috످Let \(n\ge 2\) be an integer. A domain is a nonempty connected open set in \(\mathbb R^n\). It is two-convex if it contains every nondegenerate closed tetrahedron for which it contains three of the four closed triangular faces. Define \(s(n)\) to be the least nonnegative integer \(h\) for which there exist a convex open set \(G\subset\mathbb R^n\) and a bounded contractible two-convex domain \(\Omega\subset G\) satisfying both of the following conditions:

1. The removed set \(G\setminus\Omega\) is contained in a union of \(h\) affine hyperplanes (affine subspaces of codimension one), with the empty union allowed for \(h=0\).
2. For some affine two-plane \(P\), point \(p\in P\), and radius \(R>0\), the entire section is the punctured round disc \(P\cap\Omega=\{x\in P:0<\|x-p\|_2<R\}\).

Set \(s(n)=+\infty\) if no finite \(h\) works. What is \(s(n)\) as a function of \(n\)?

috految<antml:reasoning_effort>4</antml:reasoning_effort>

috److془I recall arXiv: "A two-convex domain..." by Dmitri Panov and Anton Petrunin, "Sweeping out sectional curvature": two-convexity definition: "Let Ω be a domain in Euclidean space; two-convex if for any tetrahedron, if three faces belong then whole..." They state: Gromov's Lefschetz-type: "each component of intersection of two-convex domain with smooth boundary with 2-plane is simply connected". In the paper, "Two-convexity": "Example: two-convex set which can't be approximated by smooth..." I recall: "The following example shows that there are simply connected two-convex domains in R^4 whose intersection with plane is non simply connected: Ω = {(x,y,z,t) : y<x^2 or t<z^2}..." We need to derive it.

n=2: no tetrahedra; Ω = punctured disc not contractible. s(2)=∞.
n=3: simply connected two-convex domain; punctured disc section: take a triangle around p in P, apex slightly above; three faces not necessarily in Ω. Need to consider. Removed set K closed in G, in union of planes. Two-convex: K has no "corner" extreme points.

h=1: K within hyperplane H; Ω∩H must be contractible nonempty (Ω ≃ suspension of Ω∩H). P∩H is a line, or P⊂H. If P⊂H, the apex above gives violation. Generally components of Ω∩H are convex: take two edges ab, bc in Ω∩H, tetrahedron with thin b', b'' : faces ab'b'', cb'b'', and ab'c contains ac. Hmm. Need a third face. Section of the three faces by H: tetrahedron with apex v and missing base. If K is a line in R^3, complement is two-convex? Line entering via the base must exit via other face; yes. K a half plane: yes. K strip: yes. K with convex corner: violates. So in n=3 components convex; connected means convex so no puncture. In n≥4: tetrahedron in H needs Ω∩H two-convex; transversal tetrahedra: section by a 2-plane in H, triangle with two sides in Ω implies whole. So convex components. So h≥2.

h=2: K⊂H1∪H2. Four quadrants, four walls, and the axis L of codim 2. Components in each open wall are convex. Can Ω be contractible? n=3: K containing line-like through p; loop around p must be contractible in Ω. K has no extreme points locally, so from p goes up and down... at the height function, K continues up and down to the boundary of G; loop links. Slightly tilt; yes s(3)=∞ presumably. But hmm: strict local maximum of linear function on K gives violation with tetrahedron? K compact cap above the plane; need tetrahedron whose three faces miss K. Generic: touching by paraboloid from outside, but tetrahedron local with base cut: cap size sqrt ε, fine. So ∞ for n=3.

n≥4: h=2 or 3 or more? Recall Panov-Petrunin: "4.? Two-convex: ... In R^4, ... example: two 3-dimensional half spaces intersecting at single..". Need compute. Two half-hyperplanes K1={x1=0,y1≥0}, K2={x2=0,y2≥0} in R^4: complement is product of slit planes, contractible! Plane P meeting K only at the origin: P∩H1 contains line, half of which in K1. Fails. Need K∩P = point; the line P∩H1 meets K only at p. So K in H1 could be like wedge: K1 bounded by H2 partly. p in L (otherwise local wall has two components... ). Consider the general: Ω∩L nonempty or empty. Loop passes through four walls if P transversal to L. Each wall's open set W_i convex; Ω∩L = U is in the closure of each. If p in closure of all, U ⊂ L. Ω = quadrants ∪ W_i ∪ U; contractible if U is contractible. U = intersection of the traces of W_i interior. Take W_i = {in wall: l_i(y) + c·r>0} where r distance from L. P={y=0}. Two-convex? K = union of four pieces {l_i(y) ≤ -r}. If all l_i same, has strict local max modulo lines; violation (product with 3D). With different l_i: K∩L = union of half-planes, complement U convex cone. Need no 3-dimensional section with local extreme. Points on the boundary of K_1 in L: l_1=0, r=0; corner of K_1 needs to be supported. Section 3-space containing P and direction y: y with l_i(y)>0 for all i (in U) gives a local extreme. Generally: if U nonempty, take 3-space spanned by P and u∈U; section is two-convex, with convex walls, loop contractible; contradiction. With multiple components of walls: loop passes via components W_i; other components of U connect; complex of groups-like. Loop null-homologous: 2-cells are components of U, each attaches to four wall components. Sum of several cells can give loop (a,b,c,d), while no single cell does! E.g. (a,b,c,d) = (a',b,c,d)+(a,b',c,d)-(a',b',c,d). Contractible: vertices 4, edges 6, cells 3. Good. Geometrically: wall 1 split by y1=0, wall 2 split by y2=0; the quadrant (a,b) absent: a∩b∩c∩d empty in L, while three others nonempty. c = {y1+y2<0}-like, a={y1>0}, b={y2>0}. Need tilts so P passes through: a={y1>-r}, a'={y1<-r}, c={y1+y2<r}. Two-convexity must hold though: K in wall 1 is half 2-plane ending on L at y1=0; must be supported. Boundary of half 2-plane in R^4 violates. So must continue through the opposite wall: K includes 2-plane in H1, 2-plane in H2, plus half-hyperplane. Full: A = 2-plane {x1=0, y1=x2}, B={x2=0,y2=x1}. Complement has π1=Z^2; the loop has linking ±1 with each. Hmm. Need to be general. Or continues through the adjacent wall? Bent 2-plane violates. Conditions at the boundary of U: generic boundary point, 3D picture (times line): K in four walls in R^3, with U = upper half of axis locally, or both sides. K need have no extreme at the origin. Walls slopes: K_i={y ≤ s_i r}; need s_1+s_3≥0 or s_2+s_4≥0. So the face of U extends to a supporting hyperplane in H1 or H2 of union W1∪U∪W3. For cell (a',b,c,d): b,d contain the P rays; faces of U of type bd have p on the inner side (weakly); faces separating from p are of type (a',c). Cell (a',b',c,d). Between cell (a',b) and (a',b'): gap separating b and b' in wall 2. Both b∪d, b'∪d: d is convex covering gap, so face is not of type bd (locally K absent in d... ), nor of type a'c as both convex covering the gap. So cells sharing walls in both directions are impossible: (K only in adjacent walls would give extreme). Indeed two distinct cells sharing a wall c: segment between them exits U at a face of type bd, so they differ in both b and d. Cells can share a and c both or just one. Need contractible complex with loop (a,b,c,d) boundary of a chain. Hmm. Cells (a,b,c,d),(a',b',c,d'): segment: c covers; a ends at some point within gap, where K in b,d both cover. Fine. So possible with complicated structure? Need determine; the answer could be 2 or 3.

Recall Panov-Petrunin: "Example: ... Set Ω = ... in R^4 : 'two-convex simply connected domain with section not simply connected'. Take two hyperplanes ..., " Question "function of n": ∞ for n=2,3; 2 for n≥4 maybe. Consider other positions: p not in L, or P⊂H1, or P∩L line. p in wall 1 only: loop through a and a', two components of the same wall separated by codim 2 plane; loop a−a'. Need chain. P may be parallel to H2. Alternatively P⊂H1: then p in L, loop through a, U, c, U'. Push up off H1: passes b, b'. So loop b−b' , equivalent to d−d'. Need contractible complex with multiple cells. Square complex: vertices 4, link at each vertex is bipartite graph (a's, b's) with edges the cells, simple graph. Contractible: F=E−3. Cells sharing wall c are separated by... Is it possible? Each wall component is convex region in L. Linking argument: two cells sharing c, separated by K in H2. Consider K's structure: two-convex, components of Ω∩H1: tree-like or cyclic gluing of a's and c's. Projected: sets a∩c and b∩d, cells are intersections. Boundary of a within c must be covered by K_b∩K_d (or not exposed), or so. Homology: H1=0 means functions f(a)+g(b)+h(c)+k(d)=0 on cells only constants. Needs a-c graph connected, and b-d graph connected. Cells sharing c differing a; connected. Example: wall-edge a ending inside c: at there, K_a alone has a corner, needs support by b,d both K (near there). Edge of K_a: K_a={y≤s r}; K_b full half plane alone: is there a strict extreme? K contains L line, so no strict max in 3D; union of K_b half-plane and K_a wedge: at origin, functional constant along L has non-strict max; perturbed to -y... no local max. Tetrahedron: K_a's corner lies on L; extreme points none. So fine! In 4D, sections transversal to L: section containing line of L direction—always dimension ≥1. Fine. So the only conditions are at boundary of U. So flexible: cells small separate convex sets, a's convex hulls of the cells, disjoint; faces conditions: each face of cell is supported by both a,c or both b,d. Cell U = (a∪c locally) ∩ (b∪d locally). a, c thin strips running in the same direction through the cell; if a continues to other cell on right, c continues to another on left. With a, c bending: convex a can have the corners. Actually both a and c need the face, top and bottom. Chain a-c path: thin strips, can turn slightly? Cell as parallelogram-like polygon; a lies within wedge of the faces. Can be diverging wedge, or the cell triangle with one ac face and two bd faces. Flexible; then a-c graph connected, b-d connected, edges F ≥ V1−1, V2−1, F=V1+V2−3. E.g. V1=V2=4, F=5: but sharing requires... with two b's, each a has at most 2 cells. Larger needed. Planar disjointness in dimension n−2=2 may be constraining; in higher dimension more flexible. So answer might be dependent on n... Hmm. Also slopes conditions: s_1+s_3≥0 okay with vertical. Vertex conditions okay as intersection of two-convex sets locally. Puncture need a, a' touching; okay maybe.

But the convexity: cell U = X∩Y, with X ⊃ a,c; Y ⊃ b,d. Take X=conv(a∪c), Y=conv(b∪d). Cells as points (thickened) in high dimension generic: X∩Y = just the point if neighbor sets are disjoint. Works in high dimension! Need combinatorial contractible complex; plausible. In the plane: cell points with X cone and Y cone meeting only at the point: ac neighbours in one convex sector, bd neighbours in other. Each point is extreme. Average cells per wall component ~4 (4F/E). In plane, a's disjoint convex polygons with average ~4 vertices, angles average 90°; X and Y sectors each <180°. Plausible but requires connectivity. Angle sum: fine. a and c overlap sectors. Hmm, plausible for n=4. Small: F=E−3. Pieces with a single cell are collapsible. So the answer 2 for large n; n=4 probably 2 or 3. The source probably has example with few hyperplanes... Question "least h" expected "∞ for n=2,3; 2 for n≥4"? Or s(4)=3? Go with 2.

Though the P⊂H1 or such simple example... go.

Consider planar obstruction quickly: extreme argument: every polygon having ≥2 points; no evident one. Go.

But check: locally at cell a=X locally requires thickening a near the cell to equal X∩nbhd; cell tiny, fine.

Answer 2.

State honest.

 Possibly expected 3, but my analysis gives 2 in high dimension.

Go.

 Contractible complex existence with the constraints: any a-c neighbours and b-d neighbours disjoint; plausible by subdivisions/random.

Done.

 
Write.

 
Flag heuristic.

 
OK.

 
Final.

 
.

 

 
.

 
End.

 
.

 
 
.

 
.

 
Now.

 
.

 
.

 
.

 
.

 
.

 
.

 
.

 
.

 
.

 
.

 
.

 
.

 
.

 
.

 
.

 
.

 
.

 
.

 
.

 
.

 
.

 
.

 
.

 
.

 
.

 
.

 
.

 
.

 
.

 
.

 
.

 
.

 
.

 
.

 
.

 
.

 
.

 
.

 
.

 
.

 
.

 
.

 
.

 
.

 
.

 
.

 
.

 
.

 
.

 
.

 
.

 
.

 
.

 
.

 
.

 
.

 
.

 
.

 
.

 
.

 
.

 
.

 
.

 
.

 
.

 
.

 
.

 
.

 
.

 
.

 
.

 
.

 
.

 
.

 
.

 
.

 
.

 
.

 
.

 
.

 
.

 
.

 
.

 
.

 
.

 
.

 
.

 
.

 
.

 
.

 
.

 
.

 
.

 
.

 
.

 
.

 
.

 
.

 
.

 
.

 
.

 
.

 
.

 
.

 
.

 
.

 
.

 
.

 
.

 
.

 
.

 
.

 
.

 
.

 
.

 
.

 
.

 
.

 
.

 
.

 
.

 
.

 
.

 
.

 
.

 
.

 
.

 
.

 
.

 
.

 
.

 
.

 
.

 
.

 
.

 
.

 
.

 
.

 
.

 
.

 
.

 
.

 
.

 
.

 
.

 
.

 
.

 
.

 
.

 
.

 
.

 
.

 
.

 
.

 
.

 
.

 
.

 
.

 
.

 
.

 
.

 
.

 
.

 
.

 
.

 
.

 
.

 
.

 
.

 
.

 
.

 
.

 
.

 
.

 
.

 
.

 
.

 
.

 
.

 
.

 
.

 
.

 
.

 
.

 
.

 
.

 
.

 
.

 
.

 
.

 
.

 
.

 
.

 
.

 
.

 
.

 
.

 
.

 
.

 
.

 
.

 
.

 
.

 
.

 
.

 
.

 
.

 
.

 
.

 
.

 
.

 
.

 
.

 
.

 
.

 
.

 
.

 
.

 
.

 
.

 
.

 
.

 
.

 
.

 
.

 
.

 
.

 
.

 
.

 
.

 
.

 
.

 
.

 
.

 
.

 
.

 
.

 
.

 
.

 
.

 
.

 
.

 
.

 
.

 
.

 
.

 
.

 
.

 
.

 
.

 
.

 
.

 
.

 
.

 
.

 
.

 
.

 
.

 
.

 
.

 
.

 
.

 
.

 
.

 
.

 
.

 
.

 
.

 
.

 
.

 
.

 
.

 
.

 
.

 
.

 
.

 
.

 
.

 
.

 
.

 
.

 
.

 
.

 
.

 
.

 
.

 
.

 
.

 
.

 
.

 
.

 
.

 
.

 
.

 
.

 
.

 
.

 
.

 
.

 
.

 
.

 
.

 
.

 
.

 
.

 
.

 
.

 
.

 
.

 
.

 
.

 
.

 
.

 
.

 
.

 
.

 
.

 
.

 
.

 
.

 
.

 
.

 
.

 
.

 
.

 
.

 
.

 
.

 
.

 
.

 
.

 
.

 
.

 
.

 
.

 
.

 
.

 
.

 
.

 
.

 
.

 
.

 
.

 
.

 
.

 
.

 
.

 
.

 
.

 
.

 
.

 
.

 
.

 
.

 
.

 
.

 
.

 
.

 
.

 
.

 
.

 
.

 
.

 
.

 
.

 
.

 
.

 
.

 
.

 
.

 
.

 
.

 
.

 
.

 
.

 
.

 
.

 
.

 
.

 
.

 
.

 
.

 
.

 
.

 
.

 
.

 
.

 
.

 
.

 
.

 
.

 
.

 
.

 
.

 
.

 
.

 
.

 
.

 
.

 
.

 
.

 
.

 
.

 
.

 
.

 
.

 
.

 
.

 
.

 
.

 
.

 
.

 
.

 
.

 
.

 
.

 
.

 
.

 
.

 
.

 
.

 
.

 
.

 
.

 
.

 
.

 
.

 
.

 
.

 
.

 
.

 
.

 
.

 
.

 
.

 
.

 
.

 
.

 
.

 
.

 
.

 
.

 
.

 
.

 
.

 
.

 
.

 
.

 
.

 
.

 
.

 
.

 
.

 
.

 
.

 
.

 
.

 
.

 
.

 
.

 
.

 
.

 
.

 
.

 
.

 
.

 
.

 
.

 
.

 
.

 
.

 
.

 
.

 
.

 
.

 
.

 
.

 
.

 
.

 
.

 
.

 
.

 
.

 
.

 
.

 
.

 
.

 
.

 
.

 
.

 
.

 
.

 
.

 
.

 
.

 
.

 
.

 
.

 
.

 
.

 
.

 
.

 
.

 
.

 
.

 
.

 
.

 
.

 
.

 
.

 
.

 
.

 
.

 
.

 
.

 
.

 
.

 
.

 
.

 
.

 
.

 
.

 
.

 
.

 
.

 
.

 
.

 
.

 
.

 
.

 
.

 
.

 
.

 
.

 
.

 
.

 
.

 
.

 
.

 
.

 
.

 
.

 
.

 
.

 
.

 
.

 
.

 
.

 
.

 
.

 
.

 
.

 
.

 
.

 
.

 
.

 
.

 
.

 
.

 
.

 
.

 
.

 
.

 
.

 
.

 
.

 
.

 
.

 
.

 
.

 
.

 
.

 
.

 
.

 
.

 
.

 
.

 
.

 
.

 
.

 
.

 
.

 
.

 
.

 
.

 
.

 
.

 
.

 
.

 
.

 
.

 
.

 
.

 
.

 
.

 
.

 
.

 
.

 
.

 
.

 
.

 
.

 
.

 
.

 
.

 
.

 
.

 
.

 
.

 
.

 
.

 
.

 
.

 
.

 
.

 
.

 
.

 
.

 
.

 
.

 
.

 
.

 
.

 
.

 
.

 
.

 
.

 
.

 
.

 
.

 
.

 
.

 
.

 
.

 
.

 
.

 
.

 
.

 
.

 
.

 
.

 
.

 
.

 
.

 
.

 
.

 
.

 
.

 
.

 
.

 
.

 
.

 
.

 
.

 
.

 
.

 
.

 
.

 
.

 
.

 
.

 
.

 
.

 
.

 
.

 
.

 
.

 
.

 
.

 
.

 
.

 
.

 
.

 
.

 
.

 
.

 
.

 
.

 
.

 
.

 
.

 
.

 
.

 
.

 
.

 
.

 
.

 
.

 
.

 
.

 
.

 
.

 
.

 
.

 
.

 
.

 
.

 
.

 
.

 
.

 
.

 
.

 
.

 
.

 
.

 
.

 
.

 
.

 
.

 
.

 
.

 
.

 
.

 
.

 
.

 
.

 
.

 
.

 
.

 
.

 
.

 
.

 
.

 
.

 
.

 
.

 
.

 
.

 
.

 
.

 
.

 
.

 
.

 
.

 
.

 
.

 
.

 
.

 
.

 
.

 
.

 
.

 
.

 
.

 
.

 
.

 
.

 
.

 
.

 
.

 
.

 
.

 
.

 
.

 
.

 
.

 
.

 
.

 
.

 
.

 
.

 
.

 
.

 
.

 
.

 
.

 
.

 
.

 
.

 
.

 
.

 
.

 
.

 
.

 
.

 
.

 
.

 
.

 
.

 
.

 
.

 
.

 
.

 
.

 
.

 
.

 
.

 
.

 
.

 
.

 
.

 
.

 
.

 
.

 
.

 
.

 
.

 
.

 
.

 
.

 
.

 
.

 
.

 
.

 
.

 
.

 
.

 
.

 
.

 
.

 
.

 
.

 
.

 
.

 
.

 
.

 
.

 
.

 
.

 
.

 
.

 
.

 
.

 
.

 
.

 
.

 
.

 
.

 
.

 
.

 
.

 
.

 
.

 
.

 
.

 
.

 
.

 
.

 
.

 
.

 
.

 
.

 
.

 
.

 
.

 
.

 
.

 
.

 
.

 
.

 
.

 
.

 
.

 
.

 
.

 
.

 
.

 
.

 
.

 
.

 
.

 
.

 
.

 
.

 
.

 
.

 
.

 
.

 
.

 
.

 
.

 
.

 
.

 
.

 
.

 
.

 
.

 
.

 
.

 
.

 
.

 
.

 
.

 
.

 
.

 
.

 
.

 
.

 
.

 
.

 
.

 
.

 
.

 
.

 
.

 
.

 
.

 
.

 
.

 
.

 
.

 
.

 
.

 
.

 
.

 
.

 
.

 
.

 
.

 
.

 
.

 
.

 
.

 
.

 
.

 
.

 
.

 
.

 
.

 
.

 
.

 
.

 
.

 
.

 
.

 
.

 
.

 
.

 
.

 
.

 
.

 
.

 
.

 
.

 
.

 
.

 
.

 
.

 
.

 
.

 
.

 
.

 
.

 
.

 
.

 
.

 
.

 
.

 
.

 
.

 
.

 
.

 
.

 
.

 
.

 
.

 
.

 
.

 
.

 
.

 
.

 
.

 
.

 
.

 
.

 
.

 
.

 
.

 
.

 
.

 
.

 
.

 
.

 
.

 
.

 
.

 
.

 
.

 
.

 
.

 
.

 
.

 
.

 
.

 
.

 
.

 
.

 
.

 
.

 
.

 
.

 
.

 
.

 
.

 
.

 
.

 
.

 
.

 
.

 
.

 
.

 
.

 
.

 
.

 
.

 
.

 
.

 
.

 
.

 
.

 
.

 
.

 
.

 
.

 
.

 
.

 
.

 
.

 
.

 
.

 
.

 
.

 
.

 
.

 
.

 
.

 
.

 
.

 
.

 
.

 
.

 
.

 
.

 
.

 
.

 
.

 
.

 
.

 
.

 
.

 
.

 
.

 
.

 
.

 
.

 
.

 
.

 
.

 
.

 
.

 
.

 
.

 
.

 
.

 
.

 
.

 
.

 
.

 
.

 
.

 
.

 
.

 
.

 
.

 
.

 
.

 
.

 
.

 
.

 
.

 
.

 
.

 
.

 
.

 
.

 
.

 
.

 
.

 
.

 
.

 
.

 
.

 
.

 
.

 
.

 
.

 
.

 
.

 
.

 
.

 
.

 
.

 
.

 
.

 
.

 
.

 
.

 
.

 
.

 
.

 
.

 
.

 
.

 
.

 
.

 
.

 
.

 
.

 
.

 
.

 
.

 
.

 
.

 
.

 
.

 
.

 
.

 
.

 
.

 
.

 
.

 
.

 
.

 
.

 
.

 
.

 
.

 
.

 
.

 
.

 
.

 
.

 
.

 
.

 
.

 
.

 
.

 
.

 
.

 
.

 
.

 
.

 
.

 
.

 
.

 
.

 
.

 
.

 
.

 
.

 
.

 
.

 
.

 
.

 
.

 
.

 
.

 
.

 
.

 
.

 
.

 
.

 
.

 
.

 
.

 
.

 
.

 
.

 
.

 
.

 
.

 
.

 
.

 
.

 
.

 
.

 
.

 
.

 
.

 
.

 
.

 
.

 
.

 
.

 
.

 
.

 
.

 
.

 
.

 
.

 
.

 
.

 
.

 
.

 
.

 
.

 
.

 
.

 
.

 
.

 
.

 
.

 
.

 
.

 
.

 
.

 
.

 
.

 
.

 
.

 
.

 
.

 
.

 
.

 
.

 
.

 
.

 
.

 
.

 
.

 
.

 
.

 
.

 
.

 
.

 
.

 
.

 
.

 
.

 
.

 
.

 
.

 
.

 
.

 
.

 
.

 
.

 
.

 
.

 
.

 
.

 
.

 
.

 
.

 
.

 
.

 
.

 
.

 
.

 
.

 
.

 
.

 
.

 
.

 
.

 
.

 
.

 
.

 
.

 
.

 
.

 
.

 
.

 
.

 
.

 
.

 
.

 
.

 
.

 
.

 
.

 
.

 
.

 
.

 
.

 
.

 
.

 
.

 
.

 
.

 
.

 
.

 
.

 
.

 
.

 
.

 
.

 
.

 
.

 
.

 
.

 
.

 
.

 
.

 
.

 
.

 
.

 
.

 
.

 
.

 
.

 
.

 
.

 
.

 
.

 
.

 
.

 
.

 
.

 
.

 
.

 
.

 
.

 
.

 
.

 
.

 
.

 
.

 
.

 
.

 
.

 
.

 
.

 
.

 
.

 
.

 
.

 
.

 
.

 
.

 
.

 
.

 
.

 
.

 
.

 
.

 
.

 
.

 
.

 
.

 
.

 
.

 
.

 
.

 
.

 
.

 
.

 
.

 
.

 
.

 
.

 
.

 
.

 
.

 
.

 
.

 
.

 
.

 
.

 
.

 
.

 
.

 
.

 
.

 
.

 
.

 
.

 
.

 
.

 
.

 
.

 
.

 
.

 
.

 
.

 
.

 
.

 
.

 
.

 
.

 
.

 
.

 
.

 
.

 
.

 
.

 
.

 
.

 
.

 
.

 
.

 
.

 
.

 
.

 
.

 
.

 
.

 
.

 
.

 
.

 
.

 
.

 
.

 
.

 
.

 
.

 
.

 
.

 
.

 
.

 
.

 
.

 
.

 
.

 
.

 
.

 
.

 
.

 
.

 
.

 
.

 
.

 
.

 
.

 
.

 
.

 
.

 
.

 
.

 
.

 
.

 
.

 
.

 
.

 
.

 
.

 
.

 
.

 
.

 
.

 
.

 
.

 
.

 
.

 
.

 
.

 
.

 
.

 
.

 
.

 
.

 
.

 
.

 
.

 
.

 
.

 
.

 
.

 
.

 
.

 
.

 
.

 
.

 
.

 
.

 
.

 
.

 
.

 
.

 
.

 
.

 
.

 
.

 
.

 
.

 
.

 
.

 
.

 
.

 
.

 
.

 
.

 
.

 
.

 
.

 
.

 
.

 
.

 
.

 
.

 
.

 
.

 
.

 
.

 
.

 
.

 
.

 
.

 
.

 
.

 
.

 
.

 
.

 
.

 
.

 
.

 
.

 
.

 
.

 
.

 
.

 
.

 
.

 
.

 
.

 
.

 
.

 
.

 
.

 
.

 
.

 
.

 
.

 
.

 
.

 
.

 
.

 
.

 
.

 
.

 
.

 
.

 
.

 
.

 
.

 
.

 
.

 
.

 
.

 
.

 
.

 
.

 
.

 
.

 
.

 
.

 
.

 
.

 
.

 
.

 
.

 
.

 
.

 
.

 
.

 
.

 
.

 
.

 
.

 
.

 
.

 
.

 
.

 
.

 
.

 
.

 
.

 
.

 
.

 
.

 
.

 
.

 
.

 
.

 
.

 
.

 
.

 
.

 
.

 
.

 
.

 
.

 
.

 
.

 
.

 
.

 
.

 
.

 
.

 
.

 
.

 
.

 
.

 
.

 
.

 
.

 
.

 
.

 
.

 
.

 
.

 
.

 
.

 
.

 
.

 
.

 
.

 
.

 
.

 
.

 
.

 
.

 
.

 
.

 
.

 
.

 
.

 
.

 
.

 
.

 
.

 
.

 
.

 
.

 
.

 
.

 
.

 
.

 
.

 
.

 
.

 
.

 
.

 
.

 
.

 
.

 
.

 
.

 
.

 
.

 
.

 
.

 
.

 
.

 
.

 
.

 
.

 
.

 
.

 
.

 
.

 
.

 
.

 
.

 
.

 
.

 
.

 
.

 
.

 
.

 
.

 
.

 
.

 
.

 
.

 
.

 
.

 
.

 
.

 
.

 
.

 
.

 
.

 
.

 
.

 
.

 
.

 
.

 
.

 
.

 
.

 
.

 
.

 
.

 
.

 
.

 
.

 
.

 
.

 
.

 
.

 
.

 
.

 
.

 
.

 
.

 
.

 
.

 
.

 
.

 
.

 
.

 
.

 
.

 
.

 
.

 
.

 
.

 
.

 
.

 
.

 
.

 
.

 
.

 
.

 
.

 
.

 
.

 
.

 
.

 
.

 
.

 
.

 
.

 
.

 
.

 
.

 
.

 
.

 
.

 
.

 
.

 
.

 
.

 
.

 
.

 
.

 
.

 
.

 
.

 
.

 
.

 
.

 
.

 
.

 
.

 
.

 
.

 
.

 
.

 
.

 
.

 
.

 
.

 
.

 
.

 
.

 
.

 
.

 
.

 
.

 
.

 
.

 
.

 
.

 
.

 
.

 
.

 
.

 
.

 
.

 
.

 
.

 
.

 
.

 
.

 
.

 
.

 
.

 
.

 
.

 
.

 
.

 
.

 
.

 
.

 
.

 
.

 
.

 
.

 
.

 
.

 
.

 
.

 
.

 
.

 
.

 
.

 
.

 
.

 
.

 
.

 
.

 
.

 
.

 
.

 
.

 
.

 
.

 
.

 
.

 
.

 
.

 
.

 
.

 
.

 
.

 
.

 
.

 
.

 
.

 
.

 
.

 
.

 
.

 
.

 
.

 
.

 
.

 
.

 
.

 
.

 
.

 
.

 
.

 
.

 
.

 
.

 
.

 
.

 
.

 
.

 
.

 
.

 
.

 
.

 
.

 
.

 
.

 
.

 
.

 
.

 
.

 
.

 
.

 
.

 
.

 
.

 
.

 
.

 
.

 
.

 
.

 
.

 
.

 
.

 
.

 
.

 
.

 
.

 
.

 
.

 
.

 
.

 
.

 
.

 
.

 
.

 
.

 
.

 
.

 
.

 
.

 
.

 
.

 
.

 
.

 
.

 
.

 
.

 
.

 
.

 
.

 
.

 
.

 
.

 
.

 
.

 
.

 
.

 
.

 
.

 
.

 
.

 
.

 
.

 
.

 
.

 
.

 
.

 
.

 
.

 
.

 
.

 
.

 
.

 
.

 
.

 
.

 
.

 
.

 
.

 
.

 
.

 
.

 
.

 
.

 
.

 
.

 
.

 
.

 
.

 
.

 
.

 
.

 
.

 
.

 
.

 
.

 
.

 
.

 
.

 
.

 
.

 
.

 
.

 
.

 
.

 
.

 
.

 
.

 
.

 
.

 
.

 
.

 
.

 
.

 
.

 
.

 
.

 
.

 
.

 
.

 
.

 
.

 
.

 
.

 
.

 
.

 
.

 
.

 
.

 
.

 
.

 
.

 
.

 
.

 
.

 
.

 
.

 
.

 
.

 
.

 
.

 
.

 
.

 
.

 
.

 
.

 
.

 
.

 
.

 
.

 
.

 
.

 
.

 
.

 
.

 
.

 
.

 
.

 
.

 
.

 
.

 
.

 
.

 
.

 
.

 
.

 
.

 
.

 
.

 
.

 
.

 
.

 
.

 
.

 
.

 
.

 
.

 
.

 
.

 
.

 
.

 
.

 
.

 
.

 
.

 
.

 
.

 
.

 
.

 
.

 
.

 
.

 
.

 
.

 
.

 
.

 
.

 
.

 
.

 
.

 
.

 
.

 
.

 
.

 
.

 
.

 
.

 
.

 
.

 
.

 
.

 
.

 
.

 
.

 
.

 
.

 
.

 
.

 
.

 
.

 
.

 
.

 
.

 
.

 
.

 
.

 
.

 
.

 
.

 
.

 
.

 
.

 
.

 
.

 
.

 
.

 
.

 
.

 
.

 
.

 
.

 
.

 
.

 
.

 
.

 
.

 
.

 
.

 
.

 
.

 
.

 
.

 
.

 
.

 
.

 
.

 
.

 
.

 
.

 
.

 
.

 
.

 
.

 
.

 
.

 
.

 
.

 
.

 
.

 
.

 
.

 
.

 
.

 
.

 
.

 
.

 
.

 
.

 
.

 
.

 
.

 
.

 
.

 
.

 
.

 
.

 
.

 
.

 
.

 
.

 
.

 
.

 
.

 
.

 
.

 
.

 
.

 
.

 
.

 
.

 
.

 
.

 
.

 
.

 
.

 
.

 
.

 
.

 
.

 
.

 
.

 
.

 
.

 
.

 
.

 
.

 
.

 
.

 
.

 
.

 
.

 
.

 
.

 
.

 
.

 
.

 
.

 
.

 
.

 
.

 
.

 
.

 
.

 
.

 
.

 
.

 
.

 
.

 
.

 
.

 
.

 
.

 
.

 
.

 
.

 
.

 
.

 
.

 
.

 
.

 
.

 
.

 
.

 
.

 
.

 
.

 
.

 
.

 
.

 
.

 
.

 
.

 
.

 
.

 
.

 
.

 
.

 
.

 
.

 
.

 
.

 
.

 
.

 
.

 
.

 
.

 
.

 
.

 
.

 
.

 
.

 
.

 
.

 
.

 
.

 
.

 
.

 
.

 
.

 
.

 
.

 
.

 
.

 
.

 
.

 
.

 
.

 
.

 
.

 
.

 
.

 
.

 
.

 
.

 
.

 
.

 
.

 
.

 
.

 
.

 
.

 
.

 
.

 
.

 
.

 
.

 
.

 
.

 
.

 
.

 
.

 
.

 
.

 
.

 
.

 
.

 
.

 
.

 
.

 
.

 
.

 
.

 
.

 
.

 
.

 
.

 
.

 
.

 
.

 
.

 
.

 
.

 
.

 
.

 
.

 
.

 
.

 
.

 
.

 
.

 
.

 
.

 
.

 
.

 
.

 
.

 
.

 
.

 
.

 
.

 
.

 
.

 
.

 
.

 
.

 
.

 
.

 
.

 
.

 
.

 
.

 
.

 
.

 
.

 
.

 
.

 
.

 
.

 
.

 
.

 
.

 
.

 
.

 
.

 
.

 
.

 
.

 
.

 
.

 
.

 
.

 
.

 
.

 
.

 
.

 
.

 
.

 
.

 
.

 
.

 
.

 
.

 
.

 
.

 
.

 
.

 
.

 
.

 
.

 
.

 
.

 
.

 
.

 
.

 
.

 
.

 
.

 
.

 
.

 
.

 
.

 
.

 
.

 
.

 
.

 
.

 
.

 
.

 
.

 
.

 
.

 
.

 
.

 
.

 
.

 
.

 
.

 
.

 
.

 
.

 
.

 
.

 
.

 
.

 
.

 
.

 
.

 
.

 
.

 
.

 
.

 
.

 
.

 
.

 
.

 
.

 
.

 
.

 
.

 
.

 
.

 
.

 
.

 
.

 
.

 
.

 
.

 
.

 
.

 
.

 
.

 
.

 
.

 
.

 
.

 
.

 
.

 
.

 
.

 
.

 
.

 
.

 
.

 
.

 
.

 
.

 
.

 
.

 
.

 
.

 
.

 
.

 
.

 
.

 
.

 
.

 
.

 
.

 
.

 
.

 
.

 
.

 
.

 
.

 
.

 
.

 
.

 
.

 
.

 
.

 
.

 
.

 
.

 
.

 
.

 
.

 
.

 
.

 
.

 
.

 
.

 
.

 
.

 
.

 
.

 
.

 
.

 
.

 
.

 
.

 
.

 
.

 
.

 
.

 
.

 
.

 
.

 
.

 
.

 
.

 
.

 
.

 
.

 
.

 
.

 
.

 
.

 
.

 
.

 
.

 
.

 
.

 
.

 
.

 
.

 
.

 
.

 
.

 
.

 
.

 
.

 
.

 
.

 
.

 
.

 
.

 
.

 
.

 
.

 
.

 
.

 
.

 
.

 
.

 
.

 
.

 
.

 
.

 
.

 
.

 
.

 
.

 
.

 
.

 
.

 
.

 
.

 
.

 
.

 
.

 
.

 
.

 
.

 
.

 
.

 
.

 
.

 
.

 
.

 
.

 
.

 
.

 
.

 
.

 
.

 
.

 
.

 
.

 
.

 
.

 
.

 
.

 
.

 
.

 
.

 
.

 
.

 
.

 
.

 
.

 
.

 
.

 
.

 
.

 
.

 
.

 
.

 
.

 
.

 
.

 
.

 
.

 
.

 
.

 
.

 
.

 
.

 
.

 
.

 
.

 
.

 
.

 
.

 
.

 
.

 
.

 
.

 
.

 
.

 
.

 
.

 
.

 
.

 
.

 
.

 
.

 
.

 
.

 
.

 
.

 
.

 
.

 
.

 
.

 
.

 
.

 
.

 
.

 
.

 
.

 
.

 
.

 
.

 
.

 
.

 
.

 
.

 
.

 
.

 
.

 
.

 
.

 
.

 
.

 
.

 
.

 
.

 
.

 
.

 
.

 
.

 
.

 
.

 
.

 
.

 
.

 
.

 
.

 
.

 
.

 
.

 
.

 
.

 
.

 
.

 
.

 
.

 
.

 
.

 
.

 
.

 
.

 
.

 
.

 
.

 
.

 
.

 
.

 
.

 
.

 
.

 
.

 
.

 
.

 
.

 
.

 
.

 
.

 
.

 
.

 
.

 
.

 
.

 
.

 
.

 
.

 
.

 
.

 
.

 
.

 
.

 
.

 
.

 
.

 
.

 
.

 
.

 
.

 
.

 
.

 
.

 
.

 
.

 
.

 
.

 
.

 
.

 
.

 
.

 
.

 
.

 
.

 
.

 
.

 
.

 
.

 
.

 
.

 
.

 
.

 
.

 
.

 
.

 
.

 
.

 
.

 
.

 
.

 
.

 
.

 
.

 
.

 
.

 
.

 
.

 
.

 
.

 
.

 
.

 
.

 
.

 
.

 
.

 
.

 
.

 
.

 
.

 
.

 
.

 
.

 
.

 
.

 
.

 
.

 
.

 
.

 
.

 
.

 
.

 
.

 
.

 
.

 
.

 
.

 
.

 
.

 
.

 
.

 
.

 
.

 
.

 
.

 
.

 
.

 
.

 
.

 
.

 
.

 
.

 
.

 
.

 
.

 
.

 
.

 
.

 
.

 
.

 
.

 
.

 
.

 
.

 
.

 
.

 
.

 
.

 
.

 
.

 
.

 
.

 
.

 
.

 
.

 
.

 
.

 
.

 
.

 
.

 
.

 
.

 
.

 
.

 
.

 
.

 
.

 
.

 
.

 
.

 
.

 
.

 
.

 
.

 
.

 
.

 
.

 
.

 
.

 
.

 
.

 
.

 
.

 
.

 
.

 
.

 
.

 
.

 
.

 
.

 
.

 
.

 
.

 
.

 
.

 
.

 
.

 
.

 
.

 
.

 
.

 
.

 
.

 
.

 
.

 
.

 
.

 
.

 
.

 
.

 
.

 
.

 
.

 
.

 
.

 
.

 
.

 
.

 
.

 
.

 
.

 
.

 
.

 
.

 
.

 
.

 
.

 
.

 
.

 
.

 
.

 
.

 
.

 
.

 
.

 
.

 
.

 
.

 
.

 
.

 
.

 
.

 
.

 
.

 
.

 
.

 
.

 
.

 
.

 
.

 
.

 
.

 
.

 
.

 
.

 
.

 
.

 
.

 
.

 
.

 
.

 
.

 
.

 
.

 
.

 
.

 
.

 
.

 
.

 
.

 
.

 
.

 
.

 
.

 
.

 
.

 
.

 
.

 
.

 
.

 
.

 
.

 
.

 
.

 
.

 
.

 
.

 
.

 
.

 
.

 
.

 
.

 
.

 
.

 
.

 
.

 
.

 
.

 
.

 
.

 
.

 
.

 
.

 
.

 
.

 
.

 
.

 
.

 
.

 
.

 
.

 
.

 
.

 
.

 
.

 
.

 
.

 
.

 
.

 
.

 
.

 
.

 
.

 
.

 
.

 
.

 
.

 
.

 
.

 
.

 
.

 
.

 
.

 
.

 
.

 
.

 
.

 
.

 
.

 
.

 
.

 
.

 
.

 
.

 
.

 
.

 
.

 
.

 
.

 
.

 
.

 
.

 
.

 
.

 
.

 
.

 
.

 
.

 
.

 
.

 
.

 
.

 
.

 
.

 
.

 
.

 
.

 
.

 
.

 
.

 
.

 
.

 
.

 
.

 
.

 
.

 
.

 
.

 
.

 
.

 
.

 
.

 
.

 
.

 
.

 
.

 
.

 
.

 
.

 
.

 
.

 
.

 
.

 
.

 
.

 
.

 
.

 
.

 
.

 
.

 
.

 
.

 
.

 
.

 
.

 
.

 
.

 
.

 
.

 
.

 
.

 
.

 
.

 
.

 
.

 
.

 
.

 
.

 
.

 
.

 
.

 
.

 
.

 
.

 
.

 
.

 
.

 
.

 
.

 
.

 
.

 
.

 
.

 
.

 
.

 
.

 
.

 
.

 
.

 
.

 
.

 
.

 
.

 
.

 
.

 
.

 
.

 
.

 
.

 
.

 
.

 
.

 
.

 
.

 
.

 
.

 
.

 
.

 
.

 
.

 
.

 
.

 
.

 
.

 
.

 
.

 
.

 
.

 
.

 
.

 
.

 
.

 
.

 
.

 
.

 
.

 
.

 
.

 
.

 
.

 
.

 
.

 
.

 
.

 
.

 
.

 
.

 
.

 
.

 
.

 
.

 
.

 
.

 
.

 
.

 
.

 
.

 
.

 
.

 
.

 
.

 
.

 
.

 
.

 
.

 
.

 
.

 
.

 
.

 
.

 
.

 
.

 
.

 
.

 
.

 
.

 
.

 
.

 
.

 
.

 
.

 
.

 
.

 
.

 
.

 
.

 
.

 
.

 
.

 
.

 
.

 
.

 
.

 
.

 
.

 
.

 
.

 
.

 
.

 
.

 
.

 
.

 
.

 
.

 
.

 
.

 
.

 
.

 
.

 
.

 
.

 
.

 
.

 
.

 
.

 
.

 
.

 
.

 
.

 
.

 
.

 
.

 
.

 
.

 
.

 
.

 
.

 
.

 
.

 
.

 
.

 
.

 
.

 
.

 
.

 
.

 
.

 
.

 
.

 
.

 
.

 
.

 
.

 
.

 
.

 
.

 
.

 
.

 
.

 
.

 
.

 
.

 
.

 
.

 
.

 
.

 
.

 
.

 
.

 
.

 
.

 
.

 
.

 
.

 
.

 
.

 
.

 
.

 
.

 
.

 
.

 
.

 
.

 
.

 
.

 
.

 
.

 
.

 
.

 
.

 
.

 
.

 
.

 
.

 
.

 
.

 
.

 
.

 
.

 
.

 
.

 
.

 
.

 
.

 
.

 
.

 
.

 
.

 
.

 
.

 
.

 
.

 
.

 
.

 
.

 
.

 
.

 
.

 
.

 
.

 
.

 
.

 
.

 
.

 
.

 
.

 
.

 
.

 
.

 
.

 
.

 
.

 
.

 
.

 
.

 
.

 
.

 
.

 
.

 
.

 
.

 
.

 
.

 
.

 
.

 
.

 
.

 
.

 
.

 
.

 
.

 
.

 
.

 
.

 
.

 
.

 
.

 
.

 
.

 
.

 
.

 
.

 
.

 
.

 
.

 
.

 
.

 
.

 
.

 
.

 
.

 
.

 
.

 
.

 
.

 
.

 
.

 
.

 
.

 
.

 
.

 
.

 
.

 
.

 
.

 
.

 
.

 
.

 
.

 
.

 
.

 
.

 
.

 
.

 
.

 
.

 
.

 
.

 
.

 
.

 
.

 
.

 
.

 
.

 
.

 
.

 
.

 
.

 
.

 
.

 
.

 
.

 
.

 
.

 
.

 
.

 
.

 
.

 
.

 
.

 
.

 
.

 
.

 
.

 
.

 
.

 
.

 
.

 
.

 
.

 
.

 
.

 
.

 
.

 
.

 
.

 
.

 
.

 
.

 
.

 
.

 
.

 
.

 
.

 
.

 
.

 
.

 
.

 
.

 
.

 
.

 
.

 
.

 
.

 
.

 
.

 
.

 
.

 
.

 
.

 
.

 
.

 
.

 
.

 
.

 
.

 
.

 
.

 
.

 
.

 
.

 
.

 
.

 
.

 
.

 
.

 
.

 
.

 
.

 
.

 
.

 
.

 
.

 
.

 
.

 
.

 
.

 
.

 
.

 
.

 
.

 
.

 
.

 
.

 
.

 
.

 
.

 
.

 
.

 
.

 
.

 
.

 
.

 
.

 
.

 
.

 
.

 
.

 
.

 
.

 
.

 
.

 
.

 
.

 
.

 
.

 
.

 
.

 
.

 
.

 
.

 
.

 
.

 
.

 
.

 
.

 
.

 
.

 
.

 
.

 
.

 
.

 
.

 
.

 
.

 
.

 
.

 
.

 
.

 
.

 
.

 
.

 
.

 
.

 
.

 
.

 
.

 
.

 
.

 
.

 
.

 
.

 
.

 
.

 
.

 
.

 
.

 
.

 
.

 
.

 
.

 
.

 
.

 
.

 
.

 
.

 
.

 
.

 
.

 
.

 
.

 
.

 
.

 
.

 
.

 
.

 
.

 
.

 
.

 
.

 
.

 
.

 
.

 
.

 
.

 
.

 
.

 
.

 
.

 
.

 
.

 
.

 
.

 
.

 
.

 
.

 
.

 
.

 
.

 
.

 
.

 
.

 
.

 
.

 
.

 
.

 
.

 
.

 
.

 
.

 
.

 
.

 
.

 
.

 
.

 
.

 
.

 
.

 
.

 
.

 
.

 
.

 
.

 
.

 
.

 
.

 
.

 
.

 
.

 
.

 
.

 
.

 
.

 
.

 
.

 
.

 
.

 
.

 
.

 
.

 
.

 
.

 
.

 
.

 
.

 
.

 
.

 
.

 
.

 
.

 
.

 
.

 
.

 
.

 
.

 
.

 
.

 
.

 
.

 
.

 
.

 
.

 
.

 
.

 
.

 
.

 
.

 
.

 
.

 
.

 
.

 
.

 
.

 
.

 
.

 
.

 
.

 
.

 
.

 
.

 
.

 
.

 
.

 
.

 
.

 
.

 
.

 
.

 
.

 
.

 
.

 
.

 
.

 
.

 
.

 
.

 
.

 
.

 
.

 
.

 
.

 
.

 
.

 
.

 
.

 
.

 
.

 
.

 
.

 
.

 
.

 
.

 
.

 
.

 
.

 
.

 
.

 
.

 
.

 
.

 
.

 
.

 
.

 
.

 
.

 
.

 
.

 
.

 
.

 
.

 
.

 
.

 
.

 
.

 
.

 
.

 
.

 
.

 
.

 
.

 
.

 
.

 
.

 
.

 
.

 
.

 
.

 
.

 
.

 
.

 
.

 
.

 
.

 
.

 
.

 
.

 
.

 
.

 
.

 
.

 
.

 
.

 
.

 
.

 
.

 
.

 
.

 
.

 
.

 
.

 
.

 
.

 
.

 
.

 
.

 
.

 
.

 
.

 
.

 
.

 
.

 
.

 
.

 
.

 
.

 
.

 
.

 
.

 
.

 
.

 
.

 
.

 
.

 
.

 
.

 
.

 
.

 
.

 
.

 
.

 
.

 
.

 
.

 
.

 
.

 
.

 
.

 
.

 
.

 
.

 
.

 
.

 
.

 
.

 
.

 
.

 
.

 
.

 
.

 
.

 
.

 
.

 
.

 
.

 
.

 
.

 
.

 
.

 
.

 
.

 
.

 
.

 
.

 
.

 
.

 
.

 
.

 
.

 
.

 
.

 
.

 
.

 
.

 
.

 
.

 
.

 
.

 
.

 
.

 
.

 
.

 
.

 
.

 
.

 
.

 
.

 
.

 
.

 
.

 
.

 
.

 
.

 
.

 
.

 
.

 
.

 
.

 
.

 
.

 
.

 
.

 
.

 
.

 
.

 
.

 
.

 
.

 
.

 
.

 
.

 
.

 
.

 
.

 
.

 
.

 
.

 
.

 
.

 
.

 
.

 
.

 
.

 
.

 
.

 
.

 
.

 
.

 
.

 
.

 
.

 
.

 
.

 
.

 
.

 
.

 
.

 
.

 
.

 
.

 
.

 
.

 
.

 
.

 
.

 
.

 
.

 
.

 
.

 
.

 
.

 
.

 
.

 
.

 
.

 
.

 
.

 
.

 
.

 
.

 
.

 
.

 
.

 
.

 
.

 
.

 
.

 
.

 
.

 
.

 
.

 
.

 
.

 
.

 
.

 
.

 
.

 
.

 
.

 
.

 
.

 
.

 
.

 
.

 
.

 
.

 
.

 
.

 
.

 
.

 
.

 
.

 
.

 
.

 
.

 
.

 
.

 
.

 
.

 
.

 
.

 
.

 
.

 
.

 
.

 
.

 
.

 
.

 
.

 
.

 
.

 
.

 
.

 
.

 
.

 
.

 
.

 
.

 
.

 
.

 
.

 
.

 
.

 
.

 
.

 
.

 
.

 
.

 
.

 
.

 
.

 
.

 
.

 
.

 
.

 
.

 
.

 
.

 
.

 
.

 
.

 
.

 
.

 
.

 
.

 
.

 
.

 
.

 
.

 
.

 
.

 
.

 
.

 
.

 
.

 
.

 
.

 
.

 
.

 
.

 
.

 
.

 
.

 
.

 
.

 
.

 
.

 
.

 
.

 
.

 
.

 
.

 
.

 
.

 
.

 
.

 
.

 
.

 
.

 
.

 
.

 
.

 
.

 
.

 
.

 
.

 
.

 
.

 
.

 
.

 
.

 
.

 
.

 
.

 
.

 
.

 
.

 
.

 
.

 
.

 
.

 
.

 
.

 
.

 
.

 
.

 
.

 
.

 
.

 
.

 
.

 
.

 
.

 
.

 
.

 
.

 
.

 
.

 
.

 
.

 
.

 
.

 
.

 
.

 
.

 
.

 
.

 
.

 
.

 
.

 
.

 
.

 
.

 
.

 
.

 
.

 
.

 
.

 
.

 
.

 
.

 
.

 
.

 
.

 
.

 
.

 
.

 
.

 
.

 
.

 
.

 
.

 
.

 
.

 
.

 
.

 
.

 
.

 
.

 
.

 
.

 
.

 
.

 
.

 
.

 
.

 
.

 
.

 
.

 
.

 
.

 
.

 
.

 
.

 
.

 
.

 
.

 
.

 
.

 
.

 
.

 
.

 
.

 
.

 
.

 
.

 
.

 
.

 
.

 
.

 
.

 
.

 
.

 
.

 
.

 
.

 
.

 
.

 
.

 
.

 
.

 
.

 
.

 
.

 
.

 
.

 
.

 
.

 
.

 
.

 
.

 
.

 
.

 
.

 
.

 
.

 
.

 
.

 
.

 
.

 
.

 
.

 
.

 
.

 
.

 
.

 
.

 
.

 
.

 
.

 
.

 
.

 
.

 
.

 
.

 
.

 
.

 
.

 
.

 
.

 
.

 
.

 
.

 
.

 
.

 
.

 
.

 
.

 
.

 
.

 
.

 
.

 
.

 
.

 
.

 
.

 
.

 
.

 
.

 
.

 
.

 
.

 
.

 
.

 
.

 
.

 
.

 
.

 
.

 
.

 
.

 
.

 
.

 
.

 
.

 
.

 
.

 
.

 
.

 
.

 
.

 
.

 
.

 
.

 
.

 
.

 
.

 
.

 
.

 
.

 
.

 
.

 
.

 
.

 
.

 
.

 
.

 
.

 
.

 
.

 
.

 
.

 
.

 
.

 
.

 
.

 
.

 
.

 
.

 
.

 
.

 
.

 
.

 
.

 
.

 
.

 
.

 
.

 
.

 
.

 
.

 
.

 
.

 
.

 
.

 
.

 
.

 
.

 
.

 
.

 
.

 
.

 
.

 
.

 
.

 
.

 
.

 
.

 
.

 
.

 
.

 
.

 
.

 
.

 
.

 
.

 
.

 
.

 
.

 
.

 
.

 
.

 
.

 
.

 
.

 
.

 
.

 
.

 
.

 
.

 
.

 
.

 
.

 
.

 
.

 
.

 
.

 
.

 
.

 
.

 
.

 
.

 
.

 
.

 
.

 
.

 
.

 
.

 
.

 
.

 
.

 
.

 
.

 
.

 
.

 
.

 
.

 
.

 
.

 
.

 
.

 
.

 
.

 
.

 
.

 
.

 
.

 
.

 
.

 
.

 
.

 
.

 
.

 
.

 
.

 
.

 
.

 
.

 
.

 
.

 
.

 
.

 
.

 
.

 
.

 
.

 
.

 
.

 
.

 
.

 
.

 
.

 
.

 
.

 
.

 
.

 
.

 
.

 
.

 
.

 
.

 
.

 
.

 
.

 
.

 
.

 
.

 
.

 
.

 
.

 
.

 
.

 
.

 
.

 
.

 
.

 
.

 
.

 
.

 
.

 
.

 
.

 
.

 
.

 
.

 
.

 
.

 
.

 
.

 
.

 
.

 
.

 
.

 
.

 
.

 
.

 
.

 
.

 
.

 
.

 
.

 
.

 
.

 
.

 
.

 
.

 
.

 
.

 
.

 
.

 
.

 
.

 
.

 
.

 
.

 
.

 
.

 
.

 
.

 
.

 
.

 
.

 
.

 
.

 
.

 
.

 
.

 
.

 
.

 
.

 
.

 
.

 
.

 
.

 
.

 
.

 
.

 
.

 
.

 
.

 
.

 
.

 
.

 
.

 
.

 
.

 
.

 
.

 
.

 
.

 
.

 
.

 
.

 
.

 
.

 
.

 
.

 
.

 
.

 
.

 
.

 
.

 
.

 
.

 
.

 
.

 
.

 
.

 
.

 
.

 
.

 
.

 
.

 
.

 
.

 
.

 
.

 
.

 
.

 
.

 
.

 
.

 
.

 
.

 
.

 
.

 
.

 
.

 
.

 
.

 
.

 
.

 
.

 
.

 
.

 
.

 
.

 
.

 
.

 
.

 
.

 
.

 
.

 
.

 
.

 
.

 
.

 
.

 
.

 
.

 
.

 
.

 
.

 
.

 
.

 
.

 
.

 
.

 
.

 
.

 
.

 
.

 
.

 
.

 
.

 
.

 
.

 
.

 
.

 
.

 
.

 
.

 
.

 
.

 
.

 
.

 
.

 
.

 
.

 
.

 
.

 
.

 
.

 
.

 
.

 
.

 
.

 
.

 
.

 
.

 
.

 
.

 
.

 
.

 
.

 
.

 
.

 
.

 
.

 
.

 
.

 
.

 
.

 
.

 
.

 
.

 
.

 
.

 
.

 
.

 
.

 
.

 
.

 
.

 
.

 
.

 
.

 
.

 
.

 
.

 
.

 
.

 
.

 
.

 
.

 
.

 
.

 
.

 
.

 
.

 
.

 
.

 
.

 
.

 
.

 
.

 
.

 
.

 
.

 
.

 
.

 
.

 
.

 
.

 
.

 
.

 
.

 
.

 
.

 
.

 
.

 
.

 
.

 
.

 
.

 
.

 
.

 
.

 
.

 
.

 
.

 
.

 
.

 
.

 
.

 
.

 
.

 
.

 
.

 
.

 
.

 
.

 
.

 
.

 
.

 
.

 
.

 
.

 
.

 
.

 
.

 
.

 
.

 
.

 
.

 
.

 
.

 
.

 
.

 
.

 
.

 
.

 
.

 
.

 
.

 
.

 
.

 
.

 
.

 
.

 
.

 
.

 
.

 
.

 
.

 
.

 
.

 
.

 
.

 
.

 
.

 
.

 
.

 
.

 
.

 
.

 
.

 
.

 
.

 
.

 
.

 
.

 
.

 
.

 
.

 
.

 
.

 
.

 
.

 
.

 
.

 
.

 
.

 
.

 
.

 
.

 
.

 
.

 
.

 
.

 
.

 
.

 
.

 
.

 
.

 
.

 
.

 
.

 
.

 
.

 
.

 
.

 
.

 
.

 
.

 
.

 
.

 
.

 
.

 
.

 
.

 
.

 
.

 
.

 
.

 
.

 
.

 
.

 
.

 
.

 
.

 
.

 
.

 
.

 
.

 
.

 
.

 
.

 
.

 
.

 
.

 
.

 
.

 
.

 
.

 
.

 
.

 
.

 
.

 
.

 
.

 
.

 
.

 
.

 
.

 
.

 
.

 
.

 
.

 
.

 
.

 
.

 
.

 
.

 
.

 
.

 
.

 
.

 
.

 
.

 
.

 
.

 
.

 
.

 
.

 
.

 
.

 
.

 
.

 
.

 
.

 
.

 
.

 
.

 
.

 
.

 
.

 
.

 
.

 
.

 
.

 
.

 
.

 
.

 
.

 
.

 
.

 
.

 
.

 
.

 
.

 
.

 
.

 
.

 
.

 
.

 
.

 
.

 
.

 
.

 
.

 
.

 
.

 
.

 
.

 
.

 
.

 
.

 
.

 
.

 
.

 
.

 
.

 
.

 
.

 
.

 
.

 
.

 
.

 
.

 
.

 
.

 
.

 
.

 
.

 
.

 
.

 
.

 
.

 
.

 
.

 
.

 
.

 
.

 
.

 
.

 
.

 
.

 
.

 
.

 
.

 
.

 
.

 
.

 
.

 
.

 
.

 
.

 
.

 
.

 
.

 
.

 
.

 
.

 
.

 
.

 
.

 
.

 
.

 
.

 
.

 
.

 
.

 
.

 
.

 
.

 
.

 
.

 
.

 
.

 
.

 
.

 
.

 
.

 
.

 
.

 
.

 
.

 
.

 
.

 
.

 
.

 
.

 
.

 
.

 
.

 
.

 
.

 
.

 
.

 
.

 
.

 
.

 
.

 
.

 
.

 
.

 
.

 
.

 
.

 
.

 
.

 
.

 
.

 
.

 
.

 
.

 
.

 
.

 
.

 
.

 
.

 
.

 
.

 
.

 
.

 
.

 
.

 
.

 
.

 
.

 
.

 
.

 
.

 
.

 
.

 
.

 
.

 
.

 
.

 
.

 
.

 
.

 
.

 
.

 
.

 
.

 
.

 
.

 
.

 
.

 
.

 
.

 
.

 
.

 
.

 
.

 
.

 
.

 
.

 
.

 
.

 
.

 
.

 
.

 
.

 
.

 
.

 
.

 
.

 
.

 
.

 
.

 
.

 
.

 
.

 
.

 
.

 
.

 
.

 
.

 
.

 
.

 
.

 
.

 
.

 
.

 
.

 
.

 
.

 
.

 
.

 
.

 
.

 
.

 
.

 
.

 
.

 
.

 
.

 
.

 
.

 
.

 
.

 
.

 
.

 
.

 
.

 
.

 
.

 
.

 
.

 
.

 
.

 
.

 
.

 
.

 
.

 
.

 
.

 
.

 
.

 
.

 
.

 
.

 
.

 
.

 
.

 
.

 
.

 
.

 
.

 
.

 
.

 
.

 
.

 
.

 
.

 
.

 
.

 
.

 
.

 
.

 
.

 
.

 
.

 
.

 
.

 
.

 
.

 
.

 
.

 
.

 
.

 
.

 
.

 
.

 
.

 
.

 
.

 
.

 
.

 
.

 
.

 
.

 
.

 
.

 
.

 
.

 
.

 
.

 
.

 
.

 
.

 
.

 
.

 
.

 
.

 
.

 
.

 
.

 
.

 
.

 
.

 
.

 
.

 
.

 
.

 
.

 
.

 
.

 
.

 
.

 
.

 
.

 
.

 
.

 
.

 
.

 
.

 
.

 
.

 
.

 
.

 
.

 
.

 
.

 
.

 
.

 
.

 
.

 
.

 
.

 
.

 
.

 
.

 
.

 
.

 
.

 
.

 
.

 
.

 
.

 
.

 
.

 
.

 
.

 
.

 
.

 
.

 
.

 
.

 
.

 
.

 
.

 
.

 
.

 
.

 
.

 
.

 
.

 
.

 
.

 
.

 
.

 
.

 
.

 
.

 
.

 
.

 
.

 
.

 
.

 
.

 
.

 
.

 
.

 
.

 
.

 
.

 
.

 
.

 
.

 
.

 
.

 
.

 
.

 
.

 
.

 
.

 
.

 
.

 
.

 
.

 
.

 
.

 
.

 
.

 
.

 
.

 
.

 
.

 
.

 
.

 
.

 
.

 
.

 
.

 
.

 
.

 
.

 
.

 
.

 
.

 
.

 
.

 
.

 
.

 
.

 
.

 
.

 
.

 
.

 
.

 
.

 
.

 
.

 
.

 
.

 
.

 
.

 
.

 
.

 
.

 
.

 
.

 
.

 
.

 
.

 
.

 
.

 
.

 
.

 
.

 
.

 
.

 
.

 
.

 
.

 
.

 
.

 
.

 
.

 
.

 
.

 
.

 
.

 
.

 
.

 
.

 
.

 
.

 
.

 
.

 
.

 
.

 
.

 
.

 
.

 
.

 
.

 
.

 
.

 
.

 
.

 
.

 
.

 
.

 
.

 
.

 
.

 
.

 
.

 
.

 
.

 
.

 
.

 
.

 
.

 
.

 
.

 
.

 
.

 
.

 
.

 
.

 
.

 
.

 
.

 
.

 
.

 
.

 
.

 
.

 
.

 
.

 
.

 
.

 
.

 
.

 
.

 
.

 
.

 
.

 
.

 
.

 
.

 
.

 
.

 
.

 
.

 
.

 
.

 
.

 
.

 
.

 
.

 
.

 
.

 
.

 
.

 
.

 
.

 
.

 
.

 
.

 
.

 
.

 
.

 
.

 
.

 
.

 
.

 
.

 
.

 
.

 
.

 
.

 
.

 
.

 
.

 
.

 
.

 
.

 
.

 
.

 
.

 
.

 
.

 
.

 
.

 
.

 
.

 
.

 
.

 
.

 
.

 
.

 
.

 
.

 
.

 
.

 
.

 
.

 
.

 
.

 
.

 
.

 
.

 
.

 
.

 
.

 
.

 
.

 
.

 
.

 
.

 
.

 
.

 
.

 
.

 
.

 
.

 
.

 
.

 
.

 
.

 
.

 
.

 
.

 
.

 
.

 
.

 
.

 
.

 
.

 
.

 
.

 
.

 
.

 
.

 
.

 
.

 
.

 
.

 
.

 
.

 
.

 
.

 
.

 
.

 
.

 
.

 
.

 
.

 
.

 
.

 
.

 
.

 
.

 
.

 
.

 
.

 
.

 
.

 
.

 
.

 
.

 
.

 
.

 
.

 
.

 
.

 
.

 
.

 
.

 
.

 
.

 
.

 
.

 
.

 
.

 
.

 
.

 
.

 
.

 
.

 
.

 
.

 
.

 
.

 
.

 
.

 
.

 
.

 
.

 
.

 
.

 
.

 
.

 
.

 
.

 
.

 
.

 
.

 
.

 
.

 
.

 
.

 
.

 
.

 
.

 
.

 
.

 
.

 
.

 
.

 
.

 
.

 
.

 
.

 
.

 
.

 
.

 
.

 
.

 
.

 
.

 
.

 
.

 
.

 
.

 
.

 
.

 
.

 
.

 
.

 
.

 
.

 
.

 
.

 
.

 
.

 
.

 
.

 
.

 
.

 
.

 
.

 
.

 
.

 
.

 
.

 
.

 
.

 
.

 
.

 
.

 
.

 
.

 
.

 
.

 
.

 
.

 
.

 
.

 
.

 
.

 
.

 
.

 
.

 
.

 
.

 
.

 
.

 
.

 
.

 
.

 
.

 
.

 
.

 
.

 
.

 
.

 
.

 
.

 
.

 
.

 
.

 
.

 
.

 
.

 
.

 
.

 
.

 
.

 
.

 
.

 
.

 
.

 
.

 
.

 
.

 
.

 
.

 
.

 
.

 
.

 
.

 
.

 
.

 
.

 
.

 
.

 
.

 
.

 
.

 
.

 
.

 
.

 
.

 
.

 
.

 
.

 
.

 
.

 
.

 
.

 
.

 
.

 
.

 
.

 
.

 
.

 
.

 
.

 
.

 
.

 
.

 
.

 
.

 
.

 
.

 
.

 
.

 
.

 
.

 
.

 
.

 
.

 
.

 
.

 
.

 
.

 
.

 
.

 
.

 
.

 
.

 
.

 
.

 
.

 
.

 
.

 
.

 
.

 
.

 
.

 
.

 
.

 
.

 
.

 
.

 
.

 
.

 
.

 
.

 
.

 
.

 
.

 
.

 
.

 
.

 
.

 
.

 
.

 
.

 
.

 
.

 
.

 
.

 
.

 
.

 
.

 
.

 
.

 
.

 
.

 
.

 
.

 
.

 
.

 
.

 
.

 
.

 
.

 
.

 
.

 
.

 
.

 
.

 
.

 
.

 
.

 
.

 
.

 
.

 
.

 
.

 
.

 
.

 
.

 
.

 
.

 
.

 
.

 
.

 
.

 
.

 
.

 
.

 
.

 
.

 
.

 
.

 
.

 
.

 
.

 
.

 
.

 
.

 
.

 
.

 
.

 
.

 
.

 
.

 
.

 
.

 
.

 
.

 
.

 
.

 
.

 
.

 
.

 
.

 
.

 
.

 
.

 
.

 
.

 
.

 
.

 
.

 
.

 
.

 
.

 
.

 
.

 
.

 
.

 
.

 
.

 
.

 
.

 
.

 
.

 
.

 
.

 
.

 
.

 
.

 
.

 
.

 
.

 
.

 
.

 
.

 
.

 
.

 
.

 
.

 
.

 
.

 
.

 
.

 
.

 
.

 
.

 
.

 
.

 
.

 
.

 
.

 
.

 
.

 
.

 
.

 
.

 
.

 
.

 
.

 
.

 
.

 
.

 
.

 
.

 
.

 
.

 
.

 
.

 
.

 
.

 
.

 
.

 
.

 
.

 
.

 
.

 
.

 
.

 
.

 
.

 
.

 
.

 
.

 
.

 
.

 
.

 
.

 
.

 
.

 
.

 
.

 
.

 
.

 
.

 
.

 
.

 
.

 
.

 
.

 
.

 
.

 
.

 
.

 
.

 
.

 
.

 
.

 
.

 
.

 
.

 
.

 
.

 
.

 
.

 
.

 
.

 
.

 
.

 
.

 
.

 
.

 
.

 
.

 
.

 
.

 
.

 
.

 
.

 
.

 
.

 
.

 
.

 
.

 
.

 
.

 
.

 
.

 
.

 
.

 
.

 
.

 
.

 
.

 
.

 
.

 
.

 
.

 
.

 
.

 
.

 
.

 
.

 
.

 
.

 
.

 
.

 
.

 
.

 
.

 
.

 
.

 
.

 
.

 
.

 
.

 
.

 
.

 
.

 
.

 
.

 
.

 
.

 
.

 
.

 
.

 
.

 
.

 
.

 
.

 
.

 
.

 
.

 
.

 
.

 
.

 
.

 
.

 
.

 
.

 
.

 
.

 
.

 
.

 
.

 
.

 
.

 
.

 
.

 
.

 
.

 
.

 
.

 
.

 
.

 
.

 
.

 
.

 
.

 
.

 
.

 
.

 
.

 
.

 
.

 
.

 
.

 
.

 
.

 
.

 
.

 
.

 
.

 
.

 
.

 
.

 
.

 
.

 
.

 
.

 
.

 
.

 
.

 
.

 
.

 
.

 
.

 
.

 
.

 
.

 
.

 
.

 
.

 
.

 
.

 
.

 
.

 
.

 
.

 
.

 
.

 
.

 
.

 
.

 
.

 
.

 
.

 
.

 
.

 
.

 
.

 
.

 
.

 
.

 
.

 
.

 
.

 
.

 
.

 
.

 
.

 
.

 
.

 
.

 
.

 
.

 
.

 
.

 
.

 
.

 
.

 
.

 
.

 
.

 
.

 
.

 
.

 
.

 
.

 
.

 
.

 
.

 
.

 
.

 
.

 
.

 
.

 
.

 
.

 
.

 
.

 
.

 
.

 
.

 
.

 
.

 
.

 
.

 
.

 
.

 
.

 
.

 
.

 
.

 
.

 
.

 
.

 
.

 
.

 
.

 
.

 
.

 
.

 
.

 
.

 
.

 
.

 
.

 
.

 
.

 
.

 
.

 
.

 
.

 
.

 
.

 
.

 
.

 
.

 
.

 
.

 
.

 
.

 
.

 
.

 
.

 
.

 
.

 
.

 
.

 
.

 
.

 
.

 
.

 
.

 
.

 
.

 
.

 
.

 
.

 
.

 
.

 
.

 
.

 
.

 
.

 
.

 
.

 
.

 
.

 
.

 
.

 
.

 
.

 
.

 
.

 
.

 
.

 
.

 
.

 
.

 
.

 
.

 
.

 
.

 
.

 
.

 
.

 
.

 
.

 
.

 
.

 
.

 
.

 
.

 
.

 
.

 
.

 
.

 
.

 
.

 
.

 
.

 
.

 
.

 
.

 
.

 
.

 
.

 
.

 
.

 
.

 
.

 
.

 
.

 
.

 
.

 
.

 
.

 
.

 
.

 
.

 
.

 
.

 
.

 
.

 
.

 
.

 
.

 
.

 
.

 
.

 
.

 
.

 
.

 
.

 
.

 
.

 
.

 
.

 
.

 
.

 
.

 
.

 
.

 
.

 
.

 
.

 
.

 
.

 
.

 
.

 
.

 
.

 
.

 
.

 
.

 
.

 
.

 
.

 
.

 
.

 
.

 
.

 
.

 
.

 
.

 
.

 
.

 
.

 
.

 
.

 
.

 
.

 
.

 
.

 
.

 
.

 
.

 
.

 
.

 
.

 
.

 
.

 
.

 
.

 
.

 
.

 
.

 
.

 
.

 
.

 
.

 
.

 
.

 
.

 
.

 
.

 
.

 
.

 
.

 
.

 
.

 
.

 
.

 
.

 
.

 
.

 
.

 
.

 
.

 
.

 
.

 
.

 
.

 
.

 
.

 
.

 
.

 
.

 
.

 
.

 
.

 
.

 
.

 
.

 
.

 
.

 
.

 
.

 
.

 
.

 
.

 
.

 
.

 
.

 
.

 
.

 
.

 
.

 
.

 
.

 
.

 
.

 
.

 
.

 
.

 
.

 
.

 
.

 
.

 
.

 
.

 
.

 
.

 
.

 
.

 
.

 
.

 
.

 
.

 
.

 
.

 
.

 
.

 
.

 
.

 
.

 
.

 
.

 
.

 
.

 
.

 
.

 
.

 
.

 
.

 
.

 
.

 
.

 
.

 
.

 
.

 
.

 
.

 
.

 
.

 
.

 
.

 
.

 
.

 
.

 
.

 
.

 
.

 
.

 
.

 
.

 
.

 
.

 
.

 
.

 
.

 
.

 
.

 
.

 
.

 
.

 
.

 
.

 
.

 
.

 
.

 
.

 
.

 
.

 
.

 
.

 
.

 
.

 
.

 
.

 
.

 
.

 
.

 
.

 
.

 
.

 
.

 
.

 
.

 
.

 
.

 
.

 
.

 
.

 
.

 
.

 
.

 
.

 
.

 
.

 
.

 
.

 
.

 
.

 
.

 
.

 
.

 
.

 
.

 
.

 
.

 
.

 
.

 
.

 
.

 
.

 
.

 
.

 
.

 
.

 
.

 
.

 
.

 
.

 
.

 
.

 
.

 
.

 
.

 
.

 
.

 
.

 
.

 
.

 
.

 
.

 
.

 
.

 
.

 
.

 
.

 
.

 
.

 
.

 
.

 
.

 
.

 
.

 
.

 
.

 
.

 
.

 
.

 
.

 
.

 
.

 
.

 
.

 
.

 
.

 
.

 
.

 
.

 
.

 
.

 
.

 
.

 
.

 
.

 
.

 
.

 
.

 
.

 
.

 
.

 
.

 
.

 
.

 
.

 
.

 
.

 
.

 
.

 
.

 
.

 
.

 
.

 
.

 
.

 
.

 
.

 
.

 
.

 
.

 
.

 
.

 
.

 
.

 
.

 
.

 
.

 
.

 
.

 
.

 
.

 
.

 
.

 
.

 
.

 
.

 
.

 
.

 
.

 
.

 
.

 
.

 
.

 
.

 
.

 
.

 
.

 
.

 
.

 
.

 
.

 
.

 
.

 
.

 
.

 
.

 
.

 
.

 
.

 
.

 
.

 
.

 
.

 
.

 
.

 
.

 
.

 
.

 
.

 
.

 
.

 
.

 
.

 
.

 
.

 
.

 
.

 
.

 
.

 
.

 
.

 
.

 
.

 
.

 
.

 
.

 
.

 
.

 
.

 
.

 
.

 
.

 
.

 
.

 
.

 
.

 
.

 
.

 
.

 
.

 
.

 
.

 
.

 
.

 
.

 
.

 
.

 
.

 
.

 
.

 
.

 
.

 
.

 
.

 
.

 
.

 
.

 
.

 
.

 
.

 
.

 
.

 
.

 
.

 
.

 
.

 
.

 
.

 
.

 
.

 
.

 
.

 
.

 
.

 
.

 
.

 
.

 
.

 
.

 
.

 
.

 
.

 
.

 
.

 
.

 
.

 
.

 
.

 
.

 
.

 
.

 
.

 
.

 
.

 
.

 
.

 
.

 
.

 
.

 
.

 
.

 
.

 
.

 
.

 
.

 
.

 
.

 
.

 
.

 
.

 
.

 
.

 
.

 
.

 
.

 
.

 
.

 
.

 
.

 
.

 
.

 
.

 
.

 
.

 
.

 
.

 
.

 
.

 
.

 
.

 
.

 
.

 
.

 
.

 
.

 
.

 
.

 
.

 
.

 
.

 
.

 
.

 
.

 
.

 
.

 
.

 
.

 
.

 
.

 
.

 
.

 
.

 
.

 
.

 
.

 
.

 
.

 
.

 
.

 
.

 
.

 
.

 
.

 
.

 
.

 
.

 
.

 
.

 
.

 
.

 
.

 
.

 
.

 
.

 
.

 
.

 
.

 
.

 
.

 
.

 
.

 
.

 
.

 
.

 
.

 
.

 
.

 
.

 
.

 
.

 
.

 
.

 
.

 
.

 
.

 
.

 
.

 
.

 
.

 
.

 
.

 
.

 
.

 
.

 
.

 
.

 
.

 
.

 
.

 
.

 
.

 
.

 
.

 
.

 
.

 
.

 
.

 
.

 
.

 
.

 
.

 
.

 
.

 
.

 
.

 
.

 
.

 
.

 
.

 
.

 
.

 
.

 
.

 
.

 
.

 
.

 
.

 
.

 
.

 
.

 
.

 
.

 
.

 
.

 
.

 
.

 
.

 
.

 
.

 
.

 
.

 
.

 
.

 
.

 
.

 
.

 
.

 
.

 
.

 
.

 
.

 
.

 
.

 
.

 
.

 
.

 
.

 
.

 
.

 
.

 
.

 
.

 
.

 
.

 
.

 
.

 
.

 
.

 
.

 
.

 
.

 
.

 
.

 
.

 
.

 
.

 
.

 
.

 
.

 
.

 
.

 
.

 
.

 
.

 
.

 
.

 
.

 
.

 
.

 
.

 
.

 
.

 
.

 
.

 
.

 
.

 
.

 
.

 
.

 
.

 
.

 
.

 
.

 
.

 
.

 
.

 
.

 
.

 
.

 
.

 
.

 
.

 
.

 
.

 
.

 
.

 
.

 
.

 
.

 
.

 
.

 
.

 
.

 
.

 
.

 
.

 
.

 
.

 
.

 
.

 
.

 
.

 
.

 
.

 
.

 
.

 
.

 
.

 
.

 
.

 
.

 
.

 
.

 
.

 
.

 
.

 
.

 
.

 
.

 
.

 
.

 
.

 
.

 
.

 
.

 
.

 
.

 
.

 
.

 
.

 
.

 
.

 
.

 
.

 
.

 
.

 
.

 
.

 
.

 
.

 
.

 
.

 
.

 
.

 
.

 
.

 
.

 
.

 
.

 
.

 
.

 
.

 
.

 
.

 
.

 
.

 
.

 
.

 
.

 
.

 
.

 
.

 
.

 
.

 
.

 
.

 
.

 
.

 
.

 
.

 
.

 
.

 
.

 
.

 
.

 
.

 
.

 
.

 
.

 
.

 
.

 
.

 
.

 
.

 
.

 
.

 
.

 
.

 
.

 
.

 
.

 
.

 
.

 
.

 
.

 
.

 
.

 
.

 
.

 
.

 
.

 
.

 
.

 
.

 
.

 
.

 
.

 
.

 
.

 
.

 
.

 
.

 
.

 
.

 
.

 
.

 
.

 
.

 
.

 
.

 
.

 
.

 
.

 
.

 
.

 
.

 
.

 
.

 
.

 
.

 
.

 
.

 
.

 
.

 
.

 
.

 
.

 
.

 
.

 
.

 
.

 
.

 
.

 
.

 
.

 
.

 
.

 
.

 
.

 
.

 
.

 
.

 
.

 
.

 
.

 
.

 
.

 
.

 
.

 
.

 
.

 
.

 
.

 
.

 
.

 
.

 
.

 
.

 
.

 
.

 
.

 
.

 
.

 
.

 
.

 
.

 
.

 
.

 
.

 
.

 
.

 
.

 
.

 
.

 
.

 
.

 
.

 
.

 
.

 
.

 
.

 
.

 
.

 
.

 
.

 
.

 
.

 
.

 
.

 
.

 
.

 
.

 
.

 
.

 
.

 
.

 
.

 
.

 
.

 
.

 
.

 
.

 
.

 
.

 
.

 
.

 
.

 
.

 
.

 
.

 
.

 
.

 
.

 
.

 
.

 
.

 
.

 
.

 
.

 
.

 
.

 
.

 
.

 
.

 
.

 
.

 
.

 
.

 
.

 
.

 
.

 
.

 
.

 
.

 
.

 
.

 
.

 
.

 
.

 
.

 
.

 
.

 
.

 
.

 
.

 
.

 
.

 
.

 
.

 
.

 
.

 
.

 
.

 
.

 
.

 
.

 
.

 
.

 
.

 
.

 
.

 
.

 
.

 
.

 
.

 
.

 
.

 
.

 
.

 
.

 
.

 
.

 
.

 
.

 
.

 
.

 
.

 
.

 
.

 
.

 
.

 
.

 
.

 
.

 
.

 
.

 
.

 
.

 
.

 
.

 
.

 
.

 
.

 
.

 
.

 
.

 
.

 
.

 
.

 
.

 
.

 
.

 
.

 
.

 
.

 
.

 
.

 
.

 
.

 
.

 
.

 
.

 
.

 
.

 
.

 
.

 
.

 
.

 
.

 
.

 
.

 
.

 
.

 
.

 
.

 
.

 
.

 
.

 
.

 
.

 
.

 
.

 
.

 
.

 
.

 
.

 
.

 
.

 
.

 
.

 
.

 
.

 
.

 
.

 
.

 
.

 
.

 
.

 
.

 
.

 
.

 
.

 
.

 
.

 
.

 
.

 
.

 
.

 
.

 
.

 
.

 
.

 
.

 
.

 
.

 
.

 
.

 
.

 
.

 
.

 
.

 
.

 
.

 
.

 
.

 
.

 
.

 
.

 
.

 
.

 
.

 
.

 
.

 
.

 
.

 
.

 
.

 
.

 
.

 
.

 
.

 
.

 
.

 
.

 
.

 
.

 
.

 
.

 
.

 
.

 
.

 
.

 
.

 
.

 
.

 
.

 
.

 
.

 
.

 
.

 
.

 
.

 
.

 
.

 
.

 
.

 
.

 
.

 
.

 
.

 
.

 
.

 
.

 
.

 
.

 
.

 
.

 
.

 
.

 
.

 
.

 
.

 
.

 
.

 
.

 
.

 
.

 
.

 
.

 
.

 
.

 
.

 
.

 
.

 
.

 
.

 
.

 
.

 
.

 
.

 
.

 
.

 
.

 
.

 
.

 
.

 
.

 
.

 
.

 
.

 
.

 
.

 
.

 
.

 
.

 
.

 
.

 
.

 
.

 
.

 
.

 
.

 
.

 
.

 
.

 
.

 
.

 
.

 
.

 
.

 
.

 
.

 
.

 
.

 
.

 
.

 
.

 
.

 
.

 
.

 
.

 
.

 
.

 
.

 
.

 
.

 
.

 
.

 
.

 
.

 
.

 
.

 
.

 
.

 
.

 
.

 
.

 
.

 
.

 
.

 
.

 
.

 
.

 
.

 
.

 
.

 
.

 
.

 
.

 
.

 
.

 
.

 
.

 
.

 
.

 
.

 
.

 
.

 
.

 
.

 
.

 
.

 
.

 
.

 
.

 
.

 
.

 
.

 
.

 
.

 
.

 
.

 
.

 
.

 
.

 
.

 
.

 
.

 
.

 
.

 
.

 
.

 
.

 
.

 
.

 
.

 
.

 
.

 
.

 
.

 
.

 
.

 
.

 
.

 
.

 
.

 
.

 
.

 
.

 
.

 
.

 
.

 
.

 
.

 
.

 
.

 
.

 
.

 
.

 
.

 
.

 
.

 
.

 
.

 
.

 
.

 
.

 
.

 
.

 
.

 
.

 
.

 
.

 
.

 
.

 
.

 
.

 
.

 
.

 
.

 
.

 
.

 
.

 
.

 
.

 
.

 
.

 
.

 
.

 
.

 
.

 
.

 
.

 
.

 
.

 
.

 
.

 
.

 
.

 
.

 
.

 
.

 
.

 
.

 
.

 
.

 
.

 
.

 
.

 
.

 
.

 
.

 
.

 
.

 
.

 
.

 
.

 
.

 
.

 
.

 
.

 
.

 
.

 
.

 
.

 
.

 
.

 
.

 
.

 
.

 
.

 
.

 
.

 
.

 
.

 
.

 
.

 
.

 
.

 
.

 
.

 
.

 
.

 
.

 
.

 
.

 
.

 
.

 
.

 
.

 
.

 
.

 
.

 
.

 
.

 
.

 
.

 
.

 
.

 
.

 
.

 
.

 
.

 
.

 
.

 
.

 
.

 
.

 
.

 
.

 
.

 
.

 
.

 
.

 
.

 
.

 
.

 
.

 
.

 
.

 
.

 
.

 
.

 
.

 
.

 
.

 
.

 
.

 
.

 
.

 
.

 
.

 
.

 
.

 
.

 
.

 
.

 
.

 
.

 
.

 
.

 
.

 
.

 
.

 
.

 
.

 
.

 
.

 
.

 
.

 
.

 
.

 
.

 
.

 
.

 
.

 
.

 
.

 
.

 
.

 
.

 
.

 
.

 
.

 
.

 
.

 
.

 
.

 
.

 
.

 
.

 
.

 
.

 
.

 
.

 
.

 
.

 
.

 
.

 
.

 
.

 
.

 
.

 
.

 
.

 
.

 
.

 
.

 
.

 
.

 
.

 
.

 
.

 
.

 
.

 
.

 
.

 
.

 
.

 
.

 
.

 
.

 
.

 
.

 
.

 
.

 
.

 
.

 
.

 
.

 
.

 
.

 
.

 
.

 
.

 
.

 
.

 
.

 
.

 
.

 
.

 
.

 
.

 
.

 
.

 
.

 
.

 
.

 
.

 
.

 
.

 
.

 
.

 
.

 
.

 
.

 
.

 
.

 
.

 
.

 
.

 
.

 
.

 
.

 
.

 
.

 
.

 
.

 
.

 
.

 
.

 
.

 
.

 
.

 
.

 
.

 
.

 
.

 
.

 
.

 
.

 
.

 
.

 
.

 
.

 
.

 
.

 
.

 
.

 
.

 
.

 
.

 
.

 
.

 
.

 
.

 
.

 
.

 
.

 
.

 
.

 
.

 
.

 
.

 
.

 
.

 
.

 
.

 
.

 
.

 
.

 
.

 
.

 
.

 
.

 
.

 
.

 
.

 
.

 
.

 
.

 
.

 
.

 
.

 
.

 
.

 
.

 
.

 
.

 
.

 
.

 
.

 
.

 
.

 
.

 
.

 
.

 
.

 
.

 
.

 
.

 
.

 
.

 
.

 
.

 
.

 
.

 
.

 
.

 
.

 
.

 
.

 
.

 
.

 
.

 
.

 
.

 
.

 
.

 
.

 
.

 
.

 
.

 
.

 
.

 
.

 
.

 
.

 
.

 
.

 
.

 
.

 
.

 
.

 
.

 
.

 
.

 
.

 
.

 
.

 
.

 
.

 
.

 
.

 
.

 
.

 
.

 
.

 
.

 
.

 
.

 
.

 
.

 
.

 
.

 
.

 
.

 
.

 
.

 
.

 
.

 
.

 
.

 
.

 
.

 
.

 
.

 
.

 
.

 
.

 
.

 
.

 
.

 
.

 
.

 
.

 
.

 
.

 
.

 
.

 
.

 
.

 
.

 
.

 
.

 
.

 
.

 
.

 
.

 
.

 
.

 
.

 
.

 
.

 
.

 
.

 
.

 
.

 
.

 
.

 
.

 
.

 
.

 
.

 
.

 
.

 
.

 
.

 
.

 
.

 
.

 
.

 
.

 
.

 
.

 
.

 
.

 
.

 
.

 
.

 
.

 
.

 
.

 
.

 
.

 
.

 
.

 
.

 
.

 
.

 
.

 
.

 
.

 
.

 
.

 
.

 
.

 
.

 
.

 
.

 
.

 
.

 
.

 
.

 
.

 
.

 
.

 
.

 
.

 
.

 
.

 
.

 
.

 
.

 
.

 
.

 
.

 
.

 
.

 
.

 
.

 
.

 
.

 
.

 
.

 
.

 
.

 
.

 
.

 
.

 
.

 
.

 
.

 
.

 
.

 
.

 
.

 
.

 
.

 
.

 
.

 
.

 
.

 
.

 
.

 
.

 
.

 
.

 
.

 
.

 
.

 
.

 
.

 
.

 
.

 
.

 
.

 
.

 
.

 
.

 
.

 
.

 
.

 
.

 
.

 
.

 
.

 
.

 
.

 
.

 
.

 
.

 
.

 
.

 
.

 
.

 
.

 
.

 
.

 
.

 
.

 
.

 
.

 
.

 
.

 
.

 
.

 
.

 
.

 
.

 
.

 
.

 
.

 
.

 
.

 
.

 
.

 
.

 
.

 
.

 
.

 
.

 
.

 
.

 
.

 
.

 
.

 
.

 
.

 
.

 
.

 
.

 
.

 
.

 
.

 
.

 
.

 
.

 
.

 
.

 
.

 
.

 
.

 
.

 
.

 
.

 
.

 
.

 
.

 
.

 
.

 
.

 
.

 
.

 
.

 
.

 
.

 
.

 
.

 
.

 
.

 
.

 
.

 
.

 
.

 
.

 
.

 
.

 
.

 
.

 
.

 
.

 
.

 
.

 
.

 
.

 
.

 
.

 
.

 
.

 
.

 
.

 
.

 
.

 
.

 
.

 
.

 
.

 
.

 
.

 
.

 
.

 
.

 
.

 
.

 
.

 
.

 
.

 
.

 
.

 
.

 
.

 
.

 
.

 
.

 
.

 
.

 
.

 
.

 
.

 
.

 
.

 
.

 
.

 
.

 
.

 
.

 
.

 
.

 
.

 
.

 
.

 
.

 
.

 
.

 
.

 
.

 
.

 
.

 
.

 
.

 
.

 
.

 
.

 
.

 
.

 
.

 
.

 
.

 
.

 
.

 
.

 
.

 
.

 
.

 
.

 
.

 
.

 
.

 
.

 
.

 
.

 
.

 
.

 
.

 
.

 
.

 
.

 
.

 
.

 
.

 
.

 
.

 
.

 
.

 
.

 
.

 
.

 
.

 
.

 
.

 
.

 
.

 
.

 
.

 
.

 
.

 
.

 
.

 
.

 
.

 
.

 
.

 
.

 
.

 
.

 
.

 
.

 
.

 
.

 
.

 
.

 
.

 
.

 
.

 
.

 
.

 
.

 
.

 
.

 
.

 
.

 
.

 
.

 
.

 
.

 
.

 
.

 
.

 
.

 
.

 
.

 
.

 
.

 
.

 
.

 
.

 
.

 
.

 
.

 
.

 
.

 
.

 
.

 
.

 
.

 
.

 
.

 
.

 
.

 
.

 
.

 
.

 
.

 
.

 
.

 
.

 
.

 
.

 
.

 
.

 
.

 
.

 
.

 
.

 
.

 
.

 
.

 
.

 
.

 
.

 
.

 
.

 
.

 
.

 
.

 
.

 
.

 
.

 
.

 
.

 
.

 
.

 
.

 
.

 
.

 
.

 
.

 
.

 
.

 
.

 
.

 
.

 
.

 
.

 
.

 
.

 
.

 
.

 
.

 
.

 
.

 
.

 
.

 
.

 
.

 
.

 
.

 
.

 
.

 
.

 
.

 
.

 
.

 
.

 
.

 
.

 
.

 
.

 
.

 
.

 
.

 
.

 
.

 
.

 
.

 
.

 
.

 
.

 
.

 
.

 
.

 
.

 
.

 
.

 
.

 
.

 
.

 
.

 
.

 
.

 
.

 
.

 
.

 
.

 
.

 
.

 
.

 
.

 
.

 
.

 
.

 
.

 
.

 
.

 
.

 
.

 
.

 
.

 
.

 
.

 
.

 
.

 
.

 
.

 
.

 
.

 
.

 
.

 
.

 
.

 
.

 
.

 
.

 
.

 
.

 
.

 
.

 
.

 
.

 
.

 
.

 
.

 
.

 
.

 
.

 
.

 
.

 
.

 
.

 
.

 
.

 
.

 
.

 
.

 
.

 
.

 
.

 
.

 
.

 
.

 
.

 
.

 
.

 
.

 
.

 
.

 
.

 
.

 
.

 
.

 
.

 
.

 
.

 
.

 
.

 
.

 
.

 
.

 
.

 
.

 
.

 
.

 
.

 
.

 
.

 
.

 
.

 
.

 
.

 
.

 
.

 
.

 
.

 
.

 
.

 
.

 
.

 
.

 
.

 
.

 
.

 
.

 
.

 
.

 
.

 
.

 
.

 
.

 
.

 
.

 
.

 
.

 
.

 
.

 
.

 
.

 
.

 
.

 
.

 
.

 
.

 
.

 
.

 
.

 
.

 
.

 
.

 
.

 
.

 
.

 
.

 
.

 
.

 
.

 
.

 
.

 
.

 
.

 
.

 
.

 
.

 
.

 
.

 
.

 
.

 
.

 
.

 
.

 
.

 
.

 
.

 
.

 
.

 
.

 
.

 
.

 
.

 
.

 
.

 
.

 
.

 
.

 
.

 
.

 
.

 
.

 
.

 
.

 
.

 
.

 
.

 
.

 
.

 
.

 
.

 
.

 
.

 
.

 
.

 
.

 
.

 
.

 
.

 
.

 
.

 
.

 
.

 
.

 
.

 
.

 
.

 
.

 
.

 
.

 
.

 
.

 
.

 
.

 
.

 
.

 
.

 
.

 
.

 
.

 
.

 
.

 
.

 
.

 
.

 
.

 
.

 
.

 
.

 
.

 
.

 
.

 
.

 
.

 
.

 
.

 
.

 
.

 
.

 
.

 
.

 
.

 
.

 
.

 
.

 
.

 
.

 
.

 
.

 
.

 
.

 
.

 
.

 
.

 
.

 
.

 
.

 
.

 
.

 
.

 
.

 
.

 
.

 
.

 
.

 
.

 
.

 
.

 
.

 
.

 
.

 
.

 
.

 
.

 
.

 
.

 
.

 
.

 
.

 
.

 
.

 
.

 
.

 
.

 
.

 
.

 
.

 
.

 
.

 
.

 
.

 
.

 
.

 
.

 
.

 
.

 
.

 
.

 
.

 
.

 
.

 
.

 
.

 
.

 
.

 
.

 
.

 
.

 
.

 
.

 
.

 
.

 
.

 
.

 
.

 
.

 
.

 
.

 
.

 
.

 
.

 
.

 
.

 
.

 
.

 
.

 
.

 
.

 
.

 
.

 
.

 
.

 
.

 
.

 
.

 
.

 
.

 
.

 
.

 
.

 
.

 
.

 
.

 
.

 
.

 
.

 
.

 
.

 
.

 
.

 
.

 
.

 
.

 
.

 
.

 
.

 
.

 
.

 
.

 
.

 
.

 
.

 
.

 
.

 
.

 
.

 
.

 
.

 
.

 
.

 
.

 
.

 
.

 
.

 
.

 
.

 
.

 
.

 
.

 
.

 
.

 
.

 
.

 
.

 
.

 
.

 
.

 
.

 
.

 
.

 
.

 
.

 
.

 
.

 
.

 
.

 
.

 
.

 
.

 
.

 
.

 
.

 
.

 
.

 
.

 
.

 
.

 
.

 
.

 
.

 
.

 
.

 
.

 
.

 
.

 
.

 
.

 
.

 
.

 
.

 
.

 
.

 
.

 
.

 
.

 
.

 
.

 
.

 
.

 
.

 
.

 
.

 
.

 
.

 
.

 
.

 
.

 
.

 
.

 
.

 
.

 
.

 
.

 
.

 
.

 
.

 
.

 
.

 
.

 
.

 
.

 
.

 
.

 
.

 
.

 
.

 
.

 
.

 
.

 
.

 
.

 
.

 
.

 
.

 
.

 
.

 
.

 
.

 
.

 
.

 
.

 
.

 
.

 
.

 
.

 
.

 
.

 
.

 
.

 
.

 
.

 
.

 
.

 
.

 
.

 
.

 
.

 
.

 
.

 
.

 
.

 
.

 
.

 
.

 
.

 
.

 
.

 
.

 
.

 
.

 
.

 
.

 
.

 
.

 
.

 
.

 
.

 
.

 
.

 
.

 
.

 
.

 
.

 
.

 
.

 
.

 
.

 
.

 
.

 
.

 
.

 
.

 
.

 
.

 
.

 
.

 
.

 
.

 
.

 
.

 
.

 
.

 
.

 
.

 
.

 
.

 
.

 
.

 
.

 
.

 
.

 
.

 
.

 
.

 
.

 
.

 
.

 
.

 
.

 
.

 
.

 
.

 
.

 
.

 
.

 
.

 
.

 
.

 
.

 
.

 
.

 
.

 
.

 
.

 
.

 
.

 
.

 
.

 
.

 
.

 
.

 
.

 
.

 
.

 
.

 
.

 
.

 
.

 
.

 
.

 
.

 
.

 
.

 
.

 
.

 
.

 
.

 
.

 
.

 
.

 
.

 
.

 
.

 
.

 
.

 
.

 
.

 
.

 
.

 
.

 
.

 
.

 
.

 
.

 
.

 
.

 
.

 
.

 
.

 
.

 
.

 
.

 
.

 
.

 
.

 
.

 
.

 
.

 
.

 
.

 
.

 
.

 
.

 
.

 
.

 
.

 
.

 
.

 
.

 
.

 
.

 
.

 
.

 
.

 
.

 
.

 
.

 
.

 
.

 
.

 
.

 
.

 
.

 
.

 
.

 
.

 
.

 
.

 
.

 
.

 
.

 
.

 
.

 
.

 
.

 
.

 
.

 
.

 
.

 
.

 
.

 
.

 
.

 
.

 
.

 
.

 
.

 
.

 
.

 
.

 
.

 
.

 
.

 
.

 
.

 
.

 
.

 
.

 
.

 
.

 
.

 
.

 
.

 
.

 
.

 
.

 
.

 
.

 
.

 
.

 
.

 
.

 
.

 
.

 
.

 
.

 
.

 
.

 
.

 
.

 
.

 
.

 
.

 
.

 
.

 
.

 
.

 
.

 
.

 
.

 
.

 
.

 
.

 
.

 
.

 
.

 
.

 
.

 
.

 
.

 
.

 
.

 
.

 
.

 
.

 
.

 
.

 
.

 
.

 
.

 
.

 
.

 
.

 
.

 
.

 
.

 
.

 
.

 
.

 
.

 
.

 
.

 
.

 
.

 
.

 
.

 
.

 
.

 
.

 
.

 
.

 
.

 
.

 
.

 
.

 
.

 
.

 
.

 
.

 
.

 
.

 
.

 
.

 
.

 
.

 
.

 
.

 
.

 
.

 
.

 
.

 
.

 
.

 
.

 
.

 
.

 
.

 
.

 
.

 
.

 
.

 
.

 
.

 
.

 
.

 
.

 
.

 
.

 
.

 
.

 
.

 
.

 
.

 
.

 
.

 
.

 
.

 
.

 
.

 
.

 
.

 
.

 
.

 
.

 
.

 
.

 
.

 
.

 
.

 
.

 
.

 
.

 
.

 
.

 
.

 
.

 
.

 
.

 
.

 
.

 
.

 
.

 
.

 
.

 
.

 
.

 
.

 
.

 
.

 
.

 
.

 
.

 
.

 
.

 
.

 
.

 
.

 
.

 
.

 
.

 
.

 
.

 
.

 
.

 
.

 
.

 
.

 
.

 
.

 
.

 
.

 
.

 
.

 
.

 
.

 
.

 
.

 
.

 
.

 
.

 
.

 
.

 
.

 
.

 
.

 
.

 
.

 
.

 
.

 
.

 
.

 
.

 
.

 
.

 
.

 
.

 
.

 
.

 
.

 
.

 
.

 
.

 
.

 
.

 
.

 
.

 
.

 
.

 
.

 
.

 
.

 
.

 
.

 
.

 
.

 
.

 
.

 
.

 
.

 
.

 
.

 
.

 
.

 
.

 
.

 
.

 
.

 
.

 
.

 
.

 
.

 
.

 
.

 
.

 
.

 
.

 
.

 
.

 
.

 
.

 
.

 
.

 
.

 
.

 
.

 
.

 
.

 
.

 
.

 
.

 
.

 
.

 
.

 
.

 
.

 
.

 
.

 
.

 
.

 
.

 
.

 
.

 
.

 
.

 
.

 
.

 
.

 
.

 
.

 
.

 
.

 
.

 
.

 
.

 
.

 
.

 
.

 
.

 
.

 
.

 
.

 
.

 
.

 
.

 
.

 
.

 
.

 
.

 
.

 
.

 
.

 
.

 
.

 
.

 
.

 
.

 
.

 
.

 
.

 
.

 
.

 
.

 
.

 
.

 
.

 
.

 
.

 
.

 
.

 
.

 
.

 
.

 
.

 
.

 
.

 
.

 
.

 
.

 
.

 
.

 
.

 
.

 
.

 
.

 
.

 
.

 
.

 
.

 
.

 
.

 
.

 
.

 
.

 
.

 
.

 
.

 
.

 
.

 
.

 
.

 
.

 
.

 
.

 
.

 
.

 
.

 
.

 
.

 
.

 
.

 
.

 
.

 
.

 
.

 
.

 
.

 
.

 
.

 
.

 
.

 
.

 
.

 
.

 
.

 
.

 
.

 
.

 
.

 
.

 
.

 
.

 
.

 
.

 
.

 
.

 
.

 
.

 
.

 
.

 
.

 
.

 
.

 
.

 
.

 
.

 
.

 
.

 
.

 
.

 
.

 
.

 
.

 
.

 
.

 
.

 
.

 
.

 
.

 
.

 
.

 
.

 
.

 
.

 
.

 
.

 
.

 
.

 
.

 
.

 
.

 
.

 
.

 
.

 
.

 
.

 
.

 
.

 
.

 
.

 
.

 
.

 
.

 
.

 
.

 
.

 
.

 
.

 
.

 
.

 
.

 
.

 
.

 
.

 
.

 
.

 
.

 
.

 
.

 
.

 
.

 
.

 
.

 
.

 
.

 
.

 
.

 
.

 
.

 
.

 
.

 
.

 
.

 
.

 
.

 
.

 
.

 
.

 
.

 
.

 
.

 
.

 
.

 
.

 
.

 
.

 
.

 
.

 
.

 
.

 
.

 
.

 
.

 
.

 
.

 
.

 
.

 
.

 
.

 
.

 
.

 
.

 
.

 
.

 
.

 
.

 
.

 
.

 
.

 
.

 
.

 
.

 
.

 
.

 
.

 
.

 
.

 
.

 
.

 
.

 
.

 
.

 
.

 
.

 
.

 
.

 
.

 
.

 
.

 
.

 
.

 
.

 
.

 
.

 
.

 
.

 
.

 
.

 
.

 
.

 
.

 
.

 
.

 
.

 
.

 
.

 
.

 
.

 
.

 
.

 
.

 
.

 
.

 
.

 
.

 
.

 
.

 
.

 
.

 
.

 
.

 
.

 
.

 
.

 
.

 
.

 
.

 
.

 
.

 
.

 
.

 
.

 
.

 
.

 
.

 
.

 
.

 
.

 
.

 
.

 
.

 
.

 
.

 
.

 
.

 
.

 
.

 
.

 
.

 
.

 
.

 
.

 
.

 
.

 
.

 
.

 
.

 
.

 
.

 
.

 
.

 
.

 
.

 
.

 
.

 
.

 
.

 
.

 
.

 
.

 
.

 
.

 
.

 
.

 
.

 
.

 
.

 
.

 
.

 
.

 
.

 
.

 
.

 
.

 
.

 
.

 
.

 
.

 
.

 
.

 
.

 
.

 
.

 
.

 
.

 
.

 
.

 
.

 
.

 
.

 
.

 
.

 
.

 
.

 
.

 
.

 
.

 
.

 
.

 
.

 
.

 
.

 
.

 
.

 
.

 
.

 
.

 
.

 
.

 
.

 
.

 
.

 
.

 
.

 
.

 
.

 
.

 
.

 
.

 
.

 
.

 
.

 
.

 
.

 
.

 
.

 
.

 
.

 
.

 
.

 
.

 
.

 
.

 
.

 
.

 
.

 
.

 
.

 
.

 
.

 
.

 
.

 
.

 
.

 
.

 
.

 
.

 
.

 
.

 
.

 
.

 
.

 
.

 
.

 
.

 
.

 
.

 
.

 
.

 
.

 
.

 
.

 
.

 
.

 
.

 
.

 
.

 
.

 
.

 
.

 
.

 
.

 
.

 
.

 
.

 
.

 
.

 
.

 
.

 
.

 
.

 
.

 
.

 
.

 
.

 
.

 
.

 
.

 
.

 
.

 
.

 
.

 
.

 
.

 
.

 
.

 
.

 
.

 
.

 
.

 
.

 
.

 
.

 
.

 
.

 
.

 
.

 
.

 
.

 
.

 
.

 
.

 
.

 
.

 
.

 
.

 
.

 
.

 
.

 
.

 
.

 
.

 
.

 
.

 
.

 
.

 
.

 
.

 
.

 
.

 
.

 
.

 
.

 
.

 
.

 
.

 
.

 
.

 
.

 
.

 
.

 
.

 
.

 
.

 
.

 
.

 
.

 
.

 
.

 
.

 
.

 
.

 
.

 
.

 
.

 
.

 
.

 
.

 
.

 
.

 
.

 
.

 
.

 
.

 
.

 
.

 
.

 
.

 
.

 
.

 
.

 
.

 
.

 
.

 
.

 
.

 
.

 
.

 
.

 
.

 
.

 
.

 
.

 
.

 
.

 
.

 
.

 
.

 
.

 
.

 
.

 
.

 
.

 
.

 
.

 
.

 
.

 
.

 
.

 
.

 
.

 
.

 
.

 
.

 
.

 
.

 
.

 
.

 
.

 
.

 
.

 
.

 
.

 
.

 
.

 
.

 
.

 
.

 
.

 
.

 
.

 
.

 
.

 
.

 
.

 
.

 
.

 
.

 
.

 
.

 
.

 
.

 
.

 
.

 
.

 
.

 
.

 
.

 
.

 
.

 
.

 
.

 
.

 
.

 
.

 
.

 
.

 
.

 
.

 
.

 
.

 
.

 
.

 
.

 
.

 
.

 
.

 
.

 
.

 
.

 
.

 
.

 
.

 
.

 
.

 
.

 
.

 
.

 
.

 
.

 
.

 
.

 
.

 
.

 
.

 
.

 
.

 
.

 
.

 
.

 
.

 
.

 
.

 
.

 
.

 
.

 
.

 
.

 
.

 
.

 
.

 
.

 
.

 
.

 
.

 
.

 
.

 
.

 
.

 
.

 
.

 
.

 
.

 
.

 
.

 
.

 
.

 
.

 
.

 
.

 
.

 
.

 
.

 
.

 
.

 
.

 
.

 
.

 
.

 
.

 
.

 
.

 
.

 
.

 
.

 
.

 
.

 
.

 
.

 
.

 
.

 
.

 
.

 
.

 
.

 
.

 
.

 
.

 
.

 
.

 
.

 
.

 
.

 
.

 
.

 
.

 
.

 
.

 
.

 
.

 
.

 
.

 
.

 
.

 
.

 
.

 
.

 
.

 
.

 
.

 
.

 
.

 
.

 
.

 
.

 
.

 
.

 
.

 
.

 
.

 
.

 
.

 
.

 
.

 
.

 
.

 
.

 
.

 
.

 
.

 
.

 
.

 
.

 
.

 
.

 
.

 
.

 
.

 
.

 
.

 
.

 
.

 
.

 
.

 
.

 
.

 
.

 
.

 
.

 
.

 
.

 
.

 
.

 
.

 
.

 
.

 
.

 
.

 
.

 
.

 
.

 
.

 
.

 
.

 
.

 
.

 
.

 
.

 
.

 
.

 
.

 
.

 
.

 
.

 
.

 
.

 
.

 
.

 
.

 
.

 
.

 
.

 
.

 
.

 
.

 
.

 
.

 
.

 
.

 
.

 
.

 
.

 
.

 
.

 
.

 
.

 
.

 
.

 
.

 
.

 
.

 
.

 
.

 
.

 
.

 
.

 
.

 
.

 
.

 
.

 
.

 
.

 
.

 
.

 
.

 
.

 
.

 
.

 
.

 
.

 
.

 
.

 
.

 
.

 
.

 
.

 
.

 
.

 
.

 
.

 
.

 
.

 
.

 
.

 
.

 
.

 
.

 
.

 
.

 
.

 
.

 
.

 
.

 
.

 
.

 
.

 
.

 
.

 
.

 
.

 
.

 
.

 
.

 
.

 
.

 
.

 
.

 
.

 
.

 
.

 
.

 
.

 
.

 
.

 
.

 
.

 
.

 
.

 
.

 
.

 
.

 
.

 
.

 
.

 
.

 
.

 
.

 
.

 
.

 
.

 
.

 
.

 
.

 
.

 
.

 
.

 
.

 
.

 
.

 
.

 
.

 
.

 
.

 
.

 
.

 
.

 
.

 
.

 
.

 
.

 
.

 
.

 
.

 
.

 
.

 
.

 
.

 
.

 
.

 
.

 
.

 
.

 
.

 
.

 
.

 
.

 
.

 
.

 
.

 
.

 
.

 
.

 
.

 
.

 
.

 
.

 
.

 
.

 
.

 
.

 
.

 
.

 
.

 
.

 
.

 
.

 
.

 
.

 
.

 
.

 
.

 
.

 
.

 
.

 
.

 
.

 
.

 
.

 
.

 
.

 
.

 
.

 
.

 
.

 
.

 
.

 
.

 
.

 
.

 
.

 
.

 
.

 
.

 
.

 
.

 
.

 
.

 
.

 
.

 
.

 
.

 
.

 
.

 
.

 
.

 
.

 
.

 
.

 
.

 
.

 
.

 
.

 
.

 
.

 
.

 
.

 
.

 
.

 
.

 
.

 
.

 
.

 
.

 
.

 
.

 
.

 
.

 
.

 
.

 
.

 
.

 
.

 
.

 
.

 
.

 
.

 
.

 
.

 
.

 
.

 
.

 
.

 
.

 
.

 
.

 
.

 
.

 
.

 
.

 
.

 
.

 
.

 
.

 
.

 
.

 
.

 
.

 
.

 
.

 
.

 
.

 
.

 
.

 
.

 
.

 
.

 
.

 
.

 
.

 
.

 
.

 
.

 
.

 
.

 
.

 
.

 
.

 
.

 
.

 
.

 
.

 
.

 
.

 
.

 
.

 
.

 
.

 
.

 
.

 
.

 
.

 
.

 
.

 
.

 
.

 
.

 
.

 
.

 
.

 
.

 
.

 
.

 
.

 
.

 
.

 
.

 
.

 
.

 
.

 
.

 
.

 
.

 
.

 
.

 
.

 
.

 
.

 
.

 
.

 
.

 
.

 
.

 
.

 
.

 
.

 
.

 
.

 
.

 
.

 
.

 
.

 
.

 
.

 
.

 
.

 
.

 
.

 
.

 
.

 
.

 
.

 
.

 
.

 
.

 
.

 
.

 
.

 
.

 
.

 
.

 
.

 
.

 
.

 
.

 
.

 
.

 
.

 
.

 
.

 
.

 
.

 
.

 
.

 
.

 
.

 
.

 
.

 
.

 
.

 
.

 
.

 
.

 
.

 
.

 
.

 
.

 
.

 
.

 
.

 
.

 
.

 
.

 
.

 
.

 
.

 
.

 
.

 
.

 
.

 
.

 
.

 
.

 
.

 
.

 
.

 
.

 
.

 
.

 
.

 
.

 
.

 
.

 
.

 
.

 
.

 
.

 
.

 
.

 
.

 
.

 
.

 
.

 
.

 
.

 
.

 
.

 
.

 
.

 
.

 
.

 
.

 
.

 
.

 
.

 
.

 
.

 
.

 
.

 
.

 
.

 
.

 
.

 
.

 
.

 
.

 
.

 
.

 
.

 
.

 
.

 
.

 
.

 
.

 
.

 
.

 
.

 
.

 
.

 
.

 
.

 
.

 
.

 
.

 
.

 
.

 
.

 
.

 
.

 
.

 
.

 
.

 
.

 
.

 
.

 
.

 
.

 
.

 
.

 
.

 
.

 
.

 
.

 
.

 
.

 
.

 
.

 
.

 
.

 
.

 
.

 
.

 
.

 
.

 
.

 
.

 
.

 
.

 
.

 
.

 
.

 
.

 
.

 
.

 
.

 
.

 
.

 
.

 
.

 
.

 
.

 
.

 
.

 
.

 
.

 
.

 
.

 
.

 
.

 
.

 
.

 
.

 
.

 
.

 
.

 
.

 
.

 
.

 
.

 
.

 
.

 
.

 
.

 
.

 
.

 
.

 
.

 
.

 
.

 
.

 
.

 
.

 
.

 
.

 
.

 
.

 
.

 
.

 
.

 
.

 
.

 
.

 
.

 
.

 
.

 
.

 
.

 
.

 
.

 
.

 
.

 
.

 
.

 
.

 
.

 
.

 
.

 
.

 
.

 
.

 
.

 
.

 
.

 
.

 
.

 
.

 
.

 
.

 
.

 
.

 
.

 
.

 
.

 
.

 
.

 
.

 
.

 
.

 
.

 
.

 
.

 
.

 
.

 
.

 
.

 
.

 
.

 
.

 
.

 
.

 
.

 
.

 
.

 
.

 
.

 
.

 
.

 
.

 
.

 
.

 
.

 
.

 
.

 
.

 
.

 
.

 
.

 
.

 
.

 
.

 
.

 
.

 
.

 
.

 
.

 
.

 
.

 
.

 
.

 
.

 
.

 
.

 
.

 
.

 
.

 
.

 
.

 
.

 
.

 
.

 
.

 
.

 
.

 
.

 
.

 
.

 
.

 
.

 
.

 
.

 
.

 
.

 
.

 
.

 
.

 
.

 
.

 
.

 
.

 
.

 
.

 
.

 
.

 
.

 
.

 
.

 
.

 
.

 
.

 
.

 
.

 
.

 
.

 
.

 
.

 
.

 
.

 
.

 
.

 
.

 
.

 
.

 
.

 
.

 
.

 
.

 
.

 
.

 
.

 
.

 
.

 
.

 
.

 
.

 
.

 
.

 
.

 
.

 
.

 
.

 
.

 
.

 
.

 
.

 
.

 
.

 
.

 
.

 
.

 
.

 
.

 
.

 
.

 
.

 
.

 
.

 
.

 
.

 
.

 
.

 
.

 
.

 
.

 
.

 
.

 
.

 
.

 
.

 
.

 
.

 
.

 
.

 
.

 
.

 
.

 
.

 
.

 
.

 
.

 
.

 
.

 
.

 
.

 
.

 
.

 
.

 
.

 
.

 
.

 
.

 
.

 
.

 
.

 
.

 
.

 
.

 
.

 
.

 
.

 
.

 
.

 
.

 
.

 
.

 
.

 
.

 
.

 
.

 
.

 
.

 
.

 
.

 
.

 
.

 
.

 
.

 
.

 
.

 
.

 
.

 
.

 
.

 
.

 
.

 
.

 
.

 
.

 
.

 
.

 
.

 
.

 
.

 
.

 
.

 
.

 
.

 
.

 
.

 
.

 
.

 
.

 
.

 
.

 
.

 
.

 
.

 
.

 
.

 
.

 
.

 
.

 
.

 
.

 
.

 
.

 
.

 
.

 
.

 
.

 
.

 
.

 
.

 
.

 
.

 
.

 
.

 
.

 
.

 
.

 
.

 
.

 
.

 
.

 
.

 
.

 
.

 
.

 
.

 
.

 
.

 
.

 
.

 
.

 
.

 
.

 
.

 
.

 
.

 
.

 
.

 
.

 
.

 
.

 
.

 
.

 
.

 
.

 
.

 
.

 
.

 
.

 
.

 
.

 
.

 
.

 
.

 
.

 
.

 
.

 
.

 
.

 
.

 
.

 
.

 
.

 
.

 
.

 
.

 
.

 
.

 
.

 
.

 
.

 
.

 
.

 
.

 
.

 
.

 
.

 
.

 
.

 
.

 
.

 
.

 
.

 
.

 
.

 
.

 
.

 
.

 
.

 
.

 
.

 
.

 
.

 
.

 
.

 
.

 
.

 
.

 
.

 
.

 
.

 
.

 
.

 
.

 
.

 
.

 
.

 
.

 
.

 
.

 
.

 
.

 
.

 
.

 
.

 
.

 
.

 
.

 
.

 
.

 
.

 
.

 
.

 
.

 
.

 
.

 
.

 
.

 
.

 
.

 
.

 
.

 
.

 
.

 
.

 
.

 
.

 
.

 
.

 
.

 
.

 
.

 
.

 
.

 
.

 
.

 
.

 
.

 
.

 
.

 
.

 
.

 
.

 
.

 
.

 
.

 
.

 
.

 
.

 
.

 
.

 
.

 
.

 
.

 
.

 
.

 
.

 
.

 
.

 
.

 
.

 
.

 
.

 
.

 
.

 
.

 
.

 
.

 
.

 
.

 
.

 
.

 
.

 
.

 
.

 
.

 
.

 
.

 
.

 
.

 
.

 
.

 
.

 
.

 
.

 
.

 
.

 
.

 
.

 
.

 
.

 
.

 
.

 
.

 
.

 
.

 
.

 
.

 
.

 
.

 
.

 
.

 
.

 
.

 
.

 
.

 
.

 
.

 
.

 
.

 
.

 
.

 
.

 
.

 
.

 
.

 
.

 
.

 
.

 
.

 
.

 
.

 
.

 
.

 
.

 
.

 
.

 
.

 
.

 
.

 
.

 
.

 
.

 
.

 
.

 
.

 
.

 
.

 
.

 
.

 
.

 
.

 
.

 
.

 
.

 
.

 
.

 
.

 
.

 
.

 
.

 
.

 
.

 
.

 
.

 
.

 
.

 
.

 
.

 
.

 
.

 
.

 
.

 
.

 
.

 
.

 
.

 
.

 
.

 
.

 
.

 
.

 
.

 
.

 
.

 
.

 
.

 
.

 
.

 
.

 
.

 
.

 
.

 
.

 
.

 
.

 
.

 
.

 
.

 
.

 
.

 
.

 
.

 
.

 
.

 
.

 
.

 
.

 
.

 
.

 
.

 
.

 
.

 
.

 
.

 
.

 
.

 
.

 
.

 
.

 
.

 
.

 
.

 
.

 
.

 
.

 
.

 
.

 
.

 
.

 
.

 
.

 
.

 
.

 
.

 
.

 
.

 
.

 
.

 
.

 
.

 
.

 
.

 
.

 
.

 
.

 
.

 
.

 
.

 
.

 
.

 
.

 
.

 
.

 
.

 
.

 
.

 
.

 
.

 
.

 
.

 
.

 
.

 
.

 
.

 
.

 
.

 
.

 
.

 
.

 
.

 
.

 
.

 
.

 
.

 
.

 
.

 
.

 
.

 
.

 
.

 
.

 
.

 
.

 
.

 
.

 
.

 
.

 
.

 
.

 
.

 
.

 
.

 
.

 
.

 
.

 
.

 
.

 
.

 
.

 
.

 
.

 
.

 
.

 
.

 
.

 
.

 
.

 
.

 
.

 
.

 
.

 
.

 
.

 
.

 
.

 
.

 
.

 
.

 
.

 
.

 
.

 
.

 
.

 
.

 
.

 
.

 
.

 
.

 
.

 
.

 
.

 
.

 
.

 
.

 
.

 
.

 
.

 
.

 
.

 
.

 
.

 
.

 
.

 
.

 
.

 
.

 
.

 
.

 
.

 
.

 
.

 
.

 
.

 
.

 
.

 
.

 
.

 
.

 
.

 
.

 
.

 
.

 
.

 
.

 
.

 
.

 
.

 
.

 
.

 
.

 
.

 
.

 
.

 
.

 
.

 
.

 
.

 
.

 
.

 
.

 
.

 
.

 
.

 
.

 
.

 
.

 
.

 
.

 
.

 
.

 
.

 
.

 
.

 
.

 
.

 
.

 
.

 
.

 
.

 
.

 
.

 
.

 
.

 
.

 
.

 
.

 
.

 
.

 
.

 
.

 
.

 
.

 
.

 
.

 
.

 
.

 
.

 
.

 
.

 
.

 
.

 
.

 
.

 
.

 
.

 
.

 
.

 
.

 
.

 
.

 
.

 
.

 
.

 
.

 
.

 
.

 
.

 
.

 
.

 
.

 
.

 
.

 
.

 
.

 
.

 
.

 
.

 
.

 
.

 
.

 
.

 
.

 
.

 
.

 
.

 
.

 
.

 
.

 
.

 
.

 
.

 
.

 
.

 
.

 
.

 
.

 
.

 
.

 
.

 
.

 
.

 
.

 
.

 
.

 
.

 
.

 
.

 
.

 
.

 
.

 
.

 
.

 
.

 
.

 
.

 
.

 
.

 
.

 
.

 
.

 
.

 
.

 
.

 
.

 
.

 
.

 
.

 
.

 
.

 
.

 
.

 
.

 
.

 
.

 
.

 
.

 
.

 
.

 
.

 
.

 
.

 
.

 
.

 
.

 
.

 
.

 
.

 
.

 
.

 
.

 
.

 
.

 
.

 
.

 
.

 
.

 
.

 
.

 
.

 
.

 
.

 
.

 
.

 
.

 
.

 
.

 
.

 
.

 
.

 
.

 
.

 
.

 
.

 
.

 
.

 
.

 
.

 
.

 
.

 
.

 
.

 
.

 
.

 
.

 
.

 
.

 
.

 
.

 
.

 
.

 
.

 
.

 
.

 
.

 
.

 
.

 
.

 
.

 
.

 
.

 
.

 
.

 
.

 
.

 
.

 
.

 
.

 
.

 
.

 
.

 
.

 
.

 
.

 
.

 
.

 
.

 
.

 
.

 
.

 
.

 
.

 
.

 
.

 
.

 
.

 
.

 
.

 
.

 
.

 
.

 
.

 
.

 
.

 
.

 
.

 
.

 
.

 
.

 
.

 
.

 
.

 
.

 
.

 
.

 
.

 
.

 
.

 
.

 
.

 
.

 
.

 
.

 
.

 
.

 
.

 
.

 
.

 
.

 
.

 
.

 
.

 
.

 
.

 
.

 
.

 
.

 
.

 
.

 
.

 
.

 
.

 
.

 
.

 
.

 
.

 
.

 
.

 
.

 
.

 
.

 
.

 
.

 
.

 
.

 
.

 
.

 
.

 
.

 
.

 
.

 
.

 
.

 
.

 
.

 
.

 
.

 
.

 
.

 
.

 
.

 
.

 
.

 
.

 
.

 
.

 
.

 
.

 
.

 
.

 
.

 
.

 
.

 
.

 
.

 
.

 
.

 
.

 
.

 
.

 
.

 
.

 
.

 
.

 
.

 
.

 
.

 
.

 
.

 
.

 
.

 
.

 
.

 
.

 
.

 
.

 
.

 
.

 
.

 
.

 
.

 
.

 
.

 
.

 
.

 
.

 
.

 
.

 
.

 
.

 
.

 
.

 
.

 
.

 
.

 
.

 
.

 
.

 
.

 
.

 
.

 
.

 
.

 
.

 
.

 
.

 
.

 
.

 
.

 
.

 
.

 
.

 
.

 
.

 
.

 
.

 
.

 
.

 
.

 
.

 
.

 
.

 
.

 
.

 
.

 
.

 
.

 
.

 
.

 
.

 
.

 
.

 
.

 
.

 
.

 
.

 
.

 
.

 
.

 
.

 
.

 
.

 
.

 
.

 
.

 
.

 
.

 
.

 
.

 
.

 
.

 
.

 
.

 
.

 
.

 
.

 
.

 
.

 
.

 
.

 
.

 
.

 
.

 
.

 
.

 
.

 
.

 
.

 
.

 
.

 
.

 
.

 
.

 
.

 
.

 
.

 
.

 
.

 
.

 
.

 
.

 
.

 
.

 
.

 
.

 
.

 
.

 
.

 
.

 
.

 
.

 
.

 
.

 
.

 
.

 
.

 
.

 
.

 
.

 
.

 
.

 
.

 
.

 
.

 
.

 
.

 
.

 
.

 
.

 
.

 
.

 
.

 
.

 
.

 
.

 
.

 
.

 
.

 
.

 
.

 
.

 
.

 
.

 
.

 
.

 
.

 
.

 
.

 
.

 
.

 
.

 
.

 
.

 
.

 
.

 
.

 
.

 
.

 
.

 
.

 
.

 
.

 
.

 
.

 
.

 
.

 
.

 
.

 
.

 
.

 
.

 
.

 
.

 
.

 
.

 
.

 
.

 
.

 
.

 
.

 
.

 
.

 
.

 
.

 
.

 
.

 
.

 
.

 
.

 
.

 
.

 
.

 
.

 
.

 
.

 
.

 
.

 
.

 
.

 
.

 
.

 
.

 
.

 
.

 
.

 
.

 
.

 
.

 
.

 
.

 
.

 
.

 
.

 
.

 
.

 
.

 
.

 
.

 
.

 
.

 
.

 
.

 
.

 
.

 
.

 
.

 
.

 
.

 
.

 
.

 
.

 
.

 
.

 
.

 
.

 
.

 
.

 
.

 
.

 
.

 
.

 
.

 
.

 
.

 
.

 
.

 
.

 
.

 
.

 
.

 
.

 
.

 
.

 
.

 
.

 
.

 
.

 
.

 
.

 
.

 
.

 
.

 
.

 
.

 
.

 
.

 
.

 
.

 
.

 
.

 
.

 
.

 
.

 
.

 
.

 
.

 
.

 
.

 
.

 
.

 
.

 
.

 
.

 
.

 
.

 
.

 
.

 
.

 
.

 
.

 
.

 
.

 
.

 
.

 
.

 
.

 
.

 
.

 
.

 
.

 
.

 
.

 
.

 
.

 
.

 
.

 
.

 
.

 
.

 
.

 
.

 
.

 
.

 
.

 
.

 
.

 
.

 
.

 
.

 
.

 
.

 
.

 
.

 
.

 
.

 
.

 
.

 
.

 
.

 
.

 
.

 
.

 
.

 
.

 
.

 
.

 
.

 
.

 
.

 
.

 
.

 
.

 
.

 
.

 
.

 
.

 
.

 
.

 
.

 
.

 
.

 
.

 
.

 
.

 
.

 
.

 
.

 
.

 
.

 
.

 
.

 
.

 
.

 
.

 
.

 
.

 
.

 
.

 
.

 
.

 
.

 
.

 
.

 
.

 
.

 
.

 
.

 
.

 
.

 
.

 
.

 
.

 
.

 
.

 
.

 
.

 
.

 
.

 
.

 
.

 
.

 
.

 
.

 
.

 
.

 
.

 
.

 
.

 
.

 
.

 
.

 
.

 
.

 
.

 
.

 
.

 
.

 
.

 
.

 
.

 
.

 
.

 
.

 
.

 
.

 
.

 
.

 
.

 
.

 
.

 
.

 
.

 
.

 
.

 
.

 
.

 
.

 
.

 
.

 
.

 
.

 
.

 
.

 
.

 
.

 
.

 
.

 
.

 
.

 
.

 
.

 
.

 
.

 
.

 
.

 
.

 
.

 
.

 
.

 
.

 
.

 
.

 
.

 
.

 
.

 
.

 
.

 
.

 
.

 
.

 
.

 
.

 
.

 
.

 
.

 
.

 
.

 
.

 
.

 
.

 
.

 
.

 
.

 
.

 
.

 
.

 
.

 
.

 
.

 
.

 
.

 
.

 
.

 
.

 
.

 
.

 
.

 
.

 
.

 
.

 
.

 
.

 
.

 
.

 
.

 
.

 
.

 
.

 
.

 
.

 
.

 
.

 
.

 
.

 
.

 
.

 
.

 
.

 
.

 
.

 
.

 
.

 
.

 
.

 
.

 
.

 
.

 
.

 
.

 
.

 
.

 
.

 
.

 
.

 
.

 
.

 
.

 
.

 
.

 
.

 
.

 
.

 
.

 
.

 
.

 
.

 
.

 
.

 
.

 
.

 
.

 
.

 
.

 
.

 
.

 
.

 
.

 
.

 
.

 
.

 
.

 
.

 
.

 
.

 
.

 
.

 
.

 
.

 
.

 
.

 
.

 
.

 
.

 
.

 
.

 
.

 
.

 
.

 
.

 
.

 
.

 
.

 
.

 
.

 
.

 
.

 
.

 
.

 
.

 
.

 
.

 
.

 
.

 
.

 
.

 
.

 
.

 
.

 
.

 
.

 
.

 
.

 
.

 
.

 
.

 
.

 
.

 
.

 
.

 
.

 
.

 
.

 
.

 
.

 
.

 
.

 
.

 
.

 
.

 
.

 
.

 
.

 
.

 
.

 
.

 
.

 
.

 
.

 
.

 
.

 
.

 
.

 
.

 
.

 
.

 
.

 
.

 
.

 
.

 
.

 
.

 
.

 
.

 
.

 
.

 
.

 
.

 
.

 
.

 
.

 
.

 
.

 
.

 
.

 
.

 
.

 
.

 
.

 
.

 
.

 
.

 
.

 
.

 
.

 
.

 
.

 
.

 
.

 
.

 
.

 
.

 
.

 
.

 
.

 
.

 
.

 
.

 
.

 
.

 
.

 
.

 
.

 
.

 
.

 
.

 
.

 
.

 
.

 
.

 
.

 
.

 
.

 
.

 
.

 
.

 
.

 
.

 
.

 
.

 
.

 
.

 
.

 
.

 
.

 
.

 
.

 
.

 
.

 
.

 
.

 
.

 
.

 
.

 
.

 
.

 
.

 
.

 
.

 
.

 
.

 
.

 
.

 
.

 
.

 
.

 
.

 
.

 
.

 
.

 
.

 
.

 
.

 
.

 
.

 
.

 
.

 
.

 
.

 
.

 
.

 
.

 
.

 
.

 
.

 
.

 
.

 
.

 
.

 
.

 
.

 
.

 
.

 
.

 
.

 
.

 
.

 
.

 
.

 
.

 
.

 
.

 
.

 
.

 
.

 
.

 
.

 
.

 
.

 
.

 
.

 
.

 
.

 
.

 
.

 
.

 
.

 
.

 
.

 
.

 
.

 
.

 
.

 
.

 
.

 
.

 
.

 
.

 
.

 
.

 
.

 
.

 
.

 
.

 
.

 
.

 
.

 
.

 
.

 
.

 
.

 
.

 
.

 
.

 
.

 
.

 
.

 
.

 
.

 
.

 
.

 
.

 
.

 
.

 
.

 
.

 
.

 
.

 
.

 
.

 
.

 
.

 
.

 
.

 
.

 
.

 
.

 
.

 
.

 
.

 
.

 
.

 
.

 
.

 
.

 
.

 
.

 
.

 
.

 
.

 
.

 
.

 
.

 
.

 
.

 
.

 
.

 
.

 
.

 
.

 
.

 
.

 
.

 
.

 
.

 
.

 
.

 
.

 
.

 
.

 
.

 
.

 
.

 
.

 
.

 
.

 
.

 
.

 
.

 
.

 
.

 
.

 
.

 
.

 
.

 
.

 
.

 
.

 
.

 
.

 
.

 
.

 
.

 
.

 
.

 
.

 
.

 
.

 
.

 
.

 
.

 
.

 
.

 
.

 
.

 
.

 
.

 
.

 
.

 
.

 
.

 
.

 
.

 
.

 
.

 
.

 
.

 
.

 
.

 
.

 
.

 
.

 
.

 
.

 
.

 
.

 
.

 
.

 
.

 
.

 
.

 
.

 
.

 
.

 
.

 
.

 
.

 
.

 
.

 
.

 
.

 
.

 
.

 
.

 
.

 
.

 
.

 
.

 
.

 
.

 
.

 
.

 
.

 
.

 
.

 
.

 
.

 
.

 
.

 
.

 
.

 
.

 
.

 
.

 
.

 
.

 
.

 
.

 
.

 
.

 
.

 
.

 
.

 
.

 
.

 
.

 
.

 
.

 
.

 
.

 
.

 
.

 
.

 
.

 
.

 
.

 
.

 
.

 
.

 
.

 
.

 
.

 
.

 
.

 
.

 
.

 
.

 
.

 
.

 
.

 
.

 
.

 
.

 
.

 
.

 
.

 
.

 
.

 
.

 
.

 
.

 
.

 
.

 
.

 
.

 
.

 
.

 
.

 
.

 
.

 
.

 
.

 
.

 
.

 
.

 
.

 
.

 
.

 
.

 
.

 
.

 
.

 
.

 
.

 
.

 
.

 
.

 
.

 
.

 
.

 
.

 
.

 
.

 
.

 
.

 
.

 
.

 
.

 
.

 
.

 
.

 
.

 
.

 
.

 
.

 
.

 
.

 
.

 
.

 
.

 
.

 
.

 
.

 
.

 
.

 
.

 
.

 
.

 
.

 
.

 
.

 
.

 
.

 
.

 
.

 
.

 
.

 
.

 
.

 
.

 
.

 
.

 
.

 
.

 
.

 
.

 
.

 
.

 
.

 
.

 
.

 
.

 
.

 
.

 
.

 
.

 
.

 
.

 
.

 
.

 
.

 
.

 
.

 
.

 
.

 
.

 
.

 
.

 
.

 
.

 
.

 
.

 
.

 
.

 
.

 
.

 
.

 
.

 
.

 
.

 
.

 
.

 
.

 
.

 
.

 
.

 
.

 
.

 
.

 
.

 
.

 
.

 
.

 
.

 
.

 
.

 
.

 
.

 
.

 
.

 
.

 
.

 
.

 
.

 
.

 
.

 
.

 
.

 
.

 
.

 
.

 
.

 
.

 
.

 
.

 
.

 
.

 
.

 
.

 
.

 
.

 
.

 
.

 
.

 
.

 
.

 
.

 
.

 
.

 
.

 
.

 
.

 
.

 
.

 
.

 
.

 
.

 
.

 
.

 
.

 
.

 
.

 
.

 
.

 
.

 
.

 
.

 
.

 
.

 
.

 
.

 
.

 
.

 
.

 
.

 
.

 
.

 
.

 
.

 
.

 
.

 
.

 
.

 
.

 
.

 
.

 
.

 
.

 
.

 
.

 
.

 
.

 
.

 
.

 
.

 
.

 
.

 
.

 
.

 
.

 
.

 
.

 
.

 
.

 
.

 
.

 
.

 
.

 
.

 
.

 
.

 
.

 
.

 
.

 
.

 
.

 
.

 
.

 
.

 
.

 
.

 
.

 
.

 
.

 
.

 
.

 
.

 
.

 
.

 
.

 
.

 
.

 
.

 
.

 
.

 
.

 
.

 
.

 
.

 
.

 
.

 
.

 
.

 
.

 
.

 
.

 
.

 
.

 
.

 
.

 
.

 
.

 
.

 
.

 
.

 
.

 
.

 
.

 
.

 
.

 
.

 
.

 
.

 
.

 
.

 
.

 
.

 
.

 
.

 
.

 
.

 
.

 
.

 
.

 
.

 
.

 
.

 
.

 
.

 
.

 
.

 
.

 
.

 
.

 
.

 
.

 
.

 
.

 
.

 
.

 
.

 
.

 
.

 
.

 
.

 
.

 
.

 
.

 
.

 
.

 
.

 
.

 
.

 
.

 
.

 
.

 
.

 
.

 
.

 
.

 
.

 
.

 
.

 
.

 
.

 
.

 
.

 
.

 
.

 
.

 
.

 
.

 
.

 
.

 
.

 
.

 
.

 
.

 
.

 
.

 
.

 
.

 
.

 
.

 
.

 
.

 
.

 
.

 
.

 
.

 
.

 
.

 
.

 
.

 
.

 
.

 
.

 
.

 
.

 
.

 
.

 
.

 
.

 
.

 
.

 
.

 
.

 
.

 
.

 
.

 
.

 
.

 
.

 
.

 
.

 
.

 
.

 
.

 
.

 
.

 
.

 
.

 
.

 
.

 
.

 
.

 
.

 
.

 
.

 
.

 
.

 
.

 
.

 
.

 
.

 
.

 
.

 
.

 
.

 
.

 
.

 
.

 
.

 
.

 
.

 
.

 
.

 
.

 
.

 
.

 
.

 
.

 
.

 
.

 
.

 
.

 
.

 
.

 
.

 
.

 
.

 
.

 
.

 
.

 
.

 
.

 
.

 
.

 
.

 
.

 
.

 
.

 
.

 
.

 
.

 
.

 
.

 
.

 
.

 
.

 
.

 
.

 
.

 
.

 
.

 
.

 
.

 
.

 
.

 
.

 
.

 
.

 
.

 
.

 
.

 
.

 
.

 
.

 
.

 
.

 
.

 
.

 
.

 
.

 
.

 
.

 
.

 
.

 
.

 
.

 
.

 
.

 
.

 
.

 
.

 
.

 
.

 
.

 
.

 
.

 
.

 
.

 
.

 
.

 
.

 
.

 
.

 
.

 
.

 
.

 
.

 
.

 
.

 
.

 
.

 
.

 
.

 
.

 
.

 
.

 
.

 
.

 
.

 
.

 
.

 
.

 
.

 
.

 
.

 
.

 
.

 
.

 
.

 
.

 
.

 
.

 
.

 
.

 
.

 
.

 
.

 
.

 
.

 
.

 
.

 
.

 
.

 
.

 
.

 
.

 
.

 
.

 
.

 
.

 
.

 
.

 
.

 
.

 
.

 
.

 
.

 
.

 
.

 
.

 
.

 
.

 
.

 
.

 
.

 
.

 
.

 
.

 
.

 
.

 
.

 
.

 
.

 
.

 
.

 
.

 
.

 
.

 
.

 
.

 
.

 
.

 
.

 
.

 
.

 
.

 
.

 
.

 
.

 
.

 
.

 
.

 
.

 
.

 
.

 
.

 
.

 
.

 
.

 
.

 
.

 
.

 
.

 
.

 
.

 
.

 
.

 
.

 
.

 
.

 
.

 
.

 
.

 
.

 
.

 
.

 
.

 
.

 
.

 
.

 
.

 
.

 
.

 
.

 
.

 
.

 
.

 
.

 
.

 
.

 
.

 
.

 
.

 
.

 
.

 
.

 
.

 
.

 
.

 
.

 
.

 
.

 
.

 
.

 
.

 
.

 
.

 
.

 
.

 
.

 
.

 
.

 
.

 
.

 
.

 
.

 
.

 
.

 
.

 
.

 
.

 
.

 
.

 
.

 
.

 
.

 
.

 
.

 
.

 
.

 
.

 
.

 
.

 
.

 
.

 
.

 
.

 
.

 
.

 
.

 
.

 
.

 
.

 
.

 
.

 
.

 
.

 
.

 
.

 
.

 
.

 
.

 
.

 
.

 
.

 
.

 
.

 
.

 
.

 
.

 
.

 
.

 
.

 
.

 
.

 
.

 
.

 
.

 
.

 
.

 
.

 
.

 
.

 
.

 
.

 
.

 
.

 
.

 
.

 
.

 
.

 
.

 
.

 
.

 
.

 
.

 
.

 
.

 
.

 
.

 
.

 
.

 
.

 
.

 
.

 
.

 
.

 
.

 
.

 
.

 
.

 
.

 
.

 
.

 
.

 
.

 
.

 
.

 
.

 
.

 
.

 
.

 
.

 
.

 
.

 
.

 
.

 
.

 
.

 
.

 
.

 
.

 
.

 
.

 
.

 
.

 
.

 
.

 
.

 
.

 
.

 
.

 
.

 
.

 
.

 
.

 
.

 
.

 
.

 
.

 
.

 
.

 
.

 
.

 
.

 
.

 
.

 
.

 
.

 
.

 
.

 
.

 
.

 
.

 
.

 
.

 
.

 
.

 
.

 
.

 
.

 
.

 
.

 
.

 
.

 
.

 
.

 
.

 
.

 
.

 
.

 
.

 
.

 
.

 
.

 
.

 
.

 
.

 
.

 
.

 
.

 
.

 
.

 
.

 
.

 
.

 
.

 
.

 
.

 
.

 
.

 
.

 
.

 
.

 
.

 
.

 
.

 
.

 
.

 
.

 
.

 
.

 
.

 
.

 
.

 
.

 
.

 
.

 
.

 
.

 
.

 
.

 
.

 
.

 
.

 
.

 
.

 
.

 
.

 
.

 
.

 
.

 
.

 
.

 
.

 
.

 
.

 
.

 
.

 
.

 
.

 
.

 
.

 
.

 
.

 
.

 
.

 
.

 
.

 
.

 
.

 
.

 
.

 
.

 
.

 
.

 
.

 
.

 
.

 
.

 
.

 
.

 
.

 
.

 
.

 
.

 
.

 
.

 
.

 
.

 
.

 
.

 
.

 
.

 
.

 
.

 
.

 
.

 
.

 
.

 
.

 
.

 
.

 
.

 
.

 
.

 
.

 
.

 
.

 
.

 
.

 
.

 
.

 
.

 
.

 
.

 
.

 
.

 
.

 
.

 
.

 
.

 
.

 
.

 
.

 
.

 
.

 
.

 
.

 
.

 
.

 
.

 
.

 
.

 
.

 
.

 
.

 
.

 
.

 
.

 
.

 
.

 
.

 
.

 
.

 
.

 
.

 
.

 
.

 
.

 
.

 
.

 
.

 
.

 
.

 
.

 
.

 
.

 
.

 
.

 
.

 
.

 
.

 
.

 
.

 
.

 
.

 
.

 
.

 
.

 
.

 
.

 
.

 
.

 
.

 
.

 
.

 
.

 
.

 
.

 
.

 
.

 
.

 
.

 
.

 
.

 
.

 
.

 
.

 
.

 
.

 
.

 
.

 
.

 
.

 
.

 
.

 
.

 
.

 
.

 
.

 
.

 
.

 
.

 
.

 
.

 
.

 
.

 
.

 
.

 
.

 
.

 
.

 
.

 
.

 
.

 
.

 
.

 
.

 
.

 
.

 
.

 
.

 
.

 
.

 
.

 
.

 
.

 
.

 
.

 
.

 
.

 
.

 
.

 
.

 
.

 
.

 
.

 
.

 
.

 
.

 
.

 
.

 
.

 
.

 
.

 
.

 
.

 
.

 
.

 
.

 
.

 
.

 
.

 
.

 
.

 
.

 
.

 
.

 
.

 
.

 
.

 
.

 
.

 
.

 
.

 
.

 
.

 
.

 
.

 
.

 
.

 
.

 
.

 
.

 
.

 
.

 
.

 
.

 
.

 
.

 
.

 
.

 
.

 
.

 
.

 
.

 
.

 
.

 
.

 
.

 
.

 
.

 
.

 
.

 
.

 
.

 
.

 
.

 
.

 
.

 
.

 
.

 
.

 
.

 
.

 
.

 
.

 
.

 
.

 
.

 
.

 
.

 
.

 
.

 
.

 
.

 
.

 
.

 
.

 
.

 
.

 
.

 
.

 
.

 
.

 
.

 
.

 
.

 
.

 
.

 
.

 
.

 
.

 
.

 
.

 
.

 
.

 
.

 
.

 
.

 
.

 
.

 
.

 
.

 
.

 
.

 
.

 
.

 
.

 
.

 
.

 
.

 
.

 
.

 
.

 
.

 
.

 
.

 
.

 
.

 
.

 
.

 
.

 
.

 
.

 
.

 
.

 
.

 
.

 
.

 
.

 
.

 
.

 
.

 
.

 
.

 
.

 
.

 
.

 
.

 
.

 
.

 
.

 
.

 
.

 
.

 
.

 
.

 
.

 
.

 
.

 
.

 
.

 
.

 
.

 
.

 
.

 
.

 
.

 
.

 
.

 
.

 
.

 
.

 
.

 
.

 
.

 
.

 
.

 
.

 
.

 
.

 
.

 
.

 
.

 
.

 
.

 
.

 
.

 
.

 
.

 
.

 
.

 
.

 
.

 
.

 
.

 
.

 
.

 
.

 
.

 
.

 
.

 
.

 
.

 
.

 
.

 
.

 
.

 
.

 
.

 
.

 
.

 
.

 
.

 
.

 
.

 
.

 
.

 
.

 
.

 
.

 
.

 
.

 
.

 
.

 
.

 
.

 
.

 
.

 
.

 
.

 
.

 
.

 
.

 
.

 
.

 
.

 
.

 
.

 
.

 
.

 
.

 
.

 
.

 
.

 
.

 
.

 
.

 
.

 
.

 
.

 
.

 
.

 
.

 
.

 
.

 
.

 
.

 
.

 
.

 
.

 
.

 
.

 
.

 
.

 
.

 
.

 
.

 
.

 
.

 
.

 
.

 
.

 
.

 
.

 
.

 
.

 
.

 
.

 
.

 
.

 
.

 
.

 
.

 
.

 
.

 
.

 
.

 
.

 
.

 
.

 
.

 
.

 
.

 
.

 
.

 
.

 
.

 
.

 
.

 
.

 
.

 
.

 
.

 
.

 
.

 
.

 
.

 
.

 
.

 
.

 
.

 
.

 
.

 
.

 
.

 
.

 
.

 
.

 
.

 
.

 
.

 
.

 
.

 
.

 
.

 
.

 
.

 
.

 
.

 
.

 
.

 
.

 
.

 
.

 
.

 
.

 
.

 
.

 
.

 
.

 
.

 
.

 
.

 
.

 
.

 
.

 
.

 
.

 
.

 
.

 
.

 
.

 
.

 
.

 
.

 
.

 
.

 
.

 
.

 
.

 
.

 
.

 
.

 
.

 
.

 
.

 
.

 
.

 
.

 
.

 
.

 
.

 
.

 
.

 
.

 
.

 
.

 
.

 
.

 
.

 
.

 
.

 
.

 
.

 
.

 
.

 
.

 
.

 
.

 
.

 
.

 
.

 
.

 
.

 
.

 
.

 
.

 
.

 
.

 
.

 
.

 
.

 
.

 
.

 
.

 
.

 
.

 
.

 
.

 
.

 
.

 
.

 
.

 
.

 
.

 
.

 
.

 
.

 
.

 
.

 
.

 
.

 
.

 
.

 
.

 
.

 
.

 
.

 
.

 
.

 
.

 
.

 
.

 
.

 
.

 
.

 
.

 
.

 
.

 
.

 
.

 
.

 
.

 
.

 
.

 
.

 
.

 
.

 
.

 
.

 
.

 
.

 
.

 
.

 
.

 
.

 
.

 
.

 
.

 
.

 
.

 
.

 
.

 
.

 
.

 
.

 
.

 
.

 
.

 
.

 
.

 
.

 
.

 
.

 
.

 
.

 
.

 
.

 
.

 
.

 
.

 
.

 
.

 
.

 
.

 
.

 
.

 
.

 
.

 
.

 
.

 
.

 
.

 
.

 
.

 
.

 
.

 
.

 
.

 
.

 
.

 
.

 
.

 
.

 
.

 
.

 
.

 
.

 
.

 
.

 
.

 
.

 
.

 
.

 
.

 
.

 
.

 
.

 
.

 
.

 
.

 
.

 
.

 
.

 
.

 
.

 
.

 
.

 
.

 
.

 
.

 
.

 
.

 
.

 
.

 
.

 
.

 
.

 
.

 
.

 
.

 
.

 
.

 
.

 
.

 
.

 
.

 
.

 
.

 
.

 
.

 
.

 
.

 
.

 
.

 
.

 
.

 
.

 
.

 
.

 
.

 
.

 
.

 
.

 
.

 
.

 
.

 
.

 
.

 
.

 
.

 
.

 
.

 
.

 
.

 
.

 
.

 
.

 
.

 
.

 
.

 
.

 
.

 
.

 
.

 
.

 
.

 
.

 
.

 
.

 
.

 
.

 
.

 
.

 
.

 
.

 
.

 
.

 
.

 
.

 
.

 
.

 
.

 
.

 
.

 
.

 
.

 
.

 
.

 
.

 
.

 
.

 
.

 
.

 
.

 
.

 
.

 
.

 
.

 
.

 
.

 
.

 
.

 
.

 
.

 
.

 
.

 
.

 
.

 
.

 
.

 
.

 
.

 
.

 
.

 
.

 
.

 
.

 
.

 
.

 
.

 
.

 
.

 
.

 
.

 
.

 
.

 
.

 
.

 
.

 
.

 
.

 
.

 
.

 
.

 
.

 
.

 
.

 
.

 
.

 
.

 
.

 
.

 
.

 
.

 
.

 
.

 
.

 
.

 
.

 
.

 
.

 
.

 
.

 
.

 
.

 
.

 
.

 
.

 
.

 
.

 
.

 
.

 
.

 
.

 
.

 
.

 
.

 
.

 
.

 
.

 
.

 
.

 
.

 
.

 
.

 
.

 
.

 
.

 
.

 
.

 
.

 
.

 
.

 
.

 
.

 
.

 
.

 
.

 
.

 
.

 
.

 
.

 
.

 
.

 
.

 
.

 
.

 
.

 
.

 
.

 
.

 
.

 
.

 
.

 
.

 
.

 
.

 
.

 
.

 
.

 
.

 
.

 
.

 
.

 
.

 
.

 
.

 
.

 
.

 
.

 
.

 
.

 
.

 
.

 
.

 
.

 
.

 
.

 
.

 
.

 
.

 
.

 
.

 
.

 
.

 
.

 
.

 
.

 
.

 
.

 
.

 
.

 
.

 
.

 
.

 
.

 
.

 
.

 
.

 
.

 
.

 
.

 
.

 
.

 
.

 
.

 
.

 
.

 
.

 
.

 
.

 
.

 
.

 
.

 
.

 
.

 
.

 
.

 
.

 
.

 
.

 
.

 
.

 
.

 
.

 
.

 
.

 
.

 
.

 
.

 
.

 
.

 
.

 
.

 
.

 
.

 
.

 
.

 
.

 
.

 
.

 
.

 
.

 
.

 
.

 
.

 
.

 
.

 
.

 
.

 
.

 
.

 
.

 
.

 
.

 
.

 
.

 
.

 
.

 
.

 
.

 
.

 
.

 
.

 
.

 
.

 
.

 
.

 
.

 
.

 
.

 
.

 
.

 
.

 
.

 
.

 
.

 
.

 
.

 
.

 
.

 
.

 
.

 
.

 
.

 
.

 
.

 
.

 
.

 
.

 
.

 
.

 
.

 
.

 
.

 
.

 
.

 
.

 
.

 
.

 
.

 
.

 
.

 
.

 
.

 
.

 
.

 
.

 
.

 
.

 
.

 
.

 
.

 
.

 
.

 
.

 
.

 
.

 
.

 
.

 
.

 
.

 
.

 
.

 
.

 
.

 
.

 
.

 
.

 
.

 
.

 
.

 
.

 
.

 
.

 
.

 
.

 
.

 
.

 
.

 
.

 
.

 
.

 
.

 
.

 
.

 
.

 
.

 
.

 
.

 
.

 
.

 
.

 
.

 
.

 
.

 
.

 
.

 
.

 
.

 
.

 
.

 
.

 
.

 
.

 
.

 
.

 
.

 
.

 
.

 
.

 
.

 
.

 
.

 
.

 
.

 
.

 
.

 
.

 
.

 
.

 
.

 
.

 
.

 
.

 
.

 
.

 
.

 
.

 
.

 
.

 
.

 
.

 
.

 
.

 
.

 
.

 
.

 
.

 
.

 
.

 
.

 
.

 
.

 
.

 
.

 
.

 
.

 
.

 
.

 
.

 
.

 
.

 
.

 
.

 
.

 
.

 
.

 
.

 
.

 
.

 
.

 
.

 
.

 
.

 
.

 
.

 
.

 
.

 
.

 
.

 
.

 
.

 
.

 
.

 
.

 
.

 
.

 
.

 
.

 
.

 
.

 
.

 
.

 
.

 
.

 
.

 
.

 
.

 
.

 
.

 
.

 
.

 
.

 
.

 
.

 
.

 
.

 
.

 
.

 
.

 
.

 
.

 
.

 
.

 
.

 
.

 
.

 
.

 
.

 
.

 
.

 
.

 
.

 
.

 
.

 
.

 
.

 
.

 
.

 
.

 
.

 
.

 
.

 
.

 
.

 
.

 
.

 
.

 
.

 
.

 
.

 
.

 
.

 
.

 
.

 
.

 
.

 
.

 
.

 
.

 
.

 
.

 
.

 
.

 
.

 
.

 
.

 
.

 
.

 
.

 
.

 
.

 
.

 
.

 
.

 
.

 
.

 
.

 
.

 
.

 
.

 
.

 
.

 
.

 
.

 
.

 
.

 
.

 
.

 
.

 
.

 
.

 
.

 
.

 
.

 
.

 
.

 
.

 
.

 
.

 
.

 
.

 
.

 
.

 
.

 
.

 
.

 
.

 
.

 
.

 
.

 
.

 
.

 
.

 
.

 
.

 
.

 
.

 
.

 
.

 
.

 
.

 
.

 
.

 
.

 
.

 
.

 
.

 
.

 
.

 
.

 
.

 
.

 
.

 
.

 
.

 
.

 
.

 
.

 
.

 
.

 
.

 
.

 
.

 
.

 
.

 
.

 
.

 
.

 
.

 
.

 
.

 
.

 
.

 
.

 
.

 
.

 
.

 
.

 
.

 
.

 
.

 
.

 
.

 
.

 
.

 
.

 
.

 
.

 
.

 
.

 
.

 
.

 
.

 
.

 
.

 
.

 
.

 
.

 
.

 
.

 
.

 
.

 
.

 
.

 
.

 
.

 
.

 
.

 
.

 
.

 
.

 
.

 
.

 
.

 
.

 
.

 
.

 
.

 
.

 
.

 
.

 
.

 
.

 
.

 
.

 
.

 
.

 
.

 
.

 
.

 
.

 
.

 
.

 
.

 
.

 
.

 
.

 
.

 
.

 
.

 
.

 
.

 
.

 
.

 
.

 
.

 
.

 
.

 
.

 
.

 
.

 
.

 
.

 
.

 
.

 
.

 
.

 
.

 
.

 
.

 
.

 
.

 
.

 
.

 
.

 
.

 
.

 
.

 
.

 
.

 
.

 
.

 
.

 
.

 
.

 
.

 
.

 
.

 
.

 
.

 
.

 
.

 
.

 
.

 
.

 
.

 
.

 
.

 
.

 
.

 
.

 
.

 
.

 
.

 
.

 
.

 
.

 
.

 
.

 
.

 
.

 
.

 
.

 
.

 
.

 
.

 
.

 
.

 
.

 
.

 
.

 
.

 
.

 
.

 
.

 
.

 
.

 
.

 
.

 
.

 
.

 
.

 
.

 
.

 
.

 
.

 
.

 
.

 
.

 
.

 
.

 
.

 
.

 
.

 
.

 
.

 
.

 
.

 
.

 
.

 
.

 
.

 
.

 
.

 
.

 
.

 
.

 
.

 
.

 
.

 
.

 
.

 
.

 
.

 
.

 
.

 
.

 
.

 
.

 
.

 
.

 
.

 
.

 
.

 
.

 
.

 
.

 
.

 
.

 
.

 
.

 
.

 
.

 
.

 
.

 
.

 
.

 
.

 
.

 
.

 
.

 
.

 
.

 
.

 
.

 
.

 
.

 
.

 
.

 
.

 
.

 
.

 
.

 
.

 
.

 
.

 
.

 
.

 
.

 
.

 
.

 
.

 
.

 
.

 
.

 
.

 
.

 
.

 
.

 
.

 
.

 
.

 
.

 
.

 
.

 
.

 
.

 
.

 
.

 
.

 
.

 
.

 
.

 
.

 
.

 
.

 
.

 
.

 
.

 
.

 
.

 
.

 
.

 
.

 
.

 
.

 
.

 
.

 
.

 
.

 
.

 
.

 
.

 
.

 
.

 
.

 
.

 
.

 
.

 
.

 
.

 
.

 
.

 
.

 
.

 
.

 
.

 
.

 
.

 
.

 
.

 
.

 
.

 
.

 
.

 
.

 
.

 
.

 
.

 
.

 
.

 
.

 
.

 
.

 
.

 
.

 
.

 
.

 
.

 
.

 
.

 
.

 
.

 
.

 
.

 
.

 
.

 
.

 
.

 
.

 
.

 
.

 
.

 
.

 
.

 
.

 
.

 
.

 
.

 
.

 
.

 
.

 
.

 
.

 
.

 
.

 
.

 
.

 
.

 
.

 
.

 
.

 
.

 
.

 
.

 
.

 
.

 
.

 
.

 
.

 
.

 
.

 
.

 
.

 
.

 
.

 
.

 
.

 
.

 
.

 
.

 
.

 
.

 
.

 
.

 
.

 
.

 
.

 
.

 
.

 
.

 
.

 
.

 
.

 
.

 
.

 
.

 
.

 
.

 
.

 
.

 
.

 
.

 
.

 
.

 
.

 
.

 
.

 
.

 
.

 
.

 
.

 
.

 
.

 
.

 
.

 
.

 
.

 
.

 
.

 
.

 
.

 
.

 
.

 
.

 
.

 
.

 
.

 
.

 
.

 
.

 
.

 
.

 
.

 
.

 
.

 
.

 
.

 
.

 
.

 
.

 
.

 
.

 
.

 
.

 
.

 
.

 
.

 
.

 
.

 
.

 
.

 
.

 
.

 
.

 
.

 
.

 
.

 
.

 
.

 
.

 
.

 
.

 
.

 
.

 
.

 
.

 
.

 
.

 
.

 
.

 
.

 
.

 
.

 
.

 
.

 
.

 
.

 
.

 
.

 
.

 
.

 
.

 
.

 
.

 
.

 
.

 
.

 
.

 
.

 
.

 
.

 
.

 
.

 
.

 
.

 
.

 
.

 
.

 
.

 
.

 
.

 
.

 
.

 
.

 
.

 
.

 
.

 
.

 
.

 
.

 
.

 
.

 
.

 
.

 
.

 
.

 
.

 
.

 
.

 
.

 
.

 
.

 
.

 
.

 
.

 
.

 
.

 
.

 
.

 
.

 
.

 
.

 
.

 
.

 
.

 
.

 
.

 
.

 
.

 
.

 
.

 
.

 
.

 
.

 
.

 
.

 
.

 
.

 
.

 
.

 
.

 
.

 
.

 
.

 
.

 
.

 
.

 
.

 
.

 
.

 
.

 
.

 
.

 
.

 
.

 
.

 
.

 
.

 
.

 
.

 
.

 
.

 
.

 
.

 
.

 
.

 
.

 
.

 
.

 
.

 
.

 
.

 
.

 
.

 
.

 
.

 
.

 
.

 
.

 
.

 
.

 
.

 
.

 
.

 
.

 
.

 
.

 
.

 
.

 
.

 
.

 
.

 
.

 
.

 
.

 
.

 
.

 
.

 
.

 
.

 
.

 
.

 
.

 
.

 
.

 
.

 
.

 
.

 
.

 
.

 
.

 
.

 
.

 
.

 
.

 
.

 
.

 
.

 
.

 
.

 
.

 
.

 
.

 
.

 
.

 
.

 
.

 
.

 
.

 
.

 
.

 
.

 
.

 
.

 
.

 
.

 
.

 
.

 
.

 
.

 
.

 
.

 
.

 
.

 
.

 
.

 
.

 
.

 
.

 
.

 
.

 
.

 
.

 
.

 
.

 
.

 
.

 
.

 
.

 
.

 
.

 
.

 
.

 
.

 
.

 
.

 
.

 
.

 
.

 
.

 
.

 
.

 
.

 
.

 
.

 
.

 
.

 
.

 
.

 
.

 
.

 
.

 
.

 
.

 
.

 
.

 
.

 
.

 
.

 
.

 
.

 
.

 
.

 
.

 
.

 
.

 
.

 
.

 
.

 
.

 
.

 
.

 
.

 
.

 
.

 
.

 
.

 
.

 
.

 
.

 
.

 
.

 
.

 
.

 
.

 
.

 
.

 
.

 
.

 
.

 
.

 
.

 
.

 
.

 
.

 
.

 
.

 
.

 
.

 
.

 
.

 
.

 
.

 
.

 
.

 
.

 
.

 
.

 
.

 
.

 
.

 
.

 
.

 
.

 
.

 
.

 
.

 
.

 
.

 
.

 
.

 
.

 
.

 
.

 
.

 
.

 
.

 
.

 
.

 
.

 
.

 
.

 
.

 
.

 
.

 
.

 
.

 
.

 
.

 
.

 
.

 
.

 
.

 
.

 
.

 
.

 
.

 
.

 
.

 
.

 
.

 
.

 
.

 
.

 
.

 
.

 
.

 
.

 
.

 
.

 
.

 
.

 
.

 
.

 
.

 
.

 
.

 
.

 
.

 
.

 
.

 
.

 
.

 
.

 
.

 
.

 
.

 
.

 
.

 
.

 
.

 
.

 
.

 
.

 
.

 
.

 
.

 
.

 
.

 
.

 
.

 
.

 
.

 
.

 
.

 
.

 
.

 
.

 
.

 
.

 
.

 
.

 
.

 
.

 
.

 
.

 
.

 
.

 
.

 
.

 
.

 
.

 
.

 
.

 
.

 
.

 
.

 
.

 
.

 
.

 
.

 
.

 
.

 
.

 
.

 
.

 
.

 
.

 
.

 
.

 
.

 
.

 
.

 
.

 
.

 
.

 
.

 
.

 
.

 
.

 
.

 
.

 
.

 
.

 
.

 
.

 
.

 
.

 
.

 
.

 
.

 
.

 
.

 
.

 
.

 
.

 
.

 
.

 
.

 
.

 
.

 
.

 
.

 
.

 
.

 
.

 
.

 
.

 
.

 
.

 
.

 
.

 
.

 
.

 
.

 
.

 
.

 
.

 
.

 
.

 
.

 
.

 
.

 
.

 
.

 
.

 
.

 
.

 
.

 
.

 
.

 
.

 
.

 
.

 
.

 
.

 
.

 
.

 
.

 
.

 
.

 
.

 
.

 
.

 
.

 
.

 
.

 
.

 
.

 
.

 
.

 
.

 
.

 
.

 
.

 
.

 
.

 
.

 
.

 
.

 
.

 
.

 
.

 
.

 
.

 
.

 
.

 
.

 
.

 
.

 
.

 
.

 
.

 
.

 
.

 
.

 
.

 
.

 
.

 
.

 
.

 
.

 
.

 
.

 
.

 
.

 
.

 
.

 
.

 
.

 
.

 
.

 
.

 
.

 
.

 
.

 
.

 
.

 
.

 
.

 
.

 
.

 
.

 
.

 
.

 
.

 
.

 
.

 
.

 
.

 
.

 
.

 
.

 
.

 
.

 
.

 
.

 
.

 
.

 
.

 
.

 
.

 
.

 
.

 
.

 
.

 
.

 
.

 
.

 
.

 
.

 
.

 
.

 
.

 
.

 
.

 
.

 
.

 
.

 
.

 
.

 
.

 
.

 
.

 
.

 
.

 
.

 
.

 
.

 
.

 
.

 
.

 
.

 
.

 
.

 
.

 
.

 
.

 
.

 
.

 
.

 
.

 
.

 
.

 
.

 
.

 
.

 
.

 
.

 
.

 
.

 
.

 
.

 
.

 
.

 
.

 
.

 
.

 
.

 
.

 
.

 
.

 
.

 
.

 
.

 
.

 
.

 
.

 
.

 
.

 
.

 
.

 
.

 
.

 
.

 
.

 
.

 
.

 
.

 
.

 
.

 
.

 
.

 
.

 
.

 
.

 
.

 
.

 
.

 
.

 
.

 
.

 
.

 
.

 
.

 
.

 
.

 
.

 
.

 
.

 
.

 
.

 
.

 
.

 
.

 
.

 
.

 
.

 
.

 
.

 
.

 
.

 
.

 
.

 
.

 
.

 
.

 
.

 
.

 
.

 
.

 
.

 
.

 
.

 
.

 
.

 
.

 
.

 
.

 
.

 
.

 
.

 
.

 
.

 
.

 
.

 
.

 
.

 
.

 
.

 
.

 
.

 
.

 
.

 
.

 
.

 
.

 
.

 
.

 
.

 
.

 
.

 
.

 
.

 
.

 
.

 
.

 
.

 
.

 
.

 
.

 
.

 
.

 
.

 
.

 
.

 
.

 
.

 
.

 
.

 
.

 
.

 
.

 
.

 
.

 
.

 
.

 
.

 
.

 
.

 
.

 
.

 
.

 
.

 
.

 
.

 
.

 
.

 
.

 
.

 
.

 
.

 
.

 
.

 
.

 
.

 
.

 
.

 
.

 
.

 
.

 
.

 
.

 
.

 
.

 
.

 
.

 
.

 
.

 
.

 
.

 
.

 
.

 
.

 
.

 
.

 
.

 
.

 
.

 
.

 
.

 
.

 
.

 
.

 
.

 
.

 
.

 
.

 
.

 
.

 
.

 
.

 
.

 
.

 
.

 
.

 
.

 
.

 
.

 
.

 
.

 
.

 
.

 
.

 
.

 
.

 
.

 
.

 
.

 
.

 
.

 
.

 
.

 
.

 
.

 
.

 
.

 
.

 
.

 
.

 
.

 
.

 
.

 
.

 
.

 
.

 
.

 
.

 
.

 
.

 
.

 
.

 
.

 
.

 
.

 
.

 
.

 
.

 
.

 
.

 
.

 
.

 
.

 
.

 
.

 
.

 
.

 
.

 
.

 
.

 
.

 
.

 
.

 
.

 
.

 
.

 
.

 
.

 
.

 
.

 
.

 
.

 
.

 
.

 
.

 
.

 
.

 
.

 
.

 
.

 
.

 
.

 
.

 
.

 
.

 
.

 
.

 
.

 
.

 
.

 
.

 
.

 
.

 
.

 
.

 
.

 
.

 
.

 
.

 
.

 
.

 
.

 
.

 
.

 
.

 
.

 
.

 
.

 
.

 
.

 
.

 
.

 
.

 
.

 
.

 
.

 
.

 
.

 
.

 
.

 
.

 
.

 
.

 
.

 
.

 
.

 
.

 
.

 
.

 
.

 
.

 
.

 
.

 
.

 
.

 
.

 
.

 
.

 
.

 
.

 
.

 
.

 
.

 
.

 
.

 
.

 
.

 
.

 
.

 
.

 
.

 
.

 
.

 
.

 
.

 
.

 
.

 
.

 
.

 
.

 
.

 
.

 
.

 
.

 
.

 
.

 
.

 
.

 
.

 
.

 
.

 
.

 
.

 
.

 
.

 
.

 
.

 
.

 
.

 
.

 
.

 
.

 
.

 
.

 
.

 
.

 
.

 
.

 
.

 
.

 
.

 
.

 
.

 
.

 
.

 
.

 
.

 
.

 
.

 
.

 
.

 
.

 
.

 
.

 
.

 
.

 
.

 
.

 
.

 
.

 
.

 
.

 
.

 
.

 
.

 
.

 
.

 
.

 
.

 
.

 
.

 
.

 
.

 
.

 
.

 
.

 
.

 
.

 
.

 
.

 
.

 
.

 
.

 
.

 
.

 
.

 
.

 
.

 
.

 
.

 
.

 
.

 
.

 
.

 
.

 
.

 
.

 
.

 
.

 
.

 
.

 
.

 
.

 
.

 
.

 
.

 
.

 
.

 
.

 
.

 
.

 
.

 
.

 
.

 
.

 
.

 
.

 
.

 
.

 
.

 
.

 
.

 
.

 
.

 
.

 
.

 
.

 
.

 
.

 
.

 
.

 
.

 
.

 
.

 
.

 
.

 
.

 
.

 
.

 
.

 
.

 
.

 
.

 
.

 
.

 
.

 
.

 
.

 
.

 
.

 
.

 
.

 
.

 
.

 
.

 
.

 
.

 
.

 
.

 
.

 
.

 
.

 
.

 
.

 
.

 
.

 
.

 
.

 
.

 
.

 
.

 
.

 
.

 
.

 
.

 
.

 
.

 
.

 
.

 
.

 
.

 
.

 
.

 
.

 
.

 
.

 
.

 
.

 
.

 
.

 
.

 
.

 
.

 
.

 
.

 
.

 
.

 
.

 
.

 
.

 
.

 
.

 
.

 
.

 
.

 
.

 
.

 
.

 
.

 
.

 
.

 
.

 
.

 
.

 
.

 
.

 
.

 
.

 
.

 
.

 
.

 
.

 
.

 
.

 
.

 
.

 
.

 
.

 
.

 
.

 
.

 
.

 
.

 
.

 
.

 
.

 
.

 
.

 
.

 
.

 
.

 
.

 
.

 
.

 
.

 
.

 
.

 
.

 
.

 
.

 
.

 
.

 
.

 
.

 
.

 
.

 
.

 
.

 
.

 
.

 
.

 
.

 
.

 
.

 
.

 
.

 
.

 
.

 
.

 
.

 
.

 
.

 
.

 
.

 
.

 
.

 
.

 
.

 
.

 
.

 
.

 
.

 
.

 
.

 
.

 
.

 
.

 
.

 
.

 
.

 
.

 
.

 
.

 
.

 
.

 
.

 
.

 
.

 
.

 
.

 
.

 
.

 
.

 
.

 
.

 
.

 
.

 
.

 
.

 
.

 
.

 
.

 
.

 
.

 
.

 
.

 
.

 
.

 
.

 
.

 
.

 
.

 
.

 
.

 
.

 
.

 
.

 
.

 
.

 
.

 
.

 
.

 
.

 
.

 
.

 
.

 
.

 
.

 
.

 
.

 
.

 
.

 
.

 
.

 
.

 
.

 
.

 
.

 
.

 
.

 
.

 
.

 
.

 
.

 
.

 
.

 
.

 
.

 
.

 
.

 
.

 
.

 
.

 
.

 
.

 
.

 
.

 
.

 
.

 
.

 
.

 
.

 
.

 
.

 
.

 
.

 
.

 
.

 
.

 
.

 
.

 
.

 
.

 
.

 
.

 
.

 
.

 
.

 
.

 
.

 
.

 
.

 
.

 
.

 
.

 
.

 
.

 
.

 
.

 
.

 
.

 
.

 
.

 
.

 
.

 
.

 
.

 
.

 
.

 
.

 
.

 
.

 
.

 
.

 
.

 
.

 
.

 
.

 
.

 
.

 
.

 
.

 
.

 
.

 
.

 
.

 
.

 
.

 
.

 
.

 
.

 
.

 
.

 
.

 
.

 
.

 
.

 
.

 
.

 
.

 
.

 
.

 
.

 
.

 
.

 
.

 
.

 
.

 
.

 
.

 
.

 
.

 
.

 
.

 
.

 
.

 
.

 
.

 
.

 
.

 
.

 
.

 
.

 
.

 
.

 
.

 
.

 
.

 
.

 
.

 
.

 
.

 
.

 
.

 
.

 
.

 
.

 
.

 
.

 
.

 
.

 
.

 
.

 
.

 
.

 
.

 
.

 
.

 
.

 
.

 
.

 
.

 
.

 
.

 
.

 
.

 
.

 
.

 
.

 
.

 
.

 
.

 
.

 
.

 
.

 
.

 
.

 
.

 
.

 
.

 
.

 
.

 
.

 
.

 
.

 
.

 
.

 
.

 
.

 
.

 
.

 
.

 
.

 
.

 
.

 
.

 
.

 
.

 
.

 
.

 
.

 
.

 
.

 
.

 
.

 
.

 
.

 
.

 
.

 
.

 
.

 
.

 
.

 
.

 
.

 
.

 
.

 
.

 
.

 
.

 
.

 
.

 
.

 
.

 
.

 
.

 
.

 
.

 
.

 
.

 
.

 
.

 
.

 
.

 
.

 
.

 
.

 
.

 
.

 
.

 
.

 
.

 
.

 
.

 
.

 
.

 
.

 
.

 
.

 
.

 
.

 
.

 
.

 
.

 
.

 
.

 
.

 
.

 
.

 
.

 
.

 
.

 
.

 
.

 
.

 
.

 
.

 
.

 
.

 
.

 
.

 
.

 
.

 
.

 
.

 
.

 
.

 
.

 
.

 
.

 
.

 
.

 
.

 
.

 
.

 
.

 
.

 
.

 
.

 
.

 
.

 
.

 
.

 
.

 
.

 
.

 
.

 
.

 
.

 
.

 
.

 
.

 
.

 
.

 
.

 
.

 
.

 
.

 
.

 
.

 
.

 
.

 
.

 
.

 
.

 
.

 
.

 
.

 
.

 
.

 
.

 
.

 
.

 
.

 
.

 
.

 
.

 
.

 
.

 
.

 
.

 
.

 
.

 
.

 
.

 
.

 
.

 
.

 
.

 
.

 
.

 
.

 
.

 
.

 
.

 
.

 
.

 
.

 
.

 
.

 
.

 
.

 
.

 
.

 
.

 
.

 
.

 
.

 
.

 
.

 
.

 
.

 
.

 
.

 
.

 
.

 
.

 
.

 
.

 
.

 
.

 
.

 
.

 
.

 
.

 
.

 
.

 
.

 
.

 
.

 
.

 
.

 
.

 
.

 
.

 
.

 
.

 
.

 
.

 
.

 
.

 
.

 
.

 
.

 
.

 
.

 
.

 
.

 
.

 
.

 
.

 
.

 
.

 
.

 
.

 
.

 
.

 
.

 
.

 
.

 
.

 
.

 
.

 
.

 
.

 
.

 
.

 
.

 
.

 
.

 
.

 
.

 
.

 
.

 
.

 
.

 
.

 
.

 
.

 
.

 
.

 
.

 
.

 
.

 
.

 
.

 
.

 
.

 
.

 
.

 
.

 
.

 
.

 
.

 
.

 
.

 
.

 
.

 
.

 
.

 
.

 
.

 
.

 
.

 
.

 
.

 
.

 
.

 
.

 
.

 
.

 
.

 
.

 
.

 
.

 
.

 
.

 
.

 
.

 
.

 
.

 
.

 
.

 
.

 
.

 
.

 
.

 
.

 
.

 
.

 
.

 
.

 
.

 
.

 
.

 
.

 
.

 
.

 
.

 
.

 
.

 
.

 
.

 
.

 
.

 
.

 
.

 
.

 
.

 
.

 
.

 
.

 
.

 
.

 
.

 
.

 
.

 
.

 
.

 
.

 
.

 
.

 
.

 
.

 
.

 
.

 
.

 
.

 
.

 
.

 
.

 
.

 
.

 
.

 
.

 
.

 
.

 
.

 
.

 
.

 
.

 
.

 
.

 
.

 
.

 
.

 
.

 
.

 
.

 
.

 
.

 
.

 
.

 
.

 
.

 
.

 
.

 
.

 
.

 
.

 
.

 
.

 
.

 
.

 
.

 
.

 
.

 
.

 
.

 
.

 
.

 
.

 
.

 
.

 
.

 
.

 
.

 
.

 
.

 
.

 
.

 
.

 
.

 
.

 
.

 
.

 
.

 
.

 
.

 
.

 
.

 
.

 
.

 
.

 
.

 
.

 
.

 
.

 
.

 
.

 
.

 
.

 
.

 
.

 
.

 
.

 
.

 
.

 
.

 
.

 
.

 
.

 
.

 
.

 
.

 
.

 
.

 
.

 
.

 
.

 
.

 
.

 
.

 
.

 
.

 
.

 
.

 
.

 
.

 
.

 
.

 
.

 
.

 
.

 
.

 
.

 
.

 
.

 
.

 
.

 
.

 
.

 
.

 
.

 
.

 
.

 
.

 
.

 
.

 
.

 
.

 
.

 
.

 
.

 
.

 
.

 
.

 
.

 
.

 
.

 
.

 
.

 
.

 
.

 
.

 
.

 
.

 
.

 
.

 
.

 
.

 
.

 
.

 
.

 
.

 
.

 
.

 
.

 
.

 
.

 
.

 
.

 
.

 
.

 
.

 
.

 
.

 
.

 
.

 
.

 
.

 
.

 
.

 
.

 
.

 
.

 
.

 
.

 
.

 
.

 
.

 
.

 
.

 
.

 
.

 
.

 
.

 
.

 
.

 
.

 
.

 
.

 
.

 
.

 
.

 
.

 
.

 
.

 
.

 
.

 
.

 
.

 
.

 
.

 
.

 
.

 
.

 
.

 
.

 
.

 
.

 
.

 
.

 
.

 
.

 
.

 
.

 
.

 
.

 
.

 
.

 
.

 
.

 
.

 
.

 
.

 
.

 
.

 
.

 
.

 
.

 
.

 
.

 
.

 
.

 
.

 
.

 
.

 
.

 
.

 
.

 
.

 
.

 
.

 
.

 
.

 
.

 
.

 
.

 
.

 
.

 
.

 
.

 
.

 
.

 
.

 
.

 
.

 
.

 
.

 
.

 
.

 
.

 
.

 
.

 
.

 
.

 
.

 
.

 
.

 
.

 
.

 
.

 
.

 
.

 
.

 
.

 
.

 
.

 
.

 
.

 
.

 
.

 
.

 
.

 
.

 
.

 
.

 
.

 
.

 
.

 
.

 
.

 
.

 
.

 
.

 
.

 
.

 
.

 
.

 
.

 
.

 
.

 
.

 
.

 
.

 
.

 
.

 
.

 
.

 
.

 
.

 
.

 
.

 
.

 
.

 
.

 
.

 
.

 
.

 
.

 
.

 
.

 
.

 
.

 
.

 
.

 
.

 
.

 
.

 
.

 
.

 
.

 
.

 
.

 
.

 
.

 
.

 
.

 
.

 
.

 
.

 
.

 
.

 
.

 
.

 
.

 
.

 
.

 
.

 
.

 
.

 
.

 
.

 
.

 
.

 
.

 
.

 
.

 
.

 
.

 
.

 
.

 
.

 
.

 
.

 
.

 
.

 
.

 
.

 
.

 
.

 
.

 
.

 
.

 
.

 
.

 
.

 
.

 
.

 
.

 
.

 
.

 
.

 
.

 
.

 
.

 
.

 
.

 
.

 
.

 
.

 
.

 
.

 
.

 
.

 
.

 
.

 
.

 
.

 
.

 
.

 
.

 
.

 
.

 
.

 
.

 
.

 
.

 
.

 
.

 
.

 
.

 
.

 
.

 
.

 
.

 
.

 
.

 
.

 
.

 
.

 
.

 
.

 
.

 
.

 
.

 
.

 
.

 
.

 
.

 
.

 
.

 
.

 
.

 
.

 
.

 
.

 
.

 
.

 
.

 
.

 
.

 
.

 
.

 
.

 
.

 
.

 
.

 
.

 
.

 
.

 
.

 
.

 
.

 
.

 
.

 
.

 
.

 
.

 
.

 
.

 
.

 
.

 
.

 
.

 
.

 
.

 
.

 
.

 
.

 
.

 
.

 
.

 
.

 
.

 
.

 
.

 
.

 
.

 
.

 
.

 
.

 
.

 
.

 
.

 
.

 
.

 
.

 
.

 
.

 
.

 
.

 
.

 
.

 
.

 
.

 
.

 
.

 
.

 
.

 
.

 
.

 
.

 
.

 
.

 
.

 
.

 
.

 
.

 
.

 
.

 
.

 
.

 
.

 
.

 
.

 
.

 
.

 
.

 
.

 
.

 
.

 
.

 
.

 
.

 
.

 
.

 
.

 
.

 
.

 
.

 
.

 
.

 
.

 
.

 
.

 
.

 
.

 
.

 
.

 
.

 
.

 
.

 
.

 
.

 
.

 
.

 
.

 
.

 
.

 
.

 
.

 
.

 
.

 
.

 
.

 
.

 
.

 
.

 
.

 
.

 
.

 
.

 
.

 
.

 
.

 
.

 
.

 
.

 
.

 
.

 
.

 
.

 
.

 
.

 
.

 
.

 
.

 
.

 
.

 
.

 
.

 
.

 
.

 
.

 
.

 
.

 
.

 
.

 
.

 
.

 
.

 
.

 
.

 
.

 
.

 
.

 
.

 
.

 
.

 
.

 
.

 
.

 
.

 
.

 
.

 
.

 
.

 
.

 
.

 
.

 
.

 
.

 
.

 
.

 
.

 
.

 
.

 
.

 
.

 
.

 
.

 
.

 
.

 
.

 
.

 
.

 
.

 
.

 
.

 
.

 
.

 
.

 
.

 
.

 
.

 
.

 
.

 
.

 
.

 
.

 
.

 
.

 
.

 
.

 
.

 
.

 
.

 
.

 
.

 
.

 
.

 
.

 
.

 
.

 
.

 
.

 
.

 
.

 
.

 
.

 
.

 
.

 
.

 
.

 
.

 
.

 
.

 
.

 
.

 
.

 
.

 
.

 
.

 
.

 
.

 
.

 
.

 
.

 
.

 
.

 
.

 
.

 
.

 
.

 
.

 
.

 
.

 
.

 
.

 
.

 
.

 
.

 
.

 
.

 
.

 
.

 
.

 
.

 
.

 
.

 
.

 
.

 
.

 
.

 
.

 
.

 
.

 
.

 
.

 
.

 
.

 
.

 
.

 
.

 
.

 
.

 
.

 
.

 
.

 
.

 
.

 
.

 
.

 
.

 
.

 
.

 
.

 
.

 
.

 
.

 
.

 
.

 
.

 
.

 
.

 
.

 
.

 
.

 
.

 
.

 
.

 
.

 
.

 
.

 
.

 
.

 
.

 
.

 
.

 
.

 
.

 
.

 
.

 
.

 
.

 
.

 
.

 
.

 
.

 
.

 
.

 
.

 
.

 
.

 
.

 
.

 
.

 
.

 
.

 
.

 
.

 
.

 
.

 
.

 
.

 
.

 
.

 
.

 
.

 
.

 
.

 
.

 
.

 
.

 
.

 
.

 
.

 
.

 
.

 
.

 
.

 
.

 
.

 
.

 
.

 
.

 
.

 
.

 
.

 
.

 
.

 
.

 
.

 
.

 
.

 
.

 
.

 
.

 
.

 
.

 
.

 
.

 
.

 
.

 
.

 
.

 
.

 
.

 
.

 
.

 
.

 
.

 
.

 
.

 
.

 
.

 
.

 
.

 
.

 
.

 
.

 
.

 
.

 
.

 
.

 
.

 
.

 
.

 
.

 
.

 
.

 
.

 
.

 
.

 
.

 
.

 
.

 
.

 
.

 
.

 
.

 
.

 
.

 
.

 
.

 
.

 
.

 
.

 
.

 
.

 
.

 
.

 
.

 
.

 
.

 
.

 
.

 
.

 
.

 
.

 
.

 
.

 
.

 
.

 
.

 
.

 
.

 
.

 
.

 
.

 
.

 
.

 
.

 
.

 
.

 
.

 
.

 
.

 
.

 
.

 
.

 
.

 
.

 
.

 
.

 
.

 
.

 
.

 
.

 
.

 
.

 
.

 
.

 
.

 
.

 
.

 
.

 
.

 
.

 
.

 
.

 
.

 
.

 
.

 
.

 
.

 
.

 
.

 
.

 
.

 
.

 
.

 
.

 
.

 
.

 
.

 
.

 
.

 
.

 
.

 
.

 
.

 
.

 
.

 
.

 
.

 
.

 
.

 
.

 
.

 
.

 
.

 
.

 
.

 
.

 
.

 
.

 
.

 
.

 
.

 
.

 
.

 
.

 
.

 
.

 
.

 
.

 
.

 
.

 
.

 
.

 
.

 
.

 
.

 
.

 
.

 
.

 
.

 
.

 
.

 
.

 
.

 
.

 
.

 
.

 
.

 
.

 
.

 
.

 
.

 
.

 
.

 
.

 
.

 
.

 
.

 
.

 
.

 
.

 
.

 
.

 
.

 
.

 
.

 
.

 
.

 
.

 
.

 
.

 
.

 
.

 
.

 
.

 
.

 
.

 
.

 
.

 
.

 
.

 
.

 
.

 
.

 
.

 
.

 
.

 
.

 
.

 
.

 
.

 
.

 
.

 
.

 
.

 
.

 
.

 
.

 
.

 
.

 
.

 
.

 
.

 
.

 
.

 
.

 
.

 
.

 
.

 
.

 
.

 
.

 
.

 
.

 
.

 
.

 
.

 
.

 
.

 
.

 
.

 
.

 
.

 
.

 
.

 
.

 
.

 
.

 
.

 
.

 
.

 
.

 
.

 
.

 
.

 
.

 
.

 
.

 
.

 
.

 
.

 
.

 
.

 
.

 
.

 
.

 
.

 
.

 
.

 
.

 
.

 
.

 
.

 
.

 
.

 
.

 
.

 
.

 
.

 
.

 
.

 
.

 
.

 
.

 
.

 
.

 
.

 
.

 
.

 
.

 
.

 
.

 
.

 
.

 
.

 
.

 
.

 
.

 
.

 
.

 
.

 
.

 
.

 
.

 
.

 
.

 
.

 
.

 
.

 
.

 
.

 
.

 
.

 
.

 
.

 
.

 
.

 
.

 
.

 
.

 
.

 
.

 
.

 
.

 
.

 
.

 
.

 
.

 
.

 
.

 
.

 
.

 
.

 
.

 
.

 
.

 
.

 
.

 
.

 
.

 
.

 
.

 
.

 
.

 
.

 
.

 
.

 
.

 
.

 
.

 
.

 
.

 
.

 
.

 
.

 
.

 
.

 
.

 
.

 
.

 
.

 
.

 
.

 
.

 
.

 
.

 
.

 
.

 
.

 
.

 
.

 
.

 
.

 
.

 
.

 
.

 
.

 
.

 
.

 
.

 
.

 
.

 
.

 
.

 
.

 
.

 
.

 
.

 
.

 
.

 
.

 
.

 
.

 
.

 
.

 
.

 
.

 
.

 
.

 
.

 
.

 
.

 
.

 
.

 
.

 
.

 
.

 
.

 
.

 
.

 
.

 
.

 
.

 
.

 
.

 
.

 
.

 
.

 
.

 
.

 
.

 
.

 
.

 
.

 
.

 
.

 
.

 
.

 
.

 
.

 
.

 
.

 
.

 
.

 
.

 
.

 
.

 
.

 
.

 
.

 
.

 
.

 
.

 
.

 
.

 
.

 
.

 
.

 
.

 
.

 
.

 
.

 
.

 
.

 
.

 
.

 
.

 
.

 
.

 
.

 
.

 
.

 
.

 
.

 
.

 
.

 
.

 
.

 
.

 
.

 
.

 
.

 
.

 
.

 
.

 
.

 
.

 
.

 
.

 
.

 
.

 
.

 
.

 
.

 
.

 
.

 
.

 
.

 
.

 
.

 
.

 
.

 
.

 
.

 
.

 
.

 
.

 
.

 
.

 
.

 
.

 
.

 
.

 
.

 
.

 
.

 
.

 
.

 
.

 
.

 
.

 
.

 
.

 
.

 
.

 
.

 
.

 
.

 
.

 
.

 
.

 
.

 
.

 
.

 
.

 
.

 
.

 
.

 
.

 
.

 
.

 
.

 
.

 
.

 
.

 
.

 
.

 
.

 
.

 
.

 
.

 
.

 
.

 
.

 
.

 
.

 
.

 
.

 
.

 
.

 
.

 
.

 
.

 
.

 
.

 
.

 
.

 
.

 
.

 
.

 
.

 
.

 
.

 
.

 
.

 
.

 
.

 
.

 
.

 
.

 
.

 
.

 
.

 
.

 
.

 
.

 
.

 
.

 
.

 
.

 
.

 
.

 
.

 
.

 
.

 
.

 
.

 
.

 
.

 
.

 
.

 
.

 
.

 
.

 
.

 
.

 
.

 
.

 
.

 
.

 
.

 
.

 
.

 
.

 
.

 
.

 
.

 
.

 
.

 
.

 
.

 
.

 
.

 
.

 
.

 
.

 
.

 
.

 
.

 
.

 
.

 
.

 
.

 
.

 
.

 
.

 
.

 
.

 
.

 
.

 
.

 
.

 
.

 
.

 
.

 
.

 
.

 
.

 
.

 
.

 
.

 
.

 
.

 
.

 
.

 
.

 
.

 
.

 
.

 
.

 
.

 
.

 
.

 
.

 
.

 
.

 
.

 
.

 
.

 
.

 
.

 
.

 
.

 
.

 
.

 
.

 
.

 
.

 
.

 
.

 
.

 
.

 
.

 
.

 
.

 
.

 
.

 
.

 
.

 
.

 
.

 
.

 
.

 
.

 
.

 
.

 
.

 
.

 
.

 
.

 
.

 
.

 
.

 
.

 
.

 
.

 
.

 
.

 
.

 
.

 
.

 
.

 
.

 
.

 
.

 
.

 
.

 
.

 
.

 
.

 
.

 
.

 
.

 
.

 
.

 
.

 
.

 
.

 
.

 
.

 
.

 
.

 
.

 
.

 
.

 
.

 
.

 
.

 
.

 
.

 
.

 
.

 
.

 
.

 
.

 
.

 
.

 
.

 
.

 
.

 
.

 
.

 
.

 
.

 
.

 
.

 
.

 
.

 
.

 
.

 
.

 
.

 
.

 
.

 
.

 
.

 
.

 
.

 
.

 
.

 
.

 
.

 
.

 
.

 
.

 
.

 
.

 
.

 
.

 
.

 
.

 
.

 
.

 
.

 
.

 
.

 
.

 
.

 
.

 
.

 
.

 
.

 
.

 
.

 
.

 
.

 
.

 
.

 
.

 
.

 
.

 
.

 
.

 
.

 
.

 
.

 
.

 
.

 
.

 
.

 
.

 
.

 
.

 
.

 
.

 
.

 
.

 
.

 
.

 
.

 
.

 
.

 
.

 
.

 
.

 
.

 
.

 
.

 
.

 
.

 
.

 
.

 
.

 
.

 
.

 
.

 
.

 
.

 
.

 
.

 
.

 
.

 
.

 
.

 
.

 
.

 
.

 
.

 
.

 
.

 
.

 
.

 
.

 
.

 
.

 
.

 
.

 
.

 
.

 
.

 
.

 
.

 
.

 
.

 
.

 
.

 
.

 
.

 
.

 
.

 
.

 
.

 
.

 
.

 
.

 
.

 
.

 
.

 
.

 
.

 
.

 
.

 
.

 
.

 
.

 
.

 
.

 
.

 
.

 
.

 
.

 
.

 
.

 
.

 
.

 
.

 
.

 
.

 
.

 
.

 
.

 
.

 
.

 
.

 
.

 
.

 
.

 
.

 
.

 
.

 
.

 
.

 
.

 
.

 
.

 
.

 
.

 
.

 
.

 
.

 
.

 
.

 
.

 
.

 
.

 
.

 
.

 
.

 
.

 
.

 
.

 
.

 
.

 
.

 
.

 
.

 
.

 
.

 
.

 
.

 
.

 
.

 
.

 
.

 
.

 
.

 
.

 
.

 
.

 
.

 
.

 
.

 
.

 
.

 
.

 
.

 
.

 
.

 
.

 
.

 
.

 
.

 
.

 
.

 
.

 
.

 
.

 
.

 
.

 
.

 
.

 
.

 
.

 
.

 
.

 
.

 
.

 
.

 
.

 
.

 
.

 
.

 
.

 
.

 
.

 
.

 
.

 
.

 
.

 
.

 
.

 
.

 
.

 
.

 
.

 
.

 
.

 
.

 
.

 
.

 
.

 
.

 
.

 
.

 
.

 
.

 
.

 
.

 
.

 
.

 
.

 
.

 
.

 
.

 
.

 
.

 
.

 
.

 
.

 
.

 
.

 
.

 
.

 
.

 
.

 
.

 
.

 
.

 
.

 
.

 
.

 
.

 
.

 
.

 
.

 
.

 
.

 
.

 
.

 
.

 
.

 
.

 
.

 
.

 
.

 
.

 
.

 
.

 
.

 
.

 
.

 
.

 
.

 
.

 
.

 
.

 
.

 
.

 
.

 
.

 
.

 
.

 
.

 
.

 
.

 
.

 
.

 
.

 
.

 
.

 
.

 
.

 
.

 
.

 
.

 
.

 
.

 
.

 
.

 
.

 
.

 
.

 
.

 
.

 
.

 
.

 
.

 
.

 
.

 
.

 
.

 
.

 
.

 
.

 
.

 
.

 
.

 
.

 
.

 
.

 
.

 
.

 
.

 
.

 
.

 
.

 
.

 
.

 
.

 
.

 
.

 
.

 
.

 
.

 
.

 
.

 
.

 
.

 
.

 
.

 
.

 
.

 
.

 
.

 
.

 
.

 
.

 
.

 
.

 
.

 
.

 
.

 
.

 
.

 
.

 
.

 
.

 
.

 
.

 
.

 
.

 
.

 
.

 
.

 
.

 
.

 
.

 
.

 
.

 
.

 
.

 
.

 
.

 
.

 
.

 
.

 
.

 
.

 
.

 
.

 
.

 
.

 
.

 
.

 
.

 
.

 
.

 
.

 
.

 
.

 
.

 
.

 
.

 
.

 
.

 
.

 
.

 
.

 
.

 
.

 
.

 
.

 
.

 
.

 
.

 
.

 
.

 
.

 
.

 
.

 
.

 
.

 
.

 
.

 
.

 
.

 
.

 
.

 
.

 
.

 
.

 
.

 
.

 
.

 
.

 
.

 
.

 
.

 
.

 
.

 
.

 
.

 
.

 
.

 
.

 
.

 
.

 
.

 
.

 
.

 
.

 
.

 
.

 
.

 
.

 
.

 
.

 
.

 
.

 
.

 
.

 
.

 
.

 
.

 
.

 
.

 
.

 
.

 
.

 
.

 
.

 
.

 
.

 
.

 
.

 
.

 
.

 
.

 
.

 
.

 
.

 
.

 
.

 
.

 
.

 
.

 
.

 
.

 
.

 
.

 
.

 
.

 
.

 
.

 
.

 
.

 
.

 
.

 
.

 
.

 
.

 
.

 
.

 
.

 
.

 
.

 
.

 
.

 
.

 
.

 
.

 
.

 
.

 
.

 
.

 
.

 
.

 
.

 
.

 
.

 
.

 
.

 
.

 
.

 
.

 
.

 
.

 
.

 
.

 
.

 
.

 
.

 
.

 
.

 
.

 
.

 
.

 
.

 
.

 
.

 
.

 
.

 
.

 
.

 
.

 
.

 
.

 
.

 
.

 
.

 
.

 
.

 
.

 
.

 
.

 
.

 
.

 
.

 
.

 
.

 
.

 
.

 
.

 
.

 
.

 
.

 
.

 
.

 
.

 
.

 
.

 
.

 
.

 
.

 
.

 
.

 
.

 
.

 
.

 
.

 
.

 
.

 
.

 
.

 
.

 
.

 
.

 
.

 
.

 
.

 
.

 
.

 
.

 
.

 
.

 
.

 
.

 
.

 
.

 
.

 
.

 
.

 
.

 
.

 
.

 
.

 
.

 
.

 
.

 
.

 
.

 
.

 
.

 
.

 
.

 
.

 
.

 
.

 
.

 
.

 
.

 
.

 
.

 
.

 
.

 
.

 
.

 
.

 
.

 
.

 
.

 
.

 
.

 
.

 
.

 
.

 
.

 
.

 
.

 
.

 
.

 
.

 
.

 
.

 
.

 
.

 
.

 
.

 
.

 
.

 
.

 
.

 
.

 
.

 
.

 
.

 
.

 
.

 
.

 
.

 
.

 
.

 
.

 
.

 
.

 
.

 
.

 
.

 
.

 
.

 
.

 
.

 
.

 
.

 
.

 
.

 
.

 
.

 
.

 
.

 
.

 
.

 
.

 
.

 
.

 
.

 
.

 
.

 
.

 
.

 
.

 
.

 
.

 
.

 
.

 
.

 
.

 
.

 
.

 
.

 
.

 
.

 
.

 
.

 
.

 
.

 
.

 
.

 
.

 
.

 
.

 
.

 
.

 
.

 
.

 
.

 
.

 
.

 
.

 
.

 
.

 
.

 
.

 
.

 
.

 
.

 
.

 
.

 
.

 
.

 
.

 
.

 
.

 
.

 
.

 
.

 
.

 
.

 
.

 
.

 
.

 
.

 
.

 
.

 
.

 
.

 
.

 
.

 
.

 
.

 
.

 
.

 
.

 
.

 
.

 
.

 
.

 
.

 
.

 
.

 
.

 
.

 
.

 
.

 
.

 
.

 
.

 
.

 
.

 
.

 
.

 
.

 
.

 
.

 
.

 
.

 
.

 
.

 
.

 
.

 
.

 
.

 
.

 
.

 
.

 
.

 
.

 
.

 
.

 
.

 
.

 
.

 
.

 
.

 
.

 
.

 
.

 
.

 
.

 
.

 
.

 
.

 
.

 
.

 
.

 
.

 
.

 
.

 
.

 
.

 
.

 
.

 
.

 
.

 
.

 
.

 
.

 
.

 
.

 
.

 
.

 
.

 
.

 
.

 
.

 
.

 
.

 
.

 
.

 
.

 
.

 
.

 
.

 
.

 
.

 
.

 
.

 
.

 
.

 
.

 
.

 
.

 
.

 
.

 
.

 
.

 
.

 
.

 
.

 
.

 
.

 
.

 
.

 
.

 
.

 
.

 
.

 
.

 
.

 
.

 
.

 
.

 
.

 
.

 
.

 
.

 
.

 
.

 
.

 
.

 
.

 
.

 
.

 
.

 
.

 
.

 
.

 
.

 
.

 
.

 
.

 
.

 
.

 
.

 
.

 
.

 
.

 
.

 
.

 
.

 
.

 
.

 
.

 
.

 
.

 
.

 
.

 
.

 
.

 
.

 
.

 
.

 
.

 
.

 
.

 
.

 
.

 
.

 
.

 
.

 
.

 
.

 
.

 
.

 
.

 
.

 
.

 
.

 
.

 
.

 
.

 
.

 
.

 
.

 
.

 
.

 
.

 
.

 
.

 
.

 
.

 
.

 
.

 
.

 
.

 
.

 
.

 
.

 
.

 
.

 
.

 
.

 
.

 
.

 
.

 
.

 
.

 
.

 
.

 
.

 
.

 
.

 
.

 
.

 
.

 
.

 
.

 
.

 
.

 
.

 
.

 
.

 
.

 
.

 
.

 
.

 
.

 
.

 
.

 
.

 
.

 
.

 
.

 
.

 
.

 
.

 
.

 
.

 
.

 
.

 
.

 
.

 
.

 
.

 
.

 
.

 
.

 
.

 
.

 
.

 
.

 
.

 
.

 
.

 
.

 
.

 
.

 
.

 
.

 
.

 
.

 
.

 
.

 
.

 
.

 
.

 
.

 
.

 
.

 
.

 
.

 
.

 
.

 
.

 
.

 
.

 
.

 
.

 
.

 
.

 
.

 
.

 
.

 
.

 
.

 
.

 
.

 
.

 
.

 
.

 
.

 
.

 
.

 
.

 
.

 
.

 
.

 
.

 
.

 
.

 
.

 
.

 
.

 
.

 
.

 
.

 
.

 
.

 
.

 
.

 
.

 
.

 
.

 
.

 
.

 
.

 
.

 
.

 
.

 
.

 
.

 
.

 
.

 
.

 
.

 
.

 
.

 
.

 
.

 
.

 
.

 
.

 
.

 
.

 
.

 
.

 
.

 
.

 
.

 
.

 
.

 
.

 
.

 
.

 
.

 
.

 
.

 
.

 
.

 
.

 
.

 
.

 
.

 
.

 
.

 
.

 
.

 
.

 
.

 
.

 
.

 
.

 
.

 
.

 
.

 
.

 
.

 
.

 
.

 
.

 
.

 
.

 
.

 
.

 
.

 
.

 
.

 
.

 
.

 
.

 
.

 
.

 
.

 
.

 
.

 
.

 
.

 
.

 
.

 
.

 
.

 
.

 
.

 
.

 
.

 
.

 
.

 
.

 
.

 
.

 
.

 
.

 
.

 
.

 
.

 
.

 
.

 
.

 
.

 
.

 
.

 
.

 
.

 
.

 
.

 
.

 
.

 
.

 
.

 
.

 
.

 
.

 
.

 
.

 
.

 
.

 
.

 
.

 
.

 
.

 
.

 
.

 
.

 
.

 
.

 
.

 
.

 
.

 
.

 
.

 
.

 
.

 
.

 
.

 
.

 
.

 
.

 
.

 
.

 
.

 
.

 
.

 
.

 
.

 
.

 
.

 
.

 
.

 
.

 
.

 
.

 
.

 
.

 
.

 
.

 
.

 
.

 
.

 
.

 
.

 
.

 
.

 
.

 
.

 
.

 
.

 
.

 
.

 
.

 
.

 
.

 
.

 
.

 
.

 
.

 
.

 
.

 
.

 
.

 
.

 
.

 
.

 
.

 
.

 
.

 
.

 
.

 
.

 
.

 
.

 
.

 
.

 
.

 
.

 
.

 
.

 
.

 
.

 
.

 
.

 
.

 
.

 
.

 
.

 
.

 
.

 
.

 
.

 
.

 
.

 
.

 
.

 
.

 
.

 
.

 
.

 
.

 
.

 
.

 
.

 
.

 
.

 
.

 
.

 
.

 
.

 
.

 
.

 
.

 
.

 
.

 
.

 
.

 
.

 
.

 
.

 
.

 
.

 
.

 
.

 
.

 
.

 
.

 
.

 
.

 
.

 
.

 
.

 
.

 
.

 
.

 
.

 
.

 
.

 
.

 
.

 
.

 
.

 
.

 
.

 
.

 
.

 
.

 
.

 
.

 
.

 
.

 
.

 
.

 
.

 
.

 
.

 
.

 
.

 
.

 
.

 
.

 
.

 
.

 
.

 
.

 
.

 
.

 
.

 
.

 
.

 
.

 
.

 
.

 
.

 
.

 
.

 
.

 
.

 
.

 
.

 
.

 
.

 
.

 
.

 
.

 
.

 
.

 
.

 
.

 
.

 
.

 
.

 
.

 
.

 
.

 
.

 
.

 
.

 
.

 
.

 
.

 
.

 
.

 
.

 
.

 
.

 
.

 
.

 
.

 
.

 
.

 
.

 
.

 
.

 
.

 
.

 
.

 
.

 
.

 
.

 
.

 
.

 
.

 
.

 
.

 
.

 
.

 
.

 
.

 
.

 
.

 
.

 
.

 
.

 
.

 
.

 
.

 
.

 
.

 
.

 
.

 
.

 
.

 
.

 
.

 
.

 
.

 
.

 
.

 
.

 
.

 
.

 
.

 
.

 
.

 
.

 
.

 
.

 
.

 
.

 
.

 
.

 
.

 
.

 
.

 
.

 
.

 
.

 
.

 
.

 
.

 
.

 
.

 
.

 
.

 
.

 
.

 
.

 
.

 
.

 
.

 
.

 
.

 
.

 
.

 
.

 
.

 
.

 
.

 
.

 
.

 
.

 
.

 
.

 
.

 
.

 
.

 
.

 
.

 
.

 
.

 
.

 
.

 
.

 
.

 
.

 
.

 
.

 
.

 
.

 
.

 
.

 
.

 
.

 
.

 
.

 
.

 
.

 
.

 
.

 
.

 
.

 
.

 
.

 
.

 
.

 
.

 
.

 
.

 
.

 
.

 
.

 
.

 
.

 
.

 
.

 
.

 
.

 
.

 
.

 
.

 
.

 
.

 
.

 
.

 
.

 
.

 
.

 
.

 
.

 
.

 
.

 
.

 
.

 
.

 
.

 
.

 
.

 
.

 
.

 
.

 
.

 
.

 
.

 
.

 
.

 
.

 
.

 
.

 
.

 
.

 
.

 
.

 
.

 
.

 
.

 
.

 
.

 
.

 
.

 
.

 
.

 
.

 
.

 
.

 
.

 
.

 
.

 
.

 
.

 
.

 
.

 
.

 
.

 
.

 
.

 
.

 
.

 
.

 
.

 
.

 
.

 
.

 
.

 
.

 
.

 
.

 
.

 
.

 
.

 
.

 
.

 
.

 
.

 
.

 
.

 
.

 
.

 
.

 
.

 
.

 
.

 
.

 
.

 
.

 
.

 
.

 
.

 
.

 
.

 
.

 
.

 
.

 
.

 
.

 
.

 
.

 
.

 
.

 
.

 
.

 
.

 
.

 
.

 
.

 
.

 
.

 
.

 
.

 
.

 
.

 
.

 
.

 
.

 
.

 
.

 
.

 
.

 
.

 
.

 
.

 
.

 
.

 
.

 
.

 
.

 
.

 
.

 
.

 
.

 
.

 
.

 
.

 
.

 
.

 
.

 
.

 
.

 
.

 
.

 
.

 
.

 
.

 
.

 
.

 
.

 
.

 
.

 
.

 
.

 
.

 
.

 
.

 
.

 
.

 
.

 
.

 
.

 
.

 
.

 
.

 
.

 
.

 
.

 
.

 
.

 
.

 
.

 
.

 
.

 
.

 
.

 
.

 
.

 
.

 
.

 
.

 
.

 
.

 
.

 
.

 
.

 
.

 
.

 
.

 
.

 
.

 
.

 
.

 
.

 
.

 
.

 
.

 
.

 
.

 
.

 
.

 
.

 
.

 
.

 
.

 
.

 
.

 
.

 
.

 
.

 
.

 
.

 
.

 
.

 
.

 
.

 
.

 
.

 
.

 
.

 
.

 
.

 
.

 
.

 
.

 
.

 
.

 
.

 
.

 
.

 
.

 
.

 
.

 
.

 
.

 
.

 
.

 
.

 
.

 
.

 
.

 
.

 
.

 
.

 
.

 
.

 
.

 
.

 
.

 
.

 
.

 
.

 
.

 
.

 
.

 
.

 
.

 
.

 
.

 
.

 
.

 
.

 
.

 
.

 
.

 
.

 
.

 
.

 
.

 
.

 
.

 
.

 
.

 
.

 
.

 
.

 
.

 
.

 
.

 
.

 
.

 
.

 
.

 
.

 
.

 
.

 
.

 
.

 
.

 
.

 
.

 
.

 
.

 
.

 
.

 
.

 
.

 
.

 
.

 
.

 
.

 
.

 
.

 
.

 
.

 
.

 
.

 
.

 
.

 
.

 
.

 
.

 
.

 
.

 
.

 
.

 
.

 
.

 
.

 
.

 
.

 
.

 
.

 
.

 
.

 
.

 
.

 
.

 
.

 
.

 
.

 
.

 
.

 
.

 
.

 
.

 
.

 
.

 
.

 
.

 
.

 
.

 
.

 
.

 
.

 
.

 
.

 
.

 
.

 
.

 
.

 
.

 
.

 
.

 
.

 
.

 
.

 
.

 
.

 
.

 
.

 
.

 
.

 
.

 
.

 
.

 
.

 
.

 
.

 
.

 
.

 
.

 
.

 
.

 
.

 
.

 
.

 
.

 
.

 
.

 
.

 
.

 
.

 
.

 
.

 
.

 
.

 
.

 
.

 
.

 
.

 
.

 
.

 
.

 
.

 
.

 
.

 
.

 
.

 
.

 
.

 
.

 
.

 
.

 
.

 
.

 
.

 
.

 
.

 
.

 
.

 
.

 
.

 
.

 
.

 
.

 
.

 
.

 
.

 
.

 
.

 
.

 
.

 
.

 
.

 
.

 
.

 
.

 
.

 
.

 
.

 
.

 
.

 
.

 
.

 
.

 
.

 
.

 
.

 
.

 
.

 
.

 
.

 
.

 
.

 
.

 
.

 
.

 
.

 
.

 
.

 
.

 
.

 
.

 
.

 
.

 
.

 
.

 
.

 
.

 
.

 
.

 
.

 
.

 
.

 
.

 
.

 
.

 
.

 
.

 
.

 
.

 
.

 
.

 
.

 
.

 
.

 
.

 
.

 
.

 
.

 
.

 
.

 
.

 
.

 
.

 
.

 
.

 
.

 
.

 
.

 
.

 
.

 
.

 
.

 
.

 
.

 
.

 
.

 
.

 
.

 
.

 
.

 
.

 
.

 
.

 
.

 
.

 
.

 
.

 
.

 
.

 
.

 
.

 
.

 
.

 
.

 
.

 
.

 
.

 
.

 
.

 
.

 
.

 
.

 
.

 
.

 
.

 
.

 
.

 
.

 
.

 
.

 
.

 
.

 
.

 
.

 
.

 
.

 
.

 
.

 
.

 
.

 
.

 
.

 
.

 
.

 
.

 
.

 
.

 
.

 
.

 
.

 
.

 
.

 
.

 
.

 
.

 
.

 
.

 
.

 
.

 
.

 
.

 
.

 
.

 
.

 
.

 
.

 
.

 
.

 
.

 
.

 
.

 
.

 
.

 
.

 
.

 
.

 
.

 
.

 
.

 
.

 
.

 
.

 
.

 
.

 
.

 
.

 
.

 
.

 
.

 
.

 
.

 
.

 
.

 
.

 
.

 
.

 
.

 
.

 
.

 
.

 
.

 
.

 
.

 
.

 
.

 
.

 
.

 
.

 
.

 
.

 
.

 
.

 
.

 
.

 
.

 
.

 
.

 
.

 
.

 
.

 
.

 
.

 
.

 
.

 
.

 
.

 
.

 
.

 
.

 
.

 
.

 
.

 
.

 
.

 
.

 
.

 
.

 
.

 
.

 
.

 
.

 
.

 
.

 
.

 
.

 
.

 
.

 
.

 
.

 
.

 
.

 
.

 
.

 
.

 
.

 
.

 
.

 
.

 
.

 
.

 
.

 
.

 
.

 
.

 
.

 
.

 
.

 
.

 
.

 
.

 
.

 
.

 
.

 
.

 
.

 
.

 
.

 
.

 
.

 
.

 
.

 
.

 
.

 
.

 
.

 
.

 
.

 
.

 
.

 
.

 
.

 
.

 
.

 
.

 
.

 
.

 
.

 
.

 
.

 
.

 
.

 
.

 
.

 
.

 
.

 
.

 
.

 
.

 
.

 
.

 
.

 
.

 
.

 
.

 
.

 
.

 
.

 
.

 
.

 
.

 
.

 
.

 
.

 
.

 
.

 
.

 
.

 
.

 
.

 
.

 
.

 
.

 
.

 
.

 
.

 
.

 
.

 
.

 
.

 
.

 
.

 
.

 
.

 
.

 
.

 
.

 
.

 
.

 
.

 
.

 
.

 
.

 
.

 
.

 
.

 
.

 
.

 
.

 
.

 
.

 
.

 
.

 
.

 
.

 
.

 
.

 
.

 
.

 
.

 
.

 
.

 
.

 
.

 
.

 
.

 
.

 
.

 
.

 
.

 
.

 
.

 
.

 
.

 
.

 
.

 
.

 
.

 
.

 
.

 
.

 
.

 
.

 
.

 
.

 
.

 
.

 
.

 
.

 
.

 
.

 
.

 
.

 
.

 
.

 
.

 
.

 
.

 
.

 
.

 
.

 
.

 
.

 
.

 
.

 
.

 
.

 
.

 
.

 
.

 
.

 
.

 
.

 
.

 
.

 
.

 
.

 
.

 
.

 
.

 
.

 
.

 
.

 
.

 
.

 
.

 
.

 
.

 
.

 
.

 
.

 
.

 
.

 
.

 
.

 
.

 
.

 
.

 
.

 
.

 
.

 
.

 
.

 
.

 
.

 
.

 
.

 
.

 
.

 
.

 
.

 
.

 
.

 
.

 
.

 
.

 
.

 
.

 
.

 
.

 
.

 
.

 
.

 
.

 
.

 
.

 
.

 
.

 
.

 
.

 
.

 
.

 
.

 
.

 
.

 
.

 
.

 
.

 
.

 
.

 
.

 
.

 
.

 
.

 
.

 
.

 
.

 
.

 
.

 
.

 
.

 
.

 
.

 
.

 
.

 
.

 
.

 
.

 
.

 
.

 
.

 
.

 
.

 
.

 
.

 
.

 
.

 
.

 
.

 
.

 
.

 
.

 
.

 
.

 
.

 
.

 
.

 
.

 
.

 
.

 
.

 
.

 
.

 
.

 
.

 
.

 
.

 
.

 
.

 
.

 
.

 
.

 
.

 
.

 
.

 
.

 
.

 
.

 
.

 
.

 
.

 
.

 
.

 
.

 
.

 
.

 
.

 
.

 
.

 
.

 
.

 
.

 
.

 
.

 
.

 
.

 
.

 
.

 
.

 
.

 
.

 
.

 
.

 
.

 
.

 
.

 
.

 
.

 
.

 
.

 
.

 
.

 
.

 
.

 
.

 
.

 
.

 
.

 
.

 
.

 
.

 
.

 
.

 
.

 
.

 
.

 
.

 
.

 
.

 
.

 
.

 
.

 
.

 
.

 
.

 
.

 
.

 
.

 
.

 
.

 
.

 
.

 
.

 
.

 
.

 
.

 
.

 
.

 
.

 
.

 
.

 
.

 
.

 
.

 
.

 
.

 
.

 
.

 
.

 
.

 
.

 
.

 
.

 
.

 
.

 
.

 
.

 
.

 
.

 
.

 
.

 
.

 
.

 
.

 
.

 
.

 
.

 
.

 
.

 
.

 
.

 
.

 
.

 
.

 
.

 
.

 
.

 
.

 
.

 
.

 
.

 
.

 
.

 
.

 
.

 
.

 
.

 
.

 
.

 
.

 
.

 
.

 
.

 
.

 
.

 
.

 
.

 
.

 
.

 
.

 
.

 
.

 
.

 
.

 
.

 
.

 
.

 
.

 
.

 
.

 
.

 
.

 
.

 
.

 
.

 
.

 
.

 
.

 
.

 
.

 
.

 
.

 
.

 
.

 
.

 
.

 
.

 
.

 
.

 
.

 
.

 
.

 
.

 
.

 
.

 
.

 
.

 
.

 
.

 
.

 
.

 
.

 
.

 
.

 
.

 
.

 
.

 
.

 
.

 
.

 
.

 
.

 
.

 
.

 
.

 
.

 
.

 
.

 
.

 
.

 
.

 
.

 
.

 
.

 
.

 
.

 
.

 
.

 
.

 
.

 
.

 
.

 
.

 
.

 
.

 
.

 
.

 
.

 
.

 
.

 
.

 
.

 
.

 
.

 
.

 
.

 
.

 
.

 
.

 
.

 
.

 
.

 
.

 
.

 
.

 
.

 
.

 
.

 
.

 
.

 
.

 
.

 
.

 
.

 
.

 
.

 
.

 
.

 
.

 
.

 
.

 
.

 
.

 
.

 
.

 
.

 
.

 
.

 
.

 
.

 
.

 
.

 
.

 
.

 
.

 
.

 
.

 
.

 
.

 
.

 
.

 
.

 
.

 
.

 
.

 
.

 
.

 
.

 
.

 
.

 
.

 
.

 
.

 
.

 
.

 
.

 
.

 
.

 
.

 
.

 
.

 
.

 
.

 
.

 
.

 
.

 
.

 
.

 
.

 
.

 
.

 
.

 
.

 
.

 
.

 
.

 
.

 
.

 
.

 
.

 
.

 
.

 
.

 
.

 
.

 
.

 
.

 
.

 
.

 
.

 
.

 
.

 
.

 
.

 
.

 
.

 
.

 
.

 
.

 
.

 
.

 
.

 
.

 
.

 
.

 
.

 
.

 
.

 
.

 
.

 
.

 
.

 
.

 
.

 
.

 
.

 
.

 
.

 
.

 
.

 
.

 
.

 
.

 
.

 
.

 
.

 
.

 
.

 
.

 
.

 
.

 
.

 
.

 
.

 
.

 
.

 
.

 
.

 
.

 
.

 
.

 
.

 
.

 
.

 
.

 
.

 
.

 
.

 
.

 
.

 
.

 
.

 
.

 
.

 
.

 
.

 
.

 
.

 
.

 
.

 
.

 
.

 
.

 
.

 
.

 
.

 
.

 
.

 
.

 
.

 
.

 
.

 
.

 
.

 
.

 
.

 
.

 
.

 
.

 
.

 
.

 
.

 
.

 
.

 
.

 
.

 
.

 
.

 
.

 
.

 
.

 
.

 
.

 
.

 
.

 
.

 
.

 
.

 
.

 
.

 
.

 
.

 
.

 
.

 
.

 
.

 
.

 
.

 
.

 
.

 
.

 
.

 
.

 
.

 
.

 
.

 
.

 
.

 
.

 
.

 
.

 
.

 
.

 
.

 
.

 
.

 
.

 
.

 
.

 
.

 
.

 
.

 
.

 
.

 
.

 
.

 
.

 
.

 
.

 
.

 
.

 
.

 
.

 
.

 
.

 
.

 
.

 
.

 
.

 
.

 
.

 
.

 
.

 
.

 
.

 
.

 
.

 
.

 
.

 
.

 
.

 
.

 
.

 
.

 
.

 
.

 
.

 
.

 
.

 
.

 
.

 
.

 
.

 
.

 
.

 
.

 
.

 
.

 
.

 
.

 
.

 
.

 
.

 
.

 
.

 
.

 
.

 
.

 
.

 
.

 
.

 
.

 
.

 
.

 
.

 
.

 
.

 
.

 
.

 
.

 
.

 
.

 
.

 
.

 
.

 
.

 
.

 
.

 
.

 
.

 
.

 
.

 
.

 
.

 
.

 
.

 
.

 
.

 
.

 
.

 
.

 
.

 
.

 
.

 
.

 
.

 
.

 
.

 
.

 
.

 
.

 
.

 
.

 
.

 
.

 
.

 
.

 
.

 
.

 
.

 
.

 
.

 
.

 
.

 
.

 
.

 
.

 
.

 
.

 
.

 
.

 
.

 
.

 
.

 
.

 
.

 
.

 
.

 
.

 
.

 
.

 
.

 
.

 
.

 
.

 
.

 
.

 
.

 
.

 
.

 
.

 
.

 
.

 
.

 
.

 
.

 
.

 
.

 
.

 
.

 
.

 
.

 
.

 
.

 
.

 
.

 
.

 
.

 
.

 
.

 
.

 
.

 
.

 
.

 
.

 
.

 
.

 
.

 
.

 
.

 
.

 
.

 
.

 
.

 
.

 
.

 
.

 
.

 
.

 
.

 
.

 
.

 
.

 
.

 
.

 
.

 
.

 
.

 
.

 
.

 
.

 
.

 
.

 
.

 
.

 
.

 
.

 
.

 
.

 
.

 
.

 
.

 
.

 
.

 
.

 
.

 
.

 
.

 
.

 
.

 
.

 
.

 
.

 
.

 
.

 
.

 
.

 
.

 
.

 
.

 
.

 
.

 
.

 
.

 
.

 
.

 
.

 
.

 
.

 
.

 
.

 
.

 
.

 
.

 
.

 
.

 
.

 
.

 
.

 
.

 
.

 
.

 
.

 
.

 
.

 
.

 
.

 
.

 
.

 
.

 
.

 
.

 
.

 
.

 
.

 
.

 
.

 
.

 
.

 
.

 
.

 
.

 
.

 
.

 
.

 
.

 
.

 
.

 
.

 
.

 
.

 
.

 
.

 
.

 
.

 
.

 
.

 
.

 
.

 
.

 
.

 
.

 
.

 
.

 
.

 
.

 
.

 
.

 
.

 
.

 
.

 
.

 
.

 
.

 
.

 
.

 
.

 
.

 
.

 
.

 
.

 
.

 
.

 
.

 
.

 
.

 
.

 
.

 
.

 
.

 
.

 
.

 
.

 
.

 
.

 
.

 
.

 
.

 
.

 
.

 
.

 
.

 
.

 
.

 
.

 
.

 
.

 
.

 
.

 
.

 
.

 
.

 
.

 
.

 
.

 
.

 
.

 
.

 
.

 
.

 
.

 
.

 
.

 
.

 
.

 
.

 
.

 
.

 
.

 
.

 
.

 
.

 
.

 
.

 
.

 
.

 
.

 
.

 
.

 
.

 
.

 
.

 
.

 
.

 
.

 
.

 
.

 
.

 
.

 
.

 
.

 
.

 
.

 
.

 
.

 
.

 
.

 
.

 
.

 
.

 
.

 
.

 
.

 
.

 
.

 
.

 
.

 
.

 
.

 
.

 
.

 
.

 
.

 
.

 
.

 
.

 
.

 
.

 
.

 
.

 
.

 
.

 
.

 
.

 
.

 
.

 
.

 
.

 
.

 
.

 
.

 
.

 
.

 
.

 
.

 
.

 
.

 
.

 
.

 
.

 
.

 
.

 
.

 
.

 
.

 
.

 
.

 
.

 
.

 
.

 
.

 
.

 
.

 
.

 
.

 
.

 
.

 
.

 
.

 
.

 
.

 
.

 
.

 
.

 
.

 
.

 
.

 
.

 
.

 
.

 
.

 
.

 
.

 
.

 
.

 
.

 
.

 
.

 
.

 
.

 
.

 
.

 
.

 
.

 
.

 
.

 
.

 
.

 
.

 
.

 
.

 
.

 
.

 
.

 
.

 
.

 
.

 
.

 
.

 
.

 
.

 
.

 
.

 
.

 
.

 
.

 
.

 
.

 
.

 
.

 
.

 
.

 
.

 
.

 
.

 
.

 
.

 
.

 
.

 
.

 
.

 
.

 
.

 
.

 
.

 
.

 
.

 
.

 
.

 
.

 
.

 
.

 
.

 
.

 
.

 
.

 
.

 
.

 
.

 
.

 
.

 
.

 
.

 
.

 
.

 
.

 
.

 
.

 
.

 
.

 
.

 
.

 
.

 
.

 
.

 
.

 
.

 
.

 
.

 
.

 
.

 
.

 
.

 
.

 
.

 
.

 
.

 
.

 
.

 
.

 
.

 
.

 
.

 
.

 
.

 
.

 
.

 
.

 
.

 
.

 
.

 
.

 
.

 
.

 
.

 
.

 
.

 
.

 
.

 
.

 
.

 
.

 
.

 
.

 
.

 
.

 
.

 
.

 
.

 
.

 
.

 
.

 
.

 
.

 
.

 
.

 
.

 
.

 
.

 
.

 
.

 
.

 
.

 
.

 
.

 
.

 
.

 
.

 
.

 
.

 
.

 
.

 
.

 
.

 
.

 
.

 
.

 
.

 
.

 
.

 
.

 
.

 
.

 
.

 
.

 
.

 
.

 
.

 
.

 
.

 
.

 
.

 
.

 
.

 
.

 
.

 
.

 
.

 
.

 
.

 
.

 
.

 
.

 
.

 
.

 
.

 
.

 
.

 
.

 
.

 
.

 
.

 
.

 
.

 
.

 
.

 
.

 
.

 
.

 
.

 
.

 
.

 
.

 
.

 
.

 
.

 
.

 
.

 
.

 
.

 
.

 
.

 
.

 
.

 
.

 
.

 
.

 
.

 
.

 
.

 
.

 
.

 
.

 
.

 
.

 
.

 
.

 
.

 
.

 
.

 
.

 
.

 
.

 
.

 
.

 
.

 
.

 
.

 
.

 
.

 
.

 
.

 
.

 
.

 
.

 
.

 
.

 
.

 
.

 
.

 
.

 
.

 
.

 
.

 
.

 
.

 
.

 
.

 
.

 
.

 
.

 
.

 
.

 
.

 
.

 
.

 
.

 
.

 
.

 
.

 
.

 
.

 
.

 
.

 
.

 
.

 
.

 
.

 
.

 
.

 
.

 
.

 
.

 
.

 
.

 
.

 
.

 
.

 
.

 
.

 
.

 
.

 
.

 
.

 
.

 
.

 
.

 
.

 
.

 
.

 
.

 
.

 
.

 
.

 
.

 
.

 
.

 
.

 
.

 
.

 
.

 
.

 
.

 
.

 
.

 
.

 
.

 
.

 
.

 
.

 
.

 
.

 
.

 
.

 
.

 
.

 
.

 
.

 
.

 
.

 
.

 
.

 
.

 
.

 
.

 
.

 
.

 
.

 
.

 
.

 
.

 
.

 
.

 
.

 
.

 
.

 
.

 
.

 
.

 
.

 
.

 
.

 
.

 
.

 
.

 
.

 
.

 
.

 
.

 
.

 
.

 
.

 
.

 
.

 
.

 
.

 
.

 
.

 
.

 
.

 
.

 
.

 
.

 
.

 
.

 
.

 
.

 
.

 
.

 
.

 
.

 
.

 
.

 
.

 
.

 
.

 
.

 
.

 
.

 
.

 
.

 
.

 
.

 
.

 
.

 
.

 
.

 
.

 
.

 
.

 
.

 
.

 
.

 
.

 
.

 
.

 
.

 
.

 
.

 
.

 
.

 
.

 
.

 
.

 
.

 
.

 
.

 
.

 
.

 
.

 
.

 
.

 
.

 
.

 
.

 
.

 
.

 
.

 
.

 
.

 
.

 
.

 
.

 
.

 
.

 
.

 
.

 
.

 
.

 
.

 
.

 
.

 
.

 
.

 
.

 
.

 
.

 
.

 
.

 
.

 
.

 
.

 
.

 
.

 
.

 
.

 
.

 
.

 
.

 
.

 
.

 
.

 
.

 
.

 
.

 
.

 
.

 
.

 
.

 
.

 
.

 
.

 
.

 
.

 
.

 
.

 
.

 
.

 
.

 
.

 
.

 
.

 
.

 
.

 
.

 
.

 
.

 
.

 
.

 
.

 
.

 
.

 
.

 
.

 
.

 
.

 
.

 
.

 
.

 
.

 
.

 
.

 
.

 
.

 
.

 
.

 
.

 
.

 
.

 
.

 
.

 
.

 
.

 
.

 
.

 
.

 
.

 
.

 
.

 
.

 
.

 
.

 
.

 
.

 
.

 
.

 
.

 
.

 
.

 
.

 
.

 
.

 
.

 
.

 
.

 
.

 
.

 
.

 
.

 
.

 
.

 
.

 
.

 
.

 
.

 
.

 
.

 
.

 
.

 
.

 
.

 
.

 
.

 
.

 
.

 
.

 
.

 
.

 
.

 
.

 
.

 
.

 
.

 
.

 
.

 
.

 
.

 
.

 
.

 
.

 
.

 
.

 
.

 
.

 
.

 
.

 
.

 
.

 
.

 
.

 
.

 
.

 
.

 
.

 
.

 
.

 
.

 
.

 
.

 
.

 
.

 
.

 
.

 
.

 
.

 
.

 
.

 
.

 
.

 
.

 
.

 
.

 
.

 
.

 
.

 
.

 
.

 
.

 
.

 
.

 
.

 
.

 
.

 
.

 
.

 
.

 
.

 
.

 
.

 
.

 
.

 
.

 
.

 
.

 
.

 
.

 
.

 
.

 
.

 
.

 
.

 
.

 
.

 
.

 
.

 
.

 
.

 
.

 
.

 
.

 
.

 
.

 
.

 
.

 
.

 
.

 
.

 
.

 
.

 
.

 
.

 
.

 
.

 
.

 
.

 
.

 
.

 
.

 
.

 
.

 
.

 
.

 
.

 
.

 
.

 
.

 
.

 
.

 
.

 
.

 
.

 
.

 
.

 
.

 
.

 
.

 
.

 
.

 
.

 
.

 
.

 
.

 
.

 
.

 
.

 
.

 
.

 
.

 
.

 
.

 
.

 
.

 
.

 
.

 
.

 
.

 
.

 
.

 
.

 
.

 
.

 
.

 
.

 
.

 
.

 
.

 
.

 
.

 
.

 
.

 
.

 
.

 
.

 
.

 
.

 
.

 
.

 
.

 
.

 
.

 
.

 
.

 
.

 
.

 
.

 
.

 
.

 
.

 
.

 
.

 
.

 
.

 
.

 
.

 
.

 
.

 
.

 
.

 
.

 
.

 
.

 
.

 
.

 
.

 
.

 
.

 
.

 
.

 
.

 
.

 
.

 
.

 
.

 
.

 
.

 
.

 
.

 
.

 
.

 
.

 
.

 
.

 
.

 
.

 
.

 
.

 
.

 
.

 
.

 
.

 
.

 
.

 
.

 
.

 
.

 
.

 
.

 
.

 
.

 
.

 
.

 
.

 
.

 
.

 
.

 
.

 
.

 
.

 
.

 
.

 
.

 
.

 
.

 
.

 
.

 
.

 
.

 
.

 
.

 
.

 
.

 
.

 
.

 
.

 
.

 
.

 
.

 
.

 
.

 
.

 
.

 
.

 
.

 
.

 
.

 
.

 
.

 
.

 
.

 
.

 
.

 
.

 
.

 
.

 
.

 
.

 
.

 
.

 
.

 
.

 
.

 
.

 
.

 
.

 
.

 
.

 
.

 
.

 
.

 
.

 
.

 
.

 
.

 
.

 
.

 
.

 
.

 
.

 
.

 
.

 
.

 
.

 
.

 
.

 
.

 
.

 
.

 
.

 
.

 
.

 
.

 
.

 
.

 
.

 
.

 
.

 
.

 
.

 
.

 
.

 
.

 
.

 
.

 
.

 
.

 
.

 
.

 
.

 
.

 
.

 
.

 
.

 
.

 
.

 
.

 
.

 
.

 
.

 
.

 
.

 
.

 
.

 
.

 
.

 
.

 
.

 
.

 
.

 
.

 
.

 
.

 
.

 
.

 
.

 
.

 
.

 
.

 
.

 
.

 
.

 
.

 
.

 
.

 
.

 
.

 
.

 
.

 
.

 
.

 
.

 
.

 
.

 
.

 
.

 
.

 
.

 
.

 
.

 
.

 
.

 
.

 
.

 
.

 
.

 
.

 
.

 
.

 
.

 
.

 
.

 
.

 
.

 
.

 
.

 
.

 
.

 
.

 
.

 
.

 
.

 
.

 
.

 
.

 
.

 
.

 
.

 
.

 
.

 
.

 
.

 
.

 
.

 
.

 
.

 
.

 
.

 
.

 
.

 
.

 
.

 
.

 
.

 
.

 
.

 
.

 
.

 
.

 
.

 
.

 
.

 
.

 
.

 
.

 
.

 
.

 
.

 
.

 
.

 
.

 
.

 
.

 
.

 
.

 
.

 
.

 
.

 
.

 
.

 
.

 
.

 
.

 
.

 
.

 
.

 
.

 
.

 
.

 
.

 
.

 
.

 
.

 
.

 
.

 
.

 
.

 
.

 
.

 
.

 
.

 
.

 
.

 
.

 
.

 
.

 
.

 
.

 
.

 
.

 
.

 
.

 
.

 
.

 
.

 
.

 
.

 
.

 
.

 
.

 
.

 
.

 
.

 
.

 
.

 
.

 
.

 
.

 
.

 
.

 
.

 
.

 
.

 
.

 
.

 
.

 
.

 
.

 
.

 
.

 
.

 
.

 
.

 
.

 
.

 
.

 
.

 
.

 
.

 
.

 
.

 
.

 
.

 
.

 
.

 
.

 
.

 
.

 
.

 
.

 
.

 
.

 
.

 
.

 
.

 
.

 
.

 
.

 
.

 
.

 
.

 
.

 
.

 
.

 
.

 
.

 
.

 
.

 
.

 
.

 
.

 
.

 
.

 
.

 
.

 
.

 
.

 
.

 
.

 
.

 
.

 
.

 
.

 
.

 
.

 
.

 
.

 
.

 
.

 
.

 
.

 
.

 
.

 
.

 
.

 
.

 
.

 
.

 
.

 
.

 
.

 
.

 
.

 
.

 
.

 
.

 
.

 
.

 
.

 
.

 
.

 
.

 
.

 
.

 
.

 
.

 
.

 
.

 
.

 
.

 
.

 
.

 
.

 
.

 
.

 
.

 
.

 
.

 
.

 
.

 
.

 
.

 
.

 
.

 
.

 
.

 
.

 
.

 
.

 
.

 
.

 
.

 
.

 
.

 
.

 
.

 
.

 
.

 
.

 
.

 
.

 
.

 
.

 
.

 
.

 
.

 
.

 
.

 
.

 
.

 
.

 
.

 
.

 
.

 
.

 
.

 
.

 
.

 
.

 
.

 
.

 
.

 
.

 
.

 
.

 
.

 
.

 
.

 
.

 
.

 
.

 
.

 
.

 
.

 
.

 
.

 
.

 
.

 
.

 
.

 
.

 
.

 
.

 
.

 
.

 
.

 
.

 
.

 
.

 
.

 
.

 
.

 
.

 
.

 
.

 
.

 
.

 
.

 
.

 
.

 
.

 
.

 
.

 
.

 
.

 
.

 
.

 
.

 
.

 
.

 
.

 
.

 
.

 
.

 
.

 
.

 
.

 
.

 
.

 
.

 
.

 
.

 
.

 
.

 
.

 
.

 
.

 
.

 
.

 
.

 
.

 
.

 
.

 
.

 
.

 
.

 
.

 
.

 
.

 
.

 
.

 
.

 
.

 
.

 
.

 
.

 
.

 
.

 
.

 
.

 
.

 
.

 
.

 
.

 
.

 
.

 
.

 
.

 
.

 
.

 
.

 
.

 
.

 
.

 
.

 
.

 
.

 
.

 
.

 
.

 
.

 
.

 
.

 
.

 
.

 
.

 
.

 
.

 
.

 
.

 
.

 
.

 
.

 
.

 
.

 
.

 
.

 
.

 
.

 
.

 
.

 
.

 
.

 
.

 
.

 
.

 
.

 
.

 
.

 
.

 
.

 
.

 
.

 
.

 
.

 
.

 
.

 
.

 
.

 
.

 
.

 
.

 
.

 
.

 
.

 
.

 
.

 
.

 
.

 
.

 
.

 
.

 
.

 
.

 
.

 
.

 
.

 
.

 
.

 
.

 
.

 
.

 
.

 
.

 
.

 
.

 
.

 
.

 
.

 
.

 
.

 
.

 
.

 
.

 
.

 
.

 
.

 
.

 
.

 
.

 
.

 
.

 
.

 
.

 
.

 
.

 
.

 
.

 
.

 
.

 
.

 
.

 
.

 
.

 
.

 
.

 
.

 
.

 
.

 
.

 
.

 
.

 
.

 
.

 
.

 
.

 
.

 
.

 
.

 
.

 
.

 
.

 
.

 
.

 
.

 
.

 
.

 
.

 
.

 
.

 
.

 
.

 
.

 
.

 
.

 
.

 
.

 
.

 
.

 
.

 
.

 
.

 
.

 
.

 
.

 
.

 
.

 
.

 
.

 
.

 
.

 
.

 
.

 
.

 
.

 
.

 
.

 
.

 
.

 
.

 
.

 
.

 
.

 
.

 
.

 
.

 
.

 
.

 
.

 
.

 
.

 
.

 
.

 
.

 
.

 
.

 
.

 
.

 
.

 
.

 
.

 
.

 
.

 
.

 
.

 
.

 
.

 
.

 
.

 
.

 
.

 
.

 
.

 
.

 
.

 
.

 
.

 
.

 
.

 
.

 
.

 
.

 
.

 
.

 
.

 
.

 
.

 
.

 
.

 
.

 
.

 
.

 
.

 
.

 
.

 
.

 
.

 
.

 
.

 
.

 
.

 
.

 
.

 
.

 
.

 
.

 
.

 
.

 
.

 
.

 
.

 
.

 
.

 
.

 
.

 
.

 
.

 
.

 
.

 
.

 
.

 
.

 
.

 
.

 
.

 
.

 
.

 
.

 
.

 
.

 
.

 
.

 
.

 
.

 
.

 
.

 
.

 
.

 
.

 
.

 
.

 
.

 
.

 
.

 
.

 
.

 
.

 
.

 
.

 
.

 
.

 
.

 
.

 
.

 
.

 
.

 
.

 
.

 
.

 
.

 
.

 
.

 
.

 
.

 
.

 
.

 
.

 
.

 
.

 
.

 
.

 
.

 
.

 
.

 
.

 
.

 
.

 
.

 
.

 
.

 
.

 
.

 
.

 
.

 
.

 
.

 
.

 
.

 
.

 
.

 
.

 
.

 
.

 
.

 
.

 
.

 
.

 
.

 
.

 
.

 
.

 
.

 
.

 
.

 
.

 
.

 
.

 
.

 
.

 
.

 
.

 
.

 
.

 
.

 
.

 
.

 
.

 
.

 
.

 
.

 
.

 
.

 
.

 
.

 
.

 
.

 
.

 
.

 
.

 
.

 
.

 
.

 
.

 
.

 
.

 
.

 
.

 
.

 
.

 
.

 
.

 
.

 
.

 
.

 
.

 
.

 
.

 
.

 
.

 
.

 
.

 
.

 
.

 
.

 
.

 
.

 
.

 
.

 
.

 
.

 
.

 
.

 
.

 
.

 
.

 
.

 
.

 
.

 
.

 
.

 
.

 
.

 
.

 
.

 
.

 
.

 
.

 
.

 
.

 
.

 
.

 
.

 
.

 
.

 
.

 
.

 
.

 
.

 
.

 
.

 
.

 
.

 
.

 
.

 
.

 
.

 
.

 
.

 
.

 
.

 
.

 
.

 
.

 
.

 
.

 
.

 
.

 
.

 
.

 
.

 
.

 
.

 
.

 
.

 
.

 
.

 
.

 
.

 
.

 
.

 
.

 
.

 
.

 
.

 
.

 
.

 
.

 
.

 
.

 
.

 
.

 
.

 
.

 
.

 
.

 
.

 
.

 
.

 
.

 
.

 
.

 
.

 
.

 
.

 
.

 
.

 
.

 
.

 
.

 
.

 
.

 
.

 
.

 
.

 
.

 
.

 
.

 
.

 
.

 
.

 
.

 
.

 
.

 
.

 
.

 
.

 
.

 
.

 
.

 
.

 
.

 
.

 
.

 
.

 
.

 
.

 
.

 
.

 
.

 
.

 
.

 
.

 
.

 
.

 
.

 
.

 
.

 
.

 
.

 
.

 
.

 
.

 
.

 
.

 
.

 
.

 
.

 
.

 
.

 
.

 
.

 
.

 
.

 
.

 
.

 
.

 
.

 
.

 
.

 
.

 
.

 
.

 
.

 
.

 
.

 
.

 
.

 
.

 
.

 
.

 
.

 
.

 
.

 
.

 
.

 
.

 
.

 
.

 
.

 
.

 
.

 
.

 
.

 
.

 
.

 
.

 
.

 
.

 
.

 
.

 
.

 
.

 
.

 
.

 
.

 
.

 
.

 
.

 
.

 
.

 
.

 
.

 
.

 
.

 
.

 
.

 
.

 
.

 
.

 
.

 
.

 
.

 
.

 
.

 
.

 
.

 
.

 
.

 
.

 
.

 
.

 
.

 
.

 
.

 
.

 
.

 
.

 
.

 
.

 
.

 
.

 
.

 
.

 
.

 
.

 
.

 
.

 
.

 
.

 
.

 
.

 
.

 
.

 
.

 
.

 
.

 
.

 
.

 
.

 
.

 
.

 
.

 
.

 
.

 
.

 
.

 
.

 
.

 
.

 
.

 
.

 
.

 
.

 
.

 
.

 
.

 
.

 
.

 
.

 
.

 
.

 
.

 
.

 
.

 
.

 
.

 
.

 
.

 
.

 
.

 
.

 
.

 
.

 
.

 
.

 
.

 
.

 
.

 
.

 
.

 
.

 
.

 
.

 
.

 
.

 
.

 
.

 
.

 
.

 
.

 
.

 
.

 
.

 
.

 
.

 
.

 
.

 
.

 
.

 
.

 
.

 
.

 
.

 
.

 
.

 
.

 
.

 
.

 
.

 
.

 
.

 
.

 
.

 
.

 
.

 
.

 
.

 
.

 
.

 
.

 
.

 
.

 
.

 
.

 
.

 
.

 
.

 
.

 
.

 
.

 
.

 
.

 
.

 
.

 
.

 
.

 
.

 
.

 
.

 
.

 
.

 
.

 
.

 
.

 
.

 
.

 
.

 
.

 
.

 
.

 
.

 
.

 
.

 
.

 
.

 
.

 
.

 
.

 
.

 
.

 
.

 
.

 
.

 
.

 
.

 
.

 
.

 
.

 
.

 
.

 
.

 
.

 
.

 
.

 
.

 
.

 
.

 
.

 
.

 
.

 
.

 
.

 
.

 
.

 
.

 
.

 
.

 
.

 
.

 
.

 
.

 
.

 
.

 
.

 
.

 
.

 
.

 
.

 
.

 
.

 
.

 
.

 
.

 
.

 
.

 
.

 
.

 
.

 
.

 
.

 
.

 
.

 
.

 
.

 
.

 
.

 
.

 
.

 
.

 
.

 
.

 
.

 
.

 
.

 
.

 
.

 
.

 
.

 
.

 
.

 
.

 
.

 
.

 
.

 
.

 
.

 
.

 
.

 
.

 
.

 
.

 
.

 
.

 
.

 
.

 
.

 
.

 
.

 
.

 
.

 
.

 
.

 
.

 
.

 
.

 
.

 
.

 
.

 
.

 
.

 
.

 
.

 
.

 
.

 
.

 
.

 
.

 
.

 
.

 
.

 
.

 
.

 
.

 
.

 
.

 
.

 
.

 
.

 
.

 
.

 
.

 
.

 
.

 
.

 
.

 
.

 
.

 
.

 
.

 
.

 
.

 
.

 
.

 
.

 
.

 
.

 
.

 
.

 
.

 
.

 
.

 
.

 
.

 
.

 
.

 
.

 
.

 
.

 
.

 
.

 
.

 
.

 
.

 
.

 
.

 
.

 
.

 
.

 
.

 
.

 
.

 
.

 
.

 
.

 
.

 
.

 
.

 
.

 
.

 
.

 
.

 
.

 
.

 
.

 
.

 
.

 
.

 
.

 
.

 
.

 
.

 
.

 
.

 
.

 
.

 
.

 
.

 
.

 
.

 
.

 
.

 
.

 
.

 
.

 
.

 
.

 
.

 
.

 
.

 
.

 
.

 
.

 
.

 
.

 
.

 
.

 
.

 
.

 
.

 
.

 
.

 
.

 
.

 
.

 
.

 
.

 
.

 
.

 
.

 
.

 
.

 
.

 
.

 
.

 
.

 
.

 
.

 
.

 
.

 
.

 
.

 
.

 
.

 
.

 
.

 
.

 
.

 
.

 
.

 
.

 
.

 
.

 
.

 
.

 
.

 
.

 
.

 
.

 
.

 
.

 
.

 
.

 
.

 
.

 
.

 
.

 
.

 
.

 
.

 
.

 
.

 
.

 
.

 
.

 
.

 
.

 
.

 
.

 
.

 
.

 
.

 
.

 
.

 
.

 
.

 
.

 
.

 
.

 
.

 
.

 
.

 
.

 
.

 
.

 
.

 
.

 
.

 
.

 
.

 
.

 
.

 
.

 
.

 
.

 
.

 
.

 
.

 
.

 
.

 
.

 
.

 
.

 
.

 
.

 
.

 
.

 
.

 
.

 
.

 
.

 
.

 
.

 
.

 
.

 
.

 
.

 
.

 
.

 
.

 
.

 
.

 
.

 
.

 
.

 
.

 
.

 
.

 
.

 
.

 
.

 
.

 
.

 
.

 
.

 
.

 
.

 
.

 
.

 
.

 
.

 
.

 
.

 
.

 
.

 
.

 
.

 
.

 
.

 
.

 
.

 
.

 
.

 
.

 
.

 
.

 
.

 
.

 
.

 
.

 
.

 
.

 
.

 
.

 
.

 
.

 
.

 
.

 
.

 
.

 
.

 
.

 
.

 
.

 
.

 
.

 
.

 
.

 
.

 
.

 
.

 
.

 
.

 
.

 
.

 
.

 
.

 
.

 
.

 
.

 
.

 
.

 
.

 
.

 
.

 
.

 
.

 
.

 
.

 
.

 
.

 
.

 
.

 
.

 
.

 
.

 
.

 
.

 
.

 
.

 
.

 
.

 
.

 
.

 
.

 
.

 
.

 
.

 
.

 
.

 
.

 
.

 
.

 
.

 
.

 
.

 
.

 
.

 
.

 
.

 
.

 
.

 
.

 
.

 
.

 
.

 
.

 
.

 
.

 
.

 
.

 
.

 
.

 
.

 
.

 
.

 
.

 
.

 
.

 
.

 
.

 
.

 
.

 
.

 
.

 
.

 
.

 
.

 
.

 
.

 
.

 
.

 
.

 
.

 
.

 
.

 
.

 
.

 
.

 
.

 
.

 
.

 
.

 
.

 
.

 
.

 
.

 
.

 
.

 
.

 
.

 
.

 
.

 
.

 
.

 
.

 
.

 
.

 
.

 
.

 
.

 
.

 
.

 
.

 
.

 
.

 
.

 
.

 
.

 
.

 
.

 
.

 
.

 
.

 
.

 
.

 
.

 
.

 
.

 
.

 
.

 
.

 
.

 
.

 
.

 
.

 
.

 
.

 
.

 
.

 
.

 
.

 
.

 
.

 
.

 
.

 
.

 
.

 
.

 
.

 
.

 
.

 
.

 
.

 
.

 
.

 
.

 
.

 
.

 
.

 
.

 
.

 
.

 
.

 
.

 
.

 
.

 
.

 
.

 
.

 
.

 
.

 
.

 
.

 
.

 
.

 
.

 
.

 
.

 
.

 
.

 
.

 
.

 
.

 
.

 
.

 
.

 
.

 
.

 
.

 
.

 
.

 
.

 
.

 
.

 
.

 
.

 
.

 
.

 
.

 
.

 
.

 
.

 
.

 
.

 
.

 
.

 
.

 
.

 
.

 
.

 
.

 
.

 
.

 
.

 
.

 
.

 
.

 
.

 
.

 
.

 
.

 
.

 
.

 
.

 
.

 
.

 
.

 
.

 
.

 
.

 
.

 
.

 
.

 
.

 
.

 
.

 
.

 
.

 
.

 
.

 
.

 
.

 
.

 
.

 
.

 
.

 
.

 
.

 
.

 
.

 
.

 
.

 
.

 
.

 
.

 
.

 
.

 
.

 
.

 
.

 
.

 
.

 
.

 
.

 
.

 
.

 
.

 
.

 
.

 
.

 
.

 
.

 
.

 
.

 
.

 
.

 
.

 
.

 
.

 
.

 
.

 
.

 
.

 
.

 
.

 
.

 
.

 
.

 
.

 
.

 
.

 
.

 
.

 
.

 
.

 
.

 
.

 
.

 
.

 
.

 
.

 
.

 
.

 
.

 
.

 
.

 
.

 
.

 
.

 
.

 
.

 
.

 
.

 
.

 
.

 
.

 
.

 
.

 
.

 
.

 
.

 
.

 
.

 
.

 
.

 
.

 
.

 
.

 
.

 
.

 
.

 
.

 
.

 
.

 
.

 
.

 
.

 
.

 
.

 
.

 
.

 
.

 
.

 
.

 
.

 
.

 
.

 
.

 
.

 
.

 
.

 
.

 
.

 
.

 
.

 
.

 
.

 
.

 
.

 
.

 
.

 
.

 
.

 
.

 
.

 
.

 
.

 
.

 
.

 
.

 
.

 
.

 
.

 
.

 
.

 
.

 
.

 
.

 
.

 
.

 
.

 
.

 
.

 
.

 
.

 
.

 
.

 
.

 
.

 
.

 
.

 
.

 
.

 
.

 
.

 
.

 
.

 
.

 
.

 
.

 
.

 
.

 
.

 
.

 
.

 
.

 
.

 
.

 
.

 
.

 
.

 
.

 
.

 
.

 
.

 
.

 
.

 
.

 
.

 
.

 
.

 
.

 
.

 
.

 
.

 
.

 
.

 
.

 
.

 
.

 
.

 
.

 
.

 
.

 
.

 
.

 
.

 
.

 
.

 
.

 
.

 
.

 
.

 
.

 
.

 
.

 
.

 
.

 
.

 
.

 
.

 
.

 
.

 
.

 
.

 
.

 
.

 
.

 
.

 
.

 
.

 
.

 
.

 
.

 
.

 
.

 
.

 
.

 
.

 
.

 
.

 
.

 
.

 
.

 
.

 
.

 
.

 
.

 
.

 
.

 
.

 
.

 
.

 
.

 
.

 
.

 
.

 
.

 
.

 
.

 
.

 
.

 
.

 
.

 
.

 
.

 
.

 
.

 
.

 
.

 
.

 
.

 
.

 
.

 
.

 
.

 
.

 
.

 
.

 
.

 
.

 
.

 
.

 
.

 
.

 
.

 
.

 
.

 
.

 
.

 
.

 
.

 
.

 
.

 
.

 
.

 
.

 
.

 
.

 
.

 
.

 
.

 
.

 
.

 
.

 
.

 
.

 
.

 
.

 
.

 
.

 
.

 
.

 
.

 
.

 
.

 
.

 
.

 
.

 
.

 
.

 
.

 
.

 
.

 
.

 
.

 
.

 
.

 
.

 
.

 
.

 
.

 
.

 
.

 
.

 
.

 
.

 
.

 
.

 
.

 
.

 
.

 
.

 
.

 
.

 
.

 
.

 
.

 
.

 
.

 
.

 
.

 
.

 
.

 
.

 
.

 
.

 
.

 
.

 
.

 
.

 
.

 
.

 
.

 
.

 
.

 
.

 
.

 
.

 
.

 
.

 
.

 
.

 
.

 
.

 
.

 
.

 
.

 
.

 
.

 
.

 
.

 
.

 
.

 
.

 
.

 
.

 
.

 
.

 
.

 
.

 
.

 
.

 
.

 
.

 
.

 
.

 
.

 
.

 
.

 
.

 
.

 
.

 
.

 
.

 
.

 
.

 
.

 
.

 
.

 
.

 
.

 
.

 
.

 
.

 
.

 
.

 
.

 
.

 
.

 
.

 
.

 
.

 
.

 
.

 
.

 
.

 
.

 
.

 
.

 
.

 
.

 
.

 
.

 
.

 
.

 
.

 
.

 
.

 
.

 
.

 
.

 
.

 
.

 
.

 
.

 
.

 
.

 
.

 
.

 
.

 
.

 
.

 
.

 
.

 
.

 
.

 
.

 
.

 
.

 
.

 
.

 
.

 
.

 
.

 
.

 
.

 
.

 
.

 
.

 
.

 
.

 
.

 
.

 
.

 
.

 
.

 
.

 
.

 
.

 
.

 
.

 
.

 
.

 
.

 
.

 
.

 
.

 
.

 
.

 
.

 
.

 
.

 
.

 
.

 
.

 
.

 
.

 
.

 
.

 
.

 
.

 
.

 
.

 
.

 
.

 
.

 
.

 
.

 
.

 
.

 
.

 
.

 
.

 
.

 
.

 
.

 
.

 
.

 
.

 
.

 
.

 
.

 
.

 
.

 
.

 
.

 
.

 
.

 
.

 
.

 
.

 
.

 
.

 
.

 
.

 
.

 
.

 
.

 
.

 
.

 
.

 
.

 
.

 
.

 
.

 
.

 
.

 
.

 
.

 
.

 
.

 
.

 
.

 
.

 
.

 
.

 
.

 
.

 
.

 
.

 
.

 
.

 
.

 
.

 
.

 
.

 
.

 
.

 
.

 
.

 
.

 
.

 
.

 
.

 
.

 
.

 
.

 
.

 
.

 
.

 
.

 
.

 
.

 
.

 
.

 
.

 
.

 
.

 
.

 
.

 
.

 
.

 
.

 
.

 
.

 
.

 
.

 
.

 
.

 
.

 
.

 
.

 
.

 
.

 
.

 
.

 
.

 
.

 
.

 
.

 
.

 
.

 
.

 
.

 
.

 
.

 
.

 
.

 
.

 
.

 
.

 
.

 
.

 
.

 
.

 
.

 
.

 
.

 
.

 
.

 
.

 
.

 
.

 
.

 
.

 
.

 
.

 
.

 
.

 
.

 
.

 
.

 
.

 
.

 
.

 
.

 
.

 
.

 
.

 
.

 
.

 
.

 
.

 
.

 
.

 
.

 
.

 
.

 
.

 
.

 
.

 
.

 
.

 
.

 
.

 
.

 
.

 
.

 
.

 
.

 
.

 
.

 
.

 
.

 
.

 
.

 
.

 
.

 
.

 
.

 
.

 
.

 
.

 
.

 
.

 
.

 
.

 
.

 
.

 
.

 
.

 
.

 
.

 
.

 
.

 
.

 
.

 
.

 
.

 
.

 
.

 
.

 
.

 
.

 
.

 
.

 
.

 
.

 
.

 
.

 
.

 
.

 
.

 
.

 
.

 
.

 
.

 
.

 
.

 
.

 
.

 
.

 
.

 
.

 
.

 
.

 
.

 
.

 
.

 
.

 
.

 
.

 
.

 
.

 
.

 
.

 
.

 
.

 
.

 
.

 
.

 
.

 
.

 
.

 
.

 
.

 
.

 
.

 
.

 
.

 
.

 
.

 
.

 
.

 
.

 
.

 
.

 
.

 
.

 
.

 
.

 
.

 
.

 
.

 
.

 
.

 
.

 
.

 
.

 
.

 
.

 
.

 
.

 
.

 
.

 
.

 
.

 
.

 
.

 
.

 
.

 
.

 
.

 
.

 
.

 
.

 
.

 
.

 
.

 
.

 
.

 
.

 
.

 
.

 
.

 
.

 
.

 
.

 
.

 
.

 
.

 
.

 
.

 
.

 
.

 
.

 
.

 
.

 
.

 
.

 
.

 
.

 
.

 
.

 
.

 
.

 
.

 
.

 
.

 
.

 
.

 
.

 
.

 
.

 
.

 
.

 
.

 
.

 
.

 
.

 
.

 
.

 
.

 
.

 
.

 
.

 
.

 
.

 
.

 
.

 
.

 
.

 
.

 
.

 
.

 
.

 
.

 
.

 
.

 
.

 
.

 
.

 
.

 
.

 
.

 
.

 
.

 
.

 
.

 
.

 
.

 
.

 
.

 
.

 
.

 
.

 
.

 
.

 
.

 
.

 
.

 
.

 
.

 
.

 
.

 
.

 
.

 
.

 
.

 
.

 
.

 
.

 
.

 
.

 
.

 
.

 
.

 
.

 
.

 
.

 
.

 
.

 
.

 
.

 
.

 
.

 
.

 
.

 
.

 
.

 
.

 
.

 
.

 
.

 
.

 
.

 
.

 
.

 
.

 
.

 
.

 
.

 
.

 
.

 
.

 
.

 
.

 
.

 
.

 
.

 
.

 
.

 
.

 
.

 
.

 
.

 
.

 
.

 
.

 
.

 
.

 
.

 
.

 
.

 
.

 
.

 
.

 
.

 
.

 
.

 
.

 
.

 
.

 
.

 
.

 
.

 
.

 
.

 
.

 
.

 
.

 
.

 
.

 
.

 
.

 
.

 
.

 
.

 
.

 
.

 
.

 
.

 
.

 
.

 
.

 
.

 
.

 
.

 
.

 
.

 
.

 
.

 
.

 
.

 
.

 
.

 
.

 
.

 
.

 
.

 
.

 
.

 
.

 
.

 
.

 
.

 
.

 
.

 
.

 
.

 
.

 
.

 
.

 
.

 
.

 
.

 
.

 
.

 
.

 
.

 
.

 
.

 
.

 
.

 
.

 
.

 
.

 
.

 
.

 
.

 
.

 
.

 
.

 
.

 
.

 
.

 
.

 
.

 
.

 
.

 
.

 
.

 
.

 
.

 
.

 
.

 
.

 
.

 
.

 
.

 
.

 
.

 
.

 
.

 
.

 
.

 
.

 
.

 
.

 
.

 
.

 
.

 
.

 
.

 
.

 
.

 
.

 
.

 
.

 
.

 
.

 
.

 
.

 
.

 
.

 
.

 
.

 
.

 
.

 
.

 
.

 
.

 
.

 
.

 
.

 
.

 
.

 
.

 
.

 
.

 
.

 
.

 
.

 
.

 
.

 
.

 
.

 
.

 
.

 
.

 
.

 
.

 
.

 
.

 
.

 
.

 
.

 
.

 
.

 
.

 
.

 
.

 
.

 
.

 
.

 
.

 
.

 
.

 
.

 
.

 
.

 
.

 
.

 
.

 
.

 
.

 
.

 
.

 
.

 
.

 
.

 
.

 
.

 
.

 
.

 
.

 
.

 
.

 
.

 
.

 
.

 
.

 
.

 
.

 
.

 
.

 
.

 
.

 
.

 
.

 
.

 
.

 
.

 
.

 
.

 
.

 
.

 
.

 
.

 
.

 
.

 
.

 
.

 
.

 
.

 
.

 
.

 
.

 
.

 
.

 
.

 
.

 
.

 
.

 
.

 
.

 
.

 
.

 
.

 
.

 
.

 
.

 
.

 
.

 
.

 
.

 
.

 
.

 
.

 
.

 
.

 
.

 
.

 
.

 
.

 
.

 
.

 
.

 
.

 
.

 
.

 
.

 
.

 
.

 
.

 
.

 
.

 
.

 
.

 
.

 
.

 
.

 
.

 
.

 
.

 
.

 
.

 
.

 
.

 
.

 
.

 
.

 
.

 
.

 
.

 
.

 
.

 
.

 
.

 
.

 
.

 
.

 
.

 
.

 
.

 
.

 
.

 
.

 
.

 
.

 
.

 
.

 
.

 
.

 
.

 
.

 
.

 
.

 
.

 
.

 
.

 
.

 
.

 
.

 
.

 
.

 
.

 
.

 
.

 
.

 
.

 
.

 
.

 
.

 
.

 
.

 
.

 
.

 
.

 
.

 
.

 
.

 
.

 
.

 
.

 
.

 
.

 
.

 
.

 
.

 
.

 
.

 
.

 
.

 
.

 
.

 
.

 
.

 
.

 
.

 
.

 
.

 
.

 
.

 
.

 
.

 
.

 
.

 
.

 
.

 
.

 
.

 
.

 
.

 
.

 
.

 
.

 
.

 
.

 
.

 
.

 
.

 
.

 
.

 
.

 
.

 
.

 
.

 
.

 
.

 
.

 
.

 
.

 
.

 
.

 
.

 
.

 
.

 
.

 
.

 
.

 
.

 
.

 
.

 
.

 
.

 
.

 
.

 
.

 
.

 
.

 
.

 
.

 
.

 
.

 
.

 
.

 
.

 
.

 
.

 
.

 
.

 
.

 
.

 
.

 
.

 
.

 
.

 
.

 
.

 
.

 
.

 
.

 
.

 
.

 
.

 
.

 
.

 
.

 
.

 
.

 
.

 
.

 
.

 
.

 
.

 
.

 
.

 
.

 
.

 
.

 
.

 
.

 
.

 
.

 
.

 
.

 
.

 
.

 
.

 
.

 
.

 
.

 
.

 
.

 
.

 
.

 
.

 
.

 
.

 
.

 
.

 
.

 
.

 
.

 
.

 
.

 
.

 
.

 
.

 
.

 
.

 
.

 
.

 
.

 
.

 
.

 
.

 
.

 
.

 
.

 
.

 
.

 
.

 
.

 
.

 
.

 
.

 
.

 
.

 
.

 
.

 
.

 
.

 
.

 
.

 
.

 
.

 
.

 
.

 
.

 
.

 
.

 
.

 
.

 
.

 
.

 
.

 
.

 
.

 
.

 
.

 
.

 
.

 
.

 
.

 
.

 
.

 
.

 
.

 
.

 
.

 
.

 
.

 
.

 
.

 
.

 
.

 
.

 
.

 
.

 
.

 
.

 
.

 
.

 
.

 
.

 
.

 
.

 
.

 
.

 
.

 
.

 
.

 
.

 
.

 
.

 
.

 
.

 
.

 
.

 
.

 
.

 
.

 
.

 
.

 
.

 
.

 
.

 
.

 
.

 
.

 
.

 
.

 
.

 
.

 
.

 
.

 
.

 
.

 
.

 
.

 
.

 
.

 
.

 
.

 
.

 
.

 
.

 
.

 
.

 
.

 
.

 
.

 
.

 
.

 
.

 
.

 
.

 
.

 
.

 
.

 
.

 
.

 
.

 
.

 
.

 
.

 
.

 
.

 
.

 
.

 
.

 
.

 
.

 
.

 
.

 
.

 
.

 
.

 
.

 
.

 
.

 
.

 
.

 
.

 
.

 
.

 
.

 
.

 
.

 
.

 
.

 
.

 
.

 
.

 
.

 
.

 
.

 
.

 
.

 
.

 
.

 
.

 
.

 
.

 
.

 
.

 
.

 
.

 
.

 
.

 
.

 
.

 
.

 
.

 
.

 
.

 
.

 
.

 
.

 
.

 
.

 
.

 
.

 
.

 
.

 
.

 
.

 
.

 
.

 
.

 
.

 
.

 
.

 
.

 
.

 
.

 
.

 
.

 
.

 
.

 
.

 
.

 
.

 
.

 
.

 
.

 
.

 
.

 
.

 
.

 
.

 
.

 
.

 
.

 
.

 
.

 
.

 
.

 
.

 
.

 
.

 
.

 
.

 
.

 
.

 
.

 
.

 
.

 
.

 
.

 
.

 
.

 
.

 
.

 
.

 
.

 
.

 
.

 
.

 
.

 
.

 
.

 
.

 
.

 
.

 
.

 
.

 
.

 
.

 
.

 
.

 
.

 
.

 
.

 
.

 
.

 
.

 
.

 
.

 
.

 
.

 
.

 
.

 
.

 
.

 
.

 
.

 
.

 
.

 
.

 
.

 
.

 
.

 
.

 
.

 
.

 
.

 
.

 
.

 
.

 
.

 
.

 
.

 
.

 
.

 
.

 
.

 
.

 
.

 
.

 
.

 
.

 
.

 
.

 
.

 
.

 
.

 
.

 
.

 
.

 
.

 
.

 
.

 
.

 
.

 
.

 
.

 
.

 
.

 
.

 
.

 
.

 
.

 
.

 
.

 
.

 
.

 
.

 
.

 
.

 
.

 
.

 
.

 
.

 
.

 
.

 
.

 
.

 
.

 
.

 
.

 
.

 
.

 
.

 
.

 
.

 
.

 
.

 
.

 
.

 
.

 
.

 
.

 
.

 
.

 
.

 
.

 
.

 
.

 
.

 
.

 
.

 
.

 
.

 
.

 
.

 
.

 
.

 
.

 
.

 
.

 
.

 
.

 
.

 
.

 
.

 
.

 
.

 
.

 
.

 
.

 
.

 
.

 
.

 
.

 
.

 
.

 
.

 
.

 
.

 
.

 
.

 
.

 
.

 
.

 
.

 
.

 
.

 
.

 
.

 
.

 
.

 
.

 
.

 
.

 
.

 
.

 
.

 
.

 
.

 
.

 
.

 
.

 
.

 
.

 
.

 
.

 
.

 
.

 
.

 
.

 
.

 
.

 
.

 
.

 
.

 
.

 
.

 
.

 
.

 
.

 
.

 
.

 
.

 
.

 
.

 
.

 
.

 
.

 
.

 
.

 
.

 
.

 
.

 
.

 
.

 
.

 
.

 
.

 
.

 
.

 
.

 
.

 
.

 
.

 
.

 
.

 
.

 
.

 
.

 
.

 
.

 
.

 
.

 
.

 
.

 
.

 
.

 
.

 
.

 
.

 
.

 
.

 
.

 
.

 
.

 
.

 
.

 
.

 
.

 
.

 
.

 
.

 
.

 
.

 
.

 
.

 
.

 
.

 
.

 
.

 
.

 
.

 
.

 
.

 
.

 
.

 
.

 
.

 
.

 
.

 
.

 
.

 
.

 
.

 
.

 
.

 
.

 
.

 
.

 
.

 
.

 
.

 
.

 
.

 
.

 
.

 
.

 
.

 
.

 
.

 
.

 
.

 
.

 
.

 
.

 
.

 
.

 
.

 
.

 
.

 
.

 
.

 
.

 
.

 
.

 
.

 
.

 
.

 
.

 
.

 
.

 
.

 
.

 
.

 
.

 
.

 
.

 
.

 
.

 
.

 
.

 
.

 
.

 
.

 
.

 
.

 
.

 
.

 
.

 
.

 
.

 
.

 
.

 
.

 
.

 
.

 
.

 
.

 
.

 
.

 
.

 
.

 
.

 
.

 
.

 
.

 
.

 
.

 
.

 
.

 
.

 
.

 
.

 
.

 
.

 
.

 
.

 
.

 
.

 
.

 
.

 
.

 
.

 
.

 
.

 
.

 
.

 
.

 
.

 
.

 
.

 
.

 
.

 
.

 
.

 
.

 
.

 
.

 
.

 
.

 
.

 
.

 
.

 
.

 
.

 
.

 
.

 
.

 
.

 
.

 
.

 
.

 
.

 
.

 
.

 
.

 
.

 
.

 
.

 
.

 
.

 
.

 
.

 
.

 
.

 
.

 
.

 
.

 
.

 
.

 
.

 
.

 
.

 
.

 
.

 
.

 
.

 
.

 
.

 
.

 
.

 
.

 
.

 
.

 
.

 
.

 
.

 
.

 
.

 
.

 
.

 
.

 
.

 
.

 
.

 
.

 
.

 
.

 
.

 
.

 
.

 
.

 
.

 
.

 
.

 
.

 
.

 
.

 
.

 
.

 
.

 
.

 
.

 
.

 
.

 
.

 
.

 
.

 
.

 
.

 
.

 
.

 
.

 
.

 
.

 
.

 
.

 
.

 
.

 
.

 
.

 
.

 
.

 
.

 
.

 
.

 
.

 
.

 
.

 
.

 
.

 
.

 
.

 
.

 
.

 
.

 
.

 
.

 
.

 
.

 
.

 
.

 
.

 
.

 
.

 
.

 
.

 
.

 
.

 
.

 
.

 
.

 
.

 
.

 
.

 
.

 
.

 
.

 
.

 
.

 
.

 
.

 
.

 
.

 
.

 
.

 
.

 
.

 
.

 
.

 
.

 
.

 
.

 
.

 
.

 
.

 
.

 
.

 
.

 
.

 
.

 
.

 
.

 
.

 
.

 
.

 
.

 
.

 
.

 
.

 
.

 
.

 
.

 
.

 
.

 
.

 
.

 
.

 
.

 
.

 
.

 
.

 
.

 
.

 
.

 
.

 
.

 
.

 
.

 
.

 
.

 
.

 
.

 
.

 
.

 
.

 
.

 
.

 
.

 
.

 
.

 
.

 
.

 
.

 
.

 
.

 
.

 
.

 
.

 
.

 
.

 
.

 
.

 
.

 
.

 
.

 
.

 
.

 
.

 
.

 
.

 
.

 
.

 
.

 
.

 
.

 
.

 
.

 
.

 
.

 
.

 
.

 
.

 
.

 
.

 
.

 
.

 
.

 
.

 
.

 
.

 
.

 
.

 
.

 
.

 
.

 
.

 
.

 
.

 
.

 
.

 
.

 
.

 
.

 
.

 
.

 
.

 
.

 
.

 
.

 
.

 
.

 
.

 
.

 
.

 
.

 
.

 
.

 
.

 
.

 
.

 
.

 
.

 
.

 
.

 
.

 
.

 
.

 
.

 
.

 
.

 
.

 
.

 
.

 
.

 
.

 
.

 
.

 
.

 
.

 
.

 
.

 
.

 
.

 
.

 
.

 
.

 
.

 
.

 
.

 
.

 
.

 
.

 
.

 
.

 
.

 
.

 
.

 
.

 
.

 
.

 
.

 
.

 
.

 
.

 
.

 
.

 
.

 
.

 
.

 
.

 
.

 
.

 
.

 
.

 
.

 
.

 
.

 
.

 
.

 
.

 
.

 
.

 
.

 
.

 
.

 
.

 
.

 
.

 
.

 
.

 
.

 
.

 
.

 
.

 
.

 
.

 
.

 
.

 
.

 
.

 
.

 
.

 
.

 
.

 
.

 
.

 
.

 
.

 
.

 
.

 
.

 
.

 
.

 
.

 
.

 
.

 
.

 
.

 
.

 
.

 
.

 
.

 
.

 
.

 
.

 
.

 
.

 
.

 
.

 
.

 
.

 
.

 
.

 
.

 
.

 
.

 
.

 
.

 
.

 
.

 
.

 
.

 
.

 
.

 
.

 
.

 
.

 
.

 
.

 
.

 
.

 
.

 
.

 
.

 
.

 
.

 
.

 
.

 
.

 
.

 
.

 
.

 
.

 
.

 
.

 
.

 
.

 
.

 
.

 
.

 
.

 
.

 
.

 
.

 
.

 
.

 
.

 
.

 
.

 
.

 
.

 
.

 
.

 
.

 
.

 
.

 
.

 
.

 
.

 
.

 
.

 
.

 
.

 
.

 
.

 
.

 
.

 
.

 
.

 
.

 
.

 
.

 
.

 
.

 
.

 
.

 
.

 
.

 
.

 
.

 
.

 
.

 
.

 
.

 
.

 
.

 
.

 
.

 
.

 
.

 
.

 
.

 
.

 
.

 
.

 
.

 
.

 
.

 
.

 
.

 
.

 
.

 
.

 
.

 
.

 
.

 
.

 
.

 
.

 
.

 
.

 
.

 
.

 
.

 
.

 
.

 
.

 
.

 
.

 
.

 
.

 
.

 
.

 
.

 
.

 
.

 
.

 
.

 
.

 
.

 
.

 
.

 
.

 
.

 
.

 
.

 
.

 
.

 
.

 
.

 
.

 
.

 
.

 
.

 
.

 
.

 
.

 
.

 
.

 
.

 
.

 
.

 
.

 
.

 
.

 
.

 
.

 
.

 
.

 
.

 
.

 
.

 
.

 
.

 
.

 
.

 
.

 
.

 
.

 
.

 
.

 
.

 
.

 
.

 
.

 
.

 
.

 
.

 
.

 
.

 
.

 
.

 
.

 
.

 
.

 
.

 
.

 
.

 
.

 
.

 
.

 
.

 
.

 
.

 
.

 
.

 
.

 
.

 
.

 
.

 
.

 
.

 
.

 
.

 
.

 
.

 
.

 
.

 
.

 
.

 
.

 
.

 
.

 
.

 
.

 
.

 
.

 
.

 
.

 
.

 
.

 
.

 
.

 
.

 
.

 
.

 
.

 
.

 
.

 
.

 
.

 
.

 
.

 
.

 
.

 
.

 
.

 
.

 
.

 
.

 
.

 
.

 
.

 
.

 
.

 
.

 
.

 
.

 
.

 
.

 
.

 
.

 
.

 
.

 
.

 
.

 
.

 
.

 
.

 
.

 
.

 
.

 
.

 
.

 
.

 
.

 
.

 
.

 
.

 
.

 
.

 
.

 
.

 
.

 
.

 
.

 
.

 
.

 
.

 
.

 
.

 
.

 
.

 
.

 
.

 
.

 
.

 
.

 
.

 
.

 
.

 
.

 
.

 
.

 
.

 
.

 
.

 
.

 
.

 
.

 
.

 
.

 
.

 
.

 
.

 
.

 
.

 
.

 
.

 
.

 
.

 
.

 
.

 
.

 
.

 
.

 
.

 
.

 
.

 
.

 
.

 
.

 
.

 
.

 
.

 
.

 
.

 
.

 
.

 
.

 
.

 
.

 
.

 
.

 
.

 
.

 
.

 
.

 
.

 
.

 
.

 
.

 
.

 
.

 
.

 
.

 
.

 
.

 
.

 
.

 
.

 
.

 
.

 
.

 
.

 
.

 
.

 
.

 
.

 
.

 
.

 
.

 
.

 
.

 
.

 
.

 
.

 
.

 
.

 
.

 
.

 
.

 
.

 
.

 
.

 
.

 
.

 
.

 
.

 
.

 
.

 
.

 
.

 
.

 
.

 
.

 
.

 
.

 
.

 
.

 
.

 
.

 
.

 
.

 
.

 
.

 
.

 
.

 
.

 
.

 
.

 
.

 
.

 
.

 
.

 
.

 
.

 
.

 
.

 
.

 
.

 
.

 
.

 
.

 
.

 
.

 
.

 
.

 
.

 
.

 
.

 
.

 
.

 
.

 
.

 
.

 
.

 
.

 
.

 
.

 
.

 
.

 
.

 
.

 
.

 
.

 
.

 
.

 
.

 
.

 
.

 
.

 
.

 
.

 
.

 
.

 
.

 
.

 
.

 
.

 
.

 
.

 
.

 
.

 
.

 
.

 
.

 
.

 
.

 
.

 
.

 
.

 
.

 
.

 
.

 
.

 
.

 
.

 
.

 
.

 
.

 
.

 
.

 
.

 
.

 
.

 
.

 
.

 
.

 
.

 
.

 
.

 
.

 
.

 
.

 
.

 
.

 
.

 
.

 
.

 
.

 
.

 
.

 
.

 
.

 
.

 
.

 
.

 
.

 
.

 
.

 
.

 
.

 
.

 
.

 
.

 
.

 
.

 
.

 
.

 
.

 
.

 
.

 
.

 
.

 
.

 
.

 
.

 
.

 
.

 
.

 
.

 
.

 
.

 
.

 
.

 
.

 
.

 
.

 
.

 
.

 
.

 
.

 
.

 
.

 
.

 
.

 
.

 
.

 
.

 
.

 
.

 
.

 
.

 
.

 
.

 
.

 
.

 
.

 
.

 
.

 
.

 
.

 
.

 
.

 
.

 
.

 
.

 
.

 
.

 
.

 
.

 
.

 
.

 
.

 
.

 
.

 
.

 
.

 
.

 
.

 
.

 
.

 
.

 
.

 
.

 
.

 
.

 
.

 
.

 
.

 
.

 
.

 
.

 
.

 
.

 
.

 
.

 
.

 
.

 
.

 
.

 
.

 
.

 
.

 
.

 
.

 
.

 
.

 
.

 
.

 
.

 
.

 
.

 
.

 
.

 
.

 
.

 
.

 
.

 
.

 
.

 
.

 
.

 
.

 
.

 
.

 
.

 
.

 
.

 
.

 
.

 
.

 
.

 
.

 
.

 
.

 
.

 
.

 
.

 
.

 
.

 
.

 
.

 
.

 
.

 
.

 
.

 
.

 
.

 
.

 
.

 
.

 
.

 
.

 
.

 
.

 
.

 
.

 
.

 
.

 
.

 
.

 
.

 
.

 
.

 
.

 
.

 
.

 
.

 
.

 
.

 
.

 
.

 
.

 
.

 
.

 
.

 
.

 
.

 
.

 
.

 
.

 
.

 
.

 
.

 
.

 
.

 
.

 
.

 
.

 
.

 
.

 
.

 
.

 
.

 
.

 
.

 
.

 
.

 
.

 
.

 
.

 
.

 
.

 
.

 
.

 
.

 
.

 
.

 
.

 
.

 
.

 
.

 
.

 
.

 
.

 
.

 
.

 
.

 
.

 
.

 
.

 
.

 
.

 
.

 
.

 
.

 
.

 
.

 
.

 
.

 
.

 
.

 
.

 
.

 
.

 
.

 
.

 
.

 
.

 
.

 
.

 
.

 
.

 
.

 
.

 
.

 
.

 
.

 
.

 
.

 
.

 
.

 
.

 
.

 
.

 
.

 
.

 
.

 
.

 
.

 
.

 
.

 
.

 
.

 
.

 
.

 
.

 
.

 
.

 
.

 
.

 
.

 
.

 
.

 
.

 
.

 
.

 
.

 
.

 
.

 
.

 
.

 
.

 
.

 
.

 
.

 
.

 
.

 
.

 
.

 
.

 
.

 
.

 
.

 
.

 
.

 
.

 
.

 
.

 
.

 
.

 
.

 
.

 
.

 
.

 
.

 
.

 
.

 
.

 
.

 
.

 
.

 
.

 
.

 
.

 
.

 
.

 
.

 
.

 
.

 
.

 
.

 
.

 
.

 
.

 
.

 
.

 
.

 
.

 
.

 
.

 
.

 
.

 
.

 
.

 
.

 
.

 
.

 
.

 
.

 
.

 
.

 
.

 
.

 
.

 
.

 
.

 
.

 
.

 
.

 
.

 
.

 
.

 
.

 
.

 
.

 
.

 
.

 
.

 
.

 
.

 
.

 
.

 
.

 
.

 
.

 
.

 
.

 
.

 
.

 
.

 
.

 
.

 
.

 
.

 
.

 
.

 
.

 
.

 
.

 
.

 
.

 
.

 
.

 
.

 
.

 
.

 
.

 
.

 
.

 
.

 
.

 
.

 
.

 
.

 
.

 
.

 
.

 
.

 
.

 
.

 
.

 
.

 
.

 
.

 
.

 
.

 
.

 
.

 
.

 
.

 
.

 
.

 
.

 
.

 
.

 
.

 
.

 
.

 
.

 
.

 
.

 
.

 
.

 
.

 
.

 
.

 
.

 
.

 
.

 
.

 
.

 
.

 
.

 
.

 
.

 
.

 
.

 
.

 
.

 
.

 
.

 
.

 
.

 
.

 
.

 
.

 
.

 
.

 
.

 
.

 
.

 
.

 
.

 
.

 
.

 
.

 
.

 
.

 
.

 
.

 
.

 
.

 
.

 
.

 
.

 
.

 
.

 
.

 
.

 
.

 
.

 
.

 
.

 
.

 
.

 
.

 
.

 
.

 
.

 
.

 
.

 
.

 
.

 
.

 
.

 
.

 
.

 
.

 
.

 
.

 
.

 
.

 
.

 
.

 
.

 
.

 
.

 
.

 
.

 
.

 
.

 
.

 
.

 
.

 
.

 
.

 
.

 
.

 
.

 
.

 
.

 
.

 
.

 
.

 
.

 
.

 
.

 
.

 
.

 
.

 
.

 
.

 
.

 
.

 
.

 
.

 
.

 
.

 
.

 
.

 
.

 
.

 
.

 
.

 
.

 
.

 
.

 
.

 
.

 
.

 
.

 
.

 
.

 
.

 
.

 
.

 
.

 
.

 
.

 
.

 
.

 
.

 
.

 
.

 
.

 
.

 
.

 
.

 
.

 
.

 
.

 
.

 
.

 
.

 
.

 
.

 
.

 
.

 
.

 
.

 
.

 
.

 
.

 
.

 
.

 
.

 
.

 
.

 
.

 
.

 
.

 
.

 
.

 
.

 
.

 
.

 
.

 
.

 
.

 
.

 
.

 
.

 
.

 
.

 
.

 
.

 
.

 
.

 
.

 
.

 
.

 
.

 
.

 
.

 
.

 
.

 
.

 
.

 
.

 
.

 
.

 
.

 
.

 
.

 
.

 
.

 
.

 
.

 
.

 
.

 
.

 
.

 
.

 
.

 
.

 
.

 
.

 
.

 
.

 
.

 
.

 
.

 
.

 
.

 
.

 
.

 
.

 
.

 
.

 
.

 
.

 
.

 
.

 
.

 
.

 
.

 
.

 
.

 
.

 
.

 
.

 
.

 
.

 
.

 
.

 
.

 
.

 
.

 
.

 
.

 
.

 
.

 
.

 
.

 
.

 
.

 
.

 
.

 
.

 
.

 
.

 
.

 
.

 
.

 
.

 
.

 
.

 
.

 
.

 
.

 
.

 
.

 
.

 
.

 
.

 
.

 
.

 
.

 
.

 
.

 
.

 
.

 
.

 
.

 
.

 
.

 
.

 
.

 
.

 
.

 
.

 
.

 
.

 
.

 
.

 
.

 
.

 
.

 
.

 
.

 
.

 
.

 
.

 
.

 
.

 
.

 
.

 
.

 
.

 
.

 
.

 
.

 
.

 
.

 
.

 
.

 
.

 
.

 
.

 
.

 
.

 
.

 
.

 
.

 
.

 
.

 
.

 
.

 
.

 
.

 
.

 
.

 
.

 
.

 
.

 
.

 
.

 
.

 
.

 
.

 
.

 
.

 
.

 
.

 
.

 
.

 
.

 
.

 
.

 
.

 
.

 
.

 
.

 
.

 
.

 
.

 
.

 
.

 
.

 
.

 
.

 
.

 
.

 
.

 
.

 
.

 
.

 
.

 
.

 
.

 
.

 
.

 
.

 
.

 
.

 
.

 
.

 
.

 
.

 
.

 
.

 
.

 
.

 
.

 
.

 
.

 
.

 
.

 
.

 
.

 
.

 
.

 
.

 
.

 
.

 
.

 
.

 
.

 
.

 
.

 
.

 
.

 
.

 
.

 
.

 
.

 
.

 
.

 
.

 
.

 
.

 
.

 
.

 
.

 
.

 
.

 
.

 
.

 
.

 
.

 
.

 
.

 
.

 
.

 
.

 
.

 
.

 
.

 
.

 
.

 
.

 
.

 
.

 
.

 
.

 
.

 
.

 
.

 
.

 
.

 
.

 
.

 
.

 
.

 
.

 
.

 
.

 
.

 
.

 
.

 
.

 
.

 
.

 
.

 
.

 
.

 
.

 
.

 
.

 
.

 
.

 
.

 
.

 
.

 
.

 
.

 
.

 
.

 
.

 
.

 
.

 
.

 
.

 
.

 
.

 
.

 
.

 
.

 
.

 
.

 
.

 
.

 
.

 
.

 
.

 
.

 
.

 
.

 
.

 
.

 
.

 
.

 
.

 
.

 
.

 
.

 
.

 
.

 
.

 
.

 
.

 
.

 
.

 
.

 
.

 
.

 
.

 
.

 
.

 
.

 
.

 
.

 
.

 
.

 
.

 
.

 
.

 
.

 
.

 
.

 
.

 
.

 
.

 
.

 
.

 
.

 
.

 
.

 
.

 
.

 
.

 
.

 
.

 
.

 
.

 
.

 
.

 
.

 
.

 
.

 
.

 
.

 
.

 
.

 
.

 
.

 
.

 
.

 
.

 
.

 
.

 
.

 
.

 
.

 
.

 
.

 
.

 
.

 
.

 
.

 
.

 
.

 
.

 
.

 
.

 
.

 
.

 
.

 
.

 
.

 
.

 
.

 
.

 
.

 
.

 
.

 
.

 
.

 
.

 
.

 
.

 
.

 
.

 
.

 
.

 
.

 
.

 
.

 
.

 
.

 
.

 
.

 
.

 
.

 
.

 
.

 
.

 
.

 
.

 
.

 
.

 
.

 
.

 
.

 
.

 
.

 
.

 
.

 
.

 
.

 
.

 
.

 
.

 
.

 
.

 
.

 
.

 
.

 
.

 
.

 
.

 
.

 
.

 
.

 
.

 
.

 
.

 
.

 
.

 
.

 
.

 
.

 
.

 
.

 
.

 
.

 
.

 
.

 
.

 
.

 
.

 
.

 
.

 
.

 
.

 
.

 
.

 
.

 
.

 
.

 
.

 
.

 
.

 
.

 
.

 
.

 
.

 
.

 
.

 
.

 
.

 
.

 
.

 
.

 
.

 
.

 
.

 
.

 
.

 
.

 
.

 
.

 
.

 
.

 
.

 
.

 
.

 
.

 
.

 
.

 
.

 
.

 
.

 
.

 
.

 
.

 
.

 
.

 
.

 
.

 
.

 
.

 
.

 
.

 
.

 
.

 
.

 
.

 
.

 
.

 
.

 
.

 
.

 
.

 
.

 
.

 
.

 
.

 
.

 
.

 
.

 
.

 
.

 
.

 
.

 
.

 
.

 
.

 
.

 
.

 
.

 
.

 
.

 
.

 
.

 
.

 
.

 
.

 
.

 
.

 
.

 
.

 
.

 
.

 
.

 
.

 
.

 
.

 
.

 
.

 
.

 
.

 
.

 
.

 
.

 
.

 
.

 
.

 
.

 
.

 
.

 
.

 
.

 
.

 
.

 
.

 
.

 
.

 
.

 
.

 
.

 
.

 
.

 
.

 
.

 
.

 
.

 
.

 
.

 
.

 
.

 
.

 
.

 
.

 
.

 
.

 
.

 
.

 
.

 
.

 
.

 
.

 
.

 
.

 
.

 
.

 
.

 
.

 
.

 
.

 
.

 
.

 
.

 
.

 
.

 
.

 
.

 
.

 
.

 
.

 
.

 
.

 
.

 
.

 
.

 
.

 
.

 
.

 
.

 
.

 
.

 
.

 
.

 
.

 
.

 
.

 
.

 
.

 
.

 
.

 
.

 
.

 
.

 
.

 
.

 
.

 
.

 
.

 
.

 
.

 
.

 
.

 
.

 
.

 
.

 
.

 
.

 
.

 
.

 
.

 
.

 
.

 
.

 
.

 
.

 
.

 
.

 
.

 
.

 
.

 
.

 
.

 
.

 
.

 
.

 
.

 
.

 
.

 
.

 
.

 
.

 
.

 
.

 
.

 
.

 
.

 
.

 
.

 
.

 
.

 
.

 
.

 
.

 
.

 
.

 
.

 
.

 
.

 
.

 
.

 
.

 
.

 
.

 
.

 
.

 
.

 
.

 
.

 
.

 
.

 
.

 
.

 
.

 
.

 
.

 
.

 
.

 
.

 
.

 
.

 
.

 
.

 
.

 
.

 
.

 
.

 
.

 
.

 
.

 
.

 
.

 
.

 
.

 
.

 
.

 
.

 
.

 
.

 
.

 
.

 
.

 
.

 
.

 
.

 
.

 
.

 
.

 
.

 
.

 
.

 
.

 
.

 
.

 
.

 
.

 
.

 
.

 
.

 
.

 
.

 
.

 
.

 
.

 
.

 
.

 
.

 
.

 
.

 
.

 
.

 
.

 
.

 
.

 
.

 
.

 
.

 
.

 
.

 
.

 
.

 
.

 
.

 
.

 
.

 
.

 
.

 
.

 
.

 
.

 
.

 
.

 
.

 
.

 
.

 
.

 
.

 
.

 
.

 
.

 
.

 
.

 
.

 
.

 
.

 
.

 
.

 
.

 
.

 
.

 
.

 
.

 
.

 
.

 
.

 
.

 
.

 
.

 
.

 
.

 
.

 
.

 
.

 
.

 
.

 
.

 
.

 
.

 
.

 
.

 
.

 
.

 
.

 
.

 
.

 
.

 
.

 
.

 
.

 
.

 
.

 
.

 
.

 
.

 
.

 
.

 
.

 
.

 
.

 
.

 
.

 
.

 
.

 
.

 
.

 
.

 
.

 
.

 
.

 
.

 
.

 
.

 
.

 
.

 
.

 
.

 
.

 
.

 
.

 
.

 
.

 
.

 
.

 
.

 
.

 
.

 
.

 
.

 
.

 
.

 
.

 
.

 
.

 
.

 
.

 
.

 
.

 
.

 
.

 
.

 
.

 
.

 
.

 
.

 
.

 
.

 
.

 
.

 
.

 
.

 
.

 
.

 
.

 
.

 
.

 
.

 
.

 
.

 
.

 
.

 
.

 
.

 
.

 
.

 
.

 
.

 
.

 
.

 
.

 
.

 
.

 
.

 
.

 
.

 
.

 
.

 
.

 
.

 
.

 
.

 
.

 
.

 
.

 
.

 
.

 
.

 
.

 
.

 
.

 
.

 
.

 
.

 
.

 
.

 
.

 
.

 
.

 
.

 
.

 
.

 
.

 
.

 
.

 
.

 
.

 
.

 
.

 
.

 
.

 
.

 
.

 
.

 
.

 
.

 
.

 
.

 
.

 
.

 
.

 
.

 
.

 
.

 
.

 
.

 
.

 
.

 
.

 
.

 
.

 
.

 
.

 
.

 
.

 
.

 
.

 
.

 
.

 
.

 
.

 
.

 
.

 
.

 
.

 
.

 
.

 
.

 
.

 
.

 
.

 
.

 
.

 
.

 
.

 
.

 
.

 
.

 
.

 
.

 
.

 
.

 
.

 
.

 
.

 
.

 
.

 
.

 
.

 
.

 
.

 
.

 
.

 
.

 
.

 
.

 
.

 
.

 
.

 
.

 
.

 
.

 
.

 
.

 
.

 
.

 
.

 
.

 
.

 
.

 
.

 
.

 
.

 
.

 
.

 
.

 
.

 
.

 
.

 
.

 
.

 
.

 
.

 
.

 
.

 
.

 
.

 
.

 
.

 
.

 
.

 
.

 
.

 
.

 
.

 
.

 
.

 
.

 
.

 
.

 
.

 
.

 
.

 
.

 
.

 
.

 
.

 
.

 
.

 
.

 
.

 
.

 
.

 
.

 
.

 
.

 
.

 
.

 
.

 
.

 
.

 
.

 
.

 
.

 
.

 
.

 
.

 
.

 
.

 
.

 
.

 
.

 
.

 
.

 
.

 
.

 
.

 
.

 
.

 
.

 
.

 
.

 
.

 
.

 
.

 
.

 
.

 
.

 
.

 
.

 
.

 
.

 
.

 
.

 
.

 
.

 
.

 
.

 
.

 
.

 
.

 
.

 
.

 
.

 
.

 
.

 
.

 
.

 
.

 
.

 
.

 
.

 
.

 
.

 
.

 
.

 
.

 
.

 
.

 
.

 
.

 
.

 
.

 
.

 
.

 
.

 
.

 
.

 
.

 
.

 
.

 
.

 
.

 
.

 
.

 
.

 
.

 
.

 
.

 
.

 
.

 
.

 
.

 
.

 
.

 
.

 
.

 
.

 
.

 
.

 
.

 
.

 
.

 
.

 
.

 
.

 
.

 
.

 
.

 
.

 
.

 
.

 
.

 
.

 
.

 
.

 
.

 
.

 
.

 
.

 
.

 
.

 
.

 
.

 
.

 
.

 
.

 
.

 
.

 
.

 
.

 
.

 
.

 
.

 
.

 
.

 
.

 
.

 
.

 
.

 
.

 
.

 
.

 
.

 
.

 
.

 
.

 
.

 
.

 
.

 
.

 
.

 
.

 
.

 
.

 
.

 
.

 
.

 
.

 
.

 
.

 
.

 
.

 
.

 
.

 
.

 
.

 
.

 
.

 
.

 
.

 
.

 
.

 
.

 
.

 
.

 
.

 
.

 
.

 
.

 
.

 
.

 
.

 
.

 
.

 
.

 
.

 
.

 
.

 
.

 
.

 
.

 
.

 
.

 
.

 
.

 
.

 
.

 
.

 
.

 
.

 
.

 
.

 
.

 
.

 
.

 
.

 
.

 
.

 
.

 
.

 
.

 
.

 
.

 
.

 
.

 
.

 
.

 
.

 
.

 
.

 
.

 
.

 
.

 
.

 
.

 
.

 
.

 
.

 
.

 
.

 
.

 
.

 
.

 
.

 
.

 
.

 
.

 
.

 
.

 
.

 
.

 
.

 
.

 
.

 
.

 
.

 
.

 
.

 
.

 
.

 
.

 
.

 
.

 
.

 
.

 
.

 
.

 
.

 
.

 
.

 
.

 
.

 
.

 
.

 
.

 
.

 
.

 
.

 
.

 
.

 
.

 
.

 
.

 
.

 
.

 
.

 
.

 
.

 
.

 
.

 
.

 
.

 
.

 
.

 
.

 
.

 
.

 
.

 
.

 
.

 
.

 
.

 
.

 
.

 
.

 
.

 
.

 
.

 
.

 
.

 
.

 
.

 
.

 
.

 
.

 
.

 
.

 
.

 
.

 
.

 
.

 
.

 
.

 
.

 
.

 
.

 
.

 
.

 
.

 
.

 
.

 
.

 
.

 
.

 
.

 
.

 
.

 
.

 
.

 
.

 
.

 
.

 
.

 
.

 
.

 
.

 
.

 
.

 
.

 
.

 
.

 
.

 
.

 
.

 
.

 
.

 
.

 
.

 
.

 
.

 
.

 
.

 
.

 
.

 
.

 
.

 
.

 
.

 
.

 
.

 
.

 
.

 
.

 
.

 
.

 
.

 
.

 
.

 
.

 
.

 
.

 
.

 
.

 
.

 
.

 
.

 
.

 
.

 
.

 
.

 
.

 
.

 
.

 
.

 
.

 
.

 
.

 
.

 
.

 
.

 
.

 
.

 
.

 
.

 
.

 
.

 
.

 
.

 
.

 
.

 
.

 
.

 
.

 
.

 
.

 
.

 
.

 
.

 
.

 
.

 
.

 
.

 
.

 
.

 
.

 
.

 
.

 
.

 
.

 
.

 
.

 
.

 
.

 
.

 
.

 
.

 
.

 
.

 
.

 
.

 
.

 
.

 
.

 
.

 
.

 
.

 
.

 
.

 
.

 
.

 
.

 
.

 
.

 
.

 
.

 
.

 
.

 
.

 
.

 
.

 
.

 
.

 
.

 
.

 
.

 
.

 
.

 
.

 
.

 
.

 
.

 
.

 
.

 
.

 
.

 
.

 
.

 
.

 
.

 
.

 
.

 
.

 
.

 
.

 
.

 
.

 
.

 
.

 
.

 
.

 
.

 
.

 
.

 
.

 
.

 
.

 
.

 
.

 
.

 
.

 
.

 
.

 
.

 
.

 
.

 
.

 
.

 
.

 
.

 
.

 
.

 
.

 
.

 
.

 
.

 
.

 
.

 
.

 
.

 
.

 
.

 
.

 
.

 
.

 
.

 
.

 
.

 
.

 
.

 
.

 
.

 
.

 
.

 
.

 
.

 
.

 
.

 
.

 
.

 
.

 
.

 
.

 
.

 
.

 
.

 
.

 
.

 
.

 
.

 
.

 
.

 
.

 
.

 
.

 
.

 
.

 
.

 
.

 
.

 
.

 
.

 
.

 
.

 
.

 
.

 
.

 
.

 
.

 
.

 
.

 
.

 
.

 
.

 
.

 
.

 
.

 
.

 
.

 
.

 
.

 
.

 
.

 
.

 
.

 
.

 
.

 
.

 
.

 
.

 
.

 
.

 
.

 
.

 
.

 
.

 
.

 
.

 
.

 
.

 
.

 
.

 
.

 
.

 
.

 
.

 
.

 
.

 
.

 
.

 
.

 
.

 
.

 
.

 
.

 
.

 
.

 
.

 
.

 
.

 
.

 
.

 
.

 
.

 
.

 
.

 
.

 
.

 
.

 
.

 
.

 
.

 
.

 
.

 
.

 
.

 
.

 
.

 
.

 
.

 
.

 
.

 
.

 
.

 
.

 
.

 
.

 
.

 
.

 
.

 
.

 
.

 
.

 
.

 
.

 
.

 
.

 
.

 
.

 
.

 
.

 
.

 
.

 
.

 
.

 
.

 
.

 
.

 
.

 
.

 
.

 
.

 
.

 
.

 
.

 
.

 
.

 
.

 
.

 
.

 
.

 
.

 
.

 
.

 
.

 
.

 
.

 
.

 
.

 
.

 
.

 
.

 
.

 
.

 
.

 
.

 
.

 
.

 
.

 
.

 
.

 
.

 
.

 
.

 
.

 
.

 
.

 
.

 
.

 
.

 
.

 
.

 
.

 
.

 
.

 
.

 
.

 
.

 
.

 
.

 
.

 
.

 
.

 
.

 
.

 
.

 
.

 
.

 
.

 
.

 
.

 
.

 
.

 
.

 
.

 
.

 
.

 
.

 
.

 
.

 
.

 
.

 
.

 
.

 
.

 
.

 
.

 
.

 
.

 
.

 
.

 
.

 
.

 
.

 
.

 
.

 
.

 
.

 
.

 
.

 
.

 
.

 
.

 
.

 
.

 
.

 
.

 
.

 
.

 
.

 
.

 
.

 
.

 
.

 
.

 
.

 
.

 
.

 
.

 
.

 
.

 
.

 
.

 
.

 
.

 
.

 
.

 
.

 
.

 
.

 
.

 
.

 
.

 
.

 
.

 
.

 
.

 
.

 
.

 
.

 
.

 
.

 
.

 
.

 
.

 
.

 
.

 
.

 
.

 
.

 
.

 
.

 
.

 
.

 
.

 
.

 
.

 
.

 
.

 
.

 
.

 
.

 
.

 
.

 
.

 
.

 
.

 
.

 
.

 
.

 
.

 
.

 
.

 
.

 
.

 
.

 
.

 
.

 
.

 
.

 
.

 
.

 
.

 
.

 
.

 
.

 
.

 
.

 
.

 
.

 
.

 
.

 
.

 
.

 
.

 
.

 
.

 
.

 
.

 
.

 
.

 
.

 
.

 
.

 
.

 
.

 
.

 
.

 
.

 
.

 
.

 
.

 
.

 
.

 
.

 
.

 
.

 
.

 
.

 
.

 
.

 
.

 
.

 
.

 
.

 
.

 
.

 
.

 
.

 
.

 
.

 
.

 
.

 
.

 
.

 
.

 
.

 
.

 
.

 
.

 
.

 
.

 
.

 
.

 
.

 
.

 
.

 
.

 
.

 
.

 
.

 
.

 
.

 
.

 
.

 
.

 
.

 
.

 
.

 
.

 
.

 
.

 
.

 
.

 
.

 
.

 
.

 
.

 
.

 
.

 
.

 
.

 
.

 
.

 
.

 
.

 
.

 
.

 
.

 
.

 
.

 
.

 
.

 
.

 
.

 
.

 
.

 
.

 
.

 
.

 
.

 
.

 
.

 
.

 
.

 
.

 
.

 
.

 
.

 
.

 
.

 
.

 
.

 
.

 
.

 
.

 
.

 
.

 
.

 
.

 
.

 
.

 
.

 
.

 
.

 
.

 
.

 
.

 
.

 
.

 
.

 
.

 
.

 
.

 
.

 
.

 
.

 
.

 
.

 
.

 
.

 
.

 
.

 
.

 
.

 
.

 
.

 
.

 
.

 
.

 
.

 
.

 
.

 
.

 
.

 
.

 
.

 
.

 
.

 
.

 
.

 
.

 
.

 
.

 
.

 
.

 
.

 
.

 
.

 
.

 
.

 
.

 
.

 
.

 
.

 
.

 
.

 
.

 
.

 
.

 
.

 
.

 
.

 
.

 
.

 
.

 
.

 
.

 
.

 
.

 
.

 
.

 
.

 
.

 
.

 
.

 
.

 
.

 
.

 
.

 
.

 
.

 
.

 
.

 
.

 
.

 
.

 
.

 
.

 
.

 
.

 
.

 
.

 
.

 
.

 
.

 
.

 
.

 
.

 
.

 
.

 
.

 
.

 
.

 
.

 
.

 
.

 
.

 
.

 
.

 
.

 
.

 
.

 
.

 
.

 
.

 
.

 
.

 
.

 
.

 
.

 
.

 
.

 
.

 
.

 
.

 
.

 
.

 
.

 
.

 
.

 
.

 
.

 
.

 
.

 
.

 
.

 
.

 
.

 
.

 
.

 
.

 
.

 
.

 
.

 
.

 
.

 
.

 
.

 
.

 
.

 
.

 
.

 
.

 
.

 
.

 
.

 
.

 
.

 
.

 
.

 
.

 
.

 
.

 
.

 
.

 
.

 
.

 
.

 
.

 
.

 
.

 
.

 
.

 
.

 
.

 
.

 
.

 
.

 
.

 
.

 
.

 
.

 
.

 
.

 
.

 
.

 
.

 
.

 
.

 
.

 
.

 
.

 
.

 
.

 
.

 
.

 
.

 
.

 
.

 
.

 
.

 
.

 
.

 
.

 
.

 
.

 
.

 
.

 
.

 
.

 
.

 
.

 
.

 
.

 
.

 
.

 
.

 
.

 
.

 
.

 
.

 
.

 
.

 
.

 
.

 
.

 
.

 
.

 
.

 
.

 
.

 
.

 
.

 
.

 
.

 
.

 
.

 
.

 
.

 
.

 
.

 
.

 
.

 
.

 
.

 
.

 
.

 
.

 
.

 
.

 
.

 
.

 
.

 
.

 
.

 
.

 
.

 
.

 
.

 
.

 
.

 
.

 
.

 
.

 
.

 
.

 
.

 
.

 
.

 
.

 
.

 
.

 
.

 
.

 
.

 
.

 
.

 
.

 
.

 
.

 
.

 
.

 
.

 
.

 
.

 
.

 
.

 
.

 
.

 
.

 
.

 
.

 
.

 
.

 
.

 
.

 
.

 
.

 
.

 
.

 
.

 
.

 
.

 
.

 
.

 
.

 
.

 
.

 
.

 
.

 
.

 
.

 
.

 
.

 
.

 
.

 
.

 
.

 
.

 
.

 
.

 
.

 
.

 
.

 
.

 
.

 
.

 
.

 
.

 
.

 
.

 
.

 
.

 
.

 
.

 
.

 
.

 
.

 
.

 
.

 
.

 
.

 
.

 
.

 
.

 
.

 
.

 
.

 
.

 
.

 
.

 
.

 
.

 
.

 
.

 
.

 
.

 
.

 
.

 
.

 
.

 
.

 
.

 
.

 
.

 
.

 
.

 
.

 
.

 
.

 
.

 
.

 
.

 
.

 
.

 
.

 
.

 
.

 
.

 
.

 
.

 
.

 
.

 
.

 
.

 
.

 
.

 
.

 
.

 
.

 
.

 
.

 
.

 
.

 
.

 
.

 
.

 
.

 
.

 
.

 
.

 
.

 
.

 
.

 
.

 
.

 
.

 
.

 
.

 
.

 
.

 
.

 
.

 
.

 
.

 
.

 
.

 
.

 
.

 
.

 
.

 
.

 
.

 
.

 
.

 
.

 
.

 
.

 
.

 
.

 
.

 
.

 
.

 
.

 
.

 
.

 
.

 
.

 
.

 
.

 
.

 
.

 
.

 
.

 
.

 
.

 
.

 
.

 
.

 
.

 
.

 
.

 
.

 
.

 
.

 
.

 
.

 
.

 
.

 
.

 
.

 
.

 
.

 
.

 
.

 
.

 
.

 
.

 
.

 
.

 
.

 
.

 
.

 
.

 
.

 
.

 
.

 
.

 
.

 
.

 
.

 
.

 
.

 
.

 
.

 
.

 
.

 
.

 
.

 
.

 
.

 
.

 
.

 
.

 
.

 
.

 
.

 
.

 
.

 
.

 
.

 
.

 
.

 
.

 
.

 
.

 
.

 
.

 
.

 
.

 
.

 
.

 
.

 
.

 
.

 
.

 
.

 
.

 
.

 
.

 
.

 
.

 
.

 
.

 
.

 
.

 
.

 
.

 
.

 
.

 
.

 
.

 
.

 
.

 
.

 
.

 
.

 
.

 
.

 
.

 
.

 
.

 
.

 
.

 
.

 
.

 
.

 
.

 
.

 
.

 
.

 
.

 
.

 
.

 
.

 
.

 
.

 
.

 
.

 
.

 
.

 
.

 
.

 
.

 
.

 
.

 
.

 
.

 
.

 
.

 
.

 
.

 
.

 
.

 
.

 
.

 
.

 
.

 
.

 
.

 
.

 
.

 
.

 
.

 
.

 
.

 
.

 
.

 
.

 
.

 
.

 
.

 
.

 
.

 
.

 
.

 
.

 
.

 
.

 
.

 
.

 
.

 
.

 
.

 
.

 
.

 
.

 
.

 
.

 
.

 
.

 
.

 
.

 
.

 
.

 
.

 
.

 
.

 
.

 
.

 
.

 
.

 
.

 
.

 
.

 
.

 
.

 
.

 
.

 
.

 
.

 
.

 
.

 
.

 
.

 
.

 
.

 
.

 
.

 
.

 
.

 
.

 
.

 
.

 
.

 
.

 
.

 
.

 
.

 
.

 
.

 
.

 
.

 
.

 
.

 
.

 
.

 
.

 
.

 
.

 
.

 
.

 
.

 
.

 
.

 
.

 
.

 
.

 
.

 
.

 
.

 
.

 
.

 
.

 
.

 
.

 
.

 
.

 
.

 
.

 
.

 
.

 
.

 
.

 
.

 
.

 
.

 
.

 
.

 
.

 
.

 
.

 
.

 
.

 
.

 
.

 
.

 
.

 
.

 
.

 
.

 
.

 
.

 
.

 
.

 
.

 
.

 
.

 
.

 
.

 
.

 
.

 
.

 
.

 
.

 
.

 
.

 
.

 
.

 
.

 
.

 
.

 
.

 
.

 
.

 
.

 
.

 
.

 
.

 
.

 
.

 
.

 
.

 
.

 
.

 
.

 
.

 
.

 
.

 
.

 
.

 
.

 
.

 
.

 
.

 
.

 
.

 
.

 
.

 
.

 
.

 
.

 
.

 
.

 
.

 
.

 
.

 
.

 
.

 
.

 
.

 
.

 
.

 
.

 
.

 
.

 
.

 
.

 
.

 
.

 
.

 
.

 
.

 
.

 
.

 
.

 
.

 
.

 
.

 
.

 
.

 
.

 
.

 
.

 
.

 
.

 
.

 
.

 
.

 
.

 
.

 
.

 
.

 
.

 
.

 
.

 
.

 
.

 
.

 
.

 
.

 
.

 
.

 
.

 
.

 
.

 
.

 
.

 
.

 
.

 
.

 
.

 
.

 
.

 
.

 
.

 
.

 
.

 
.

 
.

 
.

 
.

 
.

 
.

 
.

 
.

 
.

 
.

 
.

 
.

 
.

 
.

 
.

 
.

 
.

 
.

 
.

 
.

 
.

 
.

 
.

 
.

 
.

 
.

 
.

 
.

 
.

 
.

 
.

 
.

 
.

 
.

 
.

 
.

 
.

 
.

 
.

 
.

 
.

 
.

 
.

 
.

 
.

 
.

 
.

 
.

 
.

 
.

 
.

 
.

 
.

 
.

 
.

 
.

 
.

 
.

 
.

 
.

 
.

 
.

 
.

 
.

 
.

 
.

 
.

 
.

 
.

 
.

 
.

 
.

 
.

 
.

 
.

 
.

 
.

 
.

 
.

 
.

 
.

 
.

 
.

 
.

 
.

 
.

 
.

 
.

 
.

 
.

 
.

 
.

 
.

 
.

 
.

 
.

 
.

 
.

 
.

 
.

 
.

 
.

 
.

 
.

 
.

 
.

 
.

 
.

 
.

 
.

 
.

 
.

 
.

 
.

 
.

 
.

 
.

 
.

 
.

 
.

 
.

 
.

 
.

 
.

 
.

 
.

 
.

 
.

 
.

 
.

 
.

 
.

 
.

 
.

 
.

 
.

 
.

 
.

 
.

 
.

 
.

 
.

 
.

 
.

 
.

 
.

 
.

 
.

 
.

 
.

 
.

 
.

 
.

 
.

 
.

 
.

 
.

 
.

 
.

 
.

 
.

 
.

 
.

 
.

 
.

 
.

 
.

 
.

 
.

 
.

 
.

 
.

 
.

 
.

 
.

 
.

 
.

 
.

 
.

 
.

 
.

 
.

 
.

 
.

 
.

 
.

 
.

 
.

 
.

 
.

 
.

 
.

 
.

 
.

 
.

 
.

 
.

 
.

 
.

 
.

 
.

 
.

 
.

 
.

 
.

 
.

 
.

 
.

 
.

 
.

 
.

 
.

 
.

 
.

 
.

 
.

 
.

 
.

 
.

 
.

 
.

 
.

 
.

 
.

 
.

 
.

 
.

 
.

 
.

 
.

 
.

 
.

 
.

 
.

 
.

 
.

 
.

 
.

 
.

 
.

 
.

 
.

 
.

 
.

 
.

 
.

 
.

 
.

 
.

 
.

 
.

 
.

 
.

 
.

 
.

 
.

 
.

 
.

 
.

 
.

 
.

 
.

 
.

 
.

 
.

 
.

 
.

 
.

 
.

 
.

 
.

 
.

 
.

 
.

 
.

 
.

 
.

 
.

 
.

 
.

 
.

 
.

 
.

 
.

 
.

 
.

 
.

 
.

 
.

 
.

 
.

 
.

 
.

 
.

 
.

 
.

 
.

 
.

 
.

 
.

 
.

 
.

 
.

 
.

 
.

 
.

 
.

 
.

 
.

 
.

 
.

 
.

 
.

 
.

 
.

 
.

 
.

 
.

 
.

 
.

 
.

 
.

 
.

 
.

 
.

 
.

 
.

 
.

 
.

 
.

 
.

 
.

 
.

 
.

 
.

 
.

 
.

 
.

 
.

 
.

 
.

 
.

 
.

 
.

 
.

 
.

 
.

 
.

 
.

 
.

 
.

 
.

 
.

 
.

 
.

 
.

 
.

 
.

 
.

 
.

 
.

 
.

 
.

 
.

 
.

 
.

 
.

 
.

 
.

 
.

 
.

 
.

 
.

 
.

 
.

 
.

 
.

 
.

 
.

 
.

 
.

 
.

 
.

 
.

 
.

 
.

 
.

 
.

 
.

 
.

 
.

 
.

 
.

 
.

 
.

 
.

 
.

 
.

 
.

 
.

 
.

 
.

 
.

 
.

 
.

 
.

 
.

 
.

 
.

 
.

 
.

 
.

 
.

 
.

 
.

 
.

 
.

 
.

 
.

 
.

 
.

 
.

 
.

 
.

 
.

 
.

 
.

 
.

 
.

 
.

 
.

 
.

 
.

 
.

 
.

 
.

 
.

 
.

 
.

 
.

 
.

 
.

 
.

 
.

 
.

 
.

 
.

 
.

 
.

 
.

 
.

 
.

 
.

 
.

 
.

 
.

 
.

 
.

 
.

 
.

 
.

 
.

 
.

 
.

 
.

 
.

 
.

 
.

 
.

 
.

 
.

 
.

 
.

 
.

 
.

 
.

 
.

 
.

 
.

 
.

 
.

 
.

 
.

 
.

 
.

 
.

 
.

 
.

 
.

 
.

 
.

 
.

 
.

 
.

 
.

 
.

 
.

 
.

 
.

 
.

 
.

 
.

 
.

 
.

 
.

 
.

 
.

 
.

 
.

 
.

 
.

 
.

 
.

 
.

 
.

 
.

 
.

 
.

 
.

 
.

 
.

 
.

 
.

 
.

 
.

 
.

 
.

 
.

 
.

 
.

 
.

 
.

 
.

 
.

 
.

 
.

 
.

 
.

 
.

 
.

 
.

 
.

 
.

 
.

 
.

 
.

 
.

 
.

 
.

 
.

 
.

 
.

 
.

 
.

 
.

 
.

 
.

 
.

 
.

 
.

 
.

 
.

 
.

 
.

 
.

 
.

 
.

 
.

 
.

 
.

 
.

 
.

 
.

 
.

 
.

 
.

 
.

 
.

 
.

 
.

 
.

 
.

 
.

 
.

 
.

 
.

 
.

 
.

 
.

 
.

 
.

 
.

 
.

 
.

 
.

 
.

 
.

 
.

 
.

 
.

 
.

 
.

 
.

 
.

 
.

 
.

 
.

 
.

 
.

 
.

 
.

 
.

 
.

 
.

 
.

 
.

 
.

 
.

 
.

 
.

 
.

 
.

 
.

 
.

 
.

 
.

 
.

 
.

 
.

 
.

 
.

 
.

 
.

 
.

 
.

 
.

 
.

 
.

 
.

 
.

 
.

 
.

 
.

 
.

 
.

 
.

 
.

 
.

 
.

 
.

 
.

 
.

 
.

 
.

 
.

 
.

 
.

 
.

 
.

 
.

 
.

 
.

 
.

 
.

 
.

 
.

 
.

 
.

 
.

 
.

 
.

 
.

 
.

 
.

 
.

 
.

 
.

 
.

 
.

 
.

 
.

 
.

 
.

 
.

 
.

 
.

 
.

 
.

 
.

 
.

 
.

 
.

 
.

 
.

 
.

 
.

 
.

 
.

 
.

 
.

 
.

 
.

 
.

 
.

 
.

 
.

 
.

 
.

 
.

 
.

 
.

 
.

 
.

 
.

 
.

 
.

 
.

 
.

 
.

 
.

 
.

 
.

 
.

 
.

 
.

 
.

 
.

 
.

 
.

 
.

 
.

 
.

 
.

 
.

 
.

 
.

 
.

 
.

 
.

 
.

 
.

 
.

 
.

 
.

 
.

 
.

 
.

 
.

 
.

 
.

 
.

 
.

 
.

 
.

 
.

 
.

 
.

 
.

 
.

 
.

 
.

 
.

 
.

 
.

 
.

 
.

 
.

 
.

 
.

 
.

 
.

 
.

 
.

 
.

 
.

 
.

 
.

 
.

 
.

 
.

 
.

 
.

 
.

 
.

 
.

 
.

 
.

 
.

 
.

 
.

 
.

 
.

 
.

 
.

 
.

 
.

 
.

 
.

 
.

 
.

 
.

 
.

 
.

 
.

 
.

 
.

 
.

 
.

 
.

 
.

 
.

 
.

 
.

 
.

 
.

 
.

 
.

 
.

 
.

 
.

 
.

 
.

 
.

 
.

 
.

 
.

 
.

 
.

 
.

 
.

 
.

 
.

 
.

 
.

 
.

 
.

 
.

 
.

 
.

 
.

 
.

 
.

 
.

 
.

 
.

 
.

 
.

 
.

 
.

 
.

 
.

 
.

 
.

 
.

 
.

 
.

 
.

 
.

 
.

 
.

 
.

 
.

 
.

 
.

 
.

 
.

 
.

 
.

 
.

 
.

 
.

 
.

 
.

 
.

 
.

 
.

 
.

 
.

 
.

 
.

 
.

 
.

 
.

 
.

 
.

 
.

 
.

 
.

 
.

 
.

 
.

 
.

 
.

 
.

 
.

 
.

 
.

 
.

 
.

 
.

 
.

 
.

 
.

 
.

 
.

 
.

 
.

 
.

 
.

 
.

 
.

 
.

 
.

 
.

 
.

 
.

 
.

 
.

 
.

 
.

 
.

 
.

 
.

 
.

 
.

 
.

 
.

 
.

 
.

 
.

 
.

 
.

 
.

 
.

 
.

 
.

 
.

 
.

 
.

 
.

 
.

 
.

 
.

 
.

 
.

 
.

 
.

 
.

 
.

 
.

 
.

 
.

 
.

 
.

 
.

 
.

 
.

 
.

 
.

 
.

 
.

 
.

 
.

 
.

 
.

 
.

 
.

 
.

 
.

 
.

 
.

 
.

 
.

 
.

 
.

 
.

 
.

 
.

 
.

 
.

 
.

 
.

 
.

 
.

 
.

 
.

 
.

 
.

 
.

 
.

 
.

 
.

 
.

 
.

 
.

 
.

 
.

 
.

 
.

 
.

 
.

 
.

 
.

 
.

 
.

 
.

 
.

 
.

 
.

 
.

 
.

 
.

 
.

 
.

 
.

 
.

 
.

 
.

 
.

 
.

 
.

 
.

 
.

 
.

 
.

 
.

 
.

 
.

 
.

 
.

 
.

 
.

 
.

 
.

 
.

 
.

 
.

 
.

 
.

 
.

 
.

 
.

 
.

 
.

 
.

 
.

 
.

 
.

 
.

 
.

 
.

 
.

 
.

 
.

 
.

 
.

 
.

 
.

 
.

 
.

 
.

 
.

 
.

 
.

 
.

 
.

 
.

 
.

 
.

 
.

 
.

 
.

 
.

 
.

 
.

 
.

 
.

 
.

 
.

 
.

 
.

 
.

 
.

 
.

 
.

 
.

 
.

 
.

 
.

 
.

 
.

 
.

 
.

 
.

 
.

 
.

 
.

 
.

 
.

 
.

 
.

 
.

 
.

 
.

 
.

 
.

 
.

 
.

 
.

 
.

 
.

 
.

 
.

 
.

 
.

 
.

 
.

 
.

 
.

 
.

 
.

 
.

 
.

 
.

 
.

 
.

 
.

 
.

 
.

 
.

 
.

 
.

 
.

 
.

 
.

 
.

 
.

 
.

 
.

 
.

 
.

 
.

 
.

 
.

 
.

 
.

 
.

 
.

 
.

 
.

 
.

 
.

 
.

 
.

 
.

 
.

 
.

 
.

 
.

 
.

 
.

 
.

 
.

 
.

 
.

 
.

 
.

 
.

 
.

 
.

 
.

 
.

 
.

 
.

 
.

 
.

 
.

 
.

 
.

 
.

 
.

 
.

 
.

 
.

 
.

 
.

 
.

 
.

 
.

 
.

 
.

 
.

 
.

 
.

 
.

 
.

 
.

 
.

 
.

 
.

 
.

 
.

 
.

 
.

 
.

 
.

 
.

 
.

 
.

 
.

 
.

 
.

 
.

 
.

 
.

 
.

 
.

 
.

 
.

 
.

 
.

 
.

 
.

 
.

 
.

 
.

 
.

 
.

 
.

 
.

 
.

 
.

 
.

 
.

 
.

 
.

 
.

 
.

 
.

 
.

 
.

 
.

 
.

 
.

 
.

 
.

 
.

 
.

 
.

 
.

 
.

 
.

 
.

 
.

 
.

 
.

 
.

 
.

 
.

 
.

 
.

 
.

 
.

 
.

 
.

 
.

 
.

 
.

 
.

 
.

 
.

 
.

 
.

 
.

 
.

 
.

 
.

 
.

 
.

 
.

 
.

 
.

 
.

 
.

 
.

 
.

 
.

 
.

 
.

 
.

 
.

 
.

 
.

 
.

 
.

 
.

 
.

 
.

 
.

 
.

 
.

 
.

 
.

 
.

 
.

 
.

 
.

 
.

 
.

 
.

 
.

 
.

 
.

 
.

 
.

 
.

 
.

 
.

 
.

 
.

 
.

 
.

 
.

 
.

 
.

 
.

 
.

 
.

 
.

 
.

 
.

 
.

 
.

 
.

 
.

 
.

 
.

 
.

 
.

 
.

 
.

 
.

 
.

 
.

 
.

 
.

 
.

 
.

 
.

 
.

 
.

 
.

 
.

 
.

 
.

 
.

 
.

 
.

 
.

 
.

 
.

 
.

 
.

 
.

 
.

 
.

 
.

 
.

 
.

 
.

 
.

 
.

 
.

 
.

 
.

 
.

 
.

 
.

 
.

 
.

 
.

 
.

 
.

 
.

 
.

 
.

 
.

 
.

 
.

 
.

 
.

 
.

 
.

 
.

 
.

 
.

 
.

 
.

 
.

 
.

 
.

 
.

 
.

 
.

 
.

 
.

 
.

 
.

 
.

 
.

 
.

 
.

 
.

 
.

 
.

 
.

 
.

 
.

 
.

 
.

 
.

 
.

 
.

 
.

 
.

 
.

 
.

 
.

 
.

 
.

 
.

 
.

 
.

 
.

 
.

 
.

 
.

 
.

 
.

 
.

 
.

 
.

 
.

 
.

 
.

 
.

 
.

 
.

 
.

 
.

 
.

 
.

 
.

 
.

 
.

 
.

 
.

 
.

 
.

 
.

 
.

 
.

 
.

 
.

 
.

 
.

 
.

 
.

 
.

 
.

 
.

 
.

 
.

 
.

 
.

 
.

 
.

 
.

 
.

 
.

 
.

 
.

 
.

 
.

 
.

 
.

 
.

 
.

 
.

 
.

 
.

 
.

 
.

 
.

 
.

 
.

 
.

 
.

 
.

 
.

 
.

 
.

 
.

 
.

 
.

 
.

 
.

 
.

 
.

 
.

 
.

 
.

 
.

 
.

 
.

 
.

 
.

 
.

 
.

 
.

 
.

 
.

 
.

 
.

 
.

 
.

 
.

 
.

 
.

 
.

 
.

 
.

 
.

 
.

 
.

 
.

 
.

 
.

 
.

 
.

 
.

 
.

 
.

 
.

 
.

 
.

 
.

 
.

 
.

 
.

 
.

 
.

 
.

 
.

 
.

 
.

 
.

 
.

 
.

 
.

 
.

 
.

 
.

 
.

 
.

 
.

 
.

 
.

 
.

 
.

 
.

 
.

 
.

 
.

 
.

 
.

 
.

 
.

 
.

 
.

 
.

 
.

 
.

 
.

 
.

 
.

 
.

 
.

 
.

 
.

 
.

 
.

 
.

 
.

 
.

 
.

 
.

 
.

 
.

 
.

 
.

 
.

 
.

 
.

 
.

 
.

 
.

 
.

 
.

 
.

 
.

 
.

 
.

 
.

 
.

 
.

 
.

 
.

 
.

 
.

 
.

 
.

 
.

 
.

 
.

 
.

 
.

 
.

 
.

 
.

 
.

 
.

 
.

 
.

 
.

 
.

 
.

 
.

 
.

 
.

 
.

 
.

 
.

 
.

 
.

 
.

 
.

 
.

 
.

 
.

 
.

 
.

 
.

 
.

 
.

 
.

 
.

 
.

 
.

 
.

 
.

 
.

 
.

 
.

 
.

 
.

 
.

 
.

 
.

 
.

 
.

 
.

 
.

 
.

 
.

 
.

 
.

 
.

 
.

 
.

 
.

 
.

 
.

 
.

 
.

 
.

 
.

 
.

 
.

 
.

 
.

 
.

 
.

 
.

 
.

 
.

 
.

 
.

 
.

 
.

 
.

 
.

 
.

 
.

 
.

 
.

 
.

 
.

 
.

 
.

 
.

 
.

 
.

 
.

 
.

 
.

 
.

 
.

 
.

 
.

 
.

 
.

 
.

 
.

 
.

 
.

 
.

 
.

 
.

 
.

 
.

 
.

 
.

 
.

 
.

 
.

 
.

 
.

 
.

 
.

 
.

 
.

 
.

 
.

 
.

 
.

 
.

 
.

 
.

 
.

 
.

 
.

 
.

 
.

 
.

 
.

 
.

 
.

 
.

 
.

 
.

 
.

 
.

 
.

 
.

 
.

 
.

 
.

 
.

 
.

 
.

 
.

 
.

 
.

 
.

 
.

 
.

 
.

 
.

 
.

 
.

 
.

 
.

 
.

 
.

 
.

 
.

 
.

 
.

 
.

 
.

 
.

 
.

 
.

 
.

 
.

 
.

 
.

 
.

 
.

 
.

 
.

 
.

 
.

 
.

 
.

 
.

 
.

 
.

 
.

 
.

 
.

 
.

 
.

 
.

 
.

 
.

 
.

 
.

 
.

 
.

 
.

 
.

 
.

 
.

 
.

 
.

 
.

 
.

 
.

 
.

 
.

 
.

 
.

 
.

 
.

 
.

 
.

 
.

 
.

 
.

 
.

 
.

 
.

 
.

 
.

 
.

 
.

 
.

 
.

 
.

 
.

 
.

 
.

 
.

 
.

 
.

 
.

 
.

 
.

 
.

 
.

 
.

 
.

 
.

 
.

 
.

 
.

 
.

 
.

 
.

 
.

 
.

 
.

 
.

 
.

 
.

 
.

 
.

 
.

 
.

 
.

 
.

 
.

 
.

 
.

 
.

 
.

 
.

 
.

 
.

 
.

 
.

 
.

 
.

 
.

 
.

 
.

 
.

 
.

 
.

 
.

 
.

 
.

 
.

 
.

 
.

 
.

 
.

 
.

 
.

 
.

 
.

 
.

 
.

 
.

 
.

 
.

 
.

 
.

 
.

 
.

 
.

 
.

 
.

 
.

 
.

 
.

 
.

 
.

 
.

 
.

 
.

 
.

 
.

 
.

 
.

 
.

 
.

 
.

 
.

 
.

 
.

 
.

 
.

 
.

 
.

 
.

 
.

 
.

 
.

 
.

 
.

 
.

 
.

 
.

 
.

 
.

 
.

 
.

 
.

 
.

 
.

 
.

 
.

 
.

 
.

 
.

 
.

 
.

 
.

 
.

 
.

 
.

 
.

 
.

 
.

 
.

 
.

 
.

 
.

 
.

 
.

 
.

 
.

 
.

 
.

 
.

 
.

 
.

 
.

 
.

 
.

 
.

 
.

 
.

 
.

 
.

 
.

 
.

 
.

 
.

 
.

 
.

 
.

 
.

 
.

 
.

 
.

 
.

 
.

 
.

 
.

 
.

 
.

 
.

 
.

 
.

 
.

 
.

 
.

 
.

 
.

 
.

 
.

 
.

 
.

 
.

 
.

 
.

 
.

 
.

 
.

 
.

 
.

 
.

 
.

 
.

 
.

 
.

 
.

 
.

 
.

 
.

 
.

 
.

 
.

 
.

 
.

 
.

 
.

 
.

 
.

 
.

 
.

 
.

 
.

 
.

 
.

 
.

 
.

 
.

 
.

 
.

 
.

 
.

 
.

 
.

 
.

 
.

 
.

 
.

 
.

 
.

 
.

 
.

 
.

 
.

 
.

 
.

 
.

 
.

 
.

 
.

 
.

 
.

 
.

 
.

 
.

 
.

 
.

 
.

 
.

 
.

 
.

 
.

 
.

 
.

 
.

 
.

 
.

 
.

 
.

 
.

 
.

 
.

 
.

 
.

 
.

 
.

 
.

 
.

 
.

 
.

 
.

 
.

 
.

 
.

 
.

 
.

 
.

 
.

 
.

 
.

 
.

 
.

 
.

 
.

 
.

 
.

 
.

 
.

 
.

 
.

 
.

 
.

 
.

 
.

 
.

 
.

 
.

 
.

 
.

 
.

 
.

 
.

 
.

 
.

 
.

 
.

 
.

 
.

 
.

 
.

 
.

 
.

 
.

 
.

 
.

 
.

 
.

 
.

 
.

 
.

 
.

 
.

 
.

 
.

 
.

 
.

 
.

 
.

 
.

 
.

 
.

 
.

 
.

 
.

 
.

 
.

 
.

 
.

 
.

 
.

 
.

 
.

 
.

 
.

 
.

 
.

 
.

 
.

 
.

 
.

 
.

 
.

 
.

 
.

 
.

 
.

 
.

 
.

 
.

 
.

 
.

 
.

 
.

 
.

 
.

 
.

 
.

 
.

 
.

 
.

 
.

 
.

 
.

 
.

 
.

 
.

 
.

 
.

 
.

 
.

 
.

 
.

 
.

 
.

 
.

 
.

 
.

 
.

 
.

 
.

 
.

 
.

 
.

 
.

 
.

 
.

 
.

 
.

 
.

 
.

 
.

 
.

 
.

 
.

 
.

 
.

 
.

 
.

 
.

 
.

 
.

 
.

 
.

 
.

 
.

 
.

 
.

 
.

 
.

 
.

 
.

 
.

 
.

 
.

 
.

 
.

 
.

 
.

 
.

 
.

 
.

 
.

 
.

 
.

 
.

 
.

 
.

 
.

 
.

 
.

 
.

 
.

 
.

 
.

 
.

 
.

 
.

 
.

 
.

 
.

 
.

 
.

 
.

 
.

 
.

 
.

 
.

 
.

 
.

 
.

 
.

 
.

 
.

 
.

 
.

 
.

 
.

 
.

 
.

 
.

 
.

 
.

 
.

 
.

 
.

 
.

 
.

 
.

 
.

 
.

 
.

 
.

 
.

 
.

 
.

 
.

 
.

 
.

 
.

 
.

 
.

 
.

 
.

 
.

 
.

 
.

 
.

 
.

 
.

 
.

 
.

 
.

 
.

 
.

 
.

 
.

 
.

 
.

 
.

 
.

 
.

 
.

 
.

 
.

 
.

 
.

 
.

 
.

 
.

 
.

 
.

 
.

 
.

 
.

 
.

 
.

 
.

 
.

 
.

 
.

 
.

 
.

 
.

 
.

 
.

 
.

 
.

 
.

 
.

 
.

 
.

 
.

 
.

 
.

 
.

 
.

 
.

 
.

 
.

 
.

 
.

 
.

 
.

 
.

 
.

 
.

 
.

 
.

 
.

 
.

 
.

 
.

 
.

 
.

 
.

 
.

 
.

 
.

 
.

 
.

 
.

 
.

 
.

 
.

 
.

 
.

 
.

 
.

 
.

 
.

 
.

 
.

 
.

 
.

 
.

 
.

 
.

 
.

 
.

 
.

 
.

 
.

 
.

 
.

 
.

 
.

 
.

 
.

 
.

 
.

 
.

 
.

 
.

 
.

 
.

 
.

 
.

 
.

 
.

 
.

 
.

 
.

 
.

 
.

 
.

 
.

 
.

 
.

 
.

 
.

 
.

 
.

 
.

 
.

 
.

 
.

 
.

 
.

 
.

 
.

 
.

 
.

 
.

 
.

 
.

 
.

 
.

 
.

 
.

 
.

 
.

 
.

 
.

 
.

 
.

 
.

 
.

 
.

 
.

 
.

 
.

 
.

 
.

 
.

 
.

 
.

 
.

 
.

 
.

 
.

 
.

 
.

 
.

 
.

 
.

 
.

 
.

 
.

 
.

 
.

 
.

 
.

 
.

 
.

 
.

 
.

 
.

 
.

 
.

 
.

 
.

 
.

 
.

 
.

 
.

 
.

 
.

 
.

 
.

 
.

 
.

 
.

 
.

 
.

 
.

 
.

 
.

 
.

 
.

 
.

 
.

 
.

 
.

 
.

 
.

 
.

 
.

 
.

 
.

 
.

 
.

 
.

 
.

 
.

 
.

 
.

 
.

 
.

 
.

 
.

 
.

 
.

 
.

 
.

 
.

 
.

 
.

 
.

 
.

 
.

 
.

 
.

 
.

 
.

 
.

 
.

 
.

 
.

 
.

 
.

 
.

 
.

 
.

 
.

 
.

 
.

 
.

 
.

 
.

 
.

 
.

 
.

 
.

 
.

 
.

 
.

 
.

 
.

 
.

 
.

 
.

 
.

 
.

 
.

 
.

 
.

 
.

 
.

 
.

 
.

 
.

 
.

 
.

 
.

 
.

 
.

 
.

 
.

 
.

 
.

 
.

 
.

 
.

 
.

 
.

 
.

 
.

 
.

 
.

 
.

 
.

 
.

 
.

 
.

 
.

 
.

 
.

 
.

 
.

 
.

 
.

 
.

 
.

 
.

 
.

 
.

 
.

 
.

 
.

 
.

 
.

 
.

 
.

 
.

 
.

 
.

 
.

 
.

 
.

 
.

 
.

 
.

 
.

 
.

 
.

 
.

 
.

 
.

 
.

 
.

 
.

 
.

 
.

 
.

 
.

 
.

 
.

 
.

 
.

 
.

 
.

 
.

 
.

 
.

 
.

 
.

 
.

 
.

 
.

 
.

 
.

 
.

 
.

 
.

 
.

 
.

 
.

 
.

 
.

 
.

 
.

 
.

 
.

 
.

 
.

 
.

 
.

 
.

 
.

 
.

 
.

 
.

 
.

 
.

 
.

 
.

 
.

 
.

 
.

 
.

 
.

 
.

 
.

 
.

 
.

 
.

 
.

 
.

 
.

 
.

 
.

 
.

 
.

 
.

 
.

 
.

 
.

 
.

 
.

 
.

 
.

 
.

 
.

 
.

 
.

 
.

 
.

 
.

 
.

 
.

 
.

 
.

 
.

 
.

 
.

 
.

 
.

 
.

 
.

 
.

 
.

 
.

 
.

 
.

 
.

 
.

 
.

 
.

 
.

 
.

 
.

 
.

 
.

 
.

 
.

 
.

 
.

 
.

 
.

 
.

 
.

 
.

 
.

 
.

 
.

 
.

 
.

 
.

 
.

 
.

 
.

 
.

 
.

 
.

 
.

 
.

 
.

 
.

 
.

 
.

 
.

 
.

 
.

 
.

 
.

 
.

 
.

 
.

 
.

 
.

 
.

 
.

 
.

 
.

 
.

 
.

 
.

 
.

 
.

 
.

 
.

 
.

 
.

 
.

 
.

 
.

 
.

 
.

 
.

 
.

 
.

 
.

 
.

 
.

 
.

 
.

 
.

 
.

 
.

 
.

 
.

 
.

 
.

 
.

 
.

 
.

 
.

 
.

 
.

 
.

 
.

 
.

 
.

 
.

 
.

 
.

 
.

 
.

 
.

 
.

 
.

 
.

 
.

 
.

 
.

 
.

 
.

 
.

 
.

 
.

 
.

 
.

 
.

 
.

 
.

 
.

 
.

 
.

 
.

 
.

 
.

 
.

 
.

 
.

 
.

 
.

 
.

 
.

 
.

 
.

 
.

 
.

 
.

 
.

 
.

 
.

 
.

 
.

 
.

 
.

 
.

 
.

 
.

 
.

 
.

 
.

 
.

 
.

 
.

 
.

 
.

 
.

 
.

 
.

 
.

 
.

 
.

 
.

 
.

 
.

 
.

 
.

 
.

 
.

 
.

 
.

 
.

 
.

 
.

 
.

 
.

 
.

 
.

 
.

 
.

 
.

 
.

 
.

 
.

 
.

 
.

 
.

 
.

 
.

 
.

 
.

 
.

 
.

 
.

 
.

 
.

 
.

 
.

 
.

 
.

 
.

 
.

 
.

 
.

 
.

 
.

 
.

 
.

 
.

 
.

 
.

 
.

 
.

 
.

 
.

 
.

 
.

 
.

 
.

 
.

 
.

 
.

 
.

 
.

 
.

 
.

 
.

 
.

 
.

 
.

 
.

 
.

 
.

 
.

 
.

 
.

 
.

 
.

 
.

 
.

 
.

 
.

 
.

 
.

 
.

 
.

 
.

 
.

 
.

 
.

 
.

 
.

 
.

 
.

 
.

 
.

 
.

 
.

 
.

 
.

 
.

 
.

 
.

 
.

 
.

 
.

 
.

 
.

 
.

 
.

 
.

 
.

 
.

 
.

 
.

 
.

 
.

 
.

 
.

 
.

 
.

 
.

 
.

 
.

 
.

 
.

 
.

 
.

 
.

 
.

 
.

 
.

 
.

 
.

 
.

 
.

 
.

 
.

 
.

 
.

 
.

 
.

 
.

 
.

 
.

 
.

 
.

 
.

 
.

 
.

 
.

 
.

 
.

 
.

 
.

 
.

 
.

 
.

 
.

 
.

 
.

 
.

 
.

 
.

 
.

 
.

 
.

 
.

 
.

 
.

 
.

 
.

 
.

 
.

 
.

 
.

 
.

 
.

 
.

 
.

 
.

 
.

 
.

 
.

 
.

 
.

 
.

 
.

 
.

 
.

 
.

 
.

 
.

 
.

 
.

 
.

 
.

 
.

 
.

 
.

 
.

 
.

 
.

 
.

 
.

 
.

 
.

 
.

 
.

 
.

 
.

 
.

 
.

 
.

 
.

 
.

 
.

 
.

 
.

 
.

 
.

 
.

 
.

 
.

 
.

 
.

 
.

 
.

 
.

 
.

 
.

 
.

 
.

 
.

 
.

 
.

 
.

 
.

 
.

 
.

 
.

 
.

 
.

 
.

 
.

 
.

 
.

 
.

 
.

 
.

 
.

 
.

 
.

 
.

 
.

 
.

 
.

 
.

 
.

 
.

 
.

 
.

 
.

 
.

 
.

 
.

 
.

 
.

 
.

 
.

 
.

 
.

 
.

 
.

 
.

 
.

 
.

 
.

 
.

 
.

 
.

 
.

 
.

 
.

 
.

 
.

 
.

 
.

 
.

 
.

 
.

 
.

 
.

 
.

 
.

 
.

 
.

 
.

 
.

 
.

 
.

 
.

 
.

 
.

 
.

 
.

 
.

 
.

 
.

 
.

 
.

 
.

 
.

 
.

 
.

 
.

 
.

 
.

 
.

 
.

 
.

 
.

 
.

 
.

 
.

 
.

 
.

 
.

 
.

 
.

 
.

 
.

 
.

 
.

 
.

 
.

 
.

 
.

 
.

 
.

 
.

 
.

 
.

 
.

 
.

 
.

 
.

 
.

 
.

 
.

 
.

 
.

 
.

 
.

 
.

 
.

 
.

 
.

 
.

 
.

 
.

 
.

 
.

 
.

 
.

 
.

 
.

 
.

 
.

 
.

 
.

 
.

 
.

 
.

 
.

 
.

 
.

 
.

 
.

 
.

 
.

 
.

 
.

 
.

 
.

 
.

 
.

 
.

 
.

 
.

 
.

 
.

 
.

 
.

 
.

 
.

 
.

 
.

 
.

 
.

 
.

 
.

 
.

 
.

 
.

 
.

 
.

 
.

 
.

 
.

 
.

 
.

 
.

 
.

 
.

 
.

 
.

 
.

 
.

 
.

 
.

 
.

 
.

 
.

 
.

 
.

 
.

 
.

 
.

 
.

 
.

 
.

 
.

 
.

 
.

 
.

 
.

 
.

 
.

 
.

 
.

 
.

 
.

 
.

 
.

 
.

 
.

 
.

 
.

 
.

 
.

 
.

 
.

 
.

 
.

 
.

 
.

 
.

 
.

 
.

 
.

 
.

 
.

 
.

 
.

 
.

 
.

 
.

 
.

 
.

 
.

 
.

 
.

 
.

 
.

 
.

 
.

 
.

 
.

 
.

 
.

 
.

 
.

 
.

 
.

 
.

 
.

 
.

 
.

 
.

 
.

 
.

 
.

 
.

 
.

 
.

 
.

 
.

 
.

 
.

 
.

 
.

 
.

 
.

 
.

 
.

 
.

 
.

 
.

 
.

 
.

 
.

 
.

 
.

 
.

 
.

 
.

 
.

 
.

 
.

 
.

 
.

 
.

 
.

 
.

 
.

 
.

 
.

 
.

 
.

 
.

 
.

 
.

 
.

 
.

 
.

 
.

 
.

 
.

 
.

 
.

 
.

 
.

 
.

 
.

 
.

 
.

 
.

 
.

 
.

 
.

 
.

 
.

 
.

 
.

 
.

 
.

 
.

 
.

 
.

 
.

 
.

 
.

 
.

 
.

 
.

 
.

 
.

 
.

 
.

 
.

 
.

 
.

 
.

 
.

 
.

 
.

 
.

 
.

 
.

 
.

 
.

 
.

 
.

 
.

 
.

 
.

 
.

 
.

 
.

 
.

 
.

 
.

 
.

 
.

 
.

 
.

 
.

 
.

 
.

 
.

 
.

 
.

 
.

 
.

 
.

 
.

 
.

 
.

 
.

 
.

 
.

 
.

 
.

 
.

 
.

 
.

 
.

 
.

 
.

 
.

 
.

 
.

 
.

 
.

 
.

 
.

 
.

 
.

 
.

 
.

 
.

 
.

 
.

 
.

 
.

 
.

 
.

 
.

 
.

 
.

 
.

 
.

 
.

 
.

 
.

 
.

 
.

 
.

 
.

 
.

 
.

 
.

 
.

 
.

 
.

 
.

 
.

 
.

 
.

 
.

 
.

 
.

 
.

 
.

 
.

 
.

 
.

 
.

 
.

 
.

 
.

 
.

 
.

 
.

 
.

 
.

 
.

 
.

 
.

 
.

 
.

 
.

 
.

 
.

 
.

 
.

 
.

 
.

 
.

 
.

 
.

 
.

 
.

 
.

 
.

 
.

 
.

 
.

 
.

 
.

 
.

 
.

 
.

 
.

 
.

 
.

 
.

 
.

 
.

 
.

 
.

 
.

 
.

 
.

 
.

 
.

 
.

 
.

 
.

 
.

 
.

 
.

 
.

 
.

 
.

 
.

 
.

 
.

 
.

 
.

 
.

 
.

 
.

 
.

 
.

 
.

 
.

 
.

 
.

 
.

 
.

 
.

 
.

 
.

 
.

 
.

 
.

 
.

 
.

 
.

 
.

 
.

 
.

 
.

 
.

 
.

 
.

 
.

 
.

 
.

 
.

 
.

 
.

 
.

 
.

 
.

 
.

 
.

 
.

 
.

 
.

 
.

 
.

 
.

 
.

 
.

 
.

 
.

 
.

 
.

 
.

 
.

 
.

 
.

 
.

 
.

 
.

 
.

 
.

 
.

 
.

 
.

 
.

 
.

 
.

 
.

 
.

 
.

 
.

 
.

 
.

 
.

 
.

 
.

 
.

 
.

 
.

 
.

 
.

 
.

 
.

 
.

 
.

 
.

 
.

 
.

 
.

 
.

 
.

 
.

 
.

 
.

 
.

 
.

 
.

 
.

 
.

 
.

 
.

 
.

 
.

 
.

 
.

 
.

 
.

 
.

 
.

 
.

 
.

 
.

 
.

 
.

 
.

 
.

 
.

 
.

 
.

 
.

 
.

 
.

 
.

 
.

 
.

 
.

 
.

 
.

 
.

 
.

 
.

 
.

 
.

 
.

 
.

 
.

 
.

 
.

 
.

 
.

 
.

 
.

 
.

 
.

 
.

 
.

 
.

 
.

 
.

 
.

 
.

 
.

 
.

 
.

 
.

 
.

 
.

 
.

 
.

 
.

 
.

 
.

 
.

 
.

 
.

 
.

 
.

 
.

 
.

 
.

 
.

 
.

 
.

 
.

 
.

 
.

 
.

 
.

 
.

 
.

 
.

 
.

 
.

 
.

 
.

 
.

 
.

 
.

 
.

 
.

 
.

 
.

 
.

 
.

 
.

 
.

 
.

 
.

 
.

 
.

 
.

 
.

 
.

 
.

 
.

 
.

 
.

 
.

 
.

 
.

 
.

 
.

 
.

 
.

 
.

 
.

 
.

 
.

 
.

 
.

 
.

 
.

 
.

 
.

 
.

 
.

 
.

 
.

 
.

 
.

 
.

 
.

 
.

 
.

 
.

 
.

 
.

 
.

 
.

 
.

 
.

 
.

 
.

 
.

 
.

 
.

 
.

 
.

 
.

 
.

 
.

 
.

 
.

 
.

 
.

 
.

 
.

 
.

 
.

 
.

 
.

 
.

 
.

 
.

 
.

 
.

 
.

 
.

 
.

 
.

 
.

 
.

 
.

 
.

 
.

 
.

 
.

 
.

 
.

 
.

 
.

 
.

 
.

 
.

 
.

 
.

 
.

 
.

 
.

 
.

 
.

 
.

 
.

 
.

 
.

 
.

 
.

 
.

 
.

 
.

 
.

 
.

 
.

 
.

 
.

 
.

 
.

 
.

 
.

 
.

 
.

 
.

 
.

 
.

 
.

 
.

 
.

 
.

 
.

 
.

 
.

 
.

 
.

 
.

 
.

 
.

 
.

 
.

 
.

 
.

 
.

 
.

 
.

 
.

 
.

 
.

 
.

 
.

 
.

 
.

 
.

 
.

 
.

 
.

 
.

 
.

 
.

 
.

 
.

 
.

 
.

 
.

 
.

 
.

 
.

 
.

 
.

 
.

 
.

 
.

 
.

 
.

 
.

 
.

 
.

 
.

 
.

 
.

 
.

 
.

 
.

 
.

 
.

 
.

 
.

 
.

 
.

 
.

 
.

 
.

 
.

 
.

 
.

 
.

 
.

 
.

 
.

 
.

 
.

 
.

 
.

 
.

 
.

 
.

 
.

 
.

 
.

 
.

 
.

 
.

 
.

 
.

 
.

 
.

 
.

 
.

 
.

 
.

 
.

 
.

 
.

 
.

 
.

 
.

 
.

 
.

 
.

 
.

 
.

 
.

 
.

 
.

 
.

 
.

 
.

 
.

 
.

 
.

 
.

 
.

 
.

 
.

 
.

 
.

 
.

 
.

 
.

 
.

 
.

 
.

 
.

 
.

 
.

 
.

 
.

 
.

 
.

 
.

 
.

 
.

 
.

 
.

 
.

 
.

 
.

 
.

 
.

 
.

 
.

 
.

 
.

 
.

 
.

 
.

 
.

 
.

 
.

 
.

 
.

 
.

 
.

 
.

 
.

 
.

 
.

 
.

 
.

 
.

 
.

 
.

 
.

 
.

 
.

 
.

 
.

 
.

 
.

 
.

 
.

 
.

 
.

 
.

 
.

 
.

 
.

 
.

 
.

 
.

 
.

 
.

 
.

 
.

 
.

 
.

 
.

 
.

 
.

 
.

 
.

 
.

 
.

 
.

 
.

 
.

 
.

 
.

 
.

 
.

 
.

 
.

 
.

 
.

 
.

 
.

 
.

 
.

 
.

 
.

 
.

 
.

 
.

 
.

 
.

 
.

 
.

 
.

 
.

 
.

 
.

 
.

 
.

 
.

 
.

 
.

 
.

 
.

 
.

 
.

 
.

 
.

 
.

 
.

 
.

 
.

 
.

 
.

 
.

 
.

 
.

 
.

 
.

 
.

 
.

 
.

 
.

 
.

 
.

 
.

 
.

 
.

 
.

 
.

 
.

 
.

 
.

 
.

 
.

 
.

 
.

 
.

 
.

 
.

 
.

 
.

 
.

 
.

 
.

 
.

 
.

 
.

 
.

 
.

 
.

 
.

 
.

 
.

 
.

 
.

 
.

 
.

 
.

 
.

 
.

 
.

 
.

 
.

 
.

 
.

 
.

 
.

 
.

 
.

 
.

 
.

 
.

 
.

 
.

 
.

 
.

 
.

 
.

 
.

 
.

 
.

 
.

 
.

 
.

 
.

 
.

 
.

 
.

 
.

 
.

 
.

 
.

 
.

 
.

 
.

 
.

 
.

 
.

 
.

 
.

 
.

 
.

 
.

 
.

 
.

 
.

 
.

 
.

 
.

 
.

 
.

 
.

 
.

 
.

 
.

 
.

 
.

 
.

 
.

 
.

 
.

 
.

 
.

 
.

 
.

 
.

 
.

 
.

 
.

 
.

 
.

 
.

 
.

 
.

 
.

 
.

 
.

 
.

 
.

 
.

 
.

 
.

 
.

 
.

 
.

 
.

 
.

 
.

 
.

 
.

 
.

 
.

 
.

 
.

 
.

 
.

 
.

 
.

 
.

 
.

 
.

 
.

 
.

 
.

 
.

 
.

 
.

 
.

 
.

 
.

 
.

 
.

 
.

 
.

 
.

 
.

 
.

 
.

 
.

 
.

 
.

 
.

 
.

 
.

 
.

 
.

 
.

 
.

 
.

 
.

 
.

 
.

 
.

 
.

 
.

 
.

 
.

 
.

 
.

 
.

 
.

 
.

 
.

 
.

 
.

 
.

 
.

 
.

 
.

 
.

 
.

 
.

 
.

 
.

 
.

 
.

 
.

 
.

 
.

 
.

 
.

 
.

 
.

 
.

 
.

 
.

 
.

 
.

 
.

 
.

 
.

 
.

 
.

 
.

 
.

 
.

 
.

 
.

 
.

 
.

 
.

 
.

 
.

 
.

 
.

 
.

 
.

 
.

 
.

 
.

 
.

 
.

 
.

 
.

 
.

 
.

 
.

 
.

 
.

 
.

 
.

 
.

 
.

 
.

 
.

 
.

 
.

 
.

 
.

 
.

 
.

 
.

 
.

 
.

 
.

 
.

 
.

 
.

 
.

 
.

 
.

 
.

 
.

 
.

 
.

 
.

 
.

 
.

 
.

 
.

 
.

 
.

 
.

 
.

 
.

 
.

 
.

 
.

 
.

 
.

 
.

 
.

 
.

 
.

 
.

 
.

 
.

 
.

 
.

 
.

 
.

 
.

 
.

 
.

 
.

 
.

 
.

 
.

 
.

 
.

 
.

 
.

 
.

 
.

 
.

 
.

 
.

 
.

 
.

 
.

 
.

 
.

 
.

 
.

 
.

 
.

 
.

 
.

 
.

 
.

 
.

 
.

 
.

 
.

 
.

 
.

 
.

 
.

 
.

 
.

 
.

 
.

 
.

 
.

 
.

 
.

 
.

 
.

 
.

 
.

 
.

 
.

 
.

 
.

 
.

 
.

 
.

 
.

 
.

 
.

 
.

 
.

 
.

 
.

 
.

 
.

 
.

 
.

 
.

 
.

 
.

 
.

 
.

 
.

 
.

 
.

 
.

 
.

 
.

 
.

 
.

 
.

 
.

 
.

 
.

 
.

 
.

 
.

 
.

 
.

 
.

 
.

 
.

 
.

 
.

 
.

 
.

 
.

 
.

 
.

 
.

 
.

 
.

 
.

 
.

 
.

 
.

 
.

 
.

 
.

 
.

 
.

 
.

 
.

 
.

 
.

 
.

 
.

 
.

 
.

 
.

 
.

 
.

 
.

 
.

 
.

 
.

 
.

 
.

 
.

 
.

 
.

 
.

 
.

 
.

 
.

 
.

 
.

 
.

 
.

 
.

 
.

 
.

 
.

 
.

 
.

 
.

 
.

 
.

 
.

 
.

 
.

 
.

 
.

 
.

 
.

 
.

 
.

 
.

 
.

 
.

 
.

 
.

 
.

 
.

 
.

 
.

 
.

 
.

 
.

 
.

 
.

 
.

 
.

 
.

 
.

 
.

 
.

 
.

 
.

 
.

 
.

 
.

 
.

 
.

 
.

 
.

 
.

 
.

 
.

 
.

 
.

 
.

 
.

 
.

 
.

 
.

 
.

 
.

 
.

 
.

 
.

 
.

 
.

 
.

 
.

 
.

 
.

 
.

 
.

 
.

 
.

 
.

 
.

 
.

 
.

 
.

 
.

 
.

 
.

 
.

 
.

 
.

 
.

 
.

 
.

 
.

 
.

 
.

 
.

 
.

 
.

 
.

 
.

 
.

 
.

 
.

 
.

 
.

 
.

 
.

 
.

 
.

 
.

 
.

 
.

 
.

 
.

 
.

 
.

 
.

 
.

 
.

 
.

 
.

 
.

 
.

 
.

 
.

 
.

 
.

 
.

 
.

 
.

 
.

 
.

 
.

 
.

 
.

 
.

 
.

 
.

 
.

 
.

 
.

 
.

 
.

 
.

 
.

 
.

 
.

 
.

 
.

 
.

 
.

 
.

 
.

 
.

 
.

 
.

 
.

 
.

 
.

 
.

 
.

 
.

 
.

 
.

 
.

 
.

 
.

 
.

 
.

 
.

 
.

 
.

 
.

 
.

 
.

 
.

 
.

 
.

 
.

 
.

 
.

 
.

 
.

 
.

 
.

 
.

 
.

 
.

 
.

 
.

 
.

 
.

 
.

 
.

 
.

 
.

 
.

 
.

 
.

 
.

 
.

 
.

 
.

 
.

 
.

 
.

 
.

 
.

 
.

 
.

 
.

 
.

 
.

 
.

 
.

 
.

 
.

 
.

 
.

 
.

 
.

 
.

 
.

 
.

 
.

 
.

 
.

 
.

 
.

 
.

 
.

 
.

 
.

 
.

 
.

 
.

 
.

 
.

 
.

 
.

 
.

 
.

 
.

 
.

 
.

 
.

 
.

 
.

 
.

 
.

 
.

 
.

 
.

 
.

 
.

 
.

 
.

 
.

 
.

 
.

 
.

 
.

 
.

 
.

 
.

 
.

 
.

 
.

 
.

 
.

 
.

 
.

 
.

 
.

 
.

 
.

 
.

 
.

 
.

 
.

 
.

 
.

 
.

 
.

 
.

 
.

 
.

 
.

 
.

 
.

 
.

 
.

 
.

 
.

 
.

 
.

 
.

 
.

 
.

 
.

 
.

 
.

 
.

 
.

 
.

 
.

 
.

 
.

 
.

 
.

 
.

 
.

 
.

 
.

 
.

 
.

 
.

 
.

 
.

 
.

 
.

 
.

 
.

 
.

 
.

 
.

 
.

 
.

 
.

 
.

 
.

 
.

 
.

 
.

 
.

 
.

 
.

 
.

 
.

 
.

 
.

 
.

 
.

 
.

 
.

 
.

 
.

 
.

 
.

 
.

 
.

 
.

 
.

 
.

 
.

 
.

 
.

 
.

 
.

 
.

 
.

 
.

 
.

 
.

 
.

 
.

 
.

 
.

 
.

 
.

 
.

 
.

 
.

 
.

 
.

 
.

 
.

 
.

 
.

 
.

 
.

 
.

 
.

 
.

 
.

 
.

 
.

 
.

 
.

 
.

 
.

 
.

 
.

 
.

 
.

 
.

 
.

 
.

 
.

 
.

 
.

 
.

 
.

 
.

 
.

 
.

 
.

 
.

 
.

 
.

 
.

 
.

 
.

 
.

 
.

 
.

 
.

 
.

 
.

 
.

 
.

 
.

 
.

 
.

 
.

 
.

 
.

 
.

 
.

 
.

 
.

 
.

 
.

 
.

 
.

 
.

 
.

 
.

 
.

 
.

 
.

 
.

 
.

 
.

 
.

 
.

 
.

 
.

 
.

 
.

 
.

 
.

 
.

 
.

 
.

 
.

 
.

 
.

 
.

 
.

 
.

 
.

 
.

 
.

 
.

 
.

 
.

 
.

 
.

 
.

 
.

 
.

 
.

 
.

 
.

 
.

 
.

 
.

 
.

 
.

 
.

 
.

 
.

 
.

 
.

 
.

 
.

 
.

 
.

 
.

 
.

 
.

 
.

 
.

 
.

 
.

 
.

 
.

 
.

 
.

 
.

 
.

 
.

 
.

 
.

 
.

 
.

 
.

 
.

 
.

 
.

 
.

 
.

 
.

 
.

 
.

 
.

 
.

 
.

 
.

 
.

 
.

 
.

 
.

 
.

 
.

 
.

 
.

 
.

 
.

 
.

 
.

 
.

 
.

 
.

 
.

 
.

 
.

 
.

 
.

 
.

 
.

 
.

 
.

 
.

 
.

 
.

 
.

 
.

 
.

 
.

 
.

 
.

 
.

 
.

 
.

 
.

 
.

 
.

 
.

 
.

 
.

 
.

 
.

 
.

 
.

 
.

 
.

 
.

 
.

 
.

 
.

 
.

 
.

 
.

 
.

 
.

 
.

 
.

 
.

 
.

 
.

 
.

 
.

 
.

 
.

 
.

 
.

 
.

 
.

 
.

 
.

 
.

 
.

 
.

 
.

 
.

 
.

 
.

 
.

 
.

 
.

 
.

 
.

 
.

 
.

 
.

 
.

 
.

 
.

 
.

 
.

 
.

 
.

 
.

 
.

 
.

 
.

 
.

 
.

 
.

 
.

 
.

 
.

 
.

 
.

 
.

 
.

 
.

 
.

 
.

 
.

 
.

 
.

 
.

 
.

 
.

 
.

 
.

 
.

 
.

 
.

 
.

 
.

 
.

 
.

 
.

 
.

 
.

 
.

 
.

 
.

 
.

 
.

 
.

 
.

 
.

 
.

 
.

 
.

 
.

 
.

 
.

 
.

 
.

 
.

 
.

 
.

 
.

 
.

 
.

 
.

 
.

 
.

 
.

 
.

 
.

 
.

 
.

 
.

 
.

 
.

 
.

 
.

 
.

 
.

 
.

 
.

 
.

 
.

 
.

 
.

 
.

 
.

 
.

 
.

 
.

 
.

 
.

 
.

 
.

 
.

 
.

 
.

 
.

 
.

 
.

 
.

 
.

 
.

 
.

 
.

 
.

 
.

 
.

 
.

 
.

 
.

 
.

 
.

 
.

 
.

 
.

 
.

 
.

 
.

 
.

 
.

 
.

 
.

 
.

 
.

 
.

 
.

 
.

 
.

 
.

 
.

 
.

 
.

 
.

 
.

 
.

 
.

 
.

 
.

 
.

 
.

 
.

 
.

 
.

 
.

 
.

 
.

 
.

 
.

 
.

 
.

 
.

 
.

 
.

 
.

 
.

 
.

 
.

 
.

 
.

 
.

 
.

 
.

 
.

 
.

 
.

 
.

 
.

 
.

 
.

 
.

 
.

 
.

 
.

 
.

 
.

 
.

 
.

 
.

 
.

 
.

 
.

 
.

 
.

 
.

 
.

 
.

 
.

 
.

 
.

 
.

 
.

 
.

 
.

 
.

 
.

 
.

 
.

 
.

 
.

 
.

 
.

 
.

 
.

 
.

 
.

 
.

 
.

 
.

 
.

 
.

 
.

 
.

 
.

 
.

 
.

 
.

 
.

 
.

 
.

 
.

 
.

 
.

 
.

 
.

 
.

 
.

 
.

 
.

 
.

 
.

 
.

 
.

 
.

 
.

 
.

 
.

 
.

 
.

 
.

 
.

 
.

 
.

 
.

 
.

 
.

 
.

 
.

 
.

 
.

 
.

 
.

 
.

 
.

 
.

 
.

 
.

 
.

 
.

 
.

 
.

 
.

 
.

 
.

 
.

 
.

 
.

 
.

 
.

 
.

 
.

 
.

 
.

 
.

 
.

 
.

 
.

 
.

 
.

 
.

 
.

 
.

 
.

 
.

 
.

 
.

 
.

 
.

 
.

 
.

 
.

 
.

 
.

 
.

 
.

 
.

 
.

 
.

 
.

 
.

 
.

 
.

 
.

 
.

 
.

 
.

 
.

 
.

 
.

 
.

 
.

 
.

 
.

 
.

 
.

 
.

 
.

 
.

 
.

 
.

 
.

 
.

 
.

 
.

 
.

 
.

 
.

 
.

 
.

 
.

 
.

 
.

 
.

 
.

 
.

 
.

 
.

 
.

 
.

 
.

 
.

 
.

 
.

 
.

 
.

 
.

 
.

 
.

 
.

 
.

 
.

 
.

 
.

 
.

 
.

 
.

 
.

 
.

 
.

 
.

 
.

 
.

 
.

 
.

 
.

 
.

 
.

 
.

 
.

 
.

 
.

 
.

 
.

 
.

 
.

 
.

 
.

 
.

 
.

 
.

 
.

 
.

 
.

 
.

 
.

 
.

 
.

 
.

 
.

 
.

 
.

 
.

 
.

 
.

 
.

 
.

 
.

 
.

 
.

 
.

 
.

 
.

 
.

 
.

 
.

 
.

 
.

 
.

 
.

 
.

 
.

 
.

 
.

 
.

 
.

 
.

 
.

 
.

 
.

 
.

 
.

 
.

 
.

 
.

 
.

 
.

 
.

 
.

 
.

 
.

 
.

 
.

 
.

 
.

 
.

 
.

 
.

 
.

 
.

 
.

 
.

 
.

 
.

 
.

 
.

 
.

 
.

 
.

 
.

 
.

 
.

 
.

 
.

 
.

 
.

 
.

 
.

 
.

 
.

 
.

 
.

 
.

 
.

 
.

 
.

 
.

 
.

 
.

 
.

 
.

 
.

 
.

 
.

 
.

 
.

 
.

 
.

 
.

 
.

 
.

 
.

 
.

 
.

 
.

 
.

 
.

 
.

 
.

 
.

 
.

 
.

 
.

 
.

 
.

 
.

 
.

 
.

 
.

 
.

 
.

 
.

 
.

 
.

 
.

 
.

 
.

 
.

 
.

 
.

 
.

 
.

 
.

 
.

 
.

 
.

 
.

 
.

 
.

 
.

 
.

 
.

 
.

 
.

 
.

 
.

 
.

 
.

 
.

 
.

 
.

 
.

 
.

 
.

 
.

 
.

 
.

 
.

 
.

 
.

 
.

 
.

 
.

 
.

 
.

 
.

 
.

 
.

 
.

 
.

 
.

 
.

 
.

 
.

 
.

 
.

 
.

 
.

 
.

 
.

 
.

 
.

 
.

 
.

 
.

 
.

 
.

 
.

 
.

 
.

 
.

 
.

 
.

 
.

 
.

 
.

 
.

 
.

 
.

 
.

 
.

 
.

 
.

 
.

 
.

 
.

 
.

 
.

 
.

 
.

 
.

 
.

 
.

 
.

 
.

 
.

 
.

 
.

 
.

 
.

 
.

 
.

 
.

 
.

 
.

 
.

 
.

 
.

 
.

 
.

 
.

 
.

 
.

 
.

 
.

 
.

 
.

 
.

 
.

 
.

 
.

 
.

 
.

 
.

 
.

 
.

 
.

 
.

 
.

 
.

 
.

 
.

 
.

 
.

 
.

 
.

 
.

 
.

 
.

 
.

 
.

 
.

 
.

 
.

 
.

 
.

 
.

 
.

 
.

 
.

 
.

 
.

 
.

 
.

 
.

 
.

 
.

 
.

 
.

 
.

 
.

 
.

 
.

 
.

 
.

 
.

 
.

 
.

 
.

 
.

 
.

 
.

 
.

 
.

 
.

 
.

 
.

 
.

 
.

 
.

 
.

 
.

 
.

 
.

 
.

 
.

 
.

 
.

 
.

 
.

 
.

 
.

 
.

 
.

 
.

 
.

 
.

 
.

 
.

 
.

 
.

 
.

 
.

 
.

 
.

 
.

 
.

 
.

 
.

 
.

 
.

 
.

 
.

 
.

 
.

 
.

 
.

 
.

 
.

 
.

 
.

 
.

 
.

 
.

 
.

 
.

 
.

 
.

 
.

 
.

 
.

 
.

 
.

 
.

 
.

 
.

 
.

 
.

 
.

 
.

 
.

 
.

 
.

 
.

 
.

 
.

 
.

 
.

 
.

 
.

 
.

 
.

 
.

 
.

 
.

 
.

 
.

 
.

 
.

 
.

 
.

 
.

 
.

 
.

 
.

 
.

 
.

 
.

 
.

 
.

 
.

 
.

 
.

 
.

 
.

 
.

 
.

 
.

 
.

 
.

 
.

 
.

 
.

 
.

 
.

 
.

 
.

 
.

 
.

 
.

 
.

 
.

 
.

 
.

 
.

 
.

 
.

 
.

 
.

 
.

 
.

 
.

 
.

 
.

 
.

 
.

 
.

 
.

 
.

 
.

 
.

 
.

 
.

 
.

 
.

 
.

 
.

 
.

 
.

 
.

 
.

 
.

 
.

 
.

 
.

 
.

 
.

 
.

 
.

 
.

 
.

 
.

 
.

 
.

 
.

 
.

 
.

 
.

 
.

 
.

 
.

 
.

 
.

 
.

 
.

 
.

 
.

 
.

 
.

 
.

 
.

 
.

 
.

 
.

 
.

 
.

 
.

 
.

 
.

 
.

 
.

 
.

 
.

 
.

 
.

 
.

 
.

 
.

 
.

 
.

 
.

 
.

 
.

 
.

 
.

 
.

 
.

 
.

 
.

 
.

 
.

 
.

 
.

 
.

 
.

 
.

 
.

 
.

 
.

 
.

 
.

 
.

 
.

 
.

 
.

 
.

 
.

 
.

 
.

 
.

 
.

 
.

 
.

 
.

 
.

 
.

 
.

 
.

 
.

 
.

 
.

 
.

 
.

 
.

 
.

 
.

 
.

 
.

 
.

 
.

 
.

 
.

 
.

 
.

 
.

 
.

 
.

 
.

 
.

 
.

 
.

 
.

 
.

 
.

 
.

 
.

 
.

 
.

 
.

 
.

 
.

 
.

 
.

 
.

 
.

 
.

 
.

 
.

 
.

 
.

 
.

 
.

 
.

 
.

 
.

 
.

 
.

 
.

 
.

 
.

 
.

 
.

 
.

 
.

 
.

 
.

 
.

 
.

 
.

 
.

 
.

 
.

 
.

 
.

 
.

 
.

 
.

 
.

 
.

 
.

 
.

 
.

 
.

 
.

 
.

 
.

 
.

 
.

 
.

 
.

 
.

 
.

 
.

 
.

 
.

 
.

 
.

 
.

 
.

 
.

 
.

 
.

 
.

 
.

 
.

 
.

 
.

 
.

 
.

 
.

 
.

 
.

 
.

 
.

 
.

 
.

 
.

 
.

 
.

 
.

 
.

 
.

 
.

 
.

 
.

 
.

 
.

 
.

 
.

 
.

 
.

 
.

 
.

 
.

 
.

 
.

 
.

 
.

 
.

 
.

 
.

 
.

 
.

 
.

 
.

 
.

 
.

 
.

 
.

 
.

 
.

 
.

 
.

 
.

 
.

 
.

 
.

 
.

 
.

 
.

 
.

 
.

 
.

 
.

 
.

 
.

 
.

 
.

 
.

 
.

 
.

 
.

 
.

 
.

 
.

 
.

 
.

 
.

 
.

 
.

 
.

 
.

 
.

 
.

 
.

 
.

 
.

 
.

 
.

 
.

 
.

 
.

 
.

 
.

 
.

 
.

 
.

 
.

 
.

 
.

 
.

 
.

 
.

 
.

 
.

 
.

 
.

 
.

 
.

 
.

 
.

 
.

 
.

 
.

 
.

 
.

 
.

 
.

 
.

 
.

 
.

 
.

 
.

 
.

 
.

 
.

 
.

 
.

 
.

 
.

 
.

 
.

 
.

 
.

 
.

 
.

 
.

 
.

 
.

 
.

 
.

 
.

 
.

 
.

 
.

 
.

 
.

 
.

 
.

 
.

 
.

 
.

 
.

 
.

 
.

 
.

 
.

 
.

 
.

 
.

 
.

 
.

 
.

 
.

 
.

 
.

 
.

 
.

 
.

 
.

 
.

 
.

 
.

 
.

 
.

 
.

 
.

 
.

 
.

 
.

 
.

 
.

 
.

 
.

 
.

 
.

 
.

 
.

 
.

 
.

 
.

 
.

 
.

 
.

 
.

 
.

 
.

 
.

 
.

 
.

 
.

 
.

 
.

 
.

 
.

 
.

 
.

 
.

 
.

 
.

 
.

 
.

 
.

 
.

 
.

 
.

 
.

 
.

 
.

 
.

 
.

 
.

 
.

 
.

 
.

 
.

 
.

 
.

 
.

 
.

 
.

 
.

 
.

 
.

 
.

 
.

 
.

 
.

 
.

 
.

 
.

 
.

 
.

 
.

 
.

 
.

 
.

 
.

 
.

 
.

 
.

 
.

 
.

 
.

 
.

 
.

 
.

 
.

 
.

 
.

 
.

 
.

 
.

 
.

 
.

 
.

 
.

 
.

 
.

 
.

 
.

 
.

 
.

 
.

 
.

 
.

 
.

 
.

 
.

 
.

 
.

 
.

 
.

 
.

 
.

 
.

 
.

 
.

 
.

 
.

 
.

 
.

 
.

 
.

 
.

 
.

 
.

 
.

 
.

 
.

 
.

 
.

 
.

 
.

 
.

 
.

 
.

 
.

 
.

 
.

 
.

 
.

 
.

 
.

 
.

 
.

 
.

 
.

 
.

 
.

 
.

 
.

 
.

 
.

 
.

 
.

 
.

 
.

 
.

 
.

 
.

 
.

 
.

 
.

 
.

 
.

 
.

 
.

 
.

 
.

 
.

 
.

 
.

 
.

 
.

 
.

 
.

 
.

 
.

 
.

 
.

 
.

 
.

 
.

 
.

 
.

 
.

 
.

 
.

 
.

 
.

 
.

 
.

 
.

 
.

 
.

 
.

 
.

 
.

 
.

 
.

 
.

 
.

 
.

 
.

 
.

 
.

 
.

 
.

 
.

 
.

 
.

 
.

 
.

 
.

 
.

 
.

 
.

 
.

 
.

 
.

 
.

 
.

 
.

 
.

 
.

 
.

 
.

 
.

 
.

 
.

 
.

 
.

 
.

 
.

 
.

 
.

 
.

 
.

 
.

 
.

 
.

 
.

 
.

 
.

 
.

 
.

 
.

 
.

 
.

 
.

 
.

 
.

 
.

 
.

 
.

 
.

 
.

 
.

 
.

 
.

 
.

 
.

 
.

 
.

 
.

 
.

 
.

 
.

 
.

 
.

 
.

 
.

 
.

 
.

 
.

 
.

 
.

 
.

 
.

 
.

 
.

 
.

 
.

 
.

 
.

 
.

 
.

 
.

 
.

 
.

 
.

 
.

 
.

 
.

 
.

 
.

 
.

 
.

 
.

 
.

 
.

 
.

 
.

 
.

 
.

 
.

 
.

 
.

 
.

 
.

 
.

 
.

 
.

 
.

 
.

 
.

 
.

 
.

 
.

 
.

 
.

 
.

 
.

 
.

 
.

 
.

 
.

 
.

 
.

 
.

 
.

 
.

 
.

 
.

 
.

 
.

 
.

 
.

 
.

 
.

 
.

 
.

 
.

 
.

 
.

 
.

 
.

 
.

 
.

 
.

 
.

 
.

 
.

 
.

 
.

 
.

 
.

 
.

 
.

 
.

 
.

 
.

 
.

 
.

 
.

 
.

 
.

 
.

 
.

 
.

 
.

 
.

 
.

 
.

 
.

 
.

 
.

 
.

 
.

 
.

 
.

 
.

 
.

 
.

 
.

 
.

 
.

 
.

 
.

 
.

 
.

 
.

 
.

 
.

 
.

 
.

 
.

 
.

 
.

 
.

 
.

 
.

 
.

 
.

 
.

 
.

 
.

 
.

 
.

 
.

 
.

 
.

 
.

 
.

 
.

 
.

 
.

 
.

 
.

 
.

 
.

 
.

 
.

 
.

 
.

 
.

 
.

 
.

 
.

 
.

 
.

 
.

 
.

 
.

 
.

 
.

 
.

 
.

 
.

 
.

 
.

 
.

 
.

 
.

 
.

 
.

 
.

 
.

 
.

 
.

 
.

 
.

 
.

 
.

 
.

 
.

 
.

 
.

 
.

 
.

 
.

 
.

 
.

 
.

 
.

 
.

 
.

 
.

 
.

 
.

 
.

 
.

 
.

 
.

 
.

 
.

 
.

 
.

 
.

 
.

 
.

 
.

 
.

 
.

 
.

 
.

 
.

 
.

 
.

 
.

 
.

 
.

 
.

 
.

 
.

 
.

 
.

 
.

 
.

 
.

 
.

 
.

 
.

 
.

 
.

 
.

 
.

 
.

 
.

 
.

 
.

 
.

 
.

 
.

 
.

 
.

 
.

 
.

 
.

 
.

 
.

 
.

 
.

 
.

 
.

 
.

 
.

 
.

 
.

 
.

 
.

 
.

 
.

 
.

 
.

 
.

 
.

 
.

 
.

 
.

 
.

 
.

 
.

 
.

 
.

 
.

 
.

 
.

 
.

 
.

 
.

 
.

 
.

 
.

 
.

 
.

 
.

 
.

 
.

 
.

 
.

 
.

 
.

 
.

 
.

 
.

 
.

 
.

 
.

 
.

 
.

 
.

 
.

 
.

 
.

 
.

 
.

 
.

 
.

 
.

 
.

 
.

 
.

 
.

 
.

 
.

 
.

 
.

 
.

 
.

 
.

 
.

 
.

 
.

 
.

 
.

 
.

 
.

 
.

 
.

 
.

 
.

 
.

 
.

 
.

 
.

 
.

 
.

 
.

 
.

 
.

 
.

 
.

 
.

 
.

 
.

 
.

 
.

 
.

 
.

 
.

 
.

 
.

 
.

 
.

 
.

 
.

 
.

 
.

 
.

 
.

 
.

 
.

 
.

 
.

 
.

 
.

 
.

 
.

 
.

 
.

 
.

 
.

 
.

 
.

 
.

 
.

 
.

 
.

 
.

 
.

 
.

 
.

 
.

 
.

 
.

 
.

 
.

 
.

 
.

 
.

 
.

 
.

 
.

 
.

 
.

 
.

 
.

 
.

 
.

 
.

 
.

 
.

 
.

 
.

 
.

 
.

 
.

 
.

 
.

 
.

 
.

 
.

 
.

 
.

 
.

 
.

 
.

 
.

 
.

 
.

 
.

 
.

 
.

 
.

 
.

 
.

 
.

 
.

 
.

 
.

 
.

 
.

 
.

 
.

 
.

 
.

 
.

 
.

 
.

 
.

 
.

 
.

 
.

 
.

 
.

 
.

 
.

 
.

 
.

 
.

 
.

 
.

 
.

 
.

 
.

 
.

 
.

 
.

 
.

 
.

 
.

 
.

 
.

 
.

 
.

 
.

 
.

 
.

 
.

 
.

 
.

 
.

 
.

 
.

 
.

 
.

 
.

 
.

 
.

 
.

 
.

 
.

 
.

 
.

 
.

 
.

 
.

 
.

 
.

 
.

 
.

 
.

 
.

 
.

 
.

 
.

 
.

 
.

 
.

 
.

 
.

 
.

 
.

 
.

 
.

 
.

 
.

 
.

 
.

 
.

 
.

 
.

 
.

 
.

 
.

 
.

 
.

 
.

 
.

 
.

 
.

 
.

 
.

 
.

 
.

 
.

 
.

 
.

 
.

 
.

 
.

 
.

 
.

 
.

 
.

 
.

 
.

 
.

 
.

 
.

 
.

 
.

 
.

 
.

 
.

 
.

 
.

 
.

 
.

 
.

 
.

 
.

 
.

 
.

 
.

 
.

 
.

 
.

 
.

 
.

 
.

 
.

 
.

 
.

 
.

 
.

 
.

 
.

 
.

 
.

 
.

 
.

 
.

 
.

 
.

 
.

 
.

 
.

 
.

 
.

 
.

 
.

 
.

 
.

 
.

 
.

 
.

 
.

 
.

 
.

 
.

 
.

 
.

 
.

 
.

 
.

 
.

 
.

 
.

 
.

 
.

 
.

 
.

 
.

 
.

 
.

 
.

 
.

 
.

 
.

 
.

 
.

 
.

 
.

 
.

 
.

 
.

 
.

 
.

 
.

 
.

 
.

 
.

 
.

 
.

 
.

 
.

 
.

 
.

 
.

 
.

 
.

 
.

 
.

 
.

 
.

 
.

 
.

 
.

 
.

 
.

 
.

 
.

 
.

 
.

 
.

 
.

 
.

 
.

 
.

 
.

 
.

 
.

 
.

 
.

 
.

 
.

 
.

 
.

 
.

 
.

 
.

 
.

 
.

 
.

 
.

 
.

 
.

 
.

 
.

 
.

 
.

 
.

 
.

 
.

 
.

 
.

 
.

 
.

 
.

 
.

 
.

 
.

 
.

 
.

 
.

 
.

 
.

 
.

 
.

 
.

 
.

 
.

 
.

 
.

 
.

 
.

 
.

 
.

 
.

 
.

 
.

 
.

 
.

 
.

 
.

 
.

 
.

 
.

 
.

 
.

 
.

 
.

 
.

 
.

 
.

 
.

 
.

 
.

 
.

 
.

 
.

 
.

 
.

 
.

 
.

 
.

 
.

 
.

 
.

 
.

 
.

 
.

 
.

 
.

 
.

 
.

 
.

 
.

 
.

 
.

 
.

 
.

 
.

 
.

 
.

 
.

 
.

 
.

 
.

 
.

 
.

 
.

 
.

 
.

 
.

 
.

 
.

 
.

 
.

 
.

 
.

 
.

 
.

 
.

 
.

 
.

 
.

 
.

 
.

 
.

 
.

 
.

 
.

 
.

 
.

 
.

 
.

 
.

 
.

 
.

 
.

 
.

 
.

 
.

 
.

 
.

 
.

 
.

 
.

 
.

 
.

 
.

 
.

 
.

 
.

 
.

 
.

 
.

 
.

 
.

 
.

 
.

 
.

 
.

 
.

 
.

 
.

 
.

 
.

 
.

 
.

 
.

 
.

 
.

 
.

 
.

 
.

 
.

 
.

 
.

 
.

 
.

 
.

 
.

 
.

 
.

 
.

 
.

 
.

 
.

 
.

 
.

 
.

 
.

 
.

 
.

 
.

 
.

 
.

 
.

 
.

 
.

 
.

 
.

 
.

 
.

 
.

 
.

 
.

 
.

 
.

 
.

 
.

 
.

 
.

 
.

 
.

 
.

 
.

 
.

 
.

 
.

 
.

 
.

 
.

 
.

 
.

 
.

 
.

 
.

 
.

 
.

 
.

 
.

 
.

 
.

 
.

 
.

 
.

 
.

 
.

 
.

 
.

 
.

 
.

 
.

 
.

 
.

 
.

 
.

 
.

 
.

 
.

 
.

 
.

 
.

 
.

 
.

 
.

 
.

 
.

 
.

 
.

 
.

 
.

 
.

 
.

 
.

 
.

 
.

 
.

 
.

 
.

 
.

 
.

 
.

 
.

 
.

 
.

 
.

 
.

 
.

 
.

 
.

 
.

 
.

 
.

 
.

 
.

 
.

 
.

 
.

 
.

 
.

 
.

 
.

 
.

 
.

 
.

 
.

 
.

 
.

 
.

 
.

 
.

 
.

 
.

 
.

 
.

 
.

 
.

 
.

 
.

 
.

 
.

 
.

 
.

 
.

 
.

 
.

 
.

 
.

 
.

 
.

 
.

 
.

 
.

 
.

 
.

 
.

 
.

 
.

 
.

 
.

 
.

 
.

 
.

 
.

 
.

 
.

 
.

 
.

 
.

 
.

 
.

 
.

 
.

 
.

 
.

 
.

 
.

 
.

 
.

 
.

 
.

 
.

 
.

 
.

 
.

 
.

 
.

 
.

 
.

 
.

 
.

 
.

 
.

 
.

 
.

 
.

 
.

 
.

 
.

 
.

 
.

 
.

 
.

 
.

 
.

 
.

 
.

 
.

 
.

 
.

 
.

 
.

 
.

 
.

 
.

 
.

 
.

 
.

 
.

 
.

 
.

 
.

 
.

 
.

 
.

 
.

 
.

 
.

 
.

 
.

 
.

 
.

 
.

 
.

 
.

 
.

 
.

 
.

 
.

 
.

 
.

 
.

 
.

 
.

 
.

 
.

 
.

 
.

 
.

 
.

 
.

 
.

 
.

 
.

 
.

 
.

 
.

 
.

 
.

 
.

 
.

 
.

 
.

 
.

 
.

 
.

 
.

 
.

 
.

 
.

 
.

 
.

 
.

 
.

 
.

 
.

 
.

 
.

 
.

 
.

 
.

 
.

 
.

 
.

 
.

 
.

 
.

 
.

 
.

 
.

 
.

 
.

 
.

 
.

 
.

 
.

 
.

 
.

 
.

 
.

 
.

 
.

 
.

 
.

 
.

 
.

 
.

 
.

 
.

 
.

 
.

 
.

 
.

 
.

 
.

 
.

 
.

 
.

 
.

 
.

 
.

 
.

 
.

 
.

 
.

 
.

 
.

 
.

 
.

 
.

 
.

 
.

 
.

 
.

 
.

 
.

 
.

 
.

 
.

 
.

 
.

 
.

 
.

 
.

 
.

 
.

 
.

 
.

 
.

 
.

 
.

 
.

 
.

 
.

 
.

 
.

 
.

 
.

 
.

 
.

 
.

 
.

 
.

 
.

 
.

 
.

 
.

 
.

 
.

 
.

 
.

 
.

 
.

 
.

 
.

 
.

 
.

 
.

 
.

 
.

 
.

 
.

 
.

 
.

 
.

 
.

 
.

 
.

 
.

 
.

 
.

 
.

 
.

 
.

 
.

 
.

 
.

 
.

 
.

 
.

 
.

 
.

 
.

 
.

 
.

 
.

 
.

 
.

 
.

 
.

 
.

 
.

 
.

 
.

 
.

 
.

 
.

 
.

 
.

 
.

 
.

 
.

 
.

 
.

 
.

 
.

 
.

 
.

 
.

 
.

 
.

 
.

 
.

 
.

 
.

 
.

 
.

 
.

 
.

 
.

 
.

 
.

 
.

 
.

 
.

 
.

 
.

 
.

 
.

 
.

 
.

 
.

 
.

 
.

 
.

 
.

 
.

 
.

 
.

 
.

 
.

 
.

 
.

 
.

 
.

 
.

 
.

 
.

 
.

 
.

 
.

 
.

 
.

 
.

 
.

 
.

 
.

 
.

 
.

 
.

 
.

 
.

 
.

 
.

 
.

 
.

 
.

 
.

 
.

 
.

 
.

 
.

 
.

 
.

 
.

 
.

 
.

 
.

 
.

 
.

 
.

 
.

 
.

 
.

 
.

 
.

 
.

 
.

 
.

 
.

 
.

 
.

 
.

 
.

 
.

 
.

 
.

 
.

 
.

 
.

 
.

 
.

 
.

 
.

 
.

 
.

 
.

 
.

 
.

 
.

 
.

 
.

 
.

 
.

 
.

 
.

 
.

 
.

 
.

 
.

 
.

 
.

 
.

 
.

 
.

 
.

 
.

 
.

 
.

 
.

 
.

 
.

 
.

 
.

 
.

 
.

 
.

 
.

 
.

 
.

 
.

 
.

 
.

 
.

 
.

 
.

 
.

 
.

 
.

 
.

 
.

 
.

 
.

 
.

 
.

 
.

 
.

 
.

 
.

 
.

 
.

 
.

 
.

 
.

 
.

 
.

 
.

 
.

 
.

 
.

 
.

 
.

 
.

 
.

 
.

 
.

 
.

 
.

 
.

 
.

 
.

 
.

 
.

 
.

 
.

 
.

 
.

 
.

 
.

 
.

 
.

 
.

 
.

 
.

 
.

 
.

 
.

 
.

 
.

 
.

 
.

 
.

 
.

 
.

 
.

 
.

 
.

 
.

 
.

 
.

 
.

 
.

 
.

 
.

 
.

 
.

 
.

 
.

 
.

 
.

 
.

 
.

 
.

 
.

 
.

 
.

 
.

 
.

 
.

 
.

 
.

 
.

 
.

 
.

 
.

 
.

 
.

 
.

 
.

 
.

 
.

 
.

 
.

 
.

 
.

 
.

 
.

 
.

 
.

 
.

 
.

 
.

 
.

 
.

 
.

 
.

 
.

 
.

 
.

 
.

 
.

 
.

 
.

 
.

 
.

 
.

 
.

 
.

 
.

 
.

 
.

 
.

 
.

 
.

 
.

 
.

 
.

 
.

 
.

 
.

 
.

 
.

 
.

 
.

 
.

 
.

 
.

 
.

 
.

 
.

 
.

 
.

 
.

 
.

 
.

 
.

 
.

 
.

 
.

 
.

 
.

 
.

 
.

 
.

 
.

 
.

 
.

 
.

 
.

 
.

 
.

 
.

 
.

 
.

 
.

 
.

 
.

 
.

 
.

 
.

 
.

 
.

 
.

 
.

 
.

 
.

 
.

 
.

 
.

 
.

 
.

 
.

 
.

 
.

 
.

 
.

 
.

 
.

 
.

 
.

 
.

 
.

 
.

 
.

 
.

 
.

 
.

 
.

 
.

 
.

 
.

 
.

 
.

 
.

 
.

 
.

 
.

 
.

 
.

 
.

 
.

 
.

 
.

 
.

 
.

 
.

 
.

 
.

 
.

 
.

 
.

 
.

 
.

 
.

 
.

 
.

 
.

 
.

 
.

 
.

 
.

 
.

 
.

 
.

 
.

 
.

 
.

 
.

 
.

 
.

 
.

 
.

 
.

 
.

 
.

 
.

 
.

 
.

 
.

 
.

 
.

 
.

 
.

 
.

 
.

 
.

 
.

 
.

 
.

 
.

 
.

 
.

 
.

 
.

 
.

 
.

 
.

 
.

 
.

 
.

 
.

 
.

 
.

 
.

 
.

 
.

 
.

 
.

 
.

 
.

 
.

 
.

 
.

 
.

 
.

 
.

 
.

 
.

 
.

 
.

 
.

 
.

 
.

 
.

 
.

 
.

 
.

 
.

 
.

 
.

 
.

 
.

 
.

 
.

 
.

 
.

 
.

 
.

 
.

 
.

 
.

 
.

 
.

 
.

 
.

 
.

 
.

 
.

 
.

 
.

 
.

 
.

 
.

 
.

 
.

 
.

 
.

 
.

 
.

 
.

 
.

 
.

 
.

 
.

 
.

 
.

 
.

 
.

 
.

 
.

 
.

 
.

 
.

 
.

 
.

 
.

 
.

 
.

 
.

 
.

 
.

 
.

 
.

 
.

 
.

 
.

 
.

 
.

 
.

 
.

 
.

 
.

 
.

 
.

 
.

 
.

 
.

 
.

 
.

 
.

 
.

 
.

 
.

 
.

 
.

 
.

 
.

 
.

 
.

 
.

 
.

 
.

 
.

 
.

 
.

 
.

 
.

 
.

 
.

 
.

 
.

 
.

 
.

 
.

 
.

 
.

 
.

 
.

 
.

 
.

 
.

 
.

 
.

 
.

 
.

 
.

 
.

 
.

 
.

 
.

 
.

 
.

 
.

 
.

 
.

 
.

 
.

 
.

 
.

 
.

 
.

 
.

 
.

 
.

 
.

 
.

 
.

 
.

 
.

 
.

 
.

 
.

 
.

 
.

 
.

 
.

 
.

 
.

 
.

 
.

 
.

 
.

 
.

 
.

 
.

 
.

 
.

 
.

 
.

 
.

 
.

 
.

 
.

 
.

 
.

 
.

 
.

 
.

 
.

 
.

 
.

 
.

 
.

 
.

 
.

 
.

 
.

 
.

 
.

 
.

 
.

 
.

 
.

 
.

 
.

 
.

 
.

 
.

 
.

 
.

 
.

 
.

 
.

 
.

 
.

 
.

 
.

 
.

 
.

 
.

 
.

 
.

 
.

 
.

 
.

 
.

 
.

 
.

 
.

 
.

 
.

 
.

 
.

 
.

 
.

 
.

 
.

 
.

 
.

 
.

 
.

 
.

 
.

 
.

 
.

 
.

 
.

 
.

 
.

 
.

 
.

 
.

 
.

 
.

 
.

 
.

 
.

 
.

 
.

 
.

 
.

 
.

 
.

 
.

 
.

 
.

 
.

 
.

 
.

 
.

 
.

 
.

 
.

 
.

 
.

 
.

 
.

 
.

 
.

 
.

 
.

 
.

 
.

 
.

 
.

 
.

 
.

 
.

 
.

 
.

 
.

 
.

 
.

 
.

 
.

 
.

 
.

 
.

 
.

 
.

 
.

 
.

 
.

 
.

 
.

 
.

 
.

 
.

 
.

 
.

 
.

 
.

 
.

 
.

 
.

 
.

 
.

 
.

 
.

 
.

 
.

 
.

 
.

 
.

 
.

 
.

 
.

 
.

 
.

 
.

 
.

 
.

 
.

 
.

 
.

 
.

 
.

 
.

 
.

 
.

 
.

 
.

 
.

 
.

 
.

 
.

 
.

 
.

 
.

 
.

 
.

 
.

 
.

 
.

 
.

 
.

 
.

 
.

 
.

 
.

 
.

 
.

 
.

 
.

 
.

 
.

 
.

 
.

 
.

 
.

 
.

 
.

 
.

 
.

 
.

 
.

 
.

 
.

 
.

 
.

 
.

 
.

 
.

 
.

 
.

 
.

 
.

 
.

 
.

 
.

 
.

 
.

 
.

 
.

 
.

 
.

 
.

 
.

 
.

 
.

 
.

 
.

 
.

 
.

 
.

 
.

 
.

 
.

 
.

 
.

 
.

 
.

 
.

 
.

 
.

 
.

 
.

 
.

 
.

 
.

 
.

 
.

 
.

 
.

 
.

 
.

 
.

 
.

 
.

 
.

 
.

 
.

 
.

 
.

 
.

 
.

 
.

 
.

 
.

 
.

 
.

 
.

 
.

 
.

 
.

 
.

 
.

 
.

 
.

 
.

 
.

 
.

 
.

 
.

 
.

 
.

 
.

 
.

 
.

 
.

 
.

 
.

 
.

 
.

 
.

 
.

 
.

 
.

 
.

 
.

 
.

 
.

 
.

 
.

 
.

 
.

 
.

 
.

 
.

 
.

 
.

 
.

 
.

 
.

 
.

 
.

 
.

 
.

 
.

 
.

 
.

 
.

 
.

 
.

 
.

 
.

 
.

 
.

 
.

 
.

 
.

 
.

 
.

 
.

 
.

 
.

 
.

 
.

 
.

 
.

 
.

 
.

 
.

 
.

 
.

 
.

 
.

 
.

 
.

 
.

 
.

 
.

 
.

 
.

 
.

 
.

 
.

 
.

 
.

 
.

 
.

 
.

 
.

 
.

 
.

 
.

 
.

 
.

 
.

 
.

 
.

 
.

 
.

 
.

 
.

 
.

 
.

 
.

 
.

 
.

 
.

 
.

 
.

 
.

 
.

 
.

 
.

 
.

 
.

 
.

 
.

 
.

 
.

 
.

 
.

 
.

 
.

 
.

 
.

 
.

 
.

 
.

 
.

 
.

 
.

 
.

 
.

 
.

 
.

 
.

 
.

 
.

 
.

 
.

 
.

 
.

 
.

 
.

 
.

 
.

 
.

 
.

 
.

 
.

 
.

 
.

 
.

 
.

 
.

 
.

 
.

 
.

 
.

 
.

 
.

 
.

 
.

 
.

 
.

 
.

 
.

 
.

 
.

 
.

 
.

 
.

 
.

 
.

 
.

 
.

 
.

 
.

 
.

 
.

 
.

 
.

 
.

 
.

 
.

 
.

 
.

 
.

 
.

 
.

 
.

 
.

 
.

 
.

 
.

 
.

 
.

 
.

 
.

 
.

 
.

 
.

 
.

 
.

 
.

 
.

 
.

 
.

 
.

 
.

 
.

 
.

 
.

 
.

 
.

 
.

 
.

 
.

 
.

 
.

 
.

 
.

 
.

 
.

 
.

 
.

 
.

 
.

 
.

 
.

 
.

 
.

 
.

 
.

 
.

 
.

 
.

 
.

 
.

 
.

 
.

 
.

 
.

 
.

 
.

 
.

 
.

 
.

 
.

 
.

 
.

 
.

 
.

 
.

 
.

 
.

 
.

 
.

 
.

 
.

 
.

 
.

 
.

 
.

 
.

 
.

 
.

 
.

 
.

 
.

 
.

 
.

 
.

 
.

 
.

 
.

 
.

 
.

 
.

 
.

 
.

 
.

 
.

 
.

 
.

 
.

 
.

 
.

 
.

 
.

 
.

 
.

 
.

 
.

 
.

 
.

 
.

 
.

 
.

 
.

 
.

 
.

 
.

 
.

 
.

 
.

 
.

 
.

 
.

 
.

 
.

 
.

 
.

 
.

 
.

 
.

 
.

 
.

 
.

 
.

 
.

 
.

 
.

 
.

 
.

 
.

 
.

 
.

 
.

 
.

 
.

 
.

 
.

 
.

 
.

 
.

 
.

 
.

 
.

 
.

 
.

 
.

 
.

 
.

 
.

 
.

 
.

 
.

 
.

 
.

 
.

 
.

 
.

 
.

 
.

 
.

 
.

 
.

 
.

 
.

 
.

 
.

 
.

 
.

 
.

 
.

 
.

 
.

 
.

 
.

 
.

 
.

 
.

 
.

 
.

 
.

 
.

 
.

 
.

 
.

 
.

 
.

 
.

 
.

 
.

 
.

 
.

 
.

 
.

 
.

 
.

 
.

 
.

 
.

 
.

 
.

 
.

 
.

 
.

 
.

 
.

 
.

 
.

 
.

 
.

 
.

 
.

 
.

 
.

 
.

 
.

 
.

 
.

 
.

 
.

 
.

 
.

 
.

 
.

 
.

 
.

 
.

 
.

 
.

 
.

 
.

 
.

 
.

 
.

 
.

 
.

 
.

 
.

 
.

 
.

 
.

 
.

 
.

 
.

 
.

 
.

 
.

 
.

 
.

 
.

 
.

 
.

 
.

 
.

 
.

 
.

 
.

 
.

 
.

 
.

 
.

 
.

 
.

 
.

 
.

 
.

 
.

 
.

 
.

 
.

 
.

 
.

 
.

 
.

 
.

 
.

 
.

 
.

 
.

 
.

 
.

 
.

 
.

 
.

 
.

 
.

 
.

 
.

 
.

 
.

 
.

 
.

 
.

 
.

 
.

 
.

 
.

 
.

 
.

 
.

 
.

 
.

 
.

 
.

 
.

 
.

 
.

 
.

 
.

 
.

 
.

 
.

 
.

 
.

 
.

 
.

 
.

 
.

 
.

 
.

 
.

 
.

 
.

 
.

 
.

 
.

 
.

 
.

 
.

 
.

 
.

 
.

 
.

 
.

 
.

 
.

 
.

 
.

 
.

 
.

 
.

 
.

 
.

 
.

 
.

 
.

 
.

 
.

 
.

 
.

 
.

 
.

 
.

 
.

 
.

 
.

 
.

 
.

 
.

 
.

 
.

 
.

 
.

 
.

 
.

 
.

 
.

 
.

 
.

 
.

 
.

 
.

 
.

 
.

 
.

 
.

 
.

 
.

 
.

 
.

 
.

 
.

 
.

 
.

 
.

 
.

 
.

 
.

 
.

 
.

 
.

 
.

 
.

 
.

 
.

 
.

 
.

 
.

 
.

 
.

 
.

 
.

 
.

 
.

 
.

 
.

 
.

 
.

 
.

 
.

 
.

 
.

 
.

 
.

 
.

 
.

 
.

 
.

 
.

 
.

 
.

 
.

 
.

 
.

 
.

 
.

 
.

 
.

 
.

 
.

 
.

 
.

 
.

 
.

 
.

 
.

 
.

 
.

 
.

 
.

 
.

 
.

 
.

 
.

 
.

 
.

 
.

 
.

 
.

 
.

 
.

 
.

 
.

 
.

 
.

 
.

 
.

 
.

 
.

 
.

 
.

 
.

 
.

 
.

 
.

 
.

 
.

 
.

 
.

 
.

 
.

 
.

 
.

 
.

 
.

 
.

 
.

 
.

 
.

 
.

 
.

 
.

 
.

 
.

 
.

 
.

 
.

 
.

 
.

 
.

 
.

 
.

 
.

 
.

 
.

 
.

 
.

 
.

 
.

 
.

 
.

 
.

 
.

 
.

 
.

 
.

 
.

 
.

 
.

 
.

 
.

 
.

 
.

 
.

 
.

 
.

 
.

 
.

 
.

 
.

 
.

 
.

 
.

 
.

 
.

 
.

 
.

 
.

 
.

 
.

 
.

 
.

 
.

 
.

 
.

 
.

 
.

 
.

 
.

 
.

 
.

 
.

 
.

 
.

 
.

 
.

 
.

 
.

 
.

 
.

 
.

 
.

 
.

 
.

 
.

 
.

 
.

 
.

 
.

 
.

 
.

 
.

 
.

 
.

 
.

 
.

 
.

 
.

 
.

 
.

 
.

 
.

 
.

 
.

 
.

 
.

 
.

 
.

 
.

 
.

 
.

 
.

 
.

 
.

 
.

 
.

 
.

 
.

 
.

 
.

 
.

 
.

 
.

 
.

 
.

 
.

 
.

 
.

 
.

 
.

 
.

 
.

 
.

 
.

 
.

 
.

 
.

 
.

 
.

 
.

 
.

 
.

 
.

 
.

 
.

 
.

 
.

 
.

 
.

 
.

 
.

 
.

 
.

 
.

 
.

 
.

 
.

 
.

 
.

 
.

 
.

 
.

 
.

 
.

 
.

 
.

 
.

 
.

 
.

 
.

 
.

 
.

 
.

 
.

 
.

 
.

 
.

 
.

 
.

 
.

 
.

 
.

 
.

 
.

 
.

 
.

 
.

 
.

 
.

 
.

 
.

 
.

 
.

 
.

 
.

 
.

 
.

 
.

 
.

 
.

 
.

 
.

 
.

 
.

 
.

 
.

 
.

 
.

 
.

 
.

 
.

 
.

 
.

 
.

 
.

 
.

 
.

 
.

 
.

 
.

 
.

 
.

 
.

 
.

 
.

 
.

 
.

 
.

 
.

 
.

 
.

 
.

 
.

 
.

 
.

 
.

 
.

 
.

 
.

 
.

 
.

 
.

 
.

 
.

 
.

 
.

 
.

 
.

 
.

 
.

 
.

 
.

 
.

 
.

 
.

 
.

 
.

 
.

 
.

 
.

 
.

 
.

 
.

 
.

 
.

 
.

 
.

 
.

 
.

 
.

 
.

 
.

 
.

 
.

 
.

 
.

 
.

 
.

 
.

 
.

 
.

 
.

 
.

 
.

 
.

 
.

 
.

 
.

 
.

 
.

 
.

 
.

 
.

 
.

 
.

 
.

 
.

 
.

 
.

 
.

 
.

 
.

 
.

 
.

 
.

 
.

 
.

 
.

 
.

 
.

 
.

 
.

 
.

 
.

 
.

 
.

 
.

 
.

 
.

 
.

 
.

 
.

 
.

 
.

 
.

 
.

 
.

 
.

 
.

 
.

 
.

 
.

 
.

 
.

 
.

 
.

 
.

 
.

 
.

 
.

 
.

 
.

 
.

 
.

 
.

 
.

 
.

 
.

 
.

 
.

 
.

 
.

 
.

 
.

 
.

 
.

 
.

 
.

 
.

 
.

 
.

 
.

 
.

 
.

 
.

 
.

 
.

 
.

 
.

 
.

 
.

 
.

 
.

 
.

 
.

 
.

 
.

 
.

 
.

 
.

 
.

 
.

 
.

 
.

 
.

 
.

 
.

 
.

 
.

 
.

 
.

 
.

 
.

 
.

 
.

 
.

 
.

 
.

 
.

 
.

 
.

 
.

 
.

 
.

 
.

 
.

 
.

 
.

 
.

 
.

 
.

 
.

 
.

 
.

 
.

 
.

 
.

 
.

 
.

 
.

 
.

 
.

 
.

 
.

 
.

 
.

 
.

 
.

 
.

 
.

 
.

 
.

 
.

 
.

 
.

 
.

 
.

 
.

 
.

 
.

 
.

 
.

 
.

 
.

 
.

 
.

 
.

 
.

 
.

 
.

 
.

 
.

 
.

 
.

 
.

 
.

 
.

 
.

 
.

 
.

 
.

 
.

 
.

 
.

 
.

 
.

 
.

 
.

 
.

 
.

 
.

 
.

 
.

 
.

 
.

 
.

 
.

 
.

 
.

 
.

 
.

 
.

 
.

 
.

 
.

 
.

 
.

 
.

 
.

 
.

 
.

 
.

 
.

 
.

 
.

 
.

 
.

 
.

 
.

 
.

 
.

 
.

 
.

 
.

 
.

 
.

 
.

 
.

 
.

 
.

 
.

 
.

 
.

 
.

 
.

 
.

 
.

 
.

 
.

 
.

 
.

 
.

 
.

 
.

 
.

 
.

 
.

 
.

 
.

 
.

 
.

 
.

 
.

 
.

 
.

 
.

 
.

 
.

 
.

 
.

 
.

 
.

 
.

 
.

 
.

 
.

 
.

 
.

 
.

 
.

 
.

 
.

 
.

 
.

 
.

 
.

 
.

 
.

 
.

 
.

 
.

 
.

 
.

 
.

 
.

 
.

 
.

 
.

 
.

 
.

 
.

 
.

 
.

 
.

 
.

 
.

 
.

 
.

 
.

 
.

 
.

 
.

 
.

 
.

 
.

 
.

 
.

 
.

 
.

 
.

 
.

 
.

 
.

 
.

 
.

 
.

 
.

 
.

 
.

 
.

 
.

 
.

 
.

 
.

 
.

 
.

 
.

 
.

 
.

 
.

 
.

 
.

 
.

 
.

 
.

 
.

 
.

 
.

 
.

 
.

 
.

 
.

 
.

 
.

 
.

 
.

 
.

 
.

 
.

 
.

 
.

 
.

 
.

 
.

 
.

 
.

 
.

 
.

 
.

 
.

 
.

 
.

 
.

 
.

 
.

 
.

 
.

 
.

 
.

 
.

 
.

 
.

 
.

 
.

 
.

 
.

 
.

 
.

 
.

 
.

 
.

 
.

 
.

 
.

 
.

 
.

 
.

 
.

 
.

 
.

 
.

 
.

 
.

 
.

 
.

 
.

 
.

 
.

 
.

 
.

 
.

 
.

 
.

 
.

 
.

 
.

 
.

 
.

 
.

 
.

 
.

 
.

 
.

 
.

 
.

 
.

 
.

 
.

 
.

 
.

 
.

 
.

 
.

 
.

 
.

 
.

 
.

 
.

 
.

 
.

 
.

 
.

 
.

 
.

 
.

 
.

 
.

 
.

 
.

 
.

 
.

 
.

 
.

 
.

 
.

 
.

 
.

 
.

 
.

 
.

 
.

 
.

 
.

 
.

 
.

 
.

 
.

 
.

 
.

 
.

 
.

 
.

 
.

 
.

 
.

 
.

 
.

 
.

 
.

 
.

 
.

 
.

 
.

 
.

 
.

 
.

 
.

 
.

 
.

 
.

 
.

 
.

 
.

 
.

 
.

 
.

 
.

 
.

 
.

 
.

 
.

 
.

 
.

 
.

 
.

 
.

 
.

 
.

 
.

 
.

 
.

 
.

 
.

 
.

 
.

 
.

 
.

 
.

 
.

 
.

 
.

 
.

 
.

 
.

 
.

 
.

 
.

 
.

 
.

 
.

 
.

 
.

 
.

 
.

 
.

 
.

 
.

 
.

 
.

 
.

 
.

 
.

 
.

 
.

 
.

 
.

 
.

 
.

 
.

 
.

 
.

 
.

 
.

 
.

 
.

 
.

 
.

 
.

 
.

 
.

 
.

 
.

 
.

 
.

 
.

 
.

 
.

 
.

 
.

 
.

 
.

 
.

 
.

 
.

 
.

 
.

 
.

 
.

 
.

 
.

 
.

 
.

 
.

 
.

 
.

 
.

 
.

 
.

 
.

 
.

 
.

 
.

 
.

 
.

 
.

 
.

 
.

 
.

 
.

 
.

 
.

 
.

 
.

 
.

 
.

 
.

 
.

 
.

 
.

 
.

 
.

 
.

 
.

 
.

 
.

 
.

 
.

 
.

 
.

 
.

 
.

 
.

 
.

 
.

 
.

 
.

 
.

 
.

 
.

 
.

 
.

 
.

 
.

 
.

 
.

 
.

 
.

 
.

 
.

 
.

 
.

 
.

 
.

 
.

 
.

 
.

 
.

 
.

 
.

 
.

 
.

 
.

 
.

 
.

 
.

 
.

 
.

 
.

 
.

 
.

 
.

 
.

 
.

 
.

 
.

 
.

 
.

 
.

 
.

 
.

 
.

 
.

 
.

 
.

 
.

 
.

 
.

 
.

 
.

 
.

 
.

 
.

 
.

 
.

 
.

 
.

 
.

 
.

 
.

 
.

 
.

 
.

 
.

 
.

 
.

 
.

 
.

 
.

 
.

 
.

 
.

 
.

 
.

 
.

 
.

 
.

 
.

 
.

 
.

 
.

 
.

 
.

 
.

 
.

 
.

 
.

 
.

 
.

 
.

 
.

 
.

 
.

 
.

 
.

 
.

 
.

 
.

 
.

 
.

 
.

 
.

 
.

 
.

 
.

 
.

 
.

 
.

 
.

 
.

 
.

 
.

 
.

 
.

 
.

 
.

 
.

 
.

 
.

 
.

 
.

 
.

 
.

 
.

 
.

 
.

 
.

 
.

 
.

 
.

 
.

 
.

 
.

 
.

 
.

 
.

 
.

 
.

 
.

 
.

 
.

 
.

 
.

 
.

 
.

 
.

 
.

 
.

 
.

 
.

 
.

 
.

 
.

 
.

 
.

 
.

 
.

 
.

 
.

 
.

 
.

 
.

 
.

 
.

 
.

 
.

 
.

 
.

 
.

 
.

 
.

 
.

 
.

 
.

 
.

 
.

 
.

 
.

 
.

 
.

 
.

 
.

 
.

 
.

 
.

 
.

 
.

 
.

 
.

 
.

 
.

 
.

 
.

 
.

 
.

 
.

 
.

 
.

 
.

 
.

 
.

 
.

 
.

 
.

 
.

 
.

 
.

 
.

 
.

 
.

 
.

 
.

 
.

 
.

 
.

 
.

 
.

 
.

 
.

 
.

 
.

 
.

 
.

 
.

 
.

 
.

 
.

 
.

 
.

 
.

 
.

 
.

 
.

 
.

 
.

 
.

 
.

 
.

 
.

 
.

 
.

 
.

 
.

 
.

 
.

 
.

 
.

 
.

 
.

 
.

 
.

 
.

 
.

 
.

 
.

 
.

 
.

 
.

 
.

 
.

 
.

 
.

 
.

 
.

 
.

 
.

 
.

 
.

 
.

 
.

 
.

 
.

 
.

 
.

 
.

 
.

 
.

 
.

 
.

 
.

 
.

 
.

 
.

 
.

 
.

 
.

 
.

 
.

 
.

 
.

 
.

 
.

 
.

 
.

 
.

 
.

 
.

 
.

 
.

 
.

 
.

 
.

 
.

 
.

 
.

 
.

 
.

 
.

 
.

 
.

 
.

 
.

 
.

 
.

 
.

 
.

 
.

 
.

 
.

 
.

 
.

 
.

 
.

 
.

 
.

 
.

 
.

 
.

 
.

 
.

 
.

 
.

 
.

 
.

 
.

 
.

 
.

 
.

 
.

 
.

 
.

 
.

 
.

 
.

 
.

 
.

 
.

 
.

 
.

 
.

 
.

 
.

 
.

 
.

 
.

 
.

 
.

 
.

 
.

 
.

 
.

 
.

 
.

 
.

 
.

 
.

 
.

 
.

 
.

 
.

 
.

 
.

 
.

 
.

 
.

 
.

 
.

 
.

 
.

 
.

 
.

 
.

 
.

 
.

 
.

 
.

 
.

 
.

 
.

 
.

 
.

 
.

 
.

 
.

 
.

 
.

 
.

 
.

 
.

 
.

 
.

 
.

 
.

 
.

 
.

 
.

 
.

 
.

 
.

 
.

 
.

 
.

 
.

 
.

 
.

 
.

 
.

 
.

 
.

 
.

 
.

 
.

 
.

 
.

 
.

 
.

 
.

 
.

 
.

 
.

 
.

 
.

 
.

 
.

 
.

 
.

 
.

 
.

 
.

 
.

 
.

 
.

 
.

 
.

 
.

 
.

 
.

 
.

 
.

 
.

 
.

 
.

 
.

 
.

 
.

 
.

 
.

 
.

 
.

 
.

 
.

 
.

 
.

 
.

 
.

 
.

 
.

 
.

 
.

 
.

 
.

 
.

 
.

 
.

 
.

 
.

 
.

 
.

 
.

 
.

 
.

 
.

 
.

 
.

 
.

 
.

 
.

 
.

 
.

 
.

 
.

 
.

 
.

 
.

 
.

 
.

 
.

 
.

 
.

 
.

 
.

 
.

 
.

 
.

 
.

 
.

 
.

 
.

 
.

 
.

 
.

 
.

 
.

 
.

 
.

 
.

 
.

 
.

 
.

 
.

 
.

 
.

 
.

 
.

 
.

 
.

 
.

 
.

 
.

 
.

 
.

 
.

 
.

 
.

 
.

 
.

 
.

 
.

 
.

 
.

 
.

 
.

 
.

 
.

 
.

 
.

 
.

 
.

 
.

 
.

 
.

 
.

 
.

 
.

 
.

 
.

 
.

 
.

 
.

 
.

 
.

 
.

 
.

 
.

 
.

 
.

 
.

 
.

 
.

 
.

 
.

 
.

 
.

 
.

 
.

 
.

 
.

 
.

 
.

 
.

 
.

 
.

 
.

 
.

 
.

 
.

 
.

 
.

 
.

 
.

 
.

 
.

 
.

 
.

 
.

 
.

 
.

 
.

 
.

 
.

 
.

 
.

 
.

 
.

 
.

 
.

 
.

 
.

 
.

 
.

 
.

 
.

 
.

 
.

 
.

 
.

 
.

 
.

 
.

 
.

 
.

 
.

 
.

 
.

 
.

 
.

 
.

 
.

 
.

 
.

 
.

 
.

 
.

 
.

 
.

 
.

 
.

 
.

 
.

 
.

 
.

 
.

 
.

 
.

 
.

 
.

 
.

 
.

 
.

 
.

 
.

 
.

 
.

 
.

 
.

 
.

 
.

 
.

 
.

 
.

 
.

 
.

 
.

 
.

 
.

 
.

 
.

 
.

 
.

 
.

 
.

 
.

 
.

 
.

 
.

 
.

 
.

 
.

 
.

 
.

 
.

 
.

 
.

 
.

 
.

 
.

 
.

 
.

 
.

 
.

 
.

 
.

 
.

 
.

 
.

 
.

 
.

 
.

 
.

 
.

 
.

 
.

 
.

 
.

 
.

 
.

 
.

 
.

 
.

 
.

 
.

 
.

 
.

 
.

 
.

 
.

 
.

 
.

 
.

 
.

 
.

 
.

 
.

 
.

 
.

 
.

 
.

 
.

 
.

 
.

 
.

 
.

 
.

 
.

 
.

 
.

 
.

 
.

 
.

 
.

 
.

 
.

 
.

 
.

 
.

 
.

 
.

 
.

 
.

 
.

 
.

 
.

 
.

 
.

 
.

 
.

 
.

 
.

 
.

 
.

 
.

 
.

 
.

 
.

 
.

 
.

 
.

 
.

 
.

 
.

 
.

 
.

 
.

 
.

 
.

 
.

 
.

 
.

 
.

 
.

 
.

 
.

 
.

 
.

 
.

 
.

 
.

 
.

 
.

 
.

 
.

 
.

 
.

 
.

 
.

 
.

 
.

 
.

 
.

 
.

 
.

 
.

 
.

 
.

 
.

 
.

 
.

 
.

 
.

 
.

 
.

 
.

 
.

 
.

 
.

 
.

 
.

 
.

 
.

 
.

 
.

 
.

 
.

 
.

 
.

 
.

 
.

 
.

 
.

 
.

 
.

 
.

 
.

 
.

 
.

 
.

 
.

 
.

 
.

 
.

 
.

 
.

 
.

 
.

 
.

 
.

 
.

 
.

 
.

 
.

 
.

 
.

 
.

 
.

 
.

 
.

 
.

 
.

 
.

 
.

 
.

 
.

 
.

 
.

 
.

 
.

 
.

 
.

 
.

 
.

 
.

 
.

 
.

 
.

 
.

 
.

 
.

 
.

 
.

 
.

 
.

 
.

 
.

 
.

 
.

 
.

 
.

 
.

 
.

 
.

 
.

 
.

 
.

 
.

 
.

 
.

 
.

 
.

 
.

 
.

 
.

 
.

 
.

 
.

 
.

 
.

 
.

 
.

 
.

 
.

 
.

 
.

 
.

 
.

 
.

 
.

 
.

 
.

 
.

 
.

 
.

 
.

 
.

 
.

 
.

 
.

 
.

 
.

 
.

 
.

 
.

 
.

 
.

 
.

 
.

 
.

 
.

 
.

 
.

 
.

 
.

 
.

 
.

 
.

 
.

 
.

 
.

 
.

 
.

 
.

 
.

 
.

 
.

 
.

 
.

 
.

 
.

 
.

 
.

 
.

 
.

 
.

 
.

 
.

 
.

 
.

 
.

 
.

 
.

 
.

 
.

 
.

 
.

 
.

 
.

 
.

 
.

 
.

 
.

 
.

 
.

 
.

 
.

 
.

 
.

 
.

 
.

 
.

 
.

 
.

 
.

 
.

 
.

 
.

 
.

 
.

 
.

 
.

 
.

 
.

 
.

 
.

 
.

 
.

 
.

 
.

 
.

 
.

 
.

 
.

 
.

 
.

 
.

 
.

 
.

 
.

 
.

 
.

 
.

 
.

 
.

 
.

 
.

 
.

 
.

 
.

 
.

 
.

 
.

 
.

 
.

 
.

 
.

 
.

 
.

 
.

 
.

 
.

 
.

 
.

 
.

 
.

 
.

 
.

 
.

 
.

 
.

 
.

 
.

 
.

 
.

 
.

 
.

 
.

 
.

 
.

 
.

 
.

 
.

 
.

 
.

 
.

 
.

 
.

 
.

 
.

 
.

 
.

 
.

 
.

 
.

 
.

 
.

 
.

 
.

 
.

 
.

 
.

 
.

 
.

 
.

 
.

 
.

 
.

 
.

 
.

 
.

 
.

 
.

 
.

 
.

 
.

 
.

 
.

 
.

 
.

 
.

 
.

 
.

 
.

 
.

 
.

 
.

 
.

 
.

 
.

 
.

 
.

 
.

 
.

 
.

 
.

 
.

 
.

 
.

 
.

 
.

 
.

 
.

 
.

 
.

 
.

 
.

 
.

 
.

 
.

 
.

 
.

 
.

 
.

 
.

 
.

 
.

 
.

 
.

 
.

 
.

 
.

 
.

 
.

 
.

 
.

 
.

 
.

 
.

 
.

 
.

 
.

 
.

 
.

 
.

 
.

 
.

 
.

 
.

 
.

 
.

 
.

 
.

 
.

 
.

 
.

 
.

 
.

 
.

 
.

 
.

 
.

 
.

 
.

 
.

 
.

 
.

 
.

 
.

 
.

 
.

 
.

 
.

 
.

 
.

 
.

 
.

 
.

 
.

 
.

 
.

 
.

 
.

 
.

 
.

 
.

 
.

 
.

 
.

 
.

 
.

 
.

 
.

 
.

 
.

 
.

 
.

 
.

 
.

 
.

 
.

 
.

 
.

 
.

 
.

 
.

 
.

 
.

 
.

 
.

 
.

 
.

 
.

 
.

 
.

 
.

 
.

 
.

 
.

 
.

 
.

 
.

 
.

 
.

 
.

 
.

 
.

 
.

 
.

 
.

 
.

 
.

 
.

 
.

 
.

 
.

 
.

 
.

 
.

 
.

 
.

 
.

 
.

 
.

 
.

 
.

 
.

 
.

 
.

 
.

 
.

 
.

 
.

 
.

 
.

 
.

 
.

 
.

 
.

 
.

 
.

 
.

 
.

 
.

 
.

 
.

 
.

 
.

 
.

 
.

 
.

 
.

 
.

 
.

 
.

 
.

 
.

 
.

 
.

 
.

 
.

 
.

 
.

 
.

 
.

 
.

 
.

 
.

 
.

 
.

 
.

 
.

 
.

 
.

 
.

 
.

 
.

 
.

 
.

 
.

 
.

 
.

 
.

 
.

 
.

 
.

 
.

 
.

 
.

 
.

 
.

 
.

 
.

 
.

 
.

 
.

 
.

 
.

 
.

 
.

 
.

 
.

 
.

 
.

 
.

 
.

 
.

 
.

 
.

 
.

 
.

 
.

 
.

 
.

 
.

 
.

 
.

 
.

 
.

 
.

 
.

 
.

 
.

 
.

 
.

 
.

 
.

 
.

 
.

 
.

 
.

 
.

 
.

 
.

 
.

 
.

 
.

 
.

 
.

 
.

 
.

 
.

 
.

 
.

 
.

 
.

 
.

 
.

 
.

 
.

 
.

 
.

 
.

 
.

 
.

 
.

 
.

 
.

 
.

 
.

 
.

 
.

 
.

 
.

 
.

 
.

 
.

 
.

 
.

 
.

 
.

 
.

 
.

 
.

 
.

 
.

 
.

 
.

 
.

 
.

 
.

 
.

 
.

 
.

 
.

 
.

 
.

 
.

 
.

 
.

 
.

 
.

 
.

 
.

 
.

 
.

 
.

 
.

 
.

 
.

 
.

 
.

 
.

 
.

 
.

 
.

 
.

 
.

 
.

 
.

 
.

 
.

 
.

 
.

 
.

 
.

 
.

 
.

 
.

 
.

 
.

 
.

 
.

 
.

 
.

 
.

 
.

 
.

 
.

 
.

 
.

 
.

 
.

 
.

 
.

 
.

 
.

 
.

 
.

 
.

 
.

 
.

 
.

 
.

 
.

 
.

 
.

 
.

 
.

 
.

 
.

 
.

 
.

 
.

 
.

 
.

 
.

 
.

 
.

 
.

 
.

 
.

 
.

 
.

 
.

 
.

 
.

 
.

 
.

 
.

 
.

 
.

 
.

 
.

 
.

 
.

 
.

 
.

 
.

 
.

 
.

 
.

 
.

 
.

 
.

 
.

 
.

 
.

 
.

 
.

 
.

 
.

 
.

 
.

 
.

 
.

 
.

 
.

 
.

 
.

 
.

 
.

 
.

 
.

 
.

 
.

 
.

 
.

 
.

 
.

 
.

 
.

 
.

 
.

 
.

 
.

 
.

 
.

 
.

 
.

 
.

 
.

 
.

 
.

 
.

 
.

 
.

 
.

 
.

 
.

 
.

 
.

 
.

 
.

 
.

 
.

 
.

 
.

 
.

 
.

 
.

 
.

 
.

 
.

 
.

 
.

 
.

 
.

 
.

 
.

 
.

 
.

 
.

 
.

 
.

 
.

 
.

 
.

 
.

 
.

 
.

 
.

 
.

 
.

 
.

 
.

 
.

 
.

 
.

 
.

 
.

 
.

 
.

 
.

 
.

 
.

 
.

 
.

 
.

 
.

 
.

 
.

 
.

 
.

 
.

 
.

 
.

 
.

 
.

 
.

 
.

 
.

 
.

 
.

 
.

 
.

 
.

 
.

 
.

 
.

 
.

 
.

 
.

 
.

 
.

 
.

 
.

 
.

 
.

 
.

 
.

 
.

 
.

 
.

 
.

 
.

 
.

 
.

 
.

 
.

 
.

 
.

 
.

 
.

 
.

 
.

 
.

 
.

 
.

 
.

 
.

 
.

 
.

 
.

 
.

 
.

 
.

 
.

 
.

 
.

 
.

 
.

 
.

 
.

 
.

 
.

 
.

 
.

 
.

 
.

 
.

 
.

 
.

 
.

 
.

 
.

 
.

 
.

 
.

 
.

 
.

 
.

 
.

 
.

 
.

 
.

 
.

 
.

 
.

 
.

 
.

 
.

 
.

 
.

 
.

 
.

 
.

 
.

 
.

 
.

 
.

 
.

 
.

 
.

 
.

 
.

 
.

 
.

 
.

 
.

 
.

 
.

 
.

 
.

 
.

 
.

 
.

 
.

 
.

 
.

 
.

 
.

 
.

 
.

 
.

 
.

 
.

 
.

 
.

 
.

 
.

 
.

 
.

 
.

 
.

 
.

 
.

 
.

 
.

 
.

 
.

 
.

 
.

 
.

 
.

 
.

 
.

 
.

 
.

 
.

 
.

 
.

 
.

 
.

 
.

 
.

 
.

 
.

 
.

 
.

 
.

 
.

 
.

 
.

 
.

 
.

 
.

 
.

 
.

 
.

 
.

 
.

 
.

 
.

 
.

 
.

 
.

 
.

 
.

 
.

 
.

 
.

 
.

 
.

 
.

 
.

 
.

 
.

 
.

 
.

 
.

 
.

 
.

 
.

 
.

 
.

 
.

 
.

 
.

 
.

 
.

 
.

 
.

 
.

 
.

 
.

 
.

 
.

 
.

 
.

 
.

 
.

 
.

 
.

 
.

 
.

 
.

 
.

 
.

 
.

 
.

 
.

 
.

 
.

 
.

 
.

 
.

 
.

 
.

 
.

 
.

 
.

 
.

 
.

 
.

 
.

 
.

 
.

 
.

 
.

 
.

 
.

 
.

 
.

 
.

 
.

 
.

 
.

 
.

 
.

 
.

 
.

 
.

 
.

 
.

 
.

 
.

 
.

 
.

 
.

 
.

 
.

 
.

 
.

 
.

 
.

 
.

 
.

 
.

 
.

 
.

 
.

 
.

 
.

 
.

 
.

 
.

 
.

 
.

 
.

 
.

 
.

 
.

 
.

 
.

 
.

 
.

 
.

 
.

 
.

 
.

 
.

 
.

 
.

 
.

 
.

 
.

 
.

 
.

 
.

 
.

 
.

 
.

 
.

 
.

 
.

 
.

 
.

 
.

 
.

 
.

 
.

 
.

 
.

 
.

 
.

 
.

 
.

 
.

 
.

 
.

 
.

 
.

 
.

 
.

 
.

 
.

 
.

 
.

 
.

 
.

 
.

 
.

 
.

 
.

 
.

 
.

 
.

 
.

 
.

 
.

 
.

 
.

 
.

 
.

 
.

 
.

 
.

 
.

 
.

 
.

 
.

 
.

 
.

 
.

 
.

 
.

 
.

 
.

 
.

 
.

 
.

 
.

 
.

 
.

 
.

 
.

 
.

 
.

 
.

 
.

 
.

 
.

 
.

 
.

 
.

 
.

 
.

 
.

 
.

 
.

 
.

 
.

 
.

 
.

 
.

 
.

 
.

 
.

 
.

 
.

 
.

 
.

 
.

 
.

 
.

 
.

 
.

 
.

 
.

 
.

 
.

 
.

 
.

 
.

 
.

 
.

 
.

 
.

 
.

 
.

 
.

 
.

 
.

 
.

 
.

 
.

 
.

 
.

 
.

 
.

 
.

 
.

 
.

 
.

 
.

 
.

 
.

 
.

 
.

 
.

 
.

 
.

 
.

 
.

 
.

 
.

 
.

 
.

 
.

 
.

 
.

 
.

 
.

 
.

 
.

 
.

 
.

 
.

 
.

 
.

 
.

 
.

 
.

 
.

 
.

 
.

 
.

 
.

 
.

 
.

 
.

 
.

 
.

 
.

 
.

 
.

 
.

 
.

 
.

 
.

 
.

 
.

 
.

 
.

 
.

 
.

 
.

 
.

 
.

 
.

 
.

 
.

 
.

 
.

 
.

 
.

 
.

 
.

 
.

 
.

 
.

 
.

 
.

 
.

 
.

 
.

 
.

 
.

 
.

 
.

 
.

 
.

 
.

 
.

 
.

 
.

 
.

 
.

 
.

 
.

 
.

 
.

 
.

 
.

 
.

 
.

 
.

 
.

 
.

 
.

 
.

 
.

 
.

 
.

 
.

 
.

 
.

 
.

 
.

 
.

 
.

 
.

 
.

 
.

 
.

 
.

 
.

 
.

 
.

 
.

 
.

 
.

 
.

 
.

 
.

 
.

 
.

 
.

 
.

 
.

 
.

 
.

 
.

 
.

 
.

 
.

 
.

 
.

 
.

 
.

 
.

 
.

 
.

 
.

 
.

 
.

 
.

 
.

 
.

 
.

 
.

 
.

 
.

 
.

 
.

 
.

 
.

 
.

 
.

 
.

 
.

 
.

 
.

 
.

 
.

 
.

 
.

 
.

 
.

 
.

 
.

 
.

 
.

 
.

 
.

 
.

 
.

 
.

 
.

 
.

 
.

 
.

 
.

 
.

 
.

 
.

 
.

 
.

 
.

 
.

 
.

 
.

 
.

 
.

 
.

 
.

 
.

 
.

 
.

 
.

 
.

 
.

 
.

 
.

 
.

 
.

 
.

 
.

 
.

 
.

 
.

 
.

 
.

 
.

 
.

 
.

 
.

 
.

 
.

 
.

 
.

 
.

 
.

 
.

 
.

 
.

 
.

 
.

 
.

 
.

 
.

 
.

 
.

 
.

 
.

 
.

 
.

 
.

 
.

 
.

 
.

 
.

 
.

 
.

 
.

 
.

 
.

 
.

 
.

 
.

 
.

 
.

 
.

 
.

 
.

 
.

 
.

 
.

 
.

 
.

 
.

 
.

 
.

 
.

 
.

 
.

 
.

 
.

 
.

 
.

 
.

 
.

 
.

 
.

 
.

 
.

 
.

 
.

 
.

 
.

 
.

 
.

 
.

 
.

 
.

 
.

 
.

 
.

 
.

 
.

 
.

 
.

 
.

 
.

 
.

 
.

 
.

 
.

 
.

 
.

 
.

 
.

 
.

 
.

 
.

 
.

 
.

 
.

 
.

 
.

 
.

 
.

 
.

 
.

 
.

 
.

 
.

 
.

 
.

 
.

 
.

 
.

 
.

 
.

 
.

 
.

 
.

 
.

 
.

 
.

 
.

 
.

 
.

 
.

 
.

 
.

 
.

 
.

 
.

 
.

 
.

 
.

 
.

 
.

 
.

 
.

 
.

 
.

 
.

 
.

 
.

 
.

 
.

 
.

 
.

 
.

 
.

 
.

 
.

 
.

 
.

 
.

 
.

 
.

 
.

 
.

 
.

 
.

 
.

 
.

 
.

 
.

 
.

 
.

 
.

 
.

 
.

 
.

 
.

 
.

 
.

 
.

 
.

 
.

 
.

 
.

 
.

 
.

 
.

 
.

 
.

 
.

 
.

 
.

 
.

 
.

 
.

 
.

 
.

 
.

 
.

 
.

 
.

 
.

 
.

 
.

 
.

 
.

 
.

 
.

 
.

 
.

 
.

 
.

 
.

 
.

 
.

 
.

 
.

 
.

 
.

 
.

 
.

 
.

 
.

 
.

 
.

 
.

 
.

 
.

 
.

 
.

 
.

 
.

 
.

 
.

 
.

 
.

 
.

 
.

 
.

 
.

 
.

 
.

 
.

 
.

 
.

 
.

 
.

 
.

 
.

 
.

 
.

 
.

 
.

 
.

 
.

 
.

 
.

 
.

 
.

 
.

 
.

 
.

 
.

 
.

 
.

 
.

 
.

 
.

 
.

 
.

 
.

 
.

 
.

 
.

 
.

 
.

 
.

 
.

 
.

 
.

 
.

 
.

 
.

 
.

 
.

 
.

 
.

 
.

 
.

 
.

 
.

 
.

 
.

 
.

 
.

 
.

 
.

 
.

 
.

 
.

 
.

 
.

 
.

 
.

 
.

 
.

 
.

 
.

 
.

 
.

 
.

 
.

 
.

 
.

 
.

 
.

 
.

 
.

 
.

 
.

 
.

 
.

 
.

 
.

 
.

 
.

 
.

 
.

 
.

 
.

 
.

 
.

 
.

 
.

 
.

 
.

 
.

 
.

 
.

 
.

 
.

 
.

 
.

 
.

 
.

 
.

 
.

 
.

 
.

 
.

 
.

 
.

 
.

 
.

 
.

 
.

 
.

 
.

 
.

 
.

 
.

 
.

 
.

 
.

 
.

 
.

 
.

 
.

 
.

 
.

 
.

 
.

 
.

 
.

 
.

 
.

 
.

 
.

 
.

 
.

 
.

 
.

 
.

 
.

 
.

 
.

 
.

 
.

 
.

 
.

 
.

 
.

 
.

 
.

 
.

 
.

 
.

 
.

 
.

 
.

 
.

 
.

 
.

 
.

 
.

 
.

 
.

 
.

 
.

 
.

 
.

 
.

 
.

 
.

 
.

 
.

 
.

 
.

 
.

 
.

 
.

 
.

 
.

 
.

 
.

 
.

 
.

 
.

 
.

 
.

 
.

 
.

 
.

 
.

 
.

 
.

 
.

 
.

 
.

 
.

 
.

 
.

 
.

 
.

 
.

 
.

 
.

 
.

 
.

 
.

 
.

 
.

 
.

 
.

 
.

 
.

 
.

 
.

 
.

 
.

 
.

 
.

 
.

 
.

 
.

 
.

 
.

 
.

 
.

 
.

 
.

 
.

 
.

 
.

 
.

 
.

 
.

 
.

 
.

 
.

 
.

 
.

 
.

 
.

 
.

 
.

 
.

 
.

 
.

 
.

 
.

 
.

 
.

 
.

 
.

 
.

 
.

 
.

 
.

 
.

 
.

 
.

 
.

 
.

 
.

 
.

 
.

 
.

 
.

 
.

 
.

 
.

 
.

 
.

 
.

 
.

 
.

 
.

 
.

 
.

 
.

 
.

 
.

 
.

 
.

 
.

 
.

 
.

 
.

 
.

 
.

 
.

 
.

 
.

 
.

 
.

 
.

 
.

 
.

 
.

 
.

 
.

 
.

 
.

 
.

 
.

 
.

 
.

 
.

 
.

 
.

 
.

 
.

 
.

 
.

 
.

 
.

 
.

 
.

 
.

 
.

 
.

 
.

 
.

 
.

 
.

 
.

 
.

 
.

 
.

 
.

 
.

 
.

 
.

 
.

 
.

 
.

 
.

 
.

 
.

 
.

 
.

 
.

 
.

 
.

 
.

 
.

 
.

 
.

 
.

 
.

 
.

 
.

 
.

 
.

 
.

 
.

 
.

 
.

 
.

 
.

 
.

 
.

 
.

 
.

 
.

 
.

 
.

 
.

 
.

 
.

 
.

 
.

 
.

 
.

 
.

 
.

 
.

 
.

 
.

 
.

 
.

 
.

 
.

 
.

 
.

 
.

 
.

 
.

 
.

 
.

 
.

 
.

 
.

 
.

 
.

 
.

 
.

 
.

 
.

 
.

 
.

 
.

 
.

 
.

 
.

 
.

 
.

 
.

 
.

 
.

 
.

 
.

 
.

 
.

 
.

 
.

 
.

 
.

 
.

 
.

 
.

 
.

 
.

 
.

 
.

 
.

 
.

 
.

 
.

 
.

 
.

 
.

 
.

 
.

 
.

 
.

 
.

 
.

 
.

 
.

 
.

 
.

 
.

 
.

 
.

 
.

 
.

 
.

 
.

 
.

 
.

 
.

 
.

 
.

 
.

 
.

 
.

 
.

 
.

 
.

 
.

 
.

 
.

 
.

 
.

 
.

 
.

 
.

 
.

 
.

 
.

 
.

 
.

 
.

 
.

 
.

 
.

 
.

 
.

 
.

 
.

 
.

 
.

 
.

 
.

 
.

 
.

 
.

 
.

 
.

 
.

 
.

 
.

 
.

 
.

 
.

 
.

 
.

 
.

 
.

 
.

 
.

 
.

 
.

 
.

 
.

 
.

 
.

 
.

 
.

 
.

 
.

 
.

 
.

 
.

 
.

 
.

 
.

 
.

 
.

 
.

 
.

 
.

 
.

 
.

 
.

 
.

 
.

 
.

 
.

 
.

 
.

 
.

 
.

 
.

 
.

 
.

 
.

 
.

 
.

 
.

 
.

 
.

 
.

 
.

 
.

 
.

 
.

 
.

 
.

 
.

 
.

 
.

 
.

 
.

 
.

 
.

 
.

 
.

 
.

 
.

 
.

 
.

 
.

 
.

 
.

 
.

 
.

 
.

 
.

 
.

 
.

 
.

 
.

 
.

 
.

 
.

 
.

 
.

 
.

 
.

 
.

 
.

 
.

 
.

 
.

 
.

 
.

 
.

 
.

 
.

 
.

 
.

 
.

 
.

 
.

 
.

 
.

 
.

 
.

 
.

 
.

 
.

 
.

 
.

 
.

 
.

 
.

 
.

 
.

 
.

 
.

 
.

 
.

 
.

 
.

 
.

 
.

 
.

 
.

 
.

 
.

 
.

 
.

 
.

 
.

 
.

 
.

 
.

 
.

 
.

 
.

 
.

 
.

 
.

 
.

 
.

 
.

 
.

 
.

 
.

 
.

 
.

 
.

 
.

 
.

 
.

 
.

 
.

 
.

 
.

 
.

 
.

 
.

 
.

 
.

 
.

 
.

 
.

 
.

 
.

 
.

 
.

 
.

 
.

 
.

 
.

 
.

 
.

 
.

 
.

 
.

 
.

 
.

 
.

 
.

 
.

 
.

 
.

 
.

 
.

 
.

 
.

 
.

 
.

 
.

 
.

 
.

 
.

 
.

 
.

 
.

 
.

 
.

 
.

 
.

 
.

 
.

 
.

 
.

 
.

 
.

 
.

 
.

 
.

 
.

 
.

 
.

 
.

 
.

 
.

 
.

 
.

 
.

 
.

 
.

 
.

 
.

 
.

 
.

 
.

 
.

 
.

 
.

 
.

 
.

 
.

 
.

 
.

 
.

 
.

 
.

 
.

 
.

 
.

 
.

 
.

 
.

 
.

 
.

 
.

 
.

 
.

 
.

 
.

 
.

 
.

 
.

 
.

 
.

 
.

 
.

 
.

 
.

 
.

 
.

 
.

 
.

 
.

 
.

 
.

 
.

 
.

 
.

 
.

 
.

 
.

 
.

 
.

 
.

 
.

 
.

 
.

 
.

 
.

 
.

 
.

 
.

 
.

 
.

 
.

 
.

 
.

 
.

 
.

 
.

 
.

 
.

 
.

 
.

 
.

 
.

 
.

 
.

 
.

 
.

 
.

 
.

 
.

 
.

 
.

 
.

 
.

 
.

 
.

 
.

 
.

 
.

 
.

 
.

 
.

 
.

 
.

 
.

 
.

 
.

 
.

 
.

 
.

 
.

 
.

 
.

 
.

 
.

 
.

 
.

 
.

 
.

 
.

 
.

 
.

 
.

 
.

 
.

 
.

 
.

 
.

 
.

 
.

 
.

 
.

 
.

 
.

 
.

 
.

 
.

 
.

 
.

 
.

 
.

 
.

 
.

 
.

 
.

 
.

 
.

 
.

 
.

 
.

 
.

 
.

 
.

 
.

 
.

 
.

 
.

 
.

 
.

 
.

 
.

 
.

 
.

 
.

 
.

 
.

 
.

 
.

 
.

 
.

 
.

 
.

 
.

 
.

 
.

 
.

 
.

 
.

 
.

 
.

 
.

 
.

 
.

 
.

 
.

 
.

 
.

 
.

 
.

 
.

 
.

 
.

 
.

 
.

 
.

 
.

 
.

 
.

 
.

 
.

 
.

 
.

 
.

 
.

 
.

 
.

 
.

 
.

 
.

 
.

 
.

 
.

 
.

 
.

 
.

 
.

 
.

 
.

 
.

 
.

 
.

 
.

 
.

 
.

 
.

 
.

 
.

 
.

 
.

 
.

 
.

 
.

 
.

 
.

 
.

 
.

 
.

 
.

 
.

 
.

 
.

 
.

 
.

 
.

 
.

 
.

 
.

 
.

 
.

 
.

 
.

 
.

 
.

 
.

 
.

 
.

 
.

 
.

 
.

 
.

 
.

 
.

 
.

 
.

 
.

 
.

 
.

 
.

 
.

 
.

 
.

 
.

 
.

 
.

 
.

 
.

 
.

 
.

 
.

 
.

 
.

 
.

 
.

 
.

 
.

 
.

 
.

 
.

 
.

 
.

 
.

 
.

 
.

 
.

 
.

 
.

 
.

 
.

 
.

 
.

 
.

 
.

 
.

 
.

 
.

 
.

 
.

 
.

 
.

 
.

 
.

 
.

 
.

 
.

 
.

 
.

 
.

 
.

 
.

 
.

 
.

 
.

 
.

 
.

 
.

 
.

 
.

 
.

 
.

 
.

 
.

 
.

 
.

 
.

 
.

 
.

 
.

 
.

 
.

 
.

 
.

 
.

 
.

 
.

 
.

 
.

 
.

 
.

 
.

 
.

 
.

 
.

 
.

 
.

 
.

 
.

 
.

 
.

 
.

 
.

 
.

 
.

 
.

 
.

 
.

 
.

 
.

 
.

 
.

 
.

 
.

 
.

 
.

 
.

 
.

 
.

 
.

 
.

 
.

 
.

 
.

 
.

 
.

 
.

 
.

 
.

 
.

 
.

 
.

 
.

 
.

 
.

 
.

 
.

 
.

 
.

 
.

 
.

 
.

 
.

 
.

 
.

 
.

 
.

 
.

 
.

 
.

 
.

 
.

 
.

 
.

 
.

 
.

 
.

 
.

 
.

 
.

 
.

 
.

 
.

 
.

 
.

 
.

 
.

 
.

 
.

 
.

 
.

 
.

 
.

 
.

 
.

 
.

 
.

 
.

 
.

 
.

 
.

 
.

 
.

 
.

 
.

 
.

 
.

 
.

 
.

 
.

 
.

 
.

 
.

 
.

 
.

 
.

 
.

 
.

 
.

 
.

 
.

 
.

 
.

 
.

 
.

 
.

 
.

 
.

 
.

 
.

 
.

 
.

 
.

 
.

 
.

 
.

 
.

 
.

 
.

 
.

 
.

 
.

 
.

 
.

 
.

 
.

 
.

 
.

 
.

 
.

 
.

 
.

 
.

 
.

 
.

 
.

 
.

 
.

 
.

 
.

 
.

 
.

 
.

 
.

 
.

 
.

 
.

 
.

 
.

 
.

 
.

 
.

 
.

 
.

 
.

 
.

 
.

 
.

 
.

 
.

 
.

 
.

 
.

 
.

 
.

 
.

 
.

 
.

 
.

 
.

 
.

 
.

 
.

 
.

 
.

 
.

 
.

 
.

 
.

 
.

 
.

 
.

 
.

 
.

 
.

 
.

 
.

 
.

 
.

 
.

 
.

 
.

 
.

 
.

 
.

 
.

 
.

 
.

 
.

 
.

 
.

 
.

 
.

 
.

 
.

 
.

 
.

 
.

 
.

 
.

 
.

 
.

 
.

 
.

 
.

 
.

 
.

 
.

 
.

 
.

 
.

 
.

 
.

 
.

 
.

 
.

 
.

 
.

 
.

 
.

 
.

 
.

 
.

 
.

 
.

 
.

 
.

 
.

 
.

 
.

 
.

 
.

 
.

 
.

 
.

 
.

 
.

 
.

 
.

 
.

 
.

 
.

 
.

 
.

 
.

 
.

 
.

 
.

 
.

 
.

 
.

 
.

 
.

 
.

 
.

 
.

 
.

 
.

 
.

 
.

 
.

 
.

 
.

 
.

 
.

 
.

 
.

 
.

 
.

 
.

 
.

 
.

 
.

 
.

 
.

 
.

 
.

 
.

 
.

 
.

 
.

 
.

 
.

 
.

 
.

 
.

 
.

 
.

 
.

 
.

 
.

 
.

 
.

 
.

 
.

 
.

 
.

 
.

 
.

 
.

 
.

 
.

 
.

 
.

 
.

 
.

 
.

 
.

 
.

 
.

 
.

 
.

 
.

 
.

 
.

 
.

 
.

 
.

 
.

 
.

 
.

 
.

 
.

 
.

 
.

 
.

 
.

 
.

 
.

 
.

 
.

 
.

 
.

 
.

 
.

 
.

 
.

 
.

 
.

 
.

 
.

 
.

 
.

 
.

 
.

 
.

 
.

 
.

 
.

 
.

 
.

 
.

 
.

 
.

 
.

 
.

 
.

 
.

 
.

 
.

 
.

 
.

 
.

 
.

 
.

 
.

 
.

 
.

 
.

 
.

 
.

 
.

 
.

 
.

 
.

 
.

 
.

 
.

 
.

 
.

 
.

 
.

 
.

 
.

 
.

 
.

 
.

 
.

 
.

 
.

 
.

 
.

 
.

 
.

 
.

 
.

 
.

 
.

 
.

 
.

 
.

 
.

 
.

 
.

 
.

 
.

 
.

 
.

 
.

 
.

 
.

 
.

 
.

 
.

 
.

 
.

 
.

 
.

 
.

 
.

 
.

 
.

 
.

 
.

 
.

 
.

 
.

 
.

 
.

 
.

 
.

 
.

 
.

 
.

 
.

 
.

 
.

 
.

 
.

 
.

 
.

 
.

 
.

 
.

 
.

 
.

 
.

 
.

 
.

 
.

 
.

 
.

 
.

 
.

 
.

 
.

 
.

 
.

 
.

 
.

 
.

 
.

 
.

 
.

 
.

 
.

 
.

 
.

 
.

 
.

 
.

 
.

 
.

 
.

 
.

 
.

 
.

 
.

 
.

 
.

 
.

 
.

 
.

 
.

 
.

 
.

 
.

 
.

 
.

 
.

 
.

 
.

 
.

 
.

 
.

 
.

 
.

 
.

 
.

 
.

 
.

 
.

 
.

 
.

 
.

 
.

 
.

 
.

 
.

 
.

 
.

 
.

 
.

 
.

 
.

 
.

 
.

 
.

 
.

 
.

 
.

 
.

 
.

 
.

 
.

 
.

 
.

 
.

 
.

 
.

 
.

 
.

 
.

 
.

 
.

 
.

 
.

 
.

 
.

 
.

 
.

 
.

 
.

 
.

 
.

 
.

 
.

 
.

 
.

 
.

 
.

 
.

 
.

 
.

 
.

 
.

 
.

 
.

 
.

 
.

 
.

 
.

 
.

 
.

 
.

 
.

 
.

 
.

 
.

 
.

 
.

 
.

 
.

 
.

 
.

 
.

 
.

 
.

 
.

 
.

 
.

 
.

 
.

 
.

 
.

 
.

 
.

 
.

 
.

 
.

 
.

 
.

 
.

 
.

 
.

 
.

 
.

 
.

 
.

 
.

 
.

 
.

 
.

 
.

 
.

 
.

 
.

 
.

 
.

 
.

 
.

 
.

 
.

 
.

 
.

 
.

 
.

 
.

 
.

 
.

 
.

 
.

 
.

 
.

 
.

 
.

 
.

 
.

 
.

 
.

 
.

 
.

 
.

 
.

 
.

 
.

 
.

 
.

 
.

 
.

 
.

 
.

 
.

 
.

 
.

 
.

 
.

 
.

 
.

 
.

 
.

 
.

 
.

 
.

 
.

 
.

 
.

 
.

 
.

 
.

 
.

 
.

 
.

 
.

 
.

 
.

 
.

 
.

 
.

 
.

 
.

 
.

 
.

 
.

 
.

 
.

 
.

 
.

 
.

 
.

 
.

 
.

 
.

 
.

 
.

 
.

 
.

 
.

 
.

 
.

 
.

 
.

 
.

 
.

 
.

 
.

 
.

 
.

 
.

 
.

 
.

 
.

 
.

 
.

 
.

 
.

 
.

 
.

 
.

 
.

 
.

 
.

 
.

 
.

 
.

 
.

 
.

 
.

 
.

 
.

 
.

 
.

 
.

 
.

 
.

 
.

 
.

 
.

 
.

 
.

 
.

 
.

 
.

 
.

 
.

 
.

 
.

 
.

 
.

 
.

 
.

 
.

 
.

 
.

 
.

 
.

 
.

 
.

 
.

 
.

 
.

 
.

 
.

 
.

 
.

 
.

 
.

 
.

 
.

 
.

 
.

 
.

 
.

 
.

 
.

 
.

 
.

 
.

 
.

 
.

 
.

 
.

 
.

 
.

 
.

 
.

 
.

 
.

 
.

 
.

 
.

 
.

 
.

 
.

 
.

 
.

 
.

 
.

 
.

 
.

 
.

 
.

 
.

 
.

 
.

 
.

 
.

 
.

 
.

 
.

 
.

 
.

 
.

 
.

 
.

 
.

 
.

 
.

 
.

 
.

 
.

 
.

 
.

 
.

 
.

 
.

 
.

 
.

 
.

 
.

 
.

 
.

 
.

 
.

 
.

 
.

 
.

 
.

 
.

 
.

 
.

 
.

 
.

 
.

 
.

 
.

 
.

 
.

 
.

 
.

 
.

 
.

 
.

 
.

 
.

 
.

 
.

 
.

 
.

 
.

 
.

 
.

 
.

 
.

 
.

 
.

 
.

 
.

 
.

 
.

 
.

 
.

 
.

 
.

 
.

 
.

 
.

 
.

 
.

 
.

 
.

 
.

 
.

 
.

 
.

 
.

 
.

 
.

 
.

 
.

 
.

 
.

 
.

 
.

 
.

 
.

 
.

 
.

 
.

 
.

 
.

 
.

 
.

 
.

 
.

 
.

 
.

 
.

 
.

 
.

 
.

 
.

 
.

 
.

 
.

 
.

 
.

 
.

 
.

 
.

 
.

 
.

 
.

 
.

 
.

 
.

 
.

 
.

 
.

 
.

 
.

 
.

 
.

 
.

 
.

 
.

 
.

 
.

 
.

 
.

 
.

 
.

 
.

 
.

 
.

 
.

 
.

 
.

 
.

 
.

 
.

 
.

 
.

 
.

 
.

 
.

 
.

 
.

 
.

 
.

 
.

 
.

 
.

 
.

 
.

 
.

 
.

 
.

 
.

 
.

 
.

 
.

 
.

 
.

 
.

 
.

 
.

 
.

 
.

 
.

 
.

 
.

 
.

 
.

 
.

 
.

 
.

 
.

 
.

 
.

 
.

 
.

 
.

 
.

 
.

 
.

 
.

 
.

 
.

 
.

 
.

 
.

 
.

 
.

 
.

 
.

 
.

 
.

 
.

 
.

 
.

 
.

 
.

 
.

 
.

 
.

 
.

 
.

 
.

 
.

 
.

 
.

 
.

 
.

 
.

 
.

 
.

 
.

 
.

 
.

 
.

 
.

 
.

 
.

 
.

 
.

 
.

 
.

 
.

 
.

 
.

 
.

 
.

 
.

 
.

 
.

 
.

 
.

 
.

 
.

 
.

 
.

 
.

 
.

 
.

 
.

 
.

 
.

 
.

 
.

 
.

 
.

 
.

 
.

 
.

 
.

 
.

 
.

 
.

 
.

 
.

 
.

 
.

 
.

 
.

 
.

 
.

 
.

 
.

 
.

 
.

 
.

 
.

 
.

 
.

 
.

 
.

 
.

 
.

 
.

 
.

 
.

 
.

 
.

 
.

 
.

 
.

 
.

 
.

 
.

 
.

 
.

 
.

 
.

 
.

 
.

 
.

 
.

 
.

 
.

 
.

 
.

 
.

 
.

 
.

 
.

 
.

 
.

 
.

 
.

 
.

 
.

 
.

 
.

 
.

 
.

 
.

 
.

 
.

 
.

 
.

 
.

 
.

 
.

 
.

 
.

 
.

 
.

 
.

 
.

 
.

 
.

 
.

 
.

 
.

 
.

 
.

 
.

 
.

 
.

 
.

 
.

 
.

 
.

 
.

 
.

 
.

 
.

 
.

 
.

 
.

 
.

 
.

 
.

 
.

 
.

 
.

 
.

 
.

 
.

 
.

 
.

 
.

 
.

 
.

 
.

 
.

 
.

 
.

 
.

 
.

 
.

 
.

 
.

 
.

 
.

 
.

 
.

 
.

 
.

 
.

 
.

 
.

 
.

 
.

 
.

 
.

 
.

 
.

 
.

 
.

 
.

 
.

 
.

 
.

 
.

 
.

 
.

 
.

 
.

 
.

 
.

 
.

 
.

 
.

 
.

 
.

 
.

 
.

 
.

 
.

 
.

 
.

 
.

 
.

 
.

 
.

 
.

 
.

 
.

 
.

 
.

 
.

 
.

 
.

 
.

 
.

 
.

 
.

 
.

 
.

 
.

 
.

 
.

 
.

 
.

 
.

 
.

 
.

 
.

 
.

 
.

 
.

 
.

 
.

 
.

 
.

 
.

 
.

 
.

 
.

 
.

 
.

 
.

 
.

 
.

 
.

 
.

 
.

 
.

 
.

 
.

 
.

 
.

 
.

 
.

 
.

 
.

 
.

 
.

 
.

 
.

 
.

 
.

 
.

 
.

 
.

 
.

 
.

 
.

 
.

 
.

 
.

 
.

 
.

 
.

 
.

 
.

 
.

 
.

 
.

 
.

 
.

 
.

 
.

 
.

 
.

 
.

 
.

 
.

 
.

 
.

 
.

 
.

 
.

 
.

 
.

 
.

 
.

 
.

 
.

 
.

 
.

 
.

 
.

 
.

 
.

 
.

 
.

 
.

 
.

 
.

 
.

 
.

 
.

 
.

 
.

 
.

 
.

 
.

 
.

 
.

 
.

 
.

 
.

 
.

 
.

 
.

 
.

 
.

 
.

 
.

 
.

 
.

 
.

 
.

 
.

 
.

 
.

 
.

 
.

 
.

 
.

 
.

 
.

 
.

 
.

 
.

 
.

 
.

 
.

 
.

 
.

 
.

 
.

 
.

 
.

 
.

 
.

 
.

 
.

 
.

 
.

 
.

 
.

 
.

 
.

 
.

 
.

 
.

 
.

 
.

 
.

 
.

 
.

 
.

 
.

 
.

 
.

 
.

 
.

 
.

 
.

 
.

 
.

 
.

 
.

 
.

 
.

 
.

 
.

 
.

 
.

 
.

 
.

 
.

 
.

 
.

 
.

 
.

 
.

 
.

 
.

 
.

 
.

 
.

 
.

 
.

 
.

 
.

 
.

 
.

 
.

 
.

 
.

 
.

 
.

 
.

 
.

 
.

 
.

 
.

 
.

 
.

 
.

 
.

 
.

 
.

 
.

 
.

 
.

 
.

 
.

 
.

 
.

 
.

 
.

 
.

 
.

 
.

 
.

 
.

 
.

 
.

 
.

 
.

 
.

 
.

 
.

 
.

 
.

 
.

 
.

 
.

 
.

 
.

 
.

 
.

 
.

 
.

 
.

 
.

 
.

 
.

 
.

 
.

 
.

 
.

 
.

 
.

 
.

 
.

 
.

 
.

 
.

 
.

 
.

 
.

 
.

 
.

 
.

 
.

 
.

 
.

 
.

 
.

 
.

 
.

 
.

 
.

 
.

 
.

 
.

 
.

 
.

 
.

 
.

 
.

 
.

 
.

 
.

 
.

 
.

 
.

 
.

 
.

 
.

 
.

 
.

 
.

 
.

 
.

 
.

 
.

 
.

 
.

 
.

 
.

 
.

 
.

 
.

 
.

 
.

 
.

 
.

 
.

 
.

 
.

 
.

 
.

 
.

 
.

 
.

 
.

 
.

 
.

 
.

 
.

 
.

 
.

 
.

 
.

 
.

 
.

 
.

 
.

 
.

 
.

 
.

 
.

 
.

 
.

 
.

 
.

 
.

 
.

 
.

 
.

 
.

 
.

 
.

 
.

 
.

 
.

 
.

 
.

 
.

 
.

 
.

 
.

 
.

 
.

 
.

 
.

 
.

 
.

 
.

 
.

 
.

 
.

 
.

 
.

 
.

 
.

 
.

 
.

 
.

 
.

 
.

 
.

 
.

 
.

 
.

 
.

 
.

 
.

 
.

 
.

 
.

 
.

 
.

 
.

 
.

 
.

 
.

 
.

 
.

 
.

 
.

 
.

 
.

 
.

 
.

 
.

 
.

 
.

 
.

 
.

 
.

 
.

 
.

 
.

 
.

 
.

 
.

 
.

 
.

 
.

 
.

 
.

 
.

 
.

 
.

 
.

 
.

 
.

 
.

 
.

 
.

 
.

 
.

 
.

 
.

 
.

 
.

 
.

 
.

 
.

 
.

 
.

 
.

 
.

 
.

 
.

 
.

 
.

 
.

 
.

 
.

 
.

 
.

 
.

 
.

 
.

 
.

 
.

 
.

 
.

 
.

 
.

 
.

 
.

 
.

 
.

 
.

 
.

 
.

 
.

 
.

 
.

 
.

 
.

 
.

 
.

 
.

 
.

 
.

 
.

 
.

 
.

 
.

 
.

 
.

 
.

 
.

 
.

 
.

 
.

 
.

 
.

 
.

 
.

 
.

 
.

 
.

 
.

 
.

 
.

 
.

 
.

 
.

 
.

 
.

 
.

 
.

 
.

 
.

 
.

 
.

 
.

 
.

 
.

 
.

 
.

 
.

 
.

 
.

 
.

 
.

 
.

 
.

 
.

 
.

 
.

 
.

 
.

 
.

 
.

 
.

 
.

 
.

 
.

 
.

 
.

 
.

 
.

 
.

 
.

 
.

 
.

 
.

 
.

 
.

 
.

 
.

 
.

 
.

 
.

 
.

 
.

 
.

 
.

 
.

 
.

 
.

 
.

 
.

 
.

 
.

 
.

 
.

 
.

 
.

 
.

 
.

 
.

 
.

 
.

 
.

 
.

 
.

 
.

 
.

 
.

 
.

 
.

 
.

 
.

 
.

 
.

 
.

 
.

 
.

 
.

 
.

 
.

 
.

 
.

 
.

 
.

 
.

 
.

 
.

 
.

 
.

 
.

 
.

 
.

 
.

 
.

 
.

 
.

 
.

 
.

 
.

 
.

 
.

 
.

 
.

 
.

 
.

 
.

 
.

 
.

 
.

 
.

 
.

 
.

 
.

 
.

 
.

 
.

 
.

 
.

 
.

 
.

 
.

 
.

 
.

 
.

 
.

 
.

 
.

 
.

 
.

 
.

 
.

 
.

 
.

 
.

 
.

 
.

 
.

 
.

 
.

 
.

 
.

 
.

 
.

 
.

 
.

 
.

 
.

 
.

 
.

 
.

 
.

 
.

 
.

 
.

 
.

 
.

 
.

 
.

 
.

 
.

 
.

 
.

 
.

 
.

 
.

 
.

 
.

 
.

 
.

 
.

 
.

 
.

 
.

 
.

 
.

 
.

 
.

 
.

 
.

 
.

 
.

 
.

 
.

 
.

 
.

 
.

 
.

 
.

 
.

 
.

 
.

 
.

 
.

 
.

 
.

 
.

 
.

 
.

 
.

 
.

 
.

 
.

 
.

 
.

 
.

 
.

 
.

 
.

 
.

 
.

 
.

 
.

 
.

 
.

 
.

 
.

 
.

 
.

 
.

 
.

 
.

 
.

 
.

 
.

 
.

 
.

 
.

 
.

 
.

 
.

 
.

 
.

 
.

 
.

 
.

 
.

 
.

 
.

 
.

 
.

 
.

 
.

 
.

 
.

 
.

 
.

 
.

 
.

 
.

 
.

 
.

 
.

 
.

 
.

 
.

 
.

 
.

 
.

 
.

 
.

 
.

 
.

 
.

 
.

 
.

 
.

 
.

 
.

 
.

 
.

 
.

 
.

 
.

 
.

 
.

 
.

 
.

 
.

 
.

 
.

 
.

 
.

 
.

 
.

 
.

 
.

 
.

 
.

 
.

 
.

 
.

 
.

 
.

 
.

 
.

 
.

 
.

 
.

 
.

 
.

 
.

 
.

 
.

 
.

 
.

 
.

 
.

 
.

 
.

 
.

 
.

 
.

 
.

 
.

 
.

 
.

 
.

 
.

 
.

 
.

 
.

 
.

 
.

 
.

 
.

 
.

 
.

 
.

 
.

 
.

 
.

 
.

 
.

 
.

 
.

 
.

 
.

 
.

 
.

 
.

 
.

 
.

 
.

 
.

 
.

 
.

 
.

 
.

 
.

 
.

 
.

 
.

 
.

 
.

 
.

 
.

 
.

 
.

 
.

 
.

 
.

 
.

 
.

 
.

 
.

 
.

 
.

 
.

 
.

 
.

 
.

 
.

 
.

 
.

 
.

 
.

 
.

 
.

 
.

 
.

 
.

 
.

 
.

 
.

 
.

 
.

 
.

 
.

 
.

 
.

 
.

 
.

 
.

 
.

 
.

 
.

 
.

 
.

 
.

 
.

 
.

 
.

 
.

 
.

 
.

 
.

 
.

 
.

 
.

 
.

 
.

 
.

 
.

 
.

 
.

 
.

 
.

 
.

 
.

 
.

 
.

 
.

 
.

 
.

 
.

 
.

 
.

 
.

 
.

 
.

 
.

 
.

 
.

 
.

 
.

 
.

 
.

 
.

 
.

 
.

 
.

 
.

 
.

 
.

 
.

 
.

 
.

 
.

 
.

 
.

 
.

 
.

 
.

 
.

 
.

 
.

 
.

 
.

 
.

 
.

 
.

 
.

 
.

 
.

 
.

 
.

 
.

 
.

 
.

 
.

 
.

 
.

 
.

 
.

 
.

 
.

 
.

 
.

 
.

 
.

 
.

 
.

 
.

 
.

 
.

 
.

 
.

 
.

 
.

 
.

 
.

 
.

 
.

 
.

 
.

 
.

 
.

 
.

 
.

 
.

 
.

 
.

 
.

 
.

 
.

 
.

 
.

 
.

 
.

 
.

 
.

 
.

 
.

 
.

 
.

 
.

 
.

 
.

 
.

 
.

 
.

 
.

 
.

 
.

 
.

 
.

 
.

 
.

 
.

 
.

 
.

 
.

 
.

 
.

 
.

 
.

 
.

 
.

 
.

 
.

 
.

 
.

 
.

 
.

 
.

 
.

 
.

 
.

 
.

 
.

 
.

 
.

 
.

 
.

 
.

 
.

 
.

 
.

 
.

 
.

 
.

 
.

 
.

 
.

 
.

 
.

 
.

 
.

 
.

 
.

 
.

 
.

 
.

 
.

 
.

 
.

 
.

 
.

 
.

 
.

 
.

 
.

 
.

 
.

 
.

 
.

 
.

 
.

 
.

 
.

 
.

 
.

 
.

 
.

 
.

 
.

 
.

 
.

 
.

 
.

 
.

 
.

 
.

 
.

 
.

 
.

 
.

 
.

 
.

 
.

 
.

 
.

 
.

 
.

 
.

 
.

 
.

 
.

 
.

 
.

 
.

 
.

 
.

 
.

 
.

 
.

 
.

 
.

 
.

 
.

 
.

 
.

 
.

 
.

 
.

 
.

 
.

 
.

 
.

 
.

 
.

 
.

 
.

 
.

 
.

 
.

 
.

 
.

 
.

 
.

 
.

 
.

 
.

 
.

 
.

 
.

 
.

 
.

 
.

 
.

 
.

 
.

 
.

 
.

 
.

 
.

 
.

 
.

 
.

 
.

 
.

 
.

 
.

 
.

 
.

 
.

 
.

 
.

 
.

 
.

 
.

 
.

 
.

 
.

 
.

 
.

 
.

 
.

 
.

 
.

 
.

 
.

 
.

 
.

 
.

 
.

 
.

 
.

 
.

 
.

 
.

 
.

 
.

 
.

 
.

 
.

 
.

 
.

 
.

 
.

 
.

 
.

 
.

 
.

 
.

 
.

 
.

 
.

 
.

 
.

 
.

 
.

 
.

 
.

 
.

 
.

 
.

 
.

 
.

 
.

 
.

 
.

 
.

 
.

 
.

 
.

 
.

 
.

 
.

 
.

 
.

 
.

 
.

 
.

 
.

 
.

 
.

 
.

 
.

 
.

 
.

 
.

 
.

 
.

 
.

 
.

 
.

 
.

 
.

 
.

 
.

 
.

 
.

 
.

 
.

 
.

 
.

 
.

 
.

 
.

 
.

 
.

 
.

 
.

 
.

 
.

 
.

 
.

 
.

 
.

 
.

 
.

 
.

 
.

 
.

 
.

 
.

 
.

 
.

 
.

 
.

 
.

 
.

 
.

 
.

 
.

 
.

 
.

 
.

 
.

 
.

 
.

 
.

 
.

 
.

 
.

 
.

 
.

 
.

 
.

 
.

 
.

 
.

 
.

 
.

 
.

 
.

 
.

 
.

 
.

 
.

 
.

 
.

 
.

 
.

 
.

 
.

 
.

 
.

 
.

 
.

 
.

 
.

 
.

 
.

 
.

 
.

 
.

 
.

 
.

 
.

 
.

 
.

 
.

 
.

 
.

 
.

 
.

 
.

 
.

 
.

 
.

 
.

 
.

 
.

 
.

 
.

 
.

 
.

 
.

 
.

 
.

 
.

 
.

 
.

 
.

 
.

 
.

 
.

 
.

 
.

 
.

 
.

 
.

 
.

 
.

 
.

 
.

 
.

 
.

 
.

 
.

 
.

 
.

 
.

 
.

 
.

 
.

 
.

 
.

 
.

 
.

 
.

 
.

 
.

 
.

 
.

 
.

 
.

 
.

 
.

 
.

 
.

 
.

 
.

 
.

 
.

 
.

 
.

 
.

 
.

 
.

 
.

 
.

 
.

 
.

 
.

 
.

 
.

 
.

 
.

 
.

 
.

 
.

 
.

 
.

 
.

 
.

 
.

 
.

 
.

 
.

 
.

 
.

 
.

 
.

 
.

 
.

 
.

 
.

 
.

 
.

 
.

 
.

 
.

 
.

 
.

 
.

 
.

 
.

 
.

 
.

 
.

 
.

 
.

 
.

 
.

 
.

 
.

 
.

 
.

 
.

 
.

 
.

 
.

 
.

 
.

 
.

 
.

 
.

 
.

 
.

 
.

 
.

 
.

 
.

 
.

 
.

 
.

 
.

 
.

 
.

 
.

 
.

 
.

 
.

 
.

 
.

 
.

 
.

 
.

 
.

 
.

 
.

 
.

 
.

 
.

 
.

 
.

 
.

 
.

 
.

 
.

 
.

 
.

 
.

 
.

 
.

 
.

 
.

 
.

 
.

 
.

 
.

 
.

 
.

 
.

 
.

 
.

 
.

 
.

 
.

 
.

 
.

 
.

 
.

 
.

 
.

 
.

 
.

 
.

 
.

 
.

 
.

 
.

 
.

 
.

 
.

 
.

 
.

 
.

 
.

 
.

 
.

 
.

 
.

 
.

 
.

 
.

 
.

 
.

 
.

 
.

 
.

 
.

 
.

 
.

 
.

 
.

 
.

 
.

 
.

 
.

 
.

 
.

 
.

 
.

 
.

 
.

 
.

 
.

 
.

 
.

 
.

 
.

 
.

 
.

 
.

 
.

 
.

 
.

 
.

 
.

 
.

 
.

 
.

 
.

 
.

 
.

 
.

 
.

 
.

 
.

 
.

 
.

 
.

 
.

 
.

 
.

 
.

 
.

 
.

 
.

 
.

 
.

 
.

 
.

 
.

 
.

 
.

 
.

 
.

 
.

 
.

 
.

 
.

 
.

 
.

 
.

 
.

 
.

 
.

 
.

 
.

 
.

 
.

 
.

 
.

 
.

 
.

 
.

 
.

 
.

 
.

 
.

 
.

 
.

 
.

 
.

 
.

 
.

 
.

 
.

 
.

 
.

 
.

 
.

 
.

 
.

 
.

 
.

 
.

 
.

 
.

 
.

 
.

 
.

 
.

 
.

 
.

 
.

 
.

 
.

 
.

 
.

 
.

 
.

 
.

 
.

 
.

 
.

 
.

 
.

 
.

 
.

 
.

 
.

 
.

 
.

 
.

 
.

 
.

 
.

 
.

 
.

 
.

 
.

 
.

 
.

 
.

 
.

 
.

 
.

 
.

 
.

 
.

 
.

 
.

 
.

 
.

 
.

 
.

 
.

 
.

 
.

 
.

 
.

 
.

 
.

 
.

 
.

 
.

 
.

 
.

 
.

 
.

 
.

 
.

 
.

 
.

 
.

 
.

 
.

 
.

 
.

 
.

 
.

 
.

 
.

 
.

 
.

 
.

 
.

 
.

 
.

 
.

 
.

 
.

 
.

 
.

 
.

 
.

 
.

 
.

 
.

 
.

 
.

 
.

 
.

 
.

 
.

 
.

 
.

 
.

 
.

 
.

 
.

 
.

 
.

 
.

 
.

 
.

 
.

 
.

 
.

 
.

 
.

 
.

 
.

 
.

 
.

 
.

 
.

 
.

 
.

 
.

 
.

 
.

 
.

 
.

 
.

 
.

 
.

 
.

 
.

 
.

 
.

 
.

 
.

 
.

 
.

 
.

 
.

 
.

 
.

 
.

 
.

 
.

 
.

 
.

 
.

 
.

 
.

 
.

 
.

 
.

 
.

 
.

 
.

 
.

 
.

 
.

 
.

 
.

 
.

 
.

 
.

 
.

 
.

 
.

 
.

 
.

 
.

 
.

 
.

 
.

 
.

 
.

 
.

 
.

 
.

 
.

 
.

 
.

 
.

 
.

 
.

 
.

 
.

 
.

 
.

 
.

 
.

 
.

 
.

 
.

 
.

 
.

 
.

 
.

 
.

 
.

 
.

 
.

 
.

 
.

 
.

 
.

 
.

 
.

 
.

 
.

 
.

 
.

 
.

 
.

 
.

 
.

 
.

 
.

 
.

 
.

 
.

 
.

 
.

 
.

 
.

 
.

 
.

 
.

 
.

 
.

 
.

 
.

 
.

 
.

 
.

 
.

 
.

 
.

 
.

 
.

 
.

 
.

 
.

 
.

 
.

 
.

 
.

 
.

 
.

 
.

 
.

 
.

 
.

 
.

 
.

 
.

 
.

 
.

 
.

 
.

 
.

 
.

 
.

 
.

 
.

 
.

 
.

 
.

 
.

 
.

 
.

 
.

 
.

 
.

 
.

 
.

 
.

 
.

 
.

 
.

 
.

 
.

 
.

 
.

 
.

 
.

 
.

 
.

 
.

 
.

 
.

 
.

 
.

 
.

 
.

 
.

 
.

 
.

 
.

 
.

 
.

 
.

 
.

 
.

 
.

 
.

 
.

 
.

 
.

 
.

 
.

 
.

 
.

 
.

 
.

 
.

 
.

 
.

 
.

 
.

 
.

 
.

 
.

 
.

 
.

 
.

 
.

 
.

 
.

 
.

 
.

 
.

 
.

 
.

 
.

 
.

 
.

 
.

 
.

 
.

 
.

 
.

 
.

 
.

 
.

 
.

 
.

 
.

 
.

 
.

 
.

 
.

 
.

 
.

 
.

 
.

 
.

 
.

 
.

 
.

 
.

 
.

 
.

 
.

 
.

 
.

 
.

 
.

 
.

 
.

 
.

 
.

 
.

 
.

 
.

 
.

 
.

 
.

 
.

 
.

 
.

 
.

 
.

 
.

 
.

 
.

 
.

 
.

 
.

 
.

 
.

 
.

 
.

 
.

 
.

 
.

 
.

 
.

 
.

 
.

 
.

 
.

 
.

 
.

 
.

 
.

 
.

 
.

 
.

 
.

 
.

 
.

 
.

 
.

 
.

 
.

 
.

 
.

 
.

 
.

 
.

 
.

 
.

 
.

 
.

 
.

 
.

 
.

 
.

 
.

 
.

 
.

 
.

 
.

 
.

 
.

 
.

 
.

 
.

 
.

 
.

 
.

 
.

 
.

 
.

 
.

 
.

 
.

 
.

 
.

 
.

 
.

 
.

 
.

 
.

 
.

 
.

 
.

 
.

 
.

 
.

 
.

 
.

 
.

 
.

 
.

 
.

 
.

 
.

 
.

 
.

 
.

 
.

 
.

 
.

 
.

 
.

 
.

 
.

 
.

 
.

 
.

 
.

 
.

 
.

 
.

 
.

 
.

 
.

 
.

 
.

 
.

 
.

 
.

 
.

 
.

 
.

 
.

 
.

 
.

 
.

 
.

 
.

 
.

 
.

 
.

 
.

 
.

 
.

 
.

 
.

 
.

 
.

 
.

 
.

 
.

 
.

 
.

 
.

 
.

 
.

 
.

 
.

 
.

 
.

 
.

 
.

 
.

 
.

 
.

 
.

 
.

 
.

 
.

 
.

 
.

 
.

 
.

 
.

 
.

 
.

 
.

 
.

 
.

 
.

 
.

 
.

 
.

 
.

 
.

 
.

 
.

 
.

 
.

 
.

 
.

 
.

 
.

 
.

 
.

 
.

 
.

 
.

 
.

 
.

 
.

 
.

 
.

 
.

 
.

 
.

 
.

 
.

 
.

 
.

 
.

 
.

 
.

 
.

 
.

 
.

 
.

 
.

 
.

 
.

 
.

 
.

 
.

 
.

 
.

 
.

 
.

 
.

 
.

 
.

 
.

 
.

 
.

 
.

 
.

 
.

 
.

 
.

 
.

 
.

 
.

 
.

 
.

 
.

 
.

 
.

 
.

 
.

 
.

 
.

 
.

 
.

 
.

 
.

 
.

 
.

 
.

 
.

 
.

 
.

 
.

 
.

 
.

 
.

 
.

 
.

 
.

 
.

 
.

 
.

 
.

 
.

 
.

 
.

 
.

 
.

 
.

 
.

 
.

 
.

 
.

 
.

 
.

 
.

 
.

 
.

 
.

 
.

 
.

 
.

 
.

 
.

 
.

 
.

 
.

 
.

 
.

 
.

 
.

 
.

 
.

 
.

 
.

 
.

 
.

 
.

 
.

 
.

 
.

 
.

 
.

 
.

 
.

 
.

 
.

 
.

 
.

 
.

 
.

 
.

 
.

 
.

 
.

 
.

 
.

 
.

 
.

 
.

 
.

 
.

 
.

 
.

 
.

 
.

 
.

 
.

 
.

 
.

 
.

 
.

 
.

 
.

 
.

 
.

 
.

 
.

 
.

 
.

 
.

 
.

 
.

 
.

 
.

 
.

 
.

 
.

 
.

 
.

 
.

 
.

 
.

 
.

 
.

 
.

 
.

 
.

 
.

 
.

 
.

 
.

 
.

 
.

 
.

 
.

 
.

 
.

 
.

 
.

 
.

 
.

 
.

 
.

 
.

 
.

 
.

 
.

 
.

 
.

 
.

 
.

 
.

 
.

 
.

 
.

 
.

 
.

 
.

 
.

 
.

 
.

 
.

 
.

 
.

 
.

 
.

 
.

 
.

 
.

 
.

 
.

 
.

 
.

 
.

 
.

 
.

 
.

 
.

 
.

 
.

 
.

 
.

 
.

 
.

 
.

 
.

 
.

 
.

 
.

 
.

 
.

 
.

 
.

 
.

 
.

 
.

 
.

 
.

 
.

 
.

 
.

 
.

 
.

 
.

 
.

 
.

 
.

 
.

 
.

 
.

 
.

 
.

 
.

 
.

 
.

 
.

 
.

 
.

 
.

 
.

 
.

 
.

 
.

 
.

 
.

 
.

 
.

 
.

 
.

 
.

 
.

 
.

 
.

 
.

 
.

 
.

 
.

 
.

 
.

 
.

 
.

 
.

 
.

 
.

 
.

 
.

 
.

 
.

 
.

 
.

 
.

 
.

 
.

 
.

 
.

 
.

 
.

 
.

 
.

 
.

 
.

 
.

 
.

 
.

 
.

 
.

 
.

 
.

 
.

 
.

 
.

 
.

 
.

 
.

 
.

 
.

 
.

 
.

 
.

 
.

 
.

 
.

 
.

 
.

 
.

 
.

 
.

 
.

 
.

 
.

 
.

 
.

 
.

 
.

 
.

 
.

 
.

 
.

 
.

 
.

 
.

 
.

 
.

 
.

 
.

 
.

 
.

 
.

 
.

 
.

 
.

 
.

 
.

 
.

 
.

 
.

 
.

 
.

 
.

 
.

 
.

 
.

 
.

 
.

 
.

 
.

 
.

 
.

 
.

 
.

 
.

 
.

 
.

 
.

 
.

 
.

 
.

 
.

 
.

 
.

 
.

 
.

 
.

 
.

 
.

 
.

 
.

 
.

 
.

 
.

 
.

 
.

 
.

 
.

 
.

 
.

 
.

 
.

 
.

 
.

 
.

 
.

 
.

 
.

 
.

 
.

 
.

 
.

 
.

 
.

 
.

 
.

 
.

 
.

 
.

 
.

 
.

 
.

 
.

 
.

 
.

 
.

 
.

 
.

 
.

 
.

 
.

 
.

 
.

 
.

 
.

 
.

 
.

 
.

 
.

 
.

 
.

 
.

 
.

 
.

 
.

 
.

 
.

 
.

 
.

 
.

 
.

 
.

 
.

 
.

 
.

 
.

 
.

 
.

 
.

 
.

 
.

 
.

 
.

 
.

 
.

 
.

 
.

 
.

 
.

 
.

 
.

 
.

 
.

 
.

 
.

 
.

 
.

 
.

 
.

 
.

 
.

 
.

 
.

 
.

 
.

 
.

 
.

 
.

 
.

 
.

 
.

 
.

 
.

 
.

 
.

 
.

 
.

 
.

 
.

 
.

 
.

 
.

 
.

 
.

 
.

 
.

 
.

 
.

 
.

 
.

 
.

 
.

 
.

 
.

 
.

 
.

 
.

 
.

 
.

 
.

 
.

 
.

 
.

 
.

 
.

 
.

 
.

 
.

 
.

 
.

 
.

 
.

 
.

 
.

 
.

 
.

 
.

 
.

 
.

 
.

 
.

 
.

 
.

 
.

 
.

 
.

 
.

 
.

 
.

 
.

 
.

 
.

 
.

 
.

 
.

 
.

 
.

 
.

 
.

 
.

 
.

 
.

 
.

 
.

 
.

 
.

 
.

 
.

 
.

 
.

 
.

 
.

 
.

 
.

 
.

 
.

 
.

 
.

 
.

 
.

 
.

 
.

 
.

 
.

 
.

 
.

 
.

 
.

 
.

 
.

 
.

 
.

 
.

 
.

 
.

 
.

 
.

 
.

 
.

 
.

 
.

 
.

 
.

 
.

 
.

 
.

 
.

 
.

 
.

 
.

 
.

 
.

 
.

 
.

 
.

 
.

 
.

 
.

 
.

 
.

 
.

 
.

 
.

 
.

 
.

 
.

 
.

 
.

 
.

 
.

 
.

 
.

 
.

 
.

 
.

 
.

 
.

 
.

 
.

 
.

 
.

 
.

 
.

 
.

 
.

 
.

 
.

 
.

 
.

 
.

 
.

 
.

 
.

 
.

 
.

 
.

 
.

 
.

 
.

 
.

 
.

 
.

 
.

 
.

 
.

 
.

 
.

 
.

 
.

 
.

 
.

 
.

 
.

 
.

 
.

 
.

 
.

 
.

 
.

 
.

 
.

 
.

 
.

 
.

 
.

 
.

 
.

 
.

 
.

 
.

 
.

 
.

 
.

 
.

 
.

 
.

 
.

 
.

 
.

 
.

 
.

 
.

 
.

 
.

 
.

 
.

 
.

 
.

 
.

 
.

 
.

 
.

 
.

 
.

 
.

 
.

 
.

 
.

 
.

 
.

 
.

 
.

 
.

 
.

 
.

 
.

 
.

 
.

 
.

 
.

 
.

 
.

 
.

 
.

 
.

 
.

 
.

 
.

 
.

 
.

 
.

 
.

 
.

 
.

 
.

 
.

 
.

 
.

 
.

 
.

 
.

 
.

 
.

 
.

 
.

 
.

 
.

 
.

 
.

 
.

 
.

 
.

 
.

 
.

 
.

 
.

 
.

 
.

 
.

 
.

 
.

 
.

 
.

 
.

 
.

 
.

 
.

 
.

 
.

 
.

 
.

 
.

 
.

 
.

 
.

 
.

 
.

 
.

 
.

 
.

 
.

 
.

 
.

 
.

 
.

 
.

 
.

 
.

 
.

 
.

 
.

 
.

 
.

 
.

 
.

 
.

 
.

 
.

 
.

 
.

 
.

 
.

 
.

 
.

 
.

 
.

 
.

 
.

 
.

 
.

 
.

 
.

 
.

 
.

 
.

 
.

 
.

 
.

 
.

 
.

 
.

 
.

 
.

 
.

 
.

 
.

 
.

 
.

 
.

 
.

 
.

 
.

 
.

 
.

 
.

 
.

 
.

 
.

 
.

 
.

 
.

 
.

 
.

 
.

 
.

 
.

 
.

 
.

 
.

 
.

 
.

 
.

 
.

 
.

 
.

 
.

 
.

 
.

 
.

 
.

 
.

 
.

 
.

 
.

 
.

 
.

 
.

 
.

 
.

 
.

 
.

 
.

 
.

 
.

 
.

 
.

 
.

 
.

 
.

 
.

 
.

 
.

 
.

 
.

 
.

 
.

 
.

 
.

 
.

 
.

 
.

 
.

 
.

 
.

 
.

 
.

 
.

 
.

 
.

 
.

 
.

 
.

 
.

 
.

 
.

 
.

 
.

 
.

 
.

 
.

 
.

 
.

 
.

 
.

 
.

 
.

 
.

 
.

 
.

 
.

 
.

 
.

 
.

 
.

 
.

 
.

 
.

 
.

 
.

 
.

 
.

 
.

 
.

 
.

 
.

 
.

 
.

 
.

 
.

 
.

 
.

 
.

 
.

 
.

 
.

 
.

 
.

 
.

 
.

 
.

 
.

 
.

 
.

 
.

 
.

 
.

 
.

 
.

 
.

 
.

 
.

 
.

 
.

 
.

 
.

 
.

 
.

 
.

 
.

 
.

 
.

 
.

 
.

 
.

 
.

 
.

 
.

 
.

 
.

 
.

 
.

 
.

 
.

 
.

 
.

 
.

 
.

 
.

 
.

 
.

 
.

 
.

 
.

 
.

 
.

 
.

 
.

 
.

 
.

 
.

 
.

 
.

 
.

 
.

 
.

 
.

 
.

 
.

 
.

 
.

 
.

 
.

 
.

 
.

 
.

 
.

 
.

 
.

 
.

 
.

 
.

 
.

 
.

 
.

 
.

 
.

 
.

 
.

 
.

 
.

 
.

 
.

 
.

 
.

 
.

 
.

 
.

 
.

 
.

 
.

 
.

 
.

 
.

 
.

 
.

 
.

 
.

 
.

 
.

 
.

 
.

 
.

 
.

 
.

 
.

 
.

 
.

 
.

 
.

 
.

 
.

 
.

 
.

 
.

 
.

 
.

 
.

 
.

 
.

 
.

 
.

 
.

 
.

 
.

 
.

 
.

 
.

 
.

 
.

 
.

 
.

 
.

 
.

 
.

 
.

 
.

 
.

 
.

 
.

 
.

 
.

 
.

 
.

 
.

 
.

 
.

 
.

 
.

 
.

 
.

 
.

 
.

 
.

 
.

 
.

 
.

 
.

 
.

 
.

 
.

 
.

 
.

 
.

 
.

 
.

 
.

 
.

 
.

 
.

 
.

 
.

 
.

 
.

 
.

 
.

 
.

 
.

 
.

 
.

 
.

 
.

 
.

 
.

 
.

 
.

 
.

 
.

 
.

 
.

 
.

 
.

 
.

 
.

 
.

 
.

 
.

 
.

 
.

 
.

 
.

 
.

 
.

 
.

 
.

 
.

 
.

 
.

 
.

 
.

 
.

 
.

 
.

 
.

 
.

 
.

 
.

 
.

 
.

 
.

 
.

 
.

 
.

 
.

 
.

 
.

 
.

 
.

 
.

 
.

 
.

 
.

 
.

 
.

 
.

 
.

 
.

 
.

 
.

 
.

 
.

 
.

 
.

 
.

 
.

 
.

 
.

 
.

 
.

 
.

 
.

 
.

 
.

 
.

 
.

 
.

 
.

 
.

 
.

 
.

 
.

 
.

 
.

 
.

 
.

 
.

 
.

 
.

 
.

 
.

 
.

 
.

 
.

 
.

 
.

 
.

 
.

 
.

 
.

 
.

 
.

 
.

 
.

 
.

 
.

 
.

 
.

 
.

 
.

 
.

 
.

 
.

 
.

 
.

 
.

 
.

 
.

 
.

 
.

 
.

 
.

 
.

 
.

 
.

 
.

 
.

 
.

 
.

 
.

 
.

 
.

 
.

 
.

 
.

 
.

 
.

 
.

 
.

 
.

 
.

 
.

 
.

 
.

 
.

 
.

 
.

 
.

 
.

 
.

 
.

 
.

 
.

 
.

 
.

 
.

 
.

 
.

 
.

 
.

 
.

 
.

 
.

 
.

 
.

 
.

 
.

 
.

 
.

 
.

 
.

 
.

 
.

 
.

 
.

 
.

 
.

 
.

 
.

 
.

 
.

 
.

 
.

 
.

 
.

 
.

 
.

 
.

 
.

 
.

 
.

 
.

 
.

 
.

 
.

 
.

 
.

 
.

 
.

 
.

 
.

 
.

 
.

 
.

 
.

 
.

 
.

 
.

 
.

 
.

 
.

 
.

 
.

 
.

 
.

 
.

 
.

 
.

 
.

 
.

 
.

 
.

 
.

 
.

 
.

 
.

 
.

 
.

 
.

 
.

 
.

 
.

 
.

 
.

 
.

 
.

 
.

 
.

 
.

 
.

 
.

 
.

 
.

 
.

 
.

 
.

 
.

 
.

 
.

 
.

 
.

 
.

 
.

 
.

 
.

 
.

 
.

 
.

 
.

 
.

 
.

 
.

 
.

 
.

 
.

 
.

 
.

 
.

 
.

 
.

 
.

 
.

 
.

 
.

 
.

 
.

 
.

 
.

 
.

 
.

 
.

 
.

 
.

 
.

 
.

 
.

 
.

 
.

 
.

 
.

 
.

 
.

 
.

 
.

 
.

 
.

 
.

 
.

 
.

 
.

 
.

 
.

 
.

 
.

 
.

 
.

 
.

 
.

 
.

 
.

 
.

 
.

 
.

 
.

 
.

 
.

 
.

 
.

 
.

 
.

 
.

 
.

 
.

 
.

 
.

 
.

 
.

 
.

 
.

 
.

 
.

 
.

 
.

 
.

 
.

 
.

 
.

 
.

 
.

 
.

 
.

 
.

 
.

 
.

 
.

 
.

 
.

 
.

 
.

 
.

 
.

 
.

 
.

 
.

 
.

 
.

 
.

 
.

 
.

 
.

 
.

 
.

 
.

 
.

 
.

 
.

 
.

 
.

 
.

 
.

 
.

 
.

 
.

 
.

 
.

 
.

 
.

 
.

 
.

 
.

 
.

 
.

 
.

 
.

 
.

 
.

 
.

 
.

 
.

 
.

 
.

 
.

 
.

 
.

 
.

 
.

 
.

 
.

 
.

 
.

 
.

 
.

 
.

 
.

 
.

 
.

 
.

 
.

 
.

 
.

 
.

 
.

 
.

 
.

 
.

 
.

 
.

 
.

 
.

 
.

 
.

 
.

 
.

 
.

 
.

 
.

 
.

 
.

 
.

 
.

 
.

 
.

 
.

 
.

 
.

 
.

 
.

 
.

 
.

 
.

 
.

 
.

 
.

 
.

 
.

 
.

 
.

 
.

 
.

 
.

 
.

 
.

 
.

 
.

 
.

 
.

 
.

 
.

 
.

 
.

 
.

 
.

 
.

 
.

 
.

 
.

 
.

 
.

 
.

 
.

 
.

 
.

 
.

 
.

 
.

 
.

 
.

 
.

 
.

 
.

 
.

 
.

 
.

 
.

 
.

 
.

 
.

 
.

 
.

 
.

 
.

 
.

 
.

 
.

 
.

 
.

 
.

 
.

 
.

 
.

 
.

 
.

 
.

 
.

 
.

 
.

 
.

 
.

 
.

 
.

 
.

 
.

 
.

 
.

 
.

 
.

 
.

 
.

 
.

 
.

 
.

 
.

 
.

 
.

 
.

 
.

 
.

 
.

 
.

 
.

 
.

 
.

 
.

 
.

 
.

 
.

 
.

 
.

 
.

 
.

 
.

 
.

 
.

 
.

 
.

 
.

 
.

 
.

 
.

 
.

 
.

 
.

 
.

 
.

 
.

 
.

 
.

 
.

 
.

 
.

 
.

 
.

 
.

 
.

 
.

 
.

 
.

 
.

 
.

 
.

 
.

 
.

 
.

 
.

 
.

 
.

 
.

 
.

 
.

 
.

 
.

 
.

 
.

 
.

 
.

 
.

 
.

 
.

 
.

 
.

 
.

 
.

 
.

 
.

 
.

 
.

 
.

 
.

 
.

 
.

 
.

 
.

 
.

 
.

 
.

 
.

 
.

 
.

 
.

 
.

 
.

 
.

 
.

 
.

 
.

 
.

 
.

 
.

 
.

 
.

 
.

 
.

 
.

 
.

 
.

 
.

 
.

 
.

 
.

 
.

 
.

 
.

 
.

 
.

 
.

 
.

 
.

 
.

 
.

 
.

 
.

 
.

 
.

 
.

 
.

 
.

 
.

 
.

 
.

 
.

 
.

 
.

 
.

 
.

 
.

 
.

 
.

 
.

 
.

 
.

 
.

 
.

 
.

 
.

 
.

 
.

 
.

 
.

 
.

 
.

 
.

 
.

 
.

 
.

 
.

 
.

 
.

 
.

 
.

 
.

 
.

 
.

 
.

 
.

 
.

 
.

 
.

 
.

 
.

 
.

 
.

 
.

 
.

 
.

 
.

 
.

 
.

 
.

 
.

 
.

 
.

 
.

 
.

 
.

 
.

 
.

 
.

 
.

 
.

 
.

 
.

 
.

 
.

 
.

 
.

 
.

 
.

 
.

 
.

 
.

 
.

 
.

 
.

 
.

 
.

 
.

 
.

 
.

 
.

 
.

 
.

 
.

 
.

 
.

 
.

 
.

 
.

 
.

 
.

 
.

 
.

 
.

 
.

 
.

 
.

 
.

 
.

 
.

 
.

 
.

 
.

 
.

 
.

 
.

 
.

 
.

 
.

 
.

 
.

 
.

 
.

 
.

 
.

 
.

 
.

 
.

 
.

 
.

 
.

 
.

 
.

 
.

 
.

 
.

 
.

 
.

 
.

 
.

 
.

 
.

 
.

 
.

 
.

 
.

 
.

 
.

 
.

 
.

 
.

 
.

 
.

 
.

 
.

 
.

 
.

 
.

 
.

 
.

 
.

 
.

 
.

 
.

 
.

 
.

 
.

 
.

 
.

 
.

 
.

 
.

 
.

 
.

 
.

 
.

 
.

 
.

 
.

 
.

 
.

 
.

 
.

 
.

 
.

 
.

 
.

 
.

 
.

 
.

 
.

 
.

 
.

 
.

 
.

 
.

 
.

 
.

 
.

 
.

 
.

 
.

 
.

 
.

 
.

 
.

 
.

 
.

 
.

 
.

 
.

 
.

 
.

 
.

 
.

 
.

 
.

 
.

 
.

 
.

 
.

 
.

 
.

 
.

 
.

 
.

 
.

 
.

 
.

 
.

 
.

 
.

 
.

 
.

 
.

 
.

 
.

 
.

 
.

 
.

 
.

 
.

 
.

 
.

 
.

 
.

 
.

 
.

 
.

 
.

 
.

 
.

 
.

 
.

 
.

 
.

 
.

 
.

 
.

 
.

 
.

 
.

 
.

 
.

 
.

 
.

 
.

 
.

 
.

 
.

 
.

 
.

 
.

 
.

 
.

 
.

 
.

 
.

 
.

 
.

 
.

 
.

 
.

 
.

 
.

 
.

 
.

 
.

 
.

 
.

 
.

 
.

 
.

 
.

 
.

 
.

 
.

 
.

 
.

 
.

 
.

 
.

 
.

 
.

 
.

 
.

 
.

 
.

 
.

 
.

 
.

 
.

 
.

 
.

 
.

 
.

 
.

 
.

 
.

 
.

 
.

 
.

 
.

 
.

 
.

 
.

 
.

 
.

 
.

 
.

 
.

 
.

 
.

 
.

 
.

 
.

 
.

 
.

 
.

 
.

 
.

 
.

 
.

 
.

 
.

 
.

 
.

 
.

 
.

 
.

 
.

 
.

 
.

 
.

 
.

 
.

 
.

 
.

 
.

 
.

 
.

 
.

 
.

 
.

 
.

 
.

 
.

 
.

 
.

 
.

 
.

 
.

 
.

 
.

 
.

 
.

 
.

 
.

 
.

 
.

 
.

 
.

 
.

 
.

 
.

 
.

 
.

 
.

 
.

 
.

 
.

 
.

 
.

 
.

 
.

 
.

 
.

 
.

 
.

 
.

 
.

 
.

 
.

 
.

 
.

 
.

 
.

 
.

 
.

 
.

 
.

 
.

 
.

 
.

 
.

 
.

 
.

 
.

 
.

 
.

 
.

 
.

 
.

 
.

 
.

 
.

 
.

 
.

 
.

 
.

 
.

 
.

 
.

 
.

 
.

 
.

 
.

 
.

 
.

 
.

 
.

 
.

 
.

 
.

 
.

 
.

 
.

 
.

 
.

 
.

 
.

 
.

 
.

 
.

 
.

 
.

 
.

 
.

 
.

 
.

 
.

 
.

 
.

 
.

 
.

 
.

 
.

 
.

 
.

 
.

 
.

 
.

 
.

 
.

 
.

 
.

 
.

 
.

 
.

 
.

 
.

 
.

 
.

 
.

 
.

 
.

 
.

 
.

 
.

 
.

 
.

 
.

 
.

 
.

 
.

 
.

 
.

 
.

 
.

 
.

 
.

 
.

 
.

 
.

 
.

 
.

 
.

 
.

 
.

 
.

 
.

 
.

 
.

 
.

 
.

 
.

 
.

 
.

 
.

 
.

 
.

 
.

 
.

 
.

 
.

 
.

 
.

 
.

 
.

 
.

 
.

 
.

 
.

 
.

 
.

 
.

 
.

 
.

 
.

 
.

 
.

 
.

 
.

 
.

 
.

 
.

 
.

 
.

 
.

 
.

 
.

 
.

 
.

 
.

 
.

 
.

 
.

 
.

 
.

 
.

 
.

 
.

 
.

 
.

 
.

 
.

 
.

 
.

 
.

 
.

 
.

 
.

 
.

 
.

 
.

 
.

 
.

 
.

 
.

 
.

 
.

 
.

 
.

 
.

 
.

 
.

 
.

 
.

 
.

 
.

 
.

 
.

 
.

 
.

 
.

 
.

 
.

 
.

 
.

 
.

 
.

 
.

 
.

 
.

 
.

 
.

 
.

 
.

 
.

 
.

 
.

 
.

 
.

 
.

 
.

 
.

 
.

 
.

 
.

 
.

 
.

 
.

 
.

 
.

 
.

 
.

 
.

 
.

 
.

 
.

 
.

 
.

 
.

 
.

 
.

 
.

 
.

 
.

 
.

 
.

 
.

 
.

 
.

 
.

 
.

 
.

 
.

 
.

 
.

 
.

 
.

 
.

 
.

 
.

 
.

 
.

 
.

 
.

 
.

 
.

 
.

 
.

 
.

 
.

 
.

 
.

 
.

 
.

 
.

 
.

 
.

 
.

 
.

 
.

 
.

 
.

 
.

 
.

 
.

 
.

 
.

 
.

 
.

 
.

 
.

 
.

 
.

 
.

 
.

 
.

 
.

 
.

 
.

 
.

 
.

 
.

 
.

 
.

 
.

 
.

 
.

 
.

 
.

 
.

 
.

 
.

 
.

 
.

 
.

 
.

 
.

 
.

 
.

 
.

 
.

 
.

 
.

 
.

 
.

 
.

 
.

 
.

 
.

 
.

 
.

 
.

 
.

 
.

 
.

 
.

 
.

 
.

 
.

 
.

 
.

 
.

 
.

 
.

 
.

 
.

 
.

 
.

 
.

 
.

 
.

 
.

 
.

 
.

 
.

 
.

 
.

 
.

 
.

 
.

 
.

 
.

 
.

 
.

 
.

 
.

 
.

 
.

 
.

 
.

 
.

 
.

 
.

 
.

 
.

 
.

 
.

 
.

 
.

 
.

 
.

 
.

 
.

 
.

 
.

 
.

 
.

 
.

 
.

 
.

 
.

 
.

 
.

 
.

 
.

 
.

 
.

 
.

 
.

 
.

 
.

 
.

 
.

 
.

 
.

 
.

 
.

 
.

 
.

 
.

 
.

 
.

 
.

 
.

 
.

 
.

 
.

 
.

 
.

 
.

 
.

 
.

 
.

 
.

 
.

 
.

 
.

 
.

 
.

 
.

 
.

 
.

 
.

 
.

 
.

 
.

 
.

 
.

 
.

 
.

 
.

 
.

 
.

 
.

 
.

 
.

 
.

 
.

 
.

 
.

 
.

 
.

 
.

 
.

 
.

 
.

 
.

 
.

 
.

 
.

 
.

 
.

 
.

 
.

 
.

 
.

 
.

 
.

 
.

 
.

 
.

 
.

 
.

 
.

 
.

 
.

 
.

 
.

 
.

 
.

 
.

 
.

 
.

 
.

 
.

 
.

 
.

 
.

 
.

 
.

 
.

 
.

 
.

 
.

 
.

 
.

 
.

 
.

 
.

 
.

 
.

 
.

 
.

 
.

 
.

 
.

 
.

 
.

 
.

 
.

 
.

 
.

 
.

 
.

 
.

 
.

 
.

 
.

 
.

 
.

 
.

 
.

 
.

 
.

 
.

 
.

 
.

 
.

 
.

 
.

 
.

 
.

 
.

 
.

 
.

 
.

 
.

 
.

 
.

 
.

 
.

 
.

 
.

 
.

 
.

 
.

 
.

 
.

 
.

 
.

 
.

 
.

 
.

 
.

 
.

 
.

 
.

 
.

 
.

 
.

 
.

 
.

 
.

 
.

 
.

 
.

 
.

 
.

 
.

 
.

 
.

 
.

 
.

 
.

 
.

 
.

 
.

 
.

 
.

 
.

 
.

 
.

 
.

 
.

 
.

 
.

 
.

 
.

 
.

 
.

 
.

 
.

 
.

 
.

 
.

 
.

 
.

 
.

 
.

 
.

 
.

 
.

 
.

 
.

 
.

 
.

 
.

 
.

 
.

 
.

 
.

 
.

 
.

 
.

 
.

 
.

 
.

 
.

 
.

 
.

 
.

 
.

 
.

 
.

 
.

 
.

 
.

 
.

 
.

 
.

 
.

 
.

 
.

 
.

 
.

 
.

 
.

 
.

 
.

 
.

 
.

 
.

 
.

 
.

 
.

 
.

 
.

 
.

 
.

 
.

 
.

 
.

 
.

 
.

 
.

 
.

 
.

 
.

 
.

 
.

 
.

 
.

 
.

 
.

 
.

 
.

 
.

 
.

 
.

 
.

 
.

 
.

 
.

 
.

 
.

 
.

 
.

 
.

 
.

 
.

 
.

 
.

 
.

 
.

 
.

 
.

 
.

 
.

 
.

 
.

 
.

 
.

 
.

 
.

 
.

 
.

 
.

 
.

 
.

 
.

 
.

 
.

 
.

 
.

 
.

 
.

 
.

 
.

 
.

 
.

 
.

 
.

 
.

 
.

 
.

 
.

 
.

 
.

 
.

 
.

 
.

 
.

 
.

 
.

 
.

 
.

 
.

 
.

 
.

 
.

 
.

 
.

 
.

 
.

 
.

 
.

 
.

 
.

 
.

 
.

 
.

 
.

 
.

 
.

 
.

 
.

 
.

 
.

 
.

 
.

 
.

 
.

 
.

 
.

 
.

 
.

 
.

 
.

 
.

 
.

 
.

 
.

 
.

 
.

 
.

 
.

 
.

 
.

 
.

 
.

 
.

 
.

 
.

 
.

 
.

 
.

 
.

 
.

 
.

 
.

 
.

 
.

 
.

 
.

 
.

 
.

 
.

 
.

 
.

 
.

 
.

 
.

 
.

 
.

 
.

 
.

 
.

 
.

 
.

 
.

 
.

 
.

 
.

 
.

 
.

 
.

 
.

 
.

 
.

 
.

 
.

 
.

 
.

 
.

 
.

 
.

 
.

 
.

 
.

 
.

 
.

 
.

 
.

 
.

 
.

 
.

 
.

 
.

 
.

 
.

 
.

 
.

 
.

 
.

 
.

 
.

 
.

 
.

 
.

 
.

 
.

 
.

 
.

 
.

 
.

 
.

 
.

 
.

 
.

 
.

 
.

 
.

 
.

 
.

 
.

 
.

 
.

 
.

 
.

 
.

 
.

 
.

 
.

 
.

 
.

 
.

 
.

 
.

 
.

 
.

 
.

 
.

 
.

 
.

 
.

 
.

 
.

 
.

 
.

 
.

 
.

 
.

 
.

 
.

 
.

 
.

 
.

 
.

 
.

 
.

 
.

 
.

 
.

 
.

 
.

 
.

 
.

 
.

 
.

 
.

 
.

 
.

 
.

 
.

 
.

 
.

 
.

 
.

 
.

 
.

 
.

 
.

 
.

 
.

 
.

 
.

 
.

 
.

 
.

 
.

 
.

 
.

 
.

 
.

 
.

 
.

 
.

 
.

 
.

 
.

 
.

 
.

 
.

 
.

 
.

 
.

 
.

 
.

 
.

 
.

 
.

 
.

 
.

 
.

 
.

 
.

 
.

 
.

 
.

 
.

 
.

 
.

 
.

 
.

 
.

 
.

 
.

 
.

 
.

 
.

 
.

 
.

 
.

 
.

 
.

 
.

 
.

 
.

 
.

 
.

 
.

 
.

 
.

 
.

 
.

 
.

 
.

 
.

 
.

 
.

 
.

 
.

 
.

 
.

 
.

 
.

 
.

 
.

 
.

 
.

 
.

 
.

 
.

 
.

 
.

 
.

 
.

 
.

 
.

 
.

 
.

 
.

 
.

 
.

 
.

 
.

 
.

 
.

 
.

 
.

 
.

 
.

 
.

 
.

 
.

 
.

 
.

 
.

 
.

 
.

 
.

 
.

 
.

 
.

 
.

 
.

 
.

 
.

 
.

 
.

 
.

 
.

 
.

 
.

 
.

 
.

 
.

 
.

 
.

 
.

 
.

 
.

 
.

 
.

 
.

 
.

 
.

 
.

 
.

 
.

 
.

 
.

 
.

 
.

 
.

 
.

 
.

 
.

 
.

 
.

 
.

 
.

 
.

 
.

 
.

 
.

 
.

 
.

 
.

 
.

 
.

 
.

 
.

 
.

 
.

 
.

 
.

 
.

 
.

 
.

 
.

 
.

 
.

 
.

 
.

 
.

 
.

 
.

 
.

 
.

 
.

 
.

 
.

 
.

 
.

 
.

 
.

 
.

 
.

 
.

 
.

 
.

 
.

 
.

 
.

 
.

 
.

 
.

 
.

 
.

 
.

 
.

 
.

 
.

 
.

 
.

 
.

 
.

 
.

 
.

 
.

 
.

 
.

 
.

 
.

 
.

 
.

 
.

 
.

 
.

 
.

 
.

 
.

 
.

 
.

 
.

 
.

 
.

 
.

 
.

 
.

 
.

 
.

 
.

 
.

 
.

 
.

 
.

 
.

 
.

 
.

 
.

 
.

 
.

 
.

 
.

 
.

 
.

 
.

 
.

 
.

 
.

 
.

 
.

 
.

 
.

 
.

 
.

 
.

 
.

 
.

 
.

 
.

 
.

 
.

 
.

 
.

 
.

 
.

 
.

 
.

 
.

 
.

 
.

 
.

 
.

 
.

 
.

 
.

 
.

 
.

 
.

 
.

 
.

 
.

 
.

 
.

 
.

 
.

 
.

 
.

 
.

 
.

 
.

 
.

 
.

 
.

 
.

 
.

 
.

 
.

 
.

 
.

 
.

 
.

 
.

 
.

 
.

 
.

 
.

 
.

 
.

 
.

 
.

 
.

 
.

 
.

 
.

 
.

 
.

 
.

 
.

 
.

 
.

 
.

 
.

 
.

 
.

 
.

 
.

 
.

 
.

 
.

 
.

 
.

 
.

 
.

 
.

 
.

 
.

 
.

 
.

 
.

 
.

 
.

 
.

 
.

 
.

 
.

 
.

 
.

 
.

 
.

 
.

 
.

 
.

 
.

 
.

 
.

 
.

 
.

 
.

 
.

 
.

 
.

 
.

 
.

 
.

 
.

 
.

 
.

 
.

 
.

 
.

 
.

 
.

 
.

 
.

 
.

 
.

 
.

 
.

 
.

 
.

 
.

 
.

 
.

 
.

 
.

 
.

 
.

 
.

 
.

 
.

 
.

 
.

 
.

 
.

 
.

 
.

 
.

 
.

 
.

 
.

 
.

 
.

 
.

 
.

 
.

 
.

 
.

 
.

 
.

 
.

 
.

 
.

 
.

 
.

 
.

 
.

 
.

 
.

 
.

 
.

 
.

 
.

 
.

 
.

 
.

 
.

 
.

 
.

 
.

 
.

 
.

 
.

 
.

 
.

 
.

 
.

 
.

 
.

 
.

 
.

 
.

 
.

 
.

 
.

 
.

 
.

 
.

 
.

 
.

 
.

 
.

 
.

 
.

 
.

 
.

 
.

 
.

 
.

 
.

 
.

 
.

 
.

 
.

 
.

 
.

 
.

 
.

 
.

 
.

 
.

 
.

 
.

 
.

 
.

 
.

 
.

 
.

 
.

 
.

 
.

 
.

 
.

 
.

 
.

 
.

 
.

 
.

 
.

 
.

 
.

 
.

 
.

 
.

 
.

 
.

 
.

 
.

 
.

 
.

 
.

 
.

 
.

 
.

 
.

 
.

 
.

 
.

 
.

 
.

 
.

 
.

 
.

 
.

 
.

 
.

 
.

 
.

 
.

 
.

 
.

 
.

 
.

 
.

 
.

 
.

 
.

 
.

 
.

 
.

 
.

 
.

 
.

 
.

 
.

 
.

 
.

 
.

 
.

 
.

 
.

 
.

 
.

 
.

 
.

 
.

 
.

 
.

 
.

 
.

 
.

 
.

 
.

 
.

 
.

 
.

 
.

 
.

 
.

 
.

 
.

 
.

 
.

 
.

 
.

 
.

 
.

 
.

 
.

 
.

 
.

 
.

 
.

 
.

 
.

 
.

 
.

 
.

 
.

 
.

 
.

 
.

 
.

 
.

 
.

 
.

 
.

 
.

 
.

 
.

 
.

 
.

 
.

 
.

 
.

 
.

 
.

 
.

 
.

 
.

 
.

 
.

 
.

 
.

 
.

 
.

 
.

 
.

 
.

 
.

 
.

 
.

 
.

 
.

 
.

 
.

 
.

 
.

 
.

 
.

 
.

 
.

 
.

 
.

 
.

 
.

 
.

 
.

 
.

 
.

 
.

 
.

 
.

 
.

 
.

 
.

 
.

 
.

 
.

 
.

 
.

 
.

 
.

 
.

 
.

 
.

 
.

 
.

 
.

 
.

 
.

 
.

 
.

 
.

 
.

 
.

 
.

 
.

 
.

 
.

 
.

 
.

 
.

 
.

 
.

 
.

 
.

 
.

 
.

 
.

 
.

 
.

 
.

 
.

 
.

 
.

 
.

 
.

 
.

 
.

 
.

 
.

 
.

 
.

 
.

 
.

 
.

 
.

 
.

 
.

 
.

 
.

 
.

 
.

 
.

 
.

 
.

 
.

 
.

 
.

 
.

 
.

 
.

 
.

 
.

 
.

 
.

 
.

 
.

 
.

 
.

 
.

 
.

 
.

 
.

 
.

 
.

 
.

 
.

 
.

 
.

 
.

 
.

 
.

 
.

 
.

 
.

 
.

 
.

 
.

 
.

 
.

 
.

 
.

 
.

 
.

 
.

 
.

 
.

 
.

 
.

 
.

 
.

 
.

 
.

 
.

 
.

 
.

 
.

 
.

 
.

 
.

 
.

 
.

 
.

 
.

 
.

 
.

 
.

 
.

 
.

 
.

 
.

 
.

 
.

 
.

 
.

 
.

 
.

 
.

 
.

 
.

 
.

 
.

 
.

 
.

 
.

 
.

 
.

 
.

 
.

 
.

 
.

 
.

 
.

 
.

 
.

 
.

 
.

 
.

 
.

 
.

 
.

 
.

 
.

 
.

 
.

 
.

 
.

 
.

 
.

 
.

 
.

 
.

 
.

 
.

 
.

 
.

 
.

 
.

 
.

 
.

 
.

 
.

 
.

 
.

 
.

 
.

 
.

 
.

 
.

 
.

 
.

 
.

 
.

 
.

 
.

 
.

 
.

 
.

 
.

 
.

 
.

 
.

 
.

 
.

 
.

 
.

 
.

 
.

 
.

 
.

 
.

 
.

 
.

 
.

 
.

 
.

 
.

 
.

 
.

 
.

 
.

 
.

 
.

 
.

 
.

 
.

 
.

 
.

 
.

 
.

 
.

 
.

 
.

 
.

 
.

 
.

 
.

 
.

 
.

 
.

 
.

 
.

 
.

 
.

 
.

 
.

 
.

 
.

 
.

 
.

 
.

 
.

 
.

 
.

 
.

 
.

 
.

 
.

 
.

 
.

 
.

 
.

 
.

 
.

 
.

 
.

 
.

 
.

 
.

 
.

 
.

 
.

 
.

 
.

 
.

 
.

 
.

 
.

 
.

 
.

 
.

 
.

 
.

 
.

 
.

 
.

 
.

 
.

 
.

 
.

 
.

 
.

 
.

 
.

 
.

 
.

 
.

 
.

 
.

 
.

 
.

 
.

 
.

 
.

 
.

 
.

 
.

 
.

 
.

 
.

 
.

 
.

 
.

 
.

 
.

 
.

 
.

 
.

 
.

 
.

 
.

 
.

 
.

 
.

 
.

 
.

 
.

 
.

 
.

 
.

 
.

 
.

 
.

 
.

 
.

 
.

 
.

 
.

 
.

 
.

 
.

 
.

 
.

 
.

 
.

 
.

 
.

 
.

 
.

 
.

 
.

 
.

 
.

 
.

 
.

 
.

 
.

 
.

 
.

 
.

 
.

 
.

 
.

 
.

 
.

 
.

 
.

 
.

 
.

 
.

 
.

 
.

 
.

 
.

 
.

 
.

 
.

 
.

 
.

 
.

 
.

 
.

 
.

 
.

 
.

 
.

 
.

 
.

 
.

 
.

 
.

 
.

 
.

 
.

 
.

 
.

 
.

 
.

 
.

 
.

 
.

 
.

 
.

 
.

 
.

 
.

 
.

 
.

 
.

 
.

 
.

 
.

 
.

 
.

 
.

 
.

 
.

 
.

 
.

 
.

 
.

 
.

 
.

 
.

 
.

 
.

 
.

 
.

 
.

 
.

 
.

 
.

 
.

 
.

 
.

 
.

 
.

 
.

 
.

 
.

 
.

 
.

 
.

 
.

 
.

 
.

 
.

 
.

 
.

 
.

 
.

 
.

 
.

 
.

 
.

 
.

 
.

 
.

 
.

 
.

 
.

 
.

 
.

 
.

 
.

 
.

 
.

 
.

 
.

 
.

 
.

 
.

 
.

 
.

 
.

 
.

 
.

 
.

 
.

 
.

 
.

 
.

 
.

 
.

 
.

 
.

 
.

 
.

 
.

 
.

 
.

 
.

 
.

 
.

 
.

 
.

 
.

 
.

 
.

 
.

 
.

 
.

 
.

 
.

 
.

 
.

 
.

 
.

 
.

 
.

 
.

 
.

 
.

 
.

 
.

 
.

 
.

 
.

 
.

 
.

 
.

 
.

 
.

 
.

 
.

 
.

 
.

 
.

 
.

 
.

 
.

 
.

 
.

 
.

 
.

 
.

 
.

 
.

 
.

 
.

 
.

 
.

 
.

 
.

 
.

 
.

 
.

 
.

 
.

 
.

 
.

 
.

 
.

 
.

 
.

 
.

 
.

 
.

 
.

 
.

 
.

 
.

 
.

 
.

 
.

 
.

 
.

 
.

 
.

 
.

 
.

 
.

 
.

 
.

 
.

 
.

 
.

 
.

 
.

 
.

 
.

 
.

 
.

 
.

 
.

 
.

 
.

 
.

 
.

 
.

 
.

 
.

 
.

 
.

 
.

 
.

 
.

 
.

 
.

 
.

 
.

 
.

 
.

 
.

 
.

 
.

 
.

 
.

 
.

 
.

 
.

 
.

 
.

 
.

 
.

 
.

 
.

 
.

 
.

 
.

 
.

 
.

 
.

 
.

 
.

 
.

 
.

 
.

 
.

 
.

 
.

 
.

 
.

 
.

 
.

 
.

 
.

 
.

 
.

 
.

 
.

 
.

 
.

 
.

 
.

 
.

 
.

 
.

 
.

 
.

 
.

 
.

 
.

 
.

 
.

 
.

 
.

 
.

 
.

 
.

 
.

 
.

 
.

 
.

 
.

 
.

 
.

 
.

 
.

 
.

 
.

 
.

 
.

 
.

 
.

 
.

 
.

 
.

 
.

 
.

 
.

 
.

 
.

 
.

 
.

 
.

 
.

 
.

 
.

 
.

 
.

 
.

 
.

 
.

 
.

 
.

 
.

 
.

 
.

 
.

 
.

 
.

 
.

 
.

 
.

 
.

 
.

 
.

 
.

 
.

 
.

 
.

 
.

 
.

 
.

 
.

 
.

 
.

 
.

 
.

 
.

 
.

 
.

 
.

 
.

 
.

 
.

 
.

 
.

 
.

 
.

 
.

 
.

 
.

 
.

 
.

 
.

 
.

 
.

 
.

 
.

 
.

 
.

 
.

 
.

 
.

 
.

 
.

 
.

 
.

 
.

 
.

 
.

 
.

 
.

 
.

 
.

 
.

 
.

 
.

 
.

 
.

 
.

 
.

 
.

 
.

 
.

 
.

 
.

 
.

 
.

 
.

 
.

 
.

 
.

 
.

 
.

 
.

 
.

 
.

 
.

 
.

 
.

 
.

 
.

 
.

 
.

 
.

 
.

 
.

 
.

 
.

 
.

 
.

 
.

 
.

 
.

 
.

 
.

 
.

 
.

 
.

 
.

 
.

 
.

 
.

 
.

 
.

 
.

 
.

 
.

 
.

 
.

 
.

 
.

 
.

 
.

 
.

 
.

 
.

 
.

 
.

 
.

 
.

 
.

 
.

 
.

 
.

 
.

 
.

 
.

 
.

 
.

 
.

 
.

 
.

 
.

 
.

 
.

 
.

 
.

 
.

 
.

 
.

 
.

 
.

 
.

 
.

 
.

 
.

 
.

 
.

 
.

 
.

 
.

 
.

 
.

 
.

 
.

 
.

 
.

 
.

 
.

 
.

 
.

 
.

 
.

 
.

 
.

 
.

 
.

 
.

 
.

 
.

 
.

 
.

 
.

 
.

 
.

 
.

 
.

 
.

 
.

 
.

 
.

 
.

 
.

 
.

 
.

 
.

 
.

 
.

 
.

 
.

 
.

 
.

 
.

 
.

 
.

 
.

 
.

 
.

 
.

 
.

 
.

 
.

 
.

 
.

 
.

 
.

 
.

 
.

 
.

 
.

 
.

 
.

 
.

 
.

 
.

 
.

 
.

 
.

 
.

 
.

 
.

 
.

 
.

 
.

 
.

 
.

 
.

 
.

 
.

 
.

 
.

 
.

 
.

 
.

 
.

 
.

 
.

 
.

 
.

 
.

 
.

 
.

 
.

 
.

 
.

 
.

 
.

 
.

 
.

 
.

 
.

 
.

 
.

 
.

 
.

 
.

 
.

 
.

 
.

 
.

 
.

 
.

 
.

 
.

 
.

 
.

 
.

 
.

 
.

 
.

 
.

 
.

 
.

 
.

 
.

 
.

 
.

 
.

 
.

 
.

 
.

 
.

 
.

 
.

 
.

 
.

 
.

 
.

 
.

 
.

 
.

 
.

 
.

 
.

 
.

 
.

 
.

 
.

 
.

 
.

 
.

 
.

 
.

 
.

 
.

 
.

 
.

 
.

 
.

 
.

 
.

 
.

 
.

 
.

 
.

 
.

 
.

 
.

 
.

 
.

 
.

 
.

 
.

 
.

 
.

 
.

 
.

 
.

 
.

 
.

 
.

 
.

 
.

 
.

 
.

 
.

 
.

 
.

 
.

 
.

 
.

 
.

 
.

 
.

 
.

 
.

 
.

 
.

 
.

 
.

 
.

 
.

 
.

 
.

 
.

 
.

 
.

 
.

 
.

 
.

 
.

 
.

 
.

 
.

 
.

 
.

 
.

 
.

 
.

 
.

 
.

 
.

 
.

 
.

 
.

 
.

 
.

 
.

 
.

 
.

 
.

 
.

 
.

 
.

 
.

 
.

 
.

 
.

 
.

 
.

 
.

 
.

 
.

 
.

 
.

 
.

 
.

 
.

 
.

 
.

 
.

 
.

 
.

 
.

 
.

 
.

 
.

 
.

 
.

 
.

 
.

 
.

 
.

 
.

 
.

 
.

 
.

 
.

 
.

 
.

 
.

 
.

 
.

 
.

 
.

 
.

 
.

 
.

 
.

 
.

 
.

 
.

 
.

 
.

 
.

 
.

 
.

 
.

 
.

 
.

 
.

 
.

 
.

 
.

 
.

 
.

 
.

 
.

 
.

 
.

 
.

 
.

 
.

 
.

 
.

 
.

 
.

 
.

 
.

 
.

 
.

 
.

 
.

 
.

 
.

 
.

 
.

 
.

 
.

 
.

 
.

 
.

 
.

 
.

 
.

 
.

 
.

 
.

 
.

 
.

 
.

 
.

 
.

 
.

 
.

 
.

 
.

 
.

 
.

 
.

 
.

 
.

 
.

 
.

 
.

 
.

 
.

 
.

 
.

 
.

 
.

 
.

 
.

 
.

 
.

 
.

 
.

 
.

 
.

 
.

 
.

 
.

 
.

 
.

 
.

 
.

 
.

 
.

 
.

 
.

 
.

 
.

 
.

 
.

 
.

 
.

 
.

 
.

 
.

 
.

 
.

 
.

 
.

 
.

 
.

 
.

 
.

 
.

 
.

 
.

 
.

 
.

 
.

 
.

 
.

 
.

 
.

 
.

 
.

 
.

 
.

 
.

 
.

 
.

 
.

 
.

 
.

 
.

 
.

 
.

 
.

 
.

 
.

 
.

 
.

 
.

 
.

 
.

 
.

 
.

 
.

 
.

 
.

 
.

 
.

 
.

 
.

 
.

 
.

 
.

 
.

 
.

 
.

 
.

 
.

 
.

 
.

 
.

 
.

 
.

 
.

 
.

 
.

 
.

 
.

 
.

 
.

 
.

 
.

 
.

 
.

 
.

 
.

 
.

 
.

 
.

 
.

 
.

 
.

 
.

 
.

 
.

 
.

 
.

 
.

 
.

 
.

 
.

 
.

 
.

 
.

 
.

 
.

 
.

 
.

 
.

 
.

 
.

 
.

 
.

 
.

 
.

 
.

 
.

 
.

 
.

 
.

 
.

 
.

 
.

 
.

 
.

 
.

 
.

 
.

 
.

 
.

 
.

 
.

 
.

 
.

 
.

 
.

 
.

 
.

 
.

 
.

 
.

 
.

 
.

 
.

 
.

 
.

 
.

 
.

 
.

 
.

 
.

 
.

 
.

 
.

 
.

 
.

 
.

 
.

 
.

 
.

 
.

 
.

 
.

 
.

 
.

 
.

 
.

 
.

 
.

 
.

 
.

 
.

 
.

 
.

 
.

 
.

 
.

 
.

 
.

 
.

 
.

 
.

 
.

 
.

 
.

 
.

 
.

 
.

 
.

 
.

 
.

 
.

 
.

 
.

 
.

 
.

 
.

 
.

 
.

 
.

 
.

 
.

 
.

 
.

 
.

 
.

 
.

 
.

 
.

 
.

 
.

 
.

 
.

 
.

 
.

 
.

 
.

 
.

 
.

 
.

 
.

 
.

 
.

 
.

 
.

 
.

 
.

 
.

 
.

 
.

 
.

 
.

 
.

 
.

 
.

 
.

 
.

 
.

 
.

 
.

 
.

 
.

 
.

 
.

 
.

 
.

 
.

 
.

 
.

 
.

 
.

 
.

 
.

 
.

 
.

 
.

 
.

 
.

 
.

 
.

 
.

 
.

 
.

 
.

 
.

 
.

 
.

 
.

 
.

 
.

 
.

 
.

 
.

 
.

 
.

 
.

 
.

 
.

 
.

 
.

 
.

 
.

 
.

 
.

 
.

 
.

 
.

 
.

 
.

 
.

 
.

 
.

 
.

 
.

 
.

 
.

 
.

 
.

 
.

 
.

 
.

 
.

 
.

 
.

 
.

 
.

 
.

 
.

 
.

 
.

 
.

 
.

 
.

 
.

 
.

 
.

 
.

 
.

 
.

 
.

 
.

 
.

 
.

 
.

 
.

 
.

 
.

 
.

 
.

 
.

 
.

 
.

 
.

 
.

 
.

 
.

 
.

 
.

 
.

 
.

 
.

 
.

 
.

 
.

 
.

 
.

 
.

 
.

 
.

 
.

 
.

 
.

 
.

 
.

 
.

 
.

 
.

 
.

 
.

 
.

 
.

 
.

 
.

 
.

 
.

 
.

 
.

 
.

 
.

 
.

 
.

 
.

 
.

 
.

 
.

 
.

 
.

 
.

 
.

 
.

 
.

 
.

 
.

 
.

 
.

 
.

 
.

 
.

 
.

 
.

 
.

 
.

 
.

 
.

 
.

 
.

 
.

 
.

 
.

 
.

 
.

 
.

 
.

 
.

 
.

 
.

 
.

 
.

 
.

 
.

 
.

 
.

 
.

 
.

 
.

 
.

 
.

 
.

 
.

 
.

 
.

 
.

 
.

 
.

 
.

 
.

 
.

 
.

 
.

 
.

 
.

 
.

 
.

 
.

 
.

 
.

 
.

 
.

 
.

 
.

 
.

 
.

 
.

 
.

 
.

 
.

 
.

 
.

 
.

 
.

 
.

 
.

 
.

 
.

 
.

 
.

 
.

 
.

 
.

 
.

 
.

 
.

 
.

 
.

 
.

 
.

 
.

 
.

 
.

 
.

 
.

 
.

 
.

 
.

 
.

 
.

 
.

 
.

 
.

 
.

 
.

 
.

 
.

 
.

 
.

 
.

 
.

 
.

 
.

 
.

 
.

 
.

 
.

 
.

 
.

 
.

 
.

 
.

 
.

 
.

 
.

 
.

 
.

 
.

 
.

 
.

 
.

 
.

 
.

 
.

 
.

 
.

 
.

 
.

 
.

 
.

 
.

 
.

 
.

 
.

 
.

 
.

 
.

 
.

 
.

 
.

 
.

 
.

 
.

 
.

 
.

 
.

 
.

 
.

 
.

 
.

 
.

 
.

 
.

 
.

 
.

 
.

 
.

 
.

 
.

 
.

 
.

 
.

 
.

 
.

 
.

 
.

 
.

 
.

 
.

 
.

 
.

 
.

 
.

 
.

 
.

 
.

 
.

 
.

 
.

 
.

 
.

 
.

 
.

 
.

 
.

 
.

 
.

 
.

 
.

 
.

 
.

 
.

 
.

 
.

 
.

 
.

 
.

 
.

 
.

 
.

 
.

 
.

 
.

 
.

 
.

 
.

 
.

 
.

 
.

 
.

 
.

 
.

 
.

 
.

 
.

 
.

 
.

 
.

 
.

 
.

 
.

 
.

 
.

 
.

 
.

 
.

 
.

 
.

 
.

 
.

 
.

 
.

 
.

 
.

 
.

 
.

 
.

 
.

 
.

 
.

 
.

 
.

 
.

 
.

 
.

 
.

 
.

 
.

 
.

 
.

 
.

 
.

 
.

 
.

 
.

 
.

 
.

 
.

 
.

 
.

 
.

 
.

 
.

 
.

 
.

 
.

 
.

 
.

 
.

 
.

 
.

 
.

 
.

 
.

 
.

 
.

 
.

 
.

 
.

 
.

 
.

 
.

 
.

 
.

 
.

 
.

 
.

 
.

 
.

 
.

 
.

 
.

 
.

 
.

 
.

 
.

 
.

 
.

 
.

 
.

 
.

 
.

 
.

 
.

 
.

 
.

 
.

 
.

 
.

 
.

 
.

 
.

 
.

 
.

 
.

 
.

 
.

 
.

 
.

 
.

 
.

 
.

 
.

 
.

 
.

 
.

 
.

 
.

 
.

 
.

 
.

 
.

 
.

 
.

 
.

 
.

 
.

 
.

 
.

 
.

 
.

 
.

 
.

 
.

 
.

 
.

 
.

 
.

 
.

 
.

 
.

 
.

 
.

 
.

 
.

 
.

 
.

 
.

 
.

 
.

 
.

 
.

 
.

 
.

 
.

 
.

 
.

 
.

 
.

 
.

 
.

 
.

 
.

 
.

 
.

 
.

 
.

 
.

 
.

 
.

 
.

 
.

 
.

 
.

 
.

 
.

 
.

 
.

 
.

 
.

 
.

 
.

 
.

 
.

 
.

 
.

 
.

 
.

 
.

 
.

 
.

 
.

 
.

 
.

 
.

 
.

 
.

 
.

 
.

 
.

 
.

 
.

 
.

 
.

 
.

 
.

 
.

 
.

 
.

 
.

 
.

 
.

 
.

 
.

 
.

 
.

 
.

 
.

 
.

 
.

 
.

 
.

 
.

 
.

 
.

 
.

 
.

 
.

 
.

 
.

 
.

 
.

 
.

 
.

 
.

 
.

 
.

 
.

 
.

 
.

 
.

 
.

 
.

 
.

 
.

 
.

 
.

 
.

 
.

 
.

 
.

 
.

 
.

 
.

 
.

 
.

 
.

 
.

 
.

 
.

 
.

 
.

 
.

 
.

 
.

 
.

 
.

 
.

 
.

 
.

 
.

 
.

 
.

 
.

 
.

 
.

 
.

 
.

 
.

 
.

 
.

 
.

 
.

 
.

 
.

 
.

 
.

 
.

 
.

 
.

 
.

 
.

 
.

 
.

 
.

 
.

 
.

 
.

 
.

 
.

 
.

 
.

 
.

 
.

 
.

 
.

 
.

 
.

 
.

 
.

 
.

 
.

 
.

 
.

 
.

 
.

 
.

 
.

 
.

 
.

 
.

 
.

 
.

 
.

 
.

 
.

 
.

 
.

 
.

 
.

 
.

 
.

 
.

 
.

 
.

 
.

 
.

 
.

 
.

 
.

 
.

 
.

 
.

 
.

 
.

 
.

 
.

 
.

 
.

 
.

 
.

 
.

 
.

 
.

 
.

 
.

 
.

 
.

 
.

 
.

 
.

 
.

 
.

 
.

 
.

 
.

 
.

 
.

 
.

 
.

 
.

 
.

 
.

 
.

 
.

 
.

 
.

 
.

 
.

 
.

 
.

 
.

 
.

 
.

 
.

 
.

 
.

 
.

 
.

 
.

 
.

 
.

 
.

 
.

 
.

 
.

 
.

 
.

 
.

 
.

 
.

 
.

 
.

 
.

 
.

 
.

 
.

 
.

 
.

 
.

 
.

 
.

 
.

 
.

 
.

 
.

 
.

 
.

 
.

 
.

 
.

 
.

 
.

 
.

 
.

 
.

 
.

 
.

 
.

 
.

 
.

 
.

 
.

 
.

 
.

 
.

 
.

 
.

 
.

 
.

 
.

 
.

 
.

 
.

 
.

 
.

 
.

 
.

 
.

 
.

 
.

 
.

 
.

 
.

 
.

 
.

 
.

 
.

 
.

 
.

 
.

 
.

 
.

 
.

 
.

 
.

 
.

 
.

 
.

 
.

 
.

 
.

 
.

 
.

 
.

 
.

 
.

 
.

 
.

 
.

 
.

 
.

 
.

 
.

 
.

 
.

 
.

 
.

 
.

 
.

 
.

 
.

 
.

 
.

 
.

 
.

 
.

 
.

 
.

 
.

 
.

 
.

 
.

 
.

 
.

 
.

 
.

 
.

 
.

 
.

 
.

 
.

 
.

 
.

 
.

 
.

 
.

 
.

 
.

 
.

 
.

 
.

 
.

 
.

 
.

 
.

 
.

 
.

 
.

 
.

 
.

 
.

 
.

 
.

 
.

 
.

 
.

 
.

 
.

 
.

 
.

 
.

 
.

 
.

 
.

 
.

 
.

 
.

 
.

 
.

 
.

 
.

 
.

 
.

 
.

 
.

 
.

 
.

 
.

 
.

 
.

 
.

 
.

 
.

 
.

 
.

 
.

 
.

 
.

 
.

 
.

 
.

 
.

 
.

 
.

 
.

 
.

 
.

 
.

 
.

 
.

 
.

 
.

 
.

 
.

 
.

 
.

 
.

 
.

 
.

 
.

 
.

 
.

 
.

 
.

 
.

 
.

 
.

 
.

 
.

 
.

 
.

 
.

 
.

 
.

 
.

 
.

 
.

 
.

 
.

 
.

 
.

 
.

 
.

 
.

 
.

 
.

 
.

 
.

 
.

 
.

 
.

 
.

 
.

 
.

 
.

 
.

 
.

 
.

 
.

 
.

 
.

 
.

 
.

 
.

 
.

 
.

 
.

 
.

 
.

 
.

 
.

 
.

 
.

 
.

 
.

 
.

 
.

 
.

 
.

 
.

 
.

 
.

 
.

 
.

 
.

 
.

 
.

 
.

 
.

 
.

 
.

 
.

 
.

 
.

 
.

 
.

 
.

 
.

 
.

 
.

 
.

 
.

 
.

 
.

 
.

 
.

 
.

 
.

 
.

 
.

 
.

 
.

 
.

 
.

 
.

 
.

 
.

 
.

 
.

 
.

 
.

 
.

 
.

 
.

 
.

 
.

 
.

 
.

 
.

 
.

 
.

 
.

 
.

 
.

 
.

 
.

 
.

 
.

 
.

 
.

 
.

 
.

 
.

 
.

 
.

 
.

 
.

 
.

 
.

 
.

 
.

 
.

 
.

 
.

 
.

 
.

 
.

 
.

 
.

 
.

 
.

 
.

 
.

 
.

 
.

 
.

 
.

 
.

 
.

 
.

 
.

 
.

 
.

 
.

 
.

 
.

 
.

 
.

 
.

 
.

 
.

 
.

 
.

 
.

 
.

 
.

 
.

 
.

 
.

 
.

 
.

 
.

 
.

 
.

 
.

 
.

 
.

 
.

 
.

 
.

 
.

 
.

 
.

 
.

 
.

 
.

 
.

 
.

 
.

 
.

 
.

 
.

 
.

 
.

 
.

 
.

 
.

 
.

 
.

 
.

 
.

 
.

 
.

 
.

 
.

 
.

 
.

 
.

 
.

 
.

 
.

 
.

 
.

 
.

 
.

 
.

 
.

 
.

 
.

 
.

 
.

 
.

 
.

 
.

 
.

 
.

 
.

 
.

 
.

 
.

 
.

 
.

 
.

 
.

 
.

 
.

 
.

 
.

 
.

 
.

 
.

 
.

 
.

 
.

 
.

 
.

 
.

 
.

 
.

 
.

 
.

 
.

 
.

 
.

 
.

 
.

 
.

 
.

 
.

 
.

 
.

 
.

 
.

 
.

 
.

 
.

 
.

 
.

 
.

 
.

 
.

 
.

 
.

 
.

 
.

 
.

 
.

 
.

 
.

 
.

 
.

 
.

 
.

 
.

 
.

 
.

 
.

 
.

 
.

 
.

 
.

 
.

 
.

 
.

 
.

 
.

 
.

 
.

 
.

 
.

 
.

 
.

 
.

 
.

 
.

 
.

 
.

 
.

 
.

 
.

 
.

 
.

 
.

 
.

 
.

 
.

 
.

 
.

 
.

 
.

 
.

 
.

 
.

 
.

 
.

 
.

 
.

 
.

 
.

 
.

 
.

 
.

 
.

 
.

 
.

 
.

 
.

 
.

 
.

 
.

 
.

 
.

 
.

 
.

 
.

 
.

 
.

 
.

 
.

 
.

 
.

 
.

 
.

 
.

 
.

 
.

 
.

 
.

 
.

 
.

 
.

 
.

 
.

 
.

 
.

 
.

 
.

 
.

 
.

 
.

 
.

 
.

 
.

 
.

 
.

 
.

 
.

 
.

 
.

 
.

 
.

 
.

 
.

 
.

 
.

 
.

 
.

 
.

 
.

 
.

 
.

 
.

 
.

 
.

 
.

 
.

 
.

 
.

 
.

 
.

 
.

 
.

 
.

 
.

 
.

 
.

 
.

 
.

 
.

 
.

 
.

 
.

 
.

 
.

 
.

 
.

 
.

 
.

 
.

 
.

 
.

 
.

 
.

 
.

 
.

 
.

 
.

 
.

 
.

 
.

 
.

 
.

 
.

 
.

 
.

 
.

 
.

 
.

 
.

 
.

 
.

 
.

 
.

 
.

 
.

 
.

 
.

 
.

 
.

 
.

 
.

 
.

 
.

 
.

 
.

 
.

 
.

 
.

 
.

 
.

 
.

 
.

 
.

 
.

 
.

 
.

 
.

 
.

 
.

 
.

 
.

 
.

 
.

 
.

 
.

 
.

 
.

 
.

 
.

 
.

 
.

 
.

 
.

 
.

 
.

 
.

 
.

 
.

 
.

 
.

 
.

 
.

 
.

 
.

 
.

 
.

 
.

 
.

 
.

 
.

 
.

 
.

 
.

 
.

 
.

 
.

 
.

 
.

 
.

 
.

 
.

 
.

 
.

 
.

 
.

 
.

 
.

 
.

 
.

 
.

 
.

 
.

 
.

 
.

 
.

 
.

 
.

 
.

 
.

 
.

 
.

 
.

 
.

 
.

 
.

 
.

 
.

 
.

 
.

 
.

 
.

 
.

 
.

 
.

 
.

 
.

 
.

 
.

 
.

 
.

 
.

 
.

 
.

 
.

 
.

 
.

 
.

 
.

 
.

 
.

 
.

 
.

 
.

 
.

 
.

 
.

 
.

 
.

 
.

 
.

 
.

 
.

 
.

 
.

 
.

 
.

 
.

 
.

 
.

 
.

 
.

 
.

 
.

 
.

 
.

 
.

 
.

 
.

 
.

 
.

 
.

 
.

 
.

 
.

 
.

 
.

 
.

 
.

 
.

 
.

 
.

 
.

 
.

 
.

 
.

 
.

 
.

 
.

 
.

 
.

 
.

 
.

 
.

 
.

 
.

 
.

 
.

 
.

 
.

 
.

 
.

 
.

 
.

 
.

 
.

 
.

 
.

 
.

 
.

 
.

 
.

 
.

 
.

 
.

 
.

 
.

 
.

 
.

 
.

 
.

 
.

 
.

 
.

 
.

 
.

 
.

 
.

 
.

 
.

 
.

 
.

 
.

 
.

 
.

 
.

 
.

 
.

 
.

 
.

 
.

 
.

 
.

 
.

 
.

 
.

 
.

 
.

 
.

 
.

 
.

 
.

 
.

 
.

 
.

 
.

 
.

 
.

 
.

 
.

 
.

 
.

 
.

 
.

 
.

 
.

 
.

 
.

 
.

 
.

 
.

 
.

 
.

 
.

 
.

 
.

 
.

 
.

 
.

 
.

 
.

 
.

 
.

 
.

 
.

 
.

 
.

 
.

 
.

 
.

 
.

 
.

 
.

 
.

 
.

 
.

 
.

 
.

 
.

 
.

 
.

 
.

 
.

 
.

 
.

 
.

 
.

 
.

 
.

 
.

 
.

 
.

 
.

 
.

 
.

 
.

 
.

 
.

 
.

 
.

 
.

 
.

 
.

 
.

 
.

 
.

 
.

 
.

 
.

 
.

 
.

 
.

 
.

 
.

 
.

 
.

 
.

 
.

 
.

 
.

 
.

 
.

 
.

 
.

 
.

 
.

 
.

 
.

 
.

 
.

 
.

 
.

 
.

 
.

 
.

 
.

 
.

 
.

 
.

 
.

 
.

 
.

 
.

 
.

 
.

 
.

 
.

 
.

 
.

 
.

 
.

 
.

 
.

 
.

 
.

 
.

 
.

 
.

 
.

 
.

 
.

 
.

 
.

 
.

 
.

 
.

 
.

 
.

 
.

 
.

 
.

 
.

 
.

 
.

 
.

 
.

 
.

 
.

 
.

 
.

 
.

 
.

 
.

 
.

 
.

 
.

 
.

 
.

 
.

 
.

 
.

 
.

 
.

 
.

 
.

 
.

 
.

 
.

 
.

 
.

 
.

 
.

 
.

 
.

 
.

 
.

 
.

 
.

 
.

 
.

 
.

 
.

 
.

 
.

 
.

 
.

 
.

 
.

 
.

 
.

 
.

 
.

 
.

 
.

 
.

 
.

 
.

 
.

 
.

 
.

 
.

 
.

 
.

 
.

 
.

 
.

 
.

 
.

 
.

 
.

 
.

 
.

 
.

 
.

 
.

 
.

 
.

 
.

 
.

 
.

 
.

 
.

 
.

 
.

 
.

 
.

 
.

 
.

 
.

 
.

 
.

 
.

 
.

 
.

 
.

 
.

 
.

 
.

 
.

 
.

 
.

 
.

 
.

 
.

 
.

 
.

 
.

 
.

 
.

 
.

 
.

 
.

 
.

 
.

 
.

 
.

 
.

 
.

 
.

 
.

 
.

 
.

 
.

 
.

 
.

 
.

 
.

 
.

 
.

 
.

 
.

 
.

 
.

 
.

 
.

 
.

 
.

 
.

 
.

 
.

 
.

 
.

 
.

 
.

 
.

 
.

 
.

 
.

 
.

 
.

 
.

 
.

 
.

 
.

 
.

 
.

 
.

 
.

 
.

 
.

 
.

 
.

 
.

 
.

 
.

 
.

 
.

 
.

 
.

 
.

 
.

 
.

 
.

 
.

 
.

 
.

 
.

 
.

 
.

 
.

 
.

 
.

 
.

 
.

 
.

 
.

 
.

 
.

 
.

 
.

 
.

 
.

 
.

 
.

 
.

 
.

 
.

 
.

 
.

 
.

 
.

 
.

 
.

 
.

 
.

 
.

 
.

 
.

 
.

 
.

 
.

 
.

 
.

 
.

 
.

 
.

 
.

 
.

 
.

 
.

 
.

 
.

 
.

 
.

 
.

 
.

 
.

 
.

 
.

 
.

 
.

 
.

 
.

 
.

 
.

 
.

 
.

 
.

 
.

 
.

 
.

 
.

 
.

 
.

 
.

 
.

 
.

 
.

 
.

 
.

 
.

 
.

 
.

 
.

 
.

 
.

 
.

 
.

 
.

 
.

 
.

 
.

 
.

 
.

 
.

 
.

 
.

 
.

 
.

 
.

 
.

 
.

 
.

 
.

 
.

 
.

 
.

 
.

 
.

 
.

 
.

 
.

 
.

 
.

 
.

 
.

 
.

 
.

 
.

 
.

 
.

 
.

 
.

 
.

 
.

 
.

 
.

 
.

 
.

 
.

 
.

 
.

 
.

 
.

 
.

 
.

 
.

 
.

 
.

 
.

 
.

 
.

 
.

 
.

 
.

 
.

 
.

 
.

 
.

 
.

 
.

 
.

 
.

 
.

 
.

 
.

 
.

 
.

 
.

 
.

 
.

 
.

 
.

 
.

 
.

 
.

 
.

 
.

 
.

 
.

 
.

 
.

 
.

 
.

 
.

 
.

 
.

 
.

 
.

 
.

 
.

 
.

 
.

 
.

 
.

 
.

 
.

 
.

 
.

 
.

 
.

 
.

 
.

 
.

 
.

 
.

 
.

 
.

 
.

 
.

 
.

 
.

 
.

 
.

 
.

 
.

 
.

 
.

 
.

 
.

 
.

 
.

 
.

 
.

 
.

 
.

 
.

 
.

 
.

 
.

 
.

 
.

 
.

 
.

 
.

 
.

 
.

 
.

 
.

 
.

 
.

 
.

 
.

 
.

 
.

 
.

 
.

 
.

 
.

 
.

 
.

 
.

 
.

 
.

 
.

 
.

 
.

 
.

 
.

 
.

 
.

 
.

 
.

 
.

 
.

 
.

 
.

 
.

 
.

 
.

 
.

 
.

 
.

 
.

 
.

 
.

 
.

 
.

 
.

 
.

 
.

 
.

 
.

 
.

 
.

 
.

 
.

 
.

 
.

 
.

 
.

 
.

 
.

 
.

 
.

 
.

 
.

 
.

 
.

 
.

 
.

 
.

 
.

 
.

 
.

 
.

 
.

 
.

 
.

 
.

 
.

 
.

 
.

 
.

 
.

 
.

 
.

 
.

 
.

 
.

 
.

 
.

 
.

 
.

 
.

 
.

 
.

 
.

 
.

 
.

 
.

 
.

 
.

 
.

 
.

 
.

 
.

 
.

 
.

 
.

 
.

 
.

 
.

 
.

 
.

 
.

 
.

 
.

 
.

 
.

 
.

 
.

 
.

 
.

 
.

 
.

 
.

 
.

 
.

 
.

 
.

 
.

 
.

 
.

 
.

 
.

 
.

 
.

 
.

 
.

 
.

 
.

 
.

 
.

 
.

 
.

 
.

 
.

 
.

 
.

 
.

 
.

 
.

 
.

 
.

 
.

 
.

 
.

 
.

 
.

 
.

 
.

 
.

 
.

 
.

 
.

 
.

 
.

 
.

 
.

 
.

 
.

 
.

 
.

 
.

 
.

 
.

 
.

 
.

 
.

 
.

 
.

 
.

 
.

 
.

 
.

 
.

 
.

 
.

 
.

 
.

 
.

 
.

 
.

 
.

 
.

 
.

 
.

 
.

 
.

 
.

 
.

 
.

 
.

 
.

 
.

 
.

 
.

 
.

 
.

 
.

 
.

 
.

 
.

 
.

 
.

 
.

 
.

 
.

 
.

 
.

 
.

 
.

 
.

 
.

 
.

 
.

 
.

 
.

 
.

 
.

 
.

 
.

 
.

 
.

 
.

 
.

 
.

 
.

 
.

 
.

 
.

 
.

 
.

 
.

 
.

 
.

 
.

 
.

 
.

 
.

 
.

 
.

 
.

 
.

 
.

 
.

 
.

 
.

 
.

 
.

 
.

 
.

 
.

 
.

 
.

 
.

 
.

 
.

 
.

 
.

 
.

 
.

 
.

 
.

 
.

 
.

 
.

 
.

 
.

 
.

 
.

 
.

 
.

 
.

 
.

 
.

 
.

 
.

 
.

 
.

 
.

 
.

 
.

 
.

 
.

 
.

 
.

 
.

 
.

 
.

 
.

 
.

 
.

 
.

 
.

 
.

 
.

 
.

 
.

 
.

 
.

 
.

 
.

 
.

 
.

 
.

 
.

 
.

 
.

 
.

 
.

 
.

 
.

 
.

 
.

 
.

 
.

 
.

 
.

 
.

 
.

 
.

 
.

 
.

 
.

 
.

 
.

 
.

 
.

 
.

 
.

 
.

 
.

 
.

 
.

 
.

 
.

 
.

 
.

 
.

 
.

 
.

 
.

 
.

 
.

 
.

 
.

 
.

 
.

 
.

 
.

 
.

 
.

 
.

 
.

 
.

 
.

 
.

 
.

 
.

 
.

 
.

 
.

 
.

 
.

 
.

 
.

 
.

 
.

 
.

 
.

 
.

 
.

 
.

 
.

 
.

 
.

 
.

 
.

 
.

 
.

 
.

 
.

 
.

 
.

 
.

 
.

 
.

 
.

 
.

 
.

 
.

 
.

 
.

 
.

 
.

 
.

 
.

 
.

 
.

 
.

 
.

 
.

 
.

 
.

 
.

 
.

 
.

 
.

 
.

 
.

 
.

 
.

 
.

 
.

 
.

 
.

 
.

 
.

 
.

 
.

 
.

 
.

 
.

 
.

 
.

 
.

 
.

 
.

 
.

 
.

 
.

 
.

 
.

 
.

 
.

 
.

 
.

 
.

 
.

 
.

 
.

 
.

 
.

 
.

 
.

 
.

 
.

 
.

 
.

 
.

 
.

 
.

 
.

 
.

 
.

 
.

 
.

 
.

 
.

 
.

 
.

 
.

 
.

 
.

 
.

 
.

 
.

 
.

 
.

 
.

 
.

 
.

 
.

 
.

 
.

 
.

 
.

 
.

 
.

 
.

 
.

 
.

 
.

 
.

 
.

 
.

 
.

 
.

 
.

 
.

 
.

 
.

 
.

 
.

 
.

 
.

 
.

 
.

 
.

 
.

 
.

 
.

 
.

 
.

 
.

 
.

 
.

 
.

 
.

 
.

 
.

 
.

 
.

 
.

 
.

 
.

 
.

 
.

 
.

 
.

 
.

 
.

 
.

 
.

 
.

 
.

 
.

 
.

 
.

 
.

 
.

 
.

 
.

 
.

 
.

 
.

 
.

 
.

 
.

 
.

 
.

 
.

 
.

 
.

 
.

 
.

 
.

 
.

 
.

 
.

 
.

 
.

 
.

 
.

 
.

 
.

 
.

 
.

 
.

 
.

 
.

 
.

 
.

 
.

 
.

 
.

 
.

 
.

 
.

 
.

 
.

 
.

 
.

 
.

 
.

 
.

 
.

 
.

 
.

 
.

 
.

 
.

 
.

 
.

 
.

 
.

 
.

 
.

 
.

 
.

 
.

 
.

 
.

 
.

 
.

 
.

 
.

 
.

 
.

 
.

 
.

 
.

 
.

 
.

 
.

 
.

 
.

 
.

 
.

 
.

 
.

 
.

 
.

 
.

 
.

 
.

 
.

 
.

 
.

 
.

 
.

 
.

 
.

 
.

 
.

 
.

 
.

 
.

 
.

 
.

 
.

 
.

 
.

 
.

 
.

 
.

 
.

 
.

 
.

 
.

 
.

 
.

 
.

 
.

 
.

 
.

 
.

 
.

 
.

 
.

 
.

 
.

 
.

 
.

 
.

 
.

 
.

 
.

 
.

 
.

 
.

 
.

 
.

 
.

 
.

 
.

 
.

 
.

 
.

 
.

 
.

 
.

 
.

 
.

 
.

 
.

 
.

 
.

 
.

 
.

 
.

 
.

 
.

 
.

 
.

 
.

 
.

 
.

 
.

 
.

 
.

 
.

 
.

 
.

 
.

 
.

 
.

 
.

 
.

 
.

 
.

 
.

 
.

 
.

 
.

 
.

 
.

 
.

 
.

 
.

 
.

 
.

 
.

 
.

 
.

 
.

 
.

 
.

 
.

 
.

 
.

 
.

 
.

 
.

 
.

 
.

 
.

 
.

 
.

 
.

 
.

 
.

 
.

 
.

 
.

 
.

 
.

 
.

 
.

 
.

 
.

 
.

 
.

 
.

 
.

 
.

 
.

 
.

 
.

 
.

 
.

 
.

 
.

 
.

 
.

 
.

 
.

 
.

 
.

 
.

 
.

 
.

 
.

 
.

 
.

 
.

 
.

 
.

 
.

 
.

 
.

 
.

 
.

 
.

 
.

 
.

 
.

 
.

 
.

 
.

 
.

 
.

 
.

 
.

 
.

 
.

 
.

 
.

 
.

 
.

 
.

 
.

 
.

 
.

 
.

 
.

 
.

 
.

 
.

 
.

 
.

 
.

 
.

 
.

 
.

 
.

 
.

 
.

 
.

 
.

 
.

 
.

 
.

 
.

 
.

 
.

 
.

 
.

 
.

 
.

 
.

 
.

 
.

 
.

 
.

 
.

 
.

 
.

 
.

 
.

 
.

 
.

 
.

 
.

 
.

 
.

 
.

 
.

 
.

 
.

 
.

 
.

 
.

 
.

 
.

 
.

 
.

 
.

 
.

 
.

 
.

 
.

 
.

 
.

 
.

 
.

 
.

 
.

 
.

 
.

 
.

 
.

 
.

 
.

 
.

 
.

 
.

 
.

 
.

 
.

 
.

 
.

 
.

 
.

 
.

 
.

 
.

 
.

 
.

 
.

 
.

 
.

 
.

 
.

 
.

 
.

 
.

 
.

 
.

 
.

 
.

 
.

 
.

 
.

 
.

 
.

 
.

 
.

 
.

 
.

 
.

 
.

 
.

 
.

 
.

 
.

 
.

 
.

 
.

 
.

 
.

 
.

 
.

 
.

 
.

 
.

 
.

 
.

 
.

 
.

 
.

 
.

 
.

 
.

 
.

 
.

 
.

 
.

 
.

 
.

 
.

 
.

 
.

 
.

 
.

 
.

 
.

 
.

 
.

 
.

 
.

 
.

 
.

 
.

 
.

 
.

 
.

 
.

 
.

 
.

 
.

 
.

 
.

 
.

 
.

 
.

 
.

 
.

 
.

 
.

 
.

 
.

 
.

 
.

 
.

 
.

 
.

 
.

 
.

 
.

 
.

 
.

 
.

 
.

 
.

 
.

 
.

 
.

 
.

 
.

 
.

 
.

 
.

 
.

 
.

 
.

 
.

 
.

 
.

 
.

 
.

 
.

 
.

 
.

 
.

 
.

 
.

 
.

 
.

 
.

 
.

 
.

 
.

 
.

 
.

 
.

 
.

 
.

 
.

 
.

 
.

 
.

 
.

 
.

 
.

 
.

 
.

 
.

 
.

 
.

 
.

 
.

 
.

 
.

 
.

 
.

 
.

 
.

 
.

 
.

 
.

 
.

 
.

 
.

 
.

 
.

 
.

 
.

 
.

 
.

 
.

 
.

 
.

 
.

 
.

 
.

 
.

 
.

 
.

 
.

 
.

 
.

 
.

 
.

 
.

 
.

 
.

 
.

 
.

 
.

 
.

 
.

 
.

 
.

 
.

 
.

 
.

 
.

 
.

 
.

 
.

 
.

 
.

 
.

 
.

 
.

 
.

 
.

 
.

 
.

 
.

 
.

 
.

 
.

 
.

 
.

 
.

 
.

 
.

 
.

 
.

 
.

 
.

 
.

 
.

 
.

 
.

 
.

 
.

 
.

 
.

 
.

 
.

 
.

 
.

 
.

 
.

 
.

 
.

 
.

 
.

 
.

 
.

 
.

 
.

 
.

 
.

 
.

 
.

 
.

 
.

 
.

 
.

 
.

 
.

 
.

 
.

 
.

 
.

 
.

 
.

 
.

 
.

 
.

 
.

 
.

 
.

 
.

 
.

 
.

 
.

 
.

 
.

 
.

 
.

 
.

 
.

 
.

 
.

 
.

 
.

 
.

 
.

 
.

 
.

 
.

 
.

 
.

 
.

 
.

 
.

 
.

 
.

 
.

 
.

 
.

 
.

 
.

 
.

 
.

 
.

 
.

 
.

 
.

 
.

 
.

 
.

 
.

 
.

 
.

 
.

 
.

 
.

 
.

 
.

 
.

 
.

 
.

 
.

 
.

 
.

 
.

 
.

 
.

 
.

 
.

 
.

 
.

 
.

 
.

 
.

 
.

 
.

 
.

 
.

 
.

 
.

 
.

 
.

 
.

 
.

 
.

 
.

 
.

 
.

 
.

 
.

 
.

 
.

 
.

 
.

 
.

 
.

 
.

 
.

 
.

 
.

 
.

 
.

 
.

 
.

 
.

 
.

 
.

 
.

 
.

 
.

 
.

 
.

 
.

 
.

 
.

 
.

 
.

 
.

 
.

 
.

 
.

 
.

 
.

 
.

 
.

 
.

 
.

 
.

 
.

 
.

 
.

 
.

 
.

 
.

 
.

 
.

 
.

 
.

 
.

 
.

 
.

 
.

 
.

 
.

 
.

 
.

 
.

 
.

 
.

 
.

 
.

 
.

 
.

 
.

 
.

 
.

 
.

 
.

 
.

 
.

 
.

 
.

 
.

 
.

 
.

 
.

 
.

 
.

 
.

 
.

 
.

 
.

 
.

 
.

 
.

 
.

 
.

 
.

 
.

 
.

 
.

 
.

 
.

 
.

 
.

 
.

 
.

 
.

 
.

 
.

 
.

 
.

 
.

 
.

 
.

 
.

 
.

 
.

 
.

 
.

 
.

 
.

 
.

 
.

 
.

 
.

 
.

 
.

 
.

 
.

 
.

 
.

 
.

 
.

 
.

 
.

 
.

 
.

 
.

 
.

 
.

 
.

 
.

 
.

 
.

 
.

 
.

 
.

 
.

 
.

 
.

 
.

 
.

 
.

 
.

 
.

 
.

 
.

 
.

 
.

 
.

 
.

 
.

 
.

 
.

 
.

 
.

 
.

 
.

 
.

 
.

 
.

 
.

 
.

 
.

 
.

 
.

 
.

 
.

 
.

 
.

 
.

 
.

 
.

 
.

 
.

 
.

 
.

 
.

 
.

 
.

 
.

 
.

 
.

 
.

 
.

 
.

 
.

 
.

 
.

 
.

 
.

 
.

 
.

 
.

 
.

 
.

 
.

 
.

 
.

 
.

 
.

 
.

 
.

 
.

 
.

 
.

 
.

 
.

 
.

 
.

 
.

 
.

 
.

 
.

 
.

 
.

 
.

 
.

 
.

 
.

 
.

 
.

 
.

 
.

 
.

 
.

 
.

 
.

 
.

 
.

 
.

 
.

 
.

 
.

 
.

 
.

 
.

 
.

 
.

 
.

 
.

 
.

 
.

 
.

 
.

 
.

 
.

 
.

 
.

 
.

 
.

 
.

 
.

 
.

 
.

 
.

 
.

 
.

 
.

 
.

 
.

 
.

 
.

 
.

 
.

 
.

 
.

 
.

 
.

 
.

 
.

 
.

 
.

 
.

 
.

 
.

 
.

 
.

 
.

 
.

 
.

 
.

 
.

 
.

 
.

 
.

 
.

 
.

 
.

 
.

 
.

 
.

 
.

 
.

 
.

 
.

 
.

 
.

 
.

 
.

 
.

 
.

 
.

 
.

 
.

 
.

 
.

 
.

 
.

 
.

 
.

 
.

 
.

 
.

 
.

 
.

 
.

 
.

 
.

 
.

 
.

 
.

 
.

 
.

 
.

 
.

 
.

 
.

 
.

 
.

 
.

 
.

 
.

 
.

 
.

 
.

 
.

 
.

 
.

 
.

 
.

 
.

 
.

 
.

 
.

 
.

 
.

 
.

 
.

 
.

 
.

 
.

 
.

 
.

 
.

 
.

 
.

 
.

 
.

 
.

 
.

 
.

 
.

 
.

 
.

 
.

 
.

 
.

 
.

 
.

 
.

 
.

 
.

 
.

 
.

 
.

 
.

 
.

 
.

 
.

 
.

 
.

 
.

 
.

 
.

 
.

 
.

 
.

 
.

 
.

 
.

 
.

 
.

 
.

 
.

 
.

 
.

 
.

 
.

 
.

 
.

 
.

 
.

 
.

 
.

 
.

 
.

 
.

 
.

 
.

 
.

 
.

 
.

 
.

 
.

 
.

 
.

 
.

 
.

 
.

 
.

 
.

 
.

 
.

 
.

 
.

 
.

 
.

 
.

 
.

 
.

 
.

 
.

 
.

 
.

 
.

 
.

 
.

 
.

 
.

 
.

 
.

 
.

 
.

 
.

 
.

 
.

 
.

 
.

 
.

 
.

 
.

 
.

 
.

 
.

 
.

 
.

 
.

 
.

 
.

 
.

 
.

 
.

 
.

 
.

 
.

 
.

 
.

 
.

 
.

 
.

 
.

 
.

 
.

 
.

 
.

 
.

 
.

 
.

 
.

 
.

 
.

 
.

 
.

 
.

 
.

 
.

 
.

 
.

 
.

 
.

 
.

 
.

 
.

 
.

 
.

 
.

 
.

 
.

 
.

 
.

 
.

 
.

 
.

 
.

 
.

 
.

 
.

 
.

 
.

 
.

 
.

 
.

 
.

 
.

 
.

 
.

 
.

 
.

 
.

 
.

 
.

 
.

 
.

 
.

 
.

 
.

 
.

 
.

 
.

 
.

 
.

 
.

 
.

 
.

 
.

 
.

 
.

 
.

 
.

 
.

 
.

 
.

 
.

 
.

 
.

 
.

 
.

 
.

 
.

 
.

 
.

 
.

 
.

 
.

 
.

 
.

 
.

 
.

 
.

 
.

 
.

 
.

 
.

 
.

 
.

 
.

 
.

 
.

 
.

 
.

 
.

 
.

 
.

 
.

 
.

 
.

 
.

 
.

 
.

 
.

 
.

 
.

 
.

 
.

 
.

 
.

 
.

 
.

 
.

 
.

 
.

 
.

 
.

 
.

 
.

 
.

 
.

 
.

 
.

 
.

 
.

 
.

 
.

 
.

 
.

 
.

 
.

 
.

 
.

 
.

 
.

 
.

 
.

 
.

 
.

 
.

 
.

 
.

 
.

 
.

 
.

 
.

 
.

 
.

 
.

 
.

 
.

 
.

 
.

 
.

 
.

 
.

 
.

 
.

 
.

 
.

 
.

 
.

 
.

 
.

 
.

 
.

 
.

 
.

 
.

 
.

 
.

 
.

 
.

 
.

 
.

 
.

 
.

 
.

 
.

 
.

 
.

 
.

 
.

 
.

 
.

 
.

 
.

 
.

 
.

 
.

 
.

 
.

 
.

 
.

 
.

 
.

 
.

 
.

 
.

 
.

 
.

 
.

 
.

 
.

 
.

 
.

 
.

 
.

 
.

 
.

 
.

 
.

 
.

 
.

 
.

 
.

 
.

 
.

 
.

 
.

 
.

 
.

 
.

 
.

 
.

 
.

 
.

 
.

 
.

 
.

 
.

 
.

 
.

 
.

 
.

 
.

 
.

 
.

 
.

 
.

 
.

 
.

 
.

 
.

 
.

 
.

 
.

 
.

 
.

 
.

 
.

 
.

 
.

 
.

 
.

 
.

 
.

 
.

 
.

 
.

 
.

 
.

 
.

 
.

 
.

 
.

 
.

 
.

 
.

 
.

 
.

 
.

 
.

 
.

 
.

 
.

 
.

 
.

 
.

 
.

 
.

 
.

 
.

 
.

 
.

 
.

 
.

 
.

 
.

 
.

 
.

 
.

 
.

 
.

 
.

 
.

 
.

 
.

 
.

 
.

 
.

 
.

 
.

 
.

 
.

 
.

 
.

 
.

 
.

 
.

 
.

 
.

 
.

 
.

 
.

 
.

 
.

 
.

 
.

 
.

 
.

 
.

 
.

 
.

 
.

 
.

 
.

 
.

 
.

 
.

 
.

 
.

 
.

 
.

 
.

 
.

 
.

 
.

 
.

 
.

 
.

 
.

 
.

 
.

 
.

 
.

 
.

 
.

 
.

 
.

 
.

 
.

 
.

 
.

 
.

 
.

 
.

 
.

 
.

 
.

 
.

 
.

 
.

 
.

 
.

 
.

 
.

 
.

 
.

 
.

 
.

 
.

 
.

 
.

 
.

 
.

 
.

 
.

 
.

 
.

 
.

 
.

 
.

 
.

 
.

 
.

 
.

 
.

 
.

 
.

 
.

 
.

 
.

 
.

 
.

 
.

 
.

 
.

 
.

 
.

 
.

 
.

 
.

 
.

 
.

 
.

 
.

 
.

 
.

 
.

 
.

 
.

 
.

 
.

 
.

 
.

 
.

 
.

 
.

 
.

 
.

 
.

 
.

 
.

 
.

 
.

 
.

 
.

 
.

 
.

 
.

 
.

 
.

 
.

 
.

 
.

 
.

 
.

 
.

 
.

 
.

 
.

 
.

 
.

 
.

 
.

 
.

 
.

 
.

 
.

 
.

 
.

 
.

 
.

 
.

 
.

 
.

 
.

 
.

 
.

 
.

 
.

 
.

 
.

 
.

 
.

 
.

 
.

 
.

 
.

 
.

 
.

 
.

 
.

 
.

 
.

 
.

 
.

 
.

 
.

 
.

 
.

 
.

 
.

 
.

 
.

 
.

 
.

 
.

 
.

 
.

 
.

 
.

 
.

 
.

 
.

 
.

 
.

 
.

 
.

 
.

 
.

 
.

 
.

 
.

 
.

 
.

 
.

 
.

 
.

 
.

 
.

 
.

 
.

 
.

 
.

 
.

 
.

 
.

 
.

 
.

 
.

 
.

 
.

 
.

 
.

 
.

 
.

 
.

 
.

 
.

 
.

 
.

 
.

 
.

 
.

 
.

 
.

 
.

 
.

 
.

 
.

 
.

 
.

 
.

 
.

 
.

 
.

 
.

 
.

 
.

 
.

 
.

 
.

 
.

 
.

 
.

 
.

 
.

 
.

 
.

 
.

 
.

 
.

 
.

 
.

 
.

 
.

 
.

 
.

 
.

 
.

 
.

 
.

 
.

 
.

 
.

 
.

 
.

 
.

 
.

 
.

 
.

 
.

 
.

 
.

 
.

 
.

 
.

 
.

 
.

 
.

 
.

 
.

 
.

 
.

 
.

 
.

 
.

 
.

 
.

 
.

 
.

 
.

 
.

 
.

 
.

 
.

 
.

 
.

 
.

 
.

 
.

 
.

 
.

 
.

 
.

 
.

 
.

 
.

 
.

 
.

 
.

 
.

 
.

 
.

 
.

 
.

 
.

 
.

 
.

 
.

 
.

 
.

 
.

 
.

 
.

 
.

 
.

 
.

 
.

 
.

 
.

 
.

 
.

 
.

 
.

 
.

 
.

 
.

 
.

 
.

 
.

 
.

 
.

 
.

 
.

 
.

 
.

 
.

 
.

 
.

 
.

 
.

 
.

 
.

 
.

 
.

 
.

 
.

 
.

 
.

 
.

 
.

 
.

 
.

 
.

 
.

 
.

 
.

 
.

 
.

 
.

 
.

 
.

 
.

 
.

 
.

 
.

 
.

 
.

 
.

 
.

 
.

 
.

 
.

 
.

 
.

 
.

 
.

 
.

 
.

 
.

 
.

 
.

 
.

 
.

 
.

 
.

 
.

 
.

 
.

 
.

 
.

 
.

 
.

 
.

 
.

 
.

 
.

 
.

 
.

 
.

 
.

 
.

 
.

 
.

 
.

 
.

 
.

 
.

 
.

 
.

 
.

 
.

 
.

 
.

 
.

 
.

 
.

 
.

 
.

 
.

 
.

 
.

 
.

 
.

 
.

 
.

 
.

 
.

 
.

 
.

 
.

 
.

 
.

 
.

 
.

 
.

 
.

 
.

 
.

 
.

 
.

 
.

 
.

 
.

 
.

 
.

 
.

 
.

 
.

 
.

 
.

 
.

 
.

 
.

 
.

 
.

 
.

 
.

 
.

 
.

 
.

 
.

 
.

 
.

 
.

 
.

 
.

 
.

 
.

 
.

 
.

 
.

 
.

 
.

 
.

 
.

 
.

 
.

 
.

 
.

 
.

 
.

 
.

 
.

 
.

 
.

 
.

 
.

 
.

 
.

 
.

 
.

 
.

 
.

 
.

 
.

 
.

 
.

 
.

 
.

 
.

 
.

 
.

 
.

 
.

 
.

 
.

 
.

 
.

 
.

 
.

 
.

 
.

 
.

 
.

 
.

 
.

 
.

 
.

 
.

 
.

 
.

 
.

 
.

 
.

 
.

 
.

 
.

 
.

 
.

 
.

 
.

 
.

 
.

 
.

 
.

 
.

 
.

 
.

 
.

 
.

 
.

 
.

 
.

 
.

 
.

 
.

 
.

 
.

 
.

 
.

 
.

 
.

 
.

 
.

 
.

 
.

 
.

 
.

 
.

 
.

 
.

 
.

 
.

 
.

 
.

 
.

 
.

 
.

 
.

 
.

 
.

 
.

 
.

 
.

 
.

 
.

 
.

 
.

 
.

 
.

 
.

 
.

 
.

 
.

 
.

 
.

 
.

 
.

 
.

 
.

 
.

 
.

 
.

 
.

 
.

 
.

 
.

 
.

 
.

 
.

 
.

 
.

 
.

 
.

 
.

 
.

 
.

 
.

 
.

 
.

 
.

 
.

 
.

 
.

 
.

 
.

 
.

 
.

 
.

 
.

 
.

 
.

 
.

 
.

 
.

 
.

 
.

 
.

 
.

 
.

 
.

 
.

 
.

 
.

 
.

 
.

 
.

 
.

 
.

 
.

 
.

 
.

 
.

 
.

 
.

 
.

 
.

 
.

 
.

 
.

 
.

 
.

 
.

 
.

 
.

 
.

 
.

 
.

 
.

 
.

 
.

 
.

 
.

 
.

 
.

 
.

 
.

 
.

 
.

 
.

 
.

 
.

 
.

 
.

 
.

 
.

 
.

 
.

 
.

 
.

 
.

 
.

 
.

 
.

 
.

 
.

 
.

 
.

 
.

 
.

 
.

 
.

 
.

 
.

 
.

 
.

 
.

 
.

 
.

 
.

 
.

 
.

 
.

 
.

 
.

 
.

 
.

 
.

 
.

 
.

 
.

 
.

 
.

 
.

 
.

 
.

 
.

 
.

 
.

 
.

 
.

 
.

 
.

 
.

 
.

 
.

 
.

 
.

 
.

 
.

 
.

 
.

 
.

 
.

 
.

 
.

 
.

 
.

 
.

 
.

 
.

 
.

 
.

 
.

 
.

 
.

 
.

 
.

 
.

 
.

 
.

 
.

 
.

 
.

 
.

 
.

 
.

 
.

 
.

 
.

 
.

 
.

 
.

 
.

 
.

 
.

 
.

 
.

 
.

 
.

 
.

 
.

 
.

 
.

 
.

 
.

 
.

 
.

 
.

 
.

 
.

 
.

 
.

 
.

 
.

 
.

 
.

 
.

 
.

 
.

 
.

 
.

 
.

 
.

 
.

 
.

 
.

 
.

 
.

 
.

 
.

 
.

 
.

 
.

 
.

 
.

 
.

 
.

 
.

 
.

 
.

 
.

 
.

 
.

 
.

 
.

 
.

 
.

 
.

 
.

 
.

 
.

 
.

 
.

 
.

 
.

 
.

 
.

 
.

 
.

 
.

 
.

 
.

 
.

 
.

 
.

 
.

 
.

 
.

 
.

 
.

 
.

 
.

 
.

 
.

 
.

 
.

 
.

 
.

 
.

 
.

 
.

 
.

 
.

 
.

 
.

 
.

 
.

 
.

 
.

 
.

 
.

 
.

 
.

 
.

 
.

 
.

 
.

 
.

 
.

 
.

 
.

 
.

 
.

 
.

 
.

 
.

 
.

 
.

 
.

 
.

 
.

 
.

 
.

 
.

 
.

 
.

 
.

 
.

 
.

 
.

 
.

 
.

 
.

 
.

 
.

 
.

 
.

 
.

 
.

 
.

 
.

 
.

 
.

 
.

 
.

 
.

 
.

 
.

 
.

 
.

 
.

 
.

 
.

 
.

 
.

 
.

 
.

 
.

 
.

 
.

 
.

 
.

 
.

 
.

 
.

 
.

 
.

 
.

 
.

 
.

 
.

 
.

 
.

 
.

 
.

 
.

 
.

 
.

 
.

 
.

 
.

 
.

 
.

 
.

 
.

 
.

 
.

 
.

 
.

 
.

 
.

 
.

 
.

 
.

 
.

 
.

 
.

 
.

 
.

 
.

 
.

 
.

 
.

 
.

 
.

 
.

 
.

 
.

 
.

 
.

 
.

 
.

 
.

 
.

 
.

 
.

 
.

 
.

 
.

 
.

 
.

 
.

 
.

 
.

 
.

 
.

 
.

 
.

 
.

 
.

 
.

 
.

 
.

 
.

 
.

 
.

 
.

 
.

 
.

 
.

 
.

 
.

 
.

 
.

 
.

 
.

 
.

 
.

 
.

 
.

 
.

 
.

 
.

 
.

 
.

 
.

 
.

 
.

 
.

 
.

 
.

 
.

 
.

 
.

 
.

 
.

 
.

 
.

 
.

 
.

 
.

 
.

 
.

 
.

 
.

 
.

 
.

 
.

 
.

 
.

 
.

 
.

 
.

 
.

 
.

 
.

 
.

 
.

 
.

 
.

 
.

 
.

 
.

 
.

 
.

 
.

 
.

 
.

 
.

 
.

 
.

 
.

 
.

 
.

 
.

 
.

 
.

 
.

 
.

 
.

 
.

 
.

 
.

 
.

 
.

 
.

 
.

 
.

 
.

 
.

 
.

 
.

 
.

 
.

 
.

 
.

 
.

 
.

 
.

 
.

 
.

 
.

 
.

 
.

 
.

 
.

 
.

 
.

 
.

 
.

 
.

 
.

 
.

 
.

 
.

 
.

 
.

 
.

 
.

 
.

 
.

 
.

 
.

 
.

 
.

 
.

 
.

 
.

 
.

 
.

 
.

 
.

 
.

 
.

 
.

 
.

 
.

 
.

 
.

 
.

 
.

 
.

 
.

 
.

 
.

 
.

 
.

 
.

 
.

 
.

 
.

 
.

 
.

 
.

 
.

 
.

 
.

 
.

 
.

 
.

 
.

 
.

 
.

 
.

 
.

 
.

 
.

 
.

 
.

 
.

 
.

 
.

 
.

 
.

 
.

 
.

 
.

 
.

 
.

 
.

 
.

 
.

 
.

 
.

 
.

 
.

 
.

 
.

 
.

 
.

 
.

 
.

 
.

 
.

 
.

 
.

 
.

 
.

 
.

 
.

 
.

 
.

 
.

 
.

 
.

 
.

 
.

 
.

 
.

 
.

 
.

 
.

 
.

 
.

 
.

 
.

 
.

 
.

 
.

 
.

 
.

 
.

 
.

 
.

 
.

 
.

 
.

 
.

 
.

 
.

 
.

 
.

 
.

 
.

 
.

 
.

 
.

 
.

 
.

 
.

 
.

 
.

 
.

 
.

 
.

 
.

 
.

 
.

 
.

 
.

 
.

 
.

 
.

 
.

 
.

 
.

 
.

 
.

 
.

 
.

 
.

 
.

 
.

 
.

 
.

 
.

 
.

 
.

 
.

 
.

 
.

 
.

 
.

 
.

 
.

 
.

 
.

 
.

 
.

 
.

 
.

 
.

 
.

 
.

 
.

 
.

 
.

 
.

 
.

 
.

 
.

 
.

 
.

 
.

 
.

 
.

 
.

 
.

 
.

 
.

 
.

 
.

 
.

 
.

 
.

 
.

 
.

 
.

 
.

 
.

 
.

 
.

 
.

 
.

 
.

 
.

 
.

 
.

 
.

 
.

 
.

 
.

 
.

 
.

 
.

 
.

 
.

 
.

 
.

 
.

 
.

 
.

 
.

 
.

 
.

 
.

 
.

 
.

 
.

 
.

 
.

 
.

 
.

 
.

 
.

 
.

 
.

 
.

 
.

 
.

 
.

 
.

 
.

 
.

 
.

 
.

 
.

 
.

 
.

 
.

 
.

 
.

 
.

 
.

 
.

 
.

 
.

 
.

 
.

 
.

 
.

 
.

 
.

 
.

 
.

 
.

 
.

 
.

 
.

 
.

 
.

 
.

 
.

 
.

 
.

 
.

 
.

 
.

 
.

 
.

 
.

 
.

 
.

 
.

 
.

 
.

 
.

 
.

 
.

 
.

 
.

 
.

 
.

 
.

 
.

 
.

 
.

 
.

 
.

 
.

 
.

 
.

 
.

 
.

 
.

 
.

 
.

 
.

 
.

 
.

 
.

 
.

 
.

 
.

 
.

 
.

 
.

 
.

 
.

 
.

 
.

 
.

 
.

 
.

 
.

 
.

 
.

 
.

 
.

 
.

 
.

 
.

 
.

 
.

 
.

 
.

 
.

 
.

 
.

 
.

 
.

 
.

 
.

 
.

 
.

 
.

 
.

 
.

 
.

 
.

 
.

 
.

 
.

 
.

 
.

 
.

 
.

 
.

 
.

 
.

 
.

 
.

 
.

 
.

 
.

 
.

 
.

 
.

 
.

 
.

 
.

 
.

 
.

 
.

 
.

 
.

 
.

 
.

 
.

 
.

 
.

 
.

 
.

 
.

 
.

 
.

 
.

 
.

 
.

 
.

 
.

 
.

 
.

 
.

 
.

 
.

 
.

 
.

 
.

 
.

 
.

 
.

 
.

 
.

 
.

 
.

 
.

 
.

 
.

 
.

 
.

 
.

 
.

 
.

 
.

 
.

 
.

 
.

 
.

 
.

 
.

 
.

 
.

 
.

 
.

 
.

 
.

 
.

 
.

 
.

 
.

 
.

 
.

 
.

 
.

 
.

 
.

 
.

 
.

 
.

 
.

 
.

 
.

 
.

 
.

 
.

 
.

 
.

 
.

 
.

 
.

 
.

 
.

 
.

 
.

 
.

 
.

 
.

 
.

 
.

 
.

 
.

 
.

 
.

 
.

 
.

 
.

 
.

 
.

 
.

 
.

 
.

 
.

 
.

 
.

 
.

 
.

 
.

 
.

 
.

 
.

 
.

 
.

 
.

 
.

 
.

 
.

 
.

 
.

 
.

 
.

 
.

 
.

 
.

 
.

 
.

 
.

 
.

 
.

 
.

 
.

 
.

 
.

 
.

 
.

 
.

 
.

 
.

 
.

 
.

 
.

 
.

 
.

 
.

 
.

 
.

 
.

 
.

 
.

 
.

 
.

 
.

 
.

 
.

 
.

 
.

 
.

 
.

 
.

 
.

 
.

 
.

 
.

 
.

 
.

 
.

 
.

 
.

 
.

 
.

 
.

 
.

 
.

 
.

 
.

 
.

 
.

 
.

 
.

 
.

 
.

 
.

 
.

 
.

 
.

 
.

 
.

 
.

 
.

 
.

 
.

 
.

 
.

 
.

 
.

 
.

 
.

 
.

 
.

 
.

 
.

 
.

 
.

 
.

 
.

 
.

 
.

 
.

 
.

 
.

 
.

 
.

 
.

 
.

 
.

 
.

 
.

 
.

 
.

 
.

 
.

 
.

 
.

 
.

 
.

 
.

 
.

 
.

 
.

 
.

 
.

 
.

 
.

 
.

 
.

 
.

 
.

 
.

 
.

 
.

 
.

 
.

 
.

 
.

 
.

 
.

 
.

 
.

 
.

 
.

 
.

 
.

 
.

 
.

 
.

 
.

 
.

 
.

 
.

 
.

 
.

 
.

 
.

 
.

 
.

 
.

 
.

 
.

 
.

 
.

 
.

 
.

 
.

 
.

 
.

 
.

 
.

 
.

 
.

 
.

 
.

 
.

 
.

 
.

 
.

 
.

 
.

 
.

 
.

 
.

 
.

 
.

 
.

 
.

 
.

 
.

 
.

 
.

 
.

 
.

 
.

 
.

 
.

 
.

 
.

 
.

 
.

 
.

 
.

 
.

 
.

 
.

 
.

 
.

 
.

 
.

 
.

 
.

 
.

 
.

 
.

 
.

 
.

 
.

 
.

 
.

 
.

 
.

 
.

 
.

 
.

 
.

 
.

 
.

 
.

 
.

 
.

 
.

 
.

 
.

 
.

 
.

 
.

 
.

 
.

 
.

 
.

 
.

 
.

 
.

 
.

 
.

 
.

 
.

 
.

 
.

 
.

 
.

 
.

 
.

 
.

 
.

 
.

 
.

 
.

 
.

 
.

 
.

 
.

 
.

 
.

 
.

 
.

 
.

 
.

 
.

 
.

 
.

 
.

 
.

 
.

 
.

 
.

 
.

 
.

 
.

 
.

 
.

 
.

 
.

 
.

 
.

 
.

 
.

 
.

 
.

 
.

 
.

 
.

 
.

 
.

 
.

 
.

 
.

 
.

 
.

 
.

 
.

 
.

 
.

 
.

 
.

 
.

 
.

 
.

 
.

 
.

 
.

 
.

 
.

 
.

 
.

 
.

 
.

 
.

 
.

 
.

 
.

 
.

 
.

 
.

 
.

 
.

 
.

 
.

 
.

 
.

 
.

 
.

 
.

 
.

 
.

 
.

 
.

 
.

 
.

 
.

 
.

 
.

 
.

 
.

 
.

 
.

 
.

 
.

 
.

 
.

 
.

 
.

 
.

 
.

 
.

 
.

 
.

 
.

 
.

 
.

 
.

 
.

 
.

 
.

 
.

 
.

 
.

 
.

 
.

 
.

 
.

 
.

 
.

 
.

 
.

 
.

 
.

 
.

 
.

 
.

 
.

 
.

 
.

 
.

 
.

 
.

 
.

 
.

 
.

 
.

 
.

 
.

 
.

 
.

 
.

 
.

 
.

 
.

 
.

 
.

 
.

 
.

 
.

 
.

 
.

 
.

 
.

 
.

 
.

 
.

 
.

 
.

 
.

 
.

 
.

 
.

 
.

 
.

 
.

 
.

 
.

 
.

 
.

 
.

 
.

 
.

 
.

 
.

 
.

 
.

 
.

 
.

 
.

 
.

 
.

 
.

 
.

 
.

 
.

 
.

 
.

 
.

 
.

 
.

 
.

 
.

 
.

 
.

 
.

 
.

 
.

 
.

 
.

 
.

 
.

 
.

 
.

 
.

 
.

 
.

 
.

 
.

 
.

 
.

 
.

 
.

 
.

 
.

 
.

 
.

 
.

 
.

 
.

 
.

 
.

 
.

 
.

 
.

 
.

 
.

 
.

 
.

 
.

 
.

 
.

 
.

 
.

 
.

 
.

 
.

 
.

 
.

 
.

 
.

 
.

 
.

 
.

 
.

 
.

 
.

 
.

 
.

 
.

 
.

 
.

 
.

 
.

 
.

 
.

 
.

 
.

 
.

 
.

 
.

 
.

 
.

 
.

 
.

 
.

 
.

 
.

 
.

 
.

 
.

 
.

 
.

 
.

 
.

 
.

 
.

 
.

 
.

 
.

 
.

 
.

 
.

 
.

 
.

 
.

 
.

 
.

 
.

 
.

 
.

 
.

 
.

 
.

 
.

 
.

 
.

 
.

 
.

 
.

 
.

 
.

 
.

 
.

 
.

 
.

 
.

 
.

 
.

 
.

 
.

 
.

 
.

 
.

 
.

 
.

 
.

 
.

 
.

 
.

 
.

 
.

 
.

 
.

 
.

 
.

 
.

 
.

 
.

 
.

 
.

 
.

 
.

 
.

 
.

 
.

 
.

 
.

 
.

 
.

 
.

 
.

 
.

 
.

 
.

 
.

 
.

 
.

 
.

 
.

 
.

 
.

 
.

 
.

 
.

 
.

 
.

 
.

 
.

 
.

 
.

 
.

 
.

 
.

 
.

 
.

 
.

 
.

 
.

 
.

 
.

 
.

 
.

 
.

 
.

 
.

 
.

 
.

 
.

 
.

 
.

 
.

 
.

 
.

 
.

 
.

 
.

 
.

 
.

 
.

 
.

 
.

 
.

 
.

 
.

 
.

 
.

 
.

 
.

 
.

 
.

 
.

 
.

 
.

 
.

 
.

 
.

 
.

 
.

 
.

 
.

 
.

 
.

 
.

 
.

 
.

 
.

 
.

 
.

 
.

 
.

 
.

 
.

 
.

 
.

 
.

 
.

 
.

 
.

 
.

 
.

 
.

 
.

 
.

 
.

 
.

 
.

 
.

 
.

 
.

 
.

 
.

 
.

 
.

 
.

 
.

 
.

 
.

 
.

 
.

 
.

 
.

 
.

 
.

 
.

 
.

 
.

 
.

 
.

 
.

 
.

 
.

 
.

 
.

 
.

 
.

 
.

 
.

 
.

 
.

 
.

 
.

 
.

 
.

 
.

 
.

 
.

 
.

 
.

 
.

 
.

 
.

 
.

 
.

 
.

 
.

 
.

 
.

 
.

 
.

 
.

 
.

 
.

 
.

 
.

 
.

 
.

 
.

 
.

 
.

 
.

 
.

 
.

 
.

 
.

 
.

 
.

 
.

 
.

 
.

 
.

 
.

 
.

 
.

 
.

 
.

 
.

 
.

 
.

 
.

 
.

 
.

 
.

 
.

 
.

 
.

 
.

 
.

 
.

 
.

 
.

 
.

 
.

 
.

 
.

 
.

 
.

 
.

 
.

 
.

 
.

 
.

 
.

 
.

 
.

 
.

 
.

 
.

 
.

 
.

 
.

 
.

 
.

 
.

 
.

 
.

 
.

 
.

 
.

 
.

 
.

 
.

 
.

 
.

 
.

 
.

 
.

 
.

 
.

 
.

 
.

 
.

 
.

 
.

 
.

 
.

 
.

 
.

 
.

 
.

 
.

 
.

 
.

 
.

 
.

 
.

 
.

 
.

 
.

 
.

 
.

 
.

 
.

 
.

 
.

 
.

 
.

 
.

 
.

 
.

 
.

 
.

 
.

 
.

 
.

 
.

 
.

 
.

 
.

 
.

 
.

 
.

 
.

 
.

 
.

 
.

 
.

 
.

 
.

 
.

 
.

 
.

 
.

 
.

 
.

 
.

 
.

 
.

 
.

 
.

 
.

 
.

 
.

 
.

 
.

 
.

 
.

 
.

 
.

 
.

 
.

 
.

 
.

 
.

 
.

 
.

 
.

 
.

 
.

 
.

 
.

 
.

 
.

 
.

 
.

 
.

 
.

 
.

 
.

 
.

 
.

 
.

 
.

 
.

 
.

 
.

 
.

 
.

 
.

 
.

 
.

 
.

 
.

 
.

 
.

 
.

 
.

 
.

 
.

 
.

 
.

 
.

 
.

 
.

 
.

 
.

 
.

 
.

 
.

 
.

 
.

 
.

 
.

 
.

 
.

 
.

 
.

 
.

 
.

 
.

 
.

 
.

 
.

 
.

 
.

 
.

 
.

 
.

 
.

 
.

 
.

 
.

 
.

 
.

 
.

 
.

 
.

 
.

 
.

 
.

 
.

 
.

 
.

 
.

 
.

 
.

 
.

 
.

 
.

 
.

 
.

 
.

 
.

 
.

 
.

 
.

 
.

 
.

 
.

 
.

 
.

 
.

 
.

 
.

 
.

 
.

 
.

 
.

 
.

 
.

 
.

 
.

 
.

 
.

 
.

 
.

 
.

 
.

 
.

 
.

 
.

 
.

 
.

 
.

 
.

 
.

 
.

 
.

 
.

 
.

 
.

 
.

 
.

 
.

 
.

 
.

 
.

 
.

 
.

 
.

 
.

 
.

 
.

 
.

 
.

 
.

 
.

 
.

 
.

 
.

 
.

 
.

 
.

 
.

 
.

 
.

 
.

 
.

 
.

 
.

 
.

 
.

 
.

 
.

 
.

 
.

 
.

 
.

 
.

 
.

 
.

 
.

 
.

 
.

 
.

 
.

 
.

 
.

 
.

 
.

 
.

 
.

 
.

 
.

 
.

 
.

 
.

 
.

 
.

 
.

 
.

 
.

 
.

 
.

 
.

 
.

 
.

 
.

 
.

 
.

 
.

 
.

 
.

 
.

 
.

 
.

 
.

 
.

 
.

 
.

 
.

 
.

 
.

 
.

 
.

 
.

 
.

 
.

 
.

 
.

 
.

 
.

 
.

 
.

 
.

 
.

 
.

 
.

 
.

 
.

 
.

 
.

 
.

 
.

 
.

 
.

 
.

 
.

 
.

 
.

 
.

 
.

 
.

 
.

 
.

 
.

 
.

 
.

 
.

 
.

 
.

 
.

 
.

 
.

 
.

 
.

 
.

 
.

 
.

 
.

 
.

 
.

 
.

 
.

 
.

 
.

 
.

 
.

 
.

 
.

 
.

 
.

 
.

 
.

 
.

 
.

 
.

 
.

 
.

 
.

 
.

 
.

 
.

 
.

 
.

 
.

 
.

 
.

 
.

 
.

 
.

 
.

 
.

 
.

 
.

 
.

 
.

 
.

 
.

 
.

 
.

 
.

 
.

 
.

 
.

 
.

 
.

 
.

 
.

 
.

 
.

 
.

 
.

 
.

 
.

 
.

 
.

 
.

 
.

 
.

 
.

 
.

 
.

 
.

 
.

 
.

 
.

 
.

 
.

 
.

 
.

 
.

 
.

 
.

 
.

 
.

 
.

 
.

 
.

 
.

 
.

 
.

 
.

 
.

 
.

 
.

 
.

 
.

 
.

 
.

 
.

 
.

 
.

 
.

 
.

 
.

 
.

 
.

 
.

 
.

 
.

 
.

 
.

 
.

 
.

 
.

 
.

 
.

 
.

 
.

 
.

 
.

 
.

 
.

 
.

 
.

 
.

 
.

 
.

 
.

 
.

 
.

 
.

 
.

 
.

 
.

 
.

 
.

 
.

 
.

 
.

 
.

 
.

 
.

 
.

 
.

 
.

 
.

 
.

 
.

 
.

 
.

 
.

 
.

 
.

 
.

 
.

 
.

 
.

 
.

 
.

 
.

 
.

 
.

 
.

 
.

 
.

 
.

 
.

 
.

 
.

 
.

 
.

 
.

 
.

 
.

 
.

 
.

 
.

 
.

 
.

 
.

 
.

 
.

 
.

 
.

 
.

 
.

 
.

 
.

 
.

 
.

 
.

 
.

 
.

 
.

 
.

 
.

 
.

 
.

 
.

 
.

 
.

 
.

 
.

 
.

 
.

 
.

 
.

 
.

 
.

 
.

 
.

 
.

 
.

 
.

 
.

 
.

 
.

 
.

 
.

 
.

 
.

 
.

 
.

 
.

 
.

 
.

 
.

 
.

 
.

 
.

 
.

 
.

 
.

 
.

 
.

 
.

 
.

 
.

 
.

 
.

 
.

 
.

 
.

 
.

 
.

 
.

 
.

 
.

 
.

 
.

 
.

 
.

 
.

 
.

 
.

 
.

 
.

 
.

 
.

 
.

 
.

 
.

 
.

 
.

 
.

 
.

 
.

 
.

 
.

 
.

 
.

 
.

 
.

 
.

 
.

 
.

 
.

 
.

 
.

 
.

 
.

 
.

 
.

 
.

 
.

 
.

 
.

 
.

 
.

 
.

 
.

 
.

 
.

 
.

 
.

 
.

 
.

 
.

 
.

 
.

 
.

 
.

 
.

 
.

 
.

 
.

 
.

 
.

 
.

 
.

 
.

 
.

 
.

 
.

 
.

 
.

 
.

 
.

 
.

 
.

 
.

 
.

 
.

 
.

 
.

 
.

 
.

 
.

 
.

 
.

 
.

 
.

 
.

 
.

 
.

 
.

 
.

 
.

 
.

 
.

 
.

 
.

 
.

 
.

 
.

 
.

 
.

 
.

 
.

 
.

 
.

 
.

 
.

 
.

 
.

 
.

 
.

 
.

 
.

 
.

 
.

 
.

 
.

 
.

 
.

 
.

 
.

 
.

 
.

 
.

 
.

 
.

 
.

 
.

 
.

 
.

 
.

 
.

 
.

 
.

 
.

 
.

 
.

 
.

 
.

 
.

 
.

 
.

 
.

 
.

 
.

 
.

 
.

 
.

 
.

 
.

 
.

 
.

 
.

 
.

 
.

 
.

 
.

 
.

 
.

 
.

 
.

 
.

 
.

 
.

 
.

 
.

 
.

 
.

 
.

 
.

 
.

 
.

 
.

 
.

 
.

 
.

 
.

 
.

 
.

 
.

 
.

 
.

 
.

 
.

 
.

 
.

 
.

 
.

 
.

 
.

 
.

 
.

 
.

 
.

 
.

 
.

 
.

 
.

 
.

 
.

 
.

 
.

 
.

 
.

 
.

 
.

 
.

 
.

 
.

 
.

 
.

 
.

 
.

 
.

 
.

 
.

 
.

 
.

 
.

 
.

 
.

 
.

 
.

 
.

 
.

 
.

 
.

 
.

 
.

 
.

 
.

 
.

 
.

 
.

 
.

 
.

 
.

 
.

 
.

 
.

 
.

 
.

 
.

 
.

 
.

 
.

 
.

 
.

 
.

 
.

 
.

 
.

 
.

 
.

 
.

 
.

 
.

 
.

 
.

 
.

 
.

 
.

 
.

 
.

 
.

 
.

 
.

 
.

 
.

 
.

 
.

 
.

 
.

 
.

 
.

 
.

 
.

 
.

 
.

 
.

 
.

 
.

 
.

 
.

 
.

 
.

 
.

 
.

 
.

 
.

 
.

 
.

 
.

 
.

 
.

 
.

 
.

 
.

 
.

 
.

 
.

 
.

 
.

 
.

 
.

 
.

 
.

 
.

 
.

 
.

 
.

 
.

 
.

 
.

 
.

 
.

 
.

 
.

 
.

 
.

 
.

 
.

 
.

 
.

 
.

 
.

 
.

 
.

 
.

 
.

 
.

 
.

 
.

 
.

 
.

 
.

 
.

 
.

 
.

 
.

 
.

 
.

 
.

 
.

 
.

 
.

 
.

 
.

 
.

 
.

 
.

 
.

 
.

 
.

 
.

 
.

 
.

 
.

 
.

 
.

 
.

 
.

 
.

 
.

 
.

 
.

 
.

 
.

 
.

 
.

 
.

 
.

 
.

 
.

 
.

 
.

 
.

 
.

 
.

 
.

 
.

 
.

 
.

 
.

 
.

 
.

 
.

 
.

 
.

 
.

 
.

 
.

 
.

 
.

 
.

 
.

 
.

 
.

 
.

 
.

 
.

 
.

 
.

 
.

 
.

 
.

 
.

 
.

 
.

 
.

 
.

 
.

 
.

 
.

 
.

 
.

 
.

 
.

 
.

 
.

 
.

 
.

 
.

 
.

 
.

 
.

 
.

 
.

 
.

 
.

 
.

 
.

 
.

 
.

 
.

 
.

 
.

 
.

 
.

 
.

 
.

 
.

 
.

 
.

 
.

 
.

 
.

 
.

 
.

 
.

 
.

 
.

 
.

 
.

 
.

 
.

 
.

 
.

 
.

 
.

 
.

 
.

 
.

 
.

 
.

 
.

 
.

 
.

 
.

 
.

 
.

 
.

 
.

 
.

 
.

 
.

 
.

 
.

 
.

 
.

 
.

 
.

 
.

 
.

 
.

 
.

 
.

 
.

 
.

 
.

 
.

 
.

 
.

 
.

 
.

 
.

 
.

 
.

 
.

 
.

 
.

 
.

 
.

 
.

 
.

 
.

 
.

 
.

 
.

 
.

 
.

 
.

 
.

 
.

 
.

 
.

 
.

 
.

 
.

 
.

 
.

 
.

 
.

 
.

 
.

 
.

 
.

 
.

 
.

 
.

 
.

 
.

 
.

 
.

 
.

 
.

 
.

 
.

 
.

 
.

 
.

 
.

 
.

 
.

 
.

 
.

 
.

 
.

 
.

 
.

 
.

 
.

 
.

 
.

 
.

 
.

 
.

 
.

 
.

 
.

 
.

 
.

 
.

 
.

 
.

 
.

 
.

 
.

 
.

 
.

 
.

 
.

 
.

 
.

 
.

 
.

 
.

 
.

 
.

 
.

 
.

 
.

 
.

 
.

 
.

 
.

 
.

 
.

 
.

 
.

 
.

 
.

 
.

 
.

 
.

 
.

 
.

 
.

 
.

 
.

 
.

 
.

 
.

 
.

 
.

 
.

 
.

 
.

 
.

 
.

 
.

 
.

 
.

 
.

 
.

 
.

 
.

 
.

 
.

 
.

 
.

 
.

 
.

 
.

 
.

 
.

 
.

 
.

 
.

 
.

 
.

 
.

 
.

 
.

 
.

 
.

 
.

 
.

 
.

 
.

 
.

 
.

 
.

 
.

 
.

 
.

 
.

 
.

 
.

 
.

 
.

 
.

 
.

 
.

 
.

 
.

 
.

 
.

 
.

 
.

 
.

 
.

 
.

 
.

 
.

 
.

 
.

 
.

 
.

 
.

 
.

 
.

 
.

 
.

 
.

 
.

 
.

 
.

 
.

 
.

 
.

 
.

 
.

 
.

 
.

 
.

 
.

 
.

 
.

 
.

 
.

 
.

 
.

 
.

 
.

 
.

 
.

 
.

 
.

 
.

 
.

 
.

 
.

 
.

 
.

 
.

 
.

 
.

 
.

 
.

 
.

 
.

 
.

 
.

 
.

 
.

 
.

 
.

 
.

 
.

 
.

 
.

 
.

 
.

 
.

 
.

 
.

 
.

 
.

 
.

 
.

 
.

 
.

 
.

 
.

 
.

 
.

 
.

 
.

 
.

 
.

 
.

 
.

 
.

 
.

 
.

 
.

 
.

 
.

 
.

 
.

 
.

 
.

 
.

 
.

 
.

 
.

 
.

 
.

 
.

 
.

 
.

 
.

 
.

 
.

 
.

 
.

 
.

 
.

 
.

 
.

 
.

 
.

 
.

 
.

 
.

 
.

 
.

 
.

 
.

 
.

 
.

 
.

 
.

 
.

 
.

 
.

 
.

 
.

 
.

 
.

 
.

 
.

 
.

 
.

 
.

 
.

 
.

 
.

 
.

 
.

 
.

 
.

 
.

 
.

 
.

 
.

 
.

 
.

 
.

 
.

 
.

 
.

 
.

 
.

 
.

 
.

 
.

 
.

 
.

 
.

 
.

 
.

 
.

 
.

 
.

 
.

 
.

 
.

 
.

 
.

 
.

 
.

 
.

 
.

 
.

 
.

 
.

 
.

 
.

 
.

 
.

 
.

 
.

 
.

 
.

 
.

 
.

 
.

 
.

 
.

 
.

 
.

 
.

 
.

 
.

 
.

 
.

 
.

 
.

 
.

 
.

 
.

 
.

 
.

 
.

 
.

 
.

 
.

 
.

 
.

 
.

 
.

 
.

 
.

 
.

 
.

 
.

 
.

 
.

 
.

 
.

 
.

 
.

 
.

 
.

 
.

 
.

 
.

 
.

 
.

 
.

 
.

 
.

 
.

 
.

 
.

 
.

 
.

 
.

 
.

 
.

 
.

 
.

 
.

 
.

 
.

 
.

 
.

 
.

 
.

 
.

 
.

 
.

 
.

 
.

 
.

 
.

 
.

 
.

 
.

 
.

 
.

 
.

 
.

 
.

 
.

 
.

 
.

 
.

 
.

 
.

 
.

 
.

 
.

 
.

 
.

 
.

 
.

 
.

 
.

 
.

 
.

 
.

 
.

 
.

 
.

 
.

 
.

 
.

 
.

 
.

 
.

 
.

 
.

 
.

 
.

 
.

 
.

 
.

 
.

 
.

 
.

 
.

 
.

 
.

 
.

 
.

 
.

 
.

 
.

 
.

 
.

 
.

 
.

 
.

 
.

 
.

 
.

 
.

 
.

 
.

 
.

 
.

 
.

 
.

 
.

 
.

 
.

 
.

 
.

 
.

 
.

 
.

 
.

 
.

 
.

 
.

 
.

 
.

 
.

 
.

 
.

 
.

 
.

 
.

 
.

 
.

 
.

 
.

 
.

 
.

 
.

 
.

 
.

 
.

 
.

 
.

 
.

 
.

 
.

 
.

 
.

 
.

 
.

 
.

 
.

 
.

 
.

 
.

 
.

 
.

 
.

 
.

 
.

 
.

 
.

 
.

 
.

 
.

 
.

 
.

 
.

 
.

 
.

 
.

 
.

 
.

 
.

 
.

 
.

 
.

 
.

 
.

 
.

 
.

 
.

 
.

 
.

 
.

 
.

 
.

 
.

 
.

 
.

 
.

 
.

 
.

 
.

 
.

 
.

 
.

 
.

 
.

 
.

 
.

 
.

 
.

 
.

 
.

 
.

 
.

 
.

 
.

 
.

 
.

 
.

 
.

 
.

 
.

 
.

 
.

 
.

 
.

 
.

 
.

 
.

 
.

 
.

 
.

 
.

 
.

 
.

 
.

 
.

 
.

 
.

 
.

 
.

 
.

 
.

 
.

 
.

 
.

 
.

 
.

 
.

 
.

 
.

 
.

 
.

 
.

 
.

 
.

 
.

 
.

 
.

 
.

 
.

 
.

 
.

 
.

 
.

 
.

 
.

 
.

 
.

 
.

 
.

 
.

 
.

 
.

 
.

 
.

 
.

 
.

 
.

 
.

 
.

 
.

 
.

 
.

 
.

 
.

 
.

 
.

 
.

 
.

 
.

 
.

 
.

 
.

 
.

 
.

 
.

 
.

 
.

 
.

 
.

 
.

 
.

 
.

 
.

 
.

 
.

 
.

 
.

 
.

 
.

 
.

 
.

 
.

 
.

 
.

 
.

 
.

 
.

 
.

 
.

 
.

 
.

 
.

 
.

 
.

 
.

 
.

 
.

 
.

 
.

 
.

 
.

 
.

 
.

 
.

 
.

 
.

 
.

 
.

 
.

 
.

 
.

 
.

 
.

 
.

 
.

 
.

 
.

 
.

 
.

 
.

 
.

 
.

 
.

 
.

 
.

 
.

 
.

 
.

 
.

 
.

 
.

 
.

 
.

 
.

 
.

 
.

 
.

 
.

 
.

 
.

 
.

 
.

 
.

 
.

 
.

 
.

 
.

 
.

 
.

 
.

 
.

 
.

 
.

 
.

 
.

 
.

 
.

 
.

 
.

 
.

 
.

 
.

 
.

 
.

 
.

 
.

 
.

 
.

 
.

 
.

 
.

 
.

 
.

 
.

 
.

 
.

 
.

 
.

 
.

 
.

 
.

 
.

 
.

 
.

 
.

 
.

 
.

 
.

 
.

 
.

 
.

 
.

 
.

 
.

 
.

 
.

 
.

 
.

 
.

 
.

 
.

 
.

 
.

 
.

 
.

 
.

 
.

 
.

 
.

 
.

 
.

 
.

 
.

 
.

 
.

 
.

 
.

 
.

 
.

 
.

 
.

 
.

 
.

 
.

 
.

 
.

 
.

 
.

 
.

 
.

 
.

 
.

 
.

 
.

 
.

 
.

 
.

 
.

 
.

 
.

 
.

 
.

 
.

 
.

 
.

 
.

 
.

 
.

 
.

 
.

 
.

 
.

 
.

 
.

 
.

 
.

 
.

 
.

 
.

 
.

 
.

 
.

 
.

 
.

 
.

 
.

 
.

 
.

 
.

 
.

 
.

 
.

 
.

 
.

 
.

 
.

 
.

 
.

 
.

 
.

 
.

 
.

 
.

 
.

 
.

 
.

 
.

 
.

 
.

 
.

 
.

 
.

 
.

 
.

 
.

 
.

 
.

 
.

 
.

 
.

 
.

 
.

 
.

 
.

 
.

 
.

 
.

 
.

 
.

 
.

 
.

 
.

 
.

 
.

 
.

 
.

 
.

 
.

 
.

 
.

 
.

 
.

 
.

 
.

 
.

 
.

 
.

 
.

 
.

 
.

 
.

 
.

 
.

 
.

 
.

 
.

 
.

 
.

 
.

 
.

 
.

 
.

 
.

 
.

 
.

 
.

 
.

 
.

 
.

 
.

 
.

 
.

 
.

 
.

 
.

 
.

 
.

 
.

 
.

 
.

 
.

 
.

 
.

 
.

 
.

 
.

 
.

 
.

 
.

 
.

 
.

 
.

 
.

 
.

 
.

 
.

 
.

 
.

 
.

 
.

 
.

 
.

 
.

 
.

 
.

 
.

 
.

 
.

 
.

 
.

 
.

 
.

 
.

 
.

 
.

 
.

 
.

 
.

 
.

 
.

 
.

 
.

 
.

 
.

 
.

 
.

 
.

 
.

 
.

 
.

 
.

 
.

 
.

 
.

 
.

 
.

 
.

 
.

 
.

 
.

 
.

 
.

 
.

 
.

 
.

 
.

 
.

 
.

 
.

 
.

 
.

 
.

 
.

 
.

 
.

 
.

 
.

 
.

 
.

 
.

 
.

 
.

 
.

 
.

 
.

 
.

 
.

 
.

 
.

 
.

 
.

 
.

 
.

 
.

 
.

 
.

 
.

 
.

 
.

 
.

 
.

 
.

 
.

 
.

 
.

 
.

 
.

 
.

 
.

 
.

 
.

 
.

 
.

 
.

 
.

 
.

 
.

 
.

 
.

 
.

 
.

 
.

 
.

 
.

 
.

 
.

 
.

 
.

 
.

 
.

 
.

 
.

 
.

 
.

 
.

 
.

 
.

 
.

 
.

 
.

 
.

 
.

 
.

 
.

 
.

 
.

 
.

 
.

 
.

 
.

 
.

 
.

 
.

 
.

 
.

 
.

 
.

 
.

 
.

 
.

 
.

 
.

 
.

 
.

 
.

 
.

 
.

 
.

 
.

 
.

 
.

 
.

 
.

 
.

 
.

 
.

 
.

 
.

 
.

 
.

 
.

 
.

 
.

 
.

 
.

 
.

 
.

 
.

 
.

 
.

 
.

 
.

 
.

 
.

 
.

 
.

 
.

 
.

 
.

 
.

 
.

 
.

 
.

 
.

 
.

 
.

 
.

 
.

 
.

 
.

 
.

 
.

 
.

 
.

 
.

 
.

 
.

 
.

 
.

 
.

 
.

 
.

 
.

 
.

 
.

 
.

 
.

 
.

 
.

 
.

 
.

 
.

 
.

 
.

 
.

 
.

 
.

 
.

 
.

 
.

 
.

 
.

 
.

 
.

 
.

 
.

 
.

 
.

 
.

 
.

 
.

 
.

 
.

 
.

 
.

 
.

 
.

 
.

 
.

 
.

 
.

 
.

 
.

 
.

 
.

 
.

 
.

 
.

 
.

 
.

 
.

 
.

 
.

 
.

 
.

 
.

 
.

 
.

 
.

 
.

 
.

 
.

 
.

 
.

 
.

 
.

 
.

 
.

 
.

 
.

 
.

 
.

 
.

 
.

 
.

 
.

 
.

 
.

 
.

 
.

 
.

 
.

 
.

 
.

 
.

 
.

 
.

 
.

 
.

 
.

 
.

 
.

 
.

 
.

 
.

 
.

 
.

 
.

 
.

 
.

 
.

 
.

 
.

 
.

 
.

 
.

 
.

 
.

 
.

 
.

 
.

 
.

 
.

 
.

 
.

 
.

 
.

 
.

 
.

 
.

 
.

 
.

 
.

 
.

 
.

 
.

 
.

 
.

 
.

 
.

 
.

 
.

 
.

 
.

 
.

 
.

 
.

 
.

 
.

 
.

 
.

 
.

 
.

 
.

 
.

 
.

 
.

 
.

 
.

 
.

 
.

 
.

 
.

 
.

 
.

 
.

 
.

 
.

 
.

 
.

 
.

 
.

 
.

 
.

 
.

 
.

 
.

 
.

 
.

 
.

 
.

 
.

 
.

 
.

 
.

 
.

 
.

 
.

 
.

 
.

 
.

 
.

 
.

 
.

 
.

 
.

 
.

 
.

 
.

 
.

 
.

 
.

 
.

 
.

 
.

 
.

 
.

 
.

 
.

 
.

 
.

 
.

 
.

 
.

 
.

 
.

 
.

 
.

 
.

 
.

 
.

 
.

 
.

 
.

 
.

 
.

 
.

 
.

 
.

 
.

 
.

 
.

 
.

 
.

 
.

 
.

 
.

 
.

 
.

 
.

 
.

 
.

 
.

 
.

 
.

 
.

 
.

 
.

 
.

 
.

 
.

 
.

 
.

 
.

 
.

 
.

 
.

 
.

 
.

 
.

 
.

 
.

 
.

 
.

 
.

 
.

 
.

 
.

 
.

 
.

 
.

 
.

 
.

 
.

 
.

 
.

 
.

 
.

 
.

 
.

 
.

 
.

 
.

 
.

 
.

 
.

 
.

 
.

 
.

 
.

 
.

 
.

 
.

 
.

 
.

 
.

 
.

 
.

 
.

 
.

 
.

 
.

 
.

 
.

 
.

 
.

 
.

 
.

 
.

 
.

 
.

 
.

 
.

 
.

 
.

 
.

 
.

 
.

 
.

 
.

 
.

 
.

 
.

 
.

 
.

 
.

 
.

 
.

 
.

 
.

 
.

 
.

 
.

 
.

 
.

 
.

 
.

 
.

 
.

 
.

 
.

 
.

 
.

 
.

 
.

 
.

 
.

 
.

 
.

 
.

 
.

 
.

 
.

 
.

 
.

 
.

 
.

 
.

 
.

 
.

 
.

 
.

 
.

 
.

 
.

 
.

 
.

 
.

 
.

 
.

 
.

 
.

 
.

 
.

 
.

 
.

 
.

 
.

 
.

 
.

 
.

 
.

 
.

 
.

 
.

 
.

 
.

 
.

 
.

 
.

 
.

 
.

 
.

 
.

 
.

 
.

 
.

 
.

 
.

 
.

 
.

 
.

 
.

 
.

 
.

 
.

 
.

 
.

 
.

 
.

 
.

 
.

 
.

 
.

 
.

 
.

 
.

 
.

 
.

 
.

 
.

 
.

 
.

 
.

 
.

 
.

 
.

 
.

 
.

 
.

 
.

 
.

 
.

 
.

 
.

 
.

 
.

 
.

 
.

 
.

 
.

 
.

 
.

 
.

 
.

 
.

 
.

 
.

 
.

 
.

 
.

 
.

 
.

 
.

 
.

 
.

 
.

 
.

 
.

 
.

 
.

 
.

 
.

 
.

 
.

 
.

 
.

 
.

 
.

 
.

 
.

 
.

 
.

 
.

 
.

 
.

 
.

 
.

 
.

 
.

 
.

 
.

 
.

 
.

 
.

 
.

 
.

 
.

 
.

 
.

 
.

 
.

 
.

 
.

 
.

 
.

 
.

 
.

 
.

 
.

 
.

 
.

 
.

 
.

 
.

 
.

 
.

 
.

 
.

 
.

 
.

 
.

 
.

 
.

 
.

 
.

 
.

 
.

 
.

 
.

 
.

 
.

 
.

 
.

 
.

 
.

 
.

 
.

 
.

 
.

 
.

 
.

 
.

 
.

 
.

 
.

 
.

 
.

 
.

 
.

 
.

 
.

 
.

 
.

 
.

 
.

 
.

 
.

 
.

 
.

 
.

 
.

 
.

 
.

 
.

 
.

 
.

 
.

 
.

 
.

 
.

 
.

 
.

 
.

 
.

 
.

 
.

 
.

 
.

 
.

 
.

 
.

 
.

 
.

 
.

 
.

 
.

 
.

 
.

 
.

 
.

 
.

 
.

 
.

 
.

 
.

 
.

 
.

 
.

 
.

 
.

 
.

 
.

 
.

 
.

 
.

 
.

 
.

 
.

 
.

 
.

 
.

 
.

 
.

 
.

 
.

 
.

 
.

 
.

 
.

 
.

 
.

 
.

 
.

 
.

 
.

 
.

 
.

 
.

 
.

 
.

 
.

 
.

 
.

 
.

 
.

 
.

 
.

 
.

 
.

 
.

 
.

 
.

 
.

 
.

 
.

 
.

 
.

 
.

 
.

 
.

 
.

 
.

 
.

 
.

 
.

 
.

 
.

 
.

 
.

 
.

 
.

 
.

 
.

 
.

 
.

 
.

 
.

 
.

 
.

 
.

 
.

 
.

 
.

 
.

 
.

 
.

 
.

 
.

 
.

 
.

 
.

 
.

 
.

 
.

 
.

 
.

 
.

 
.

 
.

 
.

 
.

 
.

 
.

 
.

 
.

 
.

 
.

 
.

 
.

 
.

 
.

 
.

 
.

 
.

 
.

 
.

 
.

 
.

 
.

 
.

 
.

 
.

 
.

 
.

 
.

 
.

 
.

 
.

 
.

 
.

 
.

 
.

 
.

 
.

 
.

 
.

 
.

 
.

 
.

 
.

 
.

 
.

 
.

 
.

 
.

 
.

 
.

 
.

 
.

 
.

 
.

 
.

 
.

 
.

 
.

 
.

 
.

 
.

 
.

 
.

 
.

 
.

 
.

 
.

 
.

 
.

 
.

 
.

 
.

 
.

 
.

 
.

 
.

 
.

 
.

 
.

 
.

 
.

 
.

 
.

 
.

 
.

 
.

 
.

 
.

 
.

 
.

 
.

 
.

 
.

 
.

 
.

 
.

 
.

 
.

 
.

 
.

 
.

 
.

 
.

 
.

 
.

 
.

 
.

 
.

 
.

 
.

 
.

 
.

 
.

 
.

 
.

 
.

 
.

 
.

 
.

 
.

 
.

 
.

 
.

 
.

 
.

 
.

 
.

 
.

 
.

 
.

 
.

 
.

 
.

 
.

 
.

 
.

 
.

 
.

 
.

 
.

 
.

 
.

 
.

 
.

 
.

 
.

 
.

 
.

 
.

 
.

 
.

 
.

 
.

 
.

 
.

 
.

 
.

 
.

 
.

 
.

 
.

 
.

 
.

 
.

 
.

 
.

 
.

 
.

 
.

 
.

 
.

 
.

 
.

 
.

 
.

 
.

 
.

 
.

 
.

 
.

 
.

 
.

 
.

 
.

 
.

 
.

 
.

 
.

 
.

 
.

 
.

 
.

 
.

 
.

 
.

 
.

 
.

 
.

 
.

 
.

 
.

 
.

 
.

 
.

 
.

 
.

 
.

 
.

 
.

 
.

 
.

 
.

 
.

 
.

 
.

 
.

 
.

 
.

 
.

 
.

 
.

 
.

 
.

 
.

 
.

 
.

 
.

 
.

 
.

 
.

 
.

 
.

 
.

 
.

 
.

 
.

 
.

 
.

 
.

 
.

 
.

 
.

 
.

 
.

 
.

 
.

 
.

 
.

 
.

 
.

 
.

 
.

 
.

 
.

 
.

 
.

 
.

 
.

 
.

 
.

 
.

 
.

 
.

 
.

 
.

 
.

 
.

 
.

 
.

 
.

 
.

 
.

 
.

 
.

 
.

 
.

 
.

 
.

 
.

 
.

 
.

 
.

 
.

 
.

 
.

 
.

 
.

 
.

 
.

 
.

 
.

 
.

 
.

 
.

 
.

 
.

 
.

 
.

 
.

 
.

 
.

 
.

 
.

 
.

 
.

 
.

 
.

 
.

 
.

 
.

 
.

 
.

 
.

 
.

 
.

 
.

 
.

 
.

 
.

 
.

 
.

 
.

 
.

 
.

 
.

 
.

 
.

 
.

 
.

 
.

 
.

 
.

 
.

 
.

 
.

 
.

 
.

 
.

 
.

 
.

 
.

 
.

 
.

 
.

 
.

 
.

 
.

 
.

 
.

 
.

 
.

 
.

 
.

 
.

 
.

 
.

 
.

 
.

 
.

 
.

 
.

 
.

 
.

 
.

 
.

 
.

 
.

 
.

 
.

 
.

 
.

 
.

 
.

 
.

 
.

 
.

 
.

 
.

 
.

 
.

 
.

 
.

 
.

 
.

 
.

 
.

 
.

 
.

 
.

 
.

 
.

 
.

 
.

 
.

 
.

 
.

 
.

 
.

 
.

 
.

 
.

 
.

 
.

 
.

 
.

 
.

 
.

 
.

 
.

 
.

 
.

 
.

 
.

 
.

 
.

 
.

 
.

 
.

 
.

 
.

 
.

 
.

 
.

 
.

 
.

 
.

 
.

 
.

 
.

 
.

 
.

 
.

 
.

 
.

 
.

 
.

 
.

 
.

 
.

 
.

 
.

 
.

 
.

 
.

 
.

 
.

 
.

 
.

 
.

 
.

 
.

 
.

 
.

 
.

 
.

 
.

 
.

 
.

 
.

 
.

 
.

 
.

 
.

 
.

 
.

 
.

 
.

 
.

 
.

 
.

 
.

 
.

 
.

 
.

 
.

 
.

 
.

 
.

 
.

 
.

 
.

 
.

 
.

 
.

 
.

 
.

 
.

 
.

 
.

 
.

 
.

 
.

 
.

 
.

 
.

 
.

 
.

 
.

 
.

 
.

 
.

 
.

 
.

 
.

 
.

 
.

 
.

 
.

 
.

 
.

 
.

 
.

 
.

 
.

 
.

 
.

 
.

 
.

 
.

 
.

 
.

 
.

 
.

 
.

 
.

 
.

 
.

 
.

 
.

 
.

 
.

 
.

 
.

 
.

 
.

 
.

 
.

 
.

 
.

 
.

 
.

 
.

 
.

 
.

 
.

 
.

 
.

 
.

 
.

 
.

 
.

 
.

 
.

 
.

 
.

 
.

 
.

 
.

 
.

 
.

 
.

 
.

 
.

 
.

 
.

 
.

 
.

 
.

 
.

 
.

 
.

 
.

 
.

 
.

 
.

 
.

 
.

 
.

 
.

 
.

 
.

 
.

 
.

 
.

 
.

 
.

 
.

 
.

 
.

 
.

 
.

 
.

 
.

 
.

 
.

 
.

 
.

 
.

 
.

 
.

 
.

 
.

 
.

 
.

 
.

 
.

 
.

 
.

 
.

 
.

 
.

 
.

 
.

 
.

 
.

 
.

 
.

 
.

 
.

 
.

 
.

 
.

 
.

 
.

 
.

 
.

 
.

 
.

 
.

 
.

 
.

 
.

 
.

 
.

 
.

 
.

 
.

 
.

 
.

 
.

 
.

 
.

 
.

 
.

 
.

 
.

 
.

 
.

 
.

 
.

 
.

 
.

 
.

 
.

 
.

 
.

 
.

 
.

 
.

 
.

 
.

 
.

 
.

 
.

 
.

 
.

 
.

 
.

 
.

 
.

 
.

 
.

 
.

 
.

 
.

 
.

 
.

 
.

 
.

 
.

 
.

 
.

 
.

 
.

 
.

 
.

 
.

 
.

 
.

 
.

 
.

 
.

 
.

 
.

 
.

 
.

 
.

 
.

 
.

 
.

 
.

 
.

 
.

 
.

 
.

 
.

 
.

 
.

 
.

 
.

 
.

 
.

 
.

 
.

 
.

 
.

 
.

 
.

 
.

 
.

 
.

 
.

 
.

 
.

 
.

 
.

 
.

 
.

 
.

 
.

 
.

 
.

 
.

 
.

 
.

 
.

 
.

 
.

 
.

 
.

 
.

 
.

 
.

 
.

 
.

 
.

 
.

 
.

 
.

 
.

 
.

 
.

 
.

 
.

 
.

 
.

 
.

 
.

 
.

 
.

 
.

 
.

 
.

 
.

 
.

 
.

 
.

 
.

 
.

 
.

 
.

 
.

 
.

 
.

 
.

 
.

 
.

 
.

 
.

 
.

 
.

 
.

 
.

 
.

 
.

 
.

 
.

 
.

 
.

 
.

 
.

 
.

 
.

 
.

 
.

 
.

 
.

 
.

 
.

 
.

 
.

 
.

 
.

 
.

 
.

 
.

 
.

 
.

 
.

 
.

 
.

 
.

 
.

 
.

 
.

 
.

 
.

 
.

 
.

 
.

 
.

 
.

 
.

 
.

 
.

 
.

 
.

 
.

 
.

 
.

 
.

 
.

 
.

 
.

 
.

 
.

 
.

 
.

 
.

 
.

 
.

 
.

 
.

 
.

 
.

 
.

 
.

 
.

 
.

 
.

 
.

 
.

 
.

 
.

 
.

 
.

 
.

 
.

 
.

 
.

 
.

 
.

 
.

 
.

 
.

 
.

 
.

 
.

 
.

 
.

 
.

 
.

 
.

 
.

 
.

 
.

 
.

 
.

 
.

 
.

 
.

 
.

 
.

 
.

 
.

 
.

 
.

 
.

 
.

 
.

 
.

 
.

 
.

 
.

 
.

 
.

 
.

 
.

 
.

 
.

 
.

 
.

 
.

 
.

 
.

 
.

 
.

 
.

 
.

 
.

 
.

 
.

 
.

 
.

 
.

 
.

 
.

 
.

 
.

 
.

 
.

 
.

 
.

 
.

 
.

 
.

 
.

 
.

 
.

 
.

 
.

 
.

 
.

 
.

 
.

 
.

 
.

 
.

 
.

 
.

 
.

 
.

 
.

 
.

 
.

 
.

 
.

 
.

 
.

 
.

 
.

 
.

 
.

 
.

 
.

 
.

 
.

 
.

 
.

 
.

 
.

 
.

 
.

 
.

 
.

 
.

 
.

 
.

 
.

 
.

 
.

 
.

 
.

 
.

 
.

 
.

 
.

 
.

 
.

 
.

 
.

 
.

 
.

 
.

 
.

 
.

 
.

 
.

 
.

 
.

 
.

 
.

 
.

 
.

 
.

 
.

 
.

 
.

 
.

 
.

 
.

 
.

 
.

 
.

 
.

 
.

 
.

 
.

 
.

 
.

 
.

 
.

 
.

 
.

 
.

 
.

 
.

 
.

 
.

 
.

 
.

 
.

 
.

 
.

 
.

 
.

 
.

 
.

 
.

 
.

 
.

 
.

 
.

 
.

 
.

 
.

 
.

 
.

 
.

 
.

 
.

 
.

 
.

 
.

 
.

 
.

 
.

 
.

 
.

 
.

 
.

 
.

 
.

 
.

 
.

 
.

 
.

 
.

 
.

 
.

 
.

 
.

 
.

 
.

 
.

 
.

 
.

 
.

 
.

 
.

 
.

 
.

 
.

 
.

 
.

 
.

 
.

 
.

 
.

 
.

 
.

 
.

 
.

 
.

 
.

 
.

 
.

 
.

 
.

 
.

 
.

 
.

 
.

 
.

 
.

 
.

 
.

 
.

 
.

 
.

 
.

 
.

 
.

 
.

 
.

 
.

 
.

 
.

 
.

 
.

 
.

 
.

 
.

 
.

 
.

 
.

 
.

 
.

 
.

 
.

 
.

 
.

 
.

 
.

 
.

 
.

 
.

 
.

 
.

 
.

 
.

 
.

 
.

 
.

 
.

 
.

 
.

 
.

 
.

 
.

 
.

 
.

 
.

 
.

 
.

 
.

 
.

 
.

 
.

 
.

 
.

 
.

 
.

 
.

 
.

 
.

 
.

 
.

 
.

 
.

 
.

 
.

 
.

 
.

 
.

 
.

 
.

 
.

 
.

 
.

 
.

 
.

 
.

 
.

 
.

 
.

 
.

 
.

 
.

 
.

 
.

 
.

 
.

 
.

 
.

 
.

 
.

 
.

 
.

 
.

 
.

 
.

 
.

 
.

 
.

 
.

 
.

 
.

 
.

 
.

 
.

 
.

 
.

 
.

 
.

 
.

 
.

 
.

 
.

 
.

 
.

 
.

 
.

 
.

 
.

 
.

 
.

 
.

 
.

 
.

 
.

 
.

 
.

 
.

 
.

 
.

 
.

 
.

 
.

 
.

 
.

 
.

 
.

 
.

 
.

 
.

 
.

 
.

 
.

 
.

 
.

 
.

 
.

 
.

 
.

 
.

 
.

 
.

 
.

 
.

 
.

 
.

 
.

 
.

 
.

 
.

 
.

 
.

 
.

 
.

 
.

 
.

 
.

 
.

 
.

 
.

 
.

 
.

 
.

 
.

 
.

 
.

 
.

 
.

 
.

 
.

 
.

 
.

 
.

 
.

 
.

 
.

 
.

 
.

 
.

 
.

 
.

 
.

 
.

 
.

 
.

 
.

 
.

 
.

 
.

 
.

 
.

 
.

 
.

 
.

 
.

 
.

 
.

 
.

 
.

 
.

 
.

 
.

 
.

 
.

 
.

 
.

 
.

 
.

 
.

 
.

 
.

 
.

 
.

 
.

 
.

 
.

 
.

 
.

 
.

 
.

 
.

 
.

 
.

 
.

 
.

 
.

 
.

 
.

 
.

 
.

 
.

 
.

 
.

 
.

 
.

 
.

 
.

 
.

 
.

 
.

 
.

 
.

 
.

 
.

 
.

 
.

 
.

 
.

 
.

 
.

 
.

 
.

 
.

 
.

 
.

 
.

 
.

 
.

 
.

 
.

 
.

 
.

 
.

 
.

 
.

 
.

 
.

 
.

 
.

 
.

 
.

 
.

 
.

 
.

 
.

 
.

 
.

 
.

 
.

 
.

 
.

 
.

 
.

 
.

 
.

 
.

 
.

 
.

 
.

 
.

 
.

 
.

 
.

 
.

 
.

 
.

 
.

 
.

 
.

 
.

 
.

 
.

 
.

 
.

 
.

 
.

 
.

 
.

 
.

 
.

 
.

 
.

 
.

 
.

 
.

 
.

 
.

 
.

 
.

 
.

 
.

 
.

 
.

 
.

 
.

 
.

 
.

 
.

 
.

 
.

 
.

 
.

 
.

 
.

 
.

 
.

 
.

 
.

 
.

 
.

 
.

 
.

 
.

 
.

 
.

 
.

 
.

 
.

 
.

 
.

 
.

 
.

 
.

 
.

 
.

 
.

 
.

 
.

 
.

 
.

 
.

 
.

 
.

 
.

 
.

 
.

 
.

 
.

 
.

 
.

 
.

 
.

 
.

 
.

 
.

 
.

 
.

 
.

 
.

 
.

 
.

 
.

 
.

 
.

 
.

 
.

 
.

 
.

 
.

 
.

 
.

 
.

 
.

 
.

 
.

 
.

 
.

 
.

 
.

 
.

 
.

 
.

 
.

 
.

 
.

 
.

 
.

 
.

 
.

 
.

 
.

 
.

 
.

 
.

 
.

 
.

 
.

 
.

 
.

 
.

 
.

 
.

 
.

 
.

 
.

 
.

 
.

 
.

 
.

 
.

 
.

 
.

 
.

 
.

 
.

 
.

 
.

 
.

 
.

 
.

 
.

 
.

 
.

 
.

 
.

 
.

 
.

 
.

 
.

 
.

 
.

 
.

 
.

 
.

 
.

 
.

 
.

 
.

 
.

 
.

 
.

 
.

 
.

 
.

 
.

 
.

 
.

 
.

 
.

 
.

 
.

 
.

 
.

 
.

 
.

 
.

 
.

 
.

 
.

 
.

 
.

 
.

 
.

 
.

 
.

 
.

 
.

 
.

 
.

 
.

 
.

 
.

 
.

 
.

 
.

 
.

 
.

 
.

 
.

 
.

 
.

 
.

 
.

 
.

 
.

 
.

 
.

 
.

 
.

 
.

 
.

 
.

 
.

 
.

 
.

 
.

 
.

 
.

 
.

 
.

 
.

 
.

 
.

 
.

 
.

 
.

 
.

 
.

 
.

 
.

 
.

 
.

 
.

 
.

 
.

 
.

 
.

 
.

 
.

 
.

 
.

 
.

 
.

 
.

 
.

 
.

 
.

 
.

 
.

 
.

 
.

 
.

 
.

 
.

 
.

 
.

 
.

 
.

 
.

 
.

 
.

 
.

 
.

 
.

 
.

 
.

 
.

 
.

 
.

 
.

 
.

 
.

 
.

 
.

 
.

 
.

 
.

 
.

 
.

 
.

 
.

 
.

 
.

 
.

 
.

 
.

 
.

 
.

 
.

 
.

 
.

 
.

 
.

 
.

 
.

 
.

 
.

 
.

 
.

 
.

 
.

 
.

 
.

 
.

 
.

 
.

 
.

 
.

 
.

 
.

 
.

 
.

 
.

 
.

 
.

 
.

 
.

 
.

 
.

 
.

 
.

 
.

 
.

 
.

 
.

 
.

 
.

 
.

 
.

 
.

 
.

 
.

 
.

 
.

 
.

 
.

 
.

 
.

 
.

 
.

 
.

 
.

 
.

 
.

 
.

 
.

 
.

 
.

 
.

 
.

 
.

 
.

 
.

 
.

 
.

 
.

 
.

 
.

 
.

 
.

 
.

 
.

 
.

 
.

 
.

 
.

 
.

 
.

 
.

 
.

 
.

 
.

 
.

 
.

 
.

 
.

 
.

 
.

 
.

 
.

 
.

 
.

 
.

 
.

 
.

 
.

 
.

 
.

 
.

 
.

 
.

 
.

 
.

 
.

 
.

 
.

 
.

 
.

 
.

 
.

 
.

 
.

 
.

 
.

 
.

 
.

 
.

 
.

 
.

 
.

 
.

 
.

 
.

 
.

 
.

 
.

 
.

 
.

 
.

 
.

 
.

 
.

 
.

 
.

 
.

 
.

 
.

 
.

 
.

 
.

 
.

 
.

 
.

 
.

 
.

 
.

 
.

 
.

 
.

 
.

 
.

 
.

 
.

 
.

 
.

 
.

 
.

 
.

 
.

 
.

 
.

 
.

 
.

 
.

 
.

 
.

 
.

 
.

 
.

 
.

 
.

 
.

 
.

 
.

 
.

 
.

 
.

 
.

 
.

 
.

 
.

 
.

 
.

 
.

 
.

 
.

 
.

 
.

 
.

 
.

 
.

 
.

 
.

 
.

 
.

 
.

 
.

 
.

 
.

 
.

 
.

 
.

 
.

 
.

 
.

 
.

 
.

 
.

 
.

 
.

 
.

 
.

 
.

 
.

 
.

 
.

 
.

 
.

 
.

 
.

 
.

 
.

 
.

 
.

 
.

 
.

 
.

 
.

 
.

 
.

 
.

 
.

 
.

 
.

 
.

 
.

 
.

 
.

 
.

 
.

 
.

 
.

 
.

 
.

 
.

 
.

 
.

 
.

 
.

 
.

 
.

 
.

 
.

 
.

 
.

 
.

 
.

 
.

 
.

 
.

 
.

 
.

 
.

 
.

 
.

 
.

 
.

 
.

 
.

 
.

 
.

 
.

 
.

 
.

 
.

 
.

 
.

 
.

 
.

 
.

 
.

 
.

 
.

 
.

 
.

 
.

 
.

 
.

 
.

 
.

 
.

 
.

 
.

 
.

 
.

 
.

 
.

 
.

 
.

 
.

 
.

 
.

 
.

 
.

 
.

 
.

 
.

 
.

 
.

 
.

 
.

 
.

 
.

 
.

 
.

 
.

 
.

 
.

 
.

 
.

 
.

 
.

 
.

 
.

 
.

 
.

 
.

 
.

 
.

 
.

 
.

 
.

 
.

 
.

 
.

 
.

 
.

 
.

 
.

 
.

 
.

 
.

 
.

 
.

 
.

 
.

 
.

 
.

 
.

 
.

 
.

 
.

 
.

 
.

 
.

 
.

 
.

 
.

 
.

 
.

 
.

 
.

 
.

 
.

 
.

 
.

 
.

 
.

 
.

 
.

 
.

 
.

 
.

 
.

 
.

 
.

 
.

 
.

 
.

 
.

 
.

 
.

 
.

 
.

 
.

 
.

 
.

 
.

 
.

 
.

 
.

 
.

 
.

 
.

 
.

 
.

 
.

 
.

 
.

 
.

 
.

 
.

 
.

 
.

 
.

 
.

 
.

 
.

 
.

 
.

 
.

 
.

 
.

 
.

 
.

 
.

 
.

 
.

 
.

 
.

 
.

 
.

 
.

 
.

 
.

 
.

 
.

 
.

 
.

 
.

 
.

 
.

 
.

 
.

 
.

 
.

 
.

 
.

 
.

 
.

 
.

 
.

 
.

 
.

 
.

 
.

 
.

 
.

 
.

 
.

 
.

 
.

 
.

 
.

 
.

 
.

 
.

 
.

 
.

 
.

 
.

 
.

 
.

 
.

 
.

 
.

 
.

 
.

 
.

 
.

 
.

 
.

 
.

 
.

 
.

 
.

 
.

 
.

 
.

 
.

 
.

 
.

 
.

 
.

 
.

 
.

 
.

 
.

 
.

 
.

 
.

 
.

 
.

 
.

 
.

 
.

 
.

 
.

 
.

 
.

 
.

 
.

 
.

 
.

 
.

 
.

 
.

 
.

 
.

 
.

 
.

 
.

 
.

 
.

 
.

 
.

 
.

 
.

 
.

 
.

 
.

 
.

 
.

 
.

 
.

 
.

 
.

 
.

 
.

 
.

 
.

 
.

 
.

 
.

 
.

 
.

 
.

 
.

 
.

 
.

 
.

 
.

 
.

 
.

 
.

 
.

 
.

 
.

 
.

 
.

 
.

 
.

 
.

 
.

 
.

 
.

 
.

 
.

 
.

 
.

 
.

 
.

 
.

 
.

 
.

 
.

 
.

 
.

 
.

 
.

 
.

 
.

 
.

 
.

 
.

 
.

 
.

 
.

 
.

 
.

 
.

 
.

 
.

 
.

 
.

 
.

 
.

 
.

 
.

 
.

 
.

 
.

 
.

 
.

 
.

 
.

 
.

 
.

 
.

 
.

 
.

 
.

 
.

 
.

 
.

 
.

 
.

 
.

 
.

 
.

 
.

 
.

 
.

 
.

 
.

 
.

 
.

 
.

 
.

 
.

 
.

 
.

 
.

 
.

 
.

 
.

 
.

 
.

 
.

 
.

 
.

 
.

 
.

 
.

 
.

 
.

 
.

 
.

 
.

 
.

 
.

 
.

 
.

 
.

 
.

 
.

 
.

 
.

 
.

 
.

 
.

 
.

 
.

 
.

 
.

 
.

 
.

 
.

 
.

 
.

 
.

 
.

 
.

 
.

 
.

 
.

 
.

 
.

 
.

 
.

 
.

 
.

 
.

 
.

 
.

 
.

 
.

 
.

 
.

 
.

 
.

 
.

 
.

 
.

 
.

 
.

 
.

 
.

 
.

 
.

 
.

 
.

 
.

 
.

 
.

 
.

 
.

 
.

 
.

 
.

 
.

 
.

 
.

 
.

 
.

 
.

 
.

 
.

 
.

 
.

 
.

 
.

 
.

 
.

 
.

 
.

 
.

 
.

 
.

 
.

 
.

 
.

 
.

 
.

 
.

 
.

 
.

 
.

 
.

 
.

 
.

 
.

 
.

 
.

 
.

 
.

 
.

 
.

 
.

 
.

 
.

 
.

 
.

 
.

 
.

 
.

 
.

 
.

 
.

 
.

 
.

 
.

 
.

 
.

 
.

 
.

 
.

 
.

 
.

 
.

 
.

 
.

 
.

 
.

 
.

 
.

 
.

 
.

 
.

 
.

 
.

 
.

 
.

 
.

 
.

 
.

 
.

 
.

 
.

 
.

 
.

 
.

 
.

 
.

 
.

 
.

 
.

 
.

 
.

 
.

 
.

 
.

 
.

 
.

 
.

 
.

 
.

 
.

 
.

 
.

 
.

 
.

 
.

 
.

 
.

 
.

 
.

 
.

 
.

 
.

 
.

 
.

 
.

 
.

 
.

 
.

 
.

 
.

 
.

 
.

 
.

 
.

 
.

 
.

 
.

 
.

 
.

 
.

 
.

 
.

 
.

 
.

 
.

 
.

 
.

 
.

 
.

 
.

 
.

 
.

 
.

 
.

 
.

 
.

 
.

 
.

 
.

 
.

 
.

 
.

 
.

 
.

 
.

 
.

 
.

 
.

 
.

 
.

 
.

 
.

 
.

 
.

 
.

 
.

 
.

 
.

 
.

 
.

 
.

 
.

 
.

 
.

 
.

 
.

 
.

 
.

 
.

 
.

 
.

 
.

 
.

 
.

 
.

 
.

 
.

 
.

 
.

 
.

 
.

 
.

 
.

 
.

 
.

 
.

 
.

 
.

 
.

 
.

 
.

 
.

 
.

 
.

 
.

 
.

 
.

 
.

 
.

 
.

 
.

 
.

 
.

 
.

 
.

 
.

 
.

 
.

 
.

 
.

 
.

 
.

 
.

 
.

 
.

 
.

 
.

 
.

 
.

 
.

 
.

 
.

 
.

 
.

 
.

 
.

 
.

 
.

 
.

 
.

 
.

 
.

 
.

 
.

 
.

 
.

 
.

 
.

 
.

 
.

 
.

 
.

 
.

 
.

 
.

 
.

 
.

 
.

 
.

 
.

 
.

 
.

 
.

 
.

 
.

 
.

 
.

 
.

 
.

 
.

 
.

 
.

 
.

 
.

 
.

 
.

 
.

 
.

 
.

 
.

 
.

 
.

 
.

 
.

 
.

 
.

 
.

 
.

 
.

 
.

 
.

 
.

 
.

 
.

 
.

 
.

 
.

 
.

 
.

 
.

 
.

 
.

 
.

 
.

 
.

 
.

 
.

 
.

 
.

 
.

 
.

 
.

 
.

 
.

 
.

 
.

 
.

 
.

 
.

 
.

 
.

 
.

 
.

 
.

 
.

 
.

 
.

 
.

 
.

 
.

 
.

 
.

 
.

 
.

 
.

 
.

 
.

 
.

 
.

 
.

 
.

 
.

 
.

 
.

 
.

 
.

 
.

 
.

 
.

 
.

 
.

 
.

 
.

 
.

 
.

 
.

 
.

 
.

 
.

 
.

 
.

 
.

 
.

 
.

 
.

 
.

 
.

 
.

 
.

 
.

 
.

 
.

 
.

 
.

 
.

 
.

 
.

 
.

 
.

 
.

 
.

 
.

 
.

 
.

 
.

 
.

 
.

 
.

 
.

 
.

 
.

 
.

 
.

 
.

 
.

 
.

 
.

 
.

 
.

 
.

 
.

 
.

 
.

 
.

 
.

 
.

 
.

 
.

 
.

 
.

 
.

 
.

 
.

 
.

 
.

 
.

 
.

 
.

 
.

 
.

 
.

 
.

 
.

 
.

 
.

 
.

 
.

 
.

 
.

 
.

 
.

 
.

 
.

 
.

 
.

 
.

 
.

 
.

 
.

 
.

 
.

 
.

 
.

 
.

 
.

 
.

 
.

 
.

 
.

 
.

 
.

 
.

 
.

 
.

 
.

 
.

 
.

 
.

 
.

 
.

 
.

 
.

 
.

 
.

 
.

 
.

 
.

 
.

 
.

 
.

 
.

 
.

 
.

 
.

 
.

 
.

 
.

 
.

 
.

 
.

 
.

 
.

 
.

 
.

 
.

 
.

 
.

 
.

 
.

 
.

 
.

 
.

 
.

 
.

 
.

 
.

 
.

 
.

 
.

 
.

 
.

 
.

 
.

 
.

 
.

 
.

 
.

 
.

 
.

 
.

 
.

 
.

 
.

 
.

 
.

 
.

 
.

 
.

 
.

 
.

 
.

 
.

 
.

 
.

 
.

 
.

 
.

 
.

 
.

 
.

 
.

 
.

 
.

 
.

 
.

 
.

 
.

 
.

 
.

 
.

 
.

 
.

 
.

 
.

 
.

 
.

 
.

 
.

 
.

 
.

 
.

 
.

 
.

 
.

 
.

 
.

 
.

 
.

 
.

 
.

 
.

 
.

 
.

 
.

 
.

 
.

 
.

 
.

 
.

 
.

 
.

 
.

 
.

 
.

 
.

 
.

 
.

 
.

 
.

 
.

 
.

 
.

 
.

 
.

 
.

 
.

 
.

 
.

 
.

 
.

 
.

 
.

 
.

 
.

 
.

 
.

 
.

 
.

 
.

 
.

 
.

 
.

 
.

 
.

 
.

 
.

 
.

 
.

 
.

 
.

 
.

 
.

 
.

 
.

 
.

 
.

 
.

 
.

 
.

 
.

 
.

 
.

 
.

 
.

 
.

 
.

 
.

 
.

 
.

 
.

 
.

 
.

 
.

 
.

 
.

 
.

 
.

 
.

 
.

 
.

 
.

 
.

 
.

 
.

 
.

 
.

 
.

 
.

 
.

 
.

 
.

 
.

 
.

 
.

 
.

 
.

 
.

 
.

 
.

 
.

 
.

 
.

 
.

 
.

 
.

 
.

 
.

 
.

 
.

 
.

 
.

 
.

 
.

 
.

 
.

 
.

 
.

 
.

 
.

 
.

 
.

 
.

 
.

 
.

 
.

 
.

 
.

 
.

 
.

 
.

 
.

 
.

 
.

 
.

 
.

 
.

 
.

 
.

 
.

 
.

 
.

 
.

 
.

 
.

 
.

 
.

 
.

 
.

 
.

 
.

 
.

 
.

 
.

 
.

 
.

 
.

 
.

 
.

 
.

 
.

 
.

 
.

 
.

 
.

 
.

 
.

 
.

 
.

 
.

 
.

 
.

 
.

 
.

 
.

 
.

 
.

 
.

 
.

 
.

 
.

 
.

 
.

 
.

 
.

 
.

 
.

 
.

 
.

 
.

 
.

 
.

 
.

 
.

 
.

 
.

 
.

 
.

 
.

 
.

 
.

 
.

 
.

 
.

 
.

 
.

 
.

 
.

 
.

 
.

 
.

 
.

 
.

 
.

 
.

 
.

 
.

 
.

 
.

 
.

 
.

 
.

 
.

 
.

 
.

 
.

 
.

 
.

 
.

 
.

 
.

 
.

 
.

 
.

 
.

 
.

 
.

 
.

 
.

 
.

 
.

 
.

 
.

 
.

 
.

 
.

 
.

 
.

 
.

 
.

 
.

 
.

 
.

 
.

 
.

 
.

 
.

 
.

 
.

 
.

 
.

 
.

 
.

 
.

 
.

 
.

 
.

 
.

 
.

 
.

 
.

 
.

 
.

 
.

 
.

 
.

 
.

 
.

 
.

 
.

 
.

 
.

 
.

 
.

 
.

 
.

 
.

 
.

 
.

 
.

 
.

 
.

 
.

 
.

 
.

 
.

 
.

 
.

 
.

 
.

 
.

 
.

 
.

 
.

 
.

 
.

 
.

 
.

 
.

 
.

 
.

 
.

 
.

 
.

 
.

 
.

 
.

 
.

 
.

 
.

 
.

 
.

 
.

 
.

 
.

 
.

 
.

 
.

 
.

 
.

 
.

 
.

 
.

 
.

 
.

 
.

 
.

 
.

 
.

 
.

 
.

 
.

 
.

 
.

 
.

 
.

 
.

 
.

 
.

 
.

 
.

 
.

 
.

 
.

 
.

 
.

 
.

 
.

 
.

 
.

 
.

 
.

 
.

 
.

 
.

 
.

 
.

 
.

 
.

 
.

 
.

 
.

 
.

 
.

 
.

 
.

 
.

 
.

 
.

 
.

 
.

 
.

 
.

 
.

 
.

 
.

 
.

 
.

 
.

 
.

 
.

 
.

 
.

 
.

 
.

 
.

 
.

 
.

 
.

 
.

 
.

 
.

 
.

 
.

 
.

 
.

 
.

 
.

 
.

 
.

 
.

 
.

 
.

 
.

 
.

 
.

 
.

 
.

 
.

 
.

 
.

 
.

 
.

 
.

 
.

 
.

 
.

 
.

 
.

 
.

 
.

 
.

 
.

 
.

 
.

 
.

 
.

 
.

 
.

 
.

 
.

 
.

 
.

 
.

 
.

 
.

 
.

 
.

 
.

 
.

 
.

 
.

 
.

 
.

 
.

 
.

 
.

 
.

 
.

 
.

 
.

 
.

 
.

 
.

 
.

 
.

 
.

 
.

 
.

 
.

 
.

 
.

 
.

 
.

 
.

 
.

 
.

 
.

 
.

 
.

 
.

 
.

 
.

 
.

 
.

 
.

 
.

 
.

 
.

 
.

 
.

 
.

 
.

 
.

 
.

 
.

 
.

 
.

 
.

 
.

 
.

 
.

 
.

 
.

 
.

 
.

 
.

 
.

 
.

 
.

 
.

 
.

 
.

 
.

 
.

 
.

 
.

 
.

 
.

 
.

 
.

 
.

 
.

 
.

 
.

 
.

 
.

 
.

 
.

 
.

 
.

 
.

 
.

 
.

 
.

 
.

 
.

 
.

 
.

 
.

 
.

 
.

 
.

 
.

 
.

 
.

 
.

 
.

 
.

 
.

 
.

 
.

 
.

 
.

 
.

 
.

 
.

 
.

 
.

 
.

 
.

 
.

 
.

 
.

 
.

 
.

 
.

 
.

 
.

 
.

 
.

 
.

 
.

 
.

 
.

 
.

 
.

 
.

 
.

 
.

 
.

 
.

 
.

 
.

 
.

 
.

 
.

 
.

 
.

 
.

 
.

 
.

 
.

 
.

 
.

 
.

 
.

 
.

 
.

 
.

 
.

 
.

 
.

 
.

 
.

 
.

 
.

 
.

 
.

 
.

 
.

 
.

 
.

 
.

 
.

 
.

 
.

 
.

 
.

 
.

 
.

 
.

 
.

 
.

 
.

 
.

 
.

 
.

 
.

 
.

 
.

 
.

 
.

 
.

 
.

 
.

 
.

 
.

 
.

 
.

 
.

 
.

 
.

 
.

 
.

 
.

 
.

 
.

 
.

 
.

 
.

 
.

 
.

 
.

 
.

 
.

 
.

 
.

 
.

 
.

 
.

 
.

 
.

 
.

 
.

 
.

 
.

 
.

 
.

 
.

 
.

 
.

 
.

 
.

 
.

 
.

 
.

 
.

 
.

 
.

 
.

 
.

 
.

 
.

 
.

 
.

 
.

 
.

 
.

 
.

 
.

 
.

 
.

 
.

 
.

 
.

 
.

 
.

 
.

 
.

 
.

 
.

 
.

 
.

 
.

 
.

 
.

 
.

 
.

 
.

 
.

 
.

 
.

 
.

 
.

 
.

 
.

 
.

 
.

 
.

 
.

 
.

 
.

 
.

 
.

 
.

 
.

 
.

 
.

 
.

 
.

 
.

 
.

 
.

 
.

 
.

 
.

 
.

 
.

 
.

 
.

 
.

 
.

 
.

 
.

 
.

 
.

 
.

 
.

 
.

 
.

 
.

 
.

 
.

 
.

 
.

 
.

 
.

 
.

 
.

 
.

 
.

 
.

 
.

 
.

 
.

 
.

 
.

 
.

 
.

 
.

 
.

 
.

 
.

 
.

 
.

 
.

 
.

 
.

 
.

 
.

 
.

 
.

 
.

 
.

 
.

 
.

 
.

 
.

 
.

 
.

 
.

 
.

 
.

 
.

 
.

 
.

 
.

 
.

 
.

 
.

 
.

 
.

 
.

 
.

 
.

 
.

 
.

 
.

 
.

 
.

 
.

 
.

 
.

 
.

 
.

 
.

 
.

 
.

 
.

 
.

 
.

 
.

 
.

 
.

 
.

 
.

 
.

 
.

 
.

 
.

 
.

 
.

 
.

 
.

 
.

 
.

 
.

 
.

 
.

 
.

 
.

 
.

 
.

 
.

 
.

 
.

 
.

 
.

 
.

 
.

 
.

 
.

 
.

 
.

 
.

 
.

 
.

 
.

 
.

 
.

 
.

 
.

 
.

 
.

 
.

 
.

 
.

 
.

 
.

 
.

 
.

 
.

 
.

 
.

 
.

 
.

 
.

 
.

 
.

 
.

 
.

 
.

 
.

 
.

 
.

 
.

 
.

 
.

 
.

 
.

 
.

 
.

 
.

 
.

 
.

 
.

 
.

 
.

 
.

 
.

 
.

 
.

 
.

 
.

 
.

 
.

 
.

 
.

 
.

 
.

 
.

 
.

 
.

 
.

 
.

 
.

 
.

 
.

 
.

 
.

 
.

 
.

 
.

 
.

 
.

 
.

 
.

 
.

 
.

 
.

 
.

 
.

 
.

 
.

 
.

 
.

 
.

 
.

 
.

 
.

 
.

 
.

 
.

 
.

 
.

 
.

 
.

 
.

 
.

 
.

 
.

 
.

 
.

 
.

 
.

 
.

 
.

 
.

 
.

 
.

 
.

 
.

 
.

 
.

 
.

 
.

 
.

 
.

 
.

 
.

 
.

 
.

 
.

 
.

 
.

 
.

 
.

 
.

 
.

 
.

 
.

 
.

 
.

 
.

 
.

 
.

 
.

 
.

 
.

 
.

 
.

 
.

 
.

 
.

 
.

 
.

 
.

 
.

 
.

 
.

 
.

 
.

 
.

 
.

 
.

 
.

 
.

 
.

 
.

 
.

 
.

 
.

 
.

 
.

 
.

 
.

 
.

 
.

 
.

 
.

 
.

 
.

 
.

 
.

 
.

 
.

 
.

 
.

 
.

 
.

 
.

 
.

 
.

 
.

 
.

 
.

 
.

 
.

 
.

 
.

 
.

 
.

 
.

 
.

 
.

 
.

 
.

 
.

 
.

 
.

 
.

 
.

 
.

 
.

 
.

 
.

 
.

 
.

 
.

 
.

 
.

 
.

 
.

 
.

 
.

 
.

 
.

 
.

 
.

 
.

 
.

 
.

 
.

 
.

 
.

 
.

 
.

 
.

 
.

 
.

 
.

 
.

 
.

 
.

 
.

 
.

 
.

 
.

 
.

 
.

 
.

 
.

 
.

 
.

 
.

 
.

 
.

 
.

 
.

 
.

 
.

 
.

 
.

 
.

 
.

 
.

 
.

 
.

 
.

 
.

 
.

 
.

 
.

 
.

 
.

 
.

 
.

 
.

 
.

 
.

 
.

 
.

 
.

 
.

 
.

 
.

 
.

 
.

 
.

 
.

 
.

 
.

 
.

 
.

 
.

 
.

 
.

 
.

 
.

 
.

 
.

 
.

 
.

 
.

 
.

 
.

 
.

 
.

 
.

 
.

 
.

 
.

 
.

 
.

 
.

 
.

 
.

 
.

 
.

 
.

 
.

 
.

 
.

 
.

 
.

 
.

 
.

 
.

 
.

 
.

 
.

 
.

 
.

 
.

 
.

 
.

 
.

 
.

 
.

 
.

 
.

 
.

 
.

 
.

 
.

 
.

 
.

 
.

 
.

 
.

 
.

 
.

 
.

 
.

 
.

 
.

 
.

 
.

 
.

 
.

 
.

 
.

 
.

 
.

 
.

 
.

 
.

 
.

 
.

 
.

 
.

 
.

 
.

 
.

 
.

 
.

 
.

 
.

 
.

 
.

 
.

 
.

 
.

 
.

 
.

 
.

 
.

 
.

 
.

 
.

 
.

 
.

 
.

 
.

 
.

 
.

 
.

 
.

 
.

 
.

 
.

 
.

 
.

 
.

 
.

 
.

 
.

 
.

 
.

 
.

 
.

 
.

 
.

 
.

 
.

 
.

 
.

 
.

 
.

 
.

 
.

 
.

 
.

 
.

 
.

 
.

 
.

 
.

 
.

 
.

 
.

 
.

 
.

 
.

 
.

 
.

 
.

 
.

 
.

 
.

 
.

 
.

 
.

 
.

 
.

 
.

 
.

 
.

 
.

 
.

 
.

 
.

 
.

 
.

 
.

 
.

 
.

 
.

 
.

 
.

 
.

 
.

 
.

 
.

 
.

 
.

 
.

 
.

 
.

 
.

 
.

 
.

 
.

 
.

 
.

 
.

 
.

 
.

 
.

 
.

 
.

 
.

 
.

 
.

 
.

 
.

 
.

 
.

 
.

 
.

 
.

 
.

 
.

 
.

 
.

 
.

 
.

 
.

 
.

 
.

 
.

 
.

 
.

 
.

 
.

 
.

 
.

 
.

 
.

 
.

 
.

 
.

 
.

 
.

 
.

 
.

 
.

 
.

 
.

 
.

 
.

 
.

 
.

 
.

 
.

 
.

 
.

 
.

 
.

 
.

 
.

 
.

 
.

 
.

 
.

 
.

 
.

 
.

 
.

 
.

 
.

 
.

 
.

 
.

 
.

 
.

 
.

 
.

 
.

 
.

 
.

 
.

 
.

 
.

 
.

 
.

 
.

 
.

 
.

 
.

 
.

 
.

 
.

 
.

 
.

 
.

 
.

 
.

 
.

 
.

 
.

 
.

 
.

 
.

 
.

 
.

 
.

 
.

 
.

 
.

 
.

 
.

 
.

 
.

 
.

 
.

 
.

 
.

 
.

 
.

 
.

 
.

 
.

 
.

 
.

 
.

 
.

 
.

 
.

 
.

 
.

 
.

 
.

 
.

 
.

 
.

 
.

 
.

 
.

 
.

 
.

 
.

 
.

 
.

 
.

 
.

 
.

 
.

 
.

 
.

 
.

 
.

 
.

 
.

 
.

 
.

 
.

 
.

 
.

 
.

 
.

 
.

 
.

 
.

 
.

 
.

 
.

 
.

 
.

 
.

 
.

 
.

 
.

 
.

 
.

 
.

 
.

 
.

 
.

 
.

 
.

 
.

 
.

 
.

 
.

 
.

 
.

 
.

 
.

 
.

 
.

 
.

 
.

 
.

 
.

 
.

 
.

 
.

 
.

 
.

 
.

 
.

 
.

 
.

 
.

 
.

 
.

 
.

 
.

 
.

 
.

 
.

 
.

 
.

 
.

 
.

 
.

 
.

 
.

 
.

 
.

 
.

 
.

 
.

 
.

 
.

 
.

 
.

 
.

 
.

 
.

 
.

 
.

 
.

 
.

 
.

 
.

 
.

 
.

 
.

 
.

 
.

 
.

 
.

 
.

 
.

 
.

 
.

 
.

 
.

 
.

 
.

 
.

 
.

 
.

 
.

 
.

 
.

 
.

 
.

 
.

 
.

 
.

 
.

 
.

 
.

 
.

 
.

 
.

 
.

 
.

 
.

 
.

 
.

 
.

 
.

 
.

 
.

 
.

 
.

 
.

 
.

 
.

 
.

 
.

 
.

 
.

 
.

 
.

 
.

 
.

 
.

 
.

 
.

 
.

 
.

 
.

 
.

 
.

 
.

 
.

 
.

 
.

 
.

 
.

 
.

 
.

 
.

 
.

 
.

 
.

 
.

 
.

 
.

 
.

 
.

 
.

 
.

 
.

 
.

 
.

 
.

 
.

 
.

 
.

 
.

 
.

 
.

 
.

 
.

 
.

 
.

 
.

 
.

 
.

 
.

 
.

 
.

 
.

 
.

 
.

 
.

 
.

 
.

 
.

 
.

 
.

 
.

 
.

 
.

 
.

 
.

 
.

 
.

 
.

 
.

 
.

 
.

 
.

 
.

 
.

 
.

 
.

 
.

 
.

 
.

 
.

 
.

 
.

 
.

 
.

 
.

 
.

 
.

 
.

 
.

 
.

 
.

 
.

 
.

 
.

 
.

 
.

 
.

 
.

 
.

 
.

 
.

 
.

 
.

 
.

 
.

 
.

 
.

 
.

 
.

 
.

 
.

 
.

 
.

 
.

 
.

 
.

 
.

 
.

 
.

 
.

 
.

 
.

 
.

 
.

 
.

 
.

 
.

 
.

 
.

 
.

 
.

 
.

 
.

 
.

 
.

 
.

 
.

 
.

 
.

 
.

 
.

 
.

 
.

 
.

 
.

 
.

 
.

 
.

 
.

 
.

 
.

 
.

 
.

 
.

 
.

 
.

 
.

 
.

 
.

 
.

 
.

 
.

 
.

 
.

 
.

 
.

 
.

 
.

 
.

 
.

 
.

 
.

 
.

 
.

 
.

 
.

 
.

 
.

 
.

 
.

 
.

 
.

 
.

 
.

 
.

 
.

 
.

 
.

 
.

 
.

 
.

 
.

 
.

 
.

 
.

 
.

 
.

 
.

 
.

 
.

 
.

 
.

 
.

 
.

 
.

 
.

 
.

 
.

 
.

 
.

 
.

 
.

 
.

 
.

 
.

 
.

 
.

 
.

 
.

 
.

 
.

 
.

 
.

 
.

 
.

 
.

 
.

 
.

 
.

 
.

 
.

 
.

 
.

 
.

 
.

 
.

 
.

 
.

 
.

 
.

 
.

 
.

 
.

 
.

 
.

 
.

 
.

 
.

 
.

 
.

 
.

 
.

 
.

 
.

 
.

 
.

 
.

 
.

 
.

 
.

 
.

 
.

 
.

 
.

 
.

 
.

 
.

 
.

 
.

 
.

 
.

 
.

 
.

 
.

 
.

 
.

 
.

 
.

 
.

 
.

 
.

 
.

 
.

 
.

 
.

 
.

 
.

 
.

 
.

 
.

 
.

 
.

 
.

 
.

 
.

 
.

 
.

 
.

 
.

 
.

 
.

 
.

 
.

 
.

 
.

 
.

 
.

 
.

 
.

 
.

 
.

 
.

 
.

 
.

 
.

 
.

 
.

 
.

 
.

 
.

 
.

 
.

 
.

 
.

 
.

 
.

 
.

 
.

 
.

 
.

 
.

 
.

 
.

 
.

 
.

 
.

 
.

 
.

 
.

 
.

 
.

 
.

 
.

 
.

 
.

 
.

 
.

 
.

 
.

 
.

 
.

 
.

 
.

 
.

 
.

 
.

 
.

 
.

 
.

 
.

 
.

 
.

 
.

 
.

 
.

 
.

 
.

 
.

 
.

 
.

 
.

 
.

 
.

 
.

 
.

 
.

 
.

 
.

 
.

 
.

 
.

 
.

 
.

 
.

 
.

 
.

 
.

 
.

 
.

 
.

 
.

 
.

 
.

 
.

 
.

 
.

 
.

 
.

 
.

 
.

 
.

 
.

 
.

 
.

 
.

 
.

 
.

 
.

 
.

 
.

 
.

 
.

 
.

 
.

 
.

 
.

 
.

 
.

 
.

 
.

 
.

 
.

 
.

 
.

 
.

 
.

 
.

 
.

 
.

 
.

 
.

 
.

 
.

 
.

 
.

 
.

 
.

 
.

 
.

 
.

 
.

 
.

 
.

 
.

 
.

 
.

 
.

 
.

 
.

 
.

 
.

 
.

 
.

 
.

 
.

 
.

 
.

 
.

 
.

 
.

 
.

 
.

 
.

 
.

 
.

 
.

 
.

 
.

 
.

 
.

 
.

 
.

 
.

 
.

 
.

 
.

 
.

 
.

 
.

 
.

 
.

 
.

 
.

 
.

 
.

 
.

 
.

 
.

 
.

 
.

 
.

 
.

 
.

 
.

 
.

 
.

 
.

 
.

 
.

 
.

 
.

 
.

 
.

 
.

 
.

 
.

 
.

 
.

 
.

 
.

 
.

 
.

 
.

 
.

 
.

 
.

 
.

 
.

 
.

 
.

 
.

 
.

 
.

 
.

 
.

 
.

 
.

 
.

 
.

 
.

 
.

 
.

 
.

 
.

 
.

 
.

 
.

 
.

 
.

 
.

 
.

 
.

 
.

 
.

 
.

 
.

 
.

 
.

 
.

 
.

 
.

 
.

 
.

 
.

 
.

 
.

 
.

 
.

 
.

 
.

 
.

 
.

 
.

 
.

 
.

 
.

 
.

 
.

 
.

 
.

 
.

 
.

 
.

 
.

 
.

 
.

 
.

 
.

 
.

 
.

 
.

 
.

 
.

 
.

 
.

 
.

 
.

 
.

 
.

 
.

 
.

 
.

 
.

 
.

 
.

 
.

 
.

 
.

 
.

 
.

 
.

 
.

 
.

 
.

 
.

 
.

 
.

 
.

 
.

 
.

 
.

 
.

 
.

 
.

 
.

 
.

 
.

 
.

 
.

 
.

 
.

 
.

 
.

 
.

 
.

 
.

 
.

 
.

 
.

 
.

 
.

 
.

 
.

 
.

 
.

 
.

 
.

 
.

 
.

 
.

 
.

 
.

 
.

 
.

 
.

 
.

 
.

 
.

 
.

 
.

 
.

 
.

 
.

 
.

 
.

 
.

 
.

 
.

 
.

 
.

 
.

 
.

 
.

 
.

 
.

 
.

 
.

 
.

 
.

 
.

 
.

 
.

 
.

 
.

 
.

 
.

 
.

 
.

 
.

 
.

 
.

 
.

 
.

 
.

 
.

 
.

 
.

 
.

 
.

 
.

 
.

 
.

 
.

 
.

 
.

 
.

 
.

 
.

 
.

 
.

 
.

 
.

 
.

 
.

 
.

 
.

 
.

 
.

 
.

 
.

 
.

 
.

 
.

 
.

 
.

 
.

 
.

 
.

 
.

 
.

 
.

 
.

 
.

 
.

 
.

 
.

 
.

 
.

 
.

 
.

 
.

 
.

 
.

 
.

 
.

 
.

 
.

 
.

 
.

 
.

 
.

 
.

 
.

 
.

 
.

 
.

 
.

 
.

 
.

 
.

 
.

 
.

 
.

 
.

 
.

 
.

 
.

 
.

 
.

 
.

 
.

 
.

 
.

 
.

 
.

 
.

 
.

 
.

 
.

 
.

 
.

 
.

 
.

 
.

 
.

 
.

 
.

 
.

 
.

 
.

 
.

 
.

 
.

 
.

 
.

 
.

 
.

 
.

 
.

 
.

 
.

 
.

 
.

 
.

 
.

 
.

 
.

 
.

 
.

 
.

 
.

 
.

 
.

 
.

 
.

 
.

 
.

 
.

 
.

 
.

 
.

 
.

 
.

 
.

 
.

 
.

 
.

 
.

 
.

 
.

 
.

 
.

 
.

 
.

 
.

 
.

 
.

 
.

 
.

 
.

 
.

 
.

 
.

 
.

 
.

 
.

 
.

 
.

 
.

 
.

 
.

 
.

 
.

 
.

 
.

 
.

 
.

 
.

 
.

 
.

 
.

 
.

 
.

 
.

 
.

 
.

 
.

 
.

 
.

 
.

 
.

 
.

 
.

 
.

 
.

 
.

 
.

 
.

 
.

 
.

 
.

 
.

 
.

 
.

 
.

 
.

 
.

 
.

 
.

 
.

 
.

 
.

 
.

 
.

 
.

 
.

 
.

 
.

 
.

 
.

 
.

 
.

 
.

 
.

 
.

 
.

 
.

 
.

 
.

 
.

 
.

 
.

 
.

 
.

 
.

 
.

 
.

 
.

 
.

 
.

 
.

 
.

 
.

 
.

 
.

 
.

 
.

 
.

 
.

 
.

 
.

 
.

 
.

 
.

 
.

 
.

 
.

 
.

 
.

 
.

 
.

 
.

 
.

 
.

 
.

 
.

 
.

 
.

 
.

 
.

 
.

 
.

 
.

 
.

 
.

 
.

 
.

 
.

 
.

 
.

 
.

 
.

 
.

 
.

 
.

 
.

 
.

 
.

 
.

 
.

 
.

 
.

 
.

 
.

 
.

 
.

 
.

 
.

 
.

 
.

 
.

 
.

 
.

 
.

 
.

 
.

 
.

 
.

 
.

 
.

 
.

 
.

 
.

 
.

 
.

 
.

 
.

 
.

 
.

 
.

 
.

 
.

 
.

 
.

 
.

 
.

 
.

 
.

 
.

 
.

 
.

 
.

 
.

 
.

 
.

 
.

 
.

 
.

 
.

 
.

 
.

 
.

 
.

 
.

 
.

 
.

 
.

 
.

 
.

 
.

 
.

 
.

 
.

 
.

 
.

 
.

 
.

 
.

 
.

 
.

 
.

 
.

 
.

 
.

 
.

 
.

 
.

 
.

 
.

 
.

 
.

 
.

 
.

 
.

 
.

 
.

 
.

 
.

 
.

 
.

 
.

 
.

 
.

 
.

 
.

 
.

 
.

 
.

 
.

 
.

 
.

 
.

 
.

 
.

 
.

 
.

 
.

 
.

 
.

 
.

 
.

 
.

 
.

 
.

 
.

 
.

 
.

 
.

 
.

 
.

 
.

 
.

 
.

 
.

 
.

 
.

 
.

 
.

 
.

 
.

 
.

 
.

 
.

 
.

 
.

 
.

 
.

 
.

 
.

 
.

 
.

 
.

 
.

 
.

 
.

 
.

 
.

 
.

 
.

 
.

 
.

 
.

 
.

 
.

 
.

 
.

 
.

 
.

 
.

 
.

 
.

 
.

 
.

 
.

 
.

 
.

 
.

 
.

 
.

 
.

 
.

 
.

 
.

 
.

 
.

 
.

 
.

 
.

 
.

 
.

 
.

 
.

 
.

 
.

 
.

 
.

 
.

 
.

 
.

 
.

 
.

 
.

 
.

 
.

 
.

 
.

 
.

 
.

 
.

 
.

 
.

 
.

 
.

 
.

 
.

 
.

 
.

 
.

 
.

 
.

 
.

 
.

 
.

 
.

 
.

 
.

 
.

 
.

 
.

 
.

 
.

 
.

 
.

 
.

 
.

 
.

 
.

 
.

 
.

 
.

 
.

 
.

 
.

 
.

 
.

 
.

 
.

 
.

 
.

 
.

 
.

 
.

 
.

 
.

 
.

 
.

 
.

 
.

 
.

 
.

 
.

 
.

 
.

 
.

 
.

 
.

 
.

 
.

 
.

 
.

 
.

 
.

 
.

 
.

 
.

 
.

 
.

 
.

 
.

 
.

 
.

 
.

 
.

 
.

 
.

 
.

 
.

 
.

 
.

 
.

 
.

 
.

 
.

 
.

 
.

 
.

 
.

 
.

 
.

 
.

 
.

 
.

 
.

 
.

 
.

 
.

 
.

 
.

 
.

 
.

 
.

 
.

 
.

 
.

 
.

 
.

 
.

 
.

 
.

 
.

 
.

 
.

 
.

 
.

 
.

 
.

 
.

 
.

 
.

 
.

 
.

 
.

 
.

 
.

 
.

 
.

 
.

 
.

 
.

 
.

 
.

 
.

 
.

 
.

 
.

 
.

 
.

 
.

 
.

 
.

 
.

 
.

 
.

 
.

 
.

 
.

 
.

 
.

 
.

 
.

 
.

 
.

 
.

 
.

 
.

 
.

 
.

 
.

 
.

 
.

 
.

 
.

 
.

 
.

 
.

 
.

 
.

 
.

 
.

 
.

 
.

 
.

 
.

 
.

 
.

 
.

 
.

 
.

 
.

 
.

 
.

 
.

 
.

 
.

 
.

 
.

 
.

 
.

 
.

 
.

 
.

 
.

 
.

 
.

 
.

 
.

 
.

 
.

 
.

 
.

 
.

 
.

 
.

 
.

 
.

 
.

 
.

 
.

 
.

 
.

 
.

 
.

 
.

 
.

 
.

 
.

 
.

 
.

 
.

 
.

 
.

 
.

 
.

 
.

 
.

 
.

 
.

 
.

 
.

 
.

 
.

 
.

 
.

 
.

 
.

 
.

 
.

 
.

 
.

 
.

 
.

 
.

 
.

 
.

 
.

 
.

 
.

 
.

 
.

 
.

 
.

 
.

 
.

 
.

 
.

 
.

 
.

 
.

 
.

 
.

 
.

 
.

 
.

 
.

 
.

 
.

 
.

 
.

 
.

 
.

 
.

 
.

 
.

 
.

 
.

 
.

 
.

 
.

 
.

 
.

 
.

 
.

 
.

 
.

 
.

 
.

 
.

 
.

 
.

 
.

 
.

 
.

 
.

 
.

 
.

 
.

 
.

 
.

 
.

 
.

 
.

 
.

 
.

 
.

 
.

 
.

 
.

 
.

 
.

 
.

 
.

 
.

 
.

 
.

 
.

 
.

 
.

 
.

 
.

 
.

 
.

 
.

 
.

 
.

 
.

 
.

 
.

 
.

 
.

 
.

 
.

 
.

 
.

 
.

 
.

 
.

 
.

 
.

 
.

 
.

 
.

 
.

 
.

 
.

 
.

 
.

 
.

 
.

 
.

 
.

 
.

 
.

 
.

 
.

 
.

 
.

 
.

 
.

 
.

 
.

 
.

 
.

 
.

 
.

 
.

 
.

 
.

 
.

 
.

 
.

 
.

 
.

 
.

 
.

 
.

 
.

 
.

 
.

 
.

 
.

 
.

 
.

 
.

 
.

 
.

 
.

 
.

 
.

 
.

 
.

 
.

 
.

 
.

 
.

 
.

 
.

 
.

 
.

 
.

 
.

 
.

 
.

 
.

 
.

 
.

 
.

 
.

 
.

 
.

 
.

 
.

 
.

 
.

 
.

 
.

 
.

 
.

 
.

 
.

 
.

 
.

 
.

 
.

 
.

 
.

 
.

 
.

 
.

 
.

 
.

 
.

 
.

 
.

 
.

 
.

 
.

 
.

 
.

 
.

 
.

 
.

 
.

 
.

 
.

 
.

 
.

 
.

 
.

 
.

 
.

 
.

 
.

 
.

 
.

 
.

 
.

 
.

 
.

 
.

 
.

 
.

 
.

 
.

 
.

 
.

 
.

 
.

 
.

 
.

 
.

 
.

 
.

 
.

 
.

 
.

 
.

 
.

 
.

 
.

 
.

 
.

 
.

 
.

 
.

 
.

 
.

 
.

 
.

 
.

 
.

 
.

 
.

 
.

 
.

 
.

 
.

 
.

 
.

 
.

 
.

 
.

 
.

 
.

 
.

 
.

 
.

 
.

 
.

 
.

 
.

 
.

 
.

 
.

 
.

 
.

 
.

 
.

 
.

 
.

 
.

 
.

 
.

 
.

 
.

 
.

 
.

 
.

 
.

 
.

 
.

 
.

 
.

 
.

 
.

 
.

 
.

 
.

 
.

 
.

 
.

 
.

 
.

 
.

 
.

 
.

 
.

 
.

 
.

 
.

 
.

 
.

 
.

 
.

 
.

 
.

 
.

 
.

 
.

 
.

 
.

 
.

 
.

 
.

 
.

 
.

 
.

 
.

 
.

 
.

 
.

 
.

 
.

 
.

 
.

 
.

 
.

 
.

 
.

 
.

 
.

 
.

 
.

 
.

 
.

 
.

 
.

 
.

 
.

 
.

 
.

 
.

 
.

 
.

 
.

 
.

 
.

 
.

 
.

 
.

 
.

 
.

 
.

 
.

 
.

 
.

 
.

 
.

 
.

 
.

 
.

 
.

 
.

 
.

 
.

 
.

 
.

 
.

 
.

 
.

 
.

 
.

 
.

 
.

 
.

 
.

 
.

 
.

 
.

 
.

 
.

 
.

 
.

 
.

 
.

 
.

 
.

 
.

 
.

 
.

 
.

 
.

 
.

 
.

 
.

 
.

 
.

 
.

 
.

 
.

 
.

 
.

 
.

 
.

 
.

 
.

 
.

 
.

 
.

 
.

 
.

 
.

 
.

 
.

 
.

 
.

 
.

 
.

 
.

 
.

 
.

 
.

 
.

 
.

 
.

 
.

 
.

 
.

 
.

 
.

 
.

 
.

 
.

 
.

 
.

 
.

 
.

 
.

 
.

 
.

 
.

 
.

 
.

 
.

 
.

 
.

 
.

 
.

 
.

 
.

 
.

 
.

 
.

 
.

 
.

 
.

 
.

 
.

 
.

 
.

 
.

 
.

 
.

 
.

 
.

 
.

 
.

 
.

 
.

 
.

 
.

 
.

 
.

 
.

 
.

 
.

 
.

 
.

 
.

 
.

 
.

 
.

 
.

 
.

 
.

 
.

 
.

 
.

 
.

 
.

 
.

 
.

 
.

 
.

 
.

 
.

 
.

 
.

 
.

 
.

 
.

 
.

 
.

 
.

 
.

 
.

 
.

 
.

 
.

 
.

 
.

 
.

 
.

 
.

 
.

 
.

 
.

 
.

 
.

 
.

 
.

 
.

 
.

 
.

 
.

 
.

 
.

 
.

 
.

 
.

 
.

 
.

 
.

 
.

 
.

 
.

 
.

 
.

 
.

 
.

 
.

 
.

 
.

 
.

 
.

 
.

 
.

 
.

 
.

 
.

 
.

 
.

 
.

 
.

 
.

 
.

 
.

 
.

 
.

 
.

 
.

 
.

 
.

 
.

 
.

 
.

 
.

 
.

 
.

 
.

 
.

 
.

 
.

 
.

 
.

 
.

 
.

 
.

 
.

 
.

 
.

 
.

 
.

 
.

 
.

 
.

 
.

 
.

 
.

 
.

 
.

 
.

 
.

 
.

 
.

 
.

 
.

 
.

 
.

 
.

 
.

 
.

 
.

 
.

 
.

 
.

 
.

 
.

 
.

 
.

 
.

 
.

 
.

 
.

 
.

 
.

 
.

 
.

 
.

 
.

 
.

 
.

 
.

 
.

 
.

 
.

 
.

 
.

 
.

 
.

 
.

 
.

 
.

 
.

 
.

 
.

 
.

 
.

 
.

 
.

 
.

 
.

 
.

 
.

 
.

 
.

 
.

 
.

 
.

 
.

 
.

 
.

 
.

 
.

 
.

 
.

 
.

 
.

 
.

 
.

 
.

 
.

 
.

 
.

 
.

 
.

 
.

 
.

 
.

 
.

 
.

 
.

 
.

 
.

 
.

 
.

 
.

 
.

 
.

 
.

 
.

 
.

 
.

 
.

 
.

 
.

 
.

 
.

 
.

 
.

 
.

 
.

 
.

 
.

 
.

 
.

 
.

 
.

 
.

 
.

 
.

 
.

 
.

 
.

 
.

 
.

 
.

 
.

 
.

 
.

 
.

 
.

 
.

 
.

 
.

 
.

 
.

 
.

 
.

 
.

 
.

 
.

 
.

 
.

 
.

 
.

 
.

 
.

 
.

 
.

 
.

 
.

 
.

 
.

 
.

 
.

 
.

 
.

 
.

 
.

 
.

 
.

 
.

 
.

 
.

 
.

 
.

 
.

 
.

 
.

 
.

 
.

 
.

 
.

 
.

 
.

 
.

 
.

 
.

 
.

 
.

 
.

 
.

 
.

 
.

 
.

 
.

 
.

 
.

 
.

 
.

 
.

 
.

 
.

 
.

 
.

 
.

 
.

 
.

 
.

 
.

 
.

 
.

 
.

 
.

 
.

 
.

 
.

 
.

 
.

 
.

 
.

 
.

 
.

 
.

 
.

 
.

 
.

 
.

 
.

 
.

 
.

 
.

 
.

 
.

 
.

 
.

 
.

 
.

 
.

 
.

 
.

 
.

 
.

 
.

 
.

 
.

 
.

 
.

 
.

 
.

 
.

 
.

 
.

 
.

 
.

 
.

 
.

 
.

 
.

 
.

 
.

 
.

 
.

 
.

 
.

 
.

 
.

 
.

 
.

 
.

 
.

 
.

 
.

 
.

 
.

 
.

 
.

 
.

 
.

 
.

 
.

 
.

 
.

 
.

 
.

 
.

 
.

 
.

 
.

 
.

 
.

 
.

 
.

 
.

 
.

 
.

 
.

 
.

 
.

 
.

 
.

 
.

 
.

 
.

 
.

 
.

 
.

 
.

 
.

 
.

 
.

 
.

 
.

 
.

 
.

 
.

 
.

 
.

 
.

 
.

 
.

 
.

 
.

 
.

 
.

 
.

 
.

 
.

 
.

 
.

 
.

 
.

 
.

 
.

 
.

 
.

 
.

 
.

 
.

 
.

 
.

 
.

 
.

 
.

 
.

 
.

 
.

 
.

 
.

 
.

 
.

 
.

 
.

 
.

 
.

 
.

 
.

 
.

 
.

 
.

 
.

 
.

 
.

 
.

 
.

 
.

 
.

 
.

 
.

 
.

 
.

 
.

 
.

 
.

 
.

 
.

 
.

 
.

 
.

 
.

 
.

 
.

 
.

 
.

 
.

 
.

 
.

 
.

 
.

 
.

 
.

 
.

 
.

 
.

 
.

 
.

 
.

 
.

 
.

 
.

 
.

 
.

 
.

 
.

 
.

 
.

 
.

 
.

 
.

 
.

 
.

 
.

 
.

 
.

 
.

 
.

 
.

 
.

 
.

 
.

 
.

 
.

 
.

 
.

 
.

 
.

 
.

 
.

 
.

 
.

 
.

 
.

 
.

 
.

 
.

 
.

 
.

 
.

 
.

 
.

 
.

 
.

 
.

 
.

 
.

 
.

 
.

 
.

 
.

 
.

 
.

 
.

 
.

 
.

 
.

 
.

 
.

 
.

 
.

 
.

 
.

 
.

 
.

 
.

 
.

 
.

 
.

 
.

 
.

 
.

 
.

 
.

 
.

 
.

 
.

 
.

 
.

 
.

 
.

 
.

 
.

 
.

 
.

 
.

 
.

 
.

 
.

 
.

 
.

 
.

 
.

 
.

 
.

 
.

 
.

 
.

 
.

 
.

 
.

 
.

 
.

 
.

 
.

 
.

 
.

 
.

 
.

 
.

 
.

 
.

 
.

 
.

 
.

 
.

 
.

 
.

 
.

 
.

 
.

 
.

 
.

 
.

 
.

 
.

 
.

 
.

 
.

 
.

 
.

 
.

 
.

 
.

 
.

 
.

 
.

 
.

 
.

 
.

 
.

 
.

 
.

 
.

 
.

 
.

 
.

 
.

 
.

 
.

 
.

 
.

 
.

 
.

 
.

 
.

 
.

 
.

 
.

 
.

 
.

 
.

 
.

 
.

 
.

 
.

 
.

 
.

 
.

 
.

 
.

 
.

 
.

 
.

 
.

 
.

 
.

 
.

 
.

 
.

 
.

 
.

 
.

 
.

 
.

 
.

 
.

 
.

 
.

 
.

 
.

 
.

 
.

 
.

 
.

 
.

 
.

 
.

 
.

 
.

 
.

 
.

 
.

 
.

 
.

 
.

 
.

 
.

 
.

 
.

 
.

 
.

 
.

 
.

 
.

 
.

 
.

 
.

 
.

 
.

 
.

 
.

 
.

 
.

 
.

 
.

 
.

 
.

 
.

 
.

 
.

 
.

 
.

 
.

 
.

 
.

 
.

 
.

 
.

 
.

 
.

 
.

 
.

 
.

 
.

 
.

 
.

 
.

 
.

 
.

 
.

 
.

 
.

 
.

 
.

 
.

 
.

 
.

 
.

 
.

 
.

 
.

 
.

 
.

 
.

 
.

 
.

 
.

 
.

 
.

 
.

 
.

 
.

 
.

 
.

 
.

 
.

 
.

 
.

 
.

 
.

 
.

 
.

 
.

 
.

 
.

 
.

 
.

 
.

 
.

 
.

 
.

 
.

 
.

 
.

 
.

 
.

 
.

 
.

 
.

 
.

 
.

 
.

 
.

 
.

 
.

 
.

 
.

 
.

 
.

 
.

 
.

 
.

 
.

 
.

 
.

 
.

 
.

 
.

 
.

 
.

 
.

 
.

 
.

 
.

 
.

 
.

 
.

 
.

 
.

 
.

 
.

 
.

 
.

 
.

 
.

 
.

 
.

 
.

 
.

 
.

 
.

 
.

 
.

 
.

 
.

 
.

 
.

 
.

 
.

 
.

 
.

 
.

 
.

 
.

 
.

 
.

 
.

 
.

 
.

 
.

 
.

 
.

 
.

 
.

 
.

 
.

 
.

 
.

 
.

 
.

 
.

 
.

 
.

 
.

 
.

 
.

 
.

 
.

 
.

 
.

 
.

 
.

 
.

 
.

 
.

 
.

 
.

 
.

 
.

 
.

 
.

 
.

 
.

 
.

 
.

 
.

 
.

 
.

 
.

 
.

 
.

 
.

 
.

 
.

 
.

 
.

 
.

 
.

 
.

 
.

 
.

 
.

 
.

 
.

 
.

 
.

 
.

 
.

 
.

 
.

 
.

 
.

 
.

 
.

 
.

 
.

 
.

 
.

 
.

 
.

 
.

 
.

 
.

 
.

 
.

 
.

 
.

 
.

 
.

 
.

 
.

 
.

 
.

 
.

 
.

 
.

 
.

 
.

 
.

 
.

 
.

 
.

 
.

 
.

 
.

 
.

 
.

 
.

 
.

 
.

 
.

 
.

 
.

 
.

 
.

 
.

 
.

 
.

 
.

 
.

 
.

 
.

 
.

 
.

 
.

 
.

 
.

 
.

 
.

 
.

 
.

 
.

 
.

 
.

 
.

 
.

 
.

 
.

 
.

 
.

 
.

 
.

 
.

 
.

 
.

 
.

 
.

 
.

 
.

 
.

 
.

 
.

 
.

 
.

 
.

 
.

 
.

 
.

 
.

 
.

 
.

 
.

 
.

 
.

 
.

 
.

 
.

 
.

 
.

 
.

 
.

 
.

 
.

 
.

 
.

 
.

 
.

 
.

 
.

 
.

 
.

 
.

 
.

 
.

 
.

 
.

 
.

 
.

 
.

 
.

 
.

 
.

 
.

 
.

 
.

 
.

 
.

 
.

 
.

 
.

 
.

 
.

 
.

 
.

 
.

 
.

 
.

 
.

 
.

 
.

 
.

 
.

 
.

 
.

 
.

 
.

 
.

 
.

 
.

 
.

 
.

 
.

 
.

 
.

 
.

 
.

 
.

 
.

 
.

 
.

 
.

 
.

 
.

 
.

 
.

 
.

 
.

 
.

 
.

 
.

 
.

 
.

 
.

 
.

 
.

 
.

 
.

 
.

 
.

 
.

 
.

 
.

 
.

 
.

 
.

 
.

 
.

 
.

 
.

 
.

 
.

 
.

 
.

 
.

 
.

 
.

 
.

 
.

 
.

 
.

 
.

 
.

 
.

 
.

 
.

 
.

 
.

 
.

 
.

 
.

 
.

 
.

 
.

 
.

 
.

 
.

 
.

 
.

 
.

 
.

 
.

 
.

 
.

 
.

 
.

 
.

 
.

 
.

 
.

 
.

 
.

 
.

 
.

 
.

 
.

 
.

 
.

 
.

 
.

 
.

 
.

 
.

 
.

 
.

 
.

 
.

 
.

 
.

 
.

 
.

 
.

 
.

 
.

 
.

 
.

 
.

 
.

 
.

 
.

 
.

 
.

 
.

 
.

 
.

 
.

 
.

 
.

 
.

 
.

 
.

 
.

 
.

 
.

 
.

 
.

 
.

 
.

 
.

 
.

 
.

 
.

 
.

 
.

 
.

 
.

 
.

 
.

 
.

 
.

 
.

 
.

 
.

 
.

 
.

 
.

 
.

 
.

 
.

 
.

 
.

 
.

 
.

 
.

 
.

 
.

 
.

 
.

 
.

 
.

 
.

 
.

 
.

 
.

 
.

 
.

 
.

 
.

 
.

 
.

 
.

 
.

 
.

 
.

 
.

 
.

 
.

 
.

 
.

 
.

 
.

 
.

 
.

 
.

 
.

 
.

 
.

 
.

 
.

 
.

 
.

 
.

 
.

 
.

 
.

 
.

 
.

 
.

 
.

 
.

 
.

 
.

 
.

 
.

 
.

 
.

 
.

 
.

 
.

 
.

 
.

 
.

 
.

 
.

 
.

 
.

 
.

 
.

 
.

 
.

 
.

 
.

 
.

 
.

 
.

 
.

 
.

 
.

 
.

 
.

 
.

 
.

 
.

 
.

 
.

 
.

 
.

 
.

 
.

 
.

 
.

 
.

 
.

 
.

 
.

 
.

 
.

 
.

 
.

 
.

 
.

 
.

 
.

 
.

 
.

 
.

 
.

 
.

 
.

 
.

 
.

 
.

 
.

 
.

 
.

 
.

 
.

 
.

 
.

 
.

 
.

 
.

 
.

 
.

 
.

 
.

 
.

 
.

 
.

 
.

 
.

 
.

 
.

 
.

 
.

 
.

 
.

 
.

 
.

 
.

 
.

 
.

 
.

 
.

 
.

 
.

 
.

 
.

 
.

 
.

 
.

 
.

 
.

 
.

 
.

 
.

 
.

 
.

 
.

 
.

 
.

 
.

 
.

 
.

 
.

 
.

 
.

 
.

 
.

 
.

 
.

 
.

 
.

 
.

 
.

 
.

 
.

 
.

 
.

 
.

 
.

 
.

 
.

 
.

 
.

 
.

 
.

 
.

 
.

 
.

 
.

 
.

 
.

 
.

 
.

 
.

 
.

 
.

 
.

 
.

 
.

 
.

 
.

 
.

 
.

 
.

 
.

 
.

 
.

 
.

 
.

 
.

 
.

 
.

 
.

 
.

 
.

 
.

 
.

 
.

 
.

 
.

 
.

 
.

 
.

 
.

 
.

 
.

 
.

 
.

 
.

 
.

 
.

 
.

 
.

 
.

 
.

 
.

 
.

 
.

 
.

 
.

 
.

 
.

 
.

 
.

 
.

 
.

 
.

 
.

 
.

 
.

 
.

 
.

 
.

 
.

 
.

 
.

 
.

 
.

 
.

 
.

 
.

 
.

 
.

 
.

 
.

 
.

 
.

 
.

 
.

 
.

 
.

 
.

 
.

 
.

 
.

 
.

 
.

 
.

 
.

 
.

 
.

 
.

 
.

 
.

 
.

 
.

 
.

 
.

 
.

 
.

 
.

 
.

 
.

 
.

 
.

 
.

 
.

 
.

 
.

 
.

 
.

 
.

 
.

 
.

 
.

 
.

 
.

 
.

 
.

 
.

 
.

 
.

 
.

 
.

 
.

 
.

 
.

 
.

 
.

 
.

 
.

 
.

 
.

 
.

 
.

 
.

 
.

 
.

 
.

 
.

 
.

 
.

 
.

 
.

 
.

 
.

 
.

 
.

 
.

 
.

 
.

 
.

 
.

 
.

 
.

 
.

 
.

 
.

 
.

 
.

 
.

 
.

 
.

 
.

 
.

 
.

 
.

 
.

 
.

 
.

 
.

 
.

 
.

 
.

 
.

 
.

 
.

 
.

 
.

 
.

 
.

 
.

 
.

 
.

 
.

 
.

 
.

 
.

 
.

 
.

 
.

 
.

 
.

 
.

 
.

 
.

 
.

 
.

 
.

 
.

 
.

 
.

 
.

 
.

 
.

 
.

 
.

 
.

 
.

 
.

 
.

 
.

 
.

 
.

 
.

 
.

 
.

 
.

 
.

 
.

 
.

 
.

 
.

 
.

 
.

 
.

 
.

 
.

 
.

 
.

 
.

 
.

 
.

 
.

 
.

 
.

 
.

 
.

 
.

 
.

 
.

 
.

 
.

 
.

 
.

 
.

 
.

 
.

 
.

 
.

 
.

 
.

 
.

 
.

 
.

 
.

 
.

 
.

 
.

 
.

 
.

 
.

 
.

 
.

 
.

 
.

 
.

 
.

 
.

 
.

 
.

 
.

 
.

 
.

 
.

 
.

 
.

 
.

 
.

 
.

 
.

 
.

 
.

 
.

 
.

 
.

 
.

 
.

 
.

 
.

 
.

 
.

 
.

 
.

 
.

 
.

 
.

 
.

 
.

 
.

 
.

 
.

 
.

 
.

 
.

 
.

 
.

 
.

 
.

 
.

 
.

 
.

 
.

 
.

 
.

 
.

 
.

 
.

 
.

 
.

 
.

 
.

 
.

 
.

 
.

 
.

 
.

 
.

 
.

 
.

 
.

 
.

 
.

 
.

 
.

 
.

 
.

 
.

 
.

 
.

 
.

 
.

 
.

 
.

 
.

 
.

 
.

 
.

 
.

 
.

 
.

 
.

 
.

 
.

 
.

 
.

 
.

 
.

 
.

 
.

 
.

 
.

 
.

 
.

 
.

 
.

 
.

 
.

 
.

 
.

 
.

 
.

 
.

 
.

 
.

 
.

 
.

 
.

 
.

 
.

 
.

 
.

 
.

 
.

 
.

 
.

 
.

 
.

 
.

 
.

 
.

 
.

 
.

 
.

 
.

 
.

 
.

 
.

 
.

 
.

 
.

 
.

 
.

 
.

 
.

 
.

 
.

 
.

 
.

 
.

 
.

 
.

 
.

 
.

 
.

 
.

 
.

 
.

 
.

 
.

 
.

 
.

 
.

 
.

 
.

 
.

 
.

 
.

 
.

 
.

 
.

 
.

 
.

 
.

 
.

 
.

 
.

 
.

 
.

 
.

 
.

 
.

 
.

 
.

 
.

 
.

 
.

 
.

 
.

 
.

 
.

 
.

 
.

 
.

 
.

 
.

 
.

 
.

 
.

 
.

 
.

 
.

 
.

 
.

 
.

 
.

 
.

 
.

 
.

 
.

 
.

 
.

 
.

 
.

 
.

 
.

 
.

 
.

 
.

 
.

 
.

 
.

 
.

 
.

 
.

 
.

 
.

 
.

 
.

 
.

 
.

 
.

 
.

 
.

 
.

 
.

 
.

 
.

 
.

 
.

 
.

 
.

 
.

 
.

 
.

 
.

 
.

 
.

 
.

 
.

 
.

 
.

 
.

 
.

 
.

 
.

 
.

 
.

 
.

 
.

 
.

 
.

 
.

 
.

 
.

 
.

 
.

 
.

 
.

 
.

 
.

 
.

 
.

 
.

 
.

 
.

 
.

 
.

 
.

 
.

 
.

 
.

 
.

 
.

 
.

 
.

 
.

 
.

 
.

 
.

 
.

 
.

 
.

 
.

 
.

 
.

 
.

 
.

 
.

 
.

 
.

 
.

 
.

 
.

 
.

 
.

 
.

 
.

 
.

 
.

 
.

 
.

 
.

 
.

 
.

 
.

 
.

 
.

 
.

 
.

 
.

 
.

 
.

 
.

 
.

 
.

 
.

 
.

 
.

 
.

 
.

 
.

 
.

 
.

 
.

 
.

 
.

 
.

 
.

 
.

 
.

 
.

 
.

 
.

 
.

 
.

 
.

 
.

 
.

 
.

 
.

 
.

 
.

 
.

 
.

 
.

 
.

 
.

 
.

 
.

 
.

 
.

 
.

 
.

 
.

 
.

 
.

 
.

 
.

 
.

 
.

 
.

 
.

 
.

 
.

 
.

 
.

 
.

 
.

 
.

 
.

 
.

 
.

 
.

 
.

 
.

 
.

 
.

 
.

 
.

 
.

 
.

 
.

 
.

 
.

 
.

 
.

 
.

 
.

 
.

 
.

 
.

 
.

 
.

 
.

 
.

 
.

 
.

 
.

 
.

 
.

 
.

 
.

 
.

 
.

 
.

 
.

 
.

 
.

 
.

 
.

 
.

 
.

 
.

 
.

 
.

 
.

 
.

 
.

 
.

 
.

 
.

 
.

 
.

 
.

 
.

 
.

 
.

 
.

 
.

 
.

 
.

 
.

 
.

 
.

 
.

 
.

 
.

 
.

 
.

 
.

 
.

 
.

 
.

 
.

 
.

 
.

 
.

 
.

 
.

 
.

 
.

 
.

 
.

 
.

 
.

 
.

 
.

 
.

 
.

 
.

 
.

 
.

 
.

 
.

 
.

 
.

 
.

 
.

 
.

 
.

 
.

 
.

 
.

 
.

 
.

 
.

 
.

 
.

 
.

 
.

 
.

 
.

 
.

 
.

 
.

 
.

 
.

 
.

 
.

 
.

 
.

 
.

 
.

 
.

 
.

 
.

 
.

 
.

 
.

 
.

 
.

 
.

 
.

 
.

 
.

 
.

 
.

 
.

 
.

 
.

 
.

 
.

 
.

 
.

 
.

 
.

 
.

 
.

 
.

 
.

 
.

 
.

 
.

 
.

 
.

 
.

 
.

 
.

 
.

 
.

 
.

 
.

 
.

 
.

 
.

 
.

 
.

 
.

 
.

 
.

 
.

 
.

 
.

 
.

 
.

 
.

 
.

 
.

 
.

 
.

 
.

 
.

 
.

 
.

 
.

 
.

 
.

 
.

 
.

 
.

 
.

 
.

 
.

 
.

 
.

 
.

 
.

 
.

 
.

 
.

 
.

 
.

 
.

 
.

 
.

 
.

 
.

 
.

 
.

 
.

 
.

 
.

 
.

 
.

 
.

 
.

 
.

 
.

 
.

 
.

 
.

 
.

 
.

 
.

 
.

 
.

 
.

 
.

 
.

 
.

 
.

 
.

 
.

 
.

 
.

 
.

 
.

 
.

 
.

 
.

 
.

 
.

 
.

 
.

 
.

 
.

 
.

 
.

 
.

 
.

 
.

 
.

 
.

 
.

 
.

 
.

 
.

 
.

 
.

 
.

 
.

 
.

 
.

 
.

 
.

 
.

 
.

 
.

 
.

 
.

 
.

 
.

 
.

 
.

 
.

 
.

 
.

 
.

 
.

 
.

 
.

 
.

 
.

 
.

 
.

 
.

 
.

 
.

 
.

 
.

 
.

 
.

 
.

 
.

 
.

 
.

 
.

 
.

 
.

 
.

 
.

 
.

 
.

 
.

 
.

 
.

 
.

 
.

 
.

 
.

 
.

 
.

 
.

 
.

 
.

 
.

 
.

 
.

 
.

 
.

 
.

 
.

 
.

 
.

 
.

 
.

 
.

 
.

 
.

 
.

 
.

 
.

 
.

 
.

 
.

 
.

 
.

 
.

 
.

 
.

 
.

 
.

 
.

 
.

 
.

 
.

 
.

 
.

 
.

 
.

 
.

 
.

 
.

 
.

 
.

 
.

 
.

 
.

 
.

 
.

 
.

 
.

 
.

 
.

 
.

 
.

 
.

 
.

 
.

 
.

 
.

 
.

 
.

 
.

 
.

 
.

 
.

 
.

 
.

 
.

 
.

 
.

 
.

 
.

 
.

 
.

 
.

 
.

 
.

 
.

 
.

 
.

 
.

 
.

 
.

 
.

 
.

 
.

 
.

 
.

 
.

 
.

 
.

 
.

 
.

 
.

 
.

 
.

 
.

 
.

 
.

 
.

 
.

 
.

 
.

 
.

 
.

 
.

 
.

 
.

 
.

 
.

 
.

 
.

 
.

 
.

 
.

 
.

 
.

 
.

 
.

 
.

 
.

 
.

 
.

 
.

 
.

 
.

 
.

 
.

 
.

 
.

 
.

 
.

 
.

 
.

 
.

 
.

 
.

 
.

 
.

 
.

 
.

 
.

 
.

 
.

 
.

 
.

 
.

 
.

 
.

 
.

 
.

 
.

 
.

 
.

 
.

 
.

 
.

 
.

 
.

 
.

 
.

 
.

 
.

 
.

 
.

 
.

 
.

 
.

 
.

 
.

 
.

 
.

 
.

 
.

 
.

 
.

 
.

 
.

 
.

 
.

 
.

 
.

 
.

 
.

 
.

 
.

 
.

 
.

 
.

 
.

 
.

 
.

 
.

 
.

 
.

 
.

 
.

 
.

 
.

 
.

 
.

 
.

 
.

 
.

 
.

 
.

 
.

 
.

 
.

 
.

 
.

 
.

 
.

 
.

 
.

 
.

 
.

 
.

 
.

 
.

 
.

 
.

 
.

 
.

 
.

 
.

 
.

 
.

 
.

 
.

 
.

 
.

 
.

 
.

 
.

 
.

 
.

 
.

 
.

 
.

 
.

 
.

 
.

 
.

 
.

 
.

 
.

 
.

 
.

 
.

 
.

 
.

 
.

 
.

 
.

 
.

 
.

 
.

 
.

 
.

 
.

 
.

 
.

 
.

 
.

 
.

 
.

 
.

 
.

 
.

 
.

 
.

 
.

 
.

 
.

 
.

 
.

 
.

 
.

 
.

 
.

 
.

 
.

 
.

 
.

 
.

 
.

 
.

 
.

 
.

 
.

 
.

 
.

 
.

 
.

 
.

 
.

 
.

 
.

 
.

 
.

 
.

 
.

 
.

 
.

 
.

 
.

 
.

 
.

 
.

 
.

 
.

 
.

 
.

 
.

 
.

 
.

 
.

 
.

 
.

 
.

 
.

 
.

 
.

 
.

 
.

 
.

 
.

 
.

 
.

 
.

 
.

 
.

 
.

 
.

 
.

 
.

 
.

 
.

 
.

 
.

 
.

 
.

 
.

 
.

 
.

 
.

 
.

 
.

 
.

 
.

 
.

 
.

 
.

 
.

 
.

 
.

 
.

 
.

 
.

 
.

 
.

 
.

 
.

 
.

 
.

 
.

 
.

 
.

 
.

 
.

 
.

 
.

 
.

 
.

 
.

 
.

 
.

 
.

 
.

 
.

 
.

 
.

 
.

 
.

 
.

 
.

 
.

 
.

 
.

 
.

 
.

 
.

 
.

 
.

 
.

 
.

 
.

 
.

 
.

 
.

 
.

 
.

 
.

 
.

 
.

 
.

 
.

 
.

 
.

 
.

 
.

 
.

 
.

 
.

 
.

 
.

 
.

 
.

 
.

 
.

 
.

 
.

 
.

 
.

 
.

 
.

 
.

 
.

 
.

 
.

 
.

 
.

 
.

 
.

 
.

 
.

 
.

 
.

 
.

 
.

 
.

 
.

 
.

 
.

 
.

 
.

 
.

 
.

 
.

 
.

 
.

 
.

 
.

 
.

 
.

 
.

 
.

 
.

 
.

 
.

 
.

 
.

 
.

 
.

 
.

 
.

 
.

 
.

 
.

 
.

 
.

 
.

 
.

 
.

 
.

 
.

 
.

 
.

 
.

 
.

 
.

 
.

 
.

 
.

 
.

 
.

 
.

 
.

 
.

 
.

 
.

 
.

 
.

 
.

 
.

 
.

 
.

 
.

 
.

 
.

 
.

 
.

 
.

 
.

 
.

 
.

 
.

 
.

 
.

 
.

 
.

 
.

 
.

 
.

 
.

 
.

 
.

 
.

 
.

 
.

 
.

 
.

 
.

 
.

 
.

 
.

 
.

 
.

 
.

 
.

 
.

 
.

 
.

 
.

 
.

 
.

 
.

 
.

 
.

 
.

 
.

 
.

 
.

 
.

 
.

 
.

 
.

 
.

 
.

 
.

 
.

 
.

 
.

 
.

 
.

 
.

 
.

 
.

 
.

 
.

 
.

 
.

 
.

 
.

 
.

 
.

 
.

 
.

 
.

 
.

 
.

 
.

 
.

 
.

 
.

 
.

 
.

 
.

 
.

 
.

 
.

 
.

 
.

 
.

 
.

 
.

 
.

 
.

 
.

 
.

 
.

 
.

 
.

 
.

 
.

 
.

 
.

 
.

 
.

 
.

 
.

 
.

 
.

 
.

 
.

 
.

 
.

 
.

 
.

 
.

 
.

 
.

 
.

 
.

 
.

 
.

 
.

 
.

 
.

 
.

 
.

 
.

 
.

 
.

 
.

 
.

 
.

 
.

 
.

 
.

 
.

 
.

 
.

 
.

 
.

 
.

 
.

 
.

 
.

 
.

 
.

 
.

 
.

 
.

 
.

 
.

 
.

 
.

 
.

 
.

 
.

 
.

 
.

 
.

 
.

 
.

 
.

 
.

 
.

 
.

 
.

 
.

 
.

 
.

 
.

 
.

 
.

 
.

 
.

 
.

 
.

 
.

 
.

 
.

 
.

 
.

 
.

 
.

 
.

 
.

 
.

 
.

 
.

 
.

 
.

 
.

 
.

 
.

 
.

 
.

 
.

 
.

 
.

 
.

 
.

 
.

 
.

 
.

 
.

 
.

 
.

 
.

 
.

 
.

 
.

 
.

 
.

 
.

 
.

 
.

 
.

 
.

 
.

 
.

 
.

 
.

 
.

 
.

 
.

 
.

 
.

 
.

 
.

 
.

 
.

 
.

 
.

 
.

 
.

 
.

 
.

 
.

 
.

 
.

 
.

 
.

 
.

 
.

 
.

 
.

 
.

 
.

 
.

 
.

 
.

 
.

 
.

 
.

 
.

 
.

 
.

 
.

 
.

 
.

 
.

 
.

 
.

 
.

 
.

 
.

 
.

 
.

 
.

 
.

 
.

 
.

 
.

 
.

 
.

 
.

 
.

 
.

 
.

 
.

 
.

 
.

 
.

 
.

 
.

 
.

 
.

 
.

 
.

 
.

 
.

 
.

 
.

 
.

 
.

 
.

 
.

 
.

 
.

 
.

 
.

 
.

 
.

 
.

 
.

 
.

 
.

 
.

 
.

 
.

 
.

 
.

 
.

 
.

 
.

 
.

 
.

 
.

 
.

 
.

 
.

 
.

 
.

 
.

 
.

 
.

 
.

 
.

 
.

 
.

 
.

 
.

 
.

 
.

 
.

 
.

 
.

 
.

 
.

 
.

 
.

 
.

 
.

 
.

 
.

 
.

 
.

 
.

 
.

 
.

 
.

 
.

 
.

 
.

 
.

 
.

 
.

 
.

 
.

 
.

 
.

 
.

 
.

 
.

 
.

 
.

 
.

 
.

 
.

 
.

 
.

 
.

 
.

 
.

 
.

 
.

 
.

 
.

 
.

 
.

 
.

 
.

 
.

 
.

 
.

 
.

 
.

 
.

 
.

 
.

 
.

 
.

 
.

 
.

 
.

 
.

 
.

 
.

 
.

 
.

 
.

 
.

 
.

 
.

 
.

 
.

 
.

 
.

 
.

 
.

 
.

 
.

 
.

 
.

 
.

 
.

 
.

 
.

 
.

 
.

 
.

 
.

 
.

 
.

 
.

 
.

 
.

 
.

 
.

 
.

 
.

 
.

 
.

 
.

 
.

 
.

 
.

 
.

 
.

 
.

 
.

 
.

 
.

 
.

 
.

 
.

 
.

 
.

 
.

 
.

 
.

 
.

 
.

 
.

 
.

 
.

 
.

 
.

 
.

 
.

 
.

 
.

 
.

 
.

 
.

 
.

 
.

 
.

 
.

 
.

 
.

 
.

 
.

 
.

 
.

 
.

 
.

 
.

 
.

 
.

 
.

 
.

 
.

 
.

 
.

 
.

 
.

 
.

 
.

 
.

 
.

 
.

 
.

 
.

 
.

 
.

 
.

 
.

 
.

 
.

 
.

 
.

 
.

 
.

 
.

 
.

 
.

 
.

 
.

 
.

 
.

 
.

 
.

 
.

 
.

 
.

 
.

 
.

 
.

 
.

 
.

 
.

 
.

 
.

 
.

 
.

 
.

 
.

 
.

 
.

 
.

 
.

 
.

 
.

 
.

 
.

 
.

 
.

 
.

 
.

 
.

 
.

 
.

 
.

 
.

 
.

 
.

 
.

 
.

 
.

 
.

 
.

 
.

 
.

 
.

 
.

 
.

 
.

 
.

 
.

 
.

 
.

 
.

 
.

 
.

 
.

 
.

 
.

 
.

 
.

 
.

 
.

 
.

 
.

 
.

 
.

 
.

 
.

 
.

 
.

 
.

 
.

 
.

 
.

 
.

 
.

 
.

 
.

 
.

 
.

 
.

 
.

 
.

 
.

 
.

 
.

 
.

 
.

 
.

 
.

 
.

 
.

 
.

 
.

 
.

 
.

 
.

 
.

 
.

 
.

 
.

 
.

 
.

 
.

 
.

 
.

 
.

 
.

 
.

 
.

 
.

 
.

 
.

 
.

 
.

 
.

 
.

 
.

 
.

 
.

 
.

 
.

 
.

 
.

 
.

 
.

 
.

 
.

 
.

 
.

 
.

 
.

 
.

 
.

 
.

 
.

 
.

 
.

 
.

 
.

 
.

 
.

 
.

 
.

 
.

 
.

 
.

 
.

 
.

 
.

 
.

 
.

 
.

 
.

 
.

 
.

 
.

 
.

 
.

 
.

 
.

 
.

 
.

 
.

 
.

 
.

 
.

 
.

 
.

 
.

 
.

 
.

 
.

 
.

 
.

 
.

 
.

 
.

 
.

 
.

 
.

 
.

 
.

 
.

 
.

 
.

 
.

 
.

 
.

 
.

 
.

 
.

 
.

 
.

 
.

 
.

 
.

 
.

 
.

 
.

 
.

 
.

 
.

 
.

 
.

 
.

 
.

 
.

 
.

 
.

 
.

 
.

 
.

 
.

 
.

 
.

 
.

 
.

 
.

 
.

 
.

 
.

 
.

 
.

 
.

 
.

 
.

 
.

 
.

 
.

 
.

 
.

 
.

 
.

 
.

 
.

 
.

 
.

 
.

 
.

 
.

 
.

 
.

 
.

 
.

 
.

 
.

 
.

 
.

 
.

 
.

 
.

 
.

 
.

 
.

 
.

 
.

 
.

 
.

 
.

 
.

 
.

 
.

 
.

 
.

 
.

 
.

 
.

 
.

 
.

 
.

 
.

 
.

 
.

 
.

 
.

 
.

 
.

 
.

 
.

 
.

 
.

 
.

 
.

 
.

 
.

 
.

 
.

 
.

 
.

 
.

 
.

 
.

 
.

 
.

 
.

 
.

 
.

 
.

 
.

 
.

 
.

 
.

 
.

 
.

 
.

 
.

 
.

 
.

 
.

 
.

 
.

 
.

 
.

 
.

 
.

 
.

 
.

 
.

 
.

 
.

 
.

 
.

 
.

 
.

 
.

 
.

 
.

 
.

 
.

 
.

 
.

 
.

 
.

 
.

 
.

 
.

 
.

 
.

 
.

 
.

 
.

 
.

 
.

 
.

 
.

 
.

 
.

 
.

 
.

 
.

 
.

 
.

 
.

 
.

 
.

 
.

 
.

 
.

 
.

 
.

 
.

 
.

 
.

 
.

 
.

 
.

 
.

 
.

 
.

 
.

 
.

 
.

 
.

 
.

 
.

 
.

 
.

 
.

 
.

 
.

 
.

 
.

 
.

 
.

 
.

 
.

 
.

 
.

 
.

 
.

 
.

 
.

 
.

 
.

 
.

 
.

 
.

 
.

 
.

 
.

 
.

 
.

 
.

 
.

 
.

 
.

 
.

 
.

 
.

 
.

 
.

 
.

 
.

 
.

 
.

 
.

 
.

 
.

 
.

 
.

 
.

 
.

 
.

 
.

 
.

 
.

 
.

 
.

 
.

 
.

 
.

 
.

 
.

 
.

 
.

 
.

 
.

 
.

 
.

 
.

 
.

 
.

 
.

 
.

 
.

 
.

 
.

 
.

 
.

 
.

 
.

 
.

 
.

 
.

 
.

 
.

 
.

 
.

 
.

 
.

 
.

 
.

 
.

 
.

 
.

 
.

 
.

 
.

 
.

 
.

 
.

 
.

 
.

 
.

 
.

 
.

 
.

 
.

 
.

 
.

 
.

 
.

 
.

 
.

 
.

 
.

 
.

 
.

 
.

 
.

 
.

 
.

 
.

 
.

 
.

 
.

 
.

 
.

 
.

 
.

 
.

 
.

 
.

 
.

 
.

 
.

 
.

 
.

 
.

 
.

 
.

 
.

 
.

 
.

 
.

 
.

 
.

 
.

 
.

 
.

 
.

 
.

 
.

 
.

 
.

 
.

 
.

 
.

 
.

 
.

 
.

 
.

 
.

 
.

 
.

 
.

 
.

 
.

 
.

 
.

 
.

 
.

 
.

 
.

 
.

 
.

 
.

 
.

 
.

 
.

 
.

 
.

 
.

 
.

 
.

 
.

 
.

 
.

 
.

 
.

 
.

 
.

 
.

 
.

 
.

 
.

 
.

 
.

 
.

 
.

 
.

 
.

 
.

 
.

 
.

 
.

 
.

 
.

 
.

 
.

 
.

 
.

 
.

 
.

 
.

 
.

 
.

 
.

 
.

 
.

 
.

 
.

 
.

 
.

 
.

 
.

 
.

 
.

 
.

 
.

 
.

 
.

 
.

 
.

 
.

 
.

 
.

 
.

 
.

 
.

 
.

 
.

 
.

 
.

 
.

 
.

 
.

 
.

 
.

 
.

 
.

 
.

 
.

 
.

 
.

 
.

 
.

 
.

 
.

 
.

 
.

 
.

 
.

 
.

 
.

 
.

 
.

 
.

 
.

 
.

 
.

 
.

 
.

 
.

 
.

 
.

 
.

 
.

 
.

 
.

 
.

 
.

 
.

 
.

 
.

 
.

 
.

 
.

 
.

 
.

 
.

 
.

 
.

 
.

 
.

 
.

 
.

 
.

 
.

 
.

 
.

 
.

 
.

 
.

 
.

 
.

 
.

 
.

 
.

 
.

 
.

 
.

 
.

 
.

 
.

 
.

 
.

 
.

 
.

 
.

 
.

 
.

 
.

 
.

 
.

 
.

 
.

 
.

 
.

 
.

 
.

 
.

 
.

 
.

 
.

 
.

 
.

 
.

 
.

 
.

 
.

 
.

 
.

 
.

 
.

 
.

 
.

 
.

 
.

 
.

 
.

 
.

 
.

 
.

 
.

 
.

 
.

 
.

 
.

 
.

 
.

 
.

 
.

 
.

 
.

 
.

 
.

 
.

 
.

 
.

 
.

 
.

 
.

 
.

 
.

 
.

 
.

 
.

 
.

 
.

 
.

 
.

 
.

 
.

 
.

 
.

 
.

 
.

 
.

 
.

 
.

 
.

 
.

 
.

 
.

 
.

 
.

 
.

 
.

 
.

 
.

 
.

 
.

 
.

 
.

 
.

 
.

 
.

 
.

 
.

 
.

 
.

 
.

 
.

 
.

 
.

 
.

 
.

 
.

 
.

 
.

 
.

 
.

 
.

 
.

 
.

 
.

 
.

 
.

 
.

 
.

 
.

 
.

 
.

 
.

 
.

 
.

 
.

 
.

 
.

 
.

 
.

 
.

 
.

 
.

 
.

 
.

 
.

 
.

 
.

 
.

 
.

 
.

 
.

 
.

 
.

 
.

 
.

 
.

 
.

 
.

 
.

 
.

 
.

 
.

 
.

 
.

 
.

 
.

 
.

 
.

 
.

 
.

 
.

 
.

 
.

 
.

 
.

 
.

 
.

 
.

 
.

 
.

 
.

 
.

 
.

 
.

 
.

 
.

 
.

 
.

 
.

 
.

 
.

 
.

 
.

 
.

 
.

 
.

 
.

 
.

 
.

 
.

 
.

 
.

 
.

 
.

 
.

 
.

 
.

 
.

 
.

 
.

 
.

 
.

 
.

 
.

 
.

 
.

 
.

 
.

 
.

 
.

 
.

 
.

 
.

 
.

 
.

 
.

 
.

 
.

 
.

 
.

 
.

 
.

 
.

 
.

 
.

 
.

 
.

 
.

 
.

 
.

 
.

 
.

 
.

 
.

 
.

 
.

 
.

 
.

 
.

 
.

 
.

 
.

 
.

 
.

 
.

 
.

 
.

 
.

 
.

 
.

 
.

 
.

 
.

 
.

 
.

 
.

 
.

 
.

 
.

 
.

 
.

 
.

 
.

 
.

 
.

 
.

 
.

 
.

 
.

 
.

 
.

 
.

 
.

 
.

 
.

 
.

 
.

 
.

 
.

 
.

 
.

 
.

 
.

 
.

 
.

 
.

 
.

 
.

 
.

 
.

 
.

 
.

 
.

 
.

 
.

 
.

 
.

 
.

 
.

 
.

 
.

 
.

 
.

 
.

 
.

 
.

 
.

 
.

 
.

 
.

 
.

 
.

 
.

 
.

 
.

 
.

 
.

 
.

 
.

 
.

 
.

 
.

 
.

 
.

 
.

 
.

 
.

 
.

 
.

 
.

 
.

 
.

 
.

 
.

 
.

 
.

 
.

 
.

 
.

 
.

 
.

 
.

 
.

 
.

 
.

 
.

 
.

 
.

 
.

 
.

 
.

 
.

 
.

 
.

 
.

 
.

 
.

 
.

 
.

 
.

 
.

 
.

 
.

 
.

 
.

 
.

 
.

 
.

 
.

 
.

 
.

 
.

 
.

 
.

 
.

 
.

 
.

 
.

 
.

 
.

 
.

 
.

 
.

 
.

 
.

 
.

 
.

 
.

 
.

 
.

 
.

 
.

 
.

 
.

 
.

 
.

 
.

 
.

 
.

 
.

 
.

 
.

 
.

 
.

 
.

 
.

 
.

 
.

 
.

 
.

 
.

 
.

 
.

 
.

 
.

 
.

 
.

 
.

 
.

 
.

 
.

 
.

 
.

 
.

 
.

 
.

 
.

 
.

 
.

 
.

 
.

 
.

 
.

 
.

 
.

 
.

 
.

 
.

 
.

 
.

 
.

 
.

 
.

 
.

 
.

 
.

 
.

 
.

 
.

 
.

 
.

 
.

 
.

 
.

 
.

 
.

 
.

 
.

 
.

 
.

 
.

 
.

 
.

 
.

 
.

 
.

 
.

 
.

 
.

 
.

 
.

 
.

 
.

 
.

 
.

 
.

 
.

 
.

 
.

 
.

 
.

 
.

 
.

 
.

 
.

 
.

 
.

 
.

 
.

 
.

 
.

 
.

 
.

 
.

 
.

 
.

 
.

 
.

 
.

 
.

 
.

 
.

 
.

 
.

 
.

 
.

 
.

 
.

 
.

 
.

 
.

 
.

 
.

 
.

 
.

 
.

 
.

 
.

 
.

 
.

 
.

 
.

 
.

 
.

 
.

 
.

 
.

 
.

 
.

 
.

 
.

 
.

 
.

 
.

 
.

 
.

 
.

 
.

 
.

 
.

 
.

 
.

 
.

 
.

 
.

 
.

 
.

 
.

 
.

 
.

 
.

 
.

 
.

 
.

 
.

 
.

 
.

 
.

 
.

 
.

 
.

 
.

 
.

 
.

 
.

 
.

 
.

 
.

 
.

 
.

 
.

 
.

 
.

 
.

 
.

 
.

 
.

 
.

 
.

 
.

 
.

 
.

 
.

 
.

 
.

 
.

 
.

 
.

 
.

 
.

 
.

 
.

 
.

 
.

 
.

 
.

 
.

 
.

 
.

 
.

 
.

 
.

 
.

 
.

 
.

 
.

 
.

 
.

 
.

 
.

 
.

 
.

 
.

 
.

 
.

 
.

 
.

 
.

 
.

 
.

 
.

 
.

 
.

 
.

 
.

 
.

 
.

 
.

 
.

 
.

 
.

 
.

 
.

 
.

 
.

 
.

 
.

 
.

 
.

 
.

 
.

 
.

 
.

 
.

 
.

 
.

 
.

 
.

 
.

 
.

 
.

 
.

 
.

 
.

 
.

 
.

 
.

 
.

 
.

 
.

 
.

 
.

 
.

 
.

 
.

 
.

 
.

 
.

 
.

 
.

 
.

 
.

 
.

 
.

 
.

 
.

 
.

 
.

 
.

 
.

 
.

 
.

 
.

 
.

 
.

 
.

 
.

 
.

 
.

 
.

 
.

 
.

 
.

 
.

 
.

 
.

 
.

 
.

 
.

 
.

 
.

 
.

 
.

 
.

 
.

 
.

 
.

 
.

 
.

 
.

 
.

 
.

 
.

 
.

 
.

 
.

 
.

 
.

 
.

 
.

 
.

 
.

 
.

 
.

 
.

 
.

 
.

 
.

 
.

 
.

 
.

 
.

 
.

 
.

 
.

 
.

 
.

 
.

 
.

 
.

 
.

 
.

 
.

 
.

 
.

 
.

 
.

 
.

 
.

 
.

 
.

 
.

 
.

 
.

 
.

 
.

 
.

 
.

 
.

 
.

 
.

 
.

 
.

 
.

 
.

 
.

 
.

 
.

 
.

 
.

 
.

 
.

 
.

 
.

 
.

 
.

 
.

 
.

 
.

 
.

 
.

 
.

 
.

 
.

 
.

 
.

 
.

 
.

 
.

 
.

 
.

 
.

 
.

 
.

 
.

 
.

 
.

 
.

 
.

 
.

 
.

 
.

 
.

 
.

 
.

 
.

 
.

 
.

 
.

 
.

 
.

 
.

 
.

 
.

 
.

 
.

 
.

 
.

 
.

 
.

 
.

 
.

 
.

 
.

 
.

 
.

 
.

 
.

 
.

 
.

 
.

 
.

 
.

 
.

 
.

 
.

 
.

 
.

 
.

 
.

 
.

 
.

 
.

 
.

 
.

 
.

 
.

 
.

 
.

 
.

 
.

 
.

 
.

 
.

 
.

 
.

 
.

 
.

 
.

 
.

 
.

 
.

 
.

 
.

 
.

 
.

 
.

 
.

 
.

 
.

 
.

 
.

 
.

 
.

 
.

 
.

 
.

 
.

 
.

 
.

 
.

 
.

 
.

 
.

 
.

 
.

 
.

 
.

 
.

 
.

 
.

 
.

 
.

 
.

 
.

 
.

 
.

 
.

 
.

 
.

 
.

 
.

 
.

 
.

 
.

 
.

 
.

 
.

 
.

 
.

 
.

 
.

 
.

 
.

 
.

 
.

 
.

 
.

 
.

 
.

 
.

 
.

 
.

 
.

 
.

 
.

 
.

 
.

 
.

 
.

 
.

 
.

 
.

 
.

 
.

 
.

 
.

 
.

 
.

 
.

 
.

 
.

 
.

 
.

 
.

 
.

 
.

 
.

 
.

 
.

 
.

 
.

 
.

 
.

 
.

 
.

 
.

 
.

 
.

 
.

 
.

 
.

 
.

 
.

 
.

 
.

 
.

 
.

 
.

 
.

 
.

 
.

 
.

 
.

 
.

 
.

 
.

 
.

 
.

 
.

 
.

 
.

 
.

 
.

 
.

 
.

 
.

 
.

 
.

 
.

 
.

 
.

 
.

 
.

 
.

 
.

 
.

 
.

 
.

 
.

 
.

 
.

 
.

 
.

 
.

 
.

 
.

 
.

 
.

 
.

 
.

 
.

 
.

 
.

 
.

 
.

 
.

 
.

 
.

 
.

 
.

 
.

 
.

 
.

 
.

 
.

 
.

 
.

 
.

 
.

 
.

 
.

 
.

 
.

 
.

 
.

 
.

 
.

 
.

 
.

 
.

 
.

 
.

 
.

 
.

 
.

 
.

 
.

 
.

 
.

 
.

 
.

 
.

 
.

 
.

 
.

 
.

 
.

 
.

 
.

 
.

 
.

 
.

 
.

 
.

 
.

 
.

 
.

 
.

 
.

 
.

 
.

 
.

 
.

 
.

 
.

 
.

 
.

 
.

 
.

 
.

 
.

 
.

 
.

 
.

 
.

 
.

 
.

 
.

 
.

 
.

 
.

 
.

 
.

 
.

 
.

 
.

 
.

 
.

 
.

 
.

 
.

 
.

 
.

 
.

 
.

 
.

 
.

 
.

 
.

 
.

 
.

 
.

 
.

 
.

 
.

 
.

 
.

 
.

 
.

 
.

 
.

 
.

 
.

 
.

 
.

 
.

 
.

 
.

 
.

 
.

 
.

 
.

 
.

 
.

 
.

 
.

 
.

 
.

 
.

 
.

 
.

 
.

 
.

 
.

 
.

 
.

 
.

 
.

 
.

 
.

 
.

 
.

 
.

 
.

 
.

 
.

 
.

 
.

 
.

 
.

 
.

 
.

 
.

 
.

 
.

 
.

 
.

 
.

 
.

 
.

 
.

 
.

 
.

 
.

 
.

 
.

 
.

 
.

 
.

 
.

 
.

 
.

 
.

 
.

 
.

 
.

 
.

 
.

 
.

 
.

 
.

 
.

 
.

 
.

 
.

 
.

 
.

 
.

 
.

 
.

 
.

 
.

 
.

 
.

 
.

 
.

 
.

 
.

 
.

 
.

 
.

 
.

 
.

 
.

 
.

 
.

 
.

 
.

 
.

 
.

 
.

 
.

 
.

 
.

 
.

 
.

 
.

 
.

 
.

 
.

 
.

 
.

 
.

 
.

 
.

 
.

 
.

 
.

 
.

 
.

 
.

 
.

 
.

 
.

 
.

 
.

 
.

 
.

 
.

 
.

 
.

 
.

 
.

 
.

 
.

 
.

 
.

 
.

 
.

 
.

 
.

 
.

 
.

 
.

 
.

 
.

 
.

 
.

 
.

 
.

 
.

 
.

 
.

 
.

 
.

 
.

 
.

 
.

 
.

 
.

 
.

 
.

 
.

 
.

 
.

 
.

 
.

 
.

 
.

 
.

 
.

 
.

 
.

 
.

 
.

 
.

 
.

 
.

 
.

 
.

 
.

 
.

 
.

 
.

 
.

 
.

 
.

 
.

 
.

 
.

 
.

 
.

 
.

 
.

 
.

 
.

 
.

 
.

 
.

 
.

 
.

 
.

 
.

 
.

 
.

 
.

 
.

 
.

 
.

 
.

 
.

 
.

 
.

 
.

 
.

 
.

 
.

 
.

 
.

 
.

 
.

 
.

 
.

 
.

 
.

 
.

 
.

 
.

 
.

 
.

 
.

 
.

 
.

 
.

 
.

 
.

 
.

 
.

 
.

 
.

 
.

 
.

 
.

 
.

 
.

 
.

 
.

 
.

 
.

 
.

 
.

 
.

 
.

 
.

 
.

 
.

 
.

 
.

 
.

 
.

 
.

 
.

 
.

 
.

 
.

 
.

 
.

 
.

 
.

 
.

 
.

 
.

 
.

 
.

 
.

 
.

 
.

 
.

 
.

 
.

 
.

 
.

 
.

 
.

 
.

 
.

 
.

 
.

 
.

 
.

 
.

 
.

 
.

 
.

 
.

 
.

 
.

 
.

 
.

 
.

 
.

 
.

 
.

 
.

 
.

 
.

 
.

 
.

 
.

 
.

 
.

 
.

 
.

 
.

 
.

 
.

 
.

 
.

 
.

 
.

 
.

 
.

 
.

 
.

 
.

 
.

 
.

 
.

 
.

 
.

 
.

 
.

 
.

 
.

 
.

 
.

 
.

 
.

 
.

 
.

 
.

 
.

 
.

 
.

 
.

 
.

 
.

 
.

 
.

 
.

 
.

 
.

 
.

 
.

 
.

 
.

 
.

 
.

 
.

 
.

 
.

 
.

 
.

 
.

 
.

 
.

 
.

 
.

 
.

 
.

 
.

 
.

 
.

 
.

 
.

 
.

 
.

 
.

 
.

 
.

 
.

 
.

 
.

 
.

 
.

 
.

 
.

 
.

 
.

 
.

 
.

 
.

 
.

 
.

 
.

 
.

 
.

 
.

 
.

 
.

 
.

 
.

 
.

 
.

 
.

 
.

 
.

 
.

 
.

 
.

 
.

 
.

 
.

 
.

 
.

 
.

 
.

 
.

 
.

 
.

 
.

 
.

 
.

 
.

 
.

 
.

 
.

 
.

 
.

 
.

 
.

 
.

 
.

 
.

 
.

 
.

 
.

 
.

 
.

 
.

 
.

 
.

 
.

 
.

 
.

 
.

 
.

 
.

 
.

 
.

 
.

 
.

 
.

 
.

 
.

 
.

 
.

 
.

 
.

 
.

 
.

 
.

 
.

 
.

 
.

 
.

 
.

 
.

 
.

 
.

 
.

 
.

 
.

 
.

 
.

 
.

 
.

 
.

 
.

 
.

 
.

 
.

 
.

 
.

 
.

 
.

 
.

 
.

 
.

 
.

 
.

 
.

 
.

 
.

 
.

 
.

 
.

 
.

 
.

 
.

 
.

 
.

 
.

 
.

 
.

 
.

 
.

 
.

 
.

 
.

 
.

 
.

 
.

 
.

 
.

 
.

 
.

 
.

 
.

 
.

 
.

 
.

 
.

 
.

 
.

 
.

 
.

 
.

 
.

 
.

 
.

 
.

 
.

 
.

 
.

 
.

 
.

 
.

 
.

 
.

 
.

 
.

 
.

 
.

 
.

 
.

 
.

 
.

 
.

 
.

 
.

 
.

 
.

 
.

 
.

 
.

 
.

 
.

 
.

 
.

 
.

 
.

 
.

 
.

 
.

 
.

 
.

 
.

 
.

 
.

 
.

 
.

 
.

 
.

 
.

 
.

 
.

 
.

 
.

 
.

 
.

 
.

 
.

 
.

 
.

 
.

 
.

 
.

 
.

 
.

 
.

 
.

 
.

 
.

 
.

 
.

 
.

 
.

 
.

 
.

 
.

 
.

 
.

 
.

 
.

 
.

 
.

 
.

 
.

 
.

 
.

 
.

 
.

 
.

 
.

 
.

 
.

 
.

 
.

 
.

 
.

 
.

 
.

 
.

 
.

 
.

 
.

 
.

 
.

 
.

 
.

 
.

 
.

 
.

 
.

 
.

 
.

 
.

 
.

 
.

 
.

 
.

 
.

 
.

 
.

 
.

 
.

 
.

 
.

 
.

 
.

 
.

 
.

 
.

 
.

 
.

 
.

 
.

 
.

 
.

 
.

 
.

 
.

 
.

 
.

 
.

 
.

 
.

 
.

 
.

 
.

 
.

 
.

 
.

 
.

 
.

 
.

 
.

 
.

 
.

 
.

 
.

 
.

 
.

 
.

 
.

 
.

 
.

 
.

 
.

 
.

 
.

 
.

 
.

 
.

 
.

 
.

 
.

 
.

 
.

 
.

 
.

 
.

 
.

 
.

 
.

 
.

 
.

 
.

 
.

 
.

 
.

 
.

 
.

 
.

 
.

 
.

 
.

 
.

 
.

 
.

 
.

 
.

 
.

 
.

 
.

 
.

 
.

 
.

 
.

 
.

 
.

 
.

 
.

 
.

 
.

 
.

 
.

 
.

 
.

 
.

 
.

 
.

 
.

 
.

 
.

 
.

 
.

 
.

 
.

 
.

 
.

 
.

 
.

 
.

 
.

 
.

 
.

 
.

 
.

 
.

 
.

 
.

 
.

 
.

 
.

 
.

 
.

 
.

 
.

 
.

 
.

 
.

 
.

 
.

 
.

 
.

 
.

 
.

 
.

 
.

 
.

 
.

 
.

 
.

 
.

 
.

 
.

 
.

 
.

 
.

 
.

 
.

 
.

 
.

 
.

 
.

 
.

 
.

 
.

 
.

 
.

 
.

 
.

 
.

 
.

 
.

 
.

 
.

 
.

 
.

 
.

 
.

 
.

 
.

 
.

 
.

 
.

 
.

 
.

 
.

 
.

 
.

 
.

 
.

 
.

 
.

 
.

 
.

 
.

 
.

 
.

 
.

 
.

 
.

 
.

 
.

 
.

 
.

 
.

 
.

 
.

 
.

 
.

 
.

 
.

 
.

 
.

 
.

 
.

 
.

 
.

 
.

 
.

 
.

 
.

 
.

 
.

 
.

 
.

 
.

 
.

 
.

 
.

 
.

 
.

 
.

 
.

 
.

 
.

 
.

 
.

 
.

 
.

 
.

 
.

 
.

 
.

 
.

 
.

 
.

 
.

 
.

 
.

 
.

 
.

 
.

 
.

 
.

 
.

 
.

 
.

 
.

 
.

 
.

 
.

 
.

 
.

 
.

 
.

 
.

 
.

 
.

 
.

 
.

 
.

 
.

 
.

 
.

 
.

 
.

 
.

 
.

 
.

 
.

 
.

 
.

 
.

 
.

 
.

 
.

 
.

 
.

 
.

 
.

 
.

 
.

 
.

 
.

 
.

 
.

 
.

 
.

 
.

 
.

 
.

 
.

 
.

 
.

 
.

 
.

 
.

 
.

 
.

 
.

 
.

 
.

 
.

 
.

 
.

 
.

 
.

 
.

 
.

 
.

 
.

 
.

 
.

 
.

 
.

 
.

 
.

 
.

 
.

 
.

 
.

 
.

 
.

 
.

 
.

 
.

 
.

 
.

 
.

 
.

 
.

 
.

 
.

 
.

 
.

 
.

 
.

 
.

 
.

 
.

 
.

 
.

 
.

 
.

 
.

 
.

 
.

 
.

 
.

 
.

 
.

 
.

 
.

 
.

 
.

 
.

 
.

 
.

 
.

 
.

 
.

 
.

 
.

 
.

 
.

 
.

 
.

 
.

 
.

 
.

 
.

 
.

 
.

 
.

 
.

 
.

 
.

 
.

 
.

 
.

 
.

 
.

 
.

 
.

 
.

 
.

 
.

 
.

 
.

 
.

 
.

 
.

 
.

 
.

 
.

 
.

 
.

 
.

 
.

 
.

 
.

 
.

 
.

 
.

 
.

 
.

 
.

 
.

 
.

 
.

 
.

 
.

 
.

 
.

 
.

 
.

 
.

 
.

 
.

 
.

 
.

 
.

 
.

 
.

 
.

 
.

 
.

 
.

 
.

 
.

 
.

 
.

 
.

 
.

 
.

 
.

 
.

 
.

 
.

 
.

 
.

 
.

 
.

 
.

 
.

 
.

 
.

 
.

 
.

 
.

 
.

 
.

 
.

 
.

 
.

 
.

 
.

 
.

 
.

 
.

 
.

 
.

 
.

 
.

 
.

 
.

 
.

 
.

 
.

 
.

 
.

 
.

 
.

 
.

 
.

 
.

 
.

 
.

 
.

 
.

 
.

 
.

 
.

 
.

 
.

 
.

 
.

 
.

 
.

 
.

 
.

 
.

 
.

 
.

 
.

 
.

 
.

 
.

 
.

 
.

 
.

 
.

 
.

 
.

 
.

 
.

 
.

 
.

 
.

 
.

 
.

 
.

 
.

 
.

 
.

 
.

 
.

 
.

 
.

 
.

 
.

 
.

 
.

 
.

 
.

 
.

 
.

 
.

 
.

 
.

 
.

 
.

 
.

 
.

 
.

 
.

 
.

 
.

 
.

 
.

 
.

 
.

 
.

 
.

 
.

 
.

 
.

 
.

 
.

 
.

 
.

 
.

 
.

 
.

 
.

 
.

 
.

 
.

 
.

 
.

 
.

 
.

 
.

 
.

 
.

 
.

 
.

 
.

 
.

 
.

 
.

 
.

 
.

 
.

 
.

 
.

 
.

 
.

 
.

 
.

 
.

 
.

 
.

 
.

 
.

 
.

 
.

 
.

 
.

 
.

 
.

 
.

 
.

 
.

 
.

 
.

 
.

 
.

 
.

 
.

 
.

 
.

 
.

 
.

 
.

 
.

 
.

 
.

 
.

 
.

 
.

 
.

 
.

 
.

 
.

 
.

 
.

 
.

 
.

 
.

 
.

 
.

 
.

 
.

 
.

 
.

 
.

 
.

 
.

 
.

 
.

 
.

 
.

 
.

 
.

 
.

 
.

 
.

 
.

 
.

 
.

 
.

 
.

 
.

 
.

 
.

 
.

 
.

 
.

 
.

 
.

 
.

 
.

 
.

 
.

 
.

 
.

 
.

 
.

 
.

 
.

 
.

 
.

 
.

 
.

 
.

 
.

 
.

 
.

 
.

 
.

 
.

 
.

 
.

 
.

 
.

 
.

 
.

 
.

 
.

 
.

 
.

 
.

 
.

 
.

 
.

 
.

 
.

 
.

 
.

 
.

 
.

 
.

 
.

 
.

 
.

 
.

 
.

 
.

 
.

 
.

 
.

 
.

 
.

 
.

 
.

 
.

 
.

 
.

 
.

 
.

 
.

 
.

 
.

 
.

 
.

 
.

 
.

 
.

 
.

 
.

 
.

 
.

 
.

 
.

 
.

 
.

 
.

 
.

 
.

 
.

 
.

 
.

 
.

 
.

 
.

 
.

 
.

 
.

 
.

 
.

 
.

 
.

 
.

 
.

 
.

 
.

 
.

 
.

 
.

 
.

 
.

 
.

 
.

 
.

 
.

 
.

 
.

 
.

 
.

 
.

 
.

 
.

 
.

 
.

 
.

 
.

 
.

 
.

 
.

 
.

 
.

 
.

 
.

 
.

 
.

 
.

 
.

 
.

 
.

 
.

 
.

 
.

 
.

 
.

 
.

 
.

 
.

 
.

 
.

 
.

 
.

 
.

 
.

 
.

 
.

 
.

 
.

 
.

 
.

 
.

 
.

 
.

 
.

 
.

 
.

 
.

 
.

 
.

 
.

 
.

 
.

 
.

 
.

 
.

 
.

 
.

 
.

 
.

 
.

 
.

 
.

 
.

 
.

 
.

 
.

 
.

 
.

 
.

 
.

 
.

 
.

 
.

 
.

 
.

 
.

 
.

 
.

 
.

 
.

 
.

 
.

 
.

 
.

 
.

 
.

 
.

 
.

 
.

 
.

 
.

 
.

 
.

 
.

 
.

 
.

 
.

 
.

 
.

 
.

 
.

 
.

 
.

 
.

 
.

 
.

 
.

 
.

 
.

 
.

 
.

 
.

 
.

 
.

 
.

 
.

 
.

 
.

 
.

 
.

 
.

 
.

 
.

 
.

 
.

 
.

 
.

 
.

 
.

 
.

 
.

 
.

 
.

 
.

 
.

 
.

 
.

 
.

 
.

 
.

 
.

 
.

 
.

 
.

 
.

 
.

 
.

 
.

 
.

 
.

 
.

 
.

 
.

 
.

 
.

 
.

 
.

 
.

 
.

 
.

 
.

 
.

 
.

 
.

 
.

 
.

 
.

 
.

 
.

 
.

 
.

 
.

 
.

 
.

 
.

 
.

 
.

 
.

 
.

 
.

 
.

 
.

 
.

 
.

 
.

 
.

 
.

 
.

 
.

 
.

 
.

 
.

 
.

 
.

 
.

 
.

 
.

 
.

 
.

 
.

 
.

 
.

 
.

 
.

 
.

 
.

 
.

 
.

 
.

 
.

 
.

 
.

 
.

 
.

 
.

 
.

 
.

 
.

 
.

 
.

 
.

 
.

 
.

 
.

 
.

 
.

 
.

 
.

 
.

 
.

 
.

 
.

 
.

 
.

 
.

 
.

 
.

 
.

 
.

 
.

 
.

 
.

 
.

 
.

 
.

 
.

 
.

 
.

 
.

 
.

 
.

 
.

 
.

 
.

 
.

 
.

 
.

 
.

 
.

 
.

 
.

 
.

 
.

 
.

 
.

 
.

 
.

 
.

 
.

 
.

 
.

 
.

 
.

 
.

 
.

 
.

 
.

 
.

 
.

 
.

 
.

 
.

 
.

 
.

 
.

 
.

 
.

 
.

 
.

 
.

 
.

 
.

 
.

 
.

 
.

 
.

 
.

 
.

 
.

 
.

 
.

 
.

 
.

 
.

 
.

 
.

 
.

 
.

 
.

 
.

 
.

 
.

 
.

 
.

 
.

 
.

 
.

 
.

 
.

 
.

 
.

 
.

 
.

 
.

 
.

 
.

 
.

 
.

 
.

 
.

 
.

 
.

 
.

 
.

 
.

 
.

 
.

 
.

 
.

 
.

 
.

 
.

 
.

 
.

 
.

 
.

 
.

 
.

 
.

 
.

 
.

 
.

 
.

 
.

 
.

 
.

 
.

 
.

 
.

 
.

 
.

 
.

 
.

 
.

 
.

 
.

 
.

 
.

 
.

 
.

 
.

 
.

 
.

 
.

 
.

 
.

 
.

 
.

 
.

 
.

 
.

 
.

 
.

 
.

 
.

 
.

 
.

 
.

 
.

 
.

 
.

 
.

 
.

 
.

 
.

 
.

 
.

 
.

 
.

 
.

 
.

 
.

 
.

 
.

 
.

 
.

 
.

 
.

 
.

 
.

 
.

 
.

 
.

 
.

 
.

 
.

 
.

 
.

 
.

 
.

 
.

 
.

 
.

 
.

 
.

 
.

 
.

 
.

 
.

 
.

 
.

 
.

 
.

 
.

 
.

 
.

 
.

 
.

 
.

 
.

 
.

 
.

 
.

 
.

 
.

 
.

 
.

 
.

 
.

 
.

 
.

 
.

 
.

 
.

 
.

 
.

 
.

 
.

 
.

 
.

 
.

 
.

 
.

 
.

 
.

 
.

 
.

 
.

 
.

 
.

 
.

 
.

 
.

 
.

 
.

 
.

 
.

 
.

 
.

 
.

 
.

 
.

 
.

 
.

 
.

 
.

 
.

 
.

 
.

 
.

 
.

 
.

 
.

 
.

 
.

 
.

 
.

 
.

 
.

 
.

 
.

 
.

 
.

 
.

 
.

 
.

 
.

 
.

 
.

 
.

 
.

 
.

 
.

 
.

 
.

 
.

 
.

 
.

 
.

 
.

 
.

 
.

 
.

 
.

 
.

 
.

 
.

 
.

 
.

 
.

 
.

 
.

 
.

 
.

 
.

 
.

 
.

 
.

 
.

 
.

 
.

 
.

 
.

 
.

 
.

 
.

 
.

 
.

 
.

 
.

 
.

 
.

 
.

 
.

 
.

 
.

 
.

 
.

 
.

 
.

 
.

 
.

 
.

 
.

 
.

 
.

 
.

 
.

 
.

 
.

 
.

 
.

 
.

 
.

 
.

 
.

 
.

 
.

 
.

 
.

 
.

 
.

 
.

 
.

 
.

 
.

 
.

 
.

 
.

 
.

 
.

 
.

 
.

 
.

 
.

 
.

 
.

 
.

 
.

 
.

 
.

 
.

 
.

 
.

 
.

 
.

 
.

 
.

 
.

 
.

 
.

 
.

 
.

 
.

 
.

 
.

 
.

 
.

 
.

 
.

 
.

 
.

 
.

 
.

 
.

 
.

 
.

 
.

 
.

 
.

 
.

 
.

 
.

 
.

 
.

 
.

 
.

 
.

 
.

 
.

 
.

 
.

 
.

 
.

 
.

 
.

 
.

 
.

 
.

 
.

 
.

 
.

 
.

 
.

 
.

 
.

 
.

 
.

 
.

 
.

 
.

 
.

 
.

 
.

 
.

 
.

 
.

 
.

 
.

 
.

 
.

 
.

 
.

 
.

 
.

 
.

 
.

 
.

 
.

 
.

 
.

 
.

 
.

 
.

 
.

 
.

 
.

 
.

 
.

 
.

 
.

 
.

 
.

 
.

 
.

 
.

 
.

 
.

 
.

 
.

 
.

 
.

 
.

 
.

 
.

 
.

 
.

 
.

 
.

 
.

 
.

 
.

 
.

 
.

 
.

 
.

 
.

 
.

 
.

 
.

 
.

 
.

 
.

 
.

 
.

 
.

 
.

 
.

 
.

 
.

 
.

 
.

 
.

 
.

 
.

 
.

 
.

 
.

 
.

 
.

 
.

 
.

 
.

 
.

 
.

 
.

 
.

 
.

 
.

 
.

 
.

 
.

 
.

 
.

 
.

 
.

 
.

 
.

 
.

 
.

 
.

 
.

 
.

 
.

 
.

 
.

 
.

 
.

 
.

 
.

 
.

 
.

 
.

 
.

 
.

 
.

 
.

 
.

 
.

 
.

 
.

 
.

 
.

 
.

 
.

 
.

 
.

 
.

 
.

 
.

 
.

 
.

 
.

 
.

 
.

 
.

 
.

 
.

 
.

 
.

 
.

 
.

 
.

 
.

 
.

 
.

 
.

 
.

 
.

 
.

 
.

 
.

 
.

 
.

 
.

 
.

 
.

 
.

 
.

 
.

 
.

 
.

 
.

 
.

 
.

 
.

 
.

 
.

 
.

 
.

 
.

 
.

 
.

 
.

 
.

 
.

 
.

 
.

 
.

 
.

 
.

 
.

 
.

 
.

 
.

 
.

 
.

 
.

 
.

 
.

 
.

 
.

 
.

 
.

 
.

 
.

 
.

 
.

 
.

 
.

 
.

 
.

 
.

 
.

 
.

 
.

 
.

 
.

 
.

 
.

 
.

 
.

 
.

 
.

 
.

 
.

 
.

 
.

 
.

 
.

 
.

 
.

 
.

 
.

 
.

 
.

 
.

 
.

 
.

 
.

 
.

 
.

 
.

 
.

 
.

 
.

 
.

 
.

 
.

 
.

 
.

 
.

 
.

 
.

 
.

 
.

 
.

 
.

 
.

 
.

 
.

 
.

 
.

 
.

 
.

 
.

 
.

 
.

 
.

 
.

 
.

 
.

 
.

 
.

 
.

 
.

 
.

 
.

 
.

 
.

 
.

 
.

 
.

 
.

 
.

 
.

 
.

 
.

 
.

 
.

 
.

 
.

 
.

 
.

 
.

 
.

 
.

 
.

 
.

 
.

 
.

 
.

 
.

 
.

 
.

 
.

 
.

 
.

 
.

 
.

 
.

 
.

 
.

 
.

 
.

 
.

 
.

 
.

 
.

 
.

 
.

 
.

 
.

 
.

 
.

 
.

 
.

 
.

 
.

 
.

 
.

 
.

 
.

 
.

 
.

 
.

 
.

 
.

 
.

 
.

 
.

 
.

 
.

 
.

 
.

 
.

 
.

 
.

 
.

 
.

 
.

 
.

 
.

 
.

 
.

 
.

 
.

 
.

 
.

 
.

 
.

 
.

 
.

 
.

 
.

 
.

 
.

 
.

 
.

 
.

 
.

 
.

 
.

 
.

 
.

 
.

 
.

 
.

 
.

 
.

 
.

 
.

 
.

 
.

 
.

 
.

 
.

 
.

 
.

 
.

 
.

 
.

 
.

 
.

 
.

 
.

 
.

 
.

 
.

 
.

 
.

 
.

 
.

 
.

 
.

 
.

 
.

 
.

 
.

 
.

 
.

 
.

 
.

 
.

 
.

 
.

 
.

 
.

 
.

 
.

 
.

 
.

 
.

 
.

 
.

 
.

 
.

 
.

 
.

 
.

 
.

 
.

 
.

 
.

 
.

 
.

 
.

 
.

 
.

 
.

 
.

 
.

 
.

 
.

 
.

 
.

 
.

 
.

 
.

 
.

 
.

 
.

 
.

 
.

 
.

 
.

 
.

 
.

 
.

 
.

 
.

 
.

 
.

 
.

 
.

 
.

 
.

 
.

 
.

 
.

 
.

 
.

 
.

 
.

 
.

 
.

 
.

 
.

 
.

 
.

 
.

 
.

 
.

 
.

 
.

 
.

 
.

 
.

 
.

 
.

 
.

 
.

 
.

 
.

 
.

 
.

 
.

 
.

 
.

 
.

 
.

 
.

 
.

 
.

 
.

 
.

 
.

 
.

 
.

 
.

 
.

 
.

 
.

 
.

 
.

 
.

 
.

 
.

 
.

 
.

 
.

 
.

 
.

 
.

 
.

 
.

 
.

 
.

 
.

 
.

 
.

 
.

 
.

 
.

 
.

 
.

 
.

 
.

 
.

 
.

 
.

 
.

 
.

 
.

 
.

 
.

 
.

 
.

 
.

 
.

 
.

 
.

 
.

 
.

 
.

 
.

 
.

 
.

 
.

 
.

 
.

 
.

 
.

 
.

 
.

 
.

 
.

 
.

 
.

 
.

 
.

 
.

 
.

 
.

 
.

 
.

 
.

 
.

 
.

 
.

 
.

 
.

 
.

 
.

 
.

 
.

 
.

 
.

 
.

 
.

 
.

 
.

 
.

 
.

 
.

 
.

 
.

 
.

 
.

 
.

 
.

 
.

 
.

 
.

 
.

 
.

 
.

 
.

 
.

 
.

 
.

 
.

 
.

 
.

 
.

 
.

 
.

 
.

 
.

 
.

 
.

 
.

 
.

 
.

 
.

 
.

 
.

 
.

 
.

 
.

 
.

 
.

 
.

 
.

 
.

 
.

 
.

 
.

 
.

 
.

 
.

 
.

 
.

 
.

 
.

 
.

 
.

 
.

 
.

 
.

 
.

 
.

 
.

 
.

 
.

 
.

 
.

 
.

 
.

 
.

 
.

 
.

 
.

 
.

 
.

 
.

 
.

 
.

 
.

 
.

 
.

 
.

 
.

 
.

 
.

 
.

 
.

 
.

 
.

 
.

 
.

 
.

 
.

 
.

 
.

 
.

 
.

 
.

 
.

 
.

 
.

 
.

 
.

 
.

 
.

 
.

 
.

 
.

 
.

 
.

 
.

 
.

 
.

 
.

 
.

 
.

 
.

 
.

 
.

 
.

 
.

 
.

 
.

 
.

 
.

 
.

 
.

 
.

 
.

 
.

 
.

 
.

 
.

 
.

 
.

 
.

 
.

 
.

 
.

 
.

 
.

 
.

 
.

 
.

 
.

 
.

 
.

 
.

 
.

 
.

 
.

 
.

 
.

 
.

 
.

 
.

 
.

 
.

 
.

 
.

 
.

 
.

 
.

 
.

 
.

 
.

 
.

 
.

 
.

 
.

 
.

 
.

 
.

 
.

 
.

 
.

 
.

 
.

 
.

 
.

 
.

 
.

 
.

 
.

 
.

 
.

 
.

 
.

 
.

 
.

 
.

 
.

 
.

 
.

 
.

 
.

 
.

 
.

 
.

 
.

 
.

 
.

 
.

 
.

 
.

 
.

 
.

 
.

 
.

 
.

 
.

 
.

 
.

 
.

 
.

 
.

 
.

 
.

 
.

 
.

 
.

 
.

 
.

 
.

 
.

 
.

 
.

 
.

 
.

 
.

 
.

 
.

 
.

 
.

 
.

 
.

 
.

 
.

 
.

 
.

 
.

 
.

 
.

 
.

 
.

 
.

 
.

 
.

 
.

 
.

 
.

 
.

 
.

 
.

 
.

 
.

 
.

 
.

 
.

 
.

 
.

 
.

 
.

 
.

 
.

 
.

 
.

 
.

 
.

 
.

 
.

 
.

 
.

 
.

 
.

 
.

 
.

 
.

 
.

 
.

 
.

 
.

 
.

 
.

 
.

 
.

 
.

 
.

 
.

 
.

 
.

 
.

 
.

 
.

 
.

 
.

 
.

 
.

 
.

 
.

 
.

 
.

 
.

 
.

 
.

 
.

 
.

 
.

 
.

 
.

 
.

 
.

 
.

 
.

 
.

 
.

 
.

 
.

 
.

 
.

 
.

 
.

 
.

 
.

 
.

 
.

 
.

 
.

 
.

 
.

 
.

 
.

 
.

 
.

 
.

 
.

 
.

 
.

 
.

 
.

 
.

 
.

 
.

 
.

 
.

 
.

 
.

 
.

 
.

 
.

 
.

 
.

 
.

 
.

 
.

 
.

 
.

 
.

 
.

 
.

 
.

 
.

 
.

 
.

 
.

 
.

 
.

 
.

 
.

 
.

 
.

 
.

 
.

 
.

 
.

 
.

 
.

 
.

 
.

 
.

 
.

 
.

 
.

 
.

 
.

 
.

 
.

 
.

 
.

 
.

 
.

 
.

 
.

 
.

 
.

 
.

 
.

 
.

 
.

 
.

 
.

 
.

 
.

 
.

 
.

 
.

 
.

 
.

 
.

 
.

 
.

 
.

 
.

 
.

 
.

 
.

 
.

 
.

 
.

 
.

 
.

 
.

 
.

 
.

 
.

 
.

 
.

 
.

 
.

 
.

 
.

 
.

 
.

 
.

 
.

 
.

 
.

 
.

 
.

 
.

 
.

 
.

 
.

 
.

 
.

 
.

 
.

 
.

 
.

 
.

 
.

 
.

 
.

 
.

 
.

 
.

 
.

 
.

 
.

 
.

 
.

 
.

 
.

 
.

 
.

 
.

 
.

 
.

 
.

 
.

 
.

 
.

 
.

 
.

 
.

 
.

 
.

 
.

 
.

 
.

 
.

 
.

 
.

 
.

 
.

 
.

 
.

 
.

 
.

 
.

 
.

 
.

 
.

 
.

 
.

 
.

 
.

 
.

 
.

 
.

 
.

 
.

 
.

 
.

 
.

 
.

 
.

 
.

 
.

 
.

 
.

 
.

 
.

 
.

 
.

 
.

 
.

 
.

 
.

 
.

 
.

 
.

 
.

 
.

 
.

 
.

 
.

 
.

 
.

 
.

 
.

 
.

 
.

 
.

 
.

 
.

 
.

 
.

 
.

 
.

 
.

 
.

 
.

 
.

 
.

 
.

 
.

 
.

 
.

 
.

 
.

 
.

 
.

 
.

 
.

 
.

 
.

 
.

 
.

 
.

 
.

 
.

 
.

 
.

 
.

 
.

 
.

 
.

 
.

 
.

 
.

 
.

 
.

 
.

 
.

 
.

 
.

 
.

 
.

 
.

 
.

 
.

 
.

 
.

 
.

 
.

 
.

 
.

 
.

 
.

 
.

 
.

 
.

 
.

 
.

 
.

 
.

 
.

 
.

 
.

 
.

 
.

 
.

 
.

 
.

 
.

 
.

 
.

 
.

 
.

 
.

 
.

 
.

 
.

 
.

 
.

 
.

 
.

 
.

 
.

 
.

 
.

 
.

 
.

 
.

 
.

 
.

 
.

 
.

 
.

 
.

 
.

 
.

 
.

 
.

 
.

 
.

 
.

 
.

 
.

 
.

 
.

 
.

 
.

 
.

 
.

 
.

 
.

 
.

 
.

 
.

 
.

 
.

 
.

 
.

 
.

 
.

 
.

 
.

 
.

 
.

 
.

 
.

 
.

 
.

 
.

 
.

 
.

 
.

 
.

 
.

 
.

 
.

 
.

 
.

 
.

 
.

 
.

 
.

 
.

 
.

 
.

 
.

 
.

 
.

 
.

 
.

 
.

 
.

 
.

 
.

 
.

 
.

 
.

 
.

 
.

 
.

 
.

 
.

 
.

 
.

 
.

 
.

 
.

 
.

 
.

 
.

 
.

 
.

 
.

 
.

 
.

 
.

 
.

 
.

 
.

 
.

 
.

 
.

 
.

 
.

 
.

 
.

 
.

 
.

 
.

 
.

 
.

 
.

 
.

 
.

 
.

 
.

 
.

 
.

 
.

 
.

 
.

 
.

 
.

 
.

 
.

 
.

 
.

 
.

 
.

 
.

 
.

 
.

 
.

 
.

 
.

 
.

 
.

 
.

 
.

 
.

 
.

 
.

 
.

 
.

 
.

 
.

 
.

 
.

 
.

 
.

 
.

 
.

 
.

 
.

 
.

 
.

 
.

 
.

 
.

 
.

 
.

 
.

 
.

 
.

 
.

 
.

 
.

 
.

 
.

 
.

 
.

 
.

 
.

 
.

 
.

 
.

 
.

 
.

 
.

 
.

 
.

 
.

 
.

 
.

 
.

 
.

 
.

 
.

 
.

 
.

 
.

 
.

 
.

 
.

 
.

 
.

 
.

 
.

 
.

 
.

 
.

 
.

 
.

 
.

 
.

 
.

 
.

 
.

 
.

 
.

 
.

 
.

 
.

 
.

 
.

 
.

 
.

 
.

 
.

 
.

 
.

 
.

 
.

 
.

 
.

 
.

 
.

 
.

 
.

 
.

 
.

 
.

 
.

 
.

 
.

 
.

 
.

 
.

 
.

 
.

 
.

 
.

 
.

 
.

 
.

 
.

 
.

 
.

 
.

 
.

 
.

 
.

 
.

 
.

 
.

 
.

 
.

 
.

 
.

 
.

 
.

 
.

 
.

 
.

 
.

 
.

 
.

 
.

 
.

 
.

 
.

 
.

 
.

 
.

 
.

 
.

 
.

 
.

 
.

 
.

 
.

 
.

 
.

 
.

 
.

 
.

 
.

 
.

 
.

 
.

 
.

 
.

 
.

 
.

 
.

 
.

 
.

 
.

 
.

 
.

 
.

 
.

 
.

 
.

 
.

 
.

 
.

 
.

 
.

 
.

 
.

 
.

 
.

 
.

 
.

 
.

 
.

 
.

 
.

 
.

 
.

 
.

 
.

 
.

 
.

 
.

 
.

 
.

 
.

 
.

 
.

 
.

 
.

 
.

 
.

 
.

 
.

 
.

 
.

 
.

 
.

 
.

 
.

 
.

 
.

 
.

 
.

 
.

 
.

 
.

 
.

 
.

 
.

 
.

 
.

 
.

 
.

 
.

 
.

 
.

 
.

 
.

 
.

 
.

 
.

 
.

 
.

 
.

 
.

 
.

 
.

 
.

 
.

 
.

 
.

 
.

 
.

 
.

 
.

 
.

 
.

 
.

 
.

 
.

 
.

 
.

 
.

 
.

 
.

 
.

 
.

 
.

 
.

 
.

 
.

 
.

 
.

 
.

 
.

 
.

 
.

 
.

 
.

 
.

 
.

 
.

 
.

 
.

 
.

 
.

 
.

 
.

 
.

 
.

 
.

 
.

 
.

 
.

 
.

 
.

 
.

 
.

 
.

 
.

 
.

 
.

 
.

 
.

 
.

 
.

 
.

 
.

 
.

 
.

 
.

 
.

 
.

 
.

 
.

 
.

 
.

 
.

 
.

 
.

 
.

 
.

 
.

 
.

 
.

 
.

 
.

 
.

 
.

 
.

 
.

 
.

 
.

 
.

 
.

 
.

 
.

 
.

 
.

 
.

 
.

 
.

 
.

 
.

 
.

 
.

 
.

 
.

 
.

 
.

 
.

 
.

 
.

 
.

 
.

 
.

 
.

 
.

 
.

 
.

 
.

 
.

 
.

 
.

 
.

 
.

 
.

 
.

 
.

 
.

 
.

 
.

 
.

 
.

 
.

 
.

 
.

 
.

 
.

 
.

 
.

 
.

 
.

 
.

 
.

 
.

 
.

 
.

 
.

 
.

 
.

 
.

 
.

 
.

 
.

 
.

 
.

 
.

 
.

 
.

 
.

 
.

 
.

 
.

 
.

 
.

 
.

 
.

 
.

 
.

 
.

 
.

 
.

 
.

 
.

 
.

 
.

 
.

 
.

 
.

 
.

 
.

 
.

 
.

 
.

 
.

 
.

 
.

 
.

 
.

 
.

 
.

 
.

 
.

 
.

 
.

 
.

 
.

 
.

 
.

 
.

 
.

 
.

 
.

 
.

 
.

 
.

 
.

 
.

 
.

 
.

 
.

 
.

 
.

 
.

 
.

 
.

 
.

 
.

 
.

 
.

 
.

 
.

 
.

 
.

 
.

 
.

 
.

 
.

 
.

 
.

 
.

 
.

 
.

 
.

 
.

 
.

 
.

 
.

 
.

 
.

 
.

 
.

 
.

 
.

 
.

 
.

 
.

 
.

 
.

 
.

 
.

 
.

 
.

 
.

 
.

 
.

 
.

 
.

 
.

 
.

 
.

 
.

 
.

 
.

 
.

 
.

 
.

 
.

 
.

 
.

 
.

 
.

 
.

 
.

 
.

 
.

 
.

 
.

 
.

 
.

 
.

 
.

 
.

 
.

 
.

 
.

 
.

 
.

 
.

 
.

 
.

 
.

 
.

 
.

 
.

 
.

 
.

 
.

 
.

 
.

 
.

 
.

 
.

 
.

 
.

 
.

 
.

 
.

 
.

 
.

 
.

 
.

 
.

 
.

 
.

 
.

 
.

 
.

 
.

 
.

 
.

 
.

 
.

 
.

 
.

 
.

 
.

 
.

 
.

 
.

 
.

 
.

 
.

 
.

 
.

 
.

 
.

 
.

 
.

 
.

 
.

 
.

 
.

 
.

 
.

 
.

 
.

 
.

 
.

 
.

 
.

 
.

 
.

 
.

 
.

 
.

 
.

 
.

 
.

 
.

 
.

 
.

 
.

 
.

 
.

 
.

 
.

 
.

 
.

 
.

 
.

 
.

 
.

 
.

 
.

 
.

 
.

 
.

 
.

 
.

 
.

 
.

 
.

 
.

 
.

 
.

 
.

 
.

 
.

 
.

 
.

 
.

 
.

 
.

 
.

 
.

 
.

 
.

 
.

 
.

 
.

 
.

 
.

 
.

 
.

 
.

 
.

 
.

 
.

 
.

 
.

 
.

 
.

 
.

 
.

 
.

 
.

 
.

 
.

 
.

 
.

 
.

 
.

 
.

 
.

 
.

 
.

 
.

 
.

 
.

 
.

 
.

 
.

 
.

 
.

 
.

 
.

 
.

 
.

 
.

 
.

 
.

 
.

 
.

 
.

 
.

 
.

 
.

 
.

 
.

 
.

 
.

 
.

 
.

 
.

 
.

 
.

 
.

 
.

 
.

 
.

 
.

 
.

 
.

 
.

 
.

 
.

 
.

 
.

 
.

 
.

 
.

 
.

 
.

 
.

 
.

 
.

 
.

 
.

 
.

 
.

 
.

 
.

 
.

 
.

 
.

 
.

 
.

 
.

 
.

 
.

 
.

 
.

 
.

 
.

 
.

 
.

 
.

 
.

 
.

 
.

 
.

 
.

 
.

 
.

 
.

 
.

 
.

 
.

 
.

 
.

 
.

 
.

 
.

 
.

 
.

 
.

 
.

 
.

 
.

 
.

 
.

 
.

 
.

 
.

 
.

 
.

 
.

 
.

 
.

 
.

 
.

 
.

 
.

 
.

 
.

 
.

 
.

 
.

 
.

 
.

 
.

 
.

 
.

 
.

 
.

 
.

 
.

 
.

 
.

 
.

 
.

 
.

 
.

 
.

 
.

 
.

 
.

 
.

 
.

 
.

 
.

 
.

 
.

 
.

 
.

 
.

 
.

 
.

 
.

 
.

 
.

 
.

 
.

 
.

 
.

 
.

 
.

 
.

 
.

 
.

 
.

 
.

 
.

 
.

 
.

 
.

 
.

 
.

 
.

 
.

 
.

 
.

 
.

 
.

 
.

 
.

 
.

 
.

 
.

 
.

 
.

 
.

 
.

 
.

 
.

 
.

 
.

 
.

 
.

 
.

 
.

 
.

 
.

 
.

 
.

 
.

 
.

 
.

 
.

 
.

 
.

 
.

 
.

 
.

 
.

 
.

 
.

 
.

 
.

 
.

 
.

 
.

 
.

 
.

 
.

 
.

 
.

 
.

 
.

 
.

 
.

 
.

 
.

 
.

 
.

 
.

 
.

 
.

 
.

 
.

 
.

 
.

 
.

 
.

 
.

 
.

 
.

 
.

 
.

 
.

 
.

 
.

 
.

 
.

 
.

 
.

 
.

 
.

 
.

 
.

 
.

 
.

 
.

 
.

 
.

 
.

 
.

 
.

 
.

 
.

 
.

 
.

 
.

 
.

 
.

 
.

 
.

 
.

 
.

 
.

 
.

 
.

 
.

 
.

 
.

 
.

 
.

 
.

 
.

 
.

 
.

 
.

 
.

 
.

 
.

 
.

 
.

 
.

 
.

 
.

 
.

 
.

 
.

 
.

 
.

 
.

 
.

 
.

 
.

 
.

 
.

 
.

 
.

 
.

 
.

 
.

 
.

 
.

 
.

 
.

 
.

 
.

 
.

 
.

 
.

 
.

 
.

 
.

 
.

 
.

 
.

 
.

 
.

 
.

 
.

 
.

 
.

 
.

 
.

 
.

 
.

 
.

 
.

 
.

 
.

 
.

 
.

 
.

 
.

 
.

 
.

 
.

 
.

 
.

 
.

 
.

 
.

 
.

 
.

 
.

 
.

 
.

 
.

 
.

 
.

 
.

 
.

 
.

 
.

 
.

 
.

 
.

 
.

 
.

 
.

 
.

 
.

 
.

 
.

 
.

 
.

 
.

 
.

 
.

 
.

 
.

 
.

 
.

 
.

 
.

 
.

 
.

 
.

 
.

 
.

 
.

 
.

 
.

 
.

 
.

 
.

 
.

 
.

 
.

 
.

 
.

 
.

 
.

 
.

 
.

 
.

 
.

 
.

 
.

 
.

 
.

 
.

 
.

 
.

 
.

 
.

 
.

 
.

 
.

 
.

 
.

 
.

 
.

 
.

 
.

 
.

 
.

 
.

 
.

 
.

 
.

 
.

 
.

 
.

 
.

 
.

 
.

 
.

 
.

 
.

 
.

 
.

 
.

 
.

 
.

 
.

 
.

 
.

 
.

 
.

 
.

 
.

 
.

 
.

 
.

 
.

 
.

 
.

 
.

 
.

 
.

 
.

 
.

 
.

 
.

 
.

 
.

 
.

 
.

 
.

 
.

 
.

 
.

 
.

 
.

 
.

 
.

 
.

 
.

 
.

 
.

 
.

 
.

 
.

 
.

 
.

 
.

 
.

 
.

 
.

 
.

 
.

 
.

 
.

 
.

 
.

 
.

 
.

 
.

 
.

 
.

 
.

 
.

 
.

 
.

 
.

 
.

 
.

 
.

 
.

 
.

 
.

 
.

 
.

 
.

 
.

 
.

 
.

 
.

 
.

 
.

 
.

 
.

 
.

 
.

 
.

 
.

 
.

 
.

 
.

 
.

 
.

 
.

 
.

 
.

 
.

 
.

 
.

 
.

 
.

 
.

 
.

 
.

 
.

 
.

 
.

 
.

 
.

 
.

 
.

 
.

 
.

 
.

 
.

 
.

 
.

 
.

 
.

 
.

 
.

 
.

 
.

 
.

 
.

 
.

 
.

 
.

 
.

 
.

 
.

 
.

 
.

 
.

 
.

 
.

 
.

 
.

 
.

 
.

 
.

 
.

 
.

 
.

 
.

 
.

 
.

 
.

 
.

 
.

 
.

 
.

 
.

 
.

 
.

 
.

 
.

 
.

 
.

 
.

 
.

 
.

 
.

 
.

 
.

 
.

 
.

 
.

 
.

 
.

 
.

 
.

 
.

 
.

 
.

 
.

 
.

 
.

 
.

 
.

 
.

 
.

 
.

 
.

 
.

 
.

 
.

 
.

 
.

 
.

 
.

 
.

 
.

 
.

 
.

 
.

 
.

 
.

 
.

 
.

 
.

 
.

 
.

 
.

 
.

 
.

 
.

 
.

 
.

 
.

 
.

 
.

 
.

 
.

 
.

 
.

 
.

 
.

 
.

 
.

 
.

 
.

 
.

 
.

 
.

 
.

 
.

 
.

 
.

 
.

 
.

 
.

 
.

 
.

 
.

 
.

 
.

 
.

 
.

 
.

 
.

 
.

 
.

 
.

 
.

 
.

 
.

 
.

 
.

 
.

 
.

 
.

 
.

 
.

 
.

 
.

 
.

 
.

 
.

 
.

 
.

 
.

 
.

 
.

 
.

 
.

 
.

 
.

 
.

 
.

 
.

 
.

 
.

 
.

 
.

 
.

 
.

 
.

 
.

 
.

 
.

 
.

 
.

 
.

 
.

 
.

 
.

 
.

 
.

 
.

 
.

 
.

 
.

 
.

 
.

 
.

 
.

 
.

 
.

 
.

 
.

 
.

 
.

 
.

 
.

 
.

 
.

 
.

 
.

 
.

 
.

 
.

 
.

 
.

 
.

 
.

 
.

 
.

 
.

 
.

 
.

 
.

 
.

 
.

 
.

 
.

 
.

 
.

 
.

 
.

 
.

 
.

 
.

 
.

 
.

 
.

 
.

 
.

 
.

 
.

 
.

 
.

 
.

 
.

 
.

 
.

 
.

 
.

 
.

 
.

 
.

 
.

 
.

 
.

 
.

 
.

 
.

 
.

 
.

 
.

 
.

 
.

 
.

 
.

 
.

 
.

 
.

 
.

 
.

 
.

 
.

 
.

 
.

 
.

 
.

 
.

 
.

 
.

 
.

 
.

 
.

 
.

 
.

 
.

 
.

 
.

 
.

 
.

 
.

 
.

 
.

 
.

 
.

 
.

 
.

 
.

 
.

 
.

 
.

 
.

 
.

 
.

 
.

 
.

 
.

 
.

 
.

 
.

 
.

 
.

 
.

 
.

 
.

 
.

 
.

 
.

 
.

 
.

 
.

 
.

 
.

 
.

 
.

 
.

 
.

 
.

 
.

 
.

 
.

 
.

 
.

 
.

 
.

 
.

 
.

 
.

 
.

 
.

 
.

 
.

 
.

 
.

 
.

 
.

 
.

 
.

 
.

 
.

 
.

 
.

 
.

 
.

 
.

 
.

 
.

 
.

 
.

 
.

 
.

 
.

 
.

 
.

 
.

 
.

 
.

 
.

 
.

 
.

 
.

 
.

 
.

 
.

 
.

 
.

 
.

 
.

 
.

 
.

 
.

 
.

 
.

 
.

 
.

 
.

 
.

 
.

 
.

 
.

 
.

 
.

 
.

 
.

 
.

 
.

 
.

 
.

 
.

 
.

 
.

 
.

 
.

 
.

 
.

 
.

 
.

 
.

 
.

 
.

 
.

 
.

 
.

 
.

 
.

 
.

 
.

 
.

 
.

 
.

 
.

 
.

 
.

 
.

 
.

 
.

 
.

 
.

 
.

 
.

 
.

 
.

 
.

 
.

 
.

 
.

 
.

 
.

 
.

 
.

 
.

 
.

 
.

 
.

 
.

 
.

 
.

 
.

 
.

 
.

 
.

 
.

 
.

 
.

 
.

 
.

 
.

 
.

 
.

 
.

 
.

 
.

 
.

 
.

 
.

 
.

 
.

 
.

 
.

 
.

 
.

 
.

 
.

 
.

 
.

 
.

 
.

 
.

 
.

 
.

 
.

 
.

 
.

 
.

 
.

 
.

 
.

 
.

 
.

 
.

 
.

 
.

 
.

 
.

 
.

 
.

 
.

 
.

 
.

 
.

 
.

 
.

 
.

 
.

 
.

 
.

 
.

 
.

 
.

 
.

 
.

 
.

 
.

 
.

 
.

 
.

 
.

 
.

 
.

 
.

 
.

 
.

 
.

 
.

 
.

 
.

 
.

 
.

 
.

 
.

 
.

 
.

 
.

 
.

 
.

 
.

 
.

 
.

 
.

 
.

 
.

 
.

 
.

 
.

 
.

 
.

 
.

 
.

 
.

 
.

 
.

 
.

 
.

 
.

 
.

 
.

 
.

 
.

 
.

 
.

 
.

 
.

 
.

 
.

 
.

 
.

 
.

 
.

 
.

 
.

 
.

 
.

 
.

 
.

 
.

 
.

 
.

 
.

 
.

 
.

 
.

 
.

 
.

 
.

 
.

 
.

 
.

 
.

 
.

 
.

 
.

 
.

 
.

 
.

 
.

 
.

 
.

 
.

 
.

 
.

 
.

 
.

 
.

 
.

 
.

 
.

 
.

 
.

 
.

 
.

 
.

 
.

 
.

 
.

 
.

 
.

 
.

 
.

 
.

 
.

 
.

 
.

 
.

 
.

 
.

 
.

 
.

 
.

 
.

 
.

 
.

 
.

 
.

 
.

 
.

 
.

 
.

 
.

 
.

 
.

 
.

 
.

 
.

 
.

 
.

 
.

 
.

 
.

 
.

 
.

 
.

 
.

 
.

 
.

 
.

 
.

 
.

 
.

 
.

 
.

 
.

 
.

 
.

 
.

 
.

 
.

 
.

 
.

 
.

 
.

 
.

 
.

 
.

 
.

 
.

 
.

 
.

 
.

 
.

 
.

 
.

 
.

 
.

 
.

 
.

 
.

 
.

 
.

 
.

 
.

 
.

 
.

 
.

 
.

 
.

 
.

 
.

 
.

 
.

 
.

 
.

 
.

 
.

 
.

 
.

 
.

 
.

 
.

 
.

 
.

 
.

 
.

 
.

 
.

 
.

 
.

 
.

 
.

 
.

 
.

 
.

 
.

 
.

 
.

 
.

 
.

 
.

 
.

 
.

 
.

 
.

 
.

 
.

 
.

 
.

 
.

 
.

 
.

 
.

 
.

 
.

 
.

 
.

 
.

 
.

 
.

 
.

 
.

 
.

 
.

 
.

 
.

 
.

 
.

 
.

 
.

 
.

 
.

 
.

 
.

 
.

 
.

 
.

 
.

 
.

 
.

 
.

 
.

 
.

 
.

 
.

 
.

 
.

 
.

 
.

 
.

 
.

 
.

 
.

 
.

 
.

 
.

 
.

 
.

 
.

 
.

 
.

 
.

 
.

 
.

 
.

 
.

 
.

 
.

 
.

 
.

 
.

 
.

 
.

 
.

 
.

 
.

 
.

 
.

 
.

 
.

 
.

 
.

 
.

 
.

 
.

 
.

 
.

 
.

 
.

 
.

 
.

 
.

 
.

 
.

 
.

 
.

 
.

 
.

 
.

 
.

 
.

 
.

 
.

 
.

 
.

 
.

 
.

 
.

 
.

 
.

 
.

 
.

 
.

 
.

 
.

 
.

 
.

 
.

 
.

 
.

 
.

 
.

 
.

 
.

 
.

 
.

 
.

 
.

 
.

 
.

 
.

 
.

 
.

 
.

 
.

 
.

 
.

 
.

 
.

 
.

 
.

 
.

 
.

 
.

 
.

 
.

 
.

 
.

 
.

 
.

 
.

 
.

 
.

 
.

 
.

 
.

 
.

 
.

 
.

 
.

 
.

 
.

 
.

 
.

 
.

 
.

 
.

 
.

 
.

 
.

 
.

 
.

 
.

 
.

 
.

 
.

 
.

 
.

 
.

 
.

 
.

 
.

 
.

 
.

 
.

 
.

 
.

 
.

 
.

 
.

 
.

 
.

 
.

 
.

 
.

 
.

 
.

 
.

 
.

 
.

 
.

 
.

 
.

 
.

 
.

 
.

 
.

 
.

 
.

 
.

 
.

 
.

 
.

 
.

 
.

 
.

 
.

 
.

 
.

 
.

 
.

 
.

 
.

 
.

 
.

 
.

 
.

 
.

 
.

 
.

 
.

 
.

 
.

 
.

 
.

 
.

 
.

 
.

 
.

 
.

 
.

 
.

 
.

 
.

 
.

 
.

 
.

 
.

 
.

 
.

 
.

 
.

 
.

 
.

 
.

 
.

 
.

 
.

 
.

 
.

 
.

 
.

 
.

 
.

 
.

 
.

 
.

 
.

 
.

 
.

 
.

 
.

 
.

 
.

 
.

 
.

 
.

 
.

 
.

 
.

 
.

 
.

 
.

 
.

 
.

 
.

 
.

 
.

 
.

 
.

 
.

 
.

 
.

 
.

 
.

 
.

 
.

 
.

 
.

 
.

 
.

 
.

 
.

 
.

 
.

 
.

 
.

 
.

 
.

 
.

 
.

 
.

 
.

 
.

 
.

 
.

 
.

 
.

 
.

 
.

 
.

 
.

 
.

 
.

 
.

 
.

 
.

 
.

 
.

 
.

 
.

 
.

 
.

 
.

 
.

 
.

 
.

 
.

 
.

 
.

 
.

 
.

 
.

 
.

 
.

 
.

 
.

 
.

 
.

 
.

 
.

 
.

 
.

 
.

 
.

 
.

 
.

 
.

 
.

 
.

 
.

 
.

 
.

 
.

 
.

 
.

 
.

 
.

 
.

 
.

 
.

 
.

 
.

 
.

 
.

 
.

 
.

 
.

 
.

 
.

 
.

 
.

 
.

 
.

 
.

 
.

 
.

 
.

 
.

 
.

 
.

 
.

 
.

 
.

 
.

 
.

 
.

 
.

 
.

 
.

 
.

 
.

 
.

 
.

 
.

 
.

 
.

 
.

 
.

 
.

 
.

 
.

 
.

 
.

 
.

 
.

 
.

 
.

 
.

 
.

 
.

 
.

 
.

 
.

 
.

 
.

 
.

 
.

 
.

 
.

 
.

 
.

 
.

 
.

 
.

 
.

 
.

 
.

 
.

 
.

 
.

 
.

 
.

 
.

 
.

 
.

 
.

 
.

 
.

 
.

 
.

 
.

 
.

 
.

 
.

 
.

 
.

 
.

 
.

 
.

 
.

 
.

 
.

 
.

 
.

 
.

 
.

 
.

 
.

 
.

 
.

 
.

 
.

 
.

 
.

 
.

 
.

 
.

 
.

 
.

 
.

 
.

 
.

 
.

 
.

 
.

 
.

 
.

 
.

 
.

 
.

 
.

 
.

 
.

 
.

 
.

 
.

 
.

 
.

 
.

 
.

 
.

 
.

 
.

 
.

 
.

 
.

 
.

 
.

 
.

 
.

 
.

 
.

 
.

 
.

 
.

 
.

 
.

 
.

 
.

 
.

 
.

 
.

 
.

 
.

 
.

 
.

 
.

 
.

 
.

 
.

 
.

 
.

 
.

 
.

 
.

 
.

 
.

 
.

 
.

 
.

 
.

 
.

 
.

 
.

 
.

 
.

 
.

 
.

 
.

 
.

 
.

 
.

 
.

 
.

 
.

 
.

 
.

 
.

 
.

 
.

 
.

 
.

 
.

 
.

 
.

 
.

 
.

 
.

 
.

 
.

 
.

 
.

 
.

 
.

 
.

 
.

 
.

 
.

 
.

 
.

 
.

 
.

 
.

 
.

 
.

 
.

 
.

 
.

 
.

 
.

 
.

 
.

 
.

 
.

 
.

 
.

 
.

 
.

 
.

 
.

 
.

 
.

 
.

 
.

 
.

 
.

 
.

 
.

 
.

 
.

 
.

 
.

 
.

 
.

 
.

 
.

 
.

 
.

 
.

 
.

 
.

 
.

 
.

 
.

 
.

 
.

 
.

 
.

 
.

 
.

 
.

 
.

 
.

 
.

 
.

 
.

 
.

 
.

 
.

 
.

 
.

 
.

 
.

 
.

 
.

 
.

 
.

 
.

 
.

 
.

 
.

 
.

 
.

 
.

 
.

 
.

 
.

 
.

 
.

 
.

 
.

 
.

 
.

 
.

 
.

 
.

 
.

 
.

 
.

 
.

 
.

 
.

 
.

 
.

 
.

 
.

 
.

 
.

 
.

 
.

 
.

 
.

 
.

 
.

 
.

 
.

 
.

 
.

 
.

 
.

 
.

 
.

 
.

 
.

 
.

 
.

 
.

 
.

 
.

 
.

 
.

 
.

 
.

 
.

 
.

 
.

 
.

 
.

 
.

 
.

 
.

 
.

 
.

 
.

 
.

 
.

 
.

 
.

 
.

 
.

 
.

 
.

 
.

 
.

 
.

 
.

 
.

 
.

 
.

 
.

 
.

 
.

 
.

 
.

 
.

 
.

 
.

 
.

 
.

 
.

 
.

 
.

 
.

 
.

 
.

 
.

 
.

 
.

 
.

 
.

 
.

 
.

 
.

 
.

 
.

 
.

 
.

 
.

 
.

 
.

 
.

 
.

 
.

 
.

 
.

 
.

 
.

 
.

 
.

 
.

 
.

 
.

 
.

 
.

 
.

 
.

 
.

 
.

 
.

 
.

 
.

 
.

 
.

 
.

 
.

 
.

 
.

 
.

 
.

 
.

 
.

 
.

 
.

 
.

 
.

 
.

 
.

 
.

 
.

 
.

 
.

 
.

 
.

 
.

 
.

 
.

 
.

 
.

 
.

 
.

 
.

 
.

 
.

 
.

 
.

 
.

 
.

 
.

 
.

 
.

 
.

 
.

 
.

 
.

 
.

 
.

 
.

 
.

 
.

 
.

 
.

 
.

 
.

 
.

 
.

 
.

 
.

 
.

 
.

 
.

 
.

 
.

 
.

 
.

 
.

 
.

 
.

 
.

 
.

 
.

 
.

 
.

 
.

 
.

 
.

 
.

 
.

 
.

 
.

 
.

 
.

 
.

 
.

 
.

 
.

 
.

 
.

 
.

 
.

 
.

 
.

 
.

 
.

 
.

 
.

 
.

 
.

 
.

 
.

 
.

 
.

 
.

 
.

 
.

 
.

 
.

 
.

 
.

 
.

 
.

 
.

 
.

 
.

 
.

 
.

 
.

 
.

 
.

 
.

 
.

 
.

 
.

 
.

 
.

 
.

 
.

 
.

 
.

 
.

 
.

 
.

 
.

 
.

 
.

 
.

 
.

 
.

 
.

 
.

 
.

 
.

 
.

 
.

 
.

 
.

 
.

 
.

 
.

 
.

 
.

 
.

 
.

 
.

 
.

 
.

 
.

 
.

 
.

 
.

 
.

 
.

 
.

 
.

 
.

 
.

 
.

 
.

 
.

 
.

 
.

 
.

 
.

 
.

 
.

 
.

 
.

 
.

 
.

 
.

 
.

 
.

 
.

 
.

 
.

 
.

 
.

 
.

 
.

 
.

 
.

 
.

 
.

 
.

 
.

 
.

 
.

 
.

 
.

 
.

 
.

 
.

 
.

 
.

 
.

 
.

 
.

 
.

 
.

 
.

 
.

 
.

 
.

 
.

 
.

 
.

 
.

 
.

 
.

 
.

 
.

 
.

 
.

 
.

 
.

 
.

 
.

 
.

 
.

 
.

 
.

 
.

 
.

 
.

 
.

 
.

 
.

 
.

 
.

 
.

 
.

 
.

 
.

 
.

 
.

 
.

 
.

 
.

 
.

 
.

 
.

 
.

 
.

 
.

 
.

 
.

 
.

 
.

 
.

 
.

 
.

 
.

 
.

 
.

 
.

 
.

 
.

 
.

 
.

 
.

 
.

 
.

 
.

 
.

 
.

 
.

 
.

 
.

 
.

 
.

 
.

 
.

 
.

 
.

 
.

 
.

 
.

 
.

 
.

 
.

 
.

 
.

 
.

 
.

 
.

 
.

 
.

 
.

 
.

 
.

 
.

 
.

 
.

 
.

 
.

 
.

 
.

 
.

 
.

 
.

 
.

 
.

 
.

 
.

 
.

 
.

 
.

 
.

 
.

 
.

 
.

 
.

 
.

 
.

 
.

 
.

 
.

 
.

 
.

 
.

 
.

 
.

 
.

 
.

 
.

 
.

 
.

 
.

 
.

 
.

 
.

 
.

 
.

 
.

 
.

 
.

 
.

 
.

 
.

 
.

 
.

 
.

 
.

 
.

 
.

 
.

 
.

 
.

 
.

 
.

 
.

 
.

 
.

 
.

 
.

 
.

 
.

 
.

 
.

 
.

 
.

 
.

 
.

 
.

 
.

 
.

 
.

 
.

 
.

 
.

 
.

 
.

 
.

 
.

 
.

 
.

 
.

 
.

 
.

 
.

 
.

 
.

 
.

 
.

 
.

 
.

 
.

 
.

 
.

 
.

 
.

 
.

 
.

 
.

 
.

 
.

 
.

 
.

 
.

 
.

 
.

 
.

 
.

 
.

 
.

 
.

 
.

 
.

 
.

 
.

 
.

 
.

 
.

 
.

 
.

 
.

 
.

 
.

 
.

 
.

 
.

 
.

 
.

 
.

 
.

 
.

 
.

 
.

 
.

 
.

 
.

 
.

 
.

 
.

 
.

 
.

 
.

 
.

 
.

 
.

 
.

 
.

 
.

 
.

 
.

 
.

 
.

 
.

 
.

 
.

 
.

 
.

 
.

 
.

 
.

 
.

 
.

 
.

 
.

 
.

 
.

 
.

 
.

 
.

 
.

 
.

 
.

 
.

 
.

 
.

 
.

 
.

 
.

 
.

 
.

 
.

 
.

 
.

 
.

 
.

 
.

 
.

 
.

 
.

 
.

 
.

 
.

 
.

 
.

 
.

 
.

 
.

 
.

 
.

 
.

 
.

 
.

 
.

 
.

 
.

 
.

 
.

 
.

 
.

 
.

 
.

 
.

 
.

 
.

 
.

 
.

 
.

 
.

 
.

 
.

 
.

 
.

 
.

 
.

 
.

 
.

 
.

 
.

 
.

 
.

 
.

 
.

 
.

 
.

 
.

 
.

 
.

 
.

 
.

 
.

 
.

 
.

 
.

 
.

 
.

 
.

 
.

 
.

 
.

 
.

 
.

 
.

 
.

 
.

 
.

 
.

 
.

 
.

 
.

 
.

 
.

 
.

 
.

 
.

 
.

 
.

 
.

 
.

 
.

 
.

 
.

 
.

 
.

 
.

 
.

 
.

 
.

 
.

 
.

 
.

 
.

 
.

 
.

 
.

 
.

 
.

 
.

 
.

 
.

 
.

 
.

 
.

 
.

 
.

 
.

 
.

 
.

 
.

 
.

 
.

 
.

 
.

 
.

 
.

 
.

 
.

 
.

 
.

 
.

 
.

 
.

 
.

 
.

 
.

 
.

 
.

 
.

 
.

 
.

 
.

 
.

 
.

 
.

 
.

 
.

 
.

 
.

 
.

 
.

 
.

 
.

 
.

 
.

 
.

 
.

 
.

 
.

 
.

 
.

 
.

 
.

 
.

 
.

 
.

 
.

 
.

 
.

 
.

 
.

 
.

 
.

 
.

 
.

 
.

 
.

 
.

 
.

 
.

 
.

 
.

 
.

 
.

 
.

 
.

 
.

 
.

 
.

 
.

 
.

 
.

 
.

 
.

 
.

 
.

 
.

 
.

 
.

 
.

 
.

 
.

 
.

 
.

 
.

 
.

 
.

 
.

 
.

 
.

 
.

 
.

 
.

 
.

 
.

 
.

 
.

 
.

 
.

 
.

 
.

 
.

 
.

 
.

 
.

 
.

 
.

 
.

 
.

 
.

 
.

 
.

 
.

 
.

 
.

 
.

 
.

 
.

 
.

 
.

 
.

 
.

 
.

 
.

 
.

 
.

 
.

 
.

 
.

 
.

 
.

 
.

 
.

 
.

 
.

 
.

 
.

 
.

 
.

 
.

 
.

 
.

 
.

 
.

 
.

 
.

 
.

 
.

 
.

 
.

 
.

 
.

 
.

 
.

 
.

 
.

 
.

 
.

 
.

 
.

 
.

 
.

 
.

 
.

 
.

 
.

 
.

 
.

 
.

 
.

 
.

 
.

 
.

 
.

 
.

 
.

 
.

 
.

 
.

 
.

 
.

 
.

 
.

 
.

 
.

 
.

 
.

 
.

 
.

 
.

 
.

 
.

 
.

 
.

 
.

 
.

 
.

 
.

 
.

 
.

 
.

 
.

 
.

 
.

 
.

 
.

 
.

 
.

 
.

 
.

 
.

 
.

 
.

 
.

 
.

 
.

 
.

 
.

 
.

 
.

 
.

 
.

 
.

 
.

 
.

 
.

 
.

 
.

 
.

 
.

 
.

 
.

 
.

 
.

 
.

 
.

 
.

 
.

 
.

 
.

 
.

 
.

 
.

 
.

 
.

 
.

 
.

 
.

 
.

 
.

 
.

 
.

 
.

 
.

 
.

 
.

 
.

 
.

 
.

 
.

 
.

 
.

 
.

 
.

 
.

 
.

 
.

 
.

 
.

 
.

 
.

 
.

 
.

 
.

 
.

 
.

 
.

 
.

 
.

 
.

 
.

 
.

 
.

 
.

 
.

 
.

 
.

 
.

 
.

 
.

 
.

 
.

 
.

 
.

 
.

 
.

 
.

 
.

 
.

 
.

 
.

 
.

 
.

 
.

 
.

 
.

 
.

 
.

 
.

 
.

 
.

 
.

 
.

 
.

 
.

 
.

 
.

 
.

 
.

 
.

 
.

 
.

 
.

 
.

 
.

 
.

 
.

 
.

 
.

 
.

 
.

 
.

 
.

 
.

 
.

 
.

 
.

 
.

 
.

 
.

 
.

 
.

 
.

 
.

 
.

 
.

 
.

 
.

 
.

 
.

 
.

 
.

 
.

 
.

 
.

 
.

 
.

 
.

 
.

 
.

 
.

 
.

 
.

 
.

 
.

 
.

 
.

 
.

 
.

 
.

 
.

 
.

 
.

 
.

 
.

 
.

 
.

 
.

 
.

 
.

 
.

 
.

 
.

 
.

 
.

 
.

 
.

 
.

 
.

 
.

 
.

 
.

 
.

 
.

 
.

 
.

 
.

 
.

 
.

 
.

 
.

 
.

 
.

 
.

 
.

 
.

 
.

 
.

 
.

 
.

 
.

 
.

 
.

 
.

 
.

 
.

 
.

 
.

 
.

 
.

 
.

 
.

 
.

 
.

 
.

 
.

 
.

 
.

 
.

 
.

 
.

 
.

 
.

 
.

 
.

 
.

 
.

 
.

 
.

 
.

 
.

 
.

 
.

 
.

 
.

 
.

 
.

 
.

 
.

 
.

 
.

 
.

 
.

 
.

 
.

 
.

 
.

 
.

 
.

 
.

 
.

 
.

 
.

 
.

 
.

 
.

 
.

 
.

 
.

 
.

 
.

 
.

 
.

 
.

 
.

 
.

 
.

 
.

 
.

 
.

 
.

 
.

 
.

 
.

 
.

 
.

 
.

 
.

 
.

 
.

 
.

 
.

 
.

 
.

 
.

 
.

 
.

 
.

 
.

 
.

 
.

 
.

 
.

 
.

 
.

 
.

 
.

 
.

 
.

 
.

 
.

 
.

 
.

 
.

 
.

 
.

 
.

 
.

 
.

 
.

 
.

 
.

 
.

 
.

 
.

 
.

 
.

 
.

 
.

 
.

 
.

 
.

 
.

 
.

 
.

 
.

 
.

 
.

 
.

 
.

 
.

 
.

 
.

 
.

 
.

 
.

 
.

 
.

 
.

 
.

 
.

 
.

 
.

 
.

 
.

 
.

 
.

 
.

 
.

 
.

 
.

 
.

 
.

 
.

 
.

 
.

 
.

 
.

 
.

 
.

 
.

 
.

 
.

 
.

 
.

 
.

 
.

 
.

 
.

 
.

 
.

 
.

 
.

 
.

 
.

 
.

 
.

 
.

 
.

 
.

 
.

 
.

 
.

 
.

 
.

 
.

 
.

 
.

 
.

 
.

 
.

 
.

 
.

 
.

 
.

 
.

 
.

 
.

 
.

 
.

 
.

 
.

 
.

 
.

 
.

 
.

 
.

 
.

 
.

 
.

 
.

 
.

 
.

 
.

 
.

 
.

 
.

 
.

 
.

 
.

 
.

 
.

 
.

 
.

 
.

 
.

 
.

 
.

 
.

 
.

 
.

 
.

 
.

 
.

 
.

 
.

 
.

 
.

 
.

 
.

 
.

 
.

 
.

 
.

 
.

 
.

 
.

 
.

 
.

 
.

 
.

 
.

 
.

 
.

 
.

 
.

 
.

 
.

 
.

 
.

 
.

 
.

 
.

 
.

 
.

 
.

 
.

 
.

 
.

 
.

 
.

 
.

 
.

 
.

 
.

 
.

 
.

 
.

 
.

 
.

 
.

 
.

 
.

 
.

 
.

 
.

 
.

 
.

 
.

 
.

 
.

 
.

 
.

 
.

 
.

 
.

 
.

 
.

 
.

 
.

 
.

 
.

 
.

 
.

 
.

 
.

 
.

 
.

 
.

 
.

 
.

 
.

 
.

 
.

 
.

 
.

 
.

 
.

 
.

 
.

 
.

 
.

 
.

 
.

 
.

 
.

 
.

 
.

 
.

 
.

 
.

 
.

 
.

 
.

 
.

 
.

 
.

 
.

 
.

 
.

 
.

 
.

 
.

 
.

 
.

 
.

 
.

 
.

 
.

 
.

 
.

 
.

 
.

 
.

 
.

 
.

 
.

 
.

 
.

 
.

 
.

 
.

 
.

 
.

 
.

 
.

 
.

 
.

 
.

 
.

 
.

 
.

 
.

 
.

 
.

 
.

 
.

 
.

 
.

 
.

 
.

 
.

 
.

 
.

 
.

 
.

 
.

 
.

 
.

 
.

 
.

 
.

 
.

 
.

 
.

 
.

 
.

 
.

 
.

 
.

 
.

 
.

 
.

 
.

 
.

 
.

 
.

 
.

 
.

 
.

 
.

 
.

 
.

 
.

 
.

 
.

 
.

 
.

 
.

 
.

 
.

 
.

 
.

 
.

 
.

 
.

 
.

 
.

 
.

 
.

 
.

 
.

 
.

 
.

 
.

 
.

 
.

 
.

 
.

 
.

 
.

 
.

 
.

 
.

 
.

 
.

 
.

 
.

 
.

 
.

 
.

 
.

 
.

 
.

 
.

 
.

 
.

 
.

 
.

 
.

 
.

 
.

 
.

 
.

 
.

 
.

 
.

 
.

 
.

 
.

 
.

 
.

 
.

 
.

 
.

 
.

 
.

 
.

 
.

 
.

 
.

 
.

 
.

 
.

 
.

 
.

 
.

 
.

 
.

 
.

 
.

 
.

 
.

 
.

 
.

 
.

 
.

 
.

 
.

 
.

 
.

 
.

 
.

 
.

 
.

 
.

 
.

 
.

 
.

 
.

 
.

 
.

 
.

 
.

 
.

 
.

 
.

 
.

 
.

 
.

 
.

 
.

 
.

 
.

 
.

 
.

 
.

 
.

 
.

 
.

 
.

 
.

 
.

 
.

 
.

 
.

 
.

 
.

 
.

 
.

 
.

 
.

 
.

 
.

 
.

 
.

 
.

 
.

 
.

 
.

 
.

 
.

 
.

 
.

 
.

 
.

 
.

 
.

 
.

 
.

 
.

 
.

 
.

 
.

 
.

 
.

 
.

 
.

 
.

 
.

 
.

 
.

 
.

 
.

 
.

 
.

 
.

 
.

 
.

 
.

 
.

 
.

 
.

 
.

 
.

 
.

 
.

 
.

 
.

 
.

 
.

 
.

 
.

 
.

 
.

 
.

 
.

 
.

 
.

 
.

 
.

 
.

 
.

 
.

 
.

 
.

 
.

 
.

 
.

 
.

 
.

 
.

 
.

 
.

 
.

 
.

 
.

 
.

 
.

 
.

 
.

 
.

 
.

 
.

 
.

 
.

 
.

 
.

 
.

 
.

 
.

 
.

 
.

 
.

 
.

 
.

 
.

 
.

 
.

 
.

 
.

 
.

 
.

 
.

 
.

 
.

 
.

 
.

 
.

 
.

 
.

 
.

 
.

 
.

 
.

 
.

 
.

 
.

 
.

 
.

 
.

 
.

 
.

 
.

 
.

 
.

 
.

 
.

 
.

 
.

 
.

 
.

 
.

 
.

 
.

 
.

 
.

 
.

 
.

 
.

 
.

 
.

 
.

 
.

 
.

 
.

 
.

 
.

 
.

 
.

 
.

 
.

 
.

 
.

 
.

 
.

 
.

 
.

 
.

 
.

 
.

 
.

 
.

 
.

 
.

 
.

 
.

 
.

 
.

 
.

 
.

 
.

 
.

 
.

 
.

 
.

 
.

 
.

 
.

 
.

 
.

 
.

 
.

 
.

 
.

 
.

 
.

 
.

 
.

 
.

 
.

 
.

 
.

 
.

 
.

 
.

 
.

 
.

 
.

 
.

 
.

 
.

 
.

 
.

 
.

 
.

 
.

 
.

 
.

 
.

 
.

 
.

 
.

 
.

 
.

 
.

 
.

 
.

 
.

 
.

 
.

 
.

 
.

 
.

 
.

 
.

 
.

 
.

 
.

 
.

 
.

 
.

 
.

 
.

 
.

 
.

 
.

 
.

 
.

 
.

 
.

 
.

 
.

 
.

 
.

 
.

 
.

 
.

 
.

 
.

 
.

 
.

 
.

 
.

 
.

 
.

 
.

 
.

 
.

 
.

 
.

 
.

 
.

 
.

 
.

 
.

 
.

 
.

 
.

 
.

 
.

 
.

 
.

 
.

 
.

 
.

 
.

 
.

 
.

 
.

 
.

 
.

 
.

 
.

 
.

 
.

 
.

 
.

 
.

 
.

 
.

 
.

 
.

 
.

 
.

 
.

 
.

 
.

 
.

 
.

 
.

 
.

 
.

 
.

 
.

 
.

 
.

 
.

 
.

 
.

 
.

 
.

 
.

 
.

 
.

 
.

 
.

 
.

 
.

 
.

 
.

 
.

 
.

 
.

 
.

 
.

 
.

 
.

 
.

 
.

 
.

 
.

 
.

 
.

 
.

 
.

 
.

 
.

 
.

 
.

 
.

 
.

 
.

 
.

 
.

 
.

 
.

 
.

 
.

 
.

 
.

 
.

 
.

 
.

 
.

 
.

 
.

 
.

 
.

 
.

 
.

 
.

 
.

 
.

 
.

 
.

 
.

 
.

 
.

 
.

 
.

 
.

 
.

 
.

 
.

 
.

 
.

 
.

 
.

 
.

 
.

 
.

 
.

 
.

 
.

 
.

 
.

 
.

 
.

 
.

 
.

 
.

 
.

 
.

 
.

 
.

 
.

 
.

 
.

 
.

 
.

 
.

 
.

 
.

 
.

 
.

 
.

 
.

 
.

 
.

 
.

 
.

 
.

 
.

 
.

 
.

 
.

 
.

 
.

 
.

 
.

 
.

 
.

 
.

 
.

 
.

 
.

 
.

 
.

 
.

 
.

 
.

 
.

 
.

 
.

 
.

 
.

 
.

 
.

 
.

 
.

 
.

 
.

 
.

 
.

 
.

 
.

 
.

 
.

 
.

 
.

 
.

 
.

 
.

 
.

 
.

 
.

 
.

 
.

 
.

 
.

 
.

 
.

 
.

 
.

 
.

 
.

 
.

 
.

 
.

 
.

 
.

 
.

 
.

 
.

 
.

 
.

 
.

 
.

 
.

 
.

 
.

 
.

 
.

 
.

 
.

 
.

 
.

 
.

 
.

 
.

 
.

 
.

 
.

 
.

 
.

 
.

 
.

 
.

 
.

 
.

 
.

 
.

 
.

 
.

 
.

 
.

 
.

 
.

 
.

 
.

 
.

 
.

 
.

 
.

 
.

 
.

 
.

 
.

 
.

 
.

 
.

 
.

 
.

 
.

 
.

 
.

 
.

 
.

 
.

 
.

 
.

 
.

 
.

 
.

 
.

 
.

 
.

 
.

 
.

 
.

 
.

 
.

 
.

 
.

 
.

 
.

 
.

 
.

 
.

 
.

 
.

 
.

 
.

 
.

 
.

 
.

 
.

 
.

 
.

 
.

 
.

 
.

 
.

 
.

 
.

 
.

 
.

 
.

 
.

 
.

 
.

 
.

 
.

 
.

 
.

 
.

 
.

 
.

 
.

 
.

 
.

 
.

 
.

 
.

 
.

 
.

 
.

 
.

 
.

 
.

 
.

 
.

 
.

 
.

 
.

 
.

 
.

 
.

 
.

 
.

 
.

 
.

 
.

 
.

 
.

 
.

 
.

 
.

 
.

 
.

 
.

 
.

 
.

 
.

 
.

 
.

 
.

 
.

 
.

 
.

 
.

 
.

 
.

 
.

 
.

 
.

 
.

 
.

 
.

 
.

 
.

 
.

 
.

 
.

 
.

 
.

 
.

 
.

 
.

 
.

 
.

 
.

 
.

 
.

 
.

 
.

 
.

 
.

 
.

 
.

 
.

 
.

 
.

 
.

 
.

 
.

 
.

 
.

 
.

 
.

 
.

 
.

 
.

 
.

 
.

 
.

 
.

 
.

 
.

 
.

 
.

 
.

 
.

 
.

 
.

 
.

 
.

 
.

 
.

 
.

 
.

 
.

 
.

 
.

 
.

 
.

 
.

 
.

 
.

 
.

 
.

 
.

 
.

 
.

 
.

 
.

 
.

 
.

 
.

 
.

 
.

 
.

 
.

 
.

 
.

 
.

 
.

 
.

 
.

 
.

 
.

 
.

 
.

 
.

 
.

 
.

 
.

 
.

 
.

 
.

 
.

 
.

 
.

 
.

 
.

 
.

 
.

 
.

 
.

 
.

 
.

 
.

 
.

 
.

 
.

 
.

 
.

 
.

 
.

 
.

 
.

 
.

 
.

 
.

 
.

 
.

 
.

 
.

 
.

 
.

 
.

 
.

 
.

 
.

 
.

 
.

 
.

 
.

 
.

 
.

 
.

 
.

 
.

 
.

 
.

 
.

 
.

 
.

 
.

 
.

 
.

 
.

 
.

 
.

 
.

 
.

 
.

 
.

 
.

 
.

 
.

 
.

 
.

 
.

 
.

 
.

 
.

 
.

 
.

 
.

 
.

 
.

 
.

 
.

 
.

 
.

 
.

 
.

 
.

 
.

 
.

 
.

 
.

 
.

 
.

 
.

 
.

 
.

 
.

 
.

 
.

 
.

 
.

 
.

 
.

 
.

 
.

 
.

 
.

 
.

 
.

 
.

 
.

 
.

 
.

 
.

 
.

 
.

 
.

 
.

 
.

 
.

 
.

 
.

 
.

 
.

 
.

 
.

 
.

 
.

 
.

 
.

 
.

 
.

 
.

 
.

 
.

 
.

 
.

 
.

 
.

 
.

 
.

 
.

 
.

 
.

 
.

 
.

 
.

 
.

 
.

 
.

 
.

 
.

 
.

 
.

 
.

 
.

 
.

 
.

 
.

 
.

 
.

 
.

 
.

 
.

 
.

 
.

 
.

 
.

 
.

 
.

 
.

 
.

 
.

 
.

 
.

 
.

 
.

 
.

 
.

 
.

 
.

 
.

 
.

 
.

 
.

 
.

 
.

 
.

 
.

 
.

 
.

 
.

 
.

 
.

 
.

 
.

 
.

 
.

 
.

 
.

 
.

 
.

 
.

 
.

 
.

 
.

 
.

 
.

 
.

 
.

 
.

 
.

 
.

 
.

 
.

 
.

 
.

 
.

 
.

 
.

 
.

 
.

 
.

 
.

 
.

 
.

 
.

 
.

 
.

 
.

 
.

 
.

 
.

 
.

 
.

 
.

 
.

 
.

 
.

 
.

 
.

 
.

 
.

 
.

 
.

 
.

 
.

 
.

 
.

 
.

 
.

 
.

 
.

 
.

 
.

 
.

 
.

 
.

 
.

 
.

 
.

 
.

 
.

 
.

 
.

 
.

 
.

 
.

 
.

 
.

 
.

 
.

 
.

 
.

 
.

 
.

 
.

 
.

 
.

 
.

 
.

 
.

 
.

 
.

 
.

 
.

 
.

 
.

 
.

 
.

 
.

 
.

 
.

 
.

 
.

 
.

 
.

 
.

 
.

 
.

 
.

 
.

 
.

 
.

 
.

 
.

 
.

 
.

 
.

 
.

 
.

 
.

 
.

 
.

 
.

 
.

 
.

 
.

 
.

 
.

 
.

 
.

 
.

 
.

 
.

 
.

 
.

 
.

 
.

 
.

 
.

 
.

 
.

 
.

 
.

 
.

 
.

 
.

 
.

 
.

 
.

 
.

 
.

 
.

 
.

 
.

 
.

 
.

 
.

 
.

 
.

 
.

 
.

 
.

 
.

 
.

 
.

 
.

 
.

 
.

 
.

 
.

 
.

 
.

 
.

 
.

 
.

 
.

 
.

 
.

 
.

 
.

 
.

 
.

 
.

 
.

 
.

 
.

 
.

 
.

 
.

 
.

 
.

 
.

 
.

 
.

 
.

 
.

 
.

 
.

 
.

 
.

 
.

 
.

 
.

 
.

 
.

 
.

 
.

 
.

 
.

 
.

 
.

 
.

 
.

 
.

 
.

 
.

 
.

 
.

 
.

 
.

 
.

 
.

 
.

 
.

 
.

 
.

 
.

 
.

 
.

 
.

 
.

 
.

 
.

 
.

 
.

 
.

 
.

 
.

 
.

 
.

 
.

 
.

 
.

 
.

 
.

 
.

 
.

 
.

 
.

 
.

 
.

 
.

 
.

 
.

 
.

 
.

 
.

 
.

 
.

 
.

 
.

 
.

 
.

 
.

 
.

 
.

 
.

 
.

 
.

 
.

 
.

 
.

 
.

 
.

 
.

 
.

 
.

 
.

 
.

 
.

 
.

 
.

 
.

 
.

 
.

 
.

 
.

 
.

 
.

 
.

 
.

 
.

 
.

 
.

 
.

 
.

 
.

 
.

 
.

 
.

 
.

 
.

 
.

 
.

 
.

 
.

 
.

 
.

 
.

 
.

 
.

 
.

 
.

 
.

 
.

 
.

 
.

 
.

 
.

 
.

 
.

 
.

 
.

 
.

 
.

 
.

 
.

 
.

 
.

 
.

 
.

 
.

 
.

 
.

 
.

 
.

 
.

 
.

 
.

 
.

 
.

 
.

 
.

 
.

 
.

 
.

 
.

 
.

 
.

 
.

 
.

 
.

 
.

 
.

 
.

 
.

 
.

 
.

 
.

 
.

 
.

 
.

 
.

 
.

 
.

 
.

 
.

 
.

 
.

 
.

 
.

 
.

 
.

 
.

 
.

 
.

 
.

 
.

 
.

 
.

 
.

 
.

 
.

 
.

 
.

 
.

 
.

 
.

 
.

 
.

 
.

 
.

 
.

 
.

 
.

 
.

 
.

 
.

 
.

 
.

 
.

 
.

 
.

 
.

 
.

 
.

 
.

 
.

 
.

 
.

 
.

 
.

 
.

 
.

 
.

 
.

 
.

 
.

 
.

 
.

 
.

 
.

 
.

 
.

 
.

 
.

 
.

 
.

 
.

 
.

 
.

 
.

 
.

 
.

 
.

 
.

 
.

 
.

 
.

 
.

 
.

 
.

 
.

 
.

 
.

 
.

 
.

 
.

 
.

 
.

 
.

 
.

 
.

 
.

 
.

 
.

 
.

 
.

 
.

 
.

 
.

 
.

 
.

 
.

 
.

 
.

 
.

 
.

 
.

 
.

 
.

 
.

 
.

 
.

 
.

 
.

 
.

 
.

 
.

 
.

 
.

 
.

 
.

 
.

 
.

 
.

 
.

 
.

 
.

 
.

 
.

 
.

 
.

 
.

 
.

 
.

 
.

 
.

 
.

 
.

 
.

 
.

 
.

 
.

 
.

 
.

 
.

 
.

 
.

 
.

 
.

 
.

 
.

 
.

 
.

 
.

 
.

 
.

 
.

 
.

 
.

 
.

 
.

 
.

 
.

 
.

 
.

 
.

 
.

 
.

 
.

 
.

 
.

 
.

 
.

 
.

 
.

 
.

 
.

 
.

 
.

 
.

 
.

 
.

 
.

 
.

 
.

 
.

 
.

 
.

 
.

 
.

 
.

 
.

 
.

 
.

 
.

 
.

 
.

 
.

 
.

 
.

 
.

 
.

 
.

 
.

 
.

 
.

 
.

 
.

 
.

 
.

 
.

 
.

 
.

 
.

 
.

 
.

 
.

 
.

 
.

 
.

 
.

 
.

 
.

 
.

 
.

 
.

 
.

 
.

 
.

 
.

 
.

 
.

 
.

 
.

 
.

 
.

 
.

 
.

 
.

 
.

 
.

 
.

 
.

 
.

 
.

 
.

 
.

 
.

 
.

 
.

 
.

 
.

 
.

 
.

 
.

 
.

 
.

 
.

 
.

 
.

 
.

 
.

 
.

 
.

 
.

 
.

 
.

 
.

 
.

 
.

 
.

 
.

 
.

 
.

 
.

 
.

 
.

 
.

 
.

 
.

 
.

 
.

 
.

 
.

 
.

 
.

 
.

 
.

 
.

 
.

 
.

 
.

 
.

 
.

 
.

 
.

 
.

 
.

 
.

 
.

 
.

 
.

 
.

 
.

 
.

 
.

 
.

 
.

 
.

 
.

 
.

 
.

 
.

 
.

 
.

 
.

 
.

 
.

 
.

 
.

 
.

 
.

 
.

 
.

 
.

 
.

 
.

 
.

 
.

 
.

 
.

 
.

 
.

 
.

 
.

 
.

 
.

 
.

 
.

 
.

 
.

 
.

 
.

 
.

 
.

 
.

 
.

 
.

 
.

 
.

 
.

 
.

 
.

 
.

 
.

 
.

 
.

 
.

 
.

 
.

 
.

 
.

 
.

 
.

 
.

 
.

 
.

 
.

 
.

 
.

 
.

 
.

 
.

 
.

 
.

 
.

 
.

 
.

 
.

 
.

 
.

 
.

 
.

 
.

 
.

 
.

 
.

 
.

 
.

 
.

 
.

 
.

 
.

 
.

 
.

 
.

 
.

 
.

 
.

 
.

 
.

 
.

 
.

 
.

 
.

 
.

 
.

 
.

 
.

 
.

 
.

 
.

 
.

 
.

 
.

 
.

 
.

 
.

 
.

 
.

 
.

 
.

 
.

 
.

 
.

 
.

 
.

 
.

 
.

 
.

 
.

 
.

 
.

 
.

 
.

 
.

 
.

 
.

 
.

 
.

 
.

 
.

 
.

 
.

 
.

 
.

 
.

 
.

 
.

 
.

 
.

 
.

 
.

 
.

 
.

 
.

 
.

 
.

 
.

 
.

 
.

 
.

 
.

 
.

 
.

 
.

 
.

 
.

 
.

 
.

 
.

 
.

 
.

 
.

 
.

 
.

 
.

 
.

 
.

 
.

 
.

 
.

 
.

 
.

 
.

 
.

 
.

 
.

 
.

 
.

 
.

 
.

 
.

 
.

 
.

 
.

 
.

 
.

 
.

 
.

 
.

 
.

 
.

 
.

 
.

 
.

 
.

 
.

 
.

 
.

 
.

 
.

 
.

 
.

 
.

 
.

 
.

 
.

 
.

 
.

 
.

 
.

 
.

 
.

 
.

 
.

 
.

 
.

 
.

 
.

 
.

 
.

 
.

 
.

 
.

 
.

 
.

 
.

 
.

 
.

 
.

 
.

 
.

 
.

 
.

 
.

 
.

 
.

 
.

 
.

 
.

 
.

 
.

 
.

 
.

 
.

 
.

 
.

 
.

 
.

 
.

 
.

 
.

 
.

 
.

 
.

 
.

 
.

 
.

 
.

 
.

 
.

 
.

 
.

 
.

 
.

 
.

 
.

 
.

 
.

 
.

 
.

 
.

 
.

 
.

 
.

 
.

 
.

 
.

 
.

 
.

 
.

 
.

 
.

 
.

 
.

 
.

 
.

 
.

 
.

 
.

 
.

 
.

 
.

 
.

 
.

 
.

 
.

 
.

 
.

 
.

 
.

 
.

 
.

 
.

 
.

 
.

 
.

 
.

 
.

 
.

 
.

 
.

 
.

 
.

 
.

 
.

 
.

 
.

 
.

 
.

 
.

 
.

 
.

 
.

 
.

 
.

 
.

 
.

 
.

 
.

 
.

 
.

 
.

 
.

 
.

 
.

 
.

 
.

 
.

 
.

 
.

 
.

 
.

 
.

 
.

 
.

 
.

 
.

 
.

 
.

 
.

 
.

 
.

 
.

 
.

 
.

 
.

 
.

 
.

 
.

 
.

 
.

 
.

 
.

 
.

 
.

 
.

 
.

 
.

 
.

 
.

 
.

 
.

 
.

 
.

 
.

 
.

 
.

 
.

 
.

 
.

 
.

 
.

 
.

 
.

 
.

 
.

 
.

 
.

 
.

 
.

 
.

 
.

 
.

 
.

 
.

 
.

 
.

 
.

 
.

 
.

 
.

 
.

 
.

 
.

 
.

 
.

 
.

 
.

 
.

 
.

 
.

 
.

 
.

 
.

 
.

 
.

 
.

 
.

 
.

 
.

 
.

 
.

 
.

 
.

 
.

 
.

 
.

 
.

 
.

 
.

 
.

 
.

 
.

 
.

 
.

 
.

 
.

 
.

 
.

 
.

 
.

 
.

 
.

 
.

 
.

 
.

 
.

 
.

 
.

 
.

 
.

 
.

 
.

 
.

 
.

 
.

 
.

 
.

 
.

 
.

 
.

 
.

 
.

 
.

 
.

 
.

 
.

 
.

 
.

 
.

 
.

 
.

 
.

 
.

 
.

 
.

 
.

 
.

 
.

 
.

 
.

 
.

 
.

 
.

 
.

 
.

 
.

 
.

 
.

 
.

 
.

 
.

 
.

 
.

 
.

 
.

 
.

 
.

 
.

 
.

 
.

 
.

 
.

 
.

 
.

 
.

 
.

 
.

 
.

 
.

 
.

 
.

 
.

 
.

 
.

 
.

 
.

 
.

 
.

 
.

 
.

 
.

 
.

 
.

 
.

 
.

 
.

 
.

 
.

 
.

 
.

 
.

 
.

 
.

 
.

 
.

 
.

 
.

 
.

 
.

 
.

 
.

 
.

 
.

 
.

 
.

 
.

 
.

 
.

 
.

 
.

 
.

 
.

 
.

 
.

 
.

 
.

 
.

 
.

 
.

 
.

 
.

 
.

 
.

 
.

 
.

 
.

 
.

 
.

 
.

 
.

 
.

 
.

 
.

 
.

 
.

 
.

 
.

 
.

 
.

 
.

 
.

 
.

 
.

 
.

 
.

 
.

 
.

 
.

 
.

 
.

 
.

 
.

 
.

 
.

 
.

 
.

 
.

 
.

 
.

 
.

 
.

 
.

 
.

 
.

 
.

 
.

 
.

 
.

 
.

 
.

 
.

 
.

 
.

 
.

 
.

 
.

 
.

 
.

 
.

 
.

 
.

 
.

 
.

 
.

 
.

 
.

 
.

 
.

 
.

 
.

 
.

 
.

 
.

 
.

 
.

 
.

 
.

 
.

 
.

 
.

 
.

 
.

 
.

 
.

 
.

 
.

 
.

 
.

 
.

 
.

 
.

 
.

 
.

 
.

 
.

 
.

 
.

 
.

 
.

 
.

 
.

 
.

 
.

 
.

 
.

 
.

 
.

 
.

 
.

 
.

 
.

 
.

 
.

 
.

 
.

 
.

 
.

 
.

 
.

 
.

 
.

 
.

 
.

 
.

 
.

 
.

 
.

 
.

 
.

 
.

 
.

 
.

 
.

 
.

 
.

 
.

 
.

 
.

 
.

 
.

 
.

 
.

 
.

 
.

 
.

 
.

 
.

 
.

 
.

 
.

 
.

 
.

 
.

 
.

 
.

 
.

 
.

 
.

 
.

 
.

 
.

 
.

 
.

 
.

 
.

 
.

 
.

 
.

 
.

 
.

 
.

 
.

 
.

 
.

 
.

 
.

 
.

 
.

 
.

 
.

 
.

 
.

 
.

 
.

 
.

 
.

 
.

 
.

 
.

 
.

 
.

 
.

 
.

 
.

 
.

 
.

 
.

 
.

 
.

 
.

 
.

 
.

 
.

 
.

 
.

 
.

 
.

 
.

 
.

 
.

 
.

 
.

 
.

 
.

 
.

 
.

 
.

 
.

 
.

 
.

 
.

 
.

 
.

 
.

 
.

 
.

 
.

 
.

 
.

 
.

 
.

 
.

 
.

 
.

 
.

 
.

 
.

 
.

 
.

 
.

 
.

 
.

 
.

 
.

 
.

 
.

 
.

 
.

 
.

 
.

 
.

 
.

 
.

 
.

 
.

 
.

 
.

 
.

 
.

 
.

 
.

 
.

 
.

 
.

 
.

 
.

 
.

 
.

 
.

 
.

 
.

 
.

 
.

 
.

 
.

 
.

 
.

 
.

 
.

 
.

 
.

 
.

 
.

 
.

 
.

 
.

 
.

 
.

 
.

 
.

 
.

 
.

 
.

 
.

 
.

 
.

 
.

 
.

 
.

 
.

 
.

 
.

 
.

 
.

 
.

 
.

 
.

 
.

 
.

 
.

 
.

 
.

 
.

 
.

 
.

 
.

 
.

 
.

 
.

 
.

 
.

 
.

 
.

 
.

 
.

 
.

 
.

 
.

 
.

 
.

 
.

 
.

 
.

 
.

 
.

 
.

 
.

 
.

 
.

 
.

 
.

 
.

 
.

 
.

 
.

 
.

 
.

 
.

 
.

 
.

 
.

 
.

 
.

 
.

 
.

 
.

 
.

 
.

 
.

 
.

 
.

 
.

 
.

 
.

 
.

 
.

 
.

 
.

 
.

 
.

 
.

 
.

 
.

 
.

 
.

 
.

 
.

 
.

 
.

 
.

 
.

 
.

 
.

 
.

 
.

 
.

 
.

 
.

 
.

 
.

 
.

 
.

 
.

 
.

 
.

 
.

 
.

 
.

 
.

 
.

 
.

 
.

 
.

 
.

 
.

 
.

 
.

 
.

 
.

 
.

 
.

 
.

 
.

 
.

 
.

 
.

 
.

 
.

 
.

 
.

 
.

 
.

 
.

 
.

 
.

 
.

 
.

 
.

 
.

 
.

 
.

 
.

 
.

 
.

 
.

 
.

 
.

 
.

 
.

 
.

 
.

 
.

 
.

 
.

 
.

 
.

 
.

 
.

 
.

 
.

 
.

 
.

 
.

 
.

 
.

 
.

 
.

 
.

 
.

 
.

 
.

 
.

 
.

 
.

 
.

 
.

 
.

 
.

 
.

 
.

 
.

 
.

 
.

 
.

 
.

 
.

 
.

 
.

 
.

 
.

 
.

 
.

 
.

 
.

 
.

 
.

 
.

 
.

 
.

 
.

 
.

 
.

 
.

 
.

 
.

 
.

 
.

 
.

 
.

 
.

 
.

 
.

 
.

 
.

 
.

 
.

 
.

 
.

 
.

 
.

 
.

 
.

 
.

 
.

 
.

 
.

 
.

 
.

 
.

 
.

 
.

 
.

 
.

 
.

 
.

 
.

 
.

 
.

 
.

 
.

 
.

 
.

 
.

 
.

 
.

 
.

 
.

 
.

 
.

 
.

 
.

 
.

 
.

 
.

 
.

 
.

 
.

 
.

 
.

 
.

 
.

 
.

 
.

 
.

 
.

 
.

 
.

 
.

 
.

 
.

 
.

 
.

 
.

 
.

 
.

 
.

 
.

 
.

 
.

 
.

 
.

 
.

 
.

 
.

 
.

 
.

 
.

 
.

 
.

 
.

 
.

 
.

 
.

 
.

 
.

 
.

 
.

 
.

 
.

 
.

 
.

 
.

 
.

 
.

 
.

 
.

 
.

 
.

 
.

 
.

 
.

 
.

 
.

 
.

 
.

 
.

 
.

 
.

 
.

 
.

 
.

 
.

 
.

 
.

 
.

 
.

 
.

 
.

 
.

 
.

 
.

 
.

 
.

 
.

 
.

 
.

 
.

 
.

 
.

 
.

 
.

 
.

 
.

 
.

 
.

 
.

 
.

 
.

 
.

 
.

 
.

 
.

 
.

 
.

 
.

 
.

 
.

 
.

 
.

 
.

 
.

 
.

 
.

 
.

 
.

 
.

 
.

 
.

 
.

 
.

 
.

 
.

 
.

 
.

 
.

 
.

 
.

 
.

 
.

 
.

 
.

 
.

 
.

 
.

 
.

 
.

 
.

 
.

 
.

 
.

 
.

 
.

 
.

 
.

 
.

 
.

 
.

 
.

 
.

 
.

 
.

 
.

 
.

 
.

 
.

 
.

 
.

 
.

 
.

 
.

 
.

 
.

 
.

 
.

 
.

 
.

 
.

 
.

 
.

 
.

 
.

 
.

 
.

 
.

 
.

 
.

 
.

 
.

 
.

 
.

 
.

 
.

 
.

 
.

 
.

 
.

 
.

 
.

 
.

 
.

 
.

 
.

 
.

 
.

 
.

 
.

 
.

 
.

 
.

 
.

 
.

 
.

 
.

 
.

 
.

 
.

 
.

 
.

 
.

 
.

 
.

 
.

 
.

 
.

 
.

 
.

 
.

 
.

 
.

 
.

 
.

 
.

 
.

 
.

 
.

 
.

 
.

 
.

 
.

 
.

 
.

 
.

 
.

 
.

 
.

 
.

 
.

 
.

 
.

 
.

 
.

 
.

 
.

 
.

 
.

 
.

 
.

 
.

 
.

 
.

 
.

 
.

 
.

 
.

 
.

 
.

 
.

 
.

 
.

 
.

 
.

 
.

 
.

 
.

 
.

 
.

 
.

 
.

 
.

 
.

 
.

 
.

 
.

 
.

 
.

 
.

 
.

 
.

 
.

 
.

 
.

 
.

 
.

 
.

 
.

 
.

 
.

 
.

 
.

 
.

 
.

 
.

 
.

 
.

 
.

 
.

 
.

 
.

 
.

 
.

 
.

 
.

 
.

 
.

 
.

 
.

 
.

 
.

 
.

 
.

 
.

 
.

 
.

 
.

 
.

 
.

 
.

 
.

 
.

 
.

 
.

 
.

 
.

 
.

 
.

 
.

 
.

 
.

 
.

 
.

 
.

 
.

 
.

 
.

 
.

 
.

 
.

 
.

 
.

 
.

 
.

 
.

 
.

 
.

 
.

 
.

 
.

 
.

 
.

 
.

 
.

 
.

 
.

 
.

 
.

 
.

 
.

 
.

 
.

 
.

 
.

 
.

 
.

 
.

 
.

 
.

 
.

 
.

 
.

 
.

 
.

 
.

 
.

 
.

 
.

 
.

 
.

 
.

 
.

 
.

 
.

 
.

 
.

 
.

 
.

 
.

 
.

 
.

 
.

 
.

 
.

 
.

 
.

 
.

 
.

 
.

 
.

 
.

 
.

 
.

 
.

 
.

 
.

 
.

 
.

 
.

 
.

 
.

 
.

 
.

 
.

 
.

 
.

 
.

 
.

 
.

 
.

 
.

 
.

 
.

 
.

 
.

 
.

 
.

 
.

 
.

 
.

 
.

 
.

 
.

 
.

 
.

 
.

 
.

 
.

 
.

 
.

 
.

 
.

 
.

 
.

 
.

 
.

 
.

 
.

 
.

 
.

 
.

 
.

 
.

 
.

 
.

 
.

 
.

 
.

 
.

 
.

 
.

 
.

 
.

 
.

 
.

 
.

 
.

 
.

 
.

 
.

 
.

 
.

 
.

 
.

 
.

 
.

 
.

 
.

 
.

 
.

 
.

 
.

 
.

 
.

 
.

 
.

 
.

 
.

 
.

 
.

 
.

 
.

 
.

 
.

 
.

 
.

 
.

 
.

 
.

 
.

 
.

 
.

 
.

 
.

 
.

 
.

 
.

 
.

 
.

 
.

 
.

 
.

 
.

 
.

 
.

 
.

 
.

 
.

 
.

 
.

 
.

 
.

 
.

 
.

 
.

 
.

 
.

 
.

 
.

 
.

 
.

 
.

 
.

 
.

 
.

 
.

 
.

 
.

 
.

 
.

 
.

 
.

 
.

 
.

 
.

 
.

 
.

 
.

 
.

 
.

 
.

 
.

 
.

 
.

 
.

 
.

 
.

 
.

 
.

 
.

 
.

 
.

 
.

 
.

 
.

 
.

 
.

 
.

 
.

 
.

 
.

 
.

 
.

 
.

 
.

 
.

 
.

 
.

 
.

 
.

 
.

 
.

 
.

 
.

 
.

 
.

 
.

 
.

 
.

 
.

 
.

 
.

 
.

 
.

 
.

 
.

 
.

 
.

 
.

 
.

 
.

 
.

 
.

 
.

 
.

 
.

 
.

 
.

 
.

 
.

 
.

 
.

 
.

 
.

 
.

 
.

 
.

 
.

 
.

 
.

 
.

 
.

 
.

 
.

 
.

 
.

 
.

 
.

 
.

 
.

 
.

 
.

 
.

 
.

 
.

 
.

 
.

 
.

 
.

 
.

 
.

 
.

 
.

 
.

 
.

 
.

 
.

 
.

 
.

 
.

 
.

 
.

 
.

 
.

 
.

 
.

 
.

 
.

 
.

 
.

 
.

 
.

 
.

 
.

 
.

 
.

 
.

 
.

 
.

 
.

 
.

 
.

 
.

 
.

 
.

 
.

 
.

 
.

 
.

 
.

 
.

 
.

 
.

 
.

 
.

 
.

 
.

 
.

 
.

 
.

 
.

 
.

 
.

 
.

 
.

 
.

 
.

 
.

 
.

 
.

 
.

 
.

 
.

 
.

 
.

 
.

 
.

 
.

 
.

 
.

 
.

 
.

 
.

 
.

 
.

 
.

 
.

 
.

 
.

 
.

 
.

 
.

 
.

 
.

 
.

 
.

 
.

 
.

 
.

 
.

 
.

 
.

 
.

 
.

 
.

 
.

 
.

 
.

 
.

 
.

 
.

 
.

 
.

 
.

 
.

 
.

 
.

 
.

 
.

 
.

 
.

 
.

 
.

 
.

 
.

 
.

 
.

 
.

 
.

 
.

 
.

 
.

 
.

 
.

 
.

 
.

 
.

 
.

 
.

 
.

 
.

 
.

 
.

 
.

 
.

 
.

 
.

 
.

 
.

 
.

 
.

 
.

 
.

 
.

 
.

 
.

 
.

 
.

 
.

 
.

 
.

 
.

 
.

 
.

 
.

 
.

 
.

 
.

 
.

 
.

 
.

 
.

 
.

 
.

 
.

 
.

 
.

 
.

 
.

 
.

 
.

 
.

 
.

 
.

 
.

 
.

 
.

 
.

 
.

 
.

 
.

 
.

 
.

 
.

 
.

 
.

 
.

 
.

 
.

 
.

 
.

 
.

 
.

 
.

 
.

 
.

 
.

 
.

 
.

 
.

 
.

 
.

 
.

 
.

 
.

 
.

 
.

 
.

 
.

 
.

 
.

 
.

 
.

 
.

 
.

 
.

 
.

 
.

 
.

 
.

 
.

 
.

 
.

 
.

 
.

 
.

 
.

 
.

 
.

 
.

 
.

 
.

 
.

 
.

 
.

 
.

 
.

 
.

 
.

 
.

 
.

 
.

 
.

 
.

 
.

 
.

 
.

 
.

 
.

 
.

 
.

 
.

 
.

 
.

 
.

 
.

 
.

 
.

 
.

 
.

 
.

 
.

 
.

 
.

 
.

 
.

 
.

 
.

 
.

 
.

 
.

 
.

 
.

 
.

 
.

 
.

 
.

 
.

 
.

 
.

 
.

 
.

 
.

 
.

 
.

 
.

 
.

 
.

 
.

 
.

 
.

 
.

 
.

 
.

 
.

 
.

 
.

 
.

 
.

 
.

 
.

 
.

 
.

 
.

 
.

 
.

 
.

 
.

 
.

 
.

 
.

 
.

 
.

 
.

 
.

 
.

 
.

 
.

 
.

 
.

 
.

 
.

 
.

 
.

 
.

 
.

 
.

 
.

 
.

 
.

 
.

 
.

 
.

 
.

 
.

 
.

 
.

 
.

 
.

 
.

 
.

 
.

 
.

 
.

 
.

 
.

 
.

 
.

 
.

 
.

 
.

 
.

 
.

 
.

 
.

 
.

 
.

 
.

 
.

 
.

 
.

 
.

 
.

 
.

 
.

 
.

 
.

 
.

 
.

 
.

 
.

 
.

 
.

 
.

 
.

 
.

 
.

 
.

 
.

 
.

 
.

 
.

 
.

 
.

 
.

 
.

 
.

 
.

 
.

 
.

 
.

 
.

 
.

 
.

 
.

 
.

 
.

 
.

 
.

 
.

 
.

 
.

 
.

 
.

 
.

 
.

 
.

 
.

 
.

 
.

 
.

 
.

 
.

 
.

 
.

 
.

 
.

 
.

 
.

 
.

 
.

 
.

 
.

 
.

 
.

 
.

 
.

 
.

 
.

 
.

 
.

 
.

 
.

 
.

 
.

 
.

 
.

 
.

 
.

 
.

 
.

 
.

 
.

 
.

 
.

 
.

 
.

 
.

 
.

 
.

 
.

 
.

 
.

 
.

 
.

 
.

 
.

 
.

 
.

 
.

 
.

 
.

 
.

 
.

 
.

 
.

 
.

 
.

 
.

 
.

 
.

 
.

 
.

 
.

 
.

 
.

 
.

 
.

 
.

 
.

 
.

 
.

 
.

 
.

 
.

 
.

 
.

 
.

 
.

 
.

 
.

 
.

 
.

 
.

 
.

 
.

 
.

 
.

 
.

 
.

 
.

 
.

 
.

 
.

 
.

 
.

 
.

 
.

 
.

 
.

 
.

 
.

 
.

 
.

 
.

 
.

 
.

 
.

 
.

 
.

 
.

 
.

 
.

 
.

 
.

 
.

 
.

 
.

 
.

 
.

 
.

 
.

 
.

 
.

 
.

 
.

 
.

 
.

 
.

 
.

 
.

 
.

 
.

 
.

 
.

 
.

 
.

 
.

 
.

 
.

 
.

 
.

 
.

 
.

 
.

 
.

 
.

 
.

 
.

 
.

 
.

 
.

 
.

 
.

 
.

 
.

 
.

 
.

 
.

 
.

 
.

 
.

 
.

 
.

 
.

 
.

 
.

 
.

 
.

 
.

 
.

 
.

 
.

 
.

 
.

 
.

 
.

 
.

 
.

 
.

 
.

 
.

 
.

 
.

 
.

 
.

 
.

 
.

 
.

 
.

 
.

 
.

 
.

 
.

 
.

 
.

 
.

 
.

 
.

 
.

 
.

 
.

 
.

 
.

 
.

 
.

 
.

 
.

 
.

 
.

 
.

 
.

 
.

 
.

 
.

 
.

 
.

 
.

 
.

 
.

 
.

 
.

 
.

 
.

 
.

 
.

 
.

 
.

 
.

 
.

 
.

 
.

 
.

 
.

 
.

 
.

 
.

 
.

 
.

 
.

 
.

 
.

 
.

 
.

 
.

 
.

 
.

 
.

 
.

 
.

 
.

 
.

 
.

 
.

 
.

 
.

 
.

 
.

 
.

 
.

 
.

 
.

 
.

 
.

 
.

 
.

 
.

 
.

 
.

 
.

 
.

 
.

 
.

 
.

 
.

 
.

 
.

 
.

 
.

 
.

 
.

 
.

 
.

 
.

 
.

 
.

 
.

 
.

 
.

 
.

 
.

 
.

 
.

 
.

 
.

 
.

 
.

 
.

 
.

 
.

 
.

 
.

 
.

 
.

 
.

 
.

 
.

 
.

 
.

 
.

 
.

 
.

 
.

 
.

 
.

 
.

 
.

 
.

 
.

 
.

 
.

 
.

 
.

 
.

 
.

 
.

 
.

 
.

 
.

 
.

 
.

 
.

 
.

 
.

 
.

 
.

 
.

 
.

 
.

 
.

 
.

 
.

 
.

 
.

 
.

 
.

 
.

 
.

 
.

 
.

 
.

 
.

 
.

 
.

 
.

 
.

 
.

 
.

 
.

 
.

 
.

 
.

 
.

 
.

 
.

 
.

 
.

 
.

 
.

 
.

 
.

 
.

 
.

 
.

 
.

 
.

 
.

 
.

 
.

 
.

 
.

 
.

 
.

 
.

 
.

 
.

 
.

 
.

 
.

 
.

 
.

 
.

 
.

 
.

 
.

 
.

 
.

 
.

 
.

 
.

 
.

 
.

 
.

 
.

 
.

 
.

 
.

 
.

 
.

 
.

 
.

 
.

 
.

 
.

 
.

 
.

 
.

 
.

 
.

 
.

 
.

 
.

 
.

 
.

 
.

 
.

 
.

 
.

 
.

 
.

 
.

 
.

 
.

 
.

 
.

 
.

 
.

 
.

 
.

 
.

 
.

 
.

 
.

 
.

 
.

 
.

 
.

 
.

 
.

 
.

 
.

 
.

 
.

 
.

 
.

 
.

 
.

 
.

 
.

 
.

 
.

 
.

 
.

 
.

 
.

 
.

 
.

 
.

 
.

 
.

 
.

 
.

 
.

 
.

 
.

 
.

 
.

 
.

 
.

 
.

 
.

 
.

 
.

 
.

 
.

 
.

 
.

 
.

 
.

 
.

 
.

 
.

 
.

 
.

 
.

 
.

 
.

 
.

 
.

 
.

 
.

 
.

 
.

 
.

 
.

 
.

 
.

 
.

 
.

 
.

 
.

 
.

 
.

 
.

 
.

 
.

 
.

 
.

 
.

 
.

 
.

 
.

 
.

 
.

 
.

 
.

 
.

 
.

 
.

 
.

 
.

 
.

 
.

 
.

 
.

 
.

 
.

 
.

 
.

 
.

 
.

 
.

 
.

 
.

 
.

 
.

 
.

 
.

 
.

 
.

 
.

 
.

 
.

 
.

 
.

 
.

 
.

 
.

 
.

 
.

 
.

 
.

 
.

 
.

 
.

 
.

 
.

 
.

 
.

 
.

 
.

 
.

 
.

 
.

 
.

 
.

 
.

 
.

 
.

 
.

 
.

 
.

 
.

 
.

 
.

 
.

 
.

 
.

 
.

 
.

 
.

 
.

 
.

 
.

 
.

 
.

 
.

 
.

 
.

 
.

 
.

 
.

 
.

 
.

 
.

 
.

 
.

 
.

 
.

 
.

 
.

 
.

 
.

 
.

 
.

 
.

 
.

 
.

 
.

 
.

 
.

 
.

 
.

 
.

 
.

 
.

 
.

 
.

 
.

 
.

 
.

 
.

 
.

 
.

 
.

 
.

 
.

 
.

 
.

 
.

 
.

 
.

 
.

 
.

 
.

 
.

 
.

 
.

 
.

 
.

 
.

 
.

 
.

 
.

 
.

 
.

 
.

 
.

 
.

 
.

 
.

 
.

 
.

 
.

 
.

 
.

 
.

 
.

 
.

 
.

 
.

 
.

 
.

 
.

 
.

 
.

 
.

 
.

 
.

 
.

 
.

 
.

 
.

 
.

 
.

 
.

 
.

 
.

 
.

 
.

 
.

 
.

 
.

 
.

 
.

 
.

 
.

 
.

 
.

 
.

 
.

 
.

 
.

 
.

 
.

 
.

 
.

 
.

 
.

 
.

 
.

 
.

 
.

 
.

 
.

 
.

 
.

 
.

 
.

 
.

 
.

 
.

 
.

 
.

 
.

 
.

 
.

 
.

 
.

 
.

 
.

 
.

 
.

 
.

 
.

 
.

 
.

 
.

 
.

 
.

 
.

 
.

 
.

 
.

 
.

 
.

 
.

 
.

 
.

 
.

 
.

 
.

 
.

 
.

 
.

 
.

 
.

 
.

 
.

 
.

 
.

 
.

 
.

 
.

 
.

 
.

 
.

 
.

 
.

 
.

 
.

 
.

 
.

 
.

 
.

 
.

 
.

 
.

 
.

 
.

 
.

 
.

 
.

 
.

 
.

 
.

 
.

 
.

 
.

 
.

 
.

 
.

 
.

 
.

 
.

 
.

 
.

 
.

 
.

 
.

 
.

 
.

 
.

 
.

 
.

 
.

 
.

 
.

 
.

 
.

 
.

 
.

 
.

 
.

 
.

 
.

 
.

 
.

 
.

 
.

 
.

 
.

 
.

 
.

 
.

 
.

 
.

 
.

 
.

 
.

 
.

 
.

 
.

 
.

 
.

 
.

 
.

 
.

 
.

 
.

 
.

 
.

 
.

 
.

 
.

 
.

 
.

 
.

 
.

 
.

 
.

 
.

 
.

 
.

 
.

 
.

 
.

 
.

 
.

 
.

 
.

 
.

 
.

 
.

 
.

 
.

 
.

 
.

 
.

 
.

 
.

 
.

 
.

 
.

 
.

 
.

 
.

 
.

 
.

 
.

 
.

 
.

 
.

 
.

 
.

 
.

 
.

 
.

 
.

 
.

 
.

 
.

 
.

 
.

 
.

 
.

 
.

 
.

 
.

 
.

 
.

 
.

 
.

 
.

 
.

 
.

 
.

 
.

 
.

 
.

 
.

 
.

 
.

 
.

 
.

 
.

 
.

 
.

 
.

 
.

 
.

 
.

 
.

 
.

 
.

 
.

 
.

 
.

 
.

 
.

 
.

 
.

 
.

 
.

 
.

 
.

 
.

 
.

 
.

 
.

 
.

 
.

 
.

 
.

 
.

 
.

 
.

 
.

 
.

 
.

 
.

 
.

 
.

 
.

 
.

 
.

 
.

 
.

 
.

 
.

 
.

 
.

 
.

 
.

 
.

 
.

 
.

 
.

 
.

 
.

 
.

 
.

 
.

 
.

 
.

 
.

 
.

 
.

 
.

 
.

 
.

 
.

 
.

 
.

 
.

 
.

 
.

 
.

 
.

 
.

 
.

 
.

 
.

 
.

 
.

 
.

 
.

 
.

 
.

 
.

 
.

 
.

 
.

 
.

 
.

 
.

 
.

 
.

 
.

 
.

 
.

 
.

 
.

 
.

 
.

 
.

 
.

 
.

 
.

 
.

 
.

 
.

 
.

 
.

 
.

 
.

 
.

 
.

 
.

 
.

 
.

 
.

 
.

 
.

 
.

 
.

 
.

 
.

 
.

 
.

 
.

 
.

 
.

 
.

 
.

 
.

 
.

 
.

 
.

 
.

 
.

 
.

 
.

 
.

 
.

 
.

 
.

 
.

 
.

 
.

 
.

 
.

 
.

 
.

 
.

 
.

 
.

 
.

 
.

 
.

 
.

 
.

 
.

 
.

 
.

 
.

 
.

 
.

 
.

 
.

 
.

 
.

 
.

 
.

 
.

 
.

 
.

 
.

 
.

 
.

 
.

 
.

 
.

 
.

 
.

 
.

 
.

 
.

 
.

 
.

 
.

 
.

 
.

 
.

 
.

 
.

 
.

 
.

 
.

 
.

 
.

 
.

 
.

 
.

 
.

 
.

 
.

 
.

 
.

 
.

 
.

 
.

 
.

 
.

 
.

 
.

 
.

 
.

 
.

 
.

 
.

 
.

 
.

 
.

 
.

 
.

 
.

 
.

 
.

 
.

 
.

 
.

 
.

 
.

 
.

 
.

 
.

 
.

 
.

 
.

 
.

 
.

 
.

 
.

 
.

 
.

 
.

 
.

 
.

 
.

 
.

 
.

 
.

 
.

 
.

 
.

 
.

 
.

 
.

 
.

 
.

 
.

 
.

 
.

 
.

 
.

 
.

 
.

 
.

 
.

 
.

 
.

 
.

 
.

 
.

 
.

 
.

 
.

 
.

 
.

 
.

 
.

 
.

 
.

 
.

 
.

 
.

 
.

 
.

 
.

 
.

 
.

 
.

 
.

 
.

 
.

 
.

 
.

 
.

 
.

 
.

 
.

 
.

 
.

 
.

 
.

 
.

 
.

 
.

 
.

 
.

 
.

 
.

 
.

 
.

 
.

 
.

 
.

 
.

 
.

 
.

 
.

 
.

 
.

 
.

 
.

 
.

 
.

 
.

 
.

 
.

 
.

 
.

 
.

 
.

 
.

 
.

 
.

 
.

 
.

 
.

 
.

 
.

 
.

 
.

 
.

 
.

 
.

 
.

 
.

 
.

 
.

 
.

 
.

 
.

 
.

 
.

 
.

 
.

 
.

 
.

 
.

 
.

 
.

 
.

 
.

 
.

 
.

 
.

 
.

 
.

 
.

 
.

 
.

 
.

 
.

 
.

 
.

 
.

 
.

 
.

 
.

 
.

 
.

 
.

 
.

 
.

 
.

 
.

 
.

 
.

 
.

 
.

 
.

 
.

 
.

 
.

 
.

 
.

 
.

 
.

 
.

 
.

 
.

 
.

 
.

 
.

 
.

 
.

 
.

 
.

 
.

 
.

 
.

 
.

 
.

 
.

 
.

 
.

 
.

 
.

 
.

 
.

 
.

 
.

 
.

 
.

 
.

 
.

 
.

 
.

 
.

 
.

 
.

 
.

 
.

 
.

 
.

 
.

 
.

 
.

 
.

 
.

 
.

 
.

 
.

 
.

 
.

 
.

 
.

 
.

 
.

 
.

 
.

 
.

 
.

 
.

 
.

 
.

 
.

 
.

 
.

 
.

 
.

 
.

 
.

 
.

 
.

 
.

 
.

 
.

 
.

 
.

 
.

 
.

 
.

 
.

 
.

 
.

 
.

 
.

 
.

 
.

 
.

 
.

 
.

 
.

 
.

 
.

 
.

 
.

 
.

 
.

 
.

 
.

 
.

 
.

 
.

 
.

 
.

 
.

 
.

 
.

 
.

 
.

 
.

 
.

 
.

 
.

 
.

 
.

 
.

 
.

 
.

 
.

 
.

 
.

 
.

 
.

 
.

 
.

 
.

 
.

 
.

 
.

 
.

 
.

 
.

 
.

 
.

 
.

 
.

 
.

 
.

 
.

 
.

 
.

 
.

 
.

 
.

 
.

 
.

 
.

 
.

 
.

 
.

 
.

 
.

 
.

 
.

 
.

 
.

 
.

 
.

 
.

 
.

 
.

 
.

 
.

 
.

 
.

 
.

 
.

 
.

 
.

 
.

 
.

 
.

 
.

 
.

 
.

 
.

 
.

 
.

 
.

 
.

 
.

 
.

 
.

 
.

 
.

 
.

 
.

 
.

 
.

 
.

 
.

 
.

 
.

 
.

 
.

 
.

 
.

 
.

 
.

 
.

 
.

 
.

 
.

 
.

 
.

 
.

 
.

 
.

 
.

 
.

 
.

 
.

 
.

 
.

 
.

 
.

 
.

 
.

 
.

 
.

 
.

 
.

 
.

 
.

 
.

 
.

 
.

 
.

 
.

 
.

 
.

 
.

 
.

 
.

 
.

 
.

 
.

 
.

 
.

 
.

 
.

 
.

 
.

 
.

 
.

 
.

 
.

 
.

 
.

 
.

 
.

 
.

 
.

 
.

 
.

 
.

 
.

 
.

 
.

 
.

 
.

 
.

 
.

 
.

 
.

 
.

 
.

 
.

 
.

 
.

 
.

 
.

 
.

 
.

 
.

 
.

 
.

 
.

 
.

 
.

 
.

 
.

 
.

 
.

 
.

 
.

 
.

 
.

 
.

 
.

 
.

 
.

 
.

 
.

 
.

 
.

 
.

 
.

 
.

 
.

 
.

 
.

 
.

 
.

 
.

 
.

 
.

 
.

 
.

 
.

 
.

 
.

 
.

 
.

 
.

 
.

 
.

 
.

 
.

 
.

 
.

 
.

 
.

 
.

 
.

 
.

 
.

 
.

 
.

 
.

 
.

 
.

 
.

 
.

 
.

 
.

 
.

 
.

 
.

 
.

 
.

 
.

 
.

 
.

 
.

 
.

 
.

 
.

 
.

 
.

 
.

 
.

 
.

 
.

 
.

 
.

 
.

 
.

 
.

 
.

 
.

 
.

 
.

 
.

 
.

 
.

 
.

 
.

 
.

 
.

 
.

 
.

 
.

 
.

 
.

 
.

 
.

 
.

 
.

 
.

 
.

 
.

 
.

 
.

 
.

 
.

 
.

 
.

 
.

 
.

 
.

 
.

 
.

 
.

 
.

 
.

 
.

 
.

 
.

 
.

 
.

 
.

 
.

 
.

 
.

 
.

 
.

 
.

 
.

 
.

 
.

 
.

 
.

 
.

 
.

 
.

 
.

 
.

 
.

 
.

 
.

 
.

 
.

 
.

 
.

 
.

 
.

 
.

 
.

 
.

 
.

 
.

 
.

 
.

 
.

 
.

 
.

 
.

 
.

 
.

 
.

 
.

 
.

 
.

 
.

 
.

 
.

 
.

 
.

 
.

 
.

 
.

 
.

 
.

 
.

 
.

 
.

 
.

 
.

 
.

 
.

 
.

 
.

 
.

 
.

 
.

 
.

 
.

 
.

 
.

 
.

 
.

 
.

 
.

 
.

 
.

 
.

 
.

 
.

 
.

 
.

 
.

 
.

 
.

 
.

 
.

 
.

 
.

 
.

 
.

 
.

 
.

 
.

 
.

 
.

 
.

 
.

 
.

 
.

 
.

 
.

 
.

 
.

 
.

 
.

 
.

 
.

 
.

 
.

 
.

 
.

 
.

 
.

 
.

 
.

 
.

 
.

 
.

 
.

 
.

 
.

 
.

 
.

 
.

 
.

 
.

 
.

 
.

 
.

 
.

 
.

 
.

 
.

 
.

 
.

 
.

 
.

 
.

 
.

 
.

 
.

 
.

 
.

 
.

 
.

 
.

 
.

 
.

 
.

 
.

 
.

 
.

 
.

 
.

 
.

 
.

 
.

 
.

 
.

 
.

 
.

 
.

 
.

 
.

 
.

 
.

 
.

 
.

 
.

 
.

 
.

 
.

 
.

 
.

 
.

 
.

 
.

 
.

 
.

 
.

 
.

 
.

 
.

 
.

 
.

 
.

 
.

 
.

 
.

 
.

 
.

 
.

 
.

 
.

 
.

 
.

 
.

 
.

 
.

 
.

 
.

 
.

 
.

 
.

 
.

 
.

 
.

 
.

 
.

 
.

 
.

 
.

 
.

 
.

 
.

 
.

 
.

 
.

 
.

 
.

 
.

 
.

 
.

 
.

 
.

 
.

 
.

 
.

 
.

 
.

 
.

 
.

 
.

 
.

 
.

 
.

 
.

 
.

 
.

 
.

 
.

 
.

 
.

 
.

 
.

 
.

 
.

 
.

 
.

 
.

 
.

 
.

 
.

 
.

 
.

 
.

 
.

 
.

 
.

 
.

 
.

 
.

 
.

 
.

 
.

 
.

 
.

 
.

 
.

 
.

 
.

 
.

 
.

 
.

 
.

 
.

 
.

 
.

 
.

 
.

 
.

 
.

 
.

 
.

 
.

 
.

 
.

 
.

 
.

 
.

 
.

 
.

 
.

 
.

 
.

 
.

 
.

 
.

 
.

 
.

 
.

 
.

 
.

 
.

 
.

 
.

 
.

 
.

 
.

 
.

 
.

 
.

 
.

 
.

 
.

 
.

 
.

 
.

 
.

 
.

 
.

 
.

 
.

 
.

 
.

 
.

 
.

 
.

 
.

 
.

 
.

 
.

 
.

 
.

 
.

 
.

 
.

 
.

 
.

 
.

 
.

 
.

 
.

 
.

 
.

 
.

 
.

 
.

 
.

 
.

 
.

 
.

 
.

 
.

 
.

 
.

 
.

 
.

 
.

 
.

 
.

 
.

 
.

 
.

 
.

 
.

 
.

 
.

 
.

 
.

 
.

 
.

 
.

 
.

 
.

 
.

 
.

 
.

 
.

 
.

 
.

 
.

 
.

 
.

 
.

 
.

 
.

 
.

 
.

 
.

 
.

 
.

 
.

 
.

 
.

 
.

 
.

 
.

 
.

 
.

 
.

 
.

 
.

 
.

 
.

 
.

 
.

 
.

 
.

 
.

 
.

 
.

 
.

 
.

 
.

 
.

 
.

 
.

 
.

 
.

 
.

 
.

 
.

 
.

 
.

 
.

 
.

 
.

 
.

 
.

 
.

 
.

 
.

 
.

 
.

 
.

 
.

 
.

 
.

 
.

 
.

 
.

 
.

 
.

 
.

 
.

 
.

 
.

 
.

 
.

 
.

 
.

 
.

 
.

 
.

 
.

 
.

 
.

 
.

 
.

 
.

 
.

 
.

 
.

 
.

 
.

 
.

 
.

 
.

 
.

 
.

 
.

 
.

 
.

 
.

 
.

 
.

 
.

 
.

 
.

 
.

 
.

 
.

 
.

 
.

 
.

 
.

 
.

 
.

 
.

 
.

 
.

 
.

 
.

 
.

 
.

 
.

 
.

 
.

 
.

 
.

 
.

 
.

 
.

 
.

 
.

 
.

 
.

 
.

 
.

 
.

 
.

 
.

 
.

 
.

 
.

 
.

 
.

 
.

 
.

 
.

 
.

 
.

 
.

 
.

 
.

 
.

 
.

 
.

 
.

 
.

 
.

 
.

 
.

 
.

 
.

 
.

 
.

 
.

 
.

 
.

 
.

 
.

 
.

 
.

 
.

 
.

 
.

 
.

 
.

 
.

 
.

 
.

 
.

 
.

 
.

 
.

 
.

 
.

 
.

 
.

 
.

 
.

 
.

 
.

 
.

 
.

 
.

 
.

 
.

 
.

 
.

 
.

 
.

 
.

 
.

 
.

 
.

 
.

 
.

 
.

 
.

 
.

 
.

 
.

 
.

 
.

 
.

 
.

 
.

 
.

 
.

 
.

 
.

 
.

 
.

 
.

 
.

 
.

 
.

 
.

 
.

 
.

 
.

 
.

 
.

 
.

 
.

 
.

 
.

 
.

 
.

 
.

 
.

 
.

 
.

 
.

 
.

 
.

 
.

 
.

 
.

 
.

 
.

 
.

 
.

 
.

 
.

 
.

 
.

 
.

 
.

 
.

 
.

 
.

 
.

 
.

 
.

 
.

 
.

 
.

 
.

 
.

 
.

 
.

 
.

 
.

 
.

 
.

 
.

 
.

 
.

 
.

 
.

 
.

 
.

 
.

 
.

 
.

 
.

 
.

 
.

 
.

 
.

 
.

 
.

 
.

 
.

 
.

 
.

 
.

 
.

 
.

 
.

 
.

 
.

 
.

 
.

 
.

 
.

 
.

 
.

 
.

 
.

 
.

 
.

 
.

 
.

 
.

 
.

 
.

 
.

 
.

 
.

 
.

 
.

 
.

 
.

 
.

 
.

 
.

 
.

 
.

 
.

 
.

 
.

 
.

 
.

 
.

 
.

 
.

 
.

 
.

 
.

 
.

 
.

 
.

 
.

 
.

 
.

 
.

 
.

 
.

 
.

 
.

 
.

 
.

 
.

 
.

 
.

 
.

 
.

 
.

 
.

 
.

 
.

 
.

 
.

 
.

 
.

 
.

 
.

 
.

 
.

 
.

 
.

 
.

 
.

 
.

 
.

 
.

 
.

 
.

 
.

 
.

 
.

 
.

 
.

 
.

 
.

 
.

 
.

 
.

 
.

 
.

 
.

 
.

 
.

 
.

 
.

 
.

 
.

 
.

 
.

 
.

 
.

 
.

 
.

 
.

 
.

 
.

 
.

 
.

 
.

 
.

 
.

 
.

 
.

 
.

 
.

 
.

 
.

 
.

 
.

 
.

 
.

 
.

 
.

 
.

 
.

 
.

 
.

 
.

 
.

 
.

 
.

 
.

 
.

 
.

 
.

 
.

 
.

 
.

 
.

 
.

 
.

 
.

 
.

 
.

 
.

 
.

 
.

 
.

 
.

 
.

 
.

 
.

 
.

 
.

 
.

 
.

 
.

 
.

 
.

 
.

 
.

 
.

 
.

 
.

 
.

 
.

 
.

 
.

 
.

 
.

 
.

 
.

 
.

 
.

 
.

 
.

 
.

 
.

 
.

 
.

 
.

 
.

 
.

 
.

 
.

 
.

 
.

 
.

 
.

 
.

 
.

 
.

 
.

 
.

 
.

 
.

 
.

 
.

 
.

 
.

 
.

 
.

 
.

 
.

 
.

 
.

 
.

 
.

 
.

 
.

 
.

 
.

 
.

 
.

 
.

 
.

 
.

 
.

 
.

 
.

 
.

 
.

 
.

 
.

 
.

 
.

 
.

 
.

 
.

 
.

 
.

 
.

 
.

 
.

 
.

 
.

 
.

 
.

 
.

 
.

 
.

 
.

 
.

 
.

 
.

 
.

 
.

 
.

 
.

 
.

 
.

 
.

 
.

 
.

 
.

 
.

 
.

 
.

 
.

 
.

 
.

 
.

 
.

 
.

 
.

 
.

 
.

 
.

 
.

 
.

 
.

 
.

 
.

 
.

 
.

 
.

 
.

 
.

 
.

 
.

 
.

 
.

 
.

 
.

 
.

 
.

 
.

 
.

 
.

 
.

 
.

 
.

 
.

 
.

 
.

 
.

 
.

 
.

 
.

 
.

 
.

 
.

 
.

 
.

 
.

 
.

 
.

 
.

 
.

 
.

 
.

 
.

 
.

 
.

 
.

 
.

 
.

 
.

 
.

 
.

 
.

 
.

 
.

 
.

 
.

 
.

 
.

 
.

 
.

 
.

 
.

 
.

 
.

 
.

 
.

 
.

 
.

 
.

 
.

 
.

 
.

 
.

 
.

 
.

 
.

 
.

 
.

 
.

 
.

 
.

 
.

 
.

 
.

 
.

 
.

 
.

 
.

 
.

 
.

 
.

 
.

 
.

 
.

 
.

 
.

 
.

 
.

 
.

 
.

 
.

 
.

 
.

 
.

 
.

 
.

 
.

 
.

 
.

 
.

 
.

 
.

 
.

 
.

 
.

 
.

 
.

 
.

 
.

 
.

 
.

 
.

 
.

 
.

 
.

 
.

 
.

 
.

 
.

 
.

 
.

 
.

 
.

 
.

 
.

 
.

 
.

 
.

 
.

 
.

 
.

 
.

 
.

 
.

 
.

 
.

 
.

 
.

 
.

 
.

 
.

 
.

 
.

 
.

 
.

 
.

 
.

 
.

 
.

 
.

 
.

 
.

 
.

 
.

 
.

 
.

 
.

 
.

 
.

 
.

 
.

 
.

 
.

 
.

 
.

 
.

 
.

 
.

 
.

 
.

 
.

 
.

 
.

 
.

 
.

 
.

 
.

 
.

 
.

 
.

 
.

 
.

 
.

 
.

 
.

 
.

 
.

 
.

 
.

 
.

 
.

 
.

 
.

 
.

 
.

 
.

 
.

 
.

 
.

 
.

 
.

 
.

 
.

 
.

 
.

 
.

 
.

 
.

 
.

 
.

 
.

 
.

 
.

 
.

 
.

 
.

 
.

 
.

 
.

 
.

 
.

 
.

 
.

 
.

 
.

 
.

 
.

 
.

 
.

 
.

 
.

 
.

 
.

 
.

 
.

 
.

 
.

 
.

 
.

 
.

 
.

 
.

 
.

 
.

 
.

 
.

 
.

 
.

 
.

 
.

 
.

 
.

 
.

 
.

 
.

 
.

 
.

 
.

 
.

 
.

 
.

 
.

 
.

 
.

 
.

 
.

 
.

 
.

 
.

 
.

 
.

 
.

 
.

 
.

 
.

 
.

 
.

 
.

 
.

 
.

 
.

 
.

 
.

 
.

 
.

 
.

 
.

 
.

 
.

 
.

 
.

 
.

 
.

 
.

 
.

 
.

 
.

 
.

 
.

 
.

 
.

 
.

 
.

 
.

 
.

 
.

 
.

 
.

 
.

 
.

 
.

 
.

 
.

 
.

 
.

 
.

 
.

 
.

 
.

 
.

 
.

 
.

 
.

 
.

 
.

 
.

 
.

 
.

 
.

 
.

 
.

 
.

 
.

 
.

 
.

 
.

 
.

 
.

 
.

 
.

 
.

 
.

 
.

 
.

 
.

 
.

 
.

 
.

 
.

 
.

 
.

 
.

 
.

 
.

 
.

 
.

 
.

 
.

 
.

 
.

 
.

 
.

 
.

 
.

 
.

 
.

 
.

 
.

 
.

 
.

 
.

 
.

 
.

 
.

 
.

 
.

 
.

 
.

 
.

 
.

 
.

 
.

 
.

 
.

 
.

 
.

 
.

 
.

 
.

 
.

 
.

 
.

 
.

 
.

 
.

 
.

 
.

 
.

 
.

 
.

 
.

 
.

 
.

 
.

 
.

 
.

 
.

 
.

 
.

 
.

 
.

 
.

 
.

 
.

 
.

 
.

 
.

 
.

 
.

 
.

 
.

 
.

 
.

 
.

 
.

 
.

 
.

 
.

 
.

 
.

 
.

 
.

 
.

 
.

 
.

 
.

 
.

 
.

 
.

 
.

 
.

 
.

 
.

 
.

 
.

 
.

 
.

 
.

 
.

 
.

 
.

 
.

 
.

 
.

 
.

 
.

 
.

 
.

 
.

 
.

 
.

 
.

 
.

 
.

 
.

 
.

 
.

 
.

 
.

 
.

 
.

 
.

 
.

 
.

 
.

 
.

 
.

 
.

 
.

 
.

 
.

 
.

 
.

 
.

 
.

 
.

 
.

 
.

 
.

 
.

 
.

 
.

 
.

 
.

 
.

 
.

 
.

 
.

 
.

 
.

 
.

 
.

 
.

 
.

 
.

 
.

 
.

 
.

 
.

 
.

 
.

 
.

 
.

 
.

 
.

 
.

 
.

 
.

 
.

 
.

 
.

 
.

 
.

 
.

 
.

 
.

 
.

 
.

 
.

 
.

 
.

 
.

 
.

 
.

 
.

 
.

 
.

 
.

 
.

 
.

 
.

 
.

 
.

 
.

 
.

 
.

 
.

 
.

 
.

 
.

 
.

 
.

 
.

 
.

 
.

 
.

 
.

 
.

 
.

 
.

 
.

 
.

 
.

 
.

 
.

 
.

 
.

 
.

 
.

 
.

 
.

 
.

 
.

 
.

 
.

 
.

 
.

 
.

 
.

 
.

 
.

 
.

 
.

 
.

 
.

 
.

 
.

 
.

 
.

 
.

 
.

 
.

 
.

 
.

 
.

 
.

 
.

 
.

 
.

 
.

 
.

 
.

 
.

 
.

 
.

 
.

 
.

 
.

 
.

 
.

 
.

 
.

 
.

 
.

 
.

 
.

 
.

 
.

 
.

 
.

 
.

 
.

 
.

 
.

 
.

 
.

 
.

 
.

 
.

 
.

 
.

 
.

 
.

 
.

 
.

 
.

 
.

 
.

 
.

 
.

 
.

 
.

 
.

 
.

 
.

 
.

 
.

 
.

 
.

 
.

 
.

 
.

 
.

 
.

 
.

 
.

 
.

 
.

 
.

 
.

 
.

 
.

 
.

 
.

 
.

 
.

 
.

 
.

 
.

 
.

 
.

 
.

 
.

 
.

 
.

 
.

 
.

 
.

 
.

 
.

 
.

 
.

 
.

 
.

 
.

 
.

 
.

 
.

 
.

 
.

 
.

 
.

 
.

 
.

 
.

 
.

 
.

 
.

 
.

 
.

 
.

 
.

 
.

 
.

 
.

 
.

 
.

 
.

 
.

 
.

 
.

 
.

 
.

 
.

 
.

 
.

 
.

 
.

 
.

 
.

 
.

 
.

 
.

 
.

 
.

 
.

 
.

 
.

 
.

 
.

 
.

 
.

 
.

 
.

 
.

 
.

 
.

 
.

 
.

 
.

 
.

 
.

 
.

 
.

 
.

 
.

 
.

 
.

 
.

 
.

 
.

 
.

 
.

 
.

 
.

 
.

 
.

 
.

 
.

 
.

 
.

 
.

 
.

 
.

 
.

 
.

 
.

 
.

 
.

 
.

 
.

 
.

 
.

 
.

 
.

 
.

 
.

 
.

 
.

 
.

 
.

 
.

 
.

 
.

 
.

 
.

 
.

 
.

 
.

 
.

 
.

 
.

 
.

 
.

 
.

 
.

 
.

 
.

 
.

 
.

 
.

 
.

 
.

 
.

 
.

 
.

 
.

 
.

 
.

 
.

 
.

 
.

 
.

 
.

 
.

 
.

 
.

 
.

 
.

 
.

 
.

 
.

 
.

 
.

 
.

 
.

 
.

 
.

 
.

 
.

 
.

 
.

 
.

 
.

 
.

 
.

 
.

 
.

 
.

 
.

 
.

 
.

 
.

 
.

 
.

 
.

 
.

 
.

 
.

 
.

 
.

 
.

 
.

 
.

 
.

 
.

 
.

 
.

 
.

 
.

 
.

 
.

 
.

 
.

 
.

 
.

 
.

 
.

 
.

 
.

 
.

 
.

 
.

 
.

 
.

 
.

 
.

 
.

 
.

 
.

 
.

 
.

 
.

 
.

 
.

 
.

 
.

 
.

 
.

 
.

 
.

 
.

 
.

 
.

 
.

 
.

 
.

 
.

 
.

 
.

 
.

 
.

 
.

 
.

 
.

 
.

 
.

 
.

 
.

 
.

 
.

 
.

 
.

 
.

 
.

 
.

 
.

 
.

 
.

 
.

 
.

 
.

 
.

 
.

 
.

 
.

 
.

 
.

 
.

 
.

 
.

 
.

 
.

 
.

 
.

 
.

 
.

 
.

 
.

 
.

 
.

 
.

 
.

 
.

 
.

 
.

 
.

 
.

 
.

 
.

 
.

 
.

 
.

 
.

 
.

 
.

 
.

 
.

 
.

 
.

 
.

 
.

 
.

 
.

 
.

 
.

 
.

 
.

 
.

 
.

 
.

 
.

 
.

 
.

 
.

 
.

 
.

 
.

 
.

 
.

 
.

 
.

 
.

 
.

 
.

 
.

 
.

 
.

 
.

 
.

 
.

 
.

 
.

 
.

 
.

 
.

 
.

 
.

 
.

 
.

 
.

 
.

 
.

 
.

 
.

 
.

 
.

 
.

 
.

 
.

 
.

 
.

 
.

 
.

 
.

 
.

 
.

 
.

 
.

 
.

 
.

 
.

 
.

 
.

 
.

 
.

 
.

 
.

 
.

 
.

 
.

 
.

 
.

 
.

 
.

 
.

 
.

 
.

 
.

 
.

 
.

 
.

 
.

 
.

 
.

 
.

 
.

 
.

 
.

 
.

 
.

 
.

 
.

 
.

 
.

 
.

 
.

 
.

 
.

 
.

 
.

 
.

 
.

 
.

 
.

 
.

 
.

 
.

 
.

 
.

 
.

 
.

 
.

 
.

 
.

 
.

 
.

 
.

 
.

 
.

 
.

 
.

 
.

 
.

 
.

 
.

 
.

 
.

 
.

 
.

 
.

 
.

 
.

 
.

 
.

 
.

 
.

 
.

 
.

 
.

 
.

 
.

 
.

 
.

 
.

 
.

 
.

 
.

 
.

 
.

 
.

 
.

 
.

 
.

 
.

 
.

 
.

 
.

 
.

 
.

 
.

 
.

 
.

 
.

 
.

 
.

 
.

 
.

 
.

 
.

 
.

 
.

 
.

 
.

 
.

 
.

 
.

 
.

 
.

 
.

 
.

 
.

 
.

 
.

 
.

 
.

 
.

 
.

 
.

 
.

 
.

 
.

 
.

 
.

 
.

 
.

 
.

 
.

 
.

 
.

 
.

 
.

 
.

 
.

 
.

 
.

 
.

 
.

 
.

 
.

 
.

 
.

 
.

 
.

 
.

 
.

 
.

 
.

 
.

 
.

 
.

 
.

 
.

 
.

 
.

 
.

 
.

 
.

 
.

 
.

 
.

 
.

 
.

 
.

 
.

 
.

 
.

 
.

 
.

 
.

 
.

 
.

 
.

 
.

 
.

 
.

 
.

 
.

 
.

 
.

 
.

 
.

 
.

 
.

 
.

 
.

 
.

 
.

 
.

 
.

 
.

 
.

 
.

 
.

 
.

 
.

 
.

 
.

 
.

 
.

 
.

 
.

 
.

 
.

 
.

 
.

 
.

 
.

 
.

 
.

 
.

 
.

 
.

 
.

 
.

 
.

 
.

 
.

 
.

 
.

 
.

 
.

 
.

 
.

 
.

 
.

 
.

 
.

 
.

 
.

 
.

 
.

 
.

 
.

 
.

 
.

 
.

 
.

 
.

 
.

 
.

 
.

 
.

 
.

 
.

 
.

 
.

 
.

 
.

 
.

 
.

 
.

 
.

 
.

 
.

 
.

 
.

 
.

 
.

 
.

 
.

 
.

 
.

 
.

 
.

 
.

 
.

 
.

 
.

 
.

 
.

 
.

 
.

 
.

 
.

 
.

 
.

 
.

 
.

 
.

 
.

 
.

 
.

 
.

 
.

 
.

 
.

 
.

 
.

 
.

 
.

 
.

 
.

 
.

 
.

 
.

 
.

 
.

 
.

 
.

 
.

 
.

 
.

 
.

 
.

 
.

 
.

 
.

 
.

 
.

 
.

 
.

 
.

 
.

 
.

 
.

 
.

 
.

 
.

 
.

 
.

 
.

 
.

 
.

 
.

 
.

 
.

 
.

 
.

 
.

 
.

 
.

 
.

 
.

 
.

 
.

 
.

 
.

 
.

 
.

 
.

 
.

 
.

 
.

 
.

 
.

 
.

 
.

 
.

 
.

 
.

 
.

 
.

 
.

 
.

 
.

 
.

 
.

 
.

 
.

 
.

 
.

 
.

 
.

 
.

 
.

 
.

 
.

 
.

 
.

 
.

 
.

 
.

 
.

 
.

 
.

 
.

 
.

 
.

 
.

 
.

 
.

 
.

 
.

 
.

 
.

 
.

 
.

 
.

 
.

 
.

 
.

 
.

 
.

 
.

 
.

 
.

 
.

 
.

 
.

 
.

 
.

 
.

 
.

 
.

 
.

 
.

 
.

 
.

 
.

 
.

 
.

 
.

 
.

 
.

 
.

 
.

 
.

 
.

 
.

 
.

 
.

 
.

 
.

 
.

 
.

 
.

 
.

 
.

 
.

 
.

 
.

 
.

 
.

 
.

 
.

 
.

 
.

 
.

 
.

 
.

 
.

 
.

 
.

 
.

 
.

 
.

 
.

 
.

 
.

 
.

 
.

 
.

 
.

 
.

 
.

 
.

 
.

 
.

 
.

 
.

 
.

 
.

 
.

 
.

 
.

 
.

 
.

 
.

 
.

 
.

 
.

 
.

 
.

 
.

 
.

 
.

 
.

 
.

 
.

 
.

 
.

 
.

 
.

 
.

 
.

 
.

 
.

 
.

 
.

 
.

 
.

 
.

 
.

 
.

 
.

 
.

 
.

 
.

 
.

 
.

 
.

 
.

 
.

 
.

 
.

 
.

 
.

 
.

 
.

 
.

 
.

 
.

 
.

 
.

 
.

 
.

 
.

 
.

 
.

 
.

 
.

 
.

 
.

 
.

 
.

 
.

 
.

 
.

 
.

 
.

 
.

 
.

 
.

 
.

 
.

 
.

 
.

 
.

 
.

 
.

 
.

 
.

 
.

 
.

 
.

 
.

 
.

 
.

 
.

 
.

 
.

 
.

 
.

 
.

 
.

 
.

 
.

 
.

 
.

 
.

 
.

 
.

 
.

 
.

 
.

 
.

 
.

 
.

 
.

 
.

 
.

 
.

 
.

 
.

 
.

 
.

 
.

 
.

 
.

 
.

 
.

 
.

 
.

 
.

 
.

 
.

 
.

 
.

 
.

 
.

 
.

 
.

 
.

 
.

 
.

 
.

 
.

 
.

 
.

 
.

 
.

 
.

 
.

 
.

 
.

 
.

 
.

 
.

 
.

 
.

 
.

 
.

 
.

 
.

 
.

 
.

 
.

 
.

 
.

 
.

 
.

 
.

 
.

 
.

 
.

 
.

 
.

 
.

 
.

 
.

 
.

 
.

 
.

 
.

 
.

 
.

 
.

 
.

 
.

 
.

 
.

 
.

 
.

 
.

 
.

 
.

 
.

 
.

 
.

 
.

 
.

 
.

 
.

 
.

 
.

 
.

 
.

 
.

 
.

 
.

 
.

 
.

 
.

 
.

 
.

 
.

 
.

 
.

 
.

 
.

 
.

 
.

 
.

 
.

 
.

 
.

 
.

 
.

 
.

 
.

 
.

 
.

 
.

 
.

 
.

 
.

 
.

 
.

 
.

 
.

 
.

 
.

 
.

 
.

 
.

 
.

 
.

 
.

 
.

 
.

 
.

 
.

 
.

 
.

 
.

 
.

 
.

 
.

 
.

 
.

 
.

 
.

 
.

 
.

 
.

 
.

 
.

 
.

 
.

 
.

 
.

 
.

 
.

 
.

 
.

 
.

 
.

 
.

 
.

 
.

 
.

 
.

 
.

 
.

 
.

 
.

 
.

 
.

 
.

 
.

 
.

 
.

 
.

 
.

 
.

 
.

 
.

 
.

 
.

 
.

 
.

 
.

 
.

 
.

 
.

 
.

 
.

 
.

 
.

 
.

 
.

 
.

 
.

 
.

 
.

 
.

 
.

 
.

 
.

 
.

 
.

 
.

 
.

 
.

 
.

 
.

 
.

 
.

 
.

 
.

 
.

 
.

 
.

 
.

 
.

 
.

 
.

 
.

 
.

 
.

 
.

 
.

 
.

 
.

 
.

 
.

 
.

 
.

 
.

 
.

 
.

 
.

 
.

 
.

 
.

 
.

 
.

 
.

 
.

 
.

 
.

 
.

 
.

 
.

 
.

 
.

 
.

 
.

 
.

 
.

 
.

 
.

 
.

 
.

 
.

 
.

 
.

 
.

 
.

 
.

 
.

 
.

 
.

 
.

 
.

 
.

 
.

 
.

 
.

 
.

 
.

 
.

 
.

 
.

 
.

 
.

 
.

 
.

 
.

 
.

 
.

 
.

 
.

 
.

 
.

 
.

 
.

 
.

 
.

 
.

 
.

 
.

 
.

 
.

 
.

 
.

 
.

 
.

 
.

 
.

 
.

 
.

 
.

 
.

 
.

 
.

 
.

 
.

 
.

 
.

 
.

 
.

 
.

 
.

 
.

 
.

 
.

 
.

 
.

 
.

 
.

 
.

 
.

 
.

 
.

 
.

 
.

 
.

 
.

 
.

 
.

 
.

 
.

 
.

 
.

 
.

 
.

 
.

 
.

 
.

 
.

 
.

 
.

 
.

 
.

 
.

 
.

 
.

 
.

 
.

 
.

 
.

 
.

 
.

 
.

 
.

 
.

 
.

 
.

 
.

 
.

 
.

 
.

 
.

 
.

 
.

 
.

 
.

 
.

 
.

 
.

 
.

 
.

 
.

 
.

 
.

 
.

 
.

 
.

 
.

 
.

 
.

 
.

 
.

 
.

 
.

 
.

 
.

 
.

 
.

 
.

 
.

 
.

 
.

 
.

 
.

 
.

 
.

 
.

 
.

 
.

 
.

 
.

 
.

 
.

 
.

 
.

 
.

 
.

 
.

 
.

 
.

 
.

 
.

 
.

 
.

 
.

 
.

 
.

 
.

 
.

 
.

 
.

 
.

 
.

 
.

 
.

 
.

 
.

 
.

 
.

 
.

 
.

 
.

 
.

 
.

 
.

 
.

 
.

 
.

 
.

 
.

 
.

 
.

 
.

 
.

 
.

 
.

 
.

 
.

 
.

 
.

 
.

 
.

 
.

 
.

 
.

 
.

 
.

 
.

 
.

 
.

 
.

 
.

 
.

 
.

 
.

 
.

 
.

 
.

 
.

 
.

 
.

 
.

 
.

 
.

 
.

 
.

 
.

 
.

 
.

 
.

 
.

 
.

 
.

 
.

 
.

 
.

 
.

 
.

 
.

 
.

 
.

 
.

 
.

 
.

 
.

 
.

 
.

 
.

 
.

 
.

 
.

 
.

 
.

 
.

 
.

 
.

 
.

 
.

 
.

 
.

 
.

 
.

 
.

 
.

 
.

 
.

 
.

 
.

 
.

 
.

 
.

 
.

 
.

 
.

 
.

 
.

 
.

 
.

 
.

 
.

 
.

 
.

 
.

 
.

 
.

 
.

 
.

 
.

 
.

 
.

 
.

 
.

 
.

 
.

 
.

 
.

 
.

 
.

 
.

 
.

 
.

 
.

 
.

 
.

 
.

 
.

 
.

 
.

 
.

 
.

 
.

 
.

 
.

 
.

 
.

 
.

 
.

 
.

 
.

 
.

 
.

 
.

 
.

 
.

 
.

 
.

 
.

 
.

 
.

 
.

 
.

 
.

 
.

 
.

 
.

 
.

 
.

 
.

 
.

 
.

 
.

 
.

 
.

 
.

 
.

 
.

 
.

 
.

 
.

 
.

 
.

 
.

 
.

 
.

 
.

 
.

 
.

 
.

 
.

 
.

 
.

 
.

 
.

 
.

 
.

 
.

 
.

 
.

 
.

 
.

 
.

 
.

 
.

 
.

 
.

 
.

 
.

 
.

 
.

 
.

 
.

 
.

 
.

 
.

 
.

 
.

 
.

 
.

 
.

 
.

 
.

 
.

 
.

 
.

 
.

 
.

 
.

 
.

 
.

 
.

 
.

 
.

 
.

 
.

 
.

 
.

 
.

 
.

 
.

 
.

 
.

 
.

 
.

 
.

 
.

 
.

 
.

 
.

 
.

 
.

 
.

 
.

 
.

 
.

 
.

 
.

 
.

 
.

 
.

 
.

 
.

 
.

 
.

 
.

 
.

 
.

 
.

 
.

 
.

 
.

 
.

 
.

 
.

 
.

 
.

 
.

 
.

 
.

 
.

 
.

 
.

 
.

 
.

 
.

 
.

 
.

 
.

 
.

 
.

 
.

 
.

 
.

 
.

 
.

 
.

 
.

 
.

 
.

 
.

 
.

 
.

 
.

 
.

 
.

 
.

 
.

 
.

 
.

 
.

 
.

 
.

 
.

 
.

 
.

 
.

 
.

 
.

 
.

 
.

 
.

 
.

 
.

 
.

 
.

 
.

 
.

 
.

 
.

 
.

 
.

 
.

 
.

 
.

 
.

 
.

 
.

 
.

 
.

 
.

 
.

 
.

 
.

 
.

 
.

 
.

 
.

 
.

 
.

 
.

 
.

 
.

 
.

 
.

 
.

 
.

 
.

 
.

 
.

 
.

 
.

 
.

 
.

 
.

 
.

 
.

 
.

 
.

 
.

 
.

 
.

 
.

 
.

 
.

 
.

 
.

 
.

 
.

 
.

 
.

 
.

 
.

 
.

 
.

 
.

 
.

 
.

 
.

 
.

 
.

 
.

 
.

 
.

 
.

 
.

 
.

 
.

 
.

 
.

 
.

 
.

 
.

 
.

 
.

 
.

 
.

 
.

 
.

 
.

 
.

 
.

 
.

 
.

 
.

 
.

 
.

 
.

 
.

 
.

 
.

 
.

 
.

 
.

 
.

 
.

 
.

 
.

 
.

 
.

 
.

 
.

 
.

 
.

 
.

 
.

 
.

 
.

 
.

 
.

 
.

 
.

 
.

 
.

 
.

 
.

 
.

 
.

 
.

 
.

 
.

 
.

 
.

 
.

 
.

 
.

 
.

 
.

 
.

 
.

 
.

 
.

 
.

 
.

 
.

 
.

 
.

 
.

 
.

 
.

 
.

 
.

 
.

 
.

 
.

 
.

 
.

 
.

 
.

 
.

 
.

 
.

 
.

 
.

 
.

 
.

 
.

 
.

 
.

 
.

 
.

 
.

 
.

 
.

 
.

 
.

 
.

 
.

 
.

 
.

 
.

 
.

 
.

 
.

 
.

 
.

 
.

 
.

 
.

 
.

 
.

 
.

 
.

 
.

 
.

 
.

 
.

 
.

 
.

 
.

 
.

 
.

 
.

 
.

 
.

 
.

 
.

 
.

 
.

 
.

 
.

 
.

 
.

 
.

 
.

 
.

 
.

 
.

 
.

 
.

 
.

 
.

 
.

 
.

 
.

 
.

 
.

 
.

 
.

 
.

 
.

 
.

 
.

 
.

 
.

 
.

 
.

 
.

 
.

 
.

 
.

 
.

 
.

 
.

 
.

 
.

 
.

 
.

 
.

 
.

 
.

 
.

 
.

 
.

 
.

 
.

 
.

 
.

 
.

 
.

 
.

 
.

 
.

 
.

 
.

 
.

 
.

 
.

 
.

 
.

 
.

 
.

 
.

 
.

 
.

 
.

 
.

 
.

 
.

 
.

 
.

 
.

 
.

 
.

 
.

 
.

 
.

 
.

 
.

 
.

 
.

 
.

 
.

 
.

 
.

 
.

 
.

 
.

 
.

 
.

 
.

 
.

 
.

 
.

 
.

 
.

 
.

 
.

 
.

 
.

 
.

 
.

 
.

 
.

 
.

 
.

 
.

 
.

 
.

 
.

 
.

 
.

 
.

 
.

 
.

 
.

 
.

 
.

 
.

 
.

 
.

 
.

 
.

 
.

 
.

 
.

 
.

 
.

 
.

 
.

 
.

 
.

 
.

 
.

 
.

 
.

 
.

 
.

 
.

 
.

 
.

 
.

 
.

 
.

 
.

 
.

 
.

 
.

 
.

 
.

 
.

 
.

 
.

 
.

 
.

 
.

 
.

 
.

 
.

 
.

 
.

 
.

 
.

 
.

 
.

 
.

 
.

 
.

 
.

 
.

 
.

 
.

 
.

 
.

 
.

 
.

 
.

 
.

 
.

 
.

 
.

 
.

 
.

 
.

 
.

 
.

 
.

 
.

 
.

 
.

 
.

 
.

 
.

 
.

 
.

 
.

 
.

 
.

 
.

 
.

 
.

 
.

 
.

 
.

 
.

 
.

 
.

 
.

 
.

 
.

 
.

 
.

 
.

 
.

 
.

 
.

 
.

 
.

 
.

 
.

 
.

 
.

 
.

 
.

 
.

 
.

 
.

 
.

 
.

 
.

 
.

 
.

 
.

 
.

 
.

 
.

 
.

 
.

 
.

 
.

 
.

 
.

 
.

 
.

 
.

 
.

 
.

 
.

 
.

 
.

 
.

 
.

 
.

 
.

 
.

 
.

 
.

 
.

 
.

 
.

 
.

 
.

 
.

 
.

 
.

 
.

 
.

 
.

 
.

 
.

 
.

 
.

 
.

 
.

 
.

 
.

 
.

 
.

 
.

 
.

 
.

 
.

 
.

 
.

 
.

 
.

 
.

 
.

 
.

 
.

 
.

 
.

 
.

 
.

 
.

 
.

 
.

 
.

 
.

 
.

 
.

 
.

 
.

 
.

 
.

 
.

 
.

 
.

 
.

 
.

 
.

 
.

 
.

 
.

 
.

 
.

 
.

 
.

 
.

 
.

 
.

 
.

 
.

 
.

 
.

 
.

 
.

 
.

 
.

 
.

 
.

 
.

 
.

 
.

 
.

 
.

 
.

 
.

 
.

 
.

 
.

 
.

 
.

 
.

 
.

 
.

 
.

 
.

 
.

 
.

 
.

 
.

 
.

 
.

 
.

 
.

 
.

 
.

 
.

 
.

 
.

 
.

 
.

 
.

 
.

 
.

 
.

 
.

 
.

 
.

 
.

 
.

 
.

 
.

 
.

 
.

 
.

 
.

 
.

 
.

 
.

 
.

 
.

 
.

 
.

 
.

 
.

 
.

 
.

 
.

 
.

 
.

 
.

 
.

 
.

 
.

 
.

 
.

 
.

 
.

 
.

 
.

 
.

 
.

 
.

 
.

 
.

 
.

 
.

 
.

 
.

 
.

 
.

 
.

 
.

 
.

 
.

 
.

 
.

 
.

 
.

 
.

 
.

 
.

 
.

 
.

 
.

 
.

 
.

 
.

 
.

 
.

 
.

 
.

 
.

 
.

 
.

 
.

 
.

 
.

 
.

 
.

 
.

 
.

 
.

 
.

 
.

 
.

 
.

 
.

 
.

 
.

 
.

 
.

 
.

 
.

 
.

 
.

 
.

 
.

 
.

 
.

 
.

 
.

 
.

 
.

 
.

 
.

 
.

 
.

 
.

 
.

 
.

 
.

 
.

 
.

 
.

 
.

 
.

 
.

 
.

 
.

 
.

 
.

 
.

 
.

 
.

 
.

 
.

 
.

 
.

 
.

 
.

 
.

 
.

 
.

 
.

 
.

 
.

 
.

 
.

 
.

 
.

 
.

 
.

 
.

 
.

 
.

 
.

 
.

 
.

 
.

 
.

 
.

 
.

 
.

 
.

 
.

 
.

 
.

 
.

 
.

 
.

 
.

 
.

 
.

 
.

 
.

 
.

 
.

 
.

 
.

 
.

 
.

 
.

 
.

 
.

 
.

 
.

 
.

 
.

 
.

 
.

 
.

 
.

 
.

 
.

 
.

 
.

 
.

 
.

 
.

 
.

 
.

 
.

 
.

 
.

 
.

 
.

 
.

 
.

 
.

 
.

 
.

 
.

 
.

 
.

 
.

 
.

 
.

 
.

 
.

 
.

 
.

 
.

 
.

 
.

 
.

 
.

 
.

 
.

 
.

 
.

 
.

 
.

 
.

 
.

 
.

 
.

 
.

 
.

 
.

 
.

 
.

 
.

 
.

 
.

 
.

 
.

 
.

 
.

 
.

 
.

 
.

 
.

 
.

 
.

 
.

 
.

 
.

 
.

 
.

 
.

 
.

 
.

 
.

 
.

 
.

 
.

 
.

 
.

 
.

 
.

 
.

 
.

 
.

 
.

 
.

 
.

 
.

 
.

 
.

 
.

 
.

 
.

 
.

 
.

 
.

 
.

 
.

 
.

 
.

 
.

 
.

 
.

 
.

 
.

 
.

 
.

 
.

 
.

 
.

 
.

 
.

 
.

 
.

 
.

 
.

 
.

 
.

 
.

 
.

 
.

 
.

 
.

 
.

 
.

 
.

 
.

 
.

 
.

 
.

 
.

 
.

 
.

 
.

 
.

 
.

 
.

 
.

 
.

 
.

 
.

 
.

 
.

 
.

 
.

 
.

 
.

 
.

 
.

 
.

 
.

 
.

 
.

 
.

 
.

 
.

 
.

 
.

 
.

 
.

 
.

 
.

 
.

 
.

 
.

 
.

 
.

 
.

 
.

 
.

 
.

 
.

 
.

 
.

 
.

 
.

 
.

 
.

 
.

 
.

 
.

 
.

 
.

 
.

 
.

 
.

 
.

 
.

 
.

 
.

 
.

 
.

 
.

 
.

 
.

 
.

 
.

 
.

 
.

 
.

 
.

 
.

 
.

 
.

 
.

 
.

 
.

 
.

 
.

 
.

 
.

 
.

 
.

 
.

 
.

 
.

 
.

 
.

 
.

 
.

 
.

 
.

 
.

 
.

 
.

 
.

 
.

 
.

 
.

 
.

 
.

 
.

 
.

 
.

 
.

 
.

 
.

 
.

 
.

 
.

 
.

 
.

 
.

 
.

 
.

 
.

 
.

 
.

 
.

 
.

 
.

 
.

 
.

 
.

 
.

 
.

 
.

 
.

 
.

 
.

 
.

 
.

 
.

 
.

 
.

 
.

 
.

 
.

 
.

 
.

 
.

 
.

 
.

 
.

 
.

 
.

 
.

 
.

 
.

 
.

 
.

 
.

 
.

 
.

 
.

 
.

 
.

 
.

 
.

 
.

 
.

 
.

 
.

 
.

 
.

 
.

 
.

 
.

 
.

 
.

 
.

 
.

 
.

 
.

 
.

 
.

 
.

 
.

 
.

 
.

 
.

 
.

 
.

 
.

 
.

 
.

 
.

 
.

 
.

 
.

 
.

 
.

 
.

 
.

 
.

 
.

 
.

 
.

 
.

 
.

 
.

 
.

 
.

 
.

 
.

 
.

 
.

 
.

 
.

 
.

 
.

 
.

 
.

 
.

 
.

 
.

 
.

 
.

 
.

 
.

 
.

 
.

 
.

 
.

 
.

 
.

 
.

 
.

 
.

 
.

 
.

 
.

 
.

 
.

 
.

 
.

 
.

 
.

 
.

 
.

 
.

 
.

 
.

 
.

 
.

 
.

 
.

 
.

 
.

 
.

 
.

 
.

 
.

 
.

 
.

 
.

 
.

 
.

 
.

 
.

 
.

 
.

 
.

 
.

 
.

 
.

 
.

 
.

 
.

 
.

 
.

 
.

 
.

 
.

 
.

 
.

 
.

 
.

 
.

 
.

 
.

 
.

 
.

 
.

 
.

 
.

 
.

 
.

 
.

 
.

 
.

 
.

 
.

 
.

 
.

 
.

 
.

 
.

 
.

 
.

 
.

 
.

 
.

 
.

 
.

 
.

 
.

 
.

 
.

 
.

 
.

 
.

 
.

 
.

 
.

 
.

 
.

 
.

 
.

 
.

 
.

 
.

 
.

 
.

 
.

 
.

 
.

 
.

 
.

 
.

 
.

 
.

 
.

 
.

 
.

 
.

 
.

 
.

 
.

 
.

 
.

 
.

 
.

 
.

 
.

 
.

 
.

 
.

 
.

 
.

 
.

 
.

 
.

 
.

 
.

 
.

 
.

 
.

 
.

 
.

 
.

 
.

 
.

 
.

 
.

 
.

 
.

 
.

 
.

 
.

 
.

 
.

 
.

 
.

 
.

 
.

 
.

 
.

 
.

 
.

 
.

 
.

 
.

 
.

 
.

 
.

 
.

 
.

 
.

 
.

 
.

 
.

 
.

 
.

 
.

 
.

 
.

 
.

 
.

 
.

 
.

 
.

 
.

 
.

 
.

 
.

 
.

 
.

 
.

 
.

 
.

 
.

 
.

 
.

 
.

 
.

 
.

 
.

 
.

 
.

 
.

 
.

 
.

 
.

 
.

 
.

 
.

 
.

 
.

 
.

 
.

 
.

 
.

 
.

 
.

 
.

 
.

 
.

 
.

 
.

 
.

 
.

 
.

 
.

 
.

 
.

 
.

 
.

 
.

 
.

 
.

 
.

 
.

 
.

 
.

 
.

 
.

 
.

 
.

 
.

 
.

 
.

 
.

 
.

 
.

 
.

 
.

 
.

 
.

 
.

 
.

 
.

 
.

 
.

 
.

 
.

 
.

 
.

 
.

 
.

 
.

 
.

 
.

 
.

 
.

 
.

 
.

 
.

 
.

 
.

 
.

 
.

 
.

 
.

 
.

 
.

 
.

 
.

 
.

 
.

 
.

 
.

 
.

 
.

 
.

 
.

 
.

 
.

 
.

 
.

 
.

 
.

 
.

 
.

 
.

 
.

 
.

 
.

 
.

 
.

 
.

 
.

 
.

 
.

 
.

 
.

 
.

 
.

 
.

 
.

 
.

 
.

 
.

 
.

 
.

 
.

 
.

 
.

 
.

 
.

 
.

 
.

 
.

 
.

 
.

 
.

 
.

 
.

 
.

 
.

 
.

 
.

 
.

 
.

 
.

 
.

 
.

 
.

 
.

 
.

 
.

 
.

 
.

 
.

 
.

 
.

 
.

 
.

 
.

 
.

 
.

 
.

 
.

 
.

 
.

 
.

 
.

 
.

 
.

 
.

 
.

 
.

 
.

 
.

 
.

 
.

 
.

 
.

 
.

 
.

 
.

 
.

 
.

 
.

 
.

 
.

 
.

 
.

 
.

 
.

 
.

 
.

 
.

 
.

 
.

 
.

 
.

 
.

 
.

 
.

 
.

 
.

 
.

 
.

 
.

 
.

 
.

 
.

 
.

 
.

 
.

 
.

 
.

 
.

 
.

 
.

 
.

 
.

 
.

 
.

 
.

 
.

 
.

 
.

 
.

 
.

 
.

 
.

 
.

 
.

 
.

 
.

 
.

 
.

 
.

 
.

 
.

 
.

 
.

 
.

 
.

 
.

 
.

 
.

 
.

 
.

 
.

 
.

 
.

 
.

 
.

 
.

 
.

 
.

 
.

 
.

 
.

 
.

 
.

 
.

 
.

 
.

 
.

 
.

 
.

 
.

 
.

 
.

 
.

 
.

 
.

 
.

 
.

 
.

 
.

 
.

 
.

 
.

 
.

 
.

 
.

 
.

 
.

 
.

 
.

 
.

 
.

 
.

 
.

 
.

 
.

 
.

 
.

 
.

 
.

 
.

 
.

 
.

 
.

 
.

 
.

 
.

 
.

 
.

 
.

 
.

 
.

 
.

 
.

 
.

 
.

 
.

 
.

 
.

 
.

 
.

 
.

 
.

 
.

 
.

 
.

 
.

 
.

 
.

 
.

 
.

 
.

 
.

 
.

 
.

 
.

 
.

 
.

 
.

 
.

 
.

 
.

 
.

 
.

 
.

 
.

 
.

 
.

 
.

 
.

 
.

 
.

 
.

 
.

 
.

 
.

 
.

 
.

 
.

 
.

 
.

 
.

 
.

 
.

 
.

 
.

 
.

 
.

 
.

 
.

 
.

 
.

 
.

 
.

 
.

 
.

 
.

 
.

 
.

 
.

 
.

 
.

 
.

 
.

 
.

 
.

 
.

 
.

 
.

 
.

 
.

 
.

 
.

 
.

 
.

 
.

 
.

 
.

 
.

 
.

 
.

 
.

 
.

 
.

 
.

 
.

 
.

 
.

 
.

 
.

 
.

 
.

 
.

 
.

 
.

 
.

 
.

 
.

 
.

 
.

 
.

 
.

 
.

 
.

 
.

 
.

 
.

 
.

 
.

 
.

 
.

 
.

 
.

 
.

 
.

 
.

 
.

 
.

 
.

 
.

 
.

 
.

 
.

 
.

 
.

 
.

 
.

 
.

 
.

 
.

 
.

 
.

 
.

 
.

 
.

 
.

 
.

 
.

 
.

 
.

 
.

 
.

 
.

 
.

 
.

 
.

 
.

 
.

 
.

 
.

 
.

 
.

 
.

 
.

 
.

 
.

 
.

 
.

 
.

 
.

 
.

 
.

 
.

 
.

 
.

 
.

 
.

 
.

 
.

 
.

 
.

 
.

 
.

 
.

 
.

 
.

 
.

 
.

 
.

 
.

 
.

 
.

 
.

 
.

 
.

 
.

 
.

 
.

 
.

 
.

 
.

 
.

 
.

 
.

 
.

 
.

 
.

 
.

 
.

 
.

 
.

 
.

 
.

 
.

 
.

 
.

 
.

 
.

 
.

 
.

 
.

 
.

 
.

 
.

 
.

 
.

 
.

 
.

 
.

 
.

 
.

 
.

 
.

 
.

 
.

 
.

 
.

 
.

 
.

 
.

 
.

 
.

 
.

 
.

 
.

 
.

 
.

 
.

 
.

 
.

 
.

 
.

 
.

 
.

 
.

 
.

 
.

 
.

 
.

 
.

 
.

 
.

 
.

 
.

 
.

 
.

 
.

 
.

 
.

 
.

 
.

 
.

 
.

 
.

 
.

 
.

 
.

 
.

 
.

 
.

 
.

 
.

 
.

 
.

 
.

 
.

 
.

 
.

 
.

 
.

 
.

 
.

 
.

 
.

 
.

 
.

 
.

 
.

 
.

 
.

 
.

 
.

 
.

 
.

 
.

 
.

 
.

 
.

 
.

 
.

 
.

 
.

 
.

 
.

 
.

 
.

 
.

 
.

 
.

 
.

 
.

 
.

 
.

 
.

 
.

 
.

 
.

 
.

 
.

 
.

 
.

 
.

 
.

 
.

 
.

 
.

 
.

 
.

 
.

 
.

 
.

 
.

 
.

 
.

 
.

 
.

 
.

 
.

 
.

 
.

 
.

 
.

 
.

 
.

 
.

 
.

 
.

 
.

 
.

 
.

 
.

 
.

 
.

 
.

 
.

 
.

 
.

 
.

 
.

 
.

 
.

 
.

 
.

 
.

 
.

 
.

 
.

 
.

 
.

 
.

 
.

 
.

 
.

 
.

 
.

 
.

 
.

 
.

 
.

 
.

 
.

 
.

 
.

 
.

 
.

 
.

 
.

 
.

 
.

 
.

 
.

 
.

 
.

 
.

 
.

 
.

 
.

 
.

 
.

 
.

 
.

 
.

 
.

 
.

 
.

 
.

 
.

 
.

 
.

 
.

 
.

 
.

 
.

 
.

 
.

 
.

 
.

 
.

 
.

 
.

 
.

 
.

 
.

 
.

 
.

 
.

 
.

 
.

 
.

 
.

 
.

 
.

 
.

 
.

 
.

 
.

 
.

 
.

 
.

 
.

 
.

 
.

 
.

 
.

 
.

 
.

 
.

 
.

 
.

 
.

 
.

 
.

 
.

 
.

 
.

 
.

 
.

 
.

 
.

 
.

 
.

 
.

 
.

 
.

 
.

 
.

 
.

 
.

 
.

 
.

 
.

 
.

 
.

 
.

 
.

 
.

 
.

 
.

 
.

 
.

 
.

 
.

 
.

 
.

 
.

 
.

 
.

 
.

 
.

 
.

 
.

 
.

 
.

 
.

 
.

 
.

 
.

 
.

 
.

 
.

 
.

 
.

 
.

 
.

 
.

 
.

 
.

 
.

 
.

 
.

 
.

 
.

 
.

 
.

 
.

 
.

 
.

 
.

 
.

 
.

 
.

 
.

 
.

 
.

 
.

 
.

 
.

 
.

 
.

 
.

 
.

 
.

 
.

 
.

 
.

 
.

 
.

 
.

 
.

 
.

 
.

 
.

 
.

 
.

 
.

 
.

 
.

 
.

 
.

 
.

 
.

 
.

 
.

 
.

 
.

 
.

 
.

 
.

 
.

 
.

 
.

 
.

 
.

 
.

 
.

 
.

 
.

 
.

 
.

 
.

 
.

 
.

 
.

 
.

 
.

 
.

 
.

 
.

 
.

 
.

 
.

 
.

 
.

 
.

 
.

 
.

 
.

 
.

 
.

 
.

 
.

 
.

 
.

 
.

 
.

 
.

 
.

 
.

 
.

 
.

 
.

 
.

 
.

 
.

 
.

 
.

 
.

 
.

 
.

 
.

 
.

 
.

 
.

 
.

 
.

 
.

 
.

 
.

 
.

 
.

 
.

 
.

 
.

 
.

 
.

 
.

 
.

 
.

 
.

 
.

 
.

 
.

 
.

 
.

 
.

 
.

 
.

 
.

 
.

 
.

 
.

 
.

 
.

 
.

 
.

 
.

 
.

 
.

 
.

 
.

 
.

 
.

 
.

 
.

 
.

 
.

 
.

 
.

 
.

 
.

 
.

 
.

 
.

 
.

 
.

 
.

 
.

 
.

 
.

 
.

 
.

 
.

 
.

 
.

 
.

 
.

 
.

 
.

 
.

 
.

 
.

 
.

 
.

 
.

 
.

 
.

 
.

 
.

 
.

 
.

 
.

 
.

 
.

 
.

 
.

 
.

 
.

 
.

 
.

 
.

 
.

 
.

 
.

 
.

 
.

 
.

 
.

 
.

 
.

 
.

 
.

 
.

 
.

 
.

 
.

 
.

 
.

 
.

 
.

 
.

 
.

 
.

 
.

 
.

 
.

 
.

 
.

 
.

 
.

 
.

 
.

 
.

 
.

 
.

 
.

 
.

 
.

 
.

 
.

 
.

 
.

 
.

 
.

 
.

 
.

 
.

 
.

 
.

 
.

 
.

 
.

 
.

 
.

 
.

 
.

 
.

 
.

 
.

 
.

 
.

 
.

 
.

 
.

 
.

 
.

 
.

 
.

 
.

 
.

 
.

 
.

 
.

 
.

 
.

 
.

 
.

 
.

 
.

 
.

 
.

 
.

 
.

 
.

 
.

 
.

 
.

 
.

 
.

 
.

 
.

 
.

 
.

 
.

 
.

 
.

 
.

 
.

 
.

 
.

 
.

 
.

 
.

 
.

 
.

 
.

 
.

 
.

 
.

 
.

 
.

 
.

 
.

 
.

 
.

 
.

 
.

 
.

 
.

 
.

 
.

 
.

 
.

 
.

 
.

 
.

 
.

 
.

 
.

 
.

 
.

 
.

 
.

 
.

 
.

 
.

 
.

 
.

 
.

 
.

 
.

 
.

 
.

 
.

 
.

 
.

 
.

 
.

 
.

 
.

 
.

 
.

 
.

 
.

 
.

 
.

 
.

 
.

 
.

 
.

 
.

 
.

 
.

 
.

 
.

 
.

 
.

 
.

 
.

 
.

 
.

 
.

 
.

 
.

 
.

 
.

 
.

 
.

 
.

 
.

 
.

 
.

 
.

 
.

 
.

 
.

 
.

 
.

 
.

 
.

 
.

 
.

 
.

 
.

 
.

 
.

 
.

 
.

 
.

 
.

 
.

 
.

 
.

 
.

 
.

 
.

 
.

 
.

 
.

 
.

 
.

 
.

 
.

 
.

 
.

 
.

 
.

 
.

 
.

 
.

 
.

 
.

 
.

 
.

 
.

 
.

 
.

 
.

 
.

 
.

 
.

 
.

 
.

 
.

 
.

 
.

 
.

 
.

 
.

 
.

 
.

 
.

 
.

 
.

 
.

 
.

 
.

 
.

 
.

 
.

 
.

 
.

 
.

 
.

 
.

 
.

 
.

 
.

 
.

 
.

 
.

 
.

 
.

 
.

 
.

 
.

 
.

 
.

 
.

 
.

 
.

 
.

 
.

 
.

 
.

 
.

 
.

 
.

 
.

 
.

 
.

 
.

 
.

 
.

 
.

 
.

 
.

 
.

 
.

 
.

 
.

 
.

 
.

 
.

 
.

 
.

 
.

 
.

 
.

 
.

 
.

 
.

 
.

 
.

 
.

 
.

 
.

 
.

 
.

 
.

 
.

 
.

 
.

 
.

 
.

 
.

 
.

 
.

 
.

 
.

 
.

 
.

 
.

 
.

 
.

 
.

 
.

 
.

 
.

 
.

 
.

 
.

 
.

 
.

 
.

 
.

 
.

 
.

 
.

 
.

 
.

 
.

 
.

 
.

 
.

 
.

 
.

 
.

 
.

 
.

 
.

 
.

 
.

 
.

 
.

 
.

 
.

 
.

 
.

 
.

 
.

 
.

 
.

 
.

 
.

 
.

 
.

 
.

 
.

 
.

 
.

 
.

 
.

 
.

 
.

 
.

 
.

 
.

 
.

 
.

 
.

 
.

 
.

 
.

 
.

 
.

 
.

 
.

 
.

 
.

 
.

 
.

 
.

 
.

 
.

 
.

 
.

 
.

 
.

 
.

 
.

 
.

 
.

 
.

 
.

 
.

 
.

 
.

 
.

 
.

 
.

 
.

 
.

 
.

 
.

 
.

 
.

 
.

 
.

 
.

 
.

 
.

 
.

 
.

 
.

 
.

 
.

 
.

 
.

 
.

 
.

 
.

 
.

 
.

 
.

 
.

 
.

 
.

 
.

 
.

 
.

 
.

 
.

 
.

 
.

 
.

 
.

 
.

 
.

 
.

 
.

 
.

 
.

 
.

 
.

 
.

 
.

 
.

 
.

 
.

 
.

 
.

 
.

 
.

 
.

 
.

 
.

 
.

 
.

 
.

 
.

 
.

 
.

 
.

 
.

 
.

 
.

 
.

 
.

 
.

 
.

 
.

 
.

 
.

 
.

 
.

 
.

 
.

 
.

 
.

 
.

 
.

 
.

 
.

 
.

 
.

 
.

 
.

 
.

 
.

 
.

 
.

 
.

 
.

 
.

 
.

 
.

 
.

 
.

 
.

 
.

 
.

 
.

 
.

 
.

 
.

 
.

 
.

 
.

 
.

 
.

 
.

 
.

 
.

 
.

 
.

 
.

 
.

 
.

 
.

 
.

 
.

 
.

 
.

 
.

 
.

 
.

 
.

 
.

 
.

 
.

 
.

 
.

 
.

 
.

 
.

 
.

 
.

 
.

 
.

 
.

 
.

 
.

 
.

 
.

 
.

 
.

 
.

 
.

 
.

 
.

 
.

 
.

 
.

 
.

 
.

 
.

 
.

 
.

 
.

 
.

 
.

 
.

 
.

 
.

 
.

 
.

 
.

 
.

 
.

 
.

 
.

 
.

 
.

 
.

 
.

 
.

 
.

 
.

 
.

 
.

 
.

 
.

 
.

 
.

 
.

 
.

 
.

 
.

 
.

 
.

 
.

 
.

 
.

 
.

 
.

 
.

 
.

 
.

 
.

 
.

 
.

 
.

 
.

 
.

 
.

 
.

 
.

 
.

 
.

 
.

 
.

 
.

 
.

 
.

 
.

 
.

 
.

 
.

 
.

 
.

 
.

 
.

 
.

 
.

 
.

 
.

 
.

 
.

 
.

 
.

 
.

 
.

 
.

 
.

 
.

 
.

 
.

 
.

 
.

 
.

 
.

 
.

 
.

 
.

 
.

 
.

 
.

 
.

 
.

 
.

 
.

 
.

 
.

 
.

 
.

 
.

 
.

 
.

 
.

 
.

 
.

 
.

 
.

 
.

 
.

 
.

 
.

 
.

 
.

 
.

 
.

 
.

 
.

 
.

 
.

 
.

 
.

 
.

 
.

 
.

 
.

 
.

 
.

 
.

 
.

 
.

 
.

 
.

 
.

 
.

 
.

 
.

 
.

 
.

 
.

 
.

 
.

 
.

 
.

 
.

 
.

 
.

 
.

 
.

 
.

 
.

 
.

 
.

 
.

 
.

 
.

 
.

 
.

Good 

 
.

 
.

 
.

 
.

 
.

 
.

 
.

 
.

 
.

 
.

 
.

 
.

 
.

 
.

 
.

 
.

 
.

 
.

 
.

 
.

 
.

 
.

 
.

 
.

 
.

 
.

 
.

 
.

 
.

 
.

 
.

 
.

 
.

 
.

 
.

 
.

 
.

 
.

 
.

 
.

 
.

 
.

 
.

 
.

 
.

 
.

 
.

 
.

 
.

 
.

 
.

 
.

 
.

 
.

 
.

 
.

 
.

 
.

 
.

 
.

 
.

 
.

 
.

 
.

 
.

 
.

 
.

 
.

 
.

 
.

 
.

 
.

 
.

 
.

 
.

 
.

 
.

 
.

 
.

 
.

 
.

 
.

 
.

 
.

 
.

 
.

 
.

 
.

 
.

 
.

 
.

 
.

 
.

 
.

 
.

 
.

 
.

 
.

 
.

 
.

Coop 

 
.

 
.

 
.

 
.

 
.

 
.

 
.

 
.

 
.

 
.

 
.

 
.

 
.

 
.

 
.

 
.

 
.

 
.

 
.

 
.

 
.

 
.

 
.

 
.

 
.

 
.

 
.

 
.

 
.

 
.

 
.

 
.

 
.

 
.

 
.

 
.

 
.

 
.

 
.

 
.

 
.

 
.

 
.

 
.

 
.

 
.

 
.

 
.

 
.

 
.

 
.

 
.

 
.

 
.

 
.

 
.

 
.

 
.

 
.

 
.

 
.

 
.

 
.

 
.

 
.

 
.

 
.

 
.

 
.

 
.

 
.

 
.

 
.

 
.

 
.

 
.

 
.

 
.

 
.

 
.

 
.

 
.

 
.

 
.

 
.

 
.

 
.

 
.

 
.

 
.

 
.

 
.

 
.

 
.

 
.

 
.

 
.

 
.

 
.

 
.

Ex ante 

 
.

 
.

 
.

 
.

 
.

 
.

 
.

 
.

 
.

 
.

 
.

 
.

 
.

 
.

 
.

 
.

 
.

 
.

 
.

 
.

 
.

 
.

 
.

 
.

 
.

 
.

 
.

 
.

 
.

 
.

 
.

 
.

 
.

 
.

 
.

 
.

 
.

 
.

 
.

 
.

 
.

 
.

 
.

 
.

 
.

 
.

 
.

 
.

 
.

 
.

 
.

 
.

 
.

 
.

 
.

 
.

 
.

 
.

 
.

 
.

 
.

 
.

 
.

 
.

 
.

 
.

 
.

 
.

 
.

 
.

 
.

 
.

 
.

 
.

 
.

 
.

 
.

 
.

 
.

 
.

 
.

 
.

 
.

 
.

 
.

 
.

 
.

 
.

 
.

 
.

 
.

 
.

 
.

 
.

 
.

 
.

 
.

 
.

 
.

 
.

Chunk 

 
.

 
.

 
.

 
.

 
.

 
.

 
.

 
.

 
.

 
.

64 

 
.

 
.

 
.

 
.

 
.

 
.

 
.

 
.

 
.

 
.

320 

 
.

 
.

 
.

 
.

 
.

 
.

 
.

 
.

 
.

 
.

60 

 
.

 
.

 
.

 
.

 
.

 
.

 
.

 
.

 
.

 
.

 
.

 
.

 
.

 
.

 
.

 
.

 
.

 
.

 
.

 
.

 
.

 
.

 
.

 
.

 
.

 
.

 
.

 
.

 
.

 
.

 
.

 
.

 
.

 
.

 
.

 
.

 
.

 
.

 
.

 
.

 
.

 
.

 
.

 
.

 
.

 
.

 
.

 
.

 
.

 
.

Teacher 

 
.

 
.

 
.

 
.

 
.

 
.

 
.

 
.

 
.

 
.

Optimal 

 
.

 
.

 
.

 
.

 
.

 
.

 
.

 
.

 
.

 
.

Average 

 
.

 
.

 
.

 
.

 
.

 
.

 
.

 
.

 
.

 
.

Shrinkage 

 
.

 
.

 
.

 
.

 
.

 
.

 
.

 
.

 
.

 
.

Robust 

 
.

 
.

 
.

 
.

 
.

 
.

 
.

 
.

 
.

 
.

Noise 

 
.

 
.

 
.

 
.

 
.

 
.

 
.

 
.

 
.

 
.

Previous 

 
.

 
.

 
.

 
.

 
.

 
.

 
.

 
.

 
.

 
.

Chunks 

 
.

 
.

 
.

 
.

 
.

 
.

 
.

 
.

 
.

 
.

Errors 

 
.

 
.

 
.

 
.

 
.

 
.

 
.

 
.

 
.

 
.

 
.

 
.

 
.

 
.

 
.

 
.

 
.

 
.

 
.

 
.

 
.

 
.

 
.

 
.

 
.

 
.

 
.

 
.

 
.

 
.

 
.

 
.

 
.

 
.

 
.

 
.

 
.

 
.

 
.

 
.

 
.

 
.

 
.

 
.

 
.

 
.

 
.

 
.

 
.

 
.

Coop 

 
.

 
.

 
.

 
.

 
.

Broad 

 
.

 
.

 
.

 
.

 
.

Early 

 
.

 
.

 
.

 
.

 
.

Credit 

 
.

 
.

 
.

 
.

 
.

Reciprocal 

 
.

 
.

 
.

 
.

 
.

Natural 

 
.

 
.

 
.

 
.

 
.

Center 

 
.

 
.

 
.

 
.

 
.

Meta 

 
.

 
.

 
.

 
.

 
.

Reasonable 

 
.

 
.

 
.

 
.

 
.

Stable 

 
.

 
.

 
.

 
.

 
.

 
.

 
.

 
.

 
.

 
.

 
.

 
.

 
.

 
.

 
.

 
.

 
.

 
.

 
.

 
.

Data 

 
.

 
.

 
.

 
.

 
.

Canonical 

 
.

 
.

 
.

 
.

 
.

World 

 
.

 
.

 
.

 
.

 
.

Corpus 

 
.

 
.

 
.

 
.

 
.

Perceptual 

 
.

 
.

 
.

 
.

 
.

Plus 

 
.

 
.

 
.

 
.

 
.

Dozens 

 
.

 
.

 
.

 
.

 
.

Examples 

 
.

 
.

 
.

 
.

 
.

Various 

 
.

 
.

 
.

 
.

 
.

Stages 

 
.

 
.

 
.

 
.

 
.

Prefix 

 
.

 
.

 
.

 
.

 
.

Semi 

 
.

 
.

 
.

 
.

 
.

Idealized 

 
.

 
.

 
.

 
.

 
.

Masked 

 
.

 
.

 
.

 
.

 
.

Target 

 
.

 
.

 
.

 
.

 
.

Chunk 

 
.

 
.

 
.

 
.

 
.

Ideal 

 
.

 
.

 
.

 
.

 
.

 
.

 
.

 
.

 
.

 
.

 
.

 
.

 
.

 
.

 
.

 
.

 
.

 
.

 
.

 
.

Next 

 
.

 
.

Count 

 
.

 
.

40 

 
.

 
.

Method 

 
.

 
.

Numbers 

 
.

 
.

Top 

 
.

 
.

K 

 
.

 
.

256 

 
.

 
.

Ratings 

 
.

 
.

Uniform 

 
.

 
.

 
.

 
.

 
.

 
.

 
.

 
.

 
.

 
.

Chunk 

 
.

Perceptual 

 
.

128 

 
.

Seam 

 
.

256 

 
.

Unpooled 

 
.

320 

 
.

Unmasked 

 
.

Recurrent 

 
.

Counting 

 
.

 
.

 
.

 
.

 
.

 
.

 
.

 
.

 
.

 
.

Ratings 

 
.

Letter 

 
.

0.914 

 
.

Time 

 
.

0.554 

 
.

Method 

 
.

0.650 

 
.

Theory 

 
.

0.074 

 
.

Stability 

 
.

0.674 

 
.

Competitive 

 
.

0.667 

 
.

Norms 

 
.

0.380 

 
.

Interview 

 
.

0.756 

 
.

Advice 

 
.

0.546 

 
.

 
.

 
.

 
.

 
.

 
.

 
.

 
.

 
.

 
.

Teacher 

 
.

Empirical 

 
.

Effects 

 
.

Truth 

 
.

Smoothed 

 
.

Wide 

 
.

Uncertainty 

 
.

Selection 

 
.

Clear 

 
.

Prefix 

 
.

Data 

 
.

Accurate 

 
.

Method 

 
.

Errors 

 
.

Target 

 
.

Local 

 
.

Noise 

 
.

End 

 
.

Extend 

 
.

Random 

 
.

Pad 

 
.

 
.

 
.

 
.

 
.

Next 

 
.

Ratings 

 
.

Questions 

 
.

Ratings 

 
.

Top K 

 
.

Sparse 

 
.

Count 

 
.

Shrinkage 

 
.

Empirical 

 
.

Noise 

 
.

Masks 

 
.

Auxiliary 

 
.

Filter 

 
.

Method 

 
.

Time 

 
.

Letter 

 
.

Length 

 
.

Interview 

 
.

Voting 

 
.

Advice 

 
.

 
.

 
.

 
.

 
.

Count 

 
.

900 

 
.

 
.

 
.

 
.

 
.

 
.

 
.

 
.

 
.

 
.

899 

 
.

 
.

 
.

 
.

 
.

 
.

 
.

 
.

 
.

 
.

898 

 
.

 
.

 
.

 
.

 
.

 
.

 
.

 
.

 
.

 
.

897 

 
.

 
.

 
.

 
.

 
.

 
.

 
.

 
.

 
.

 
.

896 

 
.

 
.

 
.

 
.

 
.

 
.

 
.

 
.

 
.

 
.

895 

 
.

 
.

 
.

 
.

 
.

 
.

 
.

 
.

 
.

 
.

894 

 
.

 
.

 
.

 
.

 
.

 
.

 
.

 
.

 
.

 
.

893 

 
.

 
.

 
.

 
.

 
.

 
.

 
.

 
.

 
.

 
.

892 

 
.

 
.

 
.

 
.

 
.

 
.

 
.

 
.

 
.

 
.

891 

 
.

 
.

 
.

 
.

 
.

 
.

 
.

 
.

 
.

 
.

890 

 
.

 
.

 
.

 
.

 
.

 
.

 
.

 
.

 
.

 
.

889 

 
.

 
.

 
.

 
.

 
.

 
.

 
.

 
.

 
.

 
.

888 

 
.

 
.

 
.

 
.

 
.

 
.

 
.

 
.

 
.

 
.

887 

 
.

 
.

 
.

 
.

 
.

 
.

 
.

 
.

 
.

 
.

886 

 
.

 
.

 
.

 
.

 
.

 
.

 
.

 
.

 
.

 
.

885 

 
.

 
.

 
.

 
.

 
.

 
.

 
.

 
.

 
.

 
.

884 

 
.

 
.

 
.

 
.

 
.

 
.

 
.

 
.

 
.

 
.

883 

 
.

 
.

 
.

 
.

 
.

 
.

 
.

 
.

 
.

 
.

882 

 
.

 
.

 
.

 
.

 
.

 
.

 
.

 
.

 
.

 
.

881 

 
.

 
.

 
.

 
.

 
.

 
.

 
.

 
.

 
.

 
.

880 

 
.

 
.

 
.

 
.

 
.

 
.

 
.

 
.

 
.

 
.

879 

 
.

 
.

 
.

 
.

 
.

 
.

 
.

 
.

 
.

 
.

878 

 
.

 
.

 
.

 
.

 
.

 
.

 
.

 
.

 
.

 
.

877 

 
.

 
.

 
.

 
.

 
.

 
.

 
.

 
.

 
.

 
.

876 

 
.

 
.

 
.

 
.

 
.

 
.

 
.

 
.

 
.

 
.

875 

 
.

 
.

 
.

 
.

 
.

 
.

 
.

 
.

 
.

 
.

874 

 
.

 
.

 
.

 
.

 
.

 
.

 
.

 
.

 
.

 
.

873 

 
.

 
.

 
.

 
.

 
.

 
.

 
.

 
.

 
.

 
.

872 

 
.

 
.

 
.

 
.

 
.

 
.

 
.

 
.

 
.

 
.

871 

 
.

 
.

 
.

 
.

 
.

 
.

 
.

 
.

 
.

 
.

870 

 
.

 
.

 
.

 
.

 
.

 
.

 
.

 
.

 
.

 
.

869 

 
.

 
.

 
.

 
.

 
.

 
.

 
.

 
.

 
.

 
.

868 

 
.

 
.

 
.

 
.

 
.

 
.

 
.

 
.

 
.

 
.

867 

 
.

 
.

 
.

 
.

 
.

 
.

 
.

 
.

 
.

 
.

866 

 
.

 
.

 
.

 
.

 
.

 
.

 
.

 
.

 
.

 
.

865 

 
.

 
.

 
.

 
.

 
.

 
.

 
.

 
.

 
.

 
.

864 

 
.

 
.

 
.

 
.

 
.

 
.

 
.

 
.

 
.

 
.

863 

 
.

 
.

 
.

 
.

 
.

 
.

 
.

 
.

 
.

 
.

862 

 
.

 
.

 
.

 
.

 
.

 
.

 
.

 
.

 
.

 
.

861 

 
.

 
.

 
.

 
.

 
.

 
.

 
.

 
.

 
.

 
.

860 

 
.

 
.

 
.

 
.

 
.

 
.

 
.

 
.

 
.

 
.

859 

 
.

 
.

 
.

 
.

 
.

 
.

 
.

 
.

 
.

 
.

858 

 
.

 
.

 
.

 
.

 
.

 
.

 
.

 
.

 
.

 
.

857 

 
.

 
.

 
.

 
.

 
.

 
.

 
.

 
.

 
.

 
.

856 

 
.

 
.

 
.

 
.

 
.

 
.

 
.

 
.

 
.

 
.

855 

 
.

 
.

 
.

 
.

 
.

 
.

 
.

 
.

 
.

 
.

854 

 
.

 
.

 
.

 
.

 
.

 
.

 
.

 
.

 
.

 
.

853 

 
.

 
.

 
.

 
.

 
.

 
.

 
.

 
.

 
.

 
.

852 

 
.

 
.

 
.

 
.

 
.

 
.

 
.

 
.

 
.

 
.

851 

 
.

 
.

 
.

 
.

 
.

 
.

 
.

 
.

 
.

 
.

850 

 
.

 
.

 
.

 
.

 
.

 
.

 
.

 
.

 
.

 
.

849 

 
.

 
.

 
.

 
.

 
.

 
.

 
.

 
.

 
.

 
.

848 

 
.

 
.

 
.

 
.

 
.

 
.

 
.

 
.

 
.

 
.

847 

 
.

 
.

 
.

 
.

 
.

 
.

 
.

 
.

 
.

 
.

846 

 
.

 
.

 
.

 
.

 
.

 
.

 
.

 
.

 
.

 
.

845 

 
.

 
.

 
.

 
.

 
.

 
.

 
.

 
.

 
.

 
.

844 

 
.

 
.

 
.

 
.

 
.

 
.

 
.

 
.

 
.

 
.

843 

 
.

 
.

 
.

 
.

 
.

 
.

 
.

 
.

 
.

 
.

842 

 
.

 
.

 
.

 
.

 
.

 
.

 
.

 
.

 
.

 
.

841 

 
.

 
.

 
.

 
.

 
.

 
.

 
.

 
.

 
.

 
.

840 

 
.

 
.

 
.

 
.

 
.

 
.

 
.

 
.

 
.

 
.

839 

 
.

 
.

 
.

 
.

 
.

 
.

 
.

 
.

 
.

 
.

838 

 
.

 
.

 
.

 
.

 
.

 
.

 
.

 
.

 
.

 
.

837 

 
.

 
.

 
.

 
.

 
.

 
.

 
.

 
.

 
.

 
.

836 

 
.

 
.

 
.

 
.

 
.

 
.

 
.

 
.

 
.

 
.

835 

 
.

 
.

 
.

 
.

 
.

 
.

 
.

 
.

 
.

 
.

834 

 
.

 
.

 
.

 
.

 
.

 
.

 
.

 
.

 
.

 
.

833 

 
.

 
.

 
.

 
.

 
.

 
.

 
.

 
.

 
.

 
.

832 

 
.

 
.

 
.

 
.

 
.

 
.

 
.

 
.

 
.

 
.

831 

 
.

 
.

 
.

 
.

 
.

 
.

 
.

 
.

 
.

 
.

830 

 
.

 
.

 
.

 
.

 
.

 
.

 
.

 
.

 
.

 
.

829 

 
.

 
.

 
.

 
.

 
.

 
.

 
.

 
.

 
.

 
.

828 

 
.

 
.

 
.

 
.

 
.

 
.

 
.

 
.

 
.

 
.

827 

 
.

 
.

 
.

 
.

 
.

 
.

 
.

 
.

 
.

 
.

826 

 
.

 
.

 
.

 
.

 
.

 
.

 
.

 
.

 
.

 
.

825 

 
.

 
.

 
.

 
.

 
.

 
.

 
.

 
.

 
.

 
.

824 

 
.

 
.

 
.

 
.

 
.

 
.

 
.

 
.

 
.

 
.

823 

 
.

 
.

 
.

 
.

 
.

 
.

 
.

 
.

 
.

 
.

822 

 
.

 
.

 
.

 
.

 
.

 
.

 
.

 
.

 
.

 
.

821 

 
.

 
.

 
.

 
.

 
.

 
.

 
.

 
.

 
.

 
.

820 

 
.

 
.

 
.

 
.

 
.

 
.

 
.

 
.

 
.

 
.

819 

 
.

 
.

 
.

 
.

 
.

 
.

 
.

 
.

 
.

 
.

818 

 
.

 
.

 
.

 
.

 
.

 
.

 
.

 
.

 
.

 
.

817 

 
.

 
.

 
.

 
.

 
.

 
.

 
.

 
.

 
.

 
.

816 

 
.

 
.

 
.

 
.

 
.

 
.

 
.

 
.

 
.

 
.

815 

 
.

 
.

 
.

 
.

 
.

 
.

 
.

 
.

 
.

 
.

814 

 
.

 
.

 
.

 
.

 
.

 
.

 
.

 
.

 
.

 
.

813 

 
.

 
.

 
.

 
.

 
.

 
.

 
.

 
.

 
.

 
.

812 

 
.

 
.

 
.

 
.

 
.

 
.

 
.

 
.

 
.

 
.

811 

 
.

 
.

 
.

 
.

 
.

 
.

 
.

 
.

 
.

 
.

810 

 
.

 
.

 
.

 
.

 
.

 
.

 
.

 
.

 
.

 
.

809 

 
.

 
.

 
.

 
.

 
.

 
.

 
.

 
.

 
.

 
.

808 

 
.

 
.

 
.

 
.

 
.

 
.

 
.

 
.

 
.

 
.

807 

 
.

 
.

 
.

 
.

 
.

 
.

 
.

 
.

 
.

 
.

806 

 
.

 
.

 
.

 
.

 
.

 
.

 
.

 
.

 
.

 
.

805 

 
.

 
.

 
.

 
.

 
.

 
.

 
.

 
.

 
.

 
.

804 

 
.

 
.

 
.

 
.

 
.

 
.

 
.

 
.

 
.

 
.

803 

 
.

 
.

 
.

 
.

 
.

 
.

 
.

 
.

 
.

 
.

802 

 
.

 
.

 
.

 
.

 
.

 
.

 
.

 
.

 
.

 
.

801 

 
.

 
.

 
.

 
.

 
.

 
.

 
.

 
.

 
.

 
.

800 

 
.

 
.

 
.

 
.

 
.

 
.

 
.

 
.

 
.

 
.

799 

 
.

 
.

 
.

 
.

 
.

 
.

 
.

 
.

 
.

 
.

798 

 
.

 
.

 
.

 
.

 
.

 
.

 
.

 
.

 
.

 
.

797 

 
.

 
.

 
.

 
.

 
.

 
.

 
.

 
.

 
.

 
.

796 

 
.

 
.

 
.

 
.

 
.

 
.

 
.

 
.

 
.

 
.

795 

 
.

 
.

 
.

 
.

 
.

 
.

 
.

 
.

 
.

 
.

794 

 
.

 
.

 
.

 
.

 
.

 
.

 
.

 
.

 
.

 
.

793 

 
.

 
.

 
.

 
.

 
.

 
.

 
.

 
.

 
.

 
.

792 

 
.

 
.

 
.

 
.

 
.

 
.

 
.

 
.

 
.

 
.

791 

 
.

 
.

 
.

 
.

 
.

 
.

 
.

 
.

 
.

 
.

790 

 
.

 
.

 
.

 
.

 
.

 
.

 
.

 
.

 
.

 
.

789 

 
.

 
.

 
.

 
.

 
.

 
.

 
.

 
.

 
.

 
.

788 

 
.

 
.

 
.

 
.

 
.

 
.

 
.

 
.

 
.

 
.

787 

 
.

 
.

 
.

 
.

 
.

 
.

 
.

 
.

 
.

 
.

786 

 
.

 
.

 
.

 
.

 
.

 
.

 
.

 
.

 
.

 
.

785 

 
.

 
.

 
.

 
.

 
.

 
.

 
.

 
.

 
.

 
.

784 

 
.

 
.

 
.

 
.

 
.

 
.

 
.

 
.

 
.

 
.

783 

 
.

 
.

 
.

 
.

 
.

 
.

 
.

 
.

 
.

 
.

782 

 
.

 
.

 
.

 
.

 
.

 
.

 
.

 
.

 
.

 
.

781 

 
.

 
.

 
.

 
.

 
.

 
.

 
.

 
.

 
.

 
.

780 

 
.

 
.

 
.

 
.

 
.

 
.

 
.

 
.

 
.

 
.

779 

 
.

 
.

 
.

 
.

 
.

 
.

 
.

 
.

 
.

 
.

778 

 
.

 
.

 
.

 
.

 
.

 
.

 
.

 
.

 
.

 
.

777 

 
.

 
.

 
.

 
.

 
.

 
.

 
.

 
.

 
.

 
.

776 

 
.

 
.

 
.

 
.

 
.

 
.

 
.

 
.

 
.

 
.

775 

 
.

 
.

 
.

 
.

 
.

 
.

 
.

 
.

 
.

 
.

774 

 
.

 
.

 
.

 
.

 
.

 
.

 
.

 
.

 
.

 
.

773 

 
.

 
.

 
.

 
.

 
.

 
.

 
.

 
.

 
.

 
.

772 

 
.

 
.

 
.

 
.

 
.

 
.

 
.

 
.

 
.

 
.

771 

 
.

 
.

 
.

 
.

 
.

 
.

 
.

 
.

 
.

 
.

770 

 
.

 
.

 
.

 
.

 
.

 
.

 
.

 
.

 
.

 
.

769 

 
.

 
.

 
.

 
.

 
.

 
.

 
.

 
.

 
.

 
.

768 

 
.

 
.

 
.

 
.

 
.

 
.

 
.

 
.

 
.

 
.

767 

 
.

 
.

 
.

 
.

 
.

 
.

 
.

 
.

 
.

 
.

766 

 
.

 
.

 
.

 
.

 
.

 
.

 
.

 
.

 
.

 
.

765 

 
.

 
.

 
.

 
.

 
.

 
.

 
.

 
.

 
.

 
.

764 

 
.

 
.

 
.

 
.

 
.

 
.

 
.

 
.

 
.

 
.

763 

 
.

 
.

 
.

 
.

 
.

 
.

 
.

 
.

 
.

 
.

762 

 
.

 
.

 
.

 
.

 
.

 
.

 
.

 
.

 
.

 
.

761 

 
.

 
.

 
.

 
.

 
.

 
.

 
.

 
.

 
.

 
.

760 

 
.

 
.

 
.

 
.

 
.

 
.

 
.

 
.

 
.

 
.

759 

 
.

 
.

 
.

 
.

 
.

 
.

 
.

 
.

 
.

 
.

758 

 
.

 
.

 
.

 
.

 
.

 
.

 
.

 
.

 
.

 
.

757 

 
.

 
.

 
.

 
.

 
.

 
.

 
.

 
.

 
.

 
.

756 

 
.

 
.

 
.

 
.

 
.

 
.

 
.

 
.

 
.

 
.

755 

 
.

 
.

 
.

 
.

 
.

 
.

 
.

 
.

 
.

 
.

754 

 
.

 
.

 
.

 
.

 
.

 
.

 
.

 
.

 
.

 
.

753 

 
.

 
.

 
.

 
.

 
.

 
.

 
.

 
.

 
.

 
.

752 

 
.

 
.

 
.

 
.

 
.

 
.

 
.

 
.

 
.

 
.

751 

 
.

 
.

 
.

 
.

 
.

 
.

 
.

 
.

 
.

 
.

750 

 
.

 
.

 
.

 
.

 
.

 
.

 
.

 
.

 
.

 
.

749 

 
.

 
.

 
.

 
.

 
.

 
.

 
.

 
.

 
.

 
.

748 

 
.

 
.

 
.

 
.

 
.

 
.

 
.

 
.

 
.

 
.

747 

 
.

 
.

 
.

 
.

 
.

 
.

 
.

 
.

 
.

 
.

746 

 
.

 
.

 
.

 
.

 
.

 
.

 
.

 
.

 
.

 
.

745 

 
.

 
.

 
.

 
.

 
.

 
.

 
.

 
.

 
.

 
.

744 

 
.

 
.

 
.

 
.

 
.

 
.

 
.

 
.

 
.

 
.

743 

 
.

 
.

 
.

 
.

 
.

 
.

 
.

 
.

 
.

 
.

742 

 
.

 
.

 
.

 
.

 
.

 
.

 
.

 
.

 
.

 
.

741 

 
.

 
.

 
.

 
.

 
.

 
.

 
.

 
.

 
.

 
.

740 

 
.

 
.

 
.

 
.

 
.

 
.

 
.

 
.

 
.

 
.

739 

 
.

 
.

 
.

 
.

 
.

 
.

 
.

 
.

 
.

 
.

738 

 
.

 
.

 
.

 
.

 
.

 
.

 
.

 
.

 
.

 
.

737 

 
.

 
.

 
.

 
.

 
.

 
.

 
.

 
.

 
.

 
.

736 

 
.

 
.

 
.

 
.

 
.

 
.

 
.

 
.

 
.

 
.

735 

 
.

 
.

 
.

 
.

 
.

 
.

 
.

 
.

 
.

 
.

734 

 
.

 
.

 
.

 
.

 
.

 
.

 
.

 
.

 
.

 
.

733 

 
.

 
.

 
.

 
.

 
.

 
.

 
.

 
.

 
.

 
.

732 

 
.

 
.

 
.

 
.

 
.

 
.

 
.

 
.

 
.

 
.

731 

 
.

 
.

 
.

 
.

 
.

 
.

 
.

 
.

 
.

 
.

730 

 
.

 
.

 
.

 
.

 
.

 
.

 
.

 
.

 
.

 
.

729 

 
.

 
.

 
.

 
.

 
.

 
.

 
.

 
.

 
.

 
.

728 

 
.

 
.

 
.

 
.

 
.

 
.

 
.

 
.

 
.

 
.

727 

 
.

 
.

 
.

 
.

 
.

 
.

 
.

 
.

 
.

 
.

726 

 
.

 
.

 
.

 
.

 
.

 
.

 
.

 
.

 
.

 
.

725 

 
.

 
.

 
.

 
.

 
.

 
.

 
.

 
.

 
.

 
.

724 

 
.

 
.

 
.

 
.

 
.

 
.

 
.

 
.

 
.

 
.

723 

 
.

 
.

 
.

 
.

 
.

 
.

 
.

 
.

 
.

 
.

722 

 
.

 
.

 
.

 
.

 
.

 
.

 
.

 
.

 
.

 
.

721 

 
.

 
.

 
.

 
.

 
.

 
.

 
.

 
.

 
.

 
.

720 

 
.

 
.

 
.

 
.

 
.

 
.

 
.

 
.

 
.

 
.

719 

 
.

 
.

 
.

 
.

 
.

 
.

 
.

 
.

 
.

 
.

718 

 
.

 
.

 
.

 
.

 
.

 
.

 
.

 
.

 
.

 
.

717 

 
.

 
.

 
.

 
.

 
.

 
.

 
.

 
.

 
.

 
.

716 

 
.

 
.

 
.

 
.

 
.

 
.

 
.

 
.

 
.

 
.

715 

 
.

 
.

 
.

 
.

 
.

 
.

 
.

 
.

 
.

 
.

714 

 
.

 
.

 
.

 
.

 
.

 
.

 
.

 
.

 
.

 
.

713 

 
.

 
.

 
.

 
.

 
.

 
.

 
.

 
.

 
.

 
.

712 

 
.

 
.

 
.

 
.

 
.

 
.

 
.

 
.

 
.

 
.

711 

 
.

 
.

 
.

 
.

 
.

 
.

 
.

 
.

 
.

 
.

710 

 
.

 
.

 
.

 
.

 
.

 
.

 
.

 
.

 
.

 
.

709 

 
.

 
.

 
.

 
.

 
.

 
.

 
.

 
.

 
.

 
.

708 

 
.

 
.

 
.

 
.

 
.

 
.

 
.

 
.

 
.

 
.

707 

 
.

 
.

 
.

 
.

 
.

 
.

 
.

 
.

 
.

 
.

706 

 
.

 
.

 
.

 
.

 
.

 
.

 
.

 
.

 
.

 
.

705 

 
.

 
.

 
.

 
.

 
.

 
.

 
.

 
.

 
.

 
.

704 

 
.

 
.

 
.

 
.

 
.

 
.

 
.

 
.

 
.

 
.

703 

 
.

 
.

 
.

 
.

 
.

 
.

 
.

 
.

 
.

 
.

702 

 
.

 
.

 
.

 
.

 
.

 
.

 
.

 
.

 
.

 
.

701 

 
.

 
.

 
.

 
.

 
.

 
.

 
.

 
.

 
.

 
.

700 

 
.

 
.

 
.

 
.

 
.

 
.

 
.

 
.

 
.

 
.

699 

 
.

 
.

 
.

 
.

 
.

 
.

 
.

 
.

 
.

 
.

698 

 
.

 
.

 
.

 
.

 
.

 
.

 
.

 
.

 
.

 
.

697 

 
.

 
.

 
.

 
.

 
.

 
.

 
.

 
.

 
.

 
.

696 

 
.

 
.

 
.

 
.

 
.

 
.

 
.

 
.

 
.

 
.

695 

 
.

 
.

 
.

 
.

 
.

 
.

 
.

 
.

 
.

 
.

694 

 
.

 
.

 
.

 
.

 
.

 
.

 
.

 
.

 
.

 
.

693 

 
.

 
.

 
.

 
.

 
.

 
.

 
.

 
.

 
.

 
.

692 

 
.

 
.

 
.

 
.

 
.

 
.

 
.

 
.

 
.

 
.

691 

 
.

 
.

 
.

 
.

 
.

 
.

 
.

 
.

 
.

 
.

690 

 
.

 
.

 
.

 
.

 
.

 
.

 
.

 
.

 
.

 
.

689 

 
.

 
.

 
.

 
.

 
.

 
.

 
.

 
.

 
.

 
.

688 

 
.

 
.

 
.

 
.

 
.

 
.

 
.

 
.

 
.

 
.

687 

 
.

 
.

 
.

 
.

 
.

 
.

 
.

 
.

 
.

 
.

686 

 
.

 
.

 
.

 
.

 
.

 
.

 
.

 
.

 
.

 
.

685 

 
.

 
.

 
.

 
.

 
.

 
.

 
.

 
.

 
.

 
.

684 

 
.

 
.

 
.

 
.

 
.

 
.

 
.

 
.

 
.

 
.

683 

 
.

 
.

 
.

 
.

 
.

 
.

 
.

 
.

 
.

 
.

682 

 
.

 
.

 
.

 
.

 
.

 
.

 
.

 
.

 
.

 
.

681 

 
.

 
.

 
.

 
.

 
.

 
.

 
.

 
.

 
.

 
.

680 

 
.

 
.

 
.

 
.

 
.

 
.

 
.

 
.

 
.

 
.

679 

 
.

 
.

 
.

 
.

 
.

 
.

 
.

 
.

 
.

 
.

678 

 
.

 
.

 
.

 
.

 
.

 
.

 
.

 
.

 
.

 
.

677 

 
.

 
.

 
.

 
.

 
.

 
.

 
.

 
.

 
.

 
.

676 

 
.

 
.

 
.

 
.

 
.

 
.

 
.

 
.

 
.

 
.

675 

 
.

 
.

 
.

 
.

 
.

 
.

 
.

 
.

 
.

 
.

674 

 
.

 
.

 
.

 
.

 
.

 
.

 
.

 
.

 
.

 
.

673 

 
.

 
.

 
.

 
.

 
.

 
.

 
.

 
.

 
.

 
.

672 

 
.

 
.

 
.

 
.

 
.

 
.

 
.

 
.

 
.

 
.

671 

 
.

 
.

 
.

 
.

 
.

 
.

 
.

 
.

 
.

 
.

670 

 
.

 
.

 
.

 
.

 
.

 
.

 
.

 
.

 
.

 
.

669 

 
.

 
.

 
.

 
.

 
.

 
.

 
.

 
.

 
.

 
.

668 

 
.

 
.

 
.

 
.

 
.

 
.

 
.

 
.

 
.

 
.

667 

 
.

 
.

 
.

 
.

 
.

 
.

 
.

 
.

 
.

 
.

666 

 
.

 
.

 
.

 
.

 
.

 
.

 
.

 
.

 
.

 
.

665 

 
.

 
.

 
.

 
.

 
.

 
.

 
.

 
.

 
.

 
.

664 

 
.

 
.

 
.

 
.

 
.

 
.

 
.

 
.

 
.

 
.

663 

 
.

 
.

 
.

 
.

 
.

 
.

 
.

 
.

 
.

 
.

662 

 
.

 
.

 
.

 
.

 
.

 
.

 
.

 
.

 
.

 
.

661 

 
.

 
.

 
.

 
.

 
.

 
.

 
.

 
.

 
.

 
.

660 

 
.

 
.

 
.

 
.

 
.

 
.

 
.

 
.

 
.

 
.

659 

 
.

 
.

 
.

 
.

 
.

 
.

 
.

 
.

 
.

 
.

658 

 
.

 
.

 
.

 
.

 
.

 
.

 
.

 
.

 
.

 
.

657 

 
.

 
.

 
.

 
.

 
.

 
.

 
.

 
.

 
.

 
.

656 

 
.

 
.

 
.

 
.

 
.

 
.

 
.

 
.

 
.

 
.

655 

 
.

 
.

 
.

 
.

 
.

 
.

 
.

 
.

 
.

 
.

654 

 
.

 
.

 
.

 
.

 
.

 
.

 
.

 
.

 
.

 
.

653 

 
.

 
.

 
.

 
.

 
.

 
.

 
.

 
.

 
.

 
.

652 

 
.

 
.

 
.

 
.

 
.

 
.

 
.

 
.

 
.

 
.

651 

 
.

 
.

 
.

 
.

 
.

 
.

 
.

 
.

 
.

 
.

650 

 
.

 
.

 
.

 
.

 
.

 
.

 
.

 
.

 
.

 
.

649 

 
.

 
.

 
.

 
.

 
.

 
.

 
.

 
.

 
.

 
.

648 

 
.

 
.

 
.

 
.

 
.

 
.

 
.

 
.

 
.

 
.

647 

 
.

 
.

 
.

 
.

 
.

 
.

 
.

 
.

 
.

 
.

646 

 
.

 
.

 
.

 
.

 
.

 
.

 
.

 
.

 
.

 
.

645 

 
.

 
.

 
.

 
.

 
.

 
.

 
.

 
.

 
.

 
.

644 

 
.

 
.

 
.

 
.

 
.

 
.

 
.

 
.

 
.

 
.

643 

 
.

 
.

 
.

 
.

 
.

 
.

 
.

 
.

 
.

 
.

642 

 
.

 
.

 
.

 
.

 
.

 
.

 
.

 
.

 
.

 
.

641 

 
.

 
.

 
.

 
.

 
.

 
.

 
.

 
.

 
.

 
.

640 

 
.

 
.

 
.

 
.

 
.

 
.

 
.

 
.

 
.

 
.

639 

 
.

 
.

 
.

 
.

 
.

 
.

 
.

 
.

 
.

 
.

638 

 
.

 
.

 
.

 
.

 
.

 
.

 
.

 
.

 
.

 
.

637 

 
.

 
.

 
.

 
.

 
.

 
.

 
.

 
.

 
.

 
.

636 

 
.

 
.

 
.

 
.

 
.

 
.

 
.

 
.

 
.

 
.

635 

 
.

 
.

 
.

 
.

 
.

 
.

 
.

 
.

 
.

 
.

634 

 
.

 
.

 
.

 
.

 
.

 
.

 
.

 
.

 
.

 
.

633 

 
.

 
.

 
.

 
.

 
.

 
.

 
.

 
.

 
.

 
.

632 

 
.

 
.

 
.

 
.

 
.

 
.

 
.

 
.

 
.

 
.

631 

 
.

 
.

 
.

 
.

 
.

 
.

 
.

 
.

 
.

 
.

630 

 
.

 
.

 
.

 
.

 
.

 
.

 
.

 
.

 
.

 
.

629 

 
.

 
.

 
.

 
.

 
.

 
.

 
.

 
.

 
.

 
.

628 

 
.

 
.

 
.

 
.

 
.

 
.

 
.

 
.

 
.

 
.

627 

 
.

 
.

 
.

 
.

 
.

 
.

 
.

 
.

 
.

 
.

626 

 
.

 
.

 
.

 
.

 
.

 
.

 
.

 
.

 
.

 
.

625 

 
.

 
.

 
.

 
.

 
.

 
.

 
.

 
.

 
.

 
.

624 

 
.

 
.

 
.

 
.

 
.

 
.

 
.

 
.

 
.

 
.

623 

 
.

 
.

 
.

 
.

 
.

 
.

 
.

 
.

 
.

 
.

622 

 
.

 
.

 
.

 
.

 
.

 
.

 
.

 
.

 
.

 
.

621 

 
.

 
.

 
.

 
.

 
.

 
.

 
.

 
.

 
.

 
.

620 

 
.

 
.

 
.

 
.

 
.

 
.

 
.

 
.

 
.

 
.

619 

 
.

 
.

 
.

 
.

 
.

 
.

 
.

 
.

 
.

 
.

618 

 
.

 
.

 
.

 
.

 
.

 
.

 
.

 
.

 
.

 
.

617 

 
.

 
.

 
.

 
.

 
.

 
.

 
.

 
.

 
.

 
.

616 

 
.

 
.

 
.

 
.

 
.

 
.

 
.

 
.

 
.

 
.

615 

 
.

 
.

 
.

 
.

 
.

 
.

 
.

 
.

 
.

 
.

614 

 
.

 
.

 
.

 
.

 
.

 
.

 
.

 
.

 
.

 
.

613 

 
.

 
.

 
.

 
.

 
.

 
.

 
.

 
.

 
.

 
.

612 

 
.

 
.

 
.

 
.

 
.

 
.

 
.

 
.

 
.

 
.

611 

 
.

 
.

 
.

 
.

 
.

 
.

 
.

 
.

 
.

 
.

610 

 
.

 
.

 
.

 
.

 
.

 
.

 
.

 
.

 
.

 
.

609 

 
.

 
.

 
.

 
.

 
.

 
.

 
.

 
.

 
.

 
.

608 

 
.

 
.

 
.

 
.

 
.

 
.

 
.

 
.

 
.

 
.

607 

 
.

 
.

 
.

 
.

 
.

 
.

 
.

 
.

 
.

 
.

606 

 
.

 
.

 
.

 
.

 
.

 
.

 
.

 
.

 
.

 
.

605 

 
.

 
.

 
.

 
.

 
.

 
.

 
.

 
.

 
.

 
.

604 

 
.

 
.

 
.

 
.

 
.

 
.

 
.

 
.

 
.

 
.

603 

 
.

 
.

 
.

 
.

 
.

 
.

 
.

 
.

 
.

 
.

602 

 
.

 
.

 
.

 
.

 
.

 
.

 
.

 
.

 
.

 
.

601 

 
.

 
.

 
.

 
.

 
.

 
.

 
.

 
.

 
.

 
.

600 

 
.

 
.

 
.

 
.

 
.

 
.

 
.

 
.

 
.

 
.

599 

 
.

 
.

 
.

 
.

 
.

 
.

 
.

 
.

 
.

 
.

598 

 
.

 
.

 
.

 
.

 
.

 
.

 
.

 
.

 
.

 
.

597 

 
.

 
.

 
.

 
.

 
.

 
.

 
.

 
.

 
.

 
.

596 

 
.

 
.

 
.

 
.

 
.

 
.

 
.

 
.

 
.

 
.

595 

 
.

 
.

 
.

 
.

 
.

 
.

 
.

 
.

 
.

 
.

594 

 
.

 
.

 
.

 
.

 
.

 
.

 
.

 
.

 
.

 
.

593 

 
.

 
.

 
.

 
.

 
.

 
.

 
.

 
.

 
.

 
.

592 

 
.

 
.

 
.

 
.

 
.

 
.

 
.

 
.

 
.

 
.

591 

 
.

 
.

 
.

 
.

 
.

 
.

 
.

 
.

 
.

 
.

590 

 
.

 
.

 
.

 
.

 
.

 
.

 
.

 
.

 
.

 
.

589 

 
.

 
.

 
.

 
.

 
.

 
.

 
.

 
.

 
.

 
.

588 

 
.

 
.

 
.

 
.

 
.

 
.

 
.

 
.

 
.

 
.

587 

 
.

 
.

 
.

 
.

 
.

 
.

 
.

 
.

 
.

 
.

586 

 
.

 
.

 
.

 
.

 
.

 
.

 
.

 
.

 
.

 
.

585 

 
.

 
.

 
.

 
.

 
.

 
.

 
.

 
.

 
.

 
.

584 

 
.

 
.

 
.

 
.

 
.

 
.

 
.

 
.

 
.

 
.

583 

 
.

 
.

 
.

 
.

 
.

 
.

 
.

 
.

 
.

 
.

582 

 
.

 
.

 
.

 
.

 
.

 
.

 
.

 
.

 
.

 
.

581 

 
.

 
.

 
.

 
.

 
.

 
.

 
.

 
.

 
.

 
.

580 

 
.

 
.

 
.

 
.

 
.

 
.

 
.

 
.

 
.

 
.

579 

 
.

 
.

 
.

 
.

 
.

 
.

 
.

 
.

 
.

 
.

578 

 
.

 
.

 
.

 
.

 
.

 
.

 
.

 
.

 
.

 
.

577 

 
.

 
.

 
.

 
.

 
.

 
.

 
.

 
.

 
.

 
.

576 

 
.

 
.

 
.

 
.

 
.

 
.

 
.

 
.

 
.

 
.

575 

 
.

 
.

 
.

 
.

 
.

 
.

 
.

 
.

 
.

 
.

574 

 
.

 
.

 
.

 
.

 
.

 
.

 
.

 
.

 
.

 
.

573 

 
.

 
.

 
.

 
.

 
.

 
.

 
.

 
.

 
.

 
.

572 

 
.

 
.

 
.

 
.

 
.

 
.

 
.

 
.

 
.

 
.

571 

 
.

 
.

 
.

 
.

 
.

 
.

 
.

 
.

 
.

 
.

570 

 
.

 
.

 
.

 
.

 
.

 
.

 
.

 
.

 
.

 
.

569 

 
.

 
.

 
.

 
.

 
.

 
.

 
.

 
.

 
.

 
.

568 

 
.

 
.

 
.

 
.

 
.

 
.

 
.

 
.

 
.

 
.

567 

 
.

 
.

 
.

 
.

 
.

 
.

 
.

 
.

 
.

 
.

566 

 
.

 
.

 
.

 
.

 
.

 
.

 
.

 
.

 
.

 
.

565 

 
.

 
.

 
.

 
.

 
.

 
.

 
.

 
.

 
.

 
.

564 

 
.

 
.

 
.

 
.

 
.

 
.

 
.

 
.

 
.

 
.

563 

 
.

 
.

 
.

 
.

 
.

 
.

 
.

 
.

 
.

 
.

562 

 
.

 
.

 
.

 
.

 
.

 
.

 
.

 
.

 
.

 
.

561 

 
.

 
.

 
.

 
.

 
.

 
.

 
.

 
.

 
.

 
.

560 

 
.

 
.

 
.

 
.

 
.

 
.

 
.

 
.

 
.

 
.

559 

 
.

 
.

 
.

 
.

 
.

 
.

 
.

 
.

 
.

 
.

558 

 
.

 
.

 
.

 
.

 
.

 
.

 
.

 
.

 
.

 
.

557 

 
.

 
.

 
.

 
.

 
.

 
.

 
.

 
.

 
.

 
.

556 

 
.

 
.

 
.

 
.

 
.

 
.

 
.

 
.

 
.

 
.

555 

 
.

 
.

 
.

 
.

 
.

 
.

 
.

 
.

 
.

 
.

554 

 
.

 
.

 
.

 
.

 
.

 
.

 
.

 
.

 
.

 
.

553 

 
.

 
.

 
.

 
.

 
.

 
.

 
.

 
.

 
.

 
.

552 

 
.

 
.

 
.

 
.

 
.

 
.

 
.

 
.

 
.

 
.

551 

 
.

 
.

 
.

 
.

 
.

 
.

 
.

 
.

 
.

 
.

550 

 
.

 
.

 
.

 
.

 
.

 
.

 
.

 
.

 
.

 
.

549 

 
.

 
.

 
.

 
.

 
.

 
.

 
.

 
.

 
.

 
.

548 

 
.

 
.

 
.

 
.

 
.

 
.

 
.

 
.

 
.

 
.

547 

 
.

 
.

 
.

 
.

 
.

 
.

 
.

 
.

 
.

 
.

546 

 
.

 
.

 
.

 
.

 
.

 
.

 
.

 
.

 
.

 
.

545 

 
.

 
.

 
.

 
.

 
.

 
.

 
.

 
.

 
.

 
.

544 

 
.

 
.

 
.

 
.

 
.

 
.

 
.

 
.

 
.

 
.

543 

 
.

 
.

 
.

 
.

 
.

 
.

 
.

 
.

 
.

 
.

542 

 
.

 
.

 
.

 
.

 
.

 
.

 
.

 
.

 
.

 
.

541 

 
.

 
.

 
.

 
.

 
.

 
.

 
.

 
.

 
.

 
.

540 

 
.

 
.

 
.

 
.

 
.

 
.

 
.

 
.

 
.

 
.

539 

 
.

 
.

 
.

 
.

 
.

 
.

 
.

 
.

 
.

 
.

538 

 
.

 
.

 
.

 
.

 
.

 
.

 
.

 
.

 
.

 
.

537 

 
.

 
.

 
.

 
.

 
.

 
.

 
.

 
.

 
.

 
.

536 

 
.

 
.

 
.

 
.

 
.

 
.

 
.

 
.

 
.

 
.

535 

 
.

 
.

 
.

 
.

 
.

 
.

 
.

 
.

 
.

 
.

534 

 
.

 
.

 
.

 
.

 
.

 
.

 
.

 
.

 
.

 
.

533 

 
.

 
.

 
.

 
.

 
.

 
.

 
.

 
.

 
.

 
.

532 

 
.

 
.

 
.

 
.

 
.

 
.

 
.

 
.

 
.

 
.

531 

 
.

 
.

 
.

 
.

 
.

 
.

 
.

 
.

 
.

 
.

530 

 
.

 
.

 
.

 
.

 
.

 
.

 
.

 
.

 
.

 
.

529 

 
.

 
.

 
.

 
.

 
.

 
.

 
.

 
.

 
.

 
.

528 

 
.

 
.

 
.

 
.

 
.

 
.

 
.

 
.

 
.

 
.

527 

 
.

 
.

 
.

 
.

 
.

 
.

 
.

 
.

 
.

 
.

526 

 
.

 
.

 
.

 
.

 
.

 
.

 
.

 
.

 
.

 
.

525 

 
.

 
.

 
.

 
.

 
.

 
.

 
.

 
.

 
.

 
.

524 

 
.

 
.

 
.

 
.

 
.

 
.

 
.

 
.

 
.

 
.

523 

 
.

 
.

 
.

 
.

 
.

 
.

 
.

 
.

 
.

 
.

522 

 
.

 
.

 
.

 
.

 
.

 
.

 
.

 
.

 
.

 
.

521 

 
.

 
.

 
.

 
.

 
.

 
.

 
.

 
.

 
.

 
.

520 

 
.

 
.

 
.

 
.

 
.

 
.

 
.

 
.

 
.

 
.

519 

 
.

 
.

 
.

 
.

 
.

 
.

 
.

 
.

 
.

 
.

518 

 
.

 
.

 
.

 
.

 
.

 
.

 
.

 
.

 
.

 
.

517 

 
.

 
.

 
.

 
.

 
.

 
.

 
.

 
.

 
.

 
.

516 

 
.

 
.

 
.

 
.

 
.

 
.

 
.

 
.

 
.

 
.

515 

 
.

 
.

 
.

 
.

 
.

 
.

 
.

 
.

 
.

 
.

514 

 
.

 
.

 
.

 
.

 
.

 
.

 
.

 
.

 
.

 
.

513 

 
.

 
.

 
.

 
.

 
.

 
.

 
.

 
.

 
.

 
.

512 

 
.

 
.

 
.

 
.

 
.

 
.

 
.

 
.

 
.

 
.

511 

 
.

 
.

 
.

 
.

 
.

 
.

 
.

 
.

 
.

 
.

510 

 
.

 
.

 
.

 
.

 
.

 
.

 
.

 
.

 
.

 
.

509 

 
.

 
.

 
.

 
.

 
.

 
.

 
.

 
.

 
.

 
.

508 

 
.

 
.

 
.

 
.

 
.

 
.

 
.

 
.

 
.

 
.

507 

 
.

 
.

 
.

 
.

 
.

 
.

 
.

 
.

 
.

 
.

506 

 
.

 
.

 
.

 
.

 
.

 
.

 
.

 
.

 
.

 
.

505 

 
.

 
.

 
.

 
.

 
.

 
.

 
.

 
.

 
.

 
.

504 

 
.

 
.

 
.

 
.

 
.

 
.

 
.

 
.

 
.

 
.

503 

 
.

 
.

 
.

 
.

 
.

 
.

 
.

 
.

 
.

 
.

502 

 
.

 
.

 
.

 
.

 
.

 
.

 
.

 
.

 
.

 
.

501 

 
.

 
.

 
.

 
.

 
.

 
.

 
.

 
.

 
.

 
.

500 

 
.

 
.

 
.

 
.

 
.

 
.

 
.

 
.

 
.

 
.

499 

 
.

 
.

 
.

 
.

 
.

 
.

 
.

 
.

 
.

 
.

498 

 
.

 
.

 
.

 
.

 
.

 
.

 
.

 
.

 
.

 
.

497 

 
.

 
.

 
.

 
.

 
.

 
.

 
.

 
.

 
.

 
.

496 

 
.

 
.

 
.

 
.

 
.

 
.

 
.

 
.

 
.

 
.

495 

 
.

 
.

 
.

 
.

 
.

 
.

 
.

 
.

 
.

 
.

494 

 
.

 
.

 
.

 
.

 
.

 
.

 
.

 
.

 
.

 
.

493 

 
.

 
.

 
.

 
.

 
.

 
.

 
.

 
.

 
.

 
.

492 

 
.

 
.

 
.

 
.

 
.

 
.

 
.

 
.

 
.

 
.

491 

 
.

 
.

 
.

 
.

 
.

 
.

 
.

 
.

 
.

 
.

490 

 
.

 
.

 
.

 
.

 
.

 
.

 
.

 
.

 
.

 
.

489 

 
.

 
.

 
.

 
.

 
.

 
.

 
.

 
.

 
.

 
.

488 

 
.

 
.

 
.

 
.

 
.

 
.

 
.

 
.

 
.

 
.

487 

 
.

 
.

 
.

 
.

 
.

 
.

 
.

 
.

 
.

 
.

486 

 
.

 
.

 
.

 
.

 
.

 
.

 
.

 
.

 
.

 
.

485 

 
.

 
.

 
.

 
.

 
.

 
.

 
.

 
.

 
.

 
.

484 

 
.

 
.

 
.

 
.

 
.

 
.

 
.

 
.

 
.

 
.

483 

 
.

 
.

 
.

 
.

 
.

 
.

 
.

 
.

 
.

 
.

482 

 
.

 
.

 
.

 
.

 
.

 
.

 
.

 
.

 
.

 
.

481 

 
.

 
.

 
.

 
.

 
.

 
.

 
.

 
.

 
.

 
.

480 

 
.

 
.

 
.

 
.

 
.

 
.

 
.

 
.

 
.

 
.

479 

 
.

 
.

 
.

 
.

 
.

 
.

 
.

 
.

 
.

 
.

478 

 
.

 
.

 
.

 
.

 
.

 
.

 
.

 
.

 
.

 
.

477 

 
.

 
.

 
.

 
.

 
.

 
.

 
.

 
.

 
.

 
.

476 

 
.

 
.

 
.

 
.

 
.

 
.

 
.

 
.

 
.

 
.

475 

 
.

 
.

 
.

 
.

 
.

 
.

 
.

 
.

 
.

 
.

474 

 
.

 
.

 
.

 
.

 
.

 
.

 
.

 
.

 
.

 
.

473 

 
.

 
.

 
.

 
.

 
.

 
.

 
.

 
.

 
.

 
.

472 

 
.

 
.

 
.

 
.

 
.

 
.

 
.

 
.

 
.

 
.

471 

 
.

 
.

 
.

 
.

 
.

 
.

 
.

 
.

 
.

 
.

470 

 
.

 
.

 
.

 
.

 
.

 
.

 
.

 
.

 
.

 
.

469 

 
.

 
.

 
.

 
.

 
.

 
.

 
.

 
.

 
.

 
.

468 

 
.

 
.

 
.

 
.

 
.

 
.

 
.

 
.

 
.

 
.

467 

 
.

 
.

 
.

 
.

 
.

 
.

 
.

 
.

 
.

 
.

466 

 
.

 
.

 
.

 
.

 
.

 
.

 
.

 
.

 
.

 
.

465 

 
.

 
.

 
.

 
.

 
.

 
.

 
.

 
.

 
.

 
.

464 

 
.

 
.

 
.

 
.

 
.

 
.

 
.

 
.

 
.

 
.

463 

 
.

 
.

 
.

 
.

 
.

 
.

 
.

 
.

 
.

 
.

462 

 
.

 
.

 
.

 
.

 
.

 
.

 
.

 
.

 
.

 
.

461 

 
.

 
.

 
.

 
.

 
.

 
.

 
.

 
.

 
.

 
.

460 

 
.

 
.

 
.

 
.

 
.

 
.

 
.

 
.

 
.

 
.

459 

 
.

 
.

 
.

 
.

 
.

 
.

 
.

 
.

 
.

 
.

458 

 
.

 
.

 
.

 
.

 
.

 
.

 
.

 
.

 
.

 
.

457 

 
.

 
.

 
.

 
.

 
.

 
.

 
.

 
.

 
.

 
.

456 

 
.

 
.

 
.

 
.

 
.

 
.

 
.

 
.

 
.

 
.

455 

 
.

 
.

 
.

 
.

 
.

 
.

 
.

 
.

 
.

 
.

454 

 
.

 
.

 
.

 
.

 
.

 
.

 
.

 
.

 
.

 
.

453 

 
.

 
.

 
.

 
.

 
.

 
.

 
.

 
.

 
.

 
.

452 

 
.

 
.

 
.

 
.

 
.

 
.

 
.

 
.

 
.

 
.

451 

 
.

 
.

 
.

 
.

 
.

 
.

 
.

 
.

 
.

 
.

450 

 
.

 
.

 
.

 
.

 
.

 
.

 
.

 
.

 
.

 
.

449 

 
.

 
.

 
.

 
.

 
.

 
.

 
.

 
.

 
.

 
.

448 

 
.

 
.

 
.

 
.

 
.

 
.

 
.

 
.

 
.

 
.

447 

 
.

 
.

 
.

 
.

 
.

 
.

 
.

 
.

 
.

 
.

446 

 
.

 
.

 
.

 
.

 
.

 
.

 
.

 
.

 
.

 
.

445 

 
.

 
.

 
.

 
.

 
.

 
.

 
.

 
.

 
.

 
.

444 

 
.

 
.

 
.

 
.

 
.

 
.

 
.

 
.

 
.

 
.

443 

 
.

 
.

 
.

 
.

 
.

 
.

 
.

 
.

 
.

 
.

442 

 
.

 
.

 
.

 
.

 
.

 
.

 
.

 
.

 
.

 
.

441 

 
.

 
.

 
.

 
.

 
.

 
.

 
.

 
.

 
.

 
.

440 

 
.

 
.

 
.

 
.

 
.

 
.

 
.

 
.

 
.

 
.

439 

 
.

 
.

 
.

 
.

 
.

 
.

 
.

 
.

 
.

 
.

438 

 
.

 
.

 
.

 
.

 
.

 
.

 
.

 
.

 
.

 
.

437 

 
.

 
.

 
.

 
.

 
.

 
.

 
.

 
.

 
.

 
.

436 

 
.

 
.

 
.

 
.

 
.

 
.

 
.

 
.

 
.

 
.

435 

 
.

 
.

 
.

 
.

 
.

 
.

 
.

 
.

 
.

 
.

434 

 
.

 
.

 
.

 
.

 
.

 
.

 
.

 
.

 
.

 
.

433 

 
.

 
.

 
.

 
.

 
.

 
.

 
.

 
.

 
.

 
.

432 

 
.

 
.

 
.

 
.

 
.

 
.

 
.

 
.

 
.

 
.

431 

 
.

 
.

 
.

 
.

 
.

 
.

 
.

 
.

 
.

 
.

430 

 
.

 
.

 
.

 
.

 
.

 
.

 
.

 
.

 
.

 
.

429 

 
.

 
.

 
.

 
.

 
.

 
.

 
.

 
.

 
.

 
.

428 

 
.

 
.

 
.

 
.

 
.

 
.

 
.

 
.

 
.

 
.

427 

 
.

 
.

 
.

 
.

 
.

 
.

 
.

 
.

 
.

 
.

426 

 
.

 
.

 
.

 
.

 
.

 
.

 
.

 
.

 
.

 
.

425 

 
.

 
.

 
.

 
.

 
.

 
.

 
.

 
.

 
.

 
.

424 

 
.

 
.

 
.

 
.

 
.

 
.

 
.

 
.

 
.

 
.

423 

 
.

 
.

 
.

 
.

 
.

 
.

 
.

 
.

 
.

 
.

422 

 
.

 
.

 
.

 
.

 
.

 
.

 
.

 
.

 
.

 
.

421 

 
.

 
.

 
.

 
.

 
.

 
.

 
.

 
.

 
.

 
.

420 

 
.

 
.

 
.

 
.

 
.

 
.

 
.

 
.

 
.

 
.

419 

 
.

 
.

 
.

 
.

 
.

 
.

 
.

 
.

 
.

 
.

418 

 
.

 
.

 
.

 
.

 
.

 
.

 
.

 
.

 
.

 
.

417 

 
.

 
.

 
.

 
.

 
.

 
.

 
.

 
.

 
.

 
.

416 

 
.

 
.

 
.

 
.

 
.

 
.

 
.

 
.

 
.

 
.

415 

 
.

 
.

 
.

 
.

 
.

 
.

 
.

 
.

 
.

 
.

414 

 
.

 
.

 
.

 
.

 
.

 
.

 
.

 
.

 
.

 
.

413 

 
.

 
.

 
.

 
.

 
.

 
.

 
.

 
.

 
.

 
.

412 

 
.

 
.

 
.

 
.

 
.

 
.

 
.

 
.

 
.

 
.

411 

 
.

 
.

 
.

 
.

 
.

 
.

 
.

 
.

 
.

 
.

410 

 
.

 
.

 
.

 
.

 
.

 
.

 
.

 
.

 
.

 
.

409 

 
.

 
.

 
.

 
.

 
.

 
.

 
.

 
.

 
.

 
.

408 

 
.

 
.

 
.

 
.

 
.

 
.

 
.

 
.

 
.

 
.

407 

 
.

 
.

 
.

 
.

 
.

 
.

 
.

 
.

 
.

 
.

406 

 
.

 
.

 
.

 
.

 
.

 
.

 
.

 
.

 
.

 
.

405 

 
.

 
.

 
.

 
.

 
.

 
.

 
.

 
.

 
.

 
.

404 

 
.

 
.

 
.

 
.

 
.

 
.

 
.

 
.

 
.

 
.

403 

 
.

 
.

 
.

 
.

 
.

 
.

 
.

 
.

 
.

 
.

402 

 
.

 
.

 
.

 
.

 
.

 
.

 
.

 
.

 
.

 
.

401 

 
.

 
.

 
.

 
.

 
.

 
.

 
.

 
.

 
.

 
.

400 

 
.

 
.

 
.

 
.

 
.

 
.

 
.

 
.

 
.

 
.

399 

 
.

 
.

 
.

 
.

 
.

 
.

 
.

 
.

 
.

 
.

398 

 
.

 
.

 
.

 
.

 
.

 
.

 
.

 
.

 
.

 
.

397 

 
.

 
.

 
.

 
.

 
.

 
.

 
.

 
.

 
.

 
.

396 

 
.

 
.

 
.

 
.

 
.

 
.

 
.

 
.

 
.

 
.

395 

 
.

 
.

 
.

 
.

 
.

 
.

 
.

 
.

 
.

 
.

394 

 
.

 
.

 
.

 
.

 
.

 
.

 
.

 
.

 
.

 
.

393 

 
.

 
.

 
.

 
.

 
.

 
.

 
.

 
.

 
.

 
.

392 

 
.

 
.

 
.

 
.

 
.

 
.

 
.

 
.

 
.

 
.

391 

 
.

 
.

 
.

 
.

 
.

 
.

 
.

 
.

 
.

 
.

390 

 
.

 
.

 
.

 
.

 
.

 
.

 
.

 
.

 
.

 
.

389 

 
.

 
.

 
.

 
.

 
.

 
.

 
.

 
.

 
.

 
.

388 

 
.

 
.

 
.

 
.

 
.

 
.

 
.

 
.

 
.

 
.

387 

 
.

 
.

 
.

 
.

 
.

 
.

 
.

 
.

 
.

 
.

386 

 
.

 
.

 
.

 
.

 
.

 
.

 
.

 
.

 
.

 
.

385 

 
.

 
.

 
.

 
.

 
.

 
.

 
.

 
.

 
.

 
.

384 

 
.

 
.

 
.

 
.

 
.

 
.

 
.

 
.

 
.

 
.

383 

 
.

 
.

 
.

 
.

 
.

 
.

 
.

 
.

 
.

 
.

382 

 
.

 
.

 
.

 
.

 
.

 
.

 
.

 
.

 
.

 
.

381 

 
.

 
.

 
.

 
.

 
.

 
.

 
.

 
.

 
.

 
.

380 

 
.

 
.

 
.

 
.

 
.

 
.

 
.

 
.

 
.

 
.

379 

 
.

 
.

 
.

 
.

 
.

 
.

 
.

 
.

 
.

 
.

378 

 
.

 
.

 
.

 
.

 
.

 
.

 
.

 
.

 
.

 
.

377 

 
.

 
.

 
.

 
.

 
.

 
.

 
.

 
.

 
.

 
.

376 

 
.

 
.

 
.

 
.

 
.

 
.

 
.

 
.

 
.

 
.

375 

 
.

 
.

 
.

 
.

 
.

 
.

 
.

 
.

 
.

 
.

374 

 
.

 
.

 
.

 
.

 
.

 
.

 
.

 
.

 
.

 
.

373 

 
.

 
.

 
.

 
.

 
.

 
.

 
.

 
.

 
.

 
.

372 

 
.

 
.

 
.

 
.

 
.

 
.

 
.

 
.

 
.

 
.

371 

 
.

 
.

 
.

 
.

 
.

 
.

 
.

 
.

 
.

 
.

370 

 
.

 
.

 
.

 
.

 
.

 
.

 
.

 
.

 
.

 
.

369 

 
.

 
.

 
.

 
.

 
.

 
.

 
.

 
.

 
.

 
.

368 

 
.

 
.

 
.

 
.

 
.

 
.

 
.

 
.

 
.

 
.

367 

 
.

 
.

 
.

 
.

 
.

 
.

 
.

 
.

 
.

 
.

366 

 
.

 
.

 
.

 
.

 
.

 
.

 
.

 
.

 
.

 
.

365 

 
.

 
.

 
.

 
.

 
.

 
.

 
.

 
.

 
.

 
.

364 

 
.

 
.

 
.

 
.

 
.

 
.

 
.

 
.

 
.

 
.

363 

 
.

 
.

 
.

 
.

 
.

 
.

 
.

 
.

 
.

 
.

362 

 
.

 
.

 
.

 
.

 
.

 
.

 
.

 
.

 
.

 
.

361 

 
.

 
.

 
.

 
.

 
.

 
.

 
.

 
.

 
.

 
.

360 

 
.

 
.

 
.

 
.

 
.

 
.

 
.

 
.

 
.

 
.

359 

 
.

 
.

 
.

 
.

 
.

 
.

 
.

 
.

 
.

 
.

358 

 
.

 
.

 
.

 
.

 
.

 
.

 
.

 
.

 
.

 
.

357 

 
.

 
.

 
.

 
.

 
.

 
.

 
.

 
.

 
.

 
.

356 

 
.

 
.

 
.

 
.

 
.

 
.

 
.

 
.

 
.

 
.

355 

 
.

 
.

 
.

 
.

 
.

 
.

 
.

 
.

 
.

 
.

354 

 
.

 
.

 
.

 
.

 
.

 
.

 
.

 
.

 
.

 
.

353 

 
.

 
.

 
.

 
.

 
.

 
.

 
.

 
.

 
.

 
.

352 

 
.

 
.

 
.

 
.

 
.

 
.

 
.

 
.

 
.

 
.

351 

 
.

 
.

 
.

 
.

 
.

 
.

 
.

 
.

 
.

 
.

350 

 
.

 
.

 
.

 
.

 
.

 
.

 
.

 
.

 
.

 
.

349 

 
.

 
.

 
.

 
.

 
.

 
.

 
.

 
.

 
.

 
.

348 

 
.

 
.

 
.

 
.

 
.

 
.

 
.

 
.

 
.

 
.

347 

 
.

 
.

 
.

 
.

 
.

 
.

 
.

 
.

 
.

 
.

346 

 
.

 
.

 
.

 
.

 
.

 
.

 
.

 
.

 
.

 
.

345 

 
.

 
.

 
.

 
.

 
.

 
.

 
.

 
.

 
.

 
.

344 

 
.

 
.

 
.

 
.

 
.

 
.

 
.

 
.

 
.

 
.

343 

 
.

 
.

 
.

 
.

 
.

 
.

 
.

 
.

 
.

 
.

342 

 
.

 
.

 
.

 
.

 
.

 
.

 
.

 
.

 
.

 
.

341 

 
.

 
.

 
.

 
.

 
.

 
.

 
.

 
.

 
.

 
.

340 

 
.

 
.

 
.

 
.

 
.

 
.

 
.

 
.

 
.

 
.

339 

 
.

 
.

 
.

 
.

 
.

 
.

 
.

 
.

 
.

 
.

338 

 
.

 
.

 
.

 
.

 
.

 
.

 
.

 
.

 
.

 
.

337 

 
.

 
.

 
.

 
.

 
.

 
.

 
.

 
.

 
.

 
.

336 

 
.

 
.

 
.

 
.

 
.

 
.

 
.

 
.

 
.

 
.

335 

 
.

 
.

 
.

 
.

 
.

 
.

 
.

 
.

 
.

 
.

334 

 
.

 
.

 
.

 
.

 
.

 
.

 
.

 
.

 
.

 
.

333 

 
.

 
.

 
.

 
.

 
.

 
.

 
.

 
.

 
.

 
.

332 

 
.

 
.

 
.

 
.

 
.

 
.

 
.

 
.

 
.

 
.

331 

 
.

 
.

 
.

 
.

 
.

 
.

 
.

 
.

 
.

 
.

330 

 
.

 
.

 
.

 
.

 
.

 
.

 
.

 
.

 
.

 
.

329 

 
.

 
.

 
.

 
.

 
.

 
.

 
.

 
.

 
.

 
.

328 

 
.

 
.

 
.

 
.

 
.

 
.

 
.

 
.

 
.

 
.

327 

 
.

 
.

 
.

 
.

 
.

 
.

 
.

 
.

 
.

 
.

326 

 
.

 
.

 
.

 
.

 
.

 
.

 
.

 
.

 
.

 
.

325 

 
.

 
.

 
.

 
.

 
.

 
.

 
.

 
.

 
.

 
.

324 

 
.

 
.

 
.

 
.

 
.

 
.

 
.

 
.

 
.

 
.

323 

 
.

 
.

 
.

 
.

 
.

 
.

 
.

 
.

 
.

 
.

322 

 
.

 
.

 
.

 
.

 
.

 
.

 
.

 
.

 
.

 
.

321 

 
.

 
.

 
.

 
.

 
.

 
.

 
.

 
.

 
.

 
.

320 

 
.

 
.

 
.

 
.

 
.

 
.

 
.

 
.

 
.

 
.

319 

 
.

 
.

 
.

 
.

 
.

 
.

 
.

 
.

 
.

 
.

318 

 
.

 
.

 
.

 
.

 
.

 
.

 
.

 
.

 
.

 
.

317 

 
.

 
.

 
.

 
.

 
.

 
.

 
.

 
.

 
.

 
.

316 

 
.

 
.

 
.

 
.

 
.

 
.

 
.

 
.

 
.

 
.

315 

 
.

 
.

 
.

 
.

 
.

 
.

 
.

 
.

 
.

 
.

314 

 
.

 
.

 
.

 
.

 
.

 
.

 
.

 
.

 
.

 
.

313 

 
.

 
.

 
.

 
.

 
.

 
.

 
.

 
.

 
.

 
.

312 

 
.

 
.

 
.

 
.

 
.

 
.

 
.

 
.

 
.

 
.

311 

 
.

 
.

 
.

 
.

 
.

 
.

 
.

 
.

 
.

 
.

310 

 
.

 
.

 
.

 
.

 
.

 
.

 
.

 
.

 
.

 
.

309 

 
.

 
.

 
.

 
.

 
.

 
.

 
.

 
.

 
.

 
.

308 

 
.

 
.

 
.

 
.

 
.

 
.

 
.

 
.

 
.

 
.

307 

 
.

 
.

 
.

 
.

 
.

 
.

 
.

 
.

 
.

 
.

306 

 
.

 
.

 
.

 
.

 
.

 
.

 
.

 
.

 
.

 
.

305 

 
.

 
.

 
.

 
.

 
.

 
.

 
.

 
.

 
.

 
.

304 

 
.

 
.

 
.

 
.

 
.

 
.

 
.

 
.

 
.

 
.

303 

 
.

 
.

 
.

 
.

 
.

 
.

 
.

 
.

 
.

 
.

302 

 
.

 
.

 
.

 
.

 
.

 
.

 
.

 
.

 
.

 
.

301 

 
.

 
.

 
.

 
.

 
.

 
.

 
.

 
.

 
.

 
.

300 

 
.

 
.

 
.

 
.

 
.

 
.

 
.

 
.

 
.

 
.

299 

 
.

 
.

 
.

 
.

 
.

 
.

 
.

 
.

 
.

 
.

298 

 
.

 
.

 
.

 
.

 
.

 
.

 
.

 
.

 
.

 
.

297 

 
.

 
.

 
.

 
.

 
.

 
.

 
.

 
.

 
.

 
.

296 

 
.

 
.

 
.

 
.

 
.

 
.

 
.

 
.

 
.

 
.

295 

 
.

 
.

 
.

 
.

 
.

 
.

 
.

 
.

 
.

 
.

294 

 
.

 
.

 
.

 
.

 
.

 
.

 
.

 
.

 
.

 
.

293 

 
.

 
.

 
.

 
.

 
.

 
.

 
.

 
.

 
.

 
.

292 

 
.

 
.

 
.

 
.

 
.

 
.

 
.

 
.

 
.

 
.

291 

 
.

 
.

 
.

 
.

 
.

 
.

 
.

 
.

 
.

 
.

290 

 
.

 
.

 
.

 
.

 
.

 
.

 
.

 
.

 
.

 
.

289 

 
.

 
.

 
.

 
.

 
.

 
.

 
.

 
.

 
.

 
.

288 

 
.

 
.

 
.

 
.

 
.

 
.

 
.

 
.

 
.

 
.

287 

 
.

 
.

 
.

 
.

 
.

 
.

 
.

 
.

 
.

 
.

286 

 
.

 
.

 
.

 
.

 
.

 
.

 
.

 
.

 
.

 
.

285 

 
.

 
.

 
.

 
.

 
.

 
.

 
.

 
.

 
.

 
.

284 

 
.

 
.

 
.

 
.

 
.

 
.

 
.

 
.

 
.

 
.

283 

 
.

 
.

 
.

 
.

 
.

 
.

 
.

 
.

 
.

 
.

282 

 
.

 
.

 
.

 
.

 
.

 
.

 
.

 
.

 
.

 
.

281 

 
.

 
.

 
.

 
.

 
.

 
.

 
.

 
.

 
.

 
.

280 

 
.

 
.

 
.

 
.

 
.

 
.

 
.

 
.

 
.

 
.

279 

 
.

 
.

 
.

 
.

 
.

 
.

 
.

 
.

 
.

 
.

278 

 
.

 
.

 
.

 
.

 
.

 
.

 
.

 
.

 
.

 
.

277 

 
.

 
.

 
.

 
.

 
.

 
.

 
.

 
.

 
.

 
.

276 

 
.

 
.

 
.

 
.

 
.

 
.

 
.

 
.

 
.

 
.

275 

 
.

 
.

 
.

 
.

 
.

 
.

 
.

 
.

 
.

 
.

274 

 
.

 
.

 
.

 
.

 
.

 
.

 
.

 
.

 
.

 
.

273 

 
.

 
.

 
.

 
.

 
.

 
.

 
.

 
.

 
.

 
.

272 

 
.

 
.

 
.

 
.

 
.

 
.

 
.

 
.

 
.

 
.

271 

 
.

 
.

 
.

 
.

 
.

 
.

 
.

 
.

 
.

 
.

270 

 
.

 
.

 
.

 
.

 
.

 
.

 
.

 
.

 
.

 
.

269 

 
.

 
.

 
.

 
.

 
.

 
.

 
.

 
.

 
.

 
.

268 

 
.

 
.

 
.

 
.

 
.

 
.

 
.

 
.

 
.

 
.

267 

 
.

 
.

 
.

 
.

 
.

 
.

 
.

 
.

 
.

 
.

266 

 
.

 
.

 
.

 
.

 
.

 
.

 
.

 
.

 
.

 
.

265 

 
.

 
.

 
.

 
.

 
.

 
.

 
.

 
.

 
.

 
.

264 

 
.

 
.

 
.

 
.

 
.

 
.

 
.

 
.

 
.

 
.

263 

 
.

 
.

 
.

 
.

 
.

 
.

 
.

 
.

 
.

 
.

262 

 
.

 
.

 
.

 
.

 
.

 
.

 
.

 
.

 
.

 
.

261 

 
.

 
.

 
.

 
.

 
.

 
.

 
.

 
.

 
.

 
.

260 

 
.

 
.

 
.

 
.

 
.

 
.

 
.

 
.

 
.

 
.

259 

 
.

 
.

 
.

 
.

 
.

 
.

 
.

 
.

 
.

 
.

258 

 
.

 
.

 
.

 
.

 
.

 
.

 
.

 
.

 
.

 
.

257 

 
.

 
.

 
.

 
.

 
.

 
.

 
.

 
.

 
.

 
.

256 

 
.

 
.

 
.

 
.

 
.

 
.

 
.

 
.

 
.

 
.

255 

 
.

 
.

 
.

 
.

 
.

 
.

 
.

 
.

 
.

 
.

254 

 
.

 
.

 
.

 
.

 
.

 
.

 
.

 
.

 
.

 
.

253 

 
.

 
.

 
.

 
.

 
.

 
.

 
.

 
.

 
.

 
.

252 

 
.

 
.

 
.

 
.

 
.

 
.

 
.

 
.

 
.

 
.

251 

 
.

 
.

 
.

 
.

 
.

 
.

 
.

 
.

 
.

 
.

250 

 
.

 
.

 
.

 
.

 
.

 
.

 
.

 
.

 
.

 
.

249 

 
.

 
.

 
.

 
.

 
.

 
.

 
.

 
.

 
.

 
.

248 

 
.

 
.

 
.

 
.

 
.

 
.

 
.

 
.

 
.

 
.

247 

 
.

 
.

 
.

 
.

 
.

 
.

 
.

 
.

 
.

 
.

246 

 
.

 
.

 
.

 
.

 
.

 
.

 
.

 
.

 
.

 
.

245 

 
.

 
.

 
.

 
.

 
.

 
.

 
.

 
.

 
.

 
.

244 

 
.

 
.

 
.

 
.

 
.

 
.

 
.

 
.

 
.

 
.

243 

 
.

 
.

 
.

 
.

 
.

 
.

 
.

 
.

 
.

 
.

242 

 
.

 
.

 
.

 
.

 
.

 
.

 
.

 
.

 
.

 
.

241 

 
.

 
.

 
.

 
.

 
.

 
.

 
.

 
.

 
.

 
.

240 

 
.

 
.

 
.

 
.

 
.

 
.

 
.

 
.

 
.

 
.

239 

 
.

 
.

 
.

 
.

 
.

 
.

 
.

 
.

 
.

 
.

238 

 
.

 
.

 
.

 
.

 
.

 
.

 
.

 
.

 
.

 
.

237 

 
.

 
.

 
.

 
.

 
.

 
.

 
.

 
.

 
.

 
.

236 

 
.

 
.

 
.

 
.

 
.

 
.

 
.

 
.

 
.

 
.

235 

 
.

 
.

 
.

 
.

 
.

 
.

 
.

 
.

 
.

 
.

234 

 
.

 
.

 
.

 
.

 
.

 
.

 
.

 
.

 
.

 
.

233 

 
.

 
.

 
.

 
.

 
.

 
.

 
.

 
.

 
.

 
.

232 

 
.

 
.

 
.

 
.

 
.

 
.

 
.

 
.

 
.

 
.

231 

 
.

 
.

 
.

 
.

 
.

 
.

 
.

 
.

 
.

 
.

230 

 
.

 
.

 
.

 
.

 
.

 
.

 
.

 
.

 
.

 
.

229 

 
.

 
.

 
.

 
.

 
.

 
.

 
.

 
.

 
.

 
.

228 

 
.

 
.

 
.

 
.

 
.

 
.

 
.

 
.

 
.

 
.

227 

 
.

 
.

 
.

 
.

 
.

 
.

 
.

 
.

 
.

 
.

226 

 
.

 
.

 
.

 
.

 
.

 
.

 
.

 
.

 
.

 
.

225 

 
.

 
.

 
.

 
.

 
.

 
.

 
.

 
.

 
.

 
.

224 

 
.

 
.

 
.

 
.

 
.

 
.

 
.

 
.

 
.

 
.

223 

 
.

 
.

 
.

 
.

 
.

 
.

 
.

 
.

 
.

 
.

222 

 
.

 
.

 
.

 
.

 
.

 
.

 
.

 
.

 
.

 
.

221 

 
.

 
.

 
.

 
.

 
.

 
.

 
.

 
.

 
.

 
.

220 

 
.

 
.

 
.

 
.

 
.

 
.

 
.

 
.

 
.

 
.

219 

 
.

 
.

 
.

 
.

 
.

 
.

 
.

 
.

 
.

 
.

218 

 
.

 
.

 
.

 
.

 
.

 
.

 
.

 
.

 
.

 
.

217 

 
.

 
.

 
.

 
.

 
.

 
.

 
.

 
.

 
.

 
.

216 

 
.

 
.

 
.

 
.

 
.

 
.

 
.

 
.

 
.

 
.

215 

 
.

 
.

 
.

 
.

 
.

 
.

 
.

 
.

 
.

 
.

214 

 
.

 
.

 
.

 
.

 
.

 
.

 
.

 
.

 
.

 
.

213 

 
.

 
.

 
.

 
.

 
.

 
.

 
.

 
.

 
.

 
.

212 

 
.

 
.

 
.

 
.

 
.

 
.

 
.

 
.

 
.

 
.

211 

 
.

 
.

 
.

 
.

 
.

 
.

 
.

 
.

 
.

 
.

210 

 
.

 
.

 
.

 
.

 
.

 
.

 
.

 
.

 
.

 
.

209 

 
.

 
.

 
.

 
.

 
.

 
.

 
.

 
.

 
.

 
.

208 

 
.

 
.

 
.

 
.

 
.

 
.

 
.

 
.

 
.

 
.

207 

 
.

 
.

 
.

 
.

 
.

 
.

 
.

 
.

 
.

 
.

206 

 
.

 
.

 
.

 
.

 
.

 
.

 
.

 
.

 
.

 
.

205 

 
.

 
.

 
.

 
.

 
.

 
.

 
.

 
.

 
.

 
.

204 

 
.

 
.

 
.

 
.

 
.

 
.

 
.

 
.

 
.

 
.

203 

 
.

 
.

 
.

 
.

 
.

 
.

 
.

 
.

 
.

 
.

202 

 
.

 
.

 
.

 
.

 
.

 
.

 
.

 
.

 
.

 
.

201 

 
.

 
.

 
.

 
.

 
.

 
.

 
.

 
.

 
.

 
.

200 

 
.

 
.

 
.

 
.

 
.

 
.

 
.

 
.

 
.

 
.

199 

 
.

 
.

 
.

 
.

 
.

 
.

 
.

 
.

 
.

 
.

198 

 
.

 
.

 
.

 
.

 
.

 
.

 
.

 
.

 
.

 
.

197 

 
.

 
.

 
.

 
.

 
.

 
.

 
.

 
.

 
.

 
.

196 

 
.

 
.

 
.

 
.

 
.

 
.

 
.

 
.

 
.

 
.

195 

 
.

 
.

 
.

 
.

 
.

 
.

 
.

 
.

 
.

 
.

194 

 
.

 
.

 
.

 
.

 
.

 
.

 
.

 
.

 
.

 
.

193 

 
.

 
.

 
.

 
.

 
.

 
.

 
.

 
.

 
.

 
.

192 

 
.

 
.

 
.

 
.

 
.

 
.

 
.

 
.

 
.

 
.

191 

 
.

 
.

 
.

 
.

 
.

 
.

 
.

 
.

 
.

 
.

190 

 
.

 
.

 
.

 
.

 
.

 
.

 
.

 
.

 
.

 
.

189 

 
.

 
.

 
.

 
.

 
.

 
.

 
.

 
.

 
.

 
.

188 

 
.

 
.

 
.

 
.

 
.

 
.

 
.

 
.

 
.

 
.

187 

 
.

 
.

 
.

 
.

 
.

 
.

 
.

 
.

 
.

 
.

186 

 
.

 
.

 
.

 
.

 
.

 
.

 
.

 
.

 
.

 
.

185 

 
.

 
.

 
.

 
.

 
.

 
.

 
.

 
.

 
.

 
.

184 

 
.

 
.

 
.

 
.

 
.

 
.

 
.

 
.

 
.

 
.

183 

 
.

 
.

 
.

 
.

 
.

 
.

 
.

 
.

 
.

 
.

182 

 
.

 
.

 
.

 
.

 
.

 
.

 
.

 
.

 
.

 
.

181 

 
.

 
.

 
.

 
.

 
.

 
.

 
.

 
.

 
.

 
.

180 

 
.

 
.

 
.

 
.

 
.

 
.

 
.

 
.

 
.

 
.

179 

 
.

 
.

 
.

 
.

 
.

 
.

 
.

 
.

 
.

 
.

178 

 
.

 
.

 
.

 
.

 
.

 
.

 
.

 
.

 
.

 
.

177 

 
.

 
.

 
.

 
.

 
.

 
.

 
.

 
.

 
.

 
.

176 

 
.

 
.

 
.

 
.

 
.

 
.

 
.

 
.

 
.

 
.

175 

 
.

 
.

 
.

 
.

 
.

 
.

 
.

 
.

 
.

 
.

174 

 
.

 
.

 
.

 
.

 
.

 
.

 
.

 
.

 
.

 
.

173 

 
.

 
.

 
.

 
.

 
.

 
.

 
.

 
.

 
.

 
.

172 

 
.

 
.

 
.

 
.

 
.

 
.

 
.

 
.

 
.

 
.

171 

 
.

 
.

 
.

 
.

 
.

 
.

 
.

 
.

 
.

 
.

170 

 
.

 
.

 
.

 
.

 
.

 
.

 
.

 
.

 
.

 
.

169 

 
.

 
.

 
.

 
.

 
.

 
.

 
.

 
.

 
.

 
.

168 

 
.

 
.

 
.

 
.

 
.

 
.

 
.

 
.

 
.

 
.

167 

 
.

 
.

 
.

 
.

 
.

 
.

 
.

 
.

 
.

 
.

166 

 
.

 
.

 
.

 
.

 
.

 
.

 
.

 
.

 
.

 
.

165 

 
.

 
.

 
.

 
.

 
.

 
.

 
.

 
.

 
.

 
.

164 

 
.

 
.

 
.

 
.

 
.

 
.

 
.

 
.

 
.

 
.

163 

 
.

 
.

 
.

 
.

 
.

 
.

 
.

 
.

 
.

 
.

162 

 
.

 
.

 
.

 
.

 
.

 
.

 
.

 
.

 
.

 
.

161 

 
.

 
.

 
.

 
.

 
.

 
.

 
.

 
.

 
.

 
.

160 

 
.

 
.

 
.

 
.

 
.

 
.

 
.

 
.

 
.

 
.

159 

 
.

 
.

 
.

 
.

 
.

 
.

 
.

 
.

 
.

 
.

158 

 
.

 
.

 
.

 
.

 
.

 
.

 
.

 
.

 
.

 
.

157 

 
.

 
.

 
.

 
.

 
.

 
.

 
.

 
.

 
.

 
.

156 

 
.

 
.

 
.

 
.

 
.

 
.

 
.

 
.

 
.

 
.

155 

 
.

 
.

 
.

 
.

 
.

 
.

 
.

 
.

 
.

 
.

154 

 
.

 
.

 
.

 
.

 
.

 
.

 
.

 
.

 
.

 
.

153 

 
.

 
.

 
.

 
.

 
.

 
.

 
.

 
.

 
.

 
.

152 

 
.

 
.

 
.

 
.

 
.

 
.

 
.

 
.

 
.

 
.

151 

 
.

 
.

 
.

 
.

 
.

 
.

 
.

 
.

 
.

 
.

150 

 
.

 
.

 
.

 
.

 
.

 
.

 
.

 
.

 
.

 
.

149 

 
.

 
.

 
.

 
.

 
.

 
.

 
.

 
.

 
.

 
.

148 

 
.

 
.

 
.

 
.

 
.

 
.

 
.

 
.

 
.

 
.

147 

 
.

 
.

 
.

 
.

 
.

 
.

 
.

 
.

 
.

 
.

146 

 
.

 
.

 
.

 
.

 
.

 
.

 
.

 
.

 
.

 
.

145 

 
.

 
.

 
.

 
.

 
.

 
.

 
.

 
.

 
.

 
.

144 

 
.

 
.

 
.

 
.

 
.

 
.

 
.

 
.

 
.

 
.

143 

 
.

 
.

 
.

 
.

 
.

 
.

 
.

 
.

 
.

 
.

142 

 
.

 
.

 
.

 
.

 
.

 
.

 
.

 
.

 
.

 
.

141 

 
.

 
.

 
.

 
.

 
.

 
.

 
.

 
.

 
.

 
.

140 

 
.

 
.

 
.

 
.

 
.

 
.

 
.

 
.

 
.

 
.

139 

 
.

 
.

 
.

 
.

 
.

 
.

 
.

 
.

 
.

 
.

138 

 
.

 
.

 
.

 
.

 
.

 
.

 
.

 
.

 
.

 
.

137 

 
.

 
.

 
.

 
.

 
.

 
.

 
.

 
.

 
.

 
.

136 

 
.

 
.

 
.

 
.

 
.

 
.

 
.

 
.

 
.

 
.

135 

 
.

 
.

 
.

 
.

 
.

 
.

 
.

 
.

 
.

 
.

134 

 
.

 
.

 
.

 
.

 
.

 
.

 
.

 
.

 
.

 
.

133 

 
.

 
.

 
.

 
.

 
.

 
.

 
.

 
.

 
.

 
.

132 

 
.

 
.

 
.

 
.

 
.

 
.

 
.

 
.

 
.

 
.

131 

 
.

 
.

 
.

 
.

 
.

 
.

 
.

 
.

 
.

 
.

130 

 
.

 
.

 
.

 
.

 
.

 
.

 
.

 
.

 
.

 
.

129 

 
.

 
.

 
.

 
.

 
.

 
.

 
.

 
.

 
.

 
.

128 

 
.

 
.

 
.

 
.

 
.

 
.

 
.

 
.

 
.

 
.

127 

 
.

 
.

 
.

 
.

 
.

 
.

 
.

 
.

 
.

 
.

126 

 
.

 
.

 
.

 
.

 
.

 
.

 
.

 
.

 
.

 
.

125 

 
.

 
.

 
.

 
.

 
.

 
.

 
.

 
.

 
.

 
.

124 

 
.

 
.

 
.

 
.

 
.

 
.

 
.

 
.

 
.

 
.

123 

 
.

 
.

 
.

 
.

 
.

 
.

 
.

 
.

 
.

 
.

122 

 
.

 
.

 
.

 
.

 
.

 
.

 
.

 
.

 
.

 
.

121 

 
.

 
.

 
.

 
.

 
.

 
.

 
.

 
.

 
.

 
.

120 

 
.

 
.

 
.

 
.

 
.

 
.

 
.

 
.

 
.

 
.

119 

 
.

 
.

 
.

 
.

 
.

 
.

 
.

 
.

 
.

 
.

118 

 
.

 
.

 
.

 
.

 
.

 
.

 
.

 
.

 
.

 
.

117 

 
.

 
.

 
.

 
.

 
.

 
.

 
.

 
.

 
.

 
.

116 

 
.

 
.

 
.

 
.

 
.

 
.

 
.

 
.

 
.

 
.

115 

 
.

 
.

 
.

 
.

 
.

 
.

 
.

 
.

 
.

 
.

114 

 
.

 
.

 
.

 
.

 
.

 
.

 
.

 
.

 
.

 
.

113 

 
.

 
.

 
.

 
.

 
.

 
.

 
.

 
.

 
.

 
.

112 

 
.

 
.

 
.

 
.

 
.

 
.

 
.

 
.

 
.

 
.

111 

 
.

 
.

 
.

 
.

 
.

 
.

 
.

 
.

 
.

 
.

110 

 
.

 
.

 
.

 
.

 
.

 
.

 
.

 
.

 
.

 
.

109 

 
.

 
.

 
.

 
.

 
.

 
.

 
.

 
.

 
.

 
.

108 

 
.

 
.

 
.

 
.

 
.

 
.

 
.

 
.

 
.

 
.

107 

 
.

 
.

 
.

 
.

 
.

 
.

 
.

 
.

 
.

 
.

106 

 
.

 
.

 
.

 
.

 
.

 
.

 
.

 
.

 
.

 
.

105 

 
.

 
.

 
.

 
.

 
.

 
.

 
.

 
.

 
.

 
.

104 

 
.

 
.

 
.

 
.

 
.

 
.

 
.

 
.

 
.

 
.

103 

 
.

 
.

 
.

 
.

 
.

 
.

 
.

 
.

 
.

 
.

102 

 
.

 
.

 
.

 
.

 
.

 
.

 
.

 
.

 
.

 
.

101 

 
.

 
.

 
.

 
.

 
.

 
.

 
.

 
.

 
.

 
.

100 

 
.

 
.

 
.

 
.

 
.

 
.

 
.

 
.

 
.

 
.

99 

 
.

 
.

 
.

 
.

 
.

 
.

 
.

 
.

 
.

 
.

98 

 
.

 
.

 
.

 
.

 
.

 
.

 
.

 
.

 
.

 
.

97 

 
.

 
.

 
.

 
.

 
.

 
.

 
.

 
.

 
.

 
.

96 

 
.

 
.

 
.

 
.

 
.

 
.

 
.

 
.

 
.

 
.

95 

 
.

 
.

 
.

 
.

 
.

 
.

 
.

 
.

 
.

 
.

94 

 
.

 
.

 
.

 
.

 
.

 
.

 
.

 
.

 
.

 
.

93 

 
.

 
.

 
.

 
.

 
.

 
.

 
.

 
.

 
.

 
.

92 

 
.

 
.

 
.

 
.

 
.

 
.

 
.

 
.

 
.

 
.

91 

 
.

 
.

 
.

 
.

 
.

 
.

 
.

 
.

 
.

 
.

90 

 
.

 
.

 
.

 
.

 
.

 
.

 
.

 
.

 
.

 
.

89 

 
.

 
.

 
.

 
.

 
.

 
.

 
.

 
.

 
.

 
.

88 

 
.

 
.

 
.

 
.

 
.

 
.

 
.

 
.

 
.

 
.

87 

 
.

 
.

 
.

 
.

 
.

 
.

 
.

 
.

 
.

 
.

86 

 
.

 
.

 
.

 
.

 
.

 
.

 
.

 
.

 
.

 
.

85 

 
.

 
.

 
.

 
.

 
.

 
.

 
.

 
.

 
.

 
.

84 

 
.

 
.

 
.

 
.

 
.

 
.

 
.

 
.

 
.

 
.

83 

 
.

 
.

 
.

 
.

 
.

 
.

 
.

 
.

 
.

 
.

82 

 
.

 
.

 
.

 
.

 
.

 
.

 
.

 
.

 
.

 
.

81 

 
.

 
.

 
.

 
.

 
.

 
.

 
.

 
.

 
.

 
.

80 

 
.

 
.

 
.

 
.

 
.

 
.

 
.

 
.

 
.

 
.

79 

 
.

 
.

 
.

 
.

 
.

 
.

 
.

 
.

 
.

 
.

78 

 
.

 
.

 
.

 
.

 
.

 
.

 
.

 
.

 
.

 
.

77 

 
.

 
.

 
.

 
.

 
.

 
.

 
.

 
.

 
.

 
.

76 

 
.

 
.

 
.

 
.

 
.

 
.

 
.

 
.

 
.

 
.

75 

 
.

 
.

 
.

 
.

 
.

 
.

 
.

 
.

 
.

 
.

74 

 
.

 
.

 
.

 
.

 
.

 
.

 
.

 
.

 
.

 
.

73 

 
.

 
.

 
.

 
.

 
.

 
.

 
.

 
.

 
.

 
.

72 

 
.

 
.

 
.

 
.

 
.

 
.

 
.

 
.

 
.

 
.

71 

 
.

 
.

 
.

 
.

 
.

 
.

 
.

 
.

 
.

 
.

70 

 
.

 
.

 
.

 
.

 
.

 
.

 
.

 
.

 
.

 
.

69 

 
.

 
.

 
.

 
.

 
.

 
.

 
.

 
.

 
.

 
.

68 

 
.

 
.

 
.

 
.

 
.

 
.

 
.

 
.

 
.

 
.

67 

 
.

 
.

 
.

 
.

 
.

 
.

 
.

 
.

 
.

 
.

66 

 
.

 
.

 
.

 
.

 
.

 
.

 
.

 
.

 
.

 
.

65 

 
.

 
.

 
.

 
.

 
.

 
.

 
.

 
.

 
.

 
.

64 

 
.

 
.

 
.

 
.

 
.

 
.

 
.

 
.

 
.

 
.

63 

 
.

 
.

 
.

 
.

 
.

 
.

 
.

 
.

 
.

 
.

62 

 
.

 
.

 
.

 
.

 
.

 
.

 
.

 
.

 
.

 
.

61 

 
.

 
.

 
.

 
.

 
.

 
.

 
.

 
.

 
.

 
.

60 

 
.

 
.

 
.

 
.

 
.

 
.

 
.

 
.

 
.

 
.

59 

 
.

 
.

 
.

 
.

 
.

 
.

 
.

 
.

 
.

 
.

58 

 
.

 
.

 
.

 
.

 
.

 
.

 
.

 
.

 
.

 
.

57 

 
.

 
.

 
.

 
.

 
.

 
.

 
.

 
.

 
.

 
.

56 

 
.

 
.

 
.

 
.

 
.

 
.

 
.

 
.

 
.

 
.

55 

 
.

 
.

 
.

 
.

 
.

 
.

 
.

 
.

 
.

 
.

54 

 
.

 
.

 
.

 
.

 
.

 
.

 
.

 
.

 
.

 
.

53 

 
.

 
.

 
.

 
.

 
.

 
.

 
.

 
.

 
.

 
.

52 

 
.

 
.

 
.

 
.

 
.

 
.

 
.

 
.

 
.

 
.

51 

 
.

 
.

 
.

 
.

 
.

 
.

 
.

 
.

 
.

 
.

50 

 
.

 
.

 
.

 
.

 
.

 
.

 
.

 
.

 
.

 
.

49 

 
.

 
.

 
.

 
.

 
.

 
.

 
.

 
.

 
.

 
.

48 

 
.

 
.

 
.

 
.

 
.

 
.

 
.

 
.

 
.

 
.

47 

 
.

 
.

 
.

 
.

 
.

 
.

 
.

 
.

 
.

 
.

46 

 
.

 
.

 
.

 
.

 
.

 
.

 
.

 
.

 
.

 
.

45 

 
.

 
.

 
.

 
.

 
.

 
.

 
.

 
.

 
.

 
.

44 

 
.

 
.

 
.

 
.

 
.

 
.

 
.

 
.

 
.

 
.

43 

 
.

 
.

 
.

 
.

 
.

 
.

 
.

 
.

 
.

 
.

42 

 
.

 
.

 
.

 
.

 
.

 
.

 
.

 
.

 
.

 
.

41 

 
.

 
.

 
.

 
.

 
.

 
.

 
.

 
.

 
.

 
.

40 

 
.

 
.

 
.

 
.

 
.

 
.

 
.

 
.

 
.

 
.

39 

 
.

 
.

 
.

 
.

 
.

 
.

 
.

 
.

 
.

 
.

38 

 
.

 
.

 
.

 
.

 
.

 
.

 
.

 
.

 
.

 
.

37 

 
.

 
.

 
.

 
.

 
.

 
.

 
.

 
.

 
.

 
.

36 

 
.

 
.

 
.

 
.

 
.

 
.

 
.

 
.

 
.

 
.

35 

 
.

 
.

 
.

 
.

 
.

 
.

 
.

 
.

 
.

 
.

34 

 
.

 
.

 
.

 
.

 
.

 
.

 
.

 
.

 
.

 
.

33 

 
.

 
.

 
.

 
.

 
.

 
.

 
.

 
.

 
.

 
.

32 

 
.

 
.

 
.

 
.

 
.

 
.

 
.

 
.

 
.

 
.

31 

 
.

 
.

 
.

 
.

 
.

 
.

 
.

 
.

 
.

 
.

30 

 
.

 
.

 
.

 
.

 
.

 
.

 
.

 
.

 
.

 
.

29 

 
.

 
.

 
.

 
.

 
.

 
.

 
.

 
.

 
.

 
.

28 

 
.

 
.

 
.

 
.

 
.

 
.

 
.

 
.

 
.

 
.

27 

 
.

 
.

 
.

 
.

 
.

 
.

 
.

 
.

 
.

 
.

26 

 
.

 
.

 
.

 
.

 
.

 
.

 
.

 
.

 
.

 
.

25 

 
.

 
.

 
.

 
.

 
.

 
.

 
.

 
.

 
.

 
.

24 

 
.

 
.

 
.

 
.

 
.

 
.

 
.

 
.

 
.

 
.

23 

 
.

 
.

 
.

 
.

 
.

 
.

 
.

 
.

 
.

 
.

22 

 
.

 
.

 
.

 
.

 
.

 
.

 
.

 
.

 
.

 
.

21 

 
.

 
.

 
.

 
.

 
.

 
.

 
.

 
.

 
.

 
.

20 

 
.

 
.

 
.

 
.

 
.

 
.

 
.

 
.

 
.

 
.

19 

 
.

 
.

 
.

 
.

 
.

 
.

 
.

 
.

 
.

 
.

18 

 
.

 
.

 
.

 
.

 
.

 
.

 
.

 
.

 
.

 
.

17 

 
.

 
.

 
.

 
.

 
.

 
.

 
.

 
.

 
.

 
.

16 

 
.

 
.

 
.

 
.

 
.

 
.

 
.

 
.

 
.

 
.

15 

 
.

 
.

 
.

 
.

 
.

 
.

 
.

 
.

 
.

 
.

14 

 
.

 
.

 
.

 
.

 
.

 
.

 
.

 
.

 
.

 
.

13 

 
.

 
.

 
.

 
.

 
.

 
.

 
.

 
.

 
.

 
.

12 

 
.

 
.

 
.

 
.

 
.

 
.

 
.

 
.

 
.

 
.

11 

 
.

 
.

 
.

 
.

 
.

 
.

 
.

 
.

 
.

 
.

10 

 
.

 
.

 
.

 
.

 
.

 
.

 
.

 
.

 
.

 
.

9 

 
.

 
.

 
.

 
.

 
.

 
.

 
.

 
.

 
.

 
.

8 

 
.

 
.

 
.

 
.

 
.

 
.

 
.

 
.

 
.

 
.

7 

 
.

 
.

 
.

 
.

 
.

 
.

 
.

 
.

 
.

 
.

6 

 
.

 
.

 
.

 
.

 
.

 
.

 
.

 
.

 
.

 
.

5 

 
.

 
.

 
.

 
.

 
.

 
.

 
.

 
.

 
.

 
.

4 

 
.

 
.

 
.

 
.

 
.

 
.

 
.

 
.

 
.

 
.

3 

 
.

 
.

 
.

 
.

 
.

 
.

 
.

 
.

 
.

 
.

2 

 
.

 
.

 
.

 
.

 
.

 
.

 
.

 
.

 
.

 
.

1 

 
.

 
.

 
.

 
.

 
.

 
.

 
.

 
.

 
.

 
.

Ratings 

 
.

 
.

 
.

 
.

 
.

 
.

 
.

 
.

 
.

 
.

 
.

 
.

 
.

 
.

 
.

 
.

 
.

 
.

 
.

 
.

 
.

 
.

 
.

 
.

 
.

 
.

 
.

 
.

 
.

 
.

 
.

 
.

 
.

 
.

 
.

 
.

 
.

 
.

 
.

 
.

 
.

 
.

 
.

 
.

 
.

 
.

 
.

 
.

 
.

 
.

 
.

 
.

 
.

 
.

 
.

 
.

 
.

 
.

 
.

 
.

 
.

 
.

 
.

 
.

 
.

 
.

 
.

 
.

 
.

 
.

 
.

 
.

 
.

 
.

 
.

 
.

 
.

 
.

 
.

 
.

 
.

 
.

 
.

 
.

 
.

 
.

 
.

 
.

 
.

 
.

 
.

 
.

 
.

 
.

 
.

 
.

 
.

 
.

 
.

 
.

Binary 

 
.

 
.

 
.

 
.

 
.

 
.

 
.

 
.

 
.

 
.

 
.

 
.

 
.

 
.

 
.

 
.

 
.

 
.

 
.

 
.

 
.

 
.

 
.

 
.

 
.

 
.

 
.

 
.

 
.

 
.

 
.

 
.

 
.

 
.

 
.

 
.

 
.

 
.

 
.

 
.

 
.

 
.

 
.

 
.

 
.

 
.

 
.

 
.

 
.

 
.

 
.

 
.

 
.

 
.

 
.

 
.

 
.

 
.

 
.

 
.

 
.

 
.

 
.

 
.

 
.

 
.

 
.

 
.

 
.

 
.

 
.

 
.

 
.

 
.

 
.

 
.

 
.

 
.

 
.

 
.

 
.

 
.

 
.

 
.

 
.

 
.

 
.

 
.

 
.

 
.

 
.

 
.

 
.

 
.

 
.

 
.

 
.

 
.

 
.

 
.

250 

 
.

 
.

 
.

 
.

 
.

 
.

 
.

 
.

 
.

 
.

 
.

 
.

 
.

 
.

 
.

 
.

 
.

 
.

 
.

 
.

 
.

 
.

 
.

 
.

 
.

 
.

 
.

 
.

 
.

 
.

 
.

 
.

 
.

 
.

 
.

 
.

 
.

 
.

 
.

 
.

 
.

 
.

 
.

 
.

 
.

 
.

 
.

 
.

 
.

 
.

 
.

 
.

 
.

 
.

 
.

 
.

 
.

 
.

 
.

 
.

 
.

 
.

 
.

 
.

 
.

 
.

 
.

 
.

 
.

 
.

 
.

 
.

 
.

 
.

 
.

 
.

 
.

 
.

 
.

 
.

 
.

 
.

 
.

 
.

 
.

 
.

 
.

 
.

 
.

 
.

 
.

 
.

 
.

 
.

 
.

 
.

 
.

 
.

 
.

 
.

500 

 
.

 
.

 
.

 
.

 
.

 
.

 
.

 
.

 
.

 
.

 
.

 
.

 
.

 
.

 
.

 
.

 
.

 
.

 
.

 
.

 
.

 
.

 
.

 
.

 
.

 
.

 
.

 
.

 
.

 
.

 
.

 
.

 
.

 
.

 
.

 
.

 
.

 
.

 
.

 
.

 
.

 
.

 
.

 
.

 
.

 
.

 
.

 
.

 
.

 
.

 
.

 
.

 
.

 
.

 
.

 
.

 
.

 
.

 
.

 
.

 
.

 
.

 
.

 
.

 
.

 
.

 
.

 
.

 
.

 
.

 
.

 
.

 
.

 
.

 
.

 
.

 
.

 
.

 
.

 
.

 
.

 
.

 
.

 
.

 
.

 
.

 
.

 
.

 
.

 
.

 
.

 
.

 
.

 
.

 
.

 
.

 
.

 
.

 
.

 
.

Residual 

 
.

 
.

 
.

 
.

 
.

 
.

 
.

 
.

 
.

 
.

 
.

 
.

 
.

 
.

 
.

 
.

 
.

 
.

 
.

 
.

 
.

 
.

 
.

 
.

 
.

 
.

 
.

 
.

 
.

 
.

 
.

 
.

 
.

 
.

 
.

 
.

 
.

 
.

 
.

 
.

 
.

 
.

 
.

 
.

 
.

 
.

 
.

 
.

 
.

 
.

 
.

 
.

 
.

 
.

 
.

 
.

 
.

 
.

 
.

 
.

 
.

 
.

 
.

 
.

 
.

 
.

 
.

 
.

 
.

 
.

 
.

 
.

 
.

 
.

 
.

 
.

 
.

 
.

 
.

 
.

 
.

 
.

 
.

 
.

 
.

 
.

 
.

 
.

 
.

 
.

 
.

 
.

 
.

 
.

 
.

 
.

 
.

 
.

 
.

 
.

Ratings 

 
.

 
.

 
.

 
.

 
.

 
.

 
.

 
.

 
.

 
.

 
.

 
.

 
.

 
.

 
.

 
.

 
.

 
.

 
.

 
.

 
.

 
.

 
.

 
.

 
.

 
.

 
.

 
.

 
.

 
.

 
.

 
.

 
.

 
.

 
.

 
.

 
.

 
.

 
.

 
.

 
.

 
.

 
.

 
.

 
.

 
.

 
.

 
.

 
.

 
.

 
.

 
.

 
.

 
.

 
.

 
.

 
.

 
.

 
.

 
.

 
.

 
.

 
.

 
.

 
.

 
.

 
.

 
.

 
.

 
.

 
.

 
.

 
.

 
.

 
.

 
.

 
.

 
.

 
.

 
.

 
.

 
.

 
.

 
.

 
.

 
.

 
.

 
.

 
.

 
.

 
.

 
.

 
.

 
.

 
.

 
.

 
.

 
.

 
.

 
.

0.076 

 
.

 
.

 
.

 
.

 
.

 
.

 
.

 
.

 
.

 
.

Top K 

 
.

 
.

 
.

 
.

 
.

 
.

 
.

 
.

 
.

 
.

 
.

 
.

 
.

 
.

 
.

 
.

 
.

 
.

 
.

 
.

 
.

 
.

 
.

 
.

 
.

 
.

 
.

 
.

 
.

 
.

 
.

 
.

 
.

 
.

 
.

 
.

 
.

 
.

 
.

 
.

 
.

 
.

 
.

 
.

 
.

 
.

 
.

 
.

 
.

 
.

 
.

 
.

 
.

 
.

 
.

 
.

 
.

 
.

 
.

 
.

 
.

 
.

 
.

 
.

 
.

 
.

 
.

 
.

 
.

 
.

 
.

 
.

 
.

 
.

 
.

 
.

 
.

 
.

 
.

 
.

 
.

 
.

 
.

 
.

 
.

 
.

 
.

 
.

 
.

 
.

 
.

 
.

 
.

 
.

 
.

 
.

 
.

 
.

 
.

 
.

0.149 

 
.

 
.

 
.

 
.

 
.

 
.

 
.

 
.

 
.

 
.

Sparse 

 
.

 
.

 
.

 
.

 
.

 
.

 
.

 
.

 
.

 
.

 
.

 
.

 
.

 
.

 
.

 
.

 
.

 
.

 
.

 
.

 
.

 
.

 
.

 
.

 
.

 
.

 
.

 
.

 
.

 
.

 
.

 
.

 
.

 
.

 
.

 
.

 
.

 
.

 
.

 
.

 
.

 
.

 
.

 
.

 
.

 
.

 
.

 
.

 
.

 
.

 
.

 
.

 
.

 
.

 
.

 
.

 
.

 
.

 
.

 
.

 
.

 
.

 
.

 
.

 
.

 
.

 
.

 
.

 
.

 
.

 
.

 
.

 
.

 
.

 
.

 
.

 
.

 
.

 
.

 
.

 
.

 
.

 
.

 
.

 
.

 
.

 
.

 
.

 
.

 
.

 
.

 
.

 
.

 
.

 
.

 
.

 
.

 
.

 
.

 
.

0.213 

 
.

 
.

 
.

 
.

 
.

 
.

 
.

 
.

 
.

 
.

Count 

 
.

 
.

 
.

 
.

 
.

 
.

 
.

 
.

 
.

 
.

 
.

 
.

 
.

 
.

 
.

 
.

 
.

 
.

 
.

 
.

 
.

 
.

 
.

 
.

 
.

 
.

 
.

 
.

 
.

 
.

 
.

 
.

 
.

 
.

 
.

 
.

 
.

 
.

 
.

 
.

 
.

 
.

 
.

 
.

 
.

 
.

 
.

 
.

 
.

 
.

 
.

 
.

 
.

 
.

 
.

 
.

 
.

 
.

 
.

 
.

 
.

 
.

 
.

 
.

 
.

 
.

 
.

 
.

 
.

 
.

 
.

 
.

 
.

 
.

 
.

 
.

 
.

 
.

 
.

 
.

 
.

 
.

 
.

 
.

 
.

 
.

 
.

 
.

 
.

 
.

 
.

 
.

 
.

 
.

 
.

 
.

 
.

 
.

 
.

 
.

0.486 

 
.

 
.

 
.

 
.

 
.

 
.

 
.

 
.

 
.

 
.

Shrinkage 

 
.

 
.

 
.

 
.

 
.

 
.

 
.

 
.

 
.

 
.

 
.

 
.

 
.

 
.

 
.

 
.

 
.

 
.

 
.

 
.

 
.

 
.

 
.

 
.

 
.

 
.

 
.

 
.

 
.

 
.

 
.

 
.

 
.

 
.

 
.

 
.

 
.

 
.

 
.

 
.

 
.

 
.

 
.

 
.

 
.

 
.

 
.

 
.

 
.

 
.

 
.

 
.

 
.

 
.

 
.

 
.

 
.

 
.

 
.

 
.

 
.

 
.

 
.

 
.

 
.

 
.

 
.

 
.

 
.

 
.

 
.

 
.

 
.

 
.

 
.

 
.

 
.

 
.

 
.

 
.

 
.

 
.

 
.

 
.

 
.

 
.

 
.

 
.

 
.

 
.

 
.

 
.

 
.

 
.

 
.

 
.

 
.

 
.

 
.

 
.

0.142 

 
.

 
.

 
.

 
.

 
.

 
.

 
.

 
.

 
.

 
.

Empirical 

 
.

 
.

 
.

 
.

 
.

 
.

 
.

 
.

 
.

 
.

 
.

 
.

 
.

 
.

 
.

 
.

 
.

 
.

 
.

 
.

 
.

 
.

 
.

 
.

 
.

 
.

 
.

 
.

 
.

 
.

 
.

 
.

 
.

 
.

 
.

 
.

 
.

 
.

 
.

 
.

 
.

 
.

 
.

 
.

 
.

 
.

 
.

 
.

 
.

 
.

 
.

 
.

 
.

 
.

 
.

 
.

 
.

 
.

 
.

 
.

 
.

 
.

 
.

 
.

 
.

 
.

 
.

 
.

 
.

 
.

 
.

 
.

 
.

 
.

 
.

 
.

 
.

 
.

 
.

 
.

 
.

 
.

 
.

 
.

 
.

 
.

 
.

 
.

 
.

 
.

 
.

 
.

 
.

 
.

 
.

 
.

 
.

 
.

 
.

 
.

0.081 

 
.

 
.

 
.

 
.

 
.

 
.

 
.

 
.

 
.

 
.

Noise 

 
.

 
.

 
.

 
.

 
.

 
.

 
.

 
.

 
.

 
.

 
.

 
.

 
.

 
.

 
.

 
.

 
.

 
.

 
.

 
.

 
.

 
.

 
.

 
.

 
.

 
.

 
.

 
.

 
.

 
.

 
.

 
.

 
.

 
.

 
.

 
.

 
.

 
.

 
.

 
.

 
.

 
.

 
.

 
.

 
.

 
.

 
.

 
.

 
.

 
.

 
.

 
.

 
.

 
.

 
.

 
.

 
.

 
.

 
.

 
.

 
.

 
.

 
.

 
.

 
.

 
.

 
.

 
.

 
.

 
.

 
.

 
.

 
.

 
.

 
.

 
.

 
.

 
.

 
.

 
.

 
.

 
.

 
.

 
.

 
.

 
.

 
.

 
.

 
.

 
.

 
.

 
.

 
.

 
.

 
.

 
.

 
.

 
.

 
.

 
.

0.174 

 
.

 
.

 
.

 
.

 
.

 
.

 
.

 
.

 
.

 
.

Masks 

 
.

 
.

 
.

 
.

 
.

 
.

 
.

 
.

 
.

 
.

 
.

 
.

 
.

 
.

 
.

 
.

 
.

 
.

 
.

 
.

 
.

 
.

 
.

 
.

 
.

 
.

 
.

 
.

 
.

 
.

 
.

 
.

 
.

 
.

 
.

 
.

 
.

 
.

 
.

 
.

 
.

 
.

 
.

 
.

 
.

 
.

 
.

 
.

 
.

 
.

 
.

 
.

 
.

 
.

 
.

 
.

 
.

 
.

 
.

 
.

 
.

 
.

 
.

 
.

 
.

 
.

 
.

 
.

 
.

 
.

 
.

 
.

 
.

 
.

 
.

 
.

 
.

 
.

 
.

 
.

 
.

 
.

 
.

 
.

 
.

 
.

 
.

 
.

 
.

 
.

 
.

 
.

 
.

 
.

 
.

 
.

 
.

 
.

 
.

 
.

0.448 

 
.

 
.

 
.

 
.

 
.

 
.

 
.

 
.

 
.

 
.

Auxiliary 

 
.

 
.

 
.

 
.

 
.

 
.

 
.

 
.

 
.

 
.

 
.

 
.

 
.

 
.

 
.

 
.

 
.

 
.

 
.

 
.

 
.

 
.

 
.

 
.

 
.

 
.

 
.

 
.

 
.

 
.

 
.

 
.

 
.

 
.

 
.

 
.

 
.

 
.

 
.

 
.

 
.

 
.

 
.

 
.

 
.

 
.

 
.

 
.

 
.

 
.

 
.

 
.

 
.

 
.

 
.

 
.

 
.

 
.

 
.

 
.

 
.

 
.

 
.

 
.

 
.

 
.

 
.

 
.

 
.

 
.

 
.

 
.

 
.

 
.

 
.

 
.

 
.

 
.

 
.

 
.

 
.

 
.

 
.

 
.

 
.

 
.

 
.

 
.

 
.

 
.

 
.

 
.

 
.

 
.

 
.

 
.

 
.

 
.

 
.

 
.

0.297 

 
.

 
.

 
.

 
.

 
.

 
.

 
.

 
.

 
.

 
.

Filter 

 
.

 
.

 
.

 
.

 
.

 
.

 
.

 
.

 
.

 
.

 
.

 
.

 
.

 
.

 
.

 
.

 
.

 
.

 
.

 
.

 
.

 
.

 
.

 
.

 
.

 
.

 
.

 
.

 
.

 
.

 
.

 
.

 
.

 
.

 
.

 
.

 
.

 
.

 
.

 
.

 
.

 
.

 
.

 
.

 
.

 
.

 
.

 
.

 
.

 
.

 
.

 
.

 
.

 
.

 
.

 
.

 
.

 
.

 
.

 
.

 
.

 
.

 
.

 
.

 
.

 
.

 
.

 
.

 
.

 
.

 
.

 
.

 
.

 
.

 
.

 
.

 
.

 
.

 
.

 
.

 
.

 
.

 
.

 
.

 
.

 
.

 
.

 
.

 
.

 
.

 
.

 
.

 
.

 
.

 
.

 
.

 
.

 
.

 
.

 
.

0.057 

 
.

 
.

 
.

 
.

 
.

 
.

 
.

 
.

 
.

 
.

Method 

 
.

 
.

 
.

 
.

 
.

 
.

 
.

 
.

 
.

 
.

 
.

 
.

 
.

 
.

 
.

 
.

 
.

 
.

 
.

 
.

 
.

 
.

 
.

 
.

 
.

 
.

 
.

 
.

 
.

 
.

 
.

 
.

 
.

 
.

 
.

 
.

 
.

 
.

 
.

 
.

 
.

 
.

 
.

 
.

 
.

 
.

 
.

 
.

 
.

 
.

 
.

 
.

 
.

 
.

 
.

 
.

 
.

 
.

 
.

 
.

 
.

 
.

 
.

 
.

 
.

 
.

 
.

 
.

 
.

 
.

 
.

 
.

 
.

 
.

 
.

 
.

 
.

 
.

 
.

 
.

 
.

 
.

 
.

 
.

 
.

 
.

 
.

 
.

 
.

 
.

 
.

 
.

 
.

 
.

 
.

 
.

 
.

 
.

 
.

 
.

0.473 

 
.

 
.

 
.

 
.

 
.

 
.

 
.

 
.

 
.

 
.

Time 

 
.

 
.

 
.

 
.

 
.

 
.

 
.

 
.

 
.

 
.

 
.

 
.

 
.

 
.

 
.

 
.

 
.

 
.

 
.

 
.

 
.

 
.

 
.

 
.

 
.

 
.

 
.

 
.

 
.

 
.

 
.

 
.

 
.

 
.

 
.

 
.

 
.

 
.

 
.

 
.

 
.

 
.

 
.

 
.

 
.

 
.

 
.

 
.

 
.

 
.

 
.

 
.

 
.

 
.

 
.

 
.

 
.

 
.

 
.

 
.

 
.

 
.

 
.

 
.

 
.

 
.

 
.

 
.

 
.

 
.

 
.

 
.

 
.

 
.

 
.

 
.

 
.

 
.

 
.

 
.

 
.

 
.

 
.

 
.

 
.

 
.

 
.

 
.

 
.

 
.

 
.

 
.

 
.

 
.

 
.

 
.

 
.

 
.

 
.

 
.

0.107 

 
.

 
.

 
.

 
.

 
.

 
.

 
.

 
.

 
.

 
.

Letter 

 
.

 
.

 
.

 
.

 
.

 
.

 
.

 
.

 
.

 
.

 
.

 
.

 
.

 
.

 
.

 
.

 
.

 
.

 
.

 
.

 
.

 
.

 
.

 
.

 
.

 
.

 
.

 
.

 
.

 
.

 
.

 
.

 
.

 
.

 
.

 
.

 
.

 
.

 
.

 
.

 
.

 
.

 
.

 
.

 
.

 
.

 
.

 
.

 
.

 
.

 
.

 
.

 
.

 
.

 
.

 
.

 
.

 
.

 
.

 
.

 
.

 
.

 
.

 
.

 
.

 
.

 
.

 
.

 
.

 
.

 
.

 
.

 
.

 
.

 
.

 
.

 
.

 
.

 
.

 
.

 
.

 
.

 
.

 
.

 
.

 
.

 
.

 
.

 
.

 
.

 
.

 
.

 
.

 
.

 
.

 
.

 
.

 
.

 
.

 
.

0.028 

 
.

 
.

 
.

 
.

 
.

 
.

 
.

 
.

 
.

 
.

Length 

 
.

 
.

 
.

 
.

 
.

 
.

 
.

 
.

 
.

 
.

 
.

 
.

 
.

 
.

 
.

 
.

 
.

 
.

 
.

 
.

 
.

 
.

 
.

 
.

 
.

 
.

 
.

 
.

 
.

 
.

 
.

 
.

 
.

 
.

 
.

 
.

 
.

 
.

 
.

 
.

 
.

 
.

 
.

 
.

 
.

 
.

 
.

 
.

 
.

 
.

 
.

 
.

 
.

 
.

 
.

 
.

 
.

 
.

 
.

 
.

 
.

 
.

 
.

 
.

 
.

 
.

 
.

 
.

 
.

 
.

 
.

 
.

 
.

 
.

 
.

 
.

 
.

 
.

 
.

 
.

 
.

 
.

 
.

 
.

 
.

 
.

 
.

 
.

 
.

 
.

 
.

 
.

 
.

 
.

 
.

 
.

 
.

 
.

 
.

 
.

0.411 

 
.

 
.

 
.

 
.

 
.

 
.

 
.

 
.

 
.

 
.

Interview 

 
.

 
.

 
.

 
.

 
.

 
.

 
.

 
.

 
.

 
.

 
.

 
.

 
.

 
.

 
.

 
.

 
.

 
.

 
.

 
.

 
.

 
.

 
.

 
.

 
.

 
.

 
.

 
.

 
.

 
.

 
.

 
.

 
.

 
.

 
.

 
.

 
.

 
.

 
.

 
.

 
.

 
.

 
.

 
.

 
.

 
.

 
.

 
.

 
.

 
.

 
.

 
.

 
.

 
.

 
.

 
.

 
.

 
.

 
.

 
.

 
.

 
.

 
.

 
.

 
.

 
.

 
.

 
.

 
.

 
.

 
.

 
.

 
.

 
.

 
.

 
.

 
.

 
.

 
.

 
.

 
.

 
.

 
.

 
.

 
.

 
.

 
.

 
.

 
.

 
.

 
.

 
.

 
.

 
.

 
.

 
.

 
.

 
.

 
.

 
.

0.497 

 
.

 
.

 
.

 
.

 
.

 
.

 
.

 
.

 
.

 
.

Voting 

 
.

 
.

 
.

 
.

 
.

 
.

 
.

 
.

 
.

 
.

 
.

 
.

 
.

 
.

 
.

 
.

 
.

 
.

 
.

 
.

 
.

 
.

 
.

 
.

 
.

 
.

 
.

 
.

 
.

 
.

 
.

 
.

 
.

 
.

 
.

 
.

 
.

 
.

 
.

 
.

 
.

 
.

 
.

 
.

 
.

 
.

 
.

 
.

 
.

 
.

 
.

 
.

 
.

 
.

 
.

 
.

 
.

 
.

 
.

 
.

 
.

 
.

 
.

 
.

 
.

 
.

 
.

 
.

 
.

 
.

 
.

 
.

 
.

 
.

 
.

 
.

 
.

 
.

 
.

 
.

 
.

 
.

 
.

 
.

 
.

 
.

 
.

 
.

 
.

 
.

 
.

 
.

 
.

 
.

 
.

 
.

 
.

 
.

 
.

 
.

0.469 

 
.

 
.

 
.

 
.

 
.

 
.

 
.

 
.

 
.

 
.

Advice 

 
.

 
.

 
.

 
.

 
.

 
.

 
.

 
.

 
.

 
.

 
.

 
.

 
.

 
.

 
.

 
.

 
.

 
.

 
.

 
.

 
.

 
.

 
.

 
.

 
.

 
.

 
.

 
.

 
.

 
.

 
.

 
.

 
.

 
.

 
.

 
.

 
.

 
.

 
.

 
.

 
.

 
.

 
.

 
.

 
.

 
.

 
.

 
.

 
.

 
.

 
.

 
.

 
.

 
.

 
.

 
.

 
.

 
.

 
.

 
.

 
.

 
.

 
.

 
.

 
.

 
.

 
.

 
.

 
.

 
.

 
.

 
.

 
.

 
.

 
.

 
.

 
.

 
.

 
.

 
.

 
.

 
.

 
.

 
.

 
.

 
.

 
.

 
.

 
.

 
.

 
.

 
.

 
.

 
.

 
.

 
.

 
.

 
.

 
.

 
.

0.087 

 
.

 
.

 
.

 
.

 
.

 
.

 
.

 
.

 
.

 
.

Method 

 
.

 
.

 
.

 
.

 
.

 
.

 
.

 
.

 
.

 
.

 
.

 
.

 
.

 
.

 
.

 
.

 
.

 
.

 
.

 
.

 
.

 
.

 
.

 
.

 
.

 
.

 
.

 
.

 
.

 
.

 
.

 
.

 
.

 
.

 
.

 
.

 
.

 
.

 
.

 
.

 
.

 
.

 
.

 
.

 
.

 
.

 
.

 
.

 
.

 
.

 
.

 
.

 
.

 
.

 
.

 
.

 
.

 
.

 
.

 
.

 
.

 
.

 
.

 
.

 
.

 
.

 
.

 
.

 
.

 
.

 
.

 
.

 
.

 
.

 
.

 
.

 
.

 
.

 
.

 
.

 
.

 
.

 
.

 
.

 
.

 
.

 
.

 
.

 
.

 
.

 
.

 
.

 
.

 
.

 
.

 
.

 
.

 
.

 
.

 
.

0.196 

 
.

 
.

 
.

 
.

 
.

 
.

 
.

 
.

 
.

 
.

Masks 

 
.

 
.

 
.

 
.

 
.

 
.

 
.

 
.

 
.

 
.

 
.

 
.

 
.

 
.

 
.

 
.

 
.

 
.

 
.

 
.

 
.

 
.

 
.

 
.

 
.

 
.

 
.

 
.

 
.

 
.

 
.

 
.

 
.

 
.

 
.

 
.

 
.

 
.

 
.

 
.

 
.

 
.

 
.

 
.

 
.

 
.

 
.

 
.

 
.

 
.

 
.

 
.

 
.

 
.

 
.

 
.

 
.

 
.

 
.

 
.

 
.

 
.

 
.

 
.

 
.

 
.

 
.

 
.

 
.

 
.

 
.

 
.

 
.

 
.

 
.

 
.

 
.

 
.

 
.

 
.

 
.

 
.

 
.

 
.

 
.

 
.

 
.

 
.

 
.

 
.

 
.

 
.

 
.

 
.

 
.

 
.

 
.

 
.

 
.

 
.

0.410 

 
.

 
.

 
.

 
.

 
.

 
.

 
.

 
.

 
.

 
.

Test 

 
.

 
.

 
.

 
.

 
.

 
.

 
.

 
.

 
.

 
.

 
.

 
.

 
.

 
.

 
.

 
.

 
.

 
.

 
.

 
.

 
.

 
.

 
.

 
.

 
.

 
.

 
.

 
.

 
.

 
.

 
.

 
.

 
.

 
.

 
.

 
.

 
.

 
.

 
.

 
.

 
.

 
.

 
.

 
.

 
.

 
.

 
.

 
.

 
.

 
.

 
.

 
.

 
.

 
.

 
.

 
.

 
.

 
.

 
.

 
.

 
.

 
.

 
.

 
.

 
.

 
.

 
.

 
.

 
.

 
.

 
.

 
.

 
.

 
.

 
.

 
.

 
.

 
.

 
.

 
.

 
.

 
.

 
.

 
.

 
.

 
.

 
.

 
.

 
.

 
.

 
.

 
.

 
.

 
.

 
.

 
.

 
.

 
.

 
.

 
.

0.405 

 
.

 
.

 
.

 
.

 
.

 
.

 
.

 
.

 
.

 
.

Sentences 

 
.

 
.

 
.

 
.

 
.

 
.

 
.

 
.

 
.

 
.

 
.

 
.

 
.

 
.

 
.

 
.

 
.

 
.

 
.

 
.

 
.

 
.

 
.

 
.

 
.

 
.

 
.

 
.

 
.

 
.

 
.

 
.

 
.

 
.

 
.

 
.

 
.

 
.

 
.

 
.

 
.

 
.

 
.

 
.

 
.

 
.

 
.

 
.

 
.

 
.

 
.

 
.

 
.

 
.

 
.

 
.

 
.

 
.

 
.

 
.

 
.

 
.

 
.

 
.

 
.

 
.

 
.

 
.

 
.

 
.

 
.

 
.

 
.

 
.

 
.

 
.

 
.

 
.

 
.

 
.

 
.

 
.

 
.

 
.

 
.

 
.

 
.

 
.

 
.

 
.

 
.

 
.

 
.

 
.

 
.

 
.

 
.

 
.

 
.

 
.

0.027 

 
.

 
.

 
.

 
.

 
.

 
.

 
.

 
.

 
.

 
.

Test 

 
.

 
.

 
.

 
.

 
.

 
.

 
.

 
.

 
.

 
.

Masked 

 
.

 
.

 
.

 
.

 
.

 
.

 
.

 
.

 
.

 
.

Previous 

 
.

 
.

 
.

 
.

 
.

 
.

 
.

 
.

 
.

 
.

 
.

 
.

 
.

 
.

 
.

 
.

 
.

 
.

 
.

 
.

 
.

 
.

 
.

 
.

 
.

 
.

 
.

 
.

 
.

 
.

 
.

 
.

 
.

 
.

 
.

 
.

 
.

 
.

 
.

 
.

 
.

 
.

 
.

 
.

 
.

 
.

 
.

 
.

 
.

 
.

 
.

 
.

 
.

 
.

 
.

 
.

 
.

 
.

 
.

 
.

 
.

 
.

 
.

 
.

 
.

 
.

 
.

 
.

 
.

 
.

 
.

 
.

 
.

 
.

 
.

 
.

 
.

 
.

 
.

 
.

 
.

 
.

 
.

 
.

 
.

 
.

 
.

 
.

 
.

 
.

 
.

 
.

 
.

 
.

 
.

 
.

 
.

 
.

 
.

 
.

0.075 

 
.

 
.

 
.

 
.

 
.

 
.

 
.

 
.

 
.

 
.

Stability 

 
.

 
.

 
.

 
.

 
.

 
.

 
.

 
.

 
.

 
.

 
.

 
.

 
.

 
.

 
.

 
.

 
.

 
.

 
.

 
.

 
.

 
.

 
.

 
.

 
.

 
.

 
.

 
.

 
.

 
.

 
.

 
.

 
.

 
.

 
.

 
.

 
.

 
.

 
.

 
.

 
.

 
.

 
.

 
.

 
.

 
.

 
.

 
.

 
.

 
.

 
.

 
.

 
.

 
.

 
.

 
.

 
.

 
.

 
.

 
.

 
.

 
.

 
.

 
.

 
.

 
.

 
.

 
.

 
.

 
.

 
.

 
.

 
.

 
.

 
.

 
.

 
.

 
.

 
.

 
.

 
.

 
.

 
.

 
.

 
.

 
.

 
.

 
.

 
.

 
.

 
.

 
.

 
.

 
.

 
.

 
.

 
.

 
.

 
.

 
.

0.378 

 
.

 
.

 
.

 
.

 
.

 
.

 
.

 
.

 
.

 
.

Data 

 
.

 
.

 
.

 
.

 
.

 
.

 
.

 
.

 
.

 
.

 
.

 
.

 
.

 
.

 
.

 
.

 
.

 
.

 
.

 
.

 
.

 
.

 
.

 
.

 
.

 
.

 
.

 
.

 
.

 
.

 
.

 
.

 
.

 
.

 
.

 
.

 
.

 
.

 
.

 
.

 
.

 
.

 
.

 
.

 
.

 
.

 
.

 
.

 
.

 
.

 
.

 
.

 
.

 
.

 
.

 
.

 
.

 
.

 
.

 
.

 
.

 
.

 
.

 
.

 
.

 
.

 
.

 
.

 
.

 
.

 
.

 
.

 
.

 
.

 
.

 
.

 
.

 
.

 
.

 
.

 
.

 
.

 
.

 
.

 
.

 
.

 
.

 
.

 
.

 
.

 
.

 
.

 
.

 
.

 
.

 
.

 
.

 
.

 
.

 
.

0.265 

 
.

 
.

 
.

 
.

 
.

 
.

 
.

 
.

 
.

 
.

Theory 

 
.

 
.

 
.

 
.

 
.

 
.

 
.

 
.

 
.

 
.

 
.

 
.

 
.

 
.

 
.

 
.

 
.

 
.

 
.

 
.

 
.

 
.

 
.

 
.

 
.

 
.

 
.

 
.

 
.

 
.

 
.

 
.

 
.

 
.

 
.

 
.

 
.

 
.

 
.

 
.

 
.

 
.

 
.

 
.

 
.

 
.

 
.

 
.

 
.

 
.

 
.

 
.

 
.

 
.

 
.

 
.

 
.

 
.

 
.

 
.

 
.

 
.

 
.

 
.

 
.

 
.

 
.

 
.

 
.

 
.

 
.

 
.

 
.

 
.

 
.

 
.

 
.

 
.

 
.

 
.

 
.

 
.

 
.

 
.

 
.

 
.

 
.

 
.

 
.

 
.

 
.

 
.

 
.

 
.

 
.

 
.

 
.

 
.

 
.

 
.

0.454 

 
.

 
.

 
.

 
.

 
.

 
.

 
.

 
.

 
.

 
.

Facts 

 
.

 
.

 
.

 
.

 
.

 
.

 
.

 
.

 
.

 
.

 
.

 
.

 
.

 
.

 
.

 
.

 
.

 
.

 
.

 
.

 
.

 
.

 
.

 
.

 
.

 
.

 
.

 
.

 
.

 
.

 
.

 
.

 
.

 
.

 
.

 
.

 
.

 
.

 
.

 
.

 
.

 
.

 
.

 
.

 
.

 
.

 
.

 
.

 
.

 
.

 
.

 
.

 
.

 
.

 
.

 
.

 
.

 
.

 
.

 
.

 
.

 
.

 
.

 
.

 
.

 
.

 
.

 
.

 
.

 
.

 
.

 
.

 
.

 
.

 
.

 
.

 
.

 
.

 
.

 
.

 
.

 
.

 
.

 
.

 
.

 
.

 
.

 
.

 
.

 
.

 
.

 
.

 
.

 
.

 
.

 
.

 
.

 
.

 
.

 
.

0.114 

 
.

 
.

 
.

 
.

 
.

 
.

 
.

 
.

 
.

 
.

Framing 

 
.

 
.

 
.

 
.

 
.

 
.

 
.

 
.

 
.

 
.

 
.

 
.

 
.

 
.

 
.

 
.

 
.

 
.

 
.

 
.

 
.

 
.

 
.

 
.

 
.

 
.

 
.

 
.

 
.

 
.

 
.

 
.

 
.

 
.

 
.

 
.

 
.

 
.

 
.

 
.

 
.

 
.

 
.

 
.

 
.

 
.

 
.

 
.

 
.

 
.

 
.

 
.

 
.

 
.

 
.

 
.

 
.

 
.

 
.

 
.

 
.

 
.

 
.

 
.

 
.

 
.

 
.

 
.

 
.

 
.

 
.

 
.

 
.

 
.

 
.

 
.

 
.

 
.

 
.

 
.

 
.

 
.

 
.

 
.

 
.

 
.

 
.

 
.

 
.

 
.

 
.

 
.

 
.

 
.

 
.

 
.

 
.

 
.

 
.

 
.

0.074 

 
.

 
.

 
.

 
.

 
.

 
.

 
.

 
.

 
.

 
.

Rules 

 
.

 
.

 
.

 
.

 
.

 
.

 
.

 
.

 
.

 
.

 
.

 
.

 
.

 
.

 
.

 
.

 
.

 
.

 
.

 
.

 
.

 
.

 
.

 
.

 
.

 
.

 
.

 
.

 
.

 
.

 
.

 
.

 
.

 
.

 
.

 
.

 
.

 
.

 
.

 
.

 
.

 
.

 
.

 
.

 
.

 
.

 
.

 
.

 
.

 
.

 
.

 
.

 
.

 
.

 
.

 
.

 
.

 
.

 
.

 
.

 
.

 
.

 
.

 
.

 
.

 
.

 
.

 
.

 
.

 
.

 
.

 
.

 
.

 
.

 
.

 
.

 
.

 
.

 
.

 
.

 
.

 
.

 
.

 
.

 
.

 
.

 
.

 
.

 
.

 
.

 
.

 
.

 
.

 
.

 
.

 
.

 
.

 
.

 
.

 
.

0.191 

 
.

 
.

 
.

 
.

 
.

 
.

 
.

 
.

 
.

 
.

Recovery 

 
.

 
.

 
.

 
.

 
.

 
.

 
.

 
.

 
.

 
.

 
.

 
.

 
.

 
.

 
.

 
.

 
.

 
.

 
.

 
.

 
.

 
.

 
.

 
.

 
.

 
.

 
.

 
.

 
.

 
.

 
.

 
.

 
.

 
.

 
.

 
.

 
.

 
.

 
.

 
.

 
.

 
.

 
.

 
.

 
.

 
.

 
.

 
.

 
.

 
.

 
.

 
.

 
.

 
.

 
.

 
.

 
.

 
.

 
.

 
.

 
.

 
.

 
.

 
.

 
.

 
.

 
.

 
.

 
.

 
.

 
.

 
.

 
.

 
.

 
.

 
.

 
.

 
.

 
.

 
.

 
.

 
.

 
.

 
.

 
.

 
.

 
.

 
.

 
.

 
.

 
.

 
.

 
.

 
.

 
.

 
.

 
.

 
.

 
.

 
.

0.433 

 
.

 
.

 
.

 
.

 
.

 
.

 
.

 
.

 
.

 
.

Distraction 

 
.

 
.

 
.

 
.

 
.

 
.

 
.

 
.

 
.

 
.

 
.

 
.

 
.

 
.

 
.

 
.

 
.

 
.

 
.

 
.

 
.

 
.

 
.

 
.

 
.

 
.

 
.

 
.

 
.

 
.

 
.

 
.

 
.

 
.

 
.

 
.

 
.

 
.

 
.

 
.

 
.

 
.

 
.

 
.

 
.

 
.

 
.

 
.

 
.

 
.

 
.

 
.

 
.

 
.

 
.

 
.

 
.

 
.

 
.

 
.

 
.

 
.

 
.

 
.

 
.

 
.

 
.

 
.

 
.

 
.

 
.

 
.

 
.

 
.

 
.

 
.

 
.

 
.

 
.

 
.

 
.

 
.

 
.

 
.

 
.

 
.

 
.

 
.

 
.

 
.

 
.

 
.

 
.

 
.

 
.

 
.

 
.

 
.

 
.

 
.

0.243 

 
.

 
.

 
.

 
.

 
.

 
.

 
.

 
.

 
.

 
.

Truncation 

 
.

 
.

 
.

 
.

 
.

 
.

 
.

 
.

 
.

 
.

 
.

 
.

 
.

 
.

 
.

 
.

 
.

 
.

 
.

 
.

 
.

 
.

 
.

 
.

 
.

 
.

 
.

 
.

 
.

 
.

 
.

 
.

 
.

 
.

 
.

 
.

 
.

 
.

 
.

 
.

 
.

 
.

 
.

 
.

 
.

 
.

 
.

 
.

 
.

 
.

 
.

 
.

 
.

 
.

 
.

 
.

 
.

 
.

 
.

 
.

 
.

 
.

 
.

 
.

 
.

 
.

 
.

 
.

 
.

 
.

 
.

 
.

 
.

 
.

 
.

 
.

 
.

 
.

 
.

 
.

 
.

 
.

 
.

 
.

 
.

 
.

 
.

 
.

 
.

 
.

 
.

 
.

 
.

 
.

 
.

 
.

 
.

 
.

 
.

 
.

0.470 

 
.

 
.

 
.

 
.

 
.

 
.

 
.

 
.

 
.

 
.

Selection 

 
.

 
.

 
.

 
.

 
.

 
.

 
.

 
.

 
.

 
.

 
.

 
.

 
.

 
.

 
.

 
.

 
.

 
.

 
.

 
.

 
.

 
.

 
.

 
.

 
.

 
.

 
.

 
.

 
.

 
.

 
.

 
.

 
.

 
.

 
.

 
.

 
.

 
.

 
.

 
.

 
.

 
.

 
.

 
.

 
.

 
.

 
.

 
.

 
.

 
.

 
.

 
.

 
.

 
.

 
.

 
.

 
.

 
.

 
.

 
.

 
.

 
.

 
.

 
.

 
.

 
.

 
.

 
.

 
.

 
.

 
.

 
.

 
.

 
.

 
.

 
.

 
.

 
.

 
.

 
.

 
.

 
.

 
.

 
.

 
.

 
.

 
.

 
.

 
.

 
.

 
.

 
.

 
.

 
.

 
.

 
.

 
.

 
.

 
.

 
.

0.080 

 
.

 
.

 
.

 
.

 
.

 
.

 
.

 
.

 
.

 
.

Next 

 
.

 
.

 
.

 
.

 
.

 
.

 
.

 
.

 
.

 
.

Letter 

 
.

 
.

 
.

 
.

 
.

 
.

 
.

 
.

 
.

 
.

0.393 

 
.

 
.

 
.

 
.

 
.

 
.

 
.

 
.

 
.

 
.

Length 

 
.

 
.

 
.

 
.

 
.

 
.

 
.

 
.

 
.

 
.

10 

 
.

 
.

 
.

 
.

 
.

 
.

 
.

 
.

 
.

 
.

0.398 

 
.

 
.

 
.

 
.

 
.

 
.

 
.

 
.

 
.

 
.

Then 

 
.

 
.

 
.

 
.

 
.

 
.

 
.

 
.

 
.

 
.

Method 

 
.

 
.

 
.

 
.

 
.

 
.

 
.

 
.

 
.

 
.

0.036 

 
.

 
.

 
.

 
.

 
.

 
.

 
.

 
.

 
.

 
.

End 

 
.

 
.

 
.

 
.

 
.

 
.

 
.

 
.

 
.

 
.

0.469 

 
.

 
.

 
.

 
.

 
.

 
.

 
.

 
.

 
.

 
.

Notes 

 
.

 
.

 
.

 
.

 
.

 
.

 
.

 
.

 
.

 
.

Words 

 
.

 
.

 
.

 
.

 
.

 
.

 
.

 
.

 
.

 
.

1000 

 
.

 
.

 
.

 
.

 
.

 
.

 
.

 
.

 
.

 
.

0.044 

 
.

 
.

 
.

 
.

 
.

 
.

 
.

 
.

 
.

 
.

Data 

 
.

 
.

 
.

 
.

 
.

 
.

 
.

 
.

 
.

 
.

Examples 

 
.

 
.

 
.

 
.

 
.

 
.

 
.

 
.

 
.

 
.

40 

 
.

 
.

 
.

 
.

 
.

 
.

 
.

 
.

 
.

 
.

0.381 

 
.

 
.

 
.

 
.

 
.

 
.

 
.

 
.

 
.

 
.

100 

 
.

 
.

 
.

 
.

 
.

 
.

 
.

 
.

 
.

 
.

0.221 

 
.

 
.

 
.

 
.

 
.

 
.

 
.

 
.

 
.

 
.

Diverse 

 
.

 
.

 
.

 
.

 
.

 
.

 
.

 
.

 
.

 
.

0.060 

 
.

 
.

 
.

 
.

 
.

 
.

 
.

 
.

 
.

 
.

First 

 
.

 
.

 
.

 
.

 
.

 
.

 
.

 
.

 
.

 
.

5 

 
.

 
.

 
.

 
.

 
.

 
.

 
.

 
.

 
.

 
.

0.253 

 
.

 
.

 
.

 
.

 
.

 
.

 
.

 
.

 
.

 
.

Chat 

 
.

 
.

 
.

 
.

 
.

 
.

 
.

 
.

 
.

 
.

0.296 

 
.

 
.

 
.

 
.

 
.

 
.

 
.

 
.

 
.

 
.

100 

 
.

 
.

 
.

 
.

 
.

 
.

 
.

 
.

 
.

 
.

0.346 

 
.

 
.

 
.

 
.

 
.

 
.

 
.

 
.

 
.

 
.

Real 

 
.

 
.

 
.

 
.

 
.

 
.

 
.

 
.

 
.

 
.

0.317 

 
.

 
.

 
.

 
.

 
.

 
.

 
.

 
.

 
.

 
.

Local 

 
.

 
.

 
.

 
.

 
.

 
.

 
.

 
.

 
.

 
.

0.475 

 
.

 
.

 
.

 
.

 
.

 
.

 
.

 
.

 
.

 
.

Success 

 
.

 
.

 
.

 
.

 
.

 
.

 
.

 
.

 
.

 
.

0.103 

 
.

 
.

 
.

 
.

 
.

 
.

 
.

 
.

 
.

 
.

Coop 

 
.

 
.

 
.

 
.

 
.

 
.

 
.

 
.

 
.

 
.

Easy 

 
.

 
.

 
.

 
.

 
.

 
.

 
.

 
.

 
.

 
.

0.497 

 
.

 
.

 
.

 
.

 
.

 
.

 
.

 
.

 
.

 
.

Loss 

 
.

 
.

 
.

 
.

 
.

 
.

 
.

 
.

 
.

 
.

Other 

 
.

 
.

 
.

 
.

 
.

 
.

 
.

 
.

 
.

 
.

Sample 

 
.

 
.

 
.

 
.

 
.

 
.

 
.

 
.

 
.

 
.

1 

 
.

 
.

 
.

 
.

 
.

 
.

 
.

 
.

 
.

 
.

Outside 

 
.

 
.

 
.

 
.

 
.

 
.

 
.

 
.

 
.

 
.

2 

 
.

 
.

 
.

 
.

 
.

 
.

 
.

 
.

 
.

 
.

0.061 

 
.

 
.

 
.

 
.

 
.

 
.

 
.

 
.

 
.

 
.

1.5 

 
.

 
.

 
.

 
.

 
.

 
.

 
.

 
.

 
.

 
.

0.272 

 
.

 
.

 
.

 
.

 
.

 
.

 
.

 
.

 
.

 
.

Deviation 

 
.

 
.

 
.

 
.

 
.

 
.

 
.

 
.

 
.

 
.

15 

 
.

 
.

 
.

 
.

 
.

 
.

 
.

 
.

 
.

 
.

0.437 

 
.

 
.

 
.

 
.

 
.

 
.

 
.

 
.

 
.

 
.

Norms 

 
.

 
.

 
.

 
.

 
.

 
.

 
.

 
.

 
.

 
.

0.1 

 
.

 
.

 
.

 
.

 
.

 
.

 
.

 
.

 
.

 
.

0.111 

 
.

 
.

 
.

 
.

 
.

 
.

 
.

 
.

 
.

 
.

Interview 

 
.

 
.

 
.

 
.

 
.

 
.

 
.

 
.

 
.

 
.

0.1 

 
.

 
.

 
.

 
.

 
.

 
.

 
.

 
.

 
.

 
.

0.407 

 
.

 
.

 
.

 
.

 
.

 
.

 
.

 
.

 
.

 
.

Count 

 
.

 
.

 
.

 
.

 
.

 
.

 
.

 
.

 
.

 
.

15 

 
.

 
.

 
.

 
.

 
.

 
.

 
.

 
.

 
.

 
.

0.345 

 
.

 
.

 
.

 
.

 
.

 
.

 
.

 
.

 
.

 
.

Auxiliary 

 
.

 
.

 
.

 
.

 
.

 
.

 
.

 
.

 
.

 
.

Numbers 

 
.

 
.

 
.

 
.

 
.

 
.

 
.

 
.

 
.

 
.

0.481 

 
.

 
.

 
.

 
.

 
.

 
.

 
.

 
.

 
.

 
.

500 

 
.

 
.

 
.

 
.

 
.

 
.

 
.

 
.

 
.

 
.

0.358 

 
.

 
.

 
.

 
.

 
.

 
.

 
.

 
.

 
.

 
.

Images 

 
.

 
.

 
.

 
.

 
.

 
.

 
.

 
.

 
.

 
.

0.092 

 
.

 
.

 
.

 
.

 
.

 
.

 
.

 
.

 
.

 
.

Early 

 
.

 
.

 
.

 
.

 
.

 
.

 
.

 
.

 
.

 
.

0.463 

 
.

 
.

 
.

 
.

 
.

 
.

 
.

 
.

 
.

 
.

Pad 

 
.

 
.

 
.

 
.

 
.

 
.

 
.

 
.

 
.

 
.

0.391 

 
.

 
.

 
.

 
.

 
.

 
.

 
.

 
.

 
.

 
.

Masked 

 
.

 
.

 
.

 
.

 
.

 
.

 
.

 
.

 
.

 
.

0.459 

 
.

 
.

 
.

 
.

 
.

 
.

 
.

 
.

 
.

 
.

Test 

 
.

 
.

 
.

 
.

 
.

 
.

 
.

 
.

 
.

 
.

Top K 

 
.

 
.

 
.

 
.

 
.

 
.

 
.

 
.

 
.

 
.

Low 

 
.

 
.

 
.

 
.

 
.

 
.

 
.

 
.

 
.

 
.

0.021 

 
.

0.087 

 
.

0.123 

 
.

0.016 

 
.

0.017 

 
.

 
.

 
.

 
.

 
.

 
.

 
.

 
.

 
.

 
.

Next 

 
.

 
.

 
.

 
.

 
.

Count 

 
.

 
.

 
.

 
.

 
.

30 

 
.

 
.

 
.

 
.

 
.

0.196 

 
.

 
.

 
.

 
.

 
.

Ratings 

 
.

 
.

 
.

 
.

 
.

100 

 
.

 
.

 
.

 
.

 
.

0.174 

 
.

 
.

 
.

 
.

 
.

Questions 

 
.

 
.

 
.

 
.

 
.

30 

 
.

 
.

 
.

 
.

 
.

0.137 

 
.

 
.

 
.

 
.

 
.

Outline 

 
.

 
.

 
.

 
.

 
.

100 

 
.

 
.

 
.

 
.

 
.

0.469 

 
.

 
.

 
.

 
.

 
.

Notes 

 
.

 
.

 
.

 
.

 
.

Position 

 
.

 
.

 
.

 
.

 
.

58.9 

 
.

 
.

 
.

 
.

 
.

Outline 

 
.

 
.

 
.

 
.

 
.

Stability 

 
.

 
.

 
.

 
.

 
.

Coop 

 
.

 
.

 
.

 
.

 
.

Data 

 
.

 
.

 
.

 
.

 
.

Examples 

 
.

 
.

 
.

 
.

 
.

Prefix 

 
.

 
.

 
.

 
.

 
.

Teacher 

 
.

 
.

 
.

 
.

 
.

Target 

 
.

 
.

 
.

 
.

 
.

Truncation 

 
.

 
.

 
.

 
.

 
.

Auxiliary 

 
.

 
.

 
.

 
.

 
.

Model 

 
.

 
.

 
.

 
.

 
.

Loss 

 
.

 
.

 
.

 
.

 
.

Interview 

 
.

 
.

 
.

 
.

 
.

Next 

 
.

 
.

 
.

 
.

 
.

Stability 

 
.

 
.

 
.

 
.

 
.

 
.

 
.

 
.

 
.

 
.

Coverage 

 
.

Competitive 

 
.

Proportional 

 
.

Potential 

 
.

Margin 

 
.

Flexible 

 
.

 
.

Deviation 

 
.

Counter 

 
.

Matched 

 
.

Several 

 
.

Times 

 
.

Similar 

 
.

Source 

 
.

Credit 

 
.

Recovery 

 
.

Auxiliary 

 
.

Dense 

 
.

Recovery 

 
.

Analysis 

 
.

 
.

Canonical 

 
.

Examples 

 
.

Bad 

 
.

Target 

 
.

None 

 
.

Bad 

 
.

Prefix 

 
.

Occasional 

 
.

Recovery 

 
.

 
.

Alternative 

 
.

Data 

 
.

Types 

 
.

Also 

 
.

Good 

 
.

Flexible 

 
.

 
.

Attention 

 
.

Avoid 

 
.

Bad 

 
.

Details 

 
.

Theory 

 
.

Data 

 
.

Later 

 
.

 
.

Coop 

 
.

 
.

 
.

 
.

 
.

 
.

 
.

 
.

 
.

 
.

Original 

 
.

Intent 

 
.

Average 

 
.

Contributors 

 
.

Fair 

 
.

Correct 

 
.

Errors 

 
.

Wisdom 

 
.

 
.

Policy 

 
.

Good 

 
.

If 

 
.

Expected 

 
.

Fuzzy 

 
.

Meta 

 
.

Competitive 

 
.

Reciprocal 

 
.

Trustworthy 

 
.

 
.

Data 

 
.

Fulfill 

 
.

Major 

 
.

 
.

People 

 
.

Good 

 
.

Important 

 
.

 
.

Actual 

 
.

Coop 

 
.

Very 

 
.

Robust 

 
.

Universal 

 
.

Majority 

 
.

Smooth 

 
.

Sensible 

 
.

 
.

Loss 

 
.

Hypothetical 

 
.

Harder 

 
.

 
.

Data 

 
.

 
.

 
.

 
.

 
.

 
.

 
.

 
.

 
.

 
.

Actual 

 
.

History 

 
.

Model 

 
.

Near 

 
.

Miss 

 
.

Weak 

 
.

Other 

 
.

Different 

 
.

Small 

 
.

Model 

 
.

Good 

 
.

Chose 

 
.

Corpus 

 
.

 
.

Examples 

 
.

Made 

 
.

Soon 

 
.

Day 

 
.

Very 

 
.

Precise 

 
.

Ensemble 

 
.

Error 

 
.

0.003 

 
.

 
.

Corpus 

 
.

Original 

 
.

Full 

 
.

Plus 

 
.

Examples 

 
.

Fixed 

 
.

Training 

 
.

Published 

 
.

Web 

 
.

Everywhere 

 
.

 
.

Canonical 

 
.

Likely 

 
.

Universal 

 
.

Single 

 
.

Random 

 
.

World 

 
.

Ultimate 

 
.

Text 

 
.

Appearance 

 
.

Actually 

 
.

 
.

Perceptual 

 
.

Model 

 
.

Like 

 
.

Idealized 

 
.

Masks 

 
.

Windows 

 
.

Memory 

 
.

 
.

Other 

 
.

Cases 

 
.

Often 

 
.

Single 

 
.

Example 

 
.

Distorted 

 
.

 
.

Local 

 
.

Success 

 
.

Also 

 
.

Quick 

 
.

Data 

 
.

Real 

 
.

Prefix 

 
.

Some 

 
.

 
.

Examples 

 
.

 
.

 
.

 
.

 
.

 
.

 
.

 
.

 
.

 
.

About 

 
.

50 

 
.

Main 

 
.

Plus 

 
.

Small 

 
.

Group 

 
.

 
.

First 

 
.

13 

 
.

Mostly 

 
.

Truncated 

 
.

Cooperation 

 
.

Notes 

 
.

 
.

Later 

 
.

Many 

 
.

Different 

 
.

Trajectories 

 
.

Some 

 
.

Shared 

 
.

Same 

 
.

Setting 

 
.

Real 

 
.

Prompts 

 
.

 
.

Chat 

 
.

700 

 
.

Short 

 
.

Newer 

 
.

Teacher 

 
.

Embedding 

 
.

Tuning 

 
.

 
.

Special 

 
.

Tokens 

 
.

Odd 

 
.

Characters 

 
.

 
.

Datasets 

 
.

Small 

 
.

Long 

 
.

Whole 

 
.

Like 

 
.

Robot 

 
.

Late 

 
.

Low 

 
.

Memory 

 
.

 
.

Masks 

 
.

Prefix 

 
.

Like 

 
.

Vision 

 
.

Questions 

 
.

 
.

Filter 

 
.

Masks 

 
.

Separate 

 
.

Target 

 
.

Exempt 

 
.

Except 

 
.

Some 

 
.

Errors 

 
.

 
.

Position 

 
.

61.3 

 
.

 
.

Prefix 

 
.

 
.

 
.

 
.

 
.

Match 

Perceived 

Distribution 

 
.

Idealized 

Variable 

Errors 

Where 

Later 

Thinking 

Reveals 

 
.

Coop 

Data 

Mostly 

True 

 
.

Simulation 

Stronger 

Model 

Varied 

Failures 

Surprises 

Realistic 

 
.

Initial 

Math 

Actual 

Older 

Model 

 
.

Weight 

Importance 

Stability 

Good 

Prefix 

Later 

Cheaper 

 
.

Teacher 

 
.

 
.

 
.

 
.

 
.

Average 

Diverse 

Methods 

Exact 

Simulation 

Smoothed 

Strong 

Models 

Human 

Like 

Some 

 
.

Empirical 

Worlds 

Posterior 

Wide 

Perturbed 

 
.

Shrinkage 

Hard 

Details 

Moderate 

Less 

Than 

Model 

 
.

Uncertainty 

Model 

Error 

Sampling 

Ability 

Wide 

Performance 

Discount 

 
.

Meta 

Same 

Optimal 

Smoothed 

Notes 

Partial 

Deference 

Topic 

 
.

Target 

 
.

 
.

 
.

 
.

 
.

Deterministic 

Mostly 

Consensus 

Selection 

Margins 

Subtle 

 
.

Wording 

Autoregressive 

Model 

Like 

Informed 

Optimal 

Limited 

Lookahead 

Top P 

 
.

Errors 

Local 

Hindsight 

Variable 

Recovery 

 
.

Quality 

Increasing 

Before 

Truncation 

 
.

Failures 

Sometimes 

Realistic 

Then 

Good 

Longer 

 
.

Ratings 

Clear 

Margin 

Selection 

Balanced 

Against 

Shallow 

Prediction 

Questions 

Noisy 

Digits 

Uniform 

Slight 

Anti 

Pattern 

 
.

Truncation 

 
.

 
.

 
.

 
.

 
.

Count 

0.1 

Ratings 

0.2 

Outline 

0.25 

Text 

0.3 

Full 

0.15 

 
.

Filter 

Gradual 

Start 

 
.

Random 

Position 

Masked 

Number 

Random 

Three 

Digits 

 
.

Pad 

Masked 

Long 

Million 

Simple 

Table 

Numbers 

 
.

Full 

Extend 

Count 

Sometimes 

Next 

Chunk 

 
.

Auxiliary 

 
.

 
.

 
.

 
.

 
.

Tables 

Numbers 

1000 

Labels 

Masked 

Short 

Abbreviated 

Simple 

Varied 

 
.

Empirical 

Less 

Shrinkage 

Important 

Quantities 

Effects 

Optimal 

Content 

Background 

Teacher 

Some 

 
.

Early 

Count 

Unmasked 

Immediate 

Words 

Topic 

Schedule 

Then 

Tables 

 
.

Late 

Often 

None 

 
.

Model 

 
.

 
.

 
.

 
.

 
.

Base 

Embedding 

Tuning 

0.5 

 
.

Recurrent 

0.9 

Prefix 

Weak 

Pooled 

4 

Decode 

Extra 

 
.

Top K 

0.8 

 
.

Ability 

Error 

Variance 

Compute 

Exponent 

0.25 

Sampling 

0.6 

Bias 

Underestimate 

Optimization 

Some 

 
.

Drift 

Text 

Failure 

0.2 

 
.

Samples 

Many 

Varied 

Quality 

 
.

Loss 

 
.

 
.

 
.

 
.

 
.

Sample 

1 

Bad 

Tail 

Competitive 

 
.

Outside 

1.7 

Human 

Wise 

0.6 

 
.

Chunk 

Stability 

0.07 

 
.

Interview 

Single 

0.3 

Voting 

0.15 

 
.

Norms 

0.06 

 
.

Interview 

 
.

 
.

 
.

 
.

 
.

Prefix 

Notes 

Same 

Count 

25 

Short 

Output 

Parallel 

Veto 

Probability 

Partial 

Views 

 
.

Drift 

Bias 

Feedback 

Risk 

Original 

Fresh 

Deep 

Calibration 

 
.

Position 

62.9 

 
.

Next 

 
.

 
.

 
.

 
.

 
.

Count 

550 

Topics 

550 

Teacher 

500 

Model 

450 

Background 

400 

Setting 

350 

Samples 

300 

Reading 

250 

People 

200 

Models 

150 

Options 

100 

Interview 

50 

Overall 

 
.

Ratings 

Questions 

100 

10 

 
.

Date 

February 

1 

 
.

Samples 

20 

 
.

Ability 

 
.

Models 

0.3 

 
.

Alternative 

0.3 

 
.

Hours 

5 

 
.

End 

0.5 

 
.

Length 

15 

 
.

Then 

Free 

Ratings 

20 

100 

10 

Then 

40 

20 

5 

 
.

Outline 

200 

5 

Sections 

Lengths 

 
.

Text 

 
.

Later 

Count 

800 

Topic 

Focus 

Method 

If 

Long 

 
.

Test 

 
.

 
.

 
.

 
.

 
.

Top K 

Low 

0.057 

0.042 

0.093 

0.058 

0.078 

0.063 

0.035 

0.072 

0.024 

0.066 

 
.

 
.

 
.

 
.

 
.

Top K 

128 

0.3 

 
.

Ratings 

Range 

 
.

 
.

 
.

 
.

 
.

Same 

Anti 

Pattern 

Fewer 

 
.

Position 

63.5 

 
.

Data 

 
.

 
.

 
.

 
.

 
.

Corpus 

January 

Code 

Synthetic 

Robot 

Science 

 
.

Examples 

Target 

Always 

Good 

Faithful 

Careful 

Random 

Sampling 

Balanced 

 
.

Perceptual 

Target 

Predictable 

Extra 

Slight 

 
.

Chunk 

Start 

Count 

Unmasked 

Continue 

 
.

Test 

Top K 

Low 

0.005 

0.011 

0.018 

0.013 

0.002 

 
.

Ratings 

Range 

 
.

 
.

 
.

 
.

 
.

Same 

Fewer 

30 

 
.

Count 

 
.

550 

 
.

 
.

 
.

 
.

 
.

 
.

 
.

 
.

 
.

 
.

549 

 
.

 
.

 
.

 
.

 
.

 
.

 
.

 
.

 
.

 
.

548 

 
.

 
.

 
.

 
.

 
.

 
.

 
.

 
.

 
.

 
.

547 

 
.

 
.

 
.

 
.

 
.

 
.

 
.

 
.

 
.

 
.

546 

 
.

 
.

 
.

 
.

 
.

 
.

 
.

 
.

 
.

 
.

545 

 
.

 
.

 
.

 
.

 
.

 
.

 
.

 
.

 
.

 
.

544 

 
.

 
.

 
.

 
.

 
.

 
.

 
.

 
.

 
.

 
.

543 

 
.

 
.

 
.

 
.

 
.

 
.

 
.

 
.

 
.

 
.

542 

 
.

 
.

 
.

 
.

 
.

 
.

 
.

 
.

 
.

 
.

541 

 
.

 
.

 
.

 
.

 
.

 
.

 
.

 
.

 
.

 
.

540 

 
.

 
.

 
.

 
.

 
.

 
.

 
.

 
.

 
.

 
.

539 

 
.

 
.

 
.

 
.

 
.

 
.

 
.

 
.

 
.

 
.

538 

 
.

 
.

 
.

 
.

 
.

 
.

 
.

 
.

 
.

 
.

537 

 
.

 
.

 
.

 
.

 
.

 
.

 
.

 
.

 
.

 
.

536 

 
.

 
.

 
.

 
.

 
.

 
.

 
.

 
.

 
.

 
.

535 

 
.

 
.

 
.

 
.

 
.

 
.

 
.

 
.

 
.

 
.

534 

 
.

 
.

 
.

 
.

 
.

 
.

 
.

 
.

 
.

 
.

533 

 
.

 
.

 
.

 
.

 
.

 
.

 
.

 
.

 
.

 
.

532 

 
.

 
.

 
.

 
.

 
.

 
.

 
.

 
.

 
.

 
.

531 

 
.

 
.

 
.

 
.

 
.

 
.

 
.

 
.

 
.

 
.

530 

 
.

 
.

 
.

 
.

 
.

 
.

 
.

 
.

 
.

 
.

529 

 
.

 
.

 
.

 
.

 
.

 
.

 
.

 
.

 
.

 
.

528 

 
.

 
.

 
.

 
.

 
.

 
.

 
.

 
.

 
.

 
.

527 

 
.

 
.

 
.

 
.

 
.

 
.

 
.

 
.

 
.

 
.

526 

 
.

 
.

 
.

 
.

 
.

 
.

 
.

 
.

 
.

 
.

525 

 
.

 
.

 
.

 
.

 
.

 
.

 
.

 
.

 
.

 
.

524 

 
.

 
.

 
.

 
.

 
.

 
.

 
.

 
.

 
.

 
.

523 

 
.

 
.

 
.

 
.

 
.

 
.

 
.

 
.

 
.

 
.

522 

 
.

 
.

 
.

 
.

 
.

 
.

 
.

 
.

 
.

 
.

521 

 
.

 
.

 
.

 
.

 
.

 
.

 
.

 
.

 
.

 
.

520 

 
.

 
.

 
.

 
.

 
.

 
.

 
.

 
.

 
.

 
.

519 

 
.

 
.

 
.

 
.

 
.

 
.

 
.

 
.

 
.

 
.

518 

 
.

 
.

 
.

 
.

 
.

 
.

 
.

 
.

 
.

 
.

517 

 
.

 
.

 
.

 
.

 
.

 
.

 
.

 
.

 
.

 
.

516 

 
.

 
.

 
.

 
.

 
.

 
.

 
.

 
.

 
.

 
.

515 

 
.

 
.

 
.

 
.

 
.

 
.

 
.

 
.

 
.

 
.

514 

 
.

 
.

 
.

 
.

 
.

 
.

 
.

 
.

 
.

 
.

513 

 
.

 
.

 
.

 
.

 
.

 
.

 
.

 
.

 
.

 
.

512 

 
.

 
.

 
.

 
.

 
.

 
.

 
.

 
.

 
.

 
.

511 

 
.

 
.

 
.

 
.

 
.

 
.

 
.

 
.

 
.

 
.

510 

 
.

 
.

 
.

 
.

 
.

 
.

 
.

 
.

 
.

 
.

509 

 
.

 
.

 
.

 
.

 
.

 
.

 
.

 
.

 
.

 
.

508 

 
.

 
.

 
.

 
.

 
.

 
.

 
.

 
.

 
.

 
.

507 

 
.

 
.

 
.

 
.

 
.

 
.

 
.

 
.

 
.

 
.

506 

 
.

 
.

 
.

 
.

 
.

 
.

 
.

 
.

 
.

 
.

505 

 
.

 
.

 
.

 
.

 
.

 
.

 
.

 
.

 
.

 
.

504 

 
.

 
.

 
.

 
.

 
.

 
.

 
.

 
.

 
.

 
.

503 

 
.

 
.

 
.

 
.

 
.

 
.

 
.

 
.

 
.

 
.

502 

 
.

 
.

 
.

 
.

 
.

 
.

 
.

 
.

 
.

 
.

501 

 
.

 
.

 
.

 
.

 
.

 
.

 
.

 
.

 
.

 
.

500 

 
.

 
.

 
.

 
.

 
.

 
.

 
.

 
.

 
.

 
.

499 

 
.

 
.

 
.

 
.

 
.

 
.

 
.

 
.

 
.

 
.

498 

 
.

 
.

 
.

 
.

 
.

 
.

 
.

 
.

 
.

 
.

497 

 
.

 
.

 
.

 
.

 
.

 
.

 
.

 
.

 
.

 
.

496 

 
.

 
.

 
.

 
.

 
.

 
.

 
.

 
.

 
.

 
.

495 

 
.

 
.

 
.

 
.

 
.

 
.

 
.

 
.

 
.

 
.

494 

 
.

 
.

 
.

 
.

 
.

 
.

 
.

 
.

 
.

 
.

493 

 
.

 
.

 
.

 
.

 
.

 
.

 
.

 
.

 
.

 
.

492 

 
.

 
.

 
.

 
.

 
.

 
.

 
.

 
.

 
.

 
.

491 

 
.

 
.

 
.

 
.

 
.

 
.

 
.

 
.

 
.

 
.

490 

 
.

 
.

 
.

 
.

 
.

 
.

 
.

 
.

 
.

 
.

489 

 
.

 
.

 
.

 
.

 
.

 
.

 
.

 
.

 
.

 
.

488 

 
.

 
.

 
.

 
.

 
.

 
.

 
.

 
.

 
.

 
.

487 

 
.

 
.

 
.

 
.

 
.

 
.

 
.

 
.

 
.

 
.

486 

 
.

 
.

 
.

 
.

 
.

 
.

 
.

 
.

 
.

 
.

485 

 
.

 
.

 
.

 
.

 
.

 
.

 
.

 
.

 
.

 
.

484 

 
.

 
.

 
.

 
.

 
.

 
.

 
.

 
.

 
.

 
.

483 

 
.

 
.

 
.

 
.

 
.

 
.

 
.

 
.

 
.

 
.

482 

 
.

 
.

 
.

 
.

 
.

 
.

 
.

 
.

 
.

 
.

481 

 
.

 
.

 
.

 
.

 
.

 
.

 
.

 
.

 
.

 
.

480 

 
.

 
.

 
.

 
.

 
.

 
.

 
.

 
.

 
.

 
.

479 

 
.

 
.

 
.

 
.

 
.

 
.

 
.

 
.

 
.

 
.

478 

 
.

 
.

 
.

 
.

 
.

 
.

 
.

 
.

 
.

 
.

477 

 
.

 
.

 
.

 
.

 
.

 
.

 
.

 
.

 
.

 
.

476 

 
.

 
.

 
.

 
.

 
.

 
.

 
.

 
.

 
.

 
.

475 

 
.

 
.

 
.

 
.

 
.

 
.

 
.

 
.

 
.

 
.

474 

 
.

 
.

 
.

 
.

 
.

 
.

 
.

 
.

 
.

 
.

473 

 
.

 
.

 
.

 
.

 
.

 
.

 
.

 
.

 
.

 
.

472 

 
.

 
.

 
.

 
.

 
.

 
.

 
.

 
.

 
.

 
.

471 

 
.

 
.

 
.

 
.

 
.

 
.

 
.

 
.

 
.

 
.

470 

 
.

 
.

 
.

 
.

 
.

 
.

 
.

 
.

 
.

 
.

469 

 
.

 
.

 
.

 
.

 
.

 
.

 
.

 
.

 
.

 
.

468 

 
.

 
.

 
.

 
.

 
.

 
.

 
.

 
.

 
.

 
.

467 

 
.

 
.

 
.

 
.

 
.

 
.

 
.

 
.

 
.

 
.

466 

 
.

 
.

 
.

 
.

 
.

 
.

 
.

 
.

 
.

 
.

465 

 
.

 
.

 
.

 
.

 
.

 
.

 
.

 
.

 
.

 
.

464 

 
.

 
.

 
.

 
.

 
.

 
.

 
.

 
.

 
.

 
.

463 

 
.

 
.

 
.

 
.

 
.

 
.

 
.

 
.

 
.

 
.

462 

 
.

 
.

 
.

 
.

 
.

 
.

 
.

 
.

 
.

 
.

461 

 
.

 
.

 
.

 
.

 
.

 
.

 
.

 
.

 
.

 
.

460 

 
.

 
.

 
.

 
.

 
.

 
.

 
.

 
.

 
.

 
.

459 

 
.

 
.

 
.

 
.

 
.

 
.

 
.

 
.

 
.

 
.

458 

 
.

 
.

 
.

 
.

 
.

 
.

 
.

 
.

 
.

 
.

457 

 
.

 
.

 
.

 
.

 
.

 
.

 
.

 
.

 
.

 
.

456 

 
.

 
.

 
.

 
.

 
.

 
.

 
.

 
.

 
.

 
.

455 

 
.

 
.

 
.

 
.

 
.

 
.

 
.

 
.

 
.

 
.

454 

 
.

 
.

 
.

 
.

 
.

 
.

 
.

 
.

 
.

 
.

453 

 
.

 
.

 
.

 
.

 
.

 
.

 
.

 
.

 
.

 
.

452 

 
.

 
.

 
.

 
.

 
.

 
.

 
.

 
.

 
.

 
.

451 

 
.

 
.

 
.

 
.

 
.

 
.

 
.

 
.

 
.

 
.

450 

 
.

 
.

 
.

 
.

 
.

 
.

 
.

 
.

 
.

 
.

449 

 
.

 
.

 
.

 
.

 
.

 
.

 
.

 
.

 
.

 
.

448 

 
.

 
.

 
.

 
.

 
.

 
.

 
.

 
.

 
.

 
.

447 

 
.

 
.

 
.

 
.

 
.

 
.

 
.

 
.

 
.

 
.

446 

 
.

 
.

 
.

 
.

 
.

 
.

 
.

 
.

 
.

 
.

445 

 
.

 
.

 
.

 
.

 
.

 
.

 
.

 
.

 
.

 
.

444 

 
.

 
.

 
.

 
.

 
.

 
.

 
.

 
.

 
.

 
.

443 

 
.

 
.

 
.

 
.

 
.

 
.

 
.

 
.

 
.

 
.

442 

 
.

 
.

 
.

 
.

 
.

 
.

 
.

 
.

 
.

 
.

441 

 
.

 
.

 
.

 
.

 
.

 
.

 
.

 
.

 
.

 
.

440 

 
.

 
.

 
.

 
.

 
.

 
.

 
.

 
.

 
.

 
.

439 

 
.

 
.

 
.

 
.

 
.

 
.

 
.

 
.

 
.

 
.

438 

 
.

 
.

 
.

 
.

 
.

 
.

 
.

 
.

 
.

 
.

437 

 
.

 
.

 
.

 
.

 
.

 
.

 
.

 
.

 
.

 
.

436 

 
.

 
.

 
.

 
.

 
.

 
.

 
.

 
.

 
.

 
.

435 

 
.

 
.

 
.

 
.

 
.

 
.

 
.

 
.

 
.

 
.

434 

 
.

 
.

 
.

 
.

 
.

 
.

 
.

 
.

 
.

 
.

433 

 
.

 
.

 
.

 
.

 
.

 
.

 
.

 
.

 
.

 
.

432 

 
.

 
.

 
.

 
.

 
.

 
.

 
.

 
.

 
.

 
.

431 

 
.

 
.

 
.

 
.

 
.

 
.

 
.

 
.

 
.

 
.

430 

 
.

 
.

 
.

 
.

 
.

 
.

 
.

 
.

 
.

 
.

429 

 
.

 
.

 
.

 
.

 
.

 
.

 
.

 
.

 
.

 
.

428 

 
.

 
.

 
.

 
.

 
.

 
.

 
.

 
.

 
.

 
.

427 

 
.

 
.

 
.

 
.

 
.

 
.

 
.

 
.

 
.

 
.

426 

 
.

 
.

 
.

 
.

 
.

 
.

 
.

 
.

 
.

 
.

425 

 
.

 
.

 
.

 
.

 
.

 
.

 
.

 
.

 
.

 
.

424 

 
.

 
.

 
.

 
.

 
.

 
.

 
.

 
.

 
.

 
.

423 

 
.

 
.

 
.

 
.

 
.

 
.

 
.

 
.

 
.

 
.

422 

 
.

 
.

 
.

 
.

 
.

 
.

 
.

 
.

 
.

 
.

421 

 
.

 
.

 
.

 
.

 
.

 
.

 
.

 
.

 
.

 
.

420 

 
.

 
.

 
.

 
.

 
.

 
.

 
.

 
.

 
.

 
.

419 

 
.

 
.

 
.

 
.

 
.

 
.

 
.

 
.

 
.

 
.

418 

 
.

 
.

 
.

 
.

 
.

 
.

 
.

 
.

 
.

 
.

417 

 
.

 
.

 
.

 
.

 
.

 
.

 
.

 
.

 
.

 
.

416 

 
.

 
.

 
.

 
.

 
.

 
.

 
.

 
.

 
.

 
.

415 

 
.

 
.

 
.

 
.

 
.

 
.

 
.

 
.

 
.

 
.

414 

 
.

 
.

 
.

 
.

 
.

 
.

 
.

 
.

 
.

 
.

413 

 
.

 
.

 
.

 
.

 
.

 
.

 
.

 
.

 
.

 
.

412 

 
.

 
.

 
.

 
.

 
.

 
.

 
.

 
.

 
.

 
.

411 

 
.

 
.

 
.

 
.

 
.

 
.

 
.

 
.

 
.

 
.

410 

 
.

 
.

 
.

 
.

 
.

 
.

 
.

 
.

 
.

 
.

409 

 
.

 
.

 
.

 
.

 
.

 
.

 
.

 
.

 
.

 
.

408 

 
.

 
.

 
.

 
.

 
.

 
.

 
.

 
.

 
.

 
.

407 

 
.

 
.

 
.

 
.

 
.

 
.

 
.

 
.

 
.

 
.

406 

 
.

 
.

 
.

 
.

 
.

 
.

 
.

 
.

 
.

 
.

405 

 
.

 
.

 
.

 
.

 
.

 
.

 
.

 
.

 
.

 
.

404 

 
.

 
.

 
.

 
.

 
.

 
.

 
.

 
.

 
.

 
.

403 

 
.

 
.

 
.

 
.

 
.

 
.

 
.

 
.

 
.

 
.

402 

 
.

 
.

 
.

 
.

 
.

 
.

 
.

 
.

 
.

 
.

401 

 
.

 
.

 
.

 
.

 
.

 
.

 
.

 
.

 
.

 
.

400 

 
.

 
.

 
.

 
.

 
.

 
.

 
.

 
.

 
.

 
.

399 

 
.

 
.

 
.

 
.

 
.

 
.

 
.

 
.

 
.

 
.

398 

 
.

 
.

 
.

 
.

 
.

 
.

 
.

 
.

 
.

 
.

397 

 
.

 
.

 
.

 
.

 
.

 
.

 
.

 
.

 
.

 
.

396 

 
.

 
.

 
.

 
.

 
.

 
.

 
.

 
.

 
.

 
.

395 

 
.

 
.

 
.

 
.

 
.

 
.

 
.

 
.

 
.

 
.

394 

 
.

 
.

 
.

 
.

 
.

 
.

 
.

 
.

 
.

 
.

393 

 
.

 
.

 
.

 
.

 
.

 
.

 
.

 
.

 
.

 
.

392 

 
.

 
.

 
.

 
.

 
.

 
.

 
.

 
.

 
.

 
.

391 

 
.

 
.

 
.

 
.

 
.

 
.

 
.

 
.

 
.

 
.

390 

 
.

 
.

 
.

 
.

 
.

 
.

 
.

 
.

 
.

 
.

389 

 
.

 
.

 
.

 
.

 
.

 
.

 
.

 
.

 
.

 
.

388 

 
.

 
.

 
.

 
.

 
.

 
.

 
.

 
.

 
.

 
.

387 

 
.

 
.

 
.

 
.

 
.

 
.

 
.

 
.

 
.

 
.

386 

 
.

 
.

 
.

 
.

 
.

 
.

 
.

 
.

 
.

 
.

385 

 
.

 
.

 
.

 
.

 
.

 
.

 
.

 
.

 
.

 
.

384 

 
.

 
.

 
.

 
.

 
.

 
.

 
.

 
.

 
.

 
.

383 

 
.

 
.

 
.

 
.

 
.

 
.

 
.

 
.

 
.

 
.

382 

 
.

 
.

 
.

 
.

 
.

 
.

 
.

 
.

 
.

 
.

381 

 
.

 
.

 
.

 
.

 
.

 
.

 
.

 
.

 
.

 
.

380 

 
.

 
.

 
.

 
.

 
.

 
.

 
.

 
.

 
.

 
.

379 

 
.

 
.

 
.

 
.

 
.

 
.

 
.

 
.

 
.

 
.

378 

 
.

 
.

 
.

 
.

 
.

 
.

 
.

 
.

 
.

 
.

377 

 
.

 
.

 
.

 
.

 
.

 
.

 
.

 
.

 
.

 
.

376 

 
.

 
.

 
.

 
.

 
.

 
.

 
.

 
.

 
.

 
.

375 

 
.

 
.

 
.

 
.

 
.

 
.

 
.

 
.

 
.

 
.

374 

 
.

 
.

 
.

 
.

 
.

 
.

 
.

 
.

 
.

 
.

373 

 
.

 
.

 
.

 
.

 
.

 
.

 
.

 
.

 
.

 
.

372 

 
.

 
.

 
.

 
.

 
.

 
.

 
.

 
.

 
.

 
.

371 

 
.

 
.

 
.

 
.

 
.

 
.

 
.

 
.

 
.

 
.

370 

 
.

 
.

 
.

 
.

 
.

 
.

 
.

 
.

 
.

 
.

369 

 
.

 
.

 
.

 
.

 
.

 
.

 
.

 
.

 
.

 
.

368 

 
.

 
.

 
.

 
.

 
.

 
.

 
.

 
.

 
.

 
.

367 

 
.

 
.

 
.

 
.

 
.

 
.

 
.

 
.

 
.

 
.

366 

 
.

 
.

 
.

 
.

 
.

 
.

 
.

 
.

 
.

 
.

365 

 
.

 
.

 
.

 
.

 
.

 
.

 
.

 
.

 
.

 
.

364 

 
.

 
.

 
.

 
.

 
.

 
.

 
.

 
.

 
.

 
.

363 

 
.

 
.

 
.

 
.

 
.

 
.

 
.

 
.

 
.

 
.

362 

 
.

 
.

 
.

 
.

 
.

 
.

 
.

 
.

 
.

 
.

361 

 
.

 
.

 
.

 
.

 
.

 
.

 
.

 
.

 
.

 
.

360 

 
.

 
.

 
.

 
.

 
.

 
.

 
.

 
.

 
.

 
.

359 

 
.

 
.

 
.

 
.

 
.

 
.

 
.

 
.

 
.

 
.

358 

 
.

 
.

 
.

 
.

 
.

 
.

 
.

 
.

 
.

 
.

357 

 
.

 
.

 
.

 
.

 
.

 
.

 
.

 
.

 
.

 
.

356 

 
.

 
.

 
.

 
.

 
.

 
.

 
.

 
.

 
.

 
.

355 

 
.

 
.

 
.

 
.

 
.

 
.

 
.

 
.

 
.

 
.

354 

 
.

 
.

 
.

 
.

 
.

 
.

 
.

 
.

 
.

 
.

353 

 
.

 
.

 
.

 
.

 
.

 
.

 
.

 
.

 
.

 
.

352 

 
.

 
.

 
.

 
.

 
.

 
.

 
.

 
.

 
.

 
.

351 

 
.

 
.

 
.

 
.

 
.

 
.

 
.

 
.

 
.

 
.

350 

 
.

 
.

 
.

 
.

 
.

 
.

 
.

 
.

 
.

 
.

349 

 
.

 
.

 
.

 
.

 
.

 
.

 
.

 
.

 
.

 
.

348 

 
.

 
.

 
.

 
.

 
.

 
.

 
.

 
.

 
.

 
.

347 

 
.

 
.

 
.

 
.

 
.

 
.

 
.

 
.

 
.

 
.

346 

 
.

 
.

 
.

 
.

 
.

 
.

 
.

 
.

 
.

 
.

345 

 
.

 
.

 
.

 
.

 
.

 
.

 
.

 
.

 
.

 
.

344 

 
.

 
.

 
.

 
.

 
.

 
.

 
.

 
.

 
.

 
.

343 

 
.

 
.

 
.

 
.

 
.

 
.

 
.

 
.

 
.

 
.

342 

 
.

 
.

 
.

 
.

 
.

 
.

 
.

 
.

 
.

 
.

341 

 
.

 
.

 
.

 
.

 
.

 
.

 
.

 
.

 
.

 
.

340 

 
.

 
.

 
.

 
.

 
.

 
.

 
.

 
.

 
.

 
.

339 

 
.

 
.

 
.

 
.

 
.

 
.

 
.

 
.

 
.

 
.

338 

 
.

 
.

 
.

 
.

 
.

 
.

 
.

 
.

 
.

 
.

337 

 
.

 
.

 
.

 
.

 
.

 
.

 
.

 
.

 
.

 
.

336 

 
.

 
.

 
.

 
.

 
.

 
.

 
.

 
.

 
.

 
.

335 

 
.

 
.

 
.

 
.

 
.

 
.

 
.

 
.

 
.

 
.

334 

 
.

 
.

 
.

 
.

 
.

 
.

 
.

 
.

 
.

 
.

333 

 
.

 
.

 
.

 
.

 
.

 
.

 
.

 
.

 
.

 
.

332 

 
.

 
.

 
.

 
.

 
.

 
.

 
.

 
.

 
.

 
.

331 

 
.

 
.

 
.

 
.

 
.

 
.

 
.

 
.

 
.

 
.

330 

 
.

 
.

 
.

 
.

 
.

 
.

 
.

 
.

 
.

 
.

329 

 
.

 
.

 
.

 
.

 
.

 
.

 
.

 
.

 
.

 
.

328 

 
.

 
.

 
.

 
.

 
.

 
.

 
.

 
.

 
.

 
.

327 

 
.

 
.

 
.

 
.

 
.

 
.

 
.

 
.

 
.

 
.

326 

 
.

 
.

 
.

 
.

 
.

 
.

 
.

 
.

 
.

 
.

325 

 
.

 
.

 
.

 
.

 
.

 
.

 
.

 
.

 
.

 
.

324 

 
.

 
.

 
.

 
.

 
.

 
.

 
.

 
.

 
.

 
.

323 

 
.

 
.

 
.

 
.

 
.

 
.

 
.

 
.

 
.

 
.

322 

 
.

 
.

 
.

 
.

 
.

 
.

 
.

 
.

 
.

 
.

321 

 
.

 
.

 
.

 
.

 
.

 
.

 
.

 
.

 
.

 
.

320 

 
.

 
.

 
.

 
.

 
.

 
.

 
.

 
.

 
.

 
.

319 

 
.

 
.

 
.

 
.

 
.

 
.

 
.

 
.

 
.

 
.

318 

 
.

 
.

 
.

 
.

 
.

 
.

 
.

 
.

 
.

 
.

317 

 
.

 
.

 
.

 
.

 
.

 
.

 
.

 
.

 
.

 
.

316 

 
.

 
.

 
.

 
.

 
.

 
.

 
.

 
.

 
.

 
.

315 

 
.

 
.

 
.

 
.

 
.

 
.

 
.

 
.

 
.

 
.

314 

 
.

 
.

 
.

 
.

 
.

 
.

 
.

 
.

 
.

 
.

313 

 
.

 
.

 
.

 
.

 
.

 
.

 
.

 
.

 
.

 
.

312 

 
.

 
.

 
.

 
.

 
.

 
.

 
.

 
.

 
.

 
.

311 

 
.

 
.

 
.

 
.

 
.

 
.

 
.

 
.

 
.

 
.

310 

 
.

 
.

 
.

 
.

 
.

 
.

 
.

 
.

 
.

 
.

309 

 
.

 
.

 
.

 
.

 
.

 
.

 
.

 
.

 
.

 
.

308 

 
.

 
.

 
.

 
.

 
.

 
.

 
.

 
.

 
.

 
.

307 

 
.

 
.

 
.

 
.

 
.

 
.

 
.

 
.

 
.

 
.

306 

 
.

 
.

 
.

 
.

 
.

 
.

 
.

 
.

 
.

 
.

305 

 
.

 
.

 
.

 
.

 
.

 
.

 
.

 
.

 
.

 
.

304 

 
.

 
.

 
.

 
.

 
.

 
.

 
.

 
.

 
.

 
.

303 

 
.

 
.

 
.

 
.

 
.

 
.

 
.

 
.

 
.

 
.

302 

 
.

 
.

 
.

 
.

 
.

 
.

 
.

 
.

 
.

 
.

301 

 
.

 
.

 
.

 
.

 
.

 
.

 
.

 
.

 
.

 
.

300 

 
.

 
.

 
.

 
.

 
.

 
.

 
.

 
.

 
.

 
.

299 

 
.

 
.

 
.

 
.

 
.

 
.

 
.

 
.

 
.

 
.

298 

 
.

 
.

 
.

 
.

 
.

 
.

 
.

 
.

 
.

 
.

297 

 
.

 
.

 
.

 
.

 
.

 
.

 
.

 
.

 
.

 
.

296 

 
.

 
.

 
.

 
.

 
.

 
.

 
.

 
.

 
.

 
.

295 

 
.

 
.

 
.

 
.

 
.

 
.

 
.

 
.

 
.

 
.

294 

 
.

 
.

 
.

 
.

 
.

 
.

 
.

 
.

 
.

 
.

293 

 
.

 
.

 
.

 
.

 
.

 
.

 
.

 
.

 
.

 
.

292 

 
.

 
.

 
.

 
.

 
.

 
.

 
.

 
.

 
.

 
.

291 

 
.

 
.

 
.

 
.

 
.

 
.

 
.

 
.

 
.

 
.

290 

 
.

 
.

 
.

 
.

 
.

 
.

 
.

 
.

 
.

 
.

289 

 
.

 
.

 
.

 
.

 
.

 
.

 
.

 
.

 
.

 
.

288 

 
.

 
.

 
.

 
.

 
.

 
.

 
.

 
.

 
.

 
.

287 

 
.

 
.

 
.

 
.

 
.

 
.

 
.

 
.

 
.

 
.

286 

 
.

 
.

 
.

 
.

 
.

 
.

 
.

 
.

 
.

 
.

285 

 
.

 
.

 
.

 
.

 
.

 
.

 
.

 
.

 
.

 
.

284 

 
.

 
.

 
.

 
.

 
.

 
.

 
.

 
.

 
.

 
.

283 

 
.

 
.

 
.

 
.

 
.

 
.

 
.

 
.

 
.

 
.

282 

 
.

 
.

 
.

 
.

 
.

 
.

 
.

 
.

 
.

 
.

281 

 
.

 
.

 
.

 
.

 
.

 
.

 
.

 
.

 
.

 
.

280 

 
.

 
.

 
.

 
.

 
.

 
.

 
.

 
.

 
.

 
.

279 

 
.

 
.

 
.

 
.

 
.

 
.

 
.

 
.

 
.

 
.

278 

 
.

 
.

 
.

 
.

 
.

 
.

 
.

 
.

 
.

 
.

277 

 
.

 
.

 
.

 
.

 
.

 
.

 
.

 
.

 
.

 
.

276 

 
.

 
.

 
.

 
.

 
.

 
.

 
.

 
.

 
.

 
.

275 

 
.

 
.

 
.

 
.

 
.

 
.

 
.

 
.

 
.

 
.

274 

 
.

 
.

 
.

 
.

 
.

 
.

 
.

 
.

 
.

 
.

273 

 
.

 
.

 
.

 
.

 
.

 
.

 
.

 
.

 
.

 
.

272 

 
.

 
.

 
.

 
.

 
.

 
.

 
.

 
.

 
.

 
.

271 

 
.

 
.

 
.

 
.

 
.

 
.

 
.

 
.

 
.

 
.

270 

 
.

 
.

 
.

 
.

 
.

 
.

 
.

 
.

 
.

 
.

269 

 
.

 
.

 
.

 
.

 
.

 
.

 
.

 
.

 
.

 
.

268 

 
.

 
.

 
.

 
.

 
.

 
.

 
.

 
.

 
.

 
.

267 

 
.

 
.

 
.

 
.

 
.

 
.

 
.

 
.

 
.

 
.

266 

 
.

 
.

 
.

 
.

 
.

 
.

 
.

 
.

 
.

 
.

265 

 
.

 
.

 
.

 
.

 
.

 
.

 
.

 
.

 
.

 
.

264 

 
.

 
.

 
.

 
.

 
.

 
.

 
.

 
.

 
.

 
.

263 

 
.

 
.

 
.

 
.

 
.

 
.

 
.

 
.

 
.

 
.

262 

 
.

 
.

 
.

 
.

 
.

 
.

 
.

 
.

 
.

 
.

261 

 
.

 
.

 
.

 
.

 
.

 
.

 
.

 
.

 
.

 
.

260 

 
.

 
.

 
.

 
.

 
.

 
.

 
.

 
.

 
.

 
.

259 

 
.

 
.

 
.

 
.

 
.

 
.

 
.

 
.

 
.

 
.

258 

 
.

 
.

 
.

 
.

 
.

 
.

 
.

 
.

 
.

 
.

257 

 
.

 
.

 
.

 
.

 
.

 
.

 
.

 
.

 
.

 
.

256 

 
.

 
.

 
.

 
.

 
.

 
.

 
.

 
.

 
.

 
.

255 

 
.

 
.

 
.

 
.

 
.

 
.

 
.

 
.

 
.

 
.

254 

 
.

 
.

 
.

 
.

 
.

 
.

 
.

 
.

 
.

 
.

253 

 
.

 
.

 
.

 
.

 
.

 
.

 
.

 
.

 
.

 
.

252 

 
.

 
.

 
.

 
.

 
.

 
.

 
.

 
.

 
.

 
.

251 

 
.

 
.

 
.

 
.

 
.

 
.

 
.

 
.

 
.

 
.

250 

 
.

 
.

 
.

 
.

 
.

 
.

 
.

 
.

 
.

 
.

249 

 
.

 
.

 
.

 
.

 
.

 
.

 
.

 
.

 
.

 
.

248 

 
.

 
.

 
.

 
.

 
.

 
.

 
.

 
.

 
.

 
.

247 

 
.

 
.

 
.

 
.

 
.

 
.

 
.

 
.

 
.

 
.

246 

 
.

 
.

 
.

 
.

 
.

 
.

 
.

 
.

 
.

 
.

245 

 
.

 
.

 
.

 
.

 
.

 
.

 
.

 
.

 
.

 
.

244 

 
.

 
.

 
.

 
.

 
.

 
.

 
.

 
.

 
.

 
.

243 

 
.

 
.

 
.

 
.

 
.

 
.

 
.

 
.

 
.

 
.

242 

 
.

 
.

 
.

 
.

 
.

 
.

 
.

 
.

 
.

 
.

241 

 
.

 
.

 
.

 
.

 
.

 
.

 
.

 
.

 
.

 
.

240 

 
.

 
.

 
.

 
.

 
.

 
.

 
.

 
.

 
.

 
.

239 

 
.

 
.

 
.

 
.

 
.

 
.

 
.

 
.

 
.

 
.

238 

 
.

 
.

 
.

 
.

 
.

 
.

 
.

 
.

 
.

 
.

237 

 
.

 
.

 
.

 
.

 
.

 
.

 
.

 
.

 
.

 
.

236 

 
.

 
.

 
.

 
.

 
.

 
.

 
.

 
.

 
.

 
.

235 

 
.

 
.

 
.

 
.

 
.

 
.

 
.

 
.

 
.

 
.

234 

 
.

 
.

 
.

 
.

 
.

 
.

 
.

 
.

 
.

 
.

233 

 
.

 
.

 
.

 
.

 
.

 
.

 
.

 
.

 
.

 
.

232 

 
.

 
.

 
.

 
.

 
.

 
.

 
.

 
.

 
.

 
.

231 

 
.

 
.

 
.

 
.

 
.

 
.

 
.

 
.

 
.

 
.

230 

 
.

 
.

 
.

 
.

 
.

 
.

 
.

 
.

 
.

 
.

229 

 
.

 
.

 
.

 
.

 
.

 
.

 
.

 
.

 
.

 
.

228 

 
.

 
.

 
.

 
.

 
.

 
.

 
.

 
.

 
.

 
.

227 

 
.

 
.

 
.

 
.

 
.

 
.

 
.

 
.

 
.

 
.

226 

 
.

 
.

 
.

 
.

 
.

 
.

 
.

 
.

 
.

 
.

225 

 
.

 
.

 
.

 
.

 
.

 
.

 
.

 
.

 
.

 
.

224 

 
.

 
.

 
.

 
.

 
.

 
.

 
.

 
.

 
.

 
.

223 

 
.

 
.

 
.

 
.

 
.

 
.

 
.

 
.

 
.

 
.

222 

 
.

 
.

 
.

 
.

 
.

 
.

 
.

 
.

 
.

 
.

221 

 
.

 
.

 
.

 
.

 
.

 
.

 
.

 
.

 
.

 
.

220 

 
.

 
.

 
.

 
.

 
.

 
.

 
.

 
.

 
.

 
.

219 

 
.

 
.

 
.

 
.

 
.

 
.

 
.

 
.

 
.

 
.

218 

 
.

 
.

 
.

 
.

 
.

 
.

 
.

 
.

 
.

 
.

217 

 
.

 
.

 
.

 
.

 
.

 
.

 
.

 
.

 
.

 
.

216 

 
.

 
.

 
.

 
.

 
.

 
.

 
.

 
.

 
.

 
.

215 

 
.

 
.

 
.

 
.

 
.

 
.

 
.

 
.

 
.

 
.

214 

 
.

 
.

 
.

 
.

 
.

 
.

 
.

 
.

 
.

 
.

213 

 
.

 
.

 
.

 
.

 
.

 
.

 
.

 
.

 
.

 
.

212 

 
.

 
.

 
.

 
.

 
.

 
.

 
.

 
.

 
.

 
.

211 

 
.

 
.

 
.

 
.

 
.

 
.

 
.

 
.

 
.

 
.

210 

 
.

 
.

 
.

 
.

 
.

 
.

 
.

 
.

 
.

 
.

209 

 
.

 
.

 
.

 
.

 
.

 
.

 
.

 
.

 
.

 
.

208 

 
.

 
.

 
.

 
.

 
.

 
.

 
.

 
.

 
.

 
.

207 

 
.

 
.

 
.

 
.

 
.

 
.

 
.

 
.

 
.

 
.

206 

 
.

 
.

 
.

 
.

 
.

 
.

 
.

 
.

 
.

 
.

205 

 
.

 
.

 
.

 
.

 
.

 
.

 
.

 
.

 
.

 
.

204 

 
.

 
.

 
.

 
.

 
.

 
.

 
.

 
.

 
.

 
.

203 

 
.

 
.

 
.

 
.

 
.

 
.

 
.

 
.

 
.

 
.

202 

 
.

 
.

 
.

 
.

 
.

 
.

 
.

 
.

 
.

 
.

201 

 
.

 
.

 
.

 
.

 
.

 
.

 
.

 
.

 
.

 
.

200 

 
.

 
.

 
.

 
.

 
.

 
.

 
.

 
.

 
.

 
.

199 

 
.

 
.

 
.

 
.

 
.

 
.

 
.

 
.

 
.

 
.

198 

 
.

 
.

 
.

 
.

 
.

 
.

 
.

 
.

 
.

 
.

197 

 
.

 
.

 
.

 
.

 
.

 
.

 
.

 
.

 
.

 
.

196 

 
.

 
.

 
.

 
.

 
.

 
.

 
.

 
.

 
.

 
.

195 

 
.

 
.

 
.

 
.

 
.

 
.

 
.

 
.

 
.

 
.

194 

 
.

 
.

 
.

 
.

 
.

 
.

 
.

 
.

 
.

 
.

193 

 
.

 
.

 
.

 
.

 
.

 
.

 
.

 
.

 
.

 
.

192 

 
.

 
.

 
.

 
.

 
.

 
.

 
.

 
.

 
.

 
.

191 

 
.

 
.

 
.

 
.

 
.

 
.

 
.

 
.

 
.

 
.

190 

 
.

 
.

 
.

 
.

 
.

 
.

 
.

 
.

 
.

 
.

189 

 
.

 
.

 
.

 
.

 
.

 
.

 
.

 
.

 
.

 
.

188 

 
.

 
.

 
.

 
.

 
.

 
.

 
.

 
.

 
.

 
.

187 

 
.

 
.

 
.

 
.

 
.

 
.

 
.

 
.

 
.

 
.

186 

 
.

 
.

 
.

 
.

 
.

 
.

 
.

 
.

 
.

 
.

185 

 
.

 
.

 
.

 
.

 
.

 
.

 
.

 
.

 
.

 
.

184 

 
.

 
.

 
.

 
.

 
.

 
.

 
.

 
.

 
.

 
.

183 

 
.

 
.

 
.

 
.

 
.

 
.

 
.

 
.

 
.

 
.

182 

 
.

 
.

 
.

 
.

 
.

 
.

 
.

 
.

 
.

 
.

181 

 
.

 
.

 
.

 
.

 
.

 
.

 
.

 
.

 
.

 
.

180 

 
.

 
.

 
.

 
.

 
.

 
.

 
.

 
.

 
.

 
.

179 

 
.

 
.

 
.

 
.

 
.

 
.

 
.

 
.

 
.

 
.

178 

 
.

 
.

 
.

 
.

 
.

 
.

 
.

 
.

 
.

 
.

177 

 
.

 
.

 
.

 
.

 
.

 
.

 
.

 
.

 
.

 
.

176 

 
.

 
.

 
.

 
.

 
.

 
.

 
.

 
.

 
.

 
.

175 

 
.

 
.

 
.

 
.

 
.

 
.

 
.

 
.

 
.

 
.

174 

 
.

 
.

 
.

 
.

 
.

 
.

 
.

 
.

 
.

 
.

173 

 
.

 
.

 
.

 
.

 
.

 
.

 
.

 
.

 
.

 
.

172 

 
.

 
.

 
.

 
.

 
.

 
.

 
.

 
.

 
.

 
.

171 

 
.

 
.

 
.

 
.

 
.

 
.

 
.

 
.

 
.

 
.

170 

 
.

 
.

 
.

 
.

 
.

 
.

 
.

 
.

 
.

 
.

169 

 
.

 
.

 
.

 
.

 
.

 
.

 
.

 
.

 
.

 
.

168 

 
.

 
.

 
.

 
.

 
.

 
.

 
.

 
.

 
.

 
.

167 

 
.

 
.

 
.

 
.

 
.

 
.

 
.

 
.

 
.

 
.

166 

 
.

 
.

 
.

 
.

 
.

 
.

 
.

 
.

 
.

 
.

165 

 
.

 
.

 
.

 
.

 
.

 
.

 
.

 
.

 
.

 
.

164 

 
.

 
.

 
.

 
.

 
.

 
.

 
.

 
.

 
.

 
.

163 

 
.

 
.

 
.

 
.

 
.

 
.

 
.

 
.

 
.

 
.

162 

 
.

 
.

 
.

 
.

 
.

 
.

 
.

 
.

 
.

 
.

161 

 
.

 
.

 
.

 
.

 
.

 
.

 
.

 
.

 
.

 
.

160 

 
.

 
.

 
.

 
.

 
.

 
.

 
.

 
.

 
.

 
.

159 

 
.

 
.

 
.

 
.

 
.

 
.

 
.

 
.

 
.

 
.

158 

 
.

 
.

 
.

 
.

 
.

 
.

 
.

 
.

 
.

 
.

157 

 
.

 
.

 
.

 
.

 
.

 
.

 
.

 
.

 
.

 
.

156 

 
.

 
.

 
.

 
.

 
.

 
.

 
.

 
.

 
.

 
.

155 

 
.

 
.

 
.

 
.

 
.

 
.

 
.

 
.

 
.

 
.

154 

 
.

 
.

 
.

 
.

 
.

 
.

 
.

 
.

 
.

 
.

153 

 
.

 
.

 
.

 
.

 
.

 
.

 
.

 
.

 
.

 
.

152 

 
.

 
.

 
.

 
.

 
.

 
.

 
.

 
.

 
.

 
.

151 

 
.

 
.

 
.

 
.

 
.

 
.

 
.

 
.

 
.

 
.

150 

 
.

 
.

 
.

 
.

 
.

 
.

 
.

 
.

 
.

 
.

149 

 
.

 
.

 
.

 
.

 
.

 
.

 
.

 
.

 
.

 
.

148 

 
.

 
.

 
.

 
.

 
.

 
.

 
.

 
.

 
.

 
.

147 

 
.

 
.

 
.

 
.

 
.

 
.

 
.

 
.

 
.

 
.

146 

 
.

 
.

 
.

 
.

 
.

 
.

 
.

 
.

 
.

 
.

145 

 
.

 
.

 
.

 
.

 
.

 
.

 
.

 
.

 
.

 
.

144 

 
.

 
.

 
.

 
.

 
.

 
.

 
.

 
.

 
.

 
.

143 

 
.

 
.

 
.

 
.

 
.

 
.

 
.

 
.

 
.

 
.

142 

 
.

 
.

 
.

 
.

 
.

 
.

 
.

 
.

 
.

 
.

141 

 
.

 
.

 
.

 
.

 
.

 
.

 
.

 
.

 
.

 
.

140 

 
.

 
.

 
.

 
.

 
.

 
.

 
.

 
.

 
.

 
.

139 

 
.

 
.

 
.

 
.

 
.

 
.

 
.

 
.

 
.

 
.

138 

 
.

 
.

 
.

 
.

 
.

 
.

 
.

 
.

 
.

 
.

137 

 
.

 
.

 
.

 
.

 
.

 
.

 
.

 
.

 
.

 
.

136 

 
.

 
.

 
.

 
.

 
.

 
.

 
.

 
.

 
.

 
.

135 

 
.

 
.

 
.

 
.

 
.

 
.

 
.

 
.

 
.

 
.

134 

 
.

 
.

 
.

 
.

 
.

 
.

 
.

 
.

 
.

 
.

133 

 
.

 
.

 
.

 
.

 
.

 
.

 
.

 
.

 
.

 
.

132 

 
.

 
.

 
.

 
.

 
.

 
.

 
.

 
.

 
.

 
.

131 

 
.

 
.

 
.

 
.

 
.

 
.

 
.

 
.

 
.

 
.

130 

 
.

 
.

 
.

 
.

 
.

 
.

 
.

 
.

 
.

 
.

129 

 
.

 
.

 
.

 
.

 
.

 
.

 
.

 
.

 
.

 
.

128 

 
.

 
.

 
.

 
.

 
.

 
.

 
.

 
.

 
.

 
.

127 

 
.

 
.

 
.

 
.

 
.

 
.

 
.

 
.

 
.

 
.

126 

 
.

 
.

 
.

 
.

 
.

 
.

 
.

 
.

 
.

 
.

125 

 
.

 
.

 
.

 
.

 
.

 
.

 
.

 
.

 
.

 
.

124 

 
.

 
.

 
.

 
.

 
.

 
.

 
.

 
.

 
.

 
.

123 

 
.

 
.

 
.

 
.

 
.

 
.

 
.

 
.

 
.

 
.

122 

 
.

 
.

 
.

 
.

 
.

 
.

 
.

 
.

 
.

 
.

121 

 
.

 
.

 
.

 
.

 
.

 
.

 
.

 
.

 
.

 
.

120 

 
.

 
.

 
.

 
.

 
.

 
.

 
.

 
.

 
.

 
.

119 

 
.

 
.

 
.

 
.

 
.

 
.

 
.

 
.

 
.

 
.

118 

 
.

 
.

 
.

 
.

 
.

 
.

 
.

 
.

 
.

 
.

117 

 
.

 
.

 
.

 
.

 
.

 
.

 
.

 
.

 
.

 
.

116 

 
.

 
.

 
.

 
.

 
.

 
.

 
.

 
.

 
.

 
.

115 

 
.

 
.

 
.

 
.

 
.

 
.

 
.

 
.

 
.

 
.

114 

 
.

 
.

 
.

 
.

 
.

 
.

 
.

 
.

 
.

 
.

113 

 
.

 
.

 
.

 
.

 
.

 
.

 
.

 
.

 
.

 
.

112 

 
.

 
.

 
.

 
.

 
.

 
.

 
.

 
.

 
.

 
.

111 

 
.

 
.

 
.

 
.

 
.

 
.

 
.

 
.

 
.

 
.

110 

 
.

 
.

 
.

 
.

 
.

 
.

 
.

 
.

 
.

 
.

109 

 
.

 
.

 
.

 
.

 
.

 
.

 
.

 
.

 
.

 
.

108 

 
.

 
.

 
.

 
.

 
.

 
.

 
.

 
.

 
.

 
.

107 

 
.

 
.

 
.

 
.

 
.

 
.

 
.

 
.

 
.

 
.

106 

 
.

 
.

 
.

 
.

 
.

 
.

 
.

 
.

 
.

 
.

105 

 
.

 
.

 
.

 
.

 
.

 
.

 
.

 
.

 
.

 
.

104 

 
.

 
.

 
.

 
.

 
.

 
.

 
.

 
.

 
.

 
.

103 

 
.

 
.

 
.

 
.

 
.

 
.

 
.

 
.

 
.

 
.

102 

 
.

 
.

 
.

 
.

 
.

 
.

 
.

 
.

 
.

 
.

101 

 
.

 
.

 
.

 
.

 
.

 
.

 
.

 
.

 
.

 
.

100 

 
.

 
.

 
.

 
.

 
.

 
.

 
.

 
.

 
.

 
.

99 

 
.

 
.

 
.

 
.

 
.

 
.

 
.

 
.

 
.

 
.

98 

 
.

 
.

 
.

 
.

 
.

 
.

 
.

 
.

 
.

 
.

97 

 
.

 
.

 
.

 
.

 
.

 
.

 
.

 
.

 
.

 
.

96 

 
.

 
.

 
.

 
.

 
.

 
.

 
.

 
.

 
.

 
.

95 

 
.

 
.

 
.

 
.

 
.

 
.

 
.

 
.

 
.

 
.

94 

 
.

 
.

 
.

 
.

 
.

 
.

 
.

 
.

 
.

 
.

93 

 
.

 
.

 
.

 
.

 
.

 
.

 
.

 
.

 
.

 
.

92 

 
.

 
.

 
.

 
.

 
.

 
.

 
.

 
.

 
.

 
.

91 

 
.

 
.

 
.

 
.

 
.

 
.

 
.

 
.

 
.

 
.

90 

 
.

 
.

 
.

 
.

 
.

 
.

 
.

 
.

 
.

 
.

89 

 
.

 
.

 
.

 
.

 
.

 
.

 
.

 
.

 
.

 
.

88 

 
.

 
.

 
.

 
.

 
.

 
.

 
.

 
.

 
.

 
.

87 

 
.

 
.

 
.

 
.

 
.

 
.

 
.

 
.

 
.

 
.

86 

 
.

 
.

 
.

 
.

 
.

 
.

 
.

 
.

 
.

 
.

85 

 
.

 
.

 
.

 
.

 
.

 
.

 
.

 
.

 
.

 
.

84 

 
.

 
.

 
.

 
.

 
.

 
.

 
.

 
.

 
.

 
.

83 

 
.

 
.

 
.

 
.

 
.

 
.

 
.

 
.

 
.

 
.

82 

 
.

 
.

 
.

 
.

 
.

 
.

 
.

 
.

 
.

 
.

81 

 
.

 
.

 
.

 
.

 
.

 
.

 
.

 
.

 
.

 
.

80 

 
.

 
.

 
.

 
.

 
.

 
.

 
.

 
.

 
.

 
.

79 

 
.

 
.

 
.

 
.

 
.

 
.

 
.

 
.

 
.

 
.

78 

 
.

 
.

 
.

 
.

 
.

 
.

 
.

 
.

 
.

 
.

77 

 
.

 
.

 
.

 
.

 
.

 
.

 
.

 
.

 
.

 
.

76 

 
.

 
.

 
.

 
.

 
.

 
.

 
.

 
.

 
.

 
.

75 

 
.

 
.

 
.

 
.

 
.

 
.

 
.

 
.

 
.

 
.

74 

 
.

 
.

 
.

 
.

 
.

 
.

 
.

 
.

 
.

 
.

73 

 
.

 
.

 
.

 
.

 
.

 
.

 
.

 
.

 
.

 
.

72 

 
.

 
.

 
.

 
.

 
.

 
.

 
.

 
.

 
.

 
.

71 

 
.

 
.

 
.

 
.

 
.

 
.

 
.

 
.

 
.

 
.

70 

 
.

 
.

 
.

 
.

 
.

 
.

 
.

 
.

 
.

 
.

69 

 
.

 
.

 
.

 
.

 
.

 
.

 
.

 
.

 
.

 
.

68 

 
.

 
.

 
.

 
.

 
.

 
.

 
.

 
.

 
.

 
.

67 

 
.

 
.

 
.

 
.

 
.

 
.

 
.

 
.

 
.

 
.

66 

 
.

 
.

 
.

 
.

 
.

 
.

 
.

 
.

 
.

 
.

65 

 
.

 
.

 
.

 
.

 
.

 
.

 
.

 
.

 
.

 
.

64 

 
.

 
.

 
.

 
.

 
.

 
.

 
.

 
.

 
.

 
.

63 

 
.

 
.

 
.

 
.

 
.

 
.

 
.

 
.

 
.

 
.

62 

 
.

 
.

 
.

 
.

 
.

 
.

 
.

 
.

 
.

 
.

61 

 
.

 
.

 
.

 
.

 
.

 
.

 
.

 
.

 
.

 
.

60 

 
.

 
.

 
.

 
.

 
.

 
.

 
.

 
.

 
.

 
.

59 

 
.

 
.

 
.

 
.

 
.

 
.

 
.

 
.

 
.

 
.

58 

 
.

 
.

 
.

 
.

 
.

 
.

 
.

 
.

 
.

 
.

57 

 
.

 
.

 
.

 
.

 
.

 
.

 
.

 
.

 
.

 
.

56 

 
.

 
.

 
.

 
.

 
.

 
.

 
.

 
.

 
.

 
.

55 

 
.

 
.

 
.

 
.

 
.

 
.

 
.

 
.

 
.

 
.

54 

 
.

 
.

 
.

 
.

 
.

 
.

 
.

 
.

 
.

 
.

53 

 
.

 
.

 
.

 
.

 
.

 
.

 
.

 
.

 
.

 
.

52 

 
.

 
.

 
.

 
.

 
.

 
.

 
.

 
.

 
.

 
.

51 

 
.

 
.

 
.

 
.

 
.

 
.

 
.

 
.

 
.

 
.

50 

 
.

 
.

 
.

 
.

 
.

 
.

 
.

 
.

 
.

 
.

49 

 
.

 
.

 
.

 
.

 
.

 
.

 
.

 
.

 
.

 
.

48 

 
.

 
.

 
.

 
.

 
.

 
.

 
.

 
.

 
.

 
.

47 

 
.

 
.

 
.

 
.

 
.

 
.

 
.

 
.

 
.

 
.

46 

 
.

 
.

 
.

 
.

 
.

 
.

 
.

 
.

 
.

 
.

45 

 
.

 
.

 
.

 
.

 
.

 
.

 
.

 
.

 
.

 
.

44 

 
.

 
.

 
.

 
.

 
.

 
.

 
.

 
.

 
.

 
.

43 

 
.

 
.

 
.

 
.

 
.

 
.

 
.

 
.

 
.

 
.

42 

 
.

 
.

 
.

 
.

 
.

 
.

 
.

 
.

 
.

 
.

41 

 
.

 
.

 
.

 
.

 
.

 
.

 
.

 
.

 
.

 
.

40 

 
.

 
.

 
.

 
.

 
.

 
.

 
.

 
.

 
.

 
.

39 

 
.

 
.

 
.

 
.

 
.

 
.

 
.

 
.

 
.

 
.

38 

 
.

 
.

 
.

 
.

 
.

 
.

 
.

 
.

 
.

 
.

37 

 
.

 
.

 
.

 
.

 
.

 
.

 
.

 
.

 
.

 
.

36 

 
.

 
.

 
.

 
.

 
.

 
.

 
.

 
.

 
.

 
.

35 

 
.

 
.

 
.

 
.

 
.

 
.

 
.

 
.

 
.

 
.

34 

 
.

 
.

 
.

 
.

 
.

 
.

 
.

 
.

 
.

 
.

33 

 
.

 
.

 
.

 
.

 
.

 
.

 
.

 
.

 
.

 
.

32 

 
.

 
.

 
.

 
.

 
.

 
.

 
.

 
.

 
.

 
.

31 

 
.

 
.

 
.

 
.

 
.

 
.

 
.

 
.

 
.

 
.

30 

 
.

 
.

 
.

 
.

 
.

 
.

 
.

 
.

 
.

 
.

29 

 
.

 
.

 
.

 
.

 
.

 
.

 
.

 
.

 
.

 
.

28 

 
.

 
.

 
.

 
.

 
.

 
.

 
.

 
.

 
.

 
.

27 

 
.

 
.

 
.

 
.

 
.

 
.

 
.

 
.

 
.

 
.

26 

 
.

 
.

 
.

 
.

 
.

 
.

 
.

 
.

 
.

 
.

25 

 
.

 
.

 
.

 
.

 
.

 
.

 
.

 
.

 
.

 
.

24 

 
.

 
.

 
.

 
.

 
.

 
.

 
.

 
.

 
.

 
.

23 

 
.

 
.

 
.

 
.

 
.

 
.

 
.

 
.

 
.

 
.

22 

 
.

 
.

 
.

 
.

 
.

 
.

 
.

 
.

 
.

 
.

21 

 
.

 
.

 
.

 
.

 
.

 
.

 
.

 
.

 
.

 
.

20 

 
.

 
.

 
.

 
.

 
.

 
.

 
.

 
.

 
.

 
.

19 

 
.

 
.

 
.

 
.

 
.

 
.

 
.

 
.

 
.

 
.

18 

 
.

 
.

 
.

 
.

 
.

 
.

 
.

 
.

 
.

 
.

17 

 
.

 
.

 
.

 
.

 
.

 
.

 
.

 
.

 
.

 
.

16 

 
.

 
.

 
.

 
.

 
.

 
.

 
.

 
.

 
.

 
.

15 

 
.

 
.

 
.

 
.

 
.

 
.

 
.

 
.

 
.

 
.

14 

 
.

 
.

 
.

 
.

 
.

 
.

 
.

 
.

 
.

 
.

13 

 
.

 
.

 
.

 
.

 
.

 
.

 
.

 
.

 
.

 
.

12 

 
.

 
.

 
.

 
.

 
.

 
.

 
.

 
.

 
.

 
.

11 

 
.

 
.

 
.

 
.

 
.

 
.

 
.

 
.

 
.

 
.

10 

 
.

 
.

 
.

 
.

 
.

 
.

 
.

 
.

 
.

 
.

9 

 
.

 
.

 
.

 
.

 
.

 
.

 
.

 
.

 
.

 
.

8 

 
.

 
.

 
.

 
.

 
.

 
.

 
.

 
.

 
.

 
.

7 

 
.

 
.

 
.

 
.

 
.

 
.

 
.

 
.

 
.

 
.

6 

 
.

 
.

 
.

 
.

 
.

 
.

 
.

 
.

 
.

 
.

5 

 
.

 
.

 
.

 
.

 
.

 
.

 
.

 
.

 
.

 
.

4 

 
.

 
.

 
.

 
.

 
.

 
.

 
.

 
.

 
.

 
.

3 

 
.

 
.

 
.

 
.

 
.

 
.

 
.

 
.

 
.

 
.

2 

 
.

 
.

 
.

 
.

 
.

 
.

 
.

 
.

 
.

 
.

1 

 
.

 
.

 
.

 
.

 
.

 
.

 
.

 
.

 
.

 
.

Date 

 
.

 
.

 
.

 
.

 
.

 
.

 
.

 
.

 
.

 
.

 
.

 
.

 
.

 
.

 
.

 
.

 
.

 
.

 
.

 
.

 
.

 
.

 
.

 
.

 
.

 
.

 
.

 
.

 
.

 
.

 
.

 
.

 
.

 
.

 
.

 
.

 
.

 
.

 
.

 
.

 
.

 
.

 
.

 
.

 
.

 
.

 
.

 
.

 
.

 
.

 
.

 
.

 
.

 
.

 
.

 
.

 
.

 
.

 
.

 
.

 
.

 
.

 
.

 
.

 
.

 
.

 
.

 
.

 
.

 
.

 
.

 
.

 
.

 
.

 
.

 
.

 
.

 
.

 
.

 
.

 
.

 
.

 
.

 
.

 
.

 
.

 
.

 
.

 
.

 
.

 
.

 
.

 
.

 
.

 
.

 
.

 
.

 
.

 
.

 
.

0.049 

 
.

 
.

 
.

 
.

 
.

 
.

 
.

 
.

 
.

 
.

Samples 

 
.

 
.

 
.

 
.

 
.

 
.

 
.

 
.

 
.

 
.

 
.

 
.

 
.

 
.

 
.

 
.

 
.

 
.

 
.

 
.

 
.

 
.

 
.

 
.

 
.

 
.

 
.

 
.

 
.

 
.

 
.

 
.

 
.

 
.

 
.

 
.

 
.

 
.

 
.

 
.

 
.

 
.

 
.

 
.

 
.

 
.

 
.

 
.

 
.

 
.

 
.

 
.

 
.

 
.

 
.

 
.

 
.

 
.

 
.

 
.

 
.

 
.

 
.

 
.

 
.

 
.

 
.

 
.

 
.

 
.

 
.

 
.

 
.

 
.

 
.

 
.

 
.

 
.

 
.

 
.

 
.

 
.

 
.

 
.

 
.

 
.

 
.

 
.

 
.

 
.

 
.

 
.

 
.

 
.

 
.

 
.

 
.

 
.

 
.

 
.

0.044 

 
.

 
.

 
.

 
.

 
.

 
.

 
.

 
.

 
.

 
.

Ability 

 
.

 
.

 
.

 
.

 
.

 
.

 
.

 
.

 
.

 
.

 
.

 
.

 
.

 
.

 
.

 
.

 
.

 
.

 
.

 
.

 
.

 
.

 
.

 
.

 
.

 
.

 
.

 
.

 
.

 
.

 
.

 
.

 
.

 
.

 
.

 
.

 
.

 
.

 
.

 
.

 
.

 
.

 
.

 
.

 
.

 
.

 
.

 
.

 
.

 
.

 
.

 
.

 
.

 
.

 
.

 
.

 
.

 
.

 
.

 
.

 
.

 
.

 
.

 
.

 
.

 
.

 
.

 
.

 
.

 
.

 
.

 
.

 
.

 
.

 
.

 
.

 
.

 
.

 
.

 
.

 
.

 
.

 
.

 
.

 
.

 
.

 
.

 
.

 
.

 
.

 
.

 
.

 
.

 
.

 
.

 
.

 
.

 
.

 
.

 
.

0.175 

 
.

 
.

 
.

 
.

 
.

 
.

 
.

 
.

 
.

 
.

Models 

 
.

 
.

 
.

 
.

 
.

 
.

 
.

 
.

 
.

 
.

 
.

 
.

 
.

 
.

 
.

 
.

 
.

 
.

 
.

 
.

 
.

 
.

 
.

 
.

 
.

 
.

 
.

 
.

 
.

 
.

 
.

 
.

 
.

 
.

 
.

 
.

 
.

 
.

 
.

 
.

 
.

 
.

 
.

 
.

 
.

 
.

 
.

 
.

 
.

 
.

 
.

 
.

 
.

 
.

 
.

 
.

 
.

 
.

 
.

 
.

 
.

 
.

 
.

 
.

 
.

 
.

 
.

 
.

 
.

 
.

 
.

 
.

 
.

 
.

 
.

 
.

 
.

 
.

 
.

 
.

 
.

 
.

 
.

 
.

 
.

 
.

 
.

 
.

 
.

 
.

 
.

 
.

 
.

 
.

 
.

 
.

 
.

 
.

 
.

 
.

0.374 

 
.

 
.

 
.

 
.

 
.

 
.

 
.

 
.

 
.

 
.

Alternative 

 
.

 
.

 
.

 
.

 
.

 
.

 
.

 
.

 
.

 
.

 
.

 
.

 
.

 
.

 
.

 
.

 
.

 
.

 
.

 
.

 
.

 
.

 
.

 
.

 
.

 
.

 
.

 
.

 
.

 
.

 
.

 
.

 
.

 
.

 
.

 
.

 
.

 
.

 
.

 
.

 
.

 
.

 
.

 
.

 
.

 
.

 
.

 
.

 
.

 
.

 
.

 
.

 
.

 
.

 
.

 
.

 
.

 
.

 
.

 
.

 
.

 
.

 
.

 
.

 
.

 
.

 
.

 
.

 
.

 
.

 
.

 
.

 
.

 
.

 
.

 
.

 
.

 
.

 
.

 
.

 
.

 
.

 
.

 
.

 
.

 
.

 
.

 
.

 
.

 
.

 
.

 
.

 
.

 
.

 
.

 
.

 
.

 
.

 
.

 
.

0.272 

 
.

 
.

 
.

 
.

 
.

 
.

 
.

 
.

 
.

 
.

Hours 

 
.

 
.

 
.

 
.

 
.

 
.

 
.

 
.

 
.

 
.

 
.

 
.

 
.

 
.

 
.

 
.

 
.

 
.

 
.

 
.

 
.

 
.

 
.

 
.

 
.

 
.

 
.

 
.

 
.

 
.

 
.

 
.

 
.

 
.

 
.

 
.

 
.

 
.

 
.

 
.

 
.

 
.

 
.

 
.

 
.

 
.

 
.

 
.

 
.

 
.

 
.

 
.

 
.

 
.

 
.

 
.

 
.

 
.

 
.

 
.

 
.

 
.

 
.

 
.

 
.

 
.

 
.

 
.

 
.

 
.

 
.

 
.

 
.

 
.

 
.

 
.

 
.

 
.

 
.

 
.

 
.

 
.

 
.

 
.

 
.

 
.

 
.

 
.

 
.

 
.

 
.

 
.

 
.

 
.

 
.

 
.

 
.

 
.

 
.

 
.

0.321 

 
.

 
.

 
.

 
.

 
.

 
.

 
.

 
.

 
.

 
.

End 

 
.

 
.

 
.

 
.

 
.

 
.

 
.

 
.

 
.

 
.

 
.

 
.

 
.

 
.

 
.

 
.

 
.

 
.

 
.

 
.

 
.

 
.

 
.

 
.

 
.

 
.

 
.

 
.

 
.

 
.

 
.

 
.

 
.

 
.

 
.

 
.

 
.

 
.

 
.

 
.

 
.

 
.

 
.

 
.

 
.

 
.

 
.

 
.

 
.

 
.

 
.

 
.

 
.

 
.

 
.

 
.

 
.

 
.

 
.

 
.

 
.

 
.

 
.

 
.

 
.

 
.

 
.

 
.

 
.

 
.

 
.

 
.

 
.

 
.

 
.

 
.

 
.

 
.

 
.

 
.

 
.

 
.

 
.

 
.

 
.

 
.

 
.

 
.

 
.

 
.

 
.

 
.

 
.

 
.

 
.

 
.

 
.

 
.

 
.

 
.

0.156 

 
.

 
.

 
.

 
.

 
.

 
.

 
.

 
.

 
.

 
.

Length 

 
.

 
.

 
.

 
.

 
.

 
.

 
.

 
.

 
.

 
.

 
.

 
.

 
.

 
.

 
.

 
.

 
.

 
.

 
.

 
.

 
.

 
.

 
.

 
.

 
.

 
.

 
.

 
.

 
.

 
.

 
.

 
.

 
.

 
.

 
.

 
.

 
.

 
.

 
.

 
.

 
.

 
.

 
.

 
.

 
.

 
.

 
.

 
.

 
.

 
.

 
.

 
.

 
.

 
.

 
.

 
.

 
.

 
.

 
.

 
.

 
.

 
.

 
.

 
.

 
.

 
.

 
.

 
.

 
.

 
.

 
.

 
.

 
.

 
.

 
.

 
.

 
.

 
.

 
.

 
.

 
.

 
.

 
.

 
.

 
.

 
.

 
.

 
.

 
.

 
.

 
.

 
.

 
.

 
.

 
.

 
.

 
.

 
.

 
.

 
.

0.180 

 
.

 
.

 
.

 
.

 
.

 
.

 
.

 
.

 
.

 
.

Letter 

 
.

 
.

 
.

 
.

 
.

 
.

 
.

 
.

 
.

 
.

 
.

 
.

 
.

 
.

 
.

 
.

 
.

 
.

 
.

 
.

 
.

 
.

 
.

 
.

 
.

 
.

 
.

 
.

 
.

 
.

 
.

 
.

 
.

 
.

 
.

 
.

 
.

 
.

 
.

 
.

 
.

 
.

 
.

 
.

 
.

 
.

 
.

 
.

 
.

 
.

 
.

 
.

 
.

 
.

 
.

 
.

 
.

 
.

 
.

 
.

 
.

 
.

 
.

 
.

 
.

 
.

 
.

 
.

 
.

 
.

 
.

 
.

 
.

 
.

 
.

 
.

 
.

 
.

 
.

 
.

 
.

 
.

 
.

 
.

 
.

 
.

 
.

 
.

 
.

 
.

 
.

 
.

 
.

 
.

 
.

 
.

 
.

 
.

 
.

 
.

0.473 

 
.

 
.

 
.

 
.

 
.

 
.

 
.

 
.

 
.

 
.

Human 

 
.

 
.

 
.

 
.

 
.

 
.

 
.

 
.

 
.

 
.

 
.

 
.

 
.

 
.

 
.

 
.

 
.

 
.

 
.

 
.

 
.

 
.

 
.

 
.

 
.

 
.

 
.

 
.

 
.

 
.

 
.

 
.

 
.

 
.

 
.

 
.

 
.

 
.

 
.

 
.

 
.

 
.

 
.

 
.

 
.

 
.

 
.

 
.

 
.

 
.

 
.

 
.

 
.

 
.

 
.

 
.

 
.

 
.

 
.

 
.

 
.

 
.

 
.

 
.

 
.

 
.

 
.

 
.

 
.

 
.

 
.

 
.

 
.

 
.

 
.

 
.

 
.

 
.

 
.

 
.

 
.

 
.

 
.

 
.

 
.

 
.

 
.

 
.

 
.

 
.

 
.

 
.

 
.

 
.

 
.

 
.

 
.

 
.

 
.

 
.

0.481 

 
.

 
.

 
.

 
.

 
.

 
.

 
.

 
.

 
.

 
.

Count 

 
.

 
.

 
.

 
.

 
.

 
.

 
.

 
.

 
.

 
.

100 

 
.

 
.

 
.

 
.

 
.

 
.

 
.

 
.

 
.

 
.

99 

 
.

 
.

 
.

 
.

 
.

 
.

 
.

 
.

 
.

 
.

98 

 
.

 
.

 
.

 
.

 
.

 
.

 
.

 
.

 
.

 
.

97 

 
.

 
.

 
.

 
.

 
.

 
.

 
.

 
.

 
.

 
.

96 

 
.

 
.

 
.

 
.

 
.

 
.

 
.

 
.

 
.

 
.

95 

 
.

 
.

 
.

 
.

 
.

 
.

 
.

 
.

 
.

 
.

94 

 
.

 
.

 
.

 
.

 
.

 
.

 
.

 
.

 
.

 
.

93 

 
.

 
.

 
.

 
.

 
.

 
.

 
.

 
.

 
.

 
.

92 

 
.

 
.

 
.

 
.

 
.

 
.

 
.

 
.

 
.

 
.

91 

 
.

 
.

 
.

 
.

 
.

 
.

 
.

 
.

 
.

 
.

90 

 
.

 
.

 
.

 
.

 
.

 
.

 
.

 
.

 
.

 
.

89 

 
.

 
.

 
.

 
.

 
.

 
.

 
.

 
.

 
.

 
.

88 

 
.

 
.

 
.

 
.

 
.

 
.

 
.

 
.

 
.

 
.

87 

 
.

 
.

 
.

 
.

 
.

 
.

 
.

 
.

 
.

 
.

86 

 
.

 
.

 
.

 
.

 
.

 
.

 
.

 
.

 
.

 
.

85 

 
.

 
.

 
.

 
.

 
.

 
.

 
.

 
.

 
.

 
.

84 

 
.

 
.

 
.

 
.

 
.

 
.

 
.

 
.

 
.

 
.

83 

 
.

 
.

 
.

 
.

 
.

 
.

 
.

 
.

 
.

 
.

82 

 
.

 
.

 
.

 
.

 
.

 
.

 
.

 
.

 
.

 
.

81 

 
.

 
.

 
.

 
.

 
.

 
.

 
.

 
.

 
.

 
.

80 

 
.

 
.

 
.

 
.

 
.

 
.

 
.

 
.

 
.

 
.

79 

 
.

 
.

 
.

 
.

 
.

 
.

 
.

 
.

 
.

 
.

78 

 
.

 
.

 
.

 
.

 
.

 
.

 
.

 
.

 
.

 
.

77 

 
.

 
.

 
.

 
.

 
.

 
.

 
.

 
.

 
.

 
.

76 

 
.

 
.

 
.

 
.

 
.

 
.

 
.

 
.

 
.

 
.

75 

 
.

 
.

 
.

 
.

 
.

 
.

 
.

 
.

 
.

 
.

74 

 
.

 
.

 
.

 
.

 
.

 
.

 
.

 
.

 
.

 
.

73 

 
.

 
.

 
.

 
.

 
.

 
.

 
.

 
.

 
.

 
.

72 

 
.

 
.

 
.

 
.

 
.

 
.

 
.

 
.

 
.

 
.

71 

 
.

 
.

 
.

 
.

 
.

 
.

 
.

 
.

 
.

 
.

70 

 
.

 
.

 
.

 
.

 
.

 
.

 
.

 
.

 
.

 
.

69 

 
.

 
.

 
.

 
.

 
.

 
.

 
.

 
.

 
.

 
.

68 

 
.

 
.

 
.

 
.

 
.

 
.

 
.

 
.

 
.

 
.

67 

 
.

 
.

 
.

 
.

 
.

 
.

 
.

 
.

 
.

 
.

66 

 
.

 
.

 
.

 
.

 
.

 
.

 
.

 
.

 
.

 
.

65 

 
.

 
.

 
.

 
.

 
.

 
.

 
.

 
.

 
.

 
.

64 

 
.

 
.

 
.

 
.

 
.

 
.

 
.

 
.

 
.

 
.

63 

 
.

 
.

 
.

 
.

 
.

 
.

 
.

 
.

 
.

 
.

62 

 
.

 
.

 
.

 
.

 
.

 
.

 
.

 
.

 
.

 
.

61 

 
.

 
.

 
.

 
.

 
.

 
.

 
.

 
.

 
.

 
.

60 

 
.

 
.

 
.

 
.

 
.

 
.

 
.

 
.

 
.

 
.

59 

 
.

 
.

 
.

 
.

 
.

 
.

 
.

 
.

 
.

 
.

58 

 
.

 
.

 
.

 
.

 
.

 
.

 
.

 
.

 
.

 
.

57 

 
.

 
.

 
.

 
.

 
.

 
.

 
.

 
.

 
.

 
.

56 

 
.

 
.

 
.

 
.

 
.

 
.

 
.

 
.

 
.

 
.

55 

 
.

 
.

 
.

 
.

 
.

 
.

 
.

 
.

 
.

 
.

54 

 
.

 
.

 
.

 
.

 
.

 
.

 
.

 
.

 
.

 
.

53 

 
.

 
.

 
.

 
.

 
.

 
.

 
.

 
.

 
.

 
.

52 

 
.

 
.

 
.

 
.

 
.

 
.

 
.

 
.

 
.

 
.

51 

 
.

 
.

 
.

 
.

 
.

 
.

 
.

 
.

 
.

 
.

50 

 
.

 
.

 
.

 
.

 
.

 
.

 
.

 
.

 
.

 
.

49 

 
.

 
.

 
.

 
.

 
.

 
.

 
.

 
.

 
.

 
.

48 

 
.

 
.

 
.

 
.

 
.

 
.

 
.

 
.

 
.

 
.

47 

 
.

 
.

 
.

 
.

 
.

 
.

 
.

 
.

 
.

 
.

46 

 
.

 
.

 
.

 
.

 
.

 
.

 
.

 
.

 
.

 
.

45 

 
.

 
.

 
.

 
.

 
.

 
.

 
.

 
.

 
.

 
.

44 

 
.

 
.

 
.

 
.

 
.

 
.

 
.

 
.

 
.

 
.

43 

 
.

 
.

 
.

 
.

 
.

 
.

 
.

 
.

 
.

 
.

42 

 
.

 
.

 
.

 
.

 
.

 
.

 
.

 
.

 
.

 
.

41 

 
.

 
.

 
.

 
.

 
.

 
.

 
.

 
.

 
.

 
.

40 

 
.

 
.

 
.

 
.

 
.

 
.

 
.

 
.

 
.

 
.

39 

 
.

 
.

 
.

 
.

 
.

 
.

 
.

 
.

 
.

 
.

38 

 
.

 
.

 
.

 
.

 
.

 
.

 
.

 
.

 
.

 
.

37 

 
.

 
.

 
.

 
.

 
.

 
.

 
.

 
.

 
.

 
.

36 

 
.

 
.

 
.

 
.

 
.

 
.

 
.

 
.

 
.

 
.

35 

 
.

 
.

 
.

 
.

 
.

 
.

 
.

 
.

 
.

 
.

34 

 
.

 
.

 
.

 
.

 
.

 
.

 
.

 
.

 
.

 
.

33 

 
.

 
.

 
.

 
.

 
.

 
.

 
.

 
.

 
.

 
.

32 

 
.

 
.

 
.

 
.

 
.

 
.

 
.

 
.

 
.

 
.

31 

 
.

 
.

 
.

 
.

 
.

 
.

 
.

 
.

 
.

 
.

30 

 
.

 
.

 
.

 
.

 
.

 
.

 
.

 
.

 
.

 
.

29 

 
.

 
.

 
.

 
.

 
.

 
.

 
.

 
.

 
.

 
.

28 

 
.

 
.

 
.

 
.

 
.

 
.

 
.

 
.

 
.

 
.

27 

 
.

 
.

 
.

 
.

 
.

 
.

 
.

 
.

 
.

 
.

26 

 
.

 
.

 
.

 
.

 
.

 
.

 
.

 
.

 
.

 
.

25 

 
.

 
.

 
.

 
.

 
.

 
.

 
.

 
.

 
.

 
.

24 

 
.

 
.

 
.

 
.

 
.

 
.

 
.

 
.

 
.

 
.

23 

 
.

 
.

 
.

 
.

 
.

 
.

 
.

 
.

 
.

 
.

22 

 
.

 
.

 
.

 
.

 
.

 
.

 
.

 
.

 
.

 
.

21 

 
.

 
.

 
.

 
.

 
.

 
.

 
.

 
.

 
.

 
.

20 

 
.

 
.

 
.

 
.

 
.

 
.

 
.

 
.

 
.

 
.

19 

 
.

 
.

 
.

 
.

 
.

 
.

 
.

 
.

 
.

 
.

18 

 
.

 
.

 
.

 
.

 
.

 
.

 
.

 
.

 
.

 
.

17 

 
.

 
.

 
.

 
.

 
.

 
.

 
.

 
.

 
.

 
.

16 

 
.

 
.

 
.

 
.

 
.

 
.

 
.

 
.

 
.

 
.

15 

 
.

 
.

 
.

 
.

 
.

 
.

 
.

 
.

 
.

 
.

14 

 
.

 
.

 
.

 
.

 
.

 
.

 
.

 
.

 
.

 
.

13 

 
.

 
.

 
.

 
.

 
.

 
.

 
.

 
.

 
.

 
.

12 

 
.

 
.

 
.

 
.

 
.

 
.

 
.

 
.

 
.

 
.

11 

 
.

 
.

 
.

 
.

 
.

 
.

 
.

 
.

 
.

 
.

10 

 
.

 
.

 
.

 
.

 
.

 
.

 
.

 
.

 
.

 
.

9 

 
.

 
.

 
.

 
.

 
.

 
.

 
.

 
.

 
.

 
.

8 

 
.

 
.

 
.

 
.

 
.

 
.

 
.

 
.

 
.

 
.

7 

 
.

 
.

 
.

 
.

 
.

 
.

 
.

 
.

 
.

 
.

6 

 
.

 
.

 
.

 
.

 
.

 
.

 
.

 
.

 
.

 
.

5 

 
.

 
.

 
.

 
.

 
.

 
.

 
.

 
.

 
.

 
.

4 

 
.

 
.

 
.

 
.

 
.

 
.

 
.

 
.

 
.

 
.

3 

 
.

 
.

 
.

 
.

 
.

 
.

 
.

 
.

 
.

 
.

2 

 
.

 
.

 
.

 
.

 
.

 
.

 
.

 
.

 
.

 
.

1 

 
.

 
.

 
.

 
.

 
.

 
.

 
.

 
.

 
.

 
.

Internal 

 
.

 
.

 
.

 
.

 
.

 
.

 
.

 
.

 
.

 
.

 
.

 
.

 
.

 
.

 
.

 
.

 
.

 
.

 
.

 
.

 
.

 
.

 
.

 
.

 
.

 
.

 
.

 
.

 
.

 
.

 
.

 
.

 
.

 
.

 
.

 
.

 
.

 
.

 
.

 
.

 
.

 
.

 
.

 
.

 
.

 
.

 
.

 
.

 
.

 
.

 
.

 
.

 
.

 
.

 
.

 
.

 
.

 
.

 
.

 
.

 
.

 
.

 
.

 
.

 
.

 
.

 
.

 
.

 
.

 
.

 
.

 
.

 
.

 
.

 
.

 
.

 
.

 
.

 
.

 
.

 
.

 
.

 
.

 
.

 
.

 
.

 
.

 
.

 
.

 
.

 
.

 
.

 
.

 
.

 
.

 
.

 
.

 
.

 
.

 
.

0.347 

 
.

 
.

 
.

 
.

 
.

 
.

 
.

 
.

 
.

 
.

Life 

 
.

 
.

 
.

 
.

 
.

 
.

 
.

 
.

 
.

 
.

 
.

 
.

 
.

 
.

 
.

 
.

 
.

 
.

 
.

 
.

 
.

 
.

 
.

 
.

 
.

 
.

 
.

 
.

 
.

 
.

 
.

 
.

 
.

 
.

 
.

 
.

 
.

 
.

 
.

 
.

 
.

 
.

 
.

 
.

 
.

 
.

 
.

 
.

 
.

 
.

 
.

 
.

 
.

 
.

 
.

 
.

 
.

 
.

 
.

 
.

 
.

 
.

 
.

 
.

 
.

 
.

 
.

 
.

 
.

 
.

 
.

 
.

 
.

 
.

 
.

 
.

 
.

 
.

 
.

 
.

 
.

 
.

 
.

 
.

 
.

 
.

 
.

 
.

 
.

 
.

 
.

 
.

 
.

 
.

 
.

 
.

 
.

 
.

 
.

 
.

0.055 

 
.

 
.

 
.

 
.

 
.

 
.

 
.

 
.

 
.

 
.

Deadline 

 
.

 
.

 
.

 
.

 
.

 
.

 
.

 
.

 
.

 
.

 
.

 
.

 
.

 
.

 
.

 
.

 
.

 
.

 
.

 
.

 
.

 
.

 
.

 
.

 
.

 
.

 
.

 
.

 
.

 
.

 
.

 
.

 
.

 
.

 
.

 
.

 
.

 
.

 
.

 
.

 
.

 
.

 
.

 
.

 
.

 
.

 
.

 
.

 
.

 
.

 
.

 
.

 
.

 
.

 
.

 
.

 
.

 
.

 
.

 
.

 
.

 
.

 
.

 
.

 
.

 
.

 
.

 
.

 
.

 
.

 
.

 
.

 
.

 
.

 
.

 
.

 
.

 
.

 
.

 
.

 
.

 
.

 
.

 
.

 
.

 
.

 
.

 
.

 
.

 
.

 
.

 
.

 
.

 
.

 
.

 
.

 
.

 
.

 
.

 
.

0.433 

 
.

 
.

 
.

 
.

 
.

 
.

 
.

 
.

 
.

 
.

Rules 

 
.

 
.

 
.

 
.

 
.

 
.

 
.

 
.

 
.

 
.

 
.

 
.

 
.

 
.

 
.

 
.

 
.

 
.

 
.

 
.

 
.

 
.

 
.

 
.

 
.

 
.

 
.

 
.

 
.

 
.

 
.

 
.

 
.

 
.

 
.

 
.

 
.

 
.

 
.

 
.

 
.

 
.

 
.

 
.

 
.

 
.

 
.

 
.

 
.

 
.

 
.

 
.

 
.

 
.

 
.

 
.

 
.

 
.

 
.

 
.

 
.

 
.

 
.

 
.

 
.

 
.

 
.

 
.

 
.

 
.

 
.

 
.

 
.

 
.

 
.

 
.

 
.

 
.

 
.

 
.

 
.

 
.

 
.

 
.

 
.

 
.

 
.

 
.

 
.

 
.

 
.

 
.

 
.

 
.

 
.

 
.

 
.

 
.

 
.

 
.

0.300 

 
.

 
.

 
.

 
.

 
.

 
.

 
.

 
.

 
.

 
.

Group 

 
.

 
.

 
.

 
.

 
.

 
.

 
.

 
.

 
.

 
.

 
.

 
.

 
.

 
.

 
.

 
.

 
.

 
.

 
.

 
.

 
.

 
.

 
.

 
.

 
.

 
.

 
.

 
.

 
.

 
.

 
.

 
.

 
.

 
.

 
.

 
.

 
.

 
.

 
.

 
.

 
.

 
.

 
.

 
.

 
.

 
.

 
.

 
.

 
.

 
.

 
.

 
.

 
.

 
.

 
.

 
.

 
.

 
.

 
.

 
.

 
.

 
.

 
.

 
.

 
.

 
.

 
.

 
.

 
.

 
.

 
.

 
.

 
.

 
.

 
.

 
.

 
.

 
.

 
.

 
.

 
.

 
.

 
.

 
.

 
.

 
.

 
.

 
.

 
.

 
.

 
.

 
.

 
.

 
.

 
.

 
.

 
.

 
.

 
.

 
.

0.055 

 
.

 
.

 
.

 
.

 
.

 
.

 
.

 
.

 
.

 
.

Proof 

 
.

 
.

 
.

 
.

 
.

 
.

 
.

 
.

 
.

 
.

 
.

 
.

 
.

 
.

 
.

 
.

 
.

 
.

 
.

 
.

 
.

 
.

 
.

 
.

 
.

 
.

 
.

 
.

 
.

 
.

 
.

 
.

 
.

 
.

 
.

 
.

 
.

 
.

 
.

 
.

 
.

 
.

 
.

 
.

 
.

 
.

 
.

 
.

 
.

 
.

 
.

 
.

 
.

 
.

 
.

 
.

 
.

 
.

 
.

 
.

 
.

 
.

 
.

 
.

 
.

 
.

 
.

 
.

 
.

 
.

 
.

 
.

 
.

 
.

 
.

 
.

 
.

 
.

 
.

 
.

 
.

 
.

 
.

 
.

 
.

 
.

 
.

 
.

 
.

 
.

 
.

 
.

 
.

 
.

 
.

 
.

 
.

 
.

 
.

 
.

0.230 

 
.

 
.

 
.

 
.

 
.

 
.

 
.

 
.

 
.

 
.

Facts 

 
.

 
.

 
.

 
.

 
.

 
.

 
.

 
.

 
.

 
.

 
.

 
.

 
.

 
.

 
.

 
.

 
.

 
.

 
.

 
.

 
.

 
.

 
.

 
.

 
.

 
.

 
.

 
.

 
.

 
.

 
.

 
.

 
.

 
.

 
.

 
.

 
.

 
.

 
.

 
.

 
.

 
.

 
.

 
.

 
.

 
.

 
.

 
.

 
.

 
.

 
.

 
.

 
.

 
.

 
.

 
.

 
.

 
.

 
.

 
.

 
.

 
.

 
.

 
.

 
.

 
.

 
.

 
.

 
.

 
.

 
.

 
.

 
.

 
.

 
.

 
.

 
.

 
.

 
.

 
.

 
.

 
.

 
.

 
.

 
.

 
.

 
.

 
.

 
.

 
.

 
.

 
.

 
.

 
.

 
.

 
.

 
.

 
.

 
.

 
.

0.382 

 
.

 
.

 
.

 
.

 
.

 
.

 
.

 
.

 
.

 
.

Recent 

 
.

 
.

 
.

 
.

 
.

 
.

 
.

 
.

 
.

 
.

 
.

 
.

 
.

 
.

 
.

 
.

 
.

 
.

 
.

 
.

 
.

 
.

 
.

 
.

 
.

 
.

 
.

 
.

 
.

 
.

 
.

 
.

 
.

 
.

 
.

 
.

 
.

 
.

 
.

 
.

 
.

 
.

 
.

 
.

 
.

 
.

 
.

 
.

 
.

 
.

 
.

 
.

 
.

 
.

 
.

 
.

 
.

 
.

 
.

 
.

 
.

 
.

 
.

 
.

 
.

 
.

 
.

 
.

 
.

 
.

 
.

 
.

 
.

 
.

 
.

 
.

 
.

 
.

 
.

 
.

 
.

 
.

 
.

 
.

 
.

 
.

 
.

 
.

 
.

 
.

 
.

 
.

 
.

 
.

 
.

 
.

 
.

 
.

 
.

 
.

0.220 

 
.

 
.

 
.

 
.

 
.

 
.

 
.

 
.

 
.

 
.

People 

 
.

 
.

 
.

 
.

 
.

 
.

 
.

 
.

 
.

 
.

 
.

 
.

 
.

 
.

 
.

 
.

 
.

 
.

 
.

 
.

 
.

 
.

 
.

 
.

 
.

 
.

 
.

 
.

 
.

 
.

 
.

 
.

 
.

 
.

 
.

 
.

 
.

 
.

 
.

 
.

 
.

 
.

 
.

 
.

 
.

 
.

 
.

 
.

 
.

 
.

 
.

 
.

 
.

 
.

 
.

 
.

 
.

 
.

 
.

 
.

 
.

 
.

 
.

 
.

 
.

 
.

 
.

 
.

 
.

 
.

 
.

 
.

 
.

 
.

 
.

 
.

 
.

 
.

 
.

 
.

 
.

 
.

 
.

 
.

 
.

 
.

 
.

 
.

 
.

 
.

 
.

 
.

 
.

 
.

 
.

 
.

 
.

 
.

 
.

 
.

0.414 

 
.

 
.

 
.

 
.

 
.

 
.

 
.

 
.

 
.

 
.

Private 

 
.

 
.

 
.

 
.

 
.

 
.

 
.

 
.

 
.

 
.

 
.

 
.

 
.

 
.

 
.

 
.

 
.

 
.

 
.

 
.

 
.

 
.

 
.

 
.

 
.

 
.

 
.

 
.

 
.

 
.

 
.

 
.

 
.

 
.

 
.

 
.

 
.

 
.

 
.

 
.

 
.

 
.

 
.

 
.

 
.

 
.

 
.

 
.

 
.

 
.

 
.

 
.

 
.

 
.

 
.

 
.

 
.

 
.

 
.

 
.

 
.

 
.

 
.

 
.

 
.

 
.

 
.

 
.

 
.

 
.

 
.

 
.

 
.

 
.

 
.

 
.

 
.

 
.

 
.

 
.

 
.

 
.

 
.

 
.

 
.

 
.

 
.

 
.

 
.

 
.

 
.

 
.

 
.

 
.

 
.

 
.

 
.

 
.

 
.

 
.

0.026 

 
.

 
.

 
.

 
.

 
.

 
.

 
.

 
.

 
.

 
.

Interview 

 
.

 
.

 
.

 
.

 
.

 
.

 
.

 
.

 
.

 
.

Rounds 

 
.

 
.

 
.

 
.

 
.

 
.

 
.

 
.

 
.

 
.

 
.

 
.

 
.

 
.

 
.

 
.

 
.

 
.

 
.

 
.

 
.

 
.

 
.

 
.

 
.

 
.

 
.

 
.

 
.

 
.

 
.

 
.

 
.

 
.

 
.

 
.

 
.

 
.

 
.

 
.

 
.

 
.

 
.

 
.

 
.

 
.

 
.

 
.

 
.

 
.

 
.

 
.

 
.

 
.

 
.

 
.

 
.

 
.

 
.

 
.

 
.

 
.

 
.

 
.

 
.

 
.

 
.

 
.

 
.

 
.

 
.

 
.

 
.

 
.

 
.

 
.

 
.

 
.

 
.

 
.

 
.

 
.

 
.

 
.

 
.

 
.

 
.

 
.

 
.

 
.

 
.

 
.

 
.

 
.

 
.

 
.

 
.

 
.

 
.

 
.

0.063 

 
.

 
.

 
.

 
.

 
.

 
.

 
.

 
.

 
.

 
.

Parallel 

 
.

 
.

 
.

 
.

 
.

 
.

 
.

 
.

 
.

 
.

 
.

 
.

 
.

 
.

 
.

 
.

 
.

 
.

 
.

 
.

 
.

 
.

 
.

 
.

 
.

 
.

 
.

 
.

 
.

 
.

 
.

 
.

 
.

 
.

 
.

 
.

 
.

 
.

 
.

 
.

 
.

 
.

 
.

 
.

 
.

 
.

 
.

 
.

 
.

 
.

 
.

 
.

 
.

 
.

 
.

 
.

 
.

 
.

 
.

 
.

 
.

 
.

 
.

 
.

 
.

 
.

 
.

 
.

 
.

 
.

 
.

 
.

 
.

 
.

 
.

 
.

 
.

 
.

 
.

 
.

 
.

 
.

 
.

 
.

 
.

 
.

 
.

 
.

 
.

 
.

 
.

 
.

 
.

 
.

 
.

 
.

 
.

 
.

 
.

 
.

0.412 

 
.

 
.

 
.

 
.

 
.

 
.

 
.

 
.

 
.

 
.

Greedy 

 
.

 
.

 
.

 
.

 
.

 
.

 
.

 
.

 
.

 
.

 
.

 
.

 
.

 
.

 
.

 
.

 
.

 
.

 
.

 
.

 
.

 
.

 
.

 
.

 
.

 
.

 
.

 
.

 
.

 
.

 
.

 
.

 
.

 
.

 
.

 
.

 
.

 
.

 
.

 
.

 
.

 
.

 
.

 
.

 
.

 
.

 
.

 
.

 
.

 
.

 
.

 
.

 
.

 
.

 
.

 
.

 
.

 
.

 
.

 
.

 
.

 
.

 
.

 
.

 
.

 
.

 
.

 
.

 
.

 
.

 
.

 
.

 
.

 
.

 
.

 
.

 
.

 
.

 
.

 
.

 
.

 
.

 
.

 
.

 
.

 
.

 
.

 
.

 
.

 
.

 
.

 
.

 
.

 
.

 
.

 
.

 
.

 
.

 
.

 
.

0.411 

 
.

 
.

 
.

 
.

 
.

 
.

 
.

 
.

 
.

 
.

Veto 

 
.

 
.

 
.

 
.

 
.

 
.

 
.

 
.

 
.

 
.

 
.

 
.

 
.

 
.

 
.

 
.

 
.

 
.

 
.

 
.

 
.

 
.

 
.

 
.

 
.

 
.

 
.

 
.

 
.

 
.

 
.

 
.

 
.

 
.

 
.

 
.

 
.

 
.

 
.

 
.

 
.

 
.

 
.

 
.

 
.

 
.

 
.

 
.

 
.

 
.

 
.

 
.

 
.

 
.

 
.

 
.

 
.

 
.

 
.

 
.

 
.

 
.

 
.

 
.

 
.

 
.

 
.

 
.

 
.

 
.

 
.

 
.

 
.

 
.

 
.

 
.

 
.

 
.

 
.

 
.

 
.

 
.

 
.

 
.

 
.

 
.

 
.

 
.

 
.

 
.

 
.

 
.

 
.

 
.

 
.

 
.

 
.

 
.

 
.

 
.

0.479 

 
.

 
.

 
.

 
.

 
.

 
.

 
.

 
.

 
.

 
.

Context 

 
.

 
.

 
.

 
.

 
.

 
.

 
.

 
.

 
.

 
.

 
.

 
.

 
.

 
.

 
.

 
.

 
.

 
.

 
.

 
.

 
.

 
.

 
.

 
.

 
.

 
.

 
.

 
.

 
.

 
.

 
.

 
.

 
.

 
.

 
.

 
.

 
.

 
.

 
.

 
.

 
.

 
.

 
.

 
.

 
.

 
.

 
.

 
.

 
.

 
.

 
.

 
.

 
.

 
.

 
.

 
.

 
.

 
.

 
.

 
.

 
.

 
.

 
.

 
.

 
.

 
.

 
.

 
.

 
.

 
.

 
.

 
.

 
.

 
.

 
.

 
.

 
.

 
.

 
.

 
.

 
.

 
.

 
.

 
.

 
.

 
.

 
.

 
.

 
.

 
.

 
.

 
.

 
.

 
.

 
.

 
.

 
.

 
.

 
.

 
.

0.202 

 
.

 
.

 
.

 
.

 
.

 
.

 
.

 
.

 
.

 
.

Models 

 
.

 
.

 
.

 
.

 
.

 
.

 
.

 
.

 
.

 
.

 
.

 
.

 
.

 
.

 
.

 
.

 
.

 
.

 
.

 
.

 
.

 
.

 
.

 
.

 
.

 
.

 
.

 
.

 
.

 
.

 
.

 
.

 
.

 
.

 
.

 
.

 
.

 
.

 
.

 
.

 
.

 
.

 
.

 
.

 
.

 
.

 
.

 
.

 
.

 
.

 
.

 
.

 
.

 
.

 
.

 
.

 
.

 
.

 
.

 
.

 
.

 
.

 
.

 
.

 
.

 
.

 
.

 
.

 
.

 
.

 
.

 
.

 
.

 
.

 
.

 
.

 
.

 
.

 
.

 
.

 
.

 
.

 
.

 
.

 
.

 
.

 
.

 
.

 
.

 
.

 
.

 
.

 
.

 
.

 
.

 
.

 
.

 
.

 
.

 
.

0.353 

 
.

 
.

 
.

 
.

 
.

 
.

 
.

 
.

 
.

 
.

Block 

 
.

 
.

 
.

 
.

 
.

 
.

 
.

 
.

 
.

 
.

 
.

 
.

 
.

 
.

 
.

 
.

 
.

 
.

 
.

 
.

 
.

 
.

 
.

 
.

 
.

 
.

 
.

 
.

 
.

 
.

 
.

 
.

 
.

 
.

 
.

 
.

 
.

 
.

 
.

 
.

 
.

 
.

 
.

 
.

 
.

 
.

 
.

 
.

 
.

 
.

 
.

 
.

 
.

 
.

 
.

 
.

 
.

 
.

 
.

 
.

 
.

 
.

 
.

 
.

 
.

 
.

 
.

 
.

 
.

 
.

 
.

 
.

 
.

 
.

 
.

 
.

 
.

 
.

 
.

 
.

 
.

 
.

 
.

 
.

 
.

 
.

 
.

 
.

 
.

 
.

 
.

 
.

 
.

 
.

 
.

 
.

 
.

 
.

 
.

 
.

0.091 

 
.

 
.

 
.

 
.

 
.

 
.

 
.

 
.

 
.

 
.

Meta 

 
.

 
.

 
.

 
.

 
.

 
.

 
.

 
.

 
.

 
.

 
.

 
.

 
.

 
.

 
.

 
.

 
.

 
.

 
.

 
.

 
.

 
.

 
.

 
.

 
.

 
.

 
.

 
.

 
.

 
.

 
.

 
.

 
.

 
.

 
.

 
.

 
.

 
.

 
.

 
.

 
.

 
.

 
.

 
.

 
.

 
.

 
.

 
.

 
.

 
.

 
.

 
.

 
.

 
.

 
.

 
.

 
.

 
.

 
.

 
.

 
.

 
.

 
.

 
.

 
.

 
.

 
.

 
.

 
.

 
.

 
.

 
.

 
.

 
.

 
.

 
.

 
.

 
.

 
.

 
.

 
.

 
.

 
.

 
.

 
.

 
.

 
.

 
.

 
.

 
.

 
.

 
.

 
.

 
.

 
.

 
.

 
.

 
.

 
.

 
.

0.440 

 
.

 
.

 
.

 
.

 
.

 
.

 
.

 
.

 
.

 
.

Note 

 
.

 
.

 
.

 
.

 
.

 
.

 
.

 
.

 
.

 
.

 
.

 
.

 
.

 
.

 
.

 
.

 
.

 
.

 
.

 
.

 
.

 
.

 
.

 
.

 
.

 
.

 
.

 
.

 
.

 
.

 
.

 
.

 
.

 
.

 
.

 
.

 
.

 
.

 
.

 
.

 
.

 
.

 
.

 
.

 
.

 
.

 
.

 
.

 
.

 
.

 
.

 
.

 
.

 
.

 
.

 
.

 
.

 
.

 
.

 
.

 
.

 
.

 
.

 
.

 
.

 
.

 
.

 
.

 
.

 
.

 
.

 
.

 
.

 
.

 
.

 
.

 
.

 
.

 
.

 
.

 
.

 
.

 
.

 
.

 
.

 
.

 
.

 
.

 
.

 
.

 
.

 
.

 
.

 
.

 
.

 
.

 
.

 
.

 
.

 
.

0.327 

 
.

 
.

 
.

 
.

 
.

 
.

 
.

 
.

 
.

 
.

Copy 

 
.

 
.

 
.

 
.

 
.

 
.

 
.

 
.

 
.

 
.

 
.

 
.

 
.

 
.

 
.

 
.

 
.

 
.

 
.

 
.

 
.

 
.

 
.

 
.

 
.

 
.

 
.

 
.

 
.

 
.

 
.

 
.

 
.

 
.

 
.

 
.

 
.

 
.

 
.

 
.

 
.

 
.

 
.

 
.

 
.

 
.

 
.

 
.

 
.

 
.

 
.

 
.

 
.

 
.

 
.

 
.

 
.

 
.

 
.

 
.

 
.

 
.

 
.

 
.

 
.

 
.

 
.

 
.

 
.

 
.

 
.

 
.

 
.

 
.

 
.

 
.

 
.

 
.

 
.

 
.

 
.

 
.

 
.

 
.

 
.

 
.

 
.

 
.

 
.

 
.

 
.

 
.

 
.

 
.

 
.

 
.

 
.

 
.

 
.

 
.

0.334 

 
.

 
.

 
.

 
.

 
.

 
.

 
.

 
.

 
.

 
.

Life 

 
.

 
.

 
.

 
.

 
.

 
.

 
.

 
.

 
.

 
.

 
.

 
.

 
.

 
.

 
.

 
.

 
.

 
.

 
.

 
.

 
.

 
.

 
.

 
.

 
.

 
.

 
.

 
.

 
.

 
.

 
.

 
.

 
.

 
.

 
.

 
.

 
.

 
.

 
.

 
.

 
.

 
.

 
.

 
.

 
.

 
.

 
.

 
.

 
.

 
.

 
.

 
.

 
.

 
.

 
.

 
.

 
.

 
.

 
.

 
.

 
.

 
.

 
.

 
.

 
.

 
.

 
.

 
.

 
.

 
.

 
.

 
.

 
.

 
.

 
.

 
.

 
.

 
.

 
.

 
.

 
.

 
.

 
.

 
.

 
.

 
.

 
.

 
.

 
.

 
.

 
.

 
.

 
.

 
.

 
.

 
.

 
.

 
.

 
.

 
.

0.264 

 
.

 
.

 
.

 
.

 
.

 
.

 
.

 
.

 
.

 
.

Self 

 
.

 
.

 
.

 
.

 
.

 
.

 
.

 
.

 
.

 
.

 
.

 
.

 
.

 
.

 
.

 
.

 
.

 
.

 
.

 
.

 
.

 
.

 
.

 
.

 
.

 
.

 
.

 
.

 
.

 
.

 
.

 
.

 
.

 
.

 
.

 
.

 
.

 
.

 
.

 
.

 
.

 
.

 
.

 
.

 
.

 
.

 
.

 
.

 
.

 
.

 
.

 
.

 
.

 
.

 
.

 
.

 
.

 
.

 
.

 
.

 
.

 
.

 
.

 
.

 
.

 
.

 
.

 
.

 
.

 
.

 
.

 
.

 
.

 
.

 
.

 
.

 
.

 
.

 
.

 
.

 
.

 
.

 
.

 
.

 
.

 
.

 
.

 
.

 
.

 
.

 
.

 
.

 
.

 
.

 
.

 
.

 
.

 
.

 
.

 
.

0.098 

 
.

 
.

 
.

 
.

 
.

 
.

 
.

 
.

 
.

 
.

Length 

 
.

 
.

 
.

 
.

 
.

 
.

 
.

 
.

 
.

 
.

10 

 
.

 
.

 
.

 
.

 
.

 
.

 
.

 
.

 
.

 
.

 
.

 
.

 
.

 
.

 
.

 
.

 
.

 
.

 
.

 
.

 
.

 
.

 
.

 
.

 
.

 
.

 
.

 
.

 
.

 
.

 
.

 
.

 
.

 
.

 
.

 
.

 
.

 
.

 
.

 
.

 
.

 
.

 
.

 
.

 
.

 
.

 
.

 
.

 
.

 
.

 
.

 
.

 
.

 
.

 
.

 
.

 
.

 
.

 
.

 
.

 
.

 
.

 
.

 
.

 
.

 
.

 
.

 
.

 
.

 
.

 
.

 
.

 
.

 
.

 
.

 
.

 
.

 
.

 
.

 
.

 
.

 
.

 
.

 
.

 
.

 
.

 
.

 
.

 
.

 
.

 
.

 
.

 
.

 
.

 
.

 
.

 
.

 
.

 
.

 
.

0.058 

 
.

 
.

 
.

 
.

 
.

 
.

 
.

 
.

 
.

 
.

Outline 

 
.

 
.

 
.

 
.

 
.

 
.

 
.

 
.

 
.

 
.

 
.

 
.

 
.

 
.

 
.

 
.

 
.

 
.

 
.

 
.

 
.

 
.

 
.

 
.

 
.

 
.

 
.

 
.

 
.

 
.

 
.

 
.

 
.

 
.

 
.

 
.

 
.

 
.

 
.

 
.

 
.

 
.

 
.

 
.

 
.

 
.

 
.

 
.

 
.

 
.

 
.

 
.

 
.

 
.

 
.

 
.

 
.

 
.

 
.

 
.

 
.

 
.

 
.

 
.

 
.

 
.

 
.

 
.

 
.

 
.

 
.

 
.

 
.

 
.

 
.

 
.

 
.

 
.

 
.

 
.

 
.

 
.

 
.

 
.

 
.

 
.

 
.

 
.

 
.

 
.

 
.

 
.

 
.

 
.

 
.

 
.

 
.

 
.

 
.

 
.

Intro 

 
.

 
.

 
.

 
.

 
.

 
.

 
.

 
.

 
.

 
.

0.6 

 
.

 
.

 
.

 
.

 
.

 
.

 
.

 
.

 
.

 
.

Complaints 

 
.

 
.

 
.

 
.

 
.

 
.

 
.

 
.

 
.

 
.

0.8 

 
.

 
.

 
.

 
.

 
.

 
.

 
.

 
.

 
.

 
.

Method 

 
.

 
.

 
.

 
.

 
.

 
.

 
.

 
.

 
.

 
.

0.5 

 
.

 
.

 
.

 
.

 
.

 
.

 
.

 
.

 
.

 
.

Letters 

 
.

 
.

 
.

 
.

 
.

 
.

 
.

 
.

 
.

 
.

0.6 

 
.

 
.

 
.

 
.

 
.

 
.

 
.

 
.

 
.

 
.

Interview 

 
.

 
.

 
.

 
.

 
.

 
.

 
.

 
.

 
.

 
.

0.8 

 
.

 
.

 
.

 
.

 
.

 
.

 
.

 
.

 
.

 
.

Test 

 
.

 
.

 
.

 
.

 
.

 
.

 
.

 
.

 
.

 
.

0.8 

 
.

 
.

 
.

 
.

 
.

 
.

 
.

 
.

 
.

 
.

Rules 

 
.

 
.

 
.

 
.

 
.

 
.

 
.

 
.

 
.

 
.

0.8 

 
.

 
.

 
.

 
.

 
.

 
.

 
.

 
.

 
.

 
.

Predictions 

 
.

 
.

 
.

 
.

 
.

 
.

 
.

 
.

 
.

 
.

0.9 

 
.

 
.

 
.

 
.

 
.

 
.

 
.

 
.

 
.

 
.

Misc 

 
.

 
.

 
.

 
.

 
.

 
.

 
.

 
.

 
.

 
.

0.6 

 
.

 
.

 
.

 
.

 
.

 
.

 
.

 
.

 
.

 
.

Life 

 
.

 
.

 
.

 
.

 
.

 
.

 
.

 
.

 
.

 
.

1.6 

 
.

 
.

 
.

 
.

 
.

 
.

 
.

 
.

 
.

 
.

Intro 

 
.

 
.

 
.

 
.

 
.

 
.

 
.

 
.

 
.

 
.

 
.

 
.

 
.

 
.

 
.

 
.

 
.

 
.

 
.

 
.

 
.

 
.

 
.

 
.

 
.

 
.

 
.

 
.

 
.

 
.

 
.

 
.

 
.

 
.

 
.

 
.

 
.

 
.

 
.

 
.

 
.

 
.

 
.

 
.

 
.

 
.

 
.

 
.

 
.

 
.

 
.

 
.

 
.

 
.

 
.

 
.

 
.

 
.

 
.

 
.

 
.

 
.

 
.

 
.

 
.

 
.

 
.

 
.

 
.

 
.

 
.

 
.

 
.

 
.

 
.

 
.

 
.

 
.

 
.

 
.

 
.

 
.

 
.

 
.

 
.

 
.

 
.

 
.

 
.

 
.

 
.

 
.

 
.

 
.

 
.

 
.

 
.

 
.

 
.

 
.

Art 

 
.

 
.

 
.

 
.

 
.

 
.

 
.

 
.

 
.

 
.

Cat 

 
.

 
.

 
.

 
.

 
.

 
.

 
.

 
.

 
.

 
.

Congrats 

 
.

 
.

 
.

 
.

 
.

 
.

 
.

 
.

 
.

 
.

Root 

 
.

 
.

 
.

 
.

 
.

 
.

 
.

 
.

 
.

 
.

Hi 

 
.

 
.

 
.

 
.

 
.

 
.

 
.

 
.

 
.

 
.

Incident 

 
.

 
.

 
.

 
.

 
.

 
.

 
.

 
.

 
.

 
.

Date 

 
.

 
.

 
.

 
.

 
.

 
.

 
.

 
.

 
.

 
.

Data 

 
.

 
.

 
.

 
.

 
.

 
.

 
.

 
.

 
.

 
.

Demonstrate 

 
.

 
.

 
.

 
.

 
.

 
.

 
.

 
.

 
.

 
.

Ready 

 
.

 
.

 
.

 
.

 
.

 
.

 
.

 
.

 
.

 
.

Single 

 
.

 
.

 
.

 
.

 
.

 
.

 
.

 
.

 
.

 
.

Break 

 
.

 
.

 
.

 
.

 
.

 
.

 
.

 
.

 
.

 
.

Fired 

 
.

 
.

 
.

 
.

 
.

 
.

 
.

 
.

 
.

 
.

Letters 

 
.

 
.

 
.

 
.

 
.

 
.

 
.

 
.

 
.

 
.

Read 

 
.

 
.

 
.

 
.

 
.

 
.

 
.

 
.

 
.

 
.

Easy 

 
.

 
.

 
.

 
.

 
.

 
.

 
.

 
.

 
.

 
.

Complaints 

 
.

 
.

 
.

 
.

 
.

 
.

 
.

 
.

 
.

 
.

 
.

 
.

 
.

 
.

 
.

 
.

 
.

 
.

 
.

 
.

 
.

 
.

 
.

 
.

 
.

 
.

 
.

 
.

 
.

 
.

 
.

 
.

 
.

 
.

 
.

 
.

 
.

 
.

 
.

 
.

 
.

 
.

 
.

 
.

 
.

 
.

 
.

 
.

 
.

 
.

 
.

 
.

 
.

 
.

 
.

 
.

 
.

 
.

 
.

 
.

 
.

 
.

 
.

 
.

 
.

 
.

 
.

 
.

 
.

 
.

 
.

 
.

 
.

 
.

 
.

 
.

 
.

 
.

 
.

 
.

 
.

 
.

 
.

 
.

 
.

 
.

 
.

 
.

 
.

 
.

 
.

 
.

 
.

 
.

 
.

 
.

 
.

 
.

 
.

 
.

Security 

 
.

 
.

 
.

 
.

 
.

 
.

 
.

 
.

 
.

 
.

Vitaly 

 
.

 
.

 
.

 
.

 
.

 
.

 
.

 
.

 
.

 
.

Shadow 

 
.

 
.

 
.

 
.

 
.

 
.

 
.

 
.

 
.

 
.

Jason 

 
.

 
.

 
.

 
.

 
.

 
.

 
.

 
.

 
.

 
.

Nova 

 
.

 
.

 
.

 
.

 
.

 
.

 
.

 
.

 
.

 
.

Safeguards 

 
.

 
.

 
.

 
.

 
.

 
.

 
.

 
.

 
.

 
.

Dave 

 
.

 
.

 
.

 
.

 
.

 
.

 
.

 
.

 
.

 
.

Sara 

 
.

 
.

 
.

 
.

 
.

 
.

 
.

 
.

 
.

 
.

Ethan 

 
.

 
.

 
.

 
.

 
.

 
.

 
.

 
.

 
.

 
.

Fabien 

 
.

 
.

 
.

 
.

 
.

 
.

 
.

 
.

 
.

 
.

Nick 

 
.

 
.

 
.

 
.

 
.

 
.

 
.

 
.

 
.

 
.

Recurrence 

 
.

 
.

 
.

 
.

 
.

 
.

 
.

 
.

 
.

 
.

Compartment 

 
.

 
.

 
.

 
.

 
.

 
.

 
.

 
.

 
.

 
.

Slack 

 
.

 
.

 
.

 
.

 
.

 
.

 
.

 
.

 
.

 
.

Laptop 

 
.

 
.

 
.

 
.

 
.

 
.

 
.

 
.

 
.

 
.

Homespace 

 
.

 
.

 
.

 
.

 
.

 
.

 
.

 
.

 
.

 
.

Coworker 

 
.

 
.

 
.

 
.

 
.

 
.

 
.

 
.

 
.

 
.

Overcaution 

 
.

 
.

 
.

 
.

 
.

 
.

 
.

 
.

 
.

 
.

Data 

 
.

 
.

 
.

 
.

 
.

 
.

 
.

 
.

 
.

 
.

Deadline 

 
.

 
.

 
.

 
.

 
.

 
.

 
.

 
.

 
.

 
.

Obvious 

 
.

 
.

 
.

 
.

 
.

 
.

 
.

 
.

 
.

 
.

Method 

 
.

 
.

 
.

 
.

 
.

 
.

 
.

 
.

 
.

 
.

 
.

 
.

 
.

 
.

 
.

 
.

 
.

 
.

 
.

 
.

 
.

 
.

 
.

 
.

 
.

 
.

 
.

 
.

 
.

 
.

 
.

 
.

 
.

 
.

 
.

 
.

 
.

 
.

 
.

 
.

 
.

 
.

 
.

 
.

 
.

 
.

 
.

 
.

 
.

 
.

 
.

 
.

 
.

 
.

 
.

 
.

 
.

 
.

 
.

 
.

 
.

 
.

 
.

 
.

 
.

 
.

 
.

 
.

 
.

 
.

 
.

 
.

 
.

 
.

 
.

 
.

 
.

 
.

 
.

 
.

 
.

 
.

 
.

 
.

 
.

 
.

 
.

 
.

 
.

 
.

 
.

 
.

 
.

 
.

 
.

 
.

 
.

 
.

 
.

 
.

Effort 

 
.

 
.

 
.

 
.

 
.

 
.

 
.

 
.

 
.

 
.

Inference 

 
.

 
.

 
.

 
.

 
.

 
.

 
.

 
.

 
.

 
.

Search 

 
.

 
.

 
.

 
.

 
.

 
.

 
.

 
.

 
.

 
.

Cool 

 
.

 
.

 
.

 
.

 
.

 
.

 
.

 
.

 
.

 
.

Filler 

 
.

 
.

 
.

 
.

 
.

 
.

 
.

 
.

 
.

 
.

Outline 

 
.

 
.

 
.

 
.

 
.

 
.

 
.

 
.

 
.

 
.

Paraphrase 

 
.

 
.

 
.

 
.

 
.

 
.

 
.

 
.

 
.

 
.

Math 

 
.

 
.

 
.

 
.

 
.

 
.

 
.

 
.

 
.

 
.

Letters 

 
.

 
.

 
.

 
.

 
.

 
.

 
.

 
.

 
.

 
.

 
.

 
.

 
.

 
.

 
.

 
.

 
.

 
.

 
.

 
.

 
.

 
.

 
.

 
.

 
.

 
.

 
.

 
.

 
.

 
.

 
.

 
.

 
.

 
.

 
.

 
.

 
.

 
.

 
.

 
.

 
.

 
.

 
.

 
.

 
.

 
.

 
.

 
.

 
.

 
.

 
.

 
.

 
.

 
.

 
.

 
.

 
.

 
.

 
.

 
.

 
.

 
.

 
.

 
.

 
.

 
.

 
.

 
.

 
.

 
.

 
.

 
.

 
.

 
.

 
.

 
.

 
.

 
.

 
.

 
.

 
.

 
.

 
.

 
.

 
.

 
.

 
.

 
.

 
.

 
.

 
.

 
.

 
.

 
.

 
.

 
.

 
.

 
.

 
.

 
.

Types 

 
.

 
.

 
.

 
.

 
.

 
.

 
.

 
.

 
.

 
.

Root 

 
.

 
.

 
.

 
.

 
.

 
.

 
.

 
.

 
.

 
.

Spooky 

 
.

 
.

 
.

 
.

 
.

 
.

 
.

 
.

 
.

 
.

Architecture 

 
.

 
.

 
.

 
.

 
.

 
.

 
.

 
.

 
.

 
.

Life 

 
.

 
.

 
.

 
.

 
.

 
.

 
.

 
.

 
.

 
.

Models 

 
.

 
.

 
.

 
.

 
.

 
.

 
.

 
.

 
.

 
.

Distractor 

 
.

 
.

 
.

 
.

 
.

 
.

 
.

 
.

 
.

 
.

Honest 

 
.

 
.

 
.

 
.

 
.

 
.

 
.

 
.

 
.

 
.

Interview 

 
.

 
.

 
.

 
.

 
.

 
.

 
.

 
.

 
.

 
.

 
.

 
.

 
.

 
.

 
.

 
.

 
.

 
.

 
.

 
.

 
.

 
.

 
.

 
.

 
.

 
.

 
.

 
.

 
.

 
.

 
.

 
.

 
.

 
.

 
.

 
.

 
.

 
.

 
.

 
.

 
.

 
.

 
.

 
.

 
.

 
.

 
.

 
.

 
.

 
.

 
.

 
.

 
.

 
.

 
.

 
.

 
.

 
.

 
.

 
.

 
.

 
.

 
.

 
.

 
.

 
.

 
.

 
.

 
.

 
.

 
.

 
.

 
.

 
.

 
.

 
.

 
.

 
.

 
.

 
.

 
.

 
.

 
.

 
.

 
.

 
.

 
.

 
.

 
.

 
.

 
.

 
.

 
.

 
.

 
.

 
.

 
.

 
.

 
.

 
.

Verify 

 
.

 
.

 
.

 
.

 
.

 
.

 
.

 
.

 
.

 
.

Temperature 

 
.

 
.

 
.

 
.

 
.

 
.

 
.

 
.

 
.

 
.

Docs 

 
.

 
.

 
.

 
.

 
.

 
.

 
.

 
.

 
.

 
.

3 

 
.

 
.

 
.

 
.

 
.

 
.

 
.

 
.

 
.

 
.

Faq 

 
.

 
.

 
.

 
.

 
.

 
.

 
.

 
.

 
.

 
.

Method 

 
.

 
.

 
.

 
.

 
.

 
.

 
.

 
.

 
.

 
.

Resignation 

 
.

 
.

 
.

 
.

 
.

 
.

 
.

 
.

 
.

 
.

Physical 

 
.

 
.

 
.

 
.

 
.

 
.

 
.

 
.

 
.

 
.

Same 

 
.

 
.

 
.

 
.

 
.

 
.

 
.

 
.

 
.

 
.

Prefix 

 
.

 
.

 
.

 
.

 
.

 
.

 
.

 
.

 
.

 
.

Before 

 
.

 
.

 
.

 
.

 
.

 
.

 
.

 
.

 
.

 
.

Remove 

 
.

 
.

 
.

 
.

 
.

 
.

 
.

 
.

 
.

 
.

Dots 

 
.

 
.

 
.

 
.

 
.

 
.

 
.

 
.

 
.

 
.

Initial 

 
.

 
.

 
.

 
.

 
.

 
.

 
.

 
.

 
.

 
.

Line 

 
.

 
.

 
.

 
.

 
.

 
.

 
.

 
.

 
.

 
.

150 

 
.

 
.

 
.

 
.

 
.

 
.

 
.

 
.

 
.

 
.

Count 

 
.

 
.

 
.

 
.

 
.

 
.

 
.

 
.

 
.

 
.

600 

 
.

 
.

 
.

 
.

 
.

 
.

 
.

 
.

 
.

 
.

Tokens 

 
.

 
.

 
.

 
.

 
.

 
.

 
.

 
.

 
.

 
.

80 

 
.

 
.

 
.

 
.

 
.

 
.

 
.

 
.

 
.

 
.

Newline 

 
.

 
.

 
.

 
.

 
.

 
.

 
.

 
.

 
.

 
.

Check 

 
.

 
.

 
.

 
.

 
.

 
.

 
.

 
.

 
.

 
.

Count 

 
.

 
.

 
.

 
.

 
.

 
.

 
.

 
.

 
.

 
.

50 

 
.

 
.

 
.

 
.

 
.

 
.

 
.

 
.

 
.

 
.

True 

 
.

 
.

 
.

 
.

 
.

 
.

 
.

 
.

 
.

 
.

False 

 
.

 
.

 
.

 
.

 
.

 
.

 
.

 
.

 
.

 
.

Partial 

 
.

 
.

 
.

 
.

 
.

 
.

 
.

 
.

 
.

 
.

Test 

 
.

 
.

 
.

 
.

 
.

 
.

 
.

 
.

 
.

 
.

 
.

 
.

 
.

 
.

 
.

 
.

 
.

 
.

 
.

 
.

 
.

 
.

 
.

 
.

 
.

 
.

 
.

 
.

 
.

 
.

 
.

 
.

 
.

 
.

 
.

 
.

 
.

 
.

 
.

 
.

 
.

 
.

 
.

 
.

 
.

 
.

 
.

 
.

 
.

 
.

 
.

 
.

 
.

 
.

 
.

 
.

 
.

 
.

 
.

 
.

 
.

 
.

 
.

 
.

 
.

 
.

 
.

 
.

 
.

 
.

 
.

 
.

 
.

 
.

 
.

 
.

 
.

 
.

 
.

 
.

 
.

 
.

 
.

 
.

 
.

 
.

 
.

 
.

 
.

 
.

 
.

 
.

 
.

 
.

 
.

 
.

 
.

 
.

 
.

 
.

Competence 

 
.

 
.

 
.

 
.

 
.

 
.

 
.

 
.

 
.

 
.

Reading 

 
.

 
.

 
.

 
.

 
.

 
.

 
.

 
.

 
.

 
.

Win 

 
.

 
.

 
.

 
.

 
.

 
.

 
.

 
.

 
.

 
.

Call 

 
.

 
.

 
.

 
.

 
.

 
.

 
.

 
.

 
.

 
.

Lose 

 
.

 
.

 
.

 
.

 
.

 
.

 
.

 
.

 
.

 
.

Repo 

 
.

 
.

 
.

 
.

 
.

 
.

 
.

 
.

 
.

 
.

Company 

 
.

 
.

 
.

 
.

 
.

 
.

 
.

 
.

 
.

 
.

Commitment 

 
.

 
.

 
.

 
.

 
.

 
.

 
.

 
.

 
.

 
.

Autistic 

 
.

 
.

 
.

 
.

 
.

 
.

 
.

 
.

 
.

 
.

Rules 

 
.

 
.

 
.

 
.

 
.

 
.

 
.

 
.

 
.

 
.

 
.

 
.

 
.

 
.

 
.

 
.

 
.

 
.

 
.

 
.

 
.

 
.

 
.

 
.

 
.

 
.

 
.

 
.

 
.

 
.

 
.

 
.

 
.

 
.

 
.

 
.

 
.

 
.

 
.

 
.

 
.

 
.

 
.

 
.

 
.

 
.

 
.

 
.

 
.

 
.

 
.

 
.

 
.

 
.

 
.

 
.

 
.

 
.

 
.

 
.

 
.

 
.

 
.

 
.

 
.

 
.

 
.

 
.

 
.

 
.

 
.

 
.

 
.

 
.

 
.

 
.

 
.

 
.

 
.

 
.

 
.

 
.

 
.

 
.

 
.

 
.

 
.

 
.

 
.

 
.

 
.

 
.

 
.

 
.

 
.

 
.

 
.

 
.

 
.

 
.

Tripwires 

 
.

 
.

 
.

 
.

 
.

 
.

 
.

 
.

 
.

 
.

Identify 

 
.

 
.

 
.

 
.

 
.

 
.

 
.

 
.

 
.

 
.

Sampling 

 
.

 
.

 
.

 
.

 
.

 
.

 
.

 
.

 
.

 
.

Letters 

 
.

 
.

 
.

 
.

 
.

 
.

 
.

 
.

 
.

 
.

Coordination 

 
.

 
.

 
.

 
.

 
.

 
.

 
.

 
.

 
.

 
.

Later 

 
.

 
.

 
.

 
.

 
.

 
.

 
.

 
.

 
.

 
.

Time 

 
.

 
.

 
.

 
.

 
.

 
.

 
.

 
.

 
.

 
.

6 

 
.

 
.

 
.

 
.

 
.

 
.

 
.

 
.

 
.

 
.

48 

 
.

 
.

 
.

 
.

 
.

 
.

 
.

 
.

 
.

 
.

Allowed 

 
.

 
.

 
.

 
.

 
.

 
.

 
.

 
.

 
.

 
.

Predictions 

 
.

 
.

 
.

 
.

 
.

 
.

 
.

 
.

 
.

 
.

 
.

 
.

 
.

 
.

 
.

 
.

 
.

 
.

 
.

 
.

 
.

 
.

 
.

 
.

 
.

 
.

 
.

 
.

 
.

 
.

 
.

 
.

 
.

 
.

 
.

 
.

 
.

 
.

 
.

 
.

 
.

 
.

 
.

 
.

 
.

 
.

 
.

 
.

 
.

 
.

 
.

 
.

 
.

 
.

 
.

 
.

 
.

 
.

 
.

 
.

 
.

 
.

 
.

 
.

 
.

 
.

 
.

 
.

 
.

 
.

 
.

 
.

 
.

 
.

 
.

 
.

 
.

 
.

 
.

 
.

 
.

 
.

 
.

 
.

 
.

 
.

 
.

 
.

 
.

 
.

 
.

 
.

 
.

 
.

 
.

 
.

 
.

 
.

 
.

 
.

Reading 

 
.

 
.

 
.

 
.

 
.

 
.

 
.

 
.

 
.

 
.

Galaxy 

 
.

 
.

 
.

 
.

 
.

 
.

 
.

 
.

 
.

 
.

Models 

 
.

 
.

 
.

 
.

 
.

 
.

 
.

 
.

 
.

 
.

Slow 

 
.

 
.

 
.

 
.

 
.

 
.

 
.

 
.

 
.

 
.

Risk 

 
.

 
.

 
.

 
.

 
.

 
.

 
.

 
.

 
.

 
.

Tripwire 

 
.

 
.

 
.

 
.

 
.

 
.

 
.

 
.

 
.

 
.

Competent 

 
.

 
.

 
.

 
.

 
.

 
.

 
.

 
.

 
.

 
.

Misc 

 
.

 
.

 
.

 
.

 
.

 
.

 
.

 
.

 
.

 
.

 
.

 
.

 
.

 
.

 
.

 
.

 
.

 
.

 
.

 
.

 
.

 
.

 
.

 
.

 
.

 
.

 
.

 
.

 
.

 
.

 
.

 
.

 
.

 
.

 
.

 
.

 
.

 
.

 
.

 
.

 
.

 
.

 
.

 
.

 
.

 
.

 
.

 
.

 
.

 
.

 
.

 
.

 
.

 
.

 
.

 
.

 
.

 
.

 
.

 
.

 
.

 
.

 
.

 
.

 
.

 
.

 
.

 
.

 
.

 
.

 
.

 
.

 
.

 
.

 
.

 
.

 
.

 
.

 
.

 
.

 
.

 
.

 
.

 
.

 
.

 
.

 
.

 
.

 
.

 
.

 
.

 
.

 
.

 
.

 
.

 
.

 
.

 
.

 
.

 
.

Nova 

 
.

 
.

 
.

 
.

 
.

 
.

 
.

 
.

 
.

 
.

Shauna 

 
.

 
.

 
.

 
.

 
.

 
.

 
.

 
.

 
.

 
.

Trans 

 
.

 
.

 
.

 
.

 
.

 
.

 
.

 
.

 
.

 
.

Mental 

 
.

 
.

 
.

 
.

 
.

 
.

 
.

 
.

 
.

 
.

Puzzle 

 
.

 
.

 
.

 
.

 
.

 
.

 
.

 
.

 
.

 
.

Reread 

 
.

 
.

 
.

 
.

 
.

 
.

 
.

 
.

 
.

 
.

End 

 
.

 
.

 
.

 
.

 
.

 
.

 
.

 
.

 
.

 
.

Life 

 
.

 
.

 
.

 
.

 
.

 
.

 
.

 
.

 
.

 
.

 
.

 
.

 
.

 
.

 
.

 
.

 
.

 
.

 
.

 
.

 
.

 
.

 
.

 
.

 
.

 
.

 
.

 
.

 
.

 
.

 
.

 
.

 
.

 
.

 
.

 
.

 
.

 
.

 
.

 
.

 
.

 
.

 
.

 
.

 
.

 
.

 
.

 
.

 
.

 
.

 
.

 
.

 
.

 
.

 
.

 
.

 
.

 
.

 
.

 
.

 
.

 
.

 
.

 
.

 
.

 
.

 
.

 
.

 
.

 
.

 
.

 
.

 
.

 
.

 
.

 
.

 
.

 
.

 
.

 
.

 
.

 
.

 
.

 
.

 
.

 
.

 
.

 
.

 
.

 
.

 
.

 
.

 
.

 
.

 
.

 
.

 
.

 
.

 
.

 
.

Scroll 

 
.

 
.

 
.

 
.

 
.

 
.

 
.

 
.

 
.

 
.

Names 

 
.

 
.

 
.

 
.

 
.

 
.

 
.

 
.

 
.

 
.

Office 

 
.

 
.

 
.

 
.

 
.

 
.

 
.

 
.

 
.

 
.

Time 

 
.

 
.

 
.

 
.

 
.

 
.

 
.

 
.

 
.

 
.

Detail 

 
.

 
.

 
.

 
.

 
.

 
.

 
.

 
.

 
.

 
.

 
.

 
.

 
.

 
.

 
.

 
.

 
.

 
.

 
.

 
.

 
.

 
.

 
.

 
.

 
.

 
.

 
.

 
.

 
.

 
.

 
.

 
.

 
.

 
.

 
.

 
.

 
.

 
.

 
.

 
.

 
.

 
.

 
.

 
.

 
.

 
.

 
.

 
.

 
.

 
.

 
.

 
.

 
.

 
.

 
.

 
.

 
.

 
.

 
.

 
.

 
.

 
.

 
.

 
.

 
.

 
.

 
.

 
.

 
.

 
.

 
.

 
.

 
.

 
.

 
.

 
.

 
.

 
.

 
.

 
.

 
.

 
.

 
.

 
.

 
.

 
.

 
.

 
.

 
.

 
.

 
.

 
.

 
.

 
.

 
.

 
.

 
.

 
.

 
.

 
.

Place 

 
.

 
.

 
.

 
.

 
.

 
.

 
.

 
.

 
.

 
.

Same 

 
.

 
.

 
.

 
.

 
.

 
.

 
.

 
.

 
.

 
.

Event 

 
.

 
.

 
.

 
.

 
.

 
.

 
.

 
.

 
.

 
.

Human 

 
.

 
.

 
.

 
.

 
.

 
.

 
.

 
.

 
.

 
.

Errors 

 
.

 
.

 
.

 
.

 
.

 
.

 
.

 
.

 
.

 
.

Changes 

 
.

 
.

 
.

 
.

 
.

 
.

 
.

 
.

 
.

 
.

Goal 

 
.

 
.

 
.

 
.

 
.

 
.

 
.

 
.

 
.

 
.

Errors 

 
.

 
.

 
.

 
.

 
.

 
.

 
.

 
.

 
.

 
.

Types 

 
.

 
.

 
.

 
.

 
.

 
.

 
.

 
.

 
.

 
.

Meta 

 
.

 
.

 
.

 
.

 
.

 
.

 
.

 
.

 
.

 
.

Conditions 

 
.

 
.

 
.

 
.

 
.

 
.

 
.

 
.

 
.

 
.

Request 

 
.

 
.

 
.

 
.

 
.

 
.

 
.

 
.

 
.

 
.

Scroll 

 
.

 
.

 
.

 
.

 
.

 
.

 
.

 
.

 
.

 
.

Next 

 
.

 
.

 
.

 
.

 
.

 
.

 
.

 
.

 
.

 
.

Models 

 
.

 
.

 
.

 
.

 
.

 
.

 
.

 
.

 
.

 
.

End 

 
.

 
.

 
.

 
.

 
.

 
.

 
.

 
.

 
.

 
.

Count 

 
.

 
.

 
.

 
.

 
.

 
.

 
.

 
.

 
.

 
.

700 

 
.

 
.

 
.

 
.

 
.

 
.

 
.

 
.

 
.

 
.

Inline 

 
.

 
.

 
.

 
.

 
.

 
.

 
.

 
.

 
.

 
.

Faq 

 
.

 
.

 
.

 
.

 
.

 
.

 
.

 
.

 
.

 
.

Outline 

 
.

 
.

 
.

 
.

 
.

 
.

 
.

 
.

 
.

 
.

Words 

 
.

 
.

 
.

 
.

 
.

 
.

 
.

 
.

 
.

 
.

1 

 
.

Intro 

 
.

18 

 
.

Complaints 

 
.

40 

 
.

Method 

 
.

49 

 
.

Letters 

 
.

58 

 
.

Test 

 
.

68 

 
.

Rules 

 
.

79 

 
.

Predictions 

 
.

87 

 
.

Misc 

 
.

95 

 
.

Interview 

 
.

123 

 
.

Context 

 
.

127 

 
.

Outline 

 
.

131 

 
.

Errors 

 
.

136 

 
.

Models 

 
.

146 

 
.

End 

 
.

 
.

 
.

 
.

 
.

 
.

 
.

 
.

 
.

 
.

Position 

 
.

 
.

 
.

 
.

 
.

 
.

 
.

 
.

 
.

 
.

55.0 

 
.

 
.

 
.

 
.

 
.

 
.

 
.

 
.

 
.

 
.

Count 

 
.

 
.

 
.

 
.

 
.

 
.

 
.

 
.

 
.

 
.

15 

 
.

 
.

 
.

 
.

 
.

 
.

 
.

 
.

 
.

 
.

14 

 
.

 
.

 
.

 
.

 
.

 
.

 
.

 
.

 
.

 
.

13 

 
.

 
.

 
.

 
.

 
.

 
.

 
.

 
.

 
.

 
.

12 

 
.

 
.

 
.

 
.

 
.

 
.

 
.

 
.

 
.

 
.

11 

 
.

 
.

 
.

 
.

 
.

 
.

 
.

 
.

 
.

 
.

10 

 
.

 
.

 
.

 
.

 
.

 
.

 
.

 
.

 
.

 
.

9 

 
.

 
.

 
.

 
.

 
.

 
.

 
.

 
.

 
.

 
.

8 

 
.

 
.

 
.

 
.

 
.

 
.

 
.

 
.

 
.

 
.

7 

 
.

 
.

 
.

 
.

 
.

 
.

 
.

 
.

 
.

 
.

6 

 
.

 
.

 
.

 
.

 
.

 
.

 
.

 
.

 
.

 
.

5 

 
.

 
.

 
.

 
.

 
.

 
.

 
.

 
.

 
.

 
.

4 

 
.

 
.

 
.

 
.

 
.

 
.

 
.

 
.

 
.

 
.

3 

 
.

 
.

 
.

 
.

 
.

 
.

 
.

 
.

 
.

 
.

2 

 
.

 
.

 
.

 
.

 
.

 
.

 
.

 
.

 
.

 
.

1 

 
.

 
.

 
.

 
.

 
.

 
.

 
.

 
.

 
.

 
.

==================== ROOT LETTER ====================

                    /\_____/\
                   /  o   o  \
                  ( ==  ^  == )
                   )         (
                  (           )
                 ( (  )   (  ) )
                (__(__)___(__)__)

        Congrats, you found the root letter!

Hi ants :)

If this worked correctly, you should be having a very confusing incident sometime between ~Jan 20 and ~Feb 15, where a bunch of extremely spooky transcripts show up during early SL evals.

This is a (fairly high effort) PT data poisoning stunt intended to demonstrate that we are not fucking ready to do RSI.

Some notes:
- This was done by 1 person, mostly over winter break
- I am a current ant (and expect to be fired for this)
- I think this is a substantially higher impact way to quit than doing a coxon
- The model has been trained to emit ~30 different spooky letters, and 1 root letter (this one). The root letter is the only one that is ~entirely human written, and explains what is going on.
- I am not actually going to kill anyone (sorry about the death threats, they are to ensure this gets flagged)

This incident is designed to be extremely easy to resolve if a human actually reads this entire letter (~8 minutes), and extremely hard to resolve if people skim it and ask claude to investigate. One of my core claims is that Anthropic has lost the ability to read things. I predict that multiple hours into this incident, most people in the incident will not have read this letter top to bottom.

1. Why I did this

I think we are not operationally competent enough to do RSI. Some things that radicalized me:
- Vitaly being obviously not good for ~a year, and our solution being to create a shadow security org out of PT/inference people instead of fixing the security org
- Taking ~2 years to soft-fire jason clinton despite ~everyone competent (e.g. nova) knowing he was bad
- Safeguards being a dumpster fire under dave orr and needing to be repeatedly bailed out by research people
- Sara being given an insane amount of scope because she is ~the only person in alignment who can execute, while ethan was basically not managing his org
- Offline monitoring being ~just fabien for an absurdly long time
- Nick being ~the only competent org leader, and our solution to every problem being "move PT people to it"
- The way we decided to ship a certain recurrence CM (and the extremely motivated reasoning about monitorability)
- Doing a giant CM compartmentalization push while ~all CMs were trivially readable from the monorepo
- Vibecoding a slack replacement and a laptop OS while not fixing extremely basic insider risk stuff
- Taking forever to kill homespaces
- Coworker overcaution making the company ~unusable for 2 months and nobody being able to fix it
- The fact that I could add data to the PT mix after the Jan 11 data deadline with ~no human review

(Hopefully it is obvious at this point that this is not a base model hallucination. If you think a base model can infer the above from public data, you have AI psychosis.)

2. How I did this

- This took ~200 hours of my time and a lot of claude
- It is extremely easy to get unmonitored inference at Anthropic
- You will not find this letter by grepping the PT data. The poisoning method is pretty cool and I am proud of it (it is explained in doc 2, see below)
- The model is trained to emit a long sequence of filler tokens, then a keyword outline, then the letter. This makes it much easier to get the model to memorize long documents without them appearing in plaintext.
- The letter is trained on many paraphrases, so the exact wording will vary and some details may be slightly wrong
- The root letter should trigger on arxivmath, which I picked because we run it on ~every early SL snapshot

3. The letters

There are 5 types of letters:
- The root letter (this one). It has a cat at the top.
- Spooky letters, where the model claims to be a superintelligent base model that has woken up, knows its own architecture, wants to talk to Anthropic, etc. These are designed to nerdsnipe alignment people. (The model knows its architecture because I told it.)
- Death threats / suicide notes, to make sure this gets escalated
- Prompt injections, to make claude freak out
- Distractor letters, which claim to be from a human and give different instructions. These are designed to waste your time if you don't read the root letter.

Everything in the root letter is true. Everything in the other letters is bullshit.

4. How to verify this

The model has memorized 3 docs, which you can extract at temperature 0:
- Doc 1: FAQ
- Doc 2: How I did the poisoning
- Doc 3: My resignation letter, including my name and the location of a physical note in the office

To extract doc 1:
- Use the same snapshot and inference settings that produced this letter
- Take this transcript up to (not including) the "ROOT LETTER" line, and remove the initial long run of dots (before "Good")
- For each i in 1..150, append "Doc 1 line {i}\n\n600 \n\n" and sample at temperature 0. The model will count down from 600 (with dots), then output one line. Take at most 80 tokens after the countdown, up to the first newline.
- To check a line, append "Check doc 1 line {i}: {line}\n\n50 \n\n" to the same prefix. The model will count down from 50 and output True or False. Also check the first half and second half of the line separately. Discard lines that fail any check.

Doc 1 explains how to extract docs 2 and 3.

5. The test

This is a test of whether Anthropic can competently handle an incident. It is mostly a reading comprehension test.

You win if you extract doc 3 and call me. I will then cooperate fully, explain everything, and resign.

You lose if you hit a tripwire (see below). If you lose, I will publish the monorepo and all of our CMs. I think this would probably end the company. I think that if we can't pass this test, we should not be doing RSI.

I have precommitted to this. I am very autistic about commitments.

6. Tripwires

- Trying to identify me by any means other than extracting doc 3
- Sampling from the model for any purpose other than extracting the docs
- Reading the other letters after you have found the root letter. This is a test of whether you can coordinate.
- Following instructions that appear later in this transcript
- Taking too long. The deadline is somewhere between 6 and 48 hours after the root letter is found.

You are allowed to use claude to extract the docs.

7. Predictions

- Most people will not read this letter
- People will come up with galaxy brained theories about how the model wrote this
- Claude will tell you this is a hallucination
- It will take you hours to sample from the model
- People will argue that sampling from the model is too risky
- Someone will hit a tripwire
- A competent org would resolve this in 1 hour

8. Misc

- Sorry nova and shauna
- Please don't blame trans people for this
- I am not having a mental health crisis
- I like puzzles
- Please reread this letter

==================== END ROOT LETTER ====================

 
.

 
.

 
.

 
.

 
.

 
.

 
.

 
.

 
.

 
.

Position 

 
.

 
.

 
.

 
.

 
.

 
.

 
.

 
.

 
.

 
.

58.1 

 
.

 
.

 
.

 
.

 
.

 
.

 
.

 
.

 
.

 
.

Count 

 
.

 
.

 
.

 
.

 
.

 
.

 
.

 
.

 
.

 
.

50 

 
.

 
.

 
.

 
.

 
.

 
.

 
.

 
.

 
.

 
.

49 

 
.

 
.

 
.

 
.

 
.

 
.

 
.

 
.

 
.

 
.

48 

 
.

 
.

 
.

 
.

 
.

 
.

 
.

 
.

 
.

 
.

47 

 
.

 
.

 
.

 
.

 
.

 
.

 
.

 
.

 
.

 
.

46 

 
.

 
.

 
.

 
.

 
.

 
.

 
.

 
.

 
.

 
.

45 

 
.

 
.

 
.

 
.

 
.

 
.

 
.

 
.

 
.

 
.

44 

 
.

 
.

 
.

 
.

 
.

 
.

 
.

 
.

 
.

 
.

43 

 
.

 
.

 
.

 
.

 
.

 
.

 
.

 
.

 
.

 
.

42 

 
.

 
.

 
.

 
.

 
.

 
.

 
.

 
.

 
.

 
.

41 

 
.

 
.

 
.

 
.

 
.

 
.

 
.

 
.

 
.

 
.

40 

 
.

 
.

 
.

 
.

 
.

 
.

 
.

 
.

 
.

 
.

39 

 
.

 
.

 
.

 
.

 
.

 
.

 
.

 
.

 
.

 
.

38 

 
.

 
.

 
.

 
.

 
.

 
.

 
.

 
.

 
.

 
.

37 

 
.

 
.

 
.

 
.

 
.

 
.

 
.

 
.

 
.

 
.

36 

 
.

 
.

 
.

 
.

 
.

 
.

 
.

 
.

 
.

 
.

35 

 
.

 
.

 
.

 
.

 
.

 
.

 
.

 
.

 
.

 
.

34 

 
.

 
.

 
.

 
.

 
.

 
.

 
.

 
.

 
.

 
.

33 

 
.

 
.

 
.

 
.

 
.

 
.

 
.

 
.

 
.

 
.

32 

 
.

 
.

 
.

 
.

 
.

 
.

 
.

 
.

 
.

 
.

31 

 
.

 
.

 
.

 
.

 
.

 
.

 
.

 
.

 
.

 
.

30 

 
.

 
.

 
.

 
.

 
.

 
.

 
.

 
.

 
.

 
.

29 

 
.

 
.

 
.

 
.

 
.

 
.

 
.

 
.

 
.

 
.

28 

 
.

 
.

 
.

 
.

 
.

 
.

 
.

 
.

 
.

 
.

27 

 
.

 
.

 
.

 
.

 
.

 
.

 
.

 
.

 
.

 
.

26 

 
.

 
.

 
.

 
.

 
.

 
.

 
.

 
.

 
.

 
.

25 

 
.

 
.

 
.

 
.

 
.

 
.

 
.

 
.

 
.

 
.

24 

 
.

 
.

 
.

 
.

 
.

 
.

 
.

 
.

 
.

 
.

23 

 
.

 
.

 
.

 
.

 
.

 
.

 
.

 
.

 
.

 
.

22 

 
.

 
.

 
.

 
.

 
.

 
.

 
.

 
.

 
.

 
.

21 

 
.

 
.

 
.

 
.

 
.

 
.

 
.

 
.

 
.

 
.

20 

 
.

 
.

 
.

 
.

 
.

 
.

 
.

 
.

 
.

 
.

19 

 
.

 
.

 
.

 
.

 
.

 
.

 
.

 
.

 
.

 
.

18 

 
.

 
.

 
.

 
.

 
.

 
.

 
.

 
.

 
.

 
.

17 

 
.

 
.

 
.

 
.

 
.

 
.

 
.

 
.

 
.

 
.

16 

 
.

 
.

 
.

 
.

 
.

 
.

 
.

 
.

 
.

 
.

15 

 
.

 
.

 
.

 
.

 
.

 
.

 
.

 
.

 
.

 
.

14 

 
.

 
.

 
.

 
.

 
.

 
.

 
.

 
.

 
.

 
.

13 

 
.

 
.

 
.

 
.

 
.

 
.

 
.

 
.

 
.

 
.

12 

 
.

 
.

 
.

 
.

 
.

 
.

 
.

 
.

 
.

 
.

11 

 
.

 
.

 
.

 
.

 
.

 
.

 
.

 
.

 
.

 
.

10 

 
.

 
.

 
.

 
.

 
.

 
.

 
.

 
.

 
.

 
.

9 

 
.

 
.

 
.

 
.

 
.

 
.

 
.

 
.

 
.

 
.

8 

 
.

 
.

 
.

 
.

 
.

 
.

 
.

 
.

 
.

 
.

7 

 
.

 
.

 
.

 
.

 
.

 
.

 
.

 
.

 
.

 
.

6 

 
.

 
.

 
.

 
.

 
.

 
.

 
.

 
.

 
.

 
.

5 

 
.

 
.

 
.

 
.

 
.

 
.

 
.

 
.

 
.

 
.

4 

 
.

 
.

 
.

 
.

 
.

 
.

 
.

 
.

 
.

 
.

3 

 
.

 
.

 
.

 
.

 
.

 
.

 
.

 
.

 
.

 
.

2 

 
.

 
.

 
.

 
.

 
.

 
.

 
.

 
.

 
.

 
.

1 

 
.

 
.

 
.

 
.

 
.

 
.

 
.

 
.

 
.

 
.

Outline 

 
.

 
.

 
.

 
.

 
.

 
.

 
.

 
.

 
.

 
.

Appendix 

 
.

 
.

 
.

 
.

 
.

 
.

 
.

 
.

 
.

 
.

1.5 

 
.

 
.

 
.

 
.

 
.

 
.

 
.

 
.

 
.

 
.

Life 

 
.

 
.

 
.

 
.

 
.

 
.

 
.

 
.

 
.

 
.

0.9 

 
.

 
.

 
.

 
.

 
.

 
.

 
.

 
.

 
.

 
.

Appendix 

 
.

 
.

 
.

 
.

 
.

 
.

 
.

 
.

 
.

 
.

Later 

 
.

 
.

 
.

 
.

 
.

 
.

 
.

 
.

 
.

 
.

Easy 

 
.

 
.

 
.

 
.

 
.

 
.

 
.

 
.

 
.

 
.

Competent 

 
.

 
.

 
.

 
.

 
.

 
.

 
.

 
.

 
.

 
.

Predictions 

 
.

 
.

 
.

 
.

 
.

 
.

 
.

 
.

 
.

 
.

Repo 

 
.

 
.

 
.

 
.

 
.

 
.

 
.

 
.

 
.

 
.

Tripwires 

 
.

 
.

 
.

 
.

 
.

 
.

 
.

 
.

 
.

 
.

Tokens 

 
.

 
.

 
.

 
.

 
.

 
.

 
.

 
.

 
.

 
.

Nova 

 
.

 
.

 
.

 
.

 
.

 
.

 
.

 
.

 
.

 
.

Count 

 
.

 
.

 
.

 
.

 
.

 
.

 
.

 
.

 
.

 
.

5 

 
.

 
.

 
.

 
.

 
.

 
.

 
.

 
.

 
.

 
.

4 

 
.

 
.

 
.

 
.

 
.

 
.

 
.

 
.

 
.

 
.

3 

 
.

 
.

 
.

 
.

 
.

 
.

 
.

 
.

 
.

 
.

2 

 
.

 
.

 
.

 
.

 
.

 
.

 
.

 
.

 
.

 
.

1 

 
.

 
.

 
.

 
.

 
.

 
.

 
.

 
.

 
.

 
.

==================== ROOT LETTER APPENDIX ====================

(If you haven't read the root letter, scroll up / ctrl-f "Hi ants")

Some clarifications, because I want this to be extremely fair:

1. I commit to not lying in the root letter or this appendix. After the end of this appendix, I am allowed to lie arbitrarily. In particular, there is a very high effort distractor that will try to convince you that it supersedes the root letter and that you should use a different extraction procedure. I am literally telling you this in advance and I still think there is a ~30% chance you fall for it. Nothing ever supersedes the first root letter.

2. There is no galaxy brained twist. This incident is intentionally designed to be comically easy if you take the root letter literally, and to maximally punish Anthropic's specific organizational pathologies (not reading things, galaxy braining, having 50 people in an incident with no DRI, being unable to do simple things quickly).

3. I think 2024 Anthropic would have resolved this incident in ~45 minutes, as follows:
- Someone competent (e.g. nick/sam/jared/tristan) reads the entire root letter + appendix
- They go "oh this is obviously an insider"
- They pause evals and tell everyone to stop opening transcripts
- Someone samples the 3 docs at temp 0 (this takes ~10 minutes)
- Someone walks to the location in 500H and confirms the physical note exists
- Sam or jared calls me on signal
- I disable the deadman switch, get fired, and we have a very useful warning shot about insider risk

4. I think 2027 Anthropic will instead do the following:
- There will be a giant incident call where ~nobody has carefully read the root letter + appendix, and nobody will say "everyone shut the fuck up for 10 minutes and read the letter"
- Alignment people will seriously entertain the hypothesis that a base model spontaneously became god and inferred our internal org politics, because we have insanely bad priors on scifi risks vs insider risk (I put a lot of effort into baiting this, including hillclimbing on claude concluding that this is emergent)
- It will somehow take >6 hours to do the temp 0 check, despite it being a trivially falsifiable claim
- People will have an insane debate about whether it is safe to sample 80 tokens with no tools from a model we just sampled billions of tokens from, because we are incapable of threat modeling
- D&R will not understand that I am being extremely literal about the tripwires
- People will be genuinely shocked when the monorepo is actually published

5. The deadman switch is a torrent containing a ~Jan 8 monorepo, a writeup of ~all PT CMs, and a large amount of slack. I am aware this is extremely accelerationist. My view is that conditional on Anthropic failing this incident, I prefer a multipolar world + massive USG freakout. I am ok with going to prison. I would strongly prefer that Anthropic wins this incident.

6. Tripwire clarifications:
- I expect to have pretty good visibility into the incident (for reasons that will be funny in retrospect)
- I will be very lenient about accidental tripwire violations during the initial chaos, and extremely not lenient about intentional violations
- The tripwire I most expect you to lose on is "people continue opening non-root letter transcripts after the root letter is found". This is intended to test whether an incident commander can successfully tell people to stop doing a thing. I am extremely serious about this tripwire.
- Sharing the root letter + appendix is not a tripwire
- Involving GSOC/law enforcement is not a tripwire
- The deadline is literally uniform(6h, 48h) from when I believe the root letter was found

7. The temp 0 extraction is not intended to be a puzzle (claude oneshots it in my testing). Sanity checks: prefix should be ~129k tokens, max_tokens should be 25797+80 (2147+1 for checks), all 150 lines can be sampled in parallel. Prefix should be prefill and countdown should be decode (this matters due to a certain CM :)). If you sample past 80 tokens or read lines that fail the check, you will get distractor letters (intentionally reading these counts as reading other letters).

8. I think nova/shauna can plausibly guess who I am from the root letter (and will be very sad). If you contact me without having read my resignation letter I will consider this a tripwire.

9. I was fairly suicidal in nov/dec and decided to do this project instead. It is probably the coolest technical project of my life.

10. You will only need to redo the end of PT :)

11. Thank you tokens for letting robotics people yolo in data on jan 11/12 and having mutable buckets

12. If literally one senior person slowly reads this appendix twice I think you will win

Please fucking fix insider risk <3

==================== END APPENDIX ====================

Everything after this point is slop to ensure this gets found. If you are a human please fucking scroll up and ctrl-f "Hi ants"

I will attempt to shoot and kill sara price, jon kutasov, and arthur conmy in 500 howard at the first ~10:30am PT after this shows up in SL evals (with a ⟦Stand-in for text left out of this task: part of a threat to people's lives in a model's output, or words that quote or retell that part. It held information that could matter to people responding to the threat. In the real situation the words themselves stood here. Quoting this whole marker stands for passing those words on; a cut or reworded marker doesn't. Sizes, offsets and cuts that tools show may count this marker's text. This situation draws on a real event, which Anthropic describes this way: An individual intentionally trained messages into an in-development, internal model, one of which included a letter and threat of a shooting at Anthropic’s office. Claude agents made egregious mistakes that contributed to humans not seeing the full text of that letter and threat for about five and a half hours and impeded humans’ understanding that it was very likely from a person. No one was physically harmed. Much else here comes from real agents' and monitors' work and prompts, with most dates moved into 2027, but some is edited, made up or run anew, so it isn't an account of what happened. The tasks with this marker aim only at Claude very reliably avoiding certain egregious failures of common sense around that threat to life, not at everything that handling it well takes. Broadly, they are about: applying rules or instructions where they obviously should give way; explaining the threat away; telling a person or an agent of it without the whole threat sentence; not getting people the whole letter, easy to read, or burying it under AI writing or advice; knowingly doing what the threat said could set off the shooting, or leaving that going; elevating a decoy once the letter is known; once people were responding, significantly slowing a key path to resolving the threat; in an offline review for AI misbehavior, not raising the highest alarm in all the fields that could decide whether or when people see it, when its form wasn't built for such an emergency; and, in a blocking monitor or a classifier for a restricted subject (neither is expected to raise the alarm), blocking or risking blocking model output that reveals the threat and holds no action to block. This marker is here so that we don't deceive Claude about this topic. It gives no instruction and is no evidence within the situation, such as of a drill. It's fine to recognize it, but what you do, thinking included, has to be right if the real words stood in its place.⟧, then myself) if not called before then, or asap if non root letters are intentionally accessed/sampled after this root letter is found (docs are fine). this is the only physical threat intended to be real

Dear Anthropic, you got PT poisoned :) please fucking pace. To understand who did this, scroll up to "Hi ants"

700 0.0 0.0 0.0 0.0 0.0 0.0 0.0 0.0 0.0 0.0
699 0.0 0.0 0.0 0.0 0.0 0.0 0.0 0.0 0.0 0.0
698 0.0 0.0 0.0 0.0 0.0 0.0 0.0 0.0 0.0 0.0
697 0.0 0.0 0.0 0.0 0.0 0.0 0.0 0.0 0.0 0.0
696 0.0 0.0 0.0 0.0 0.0 0.0 0.0 0.0 0.0 0.0
695 0.0 0.0 0.0 0.0 0.0 0.0 0.0 0.0 0.0 0.0
694 0.0 0.0 0.0 0.0 0.0 0.0 0.0 0.0 0.0 0.0
693 0.0 0.0 0.0 0.0 0.0 0.0 0.0 0.0 0.0 0.0
692 0.0 0.0 0.0 0.0 0.0 0.0 0.0 0.0 0.0 0.0
691 0.0 0.0 0.0 0.0 0.0 0.0 0.0 0.0 0.0 0.0
690 0.0 0.0 0.0 0.0 0.0 0.0 0.0 0.0 0.0 0.0
689 0.0 0.0 0.0 0.0 0.0 0.0 0.0 0.0 0.0 0.0
688 0.0 0.0 0.0 0.0 0.0 0.0 0.0 0.0 0.0 0.0
687 0.0 0.0 0.0 0.0 0.0 0.0 0.0 0.0 0.0 0.0
686 0.0 0.0 0.0 0.0 0.0 0.0 0.0 0.0 0.0 0.0
685 0.0 0.0 0.0 0.0 0.0 0.0 0.0 0.0 0.0 0.0
684 0.0 0.0 0.0 0.0 0.0 0.0 0.0 0.0 0.0 0.0
683 0.0 0.0 0.0 0.0 0.0 0.0 0.0 0.0 0.0 0.0
682 0.0 0.0 0.0 0.0 0.0 0.0 0.0 0.0 0.0 0.0
681 0.0 0.0 0.0 0.0 0.0 0.0 0.0 0.0 0.0 0.0
680 0.0 0.0 0.0 0.0 0.0 0.0 0.0 0.0 0.0 0.0
679 0.0 0.0 0.0 0.0 0.0 0.0 0.0 0.0 0.0 0.0
678 0.0 0.0 0.0 0.0 0.0 0.0 0.0 0.0 0.0 0.0
677 0.0 0.0 0.0 0.0 0.0 0.0 0.0 0.0 0.0 0.0
676 0.0 0.0 0.0 0.0 0.0 0.0 0.0 0.0 0.0 0.0
675 0.0 0.0 0.0 0.0 0.0 0.0 0.0 0.0 0.0 0.0
674 0.0 0.0 0.0 0.0 0.0 0.0 0.0 0.0 0.0 0.0
673 0.0 0.0 0.0 0.0 0.0 0.0 0.0 0.0 0.0 0.0
672 0.0 0.0 0.0 0.0 0.0 0.0 0.0 0.0 0.0 0.0
671 0.0 0.0 0.0 0.0 0.0 0.0 0.0 0.0 0.0 0.0
670 0.0 0.0 0.0 0.0 0.0 0.0 0.0 0.0 0.0 0.0
669 0.0 0.0 0.0 0.0 0.0 0.0 0.0 0.0 0.0 0.0
668 0.0 0.0 0.0 0.0 0.0 0.0 0.0 0.0 0.0 0.0
667 0.0 0.0 0.0 0.0 0.0 0.0 0.0 0.0 0.0 0.0
666 0.0 0.0 0.0 0.0 0.0 0.0 0.0 0.0 0.0 0.0
665 0.0 0.0 0.0 0.0 0.0 0.0 0.0 0.0 0.0 0.0
664 0.0 0.0 0.0 0.0 0.0 0.0 0.0 0.0 0.0 0.0
663 0.0 0.0 0.0 0.0 0.0 0.0 0.0 0.0 0.0 0.0
662 0.0 0.0 0.0 0.0 0.0 0.0 0.0 0.0 0.0 0.0
661 0.0 0.0 0.0 0.0 0.0 0.0 0.0 0.0 0.0 0.0
660 0.0 0.0 0.0 0.0 0.0 0.0 0.0 0.0 0.0 0.0
659 0.0 0.0 0.0 0.0 0.0 0.0 0.0 0.0 0.0 0.0
658 0.0 0.0 0.0 0.0 0.0 0.0 0.0 0.0 0.0 0.0
657 0.0 0.0 0.0 0.0 0.0 0.0 0.0 0.0 0.0 0.0
656 0.0 0.0 0.0 0.0 0.0 0.0 0.0 0.0 0.0 0.0
655 0.0 0.0 0.0 0.0 0.0 0.0 0.0 0.0 0.0 0.0
654 0.0 0.0 0.0 0.0 0.0 0.0 0.0 0.0 0.0 0.0
653 0.0 0.0 0.0 0.0 0.0 0.0 0.0 0.0 0.0 0.0
652 0.0 0.0 0.0 0.0 0.0 0.0 0.0 0.0 0.0 0.0
651 0.0 0.0 0.0 0.0 0.0 0.0 0.0 0.0 0.0 0.0
650 0.0 0.0 0.0 0.0 0.0 0.0 0.0 0.0 0.0 0.0
649 0.0 0.0 0.0 0.0 0.0 0.0 0.0 0.0 0.0 0.0
648 0.0 0.0 0.0 0.0 0.0 0.0 0.0 0.0 0.0 0.0
647 0.0 0.0 0.0 0.0 0.0 0.0 0.0 0.0 0.0 0.0
646 0.0 0.0 0.0 0.0 0.0 0.0 0.0 0.0 0.0 0.0
645 0.0 0.0 0.0 0.0 0.0 0.0 0.0 0.0 0.0 0.0
644 0.0 0.0 0.0 0.0 0.0 0.0 0.0 0.0 0.0 0.0
643 0.0 0.0 0.0 0.0 0.0 0.0 0.0 0.0 0.0 0.0
642 0.0 0.0 0.0 0.0 0.0 0.0 0.0 0.0 0.0 0.0
641 0.0 0.0 0.0 0.0 0.0 0.0 0.0 0.0 0.0 0.0
640 0.0 0.0 0.0 0.0 0.0 0.0 0.0 0.0 0.0 0.0
639 0.0 0.0 0.0 0.0 0.0 0.0 0.0 0.0 0.0 0.0
638 0.0 0.0 0.0 0.0 0.0 0.0 0.0 0.0 0.0 0.0
637 0.0 0.0 0.0 0.0 0.0 0.0 0.0 0.0 0.0 0.0
636 0.0 0.0 0.0 0.0 0.0 0.0 0.0 0.0 0.0 0.0
635 0.0 0.0 0.0 0.0 0.0 0.0 0.0 0.0 0.0 0.0
634 0.0 0.0 0.0 0.0 0.0 0.0 0.0 0.0 0.0 0.0
633 0.0 0.0 0.0 0.0 0.0 0.0 0.0 0.0 0.0 0.0
632 0.0 0.0 0.0 0.0 0.0 0.0 0.0 0.0 0.0 0.0
631 0.0 0.0 0.0 0.0 0.0 0.0 0.0 0.0 0.0 0.0
630 0.0 0.0 0.0 0.0 0.0 0.0 0.0 0.0 0.0 0.0
629 0.0 0.0 0.0 0.0 0.0 0.0 0.0 0.0 0.0 0.0
628 0.0 0.0 0.0 0.0 0.0 0.0 0.0 0.0 0.0 0.0
627 0.0 0.0 0.0 0.0 0.0 0.0 0.0 0.0 0.0 0.0
626 0.0 0.0 0.0 0.0 0.0 0.0 0.0 0.0 0.0 0.0
625 0.0 0.0 0.0 0.0 0.0 0.0 0.0 0.0 0.0 0.0
624 0.0 0.0 0.0 0.0 0.0 0.0 0.0 0.0 0.0 0.0
623 0.0 0.0 0.0 0.0 0.0 0.0 0.0 0.0 0.0 0.0
622 0.0 0.0 0.0 0.0 0.0 0.0 0.0 0.0 0.0 0.0
621 0.0 0.0 0.0 0.0 0.0 0.0 0.0 0.0 0.0 0.0
620 0.0 0.0 0.0 0.0 0.0 0.0 0.0 0.0 0.0 0.0
619 0.0 0.0 0.0 0.0 0.0 0.0 0.0 0.0 0.0 0.0
618 0.0 0.0 0.0 0.0 0.0 0.0 0.0 0.0 0.0 0.0
617 0.0 0.0 0.0 0.0 0.0 0.0 0.0 0.0 0.0 0.0
616 0.0 0.0 0.0 0.0 0.0 0.0 0.0 0.0 0.0 0.0
615 0.0 0.0 0.0 0.0 0.0 0.0 0.0 0.0 0.0 0.0
614 0.0 0.0 0.0 0.0 0.0 0.0 0.0 0.0 0.0 0.0
613 0.0 0.0 0.0 0.0 0.0 0.0 0.0 0.0 0.0 0.0
612 0.0 0.0 0.0 0.0 0.0 0.0 0.0 0.0 0.0 0.0
611 0.0 0.0 0.0 0.0 0.0 0.0 0.0 0.0 0.0 0.0
610 0.0 0.0 0.0 0.0 0.0 0.0 0.0 0.0 0.0 0.0
609 0.0 0.0 0.0 0.0 0.0 0.0 0.0 0.0 0.0 0.0
608 0.0 0.0 0.0 0.0 0.0 0.0 0.0 0.0 0.0 0.0
607 0.0 0.0 0.0 0.0 0.0 0.0 0.0 0.0 0.0 0.0
606 0.0 0.0 0.0 0.0 0.0 0.0 0.0 0.0 0.0 0.0
605 0.0 0.0 0.0 0.0 0.0 0.0 0.0 0.0 0.0 0.0
604 0.0 0.0 0.0 0.0 0.0 0.0 0.0 0.0 0.0 0.0
603 0.0 0.0 0.0 0.0 0.0 0.0 0.0 0.0 0.0 0.0
602 0.0 0.0 0.0 0.0 0.0 0.0 0.0 0.0 0.0 0.0
601 0.0 0.0 0.0 0.0 0.0 0.0 0.0 0.0 0.0 0.0
600 0.0 0.0 0.0 0.0 0.0 0.0 0.0 0.0 0.0 0.0
599 0.0 0.0 0.0 0.0 0.0 0.0 0.0 0.0 0.0 0.0
598 0.0 0.0 0.0 0.0 0.0 0.0 0.0 0.0 0.0 0.0
597 0.0 0.0 0.0 0.0 0.0 0.0 0.0 0.0 0.0 0.0
596 0.0 0.0 0.0 0.0 0.0 0.0 0.0 0.0 0.0 0.0
595 0.0 0.0 0.0 0.0 0.0 0.0 0.0 0.0 0.0 0.0
594 0.0 0.0 0.0 0.0 0.0 0.0 0.0 0.0 0.0 0.0
593 0.0 0.0 0.0 0.0 0.0 0.0 0.0 0.0 0.0 0.0
592 0.0 0.0 0.0 0.0 0.0 0.0 0.0 0.0 0.0 0.0
591 0.0 0.0 0.0 0.0 0.0 0.0 0.0 0.0 0.0 0.0
590 0.0 0.0 0.0 0.0 0.0 0.0 0.0 0.0 0.0 0.0
589 0.0 0.0 0.0 0.0 0.0 0.0 0.0 0.0 0.0 0.0
588 0.0 0.0 0.0 0.0 0.0 0.0 0.0 0.0 0.0 0.0
587 0.0 0.0 0.0 0.0 0.0 0.0 0.0 0.0 0.0 0.0
586 0.0 0.0 0.0 0.0 0.0 0.0 0.0 0.0 0.0 0.0
585 0.0 0.0 0.0 0.0 0.0 0.0 0.0 0.0 0.0 0.0
584 0.0 0.0 0.0 0.0 0.0 0.0 0.0 0.0 0.0 0.0
583 0.0 0.0 0.0 0.0 0.0 0.0 0.0 0.0 0.0 0.0
582 0.0 0.0 0.0 0.0 0.0 0.0 0.0 0.0 0.0 0.0
581 0.0 0.0 0.0 0.0 0.0 0.0 0.0 0.0 0.0 0.0
580 0.0 0.0 0.0 0.0 0.0 0.0 0.0 0.0 0.0 0.0
579 0.0 0.0 0.0 0.0 0.0 0.0 0.0 0.0 0.0 0.0
578 0.0 0.0 0.0 0.0 0.0 0.0 0.0 0.0 0.0 0.0
577 0.0 0.0 0.0 0.0 0.0 0.0 0.0 0.0 0.0 0.0
576 0.0 0.0 0.0 0.0 0.0 0.0 0.0 0.0 0.0 0.0
575 0.0 0.0 0.0 0.0 0.0 0.0 0.0 0.0 0.0 0.0
574 0.0 0.0 0.0 0.0 0.0 0.0 0.0 0.0 0.0 0.0
573 0.0 0.0 0.0 0.0 0.0 0.0 0.0 0.0 0.0 0.0
572 0.0 0.0 0.0 0.0 0.0 0.0 0.0 0.0 0.0 0.0
571 0.0 0.0 0.0 0.0 0.0 0.0 0.0 0.0 0.0 0.0
570 0.0 0.0 0.0 0.0 0.0 0.0 0.0 0.0 0.0 0.0
569 0.0 0.0 0.0 0.0 0.0 0.0 0.0 0.0 0.0 0.0
568 0.0 0.0 0.0 0.0 0.0 0.0 0.0 0.0 0.0 0.0
567 0.0 0.0 0.0 0.0 0.0 0.0 0.0 0.0 0.0 0.0
566 0.0 0.0 0.0 0.0 0.0 0.0 0.0 0.0 0.0 0.0
565 0.0 0.0 0.0 0.0 0.0 0.0 0.0 0.0 0.0 0.0
564 0.0 0.0 0.0 0.0 0.0 0.0 0.0 0.0 0.0 0.0
563 0.0 0.0 0.0 0.0 0.0 0.0 0.0 0.0 0.0 0.0
562 0.0 0.0 0.0 0.0 0.0 0.0 0.0 0.0 0.0 0.0
561 0.0 0.0 0.0 0.0 0.0 0.0 0.0 0.0 0.0 0.0
560 0.0 0.0 0.0 0.0 0.0 0.0 0.0 0.0 0.0 0.0
559 0.0 0.0 0.0 0.0 0.0 0.0 0.0 0.0 0.0 0.0
558 0.0 0.0 0.0 0.0 0.0 0.0 0.0 0.0 0.0 0.0
557 0.0 0.0 0.0 0.0 0.0 0.0 0.0 0.0 0.0 0.0
556 0.0 0.0 0.0 0.0 0.0 0.0 0.0 0.0 0.0 0.0
555 0.0 0.0 0.0 0.0 0.0 0.0 0.0 0.0 0.0 0.0
554 0.0 0.0 0.0 0.0 0.0 0.0 0.0 0.0 0.0 0.0
553 0.0 0.0 0.0 0.0 0.0 0.0 0.0 0.0 0.0 0.0
552 0.0 0.0 0.0 0.0 0.0 0.0 0.0 0.0 0.0 0.0
551 0.0 0.0 0.0 0.0 0.0 0.0 0.0 0.0 0.0 0.0
550 0.0 0.0 0.0 0.0 0.0 0.0 0.0 0.0 0.0 0.0
549 0.0 0.0 0.0 0.0 0.0 0.0 0.0 0.0 0.0 0.0
548 0.0 0.0 0.0 0.0 0.0 0.0 0.0 0.0 0.0 0.0
547 0.0 0.0 0.0 0.0 0.0 0.0 0.0 0.0 0.0 0.0
546 0.0 0.0 0.0 0.0 0.0 0.0 0.0 0.0 0.0 0.0
545 0.0 0.0 0.0 0.0 0.0 0.0 0.0 0.0 0.0 0.0
544 0.0 0.0 0.0 0.0 0.0 0.0 0.0 0.0 0.0 0.0
543 0.0 0.0 0.0 0.0 0.0 0.0 0.0 0.0 0.0 0.0
542 0.0 0.0 0.0 0.0 0.0 0.0 0.0 0.0 0.0 0.0
541 0.0 0.0 0.0 0.0 0.0 0.0 0.0 0.0 0.0 0.0
540 0.0 0.0 0.0 0.0 0.0 0.0 0.0 0.0 0.0 0.0
539 0.0 0.0 0.0 0.0 0.0 0.0 0.0 0.0 0.0 0.0
538 0.0 0.0 0.0 0.0 0.0 0.0 0.0 0.0 0.0 0.0
537 0.0 0.0 0.0 0.0 0.0 0.0 0.0 0.0 0.0 0.0
536 0.0 0.0 0.0 0.0 0.0 0.0 0.0 0.0 0.0 0.0
535 0.0 0.0 0.0 0.0 0.0 0.0 0.0 0.0 0.0 0.0
534 0.0 0.0 0.0 0.0 0.0 0.0 0.0 0.0 0.0 0.0
533 0.0 0.0 0.0 0.0 0.0 0.0 0.0 0.0 0.0 0.0
532 0.0 0.0 0.0 0.0 0.0 0.0 0.0 0.0 0.0 0.0
531 0.0 0.0 0.0 0.0 0.0 0.0 0.0 0.0 0.0 0.0
530 0.0 0.0 0.0 0.0 0.0 0.0 0.0 0.0 0.0 0.0
529 0.0 0.0 0.0 0.0 0.0 0.0 0.0 0.0 0.0 0.0
528 0.0 0.0 0.0 0.0 0.0 0.0 0.0 0.0 0.0 0.0
527 0.0 0.0 0.0 0.0 0.0 0.0 0.0 0.0 0.0 0.0
526 0.0 0.0 0.0 0.0 0.0 0.0 0.0 0.0 0.0 0.0
525 0.0 0.0 0.0 0.0 0.0 0.0 0.0 0.0 0.0 0.0
524 0.0 0.0 0.0 0.0 0.0 0.0 0.0 0.0 0.0 0.0
523 0.0 0.0 0.0 0.0 0.0 0.0 0.0 0.0 0.0 0.0
522 0.0 0.0 0.0 0.0 0.0 0.0 0.0 0.0 0.0 0.0
521 0.0 0.0 0.0 0.0 0.0 0.0 0.0 0.0 0.0 0.0
520 0.0 0.0 0.0 0.0 0.0 0.0 0.0 0.0 0.0 0.0
519 0.0 0.0 0.0 0.0 0.0 0.0 0.0 0.0 0.0 0.0
518 0.0 0.0 0.0 0.0 0.0 0.0 0.0 0.0 0.0 0.0
517 0.0 0.0 0.0 0.0 0.0 0.0 0.0 0.0 0.0 0.0
516 0.0 0.0 0.0 0.0 0.0 0.0 0.0 0.0 0.0 0.0
515 0.0 0.0 0.0 0.0 0.0 0.0 0.0 0.0 0.0 0.0
514 0.0 0.0 0.0 0.0 0.0 0.0 0.0 0.0 0.0 0.0
513 0.0 0.0 0.0 0.0 0.0 0.0 0.0 0.0 0.0 0.0
512 0.0 0.0 0.0 0.0 0.0 0.0 0.0 0.0 0.0 0.0
511 0.0 0.0 0.0 0.0 0.0 0.0 0.0 0.0 0.0 0.0
510 0.0 0.0 0.0 0.0 0.0 0.0 0.0 0.0 0.0 0.0
509 0.0 0.0 0.0 0.0 0.0 0.0 0.0 0.0 0.0 0.0
508 0.0 0.0 0.0 0.0 0.0 0.0 0.0 0.0 0.0 0.0
507 0.0 0.0 0.0 0.0 0.0 0.0 0.0 0.0 0.0 0.0
506 0.0 0.0 0.0 0.0 0.0 0.0 0.0 0.0 0.0 0.0
505 0.0 0.0 0.0 0.0 0.0 0.0 0.0 0.0 0.0 0.0
504 0.0 0.0 0.0 0.0 0.0 0.0 0.0 0.0 0.0 0.0
503 0.0 0.0 0.0 0.0 0.0 0.0 0.0 0.0 0.0 0.0
502 0.0 0.0 0.0 0.0 0.0 0.0 0.0 0.0 0.0 0.0
501 0.0 0.0 0.0 0.0 0.0 0.0 0.0 0.0 0.0 0.0
500 0.0 0.0 0.0 0.0 0.0 0.0 0.0 0.0 0.0 0.0
499 0.0 0.0 0.0 0.0 0.0 0.0 0.0 0.0 0.0 0.0
498 0.0 0.0 0.0 0.0 0.0 0.0 0.0 0.0 0.0 0.0
497 0.0 0.0 0.0 0.0 0.0 0.0 0.0 0.0 0.0 0.0
496 0.0 0.0 0.0 0.0 0.0 0.0 0.0 0.0 0.0 0.0
495 0.0 0.0 0.0 0.0 0.0 0.0 0.0 0.0 0.0 0.0
494 0.0 0.0 0.0 0.0 0.0 0.0 0.0 0.0 0.0 0.0
493 0.0 0.0 0.0 0.0 0.0 0.0 0.0 0.0 0.0 0.0
492 0.0 0.0 0.0 0.0 0.0 0.0 0.0 0.0 0.0 0.0
491 0.0 0.0 0.0 0.0 0.0 0.0 0.0 0.0 0.0 0.0
490 0.0 0.0 0.0 0.0 0.0 0.0 0.0 0.0 0.0 0.0
489 0.0 0.0 0.0 0.0 0.0 0.0 0.0 0.0 0.0 0.0
488 0.0 0.0 0.0 0.0 0.0 0.0 0.0 0.0 0.0 0.0
487 0.0 0.0 0.0 0.0 0.0 0.0 0.0 0.0 0.0 0.0
486 0.0 0.0 0.0 0.0 0.0 0.0 0.0 0.0 0.0 0.0
485 0.0 0.0 0.0 0.0 0.0 0.0 0.0 0.0 0.0 0.0
484 0.0 0.0 0.0 0.0 0.0 0.0 0.0 0.0 0.0 0.0
483 0.0 0.0 0.0 0.0 0.0 0.0 0.0 0.0 0.0 0.0
482 0.0 0.0 0.0 0.0 0.0 0.0 0.0 0.0 0.0 0.0
481 0.0 0.0 0.0 0.0 0.0 0.0 0.0 0.0 0.0 0.0
480 0.0 0.0 0.0 0.0 0.0 0.0 0.0 0.0 0.0 0.0
479 0.0 0.0 0.0 0.0 0.0 0.0 0.0 0.0 0.0 0.0
478 0.0 0.0 0.0 0.0 0.0 0.0 0.0 0.0 0.0 0.0
477 0.0 0.0 0.0 0.0 0.0 0.0 0.0 0.0 0.0 0.0
476 0.0 0.0 0.0 0.0 0.0 0.0 0.0 0.0 0.0 0.0
475 0.0 0.0 0.0 0.0 0.0 0.0 0.0 0.0 0.0 0.0
474 0.0 0.0 0.0 0.0 0.0 0.0 0.0 0.0 0.0 0.0
473 0.0 0.0 0.0 0.0 0.0 0.0 0.0 0.0 0.0 0.0
472 0.0 0.0 0.0 0.0 0.0 0.0 0.0 0.0 0.0 0.0
471 0.0 0.0 0.0 0.0 0.0 0.0 0.0 0.0 0.0 0.0
470 0.0 0.0 0.0 0.0 0.0 0.0 0.0 0.0 0.0 0.0
469 0.0 0.0 0.0 0.0 0.0 0.0 0.0 0.0 0.0 0.0
468 0.0 0.0 0.0 0.0 0.0 0.0 0.0 0.0 0.0 0.0
467 0.0 0.0 0.0 0.0 0.0 0.0 0.0 0.0 0.0 0.0
466 0.0 0.0 0.0 0.0 0.0 0.0 0.0 0.0 0.0 0.0
465 0.0 0.0 0.0 0.0 0.0 0.0 0.0 0.0 0.0 0.0
464 0.0 0.0 0.0 0.0 0.0 0.0 0.0 0.0 0.0 0.0
463 0.0 0.0 0.0 0.0 0.0 0.0 0.0 0.0 0.0 0.0
462 0.0 0.0 0.0 0.0 0.0 0.0 0.0 0.0 0.0 0.0
461 0.0 0.0 0.0 0.0 0.0 0.0 0.0 0.0 0.0 0.0
460 0.0 0.0 0.0 0.0 0.0 0.0 0.0 0.0 0.0 0.0
459 0.0 0.0 0.0 0.0 0.0 0.0 0.0 0.0 0.0 0.0
458 0.0 0.0 0.0 0.0 0.0 0.0 0.0 0.0 0.0 0.0
457 0.0 0.0 0.0 0.0 0.0 0.0 0.0 0.0 0.0 0.0
456 0.0 0.0 0.0 0.0 0.0 0.0 0.0 0.0 0.0 0.0
455 0.0 0.0 0.0 0.0 0.0 0.0 0.0 0.0 0.0 0.0
454 0.0 0.0 0.0 0.0 0.0 0.0 0.0 0.0 0.0 0.0
453 0.0 0.0 0.0 0.0 0.0 0.0 0.0 0.0 0.0 0.0
452 0.0 0.0 0.0 0.0 0.0 0.0 0.0 0.0 0.0 0.0
451 0.0 0.0 0.0 0.0 0.0 0.0 0.0 0.0 0.0 0.0
450 0.0 0.0 0.0 0.0 0.0 0.0 0.0 0.0 0.0 0.0
449 0.0 0.0 0.0 0.0 0.0 0.0 0.0 0.0 0.0 0.0
448 0.0 0.0 0.0 0.0 0.0 0.0 0.0 0.0 0.0 0.0
447 0.0 0.0 0.0 0.0 0.0 0.0 0.0 0.0 0.0 0.0
446 0.0 0.0 0.0 0.0 0.0 0.0 0.0 0.0 0.0 0.0
445 0.0 0.0 0.0 0.0 0.0 0.0 0.0 0.0 0.0 0.0
444 0.0 0.0 0.0 0.0 0.0 0.0 0.0 0.0 0.0 0.0
443 0.0 0.0 0.0 0.0 0.0 0.0 0.0 0.0 0.0 0.0
442 0.0 0.0 0.0 0.0 0.0 0.0 0.0 0.0 0.0 0.0
441 0.0 0.0 0.0 0.0 0.0 0.0 0.0 0.0 0.0 0.0
440 0.0 0.0 0.0 0.0 0.0 0.0 0.0 0.0 0.0 0.0
439 0.0 0.0 0.0 0.0 0.0 0.0 0.0 0.0 0.0 0.0
438 0.0 0.0 0.0 0.0 0.0 0.0 0.0 0.0 0.0 0.0
437 0.0 0.0 0.0 0.0 0.0 0.0 0.0 0.0 0.0 0.0
436 0.0 0.0 0.0 0.0 0.0 0.0 0.0 0.0 0.0 0.0
435 0.0 0.0 0.0 0.0 0.0 0.0 0.0 0.0 0.0 0.0
434 0.0 0.0 0.0 0.0 0.0 0.0 0.0 0.0 0.0 0.0
433 0.0 0.0 0.0 0.0 0.0 0.0 0.0 0.0 0.0 0.0
432 0.0 0.0 0.0 0.0 0.0 0.0 0.0 0.0 0.0 0.0
431 0.0 0.0 0.0 0.0 0.0 0.0 0.0 0.0 0.0 0.0
430 0.0 0.0 0.0 0.0 0.0 0.0 0.0 0.0 0.0 0.0
429 0.0 0.0 0.0 0.0 0.0 0.0 0.0 0.0 0.0 0.0
428 0.0 0.0 0.0 0.0 0.0 0.0 0.0 0.0 0.0 0.0
427 0.0 0.0 0.0 0.0 0.0 0.0 0.0 0.0 0.0 0.0
426 0.0 0.0 0.0 0.0 0.0 0.0 0.0 0.0 0.0 0.0
425 0.0 0.0 0.0 0.0 0.0 0.0 0.0 0.0 0.0 0.0
424 0.0 0.0 0.0 0.0 0.0 0.0 0.0 0.0 0.0 0.0
423 0.0 0.0 0.0 0.0 0.0 0.0 0.0 0.0 0.0 0.0
422 0.0 0.0 0.0 0.0 0.0 0.0 0.0 0.0 0.0 0.0
421 0.0 0.0 0.0 0.0 0.0 0.0 0.0 0.0 0.0 0.0
420 0.0 0.0 0.0 0.0 0.0 0.0 0.0 0.0 0.0 0.0
419 0.0 0.0 0.0 0.0 0.0 0.0 0.0 0.0 0.0 0.0
418 0.0 0.0 0.0 0.0 0.0 0.0 0.0 0.0 0.0 0.0
417 0.0 0.0 0.0 0.0 0.0 0.0 0.0 0.0 0.0 0.0
416 0.0 0.0 0.0 0.0 0.0 0.0 0.0 0.0 0.0 0.0
415 0.0 0.0 0.0 0.0 0.0 0.0 0.0 0.0 0.0 0.0
414 0.0 0.0 0.0 0.0 0.0 0.0 0.0 0.0 0.0 0.0
413 0.0 0.0 0.0 0.0 0.0 0.0 0.0 0.0 0.0 0.0
412 0.0 0.0 0.0 0.0 0.0 0.0 0.0 0.0 0.0 0.0
411 0.0 0.0 0.0 0.0 0.0 0.0 0.0 0.0 0.0 0.0
410 0.0 0.0 0.0 0.0 0.0 0.0 0.0 0.0 0.0 0.0
409 0.0 0.0 0.0 0.0 0.0 0.0 0.0 0.0 0.0 0.0
408 0.0 0.0 0.0 0.0 0.0 0.0 0.0 0.0 0.0 0.0
407 0.0 0.0 0.0 0.0 0.0 0.0 0.0 0.0 0.0 0.0
406 0.0 0.0 0.0 0.0 0.0 0.0 0.0 0.0 0.0 0.0
405 0.0 0.0 0.0 0.0 0.0 0.0 0.0 0.0 0.0 0.0
404 0.0 0.0 0.0 0.0 0.0 0.0 0.0 0.0 0.0 0.0
403 0.0 0.0 0.0 0.0 0.0 0.0 0.0 0.0 0.0 0.0
402 0.0 0.0 0.0 0.0 0.0 0.0 0.0 0.0 0.0 0.0
401 0.0 0.0 0.0 0.0 0.0 0.0 0.0 0.0 0.0 0.0
400 0.0 0.0 0.0 0.0 0.0 0.0 0.0 0.0 0.0 0.0
399 0.0 0.0 0.0 0.0 0.0 0.0 0.0 0.0 0.0 0.0
398 0.0 0.0 0.0 0.0 0.0 0.0 0.0 0.0 0.0 0.0
397 0.0 0.0 0.0 0.0 0.0 0.0 0.0 0.0 0.0 0.0
396 0.0 0.0 0.0 0.0 0.0 0.0 0.0 0.0 0.0 0.0
395 0.0 0.0 0.0 0.0 0.0 0.0 0.0 0.0 0.0 0.0
394 0.0 0.0 0.0 0.0 0.0 0.0 0.0 0.0 0.0 0.0
393 0.0 0.0 0.0 0.0 0.0 0.0 0.0 0.0 0.0 0.0
392 0.0 0.0 0.0 0.0 0.0 0.0 0.0 0.0 0.0 0.0
391 0.0 0.0 0.0 0.0 0.0 0.0 0.0 0.0 0.0 0.0
390 0.0 0.0 0.0 0.0 0.0 0.0 0.0 0.0 0.0 0.0
389 0.0 0.0 0.0 0.0 0.0 0.0 0.0 0.0 0.0 0.0
388 0.0 0.0 0.0 0.0 0.0 0.0 0.0 0.0 0.0 0.0
387 0.0 0.0 0.0 0.0 0.0 0.0 0.0 0.0 0.0 0.0
386 0.0 0.0 0.0 0.0 0.0 0.0 0.0 0.0 0.0 0.0
385 0.0 0.0 0.0 0.0 0.0 0.0 0.0 0.0 0.0 0.0
384 0.0 0.0 0.0 0.0 0.0 0.0 0.0 0.0 0.0 0.0
383 0.0 0.0 0.0 0.0 0.0 0.0 0.0 0.0 0.0 0.0
382 0.0 0.0 0.0 0.0 0.0 0.0 0.0 0.0 0.0 0.0
381 0.0 0.0 0.0 0.0 0.0 0.0 0.0 0.0 0.0 0.0
380 0.0 0.0 0.0 0.0 0.0 0.0 0.0 0.0 0.0 0.0
379 0.0 0.0 0.0 0.0 0.0 0.0 0.0 0.0 0.0 0.0
378 0.0 0.0 0.0 0.0 0.0 0.0 0.0 0.0 0.0 0.0
377 0.0 0.0 0.0 0.0 0.0 0.0 0.0 0.0 0.0 0.0
376 0.0 0.0 0.0 0.0 0.0 0.0 0.0 0.0 0.0 0.0
375 0.0 0.0 0.0 0.0 0.0 0.0 0.0 0.0 0.0 0.0
374 0.0 0.0 0.0 0.0 0.0 0.0 0.0 0.0 0.0 0.0
373 0.0 0.0 0.0 0.0 0.0 0.0 0.0 0.0 0.0 0.0
372 0.0 0.0 0.0 0.0 0.0 0.0 0.0 0.0 0.0 0.0
371 0.0 0.0 0.0 0.0 0.0 0.0 0.0 0.0 0.0 0.0
370 0.0 0.0 0.0 0.0 0.0 0.0 0.0 0.0 0.0 0.0
369 0.0 0.0 0.0 0.0 0.0 0.0 0.0 0.0 0.0 0.0
368 0.0 0.0 0.0 0.0 0.0 0.0 0.0 0.0 0.0 0.0
367 0.0 0.0 0.0 0.0 0.0 0.0 0.0 0.0 0.0 0.0
366 0.0 0.0 0.0 0.0 0.0 0.0 0.0 0.0 0.0 0.0
365 0.0 0.0 0.0 0.0 0.0 0.0 0.0 0.0 0.0 0.0
364 0.0 0.0 0.0 0.0 0.0 0.0 0.0 0.0 0.0 0.0
363 0.0 0.0 0.0 0.0 0.0 0.0 0.0 0.0 0.0 0.0
362 0.0 0.0 0.0 0.0 0.0 0.0 0.0 0.0 0.0 0.0
361 0.0 0.0 0.0 0.0 0.0 0.0 0.0 0.0 0.0 0.0
360 0.0 0.0 0.0 0.0 0.0 0.0 0.0 0.0 0.0 0.0
359 0.0 0.0 0.0 0.0 0.0 0.0 0.0 0.0 0.0 0.0
358 0.0 0.0 0.0 0.0 0.0 0.0 0.0 0.0 0.0 0.0
357 0.0 0.0 0.0 0.0 0.0 0.0 0.0 0.0 0.0 0.0
356 0.0 0.0 0.0 0.0 0.0 0.0 0.0 0.0 0.0 0.0
355 0.0 0.0 0.0 0.0 0.0 0.0 0.0 0.0 0.0 0.0
354 0.0 0.0 0.0 0.0 0.0 0.0 0.0 0.0 0.0 0.0
353 0.0 0.0 0.0 0.0 0.0 0.0 0.0 0.0 0.0 0.0
352 0.0 0.0 0.0 0.0 0.0 0.0 0.0 0.0 0.0 0.0
351 0.0 0.0 0.0 0.0 0.0 0.0 0.0 0.0 0.0 0.0
350 0.0 0.0 0.0 0.0 0.0 0.0 0.0 0.0 0.0 0.0
349 0.0 0.0 0.0 0.0 0.0 0.0 0.0 0.0 0.0 0.0
348 0.0 0.0 0.0 0.0 0.0 0.0 0.0 0.0 0.0 0.0
347 0.0 0.0 0.0 0.0 0.0 0.0 0.0 0.0 0.0 0.0
346 0.0 0.0 0.0 0.0 0.0 0.0 0.0 0.0 0.0 0.0
345 0.0 0.0 0.0 0.0 0.0 0.0 0.0 0.0 0.0 0.0
344 0.0 0.0 0.0 0.0 0.0 0.0 0.0 0.0 0.0 0.0
343 0.0 0.0 0.0 0.0 0.0 0.0 0.0 0.0 0.0 0.0
342 0.0 0.0 0.0 0.0 0.0 0.0 0.0 0.0 0.0 0.0
341 0.0 0.0 0.0 0.0 0.0 0.0 0.0 0.0 0.0 0.0
340 0.0 0.0 0.0 0.0 0.0 0.0 0.0 0.0 0.0 0.0
339 0.0 0.0 0.0 0.0 0.0 0.0 0.0 0.0 0.0 0.0
338 0.0 0.0 0.0 0.0 0.0 0.0 0.0 0.0 0.0 0.0
337 0.0 0.0 0.0 0.0 0.0 0.0 0.0 0.0 0.0 0.0
336 0.0 0.0 0.0 0.0 0.0 0.0 0.0 0.0 0.0 0.0
335 0.0 0.0 0.0 0.0 0.0 0.0 0.0 0.0 0.0 0.0
334 0.0 0.0 0.0 0.0 0.0 0.0 0.0 0.0 0.0 0.0
333 0.0 0.0 0.0 0.0 0.0 0.0 0.0 0.0 0.0 0.0
332 0.0 0.0 0.0 0.0 0.0 0.0 0.0 0.0 0.0 0.0
331 0.0 0.0 0.0 0.0 0.0 0.0 0.0 0.0 0.0 0.0
330 0.0 0.0 0.0 0.0 0.0 0.0 0.0 0.0 0.0 0.0
329 0.0 0.0 0.0 0.0 0.0 0.0 0.0 0.0 0.0 0.0
328 0.0 0.0 0.0 0.0 0.0 0.0 0.0 0.0 0.0 0.0
327 0.0 0.0 0.0 0.0 0.0 0.0 0.0 0.0 0.0 0.0
326 0.0 0.0 0.0 0.0 0.0 0.0 0.0 0.0 0.0 0.0
325 0.0 0.0 0.0 0.0 0.0 0.0 0.0 0.0 0.0 0.0
324 0.0 0.0 0.0 0.0 0.0 0.0 0.0 0.0 0.0 0.0
323 0.0 0.0 0.0 0.0 0.0 0.0 0.0 0.0 0.0 0.0
322 0.0 0.0 0.0 0.0 0.0 0.0 0.0 0.0 0.0 0.0
321 0.0 0.0 0.0 0.0 0.0 0.0 0.0 0.0 0.0 0.0
320 0.0 0.0 0.0 0.0 0.0 0.0 0.0 0.0 0.0 0.0
319 0.0 0.0 0.0 0.0 0.0 0.0 0.0 0.0 0.0 0.0
318 0.0 0.0 0.0 0.0 0.0 0.0 0.0 0.0 0.0 0.0
317 0.0 0.0 0.0 0.0 0.0 0.0 0.0 0.0 0.0 0.0
316 0.0 0.0 0.0 0.0 0.0 0.0 0.0 0.0 0.0 0.0
315 0.0 0.0 0.0 0.0 0.0 0.0 0.0 0.0 0.0 0.0
314 0.0 0.0 0.0 0.0 0.0 0.0 0.0 0.0 0.0 0.0
313 0.0 0.0 0.0 0.0 0.0 0.0 0.0 0.0 0.0 0.0
312 0.0 0.0 0.0 0.0 0.0 0.0 0.0 0.0 0.0 0.0
311 0.0 0.0 0.0 0.0 0.0 0.0 0.0 0.0 0.0 0.0
310 0.0 0.0 0.0 0.0 0.0 0.0 0.0 0.0 0.0 0.0
309 0.0 0.0 0.0 0.0 0.0 0.0 0.0 0.0 0.0 0.0
308 0.0 0.0 0.0 0.0 0.0 0.0 0.0 0.0 0.0 0.0
307 0.0 0.0 0.0 0.0 0.0 0.0 0.0 0.0 0.0 0.0
306 0.0 0.0 0.0 0.0 0.0 0.0 0.0 0.0 0.0 0.0
305 0.0 0.0 0.0 0.0 0.0 0.0 0.0 0.0 0.0 0.0
304 0.0 0.0 0.0 0.0 0.0 0.0 0.0 0.0 0.0 0.0
303 0.0 0.0 0.0 0.0 0.0 0.0 0.0 0.0 0.0 0.0
302 0.0 0.0 0.0 0.0 0.0 0.0 0.0 0.0 0.0 0.0
301 0.0 0.0 0.0 0.0 0.0 0.0 0.0 0.0 0.0 0.0
300 0.0 0.0 0.0 0.0 0.0 0.0 0.0 0.0 0.0 0.0
299 0.0 0.0 0.0 0.0 0.0 0.0 0.0 0.0 0.0 0.0
298 0.0 0.0 0.0 0.0 0.0 0.0 0.0 0.0 0.0 0.0
297 0.0 0.0 0.0 0.0 0.0 0.0 0.0 0.0 0.0 0.0
296 0.0 0.0 0.0 0.0 0.0 0.0 0.0 0.0 0.0 0.0
295 0.0 0.0 0.0 0.0 0.0 0.0 0.0 0.0 0.0 0.0
294 0.0 0.0 0.0 0.0 0.0 0.0 0.0 0.0 0.0 0.0
293 0.0 0.0 0.0 0.0 0.0 0.0 0.0 0.0 0.0 0.0
292 0.0 0.0 0.0 0.0 0.0 0.0 0.0 0.0 0.0 0.0
291 0.0 0.0 0.0 0.0 0.0 0.0 0.0 0.0 0.0 0.0
290 0.0 0.0 0.0 0.0 0.0 0.0 0.0 0.0 0.0 0.0
289 0.0 0.0 0.0 0.0 0.0 0.0 0.0 0.0 0.0 0.0
288 0.0 0.0 0.0 0.0 0.0 0.0 0.0 0.0 0.0 0.0
287 0.0 0.0 0.0 0.0 0.0 0.0 0.0 0.0 0.0 0.0
286 0.0 0.0 0.0 0.0 0.0 0.0 0.0 0.0 0.0 0.0
285 0.0 0.0 0.0 0.0 0.0 0.0 0.0 0.0 0.0 0.0
284 0.0 0.0 0.0 0.0 0.0 0.0 0.0 0.0 0.0 0.0
283 0.0 0.0 0.0 0.0 0.0 0.0 0.0 0.0 0.0 0.0
282 0.0 0.0 0.0 0.0 0.0 0.0 0.0 0.0 0.0 0.0
281 0.0 0.0 0.0 0.0 0.0 0.0 0.0 0.0 0.0 0.0
280 0.0 0.0 0.0 0.0 0.0 0.0 0.0 0.0 0.0 0.0
279 0.0 0.0 0.0 0.0 0.0 0.0 0.0 0.0 0.0 0.0
278 0.0 0.0 0.0 0.0 0.0 0.0 0.0 0.0 0.0 0.0
277 0.0 0.0 0.0 0.0 0.0 0.0 0.0 0.0 0.0 0.0
276 0.0 0.0 0.0 0.0 0.0 0.0 0.0 0.0 0.0 0.0
275 0.0 0.0 0.0 0.0 0.0 0.0 0.0 0.0 0.0 0.0
274 0.0 0.0 0.0 0.0 0.0 0.0 0.0 0.0 0.0 0.0
273 0.0 0.0 0.0 0.0 0.0 0.0 0.0 0.0 0.0 0.0
272 0.0 0.0 0.0 0.0 0.0 0.0 0.0 0.0 0.0 0.0
271 0.0 0.0 0.0 0.0 0.0 0.0 0.0 0.0 0.0 0.0
270 0.0 0.0 0.0 0.0 0.0 0.0 0.0 0.0 0.0 0.0
269 0.0 0.0 0.0 0.0 0.0 0.0 0.0 0.0 0.0 0.0
268 0.0 0.0 0.0 0.0 0.0 0.0 0.0 0.0 0.0 0.0
267 0.0 0.0 0.0 0.0 0.0 0.0 0.0 0.0 0.0 0.0
266 0.0 0.0 0.0 0.0 0.0 0.0 0.0 0.0 0.0 0.0
265 0.0 0.0 0.0 0.0 0.0 0.0 0.0 0.0 0.0 0.0
264 0.0 0.0 0.0 0.0 0.0 0.0 0.0 0.0 0.0 0.0
263 0.0 0.0 0.0 0.0 0.0 0.0 0.0 0.0 0.0 0.0
262 0.0 0.0 0.0 0.0 0.0 0.0 0.0 0.0 0.0 0.0
261 0.0 0.0 0.0 0.0 0.0 0.0 0.0 0.0 0.0 0.0
260 0.0 0.0 0.0 0.0 0.0 0.0 0.0 0.0 0.0 0.0
259 0.0 0.0 0.0 0.0 0.0 0.0 0.0 0.0 0.0 0.0
258 0.0 0.0 0.0 0.0 0.0 0.0 0.0 0.0 0.0 0.0
257 0.0 0.0 0.0 0.0 0.0 0.0 0.0 0.0 0.0 0.0
256 0.0 0.0 0.0 0.0 0.0 0.0 0.0 0.0 0.0 0.0
255 0.0 0.0 0.0 0.0 0.0 0.0 0.0 0.0 0.0 0.0
254 0.0 0.0 0.0 0.0 0.0 0.0 0.0 0.0 0.0 0.0
253 0.0 0.0 0.0 0.0 0.0 0.0 0.0 0.0 0.0 0.0
252 0.0 0.0 0.0 0.0 0.0 0.0 0.0 0.0 0.0 0.0
251 0.0 0.0 0.0 0.0 0.0 0.0 0.0 0.0 0.0 0.0
250 0.0 0.0 0.0 0.0 0.0 0.0 0.0 0.0 0.0 0.0
249 0.0 0.0 0.0 0.0 0.0 0.0 0.0 0.0 0.0 0.0
248 0.0 0.0 0.0 0.0 0.0 0.0 0.0 0.0 0.0 0.0
247 0.0 0.0 0.0 0.0 0.0 0.0 0.0 0.0 0.0 0.0
246 0.0 0.0 0.0 0.0 0.0 0.0 0.0 0.0 0.0 0.0
245 0.0 0.0 0.0 0.0 0.0 0.0 0.0 0.0 0.0 0.0
244 0.0 0.0 0.0 0.0 0.0 0.0 0.0 0.0 0.0 0.0
243 0.0 0.0 0.0 0.0 0.0 0.0 0.0 0.0 0.0 0.0
242 0.0 0.0 0.0 0.0 0.0 0.0 0.0 0.0 0.0 0.0
241 0.0 0.0 0.0 0.0 0.0 0.0 0.0 0.0 0.0 0.0
240 0.0 0.0 0.0 0.0 0.0 0.0 0.0 0.0 0.0 0.0
239 0.0 0.0 0.0 0.0 0.0 0.0 0.0 0.0 0.0 0.0
238 0.0 0.0 0.0 0.0 0.0 0.0 0.0 0.0 0.0 0.0
237 0.0 0.0 0.0 0.0 0.0 0.0 0.0 0.0 0.0 0.0
236 0.0 0.0 0.0 0.0 0.0 0.0 0.0 0.0 0.0 0.0
235 0.0 0.0 0.0 0.0 0.0 0.0 0.0 0.0 0.0 0.0
234 0.0 0.0 0.0 0.0 0.0 0.0 0.0 0.0 0.0 0.0
233 0.0 0.0 0.0 0.0 0.0 0.0 0.0 0.0 0.0 0.0
232 0.0 0.0 0.0 0.0 0.0 0.0 0.0 0.0 0.0 0.0
231 0.0 0.0 0.0 0.0 0.0 0.0 0.0 0.0 0.0 0.0
230 0.0 0.0 0.0 0.0 0.0 0.0 0.0 0.0 0.0 0.0
229 0.0 0.0 0.0 0.0 0.0 0.0 0.0 0.0 0.0 0.0
228 0.0 0.0 0.0 0.0 0.0 0.0 0.0 0.0 0.0 0.0
227 0.0 0.0 0.0 0.0 0.0 0.0 0.0 0.0 0.0 0.0
226 0.0 0.0 0.0 0.0 0.0 0.0 0.0 0.0 0.0 0.0
225 0.0 0.0 0.0 0.0 0.0 0.0 0.0 0.0 0.0 0.0
224 0.0 0.0 0.0 0.0 0.0 0.0 0.0 0.0 0.0 0.0
223 0.0 0.0 0.0 0.0 0.0 0.0 0.0 0.0 0.0 0.0
222 0.0 0.0 0.0 0.0 0.0 0.0 0.0 0.0 0.0 0.0
221 0.0 0.0 0.0 0.0 0.0 0.0 0.0 0.0 0.0 0.0
220 0.0 0.0 0.0 0.0 0.0 0.0 0.0 0.0 0.0 0.0
219 0.0 0.0 0.0 0.0 0.0 0.0 0.0 0.0 0.0 0.0
218 0.0 0.0 0.0 0.0 0.0 0.0 0.0 0.0 0.0 0.0
217 0.0 0.0 0.0 0.0 0.0 0.0 0.0 0.0 0.0 0.0
216 0.0 0.0 0.0 0.0 0.0 0.0 0.0 0.0 0.0 0.0
215 0.0 0.0 0.0 0.0 0.0 0.0 0.0 0.0 0.0 0.0
214 0.0 0.0 0.0 0.0 0.0 0.0 0.0 0.0 0.0 0.0
213 0.0 0.0 0.0 0.0 0.0 0.0 0.0 0.0 0.0 0.0
212 0.0 0.0 0.0 0.0 0.0 0.0 0.0 0.0 0.0 0.0
211 0.0 0.0 0.0 0.0 0.0 0.0 0.0 0.0 0.0 0.0
210 0.0 0.0 0.0 0.0 0.0 0.0 0.0 0.0 0.0 0.0
209 0.0 0.0 0.0 0.0 0.0 0.0 0.0 0.0 0.0 0.0
208 0.0 0.0 0.0 0.0 0.0 0.0 0.0 0.0 0.0 0.0
207 0.0 0.0 0.0 0.0 0.0 0.0 0.0 0.0 0.0 0.0
206 0.0 0.0 0.0 0.0 0.0 0.0 0.0 0.0 0.0 0.0
205 0.0 0.0 0.0 0.0 0.0 0.0 0.0 0.0 0.0 0.0
204 0.0 0.0 0.0 0.0 0.0 0.0 0.0 0.0 0.0 0.0
203 0.0 0.0 0.0 0.0 0.0 0.0 0.0 0.0 0.0 0.0
202 0.0 0.0 0.0 0.0 0.0 0.0 0.0 0.0 0.0 0.0
201 0.0 0.0 0.0 0.0 0.0 0.0 0.0 0.0 0.0 0.0
200 0.0 0.0 0.0 0.0 0.0 0.0 0.0 0.0 0.0 0.0
199 0.0 0.0 0.0 0.0 0.0 0.0 0.0 0.0 0.0 0.0
198 0.0 0.0 0.0 0.0 0.0 0.0 0.0 0.0 0.0 0.0
197 0.0 0.0 0.0 0.0 0.0 0.0 0.0 0.0 0.0 0.0
196 0.0 0.0 0.0 0.0 0.0 0.0 0.0 0.0 0.0 0.0
195 0.0 0.0 0.0 0.0 0.0 0.0 0.0 0.0 0.0 0.0
194 0.0 0.0 0.0 0.0 0.0 0.0 0.0 0.0 0.0 0.0
193 0.0 0.0 0.0 0.0 0.0 0.0 0.0 0.0 0.0 0.0
192 0.0 0.0 0.0 0.0 0.0 0.0 0.0 0.0 0.0 0.0
191 0.0 0.0 0.0 0.0 0.0 0.0 0.0 0.0 0.0 0.0
190 0.0 0.0 0.0 0.0 0.0 0.0 0.0 0.0 0.0 0.0
189 0.0 0.0 0.0 0.0 0.0 0.0 0.0 0.0 0.0 0.0
188 0.0 0.0 0.0 0.0 0.0 0.0 0.0 0.0 0.0 0.0
187 0.0 0.0 0.0 0.0 0.0 0.0 0.0 0.0 0.0 0.0
186 0.0 0.0 0.0 0.0 0.0 0.0 0.0 0.0 0.0 0.0
185 0.0 0.0 0.0 0.0 0.0 0.0 0.0 0.0 0.0 0.0
184 0.0 0.0 0.0 0.0 0.0 0.0 0.0 0.0 0.0 0.0
183 0.0 0.0 0.0 0.0 0.0 0.0 0.0 0.0 0.0 0.0
182 0.0 0.0 0.0 0.0 0.0 0.0 0.0 0.0 0.0 0.0
181 0.0 0.0 0.0 0.0 0.0 0.0 0.0 0.0 0.0 0.0
180 0.0 0.0 0.0 0.0 0.0 0.0 0.0 0.0 0.0 0.0
179 0.0 0.0 0.0 0.0 0.0 0.0 0.0 0.0 0.0 0.0
178 0.0 0.0 0.0 0.0 0.0 0.0 0.0 0.0 0.0 0.0
177 0.0 0.0 0.0 0.0 0.0 0.0 0.0 0.0 0.0 0.0
176 0.0 0.0 0.0 0.0 0.0 0.0 0.0 0.0 0.0 0.0
175 0.0 0.0 0.0 0.0 0.0 0.0 0.0 0.0 0.0 0.0
174 0.0 0.0 0.0 0.0 0.0 0.0 0.0 0.0 0.0 0.0
173 0.0 0.0 0.0 0.0 0.0 0.0 0.0 0.0 0.0 0.0
172 0.0 0.0 0.0 0.0 0.0 0.0 0.0 0.0 0.0 0.0
171 0.0 0.0 0.0 0.0 0.0 0.0 0.0 0.0 0.0 0.0
170 0.0 0.0 0.0 0.0 0.0 0.0 0.0 0.0 0.0 0.0
169 0.0 0.0 0.0 0.0 0.0 0.0 0.0 0.0 0.0 0.0
168 0.0 0.0 0.0 0.0 0.0 0.0 0.0 0.0 0.0 0.0
167 0.0 0.0 0.0 0.0 0.0 0.0 0.0 0.0 0.0 0.0
166 0.0 0.0 0.0 0.0 0.0 0.0 0.0 0.0 0.0 0.0
165 0.0 0.0 0.0 0.0 0.0 0.0 0.0 0.0 0.0 0.0
164 0.0 0.0 0.0 0.0 0.0 0.0 0.0 0.0 0.0 0.0
163 0.0 0.0 0.0 0.0 0.0 0.0 0.0 0.0 0.0 0.0
162 0.0 0.0 0.0 0.0 0.0 0.0 0.0 0.0 0.0 0.0
161 0.0 0.0 0.0 0.0 0.0 0.0 0.0 0.0 0.0 0.0
160 0.0 0.0 0.0 0.0 0.0 0.0 0.0 0.0 0.0 0.0
159 0.0 0.0 0.0 0.0 0.0 0.0 0.0 0.0 0.0 0.0
158 0.0 0.0 0.0 0.0 0.0 0.0 0.0 0.0 0.0 0.0
157 0.0 0.0 0.0 0.0 0.0 0.0 0.0 0.0 0.0 0.0
156 0.0 0.0 0.0 0.0 0.0 0.0 0.0 0.0 0.0 0.0
155 0.0 0.0 0.0 0.0 0.0 0.0 0.0 0.0 0.0 0.0
154 0.0 0.0 0.0 0.0 0.0 0.0 0.0 0.0 0.0 0.0
153 0.0 0.0 0.0 0.0 0.0 0.0 0.0 0.0 0.0 0.0
152 0.0 0.0 0.0 0.0 0.0 0.0 0.0 0.0 0.0 0.0
151 0.0 0.0 0.0 0.0 0.0 0.0 0.0 0.0 0.0 0.0
150 0.0 0.0 0.0 0.0 0.0 0.0 0.0 0.0 0.0 0.0
149 0.0 0.0 0.0 0.0 0.0 0.0 0.0 0.0 0.0 0.0
148 0.0 0.0 0.0 0.0 0.0 0.0 0.0 0.0 0.0 0.0
147 0.0 0.0 0.0 0.0 0.0 0.0 0.0 0.0 0.0 0.0
146 0.0 0.0 0.0 0.0 0.0 0.0 0.0 0.0 0.0 0.0
145 0.0 0.0 0.0 0.0 0.0 0.0 0.0 0.0 0.0 0.0
144 0.0 0.0 0.0 0.0 0.0 0.0 0.0 0.0 0.0 0.0
143 0.0 0.0 0.0 0.0 0.0 0.0 0.0 0.0 0.0 0.0
142 0.0 0.0 0.0 0.0 0.0 0.0 0.0 0.0 0.0 0.0
141 0.0 0.0 0.0 0.0 0.0 0.0 0.0 0.0 0.0 0.0
140 0.0 0.0 0.0 0.0 0.0 0.0 0.0 0.0 0.0 0.0
139 0.0 0.0 0.0 0.0 0.0 0.0 0.0 0.0 0.0 0.0
138 0.0 0.0 0.0 0.0 0.0 0.0 0.0 0.0 0.0 0.0
137 0.0 0.0 0.0 0.0 0.0 0.0 0.0 0.0 0.0 0.0
136 0.0 0.0 0.0 0.0 0.0 0.0 0.0 0.0 0.0 0.0
135 0.0 0.0 0.0 0.0 0.0 0.0 0.0 0.0 0.0 0.0
134 0.0 0.0 0.0 0.0 0.0 0.0 0.0 0.0 0.0 0.0
133 0.0 0.0 0.0 0.0 0.0 0.0 0.0 0.0 0.0 0.0
132 0.0 0.0 0.0 0.0 0.0 0.0 0.0 0.0 0.0 0.0
131 0.0 0.0 0.0 0.0 0.0 0.0 0.0 0.0 0.0 0.0
130 0.0 0.0 0.0 0.0 0.0 0.0 0.0 0.0 0.0 0.0
129 0.0 0.0 0.0 0.0 0.0 0.0 0.0 0.0 0.0 0.0
128 0.0 0.0 0.0 0.0 0.0 0.0 0.0 0.0 0.0 0.0
127 0.0 0.0 0.0 0.0 0.0 0.0 0.0 0.0 0.0 0.0
126 0.0 0.0 0.0 0.0 0.0 0.0 0.0 0.0 0.0 0.0
125 0.0 0.0 0.0 0.0 0.0 0.0 0.0 0.0 0.0 0.0
124 0.0 0.0 0.0 0.0 0.0 0.0 0.0 0.0 0.0 0.0
123 0.0 0.0 0.0 0.0 0.0 0.0 0.0 0.0 0.0 0.0
122 0.0 0.0 0.0 0.0 0.0 0.0 0.0 0.0 0.0 0.0
121 0.0 0.0 0.0 0.0 0.0 0.0 0.0 0.0 0.0 0.0
120 0.0 0.0 0.0 0.0 0.0 0.0 0.0 0.0 0.0 0.0
119 0.0 0.0 0.0 0.0 0.0 0.0 0.0 0.0 0.0 0.0
118 0.0 0.0 0.0 0.0 0.0 0.0 0.0 0.0 0.0 0.0
117 0.0 0.0 0.0 0.0 0.0 0.0 0.0 0.0 0.0 0.0
116 0.0 0.0 0.0 0.0 0.0 0.0 0.0 0.0 0.0 0.0
115 0.0 0.0 0.0 0.0 0.0 0.0 0.0 0.0 0.0 0.0
114 0.0 0.0 0.0 0.0 0.0 0.0 0.0 0.0 0.0 0.0
113 0.0 0.0 0.0 0.0 0.0 0.0 0.0 0.0 0.0 0.0
112 0.0 0.0 0.0 0.0 0.0 0.0 0.0 0.0 0.0 0.0
111 0.0 0.0 0.0 0.0 0.0 0.0 0.0 0.0 0.0 0.0
110 0.0 0.0 0.0 0.0 0.0 0.0 0.0 0.0 0.0 0.0
109 0.0 0.0 0.0 0.0 0.0 0.0 0.0 0.0 0.0 0.0
108 0.0 0.0 0.0 0.0 0.0 0.0 0.0 0.0 0.0 0.0
107 0.0 0.0 0.0 0.0 0.0 0.0 0.0 0.0 0.0 0.0
106 0.0 0.0 0.0 0.0 0.0 0.0 0.0 0.0 0.0 0.0
105 0.0 0.0 0.0 0.0 0.0 0.0 0.0 0.0 0.0 0.0
104 0.0 0.0 0.0 0.0 0.0 0.0 0.0 0.0 0.0 0.0
103 0.0 0.0 0.0 0.0 0.0 0.0 0.0 0.0 0.0 0.0
102 0.0 0.0 0.0 0.0 0.0 0.0 0.0 0.0 0.0 0.0
101 0.0 0.0 0.0 0.0 0.0 0.0 0.0 0.0 0.0 0.0
100 0.0 0.0 0.0 0.0 0.0 0.0 0.0 0.0 0.0 0.0
99 0.0 0.0 0.0 0.0 0.0 0.0 0.0 0.0 0.0 0.0
98 0.0 0.0 0.0 0.0 0.0 0.0 0.0 0.0 0.0 0.0
97 0.0 0.0 0.0 0.0 0.0 0.0 0.0 0.0 0.0 0.0
96 0.0 0.0 0.0 0.0 0.0 0.0 0.0 0.0 0.0 0.0
95 0.0 0.0 0.0 0.0 0.0 0.0 0.0 0.0 0.0 0.0
94 0.0 0.0 0.0 0.0 0.0 0.0 0.0 0.0 0.0 0.0
93 0.0 0.0 0.0 0.0 0.0 0.0 0.0 0.0 0.0 0.0
92 0.0 0.0 0.0 0.0 0.0 0.0 0.0 0.0 0.0 0.0
91 0.0 0.0 0.0 0.0 0.0 0.0 0.0 0.0 0.0 0.0
90 0.0 0.0 0.0 0.0 0.0 0.0 0.0 0.0 0.0 0.0
89 0.0 0.0 0.0 0.0 0.0 0.0 0.0 0.0 0.0 0.0
88 0.0 0.0 0.0 0.0 0.0 0.0 0.0 0.0 0.0 0.0
87 0.0 0.0 0.0 0.0 0.0 0.0 0.0 0.0 0.0 0.0
86 0.0 0.0 0.0 0.0 0.0 0.0 0.0 0.0 0.0 0.0
85 0.0 0.0 0.0 0.0 0.0 0.0 0.0 0.0 0.0 0.0
84 0.0 0.0 0.0 0.0 0.0 0.0 0.0 0.0 0.0 0.0
83 0.0 0.0 0.0 0.0 0.0 0.0 0.0 0.0 0.0 0.0
82 0.0 0.0 0.0 0.0 0.0 0.0 0.0 0.0 0.0 0.0
81 0.0 0.0 0.0 0.0 0.0 0.0 0.0 0.0 0.0 0.0
80 0.0 0.0 0.0 0.0 0.0 0.0 0.0 0.0 0.0 0.0
79 0.0 0.0 0.0 0.0 0.0 0.0 0.0 0.0 0.0 0.0
78 0.0 0.0 0.0 0.0 0.0 0.0 0.0 0.0 0.0 0.0
77 0.0 0.0 0.0 0.0 0.0 0.0 0.0 0.0 0.0 0.0
76 0.0 0.0 0.0 0.0 0.0 0.0 0.0 0.0 0.0 0.0
75 0.0 0.0 0.0 0.0 0.0 0.0 0.0 0.0 0.0 0.0
74 0.0 0.0 0.0 0.0 0.0 0.0 0.0 0.0 0.0 0.0
73 0.0 0.0 0.0 0.0 0.0 0.0 0.0 0.0 0.0 0.0
72 0.0 0.0 0.0 0.0 0.0 0.0 0.0 0.0 0.0 0.0
71 0.0 0.0 0.0 0.0 0.0 0.0 0.0 0.0 0.0 0.0
70 0.0 0.0 0.0 0.0 0.0 0.0 0.0 0.0 0.0 0.0
69 0.0 0.0 0.0 0.0 0.0 0.0 0.0 0.0 0.0 0.0
68 0.0 0.0 0.0 0.0 0.0 0.0 0.0 0.0 0.0 0.0
67 0.0 0.0 0.0 0.0 0.0 0.0 0.0 0.0 0.0 0.0
66 0.0 0.0 0.0 0.0 0.0 0.0 0.0 0.0 0.0 0.0
65 0.0 0.0 0.0 0.0 0.0 0.0 0.0 0.0 0.0 0.0
64 0.0 0.0 0.0 0.0 0.0 0.0 0.0 0.0 0.0 0.0
63 0.0 0.0 0.0 0.0 0.0 0.0 0.0 0.0 0.0 0.0
62 0.0 0.0 0.0 0.0 0.0 0.0 0.0 0.0 0.0 0.0
61 0.0 0.0 0.0 0.0 0.0 0.0 0.0 0.0 0.0 0.0
60 0.0 0.0 0.0 0.0 0.0 0.0 0.0 0.0 0.0 0.0
59 0.0 0.0 0.0 0.0 0.0 0.0 0.0 0.0 0.0 0.0
58 0.0 0.0 0.0 0.0 0.0 0.0 0.0 0.0 0.0 0.0
57 0.0 0.0 0.0 0.0 0.0 0.0 0.0 0.0 0.0 0.0
56 0.0 0.0 0.0 0.0 0.0 0.0 0.0 0.0 0.0 0.0
55 0.0 0.0 0.0 0.0 0.0 0.0 0.0 0.0 0.0 0.0
54 0.0 0.0 0.0 0.0 0.0 0.0 0.0 0.0 0.0 0.0
53 0.0 0.0 0.0 0.0 0.0 0.0 0.0 0.0 0.0 0.0
52 0.0 0.0 0.0 0.0 0.0 0.0 0.0 0.0 0.0 0.0
51 0.0 0.0 0.0 0.0 0.0 0.0 0.0 0.0 0.0 0.0
50 0.0 0.0 0.0 0.0 0.0 0.0 0.0 0.0 0.0 0.0
49 0.0 0.0 0.0 0.0 0.0 0.0 0.0 0.0 0.0 0.0
48 0.0 0.0 0.0 0.0 0.0 0.0 0.0 0.0 0.0 0.0
47 0.0 0.0 0.0 0.0 0.0 0.0 0.0 0.0 0.0 0.0
46 0.0 0.0 0.0 0.0 0.0 0.0 0.0 0.0 0.0 0.0
45 0.0 0.0 0.0 0.0 0.0 0.0 0.0 0.0 0.0 0.0
44 0.0 0.0 0.0 0.0 0.0 0.0 0.0 0.0 0.0 0.0
43 0.0 0.0 0.0 0.0 0.0 0.0 0.0 0.0 0.0 0.0
42 0.0 0.0 0.0 0.0 0.0 0.0 0.0 0.0 0.0 0.0
41 0.0 0.0 0.0 0.0 0.0 0.0 0.0 0.0 0.0 0.0
40 0.0 0.0 0.0 0.0 0.0 0.0 0.0 0.0 0.0 0.0
39 0.0 0.0 0.0 0.0 0.0 0.0 0.0 0.0 0.0 0.0
38 0.0 0.0 0.0 0.0 0.0 0.0 0.0 0.0 0.0 0.0
37 0.0 0.0 0.0 0.0 0.0 0.0 0.0 0.0 0.0 0.0
36 0.0 0.0 0.0 0.0 0.0 0.0 0.0 0.0 0.0 0.0
35 0.0 0.0 0.0 0.0 0.0 0.0 0.0 0.0 0.0 0.0
34 0.0 0.0 0.0 0.0 0.0 0.0 0.0 0.0 0.0 0.0
33 0.0 0.0 0.0 0.0 0.0 0.0 0.0 0.0 0.0 0.0
32 0.0 0.0 0.0 0.0 0.0 0.0 0.0 0.0 0.0 0.0
31 0.0 0.0 0.0 0.0 0.0 0.0 0.0 0.0 0.0 0.0
30 0.0 0.0 0.0 0.0 0.0 0.0 0.0 0.0 0.0 0.0
29 0.0 0.0 0.0 0.0 0.0 0.0 0.0 0.0 0.0 0.0
28 0.0 0.0 0.0 0.0 0.0 0.0 0.0 0.0 0.0 0.0
27 0.0 0.0 0.0 0.0 0.0 0.0 0.0 0.0 0.0 0.0
26 0.0 0.0 0.0 0.0 0.0 0.0 0.0 0.0 0.0 0.0
25 0.0 0.0 0.0 0.0 0.0 0.0 0.0 0.0 0.0 0.0
24 0.0 0.0 0.0 0.0 0.0 0.0 0.0 0.0 0.0 0.0
23 0.0 0.0 0.0 0.0 0.0 0.0 0.0 0.0 0.0 0.0
22 0.0 0.0 0.0 0.0 0.0 0.0 0.0 0.0 0.0 0.0
21 0.0 0.0 0.0 0.0 0.0 0.0 0.0 0.0 0.0 0.0
20 0.0 0.0 0.0 0.0 0.0 0.0 0.0 0.0 0.0 0.0
19 0.0 0.0 0.0 0.0 0.0 0.0 0.0 0.0 0.0 0.0
18 0.0 0.0 0.0 0.0 0.0 0.0 0.0 0.0 0.0 0.0
17 0.0 0.0 0.0 0.0 0.0 0.0 0.0 0.0 0.0 0.0
16 0.0 0.0 0.0 0.0 0.0 0.0 0.0 0.0 0.0 0.0
15 0.0 0.0 0.0 0.0 0.0 0.0 0.0 0.0 0.0 0.0
14 0.0 0.0 0.0 0.0 0.0 0.0 0.0 0.0 0.0 0.0
13 0.0 0.0 0.0 0.0 0.0 0.0 0.0 0.0 0.0 0.0
12 0.0 0.0 0.0 0.0 0.0 0.0 0.0 0.0 0.0 0.0
11 0.0 0.0 0.0 0.0 0.0 0.0 0.0 0.0 0.0 0.0
10 0.0 0.0 0.0 0.0 0.0 0.0 0.0 0.0 0.0 0.0
9 0.0 0.0 0.0 0.0 0.0 0.0 0.0 0.0 0.0 0.0
8 0.0 0.0 0.0 0.0 0.0 0.0 0.0 0.0 0.0 0.0
7 skip expected more no few digits anti deep strong bound total perfect higher before unclear performance threshold high down chain forward very good old miss level with discount wide added optimization new equal direct stop public close grade else block copy merge 4 many text fixed rising contrast next common limit rare edits length error then extend after low deterministic up difficult select positive choice cut high moderate continue often noise then lower outline fail copy text good failure separate boundary copy rise dense mask from high only severe close first memory shared natural contrast dot also then few plan opposite cut after word end sure outline slow empirical lookahead lengths initials pool conditional effects diverse architecture likelihood
hi me lo wi
we 36 34 15 14
ol 94 79 37 69
ne 96 78 29 69
pe 97 85 50 66
di 97 83 47 70
cl 53 47 42 42
fa 46 50 52 49
ga 299 345 166 381
fa -101 -181 -176 -189
le 67 138 167 157
co 76 155 208 184
ti -145 -141 -112 -116
cl 138 132 97 132
gr 122 93 38 91
na 20 15 6 13
bl -37 -34 -15 -13
ta -16 -14 -6 -6
bl 22 5 0 16
ta 16 13 9 21
en 72 73 22 46
ke 18 20 20 26
ta 20 25 23 28
co 7 15 43 18
me 2 6 13 7
ol -1 2 8 2
ac 29 163 305 172
pr 24 23 10 20
si -50 -75 -68 -80
lo 21 18 6 19
di 85 154 141 225
te 21 42 47 48
co 7 11 16 27
ri -3 -5 -6 -30
da -3 -17 -46 -38
di 25 38 -22 73
fu -4 2 3 13
le -25 -22 26 -22
st -6 3 26 10
al -4 5 20 13
se 2 -2 -32 -8
sp 10 22 13 25
pu 5 10 11 6
sh 3 -3 -13 -1
ch 5 -3 -12 -4
sp -2 -3 -5 -1
pa 2 -11 -51 -21
re -4 1 10 2
es -4 -2 5 3
pr 3 0 -4 -2
la -2 -5 -15 0
ne -28 -18 -16 -1
in 0 1 -5 -5
le 1 2 1 2
fi 0 4 6 5
co 3 5 3 3
lo -2 3 7 7
5 s5 55 s6 56 8 ne gp 55 56 8
co 8 26 80 98 98 99 96 47 52 83 79
ma 15 18 69 84 94 93 91 55 48 79 78
mi 74 58 7 2 0 0 0 8 23 4 1
da 1 3 2 17 0 1 14 43 13 20 34
le 1 1 13 53 38 38 53 16 10 32 34
ne 3 12 31 68 77 83 86 19 21 59 62
ag 82 64 96 97 100 100 97 88 76 90 86
da 2 24 5 30 1 2 10 17 21 22 29
ev 6 15 1 2 0 0 0 1 10 4 3
fa 0 0 0 0 0 0 3 0 2 2 9
la 1 2 0 1 0 0 8 0 5 5 13
le 4 1 3 7 24 51 67 13 11 29 62
ne 50 47 94 92 99 99 83 40 86 90 81
ag 91 48 86 83 99 95 80 62 87 87 79
mo 78 69 90 79 98 95 85 52 87 90 84
kn 0 4 3 22 1 1 8 1 3 5 6
to 0 13 1 6 1 5 11 1 1 7 10
gr 88 36 90 81 99 95 80 30 87 86 79
na 11 43 53 20 62 18 41 80 57 49 47
lo 2 0 2 3 15 24 32 6 4 16 29
di 4 10 23 19 75 86 88 51 30 69 84
ol ol mi di fu ov
sp 89 73 87 92 93 93
ti 4 5 3 3 3 2
ag 412 214 283 160 258 1945
me 32 16 11 4 8 180
op 3 23 20 23 23 15
st 61 46 44 28 21 60
ti 31 26 22 16 12 15
al 9 10 12 8 6 30
mo 35 42 29 16 11 30
di 12 8 52 84 93 70
ti 25 27 19 13 11 21
ap 29 26 24 8 3 5
me 7 6 11 17 16 15
us 4 4 13 20 25 31
ex 0 0 1 9 31 21
ou 0 1 1 1 3 25
pe 100 89 84 70 61 65
ti 215 221 232 346 455 607
as 76 61 63 37 17 15
mo 1 16 20 31 35 29
ra 61 73 48 36 27 34
mo 26 48 15 6 3 5
se 1 11 3 2 3 5
pe 17 46 27 13 6 22
al bl pa gr ke ta pr lo ac di co
sa 6 8 19 12 14 17 24 24 20 13 23
be 26 42 52 49 49 59 72 52 50 41 51
sp 121 127 123 123 122 141 155 125 128 128 118
ti 31 24 38 26 75 48 49 73 55 44 141
pr 18 17 20 16 15 13 19 32 30 35 33
lo 18 23 19 24 14 10 21 42 23 25 42
is 24 25 24 28 23 23 27 29 25 23 35
ap 50 53 58 45 47 48 49 52 47 47 46
se 54 77 96 45 32 36 45 59 45 48 49
pa 48 50 24 44 45 43 45 43 46 46 43
bl 40 95 30 80 5 21 34 46 37 37 41
of 33 18 28 28 24 11 35 59 38 35 32
in 38 45 25 48 22 15 37 93 46 43 31
de 17 22 13 25 16 11 22 67 26 28 9
se 25 10 33 5 43 38 34 12 30 31 38
qu 5 0 7 2 2 28 6 1 3 3 2
re 28 20 32 19 29 13 31 11 33 31 23
ne 8 5 7 6 7 6 10 22 20 16 7
pe 27 25 21 22 21 14 11 15 23 17 94
in 7 4 7 9 4 2 4 14 11 6 23
ol 18 19 6 2 6 5 2 2 4 6 3
mu 7 10 10 7 24 44 65 12 15 14 6
af 6 8 7 6 11 10 25 16 11 17 13
fu sh ca mi ra wr
we 20 13 17 20 21 9
lo 2 3 2 2 2 3
ma 54 46 50 56 20 37
or 48 47 50 52 48 14
95 75 71 71 71 54 25
50 53 44 37 37 18 13
re 29 13 23 20 2 6
en 93 91 90 89 80 77
to 25 13 15 17 12 12
ne 54 37 22 15 3 18
cl 43 17 13 10 -4 17
do 23 20 12 5 0 11
wo 46 5 12 7 -9 17
st -37 -18 -18 -7 -6 -10
ra 11 24 -4 10 -25 15
me 27 27 30 24 37 17
si 10 15 6 6 10 1
na 21 14 15 15 10 15
en 211 109 63 45 -5 52
ra ou cl co te la ta
cu 4 3 20 1 11 27 10
fa 2 15 23 0 4 6 2
en 51 320 17 15 886 1179 367
dr 10 14 10 1 35 23 4
co 22 35 1 8 11 10 4
sh 36 40 28 60 46 43 41
lo 42 48 16 40 38 44 48
li 51 46 25 77 48 36 31
co 37 30 28 25 39 29 21
no 11 5 6 1 1 3 5
se 57 25 28 17 20 17 18
pe go ov no ba
we 14 44 15 18 9
er 2 16 17 45 52
bi -6 -8 103 41 180
ac 320 280 104 118 -114
fo 254 225 82 90 -114
di 163 138 96 99 60
sd 144 128 108 109 106
pe 334 322 227 259 50
di 167 157 140 154 106
ab 63 53 29 2 -53
me 22 27 19 12 -22
un 70 64 40 44 16
ne 13 23 30 48 60
sh 41 46 46 53 55
lo 46 31 37 25 34
ra 13 15 21 22 31
cu 9 3 28 7 42
fo 9 11 27 20 38
en 99 99 76 80 2
55 56 8 hi di le mi fa ev pr fo qu bl
st -4 -6 3 18 13 -5 -3 24 -5 8 29 3 -40
al 4 1 6 20 15 -2 1 29 0 -12 11 -7 -8
se 7 17 11 5 5 2 6 0 1 15 9 0 -5
sp 23 12 4 7 3 -1 37 -8 9 37 37 7 -18
ca 7 4 2 1 3 3 4 2 3 -2 -1 0 4
re 11 7 8 2 6 15 7 0 9 4 1 -2 10
au 0 4 13 11 7 -1 1 2 5 14 8 2 -1
ch 8 7 6 2 5 -3 3 2 3 5 8 1 -6
co 16 20 14 8 10 0 3 0 2 11 4 0 4
ol 6 8 5 0 5 -3 -3 -4 -1 -8 -3 0 1
li 6 8 5 4 4 0 1 1 2 5 0 0 3
tr 3 6 9 1 3 0 0 -2 0 2 3 1 0
co 6 8 8 5 4 -1 3 3 3 6 1 1 3
ne 15 17 16 6 8 0 -3 1 1 3 -13 -6 10
th 13 19 26 16 12 2 6 -2 1 9 9 -2 -3
ph 9 7 5 1 4 0 11 0 -1 5 2 -1 -2
li 9 10 12 7 7 2 0 6 1 4 1 -1 2
pu 14 23 14 8 6 22 4 -3 16 18 3 0 3
ne 6 11 14 15 8 11 2 10 -1 10 0 -4 2
re 4 5 11 9 5 3 0 2 -4 12 4 -7 -1
ef 6 4 5 4 4 6 5 1 2 4 2 0 0
an 8 3 3 1 2 9 5 -1 4 3 1 0 0
ju 17 15 4 -1 6 13 40 0 2 -3 -1 -1 3
ou 5 4 3 0 2 10 11 -1 7 4 2 0 -1
20 6 7 7 4 4 10 0 4 24 4 2 2 3
re 5 4 4 1 3 1 5 0 2 9 1 0 2
cu 12 6 4 0 4 22 6 1 9 4 1 -1 3
pr 4 -20 -18 -25 -13 32 16 -14 -29 15 11 -6 -8
we -1 -10 -11 -17 -9 9 0 -5 -24 13 -1 -1 -4
us 6 4 5 3 3 -1 0 6 -3 6 6 -3 2
pr -5 -5 -3 -2 -3 -1 4 -5 -1 97 7 0 -4
qu -5 -7 -4 -3 -2 0 -4 -2 -2 1 23 48 -2
lo -3 -4 -3 -5 -2 -1 -3 -2 0 0 3 35 0
si -5 -4 -2 2 -2 -1 -3 -1 0 4 18 15 -9
di -16 -24 -32 -23 -23 -1 -1 -13 -4 -2 69 65 -50
wo 31 34 37 22 27 1 1 15 0 5 -17 -8 74
se 8 12 9 9 7 1 -2 4 5 7 5 -3 -10
te 3 1 3 2 1 0 -5 3 0 0 -6 -2 1
hu 16 5 -1 -3 1 -6 -1 -7 1 -6 -3 3 7
va 15 17 15 23 18 6 0 27 4 3 -4 -5 8
ca 22 20 25 25 17 4 4 32 12 17 13 17 9
od -25 -15 -8 -1 -13 -9 -5 -8 1 2 -3 0 -10
le 56 54 55 38 50 18 29 33 15 67 60 55 22
ch -26 -21 -21 -16 -24 -13 -14 -13 -4 -16 -12 -2 -14
ol -2 -1 1 1 0 -22 -28 4 -12 -7 -10 -7 18
le 6 0 -5 -23 -6 16 -10 -14 16 0 -3 2 3
ou -3 -4 -11 -32 -10 -6 -4 -12 -9 -3 -1 0 -2
ta -46 -41 -47 -37 -38 -58 -29 -23 -44 -28 -14 -3 -17
sp -31 -25 -24 -21 -24 -48 -24 -11 -27 -22 -10 -1 -11
fr 94 54 66 51 65 138 60 30 95 35 27 30 49
re 1 2 4 -5 1 3 6 -3 4 9 9 7 -1
op -39 -42 -47 -50 -49 -16 -10 -22 -28 -16 -11 -6 -63
wa -70 -49 -36 -13 -30 1 14 -2 -4 -1 -15 -14 -8
tr -36 -43 -53 -52 -52 -7 3 -38 -9 -1 -4 -2 -30
me -9 -14 -8 27 -6 4 -23 11 0 1 -39 -18 3
wi -7 -2 -1 -1 -2 -14 -3 -1 -4 -1 -1 0 -2
ev 37 44 37 32 34 2 -14 42 2 21 7 -3 29
mu 9 10 12 10 11 11 -8 13 16 4 -2 -2 8
ta 22 19 20 11 14 -5 -1 11 -10 13 15 -10 8
me 39 35 38 22 27 4 12 11 13 7 7 2 8
gr bl of in re ag di mo
55 53 14 30 19 29 4 1 19
56 11 34 35 35 27 16 11 47
8 2 18 9 24 20 46 46 9
ne 2 23 11 12 13 26 33 11
sp 250 240 235 232 231 276 428 268
th 396 447 865 1138 581 487 386 143
es 14 66 44 71 36 50 24 82
an 9 12 19 22 15 16 16 23
wa 0 0 0 17 2 21 8 1
de 4 24 15 15 7 8 5 25
ac 44 53 103 174 75 274 127 288
mi 20 6 66 11 24 3 0 36
pr 0 0 11 18 4 69 51 31
fo 23 6 21 63 21 33 127 25
qu 3 5 6 35 7 12 188 10
sp 17 28 37 87 29 60 146 68
li -2 -6 -8 -1 -14 0 0 -1
co 18 35 223 449 309 688 355 20
cu -20 -59 -99 -141 -129 -44 -58 -21
qu 0 -1 -12 -23 -46 -1 0 0
ca 0 33 73 49 19 0 0 1
cy -21 0 -1 -2 -15 -3 -15 -1
bl 446 -1 0 -83 2 -114 -96 -7
op 19 0 2 9 7 38 58 0
hi -3 0 0 -18 -1 -27 -21 -2
of 125 11 21 38 47 14 -1 2
di ti st op da ri ra le lo
st 18 3 4 29 -15 2 15 7 2
al 5 1 -2 27 -8 2 3 4 0
se 3 5 -14 5 -25 0 5 -14 5
pe 55 16 -10 -4 -24 -10 19 4 15
no 27 2 3 -13 -16 -4 4 -4 8
qu 27 14 2 -4 -4 -8 16 -1 12
lo 11 8 4 -4 4 13 6 3 5
ti 9 22 -6 -1 -2 7 13 -6 -2
fr 12 3 0 4 -5 -4 3 -1 10
ma 10 3 2 -3 1 2 1 4 2
fa 14 3 2 6 3 0 9 -9 6
re 6 5 3 -3 4 7 2 -1 4
lo 3 5 2 -2 1 3 0 10 1
te 15 6 -5 5 -11 -19 14 -10 14
ha 13 6 -1 -2 -8 -11 11 2 1
mo 6 3 1 -3 1 -13 3 10 2
pa 1 2 6 12 4 11 6 18 0
sp 1 -5 -21 22 -13 -15 21 -21 3
me -17 -1 -44 26 -8 -5 5 -1 1
ra -10 -1 -26 6 -6 -1 2 0 1
le 0 -1 1 5 23 3 -1 3 -2
co 13 21 0 -4 -8 25 8 -19 0
sh 3 13 0 0 -1 5 4 20 0
ol li se st re al id ch re
20 45 53 57 45 52 49 48 62 65
50 55 61 65 60 64 60 73 78 70
20 82 85 87 84 84 85 84 84 83
ta 62 74 73 57 64 65 65 76 83
mu 25 36 41 36 40 32 34 51 45
af 16 21 29 34 34 26 35 36 24
no 31 38 42 25 23 35 43 51 36
pe 48 53 48 41 41 47 44 49 49
to 12 13 14 38 35 29 23 19 32
fa 14 24 26 17 18 18 15 16 18
wa 13 16 16 13 10 11 13 19 31
oc de ja ne gr rl ag sy
ap 35 48 50 51 92 9 99 96
me 5 6 7 7 24 0 96 91
ch 79 93 95 98 44 92 35 59
ag 16 20 20 22 6 23 19 26
co 86 89 90 90 80 92 3 73
sa 5 31 51 70 70 76 88 13
cl 77 58 43 40 31 47 52 15
se 26 56 71 78 81 54 82 94
ex 31 25 23 16 25 12 6 21
te 11 35 54 71 50 67 76 55
ta 23 37 44 47 54 24 37 51
er 1 2 2 3 1 1 1 1
th 20 71 81 87 72 49 91 74
pr 9 8 10 2 43 12 44 51
bl 33 191 431 2 1 0 6 2
re 21 28 29 23 14 47 32 9
re 16 21 23 18 15 22 54 15
ac 11 20 23 22 14 48 20 5
pa 32 37 43 46 29 53 71 51
fa 75 85 90 91 60 95 100 93
in 34 65 77 80 74 89 86 63
ti 43 19 13 10 12 5 12 31
ne 14 29 37 41 35 61 48 29
pa 12 36 49 61 51 86 42 24
de 20 36 42 40 39 48 59 37
mo 12 31 41 38 41 36 58 43
sh 47 45 39 36 36 37 39 42
lo 80 68 61 56 57 58 63 63
wa 54 57 63 70 56 97 67 50
of 38 39 34 44 15 79 42 7
ap 9 23 28 42 27 26 89 49
re 19 16 14 14 10 26 16 11
se 6 14 27 51 10 94 71 11
cr 0 29 45 48 20 17 89 78
cy 0 2 3 4 8 0 18 18
bi 0 3 5 7 9 1 24 51
lo 0 1 3 10 7 21 1 0
fe jo oc me cc do
se -30 9 8 7 9 17
ag -4 27 25 91 6 -14
ex 2 -6 -9 -11 12 -5
te -36 1 3 14 20 -2
pa -1 3 0 0 -31 8
in 3 20 0 -23 3 -2
ne 19 36 3 -4 2 -4
de -4 2 64 -4 0 -1
of 6 6 0 0 -2 4
ap -6 -13 -3 -27 0 2
55 8 le pu fa fo ta di pe
mo 21 26 22 28 23 14 12 10 3
fo 14 19 20 27 17 10 10 17 22
ba 31 35 36 40 35 23 21 31 33
op 43 47 43 46 43 39 31 39 42
th 65 65 56 61 57 59 53 53 65
8 44 50 65 74 47 32 31 73 60
8 96 96 94 96 96 91 89 93 92
co 13 12 15 12 13 15 19 20 14
sd 49 70 45 66 62 41 38 58 58
bi 7 8 8 -8 2 7 14 2 17
ad 100 133 59 96 112 50 50 65 125
sh 34 37 35 38 36 27 21 28 36
ac 14 8 9 9 8 14 15 15 27
ot 6 5 7 5 5 5 5 4 2
di 23 27 26 28 26 23 22 20 16
li 5 7 5 7 15 3 4 1 1
st ev ta le pu co gu sy tr in rl se
le 44 33 37 23 51 35 32 65 82 67 71 64
55 53 52 54 20 64 51 40 70 84 66 72 68
8 67 65 70 21 80 63 52 68 81 60 60 71
fa 13 4 4 41 13 8 17 16 6 75 39 51
8 4 5 1 62 9 9 13 4 3 86 62 53
hi 6 16 9 82 29 28 31 2 2 93 77 77
ha 2 1 1 44 4 3 3 1 1 10 53 7
hu 8 79 42 52 35 82 59 25 24 10 42 16
si 23 23 57 66 54 48 83 26 9 9 34 29
ca 85 81 92 48 85 81 85 66 63 37 46 61
od 64 57 73 25 59 45 66 51 41 52 59 65
ne 84 84 86 62 87 69 76 73 61 57 46 77
me 27 28 33 16 36 33 26 38 71 43 41 43
at 56 62 57 61 45 46 64 55 52 65 53 63
55 56 8 55 56 8 55 56 8
ma 93 98 97 98 96 74 47 59 44
st 21 10 3 42 19 5 9 12 15
qu 70 46 14 79 38 12 3 3 2
ev 21 2 0 41 6 0 5 3 1
sc 13 1 0 19 3 0 13 2 1
ta 16 3 1 20 2 0 13 6 3
ru 32 57 50 54 69 46 11 8 8
te 51 55 27 57 28 15 6 9 7
of 65 53 33 27 3 0 1 2 1
bl 8 4 4 5 0 0 18 50 37
in 7 3 11 18 5 4 4 9 21
re 18 9 10 52 21 6 3 4 8
0.0 0.0 0.0 0.0 0.0 0.0 0.0 0.0 0.0 0.0
6 0.0 0.0 0.0 0.0 0.0 0.0 0.0 0.0 0.0 0.0
5 0.0 0.0 0.0 0.0 0.0 0.0 0.0 0.0 0.0 0.0
4 0.0 0.0 0.0 0.0 0.0 0.0 0.0 0.0 0.0 0.0
3 0.0 0.0 0.0 0.0 0.0 0.0 0.0 0.0 0.0 0.0
2 0.0 0.0 0.0 0.0 0.0 0.0 0.0 0.0 0.0 0.0
1 0.0 0.0 0.0 0.0 0.0 0.0 0.0 0.0 0.0 0.0
Position 0.0 0.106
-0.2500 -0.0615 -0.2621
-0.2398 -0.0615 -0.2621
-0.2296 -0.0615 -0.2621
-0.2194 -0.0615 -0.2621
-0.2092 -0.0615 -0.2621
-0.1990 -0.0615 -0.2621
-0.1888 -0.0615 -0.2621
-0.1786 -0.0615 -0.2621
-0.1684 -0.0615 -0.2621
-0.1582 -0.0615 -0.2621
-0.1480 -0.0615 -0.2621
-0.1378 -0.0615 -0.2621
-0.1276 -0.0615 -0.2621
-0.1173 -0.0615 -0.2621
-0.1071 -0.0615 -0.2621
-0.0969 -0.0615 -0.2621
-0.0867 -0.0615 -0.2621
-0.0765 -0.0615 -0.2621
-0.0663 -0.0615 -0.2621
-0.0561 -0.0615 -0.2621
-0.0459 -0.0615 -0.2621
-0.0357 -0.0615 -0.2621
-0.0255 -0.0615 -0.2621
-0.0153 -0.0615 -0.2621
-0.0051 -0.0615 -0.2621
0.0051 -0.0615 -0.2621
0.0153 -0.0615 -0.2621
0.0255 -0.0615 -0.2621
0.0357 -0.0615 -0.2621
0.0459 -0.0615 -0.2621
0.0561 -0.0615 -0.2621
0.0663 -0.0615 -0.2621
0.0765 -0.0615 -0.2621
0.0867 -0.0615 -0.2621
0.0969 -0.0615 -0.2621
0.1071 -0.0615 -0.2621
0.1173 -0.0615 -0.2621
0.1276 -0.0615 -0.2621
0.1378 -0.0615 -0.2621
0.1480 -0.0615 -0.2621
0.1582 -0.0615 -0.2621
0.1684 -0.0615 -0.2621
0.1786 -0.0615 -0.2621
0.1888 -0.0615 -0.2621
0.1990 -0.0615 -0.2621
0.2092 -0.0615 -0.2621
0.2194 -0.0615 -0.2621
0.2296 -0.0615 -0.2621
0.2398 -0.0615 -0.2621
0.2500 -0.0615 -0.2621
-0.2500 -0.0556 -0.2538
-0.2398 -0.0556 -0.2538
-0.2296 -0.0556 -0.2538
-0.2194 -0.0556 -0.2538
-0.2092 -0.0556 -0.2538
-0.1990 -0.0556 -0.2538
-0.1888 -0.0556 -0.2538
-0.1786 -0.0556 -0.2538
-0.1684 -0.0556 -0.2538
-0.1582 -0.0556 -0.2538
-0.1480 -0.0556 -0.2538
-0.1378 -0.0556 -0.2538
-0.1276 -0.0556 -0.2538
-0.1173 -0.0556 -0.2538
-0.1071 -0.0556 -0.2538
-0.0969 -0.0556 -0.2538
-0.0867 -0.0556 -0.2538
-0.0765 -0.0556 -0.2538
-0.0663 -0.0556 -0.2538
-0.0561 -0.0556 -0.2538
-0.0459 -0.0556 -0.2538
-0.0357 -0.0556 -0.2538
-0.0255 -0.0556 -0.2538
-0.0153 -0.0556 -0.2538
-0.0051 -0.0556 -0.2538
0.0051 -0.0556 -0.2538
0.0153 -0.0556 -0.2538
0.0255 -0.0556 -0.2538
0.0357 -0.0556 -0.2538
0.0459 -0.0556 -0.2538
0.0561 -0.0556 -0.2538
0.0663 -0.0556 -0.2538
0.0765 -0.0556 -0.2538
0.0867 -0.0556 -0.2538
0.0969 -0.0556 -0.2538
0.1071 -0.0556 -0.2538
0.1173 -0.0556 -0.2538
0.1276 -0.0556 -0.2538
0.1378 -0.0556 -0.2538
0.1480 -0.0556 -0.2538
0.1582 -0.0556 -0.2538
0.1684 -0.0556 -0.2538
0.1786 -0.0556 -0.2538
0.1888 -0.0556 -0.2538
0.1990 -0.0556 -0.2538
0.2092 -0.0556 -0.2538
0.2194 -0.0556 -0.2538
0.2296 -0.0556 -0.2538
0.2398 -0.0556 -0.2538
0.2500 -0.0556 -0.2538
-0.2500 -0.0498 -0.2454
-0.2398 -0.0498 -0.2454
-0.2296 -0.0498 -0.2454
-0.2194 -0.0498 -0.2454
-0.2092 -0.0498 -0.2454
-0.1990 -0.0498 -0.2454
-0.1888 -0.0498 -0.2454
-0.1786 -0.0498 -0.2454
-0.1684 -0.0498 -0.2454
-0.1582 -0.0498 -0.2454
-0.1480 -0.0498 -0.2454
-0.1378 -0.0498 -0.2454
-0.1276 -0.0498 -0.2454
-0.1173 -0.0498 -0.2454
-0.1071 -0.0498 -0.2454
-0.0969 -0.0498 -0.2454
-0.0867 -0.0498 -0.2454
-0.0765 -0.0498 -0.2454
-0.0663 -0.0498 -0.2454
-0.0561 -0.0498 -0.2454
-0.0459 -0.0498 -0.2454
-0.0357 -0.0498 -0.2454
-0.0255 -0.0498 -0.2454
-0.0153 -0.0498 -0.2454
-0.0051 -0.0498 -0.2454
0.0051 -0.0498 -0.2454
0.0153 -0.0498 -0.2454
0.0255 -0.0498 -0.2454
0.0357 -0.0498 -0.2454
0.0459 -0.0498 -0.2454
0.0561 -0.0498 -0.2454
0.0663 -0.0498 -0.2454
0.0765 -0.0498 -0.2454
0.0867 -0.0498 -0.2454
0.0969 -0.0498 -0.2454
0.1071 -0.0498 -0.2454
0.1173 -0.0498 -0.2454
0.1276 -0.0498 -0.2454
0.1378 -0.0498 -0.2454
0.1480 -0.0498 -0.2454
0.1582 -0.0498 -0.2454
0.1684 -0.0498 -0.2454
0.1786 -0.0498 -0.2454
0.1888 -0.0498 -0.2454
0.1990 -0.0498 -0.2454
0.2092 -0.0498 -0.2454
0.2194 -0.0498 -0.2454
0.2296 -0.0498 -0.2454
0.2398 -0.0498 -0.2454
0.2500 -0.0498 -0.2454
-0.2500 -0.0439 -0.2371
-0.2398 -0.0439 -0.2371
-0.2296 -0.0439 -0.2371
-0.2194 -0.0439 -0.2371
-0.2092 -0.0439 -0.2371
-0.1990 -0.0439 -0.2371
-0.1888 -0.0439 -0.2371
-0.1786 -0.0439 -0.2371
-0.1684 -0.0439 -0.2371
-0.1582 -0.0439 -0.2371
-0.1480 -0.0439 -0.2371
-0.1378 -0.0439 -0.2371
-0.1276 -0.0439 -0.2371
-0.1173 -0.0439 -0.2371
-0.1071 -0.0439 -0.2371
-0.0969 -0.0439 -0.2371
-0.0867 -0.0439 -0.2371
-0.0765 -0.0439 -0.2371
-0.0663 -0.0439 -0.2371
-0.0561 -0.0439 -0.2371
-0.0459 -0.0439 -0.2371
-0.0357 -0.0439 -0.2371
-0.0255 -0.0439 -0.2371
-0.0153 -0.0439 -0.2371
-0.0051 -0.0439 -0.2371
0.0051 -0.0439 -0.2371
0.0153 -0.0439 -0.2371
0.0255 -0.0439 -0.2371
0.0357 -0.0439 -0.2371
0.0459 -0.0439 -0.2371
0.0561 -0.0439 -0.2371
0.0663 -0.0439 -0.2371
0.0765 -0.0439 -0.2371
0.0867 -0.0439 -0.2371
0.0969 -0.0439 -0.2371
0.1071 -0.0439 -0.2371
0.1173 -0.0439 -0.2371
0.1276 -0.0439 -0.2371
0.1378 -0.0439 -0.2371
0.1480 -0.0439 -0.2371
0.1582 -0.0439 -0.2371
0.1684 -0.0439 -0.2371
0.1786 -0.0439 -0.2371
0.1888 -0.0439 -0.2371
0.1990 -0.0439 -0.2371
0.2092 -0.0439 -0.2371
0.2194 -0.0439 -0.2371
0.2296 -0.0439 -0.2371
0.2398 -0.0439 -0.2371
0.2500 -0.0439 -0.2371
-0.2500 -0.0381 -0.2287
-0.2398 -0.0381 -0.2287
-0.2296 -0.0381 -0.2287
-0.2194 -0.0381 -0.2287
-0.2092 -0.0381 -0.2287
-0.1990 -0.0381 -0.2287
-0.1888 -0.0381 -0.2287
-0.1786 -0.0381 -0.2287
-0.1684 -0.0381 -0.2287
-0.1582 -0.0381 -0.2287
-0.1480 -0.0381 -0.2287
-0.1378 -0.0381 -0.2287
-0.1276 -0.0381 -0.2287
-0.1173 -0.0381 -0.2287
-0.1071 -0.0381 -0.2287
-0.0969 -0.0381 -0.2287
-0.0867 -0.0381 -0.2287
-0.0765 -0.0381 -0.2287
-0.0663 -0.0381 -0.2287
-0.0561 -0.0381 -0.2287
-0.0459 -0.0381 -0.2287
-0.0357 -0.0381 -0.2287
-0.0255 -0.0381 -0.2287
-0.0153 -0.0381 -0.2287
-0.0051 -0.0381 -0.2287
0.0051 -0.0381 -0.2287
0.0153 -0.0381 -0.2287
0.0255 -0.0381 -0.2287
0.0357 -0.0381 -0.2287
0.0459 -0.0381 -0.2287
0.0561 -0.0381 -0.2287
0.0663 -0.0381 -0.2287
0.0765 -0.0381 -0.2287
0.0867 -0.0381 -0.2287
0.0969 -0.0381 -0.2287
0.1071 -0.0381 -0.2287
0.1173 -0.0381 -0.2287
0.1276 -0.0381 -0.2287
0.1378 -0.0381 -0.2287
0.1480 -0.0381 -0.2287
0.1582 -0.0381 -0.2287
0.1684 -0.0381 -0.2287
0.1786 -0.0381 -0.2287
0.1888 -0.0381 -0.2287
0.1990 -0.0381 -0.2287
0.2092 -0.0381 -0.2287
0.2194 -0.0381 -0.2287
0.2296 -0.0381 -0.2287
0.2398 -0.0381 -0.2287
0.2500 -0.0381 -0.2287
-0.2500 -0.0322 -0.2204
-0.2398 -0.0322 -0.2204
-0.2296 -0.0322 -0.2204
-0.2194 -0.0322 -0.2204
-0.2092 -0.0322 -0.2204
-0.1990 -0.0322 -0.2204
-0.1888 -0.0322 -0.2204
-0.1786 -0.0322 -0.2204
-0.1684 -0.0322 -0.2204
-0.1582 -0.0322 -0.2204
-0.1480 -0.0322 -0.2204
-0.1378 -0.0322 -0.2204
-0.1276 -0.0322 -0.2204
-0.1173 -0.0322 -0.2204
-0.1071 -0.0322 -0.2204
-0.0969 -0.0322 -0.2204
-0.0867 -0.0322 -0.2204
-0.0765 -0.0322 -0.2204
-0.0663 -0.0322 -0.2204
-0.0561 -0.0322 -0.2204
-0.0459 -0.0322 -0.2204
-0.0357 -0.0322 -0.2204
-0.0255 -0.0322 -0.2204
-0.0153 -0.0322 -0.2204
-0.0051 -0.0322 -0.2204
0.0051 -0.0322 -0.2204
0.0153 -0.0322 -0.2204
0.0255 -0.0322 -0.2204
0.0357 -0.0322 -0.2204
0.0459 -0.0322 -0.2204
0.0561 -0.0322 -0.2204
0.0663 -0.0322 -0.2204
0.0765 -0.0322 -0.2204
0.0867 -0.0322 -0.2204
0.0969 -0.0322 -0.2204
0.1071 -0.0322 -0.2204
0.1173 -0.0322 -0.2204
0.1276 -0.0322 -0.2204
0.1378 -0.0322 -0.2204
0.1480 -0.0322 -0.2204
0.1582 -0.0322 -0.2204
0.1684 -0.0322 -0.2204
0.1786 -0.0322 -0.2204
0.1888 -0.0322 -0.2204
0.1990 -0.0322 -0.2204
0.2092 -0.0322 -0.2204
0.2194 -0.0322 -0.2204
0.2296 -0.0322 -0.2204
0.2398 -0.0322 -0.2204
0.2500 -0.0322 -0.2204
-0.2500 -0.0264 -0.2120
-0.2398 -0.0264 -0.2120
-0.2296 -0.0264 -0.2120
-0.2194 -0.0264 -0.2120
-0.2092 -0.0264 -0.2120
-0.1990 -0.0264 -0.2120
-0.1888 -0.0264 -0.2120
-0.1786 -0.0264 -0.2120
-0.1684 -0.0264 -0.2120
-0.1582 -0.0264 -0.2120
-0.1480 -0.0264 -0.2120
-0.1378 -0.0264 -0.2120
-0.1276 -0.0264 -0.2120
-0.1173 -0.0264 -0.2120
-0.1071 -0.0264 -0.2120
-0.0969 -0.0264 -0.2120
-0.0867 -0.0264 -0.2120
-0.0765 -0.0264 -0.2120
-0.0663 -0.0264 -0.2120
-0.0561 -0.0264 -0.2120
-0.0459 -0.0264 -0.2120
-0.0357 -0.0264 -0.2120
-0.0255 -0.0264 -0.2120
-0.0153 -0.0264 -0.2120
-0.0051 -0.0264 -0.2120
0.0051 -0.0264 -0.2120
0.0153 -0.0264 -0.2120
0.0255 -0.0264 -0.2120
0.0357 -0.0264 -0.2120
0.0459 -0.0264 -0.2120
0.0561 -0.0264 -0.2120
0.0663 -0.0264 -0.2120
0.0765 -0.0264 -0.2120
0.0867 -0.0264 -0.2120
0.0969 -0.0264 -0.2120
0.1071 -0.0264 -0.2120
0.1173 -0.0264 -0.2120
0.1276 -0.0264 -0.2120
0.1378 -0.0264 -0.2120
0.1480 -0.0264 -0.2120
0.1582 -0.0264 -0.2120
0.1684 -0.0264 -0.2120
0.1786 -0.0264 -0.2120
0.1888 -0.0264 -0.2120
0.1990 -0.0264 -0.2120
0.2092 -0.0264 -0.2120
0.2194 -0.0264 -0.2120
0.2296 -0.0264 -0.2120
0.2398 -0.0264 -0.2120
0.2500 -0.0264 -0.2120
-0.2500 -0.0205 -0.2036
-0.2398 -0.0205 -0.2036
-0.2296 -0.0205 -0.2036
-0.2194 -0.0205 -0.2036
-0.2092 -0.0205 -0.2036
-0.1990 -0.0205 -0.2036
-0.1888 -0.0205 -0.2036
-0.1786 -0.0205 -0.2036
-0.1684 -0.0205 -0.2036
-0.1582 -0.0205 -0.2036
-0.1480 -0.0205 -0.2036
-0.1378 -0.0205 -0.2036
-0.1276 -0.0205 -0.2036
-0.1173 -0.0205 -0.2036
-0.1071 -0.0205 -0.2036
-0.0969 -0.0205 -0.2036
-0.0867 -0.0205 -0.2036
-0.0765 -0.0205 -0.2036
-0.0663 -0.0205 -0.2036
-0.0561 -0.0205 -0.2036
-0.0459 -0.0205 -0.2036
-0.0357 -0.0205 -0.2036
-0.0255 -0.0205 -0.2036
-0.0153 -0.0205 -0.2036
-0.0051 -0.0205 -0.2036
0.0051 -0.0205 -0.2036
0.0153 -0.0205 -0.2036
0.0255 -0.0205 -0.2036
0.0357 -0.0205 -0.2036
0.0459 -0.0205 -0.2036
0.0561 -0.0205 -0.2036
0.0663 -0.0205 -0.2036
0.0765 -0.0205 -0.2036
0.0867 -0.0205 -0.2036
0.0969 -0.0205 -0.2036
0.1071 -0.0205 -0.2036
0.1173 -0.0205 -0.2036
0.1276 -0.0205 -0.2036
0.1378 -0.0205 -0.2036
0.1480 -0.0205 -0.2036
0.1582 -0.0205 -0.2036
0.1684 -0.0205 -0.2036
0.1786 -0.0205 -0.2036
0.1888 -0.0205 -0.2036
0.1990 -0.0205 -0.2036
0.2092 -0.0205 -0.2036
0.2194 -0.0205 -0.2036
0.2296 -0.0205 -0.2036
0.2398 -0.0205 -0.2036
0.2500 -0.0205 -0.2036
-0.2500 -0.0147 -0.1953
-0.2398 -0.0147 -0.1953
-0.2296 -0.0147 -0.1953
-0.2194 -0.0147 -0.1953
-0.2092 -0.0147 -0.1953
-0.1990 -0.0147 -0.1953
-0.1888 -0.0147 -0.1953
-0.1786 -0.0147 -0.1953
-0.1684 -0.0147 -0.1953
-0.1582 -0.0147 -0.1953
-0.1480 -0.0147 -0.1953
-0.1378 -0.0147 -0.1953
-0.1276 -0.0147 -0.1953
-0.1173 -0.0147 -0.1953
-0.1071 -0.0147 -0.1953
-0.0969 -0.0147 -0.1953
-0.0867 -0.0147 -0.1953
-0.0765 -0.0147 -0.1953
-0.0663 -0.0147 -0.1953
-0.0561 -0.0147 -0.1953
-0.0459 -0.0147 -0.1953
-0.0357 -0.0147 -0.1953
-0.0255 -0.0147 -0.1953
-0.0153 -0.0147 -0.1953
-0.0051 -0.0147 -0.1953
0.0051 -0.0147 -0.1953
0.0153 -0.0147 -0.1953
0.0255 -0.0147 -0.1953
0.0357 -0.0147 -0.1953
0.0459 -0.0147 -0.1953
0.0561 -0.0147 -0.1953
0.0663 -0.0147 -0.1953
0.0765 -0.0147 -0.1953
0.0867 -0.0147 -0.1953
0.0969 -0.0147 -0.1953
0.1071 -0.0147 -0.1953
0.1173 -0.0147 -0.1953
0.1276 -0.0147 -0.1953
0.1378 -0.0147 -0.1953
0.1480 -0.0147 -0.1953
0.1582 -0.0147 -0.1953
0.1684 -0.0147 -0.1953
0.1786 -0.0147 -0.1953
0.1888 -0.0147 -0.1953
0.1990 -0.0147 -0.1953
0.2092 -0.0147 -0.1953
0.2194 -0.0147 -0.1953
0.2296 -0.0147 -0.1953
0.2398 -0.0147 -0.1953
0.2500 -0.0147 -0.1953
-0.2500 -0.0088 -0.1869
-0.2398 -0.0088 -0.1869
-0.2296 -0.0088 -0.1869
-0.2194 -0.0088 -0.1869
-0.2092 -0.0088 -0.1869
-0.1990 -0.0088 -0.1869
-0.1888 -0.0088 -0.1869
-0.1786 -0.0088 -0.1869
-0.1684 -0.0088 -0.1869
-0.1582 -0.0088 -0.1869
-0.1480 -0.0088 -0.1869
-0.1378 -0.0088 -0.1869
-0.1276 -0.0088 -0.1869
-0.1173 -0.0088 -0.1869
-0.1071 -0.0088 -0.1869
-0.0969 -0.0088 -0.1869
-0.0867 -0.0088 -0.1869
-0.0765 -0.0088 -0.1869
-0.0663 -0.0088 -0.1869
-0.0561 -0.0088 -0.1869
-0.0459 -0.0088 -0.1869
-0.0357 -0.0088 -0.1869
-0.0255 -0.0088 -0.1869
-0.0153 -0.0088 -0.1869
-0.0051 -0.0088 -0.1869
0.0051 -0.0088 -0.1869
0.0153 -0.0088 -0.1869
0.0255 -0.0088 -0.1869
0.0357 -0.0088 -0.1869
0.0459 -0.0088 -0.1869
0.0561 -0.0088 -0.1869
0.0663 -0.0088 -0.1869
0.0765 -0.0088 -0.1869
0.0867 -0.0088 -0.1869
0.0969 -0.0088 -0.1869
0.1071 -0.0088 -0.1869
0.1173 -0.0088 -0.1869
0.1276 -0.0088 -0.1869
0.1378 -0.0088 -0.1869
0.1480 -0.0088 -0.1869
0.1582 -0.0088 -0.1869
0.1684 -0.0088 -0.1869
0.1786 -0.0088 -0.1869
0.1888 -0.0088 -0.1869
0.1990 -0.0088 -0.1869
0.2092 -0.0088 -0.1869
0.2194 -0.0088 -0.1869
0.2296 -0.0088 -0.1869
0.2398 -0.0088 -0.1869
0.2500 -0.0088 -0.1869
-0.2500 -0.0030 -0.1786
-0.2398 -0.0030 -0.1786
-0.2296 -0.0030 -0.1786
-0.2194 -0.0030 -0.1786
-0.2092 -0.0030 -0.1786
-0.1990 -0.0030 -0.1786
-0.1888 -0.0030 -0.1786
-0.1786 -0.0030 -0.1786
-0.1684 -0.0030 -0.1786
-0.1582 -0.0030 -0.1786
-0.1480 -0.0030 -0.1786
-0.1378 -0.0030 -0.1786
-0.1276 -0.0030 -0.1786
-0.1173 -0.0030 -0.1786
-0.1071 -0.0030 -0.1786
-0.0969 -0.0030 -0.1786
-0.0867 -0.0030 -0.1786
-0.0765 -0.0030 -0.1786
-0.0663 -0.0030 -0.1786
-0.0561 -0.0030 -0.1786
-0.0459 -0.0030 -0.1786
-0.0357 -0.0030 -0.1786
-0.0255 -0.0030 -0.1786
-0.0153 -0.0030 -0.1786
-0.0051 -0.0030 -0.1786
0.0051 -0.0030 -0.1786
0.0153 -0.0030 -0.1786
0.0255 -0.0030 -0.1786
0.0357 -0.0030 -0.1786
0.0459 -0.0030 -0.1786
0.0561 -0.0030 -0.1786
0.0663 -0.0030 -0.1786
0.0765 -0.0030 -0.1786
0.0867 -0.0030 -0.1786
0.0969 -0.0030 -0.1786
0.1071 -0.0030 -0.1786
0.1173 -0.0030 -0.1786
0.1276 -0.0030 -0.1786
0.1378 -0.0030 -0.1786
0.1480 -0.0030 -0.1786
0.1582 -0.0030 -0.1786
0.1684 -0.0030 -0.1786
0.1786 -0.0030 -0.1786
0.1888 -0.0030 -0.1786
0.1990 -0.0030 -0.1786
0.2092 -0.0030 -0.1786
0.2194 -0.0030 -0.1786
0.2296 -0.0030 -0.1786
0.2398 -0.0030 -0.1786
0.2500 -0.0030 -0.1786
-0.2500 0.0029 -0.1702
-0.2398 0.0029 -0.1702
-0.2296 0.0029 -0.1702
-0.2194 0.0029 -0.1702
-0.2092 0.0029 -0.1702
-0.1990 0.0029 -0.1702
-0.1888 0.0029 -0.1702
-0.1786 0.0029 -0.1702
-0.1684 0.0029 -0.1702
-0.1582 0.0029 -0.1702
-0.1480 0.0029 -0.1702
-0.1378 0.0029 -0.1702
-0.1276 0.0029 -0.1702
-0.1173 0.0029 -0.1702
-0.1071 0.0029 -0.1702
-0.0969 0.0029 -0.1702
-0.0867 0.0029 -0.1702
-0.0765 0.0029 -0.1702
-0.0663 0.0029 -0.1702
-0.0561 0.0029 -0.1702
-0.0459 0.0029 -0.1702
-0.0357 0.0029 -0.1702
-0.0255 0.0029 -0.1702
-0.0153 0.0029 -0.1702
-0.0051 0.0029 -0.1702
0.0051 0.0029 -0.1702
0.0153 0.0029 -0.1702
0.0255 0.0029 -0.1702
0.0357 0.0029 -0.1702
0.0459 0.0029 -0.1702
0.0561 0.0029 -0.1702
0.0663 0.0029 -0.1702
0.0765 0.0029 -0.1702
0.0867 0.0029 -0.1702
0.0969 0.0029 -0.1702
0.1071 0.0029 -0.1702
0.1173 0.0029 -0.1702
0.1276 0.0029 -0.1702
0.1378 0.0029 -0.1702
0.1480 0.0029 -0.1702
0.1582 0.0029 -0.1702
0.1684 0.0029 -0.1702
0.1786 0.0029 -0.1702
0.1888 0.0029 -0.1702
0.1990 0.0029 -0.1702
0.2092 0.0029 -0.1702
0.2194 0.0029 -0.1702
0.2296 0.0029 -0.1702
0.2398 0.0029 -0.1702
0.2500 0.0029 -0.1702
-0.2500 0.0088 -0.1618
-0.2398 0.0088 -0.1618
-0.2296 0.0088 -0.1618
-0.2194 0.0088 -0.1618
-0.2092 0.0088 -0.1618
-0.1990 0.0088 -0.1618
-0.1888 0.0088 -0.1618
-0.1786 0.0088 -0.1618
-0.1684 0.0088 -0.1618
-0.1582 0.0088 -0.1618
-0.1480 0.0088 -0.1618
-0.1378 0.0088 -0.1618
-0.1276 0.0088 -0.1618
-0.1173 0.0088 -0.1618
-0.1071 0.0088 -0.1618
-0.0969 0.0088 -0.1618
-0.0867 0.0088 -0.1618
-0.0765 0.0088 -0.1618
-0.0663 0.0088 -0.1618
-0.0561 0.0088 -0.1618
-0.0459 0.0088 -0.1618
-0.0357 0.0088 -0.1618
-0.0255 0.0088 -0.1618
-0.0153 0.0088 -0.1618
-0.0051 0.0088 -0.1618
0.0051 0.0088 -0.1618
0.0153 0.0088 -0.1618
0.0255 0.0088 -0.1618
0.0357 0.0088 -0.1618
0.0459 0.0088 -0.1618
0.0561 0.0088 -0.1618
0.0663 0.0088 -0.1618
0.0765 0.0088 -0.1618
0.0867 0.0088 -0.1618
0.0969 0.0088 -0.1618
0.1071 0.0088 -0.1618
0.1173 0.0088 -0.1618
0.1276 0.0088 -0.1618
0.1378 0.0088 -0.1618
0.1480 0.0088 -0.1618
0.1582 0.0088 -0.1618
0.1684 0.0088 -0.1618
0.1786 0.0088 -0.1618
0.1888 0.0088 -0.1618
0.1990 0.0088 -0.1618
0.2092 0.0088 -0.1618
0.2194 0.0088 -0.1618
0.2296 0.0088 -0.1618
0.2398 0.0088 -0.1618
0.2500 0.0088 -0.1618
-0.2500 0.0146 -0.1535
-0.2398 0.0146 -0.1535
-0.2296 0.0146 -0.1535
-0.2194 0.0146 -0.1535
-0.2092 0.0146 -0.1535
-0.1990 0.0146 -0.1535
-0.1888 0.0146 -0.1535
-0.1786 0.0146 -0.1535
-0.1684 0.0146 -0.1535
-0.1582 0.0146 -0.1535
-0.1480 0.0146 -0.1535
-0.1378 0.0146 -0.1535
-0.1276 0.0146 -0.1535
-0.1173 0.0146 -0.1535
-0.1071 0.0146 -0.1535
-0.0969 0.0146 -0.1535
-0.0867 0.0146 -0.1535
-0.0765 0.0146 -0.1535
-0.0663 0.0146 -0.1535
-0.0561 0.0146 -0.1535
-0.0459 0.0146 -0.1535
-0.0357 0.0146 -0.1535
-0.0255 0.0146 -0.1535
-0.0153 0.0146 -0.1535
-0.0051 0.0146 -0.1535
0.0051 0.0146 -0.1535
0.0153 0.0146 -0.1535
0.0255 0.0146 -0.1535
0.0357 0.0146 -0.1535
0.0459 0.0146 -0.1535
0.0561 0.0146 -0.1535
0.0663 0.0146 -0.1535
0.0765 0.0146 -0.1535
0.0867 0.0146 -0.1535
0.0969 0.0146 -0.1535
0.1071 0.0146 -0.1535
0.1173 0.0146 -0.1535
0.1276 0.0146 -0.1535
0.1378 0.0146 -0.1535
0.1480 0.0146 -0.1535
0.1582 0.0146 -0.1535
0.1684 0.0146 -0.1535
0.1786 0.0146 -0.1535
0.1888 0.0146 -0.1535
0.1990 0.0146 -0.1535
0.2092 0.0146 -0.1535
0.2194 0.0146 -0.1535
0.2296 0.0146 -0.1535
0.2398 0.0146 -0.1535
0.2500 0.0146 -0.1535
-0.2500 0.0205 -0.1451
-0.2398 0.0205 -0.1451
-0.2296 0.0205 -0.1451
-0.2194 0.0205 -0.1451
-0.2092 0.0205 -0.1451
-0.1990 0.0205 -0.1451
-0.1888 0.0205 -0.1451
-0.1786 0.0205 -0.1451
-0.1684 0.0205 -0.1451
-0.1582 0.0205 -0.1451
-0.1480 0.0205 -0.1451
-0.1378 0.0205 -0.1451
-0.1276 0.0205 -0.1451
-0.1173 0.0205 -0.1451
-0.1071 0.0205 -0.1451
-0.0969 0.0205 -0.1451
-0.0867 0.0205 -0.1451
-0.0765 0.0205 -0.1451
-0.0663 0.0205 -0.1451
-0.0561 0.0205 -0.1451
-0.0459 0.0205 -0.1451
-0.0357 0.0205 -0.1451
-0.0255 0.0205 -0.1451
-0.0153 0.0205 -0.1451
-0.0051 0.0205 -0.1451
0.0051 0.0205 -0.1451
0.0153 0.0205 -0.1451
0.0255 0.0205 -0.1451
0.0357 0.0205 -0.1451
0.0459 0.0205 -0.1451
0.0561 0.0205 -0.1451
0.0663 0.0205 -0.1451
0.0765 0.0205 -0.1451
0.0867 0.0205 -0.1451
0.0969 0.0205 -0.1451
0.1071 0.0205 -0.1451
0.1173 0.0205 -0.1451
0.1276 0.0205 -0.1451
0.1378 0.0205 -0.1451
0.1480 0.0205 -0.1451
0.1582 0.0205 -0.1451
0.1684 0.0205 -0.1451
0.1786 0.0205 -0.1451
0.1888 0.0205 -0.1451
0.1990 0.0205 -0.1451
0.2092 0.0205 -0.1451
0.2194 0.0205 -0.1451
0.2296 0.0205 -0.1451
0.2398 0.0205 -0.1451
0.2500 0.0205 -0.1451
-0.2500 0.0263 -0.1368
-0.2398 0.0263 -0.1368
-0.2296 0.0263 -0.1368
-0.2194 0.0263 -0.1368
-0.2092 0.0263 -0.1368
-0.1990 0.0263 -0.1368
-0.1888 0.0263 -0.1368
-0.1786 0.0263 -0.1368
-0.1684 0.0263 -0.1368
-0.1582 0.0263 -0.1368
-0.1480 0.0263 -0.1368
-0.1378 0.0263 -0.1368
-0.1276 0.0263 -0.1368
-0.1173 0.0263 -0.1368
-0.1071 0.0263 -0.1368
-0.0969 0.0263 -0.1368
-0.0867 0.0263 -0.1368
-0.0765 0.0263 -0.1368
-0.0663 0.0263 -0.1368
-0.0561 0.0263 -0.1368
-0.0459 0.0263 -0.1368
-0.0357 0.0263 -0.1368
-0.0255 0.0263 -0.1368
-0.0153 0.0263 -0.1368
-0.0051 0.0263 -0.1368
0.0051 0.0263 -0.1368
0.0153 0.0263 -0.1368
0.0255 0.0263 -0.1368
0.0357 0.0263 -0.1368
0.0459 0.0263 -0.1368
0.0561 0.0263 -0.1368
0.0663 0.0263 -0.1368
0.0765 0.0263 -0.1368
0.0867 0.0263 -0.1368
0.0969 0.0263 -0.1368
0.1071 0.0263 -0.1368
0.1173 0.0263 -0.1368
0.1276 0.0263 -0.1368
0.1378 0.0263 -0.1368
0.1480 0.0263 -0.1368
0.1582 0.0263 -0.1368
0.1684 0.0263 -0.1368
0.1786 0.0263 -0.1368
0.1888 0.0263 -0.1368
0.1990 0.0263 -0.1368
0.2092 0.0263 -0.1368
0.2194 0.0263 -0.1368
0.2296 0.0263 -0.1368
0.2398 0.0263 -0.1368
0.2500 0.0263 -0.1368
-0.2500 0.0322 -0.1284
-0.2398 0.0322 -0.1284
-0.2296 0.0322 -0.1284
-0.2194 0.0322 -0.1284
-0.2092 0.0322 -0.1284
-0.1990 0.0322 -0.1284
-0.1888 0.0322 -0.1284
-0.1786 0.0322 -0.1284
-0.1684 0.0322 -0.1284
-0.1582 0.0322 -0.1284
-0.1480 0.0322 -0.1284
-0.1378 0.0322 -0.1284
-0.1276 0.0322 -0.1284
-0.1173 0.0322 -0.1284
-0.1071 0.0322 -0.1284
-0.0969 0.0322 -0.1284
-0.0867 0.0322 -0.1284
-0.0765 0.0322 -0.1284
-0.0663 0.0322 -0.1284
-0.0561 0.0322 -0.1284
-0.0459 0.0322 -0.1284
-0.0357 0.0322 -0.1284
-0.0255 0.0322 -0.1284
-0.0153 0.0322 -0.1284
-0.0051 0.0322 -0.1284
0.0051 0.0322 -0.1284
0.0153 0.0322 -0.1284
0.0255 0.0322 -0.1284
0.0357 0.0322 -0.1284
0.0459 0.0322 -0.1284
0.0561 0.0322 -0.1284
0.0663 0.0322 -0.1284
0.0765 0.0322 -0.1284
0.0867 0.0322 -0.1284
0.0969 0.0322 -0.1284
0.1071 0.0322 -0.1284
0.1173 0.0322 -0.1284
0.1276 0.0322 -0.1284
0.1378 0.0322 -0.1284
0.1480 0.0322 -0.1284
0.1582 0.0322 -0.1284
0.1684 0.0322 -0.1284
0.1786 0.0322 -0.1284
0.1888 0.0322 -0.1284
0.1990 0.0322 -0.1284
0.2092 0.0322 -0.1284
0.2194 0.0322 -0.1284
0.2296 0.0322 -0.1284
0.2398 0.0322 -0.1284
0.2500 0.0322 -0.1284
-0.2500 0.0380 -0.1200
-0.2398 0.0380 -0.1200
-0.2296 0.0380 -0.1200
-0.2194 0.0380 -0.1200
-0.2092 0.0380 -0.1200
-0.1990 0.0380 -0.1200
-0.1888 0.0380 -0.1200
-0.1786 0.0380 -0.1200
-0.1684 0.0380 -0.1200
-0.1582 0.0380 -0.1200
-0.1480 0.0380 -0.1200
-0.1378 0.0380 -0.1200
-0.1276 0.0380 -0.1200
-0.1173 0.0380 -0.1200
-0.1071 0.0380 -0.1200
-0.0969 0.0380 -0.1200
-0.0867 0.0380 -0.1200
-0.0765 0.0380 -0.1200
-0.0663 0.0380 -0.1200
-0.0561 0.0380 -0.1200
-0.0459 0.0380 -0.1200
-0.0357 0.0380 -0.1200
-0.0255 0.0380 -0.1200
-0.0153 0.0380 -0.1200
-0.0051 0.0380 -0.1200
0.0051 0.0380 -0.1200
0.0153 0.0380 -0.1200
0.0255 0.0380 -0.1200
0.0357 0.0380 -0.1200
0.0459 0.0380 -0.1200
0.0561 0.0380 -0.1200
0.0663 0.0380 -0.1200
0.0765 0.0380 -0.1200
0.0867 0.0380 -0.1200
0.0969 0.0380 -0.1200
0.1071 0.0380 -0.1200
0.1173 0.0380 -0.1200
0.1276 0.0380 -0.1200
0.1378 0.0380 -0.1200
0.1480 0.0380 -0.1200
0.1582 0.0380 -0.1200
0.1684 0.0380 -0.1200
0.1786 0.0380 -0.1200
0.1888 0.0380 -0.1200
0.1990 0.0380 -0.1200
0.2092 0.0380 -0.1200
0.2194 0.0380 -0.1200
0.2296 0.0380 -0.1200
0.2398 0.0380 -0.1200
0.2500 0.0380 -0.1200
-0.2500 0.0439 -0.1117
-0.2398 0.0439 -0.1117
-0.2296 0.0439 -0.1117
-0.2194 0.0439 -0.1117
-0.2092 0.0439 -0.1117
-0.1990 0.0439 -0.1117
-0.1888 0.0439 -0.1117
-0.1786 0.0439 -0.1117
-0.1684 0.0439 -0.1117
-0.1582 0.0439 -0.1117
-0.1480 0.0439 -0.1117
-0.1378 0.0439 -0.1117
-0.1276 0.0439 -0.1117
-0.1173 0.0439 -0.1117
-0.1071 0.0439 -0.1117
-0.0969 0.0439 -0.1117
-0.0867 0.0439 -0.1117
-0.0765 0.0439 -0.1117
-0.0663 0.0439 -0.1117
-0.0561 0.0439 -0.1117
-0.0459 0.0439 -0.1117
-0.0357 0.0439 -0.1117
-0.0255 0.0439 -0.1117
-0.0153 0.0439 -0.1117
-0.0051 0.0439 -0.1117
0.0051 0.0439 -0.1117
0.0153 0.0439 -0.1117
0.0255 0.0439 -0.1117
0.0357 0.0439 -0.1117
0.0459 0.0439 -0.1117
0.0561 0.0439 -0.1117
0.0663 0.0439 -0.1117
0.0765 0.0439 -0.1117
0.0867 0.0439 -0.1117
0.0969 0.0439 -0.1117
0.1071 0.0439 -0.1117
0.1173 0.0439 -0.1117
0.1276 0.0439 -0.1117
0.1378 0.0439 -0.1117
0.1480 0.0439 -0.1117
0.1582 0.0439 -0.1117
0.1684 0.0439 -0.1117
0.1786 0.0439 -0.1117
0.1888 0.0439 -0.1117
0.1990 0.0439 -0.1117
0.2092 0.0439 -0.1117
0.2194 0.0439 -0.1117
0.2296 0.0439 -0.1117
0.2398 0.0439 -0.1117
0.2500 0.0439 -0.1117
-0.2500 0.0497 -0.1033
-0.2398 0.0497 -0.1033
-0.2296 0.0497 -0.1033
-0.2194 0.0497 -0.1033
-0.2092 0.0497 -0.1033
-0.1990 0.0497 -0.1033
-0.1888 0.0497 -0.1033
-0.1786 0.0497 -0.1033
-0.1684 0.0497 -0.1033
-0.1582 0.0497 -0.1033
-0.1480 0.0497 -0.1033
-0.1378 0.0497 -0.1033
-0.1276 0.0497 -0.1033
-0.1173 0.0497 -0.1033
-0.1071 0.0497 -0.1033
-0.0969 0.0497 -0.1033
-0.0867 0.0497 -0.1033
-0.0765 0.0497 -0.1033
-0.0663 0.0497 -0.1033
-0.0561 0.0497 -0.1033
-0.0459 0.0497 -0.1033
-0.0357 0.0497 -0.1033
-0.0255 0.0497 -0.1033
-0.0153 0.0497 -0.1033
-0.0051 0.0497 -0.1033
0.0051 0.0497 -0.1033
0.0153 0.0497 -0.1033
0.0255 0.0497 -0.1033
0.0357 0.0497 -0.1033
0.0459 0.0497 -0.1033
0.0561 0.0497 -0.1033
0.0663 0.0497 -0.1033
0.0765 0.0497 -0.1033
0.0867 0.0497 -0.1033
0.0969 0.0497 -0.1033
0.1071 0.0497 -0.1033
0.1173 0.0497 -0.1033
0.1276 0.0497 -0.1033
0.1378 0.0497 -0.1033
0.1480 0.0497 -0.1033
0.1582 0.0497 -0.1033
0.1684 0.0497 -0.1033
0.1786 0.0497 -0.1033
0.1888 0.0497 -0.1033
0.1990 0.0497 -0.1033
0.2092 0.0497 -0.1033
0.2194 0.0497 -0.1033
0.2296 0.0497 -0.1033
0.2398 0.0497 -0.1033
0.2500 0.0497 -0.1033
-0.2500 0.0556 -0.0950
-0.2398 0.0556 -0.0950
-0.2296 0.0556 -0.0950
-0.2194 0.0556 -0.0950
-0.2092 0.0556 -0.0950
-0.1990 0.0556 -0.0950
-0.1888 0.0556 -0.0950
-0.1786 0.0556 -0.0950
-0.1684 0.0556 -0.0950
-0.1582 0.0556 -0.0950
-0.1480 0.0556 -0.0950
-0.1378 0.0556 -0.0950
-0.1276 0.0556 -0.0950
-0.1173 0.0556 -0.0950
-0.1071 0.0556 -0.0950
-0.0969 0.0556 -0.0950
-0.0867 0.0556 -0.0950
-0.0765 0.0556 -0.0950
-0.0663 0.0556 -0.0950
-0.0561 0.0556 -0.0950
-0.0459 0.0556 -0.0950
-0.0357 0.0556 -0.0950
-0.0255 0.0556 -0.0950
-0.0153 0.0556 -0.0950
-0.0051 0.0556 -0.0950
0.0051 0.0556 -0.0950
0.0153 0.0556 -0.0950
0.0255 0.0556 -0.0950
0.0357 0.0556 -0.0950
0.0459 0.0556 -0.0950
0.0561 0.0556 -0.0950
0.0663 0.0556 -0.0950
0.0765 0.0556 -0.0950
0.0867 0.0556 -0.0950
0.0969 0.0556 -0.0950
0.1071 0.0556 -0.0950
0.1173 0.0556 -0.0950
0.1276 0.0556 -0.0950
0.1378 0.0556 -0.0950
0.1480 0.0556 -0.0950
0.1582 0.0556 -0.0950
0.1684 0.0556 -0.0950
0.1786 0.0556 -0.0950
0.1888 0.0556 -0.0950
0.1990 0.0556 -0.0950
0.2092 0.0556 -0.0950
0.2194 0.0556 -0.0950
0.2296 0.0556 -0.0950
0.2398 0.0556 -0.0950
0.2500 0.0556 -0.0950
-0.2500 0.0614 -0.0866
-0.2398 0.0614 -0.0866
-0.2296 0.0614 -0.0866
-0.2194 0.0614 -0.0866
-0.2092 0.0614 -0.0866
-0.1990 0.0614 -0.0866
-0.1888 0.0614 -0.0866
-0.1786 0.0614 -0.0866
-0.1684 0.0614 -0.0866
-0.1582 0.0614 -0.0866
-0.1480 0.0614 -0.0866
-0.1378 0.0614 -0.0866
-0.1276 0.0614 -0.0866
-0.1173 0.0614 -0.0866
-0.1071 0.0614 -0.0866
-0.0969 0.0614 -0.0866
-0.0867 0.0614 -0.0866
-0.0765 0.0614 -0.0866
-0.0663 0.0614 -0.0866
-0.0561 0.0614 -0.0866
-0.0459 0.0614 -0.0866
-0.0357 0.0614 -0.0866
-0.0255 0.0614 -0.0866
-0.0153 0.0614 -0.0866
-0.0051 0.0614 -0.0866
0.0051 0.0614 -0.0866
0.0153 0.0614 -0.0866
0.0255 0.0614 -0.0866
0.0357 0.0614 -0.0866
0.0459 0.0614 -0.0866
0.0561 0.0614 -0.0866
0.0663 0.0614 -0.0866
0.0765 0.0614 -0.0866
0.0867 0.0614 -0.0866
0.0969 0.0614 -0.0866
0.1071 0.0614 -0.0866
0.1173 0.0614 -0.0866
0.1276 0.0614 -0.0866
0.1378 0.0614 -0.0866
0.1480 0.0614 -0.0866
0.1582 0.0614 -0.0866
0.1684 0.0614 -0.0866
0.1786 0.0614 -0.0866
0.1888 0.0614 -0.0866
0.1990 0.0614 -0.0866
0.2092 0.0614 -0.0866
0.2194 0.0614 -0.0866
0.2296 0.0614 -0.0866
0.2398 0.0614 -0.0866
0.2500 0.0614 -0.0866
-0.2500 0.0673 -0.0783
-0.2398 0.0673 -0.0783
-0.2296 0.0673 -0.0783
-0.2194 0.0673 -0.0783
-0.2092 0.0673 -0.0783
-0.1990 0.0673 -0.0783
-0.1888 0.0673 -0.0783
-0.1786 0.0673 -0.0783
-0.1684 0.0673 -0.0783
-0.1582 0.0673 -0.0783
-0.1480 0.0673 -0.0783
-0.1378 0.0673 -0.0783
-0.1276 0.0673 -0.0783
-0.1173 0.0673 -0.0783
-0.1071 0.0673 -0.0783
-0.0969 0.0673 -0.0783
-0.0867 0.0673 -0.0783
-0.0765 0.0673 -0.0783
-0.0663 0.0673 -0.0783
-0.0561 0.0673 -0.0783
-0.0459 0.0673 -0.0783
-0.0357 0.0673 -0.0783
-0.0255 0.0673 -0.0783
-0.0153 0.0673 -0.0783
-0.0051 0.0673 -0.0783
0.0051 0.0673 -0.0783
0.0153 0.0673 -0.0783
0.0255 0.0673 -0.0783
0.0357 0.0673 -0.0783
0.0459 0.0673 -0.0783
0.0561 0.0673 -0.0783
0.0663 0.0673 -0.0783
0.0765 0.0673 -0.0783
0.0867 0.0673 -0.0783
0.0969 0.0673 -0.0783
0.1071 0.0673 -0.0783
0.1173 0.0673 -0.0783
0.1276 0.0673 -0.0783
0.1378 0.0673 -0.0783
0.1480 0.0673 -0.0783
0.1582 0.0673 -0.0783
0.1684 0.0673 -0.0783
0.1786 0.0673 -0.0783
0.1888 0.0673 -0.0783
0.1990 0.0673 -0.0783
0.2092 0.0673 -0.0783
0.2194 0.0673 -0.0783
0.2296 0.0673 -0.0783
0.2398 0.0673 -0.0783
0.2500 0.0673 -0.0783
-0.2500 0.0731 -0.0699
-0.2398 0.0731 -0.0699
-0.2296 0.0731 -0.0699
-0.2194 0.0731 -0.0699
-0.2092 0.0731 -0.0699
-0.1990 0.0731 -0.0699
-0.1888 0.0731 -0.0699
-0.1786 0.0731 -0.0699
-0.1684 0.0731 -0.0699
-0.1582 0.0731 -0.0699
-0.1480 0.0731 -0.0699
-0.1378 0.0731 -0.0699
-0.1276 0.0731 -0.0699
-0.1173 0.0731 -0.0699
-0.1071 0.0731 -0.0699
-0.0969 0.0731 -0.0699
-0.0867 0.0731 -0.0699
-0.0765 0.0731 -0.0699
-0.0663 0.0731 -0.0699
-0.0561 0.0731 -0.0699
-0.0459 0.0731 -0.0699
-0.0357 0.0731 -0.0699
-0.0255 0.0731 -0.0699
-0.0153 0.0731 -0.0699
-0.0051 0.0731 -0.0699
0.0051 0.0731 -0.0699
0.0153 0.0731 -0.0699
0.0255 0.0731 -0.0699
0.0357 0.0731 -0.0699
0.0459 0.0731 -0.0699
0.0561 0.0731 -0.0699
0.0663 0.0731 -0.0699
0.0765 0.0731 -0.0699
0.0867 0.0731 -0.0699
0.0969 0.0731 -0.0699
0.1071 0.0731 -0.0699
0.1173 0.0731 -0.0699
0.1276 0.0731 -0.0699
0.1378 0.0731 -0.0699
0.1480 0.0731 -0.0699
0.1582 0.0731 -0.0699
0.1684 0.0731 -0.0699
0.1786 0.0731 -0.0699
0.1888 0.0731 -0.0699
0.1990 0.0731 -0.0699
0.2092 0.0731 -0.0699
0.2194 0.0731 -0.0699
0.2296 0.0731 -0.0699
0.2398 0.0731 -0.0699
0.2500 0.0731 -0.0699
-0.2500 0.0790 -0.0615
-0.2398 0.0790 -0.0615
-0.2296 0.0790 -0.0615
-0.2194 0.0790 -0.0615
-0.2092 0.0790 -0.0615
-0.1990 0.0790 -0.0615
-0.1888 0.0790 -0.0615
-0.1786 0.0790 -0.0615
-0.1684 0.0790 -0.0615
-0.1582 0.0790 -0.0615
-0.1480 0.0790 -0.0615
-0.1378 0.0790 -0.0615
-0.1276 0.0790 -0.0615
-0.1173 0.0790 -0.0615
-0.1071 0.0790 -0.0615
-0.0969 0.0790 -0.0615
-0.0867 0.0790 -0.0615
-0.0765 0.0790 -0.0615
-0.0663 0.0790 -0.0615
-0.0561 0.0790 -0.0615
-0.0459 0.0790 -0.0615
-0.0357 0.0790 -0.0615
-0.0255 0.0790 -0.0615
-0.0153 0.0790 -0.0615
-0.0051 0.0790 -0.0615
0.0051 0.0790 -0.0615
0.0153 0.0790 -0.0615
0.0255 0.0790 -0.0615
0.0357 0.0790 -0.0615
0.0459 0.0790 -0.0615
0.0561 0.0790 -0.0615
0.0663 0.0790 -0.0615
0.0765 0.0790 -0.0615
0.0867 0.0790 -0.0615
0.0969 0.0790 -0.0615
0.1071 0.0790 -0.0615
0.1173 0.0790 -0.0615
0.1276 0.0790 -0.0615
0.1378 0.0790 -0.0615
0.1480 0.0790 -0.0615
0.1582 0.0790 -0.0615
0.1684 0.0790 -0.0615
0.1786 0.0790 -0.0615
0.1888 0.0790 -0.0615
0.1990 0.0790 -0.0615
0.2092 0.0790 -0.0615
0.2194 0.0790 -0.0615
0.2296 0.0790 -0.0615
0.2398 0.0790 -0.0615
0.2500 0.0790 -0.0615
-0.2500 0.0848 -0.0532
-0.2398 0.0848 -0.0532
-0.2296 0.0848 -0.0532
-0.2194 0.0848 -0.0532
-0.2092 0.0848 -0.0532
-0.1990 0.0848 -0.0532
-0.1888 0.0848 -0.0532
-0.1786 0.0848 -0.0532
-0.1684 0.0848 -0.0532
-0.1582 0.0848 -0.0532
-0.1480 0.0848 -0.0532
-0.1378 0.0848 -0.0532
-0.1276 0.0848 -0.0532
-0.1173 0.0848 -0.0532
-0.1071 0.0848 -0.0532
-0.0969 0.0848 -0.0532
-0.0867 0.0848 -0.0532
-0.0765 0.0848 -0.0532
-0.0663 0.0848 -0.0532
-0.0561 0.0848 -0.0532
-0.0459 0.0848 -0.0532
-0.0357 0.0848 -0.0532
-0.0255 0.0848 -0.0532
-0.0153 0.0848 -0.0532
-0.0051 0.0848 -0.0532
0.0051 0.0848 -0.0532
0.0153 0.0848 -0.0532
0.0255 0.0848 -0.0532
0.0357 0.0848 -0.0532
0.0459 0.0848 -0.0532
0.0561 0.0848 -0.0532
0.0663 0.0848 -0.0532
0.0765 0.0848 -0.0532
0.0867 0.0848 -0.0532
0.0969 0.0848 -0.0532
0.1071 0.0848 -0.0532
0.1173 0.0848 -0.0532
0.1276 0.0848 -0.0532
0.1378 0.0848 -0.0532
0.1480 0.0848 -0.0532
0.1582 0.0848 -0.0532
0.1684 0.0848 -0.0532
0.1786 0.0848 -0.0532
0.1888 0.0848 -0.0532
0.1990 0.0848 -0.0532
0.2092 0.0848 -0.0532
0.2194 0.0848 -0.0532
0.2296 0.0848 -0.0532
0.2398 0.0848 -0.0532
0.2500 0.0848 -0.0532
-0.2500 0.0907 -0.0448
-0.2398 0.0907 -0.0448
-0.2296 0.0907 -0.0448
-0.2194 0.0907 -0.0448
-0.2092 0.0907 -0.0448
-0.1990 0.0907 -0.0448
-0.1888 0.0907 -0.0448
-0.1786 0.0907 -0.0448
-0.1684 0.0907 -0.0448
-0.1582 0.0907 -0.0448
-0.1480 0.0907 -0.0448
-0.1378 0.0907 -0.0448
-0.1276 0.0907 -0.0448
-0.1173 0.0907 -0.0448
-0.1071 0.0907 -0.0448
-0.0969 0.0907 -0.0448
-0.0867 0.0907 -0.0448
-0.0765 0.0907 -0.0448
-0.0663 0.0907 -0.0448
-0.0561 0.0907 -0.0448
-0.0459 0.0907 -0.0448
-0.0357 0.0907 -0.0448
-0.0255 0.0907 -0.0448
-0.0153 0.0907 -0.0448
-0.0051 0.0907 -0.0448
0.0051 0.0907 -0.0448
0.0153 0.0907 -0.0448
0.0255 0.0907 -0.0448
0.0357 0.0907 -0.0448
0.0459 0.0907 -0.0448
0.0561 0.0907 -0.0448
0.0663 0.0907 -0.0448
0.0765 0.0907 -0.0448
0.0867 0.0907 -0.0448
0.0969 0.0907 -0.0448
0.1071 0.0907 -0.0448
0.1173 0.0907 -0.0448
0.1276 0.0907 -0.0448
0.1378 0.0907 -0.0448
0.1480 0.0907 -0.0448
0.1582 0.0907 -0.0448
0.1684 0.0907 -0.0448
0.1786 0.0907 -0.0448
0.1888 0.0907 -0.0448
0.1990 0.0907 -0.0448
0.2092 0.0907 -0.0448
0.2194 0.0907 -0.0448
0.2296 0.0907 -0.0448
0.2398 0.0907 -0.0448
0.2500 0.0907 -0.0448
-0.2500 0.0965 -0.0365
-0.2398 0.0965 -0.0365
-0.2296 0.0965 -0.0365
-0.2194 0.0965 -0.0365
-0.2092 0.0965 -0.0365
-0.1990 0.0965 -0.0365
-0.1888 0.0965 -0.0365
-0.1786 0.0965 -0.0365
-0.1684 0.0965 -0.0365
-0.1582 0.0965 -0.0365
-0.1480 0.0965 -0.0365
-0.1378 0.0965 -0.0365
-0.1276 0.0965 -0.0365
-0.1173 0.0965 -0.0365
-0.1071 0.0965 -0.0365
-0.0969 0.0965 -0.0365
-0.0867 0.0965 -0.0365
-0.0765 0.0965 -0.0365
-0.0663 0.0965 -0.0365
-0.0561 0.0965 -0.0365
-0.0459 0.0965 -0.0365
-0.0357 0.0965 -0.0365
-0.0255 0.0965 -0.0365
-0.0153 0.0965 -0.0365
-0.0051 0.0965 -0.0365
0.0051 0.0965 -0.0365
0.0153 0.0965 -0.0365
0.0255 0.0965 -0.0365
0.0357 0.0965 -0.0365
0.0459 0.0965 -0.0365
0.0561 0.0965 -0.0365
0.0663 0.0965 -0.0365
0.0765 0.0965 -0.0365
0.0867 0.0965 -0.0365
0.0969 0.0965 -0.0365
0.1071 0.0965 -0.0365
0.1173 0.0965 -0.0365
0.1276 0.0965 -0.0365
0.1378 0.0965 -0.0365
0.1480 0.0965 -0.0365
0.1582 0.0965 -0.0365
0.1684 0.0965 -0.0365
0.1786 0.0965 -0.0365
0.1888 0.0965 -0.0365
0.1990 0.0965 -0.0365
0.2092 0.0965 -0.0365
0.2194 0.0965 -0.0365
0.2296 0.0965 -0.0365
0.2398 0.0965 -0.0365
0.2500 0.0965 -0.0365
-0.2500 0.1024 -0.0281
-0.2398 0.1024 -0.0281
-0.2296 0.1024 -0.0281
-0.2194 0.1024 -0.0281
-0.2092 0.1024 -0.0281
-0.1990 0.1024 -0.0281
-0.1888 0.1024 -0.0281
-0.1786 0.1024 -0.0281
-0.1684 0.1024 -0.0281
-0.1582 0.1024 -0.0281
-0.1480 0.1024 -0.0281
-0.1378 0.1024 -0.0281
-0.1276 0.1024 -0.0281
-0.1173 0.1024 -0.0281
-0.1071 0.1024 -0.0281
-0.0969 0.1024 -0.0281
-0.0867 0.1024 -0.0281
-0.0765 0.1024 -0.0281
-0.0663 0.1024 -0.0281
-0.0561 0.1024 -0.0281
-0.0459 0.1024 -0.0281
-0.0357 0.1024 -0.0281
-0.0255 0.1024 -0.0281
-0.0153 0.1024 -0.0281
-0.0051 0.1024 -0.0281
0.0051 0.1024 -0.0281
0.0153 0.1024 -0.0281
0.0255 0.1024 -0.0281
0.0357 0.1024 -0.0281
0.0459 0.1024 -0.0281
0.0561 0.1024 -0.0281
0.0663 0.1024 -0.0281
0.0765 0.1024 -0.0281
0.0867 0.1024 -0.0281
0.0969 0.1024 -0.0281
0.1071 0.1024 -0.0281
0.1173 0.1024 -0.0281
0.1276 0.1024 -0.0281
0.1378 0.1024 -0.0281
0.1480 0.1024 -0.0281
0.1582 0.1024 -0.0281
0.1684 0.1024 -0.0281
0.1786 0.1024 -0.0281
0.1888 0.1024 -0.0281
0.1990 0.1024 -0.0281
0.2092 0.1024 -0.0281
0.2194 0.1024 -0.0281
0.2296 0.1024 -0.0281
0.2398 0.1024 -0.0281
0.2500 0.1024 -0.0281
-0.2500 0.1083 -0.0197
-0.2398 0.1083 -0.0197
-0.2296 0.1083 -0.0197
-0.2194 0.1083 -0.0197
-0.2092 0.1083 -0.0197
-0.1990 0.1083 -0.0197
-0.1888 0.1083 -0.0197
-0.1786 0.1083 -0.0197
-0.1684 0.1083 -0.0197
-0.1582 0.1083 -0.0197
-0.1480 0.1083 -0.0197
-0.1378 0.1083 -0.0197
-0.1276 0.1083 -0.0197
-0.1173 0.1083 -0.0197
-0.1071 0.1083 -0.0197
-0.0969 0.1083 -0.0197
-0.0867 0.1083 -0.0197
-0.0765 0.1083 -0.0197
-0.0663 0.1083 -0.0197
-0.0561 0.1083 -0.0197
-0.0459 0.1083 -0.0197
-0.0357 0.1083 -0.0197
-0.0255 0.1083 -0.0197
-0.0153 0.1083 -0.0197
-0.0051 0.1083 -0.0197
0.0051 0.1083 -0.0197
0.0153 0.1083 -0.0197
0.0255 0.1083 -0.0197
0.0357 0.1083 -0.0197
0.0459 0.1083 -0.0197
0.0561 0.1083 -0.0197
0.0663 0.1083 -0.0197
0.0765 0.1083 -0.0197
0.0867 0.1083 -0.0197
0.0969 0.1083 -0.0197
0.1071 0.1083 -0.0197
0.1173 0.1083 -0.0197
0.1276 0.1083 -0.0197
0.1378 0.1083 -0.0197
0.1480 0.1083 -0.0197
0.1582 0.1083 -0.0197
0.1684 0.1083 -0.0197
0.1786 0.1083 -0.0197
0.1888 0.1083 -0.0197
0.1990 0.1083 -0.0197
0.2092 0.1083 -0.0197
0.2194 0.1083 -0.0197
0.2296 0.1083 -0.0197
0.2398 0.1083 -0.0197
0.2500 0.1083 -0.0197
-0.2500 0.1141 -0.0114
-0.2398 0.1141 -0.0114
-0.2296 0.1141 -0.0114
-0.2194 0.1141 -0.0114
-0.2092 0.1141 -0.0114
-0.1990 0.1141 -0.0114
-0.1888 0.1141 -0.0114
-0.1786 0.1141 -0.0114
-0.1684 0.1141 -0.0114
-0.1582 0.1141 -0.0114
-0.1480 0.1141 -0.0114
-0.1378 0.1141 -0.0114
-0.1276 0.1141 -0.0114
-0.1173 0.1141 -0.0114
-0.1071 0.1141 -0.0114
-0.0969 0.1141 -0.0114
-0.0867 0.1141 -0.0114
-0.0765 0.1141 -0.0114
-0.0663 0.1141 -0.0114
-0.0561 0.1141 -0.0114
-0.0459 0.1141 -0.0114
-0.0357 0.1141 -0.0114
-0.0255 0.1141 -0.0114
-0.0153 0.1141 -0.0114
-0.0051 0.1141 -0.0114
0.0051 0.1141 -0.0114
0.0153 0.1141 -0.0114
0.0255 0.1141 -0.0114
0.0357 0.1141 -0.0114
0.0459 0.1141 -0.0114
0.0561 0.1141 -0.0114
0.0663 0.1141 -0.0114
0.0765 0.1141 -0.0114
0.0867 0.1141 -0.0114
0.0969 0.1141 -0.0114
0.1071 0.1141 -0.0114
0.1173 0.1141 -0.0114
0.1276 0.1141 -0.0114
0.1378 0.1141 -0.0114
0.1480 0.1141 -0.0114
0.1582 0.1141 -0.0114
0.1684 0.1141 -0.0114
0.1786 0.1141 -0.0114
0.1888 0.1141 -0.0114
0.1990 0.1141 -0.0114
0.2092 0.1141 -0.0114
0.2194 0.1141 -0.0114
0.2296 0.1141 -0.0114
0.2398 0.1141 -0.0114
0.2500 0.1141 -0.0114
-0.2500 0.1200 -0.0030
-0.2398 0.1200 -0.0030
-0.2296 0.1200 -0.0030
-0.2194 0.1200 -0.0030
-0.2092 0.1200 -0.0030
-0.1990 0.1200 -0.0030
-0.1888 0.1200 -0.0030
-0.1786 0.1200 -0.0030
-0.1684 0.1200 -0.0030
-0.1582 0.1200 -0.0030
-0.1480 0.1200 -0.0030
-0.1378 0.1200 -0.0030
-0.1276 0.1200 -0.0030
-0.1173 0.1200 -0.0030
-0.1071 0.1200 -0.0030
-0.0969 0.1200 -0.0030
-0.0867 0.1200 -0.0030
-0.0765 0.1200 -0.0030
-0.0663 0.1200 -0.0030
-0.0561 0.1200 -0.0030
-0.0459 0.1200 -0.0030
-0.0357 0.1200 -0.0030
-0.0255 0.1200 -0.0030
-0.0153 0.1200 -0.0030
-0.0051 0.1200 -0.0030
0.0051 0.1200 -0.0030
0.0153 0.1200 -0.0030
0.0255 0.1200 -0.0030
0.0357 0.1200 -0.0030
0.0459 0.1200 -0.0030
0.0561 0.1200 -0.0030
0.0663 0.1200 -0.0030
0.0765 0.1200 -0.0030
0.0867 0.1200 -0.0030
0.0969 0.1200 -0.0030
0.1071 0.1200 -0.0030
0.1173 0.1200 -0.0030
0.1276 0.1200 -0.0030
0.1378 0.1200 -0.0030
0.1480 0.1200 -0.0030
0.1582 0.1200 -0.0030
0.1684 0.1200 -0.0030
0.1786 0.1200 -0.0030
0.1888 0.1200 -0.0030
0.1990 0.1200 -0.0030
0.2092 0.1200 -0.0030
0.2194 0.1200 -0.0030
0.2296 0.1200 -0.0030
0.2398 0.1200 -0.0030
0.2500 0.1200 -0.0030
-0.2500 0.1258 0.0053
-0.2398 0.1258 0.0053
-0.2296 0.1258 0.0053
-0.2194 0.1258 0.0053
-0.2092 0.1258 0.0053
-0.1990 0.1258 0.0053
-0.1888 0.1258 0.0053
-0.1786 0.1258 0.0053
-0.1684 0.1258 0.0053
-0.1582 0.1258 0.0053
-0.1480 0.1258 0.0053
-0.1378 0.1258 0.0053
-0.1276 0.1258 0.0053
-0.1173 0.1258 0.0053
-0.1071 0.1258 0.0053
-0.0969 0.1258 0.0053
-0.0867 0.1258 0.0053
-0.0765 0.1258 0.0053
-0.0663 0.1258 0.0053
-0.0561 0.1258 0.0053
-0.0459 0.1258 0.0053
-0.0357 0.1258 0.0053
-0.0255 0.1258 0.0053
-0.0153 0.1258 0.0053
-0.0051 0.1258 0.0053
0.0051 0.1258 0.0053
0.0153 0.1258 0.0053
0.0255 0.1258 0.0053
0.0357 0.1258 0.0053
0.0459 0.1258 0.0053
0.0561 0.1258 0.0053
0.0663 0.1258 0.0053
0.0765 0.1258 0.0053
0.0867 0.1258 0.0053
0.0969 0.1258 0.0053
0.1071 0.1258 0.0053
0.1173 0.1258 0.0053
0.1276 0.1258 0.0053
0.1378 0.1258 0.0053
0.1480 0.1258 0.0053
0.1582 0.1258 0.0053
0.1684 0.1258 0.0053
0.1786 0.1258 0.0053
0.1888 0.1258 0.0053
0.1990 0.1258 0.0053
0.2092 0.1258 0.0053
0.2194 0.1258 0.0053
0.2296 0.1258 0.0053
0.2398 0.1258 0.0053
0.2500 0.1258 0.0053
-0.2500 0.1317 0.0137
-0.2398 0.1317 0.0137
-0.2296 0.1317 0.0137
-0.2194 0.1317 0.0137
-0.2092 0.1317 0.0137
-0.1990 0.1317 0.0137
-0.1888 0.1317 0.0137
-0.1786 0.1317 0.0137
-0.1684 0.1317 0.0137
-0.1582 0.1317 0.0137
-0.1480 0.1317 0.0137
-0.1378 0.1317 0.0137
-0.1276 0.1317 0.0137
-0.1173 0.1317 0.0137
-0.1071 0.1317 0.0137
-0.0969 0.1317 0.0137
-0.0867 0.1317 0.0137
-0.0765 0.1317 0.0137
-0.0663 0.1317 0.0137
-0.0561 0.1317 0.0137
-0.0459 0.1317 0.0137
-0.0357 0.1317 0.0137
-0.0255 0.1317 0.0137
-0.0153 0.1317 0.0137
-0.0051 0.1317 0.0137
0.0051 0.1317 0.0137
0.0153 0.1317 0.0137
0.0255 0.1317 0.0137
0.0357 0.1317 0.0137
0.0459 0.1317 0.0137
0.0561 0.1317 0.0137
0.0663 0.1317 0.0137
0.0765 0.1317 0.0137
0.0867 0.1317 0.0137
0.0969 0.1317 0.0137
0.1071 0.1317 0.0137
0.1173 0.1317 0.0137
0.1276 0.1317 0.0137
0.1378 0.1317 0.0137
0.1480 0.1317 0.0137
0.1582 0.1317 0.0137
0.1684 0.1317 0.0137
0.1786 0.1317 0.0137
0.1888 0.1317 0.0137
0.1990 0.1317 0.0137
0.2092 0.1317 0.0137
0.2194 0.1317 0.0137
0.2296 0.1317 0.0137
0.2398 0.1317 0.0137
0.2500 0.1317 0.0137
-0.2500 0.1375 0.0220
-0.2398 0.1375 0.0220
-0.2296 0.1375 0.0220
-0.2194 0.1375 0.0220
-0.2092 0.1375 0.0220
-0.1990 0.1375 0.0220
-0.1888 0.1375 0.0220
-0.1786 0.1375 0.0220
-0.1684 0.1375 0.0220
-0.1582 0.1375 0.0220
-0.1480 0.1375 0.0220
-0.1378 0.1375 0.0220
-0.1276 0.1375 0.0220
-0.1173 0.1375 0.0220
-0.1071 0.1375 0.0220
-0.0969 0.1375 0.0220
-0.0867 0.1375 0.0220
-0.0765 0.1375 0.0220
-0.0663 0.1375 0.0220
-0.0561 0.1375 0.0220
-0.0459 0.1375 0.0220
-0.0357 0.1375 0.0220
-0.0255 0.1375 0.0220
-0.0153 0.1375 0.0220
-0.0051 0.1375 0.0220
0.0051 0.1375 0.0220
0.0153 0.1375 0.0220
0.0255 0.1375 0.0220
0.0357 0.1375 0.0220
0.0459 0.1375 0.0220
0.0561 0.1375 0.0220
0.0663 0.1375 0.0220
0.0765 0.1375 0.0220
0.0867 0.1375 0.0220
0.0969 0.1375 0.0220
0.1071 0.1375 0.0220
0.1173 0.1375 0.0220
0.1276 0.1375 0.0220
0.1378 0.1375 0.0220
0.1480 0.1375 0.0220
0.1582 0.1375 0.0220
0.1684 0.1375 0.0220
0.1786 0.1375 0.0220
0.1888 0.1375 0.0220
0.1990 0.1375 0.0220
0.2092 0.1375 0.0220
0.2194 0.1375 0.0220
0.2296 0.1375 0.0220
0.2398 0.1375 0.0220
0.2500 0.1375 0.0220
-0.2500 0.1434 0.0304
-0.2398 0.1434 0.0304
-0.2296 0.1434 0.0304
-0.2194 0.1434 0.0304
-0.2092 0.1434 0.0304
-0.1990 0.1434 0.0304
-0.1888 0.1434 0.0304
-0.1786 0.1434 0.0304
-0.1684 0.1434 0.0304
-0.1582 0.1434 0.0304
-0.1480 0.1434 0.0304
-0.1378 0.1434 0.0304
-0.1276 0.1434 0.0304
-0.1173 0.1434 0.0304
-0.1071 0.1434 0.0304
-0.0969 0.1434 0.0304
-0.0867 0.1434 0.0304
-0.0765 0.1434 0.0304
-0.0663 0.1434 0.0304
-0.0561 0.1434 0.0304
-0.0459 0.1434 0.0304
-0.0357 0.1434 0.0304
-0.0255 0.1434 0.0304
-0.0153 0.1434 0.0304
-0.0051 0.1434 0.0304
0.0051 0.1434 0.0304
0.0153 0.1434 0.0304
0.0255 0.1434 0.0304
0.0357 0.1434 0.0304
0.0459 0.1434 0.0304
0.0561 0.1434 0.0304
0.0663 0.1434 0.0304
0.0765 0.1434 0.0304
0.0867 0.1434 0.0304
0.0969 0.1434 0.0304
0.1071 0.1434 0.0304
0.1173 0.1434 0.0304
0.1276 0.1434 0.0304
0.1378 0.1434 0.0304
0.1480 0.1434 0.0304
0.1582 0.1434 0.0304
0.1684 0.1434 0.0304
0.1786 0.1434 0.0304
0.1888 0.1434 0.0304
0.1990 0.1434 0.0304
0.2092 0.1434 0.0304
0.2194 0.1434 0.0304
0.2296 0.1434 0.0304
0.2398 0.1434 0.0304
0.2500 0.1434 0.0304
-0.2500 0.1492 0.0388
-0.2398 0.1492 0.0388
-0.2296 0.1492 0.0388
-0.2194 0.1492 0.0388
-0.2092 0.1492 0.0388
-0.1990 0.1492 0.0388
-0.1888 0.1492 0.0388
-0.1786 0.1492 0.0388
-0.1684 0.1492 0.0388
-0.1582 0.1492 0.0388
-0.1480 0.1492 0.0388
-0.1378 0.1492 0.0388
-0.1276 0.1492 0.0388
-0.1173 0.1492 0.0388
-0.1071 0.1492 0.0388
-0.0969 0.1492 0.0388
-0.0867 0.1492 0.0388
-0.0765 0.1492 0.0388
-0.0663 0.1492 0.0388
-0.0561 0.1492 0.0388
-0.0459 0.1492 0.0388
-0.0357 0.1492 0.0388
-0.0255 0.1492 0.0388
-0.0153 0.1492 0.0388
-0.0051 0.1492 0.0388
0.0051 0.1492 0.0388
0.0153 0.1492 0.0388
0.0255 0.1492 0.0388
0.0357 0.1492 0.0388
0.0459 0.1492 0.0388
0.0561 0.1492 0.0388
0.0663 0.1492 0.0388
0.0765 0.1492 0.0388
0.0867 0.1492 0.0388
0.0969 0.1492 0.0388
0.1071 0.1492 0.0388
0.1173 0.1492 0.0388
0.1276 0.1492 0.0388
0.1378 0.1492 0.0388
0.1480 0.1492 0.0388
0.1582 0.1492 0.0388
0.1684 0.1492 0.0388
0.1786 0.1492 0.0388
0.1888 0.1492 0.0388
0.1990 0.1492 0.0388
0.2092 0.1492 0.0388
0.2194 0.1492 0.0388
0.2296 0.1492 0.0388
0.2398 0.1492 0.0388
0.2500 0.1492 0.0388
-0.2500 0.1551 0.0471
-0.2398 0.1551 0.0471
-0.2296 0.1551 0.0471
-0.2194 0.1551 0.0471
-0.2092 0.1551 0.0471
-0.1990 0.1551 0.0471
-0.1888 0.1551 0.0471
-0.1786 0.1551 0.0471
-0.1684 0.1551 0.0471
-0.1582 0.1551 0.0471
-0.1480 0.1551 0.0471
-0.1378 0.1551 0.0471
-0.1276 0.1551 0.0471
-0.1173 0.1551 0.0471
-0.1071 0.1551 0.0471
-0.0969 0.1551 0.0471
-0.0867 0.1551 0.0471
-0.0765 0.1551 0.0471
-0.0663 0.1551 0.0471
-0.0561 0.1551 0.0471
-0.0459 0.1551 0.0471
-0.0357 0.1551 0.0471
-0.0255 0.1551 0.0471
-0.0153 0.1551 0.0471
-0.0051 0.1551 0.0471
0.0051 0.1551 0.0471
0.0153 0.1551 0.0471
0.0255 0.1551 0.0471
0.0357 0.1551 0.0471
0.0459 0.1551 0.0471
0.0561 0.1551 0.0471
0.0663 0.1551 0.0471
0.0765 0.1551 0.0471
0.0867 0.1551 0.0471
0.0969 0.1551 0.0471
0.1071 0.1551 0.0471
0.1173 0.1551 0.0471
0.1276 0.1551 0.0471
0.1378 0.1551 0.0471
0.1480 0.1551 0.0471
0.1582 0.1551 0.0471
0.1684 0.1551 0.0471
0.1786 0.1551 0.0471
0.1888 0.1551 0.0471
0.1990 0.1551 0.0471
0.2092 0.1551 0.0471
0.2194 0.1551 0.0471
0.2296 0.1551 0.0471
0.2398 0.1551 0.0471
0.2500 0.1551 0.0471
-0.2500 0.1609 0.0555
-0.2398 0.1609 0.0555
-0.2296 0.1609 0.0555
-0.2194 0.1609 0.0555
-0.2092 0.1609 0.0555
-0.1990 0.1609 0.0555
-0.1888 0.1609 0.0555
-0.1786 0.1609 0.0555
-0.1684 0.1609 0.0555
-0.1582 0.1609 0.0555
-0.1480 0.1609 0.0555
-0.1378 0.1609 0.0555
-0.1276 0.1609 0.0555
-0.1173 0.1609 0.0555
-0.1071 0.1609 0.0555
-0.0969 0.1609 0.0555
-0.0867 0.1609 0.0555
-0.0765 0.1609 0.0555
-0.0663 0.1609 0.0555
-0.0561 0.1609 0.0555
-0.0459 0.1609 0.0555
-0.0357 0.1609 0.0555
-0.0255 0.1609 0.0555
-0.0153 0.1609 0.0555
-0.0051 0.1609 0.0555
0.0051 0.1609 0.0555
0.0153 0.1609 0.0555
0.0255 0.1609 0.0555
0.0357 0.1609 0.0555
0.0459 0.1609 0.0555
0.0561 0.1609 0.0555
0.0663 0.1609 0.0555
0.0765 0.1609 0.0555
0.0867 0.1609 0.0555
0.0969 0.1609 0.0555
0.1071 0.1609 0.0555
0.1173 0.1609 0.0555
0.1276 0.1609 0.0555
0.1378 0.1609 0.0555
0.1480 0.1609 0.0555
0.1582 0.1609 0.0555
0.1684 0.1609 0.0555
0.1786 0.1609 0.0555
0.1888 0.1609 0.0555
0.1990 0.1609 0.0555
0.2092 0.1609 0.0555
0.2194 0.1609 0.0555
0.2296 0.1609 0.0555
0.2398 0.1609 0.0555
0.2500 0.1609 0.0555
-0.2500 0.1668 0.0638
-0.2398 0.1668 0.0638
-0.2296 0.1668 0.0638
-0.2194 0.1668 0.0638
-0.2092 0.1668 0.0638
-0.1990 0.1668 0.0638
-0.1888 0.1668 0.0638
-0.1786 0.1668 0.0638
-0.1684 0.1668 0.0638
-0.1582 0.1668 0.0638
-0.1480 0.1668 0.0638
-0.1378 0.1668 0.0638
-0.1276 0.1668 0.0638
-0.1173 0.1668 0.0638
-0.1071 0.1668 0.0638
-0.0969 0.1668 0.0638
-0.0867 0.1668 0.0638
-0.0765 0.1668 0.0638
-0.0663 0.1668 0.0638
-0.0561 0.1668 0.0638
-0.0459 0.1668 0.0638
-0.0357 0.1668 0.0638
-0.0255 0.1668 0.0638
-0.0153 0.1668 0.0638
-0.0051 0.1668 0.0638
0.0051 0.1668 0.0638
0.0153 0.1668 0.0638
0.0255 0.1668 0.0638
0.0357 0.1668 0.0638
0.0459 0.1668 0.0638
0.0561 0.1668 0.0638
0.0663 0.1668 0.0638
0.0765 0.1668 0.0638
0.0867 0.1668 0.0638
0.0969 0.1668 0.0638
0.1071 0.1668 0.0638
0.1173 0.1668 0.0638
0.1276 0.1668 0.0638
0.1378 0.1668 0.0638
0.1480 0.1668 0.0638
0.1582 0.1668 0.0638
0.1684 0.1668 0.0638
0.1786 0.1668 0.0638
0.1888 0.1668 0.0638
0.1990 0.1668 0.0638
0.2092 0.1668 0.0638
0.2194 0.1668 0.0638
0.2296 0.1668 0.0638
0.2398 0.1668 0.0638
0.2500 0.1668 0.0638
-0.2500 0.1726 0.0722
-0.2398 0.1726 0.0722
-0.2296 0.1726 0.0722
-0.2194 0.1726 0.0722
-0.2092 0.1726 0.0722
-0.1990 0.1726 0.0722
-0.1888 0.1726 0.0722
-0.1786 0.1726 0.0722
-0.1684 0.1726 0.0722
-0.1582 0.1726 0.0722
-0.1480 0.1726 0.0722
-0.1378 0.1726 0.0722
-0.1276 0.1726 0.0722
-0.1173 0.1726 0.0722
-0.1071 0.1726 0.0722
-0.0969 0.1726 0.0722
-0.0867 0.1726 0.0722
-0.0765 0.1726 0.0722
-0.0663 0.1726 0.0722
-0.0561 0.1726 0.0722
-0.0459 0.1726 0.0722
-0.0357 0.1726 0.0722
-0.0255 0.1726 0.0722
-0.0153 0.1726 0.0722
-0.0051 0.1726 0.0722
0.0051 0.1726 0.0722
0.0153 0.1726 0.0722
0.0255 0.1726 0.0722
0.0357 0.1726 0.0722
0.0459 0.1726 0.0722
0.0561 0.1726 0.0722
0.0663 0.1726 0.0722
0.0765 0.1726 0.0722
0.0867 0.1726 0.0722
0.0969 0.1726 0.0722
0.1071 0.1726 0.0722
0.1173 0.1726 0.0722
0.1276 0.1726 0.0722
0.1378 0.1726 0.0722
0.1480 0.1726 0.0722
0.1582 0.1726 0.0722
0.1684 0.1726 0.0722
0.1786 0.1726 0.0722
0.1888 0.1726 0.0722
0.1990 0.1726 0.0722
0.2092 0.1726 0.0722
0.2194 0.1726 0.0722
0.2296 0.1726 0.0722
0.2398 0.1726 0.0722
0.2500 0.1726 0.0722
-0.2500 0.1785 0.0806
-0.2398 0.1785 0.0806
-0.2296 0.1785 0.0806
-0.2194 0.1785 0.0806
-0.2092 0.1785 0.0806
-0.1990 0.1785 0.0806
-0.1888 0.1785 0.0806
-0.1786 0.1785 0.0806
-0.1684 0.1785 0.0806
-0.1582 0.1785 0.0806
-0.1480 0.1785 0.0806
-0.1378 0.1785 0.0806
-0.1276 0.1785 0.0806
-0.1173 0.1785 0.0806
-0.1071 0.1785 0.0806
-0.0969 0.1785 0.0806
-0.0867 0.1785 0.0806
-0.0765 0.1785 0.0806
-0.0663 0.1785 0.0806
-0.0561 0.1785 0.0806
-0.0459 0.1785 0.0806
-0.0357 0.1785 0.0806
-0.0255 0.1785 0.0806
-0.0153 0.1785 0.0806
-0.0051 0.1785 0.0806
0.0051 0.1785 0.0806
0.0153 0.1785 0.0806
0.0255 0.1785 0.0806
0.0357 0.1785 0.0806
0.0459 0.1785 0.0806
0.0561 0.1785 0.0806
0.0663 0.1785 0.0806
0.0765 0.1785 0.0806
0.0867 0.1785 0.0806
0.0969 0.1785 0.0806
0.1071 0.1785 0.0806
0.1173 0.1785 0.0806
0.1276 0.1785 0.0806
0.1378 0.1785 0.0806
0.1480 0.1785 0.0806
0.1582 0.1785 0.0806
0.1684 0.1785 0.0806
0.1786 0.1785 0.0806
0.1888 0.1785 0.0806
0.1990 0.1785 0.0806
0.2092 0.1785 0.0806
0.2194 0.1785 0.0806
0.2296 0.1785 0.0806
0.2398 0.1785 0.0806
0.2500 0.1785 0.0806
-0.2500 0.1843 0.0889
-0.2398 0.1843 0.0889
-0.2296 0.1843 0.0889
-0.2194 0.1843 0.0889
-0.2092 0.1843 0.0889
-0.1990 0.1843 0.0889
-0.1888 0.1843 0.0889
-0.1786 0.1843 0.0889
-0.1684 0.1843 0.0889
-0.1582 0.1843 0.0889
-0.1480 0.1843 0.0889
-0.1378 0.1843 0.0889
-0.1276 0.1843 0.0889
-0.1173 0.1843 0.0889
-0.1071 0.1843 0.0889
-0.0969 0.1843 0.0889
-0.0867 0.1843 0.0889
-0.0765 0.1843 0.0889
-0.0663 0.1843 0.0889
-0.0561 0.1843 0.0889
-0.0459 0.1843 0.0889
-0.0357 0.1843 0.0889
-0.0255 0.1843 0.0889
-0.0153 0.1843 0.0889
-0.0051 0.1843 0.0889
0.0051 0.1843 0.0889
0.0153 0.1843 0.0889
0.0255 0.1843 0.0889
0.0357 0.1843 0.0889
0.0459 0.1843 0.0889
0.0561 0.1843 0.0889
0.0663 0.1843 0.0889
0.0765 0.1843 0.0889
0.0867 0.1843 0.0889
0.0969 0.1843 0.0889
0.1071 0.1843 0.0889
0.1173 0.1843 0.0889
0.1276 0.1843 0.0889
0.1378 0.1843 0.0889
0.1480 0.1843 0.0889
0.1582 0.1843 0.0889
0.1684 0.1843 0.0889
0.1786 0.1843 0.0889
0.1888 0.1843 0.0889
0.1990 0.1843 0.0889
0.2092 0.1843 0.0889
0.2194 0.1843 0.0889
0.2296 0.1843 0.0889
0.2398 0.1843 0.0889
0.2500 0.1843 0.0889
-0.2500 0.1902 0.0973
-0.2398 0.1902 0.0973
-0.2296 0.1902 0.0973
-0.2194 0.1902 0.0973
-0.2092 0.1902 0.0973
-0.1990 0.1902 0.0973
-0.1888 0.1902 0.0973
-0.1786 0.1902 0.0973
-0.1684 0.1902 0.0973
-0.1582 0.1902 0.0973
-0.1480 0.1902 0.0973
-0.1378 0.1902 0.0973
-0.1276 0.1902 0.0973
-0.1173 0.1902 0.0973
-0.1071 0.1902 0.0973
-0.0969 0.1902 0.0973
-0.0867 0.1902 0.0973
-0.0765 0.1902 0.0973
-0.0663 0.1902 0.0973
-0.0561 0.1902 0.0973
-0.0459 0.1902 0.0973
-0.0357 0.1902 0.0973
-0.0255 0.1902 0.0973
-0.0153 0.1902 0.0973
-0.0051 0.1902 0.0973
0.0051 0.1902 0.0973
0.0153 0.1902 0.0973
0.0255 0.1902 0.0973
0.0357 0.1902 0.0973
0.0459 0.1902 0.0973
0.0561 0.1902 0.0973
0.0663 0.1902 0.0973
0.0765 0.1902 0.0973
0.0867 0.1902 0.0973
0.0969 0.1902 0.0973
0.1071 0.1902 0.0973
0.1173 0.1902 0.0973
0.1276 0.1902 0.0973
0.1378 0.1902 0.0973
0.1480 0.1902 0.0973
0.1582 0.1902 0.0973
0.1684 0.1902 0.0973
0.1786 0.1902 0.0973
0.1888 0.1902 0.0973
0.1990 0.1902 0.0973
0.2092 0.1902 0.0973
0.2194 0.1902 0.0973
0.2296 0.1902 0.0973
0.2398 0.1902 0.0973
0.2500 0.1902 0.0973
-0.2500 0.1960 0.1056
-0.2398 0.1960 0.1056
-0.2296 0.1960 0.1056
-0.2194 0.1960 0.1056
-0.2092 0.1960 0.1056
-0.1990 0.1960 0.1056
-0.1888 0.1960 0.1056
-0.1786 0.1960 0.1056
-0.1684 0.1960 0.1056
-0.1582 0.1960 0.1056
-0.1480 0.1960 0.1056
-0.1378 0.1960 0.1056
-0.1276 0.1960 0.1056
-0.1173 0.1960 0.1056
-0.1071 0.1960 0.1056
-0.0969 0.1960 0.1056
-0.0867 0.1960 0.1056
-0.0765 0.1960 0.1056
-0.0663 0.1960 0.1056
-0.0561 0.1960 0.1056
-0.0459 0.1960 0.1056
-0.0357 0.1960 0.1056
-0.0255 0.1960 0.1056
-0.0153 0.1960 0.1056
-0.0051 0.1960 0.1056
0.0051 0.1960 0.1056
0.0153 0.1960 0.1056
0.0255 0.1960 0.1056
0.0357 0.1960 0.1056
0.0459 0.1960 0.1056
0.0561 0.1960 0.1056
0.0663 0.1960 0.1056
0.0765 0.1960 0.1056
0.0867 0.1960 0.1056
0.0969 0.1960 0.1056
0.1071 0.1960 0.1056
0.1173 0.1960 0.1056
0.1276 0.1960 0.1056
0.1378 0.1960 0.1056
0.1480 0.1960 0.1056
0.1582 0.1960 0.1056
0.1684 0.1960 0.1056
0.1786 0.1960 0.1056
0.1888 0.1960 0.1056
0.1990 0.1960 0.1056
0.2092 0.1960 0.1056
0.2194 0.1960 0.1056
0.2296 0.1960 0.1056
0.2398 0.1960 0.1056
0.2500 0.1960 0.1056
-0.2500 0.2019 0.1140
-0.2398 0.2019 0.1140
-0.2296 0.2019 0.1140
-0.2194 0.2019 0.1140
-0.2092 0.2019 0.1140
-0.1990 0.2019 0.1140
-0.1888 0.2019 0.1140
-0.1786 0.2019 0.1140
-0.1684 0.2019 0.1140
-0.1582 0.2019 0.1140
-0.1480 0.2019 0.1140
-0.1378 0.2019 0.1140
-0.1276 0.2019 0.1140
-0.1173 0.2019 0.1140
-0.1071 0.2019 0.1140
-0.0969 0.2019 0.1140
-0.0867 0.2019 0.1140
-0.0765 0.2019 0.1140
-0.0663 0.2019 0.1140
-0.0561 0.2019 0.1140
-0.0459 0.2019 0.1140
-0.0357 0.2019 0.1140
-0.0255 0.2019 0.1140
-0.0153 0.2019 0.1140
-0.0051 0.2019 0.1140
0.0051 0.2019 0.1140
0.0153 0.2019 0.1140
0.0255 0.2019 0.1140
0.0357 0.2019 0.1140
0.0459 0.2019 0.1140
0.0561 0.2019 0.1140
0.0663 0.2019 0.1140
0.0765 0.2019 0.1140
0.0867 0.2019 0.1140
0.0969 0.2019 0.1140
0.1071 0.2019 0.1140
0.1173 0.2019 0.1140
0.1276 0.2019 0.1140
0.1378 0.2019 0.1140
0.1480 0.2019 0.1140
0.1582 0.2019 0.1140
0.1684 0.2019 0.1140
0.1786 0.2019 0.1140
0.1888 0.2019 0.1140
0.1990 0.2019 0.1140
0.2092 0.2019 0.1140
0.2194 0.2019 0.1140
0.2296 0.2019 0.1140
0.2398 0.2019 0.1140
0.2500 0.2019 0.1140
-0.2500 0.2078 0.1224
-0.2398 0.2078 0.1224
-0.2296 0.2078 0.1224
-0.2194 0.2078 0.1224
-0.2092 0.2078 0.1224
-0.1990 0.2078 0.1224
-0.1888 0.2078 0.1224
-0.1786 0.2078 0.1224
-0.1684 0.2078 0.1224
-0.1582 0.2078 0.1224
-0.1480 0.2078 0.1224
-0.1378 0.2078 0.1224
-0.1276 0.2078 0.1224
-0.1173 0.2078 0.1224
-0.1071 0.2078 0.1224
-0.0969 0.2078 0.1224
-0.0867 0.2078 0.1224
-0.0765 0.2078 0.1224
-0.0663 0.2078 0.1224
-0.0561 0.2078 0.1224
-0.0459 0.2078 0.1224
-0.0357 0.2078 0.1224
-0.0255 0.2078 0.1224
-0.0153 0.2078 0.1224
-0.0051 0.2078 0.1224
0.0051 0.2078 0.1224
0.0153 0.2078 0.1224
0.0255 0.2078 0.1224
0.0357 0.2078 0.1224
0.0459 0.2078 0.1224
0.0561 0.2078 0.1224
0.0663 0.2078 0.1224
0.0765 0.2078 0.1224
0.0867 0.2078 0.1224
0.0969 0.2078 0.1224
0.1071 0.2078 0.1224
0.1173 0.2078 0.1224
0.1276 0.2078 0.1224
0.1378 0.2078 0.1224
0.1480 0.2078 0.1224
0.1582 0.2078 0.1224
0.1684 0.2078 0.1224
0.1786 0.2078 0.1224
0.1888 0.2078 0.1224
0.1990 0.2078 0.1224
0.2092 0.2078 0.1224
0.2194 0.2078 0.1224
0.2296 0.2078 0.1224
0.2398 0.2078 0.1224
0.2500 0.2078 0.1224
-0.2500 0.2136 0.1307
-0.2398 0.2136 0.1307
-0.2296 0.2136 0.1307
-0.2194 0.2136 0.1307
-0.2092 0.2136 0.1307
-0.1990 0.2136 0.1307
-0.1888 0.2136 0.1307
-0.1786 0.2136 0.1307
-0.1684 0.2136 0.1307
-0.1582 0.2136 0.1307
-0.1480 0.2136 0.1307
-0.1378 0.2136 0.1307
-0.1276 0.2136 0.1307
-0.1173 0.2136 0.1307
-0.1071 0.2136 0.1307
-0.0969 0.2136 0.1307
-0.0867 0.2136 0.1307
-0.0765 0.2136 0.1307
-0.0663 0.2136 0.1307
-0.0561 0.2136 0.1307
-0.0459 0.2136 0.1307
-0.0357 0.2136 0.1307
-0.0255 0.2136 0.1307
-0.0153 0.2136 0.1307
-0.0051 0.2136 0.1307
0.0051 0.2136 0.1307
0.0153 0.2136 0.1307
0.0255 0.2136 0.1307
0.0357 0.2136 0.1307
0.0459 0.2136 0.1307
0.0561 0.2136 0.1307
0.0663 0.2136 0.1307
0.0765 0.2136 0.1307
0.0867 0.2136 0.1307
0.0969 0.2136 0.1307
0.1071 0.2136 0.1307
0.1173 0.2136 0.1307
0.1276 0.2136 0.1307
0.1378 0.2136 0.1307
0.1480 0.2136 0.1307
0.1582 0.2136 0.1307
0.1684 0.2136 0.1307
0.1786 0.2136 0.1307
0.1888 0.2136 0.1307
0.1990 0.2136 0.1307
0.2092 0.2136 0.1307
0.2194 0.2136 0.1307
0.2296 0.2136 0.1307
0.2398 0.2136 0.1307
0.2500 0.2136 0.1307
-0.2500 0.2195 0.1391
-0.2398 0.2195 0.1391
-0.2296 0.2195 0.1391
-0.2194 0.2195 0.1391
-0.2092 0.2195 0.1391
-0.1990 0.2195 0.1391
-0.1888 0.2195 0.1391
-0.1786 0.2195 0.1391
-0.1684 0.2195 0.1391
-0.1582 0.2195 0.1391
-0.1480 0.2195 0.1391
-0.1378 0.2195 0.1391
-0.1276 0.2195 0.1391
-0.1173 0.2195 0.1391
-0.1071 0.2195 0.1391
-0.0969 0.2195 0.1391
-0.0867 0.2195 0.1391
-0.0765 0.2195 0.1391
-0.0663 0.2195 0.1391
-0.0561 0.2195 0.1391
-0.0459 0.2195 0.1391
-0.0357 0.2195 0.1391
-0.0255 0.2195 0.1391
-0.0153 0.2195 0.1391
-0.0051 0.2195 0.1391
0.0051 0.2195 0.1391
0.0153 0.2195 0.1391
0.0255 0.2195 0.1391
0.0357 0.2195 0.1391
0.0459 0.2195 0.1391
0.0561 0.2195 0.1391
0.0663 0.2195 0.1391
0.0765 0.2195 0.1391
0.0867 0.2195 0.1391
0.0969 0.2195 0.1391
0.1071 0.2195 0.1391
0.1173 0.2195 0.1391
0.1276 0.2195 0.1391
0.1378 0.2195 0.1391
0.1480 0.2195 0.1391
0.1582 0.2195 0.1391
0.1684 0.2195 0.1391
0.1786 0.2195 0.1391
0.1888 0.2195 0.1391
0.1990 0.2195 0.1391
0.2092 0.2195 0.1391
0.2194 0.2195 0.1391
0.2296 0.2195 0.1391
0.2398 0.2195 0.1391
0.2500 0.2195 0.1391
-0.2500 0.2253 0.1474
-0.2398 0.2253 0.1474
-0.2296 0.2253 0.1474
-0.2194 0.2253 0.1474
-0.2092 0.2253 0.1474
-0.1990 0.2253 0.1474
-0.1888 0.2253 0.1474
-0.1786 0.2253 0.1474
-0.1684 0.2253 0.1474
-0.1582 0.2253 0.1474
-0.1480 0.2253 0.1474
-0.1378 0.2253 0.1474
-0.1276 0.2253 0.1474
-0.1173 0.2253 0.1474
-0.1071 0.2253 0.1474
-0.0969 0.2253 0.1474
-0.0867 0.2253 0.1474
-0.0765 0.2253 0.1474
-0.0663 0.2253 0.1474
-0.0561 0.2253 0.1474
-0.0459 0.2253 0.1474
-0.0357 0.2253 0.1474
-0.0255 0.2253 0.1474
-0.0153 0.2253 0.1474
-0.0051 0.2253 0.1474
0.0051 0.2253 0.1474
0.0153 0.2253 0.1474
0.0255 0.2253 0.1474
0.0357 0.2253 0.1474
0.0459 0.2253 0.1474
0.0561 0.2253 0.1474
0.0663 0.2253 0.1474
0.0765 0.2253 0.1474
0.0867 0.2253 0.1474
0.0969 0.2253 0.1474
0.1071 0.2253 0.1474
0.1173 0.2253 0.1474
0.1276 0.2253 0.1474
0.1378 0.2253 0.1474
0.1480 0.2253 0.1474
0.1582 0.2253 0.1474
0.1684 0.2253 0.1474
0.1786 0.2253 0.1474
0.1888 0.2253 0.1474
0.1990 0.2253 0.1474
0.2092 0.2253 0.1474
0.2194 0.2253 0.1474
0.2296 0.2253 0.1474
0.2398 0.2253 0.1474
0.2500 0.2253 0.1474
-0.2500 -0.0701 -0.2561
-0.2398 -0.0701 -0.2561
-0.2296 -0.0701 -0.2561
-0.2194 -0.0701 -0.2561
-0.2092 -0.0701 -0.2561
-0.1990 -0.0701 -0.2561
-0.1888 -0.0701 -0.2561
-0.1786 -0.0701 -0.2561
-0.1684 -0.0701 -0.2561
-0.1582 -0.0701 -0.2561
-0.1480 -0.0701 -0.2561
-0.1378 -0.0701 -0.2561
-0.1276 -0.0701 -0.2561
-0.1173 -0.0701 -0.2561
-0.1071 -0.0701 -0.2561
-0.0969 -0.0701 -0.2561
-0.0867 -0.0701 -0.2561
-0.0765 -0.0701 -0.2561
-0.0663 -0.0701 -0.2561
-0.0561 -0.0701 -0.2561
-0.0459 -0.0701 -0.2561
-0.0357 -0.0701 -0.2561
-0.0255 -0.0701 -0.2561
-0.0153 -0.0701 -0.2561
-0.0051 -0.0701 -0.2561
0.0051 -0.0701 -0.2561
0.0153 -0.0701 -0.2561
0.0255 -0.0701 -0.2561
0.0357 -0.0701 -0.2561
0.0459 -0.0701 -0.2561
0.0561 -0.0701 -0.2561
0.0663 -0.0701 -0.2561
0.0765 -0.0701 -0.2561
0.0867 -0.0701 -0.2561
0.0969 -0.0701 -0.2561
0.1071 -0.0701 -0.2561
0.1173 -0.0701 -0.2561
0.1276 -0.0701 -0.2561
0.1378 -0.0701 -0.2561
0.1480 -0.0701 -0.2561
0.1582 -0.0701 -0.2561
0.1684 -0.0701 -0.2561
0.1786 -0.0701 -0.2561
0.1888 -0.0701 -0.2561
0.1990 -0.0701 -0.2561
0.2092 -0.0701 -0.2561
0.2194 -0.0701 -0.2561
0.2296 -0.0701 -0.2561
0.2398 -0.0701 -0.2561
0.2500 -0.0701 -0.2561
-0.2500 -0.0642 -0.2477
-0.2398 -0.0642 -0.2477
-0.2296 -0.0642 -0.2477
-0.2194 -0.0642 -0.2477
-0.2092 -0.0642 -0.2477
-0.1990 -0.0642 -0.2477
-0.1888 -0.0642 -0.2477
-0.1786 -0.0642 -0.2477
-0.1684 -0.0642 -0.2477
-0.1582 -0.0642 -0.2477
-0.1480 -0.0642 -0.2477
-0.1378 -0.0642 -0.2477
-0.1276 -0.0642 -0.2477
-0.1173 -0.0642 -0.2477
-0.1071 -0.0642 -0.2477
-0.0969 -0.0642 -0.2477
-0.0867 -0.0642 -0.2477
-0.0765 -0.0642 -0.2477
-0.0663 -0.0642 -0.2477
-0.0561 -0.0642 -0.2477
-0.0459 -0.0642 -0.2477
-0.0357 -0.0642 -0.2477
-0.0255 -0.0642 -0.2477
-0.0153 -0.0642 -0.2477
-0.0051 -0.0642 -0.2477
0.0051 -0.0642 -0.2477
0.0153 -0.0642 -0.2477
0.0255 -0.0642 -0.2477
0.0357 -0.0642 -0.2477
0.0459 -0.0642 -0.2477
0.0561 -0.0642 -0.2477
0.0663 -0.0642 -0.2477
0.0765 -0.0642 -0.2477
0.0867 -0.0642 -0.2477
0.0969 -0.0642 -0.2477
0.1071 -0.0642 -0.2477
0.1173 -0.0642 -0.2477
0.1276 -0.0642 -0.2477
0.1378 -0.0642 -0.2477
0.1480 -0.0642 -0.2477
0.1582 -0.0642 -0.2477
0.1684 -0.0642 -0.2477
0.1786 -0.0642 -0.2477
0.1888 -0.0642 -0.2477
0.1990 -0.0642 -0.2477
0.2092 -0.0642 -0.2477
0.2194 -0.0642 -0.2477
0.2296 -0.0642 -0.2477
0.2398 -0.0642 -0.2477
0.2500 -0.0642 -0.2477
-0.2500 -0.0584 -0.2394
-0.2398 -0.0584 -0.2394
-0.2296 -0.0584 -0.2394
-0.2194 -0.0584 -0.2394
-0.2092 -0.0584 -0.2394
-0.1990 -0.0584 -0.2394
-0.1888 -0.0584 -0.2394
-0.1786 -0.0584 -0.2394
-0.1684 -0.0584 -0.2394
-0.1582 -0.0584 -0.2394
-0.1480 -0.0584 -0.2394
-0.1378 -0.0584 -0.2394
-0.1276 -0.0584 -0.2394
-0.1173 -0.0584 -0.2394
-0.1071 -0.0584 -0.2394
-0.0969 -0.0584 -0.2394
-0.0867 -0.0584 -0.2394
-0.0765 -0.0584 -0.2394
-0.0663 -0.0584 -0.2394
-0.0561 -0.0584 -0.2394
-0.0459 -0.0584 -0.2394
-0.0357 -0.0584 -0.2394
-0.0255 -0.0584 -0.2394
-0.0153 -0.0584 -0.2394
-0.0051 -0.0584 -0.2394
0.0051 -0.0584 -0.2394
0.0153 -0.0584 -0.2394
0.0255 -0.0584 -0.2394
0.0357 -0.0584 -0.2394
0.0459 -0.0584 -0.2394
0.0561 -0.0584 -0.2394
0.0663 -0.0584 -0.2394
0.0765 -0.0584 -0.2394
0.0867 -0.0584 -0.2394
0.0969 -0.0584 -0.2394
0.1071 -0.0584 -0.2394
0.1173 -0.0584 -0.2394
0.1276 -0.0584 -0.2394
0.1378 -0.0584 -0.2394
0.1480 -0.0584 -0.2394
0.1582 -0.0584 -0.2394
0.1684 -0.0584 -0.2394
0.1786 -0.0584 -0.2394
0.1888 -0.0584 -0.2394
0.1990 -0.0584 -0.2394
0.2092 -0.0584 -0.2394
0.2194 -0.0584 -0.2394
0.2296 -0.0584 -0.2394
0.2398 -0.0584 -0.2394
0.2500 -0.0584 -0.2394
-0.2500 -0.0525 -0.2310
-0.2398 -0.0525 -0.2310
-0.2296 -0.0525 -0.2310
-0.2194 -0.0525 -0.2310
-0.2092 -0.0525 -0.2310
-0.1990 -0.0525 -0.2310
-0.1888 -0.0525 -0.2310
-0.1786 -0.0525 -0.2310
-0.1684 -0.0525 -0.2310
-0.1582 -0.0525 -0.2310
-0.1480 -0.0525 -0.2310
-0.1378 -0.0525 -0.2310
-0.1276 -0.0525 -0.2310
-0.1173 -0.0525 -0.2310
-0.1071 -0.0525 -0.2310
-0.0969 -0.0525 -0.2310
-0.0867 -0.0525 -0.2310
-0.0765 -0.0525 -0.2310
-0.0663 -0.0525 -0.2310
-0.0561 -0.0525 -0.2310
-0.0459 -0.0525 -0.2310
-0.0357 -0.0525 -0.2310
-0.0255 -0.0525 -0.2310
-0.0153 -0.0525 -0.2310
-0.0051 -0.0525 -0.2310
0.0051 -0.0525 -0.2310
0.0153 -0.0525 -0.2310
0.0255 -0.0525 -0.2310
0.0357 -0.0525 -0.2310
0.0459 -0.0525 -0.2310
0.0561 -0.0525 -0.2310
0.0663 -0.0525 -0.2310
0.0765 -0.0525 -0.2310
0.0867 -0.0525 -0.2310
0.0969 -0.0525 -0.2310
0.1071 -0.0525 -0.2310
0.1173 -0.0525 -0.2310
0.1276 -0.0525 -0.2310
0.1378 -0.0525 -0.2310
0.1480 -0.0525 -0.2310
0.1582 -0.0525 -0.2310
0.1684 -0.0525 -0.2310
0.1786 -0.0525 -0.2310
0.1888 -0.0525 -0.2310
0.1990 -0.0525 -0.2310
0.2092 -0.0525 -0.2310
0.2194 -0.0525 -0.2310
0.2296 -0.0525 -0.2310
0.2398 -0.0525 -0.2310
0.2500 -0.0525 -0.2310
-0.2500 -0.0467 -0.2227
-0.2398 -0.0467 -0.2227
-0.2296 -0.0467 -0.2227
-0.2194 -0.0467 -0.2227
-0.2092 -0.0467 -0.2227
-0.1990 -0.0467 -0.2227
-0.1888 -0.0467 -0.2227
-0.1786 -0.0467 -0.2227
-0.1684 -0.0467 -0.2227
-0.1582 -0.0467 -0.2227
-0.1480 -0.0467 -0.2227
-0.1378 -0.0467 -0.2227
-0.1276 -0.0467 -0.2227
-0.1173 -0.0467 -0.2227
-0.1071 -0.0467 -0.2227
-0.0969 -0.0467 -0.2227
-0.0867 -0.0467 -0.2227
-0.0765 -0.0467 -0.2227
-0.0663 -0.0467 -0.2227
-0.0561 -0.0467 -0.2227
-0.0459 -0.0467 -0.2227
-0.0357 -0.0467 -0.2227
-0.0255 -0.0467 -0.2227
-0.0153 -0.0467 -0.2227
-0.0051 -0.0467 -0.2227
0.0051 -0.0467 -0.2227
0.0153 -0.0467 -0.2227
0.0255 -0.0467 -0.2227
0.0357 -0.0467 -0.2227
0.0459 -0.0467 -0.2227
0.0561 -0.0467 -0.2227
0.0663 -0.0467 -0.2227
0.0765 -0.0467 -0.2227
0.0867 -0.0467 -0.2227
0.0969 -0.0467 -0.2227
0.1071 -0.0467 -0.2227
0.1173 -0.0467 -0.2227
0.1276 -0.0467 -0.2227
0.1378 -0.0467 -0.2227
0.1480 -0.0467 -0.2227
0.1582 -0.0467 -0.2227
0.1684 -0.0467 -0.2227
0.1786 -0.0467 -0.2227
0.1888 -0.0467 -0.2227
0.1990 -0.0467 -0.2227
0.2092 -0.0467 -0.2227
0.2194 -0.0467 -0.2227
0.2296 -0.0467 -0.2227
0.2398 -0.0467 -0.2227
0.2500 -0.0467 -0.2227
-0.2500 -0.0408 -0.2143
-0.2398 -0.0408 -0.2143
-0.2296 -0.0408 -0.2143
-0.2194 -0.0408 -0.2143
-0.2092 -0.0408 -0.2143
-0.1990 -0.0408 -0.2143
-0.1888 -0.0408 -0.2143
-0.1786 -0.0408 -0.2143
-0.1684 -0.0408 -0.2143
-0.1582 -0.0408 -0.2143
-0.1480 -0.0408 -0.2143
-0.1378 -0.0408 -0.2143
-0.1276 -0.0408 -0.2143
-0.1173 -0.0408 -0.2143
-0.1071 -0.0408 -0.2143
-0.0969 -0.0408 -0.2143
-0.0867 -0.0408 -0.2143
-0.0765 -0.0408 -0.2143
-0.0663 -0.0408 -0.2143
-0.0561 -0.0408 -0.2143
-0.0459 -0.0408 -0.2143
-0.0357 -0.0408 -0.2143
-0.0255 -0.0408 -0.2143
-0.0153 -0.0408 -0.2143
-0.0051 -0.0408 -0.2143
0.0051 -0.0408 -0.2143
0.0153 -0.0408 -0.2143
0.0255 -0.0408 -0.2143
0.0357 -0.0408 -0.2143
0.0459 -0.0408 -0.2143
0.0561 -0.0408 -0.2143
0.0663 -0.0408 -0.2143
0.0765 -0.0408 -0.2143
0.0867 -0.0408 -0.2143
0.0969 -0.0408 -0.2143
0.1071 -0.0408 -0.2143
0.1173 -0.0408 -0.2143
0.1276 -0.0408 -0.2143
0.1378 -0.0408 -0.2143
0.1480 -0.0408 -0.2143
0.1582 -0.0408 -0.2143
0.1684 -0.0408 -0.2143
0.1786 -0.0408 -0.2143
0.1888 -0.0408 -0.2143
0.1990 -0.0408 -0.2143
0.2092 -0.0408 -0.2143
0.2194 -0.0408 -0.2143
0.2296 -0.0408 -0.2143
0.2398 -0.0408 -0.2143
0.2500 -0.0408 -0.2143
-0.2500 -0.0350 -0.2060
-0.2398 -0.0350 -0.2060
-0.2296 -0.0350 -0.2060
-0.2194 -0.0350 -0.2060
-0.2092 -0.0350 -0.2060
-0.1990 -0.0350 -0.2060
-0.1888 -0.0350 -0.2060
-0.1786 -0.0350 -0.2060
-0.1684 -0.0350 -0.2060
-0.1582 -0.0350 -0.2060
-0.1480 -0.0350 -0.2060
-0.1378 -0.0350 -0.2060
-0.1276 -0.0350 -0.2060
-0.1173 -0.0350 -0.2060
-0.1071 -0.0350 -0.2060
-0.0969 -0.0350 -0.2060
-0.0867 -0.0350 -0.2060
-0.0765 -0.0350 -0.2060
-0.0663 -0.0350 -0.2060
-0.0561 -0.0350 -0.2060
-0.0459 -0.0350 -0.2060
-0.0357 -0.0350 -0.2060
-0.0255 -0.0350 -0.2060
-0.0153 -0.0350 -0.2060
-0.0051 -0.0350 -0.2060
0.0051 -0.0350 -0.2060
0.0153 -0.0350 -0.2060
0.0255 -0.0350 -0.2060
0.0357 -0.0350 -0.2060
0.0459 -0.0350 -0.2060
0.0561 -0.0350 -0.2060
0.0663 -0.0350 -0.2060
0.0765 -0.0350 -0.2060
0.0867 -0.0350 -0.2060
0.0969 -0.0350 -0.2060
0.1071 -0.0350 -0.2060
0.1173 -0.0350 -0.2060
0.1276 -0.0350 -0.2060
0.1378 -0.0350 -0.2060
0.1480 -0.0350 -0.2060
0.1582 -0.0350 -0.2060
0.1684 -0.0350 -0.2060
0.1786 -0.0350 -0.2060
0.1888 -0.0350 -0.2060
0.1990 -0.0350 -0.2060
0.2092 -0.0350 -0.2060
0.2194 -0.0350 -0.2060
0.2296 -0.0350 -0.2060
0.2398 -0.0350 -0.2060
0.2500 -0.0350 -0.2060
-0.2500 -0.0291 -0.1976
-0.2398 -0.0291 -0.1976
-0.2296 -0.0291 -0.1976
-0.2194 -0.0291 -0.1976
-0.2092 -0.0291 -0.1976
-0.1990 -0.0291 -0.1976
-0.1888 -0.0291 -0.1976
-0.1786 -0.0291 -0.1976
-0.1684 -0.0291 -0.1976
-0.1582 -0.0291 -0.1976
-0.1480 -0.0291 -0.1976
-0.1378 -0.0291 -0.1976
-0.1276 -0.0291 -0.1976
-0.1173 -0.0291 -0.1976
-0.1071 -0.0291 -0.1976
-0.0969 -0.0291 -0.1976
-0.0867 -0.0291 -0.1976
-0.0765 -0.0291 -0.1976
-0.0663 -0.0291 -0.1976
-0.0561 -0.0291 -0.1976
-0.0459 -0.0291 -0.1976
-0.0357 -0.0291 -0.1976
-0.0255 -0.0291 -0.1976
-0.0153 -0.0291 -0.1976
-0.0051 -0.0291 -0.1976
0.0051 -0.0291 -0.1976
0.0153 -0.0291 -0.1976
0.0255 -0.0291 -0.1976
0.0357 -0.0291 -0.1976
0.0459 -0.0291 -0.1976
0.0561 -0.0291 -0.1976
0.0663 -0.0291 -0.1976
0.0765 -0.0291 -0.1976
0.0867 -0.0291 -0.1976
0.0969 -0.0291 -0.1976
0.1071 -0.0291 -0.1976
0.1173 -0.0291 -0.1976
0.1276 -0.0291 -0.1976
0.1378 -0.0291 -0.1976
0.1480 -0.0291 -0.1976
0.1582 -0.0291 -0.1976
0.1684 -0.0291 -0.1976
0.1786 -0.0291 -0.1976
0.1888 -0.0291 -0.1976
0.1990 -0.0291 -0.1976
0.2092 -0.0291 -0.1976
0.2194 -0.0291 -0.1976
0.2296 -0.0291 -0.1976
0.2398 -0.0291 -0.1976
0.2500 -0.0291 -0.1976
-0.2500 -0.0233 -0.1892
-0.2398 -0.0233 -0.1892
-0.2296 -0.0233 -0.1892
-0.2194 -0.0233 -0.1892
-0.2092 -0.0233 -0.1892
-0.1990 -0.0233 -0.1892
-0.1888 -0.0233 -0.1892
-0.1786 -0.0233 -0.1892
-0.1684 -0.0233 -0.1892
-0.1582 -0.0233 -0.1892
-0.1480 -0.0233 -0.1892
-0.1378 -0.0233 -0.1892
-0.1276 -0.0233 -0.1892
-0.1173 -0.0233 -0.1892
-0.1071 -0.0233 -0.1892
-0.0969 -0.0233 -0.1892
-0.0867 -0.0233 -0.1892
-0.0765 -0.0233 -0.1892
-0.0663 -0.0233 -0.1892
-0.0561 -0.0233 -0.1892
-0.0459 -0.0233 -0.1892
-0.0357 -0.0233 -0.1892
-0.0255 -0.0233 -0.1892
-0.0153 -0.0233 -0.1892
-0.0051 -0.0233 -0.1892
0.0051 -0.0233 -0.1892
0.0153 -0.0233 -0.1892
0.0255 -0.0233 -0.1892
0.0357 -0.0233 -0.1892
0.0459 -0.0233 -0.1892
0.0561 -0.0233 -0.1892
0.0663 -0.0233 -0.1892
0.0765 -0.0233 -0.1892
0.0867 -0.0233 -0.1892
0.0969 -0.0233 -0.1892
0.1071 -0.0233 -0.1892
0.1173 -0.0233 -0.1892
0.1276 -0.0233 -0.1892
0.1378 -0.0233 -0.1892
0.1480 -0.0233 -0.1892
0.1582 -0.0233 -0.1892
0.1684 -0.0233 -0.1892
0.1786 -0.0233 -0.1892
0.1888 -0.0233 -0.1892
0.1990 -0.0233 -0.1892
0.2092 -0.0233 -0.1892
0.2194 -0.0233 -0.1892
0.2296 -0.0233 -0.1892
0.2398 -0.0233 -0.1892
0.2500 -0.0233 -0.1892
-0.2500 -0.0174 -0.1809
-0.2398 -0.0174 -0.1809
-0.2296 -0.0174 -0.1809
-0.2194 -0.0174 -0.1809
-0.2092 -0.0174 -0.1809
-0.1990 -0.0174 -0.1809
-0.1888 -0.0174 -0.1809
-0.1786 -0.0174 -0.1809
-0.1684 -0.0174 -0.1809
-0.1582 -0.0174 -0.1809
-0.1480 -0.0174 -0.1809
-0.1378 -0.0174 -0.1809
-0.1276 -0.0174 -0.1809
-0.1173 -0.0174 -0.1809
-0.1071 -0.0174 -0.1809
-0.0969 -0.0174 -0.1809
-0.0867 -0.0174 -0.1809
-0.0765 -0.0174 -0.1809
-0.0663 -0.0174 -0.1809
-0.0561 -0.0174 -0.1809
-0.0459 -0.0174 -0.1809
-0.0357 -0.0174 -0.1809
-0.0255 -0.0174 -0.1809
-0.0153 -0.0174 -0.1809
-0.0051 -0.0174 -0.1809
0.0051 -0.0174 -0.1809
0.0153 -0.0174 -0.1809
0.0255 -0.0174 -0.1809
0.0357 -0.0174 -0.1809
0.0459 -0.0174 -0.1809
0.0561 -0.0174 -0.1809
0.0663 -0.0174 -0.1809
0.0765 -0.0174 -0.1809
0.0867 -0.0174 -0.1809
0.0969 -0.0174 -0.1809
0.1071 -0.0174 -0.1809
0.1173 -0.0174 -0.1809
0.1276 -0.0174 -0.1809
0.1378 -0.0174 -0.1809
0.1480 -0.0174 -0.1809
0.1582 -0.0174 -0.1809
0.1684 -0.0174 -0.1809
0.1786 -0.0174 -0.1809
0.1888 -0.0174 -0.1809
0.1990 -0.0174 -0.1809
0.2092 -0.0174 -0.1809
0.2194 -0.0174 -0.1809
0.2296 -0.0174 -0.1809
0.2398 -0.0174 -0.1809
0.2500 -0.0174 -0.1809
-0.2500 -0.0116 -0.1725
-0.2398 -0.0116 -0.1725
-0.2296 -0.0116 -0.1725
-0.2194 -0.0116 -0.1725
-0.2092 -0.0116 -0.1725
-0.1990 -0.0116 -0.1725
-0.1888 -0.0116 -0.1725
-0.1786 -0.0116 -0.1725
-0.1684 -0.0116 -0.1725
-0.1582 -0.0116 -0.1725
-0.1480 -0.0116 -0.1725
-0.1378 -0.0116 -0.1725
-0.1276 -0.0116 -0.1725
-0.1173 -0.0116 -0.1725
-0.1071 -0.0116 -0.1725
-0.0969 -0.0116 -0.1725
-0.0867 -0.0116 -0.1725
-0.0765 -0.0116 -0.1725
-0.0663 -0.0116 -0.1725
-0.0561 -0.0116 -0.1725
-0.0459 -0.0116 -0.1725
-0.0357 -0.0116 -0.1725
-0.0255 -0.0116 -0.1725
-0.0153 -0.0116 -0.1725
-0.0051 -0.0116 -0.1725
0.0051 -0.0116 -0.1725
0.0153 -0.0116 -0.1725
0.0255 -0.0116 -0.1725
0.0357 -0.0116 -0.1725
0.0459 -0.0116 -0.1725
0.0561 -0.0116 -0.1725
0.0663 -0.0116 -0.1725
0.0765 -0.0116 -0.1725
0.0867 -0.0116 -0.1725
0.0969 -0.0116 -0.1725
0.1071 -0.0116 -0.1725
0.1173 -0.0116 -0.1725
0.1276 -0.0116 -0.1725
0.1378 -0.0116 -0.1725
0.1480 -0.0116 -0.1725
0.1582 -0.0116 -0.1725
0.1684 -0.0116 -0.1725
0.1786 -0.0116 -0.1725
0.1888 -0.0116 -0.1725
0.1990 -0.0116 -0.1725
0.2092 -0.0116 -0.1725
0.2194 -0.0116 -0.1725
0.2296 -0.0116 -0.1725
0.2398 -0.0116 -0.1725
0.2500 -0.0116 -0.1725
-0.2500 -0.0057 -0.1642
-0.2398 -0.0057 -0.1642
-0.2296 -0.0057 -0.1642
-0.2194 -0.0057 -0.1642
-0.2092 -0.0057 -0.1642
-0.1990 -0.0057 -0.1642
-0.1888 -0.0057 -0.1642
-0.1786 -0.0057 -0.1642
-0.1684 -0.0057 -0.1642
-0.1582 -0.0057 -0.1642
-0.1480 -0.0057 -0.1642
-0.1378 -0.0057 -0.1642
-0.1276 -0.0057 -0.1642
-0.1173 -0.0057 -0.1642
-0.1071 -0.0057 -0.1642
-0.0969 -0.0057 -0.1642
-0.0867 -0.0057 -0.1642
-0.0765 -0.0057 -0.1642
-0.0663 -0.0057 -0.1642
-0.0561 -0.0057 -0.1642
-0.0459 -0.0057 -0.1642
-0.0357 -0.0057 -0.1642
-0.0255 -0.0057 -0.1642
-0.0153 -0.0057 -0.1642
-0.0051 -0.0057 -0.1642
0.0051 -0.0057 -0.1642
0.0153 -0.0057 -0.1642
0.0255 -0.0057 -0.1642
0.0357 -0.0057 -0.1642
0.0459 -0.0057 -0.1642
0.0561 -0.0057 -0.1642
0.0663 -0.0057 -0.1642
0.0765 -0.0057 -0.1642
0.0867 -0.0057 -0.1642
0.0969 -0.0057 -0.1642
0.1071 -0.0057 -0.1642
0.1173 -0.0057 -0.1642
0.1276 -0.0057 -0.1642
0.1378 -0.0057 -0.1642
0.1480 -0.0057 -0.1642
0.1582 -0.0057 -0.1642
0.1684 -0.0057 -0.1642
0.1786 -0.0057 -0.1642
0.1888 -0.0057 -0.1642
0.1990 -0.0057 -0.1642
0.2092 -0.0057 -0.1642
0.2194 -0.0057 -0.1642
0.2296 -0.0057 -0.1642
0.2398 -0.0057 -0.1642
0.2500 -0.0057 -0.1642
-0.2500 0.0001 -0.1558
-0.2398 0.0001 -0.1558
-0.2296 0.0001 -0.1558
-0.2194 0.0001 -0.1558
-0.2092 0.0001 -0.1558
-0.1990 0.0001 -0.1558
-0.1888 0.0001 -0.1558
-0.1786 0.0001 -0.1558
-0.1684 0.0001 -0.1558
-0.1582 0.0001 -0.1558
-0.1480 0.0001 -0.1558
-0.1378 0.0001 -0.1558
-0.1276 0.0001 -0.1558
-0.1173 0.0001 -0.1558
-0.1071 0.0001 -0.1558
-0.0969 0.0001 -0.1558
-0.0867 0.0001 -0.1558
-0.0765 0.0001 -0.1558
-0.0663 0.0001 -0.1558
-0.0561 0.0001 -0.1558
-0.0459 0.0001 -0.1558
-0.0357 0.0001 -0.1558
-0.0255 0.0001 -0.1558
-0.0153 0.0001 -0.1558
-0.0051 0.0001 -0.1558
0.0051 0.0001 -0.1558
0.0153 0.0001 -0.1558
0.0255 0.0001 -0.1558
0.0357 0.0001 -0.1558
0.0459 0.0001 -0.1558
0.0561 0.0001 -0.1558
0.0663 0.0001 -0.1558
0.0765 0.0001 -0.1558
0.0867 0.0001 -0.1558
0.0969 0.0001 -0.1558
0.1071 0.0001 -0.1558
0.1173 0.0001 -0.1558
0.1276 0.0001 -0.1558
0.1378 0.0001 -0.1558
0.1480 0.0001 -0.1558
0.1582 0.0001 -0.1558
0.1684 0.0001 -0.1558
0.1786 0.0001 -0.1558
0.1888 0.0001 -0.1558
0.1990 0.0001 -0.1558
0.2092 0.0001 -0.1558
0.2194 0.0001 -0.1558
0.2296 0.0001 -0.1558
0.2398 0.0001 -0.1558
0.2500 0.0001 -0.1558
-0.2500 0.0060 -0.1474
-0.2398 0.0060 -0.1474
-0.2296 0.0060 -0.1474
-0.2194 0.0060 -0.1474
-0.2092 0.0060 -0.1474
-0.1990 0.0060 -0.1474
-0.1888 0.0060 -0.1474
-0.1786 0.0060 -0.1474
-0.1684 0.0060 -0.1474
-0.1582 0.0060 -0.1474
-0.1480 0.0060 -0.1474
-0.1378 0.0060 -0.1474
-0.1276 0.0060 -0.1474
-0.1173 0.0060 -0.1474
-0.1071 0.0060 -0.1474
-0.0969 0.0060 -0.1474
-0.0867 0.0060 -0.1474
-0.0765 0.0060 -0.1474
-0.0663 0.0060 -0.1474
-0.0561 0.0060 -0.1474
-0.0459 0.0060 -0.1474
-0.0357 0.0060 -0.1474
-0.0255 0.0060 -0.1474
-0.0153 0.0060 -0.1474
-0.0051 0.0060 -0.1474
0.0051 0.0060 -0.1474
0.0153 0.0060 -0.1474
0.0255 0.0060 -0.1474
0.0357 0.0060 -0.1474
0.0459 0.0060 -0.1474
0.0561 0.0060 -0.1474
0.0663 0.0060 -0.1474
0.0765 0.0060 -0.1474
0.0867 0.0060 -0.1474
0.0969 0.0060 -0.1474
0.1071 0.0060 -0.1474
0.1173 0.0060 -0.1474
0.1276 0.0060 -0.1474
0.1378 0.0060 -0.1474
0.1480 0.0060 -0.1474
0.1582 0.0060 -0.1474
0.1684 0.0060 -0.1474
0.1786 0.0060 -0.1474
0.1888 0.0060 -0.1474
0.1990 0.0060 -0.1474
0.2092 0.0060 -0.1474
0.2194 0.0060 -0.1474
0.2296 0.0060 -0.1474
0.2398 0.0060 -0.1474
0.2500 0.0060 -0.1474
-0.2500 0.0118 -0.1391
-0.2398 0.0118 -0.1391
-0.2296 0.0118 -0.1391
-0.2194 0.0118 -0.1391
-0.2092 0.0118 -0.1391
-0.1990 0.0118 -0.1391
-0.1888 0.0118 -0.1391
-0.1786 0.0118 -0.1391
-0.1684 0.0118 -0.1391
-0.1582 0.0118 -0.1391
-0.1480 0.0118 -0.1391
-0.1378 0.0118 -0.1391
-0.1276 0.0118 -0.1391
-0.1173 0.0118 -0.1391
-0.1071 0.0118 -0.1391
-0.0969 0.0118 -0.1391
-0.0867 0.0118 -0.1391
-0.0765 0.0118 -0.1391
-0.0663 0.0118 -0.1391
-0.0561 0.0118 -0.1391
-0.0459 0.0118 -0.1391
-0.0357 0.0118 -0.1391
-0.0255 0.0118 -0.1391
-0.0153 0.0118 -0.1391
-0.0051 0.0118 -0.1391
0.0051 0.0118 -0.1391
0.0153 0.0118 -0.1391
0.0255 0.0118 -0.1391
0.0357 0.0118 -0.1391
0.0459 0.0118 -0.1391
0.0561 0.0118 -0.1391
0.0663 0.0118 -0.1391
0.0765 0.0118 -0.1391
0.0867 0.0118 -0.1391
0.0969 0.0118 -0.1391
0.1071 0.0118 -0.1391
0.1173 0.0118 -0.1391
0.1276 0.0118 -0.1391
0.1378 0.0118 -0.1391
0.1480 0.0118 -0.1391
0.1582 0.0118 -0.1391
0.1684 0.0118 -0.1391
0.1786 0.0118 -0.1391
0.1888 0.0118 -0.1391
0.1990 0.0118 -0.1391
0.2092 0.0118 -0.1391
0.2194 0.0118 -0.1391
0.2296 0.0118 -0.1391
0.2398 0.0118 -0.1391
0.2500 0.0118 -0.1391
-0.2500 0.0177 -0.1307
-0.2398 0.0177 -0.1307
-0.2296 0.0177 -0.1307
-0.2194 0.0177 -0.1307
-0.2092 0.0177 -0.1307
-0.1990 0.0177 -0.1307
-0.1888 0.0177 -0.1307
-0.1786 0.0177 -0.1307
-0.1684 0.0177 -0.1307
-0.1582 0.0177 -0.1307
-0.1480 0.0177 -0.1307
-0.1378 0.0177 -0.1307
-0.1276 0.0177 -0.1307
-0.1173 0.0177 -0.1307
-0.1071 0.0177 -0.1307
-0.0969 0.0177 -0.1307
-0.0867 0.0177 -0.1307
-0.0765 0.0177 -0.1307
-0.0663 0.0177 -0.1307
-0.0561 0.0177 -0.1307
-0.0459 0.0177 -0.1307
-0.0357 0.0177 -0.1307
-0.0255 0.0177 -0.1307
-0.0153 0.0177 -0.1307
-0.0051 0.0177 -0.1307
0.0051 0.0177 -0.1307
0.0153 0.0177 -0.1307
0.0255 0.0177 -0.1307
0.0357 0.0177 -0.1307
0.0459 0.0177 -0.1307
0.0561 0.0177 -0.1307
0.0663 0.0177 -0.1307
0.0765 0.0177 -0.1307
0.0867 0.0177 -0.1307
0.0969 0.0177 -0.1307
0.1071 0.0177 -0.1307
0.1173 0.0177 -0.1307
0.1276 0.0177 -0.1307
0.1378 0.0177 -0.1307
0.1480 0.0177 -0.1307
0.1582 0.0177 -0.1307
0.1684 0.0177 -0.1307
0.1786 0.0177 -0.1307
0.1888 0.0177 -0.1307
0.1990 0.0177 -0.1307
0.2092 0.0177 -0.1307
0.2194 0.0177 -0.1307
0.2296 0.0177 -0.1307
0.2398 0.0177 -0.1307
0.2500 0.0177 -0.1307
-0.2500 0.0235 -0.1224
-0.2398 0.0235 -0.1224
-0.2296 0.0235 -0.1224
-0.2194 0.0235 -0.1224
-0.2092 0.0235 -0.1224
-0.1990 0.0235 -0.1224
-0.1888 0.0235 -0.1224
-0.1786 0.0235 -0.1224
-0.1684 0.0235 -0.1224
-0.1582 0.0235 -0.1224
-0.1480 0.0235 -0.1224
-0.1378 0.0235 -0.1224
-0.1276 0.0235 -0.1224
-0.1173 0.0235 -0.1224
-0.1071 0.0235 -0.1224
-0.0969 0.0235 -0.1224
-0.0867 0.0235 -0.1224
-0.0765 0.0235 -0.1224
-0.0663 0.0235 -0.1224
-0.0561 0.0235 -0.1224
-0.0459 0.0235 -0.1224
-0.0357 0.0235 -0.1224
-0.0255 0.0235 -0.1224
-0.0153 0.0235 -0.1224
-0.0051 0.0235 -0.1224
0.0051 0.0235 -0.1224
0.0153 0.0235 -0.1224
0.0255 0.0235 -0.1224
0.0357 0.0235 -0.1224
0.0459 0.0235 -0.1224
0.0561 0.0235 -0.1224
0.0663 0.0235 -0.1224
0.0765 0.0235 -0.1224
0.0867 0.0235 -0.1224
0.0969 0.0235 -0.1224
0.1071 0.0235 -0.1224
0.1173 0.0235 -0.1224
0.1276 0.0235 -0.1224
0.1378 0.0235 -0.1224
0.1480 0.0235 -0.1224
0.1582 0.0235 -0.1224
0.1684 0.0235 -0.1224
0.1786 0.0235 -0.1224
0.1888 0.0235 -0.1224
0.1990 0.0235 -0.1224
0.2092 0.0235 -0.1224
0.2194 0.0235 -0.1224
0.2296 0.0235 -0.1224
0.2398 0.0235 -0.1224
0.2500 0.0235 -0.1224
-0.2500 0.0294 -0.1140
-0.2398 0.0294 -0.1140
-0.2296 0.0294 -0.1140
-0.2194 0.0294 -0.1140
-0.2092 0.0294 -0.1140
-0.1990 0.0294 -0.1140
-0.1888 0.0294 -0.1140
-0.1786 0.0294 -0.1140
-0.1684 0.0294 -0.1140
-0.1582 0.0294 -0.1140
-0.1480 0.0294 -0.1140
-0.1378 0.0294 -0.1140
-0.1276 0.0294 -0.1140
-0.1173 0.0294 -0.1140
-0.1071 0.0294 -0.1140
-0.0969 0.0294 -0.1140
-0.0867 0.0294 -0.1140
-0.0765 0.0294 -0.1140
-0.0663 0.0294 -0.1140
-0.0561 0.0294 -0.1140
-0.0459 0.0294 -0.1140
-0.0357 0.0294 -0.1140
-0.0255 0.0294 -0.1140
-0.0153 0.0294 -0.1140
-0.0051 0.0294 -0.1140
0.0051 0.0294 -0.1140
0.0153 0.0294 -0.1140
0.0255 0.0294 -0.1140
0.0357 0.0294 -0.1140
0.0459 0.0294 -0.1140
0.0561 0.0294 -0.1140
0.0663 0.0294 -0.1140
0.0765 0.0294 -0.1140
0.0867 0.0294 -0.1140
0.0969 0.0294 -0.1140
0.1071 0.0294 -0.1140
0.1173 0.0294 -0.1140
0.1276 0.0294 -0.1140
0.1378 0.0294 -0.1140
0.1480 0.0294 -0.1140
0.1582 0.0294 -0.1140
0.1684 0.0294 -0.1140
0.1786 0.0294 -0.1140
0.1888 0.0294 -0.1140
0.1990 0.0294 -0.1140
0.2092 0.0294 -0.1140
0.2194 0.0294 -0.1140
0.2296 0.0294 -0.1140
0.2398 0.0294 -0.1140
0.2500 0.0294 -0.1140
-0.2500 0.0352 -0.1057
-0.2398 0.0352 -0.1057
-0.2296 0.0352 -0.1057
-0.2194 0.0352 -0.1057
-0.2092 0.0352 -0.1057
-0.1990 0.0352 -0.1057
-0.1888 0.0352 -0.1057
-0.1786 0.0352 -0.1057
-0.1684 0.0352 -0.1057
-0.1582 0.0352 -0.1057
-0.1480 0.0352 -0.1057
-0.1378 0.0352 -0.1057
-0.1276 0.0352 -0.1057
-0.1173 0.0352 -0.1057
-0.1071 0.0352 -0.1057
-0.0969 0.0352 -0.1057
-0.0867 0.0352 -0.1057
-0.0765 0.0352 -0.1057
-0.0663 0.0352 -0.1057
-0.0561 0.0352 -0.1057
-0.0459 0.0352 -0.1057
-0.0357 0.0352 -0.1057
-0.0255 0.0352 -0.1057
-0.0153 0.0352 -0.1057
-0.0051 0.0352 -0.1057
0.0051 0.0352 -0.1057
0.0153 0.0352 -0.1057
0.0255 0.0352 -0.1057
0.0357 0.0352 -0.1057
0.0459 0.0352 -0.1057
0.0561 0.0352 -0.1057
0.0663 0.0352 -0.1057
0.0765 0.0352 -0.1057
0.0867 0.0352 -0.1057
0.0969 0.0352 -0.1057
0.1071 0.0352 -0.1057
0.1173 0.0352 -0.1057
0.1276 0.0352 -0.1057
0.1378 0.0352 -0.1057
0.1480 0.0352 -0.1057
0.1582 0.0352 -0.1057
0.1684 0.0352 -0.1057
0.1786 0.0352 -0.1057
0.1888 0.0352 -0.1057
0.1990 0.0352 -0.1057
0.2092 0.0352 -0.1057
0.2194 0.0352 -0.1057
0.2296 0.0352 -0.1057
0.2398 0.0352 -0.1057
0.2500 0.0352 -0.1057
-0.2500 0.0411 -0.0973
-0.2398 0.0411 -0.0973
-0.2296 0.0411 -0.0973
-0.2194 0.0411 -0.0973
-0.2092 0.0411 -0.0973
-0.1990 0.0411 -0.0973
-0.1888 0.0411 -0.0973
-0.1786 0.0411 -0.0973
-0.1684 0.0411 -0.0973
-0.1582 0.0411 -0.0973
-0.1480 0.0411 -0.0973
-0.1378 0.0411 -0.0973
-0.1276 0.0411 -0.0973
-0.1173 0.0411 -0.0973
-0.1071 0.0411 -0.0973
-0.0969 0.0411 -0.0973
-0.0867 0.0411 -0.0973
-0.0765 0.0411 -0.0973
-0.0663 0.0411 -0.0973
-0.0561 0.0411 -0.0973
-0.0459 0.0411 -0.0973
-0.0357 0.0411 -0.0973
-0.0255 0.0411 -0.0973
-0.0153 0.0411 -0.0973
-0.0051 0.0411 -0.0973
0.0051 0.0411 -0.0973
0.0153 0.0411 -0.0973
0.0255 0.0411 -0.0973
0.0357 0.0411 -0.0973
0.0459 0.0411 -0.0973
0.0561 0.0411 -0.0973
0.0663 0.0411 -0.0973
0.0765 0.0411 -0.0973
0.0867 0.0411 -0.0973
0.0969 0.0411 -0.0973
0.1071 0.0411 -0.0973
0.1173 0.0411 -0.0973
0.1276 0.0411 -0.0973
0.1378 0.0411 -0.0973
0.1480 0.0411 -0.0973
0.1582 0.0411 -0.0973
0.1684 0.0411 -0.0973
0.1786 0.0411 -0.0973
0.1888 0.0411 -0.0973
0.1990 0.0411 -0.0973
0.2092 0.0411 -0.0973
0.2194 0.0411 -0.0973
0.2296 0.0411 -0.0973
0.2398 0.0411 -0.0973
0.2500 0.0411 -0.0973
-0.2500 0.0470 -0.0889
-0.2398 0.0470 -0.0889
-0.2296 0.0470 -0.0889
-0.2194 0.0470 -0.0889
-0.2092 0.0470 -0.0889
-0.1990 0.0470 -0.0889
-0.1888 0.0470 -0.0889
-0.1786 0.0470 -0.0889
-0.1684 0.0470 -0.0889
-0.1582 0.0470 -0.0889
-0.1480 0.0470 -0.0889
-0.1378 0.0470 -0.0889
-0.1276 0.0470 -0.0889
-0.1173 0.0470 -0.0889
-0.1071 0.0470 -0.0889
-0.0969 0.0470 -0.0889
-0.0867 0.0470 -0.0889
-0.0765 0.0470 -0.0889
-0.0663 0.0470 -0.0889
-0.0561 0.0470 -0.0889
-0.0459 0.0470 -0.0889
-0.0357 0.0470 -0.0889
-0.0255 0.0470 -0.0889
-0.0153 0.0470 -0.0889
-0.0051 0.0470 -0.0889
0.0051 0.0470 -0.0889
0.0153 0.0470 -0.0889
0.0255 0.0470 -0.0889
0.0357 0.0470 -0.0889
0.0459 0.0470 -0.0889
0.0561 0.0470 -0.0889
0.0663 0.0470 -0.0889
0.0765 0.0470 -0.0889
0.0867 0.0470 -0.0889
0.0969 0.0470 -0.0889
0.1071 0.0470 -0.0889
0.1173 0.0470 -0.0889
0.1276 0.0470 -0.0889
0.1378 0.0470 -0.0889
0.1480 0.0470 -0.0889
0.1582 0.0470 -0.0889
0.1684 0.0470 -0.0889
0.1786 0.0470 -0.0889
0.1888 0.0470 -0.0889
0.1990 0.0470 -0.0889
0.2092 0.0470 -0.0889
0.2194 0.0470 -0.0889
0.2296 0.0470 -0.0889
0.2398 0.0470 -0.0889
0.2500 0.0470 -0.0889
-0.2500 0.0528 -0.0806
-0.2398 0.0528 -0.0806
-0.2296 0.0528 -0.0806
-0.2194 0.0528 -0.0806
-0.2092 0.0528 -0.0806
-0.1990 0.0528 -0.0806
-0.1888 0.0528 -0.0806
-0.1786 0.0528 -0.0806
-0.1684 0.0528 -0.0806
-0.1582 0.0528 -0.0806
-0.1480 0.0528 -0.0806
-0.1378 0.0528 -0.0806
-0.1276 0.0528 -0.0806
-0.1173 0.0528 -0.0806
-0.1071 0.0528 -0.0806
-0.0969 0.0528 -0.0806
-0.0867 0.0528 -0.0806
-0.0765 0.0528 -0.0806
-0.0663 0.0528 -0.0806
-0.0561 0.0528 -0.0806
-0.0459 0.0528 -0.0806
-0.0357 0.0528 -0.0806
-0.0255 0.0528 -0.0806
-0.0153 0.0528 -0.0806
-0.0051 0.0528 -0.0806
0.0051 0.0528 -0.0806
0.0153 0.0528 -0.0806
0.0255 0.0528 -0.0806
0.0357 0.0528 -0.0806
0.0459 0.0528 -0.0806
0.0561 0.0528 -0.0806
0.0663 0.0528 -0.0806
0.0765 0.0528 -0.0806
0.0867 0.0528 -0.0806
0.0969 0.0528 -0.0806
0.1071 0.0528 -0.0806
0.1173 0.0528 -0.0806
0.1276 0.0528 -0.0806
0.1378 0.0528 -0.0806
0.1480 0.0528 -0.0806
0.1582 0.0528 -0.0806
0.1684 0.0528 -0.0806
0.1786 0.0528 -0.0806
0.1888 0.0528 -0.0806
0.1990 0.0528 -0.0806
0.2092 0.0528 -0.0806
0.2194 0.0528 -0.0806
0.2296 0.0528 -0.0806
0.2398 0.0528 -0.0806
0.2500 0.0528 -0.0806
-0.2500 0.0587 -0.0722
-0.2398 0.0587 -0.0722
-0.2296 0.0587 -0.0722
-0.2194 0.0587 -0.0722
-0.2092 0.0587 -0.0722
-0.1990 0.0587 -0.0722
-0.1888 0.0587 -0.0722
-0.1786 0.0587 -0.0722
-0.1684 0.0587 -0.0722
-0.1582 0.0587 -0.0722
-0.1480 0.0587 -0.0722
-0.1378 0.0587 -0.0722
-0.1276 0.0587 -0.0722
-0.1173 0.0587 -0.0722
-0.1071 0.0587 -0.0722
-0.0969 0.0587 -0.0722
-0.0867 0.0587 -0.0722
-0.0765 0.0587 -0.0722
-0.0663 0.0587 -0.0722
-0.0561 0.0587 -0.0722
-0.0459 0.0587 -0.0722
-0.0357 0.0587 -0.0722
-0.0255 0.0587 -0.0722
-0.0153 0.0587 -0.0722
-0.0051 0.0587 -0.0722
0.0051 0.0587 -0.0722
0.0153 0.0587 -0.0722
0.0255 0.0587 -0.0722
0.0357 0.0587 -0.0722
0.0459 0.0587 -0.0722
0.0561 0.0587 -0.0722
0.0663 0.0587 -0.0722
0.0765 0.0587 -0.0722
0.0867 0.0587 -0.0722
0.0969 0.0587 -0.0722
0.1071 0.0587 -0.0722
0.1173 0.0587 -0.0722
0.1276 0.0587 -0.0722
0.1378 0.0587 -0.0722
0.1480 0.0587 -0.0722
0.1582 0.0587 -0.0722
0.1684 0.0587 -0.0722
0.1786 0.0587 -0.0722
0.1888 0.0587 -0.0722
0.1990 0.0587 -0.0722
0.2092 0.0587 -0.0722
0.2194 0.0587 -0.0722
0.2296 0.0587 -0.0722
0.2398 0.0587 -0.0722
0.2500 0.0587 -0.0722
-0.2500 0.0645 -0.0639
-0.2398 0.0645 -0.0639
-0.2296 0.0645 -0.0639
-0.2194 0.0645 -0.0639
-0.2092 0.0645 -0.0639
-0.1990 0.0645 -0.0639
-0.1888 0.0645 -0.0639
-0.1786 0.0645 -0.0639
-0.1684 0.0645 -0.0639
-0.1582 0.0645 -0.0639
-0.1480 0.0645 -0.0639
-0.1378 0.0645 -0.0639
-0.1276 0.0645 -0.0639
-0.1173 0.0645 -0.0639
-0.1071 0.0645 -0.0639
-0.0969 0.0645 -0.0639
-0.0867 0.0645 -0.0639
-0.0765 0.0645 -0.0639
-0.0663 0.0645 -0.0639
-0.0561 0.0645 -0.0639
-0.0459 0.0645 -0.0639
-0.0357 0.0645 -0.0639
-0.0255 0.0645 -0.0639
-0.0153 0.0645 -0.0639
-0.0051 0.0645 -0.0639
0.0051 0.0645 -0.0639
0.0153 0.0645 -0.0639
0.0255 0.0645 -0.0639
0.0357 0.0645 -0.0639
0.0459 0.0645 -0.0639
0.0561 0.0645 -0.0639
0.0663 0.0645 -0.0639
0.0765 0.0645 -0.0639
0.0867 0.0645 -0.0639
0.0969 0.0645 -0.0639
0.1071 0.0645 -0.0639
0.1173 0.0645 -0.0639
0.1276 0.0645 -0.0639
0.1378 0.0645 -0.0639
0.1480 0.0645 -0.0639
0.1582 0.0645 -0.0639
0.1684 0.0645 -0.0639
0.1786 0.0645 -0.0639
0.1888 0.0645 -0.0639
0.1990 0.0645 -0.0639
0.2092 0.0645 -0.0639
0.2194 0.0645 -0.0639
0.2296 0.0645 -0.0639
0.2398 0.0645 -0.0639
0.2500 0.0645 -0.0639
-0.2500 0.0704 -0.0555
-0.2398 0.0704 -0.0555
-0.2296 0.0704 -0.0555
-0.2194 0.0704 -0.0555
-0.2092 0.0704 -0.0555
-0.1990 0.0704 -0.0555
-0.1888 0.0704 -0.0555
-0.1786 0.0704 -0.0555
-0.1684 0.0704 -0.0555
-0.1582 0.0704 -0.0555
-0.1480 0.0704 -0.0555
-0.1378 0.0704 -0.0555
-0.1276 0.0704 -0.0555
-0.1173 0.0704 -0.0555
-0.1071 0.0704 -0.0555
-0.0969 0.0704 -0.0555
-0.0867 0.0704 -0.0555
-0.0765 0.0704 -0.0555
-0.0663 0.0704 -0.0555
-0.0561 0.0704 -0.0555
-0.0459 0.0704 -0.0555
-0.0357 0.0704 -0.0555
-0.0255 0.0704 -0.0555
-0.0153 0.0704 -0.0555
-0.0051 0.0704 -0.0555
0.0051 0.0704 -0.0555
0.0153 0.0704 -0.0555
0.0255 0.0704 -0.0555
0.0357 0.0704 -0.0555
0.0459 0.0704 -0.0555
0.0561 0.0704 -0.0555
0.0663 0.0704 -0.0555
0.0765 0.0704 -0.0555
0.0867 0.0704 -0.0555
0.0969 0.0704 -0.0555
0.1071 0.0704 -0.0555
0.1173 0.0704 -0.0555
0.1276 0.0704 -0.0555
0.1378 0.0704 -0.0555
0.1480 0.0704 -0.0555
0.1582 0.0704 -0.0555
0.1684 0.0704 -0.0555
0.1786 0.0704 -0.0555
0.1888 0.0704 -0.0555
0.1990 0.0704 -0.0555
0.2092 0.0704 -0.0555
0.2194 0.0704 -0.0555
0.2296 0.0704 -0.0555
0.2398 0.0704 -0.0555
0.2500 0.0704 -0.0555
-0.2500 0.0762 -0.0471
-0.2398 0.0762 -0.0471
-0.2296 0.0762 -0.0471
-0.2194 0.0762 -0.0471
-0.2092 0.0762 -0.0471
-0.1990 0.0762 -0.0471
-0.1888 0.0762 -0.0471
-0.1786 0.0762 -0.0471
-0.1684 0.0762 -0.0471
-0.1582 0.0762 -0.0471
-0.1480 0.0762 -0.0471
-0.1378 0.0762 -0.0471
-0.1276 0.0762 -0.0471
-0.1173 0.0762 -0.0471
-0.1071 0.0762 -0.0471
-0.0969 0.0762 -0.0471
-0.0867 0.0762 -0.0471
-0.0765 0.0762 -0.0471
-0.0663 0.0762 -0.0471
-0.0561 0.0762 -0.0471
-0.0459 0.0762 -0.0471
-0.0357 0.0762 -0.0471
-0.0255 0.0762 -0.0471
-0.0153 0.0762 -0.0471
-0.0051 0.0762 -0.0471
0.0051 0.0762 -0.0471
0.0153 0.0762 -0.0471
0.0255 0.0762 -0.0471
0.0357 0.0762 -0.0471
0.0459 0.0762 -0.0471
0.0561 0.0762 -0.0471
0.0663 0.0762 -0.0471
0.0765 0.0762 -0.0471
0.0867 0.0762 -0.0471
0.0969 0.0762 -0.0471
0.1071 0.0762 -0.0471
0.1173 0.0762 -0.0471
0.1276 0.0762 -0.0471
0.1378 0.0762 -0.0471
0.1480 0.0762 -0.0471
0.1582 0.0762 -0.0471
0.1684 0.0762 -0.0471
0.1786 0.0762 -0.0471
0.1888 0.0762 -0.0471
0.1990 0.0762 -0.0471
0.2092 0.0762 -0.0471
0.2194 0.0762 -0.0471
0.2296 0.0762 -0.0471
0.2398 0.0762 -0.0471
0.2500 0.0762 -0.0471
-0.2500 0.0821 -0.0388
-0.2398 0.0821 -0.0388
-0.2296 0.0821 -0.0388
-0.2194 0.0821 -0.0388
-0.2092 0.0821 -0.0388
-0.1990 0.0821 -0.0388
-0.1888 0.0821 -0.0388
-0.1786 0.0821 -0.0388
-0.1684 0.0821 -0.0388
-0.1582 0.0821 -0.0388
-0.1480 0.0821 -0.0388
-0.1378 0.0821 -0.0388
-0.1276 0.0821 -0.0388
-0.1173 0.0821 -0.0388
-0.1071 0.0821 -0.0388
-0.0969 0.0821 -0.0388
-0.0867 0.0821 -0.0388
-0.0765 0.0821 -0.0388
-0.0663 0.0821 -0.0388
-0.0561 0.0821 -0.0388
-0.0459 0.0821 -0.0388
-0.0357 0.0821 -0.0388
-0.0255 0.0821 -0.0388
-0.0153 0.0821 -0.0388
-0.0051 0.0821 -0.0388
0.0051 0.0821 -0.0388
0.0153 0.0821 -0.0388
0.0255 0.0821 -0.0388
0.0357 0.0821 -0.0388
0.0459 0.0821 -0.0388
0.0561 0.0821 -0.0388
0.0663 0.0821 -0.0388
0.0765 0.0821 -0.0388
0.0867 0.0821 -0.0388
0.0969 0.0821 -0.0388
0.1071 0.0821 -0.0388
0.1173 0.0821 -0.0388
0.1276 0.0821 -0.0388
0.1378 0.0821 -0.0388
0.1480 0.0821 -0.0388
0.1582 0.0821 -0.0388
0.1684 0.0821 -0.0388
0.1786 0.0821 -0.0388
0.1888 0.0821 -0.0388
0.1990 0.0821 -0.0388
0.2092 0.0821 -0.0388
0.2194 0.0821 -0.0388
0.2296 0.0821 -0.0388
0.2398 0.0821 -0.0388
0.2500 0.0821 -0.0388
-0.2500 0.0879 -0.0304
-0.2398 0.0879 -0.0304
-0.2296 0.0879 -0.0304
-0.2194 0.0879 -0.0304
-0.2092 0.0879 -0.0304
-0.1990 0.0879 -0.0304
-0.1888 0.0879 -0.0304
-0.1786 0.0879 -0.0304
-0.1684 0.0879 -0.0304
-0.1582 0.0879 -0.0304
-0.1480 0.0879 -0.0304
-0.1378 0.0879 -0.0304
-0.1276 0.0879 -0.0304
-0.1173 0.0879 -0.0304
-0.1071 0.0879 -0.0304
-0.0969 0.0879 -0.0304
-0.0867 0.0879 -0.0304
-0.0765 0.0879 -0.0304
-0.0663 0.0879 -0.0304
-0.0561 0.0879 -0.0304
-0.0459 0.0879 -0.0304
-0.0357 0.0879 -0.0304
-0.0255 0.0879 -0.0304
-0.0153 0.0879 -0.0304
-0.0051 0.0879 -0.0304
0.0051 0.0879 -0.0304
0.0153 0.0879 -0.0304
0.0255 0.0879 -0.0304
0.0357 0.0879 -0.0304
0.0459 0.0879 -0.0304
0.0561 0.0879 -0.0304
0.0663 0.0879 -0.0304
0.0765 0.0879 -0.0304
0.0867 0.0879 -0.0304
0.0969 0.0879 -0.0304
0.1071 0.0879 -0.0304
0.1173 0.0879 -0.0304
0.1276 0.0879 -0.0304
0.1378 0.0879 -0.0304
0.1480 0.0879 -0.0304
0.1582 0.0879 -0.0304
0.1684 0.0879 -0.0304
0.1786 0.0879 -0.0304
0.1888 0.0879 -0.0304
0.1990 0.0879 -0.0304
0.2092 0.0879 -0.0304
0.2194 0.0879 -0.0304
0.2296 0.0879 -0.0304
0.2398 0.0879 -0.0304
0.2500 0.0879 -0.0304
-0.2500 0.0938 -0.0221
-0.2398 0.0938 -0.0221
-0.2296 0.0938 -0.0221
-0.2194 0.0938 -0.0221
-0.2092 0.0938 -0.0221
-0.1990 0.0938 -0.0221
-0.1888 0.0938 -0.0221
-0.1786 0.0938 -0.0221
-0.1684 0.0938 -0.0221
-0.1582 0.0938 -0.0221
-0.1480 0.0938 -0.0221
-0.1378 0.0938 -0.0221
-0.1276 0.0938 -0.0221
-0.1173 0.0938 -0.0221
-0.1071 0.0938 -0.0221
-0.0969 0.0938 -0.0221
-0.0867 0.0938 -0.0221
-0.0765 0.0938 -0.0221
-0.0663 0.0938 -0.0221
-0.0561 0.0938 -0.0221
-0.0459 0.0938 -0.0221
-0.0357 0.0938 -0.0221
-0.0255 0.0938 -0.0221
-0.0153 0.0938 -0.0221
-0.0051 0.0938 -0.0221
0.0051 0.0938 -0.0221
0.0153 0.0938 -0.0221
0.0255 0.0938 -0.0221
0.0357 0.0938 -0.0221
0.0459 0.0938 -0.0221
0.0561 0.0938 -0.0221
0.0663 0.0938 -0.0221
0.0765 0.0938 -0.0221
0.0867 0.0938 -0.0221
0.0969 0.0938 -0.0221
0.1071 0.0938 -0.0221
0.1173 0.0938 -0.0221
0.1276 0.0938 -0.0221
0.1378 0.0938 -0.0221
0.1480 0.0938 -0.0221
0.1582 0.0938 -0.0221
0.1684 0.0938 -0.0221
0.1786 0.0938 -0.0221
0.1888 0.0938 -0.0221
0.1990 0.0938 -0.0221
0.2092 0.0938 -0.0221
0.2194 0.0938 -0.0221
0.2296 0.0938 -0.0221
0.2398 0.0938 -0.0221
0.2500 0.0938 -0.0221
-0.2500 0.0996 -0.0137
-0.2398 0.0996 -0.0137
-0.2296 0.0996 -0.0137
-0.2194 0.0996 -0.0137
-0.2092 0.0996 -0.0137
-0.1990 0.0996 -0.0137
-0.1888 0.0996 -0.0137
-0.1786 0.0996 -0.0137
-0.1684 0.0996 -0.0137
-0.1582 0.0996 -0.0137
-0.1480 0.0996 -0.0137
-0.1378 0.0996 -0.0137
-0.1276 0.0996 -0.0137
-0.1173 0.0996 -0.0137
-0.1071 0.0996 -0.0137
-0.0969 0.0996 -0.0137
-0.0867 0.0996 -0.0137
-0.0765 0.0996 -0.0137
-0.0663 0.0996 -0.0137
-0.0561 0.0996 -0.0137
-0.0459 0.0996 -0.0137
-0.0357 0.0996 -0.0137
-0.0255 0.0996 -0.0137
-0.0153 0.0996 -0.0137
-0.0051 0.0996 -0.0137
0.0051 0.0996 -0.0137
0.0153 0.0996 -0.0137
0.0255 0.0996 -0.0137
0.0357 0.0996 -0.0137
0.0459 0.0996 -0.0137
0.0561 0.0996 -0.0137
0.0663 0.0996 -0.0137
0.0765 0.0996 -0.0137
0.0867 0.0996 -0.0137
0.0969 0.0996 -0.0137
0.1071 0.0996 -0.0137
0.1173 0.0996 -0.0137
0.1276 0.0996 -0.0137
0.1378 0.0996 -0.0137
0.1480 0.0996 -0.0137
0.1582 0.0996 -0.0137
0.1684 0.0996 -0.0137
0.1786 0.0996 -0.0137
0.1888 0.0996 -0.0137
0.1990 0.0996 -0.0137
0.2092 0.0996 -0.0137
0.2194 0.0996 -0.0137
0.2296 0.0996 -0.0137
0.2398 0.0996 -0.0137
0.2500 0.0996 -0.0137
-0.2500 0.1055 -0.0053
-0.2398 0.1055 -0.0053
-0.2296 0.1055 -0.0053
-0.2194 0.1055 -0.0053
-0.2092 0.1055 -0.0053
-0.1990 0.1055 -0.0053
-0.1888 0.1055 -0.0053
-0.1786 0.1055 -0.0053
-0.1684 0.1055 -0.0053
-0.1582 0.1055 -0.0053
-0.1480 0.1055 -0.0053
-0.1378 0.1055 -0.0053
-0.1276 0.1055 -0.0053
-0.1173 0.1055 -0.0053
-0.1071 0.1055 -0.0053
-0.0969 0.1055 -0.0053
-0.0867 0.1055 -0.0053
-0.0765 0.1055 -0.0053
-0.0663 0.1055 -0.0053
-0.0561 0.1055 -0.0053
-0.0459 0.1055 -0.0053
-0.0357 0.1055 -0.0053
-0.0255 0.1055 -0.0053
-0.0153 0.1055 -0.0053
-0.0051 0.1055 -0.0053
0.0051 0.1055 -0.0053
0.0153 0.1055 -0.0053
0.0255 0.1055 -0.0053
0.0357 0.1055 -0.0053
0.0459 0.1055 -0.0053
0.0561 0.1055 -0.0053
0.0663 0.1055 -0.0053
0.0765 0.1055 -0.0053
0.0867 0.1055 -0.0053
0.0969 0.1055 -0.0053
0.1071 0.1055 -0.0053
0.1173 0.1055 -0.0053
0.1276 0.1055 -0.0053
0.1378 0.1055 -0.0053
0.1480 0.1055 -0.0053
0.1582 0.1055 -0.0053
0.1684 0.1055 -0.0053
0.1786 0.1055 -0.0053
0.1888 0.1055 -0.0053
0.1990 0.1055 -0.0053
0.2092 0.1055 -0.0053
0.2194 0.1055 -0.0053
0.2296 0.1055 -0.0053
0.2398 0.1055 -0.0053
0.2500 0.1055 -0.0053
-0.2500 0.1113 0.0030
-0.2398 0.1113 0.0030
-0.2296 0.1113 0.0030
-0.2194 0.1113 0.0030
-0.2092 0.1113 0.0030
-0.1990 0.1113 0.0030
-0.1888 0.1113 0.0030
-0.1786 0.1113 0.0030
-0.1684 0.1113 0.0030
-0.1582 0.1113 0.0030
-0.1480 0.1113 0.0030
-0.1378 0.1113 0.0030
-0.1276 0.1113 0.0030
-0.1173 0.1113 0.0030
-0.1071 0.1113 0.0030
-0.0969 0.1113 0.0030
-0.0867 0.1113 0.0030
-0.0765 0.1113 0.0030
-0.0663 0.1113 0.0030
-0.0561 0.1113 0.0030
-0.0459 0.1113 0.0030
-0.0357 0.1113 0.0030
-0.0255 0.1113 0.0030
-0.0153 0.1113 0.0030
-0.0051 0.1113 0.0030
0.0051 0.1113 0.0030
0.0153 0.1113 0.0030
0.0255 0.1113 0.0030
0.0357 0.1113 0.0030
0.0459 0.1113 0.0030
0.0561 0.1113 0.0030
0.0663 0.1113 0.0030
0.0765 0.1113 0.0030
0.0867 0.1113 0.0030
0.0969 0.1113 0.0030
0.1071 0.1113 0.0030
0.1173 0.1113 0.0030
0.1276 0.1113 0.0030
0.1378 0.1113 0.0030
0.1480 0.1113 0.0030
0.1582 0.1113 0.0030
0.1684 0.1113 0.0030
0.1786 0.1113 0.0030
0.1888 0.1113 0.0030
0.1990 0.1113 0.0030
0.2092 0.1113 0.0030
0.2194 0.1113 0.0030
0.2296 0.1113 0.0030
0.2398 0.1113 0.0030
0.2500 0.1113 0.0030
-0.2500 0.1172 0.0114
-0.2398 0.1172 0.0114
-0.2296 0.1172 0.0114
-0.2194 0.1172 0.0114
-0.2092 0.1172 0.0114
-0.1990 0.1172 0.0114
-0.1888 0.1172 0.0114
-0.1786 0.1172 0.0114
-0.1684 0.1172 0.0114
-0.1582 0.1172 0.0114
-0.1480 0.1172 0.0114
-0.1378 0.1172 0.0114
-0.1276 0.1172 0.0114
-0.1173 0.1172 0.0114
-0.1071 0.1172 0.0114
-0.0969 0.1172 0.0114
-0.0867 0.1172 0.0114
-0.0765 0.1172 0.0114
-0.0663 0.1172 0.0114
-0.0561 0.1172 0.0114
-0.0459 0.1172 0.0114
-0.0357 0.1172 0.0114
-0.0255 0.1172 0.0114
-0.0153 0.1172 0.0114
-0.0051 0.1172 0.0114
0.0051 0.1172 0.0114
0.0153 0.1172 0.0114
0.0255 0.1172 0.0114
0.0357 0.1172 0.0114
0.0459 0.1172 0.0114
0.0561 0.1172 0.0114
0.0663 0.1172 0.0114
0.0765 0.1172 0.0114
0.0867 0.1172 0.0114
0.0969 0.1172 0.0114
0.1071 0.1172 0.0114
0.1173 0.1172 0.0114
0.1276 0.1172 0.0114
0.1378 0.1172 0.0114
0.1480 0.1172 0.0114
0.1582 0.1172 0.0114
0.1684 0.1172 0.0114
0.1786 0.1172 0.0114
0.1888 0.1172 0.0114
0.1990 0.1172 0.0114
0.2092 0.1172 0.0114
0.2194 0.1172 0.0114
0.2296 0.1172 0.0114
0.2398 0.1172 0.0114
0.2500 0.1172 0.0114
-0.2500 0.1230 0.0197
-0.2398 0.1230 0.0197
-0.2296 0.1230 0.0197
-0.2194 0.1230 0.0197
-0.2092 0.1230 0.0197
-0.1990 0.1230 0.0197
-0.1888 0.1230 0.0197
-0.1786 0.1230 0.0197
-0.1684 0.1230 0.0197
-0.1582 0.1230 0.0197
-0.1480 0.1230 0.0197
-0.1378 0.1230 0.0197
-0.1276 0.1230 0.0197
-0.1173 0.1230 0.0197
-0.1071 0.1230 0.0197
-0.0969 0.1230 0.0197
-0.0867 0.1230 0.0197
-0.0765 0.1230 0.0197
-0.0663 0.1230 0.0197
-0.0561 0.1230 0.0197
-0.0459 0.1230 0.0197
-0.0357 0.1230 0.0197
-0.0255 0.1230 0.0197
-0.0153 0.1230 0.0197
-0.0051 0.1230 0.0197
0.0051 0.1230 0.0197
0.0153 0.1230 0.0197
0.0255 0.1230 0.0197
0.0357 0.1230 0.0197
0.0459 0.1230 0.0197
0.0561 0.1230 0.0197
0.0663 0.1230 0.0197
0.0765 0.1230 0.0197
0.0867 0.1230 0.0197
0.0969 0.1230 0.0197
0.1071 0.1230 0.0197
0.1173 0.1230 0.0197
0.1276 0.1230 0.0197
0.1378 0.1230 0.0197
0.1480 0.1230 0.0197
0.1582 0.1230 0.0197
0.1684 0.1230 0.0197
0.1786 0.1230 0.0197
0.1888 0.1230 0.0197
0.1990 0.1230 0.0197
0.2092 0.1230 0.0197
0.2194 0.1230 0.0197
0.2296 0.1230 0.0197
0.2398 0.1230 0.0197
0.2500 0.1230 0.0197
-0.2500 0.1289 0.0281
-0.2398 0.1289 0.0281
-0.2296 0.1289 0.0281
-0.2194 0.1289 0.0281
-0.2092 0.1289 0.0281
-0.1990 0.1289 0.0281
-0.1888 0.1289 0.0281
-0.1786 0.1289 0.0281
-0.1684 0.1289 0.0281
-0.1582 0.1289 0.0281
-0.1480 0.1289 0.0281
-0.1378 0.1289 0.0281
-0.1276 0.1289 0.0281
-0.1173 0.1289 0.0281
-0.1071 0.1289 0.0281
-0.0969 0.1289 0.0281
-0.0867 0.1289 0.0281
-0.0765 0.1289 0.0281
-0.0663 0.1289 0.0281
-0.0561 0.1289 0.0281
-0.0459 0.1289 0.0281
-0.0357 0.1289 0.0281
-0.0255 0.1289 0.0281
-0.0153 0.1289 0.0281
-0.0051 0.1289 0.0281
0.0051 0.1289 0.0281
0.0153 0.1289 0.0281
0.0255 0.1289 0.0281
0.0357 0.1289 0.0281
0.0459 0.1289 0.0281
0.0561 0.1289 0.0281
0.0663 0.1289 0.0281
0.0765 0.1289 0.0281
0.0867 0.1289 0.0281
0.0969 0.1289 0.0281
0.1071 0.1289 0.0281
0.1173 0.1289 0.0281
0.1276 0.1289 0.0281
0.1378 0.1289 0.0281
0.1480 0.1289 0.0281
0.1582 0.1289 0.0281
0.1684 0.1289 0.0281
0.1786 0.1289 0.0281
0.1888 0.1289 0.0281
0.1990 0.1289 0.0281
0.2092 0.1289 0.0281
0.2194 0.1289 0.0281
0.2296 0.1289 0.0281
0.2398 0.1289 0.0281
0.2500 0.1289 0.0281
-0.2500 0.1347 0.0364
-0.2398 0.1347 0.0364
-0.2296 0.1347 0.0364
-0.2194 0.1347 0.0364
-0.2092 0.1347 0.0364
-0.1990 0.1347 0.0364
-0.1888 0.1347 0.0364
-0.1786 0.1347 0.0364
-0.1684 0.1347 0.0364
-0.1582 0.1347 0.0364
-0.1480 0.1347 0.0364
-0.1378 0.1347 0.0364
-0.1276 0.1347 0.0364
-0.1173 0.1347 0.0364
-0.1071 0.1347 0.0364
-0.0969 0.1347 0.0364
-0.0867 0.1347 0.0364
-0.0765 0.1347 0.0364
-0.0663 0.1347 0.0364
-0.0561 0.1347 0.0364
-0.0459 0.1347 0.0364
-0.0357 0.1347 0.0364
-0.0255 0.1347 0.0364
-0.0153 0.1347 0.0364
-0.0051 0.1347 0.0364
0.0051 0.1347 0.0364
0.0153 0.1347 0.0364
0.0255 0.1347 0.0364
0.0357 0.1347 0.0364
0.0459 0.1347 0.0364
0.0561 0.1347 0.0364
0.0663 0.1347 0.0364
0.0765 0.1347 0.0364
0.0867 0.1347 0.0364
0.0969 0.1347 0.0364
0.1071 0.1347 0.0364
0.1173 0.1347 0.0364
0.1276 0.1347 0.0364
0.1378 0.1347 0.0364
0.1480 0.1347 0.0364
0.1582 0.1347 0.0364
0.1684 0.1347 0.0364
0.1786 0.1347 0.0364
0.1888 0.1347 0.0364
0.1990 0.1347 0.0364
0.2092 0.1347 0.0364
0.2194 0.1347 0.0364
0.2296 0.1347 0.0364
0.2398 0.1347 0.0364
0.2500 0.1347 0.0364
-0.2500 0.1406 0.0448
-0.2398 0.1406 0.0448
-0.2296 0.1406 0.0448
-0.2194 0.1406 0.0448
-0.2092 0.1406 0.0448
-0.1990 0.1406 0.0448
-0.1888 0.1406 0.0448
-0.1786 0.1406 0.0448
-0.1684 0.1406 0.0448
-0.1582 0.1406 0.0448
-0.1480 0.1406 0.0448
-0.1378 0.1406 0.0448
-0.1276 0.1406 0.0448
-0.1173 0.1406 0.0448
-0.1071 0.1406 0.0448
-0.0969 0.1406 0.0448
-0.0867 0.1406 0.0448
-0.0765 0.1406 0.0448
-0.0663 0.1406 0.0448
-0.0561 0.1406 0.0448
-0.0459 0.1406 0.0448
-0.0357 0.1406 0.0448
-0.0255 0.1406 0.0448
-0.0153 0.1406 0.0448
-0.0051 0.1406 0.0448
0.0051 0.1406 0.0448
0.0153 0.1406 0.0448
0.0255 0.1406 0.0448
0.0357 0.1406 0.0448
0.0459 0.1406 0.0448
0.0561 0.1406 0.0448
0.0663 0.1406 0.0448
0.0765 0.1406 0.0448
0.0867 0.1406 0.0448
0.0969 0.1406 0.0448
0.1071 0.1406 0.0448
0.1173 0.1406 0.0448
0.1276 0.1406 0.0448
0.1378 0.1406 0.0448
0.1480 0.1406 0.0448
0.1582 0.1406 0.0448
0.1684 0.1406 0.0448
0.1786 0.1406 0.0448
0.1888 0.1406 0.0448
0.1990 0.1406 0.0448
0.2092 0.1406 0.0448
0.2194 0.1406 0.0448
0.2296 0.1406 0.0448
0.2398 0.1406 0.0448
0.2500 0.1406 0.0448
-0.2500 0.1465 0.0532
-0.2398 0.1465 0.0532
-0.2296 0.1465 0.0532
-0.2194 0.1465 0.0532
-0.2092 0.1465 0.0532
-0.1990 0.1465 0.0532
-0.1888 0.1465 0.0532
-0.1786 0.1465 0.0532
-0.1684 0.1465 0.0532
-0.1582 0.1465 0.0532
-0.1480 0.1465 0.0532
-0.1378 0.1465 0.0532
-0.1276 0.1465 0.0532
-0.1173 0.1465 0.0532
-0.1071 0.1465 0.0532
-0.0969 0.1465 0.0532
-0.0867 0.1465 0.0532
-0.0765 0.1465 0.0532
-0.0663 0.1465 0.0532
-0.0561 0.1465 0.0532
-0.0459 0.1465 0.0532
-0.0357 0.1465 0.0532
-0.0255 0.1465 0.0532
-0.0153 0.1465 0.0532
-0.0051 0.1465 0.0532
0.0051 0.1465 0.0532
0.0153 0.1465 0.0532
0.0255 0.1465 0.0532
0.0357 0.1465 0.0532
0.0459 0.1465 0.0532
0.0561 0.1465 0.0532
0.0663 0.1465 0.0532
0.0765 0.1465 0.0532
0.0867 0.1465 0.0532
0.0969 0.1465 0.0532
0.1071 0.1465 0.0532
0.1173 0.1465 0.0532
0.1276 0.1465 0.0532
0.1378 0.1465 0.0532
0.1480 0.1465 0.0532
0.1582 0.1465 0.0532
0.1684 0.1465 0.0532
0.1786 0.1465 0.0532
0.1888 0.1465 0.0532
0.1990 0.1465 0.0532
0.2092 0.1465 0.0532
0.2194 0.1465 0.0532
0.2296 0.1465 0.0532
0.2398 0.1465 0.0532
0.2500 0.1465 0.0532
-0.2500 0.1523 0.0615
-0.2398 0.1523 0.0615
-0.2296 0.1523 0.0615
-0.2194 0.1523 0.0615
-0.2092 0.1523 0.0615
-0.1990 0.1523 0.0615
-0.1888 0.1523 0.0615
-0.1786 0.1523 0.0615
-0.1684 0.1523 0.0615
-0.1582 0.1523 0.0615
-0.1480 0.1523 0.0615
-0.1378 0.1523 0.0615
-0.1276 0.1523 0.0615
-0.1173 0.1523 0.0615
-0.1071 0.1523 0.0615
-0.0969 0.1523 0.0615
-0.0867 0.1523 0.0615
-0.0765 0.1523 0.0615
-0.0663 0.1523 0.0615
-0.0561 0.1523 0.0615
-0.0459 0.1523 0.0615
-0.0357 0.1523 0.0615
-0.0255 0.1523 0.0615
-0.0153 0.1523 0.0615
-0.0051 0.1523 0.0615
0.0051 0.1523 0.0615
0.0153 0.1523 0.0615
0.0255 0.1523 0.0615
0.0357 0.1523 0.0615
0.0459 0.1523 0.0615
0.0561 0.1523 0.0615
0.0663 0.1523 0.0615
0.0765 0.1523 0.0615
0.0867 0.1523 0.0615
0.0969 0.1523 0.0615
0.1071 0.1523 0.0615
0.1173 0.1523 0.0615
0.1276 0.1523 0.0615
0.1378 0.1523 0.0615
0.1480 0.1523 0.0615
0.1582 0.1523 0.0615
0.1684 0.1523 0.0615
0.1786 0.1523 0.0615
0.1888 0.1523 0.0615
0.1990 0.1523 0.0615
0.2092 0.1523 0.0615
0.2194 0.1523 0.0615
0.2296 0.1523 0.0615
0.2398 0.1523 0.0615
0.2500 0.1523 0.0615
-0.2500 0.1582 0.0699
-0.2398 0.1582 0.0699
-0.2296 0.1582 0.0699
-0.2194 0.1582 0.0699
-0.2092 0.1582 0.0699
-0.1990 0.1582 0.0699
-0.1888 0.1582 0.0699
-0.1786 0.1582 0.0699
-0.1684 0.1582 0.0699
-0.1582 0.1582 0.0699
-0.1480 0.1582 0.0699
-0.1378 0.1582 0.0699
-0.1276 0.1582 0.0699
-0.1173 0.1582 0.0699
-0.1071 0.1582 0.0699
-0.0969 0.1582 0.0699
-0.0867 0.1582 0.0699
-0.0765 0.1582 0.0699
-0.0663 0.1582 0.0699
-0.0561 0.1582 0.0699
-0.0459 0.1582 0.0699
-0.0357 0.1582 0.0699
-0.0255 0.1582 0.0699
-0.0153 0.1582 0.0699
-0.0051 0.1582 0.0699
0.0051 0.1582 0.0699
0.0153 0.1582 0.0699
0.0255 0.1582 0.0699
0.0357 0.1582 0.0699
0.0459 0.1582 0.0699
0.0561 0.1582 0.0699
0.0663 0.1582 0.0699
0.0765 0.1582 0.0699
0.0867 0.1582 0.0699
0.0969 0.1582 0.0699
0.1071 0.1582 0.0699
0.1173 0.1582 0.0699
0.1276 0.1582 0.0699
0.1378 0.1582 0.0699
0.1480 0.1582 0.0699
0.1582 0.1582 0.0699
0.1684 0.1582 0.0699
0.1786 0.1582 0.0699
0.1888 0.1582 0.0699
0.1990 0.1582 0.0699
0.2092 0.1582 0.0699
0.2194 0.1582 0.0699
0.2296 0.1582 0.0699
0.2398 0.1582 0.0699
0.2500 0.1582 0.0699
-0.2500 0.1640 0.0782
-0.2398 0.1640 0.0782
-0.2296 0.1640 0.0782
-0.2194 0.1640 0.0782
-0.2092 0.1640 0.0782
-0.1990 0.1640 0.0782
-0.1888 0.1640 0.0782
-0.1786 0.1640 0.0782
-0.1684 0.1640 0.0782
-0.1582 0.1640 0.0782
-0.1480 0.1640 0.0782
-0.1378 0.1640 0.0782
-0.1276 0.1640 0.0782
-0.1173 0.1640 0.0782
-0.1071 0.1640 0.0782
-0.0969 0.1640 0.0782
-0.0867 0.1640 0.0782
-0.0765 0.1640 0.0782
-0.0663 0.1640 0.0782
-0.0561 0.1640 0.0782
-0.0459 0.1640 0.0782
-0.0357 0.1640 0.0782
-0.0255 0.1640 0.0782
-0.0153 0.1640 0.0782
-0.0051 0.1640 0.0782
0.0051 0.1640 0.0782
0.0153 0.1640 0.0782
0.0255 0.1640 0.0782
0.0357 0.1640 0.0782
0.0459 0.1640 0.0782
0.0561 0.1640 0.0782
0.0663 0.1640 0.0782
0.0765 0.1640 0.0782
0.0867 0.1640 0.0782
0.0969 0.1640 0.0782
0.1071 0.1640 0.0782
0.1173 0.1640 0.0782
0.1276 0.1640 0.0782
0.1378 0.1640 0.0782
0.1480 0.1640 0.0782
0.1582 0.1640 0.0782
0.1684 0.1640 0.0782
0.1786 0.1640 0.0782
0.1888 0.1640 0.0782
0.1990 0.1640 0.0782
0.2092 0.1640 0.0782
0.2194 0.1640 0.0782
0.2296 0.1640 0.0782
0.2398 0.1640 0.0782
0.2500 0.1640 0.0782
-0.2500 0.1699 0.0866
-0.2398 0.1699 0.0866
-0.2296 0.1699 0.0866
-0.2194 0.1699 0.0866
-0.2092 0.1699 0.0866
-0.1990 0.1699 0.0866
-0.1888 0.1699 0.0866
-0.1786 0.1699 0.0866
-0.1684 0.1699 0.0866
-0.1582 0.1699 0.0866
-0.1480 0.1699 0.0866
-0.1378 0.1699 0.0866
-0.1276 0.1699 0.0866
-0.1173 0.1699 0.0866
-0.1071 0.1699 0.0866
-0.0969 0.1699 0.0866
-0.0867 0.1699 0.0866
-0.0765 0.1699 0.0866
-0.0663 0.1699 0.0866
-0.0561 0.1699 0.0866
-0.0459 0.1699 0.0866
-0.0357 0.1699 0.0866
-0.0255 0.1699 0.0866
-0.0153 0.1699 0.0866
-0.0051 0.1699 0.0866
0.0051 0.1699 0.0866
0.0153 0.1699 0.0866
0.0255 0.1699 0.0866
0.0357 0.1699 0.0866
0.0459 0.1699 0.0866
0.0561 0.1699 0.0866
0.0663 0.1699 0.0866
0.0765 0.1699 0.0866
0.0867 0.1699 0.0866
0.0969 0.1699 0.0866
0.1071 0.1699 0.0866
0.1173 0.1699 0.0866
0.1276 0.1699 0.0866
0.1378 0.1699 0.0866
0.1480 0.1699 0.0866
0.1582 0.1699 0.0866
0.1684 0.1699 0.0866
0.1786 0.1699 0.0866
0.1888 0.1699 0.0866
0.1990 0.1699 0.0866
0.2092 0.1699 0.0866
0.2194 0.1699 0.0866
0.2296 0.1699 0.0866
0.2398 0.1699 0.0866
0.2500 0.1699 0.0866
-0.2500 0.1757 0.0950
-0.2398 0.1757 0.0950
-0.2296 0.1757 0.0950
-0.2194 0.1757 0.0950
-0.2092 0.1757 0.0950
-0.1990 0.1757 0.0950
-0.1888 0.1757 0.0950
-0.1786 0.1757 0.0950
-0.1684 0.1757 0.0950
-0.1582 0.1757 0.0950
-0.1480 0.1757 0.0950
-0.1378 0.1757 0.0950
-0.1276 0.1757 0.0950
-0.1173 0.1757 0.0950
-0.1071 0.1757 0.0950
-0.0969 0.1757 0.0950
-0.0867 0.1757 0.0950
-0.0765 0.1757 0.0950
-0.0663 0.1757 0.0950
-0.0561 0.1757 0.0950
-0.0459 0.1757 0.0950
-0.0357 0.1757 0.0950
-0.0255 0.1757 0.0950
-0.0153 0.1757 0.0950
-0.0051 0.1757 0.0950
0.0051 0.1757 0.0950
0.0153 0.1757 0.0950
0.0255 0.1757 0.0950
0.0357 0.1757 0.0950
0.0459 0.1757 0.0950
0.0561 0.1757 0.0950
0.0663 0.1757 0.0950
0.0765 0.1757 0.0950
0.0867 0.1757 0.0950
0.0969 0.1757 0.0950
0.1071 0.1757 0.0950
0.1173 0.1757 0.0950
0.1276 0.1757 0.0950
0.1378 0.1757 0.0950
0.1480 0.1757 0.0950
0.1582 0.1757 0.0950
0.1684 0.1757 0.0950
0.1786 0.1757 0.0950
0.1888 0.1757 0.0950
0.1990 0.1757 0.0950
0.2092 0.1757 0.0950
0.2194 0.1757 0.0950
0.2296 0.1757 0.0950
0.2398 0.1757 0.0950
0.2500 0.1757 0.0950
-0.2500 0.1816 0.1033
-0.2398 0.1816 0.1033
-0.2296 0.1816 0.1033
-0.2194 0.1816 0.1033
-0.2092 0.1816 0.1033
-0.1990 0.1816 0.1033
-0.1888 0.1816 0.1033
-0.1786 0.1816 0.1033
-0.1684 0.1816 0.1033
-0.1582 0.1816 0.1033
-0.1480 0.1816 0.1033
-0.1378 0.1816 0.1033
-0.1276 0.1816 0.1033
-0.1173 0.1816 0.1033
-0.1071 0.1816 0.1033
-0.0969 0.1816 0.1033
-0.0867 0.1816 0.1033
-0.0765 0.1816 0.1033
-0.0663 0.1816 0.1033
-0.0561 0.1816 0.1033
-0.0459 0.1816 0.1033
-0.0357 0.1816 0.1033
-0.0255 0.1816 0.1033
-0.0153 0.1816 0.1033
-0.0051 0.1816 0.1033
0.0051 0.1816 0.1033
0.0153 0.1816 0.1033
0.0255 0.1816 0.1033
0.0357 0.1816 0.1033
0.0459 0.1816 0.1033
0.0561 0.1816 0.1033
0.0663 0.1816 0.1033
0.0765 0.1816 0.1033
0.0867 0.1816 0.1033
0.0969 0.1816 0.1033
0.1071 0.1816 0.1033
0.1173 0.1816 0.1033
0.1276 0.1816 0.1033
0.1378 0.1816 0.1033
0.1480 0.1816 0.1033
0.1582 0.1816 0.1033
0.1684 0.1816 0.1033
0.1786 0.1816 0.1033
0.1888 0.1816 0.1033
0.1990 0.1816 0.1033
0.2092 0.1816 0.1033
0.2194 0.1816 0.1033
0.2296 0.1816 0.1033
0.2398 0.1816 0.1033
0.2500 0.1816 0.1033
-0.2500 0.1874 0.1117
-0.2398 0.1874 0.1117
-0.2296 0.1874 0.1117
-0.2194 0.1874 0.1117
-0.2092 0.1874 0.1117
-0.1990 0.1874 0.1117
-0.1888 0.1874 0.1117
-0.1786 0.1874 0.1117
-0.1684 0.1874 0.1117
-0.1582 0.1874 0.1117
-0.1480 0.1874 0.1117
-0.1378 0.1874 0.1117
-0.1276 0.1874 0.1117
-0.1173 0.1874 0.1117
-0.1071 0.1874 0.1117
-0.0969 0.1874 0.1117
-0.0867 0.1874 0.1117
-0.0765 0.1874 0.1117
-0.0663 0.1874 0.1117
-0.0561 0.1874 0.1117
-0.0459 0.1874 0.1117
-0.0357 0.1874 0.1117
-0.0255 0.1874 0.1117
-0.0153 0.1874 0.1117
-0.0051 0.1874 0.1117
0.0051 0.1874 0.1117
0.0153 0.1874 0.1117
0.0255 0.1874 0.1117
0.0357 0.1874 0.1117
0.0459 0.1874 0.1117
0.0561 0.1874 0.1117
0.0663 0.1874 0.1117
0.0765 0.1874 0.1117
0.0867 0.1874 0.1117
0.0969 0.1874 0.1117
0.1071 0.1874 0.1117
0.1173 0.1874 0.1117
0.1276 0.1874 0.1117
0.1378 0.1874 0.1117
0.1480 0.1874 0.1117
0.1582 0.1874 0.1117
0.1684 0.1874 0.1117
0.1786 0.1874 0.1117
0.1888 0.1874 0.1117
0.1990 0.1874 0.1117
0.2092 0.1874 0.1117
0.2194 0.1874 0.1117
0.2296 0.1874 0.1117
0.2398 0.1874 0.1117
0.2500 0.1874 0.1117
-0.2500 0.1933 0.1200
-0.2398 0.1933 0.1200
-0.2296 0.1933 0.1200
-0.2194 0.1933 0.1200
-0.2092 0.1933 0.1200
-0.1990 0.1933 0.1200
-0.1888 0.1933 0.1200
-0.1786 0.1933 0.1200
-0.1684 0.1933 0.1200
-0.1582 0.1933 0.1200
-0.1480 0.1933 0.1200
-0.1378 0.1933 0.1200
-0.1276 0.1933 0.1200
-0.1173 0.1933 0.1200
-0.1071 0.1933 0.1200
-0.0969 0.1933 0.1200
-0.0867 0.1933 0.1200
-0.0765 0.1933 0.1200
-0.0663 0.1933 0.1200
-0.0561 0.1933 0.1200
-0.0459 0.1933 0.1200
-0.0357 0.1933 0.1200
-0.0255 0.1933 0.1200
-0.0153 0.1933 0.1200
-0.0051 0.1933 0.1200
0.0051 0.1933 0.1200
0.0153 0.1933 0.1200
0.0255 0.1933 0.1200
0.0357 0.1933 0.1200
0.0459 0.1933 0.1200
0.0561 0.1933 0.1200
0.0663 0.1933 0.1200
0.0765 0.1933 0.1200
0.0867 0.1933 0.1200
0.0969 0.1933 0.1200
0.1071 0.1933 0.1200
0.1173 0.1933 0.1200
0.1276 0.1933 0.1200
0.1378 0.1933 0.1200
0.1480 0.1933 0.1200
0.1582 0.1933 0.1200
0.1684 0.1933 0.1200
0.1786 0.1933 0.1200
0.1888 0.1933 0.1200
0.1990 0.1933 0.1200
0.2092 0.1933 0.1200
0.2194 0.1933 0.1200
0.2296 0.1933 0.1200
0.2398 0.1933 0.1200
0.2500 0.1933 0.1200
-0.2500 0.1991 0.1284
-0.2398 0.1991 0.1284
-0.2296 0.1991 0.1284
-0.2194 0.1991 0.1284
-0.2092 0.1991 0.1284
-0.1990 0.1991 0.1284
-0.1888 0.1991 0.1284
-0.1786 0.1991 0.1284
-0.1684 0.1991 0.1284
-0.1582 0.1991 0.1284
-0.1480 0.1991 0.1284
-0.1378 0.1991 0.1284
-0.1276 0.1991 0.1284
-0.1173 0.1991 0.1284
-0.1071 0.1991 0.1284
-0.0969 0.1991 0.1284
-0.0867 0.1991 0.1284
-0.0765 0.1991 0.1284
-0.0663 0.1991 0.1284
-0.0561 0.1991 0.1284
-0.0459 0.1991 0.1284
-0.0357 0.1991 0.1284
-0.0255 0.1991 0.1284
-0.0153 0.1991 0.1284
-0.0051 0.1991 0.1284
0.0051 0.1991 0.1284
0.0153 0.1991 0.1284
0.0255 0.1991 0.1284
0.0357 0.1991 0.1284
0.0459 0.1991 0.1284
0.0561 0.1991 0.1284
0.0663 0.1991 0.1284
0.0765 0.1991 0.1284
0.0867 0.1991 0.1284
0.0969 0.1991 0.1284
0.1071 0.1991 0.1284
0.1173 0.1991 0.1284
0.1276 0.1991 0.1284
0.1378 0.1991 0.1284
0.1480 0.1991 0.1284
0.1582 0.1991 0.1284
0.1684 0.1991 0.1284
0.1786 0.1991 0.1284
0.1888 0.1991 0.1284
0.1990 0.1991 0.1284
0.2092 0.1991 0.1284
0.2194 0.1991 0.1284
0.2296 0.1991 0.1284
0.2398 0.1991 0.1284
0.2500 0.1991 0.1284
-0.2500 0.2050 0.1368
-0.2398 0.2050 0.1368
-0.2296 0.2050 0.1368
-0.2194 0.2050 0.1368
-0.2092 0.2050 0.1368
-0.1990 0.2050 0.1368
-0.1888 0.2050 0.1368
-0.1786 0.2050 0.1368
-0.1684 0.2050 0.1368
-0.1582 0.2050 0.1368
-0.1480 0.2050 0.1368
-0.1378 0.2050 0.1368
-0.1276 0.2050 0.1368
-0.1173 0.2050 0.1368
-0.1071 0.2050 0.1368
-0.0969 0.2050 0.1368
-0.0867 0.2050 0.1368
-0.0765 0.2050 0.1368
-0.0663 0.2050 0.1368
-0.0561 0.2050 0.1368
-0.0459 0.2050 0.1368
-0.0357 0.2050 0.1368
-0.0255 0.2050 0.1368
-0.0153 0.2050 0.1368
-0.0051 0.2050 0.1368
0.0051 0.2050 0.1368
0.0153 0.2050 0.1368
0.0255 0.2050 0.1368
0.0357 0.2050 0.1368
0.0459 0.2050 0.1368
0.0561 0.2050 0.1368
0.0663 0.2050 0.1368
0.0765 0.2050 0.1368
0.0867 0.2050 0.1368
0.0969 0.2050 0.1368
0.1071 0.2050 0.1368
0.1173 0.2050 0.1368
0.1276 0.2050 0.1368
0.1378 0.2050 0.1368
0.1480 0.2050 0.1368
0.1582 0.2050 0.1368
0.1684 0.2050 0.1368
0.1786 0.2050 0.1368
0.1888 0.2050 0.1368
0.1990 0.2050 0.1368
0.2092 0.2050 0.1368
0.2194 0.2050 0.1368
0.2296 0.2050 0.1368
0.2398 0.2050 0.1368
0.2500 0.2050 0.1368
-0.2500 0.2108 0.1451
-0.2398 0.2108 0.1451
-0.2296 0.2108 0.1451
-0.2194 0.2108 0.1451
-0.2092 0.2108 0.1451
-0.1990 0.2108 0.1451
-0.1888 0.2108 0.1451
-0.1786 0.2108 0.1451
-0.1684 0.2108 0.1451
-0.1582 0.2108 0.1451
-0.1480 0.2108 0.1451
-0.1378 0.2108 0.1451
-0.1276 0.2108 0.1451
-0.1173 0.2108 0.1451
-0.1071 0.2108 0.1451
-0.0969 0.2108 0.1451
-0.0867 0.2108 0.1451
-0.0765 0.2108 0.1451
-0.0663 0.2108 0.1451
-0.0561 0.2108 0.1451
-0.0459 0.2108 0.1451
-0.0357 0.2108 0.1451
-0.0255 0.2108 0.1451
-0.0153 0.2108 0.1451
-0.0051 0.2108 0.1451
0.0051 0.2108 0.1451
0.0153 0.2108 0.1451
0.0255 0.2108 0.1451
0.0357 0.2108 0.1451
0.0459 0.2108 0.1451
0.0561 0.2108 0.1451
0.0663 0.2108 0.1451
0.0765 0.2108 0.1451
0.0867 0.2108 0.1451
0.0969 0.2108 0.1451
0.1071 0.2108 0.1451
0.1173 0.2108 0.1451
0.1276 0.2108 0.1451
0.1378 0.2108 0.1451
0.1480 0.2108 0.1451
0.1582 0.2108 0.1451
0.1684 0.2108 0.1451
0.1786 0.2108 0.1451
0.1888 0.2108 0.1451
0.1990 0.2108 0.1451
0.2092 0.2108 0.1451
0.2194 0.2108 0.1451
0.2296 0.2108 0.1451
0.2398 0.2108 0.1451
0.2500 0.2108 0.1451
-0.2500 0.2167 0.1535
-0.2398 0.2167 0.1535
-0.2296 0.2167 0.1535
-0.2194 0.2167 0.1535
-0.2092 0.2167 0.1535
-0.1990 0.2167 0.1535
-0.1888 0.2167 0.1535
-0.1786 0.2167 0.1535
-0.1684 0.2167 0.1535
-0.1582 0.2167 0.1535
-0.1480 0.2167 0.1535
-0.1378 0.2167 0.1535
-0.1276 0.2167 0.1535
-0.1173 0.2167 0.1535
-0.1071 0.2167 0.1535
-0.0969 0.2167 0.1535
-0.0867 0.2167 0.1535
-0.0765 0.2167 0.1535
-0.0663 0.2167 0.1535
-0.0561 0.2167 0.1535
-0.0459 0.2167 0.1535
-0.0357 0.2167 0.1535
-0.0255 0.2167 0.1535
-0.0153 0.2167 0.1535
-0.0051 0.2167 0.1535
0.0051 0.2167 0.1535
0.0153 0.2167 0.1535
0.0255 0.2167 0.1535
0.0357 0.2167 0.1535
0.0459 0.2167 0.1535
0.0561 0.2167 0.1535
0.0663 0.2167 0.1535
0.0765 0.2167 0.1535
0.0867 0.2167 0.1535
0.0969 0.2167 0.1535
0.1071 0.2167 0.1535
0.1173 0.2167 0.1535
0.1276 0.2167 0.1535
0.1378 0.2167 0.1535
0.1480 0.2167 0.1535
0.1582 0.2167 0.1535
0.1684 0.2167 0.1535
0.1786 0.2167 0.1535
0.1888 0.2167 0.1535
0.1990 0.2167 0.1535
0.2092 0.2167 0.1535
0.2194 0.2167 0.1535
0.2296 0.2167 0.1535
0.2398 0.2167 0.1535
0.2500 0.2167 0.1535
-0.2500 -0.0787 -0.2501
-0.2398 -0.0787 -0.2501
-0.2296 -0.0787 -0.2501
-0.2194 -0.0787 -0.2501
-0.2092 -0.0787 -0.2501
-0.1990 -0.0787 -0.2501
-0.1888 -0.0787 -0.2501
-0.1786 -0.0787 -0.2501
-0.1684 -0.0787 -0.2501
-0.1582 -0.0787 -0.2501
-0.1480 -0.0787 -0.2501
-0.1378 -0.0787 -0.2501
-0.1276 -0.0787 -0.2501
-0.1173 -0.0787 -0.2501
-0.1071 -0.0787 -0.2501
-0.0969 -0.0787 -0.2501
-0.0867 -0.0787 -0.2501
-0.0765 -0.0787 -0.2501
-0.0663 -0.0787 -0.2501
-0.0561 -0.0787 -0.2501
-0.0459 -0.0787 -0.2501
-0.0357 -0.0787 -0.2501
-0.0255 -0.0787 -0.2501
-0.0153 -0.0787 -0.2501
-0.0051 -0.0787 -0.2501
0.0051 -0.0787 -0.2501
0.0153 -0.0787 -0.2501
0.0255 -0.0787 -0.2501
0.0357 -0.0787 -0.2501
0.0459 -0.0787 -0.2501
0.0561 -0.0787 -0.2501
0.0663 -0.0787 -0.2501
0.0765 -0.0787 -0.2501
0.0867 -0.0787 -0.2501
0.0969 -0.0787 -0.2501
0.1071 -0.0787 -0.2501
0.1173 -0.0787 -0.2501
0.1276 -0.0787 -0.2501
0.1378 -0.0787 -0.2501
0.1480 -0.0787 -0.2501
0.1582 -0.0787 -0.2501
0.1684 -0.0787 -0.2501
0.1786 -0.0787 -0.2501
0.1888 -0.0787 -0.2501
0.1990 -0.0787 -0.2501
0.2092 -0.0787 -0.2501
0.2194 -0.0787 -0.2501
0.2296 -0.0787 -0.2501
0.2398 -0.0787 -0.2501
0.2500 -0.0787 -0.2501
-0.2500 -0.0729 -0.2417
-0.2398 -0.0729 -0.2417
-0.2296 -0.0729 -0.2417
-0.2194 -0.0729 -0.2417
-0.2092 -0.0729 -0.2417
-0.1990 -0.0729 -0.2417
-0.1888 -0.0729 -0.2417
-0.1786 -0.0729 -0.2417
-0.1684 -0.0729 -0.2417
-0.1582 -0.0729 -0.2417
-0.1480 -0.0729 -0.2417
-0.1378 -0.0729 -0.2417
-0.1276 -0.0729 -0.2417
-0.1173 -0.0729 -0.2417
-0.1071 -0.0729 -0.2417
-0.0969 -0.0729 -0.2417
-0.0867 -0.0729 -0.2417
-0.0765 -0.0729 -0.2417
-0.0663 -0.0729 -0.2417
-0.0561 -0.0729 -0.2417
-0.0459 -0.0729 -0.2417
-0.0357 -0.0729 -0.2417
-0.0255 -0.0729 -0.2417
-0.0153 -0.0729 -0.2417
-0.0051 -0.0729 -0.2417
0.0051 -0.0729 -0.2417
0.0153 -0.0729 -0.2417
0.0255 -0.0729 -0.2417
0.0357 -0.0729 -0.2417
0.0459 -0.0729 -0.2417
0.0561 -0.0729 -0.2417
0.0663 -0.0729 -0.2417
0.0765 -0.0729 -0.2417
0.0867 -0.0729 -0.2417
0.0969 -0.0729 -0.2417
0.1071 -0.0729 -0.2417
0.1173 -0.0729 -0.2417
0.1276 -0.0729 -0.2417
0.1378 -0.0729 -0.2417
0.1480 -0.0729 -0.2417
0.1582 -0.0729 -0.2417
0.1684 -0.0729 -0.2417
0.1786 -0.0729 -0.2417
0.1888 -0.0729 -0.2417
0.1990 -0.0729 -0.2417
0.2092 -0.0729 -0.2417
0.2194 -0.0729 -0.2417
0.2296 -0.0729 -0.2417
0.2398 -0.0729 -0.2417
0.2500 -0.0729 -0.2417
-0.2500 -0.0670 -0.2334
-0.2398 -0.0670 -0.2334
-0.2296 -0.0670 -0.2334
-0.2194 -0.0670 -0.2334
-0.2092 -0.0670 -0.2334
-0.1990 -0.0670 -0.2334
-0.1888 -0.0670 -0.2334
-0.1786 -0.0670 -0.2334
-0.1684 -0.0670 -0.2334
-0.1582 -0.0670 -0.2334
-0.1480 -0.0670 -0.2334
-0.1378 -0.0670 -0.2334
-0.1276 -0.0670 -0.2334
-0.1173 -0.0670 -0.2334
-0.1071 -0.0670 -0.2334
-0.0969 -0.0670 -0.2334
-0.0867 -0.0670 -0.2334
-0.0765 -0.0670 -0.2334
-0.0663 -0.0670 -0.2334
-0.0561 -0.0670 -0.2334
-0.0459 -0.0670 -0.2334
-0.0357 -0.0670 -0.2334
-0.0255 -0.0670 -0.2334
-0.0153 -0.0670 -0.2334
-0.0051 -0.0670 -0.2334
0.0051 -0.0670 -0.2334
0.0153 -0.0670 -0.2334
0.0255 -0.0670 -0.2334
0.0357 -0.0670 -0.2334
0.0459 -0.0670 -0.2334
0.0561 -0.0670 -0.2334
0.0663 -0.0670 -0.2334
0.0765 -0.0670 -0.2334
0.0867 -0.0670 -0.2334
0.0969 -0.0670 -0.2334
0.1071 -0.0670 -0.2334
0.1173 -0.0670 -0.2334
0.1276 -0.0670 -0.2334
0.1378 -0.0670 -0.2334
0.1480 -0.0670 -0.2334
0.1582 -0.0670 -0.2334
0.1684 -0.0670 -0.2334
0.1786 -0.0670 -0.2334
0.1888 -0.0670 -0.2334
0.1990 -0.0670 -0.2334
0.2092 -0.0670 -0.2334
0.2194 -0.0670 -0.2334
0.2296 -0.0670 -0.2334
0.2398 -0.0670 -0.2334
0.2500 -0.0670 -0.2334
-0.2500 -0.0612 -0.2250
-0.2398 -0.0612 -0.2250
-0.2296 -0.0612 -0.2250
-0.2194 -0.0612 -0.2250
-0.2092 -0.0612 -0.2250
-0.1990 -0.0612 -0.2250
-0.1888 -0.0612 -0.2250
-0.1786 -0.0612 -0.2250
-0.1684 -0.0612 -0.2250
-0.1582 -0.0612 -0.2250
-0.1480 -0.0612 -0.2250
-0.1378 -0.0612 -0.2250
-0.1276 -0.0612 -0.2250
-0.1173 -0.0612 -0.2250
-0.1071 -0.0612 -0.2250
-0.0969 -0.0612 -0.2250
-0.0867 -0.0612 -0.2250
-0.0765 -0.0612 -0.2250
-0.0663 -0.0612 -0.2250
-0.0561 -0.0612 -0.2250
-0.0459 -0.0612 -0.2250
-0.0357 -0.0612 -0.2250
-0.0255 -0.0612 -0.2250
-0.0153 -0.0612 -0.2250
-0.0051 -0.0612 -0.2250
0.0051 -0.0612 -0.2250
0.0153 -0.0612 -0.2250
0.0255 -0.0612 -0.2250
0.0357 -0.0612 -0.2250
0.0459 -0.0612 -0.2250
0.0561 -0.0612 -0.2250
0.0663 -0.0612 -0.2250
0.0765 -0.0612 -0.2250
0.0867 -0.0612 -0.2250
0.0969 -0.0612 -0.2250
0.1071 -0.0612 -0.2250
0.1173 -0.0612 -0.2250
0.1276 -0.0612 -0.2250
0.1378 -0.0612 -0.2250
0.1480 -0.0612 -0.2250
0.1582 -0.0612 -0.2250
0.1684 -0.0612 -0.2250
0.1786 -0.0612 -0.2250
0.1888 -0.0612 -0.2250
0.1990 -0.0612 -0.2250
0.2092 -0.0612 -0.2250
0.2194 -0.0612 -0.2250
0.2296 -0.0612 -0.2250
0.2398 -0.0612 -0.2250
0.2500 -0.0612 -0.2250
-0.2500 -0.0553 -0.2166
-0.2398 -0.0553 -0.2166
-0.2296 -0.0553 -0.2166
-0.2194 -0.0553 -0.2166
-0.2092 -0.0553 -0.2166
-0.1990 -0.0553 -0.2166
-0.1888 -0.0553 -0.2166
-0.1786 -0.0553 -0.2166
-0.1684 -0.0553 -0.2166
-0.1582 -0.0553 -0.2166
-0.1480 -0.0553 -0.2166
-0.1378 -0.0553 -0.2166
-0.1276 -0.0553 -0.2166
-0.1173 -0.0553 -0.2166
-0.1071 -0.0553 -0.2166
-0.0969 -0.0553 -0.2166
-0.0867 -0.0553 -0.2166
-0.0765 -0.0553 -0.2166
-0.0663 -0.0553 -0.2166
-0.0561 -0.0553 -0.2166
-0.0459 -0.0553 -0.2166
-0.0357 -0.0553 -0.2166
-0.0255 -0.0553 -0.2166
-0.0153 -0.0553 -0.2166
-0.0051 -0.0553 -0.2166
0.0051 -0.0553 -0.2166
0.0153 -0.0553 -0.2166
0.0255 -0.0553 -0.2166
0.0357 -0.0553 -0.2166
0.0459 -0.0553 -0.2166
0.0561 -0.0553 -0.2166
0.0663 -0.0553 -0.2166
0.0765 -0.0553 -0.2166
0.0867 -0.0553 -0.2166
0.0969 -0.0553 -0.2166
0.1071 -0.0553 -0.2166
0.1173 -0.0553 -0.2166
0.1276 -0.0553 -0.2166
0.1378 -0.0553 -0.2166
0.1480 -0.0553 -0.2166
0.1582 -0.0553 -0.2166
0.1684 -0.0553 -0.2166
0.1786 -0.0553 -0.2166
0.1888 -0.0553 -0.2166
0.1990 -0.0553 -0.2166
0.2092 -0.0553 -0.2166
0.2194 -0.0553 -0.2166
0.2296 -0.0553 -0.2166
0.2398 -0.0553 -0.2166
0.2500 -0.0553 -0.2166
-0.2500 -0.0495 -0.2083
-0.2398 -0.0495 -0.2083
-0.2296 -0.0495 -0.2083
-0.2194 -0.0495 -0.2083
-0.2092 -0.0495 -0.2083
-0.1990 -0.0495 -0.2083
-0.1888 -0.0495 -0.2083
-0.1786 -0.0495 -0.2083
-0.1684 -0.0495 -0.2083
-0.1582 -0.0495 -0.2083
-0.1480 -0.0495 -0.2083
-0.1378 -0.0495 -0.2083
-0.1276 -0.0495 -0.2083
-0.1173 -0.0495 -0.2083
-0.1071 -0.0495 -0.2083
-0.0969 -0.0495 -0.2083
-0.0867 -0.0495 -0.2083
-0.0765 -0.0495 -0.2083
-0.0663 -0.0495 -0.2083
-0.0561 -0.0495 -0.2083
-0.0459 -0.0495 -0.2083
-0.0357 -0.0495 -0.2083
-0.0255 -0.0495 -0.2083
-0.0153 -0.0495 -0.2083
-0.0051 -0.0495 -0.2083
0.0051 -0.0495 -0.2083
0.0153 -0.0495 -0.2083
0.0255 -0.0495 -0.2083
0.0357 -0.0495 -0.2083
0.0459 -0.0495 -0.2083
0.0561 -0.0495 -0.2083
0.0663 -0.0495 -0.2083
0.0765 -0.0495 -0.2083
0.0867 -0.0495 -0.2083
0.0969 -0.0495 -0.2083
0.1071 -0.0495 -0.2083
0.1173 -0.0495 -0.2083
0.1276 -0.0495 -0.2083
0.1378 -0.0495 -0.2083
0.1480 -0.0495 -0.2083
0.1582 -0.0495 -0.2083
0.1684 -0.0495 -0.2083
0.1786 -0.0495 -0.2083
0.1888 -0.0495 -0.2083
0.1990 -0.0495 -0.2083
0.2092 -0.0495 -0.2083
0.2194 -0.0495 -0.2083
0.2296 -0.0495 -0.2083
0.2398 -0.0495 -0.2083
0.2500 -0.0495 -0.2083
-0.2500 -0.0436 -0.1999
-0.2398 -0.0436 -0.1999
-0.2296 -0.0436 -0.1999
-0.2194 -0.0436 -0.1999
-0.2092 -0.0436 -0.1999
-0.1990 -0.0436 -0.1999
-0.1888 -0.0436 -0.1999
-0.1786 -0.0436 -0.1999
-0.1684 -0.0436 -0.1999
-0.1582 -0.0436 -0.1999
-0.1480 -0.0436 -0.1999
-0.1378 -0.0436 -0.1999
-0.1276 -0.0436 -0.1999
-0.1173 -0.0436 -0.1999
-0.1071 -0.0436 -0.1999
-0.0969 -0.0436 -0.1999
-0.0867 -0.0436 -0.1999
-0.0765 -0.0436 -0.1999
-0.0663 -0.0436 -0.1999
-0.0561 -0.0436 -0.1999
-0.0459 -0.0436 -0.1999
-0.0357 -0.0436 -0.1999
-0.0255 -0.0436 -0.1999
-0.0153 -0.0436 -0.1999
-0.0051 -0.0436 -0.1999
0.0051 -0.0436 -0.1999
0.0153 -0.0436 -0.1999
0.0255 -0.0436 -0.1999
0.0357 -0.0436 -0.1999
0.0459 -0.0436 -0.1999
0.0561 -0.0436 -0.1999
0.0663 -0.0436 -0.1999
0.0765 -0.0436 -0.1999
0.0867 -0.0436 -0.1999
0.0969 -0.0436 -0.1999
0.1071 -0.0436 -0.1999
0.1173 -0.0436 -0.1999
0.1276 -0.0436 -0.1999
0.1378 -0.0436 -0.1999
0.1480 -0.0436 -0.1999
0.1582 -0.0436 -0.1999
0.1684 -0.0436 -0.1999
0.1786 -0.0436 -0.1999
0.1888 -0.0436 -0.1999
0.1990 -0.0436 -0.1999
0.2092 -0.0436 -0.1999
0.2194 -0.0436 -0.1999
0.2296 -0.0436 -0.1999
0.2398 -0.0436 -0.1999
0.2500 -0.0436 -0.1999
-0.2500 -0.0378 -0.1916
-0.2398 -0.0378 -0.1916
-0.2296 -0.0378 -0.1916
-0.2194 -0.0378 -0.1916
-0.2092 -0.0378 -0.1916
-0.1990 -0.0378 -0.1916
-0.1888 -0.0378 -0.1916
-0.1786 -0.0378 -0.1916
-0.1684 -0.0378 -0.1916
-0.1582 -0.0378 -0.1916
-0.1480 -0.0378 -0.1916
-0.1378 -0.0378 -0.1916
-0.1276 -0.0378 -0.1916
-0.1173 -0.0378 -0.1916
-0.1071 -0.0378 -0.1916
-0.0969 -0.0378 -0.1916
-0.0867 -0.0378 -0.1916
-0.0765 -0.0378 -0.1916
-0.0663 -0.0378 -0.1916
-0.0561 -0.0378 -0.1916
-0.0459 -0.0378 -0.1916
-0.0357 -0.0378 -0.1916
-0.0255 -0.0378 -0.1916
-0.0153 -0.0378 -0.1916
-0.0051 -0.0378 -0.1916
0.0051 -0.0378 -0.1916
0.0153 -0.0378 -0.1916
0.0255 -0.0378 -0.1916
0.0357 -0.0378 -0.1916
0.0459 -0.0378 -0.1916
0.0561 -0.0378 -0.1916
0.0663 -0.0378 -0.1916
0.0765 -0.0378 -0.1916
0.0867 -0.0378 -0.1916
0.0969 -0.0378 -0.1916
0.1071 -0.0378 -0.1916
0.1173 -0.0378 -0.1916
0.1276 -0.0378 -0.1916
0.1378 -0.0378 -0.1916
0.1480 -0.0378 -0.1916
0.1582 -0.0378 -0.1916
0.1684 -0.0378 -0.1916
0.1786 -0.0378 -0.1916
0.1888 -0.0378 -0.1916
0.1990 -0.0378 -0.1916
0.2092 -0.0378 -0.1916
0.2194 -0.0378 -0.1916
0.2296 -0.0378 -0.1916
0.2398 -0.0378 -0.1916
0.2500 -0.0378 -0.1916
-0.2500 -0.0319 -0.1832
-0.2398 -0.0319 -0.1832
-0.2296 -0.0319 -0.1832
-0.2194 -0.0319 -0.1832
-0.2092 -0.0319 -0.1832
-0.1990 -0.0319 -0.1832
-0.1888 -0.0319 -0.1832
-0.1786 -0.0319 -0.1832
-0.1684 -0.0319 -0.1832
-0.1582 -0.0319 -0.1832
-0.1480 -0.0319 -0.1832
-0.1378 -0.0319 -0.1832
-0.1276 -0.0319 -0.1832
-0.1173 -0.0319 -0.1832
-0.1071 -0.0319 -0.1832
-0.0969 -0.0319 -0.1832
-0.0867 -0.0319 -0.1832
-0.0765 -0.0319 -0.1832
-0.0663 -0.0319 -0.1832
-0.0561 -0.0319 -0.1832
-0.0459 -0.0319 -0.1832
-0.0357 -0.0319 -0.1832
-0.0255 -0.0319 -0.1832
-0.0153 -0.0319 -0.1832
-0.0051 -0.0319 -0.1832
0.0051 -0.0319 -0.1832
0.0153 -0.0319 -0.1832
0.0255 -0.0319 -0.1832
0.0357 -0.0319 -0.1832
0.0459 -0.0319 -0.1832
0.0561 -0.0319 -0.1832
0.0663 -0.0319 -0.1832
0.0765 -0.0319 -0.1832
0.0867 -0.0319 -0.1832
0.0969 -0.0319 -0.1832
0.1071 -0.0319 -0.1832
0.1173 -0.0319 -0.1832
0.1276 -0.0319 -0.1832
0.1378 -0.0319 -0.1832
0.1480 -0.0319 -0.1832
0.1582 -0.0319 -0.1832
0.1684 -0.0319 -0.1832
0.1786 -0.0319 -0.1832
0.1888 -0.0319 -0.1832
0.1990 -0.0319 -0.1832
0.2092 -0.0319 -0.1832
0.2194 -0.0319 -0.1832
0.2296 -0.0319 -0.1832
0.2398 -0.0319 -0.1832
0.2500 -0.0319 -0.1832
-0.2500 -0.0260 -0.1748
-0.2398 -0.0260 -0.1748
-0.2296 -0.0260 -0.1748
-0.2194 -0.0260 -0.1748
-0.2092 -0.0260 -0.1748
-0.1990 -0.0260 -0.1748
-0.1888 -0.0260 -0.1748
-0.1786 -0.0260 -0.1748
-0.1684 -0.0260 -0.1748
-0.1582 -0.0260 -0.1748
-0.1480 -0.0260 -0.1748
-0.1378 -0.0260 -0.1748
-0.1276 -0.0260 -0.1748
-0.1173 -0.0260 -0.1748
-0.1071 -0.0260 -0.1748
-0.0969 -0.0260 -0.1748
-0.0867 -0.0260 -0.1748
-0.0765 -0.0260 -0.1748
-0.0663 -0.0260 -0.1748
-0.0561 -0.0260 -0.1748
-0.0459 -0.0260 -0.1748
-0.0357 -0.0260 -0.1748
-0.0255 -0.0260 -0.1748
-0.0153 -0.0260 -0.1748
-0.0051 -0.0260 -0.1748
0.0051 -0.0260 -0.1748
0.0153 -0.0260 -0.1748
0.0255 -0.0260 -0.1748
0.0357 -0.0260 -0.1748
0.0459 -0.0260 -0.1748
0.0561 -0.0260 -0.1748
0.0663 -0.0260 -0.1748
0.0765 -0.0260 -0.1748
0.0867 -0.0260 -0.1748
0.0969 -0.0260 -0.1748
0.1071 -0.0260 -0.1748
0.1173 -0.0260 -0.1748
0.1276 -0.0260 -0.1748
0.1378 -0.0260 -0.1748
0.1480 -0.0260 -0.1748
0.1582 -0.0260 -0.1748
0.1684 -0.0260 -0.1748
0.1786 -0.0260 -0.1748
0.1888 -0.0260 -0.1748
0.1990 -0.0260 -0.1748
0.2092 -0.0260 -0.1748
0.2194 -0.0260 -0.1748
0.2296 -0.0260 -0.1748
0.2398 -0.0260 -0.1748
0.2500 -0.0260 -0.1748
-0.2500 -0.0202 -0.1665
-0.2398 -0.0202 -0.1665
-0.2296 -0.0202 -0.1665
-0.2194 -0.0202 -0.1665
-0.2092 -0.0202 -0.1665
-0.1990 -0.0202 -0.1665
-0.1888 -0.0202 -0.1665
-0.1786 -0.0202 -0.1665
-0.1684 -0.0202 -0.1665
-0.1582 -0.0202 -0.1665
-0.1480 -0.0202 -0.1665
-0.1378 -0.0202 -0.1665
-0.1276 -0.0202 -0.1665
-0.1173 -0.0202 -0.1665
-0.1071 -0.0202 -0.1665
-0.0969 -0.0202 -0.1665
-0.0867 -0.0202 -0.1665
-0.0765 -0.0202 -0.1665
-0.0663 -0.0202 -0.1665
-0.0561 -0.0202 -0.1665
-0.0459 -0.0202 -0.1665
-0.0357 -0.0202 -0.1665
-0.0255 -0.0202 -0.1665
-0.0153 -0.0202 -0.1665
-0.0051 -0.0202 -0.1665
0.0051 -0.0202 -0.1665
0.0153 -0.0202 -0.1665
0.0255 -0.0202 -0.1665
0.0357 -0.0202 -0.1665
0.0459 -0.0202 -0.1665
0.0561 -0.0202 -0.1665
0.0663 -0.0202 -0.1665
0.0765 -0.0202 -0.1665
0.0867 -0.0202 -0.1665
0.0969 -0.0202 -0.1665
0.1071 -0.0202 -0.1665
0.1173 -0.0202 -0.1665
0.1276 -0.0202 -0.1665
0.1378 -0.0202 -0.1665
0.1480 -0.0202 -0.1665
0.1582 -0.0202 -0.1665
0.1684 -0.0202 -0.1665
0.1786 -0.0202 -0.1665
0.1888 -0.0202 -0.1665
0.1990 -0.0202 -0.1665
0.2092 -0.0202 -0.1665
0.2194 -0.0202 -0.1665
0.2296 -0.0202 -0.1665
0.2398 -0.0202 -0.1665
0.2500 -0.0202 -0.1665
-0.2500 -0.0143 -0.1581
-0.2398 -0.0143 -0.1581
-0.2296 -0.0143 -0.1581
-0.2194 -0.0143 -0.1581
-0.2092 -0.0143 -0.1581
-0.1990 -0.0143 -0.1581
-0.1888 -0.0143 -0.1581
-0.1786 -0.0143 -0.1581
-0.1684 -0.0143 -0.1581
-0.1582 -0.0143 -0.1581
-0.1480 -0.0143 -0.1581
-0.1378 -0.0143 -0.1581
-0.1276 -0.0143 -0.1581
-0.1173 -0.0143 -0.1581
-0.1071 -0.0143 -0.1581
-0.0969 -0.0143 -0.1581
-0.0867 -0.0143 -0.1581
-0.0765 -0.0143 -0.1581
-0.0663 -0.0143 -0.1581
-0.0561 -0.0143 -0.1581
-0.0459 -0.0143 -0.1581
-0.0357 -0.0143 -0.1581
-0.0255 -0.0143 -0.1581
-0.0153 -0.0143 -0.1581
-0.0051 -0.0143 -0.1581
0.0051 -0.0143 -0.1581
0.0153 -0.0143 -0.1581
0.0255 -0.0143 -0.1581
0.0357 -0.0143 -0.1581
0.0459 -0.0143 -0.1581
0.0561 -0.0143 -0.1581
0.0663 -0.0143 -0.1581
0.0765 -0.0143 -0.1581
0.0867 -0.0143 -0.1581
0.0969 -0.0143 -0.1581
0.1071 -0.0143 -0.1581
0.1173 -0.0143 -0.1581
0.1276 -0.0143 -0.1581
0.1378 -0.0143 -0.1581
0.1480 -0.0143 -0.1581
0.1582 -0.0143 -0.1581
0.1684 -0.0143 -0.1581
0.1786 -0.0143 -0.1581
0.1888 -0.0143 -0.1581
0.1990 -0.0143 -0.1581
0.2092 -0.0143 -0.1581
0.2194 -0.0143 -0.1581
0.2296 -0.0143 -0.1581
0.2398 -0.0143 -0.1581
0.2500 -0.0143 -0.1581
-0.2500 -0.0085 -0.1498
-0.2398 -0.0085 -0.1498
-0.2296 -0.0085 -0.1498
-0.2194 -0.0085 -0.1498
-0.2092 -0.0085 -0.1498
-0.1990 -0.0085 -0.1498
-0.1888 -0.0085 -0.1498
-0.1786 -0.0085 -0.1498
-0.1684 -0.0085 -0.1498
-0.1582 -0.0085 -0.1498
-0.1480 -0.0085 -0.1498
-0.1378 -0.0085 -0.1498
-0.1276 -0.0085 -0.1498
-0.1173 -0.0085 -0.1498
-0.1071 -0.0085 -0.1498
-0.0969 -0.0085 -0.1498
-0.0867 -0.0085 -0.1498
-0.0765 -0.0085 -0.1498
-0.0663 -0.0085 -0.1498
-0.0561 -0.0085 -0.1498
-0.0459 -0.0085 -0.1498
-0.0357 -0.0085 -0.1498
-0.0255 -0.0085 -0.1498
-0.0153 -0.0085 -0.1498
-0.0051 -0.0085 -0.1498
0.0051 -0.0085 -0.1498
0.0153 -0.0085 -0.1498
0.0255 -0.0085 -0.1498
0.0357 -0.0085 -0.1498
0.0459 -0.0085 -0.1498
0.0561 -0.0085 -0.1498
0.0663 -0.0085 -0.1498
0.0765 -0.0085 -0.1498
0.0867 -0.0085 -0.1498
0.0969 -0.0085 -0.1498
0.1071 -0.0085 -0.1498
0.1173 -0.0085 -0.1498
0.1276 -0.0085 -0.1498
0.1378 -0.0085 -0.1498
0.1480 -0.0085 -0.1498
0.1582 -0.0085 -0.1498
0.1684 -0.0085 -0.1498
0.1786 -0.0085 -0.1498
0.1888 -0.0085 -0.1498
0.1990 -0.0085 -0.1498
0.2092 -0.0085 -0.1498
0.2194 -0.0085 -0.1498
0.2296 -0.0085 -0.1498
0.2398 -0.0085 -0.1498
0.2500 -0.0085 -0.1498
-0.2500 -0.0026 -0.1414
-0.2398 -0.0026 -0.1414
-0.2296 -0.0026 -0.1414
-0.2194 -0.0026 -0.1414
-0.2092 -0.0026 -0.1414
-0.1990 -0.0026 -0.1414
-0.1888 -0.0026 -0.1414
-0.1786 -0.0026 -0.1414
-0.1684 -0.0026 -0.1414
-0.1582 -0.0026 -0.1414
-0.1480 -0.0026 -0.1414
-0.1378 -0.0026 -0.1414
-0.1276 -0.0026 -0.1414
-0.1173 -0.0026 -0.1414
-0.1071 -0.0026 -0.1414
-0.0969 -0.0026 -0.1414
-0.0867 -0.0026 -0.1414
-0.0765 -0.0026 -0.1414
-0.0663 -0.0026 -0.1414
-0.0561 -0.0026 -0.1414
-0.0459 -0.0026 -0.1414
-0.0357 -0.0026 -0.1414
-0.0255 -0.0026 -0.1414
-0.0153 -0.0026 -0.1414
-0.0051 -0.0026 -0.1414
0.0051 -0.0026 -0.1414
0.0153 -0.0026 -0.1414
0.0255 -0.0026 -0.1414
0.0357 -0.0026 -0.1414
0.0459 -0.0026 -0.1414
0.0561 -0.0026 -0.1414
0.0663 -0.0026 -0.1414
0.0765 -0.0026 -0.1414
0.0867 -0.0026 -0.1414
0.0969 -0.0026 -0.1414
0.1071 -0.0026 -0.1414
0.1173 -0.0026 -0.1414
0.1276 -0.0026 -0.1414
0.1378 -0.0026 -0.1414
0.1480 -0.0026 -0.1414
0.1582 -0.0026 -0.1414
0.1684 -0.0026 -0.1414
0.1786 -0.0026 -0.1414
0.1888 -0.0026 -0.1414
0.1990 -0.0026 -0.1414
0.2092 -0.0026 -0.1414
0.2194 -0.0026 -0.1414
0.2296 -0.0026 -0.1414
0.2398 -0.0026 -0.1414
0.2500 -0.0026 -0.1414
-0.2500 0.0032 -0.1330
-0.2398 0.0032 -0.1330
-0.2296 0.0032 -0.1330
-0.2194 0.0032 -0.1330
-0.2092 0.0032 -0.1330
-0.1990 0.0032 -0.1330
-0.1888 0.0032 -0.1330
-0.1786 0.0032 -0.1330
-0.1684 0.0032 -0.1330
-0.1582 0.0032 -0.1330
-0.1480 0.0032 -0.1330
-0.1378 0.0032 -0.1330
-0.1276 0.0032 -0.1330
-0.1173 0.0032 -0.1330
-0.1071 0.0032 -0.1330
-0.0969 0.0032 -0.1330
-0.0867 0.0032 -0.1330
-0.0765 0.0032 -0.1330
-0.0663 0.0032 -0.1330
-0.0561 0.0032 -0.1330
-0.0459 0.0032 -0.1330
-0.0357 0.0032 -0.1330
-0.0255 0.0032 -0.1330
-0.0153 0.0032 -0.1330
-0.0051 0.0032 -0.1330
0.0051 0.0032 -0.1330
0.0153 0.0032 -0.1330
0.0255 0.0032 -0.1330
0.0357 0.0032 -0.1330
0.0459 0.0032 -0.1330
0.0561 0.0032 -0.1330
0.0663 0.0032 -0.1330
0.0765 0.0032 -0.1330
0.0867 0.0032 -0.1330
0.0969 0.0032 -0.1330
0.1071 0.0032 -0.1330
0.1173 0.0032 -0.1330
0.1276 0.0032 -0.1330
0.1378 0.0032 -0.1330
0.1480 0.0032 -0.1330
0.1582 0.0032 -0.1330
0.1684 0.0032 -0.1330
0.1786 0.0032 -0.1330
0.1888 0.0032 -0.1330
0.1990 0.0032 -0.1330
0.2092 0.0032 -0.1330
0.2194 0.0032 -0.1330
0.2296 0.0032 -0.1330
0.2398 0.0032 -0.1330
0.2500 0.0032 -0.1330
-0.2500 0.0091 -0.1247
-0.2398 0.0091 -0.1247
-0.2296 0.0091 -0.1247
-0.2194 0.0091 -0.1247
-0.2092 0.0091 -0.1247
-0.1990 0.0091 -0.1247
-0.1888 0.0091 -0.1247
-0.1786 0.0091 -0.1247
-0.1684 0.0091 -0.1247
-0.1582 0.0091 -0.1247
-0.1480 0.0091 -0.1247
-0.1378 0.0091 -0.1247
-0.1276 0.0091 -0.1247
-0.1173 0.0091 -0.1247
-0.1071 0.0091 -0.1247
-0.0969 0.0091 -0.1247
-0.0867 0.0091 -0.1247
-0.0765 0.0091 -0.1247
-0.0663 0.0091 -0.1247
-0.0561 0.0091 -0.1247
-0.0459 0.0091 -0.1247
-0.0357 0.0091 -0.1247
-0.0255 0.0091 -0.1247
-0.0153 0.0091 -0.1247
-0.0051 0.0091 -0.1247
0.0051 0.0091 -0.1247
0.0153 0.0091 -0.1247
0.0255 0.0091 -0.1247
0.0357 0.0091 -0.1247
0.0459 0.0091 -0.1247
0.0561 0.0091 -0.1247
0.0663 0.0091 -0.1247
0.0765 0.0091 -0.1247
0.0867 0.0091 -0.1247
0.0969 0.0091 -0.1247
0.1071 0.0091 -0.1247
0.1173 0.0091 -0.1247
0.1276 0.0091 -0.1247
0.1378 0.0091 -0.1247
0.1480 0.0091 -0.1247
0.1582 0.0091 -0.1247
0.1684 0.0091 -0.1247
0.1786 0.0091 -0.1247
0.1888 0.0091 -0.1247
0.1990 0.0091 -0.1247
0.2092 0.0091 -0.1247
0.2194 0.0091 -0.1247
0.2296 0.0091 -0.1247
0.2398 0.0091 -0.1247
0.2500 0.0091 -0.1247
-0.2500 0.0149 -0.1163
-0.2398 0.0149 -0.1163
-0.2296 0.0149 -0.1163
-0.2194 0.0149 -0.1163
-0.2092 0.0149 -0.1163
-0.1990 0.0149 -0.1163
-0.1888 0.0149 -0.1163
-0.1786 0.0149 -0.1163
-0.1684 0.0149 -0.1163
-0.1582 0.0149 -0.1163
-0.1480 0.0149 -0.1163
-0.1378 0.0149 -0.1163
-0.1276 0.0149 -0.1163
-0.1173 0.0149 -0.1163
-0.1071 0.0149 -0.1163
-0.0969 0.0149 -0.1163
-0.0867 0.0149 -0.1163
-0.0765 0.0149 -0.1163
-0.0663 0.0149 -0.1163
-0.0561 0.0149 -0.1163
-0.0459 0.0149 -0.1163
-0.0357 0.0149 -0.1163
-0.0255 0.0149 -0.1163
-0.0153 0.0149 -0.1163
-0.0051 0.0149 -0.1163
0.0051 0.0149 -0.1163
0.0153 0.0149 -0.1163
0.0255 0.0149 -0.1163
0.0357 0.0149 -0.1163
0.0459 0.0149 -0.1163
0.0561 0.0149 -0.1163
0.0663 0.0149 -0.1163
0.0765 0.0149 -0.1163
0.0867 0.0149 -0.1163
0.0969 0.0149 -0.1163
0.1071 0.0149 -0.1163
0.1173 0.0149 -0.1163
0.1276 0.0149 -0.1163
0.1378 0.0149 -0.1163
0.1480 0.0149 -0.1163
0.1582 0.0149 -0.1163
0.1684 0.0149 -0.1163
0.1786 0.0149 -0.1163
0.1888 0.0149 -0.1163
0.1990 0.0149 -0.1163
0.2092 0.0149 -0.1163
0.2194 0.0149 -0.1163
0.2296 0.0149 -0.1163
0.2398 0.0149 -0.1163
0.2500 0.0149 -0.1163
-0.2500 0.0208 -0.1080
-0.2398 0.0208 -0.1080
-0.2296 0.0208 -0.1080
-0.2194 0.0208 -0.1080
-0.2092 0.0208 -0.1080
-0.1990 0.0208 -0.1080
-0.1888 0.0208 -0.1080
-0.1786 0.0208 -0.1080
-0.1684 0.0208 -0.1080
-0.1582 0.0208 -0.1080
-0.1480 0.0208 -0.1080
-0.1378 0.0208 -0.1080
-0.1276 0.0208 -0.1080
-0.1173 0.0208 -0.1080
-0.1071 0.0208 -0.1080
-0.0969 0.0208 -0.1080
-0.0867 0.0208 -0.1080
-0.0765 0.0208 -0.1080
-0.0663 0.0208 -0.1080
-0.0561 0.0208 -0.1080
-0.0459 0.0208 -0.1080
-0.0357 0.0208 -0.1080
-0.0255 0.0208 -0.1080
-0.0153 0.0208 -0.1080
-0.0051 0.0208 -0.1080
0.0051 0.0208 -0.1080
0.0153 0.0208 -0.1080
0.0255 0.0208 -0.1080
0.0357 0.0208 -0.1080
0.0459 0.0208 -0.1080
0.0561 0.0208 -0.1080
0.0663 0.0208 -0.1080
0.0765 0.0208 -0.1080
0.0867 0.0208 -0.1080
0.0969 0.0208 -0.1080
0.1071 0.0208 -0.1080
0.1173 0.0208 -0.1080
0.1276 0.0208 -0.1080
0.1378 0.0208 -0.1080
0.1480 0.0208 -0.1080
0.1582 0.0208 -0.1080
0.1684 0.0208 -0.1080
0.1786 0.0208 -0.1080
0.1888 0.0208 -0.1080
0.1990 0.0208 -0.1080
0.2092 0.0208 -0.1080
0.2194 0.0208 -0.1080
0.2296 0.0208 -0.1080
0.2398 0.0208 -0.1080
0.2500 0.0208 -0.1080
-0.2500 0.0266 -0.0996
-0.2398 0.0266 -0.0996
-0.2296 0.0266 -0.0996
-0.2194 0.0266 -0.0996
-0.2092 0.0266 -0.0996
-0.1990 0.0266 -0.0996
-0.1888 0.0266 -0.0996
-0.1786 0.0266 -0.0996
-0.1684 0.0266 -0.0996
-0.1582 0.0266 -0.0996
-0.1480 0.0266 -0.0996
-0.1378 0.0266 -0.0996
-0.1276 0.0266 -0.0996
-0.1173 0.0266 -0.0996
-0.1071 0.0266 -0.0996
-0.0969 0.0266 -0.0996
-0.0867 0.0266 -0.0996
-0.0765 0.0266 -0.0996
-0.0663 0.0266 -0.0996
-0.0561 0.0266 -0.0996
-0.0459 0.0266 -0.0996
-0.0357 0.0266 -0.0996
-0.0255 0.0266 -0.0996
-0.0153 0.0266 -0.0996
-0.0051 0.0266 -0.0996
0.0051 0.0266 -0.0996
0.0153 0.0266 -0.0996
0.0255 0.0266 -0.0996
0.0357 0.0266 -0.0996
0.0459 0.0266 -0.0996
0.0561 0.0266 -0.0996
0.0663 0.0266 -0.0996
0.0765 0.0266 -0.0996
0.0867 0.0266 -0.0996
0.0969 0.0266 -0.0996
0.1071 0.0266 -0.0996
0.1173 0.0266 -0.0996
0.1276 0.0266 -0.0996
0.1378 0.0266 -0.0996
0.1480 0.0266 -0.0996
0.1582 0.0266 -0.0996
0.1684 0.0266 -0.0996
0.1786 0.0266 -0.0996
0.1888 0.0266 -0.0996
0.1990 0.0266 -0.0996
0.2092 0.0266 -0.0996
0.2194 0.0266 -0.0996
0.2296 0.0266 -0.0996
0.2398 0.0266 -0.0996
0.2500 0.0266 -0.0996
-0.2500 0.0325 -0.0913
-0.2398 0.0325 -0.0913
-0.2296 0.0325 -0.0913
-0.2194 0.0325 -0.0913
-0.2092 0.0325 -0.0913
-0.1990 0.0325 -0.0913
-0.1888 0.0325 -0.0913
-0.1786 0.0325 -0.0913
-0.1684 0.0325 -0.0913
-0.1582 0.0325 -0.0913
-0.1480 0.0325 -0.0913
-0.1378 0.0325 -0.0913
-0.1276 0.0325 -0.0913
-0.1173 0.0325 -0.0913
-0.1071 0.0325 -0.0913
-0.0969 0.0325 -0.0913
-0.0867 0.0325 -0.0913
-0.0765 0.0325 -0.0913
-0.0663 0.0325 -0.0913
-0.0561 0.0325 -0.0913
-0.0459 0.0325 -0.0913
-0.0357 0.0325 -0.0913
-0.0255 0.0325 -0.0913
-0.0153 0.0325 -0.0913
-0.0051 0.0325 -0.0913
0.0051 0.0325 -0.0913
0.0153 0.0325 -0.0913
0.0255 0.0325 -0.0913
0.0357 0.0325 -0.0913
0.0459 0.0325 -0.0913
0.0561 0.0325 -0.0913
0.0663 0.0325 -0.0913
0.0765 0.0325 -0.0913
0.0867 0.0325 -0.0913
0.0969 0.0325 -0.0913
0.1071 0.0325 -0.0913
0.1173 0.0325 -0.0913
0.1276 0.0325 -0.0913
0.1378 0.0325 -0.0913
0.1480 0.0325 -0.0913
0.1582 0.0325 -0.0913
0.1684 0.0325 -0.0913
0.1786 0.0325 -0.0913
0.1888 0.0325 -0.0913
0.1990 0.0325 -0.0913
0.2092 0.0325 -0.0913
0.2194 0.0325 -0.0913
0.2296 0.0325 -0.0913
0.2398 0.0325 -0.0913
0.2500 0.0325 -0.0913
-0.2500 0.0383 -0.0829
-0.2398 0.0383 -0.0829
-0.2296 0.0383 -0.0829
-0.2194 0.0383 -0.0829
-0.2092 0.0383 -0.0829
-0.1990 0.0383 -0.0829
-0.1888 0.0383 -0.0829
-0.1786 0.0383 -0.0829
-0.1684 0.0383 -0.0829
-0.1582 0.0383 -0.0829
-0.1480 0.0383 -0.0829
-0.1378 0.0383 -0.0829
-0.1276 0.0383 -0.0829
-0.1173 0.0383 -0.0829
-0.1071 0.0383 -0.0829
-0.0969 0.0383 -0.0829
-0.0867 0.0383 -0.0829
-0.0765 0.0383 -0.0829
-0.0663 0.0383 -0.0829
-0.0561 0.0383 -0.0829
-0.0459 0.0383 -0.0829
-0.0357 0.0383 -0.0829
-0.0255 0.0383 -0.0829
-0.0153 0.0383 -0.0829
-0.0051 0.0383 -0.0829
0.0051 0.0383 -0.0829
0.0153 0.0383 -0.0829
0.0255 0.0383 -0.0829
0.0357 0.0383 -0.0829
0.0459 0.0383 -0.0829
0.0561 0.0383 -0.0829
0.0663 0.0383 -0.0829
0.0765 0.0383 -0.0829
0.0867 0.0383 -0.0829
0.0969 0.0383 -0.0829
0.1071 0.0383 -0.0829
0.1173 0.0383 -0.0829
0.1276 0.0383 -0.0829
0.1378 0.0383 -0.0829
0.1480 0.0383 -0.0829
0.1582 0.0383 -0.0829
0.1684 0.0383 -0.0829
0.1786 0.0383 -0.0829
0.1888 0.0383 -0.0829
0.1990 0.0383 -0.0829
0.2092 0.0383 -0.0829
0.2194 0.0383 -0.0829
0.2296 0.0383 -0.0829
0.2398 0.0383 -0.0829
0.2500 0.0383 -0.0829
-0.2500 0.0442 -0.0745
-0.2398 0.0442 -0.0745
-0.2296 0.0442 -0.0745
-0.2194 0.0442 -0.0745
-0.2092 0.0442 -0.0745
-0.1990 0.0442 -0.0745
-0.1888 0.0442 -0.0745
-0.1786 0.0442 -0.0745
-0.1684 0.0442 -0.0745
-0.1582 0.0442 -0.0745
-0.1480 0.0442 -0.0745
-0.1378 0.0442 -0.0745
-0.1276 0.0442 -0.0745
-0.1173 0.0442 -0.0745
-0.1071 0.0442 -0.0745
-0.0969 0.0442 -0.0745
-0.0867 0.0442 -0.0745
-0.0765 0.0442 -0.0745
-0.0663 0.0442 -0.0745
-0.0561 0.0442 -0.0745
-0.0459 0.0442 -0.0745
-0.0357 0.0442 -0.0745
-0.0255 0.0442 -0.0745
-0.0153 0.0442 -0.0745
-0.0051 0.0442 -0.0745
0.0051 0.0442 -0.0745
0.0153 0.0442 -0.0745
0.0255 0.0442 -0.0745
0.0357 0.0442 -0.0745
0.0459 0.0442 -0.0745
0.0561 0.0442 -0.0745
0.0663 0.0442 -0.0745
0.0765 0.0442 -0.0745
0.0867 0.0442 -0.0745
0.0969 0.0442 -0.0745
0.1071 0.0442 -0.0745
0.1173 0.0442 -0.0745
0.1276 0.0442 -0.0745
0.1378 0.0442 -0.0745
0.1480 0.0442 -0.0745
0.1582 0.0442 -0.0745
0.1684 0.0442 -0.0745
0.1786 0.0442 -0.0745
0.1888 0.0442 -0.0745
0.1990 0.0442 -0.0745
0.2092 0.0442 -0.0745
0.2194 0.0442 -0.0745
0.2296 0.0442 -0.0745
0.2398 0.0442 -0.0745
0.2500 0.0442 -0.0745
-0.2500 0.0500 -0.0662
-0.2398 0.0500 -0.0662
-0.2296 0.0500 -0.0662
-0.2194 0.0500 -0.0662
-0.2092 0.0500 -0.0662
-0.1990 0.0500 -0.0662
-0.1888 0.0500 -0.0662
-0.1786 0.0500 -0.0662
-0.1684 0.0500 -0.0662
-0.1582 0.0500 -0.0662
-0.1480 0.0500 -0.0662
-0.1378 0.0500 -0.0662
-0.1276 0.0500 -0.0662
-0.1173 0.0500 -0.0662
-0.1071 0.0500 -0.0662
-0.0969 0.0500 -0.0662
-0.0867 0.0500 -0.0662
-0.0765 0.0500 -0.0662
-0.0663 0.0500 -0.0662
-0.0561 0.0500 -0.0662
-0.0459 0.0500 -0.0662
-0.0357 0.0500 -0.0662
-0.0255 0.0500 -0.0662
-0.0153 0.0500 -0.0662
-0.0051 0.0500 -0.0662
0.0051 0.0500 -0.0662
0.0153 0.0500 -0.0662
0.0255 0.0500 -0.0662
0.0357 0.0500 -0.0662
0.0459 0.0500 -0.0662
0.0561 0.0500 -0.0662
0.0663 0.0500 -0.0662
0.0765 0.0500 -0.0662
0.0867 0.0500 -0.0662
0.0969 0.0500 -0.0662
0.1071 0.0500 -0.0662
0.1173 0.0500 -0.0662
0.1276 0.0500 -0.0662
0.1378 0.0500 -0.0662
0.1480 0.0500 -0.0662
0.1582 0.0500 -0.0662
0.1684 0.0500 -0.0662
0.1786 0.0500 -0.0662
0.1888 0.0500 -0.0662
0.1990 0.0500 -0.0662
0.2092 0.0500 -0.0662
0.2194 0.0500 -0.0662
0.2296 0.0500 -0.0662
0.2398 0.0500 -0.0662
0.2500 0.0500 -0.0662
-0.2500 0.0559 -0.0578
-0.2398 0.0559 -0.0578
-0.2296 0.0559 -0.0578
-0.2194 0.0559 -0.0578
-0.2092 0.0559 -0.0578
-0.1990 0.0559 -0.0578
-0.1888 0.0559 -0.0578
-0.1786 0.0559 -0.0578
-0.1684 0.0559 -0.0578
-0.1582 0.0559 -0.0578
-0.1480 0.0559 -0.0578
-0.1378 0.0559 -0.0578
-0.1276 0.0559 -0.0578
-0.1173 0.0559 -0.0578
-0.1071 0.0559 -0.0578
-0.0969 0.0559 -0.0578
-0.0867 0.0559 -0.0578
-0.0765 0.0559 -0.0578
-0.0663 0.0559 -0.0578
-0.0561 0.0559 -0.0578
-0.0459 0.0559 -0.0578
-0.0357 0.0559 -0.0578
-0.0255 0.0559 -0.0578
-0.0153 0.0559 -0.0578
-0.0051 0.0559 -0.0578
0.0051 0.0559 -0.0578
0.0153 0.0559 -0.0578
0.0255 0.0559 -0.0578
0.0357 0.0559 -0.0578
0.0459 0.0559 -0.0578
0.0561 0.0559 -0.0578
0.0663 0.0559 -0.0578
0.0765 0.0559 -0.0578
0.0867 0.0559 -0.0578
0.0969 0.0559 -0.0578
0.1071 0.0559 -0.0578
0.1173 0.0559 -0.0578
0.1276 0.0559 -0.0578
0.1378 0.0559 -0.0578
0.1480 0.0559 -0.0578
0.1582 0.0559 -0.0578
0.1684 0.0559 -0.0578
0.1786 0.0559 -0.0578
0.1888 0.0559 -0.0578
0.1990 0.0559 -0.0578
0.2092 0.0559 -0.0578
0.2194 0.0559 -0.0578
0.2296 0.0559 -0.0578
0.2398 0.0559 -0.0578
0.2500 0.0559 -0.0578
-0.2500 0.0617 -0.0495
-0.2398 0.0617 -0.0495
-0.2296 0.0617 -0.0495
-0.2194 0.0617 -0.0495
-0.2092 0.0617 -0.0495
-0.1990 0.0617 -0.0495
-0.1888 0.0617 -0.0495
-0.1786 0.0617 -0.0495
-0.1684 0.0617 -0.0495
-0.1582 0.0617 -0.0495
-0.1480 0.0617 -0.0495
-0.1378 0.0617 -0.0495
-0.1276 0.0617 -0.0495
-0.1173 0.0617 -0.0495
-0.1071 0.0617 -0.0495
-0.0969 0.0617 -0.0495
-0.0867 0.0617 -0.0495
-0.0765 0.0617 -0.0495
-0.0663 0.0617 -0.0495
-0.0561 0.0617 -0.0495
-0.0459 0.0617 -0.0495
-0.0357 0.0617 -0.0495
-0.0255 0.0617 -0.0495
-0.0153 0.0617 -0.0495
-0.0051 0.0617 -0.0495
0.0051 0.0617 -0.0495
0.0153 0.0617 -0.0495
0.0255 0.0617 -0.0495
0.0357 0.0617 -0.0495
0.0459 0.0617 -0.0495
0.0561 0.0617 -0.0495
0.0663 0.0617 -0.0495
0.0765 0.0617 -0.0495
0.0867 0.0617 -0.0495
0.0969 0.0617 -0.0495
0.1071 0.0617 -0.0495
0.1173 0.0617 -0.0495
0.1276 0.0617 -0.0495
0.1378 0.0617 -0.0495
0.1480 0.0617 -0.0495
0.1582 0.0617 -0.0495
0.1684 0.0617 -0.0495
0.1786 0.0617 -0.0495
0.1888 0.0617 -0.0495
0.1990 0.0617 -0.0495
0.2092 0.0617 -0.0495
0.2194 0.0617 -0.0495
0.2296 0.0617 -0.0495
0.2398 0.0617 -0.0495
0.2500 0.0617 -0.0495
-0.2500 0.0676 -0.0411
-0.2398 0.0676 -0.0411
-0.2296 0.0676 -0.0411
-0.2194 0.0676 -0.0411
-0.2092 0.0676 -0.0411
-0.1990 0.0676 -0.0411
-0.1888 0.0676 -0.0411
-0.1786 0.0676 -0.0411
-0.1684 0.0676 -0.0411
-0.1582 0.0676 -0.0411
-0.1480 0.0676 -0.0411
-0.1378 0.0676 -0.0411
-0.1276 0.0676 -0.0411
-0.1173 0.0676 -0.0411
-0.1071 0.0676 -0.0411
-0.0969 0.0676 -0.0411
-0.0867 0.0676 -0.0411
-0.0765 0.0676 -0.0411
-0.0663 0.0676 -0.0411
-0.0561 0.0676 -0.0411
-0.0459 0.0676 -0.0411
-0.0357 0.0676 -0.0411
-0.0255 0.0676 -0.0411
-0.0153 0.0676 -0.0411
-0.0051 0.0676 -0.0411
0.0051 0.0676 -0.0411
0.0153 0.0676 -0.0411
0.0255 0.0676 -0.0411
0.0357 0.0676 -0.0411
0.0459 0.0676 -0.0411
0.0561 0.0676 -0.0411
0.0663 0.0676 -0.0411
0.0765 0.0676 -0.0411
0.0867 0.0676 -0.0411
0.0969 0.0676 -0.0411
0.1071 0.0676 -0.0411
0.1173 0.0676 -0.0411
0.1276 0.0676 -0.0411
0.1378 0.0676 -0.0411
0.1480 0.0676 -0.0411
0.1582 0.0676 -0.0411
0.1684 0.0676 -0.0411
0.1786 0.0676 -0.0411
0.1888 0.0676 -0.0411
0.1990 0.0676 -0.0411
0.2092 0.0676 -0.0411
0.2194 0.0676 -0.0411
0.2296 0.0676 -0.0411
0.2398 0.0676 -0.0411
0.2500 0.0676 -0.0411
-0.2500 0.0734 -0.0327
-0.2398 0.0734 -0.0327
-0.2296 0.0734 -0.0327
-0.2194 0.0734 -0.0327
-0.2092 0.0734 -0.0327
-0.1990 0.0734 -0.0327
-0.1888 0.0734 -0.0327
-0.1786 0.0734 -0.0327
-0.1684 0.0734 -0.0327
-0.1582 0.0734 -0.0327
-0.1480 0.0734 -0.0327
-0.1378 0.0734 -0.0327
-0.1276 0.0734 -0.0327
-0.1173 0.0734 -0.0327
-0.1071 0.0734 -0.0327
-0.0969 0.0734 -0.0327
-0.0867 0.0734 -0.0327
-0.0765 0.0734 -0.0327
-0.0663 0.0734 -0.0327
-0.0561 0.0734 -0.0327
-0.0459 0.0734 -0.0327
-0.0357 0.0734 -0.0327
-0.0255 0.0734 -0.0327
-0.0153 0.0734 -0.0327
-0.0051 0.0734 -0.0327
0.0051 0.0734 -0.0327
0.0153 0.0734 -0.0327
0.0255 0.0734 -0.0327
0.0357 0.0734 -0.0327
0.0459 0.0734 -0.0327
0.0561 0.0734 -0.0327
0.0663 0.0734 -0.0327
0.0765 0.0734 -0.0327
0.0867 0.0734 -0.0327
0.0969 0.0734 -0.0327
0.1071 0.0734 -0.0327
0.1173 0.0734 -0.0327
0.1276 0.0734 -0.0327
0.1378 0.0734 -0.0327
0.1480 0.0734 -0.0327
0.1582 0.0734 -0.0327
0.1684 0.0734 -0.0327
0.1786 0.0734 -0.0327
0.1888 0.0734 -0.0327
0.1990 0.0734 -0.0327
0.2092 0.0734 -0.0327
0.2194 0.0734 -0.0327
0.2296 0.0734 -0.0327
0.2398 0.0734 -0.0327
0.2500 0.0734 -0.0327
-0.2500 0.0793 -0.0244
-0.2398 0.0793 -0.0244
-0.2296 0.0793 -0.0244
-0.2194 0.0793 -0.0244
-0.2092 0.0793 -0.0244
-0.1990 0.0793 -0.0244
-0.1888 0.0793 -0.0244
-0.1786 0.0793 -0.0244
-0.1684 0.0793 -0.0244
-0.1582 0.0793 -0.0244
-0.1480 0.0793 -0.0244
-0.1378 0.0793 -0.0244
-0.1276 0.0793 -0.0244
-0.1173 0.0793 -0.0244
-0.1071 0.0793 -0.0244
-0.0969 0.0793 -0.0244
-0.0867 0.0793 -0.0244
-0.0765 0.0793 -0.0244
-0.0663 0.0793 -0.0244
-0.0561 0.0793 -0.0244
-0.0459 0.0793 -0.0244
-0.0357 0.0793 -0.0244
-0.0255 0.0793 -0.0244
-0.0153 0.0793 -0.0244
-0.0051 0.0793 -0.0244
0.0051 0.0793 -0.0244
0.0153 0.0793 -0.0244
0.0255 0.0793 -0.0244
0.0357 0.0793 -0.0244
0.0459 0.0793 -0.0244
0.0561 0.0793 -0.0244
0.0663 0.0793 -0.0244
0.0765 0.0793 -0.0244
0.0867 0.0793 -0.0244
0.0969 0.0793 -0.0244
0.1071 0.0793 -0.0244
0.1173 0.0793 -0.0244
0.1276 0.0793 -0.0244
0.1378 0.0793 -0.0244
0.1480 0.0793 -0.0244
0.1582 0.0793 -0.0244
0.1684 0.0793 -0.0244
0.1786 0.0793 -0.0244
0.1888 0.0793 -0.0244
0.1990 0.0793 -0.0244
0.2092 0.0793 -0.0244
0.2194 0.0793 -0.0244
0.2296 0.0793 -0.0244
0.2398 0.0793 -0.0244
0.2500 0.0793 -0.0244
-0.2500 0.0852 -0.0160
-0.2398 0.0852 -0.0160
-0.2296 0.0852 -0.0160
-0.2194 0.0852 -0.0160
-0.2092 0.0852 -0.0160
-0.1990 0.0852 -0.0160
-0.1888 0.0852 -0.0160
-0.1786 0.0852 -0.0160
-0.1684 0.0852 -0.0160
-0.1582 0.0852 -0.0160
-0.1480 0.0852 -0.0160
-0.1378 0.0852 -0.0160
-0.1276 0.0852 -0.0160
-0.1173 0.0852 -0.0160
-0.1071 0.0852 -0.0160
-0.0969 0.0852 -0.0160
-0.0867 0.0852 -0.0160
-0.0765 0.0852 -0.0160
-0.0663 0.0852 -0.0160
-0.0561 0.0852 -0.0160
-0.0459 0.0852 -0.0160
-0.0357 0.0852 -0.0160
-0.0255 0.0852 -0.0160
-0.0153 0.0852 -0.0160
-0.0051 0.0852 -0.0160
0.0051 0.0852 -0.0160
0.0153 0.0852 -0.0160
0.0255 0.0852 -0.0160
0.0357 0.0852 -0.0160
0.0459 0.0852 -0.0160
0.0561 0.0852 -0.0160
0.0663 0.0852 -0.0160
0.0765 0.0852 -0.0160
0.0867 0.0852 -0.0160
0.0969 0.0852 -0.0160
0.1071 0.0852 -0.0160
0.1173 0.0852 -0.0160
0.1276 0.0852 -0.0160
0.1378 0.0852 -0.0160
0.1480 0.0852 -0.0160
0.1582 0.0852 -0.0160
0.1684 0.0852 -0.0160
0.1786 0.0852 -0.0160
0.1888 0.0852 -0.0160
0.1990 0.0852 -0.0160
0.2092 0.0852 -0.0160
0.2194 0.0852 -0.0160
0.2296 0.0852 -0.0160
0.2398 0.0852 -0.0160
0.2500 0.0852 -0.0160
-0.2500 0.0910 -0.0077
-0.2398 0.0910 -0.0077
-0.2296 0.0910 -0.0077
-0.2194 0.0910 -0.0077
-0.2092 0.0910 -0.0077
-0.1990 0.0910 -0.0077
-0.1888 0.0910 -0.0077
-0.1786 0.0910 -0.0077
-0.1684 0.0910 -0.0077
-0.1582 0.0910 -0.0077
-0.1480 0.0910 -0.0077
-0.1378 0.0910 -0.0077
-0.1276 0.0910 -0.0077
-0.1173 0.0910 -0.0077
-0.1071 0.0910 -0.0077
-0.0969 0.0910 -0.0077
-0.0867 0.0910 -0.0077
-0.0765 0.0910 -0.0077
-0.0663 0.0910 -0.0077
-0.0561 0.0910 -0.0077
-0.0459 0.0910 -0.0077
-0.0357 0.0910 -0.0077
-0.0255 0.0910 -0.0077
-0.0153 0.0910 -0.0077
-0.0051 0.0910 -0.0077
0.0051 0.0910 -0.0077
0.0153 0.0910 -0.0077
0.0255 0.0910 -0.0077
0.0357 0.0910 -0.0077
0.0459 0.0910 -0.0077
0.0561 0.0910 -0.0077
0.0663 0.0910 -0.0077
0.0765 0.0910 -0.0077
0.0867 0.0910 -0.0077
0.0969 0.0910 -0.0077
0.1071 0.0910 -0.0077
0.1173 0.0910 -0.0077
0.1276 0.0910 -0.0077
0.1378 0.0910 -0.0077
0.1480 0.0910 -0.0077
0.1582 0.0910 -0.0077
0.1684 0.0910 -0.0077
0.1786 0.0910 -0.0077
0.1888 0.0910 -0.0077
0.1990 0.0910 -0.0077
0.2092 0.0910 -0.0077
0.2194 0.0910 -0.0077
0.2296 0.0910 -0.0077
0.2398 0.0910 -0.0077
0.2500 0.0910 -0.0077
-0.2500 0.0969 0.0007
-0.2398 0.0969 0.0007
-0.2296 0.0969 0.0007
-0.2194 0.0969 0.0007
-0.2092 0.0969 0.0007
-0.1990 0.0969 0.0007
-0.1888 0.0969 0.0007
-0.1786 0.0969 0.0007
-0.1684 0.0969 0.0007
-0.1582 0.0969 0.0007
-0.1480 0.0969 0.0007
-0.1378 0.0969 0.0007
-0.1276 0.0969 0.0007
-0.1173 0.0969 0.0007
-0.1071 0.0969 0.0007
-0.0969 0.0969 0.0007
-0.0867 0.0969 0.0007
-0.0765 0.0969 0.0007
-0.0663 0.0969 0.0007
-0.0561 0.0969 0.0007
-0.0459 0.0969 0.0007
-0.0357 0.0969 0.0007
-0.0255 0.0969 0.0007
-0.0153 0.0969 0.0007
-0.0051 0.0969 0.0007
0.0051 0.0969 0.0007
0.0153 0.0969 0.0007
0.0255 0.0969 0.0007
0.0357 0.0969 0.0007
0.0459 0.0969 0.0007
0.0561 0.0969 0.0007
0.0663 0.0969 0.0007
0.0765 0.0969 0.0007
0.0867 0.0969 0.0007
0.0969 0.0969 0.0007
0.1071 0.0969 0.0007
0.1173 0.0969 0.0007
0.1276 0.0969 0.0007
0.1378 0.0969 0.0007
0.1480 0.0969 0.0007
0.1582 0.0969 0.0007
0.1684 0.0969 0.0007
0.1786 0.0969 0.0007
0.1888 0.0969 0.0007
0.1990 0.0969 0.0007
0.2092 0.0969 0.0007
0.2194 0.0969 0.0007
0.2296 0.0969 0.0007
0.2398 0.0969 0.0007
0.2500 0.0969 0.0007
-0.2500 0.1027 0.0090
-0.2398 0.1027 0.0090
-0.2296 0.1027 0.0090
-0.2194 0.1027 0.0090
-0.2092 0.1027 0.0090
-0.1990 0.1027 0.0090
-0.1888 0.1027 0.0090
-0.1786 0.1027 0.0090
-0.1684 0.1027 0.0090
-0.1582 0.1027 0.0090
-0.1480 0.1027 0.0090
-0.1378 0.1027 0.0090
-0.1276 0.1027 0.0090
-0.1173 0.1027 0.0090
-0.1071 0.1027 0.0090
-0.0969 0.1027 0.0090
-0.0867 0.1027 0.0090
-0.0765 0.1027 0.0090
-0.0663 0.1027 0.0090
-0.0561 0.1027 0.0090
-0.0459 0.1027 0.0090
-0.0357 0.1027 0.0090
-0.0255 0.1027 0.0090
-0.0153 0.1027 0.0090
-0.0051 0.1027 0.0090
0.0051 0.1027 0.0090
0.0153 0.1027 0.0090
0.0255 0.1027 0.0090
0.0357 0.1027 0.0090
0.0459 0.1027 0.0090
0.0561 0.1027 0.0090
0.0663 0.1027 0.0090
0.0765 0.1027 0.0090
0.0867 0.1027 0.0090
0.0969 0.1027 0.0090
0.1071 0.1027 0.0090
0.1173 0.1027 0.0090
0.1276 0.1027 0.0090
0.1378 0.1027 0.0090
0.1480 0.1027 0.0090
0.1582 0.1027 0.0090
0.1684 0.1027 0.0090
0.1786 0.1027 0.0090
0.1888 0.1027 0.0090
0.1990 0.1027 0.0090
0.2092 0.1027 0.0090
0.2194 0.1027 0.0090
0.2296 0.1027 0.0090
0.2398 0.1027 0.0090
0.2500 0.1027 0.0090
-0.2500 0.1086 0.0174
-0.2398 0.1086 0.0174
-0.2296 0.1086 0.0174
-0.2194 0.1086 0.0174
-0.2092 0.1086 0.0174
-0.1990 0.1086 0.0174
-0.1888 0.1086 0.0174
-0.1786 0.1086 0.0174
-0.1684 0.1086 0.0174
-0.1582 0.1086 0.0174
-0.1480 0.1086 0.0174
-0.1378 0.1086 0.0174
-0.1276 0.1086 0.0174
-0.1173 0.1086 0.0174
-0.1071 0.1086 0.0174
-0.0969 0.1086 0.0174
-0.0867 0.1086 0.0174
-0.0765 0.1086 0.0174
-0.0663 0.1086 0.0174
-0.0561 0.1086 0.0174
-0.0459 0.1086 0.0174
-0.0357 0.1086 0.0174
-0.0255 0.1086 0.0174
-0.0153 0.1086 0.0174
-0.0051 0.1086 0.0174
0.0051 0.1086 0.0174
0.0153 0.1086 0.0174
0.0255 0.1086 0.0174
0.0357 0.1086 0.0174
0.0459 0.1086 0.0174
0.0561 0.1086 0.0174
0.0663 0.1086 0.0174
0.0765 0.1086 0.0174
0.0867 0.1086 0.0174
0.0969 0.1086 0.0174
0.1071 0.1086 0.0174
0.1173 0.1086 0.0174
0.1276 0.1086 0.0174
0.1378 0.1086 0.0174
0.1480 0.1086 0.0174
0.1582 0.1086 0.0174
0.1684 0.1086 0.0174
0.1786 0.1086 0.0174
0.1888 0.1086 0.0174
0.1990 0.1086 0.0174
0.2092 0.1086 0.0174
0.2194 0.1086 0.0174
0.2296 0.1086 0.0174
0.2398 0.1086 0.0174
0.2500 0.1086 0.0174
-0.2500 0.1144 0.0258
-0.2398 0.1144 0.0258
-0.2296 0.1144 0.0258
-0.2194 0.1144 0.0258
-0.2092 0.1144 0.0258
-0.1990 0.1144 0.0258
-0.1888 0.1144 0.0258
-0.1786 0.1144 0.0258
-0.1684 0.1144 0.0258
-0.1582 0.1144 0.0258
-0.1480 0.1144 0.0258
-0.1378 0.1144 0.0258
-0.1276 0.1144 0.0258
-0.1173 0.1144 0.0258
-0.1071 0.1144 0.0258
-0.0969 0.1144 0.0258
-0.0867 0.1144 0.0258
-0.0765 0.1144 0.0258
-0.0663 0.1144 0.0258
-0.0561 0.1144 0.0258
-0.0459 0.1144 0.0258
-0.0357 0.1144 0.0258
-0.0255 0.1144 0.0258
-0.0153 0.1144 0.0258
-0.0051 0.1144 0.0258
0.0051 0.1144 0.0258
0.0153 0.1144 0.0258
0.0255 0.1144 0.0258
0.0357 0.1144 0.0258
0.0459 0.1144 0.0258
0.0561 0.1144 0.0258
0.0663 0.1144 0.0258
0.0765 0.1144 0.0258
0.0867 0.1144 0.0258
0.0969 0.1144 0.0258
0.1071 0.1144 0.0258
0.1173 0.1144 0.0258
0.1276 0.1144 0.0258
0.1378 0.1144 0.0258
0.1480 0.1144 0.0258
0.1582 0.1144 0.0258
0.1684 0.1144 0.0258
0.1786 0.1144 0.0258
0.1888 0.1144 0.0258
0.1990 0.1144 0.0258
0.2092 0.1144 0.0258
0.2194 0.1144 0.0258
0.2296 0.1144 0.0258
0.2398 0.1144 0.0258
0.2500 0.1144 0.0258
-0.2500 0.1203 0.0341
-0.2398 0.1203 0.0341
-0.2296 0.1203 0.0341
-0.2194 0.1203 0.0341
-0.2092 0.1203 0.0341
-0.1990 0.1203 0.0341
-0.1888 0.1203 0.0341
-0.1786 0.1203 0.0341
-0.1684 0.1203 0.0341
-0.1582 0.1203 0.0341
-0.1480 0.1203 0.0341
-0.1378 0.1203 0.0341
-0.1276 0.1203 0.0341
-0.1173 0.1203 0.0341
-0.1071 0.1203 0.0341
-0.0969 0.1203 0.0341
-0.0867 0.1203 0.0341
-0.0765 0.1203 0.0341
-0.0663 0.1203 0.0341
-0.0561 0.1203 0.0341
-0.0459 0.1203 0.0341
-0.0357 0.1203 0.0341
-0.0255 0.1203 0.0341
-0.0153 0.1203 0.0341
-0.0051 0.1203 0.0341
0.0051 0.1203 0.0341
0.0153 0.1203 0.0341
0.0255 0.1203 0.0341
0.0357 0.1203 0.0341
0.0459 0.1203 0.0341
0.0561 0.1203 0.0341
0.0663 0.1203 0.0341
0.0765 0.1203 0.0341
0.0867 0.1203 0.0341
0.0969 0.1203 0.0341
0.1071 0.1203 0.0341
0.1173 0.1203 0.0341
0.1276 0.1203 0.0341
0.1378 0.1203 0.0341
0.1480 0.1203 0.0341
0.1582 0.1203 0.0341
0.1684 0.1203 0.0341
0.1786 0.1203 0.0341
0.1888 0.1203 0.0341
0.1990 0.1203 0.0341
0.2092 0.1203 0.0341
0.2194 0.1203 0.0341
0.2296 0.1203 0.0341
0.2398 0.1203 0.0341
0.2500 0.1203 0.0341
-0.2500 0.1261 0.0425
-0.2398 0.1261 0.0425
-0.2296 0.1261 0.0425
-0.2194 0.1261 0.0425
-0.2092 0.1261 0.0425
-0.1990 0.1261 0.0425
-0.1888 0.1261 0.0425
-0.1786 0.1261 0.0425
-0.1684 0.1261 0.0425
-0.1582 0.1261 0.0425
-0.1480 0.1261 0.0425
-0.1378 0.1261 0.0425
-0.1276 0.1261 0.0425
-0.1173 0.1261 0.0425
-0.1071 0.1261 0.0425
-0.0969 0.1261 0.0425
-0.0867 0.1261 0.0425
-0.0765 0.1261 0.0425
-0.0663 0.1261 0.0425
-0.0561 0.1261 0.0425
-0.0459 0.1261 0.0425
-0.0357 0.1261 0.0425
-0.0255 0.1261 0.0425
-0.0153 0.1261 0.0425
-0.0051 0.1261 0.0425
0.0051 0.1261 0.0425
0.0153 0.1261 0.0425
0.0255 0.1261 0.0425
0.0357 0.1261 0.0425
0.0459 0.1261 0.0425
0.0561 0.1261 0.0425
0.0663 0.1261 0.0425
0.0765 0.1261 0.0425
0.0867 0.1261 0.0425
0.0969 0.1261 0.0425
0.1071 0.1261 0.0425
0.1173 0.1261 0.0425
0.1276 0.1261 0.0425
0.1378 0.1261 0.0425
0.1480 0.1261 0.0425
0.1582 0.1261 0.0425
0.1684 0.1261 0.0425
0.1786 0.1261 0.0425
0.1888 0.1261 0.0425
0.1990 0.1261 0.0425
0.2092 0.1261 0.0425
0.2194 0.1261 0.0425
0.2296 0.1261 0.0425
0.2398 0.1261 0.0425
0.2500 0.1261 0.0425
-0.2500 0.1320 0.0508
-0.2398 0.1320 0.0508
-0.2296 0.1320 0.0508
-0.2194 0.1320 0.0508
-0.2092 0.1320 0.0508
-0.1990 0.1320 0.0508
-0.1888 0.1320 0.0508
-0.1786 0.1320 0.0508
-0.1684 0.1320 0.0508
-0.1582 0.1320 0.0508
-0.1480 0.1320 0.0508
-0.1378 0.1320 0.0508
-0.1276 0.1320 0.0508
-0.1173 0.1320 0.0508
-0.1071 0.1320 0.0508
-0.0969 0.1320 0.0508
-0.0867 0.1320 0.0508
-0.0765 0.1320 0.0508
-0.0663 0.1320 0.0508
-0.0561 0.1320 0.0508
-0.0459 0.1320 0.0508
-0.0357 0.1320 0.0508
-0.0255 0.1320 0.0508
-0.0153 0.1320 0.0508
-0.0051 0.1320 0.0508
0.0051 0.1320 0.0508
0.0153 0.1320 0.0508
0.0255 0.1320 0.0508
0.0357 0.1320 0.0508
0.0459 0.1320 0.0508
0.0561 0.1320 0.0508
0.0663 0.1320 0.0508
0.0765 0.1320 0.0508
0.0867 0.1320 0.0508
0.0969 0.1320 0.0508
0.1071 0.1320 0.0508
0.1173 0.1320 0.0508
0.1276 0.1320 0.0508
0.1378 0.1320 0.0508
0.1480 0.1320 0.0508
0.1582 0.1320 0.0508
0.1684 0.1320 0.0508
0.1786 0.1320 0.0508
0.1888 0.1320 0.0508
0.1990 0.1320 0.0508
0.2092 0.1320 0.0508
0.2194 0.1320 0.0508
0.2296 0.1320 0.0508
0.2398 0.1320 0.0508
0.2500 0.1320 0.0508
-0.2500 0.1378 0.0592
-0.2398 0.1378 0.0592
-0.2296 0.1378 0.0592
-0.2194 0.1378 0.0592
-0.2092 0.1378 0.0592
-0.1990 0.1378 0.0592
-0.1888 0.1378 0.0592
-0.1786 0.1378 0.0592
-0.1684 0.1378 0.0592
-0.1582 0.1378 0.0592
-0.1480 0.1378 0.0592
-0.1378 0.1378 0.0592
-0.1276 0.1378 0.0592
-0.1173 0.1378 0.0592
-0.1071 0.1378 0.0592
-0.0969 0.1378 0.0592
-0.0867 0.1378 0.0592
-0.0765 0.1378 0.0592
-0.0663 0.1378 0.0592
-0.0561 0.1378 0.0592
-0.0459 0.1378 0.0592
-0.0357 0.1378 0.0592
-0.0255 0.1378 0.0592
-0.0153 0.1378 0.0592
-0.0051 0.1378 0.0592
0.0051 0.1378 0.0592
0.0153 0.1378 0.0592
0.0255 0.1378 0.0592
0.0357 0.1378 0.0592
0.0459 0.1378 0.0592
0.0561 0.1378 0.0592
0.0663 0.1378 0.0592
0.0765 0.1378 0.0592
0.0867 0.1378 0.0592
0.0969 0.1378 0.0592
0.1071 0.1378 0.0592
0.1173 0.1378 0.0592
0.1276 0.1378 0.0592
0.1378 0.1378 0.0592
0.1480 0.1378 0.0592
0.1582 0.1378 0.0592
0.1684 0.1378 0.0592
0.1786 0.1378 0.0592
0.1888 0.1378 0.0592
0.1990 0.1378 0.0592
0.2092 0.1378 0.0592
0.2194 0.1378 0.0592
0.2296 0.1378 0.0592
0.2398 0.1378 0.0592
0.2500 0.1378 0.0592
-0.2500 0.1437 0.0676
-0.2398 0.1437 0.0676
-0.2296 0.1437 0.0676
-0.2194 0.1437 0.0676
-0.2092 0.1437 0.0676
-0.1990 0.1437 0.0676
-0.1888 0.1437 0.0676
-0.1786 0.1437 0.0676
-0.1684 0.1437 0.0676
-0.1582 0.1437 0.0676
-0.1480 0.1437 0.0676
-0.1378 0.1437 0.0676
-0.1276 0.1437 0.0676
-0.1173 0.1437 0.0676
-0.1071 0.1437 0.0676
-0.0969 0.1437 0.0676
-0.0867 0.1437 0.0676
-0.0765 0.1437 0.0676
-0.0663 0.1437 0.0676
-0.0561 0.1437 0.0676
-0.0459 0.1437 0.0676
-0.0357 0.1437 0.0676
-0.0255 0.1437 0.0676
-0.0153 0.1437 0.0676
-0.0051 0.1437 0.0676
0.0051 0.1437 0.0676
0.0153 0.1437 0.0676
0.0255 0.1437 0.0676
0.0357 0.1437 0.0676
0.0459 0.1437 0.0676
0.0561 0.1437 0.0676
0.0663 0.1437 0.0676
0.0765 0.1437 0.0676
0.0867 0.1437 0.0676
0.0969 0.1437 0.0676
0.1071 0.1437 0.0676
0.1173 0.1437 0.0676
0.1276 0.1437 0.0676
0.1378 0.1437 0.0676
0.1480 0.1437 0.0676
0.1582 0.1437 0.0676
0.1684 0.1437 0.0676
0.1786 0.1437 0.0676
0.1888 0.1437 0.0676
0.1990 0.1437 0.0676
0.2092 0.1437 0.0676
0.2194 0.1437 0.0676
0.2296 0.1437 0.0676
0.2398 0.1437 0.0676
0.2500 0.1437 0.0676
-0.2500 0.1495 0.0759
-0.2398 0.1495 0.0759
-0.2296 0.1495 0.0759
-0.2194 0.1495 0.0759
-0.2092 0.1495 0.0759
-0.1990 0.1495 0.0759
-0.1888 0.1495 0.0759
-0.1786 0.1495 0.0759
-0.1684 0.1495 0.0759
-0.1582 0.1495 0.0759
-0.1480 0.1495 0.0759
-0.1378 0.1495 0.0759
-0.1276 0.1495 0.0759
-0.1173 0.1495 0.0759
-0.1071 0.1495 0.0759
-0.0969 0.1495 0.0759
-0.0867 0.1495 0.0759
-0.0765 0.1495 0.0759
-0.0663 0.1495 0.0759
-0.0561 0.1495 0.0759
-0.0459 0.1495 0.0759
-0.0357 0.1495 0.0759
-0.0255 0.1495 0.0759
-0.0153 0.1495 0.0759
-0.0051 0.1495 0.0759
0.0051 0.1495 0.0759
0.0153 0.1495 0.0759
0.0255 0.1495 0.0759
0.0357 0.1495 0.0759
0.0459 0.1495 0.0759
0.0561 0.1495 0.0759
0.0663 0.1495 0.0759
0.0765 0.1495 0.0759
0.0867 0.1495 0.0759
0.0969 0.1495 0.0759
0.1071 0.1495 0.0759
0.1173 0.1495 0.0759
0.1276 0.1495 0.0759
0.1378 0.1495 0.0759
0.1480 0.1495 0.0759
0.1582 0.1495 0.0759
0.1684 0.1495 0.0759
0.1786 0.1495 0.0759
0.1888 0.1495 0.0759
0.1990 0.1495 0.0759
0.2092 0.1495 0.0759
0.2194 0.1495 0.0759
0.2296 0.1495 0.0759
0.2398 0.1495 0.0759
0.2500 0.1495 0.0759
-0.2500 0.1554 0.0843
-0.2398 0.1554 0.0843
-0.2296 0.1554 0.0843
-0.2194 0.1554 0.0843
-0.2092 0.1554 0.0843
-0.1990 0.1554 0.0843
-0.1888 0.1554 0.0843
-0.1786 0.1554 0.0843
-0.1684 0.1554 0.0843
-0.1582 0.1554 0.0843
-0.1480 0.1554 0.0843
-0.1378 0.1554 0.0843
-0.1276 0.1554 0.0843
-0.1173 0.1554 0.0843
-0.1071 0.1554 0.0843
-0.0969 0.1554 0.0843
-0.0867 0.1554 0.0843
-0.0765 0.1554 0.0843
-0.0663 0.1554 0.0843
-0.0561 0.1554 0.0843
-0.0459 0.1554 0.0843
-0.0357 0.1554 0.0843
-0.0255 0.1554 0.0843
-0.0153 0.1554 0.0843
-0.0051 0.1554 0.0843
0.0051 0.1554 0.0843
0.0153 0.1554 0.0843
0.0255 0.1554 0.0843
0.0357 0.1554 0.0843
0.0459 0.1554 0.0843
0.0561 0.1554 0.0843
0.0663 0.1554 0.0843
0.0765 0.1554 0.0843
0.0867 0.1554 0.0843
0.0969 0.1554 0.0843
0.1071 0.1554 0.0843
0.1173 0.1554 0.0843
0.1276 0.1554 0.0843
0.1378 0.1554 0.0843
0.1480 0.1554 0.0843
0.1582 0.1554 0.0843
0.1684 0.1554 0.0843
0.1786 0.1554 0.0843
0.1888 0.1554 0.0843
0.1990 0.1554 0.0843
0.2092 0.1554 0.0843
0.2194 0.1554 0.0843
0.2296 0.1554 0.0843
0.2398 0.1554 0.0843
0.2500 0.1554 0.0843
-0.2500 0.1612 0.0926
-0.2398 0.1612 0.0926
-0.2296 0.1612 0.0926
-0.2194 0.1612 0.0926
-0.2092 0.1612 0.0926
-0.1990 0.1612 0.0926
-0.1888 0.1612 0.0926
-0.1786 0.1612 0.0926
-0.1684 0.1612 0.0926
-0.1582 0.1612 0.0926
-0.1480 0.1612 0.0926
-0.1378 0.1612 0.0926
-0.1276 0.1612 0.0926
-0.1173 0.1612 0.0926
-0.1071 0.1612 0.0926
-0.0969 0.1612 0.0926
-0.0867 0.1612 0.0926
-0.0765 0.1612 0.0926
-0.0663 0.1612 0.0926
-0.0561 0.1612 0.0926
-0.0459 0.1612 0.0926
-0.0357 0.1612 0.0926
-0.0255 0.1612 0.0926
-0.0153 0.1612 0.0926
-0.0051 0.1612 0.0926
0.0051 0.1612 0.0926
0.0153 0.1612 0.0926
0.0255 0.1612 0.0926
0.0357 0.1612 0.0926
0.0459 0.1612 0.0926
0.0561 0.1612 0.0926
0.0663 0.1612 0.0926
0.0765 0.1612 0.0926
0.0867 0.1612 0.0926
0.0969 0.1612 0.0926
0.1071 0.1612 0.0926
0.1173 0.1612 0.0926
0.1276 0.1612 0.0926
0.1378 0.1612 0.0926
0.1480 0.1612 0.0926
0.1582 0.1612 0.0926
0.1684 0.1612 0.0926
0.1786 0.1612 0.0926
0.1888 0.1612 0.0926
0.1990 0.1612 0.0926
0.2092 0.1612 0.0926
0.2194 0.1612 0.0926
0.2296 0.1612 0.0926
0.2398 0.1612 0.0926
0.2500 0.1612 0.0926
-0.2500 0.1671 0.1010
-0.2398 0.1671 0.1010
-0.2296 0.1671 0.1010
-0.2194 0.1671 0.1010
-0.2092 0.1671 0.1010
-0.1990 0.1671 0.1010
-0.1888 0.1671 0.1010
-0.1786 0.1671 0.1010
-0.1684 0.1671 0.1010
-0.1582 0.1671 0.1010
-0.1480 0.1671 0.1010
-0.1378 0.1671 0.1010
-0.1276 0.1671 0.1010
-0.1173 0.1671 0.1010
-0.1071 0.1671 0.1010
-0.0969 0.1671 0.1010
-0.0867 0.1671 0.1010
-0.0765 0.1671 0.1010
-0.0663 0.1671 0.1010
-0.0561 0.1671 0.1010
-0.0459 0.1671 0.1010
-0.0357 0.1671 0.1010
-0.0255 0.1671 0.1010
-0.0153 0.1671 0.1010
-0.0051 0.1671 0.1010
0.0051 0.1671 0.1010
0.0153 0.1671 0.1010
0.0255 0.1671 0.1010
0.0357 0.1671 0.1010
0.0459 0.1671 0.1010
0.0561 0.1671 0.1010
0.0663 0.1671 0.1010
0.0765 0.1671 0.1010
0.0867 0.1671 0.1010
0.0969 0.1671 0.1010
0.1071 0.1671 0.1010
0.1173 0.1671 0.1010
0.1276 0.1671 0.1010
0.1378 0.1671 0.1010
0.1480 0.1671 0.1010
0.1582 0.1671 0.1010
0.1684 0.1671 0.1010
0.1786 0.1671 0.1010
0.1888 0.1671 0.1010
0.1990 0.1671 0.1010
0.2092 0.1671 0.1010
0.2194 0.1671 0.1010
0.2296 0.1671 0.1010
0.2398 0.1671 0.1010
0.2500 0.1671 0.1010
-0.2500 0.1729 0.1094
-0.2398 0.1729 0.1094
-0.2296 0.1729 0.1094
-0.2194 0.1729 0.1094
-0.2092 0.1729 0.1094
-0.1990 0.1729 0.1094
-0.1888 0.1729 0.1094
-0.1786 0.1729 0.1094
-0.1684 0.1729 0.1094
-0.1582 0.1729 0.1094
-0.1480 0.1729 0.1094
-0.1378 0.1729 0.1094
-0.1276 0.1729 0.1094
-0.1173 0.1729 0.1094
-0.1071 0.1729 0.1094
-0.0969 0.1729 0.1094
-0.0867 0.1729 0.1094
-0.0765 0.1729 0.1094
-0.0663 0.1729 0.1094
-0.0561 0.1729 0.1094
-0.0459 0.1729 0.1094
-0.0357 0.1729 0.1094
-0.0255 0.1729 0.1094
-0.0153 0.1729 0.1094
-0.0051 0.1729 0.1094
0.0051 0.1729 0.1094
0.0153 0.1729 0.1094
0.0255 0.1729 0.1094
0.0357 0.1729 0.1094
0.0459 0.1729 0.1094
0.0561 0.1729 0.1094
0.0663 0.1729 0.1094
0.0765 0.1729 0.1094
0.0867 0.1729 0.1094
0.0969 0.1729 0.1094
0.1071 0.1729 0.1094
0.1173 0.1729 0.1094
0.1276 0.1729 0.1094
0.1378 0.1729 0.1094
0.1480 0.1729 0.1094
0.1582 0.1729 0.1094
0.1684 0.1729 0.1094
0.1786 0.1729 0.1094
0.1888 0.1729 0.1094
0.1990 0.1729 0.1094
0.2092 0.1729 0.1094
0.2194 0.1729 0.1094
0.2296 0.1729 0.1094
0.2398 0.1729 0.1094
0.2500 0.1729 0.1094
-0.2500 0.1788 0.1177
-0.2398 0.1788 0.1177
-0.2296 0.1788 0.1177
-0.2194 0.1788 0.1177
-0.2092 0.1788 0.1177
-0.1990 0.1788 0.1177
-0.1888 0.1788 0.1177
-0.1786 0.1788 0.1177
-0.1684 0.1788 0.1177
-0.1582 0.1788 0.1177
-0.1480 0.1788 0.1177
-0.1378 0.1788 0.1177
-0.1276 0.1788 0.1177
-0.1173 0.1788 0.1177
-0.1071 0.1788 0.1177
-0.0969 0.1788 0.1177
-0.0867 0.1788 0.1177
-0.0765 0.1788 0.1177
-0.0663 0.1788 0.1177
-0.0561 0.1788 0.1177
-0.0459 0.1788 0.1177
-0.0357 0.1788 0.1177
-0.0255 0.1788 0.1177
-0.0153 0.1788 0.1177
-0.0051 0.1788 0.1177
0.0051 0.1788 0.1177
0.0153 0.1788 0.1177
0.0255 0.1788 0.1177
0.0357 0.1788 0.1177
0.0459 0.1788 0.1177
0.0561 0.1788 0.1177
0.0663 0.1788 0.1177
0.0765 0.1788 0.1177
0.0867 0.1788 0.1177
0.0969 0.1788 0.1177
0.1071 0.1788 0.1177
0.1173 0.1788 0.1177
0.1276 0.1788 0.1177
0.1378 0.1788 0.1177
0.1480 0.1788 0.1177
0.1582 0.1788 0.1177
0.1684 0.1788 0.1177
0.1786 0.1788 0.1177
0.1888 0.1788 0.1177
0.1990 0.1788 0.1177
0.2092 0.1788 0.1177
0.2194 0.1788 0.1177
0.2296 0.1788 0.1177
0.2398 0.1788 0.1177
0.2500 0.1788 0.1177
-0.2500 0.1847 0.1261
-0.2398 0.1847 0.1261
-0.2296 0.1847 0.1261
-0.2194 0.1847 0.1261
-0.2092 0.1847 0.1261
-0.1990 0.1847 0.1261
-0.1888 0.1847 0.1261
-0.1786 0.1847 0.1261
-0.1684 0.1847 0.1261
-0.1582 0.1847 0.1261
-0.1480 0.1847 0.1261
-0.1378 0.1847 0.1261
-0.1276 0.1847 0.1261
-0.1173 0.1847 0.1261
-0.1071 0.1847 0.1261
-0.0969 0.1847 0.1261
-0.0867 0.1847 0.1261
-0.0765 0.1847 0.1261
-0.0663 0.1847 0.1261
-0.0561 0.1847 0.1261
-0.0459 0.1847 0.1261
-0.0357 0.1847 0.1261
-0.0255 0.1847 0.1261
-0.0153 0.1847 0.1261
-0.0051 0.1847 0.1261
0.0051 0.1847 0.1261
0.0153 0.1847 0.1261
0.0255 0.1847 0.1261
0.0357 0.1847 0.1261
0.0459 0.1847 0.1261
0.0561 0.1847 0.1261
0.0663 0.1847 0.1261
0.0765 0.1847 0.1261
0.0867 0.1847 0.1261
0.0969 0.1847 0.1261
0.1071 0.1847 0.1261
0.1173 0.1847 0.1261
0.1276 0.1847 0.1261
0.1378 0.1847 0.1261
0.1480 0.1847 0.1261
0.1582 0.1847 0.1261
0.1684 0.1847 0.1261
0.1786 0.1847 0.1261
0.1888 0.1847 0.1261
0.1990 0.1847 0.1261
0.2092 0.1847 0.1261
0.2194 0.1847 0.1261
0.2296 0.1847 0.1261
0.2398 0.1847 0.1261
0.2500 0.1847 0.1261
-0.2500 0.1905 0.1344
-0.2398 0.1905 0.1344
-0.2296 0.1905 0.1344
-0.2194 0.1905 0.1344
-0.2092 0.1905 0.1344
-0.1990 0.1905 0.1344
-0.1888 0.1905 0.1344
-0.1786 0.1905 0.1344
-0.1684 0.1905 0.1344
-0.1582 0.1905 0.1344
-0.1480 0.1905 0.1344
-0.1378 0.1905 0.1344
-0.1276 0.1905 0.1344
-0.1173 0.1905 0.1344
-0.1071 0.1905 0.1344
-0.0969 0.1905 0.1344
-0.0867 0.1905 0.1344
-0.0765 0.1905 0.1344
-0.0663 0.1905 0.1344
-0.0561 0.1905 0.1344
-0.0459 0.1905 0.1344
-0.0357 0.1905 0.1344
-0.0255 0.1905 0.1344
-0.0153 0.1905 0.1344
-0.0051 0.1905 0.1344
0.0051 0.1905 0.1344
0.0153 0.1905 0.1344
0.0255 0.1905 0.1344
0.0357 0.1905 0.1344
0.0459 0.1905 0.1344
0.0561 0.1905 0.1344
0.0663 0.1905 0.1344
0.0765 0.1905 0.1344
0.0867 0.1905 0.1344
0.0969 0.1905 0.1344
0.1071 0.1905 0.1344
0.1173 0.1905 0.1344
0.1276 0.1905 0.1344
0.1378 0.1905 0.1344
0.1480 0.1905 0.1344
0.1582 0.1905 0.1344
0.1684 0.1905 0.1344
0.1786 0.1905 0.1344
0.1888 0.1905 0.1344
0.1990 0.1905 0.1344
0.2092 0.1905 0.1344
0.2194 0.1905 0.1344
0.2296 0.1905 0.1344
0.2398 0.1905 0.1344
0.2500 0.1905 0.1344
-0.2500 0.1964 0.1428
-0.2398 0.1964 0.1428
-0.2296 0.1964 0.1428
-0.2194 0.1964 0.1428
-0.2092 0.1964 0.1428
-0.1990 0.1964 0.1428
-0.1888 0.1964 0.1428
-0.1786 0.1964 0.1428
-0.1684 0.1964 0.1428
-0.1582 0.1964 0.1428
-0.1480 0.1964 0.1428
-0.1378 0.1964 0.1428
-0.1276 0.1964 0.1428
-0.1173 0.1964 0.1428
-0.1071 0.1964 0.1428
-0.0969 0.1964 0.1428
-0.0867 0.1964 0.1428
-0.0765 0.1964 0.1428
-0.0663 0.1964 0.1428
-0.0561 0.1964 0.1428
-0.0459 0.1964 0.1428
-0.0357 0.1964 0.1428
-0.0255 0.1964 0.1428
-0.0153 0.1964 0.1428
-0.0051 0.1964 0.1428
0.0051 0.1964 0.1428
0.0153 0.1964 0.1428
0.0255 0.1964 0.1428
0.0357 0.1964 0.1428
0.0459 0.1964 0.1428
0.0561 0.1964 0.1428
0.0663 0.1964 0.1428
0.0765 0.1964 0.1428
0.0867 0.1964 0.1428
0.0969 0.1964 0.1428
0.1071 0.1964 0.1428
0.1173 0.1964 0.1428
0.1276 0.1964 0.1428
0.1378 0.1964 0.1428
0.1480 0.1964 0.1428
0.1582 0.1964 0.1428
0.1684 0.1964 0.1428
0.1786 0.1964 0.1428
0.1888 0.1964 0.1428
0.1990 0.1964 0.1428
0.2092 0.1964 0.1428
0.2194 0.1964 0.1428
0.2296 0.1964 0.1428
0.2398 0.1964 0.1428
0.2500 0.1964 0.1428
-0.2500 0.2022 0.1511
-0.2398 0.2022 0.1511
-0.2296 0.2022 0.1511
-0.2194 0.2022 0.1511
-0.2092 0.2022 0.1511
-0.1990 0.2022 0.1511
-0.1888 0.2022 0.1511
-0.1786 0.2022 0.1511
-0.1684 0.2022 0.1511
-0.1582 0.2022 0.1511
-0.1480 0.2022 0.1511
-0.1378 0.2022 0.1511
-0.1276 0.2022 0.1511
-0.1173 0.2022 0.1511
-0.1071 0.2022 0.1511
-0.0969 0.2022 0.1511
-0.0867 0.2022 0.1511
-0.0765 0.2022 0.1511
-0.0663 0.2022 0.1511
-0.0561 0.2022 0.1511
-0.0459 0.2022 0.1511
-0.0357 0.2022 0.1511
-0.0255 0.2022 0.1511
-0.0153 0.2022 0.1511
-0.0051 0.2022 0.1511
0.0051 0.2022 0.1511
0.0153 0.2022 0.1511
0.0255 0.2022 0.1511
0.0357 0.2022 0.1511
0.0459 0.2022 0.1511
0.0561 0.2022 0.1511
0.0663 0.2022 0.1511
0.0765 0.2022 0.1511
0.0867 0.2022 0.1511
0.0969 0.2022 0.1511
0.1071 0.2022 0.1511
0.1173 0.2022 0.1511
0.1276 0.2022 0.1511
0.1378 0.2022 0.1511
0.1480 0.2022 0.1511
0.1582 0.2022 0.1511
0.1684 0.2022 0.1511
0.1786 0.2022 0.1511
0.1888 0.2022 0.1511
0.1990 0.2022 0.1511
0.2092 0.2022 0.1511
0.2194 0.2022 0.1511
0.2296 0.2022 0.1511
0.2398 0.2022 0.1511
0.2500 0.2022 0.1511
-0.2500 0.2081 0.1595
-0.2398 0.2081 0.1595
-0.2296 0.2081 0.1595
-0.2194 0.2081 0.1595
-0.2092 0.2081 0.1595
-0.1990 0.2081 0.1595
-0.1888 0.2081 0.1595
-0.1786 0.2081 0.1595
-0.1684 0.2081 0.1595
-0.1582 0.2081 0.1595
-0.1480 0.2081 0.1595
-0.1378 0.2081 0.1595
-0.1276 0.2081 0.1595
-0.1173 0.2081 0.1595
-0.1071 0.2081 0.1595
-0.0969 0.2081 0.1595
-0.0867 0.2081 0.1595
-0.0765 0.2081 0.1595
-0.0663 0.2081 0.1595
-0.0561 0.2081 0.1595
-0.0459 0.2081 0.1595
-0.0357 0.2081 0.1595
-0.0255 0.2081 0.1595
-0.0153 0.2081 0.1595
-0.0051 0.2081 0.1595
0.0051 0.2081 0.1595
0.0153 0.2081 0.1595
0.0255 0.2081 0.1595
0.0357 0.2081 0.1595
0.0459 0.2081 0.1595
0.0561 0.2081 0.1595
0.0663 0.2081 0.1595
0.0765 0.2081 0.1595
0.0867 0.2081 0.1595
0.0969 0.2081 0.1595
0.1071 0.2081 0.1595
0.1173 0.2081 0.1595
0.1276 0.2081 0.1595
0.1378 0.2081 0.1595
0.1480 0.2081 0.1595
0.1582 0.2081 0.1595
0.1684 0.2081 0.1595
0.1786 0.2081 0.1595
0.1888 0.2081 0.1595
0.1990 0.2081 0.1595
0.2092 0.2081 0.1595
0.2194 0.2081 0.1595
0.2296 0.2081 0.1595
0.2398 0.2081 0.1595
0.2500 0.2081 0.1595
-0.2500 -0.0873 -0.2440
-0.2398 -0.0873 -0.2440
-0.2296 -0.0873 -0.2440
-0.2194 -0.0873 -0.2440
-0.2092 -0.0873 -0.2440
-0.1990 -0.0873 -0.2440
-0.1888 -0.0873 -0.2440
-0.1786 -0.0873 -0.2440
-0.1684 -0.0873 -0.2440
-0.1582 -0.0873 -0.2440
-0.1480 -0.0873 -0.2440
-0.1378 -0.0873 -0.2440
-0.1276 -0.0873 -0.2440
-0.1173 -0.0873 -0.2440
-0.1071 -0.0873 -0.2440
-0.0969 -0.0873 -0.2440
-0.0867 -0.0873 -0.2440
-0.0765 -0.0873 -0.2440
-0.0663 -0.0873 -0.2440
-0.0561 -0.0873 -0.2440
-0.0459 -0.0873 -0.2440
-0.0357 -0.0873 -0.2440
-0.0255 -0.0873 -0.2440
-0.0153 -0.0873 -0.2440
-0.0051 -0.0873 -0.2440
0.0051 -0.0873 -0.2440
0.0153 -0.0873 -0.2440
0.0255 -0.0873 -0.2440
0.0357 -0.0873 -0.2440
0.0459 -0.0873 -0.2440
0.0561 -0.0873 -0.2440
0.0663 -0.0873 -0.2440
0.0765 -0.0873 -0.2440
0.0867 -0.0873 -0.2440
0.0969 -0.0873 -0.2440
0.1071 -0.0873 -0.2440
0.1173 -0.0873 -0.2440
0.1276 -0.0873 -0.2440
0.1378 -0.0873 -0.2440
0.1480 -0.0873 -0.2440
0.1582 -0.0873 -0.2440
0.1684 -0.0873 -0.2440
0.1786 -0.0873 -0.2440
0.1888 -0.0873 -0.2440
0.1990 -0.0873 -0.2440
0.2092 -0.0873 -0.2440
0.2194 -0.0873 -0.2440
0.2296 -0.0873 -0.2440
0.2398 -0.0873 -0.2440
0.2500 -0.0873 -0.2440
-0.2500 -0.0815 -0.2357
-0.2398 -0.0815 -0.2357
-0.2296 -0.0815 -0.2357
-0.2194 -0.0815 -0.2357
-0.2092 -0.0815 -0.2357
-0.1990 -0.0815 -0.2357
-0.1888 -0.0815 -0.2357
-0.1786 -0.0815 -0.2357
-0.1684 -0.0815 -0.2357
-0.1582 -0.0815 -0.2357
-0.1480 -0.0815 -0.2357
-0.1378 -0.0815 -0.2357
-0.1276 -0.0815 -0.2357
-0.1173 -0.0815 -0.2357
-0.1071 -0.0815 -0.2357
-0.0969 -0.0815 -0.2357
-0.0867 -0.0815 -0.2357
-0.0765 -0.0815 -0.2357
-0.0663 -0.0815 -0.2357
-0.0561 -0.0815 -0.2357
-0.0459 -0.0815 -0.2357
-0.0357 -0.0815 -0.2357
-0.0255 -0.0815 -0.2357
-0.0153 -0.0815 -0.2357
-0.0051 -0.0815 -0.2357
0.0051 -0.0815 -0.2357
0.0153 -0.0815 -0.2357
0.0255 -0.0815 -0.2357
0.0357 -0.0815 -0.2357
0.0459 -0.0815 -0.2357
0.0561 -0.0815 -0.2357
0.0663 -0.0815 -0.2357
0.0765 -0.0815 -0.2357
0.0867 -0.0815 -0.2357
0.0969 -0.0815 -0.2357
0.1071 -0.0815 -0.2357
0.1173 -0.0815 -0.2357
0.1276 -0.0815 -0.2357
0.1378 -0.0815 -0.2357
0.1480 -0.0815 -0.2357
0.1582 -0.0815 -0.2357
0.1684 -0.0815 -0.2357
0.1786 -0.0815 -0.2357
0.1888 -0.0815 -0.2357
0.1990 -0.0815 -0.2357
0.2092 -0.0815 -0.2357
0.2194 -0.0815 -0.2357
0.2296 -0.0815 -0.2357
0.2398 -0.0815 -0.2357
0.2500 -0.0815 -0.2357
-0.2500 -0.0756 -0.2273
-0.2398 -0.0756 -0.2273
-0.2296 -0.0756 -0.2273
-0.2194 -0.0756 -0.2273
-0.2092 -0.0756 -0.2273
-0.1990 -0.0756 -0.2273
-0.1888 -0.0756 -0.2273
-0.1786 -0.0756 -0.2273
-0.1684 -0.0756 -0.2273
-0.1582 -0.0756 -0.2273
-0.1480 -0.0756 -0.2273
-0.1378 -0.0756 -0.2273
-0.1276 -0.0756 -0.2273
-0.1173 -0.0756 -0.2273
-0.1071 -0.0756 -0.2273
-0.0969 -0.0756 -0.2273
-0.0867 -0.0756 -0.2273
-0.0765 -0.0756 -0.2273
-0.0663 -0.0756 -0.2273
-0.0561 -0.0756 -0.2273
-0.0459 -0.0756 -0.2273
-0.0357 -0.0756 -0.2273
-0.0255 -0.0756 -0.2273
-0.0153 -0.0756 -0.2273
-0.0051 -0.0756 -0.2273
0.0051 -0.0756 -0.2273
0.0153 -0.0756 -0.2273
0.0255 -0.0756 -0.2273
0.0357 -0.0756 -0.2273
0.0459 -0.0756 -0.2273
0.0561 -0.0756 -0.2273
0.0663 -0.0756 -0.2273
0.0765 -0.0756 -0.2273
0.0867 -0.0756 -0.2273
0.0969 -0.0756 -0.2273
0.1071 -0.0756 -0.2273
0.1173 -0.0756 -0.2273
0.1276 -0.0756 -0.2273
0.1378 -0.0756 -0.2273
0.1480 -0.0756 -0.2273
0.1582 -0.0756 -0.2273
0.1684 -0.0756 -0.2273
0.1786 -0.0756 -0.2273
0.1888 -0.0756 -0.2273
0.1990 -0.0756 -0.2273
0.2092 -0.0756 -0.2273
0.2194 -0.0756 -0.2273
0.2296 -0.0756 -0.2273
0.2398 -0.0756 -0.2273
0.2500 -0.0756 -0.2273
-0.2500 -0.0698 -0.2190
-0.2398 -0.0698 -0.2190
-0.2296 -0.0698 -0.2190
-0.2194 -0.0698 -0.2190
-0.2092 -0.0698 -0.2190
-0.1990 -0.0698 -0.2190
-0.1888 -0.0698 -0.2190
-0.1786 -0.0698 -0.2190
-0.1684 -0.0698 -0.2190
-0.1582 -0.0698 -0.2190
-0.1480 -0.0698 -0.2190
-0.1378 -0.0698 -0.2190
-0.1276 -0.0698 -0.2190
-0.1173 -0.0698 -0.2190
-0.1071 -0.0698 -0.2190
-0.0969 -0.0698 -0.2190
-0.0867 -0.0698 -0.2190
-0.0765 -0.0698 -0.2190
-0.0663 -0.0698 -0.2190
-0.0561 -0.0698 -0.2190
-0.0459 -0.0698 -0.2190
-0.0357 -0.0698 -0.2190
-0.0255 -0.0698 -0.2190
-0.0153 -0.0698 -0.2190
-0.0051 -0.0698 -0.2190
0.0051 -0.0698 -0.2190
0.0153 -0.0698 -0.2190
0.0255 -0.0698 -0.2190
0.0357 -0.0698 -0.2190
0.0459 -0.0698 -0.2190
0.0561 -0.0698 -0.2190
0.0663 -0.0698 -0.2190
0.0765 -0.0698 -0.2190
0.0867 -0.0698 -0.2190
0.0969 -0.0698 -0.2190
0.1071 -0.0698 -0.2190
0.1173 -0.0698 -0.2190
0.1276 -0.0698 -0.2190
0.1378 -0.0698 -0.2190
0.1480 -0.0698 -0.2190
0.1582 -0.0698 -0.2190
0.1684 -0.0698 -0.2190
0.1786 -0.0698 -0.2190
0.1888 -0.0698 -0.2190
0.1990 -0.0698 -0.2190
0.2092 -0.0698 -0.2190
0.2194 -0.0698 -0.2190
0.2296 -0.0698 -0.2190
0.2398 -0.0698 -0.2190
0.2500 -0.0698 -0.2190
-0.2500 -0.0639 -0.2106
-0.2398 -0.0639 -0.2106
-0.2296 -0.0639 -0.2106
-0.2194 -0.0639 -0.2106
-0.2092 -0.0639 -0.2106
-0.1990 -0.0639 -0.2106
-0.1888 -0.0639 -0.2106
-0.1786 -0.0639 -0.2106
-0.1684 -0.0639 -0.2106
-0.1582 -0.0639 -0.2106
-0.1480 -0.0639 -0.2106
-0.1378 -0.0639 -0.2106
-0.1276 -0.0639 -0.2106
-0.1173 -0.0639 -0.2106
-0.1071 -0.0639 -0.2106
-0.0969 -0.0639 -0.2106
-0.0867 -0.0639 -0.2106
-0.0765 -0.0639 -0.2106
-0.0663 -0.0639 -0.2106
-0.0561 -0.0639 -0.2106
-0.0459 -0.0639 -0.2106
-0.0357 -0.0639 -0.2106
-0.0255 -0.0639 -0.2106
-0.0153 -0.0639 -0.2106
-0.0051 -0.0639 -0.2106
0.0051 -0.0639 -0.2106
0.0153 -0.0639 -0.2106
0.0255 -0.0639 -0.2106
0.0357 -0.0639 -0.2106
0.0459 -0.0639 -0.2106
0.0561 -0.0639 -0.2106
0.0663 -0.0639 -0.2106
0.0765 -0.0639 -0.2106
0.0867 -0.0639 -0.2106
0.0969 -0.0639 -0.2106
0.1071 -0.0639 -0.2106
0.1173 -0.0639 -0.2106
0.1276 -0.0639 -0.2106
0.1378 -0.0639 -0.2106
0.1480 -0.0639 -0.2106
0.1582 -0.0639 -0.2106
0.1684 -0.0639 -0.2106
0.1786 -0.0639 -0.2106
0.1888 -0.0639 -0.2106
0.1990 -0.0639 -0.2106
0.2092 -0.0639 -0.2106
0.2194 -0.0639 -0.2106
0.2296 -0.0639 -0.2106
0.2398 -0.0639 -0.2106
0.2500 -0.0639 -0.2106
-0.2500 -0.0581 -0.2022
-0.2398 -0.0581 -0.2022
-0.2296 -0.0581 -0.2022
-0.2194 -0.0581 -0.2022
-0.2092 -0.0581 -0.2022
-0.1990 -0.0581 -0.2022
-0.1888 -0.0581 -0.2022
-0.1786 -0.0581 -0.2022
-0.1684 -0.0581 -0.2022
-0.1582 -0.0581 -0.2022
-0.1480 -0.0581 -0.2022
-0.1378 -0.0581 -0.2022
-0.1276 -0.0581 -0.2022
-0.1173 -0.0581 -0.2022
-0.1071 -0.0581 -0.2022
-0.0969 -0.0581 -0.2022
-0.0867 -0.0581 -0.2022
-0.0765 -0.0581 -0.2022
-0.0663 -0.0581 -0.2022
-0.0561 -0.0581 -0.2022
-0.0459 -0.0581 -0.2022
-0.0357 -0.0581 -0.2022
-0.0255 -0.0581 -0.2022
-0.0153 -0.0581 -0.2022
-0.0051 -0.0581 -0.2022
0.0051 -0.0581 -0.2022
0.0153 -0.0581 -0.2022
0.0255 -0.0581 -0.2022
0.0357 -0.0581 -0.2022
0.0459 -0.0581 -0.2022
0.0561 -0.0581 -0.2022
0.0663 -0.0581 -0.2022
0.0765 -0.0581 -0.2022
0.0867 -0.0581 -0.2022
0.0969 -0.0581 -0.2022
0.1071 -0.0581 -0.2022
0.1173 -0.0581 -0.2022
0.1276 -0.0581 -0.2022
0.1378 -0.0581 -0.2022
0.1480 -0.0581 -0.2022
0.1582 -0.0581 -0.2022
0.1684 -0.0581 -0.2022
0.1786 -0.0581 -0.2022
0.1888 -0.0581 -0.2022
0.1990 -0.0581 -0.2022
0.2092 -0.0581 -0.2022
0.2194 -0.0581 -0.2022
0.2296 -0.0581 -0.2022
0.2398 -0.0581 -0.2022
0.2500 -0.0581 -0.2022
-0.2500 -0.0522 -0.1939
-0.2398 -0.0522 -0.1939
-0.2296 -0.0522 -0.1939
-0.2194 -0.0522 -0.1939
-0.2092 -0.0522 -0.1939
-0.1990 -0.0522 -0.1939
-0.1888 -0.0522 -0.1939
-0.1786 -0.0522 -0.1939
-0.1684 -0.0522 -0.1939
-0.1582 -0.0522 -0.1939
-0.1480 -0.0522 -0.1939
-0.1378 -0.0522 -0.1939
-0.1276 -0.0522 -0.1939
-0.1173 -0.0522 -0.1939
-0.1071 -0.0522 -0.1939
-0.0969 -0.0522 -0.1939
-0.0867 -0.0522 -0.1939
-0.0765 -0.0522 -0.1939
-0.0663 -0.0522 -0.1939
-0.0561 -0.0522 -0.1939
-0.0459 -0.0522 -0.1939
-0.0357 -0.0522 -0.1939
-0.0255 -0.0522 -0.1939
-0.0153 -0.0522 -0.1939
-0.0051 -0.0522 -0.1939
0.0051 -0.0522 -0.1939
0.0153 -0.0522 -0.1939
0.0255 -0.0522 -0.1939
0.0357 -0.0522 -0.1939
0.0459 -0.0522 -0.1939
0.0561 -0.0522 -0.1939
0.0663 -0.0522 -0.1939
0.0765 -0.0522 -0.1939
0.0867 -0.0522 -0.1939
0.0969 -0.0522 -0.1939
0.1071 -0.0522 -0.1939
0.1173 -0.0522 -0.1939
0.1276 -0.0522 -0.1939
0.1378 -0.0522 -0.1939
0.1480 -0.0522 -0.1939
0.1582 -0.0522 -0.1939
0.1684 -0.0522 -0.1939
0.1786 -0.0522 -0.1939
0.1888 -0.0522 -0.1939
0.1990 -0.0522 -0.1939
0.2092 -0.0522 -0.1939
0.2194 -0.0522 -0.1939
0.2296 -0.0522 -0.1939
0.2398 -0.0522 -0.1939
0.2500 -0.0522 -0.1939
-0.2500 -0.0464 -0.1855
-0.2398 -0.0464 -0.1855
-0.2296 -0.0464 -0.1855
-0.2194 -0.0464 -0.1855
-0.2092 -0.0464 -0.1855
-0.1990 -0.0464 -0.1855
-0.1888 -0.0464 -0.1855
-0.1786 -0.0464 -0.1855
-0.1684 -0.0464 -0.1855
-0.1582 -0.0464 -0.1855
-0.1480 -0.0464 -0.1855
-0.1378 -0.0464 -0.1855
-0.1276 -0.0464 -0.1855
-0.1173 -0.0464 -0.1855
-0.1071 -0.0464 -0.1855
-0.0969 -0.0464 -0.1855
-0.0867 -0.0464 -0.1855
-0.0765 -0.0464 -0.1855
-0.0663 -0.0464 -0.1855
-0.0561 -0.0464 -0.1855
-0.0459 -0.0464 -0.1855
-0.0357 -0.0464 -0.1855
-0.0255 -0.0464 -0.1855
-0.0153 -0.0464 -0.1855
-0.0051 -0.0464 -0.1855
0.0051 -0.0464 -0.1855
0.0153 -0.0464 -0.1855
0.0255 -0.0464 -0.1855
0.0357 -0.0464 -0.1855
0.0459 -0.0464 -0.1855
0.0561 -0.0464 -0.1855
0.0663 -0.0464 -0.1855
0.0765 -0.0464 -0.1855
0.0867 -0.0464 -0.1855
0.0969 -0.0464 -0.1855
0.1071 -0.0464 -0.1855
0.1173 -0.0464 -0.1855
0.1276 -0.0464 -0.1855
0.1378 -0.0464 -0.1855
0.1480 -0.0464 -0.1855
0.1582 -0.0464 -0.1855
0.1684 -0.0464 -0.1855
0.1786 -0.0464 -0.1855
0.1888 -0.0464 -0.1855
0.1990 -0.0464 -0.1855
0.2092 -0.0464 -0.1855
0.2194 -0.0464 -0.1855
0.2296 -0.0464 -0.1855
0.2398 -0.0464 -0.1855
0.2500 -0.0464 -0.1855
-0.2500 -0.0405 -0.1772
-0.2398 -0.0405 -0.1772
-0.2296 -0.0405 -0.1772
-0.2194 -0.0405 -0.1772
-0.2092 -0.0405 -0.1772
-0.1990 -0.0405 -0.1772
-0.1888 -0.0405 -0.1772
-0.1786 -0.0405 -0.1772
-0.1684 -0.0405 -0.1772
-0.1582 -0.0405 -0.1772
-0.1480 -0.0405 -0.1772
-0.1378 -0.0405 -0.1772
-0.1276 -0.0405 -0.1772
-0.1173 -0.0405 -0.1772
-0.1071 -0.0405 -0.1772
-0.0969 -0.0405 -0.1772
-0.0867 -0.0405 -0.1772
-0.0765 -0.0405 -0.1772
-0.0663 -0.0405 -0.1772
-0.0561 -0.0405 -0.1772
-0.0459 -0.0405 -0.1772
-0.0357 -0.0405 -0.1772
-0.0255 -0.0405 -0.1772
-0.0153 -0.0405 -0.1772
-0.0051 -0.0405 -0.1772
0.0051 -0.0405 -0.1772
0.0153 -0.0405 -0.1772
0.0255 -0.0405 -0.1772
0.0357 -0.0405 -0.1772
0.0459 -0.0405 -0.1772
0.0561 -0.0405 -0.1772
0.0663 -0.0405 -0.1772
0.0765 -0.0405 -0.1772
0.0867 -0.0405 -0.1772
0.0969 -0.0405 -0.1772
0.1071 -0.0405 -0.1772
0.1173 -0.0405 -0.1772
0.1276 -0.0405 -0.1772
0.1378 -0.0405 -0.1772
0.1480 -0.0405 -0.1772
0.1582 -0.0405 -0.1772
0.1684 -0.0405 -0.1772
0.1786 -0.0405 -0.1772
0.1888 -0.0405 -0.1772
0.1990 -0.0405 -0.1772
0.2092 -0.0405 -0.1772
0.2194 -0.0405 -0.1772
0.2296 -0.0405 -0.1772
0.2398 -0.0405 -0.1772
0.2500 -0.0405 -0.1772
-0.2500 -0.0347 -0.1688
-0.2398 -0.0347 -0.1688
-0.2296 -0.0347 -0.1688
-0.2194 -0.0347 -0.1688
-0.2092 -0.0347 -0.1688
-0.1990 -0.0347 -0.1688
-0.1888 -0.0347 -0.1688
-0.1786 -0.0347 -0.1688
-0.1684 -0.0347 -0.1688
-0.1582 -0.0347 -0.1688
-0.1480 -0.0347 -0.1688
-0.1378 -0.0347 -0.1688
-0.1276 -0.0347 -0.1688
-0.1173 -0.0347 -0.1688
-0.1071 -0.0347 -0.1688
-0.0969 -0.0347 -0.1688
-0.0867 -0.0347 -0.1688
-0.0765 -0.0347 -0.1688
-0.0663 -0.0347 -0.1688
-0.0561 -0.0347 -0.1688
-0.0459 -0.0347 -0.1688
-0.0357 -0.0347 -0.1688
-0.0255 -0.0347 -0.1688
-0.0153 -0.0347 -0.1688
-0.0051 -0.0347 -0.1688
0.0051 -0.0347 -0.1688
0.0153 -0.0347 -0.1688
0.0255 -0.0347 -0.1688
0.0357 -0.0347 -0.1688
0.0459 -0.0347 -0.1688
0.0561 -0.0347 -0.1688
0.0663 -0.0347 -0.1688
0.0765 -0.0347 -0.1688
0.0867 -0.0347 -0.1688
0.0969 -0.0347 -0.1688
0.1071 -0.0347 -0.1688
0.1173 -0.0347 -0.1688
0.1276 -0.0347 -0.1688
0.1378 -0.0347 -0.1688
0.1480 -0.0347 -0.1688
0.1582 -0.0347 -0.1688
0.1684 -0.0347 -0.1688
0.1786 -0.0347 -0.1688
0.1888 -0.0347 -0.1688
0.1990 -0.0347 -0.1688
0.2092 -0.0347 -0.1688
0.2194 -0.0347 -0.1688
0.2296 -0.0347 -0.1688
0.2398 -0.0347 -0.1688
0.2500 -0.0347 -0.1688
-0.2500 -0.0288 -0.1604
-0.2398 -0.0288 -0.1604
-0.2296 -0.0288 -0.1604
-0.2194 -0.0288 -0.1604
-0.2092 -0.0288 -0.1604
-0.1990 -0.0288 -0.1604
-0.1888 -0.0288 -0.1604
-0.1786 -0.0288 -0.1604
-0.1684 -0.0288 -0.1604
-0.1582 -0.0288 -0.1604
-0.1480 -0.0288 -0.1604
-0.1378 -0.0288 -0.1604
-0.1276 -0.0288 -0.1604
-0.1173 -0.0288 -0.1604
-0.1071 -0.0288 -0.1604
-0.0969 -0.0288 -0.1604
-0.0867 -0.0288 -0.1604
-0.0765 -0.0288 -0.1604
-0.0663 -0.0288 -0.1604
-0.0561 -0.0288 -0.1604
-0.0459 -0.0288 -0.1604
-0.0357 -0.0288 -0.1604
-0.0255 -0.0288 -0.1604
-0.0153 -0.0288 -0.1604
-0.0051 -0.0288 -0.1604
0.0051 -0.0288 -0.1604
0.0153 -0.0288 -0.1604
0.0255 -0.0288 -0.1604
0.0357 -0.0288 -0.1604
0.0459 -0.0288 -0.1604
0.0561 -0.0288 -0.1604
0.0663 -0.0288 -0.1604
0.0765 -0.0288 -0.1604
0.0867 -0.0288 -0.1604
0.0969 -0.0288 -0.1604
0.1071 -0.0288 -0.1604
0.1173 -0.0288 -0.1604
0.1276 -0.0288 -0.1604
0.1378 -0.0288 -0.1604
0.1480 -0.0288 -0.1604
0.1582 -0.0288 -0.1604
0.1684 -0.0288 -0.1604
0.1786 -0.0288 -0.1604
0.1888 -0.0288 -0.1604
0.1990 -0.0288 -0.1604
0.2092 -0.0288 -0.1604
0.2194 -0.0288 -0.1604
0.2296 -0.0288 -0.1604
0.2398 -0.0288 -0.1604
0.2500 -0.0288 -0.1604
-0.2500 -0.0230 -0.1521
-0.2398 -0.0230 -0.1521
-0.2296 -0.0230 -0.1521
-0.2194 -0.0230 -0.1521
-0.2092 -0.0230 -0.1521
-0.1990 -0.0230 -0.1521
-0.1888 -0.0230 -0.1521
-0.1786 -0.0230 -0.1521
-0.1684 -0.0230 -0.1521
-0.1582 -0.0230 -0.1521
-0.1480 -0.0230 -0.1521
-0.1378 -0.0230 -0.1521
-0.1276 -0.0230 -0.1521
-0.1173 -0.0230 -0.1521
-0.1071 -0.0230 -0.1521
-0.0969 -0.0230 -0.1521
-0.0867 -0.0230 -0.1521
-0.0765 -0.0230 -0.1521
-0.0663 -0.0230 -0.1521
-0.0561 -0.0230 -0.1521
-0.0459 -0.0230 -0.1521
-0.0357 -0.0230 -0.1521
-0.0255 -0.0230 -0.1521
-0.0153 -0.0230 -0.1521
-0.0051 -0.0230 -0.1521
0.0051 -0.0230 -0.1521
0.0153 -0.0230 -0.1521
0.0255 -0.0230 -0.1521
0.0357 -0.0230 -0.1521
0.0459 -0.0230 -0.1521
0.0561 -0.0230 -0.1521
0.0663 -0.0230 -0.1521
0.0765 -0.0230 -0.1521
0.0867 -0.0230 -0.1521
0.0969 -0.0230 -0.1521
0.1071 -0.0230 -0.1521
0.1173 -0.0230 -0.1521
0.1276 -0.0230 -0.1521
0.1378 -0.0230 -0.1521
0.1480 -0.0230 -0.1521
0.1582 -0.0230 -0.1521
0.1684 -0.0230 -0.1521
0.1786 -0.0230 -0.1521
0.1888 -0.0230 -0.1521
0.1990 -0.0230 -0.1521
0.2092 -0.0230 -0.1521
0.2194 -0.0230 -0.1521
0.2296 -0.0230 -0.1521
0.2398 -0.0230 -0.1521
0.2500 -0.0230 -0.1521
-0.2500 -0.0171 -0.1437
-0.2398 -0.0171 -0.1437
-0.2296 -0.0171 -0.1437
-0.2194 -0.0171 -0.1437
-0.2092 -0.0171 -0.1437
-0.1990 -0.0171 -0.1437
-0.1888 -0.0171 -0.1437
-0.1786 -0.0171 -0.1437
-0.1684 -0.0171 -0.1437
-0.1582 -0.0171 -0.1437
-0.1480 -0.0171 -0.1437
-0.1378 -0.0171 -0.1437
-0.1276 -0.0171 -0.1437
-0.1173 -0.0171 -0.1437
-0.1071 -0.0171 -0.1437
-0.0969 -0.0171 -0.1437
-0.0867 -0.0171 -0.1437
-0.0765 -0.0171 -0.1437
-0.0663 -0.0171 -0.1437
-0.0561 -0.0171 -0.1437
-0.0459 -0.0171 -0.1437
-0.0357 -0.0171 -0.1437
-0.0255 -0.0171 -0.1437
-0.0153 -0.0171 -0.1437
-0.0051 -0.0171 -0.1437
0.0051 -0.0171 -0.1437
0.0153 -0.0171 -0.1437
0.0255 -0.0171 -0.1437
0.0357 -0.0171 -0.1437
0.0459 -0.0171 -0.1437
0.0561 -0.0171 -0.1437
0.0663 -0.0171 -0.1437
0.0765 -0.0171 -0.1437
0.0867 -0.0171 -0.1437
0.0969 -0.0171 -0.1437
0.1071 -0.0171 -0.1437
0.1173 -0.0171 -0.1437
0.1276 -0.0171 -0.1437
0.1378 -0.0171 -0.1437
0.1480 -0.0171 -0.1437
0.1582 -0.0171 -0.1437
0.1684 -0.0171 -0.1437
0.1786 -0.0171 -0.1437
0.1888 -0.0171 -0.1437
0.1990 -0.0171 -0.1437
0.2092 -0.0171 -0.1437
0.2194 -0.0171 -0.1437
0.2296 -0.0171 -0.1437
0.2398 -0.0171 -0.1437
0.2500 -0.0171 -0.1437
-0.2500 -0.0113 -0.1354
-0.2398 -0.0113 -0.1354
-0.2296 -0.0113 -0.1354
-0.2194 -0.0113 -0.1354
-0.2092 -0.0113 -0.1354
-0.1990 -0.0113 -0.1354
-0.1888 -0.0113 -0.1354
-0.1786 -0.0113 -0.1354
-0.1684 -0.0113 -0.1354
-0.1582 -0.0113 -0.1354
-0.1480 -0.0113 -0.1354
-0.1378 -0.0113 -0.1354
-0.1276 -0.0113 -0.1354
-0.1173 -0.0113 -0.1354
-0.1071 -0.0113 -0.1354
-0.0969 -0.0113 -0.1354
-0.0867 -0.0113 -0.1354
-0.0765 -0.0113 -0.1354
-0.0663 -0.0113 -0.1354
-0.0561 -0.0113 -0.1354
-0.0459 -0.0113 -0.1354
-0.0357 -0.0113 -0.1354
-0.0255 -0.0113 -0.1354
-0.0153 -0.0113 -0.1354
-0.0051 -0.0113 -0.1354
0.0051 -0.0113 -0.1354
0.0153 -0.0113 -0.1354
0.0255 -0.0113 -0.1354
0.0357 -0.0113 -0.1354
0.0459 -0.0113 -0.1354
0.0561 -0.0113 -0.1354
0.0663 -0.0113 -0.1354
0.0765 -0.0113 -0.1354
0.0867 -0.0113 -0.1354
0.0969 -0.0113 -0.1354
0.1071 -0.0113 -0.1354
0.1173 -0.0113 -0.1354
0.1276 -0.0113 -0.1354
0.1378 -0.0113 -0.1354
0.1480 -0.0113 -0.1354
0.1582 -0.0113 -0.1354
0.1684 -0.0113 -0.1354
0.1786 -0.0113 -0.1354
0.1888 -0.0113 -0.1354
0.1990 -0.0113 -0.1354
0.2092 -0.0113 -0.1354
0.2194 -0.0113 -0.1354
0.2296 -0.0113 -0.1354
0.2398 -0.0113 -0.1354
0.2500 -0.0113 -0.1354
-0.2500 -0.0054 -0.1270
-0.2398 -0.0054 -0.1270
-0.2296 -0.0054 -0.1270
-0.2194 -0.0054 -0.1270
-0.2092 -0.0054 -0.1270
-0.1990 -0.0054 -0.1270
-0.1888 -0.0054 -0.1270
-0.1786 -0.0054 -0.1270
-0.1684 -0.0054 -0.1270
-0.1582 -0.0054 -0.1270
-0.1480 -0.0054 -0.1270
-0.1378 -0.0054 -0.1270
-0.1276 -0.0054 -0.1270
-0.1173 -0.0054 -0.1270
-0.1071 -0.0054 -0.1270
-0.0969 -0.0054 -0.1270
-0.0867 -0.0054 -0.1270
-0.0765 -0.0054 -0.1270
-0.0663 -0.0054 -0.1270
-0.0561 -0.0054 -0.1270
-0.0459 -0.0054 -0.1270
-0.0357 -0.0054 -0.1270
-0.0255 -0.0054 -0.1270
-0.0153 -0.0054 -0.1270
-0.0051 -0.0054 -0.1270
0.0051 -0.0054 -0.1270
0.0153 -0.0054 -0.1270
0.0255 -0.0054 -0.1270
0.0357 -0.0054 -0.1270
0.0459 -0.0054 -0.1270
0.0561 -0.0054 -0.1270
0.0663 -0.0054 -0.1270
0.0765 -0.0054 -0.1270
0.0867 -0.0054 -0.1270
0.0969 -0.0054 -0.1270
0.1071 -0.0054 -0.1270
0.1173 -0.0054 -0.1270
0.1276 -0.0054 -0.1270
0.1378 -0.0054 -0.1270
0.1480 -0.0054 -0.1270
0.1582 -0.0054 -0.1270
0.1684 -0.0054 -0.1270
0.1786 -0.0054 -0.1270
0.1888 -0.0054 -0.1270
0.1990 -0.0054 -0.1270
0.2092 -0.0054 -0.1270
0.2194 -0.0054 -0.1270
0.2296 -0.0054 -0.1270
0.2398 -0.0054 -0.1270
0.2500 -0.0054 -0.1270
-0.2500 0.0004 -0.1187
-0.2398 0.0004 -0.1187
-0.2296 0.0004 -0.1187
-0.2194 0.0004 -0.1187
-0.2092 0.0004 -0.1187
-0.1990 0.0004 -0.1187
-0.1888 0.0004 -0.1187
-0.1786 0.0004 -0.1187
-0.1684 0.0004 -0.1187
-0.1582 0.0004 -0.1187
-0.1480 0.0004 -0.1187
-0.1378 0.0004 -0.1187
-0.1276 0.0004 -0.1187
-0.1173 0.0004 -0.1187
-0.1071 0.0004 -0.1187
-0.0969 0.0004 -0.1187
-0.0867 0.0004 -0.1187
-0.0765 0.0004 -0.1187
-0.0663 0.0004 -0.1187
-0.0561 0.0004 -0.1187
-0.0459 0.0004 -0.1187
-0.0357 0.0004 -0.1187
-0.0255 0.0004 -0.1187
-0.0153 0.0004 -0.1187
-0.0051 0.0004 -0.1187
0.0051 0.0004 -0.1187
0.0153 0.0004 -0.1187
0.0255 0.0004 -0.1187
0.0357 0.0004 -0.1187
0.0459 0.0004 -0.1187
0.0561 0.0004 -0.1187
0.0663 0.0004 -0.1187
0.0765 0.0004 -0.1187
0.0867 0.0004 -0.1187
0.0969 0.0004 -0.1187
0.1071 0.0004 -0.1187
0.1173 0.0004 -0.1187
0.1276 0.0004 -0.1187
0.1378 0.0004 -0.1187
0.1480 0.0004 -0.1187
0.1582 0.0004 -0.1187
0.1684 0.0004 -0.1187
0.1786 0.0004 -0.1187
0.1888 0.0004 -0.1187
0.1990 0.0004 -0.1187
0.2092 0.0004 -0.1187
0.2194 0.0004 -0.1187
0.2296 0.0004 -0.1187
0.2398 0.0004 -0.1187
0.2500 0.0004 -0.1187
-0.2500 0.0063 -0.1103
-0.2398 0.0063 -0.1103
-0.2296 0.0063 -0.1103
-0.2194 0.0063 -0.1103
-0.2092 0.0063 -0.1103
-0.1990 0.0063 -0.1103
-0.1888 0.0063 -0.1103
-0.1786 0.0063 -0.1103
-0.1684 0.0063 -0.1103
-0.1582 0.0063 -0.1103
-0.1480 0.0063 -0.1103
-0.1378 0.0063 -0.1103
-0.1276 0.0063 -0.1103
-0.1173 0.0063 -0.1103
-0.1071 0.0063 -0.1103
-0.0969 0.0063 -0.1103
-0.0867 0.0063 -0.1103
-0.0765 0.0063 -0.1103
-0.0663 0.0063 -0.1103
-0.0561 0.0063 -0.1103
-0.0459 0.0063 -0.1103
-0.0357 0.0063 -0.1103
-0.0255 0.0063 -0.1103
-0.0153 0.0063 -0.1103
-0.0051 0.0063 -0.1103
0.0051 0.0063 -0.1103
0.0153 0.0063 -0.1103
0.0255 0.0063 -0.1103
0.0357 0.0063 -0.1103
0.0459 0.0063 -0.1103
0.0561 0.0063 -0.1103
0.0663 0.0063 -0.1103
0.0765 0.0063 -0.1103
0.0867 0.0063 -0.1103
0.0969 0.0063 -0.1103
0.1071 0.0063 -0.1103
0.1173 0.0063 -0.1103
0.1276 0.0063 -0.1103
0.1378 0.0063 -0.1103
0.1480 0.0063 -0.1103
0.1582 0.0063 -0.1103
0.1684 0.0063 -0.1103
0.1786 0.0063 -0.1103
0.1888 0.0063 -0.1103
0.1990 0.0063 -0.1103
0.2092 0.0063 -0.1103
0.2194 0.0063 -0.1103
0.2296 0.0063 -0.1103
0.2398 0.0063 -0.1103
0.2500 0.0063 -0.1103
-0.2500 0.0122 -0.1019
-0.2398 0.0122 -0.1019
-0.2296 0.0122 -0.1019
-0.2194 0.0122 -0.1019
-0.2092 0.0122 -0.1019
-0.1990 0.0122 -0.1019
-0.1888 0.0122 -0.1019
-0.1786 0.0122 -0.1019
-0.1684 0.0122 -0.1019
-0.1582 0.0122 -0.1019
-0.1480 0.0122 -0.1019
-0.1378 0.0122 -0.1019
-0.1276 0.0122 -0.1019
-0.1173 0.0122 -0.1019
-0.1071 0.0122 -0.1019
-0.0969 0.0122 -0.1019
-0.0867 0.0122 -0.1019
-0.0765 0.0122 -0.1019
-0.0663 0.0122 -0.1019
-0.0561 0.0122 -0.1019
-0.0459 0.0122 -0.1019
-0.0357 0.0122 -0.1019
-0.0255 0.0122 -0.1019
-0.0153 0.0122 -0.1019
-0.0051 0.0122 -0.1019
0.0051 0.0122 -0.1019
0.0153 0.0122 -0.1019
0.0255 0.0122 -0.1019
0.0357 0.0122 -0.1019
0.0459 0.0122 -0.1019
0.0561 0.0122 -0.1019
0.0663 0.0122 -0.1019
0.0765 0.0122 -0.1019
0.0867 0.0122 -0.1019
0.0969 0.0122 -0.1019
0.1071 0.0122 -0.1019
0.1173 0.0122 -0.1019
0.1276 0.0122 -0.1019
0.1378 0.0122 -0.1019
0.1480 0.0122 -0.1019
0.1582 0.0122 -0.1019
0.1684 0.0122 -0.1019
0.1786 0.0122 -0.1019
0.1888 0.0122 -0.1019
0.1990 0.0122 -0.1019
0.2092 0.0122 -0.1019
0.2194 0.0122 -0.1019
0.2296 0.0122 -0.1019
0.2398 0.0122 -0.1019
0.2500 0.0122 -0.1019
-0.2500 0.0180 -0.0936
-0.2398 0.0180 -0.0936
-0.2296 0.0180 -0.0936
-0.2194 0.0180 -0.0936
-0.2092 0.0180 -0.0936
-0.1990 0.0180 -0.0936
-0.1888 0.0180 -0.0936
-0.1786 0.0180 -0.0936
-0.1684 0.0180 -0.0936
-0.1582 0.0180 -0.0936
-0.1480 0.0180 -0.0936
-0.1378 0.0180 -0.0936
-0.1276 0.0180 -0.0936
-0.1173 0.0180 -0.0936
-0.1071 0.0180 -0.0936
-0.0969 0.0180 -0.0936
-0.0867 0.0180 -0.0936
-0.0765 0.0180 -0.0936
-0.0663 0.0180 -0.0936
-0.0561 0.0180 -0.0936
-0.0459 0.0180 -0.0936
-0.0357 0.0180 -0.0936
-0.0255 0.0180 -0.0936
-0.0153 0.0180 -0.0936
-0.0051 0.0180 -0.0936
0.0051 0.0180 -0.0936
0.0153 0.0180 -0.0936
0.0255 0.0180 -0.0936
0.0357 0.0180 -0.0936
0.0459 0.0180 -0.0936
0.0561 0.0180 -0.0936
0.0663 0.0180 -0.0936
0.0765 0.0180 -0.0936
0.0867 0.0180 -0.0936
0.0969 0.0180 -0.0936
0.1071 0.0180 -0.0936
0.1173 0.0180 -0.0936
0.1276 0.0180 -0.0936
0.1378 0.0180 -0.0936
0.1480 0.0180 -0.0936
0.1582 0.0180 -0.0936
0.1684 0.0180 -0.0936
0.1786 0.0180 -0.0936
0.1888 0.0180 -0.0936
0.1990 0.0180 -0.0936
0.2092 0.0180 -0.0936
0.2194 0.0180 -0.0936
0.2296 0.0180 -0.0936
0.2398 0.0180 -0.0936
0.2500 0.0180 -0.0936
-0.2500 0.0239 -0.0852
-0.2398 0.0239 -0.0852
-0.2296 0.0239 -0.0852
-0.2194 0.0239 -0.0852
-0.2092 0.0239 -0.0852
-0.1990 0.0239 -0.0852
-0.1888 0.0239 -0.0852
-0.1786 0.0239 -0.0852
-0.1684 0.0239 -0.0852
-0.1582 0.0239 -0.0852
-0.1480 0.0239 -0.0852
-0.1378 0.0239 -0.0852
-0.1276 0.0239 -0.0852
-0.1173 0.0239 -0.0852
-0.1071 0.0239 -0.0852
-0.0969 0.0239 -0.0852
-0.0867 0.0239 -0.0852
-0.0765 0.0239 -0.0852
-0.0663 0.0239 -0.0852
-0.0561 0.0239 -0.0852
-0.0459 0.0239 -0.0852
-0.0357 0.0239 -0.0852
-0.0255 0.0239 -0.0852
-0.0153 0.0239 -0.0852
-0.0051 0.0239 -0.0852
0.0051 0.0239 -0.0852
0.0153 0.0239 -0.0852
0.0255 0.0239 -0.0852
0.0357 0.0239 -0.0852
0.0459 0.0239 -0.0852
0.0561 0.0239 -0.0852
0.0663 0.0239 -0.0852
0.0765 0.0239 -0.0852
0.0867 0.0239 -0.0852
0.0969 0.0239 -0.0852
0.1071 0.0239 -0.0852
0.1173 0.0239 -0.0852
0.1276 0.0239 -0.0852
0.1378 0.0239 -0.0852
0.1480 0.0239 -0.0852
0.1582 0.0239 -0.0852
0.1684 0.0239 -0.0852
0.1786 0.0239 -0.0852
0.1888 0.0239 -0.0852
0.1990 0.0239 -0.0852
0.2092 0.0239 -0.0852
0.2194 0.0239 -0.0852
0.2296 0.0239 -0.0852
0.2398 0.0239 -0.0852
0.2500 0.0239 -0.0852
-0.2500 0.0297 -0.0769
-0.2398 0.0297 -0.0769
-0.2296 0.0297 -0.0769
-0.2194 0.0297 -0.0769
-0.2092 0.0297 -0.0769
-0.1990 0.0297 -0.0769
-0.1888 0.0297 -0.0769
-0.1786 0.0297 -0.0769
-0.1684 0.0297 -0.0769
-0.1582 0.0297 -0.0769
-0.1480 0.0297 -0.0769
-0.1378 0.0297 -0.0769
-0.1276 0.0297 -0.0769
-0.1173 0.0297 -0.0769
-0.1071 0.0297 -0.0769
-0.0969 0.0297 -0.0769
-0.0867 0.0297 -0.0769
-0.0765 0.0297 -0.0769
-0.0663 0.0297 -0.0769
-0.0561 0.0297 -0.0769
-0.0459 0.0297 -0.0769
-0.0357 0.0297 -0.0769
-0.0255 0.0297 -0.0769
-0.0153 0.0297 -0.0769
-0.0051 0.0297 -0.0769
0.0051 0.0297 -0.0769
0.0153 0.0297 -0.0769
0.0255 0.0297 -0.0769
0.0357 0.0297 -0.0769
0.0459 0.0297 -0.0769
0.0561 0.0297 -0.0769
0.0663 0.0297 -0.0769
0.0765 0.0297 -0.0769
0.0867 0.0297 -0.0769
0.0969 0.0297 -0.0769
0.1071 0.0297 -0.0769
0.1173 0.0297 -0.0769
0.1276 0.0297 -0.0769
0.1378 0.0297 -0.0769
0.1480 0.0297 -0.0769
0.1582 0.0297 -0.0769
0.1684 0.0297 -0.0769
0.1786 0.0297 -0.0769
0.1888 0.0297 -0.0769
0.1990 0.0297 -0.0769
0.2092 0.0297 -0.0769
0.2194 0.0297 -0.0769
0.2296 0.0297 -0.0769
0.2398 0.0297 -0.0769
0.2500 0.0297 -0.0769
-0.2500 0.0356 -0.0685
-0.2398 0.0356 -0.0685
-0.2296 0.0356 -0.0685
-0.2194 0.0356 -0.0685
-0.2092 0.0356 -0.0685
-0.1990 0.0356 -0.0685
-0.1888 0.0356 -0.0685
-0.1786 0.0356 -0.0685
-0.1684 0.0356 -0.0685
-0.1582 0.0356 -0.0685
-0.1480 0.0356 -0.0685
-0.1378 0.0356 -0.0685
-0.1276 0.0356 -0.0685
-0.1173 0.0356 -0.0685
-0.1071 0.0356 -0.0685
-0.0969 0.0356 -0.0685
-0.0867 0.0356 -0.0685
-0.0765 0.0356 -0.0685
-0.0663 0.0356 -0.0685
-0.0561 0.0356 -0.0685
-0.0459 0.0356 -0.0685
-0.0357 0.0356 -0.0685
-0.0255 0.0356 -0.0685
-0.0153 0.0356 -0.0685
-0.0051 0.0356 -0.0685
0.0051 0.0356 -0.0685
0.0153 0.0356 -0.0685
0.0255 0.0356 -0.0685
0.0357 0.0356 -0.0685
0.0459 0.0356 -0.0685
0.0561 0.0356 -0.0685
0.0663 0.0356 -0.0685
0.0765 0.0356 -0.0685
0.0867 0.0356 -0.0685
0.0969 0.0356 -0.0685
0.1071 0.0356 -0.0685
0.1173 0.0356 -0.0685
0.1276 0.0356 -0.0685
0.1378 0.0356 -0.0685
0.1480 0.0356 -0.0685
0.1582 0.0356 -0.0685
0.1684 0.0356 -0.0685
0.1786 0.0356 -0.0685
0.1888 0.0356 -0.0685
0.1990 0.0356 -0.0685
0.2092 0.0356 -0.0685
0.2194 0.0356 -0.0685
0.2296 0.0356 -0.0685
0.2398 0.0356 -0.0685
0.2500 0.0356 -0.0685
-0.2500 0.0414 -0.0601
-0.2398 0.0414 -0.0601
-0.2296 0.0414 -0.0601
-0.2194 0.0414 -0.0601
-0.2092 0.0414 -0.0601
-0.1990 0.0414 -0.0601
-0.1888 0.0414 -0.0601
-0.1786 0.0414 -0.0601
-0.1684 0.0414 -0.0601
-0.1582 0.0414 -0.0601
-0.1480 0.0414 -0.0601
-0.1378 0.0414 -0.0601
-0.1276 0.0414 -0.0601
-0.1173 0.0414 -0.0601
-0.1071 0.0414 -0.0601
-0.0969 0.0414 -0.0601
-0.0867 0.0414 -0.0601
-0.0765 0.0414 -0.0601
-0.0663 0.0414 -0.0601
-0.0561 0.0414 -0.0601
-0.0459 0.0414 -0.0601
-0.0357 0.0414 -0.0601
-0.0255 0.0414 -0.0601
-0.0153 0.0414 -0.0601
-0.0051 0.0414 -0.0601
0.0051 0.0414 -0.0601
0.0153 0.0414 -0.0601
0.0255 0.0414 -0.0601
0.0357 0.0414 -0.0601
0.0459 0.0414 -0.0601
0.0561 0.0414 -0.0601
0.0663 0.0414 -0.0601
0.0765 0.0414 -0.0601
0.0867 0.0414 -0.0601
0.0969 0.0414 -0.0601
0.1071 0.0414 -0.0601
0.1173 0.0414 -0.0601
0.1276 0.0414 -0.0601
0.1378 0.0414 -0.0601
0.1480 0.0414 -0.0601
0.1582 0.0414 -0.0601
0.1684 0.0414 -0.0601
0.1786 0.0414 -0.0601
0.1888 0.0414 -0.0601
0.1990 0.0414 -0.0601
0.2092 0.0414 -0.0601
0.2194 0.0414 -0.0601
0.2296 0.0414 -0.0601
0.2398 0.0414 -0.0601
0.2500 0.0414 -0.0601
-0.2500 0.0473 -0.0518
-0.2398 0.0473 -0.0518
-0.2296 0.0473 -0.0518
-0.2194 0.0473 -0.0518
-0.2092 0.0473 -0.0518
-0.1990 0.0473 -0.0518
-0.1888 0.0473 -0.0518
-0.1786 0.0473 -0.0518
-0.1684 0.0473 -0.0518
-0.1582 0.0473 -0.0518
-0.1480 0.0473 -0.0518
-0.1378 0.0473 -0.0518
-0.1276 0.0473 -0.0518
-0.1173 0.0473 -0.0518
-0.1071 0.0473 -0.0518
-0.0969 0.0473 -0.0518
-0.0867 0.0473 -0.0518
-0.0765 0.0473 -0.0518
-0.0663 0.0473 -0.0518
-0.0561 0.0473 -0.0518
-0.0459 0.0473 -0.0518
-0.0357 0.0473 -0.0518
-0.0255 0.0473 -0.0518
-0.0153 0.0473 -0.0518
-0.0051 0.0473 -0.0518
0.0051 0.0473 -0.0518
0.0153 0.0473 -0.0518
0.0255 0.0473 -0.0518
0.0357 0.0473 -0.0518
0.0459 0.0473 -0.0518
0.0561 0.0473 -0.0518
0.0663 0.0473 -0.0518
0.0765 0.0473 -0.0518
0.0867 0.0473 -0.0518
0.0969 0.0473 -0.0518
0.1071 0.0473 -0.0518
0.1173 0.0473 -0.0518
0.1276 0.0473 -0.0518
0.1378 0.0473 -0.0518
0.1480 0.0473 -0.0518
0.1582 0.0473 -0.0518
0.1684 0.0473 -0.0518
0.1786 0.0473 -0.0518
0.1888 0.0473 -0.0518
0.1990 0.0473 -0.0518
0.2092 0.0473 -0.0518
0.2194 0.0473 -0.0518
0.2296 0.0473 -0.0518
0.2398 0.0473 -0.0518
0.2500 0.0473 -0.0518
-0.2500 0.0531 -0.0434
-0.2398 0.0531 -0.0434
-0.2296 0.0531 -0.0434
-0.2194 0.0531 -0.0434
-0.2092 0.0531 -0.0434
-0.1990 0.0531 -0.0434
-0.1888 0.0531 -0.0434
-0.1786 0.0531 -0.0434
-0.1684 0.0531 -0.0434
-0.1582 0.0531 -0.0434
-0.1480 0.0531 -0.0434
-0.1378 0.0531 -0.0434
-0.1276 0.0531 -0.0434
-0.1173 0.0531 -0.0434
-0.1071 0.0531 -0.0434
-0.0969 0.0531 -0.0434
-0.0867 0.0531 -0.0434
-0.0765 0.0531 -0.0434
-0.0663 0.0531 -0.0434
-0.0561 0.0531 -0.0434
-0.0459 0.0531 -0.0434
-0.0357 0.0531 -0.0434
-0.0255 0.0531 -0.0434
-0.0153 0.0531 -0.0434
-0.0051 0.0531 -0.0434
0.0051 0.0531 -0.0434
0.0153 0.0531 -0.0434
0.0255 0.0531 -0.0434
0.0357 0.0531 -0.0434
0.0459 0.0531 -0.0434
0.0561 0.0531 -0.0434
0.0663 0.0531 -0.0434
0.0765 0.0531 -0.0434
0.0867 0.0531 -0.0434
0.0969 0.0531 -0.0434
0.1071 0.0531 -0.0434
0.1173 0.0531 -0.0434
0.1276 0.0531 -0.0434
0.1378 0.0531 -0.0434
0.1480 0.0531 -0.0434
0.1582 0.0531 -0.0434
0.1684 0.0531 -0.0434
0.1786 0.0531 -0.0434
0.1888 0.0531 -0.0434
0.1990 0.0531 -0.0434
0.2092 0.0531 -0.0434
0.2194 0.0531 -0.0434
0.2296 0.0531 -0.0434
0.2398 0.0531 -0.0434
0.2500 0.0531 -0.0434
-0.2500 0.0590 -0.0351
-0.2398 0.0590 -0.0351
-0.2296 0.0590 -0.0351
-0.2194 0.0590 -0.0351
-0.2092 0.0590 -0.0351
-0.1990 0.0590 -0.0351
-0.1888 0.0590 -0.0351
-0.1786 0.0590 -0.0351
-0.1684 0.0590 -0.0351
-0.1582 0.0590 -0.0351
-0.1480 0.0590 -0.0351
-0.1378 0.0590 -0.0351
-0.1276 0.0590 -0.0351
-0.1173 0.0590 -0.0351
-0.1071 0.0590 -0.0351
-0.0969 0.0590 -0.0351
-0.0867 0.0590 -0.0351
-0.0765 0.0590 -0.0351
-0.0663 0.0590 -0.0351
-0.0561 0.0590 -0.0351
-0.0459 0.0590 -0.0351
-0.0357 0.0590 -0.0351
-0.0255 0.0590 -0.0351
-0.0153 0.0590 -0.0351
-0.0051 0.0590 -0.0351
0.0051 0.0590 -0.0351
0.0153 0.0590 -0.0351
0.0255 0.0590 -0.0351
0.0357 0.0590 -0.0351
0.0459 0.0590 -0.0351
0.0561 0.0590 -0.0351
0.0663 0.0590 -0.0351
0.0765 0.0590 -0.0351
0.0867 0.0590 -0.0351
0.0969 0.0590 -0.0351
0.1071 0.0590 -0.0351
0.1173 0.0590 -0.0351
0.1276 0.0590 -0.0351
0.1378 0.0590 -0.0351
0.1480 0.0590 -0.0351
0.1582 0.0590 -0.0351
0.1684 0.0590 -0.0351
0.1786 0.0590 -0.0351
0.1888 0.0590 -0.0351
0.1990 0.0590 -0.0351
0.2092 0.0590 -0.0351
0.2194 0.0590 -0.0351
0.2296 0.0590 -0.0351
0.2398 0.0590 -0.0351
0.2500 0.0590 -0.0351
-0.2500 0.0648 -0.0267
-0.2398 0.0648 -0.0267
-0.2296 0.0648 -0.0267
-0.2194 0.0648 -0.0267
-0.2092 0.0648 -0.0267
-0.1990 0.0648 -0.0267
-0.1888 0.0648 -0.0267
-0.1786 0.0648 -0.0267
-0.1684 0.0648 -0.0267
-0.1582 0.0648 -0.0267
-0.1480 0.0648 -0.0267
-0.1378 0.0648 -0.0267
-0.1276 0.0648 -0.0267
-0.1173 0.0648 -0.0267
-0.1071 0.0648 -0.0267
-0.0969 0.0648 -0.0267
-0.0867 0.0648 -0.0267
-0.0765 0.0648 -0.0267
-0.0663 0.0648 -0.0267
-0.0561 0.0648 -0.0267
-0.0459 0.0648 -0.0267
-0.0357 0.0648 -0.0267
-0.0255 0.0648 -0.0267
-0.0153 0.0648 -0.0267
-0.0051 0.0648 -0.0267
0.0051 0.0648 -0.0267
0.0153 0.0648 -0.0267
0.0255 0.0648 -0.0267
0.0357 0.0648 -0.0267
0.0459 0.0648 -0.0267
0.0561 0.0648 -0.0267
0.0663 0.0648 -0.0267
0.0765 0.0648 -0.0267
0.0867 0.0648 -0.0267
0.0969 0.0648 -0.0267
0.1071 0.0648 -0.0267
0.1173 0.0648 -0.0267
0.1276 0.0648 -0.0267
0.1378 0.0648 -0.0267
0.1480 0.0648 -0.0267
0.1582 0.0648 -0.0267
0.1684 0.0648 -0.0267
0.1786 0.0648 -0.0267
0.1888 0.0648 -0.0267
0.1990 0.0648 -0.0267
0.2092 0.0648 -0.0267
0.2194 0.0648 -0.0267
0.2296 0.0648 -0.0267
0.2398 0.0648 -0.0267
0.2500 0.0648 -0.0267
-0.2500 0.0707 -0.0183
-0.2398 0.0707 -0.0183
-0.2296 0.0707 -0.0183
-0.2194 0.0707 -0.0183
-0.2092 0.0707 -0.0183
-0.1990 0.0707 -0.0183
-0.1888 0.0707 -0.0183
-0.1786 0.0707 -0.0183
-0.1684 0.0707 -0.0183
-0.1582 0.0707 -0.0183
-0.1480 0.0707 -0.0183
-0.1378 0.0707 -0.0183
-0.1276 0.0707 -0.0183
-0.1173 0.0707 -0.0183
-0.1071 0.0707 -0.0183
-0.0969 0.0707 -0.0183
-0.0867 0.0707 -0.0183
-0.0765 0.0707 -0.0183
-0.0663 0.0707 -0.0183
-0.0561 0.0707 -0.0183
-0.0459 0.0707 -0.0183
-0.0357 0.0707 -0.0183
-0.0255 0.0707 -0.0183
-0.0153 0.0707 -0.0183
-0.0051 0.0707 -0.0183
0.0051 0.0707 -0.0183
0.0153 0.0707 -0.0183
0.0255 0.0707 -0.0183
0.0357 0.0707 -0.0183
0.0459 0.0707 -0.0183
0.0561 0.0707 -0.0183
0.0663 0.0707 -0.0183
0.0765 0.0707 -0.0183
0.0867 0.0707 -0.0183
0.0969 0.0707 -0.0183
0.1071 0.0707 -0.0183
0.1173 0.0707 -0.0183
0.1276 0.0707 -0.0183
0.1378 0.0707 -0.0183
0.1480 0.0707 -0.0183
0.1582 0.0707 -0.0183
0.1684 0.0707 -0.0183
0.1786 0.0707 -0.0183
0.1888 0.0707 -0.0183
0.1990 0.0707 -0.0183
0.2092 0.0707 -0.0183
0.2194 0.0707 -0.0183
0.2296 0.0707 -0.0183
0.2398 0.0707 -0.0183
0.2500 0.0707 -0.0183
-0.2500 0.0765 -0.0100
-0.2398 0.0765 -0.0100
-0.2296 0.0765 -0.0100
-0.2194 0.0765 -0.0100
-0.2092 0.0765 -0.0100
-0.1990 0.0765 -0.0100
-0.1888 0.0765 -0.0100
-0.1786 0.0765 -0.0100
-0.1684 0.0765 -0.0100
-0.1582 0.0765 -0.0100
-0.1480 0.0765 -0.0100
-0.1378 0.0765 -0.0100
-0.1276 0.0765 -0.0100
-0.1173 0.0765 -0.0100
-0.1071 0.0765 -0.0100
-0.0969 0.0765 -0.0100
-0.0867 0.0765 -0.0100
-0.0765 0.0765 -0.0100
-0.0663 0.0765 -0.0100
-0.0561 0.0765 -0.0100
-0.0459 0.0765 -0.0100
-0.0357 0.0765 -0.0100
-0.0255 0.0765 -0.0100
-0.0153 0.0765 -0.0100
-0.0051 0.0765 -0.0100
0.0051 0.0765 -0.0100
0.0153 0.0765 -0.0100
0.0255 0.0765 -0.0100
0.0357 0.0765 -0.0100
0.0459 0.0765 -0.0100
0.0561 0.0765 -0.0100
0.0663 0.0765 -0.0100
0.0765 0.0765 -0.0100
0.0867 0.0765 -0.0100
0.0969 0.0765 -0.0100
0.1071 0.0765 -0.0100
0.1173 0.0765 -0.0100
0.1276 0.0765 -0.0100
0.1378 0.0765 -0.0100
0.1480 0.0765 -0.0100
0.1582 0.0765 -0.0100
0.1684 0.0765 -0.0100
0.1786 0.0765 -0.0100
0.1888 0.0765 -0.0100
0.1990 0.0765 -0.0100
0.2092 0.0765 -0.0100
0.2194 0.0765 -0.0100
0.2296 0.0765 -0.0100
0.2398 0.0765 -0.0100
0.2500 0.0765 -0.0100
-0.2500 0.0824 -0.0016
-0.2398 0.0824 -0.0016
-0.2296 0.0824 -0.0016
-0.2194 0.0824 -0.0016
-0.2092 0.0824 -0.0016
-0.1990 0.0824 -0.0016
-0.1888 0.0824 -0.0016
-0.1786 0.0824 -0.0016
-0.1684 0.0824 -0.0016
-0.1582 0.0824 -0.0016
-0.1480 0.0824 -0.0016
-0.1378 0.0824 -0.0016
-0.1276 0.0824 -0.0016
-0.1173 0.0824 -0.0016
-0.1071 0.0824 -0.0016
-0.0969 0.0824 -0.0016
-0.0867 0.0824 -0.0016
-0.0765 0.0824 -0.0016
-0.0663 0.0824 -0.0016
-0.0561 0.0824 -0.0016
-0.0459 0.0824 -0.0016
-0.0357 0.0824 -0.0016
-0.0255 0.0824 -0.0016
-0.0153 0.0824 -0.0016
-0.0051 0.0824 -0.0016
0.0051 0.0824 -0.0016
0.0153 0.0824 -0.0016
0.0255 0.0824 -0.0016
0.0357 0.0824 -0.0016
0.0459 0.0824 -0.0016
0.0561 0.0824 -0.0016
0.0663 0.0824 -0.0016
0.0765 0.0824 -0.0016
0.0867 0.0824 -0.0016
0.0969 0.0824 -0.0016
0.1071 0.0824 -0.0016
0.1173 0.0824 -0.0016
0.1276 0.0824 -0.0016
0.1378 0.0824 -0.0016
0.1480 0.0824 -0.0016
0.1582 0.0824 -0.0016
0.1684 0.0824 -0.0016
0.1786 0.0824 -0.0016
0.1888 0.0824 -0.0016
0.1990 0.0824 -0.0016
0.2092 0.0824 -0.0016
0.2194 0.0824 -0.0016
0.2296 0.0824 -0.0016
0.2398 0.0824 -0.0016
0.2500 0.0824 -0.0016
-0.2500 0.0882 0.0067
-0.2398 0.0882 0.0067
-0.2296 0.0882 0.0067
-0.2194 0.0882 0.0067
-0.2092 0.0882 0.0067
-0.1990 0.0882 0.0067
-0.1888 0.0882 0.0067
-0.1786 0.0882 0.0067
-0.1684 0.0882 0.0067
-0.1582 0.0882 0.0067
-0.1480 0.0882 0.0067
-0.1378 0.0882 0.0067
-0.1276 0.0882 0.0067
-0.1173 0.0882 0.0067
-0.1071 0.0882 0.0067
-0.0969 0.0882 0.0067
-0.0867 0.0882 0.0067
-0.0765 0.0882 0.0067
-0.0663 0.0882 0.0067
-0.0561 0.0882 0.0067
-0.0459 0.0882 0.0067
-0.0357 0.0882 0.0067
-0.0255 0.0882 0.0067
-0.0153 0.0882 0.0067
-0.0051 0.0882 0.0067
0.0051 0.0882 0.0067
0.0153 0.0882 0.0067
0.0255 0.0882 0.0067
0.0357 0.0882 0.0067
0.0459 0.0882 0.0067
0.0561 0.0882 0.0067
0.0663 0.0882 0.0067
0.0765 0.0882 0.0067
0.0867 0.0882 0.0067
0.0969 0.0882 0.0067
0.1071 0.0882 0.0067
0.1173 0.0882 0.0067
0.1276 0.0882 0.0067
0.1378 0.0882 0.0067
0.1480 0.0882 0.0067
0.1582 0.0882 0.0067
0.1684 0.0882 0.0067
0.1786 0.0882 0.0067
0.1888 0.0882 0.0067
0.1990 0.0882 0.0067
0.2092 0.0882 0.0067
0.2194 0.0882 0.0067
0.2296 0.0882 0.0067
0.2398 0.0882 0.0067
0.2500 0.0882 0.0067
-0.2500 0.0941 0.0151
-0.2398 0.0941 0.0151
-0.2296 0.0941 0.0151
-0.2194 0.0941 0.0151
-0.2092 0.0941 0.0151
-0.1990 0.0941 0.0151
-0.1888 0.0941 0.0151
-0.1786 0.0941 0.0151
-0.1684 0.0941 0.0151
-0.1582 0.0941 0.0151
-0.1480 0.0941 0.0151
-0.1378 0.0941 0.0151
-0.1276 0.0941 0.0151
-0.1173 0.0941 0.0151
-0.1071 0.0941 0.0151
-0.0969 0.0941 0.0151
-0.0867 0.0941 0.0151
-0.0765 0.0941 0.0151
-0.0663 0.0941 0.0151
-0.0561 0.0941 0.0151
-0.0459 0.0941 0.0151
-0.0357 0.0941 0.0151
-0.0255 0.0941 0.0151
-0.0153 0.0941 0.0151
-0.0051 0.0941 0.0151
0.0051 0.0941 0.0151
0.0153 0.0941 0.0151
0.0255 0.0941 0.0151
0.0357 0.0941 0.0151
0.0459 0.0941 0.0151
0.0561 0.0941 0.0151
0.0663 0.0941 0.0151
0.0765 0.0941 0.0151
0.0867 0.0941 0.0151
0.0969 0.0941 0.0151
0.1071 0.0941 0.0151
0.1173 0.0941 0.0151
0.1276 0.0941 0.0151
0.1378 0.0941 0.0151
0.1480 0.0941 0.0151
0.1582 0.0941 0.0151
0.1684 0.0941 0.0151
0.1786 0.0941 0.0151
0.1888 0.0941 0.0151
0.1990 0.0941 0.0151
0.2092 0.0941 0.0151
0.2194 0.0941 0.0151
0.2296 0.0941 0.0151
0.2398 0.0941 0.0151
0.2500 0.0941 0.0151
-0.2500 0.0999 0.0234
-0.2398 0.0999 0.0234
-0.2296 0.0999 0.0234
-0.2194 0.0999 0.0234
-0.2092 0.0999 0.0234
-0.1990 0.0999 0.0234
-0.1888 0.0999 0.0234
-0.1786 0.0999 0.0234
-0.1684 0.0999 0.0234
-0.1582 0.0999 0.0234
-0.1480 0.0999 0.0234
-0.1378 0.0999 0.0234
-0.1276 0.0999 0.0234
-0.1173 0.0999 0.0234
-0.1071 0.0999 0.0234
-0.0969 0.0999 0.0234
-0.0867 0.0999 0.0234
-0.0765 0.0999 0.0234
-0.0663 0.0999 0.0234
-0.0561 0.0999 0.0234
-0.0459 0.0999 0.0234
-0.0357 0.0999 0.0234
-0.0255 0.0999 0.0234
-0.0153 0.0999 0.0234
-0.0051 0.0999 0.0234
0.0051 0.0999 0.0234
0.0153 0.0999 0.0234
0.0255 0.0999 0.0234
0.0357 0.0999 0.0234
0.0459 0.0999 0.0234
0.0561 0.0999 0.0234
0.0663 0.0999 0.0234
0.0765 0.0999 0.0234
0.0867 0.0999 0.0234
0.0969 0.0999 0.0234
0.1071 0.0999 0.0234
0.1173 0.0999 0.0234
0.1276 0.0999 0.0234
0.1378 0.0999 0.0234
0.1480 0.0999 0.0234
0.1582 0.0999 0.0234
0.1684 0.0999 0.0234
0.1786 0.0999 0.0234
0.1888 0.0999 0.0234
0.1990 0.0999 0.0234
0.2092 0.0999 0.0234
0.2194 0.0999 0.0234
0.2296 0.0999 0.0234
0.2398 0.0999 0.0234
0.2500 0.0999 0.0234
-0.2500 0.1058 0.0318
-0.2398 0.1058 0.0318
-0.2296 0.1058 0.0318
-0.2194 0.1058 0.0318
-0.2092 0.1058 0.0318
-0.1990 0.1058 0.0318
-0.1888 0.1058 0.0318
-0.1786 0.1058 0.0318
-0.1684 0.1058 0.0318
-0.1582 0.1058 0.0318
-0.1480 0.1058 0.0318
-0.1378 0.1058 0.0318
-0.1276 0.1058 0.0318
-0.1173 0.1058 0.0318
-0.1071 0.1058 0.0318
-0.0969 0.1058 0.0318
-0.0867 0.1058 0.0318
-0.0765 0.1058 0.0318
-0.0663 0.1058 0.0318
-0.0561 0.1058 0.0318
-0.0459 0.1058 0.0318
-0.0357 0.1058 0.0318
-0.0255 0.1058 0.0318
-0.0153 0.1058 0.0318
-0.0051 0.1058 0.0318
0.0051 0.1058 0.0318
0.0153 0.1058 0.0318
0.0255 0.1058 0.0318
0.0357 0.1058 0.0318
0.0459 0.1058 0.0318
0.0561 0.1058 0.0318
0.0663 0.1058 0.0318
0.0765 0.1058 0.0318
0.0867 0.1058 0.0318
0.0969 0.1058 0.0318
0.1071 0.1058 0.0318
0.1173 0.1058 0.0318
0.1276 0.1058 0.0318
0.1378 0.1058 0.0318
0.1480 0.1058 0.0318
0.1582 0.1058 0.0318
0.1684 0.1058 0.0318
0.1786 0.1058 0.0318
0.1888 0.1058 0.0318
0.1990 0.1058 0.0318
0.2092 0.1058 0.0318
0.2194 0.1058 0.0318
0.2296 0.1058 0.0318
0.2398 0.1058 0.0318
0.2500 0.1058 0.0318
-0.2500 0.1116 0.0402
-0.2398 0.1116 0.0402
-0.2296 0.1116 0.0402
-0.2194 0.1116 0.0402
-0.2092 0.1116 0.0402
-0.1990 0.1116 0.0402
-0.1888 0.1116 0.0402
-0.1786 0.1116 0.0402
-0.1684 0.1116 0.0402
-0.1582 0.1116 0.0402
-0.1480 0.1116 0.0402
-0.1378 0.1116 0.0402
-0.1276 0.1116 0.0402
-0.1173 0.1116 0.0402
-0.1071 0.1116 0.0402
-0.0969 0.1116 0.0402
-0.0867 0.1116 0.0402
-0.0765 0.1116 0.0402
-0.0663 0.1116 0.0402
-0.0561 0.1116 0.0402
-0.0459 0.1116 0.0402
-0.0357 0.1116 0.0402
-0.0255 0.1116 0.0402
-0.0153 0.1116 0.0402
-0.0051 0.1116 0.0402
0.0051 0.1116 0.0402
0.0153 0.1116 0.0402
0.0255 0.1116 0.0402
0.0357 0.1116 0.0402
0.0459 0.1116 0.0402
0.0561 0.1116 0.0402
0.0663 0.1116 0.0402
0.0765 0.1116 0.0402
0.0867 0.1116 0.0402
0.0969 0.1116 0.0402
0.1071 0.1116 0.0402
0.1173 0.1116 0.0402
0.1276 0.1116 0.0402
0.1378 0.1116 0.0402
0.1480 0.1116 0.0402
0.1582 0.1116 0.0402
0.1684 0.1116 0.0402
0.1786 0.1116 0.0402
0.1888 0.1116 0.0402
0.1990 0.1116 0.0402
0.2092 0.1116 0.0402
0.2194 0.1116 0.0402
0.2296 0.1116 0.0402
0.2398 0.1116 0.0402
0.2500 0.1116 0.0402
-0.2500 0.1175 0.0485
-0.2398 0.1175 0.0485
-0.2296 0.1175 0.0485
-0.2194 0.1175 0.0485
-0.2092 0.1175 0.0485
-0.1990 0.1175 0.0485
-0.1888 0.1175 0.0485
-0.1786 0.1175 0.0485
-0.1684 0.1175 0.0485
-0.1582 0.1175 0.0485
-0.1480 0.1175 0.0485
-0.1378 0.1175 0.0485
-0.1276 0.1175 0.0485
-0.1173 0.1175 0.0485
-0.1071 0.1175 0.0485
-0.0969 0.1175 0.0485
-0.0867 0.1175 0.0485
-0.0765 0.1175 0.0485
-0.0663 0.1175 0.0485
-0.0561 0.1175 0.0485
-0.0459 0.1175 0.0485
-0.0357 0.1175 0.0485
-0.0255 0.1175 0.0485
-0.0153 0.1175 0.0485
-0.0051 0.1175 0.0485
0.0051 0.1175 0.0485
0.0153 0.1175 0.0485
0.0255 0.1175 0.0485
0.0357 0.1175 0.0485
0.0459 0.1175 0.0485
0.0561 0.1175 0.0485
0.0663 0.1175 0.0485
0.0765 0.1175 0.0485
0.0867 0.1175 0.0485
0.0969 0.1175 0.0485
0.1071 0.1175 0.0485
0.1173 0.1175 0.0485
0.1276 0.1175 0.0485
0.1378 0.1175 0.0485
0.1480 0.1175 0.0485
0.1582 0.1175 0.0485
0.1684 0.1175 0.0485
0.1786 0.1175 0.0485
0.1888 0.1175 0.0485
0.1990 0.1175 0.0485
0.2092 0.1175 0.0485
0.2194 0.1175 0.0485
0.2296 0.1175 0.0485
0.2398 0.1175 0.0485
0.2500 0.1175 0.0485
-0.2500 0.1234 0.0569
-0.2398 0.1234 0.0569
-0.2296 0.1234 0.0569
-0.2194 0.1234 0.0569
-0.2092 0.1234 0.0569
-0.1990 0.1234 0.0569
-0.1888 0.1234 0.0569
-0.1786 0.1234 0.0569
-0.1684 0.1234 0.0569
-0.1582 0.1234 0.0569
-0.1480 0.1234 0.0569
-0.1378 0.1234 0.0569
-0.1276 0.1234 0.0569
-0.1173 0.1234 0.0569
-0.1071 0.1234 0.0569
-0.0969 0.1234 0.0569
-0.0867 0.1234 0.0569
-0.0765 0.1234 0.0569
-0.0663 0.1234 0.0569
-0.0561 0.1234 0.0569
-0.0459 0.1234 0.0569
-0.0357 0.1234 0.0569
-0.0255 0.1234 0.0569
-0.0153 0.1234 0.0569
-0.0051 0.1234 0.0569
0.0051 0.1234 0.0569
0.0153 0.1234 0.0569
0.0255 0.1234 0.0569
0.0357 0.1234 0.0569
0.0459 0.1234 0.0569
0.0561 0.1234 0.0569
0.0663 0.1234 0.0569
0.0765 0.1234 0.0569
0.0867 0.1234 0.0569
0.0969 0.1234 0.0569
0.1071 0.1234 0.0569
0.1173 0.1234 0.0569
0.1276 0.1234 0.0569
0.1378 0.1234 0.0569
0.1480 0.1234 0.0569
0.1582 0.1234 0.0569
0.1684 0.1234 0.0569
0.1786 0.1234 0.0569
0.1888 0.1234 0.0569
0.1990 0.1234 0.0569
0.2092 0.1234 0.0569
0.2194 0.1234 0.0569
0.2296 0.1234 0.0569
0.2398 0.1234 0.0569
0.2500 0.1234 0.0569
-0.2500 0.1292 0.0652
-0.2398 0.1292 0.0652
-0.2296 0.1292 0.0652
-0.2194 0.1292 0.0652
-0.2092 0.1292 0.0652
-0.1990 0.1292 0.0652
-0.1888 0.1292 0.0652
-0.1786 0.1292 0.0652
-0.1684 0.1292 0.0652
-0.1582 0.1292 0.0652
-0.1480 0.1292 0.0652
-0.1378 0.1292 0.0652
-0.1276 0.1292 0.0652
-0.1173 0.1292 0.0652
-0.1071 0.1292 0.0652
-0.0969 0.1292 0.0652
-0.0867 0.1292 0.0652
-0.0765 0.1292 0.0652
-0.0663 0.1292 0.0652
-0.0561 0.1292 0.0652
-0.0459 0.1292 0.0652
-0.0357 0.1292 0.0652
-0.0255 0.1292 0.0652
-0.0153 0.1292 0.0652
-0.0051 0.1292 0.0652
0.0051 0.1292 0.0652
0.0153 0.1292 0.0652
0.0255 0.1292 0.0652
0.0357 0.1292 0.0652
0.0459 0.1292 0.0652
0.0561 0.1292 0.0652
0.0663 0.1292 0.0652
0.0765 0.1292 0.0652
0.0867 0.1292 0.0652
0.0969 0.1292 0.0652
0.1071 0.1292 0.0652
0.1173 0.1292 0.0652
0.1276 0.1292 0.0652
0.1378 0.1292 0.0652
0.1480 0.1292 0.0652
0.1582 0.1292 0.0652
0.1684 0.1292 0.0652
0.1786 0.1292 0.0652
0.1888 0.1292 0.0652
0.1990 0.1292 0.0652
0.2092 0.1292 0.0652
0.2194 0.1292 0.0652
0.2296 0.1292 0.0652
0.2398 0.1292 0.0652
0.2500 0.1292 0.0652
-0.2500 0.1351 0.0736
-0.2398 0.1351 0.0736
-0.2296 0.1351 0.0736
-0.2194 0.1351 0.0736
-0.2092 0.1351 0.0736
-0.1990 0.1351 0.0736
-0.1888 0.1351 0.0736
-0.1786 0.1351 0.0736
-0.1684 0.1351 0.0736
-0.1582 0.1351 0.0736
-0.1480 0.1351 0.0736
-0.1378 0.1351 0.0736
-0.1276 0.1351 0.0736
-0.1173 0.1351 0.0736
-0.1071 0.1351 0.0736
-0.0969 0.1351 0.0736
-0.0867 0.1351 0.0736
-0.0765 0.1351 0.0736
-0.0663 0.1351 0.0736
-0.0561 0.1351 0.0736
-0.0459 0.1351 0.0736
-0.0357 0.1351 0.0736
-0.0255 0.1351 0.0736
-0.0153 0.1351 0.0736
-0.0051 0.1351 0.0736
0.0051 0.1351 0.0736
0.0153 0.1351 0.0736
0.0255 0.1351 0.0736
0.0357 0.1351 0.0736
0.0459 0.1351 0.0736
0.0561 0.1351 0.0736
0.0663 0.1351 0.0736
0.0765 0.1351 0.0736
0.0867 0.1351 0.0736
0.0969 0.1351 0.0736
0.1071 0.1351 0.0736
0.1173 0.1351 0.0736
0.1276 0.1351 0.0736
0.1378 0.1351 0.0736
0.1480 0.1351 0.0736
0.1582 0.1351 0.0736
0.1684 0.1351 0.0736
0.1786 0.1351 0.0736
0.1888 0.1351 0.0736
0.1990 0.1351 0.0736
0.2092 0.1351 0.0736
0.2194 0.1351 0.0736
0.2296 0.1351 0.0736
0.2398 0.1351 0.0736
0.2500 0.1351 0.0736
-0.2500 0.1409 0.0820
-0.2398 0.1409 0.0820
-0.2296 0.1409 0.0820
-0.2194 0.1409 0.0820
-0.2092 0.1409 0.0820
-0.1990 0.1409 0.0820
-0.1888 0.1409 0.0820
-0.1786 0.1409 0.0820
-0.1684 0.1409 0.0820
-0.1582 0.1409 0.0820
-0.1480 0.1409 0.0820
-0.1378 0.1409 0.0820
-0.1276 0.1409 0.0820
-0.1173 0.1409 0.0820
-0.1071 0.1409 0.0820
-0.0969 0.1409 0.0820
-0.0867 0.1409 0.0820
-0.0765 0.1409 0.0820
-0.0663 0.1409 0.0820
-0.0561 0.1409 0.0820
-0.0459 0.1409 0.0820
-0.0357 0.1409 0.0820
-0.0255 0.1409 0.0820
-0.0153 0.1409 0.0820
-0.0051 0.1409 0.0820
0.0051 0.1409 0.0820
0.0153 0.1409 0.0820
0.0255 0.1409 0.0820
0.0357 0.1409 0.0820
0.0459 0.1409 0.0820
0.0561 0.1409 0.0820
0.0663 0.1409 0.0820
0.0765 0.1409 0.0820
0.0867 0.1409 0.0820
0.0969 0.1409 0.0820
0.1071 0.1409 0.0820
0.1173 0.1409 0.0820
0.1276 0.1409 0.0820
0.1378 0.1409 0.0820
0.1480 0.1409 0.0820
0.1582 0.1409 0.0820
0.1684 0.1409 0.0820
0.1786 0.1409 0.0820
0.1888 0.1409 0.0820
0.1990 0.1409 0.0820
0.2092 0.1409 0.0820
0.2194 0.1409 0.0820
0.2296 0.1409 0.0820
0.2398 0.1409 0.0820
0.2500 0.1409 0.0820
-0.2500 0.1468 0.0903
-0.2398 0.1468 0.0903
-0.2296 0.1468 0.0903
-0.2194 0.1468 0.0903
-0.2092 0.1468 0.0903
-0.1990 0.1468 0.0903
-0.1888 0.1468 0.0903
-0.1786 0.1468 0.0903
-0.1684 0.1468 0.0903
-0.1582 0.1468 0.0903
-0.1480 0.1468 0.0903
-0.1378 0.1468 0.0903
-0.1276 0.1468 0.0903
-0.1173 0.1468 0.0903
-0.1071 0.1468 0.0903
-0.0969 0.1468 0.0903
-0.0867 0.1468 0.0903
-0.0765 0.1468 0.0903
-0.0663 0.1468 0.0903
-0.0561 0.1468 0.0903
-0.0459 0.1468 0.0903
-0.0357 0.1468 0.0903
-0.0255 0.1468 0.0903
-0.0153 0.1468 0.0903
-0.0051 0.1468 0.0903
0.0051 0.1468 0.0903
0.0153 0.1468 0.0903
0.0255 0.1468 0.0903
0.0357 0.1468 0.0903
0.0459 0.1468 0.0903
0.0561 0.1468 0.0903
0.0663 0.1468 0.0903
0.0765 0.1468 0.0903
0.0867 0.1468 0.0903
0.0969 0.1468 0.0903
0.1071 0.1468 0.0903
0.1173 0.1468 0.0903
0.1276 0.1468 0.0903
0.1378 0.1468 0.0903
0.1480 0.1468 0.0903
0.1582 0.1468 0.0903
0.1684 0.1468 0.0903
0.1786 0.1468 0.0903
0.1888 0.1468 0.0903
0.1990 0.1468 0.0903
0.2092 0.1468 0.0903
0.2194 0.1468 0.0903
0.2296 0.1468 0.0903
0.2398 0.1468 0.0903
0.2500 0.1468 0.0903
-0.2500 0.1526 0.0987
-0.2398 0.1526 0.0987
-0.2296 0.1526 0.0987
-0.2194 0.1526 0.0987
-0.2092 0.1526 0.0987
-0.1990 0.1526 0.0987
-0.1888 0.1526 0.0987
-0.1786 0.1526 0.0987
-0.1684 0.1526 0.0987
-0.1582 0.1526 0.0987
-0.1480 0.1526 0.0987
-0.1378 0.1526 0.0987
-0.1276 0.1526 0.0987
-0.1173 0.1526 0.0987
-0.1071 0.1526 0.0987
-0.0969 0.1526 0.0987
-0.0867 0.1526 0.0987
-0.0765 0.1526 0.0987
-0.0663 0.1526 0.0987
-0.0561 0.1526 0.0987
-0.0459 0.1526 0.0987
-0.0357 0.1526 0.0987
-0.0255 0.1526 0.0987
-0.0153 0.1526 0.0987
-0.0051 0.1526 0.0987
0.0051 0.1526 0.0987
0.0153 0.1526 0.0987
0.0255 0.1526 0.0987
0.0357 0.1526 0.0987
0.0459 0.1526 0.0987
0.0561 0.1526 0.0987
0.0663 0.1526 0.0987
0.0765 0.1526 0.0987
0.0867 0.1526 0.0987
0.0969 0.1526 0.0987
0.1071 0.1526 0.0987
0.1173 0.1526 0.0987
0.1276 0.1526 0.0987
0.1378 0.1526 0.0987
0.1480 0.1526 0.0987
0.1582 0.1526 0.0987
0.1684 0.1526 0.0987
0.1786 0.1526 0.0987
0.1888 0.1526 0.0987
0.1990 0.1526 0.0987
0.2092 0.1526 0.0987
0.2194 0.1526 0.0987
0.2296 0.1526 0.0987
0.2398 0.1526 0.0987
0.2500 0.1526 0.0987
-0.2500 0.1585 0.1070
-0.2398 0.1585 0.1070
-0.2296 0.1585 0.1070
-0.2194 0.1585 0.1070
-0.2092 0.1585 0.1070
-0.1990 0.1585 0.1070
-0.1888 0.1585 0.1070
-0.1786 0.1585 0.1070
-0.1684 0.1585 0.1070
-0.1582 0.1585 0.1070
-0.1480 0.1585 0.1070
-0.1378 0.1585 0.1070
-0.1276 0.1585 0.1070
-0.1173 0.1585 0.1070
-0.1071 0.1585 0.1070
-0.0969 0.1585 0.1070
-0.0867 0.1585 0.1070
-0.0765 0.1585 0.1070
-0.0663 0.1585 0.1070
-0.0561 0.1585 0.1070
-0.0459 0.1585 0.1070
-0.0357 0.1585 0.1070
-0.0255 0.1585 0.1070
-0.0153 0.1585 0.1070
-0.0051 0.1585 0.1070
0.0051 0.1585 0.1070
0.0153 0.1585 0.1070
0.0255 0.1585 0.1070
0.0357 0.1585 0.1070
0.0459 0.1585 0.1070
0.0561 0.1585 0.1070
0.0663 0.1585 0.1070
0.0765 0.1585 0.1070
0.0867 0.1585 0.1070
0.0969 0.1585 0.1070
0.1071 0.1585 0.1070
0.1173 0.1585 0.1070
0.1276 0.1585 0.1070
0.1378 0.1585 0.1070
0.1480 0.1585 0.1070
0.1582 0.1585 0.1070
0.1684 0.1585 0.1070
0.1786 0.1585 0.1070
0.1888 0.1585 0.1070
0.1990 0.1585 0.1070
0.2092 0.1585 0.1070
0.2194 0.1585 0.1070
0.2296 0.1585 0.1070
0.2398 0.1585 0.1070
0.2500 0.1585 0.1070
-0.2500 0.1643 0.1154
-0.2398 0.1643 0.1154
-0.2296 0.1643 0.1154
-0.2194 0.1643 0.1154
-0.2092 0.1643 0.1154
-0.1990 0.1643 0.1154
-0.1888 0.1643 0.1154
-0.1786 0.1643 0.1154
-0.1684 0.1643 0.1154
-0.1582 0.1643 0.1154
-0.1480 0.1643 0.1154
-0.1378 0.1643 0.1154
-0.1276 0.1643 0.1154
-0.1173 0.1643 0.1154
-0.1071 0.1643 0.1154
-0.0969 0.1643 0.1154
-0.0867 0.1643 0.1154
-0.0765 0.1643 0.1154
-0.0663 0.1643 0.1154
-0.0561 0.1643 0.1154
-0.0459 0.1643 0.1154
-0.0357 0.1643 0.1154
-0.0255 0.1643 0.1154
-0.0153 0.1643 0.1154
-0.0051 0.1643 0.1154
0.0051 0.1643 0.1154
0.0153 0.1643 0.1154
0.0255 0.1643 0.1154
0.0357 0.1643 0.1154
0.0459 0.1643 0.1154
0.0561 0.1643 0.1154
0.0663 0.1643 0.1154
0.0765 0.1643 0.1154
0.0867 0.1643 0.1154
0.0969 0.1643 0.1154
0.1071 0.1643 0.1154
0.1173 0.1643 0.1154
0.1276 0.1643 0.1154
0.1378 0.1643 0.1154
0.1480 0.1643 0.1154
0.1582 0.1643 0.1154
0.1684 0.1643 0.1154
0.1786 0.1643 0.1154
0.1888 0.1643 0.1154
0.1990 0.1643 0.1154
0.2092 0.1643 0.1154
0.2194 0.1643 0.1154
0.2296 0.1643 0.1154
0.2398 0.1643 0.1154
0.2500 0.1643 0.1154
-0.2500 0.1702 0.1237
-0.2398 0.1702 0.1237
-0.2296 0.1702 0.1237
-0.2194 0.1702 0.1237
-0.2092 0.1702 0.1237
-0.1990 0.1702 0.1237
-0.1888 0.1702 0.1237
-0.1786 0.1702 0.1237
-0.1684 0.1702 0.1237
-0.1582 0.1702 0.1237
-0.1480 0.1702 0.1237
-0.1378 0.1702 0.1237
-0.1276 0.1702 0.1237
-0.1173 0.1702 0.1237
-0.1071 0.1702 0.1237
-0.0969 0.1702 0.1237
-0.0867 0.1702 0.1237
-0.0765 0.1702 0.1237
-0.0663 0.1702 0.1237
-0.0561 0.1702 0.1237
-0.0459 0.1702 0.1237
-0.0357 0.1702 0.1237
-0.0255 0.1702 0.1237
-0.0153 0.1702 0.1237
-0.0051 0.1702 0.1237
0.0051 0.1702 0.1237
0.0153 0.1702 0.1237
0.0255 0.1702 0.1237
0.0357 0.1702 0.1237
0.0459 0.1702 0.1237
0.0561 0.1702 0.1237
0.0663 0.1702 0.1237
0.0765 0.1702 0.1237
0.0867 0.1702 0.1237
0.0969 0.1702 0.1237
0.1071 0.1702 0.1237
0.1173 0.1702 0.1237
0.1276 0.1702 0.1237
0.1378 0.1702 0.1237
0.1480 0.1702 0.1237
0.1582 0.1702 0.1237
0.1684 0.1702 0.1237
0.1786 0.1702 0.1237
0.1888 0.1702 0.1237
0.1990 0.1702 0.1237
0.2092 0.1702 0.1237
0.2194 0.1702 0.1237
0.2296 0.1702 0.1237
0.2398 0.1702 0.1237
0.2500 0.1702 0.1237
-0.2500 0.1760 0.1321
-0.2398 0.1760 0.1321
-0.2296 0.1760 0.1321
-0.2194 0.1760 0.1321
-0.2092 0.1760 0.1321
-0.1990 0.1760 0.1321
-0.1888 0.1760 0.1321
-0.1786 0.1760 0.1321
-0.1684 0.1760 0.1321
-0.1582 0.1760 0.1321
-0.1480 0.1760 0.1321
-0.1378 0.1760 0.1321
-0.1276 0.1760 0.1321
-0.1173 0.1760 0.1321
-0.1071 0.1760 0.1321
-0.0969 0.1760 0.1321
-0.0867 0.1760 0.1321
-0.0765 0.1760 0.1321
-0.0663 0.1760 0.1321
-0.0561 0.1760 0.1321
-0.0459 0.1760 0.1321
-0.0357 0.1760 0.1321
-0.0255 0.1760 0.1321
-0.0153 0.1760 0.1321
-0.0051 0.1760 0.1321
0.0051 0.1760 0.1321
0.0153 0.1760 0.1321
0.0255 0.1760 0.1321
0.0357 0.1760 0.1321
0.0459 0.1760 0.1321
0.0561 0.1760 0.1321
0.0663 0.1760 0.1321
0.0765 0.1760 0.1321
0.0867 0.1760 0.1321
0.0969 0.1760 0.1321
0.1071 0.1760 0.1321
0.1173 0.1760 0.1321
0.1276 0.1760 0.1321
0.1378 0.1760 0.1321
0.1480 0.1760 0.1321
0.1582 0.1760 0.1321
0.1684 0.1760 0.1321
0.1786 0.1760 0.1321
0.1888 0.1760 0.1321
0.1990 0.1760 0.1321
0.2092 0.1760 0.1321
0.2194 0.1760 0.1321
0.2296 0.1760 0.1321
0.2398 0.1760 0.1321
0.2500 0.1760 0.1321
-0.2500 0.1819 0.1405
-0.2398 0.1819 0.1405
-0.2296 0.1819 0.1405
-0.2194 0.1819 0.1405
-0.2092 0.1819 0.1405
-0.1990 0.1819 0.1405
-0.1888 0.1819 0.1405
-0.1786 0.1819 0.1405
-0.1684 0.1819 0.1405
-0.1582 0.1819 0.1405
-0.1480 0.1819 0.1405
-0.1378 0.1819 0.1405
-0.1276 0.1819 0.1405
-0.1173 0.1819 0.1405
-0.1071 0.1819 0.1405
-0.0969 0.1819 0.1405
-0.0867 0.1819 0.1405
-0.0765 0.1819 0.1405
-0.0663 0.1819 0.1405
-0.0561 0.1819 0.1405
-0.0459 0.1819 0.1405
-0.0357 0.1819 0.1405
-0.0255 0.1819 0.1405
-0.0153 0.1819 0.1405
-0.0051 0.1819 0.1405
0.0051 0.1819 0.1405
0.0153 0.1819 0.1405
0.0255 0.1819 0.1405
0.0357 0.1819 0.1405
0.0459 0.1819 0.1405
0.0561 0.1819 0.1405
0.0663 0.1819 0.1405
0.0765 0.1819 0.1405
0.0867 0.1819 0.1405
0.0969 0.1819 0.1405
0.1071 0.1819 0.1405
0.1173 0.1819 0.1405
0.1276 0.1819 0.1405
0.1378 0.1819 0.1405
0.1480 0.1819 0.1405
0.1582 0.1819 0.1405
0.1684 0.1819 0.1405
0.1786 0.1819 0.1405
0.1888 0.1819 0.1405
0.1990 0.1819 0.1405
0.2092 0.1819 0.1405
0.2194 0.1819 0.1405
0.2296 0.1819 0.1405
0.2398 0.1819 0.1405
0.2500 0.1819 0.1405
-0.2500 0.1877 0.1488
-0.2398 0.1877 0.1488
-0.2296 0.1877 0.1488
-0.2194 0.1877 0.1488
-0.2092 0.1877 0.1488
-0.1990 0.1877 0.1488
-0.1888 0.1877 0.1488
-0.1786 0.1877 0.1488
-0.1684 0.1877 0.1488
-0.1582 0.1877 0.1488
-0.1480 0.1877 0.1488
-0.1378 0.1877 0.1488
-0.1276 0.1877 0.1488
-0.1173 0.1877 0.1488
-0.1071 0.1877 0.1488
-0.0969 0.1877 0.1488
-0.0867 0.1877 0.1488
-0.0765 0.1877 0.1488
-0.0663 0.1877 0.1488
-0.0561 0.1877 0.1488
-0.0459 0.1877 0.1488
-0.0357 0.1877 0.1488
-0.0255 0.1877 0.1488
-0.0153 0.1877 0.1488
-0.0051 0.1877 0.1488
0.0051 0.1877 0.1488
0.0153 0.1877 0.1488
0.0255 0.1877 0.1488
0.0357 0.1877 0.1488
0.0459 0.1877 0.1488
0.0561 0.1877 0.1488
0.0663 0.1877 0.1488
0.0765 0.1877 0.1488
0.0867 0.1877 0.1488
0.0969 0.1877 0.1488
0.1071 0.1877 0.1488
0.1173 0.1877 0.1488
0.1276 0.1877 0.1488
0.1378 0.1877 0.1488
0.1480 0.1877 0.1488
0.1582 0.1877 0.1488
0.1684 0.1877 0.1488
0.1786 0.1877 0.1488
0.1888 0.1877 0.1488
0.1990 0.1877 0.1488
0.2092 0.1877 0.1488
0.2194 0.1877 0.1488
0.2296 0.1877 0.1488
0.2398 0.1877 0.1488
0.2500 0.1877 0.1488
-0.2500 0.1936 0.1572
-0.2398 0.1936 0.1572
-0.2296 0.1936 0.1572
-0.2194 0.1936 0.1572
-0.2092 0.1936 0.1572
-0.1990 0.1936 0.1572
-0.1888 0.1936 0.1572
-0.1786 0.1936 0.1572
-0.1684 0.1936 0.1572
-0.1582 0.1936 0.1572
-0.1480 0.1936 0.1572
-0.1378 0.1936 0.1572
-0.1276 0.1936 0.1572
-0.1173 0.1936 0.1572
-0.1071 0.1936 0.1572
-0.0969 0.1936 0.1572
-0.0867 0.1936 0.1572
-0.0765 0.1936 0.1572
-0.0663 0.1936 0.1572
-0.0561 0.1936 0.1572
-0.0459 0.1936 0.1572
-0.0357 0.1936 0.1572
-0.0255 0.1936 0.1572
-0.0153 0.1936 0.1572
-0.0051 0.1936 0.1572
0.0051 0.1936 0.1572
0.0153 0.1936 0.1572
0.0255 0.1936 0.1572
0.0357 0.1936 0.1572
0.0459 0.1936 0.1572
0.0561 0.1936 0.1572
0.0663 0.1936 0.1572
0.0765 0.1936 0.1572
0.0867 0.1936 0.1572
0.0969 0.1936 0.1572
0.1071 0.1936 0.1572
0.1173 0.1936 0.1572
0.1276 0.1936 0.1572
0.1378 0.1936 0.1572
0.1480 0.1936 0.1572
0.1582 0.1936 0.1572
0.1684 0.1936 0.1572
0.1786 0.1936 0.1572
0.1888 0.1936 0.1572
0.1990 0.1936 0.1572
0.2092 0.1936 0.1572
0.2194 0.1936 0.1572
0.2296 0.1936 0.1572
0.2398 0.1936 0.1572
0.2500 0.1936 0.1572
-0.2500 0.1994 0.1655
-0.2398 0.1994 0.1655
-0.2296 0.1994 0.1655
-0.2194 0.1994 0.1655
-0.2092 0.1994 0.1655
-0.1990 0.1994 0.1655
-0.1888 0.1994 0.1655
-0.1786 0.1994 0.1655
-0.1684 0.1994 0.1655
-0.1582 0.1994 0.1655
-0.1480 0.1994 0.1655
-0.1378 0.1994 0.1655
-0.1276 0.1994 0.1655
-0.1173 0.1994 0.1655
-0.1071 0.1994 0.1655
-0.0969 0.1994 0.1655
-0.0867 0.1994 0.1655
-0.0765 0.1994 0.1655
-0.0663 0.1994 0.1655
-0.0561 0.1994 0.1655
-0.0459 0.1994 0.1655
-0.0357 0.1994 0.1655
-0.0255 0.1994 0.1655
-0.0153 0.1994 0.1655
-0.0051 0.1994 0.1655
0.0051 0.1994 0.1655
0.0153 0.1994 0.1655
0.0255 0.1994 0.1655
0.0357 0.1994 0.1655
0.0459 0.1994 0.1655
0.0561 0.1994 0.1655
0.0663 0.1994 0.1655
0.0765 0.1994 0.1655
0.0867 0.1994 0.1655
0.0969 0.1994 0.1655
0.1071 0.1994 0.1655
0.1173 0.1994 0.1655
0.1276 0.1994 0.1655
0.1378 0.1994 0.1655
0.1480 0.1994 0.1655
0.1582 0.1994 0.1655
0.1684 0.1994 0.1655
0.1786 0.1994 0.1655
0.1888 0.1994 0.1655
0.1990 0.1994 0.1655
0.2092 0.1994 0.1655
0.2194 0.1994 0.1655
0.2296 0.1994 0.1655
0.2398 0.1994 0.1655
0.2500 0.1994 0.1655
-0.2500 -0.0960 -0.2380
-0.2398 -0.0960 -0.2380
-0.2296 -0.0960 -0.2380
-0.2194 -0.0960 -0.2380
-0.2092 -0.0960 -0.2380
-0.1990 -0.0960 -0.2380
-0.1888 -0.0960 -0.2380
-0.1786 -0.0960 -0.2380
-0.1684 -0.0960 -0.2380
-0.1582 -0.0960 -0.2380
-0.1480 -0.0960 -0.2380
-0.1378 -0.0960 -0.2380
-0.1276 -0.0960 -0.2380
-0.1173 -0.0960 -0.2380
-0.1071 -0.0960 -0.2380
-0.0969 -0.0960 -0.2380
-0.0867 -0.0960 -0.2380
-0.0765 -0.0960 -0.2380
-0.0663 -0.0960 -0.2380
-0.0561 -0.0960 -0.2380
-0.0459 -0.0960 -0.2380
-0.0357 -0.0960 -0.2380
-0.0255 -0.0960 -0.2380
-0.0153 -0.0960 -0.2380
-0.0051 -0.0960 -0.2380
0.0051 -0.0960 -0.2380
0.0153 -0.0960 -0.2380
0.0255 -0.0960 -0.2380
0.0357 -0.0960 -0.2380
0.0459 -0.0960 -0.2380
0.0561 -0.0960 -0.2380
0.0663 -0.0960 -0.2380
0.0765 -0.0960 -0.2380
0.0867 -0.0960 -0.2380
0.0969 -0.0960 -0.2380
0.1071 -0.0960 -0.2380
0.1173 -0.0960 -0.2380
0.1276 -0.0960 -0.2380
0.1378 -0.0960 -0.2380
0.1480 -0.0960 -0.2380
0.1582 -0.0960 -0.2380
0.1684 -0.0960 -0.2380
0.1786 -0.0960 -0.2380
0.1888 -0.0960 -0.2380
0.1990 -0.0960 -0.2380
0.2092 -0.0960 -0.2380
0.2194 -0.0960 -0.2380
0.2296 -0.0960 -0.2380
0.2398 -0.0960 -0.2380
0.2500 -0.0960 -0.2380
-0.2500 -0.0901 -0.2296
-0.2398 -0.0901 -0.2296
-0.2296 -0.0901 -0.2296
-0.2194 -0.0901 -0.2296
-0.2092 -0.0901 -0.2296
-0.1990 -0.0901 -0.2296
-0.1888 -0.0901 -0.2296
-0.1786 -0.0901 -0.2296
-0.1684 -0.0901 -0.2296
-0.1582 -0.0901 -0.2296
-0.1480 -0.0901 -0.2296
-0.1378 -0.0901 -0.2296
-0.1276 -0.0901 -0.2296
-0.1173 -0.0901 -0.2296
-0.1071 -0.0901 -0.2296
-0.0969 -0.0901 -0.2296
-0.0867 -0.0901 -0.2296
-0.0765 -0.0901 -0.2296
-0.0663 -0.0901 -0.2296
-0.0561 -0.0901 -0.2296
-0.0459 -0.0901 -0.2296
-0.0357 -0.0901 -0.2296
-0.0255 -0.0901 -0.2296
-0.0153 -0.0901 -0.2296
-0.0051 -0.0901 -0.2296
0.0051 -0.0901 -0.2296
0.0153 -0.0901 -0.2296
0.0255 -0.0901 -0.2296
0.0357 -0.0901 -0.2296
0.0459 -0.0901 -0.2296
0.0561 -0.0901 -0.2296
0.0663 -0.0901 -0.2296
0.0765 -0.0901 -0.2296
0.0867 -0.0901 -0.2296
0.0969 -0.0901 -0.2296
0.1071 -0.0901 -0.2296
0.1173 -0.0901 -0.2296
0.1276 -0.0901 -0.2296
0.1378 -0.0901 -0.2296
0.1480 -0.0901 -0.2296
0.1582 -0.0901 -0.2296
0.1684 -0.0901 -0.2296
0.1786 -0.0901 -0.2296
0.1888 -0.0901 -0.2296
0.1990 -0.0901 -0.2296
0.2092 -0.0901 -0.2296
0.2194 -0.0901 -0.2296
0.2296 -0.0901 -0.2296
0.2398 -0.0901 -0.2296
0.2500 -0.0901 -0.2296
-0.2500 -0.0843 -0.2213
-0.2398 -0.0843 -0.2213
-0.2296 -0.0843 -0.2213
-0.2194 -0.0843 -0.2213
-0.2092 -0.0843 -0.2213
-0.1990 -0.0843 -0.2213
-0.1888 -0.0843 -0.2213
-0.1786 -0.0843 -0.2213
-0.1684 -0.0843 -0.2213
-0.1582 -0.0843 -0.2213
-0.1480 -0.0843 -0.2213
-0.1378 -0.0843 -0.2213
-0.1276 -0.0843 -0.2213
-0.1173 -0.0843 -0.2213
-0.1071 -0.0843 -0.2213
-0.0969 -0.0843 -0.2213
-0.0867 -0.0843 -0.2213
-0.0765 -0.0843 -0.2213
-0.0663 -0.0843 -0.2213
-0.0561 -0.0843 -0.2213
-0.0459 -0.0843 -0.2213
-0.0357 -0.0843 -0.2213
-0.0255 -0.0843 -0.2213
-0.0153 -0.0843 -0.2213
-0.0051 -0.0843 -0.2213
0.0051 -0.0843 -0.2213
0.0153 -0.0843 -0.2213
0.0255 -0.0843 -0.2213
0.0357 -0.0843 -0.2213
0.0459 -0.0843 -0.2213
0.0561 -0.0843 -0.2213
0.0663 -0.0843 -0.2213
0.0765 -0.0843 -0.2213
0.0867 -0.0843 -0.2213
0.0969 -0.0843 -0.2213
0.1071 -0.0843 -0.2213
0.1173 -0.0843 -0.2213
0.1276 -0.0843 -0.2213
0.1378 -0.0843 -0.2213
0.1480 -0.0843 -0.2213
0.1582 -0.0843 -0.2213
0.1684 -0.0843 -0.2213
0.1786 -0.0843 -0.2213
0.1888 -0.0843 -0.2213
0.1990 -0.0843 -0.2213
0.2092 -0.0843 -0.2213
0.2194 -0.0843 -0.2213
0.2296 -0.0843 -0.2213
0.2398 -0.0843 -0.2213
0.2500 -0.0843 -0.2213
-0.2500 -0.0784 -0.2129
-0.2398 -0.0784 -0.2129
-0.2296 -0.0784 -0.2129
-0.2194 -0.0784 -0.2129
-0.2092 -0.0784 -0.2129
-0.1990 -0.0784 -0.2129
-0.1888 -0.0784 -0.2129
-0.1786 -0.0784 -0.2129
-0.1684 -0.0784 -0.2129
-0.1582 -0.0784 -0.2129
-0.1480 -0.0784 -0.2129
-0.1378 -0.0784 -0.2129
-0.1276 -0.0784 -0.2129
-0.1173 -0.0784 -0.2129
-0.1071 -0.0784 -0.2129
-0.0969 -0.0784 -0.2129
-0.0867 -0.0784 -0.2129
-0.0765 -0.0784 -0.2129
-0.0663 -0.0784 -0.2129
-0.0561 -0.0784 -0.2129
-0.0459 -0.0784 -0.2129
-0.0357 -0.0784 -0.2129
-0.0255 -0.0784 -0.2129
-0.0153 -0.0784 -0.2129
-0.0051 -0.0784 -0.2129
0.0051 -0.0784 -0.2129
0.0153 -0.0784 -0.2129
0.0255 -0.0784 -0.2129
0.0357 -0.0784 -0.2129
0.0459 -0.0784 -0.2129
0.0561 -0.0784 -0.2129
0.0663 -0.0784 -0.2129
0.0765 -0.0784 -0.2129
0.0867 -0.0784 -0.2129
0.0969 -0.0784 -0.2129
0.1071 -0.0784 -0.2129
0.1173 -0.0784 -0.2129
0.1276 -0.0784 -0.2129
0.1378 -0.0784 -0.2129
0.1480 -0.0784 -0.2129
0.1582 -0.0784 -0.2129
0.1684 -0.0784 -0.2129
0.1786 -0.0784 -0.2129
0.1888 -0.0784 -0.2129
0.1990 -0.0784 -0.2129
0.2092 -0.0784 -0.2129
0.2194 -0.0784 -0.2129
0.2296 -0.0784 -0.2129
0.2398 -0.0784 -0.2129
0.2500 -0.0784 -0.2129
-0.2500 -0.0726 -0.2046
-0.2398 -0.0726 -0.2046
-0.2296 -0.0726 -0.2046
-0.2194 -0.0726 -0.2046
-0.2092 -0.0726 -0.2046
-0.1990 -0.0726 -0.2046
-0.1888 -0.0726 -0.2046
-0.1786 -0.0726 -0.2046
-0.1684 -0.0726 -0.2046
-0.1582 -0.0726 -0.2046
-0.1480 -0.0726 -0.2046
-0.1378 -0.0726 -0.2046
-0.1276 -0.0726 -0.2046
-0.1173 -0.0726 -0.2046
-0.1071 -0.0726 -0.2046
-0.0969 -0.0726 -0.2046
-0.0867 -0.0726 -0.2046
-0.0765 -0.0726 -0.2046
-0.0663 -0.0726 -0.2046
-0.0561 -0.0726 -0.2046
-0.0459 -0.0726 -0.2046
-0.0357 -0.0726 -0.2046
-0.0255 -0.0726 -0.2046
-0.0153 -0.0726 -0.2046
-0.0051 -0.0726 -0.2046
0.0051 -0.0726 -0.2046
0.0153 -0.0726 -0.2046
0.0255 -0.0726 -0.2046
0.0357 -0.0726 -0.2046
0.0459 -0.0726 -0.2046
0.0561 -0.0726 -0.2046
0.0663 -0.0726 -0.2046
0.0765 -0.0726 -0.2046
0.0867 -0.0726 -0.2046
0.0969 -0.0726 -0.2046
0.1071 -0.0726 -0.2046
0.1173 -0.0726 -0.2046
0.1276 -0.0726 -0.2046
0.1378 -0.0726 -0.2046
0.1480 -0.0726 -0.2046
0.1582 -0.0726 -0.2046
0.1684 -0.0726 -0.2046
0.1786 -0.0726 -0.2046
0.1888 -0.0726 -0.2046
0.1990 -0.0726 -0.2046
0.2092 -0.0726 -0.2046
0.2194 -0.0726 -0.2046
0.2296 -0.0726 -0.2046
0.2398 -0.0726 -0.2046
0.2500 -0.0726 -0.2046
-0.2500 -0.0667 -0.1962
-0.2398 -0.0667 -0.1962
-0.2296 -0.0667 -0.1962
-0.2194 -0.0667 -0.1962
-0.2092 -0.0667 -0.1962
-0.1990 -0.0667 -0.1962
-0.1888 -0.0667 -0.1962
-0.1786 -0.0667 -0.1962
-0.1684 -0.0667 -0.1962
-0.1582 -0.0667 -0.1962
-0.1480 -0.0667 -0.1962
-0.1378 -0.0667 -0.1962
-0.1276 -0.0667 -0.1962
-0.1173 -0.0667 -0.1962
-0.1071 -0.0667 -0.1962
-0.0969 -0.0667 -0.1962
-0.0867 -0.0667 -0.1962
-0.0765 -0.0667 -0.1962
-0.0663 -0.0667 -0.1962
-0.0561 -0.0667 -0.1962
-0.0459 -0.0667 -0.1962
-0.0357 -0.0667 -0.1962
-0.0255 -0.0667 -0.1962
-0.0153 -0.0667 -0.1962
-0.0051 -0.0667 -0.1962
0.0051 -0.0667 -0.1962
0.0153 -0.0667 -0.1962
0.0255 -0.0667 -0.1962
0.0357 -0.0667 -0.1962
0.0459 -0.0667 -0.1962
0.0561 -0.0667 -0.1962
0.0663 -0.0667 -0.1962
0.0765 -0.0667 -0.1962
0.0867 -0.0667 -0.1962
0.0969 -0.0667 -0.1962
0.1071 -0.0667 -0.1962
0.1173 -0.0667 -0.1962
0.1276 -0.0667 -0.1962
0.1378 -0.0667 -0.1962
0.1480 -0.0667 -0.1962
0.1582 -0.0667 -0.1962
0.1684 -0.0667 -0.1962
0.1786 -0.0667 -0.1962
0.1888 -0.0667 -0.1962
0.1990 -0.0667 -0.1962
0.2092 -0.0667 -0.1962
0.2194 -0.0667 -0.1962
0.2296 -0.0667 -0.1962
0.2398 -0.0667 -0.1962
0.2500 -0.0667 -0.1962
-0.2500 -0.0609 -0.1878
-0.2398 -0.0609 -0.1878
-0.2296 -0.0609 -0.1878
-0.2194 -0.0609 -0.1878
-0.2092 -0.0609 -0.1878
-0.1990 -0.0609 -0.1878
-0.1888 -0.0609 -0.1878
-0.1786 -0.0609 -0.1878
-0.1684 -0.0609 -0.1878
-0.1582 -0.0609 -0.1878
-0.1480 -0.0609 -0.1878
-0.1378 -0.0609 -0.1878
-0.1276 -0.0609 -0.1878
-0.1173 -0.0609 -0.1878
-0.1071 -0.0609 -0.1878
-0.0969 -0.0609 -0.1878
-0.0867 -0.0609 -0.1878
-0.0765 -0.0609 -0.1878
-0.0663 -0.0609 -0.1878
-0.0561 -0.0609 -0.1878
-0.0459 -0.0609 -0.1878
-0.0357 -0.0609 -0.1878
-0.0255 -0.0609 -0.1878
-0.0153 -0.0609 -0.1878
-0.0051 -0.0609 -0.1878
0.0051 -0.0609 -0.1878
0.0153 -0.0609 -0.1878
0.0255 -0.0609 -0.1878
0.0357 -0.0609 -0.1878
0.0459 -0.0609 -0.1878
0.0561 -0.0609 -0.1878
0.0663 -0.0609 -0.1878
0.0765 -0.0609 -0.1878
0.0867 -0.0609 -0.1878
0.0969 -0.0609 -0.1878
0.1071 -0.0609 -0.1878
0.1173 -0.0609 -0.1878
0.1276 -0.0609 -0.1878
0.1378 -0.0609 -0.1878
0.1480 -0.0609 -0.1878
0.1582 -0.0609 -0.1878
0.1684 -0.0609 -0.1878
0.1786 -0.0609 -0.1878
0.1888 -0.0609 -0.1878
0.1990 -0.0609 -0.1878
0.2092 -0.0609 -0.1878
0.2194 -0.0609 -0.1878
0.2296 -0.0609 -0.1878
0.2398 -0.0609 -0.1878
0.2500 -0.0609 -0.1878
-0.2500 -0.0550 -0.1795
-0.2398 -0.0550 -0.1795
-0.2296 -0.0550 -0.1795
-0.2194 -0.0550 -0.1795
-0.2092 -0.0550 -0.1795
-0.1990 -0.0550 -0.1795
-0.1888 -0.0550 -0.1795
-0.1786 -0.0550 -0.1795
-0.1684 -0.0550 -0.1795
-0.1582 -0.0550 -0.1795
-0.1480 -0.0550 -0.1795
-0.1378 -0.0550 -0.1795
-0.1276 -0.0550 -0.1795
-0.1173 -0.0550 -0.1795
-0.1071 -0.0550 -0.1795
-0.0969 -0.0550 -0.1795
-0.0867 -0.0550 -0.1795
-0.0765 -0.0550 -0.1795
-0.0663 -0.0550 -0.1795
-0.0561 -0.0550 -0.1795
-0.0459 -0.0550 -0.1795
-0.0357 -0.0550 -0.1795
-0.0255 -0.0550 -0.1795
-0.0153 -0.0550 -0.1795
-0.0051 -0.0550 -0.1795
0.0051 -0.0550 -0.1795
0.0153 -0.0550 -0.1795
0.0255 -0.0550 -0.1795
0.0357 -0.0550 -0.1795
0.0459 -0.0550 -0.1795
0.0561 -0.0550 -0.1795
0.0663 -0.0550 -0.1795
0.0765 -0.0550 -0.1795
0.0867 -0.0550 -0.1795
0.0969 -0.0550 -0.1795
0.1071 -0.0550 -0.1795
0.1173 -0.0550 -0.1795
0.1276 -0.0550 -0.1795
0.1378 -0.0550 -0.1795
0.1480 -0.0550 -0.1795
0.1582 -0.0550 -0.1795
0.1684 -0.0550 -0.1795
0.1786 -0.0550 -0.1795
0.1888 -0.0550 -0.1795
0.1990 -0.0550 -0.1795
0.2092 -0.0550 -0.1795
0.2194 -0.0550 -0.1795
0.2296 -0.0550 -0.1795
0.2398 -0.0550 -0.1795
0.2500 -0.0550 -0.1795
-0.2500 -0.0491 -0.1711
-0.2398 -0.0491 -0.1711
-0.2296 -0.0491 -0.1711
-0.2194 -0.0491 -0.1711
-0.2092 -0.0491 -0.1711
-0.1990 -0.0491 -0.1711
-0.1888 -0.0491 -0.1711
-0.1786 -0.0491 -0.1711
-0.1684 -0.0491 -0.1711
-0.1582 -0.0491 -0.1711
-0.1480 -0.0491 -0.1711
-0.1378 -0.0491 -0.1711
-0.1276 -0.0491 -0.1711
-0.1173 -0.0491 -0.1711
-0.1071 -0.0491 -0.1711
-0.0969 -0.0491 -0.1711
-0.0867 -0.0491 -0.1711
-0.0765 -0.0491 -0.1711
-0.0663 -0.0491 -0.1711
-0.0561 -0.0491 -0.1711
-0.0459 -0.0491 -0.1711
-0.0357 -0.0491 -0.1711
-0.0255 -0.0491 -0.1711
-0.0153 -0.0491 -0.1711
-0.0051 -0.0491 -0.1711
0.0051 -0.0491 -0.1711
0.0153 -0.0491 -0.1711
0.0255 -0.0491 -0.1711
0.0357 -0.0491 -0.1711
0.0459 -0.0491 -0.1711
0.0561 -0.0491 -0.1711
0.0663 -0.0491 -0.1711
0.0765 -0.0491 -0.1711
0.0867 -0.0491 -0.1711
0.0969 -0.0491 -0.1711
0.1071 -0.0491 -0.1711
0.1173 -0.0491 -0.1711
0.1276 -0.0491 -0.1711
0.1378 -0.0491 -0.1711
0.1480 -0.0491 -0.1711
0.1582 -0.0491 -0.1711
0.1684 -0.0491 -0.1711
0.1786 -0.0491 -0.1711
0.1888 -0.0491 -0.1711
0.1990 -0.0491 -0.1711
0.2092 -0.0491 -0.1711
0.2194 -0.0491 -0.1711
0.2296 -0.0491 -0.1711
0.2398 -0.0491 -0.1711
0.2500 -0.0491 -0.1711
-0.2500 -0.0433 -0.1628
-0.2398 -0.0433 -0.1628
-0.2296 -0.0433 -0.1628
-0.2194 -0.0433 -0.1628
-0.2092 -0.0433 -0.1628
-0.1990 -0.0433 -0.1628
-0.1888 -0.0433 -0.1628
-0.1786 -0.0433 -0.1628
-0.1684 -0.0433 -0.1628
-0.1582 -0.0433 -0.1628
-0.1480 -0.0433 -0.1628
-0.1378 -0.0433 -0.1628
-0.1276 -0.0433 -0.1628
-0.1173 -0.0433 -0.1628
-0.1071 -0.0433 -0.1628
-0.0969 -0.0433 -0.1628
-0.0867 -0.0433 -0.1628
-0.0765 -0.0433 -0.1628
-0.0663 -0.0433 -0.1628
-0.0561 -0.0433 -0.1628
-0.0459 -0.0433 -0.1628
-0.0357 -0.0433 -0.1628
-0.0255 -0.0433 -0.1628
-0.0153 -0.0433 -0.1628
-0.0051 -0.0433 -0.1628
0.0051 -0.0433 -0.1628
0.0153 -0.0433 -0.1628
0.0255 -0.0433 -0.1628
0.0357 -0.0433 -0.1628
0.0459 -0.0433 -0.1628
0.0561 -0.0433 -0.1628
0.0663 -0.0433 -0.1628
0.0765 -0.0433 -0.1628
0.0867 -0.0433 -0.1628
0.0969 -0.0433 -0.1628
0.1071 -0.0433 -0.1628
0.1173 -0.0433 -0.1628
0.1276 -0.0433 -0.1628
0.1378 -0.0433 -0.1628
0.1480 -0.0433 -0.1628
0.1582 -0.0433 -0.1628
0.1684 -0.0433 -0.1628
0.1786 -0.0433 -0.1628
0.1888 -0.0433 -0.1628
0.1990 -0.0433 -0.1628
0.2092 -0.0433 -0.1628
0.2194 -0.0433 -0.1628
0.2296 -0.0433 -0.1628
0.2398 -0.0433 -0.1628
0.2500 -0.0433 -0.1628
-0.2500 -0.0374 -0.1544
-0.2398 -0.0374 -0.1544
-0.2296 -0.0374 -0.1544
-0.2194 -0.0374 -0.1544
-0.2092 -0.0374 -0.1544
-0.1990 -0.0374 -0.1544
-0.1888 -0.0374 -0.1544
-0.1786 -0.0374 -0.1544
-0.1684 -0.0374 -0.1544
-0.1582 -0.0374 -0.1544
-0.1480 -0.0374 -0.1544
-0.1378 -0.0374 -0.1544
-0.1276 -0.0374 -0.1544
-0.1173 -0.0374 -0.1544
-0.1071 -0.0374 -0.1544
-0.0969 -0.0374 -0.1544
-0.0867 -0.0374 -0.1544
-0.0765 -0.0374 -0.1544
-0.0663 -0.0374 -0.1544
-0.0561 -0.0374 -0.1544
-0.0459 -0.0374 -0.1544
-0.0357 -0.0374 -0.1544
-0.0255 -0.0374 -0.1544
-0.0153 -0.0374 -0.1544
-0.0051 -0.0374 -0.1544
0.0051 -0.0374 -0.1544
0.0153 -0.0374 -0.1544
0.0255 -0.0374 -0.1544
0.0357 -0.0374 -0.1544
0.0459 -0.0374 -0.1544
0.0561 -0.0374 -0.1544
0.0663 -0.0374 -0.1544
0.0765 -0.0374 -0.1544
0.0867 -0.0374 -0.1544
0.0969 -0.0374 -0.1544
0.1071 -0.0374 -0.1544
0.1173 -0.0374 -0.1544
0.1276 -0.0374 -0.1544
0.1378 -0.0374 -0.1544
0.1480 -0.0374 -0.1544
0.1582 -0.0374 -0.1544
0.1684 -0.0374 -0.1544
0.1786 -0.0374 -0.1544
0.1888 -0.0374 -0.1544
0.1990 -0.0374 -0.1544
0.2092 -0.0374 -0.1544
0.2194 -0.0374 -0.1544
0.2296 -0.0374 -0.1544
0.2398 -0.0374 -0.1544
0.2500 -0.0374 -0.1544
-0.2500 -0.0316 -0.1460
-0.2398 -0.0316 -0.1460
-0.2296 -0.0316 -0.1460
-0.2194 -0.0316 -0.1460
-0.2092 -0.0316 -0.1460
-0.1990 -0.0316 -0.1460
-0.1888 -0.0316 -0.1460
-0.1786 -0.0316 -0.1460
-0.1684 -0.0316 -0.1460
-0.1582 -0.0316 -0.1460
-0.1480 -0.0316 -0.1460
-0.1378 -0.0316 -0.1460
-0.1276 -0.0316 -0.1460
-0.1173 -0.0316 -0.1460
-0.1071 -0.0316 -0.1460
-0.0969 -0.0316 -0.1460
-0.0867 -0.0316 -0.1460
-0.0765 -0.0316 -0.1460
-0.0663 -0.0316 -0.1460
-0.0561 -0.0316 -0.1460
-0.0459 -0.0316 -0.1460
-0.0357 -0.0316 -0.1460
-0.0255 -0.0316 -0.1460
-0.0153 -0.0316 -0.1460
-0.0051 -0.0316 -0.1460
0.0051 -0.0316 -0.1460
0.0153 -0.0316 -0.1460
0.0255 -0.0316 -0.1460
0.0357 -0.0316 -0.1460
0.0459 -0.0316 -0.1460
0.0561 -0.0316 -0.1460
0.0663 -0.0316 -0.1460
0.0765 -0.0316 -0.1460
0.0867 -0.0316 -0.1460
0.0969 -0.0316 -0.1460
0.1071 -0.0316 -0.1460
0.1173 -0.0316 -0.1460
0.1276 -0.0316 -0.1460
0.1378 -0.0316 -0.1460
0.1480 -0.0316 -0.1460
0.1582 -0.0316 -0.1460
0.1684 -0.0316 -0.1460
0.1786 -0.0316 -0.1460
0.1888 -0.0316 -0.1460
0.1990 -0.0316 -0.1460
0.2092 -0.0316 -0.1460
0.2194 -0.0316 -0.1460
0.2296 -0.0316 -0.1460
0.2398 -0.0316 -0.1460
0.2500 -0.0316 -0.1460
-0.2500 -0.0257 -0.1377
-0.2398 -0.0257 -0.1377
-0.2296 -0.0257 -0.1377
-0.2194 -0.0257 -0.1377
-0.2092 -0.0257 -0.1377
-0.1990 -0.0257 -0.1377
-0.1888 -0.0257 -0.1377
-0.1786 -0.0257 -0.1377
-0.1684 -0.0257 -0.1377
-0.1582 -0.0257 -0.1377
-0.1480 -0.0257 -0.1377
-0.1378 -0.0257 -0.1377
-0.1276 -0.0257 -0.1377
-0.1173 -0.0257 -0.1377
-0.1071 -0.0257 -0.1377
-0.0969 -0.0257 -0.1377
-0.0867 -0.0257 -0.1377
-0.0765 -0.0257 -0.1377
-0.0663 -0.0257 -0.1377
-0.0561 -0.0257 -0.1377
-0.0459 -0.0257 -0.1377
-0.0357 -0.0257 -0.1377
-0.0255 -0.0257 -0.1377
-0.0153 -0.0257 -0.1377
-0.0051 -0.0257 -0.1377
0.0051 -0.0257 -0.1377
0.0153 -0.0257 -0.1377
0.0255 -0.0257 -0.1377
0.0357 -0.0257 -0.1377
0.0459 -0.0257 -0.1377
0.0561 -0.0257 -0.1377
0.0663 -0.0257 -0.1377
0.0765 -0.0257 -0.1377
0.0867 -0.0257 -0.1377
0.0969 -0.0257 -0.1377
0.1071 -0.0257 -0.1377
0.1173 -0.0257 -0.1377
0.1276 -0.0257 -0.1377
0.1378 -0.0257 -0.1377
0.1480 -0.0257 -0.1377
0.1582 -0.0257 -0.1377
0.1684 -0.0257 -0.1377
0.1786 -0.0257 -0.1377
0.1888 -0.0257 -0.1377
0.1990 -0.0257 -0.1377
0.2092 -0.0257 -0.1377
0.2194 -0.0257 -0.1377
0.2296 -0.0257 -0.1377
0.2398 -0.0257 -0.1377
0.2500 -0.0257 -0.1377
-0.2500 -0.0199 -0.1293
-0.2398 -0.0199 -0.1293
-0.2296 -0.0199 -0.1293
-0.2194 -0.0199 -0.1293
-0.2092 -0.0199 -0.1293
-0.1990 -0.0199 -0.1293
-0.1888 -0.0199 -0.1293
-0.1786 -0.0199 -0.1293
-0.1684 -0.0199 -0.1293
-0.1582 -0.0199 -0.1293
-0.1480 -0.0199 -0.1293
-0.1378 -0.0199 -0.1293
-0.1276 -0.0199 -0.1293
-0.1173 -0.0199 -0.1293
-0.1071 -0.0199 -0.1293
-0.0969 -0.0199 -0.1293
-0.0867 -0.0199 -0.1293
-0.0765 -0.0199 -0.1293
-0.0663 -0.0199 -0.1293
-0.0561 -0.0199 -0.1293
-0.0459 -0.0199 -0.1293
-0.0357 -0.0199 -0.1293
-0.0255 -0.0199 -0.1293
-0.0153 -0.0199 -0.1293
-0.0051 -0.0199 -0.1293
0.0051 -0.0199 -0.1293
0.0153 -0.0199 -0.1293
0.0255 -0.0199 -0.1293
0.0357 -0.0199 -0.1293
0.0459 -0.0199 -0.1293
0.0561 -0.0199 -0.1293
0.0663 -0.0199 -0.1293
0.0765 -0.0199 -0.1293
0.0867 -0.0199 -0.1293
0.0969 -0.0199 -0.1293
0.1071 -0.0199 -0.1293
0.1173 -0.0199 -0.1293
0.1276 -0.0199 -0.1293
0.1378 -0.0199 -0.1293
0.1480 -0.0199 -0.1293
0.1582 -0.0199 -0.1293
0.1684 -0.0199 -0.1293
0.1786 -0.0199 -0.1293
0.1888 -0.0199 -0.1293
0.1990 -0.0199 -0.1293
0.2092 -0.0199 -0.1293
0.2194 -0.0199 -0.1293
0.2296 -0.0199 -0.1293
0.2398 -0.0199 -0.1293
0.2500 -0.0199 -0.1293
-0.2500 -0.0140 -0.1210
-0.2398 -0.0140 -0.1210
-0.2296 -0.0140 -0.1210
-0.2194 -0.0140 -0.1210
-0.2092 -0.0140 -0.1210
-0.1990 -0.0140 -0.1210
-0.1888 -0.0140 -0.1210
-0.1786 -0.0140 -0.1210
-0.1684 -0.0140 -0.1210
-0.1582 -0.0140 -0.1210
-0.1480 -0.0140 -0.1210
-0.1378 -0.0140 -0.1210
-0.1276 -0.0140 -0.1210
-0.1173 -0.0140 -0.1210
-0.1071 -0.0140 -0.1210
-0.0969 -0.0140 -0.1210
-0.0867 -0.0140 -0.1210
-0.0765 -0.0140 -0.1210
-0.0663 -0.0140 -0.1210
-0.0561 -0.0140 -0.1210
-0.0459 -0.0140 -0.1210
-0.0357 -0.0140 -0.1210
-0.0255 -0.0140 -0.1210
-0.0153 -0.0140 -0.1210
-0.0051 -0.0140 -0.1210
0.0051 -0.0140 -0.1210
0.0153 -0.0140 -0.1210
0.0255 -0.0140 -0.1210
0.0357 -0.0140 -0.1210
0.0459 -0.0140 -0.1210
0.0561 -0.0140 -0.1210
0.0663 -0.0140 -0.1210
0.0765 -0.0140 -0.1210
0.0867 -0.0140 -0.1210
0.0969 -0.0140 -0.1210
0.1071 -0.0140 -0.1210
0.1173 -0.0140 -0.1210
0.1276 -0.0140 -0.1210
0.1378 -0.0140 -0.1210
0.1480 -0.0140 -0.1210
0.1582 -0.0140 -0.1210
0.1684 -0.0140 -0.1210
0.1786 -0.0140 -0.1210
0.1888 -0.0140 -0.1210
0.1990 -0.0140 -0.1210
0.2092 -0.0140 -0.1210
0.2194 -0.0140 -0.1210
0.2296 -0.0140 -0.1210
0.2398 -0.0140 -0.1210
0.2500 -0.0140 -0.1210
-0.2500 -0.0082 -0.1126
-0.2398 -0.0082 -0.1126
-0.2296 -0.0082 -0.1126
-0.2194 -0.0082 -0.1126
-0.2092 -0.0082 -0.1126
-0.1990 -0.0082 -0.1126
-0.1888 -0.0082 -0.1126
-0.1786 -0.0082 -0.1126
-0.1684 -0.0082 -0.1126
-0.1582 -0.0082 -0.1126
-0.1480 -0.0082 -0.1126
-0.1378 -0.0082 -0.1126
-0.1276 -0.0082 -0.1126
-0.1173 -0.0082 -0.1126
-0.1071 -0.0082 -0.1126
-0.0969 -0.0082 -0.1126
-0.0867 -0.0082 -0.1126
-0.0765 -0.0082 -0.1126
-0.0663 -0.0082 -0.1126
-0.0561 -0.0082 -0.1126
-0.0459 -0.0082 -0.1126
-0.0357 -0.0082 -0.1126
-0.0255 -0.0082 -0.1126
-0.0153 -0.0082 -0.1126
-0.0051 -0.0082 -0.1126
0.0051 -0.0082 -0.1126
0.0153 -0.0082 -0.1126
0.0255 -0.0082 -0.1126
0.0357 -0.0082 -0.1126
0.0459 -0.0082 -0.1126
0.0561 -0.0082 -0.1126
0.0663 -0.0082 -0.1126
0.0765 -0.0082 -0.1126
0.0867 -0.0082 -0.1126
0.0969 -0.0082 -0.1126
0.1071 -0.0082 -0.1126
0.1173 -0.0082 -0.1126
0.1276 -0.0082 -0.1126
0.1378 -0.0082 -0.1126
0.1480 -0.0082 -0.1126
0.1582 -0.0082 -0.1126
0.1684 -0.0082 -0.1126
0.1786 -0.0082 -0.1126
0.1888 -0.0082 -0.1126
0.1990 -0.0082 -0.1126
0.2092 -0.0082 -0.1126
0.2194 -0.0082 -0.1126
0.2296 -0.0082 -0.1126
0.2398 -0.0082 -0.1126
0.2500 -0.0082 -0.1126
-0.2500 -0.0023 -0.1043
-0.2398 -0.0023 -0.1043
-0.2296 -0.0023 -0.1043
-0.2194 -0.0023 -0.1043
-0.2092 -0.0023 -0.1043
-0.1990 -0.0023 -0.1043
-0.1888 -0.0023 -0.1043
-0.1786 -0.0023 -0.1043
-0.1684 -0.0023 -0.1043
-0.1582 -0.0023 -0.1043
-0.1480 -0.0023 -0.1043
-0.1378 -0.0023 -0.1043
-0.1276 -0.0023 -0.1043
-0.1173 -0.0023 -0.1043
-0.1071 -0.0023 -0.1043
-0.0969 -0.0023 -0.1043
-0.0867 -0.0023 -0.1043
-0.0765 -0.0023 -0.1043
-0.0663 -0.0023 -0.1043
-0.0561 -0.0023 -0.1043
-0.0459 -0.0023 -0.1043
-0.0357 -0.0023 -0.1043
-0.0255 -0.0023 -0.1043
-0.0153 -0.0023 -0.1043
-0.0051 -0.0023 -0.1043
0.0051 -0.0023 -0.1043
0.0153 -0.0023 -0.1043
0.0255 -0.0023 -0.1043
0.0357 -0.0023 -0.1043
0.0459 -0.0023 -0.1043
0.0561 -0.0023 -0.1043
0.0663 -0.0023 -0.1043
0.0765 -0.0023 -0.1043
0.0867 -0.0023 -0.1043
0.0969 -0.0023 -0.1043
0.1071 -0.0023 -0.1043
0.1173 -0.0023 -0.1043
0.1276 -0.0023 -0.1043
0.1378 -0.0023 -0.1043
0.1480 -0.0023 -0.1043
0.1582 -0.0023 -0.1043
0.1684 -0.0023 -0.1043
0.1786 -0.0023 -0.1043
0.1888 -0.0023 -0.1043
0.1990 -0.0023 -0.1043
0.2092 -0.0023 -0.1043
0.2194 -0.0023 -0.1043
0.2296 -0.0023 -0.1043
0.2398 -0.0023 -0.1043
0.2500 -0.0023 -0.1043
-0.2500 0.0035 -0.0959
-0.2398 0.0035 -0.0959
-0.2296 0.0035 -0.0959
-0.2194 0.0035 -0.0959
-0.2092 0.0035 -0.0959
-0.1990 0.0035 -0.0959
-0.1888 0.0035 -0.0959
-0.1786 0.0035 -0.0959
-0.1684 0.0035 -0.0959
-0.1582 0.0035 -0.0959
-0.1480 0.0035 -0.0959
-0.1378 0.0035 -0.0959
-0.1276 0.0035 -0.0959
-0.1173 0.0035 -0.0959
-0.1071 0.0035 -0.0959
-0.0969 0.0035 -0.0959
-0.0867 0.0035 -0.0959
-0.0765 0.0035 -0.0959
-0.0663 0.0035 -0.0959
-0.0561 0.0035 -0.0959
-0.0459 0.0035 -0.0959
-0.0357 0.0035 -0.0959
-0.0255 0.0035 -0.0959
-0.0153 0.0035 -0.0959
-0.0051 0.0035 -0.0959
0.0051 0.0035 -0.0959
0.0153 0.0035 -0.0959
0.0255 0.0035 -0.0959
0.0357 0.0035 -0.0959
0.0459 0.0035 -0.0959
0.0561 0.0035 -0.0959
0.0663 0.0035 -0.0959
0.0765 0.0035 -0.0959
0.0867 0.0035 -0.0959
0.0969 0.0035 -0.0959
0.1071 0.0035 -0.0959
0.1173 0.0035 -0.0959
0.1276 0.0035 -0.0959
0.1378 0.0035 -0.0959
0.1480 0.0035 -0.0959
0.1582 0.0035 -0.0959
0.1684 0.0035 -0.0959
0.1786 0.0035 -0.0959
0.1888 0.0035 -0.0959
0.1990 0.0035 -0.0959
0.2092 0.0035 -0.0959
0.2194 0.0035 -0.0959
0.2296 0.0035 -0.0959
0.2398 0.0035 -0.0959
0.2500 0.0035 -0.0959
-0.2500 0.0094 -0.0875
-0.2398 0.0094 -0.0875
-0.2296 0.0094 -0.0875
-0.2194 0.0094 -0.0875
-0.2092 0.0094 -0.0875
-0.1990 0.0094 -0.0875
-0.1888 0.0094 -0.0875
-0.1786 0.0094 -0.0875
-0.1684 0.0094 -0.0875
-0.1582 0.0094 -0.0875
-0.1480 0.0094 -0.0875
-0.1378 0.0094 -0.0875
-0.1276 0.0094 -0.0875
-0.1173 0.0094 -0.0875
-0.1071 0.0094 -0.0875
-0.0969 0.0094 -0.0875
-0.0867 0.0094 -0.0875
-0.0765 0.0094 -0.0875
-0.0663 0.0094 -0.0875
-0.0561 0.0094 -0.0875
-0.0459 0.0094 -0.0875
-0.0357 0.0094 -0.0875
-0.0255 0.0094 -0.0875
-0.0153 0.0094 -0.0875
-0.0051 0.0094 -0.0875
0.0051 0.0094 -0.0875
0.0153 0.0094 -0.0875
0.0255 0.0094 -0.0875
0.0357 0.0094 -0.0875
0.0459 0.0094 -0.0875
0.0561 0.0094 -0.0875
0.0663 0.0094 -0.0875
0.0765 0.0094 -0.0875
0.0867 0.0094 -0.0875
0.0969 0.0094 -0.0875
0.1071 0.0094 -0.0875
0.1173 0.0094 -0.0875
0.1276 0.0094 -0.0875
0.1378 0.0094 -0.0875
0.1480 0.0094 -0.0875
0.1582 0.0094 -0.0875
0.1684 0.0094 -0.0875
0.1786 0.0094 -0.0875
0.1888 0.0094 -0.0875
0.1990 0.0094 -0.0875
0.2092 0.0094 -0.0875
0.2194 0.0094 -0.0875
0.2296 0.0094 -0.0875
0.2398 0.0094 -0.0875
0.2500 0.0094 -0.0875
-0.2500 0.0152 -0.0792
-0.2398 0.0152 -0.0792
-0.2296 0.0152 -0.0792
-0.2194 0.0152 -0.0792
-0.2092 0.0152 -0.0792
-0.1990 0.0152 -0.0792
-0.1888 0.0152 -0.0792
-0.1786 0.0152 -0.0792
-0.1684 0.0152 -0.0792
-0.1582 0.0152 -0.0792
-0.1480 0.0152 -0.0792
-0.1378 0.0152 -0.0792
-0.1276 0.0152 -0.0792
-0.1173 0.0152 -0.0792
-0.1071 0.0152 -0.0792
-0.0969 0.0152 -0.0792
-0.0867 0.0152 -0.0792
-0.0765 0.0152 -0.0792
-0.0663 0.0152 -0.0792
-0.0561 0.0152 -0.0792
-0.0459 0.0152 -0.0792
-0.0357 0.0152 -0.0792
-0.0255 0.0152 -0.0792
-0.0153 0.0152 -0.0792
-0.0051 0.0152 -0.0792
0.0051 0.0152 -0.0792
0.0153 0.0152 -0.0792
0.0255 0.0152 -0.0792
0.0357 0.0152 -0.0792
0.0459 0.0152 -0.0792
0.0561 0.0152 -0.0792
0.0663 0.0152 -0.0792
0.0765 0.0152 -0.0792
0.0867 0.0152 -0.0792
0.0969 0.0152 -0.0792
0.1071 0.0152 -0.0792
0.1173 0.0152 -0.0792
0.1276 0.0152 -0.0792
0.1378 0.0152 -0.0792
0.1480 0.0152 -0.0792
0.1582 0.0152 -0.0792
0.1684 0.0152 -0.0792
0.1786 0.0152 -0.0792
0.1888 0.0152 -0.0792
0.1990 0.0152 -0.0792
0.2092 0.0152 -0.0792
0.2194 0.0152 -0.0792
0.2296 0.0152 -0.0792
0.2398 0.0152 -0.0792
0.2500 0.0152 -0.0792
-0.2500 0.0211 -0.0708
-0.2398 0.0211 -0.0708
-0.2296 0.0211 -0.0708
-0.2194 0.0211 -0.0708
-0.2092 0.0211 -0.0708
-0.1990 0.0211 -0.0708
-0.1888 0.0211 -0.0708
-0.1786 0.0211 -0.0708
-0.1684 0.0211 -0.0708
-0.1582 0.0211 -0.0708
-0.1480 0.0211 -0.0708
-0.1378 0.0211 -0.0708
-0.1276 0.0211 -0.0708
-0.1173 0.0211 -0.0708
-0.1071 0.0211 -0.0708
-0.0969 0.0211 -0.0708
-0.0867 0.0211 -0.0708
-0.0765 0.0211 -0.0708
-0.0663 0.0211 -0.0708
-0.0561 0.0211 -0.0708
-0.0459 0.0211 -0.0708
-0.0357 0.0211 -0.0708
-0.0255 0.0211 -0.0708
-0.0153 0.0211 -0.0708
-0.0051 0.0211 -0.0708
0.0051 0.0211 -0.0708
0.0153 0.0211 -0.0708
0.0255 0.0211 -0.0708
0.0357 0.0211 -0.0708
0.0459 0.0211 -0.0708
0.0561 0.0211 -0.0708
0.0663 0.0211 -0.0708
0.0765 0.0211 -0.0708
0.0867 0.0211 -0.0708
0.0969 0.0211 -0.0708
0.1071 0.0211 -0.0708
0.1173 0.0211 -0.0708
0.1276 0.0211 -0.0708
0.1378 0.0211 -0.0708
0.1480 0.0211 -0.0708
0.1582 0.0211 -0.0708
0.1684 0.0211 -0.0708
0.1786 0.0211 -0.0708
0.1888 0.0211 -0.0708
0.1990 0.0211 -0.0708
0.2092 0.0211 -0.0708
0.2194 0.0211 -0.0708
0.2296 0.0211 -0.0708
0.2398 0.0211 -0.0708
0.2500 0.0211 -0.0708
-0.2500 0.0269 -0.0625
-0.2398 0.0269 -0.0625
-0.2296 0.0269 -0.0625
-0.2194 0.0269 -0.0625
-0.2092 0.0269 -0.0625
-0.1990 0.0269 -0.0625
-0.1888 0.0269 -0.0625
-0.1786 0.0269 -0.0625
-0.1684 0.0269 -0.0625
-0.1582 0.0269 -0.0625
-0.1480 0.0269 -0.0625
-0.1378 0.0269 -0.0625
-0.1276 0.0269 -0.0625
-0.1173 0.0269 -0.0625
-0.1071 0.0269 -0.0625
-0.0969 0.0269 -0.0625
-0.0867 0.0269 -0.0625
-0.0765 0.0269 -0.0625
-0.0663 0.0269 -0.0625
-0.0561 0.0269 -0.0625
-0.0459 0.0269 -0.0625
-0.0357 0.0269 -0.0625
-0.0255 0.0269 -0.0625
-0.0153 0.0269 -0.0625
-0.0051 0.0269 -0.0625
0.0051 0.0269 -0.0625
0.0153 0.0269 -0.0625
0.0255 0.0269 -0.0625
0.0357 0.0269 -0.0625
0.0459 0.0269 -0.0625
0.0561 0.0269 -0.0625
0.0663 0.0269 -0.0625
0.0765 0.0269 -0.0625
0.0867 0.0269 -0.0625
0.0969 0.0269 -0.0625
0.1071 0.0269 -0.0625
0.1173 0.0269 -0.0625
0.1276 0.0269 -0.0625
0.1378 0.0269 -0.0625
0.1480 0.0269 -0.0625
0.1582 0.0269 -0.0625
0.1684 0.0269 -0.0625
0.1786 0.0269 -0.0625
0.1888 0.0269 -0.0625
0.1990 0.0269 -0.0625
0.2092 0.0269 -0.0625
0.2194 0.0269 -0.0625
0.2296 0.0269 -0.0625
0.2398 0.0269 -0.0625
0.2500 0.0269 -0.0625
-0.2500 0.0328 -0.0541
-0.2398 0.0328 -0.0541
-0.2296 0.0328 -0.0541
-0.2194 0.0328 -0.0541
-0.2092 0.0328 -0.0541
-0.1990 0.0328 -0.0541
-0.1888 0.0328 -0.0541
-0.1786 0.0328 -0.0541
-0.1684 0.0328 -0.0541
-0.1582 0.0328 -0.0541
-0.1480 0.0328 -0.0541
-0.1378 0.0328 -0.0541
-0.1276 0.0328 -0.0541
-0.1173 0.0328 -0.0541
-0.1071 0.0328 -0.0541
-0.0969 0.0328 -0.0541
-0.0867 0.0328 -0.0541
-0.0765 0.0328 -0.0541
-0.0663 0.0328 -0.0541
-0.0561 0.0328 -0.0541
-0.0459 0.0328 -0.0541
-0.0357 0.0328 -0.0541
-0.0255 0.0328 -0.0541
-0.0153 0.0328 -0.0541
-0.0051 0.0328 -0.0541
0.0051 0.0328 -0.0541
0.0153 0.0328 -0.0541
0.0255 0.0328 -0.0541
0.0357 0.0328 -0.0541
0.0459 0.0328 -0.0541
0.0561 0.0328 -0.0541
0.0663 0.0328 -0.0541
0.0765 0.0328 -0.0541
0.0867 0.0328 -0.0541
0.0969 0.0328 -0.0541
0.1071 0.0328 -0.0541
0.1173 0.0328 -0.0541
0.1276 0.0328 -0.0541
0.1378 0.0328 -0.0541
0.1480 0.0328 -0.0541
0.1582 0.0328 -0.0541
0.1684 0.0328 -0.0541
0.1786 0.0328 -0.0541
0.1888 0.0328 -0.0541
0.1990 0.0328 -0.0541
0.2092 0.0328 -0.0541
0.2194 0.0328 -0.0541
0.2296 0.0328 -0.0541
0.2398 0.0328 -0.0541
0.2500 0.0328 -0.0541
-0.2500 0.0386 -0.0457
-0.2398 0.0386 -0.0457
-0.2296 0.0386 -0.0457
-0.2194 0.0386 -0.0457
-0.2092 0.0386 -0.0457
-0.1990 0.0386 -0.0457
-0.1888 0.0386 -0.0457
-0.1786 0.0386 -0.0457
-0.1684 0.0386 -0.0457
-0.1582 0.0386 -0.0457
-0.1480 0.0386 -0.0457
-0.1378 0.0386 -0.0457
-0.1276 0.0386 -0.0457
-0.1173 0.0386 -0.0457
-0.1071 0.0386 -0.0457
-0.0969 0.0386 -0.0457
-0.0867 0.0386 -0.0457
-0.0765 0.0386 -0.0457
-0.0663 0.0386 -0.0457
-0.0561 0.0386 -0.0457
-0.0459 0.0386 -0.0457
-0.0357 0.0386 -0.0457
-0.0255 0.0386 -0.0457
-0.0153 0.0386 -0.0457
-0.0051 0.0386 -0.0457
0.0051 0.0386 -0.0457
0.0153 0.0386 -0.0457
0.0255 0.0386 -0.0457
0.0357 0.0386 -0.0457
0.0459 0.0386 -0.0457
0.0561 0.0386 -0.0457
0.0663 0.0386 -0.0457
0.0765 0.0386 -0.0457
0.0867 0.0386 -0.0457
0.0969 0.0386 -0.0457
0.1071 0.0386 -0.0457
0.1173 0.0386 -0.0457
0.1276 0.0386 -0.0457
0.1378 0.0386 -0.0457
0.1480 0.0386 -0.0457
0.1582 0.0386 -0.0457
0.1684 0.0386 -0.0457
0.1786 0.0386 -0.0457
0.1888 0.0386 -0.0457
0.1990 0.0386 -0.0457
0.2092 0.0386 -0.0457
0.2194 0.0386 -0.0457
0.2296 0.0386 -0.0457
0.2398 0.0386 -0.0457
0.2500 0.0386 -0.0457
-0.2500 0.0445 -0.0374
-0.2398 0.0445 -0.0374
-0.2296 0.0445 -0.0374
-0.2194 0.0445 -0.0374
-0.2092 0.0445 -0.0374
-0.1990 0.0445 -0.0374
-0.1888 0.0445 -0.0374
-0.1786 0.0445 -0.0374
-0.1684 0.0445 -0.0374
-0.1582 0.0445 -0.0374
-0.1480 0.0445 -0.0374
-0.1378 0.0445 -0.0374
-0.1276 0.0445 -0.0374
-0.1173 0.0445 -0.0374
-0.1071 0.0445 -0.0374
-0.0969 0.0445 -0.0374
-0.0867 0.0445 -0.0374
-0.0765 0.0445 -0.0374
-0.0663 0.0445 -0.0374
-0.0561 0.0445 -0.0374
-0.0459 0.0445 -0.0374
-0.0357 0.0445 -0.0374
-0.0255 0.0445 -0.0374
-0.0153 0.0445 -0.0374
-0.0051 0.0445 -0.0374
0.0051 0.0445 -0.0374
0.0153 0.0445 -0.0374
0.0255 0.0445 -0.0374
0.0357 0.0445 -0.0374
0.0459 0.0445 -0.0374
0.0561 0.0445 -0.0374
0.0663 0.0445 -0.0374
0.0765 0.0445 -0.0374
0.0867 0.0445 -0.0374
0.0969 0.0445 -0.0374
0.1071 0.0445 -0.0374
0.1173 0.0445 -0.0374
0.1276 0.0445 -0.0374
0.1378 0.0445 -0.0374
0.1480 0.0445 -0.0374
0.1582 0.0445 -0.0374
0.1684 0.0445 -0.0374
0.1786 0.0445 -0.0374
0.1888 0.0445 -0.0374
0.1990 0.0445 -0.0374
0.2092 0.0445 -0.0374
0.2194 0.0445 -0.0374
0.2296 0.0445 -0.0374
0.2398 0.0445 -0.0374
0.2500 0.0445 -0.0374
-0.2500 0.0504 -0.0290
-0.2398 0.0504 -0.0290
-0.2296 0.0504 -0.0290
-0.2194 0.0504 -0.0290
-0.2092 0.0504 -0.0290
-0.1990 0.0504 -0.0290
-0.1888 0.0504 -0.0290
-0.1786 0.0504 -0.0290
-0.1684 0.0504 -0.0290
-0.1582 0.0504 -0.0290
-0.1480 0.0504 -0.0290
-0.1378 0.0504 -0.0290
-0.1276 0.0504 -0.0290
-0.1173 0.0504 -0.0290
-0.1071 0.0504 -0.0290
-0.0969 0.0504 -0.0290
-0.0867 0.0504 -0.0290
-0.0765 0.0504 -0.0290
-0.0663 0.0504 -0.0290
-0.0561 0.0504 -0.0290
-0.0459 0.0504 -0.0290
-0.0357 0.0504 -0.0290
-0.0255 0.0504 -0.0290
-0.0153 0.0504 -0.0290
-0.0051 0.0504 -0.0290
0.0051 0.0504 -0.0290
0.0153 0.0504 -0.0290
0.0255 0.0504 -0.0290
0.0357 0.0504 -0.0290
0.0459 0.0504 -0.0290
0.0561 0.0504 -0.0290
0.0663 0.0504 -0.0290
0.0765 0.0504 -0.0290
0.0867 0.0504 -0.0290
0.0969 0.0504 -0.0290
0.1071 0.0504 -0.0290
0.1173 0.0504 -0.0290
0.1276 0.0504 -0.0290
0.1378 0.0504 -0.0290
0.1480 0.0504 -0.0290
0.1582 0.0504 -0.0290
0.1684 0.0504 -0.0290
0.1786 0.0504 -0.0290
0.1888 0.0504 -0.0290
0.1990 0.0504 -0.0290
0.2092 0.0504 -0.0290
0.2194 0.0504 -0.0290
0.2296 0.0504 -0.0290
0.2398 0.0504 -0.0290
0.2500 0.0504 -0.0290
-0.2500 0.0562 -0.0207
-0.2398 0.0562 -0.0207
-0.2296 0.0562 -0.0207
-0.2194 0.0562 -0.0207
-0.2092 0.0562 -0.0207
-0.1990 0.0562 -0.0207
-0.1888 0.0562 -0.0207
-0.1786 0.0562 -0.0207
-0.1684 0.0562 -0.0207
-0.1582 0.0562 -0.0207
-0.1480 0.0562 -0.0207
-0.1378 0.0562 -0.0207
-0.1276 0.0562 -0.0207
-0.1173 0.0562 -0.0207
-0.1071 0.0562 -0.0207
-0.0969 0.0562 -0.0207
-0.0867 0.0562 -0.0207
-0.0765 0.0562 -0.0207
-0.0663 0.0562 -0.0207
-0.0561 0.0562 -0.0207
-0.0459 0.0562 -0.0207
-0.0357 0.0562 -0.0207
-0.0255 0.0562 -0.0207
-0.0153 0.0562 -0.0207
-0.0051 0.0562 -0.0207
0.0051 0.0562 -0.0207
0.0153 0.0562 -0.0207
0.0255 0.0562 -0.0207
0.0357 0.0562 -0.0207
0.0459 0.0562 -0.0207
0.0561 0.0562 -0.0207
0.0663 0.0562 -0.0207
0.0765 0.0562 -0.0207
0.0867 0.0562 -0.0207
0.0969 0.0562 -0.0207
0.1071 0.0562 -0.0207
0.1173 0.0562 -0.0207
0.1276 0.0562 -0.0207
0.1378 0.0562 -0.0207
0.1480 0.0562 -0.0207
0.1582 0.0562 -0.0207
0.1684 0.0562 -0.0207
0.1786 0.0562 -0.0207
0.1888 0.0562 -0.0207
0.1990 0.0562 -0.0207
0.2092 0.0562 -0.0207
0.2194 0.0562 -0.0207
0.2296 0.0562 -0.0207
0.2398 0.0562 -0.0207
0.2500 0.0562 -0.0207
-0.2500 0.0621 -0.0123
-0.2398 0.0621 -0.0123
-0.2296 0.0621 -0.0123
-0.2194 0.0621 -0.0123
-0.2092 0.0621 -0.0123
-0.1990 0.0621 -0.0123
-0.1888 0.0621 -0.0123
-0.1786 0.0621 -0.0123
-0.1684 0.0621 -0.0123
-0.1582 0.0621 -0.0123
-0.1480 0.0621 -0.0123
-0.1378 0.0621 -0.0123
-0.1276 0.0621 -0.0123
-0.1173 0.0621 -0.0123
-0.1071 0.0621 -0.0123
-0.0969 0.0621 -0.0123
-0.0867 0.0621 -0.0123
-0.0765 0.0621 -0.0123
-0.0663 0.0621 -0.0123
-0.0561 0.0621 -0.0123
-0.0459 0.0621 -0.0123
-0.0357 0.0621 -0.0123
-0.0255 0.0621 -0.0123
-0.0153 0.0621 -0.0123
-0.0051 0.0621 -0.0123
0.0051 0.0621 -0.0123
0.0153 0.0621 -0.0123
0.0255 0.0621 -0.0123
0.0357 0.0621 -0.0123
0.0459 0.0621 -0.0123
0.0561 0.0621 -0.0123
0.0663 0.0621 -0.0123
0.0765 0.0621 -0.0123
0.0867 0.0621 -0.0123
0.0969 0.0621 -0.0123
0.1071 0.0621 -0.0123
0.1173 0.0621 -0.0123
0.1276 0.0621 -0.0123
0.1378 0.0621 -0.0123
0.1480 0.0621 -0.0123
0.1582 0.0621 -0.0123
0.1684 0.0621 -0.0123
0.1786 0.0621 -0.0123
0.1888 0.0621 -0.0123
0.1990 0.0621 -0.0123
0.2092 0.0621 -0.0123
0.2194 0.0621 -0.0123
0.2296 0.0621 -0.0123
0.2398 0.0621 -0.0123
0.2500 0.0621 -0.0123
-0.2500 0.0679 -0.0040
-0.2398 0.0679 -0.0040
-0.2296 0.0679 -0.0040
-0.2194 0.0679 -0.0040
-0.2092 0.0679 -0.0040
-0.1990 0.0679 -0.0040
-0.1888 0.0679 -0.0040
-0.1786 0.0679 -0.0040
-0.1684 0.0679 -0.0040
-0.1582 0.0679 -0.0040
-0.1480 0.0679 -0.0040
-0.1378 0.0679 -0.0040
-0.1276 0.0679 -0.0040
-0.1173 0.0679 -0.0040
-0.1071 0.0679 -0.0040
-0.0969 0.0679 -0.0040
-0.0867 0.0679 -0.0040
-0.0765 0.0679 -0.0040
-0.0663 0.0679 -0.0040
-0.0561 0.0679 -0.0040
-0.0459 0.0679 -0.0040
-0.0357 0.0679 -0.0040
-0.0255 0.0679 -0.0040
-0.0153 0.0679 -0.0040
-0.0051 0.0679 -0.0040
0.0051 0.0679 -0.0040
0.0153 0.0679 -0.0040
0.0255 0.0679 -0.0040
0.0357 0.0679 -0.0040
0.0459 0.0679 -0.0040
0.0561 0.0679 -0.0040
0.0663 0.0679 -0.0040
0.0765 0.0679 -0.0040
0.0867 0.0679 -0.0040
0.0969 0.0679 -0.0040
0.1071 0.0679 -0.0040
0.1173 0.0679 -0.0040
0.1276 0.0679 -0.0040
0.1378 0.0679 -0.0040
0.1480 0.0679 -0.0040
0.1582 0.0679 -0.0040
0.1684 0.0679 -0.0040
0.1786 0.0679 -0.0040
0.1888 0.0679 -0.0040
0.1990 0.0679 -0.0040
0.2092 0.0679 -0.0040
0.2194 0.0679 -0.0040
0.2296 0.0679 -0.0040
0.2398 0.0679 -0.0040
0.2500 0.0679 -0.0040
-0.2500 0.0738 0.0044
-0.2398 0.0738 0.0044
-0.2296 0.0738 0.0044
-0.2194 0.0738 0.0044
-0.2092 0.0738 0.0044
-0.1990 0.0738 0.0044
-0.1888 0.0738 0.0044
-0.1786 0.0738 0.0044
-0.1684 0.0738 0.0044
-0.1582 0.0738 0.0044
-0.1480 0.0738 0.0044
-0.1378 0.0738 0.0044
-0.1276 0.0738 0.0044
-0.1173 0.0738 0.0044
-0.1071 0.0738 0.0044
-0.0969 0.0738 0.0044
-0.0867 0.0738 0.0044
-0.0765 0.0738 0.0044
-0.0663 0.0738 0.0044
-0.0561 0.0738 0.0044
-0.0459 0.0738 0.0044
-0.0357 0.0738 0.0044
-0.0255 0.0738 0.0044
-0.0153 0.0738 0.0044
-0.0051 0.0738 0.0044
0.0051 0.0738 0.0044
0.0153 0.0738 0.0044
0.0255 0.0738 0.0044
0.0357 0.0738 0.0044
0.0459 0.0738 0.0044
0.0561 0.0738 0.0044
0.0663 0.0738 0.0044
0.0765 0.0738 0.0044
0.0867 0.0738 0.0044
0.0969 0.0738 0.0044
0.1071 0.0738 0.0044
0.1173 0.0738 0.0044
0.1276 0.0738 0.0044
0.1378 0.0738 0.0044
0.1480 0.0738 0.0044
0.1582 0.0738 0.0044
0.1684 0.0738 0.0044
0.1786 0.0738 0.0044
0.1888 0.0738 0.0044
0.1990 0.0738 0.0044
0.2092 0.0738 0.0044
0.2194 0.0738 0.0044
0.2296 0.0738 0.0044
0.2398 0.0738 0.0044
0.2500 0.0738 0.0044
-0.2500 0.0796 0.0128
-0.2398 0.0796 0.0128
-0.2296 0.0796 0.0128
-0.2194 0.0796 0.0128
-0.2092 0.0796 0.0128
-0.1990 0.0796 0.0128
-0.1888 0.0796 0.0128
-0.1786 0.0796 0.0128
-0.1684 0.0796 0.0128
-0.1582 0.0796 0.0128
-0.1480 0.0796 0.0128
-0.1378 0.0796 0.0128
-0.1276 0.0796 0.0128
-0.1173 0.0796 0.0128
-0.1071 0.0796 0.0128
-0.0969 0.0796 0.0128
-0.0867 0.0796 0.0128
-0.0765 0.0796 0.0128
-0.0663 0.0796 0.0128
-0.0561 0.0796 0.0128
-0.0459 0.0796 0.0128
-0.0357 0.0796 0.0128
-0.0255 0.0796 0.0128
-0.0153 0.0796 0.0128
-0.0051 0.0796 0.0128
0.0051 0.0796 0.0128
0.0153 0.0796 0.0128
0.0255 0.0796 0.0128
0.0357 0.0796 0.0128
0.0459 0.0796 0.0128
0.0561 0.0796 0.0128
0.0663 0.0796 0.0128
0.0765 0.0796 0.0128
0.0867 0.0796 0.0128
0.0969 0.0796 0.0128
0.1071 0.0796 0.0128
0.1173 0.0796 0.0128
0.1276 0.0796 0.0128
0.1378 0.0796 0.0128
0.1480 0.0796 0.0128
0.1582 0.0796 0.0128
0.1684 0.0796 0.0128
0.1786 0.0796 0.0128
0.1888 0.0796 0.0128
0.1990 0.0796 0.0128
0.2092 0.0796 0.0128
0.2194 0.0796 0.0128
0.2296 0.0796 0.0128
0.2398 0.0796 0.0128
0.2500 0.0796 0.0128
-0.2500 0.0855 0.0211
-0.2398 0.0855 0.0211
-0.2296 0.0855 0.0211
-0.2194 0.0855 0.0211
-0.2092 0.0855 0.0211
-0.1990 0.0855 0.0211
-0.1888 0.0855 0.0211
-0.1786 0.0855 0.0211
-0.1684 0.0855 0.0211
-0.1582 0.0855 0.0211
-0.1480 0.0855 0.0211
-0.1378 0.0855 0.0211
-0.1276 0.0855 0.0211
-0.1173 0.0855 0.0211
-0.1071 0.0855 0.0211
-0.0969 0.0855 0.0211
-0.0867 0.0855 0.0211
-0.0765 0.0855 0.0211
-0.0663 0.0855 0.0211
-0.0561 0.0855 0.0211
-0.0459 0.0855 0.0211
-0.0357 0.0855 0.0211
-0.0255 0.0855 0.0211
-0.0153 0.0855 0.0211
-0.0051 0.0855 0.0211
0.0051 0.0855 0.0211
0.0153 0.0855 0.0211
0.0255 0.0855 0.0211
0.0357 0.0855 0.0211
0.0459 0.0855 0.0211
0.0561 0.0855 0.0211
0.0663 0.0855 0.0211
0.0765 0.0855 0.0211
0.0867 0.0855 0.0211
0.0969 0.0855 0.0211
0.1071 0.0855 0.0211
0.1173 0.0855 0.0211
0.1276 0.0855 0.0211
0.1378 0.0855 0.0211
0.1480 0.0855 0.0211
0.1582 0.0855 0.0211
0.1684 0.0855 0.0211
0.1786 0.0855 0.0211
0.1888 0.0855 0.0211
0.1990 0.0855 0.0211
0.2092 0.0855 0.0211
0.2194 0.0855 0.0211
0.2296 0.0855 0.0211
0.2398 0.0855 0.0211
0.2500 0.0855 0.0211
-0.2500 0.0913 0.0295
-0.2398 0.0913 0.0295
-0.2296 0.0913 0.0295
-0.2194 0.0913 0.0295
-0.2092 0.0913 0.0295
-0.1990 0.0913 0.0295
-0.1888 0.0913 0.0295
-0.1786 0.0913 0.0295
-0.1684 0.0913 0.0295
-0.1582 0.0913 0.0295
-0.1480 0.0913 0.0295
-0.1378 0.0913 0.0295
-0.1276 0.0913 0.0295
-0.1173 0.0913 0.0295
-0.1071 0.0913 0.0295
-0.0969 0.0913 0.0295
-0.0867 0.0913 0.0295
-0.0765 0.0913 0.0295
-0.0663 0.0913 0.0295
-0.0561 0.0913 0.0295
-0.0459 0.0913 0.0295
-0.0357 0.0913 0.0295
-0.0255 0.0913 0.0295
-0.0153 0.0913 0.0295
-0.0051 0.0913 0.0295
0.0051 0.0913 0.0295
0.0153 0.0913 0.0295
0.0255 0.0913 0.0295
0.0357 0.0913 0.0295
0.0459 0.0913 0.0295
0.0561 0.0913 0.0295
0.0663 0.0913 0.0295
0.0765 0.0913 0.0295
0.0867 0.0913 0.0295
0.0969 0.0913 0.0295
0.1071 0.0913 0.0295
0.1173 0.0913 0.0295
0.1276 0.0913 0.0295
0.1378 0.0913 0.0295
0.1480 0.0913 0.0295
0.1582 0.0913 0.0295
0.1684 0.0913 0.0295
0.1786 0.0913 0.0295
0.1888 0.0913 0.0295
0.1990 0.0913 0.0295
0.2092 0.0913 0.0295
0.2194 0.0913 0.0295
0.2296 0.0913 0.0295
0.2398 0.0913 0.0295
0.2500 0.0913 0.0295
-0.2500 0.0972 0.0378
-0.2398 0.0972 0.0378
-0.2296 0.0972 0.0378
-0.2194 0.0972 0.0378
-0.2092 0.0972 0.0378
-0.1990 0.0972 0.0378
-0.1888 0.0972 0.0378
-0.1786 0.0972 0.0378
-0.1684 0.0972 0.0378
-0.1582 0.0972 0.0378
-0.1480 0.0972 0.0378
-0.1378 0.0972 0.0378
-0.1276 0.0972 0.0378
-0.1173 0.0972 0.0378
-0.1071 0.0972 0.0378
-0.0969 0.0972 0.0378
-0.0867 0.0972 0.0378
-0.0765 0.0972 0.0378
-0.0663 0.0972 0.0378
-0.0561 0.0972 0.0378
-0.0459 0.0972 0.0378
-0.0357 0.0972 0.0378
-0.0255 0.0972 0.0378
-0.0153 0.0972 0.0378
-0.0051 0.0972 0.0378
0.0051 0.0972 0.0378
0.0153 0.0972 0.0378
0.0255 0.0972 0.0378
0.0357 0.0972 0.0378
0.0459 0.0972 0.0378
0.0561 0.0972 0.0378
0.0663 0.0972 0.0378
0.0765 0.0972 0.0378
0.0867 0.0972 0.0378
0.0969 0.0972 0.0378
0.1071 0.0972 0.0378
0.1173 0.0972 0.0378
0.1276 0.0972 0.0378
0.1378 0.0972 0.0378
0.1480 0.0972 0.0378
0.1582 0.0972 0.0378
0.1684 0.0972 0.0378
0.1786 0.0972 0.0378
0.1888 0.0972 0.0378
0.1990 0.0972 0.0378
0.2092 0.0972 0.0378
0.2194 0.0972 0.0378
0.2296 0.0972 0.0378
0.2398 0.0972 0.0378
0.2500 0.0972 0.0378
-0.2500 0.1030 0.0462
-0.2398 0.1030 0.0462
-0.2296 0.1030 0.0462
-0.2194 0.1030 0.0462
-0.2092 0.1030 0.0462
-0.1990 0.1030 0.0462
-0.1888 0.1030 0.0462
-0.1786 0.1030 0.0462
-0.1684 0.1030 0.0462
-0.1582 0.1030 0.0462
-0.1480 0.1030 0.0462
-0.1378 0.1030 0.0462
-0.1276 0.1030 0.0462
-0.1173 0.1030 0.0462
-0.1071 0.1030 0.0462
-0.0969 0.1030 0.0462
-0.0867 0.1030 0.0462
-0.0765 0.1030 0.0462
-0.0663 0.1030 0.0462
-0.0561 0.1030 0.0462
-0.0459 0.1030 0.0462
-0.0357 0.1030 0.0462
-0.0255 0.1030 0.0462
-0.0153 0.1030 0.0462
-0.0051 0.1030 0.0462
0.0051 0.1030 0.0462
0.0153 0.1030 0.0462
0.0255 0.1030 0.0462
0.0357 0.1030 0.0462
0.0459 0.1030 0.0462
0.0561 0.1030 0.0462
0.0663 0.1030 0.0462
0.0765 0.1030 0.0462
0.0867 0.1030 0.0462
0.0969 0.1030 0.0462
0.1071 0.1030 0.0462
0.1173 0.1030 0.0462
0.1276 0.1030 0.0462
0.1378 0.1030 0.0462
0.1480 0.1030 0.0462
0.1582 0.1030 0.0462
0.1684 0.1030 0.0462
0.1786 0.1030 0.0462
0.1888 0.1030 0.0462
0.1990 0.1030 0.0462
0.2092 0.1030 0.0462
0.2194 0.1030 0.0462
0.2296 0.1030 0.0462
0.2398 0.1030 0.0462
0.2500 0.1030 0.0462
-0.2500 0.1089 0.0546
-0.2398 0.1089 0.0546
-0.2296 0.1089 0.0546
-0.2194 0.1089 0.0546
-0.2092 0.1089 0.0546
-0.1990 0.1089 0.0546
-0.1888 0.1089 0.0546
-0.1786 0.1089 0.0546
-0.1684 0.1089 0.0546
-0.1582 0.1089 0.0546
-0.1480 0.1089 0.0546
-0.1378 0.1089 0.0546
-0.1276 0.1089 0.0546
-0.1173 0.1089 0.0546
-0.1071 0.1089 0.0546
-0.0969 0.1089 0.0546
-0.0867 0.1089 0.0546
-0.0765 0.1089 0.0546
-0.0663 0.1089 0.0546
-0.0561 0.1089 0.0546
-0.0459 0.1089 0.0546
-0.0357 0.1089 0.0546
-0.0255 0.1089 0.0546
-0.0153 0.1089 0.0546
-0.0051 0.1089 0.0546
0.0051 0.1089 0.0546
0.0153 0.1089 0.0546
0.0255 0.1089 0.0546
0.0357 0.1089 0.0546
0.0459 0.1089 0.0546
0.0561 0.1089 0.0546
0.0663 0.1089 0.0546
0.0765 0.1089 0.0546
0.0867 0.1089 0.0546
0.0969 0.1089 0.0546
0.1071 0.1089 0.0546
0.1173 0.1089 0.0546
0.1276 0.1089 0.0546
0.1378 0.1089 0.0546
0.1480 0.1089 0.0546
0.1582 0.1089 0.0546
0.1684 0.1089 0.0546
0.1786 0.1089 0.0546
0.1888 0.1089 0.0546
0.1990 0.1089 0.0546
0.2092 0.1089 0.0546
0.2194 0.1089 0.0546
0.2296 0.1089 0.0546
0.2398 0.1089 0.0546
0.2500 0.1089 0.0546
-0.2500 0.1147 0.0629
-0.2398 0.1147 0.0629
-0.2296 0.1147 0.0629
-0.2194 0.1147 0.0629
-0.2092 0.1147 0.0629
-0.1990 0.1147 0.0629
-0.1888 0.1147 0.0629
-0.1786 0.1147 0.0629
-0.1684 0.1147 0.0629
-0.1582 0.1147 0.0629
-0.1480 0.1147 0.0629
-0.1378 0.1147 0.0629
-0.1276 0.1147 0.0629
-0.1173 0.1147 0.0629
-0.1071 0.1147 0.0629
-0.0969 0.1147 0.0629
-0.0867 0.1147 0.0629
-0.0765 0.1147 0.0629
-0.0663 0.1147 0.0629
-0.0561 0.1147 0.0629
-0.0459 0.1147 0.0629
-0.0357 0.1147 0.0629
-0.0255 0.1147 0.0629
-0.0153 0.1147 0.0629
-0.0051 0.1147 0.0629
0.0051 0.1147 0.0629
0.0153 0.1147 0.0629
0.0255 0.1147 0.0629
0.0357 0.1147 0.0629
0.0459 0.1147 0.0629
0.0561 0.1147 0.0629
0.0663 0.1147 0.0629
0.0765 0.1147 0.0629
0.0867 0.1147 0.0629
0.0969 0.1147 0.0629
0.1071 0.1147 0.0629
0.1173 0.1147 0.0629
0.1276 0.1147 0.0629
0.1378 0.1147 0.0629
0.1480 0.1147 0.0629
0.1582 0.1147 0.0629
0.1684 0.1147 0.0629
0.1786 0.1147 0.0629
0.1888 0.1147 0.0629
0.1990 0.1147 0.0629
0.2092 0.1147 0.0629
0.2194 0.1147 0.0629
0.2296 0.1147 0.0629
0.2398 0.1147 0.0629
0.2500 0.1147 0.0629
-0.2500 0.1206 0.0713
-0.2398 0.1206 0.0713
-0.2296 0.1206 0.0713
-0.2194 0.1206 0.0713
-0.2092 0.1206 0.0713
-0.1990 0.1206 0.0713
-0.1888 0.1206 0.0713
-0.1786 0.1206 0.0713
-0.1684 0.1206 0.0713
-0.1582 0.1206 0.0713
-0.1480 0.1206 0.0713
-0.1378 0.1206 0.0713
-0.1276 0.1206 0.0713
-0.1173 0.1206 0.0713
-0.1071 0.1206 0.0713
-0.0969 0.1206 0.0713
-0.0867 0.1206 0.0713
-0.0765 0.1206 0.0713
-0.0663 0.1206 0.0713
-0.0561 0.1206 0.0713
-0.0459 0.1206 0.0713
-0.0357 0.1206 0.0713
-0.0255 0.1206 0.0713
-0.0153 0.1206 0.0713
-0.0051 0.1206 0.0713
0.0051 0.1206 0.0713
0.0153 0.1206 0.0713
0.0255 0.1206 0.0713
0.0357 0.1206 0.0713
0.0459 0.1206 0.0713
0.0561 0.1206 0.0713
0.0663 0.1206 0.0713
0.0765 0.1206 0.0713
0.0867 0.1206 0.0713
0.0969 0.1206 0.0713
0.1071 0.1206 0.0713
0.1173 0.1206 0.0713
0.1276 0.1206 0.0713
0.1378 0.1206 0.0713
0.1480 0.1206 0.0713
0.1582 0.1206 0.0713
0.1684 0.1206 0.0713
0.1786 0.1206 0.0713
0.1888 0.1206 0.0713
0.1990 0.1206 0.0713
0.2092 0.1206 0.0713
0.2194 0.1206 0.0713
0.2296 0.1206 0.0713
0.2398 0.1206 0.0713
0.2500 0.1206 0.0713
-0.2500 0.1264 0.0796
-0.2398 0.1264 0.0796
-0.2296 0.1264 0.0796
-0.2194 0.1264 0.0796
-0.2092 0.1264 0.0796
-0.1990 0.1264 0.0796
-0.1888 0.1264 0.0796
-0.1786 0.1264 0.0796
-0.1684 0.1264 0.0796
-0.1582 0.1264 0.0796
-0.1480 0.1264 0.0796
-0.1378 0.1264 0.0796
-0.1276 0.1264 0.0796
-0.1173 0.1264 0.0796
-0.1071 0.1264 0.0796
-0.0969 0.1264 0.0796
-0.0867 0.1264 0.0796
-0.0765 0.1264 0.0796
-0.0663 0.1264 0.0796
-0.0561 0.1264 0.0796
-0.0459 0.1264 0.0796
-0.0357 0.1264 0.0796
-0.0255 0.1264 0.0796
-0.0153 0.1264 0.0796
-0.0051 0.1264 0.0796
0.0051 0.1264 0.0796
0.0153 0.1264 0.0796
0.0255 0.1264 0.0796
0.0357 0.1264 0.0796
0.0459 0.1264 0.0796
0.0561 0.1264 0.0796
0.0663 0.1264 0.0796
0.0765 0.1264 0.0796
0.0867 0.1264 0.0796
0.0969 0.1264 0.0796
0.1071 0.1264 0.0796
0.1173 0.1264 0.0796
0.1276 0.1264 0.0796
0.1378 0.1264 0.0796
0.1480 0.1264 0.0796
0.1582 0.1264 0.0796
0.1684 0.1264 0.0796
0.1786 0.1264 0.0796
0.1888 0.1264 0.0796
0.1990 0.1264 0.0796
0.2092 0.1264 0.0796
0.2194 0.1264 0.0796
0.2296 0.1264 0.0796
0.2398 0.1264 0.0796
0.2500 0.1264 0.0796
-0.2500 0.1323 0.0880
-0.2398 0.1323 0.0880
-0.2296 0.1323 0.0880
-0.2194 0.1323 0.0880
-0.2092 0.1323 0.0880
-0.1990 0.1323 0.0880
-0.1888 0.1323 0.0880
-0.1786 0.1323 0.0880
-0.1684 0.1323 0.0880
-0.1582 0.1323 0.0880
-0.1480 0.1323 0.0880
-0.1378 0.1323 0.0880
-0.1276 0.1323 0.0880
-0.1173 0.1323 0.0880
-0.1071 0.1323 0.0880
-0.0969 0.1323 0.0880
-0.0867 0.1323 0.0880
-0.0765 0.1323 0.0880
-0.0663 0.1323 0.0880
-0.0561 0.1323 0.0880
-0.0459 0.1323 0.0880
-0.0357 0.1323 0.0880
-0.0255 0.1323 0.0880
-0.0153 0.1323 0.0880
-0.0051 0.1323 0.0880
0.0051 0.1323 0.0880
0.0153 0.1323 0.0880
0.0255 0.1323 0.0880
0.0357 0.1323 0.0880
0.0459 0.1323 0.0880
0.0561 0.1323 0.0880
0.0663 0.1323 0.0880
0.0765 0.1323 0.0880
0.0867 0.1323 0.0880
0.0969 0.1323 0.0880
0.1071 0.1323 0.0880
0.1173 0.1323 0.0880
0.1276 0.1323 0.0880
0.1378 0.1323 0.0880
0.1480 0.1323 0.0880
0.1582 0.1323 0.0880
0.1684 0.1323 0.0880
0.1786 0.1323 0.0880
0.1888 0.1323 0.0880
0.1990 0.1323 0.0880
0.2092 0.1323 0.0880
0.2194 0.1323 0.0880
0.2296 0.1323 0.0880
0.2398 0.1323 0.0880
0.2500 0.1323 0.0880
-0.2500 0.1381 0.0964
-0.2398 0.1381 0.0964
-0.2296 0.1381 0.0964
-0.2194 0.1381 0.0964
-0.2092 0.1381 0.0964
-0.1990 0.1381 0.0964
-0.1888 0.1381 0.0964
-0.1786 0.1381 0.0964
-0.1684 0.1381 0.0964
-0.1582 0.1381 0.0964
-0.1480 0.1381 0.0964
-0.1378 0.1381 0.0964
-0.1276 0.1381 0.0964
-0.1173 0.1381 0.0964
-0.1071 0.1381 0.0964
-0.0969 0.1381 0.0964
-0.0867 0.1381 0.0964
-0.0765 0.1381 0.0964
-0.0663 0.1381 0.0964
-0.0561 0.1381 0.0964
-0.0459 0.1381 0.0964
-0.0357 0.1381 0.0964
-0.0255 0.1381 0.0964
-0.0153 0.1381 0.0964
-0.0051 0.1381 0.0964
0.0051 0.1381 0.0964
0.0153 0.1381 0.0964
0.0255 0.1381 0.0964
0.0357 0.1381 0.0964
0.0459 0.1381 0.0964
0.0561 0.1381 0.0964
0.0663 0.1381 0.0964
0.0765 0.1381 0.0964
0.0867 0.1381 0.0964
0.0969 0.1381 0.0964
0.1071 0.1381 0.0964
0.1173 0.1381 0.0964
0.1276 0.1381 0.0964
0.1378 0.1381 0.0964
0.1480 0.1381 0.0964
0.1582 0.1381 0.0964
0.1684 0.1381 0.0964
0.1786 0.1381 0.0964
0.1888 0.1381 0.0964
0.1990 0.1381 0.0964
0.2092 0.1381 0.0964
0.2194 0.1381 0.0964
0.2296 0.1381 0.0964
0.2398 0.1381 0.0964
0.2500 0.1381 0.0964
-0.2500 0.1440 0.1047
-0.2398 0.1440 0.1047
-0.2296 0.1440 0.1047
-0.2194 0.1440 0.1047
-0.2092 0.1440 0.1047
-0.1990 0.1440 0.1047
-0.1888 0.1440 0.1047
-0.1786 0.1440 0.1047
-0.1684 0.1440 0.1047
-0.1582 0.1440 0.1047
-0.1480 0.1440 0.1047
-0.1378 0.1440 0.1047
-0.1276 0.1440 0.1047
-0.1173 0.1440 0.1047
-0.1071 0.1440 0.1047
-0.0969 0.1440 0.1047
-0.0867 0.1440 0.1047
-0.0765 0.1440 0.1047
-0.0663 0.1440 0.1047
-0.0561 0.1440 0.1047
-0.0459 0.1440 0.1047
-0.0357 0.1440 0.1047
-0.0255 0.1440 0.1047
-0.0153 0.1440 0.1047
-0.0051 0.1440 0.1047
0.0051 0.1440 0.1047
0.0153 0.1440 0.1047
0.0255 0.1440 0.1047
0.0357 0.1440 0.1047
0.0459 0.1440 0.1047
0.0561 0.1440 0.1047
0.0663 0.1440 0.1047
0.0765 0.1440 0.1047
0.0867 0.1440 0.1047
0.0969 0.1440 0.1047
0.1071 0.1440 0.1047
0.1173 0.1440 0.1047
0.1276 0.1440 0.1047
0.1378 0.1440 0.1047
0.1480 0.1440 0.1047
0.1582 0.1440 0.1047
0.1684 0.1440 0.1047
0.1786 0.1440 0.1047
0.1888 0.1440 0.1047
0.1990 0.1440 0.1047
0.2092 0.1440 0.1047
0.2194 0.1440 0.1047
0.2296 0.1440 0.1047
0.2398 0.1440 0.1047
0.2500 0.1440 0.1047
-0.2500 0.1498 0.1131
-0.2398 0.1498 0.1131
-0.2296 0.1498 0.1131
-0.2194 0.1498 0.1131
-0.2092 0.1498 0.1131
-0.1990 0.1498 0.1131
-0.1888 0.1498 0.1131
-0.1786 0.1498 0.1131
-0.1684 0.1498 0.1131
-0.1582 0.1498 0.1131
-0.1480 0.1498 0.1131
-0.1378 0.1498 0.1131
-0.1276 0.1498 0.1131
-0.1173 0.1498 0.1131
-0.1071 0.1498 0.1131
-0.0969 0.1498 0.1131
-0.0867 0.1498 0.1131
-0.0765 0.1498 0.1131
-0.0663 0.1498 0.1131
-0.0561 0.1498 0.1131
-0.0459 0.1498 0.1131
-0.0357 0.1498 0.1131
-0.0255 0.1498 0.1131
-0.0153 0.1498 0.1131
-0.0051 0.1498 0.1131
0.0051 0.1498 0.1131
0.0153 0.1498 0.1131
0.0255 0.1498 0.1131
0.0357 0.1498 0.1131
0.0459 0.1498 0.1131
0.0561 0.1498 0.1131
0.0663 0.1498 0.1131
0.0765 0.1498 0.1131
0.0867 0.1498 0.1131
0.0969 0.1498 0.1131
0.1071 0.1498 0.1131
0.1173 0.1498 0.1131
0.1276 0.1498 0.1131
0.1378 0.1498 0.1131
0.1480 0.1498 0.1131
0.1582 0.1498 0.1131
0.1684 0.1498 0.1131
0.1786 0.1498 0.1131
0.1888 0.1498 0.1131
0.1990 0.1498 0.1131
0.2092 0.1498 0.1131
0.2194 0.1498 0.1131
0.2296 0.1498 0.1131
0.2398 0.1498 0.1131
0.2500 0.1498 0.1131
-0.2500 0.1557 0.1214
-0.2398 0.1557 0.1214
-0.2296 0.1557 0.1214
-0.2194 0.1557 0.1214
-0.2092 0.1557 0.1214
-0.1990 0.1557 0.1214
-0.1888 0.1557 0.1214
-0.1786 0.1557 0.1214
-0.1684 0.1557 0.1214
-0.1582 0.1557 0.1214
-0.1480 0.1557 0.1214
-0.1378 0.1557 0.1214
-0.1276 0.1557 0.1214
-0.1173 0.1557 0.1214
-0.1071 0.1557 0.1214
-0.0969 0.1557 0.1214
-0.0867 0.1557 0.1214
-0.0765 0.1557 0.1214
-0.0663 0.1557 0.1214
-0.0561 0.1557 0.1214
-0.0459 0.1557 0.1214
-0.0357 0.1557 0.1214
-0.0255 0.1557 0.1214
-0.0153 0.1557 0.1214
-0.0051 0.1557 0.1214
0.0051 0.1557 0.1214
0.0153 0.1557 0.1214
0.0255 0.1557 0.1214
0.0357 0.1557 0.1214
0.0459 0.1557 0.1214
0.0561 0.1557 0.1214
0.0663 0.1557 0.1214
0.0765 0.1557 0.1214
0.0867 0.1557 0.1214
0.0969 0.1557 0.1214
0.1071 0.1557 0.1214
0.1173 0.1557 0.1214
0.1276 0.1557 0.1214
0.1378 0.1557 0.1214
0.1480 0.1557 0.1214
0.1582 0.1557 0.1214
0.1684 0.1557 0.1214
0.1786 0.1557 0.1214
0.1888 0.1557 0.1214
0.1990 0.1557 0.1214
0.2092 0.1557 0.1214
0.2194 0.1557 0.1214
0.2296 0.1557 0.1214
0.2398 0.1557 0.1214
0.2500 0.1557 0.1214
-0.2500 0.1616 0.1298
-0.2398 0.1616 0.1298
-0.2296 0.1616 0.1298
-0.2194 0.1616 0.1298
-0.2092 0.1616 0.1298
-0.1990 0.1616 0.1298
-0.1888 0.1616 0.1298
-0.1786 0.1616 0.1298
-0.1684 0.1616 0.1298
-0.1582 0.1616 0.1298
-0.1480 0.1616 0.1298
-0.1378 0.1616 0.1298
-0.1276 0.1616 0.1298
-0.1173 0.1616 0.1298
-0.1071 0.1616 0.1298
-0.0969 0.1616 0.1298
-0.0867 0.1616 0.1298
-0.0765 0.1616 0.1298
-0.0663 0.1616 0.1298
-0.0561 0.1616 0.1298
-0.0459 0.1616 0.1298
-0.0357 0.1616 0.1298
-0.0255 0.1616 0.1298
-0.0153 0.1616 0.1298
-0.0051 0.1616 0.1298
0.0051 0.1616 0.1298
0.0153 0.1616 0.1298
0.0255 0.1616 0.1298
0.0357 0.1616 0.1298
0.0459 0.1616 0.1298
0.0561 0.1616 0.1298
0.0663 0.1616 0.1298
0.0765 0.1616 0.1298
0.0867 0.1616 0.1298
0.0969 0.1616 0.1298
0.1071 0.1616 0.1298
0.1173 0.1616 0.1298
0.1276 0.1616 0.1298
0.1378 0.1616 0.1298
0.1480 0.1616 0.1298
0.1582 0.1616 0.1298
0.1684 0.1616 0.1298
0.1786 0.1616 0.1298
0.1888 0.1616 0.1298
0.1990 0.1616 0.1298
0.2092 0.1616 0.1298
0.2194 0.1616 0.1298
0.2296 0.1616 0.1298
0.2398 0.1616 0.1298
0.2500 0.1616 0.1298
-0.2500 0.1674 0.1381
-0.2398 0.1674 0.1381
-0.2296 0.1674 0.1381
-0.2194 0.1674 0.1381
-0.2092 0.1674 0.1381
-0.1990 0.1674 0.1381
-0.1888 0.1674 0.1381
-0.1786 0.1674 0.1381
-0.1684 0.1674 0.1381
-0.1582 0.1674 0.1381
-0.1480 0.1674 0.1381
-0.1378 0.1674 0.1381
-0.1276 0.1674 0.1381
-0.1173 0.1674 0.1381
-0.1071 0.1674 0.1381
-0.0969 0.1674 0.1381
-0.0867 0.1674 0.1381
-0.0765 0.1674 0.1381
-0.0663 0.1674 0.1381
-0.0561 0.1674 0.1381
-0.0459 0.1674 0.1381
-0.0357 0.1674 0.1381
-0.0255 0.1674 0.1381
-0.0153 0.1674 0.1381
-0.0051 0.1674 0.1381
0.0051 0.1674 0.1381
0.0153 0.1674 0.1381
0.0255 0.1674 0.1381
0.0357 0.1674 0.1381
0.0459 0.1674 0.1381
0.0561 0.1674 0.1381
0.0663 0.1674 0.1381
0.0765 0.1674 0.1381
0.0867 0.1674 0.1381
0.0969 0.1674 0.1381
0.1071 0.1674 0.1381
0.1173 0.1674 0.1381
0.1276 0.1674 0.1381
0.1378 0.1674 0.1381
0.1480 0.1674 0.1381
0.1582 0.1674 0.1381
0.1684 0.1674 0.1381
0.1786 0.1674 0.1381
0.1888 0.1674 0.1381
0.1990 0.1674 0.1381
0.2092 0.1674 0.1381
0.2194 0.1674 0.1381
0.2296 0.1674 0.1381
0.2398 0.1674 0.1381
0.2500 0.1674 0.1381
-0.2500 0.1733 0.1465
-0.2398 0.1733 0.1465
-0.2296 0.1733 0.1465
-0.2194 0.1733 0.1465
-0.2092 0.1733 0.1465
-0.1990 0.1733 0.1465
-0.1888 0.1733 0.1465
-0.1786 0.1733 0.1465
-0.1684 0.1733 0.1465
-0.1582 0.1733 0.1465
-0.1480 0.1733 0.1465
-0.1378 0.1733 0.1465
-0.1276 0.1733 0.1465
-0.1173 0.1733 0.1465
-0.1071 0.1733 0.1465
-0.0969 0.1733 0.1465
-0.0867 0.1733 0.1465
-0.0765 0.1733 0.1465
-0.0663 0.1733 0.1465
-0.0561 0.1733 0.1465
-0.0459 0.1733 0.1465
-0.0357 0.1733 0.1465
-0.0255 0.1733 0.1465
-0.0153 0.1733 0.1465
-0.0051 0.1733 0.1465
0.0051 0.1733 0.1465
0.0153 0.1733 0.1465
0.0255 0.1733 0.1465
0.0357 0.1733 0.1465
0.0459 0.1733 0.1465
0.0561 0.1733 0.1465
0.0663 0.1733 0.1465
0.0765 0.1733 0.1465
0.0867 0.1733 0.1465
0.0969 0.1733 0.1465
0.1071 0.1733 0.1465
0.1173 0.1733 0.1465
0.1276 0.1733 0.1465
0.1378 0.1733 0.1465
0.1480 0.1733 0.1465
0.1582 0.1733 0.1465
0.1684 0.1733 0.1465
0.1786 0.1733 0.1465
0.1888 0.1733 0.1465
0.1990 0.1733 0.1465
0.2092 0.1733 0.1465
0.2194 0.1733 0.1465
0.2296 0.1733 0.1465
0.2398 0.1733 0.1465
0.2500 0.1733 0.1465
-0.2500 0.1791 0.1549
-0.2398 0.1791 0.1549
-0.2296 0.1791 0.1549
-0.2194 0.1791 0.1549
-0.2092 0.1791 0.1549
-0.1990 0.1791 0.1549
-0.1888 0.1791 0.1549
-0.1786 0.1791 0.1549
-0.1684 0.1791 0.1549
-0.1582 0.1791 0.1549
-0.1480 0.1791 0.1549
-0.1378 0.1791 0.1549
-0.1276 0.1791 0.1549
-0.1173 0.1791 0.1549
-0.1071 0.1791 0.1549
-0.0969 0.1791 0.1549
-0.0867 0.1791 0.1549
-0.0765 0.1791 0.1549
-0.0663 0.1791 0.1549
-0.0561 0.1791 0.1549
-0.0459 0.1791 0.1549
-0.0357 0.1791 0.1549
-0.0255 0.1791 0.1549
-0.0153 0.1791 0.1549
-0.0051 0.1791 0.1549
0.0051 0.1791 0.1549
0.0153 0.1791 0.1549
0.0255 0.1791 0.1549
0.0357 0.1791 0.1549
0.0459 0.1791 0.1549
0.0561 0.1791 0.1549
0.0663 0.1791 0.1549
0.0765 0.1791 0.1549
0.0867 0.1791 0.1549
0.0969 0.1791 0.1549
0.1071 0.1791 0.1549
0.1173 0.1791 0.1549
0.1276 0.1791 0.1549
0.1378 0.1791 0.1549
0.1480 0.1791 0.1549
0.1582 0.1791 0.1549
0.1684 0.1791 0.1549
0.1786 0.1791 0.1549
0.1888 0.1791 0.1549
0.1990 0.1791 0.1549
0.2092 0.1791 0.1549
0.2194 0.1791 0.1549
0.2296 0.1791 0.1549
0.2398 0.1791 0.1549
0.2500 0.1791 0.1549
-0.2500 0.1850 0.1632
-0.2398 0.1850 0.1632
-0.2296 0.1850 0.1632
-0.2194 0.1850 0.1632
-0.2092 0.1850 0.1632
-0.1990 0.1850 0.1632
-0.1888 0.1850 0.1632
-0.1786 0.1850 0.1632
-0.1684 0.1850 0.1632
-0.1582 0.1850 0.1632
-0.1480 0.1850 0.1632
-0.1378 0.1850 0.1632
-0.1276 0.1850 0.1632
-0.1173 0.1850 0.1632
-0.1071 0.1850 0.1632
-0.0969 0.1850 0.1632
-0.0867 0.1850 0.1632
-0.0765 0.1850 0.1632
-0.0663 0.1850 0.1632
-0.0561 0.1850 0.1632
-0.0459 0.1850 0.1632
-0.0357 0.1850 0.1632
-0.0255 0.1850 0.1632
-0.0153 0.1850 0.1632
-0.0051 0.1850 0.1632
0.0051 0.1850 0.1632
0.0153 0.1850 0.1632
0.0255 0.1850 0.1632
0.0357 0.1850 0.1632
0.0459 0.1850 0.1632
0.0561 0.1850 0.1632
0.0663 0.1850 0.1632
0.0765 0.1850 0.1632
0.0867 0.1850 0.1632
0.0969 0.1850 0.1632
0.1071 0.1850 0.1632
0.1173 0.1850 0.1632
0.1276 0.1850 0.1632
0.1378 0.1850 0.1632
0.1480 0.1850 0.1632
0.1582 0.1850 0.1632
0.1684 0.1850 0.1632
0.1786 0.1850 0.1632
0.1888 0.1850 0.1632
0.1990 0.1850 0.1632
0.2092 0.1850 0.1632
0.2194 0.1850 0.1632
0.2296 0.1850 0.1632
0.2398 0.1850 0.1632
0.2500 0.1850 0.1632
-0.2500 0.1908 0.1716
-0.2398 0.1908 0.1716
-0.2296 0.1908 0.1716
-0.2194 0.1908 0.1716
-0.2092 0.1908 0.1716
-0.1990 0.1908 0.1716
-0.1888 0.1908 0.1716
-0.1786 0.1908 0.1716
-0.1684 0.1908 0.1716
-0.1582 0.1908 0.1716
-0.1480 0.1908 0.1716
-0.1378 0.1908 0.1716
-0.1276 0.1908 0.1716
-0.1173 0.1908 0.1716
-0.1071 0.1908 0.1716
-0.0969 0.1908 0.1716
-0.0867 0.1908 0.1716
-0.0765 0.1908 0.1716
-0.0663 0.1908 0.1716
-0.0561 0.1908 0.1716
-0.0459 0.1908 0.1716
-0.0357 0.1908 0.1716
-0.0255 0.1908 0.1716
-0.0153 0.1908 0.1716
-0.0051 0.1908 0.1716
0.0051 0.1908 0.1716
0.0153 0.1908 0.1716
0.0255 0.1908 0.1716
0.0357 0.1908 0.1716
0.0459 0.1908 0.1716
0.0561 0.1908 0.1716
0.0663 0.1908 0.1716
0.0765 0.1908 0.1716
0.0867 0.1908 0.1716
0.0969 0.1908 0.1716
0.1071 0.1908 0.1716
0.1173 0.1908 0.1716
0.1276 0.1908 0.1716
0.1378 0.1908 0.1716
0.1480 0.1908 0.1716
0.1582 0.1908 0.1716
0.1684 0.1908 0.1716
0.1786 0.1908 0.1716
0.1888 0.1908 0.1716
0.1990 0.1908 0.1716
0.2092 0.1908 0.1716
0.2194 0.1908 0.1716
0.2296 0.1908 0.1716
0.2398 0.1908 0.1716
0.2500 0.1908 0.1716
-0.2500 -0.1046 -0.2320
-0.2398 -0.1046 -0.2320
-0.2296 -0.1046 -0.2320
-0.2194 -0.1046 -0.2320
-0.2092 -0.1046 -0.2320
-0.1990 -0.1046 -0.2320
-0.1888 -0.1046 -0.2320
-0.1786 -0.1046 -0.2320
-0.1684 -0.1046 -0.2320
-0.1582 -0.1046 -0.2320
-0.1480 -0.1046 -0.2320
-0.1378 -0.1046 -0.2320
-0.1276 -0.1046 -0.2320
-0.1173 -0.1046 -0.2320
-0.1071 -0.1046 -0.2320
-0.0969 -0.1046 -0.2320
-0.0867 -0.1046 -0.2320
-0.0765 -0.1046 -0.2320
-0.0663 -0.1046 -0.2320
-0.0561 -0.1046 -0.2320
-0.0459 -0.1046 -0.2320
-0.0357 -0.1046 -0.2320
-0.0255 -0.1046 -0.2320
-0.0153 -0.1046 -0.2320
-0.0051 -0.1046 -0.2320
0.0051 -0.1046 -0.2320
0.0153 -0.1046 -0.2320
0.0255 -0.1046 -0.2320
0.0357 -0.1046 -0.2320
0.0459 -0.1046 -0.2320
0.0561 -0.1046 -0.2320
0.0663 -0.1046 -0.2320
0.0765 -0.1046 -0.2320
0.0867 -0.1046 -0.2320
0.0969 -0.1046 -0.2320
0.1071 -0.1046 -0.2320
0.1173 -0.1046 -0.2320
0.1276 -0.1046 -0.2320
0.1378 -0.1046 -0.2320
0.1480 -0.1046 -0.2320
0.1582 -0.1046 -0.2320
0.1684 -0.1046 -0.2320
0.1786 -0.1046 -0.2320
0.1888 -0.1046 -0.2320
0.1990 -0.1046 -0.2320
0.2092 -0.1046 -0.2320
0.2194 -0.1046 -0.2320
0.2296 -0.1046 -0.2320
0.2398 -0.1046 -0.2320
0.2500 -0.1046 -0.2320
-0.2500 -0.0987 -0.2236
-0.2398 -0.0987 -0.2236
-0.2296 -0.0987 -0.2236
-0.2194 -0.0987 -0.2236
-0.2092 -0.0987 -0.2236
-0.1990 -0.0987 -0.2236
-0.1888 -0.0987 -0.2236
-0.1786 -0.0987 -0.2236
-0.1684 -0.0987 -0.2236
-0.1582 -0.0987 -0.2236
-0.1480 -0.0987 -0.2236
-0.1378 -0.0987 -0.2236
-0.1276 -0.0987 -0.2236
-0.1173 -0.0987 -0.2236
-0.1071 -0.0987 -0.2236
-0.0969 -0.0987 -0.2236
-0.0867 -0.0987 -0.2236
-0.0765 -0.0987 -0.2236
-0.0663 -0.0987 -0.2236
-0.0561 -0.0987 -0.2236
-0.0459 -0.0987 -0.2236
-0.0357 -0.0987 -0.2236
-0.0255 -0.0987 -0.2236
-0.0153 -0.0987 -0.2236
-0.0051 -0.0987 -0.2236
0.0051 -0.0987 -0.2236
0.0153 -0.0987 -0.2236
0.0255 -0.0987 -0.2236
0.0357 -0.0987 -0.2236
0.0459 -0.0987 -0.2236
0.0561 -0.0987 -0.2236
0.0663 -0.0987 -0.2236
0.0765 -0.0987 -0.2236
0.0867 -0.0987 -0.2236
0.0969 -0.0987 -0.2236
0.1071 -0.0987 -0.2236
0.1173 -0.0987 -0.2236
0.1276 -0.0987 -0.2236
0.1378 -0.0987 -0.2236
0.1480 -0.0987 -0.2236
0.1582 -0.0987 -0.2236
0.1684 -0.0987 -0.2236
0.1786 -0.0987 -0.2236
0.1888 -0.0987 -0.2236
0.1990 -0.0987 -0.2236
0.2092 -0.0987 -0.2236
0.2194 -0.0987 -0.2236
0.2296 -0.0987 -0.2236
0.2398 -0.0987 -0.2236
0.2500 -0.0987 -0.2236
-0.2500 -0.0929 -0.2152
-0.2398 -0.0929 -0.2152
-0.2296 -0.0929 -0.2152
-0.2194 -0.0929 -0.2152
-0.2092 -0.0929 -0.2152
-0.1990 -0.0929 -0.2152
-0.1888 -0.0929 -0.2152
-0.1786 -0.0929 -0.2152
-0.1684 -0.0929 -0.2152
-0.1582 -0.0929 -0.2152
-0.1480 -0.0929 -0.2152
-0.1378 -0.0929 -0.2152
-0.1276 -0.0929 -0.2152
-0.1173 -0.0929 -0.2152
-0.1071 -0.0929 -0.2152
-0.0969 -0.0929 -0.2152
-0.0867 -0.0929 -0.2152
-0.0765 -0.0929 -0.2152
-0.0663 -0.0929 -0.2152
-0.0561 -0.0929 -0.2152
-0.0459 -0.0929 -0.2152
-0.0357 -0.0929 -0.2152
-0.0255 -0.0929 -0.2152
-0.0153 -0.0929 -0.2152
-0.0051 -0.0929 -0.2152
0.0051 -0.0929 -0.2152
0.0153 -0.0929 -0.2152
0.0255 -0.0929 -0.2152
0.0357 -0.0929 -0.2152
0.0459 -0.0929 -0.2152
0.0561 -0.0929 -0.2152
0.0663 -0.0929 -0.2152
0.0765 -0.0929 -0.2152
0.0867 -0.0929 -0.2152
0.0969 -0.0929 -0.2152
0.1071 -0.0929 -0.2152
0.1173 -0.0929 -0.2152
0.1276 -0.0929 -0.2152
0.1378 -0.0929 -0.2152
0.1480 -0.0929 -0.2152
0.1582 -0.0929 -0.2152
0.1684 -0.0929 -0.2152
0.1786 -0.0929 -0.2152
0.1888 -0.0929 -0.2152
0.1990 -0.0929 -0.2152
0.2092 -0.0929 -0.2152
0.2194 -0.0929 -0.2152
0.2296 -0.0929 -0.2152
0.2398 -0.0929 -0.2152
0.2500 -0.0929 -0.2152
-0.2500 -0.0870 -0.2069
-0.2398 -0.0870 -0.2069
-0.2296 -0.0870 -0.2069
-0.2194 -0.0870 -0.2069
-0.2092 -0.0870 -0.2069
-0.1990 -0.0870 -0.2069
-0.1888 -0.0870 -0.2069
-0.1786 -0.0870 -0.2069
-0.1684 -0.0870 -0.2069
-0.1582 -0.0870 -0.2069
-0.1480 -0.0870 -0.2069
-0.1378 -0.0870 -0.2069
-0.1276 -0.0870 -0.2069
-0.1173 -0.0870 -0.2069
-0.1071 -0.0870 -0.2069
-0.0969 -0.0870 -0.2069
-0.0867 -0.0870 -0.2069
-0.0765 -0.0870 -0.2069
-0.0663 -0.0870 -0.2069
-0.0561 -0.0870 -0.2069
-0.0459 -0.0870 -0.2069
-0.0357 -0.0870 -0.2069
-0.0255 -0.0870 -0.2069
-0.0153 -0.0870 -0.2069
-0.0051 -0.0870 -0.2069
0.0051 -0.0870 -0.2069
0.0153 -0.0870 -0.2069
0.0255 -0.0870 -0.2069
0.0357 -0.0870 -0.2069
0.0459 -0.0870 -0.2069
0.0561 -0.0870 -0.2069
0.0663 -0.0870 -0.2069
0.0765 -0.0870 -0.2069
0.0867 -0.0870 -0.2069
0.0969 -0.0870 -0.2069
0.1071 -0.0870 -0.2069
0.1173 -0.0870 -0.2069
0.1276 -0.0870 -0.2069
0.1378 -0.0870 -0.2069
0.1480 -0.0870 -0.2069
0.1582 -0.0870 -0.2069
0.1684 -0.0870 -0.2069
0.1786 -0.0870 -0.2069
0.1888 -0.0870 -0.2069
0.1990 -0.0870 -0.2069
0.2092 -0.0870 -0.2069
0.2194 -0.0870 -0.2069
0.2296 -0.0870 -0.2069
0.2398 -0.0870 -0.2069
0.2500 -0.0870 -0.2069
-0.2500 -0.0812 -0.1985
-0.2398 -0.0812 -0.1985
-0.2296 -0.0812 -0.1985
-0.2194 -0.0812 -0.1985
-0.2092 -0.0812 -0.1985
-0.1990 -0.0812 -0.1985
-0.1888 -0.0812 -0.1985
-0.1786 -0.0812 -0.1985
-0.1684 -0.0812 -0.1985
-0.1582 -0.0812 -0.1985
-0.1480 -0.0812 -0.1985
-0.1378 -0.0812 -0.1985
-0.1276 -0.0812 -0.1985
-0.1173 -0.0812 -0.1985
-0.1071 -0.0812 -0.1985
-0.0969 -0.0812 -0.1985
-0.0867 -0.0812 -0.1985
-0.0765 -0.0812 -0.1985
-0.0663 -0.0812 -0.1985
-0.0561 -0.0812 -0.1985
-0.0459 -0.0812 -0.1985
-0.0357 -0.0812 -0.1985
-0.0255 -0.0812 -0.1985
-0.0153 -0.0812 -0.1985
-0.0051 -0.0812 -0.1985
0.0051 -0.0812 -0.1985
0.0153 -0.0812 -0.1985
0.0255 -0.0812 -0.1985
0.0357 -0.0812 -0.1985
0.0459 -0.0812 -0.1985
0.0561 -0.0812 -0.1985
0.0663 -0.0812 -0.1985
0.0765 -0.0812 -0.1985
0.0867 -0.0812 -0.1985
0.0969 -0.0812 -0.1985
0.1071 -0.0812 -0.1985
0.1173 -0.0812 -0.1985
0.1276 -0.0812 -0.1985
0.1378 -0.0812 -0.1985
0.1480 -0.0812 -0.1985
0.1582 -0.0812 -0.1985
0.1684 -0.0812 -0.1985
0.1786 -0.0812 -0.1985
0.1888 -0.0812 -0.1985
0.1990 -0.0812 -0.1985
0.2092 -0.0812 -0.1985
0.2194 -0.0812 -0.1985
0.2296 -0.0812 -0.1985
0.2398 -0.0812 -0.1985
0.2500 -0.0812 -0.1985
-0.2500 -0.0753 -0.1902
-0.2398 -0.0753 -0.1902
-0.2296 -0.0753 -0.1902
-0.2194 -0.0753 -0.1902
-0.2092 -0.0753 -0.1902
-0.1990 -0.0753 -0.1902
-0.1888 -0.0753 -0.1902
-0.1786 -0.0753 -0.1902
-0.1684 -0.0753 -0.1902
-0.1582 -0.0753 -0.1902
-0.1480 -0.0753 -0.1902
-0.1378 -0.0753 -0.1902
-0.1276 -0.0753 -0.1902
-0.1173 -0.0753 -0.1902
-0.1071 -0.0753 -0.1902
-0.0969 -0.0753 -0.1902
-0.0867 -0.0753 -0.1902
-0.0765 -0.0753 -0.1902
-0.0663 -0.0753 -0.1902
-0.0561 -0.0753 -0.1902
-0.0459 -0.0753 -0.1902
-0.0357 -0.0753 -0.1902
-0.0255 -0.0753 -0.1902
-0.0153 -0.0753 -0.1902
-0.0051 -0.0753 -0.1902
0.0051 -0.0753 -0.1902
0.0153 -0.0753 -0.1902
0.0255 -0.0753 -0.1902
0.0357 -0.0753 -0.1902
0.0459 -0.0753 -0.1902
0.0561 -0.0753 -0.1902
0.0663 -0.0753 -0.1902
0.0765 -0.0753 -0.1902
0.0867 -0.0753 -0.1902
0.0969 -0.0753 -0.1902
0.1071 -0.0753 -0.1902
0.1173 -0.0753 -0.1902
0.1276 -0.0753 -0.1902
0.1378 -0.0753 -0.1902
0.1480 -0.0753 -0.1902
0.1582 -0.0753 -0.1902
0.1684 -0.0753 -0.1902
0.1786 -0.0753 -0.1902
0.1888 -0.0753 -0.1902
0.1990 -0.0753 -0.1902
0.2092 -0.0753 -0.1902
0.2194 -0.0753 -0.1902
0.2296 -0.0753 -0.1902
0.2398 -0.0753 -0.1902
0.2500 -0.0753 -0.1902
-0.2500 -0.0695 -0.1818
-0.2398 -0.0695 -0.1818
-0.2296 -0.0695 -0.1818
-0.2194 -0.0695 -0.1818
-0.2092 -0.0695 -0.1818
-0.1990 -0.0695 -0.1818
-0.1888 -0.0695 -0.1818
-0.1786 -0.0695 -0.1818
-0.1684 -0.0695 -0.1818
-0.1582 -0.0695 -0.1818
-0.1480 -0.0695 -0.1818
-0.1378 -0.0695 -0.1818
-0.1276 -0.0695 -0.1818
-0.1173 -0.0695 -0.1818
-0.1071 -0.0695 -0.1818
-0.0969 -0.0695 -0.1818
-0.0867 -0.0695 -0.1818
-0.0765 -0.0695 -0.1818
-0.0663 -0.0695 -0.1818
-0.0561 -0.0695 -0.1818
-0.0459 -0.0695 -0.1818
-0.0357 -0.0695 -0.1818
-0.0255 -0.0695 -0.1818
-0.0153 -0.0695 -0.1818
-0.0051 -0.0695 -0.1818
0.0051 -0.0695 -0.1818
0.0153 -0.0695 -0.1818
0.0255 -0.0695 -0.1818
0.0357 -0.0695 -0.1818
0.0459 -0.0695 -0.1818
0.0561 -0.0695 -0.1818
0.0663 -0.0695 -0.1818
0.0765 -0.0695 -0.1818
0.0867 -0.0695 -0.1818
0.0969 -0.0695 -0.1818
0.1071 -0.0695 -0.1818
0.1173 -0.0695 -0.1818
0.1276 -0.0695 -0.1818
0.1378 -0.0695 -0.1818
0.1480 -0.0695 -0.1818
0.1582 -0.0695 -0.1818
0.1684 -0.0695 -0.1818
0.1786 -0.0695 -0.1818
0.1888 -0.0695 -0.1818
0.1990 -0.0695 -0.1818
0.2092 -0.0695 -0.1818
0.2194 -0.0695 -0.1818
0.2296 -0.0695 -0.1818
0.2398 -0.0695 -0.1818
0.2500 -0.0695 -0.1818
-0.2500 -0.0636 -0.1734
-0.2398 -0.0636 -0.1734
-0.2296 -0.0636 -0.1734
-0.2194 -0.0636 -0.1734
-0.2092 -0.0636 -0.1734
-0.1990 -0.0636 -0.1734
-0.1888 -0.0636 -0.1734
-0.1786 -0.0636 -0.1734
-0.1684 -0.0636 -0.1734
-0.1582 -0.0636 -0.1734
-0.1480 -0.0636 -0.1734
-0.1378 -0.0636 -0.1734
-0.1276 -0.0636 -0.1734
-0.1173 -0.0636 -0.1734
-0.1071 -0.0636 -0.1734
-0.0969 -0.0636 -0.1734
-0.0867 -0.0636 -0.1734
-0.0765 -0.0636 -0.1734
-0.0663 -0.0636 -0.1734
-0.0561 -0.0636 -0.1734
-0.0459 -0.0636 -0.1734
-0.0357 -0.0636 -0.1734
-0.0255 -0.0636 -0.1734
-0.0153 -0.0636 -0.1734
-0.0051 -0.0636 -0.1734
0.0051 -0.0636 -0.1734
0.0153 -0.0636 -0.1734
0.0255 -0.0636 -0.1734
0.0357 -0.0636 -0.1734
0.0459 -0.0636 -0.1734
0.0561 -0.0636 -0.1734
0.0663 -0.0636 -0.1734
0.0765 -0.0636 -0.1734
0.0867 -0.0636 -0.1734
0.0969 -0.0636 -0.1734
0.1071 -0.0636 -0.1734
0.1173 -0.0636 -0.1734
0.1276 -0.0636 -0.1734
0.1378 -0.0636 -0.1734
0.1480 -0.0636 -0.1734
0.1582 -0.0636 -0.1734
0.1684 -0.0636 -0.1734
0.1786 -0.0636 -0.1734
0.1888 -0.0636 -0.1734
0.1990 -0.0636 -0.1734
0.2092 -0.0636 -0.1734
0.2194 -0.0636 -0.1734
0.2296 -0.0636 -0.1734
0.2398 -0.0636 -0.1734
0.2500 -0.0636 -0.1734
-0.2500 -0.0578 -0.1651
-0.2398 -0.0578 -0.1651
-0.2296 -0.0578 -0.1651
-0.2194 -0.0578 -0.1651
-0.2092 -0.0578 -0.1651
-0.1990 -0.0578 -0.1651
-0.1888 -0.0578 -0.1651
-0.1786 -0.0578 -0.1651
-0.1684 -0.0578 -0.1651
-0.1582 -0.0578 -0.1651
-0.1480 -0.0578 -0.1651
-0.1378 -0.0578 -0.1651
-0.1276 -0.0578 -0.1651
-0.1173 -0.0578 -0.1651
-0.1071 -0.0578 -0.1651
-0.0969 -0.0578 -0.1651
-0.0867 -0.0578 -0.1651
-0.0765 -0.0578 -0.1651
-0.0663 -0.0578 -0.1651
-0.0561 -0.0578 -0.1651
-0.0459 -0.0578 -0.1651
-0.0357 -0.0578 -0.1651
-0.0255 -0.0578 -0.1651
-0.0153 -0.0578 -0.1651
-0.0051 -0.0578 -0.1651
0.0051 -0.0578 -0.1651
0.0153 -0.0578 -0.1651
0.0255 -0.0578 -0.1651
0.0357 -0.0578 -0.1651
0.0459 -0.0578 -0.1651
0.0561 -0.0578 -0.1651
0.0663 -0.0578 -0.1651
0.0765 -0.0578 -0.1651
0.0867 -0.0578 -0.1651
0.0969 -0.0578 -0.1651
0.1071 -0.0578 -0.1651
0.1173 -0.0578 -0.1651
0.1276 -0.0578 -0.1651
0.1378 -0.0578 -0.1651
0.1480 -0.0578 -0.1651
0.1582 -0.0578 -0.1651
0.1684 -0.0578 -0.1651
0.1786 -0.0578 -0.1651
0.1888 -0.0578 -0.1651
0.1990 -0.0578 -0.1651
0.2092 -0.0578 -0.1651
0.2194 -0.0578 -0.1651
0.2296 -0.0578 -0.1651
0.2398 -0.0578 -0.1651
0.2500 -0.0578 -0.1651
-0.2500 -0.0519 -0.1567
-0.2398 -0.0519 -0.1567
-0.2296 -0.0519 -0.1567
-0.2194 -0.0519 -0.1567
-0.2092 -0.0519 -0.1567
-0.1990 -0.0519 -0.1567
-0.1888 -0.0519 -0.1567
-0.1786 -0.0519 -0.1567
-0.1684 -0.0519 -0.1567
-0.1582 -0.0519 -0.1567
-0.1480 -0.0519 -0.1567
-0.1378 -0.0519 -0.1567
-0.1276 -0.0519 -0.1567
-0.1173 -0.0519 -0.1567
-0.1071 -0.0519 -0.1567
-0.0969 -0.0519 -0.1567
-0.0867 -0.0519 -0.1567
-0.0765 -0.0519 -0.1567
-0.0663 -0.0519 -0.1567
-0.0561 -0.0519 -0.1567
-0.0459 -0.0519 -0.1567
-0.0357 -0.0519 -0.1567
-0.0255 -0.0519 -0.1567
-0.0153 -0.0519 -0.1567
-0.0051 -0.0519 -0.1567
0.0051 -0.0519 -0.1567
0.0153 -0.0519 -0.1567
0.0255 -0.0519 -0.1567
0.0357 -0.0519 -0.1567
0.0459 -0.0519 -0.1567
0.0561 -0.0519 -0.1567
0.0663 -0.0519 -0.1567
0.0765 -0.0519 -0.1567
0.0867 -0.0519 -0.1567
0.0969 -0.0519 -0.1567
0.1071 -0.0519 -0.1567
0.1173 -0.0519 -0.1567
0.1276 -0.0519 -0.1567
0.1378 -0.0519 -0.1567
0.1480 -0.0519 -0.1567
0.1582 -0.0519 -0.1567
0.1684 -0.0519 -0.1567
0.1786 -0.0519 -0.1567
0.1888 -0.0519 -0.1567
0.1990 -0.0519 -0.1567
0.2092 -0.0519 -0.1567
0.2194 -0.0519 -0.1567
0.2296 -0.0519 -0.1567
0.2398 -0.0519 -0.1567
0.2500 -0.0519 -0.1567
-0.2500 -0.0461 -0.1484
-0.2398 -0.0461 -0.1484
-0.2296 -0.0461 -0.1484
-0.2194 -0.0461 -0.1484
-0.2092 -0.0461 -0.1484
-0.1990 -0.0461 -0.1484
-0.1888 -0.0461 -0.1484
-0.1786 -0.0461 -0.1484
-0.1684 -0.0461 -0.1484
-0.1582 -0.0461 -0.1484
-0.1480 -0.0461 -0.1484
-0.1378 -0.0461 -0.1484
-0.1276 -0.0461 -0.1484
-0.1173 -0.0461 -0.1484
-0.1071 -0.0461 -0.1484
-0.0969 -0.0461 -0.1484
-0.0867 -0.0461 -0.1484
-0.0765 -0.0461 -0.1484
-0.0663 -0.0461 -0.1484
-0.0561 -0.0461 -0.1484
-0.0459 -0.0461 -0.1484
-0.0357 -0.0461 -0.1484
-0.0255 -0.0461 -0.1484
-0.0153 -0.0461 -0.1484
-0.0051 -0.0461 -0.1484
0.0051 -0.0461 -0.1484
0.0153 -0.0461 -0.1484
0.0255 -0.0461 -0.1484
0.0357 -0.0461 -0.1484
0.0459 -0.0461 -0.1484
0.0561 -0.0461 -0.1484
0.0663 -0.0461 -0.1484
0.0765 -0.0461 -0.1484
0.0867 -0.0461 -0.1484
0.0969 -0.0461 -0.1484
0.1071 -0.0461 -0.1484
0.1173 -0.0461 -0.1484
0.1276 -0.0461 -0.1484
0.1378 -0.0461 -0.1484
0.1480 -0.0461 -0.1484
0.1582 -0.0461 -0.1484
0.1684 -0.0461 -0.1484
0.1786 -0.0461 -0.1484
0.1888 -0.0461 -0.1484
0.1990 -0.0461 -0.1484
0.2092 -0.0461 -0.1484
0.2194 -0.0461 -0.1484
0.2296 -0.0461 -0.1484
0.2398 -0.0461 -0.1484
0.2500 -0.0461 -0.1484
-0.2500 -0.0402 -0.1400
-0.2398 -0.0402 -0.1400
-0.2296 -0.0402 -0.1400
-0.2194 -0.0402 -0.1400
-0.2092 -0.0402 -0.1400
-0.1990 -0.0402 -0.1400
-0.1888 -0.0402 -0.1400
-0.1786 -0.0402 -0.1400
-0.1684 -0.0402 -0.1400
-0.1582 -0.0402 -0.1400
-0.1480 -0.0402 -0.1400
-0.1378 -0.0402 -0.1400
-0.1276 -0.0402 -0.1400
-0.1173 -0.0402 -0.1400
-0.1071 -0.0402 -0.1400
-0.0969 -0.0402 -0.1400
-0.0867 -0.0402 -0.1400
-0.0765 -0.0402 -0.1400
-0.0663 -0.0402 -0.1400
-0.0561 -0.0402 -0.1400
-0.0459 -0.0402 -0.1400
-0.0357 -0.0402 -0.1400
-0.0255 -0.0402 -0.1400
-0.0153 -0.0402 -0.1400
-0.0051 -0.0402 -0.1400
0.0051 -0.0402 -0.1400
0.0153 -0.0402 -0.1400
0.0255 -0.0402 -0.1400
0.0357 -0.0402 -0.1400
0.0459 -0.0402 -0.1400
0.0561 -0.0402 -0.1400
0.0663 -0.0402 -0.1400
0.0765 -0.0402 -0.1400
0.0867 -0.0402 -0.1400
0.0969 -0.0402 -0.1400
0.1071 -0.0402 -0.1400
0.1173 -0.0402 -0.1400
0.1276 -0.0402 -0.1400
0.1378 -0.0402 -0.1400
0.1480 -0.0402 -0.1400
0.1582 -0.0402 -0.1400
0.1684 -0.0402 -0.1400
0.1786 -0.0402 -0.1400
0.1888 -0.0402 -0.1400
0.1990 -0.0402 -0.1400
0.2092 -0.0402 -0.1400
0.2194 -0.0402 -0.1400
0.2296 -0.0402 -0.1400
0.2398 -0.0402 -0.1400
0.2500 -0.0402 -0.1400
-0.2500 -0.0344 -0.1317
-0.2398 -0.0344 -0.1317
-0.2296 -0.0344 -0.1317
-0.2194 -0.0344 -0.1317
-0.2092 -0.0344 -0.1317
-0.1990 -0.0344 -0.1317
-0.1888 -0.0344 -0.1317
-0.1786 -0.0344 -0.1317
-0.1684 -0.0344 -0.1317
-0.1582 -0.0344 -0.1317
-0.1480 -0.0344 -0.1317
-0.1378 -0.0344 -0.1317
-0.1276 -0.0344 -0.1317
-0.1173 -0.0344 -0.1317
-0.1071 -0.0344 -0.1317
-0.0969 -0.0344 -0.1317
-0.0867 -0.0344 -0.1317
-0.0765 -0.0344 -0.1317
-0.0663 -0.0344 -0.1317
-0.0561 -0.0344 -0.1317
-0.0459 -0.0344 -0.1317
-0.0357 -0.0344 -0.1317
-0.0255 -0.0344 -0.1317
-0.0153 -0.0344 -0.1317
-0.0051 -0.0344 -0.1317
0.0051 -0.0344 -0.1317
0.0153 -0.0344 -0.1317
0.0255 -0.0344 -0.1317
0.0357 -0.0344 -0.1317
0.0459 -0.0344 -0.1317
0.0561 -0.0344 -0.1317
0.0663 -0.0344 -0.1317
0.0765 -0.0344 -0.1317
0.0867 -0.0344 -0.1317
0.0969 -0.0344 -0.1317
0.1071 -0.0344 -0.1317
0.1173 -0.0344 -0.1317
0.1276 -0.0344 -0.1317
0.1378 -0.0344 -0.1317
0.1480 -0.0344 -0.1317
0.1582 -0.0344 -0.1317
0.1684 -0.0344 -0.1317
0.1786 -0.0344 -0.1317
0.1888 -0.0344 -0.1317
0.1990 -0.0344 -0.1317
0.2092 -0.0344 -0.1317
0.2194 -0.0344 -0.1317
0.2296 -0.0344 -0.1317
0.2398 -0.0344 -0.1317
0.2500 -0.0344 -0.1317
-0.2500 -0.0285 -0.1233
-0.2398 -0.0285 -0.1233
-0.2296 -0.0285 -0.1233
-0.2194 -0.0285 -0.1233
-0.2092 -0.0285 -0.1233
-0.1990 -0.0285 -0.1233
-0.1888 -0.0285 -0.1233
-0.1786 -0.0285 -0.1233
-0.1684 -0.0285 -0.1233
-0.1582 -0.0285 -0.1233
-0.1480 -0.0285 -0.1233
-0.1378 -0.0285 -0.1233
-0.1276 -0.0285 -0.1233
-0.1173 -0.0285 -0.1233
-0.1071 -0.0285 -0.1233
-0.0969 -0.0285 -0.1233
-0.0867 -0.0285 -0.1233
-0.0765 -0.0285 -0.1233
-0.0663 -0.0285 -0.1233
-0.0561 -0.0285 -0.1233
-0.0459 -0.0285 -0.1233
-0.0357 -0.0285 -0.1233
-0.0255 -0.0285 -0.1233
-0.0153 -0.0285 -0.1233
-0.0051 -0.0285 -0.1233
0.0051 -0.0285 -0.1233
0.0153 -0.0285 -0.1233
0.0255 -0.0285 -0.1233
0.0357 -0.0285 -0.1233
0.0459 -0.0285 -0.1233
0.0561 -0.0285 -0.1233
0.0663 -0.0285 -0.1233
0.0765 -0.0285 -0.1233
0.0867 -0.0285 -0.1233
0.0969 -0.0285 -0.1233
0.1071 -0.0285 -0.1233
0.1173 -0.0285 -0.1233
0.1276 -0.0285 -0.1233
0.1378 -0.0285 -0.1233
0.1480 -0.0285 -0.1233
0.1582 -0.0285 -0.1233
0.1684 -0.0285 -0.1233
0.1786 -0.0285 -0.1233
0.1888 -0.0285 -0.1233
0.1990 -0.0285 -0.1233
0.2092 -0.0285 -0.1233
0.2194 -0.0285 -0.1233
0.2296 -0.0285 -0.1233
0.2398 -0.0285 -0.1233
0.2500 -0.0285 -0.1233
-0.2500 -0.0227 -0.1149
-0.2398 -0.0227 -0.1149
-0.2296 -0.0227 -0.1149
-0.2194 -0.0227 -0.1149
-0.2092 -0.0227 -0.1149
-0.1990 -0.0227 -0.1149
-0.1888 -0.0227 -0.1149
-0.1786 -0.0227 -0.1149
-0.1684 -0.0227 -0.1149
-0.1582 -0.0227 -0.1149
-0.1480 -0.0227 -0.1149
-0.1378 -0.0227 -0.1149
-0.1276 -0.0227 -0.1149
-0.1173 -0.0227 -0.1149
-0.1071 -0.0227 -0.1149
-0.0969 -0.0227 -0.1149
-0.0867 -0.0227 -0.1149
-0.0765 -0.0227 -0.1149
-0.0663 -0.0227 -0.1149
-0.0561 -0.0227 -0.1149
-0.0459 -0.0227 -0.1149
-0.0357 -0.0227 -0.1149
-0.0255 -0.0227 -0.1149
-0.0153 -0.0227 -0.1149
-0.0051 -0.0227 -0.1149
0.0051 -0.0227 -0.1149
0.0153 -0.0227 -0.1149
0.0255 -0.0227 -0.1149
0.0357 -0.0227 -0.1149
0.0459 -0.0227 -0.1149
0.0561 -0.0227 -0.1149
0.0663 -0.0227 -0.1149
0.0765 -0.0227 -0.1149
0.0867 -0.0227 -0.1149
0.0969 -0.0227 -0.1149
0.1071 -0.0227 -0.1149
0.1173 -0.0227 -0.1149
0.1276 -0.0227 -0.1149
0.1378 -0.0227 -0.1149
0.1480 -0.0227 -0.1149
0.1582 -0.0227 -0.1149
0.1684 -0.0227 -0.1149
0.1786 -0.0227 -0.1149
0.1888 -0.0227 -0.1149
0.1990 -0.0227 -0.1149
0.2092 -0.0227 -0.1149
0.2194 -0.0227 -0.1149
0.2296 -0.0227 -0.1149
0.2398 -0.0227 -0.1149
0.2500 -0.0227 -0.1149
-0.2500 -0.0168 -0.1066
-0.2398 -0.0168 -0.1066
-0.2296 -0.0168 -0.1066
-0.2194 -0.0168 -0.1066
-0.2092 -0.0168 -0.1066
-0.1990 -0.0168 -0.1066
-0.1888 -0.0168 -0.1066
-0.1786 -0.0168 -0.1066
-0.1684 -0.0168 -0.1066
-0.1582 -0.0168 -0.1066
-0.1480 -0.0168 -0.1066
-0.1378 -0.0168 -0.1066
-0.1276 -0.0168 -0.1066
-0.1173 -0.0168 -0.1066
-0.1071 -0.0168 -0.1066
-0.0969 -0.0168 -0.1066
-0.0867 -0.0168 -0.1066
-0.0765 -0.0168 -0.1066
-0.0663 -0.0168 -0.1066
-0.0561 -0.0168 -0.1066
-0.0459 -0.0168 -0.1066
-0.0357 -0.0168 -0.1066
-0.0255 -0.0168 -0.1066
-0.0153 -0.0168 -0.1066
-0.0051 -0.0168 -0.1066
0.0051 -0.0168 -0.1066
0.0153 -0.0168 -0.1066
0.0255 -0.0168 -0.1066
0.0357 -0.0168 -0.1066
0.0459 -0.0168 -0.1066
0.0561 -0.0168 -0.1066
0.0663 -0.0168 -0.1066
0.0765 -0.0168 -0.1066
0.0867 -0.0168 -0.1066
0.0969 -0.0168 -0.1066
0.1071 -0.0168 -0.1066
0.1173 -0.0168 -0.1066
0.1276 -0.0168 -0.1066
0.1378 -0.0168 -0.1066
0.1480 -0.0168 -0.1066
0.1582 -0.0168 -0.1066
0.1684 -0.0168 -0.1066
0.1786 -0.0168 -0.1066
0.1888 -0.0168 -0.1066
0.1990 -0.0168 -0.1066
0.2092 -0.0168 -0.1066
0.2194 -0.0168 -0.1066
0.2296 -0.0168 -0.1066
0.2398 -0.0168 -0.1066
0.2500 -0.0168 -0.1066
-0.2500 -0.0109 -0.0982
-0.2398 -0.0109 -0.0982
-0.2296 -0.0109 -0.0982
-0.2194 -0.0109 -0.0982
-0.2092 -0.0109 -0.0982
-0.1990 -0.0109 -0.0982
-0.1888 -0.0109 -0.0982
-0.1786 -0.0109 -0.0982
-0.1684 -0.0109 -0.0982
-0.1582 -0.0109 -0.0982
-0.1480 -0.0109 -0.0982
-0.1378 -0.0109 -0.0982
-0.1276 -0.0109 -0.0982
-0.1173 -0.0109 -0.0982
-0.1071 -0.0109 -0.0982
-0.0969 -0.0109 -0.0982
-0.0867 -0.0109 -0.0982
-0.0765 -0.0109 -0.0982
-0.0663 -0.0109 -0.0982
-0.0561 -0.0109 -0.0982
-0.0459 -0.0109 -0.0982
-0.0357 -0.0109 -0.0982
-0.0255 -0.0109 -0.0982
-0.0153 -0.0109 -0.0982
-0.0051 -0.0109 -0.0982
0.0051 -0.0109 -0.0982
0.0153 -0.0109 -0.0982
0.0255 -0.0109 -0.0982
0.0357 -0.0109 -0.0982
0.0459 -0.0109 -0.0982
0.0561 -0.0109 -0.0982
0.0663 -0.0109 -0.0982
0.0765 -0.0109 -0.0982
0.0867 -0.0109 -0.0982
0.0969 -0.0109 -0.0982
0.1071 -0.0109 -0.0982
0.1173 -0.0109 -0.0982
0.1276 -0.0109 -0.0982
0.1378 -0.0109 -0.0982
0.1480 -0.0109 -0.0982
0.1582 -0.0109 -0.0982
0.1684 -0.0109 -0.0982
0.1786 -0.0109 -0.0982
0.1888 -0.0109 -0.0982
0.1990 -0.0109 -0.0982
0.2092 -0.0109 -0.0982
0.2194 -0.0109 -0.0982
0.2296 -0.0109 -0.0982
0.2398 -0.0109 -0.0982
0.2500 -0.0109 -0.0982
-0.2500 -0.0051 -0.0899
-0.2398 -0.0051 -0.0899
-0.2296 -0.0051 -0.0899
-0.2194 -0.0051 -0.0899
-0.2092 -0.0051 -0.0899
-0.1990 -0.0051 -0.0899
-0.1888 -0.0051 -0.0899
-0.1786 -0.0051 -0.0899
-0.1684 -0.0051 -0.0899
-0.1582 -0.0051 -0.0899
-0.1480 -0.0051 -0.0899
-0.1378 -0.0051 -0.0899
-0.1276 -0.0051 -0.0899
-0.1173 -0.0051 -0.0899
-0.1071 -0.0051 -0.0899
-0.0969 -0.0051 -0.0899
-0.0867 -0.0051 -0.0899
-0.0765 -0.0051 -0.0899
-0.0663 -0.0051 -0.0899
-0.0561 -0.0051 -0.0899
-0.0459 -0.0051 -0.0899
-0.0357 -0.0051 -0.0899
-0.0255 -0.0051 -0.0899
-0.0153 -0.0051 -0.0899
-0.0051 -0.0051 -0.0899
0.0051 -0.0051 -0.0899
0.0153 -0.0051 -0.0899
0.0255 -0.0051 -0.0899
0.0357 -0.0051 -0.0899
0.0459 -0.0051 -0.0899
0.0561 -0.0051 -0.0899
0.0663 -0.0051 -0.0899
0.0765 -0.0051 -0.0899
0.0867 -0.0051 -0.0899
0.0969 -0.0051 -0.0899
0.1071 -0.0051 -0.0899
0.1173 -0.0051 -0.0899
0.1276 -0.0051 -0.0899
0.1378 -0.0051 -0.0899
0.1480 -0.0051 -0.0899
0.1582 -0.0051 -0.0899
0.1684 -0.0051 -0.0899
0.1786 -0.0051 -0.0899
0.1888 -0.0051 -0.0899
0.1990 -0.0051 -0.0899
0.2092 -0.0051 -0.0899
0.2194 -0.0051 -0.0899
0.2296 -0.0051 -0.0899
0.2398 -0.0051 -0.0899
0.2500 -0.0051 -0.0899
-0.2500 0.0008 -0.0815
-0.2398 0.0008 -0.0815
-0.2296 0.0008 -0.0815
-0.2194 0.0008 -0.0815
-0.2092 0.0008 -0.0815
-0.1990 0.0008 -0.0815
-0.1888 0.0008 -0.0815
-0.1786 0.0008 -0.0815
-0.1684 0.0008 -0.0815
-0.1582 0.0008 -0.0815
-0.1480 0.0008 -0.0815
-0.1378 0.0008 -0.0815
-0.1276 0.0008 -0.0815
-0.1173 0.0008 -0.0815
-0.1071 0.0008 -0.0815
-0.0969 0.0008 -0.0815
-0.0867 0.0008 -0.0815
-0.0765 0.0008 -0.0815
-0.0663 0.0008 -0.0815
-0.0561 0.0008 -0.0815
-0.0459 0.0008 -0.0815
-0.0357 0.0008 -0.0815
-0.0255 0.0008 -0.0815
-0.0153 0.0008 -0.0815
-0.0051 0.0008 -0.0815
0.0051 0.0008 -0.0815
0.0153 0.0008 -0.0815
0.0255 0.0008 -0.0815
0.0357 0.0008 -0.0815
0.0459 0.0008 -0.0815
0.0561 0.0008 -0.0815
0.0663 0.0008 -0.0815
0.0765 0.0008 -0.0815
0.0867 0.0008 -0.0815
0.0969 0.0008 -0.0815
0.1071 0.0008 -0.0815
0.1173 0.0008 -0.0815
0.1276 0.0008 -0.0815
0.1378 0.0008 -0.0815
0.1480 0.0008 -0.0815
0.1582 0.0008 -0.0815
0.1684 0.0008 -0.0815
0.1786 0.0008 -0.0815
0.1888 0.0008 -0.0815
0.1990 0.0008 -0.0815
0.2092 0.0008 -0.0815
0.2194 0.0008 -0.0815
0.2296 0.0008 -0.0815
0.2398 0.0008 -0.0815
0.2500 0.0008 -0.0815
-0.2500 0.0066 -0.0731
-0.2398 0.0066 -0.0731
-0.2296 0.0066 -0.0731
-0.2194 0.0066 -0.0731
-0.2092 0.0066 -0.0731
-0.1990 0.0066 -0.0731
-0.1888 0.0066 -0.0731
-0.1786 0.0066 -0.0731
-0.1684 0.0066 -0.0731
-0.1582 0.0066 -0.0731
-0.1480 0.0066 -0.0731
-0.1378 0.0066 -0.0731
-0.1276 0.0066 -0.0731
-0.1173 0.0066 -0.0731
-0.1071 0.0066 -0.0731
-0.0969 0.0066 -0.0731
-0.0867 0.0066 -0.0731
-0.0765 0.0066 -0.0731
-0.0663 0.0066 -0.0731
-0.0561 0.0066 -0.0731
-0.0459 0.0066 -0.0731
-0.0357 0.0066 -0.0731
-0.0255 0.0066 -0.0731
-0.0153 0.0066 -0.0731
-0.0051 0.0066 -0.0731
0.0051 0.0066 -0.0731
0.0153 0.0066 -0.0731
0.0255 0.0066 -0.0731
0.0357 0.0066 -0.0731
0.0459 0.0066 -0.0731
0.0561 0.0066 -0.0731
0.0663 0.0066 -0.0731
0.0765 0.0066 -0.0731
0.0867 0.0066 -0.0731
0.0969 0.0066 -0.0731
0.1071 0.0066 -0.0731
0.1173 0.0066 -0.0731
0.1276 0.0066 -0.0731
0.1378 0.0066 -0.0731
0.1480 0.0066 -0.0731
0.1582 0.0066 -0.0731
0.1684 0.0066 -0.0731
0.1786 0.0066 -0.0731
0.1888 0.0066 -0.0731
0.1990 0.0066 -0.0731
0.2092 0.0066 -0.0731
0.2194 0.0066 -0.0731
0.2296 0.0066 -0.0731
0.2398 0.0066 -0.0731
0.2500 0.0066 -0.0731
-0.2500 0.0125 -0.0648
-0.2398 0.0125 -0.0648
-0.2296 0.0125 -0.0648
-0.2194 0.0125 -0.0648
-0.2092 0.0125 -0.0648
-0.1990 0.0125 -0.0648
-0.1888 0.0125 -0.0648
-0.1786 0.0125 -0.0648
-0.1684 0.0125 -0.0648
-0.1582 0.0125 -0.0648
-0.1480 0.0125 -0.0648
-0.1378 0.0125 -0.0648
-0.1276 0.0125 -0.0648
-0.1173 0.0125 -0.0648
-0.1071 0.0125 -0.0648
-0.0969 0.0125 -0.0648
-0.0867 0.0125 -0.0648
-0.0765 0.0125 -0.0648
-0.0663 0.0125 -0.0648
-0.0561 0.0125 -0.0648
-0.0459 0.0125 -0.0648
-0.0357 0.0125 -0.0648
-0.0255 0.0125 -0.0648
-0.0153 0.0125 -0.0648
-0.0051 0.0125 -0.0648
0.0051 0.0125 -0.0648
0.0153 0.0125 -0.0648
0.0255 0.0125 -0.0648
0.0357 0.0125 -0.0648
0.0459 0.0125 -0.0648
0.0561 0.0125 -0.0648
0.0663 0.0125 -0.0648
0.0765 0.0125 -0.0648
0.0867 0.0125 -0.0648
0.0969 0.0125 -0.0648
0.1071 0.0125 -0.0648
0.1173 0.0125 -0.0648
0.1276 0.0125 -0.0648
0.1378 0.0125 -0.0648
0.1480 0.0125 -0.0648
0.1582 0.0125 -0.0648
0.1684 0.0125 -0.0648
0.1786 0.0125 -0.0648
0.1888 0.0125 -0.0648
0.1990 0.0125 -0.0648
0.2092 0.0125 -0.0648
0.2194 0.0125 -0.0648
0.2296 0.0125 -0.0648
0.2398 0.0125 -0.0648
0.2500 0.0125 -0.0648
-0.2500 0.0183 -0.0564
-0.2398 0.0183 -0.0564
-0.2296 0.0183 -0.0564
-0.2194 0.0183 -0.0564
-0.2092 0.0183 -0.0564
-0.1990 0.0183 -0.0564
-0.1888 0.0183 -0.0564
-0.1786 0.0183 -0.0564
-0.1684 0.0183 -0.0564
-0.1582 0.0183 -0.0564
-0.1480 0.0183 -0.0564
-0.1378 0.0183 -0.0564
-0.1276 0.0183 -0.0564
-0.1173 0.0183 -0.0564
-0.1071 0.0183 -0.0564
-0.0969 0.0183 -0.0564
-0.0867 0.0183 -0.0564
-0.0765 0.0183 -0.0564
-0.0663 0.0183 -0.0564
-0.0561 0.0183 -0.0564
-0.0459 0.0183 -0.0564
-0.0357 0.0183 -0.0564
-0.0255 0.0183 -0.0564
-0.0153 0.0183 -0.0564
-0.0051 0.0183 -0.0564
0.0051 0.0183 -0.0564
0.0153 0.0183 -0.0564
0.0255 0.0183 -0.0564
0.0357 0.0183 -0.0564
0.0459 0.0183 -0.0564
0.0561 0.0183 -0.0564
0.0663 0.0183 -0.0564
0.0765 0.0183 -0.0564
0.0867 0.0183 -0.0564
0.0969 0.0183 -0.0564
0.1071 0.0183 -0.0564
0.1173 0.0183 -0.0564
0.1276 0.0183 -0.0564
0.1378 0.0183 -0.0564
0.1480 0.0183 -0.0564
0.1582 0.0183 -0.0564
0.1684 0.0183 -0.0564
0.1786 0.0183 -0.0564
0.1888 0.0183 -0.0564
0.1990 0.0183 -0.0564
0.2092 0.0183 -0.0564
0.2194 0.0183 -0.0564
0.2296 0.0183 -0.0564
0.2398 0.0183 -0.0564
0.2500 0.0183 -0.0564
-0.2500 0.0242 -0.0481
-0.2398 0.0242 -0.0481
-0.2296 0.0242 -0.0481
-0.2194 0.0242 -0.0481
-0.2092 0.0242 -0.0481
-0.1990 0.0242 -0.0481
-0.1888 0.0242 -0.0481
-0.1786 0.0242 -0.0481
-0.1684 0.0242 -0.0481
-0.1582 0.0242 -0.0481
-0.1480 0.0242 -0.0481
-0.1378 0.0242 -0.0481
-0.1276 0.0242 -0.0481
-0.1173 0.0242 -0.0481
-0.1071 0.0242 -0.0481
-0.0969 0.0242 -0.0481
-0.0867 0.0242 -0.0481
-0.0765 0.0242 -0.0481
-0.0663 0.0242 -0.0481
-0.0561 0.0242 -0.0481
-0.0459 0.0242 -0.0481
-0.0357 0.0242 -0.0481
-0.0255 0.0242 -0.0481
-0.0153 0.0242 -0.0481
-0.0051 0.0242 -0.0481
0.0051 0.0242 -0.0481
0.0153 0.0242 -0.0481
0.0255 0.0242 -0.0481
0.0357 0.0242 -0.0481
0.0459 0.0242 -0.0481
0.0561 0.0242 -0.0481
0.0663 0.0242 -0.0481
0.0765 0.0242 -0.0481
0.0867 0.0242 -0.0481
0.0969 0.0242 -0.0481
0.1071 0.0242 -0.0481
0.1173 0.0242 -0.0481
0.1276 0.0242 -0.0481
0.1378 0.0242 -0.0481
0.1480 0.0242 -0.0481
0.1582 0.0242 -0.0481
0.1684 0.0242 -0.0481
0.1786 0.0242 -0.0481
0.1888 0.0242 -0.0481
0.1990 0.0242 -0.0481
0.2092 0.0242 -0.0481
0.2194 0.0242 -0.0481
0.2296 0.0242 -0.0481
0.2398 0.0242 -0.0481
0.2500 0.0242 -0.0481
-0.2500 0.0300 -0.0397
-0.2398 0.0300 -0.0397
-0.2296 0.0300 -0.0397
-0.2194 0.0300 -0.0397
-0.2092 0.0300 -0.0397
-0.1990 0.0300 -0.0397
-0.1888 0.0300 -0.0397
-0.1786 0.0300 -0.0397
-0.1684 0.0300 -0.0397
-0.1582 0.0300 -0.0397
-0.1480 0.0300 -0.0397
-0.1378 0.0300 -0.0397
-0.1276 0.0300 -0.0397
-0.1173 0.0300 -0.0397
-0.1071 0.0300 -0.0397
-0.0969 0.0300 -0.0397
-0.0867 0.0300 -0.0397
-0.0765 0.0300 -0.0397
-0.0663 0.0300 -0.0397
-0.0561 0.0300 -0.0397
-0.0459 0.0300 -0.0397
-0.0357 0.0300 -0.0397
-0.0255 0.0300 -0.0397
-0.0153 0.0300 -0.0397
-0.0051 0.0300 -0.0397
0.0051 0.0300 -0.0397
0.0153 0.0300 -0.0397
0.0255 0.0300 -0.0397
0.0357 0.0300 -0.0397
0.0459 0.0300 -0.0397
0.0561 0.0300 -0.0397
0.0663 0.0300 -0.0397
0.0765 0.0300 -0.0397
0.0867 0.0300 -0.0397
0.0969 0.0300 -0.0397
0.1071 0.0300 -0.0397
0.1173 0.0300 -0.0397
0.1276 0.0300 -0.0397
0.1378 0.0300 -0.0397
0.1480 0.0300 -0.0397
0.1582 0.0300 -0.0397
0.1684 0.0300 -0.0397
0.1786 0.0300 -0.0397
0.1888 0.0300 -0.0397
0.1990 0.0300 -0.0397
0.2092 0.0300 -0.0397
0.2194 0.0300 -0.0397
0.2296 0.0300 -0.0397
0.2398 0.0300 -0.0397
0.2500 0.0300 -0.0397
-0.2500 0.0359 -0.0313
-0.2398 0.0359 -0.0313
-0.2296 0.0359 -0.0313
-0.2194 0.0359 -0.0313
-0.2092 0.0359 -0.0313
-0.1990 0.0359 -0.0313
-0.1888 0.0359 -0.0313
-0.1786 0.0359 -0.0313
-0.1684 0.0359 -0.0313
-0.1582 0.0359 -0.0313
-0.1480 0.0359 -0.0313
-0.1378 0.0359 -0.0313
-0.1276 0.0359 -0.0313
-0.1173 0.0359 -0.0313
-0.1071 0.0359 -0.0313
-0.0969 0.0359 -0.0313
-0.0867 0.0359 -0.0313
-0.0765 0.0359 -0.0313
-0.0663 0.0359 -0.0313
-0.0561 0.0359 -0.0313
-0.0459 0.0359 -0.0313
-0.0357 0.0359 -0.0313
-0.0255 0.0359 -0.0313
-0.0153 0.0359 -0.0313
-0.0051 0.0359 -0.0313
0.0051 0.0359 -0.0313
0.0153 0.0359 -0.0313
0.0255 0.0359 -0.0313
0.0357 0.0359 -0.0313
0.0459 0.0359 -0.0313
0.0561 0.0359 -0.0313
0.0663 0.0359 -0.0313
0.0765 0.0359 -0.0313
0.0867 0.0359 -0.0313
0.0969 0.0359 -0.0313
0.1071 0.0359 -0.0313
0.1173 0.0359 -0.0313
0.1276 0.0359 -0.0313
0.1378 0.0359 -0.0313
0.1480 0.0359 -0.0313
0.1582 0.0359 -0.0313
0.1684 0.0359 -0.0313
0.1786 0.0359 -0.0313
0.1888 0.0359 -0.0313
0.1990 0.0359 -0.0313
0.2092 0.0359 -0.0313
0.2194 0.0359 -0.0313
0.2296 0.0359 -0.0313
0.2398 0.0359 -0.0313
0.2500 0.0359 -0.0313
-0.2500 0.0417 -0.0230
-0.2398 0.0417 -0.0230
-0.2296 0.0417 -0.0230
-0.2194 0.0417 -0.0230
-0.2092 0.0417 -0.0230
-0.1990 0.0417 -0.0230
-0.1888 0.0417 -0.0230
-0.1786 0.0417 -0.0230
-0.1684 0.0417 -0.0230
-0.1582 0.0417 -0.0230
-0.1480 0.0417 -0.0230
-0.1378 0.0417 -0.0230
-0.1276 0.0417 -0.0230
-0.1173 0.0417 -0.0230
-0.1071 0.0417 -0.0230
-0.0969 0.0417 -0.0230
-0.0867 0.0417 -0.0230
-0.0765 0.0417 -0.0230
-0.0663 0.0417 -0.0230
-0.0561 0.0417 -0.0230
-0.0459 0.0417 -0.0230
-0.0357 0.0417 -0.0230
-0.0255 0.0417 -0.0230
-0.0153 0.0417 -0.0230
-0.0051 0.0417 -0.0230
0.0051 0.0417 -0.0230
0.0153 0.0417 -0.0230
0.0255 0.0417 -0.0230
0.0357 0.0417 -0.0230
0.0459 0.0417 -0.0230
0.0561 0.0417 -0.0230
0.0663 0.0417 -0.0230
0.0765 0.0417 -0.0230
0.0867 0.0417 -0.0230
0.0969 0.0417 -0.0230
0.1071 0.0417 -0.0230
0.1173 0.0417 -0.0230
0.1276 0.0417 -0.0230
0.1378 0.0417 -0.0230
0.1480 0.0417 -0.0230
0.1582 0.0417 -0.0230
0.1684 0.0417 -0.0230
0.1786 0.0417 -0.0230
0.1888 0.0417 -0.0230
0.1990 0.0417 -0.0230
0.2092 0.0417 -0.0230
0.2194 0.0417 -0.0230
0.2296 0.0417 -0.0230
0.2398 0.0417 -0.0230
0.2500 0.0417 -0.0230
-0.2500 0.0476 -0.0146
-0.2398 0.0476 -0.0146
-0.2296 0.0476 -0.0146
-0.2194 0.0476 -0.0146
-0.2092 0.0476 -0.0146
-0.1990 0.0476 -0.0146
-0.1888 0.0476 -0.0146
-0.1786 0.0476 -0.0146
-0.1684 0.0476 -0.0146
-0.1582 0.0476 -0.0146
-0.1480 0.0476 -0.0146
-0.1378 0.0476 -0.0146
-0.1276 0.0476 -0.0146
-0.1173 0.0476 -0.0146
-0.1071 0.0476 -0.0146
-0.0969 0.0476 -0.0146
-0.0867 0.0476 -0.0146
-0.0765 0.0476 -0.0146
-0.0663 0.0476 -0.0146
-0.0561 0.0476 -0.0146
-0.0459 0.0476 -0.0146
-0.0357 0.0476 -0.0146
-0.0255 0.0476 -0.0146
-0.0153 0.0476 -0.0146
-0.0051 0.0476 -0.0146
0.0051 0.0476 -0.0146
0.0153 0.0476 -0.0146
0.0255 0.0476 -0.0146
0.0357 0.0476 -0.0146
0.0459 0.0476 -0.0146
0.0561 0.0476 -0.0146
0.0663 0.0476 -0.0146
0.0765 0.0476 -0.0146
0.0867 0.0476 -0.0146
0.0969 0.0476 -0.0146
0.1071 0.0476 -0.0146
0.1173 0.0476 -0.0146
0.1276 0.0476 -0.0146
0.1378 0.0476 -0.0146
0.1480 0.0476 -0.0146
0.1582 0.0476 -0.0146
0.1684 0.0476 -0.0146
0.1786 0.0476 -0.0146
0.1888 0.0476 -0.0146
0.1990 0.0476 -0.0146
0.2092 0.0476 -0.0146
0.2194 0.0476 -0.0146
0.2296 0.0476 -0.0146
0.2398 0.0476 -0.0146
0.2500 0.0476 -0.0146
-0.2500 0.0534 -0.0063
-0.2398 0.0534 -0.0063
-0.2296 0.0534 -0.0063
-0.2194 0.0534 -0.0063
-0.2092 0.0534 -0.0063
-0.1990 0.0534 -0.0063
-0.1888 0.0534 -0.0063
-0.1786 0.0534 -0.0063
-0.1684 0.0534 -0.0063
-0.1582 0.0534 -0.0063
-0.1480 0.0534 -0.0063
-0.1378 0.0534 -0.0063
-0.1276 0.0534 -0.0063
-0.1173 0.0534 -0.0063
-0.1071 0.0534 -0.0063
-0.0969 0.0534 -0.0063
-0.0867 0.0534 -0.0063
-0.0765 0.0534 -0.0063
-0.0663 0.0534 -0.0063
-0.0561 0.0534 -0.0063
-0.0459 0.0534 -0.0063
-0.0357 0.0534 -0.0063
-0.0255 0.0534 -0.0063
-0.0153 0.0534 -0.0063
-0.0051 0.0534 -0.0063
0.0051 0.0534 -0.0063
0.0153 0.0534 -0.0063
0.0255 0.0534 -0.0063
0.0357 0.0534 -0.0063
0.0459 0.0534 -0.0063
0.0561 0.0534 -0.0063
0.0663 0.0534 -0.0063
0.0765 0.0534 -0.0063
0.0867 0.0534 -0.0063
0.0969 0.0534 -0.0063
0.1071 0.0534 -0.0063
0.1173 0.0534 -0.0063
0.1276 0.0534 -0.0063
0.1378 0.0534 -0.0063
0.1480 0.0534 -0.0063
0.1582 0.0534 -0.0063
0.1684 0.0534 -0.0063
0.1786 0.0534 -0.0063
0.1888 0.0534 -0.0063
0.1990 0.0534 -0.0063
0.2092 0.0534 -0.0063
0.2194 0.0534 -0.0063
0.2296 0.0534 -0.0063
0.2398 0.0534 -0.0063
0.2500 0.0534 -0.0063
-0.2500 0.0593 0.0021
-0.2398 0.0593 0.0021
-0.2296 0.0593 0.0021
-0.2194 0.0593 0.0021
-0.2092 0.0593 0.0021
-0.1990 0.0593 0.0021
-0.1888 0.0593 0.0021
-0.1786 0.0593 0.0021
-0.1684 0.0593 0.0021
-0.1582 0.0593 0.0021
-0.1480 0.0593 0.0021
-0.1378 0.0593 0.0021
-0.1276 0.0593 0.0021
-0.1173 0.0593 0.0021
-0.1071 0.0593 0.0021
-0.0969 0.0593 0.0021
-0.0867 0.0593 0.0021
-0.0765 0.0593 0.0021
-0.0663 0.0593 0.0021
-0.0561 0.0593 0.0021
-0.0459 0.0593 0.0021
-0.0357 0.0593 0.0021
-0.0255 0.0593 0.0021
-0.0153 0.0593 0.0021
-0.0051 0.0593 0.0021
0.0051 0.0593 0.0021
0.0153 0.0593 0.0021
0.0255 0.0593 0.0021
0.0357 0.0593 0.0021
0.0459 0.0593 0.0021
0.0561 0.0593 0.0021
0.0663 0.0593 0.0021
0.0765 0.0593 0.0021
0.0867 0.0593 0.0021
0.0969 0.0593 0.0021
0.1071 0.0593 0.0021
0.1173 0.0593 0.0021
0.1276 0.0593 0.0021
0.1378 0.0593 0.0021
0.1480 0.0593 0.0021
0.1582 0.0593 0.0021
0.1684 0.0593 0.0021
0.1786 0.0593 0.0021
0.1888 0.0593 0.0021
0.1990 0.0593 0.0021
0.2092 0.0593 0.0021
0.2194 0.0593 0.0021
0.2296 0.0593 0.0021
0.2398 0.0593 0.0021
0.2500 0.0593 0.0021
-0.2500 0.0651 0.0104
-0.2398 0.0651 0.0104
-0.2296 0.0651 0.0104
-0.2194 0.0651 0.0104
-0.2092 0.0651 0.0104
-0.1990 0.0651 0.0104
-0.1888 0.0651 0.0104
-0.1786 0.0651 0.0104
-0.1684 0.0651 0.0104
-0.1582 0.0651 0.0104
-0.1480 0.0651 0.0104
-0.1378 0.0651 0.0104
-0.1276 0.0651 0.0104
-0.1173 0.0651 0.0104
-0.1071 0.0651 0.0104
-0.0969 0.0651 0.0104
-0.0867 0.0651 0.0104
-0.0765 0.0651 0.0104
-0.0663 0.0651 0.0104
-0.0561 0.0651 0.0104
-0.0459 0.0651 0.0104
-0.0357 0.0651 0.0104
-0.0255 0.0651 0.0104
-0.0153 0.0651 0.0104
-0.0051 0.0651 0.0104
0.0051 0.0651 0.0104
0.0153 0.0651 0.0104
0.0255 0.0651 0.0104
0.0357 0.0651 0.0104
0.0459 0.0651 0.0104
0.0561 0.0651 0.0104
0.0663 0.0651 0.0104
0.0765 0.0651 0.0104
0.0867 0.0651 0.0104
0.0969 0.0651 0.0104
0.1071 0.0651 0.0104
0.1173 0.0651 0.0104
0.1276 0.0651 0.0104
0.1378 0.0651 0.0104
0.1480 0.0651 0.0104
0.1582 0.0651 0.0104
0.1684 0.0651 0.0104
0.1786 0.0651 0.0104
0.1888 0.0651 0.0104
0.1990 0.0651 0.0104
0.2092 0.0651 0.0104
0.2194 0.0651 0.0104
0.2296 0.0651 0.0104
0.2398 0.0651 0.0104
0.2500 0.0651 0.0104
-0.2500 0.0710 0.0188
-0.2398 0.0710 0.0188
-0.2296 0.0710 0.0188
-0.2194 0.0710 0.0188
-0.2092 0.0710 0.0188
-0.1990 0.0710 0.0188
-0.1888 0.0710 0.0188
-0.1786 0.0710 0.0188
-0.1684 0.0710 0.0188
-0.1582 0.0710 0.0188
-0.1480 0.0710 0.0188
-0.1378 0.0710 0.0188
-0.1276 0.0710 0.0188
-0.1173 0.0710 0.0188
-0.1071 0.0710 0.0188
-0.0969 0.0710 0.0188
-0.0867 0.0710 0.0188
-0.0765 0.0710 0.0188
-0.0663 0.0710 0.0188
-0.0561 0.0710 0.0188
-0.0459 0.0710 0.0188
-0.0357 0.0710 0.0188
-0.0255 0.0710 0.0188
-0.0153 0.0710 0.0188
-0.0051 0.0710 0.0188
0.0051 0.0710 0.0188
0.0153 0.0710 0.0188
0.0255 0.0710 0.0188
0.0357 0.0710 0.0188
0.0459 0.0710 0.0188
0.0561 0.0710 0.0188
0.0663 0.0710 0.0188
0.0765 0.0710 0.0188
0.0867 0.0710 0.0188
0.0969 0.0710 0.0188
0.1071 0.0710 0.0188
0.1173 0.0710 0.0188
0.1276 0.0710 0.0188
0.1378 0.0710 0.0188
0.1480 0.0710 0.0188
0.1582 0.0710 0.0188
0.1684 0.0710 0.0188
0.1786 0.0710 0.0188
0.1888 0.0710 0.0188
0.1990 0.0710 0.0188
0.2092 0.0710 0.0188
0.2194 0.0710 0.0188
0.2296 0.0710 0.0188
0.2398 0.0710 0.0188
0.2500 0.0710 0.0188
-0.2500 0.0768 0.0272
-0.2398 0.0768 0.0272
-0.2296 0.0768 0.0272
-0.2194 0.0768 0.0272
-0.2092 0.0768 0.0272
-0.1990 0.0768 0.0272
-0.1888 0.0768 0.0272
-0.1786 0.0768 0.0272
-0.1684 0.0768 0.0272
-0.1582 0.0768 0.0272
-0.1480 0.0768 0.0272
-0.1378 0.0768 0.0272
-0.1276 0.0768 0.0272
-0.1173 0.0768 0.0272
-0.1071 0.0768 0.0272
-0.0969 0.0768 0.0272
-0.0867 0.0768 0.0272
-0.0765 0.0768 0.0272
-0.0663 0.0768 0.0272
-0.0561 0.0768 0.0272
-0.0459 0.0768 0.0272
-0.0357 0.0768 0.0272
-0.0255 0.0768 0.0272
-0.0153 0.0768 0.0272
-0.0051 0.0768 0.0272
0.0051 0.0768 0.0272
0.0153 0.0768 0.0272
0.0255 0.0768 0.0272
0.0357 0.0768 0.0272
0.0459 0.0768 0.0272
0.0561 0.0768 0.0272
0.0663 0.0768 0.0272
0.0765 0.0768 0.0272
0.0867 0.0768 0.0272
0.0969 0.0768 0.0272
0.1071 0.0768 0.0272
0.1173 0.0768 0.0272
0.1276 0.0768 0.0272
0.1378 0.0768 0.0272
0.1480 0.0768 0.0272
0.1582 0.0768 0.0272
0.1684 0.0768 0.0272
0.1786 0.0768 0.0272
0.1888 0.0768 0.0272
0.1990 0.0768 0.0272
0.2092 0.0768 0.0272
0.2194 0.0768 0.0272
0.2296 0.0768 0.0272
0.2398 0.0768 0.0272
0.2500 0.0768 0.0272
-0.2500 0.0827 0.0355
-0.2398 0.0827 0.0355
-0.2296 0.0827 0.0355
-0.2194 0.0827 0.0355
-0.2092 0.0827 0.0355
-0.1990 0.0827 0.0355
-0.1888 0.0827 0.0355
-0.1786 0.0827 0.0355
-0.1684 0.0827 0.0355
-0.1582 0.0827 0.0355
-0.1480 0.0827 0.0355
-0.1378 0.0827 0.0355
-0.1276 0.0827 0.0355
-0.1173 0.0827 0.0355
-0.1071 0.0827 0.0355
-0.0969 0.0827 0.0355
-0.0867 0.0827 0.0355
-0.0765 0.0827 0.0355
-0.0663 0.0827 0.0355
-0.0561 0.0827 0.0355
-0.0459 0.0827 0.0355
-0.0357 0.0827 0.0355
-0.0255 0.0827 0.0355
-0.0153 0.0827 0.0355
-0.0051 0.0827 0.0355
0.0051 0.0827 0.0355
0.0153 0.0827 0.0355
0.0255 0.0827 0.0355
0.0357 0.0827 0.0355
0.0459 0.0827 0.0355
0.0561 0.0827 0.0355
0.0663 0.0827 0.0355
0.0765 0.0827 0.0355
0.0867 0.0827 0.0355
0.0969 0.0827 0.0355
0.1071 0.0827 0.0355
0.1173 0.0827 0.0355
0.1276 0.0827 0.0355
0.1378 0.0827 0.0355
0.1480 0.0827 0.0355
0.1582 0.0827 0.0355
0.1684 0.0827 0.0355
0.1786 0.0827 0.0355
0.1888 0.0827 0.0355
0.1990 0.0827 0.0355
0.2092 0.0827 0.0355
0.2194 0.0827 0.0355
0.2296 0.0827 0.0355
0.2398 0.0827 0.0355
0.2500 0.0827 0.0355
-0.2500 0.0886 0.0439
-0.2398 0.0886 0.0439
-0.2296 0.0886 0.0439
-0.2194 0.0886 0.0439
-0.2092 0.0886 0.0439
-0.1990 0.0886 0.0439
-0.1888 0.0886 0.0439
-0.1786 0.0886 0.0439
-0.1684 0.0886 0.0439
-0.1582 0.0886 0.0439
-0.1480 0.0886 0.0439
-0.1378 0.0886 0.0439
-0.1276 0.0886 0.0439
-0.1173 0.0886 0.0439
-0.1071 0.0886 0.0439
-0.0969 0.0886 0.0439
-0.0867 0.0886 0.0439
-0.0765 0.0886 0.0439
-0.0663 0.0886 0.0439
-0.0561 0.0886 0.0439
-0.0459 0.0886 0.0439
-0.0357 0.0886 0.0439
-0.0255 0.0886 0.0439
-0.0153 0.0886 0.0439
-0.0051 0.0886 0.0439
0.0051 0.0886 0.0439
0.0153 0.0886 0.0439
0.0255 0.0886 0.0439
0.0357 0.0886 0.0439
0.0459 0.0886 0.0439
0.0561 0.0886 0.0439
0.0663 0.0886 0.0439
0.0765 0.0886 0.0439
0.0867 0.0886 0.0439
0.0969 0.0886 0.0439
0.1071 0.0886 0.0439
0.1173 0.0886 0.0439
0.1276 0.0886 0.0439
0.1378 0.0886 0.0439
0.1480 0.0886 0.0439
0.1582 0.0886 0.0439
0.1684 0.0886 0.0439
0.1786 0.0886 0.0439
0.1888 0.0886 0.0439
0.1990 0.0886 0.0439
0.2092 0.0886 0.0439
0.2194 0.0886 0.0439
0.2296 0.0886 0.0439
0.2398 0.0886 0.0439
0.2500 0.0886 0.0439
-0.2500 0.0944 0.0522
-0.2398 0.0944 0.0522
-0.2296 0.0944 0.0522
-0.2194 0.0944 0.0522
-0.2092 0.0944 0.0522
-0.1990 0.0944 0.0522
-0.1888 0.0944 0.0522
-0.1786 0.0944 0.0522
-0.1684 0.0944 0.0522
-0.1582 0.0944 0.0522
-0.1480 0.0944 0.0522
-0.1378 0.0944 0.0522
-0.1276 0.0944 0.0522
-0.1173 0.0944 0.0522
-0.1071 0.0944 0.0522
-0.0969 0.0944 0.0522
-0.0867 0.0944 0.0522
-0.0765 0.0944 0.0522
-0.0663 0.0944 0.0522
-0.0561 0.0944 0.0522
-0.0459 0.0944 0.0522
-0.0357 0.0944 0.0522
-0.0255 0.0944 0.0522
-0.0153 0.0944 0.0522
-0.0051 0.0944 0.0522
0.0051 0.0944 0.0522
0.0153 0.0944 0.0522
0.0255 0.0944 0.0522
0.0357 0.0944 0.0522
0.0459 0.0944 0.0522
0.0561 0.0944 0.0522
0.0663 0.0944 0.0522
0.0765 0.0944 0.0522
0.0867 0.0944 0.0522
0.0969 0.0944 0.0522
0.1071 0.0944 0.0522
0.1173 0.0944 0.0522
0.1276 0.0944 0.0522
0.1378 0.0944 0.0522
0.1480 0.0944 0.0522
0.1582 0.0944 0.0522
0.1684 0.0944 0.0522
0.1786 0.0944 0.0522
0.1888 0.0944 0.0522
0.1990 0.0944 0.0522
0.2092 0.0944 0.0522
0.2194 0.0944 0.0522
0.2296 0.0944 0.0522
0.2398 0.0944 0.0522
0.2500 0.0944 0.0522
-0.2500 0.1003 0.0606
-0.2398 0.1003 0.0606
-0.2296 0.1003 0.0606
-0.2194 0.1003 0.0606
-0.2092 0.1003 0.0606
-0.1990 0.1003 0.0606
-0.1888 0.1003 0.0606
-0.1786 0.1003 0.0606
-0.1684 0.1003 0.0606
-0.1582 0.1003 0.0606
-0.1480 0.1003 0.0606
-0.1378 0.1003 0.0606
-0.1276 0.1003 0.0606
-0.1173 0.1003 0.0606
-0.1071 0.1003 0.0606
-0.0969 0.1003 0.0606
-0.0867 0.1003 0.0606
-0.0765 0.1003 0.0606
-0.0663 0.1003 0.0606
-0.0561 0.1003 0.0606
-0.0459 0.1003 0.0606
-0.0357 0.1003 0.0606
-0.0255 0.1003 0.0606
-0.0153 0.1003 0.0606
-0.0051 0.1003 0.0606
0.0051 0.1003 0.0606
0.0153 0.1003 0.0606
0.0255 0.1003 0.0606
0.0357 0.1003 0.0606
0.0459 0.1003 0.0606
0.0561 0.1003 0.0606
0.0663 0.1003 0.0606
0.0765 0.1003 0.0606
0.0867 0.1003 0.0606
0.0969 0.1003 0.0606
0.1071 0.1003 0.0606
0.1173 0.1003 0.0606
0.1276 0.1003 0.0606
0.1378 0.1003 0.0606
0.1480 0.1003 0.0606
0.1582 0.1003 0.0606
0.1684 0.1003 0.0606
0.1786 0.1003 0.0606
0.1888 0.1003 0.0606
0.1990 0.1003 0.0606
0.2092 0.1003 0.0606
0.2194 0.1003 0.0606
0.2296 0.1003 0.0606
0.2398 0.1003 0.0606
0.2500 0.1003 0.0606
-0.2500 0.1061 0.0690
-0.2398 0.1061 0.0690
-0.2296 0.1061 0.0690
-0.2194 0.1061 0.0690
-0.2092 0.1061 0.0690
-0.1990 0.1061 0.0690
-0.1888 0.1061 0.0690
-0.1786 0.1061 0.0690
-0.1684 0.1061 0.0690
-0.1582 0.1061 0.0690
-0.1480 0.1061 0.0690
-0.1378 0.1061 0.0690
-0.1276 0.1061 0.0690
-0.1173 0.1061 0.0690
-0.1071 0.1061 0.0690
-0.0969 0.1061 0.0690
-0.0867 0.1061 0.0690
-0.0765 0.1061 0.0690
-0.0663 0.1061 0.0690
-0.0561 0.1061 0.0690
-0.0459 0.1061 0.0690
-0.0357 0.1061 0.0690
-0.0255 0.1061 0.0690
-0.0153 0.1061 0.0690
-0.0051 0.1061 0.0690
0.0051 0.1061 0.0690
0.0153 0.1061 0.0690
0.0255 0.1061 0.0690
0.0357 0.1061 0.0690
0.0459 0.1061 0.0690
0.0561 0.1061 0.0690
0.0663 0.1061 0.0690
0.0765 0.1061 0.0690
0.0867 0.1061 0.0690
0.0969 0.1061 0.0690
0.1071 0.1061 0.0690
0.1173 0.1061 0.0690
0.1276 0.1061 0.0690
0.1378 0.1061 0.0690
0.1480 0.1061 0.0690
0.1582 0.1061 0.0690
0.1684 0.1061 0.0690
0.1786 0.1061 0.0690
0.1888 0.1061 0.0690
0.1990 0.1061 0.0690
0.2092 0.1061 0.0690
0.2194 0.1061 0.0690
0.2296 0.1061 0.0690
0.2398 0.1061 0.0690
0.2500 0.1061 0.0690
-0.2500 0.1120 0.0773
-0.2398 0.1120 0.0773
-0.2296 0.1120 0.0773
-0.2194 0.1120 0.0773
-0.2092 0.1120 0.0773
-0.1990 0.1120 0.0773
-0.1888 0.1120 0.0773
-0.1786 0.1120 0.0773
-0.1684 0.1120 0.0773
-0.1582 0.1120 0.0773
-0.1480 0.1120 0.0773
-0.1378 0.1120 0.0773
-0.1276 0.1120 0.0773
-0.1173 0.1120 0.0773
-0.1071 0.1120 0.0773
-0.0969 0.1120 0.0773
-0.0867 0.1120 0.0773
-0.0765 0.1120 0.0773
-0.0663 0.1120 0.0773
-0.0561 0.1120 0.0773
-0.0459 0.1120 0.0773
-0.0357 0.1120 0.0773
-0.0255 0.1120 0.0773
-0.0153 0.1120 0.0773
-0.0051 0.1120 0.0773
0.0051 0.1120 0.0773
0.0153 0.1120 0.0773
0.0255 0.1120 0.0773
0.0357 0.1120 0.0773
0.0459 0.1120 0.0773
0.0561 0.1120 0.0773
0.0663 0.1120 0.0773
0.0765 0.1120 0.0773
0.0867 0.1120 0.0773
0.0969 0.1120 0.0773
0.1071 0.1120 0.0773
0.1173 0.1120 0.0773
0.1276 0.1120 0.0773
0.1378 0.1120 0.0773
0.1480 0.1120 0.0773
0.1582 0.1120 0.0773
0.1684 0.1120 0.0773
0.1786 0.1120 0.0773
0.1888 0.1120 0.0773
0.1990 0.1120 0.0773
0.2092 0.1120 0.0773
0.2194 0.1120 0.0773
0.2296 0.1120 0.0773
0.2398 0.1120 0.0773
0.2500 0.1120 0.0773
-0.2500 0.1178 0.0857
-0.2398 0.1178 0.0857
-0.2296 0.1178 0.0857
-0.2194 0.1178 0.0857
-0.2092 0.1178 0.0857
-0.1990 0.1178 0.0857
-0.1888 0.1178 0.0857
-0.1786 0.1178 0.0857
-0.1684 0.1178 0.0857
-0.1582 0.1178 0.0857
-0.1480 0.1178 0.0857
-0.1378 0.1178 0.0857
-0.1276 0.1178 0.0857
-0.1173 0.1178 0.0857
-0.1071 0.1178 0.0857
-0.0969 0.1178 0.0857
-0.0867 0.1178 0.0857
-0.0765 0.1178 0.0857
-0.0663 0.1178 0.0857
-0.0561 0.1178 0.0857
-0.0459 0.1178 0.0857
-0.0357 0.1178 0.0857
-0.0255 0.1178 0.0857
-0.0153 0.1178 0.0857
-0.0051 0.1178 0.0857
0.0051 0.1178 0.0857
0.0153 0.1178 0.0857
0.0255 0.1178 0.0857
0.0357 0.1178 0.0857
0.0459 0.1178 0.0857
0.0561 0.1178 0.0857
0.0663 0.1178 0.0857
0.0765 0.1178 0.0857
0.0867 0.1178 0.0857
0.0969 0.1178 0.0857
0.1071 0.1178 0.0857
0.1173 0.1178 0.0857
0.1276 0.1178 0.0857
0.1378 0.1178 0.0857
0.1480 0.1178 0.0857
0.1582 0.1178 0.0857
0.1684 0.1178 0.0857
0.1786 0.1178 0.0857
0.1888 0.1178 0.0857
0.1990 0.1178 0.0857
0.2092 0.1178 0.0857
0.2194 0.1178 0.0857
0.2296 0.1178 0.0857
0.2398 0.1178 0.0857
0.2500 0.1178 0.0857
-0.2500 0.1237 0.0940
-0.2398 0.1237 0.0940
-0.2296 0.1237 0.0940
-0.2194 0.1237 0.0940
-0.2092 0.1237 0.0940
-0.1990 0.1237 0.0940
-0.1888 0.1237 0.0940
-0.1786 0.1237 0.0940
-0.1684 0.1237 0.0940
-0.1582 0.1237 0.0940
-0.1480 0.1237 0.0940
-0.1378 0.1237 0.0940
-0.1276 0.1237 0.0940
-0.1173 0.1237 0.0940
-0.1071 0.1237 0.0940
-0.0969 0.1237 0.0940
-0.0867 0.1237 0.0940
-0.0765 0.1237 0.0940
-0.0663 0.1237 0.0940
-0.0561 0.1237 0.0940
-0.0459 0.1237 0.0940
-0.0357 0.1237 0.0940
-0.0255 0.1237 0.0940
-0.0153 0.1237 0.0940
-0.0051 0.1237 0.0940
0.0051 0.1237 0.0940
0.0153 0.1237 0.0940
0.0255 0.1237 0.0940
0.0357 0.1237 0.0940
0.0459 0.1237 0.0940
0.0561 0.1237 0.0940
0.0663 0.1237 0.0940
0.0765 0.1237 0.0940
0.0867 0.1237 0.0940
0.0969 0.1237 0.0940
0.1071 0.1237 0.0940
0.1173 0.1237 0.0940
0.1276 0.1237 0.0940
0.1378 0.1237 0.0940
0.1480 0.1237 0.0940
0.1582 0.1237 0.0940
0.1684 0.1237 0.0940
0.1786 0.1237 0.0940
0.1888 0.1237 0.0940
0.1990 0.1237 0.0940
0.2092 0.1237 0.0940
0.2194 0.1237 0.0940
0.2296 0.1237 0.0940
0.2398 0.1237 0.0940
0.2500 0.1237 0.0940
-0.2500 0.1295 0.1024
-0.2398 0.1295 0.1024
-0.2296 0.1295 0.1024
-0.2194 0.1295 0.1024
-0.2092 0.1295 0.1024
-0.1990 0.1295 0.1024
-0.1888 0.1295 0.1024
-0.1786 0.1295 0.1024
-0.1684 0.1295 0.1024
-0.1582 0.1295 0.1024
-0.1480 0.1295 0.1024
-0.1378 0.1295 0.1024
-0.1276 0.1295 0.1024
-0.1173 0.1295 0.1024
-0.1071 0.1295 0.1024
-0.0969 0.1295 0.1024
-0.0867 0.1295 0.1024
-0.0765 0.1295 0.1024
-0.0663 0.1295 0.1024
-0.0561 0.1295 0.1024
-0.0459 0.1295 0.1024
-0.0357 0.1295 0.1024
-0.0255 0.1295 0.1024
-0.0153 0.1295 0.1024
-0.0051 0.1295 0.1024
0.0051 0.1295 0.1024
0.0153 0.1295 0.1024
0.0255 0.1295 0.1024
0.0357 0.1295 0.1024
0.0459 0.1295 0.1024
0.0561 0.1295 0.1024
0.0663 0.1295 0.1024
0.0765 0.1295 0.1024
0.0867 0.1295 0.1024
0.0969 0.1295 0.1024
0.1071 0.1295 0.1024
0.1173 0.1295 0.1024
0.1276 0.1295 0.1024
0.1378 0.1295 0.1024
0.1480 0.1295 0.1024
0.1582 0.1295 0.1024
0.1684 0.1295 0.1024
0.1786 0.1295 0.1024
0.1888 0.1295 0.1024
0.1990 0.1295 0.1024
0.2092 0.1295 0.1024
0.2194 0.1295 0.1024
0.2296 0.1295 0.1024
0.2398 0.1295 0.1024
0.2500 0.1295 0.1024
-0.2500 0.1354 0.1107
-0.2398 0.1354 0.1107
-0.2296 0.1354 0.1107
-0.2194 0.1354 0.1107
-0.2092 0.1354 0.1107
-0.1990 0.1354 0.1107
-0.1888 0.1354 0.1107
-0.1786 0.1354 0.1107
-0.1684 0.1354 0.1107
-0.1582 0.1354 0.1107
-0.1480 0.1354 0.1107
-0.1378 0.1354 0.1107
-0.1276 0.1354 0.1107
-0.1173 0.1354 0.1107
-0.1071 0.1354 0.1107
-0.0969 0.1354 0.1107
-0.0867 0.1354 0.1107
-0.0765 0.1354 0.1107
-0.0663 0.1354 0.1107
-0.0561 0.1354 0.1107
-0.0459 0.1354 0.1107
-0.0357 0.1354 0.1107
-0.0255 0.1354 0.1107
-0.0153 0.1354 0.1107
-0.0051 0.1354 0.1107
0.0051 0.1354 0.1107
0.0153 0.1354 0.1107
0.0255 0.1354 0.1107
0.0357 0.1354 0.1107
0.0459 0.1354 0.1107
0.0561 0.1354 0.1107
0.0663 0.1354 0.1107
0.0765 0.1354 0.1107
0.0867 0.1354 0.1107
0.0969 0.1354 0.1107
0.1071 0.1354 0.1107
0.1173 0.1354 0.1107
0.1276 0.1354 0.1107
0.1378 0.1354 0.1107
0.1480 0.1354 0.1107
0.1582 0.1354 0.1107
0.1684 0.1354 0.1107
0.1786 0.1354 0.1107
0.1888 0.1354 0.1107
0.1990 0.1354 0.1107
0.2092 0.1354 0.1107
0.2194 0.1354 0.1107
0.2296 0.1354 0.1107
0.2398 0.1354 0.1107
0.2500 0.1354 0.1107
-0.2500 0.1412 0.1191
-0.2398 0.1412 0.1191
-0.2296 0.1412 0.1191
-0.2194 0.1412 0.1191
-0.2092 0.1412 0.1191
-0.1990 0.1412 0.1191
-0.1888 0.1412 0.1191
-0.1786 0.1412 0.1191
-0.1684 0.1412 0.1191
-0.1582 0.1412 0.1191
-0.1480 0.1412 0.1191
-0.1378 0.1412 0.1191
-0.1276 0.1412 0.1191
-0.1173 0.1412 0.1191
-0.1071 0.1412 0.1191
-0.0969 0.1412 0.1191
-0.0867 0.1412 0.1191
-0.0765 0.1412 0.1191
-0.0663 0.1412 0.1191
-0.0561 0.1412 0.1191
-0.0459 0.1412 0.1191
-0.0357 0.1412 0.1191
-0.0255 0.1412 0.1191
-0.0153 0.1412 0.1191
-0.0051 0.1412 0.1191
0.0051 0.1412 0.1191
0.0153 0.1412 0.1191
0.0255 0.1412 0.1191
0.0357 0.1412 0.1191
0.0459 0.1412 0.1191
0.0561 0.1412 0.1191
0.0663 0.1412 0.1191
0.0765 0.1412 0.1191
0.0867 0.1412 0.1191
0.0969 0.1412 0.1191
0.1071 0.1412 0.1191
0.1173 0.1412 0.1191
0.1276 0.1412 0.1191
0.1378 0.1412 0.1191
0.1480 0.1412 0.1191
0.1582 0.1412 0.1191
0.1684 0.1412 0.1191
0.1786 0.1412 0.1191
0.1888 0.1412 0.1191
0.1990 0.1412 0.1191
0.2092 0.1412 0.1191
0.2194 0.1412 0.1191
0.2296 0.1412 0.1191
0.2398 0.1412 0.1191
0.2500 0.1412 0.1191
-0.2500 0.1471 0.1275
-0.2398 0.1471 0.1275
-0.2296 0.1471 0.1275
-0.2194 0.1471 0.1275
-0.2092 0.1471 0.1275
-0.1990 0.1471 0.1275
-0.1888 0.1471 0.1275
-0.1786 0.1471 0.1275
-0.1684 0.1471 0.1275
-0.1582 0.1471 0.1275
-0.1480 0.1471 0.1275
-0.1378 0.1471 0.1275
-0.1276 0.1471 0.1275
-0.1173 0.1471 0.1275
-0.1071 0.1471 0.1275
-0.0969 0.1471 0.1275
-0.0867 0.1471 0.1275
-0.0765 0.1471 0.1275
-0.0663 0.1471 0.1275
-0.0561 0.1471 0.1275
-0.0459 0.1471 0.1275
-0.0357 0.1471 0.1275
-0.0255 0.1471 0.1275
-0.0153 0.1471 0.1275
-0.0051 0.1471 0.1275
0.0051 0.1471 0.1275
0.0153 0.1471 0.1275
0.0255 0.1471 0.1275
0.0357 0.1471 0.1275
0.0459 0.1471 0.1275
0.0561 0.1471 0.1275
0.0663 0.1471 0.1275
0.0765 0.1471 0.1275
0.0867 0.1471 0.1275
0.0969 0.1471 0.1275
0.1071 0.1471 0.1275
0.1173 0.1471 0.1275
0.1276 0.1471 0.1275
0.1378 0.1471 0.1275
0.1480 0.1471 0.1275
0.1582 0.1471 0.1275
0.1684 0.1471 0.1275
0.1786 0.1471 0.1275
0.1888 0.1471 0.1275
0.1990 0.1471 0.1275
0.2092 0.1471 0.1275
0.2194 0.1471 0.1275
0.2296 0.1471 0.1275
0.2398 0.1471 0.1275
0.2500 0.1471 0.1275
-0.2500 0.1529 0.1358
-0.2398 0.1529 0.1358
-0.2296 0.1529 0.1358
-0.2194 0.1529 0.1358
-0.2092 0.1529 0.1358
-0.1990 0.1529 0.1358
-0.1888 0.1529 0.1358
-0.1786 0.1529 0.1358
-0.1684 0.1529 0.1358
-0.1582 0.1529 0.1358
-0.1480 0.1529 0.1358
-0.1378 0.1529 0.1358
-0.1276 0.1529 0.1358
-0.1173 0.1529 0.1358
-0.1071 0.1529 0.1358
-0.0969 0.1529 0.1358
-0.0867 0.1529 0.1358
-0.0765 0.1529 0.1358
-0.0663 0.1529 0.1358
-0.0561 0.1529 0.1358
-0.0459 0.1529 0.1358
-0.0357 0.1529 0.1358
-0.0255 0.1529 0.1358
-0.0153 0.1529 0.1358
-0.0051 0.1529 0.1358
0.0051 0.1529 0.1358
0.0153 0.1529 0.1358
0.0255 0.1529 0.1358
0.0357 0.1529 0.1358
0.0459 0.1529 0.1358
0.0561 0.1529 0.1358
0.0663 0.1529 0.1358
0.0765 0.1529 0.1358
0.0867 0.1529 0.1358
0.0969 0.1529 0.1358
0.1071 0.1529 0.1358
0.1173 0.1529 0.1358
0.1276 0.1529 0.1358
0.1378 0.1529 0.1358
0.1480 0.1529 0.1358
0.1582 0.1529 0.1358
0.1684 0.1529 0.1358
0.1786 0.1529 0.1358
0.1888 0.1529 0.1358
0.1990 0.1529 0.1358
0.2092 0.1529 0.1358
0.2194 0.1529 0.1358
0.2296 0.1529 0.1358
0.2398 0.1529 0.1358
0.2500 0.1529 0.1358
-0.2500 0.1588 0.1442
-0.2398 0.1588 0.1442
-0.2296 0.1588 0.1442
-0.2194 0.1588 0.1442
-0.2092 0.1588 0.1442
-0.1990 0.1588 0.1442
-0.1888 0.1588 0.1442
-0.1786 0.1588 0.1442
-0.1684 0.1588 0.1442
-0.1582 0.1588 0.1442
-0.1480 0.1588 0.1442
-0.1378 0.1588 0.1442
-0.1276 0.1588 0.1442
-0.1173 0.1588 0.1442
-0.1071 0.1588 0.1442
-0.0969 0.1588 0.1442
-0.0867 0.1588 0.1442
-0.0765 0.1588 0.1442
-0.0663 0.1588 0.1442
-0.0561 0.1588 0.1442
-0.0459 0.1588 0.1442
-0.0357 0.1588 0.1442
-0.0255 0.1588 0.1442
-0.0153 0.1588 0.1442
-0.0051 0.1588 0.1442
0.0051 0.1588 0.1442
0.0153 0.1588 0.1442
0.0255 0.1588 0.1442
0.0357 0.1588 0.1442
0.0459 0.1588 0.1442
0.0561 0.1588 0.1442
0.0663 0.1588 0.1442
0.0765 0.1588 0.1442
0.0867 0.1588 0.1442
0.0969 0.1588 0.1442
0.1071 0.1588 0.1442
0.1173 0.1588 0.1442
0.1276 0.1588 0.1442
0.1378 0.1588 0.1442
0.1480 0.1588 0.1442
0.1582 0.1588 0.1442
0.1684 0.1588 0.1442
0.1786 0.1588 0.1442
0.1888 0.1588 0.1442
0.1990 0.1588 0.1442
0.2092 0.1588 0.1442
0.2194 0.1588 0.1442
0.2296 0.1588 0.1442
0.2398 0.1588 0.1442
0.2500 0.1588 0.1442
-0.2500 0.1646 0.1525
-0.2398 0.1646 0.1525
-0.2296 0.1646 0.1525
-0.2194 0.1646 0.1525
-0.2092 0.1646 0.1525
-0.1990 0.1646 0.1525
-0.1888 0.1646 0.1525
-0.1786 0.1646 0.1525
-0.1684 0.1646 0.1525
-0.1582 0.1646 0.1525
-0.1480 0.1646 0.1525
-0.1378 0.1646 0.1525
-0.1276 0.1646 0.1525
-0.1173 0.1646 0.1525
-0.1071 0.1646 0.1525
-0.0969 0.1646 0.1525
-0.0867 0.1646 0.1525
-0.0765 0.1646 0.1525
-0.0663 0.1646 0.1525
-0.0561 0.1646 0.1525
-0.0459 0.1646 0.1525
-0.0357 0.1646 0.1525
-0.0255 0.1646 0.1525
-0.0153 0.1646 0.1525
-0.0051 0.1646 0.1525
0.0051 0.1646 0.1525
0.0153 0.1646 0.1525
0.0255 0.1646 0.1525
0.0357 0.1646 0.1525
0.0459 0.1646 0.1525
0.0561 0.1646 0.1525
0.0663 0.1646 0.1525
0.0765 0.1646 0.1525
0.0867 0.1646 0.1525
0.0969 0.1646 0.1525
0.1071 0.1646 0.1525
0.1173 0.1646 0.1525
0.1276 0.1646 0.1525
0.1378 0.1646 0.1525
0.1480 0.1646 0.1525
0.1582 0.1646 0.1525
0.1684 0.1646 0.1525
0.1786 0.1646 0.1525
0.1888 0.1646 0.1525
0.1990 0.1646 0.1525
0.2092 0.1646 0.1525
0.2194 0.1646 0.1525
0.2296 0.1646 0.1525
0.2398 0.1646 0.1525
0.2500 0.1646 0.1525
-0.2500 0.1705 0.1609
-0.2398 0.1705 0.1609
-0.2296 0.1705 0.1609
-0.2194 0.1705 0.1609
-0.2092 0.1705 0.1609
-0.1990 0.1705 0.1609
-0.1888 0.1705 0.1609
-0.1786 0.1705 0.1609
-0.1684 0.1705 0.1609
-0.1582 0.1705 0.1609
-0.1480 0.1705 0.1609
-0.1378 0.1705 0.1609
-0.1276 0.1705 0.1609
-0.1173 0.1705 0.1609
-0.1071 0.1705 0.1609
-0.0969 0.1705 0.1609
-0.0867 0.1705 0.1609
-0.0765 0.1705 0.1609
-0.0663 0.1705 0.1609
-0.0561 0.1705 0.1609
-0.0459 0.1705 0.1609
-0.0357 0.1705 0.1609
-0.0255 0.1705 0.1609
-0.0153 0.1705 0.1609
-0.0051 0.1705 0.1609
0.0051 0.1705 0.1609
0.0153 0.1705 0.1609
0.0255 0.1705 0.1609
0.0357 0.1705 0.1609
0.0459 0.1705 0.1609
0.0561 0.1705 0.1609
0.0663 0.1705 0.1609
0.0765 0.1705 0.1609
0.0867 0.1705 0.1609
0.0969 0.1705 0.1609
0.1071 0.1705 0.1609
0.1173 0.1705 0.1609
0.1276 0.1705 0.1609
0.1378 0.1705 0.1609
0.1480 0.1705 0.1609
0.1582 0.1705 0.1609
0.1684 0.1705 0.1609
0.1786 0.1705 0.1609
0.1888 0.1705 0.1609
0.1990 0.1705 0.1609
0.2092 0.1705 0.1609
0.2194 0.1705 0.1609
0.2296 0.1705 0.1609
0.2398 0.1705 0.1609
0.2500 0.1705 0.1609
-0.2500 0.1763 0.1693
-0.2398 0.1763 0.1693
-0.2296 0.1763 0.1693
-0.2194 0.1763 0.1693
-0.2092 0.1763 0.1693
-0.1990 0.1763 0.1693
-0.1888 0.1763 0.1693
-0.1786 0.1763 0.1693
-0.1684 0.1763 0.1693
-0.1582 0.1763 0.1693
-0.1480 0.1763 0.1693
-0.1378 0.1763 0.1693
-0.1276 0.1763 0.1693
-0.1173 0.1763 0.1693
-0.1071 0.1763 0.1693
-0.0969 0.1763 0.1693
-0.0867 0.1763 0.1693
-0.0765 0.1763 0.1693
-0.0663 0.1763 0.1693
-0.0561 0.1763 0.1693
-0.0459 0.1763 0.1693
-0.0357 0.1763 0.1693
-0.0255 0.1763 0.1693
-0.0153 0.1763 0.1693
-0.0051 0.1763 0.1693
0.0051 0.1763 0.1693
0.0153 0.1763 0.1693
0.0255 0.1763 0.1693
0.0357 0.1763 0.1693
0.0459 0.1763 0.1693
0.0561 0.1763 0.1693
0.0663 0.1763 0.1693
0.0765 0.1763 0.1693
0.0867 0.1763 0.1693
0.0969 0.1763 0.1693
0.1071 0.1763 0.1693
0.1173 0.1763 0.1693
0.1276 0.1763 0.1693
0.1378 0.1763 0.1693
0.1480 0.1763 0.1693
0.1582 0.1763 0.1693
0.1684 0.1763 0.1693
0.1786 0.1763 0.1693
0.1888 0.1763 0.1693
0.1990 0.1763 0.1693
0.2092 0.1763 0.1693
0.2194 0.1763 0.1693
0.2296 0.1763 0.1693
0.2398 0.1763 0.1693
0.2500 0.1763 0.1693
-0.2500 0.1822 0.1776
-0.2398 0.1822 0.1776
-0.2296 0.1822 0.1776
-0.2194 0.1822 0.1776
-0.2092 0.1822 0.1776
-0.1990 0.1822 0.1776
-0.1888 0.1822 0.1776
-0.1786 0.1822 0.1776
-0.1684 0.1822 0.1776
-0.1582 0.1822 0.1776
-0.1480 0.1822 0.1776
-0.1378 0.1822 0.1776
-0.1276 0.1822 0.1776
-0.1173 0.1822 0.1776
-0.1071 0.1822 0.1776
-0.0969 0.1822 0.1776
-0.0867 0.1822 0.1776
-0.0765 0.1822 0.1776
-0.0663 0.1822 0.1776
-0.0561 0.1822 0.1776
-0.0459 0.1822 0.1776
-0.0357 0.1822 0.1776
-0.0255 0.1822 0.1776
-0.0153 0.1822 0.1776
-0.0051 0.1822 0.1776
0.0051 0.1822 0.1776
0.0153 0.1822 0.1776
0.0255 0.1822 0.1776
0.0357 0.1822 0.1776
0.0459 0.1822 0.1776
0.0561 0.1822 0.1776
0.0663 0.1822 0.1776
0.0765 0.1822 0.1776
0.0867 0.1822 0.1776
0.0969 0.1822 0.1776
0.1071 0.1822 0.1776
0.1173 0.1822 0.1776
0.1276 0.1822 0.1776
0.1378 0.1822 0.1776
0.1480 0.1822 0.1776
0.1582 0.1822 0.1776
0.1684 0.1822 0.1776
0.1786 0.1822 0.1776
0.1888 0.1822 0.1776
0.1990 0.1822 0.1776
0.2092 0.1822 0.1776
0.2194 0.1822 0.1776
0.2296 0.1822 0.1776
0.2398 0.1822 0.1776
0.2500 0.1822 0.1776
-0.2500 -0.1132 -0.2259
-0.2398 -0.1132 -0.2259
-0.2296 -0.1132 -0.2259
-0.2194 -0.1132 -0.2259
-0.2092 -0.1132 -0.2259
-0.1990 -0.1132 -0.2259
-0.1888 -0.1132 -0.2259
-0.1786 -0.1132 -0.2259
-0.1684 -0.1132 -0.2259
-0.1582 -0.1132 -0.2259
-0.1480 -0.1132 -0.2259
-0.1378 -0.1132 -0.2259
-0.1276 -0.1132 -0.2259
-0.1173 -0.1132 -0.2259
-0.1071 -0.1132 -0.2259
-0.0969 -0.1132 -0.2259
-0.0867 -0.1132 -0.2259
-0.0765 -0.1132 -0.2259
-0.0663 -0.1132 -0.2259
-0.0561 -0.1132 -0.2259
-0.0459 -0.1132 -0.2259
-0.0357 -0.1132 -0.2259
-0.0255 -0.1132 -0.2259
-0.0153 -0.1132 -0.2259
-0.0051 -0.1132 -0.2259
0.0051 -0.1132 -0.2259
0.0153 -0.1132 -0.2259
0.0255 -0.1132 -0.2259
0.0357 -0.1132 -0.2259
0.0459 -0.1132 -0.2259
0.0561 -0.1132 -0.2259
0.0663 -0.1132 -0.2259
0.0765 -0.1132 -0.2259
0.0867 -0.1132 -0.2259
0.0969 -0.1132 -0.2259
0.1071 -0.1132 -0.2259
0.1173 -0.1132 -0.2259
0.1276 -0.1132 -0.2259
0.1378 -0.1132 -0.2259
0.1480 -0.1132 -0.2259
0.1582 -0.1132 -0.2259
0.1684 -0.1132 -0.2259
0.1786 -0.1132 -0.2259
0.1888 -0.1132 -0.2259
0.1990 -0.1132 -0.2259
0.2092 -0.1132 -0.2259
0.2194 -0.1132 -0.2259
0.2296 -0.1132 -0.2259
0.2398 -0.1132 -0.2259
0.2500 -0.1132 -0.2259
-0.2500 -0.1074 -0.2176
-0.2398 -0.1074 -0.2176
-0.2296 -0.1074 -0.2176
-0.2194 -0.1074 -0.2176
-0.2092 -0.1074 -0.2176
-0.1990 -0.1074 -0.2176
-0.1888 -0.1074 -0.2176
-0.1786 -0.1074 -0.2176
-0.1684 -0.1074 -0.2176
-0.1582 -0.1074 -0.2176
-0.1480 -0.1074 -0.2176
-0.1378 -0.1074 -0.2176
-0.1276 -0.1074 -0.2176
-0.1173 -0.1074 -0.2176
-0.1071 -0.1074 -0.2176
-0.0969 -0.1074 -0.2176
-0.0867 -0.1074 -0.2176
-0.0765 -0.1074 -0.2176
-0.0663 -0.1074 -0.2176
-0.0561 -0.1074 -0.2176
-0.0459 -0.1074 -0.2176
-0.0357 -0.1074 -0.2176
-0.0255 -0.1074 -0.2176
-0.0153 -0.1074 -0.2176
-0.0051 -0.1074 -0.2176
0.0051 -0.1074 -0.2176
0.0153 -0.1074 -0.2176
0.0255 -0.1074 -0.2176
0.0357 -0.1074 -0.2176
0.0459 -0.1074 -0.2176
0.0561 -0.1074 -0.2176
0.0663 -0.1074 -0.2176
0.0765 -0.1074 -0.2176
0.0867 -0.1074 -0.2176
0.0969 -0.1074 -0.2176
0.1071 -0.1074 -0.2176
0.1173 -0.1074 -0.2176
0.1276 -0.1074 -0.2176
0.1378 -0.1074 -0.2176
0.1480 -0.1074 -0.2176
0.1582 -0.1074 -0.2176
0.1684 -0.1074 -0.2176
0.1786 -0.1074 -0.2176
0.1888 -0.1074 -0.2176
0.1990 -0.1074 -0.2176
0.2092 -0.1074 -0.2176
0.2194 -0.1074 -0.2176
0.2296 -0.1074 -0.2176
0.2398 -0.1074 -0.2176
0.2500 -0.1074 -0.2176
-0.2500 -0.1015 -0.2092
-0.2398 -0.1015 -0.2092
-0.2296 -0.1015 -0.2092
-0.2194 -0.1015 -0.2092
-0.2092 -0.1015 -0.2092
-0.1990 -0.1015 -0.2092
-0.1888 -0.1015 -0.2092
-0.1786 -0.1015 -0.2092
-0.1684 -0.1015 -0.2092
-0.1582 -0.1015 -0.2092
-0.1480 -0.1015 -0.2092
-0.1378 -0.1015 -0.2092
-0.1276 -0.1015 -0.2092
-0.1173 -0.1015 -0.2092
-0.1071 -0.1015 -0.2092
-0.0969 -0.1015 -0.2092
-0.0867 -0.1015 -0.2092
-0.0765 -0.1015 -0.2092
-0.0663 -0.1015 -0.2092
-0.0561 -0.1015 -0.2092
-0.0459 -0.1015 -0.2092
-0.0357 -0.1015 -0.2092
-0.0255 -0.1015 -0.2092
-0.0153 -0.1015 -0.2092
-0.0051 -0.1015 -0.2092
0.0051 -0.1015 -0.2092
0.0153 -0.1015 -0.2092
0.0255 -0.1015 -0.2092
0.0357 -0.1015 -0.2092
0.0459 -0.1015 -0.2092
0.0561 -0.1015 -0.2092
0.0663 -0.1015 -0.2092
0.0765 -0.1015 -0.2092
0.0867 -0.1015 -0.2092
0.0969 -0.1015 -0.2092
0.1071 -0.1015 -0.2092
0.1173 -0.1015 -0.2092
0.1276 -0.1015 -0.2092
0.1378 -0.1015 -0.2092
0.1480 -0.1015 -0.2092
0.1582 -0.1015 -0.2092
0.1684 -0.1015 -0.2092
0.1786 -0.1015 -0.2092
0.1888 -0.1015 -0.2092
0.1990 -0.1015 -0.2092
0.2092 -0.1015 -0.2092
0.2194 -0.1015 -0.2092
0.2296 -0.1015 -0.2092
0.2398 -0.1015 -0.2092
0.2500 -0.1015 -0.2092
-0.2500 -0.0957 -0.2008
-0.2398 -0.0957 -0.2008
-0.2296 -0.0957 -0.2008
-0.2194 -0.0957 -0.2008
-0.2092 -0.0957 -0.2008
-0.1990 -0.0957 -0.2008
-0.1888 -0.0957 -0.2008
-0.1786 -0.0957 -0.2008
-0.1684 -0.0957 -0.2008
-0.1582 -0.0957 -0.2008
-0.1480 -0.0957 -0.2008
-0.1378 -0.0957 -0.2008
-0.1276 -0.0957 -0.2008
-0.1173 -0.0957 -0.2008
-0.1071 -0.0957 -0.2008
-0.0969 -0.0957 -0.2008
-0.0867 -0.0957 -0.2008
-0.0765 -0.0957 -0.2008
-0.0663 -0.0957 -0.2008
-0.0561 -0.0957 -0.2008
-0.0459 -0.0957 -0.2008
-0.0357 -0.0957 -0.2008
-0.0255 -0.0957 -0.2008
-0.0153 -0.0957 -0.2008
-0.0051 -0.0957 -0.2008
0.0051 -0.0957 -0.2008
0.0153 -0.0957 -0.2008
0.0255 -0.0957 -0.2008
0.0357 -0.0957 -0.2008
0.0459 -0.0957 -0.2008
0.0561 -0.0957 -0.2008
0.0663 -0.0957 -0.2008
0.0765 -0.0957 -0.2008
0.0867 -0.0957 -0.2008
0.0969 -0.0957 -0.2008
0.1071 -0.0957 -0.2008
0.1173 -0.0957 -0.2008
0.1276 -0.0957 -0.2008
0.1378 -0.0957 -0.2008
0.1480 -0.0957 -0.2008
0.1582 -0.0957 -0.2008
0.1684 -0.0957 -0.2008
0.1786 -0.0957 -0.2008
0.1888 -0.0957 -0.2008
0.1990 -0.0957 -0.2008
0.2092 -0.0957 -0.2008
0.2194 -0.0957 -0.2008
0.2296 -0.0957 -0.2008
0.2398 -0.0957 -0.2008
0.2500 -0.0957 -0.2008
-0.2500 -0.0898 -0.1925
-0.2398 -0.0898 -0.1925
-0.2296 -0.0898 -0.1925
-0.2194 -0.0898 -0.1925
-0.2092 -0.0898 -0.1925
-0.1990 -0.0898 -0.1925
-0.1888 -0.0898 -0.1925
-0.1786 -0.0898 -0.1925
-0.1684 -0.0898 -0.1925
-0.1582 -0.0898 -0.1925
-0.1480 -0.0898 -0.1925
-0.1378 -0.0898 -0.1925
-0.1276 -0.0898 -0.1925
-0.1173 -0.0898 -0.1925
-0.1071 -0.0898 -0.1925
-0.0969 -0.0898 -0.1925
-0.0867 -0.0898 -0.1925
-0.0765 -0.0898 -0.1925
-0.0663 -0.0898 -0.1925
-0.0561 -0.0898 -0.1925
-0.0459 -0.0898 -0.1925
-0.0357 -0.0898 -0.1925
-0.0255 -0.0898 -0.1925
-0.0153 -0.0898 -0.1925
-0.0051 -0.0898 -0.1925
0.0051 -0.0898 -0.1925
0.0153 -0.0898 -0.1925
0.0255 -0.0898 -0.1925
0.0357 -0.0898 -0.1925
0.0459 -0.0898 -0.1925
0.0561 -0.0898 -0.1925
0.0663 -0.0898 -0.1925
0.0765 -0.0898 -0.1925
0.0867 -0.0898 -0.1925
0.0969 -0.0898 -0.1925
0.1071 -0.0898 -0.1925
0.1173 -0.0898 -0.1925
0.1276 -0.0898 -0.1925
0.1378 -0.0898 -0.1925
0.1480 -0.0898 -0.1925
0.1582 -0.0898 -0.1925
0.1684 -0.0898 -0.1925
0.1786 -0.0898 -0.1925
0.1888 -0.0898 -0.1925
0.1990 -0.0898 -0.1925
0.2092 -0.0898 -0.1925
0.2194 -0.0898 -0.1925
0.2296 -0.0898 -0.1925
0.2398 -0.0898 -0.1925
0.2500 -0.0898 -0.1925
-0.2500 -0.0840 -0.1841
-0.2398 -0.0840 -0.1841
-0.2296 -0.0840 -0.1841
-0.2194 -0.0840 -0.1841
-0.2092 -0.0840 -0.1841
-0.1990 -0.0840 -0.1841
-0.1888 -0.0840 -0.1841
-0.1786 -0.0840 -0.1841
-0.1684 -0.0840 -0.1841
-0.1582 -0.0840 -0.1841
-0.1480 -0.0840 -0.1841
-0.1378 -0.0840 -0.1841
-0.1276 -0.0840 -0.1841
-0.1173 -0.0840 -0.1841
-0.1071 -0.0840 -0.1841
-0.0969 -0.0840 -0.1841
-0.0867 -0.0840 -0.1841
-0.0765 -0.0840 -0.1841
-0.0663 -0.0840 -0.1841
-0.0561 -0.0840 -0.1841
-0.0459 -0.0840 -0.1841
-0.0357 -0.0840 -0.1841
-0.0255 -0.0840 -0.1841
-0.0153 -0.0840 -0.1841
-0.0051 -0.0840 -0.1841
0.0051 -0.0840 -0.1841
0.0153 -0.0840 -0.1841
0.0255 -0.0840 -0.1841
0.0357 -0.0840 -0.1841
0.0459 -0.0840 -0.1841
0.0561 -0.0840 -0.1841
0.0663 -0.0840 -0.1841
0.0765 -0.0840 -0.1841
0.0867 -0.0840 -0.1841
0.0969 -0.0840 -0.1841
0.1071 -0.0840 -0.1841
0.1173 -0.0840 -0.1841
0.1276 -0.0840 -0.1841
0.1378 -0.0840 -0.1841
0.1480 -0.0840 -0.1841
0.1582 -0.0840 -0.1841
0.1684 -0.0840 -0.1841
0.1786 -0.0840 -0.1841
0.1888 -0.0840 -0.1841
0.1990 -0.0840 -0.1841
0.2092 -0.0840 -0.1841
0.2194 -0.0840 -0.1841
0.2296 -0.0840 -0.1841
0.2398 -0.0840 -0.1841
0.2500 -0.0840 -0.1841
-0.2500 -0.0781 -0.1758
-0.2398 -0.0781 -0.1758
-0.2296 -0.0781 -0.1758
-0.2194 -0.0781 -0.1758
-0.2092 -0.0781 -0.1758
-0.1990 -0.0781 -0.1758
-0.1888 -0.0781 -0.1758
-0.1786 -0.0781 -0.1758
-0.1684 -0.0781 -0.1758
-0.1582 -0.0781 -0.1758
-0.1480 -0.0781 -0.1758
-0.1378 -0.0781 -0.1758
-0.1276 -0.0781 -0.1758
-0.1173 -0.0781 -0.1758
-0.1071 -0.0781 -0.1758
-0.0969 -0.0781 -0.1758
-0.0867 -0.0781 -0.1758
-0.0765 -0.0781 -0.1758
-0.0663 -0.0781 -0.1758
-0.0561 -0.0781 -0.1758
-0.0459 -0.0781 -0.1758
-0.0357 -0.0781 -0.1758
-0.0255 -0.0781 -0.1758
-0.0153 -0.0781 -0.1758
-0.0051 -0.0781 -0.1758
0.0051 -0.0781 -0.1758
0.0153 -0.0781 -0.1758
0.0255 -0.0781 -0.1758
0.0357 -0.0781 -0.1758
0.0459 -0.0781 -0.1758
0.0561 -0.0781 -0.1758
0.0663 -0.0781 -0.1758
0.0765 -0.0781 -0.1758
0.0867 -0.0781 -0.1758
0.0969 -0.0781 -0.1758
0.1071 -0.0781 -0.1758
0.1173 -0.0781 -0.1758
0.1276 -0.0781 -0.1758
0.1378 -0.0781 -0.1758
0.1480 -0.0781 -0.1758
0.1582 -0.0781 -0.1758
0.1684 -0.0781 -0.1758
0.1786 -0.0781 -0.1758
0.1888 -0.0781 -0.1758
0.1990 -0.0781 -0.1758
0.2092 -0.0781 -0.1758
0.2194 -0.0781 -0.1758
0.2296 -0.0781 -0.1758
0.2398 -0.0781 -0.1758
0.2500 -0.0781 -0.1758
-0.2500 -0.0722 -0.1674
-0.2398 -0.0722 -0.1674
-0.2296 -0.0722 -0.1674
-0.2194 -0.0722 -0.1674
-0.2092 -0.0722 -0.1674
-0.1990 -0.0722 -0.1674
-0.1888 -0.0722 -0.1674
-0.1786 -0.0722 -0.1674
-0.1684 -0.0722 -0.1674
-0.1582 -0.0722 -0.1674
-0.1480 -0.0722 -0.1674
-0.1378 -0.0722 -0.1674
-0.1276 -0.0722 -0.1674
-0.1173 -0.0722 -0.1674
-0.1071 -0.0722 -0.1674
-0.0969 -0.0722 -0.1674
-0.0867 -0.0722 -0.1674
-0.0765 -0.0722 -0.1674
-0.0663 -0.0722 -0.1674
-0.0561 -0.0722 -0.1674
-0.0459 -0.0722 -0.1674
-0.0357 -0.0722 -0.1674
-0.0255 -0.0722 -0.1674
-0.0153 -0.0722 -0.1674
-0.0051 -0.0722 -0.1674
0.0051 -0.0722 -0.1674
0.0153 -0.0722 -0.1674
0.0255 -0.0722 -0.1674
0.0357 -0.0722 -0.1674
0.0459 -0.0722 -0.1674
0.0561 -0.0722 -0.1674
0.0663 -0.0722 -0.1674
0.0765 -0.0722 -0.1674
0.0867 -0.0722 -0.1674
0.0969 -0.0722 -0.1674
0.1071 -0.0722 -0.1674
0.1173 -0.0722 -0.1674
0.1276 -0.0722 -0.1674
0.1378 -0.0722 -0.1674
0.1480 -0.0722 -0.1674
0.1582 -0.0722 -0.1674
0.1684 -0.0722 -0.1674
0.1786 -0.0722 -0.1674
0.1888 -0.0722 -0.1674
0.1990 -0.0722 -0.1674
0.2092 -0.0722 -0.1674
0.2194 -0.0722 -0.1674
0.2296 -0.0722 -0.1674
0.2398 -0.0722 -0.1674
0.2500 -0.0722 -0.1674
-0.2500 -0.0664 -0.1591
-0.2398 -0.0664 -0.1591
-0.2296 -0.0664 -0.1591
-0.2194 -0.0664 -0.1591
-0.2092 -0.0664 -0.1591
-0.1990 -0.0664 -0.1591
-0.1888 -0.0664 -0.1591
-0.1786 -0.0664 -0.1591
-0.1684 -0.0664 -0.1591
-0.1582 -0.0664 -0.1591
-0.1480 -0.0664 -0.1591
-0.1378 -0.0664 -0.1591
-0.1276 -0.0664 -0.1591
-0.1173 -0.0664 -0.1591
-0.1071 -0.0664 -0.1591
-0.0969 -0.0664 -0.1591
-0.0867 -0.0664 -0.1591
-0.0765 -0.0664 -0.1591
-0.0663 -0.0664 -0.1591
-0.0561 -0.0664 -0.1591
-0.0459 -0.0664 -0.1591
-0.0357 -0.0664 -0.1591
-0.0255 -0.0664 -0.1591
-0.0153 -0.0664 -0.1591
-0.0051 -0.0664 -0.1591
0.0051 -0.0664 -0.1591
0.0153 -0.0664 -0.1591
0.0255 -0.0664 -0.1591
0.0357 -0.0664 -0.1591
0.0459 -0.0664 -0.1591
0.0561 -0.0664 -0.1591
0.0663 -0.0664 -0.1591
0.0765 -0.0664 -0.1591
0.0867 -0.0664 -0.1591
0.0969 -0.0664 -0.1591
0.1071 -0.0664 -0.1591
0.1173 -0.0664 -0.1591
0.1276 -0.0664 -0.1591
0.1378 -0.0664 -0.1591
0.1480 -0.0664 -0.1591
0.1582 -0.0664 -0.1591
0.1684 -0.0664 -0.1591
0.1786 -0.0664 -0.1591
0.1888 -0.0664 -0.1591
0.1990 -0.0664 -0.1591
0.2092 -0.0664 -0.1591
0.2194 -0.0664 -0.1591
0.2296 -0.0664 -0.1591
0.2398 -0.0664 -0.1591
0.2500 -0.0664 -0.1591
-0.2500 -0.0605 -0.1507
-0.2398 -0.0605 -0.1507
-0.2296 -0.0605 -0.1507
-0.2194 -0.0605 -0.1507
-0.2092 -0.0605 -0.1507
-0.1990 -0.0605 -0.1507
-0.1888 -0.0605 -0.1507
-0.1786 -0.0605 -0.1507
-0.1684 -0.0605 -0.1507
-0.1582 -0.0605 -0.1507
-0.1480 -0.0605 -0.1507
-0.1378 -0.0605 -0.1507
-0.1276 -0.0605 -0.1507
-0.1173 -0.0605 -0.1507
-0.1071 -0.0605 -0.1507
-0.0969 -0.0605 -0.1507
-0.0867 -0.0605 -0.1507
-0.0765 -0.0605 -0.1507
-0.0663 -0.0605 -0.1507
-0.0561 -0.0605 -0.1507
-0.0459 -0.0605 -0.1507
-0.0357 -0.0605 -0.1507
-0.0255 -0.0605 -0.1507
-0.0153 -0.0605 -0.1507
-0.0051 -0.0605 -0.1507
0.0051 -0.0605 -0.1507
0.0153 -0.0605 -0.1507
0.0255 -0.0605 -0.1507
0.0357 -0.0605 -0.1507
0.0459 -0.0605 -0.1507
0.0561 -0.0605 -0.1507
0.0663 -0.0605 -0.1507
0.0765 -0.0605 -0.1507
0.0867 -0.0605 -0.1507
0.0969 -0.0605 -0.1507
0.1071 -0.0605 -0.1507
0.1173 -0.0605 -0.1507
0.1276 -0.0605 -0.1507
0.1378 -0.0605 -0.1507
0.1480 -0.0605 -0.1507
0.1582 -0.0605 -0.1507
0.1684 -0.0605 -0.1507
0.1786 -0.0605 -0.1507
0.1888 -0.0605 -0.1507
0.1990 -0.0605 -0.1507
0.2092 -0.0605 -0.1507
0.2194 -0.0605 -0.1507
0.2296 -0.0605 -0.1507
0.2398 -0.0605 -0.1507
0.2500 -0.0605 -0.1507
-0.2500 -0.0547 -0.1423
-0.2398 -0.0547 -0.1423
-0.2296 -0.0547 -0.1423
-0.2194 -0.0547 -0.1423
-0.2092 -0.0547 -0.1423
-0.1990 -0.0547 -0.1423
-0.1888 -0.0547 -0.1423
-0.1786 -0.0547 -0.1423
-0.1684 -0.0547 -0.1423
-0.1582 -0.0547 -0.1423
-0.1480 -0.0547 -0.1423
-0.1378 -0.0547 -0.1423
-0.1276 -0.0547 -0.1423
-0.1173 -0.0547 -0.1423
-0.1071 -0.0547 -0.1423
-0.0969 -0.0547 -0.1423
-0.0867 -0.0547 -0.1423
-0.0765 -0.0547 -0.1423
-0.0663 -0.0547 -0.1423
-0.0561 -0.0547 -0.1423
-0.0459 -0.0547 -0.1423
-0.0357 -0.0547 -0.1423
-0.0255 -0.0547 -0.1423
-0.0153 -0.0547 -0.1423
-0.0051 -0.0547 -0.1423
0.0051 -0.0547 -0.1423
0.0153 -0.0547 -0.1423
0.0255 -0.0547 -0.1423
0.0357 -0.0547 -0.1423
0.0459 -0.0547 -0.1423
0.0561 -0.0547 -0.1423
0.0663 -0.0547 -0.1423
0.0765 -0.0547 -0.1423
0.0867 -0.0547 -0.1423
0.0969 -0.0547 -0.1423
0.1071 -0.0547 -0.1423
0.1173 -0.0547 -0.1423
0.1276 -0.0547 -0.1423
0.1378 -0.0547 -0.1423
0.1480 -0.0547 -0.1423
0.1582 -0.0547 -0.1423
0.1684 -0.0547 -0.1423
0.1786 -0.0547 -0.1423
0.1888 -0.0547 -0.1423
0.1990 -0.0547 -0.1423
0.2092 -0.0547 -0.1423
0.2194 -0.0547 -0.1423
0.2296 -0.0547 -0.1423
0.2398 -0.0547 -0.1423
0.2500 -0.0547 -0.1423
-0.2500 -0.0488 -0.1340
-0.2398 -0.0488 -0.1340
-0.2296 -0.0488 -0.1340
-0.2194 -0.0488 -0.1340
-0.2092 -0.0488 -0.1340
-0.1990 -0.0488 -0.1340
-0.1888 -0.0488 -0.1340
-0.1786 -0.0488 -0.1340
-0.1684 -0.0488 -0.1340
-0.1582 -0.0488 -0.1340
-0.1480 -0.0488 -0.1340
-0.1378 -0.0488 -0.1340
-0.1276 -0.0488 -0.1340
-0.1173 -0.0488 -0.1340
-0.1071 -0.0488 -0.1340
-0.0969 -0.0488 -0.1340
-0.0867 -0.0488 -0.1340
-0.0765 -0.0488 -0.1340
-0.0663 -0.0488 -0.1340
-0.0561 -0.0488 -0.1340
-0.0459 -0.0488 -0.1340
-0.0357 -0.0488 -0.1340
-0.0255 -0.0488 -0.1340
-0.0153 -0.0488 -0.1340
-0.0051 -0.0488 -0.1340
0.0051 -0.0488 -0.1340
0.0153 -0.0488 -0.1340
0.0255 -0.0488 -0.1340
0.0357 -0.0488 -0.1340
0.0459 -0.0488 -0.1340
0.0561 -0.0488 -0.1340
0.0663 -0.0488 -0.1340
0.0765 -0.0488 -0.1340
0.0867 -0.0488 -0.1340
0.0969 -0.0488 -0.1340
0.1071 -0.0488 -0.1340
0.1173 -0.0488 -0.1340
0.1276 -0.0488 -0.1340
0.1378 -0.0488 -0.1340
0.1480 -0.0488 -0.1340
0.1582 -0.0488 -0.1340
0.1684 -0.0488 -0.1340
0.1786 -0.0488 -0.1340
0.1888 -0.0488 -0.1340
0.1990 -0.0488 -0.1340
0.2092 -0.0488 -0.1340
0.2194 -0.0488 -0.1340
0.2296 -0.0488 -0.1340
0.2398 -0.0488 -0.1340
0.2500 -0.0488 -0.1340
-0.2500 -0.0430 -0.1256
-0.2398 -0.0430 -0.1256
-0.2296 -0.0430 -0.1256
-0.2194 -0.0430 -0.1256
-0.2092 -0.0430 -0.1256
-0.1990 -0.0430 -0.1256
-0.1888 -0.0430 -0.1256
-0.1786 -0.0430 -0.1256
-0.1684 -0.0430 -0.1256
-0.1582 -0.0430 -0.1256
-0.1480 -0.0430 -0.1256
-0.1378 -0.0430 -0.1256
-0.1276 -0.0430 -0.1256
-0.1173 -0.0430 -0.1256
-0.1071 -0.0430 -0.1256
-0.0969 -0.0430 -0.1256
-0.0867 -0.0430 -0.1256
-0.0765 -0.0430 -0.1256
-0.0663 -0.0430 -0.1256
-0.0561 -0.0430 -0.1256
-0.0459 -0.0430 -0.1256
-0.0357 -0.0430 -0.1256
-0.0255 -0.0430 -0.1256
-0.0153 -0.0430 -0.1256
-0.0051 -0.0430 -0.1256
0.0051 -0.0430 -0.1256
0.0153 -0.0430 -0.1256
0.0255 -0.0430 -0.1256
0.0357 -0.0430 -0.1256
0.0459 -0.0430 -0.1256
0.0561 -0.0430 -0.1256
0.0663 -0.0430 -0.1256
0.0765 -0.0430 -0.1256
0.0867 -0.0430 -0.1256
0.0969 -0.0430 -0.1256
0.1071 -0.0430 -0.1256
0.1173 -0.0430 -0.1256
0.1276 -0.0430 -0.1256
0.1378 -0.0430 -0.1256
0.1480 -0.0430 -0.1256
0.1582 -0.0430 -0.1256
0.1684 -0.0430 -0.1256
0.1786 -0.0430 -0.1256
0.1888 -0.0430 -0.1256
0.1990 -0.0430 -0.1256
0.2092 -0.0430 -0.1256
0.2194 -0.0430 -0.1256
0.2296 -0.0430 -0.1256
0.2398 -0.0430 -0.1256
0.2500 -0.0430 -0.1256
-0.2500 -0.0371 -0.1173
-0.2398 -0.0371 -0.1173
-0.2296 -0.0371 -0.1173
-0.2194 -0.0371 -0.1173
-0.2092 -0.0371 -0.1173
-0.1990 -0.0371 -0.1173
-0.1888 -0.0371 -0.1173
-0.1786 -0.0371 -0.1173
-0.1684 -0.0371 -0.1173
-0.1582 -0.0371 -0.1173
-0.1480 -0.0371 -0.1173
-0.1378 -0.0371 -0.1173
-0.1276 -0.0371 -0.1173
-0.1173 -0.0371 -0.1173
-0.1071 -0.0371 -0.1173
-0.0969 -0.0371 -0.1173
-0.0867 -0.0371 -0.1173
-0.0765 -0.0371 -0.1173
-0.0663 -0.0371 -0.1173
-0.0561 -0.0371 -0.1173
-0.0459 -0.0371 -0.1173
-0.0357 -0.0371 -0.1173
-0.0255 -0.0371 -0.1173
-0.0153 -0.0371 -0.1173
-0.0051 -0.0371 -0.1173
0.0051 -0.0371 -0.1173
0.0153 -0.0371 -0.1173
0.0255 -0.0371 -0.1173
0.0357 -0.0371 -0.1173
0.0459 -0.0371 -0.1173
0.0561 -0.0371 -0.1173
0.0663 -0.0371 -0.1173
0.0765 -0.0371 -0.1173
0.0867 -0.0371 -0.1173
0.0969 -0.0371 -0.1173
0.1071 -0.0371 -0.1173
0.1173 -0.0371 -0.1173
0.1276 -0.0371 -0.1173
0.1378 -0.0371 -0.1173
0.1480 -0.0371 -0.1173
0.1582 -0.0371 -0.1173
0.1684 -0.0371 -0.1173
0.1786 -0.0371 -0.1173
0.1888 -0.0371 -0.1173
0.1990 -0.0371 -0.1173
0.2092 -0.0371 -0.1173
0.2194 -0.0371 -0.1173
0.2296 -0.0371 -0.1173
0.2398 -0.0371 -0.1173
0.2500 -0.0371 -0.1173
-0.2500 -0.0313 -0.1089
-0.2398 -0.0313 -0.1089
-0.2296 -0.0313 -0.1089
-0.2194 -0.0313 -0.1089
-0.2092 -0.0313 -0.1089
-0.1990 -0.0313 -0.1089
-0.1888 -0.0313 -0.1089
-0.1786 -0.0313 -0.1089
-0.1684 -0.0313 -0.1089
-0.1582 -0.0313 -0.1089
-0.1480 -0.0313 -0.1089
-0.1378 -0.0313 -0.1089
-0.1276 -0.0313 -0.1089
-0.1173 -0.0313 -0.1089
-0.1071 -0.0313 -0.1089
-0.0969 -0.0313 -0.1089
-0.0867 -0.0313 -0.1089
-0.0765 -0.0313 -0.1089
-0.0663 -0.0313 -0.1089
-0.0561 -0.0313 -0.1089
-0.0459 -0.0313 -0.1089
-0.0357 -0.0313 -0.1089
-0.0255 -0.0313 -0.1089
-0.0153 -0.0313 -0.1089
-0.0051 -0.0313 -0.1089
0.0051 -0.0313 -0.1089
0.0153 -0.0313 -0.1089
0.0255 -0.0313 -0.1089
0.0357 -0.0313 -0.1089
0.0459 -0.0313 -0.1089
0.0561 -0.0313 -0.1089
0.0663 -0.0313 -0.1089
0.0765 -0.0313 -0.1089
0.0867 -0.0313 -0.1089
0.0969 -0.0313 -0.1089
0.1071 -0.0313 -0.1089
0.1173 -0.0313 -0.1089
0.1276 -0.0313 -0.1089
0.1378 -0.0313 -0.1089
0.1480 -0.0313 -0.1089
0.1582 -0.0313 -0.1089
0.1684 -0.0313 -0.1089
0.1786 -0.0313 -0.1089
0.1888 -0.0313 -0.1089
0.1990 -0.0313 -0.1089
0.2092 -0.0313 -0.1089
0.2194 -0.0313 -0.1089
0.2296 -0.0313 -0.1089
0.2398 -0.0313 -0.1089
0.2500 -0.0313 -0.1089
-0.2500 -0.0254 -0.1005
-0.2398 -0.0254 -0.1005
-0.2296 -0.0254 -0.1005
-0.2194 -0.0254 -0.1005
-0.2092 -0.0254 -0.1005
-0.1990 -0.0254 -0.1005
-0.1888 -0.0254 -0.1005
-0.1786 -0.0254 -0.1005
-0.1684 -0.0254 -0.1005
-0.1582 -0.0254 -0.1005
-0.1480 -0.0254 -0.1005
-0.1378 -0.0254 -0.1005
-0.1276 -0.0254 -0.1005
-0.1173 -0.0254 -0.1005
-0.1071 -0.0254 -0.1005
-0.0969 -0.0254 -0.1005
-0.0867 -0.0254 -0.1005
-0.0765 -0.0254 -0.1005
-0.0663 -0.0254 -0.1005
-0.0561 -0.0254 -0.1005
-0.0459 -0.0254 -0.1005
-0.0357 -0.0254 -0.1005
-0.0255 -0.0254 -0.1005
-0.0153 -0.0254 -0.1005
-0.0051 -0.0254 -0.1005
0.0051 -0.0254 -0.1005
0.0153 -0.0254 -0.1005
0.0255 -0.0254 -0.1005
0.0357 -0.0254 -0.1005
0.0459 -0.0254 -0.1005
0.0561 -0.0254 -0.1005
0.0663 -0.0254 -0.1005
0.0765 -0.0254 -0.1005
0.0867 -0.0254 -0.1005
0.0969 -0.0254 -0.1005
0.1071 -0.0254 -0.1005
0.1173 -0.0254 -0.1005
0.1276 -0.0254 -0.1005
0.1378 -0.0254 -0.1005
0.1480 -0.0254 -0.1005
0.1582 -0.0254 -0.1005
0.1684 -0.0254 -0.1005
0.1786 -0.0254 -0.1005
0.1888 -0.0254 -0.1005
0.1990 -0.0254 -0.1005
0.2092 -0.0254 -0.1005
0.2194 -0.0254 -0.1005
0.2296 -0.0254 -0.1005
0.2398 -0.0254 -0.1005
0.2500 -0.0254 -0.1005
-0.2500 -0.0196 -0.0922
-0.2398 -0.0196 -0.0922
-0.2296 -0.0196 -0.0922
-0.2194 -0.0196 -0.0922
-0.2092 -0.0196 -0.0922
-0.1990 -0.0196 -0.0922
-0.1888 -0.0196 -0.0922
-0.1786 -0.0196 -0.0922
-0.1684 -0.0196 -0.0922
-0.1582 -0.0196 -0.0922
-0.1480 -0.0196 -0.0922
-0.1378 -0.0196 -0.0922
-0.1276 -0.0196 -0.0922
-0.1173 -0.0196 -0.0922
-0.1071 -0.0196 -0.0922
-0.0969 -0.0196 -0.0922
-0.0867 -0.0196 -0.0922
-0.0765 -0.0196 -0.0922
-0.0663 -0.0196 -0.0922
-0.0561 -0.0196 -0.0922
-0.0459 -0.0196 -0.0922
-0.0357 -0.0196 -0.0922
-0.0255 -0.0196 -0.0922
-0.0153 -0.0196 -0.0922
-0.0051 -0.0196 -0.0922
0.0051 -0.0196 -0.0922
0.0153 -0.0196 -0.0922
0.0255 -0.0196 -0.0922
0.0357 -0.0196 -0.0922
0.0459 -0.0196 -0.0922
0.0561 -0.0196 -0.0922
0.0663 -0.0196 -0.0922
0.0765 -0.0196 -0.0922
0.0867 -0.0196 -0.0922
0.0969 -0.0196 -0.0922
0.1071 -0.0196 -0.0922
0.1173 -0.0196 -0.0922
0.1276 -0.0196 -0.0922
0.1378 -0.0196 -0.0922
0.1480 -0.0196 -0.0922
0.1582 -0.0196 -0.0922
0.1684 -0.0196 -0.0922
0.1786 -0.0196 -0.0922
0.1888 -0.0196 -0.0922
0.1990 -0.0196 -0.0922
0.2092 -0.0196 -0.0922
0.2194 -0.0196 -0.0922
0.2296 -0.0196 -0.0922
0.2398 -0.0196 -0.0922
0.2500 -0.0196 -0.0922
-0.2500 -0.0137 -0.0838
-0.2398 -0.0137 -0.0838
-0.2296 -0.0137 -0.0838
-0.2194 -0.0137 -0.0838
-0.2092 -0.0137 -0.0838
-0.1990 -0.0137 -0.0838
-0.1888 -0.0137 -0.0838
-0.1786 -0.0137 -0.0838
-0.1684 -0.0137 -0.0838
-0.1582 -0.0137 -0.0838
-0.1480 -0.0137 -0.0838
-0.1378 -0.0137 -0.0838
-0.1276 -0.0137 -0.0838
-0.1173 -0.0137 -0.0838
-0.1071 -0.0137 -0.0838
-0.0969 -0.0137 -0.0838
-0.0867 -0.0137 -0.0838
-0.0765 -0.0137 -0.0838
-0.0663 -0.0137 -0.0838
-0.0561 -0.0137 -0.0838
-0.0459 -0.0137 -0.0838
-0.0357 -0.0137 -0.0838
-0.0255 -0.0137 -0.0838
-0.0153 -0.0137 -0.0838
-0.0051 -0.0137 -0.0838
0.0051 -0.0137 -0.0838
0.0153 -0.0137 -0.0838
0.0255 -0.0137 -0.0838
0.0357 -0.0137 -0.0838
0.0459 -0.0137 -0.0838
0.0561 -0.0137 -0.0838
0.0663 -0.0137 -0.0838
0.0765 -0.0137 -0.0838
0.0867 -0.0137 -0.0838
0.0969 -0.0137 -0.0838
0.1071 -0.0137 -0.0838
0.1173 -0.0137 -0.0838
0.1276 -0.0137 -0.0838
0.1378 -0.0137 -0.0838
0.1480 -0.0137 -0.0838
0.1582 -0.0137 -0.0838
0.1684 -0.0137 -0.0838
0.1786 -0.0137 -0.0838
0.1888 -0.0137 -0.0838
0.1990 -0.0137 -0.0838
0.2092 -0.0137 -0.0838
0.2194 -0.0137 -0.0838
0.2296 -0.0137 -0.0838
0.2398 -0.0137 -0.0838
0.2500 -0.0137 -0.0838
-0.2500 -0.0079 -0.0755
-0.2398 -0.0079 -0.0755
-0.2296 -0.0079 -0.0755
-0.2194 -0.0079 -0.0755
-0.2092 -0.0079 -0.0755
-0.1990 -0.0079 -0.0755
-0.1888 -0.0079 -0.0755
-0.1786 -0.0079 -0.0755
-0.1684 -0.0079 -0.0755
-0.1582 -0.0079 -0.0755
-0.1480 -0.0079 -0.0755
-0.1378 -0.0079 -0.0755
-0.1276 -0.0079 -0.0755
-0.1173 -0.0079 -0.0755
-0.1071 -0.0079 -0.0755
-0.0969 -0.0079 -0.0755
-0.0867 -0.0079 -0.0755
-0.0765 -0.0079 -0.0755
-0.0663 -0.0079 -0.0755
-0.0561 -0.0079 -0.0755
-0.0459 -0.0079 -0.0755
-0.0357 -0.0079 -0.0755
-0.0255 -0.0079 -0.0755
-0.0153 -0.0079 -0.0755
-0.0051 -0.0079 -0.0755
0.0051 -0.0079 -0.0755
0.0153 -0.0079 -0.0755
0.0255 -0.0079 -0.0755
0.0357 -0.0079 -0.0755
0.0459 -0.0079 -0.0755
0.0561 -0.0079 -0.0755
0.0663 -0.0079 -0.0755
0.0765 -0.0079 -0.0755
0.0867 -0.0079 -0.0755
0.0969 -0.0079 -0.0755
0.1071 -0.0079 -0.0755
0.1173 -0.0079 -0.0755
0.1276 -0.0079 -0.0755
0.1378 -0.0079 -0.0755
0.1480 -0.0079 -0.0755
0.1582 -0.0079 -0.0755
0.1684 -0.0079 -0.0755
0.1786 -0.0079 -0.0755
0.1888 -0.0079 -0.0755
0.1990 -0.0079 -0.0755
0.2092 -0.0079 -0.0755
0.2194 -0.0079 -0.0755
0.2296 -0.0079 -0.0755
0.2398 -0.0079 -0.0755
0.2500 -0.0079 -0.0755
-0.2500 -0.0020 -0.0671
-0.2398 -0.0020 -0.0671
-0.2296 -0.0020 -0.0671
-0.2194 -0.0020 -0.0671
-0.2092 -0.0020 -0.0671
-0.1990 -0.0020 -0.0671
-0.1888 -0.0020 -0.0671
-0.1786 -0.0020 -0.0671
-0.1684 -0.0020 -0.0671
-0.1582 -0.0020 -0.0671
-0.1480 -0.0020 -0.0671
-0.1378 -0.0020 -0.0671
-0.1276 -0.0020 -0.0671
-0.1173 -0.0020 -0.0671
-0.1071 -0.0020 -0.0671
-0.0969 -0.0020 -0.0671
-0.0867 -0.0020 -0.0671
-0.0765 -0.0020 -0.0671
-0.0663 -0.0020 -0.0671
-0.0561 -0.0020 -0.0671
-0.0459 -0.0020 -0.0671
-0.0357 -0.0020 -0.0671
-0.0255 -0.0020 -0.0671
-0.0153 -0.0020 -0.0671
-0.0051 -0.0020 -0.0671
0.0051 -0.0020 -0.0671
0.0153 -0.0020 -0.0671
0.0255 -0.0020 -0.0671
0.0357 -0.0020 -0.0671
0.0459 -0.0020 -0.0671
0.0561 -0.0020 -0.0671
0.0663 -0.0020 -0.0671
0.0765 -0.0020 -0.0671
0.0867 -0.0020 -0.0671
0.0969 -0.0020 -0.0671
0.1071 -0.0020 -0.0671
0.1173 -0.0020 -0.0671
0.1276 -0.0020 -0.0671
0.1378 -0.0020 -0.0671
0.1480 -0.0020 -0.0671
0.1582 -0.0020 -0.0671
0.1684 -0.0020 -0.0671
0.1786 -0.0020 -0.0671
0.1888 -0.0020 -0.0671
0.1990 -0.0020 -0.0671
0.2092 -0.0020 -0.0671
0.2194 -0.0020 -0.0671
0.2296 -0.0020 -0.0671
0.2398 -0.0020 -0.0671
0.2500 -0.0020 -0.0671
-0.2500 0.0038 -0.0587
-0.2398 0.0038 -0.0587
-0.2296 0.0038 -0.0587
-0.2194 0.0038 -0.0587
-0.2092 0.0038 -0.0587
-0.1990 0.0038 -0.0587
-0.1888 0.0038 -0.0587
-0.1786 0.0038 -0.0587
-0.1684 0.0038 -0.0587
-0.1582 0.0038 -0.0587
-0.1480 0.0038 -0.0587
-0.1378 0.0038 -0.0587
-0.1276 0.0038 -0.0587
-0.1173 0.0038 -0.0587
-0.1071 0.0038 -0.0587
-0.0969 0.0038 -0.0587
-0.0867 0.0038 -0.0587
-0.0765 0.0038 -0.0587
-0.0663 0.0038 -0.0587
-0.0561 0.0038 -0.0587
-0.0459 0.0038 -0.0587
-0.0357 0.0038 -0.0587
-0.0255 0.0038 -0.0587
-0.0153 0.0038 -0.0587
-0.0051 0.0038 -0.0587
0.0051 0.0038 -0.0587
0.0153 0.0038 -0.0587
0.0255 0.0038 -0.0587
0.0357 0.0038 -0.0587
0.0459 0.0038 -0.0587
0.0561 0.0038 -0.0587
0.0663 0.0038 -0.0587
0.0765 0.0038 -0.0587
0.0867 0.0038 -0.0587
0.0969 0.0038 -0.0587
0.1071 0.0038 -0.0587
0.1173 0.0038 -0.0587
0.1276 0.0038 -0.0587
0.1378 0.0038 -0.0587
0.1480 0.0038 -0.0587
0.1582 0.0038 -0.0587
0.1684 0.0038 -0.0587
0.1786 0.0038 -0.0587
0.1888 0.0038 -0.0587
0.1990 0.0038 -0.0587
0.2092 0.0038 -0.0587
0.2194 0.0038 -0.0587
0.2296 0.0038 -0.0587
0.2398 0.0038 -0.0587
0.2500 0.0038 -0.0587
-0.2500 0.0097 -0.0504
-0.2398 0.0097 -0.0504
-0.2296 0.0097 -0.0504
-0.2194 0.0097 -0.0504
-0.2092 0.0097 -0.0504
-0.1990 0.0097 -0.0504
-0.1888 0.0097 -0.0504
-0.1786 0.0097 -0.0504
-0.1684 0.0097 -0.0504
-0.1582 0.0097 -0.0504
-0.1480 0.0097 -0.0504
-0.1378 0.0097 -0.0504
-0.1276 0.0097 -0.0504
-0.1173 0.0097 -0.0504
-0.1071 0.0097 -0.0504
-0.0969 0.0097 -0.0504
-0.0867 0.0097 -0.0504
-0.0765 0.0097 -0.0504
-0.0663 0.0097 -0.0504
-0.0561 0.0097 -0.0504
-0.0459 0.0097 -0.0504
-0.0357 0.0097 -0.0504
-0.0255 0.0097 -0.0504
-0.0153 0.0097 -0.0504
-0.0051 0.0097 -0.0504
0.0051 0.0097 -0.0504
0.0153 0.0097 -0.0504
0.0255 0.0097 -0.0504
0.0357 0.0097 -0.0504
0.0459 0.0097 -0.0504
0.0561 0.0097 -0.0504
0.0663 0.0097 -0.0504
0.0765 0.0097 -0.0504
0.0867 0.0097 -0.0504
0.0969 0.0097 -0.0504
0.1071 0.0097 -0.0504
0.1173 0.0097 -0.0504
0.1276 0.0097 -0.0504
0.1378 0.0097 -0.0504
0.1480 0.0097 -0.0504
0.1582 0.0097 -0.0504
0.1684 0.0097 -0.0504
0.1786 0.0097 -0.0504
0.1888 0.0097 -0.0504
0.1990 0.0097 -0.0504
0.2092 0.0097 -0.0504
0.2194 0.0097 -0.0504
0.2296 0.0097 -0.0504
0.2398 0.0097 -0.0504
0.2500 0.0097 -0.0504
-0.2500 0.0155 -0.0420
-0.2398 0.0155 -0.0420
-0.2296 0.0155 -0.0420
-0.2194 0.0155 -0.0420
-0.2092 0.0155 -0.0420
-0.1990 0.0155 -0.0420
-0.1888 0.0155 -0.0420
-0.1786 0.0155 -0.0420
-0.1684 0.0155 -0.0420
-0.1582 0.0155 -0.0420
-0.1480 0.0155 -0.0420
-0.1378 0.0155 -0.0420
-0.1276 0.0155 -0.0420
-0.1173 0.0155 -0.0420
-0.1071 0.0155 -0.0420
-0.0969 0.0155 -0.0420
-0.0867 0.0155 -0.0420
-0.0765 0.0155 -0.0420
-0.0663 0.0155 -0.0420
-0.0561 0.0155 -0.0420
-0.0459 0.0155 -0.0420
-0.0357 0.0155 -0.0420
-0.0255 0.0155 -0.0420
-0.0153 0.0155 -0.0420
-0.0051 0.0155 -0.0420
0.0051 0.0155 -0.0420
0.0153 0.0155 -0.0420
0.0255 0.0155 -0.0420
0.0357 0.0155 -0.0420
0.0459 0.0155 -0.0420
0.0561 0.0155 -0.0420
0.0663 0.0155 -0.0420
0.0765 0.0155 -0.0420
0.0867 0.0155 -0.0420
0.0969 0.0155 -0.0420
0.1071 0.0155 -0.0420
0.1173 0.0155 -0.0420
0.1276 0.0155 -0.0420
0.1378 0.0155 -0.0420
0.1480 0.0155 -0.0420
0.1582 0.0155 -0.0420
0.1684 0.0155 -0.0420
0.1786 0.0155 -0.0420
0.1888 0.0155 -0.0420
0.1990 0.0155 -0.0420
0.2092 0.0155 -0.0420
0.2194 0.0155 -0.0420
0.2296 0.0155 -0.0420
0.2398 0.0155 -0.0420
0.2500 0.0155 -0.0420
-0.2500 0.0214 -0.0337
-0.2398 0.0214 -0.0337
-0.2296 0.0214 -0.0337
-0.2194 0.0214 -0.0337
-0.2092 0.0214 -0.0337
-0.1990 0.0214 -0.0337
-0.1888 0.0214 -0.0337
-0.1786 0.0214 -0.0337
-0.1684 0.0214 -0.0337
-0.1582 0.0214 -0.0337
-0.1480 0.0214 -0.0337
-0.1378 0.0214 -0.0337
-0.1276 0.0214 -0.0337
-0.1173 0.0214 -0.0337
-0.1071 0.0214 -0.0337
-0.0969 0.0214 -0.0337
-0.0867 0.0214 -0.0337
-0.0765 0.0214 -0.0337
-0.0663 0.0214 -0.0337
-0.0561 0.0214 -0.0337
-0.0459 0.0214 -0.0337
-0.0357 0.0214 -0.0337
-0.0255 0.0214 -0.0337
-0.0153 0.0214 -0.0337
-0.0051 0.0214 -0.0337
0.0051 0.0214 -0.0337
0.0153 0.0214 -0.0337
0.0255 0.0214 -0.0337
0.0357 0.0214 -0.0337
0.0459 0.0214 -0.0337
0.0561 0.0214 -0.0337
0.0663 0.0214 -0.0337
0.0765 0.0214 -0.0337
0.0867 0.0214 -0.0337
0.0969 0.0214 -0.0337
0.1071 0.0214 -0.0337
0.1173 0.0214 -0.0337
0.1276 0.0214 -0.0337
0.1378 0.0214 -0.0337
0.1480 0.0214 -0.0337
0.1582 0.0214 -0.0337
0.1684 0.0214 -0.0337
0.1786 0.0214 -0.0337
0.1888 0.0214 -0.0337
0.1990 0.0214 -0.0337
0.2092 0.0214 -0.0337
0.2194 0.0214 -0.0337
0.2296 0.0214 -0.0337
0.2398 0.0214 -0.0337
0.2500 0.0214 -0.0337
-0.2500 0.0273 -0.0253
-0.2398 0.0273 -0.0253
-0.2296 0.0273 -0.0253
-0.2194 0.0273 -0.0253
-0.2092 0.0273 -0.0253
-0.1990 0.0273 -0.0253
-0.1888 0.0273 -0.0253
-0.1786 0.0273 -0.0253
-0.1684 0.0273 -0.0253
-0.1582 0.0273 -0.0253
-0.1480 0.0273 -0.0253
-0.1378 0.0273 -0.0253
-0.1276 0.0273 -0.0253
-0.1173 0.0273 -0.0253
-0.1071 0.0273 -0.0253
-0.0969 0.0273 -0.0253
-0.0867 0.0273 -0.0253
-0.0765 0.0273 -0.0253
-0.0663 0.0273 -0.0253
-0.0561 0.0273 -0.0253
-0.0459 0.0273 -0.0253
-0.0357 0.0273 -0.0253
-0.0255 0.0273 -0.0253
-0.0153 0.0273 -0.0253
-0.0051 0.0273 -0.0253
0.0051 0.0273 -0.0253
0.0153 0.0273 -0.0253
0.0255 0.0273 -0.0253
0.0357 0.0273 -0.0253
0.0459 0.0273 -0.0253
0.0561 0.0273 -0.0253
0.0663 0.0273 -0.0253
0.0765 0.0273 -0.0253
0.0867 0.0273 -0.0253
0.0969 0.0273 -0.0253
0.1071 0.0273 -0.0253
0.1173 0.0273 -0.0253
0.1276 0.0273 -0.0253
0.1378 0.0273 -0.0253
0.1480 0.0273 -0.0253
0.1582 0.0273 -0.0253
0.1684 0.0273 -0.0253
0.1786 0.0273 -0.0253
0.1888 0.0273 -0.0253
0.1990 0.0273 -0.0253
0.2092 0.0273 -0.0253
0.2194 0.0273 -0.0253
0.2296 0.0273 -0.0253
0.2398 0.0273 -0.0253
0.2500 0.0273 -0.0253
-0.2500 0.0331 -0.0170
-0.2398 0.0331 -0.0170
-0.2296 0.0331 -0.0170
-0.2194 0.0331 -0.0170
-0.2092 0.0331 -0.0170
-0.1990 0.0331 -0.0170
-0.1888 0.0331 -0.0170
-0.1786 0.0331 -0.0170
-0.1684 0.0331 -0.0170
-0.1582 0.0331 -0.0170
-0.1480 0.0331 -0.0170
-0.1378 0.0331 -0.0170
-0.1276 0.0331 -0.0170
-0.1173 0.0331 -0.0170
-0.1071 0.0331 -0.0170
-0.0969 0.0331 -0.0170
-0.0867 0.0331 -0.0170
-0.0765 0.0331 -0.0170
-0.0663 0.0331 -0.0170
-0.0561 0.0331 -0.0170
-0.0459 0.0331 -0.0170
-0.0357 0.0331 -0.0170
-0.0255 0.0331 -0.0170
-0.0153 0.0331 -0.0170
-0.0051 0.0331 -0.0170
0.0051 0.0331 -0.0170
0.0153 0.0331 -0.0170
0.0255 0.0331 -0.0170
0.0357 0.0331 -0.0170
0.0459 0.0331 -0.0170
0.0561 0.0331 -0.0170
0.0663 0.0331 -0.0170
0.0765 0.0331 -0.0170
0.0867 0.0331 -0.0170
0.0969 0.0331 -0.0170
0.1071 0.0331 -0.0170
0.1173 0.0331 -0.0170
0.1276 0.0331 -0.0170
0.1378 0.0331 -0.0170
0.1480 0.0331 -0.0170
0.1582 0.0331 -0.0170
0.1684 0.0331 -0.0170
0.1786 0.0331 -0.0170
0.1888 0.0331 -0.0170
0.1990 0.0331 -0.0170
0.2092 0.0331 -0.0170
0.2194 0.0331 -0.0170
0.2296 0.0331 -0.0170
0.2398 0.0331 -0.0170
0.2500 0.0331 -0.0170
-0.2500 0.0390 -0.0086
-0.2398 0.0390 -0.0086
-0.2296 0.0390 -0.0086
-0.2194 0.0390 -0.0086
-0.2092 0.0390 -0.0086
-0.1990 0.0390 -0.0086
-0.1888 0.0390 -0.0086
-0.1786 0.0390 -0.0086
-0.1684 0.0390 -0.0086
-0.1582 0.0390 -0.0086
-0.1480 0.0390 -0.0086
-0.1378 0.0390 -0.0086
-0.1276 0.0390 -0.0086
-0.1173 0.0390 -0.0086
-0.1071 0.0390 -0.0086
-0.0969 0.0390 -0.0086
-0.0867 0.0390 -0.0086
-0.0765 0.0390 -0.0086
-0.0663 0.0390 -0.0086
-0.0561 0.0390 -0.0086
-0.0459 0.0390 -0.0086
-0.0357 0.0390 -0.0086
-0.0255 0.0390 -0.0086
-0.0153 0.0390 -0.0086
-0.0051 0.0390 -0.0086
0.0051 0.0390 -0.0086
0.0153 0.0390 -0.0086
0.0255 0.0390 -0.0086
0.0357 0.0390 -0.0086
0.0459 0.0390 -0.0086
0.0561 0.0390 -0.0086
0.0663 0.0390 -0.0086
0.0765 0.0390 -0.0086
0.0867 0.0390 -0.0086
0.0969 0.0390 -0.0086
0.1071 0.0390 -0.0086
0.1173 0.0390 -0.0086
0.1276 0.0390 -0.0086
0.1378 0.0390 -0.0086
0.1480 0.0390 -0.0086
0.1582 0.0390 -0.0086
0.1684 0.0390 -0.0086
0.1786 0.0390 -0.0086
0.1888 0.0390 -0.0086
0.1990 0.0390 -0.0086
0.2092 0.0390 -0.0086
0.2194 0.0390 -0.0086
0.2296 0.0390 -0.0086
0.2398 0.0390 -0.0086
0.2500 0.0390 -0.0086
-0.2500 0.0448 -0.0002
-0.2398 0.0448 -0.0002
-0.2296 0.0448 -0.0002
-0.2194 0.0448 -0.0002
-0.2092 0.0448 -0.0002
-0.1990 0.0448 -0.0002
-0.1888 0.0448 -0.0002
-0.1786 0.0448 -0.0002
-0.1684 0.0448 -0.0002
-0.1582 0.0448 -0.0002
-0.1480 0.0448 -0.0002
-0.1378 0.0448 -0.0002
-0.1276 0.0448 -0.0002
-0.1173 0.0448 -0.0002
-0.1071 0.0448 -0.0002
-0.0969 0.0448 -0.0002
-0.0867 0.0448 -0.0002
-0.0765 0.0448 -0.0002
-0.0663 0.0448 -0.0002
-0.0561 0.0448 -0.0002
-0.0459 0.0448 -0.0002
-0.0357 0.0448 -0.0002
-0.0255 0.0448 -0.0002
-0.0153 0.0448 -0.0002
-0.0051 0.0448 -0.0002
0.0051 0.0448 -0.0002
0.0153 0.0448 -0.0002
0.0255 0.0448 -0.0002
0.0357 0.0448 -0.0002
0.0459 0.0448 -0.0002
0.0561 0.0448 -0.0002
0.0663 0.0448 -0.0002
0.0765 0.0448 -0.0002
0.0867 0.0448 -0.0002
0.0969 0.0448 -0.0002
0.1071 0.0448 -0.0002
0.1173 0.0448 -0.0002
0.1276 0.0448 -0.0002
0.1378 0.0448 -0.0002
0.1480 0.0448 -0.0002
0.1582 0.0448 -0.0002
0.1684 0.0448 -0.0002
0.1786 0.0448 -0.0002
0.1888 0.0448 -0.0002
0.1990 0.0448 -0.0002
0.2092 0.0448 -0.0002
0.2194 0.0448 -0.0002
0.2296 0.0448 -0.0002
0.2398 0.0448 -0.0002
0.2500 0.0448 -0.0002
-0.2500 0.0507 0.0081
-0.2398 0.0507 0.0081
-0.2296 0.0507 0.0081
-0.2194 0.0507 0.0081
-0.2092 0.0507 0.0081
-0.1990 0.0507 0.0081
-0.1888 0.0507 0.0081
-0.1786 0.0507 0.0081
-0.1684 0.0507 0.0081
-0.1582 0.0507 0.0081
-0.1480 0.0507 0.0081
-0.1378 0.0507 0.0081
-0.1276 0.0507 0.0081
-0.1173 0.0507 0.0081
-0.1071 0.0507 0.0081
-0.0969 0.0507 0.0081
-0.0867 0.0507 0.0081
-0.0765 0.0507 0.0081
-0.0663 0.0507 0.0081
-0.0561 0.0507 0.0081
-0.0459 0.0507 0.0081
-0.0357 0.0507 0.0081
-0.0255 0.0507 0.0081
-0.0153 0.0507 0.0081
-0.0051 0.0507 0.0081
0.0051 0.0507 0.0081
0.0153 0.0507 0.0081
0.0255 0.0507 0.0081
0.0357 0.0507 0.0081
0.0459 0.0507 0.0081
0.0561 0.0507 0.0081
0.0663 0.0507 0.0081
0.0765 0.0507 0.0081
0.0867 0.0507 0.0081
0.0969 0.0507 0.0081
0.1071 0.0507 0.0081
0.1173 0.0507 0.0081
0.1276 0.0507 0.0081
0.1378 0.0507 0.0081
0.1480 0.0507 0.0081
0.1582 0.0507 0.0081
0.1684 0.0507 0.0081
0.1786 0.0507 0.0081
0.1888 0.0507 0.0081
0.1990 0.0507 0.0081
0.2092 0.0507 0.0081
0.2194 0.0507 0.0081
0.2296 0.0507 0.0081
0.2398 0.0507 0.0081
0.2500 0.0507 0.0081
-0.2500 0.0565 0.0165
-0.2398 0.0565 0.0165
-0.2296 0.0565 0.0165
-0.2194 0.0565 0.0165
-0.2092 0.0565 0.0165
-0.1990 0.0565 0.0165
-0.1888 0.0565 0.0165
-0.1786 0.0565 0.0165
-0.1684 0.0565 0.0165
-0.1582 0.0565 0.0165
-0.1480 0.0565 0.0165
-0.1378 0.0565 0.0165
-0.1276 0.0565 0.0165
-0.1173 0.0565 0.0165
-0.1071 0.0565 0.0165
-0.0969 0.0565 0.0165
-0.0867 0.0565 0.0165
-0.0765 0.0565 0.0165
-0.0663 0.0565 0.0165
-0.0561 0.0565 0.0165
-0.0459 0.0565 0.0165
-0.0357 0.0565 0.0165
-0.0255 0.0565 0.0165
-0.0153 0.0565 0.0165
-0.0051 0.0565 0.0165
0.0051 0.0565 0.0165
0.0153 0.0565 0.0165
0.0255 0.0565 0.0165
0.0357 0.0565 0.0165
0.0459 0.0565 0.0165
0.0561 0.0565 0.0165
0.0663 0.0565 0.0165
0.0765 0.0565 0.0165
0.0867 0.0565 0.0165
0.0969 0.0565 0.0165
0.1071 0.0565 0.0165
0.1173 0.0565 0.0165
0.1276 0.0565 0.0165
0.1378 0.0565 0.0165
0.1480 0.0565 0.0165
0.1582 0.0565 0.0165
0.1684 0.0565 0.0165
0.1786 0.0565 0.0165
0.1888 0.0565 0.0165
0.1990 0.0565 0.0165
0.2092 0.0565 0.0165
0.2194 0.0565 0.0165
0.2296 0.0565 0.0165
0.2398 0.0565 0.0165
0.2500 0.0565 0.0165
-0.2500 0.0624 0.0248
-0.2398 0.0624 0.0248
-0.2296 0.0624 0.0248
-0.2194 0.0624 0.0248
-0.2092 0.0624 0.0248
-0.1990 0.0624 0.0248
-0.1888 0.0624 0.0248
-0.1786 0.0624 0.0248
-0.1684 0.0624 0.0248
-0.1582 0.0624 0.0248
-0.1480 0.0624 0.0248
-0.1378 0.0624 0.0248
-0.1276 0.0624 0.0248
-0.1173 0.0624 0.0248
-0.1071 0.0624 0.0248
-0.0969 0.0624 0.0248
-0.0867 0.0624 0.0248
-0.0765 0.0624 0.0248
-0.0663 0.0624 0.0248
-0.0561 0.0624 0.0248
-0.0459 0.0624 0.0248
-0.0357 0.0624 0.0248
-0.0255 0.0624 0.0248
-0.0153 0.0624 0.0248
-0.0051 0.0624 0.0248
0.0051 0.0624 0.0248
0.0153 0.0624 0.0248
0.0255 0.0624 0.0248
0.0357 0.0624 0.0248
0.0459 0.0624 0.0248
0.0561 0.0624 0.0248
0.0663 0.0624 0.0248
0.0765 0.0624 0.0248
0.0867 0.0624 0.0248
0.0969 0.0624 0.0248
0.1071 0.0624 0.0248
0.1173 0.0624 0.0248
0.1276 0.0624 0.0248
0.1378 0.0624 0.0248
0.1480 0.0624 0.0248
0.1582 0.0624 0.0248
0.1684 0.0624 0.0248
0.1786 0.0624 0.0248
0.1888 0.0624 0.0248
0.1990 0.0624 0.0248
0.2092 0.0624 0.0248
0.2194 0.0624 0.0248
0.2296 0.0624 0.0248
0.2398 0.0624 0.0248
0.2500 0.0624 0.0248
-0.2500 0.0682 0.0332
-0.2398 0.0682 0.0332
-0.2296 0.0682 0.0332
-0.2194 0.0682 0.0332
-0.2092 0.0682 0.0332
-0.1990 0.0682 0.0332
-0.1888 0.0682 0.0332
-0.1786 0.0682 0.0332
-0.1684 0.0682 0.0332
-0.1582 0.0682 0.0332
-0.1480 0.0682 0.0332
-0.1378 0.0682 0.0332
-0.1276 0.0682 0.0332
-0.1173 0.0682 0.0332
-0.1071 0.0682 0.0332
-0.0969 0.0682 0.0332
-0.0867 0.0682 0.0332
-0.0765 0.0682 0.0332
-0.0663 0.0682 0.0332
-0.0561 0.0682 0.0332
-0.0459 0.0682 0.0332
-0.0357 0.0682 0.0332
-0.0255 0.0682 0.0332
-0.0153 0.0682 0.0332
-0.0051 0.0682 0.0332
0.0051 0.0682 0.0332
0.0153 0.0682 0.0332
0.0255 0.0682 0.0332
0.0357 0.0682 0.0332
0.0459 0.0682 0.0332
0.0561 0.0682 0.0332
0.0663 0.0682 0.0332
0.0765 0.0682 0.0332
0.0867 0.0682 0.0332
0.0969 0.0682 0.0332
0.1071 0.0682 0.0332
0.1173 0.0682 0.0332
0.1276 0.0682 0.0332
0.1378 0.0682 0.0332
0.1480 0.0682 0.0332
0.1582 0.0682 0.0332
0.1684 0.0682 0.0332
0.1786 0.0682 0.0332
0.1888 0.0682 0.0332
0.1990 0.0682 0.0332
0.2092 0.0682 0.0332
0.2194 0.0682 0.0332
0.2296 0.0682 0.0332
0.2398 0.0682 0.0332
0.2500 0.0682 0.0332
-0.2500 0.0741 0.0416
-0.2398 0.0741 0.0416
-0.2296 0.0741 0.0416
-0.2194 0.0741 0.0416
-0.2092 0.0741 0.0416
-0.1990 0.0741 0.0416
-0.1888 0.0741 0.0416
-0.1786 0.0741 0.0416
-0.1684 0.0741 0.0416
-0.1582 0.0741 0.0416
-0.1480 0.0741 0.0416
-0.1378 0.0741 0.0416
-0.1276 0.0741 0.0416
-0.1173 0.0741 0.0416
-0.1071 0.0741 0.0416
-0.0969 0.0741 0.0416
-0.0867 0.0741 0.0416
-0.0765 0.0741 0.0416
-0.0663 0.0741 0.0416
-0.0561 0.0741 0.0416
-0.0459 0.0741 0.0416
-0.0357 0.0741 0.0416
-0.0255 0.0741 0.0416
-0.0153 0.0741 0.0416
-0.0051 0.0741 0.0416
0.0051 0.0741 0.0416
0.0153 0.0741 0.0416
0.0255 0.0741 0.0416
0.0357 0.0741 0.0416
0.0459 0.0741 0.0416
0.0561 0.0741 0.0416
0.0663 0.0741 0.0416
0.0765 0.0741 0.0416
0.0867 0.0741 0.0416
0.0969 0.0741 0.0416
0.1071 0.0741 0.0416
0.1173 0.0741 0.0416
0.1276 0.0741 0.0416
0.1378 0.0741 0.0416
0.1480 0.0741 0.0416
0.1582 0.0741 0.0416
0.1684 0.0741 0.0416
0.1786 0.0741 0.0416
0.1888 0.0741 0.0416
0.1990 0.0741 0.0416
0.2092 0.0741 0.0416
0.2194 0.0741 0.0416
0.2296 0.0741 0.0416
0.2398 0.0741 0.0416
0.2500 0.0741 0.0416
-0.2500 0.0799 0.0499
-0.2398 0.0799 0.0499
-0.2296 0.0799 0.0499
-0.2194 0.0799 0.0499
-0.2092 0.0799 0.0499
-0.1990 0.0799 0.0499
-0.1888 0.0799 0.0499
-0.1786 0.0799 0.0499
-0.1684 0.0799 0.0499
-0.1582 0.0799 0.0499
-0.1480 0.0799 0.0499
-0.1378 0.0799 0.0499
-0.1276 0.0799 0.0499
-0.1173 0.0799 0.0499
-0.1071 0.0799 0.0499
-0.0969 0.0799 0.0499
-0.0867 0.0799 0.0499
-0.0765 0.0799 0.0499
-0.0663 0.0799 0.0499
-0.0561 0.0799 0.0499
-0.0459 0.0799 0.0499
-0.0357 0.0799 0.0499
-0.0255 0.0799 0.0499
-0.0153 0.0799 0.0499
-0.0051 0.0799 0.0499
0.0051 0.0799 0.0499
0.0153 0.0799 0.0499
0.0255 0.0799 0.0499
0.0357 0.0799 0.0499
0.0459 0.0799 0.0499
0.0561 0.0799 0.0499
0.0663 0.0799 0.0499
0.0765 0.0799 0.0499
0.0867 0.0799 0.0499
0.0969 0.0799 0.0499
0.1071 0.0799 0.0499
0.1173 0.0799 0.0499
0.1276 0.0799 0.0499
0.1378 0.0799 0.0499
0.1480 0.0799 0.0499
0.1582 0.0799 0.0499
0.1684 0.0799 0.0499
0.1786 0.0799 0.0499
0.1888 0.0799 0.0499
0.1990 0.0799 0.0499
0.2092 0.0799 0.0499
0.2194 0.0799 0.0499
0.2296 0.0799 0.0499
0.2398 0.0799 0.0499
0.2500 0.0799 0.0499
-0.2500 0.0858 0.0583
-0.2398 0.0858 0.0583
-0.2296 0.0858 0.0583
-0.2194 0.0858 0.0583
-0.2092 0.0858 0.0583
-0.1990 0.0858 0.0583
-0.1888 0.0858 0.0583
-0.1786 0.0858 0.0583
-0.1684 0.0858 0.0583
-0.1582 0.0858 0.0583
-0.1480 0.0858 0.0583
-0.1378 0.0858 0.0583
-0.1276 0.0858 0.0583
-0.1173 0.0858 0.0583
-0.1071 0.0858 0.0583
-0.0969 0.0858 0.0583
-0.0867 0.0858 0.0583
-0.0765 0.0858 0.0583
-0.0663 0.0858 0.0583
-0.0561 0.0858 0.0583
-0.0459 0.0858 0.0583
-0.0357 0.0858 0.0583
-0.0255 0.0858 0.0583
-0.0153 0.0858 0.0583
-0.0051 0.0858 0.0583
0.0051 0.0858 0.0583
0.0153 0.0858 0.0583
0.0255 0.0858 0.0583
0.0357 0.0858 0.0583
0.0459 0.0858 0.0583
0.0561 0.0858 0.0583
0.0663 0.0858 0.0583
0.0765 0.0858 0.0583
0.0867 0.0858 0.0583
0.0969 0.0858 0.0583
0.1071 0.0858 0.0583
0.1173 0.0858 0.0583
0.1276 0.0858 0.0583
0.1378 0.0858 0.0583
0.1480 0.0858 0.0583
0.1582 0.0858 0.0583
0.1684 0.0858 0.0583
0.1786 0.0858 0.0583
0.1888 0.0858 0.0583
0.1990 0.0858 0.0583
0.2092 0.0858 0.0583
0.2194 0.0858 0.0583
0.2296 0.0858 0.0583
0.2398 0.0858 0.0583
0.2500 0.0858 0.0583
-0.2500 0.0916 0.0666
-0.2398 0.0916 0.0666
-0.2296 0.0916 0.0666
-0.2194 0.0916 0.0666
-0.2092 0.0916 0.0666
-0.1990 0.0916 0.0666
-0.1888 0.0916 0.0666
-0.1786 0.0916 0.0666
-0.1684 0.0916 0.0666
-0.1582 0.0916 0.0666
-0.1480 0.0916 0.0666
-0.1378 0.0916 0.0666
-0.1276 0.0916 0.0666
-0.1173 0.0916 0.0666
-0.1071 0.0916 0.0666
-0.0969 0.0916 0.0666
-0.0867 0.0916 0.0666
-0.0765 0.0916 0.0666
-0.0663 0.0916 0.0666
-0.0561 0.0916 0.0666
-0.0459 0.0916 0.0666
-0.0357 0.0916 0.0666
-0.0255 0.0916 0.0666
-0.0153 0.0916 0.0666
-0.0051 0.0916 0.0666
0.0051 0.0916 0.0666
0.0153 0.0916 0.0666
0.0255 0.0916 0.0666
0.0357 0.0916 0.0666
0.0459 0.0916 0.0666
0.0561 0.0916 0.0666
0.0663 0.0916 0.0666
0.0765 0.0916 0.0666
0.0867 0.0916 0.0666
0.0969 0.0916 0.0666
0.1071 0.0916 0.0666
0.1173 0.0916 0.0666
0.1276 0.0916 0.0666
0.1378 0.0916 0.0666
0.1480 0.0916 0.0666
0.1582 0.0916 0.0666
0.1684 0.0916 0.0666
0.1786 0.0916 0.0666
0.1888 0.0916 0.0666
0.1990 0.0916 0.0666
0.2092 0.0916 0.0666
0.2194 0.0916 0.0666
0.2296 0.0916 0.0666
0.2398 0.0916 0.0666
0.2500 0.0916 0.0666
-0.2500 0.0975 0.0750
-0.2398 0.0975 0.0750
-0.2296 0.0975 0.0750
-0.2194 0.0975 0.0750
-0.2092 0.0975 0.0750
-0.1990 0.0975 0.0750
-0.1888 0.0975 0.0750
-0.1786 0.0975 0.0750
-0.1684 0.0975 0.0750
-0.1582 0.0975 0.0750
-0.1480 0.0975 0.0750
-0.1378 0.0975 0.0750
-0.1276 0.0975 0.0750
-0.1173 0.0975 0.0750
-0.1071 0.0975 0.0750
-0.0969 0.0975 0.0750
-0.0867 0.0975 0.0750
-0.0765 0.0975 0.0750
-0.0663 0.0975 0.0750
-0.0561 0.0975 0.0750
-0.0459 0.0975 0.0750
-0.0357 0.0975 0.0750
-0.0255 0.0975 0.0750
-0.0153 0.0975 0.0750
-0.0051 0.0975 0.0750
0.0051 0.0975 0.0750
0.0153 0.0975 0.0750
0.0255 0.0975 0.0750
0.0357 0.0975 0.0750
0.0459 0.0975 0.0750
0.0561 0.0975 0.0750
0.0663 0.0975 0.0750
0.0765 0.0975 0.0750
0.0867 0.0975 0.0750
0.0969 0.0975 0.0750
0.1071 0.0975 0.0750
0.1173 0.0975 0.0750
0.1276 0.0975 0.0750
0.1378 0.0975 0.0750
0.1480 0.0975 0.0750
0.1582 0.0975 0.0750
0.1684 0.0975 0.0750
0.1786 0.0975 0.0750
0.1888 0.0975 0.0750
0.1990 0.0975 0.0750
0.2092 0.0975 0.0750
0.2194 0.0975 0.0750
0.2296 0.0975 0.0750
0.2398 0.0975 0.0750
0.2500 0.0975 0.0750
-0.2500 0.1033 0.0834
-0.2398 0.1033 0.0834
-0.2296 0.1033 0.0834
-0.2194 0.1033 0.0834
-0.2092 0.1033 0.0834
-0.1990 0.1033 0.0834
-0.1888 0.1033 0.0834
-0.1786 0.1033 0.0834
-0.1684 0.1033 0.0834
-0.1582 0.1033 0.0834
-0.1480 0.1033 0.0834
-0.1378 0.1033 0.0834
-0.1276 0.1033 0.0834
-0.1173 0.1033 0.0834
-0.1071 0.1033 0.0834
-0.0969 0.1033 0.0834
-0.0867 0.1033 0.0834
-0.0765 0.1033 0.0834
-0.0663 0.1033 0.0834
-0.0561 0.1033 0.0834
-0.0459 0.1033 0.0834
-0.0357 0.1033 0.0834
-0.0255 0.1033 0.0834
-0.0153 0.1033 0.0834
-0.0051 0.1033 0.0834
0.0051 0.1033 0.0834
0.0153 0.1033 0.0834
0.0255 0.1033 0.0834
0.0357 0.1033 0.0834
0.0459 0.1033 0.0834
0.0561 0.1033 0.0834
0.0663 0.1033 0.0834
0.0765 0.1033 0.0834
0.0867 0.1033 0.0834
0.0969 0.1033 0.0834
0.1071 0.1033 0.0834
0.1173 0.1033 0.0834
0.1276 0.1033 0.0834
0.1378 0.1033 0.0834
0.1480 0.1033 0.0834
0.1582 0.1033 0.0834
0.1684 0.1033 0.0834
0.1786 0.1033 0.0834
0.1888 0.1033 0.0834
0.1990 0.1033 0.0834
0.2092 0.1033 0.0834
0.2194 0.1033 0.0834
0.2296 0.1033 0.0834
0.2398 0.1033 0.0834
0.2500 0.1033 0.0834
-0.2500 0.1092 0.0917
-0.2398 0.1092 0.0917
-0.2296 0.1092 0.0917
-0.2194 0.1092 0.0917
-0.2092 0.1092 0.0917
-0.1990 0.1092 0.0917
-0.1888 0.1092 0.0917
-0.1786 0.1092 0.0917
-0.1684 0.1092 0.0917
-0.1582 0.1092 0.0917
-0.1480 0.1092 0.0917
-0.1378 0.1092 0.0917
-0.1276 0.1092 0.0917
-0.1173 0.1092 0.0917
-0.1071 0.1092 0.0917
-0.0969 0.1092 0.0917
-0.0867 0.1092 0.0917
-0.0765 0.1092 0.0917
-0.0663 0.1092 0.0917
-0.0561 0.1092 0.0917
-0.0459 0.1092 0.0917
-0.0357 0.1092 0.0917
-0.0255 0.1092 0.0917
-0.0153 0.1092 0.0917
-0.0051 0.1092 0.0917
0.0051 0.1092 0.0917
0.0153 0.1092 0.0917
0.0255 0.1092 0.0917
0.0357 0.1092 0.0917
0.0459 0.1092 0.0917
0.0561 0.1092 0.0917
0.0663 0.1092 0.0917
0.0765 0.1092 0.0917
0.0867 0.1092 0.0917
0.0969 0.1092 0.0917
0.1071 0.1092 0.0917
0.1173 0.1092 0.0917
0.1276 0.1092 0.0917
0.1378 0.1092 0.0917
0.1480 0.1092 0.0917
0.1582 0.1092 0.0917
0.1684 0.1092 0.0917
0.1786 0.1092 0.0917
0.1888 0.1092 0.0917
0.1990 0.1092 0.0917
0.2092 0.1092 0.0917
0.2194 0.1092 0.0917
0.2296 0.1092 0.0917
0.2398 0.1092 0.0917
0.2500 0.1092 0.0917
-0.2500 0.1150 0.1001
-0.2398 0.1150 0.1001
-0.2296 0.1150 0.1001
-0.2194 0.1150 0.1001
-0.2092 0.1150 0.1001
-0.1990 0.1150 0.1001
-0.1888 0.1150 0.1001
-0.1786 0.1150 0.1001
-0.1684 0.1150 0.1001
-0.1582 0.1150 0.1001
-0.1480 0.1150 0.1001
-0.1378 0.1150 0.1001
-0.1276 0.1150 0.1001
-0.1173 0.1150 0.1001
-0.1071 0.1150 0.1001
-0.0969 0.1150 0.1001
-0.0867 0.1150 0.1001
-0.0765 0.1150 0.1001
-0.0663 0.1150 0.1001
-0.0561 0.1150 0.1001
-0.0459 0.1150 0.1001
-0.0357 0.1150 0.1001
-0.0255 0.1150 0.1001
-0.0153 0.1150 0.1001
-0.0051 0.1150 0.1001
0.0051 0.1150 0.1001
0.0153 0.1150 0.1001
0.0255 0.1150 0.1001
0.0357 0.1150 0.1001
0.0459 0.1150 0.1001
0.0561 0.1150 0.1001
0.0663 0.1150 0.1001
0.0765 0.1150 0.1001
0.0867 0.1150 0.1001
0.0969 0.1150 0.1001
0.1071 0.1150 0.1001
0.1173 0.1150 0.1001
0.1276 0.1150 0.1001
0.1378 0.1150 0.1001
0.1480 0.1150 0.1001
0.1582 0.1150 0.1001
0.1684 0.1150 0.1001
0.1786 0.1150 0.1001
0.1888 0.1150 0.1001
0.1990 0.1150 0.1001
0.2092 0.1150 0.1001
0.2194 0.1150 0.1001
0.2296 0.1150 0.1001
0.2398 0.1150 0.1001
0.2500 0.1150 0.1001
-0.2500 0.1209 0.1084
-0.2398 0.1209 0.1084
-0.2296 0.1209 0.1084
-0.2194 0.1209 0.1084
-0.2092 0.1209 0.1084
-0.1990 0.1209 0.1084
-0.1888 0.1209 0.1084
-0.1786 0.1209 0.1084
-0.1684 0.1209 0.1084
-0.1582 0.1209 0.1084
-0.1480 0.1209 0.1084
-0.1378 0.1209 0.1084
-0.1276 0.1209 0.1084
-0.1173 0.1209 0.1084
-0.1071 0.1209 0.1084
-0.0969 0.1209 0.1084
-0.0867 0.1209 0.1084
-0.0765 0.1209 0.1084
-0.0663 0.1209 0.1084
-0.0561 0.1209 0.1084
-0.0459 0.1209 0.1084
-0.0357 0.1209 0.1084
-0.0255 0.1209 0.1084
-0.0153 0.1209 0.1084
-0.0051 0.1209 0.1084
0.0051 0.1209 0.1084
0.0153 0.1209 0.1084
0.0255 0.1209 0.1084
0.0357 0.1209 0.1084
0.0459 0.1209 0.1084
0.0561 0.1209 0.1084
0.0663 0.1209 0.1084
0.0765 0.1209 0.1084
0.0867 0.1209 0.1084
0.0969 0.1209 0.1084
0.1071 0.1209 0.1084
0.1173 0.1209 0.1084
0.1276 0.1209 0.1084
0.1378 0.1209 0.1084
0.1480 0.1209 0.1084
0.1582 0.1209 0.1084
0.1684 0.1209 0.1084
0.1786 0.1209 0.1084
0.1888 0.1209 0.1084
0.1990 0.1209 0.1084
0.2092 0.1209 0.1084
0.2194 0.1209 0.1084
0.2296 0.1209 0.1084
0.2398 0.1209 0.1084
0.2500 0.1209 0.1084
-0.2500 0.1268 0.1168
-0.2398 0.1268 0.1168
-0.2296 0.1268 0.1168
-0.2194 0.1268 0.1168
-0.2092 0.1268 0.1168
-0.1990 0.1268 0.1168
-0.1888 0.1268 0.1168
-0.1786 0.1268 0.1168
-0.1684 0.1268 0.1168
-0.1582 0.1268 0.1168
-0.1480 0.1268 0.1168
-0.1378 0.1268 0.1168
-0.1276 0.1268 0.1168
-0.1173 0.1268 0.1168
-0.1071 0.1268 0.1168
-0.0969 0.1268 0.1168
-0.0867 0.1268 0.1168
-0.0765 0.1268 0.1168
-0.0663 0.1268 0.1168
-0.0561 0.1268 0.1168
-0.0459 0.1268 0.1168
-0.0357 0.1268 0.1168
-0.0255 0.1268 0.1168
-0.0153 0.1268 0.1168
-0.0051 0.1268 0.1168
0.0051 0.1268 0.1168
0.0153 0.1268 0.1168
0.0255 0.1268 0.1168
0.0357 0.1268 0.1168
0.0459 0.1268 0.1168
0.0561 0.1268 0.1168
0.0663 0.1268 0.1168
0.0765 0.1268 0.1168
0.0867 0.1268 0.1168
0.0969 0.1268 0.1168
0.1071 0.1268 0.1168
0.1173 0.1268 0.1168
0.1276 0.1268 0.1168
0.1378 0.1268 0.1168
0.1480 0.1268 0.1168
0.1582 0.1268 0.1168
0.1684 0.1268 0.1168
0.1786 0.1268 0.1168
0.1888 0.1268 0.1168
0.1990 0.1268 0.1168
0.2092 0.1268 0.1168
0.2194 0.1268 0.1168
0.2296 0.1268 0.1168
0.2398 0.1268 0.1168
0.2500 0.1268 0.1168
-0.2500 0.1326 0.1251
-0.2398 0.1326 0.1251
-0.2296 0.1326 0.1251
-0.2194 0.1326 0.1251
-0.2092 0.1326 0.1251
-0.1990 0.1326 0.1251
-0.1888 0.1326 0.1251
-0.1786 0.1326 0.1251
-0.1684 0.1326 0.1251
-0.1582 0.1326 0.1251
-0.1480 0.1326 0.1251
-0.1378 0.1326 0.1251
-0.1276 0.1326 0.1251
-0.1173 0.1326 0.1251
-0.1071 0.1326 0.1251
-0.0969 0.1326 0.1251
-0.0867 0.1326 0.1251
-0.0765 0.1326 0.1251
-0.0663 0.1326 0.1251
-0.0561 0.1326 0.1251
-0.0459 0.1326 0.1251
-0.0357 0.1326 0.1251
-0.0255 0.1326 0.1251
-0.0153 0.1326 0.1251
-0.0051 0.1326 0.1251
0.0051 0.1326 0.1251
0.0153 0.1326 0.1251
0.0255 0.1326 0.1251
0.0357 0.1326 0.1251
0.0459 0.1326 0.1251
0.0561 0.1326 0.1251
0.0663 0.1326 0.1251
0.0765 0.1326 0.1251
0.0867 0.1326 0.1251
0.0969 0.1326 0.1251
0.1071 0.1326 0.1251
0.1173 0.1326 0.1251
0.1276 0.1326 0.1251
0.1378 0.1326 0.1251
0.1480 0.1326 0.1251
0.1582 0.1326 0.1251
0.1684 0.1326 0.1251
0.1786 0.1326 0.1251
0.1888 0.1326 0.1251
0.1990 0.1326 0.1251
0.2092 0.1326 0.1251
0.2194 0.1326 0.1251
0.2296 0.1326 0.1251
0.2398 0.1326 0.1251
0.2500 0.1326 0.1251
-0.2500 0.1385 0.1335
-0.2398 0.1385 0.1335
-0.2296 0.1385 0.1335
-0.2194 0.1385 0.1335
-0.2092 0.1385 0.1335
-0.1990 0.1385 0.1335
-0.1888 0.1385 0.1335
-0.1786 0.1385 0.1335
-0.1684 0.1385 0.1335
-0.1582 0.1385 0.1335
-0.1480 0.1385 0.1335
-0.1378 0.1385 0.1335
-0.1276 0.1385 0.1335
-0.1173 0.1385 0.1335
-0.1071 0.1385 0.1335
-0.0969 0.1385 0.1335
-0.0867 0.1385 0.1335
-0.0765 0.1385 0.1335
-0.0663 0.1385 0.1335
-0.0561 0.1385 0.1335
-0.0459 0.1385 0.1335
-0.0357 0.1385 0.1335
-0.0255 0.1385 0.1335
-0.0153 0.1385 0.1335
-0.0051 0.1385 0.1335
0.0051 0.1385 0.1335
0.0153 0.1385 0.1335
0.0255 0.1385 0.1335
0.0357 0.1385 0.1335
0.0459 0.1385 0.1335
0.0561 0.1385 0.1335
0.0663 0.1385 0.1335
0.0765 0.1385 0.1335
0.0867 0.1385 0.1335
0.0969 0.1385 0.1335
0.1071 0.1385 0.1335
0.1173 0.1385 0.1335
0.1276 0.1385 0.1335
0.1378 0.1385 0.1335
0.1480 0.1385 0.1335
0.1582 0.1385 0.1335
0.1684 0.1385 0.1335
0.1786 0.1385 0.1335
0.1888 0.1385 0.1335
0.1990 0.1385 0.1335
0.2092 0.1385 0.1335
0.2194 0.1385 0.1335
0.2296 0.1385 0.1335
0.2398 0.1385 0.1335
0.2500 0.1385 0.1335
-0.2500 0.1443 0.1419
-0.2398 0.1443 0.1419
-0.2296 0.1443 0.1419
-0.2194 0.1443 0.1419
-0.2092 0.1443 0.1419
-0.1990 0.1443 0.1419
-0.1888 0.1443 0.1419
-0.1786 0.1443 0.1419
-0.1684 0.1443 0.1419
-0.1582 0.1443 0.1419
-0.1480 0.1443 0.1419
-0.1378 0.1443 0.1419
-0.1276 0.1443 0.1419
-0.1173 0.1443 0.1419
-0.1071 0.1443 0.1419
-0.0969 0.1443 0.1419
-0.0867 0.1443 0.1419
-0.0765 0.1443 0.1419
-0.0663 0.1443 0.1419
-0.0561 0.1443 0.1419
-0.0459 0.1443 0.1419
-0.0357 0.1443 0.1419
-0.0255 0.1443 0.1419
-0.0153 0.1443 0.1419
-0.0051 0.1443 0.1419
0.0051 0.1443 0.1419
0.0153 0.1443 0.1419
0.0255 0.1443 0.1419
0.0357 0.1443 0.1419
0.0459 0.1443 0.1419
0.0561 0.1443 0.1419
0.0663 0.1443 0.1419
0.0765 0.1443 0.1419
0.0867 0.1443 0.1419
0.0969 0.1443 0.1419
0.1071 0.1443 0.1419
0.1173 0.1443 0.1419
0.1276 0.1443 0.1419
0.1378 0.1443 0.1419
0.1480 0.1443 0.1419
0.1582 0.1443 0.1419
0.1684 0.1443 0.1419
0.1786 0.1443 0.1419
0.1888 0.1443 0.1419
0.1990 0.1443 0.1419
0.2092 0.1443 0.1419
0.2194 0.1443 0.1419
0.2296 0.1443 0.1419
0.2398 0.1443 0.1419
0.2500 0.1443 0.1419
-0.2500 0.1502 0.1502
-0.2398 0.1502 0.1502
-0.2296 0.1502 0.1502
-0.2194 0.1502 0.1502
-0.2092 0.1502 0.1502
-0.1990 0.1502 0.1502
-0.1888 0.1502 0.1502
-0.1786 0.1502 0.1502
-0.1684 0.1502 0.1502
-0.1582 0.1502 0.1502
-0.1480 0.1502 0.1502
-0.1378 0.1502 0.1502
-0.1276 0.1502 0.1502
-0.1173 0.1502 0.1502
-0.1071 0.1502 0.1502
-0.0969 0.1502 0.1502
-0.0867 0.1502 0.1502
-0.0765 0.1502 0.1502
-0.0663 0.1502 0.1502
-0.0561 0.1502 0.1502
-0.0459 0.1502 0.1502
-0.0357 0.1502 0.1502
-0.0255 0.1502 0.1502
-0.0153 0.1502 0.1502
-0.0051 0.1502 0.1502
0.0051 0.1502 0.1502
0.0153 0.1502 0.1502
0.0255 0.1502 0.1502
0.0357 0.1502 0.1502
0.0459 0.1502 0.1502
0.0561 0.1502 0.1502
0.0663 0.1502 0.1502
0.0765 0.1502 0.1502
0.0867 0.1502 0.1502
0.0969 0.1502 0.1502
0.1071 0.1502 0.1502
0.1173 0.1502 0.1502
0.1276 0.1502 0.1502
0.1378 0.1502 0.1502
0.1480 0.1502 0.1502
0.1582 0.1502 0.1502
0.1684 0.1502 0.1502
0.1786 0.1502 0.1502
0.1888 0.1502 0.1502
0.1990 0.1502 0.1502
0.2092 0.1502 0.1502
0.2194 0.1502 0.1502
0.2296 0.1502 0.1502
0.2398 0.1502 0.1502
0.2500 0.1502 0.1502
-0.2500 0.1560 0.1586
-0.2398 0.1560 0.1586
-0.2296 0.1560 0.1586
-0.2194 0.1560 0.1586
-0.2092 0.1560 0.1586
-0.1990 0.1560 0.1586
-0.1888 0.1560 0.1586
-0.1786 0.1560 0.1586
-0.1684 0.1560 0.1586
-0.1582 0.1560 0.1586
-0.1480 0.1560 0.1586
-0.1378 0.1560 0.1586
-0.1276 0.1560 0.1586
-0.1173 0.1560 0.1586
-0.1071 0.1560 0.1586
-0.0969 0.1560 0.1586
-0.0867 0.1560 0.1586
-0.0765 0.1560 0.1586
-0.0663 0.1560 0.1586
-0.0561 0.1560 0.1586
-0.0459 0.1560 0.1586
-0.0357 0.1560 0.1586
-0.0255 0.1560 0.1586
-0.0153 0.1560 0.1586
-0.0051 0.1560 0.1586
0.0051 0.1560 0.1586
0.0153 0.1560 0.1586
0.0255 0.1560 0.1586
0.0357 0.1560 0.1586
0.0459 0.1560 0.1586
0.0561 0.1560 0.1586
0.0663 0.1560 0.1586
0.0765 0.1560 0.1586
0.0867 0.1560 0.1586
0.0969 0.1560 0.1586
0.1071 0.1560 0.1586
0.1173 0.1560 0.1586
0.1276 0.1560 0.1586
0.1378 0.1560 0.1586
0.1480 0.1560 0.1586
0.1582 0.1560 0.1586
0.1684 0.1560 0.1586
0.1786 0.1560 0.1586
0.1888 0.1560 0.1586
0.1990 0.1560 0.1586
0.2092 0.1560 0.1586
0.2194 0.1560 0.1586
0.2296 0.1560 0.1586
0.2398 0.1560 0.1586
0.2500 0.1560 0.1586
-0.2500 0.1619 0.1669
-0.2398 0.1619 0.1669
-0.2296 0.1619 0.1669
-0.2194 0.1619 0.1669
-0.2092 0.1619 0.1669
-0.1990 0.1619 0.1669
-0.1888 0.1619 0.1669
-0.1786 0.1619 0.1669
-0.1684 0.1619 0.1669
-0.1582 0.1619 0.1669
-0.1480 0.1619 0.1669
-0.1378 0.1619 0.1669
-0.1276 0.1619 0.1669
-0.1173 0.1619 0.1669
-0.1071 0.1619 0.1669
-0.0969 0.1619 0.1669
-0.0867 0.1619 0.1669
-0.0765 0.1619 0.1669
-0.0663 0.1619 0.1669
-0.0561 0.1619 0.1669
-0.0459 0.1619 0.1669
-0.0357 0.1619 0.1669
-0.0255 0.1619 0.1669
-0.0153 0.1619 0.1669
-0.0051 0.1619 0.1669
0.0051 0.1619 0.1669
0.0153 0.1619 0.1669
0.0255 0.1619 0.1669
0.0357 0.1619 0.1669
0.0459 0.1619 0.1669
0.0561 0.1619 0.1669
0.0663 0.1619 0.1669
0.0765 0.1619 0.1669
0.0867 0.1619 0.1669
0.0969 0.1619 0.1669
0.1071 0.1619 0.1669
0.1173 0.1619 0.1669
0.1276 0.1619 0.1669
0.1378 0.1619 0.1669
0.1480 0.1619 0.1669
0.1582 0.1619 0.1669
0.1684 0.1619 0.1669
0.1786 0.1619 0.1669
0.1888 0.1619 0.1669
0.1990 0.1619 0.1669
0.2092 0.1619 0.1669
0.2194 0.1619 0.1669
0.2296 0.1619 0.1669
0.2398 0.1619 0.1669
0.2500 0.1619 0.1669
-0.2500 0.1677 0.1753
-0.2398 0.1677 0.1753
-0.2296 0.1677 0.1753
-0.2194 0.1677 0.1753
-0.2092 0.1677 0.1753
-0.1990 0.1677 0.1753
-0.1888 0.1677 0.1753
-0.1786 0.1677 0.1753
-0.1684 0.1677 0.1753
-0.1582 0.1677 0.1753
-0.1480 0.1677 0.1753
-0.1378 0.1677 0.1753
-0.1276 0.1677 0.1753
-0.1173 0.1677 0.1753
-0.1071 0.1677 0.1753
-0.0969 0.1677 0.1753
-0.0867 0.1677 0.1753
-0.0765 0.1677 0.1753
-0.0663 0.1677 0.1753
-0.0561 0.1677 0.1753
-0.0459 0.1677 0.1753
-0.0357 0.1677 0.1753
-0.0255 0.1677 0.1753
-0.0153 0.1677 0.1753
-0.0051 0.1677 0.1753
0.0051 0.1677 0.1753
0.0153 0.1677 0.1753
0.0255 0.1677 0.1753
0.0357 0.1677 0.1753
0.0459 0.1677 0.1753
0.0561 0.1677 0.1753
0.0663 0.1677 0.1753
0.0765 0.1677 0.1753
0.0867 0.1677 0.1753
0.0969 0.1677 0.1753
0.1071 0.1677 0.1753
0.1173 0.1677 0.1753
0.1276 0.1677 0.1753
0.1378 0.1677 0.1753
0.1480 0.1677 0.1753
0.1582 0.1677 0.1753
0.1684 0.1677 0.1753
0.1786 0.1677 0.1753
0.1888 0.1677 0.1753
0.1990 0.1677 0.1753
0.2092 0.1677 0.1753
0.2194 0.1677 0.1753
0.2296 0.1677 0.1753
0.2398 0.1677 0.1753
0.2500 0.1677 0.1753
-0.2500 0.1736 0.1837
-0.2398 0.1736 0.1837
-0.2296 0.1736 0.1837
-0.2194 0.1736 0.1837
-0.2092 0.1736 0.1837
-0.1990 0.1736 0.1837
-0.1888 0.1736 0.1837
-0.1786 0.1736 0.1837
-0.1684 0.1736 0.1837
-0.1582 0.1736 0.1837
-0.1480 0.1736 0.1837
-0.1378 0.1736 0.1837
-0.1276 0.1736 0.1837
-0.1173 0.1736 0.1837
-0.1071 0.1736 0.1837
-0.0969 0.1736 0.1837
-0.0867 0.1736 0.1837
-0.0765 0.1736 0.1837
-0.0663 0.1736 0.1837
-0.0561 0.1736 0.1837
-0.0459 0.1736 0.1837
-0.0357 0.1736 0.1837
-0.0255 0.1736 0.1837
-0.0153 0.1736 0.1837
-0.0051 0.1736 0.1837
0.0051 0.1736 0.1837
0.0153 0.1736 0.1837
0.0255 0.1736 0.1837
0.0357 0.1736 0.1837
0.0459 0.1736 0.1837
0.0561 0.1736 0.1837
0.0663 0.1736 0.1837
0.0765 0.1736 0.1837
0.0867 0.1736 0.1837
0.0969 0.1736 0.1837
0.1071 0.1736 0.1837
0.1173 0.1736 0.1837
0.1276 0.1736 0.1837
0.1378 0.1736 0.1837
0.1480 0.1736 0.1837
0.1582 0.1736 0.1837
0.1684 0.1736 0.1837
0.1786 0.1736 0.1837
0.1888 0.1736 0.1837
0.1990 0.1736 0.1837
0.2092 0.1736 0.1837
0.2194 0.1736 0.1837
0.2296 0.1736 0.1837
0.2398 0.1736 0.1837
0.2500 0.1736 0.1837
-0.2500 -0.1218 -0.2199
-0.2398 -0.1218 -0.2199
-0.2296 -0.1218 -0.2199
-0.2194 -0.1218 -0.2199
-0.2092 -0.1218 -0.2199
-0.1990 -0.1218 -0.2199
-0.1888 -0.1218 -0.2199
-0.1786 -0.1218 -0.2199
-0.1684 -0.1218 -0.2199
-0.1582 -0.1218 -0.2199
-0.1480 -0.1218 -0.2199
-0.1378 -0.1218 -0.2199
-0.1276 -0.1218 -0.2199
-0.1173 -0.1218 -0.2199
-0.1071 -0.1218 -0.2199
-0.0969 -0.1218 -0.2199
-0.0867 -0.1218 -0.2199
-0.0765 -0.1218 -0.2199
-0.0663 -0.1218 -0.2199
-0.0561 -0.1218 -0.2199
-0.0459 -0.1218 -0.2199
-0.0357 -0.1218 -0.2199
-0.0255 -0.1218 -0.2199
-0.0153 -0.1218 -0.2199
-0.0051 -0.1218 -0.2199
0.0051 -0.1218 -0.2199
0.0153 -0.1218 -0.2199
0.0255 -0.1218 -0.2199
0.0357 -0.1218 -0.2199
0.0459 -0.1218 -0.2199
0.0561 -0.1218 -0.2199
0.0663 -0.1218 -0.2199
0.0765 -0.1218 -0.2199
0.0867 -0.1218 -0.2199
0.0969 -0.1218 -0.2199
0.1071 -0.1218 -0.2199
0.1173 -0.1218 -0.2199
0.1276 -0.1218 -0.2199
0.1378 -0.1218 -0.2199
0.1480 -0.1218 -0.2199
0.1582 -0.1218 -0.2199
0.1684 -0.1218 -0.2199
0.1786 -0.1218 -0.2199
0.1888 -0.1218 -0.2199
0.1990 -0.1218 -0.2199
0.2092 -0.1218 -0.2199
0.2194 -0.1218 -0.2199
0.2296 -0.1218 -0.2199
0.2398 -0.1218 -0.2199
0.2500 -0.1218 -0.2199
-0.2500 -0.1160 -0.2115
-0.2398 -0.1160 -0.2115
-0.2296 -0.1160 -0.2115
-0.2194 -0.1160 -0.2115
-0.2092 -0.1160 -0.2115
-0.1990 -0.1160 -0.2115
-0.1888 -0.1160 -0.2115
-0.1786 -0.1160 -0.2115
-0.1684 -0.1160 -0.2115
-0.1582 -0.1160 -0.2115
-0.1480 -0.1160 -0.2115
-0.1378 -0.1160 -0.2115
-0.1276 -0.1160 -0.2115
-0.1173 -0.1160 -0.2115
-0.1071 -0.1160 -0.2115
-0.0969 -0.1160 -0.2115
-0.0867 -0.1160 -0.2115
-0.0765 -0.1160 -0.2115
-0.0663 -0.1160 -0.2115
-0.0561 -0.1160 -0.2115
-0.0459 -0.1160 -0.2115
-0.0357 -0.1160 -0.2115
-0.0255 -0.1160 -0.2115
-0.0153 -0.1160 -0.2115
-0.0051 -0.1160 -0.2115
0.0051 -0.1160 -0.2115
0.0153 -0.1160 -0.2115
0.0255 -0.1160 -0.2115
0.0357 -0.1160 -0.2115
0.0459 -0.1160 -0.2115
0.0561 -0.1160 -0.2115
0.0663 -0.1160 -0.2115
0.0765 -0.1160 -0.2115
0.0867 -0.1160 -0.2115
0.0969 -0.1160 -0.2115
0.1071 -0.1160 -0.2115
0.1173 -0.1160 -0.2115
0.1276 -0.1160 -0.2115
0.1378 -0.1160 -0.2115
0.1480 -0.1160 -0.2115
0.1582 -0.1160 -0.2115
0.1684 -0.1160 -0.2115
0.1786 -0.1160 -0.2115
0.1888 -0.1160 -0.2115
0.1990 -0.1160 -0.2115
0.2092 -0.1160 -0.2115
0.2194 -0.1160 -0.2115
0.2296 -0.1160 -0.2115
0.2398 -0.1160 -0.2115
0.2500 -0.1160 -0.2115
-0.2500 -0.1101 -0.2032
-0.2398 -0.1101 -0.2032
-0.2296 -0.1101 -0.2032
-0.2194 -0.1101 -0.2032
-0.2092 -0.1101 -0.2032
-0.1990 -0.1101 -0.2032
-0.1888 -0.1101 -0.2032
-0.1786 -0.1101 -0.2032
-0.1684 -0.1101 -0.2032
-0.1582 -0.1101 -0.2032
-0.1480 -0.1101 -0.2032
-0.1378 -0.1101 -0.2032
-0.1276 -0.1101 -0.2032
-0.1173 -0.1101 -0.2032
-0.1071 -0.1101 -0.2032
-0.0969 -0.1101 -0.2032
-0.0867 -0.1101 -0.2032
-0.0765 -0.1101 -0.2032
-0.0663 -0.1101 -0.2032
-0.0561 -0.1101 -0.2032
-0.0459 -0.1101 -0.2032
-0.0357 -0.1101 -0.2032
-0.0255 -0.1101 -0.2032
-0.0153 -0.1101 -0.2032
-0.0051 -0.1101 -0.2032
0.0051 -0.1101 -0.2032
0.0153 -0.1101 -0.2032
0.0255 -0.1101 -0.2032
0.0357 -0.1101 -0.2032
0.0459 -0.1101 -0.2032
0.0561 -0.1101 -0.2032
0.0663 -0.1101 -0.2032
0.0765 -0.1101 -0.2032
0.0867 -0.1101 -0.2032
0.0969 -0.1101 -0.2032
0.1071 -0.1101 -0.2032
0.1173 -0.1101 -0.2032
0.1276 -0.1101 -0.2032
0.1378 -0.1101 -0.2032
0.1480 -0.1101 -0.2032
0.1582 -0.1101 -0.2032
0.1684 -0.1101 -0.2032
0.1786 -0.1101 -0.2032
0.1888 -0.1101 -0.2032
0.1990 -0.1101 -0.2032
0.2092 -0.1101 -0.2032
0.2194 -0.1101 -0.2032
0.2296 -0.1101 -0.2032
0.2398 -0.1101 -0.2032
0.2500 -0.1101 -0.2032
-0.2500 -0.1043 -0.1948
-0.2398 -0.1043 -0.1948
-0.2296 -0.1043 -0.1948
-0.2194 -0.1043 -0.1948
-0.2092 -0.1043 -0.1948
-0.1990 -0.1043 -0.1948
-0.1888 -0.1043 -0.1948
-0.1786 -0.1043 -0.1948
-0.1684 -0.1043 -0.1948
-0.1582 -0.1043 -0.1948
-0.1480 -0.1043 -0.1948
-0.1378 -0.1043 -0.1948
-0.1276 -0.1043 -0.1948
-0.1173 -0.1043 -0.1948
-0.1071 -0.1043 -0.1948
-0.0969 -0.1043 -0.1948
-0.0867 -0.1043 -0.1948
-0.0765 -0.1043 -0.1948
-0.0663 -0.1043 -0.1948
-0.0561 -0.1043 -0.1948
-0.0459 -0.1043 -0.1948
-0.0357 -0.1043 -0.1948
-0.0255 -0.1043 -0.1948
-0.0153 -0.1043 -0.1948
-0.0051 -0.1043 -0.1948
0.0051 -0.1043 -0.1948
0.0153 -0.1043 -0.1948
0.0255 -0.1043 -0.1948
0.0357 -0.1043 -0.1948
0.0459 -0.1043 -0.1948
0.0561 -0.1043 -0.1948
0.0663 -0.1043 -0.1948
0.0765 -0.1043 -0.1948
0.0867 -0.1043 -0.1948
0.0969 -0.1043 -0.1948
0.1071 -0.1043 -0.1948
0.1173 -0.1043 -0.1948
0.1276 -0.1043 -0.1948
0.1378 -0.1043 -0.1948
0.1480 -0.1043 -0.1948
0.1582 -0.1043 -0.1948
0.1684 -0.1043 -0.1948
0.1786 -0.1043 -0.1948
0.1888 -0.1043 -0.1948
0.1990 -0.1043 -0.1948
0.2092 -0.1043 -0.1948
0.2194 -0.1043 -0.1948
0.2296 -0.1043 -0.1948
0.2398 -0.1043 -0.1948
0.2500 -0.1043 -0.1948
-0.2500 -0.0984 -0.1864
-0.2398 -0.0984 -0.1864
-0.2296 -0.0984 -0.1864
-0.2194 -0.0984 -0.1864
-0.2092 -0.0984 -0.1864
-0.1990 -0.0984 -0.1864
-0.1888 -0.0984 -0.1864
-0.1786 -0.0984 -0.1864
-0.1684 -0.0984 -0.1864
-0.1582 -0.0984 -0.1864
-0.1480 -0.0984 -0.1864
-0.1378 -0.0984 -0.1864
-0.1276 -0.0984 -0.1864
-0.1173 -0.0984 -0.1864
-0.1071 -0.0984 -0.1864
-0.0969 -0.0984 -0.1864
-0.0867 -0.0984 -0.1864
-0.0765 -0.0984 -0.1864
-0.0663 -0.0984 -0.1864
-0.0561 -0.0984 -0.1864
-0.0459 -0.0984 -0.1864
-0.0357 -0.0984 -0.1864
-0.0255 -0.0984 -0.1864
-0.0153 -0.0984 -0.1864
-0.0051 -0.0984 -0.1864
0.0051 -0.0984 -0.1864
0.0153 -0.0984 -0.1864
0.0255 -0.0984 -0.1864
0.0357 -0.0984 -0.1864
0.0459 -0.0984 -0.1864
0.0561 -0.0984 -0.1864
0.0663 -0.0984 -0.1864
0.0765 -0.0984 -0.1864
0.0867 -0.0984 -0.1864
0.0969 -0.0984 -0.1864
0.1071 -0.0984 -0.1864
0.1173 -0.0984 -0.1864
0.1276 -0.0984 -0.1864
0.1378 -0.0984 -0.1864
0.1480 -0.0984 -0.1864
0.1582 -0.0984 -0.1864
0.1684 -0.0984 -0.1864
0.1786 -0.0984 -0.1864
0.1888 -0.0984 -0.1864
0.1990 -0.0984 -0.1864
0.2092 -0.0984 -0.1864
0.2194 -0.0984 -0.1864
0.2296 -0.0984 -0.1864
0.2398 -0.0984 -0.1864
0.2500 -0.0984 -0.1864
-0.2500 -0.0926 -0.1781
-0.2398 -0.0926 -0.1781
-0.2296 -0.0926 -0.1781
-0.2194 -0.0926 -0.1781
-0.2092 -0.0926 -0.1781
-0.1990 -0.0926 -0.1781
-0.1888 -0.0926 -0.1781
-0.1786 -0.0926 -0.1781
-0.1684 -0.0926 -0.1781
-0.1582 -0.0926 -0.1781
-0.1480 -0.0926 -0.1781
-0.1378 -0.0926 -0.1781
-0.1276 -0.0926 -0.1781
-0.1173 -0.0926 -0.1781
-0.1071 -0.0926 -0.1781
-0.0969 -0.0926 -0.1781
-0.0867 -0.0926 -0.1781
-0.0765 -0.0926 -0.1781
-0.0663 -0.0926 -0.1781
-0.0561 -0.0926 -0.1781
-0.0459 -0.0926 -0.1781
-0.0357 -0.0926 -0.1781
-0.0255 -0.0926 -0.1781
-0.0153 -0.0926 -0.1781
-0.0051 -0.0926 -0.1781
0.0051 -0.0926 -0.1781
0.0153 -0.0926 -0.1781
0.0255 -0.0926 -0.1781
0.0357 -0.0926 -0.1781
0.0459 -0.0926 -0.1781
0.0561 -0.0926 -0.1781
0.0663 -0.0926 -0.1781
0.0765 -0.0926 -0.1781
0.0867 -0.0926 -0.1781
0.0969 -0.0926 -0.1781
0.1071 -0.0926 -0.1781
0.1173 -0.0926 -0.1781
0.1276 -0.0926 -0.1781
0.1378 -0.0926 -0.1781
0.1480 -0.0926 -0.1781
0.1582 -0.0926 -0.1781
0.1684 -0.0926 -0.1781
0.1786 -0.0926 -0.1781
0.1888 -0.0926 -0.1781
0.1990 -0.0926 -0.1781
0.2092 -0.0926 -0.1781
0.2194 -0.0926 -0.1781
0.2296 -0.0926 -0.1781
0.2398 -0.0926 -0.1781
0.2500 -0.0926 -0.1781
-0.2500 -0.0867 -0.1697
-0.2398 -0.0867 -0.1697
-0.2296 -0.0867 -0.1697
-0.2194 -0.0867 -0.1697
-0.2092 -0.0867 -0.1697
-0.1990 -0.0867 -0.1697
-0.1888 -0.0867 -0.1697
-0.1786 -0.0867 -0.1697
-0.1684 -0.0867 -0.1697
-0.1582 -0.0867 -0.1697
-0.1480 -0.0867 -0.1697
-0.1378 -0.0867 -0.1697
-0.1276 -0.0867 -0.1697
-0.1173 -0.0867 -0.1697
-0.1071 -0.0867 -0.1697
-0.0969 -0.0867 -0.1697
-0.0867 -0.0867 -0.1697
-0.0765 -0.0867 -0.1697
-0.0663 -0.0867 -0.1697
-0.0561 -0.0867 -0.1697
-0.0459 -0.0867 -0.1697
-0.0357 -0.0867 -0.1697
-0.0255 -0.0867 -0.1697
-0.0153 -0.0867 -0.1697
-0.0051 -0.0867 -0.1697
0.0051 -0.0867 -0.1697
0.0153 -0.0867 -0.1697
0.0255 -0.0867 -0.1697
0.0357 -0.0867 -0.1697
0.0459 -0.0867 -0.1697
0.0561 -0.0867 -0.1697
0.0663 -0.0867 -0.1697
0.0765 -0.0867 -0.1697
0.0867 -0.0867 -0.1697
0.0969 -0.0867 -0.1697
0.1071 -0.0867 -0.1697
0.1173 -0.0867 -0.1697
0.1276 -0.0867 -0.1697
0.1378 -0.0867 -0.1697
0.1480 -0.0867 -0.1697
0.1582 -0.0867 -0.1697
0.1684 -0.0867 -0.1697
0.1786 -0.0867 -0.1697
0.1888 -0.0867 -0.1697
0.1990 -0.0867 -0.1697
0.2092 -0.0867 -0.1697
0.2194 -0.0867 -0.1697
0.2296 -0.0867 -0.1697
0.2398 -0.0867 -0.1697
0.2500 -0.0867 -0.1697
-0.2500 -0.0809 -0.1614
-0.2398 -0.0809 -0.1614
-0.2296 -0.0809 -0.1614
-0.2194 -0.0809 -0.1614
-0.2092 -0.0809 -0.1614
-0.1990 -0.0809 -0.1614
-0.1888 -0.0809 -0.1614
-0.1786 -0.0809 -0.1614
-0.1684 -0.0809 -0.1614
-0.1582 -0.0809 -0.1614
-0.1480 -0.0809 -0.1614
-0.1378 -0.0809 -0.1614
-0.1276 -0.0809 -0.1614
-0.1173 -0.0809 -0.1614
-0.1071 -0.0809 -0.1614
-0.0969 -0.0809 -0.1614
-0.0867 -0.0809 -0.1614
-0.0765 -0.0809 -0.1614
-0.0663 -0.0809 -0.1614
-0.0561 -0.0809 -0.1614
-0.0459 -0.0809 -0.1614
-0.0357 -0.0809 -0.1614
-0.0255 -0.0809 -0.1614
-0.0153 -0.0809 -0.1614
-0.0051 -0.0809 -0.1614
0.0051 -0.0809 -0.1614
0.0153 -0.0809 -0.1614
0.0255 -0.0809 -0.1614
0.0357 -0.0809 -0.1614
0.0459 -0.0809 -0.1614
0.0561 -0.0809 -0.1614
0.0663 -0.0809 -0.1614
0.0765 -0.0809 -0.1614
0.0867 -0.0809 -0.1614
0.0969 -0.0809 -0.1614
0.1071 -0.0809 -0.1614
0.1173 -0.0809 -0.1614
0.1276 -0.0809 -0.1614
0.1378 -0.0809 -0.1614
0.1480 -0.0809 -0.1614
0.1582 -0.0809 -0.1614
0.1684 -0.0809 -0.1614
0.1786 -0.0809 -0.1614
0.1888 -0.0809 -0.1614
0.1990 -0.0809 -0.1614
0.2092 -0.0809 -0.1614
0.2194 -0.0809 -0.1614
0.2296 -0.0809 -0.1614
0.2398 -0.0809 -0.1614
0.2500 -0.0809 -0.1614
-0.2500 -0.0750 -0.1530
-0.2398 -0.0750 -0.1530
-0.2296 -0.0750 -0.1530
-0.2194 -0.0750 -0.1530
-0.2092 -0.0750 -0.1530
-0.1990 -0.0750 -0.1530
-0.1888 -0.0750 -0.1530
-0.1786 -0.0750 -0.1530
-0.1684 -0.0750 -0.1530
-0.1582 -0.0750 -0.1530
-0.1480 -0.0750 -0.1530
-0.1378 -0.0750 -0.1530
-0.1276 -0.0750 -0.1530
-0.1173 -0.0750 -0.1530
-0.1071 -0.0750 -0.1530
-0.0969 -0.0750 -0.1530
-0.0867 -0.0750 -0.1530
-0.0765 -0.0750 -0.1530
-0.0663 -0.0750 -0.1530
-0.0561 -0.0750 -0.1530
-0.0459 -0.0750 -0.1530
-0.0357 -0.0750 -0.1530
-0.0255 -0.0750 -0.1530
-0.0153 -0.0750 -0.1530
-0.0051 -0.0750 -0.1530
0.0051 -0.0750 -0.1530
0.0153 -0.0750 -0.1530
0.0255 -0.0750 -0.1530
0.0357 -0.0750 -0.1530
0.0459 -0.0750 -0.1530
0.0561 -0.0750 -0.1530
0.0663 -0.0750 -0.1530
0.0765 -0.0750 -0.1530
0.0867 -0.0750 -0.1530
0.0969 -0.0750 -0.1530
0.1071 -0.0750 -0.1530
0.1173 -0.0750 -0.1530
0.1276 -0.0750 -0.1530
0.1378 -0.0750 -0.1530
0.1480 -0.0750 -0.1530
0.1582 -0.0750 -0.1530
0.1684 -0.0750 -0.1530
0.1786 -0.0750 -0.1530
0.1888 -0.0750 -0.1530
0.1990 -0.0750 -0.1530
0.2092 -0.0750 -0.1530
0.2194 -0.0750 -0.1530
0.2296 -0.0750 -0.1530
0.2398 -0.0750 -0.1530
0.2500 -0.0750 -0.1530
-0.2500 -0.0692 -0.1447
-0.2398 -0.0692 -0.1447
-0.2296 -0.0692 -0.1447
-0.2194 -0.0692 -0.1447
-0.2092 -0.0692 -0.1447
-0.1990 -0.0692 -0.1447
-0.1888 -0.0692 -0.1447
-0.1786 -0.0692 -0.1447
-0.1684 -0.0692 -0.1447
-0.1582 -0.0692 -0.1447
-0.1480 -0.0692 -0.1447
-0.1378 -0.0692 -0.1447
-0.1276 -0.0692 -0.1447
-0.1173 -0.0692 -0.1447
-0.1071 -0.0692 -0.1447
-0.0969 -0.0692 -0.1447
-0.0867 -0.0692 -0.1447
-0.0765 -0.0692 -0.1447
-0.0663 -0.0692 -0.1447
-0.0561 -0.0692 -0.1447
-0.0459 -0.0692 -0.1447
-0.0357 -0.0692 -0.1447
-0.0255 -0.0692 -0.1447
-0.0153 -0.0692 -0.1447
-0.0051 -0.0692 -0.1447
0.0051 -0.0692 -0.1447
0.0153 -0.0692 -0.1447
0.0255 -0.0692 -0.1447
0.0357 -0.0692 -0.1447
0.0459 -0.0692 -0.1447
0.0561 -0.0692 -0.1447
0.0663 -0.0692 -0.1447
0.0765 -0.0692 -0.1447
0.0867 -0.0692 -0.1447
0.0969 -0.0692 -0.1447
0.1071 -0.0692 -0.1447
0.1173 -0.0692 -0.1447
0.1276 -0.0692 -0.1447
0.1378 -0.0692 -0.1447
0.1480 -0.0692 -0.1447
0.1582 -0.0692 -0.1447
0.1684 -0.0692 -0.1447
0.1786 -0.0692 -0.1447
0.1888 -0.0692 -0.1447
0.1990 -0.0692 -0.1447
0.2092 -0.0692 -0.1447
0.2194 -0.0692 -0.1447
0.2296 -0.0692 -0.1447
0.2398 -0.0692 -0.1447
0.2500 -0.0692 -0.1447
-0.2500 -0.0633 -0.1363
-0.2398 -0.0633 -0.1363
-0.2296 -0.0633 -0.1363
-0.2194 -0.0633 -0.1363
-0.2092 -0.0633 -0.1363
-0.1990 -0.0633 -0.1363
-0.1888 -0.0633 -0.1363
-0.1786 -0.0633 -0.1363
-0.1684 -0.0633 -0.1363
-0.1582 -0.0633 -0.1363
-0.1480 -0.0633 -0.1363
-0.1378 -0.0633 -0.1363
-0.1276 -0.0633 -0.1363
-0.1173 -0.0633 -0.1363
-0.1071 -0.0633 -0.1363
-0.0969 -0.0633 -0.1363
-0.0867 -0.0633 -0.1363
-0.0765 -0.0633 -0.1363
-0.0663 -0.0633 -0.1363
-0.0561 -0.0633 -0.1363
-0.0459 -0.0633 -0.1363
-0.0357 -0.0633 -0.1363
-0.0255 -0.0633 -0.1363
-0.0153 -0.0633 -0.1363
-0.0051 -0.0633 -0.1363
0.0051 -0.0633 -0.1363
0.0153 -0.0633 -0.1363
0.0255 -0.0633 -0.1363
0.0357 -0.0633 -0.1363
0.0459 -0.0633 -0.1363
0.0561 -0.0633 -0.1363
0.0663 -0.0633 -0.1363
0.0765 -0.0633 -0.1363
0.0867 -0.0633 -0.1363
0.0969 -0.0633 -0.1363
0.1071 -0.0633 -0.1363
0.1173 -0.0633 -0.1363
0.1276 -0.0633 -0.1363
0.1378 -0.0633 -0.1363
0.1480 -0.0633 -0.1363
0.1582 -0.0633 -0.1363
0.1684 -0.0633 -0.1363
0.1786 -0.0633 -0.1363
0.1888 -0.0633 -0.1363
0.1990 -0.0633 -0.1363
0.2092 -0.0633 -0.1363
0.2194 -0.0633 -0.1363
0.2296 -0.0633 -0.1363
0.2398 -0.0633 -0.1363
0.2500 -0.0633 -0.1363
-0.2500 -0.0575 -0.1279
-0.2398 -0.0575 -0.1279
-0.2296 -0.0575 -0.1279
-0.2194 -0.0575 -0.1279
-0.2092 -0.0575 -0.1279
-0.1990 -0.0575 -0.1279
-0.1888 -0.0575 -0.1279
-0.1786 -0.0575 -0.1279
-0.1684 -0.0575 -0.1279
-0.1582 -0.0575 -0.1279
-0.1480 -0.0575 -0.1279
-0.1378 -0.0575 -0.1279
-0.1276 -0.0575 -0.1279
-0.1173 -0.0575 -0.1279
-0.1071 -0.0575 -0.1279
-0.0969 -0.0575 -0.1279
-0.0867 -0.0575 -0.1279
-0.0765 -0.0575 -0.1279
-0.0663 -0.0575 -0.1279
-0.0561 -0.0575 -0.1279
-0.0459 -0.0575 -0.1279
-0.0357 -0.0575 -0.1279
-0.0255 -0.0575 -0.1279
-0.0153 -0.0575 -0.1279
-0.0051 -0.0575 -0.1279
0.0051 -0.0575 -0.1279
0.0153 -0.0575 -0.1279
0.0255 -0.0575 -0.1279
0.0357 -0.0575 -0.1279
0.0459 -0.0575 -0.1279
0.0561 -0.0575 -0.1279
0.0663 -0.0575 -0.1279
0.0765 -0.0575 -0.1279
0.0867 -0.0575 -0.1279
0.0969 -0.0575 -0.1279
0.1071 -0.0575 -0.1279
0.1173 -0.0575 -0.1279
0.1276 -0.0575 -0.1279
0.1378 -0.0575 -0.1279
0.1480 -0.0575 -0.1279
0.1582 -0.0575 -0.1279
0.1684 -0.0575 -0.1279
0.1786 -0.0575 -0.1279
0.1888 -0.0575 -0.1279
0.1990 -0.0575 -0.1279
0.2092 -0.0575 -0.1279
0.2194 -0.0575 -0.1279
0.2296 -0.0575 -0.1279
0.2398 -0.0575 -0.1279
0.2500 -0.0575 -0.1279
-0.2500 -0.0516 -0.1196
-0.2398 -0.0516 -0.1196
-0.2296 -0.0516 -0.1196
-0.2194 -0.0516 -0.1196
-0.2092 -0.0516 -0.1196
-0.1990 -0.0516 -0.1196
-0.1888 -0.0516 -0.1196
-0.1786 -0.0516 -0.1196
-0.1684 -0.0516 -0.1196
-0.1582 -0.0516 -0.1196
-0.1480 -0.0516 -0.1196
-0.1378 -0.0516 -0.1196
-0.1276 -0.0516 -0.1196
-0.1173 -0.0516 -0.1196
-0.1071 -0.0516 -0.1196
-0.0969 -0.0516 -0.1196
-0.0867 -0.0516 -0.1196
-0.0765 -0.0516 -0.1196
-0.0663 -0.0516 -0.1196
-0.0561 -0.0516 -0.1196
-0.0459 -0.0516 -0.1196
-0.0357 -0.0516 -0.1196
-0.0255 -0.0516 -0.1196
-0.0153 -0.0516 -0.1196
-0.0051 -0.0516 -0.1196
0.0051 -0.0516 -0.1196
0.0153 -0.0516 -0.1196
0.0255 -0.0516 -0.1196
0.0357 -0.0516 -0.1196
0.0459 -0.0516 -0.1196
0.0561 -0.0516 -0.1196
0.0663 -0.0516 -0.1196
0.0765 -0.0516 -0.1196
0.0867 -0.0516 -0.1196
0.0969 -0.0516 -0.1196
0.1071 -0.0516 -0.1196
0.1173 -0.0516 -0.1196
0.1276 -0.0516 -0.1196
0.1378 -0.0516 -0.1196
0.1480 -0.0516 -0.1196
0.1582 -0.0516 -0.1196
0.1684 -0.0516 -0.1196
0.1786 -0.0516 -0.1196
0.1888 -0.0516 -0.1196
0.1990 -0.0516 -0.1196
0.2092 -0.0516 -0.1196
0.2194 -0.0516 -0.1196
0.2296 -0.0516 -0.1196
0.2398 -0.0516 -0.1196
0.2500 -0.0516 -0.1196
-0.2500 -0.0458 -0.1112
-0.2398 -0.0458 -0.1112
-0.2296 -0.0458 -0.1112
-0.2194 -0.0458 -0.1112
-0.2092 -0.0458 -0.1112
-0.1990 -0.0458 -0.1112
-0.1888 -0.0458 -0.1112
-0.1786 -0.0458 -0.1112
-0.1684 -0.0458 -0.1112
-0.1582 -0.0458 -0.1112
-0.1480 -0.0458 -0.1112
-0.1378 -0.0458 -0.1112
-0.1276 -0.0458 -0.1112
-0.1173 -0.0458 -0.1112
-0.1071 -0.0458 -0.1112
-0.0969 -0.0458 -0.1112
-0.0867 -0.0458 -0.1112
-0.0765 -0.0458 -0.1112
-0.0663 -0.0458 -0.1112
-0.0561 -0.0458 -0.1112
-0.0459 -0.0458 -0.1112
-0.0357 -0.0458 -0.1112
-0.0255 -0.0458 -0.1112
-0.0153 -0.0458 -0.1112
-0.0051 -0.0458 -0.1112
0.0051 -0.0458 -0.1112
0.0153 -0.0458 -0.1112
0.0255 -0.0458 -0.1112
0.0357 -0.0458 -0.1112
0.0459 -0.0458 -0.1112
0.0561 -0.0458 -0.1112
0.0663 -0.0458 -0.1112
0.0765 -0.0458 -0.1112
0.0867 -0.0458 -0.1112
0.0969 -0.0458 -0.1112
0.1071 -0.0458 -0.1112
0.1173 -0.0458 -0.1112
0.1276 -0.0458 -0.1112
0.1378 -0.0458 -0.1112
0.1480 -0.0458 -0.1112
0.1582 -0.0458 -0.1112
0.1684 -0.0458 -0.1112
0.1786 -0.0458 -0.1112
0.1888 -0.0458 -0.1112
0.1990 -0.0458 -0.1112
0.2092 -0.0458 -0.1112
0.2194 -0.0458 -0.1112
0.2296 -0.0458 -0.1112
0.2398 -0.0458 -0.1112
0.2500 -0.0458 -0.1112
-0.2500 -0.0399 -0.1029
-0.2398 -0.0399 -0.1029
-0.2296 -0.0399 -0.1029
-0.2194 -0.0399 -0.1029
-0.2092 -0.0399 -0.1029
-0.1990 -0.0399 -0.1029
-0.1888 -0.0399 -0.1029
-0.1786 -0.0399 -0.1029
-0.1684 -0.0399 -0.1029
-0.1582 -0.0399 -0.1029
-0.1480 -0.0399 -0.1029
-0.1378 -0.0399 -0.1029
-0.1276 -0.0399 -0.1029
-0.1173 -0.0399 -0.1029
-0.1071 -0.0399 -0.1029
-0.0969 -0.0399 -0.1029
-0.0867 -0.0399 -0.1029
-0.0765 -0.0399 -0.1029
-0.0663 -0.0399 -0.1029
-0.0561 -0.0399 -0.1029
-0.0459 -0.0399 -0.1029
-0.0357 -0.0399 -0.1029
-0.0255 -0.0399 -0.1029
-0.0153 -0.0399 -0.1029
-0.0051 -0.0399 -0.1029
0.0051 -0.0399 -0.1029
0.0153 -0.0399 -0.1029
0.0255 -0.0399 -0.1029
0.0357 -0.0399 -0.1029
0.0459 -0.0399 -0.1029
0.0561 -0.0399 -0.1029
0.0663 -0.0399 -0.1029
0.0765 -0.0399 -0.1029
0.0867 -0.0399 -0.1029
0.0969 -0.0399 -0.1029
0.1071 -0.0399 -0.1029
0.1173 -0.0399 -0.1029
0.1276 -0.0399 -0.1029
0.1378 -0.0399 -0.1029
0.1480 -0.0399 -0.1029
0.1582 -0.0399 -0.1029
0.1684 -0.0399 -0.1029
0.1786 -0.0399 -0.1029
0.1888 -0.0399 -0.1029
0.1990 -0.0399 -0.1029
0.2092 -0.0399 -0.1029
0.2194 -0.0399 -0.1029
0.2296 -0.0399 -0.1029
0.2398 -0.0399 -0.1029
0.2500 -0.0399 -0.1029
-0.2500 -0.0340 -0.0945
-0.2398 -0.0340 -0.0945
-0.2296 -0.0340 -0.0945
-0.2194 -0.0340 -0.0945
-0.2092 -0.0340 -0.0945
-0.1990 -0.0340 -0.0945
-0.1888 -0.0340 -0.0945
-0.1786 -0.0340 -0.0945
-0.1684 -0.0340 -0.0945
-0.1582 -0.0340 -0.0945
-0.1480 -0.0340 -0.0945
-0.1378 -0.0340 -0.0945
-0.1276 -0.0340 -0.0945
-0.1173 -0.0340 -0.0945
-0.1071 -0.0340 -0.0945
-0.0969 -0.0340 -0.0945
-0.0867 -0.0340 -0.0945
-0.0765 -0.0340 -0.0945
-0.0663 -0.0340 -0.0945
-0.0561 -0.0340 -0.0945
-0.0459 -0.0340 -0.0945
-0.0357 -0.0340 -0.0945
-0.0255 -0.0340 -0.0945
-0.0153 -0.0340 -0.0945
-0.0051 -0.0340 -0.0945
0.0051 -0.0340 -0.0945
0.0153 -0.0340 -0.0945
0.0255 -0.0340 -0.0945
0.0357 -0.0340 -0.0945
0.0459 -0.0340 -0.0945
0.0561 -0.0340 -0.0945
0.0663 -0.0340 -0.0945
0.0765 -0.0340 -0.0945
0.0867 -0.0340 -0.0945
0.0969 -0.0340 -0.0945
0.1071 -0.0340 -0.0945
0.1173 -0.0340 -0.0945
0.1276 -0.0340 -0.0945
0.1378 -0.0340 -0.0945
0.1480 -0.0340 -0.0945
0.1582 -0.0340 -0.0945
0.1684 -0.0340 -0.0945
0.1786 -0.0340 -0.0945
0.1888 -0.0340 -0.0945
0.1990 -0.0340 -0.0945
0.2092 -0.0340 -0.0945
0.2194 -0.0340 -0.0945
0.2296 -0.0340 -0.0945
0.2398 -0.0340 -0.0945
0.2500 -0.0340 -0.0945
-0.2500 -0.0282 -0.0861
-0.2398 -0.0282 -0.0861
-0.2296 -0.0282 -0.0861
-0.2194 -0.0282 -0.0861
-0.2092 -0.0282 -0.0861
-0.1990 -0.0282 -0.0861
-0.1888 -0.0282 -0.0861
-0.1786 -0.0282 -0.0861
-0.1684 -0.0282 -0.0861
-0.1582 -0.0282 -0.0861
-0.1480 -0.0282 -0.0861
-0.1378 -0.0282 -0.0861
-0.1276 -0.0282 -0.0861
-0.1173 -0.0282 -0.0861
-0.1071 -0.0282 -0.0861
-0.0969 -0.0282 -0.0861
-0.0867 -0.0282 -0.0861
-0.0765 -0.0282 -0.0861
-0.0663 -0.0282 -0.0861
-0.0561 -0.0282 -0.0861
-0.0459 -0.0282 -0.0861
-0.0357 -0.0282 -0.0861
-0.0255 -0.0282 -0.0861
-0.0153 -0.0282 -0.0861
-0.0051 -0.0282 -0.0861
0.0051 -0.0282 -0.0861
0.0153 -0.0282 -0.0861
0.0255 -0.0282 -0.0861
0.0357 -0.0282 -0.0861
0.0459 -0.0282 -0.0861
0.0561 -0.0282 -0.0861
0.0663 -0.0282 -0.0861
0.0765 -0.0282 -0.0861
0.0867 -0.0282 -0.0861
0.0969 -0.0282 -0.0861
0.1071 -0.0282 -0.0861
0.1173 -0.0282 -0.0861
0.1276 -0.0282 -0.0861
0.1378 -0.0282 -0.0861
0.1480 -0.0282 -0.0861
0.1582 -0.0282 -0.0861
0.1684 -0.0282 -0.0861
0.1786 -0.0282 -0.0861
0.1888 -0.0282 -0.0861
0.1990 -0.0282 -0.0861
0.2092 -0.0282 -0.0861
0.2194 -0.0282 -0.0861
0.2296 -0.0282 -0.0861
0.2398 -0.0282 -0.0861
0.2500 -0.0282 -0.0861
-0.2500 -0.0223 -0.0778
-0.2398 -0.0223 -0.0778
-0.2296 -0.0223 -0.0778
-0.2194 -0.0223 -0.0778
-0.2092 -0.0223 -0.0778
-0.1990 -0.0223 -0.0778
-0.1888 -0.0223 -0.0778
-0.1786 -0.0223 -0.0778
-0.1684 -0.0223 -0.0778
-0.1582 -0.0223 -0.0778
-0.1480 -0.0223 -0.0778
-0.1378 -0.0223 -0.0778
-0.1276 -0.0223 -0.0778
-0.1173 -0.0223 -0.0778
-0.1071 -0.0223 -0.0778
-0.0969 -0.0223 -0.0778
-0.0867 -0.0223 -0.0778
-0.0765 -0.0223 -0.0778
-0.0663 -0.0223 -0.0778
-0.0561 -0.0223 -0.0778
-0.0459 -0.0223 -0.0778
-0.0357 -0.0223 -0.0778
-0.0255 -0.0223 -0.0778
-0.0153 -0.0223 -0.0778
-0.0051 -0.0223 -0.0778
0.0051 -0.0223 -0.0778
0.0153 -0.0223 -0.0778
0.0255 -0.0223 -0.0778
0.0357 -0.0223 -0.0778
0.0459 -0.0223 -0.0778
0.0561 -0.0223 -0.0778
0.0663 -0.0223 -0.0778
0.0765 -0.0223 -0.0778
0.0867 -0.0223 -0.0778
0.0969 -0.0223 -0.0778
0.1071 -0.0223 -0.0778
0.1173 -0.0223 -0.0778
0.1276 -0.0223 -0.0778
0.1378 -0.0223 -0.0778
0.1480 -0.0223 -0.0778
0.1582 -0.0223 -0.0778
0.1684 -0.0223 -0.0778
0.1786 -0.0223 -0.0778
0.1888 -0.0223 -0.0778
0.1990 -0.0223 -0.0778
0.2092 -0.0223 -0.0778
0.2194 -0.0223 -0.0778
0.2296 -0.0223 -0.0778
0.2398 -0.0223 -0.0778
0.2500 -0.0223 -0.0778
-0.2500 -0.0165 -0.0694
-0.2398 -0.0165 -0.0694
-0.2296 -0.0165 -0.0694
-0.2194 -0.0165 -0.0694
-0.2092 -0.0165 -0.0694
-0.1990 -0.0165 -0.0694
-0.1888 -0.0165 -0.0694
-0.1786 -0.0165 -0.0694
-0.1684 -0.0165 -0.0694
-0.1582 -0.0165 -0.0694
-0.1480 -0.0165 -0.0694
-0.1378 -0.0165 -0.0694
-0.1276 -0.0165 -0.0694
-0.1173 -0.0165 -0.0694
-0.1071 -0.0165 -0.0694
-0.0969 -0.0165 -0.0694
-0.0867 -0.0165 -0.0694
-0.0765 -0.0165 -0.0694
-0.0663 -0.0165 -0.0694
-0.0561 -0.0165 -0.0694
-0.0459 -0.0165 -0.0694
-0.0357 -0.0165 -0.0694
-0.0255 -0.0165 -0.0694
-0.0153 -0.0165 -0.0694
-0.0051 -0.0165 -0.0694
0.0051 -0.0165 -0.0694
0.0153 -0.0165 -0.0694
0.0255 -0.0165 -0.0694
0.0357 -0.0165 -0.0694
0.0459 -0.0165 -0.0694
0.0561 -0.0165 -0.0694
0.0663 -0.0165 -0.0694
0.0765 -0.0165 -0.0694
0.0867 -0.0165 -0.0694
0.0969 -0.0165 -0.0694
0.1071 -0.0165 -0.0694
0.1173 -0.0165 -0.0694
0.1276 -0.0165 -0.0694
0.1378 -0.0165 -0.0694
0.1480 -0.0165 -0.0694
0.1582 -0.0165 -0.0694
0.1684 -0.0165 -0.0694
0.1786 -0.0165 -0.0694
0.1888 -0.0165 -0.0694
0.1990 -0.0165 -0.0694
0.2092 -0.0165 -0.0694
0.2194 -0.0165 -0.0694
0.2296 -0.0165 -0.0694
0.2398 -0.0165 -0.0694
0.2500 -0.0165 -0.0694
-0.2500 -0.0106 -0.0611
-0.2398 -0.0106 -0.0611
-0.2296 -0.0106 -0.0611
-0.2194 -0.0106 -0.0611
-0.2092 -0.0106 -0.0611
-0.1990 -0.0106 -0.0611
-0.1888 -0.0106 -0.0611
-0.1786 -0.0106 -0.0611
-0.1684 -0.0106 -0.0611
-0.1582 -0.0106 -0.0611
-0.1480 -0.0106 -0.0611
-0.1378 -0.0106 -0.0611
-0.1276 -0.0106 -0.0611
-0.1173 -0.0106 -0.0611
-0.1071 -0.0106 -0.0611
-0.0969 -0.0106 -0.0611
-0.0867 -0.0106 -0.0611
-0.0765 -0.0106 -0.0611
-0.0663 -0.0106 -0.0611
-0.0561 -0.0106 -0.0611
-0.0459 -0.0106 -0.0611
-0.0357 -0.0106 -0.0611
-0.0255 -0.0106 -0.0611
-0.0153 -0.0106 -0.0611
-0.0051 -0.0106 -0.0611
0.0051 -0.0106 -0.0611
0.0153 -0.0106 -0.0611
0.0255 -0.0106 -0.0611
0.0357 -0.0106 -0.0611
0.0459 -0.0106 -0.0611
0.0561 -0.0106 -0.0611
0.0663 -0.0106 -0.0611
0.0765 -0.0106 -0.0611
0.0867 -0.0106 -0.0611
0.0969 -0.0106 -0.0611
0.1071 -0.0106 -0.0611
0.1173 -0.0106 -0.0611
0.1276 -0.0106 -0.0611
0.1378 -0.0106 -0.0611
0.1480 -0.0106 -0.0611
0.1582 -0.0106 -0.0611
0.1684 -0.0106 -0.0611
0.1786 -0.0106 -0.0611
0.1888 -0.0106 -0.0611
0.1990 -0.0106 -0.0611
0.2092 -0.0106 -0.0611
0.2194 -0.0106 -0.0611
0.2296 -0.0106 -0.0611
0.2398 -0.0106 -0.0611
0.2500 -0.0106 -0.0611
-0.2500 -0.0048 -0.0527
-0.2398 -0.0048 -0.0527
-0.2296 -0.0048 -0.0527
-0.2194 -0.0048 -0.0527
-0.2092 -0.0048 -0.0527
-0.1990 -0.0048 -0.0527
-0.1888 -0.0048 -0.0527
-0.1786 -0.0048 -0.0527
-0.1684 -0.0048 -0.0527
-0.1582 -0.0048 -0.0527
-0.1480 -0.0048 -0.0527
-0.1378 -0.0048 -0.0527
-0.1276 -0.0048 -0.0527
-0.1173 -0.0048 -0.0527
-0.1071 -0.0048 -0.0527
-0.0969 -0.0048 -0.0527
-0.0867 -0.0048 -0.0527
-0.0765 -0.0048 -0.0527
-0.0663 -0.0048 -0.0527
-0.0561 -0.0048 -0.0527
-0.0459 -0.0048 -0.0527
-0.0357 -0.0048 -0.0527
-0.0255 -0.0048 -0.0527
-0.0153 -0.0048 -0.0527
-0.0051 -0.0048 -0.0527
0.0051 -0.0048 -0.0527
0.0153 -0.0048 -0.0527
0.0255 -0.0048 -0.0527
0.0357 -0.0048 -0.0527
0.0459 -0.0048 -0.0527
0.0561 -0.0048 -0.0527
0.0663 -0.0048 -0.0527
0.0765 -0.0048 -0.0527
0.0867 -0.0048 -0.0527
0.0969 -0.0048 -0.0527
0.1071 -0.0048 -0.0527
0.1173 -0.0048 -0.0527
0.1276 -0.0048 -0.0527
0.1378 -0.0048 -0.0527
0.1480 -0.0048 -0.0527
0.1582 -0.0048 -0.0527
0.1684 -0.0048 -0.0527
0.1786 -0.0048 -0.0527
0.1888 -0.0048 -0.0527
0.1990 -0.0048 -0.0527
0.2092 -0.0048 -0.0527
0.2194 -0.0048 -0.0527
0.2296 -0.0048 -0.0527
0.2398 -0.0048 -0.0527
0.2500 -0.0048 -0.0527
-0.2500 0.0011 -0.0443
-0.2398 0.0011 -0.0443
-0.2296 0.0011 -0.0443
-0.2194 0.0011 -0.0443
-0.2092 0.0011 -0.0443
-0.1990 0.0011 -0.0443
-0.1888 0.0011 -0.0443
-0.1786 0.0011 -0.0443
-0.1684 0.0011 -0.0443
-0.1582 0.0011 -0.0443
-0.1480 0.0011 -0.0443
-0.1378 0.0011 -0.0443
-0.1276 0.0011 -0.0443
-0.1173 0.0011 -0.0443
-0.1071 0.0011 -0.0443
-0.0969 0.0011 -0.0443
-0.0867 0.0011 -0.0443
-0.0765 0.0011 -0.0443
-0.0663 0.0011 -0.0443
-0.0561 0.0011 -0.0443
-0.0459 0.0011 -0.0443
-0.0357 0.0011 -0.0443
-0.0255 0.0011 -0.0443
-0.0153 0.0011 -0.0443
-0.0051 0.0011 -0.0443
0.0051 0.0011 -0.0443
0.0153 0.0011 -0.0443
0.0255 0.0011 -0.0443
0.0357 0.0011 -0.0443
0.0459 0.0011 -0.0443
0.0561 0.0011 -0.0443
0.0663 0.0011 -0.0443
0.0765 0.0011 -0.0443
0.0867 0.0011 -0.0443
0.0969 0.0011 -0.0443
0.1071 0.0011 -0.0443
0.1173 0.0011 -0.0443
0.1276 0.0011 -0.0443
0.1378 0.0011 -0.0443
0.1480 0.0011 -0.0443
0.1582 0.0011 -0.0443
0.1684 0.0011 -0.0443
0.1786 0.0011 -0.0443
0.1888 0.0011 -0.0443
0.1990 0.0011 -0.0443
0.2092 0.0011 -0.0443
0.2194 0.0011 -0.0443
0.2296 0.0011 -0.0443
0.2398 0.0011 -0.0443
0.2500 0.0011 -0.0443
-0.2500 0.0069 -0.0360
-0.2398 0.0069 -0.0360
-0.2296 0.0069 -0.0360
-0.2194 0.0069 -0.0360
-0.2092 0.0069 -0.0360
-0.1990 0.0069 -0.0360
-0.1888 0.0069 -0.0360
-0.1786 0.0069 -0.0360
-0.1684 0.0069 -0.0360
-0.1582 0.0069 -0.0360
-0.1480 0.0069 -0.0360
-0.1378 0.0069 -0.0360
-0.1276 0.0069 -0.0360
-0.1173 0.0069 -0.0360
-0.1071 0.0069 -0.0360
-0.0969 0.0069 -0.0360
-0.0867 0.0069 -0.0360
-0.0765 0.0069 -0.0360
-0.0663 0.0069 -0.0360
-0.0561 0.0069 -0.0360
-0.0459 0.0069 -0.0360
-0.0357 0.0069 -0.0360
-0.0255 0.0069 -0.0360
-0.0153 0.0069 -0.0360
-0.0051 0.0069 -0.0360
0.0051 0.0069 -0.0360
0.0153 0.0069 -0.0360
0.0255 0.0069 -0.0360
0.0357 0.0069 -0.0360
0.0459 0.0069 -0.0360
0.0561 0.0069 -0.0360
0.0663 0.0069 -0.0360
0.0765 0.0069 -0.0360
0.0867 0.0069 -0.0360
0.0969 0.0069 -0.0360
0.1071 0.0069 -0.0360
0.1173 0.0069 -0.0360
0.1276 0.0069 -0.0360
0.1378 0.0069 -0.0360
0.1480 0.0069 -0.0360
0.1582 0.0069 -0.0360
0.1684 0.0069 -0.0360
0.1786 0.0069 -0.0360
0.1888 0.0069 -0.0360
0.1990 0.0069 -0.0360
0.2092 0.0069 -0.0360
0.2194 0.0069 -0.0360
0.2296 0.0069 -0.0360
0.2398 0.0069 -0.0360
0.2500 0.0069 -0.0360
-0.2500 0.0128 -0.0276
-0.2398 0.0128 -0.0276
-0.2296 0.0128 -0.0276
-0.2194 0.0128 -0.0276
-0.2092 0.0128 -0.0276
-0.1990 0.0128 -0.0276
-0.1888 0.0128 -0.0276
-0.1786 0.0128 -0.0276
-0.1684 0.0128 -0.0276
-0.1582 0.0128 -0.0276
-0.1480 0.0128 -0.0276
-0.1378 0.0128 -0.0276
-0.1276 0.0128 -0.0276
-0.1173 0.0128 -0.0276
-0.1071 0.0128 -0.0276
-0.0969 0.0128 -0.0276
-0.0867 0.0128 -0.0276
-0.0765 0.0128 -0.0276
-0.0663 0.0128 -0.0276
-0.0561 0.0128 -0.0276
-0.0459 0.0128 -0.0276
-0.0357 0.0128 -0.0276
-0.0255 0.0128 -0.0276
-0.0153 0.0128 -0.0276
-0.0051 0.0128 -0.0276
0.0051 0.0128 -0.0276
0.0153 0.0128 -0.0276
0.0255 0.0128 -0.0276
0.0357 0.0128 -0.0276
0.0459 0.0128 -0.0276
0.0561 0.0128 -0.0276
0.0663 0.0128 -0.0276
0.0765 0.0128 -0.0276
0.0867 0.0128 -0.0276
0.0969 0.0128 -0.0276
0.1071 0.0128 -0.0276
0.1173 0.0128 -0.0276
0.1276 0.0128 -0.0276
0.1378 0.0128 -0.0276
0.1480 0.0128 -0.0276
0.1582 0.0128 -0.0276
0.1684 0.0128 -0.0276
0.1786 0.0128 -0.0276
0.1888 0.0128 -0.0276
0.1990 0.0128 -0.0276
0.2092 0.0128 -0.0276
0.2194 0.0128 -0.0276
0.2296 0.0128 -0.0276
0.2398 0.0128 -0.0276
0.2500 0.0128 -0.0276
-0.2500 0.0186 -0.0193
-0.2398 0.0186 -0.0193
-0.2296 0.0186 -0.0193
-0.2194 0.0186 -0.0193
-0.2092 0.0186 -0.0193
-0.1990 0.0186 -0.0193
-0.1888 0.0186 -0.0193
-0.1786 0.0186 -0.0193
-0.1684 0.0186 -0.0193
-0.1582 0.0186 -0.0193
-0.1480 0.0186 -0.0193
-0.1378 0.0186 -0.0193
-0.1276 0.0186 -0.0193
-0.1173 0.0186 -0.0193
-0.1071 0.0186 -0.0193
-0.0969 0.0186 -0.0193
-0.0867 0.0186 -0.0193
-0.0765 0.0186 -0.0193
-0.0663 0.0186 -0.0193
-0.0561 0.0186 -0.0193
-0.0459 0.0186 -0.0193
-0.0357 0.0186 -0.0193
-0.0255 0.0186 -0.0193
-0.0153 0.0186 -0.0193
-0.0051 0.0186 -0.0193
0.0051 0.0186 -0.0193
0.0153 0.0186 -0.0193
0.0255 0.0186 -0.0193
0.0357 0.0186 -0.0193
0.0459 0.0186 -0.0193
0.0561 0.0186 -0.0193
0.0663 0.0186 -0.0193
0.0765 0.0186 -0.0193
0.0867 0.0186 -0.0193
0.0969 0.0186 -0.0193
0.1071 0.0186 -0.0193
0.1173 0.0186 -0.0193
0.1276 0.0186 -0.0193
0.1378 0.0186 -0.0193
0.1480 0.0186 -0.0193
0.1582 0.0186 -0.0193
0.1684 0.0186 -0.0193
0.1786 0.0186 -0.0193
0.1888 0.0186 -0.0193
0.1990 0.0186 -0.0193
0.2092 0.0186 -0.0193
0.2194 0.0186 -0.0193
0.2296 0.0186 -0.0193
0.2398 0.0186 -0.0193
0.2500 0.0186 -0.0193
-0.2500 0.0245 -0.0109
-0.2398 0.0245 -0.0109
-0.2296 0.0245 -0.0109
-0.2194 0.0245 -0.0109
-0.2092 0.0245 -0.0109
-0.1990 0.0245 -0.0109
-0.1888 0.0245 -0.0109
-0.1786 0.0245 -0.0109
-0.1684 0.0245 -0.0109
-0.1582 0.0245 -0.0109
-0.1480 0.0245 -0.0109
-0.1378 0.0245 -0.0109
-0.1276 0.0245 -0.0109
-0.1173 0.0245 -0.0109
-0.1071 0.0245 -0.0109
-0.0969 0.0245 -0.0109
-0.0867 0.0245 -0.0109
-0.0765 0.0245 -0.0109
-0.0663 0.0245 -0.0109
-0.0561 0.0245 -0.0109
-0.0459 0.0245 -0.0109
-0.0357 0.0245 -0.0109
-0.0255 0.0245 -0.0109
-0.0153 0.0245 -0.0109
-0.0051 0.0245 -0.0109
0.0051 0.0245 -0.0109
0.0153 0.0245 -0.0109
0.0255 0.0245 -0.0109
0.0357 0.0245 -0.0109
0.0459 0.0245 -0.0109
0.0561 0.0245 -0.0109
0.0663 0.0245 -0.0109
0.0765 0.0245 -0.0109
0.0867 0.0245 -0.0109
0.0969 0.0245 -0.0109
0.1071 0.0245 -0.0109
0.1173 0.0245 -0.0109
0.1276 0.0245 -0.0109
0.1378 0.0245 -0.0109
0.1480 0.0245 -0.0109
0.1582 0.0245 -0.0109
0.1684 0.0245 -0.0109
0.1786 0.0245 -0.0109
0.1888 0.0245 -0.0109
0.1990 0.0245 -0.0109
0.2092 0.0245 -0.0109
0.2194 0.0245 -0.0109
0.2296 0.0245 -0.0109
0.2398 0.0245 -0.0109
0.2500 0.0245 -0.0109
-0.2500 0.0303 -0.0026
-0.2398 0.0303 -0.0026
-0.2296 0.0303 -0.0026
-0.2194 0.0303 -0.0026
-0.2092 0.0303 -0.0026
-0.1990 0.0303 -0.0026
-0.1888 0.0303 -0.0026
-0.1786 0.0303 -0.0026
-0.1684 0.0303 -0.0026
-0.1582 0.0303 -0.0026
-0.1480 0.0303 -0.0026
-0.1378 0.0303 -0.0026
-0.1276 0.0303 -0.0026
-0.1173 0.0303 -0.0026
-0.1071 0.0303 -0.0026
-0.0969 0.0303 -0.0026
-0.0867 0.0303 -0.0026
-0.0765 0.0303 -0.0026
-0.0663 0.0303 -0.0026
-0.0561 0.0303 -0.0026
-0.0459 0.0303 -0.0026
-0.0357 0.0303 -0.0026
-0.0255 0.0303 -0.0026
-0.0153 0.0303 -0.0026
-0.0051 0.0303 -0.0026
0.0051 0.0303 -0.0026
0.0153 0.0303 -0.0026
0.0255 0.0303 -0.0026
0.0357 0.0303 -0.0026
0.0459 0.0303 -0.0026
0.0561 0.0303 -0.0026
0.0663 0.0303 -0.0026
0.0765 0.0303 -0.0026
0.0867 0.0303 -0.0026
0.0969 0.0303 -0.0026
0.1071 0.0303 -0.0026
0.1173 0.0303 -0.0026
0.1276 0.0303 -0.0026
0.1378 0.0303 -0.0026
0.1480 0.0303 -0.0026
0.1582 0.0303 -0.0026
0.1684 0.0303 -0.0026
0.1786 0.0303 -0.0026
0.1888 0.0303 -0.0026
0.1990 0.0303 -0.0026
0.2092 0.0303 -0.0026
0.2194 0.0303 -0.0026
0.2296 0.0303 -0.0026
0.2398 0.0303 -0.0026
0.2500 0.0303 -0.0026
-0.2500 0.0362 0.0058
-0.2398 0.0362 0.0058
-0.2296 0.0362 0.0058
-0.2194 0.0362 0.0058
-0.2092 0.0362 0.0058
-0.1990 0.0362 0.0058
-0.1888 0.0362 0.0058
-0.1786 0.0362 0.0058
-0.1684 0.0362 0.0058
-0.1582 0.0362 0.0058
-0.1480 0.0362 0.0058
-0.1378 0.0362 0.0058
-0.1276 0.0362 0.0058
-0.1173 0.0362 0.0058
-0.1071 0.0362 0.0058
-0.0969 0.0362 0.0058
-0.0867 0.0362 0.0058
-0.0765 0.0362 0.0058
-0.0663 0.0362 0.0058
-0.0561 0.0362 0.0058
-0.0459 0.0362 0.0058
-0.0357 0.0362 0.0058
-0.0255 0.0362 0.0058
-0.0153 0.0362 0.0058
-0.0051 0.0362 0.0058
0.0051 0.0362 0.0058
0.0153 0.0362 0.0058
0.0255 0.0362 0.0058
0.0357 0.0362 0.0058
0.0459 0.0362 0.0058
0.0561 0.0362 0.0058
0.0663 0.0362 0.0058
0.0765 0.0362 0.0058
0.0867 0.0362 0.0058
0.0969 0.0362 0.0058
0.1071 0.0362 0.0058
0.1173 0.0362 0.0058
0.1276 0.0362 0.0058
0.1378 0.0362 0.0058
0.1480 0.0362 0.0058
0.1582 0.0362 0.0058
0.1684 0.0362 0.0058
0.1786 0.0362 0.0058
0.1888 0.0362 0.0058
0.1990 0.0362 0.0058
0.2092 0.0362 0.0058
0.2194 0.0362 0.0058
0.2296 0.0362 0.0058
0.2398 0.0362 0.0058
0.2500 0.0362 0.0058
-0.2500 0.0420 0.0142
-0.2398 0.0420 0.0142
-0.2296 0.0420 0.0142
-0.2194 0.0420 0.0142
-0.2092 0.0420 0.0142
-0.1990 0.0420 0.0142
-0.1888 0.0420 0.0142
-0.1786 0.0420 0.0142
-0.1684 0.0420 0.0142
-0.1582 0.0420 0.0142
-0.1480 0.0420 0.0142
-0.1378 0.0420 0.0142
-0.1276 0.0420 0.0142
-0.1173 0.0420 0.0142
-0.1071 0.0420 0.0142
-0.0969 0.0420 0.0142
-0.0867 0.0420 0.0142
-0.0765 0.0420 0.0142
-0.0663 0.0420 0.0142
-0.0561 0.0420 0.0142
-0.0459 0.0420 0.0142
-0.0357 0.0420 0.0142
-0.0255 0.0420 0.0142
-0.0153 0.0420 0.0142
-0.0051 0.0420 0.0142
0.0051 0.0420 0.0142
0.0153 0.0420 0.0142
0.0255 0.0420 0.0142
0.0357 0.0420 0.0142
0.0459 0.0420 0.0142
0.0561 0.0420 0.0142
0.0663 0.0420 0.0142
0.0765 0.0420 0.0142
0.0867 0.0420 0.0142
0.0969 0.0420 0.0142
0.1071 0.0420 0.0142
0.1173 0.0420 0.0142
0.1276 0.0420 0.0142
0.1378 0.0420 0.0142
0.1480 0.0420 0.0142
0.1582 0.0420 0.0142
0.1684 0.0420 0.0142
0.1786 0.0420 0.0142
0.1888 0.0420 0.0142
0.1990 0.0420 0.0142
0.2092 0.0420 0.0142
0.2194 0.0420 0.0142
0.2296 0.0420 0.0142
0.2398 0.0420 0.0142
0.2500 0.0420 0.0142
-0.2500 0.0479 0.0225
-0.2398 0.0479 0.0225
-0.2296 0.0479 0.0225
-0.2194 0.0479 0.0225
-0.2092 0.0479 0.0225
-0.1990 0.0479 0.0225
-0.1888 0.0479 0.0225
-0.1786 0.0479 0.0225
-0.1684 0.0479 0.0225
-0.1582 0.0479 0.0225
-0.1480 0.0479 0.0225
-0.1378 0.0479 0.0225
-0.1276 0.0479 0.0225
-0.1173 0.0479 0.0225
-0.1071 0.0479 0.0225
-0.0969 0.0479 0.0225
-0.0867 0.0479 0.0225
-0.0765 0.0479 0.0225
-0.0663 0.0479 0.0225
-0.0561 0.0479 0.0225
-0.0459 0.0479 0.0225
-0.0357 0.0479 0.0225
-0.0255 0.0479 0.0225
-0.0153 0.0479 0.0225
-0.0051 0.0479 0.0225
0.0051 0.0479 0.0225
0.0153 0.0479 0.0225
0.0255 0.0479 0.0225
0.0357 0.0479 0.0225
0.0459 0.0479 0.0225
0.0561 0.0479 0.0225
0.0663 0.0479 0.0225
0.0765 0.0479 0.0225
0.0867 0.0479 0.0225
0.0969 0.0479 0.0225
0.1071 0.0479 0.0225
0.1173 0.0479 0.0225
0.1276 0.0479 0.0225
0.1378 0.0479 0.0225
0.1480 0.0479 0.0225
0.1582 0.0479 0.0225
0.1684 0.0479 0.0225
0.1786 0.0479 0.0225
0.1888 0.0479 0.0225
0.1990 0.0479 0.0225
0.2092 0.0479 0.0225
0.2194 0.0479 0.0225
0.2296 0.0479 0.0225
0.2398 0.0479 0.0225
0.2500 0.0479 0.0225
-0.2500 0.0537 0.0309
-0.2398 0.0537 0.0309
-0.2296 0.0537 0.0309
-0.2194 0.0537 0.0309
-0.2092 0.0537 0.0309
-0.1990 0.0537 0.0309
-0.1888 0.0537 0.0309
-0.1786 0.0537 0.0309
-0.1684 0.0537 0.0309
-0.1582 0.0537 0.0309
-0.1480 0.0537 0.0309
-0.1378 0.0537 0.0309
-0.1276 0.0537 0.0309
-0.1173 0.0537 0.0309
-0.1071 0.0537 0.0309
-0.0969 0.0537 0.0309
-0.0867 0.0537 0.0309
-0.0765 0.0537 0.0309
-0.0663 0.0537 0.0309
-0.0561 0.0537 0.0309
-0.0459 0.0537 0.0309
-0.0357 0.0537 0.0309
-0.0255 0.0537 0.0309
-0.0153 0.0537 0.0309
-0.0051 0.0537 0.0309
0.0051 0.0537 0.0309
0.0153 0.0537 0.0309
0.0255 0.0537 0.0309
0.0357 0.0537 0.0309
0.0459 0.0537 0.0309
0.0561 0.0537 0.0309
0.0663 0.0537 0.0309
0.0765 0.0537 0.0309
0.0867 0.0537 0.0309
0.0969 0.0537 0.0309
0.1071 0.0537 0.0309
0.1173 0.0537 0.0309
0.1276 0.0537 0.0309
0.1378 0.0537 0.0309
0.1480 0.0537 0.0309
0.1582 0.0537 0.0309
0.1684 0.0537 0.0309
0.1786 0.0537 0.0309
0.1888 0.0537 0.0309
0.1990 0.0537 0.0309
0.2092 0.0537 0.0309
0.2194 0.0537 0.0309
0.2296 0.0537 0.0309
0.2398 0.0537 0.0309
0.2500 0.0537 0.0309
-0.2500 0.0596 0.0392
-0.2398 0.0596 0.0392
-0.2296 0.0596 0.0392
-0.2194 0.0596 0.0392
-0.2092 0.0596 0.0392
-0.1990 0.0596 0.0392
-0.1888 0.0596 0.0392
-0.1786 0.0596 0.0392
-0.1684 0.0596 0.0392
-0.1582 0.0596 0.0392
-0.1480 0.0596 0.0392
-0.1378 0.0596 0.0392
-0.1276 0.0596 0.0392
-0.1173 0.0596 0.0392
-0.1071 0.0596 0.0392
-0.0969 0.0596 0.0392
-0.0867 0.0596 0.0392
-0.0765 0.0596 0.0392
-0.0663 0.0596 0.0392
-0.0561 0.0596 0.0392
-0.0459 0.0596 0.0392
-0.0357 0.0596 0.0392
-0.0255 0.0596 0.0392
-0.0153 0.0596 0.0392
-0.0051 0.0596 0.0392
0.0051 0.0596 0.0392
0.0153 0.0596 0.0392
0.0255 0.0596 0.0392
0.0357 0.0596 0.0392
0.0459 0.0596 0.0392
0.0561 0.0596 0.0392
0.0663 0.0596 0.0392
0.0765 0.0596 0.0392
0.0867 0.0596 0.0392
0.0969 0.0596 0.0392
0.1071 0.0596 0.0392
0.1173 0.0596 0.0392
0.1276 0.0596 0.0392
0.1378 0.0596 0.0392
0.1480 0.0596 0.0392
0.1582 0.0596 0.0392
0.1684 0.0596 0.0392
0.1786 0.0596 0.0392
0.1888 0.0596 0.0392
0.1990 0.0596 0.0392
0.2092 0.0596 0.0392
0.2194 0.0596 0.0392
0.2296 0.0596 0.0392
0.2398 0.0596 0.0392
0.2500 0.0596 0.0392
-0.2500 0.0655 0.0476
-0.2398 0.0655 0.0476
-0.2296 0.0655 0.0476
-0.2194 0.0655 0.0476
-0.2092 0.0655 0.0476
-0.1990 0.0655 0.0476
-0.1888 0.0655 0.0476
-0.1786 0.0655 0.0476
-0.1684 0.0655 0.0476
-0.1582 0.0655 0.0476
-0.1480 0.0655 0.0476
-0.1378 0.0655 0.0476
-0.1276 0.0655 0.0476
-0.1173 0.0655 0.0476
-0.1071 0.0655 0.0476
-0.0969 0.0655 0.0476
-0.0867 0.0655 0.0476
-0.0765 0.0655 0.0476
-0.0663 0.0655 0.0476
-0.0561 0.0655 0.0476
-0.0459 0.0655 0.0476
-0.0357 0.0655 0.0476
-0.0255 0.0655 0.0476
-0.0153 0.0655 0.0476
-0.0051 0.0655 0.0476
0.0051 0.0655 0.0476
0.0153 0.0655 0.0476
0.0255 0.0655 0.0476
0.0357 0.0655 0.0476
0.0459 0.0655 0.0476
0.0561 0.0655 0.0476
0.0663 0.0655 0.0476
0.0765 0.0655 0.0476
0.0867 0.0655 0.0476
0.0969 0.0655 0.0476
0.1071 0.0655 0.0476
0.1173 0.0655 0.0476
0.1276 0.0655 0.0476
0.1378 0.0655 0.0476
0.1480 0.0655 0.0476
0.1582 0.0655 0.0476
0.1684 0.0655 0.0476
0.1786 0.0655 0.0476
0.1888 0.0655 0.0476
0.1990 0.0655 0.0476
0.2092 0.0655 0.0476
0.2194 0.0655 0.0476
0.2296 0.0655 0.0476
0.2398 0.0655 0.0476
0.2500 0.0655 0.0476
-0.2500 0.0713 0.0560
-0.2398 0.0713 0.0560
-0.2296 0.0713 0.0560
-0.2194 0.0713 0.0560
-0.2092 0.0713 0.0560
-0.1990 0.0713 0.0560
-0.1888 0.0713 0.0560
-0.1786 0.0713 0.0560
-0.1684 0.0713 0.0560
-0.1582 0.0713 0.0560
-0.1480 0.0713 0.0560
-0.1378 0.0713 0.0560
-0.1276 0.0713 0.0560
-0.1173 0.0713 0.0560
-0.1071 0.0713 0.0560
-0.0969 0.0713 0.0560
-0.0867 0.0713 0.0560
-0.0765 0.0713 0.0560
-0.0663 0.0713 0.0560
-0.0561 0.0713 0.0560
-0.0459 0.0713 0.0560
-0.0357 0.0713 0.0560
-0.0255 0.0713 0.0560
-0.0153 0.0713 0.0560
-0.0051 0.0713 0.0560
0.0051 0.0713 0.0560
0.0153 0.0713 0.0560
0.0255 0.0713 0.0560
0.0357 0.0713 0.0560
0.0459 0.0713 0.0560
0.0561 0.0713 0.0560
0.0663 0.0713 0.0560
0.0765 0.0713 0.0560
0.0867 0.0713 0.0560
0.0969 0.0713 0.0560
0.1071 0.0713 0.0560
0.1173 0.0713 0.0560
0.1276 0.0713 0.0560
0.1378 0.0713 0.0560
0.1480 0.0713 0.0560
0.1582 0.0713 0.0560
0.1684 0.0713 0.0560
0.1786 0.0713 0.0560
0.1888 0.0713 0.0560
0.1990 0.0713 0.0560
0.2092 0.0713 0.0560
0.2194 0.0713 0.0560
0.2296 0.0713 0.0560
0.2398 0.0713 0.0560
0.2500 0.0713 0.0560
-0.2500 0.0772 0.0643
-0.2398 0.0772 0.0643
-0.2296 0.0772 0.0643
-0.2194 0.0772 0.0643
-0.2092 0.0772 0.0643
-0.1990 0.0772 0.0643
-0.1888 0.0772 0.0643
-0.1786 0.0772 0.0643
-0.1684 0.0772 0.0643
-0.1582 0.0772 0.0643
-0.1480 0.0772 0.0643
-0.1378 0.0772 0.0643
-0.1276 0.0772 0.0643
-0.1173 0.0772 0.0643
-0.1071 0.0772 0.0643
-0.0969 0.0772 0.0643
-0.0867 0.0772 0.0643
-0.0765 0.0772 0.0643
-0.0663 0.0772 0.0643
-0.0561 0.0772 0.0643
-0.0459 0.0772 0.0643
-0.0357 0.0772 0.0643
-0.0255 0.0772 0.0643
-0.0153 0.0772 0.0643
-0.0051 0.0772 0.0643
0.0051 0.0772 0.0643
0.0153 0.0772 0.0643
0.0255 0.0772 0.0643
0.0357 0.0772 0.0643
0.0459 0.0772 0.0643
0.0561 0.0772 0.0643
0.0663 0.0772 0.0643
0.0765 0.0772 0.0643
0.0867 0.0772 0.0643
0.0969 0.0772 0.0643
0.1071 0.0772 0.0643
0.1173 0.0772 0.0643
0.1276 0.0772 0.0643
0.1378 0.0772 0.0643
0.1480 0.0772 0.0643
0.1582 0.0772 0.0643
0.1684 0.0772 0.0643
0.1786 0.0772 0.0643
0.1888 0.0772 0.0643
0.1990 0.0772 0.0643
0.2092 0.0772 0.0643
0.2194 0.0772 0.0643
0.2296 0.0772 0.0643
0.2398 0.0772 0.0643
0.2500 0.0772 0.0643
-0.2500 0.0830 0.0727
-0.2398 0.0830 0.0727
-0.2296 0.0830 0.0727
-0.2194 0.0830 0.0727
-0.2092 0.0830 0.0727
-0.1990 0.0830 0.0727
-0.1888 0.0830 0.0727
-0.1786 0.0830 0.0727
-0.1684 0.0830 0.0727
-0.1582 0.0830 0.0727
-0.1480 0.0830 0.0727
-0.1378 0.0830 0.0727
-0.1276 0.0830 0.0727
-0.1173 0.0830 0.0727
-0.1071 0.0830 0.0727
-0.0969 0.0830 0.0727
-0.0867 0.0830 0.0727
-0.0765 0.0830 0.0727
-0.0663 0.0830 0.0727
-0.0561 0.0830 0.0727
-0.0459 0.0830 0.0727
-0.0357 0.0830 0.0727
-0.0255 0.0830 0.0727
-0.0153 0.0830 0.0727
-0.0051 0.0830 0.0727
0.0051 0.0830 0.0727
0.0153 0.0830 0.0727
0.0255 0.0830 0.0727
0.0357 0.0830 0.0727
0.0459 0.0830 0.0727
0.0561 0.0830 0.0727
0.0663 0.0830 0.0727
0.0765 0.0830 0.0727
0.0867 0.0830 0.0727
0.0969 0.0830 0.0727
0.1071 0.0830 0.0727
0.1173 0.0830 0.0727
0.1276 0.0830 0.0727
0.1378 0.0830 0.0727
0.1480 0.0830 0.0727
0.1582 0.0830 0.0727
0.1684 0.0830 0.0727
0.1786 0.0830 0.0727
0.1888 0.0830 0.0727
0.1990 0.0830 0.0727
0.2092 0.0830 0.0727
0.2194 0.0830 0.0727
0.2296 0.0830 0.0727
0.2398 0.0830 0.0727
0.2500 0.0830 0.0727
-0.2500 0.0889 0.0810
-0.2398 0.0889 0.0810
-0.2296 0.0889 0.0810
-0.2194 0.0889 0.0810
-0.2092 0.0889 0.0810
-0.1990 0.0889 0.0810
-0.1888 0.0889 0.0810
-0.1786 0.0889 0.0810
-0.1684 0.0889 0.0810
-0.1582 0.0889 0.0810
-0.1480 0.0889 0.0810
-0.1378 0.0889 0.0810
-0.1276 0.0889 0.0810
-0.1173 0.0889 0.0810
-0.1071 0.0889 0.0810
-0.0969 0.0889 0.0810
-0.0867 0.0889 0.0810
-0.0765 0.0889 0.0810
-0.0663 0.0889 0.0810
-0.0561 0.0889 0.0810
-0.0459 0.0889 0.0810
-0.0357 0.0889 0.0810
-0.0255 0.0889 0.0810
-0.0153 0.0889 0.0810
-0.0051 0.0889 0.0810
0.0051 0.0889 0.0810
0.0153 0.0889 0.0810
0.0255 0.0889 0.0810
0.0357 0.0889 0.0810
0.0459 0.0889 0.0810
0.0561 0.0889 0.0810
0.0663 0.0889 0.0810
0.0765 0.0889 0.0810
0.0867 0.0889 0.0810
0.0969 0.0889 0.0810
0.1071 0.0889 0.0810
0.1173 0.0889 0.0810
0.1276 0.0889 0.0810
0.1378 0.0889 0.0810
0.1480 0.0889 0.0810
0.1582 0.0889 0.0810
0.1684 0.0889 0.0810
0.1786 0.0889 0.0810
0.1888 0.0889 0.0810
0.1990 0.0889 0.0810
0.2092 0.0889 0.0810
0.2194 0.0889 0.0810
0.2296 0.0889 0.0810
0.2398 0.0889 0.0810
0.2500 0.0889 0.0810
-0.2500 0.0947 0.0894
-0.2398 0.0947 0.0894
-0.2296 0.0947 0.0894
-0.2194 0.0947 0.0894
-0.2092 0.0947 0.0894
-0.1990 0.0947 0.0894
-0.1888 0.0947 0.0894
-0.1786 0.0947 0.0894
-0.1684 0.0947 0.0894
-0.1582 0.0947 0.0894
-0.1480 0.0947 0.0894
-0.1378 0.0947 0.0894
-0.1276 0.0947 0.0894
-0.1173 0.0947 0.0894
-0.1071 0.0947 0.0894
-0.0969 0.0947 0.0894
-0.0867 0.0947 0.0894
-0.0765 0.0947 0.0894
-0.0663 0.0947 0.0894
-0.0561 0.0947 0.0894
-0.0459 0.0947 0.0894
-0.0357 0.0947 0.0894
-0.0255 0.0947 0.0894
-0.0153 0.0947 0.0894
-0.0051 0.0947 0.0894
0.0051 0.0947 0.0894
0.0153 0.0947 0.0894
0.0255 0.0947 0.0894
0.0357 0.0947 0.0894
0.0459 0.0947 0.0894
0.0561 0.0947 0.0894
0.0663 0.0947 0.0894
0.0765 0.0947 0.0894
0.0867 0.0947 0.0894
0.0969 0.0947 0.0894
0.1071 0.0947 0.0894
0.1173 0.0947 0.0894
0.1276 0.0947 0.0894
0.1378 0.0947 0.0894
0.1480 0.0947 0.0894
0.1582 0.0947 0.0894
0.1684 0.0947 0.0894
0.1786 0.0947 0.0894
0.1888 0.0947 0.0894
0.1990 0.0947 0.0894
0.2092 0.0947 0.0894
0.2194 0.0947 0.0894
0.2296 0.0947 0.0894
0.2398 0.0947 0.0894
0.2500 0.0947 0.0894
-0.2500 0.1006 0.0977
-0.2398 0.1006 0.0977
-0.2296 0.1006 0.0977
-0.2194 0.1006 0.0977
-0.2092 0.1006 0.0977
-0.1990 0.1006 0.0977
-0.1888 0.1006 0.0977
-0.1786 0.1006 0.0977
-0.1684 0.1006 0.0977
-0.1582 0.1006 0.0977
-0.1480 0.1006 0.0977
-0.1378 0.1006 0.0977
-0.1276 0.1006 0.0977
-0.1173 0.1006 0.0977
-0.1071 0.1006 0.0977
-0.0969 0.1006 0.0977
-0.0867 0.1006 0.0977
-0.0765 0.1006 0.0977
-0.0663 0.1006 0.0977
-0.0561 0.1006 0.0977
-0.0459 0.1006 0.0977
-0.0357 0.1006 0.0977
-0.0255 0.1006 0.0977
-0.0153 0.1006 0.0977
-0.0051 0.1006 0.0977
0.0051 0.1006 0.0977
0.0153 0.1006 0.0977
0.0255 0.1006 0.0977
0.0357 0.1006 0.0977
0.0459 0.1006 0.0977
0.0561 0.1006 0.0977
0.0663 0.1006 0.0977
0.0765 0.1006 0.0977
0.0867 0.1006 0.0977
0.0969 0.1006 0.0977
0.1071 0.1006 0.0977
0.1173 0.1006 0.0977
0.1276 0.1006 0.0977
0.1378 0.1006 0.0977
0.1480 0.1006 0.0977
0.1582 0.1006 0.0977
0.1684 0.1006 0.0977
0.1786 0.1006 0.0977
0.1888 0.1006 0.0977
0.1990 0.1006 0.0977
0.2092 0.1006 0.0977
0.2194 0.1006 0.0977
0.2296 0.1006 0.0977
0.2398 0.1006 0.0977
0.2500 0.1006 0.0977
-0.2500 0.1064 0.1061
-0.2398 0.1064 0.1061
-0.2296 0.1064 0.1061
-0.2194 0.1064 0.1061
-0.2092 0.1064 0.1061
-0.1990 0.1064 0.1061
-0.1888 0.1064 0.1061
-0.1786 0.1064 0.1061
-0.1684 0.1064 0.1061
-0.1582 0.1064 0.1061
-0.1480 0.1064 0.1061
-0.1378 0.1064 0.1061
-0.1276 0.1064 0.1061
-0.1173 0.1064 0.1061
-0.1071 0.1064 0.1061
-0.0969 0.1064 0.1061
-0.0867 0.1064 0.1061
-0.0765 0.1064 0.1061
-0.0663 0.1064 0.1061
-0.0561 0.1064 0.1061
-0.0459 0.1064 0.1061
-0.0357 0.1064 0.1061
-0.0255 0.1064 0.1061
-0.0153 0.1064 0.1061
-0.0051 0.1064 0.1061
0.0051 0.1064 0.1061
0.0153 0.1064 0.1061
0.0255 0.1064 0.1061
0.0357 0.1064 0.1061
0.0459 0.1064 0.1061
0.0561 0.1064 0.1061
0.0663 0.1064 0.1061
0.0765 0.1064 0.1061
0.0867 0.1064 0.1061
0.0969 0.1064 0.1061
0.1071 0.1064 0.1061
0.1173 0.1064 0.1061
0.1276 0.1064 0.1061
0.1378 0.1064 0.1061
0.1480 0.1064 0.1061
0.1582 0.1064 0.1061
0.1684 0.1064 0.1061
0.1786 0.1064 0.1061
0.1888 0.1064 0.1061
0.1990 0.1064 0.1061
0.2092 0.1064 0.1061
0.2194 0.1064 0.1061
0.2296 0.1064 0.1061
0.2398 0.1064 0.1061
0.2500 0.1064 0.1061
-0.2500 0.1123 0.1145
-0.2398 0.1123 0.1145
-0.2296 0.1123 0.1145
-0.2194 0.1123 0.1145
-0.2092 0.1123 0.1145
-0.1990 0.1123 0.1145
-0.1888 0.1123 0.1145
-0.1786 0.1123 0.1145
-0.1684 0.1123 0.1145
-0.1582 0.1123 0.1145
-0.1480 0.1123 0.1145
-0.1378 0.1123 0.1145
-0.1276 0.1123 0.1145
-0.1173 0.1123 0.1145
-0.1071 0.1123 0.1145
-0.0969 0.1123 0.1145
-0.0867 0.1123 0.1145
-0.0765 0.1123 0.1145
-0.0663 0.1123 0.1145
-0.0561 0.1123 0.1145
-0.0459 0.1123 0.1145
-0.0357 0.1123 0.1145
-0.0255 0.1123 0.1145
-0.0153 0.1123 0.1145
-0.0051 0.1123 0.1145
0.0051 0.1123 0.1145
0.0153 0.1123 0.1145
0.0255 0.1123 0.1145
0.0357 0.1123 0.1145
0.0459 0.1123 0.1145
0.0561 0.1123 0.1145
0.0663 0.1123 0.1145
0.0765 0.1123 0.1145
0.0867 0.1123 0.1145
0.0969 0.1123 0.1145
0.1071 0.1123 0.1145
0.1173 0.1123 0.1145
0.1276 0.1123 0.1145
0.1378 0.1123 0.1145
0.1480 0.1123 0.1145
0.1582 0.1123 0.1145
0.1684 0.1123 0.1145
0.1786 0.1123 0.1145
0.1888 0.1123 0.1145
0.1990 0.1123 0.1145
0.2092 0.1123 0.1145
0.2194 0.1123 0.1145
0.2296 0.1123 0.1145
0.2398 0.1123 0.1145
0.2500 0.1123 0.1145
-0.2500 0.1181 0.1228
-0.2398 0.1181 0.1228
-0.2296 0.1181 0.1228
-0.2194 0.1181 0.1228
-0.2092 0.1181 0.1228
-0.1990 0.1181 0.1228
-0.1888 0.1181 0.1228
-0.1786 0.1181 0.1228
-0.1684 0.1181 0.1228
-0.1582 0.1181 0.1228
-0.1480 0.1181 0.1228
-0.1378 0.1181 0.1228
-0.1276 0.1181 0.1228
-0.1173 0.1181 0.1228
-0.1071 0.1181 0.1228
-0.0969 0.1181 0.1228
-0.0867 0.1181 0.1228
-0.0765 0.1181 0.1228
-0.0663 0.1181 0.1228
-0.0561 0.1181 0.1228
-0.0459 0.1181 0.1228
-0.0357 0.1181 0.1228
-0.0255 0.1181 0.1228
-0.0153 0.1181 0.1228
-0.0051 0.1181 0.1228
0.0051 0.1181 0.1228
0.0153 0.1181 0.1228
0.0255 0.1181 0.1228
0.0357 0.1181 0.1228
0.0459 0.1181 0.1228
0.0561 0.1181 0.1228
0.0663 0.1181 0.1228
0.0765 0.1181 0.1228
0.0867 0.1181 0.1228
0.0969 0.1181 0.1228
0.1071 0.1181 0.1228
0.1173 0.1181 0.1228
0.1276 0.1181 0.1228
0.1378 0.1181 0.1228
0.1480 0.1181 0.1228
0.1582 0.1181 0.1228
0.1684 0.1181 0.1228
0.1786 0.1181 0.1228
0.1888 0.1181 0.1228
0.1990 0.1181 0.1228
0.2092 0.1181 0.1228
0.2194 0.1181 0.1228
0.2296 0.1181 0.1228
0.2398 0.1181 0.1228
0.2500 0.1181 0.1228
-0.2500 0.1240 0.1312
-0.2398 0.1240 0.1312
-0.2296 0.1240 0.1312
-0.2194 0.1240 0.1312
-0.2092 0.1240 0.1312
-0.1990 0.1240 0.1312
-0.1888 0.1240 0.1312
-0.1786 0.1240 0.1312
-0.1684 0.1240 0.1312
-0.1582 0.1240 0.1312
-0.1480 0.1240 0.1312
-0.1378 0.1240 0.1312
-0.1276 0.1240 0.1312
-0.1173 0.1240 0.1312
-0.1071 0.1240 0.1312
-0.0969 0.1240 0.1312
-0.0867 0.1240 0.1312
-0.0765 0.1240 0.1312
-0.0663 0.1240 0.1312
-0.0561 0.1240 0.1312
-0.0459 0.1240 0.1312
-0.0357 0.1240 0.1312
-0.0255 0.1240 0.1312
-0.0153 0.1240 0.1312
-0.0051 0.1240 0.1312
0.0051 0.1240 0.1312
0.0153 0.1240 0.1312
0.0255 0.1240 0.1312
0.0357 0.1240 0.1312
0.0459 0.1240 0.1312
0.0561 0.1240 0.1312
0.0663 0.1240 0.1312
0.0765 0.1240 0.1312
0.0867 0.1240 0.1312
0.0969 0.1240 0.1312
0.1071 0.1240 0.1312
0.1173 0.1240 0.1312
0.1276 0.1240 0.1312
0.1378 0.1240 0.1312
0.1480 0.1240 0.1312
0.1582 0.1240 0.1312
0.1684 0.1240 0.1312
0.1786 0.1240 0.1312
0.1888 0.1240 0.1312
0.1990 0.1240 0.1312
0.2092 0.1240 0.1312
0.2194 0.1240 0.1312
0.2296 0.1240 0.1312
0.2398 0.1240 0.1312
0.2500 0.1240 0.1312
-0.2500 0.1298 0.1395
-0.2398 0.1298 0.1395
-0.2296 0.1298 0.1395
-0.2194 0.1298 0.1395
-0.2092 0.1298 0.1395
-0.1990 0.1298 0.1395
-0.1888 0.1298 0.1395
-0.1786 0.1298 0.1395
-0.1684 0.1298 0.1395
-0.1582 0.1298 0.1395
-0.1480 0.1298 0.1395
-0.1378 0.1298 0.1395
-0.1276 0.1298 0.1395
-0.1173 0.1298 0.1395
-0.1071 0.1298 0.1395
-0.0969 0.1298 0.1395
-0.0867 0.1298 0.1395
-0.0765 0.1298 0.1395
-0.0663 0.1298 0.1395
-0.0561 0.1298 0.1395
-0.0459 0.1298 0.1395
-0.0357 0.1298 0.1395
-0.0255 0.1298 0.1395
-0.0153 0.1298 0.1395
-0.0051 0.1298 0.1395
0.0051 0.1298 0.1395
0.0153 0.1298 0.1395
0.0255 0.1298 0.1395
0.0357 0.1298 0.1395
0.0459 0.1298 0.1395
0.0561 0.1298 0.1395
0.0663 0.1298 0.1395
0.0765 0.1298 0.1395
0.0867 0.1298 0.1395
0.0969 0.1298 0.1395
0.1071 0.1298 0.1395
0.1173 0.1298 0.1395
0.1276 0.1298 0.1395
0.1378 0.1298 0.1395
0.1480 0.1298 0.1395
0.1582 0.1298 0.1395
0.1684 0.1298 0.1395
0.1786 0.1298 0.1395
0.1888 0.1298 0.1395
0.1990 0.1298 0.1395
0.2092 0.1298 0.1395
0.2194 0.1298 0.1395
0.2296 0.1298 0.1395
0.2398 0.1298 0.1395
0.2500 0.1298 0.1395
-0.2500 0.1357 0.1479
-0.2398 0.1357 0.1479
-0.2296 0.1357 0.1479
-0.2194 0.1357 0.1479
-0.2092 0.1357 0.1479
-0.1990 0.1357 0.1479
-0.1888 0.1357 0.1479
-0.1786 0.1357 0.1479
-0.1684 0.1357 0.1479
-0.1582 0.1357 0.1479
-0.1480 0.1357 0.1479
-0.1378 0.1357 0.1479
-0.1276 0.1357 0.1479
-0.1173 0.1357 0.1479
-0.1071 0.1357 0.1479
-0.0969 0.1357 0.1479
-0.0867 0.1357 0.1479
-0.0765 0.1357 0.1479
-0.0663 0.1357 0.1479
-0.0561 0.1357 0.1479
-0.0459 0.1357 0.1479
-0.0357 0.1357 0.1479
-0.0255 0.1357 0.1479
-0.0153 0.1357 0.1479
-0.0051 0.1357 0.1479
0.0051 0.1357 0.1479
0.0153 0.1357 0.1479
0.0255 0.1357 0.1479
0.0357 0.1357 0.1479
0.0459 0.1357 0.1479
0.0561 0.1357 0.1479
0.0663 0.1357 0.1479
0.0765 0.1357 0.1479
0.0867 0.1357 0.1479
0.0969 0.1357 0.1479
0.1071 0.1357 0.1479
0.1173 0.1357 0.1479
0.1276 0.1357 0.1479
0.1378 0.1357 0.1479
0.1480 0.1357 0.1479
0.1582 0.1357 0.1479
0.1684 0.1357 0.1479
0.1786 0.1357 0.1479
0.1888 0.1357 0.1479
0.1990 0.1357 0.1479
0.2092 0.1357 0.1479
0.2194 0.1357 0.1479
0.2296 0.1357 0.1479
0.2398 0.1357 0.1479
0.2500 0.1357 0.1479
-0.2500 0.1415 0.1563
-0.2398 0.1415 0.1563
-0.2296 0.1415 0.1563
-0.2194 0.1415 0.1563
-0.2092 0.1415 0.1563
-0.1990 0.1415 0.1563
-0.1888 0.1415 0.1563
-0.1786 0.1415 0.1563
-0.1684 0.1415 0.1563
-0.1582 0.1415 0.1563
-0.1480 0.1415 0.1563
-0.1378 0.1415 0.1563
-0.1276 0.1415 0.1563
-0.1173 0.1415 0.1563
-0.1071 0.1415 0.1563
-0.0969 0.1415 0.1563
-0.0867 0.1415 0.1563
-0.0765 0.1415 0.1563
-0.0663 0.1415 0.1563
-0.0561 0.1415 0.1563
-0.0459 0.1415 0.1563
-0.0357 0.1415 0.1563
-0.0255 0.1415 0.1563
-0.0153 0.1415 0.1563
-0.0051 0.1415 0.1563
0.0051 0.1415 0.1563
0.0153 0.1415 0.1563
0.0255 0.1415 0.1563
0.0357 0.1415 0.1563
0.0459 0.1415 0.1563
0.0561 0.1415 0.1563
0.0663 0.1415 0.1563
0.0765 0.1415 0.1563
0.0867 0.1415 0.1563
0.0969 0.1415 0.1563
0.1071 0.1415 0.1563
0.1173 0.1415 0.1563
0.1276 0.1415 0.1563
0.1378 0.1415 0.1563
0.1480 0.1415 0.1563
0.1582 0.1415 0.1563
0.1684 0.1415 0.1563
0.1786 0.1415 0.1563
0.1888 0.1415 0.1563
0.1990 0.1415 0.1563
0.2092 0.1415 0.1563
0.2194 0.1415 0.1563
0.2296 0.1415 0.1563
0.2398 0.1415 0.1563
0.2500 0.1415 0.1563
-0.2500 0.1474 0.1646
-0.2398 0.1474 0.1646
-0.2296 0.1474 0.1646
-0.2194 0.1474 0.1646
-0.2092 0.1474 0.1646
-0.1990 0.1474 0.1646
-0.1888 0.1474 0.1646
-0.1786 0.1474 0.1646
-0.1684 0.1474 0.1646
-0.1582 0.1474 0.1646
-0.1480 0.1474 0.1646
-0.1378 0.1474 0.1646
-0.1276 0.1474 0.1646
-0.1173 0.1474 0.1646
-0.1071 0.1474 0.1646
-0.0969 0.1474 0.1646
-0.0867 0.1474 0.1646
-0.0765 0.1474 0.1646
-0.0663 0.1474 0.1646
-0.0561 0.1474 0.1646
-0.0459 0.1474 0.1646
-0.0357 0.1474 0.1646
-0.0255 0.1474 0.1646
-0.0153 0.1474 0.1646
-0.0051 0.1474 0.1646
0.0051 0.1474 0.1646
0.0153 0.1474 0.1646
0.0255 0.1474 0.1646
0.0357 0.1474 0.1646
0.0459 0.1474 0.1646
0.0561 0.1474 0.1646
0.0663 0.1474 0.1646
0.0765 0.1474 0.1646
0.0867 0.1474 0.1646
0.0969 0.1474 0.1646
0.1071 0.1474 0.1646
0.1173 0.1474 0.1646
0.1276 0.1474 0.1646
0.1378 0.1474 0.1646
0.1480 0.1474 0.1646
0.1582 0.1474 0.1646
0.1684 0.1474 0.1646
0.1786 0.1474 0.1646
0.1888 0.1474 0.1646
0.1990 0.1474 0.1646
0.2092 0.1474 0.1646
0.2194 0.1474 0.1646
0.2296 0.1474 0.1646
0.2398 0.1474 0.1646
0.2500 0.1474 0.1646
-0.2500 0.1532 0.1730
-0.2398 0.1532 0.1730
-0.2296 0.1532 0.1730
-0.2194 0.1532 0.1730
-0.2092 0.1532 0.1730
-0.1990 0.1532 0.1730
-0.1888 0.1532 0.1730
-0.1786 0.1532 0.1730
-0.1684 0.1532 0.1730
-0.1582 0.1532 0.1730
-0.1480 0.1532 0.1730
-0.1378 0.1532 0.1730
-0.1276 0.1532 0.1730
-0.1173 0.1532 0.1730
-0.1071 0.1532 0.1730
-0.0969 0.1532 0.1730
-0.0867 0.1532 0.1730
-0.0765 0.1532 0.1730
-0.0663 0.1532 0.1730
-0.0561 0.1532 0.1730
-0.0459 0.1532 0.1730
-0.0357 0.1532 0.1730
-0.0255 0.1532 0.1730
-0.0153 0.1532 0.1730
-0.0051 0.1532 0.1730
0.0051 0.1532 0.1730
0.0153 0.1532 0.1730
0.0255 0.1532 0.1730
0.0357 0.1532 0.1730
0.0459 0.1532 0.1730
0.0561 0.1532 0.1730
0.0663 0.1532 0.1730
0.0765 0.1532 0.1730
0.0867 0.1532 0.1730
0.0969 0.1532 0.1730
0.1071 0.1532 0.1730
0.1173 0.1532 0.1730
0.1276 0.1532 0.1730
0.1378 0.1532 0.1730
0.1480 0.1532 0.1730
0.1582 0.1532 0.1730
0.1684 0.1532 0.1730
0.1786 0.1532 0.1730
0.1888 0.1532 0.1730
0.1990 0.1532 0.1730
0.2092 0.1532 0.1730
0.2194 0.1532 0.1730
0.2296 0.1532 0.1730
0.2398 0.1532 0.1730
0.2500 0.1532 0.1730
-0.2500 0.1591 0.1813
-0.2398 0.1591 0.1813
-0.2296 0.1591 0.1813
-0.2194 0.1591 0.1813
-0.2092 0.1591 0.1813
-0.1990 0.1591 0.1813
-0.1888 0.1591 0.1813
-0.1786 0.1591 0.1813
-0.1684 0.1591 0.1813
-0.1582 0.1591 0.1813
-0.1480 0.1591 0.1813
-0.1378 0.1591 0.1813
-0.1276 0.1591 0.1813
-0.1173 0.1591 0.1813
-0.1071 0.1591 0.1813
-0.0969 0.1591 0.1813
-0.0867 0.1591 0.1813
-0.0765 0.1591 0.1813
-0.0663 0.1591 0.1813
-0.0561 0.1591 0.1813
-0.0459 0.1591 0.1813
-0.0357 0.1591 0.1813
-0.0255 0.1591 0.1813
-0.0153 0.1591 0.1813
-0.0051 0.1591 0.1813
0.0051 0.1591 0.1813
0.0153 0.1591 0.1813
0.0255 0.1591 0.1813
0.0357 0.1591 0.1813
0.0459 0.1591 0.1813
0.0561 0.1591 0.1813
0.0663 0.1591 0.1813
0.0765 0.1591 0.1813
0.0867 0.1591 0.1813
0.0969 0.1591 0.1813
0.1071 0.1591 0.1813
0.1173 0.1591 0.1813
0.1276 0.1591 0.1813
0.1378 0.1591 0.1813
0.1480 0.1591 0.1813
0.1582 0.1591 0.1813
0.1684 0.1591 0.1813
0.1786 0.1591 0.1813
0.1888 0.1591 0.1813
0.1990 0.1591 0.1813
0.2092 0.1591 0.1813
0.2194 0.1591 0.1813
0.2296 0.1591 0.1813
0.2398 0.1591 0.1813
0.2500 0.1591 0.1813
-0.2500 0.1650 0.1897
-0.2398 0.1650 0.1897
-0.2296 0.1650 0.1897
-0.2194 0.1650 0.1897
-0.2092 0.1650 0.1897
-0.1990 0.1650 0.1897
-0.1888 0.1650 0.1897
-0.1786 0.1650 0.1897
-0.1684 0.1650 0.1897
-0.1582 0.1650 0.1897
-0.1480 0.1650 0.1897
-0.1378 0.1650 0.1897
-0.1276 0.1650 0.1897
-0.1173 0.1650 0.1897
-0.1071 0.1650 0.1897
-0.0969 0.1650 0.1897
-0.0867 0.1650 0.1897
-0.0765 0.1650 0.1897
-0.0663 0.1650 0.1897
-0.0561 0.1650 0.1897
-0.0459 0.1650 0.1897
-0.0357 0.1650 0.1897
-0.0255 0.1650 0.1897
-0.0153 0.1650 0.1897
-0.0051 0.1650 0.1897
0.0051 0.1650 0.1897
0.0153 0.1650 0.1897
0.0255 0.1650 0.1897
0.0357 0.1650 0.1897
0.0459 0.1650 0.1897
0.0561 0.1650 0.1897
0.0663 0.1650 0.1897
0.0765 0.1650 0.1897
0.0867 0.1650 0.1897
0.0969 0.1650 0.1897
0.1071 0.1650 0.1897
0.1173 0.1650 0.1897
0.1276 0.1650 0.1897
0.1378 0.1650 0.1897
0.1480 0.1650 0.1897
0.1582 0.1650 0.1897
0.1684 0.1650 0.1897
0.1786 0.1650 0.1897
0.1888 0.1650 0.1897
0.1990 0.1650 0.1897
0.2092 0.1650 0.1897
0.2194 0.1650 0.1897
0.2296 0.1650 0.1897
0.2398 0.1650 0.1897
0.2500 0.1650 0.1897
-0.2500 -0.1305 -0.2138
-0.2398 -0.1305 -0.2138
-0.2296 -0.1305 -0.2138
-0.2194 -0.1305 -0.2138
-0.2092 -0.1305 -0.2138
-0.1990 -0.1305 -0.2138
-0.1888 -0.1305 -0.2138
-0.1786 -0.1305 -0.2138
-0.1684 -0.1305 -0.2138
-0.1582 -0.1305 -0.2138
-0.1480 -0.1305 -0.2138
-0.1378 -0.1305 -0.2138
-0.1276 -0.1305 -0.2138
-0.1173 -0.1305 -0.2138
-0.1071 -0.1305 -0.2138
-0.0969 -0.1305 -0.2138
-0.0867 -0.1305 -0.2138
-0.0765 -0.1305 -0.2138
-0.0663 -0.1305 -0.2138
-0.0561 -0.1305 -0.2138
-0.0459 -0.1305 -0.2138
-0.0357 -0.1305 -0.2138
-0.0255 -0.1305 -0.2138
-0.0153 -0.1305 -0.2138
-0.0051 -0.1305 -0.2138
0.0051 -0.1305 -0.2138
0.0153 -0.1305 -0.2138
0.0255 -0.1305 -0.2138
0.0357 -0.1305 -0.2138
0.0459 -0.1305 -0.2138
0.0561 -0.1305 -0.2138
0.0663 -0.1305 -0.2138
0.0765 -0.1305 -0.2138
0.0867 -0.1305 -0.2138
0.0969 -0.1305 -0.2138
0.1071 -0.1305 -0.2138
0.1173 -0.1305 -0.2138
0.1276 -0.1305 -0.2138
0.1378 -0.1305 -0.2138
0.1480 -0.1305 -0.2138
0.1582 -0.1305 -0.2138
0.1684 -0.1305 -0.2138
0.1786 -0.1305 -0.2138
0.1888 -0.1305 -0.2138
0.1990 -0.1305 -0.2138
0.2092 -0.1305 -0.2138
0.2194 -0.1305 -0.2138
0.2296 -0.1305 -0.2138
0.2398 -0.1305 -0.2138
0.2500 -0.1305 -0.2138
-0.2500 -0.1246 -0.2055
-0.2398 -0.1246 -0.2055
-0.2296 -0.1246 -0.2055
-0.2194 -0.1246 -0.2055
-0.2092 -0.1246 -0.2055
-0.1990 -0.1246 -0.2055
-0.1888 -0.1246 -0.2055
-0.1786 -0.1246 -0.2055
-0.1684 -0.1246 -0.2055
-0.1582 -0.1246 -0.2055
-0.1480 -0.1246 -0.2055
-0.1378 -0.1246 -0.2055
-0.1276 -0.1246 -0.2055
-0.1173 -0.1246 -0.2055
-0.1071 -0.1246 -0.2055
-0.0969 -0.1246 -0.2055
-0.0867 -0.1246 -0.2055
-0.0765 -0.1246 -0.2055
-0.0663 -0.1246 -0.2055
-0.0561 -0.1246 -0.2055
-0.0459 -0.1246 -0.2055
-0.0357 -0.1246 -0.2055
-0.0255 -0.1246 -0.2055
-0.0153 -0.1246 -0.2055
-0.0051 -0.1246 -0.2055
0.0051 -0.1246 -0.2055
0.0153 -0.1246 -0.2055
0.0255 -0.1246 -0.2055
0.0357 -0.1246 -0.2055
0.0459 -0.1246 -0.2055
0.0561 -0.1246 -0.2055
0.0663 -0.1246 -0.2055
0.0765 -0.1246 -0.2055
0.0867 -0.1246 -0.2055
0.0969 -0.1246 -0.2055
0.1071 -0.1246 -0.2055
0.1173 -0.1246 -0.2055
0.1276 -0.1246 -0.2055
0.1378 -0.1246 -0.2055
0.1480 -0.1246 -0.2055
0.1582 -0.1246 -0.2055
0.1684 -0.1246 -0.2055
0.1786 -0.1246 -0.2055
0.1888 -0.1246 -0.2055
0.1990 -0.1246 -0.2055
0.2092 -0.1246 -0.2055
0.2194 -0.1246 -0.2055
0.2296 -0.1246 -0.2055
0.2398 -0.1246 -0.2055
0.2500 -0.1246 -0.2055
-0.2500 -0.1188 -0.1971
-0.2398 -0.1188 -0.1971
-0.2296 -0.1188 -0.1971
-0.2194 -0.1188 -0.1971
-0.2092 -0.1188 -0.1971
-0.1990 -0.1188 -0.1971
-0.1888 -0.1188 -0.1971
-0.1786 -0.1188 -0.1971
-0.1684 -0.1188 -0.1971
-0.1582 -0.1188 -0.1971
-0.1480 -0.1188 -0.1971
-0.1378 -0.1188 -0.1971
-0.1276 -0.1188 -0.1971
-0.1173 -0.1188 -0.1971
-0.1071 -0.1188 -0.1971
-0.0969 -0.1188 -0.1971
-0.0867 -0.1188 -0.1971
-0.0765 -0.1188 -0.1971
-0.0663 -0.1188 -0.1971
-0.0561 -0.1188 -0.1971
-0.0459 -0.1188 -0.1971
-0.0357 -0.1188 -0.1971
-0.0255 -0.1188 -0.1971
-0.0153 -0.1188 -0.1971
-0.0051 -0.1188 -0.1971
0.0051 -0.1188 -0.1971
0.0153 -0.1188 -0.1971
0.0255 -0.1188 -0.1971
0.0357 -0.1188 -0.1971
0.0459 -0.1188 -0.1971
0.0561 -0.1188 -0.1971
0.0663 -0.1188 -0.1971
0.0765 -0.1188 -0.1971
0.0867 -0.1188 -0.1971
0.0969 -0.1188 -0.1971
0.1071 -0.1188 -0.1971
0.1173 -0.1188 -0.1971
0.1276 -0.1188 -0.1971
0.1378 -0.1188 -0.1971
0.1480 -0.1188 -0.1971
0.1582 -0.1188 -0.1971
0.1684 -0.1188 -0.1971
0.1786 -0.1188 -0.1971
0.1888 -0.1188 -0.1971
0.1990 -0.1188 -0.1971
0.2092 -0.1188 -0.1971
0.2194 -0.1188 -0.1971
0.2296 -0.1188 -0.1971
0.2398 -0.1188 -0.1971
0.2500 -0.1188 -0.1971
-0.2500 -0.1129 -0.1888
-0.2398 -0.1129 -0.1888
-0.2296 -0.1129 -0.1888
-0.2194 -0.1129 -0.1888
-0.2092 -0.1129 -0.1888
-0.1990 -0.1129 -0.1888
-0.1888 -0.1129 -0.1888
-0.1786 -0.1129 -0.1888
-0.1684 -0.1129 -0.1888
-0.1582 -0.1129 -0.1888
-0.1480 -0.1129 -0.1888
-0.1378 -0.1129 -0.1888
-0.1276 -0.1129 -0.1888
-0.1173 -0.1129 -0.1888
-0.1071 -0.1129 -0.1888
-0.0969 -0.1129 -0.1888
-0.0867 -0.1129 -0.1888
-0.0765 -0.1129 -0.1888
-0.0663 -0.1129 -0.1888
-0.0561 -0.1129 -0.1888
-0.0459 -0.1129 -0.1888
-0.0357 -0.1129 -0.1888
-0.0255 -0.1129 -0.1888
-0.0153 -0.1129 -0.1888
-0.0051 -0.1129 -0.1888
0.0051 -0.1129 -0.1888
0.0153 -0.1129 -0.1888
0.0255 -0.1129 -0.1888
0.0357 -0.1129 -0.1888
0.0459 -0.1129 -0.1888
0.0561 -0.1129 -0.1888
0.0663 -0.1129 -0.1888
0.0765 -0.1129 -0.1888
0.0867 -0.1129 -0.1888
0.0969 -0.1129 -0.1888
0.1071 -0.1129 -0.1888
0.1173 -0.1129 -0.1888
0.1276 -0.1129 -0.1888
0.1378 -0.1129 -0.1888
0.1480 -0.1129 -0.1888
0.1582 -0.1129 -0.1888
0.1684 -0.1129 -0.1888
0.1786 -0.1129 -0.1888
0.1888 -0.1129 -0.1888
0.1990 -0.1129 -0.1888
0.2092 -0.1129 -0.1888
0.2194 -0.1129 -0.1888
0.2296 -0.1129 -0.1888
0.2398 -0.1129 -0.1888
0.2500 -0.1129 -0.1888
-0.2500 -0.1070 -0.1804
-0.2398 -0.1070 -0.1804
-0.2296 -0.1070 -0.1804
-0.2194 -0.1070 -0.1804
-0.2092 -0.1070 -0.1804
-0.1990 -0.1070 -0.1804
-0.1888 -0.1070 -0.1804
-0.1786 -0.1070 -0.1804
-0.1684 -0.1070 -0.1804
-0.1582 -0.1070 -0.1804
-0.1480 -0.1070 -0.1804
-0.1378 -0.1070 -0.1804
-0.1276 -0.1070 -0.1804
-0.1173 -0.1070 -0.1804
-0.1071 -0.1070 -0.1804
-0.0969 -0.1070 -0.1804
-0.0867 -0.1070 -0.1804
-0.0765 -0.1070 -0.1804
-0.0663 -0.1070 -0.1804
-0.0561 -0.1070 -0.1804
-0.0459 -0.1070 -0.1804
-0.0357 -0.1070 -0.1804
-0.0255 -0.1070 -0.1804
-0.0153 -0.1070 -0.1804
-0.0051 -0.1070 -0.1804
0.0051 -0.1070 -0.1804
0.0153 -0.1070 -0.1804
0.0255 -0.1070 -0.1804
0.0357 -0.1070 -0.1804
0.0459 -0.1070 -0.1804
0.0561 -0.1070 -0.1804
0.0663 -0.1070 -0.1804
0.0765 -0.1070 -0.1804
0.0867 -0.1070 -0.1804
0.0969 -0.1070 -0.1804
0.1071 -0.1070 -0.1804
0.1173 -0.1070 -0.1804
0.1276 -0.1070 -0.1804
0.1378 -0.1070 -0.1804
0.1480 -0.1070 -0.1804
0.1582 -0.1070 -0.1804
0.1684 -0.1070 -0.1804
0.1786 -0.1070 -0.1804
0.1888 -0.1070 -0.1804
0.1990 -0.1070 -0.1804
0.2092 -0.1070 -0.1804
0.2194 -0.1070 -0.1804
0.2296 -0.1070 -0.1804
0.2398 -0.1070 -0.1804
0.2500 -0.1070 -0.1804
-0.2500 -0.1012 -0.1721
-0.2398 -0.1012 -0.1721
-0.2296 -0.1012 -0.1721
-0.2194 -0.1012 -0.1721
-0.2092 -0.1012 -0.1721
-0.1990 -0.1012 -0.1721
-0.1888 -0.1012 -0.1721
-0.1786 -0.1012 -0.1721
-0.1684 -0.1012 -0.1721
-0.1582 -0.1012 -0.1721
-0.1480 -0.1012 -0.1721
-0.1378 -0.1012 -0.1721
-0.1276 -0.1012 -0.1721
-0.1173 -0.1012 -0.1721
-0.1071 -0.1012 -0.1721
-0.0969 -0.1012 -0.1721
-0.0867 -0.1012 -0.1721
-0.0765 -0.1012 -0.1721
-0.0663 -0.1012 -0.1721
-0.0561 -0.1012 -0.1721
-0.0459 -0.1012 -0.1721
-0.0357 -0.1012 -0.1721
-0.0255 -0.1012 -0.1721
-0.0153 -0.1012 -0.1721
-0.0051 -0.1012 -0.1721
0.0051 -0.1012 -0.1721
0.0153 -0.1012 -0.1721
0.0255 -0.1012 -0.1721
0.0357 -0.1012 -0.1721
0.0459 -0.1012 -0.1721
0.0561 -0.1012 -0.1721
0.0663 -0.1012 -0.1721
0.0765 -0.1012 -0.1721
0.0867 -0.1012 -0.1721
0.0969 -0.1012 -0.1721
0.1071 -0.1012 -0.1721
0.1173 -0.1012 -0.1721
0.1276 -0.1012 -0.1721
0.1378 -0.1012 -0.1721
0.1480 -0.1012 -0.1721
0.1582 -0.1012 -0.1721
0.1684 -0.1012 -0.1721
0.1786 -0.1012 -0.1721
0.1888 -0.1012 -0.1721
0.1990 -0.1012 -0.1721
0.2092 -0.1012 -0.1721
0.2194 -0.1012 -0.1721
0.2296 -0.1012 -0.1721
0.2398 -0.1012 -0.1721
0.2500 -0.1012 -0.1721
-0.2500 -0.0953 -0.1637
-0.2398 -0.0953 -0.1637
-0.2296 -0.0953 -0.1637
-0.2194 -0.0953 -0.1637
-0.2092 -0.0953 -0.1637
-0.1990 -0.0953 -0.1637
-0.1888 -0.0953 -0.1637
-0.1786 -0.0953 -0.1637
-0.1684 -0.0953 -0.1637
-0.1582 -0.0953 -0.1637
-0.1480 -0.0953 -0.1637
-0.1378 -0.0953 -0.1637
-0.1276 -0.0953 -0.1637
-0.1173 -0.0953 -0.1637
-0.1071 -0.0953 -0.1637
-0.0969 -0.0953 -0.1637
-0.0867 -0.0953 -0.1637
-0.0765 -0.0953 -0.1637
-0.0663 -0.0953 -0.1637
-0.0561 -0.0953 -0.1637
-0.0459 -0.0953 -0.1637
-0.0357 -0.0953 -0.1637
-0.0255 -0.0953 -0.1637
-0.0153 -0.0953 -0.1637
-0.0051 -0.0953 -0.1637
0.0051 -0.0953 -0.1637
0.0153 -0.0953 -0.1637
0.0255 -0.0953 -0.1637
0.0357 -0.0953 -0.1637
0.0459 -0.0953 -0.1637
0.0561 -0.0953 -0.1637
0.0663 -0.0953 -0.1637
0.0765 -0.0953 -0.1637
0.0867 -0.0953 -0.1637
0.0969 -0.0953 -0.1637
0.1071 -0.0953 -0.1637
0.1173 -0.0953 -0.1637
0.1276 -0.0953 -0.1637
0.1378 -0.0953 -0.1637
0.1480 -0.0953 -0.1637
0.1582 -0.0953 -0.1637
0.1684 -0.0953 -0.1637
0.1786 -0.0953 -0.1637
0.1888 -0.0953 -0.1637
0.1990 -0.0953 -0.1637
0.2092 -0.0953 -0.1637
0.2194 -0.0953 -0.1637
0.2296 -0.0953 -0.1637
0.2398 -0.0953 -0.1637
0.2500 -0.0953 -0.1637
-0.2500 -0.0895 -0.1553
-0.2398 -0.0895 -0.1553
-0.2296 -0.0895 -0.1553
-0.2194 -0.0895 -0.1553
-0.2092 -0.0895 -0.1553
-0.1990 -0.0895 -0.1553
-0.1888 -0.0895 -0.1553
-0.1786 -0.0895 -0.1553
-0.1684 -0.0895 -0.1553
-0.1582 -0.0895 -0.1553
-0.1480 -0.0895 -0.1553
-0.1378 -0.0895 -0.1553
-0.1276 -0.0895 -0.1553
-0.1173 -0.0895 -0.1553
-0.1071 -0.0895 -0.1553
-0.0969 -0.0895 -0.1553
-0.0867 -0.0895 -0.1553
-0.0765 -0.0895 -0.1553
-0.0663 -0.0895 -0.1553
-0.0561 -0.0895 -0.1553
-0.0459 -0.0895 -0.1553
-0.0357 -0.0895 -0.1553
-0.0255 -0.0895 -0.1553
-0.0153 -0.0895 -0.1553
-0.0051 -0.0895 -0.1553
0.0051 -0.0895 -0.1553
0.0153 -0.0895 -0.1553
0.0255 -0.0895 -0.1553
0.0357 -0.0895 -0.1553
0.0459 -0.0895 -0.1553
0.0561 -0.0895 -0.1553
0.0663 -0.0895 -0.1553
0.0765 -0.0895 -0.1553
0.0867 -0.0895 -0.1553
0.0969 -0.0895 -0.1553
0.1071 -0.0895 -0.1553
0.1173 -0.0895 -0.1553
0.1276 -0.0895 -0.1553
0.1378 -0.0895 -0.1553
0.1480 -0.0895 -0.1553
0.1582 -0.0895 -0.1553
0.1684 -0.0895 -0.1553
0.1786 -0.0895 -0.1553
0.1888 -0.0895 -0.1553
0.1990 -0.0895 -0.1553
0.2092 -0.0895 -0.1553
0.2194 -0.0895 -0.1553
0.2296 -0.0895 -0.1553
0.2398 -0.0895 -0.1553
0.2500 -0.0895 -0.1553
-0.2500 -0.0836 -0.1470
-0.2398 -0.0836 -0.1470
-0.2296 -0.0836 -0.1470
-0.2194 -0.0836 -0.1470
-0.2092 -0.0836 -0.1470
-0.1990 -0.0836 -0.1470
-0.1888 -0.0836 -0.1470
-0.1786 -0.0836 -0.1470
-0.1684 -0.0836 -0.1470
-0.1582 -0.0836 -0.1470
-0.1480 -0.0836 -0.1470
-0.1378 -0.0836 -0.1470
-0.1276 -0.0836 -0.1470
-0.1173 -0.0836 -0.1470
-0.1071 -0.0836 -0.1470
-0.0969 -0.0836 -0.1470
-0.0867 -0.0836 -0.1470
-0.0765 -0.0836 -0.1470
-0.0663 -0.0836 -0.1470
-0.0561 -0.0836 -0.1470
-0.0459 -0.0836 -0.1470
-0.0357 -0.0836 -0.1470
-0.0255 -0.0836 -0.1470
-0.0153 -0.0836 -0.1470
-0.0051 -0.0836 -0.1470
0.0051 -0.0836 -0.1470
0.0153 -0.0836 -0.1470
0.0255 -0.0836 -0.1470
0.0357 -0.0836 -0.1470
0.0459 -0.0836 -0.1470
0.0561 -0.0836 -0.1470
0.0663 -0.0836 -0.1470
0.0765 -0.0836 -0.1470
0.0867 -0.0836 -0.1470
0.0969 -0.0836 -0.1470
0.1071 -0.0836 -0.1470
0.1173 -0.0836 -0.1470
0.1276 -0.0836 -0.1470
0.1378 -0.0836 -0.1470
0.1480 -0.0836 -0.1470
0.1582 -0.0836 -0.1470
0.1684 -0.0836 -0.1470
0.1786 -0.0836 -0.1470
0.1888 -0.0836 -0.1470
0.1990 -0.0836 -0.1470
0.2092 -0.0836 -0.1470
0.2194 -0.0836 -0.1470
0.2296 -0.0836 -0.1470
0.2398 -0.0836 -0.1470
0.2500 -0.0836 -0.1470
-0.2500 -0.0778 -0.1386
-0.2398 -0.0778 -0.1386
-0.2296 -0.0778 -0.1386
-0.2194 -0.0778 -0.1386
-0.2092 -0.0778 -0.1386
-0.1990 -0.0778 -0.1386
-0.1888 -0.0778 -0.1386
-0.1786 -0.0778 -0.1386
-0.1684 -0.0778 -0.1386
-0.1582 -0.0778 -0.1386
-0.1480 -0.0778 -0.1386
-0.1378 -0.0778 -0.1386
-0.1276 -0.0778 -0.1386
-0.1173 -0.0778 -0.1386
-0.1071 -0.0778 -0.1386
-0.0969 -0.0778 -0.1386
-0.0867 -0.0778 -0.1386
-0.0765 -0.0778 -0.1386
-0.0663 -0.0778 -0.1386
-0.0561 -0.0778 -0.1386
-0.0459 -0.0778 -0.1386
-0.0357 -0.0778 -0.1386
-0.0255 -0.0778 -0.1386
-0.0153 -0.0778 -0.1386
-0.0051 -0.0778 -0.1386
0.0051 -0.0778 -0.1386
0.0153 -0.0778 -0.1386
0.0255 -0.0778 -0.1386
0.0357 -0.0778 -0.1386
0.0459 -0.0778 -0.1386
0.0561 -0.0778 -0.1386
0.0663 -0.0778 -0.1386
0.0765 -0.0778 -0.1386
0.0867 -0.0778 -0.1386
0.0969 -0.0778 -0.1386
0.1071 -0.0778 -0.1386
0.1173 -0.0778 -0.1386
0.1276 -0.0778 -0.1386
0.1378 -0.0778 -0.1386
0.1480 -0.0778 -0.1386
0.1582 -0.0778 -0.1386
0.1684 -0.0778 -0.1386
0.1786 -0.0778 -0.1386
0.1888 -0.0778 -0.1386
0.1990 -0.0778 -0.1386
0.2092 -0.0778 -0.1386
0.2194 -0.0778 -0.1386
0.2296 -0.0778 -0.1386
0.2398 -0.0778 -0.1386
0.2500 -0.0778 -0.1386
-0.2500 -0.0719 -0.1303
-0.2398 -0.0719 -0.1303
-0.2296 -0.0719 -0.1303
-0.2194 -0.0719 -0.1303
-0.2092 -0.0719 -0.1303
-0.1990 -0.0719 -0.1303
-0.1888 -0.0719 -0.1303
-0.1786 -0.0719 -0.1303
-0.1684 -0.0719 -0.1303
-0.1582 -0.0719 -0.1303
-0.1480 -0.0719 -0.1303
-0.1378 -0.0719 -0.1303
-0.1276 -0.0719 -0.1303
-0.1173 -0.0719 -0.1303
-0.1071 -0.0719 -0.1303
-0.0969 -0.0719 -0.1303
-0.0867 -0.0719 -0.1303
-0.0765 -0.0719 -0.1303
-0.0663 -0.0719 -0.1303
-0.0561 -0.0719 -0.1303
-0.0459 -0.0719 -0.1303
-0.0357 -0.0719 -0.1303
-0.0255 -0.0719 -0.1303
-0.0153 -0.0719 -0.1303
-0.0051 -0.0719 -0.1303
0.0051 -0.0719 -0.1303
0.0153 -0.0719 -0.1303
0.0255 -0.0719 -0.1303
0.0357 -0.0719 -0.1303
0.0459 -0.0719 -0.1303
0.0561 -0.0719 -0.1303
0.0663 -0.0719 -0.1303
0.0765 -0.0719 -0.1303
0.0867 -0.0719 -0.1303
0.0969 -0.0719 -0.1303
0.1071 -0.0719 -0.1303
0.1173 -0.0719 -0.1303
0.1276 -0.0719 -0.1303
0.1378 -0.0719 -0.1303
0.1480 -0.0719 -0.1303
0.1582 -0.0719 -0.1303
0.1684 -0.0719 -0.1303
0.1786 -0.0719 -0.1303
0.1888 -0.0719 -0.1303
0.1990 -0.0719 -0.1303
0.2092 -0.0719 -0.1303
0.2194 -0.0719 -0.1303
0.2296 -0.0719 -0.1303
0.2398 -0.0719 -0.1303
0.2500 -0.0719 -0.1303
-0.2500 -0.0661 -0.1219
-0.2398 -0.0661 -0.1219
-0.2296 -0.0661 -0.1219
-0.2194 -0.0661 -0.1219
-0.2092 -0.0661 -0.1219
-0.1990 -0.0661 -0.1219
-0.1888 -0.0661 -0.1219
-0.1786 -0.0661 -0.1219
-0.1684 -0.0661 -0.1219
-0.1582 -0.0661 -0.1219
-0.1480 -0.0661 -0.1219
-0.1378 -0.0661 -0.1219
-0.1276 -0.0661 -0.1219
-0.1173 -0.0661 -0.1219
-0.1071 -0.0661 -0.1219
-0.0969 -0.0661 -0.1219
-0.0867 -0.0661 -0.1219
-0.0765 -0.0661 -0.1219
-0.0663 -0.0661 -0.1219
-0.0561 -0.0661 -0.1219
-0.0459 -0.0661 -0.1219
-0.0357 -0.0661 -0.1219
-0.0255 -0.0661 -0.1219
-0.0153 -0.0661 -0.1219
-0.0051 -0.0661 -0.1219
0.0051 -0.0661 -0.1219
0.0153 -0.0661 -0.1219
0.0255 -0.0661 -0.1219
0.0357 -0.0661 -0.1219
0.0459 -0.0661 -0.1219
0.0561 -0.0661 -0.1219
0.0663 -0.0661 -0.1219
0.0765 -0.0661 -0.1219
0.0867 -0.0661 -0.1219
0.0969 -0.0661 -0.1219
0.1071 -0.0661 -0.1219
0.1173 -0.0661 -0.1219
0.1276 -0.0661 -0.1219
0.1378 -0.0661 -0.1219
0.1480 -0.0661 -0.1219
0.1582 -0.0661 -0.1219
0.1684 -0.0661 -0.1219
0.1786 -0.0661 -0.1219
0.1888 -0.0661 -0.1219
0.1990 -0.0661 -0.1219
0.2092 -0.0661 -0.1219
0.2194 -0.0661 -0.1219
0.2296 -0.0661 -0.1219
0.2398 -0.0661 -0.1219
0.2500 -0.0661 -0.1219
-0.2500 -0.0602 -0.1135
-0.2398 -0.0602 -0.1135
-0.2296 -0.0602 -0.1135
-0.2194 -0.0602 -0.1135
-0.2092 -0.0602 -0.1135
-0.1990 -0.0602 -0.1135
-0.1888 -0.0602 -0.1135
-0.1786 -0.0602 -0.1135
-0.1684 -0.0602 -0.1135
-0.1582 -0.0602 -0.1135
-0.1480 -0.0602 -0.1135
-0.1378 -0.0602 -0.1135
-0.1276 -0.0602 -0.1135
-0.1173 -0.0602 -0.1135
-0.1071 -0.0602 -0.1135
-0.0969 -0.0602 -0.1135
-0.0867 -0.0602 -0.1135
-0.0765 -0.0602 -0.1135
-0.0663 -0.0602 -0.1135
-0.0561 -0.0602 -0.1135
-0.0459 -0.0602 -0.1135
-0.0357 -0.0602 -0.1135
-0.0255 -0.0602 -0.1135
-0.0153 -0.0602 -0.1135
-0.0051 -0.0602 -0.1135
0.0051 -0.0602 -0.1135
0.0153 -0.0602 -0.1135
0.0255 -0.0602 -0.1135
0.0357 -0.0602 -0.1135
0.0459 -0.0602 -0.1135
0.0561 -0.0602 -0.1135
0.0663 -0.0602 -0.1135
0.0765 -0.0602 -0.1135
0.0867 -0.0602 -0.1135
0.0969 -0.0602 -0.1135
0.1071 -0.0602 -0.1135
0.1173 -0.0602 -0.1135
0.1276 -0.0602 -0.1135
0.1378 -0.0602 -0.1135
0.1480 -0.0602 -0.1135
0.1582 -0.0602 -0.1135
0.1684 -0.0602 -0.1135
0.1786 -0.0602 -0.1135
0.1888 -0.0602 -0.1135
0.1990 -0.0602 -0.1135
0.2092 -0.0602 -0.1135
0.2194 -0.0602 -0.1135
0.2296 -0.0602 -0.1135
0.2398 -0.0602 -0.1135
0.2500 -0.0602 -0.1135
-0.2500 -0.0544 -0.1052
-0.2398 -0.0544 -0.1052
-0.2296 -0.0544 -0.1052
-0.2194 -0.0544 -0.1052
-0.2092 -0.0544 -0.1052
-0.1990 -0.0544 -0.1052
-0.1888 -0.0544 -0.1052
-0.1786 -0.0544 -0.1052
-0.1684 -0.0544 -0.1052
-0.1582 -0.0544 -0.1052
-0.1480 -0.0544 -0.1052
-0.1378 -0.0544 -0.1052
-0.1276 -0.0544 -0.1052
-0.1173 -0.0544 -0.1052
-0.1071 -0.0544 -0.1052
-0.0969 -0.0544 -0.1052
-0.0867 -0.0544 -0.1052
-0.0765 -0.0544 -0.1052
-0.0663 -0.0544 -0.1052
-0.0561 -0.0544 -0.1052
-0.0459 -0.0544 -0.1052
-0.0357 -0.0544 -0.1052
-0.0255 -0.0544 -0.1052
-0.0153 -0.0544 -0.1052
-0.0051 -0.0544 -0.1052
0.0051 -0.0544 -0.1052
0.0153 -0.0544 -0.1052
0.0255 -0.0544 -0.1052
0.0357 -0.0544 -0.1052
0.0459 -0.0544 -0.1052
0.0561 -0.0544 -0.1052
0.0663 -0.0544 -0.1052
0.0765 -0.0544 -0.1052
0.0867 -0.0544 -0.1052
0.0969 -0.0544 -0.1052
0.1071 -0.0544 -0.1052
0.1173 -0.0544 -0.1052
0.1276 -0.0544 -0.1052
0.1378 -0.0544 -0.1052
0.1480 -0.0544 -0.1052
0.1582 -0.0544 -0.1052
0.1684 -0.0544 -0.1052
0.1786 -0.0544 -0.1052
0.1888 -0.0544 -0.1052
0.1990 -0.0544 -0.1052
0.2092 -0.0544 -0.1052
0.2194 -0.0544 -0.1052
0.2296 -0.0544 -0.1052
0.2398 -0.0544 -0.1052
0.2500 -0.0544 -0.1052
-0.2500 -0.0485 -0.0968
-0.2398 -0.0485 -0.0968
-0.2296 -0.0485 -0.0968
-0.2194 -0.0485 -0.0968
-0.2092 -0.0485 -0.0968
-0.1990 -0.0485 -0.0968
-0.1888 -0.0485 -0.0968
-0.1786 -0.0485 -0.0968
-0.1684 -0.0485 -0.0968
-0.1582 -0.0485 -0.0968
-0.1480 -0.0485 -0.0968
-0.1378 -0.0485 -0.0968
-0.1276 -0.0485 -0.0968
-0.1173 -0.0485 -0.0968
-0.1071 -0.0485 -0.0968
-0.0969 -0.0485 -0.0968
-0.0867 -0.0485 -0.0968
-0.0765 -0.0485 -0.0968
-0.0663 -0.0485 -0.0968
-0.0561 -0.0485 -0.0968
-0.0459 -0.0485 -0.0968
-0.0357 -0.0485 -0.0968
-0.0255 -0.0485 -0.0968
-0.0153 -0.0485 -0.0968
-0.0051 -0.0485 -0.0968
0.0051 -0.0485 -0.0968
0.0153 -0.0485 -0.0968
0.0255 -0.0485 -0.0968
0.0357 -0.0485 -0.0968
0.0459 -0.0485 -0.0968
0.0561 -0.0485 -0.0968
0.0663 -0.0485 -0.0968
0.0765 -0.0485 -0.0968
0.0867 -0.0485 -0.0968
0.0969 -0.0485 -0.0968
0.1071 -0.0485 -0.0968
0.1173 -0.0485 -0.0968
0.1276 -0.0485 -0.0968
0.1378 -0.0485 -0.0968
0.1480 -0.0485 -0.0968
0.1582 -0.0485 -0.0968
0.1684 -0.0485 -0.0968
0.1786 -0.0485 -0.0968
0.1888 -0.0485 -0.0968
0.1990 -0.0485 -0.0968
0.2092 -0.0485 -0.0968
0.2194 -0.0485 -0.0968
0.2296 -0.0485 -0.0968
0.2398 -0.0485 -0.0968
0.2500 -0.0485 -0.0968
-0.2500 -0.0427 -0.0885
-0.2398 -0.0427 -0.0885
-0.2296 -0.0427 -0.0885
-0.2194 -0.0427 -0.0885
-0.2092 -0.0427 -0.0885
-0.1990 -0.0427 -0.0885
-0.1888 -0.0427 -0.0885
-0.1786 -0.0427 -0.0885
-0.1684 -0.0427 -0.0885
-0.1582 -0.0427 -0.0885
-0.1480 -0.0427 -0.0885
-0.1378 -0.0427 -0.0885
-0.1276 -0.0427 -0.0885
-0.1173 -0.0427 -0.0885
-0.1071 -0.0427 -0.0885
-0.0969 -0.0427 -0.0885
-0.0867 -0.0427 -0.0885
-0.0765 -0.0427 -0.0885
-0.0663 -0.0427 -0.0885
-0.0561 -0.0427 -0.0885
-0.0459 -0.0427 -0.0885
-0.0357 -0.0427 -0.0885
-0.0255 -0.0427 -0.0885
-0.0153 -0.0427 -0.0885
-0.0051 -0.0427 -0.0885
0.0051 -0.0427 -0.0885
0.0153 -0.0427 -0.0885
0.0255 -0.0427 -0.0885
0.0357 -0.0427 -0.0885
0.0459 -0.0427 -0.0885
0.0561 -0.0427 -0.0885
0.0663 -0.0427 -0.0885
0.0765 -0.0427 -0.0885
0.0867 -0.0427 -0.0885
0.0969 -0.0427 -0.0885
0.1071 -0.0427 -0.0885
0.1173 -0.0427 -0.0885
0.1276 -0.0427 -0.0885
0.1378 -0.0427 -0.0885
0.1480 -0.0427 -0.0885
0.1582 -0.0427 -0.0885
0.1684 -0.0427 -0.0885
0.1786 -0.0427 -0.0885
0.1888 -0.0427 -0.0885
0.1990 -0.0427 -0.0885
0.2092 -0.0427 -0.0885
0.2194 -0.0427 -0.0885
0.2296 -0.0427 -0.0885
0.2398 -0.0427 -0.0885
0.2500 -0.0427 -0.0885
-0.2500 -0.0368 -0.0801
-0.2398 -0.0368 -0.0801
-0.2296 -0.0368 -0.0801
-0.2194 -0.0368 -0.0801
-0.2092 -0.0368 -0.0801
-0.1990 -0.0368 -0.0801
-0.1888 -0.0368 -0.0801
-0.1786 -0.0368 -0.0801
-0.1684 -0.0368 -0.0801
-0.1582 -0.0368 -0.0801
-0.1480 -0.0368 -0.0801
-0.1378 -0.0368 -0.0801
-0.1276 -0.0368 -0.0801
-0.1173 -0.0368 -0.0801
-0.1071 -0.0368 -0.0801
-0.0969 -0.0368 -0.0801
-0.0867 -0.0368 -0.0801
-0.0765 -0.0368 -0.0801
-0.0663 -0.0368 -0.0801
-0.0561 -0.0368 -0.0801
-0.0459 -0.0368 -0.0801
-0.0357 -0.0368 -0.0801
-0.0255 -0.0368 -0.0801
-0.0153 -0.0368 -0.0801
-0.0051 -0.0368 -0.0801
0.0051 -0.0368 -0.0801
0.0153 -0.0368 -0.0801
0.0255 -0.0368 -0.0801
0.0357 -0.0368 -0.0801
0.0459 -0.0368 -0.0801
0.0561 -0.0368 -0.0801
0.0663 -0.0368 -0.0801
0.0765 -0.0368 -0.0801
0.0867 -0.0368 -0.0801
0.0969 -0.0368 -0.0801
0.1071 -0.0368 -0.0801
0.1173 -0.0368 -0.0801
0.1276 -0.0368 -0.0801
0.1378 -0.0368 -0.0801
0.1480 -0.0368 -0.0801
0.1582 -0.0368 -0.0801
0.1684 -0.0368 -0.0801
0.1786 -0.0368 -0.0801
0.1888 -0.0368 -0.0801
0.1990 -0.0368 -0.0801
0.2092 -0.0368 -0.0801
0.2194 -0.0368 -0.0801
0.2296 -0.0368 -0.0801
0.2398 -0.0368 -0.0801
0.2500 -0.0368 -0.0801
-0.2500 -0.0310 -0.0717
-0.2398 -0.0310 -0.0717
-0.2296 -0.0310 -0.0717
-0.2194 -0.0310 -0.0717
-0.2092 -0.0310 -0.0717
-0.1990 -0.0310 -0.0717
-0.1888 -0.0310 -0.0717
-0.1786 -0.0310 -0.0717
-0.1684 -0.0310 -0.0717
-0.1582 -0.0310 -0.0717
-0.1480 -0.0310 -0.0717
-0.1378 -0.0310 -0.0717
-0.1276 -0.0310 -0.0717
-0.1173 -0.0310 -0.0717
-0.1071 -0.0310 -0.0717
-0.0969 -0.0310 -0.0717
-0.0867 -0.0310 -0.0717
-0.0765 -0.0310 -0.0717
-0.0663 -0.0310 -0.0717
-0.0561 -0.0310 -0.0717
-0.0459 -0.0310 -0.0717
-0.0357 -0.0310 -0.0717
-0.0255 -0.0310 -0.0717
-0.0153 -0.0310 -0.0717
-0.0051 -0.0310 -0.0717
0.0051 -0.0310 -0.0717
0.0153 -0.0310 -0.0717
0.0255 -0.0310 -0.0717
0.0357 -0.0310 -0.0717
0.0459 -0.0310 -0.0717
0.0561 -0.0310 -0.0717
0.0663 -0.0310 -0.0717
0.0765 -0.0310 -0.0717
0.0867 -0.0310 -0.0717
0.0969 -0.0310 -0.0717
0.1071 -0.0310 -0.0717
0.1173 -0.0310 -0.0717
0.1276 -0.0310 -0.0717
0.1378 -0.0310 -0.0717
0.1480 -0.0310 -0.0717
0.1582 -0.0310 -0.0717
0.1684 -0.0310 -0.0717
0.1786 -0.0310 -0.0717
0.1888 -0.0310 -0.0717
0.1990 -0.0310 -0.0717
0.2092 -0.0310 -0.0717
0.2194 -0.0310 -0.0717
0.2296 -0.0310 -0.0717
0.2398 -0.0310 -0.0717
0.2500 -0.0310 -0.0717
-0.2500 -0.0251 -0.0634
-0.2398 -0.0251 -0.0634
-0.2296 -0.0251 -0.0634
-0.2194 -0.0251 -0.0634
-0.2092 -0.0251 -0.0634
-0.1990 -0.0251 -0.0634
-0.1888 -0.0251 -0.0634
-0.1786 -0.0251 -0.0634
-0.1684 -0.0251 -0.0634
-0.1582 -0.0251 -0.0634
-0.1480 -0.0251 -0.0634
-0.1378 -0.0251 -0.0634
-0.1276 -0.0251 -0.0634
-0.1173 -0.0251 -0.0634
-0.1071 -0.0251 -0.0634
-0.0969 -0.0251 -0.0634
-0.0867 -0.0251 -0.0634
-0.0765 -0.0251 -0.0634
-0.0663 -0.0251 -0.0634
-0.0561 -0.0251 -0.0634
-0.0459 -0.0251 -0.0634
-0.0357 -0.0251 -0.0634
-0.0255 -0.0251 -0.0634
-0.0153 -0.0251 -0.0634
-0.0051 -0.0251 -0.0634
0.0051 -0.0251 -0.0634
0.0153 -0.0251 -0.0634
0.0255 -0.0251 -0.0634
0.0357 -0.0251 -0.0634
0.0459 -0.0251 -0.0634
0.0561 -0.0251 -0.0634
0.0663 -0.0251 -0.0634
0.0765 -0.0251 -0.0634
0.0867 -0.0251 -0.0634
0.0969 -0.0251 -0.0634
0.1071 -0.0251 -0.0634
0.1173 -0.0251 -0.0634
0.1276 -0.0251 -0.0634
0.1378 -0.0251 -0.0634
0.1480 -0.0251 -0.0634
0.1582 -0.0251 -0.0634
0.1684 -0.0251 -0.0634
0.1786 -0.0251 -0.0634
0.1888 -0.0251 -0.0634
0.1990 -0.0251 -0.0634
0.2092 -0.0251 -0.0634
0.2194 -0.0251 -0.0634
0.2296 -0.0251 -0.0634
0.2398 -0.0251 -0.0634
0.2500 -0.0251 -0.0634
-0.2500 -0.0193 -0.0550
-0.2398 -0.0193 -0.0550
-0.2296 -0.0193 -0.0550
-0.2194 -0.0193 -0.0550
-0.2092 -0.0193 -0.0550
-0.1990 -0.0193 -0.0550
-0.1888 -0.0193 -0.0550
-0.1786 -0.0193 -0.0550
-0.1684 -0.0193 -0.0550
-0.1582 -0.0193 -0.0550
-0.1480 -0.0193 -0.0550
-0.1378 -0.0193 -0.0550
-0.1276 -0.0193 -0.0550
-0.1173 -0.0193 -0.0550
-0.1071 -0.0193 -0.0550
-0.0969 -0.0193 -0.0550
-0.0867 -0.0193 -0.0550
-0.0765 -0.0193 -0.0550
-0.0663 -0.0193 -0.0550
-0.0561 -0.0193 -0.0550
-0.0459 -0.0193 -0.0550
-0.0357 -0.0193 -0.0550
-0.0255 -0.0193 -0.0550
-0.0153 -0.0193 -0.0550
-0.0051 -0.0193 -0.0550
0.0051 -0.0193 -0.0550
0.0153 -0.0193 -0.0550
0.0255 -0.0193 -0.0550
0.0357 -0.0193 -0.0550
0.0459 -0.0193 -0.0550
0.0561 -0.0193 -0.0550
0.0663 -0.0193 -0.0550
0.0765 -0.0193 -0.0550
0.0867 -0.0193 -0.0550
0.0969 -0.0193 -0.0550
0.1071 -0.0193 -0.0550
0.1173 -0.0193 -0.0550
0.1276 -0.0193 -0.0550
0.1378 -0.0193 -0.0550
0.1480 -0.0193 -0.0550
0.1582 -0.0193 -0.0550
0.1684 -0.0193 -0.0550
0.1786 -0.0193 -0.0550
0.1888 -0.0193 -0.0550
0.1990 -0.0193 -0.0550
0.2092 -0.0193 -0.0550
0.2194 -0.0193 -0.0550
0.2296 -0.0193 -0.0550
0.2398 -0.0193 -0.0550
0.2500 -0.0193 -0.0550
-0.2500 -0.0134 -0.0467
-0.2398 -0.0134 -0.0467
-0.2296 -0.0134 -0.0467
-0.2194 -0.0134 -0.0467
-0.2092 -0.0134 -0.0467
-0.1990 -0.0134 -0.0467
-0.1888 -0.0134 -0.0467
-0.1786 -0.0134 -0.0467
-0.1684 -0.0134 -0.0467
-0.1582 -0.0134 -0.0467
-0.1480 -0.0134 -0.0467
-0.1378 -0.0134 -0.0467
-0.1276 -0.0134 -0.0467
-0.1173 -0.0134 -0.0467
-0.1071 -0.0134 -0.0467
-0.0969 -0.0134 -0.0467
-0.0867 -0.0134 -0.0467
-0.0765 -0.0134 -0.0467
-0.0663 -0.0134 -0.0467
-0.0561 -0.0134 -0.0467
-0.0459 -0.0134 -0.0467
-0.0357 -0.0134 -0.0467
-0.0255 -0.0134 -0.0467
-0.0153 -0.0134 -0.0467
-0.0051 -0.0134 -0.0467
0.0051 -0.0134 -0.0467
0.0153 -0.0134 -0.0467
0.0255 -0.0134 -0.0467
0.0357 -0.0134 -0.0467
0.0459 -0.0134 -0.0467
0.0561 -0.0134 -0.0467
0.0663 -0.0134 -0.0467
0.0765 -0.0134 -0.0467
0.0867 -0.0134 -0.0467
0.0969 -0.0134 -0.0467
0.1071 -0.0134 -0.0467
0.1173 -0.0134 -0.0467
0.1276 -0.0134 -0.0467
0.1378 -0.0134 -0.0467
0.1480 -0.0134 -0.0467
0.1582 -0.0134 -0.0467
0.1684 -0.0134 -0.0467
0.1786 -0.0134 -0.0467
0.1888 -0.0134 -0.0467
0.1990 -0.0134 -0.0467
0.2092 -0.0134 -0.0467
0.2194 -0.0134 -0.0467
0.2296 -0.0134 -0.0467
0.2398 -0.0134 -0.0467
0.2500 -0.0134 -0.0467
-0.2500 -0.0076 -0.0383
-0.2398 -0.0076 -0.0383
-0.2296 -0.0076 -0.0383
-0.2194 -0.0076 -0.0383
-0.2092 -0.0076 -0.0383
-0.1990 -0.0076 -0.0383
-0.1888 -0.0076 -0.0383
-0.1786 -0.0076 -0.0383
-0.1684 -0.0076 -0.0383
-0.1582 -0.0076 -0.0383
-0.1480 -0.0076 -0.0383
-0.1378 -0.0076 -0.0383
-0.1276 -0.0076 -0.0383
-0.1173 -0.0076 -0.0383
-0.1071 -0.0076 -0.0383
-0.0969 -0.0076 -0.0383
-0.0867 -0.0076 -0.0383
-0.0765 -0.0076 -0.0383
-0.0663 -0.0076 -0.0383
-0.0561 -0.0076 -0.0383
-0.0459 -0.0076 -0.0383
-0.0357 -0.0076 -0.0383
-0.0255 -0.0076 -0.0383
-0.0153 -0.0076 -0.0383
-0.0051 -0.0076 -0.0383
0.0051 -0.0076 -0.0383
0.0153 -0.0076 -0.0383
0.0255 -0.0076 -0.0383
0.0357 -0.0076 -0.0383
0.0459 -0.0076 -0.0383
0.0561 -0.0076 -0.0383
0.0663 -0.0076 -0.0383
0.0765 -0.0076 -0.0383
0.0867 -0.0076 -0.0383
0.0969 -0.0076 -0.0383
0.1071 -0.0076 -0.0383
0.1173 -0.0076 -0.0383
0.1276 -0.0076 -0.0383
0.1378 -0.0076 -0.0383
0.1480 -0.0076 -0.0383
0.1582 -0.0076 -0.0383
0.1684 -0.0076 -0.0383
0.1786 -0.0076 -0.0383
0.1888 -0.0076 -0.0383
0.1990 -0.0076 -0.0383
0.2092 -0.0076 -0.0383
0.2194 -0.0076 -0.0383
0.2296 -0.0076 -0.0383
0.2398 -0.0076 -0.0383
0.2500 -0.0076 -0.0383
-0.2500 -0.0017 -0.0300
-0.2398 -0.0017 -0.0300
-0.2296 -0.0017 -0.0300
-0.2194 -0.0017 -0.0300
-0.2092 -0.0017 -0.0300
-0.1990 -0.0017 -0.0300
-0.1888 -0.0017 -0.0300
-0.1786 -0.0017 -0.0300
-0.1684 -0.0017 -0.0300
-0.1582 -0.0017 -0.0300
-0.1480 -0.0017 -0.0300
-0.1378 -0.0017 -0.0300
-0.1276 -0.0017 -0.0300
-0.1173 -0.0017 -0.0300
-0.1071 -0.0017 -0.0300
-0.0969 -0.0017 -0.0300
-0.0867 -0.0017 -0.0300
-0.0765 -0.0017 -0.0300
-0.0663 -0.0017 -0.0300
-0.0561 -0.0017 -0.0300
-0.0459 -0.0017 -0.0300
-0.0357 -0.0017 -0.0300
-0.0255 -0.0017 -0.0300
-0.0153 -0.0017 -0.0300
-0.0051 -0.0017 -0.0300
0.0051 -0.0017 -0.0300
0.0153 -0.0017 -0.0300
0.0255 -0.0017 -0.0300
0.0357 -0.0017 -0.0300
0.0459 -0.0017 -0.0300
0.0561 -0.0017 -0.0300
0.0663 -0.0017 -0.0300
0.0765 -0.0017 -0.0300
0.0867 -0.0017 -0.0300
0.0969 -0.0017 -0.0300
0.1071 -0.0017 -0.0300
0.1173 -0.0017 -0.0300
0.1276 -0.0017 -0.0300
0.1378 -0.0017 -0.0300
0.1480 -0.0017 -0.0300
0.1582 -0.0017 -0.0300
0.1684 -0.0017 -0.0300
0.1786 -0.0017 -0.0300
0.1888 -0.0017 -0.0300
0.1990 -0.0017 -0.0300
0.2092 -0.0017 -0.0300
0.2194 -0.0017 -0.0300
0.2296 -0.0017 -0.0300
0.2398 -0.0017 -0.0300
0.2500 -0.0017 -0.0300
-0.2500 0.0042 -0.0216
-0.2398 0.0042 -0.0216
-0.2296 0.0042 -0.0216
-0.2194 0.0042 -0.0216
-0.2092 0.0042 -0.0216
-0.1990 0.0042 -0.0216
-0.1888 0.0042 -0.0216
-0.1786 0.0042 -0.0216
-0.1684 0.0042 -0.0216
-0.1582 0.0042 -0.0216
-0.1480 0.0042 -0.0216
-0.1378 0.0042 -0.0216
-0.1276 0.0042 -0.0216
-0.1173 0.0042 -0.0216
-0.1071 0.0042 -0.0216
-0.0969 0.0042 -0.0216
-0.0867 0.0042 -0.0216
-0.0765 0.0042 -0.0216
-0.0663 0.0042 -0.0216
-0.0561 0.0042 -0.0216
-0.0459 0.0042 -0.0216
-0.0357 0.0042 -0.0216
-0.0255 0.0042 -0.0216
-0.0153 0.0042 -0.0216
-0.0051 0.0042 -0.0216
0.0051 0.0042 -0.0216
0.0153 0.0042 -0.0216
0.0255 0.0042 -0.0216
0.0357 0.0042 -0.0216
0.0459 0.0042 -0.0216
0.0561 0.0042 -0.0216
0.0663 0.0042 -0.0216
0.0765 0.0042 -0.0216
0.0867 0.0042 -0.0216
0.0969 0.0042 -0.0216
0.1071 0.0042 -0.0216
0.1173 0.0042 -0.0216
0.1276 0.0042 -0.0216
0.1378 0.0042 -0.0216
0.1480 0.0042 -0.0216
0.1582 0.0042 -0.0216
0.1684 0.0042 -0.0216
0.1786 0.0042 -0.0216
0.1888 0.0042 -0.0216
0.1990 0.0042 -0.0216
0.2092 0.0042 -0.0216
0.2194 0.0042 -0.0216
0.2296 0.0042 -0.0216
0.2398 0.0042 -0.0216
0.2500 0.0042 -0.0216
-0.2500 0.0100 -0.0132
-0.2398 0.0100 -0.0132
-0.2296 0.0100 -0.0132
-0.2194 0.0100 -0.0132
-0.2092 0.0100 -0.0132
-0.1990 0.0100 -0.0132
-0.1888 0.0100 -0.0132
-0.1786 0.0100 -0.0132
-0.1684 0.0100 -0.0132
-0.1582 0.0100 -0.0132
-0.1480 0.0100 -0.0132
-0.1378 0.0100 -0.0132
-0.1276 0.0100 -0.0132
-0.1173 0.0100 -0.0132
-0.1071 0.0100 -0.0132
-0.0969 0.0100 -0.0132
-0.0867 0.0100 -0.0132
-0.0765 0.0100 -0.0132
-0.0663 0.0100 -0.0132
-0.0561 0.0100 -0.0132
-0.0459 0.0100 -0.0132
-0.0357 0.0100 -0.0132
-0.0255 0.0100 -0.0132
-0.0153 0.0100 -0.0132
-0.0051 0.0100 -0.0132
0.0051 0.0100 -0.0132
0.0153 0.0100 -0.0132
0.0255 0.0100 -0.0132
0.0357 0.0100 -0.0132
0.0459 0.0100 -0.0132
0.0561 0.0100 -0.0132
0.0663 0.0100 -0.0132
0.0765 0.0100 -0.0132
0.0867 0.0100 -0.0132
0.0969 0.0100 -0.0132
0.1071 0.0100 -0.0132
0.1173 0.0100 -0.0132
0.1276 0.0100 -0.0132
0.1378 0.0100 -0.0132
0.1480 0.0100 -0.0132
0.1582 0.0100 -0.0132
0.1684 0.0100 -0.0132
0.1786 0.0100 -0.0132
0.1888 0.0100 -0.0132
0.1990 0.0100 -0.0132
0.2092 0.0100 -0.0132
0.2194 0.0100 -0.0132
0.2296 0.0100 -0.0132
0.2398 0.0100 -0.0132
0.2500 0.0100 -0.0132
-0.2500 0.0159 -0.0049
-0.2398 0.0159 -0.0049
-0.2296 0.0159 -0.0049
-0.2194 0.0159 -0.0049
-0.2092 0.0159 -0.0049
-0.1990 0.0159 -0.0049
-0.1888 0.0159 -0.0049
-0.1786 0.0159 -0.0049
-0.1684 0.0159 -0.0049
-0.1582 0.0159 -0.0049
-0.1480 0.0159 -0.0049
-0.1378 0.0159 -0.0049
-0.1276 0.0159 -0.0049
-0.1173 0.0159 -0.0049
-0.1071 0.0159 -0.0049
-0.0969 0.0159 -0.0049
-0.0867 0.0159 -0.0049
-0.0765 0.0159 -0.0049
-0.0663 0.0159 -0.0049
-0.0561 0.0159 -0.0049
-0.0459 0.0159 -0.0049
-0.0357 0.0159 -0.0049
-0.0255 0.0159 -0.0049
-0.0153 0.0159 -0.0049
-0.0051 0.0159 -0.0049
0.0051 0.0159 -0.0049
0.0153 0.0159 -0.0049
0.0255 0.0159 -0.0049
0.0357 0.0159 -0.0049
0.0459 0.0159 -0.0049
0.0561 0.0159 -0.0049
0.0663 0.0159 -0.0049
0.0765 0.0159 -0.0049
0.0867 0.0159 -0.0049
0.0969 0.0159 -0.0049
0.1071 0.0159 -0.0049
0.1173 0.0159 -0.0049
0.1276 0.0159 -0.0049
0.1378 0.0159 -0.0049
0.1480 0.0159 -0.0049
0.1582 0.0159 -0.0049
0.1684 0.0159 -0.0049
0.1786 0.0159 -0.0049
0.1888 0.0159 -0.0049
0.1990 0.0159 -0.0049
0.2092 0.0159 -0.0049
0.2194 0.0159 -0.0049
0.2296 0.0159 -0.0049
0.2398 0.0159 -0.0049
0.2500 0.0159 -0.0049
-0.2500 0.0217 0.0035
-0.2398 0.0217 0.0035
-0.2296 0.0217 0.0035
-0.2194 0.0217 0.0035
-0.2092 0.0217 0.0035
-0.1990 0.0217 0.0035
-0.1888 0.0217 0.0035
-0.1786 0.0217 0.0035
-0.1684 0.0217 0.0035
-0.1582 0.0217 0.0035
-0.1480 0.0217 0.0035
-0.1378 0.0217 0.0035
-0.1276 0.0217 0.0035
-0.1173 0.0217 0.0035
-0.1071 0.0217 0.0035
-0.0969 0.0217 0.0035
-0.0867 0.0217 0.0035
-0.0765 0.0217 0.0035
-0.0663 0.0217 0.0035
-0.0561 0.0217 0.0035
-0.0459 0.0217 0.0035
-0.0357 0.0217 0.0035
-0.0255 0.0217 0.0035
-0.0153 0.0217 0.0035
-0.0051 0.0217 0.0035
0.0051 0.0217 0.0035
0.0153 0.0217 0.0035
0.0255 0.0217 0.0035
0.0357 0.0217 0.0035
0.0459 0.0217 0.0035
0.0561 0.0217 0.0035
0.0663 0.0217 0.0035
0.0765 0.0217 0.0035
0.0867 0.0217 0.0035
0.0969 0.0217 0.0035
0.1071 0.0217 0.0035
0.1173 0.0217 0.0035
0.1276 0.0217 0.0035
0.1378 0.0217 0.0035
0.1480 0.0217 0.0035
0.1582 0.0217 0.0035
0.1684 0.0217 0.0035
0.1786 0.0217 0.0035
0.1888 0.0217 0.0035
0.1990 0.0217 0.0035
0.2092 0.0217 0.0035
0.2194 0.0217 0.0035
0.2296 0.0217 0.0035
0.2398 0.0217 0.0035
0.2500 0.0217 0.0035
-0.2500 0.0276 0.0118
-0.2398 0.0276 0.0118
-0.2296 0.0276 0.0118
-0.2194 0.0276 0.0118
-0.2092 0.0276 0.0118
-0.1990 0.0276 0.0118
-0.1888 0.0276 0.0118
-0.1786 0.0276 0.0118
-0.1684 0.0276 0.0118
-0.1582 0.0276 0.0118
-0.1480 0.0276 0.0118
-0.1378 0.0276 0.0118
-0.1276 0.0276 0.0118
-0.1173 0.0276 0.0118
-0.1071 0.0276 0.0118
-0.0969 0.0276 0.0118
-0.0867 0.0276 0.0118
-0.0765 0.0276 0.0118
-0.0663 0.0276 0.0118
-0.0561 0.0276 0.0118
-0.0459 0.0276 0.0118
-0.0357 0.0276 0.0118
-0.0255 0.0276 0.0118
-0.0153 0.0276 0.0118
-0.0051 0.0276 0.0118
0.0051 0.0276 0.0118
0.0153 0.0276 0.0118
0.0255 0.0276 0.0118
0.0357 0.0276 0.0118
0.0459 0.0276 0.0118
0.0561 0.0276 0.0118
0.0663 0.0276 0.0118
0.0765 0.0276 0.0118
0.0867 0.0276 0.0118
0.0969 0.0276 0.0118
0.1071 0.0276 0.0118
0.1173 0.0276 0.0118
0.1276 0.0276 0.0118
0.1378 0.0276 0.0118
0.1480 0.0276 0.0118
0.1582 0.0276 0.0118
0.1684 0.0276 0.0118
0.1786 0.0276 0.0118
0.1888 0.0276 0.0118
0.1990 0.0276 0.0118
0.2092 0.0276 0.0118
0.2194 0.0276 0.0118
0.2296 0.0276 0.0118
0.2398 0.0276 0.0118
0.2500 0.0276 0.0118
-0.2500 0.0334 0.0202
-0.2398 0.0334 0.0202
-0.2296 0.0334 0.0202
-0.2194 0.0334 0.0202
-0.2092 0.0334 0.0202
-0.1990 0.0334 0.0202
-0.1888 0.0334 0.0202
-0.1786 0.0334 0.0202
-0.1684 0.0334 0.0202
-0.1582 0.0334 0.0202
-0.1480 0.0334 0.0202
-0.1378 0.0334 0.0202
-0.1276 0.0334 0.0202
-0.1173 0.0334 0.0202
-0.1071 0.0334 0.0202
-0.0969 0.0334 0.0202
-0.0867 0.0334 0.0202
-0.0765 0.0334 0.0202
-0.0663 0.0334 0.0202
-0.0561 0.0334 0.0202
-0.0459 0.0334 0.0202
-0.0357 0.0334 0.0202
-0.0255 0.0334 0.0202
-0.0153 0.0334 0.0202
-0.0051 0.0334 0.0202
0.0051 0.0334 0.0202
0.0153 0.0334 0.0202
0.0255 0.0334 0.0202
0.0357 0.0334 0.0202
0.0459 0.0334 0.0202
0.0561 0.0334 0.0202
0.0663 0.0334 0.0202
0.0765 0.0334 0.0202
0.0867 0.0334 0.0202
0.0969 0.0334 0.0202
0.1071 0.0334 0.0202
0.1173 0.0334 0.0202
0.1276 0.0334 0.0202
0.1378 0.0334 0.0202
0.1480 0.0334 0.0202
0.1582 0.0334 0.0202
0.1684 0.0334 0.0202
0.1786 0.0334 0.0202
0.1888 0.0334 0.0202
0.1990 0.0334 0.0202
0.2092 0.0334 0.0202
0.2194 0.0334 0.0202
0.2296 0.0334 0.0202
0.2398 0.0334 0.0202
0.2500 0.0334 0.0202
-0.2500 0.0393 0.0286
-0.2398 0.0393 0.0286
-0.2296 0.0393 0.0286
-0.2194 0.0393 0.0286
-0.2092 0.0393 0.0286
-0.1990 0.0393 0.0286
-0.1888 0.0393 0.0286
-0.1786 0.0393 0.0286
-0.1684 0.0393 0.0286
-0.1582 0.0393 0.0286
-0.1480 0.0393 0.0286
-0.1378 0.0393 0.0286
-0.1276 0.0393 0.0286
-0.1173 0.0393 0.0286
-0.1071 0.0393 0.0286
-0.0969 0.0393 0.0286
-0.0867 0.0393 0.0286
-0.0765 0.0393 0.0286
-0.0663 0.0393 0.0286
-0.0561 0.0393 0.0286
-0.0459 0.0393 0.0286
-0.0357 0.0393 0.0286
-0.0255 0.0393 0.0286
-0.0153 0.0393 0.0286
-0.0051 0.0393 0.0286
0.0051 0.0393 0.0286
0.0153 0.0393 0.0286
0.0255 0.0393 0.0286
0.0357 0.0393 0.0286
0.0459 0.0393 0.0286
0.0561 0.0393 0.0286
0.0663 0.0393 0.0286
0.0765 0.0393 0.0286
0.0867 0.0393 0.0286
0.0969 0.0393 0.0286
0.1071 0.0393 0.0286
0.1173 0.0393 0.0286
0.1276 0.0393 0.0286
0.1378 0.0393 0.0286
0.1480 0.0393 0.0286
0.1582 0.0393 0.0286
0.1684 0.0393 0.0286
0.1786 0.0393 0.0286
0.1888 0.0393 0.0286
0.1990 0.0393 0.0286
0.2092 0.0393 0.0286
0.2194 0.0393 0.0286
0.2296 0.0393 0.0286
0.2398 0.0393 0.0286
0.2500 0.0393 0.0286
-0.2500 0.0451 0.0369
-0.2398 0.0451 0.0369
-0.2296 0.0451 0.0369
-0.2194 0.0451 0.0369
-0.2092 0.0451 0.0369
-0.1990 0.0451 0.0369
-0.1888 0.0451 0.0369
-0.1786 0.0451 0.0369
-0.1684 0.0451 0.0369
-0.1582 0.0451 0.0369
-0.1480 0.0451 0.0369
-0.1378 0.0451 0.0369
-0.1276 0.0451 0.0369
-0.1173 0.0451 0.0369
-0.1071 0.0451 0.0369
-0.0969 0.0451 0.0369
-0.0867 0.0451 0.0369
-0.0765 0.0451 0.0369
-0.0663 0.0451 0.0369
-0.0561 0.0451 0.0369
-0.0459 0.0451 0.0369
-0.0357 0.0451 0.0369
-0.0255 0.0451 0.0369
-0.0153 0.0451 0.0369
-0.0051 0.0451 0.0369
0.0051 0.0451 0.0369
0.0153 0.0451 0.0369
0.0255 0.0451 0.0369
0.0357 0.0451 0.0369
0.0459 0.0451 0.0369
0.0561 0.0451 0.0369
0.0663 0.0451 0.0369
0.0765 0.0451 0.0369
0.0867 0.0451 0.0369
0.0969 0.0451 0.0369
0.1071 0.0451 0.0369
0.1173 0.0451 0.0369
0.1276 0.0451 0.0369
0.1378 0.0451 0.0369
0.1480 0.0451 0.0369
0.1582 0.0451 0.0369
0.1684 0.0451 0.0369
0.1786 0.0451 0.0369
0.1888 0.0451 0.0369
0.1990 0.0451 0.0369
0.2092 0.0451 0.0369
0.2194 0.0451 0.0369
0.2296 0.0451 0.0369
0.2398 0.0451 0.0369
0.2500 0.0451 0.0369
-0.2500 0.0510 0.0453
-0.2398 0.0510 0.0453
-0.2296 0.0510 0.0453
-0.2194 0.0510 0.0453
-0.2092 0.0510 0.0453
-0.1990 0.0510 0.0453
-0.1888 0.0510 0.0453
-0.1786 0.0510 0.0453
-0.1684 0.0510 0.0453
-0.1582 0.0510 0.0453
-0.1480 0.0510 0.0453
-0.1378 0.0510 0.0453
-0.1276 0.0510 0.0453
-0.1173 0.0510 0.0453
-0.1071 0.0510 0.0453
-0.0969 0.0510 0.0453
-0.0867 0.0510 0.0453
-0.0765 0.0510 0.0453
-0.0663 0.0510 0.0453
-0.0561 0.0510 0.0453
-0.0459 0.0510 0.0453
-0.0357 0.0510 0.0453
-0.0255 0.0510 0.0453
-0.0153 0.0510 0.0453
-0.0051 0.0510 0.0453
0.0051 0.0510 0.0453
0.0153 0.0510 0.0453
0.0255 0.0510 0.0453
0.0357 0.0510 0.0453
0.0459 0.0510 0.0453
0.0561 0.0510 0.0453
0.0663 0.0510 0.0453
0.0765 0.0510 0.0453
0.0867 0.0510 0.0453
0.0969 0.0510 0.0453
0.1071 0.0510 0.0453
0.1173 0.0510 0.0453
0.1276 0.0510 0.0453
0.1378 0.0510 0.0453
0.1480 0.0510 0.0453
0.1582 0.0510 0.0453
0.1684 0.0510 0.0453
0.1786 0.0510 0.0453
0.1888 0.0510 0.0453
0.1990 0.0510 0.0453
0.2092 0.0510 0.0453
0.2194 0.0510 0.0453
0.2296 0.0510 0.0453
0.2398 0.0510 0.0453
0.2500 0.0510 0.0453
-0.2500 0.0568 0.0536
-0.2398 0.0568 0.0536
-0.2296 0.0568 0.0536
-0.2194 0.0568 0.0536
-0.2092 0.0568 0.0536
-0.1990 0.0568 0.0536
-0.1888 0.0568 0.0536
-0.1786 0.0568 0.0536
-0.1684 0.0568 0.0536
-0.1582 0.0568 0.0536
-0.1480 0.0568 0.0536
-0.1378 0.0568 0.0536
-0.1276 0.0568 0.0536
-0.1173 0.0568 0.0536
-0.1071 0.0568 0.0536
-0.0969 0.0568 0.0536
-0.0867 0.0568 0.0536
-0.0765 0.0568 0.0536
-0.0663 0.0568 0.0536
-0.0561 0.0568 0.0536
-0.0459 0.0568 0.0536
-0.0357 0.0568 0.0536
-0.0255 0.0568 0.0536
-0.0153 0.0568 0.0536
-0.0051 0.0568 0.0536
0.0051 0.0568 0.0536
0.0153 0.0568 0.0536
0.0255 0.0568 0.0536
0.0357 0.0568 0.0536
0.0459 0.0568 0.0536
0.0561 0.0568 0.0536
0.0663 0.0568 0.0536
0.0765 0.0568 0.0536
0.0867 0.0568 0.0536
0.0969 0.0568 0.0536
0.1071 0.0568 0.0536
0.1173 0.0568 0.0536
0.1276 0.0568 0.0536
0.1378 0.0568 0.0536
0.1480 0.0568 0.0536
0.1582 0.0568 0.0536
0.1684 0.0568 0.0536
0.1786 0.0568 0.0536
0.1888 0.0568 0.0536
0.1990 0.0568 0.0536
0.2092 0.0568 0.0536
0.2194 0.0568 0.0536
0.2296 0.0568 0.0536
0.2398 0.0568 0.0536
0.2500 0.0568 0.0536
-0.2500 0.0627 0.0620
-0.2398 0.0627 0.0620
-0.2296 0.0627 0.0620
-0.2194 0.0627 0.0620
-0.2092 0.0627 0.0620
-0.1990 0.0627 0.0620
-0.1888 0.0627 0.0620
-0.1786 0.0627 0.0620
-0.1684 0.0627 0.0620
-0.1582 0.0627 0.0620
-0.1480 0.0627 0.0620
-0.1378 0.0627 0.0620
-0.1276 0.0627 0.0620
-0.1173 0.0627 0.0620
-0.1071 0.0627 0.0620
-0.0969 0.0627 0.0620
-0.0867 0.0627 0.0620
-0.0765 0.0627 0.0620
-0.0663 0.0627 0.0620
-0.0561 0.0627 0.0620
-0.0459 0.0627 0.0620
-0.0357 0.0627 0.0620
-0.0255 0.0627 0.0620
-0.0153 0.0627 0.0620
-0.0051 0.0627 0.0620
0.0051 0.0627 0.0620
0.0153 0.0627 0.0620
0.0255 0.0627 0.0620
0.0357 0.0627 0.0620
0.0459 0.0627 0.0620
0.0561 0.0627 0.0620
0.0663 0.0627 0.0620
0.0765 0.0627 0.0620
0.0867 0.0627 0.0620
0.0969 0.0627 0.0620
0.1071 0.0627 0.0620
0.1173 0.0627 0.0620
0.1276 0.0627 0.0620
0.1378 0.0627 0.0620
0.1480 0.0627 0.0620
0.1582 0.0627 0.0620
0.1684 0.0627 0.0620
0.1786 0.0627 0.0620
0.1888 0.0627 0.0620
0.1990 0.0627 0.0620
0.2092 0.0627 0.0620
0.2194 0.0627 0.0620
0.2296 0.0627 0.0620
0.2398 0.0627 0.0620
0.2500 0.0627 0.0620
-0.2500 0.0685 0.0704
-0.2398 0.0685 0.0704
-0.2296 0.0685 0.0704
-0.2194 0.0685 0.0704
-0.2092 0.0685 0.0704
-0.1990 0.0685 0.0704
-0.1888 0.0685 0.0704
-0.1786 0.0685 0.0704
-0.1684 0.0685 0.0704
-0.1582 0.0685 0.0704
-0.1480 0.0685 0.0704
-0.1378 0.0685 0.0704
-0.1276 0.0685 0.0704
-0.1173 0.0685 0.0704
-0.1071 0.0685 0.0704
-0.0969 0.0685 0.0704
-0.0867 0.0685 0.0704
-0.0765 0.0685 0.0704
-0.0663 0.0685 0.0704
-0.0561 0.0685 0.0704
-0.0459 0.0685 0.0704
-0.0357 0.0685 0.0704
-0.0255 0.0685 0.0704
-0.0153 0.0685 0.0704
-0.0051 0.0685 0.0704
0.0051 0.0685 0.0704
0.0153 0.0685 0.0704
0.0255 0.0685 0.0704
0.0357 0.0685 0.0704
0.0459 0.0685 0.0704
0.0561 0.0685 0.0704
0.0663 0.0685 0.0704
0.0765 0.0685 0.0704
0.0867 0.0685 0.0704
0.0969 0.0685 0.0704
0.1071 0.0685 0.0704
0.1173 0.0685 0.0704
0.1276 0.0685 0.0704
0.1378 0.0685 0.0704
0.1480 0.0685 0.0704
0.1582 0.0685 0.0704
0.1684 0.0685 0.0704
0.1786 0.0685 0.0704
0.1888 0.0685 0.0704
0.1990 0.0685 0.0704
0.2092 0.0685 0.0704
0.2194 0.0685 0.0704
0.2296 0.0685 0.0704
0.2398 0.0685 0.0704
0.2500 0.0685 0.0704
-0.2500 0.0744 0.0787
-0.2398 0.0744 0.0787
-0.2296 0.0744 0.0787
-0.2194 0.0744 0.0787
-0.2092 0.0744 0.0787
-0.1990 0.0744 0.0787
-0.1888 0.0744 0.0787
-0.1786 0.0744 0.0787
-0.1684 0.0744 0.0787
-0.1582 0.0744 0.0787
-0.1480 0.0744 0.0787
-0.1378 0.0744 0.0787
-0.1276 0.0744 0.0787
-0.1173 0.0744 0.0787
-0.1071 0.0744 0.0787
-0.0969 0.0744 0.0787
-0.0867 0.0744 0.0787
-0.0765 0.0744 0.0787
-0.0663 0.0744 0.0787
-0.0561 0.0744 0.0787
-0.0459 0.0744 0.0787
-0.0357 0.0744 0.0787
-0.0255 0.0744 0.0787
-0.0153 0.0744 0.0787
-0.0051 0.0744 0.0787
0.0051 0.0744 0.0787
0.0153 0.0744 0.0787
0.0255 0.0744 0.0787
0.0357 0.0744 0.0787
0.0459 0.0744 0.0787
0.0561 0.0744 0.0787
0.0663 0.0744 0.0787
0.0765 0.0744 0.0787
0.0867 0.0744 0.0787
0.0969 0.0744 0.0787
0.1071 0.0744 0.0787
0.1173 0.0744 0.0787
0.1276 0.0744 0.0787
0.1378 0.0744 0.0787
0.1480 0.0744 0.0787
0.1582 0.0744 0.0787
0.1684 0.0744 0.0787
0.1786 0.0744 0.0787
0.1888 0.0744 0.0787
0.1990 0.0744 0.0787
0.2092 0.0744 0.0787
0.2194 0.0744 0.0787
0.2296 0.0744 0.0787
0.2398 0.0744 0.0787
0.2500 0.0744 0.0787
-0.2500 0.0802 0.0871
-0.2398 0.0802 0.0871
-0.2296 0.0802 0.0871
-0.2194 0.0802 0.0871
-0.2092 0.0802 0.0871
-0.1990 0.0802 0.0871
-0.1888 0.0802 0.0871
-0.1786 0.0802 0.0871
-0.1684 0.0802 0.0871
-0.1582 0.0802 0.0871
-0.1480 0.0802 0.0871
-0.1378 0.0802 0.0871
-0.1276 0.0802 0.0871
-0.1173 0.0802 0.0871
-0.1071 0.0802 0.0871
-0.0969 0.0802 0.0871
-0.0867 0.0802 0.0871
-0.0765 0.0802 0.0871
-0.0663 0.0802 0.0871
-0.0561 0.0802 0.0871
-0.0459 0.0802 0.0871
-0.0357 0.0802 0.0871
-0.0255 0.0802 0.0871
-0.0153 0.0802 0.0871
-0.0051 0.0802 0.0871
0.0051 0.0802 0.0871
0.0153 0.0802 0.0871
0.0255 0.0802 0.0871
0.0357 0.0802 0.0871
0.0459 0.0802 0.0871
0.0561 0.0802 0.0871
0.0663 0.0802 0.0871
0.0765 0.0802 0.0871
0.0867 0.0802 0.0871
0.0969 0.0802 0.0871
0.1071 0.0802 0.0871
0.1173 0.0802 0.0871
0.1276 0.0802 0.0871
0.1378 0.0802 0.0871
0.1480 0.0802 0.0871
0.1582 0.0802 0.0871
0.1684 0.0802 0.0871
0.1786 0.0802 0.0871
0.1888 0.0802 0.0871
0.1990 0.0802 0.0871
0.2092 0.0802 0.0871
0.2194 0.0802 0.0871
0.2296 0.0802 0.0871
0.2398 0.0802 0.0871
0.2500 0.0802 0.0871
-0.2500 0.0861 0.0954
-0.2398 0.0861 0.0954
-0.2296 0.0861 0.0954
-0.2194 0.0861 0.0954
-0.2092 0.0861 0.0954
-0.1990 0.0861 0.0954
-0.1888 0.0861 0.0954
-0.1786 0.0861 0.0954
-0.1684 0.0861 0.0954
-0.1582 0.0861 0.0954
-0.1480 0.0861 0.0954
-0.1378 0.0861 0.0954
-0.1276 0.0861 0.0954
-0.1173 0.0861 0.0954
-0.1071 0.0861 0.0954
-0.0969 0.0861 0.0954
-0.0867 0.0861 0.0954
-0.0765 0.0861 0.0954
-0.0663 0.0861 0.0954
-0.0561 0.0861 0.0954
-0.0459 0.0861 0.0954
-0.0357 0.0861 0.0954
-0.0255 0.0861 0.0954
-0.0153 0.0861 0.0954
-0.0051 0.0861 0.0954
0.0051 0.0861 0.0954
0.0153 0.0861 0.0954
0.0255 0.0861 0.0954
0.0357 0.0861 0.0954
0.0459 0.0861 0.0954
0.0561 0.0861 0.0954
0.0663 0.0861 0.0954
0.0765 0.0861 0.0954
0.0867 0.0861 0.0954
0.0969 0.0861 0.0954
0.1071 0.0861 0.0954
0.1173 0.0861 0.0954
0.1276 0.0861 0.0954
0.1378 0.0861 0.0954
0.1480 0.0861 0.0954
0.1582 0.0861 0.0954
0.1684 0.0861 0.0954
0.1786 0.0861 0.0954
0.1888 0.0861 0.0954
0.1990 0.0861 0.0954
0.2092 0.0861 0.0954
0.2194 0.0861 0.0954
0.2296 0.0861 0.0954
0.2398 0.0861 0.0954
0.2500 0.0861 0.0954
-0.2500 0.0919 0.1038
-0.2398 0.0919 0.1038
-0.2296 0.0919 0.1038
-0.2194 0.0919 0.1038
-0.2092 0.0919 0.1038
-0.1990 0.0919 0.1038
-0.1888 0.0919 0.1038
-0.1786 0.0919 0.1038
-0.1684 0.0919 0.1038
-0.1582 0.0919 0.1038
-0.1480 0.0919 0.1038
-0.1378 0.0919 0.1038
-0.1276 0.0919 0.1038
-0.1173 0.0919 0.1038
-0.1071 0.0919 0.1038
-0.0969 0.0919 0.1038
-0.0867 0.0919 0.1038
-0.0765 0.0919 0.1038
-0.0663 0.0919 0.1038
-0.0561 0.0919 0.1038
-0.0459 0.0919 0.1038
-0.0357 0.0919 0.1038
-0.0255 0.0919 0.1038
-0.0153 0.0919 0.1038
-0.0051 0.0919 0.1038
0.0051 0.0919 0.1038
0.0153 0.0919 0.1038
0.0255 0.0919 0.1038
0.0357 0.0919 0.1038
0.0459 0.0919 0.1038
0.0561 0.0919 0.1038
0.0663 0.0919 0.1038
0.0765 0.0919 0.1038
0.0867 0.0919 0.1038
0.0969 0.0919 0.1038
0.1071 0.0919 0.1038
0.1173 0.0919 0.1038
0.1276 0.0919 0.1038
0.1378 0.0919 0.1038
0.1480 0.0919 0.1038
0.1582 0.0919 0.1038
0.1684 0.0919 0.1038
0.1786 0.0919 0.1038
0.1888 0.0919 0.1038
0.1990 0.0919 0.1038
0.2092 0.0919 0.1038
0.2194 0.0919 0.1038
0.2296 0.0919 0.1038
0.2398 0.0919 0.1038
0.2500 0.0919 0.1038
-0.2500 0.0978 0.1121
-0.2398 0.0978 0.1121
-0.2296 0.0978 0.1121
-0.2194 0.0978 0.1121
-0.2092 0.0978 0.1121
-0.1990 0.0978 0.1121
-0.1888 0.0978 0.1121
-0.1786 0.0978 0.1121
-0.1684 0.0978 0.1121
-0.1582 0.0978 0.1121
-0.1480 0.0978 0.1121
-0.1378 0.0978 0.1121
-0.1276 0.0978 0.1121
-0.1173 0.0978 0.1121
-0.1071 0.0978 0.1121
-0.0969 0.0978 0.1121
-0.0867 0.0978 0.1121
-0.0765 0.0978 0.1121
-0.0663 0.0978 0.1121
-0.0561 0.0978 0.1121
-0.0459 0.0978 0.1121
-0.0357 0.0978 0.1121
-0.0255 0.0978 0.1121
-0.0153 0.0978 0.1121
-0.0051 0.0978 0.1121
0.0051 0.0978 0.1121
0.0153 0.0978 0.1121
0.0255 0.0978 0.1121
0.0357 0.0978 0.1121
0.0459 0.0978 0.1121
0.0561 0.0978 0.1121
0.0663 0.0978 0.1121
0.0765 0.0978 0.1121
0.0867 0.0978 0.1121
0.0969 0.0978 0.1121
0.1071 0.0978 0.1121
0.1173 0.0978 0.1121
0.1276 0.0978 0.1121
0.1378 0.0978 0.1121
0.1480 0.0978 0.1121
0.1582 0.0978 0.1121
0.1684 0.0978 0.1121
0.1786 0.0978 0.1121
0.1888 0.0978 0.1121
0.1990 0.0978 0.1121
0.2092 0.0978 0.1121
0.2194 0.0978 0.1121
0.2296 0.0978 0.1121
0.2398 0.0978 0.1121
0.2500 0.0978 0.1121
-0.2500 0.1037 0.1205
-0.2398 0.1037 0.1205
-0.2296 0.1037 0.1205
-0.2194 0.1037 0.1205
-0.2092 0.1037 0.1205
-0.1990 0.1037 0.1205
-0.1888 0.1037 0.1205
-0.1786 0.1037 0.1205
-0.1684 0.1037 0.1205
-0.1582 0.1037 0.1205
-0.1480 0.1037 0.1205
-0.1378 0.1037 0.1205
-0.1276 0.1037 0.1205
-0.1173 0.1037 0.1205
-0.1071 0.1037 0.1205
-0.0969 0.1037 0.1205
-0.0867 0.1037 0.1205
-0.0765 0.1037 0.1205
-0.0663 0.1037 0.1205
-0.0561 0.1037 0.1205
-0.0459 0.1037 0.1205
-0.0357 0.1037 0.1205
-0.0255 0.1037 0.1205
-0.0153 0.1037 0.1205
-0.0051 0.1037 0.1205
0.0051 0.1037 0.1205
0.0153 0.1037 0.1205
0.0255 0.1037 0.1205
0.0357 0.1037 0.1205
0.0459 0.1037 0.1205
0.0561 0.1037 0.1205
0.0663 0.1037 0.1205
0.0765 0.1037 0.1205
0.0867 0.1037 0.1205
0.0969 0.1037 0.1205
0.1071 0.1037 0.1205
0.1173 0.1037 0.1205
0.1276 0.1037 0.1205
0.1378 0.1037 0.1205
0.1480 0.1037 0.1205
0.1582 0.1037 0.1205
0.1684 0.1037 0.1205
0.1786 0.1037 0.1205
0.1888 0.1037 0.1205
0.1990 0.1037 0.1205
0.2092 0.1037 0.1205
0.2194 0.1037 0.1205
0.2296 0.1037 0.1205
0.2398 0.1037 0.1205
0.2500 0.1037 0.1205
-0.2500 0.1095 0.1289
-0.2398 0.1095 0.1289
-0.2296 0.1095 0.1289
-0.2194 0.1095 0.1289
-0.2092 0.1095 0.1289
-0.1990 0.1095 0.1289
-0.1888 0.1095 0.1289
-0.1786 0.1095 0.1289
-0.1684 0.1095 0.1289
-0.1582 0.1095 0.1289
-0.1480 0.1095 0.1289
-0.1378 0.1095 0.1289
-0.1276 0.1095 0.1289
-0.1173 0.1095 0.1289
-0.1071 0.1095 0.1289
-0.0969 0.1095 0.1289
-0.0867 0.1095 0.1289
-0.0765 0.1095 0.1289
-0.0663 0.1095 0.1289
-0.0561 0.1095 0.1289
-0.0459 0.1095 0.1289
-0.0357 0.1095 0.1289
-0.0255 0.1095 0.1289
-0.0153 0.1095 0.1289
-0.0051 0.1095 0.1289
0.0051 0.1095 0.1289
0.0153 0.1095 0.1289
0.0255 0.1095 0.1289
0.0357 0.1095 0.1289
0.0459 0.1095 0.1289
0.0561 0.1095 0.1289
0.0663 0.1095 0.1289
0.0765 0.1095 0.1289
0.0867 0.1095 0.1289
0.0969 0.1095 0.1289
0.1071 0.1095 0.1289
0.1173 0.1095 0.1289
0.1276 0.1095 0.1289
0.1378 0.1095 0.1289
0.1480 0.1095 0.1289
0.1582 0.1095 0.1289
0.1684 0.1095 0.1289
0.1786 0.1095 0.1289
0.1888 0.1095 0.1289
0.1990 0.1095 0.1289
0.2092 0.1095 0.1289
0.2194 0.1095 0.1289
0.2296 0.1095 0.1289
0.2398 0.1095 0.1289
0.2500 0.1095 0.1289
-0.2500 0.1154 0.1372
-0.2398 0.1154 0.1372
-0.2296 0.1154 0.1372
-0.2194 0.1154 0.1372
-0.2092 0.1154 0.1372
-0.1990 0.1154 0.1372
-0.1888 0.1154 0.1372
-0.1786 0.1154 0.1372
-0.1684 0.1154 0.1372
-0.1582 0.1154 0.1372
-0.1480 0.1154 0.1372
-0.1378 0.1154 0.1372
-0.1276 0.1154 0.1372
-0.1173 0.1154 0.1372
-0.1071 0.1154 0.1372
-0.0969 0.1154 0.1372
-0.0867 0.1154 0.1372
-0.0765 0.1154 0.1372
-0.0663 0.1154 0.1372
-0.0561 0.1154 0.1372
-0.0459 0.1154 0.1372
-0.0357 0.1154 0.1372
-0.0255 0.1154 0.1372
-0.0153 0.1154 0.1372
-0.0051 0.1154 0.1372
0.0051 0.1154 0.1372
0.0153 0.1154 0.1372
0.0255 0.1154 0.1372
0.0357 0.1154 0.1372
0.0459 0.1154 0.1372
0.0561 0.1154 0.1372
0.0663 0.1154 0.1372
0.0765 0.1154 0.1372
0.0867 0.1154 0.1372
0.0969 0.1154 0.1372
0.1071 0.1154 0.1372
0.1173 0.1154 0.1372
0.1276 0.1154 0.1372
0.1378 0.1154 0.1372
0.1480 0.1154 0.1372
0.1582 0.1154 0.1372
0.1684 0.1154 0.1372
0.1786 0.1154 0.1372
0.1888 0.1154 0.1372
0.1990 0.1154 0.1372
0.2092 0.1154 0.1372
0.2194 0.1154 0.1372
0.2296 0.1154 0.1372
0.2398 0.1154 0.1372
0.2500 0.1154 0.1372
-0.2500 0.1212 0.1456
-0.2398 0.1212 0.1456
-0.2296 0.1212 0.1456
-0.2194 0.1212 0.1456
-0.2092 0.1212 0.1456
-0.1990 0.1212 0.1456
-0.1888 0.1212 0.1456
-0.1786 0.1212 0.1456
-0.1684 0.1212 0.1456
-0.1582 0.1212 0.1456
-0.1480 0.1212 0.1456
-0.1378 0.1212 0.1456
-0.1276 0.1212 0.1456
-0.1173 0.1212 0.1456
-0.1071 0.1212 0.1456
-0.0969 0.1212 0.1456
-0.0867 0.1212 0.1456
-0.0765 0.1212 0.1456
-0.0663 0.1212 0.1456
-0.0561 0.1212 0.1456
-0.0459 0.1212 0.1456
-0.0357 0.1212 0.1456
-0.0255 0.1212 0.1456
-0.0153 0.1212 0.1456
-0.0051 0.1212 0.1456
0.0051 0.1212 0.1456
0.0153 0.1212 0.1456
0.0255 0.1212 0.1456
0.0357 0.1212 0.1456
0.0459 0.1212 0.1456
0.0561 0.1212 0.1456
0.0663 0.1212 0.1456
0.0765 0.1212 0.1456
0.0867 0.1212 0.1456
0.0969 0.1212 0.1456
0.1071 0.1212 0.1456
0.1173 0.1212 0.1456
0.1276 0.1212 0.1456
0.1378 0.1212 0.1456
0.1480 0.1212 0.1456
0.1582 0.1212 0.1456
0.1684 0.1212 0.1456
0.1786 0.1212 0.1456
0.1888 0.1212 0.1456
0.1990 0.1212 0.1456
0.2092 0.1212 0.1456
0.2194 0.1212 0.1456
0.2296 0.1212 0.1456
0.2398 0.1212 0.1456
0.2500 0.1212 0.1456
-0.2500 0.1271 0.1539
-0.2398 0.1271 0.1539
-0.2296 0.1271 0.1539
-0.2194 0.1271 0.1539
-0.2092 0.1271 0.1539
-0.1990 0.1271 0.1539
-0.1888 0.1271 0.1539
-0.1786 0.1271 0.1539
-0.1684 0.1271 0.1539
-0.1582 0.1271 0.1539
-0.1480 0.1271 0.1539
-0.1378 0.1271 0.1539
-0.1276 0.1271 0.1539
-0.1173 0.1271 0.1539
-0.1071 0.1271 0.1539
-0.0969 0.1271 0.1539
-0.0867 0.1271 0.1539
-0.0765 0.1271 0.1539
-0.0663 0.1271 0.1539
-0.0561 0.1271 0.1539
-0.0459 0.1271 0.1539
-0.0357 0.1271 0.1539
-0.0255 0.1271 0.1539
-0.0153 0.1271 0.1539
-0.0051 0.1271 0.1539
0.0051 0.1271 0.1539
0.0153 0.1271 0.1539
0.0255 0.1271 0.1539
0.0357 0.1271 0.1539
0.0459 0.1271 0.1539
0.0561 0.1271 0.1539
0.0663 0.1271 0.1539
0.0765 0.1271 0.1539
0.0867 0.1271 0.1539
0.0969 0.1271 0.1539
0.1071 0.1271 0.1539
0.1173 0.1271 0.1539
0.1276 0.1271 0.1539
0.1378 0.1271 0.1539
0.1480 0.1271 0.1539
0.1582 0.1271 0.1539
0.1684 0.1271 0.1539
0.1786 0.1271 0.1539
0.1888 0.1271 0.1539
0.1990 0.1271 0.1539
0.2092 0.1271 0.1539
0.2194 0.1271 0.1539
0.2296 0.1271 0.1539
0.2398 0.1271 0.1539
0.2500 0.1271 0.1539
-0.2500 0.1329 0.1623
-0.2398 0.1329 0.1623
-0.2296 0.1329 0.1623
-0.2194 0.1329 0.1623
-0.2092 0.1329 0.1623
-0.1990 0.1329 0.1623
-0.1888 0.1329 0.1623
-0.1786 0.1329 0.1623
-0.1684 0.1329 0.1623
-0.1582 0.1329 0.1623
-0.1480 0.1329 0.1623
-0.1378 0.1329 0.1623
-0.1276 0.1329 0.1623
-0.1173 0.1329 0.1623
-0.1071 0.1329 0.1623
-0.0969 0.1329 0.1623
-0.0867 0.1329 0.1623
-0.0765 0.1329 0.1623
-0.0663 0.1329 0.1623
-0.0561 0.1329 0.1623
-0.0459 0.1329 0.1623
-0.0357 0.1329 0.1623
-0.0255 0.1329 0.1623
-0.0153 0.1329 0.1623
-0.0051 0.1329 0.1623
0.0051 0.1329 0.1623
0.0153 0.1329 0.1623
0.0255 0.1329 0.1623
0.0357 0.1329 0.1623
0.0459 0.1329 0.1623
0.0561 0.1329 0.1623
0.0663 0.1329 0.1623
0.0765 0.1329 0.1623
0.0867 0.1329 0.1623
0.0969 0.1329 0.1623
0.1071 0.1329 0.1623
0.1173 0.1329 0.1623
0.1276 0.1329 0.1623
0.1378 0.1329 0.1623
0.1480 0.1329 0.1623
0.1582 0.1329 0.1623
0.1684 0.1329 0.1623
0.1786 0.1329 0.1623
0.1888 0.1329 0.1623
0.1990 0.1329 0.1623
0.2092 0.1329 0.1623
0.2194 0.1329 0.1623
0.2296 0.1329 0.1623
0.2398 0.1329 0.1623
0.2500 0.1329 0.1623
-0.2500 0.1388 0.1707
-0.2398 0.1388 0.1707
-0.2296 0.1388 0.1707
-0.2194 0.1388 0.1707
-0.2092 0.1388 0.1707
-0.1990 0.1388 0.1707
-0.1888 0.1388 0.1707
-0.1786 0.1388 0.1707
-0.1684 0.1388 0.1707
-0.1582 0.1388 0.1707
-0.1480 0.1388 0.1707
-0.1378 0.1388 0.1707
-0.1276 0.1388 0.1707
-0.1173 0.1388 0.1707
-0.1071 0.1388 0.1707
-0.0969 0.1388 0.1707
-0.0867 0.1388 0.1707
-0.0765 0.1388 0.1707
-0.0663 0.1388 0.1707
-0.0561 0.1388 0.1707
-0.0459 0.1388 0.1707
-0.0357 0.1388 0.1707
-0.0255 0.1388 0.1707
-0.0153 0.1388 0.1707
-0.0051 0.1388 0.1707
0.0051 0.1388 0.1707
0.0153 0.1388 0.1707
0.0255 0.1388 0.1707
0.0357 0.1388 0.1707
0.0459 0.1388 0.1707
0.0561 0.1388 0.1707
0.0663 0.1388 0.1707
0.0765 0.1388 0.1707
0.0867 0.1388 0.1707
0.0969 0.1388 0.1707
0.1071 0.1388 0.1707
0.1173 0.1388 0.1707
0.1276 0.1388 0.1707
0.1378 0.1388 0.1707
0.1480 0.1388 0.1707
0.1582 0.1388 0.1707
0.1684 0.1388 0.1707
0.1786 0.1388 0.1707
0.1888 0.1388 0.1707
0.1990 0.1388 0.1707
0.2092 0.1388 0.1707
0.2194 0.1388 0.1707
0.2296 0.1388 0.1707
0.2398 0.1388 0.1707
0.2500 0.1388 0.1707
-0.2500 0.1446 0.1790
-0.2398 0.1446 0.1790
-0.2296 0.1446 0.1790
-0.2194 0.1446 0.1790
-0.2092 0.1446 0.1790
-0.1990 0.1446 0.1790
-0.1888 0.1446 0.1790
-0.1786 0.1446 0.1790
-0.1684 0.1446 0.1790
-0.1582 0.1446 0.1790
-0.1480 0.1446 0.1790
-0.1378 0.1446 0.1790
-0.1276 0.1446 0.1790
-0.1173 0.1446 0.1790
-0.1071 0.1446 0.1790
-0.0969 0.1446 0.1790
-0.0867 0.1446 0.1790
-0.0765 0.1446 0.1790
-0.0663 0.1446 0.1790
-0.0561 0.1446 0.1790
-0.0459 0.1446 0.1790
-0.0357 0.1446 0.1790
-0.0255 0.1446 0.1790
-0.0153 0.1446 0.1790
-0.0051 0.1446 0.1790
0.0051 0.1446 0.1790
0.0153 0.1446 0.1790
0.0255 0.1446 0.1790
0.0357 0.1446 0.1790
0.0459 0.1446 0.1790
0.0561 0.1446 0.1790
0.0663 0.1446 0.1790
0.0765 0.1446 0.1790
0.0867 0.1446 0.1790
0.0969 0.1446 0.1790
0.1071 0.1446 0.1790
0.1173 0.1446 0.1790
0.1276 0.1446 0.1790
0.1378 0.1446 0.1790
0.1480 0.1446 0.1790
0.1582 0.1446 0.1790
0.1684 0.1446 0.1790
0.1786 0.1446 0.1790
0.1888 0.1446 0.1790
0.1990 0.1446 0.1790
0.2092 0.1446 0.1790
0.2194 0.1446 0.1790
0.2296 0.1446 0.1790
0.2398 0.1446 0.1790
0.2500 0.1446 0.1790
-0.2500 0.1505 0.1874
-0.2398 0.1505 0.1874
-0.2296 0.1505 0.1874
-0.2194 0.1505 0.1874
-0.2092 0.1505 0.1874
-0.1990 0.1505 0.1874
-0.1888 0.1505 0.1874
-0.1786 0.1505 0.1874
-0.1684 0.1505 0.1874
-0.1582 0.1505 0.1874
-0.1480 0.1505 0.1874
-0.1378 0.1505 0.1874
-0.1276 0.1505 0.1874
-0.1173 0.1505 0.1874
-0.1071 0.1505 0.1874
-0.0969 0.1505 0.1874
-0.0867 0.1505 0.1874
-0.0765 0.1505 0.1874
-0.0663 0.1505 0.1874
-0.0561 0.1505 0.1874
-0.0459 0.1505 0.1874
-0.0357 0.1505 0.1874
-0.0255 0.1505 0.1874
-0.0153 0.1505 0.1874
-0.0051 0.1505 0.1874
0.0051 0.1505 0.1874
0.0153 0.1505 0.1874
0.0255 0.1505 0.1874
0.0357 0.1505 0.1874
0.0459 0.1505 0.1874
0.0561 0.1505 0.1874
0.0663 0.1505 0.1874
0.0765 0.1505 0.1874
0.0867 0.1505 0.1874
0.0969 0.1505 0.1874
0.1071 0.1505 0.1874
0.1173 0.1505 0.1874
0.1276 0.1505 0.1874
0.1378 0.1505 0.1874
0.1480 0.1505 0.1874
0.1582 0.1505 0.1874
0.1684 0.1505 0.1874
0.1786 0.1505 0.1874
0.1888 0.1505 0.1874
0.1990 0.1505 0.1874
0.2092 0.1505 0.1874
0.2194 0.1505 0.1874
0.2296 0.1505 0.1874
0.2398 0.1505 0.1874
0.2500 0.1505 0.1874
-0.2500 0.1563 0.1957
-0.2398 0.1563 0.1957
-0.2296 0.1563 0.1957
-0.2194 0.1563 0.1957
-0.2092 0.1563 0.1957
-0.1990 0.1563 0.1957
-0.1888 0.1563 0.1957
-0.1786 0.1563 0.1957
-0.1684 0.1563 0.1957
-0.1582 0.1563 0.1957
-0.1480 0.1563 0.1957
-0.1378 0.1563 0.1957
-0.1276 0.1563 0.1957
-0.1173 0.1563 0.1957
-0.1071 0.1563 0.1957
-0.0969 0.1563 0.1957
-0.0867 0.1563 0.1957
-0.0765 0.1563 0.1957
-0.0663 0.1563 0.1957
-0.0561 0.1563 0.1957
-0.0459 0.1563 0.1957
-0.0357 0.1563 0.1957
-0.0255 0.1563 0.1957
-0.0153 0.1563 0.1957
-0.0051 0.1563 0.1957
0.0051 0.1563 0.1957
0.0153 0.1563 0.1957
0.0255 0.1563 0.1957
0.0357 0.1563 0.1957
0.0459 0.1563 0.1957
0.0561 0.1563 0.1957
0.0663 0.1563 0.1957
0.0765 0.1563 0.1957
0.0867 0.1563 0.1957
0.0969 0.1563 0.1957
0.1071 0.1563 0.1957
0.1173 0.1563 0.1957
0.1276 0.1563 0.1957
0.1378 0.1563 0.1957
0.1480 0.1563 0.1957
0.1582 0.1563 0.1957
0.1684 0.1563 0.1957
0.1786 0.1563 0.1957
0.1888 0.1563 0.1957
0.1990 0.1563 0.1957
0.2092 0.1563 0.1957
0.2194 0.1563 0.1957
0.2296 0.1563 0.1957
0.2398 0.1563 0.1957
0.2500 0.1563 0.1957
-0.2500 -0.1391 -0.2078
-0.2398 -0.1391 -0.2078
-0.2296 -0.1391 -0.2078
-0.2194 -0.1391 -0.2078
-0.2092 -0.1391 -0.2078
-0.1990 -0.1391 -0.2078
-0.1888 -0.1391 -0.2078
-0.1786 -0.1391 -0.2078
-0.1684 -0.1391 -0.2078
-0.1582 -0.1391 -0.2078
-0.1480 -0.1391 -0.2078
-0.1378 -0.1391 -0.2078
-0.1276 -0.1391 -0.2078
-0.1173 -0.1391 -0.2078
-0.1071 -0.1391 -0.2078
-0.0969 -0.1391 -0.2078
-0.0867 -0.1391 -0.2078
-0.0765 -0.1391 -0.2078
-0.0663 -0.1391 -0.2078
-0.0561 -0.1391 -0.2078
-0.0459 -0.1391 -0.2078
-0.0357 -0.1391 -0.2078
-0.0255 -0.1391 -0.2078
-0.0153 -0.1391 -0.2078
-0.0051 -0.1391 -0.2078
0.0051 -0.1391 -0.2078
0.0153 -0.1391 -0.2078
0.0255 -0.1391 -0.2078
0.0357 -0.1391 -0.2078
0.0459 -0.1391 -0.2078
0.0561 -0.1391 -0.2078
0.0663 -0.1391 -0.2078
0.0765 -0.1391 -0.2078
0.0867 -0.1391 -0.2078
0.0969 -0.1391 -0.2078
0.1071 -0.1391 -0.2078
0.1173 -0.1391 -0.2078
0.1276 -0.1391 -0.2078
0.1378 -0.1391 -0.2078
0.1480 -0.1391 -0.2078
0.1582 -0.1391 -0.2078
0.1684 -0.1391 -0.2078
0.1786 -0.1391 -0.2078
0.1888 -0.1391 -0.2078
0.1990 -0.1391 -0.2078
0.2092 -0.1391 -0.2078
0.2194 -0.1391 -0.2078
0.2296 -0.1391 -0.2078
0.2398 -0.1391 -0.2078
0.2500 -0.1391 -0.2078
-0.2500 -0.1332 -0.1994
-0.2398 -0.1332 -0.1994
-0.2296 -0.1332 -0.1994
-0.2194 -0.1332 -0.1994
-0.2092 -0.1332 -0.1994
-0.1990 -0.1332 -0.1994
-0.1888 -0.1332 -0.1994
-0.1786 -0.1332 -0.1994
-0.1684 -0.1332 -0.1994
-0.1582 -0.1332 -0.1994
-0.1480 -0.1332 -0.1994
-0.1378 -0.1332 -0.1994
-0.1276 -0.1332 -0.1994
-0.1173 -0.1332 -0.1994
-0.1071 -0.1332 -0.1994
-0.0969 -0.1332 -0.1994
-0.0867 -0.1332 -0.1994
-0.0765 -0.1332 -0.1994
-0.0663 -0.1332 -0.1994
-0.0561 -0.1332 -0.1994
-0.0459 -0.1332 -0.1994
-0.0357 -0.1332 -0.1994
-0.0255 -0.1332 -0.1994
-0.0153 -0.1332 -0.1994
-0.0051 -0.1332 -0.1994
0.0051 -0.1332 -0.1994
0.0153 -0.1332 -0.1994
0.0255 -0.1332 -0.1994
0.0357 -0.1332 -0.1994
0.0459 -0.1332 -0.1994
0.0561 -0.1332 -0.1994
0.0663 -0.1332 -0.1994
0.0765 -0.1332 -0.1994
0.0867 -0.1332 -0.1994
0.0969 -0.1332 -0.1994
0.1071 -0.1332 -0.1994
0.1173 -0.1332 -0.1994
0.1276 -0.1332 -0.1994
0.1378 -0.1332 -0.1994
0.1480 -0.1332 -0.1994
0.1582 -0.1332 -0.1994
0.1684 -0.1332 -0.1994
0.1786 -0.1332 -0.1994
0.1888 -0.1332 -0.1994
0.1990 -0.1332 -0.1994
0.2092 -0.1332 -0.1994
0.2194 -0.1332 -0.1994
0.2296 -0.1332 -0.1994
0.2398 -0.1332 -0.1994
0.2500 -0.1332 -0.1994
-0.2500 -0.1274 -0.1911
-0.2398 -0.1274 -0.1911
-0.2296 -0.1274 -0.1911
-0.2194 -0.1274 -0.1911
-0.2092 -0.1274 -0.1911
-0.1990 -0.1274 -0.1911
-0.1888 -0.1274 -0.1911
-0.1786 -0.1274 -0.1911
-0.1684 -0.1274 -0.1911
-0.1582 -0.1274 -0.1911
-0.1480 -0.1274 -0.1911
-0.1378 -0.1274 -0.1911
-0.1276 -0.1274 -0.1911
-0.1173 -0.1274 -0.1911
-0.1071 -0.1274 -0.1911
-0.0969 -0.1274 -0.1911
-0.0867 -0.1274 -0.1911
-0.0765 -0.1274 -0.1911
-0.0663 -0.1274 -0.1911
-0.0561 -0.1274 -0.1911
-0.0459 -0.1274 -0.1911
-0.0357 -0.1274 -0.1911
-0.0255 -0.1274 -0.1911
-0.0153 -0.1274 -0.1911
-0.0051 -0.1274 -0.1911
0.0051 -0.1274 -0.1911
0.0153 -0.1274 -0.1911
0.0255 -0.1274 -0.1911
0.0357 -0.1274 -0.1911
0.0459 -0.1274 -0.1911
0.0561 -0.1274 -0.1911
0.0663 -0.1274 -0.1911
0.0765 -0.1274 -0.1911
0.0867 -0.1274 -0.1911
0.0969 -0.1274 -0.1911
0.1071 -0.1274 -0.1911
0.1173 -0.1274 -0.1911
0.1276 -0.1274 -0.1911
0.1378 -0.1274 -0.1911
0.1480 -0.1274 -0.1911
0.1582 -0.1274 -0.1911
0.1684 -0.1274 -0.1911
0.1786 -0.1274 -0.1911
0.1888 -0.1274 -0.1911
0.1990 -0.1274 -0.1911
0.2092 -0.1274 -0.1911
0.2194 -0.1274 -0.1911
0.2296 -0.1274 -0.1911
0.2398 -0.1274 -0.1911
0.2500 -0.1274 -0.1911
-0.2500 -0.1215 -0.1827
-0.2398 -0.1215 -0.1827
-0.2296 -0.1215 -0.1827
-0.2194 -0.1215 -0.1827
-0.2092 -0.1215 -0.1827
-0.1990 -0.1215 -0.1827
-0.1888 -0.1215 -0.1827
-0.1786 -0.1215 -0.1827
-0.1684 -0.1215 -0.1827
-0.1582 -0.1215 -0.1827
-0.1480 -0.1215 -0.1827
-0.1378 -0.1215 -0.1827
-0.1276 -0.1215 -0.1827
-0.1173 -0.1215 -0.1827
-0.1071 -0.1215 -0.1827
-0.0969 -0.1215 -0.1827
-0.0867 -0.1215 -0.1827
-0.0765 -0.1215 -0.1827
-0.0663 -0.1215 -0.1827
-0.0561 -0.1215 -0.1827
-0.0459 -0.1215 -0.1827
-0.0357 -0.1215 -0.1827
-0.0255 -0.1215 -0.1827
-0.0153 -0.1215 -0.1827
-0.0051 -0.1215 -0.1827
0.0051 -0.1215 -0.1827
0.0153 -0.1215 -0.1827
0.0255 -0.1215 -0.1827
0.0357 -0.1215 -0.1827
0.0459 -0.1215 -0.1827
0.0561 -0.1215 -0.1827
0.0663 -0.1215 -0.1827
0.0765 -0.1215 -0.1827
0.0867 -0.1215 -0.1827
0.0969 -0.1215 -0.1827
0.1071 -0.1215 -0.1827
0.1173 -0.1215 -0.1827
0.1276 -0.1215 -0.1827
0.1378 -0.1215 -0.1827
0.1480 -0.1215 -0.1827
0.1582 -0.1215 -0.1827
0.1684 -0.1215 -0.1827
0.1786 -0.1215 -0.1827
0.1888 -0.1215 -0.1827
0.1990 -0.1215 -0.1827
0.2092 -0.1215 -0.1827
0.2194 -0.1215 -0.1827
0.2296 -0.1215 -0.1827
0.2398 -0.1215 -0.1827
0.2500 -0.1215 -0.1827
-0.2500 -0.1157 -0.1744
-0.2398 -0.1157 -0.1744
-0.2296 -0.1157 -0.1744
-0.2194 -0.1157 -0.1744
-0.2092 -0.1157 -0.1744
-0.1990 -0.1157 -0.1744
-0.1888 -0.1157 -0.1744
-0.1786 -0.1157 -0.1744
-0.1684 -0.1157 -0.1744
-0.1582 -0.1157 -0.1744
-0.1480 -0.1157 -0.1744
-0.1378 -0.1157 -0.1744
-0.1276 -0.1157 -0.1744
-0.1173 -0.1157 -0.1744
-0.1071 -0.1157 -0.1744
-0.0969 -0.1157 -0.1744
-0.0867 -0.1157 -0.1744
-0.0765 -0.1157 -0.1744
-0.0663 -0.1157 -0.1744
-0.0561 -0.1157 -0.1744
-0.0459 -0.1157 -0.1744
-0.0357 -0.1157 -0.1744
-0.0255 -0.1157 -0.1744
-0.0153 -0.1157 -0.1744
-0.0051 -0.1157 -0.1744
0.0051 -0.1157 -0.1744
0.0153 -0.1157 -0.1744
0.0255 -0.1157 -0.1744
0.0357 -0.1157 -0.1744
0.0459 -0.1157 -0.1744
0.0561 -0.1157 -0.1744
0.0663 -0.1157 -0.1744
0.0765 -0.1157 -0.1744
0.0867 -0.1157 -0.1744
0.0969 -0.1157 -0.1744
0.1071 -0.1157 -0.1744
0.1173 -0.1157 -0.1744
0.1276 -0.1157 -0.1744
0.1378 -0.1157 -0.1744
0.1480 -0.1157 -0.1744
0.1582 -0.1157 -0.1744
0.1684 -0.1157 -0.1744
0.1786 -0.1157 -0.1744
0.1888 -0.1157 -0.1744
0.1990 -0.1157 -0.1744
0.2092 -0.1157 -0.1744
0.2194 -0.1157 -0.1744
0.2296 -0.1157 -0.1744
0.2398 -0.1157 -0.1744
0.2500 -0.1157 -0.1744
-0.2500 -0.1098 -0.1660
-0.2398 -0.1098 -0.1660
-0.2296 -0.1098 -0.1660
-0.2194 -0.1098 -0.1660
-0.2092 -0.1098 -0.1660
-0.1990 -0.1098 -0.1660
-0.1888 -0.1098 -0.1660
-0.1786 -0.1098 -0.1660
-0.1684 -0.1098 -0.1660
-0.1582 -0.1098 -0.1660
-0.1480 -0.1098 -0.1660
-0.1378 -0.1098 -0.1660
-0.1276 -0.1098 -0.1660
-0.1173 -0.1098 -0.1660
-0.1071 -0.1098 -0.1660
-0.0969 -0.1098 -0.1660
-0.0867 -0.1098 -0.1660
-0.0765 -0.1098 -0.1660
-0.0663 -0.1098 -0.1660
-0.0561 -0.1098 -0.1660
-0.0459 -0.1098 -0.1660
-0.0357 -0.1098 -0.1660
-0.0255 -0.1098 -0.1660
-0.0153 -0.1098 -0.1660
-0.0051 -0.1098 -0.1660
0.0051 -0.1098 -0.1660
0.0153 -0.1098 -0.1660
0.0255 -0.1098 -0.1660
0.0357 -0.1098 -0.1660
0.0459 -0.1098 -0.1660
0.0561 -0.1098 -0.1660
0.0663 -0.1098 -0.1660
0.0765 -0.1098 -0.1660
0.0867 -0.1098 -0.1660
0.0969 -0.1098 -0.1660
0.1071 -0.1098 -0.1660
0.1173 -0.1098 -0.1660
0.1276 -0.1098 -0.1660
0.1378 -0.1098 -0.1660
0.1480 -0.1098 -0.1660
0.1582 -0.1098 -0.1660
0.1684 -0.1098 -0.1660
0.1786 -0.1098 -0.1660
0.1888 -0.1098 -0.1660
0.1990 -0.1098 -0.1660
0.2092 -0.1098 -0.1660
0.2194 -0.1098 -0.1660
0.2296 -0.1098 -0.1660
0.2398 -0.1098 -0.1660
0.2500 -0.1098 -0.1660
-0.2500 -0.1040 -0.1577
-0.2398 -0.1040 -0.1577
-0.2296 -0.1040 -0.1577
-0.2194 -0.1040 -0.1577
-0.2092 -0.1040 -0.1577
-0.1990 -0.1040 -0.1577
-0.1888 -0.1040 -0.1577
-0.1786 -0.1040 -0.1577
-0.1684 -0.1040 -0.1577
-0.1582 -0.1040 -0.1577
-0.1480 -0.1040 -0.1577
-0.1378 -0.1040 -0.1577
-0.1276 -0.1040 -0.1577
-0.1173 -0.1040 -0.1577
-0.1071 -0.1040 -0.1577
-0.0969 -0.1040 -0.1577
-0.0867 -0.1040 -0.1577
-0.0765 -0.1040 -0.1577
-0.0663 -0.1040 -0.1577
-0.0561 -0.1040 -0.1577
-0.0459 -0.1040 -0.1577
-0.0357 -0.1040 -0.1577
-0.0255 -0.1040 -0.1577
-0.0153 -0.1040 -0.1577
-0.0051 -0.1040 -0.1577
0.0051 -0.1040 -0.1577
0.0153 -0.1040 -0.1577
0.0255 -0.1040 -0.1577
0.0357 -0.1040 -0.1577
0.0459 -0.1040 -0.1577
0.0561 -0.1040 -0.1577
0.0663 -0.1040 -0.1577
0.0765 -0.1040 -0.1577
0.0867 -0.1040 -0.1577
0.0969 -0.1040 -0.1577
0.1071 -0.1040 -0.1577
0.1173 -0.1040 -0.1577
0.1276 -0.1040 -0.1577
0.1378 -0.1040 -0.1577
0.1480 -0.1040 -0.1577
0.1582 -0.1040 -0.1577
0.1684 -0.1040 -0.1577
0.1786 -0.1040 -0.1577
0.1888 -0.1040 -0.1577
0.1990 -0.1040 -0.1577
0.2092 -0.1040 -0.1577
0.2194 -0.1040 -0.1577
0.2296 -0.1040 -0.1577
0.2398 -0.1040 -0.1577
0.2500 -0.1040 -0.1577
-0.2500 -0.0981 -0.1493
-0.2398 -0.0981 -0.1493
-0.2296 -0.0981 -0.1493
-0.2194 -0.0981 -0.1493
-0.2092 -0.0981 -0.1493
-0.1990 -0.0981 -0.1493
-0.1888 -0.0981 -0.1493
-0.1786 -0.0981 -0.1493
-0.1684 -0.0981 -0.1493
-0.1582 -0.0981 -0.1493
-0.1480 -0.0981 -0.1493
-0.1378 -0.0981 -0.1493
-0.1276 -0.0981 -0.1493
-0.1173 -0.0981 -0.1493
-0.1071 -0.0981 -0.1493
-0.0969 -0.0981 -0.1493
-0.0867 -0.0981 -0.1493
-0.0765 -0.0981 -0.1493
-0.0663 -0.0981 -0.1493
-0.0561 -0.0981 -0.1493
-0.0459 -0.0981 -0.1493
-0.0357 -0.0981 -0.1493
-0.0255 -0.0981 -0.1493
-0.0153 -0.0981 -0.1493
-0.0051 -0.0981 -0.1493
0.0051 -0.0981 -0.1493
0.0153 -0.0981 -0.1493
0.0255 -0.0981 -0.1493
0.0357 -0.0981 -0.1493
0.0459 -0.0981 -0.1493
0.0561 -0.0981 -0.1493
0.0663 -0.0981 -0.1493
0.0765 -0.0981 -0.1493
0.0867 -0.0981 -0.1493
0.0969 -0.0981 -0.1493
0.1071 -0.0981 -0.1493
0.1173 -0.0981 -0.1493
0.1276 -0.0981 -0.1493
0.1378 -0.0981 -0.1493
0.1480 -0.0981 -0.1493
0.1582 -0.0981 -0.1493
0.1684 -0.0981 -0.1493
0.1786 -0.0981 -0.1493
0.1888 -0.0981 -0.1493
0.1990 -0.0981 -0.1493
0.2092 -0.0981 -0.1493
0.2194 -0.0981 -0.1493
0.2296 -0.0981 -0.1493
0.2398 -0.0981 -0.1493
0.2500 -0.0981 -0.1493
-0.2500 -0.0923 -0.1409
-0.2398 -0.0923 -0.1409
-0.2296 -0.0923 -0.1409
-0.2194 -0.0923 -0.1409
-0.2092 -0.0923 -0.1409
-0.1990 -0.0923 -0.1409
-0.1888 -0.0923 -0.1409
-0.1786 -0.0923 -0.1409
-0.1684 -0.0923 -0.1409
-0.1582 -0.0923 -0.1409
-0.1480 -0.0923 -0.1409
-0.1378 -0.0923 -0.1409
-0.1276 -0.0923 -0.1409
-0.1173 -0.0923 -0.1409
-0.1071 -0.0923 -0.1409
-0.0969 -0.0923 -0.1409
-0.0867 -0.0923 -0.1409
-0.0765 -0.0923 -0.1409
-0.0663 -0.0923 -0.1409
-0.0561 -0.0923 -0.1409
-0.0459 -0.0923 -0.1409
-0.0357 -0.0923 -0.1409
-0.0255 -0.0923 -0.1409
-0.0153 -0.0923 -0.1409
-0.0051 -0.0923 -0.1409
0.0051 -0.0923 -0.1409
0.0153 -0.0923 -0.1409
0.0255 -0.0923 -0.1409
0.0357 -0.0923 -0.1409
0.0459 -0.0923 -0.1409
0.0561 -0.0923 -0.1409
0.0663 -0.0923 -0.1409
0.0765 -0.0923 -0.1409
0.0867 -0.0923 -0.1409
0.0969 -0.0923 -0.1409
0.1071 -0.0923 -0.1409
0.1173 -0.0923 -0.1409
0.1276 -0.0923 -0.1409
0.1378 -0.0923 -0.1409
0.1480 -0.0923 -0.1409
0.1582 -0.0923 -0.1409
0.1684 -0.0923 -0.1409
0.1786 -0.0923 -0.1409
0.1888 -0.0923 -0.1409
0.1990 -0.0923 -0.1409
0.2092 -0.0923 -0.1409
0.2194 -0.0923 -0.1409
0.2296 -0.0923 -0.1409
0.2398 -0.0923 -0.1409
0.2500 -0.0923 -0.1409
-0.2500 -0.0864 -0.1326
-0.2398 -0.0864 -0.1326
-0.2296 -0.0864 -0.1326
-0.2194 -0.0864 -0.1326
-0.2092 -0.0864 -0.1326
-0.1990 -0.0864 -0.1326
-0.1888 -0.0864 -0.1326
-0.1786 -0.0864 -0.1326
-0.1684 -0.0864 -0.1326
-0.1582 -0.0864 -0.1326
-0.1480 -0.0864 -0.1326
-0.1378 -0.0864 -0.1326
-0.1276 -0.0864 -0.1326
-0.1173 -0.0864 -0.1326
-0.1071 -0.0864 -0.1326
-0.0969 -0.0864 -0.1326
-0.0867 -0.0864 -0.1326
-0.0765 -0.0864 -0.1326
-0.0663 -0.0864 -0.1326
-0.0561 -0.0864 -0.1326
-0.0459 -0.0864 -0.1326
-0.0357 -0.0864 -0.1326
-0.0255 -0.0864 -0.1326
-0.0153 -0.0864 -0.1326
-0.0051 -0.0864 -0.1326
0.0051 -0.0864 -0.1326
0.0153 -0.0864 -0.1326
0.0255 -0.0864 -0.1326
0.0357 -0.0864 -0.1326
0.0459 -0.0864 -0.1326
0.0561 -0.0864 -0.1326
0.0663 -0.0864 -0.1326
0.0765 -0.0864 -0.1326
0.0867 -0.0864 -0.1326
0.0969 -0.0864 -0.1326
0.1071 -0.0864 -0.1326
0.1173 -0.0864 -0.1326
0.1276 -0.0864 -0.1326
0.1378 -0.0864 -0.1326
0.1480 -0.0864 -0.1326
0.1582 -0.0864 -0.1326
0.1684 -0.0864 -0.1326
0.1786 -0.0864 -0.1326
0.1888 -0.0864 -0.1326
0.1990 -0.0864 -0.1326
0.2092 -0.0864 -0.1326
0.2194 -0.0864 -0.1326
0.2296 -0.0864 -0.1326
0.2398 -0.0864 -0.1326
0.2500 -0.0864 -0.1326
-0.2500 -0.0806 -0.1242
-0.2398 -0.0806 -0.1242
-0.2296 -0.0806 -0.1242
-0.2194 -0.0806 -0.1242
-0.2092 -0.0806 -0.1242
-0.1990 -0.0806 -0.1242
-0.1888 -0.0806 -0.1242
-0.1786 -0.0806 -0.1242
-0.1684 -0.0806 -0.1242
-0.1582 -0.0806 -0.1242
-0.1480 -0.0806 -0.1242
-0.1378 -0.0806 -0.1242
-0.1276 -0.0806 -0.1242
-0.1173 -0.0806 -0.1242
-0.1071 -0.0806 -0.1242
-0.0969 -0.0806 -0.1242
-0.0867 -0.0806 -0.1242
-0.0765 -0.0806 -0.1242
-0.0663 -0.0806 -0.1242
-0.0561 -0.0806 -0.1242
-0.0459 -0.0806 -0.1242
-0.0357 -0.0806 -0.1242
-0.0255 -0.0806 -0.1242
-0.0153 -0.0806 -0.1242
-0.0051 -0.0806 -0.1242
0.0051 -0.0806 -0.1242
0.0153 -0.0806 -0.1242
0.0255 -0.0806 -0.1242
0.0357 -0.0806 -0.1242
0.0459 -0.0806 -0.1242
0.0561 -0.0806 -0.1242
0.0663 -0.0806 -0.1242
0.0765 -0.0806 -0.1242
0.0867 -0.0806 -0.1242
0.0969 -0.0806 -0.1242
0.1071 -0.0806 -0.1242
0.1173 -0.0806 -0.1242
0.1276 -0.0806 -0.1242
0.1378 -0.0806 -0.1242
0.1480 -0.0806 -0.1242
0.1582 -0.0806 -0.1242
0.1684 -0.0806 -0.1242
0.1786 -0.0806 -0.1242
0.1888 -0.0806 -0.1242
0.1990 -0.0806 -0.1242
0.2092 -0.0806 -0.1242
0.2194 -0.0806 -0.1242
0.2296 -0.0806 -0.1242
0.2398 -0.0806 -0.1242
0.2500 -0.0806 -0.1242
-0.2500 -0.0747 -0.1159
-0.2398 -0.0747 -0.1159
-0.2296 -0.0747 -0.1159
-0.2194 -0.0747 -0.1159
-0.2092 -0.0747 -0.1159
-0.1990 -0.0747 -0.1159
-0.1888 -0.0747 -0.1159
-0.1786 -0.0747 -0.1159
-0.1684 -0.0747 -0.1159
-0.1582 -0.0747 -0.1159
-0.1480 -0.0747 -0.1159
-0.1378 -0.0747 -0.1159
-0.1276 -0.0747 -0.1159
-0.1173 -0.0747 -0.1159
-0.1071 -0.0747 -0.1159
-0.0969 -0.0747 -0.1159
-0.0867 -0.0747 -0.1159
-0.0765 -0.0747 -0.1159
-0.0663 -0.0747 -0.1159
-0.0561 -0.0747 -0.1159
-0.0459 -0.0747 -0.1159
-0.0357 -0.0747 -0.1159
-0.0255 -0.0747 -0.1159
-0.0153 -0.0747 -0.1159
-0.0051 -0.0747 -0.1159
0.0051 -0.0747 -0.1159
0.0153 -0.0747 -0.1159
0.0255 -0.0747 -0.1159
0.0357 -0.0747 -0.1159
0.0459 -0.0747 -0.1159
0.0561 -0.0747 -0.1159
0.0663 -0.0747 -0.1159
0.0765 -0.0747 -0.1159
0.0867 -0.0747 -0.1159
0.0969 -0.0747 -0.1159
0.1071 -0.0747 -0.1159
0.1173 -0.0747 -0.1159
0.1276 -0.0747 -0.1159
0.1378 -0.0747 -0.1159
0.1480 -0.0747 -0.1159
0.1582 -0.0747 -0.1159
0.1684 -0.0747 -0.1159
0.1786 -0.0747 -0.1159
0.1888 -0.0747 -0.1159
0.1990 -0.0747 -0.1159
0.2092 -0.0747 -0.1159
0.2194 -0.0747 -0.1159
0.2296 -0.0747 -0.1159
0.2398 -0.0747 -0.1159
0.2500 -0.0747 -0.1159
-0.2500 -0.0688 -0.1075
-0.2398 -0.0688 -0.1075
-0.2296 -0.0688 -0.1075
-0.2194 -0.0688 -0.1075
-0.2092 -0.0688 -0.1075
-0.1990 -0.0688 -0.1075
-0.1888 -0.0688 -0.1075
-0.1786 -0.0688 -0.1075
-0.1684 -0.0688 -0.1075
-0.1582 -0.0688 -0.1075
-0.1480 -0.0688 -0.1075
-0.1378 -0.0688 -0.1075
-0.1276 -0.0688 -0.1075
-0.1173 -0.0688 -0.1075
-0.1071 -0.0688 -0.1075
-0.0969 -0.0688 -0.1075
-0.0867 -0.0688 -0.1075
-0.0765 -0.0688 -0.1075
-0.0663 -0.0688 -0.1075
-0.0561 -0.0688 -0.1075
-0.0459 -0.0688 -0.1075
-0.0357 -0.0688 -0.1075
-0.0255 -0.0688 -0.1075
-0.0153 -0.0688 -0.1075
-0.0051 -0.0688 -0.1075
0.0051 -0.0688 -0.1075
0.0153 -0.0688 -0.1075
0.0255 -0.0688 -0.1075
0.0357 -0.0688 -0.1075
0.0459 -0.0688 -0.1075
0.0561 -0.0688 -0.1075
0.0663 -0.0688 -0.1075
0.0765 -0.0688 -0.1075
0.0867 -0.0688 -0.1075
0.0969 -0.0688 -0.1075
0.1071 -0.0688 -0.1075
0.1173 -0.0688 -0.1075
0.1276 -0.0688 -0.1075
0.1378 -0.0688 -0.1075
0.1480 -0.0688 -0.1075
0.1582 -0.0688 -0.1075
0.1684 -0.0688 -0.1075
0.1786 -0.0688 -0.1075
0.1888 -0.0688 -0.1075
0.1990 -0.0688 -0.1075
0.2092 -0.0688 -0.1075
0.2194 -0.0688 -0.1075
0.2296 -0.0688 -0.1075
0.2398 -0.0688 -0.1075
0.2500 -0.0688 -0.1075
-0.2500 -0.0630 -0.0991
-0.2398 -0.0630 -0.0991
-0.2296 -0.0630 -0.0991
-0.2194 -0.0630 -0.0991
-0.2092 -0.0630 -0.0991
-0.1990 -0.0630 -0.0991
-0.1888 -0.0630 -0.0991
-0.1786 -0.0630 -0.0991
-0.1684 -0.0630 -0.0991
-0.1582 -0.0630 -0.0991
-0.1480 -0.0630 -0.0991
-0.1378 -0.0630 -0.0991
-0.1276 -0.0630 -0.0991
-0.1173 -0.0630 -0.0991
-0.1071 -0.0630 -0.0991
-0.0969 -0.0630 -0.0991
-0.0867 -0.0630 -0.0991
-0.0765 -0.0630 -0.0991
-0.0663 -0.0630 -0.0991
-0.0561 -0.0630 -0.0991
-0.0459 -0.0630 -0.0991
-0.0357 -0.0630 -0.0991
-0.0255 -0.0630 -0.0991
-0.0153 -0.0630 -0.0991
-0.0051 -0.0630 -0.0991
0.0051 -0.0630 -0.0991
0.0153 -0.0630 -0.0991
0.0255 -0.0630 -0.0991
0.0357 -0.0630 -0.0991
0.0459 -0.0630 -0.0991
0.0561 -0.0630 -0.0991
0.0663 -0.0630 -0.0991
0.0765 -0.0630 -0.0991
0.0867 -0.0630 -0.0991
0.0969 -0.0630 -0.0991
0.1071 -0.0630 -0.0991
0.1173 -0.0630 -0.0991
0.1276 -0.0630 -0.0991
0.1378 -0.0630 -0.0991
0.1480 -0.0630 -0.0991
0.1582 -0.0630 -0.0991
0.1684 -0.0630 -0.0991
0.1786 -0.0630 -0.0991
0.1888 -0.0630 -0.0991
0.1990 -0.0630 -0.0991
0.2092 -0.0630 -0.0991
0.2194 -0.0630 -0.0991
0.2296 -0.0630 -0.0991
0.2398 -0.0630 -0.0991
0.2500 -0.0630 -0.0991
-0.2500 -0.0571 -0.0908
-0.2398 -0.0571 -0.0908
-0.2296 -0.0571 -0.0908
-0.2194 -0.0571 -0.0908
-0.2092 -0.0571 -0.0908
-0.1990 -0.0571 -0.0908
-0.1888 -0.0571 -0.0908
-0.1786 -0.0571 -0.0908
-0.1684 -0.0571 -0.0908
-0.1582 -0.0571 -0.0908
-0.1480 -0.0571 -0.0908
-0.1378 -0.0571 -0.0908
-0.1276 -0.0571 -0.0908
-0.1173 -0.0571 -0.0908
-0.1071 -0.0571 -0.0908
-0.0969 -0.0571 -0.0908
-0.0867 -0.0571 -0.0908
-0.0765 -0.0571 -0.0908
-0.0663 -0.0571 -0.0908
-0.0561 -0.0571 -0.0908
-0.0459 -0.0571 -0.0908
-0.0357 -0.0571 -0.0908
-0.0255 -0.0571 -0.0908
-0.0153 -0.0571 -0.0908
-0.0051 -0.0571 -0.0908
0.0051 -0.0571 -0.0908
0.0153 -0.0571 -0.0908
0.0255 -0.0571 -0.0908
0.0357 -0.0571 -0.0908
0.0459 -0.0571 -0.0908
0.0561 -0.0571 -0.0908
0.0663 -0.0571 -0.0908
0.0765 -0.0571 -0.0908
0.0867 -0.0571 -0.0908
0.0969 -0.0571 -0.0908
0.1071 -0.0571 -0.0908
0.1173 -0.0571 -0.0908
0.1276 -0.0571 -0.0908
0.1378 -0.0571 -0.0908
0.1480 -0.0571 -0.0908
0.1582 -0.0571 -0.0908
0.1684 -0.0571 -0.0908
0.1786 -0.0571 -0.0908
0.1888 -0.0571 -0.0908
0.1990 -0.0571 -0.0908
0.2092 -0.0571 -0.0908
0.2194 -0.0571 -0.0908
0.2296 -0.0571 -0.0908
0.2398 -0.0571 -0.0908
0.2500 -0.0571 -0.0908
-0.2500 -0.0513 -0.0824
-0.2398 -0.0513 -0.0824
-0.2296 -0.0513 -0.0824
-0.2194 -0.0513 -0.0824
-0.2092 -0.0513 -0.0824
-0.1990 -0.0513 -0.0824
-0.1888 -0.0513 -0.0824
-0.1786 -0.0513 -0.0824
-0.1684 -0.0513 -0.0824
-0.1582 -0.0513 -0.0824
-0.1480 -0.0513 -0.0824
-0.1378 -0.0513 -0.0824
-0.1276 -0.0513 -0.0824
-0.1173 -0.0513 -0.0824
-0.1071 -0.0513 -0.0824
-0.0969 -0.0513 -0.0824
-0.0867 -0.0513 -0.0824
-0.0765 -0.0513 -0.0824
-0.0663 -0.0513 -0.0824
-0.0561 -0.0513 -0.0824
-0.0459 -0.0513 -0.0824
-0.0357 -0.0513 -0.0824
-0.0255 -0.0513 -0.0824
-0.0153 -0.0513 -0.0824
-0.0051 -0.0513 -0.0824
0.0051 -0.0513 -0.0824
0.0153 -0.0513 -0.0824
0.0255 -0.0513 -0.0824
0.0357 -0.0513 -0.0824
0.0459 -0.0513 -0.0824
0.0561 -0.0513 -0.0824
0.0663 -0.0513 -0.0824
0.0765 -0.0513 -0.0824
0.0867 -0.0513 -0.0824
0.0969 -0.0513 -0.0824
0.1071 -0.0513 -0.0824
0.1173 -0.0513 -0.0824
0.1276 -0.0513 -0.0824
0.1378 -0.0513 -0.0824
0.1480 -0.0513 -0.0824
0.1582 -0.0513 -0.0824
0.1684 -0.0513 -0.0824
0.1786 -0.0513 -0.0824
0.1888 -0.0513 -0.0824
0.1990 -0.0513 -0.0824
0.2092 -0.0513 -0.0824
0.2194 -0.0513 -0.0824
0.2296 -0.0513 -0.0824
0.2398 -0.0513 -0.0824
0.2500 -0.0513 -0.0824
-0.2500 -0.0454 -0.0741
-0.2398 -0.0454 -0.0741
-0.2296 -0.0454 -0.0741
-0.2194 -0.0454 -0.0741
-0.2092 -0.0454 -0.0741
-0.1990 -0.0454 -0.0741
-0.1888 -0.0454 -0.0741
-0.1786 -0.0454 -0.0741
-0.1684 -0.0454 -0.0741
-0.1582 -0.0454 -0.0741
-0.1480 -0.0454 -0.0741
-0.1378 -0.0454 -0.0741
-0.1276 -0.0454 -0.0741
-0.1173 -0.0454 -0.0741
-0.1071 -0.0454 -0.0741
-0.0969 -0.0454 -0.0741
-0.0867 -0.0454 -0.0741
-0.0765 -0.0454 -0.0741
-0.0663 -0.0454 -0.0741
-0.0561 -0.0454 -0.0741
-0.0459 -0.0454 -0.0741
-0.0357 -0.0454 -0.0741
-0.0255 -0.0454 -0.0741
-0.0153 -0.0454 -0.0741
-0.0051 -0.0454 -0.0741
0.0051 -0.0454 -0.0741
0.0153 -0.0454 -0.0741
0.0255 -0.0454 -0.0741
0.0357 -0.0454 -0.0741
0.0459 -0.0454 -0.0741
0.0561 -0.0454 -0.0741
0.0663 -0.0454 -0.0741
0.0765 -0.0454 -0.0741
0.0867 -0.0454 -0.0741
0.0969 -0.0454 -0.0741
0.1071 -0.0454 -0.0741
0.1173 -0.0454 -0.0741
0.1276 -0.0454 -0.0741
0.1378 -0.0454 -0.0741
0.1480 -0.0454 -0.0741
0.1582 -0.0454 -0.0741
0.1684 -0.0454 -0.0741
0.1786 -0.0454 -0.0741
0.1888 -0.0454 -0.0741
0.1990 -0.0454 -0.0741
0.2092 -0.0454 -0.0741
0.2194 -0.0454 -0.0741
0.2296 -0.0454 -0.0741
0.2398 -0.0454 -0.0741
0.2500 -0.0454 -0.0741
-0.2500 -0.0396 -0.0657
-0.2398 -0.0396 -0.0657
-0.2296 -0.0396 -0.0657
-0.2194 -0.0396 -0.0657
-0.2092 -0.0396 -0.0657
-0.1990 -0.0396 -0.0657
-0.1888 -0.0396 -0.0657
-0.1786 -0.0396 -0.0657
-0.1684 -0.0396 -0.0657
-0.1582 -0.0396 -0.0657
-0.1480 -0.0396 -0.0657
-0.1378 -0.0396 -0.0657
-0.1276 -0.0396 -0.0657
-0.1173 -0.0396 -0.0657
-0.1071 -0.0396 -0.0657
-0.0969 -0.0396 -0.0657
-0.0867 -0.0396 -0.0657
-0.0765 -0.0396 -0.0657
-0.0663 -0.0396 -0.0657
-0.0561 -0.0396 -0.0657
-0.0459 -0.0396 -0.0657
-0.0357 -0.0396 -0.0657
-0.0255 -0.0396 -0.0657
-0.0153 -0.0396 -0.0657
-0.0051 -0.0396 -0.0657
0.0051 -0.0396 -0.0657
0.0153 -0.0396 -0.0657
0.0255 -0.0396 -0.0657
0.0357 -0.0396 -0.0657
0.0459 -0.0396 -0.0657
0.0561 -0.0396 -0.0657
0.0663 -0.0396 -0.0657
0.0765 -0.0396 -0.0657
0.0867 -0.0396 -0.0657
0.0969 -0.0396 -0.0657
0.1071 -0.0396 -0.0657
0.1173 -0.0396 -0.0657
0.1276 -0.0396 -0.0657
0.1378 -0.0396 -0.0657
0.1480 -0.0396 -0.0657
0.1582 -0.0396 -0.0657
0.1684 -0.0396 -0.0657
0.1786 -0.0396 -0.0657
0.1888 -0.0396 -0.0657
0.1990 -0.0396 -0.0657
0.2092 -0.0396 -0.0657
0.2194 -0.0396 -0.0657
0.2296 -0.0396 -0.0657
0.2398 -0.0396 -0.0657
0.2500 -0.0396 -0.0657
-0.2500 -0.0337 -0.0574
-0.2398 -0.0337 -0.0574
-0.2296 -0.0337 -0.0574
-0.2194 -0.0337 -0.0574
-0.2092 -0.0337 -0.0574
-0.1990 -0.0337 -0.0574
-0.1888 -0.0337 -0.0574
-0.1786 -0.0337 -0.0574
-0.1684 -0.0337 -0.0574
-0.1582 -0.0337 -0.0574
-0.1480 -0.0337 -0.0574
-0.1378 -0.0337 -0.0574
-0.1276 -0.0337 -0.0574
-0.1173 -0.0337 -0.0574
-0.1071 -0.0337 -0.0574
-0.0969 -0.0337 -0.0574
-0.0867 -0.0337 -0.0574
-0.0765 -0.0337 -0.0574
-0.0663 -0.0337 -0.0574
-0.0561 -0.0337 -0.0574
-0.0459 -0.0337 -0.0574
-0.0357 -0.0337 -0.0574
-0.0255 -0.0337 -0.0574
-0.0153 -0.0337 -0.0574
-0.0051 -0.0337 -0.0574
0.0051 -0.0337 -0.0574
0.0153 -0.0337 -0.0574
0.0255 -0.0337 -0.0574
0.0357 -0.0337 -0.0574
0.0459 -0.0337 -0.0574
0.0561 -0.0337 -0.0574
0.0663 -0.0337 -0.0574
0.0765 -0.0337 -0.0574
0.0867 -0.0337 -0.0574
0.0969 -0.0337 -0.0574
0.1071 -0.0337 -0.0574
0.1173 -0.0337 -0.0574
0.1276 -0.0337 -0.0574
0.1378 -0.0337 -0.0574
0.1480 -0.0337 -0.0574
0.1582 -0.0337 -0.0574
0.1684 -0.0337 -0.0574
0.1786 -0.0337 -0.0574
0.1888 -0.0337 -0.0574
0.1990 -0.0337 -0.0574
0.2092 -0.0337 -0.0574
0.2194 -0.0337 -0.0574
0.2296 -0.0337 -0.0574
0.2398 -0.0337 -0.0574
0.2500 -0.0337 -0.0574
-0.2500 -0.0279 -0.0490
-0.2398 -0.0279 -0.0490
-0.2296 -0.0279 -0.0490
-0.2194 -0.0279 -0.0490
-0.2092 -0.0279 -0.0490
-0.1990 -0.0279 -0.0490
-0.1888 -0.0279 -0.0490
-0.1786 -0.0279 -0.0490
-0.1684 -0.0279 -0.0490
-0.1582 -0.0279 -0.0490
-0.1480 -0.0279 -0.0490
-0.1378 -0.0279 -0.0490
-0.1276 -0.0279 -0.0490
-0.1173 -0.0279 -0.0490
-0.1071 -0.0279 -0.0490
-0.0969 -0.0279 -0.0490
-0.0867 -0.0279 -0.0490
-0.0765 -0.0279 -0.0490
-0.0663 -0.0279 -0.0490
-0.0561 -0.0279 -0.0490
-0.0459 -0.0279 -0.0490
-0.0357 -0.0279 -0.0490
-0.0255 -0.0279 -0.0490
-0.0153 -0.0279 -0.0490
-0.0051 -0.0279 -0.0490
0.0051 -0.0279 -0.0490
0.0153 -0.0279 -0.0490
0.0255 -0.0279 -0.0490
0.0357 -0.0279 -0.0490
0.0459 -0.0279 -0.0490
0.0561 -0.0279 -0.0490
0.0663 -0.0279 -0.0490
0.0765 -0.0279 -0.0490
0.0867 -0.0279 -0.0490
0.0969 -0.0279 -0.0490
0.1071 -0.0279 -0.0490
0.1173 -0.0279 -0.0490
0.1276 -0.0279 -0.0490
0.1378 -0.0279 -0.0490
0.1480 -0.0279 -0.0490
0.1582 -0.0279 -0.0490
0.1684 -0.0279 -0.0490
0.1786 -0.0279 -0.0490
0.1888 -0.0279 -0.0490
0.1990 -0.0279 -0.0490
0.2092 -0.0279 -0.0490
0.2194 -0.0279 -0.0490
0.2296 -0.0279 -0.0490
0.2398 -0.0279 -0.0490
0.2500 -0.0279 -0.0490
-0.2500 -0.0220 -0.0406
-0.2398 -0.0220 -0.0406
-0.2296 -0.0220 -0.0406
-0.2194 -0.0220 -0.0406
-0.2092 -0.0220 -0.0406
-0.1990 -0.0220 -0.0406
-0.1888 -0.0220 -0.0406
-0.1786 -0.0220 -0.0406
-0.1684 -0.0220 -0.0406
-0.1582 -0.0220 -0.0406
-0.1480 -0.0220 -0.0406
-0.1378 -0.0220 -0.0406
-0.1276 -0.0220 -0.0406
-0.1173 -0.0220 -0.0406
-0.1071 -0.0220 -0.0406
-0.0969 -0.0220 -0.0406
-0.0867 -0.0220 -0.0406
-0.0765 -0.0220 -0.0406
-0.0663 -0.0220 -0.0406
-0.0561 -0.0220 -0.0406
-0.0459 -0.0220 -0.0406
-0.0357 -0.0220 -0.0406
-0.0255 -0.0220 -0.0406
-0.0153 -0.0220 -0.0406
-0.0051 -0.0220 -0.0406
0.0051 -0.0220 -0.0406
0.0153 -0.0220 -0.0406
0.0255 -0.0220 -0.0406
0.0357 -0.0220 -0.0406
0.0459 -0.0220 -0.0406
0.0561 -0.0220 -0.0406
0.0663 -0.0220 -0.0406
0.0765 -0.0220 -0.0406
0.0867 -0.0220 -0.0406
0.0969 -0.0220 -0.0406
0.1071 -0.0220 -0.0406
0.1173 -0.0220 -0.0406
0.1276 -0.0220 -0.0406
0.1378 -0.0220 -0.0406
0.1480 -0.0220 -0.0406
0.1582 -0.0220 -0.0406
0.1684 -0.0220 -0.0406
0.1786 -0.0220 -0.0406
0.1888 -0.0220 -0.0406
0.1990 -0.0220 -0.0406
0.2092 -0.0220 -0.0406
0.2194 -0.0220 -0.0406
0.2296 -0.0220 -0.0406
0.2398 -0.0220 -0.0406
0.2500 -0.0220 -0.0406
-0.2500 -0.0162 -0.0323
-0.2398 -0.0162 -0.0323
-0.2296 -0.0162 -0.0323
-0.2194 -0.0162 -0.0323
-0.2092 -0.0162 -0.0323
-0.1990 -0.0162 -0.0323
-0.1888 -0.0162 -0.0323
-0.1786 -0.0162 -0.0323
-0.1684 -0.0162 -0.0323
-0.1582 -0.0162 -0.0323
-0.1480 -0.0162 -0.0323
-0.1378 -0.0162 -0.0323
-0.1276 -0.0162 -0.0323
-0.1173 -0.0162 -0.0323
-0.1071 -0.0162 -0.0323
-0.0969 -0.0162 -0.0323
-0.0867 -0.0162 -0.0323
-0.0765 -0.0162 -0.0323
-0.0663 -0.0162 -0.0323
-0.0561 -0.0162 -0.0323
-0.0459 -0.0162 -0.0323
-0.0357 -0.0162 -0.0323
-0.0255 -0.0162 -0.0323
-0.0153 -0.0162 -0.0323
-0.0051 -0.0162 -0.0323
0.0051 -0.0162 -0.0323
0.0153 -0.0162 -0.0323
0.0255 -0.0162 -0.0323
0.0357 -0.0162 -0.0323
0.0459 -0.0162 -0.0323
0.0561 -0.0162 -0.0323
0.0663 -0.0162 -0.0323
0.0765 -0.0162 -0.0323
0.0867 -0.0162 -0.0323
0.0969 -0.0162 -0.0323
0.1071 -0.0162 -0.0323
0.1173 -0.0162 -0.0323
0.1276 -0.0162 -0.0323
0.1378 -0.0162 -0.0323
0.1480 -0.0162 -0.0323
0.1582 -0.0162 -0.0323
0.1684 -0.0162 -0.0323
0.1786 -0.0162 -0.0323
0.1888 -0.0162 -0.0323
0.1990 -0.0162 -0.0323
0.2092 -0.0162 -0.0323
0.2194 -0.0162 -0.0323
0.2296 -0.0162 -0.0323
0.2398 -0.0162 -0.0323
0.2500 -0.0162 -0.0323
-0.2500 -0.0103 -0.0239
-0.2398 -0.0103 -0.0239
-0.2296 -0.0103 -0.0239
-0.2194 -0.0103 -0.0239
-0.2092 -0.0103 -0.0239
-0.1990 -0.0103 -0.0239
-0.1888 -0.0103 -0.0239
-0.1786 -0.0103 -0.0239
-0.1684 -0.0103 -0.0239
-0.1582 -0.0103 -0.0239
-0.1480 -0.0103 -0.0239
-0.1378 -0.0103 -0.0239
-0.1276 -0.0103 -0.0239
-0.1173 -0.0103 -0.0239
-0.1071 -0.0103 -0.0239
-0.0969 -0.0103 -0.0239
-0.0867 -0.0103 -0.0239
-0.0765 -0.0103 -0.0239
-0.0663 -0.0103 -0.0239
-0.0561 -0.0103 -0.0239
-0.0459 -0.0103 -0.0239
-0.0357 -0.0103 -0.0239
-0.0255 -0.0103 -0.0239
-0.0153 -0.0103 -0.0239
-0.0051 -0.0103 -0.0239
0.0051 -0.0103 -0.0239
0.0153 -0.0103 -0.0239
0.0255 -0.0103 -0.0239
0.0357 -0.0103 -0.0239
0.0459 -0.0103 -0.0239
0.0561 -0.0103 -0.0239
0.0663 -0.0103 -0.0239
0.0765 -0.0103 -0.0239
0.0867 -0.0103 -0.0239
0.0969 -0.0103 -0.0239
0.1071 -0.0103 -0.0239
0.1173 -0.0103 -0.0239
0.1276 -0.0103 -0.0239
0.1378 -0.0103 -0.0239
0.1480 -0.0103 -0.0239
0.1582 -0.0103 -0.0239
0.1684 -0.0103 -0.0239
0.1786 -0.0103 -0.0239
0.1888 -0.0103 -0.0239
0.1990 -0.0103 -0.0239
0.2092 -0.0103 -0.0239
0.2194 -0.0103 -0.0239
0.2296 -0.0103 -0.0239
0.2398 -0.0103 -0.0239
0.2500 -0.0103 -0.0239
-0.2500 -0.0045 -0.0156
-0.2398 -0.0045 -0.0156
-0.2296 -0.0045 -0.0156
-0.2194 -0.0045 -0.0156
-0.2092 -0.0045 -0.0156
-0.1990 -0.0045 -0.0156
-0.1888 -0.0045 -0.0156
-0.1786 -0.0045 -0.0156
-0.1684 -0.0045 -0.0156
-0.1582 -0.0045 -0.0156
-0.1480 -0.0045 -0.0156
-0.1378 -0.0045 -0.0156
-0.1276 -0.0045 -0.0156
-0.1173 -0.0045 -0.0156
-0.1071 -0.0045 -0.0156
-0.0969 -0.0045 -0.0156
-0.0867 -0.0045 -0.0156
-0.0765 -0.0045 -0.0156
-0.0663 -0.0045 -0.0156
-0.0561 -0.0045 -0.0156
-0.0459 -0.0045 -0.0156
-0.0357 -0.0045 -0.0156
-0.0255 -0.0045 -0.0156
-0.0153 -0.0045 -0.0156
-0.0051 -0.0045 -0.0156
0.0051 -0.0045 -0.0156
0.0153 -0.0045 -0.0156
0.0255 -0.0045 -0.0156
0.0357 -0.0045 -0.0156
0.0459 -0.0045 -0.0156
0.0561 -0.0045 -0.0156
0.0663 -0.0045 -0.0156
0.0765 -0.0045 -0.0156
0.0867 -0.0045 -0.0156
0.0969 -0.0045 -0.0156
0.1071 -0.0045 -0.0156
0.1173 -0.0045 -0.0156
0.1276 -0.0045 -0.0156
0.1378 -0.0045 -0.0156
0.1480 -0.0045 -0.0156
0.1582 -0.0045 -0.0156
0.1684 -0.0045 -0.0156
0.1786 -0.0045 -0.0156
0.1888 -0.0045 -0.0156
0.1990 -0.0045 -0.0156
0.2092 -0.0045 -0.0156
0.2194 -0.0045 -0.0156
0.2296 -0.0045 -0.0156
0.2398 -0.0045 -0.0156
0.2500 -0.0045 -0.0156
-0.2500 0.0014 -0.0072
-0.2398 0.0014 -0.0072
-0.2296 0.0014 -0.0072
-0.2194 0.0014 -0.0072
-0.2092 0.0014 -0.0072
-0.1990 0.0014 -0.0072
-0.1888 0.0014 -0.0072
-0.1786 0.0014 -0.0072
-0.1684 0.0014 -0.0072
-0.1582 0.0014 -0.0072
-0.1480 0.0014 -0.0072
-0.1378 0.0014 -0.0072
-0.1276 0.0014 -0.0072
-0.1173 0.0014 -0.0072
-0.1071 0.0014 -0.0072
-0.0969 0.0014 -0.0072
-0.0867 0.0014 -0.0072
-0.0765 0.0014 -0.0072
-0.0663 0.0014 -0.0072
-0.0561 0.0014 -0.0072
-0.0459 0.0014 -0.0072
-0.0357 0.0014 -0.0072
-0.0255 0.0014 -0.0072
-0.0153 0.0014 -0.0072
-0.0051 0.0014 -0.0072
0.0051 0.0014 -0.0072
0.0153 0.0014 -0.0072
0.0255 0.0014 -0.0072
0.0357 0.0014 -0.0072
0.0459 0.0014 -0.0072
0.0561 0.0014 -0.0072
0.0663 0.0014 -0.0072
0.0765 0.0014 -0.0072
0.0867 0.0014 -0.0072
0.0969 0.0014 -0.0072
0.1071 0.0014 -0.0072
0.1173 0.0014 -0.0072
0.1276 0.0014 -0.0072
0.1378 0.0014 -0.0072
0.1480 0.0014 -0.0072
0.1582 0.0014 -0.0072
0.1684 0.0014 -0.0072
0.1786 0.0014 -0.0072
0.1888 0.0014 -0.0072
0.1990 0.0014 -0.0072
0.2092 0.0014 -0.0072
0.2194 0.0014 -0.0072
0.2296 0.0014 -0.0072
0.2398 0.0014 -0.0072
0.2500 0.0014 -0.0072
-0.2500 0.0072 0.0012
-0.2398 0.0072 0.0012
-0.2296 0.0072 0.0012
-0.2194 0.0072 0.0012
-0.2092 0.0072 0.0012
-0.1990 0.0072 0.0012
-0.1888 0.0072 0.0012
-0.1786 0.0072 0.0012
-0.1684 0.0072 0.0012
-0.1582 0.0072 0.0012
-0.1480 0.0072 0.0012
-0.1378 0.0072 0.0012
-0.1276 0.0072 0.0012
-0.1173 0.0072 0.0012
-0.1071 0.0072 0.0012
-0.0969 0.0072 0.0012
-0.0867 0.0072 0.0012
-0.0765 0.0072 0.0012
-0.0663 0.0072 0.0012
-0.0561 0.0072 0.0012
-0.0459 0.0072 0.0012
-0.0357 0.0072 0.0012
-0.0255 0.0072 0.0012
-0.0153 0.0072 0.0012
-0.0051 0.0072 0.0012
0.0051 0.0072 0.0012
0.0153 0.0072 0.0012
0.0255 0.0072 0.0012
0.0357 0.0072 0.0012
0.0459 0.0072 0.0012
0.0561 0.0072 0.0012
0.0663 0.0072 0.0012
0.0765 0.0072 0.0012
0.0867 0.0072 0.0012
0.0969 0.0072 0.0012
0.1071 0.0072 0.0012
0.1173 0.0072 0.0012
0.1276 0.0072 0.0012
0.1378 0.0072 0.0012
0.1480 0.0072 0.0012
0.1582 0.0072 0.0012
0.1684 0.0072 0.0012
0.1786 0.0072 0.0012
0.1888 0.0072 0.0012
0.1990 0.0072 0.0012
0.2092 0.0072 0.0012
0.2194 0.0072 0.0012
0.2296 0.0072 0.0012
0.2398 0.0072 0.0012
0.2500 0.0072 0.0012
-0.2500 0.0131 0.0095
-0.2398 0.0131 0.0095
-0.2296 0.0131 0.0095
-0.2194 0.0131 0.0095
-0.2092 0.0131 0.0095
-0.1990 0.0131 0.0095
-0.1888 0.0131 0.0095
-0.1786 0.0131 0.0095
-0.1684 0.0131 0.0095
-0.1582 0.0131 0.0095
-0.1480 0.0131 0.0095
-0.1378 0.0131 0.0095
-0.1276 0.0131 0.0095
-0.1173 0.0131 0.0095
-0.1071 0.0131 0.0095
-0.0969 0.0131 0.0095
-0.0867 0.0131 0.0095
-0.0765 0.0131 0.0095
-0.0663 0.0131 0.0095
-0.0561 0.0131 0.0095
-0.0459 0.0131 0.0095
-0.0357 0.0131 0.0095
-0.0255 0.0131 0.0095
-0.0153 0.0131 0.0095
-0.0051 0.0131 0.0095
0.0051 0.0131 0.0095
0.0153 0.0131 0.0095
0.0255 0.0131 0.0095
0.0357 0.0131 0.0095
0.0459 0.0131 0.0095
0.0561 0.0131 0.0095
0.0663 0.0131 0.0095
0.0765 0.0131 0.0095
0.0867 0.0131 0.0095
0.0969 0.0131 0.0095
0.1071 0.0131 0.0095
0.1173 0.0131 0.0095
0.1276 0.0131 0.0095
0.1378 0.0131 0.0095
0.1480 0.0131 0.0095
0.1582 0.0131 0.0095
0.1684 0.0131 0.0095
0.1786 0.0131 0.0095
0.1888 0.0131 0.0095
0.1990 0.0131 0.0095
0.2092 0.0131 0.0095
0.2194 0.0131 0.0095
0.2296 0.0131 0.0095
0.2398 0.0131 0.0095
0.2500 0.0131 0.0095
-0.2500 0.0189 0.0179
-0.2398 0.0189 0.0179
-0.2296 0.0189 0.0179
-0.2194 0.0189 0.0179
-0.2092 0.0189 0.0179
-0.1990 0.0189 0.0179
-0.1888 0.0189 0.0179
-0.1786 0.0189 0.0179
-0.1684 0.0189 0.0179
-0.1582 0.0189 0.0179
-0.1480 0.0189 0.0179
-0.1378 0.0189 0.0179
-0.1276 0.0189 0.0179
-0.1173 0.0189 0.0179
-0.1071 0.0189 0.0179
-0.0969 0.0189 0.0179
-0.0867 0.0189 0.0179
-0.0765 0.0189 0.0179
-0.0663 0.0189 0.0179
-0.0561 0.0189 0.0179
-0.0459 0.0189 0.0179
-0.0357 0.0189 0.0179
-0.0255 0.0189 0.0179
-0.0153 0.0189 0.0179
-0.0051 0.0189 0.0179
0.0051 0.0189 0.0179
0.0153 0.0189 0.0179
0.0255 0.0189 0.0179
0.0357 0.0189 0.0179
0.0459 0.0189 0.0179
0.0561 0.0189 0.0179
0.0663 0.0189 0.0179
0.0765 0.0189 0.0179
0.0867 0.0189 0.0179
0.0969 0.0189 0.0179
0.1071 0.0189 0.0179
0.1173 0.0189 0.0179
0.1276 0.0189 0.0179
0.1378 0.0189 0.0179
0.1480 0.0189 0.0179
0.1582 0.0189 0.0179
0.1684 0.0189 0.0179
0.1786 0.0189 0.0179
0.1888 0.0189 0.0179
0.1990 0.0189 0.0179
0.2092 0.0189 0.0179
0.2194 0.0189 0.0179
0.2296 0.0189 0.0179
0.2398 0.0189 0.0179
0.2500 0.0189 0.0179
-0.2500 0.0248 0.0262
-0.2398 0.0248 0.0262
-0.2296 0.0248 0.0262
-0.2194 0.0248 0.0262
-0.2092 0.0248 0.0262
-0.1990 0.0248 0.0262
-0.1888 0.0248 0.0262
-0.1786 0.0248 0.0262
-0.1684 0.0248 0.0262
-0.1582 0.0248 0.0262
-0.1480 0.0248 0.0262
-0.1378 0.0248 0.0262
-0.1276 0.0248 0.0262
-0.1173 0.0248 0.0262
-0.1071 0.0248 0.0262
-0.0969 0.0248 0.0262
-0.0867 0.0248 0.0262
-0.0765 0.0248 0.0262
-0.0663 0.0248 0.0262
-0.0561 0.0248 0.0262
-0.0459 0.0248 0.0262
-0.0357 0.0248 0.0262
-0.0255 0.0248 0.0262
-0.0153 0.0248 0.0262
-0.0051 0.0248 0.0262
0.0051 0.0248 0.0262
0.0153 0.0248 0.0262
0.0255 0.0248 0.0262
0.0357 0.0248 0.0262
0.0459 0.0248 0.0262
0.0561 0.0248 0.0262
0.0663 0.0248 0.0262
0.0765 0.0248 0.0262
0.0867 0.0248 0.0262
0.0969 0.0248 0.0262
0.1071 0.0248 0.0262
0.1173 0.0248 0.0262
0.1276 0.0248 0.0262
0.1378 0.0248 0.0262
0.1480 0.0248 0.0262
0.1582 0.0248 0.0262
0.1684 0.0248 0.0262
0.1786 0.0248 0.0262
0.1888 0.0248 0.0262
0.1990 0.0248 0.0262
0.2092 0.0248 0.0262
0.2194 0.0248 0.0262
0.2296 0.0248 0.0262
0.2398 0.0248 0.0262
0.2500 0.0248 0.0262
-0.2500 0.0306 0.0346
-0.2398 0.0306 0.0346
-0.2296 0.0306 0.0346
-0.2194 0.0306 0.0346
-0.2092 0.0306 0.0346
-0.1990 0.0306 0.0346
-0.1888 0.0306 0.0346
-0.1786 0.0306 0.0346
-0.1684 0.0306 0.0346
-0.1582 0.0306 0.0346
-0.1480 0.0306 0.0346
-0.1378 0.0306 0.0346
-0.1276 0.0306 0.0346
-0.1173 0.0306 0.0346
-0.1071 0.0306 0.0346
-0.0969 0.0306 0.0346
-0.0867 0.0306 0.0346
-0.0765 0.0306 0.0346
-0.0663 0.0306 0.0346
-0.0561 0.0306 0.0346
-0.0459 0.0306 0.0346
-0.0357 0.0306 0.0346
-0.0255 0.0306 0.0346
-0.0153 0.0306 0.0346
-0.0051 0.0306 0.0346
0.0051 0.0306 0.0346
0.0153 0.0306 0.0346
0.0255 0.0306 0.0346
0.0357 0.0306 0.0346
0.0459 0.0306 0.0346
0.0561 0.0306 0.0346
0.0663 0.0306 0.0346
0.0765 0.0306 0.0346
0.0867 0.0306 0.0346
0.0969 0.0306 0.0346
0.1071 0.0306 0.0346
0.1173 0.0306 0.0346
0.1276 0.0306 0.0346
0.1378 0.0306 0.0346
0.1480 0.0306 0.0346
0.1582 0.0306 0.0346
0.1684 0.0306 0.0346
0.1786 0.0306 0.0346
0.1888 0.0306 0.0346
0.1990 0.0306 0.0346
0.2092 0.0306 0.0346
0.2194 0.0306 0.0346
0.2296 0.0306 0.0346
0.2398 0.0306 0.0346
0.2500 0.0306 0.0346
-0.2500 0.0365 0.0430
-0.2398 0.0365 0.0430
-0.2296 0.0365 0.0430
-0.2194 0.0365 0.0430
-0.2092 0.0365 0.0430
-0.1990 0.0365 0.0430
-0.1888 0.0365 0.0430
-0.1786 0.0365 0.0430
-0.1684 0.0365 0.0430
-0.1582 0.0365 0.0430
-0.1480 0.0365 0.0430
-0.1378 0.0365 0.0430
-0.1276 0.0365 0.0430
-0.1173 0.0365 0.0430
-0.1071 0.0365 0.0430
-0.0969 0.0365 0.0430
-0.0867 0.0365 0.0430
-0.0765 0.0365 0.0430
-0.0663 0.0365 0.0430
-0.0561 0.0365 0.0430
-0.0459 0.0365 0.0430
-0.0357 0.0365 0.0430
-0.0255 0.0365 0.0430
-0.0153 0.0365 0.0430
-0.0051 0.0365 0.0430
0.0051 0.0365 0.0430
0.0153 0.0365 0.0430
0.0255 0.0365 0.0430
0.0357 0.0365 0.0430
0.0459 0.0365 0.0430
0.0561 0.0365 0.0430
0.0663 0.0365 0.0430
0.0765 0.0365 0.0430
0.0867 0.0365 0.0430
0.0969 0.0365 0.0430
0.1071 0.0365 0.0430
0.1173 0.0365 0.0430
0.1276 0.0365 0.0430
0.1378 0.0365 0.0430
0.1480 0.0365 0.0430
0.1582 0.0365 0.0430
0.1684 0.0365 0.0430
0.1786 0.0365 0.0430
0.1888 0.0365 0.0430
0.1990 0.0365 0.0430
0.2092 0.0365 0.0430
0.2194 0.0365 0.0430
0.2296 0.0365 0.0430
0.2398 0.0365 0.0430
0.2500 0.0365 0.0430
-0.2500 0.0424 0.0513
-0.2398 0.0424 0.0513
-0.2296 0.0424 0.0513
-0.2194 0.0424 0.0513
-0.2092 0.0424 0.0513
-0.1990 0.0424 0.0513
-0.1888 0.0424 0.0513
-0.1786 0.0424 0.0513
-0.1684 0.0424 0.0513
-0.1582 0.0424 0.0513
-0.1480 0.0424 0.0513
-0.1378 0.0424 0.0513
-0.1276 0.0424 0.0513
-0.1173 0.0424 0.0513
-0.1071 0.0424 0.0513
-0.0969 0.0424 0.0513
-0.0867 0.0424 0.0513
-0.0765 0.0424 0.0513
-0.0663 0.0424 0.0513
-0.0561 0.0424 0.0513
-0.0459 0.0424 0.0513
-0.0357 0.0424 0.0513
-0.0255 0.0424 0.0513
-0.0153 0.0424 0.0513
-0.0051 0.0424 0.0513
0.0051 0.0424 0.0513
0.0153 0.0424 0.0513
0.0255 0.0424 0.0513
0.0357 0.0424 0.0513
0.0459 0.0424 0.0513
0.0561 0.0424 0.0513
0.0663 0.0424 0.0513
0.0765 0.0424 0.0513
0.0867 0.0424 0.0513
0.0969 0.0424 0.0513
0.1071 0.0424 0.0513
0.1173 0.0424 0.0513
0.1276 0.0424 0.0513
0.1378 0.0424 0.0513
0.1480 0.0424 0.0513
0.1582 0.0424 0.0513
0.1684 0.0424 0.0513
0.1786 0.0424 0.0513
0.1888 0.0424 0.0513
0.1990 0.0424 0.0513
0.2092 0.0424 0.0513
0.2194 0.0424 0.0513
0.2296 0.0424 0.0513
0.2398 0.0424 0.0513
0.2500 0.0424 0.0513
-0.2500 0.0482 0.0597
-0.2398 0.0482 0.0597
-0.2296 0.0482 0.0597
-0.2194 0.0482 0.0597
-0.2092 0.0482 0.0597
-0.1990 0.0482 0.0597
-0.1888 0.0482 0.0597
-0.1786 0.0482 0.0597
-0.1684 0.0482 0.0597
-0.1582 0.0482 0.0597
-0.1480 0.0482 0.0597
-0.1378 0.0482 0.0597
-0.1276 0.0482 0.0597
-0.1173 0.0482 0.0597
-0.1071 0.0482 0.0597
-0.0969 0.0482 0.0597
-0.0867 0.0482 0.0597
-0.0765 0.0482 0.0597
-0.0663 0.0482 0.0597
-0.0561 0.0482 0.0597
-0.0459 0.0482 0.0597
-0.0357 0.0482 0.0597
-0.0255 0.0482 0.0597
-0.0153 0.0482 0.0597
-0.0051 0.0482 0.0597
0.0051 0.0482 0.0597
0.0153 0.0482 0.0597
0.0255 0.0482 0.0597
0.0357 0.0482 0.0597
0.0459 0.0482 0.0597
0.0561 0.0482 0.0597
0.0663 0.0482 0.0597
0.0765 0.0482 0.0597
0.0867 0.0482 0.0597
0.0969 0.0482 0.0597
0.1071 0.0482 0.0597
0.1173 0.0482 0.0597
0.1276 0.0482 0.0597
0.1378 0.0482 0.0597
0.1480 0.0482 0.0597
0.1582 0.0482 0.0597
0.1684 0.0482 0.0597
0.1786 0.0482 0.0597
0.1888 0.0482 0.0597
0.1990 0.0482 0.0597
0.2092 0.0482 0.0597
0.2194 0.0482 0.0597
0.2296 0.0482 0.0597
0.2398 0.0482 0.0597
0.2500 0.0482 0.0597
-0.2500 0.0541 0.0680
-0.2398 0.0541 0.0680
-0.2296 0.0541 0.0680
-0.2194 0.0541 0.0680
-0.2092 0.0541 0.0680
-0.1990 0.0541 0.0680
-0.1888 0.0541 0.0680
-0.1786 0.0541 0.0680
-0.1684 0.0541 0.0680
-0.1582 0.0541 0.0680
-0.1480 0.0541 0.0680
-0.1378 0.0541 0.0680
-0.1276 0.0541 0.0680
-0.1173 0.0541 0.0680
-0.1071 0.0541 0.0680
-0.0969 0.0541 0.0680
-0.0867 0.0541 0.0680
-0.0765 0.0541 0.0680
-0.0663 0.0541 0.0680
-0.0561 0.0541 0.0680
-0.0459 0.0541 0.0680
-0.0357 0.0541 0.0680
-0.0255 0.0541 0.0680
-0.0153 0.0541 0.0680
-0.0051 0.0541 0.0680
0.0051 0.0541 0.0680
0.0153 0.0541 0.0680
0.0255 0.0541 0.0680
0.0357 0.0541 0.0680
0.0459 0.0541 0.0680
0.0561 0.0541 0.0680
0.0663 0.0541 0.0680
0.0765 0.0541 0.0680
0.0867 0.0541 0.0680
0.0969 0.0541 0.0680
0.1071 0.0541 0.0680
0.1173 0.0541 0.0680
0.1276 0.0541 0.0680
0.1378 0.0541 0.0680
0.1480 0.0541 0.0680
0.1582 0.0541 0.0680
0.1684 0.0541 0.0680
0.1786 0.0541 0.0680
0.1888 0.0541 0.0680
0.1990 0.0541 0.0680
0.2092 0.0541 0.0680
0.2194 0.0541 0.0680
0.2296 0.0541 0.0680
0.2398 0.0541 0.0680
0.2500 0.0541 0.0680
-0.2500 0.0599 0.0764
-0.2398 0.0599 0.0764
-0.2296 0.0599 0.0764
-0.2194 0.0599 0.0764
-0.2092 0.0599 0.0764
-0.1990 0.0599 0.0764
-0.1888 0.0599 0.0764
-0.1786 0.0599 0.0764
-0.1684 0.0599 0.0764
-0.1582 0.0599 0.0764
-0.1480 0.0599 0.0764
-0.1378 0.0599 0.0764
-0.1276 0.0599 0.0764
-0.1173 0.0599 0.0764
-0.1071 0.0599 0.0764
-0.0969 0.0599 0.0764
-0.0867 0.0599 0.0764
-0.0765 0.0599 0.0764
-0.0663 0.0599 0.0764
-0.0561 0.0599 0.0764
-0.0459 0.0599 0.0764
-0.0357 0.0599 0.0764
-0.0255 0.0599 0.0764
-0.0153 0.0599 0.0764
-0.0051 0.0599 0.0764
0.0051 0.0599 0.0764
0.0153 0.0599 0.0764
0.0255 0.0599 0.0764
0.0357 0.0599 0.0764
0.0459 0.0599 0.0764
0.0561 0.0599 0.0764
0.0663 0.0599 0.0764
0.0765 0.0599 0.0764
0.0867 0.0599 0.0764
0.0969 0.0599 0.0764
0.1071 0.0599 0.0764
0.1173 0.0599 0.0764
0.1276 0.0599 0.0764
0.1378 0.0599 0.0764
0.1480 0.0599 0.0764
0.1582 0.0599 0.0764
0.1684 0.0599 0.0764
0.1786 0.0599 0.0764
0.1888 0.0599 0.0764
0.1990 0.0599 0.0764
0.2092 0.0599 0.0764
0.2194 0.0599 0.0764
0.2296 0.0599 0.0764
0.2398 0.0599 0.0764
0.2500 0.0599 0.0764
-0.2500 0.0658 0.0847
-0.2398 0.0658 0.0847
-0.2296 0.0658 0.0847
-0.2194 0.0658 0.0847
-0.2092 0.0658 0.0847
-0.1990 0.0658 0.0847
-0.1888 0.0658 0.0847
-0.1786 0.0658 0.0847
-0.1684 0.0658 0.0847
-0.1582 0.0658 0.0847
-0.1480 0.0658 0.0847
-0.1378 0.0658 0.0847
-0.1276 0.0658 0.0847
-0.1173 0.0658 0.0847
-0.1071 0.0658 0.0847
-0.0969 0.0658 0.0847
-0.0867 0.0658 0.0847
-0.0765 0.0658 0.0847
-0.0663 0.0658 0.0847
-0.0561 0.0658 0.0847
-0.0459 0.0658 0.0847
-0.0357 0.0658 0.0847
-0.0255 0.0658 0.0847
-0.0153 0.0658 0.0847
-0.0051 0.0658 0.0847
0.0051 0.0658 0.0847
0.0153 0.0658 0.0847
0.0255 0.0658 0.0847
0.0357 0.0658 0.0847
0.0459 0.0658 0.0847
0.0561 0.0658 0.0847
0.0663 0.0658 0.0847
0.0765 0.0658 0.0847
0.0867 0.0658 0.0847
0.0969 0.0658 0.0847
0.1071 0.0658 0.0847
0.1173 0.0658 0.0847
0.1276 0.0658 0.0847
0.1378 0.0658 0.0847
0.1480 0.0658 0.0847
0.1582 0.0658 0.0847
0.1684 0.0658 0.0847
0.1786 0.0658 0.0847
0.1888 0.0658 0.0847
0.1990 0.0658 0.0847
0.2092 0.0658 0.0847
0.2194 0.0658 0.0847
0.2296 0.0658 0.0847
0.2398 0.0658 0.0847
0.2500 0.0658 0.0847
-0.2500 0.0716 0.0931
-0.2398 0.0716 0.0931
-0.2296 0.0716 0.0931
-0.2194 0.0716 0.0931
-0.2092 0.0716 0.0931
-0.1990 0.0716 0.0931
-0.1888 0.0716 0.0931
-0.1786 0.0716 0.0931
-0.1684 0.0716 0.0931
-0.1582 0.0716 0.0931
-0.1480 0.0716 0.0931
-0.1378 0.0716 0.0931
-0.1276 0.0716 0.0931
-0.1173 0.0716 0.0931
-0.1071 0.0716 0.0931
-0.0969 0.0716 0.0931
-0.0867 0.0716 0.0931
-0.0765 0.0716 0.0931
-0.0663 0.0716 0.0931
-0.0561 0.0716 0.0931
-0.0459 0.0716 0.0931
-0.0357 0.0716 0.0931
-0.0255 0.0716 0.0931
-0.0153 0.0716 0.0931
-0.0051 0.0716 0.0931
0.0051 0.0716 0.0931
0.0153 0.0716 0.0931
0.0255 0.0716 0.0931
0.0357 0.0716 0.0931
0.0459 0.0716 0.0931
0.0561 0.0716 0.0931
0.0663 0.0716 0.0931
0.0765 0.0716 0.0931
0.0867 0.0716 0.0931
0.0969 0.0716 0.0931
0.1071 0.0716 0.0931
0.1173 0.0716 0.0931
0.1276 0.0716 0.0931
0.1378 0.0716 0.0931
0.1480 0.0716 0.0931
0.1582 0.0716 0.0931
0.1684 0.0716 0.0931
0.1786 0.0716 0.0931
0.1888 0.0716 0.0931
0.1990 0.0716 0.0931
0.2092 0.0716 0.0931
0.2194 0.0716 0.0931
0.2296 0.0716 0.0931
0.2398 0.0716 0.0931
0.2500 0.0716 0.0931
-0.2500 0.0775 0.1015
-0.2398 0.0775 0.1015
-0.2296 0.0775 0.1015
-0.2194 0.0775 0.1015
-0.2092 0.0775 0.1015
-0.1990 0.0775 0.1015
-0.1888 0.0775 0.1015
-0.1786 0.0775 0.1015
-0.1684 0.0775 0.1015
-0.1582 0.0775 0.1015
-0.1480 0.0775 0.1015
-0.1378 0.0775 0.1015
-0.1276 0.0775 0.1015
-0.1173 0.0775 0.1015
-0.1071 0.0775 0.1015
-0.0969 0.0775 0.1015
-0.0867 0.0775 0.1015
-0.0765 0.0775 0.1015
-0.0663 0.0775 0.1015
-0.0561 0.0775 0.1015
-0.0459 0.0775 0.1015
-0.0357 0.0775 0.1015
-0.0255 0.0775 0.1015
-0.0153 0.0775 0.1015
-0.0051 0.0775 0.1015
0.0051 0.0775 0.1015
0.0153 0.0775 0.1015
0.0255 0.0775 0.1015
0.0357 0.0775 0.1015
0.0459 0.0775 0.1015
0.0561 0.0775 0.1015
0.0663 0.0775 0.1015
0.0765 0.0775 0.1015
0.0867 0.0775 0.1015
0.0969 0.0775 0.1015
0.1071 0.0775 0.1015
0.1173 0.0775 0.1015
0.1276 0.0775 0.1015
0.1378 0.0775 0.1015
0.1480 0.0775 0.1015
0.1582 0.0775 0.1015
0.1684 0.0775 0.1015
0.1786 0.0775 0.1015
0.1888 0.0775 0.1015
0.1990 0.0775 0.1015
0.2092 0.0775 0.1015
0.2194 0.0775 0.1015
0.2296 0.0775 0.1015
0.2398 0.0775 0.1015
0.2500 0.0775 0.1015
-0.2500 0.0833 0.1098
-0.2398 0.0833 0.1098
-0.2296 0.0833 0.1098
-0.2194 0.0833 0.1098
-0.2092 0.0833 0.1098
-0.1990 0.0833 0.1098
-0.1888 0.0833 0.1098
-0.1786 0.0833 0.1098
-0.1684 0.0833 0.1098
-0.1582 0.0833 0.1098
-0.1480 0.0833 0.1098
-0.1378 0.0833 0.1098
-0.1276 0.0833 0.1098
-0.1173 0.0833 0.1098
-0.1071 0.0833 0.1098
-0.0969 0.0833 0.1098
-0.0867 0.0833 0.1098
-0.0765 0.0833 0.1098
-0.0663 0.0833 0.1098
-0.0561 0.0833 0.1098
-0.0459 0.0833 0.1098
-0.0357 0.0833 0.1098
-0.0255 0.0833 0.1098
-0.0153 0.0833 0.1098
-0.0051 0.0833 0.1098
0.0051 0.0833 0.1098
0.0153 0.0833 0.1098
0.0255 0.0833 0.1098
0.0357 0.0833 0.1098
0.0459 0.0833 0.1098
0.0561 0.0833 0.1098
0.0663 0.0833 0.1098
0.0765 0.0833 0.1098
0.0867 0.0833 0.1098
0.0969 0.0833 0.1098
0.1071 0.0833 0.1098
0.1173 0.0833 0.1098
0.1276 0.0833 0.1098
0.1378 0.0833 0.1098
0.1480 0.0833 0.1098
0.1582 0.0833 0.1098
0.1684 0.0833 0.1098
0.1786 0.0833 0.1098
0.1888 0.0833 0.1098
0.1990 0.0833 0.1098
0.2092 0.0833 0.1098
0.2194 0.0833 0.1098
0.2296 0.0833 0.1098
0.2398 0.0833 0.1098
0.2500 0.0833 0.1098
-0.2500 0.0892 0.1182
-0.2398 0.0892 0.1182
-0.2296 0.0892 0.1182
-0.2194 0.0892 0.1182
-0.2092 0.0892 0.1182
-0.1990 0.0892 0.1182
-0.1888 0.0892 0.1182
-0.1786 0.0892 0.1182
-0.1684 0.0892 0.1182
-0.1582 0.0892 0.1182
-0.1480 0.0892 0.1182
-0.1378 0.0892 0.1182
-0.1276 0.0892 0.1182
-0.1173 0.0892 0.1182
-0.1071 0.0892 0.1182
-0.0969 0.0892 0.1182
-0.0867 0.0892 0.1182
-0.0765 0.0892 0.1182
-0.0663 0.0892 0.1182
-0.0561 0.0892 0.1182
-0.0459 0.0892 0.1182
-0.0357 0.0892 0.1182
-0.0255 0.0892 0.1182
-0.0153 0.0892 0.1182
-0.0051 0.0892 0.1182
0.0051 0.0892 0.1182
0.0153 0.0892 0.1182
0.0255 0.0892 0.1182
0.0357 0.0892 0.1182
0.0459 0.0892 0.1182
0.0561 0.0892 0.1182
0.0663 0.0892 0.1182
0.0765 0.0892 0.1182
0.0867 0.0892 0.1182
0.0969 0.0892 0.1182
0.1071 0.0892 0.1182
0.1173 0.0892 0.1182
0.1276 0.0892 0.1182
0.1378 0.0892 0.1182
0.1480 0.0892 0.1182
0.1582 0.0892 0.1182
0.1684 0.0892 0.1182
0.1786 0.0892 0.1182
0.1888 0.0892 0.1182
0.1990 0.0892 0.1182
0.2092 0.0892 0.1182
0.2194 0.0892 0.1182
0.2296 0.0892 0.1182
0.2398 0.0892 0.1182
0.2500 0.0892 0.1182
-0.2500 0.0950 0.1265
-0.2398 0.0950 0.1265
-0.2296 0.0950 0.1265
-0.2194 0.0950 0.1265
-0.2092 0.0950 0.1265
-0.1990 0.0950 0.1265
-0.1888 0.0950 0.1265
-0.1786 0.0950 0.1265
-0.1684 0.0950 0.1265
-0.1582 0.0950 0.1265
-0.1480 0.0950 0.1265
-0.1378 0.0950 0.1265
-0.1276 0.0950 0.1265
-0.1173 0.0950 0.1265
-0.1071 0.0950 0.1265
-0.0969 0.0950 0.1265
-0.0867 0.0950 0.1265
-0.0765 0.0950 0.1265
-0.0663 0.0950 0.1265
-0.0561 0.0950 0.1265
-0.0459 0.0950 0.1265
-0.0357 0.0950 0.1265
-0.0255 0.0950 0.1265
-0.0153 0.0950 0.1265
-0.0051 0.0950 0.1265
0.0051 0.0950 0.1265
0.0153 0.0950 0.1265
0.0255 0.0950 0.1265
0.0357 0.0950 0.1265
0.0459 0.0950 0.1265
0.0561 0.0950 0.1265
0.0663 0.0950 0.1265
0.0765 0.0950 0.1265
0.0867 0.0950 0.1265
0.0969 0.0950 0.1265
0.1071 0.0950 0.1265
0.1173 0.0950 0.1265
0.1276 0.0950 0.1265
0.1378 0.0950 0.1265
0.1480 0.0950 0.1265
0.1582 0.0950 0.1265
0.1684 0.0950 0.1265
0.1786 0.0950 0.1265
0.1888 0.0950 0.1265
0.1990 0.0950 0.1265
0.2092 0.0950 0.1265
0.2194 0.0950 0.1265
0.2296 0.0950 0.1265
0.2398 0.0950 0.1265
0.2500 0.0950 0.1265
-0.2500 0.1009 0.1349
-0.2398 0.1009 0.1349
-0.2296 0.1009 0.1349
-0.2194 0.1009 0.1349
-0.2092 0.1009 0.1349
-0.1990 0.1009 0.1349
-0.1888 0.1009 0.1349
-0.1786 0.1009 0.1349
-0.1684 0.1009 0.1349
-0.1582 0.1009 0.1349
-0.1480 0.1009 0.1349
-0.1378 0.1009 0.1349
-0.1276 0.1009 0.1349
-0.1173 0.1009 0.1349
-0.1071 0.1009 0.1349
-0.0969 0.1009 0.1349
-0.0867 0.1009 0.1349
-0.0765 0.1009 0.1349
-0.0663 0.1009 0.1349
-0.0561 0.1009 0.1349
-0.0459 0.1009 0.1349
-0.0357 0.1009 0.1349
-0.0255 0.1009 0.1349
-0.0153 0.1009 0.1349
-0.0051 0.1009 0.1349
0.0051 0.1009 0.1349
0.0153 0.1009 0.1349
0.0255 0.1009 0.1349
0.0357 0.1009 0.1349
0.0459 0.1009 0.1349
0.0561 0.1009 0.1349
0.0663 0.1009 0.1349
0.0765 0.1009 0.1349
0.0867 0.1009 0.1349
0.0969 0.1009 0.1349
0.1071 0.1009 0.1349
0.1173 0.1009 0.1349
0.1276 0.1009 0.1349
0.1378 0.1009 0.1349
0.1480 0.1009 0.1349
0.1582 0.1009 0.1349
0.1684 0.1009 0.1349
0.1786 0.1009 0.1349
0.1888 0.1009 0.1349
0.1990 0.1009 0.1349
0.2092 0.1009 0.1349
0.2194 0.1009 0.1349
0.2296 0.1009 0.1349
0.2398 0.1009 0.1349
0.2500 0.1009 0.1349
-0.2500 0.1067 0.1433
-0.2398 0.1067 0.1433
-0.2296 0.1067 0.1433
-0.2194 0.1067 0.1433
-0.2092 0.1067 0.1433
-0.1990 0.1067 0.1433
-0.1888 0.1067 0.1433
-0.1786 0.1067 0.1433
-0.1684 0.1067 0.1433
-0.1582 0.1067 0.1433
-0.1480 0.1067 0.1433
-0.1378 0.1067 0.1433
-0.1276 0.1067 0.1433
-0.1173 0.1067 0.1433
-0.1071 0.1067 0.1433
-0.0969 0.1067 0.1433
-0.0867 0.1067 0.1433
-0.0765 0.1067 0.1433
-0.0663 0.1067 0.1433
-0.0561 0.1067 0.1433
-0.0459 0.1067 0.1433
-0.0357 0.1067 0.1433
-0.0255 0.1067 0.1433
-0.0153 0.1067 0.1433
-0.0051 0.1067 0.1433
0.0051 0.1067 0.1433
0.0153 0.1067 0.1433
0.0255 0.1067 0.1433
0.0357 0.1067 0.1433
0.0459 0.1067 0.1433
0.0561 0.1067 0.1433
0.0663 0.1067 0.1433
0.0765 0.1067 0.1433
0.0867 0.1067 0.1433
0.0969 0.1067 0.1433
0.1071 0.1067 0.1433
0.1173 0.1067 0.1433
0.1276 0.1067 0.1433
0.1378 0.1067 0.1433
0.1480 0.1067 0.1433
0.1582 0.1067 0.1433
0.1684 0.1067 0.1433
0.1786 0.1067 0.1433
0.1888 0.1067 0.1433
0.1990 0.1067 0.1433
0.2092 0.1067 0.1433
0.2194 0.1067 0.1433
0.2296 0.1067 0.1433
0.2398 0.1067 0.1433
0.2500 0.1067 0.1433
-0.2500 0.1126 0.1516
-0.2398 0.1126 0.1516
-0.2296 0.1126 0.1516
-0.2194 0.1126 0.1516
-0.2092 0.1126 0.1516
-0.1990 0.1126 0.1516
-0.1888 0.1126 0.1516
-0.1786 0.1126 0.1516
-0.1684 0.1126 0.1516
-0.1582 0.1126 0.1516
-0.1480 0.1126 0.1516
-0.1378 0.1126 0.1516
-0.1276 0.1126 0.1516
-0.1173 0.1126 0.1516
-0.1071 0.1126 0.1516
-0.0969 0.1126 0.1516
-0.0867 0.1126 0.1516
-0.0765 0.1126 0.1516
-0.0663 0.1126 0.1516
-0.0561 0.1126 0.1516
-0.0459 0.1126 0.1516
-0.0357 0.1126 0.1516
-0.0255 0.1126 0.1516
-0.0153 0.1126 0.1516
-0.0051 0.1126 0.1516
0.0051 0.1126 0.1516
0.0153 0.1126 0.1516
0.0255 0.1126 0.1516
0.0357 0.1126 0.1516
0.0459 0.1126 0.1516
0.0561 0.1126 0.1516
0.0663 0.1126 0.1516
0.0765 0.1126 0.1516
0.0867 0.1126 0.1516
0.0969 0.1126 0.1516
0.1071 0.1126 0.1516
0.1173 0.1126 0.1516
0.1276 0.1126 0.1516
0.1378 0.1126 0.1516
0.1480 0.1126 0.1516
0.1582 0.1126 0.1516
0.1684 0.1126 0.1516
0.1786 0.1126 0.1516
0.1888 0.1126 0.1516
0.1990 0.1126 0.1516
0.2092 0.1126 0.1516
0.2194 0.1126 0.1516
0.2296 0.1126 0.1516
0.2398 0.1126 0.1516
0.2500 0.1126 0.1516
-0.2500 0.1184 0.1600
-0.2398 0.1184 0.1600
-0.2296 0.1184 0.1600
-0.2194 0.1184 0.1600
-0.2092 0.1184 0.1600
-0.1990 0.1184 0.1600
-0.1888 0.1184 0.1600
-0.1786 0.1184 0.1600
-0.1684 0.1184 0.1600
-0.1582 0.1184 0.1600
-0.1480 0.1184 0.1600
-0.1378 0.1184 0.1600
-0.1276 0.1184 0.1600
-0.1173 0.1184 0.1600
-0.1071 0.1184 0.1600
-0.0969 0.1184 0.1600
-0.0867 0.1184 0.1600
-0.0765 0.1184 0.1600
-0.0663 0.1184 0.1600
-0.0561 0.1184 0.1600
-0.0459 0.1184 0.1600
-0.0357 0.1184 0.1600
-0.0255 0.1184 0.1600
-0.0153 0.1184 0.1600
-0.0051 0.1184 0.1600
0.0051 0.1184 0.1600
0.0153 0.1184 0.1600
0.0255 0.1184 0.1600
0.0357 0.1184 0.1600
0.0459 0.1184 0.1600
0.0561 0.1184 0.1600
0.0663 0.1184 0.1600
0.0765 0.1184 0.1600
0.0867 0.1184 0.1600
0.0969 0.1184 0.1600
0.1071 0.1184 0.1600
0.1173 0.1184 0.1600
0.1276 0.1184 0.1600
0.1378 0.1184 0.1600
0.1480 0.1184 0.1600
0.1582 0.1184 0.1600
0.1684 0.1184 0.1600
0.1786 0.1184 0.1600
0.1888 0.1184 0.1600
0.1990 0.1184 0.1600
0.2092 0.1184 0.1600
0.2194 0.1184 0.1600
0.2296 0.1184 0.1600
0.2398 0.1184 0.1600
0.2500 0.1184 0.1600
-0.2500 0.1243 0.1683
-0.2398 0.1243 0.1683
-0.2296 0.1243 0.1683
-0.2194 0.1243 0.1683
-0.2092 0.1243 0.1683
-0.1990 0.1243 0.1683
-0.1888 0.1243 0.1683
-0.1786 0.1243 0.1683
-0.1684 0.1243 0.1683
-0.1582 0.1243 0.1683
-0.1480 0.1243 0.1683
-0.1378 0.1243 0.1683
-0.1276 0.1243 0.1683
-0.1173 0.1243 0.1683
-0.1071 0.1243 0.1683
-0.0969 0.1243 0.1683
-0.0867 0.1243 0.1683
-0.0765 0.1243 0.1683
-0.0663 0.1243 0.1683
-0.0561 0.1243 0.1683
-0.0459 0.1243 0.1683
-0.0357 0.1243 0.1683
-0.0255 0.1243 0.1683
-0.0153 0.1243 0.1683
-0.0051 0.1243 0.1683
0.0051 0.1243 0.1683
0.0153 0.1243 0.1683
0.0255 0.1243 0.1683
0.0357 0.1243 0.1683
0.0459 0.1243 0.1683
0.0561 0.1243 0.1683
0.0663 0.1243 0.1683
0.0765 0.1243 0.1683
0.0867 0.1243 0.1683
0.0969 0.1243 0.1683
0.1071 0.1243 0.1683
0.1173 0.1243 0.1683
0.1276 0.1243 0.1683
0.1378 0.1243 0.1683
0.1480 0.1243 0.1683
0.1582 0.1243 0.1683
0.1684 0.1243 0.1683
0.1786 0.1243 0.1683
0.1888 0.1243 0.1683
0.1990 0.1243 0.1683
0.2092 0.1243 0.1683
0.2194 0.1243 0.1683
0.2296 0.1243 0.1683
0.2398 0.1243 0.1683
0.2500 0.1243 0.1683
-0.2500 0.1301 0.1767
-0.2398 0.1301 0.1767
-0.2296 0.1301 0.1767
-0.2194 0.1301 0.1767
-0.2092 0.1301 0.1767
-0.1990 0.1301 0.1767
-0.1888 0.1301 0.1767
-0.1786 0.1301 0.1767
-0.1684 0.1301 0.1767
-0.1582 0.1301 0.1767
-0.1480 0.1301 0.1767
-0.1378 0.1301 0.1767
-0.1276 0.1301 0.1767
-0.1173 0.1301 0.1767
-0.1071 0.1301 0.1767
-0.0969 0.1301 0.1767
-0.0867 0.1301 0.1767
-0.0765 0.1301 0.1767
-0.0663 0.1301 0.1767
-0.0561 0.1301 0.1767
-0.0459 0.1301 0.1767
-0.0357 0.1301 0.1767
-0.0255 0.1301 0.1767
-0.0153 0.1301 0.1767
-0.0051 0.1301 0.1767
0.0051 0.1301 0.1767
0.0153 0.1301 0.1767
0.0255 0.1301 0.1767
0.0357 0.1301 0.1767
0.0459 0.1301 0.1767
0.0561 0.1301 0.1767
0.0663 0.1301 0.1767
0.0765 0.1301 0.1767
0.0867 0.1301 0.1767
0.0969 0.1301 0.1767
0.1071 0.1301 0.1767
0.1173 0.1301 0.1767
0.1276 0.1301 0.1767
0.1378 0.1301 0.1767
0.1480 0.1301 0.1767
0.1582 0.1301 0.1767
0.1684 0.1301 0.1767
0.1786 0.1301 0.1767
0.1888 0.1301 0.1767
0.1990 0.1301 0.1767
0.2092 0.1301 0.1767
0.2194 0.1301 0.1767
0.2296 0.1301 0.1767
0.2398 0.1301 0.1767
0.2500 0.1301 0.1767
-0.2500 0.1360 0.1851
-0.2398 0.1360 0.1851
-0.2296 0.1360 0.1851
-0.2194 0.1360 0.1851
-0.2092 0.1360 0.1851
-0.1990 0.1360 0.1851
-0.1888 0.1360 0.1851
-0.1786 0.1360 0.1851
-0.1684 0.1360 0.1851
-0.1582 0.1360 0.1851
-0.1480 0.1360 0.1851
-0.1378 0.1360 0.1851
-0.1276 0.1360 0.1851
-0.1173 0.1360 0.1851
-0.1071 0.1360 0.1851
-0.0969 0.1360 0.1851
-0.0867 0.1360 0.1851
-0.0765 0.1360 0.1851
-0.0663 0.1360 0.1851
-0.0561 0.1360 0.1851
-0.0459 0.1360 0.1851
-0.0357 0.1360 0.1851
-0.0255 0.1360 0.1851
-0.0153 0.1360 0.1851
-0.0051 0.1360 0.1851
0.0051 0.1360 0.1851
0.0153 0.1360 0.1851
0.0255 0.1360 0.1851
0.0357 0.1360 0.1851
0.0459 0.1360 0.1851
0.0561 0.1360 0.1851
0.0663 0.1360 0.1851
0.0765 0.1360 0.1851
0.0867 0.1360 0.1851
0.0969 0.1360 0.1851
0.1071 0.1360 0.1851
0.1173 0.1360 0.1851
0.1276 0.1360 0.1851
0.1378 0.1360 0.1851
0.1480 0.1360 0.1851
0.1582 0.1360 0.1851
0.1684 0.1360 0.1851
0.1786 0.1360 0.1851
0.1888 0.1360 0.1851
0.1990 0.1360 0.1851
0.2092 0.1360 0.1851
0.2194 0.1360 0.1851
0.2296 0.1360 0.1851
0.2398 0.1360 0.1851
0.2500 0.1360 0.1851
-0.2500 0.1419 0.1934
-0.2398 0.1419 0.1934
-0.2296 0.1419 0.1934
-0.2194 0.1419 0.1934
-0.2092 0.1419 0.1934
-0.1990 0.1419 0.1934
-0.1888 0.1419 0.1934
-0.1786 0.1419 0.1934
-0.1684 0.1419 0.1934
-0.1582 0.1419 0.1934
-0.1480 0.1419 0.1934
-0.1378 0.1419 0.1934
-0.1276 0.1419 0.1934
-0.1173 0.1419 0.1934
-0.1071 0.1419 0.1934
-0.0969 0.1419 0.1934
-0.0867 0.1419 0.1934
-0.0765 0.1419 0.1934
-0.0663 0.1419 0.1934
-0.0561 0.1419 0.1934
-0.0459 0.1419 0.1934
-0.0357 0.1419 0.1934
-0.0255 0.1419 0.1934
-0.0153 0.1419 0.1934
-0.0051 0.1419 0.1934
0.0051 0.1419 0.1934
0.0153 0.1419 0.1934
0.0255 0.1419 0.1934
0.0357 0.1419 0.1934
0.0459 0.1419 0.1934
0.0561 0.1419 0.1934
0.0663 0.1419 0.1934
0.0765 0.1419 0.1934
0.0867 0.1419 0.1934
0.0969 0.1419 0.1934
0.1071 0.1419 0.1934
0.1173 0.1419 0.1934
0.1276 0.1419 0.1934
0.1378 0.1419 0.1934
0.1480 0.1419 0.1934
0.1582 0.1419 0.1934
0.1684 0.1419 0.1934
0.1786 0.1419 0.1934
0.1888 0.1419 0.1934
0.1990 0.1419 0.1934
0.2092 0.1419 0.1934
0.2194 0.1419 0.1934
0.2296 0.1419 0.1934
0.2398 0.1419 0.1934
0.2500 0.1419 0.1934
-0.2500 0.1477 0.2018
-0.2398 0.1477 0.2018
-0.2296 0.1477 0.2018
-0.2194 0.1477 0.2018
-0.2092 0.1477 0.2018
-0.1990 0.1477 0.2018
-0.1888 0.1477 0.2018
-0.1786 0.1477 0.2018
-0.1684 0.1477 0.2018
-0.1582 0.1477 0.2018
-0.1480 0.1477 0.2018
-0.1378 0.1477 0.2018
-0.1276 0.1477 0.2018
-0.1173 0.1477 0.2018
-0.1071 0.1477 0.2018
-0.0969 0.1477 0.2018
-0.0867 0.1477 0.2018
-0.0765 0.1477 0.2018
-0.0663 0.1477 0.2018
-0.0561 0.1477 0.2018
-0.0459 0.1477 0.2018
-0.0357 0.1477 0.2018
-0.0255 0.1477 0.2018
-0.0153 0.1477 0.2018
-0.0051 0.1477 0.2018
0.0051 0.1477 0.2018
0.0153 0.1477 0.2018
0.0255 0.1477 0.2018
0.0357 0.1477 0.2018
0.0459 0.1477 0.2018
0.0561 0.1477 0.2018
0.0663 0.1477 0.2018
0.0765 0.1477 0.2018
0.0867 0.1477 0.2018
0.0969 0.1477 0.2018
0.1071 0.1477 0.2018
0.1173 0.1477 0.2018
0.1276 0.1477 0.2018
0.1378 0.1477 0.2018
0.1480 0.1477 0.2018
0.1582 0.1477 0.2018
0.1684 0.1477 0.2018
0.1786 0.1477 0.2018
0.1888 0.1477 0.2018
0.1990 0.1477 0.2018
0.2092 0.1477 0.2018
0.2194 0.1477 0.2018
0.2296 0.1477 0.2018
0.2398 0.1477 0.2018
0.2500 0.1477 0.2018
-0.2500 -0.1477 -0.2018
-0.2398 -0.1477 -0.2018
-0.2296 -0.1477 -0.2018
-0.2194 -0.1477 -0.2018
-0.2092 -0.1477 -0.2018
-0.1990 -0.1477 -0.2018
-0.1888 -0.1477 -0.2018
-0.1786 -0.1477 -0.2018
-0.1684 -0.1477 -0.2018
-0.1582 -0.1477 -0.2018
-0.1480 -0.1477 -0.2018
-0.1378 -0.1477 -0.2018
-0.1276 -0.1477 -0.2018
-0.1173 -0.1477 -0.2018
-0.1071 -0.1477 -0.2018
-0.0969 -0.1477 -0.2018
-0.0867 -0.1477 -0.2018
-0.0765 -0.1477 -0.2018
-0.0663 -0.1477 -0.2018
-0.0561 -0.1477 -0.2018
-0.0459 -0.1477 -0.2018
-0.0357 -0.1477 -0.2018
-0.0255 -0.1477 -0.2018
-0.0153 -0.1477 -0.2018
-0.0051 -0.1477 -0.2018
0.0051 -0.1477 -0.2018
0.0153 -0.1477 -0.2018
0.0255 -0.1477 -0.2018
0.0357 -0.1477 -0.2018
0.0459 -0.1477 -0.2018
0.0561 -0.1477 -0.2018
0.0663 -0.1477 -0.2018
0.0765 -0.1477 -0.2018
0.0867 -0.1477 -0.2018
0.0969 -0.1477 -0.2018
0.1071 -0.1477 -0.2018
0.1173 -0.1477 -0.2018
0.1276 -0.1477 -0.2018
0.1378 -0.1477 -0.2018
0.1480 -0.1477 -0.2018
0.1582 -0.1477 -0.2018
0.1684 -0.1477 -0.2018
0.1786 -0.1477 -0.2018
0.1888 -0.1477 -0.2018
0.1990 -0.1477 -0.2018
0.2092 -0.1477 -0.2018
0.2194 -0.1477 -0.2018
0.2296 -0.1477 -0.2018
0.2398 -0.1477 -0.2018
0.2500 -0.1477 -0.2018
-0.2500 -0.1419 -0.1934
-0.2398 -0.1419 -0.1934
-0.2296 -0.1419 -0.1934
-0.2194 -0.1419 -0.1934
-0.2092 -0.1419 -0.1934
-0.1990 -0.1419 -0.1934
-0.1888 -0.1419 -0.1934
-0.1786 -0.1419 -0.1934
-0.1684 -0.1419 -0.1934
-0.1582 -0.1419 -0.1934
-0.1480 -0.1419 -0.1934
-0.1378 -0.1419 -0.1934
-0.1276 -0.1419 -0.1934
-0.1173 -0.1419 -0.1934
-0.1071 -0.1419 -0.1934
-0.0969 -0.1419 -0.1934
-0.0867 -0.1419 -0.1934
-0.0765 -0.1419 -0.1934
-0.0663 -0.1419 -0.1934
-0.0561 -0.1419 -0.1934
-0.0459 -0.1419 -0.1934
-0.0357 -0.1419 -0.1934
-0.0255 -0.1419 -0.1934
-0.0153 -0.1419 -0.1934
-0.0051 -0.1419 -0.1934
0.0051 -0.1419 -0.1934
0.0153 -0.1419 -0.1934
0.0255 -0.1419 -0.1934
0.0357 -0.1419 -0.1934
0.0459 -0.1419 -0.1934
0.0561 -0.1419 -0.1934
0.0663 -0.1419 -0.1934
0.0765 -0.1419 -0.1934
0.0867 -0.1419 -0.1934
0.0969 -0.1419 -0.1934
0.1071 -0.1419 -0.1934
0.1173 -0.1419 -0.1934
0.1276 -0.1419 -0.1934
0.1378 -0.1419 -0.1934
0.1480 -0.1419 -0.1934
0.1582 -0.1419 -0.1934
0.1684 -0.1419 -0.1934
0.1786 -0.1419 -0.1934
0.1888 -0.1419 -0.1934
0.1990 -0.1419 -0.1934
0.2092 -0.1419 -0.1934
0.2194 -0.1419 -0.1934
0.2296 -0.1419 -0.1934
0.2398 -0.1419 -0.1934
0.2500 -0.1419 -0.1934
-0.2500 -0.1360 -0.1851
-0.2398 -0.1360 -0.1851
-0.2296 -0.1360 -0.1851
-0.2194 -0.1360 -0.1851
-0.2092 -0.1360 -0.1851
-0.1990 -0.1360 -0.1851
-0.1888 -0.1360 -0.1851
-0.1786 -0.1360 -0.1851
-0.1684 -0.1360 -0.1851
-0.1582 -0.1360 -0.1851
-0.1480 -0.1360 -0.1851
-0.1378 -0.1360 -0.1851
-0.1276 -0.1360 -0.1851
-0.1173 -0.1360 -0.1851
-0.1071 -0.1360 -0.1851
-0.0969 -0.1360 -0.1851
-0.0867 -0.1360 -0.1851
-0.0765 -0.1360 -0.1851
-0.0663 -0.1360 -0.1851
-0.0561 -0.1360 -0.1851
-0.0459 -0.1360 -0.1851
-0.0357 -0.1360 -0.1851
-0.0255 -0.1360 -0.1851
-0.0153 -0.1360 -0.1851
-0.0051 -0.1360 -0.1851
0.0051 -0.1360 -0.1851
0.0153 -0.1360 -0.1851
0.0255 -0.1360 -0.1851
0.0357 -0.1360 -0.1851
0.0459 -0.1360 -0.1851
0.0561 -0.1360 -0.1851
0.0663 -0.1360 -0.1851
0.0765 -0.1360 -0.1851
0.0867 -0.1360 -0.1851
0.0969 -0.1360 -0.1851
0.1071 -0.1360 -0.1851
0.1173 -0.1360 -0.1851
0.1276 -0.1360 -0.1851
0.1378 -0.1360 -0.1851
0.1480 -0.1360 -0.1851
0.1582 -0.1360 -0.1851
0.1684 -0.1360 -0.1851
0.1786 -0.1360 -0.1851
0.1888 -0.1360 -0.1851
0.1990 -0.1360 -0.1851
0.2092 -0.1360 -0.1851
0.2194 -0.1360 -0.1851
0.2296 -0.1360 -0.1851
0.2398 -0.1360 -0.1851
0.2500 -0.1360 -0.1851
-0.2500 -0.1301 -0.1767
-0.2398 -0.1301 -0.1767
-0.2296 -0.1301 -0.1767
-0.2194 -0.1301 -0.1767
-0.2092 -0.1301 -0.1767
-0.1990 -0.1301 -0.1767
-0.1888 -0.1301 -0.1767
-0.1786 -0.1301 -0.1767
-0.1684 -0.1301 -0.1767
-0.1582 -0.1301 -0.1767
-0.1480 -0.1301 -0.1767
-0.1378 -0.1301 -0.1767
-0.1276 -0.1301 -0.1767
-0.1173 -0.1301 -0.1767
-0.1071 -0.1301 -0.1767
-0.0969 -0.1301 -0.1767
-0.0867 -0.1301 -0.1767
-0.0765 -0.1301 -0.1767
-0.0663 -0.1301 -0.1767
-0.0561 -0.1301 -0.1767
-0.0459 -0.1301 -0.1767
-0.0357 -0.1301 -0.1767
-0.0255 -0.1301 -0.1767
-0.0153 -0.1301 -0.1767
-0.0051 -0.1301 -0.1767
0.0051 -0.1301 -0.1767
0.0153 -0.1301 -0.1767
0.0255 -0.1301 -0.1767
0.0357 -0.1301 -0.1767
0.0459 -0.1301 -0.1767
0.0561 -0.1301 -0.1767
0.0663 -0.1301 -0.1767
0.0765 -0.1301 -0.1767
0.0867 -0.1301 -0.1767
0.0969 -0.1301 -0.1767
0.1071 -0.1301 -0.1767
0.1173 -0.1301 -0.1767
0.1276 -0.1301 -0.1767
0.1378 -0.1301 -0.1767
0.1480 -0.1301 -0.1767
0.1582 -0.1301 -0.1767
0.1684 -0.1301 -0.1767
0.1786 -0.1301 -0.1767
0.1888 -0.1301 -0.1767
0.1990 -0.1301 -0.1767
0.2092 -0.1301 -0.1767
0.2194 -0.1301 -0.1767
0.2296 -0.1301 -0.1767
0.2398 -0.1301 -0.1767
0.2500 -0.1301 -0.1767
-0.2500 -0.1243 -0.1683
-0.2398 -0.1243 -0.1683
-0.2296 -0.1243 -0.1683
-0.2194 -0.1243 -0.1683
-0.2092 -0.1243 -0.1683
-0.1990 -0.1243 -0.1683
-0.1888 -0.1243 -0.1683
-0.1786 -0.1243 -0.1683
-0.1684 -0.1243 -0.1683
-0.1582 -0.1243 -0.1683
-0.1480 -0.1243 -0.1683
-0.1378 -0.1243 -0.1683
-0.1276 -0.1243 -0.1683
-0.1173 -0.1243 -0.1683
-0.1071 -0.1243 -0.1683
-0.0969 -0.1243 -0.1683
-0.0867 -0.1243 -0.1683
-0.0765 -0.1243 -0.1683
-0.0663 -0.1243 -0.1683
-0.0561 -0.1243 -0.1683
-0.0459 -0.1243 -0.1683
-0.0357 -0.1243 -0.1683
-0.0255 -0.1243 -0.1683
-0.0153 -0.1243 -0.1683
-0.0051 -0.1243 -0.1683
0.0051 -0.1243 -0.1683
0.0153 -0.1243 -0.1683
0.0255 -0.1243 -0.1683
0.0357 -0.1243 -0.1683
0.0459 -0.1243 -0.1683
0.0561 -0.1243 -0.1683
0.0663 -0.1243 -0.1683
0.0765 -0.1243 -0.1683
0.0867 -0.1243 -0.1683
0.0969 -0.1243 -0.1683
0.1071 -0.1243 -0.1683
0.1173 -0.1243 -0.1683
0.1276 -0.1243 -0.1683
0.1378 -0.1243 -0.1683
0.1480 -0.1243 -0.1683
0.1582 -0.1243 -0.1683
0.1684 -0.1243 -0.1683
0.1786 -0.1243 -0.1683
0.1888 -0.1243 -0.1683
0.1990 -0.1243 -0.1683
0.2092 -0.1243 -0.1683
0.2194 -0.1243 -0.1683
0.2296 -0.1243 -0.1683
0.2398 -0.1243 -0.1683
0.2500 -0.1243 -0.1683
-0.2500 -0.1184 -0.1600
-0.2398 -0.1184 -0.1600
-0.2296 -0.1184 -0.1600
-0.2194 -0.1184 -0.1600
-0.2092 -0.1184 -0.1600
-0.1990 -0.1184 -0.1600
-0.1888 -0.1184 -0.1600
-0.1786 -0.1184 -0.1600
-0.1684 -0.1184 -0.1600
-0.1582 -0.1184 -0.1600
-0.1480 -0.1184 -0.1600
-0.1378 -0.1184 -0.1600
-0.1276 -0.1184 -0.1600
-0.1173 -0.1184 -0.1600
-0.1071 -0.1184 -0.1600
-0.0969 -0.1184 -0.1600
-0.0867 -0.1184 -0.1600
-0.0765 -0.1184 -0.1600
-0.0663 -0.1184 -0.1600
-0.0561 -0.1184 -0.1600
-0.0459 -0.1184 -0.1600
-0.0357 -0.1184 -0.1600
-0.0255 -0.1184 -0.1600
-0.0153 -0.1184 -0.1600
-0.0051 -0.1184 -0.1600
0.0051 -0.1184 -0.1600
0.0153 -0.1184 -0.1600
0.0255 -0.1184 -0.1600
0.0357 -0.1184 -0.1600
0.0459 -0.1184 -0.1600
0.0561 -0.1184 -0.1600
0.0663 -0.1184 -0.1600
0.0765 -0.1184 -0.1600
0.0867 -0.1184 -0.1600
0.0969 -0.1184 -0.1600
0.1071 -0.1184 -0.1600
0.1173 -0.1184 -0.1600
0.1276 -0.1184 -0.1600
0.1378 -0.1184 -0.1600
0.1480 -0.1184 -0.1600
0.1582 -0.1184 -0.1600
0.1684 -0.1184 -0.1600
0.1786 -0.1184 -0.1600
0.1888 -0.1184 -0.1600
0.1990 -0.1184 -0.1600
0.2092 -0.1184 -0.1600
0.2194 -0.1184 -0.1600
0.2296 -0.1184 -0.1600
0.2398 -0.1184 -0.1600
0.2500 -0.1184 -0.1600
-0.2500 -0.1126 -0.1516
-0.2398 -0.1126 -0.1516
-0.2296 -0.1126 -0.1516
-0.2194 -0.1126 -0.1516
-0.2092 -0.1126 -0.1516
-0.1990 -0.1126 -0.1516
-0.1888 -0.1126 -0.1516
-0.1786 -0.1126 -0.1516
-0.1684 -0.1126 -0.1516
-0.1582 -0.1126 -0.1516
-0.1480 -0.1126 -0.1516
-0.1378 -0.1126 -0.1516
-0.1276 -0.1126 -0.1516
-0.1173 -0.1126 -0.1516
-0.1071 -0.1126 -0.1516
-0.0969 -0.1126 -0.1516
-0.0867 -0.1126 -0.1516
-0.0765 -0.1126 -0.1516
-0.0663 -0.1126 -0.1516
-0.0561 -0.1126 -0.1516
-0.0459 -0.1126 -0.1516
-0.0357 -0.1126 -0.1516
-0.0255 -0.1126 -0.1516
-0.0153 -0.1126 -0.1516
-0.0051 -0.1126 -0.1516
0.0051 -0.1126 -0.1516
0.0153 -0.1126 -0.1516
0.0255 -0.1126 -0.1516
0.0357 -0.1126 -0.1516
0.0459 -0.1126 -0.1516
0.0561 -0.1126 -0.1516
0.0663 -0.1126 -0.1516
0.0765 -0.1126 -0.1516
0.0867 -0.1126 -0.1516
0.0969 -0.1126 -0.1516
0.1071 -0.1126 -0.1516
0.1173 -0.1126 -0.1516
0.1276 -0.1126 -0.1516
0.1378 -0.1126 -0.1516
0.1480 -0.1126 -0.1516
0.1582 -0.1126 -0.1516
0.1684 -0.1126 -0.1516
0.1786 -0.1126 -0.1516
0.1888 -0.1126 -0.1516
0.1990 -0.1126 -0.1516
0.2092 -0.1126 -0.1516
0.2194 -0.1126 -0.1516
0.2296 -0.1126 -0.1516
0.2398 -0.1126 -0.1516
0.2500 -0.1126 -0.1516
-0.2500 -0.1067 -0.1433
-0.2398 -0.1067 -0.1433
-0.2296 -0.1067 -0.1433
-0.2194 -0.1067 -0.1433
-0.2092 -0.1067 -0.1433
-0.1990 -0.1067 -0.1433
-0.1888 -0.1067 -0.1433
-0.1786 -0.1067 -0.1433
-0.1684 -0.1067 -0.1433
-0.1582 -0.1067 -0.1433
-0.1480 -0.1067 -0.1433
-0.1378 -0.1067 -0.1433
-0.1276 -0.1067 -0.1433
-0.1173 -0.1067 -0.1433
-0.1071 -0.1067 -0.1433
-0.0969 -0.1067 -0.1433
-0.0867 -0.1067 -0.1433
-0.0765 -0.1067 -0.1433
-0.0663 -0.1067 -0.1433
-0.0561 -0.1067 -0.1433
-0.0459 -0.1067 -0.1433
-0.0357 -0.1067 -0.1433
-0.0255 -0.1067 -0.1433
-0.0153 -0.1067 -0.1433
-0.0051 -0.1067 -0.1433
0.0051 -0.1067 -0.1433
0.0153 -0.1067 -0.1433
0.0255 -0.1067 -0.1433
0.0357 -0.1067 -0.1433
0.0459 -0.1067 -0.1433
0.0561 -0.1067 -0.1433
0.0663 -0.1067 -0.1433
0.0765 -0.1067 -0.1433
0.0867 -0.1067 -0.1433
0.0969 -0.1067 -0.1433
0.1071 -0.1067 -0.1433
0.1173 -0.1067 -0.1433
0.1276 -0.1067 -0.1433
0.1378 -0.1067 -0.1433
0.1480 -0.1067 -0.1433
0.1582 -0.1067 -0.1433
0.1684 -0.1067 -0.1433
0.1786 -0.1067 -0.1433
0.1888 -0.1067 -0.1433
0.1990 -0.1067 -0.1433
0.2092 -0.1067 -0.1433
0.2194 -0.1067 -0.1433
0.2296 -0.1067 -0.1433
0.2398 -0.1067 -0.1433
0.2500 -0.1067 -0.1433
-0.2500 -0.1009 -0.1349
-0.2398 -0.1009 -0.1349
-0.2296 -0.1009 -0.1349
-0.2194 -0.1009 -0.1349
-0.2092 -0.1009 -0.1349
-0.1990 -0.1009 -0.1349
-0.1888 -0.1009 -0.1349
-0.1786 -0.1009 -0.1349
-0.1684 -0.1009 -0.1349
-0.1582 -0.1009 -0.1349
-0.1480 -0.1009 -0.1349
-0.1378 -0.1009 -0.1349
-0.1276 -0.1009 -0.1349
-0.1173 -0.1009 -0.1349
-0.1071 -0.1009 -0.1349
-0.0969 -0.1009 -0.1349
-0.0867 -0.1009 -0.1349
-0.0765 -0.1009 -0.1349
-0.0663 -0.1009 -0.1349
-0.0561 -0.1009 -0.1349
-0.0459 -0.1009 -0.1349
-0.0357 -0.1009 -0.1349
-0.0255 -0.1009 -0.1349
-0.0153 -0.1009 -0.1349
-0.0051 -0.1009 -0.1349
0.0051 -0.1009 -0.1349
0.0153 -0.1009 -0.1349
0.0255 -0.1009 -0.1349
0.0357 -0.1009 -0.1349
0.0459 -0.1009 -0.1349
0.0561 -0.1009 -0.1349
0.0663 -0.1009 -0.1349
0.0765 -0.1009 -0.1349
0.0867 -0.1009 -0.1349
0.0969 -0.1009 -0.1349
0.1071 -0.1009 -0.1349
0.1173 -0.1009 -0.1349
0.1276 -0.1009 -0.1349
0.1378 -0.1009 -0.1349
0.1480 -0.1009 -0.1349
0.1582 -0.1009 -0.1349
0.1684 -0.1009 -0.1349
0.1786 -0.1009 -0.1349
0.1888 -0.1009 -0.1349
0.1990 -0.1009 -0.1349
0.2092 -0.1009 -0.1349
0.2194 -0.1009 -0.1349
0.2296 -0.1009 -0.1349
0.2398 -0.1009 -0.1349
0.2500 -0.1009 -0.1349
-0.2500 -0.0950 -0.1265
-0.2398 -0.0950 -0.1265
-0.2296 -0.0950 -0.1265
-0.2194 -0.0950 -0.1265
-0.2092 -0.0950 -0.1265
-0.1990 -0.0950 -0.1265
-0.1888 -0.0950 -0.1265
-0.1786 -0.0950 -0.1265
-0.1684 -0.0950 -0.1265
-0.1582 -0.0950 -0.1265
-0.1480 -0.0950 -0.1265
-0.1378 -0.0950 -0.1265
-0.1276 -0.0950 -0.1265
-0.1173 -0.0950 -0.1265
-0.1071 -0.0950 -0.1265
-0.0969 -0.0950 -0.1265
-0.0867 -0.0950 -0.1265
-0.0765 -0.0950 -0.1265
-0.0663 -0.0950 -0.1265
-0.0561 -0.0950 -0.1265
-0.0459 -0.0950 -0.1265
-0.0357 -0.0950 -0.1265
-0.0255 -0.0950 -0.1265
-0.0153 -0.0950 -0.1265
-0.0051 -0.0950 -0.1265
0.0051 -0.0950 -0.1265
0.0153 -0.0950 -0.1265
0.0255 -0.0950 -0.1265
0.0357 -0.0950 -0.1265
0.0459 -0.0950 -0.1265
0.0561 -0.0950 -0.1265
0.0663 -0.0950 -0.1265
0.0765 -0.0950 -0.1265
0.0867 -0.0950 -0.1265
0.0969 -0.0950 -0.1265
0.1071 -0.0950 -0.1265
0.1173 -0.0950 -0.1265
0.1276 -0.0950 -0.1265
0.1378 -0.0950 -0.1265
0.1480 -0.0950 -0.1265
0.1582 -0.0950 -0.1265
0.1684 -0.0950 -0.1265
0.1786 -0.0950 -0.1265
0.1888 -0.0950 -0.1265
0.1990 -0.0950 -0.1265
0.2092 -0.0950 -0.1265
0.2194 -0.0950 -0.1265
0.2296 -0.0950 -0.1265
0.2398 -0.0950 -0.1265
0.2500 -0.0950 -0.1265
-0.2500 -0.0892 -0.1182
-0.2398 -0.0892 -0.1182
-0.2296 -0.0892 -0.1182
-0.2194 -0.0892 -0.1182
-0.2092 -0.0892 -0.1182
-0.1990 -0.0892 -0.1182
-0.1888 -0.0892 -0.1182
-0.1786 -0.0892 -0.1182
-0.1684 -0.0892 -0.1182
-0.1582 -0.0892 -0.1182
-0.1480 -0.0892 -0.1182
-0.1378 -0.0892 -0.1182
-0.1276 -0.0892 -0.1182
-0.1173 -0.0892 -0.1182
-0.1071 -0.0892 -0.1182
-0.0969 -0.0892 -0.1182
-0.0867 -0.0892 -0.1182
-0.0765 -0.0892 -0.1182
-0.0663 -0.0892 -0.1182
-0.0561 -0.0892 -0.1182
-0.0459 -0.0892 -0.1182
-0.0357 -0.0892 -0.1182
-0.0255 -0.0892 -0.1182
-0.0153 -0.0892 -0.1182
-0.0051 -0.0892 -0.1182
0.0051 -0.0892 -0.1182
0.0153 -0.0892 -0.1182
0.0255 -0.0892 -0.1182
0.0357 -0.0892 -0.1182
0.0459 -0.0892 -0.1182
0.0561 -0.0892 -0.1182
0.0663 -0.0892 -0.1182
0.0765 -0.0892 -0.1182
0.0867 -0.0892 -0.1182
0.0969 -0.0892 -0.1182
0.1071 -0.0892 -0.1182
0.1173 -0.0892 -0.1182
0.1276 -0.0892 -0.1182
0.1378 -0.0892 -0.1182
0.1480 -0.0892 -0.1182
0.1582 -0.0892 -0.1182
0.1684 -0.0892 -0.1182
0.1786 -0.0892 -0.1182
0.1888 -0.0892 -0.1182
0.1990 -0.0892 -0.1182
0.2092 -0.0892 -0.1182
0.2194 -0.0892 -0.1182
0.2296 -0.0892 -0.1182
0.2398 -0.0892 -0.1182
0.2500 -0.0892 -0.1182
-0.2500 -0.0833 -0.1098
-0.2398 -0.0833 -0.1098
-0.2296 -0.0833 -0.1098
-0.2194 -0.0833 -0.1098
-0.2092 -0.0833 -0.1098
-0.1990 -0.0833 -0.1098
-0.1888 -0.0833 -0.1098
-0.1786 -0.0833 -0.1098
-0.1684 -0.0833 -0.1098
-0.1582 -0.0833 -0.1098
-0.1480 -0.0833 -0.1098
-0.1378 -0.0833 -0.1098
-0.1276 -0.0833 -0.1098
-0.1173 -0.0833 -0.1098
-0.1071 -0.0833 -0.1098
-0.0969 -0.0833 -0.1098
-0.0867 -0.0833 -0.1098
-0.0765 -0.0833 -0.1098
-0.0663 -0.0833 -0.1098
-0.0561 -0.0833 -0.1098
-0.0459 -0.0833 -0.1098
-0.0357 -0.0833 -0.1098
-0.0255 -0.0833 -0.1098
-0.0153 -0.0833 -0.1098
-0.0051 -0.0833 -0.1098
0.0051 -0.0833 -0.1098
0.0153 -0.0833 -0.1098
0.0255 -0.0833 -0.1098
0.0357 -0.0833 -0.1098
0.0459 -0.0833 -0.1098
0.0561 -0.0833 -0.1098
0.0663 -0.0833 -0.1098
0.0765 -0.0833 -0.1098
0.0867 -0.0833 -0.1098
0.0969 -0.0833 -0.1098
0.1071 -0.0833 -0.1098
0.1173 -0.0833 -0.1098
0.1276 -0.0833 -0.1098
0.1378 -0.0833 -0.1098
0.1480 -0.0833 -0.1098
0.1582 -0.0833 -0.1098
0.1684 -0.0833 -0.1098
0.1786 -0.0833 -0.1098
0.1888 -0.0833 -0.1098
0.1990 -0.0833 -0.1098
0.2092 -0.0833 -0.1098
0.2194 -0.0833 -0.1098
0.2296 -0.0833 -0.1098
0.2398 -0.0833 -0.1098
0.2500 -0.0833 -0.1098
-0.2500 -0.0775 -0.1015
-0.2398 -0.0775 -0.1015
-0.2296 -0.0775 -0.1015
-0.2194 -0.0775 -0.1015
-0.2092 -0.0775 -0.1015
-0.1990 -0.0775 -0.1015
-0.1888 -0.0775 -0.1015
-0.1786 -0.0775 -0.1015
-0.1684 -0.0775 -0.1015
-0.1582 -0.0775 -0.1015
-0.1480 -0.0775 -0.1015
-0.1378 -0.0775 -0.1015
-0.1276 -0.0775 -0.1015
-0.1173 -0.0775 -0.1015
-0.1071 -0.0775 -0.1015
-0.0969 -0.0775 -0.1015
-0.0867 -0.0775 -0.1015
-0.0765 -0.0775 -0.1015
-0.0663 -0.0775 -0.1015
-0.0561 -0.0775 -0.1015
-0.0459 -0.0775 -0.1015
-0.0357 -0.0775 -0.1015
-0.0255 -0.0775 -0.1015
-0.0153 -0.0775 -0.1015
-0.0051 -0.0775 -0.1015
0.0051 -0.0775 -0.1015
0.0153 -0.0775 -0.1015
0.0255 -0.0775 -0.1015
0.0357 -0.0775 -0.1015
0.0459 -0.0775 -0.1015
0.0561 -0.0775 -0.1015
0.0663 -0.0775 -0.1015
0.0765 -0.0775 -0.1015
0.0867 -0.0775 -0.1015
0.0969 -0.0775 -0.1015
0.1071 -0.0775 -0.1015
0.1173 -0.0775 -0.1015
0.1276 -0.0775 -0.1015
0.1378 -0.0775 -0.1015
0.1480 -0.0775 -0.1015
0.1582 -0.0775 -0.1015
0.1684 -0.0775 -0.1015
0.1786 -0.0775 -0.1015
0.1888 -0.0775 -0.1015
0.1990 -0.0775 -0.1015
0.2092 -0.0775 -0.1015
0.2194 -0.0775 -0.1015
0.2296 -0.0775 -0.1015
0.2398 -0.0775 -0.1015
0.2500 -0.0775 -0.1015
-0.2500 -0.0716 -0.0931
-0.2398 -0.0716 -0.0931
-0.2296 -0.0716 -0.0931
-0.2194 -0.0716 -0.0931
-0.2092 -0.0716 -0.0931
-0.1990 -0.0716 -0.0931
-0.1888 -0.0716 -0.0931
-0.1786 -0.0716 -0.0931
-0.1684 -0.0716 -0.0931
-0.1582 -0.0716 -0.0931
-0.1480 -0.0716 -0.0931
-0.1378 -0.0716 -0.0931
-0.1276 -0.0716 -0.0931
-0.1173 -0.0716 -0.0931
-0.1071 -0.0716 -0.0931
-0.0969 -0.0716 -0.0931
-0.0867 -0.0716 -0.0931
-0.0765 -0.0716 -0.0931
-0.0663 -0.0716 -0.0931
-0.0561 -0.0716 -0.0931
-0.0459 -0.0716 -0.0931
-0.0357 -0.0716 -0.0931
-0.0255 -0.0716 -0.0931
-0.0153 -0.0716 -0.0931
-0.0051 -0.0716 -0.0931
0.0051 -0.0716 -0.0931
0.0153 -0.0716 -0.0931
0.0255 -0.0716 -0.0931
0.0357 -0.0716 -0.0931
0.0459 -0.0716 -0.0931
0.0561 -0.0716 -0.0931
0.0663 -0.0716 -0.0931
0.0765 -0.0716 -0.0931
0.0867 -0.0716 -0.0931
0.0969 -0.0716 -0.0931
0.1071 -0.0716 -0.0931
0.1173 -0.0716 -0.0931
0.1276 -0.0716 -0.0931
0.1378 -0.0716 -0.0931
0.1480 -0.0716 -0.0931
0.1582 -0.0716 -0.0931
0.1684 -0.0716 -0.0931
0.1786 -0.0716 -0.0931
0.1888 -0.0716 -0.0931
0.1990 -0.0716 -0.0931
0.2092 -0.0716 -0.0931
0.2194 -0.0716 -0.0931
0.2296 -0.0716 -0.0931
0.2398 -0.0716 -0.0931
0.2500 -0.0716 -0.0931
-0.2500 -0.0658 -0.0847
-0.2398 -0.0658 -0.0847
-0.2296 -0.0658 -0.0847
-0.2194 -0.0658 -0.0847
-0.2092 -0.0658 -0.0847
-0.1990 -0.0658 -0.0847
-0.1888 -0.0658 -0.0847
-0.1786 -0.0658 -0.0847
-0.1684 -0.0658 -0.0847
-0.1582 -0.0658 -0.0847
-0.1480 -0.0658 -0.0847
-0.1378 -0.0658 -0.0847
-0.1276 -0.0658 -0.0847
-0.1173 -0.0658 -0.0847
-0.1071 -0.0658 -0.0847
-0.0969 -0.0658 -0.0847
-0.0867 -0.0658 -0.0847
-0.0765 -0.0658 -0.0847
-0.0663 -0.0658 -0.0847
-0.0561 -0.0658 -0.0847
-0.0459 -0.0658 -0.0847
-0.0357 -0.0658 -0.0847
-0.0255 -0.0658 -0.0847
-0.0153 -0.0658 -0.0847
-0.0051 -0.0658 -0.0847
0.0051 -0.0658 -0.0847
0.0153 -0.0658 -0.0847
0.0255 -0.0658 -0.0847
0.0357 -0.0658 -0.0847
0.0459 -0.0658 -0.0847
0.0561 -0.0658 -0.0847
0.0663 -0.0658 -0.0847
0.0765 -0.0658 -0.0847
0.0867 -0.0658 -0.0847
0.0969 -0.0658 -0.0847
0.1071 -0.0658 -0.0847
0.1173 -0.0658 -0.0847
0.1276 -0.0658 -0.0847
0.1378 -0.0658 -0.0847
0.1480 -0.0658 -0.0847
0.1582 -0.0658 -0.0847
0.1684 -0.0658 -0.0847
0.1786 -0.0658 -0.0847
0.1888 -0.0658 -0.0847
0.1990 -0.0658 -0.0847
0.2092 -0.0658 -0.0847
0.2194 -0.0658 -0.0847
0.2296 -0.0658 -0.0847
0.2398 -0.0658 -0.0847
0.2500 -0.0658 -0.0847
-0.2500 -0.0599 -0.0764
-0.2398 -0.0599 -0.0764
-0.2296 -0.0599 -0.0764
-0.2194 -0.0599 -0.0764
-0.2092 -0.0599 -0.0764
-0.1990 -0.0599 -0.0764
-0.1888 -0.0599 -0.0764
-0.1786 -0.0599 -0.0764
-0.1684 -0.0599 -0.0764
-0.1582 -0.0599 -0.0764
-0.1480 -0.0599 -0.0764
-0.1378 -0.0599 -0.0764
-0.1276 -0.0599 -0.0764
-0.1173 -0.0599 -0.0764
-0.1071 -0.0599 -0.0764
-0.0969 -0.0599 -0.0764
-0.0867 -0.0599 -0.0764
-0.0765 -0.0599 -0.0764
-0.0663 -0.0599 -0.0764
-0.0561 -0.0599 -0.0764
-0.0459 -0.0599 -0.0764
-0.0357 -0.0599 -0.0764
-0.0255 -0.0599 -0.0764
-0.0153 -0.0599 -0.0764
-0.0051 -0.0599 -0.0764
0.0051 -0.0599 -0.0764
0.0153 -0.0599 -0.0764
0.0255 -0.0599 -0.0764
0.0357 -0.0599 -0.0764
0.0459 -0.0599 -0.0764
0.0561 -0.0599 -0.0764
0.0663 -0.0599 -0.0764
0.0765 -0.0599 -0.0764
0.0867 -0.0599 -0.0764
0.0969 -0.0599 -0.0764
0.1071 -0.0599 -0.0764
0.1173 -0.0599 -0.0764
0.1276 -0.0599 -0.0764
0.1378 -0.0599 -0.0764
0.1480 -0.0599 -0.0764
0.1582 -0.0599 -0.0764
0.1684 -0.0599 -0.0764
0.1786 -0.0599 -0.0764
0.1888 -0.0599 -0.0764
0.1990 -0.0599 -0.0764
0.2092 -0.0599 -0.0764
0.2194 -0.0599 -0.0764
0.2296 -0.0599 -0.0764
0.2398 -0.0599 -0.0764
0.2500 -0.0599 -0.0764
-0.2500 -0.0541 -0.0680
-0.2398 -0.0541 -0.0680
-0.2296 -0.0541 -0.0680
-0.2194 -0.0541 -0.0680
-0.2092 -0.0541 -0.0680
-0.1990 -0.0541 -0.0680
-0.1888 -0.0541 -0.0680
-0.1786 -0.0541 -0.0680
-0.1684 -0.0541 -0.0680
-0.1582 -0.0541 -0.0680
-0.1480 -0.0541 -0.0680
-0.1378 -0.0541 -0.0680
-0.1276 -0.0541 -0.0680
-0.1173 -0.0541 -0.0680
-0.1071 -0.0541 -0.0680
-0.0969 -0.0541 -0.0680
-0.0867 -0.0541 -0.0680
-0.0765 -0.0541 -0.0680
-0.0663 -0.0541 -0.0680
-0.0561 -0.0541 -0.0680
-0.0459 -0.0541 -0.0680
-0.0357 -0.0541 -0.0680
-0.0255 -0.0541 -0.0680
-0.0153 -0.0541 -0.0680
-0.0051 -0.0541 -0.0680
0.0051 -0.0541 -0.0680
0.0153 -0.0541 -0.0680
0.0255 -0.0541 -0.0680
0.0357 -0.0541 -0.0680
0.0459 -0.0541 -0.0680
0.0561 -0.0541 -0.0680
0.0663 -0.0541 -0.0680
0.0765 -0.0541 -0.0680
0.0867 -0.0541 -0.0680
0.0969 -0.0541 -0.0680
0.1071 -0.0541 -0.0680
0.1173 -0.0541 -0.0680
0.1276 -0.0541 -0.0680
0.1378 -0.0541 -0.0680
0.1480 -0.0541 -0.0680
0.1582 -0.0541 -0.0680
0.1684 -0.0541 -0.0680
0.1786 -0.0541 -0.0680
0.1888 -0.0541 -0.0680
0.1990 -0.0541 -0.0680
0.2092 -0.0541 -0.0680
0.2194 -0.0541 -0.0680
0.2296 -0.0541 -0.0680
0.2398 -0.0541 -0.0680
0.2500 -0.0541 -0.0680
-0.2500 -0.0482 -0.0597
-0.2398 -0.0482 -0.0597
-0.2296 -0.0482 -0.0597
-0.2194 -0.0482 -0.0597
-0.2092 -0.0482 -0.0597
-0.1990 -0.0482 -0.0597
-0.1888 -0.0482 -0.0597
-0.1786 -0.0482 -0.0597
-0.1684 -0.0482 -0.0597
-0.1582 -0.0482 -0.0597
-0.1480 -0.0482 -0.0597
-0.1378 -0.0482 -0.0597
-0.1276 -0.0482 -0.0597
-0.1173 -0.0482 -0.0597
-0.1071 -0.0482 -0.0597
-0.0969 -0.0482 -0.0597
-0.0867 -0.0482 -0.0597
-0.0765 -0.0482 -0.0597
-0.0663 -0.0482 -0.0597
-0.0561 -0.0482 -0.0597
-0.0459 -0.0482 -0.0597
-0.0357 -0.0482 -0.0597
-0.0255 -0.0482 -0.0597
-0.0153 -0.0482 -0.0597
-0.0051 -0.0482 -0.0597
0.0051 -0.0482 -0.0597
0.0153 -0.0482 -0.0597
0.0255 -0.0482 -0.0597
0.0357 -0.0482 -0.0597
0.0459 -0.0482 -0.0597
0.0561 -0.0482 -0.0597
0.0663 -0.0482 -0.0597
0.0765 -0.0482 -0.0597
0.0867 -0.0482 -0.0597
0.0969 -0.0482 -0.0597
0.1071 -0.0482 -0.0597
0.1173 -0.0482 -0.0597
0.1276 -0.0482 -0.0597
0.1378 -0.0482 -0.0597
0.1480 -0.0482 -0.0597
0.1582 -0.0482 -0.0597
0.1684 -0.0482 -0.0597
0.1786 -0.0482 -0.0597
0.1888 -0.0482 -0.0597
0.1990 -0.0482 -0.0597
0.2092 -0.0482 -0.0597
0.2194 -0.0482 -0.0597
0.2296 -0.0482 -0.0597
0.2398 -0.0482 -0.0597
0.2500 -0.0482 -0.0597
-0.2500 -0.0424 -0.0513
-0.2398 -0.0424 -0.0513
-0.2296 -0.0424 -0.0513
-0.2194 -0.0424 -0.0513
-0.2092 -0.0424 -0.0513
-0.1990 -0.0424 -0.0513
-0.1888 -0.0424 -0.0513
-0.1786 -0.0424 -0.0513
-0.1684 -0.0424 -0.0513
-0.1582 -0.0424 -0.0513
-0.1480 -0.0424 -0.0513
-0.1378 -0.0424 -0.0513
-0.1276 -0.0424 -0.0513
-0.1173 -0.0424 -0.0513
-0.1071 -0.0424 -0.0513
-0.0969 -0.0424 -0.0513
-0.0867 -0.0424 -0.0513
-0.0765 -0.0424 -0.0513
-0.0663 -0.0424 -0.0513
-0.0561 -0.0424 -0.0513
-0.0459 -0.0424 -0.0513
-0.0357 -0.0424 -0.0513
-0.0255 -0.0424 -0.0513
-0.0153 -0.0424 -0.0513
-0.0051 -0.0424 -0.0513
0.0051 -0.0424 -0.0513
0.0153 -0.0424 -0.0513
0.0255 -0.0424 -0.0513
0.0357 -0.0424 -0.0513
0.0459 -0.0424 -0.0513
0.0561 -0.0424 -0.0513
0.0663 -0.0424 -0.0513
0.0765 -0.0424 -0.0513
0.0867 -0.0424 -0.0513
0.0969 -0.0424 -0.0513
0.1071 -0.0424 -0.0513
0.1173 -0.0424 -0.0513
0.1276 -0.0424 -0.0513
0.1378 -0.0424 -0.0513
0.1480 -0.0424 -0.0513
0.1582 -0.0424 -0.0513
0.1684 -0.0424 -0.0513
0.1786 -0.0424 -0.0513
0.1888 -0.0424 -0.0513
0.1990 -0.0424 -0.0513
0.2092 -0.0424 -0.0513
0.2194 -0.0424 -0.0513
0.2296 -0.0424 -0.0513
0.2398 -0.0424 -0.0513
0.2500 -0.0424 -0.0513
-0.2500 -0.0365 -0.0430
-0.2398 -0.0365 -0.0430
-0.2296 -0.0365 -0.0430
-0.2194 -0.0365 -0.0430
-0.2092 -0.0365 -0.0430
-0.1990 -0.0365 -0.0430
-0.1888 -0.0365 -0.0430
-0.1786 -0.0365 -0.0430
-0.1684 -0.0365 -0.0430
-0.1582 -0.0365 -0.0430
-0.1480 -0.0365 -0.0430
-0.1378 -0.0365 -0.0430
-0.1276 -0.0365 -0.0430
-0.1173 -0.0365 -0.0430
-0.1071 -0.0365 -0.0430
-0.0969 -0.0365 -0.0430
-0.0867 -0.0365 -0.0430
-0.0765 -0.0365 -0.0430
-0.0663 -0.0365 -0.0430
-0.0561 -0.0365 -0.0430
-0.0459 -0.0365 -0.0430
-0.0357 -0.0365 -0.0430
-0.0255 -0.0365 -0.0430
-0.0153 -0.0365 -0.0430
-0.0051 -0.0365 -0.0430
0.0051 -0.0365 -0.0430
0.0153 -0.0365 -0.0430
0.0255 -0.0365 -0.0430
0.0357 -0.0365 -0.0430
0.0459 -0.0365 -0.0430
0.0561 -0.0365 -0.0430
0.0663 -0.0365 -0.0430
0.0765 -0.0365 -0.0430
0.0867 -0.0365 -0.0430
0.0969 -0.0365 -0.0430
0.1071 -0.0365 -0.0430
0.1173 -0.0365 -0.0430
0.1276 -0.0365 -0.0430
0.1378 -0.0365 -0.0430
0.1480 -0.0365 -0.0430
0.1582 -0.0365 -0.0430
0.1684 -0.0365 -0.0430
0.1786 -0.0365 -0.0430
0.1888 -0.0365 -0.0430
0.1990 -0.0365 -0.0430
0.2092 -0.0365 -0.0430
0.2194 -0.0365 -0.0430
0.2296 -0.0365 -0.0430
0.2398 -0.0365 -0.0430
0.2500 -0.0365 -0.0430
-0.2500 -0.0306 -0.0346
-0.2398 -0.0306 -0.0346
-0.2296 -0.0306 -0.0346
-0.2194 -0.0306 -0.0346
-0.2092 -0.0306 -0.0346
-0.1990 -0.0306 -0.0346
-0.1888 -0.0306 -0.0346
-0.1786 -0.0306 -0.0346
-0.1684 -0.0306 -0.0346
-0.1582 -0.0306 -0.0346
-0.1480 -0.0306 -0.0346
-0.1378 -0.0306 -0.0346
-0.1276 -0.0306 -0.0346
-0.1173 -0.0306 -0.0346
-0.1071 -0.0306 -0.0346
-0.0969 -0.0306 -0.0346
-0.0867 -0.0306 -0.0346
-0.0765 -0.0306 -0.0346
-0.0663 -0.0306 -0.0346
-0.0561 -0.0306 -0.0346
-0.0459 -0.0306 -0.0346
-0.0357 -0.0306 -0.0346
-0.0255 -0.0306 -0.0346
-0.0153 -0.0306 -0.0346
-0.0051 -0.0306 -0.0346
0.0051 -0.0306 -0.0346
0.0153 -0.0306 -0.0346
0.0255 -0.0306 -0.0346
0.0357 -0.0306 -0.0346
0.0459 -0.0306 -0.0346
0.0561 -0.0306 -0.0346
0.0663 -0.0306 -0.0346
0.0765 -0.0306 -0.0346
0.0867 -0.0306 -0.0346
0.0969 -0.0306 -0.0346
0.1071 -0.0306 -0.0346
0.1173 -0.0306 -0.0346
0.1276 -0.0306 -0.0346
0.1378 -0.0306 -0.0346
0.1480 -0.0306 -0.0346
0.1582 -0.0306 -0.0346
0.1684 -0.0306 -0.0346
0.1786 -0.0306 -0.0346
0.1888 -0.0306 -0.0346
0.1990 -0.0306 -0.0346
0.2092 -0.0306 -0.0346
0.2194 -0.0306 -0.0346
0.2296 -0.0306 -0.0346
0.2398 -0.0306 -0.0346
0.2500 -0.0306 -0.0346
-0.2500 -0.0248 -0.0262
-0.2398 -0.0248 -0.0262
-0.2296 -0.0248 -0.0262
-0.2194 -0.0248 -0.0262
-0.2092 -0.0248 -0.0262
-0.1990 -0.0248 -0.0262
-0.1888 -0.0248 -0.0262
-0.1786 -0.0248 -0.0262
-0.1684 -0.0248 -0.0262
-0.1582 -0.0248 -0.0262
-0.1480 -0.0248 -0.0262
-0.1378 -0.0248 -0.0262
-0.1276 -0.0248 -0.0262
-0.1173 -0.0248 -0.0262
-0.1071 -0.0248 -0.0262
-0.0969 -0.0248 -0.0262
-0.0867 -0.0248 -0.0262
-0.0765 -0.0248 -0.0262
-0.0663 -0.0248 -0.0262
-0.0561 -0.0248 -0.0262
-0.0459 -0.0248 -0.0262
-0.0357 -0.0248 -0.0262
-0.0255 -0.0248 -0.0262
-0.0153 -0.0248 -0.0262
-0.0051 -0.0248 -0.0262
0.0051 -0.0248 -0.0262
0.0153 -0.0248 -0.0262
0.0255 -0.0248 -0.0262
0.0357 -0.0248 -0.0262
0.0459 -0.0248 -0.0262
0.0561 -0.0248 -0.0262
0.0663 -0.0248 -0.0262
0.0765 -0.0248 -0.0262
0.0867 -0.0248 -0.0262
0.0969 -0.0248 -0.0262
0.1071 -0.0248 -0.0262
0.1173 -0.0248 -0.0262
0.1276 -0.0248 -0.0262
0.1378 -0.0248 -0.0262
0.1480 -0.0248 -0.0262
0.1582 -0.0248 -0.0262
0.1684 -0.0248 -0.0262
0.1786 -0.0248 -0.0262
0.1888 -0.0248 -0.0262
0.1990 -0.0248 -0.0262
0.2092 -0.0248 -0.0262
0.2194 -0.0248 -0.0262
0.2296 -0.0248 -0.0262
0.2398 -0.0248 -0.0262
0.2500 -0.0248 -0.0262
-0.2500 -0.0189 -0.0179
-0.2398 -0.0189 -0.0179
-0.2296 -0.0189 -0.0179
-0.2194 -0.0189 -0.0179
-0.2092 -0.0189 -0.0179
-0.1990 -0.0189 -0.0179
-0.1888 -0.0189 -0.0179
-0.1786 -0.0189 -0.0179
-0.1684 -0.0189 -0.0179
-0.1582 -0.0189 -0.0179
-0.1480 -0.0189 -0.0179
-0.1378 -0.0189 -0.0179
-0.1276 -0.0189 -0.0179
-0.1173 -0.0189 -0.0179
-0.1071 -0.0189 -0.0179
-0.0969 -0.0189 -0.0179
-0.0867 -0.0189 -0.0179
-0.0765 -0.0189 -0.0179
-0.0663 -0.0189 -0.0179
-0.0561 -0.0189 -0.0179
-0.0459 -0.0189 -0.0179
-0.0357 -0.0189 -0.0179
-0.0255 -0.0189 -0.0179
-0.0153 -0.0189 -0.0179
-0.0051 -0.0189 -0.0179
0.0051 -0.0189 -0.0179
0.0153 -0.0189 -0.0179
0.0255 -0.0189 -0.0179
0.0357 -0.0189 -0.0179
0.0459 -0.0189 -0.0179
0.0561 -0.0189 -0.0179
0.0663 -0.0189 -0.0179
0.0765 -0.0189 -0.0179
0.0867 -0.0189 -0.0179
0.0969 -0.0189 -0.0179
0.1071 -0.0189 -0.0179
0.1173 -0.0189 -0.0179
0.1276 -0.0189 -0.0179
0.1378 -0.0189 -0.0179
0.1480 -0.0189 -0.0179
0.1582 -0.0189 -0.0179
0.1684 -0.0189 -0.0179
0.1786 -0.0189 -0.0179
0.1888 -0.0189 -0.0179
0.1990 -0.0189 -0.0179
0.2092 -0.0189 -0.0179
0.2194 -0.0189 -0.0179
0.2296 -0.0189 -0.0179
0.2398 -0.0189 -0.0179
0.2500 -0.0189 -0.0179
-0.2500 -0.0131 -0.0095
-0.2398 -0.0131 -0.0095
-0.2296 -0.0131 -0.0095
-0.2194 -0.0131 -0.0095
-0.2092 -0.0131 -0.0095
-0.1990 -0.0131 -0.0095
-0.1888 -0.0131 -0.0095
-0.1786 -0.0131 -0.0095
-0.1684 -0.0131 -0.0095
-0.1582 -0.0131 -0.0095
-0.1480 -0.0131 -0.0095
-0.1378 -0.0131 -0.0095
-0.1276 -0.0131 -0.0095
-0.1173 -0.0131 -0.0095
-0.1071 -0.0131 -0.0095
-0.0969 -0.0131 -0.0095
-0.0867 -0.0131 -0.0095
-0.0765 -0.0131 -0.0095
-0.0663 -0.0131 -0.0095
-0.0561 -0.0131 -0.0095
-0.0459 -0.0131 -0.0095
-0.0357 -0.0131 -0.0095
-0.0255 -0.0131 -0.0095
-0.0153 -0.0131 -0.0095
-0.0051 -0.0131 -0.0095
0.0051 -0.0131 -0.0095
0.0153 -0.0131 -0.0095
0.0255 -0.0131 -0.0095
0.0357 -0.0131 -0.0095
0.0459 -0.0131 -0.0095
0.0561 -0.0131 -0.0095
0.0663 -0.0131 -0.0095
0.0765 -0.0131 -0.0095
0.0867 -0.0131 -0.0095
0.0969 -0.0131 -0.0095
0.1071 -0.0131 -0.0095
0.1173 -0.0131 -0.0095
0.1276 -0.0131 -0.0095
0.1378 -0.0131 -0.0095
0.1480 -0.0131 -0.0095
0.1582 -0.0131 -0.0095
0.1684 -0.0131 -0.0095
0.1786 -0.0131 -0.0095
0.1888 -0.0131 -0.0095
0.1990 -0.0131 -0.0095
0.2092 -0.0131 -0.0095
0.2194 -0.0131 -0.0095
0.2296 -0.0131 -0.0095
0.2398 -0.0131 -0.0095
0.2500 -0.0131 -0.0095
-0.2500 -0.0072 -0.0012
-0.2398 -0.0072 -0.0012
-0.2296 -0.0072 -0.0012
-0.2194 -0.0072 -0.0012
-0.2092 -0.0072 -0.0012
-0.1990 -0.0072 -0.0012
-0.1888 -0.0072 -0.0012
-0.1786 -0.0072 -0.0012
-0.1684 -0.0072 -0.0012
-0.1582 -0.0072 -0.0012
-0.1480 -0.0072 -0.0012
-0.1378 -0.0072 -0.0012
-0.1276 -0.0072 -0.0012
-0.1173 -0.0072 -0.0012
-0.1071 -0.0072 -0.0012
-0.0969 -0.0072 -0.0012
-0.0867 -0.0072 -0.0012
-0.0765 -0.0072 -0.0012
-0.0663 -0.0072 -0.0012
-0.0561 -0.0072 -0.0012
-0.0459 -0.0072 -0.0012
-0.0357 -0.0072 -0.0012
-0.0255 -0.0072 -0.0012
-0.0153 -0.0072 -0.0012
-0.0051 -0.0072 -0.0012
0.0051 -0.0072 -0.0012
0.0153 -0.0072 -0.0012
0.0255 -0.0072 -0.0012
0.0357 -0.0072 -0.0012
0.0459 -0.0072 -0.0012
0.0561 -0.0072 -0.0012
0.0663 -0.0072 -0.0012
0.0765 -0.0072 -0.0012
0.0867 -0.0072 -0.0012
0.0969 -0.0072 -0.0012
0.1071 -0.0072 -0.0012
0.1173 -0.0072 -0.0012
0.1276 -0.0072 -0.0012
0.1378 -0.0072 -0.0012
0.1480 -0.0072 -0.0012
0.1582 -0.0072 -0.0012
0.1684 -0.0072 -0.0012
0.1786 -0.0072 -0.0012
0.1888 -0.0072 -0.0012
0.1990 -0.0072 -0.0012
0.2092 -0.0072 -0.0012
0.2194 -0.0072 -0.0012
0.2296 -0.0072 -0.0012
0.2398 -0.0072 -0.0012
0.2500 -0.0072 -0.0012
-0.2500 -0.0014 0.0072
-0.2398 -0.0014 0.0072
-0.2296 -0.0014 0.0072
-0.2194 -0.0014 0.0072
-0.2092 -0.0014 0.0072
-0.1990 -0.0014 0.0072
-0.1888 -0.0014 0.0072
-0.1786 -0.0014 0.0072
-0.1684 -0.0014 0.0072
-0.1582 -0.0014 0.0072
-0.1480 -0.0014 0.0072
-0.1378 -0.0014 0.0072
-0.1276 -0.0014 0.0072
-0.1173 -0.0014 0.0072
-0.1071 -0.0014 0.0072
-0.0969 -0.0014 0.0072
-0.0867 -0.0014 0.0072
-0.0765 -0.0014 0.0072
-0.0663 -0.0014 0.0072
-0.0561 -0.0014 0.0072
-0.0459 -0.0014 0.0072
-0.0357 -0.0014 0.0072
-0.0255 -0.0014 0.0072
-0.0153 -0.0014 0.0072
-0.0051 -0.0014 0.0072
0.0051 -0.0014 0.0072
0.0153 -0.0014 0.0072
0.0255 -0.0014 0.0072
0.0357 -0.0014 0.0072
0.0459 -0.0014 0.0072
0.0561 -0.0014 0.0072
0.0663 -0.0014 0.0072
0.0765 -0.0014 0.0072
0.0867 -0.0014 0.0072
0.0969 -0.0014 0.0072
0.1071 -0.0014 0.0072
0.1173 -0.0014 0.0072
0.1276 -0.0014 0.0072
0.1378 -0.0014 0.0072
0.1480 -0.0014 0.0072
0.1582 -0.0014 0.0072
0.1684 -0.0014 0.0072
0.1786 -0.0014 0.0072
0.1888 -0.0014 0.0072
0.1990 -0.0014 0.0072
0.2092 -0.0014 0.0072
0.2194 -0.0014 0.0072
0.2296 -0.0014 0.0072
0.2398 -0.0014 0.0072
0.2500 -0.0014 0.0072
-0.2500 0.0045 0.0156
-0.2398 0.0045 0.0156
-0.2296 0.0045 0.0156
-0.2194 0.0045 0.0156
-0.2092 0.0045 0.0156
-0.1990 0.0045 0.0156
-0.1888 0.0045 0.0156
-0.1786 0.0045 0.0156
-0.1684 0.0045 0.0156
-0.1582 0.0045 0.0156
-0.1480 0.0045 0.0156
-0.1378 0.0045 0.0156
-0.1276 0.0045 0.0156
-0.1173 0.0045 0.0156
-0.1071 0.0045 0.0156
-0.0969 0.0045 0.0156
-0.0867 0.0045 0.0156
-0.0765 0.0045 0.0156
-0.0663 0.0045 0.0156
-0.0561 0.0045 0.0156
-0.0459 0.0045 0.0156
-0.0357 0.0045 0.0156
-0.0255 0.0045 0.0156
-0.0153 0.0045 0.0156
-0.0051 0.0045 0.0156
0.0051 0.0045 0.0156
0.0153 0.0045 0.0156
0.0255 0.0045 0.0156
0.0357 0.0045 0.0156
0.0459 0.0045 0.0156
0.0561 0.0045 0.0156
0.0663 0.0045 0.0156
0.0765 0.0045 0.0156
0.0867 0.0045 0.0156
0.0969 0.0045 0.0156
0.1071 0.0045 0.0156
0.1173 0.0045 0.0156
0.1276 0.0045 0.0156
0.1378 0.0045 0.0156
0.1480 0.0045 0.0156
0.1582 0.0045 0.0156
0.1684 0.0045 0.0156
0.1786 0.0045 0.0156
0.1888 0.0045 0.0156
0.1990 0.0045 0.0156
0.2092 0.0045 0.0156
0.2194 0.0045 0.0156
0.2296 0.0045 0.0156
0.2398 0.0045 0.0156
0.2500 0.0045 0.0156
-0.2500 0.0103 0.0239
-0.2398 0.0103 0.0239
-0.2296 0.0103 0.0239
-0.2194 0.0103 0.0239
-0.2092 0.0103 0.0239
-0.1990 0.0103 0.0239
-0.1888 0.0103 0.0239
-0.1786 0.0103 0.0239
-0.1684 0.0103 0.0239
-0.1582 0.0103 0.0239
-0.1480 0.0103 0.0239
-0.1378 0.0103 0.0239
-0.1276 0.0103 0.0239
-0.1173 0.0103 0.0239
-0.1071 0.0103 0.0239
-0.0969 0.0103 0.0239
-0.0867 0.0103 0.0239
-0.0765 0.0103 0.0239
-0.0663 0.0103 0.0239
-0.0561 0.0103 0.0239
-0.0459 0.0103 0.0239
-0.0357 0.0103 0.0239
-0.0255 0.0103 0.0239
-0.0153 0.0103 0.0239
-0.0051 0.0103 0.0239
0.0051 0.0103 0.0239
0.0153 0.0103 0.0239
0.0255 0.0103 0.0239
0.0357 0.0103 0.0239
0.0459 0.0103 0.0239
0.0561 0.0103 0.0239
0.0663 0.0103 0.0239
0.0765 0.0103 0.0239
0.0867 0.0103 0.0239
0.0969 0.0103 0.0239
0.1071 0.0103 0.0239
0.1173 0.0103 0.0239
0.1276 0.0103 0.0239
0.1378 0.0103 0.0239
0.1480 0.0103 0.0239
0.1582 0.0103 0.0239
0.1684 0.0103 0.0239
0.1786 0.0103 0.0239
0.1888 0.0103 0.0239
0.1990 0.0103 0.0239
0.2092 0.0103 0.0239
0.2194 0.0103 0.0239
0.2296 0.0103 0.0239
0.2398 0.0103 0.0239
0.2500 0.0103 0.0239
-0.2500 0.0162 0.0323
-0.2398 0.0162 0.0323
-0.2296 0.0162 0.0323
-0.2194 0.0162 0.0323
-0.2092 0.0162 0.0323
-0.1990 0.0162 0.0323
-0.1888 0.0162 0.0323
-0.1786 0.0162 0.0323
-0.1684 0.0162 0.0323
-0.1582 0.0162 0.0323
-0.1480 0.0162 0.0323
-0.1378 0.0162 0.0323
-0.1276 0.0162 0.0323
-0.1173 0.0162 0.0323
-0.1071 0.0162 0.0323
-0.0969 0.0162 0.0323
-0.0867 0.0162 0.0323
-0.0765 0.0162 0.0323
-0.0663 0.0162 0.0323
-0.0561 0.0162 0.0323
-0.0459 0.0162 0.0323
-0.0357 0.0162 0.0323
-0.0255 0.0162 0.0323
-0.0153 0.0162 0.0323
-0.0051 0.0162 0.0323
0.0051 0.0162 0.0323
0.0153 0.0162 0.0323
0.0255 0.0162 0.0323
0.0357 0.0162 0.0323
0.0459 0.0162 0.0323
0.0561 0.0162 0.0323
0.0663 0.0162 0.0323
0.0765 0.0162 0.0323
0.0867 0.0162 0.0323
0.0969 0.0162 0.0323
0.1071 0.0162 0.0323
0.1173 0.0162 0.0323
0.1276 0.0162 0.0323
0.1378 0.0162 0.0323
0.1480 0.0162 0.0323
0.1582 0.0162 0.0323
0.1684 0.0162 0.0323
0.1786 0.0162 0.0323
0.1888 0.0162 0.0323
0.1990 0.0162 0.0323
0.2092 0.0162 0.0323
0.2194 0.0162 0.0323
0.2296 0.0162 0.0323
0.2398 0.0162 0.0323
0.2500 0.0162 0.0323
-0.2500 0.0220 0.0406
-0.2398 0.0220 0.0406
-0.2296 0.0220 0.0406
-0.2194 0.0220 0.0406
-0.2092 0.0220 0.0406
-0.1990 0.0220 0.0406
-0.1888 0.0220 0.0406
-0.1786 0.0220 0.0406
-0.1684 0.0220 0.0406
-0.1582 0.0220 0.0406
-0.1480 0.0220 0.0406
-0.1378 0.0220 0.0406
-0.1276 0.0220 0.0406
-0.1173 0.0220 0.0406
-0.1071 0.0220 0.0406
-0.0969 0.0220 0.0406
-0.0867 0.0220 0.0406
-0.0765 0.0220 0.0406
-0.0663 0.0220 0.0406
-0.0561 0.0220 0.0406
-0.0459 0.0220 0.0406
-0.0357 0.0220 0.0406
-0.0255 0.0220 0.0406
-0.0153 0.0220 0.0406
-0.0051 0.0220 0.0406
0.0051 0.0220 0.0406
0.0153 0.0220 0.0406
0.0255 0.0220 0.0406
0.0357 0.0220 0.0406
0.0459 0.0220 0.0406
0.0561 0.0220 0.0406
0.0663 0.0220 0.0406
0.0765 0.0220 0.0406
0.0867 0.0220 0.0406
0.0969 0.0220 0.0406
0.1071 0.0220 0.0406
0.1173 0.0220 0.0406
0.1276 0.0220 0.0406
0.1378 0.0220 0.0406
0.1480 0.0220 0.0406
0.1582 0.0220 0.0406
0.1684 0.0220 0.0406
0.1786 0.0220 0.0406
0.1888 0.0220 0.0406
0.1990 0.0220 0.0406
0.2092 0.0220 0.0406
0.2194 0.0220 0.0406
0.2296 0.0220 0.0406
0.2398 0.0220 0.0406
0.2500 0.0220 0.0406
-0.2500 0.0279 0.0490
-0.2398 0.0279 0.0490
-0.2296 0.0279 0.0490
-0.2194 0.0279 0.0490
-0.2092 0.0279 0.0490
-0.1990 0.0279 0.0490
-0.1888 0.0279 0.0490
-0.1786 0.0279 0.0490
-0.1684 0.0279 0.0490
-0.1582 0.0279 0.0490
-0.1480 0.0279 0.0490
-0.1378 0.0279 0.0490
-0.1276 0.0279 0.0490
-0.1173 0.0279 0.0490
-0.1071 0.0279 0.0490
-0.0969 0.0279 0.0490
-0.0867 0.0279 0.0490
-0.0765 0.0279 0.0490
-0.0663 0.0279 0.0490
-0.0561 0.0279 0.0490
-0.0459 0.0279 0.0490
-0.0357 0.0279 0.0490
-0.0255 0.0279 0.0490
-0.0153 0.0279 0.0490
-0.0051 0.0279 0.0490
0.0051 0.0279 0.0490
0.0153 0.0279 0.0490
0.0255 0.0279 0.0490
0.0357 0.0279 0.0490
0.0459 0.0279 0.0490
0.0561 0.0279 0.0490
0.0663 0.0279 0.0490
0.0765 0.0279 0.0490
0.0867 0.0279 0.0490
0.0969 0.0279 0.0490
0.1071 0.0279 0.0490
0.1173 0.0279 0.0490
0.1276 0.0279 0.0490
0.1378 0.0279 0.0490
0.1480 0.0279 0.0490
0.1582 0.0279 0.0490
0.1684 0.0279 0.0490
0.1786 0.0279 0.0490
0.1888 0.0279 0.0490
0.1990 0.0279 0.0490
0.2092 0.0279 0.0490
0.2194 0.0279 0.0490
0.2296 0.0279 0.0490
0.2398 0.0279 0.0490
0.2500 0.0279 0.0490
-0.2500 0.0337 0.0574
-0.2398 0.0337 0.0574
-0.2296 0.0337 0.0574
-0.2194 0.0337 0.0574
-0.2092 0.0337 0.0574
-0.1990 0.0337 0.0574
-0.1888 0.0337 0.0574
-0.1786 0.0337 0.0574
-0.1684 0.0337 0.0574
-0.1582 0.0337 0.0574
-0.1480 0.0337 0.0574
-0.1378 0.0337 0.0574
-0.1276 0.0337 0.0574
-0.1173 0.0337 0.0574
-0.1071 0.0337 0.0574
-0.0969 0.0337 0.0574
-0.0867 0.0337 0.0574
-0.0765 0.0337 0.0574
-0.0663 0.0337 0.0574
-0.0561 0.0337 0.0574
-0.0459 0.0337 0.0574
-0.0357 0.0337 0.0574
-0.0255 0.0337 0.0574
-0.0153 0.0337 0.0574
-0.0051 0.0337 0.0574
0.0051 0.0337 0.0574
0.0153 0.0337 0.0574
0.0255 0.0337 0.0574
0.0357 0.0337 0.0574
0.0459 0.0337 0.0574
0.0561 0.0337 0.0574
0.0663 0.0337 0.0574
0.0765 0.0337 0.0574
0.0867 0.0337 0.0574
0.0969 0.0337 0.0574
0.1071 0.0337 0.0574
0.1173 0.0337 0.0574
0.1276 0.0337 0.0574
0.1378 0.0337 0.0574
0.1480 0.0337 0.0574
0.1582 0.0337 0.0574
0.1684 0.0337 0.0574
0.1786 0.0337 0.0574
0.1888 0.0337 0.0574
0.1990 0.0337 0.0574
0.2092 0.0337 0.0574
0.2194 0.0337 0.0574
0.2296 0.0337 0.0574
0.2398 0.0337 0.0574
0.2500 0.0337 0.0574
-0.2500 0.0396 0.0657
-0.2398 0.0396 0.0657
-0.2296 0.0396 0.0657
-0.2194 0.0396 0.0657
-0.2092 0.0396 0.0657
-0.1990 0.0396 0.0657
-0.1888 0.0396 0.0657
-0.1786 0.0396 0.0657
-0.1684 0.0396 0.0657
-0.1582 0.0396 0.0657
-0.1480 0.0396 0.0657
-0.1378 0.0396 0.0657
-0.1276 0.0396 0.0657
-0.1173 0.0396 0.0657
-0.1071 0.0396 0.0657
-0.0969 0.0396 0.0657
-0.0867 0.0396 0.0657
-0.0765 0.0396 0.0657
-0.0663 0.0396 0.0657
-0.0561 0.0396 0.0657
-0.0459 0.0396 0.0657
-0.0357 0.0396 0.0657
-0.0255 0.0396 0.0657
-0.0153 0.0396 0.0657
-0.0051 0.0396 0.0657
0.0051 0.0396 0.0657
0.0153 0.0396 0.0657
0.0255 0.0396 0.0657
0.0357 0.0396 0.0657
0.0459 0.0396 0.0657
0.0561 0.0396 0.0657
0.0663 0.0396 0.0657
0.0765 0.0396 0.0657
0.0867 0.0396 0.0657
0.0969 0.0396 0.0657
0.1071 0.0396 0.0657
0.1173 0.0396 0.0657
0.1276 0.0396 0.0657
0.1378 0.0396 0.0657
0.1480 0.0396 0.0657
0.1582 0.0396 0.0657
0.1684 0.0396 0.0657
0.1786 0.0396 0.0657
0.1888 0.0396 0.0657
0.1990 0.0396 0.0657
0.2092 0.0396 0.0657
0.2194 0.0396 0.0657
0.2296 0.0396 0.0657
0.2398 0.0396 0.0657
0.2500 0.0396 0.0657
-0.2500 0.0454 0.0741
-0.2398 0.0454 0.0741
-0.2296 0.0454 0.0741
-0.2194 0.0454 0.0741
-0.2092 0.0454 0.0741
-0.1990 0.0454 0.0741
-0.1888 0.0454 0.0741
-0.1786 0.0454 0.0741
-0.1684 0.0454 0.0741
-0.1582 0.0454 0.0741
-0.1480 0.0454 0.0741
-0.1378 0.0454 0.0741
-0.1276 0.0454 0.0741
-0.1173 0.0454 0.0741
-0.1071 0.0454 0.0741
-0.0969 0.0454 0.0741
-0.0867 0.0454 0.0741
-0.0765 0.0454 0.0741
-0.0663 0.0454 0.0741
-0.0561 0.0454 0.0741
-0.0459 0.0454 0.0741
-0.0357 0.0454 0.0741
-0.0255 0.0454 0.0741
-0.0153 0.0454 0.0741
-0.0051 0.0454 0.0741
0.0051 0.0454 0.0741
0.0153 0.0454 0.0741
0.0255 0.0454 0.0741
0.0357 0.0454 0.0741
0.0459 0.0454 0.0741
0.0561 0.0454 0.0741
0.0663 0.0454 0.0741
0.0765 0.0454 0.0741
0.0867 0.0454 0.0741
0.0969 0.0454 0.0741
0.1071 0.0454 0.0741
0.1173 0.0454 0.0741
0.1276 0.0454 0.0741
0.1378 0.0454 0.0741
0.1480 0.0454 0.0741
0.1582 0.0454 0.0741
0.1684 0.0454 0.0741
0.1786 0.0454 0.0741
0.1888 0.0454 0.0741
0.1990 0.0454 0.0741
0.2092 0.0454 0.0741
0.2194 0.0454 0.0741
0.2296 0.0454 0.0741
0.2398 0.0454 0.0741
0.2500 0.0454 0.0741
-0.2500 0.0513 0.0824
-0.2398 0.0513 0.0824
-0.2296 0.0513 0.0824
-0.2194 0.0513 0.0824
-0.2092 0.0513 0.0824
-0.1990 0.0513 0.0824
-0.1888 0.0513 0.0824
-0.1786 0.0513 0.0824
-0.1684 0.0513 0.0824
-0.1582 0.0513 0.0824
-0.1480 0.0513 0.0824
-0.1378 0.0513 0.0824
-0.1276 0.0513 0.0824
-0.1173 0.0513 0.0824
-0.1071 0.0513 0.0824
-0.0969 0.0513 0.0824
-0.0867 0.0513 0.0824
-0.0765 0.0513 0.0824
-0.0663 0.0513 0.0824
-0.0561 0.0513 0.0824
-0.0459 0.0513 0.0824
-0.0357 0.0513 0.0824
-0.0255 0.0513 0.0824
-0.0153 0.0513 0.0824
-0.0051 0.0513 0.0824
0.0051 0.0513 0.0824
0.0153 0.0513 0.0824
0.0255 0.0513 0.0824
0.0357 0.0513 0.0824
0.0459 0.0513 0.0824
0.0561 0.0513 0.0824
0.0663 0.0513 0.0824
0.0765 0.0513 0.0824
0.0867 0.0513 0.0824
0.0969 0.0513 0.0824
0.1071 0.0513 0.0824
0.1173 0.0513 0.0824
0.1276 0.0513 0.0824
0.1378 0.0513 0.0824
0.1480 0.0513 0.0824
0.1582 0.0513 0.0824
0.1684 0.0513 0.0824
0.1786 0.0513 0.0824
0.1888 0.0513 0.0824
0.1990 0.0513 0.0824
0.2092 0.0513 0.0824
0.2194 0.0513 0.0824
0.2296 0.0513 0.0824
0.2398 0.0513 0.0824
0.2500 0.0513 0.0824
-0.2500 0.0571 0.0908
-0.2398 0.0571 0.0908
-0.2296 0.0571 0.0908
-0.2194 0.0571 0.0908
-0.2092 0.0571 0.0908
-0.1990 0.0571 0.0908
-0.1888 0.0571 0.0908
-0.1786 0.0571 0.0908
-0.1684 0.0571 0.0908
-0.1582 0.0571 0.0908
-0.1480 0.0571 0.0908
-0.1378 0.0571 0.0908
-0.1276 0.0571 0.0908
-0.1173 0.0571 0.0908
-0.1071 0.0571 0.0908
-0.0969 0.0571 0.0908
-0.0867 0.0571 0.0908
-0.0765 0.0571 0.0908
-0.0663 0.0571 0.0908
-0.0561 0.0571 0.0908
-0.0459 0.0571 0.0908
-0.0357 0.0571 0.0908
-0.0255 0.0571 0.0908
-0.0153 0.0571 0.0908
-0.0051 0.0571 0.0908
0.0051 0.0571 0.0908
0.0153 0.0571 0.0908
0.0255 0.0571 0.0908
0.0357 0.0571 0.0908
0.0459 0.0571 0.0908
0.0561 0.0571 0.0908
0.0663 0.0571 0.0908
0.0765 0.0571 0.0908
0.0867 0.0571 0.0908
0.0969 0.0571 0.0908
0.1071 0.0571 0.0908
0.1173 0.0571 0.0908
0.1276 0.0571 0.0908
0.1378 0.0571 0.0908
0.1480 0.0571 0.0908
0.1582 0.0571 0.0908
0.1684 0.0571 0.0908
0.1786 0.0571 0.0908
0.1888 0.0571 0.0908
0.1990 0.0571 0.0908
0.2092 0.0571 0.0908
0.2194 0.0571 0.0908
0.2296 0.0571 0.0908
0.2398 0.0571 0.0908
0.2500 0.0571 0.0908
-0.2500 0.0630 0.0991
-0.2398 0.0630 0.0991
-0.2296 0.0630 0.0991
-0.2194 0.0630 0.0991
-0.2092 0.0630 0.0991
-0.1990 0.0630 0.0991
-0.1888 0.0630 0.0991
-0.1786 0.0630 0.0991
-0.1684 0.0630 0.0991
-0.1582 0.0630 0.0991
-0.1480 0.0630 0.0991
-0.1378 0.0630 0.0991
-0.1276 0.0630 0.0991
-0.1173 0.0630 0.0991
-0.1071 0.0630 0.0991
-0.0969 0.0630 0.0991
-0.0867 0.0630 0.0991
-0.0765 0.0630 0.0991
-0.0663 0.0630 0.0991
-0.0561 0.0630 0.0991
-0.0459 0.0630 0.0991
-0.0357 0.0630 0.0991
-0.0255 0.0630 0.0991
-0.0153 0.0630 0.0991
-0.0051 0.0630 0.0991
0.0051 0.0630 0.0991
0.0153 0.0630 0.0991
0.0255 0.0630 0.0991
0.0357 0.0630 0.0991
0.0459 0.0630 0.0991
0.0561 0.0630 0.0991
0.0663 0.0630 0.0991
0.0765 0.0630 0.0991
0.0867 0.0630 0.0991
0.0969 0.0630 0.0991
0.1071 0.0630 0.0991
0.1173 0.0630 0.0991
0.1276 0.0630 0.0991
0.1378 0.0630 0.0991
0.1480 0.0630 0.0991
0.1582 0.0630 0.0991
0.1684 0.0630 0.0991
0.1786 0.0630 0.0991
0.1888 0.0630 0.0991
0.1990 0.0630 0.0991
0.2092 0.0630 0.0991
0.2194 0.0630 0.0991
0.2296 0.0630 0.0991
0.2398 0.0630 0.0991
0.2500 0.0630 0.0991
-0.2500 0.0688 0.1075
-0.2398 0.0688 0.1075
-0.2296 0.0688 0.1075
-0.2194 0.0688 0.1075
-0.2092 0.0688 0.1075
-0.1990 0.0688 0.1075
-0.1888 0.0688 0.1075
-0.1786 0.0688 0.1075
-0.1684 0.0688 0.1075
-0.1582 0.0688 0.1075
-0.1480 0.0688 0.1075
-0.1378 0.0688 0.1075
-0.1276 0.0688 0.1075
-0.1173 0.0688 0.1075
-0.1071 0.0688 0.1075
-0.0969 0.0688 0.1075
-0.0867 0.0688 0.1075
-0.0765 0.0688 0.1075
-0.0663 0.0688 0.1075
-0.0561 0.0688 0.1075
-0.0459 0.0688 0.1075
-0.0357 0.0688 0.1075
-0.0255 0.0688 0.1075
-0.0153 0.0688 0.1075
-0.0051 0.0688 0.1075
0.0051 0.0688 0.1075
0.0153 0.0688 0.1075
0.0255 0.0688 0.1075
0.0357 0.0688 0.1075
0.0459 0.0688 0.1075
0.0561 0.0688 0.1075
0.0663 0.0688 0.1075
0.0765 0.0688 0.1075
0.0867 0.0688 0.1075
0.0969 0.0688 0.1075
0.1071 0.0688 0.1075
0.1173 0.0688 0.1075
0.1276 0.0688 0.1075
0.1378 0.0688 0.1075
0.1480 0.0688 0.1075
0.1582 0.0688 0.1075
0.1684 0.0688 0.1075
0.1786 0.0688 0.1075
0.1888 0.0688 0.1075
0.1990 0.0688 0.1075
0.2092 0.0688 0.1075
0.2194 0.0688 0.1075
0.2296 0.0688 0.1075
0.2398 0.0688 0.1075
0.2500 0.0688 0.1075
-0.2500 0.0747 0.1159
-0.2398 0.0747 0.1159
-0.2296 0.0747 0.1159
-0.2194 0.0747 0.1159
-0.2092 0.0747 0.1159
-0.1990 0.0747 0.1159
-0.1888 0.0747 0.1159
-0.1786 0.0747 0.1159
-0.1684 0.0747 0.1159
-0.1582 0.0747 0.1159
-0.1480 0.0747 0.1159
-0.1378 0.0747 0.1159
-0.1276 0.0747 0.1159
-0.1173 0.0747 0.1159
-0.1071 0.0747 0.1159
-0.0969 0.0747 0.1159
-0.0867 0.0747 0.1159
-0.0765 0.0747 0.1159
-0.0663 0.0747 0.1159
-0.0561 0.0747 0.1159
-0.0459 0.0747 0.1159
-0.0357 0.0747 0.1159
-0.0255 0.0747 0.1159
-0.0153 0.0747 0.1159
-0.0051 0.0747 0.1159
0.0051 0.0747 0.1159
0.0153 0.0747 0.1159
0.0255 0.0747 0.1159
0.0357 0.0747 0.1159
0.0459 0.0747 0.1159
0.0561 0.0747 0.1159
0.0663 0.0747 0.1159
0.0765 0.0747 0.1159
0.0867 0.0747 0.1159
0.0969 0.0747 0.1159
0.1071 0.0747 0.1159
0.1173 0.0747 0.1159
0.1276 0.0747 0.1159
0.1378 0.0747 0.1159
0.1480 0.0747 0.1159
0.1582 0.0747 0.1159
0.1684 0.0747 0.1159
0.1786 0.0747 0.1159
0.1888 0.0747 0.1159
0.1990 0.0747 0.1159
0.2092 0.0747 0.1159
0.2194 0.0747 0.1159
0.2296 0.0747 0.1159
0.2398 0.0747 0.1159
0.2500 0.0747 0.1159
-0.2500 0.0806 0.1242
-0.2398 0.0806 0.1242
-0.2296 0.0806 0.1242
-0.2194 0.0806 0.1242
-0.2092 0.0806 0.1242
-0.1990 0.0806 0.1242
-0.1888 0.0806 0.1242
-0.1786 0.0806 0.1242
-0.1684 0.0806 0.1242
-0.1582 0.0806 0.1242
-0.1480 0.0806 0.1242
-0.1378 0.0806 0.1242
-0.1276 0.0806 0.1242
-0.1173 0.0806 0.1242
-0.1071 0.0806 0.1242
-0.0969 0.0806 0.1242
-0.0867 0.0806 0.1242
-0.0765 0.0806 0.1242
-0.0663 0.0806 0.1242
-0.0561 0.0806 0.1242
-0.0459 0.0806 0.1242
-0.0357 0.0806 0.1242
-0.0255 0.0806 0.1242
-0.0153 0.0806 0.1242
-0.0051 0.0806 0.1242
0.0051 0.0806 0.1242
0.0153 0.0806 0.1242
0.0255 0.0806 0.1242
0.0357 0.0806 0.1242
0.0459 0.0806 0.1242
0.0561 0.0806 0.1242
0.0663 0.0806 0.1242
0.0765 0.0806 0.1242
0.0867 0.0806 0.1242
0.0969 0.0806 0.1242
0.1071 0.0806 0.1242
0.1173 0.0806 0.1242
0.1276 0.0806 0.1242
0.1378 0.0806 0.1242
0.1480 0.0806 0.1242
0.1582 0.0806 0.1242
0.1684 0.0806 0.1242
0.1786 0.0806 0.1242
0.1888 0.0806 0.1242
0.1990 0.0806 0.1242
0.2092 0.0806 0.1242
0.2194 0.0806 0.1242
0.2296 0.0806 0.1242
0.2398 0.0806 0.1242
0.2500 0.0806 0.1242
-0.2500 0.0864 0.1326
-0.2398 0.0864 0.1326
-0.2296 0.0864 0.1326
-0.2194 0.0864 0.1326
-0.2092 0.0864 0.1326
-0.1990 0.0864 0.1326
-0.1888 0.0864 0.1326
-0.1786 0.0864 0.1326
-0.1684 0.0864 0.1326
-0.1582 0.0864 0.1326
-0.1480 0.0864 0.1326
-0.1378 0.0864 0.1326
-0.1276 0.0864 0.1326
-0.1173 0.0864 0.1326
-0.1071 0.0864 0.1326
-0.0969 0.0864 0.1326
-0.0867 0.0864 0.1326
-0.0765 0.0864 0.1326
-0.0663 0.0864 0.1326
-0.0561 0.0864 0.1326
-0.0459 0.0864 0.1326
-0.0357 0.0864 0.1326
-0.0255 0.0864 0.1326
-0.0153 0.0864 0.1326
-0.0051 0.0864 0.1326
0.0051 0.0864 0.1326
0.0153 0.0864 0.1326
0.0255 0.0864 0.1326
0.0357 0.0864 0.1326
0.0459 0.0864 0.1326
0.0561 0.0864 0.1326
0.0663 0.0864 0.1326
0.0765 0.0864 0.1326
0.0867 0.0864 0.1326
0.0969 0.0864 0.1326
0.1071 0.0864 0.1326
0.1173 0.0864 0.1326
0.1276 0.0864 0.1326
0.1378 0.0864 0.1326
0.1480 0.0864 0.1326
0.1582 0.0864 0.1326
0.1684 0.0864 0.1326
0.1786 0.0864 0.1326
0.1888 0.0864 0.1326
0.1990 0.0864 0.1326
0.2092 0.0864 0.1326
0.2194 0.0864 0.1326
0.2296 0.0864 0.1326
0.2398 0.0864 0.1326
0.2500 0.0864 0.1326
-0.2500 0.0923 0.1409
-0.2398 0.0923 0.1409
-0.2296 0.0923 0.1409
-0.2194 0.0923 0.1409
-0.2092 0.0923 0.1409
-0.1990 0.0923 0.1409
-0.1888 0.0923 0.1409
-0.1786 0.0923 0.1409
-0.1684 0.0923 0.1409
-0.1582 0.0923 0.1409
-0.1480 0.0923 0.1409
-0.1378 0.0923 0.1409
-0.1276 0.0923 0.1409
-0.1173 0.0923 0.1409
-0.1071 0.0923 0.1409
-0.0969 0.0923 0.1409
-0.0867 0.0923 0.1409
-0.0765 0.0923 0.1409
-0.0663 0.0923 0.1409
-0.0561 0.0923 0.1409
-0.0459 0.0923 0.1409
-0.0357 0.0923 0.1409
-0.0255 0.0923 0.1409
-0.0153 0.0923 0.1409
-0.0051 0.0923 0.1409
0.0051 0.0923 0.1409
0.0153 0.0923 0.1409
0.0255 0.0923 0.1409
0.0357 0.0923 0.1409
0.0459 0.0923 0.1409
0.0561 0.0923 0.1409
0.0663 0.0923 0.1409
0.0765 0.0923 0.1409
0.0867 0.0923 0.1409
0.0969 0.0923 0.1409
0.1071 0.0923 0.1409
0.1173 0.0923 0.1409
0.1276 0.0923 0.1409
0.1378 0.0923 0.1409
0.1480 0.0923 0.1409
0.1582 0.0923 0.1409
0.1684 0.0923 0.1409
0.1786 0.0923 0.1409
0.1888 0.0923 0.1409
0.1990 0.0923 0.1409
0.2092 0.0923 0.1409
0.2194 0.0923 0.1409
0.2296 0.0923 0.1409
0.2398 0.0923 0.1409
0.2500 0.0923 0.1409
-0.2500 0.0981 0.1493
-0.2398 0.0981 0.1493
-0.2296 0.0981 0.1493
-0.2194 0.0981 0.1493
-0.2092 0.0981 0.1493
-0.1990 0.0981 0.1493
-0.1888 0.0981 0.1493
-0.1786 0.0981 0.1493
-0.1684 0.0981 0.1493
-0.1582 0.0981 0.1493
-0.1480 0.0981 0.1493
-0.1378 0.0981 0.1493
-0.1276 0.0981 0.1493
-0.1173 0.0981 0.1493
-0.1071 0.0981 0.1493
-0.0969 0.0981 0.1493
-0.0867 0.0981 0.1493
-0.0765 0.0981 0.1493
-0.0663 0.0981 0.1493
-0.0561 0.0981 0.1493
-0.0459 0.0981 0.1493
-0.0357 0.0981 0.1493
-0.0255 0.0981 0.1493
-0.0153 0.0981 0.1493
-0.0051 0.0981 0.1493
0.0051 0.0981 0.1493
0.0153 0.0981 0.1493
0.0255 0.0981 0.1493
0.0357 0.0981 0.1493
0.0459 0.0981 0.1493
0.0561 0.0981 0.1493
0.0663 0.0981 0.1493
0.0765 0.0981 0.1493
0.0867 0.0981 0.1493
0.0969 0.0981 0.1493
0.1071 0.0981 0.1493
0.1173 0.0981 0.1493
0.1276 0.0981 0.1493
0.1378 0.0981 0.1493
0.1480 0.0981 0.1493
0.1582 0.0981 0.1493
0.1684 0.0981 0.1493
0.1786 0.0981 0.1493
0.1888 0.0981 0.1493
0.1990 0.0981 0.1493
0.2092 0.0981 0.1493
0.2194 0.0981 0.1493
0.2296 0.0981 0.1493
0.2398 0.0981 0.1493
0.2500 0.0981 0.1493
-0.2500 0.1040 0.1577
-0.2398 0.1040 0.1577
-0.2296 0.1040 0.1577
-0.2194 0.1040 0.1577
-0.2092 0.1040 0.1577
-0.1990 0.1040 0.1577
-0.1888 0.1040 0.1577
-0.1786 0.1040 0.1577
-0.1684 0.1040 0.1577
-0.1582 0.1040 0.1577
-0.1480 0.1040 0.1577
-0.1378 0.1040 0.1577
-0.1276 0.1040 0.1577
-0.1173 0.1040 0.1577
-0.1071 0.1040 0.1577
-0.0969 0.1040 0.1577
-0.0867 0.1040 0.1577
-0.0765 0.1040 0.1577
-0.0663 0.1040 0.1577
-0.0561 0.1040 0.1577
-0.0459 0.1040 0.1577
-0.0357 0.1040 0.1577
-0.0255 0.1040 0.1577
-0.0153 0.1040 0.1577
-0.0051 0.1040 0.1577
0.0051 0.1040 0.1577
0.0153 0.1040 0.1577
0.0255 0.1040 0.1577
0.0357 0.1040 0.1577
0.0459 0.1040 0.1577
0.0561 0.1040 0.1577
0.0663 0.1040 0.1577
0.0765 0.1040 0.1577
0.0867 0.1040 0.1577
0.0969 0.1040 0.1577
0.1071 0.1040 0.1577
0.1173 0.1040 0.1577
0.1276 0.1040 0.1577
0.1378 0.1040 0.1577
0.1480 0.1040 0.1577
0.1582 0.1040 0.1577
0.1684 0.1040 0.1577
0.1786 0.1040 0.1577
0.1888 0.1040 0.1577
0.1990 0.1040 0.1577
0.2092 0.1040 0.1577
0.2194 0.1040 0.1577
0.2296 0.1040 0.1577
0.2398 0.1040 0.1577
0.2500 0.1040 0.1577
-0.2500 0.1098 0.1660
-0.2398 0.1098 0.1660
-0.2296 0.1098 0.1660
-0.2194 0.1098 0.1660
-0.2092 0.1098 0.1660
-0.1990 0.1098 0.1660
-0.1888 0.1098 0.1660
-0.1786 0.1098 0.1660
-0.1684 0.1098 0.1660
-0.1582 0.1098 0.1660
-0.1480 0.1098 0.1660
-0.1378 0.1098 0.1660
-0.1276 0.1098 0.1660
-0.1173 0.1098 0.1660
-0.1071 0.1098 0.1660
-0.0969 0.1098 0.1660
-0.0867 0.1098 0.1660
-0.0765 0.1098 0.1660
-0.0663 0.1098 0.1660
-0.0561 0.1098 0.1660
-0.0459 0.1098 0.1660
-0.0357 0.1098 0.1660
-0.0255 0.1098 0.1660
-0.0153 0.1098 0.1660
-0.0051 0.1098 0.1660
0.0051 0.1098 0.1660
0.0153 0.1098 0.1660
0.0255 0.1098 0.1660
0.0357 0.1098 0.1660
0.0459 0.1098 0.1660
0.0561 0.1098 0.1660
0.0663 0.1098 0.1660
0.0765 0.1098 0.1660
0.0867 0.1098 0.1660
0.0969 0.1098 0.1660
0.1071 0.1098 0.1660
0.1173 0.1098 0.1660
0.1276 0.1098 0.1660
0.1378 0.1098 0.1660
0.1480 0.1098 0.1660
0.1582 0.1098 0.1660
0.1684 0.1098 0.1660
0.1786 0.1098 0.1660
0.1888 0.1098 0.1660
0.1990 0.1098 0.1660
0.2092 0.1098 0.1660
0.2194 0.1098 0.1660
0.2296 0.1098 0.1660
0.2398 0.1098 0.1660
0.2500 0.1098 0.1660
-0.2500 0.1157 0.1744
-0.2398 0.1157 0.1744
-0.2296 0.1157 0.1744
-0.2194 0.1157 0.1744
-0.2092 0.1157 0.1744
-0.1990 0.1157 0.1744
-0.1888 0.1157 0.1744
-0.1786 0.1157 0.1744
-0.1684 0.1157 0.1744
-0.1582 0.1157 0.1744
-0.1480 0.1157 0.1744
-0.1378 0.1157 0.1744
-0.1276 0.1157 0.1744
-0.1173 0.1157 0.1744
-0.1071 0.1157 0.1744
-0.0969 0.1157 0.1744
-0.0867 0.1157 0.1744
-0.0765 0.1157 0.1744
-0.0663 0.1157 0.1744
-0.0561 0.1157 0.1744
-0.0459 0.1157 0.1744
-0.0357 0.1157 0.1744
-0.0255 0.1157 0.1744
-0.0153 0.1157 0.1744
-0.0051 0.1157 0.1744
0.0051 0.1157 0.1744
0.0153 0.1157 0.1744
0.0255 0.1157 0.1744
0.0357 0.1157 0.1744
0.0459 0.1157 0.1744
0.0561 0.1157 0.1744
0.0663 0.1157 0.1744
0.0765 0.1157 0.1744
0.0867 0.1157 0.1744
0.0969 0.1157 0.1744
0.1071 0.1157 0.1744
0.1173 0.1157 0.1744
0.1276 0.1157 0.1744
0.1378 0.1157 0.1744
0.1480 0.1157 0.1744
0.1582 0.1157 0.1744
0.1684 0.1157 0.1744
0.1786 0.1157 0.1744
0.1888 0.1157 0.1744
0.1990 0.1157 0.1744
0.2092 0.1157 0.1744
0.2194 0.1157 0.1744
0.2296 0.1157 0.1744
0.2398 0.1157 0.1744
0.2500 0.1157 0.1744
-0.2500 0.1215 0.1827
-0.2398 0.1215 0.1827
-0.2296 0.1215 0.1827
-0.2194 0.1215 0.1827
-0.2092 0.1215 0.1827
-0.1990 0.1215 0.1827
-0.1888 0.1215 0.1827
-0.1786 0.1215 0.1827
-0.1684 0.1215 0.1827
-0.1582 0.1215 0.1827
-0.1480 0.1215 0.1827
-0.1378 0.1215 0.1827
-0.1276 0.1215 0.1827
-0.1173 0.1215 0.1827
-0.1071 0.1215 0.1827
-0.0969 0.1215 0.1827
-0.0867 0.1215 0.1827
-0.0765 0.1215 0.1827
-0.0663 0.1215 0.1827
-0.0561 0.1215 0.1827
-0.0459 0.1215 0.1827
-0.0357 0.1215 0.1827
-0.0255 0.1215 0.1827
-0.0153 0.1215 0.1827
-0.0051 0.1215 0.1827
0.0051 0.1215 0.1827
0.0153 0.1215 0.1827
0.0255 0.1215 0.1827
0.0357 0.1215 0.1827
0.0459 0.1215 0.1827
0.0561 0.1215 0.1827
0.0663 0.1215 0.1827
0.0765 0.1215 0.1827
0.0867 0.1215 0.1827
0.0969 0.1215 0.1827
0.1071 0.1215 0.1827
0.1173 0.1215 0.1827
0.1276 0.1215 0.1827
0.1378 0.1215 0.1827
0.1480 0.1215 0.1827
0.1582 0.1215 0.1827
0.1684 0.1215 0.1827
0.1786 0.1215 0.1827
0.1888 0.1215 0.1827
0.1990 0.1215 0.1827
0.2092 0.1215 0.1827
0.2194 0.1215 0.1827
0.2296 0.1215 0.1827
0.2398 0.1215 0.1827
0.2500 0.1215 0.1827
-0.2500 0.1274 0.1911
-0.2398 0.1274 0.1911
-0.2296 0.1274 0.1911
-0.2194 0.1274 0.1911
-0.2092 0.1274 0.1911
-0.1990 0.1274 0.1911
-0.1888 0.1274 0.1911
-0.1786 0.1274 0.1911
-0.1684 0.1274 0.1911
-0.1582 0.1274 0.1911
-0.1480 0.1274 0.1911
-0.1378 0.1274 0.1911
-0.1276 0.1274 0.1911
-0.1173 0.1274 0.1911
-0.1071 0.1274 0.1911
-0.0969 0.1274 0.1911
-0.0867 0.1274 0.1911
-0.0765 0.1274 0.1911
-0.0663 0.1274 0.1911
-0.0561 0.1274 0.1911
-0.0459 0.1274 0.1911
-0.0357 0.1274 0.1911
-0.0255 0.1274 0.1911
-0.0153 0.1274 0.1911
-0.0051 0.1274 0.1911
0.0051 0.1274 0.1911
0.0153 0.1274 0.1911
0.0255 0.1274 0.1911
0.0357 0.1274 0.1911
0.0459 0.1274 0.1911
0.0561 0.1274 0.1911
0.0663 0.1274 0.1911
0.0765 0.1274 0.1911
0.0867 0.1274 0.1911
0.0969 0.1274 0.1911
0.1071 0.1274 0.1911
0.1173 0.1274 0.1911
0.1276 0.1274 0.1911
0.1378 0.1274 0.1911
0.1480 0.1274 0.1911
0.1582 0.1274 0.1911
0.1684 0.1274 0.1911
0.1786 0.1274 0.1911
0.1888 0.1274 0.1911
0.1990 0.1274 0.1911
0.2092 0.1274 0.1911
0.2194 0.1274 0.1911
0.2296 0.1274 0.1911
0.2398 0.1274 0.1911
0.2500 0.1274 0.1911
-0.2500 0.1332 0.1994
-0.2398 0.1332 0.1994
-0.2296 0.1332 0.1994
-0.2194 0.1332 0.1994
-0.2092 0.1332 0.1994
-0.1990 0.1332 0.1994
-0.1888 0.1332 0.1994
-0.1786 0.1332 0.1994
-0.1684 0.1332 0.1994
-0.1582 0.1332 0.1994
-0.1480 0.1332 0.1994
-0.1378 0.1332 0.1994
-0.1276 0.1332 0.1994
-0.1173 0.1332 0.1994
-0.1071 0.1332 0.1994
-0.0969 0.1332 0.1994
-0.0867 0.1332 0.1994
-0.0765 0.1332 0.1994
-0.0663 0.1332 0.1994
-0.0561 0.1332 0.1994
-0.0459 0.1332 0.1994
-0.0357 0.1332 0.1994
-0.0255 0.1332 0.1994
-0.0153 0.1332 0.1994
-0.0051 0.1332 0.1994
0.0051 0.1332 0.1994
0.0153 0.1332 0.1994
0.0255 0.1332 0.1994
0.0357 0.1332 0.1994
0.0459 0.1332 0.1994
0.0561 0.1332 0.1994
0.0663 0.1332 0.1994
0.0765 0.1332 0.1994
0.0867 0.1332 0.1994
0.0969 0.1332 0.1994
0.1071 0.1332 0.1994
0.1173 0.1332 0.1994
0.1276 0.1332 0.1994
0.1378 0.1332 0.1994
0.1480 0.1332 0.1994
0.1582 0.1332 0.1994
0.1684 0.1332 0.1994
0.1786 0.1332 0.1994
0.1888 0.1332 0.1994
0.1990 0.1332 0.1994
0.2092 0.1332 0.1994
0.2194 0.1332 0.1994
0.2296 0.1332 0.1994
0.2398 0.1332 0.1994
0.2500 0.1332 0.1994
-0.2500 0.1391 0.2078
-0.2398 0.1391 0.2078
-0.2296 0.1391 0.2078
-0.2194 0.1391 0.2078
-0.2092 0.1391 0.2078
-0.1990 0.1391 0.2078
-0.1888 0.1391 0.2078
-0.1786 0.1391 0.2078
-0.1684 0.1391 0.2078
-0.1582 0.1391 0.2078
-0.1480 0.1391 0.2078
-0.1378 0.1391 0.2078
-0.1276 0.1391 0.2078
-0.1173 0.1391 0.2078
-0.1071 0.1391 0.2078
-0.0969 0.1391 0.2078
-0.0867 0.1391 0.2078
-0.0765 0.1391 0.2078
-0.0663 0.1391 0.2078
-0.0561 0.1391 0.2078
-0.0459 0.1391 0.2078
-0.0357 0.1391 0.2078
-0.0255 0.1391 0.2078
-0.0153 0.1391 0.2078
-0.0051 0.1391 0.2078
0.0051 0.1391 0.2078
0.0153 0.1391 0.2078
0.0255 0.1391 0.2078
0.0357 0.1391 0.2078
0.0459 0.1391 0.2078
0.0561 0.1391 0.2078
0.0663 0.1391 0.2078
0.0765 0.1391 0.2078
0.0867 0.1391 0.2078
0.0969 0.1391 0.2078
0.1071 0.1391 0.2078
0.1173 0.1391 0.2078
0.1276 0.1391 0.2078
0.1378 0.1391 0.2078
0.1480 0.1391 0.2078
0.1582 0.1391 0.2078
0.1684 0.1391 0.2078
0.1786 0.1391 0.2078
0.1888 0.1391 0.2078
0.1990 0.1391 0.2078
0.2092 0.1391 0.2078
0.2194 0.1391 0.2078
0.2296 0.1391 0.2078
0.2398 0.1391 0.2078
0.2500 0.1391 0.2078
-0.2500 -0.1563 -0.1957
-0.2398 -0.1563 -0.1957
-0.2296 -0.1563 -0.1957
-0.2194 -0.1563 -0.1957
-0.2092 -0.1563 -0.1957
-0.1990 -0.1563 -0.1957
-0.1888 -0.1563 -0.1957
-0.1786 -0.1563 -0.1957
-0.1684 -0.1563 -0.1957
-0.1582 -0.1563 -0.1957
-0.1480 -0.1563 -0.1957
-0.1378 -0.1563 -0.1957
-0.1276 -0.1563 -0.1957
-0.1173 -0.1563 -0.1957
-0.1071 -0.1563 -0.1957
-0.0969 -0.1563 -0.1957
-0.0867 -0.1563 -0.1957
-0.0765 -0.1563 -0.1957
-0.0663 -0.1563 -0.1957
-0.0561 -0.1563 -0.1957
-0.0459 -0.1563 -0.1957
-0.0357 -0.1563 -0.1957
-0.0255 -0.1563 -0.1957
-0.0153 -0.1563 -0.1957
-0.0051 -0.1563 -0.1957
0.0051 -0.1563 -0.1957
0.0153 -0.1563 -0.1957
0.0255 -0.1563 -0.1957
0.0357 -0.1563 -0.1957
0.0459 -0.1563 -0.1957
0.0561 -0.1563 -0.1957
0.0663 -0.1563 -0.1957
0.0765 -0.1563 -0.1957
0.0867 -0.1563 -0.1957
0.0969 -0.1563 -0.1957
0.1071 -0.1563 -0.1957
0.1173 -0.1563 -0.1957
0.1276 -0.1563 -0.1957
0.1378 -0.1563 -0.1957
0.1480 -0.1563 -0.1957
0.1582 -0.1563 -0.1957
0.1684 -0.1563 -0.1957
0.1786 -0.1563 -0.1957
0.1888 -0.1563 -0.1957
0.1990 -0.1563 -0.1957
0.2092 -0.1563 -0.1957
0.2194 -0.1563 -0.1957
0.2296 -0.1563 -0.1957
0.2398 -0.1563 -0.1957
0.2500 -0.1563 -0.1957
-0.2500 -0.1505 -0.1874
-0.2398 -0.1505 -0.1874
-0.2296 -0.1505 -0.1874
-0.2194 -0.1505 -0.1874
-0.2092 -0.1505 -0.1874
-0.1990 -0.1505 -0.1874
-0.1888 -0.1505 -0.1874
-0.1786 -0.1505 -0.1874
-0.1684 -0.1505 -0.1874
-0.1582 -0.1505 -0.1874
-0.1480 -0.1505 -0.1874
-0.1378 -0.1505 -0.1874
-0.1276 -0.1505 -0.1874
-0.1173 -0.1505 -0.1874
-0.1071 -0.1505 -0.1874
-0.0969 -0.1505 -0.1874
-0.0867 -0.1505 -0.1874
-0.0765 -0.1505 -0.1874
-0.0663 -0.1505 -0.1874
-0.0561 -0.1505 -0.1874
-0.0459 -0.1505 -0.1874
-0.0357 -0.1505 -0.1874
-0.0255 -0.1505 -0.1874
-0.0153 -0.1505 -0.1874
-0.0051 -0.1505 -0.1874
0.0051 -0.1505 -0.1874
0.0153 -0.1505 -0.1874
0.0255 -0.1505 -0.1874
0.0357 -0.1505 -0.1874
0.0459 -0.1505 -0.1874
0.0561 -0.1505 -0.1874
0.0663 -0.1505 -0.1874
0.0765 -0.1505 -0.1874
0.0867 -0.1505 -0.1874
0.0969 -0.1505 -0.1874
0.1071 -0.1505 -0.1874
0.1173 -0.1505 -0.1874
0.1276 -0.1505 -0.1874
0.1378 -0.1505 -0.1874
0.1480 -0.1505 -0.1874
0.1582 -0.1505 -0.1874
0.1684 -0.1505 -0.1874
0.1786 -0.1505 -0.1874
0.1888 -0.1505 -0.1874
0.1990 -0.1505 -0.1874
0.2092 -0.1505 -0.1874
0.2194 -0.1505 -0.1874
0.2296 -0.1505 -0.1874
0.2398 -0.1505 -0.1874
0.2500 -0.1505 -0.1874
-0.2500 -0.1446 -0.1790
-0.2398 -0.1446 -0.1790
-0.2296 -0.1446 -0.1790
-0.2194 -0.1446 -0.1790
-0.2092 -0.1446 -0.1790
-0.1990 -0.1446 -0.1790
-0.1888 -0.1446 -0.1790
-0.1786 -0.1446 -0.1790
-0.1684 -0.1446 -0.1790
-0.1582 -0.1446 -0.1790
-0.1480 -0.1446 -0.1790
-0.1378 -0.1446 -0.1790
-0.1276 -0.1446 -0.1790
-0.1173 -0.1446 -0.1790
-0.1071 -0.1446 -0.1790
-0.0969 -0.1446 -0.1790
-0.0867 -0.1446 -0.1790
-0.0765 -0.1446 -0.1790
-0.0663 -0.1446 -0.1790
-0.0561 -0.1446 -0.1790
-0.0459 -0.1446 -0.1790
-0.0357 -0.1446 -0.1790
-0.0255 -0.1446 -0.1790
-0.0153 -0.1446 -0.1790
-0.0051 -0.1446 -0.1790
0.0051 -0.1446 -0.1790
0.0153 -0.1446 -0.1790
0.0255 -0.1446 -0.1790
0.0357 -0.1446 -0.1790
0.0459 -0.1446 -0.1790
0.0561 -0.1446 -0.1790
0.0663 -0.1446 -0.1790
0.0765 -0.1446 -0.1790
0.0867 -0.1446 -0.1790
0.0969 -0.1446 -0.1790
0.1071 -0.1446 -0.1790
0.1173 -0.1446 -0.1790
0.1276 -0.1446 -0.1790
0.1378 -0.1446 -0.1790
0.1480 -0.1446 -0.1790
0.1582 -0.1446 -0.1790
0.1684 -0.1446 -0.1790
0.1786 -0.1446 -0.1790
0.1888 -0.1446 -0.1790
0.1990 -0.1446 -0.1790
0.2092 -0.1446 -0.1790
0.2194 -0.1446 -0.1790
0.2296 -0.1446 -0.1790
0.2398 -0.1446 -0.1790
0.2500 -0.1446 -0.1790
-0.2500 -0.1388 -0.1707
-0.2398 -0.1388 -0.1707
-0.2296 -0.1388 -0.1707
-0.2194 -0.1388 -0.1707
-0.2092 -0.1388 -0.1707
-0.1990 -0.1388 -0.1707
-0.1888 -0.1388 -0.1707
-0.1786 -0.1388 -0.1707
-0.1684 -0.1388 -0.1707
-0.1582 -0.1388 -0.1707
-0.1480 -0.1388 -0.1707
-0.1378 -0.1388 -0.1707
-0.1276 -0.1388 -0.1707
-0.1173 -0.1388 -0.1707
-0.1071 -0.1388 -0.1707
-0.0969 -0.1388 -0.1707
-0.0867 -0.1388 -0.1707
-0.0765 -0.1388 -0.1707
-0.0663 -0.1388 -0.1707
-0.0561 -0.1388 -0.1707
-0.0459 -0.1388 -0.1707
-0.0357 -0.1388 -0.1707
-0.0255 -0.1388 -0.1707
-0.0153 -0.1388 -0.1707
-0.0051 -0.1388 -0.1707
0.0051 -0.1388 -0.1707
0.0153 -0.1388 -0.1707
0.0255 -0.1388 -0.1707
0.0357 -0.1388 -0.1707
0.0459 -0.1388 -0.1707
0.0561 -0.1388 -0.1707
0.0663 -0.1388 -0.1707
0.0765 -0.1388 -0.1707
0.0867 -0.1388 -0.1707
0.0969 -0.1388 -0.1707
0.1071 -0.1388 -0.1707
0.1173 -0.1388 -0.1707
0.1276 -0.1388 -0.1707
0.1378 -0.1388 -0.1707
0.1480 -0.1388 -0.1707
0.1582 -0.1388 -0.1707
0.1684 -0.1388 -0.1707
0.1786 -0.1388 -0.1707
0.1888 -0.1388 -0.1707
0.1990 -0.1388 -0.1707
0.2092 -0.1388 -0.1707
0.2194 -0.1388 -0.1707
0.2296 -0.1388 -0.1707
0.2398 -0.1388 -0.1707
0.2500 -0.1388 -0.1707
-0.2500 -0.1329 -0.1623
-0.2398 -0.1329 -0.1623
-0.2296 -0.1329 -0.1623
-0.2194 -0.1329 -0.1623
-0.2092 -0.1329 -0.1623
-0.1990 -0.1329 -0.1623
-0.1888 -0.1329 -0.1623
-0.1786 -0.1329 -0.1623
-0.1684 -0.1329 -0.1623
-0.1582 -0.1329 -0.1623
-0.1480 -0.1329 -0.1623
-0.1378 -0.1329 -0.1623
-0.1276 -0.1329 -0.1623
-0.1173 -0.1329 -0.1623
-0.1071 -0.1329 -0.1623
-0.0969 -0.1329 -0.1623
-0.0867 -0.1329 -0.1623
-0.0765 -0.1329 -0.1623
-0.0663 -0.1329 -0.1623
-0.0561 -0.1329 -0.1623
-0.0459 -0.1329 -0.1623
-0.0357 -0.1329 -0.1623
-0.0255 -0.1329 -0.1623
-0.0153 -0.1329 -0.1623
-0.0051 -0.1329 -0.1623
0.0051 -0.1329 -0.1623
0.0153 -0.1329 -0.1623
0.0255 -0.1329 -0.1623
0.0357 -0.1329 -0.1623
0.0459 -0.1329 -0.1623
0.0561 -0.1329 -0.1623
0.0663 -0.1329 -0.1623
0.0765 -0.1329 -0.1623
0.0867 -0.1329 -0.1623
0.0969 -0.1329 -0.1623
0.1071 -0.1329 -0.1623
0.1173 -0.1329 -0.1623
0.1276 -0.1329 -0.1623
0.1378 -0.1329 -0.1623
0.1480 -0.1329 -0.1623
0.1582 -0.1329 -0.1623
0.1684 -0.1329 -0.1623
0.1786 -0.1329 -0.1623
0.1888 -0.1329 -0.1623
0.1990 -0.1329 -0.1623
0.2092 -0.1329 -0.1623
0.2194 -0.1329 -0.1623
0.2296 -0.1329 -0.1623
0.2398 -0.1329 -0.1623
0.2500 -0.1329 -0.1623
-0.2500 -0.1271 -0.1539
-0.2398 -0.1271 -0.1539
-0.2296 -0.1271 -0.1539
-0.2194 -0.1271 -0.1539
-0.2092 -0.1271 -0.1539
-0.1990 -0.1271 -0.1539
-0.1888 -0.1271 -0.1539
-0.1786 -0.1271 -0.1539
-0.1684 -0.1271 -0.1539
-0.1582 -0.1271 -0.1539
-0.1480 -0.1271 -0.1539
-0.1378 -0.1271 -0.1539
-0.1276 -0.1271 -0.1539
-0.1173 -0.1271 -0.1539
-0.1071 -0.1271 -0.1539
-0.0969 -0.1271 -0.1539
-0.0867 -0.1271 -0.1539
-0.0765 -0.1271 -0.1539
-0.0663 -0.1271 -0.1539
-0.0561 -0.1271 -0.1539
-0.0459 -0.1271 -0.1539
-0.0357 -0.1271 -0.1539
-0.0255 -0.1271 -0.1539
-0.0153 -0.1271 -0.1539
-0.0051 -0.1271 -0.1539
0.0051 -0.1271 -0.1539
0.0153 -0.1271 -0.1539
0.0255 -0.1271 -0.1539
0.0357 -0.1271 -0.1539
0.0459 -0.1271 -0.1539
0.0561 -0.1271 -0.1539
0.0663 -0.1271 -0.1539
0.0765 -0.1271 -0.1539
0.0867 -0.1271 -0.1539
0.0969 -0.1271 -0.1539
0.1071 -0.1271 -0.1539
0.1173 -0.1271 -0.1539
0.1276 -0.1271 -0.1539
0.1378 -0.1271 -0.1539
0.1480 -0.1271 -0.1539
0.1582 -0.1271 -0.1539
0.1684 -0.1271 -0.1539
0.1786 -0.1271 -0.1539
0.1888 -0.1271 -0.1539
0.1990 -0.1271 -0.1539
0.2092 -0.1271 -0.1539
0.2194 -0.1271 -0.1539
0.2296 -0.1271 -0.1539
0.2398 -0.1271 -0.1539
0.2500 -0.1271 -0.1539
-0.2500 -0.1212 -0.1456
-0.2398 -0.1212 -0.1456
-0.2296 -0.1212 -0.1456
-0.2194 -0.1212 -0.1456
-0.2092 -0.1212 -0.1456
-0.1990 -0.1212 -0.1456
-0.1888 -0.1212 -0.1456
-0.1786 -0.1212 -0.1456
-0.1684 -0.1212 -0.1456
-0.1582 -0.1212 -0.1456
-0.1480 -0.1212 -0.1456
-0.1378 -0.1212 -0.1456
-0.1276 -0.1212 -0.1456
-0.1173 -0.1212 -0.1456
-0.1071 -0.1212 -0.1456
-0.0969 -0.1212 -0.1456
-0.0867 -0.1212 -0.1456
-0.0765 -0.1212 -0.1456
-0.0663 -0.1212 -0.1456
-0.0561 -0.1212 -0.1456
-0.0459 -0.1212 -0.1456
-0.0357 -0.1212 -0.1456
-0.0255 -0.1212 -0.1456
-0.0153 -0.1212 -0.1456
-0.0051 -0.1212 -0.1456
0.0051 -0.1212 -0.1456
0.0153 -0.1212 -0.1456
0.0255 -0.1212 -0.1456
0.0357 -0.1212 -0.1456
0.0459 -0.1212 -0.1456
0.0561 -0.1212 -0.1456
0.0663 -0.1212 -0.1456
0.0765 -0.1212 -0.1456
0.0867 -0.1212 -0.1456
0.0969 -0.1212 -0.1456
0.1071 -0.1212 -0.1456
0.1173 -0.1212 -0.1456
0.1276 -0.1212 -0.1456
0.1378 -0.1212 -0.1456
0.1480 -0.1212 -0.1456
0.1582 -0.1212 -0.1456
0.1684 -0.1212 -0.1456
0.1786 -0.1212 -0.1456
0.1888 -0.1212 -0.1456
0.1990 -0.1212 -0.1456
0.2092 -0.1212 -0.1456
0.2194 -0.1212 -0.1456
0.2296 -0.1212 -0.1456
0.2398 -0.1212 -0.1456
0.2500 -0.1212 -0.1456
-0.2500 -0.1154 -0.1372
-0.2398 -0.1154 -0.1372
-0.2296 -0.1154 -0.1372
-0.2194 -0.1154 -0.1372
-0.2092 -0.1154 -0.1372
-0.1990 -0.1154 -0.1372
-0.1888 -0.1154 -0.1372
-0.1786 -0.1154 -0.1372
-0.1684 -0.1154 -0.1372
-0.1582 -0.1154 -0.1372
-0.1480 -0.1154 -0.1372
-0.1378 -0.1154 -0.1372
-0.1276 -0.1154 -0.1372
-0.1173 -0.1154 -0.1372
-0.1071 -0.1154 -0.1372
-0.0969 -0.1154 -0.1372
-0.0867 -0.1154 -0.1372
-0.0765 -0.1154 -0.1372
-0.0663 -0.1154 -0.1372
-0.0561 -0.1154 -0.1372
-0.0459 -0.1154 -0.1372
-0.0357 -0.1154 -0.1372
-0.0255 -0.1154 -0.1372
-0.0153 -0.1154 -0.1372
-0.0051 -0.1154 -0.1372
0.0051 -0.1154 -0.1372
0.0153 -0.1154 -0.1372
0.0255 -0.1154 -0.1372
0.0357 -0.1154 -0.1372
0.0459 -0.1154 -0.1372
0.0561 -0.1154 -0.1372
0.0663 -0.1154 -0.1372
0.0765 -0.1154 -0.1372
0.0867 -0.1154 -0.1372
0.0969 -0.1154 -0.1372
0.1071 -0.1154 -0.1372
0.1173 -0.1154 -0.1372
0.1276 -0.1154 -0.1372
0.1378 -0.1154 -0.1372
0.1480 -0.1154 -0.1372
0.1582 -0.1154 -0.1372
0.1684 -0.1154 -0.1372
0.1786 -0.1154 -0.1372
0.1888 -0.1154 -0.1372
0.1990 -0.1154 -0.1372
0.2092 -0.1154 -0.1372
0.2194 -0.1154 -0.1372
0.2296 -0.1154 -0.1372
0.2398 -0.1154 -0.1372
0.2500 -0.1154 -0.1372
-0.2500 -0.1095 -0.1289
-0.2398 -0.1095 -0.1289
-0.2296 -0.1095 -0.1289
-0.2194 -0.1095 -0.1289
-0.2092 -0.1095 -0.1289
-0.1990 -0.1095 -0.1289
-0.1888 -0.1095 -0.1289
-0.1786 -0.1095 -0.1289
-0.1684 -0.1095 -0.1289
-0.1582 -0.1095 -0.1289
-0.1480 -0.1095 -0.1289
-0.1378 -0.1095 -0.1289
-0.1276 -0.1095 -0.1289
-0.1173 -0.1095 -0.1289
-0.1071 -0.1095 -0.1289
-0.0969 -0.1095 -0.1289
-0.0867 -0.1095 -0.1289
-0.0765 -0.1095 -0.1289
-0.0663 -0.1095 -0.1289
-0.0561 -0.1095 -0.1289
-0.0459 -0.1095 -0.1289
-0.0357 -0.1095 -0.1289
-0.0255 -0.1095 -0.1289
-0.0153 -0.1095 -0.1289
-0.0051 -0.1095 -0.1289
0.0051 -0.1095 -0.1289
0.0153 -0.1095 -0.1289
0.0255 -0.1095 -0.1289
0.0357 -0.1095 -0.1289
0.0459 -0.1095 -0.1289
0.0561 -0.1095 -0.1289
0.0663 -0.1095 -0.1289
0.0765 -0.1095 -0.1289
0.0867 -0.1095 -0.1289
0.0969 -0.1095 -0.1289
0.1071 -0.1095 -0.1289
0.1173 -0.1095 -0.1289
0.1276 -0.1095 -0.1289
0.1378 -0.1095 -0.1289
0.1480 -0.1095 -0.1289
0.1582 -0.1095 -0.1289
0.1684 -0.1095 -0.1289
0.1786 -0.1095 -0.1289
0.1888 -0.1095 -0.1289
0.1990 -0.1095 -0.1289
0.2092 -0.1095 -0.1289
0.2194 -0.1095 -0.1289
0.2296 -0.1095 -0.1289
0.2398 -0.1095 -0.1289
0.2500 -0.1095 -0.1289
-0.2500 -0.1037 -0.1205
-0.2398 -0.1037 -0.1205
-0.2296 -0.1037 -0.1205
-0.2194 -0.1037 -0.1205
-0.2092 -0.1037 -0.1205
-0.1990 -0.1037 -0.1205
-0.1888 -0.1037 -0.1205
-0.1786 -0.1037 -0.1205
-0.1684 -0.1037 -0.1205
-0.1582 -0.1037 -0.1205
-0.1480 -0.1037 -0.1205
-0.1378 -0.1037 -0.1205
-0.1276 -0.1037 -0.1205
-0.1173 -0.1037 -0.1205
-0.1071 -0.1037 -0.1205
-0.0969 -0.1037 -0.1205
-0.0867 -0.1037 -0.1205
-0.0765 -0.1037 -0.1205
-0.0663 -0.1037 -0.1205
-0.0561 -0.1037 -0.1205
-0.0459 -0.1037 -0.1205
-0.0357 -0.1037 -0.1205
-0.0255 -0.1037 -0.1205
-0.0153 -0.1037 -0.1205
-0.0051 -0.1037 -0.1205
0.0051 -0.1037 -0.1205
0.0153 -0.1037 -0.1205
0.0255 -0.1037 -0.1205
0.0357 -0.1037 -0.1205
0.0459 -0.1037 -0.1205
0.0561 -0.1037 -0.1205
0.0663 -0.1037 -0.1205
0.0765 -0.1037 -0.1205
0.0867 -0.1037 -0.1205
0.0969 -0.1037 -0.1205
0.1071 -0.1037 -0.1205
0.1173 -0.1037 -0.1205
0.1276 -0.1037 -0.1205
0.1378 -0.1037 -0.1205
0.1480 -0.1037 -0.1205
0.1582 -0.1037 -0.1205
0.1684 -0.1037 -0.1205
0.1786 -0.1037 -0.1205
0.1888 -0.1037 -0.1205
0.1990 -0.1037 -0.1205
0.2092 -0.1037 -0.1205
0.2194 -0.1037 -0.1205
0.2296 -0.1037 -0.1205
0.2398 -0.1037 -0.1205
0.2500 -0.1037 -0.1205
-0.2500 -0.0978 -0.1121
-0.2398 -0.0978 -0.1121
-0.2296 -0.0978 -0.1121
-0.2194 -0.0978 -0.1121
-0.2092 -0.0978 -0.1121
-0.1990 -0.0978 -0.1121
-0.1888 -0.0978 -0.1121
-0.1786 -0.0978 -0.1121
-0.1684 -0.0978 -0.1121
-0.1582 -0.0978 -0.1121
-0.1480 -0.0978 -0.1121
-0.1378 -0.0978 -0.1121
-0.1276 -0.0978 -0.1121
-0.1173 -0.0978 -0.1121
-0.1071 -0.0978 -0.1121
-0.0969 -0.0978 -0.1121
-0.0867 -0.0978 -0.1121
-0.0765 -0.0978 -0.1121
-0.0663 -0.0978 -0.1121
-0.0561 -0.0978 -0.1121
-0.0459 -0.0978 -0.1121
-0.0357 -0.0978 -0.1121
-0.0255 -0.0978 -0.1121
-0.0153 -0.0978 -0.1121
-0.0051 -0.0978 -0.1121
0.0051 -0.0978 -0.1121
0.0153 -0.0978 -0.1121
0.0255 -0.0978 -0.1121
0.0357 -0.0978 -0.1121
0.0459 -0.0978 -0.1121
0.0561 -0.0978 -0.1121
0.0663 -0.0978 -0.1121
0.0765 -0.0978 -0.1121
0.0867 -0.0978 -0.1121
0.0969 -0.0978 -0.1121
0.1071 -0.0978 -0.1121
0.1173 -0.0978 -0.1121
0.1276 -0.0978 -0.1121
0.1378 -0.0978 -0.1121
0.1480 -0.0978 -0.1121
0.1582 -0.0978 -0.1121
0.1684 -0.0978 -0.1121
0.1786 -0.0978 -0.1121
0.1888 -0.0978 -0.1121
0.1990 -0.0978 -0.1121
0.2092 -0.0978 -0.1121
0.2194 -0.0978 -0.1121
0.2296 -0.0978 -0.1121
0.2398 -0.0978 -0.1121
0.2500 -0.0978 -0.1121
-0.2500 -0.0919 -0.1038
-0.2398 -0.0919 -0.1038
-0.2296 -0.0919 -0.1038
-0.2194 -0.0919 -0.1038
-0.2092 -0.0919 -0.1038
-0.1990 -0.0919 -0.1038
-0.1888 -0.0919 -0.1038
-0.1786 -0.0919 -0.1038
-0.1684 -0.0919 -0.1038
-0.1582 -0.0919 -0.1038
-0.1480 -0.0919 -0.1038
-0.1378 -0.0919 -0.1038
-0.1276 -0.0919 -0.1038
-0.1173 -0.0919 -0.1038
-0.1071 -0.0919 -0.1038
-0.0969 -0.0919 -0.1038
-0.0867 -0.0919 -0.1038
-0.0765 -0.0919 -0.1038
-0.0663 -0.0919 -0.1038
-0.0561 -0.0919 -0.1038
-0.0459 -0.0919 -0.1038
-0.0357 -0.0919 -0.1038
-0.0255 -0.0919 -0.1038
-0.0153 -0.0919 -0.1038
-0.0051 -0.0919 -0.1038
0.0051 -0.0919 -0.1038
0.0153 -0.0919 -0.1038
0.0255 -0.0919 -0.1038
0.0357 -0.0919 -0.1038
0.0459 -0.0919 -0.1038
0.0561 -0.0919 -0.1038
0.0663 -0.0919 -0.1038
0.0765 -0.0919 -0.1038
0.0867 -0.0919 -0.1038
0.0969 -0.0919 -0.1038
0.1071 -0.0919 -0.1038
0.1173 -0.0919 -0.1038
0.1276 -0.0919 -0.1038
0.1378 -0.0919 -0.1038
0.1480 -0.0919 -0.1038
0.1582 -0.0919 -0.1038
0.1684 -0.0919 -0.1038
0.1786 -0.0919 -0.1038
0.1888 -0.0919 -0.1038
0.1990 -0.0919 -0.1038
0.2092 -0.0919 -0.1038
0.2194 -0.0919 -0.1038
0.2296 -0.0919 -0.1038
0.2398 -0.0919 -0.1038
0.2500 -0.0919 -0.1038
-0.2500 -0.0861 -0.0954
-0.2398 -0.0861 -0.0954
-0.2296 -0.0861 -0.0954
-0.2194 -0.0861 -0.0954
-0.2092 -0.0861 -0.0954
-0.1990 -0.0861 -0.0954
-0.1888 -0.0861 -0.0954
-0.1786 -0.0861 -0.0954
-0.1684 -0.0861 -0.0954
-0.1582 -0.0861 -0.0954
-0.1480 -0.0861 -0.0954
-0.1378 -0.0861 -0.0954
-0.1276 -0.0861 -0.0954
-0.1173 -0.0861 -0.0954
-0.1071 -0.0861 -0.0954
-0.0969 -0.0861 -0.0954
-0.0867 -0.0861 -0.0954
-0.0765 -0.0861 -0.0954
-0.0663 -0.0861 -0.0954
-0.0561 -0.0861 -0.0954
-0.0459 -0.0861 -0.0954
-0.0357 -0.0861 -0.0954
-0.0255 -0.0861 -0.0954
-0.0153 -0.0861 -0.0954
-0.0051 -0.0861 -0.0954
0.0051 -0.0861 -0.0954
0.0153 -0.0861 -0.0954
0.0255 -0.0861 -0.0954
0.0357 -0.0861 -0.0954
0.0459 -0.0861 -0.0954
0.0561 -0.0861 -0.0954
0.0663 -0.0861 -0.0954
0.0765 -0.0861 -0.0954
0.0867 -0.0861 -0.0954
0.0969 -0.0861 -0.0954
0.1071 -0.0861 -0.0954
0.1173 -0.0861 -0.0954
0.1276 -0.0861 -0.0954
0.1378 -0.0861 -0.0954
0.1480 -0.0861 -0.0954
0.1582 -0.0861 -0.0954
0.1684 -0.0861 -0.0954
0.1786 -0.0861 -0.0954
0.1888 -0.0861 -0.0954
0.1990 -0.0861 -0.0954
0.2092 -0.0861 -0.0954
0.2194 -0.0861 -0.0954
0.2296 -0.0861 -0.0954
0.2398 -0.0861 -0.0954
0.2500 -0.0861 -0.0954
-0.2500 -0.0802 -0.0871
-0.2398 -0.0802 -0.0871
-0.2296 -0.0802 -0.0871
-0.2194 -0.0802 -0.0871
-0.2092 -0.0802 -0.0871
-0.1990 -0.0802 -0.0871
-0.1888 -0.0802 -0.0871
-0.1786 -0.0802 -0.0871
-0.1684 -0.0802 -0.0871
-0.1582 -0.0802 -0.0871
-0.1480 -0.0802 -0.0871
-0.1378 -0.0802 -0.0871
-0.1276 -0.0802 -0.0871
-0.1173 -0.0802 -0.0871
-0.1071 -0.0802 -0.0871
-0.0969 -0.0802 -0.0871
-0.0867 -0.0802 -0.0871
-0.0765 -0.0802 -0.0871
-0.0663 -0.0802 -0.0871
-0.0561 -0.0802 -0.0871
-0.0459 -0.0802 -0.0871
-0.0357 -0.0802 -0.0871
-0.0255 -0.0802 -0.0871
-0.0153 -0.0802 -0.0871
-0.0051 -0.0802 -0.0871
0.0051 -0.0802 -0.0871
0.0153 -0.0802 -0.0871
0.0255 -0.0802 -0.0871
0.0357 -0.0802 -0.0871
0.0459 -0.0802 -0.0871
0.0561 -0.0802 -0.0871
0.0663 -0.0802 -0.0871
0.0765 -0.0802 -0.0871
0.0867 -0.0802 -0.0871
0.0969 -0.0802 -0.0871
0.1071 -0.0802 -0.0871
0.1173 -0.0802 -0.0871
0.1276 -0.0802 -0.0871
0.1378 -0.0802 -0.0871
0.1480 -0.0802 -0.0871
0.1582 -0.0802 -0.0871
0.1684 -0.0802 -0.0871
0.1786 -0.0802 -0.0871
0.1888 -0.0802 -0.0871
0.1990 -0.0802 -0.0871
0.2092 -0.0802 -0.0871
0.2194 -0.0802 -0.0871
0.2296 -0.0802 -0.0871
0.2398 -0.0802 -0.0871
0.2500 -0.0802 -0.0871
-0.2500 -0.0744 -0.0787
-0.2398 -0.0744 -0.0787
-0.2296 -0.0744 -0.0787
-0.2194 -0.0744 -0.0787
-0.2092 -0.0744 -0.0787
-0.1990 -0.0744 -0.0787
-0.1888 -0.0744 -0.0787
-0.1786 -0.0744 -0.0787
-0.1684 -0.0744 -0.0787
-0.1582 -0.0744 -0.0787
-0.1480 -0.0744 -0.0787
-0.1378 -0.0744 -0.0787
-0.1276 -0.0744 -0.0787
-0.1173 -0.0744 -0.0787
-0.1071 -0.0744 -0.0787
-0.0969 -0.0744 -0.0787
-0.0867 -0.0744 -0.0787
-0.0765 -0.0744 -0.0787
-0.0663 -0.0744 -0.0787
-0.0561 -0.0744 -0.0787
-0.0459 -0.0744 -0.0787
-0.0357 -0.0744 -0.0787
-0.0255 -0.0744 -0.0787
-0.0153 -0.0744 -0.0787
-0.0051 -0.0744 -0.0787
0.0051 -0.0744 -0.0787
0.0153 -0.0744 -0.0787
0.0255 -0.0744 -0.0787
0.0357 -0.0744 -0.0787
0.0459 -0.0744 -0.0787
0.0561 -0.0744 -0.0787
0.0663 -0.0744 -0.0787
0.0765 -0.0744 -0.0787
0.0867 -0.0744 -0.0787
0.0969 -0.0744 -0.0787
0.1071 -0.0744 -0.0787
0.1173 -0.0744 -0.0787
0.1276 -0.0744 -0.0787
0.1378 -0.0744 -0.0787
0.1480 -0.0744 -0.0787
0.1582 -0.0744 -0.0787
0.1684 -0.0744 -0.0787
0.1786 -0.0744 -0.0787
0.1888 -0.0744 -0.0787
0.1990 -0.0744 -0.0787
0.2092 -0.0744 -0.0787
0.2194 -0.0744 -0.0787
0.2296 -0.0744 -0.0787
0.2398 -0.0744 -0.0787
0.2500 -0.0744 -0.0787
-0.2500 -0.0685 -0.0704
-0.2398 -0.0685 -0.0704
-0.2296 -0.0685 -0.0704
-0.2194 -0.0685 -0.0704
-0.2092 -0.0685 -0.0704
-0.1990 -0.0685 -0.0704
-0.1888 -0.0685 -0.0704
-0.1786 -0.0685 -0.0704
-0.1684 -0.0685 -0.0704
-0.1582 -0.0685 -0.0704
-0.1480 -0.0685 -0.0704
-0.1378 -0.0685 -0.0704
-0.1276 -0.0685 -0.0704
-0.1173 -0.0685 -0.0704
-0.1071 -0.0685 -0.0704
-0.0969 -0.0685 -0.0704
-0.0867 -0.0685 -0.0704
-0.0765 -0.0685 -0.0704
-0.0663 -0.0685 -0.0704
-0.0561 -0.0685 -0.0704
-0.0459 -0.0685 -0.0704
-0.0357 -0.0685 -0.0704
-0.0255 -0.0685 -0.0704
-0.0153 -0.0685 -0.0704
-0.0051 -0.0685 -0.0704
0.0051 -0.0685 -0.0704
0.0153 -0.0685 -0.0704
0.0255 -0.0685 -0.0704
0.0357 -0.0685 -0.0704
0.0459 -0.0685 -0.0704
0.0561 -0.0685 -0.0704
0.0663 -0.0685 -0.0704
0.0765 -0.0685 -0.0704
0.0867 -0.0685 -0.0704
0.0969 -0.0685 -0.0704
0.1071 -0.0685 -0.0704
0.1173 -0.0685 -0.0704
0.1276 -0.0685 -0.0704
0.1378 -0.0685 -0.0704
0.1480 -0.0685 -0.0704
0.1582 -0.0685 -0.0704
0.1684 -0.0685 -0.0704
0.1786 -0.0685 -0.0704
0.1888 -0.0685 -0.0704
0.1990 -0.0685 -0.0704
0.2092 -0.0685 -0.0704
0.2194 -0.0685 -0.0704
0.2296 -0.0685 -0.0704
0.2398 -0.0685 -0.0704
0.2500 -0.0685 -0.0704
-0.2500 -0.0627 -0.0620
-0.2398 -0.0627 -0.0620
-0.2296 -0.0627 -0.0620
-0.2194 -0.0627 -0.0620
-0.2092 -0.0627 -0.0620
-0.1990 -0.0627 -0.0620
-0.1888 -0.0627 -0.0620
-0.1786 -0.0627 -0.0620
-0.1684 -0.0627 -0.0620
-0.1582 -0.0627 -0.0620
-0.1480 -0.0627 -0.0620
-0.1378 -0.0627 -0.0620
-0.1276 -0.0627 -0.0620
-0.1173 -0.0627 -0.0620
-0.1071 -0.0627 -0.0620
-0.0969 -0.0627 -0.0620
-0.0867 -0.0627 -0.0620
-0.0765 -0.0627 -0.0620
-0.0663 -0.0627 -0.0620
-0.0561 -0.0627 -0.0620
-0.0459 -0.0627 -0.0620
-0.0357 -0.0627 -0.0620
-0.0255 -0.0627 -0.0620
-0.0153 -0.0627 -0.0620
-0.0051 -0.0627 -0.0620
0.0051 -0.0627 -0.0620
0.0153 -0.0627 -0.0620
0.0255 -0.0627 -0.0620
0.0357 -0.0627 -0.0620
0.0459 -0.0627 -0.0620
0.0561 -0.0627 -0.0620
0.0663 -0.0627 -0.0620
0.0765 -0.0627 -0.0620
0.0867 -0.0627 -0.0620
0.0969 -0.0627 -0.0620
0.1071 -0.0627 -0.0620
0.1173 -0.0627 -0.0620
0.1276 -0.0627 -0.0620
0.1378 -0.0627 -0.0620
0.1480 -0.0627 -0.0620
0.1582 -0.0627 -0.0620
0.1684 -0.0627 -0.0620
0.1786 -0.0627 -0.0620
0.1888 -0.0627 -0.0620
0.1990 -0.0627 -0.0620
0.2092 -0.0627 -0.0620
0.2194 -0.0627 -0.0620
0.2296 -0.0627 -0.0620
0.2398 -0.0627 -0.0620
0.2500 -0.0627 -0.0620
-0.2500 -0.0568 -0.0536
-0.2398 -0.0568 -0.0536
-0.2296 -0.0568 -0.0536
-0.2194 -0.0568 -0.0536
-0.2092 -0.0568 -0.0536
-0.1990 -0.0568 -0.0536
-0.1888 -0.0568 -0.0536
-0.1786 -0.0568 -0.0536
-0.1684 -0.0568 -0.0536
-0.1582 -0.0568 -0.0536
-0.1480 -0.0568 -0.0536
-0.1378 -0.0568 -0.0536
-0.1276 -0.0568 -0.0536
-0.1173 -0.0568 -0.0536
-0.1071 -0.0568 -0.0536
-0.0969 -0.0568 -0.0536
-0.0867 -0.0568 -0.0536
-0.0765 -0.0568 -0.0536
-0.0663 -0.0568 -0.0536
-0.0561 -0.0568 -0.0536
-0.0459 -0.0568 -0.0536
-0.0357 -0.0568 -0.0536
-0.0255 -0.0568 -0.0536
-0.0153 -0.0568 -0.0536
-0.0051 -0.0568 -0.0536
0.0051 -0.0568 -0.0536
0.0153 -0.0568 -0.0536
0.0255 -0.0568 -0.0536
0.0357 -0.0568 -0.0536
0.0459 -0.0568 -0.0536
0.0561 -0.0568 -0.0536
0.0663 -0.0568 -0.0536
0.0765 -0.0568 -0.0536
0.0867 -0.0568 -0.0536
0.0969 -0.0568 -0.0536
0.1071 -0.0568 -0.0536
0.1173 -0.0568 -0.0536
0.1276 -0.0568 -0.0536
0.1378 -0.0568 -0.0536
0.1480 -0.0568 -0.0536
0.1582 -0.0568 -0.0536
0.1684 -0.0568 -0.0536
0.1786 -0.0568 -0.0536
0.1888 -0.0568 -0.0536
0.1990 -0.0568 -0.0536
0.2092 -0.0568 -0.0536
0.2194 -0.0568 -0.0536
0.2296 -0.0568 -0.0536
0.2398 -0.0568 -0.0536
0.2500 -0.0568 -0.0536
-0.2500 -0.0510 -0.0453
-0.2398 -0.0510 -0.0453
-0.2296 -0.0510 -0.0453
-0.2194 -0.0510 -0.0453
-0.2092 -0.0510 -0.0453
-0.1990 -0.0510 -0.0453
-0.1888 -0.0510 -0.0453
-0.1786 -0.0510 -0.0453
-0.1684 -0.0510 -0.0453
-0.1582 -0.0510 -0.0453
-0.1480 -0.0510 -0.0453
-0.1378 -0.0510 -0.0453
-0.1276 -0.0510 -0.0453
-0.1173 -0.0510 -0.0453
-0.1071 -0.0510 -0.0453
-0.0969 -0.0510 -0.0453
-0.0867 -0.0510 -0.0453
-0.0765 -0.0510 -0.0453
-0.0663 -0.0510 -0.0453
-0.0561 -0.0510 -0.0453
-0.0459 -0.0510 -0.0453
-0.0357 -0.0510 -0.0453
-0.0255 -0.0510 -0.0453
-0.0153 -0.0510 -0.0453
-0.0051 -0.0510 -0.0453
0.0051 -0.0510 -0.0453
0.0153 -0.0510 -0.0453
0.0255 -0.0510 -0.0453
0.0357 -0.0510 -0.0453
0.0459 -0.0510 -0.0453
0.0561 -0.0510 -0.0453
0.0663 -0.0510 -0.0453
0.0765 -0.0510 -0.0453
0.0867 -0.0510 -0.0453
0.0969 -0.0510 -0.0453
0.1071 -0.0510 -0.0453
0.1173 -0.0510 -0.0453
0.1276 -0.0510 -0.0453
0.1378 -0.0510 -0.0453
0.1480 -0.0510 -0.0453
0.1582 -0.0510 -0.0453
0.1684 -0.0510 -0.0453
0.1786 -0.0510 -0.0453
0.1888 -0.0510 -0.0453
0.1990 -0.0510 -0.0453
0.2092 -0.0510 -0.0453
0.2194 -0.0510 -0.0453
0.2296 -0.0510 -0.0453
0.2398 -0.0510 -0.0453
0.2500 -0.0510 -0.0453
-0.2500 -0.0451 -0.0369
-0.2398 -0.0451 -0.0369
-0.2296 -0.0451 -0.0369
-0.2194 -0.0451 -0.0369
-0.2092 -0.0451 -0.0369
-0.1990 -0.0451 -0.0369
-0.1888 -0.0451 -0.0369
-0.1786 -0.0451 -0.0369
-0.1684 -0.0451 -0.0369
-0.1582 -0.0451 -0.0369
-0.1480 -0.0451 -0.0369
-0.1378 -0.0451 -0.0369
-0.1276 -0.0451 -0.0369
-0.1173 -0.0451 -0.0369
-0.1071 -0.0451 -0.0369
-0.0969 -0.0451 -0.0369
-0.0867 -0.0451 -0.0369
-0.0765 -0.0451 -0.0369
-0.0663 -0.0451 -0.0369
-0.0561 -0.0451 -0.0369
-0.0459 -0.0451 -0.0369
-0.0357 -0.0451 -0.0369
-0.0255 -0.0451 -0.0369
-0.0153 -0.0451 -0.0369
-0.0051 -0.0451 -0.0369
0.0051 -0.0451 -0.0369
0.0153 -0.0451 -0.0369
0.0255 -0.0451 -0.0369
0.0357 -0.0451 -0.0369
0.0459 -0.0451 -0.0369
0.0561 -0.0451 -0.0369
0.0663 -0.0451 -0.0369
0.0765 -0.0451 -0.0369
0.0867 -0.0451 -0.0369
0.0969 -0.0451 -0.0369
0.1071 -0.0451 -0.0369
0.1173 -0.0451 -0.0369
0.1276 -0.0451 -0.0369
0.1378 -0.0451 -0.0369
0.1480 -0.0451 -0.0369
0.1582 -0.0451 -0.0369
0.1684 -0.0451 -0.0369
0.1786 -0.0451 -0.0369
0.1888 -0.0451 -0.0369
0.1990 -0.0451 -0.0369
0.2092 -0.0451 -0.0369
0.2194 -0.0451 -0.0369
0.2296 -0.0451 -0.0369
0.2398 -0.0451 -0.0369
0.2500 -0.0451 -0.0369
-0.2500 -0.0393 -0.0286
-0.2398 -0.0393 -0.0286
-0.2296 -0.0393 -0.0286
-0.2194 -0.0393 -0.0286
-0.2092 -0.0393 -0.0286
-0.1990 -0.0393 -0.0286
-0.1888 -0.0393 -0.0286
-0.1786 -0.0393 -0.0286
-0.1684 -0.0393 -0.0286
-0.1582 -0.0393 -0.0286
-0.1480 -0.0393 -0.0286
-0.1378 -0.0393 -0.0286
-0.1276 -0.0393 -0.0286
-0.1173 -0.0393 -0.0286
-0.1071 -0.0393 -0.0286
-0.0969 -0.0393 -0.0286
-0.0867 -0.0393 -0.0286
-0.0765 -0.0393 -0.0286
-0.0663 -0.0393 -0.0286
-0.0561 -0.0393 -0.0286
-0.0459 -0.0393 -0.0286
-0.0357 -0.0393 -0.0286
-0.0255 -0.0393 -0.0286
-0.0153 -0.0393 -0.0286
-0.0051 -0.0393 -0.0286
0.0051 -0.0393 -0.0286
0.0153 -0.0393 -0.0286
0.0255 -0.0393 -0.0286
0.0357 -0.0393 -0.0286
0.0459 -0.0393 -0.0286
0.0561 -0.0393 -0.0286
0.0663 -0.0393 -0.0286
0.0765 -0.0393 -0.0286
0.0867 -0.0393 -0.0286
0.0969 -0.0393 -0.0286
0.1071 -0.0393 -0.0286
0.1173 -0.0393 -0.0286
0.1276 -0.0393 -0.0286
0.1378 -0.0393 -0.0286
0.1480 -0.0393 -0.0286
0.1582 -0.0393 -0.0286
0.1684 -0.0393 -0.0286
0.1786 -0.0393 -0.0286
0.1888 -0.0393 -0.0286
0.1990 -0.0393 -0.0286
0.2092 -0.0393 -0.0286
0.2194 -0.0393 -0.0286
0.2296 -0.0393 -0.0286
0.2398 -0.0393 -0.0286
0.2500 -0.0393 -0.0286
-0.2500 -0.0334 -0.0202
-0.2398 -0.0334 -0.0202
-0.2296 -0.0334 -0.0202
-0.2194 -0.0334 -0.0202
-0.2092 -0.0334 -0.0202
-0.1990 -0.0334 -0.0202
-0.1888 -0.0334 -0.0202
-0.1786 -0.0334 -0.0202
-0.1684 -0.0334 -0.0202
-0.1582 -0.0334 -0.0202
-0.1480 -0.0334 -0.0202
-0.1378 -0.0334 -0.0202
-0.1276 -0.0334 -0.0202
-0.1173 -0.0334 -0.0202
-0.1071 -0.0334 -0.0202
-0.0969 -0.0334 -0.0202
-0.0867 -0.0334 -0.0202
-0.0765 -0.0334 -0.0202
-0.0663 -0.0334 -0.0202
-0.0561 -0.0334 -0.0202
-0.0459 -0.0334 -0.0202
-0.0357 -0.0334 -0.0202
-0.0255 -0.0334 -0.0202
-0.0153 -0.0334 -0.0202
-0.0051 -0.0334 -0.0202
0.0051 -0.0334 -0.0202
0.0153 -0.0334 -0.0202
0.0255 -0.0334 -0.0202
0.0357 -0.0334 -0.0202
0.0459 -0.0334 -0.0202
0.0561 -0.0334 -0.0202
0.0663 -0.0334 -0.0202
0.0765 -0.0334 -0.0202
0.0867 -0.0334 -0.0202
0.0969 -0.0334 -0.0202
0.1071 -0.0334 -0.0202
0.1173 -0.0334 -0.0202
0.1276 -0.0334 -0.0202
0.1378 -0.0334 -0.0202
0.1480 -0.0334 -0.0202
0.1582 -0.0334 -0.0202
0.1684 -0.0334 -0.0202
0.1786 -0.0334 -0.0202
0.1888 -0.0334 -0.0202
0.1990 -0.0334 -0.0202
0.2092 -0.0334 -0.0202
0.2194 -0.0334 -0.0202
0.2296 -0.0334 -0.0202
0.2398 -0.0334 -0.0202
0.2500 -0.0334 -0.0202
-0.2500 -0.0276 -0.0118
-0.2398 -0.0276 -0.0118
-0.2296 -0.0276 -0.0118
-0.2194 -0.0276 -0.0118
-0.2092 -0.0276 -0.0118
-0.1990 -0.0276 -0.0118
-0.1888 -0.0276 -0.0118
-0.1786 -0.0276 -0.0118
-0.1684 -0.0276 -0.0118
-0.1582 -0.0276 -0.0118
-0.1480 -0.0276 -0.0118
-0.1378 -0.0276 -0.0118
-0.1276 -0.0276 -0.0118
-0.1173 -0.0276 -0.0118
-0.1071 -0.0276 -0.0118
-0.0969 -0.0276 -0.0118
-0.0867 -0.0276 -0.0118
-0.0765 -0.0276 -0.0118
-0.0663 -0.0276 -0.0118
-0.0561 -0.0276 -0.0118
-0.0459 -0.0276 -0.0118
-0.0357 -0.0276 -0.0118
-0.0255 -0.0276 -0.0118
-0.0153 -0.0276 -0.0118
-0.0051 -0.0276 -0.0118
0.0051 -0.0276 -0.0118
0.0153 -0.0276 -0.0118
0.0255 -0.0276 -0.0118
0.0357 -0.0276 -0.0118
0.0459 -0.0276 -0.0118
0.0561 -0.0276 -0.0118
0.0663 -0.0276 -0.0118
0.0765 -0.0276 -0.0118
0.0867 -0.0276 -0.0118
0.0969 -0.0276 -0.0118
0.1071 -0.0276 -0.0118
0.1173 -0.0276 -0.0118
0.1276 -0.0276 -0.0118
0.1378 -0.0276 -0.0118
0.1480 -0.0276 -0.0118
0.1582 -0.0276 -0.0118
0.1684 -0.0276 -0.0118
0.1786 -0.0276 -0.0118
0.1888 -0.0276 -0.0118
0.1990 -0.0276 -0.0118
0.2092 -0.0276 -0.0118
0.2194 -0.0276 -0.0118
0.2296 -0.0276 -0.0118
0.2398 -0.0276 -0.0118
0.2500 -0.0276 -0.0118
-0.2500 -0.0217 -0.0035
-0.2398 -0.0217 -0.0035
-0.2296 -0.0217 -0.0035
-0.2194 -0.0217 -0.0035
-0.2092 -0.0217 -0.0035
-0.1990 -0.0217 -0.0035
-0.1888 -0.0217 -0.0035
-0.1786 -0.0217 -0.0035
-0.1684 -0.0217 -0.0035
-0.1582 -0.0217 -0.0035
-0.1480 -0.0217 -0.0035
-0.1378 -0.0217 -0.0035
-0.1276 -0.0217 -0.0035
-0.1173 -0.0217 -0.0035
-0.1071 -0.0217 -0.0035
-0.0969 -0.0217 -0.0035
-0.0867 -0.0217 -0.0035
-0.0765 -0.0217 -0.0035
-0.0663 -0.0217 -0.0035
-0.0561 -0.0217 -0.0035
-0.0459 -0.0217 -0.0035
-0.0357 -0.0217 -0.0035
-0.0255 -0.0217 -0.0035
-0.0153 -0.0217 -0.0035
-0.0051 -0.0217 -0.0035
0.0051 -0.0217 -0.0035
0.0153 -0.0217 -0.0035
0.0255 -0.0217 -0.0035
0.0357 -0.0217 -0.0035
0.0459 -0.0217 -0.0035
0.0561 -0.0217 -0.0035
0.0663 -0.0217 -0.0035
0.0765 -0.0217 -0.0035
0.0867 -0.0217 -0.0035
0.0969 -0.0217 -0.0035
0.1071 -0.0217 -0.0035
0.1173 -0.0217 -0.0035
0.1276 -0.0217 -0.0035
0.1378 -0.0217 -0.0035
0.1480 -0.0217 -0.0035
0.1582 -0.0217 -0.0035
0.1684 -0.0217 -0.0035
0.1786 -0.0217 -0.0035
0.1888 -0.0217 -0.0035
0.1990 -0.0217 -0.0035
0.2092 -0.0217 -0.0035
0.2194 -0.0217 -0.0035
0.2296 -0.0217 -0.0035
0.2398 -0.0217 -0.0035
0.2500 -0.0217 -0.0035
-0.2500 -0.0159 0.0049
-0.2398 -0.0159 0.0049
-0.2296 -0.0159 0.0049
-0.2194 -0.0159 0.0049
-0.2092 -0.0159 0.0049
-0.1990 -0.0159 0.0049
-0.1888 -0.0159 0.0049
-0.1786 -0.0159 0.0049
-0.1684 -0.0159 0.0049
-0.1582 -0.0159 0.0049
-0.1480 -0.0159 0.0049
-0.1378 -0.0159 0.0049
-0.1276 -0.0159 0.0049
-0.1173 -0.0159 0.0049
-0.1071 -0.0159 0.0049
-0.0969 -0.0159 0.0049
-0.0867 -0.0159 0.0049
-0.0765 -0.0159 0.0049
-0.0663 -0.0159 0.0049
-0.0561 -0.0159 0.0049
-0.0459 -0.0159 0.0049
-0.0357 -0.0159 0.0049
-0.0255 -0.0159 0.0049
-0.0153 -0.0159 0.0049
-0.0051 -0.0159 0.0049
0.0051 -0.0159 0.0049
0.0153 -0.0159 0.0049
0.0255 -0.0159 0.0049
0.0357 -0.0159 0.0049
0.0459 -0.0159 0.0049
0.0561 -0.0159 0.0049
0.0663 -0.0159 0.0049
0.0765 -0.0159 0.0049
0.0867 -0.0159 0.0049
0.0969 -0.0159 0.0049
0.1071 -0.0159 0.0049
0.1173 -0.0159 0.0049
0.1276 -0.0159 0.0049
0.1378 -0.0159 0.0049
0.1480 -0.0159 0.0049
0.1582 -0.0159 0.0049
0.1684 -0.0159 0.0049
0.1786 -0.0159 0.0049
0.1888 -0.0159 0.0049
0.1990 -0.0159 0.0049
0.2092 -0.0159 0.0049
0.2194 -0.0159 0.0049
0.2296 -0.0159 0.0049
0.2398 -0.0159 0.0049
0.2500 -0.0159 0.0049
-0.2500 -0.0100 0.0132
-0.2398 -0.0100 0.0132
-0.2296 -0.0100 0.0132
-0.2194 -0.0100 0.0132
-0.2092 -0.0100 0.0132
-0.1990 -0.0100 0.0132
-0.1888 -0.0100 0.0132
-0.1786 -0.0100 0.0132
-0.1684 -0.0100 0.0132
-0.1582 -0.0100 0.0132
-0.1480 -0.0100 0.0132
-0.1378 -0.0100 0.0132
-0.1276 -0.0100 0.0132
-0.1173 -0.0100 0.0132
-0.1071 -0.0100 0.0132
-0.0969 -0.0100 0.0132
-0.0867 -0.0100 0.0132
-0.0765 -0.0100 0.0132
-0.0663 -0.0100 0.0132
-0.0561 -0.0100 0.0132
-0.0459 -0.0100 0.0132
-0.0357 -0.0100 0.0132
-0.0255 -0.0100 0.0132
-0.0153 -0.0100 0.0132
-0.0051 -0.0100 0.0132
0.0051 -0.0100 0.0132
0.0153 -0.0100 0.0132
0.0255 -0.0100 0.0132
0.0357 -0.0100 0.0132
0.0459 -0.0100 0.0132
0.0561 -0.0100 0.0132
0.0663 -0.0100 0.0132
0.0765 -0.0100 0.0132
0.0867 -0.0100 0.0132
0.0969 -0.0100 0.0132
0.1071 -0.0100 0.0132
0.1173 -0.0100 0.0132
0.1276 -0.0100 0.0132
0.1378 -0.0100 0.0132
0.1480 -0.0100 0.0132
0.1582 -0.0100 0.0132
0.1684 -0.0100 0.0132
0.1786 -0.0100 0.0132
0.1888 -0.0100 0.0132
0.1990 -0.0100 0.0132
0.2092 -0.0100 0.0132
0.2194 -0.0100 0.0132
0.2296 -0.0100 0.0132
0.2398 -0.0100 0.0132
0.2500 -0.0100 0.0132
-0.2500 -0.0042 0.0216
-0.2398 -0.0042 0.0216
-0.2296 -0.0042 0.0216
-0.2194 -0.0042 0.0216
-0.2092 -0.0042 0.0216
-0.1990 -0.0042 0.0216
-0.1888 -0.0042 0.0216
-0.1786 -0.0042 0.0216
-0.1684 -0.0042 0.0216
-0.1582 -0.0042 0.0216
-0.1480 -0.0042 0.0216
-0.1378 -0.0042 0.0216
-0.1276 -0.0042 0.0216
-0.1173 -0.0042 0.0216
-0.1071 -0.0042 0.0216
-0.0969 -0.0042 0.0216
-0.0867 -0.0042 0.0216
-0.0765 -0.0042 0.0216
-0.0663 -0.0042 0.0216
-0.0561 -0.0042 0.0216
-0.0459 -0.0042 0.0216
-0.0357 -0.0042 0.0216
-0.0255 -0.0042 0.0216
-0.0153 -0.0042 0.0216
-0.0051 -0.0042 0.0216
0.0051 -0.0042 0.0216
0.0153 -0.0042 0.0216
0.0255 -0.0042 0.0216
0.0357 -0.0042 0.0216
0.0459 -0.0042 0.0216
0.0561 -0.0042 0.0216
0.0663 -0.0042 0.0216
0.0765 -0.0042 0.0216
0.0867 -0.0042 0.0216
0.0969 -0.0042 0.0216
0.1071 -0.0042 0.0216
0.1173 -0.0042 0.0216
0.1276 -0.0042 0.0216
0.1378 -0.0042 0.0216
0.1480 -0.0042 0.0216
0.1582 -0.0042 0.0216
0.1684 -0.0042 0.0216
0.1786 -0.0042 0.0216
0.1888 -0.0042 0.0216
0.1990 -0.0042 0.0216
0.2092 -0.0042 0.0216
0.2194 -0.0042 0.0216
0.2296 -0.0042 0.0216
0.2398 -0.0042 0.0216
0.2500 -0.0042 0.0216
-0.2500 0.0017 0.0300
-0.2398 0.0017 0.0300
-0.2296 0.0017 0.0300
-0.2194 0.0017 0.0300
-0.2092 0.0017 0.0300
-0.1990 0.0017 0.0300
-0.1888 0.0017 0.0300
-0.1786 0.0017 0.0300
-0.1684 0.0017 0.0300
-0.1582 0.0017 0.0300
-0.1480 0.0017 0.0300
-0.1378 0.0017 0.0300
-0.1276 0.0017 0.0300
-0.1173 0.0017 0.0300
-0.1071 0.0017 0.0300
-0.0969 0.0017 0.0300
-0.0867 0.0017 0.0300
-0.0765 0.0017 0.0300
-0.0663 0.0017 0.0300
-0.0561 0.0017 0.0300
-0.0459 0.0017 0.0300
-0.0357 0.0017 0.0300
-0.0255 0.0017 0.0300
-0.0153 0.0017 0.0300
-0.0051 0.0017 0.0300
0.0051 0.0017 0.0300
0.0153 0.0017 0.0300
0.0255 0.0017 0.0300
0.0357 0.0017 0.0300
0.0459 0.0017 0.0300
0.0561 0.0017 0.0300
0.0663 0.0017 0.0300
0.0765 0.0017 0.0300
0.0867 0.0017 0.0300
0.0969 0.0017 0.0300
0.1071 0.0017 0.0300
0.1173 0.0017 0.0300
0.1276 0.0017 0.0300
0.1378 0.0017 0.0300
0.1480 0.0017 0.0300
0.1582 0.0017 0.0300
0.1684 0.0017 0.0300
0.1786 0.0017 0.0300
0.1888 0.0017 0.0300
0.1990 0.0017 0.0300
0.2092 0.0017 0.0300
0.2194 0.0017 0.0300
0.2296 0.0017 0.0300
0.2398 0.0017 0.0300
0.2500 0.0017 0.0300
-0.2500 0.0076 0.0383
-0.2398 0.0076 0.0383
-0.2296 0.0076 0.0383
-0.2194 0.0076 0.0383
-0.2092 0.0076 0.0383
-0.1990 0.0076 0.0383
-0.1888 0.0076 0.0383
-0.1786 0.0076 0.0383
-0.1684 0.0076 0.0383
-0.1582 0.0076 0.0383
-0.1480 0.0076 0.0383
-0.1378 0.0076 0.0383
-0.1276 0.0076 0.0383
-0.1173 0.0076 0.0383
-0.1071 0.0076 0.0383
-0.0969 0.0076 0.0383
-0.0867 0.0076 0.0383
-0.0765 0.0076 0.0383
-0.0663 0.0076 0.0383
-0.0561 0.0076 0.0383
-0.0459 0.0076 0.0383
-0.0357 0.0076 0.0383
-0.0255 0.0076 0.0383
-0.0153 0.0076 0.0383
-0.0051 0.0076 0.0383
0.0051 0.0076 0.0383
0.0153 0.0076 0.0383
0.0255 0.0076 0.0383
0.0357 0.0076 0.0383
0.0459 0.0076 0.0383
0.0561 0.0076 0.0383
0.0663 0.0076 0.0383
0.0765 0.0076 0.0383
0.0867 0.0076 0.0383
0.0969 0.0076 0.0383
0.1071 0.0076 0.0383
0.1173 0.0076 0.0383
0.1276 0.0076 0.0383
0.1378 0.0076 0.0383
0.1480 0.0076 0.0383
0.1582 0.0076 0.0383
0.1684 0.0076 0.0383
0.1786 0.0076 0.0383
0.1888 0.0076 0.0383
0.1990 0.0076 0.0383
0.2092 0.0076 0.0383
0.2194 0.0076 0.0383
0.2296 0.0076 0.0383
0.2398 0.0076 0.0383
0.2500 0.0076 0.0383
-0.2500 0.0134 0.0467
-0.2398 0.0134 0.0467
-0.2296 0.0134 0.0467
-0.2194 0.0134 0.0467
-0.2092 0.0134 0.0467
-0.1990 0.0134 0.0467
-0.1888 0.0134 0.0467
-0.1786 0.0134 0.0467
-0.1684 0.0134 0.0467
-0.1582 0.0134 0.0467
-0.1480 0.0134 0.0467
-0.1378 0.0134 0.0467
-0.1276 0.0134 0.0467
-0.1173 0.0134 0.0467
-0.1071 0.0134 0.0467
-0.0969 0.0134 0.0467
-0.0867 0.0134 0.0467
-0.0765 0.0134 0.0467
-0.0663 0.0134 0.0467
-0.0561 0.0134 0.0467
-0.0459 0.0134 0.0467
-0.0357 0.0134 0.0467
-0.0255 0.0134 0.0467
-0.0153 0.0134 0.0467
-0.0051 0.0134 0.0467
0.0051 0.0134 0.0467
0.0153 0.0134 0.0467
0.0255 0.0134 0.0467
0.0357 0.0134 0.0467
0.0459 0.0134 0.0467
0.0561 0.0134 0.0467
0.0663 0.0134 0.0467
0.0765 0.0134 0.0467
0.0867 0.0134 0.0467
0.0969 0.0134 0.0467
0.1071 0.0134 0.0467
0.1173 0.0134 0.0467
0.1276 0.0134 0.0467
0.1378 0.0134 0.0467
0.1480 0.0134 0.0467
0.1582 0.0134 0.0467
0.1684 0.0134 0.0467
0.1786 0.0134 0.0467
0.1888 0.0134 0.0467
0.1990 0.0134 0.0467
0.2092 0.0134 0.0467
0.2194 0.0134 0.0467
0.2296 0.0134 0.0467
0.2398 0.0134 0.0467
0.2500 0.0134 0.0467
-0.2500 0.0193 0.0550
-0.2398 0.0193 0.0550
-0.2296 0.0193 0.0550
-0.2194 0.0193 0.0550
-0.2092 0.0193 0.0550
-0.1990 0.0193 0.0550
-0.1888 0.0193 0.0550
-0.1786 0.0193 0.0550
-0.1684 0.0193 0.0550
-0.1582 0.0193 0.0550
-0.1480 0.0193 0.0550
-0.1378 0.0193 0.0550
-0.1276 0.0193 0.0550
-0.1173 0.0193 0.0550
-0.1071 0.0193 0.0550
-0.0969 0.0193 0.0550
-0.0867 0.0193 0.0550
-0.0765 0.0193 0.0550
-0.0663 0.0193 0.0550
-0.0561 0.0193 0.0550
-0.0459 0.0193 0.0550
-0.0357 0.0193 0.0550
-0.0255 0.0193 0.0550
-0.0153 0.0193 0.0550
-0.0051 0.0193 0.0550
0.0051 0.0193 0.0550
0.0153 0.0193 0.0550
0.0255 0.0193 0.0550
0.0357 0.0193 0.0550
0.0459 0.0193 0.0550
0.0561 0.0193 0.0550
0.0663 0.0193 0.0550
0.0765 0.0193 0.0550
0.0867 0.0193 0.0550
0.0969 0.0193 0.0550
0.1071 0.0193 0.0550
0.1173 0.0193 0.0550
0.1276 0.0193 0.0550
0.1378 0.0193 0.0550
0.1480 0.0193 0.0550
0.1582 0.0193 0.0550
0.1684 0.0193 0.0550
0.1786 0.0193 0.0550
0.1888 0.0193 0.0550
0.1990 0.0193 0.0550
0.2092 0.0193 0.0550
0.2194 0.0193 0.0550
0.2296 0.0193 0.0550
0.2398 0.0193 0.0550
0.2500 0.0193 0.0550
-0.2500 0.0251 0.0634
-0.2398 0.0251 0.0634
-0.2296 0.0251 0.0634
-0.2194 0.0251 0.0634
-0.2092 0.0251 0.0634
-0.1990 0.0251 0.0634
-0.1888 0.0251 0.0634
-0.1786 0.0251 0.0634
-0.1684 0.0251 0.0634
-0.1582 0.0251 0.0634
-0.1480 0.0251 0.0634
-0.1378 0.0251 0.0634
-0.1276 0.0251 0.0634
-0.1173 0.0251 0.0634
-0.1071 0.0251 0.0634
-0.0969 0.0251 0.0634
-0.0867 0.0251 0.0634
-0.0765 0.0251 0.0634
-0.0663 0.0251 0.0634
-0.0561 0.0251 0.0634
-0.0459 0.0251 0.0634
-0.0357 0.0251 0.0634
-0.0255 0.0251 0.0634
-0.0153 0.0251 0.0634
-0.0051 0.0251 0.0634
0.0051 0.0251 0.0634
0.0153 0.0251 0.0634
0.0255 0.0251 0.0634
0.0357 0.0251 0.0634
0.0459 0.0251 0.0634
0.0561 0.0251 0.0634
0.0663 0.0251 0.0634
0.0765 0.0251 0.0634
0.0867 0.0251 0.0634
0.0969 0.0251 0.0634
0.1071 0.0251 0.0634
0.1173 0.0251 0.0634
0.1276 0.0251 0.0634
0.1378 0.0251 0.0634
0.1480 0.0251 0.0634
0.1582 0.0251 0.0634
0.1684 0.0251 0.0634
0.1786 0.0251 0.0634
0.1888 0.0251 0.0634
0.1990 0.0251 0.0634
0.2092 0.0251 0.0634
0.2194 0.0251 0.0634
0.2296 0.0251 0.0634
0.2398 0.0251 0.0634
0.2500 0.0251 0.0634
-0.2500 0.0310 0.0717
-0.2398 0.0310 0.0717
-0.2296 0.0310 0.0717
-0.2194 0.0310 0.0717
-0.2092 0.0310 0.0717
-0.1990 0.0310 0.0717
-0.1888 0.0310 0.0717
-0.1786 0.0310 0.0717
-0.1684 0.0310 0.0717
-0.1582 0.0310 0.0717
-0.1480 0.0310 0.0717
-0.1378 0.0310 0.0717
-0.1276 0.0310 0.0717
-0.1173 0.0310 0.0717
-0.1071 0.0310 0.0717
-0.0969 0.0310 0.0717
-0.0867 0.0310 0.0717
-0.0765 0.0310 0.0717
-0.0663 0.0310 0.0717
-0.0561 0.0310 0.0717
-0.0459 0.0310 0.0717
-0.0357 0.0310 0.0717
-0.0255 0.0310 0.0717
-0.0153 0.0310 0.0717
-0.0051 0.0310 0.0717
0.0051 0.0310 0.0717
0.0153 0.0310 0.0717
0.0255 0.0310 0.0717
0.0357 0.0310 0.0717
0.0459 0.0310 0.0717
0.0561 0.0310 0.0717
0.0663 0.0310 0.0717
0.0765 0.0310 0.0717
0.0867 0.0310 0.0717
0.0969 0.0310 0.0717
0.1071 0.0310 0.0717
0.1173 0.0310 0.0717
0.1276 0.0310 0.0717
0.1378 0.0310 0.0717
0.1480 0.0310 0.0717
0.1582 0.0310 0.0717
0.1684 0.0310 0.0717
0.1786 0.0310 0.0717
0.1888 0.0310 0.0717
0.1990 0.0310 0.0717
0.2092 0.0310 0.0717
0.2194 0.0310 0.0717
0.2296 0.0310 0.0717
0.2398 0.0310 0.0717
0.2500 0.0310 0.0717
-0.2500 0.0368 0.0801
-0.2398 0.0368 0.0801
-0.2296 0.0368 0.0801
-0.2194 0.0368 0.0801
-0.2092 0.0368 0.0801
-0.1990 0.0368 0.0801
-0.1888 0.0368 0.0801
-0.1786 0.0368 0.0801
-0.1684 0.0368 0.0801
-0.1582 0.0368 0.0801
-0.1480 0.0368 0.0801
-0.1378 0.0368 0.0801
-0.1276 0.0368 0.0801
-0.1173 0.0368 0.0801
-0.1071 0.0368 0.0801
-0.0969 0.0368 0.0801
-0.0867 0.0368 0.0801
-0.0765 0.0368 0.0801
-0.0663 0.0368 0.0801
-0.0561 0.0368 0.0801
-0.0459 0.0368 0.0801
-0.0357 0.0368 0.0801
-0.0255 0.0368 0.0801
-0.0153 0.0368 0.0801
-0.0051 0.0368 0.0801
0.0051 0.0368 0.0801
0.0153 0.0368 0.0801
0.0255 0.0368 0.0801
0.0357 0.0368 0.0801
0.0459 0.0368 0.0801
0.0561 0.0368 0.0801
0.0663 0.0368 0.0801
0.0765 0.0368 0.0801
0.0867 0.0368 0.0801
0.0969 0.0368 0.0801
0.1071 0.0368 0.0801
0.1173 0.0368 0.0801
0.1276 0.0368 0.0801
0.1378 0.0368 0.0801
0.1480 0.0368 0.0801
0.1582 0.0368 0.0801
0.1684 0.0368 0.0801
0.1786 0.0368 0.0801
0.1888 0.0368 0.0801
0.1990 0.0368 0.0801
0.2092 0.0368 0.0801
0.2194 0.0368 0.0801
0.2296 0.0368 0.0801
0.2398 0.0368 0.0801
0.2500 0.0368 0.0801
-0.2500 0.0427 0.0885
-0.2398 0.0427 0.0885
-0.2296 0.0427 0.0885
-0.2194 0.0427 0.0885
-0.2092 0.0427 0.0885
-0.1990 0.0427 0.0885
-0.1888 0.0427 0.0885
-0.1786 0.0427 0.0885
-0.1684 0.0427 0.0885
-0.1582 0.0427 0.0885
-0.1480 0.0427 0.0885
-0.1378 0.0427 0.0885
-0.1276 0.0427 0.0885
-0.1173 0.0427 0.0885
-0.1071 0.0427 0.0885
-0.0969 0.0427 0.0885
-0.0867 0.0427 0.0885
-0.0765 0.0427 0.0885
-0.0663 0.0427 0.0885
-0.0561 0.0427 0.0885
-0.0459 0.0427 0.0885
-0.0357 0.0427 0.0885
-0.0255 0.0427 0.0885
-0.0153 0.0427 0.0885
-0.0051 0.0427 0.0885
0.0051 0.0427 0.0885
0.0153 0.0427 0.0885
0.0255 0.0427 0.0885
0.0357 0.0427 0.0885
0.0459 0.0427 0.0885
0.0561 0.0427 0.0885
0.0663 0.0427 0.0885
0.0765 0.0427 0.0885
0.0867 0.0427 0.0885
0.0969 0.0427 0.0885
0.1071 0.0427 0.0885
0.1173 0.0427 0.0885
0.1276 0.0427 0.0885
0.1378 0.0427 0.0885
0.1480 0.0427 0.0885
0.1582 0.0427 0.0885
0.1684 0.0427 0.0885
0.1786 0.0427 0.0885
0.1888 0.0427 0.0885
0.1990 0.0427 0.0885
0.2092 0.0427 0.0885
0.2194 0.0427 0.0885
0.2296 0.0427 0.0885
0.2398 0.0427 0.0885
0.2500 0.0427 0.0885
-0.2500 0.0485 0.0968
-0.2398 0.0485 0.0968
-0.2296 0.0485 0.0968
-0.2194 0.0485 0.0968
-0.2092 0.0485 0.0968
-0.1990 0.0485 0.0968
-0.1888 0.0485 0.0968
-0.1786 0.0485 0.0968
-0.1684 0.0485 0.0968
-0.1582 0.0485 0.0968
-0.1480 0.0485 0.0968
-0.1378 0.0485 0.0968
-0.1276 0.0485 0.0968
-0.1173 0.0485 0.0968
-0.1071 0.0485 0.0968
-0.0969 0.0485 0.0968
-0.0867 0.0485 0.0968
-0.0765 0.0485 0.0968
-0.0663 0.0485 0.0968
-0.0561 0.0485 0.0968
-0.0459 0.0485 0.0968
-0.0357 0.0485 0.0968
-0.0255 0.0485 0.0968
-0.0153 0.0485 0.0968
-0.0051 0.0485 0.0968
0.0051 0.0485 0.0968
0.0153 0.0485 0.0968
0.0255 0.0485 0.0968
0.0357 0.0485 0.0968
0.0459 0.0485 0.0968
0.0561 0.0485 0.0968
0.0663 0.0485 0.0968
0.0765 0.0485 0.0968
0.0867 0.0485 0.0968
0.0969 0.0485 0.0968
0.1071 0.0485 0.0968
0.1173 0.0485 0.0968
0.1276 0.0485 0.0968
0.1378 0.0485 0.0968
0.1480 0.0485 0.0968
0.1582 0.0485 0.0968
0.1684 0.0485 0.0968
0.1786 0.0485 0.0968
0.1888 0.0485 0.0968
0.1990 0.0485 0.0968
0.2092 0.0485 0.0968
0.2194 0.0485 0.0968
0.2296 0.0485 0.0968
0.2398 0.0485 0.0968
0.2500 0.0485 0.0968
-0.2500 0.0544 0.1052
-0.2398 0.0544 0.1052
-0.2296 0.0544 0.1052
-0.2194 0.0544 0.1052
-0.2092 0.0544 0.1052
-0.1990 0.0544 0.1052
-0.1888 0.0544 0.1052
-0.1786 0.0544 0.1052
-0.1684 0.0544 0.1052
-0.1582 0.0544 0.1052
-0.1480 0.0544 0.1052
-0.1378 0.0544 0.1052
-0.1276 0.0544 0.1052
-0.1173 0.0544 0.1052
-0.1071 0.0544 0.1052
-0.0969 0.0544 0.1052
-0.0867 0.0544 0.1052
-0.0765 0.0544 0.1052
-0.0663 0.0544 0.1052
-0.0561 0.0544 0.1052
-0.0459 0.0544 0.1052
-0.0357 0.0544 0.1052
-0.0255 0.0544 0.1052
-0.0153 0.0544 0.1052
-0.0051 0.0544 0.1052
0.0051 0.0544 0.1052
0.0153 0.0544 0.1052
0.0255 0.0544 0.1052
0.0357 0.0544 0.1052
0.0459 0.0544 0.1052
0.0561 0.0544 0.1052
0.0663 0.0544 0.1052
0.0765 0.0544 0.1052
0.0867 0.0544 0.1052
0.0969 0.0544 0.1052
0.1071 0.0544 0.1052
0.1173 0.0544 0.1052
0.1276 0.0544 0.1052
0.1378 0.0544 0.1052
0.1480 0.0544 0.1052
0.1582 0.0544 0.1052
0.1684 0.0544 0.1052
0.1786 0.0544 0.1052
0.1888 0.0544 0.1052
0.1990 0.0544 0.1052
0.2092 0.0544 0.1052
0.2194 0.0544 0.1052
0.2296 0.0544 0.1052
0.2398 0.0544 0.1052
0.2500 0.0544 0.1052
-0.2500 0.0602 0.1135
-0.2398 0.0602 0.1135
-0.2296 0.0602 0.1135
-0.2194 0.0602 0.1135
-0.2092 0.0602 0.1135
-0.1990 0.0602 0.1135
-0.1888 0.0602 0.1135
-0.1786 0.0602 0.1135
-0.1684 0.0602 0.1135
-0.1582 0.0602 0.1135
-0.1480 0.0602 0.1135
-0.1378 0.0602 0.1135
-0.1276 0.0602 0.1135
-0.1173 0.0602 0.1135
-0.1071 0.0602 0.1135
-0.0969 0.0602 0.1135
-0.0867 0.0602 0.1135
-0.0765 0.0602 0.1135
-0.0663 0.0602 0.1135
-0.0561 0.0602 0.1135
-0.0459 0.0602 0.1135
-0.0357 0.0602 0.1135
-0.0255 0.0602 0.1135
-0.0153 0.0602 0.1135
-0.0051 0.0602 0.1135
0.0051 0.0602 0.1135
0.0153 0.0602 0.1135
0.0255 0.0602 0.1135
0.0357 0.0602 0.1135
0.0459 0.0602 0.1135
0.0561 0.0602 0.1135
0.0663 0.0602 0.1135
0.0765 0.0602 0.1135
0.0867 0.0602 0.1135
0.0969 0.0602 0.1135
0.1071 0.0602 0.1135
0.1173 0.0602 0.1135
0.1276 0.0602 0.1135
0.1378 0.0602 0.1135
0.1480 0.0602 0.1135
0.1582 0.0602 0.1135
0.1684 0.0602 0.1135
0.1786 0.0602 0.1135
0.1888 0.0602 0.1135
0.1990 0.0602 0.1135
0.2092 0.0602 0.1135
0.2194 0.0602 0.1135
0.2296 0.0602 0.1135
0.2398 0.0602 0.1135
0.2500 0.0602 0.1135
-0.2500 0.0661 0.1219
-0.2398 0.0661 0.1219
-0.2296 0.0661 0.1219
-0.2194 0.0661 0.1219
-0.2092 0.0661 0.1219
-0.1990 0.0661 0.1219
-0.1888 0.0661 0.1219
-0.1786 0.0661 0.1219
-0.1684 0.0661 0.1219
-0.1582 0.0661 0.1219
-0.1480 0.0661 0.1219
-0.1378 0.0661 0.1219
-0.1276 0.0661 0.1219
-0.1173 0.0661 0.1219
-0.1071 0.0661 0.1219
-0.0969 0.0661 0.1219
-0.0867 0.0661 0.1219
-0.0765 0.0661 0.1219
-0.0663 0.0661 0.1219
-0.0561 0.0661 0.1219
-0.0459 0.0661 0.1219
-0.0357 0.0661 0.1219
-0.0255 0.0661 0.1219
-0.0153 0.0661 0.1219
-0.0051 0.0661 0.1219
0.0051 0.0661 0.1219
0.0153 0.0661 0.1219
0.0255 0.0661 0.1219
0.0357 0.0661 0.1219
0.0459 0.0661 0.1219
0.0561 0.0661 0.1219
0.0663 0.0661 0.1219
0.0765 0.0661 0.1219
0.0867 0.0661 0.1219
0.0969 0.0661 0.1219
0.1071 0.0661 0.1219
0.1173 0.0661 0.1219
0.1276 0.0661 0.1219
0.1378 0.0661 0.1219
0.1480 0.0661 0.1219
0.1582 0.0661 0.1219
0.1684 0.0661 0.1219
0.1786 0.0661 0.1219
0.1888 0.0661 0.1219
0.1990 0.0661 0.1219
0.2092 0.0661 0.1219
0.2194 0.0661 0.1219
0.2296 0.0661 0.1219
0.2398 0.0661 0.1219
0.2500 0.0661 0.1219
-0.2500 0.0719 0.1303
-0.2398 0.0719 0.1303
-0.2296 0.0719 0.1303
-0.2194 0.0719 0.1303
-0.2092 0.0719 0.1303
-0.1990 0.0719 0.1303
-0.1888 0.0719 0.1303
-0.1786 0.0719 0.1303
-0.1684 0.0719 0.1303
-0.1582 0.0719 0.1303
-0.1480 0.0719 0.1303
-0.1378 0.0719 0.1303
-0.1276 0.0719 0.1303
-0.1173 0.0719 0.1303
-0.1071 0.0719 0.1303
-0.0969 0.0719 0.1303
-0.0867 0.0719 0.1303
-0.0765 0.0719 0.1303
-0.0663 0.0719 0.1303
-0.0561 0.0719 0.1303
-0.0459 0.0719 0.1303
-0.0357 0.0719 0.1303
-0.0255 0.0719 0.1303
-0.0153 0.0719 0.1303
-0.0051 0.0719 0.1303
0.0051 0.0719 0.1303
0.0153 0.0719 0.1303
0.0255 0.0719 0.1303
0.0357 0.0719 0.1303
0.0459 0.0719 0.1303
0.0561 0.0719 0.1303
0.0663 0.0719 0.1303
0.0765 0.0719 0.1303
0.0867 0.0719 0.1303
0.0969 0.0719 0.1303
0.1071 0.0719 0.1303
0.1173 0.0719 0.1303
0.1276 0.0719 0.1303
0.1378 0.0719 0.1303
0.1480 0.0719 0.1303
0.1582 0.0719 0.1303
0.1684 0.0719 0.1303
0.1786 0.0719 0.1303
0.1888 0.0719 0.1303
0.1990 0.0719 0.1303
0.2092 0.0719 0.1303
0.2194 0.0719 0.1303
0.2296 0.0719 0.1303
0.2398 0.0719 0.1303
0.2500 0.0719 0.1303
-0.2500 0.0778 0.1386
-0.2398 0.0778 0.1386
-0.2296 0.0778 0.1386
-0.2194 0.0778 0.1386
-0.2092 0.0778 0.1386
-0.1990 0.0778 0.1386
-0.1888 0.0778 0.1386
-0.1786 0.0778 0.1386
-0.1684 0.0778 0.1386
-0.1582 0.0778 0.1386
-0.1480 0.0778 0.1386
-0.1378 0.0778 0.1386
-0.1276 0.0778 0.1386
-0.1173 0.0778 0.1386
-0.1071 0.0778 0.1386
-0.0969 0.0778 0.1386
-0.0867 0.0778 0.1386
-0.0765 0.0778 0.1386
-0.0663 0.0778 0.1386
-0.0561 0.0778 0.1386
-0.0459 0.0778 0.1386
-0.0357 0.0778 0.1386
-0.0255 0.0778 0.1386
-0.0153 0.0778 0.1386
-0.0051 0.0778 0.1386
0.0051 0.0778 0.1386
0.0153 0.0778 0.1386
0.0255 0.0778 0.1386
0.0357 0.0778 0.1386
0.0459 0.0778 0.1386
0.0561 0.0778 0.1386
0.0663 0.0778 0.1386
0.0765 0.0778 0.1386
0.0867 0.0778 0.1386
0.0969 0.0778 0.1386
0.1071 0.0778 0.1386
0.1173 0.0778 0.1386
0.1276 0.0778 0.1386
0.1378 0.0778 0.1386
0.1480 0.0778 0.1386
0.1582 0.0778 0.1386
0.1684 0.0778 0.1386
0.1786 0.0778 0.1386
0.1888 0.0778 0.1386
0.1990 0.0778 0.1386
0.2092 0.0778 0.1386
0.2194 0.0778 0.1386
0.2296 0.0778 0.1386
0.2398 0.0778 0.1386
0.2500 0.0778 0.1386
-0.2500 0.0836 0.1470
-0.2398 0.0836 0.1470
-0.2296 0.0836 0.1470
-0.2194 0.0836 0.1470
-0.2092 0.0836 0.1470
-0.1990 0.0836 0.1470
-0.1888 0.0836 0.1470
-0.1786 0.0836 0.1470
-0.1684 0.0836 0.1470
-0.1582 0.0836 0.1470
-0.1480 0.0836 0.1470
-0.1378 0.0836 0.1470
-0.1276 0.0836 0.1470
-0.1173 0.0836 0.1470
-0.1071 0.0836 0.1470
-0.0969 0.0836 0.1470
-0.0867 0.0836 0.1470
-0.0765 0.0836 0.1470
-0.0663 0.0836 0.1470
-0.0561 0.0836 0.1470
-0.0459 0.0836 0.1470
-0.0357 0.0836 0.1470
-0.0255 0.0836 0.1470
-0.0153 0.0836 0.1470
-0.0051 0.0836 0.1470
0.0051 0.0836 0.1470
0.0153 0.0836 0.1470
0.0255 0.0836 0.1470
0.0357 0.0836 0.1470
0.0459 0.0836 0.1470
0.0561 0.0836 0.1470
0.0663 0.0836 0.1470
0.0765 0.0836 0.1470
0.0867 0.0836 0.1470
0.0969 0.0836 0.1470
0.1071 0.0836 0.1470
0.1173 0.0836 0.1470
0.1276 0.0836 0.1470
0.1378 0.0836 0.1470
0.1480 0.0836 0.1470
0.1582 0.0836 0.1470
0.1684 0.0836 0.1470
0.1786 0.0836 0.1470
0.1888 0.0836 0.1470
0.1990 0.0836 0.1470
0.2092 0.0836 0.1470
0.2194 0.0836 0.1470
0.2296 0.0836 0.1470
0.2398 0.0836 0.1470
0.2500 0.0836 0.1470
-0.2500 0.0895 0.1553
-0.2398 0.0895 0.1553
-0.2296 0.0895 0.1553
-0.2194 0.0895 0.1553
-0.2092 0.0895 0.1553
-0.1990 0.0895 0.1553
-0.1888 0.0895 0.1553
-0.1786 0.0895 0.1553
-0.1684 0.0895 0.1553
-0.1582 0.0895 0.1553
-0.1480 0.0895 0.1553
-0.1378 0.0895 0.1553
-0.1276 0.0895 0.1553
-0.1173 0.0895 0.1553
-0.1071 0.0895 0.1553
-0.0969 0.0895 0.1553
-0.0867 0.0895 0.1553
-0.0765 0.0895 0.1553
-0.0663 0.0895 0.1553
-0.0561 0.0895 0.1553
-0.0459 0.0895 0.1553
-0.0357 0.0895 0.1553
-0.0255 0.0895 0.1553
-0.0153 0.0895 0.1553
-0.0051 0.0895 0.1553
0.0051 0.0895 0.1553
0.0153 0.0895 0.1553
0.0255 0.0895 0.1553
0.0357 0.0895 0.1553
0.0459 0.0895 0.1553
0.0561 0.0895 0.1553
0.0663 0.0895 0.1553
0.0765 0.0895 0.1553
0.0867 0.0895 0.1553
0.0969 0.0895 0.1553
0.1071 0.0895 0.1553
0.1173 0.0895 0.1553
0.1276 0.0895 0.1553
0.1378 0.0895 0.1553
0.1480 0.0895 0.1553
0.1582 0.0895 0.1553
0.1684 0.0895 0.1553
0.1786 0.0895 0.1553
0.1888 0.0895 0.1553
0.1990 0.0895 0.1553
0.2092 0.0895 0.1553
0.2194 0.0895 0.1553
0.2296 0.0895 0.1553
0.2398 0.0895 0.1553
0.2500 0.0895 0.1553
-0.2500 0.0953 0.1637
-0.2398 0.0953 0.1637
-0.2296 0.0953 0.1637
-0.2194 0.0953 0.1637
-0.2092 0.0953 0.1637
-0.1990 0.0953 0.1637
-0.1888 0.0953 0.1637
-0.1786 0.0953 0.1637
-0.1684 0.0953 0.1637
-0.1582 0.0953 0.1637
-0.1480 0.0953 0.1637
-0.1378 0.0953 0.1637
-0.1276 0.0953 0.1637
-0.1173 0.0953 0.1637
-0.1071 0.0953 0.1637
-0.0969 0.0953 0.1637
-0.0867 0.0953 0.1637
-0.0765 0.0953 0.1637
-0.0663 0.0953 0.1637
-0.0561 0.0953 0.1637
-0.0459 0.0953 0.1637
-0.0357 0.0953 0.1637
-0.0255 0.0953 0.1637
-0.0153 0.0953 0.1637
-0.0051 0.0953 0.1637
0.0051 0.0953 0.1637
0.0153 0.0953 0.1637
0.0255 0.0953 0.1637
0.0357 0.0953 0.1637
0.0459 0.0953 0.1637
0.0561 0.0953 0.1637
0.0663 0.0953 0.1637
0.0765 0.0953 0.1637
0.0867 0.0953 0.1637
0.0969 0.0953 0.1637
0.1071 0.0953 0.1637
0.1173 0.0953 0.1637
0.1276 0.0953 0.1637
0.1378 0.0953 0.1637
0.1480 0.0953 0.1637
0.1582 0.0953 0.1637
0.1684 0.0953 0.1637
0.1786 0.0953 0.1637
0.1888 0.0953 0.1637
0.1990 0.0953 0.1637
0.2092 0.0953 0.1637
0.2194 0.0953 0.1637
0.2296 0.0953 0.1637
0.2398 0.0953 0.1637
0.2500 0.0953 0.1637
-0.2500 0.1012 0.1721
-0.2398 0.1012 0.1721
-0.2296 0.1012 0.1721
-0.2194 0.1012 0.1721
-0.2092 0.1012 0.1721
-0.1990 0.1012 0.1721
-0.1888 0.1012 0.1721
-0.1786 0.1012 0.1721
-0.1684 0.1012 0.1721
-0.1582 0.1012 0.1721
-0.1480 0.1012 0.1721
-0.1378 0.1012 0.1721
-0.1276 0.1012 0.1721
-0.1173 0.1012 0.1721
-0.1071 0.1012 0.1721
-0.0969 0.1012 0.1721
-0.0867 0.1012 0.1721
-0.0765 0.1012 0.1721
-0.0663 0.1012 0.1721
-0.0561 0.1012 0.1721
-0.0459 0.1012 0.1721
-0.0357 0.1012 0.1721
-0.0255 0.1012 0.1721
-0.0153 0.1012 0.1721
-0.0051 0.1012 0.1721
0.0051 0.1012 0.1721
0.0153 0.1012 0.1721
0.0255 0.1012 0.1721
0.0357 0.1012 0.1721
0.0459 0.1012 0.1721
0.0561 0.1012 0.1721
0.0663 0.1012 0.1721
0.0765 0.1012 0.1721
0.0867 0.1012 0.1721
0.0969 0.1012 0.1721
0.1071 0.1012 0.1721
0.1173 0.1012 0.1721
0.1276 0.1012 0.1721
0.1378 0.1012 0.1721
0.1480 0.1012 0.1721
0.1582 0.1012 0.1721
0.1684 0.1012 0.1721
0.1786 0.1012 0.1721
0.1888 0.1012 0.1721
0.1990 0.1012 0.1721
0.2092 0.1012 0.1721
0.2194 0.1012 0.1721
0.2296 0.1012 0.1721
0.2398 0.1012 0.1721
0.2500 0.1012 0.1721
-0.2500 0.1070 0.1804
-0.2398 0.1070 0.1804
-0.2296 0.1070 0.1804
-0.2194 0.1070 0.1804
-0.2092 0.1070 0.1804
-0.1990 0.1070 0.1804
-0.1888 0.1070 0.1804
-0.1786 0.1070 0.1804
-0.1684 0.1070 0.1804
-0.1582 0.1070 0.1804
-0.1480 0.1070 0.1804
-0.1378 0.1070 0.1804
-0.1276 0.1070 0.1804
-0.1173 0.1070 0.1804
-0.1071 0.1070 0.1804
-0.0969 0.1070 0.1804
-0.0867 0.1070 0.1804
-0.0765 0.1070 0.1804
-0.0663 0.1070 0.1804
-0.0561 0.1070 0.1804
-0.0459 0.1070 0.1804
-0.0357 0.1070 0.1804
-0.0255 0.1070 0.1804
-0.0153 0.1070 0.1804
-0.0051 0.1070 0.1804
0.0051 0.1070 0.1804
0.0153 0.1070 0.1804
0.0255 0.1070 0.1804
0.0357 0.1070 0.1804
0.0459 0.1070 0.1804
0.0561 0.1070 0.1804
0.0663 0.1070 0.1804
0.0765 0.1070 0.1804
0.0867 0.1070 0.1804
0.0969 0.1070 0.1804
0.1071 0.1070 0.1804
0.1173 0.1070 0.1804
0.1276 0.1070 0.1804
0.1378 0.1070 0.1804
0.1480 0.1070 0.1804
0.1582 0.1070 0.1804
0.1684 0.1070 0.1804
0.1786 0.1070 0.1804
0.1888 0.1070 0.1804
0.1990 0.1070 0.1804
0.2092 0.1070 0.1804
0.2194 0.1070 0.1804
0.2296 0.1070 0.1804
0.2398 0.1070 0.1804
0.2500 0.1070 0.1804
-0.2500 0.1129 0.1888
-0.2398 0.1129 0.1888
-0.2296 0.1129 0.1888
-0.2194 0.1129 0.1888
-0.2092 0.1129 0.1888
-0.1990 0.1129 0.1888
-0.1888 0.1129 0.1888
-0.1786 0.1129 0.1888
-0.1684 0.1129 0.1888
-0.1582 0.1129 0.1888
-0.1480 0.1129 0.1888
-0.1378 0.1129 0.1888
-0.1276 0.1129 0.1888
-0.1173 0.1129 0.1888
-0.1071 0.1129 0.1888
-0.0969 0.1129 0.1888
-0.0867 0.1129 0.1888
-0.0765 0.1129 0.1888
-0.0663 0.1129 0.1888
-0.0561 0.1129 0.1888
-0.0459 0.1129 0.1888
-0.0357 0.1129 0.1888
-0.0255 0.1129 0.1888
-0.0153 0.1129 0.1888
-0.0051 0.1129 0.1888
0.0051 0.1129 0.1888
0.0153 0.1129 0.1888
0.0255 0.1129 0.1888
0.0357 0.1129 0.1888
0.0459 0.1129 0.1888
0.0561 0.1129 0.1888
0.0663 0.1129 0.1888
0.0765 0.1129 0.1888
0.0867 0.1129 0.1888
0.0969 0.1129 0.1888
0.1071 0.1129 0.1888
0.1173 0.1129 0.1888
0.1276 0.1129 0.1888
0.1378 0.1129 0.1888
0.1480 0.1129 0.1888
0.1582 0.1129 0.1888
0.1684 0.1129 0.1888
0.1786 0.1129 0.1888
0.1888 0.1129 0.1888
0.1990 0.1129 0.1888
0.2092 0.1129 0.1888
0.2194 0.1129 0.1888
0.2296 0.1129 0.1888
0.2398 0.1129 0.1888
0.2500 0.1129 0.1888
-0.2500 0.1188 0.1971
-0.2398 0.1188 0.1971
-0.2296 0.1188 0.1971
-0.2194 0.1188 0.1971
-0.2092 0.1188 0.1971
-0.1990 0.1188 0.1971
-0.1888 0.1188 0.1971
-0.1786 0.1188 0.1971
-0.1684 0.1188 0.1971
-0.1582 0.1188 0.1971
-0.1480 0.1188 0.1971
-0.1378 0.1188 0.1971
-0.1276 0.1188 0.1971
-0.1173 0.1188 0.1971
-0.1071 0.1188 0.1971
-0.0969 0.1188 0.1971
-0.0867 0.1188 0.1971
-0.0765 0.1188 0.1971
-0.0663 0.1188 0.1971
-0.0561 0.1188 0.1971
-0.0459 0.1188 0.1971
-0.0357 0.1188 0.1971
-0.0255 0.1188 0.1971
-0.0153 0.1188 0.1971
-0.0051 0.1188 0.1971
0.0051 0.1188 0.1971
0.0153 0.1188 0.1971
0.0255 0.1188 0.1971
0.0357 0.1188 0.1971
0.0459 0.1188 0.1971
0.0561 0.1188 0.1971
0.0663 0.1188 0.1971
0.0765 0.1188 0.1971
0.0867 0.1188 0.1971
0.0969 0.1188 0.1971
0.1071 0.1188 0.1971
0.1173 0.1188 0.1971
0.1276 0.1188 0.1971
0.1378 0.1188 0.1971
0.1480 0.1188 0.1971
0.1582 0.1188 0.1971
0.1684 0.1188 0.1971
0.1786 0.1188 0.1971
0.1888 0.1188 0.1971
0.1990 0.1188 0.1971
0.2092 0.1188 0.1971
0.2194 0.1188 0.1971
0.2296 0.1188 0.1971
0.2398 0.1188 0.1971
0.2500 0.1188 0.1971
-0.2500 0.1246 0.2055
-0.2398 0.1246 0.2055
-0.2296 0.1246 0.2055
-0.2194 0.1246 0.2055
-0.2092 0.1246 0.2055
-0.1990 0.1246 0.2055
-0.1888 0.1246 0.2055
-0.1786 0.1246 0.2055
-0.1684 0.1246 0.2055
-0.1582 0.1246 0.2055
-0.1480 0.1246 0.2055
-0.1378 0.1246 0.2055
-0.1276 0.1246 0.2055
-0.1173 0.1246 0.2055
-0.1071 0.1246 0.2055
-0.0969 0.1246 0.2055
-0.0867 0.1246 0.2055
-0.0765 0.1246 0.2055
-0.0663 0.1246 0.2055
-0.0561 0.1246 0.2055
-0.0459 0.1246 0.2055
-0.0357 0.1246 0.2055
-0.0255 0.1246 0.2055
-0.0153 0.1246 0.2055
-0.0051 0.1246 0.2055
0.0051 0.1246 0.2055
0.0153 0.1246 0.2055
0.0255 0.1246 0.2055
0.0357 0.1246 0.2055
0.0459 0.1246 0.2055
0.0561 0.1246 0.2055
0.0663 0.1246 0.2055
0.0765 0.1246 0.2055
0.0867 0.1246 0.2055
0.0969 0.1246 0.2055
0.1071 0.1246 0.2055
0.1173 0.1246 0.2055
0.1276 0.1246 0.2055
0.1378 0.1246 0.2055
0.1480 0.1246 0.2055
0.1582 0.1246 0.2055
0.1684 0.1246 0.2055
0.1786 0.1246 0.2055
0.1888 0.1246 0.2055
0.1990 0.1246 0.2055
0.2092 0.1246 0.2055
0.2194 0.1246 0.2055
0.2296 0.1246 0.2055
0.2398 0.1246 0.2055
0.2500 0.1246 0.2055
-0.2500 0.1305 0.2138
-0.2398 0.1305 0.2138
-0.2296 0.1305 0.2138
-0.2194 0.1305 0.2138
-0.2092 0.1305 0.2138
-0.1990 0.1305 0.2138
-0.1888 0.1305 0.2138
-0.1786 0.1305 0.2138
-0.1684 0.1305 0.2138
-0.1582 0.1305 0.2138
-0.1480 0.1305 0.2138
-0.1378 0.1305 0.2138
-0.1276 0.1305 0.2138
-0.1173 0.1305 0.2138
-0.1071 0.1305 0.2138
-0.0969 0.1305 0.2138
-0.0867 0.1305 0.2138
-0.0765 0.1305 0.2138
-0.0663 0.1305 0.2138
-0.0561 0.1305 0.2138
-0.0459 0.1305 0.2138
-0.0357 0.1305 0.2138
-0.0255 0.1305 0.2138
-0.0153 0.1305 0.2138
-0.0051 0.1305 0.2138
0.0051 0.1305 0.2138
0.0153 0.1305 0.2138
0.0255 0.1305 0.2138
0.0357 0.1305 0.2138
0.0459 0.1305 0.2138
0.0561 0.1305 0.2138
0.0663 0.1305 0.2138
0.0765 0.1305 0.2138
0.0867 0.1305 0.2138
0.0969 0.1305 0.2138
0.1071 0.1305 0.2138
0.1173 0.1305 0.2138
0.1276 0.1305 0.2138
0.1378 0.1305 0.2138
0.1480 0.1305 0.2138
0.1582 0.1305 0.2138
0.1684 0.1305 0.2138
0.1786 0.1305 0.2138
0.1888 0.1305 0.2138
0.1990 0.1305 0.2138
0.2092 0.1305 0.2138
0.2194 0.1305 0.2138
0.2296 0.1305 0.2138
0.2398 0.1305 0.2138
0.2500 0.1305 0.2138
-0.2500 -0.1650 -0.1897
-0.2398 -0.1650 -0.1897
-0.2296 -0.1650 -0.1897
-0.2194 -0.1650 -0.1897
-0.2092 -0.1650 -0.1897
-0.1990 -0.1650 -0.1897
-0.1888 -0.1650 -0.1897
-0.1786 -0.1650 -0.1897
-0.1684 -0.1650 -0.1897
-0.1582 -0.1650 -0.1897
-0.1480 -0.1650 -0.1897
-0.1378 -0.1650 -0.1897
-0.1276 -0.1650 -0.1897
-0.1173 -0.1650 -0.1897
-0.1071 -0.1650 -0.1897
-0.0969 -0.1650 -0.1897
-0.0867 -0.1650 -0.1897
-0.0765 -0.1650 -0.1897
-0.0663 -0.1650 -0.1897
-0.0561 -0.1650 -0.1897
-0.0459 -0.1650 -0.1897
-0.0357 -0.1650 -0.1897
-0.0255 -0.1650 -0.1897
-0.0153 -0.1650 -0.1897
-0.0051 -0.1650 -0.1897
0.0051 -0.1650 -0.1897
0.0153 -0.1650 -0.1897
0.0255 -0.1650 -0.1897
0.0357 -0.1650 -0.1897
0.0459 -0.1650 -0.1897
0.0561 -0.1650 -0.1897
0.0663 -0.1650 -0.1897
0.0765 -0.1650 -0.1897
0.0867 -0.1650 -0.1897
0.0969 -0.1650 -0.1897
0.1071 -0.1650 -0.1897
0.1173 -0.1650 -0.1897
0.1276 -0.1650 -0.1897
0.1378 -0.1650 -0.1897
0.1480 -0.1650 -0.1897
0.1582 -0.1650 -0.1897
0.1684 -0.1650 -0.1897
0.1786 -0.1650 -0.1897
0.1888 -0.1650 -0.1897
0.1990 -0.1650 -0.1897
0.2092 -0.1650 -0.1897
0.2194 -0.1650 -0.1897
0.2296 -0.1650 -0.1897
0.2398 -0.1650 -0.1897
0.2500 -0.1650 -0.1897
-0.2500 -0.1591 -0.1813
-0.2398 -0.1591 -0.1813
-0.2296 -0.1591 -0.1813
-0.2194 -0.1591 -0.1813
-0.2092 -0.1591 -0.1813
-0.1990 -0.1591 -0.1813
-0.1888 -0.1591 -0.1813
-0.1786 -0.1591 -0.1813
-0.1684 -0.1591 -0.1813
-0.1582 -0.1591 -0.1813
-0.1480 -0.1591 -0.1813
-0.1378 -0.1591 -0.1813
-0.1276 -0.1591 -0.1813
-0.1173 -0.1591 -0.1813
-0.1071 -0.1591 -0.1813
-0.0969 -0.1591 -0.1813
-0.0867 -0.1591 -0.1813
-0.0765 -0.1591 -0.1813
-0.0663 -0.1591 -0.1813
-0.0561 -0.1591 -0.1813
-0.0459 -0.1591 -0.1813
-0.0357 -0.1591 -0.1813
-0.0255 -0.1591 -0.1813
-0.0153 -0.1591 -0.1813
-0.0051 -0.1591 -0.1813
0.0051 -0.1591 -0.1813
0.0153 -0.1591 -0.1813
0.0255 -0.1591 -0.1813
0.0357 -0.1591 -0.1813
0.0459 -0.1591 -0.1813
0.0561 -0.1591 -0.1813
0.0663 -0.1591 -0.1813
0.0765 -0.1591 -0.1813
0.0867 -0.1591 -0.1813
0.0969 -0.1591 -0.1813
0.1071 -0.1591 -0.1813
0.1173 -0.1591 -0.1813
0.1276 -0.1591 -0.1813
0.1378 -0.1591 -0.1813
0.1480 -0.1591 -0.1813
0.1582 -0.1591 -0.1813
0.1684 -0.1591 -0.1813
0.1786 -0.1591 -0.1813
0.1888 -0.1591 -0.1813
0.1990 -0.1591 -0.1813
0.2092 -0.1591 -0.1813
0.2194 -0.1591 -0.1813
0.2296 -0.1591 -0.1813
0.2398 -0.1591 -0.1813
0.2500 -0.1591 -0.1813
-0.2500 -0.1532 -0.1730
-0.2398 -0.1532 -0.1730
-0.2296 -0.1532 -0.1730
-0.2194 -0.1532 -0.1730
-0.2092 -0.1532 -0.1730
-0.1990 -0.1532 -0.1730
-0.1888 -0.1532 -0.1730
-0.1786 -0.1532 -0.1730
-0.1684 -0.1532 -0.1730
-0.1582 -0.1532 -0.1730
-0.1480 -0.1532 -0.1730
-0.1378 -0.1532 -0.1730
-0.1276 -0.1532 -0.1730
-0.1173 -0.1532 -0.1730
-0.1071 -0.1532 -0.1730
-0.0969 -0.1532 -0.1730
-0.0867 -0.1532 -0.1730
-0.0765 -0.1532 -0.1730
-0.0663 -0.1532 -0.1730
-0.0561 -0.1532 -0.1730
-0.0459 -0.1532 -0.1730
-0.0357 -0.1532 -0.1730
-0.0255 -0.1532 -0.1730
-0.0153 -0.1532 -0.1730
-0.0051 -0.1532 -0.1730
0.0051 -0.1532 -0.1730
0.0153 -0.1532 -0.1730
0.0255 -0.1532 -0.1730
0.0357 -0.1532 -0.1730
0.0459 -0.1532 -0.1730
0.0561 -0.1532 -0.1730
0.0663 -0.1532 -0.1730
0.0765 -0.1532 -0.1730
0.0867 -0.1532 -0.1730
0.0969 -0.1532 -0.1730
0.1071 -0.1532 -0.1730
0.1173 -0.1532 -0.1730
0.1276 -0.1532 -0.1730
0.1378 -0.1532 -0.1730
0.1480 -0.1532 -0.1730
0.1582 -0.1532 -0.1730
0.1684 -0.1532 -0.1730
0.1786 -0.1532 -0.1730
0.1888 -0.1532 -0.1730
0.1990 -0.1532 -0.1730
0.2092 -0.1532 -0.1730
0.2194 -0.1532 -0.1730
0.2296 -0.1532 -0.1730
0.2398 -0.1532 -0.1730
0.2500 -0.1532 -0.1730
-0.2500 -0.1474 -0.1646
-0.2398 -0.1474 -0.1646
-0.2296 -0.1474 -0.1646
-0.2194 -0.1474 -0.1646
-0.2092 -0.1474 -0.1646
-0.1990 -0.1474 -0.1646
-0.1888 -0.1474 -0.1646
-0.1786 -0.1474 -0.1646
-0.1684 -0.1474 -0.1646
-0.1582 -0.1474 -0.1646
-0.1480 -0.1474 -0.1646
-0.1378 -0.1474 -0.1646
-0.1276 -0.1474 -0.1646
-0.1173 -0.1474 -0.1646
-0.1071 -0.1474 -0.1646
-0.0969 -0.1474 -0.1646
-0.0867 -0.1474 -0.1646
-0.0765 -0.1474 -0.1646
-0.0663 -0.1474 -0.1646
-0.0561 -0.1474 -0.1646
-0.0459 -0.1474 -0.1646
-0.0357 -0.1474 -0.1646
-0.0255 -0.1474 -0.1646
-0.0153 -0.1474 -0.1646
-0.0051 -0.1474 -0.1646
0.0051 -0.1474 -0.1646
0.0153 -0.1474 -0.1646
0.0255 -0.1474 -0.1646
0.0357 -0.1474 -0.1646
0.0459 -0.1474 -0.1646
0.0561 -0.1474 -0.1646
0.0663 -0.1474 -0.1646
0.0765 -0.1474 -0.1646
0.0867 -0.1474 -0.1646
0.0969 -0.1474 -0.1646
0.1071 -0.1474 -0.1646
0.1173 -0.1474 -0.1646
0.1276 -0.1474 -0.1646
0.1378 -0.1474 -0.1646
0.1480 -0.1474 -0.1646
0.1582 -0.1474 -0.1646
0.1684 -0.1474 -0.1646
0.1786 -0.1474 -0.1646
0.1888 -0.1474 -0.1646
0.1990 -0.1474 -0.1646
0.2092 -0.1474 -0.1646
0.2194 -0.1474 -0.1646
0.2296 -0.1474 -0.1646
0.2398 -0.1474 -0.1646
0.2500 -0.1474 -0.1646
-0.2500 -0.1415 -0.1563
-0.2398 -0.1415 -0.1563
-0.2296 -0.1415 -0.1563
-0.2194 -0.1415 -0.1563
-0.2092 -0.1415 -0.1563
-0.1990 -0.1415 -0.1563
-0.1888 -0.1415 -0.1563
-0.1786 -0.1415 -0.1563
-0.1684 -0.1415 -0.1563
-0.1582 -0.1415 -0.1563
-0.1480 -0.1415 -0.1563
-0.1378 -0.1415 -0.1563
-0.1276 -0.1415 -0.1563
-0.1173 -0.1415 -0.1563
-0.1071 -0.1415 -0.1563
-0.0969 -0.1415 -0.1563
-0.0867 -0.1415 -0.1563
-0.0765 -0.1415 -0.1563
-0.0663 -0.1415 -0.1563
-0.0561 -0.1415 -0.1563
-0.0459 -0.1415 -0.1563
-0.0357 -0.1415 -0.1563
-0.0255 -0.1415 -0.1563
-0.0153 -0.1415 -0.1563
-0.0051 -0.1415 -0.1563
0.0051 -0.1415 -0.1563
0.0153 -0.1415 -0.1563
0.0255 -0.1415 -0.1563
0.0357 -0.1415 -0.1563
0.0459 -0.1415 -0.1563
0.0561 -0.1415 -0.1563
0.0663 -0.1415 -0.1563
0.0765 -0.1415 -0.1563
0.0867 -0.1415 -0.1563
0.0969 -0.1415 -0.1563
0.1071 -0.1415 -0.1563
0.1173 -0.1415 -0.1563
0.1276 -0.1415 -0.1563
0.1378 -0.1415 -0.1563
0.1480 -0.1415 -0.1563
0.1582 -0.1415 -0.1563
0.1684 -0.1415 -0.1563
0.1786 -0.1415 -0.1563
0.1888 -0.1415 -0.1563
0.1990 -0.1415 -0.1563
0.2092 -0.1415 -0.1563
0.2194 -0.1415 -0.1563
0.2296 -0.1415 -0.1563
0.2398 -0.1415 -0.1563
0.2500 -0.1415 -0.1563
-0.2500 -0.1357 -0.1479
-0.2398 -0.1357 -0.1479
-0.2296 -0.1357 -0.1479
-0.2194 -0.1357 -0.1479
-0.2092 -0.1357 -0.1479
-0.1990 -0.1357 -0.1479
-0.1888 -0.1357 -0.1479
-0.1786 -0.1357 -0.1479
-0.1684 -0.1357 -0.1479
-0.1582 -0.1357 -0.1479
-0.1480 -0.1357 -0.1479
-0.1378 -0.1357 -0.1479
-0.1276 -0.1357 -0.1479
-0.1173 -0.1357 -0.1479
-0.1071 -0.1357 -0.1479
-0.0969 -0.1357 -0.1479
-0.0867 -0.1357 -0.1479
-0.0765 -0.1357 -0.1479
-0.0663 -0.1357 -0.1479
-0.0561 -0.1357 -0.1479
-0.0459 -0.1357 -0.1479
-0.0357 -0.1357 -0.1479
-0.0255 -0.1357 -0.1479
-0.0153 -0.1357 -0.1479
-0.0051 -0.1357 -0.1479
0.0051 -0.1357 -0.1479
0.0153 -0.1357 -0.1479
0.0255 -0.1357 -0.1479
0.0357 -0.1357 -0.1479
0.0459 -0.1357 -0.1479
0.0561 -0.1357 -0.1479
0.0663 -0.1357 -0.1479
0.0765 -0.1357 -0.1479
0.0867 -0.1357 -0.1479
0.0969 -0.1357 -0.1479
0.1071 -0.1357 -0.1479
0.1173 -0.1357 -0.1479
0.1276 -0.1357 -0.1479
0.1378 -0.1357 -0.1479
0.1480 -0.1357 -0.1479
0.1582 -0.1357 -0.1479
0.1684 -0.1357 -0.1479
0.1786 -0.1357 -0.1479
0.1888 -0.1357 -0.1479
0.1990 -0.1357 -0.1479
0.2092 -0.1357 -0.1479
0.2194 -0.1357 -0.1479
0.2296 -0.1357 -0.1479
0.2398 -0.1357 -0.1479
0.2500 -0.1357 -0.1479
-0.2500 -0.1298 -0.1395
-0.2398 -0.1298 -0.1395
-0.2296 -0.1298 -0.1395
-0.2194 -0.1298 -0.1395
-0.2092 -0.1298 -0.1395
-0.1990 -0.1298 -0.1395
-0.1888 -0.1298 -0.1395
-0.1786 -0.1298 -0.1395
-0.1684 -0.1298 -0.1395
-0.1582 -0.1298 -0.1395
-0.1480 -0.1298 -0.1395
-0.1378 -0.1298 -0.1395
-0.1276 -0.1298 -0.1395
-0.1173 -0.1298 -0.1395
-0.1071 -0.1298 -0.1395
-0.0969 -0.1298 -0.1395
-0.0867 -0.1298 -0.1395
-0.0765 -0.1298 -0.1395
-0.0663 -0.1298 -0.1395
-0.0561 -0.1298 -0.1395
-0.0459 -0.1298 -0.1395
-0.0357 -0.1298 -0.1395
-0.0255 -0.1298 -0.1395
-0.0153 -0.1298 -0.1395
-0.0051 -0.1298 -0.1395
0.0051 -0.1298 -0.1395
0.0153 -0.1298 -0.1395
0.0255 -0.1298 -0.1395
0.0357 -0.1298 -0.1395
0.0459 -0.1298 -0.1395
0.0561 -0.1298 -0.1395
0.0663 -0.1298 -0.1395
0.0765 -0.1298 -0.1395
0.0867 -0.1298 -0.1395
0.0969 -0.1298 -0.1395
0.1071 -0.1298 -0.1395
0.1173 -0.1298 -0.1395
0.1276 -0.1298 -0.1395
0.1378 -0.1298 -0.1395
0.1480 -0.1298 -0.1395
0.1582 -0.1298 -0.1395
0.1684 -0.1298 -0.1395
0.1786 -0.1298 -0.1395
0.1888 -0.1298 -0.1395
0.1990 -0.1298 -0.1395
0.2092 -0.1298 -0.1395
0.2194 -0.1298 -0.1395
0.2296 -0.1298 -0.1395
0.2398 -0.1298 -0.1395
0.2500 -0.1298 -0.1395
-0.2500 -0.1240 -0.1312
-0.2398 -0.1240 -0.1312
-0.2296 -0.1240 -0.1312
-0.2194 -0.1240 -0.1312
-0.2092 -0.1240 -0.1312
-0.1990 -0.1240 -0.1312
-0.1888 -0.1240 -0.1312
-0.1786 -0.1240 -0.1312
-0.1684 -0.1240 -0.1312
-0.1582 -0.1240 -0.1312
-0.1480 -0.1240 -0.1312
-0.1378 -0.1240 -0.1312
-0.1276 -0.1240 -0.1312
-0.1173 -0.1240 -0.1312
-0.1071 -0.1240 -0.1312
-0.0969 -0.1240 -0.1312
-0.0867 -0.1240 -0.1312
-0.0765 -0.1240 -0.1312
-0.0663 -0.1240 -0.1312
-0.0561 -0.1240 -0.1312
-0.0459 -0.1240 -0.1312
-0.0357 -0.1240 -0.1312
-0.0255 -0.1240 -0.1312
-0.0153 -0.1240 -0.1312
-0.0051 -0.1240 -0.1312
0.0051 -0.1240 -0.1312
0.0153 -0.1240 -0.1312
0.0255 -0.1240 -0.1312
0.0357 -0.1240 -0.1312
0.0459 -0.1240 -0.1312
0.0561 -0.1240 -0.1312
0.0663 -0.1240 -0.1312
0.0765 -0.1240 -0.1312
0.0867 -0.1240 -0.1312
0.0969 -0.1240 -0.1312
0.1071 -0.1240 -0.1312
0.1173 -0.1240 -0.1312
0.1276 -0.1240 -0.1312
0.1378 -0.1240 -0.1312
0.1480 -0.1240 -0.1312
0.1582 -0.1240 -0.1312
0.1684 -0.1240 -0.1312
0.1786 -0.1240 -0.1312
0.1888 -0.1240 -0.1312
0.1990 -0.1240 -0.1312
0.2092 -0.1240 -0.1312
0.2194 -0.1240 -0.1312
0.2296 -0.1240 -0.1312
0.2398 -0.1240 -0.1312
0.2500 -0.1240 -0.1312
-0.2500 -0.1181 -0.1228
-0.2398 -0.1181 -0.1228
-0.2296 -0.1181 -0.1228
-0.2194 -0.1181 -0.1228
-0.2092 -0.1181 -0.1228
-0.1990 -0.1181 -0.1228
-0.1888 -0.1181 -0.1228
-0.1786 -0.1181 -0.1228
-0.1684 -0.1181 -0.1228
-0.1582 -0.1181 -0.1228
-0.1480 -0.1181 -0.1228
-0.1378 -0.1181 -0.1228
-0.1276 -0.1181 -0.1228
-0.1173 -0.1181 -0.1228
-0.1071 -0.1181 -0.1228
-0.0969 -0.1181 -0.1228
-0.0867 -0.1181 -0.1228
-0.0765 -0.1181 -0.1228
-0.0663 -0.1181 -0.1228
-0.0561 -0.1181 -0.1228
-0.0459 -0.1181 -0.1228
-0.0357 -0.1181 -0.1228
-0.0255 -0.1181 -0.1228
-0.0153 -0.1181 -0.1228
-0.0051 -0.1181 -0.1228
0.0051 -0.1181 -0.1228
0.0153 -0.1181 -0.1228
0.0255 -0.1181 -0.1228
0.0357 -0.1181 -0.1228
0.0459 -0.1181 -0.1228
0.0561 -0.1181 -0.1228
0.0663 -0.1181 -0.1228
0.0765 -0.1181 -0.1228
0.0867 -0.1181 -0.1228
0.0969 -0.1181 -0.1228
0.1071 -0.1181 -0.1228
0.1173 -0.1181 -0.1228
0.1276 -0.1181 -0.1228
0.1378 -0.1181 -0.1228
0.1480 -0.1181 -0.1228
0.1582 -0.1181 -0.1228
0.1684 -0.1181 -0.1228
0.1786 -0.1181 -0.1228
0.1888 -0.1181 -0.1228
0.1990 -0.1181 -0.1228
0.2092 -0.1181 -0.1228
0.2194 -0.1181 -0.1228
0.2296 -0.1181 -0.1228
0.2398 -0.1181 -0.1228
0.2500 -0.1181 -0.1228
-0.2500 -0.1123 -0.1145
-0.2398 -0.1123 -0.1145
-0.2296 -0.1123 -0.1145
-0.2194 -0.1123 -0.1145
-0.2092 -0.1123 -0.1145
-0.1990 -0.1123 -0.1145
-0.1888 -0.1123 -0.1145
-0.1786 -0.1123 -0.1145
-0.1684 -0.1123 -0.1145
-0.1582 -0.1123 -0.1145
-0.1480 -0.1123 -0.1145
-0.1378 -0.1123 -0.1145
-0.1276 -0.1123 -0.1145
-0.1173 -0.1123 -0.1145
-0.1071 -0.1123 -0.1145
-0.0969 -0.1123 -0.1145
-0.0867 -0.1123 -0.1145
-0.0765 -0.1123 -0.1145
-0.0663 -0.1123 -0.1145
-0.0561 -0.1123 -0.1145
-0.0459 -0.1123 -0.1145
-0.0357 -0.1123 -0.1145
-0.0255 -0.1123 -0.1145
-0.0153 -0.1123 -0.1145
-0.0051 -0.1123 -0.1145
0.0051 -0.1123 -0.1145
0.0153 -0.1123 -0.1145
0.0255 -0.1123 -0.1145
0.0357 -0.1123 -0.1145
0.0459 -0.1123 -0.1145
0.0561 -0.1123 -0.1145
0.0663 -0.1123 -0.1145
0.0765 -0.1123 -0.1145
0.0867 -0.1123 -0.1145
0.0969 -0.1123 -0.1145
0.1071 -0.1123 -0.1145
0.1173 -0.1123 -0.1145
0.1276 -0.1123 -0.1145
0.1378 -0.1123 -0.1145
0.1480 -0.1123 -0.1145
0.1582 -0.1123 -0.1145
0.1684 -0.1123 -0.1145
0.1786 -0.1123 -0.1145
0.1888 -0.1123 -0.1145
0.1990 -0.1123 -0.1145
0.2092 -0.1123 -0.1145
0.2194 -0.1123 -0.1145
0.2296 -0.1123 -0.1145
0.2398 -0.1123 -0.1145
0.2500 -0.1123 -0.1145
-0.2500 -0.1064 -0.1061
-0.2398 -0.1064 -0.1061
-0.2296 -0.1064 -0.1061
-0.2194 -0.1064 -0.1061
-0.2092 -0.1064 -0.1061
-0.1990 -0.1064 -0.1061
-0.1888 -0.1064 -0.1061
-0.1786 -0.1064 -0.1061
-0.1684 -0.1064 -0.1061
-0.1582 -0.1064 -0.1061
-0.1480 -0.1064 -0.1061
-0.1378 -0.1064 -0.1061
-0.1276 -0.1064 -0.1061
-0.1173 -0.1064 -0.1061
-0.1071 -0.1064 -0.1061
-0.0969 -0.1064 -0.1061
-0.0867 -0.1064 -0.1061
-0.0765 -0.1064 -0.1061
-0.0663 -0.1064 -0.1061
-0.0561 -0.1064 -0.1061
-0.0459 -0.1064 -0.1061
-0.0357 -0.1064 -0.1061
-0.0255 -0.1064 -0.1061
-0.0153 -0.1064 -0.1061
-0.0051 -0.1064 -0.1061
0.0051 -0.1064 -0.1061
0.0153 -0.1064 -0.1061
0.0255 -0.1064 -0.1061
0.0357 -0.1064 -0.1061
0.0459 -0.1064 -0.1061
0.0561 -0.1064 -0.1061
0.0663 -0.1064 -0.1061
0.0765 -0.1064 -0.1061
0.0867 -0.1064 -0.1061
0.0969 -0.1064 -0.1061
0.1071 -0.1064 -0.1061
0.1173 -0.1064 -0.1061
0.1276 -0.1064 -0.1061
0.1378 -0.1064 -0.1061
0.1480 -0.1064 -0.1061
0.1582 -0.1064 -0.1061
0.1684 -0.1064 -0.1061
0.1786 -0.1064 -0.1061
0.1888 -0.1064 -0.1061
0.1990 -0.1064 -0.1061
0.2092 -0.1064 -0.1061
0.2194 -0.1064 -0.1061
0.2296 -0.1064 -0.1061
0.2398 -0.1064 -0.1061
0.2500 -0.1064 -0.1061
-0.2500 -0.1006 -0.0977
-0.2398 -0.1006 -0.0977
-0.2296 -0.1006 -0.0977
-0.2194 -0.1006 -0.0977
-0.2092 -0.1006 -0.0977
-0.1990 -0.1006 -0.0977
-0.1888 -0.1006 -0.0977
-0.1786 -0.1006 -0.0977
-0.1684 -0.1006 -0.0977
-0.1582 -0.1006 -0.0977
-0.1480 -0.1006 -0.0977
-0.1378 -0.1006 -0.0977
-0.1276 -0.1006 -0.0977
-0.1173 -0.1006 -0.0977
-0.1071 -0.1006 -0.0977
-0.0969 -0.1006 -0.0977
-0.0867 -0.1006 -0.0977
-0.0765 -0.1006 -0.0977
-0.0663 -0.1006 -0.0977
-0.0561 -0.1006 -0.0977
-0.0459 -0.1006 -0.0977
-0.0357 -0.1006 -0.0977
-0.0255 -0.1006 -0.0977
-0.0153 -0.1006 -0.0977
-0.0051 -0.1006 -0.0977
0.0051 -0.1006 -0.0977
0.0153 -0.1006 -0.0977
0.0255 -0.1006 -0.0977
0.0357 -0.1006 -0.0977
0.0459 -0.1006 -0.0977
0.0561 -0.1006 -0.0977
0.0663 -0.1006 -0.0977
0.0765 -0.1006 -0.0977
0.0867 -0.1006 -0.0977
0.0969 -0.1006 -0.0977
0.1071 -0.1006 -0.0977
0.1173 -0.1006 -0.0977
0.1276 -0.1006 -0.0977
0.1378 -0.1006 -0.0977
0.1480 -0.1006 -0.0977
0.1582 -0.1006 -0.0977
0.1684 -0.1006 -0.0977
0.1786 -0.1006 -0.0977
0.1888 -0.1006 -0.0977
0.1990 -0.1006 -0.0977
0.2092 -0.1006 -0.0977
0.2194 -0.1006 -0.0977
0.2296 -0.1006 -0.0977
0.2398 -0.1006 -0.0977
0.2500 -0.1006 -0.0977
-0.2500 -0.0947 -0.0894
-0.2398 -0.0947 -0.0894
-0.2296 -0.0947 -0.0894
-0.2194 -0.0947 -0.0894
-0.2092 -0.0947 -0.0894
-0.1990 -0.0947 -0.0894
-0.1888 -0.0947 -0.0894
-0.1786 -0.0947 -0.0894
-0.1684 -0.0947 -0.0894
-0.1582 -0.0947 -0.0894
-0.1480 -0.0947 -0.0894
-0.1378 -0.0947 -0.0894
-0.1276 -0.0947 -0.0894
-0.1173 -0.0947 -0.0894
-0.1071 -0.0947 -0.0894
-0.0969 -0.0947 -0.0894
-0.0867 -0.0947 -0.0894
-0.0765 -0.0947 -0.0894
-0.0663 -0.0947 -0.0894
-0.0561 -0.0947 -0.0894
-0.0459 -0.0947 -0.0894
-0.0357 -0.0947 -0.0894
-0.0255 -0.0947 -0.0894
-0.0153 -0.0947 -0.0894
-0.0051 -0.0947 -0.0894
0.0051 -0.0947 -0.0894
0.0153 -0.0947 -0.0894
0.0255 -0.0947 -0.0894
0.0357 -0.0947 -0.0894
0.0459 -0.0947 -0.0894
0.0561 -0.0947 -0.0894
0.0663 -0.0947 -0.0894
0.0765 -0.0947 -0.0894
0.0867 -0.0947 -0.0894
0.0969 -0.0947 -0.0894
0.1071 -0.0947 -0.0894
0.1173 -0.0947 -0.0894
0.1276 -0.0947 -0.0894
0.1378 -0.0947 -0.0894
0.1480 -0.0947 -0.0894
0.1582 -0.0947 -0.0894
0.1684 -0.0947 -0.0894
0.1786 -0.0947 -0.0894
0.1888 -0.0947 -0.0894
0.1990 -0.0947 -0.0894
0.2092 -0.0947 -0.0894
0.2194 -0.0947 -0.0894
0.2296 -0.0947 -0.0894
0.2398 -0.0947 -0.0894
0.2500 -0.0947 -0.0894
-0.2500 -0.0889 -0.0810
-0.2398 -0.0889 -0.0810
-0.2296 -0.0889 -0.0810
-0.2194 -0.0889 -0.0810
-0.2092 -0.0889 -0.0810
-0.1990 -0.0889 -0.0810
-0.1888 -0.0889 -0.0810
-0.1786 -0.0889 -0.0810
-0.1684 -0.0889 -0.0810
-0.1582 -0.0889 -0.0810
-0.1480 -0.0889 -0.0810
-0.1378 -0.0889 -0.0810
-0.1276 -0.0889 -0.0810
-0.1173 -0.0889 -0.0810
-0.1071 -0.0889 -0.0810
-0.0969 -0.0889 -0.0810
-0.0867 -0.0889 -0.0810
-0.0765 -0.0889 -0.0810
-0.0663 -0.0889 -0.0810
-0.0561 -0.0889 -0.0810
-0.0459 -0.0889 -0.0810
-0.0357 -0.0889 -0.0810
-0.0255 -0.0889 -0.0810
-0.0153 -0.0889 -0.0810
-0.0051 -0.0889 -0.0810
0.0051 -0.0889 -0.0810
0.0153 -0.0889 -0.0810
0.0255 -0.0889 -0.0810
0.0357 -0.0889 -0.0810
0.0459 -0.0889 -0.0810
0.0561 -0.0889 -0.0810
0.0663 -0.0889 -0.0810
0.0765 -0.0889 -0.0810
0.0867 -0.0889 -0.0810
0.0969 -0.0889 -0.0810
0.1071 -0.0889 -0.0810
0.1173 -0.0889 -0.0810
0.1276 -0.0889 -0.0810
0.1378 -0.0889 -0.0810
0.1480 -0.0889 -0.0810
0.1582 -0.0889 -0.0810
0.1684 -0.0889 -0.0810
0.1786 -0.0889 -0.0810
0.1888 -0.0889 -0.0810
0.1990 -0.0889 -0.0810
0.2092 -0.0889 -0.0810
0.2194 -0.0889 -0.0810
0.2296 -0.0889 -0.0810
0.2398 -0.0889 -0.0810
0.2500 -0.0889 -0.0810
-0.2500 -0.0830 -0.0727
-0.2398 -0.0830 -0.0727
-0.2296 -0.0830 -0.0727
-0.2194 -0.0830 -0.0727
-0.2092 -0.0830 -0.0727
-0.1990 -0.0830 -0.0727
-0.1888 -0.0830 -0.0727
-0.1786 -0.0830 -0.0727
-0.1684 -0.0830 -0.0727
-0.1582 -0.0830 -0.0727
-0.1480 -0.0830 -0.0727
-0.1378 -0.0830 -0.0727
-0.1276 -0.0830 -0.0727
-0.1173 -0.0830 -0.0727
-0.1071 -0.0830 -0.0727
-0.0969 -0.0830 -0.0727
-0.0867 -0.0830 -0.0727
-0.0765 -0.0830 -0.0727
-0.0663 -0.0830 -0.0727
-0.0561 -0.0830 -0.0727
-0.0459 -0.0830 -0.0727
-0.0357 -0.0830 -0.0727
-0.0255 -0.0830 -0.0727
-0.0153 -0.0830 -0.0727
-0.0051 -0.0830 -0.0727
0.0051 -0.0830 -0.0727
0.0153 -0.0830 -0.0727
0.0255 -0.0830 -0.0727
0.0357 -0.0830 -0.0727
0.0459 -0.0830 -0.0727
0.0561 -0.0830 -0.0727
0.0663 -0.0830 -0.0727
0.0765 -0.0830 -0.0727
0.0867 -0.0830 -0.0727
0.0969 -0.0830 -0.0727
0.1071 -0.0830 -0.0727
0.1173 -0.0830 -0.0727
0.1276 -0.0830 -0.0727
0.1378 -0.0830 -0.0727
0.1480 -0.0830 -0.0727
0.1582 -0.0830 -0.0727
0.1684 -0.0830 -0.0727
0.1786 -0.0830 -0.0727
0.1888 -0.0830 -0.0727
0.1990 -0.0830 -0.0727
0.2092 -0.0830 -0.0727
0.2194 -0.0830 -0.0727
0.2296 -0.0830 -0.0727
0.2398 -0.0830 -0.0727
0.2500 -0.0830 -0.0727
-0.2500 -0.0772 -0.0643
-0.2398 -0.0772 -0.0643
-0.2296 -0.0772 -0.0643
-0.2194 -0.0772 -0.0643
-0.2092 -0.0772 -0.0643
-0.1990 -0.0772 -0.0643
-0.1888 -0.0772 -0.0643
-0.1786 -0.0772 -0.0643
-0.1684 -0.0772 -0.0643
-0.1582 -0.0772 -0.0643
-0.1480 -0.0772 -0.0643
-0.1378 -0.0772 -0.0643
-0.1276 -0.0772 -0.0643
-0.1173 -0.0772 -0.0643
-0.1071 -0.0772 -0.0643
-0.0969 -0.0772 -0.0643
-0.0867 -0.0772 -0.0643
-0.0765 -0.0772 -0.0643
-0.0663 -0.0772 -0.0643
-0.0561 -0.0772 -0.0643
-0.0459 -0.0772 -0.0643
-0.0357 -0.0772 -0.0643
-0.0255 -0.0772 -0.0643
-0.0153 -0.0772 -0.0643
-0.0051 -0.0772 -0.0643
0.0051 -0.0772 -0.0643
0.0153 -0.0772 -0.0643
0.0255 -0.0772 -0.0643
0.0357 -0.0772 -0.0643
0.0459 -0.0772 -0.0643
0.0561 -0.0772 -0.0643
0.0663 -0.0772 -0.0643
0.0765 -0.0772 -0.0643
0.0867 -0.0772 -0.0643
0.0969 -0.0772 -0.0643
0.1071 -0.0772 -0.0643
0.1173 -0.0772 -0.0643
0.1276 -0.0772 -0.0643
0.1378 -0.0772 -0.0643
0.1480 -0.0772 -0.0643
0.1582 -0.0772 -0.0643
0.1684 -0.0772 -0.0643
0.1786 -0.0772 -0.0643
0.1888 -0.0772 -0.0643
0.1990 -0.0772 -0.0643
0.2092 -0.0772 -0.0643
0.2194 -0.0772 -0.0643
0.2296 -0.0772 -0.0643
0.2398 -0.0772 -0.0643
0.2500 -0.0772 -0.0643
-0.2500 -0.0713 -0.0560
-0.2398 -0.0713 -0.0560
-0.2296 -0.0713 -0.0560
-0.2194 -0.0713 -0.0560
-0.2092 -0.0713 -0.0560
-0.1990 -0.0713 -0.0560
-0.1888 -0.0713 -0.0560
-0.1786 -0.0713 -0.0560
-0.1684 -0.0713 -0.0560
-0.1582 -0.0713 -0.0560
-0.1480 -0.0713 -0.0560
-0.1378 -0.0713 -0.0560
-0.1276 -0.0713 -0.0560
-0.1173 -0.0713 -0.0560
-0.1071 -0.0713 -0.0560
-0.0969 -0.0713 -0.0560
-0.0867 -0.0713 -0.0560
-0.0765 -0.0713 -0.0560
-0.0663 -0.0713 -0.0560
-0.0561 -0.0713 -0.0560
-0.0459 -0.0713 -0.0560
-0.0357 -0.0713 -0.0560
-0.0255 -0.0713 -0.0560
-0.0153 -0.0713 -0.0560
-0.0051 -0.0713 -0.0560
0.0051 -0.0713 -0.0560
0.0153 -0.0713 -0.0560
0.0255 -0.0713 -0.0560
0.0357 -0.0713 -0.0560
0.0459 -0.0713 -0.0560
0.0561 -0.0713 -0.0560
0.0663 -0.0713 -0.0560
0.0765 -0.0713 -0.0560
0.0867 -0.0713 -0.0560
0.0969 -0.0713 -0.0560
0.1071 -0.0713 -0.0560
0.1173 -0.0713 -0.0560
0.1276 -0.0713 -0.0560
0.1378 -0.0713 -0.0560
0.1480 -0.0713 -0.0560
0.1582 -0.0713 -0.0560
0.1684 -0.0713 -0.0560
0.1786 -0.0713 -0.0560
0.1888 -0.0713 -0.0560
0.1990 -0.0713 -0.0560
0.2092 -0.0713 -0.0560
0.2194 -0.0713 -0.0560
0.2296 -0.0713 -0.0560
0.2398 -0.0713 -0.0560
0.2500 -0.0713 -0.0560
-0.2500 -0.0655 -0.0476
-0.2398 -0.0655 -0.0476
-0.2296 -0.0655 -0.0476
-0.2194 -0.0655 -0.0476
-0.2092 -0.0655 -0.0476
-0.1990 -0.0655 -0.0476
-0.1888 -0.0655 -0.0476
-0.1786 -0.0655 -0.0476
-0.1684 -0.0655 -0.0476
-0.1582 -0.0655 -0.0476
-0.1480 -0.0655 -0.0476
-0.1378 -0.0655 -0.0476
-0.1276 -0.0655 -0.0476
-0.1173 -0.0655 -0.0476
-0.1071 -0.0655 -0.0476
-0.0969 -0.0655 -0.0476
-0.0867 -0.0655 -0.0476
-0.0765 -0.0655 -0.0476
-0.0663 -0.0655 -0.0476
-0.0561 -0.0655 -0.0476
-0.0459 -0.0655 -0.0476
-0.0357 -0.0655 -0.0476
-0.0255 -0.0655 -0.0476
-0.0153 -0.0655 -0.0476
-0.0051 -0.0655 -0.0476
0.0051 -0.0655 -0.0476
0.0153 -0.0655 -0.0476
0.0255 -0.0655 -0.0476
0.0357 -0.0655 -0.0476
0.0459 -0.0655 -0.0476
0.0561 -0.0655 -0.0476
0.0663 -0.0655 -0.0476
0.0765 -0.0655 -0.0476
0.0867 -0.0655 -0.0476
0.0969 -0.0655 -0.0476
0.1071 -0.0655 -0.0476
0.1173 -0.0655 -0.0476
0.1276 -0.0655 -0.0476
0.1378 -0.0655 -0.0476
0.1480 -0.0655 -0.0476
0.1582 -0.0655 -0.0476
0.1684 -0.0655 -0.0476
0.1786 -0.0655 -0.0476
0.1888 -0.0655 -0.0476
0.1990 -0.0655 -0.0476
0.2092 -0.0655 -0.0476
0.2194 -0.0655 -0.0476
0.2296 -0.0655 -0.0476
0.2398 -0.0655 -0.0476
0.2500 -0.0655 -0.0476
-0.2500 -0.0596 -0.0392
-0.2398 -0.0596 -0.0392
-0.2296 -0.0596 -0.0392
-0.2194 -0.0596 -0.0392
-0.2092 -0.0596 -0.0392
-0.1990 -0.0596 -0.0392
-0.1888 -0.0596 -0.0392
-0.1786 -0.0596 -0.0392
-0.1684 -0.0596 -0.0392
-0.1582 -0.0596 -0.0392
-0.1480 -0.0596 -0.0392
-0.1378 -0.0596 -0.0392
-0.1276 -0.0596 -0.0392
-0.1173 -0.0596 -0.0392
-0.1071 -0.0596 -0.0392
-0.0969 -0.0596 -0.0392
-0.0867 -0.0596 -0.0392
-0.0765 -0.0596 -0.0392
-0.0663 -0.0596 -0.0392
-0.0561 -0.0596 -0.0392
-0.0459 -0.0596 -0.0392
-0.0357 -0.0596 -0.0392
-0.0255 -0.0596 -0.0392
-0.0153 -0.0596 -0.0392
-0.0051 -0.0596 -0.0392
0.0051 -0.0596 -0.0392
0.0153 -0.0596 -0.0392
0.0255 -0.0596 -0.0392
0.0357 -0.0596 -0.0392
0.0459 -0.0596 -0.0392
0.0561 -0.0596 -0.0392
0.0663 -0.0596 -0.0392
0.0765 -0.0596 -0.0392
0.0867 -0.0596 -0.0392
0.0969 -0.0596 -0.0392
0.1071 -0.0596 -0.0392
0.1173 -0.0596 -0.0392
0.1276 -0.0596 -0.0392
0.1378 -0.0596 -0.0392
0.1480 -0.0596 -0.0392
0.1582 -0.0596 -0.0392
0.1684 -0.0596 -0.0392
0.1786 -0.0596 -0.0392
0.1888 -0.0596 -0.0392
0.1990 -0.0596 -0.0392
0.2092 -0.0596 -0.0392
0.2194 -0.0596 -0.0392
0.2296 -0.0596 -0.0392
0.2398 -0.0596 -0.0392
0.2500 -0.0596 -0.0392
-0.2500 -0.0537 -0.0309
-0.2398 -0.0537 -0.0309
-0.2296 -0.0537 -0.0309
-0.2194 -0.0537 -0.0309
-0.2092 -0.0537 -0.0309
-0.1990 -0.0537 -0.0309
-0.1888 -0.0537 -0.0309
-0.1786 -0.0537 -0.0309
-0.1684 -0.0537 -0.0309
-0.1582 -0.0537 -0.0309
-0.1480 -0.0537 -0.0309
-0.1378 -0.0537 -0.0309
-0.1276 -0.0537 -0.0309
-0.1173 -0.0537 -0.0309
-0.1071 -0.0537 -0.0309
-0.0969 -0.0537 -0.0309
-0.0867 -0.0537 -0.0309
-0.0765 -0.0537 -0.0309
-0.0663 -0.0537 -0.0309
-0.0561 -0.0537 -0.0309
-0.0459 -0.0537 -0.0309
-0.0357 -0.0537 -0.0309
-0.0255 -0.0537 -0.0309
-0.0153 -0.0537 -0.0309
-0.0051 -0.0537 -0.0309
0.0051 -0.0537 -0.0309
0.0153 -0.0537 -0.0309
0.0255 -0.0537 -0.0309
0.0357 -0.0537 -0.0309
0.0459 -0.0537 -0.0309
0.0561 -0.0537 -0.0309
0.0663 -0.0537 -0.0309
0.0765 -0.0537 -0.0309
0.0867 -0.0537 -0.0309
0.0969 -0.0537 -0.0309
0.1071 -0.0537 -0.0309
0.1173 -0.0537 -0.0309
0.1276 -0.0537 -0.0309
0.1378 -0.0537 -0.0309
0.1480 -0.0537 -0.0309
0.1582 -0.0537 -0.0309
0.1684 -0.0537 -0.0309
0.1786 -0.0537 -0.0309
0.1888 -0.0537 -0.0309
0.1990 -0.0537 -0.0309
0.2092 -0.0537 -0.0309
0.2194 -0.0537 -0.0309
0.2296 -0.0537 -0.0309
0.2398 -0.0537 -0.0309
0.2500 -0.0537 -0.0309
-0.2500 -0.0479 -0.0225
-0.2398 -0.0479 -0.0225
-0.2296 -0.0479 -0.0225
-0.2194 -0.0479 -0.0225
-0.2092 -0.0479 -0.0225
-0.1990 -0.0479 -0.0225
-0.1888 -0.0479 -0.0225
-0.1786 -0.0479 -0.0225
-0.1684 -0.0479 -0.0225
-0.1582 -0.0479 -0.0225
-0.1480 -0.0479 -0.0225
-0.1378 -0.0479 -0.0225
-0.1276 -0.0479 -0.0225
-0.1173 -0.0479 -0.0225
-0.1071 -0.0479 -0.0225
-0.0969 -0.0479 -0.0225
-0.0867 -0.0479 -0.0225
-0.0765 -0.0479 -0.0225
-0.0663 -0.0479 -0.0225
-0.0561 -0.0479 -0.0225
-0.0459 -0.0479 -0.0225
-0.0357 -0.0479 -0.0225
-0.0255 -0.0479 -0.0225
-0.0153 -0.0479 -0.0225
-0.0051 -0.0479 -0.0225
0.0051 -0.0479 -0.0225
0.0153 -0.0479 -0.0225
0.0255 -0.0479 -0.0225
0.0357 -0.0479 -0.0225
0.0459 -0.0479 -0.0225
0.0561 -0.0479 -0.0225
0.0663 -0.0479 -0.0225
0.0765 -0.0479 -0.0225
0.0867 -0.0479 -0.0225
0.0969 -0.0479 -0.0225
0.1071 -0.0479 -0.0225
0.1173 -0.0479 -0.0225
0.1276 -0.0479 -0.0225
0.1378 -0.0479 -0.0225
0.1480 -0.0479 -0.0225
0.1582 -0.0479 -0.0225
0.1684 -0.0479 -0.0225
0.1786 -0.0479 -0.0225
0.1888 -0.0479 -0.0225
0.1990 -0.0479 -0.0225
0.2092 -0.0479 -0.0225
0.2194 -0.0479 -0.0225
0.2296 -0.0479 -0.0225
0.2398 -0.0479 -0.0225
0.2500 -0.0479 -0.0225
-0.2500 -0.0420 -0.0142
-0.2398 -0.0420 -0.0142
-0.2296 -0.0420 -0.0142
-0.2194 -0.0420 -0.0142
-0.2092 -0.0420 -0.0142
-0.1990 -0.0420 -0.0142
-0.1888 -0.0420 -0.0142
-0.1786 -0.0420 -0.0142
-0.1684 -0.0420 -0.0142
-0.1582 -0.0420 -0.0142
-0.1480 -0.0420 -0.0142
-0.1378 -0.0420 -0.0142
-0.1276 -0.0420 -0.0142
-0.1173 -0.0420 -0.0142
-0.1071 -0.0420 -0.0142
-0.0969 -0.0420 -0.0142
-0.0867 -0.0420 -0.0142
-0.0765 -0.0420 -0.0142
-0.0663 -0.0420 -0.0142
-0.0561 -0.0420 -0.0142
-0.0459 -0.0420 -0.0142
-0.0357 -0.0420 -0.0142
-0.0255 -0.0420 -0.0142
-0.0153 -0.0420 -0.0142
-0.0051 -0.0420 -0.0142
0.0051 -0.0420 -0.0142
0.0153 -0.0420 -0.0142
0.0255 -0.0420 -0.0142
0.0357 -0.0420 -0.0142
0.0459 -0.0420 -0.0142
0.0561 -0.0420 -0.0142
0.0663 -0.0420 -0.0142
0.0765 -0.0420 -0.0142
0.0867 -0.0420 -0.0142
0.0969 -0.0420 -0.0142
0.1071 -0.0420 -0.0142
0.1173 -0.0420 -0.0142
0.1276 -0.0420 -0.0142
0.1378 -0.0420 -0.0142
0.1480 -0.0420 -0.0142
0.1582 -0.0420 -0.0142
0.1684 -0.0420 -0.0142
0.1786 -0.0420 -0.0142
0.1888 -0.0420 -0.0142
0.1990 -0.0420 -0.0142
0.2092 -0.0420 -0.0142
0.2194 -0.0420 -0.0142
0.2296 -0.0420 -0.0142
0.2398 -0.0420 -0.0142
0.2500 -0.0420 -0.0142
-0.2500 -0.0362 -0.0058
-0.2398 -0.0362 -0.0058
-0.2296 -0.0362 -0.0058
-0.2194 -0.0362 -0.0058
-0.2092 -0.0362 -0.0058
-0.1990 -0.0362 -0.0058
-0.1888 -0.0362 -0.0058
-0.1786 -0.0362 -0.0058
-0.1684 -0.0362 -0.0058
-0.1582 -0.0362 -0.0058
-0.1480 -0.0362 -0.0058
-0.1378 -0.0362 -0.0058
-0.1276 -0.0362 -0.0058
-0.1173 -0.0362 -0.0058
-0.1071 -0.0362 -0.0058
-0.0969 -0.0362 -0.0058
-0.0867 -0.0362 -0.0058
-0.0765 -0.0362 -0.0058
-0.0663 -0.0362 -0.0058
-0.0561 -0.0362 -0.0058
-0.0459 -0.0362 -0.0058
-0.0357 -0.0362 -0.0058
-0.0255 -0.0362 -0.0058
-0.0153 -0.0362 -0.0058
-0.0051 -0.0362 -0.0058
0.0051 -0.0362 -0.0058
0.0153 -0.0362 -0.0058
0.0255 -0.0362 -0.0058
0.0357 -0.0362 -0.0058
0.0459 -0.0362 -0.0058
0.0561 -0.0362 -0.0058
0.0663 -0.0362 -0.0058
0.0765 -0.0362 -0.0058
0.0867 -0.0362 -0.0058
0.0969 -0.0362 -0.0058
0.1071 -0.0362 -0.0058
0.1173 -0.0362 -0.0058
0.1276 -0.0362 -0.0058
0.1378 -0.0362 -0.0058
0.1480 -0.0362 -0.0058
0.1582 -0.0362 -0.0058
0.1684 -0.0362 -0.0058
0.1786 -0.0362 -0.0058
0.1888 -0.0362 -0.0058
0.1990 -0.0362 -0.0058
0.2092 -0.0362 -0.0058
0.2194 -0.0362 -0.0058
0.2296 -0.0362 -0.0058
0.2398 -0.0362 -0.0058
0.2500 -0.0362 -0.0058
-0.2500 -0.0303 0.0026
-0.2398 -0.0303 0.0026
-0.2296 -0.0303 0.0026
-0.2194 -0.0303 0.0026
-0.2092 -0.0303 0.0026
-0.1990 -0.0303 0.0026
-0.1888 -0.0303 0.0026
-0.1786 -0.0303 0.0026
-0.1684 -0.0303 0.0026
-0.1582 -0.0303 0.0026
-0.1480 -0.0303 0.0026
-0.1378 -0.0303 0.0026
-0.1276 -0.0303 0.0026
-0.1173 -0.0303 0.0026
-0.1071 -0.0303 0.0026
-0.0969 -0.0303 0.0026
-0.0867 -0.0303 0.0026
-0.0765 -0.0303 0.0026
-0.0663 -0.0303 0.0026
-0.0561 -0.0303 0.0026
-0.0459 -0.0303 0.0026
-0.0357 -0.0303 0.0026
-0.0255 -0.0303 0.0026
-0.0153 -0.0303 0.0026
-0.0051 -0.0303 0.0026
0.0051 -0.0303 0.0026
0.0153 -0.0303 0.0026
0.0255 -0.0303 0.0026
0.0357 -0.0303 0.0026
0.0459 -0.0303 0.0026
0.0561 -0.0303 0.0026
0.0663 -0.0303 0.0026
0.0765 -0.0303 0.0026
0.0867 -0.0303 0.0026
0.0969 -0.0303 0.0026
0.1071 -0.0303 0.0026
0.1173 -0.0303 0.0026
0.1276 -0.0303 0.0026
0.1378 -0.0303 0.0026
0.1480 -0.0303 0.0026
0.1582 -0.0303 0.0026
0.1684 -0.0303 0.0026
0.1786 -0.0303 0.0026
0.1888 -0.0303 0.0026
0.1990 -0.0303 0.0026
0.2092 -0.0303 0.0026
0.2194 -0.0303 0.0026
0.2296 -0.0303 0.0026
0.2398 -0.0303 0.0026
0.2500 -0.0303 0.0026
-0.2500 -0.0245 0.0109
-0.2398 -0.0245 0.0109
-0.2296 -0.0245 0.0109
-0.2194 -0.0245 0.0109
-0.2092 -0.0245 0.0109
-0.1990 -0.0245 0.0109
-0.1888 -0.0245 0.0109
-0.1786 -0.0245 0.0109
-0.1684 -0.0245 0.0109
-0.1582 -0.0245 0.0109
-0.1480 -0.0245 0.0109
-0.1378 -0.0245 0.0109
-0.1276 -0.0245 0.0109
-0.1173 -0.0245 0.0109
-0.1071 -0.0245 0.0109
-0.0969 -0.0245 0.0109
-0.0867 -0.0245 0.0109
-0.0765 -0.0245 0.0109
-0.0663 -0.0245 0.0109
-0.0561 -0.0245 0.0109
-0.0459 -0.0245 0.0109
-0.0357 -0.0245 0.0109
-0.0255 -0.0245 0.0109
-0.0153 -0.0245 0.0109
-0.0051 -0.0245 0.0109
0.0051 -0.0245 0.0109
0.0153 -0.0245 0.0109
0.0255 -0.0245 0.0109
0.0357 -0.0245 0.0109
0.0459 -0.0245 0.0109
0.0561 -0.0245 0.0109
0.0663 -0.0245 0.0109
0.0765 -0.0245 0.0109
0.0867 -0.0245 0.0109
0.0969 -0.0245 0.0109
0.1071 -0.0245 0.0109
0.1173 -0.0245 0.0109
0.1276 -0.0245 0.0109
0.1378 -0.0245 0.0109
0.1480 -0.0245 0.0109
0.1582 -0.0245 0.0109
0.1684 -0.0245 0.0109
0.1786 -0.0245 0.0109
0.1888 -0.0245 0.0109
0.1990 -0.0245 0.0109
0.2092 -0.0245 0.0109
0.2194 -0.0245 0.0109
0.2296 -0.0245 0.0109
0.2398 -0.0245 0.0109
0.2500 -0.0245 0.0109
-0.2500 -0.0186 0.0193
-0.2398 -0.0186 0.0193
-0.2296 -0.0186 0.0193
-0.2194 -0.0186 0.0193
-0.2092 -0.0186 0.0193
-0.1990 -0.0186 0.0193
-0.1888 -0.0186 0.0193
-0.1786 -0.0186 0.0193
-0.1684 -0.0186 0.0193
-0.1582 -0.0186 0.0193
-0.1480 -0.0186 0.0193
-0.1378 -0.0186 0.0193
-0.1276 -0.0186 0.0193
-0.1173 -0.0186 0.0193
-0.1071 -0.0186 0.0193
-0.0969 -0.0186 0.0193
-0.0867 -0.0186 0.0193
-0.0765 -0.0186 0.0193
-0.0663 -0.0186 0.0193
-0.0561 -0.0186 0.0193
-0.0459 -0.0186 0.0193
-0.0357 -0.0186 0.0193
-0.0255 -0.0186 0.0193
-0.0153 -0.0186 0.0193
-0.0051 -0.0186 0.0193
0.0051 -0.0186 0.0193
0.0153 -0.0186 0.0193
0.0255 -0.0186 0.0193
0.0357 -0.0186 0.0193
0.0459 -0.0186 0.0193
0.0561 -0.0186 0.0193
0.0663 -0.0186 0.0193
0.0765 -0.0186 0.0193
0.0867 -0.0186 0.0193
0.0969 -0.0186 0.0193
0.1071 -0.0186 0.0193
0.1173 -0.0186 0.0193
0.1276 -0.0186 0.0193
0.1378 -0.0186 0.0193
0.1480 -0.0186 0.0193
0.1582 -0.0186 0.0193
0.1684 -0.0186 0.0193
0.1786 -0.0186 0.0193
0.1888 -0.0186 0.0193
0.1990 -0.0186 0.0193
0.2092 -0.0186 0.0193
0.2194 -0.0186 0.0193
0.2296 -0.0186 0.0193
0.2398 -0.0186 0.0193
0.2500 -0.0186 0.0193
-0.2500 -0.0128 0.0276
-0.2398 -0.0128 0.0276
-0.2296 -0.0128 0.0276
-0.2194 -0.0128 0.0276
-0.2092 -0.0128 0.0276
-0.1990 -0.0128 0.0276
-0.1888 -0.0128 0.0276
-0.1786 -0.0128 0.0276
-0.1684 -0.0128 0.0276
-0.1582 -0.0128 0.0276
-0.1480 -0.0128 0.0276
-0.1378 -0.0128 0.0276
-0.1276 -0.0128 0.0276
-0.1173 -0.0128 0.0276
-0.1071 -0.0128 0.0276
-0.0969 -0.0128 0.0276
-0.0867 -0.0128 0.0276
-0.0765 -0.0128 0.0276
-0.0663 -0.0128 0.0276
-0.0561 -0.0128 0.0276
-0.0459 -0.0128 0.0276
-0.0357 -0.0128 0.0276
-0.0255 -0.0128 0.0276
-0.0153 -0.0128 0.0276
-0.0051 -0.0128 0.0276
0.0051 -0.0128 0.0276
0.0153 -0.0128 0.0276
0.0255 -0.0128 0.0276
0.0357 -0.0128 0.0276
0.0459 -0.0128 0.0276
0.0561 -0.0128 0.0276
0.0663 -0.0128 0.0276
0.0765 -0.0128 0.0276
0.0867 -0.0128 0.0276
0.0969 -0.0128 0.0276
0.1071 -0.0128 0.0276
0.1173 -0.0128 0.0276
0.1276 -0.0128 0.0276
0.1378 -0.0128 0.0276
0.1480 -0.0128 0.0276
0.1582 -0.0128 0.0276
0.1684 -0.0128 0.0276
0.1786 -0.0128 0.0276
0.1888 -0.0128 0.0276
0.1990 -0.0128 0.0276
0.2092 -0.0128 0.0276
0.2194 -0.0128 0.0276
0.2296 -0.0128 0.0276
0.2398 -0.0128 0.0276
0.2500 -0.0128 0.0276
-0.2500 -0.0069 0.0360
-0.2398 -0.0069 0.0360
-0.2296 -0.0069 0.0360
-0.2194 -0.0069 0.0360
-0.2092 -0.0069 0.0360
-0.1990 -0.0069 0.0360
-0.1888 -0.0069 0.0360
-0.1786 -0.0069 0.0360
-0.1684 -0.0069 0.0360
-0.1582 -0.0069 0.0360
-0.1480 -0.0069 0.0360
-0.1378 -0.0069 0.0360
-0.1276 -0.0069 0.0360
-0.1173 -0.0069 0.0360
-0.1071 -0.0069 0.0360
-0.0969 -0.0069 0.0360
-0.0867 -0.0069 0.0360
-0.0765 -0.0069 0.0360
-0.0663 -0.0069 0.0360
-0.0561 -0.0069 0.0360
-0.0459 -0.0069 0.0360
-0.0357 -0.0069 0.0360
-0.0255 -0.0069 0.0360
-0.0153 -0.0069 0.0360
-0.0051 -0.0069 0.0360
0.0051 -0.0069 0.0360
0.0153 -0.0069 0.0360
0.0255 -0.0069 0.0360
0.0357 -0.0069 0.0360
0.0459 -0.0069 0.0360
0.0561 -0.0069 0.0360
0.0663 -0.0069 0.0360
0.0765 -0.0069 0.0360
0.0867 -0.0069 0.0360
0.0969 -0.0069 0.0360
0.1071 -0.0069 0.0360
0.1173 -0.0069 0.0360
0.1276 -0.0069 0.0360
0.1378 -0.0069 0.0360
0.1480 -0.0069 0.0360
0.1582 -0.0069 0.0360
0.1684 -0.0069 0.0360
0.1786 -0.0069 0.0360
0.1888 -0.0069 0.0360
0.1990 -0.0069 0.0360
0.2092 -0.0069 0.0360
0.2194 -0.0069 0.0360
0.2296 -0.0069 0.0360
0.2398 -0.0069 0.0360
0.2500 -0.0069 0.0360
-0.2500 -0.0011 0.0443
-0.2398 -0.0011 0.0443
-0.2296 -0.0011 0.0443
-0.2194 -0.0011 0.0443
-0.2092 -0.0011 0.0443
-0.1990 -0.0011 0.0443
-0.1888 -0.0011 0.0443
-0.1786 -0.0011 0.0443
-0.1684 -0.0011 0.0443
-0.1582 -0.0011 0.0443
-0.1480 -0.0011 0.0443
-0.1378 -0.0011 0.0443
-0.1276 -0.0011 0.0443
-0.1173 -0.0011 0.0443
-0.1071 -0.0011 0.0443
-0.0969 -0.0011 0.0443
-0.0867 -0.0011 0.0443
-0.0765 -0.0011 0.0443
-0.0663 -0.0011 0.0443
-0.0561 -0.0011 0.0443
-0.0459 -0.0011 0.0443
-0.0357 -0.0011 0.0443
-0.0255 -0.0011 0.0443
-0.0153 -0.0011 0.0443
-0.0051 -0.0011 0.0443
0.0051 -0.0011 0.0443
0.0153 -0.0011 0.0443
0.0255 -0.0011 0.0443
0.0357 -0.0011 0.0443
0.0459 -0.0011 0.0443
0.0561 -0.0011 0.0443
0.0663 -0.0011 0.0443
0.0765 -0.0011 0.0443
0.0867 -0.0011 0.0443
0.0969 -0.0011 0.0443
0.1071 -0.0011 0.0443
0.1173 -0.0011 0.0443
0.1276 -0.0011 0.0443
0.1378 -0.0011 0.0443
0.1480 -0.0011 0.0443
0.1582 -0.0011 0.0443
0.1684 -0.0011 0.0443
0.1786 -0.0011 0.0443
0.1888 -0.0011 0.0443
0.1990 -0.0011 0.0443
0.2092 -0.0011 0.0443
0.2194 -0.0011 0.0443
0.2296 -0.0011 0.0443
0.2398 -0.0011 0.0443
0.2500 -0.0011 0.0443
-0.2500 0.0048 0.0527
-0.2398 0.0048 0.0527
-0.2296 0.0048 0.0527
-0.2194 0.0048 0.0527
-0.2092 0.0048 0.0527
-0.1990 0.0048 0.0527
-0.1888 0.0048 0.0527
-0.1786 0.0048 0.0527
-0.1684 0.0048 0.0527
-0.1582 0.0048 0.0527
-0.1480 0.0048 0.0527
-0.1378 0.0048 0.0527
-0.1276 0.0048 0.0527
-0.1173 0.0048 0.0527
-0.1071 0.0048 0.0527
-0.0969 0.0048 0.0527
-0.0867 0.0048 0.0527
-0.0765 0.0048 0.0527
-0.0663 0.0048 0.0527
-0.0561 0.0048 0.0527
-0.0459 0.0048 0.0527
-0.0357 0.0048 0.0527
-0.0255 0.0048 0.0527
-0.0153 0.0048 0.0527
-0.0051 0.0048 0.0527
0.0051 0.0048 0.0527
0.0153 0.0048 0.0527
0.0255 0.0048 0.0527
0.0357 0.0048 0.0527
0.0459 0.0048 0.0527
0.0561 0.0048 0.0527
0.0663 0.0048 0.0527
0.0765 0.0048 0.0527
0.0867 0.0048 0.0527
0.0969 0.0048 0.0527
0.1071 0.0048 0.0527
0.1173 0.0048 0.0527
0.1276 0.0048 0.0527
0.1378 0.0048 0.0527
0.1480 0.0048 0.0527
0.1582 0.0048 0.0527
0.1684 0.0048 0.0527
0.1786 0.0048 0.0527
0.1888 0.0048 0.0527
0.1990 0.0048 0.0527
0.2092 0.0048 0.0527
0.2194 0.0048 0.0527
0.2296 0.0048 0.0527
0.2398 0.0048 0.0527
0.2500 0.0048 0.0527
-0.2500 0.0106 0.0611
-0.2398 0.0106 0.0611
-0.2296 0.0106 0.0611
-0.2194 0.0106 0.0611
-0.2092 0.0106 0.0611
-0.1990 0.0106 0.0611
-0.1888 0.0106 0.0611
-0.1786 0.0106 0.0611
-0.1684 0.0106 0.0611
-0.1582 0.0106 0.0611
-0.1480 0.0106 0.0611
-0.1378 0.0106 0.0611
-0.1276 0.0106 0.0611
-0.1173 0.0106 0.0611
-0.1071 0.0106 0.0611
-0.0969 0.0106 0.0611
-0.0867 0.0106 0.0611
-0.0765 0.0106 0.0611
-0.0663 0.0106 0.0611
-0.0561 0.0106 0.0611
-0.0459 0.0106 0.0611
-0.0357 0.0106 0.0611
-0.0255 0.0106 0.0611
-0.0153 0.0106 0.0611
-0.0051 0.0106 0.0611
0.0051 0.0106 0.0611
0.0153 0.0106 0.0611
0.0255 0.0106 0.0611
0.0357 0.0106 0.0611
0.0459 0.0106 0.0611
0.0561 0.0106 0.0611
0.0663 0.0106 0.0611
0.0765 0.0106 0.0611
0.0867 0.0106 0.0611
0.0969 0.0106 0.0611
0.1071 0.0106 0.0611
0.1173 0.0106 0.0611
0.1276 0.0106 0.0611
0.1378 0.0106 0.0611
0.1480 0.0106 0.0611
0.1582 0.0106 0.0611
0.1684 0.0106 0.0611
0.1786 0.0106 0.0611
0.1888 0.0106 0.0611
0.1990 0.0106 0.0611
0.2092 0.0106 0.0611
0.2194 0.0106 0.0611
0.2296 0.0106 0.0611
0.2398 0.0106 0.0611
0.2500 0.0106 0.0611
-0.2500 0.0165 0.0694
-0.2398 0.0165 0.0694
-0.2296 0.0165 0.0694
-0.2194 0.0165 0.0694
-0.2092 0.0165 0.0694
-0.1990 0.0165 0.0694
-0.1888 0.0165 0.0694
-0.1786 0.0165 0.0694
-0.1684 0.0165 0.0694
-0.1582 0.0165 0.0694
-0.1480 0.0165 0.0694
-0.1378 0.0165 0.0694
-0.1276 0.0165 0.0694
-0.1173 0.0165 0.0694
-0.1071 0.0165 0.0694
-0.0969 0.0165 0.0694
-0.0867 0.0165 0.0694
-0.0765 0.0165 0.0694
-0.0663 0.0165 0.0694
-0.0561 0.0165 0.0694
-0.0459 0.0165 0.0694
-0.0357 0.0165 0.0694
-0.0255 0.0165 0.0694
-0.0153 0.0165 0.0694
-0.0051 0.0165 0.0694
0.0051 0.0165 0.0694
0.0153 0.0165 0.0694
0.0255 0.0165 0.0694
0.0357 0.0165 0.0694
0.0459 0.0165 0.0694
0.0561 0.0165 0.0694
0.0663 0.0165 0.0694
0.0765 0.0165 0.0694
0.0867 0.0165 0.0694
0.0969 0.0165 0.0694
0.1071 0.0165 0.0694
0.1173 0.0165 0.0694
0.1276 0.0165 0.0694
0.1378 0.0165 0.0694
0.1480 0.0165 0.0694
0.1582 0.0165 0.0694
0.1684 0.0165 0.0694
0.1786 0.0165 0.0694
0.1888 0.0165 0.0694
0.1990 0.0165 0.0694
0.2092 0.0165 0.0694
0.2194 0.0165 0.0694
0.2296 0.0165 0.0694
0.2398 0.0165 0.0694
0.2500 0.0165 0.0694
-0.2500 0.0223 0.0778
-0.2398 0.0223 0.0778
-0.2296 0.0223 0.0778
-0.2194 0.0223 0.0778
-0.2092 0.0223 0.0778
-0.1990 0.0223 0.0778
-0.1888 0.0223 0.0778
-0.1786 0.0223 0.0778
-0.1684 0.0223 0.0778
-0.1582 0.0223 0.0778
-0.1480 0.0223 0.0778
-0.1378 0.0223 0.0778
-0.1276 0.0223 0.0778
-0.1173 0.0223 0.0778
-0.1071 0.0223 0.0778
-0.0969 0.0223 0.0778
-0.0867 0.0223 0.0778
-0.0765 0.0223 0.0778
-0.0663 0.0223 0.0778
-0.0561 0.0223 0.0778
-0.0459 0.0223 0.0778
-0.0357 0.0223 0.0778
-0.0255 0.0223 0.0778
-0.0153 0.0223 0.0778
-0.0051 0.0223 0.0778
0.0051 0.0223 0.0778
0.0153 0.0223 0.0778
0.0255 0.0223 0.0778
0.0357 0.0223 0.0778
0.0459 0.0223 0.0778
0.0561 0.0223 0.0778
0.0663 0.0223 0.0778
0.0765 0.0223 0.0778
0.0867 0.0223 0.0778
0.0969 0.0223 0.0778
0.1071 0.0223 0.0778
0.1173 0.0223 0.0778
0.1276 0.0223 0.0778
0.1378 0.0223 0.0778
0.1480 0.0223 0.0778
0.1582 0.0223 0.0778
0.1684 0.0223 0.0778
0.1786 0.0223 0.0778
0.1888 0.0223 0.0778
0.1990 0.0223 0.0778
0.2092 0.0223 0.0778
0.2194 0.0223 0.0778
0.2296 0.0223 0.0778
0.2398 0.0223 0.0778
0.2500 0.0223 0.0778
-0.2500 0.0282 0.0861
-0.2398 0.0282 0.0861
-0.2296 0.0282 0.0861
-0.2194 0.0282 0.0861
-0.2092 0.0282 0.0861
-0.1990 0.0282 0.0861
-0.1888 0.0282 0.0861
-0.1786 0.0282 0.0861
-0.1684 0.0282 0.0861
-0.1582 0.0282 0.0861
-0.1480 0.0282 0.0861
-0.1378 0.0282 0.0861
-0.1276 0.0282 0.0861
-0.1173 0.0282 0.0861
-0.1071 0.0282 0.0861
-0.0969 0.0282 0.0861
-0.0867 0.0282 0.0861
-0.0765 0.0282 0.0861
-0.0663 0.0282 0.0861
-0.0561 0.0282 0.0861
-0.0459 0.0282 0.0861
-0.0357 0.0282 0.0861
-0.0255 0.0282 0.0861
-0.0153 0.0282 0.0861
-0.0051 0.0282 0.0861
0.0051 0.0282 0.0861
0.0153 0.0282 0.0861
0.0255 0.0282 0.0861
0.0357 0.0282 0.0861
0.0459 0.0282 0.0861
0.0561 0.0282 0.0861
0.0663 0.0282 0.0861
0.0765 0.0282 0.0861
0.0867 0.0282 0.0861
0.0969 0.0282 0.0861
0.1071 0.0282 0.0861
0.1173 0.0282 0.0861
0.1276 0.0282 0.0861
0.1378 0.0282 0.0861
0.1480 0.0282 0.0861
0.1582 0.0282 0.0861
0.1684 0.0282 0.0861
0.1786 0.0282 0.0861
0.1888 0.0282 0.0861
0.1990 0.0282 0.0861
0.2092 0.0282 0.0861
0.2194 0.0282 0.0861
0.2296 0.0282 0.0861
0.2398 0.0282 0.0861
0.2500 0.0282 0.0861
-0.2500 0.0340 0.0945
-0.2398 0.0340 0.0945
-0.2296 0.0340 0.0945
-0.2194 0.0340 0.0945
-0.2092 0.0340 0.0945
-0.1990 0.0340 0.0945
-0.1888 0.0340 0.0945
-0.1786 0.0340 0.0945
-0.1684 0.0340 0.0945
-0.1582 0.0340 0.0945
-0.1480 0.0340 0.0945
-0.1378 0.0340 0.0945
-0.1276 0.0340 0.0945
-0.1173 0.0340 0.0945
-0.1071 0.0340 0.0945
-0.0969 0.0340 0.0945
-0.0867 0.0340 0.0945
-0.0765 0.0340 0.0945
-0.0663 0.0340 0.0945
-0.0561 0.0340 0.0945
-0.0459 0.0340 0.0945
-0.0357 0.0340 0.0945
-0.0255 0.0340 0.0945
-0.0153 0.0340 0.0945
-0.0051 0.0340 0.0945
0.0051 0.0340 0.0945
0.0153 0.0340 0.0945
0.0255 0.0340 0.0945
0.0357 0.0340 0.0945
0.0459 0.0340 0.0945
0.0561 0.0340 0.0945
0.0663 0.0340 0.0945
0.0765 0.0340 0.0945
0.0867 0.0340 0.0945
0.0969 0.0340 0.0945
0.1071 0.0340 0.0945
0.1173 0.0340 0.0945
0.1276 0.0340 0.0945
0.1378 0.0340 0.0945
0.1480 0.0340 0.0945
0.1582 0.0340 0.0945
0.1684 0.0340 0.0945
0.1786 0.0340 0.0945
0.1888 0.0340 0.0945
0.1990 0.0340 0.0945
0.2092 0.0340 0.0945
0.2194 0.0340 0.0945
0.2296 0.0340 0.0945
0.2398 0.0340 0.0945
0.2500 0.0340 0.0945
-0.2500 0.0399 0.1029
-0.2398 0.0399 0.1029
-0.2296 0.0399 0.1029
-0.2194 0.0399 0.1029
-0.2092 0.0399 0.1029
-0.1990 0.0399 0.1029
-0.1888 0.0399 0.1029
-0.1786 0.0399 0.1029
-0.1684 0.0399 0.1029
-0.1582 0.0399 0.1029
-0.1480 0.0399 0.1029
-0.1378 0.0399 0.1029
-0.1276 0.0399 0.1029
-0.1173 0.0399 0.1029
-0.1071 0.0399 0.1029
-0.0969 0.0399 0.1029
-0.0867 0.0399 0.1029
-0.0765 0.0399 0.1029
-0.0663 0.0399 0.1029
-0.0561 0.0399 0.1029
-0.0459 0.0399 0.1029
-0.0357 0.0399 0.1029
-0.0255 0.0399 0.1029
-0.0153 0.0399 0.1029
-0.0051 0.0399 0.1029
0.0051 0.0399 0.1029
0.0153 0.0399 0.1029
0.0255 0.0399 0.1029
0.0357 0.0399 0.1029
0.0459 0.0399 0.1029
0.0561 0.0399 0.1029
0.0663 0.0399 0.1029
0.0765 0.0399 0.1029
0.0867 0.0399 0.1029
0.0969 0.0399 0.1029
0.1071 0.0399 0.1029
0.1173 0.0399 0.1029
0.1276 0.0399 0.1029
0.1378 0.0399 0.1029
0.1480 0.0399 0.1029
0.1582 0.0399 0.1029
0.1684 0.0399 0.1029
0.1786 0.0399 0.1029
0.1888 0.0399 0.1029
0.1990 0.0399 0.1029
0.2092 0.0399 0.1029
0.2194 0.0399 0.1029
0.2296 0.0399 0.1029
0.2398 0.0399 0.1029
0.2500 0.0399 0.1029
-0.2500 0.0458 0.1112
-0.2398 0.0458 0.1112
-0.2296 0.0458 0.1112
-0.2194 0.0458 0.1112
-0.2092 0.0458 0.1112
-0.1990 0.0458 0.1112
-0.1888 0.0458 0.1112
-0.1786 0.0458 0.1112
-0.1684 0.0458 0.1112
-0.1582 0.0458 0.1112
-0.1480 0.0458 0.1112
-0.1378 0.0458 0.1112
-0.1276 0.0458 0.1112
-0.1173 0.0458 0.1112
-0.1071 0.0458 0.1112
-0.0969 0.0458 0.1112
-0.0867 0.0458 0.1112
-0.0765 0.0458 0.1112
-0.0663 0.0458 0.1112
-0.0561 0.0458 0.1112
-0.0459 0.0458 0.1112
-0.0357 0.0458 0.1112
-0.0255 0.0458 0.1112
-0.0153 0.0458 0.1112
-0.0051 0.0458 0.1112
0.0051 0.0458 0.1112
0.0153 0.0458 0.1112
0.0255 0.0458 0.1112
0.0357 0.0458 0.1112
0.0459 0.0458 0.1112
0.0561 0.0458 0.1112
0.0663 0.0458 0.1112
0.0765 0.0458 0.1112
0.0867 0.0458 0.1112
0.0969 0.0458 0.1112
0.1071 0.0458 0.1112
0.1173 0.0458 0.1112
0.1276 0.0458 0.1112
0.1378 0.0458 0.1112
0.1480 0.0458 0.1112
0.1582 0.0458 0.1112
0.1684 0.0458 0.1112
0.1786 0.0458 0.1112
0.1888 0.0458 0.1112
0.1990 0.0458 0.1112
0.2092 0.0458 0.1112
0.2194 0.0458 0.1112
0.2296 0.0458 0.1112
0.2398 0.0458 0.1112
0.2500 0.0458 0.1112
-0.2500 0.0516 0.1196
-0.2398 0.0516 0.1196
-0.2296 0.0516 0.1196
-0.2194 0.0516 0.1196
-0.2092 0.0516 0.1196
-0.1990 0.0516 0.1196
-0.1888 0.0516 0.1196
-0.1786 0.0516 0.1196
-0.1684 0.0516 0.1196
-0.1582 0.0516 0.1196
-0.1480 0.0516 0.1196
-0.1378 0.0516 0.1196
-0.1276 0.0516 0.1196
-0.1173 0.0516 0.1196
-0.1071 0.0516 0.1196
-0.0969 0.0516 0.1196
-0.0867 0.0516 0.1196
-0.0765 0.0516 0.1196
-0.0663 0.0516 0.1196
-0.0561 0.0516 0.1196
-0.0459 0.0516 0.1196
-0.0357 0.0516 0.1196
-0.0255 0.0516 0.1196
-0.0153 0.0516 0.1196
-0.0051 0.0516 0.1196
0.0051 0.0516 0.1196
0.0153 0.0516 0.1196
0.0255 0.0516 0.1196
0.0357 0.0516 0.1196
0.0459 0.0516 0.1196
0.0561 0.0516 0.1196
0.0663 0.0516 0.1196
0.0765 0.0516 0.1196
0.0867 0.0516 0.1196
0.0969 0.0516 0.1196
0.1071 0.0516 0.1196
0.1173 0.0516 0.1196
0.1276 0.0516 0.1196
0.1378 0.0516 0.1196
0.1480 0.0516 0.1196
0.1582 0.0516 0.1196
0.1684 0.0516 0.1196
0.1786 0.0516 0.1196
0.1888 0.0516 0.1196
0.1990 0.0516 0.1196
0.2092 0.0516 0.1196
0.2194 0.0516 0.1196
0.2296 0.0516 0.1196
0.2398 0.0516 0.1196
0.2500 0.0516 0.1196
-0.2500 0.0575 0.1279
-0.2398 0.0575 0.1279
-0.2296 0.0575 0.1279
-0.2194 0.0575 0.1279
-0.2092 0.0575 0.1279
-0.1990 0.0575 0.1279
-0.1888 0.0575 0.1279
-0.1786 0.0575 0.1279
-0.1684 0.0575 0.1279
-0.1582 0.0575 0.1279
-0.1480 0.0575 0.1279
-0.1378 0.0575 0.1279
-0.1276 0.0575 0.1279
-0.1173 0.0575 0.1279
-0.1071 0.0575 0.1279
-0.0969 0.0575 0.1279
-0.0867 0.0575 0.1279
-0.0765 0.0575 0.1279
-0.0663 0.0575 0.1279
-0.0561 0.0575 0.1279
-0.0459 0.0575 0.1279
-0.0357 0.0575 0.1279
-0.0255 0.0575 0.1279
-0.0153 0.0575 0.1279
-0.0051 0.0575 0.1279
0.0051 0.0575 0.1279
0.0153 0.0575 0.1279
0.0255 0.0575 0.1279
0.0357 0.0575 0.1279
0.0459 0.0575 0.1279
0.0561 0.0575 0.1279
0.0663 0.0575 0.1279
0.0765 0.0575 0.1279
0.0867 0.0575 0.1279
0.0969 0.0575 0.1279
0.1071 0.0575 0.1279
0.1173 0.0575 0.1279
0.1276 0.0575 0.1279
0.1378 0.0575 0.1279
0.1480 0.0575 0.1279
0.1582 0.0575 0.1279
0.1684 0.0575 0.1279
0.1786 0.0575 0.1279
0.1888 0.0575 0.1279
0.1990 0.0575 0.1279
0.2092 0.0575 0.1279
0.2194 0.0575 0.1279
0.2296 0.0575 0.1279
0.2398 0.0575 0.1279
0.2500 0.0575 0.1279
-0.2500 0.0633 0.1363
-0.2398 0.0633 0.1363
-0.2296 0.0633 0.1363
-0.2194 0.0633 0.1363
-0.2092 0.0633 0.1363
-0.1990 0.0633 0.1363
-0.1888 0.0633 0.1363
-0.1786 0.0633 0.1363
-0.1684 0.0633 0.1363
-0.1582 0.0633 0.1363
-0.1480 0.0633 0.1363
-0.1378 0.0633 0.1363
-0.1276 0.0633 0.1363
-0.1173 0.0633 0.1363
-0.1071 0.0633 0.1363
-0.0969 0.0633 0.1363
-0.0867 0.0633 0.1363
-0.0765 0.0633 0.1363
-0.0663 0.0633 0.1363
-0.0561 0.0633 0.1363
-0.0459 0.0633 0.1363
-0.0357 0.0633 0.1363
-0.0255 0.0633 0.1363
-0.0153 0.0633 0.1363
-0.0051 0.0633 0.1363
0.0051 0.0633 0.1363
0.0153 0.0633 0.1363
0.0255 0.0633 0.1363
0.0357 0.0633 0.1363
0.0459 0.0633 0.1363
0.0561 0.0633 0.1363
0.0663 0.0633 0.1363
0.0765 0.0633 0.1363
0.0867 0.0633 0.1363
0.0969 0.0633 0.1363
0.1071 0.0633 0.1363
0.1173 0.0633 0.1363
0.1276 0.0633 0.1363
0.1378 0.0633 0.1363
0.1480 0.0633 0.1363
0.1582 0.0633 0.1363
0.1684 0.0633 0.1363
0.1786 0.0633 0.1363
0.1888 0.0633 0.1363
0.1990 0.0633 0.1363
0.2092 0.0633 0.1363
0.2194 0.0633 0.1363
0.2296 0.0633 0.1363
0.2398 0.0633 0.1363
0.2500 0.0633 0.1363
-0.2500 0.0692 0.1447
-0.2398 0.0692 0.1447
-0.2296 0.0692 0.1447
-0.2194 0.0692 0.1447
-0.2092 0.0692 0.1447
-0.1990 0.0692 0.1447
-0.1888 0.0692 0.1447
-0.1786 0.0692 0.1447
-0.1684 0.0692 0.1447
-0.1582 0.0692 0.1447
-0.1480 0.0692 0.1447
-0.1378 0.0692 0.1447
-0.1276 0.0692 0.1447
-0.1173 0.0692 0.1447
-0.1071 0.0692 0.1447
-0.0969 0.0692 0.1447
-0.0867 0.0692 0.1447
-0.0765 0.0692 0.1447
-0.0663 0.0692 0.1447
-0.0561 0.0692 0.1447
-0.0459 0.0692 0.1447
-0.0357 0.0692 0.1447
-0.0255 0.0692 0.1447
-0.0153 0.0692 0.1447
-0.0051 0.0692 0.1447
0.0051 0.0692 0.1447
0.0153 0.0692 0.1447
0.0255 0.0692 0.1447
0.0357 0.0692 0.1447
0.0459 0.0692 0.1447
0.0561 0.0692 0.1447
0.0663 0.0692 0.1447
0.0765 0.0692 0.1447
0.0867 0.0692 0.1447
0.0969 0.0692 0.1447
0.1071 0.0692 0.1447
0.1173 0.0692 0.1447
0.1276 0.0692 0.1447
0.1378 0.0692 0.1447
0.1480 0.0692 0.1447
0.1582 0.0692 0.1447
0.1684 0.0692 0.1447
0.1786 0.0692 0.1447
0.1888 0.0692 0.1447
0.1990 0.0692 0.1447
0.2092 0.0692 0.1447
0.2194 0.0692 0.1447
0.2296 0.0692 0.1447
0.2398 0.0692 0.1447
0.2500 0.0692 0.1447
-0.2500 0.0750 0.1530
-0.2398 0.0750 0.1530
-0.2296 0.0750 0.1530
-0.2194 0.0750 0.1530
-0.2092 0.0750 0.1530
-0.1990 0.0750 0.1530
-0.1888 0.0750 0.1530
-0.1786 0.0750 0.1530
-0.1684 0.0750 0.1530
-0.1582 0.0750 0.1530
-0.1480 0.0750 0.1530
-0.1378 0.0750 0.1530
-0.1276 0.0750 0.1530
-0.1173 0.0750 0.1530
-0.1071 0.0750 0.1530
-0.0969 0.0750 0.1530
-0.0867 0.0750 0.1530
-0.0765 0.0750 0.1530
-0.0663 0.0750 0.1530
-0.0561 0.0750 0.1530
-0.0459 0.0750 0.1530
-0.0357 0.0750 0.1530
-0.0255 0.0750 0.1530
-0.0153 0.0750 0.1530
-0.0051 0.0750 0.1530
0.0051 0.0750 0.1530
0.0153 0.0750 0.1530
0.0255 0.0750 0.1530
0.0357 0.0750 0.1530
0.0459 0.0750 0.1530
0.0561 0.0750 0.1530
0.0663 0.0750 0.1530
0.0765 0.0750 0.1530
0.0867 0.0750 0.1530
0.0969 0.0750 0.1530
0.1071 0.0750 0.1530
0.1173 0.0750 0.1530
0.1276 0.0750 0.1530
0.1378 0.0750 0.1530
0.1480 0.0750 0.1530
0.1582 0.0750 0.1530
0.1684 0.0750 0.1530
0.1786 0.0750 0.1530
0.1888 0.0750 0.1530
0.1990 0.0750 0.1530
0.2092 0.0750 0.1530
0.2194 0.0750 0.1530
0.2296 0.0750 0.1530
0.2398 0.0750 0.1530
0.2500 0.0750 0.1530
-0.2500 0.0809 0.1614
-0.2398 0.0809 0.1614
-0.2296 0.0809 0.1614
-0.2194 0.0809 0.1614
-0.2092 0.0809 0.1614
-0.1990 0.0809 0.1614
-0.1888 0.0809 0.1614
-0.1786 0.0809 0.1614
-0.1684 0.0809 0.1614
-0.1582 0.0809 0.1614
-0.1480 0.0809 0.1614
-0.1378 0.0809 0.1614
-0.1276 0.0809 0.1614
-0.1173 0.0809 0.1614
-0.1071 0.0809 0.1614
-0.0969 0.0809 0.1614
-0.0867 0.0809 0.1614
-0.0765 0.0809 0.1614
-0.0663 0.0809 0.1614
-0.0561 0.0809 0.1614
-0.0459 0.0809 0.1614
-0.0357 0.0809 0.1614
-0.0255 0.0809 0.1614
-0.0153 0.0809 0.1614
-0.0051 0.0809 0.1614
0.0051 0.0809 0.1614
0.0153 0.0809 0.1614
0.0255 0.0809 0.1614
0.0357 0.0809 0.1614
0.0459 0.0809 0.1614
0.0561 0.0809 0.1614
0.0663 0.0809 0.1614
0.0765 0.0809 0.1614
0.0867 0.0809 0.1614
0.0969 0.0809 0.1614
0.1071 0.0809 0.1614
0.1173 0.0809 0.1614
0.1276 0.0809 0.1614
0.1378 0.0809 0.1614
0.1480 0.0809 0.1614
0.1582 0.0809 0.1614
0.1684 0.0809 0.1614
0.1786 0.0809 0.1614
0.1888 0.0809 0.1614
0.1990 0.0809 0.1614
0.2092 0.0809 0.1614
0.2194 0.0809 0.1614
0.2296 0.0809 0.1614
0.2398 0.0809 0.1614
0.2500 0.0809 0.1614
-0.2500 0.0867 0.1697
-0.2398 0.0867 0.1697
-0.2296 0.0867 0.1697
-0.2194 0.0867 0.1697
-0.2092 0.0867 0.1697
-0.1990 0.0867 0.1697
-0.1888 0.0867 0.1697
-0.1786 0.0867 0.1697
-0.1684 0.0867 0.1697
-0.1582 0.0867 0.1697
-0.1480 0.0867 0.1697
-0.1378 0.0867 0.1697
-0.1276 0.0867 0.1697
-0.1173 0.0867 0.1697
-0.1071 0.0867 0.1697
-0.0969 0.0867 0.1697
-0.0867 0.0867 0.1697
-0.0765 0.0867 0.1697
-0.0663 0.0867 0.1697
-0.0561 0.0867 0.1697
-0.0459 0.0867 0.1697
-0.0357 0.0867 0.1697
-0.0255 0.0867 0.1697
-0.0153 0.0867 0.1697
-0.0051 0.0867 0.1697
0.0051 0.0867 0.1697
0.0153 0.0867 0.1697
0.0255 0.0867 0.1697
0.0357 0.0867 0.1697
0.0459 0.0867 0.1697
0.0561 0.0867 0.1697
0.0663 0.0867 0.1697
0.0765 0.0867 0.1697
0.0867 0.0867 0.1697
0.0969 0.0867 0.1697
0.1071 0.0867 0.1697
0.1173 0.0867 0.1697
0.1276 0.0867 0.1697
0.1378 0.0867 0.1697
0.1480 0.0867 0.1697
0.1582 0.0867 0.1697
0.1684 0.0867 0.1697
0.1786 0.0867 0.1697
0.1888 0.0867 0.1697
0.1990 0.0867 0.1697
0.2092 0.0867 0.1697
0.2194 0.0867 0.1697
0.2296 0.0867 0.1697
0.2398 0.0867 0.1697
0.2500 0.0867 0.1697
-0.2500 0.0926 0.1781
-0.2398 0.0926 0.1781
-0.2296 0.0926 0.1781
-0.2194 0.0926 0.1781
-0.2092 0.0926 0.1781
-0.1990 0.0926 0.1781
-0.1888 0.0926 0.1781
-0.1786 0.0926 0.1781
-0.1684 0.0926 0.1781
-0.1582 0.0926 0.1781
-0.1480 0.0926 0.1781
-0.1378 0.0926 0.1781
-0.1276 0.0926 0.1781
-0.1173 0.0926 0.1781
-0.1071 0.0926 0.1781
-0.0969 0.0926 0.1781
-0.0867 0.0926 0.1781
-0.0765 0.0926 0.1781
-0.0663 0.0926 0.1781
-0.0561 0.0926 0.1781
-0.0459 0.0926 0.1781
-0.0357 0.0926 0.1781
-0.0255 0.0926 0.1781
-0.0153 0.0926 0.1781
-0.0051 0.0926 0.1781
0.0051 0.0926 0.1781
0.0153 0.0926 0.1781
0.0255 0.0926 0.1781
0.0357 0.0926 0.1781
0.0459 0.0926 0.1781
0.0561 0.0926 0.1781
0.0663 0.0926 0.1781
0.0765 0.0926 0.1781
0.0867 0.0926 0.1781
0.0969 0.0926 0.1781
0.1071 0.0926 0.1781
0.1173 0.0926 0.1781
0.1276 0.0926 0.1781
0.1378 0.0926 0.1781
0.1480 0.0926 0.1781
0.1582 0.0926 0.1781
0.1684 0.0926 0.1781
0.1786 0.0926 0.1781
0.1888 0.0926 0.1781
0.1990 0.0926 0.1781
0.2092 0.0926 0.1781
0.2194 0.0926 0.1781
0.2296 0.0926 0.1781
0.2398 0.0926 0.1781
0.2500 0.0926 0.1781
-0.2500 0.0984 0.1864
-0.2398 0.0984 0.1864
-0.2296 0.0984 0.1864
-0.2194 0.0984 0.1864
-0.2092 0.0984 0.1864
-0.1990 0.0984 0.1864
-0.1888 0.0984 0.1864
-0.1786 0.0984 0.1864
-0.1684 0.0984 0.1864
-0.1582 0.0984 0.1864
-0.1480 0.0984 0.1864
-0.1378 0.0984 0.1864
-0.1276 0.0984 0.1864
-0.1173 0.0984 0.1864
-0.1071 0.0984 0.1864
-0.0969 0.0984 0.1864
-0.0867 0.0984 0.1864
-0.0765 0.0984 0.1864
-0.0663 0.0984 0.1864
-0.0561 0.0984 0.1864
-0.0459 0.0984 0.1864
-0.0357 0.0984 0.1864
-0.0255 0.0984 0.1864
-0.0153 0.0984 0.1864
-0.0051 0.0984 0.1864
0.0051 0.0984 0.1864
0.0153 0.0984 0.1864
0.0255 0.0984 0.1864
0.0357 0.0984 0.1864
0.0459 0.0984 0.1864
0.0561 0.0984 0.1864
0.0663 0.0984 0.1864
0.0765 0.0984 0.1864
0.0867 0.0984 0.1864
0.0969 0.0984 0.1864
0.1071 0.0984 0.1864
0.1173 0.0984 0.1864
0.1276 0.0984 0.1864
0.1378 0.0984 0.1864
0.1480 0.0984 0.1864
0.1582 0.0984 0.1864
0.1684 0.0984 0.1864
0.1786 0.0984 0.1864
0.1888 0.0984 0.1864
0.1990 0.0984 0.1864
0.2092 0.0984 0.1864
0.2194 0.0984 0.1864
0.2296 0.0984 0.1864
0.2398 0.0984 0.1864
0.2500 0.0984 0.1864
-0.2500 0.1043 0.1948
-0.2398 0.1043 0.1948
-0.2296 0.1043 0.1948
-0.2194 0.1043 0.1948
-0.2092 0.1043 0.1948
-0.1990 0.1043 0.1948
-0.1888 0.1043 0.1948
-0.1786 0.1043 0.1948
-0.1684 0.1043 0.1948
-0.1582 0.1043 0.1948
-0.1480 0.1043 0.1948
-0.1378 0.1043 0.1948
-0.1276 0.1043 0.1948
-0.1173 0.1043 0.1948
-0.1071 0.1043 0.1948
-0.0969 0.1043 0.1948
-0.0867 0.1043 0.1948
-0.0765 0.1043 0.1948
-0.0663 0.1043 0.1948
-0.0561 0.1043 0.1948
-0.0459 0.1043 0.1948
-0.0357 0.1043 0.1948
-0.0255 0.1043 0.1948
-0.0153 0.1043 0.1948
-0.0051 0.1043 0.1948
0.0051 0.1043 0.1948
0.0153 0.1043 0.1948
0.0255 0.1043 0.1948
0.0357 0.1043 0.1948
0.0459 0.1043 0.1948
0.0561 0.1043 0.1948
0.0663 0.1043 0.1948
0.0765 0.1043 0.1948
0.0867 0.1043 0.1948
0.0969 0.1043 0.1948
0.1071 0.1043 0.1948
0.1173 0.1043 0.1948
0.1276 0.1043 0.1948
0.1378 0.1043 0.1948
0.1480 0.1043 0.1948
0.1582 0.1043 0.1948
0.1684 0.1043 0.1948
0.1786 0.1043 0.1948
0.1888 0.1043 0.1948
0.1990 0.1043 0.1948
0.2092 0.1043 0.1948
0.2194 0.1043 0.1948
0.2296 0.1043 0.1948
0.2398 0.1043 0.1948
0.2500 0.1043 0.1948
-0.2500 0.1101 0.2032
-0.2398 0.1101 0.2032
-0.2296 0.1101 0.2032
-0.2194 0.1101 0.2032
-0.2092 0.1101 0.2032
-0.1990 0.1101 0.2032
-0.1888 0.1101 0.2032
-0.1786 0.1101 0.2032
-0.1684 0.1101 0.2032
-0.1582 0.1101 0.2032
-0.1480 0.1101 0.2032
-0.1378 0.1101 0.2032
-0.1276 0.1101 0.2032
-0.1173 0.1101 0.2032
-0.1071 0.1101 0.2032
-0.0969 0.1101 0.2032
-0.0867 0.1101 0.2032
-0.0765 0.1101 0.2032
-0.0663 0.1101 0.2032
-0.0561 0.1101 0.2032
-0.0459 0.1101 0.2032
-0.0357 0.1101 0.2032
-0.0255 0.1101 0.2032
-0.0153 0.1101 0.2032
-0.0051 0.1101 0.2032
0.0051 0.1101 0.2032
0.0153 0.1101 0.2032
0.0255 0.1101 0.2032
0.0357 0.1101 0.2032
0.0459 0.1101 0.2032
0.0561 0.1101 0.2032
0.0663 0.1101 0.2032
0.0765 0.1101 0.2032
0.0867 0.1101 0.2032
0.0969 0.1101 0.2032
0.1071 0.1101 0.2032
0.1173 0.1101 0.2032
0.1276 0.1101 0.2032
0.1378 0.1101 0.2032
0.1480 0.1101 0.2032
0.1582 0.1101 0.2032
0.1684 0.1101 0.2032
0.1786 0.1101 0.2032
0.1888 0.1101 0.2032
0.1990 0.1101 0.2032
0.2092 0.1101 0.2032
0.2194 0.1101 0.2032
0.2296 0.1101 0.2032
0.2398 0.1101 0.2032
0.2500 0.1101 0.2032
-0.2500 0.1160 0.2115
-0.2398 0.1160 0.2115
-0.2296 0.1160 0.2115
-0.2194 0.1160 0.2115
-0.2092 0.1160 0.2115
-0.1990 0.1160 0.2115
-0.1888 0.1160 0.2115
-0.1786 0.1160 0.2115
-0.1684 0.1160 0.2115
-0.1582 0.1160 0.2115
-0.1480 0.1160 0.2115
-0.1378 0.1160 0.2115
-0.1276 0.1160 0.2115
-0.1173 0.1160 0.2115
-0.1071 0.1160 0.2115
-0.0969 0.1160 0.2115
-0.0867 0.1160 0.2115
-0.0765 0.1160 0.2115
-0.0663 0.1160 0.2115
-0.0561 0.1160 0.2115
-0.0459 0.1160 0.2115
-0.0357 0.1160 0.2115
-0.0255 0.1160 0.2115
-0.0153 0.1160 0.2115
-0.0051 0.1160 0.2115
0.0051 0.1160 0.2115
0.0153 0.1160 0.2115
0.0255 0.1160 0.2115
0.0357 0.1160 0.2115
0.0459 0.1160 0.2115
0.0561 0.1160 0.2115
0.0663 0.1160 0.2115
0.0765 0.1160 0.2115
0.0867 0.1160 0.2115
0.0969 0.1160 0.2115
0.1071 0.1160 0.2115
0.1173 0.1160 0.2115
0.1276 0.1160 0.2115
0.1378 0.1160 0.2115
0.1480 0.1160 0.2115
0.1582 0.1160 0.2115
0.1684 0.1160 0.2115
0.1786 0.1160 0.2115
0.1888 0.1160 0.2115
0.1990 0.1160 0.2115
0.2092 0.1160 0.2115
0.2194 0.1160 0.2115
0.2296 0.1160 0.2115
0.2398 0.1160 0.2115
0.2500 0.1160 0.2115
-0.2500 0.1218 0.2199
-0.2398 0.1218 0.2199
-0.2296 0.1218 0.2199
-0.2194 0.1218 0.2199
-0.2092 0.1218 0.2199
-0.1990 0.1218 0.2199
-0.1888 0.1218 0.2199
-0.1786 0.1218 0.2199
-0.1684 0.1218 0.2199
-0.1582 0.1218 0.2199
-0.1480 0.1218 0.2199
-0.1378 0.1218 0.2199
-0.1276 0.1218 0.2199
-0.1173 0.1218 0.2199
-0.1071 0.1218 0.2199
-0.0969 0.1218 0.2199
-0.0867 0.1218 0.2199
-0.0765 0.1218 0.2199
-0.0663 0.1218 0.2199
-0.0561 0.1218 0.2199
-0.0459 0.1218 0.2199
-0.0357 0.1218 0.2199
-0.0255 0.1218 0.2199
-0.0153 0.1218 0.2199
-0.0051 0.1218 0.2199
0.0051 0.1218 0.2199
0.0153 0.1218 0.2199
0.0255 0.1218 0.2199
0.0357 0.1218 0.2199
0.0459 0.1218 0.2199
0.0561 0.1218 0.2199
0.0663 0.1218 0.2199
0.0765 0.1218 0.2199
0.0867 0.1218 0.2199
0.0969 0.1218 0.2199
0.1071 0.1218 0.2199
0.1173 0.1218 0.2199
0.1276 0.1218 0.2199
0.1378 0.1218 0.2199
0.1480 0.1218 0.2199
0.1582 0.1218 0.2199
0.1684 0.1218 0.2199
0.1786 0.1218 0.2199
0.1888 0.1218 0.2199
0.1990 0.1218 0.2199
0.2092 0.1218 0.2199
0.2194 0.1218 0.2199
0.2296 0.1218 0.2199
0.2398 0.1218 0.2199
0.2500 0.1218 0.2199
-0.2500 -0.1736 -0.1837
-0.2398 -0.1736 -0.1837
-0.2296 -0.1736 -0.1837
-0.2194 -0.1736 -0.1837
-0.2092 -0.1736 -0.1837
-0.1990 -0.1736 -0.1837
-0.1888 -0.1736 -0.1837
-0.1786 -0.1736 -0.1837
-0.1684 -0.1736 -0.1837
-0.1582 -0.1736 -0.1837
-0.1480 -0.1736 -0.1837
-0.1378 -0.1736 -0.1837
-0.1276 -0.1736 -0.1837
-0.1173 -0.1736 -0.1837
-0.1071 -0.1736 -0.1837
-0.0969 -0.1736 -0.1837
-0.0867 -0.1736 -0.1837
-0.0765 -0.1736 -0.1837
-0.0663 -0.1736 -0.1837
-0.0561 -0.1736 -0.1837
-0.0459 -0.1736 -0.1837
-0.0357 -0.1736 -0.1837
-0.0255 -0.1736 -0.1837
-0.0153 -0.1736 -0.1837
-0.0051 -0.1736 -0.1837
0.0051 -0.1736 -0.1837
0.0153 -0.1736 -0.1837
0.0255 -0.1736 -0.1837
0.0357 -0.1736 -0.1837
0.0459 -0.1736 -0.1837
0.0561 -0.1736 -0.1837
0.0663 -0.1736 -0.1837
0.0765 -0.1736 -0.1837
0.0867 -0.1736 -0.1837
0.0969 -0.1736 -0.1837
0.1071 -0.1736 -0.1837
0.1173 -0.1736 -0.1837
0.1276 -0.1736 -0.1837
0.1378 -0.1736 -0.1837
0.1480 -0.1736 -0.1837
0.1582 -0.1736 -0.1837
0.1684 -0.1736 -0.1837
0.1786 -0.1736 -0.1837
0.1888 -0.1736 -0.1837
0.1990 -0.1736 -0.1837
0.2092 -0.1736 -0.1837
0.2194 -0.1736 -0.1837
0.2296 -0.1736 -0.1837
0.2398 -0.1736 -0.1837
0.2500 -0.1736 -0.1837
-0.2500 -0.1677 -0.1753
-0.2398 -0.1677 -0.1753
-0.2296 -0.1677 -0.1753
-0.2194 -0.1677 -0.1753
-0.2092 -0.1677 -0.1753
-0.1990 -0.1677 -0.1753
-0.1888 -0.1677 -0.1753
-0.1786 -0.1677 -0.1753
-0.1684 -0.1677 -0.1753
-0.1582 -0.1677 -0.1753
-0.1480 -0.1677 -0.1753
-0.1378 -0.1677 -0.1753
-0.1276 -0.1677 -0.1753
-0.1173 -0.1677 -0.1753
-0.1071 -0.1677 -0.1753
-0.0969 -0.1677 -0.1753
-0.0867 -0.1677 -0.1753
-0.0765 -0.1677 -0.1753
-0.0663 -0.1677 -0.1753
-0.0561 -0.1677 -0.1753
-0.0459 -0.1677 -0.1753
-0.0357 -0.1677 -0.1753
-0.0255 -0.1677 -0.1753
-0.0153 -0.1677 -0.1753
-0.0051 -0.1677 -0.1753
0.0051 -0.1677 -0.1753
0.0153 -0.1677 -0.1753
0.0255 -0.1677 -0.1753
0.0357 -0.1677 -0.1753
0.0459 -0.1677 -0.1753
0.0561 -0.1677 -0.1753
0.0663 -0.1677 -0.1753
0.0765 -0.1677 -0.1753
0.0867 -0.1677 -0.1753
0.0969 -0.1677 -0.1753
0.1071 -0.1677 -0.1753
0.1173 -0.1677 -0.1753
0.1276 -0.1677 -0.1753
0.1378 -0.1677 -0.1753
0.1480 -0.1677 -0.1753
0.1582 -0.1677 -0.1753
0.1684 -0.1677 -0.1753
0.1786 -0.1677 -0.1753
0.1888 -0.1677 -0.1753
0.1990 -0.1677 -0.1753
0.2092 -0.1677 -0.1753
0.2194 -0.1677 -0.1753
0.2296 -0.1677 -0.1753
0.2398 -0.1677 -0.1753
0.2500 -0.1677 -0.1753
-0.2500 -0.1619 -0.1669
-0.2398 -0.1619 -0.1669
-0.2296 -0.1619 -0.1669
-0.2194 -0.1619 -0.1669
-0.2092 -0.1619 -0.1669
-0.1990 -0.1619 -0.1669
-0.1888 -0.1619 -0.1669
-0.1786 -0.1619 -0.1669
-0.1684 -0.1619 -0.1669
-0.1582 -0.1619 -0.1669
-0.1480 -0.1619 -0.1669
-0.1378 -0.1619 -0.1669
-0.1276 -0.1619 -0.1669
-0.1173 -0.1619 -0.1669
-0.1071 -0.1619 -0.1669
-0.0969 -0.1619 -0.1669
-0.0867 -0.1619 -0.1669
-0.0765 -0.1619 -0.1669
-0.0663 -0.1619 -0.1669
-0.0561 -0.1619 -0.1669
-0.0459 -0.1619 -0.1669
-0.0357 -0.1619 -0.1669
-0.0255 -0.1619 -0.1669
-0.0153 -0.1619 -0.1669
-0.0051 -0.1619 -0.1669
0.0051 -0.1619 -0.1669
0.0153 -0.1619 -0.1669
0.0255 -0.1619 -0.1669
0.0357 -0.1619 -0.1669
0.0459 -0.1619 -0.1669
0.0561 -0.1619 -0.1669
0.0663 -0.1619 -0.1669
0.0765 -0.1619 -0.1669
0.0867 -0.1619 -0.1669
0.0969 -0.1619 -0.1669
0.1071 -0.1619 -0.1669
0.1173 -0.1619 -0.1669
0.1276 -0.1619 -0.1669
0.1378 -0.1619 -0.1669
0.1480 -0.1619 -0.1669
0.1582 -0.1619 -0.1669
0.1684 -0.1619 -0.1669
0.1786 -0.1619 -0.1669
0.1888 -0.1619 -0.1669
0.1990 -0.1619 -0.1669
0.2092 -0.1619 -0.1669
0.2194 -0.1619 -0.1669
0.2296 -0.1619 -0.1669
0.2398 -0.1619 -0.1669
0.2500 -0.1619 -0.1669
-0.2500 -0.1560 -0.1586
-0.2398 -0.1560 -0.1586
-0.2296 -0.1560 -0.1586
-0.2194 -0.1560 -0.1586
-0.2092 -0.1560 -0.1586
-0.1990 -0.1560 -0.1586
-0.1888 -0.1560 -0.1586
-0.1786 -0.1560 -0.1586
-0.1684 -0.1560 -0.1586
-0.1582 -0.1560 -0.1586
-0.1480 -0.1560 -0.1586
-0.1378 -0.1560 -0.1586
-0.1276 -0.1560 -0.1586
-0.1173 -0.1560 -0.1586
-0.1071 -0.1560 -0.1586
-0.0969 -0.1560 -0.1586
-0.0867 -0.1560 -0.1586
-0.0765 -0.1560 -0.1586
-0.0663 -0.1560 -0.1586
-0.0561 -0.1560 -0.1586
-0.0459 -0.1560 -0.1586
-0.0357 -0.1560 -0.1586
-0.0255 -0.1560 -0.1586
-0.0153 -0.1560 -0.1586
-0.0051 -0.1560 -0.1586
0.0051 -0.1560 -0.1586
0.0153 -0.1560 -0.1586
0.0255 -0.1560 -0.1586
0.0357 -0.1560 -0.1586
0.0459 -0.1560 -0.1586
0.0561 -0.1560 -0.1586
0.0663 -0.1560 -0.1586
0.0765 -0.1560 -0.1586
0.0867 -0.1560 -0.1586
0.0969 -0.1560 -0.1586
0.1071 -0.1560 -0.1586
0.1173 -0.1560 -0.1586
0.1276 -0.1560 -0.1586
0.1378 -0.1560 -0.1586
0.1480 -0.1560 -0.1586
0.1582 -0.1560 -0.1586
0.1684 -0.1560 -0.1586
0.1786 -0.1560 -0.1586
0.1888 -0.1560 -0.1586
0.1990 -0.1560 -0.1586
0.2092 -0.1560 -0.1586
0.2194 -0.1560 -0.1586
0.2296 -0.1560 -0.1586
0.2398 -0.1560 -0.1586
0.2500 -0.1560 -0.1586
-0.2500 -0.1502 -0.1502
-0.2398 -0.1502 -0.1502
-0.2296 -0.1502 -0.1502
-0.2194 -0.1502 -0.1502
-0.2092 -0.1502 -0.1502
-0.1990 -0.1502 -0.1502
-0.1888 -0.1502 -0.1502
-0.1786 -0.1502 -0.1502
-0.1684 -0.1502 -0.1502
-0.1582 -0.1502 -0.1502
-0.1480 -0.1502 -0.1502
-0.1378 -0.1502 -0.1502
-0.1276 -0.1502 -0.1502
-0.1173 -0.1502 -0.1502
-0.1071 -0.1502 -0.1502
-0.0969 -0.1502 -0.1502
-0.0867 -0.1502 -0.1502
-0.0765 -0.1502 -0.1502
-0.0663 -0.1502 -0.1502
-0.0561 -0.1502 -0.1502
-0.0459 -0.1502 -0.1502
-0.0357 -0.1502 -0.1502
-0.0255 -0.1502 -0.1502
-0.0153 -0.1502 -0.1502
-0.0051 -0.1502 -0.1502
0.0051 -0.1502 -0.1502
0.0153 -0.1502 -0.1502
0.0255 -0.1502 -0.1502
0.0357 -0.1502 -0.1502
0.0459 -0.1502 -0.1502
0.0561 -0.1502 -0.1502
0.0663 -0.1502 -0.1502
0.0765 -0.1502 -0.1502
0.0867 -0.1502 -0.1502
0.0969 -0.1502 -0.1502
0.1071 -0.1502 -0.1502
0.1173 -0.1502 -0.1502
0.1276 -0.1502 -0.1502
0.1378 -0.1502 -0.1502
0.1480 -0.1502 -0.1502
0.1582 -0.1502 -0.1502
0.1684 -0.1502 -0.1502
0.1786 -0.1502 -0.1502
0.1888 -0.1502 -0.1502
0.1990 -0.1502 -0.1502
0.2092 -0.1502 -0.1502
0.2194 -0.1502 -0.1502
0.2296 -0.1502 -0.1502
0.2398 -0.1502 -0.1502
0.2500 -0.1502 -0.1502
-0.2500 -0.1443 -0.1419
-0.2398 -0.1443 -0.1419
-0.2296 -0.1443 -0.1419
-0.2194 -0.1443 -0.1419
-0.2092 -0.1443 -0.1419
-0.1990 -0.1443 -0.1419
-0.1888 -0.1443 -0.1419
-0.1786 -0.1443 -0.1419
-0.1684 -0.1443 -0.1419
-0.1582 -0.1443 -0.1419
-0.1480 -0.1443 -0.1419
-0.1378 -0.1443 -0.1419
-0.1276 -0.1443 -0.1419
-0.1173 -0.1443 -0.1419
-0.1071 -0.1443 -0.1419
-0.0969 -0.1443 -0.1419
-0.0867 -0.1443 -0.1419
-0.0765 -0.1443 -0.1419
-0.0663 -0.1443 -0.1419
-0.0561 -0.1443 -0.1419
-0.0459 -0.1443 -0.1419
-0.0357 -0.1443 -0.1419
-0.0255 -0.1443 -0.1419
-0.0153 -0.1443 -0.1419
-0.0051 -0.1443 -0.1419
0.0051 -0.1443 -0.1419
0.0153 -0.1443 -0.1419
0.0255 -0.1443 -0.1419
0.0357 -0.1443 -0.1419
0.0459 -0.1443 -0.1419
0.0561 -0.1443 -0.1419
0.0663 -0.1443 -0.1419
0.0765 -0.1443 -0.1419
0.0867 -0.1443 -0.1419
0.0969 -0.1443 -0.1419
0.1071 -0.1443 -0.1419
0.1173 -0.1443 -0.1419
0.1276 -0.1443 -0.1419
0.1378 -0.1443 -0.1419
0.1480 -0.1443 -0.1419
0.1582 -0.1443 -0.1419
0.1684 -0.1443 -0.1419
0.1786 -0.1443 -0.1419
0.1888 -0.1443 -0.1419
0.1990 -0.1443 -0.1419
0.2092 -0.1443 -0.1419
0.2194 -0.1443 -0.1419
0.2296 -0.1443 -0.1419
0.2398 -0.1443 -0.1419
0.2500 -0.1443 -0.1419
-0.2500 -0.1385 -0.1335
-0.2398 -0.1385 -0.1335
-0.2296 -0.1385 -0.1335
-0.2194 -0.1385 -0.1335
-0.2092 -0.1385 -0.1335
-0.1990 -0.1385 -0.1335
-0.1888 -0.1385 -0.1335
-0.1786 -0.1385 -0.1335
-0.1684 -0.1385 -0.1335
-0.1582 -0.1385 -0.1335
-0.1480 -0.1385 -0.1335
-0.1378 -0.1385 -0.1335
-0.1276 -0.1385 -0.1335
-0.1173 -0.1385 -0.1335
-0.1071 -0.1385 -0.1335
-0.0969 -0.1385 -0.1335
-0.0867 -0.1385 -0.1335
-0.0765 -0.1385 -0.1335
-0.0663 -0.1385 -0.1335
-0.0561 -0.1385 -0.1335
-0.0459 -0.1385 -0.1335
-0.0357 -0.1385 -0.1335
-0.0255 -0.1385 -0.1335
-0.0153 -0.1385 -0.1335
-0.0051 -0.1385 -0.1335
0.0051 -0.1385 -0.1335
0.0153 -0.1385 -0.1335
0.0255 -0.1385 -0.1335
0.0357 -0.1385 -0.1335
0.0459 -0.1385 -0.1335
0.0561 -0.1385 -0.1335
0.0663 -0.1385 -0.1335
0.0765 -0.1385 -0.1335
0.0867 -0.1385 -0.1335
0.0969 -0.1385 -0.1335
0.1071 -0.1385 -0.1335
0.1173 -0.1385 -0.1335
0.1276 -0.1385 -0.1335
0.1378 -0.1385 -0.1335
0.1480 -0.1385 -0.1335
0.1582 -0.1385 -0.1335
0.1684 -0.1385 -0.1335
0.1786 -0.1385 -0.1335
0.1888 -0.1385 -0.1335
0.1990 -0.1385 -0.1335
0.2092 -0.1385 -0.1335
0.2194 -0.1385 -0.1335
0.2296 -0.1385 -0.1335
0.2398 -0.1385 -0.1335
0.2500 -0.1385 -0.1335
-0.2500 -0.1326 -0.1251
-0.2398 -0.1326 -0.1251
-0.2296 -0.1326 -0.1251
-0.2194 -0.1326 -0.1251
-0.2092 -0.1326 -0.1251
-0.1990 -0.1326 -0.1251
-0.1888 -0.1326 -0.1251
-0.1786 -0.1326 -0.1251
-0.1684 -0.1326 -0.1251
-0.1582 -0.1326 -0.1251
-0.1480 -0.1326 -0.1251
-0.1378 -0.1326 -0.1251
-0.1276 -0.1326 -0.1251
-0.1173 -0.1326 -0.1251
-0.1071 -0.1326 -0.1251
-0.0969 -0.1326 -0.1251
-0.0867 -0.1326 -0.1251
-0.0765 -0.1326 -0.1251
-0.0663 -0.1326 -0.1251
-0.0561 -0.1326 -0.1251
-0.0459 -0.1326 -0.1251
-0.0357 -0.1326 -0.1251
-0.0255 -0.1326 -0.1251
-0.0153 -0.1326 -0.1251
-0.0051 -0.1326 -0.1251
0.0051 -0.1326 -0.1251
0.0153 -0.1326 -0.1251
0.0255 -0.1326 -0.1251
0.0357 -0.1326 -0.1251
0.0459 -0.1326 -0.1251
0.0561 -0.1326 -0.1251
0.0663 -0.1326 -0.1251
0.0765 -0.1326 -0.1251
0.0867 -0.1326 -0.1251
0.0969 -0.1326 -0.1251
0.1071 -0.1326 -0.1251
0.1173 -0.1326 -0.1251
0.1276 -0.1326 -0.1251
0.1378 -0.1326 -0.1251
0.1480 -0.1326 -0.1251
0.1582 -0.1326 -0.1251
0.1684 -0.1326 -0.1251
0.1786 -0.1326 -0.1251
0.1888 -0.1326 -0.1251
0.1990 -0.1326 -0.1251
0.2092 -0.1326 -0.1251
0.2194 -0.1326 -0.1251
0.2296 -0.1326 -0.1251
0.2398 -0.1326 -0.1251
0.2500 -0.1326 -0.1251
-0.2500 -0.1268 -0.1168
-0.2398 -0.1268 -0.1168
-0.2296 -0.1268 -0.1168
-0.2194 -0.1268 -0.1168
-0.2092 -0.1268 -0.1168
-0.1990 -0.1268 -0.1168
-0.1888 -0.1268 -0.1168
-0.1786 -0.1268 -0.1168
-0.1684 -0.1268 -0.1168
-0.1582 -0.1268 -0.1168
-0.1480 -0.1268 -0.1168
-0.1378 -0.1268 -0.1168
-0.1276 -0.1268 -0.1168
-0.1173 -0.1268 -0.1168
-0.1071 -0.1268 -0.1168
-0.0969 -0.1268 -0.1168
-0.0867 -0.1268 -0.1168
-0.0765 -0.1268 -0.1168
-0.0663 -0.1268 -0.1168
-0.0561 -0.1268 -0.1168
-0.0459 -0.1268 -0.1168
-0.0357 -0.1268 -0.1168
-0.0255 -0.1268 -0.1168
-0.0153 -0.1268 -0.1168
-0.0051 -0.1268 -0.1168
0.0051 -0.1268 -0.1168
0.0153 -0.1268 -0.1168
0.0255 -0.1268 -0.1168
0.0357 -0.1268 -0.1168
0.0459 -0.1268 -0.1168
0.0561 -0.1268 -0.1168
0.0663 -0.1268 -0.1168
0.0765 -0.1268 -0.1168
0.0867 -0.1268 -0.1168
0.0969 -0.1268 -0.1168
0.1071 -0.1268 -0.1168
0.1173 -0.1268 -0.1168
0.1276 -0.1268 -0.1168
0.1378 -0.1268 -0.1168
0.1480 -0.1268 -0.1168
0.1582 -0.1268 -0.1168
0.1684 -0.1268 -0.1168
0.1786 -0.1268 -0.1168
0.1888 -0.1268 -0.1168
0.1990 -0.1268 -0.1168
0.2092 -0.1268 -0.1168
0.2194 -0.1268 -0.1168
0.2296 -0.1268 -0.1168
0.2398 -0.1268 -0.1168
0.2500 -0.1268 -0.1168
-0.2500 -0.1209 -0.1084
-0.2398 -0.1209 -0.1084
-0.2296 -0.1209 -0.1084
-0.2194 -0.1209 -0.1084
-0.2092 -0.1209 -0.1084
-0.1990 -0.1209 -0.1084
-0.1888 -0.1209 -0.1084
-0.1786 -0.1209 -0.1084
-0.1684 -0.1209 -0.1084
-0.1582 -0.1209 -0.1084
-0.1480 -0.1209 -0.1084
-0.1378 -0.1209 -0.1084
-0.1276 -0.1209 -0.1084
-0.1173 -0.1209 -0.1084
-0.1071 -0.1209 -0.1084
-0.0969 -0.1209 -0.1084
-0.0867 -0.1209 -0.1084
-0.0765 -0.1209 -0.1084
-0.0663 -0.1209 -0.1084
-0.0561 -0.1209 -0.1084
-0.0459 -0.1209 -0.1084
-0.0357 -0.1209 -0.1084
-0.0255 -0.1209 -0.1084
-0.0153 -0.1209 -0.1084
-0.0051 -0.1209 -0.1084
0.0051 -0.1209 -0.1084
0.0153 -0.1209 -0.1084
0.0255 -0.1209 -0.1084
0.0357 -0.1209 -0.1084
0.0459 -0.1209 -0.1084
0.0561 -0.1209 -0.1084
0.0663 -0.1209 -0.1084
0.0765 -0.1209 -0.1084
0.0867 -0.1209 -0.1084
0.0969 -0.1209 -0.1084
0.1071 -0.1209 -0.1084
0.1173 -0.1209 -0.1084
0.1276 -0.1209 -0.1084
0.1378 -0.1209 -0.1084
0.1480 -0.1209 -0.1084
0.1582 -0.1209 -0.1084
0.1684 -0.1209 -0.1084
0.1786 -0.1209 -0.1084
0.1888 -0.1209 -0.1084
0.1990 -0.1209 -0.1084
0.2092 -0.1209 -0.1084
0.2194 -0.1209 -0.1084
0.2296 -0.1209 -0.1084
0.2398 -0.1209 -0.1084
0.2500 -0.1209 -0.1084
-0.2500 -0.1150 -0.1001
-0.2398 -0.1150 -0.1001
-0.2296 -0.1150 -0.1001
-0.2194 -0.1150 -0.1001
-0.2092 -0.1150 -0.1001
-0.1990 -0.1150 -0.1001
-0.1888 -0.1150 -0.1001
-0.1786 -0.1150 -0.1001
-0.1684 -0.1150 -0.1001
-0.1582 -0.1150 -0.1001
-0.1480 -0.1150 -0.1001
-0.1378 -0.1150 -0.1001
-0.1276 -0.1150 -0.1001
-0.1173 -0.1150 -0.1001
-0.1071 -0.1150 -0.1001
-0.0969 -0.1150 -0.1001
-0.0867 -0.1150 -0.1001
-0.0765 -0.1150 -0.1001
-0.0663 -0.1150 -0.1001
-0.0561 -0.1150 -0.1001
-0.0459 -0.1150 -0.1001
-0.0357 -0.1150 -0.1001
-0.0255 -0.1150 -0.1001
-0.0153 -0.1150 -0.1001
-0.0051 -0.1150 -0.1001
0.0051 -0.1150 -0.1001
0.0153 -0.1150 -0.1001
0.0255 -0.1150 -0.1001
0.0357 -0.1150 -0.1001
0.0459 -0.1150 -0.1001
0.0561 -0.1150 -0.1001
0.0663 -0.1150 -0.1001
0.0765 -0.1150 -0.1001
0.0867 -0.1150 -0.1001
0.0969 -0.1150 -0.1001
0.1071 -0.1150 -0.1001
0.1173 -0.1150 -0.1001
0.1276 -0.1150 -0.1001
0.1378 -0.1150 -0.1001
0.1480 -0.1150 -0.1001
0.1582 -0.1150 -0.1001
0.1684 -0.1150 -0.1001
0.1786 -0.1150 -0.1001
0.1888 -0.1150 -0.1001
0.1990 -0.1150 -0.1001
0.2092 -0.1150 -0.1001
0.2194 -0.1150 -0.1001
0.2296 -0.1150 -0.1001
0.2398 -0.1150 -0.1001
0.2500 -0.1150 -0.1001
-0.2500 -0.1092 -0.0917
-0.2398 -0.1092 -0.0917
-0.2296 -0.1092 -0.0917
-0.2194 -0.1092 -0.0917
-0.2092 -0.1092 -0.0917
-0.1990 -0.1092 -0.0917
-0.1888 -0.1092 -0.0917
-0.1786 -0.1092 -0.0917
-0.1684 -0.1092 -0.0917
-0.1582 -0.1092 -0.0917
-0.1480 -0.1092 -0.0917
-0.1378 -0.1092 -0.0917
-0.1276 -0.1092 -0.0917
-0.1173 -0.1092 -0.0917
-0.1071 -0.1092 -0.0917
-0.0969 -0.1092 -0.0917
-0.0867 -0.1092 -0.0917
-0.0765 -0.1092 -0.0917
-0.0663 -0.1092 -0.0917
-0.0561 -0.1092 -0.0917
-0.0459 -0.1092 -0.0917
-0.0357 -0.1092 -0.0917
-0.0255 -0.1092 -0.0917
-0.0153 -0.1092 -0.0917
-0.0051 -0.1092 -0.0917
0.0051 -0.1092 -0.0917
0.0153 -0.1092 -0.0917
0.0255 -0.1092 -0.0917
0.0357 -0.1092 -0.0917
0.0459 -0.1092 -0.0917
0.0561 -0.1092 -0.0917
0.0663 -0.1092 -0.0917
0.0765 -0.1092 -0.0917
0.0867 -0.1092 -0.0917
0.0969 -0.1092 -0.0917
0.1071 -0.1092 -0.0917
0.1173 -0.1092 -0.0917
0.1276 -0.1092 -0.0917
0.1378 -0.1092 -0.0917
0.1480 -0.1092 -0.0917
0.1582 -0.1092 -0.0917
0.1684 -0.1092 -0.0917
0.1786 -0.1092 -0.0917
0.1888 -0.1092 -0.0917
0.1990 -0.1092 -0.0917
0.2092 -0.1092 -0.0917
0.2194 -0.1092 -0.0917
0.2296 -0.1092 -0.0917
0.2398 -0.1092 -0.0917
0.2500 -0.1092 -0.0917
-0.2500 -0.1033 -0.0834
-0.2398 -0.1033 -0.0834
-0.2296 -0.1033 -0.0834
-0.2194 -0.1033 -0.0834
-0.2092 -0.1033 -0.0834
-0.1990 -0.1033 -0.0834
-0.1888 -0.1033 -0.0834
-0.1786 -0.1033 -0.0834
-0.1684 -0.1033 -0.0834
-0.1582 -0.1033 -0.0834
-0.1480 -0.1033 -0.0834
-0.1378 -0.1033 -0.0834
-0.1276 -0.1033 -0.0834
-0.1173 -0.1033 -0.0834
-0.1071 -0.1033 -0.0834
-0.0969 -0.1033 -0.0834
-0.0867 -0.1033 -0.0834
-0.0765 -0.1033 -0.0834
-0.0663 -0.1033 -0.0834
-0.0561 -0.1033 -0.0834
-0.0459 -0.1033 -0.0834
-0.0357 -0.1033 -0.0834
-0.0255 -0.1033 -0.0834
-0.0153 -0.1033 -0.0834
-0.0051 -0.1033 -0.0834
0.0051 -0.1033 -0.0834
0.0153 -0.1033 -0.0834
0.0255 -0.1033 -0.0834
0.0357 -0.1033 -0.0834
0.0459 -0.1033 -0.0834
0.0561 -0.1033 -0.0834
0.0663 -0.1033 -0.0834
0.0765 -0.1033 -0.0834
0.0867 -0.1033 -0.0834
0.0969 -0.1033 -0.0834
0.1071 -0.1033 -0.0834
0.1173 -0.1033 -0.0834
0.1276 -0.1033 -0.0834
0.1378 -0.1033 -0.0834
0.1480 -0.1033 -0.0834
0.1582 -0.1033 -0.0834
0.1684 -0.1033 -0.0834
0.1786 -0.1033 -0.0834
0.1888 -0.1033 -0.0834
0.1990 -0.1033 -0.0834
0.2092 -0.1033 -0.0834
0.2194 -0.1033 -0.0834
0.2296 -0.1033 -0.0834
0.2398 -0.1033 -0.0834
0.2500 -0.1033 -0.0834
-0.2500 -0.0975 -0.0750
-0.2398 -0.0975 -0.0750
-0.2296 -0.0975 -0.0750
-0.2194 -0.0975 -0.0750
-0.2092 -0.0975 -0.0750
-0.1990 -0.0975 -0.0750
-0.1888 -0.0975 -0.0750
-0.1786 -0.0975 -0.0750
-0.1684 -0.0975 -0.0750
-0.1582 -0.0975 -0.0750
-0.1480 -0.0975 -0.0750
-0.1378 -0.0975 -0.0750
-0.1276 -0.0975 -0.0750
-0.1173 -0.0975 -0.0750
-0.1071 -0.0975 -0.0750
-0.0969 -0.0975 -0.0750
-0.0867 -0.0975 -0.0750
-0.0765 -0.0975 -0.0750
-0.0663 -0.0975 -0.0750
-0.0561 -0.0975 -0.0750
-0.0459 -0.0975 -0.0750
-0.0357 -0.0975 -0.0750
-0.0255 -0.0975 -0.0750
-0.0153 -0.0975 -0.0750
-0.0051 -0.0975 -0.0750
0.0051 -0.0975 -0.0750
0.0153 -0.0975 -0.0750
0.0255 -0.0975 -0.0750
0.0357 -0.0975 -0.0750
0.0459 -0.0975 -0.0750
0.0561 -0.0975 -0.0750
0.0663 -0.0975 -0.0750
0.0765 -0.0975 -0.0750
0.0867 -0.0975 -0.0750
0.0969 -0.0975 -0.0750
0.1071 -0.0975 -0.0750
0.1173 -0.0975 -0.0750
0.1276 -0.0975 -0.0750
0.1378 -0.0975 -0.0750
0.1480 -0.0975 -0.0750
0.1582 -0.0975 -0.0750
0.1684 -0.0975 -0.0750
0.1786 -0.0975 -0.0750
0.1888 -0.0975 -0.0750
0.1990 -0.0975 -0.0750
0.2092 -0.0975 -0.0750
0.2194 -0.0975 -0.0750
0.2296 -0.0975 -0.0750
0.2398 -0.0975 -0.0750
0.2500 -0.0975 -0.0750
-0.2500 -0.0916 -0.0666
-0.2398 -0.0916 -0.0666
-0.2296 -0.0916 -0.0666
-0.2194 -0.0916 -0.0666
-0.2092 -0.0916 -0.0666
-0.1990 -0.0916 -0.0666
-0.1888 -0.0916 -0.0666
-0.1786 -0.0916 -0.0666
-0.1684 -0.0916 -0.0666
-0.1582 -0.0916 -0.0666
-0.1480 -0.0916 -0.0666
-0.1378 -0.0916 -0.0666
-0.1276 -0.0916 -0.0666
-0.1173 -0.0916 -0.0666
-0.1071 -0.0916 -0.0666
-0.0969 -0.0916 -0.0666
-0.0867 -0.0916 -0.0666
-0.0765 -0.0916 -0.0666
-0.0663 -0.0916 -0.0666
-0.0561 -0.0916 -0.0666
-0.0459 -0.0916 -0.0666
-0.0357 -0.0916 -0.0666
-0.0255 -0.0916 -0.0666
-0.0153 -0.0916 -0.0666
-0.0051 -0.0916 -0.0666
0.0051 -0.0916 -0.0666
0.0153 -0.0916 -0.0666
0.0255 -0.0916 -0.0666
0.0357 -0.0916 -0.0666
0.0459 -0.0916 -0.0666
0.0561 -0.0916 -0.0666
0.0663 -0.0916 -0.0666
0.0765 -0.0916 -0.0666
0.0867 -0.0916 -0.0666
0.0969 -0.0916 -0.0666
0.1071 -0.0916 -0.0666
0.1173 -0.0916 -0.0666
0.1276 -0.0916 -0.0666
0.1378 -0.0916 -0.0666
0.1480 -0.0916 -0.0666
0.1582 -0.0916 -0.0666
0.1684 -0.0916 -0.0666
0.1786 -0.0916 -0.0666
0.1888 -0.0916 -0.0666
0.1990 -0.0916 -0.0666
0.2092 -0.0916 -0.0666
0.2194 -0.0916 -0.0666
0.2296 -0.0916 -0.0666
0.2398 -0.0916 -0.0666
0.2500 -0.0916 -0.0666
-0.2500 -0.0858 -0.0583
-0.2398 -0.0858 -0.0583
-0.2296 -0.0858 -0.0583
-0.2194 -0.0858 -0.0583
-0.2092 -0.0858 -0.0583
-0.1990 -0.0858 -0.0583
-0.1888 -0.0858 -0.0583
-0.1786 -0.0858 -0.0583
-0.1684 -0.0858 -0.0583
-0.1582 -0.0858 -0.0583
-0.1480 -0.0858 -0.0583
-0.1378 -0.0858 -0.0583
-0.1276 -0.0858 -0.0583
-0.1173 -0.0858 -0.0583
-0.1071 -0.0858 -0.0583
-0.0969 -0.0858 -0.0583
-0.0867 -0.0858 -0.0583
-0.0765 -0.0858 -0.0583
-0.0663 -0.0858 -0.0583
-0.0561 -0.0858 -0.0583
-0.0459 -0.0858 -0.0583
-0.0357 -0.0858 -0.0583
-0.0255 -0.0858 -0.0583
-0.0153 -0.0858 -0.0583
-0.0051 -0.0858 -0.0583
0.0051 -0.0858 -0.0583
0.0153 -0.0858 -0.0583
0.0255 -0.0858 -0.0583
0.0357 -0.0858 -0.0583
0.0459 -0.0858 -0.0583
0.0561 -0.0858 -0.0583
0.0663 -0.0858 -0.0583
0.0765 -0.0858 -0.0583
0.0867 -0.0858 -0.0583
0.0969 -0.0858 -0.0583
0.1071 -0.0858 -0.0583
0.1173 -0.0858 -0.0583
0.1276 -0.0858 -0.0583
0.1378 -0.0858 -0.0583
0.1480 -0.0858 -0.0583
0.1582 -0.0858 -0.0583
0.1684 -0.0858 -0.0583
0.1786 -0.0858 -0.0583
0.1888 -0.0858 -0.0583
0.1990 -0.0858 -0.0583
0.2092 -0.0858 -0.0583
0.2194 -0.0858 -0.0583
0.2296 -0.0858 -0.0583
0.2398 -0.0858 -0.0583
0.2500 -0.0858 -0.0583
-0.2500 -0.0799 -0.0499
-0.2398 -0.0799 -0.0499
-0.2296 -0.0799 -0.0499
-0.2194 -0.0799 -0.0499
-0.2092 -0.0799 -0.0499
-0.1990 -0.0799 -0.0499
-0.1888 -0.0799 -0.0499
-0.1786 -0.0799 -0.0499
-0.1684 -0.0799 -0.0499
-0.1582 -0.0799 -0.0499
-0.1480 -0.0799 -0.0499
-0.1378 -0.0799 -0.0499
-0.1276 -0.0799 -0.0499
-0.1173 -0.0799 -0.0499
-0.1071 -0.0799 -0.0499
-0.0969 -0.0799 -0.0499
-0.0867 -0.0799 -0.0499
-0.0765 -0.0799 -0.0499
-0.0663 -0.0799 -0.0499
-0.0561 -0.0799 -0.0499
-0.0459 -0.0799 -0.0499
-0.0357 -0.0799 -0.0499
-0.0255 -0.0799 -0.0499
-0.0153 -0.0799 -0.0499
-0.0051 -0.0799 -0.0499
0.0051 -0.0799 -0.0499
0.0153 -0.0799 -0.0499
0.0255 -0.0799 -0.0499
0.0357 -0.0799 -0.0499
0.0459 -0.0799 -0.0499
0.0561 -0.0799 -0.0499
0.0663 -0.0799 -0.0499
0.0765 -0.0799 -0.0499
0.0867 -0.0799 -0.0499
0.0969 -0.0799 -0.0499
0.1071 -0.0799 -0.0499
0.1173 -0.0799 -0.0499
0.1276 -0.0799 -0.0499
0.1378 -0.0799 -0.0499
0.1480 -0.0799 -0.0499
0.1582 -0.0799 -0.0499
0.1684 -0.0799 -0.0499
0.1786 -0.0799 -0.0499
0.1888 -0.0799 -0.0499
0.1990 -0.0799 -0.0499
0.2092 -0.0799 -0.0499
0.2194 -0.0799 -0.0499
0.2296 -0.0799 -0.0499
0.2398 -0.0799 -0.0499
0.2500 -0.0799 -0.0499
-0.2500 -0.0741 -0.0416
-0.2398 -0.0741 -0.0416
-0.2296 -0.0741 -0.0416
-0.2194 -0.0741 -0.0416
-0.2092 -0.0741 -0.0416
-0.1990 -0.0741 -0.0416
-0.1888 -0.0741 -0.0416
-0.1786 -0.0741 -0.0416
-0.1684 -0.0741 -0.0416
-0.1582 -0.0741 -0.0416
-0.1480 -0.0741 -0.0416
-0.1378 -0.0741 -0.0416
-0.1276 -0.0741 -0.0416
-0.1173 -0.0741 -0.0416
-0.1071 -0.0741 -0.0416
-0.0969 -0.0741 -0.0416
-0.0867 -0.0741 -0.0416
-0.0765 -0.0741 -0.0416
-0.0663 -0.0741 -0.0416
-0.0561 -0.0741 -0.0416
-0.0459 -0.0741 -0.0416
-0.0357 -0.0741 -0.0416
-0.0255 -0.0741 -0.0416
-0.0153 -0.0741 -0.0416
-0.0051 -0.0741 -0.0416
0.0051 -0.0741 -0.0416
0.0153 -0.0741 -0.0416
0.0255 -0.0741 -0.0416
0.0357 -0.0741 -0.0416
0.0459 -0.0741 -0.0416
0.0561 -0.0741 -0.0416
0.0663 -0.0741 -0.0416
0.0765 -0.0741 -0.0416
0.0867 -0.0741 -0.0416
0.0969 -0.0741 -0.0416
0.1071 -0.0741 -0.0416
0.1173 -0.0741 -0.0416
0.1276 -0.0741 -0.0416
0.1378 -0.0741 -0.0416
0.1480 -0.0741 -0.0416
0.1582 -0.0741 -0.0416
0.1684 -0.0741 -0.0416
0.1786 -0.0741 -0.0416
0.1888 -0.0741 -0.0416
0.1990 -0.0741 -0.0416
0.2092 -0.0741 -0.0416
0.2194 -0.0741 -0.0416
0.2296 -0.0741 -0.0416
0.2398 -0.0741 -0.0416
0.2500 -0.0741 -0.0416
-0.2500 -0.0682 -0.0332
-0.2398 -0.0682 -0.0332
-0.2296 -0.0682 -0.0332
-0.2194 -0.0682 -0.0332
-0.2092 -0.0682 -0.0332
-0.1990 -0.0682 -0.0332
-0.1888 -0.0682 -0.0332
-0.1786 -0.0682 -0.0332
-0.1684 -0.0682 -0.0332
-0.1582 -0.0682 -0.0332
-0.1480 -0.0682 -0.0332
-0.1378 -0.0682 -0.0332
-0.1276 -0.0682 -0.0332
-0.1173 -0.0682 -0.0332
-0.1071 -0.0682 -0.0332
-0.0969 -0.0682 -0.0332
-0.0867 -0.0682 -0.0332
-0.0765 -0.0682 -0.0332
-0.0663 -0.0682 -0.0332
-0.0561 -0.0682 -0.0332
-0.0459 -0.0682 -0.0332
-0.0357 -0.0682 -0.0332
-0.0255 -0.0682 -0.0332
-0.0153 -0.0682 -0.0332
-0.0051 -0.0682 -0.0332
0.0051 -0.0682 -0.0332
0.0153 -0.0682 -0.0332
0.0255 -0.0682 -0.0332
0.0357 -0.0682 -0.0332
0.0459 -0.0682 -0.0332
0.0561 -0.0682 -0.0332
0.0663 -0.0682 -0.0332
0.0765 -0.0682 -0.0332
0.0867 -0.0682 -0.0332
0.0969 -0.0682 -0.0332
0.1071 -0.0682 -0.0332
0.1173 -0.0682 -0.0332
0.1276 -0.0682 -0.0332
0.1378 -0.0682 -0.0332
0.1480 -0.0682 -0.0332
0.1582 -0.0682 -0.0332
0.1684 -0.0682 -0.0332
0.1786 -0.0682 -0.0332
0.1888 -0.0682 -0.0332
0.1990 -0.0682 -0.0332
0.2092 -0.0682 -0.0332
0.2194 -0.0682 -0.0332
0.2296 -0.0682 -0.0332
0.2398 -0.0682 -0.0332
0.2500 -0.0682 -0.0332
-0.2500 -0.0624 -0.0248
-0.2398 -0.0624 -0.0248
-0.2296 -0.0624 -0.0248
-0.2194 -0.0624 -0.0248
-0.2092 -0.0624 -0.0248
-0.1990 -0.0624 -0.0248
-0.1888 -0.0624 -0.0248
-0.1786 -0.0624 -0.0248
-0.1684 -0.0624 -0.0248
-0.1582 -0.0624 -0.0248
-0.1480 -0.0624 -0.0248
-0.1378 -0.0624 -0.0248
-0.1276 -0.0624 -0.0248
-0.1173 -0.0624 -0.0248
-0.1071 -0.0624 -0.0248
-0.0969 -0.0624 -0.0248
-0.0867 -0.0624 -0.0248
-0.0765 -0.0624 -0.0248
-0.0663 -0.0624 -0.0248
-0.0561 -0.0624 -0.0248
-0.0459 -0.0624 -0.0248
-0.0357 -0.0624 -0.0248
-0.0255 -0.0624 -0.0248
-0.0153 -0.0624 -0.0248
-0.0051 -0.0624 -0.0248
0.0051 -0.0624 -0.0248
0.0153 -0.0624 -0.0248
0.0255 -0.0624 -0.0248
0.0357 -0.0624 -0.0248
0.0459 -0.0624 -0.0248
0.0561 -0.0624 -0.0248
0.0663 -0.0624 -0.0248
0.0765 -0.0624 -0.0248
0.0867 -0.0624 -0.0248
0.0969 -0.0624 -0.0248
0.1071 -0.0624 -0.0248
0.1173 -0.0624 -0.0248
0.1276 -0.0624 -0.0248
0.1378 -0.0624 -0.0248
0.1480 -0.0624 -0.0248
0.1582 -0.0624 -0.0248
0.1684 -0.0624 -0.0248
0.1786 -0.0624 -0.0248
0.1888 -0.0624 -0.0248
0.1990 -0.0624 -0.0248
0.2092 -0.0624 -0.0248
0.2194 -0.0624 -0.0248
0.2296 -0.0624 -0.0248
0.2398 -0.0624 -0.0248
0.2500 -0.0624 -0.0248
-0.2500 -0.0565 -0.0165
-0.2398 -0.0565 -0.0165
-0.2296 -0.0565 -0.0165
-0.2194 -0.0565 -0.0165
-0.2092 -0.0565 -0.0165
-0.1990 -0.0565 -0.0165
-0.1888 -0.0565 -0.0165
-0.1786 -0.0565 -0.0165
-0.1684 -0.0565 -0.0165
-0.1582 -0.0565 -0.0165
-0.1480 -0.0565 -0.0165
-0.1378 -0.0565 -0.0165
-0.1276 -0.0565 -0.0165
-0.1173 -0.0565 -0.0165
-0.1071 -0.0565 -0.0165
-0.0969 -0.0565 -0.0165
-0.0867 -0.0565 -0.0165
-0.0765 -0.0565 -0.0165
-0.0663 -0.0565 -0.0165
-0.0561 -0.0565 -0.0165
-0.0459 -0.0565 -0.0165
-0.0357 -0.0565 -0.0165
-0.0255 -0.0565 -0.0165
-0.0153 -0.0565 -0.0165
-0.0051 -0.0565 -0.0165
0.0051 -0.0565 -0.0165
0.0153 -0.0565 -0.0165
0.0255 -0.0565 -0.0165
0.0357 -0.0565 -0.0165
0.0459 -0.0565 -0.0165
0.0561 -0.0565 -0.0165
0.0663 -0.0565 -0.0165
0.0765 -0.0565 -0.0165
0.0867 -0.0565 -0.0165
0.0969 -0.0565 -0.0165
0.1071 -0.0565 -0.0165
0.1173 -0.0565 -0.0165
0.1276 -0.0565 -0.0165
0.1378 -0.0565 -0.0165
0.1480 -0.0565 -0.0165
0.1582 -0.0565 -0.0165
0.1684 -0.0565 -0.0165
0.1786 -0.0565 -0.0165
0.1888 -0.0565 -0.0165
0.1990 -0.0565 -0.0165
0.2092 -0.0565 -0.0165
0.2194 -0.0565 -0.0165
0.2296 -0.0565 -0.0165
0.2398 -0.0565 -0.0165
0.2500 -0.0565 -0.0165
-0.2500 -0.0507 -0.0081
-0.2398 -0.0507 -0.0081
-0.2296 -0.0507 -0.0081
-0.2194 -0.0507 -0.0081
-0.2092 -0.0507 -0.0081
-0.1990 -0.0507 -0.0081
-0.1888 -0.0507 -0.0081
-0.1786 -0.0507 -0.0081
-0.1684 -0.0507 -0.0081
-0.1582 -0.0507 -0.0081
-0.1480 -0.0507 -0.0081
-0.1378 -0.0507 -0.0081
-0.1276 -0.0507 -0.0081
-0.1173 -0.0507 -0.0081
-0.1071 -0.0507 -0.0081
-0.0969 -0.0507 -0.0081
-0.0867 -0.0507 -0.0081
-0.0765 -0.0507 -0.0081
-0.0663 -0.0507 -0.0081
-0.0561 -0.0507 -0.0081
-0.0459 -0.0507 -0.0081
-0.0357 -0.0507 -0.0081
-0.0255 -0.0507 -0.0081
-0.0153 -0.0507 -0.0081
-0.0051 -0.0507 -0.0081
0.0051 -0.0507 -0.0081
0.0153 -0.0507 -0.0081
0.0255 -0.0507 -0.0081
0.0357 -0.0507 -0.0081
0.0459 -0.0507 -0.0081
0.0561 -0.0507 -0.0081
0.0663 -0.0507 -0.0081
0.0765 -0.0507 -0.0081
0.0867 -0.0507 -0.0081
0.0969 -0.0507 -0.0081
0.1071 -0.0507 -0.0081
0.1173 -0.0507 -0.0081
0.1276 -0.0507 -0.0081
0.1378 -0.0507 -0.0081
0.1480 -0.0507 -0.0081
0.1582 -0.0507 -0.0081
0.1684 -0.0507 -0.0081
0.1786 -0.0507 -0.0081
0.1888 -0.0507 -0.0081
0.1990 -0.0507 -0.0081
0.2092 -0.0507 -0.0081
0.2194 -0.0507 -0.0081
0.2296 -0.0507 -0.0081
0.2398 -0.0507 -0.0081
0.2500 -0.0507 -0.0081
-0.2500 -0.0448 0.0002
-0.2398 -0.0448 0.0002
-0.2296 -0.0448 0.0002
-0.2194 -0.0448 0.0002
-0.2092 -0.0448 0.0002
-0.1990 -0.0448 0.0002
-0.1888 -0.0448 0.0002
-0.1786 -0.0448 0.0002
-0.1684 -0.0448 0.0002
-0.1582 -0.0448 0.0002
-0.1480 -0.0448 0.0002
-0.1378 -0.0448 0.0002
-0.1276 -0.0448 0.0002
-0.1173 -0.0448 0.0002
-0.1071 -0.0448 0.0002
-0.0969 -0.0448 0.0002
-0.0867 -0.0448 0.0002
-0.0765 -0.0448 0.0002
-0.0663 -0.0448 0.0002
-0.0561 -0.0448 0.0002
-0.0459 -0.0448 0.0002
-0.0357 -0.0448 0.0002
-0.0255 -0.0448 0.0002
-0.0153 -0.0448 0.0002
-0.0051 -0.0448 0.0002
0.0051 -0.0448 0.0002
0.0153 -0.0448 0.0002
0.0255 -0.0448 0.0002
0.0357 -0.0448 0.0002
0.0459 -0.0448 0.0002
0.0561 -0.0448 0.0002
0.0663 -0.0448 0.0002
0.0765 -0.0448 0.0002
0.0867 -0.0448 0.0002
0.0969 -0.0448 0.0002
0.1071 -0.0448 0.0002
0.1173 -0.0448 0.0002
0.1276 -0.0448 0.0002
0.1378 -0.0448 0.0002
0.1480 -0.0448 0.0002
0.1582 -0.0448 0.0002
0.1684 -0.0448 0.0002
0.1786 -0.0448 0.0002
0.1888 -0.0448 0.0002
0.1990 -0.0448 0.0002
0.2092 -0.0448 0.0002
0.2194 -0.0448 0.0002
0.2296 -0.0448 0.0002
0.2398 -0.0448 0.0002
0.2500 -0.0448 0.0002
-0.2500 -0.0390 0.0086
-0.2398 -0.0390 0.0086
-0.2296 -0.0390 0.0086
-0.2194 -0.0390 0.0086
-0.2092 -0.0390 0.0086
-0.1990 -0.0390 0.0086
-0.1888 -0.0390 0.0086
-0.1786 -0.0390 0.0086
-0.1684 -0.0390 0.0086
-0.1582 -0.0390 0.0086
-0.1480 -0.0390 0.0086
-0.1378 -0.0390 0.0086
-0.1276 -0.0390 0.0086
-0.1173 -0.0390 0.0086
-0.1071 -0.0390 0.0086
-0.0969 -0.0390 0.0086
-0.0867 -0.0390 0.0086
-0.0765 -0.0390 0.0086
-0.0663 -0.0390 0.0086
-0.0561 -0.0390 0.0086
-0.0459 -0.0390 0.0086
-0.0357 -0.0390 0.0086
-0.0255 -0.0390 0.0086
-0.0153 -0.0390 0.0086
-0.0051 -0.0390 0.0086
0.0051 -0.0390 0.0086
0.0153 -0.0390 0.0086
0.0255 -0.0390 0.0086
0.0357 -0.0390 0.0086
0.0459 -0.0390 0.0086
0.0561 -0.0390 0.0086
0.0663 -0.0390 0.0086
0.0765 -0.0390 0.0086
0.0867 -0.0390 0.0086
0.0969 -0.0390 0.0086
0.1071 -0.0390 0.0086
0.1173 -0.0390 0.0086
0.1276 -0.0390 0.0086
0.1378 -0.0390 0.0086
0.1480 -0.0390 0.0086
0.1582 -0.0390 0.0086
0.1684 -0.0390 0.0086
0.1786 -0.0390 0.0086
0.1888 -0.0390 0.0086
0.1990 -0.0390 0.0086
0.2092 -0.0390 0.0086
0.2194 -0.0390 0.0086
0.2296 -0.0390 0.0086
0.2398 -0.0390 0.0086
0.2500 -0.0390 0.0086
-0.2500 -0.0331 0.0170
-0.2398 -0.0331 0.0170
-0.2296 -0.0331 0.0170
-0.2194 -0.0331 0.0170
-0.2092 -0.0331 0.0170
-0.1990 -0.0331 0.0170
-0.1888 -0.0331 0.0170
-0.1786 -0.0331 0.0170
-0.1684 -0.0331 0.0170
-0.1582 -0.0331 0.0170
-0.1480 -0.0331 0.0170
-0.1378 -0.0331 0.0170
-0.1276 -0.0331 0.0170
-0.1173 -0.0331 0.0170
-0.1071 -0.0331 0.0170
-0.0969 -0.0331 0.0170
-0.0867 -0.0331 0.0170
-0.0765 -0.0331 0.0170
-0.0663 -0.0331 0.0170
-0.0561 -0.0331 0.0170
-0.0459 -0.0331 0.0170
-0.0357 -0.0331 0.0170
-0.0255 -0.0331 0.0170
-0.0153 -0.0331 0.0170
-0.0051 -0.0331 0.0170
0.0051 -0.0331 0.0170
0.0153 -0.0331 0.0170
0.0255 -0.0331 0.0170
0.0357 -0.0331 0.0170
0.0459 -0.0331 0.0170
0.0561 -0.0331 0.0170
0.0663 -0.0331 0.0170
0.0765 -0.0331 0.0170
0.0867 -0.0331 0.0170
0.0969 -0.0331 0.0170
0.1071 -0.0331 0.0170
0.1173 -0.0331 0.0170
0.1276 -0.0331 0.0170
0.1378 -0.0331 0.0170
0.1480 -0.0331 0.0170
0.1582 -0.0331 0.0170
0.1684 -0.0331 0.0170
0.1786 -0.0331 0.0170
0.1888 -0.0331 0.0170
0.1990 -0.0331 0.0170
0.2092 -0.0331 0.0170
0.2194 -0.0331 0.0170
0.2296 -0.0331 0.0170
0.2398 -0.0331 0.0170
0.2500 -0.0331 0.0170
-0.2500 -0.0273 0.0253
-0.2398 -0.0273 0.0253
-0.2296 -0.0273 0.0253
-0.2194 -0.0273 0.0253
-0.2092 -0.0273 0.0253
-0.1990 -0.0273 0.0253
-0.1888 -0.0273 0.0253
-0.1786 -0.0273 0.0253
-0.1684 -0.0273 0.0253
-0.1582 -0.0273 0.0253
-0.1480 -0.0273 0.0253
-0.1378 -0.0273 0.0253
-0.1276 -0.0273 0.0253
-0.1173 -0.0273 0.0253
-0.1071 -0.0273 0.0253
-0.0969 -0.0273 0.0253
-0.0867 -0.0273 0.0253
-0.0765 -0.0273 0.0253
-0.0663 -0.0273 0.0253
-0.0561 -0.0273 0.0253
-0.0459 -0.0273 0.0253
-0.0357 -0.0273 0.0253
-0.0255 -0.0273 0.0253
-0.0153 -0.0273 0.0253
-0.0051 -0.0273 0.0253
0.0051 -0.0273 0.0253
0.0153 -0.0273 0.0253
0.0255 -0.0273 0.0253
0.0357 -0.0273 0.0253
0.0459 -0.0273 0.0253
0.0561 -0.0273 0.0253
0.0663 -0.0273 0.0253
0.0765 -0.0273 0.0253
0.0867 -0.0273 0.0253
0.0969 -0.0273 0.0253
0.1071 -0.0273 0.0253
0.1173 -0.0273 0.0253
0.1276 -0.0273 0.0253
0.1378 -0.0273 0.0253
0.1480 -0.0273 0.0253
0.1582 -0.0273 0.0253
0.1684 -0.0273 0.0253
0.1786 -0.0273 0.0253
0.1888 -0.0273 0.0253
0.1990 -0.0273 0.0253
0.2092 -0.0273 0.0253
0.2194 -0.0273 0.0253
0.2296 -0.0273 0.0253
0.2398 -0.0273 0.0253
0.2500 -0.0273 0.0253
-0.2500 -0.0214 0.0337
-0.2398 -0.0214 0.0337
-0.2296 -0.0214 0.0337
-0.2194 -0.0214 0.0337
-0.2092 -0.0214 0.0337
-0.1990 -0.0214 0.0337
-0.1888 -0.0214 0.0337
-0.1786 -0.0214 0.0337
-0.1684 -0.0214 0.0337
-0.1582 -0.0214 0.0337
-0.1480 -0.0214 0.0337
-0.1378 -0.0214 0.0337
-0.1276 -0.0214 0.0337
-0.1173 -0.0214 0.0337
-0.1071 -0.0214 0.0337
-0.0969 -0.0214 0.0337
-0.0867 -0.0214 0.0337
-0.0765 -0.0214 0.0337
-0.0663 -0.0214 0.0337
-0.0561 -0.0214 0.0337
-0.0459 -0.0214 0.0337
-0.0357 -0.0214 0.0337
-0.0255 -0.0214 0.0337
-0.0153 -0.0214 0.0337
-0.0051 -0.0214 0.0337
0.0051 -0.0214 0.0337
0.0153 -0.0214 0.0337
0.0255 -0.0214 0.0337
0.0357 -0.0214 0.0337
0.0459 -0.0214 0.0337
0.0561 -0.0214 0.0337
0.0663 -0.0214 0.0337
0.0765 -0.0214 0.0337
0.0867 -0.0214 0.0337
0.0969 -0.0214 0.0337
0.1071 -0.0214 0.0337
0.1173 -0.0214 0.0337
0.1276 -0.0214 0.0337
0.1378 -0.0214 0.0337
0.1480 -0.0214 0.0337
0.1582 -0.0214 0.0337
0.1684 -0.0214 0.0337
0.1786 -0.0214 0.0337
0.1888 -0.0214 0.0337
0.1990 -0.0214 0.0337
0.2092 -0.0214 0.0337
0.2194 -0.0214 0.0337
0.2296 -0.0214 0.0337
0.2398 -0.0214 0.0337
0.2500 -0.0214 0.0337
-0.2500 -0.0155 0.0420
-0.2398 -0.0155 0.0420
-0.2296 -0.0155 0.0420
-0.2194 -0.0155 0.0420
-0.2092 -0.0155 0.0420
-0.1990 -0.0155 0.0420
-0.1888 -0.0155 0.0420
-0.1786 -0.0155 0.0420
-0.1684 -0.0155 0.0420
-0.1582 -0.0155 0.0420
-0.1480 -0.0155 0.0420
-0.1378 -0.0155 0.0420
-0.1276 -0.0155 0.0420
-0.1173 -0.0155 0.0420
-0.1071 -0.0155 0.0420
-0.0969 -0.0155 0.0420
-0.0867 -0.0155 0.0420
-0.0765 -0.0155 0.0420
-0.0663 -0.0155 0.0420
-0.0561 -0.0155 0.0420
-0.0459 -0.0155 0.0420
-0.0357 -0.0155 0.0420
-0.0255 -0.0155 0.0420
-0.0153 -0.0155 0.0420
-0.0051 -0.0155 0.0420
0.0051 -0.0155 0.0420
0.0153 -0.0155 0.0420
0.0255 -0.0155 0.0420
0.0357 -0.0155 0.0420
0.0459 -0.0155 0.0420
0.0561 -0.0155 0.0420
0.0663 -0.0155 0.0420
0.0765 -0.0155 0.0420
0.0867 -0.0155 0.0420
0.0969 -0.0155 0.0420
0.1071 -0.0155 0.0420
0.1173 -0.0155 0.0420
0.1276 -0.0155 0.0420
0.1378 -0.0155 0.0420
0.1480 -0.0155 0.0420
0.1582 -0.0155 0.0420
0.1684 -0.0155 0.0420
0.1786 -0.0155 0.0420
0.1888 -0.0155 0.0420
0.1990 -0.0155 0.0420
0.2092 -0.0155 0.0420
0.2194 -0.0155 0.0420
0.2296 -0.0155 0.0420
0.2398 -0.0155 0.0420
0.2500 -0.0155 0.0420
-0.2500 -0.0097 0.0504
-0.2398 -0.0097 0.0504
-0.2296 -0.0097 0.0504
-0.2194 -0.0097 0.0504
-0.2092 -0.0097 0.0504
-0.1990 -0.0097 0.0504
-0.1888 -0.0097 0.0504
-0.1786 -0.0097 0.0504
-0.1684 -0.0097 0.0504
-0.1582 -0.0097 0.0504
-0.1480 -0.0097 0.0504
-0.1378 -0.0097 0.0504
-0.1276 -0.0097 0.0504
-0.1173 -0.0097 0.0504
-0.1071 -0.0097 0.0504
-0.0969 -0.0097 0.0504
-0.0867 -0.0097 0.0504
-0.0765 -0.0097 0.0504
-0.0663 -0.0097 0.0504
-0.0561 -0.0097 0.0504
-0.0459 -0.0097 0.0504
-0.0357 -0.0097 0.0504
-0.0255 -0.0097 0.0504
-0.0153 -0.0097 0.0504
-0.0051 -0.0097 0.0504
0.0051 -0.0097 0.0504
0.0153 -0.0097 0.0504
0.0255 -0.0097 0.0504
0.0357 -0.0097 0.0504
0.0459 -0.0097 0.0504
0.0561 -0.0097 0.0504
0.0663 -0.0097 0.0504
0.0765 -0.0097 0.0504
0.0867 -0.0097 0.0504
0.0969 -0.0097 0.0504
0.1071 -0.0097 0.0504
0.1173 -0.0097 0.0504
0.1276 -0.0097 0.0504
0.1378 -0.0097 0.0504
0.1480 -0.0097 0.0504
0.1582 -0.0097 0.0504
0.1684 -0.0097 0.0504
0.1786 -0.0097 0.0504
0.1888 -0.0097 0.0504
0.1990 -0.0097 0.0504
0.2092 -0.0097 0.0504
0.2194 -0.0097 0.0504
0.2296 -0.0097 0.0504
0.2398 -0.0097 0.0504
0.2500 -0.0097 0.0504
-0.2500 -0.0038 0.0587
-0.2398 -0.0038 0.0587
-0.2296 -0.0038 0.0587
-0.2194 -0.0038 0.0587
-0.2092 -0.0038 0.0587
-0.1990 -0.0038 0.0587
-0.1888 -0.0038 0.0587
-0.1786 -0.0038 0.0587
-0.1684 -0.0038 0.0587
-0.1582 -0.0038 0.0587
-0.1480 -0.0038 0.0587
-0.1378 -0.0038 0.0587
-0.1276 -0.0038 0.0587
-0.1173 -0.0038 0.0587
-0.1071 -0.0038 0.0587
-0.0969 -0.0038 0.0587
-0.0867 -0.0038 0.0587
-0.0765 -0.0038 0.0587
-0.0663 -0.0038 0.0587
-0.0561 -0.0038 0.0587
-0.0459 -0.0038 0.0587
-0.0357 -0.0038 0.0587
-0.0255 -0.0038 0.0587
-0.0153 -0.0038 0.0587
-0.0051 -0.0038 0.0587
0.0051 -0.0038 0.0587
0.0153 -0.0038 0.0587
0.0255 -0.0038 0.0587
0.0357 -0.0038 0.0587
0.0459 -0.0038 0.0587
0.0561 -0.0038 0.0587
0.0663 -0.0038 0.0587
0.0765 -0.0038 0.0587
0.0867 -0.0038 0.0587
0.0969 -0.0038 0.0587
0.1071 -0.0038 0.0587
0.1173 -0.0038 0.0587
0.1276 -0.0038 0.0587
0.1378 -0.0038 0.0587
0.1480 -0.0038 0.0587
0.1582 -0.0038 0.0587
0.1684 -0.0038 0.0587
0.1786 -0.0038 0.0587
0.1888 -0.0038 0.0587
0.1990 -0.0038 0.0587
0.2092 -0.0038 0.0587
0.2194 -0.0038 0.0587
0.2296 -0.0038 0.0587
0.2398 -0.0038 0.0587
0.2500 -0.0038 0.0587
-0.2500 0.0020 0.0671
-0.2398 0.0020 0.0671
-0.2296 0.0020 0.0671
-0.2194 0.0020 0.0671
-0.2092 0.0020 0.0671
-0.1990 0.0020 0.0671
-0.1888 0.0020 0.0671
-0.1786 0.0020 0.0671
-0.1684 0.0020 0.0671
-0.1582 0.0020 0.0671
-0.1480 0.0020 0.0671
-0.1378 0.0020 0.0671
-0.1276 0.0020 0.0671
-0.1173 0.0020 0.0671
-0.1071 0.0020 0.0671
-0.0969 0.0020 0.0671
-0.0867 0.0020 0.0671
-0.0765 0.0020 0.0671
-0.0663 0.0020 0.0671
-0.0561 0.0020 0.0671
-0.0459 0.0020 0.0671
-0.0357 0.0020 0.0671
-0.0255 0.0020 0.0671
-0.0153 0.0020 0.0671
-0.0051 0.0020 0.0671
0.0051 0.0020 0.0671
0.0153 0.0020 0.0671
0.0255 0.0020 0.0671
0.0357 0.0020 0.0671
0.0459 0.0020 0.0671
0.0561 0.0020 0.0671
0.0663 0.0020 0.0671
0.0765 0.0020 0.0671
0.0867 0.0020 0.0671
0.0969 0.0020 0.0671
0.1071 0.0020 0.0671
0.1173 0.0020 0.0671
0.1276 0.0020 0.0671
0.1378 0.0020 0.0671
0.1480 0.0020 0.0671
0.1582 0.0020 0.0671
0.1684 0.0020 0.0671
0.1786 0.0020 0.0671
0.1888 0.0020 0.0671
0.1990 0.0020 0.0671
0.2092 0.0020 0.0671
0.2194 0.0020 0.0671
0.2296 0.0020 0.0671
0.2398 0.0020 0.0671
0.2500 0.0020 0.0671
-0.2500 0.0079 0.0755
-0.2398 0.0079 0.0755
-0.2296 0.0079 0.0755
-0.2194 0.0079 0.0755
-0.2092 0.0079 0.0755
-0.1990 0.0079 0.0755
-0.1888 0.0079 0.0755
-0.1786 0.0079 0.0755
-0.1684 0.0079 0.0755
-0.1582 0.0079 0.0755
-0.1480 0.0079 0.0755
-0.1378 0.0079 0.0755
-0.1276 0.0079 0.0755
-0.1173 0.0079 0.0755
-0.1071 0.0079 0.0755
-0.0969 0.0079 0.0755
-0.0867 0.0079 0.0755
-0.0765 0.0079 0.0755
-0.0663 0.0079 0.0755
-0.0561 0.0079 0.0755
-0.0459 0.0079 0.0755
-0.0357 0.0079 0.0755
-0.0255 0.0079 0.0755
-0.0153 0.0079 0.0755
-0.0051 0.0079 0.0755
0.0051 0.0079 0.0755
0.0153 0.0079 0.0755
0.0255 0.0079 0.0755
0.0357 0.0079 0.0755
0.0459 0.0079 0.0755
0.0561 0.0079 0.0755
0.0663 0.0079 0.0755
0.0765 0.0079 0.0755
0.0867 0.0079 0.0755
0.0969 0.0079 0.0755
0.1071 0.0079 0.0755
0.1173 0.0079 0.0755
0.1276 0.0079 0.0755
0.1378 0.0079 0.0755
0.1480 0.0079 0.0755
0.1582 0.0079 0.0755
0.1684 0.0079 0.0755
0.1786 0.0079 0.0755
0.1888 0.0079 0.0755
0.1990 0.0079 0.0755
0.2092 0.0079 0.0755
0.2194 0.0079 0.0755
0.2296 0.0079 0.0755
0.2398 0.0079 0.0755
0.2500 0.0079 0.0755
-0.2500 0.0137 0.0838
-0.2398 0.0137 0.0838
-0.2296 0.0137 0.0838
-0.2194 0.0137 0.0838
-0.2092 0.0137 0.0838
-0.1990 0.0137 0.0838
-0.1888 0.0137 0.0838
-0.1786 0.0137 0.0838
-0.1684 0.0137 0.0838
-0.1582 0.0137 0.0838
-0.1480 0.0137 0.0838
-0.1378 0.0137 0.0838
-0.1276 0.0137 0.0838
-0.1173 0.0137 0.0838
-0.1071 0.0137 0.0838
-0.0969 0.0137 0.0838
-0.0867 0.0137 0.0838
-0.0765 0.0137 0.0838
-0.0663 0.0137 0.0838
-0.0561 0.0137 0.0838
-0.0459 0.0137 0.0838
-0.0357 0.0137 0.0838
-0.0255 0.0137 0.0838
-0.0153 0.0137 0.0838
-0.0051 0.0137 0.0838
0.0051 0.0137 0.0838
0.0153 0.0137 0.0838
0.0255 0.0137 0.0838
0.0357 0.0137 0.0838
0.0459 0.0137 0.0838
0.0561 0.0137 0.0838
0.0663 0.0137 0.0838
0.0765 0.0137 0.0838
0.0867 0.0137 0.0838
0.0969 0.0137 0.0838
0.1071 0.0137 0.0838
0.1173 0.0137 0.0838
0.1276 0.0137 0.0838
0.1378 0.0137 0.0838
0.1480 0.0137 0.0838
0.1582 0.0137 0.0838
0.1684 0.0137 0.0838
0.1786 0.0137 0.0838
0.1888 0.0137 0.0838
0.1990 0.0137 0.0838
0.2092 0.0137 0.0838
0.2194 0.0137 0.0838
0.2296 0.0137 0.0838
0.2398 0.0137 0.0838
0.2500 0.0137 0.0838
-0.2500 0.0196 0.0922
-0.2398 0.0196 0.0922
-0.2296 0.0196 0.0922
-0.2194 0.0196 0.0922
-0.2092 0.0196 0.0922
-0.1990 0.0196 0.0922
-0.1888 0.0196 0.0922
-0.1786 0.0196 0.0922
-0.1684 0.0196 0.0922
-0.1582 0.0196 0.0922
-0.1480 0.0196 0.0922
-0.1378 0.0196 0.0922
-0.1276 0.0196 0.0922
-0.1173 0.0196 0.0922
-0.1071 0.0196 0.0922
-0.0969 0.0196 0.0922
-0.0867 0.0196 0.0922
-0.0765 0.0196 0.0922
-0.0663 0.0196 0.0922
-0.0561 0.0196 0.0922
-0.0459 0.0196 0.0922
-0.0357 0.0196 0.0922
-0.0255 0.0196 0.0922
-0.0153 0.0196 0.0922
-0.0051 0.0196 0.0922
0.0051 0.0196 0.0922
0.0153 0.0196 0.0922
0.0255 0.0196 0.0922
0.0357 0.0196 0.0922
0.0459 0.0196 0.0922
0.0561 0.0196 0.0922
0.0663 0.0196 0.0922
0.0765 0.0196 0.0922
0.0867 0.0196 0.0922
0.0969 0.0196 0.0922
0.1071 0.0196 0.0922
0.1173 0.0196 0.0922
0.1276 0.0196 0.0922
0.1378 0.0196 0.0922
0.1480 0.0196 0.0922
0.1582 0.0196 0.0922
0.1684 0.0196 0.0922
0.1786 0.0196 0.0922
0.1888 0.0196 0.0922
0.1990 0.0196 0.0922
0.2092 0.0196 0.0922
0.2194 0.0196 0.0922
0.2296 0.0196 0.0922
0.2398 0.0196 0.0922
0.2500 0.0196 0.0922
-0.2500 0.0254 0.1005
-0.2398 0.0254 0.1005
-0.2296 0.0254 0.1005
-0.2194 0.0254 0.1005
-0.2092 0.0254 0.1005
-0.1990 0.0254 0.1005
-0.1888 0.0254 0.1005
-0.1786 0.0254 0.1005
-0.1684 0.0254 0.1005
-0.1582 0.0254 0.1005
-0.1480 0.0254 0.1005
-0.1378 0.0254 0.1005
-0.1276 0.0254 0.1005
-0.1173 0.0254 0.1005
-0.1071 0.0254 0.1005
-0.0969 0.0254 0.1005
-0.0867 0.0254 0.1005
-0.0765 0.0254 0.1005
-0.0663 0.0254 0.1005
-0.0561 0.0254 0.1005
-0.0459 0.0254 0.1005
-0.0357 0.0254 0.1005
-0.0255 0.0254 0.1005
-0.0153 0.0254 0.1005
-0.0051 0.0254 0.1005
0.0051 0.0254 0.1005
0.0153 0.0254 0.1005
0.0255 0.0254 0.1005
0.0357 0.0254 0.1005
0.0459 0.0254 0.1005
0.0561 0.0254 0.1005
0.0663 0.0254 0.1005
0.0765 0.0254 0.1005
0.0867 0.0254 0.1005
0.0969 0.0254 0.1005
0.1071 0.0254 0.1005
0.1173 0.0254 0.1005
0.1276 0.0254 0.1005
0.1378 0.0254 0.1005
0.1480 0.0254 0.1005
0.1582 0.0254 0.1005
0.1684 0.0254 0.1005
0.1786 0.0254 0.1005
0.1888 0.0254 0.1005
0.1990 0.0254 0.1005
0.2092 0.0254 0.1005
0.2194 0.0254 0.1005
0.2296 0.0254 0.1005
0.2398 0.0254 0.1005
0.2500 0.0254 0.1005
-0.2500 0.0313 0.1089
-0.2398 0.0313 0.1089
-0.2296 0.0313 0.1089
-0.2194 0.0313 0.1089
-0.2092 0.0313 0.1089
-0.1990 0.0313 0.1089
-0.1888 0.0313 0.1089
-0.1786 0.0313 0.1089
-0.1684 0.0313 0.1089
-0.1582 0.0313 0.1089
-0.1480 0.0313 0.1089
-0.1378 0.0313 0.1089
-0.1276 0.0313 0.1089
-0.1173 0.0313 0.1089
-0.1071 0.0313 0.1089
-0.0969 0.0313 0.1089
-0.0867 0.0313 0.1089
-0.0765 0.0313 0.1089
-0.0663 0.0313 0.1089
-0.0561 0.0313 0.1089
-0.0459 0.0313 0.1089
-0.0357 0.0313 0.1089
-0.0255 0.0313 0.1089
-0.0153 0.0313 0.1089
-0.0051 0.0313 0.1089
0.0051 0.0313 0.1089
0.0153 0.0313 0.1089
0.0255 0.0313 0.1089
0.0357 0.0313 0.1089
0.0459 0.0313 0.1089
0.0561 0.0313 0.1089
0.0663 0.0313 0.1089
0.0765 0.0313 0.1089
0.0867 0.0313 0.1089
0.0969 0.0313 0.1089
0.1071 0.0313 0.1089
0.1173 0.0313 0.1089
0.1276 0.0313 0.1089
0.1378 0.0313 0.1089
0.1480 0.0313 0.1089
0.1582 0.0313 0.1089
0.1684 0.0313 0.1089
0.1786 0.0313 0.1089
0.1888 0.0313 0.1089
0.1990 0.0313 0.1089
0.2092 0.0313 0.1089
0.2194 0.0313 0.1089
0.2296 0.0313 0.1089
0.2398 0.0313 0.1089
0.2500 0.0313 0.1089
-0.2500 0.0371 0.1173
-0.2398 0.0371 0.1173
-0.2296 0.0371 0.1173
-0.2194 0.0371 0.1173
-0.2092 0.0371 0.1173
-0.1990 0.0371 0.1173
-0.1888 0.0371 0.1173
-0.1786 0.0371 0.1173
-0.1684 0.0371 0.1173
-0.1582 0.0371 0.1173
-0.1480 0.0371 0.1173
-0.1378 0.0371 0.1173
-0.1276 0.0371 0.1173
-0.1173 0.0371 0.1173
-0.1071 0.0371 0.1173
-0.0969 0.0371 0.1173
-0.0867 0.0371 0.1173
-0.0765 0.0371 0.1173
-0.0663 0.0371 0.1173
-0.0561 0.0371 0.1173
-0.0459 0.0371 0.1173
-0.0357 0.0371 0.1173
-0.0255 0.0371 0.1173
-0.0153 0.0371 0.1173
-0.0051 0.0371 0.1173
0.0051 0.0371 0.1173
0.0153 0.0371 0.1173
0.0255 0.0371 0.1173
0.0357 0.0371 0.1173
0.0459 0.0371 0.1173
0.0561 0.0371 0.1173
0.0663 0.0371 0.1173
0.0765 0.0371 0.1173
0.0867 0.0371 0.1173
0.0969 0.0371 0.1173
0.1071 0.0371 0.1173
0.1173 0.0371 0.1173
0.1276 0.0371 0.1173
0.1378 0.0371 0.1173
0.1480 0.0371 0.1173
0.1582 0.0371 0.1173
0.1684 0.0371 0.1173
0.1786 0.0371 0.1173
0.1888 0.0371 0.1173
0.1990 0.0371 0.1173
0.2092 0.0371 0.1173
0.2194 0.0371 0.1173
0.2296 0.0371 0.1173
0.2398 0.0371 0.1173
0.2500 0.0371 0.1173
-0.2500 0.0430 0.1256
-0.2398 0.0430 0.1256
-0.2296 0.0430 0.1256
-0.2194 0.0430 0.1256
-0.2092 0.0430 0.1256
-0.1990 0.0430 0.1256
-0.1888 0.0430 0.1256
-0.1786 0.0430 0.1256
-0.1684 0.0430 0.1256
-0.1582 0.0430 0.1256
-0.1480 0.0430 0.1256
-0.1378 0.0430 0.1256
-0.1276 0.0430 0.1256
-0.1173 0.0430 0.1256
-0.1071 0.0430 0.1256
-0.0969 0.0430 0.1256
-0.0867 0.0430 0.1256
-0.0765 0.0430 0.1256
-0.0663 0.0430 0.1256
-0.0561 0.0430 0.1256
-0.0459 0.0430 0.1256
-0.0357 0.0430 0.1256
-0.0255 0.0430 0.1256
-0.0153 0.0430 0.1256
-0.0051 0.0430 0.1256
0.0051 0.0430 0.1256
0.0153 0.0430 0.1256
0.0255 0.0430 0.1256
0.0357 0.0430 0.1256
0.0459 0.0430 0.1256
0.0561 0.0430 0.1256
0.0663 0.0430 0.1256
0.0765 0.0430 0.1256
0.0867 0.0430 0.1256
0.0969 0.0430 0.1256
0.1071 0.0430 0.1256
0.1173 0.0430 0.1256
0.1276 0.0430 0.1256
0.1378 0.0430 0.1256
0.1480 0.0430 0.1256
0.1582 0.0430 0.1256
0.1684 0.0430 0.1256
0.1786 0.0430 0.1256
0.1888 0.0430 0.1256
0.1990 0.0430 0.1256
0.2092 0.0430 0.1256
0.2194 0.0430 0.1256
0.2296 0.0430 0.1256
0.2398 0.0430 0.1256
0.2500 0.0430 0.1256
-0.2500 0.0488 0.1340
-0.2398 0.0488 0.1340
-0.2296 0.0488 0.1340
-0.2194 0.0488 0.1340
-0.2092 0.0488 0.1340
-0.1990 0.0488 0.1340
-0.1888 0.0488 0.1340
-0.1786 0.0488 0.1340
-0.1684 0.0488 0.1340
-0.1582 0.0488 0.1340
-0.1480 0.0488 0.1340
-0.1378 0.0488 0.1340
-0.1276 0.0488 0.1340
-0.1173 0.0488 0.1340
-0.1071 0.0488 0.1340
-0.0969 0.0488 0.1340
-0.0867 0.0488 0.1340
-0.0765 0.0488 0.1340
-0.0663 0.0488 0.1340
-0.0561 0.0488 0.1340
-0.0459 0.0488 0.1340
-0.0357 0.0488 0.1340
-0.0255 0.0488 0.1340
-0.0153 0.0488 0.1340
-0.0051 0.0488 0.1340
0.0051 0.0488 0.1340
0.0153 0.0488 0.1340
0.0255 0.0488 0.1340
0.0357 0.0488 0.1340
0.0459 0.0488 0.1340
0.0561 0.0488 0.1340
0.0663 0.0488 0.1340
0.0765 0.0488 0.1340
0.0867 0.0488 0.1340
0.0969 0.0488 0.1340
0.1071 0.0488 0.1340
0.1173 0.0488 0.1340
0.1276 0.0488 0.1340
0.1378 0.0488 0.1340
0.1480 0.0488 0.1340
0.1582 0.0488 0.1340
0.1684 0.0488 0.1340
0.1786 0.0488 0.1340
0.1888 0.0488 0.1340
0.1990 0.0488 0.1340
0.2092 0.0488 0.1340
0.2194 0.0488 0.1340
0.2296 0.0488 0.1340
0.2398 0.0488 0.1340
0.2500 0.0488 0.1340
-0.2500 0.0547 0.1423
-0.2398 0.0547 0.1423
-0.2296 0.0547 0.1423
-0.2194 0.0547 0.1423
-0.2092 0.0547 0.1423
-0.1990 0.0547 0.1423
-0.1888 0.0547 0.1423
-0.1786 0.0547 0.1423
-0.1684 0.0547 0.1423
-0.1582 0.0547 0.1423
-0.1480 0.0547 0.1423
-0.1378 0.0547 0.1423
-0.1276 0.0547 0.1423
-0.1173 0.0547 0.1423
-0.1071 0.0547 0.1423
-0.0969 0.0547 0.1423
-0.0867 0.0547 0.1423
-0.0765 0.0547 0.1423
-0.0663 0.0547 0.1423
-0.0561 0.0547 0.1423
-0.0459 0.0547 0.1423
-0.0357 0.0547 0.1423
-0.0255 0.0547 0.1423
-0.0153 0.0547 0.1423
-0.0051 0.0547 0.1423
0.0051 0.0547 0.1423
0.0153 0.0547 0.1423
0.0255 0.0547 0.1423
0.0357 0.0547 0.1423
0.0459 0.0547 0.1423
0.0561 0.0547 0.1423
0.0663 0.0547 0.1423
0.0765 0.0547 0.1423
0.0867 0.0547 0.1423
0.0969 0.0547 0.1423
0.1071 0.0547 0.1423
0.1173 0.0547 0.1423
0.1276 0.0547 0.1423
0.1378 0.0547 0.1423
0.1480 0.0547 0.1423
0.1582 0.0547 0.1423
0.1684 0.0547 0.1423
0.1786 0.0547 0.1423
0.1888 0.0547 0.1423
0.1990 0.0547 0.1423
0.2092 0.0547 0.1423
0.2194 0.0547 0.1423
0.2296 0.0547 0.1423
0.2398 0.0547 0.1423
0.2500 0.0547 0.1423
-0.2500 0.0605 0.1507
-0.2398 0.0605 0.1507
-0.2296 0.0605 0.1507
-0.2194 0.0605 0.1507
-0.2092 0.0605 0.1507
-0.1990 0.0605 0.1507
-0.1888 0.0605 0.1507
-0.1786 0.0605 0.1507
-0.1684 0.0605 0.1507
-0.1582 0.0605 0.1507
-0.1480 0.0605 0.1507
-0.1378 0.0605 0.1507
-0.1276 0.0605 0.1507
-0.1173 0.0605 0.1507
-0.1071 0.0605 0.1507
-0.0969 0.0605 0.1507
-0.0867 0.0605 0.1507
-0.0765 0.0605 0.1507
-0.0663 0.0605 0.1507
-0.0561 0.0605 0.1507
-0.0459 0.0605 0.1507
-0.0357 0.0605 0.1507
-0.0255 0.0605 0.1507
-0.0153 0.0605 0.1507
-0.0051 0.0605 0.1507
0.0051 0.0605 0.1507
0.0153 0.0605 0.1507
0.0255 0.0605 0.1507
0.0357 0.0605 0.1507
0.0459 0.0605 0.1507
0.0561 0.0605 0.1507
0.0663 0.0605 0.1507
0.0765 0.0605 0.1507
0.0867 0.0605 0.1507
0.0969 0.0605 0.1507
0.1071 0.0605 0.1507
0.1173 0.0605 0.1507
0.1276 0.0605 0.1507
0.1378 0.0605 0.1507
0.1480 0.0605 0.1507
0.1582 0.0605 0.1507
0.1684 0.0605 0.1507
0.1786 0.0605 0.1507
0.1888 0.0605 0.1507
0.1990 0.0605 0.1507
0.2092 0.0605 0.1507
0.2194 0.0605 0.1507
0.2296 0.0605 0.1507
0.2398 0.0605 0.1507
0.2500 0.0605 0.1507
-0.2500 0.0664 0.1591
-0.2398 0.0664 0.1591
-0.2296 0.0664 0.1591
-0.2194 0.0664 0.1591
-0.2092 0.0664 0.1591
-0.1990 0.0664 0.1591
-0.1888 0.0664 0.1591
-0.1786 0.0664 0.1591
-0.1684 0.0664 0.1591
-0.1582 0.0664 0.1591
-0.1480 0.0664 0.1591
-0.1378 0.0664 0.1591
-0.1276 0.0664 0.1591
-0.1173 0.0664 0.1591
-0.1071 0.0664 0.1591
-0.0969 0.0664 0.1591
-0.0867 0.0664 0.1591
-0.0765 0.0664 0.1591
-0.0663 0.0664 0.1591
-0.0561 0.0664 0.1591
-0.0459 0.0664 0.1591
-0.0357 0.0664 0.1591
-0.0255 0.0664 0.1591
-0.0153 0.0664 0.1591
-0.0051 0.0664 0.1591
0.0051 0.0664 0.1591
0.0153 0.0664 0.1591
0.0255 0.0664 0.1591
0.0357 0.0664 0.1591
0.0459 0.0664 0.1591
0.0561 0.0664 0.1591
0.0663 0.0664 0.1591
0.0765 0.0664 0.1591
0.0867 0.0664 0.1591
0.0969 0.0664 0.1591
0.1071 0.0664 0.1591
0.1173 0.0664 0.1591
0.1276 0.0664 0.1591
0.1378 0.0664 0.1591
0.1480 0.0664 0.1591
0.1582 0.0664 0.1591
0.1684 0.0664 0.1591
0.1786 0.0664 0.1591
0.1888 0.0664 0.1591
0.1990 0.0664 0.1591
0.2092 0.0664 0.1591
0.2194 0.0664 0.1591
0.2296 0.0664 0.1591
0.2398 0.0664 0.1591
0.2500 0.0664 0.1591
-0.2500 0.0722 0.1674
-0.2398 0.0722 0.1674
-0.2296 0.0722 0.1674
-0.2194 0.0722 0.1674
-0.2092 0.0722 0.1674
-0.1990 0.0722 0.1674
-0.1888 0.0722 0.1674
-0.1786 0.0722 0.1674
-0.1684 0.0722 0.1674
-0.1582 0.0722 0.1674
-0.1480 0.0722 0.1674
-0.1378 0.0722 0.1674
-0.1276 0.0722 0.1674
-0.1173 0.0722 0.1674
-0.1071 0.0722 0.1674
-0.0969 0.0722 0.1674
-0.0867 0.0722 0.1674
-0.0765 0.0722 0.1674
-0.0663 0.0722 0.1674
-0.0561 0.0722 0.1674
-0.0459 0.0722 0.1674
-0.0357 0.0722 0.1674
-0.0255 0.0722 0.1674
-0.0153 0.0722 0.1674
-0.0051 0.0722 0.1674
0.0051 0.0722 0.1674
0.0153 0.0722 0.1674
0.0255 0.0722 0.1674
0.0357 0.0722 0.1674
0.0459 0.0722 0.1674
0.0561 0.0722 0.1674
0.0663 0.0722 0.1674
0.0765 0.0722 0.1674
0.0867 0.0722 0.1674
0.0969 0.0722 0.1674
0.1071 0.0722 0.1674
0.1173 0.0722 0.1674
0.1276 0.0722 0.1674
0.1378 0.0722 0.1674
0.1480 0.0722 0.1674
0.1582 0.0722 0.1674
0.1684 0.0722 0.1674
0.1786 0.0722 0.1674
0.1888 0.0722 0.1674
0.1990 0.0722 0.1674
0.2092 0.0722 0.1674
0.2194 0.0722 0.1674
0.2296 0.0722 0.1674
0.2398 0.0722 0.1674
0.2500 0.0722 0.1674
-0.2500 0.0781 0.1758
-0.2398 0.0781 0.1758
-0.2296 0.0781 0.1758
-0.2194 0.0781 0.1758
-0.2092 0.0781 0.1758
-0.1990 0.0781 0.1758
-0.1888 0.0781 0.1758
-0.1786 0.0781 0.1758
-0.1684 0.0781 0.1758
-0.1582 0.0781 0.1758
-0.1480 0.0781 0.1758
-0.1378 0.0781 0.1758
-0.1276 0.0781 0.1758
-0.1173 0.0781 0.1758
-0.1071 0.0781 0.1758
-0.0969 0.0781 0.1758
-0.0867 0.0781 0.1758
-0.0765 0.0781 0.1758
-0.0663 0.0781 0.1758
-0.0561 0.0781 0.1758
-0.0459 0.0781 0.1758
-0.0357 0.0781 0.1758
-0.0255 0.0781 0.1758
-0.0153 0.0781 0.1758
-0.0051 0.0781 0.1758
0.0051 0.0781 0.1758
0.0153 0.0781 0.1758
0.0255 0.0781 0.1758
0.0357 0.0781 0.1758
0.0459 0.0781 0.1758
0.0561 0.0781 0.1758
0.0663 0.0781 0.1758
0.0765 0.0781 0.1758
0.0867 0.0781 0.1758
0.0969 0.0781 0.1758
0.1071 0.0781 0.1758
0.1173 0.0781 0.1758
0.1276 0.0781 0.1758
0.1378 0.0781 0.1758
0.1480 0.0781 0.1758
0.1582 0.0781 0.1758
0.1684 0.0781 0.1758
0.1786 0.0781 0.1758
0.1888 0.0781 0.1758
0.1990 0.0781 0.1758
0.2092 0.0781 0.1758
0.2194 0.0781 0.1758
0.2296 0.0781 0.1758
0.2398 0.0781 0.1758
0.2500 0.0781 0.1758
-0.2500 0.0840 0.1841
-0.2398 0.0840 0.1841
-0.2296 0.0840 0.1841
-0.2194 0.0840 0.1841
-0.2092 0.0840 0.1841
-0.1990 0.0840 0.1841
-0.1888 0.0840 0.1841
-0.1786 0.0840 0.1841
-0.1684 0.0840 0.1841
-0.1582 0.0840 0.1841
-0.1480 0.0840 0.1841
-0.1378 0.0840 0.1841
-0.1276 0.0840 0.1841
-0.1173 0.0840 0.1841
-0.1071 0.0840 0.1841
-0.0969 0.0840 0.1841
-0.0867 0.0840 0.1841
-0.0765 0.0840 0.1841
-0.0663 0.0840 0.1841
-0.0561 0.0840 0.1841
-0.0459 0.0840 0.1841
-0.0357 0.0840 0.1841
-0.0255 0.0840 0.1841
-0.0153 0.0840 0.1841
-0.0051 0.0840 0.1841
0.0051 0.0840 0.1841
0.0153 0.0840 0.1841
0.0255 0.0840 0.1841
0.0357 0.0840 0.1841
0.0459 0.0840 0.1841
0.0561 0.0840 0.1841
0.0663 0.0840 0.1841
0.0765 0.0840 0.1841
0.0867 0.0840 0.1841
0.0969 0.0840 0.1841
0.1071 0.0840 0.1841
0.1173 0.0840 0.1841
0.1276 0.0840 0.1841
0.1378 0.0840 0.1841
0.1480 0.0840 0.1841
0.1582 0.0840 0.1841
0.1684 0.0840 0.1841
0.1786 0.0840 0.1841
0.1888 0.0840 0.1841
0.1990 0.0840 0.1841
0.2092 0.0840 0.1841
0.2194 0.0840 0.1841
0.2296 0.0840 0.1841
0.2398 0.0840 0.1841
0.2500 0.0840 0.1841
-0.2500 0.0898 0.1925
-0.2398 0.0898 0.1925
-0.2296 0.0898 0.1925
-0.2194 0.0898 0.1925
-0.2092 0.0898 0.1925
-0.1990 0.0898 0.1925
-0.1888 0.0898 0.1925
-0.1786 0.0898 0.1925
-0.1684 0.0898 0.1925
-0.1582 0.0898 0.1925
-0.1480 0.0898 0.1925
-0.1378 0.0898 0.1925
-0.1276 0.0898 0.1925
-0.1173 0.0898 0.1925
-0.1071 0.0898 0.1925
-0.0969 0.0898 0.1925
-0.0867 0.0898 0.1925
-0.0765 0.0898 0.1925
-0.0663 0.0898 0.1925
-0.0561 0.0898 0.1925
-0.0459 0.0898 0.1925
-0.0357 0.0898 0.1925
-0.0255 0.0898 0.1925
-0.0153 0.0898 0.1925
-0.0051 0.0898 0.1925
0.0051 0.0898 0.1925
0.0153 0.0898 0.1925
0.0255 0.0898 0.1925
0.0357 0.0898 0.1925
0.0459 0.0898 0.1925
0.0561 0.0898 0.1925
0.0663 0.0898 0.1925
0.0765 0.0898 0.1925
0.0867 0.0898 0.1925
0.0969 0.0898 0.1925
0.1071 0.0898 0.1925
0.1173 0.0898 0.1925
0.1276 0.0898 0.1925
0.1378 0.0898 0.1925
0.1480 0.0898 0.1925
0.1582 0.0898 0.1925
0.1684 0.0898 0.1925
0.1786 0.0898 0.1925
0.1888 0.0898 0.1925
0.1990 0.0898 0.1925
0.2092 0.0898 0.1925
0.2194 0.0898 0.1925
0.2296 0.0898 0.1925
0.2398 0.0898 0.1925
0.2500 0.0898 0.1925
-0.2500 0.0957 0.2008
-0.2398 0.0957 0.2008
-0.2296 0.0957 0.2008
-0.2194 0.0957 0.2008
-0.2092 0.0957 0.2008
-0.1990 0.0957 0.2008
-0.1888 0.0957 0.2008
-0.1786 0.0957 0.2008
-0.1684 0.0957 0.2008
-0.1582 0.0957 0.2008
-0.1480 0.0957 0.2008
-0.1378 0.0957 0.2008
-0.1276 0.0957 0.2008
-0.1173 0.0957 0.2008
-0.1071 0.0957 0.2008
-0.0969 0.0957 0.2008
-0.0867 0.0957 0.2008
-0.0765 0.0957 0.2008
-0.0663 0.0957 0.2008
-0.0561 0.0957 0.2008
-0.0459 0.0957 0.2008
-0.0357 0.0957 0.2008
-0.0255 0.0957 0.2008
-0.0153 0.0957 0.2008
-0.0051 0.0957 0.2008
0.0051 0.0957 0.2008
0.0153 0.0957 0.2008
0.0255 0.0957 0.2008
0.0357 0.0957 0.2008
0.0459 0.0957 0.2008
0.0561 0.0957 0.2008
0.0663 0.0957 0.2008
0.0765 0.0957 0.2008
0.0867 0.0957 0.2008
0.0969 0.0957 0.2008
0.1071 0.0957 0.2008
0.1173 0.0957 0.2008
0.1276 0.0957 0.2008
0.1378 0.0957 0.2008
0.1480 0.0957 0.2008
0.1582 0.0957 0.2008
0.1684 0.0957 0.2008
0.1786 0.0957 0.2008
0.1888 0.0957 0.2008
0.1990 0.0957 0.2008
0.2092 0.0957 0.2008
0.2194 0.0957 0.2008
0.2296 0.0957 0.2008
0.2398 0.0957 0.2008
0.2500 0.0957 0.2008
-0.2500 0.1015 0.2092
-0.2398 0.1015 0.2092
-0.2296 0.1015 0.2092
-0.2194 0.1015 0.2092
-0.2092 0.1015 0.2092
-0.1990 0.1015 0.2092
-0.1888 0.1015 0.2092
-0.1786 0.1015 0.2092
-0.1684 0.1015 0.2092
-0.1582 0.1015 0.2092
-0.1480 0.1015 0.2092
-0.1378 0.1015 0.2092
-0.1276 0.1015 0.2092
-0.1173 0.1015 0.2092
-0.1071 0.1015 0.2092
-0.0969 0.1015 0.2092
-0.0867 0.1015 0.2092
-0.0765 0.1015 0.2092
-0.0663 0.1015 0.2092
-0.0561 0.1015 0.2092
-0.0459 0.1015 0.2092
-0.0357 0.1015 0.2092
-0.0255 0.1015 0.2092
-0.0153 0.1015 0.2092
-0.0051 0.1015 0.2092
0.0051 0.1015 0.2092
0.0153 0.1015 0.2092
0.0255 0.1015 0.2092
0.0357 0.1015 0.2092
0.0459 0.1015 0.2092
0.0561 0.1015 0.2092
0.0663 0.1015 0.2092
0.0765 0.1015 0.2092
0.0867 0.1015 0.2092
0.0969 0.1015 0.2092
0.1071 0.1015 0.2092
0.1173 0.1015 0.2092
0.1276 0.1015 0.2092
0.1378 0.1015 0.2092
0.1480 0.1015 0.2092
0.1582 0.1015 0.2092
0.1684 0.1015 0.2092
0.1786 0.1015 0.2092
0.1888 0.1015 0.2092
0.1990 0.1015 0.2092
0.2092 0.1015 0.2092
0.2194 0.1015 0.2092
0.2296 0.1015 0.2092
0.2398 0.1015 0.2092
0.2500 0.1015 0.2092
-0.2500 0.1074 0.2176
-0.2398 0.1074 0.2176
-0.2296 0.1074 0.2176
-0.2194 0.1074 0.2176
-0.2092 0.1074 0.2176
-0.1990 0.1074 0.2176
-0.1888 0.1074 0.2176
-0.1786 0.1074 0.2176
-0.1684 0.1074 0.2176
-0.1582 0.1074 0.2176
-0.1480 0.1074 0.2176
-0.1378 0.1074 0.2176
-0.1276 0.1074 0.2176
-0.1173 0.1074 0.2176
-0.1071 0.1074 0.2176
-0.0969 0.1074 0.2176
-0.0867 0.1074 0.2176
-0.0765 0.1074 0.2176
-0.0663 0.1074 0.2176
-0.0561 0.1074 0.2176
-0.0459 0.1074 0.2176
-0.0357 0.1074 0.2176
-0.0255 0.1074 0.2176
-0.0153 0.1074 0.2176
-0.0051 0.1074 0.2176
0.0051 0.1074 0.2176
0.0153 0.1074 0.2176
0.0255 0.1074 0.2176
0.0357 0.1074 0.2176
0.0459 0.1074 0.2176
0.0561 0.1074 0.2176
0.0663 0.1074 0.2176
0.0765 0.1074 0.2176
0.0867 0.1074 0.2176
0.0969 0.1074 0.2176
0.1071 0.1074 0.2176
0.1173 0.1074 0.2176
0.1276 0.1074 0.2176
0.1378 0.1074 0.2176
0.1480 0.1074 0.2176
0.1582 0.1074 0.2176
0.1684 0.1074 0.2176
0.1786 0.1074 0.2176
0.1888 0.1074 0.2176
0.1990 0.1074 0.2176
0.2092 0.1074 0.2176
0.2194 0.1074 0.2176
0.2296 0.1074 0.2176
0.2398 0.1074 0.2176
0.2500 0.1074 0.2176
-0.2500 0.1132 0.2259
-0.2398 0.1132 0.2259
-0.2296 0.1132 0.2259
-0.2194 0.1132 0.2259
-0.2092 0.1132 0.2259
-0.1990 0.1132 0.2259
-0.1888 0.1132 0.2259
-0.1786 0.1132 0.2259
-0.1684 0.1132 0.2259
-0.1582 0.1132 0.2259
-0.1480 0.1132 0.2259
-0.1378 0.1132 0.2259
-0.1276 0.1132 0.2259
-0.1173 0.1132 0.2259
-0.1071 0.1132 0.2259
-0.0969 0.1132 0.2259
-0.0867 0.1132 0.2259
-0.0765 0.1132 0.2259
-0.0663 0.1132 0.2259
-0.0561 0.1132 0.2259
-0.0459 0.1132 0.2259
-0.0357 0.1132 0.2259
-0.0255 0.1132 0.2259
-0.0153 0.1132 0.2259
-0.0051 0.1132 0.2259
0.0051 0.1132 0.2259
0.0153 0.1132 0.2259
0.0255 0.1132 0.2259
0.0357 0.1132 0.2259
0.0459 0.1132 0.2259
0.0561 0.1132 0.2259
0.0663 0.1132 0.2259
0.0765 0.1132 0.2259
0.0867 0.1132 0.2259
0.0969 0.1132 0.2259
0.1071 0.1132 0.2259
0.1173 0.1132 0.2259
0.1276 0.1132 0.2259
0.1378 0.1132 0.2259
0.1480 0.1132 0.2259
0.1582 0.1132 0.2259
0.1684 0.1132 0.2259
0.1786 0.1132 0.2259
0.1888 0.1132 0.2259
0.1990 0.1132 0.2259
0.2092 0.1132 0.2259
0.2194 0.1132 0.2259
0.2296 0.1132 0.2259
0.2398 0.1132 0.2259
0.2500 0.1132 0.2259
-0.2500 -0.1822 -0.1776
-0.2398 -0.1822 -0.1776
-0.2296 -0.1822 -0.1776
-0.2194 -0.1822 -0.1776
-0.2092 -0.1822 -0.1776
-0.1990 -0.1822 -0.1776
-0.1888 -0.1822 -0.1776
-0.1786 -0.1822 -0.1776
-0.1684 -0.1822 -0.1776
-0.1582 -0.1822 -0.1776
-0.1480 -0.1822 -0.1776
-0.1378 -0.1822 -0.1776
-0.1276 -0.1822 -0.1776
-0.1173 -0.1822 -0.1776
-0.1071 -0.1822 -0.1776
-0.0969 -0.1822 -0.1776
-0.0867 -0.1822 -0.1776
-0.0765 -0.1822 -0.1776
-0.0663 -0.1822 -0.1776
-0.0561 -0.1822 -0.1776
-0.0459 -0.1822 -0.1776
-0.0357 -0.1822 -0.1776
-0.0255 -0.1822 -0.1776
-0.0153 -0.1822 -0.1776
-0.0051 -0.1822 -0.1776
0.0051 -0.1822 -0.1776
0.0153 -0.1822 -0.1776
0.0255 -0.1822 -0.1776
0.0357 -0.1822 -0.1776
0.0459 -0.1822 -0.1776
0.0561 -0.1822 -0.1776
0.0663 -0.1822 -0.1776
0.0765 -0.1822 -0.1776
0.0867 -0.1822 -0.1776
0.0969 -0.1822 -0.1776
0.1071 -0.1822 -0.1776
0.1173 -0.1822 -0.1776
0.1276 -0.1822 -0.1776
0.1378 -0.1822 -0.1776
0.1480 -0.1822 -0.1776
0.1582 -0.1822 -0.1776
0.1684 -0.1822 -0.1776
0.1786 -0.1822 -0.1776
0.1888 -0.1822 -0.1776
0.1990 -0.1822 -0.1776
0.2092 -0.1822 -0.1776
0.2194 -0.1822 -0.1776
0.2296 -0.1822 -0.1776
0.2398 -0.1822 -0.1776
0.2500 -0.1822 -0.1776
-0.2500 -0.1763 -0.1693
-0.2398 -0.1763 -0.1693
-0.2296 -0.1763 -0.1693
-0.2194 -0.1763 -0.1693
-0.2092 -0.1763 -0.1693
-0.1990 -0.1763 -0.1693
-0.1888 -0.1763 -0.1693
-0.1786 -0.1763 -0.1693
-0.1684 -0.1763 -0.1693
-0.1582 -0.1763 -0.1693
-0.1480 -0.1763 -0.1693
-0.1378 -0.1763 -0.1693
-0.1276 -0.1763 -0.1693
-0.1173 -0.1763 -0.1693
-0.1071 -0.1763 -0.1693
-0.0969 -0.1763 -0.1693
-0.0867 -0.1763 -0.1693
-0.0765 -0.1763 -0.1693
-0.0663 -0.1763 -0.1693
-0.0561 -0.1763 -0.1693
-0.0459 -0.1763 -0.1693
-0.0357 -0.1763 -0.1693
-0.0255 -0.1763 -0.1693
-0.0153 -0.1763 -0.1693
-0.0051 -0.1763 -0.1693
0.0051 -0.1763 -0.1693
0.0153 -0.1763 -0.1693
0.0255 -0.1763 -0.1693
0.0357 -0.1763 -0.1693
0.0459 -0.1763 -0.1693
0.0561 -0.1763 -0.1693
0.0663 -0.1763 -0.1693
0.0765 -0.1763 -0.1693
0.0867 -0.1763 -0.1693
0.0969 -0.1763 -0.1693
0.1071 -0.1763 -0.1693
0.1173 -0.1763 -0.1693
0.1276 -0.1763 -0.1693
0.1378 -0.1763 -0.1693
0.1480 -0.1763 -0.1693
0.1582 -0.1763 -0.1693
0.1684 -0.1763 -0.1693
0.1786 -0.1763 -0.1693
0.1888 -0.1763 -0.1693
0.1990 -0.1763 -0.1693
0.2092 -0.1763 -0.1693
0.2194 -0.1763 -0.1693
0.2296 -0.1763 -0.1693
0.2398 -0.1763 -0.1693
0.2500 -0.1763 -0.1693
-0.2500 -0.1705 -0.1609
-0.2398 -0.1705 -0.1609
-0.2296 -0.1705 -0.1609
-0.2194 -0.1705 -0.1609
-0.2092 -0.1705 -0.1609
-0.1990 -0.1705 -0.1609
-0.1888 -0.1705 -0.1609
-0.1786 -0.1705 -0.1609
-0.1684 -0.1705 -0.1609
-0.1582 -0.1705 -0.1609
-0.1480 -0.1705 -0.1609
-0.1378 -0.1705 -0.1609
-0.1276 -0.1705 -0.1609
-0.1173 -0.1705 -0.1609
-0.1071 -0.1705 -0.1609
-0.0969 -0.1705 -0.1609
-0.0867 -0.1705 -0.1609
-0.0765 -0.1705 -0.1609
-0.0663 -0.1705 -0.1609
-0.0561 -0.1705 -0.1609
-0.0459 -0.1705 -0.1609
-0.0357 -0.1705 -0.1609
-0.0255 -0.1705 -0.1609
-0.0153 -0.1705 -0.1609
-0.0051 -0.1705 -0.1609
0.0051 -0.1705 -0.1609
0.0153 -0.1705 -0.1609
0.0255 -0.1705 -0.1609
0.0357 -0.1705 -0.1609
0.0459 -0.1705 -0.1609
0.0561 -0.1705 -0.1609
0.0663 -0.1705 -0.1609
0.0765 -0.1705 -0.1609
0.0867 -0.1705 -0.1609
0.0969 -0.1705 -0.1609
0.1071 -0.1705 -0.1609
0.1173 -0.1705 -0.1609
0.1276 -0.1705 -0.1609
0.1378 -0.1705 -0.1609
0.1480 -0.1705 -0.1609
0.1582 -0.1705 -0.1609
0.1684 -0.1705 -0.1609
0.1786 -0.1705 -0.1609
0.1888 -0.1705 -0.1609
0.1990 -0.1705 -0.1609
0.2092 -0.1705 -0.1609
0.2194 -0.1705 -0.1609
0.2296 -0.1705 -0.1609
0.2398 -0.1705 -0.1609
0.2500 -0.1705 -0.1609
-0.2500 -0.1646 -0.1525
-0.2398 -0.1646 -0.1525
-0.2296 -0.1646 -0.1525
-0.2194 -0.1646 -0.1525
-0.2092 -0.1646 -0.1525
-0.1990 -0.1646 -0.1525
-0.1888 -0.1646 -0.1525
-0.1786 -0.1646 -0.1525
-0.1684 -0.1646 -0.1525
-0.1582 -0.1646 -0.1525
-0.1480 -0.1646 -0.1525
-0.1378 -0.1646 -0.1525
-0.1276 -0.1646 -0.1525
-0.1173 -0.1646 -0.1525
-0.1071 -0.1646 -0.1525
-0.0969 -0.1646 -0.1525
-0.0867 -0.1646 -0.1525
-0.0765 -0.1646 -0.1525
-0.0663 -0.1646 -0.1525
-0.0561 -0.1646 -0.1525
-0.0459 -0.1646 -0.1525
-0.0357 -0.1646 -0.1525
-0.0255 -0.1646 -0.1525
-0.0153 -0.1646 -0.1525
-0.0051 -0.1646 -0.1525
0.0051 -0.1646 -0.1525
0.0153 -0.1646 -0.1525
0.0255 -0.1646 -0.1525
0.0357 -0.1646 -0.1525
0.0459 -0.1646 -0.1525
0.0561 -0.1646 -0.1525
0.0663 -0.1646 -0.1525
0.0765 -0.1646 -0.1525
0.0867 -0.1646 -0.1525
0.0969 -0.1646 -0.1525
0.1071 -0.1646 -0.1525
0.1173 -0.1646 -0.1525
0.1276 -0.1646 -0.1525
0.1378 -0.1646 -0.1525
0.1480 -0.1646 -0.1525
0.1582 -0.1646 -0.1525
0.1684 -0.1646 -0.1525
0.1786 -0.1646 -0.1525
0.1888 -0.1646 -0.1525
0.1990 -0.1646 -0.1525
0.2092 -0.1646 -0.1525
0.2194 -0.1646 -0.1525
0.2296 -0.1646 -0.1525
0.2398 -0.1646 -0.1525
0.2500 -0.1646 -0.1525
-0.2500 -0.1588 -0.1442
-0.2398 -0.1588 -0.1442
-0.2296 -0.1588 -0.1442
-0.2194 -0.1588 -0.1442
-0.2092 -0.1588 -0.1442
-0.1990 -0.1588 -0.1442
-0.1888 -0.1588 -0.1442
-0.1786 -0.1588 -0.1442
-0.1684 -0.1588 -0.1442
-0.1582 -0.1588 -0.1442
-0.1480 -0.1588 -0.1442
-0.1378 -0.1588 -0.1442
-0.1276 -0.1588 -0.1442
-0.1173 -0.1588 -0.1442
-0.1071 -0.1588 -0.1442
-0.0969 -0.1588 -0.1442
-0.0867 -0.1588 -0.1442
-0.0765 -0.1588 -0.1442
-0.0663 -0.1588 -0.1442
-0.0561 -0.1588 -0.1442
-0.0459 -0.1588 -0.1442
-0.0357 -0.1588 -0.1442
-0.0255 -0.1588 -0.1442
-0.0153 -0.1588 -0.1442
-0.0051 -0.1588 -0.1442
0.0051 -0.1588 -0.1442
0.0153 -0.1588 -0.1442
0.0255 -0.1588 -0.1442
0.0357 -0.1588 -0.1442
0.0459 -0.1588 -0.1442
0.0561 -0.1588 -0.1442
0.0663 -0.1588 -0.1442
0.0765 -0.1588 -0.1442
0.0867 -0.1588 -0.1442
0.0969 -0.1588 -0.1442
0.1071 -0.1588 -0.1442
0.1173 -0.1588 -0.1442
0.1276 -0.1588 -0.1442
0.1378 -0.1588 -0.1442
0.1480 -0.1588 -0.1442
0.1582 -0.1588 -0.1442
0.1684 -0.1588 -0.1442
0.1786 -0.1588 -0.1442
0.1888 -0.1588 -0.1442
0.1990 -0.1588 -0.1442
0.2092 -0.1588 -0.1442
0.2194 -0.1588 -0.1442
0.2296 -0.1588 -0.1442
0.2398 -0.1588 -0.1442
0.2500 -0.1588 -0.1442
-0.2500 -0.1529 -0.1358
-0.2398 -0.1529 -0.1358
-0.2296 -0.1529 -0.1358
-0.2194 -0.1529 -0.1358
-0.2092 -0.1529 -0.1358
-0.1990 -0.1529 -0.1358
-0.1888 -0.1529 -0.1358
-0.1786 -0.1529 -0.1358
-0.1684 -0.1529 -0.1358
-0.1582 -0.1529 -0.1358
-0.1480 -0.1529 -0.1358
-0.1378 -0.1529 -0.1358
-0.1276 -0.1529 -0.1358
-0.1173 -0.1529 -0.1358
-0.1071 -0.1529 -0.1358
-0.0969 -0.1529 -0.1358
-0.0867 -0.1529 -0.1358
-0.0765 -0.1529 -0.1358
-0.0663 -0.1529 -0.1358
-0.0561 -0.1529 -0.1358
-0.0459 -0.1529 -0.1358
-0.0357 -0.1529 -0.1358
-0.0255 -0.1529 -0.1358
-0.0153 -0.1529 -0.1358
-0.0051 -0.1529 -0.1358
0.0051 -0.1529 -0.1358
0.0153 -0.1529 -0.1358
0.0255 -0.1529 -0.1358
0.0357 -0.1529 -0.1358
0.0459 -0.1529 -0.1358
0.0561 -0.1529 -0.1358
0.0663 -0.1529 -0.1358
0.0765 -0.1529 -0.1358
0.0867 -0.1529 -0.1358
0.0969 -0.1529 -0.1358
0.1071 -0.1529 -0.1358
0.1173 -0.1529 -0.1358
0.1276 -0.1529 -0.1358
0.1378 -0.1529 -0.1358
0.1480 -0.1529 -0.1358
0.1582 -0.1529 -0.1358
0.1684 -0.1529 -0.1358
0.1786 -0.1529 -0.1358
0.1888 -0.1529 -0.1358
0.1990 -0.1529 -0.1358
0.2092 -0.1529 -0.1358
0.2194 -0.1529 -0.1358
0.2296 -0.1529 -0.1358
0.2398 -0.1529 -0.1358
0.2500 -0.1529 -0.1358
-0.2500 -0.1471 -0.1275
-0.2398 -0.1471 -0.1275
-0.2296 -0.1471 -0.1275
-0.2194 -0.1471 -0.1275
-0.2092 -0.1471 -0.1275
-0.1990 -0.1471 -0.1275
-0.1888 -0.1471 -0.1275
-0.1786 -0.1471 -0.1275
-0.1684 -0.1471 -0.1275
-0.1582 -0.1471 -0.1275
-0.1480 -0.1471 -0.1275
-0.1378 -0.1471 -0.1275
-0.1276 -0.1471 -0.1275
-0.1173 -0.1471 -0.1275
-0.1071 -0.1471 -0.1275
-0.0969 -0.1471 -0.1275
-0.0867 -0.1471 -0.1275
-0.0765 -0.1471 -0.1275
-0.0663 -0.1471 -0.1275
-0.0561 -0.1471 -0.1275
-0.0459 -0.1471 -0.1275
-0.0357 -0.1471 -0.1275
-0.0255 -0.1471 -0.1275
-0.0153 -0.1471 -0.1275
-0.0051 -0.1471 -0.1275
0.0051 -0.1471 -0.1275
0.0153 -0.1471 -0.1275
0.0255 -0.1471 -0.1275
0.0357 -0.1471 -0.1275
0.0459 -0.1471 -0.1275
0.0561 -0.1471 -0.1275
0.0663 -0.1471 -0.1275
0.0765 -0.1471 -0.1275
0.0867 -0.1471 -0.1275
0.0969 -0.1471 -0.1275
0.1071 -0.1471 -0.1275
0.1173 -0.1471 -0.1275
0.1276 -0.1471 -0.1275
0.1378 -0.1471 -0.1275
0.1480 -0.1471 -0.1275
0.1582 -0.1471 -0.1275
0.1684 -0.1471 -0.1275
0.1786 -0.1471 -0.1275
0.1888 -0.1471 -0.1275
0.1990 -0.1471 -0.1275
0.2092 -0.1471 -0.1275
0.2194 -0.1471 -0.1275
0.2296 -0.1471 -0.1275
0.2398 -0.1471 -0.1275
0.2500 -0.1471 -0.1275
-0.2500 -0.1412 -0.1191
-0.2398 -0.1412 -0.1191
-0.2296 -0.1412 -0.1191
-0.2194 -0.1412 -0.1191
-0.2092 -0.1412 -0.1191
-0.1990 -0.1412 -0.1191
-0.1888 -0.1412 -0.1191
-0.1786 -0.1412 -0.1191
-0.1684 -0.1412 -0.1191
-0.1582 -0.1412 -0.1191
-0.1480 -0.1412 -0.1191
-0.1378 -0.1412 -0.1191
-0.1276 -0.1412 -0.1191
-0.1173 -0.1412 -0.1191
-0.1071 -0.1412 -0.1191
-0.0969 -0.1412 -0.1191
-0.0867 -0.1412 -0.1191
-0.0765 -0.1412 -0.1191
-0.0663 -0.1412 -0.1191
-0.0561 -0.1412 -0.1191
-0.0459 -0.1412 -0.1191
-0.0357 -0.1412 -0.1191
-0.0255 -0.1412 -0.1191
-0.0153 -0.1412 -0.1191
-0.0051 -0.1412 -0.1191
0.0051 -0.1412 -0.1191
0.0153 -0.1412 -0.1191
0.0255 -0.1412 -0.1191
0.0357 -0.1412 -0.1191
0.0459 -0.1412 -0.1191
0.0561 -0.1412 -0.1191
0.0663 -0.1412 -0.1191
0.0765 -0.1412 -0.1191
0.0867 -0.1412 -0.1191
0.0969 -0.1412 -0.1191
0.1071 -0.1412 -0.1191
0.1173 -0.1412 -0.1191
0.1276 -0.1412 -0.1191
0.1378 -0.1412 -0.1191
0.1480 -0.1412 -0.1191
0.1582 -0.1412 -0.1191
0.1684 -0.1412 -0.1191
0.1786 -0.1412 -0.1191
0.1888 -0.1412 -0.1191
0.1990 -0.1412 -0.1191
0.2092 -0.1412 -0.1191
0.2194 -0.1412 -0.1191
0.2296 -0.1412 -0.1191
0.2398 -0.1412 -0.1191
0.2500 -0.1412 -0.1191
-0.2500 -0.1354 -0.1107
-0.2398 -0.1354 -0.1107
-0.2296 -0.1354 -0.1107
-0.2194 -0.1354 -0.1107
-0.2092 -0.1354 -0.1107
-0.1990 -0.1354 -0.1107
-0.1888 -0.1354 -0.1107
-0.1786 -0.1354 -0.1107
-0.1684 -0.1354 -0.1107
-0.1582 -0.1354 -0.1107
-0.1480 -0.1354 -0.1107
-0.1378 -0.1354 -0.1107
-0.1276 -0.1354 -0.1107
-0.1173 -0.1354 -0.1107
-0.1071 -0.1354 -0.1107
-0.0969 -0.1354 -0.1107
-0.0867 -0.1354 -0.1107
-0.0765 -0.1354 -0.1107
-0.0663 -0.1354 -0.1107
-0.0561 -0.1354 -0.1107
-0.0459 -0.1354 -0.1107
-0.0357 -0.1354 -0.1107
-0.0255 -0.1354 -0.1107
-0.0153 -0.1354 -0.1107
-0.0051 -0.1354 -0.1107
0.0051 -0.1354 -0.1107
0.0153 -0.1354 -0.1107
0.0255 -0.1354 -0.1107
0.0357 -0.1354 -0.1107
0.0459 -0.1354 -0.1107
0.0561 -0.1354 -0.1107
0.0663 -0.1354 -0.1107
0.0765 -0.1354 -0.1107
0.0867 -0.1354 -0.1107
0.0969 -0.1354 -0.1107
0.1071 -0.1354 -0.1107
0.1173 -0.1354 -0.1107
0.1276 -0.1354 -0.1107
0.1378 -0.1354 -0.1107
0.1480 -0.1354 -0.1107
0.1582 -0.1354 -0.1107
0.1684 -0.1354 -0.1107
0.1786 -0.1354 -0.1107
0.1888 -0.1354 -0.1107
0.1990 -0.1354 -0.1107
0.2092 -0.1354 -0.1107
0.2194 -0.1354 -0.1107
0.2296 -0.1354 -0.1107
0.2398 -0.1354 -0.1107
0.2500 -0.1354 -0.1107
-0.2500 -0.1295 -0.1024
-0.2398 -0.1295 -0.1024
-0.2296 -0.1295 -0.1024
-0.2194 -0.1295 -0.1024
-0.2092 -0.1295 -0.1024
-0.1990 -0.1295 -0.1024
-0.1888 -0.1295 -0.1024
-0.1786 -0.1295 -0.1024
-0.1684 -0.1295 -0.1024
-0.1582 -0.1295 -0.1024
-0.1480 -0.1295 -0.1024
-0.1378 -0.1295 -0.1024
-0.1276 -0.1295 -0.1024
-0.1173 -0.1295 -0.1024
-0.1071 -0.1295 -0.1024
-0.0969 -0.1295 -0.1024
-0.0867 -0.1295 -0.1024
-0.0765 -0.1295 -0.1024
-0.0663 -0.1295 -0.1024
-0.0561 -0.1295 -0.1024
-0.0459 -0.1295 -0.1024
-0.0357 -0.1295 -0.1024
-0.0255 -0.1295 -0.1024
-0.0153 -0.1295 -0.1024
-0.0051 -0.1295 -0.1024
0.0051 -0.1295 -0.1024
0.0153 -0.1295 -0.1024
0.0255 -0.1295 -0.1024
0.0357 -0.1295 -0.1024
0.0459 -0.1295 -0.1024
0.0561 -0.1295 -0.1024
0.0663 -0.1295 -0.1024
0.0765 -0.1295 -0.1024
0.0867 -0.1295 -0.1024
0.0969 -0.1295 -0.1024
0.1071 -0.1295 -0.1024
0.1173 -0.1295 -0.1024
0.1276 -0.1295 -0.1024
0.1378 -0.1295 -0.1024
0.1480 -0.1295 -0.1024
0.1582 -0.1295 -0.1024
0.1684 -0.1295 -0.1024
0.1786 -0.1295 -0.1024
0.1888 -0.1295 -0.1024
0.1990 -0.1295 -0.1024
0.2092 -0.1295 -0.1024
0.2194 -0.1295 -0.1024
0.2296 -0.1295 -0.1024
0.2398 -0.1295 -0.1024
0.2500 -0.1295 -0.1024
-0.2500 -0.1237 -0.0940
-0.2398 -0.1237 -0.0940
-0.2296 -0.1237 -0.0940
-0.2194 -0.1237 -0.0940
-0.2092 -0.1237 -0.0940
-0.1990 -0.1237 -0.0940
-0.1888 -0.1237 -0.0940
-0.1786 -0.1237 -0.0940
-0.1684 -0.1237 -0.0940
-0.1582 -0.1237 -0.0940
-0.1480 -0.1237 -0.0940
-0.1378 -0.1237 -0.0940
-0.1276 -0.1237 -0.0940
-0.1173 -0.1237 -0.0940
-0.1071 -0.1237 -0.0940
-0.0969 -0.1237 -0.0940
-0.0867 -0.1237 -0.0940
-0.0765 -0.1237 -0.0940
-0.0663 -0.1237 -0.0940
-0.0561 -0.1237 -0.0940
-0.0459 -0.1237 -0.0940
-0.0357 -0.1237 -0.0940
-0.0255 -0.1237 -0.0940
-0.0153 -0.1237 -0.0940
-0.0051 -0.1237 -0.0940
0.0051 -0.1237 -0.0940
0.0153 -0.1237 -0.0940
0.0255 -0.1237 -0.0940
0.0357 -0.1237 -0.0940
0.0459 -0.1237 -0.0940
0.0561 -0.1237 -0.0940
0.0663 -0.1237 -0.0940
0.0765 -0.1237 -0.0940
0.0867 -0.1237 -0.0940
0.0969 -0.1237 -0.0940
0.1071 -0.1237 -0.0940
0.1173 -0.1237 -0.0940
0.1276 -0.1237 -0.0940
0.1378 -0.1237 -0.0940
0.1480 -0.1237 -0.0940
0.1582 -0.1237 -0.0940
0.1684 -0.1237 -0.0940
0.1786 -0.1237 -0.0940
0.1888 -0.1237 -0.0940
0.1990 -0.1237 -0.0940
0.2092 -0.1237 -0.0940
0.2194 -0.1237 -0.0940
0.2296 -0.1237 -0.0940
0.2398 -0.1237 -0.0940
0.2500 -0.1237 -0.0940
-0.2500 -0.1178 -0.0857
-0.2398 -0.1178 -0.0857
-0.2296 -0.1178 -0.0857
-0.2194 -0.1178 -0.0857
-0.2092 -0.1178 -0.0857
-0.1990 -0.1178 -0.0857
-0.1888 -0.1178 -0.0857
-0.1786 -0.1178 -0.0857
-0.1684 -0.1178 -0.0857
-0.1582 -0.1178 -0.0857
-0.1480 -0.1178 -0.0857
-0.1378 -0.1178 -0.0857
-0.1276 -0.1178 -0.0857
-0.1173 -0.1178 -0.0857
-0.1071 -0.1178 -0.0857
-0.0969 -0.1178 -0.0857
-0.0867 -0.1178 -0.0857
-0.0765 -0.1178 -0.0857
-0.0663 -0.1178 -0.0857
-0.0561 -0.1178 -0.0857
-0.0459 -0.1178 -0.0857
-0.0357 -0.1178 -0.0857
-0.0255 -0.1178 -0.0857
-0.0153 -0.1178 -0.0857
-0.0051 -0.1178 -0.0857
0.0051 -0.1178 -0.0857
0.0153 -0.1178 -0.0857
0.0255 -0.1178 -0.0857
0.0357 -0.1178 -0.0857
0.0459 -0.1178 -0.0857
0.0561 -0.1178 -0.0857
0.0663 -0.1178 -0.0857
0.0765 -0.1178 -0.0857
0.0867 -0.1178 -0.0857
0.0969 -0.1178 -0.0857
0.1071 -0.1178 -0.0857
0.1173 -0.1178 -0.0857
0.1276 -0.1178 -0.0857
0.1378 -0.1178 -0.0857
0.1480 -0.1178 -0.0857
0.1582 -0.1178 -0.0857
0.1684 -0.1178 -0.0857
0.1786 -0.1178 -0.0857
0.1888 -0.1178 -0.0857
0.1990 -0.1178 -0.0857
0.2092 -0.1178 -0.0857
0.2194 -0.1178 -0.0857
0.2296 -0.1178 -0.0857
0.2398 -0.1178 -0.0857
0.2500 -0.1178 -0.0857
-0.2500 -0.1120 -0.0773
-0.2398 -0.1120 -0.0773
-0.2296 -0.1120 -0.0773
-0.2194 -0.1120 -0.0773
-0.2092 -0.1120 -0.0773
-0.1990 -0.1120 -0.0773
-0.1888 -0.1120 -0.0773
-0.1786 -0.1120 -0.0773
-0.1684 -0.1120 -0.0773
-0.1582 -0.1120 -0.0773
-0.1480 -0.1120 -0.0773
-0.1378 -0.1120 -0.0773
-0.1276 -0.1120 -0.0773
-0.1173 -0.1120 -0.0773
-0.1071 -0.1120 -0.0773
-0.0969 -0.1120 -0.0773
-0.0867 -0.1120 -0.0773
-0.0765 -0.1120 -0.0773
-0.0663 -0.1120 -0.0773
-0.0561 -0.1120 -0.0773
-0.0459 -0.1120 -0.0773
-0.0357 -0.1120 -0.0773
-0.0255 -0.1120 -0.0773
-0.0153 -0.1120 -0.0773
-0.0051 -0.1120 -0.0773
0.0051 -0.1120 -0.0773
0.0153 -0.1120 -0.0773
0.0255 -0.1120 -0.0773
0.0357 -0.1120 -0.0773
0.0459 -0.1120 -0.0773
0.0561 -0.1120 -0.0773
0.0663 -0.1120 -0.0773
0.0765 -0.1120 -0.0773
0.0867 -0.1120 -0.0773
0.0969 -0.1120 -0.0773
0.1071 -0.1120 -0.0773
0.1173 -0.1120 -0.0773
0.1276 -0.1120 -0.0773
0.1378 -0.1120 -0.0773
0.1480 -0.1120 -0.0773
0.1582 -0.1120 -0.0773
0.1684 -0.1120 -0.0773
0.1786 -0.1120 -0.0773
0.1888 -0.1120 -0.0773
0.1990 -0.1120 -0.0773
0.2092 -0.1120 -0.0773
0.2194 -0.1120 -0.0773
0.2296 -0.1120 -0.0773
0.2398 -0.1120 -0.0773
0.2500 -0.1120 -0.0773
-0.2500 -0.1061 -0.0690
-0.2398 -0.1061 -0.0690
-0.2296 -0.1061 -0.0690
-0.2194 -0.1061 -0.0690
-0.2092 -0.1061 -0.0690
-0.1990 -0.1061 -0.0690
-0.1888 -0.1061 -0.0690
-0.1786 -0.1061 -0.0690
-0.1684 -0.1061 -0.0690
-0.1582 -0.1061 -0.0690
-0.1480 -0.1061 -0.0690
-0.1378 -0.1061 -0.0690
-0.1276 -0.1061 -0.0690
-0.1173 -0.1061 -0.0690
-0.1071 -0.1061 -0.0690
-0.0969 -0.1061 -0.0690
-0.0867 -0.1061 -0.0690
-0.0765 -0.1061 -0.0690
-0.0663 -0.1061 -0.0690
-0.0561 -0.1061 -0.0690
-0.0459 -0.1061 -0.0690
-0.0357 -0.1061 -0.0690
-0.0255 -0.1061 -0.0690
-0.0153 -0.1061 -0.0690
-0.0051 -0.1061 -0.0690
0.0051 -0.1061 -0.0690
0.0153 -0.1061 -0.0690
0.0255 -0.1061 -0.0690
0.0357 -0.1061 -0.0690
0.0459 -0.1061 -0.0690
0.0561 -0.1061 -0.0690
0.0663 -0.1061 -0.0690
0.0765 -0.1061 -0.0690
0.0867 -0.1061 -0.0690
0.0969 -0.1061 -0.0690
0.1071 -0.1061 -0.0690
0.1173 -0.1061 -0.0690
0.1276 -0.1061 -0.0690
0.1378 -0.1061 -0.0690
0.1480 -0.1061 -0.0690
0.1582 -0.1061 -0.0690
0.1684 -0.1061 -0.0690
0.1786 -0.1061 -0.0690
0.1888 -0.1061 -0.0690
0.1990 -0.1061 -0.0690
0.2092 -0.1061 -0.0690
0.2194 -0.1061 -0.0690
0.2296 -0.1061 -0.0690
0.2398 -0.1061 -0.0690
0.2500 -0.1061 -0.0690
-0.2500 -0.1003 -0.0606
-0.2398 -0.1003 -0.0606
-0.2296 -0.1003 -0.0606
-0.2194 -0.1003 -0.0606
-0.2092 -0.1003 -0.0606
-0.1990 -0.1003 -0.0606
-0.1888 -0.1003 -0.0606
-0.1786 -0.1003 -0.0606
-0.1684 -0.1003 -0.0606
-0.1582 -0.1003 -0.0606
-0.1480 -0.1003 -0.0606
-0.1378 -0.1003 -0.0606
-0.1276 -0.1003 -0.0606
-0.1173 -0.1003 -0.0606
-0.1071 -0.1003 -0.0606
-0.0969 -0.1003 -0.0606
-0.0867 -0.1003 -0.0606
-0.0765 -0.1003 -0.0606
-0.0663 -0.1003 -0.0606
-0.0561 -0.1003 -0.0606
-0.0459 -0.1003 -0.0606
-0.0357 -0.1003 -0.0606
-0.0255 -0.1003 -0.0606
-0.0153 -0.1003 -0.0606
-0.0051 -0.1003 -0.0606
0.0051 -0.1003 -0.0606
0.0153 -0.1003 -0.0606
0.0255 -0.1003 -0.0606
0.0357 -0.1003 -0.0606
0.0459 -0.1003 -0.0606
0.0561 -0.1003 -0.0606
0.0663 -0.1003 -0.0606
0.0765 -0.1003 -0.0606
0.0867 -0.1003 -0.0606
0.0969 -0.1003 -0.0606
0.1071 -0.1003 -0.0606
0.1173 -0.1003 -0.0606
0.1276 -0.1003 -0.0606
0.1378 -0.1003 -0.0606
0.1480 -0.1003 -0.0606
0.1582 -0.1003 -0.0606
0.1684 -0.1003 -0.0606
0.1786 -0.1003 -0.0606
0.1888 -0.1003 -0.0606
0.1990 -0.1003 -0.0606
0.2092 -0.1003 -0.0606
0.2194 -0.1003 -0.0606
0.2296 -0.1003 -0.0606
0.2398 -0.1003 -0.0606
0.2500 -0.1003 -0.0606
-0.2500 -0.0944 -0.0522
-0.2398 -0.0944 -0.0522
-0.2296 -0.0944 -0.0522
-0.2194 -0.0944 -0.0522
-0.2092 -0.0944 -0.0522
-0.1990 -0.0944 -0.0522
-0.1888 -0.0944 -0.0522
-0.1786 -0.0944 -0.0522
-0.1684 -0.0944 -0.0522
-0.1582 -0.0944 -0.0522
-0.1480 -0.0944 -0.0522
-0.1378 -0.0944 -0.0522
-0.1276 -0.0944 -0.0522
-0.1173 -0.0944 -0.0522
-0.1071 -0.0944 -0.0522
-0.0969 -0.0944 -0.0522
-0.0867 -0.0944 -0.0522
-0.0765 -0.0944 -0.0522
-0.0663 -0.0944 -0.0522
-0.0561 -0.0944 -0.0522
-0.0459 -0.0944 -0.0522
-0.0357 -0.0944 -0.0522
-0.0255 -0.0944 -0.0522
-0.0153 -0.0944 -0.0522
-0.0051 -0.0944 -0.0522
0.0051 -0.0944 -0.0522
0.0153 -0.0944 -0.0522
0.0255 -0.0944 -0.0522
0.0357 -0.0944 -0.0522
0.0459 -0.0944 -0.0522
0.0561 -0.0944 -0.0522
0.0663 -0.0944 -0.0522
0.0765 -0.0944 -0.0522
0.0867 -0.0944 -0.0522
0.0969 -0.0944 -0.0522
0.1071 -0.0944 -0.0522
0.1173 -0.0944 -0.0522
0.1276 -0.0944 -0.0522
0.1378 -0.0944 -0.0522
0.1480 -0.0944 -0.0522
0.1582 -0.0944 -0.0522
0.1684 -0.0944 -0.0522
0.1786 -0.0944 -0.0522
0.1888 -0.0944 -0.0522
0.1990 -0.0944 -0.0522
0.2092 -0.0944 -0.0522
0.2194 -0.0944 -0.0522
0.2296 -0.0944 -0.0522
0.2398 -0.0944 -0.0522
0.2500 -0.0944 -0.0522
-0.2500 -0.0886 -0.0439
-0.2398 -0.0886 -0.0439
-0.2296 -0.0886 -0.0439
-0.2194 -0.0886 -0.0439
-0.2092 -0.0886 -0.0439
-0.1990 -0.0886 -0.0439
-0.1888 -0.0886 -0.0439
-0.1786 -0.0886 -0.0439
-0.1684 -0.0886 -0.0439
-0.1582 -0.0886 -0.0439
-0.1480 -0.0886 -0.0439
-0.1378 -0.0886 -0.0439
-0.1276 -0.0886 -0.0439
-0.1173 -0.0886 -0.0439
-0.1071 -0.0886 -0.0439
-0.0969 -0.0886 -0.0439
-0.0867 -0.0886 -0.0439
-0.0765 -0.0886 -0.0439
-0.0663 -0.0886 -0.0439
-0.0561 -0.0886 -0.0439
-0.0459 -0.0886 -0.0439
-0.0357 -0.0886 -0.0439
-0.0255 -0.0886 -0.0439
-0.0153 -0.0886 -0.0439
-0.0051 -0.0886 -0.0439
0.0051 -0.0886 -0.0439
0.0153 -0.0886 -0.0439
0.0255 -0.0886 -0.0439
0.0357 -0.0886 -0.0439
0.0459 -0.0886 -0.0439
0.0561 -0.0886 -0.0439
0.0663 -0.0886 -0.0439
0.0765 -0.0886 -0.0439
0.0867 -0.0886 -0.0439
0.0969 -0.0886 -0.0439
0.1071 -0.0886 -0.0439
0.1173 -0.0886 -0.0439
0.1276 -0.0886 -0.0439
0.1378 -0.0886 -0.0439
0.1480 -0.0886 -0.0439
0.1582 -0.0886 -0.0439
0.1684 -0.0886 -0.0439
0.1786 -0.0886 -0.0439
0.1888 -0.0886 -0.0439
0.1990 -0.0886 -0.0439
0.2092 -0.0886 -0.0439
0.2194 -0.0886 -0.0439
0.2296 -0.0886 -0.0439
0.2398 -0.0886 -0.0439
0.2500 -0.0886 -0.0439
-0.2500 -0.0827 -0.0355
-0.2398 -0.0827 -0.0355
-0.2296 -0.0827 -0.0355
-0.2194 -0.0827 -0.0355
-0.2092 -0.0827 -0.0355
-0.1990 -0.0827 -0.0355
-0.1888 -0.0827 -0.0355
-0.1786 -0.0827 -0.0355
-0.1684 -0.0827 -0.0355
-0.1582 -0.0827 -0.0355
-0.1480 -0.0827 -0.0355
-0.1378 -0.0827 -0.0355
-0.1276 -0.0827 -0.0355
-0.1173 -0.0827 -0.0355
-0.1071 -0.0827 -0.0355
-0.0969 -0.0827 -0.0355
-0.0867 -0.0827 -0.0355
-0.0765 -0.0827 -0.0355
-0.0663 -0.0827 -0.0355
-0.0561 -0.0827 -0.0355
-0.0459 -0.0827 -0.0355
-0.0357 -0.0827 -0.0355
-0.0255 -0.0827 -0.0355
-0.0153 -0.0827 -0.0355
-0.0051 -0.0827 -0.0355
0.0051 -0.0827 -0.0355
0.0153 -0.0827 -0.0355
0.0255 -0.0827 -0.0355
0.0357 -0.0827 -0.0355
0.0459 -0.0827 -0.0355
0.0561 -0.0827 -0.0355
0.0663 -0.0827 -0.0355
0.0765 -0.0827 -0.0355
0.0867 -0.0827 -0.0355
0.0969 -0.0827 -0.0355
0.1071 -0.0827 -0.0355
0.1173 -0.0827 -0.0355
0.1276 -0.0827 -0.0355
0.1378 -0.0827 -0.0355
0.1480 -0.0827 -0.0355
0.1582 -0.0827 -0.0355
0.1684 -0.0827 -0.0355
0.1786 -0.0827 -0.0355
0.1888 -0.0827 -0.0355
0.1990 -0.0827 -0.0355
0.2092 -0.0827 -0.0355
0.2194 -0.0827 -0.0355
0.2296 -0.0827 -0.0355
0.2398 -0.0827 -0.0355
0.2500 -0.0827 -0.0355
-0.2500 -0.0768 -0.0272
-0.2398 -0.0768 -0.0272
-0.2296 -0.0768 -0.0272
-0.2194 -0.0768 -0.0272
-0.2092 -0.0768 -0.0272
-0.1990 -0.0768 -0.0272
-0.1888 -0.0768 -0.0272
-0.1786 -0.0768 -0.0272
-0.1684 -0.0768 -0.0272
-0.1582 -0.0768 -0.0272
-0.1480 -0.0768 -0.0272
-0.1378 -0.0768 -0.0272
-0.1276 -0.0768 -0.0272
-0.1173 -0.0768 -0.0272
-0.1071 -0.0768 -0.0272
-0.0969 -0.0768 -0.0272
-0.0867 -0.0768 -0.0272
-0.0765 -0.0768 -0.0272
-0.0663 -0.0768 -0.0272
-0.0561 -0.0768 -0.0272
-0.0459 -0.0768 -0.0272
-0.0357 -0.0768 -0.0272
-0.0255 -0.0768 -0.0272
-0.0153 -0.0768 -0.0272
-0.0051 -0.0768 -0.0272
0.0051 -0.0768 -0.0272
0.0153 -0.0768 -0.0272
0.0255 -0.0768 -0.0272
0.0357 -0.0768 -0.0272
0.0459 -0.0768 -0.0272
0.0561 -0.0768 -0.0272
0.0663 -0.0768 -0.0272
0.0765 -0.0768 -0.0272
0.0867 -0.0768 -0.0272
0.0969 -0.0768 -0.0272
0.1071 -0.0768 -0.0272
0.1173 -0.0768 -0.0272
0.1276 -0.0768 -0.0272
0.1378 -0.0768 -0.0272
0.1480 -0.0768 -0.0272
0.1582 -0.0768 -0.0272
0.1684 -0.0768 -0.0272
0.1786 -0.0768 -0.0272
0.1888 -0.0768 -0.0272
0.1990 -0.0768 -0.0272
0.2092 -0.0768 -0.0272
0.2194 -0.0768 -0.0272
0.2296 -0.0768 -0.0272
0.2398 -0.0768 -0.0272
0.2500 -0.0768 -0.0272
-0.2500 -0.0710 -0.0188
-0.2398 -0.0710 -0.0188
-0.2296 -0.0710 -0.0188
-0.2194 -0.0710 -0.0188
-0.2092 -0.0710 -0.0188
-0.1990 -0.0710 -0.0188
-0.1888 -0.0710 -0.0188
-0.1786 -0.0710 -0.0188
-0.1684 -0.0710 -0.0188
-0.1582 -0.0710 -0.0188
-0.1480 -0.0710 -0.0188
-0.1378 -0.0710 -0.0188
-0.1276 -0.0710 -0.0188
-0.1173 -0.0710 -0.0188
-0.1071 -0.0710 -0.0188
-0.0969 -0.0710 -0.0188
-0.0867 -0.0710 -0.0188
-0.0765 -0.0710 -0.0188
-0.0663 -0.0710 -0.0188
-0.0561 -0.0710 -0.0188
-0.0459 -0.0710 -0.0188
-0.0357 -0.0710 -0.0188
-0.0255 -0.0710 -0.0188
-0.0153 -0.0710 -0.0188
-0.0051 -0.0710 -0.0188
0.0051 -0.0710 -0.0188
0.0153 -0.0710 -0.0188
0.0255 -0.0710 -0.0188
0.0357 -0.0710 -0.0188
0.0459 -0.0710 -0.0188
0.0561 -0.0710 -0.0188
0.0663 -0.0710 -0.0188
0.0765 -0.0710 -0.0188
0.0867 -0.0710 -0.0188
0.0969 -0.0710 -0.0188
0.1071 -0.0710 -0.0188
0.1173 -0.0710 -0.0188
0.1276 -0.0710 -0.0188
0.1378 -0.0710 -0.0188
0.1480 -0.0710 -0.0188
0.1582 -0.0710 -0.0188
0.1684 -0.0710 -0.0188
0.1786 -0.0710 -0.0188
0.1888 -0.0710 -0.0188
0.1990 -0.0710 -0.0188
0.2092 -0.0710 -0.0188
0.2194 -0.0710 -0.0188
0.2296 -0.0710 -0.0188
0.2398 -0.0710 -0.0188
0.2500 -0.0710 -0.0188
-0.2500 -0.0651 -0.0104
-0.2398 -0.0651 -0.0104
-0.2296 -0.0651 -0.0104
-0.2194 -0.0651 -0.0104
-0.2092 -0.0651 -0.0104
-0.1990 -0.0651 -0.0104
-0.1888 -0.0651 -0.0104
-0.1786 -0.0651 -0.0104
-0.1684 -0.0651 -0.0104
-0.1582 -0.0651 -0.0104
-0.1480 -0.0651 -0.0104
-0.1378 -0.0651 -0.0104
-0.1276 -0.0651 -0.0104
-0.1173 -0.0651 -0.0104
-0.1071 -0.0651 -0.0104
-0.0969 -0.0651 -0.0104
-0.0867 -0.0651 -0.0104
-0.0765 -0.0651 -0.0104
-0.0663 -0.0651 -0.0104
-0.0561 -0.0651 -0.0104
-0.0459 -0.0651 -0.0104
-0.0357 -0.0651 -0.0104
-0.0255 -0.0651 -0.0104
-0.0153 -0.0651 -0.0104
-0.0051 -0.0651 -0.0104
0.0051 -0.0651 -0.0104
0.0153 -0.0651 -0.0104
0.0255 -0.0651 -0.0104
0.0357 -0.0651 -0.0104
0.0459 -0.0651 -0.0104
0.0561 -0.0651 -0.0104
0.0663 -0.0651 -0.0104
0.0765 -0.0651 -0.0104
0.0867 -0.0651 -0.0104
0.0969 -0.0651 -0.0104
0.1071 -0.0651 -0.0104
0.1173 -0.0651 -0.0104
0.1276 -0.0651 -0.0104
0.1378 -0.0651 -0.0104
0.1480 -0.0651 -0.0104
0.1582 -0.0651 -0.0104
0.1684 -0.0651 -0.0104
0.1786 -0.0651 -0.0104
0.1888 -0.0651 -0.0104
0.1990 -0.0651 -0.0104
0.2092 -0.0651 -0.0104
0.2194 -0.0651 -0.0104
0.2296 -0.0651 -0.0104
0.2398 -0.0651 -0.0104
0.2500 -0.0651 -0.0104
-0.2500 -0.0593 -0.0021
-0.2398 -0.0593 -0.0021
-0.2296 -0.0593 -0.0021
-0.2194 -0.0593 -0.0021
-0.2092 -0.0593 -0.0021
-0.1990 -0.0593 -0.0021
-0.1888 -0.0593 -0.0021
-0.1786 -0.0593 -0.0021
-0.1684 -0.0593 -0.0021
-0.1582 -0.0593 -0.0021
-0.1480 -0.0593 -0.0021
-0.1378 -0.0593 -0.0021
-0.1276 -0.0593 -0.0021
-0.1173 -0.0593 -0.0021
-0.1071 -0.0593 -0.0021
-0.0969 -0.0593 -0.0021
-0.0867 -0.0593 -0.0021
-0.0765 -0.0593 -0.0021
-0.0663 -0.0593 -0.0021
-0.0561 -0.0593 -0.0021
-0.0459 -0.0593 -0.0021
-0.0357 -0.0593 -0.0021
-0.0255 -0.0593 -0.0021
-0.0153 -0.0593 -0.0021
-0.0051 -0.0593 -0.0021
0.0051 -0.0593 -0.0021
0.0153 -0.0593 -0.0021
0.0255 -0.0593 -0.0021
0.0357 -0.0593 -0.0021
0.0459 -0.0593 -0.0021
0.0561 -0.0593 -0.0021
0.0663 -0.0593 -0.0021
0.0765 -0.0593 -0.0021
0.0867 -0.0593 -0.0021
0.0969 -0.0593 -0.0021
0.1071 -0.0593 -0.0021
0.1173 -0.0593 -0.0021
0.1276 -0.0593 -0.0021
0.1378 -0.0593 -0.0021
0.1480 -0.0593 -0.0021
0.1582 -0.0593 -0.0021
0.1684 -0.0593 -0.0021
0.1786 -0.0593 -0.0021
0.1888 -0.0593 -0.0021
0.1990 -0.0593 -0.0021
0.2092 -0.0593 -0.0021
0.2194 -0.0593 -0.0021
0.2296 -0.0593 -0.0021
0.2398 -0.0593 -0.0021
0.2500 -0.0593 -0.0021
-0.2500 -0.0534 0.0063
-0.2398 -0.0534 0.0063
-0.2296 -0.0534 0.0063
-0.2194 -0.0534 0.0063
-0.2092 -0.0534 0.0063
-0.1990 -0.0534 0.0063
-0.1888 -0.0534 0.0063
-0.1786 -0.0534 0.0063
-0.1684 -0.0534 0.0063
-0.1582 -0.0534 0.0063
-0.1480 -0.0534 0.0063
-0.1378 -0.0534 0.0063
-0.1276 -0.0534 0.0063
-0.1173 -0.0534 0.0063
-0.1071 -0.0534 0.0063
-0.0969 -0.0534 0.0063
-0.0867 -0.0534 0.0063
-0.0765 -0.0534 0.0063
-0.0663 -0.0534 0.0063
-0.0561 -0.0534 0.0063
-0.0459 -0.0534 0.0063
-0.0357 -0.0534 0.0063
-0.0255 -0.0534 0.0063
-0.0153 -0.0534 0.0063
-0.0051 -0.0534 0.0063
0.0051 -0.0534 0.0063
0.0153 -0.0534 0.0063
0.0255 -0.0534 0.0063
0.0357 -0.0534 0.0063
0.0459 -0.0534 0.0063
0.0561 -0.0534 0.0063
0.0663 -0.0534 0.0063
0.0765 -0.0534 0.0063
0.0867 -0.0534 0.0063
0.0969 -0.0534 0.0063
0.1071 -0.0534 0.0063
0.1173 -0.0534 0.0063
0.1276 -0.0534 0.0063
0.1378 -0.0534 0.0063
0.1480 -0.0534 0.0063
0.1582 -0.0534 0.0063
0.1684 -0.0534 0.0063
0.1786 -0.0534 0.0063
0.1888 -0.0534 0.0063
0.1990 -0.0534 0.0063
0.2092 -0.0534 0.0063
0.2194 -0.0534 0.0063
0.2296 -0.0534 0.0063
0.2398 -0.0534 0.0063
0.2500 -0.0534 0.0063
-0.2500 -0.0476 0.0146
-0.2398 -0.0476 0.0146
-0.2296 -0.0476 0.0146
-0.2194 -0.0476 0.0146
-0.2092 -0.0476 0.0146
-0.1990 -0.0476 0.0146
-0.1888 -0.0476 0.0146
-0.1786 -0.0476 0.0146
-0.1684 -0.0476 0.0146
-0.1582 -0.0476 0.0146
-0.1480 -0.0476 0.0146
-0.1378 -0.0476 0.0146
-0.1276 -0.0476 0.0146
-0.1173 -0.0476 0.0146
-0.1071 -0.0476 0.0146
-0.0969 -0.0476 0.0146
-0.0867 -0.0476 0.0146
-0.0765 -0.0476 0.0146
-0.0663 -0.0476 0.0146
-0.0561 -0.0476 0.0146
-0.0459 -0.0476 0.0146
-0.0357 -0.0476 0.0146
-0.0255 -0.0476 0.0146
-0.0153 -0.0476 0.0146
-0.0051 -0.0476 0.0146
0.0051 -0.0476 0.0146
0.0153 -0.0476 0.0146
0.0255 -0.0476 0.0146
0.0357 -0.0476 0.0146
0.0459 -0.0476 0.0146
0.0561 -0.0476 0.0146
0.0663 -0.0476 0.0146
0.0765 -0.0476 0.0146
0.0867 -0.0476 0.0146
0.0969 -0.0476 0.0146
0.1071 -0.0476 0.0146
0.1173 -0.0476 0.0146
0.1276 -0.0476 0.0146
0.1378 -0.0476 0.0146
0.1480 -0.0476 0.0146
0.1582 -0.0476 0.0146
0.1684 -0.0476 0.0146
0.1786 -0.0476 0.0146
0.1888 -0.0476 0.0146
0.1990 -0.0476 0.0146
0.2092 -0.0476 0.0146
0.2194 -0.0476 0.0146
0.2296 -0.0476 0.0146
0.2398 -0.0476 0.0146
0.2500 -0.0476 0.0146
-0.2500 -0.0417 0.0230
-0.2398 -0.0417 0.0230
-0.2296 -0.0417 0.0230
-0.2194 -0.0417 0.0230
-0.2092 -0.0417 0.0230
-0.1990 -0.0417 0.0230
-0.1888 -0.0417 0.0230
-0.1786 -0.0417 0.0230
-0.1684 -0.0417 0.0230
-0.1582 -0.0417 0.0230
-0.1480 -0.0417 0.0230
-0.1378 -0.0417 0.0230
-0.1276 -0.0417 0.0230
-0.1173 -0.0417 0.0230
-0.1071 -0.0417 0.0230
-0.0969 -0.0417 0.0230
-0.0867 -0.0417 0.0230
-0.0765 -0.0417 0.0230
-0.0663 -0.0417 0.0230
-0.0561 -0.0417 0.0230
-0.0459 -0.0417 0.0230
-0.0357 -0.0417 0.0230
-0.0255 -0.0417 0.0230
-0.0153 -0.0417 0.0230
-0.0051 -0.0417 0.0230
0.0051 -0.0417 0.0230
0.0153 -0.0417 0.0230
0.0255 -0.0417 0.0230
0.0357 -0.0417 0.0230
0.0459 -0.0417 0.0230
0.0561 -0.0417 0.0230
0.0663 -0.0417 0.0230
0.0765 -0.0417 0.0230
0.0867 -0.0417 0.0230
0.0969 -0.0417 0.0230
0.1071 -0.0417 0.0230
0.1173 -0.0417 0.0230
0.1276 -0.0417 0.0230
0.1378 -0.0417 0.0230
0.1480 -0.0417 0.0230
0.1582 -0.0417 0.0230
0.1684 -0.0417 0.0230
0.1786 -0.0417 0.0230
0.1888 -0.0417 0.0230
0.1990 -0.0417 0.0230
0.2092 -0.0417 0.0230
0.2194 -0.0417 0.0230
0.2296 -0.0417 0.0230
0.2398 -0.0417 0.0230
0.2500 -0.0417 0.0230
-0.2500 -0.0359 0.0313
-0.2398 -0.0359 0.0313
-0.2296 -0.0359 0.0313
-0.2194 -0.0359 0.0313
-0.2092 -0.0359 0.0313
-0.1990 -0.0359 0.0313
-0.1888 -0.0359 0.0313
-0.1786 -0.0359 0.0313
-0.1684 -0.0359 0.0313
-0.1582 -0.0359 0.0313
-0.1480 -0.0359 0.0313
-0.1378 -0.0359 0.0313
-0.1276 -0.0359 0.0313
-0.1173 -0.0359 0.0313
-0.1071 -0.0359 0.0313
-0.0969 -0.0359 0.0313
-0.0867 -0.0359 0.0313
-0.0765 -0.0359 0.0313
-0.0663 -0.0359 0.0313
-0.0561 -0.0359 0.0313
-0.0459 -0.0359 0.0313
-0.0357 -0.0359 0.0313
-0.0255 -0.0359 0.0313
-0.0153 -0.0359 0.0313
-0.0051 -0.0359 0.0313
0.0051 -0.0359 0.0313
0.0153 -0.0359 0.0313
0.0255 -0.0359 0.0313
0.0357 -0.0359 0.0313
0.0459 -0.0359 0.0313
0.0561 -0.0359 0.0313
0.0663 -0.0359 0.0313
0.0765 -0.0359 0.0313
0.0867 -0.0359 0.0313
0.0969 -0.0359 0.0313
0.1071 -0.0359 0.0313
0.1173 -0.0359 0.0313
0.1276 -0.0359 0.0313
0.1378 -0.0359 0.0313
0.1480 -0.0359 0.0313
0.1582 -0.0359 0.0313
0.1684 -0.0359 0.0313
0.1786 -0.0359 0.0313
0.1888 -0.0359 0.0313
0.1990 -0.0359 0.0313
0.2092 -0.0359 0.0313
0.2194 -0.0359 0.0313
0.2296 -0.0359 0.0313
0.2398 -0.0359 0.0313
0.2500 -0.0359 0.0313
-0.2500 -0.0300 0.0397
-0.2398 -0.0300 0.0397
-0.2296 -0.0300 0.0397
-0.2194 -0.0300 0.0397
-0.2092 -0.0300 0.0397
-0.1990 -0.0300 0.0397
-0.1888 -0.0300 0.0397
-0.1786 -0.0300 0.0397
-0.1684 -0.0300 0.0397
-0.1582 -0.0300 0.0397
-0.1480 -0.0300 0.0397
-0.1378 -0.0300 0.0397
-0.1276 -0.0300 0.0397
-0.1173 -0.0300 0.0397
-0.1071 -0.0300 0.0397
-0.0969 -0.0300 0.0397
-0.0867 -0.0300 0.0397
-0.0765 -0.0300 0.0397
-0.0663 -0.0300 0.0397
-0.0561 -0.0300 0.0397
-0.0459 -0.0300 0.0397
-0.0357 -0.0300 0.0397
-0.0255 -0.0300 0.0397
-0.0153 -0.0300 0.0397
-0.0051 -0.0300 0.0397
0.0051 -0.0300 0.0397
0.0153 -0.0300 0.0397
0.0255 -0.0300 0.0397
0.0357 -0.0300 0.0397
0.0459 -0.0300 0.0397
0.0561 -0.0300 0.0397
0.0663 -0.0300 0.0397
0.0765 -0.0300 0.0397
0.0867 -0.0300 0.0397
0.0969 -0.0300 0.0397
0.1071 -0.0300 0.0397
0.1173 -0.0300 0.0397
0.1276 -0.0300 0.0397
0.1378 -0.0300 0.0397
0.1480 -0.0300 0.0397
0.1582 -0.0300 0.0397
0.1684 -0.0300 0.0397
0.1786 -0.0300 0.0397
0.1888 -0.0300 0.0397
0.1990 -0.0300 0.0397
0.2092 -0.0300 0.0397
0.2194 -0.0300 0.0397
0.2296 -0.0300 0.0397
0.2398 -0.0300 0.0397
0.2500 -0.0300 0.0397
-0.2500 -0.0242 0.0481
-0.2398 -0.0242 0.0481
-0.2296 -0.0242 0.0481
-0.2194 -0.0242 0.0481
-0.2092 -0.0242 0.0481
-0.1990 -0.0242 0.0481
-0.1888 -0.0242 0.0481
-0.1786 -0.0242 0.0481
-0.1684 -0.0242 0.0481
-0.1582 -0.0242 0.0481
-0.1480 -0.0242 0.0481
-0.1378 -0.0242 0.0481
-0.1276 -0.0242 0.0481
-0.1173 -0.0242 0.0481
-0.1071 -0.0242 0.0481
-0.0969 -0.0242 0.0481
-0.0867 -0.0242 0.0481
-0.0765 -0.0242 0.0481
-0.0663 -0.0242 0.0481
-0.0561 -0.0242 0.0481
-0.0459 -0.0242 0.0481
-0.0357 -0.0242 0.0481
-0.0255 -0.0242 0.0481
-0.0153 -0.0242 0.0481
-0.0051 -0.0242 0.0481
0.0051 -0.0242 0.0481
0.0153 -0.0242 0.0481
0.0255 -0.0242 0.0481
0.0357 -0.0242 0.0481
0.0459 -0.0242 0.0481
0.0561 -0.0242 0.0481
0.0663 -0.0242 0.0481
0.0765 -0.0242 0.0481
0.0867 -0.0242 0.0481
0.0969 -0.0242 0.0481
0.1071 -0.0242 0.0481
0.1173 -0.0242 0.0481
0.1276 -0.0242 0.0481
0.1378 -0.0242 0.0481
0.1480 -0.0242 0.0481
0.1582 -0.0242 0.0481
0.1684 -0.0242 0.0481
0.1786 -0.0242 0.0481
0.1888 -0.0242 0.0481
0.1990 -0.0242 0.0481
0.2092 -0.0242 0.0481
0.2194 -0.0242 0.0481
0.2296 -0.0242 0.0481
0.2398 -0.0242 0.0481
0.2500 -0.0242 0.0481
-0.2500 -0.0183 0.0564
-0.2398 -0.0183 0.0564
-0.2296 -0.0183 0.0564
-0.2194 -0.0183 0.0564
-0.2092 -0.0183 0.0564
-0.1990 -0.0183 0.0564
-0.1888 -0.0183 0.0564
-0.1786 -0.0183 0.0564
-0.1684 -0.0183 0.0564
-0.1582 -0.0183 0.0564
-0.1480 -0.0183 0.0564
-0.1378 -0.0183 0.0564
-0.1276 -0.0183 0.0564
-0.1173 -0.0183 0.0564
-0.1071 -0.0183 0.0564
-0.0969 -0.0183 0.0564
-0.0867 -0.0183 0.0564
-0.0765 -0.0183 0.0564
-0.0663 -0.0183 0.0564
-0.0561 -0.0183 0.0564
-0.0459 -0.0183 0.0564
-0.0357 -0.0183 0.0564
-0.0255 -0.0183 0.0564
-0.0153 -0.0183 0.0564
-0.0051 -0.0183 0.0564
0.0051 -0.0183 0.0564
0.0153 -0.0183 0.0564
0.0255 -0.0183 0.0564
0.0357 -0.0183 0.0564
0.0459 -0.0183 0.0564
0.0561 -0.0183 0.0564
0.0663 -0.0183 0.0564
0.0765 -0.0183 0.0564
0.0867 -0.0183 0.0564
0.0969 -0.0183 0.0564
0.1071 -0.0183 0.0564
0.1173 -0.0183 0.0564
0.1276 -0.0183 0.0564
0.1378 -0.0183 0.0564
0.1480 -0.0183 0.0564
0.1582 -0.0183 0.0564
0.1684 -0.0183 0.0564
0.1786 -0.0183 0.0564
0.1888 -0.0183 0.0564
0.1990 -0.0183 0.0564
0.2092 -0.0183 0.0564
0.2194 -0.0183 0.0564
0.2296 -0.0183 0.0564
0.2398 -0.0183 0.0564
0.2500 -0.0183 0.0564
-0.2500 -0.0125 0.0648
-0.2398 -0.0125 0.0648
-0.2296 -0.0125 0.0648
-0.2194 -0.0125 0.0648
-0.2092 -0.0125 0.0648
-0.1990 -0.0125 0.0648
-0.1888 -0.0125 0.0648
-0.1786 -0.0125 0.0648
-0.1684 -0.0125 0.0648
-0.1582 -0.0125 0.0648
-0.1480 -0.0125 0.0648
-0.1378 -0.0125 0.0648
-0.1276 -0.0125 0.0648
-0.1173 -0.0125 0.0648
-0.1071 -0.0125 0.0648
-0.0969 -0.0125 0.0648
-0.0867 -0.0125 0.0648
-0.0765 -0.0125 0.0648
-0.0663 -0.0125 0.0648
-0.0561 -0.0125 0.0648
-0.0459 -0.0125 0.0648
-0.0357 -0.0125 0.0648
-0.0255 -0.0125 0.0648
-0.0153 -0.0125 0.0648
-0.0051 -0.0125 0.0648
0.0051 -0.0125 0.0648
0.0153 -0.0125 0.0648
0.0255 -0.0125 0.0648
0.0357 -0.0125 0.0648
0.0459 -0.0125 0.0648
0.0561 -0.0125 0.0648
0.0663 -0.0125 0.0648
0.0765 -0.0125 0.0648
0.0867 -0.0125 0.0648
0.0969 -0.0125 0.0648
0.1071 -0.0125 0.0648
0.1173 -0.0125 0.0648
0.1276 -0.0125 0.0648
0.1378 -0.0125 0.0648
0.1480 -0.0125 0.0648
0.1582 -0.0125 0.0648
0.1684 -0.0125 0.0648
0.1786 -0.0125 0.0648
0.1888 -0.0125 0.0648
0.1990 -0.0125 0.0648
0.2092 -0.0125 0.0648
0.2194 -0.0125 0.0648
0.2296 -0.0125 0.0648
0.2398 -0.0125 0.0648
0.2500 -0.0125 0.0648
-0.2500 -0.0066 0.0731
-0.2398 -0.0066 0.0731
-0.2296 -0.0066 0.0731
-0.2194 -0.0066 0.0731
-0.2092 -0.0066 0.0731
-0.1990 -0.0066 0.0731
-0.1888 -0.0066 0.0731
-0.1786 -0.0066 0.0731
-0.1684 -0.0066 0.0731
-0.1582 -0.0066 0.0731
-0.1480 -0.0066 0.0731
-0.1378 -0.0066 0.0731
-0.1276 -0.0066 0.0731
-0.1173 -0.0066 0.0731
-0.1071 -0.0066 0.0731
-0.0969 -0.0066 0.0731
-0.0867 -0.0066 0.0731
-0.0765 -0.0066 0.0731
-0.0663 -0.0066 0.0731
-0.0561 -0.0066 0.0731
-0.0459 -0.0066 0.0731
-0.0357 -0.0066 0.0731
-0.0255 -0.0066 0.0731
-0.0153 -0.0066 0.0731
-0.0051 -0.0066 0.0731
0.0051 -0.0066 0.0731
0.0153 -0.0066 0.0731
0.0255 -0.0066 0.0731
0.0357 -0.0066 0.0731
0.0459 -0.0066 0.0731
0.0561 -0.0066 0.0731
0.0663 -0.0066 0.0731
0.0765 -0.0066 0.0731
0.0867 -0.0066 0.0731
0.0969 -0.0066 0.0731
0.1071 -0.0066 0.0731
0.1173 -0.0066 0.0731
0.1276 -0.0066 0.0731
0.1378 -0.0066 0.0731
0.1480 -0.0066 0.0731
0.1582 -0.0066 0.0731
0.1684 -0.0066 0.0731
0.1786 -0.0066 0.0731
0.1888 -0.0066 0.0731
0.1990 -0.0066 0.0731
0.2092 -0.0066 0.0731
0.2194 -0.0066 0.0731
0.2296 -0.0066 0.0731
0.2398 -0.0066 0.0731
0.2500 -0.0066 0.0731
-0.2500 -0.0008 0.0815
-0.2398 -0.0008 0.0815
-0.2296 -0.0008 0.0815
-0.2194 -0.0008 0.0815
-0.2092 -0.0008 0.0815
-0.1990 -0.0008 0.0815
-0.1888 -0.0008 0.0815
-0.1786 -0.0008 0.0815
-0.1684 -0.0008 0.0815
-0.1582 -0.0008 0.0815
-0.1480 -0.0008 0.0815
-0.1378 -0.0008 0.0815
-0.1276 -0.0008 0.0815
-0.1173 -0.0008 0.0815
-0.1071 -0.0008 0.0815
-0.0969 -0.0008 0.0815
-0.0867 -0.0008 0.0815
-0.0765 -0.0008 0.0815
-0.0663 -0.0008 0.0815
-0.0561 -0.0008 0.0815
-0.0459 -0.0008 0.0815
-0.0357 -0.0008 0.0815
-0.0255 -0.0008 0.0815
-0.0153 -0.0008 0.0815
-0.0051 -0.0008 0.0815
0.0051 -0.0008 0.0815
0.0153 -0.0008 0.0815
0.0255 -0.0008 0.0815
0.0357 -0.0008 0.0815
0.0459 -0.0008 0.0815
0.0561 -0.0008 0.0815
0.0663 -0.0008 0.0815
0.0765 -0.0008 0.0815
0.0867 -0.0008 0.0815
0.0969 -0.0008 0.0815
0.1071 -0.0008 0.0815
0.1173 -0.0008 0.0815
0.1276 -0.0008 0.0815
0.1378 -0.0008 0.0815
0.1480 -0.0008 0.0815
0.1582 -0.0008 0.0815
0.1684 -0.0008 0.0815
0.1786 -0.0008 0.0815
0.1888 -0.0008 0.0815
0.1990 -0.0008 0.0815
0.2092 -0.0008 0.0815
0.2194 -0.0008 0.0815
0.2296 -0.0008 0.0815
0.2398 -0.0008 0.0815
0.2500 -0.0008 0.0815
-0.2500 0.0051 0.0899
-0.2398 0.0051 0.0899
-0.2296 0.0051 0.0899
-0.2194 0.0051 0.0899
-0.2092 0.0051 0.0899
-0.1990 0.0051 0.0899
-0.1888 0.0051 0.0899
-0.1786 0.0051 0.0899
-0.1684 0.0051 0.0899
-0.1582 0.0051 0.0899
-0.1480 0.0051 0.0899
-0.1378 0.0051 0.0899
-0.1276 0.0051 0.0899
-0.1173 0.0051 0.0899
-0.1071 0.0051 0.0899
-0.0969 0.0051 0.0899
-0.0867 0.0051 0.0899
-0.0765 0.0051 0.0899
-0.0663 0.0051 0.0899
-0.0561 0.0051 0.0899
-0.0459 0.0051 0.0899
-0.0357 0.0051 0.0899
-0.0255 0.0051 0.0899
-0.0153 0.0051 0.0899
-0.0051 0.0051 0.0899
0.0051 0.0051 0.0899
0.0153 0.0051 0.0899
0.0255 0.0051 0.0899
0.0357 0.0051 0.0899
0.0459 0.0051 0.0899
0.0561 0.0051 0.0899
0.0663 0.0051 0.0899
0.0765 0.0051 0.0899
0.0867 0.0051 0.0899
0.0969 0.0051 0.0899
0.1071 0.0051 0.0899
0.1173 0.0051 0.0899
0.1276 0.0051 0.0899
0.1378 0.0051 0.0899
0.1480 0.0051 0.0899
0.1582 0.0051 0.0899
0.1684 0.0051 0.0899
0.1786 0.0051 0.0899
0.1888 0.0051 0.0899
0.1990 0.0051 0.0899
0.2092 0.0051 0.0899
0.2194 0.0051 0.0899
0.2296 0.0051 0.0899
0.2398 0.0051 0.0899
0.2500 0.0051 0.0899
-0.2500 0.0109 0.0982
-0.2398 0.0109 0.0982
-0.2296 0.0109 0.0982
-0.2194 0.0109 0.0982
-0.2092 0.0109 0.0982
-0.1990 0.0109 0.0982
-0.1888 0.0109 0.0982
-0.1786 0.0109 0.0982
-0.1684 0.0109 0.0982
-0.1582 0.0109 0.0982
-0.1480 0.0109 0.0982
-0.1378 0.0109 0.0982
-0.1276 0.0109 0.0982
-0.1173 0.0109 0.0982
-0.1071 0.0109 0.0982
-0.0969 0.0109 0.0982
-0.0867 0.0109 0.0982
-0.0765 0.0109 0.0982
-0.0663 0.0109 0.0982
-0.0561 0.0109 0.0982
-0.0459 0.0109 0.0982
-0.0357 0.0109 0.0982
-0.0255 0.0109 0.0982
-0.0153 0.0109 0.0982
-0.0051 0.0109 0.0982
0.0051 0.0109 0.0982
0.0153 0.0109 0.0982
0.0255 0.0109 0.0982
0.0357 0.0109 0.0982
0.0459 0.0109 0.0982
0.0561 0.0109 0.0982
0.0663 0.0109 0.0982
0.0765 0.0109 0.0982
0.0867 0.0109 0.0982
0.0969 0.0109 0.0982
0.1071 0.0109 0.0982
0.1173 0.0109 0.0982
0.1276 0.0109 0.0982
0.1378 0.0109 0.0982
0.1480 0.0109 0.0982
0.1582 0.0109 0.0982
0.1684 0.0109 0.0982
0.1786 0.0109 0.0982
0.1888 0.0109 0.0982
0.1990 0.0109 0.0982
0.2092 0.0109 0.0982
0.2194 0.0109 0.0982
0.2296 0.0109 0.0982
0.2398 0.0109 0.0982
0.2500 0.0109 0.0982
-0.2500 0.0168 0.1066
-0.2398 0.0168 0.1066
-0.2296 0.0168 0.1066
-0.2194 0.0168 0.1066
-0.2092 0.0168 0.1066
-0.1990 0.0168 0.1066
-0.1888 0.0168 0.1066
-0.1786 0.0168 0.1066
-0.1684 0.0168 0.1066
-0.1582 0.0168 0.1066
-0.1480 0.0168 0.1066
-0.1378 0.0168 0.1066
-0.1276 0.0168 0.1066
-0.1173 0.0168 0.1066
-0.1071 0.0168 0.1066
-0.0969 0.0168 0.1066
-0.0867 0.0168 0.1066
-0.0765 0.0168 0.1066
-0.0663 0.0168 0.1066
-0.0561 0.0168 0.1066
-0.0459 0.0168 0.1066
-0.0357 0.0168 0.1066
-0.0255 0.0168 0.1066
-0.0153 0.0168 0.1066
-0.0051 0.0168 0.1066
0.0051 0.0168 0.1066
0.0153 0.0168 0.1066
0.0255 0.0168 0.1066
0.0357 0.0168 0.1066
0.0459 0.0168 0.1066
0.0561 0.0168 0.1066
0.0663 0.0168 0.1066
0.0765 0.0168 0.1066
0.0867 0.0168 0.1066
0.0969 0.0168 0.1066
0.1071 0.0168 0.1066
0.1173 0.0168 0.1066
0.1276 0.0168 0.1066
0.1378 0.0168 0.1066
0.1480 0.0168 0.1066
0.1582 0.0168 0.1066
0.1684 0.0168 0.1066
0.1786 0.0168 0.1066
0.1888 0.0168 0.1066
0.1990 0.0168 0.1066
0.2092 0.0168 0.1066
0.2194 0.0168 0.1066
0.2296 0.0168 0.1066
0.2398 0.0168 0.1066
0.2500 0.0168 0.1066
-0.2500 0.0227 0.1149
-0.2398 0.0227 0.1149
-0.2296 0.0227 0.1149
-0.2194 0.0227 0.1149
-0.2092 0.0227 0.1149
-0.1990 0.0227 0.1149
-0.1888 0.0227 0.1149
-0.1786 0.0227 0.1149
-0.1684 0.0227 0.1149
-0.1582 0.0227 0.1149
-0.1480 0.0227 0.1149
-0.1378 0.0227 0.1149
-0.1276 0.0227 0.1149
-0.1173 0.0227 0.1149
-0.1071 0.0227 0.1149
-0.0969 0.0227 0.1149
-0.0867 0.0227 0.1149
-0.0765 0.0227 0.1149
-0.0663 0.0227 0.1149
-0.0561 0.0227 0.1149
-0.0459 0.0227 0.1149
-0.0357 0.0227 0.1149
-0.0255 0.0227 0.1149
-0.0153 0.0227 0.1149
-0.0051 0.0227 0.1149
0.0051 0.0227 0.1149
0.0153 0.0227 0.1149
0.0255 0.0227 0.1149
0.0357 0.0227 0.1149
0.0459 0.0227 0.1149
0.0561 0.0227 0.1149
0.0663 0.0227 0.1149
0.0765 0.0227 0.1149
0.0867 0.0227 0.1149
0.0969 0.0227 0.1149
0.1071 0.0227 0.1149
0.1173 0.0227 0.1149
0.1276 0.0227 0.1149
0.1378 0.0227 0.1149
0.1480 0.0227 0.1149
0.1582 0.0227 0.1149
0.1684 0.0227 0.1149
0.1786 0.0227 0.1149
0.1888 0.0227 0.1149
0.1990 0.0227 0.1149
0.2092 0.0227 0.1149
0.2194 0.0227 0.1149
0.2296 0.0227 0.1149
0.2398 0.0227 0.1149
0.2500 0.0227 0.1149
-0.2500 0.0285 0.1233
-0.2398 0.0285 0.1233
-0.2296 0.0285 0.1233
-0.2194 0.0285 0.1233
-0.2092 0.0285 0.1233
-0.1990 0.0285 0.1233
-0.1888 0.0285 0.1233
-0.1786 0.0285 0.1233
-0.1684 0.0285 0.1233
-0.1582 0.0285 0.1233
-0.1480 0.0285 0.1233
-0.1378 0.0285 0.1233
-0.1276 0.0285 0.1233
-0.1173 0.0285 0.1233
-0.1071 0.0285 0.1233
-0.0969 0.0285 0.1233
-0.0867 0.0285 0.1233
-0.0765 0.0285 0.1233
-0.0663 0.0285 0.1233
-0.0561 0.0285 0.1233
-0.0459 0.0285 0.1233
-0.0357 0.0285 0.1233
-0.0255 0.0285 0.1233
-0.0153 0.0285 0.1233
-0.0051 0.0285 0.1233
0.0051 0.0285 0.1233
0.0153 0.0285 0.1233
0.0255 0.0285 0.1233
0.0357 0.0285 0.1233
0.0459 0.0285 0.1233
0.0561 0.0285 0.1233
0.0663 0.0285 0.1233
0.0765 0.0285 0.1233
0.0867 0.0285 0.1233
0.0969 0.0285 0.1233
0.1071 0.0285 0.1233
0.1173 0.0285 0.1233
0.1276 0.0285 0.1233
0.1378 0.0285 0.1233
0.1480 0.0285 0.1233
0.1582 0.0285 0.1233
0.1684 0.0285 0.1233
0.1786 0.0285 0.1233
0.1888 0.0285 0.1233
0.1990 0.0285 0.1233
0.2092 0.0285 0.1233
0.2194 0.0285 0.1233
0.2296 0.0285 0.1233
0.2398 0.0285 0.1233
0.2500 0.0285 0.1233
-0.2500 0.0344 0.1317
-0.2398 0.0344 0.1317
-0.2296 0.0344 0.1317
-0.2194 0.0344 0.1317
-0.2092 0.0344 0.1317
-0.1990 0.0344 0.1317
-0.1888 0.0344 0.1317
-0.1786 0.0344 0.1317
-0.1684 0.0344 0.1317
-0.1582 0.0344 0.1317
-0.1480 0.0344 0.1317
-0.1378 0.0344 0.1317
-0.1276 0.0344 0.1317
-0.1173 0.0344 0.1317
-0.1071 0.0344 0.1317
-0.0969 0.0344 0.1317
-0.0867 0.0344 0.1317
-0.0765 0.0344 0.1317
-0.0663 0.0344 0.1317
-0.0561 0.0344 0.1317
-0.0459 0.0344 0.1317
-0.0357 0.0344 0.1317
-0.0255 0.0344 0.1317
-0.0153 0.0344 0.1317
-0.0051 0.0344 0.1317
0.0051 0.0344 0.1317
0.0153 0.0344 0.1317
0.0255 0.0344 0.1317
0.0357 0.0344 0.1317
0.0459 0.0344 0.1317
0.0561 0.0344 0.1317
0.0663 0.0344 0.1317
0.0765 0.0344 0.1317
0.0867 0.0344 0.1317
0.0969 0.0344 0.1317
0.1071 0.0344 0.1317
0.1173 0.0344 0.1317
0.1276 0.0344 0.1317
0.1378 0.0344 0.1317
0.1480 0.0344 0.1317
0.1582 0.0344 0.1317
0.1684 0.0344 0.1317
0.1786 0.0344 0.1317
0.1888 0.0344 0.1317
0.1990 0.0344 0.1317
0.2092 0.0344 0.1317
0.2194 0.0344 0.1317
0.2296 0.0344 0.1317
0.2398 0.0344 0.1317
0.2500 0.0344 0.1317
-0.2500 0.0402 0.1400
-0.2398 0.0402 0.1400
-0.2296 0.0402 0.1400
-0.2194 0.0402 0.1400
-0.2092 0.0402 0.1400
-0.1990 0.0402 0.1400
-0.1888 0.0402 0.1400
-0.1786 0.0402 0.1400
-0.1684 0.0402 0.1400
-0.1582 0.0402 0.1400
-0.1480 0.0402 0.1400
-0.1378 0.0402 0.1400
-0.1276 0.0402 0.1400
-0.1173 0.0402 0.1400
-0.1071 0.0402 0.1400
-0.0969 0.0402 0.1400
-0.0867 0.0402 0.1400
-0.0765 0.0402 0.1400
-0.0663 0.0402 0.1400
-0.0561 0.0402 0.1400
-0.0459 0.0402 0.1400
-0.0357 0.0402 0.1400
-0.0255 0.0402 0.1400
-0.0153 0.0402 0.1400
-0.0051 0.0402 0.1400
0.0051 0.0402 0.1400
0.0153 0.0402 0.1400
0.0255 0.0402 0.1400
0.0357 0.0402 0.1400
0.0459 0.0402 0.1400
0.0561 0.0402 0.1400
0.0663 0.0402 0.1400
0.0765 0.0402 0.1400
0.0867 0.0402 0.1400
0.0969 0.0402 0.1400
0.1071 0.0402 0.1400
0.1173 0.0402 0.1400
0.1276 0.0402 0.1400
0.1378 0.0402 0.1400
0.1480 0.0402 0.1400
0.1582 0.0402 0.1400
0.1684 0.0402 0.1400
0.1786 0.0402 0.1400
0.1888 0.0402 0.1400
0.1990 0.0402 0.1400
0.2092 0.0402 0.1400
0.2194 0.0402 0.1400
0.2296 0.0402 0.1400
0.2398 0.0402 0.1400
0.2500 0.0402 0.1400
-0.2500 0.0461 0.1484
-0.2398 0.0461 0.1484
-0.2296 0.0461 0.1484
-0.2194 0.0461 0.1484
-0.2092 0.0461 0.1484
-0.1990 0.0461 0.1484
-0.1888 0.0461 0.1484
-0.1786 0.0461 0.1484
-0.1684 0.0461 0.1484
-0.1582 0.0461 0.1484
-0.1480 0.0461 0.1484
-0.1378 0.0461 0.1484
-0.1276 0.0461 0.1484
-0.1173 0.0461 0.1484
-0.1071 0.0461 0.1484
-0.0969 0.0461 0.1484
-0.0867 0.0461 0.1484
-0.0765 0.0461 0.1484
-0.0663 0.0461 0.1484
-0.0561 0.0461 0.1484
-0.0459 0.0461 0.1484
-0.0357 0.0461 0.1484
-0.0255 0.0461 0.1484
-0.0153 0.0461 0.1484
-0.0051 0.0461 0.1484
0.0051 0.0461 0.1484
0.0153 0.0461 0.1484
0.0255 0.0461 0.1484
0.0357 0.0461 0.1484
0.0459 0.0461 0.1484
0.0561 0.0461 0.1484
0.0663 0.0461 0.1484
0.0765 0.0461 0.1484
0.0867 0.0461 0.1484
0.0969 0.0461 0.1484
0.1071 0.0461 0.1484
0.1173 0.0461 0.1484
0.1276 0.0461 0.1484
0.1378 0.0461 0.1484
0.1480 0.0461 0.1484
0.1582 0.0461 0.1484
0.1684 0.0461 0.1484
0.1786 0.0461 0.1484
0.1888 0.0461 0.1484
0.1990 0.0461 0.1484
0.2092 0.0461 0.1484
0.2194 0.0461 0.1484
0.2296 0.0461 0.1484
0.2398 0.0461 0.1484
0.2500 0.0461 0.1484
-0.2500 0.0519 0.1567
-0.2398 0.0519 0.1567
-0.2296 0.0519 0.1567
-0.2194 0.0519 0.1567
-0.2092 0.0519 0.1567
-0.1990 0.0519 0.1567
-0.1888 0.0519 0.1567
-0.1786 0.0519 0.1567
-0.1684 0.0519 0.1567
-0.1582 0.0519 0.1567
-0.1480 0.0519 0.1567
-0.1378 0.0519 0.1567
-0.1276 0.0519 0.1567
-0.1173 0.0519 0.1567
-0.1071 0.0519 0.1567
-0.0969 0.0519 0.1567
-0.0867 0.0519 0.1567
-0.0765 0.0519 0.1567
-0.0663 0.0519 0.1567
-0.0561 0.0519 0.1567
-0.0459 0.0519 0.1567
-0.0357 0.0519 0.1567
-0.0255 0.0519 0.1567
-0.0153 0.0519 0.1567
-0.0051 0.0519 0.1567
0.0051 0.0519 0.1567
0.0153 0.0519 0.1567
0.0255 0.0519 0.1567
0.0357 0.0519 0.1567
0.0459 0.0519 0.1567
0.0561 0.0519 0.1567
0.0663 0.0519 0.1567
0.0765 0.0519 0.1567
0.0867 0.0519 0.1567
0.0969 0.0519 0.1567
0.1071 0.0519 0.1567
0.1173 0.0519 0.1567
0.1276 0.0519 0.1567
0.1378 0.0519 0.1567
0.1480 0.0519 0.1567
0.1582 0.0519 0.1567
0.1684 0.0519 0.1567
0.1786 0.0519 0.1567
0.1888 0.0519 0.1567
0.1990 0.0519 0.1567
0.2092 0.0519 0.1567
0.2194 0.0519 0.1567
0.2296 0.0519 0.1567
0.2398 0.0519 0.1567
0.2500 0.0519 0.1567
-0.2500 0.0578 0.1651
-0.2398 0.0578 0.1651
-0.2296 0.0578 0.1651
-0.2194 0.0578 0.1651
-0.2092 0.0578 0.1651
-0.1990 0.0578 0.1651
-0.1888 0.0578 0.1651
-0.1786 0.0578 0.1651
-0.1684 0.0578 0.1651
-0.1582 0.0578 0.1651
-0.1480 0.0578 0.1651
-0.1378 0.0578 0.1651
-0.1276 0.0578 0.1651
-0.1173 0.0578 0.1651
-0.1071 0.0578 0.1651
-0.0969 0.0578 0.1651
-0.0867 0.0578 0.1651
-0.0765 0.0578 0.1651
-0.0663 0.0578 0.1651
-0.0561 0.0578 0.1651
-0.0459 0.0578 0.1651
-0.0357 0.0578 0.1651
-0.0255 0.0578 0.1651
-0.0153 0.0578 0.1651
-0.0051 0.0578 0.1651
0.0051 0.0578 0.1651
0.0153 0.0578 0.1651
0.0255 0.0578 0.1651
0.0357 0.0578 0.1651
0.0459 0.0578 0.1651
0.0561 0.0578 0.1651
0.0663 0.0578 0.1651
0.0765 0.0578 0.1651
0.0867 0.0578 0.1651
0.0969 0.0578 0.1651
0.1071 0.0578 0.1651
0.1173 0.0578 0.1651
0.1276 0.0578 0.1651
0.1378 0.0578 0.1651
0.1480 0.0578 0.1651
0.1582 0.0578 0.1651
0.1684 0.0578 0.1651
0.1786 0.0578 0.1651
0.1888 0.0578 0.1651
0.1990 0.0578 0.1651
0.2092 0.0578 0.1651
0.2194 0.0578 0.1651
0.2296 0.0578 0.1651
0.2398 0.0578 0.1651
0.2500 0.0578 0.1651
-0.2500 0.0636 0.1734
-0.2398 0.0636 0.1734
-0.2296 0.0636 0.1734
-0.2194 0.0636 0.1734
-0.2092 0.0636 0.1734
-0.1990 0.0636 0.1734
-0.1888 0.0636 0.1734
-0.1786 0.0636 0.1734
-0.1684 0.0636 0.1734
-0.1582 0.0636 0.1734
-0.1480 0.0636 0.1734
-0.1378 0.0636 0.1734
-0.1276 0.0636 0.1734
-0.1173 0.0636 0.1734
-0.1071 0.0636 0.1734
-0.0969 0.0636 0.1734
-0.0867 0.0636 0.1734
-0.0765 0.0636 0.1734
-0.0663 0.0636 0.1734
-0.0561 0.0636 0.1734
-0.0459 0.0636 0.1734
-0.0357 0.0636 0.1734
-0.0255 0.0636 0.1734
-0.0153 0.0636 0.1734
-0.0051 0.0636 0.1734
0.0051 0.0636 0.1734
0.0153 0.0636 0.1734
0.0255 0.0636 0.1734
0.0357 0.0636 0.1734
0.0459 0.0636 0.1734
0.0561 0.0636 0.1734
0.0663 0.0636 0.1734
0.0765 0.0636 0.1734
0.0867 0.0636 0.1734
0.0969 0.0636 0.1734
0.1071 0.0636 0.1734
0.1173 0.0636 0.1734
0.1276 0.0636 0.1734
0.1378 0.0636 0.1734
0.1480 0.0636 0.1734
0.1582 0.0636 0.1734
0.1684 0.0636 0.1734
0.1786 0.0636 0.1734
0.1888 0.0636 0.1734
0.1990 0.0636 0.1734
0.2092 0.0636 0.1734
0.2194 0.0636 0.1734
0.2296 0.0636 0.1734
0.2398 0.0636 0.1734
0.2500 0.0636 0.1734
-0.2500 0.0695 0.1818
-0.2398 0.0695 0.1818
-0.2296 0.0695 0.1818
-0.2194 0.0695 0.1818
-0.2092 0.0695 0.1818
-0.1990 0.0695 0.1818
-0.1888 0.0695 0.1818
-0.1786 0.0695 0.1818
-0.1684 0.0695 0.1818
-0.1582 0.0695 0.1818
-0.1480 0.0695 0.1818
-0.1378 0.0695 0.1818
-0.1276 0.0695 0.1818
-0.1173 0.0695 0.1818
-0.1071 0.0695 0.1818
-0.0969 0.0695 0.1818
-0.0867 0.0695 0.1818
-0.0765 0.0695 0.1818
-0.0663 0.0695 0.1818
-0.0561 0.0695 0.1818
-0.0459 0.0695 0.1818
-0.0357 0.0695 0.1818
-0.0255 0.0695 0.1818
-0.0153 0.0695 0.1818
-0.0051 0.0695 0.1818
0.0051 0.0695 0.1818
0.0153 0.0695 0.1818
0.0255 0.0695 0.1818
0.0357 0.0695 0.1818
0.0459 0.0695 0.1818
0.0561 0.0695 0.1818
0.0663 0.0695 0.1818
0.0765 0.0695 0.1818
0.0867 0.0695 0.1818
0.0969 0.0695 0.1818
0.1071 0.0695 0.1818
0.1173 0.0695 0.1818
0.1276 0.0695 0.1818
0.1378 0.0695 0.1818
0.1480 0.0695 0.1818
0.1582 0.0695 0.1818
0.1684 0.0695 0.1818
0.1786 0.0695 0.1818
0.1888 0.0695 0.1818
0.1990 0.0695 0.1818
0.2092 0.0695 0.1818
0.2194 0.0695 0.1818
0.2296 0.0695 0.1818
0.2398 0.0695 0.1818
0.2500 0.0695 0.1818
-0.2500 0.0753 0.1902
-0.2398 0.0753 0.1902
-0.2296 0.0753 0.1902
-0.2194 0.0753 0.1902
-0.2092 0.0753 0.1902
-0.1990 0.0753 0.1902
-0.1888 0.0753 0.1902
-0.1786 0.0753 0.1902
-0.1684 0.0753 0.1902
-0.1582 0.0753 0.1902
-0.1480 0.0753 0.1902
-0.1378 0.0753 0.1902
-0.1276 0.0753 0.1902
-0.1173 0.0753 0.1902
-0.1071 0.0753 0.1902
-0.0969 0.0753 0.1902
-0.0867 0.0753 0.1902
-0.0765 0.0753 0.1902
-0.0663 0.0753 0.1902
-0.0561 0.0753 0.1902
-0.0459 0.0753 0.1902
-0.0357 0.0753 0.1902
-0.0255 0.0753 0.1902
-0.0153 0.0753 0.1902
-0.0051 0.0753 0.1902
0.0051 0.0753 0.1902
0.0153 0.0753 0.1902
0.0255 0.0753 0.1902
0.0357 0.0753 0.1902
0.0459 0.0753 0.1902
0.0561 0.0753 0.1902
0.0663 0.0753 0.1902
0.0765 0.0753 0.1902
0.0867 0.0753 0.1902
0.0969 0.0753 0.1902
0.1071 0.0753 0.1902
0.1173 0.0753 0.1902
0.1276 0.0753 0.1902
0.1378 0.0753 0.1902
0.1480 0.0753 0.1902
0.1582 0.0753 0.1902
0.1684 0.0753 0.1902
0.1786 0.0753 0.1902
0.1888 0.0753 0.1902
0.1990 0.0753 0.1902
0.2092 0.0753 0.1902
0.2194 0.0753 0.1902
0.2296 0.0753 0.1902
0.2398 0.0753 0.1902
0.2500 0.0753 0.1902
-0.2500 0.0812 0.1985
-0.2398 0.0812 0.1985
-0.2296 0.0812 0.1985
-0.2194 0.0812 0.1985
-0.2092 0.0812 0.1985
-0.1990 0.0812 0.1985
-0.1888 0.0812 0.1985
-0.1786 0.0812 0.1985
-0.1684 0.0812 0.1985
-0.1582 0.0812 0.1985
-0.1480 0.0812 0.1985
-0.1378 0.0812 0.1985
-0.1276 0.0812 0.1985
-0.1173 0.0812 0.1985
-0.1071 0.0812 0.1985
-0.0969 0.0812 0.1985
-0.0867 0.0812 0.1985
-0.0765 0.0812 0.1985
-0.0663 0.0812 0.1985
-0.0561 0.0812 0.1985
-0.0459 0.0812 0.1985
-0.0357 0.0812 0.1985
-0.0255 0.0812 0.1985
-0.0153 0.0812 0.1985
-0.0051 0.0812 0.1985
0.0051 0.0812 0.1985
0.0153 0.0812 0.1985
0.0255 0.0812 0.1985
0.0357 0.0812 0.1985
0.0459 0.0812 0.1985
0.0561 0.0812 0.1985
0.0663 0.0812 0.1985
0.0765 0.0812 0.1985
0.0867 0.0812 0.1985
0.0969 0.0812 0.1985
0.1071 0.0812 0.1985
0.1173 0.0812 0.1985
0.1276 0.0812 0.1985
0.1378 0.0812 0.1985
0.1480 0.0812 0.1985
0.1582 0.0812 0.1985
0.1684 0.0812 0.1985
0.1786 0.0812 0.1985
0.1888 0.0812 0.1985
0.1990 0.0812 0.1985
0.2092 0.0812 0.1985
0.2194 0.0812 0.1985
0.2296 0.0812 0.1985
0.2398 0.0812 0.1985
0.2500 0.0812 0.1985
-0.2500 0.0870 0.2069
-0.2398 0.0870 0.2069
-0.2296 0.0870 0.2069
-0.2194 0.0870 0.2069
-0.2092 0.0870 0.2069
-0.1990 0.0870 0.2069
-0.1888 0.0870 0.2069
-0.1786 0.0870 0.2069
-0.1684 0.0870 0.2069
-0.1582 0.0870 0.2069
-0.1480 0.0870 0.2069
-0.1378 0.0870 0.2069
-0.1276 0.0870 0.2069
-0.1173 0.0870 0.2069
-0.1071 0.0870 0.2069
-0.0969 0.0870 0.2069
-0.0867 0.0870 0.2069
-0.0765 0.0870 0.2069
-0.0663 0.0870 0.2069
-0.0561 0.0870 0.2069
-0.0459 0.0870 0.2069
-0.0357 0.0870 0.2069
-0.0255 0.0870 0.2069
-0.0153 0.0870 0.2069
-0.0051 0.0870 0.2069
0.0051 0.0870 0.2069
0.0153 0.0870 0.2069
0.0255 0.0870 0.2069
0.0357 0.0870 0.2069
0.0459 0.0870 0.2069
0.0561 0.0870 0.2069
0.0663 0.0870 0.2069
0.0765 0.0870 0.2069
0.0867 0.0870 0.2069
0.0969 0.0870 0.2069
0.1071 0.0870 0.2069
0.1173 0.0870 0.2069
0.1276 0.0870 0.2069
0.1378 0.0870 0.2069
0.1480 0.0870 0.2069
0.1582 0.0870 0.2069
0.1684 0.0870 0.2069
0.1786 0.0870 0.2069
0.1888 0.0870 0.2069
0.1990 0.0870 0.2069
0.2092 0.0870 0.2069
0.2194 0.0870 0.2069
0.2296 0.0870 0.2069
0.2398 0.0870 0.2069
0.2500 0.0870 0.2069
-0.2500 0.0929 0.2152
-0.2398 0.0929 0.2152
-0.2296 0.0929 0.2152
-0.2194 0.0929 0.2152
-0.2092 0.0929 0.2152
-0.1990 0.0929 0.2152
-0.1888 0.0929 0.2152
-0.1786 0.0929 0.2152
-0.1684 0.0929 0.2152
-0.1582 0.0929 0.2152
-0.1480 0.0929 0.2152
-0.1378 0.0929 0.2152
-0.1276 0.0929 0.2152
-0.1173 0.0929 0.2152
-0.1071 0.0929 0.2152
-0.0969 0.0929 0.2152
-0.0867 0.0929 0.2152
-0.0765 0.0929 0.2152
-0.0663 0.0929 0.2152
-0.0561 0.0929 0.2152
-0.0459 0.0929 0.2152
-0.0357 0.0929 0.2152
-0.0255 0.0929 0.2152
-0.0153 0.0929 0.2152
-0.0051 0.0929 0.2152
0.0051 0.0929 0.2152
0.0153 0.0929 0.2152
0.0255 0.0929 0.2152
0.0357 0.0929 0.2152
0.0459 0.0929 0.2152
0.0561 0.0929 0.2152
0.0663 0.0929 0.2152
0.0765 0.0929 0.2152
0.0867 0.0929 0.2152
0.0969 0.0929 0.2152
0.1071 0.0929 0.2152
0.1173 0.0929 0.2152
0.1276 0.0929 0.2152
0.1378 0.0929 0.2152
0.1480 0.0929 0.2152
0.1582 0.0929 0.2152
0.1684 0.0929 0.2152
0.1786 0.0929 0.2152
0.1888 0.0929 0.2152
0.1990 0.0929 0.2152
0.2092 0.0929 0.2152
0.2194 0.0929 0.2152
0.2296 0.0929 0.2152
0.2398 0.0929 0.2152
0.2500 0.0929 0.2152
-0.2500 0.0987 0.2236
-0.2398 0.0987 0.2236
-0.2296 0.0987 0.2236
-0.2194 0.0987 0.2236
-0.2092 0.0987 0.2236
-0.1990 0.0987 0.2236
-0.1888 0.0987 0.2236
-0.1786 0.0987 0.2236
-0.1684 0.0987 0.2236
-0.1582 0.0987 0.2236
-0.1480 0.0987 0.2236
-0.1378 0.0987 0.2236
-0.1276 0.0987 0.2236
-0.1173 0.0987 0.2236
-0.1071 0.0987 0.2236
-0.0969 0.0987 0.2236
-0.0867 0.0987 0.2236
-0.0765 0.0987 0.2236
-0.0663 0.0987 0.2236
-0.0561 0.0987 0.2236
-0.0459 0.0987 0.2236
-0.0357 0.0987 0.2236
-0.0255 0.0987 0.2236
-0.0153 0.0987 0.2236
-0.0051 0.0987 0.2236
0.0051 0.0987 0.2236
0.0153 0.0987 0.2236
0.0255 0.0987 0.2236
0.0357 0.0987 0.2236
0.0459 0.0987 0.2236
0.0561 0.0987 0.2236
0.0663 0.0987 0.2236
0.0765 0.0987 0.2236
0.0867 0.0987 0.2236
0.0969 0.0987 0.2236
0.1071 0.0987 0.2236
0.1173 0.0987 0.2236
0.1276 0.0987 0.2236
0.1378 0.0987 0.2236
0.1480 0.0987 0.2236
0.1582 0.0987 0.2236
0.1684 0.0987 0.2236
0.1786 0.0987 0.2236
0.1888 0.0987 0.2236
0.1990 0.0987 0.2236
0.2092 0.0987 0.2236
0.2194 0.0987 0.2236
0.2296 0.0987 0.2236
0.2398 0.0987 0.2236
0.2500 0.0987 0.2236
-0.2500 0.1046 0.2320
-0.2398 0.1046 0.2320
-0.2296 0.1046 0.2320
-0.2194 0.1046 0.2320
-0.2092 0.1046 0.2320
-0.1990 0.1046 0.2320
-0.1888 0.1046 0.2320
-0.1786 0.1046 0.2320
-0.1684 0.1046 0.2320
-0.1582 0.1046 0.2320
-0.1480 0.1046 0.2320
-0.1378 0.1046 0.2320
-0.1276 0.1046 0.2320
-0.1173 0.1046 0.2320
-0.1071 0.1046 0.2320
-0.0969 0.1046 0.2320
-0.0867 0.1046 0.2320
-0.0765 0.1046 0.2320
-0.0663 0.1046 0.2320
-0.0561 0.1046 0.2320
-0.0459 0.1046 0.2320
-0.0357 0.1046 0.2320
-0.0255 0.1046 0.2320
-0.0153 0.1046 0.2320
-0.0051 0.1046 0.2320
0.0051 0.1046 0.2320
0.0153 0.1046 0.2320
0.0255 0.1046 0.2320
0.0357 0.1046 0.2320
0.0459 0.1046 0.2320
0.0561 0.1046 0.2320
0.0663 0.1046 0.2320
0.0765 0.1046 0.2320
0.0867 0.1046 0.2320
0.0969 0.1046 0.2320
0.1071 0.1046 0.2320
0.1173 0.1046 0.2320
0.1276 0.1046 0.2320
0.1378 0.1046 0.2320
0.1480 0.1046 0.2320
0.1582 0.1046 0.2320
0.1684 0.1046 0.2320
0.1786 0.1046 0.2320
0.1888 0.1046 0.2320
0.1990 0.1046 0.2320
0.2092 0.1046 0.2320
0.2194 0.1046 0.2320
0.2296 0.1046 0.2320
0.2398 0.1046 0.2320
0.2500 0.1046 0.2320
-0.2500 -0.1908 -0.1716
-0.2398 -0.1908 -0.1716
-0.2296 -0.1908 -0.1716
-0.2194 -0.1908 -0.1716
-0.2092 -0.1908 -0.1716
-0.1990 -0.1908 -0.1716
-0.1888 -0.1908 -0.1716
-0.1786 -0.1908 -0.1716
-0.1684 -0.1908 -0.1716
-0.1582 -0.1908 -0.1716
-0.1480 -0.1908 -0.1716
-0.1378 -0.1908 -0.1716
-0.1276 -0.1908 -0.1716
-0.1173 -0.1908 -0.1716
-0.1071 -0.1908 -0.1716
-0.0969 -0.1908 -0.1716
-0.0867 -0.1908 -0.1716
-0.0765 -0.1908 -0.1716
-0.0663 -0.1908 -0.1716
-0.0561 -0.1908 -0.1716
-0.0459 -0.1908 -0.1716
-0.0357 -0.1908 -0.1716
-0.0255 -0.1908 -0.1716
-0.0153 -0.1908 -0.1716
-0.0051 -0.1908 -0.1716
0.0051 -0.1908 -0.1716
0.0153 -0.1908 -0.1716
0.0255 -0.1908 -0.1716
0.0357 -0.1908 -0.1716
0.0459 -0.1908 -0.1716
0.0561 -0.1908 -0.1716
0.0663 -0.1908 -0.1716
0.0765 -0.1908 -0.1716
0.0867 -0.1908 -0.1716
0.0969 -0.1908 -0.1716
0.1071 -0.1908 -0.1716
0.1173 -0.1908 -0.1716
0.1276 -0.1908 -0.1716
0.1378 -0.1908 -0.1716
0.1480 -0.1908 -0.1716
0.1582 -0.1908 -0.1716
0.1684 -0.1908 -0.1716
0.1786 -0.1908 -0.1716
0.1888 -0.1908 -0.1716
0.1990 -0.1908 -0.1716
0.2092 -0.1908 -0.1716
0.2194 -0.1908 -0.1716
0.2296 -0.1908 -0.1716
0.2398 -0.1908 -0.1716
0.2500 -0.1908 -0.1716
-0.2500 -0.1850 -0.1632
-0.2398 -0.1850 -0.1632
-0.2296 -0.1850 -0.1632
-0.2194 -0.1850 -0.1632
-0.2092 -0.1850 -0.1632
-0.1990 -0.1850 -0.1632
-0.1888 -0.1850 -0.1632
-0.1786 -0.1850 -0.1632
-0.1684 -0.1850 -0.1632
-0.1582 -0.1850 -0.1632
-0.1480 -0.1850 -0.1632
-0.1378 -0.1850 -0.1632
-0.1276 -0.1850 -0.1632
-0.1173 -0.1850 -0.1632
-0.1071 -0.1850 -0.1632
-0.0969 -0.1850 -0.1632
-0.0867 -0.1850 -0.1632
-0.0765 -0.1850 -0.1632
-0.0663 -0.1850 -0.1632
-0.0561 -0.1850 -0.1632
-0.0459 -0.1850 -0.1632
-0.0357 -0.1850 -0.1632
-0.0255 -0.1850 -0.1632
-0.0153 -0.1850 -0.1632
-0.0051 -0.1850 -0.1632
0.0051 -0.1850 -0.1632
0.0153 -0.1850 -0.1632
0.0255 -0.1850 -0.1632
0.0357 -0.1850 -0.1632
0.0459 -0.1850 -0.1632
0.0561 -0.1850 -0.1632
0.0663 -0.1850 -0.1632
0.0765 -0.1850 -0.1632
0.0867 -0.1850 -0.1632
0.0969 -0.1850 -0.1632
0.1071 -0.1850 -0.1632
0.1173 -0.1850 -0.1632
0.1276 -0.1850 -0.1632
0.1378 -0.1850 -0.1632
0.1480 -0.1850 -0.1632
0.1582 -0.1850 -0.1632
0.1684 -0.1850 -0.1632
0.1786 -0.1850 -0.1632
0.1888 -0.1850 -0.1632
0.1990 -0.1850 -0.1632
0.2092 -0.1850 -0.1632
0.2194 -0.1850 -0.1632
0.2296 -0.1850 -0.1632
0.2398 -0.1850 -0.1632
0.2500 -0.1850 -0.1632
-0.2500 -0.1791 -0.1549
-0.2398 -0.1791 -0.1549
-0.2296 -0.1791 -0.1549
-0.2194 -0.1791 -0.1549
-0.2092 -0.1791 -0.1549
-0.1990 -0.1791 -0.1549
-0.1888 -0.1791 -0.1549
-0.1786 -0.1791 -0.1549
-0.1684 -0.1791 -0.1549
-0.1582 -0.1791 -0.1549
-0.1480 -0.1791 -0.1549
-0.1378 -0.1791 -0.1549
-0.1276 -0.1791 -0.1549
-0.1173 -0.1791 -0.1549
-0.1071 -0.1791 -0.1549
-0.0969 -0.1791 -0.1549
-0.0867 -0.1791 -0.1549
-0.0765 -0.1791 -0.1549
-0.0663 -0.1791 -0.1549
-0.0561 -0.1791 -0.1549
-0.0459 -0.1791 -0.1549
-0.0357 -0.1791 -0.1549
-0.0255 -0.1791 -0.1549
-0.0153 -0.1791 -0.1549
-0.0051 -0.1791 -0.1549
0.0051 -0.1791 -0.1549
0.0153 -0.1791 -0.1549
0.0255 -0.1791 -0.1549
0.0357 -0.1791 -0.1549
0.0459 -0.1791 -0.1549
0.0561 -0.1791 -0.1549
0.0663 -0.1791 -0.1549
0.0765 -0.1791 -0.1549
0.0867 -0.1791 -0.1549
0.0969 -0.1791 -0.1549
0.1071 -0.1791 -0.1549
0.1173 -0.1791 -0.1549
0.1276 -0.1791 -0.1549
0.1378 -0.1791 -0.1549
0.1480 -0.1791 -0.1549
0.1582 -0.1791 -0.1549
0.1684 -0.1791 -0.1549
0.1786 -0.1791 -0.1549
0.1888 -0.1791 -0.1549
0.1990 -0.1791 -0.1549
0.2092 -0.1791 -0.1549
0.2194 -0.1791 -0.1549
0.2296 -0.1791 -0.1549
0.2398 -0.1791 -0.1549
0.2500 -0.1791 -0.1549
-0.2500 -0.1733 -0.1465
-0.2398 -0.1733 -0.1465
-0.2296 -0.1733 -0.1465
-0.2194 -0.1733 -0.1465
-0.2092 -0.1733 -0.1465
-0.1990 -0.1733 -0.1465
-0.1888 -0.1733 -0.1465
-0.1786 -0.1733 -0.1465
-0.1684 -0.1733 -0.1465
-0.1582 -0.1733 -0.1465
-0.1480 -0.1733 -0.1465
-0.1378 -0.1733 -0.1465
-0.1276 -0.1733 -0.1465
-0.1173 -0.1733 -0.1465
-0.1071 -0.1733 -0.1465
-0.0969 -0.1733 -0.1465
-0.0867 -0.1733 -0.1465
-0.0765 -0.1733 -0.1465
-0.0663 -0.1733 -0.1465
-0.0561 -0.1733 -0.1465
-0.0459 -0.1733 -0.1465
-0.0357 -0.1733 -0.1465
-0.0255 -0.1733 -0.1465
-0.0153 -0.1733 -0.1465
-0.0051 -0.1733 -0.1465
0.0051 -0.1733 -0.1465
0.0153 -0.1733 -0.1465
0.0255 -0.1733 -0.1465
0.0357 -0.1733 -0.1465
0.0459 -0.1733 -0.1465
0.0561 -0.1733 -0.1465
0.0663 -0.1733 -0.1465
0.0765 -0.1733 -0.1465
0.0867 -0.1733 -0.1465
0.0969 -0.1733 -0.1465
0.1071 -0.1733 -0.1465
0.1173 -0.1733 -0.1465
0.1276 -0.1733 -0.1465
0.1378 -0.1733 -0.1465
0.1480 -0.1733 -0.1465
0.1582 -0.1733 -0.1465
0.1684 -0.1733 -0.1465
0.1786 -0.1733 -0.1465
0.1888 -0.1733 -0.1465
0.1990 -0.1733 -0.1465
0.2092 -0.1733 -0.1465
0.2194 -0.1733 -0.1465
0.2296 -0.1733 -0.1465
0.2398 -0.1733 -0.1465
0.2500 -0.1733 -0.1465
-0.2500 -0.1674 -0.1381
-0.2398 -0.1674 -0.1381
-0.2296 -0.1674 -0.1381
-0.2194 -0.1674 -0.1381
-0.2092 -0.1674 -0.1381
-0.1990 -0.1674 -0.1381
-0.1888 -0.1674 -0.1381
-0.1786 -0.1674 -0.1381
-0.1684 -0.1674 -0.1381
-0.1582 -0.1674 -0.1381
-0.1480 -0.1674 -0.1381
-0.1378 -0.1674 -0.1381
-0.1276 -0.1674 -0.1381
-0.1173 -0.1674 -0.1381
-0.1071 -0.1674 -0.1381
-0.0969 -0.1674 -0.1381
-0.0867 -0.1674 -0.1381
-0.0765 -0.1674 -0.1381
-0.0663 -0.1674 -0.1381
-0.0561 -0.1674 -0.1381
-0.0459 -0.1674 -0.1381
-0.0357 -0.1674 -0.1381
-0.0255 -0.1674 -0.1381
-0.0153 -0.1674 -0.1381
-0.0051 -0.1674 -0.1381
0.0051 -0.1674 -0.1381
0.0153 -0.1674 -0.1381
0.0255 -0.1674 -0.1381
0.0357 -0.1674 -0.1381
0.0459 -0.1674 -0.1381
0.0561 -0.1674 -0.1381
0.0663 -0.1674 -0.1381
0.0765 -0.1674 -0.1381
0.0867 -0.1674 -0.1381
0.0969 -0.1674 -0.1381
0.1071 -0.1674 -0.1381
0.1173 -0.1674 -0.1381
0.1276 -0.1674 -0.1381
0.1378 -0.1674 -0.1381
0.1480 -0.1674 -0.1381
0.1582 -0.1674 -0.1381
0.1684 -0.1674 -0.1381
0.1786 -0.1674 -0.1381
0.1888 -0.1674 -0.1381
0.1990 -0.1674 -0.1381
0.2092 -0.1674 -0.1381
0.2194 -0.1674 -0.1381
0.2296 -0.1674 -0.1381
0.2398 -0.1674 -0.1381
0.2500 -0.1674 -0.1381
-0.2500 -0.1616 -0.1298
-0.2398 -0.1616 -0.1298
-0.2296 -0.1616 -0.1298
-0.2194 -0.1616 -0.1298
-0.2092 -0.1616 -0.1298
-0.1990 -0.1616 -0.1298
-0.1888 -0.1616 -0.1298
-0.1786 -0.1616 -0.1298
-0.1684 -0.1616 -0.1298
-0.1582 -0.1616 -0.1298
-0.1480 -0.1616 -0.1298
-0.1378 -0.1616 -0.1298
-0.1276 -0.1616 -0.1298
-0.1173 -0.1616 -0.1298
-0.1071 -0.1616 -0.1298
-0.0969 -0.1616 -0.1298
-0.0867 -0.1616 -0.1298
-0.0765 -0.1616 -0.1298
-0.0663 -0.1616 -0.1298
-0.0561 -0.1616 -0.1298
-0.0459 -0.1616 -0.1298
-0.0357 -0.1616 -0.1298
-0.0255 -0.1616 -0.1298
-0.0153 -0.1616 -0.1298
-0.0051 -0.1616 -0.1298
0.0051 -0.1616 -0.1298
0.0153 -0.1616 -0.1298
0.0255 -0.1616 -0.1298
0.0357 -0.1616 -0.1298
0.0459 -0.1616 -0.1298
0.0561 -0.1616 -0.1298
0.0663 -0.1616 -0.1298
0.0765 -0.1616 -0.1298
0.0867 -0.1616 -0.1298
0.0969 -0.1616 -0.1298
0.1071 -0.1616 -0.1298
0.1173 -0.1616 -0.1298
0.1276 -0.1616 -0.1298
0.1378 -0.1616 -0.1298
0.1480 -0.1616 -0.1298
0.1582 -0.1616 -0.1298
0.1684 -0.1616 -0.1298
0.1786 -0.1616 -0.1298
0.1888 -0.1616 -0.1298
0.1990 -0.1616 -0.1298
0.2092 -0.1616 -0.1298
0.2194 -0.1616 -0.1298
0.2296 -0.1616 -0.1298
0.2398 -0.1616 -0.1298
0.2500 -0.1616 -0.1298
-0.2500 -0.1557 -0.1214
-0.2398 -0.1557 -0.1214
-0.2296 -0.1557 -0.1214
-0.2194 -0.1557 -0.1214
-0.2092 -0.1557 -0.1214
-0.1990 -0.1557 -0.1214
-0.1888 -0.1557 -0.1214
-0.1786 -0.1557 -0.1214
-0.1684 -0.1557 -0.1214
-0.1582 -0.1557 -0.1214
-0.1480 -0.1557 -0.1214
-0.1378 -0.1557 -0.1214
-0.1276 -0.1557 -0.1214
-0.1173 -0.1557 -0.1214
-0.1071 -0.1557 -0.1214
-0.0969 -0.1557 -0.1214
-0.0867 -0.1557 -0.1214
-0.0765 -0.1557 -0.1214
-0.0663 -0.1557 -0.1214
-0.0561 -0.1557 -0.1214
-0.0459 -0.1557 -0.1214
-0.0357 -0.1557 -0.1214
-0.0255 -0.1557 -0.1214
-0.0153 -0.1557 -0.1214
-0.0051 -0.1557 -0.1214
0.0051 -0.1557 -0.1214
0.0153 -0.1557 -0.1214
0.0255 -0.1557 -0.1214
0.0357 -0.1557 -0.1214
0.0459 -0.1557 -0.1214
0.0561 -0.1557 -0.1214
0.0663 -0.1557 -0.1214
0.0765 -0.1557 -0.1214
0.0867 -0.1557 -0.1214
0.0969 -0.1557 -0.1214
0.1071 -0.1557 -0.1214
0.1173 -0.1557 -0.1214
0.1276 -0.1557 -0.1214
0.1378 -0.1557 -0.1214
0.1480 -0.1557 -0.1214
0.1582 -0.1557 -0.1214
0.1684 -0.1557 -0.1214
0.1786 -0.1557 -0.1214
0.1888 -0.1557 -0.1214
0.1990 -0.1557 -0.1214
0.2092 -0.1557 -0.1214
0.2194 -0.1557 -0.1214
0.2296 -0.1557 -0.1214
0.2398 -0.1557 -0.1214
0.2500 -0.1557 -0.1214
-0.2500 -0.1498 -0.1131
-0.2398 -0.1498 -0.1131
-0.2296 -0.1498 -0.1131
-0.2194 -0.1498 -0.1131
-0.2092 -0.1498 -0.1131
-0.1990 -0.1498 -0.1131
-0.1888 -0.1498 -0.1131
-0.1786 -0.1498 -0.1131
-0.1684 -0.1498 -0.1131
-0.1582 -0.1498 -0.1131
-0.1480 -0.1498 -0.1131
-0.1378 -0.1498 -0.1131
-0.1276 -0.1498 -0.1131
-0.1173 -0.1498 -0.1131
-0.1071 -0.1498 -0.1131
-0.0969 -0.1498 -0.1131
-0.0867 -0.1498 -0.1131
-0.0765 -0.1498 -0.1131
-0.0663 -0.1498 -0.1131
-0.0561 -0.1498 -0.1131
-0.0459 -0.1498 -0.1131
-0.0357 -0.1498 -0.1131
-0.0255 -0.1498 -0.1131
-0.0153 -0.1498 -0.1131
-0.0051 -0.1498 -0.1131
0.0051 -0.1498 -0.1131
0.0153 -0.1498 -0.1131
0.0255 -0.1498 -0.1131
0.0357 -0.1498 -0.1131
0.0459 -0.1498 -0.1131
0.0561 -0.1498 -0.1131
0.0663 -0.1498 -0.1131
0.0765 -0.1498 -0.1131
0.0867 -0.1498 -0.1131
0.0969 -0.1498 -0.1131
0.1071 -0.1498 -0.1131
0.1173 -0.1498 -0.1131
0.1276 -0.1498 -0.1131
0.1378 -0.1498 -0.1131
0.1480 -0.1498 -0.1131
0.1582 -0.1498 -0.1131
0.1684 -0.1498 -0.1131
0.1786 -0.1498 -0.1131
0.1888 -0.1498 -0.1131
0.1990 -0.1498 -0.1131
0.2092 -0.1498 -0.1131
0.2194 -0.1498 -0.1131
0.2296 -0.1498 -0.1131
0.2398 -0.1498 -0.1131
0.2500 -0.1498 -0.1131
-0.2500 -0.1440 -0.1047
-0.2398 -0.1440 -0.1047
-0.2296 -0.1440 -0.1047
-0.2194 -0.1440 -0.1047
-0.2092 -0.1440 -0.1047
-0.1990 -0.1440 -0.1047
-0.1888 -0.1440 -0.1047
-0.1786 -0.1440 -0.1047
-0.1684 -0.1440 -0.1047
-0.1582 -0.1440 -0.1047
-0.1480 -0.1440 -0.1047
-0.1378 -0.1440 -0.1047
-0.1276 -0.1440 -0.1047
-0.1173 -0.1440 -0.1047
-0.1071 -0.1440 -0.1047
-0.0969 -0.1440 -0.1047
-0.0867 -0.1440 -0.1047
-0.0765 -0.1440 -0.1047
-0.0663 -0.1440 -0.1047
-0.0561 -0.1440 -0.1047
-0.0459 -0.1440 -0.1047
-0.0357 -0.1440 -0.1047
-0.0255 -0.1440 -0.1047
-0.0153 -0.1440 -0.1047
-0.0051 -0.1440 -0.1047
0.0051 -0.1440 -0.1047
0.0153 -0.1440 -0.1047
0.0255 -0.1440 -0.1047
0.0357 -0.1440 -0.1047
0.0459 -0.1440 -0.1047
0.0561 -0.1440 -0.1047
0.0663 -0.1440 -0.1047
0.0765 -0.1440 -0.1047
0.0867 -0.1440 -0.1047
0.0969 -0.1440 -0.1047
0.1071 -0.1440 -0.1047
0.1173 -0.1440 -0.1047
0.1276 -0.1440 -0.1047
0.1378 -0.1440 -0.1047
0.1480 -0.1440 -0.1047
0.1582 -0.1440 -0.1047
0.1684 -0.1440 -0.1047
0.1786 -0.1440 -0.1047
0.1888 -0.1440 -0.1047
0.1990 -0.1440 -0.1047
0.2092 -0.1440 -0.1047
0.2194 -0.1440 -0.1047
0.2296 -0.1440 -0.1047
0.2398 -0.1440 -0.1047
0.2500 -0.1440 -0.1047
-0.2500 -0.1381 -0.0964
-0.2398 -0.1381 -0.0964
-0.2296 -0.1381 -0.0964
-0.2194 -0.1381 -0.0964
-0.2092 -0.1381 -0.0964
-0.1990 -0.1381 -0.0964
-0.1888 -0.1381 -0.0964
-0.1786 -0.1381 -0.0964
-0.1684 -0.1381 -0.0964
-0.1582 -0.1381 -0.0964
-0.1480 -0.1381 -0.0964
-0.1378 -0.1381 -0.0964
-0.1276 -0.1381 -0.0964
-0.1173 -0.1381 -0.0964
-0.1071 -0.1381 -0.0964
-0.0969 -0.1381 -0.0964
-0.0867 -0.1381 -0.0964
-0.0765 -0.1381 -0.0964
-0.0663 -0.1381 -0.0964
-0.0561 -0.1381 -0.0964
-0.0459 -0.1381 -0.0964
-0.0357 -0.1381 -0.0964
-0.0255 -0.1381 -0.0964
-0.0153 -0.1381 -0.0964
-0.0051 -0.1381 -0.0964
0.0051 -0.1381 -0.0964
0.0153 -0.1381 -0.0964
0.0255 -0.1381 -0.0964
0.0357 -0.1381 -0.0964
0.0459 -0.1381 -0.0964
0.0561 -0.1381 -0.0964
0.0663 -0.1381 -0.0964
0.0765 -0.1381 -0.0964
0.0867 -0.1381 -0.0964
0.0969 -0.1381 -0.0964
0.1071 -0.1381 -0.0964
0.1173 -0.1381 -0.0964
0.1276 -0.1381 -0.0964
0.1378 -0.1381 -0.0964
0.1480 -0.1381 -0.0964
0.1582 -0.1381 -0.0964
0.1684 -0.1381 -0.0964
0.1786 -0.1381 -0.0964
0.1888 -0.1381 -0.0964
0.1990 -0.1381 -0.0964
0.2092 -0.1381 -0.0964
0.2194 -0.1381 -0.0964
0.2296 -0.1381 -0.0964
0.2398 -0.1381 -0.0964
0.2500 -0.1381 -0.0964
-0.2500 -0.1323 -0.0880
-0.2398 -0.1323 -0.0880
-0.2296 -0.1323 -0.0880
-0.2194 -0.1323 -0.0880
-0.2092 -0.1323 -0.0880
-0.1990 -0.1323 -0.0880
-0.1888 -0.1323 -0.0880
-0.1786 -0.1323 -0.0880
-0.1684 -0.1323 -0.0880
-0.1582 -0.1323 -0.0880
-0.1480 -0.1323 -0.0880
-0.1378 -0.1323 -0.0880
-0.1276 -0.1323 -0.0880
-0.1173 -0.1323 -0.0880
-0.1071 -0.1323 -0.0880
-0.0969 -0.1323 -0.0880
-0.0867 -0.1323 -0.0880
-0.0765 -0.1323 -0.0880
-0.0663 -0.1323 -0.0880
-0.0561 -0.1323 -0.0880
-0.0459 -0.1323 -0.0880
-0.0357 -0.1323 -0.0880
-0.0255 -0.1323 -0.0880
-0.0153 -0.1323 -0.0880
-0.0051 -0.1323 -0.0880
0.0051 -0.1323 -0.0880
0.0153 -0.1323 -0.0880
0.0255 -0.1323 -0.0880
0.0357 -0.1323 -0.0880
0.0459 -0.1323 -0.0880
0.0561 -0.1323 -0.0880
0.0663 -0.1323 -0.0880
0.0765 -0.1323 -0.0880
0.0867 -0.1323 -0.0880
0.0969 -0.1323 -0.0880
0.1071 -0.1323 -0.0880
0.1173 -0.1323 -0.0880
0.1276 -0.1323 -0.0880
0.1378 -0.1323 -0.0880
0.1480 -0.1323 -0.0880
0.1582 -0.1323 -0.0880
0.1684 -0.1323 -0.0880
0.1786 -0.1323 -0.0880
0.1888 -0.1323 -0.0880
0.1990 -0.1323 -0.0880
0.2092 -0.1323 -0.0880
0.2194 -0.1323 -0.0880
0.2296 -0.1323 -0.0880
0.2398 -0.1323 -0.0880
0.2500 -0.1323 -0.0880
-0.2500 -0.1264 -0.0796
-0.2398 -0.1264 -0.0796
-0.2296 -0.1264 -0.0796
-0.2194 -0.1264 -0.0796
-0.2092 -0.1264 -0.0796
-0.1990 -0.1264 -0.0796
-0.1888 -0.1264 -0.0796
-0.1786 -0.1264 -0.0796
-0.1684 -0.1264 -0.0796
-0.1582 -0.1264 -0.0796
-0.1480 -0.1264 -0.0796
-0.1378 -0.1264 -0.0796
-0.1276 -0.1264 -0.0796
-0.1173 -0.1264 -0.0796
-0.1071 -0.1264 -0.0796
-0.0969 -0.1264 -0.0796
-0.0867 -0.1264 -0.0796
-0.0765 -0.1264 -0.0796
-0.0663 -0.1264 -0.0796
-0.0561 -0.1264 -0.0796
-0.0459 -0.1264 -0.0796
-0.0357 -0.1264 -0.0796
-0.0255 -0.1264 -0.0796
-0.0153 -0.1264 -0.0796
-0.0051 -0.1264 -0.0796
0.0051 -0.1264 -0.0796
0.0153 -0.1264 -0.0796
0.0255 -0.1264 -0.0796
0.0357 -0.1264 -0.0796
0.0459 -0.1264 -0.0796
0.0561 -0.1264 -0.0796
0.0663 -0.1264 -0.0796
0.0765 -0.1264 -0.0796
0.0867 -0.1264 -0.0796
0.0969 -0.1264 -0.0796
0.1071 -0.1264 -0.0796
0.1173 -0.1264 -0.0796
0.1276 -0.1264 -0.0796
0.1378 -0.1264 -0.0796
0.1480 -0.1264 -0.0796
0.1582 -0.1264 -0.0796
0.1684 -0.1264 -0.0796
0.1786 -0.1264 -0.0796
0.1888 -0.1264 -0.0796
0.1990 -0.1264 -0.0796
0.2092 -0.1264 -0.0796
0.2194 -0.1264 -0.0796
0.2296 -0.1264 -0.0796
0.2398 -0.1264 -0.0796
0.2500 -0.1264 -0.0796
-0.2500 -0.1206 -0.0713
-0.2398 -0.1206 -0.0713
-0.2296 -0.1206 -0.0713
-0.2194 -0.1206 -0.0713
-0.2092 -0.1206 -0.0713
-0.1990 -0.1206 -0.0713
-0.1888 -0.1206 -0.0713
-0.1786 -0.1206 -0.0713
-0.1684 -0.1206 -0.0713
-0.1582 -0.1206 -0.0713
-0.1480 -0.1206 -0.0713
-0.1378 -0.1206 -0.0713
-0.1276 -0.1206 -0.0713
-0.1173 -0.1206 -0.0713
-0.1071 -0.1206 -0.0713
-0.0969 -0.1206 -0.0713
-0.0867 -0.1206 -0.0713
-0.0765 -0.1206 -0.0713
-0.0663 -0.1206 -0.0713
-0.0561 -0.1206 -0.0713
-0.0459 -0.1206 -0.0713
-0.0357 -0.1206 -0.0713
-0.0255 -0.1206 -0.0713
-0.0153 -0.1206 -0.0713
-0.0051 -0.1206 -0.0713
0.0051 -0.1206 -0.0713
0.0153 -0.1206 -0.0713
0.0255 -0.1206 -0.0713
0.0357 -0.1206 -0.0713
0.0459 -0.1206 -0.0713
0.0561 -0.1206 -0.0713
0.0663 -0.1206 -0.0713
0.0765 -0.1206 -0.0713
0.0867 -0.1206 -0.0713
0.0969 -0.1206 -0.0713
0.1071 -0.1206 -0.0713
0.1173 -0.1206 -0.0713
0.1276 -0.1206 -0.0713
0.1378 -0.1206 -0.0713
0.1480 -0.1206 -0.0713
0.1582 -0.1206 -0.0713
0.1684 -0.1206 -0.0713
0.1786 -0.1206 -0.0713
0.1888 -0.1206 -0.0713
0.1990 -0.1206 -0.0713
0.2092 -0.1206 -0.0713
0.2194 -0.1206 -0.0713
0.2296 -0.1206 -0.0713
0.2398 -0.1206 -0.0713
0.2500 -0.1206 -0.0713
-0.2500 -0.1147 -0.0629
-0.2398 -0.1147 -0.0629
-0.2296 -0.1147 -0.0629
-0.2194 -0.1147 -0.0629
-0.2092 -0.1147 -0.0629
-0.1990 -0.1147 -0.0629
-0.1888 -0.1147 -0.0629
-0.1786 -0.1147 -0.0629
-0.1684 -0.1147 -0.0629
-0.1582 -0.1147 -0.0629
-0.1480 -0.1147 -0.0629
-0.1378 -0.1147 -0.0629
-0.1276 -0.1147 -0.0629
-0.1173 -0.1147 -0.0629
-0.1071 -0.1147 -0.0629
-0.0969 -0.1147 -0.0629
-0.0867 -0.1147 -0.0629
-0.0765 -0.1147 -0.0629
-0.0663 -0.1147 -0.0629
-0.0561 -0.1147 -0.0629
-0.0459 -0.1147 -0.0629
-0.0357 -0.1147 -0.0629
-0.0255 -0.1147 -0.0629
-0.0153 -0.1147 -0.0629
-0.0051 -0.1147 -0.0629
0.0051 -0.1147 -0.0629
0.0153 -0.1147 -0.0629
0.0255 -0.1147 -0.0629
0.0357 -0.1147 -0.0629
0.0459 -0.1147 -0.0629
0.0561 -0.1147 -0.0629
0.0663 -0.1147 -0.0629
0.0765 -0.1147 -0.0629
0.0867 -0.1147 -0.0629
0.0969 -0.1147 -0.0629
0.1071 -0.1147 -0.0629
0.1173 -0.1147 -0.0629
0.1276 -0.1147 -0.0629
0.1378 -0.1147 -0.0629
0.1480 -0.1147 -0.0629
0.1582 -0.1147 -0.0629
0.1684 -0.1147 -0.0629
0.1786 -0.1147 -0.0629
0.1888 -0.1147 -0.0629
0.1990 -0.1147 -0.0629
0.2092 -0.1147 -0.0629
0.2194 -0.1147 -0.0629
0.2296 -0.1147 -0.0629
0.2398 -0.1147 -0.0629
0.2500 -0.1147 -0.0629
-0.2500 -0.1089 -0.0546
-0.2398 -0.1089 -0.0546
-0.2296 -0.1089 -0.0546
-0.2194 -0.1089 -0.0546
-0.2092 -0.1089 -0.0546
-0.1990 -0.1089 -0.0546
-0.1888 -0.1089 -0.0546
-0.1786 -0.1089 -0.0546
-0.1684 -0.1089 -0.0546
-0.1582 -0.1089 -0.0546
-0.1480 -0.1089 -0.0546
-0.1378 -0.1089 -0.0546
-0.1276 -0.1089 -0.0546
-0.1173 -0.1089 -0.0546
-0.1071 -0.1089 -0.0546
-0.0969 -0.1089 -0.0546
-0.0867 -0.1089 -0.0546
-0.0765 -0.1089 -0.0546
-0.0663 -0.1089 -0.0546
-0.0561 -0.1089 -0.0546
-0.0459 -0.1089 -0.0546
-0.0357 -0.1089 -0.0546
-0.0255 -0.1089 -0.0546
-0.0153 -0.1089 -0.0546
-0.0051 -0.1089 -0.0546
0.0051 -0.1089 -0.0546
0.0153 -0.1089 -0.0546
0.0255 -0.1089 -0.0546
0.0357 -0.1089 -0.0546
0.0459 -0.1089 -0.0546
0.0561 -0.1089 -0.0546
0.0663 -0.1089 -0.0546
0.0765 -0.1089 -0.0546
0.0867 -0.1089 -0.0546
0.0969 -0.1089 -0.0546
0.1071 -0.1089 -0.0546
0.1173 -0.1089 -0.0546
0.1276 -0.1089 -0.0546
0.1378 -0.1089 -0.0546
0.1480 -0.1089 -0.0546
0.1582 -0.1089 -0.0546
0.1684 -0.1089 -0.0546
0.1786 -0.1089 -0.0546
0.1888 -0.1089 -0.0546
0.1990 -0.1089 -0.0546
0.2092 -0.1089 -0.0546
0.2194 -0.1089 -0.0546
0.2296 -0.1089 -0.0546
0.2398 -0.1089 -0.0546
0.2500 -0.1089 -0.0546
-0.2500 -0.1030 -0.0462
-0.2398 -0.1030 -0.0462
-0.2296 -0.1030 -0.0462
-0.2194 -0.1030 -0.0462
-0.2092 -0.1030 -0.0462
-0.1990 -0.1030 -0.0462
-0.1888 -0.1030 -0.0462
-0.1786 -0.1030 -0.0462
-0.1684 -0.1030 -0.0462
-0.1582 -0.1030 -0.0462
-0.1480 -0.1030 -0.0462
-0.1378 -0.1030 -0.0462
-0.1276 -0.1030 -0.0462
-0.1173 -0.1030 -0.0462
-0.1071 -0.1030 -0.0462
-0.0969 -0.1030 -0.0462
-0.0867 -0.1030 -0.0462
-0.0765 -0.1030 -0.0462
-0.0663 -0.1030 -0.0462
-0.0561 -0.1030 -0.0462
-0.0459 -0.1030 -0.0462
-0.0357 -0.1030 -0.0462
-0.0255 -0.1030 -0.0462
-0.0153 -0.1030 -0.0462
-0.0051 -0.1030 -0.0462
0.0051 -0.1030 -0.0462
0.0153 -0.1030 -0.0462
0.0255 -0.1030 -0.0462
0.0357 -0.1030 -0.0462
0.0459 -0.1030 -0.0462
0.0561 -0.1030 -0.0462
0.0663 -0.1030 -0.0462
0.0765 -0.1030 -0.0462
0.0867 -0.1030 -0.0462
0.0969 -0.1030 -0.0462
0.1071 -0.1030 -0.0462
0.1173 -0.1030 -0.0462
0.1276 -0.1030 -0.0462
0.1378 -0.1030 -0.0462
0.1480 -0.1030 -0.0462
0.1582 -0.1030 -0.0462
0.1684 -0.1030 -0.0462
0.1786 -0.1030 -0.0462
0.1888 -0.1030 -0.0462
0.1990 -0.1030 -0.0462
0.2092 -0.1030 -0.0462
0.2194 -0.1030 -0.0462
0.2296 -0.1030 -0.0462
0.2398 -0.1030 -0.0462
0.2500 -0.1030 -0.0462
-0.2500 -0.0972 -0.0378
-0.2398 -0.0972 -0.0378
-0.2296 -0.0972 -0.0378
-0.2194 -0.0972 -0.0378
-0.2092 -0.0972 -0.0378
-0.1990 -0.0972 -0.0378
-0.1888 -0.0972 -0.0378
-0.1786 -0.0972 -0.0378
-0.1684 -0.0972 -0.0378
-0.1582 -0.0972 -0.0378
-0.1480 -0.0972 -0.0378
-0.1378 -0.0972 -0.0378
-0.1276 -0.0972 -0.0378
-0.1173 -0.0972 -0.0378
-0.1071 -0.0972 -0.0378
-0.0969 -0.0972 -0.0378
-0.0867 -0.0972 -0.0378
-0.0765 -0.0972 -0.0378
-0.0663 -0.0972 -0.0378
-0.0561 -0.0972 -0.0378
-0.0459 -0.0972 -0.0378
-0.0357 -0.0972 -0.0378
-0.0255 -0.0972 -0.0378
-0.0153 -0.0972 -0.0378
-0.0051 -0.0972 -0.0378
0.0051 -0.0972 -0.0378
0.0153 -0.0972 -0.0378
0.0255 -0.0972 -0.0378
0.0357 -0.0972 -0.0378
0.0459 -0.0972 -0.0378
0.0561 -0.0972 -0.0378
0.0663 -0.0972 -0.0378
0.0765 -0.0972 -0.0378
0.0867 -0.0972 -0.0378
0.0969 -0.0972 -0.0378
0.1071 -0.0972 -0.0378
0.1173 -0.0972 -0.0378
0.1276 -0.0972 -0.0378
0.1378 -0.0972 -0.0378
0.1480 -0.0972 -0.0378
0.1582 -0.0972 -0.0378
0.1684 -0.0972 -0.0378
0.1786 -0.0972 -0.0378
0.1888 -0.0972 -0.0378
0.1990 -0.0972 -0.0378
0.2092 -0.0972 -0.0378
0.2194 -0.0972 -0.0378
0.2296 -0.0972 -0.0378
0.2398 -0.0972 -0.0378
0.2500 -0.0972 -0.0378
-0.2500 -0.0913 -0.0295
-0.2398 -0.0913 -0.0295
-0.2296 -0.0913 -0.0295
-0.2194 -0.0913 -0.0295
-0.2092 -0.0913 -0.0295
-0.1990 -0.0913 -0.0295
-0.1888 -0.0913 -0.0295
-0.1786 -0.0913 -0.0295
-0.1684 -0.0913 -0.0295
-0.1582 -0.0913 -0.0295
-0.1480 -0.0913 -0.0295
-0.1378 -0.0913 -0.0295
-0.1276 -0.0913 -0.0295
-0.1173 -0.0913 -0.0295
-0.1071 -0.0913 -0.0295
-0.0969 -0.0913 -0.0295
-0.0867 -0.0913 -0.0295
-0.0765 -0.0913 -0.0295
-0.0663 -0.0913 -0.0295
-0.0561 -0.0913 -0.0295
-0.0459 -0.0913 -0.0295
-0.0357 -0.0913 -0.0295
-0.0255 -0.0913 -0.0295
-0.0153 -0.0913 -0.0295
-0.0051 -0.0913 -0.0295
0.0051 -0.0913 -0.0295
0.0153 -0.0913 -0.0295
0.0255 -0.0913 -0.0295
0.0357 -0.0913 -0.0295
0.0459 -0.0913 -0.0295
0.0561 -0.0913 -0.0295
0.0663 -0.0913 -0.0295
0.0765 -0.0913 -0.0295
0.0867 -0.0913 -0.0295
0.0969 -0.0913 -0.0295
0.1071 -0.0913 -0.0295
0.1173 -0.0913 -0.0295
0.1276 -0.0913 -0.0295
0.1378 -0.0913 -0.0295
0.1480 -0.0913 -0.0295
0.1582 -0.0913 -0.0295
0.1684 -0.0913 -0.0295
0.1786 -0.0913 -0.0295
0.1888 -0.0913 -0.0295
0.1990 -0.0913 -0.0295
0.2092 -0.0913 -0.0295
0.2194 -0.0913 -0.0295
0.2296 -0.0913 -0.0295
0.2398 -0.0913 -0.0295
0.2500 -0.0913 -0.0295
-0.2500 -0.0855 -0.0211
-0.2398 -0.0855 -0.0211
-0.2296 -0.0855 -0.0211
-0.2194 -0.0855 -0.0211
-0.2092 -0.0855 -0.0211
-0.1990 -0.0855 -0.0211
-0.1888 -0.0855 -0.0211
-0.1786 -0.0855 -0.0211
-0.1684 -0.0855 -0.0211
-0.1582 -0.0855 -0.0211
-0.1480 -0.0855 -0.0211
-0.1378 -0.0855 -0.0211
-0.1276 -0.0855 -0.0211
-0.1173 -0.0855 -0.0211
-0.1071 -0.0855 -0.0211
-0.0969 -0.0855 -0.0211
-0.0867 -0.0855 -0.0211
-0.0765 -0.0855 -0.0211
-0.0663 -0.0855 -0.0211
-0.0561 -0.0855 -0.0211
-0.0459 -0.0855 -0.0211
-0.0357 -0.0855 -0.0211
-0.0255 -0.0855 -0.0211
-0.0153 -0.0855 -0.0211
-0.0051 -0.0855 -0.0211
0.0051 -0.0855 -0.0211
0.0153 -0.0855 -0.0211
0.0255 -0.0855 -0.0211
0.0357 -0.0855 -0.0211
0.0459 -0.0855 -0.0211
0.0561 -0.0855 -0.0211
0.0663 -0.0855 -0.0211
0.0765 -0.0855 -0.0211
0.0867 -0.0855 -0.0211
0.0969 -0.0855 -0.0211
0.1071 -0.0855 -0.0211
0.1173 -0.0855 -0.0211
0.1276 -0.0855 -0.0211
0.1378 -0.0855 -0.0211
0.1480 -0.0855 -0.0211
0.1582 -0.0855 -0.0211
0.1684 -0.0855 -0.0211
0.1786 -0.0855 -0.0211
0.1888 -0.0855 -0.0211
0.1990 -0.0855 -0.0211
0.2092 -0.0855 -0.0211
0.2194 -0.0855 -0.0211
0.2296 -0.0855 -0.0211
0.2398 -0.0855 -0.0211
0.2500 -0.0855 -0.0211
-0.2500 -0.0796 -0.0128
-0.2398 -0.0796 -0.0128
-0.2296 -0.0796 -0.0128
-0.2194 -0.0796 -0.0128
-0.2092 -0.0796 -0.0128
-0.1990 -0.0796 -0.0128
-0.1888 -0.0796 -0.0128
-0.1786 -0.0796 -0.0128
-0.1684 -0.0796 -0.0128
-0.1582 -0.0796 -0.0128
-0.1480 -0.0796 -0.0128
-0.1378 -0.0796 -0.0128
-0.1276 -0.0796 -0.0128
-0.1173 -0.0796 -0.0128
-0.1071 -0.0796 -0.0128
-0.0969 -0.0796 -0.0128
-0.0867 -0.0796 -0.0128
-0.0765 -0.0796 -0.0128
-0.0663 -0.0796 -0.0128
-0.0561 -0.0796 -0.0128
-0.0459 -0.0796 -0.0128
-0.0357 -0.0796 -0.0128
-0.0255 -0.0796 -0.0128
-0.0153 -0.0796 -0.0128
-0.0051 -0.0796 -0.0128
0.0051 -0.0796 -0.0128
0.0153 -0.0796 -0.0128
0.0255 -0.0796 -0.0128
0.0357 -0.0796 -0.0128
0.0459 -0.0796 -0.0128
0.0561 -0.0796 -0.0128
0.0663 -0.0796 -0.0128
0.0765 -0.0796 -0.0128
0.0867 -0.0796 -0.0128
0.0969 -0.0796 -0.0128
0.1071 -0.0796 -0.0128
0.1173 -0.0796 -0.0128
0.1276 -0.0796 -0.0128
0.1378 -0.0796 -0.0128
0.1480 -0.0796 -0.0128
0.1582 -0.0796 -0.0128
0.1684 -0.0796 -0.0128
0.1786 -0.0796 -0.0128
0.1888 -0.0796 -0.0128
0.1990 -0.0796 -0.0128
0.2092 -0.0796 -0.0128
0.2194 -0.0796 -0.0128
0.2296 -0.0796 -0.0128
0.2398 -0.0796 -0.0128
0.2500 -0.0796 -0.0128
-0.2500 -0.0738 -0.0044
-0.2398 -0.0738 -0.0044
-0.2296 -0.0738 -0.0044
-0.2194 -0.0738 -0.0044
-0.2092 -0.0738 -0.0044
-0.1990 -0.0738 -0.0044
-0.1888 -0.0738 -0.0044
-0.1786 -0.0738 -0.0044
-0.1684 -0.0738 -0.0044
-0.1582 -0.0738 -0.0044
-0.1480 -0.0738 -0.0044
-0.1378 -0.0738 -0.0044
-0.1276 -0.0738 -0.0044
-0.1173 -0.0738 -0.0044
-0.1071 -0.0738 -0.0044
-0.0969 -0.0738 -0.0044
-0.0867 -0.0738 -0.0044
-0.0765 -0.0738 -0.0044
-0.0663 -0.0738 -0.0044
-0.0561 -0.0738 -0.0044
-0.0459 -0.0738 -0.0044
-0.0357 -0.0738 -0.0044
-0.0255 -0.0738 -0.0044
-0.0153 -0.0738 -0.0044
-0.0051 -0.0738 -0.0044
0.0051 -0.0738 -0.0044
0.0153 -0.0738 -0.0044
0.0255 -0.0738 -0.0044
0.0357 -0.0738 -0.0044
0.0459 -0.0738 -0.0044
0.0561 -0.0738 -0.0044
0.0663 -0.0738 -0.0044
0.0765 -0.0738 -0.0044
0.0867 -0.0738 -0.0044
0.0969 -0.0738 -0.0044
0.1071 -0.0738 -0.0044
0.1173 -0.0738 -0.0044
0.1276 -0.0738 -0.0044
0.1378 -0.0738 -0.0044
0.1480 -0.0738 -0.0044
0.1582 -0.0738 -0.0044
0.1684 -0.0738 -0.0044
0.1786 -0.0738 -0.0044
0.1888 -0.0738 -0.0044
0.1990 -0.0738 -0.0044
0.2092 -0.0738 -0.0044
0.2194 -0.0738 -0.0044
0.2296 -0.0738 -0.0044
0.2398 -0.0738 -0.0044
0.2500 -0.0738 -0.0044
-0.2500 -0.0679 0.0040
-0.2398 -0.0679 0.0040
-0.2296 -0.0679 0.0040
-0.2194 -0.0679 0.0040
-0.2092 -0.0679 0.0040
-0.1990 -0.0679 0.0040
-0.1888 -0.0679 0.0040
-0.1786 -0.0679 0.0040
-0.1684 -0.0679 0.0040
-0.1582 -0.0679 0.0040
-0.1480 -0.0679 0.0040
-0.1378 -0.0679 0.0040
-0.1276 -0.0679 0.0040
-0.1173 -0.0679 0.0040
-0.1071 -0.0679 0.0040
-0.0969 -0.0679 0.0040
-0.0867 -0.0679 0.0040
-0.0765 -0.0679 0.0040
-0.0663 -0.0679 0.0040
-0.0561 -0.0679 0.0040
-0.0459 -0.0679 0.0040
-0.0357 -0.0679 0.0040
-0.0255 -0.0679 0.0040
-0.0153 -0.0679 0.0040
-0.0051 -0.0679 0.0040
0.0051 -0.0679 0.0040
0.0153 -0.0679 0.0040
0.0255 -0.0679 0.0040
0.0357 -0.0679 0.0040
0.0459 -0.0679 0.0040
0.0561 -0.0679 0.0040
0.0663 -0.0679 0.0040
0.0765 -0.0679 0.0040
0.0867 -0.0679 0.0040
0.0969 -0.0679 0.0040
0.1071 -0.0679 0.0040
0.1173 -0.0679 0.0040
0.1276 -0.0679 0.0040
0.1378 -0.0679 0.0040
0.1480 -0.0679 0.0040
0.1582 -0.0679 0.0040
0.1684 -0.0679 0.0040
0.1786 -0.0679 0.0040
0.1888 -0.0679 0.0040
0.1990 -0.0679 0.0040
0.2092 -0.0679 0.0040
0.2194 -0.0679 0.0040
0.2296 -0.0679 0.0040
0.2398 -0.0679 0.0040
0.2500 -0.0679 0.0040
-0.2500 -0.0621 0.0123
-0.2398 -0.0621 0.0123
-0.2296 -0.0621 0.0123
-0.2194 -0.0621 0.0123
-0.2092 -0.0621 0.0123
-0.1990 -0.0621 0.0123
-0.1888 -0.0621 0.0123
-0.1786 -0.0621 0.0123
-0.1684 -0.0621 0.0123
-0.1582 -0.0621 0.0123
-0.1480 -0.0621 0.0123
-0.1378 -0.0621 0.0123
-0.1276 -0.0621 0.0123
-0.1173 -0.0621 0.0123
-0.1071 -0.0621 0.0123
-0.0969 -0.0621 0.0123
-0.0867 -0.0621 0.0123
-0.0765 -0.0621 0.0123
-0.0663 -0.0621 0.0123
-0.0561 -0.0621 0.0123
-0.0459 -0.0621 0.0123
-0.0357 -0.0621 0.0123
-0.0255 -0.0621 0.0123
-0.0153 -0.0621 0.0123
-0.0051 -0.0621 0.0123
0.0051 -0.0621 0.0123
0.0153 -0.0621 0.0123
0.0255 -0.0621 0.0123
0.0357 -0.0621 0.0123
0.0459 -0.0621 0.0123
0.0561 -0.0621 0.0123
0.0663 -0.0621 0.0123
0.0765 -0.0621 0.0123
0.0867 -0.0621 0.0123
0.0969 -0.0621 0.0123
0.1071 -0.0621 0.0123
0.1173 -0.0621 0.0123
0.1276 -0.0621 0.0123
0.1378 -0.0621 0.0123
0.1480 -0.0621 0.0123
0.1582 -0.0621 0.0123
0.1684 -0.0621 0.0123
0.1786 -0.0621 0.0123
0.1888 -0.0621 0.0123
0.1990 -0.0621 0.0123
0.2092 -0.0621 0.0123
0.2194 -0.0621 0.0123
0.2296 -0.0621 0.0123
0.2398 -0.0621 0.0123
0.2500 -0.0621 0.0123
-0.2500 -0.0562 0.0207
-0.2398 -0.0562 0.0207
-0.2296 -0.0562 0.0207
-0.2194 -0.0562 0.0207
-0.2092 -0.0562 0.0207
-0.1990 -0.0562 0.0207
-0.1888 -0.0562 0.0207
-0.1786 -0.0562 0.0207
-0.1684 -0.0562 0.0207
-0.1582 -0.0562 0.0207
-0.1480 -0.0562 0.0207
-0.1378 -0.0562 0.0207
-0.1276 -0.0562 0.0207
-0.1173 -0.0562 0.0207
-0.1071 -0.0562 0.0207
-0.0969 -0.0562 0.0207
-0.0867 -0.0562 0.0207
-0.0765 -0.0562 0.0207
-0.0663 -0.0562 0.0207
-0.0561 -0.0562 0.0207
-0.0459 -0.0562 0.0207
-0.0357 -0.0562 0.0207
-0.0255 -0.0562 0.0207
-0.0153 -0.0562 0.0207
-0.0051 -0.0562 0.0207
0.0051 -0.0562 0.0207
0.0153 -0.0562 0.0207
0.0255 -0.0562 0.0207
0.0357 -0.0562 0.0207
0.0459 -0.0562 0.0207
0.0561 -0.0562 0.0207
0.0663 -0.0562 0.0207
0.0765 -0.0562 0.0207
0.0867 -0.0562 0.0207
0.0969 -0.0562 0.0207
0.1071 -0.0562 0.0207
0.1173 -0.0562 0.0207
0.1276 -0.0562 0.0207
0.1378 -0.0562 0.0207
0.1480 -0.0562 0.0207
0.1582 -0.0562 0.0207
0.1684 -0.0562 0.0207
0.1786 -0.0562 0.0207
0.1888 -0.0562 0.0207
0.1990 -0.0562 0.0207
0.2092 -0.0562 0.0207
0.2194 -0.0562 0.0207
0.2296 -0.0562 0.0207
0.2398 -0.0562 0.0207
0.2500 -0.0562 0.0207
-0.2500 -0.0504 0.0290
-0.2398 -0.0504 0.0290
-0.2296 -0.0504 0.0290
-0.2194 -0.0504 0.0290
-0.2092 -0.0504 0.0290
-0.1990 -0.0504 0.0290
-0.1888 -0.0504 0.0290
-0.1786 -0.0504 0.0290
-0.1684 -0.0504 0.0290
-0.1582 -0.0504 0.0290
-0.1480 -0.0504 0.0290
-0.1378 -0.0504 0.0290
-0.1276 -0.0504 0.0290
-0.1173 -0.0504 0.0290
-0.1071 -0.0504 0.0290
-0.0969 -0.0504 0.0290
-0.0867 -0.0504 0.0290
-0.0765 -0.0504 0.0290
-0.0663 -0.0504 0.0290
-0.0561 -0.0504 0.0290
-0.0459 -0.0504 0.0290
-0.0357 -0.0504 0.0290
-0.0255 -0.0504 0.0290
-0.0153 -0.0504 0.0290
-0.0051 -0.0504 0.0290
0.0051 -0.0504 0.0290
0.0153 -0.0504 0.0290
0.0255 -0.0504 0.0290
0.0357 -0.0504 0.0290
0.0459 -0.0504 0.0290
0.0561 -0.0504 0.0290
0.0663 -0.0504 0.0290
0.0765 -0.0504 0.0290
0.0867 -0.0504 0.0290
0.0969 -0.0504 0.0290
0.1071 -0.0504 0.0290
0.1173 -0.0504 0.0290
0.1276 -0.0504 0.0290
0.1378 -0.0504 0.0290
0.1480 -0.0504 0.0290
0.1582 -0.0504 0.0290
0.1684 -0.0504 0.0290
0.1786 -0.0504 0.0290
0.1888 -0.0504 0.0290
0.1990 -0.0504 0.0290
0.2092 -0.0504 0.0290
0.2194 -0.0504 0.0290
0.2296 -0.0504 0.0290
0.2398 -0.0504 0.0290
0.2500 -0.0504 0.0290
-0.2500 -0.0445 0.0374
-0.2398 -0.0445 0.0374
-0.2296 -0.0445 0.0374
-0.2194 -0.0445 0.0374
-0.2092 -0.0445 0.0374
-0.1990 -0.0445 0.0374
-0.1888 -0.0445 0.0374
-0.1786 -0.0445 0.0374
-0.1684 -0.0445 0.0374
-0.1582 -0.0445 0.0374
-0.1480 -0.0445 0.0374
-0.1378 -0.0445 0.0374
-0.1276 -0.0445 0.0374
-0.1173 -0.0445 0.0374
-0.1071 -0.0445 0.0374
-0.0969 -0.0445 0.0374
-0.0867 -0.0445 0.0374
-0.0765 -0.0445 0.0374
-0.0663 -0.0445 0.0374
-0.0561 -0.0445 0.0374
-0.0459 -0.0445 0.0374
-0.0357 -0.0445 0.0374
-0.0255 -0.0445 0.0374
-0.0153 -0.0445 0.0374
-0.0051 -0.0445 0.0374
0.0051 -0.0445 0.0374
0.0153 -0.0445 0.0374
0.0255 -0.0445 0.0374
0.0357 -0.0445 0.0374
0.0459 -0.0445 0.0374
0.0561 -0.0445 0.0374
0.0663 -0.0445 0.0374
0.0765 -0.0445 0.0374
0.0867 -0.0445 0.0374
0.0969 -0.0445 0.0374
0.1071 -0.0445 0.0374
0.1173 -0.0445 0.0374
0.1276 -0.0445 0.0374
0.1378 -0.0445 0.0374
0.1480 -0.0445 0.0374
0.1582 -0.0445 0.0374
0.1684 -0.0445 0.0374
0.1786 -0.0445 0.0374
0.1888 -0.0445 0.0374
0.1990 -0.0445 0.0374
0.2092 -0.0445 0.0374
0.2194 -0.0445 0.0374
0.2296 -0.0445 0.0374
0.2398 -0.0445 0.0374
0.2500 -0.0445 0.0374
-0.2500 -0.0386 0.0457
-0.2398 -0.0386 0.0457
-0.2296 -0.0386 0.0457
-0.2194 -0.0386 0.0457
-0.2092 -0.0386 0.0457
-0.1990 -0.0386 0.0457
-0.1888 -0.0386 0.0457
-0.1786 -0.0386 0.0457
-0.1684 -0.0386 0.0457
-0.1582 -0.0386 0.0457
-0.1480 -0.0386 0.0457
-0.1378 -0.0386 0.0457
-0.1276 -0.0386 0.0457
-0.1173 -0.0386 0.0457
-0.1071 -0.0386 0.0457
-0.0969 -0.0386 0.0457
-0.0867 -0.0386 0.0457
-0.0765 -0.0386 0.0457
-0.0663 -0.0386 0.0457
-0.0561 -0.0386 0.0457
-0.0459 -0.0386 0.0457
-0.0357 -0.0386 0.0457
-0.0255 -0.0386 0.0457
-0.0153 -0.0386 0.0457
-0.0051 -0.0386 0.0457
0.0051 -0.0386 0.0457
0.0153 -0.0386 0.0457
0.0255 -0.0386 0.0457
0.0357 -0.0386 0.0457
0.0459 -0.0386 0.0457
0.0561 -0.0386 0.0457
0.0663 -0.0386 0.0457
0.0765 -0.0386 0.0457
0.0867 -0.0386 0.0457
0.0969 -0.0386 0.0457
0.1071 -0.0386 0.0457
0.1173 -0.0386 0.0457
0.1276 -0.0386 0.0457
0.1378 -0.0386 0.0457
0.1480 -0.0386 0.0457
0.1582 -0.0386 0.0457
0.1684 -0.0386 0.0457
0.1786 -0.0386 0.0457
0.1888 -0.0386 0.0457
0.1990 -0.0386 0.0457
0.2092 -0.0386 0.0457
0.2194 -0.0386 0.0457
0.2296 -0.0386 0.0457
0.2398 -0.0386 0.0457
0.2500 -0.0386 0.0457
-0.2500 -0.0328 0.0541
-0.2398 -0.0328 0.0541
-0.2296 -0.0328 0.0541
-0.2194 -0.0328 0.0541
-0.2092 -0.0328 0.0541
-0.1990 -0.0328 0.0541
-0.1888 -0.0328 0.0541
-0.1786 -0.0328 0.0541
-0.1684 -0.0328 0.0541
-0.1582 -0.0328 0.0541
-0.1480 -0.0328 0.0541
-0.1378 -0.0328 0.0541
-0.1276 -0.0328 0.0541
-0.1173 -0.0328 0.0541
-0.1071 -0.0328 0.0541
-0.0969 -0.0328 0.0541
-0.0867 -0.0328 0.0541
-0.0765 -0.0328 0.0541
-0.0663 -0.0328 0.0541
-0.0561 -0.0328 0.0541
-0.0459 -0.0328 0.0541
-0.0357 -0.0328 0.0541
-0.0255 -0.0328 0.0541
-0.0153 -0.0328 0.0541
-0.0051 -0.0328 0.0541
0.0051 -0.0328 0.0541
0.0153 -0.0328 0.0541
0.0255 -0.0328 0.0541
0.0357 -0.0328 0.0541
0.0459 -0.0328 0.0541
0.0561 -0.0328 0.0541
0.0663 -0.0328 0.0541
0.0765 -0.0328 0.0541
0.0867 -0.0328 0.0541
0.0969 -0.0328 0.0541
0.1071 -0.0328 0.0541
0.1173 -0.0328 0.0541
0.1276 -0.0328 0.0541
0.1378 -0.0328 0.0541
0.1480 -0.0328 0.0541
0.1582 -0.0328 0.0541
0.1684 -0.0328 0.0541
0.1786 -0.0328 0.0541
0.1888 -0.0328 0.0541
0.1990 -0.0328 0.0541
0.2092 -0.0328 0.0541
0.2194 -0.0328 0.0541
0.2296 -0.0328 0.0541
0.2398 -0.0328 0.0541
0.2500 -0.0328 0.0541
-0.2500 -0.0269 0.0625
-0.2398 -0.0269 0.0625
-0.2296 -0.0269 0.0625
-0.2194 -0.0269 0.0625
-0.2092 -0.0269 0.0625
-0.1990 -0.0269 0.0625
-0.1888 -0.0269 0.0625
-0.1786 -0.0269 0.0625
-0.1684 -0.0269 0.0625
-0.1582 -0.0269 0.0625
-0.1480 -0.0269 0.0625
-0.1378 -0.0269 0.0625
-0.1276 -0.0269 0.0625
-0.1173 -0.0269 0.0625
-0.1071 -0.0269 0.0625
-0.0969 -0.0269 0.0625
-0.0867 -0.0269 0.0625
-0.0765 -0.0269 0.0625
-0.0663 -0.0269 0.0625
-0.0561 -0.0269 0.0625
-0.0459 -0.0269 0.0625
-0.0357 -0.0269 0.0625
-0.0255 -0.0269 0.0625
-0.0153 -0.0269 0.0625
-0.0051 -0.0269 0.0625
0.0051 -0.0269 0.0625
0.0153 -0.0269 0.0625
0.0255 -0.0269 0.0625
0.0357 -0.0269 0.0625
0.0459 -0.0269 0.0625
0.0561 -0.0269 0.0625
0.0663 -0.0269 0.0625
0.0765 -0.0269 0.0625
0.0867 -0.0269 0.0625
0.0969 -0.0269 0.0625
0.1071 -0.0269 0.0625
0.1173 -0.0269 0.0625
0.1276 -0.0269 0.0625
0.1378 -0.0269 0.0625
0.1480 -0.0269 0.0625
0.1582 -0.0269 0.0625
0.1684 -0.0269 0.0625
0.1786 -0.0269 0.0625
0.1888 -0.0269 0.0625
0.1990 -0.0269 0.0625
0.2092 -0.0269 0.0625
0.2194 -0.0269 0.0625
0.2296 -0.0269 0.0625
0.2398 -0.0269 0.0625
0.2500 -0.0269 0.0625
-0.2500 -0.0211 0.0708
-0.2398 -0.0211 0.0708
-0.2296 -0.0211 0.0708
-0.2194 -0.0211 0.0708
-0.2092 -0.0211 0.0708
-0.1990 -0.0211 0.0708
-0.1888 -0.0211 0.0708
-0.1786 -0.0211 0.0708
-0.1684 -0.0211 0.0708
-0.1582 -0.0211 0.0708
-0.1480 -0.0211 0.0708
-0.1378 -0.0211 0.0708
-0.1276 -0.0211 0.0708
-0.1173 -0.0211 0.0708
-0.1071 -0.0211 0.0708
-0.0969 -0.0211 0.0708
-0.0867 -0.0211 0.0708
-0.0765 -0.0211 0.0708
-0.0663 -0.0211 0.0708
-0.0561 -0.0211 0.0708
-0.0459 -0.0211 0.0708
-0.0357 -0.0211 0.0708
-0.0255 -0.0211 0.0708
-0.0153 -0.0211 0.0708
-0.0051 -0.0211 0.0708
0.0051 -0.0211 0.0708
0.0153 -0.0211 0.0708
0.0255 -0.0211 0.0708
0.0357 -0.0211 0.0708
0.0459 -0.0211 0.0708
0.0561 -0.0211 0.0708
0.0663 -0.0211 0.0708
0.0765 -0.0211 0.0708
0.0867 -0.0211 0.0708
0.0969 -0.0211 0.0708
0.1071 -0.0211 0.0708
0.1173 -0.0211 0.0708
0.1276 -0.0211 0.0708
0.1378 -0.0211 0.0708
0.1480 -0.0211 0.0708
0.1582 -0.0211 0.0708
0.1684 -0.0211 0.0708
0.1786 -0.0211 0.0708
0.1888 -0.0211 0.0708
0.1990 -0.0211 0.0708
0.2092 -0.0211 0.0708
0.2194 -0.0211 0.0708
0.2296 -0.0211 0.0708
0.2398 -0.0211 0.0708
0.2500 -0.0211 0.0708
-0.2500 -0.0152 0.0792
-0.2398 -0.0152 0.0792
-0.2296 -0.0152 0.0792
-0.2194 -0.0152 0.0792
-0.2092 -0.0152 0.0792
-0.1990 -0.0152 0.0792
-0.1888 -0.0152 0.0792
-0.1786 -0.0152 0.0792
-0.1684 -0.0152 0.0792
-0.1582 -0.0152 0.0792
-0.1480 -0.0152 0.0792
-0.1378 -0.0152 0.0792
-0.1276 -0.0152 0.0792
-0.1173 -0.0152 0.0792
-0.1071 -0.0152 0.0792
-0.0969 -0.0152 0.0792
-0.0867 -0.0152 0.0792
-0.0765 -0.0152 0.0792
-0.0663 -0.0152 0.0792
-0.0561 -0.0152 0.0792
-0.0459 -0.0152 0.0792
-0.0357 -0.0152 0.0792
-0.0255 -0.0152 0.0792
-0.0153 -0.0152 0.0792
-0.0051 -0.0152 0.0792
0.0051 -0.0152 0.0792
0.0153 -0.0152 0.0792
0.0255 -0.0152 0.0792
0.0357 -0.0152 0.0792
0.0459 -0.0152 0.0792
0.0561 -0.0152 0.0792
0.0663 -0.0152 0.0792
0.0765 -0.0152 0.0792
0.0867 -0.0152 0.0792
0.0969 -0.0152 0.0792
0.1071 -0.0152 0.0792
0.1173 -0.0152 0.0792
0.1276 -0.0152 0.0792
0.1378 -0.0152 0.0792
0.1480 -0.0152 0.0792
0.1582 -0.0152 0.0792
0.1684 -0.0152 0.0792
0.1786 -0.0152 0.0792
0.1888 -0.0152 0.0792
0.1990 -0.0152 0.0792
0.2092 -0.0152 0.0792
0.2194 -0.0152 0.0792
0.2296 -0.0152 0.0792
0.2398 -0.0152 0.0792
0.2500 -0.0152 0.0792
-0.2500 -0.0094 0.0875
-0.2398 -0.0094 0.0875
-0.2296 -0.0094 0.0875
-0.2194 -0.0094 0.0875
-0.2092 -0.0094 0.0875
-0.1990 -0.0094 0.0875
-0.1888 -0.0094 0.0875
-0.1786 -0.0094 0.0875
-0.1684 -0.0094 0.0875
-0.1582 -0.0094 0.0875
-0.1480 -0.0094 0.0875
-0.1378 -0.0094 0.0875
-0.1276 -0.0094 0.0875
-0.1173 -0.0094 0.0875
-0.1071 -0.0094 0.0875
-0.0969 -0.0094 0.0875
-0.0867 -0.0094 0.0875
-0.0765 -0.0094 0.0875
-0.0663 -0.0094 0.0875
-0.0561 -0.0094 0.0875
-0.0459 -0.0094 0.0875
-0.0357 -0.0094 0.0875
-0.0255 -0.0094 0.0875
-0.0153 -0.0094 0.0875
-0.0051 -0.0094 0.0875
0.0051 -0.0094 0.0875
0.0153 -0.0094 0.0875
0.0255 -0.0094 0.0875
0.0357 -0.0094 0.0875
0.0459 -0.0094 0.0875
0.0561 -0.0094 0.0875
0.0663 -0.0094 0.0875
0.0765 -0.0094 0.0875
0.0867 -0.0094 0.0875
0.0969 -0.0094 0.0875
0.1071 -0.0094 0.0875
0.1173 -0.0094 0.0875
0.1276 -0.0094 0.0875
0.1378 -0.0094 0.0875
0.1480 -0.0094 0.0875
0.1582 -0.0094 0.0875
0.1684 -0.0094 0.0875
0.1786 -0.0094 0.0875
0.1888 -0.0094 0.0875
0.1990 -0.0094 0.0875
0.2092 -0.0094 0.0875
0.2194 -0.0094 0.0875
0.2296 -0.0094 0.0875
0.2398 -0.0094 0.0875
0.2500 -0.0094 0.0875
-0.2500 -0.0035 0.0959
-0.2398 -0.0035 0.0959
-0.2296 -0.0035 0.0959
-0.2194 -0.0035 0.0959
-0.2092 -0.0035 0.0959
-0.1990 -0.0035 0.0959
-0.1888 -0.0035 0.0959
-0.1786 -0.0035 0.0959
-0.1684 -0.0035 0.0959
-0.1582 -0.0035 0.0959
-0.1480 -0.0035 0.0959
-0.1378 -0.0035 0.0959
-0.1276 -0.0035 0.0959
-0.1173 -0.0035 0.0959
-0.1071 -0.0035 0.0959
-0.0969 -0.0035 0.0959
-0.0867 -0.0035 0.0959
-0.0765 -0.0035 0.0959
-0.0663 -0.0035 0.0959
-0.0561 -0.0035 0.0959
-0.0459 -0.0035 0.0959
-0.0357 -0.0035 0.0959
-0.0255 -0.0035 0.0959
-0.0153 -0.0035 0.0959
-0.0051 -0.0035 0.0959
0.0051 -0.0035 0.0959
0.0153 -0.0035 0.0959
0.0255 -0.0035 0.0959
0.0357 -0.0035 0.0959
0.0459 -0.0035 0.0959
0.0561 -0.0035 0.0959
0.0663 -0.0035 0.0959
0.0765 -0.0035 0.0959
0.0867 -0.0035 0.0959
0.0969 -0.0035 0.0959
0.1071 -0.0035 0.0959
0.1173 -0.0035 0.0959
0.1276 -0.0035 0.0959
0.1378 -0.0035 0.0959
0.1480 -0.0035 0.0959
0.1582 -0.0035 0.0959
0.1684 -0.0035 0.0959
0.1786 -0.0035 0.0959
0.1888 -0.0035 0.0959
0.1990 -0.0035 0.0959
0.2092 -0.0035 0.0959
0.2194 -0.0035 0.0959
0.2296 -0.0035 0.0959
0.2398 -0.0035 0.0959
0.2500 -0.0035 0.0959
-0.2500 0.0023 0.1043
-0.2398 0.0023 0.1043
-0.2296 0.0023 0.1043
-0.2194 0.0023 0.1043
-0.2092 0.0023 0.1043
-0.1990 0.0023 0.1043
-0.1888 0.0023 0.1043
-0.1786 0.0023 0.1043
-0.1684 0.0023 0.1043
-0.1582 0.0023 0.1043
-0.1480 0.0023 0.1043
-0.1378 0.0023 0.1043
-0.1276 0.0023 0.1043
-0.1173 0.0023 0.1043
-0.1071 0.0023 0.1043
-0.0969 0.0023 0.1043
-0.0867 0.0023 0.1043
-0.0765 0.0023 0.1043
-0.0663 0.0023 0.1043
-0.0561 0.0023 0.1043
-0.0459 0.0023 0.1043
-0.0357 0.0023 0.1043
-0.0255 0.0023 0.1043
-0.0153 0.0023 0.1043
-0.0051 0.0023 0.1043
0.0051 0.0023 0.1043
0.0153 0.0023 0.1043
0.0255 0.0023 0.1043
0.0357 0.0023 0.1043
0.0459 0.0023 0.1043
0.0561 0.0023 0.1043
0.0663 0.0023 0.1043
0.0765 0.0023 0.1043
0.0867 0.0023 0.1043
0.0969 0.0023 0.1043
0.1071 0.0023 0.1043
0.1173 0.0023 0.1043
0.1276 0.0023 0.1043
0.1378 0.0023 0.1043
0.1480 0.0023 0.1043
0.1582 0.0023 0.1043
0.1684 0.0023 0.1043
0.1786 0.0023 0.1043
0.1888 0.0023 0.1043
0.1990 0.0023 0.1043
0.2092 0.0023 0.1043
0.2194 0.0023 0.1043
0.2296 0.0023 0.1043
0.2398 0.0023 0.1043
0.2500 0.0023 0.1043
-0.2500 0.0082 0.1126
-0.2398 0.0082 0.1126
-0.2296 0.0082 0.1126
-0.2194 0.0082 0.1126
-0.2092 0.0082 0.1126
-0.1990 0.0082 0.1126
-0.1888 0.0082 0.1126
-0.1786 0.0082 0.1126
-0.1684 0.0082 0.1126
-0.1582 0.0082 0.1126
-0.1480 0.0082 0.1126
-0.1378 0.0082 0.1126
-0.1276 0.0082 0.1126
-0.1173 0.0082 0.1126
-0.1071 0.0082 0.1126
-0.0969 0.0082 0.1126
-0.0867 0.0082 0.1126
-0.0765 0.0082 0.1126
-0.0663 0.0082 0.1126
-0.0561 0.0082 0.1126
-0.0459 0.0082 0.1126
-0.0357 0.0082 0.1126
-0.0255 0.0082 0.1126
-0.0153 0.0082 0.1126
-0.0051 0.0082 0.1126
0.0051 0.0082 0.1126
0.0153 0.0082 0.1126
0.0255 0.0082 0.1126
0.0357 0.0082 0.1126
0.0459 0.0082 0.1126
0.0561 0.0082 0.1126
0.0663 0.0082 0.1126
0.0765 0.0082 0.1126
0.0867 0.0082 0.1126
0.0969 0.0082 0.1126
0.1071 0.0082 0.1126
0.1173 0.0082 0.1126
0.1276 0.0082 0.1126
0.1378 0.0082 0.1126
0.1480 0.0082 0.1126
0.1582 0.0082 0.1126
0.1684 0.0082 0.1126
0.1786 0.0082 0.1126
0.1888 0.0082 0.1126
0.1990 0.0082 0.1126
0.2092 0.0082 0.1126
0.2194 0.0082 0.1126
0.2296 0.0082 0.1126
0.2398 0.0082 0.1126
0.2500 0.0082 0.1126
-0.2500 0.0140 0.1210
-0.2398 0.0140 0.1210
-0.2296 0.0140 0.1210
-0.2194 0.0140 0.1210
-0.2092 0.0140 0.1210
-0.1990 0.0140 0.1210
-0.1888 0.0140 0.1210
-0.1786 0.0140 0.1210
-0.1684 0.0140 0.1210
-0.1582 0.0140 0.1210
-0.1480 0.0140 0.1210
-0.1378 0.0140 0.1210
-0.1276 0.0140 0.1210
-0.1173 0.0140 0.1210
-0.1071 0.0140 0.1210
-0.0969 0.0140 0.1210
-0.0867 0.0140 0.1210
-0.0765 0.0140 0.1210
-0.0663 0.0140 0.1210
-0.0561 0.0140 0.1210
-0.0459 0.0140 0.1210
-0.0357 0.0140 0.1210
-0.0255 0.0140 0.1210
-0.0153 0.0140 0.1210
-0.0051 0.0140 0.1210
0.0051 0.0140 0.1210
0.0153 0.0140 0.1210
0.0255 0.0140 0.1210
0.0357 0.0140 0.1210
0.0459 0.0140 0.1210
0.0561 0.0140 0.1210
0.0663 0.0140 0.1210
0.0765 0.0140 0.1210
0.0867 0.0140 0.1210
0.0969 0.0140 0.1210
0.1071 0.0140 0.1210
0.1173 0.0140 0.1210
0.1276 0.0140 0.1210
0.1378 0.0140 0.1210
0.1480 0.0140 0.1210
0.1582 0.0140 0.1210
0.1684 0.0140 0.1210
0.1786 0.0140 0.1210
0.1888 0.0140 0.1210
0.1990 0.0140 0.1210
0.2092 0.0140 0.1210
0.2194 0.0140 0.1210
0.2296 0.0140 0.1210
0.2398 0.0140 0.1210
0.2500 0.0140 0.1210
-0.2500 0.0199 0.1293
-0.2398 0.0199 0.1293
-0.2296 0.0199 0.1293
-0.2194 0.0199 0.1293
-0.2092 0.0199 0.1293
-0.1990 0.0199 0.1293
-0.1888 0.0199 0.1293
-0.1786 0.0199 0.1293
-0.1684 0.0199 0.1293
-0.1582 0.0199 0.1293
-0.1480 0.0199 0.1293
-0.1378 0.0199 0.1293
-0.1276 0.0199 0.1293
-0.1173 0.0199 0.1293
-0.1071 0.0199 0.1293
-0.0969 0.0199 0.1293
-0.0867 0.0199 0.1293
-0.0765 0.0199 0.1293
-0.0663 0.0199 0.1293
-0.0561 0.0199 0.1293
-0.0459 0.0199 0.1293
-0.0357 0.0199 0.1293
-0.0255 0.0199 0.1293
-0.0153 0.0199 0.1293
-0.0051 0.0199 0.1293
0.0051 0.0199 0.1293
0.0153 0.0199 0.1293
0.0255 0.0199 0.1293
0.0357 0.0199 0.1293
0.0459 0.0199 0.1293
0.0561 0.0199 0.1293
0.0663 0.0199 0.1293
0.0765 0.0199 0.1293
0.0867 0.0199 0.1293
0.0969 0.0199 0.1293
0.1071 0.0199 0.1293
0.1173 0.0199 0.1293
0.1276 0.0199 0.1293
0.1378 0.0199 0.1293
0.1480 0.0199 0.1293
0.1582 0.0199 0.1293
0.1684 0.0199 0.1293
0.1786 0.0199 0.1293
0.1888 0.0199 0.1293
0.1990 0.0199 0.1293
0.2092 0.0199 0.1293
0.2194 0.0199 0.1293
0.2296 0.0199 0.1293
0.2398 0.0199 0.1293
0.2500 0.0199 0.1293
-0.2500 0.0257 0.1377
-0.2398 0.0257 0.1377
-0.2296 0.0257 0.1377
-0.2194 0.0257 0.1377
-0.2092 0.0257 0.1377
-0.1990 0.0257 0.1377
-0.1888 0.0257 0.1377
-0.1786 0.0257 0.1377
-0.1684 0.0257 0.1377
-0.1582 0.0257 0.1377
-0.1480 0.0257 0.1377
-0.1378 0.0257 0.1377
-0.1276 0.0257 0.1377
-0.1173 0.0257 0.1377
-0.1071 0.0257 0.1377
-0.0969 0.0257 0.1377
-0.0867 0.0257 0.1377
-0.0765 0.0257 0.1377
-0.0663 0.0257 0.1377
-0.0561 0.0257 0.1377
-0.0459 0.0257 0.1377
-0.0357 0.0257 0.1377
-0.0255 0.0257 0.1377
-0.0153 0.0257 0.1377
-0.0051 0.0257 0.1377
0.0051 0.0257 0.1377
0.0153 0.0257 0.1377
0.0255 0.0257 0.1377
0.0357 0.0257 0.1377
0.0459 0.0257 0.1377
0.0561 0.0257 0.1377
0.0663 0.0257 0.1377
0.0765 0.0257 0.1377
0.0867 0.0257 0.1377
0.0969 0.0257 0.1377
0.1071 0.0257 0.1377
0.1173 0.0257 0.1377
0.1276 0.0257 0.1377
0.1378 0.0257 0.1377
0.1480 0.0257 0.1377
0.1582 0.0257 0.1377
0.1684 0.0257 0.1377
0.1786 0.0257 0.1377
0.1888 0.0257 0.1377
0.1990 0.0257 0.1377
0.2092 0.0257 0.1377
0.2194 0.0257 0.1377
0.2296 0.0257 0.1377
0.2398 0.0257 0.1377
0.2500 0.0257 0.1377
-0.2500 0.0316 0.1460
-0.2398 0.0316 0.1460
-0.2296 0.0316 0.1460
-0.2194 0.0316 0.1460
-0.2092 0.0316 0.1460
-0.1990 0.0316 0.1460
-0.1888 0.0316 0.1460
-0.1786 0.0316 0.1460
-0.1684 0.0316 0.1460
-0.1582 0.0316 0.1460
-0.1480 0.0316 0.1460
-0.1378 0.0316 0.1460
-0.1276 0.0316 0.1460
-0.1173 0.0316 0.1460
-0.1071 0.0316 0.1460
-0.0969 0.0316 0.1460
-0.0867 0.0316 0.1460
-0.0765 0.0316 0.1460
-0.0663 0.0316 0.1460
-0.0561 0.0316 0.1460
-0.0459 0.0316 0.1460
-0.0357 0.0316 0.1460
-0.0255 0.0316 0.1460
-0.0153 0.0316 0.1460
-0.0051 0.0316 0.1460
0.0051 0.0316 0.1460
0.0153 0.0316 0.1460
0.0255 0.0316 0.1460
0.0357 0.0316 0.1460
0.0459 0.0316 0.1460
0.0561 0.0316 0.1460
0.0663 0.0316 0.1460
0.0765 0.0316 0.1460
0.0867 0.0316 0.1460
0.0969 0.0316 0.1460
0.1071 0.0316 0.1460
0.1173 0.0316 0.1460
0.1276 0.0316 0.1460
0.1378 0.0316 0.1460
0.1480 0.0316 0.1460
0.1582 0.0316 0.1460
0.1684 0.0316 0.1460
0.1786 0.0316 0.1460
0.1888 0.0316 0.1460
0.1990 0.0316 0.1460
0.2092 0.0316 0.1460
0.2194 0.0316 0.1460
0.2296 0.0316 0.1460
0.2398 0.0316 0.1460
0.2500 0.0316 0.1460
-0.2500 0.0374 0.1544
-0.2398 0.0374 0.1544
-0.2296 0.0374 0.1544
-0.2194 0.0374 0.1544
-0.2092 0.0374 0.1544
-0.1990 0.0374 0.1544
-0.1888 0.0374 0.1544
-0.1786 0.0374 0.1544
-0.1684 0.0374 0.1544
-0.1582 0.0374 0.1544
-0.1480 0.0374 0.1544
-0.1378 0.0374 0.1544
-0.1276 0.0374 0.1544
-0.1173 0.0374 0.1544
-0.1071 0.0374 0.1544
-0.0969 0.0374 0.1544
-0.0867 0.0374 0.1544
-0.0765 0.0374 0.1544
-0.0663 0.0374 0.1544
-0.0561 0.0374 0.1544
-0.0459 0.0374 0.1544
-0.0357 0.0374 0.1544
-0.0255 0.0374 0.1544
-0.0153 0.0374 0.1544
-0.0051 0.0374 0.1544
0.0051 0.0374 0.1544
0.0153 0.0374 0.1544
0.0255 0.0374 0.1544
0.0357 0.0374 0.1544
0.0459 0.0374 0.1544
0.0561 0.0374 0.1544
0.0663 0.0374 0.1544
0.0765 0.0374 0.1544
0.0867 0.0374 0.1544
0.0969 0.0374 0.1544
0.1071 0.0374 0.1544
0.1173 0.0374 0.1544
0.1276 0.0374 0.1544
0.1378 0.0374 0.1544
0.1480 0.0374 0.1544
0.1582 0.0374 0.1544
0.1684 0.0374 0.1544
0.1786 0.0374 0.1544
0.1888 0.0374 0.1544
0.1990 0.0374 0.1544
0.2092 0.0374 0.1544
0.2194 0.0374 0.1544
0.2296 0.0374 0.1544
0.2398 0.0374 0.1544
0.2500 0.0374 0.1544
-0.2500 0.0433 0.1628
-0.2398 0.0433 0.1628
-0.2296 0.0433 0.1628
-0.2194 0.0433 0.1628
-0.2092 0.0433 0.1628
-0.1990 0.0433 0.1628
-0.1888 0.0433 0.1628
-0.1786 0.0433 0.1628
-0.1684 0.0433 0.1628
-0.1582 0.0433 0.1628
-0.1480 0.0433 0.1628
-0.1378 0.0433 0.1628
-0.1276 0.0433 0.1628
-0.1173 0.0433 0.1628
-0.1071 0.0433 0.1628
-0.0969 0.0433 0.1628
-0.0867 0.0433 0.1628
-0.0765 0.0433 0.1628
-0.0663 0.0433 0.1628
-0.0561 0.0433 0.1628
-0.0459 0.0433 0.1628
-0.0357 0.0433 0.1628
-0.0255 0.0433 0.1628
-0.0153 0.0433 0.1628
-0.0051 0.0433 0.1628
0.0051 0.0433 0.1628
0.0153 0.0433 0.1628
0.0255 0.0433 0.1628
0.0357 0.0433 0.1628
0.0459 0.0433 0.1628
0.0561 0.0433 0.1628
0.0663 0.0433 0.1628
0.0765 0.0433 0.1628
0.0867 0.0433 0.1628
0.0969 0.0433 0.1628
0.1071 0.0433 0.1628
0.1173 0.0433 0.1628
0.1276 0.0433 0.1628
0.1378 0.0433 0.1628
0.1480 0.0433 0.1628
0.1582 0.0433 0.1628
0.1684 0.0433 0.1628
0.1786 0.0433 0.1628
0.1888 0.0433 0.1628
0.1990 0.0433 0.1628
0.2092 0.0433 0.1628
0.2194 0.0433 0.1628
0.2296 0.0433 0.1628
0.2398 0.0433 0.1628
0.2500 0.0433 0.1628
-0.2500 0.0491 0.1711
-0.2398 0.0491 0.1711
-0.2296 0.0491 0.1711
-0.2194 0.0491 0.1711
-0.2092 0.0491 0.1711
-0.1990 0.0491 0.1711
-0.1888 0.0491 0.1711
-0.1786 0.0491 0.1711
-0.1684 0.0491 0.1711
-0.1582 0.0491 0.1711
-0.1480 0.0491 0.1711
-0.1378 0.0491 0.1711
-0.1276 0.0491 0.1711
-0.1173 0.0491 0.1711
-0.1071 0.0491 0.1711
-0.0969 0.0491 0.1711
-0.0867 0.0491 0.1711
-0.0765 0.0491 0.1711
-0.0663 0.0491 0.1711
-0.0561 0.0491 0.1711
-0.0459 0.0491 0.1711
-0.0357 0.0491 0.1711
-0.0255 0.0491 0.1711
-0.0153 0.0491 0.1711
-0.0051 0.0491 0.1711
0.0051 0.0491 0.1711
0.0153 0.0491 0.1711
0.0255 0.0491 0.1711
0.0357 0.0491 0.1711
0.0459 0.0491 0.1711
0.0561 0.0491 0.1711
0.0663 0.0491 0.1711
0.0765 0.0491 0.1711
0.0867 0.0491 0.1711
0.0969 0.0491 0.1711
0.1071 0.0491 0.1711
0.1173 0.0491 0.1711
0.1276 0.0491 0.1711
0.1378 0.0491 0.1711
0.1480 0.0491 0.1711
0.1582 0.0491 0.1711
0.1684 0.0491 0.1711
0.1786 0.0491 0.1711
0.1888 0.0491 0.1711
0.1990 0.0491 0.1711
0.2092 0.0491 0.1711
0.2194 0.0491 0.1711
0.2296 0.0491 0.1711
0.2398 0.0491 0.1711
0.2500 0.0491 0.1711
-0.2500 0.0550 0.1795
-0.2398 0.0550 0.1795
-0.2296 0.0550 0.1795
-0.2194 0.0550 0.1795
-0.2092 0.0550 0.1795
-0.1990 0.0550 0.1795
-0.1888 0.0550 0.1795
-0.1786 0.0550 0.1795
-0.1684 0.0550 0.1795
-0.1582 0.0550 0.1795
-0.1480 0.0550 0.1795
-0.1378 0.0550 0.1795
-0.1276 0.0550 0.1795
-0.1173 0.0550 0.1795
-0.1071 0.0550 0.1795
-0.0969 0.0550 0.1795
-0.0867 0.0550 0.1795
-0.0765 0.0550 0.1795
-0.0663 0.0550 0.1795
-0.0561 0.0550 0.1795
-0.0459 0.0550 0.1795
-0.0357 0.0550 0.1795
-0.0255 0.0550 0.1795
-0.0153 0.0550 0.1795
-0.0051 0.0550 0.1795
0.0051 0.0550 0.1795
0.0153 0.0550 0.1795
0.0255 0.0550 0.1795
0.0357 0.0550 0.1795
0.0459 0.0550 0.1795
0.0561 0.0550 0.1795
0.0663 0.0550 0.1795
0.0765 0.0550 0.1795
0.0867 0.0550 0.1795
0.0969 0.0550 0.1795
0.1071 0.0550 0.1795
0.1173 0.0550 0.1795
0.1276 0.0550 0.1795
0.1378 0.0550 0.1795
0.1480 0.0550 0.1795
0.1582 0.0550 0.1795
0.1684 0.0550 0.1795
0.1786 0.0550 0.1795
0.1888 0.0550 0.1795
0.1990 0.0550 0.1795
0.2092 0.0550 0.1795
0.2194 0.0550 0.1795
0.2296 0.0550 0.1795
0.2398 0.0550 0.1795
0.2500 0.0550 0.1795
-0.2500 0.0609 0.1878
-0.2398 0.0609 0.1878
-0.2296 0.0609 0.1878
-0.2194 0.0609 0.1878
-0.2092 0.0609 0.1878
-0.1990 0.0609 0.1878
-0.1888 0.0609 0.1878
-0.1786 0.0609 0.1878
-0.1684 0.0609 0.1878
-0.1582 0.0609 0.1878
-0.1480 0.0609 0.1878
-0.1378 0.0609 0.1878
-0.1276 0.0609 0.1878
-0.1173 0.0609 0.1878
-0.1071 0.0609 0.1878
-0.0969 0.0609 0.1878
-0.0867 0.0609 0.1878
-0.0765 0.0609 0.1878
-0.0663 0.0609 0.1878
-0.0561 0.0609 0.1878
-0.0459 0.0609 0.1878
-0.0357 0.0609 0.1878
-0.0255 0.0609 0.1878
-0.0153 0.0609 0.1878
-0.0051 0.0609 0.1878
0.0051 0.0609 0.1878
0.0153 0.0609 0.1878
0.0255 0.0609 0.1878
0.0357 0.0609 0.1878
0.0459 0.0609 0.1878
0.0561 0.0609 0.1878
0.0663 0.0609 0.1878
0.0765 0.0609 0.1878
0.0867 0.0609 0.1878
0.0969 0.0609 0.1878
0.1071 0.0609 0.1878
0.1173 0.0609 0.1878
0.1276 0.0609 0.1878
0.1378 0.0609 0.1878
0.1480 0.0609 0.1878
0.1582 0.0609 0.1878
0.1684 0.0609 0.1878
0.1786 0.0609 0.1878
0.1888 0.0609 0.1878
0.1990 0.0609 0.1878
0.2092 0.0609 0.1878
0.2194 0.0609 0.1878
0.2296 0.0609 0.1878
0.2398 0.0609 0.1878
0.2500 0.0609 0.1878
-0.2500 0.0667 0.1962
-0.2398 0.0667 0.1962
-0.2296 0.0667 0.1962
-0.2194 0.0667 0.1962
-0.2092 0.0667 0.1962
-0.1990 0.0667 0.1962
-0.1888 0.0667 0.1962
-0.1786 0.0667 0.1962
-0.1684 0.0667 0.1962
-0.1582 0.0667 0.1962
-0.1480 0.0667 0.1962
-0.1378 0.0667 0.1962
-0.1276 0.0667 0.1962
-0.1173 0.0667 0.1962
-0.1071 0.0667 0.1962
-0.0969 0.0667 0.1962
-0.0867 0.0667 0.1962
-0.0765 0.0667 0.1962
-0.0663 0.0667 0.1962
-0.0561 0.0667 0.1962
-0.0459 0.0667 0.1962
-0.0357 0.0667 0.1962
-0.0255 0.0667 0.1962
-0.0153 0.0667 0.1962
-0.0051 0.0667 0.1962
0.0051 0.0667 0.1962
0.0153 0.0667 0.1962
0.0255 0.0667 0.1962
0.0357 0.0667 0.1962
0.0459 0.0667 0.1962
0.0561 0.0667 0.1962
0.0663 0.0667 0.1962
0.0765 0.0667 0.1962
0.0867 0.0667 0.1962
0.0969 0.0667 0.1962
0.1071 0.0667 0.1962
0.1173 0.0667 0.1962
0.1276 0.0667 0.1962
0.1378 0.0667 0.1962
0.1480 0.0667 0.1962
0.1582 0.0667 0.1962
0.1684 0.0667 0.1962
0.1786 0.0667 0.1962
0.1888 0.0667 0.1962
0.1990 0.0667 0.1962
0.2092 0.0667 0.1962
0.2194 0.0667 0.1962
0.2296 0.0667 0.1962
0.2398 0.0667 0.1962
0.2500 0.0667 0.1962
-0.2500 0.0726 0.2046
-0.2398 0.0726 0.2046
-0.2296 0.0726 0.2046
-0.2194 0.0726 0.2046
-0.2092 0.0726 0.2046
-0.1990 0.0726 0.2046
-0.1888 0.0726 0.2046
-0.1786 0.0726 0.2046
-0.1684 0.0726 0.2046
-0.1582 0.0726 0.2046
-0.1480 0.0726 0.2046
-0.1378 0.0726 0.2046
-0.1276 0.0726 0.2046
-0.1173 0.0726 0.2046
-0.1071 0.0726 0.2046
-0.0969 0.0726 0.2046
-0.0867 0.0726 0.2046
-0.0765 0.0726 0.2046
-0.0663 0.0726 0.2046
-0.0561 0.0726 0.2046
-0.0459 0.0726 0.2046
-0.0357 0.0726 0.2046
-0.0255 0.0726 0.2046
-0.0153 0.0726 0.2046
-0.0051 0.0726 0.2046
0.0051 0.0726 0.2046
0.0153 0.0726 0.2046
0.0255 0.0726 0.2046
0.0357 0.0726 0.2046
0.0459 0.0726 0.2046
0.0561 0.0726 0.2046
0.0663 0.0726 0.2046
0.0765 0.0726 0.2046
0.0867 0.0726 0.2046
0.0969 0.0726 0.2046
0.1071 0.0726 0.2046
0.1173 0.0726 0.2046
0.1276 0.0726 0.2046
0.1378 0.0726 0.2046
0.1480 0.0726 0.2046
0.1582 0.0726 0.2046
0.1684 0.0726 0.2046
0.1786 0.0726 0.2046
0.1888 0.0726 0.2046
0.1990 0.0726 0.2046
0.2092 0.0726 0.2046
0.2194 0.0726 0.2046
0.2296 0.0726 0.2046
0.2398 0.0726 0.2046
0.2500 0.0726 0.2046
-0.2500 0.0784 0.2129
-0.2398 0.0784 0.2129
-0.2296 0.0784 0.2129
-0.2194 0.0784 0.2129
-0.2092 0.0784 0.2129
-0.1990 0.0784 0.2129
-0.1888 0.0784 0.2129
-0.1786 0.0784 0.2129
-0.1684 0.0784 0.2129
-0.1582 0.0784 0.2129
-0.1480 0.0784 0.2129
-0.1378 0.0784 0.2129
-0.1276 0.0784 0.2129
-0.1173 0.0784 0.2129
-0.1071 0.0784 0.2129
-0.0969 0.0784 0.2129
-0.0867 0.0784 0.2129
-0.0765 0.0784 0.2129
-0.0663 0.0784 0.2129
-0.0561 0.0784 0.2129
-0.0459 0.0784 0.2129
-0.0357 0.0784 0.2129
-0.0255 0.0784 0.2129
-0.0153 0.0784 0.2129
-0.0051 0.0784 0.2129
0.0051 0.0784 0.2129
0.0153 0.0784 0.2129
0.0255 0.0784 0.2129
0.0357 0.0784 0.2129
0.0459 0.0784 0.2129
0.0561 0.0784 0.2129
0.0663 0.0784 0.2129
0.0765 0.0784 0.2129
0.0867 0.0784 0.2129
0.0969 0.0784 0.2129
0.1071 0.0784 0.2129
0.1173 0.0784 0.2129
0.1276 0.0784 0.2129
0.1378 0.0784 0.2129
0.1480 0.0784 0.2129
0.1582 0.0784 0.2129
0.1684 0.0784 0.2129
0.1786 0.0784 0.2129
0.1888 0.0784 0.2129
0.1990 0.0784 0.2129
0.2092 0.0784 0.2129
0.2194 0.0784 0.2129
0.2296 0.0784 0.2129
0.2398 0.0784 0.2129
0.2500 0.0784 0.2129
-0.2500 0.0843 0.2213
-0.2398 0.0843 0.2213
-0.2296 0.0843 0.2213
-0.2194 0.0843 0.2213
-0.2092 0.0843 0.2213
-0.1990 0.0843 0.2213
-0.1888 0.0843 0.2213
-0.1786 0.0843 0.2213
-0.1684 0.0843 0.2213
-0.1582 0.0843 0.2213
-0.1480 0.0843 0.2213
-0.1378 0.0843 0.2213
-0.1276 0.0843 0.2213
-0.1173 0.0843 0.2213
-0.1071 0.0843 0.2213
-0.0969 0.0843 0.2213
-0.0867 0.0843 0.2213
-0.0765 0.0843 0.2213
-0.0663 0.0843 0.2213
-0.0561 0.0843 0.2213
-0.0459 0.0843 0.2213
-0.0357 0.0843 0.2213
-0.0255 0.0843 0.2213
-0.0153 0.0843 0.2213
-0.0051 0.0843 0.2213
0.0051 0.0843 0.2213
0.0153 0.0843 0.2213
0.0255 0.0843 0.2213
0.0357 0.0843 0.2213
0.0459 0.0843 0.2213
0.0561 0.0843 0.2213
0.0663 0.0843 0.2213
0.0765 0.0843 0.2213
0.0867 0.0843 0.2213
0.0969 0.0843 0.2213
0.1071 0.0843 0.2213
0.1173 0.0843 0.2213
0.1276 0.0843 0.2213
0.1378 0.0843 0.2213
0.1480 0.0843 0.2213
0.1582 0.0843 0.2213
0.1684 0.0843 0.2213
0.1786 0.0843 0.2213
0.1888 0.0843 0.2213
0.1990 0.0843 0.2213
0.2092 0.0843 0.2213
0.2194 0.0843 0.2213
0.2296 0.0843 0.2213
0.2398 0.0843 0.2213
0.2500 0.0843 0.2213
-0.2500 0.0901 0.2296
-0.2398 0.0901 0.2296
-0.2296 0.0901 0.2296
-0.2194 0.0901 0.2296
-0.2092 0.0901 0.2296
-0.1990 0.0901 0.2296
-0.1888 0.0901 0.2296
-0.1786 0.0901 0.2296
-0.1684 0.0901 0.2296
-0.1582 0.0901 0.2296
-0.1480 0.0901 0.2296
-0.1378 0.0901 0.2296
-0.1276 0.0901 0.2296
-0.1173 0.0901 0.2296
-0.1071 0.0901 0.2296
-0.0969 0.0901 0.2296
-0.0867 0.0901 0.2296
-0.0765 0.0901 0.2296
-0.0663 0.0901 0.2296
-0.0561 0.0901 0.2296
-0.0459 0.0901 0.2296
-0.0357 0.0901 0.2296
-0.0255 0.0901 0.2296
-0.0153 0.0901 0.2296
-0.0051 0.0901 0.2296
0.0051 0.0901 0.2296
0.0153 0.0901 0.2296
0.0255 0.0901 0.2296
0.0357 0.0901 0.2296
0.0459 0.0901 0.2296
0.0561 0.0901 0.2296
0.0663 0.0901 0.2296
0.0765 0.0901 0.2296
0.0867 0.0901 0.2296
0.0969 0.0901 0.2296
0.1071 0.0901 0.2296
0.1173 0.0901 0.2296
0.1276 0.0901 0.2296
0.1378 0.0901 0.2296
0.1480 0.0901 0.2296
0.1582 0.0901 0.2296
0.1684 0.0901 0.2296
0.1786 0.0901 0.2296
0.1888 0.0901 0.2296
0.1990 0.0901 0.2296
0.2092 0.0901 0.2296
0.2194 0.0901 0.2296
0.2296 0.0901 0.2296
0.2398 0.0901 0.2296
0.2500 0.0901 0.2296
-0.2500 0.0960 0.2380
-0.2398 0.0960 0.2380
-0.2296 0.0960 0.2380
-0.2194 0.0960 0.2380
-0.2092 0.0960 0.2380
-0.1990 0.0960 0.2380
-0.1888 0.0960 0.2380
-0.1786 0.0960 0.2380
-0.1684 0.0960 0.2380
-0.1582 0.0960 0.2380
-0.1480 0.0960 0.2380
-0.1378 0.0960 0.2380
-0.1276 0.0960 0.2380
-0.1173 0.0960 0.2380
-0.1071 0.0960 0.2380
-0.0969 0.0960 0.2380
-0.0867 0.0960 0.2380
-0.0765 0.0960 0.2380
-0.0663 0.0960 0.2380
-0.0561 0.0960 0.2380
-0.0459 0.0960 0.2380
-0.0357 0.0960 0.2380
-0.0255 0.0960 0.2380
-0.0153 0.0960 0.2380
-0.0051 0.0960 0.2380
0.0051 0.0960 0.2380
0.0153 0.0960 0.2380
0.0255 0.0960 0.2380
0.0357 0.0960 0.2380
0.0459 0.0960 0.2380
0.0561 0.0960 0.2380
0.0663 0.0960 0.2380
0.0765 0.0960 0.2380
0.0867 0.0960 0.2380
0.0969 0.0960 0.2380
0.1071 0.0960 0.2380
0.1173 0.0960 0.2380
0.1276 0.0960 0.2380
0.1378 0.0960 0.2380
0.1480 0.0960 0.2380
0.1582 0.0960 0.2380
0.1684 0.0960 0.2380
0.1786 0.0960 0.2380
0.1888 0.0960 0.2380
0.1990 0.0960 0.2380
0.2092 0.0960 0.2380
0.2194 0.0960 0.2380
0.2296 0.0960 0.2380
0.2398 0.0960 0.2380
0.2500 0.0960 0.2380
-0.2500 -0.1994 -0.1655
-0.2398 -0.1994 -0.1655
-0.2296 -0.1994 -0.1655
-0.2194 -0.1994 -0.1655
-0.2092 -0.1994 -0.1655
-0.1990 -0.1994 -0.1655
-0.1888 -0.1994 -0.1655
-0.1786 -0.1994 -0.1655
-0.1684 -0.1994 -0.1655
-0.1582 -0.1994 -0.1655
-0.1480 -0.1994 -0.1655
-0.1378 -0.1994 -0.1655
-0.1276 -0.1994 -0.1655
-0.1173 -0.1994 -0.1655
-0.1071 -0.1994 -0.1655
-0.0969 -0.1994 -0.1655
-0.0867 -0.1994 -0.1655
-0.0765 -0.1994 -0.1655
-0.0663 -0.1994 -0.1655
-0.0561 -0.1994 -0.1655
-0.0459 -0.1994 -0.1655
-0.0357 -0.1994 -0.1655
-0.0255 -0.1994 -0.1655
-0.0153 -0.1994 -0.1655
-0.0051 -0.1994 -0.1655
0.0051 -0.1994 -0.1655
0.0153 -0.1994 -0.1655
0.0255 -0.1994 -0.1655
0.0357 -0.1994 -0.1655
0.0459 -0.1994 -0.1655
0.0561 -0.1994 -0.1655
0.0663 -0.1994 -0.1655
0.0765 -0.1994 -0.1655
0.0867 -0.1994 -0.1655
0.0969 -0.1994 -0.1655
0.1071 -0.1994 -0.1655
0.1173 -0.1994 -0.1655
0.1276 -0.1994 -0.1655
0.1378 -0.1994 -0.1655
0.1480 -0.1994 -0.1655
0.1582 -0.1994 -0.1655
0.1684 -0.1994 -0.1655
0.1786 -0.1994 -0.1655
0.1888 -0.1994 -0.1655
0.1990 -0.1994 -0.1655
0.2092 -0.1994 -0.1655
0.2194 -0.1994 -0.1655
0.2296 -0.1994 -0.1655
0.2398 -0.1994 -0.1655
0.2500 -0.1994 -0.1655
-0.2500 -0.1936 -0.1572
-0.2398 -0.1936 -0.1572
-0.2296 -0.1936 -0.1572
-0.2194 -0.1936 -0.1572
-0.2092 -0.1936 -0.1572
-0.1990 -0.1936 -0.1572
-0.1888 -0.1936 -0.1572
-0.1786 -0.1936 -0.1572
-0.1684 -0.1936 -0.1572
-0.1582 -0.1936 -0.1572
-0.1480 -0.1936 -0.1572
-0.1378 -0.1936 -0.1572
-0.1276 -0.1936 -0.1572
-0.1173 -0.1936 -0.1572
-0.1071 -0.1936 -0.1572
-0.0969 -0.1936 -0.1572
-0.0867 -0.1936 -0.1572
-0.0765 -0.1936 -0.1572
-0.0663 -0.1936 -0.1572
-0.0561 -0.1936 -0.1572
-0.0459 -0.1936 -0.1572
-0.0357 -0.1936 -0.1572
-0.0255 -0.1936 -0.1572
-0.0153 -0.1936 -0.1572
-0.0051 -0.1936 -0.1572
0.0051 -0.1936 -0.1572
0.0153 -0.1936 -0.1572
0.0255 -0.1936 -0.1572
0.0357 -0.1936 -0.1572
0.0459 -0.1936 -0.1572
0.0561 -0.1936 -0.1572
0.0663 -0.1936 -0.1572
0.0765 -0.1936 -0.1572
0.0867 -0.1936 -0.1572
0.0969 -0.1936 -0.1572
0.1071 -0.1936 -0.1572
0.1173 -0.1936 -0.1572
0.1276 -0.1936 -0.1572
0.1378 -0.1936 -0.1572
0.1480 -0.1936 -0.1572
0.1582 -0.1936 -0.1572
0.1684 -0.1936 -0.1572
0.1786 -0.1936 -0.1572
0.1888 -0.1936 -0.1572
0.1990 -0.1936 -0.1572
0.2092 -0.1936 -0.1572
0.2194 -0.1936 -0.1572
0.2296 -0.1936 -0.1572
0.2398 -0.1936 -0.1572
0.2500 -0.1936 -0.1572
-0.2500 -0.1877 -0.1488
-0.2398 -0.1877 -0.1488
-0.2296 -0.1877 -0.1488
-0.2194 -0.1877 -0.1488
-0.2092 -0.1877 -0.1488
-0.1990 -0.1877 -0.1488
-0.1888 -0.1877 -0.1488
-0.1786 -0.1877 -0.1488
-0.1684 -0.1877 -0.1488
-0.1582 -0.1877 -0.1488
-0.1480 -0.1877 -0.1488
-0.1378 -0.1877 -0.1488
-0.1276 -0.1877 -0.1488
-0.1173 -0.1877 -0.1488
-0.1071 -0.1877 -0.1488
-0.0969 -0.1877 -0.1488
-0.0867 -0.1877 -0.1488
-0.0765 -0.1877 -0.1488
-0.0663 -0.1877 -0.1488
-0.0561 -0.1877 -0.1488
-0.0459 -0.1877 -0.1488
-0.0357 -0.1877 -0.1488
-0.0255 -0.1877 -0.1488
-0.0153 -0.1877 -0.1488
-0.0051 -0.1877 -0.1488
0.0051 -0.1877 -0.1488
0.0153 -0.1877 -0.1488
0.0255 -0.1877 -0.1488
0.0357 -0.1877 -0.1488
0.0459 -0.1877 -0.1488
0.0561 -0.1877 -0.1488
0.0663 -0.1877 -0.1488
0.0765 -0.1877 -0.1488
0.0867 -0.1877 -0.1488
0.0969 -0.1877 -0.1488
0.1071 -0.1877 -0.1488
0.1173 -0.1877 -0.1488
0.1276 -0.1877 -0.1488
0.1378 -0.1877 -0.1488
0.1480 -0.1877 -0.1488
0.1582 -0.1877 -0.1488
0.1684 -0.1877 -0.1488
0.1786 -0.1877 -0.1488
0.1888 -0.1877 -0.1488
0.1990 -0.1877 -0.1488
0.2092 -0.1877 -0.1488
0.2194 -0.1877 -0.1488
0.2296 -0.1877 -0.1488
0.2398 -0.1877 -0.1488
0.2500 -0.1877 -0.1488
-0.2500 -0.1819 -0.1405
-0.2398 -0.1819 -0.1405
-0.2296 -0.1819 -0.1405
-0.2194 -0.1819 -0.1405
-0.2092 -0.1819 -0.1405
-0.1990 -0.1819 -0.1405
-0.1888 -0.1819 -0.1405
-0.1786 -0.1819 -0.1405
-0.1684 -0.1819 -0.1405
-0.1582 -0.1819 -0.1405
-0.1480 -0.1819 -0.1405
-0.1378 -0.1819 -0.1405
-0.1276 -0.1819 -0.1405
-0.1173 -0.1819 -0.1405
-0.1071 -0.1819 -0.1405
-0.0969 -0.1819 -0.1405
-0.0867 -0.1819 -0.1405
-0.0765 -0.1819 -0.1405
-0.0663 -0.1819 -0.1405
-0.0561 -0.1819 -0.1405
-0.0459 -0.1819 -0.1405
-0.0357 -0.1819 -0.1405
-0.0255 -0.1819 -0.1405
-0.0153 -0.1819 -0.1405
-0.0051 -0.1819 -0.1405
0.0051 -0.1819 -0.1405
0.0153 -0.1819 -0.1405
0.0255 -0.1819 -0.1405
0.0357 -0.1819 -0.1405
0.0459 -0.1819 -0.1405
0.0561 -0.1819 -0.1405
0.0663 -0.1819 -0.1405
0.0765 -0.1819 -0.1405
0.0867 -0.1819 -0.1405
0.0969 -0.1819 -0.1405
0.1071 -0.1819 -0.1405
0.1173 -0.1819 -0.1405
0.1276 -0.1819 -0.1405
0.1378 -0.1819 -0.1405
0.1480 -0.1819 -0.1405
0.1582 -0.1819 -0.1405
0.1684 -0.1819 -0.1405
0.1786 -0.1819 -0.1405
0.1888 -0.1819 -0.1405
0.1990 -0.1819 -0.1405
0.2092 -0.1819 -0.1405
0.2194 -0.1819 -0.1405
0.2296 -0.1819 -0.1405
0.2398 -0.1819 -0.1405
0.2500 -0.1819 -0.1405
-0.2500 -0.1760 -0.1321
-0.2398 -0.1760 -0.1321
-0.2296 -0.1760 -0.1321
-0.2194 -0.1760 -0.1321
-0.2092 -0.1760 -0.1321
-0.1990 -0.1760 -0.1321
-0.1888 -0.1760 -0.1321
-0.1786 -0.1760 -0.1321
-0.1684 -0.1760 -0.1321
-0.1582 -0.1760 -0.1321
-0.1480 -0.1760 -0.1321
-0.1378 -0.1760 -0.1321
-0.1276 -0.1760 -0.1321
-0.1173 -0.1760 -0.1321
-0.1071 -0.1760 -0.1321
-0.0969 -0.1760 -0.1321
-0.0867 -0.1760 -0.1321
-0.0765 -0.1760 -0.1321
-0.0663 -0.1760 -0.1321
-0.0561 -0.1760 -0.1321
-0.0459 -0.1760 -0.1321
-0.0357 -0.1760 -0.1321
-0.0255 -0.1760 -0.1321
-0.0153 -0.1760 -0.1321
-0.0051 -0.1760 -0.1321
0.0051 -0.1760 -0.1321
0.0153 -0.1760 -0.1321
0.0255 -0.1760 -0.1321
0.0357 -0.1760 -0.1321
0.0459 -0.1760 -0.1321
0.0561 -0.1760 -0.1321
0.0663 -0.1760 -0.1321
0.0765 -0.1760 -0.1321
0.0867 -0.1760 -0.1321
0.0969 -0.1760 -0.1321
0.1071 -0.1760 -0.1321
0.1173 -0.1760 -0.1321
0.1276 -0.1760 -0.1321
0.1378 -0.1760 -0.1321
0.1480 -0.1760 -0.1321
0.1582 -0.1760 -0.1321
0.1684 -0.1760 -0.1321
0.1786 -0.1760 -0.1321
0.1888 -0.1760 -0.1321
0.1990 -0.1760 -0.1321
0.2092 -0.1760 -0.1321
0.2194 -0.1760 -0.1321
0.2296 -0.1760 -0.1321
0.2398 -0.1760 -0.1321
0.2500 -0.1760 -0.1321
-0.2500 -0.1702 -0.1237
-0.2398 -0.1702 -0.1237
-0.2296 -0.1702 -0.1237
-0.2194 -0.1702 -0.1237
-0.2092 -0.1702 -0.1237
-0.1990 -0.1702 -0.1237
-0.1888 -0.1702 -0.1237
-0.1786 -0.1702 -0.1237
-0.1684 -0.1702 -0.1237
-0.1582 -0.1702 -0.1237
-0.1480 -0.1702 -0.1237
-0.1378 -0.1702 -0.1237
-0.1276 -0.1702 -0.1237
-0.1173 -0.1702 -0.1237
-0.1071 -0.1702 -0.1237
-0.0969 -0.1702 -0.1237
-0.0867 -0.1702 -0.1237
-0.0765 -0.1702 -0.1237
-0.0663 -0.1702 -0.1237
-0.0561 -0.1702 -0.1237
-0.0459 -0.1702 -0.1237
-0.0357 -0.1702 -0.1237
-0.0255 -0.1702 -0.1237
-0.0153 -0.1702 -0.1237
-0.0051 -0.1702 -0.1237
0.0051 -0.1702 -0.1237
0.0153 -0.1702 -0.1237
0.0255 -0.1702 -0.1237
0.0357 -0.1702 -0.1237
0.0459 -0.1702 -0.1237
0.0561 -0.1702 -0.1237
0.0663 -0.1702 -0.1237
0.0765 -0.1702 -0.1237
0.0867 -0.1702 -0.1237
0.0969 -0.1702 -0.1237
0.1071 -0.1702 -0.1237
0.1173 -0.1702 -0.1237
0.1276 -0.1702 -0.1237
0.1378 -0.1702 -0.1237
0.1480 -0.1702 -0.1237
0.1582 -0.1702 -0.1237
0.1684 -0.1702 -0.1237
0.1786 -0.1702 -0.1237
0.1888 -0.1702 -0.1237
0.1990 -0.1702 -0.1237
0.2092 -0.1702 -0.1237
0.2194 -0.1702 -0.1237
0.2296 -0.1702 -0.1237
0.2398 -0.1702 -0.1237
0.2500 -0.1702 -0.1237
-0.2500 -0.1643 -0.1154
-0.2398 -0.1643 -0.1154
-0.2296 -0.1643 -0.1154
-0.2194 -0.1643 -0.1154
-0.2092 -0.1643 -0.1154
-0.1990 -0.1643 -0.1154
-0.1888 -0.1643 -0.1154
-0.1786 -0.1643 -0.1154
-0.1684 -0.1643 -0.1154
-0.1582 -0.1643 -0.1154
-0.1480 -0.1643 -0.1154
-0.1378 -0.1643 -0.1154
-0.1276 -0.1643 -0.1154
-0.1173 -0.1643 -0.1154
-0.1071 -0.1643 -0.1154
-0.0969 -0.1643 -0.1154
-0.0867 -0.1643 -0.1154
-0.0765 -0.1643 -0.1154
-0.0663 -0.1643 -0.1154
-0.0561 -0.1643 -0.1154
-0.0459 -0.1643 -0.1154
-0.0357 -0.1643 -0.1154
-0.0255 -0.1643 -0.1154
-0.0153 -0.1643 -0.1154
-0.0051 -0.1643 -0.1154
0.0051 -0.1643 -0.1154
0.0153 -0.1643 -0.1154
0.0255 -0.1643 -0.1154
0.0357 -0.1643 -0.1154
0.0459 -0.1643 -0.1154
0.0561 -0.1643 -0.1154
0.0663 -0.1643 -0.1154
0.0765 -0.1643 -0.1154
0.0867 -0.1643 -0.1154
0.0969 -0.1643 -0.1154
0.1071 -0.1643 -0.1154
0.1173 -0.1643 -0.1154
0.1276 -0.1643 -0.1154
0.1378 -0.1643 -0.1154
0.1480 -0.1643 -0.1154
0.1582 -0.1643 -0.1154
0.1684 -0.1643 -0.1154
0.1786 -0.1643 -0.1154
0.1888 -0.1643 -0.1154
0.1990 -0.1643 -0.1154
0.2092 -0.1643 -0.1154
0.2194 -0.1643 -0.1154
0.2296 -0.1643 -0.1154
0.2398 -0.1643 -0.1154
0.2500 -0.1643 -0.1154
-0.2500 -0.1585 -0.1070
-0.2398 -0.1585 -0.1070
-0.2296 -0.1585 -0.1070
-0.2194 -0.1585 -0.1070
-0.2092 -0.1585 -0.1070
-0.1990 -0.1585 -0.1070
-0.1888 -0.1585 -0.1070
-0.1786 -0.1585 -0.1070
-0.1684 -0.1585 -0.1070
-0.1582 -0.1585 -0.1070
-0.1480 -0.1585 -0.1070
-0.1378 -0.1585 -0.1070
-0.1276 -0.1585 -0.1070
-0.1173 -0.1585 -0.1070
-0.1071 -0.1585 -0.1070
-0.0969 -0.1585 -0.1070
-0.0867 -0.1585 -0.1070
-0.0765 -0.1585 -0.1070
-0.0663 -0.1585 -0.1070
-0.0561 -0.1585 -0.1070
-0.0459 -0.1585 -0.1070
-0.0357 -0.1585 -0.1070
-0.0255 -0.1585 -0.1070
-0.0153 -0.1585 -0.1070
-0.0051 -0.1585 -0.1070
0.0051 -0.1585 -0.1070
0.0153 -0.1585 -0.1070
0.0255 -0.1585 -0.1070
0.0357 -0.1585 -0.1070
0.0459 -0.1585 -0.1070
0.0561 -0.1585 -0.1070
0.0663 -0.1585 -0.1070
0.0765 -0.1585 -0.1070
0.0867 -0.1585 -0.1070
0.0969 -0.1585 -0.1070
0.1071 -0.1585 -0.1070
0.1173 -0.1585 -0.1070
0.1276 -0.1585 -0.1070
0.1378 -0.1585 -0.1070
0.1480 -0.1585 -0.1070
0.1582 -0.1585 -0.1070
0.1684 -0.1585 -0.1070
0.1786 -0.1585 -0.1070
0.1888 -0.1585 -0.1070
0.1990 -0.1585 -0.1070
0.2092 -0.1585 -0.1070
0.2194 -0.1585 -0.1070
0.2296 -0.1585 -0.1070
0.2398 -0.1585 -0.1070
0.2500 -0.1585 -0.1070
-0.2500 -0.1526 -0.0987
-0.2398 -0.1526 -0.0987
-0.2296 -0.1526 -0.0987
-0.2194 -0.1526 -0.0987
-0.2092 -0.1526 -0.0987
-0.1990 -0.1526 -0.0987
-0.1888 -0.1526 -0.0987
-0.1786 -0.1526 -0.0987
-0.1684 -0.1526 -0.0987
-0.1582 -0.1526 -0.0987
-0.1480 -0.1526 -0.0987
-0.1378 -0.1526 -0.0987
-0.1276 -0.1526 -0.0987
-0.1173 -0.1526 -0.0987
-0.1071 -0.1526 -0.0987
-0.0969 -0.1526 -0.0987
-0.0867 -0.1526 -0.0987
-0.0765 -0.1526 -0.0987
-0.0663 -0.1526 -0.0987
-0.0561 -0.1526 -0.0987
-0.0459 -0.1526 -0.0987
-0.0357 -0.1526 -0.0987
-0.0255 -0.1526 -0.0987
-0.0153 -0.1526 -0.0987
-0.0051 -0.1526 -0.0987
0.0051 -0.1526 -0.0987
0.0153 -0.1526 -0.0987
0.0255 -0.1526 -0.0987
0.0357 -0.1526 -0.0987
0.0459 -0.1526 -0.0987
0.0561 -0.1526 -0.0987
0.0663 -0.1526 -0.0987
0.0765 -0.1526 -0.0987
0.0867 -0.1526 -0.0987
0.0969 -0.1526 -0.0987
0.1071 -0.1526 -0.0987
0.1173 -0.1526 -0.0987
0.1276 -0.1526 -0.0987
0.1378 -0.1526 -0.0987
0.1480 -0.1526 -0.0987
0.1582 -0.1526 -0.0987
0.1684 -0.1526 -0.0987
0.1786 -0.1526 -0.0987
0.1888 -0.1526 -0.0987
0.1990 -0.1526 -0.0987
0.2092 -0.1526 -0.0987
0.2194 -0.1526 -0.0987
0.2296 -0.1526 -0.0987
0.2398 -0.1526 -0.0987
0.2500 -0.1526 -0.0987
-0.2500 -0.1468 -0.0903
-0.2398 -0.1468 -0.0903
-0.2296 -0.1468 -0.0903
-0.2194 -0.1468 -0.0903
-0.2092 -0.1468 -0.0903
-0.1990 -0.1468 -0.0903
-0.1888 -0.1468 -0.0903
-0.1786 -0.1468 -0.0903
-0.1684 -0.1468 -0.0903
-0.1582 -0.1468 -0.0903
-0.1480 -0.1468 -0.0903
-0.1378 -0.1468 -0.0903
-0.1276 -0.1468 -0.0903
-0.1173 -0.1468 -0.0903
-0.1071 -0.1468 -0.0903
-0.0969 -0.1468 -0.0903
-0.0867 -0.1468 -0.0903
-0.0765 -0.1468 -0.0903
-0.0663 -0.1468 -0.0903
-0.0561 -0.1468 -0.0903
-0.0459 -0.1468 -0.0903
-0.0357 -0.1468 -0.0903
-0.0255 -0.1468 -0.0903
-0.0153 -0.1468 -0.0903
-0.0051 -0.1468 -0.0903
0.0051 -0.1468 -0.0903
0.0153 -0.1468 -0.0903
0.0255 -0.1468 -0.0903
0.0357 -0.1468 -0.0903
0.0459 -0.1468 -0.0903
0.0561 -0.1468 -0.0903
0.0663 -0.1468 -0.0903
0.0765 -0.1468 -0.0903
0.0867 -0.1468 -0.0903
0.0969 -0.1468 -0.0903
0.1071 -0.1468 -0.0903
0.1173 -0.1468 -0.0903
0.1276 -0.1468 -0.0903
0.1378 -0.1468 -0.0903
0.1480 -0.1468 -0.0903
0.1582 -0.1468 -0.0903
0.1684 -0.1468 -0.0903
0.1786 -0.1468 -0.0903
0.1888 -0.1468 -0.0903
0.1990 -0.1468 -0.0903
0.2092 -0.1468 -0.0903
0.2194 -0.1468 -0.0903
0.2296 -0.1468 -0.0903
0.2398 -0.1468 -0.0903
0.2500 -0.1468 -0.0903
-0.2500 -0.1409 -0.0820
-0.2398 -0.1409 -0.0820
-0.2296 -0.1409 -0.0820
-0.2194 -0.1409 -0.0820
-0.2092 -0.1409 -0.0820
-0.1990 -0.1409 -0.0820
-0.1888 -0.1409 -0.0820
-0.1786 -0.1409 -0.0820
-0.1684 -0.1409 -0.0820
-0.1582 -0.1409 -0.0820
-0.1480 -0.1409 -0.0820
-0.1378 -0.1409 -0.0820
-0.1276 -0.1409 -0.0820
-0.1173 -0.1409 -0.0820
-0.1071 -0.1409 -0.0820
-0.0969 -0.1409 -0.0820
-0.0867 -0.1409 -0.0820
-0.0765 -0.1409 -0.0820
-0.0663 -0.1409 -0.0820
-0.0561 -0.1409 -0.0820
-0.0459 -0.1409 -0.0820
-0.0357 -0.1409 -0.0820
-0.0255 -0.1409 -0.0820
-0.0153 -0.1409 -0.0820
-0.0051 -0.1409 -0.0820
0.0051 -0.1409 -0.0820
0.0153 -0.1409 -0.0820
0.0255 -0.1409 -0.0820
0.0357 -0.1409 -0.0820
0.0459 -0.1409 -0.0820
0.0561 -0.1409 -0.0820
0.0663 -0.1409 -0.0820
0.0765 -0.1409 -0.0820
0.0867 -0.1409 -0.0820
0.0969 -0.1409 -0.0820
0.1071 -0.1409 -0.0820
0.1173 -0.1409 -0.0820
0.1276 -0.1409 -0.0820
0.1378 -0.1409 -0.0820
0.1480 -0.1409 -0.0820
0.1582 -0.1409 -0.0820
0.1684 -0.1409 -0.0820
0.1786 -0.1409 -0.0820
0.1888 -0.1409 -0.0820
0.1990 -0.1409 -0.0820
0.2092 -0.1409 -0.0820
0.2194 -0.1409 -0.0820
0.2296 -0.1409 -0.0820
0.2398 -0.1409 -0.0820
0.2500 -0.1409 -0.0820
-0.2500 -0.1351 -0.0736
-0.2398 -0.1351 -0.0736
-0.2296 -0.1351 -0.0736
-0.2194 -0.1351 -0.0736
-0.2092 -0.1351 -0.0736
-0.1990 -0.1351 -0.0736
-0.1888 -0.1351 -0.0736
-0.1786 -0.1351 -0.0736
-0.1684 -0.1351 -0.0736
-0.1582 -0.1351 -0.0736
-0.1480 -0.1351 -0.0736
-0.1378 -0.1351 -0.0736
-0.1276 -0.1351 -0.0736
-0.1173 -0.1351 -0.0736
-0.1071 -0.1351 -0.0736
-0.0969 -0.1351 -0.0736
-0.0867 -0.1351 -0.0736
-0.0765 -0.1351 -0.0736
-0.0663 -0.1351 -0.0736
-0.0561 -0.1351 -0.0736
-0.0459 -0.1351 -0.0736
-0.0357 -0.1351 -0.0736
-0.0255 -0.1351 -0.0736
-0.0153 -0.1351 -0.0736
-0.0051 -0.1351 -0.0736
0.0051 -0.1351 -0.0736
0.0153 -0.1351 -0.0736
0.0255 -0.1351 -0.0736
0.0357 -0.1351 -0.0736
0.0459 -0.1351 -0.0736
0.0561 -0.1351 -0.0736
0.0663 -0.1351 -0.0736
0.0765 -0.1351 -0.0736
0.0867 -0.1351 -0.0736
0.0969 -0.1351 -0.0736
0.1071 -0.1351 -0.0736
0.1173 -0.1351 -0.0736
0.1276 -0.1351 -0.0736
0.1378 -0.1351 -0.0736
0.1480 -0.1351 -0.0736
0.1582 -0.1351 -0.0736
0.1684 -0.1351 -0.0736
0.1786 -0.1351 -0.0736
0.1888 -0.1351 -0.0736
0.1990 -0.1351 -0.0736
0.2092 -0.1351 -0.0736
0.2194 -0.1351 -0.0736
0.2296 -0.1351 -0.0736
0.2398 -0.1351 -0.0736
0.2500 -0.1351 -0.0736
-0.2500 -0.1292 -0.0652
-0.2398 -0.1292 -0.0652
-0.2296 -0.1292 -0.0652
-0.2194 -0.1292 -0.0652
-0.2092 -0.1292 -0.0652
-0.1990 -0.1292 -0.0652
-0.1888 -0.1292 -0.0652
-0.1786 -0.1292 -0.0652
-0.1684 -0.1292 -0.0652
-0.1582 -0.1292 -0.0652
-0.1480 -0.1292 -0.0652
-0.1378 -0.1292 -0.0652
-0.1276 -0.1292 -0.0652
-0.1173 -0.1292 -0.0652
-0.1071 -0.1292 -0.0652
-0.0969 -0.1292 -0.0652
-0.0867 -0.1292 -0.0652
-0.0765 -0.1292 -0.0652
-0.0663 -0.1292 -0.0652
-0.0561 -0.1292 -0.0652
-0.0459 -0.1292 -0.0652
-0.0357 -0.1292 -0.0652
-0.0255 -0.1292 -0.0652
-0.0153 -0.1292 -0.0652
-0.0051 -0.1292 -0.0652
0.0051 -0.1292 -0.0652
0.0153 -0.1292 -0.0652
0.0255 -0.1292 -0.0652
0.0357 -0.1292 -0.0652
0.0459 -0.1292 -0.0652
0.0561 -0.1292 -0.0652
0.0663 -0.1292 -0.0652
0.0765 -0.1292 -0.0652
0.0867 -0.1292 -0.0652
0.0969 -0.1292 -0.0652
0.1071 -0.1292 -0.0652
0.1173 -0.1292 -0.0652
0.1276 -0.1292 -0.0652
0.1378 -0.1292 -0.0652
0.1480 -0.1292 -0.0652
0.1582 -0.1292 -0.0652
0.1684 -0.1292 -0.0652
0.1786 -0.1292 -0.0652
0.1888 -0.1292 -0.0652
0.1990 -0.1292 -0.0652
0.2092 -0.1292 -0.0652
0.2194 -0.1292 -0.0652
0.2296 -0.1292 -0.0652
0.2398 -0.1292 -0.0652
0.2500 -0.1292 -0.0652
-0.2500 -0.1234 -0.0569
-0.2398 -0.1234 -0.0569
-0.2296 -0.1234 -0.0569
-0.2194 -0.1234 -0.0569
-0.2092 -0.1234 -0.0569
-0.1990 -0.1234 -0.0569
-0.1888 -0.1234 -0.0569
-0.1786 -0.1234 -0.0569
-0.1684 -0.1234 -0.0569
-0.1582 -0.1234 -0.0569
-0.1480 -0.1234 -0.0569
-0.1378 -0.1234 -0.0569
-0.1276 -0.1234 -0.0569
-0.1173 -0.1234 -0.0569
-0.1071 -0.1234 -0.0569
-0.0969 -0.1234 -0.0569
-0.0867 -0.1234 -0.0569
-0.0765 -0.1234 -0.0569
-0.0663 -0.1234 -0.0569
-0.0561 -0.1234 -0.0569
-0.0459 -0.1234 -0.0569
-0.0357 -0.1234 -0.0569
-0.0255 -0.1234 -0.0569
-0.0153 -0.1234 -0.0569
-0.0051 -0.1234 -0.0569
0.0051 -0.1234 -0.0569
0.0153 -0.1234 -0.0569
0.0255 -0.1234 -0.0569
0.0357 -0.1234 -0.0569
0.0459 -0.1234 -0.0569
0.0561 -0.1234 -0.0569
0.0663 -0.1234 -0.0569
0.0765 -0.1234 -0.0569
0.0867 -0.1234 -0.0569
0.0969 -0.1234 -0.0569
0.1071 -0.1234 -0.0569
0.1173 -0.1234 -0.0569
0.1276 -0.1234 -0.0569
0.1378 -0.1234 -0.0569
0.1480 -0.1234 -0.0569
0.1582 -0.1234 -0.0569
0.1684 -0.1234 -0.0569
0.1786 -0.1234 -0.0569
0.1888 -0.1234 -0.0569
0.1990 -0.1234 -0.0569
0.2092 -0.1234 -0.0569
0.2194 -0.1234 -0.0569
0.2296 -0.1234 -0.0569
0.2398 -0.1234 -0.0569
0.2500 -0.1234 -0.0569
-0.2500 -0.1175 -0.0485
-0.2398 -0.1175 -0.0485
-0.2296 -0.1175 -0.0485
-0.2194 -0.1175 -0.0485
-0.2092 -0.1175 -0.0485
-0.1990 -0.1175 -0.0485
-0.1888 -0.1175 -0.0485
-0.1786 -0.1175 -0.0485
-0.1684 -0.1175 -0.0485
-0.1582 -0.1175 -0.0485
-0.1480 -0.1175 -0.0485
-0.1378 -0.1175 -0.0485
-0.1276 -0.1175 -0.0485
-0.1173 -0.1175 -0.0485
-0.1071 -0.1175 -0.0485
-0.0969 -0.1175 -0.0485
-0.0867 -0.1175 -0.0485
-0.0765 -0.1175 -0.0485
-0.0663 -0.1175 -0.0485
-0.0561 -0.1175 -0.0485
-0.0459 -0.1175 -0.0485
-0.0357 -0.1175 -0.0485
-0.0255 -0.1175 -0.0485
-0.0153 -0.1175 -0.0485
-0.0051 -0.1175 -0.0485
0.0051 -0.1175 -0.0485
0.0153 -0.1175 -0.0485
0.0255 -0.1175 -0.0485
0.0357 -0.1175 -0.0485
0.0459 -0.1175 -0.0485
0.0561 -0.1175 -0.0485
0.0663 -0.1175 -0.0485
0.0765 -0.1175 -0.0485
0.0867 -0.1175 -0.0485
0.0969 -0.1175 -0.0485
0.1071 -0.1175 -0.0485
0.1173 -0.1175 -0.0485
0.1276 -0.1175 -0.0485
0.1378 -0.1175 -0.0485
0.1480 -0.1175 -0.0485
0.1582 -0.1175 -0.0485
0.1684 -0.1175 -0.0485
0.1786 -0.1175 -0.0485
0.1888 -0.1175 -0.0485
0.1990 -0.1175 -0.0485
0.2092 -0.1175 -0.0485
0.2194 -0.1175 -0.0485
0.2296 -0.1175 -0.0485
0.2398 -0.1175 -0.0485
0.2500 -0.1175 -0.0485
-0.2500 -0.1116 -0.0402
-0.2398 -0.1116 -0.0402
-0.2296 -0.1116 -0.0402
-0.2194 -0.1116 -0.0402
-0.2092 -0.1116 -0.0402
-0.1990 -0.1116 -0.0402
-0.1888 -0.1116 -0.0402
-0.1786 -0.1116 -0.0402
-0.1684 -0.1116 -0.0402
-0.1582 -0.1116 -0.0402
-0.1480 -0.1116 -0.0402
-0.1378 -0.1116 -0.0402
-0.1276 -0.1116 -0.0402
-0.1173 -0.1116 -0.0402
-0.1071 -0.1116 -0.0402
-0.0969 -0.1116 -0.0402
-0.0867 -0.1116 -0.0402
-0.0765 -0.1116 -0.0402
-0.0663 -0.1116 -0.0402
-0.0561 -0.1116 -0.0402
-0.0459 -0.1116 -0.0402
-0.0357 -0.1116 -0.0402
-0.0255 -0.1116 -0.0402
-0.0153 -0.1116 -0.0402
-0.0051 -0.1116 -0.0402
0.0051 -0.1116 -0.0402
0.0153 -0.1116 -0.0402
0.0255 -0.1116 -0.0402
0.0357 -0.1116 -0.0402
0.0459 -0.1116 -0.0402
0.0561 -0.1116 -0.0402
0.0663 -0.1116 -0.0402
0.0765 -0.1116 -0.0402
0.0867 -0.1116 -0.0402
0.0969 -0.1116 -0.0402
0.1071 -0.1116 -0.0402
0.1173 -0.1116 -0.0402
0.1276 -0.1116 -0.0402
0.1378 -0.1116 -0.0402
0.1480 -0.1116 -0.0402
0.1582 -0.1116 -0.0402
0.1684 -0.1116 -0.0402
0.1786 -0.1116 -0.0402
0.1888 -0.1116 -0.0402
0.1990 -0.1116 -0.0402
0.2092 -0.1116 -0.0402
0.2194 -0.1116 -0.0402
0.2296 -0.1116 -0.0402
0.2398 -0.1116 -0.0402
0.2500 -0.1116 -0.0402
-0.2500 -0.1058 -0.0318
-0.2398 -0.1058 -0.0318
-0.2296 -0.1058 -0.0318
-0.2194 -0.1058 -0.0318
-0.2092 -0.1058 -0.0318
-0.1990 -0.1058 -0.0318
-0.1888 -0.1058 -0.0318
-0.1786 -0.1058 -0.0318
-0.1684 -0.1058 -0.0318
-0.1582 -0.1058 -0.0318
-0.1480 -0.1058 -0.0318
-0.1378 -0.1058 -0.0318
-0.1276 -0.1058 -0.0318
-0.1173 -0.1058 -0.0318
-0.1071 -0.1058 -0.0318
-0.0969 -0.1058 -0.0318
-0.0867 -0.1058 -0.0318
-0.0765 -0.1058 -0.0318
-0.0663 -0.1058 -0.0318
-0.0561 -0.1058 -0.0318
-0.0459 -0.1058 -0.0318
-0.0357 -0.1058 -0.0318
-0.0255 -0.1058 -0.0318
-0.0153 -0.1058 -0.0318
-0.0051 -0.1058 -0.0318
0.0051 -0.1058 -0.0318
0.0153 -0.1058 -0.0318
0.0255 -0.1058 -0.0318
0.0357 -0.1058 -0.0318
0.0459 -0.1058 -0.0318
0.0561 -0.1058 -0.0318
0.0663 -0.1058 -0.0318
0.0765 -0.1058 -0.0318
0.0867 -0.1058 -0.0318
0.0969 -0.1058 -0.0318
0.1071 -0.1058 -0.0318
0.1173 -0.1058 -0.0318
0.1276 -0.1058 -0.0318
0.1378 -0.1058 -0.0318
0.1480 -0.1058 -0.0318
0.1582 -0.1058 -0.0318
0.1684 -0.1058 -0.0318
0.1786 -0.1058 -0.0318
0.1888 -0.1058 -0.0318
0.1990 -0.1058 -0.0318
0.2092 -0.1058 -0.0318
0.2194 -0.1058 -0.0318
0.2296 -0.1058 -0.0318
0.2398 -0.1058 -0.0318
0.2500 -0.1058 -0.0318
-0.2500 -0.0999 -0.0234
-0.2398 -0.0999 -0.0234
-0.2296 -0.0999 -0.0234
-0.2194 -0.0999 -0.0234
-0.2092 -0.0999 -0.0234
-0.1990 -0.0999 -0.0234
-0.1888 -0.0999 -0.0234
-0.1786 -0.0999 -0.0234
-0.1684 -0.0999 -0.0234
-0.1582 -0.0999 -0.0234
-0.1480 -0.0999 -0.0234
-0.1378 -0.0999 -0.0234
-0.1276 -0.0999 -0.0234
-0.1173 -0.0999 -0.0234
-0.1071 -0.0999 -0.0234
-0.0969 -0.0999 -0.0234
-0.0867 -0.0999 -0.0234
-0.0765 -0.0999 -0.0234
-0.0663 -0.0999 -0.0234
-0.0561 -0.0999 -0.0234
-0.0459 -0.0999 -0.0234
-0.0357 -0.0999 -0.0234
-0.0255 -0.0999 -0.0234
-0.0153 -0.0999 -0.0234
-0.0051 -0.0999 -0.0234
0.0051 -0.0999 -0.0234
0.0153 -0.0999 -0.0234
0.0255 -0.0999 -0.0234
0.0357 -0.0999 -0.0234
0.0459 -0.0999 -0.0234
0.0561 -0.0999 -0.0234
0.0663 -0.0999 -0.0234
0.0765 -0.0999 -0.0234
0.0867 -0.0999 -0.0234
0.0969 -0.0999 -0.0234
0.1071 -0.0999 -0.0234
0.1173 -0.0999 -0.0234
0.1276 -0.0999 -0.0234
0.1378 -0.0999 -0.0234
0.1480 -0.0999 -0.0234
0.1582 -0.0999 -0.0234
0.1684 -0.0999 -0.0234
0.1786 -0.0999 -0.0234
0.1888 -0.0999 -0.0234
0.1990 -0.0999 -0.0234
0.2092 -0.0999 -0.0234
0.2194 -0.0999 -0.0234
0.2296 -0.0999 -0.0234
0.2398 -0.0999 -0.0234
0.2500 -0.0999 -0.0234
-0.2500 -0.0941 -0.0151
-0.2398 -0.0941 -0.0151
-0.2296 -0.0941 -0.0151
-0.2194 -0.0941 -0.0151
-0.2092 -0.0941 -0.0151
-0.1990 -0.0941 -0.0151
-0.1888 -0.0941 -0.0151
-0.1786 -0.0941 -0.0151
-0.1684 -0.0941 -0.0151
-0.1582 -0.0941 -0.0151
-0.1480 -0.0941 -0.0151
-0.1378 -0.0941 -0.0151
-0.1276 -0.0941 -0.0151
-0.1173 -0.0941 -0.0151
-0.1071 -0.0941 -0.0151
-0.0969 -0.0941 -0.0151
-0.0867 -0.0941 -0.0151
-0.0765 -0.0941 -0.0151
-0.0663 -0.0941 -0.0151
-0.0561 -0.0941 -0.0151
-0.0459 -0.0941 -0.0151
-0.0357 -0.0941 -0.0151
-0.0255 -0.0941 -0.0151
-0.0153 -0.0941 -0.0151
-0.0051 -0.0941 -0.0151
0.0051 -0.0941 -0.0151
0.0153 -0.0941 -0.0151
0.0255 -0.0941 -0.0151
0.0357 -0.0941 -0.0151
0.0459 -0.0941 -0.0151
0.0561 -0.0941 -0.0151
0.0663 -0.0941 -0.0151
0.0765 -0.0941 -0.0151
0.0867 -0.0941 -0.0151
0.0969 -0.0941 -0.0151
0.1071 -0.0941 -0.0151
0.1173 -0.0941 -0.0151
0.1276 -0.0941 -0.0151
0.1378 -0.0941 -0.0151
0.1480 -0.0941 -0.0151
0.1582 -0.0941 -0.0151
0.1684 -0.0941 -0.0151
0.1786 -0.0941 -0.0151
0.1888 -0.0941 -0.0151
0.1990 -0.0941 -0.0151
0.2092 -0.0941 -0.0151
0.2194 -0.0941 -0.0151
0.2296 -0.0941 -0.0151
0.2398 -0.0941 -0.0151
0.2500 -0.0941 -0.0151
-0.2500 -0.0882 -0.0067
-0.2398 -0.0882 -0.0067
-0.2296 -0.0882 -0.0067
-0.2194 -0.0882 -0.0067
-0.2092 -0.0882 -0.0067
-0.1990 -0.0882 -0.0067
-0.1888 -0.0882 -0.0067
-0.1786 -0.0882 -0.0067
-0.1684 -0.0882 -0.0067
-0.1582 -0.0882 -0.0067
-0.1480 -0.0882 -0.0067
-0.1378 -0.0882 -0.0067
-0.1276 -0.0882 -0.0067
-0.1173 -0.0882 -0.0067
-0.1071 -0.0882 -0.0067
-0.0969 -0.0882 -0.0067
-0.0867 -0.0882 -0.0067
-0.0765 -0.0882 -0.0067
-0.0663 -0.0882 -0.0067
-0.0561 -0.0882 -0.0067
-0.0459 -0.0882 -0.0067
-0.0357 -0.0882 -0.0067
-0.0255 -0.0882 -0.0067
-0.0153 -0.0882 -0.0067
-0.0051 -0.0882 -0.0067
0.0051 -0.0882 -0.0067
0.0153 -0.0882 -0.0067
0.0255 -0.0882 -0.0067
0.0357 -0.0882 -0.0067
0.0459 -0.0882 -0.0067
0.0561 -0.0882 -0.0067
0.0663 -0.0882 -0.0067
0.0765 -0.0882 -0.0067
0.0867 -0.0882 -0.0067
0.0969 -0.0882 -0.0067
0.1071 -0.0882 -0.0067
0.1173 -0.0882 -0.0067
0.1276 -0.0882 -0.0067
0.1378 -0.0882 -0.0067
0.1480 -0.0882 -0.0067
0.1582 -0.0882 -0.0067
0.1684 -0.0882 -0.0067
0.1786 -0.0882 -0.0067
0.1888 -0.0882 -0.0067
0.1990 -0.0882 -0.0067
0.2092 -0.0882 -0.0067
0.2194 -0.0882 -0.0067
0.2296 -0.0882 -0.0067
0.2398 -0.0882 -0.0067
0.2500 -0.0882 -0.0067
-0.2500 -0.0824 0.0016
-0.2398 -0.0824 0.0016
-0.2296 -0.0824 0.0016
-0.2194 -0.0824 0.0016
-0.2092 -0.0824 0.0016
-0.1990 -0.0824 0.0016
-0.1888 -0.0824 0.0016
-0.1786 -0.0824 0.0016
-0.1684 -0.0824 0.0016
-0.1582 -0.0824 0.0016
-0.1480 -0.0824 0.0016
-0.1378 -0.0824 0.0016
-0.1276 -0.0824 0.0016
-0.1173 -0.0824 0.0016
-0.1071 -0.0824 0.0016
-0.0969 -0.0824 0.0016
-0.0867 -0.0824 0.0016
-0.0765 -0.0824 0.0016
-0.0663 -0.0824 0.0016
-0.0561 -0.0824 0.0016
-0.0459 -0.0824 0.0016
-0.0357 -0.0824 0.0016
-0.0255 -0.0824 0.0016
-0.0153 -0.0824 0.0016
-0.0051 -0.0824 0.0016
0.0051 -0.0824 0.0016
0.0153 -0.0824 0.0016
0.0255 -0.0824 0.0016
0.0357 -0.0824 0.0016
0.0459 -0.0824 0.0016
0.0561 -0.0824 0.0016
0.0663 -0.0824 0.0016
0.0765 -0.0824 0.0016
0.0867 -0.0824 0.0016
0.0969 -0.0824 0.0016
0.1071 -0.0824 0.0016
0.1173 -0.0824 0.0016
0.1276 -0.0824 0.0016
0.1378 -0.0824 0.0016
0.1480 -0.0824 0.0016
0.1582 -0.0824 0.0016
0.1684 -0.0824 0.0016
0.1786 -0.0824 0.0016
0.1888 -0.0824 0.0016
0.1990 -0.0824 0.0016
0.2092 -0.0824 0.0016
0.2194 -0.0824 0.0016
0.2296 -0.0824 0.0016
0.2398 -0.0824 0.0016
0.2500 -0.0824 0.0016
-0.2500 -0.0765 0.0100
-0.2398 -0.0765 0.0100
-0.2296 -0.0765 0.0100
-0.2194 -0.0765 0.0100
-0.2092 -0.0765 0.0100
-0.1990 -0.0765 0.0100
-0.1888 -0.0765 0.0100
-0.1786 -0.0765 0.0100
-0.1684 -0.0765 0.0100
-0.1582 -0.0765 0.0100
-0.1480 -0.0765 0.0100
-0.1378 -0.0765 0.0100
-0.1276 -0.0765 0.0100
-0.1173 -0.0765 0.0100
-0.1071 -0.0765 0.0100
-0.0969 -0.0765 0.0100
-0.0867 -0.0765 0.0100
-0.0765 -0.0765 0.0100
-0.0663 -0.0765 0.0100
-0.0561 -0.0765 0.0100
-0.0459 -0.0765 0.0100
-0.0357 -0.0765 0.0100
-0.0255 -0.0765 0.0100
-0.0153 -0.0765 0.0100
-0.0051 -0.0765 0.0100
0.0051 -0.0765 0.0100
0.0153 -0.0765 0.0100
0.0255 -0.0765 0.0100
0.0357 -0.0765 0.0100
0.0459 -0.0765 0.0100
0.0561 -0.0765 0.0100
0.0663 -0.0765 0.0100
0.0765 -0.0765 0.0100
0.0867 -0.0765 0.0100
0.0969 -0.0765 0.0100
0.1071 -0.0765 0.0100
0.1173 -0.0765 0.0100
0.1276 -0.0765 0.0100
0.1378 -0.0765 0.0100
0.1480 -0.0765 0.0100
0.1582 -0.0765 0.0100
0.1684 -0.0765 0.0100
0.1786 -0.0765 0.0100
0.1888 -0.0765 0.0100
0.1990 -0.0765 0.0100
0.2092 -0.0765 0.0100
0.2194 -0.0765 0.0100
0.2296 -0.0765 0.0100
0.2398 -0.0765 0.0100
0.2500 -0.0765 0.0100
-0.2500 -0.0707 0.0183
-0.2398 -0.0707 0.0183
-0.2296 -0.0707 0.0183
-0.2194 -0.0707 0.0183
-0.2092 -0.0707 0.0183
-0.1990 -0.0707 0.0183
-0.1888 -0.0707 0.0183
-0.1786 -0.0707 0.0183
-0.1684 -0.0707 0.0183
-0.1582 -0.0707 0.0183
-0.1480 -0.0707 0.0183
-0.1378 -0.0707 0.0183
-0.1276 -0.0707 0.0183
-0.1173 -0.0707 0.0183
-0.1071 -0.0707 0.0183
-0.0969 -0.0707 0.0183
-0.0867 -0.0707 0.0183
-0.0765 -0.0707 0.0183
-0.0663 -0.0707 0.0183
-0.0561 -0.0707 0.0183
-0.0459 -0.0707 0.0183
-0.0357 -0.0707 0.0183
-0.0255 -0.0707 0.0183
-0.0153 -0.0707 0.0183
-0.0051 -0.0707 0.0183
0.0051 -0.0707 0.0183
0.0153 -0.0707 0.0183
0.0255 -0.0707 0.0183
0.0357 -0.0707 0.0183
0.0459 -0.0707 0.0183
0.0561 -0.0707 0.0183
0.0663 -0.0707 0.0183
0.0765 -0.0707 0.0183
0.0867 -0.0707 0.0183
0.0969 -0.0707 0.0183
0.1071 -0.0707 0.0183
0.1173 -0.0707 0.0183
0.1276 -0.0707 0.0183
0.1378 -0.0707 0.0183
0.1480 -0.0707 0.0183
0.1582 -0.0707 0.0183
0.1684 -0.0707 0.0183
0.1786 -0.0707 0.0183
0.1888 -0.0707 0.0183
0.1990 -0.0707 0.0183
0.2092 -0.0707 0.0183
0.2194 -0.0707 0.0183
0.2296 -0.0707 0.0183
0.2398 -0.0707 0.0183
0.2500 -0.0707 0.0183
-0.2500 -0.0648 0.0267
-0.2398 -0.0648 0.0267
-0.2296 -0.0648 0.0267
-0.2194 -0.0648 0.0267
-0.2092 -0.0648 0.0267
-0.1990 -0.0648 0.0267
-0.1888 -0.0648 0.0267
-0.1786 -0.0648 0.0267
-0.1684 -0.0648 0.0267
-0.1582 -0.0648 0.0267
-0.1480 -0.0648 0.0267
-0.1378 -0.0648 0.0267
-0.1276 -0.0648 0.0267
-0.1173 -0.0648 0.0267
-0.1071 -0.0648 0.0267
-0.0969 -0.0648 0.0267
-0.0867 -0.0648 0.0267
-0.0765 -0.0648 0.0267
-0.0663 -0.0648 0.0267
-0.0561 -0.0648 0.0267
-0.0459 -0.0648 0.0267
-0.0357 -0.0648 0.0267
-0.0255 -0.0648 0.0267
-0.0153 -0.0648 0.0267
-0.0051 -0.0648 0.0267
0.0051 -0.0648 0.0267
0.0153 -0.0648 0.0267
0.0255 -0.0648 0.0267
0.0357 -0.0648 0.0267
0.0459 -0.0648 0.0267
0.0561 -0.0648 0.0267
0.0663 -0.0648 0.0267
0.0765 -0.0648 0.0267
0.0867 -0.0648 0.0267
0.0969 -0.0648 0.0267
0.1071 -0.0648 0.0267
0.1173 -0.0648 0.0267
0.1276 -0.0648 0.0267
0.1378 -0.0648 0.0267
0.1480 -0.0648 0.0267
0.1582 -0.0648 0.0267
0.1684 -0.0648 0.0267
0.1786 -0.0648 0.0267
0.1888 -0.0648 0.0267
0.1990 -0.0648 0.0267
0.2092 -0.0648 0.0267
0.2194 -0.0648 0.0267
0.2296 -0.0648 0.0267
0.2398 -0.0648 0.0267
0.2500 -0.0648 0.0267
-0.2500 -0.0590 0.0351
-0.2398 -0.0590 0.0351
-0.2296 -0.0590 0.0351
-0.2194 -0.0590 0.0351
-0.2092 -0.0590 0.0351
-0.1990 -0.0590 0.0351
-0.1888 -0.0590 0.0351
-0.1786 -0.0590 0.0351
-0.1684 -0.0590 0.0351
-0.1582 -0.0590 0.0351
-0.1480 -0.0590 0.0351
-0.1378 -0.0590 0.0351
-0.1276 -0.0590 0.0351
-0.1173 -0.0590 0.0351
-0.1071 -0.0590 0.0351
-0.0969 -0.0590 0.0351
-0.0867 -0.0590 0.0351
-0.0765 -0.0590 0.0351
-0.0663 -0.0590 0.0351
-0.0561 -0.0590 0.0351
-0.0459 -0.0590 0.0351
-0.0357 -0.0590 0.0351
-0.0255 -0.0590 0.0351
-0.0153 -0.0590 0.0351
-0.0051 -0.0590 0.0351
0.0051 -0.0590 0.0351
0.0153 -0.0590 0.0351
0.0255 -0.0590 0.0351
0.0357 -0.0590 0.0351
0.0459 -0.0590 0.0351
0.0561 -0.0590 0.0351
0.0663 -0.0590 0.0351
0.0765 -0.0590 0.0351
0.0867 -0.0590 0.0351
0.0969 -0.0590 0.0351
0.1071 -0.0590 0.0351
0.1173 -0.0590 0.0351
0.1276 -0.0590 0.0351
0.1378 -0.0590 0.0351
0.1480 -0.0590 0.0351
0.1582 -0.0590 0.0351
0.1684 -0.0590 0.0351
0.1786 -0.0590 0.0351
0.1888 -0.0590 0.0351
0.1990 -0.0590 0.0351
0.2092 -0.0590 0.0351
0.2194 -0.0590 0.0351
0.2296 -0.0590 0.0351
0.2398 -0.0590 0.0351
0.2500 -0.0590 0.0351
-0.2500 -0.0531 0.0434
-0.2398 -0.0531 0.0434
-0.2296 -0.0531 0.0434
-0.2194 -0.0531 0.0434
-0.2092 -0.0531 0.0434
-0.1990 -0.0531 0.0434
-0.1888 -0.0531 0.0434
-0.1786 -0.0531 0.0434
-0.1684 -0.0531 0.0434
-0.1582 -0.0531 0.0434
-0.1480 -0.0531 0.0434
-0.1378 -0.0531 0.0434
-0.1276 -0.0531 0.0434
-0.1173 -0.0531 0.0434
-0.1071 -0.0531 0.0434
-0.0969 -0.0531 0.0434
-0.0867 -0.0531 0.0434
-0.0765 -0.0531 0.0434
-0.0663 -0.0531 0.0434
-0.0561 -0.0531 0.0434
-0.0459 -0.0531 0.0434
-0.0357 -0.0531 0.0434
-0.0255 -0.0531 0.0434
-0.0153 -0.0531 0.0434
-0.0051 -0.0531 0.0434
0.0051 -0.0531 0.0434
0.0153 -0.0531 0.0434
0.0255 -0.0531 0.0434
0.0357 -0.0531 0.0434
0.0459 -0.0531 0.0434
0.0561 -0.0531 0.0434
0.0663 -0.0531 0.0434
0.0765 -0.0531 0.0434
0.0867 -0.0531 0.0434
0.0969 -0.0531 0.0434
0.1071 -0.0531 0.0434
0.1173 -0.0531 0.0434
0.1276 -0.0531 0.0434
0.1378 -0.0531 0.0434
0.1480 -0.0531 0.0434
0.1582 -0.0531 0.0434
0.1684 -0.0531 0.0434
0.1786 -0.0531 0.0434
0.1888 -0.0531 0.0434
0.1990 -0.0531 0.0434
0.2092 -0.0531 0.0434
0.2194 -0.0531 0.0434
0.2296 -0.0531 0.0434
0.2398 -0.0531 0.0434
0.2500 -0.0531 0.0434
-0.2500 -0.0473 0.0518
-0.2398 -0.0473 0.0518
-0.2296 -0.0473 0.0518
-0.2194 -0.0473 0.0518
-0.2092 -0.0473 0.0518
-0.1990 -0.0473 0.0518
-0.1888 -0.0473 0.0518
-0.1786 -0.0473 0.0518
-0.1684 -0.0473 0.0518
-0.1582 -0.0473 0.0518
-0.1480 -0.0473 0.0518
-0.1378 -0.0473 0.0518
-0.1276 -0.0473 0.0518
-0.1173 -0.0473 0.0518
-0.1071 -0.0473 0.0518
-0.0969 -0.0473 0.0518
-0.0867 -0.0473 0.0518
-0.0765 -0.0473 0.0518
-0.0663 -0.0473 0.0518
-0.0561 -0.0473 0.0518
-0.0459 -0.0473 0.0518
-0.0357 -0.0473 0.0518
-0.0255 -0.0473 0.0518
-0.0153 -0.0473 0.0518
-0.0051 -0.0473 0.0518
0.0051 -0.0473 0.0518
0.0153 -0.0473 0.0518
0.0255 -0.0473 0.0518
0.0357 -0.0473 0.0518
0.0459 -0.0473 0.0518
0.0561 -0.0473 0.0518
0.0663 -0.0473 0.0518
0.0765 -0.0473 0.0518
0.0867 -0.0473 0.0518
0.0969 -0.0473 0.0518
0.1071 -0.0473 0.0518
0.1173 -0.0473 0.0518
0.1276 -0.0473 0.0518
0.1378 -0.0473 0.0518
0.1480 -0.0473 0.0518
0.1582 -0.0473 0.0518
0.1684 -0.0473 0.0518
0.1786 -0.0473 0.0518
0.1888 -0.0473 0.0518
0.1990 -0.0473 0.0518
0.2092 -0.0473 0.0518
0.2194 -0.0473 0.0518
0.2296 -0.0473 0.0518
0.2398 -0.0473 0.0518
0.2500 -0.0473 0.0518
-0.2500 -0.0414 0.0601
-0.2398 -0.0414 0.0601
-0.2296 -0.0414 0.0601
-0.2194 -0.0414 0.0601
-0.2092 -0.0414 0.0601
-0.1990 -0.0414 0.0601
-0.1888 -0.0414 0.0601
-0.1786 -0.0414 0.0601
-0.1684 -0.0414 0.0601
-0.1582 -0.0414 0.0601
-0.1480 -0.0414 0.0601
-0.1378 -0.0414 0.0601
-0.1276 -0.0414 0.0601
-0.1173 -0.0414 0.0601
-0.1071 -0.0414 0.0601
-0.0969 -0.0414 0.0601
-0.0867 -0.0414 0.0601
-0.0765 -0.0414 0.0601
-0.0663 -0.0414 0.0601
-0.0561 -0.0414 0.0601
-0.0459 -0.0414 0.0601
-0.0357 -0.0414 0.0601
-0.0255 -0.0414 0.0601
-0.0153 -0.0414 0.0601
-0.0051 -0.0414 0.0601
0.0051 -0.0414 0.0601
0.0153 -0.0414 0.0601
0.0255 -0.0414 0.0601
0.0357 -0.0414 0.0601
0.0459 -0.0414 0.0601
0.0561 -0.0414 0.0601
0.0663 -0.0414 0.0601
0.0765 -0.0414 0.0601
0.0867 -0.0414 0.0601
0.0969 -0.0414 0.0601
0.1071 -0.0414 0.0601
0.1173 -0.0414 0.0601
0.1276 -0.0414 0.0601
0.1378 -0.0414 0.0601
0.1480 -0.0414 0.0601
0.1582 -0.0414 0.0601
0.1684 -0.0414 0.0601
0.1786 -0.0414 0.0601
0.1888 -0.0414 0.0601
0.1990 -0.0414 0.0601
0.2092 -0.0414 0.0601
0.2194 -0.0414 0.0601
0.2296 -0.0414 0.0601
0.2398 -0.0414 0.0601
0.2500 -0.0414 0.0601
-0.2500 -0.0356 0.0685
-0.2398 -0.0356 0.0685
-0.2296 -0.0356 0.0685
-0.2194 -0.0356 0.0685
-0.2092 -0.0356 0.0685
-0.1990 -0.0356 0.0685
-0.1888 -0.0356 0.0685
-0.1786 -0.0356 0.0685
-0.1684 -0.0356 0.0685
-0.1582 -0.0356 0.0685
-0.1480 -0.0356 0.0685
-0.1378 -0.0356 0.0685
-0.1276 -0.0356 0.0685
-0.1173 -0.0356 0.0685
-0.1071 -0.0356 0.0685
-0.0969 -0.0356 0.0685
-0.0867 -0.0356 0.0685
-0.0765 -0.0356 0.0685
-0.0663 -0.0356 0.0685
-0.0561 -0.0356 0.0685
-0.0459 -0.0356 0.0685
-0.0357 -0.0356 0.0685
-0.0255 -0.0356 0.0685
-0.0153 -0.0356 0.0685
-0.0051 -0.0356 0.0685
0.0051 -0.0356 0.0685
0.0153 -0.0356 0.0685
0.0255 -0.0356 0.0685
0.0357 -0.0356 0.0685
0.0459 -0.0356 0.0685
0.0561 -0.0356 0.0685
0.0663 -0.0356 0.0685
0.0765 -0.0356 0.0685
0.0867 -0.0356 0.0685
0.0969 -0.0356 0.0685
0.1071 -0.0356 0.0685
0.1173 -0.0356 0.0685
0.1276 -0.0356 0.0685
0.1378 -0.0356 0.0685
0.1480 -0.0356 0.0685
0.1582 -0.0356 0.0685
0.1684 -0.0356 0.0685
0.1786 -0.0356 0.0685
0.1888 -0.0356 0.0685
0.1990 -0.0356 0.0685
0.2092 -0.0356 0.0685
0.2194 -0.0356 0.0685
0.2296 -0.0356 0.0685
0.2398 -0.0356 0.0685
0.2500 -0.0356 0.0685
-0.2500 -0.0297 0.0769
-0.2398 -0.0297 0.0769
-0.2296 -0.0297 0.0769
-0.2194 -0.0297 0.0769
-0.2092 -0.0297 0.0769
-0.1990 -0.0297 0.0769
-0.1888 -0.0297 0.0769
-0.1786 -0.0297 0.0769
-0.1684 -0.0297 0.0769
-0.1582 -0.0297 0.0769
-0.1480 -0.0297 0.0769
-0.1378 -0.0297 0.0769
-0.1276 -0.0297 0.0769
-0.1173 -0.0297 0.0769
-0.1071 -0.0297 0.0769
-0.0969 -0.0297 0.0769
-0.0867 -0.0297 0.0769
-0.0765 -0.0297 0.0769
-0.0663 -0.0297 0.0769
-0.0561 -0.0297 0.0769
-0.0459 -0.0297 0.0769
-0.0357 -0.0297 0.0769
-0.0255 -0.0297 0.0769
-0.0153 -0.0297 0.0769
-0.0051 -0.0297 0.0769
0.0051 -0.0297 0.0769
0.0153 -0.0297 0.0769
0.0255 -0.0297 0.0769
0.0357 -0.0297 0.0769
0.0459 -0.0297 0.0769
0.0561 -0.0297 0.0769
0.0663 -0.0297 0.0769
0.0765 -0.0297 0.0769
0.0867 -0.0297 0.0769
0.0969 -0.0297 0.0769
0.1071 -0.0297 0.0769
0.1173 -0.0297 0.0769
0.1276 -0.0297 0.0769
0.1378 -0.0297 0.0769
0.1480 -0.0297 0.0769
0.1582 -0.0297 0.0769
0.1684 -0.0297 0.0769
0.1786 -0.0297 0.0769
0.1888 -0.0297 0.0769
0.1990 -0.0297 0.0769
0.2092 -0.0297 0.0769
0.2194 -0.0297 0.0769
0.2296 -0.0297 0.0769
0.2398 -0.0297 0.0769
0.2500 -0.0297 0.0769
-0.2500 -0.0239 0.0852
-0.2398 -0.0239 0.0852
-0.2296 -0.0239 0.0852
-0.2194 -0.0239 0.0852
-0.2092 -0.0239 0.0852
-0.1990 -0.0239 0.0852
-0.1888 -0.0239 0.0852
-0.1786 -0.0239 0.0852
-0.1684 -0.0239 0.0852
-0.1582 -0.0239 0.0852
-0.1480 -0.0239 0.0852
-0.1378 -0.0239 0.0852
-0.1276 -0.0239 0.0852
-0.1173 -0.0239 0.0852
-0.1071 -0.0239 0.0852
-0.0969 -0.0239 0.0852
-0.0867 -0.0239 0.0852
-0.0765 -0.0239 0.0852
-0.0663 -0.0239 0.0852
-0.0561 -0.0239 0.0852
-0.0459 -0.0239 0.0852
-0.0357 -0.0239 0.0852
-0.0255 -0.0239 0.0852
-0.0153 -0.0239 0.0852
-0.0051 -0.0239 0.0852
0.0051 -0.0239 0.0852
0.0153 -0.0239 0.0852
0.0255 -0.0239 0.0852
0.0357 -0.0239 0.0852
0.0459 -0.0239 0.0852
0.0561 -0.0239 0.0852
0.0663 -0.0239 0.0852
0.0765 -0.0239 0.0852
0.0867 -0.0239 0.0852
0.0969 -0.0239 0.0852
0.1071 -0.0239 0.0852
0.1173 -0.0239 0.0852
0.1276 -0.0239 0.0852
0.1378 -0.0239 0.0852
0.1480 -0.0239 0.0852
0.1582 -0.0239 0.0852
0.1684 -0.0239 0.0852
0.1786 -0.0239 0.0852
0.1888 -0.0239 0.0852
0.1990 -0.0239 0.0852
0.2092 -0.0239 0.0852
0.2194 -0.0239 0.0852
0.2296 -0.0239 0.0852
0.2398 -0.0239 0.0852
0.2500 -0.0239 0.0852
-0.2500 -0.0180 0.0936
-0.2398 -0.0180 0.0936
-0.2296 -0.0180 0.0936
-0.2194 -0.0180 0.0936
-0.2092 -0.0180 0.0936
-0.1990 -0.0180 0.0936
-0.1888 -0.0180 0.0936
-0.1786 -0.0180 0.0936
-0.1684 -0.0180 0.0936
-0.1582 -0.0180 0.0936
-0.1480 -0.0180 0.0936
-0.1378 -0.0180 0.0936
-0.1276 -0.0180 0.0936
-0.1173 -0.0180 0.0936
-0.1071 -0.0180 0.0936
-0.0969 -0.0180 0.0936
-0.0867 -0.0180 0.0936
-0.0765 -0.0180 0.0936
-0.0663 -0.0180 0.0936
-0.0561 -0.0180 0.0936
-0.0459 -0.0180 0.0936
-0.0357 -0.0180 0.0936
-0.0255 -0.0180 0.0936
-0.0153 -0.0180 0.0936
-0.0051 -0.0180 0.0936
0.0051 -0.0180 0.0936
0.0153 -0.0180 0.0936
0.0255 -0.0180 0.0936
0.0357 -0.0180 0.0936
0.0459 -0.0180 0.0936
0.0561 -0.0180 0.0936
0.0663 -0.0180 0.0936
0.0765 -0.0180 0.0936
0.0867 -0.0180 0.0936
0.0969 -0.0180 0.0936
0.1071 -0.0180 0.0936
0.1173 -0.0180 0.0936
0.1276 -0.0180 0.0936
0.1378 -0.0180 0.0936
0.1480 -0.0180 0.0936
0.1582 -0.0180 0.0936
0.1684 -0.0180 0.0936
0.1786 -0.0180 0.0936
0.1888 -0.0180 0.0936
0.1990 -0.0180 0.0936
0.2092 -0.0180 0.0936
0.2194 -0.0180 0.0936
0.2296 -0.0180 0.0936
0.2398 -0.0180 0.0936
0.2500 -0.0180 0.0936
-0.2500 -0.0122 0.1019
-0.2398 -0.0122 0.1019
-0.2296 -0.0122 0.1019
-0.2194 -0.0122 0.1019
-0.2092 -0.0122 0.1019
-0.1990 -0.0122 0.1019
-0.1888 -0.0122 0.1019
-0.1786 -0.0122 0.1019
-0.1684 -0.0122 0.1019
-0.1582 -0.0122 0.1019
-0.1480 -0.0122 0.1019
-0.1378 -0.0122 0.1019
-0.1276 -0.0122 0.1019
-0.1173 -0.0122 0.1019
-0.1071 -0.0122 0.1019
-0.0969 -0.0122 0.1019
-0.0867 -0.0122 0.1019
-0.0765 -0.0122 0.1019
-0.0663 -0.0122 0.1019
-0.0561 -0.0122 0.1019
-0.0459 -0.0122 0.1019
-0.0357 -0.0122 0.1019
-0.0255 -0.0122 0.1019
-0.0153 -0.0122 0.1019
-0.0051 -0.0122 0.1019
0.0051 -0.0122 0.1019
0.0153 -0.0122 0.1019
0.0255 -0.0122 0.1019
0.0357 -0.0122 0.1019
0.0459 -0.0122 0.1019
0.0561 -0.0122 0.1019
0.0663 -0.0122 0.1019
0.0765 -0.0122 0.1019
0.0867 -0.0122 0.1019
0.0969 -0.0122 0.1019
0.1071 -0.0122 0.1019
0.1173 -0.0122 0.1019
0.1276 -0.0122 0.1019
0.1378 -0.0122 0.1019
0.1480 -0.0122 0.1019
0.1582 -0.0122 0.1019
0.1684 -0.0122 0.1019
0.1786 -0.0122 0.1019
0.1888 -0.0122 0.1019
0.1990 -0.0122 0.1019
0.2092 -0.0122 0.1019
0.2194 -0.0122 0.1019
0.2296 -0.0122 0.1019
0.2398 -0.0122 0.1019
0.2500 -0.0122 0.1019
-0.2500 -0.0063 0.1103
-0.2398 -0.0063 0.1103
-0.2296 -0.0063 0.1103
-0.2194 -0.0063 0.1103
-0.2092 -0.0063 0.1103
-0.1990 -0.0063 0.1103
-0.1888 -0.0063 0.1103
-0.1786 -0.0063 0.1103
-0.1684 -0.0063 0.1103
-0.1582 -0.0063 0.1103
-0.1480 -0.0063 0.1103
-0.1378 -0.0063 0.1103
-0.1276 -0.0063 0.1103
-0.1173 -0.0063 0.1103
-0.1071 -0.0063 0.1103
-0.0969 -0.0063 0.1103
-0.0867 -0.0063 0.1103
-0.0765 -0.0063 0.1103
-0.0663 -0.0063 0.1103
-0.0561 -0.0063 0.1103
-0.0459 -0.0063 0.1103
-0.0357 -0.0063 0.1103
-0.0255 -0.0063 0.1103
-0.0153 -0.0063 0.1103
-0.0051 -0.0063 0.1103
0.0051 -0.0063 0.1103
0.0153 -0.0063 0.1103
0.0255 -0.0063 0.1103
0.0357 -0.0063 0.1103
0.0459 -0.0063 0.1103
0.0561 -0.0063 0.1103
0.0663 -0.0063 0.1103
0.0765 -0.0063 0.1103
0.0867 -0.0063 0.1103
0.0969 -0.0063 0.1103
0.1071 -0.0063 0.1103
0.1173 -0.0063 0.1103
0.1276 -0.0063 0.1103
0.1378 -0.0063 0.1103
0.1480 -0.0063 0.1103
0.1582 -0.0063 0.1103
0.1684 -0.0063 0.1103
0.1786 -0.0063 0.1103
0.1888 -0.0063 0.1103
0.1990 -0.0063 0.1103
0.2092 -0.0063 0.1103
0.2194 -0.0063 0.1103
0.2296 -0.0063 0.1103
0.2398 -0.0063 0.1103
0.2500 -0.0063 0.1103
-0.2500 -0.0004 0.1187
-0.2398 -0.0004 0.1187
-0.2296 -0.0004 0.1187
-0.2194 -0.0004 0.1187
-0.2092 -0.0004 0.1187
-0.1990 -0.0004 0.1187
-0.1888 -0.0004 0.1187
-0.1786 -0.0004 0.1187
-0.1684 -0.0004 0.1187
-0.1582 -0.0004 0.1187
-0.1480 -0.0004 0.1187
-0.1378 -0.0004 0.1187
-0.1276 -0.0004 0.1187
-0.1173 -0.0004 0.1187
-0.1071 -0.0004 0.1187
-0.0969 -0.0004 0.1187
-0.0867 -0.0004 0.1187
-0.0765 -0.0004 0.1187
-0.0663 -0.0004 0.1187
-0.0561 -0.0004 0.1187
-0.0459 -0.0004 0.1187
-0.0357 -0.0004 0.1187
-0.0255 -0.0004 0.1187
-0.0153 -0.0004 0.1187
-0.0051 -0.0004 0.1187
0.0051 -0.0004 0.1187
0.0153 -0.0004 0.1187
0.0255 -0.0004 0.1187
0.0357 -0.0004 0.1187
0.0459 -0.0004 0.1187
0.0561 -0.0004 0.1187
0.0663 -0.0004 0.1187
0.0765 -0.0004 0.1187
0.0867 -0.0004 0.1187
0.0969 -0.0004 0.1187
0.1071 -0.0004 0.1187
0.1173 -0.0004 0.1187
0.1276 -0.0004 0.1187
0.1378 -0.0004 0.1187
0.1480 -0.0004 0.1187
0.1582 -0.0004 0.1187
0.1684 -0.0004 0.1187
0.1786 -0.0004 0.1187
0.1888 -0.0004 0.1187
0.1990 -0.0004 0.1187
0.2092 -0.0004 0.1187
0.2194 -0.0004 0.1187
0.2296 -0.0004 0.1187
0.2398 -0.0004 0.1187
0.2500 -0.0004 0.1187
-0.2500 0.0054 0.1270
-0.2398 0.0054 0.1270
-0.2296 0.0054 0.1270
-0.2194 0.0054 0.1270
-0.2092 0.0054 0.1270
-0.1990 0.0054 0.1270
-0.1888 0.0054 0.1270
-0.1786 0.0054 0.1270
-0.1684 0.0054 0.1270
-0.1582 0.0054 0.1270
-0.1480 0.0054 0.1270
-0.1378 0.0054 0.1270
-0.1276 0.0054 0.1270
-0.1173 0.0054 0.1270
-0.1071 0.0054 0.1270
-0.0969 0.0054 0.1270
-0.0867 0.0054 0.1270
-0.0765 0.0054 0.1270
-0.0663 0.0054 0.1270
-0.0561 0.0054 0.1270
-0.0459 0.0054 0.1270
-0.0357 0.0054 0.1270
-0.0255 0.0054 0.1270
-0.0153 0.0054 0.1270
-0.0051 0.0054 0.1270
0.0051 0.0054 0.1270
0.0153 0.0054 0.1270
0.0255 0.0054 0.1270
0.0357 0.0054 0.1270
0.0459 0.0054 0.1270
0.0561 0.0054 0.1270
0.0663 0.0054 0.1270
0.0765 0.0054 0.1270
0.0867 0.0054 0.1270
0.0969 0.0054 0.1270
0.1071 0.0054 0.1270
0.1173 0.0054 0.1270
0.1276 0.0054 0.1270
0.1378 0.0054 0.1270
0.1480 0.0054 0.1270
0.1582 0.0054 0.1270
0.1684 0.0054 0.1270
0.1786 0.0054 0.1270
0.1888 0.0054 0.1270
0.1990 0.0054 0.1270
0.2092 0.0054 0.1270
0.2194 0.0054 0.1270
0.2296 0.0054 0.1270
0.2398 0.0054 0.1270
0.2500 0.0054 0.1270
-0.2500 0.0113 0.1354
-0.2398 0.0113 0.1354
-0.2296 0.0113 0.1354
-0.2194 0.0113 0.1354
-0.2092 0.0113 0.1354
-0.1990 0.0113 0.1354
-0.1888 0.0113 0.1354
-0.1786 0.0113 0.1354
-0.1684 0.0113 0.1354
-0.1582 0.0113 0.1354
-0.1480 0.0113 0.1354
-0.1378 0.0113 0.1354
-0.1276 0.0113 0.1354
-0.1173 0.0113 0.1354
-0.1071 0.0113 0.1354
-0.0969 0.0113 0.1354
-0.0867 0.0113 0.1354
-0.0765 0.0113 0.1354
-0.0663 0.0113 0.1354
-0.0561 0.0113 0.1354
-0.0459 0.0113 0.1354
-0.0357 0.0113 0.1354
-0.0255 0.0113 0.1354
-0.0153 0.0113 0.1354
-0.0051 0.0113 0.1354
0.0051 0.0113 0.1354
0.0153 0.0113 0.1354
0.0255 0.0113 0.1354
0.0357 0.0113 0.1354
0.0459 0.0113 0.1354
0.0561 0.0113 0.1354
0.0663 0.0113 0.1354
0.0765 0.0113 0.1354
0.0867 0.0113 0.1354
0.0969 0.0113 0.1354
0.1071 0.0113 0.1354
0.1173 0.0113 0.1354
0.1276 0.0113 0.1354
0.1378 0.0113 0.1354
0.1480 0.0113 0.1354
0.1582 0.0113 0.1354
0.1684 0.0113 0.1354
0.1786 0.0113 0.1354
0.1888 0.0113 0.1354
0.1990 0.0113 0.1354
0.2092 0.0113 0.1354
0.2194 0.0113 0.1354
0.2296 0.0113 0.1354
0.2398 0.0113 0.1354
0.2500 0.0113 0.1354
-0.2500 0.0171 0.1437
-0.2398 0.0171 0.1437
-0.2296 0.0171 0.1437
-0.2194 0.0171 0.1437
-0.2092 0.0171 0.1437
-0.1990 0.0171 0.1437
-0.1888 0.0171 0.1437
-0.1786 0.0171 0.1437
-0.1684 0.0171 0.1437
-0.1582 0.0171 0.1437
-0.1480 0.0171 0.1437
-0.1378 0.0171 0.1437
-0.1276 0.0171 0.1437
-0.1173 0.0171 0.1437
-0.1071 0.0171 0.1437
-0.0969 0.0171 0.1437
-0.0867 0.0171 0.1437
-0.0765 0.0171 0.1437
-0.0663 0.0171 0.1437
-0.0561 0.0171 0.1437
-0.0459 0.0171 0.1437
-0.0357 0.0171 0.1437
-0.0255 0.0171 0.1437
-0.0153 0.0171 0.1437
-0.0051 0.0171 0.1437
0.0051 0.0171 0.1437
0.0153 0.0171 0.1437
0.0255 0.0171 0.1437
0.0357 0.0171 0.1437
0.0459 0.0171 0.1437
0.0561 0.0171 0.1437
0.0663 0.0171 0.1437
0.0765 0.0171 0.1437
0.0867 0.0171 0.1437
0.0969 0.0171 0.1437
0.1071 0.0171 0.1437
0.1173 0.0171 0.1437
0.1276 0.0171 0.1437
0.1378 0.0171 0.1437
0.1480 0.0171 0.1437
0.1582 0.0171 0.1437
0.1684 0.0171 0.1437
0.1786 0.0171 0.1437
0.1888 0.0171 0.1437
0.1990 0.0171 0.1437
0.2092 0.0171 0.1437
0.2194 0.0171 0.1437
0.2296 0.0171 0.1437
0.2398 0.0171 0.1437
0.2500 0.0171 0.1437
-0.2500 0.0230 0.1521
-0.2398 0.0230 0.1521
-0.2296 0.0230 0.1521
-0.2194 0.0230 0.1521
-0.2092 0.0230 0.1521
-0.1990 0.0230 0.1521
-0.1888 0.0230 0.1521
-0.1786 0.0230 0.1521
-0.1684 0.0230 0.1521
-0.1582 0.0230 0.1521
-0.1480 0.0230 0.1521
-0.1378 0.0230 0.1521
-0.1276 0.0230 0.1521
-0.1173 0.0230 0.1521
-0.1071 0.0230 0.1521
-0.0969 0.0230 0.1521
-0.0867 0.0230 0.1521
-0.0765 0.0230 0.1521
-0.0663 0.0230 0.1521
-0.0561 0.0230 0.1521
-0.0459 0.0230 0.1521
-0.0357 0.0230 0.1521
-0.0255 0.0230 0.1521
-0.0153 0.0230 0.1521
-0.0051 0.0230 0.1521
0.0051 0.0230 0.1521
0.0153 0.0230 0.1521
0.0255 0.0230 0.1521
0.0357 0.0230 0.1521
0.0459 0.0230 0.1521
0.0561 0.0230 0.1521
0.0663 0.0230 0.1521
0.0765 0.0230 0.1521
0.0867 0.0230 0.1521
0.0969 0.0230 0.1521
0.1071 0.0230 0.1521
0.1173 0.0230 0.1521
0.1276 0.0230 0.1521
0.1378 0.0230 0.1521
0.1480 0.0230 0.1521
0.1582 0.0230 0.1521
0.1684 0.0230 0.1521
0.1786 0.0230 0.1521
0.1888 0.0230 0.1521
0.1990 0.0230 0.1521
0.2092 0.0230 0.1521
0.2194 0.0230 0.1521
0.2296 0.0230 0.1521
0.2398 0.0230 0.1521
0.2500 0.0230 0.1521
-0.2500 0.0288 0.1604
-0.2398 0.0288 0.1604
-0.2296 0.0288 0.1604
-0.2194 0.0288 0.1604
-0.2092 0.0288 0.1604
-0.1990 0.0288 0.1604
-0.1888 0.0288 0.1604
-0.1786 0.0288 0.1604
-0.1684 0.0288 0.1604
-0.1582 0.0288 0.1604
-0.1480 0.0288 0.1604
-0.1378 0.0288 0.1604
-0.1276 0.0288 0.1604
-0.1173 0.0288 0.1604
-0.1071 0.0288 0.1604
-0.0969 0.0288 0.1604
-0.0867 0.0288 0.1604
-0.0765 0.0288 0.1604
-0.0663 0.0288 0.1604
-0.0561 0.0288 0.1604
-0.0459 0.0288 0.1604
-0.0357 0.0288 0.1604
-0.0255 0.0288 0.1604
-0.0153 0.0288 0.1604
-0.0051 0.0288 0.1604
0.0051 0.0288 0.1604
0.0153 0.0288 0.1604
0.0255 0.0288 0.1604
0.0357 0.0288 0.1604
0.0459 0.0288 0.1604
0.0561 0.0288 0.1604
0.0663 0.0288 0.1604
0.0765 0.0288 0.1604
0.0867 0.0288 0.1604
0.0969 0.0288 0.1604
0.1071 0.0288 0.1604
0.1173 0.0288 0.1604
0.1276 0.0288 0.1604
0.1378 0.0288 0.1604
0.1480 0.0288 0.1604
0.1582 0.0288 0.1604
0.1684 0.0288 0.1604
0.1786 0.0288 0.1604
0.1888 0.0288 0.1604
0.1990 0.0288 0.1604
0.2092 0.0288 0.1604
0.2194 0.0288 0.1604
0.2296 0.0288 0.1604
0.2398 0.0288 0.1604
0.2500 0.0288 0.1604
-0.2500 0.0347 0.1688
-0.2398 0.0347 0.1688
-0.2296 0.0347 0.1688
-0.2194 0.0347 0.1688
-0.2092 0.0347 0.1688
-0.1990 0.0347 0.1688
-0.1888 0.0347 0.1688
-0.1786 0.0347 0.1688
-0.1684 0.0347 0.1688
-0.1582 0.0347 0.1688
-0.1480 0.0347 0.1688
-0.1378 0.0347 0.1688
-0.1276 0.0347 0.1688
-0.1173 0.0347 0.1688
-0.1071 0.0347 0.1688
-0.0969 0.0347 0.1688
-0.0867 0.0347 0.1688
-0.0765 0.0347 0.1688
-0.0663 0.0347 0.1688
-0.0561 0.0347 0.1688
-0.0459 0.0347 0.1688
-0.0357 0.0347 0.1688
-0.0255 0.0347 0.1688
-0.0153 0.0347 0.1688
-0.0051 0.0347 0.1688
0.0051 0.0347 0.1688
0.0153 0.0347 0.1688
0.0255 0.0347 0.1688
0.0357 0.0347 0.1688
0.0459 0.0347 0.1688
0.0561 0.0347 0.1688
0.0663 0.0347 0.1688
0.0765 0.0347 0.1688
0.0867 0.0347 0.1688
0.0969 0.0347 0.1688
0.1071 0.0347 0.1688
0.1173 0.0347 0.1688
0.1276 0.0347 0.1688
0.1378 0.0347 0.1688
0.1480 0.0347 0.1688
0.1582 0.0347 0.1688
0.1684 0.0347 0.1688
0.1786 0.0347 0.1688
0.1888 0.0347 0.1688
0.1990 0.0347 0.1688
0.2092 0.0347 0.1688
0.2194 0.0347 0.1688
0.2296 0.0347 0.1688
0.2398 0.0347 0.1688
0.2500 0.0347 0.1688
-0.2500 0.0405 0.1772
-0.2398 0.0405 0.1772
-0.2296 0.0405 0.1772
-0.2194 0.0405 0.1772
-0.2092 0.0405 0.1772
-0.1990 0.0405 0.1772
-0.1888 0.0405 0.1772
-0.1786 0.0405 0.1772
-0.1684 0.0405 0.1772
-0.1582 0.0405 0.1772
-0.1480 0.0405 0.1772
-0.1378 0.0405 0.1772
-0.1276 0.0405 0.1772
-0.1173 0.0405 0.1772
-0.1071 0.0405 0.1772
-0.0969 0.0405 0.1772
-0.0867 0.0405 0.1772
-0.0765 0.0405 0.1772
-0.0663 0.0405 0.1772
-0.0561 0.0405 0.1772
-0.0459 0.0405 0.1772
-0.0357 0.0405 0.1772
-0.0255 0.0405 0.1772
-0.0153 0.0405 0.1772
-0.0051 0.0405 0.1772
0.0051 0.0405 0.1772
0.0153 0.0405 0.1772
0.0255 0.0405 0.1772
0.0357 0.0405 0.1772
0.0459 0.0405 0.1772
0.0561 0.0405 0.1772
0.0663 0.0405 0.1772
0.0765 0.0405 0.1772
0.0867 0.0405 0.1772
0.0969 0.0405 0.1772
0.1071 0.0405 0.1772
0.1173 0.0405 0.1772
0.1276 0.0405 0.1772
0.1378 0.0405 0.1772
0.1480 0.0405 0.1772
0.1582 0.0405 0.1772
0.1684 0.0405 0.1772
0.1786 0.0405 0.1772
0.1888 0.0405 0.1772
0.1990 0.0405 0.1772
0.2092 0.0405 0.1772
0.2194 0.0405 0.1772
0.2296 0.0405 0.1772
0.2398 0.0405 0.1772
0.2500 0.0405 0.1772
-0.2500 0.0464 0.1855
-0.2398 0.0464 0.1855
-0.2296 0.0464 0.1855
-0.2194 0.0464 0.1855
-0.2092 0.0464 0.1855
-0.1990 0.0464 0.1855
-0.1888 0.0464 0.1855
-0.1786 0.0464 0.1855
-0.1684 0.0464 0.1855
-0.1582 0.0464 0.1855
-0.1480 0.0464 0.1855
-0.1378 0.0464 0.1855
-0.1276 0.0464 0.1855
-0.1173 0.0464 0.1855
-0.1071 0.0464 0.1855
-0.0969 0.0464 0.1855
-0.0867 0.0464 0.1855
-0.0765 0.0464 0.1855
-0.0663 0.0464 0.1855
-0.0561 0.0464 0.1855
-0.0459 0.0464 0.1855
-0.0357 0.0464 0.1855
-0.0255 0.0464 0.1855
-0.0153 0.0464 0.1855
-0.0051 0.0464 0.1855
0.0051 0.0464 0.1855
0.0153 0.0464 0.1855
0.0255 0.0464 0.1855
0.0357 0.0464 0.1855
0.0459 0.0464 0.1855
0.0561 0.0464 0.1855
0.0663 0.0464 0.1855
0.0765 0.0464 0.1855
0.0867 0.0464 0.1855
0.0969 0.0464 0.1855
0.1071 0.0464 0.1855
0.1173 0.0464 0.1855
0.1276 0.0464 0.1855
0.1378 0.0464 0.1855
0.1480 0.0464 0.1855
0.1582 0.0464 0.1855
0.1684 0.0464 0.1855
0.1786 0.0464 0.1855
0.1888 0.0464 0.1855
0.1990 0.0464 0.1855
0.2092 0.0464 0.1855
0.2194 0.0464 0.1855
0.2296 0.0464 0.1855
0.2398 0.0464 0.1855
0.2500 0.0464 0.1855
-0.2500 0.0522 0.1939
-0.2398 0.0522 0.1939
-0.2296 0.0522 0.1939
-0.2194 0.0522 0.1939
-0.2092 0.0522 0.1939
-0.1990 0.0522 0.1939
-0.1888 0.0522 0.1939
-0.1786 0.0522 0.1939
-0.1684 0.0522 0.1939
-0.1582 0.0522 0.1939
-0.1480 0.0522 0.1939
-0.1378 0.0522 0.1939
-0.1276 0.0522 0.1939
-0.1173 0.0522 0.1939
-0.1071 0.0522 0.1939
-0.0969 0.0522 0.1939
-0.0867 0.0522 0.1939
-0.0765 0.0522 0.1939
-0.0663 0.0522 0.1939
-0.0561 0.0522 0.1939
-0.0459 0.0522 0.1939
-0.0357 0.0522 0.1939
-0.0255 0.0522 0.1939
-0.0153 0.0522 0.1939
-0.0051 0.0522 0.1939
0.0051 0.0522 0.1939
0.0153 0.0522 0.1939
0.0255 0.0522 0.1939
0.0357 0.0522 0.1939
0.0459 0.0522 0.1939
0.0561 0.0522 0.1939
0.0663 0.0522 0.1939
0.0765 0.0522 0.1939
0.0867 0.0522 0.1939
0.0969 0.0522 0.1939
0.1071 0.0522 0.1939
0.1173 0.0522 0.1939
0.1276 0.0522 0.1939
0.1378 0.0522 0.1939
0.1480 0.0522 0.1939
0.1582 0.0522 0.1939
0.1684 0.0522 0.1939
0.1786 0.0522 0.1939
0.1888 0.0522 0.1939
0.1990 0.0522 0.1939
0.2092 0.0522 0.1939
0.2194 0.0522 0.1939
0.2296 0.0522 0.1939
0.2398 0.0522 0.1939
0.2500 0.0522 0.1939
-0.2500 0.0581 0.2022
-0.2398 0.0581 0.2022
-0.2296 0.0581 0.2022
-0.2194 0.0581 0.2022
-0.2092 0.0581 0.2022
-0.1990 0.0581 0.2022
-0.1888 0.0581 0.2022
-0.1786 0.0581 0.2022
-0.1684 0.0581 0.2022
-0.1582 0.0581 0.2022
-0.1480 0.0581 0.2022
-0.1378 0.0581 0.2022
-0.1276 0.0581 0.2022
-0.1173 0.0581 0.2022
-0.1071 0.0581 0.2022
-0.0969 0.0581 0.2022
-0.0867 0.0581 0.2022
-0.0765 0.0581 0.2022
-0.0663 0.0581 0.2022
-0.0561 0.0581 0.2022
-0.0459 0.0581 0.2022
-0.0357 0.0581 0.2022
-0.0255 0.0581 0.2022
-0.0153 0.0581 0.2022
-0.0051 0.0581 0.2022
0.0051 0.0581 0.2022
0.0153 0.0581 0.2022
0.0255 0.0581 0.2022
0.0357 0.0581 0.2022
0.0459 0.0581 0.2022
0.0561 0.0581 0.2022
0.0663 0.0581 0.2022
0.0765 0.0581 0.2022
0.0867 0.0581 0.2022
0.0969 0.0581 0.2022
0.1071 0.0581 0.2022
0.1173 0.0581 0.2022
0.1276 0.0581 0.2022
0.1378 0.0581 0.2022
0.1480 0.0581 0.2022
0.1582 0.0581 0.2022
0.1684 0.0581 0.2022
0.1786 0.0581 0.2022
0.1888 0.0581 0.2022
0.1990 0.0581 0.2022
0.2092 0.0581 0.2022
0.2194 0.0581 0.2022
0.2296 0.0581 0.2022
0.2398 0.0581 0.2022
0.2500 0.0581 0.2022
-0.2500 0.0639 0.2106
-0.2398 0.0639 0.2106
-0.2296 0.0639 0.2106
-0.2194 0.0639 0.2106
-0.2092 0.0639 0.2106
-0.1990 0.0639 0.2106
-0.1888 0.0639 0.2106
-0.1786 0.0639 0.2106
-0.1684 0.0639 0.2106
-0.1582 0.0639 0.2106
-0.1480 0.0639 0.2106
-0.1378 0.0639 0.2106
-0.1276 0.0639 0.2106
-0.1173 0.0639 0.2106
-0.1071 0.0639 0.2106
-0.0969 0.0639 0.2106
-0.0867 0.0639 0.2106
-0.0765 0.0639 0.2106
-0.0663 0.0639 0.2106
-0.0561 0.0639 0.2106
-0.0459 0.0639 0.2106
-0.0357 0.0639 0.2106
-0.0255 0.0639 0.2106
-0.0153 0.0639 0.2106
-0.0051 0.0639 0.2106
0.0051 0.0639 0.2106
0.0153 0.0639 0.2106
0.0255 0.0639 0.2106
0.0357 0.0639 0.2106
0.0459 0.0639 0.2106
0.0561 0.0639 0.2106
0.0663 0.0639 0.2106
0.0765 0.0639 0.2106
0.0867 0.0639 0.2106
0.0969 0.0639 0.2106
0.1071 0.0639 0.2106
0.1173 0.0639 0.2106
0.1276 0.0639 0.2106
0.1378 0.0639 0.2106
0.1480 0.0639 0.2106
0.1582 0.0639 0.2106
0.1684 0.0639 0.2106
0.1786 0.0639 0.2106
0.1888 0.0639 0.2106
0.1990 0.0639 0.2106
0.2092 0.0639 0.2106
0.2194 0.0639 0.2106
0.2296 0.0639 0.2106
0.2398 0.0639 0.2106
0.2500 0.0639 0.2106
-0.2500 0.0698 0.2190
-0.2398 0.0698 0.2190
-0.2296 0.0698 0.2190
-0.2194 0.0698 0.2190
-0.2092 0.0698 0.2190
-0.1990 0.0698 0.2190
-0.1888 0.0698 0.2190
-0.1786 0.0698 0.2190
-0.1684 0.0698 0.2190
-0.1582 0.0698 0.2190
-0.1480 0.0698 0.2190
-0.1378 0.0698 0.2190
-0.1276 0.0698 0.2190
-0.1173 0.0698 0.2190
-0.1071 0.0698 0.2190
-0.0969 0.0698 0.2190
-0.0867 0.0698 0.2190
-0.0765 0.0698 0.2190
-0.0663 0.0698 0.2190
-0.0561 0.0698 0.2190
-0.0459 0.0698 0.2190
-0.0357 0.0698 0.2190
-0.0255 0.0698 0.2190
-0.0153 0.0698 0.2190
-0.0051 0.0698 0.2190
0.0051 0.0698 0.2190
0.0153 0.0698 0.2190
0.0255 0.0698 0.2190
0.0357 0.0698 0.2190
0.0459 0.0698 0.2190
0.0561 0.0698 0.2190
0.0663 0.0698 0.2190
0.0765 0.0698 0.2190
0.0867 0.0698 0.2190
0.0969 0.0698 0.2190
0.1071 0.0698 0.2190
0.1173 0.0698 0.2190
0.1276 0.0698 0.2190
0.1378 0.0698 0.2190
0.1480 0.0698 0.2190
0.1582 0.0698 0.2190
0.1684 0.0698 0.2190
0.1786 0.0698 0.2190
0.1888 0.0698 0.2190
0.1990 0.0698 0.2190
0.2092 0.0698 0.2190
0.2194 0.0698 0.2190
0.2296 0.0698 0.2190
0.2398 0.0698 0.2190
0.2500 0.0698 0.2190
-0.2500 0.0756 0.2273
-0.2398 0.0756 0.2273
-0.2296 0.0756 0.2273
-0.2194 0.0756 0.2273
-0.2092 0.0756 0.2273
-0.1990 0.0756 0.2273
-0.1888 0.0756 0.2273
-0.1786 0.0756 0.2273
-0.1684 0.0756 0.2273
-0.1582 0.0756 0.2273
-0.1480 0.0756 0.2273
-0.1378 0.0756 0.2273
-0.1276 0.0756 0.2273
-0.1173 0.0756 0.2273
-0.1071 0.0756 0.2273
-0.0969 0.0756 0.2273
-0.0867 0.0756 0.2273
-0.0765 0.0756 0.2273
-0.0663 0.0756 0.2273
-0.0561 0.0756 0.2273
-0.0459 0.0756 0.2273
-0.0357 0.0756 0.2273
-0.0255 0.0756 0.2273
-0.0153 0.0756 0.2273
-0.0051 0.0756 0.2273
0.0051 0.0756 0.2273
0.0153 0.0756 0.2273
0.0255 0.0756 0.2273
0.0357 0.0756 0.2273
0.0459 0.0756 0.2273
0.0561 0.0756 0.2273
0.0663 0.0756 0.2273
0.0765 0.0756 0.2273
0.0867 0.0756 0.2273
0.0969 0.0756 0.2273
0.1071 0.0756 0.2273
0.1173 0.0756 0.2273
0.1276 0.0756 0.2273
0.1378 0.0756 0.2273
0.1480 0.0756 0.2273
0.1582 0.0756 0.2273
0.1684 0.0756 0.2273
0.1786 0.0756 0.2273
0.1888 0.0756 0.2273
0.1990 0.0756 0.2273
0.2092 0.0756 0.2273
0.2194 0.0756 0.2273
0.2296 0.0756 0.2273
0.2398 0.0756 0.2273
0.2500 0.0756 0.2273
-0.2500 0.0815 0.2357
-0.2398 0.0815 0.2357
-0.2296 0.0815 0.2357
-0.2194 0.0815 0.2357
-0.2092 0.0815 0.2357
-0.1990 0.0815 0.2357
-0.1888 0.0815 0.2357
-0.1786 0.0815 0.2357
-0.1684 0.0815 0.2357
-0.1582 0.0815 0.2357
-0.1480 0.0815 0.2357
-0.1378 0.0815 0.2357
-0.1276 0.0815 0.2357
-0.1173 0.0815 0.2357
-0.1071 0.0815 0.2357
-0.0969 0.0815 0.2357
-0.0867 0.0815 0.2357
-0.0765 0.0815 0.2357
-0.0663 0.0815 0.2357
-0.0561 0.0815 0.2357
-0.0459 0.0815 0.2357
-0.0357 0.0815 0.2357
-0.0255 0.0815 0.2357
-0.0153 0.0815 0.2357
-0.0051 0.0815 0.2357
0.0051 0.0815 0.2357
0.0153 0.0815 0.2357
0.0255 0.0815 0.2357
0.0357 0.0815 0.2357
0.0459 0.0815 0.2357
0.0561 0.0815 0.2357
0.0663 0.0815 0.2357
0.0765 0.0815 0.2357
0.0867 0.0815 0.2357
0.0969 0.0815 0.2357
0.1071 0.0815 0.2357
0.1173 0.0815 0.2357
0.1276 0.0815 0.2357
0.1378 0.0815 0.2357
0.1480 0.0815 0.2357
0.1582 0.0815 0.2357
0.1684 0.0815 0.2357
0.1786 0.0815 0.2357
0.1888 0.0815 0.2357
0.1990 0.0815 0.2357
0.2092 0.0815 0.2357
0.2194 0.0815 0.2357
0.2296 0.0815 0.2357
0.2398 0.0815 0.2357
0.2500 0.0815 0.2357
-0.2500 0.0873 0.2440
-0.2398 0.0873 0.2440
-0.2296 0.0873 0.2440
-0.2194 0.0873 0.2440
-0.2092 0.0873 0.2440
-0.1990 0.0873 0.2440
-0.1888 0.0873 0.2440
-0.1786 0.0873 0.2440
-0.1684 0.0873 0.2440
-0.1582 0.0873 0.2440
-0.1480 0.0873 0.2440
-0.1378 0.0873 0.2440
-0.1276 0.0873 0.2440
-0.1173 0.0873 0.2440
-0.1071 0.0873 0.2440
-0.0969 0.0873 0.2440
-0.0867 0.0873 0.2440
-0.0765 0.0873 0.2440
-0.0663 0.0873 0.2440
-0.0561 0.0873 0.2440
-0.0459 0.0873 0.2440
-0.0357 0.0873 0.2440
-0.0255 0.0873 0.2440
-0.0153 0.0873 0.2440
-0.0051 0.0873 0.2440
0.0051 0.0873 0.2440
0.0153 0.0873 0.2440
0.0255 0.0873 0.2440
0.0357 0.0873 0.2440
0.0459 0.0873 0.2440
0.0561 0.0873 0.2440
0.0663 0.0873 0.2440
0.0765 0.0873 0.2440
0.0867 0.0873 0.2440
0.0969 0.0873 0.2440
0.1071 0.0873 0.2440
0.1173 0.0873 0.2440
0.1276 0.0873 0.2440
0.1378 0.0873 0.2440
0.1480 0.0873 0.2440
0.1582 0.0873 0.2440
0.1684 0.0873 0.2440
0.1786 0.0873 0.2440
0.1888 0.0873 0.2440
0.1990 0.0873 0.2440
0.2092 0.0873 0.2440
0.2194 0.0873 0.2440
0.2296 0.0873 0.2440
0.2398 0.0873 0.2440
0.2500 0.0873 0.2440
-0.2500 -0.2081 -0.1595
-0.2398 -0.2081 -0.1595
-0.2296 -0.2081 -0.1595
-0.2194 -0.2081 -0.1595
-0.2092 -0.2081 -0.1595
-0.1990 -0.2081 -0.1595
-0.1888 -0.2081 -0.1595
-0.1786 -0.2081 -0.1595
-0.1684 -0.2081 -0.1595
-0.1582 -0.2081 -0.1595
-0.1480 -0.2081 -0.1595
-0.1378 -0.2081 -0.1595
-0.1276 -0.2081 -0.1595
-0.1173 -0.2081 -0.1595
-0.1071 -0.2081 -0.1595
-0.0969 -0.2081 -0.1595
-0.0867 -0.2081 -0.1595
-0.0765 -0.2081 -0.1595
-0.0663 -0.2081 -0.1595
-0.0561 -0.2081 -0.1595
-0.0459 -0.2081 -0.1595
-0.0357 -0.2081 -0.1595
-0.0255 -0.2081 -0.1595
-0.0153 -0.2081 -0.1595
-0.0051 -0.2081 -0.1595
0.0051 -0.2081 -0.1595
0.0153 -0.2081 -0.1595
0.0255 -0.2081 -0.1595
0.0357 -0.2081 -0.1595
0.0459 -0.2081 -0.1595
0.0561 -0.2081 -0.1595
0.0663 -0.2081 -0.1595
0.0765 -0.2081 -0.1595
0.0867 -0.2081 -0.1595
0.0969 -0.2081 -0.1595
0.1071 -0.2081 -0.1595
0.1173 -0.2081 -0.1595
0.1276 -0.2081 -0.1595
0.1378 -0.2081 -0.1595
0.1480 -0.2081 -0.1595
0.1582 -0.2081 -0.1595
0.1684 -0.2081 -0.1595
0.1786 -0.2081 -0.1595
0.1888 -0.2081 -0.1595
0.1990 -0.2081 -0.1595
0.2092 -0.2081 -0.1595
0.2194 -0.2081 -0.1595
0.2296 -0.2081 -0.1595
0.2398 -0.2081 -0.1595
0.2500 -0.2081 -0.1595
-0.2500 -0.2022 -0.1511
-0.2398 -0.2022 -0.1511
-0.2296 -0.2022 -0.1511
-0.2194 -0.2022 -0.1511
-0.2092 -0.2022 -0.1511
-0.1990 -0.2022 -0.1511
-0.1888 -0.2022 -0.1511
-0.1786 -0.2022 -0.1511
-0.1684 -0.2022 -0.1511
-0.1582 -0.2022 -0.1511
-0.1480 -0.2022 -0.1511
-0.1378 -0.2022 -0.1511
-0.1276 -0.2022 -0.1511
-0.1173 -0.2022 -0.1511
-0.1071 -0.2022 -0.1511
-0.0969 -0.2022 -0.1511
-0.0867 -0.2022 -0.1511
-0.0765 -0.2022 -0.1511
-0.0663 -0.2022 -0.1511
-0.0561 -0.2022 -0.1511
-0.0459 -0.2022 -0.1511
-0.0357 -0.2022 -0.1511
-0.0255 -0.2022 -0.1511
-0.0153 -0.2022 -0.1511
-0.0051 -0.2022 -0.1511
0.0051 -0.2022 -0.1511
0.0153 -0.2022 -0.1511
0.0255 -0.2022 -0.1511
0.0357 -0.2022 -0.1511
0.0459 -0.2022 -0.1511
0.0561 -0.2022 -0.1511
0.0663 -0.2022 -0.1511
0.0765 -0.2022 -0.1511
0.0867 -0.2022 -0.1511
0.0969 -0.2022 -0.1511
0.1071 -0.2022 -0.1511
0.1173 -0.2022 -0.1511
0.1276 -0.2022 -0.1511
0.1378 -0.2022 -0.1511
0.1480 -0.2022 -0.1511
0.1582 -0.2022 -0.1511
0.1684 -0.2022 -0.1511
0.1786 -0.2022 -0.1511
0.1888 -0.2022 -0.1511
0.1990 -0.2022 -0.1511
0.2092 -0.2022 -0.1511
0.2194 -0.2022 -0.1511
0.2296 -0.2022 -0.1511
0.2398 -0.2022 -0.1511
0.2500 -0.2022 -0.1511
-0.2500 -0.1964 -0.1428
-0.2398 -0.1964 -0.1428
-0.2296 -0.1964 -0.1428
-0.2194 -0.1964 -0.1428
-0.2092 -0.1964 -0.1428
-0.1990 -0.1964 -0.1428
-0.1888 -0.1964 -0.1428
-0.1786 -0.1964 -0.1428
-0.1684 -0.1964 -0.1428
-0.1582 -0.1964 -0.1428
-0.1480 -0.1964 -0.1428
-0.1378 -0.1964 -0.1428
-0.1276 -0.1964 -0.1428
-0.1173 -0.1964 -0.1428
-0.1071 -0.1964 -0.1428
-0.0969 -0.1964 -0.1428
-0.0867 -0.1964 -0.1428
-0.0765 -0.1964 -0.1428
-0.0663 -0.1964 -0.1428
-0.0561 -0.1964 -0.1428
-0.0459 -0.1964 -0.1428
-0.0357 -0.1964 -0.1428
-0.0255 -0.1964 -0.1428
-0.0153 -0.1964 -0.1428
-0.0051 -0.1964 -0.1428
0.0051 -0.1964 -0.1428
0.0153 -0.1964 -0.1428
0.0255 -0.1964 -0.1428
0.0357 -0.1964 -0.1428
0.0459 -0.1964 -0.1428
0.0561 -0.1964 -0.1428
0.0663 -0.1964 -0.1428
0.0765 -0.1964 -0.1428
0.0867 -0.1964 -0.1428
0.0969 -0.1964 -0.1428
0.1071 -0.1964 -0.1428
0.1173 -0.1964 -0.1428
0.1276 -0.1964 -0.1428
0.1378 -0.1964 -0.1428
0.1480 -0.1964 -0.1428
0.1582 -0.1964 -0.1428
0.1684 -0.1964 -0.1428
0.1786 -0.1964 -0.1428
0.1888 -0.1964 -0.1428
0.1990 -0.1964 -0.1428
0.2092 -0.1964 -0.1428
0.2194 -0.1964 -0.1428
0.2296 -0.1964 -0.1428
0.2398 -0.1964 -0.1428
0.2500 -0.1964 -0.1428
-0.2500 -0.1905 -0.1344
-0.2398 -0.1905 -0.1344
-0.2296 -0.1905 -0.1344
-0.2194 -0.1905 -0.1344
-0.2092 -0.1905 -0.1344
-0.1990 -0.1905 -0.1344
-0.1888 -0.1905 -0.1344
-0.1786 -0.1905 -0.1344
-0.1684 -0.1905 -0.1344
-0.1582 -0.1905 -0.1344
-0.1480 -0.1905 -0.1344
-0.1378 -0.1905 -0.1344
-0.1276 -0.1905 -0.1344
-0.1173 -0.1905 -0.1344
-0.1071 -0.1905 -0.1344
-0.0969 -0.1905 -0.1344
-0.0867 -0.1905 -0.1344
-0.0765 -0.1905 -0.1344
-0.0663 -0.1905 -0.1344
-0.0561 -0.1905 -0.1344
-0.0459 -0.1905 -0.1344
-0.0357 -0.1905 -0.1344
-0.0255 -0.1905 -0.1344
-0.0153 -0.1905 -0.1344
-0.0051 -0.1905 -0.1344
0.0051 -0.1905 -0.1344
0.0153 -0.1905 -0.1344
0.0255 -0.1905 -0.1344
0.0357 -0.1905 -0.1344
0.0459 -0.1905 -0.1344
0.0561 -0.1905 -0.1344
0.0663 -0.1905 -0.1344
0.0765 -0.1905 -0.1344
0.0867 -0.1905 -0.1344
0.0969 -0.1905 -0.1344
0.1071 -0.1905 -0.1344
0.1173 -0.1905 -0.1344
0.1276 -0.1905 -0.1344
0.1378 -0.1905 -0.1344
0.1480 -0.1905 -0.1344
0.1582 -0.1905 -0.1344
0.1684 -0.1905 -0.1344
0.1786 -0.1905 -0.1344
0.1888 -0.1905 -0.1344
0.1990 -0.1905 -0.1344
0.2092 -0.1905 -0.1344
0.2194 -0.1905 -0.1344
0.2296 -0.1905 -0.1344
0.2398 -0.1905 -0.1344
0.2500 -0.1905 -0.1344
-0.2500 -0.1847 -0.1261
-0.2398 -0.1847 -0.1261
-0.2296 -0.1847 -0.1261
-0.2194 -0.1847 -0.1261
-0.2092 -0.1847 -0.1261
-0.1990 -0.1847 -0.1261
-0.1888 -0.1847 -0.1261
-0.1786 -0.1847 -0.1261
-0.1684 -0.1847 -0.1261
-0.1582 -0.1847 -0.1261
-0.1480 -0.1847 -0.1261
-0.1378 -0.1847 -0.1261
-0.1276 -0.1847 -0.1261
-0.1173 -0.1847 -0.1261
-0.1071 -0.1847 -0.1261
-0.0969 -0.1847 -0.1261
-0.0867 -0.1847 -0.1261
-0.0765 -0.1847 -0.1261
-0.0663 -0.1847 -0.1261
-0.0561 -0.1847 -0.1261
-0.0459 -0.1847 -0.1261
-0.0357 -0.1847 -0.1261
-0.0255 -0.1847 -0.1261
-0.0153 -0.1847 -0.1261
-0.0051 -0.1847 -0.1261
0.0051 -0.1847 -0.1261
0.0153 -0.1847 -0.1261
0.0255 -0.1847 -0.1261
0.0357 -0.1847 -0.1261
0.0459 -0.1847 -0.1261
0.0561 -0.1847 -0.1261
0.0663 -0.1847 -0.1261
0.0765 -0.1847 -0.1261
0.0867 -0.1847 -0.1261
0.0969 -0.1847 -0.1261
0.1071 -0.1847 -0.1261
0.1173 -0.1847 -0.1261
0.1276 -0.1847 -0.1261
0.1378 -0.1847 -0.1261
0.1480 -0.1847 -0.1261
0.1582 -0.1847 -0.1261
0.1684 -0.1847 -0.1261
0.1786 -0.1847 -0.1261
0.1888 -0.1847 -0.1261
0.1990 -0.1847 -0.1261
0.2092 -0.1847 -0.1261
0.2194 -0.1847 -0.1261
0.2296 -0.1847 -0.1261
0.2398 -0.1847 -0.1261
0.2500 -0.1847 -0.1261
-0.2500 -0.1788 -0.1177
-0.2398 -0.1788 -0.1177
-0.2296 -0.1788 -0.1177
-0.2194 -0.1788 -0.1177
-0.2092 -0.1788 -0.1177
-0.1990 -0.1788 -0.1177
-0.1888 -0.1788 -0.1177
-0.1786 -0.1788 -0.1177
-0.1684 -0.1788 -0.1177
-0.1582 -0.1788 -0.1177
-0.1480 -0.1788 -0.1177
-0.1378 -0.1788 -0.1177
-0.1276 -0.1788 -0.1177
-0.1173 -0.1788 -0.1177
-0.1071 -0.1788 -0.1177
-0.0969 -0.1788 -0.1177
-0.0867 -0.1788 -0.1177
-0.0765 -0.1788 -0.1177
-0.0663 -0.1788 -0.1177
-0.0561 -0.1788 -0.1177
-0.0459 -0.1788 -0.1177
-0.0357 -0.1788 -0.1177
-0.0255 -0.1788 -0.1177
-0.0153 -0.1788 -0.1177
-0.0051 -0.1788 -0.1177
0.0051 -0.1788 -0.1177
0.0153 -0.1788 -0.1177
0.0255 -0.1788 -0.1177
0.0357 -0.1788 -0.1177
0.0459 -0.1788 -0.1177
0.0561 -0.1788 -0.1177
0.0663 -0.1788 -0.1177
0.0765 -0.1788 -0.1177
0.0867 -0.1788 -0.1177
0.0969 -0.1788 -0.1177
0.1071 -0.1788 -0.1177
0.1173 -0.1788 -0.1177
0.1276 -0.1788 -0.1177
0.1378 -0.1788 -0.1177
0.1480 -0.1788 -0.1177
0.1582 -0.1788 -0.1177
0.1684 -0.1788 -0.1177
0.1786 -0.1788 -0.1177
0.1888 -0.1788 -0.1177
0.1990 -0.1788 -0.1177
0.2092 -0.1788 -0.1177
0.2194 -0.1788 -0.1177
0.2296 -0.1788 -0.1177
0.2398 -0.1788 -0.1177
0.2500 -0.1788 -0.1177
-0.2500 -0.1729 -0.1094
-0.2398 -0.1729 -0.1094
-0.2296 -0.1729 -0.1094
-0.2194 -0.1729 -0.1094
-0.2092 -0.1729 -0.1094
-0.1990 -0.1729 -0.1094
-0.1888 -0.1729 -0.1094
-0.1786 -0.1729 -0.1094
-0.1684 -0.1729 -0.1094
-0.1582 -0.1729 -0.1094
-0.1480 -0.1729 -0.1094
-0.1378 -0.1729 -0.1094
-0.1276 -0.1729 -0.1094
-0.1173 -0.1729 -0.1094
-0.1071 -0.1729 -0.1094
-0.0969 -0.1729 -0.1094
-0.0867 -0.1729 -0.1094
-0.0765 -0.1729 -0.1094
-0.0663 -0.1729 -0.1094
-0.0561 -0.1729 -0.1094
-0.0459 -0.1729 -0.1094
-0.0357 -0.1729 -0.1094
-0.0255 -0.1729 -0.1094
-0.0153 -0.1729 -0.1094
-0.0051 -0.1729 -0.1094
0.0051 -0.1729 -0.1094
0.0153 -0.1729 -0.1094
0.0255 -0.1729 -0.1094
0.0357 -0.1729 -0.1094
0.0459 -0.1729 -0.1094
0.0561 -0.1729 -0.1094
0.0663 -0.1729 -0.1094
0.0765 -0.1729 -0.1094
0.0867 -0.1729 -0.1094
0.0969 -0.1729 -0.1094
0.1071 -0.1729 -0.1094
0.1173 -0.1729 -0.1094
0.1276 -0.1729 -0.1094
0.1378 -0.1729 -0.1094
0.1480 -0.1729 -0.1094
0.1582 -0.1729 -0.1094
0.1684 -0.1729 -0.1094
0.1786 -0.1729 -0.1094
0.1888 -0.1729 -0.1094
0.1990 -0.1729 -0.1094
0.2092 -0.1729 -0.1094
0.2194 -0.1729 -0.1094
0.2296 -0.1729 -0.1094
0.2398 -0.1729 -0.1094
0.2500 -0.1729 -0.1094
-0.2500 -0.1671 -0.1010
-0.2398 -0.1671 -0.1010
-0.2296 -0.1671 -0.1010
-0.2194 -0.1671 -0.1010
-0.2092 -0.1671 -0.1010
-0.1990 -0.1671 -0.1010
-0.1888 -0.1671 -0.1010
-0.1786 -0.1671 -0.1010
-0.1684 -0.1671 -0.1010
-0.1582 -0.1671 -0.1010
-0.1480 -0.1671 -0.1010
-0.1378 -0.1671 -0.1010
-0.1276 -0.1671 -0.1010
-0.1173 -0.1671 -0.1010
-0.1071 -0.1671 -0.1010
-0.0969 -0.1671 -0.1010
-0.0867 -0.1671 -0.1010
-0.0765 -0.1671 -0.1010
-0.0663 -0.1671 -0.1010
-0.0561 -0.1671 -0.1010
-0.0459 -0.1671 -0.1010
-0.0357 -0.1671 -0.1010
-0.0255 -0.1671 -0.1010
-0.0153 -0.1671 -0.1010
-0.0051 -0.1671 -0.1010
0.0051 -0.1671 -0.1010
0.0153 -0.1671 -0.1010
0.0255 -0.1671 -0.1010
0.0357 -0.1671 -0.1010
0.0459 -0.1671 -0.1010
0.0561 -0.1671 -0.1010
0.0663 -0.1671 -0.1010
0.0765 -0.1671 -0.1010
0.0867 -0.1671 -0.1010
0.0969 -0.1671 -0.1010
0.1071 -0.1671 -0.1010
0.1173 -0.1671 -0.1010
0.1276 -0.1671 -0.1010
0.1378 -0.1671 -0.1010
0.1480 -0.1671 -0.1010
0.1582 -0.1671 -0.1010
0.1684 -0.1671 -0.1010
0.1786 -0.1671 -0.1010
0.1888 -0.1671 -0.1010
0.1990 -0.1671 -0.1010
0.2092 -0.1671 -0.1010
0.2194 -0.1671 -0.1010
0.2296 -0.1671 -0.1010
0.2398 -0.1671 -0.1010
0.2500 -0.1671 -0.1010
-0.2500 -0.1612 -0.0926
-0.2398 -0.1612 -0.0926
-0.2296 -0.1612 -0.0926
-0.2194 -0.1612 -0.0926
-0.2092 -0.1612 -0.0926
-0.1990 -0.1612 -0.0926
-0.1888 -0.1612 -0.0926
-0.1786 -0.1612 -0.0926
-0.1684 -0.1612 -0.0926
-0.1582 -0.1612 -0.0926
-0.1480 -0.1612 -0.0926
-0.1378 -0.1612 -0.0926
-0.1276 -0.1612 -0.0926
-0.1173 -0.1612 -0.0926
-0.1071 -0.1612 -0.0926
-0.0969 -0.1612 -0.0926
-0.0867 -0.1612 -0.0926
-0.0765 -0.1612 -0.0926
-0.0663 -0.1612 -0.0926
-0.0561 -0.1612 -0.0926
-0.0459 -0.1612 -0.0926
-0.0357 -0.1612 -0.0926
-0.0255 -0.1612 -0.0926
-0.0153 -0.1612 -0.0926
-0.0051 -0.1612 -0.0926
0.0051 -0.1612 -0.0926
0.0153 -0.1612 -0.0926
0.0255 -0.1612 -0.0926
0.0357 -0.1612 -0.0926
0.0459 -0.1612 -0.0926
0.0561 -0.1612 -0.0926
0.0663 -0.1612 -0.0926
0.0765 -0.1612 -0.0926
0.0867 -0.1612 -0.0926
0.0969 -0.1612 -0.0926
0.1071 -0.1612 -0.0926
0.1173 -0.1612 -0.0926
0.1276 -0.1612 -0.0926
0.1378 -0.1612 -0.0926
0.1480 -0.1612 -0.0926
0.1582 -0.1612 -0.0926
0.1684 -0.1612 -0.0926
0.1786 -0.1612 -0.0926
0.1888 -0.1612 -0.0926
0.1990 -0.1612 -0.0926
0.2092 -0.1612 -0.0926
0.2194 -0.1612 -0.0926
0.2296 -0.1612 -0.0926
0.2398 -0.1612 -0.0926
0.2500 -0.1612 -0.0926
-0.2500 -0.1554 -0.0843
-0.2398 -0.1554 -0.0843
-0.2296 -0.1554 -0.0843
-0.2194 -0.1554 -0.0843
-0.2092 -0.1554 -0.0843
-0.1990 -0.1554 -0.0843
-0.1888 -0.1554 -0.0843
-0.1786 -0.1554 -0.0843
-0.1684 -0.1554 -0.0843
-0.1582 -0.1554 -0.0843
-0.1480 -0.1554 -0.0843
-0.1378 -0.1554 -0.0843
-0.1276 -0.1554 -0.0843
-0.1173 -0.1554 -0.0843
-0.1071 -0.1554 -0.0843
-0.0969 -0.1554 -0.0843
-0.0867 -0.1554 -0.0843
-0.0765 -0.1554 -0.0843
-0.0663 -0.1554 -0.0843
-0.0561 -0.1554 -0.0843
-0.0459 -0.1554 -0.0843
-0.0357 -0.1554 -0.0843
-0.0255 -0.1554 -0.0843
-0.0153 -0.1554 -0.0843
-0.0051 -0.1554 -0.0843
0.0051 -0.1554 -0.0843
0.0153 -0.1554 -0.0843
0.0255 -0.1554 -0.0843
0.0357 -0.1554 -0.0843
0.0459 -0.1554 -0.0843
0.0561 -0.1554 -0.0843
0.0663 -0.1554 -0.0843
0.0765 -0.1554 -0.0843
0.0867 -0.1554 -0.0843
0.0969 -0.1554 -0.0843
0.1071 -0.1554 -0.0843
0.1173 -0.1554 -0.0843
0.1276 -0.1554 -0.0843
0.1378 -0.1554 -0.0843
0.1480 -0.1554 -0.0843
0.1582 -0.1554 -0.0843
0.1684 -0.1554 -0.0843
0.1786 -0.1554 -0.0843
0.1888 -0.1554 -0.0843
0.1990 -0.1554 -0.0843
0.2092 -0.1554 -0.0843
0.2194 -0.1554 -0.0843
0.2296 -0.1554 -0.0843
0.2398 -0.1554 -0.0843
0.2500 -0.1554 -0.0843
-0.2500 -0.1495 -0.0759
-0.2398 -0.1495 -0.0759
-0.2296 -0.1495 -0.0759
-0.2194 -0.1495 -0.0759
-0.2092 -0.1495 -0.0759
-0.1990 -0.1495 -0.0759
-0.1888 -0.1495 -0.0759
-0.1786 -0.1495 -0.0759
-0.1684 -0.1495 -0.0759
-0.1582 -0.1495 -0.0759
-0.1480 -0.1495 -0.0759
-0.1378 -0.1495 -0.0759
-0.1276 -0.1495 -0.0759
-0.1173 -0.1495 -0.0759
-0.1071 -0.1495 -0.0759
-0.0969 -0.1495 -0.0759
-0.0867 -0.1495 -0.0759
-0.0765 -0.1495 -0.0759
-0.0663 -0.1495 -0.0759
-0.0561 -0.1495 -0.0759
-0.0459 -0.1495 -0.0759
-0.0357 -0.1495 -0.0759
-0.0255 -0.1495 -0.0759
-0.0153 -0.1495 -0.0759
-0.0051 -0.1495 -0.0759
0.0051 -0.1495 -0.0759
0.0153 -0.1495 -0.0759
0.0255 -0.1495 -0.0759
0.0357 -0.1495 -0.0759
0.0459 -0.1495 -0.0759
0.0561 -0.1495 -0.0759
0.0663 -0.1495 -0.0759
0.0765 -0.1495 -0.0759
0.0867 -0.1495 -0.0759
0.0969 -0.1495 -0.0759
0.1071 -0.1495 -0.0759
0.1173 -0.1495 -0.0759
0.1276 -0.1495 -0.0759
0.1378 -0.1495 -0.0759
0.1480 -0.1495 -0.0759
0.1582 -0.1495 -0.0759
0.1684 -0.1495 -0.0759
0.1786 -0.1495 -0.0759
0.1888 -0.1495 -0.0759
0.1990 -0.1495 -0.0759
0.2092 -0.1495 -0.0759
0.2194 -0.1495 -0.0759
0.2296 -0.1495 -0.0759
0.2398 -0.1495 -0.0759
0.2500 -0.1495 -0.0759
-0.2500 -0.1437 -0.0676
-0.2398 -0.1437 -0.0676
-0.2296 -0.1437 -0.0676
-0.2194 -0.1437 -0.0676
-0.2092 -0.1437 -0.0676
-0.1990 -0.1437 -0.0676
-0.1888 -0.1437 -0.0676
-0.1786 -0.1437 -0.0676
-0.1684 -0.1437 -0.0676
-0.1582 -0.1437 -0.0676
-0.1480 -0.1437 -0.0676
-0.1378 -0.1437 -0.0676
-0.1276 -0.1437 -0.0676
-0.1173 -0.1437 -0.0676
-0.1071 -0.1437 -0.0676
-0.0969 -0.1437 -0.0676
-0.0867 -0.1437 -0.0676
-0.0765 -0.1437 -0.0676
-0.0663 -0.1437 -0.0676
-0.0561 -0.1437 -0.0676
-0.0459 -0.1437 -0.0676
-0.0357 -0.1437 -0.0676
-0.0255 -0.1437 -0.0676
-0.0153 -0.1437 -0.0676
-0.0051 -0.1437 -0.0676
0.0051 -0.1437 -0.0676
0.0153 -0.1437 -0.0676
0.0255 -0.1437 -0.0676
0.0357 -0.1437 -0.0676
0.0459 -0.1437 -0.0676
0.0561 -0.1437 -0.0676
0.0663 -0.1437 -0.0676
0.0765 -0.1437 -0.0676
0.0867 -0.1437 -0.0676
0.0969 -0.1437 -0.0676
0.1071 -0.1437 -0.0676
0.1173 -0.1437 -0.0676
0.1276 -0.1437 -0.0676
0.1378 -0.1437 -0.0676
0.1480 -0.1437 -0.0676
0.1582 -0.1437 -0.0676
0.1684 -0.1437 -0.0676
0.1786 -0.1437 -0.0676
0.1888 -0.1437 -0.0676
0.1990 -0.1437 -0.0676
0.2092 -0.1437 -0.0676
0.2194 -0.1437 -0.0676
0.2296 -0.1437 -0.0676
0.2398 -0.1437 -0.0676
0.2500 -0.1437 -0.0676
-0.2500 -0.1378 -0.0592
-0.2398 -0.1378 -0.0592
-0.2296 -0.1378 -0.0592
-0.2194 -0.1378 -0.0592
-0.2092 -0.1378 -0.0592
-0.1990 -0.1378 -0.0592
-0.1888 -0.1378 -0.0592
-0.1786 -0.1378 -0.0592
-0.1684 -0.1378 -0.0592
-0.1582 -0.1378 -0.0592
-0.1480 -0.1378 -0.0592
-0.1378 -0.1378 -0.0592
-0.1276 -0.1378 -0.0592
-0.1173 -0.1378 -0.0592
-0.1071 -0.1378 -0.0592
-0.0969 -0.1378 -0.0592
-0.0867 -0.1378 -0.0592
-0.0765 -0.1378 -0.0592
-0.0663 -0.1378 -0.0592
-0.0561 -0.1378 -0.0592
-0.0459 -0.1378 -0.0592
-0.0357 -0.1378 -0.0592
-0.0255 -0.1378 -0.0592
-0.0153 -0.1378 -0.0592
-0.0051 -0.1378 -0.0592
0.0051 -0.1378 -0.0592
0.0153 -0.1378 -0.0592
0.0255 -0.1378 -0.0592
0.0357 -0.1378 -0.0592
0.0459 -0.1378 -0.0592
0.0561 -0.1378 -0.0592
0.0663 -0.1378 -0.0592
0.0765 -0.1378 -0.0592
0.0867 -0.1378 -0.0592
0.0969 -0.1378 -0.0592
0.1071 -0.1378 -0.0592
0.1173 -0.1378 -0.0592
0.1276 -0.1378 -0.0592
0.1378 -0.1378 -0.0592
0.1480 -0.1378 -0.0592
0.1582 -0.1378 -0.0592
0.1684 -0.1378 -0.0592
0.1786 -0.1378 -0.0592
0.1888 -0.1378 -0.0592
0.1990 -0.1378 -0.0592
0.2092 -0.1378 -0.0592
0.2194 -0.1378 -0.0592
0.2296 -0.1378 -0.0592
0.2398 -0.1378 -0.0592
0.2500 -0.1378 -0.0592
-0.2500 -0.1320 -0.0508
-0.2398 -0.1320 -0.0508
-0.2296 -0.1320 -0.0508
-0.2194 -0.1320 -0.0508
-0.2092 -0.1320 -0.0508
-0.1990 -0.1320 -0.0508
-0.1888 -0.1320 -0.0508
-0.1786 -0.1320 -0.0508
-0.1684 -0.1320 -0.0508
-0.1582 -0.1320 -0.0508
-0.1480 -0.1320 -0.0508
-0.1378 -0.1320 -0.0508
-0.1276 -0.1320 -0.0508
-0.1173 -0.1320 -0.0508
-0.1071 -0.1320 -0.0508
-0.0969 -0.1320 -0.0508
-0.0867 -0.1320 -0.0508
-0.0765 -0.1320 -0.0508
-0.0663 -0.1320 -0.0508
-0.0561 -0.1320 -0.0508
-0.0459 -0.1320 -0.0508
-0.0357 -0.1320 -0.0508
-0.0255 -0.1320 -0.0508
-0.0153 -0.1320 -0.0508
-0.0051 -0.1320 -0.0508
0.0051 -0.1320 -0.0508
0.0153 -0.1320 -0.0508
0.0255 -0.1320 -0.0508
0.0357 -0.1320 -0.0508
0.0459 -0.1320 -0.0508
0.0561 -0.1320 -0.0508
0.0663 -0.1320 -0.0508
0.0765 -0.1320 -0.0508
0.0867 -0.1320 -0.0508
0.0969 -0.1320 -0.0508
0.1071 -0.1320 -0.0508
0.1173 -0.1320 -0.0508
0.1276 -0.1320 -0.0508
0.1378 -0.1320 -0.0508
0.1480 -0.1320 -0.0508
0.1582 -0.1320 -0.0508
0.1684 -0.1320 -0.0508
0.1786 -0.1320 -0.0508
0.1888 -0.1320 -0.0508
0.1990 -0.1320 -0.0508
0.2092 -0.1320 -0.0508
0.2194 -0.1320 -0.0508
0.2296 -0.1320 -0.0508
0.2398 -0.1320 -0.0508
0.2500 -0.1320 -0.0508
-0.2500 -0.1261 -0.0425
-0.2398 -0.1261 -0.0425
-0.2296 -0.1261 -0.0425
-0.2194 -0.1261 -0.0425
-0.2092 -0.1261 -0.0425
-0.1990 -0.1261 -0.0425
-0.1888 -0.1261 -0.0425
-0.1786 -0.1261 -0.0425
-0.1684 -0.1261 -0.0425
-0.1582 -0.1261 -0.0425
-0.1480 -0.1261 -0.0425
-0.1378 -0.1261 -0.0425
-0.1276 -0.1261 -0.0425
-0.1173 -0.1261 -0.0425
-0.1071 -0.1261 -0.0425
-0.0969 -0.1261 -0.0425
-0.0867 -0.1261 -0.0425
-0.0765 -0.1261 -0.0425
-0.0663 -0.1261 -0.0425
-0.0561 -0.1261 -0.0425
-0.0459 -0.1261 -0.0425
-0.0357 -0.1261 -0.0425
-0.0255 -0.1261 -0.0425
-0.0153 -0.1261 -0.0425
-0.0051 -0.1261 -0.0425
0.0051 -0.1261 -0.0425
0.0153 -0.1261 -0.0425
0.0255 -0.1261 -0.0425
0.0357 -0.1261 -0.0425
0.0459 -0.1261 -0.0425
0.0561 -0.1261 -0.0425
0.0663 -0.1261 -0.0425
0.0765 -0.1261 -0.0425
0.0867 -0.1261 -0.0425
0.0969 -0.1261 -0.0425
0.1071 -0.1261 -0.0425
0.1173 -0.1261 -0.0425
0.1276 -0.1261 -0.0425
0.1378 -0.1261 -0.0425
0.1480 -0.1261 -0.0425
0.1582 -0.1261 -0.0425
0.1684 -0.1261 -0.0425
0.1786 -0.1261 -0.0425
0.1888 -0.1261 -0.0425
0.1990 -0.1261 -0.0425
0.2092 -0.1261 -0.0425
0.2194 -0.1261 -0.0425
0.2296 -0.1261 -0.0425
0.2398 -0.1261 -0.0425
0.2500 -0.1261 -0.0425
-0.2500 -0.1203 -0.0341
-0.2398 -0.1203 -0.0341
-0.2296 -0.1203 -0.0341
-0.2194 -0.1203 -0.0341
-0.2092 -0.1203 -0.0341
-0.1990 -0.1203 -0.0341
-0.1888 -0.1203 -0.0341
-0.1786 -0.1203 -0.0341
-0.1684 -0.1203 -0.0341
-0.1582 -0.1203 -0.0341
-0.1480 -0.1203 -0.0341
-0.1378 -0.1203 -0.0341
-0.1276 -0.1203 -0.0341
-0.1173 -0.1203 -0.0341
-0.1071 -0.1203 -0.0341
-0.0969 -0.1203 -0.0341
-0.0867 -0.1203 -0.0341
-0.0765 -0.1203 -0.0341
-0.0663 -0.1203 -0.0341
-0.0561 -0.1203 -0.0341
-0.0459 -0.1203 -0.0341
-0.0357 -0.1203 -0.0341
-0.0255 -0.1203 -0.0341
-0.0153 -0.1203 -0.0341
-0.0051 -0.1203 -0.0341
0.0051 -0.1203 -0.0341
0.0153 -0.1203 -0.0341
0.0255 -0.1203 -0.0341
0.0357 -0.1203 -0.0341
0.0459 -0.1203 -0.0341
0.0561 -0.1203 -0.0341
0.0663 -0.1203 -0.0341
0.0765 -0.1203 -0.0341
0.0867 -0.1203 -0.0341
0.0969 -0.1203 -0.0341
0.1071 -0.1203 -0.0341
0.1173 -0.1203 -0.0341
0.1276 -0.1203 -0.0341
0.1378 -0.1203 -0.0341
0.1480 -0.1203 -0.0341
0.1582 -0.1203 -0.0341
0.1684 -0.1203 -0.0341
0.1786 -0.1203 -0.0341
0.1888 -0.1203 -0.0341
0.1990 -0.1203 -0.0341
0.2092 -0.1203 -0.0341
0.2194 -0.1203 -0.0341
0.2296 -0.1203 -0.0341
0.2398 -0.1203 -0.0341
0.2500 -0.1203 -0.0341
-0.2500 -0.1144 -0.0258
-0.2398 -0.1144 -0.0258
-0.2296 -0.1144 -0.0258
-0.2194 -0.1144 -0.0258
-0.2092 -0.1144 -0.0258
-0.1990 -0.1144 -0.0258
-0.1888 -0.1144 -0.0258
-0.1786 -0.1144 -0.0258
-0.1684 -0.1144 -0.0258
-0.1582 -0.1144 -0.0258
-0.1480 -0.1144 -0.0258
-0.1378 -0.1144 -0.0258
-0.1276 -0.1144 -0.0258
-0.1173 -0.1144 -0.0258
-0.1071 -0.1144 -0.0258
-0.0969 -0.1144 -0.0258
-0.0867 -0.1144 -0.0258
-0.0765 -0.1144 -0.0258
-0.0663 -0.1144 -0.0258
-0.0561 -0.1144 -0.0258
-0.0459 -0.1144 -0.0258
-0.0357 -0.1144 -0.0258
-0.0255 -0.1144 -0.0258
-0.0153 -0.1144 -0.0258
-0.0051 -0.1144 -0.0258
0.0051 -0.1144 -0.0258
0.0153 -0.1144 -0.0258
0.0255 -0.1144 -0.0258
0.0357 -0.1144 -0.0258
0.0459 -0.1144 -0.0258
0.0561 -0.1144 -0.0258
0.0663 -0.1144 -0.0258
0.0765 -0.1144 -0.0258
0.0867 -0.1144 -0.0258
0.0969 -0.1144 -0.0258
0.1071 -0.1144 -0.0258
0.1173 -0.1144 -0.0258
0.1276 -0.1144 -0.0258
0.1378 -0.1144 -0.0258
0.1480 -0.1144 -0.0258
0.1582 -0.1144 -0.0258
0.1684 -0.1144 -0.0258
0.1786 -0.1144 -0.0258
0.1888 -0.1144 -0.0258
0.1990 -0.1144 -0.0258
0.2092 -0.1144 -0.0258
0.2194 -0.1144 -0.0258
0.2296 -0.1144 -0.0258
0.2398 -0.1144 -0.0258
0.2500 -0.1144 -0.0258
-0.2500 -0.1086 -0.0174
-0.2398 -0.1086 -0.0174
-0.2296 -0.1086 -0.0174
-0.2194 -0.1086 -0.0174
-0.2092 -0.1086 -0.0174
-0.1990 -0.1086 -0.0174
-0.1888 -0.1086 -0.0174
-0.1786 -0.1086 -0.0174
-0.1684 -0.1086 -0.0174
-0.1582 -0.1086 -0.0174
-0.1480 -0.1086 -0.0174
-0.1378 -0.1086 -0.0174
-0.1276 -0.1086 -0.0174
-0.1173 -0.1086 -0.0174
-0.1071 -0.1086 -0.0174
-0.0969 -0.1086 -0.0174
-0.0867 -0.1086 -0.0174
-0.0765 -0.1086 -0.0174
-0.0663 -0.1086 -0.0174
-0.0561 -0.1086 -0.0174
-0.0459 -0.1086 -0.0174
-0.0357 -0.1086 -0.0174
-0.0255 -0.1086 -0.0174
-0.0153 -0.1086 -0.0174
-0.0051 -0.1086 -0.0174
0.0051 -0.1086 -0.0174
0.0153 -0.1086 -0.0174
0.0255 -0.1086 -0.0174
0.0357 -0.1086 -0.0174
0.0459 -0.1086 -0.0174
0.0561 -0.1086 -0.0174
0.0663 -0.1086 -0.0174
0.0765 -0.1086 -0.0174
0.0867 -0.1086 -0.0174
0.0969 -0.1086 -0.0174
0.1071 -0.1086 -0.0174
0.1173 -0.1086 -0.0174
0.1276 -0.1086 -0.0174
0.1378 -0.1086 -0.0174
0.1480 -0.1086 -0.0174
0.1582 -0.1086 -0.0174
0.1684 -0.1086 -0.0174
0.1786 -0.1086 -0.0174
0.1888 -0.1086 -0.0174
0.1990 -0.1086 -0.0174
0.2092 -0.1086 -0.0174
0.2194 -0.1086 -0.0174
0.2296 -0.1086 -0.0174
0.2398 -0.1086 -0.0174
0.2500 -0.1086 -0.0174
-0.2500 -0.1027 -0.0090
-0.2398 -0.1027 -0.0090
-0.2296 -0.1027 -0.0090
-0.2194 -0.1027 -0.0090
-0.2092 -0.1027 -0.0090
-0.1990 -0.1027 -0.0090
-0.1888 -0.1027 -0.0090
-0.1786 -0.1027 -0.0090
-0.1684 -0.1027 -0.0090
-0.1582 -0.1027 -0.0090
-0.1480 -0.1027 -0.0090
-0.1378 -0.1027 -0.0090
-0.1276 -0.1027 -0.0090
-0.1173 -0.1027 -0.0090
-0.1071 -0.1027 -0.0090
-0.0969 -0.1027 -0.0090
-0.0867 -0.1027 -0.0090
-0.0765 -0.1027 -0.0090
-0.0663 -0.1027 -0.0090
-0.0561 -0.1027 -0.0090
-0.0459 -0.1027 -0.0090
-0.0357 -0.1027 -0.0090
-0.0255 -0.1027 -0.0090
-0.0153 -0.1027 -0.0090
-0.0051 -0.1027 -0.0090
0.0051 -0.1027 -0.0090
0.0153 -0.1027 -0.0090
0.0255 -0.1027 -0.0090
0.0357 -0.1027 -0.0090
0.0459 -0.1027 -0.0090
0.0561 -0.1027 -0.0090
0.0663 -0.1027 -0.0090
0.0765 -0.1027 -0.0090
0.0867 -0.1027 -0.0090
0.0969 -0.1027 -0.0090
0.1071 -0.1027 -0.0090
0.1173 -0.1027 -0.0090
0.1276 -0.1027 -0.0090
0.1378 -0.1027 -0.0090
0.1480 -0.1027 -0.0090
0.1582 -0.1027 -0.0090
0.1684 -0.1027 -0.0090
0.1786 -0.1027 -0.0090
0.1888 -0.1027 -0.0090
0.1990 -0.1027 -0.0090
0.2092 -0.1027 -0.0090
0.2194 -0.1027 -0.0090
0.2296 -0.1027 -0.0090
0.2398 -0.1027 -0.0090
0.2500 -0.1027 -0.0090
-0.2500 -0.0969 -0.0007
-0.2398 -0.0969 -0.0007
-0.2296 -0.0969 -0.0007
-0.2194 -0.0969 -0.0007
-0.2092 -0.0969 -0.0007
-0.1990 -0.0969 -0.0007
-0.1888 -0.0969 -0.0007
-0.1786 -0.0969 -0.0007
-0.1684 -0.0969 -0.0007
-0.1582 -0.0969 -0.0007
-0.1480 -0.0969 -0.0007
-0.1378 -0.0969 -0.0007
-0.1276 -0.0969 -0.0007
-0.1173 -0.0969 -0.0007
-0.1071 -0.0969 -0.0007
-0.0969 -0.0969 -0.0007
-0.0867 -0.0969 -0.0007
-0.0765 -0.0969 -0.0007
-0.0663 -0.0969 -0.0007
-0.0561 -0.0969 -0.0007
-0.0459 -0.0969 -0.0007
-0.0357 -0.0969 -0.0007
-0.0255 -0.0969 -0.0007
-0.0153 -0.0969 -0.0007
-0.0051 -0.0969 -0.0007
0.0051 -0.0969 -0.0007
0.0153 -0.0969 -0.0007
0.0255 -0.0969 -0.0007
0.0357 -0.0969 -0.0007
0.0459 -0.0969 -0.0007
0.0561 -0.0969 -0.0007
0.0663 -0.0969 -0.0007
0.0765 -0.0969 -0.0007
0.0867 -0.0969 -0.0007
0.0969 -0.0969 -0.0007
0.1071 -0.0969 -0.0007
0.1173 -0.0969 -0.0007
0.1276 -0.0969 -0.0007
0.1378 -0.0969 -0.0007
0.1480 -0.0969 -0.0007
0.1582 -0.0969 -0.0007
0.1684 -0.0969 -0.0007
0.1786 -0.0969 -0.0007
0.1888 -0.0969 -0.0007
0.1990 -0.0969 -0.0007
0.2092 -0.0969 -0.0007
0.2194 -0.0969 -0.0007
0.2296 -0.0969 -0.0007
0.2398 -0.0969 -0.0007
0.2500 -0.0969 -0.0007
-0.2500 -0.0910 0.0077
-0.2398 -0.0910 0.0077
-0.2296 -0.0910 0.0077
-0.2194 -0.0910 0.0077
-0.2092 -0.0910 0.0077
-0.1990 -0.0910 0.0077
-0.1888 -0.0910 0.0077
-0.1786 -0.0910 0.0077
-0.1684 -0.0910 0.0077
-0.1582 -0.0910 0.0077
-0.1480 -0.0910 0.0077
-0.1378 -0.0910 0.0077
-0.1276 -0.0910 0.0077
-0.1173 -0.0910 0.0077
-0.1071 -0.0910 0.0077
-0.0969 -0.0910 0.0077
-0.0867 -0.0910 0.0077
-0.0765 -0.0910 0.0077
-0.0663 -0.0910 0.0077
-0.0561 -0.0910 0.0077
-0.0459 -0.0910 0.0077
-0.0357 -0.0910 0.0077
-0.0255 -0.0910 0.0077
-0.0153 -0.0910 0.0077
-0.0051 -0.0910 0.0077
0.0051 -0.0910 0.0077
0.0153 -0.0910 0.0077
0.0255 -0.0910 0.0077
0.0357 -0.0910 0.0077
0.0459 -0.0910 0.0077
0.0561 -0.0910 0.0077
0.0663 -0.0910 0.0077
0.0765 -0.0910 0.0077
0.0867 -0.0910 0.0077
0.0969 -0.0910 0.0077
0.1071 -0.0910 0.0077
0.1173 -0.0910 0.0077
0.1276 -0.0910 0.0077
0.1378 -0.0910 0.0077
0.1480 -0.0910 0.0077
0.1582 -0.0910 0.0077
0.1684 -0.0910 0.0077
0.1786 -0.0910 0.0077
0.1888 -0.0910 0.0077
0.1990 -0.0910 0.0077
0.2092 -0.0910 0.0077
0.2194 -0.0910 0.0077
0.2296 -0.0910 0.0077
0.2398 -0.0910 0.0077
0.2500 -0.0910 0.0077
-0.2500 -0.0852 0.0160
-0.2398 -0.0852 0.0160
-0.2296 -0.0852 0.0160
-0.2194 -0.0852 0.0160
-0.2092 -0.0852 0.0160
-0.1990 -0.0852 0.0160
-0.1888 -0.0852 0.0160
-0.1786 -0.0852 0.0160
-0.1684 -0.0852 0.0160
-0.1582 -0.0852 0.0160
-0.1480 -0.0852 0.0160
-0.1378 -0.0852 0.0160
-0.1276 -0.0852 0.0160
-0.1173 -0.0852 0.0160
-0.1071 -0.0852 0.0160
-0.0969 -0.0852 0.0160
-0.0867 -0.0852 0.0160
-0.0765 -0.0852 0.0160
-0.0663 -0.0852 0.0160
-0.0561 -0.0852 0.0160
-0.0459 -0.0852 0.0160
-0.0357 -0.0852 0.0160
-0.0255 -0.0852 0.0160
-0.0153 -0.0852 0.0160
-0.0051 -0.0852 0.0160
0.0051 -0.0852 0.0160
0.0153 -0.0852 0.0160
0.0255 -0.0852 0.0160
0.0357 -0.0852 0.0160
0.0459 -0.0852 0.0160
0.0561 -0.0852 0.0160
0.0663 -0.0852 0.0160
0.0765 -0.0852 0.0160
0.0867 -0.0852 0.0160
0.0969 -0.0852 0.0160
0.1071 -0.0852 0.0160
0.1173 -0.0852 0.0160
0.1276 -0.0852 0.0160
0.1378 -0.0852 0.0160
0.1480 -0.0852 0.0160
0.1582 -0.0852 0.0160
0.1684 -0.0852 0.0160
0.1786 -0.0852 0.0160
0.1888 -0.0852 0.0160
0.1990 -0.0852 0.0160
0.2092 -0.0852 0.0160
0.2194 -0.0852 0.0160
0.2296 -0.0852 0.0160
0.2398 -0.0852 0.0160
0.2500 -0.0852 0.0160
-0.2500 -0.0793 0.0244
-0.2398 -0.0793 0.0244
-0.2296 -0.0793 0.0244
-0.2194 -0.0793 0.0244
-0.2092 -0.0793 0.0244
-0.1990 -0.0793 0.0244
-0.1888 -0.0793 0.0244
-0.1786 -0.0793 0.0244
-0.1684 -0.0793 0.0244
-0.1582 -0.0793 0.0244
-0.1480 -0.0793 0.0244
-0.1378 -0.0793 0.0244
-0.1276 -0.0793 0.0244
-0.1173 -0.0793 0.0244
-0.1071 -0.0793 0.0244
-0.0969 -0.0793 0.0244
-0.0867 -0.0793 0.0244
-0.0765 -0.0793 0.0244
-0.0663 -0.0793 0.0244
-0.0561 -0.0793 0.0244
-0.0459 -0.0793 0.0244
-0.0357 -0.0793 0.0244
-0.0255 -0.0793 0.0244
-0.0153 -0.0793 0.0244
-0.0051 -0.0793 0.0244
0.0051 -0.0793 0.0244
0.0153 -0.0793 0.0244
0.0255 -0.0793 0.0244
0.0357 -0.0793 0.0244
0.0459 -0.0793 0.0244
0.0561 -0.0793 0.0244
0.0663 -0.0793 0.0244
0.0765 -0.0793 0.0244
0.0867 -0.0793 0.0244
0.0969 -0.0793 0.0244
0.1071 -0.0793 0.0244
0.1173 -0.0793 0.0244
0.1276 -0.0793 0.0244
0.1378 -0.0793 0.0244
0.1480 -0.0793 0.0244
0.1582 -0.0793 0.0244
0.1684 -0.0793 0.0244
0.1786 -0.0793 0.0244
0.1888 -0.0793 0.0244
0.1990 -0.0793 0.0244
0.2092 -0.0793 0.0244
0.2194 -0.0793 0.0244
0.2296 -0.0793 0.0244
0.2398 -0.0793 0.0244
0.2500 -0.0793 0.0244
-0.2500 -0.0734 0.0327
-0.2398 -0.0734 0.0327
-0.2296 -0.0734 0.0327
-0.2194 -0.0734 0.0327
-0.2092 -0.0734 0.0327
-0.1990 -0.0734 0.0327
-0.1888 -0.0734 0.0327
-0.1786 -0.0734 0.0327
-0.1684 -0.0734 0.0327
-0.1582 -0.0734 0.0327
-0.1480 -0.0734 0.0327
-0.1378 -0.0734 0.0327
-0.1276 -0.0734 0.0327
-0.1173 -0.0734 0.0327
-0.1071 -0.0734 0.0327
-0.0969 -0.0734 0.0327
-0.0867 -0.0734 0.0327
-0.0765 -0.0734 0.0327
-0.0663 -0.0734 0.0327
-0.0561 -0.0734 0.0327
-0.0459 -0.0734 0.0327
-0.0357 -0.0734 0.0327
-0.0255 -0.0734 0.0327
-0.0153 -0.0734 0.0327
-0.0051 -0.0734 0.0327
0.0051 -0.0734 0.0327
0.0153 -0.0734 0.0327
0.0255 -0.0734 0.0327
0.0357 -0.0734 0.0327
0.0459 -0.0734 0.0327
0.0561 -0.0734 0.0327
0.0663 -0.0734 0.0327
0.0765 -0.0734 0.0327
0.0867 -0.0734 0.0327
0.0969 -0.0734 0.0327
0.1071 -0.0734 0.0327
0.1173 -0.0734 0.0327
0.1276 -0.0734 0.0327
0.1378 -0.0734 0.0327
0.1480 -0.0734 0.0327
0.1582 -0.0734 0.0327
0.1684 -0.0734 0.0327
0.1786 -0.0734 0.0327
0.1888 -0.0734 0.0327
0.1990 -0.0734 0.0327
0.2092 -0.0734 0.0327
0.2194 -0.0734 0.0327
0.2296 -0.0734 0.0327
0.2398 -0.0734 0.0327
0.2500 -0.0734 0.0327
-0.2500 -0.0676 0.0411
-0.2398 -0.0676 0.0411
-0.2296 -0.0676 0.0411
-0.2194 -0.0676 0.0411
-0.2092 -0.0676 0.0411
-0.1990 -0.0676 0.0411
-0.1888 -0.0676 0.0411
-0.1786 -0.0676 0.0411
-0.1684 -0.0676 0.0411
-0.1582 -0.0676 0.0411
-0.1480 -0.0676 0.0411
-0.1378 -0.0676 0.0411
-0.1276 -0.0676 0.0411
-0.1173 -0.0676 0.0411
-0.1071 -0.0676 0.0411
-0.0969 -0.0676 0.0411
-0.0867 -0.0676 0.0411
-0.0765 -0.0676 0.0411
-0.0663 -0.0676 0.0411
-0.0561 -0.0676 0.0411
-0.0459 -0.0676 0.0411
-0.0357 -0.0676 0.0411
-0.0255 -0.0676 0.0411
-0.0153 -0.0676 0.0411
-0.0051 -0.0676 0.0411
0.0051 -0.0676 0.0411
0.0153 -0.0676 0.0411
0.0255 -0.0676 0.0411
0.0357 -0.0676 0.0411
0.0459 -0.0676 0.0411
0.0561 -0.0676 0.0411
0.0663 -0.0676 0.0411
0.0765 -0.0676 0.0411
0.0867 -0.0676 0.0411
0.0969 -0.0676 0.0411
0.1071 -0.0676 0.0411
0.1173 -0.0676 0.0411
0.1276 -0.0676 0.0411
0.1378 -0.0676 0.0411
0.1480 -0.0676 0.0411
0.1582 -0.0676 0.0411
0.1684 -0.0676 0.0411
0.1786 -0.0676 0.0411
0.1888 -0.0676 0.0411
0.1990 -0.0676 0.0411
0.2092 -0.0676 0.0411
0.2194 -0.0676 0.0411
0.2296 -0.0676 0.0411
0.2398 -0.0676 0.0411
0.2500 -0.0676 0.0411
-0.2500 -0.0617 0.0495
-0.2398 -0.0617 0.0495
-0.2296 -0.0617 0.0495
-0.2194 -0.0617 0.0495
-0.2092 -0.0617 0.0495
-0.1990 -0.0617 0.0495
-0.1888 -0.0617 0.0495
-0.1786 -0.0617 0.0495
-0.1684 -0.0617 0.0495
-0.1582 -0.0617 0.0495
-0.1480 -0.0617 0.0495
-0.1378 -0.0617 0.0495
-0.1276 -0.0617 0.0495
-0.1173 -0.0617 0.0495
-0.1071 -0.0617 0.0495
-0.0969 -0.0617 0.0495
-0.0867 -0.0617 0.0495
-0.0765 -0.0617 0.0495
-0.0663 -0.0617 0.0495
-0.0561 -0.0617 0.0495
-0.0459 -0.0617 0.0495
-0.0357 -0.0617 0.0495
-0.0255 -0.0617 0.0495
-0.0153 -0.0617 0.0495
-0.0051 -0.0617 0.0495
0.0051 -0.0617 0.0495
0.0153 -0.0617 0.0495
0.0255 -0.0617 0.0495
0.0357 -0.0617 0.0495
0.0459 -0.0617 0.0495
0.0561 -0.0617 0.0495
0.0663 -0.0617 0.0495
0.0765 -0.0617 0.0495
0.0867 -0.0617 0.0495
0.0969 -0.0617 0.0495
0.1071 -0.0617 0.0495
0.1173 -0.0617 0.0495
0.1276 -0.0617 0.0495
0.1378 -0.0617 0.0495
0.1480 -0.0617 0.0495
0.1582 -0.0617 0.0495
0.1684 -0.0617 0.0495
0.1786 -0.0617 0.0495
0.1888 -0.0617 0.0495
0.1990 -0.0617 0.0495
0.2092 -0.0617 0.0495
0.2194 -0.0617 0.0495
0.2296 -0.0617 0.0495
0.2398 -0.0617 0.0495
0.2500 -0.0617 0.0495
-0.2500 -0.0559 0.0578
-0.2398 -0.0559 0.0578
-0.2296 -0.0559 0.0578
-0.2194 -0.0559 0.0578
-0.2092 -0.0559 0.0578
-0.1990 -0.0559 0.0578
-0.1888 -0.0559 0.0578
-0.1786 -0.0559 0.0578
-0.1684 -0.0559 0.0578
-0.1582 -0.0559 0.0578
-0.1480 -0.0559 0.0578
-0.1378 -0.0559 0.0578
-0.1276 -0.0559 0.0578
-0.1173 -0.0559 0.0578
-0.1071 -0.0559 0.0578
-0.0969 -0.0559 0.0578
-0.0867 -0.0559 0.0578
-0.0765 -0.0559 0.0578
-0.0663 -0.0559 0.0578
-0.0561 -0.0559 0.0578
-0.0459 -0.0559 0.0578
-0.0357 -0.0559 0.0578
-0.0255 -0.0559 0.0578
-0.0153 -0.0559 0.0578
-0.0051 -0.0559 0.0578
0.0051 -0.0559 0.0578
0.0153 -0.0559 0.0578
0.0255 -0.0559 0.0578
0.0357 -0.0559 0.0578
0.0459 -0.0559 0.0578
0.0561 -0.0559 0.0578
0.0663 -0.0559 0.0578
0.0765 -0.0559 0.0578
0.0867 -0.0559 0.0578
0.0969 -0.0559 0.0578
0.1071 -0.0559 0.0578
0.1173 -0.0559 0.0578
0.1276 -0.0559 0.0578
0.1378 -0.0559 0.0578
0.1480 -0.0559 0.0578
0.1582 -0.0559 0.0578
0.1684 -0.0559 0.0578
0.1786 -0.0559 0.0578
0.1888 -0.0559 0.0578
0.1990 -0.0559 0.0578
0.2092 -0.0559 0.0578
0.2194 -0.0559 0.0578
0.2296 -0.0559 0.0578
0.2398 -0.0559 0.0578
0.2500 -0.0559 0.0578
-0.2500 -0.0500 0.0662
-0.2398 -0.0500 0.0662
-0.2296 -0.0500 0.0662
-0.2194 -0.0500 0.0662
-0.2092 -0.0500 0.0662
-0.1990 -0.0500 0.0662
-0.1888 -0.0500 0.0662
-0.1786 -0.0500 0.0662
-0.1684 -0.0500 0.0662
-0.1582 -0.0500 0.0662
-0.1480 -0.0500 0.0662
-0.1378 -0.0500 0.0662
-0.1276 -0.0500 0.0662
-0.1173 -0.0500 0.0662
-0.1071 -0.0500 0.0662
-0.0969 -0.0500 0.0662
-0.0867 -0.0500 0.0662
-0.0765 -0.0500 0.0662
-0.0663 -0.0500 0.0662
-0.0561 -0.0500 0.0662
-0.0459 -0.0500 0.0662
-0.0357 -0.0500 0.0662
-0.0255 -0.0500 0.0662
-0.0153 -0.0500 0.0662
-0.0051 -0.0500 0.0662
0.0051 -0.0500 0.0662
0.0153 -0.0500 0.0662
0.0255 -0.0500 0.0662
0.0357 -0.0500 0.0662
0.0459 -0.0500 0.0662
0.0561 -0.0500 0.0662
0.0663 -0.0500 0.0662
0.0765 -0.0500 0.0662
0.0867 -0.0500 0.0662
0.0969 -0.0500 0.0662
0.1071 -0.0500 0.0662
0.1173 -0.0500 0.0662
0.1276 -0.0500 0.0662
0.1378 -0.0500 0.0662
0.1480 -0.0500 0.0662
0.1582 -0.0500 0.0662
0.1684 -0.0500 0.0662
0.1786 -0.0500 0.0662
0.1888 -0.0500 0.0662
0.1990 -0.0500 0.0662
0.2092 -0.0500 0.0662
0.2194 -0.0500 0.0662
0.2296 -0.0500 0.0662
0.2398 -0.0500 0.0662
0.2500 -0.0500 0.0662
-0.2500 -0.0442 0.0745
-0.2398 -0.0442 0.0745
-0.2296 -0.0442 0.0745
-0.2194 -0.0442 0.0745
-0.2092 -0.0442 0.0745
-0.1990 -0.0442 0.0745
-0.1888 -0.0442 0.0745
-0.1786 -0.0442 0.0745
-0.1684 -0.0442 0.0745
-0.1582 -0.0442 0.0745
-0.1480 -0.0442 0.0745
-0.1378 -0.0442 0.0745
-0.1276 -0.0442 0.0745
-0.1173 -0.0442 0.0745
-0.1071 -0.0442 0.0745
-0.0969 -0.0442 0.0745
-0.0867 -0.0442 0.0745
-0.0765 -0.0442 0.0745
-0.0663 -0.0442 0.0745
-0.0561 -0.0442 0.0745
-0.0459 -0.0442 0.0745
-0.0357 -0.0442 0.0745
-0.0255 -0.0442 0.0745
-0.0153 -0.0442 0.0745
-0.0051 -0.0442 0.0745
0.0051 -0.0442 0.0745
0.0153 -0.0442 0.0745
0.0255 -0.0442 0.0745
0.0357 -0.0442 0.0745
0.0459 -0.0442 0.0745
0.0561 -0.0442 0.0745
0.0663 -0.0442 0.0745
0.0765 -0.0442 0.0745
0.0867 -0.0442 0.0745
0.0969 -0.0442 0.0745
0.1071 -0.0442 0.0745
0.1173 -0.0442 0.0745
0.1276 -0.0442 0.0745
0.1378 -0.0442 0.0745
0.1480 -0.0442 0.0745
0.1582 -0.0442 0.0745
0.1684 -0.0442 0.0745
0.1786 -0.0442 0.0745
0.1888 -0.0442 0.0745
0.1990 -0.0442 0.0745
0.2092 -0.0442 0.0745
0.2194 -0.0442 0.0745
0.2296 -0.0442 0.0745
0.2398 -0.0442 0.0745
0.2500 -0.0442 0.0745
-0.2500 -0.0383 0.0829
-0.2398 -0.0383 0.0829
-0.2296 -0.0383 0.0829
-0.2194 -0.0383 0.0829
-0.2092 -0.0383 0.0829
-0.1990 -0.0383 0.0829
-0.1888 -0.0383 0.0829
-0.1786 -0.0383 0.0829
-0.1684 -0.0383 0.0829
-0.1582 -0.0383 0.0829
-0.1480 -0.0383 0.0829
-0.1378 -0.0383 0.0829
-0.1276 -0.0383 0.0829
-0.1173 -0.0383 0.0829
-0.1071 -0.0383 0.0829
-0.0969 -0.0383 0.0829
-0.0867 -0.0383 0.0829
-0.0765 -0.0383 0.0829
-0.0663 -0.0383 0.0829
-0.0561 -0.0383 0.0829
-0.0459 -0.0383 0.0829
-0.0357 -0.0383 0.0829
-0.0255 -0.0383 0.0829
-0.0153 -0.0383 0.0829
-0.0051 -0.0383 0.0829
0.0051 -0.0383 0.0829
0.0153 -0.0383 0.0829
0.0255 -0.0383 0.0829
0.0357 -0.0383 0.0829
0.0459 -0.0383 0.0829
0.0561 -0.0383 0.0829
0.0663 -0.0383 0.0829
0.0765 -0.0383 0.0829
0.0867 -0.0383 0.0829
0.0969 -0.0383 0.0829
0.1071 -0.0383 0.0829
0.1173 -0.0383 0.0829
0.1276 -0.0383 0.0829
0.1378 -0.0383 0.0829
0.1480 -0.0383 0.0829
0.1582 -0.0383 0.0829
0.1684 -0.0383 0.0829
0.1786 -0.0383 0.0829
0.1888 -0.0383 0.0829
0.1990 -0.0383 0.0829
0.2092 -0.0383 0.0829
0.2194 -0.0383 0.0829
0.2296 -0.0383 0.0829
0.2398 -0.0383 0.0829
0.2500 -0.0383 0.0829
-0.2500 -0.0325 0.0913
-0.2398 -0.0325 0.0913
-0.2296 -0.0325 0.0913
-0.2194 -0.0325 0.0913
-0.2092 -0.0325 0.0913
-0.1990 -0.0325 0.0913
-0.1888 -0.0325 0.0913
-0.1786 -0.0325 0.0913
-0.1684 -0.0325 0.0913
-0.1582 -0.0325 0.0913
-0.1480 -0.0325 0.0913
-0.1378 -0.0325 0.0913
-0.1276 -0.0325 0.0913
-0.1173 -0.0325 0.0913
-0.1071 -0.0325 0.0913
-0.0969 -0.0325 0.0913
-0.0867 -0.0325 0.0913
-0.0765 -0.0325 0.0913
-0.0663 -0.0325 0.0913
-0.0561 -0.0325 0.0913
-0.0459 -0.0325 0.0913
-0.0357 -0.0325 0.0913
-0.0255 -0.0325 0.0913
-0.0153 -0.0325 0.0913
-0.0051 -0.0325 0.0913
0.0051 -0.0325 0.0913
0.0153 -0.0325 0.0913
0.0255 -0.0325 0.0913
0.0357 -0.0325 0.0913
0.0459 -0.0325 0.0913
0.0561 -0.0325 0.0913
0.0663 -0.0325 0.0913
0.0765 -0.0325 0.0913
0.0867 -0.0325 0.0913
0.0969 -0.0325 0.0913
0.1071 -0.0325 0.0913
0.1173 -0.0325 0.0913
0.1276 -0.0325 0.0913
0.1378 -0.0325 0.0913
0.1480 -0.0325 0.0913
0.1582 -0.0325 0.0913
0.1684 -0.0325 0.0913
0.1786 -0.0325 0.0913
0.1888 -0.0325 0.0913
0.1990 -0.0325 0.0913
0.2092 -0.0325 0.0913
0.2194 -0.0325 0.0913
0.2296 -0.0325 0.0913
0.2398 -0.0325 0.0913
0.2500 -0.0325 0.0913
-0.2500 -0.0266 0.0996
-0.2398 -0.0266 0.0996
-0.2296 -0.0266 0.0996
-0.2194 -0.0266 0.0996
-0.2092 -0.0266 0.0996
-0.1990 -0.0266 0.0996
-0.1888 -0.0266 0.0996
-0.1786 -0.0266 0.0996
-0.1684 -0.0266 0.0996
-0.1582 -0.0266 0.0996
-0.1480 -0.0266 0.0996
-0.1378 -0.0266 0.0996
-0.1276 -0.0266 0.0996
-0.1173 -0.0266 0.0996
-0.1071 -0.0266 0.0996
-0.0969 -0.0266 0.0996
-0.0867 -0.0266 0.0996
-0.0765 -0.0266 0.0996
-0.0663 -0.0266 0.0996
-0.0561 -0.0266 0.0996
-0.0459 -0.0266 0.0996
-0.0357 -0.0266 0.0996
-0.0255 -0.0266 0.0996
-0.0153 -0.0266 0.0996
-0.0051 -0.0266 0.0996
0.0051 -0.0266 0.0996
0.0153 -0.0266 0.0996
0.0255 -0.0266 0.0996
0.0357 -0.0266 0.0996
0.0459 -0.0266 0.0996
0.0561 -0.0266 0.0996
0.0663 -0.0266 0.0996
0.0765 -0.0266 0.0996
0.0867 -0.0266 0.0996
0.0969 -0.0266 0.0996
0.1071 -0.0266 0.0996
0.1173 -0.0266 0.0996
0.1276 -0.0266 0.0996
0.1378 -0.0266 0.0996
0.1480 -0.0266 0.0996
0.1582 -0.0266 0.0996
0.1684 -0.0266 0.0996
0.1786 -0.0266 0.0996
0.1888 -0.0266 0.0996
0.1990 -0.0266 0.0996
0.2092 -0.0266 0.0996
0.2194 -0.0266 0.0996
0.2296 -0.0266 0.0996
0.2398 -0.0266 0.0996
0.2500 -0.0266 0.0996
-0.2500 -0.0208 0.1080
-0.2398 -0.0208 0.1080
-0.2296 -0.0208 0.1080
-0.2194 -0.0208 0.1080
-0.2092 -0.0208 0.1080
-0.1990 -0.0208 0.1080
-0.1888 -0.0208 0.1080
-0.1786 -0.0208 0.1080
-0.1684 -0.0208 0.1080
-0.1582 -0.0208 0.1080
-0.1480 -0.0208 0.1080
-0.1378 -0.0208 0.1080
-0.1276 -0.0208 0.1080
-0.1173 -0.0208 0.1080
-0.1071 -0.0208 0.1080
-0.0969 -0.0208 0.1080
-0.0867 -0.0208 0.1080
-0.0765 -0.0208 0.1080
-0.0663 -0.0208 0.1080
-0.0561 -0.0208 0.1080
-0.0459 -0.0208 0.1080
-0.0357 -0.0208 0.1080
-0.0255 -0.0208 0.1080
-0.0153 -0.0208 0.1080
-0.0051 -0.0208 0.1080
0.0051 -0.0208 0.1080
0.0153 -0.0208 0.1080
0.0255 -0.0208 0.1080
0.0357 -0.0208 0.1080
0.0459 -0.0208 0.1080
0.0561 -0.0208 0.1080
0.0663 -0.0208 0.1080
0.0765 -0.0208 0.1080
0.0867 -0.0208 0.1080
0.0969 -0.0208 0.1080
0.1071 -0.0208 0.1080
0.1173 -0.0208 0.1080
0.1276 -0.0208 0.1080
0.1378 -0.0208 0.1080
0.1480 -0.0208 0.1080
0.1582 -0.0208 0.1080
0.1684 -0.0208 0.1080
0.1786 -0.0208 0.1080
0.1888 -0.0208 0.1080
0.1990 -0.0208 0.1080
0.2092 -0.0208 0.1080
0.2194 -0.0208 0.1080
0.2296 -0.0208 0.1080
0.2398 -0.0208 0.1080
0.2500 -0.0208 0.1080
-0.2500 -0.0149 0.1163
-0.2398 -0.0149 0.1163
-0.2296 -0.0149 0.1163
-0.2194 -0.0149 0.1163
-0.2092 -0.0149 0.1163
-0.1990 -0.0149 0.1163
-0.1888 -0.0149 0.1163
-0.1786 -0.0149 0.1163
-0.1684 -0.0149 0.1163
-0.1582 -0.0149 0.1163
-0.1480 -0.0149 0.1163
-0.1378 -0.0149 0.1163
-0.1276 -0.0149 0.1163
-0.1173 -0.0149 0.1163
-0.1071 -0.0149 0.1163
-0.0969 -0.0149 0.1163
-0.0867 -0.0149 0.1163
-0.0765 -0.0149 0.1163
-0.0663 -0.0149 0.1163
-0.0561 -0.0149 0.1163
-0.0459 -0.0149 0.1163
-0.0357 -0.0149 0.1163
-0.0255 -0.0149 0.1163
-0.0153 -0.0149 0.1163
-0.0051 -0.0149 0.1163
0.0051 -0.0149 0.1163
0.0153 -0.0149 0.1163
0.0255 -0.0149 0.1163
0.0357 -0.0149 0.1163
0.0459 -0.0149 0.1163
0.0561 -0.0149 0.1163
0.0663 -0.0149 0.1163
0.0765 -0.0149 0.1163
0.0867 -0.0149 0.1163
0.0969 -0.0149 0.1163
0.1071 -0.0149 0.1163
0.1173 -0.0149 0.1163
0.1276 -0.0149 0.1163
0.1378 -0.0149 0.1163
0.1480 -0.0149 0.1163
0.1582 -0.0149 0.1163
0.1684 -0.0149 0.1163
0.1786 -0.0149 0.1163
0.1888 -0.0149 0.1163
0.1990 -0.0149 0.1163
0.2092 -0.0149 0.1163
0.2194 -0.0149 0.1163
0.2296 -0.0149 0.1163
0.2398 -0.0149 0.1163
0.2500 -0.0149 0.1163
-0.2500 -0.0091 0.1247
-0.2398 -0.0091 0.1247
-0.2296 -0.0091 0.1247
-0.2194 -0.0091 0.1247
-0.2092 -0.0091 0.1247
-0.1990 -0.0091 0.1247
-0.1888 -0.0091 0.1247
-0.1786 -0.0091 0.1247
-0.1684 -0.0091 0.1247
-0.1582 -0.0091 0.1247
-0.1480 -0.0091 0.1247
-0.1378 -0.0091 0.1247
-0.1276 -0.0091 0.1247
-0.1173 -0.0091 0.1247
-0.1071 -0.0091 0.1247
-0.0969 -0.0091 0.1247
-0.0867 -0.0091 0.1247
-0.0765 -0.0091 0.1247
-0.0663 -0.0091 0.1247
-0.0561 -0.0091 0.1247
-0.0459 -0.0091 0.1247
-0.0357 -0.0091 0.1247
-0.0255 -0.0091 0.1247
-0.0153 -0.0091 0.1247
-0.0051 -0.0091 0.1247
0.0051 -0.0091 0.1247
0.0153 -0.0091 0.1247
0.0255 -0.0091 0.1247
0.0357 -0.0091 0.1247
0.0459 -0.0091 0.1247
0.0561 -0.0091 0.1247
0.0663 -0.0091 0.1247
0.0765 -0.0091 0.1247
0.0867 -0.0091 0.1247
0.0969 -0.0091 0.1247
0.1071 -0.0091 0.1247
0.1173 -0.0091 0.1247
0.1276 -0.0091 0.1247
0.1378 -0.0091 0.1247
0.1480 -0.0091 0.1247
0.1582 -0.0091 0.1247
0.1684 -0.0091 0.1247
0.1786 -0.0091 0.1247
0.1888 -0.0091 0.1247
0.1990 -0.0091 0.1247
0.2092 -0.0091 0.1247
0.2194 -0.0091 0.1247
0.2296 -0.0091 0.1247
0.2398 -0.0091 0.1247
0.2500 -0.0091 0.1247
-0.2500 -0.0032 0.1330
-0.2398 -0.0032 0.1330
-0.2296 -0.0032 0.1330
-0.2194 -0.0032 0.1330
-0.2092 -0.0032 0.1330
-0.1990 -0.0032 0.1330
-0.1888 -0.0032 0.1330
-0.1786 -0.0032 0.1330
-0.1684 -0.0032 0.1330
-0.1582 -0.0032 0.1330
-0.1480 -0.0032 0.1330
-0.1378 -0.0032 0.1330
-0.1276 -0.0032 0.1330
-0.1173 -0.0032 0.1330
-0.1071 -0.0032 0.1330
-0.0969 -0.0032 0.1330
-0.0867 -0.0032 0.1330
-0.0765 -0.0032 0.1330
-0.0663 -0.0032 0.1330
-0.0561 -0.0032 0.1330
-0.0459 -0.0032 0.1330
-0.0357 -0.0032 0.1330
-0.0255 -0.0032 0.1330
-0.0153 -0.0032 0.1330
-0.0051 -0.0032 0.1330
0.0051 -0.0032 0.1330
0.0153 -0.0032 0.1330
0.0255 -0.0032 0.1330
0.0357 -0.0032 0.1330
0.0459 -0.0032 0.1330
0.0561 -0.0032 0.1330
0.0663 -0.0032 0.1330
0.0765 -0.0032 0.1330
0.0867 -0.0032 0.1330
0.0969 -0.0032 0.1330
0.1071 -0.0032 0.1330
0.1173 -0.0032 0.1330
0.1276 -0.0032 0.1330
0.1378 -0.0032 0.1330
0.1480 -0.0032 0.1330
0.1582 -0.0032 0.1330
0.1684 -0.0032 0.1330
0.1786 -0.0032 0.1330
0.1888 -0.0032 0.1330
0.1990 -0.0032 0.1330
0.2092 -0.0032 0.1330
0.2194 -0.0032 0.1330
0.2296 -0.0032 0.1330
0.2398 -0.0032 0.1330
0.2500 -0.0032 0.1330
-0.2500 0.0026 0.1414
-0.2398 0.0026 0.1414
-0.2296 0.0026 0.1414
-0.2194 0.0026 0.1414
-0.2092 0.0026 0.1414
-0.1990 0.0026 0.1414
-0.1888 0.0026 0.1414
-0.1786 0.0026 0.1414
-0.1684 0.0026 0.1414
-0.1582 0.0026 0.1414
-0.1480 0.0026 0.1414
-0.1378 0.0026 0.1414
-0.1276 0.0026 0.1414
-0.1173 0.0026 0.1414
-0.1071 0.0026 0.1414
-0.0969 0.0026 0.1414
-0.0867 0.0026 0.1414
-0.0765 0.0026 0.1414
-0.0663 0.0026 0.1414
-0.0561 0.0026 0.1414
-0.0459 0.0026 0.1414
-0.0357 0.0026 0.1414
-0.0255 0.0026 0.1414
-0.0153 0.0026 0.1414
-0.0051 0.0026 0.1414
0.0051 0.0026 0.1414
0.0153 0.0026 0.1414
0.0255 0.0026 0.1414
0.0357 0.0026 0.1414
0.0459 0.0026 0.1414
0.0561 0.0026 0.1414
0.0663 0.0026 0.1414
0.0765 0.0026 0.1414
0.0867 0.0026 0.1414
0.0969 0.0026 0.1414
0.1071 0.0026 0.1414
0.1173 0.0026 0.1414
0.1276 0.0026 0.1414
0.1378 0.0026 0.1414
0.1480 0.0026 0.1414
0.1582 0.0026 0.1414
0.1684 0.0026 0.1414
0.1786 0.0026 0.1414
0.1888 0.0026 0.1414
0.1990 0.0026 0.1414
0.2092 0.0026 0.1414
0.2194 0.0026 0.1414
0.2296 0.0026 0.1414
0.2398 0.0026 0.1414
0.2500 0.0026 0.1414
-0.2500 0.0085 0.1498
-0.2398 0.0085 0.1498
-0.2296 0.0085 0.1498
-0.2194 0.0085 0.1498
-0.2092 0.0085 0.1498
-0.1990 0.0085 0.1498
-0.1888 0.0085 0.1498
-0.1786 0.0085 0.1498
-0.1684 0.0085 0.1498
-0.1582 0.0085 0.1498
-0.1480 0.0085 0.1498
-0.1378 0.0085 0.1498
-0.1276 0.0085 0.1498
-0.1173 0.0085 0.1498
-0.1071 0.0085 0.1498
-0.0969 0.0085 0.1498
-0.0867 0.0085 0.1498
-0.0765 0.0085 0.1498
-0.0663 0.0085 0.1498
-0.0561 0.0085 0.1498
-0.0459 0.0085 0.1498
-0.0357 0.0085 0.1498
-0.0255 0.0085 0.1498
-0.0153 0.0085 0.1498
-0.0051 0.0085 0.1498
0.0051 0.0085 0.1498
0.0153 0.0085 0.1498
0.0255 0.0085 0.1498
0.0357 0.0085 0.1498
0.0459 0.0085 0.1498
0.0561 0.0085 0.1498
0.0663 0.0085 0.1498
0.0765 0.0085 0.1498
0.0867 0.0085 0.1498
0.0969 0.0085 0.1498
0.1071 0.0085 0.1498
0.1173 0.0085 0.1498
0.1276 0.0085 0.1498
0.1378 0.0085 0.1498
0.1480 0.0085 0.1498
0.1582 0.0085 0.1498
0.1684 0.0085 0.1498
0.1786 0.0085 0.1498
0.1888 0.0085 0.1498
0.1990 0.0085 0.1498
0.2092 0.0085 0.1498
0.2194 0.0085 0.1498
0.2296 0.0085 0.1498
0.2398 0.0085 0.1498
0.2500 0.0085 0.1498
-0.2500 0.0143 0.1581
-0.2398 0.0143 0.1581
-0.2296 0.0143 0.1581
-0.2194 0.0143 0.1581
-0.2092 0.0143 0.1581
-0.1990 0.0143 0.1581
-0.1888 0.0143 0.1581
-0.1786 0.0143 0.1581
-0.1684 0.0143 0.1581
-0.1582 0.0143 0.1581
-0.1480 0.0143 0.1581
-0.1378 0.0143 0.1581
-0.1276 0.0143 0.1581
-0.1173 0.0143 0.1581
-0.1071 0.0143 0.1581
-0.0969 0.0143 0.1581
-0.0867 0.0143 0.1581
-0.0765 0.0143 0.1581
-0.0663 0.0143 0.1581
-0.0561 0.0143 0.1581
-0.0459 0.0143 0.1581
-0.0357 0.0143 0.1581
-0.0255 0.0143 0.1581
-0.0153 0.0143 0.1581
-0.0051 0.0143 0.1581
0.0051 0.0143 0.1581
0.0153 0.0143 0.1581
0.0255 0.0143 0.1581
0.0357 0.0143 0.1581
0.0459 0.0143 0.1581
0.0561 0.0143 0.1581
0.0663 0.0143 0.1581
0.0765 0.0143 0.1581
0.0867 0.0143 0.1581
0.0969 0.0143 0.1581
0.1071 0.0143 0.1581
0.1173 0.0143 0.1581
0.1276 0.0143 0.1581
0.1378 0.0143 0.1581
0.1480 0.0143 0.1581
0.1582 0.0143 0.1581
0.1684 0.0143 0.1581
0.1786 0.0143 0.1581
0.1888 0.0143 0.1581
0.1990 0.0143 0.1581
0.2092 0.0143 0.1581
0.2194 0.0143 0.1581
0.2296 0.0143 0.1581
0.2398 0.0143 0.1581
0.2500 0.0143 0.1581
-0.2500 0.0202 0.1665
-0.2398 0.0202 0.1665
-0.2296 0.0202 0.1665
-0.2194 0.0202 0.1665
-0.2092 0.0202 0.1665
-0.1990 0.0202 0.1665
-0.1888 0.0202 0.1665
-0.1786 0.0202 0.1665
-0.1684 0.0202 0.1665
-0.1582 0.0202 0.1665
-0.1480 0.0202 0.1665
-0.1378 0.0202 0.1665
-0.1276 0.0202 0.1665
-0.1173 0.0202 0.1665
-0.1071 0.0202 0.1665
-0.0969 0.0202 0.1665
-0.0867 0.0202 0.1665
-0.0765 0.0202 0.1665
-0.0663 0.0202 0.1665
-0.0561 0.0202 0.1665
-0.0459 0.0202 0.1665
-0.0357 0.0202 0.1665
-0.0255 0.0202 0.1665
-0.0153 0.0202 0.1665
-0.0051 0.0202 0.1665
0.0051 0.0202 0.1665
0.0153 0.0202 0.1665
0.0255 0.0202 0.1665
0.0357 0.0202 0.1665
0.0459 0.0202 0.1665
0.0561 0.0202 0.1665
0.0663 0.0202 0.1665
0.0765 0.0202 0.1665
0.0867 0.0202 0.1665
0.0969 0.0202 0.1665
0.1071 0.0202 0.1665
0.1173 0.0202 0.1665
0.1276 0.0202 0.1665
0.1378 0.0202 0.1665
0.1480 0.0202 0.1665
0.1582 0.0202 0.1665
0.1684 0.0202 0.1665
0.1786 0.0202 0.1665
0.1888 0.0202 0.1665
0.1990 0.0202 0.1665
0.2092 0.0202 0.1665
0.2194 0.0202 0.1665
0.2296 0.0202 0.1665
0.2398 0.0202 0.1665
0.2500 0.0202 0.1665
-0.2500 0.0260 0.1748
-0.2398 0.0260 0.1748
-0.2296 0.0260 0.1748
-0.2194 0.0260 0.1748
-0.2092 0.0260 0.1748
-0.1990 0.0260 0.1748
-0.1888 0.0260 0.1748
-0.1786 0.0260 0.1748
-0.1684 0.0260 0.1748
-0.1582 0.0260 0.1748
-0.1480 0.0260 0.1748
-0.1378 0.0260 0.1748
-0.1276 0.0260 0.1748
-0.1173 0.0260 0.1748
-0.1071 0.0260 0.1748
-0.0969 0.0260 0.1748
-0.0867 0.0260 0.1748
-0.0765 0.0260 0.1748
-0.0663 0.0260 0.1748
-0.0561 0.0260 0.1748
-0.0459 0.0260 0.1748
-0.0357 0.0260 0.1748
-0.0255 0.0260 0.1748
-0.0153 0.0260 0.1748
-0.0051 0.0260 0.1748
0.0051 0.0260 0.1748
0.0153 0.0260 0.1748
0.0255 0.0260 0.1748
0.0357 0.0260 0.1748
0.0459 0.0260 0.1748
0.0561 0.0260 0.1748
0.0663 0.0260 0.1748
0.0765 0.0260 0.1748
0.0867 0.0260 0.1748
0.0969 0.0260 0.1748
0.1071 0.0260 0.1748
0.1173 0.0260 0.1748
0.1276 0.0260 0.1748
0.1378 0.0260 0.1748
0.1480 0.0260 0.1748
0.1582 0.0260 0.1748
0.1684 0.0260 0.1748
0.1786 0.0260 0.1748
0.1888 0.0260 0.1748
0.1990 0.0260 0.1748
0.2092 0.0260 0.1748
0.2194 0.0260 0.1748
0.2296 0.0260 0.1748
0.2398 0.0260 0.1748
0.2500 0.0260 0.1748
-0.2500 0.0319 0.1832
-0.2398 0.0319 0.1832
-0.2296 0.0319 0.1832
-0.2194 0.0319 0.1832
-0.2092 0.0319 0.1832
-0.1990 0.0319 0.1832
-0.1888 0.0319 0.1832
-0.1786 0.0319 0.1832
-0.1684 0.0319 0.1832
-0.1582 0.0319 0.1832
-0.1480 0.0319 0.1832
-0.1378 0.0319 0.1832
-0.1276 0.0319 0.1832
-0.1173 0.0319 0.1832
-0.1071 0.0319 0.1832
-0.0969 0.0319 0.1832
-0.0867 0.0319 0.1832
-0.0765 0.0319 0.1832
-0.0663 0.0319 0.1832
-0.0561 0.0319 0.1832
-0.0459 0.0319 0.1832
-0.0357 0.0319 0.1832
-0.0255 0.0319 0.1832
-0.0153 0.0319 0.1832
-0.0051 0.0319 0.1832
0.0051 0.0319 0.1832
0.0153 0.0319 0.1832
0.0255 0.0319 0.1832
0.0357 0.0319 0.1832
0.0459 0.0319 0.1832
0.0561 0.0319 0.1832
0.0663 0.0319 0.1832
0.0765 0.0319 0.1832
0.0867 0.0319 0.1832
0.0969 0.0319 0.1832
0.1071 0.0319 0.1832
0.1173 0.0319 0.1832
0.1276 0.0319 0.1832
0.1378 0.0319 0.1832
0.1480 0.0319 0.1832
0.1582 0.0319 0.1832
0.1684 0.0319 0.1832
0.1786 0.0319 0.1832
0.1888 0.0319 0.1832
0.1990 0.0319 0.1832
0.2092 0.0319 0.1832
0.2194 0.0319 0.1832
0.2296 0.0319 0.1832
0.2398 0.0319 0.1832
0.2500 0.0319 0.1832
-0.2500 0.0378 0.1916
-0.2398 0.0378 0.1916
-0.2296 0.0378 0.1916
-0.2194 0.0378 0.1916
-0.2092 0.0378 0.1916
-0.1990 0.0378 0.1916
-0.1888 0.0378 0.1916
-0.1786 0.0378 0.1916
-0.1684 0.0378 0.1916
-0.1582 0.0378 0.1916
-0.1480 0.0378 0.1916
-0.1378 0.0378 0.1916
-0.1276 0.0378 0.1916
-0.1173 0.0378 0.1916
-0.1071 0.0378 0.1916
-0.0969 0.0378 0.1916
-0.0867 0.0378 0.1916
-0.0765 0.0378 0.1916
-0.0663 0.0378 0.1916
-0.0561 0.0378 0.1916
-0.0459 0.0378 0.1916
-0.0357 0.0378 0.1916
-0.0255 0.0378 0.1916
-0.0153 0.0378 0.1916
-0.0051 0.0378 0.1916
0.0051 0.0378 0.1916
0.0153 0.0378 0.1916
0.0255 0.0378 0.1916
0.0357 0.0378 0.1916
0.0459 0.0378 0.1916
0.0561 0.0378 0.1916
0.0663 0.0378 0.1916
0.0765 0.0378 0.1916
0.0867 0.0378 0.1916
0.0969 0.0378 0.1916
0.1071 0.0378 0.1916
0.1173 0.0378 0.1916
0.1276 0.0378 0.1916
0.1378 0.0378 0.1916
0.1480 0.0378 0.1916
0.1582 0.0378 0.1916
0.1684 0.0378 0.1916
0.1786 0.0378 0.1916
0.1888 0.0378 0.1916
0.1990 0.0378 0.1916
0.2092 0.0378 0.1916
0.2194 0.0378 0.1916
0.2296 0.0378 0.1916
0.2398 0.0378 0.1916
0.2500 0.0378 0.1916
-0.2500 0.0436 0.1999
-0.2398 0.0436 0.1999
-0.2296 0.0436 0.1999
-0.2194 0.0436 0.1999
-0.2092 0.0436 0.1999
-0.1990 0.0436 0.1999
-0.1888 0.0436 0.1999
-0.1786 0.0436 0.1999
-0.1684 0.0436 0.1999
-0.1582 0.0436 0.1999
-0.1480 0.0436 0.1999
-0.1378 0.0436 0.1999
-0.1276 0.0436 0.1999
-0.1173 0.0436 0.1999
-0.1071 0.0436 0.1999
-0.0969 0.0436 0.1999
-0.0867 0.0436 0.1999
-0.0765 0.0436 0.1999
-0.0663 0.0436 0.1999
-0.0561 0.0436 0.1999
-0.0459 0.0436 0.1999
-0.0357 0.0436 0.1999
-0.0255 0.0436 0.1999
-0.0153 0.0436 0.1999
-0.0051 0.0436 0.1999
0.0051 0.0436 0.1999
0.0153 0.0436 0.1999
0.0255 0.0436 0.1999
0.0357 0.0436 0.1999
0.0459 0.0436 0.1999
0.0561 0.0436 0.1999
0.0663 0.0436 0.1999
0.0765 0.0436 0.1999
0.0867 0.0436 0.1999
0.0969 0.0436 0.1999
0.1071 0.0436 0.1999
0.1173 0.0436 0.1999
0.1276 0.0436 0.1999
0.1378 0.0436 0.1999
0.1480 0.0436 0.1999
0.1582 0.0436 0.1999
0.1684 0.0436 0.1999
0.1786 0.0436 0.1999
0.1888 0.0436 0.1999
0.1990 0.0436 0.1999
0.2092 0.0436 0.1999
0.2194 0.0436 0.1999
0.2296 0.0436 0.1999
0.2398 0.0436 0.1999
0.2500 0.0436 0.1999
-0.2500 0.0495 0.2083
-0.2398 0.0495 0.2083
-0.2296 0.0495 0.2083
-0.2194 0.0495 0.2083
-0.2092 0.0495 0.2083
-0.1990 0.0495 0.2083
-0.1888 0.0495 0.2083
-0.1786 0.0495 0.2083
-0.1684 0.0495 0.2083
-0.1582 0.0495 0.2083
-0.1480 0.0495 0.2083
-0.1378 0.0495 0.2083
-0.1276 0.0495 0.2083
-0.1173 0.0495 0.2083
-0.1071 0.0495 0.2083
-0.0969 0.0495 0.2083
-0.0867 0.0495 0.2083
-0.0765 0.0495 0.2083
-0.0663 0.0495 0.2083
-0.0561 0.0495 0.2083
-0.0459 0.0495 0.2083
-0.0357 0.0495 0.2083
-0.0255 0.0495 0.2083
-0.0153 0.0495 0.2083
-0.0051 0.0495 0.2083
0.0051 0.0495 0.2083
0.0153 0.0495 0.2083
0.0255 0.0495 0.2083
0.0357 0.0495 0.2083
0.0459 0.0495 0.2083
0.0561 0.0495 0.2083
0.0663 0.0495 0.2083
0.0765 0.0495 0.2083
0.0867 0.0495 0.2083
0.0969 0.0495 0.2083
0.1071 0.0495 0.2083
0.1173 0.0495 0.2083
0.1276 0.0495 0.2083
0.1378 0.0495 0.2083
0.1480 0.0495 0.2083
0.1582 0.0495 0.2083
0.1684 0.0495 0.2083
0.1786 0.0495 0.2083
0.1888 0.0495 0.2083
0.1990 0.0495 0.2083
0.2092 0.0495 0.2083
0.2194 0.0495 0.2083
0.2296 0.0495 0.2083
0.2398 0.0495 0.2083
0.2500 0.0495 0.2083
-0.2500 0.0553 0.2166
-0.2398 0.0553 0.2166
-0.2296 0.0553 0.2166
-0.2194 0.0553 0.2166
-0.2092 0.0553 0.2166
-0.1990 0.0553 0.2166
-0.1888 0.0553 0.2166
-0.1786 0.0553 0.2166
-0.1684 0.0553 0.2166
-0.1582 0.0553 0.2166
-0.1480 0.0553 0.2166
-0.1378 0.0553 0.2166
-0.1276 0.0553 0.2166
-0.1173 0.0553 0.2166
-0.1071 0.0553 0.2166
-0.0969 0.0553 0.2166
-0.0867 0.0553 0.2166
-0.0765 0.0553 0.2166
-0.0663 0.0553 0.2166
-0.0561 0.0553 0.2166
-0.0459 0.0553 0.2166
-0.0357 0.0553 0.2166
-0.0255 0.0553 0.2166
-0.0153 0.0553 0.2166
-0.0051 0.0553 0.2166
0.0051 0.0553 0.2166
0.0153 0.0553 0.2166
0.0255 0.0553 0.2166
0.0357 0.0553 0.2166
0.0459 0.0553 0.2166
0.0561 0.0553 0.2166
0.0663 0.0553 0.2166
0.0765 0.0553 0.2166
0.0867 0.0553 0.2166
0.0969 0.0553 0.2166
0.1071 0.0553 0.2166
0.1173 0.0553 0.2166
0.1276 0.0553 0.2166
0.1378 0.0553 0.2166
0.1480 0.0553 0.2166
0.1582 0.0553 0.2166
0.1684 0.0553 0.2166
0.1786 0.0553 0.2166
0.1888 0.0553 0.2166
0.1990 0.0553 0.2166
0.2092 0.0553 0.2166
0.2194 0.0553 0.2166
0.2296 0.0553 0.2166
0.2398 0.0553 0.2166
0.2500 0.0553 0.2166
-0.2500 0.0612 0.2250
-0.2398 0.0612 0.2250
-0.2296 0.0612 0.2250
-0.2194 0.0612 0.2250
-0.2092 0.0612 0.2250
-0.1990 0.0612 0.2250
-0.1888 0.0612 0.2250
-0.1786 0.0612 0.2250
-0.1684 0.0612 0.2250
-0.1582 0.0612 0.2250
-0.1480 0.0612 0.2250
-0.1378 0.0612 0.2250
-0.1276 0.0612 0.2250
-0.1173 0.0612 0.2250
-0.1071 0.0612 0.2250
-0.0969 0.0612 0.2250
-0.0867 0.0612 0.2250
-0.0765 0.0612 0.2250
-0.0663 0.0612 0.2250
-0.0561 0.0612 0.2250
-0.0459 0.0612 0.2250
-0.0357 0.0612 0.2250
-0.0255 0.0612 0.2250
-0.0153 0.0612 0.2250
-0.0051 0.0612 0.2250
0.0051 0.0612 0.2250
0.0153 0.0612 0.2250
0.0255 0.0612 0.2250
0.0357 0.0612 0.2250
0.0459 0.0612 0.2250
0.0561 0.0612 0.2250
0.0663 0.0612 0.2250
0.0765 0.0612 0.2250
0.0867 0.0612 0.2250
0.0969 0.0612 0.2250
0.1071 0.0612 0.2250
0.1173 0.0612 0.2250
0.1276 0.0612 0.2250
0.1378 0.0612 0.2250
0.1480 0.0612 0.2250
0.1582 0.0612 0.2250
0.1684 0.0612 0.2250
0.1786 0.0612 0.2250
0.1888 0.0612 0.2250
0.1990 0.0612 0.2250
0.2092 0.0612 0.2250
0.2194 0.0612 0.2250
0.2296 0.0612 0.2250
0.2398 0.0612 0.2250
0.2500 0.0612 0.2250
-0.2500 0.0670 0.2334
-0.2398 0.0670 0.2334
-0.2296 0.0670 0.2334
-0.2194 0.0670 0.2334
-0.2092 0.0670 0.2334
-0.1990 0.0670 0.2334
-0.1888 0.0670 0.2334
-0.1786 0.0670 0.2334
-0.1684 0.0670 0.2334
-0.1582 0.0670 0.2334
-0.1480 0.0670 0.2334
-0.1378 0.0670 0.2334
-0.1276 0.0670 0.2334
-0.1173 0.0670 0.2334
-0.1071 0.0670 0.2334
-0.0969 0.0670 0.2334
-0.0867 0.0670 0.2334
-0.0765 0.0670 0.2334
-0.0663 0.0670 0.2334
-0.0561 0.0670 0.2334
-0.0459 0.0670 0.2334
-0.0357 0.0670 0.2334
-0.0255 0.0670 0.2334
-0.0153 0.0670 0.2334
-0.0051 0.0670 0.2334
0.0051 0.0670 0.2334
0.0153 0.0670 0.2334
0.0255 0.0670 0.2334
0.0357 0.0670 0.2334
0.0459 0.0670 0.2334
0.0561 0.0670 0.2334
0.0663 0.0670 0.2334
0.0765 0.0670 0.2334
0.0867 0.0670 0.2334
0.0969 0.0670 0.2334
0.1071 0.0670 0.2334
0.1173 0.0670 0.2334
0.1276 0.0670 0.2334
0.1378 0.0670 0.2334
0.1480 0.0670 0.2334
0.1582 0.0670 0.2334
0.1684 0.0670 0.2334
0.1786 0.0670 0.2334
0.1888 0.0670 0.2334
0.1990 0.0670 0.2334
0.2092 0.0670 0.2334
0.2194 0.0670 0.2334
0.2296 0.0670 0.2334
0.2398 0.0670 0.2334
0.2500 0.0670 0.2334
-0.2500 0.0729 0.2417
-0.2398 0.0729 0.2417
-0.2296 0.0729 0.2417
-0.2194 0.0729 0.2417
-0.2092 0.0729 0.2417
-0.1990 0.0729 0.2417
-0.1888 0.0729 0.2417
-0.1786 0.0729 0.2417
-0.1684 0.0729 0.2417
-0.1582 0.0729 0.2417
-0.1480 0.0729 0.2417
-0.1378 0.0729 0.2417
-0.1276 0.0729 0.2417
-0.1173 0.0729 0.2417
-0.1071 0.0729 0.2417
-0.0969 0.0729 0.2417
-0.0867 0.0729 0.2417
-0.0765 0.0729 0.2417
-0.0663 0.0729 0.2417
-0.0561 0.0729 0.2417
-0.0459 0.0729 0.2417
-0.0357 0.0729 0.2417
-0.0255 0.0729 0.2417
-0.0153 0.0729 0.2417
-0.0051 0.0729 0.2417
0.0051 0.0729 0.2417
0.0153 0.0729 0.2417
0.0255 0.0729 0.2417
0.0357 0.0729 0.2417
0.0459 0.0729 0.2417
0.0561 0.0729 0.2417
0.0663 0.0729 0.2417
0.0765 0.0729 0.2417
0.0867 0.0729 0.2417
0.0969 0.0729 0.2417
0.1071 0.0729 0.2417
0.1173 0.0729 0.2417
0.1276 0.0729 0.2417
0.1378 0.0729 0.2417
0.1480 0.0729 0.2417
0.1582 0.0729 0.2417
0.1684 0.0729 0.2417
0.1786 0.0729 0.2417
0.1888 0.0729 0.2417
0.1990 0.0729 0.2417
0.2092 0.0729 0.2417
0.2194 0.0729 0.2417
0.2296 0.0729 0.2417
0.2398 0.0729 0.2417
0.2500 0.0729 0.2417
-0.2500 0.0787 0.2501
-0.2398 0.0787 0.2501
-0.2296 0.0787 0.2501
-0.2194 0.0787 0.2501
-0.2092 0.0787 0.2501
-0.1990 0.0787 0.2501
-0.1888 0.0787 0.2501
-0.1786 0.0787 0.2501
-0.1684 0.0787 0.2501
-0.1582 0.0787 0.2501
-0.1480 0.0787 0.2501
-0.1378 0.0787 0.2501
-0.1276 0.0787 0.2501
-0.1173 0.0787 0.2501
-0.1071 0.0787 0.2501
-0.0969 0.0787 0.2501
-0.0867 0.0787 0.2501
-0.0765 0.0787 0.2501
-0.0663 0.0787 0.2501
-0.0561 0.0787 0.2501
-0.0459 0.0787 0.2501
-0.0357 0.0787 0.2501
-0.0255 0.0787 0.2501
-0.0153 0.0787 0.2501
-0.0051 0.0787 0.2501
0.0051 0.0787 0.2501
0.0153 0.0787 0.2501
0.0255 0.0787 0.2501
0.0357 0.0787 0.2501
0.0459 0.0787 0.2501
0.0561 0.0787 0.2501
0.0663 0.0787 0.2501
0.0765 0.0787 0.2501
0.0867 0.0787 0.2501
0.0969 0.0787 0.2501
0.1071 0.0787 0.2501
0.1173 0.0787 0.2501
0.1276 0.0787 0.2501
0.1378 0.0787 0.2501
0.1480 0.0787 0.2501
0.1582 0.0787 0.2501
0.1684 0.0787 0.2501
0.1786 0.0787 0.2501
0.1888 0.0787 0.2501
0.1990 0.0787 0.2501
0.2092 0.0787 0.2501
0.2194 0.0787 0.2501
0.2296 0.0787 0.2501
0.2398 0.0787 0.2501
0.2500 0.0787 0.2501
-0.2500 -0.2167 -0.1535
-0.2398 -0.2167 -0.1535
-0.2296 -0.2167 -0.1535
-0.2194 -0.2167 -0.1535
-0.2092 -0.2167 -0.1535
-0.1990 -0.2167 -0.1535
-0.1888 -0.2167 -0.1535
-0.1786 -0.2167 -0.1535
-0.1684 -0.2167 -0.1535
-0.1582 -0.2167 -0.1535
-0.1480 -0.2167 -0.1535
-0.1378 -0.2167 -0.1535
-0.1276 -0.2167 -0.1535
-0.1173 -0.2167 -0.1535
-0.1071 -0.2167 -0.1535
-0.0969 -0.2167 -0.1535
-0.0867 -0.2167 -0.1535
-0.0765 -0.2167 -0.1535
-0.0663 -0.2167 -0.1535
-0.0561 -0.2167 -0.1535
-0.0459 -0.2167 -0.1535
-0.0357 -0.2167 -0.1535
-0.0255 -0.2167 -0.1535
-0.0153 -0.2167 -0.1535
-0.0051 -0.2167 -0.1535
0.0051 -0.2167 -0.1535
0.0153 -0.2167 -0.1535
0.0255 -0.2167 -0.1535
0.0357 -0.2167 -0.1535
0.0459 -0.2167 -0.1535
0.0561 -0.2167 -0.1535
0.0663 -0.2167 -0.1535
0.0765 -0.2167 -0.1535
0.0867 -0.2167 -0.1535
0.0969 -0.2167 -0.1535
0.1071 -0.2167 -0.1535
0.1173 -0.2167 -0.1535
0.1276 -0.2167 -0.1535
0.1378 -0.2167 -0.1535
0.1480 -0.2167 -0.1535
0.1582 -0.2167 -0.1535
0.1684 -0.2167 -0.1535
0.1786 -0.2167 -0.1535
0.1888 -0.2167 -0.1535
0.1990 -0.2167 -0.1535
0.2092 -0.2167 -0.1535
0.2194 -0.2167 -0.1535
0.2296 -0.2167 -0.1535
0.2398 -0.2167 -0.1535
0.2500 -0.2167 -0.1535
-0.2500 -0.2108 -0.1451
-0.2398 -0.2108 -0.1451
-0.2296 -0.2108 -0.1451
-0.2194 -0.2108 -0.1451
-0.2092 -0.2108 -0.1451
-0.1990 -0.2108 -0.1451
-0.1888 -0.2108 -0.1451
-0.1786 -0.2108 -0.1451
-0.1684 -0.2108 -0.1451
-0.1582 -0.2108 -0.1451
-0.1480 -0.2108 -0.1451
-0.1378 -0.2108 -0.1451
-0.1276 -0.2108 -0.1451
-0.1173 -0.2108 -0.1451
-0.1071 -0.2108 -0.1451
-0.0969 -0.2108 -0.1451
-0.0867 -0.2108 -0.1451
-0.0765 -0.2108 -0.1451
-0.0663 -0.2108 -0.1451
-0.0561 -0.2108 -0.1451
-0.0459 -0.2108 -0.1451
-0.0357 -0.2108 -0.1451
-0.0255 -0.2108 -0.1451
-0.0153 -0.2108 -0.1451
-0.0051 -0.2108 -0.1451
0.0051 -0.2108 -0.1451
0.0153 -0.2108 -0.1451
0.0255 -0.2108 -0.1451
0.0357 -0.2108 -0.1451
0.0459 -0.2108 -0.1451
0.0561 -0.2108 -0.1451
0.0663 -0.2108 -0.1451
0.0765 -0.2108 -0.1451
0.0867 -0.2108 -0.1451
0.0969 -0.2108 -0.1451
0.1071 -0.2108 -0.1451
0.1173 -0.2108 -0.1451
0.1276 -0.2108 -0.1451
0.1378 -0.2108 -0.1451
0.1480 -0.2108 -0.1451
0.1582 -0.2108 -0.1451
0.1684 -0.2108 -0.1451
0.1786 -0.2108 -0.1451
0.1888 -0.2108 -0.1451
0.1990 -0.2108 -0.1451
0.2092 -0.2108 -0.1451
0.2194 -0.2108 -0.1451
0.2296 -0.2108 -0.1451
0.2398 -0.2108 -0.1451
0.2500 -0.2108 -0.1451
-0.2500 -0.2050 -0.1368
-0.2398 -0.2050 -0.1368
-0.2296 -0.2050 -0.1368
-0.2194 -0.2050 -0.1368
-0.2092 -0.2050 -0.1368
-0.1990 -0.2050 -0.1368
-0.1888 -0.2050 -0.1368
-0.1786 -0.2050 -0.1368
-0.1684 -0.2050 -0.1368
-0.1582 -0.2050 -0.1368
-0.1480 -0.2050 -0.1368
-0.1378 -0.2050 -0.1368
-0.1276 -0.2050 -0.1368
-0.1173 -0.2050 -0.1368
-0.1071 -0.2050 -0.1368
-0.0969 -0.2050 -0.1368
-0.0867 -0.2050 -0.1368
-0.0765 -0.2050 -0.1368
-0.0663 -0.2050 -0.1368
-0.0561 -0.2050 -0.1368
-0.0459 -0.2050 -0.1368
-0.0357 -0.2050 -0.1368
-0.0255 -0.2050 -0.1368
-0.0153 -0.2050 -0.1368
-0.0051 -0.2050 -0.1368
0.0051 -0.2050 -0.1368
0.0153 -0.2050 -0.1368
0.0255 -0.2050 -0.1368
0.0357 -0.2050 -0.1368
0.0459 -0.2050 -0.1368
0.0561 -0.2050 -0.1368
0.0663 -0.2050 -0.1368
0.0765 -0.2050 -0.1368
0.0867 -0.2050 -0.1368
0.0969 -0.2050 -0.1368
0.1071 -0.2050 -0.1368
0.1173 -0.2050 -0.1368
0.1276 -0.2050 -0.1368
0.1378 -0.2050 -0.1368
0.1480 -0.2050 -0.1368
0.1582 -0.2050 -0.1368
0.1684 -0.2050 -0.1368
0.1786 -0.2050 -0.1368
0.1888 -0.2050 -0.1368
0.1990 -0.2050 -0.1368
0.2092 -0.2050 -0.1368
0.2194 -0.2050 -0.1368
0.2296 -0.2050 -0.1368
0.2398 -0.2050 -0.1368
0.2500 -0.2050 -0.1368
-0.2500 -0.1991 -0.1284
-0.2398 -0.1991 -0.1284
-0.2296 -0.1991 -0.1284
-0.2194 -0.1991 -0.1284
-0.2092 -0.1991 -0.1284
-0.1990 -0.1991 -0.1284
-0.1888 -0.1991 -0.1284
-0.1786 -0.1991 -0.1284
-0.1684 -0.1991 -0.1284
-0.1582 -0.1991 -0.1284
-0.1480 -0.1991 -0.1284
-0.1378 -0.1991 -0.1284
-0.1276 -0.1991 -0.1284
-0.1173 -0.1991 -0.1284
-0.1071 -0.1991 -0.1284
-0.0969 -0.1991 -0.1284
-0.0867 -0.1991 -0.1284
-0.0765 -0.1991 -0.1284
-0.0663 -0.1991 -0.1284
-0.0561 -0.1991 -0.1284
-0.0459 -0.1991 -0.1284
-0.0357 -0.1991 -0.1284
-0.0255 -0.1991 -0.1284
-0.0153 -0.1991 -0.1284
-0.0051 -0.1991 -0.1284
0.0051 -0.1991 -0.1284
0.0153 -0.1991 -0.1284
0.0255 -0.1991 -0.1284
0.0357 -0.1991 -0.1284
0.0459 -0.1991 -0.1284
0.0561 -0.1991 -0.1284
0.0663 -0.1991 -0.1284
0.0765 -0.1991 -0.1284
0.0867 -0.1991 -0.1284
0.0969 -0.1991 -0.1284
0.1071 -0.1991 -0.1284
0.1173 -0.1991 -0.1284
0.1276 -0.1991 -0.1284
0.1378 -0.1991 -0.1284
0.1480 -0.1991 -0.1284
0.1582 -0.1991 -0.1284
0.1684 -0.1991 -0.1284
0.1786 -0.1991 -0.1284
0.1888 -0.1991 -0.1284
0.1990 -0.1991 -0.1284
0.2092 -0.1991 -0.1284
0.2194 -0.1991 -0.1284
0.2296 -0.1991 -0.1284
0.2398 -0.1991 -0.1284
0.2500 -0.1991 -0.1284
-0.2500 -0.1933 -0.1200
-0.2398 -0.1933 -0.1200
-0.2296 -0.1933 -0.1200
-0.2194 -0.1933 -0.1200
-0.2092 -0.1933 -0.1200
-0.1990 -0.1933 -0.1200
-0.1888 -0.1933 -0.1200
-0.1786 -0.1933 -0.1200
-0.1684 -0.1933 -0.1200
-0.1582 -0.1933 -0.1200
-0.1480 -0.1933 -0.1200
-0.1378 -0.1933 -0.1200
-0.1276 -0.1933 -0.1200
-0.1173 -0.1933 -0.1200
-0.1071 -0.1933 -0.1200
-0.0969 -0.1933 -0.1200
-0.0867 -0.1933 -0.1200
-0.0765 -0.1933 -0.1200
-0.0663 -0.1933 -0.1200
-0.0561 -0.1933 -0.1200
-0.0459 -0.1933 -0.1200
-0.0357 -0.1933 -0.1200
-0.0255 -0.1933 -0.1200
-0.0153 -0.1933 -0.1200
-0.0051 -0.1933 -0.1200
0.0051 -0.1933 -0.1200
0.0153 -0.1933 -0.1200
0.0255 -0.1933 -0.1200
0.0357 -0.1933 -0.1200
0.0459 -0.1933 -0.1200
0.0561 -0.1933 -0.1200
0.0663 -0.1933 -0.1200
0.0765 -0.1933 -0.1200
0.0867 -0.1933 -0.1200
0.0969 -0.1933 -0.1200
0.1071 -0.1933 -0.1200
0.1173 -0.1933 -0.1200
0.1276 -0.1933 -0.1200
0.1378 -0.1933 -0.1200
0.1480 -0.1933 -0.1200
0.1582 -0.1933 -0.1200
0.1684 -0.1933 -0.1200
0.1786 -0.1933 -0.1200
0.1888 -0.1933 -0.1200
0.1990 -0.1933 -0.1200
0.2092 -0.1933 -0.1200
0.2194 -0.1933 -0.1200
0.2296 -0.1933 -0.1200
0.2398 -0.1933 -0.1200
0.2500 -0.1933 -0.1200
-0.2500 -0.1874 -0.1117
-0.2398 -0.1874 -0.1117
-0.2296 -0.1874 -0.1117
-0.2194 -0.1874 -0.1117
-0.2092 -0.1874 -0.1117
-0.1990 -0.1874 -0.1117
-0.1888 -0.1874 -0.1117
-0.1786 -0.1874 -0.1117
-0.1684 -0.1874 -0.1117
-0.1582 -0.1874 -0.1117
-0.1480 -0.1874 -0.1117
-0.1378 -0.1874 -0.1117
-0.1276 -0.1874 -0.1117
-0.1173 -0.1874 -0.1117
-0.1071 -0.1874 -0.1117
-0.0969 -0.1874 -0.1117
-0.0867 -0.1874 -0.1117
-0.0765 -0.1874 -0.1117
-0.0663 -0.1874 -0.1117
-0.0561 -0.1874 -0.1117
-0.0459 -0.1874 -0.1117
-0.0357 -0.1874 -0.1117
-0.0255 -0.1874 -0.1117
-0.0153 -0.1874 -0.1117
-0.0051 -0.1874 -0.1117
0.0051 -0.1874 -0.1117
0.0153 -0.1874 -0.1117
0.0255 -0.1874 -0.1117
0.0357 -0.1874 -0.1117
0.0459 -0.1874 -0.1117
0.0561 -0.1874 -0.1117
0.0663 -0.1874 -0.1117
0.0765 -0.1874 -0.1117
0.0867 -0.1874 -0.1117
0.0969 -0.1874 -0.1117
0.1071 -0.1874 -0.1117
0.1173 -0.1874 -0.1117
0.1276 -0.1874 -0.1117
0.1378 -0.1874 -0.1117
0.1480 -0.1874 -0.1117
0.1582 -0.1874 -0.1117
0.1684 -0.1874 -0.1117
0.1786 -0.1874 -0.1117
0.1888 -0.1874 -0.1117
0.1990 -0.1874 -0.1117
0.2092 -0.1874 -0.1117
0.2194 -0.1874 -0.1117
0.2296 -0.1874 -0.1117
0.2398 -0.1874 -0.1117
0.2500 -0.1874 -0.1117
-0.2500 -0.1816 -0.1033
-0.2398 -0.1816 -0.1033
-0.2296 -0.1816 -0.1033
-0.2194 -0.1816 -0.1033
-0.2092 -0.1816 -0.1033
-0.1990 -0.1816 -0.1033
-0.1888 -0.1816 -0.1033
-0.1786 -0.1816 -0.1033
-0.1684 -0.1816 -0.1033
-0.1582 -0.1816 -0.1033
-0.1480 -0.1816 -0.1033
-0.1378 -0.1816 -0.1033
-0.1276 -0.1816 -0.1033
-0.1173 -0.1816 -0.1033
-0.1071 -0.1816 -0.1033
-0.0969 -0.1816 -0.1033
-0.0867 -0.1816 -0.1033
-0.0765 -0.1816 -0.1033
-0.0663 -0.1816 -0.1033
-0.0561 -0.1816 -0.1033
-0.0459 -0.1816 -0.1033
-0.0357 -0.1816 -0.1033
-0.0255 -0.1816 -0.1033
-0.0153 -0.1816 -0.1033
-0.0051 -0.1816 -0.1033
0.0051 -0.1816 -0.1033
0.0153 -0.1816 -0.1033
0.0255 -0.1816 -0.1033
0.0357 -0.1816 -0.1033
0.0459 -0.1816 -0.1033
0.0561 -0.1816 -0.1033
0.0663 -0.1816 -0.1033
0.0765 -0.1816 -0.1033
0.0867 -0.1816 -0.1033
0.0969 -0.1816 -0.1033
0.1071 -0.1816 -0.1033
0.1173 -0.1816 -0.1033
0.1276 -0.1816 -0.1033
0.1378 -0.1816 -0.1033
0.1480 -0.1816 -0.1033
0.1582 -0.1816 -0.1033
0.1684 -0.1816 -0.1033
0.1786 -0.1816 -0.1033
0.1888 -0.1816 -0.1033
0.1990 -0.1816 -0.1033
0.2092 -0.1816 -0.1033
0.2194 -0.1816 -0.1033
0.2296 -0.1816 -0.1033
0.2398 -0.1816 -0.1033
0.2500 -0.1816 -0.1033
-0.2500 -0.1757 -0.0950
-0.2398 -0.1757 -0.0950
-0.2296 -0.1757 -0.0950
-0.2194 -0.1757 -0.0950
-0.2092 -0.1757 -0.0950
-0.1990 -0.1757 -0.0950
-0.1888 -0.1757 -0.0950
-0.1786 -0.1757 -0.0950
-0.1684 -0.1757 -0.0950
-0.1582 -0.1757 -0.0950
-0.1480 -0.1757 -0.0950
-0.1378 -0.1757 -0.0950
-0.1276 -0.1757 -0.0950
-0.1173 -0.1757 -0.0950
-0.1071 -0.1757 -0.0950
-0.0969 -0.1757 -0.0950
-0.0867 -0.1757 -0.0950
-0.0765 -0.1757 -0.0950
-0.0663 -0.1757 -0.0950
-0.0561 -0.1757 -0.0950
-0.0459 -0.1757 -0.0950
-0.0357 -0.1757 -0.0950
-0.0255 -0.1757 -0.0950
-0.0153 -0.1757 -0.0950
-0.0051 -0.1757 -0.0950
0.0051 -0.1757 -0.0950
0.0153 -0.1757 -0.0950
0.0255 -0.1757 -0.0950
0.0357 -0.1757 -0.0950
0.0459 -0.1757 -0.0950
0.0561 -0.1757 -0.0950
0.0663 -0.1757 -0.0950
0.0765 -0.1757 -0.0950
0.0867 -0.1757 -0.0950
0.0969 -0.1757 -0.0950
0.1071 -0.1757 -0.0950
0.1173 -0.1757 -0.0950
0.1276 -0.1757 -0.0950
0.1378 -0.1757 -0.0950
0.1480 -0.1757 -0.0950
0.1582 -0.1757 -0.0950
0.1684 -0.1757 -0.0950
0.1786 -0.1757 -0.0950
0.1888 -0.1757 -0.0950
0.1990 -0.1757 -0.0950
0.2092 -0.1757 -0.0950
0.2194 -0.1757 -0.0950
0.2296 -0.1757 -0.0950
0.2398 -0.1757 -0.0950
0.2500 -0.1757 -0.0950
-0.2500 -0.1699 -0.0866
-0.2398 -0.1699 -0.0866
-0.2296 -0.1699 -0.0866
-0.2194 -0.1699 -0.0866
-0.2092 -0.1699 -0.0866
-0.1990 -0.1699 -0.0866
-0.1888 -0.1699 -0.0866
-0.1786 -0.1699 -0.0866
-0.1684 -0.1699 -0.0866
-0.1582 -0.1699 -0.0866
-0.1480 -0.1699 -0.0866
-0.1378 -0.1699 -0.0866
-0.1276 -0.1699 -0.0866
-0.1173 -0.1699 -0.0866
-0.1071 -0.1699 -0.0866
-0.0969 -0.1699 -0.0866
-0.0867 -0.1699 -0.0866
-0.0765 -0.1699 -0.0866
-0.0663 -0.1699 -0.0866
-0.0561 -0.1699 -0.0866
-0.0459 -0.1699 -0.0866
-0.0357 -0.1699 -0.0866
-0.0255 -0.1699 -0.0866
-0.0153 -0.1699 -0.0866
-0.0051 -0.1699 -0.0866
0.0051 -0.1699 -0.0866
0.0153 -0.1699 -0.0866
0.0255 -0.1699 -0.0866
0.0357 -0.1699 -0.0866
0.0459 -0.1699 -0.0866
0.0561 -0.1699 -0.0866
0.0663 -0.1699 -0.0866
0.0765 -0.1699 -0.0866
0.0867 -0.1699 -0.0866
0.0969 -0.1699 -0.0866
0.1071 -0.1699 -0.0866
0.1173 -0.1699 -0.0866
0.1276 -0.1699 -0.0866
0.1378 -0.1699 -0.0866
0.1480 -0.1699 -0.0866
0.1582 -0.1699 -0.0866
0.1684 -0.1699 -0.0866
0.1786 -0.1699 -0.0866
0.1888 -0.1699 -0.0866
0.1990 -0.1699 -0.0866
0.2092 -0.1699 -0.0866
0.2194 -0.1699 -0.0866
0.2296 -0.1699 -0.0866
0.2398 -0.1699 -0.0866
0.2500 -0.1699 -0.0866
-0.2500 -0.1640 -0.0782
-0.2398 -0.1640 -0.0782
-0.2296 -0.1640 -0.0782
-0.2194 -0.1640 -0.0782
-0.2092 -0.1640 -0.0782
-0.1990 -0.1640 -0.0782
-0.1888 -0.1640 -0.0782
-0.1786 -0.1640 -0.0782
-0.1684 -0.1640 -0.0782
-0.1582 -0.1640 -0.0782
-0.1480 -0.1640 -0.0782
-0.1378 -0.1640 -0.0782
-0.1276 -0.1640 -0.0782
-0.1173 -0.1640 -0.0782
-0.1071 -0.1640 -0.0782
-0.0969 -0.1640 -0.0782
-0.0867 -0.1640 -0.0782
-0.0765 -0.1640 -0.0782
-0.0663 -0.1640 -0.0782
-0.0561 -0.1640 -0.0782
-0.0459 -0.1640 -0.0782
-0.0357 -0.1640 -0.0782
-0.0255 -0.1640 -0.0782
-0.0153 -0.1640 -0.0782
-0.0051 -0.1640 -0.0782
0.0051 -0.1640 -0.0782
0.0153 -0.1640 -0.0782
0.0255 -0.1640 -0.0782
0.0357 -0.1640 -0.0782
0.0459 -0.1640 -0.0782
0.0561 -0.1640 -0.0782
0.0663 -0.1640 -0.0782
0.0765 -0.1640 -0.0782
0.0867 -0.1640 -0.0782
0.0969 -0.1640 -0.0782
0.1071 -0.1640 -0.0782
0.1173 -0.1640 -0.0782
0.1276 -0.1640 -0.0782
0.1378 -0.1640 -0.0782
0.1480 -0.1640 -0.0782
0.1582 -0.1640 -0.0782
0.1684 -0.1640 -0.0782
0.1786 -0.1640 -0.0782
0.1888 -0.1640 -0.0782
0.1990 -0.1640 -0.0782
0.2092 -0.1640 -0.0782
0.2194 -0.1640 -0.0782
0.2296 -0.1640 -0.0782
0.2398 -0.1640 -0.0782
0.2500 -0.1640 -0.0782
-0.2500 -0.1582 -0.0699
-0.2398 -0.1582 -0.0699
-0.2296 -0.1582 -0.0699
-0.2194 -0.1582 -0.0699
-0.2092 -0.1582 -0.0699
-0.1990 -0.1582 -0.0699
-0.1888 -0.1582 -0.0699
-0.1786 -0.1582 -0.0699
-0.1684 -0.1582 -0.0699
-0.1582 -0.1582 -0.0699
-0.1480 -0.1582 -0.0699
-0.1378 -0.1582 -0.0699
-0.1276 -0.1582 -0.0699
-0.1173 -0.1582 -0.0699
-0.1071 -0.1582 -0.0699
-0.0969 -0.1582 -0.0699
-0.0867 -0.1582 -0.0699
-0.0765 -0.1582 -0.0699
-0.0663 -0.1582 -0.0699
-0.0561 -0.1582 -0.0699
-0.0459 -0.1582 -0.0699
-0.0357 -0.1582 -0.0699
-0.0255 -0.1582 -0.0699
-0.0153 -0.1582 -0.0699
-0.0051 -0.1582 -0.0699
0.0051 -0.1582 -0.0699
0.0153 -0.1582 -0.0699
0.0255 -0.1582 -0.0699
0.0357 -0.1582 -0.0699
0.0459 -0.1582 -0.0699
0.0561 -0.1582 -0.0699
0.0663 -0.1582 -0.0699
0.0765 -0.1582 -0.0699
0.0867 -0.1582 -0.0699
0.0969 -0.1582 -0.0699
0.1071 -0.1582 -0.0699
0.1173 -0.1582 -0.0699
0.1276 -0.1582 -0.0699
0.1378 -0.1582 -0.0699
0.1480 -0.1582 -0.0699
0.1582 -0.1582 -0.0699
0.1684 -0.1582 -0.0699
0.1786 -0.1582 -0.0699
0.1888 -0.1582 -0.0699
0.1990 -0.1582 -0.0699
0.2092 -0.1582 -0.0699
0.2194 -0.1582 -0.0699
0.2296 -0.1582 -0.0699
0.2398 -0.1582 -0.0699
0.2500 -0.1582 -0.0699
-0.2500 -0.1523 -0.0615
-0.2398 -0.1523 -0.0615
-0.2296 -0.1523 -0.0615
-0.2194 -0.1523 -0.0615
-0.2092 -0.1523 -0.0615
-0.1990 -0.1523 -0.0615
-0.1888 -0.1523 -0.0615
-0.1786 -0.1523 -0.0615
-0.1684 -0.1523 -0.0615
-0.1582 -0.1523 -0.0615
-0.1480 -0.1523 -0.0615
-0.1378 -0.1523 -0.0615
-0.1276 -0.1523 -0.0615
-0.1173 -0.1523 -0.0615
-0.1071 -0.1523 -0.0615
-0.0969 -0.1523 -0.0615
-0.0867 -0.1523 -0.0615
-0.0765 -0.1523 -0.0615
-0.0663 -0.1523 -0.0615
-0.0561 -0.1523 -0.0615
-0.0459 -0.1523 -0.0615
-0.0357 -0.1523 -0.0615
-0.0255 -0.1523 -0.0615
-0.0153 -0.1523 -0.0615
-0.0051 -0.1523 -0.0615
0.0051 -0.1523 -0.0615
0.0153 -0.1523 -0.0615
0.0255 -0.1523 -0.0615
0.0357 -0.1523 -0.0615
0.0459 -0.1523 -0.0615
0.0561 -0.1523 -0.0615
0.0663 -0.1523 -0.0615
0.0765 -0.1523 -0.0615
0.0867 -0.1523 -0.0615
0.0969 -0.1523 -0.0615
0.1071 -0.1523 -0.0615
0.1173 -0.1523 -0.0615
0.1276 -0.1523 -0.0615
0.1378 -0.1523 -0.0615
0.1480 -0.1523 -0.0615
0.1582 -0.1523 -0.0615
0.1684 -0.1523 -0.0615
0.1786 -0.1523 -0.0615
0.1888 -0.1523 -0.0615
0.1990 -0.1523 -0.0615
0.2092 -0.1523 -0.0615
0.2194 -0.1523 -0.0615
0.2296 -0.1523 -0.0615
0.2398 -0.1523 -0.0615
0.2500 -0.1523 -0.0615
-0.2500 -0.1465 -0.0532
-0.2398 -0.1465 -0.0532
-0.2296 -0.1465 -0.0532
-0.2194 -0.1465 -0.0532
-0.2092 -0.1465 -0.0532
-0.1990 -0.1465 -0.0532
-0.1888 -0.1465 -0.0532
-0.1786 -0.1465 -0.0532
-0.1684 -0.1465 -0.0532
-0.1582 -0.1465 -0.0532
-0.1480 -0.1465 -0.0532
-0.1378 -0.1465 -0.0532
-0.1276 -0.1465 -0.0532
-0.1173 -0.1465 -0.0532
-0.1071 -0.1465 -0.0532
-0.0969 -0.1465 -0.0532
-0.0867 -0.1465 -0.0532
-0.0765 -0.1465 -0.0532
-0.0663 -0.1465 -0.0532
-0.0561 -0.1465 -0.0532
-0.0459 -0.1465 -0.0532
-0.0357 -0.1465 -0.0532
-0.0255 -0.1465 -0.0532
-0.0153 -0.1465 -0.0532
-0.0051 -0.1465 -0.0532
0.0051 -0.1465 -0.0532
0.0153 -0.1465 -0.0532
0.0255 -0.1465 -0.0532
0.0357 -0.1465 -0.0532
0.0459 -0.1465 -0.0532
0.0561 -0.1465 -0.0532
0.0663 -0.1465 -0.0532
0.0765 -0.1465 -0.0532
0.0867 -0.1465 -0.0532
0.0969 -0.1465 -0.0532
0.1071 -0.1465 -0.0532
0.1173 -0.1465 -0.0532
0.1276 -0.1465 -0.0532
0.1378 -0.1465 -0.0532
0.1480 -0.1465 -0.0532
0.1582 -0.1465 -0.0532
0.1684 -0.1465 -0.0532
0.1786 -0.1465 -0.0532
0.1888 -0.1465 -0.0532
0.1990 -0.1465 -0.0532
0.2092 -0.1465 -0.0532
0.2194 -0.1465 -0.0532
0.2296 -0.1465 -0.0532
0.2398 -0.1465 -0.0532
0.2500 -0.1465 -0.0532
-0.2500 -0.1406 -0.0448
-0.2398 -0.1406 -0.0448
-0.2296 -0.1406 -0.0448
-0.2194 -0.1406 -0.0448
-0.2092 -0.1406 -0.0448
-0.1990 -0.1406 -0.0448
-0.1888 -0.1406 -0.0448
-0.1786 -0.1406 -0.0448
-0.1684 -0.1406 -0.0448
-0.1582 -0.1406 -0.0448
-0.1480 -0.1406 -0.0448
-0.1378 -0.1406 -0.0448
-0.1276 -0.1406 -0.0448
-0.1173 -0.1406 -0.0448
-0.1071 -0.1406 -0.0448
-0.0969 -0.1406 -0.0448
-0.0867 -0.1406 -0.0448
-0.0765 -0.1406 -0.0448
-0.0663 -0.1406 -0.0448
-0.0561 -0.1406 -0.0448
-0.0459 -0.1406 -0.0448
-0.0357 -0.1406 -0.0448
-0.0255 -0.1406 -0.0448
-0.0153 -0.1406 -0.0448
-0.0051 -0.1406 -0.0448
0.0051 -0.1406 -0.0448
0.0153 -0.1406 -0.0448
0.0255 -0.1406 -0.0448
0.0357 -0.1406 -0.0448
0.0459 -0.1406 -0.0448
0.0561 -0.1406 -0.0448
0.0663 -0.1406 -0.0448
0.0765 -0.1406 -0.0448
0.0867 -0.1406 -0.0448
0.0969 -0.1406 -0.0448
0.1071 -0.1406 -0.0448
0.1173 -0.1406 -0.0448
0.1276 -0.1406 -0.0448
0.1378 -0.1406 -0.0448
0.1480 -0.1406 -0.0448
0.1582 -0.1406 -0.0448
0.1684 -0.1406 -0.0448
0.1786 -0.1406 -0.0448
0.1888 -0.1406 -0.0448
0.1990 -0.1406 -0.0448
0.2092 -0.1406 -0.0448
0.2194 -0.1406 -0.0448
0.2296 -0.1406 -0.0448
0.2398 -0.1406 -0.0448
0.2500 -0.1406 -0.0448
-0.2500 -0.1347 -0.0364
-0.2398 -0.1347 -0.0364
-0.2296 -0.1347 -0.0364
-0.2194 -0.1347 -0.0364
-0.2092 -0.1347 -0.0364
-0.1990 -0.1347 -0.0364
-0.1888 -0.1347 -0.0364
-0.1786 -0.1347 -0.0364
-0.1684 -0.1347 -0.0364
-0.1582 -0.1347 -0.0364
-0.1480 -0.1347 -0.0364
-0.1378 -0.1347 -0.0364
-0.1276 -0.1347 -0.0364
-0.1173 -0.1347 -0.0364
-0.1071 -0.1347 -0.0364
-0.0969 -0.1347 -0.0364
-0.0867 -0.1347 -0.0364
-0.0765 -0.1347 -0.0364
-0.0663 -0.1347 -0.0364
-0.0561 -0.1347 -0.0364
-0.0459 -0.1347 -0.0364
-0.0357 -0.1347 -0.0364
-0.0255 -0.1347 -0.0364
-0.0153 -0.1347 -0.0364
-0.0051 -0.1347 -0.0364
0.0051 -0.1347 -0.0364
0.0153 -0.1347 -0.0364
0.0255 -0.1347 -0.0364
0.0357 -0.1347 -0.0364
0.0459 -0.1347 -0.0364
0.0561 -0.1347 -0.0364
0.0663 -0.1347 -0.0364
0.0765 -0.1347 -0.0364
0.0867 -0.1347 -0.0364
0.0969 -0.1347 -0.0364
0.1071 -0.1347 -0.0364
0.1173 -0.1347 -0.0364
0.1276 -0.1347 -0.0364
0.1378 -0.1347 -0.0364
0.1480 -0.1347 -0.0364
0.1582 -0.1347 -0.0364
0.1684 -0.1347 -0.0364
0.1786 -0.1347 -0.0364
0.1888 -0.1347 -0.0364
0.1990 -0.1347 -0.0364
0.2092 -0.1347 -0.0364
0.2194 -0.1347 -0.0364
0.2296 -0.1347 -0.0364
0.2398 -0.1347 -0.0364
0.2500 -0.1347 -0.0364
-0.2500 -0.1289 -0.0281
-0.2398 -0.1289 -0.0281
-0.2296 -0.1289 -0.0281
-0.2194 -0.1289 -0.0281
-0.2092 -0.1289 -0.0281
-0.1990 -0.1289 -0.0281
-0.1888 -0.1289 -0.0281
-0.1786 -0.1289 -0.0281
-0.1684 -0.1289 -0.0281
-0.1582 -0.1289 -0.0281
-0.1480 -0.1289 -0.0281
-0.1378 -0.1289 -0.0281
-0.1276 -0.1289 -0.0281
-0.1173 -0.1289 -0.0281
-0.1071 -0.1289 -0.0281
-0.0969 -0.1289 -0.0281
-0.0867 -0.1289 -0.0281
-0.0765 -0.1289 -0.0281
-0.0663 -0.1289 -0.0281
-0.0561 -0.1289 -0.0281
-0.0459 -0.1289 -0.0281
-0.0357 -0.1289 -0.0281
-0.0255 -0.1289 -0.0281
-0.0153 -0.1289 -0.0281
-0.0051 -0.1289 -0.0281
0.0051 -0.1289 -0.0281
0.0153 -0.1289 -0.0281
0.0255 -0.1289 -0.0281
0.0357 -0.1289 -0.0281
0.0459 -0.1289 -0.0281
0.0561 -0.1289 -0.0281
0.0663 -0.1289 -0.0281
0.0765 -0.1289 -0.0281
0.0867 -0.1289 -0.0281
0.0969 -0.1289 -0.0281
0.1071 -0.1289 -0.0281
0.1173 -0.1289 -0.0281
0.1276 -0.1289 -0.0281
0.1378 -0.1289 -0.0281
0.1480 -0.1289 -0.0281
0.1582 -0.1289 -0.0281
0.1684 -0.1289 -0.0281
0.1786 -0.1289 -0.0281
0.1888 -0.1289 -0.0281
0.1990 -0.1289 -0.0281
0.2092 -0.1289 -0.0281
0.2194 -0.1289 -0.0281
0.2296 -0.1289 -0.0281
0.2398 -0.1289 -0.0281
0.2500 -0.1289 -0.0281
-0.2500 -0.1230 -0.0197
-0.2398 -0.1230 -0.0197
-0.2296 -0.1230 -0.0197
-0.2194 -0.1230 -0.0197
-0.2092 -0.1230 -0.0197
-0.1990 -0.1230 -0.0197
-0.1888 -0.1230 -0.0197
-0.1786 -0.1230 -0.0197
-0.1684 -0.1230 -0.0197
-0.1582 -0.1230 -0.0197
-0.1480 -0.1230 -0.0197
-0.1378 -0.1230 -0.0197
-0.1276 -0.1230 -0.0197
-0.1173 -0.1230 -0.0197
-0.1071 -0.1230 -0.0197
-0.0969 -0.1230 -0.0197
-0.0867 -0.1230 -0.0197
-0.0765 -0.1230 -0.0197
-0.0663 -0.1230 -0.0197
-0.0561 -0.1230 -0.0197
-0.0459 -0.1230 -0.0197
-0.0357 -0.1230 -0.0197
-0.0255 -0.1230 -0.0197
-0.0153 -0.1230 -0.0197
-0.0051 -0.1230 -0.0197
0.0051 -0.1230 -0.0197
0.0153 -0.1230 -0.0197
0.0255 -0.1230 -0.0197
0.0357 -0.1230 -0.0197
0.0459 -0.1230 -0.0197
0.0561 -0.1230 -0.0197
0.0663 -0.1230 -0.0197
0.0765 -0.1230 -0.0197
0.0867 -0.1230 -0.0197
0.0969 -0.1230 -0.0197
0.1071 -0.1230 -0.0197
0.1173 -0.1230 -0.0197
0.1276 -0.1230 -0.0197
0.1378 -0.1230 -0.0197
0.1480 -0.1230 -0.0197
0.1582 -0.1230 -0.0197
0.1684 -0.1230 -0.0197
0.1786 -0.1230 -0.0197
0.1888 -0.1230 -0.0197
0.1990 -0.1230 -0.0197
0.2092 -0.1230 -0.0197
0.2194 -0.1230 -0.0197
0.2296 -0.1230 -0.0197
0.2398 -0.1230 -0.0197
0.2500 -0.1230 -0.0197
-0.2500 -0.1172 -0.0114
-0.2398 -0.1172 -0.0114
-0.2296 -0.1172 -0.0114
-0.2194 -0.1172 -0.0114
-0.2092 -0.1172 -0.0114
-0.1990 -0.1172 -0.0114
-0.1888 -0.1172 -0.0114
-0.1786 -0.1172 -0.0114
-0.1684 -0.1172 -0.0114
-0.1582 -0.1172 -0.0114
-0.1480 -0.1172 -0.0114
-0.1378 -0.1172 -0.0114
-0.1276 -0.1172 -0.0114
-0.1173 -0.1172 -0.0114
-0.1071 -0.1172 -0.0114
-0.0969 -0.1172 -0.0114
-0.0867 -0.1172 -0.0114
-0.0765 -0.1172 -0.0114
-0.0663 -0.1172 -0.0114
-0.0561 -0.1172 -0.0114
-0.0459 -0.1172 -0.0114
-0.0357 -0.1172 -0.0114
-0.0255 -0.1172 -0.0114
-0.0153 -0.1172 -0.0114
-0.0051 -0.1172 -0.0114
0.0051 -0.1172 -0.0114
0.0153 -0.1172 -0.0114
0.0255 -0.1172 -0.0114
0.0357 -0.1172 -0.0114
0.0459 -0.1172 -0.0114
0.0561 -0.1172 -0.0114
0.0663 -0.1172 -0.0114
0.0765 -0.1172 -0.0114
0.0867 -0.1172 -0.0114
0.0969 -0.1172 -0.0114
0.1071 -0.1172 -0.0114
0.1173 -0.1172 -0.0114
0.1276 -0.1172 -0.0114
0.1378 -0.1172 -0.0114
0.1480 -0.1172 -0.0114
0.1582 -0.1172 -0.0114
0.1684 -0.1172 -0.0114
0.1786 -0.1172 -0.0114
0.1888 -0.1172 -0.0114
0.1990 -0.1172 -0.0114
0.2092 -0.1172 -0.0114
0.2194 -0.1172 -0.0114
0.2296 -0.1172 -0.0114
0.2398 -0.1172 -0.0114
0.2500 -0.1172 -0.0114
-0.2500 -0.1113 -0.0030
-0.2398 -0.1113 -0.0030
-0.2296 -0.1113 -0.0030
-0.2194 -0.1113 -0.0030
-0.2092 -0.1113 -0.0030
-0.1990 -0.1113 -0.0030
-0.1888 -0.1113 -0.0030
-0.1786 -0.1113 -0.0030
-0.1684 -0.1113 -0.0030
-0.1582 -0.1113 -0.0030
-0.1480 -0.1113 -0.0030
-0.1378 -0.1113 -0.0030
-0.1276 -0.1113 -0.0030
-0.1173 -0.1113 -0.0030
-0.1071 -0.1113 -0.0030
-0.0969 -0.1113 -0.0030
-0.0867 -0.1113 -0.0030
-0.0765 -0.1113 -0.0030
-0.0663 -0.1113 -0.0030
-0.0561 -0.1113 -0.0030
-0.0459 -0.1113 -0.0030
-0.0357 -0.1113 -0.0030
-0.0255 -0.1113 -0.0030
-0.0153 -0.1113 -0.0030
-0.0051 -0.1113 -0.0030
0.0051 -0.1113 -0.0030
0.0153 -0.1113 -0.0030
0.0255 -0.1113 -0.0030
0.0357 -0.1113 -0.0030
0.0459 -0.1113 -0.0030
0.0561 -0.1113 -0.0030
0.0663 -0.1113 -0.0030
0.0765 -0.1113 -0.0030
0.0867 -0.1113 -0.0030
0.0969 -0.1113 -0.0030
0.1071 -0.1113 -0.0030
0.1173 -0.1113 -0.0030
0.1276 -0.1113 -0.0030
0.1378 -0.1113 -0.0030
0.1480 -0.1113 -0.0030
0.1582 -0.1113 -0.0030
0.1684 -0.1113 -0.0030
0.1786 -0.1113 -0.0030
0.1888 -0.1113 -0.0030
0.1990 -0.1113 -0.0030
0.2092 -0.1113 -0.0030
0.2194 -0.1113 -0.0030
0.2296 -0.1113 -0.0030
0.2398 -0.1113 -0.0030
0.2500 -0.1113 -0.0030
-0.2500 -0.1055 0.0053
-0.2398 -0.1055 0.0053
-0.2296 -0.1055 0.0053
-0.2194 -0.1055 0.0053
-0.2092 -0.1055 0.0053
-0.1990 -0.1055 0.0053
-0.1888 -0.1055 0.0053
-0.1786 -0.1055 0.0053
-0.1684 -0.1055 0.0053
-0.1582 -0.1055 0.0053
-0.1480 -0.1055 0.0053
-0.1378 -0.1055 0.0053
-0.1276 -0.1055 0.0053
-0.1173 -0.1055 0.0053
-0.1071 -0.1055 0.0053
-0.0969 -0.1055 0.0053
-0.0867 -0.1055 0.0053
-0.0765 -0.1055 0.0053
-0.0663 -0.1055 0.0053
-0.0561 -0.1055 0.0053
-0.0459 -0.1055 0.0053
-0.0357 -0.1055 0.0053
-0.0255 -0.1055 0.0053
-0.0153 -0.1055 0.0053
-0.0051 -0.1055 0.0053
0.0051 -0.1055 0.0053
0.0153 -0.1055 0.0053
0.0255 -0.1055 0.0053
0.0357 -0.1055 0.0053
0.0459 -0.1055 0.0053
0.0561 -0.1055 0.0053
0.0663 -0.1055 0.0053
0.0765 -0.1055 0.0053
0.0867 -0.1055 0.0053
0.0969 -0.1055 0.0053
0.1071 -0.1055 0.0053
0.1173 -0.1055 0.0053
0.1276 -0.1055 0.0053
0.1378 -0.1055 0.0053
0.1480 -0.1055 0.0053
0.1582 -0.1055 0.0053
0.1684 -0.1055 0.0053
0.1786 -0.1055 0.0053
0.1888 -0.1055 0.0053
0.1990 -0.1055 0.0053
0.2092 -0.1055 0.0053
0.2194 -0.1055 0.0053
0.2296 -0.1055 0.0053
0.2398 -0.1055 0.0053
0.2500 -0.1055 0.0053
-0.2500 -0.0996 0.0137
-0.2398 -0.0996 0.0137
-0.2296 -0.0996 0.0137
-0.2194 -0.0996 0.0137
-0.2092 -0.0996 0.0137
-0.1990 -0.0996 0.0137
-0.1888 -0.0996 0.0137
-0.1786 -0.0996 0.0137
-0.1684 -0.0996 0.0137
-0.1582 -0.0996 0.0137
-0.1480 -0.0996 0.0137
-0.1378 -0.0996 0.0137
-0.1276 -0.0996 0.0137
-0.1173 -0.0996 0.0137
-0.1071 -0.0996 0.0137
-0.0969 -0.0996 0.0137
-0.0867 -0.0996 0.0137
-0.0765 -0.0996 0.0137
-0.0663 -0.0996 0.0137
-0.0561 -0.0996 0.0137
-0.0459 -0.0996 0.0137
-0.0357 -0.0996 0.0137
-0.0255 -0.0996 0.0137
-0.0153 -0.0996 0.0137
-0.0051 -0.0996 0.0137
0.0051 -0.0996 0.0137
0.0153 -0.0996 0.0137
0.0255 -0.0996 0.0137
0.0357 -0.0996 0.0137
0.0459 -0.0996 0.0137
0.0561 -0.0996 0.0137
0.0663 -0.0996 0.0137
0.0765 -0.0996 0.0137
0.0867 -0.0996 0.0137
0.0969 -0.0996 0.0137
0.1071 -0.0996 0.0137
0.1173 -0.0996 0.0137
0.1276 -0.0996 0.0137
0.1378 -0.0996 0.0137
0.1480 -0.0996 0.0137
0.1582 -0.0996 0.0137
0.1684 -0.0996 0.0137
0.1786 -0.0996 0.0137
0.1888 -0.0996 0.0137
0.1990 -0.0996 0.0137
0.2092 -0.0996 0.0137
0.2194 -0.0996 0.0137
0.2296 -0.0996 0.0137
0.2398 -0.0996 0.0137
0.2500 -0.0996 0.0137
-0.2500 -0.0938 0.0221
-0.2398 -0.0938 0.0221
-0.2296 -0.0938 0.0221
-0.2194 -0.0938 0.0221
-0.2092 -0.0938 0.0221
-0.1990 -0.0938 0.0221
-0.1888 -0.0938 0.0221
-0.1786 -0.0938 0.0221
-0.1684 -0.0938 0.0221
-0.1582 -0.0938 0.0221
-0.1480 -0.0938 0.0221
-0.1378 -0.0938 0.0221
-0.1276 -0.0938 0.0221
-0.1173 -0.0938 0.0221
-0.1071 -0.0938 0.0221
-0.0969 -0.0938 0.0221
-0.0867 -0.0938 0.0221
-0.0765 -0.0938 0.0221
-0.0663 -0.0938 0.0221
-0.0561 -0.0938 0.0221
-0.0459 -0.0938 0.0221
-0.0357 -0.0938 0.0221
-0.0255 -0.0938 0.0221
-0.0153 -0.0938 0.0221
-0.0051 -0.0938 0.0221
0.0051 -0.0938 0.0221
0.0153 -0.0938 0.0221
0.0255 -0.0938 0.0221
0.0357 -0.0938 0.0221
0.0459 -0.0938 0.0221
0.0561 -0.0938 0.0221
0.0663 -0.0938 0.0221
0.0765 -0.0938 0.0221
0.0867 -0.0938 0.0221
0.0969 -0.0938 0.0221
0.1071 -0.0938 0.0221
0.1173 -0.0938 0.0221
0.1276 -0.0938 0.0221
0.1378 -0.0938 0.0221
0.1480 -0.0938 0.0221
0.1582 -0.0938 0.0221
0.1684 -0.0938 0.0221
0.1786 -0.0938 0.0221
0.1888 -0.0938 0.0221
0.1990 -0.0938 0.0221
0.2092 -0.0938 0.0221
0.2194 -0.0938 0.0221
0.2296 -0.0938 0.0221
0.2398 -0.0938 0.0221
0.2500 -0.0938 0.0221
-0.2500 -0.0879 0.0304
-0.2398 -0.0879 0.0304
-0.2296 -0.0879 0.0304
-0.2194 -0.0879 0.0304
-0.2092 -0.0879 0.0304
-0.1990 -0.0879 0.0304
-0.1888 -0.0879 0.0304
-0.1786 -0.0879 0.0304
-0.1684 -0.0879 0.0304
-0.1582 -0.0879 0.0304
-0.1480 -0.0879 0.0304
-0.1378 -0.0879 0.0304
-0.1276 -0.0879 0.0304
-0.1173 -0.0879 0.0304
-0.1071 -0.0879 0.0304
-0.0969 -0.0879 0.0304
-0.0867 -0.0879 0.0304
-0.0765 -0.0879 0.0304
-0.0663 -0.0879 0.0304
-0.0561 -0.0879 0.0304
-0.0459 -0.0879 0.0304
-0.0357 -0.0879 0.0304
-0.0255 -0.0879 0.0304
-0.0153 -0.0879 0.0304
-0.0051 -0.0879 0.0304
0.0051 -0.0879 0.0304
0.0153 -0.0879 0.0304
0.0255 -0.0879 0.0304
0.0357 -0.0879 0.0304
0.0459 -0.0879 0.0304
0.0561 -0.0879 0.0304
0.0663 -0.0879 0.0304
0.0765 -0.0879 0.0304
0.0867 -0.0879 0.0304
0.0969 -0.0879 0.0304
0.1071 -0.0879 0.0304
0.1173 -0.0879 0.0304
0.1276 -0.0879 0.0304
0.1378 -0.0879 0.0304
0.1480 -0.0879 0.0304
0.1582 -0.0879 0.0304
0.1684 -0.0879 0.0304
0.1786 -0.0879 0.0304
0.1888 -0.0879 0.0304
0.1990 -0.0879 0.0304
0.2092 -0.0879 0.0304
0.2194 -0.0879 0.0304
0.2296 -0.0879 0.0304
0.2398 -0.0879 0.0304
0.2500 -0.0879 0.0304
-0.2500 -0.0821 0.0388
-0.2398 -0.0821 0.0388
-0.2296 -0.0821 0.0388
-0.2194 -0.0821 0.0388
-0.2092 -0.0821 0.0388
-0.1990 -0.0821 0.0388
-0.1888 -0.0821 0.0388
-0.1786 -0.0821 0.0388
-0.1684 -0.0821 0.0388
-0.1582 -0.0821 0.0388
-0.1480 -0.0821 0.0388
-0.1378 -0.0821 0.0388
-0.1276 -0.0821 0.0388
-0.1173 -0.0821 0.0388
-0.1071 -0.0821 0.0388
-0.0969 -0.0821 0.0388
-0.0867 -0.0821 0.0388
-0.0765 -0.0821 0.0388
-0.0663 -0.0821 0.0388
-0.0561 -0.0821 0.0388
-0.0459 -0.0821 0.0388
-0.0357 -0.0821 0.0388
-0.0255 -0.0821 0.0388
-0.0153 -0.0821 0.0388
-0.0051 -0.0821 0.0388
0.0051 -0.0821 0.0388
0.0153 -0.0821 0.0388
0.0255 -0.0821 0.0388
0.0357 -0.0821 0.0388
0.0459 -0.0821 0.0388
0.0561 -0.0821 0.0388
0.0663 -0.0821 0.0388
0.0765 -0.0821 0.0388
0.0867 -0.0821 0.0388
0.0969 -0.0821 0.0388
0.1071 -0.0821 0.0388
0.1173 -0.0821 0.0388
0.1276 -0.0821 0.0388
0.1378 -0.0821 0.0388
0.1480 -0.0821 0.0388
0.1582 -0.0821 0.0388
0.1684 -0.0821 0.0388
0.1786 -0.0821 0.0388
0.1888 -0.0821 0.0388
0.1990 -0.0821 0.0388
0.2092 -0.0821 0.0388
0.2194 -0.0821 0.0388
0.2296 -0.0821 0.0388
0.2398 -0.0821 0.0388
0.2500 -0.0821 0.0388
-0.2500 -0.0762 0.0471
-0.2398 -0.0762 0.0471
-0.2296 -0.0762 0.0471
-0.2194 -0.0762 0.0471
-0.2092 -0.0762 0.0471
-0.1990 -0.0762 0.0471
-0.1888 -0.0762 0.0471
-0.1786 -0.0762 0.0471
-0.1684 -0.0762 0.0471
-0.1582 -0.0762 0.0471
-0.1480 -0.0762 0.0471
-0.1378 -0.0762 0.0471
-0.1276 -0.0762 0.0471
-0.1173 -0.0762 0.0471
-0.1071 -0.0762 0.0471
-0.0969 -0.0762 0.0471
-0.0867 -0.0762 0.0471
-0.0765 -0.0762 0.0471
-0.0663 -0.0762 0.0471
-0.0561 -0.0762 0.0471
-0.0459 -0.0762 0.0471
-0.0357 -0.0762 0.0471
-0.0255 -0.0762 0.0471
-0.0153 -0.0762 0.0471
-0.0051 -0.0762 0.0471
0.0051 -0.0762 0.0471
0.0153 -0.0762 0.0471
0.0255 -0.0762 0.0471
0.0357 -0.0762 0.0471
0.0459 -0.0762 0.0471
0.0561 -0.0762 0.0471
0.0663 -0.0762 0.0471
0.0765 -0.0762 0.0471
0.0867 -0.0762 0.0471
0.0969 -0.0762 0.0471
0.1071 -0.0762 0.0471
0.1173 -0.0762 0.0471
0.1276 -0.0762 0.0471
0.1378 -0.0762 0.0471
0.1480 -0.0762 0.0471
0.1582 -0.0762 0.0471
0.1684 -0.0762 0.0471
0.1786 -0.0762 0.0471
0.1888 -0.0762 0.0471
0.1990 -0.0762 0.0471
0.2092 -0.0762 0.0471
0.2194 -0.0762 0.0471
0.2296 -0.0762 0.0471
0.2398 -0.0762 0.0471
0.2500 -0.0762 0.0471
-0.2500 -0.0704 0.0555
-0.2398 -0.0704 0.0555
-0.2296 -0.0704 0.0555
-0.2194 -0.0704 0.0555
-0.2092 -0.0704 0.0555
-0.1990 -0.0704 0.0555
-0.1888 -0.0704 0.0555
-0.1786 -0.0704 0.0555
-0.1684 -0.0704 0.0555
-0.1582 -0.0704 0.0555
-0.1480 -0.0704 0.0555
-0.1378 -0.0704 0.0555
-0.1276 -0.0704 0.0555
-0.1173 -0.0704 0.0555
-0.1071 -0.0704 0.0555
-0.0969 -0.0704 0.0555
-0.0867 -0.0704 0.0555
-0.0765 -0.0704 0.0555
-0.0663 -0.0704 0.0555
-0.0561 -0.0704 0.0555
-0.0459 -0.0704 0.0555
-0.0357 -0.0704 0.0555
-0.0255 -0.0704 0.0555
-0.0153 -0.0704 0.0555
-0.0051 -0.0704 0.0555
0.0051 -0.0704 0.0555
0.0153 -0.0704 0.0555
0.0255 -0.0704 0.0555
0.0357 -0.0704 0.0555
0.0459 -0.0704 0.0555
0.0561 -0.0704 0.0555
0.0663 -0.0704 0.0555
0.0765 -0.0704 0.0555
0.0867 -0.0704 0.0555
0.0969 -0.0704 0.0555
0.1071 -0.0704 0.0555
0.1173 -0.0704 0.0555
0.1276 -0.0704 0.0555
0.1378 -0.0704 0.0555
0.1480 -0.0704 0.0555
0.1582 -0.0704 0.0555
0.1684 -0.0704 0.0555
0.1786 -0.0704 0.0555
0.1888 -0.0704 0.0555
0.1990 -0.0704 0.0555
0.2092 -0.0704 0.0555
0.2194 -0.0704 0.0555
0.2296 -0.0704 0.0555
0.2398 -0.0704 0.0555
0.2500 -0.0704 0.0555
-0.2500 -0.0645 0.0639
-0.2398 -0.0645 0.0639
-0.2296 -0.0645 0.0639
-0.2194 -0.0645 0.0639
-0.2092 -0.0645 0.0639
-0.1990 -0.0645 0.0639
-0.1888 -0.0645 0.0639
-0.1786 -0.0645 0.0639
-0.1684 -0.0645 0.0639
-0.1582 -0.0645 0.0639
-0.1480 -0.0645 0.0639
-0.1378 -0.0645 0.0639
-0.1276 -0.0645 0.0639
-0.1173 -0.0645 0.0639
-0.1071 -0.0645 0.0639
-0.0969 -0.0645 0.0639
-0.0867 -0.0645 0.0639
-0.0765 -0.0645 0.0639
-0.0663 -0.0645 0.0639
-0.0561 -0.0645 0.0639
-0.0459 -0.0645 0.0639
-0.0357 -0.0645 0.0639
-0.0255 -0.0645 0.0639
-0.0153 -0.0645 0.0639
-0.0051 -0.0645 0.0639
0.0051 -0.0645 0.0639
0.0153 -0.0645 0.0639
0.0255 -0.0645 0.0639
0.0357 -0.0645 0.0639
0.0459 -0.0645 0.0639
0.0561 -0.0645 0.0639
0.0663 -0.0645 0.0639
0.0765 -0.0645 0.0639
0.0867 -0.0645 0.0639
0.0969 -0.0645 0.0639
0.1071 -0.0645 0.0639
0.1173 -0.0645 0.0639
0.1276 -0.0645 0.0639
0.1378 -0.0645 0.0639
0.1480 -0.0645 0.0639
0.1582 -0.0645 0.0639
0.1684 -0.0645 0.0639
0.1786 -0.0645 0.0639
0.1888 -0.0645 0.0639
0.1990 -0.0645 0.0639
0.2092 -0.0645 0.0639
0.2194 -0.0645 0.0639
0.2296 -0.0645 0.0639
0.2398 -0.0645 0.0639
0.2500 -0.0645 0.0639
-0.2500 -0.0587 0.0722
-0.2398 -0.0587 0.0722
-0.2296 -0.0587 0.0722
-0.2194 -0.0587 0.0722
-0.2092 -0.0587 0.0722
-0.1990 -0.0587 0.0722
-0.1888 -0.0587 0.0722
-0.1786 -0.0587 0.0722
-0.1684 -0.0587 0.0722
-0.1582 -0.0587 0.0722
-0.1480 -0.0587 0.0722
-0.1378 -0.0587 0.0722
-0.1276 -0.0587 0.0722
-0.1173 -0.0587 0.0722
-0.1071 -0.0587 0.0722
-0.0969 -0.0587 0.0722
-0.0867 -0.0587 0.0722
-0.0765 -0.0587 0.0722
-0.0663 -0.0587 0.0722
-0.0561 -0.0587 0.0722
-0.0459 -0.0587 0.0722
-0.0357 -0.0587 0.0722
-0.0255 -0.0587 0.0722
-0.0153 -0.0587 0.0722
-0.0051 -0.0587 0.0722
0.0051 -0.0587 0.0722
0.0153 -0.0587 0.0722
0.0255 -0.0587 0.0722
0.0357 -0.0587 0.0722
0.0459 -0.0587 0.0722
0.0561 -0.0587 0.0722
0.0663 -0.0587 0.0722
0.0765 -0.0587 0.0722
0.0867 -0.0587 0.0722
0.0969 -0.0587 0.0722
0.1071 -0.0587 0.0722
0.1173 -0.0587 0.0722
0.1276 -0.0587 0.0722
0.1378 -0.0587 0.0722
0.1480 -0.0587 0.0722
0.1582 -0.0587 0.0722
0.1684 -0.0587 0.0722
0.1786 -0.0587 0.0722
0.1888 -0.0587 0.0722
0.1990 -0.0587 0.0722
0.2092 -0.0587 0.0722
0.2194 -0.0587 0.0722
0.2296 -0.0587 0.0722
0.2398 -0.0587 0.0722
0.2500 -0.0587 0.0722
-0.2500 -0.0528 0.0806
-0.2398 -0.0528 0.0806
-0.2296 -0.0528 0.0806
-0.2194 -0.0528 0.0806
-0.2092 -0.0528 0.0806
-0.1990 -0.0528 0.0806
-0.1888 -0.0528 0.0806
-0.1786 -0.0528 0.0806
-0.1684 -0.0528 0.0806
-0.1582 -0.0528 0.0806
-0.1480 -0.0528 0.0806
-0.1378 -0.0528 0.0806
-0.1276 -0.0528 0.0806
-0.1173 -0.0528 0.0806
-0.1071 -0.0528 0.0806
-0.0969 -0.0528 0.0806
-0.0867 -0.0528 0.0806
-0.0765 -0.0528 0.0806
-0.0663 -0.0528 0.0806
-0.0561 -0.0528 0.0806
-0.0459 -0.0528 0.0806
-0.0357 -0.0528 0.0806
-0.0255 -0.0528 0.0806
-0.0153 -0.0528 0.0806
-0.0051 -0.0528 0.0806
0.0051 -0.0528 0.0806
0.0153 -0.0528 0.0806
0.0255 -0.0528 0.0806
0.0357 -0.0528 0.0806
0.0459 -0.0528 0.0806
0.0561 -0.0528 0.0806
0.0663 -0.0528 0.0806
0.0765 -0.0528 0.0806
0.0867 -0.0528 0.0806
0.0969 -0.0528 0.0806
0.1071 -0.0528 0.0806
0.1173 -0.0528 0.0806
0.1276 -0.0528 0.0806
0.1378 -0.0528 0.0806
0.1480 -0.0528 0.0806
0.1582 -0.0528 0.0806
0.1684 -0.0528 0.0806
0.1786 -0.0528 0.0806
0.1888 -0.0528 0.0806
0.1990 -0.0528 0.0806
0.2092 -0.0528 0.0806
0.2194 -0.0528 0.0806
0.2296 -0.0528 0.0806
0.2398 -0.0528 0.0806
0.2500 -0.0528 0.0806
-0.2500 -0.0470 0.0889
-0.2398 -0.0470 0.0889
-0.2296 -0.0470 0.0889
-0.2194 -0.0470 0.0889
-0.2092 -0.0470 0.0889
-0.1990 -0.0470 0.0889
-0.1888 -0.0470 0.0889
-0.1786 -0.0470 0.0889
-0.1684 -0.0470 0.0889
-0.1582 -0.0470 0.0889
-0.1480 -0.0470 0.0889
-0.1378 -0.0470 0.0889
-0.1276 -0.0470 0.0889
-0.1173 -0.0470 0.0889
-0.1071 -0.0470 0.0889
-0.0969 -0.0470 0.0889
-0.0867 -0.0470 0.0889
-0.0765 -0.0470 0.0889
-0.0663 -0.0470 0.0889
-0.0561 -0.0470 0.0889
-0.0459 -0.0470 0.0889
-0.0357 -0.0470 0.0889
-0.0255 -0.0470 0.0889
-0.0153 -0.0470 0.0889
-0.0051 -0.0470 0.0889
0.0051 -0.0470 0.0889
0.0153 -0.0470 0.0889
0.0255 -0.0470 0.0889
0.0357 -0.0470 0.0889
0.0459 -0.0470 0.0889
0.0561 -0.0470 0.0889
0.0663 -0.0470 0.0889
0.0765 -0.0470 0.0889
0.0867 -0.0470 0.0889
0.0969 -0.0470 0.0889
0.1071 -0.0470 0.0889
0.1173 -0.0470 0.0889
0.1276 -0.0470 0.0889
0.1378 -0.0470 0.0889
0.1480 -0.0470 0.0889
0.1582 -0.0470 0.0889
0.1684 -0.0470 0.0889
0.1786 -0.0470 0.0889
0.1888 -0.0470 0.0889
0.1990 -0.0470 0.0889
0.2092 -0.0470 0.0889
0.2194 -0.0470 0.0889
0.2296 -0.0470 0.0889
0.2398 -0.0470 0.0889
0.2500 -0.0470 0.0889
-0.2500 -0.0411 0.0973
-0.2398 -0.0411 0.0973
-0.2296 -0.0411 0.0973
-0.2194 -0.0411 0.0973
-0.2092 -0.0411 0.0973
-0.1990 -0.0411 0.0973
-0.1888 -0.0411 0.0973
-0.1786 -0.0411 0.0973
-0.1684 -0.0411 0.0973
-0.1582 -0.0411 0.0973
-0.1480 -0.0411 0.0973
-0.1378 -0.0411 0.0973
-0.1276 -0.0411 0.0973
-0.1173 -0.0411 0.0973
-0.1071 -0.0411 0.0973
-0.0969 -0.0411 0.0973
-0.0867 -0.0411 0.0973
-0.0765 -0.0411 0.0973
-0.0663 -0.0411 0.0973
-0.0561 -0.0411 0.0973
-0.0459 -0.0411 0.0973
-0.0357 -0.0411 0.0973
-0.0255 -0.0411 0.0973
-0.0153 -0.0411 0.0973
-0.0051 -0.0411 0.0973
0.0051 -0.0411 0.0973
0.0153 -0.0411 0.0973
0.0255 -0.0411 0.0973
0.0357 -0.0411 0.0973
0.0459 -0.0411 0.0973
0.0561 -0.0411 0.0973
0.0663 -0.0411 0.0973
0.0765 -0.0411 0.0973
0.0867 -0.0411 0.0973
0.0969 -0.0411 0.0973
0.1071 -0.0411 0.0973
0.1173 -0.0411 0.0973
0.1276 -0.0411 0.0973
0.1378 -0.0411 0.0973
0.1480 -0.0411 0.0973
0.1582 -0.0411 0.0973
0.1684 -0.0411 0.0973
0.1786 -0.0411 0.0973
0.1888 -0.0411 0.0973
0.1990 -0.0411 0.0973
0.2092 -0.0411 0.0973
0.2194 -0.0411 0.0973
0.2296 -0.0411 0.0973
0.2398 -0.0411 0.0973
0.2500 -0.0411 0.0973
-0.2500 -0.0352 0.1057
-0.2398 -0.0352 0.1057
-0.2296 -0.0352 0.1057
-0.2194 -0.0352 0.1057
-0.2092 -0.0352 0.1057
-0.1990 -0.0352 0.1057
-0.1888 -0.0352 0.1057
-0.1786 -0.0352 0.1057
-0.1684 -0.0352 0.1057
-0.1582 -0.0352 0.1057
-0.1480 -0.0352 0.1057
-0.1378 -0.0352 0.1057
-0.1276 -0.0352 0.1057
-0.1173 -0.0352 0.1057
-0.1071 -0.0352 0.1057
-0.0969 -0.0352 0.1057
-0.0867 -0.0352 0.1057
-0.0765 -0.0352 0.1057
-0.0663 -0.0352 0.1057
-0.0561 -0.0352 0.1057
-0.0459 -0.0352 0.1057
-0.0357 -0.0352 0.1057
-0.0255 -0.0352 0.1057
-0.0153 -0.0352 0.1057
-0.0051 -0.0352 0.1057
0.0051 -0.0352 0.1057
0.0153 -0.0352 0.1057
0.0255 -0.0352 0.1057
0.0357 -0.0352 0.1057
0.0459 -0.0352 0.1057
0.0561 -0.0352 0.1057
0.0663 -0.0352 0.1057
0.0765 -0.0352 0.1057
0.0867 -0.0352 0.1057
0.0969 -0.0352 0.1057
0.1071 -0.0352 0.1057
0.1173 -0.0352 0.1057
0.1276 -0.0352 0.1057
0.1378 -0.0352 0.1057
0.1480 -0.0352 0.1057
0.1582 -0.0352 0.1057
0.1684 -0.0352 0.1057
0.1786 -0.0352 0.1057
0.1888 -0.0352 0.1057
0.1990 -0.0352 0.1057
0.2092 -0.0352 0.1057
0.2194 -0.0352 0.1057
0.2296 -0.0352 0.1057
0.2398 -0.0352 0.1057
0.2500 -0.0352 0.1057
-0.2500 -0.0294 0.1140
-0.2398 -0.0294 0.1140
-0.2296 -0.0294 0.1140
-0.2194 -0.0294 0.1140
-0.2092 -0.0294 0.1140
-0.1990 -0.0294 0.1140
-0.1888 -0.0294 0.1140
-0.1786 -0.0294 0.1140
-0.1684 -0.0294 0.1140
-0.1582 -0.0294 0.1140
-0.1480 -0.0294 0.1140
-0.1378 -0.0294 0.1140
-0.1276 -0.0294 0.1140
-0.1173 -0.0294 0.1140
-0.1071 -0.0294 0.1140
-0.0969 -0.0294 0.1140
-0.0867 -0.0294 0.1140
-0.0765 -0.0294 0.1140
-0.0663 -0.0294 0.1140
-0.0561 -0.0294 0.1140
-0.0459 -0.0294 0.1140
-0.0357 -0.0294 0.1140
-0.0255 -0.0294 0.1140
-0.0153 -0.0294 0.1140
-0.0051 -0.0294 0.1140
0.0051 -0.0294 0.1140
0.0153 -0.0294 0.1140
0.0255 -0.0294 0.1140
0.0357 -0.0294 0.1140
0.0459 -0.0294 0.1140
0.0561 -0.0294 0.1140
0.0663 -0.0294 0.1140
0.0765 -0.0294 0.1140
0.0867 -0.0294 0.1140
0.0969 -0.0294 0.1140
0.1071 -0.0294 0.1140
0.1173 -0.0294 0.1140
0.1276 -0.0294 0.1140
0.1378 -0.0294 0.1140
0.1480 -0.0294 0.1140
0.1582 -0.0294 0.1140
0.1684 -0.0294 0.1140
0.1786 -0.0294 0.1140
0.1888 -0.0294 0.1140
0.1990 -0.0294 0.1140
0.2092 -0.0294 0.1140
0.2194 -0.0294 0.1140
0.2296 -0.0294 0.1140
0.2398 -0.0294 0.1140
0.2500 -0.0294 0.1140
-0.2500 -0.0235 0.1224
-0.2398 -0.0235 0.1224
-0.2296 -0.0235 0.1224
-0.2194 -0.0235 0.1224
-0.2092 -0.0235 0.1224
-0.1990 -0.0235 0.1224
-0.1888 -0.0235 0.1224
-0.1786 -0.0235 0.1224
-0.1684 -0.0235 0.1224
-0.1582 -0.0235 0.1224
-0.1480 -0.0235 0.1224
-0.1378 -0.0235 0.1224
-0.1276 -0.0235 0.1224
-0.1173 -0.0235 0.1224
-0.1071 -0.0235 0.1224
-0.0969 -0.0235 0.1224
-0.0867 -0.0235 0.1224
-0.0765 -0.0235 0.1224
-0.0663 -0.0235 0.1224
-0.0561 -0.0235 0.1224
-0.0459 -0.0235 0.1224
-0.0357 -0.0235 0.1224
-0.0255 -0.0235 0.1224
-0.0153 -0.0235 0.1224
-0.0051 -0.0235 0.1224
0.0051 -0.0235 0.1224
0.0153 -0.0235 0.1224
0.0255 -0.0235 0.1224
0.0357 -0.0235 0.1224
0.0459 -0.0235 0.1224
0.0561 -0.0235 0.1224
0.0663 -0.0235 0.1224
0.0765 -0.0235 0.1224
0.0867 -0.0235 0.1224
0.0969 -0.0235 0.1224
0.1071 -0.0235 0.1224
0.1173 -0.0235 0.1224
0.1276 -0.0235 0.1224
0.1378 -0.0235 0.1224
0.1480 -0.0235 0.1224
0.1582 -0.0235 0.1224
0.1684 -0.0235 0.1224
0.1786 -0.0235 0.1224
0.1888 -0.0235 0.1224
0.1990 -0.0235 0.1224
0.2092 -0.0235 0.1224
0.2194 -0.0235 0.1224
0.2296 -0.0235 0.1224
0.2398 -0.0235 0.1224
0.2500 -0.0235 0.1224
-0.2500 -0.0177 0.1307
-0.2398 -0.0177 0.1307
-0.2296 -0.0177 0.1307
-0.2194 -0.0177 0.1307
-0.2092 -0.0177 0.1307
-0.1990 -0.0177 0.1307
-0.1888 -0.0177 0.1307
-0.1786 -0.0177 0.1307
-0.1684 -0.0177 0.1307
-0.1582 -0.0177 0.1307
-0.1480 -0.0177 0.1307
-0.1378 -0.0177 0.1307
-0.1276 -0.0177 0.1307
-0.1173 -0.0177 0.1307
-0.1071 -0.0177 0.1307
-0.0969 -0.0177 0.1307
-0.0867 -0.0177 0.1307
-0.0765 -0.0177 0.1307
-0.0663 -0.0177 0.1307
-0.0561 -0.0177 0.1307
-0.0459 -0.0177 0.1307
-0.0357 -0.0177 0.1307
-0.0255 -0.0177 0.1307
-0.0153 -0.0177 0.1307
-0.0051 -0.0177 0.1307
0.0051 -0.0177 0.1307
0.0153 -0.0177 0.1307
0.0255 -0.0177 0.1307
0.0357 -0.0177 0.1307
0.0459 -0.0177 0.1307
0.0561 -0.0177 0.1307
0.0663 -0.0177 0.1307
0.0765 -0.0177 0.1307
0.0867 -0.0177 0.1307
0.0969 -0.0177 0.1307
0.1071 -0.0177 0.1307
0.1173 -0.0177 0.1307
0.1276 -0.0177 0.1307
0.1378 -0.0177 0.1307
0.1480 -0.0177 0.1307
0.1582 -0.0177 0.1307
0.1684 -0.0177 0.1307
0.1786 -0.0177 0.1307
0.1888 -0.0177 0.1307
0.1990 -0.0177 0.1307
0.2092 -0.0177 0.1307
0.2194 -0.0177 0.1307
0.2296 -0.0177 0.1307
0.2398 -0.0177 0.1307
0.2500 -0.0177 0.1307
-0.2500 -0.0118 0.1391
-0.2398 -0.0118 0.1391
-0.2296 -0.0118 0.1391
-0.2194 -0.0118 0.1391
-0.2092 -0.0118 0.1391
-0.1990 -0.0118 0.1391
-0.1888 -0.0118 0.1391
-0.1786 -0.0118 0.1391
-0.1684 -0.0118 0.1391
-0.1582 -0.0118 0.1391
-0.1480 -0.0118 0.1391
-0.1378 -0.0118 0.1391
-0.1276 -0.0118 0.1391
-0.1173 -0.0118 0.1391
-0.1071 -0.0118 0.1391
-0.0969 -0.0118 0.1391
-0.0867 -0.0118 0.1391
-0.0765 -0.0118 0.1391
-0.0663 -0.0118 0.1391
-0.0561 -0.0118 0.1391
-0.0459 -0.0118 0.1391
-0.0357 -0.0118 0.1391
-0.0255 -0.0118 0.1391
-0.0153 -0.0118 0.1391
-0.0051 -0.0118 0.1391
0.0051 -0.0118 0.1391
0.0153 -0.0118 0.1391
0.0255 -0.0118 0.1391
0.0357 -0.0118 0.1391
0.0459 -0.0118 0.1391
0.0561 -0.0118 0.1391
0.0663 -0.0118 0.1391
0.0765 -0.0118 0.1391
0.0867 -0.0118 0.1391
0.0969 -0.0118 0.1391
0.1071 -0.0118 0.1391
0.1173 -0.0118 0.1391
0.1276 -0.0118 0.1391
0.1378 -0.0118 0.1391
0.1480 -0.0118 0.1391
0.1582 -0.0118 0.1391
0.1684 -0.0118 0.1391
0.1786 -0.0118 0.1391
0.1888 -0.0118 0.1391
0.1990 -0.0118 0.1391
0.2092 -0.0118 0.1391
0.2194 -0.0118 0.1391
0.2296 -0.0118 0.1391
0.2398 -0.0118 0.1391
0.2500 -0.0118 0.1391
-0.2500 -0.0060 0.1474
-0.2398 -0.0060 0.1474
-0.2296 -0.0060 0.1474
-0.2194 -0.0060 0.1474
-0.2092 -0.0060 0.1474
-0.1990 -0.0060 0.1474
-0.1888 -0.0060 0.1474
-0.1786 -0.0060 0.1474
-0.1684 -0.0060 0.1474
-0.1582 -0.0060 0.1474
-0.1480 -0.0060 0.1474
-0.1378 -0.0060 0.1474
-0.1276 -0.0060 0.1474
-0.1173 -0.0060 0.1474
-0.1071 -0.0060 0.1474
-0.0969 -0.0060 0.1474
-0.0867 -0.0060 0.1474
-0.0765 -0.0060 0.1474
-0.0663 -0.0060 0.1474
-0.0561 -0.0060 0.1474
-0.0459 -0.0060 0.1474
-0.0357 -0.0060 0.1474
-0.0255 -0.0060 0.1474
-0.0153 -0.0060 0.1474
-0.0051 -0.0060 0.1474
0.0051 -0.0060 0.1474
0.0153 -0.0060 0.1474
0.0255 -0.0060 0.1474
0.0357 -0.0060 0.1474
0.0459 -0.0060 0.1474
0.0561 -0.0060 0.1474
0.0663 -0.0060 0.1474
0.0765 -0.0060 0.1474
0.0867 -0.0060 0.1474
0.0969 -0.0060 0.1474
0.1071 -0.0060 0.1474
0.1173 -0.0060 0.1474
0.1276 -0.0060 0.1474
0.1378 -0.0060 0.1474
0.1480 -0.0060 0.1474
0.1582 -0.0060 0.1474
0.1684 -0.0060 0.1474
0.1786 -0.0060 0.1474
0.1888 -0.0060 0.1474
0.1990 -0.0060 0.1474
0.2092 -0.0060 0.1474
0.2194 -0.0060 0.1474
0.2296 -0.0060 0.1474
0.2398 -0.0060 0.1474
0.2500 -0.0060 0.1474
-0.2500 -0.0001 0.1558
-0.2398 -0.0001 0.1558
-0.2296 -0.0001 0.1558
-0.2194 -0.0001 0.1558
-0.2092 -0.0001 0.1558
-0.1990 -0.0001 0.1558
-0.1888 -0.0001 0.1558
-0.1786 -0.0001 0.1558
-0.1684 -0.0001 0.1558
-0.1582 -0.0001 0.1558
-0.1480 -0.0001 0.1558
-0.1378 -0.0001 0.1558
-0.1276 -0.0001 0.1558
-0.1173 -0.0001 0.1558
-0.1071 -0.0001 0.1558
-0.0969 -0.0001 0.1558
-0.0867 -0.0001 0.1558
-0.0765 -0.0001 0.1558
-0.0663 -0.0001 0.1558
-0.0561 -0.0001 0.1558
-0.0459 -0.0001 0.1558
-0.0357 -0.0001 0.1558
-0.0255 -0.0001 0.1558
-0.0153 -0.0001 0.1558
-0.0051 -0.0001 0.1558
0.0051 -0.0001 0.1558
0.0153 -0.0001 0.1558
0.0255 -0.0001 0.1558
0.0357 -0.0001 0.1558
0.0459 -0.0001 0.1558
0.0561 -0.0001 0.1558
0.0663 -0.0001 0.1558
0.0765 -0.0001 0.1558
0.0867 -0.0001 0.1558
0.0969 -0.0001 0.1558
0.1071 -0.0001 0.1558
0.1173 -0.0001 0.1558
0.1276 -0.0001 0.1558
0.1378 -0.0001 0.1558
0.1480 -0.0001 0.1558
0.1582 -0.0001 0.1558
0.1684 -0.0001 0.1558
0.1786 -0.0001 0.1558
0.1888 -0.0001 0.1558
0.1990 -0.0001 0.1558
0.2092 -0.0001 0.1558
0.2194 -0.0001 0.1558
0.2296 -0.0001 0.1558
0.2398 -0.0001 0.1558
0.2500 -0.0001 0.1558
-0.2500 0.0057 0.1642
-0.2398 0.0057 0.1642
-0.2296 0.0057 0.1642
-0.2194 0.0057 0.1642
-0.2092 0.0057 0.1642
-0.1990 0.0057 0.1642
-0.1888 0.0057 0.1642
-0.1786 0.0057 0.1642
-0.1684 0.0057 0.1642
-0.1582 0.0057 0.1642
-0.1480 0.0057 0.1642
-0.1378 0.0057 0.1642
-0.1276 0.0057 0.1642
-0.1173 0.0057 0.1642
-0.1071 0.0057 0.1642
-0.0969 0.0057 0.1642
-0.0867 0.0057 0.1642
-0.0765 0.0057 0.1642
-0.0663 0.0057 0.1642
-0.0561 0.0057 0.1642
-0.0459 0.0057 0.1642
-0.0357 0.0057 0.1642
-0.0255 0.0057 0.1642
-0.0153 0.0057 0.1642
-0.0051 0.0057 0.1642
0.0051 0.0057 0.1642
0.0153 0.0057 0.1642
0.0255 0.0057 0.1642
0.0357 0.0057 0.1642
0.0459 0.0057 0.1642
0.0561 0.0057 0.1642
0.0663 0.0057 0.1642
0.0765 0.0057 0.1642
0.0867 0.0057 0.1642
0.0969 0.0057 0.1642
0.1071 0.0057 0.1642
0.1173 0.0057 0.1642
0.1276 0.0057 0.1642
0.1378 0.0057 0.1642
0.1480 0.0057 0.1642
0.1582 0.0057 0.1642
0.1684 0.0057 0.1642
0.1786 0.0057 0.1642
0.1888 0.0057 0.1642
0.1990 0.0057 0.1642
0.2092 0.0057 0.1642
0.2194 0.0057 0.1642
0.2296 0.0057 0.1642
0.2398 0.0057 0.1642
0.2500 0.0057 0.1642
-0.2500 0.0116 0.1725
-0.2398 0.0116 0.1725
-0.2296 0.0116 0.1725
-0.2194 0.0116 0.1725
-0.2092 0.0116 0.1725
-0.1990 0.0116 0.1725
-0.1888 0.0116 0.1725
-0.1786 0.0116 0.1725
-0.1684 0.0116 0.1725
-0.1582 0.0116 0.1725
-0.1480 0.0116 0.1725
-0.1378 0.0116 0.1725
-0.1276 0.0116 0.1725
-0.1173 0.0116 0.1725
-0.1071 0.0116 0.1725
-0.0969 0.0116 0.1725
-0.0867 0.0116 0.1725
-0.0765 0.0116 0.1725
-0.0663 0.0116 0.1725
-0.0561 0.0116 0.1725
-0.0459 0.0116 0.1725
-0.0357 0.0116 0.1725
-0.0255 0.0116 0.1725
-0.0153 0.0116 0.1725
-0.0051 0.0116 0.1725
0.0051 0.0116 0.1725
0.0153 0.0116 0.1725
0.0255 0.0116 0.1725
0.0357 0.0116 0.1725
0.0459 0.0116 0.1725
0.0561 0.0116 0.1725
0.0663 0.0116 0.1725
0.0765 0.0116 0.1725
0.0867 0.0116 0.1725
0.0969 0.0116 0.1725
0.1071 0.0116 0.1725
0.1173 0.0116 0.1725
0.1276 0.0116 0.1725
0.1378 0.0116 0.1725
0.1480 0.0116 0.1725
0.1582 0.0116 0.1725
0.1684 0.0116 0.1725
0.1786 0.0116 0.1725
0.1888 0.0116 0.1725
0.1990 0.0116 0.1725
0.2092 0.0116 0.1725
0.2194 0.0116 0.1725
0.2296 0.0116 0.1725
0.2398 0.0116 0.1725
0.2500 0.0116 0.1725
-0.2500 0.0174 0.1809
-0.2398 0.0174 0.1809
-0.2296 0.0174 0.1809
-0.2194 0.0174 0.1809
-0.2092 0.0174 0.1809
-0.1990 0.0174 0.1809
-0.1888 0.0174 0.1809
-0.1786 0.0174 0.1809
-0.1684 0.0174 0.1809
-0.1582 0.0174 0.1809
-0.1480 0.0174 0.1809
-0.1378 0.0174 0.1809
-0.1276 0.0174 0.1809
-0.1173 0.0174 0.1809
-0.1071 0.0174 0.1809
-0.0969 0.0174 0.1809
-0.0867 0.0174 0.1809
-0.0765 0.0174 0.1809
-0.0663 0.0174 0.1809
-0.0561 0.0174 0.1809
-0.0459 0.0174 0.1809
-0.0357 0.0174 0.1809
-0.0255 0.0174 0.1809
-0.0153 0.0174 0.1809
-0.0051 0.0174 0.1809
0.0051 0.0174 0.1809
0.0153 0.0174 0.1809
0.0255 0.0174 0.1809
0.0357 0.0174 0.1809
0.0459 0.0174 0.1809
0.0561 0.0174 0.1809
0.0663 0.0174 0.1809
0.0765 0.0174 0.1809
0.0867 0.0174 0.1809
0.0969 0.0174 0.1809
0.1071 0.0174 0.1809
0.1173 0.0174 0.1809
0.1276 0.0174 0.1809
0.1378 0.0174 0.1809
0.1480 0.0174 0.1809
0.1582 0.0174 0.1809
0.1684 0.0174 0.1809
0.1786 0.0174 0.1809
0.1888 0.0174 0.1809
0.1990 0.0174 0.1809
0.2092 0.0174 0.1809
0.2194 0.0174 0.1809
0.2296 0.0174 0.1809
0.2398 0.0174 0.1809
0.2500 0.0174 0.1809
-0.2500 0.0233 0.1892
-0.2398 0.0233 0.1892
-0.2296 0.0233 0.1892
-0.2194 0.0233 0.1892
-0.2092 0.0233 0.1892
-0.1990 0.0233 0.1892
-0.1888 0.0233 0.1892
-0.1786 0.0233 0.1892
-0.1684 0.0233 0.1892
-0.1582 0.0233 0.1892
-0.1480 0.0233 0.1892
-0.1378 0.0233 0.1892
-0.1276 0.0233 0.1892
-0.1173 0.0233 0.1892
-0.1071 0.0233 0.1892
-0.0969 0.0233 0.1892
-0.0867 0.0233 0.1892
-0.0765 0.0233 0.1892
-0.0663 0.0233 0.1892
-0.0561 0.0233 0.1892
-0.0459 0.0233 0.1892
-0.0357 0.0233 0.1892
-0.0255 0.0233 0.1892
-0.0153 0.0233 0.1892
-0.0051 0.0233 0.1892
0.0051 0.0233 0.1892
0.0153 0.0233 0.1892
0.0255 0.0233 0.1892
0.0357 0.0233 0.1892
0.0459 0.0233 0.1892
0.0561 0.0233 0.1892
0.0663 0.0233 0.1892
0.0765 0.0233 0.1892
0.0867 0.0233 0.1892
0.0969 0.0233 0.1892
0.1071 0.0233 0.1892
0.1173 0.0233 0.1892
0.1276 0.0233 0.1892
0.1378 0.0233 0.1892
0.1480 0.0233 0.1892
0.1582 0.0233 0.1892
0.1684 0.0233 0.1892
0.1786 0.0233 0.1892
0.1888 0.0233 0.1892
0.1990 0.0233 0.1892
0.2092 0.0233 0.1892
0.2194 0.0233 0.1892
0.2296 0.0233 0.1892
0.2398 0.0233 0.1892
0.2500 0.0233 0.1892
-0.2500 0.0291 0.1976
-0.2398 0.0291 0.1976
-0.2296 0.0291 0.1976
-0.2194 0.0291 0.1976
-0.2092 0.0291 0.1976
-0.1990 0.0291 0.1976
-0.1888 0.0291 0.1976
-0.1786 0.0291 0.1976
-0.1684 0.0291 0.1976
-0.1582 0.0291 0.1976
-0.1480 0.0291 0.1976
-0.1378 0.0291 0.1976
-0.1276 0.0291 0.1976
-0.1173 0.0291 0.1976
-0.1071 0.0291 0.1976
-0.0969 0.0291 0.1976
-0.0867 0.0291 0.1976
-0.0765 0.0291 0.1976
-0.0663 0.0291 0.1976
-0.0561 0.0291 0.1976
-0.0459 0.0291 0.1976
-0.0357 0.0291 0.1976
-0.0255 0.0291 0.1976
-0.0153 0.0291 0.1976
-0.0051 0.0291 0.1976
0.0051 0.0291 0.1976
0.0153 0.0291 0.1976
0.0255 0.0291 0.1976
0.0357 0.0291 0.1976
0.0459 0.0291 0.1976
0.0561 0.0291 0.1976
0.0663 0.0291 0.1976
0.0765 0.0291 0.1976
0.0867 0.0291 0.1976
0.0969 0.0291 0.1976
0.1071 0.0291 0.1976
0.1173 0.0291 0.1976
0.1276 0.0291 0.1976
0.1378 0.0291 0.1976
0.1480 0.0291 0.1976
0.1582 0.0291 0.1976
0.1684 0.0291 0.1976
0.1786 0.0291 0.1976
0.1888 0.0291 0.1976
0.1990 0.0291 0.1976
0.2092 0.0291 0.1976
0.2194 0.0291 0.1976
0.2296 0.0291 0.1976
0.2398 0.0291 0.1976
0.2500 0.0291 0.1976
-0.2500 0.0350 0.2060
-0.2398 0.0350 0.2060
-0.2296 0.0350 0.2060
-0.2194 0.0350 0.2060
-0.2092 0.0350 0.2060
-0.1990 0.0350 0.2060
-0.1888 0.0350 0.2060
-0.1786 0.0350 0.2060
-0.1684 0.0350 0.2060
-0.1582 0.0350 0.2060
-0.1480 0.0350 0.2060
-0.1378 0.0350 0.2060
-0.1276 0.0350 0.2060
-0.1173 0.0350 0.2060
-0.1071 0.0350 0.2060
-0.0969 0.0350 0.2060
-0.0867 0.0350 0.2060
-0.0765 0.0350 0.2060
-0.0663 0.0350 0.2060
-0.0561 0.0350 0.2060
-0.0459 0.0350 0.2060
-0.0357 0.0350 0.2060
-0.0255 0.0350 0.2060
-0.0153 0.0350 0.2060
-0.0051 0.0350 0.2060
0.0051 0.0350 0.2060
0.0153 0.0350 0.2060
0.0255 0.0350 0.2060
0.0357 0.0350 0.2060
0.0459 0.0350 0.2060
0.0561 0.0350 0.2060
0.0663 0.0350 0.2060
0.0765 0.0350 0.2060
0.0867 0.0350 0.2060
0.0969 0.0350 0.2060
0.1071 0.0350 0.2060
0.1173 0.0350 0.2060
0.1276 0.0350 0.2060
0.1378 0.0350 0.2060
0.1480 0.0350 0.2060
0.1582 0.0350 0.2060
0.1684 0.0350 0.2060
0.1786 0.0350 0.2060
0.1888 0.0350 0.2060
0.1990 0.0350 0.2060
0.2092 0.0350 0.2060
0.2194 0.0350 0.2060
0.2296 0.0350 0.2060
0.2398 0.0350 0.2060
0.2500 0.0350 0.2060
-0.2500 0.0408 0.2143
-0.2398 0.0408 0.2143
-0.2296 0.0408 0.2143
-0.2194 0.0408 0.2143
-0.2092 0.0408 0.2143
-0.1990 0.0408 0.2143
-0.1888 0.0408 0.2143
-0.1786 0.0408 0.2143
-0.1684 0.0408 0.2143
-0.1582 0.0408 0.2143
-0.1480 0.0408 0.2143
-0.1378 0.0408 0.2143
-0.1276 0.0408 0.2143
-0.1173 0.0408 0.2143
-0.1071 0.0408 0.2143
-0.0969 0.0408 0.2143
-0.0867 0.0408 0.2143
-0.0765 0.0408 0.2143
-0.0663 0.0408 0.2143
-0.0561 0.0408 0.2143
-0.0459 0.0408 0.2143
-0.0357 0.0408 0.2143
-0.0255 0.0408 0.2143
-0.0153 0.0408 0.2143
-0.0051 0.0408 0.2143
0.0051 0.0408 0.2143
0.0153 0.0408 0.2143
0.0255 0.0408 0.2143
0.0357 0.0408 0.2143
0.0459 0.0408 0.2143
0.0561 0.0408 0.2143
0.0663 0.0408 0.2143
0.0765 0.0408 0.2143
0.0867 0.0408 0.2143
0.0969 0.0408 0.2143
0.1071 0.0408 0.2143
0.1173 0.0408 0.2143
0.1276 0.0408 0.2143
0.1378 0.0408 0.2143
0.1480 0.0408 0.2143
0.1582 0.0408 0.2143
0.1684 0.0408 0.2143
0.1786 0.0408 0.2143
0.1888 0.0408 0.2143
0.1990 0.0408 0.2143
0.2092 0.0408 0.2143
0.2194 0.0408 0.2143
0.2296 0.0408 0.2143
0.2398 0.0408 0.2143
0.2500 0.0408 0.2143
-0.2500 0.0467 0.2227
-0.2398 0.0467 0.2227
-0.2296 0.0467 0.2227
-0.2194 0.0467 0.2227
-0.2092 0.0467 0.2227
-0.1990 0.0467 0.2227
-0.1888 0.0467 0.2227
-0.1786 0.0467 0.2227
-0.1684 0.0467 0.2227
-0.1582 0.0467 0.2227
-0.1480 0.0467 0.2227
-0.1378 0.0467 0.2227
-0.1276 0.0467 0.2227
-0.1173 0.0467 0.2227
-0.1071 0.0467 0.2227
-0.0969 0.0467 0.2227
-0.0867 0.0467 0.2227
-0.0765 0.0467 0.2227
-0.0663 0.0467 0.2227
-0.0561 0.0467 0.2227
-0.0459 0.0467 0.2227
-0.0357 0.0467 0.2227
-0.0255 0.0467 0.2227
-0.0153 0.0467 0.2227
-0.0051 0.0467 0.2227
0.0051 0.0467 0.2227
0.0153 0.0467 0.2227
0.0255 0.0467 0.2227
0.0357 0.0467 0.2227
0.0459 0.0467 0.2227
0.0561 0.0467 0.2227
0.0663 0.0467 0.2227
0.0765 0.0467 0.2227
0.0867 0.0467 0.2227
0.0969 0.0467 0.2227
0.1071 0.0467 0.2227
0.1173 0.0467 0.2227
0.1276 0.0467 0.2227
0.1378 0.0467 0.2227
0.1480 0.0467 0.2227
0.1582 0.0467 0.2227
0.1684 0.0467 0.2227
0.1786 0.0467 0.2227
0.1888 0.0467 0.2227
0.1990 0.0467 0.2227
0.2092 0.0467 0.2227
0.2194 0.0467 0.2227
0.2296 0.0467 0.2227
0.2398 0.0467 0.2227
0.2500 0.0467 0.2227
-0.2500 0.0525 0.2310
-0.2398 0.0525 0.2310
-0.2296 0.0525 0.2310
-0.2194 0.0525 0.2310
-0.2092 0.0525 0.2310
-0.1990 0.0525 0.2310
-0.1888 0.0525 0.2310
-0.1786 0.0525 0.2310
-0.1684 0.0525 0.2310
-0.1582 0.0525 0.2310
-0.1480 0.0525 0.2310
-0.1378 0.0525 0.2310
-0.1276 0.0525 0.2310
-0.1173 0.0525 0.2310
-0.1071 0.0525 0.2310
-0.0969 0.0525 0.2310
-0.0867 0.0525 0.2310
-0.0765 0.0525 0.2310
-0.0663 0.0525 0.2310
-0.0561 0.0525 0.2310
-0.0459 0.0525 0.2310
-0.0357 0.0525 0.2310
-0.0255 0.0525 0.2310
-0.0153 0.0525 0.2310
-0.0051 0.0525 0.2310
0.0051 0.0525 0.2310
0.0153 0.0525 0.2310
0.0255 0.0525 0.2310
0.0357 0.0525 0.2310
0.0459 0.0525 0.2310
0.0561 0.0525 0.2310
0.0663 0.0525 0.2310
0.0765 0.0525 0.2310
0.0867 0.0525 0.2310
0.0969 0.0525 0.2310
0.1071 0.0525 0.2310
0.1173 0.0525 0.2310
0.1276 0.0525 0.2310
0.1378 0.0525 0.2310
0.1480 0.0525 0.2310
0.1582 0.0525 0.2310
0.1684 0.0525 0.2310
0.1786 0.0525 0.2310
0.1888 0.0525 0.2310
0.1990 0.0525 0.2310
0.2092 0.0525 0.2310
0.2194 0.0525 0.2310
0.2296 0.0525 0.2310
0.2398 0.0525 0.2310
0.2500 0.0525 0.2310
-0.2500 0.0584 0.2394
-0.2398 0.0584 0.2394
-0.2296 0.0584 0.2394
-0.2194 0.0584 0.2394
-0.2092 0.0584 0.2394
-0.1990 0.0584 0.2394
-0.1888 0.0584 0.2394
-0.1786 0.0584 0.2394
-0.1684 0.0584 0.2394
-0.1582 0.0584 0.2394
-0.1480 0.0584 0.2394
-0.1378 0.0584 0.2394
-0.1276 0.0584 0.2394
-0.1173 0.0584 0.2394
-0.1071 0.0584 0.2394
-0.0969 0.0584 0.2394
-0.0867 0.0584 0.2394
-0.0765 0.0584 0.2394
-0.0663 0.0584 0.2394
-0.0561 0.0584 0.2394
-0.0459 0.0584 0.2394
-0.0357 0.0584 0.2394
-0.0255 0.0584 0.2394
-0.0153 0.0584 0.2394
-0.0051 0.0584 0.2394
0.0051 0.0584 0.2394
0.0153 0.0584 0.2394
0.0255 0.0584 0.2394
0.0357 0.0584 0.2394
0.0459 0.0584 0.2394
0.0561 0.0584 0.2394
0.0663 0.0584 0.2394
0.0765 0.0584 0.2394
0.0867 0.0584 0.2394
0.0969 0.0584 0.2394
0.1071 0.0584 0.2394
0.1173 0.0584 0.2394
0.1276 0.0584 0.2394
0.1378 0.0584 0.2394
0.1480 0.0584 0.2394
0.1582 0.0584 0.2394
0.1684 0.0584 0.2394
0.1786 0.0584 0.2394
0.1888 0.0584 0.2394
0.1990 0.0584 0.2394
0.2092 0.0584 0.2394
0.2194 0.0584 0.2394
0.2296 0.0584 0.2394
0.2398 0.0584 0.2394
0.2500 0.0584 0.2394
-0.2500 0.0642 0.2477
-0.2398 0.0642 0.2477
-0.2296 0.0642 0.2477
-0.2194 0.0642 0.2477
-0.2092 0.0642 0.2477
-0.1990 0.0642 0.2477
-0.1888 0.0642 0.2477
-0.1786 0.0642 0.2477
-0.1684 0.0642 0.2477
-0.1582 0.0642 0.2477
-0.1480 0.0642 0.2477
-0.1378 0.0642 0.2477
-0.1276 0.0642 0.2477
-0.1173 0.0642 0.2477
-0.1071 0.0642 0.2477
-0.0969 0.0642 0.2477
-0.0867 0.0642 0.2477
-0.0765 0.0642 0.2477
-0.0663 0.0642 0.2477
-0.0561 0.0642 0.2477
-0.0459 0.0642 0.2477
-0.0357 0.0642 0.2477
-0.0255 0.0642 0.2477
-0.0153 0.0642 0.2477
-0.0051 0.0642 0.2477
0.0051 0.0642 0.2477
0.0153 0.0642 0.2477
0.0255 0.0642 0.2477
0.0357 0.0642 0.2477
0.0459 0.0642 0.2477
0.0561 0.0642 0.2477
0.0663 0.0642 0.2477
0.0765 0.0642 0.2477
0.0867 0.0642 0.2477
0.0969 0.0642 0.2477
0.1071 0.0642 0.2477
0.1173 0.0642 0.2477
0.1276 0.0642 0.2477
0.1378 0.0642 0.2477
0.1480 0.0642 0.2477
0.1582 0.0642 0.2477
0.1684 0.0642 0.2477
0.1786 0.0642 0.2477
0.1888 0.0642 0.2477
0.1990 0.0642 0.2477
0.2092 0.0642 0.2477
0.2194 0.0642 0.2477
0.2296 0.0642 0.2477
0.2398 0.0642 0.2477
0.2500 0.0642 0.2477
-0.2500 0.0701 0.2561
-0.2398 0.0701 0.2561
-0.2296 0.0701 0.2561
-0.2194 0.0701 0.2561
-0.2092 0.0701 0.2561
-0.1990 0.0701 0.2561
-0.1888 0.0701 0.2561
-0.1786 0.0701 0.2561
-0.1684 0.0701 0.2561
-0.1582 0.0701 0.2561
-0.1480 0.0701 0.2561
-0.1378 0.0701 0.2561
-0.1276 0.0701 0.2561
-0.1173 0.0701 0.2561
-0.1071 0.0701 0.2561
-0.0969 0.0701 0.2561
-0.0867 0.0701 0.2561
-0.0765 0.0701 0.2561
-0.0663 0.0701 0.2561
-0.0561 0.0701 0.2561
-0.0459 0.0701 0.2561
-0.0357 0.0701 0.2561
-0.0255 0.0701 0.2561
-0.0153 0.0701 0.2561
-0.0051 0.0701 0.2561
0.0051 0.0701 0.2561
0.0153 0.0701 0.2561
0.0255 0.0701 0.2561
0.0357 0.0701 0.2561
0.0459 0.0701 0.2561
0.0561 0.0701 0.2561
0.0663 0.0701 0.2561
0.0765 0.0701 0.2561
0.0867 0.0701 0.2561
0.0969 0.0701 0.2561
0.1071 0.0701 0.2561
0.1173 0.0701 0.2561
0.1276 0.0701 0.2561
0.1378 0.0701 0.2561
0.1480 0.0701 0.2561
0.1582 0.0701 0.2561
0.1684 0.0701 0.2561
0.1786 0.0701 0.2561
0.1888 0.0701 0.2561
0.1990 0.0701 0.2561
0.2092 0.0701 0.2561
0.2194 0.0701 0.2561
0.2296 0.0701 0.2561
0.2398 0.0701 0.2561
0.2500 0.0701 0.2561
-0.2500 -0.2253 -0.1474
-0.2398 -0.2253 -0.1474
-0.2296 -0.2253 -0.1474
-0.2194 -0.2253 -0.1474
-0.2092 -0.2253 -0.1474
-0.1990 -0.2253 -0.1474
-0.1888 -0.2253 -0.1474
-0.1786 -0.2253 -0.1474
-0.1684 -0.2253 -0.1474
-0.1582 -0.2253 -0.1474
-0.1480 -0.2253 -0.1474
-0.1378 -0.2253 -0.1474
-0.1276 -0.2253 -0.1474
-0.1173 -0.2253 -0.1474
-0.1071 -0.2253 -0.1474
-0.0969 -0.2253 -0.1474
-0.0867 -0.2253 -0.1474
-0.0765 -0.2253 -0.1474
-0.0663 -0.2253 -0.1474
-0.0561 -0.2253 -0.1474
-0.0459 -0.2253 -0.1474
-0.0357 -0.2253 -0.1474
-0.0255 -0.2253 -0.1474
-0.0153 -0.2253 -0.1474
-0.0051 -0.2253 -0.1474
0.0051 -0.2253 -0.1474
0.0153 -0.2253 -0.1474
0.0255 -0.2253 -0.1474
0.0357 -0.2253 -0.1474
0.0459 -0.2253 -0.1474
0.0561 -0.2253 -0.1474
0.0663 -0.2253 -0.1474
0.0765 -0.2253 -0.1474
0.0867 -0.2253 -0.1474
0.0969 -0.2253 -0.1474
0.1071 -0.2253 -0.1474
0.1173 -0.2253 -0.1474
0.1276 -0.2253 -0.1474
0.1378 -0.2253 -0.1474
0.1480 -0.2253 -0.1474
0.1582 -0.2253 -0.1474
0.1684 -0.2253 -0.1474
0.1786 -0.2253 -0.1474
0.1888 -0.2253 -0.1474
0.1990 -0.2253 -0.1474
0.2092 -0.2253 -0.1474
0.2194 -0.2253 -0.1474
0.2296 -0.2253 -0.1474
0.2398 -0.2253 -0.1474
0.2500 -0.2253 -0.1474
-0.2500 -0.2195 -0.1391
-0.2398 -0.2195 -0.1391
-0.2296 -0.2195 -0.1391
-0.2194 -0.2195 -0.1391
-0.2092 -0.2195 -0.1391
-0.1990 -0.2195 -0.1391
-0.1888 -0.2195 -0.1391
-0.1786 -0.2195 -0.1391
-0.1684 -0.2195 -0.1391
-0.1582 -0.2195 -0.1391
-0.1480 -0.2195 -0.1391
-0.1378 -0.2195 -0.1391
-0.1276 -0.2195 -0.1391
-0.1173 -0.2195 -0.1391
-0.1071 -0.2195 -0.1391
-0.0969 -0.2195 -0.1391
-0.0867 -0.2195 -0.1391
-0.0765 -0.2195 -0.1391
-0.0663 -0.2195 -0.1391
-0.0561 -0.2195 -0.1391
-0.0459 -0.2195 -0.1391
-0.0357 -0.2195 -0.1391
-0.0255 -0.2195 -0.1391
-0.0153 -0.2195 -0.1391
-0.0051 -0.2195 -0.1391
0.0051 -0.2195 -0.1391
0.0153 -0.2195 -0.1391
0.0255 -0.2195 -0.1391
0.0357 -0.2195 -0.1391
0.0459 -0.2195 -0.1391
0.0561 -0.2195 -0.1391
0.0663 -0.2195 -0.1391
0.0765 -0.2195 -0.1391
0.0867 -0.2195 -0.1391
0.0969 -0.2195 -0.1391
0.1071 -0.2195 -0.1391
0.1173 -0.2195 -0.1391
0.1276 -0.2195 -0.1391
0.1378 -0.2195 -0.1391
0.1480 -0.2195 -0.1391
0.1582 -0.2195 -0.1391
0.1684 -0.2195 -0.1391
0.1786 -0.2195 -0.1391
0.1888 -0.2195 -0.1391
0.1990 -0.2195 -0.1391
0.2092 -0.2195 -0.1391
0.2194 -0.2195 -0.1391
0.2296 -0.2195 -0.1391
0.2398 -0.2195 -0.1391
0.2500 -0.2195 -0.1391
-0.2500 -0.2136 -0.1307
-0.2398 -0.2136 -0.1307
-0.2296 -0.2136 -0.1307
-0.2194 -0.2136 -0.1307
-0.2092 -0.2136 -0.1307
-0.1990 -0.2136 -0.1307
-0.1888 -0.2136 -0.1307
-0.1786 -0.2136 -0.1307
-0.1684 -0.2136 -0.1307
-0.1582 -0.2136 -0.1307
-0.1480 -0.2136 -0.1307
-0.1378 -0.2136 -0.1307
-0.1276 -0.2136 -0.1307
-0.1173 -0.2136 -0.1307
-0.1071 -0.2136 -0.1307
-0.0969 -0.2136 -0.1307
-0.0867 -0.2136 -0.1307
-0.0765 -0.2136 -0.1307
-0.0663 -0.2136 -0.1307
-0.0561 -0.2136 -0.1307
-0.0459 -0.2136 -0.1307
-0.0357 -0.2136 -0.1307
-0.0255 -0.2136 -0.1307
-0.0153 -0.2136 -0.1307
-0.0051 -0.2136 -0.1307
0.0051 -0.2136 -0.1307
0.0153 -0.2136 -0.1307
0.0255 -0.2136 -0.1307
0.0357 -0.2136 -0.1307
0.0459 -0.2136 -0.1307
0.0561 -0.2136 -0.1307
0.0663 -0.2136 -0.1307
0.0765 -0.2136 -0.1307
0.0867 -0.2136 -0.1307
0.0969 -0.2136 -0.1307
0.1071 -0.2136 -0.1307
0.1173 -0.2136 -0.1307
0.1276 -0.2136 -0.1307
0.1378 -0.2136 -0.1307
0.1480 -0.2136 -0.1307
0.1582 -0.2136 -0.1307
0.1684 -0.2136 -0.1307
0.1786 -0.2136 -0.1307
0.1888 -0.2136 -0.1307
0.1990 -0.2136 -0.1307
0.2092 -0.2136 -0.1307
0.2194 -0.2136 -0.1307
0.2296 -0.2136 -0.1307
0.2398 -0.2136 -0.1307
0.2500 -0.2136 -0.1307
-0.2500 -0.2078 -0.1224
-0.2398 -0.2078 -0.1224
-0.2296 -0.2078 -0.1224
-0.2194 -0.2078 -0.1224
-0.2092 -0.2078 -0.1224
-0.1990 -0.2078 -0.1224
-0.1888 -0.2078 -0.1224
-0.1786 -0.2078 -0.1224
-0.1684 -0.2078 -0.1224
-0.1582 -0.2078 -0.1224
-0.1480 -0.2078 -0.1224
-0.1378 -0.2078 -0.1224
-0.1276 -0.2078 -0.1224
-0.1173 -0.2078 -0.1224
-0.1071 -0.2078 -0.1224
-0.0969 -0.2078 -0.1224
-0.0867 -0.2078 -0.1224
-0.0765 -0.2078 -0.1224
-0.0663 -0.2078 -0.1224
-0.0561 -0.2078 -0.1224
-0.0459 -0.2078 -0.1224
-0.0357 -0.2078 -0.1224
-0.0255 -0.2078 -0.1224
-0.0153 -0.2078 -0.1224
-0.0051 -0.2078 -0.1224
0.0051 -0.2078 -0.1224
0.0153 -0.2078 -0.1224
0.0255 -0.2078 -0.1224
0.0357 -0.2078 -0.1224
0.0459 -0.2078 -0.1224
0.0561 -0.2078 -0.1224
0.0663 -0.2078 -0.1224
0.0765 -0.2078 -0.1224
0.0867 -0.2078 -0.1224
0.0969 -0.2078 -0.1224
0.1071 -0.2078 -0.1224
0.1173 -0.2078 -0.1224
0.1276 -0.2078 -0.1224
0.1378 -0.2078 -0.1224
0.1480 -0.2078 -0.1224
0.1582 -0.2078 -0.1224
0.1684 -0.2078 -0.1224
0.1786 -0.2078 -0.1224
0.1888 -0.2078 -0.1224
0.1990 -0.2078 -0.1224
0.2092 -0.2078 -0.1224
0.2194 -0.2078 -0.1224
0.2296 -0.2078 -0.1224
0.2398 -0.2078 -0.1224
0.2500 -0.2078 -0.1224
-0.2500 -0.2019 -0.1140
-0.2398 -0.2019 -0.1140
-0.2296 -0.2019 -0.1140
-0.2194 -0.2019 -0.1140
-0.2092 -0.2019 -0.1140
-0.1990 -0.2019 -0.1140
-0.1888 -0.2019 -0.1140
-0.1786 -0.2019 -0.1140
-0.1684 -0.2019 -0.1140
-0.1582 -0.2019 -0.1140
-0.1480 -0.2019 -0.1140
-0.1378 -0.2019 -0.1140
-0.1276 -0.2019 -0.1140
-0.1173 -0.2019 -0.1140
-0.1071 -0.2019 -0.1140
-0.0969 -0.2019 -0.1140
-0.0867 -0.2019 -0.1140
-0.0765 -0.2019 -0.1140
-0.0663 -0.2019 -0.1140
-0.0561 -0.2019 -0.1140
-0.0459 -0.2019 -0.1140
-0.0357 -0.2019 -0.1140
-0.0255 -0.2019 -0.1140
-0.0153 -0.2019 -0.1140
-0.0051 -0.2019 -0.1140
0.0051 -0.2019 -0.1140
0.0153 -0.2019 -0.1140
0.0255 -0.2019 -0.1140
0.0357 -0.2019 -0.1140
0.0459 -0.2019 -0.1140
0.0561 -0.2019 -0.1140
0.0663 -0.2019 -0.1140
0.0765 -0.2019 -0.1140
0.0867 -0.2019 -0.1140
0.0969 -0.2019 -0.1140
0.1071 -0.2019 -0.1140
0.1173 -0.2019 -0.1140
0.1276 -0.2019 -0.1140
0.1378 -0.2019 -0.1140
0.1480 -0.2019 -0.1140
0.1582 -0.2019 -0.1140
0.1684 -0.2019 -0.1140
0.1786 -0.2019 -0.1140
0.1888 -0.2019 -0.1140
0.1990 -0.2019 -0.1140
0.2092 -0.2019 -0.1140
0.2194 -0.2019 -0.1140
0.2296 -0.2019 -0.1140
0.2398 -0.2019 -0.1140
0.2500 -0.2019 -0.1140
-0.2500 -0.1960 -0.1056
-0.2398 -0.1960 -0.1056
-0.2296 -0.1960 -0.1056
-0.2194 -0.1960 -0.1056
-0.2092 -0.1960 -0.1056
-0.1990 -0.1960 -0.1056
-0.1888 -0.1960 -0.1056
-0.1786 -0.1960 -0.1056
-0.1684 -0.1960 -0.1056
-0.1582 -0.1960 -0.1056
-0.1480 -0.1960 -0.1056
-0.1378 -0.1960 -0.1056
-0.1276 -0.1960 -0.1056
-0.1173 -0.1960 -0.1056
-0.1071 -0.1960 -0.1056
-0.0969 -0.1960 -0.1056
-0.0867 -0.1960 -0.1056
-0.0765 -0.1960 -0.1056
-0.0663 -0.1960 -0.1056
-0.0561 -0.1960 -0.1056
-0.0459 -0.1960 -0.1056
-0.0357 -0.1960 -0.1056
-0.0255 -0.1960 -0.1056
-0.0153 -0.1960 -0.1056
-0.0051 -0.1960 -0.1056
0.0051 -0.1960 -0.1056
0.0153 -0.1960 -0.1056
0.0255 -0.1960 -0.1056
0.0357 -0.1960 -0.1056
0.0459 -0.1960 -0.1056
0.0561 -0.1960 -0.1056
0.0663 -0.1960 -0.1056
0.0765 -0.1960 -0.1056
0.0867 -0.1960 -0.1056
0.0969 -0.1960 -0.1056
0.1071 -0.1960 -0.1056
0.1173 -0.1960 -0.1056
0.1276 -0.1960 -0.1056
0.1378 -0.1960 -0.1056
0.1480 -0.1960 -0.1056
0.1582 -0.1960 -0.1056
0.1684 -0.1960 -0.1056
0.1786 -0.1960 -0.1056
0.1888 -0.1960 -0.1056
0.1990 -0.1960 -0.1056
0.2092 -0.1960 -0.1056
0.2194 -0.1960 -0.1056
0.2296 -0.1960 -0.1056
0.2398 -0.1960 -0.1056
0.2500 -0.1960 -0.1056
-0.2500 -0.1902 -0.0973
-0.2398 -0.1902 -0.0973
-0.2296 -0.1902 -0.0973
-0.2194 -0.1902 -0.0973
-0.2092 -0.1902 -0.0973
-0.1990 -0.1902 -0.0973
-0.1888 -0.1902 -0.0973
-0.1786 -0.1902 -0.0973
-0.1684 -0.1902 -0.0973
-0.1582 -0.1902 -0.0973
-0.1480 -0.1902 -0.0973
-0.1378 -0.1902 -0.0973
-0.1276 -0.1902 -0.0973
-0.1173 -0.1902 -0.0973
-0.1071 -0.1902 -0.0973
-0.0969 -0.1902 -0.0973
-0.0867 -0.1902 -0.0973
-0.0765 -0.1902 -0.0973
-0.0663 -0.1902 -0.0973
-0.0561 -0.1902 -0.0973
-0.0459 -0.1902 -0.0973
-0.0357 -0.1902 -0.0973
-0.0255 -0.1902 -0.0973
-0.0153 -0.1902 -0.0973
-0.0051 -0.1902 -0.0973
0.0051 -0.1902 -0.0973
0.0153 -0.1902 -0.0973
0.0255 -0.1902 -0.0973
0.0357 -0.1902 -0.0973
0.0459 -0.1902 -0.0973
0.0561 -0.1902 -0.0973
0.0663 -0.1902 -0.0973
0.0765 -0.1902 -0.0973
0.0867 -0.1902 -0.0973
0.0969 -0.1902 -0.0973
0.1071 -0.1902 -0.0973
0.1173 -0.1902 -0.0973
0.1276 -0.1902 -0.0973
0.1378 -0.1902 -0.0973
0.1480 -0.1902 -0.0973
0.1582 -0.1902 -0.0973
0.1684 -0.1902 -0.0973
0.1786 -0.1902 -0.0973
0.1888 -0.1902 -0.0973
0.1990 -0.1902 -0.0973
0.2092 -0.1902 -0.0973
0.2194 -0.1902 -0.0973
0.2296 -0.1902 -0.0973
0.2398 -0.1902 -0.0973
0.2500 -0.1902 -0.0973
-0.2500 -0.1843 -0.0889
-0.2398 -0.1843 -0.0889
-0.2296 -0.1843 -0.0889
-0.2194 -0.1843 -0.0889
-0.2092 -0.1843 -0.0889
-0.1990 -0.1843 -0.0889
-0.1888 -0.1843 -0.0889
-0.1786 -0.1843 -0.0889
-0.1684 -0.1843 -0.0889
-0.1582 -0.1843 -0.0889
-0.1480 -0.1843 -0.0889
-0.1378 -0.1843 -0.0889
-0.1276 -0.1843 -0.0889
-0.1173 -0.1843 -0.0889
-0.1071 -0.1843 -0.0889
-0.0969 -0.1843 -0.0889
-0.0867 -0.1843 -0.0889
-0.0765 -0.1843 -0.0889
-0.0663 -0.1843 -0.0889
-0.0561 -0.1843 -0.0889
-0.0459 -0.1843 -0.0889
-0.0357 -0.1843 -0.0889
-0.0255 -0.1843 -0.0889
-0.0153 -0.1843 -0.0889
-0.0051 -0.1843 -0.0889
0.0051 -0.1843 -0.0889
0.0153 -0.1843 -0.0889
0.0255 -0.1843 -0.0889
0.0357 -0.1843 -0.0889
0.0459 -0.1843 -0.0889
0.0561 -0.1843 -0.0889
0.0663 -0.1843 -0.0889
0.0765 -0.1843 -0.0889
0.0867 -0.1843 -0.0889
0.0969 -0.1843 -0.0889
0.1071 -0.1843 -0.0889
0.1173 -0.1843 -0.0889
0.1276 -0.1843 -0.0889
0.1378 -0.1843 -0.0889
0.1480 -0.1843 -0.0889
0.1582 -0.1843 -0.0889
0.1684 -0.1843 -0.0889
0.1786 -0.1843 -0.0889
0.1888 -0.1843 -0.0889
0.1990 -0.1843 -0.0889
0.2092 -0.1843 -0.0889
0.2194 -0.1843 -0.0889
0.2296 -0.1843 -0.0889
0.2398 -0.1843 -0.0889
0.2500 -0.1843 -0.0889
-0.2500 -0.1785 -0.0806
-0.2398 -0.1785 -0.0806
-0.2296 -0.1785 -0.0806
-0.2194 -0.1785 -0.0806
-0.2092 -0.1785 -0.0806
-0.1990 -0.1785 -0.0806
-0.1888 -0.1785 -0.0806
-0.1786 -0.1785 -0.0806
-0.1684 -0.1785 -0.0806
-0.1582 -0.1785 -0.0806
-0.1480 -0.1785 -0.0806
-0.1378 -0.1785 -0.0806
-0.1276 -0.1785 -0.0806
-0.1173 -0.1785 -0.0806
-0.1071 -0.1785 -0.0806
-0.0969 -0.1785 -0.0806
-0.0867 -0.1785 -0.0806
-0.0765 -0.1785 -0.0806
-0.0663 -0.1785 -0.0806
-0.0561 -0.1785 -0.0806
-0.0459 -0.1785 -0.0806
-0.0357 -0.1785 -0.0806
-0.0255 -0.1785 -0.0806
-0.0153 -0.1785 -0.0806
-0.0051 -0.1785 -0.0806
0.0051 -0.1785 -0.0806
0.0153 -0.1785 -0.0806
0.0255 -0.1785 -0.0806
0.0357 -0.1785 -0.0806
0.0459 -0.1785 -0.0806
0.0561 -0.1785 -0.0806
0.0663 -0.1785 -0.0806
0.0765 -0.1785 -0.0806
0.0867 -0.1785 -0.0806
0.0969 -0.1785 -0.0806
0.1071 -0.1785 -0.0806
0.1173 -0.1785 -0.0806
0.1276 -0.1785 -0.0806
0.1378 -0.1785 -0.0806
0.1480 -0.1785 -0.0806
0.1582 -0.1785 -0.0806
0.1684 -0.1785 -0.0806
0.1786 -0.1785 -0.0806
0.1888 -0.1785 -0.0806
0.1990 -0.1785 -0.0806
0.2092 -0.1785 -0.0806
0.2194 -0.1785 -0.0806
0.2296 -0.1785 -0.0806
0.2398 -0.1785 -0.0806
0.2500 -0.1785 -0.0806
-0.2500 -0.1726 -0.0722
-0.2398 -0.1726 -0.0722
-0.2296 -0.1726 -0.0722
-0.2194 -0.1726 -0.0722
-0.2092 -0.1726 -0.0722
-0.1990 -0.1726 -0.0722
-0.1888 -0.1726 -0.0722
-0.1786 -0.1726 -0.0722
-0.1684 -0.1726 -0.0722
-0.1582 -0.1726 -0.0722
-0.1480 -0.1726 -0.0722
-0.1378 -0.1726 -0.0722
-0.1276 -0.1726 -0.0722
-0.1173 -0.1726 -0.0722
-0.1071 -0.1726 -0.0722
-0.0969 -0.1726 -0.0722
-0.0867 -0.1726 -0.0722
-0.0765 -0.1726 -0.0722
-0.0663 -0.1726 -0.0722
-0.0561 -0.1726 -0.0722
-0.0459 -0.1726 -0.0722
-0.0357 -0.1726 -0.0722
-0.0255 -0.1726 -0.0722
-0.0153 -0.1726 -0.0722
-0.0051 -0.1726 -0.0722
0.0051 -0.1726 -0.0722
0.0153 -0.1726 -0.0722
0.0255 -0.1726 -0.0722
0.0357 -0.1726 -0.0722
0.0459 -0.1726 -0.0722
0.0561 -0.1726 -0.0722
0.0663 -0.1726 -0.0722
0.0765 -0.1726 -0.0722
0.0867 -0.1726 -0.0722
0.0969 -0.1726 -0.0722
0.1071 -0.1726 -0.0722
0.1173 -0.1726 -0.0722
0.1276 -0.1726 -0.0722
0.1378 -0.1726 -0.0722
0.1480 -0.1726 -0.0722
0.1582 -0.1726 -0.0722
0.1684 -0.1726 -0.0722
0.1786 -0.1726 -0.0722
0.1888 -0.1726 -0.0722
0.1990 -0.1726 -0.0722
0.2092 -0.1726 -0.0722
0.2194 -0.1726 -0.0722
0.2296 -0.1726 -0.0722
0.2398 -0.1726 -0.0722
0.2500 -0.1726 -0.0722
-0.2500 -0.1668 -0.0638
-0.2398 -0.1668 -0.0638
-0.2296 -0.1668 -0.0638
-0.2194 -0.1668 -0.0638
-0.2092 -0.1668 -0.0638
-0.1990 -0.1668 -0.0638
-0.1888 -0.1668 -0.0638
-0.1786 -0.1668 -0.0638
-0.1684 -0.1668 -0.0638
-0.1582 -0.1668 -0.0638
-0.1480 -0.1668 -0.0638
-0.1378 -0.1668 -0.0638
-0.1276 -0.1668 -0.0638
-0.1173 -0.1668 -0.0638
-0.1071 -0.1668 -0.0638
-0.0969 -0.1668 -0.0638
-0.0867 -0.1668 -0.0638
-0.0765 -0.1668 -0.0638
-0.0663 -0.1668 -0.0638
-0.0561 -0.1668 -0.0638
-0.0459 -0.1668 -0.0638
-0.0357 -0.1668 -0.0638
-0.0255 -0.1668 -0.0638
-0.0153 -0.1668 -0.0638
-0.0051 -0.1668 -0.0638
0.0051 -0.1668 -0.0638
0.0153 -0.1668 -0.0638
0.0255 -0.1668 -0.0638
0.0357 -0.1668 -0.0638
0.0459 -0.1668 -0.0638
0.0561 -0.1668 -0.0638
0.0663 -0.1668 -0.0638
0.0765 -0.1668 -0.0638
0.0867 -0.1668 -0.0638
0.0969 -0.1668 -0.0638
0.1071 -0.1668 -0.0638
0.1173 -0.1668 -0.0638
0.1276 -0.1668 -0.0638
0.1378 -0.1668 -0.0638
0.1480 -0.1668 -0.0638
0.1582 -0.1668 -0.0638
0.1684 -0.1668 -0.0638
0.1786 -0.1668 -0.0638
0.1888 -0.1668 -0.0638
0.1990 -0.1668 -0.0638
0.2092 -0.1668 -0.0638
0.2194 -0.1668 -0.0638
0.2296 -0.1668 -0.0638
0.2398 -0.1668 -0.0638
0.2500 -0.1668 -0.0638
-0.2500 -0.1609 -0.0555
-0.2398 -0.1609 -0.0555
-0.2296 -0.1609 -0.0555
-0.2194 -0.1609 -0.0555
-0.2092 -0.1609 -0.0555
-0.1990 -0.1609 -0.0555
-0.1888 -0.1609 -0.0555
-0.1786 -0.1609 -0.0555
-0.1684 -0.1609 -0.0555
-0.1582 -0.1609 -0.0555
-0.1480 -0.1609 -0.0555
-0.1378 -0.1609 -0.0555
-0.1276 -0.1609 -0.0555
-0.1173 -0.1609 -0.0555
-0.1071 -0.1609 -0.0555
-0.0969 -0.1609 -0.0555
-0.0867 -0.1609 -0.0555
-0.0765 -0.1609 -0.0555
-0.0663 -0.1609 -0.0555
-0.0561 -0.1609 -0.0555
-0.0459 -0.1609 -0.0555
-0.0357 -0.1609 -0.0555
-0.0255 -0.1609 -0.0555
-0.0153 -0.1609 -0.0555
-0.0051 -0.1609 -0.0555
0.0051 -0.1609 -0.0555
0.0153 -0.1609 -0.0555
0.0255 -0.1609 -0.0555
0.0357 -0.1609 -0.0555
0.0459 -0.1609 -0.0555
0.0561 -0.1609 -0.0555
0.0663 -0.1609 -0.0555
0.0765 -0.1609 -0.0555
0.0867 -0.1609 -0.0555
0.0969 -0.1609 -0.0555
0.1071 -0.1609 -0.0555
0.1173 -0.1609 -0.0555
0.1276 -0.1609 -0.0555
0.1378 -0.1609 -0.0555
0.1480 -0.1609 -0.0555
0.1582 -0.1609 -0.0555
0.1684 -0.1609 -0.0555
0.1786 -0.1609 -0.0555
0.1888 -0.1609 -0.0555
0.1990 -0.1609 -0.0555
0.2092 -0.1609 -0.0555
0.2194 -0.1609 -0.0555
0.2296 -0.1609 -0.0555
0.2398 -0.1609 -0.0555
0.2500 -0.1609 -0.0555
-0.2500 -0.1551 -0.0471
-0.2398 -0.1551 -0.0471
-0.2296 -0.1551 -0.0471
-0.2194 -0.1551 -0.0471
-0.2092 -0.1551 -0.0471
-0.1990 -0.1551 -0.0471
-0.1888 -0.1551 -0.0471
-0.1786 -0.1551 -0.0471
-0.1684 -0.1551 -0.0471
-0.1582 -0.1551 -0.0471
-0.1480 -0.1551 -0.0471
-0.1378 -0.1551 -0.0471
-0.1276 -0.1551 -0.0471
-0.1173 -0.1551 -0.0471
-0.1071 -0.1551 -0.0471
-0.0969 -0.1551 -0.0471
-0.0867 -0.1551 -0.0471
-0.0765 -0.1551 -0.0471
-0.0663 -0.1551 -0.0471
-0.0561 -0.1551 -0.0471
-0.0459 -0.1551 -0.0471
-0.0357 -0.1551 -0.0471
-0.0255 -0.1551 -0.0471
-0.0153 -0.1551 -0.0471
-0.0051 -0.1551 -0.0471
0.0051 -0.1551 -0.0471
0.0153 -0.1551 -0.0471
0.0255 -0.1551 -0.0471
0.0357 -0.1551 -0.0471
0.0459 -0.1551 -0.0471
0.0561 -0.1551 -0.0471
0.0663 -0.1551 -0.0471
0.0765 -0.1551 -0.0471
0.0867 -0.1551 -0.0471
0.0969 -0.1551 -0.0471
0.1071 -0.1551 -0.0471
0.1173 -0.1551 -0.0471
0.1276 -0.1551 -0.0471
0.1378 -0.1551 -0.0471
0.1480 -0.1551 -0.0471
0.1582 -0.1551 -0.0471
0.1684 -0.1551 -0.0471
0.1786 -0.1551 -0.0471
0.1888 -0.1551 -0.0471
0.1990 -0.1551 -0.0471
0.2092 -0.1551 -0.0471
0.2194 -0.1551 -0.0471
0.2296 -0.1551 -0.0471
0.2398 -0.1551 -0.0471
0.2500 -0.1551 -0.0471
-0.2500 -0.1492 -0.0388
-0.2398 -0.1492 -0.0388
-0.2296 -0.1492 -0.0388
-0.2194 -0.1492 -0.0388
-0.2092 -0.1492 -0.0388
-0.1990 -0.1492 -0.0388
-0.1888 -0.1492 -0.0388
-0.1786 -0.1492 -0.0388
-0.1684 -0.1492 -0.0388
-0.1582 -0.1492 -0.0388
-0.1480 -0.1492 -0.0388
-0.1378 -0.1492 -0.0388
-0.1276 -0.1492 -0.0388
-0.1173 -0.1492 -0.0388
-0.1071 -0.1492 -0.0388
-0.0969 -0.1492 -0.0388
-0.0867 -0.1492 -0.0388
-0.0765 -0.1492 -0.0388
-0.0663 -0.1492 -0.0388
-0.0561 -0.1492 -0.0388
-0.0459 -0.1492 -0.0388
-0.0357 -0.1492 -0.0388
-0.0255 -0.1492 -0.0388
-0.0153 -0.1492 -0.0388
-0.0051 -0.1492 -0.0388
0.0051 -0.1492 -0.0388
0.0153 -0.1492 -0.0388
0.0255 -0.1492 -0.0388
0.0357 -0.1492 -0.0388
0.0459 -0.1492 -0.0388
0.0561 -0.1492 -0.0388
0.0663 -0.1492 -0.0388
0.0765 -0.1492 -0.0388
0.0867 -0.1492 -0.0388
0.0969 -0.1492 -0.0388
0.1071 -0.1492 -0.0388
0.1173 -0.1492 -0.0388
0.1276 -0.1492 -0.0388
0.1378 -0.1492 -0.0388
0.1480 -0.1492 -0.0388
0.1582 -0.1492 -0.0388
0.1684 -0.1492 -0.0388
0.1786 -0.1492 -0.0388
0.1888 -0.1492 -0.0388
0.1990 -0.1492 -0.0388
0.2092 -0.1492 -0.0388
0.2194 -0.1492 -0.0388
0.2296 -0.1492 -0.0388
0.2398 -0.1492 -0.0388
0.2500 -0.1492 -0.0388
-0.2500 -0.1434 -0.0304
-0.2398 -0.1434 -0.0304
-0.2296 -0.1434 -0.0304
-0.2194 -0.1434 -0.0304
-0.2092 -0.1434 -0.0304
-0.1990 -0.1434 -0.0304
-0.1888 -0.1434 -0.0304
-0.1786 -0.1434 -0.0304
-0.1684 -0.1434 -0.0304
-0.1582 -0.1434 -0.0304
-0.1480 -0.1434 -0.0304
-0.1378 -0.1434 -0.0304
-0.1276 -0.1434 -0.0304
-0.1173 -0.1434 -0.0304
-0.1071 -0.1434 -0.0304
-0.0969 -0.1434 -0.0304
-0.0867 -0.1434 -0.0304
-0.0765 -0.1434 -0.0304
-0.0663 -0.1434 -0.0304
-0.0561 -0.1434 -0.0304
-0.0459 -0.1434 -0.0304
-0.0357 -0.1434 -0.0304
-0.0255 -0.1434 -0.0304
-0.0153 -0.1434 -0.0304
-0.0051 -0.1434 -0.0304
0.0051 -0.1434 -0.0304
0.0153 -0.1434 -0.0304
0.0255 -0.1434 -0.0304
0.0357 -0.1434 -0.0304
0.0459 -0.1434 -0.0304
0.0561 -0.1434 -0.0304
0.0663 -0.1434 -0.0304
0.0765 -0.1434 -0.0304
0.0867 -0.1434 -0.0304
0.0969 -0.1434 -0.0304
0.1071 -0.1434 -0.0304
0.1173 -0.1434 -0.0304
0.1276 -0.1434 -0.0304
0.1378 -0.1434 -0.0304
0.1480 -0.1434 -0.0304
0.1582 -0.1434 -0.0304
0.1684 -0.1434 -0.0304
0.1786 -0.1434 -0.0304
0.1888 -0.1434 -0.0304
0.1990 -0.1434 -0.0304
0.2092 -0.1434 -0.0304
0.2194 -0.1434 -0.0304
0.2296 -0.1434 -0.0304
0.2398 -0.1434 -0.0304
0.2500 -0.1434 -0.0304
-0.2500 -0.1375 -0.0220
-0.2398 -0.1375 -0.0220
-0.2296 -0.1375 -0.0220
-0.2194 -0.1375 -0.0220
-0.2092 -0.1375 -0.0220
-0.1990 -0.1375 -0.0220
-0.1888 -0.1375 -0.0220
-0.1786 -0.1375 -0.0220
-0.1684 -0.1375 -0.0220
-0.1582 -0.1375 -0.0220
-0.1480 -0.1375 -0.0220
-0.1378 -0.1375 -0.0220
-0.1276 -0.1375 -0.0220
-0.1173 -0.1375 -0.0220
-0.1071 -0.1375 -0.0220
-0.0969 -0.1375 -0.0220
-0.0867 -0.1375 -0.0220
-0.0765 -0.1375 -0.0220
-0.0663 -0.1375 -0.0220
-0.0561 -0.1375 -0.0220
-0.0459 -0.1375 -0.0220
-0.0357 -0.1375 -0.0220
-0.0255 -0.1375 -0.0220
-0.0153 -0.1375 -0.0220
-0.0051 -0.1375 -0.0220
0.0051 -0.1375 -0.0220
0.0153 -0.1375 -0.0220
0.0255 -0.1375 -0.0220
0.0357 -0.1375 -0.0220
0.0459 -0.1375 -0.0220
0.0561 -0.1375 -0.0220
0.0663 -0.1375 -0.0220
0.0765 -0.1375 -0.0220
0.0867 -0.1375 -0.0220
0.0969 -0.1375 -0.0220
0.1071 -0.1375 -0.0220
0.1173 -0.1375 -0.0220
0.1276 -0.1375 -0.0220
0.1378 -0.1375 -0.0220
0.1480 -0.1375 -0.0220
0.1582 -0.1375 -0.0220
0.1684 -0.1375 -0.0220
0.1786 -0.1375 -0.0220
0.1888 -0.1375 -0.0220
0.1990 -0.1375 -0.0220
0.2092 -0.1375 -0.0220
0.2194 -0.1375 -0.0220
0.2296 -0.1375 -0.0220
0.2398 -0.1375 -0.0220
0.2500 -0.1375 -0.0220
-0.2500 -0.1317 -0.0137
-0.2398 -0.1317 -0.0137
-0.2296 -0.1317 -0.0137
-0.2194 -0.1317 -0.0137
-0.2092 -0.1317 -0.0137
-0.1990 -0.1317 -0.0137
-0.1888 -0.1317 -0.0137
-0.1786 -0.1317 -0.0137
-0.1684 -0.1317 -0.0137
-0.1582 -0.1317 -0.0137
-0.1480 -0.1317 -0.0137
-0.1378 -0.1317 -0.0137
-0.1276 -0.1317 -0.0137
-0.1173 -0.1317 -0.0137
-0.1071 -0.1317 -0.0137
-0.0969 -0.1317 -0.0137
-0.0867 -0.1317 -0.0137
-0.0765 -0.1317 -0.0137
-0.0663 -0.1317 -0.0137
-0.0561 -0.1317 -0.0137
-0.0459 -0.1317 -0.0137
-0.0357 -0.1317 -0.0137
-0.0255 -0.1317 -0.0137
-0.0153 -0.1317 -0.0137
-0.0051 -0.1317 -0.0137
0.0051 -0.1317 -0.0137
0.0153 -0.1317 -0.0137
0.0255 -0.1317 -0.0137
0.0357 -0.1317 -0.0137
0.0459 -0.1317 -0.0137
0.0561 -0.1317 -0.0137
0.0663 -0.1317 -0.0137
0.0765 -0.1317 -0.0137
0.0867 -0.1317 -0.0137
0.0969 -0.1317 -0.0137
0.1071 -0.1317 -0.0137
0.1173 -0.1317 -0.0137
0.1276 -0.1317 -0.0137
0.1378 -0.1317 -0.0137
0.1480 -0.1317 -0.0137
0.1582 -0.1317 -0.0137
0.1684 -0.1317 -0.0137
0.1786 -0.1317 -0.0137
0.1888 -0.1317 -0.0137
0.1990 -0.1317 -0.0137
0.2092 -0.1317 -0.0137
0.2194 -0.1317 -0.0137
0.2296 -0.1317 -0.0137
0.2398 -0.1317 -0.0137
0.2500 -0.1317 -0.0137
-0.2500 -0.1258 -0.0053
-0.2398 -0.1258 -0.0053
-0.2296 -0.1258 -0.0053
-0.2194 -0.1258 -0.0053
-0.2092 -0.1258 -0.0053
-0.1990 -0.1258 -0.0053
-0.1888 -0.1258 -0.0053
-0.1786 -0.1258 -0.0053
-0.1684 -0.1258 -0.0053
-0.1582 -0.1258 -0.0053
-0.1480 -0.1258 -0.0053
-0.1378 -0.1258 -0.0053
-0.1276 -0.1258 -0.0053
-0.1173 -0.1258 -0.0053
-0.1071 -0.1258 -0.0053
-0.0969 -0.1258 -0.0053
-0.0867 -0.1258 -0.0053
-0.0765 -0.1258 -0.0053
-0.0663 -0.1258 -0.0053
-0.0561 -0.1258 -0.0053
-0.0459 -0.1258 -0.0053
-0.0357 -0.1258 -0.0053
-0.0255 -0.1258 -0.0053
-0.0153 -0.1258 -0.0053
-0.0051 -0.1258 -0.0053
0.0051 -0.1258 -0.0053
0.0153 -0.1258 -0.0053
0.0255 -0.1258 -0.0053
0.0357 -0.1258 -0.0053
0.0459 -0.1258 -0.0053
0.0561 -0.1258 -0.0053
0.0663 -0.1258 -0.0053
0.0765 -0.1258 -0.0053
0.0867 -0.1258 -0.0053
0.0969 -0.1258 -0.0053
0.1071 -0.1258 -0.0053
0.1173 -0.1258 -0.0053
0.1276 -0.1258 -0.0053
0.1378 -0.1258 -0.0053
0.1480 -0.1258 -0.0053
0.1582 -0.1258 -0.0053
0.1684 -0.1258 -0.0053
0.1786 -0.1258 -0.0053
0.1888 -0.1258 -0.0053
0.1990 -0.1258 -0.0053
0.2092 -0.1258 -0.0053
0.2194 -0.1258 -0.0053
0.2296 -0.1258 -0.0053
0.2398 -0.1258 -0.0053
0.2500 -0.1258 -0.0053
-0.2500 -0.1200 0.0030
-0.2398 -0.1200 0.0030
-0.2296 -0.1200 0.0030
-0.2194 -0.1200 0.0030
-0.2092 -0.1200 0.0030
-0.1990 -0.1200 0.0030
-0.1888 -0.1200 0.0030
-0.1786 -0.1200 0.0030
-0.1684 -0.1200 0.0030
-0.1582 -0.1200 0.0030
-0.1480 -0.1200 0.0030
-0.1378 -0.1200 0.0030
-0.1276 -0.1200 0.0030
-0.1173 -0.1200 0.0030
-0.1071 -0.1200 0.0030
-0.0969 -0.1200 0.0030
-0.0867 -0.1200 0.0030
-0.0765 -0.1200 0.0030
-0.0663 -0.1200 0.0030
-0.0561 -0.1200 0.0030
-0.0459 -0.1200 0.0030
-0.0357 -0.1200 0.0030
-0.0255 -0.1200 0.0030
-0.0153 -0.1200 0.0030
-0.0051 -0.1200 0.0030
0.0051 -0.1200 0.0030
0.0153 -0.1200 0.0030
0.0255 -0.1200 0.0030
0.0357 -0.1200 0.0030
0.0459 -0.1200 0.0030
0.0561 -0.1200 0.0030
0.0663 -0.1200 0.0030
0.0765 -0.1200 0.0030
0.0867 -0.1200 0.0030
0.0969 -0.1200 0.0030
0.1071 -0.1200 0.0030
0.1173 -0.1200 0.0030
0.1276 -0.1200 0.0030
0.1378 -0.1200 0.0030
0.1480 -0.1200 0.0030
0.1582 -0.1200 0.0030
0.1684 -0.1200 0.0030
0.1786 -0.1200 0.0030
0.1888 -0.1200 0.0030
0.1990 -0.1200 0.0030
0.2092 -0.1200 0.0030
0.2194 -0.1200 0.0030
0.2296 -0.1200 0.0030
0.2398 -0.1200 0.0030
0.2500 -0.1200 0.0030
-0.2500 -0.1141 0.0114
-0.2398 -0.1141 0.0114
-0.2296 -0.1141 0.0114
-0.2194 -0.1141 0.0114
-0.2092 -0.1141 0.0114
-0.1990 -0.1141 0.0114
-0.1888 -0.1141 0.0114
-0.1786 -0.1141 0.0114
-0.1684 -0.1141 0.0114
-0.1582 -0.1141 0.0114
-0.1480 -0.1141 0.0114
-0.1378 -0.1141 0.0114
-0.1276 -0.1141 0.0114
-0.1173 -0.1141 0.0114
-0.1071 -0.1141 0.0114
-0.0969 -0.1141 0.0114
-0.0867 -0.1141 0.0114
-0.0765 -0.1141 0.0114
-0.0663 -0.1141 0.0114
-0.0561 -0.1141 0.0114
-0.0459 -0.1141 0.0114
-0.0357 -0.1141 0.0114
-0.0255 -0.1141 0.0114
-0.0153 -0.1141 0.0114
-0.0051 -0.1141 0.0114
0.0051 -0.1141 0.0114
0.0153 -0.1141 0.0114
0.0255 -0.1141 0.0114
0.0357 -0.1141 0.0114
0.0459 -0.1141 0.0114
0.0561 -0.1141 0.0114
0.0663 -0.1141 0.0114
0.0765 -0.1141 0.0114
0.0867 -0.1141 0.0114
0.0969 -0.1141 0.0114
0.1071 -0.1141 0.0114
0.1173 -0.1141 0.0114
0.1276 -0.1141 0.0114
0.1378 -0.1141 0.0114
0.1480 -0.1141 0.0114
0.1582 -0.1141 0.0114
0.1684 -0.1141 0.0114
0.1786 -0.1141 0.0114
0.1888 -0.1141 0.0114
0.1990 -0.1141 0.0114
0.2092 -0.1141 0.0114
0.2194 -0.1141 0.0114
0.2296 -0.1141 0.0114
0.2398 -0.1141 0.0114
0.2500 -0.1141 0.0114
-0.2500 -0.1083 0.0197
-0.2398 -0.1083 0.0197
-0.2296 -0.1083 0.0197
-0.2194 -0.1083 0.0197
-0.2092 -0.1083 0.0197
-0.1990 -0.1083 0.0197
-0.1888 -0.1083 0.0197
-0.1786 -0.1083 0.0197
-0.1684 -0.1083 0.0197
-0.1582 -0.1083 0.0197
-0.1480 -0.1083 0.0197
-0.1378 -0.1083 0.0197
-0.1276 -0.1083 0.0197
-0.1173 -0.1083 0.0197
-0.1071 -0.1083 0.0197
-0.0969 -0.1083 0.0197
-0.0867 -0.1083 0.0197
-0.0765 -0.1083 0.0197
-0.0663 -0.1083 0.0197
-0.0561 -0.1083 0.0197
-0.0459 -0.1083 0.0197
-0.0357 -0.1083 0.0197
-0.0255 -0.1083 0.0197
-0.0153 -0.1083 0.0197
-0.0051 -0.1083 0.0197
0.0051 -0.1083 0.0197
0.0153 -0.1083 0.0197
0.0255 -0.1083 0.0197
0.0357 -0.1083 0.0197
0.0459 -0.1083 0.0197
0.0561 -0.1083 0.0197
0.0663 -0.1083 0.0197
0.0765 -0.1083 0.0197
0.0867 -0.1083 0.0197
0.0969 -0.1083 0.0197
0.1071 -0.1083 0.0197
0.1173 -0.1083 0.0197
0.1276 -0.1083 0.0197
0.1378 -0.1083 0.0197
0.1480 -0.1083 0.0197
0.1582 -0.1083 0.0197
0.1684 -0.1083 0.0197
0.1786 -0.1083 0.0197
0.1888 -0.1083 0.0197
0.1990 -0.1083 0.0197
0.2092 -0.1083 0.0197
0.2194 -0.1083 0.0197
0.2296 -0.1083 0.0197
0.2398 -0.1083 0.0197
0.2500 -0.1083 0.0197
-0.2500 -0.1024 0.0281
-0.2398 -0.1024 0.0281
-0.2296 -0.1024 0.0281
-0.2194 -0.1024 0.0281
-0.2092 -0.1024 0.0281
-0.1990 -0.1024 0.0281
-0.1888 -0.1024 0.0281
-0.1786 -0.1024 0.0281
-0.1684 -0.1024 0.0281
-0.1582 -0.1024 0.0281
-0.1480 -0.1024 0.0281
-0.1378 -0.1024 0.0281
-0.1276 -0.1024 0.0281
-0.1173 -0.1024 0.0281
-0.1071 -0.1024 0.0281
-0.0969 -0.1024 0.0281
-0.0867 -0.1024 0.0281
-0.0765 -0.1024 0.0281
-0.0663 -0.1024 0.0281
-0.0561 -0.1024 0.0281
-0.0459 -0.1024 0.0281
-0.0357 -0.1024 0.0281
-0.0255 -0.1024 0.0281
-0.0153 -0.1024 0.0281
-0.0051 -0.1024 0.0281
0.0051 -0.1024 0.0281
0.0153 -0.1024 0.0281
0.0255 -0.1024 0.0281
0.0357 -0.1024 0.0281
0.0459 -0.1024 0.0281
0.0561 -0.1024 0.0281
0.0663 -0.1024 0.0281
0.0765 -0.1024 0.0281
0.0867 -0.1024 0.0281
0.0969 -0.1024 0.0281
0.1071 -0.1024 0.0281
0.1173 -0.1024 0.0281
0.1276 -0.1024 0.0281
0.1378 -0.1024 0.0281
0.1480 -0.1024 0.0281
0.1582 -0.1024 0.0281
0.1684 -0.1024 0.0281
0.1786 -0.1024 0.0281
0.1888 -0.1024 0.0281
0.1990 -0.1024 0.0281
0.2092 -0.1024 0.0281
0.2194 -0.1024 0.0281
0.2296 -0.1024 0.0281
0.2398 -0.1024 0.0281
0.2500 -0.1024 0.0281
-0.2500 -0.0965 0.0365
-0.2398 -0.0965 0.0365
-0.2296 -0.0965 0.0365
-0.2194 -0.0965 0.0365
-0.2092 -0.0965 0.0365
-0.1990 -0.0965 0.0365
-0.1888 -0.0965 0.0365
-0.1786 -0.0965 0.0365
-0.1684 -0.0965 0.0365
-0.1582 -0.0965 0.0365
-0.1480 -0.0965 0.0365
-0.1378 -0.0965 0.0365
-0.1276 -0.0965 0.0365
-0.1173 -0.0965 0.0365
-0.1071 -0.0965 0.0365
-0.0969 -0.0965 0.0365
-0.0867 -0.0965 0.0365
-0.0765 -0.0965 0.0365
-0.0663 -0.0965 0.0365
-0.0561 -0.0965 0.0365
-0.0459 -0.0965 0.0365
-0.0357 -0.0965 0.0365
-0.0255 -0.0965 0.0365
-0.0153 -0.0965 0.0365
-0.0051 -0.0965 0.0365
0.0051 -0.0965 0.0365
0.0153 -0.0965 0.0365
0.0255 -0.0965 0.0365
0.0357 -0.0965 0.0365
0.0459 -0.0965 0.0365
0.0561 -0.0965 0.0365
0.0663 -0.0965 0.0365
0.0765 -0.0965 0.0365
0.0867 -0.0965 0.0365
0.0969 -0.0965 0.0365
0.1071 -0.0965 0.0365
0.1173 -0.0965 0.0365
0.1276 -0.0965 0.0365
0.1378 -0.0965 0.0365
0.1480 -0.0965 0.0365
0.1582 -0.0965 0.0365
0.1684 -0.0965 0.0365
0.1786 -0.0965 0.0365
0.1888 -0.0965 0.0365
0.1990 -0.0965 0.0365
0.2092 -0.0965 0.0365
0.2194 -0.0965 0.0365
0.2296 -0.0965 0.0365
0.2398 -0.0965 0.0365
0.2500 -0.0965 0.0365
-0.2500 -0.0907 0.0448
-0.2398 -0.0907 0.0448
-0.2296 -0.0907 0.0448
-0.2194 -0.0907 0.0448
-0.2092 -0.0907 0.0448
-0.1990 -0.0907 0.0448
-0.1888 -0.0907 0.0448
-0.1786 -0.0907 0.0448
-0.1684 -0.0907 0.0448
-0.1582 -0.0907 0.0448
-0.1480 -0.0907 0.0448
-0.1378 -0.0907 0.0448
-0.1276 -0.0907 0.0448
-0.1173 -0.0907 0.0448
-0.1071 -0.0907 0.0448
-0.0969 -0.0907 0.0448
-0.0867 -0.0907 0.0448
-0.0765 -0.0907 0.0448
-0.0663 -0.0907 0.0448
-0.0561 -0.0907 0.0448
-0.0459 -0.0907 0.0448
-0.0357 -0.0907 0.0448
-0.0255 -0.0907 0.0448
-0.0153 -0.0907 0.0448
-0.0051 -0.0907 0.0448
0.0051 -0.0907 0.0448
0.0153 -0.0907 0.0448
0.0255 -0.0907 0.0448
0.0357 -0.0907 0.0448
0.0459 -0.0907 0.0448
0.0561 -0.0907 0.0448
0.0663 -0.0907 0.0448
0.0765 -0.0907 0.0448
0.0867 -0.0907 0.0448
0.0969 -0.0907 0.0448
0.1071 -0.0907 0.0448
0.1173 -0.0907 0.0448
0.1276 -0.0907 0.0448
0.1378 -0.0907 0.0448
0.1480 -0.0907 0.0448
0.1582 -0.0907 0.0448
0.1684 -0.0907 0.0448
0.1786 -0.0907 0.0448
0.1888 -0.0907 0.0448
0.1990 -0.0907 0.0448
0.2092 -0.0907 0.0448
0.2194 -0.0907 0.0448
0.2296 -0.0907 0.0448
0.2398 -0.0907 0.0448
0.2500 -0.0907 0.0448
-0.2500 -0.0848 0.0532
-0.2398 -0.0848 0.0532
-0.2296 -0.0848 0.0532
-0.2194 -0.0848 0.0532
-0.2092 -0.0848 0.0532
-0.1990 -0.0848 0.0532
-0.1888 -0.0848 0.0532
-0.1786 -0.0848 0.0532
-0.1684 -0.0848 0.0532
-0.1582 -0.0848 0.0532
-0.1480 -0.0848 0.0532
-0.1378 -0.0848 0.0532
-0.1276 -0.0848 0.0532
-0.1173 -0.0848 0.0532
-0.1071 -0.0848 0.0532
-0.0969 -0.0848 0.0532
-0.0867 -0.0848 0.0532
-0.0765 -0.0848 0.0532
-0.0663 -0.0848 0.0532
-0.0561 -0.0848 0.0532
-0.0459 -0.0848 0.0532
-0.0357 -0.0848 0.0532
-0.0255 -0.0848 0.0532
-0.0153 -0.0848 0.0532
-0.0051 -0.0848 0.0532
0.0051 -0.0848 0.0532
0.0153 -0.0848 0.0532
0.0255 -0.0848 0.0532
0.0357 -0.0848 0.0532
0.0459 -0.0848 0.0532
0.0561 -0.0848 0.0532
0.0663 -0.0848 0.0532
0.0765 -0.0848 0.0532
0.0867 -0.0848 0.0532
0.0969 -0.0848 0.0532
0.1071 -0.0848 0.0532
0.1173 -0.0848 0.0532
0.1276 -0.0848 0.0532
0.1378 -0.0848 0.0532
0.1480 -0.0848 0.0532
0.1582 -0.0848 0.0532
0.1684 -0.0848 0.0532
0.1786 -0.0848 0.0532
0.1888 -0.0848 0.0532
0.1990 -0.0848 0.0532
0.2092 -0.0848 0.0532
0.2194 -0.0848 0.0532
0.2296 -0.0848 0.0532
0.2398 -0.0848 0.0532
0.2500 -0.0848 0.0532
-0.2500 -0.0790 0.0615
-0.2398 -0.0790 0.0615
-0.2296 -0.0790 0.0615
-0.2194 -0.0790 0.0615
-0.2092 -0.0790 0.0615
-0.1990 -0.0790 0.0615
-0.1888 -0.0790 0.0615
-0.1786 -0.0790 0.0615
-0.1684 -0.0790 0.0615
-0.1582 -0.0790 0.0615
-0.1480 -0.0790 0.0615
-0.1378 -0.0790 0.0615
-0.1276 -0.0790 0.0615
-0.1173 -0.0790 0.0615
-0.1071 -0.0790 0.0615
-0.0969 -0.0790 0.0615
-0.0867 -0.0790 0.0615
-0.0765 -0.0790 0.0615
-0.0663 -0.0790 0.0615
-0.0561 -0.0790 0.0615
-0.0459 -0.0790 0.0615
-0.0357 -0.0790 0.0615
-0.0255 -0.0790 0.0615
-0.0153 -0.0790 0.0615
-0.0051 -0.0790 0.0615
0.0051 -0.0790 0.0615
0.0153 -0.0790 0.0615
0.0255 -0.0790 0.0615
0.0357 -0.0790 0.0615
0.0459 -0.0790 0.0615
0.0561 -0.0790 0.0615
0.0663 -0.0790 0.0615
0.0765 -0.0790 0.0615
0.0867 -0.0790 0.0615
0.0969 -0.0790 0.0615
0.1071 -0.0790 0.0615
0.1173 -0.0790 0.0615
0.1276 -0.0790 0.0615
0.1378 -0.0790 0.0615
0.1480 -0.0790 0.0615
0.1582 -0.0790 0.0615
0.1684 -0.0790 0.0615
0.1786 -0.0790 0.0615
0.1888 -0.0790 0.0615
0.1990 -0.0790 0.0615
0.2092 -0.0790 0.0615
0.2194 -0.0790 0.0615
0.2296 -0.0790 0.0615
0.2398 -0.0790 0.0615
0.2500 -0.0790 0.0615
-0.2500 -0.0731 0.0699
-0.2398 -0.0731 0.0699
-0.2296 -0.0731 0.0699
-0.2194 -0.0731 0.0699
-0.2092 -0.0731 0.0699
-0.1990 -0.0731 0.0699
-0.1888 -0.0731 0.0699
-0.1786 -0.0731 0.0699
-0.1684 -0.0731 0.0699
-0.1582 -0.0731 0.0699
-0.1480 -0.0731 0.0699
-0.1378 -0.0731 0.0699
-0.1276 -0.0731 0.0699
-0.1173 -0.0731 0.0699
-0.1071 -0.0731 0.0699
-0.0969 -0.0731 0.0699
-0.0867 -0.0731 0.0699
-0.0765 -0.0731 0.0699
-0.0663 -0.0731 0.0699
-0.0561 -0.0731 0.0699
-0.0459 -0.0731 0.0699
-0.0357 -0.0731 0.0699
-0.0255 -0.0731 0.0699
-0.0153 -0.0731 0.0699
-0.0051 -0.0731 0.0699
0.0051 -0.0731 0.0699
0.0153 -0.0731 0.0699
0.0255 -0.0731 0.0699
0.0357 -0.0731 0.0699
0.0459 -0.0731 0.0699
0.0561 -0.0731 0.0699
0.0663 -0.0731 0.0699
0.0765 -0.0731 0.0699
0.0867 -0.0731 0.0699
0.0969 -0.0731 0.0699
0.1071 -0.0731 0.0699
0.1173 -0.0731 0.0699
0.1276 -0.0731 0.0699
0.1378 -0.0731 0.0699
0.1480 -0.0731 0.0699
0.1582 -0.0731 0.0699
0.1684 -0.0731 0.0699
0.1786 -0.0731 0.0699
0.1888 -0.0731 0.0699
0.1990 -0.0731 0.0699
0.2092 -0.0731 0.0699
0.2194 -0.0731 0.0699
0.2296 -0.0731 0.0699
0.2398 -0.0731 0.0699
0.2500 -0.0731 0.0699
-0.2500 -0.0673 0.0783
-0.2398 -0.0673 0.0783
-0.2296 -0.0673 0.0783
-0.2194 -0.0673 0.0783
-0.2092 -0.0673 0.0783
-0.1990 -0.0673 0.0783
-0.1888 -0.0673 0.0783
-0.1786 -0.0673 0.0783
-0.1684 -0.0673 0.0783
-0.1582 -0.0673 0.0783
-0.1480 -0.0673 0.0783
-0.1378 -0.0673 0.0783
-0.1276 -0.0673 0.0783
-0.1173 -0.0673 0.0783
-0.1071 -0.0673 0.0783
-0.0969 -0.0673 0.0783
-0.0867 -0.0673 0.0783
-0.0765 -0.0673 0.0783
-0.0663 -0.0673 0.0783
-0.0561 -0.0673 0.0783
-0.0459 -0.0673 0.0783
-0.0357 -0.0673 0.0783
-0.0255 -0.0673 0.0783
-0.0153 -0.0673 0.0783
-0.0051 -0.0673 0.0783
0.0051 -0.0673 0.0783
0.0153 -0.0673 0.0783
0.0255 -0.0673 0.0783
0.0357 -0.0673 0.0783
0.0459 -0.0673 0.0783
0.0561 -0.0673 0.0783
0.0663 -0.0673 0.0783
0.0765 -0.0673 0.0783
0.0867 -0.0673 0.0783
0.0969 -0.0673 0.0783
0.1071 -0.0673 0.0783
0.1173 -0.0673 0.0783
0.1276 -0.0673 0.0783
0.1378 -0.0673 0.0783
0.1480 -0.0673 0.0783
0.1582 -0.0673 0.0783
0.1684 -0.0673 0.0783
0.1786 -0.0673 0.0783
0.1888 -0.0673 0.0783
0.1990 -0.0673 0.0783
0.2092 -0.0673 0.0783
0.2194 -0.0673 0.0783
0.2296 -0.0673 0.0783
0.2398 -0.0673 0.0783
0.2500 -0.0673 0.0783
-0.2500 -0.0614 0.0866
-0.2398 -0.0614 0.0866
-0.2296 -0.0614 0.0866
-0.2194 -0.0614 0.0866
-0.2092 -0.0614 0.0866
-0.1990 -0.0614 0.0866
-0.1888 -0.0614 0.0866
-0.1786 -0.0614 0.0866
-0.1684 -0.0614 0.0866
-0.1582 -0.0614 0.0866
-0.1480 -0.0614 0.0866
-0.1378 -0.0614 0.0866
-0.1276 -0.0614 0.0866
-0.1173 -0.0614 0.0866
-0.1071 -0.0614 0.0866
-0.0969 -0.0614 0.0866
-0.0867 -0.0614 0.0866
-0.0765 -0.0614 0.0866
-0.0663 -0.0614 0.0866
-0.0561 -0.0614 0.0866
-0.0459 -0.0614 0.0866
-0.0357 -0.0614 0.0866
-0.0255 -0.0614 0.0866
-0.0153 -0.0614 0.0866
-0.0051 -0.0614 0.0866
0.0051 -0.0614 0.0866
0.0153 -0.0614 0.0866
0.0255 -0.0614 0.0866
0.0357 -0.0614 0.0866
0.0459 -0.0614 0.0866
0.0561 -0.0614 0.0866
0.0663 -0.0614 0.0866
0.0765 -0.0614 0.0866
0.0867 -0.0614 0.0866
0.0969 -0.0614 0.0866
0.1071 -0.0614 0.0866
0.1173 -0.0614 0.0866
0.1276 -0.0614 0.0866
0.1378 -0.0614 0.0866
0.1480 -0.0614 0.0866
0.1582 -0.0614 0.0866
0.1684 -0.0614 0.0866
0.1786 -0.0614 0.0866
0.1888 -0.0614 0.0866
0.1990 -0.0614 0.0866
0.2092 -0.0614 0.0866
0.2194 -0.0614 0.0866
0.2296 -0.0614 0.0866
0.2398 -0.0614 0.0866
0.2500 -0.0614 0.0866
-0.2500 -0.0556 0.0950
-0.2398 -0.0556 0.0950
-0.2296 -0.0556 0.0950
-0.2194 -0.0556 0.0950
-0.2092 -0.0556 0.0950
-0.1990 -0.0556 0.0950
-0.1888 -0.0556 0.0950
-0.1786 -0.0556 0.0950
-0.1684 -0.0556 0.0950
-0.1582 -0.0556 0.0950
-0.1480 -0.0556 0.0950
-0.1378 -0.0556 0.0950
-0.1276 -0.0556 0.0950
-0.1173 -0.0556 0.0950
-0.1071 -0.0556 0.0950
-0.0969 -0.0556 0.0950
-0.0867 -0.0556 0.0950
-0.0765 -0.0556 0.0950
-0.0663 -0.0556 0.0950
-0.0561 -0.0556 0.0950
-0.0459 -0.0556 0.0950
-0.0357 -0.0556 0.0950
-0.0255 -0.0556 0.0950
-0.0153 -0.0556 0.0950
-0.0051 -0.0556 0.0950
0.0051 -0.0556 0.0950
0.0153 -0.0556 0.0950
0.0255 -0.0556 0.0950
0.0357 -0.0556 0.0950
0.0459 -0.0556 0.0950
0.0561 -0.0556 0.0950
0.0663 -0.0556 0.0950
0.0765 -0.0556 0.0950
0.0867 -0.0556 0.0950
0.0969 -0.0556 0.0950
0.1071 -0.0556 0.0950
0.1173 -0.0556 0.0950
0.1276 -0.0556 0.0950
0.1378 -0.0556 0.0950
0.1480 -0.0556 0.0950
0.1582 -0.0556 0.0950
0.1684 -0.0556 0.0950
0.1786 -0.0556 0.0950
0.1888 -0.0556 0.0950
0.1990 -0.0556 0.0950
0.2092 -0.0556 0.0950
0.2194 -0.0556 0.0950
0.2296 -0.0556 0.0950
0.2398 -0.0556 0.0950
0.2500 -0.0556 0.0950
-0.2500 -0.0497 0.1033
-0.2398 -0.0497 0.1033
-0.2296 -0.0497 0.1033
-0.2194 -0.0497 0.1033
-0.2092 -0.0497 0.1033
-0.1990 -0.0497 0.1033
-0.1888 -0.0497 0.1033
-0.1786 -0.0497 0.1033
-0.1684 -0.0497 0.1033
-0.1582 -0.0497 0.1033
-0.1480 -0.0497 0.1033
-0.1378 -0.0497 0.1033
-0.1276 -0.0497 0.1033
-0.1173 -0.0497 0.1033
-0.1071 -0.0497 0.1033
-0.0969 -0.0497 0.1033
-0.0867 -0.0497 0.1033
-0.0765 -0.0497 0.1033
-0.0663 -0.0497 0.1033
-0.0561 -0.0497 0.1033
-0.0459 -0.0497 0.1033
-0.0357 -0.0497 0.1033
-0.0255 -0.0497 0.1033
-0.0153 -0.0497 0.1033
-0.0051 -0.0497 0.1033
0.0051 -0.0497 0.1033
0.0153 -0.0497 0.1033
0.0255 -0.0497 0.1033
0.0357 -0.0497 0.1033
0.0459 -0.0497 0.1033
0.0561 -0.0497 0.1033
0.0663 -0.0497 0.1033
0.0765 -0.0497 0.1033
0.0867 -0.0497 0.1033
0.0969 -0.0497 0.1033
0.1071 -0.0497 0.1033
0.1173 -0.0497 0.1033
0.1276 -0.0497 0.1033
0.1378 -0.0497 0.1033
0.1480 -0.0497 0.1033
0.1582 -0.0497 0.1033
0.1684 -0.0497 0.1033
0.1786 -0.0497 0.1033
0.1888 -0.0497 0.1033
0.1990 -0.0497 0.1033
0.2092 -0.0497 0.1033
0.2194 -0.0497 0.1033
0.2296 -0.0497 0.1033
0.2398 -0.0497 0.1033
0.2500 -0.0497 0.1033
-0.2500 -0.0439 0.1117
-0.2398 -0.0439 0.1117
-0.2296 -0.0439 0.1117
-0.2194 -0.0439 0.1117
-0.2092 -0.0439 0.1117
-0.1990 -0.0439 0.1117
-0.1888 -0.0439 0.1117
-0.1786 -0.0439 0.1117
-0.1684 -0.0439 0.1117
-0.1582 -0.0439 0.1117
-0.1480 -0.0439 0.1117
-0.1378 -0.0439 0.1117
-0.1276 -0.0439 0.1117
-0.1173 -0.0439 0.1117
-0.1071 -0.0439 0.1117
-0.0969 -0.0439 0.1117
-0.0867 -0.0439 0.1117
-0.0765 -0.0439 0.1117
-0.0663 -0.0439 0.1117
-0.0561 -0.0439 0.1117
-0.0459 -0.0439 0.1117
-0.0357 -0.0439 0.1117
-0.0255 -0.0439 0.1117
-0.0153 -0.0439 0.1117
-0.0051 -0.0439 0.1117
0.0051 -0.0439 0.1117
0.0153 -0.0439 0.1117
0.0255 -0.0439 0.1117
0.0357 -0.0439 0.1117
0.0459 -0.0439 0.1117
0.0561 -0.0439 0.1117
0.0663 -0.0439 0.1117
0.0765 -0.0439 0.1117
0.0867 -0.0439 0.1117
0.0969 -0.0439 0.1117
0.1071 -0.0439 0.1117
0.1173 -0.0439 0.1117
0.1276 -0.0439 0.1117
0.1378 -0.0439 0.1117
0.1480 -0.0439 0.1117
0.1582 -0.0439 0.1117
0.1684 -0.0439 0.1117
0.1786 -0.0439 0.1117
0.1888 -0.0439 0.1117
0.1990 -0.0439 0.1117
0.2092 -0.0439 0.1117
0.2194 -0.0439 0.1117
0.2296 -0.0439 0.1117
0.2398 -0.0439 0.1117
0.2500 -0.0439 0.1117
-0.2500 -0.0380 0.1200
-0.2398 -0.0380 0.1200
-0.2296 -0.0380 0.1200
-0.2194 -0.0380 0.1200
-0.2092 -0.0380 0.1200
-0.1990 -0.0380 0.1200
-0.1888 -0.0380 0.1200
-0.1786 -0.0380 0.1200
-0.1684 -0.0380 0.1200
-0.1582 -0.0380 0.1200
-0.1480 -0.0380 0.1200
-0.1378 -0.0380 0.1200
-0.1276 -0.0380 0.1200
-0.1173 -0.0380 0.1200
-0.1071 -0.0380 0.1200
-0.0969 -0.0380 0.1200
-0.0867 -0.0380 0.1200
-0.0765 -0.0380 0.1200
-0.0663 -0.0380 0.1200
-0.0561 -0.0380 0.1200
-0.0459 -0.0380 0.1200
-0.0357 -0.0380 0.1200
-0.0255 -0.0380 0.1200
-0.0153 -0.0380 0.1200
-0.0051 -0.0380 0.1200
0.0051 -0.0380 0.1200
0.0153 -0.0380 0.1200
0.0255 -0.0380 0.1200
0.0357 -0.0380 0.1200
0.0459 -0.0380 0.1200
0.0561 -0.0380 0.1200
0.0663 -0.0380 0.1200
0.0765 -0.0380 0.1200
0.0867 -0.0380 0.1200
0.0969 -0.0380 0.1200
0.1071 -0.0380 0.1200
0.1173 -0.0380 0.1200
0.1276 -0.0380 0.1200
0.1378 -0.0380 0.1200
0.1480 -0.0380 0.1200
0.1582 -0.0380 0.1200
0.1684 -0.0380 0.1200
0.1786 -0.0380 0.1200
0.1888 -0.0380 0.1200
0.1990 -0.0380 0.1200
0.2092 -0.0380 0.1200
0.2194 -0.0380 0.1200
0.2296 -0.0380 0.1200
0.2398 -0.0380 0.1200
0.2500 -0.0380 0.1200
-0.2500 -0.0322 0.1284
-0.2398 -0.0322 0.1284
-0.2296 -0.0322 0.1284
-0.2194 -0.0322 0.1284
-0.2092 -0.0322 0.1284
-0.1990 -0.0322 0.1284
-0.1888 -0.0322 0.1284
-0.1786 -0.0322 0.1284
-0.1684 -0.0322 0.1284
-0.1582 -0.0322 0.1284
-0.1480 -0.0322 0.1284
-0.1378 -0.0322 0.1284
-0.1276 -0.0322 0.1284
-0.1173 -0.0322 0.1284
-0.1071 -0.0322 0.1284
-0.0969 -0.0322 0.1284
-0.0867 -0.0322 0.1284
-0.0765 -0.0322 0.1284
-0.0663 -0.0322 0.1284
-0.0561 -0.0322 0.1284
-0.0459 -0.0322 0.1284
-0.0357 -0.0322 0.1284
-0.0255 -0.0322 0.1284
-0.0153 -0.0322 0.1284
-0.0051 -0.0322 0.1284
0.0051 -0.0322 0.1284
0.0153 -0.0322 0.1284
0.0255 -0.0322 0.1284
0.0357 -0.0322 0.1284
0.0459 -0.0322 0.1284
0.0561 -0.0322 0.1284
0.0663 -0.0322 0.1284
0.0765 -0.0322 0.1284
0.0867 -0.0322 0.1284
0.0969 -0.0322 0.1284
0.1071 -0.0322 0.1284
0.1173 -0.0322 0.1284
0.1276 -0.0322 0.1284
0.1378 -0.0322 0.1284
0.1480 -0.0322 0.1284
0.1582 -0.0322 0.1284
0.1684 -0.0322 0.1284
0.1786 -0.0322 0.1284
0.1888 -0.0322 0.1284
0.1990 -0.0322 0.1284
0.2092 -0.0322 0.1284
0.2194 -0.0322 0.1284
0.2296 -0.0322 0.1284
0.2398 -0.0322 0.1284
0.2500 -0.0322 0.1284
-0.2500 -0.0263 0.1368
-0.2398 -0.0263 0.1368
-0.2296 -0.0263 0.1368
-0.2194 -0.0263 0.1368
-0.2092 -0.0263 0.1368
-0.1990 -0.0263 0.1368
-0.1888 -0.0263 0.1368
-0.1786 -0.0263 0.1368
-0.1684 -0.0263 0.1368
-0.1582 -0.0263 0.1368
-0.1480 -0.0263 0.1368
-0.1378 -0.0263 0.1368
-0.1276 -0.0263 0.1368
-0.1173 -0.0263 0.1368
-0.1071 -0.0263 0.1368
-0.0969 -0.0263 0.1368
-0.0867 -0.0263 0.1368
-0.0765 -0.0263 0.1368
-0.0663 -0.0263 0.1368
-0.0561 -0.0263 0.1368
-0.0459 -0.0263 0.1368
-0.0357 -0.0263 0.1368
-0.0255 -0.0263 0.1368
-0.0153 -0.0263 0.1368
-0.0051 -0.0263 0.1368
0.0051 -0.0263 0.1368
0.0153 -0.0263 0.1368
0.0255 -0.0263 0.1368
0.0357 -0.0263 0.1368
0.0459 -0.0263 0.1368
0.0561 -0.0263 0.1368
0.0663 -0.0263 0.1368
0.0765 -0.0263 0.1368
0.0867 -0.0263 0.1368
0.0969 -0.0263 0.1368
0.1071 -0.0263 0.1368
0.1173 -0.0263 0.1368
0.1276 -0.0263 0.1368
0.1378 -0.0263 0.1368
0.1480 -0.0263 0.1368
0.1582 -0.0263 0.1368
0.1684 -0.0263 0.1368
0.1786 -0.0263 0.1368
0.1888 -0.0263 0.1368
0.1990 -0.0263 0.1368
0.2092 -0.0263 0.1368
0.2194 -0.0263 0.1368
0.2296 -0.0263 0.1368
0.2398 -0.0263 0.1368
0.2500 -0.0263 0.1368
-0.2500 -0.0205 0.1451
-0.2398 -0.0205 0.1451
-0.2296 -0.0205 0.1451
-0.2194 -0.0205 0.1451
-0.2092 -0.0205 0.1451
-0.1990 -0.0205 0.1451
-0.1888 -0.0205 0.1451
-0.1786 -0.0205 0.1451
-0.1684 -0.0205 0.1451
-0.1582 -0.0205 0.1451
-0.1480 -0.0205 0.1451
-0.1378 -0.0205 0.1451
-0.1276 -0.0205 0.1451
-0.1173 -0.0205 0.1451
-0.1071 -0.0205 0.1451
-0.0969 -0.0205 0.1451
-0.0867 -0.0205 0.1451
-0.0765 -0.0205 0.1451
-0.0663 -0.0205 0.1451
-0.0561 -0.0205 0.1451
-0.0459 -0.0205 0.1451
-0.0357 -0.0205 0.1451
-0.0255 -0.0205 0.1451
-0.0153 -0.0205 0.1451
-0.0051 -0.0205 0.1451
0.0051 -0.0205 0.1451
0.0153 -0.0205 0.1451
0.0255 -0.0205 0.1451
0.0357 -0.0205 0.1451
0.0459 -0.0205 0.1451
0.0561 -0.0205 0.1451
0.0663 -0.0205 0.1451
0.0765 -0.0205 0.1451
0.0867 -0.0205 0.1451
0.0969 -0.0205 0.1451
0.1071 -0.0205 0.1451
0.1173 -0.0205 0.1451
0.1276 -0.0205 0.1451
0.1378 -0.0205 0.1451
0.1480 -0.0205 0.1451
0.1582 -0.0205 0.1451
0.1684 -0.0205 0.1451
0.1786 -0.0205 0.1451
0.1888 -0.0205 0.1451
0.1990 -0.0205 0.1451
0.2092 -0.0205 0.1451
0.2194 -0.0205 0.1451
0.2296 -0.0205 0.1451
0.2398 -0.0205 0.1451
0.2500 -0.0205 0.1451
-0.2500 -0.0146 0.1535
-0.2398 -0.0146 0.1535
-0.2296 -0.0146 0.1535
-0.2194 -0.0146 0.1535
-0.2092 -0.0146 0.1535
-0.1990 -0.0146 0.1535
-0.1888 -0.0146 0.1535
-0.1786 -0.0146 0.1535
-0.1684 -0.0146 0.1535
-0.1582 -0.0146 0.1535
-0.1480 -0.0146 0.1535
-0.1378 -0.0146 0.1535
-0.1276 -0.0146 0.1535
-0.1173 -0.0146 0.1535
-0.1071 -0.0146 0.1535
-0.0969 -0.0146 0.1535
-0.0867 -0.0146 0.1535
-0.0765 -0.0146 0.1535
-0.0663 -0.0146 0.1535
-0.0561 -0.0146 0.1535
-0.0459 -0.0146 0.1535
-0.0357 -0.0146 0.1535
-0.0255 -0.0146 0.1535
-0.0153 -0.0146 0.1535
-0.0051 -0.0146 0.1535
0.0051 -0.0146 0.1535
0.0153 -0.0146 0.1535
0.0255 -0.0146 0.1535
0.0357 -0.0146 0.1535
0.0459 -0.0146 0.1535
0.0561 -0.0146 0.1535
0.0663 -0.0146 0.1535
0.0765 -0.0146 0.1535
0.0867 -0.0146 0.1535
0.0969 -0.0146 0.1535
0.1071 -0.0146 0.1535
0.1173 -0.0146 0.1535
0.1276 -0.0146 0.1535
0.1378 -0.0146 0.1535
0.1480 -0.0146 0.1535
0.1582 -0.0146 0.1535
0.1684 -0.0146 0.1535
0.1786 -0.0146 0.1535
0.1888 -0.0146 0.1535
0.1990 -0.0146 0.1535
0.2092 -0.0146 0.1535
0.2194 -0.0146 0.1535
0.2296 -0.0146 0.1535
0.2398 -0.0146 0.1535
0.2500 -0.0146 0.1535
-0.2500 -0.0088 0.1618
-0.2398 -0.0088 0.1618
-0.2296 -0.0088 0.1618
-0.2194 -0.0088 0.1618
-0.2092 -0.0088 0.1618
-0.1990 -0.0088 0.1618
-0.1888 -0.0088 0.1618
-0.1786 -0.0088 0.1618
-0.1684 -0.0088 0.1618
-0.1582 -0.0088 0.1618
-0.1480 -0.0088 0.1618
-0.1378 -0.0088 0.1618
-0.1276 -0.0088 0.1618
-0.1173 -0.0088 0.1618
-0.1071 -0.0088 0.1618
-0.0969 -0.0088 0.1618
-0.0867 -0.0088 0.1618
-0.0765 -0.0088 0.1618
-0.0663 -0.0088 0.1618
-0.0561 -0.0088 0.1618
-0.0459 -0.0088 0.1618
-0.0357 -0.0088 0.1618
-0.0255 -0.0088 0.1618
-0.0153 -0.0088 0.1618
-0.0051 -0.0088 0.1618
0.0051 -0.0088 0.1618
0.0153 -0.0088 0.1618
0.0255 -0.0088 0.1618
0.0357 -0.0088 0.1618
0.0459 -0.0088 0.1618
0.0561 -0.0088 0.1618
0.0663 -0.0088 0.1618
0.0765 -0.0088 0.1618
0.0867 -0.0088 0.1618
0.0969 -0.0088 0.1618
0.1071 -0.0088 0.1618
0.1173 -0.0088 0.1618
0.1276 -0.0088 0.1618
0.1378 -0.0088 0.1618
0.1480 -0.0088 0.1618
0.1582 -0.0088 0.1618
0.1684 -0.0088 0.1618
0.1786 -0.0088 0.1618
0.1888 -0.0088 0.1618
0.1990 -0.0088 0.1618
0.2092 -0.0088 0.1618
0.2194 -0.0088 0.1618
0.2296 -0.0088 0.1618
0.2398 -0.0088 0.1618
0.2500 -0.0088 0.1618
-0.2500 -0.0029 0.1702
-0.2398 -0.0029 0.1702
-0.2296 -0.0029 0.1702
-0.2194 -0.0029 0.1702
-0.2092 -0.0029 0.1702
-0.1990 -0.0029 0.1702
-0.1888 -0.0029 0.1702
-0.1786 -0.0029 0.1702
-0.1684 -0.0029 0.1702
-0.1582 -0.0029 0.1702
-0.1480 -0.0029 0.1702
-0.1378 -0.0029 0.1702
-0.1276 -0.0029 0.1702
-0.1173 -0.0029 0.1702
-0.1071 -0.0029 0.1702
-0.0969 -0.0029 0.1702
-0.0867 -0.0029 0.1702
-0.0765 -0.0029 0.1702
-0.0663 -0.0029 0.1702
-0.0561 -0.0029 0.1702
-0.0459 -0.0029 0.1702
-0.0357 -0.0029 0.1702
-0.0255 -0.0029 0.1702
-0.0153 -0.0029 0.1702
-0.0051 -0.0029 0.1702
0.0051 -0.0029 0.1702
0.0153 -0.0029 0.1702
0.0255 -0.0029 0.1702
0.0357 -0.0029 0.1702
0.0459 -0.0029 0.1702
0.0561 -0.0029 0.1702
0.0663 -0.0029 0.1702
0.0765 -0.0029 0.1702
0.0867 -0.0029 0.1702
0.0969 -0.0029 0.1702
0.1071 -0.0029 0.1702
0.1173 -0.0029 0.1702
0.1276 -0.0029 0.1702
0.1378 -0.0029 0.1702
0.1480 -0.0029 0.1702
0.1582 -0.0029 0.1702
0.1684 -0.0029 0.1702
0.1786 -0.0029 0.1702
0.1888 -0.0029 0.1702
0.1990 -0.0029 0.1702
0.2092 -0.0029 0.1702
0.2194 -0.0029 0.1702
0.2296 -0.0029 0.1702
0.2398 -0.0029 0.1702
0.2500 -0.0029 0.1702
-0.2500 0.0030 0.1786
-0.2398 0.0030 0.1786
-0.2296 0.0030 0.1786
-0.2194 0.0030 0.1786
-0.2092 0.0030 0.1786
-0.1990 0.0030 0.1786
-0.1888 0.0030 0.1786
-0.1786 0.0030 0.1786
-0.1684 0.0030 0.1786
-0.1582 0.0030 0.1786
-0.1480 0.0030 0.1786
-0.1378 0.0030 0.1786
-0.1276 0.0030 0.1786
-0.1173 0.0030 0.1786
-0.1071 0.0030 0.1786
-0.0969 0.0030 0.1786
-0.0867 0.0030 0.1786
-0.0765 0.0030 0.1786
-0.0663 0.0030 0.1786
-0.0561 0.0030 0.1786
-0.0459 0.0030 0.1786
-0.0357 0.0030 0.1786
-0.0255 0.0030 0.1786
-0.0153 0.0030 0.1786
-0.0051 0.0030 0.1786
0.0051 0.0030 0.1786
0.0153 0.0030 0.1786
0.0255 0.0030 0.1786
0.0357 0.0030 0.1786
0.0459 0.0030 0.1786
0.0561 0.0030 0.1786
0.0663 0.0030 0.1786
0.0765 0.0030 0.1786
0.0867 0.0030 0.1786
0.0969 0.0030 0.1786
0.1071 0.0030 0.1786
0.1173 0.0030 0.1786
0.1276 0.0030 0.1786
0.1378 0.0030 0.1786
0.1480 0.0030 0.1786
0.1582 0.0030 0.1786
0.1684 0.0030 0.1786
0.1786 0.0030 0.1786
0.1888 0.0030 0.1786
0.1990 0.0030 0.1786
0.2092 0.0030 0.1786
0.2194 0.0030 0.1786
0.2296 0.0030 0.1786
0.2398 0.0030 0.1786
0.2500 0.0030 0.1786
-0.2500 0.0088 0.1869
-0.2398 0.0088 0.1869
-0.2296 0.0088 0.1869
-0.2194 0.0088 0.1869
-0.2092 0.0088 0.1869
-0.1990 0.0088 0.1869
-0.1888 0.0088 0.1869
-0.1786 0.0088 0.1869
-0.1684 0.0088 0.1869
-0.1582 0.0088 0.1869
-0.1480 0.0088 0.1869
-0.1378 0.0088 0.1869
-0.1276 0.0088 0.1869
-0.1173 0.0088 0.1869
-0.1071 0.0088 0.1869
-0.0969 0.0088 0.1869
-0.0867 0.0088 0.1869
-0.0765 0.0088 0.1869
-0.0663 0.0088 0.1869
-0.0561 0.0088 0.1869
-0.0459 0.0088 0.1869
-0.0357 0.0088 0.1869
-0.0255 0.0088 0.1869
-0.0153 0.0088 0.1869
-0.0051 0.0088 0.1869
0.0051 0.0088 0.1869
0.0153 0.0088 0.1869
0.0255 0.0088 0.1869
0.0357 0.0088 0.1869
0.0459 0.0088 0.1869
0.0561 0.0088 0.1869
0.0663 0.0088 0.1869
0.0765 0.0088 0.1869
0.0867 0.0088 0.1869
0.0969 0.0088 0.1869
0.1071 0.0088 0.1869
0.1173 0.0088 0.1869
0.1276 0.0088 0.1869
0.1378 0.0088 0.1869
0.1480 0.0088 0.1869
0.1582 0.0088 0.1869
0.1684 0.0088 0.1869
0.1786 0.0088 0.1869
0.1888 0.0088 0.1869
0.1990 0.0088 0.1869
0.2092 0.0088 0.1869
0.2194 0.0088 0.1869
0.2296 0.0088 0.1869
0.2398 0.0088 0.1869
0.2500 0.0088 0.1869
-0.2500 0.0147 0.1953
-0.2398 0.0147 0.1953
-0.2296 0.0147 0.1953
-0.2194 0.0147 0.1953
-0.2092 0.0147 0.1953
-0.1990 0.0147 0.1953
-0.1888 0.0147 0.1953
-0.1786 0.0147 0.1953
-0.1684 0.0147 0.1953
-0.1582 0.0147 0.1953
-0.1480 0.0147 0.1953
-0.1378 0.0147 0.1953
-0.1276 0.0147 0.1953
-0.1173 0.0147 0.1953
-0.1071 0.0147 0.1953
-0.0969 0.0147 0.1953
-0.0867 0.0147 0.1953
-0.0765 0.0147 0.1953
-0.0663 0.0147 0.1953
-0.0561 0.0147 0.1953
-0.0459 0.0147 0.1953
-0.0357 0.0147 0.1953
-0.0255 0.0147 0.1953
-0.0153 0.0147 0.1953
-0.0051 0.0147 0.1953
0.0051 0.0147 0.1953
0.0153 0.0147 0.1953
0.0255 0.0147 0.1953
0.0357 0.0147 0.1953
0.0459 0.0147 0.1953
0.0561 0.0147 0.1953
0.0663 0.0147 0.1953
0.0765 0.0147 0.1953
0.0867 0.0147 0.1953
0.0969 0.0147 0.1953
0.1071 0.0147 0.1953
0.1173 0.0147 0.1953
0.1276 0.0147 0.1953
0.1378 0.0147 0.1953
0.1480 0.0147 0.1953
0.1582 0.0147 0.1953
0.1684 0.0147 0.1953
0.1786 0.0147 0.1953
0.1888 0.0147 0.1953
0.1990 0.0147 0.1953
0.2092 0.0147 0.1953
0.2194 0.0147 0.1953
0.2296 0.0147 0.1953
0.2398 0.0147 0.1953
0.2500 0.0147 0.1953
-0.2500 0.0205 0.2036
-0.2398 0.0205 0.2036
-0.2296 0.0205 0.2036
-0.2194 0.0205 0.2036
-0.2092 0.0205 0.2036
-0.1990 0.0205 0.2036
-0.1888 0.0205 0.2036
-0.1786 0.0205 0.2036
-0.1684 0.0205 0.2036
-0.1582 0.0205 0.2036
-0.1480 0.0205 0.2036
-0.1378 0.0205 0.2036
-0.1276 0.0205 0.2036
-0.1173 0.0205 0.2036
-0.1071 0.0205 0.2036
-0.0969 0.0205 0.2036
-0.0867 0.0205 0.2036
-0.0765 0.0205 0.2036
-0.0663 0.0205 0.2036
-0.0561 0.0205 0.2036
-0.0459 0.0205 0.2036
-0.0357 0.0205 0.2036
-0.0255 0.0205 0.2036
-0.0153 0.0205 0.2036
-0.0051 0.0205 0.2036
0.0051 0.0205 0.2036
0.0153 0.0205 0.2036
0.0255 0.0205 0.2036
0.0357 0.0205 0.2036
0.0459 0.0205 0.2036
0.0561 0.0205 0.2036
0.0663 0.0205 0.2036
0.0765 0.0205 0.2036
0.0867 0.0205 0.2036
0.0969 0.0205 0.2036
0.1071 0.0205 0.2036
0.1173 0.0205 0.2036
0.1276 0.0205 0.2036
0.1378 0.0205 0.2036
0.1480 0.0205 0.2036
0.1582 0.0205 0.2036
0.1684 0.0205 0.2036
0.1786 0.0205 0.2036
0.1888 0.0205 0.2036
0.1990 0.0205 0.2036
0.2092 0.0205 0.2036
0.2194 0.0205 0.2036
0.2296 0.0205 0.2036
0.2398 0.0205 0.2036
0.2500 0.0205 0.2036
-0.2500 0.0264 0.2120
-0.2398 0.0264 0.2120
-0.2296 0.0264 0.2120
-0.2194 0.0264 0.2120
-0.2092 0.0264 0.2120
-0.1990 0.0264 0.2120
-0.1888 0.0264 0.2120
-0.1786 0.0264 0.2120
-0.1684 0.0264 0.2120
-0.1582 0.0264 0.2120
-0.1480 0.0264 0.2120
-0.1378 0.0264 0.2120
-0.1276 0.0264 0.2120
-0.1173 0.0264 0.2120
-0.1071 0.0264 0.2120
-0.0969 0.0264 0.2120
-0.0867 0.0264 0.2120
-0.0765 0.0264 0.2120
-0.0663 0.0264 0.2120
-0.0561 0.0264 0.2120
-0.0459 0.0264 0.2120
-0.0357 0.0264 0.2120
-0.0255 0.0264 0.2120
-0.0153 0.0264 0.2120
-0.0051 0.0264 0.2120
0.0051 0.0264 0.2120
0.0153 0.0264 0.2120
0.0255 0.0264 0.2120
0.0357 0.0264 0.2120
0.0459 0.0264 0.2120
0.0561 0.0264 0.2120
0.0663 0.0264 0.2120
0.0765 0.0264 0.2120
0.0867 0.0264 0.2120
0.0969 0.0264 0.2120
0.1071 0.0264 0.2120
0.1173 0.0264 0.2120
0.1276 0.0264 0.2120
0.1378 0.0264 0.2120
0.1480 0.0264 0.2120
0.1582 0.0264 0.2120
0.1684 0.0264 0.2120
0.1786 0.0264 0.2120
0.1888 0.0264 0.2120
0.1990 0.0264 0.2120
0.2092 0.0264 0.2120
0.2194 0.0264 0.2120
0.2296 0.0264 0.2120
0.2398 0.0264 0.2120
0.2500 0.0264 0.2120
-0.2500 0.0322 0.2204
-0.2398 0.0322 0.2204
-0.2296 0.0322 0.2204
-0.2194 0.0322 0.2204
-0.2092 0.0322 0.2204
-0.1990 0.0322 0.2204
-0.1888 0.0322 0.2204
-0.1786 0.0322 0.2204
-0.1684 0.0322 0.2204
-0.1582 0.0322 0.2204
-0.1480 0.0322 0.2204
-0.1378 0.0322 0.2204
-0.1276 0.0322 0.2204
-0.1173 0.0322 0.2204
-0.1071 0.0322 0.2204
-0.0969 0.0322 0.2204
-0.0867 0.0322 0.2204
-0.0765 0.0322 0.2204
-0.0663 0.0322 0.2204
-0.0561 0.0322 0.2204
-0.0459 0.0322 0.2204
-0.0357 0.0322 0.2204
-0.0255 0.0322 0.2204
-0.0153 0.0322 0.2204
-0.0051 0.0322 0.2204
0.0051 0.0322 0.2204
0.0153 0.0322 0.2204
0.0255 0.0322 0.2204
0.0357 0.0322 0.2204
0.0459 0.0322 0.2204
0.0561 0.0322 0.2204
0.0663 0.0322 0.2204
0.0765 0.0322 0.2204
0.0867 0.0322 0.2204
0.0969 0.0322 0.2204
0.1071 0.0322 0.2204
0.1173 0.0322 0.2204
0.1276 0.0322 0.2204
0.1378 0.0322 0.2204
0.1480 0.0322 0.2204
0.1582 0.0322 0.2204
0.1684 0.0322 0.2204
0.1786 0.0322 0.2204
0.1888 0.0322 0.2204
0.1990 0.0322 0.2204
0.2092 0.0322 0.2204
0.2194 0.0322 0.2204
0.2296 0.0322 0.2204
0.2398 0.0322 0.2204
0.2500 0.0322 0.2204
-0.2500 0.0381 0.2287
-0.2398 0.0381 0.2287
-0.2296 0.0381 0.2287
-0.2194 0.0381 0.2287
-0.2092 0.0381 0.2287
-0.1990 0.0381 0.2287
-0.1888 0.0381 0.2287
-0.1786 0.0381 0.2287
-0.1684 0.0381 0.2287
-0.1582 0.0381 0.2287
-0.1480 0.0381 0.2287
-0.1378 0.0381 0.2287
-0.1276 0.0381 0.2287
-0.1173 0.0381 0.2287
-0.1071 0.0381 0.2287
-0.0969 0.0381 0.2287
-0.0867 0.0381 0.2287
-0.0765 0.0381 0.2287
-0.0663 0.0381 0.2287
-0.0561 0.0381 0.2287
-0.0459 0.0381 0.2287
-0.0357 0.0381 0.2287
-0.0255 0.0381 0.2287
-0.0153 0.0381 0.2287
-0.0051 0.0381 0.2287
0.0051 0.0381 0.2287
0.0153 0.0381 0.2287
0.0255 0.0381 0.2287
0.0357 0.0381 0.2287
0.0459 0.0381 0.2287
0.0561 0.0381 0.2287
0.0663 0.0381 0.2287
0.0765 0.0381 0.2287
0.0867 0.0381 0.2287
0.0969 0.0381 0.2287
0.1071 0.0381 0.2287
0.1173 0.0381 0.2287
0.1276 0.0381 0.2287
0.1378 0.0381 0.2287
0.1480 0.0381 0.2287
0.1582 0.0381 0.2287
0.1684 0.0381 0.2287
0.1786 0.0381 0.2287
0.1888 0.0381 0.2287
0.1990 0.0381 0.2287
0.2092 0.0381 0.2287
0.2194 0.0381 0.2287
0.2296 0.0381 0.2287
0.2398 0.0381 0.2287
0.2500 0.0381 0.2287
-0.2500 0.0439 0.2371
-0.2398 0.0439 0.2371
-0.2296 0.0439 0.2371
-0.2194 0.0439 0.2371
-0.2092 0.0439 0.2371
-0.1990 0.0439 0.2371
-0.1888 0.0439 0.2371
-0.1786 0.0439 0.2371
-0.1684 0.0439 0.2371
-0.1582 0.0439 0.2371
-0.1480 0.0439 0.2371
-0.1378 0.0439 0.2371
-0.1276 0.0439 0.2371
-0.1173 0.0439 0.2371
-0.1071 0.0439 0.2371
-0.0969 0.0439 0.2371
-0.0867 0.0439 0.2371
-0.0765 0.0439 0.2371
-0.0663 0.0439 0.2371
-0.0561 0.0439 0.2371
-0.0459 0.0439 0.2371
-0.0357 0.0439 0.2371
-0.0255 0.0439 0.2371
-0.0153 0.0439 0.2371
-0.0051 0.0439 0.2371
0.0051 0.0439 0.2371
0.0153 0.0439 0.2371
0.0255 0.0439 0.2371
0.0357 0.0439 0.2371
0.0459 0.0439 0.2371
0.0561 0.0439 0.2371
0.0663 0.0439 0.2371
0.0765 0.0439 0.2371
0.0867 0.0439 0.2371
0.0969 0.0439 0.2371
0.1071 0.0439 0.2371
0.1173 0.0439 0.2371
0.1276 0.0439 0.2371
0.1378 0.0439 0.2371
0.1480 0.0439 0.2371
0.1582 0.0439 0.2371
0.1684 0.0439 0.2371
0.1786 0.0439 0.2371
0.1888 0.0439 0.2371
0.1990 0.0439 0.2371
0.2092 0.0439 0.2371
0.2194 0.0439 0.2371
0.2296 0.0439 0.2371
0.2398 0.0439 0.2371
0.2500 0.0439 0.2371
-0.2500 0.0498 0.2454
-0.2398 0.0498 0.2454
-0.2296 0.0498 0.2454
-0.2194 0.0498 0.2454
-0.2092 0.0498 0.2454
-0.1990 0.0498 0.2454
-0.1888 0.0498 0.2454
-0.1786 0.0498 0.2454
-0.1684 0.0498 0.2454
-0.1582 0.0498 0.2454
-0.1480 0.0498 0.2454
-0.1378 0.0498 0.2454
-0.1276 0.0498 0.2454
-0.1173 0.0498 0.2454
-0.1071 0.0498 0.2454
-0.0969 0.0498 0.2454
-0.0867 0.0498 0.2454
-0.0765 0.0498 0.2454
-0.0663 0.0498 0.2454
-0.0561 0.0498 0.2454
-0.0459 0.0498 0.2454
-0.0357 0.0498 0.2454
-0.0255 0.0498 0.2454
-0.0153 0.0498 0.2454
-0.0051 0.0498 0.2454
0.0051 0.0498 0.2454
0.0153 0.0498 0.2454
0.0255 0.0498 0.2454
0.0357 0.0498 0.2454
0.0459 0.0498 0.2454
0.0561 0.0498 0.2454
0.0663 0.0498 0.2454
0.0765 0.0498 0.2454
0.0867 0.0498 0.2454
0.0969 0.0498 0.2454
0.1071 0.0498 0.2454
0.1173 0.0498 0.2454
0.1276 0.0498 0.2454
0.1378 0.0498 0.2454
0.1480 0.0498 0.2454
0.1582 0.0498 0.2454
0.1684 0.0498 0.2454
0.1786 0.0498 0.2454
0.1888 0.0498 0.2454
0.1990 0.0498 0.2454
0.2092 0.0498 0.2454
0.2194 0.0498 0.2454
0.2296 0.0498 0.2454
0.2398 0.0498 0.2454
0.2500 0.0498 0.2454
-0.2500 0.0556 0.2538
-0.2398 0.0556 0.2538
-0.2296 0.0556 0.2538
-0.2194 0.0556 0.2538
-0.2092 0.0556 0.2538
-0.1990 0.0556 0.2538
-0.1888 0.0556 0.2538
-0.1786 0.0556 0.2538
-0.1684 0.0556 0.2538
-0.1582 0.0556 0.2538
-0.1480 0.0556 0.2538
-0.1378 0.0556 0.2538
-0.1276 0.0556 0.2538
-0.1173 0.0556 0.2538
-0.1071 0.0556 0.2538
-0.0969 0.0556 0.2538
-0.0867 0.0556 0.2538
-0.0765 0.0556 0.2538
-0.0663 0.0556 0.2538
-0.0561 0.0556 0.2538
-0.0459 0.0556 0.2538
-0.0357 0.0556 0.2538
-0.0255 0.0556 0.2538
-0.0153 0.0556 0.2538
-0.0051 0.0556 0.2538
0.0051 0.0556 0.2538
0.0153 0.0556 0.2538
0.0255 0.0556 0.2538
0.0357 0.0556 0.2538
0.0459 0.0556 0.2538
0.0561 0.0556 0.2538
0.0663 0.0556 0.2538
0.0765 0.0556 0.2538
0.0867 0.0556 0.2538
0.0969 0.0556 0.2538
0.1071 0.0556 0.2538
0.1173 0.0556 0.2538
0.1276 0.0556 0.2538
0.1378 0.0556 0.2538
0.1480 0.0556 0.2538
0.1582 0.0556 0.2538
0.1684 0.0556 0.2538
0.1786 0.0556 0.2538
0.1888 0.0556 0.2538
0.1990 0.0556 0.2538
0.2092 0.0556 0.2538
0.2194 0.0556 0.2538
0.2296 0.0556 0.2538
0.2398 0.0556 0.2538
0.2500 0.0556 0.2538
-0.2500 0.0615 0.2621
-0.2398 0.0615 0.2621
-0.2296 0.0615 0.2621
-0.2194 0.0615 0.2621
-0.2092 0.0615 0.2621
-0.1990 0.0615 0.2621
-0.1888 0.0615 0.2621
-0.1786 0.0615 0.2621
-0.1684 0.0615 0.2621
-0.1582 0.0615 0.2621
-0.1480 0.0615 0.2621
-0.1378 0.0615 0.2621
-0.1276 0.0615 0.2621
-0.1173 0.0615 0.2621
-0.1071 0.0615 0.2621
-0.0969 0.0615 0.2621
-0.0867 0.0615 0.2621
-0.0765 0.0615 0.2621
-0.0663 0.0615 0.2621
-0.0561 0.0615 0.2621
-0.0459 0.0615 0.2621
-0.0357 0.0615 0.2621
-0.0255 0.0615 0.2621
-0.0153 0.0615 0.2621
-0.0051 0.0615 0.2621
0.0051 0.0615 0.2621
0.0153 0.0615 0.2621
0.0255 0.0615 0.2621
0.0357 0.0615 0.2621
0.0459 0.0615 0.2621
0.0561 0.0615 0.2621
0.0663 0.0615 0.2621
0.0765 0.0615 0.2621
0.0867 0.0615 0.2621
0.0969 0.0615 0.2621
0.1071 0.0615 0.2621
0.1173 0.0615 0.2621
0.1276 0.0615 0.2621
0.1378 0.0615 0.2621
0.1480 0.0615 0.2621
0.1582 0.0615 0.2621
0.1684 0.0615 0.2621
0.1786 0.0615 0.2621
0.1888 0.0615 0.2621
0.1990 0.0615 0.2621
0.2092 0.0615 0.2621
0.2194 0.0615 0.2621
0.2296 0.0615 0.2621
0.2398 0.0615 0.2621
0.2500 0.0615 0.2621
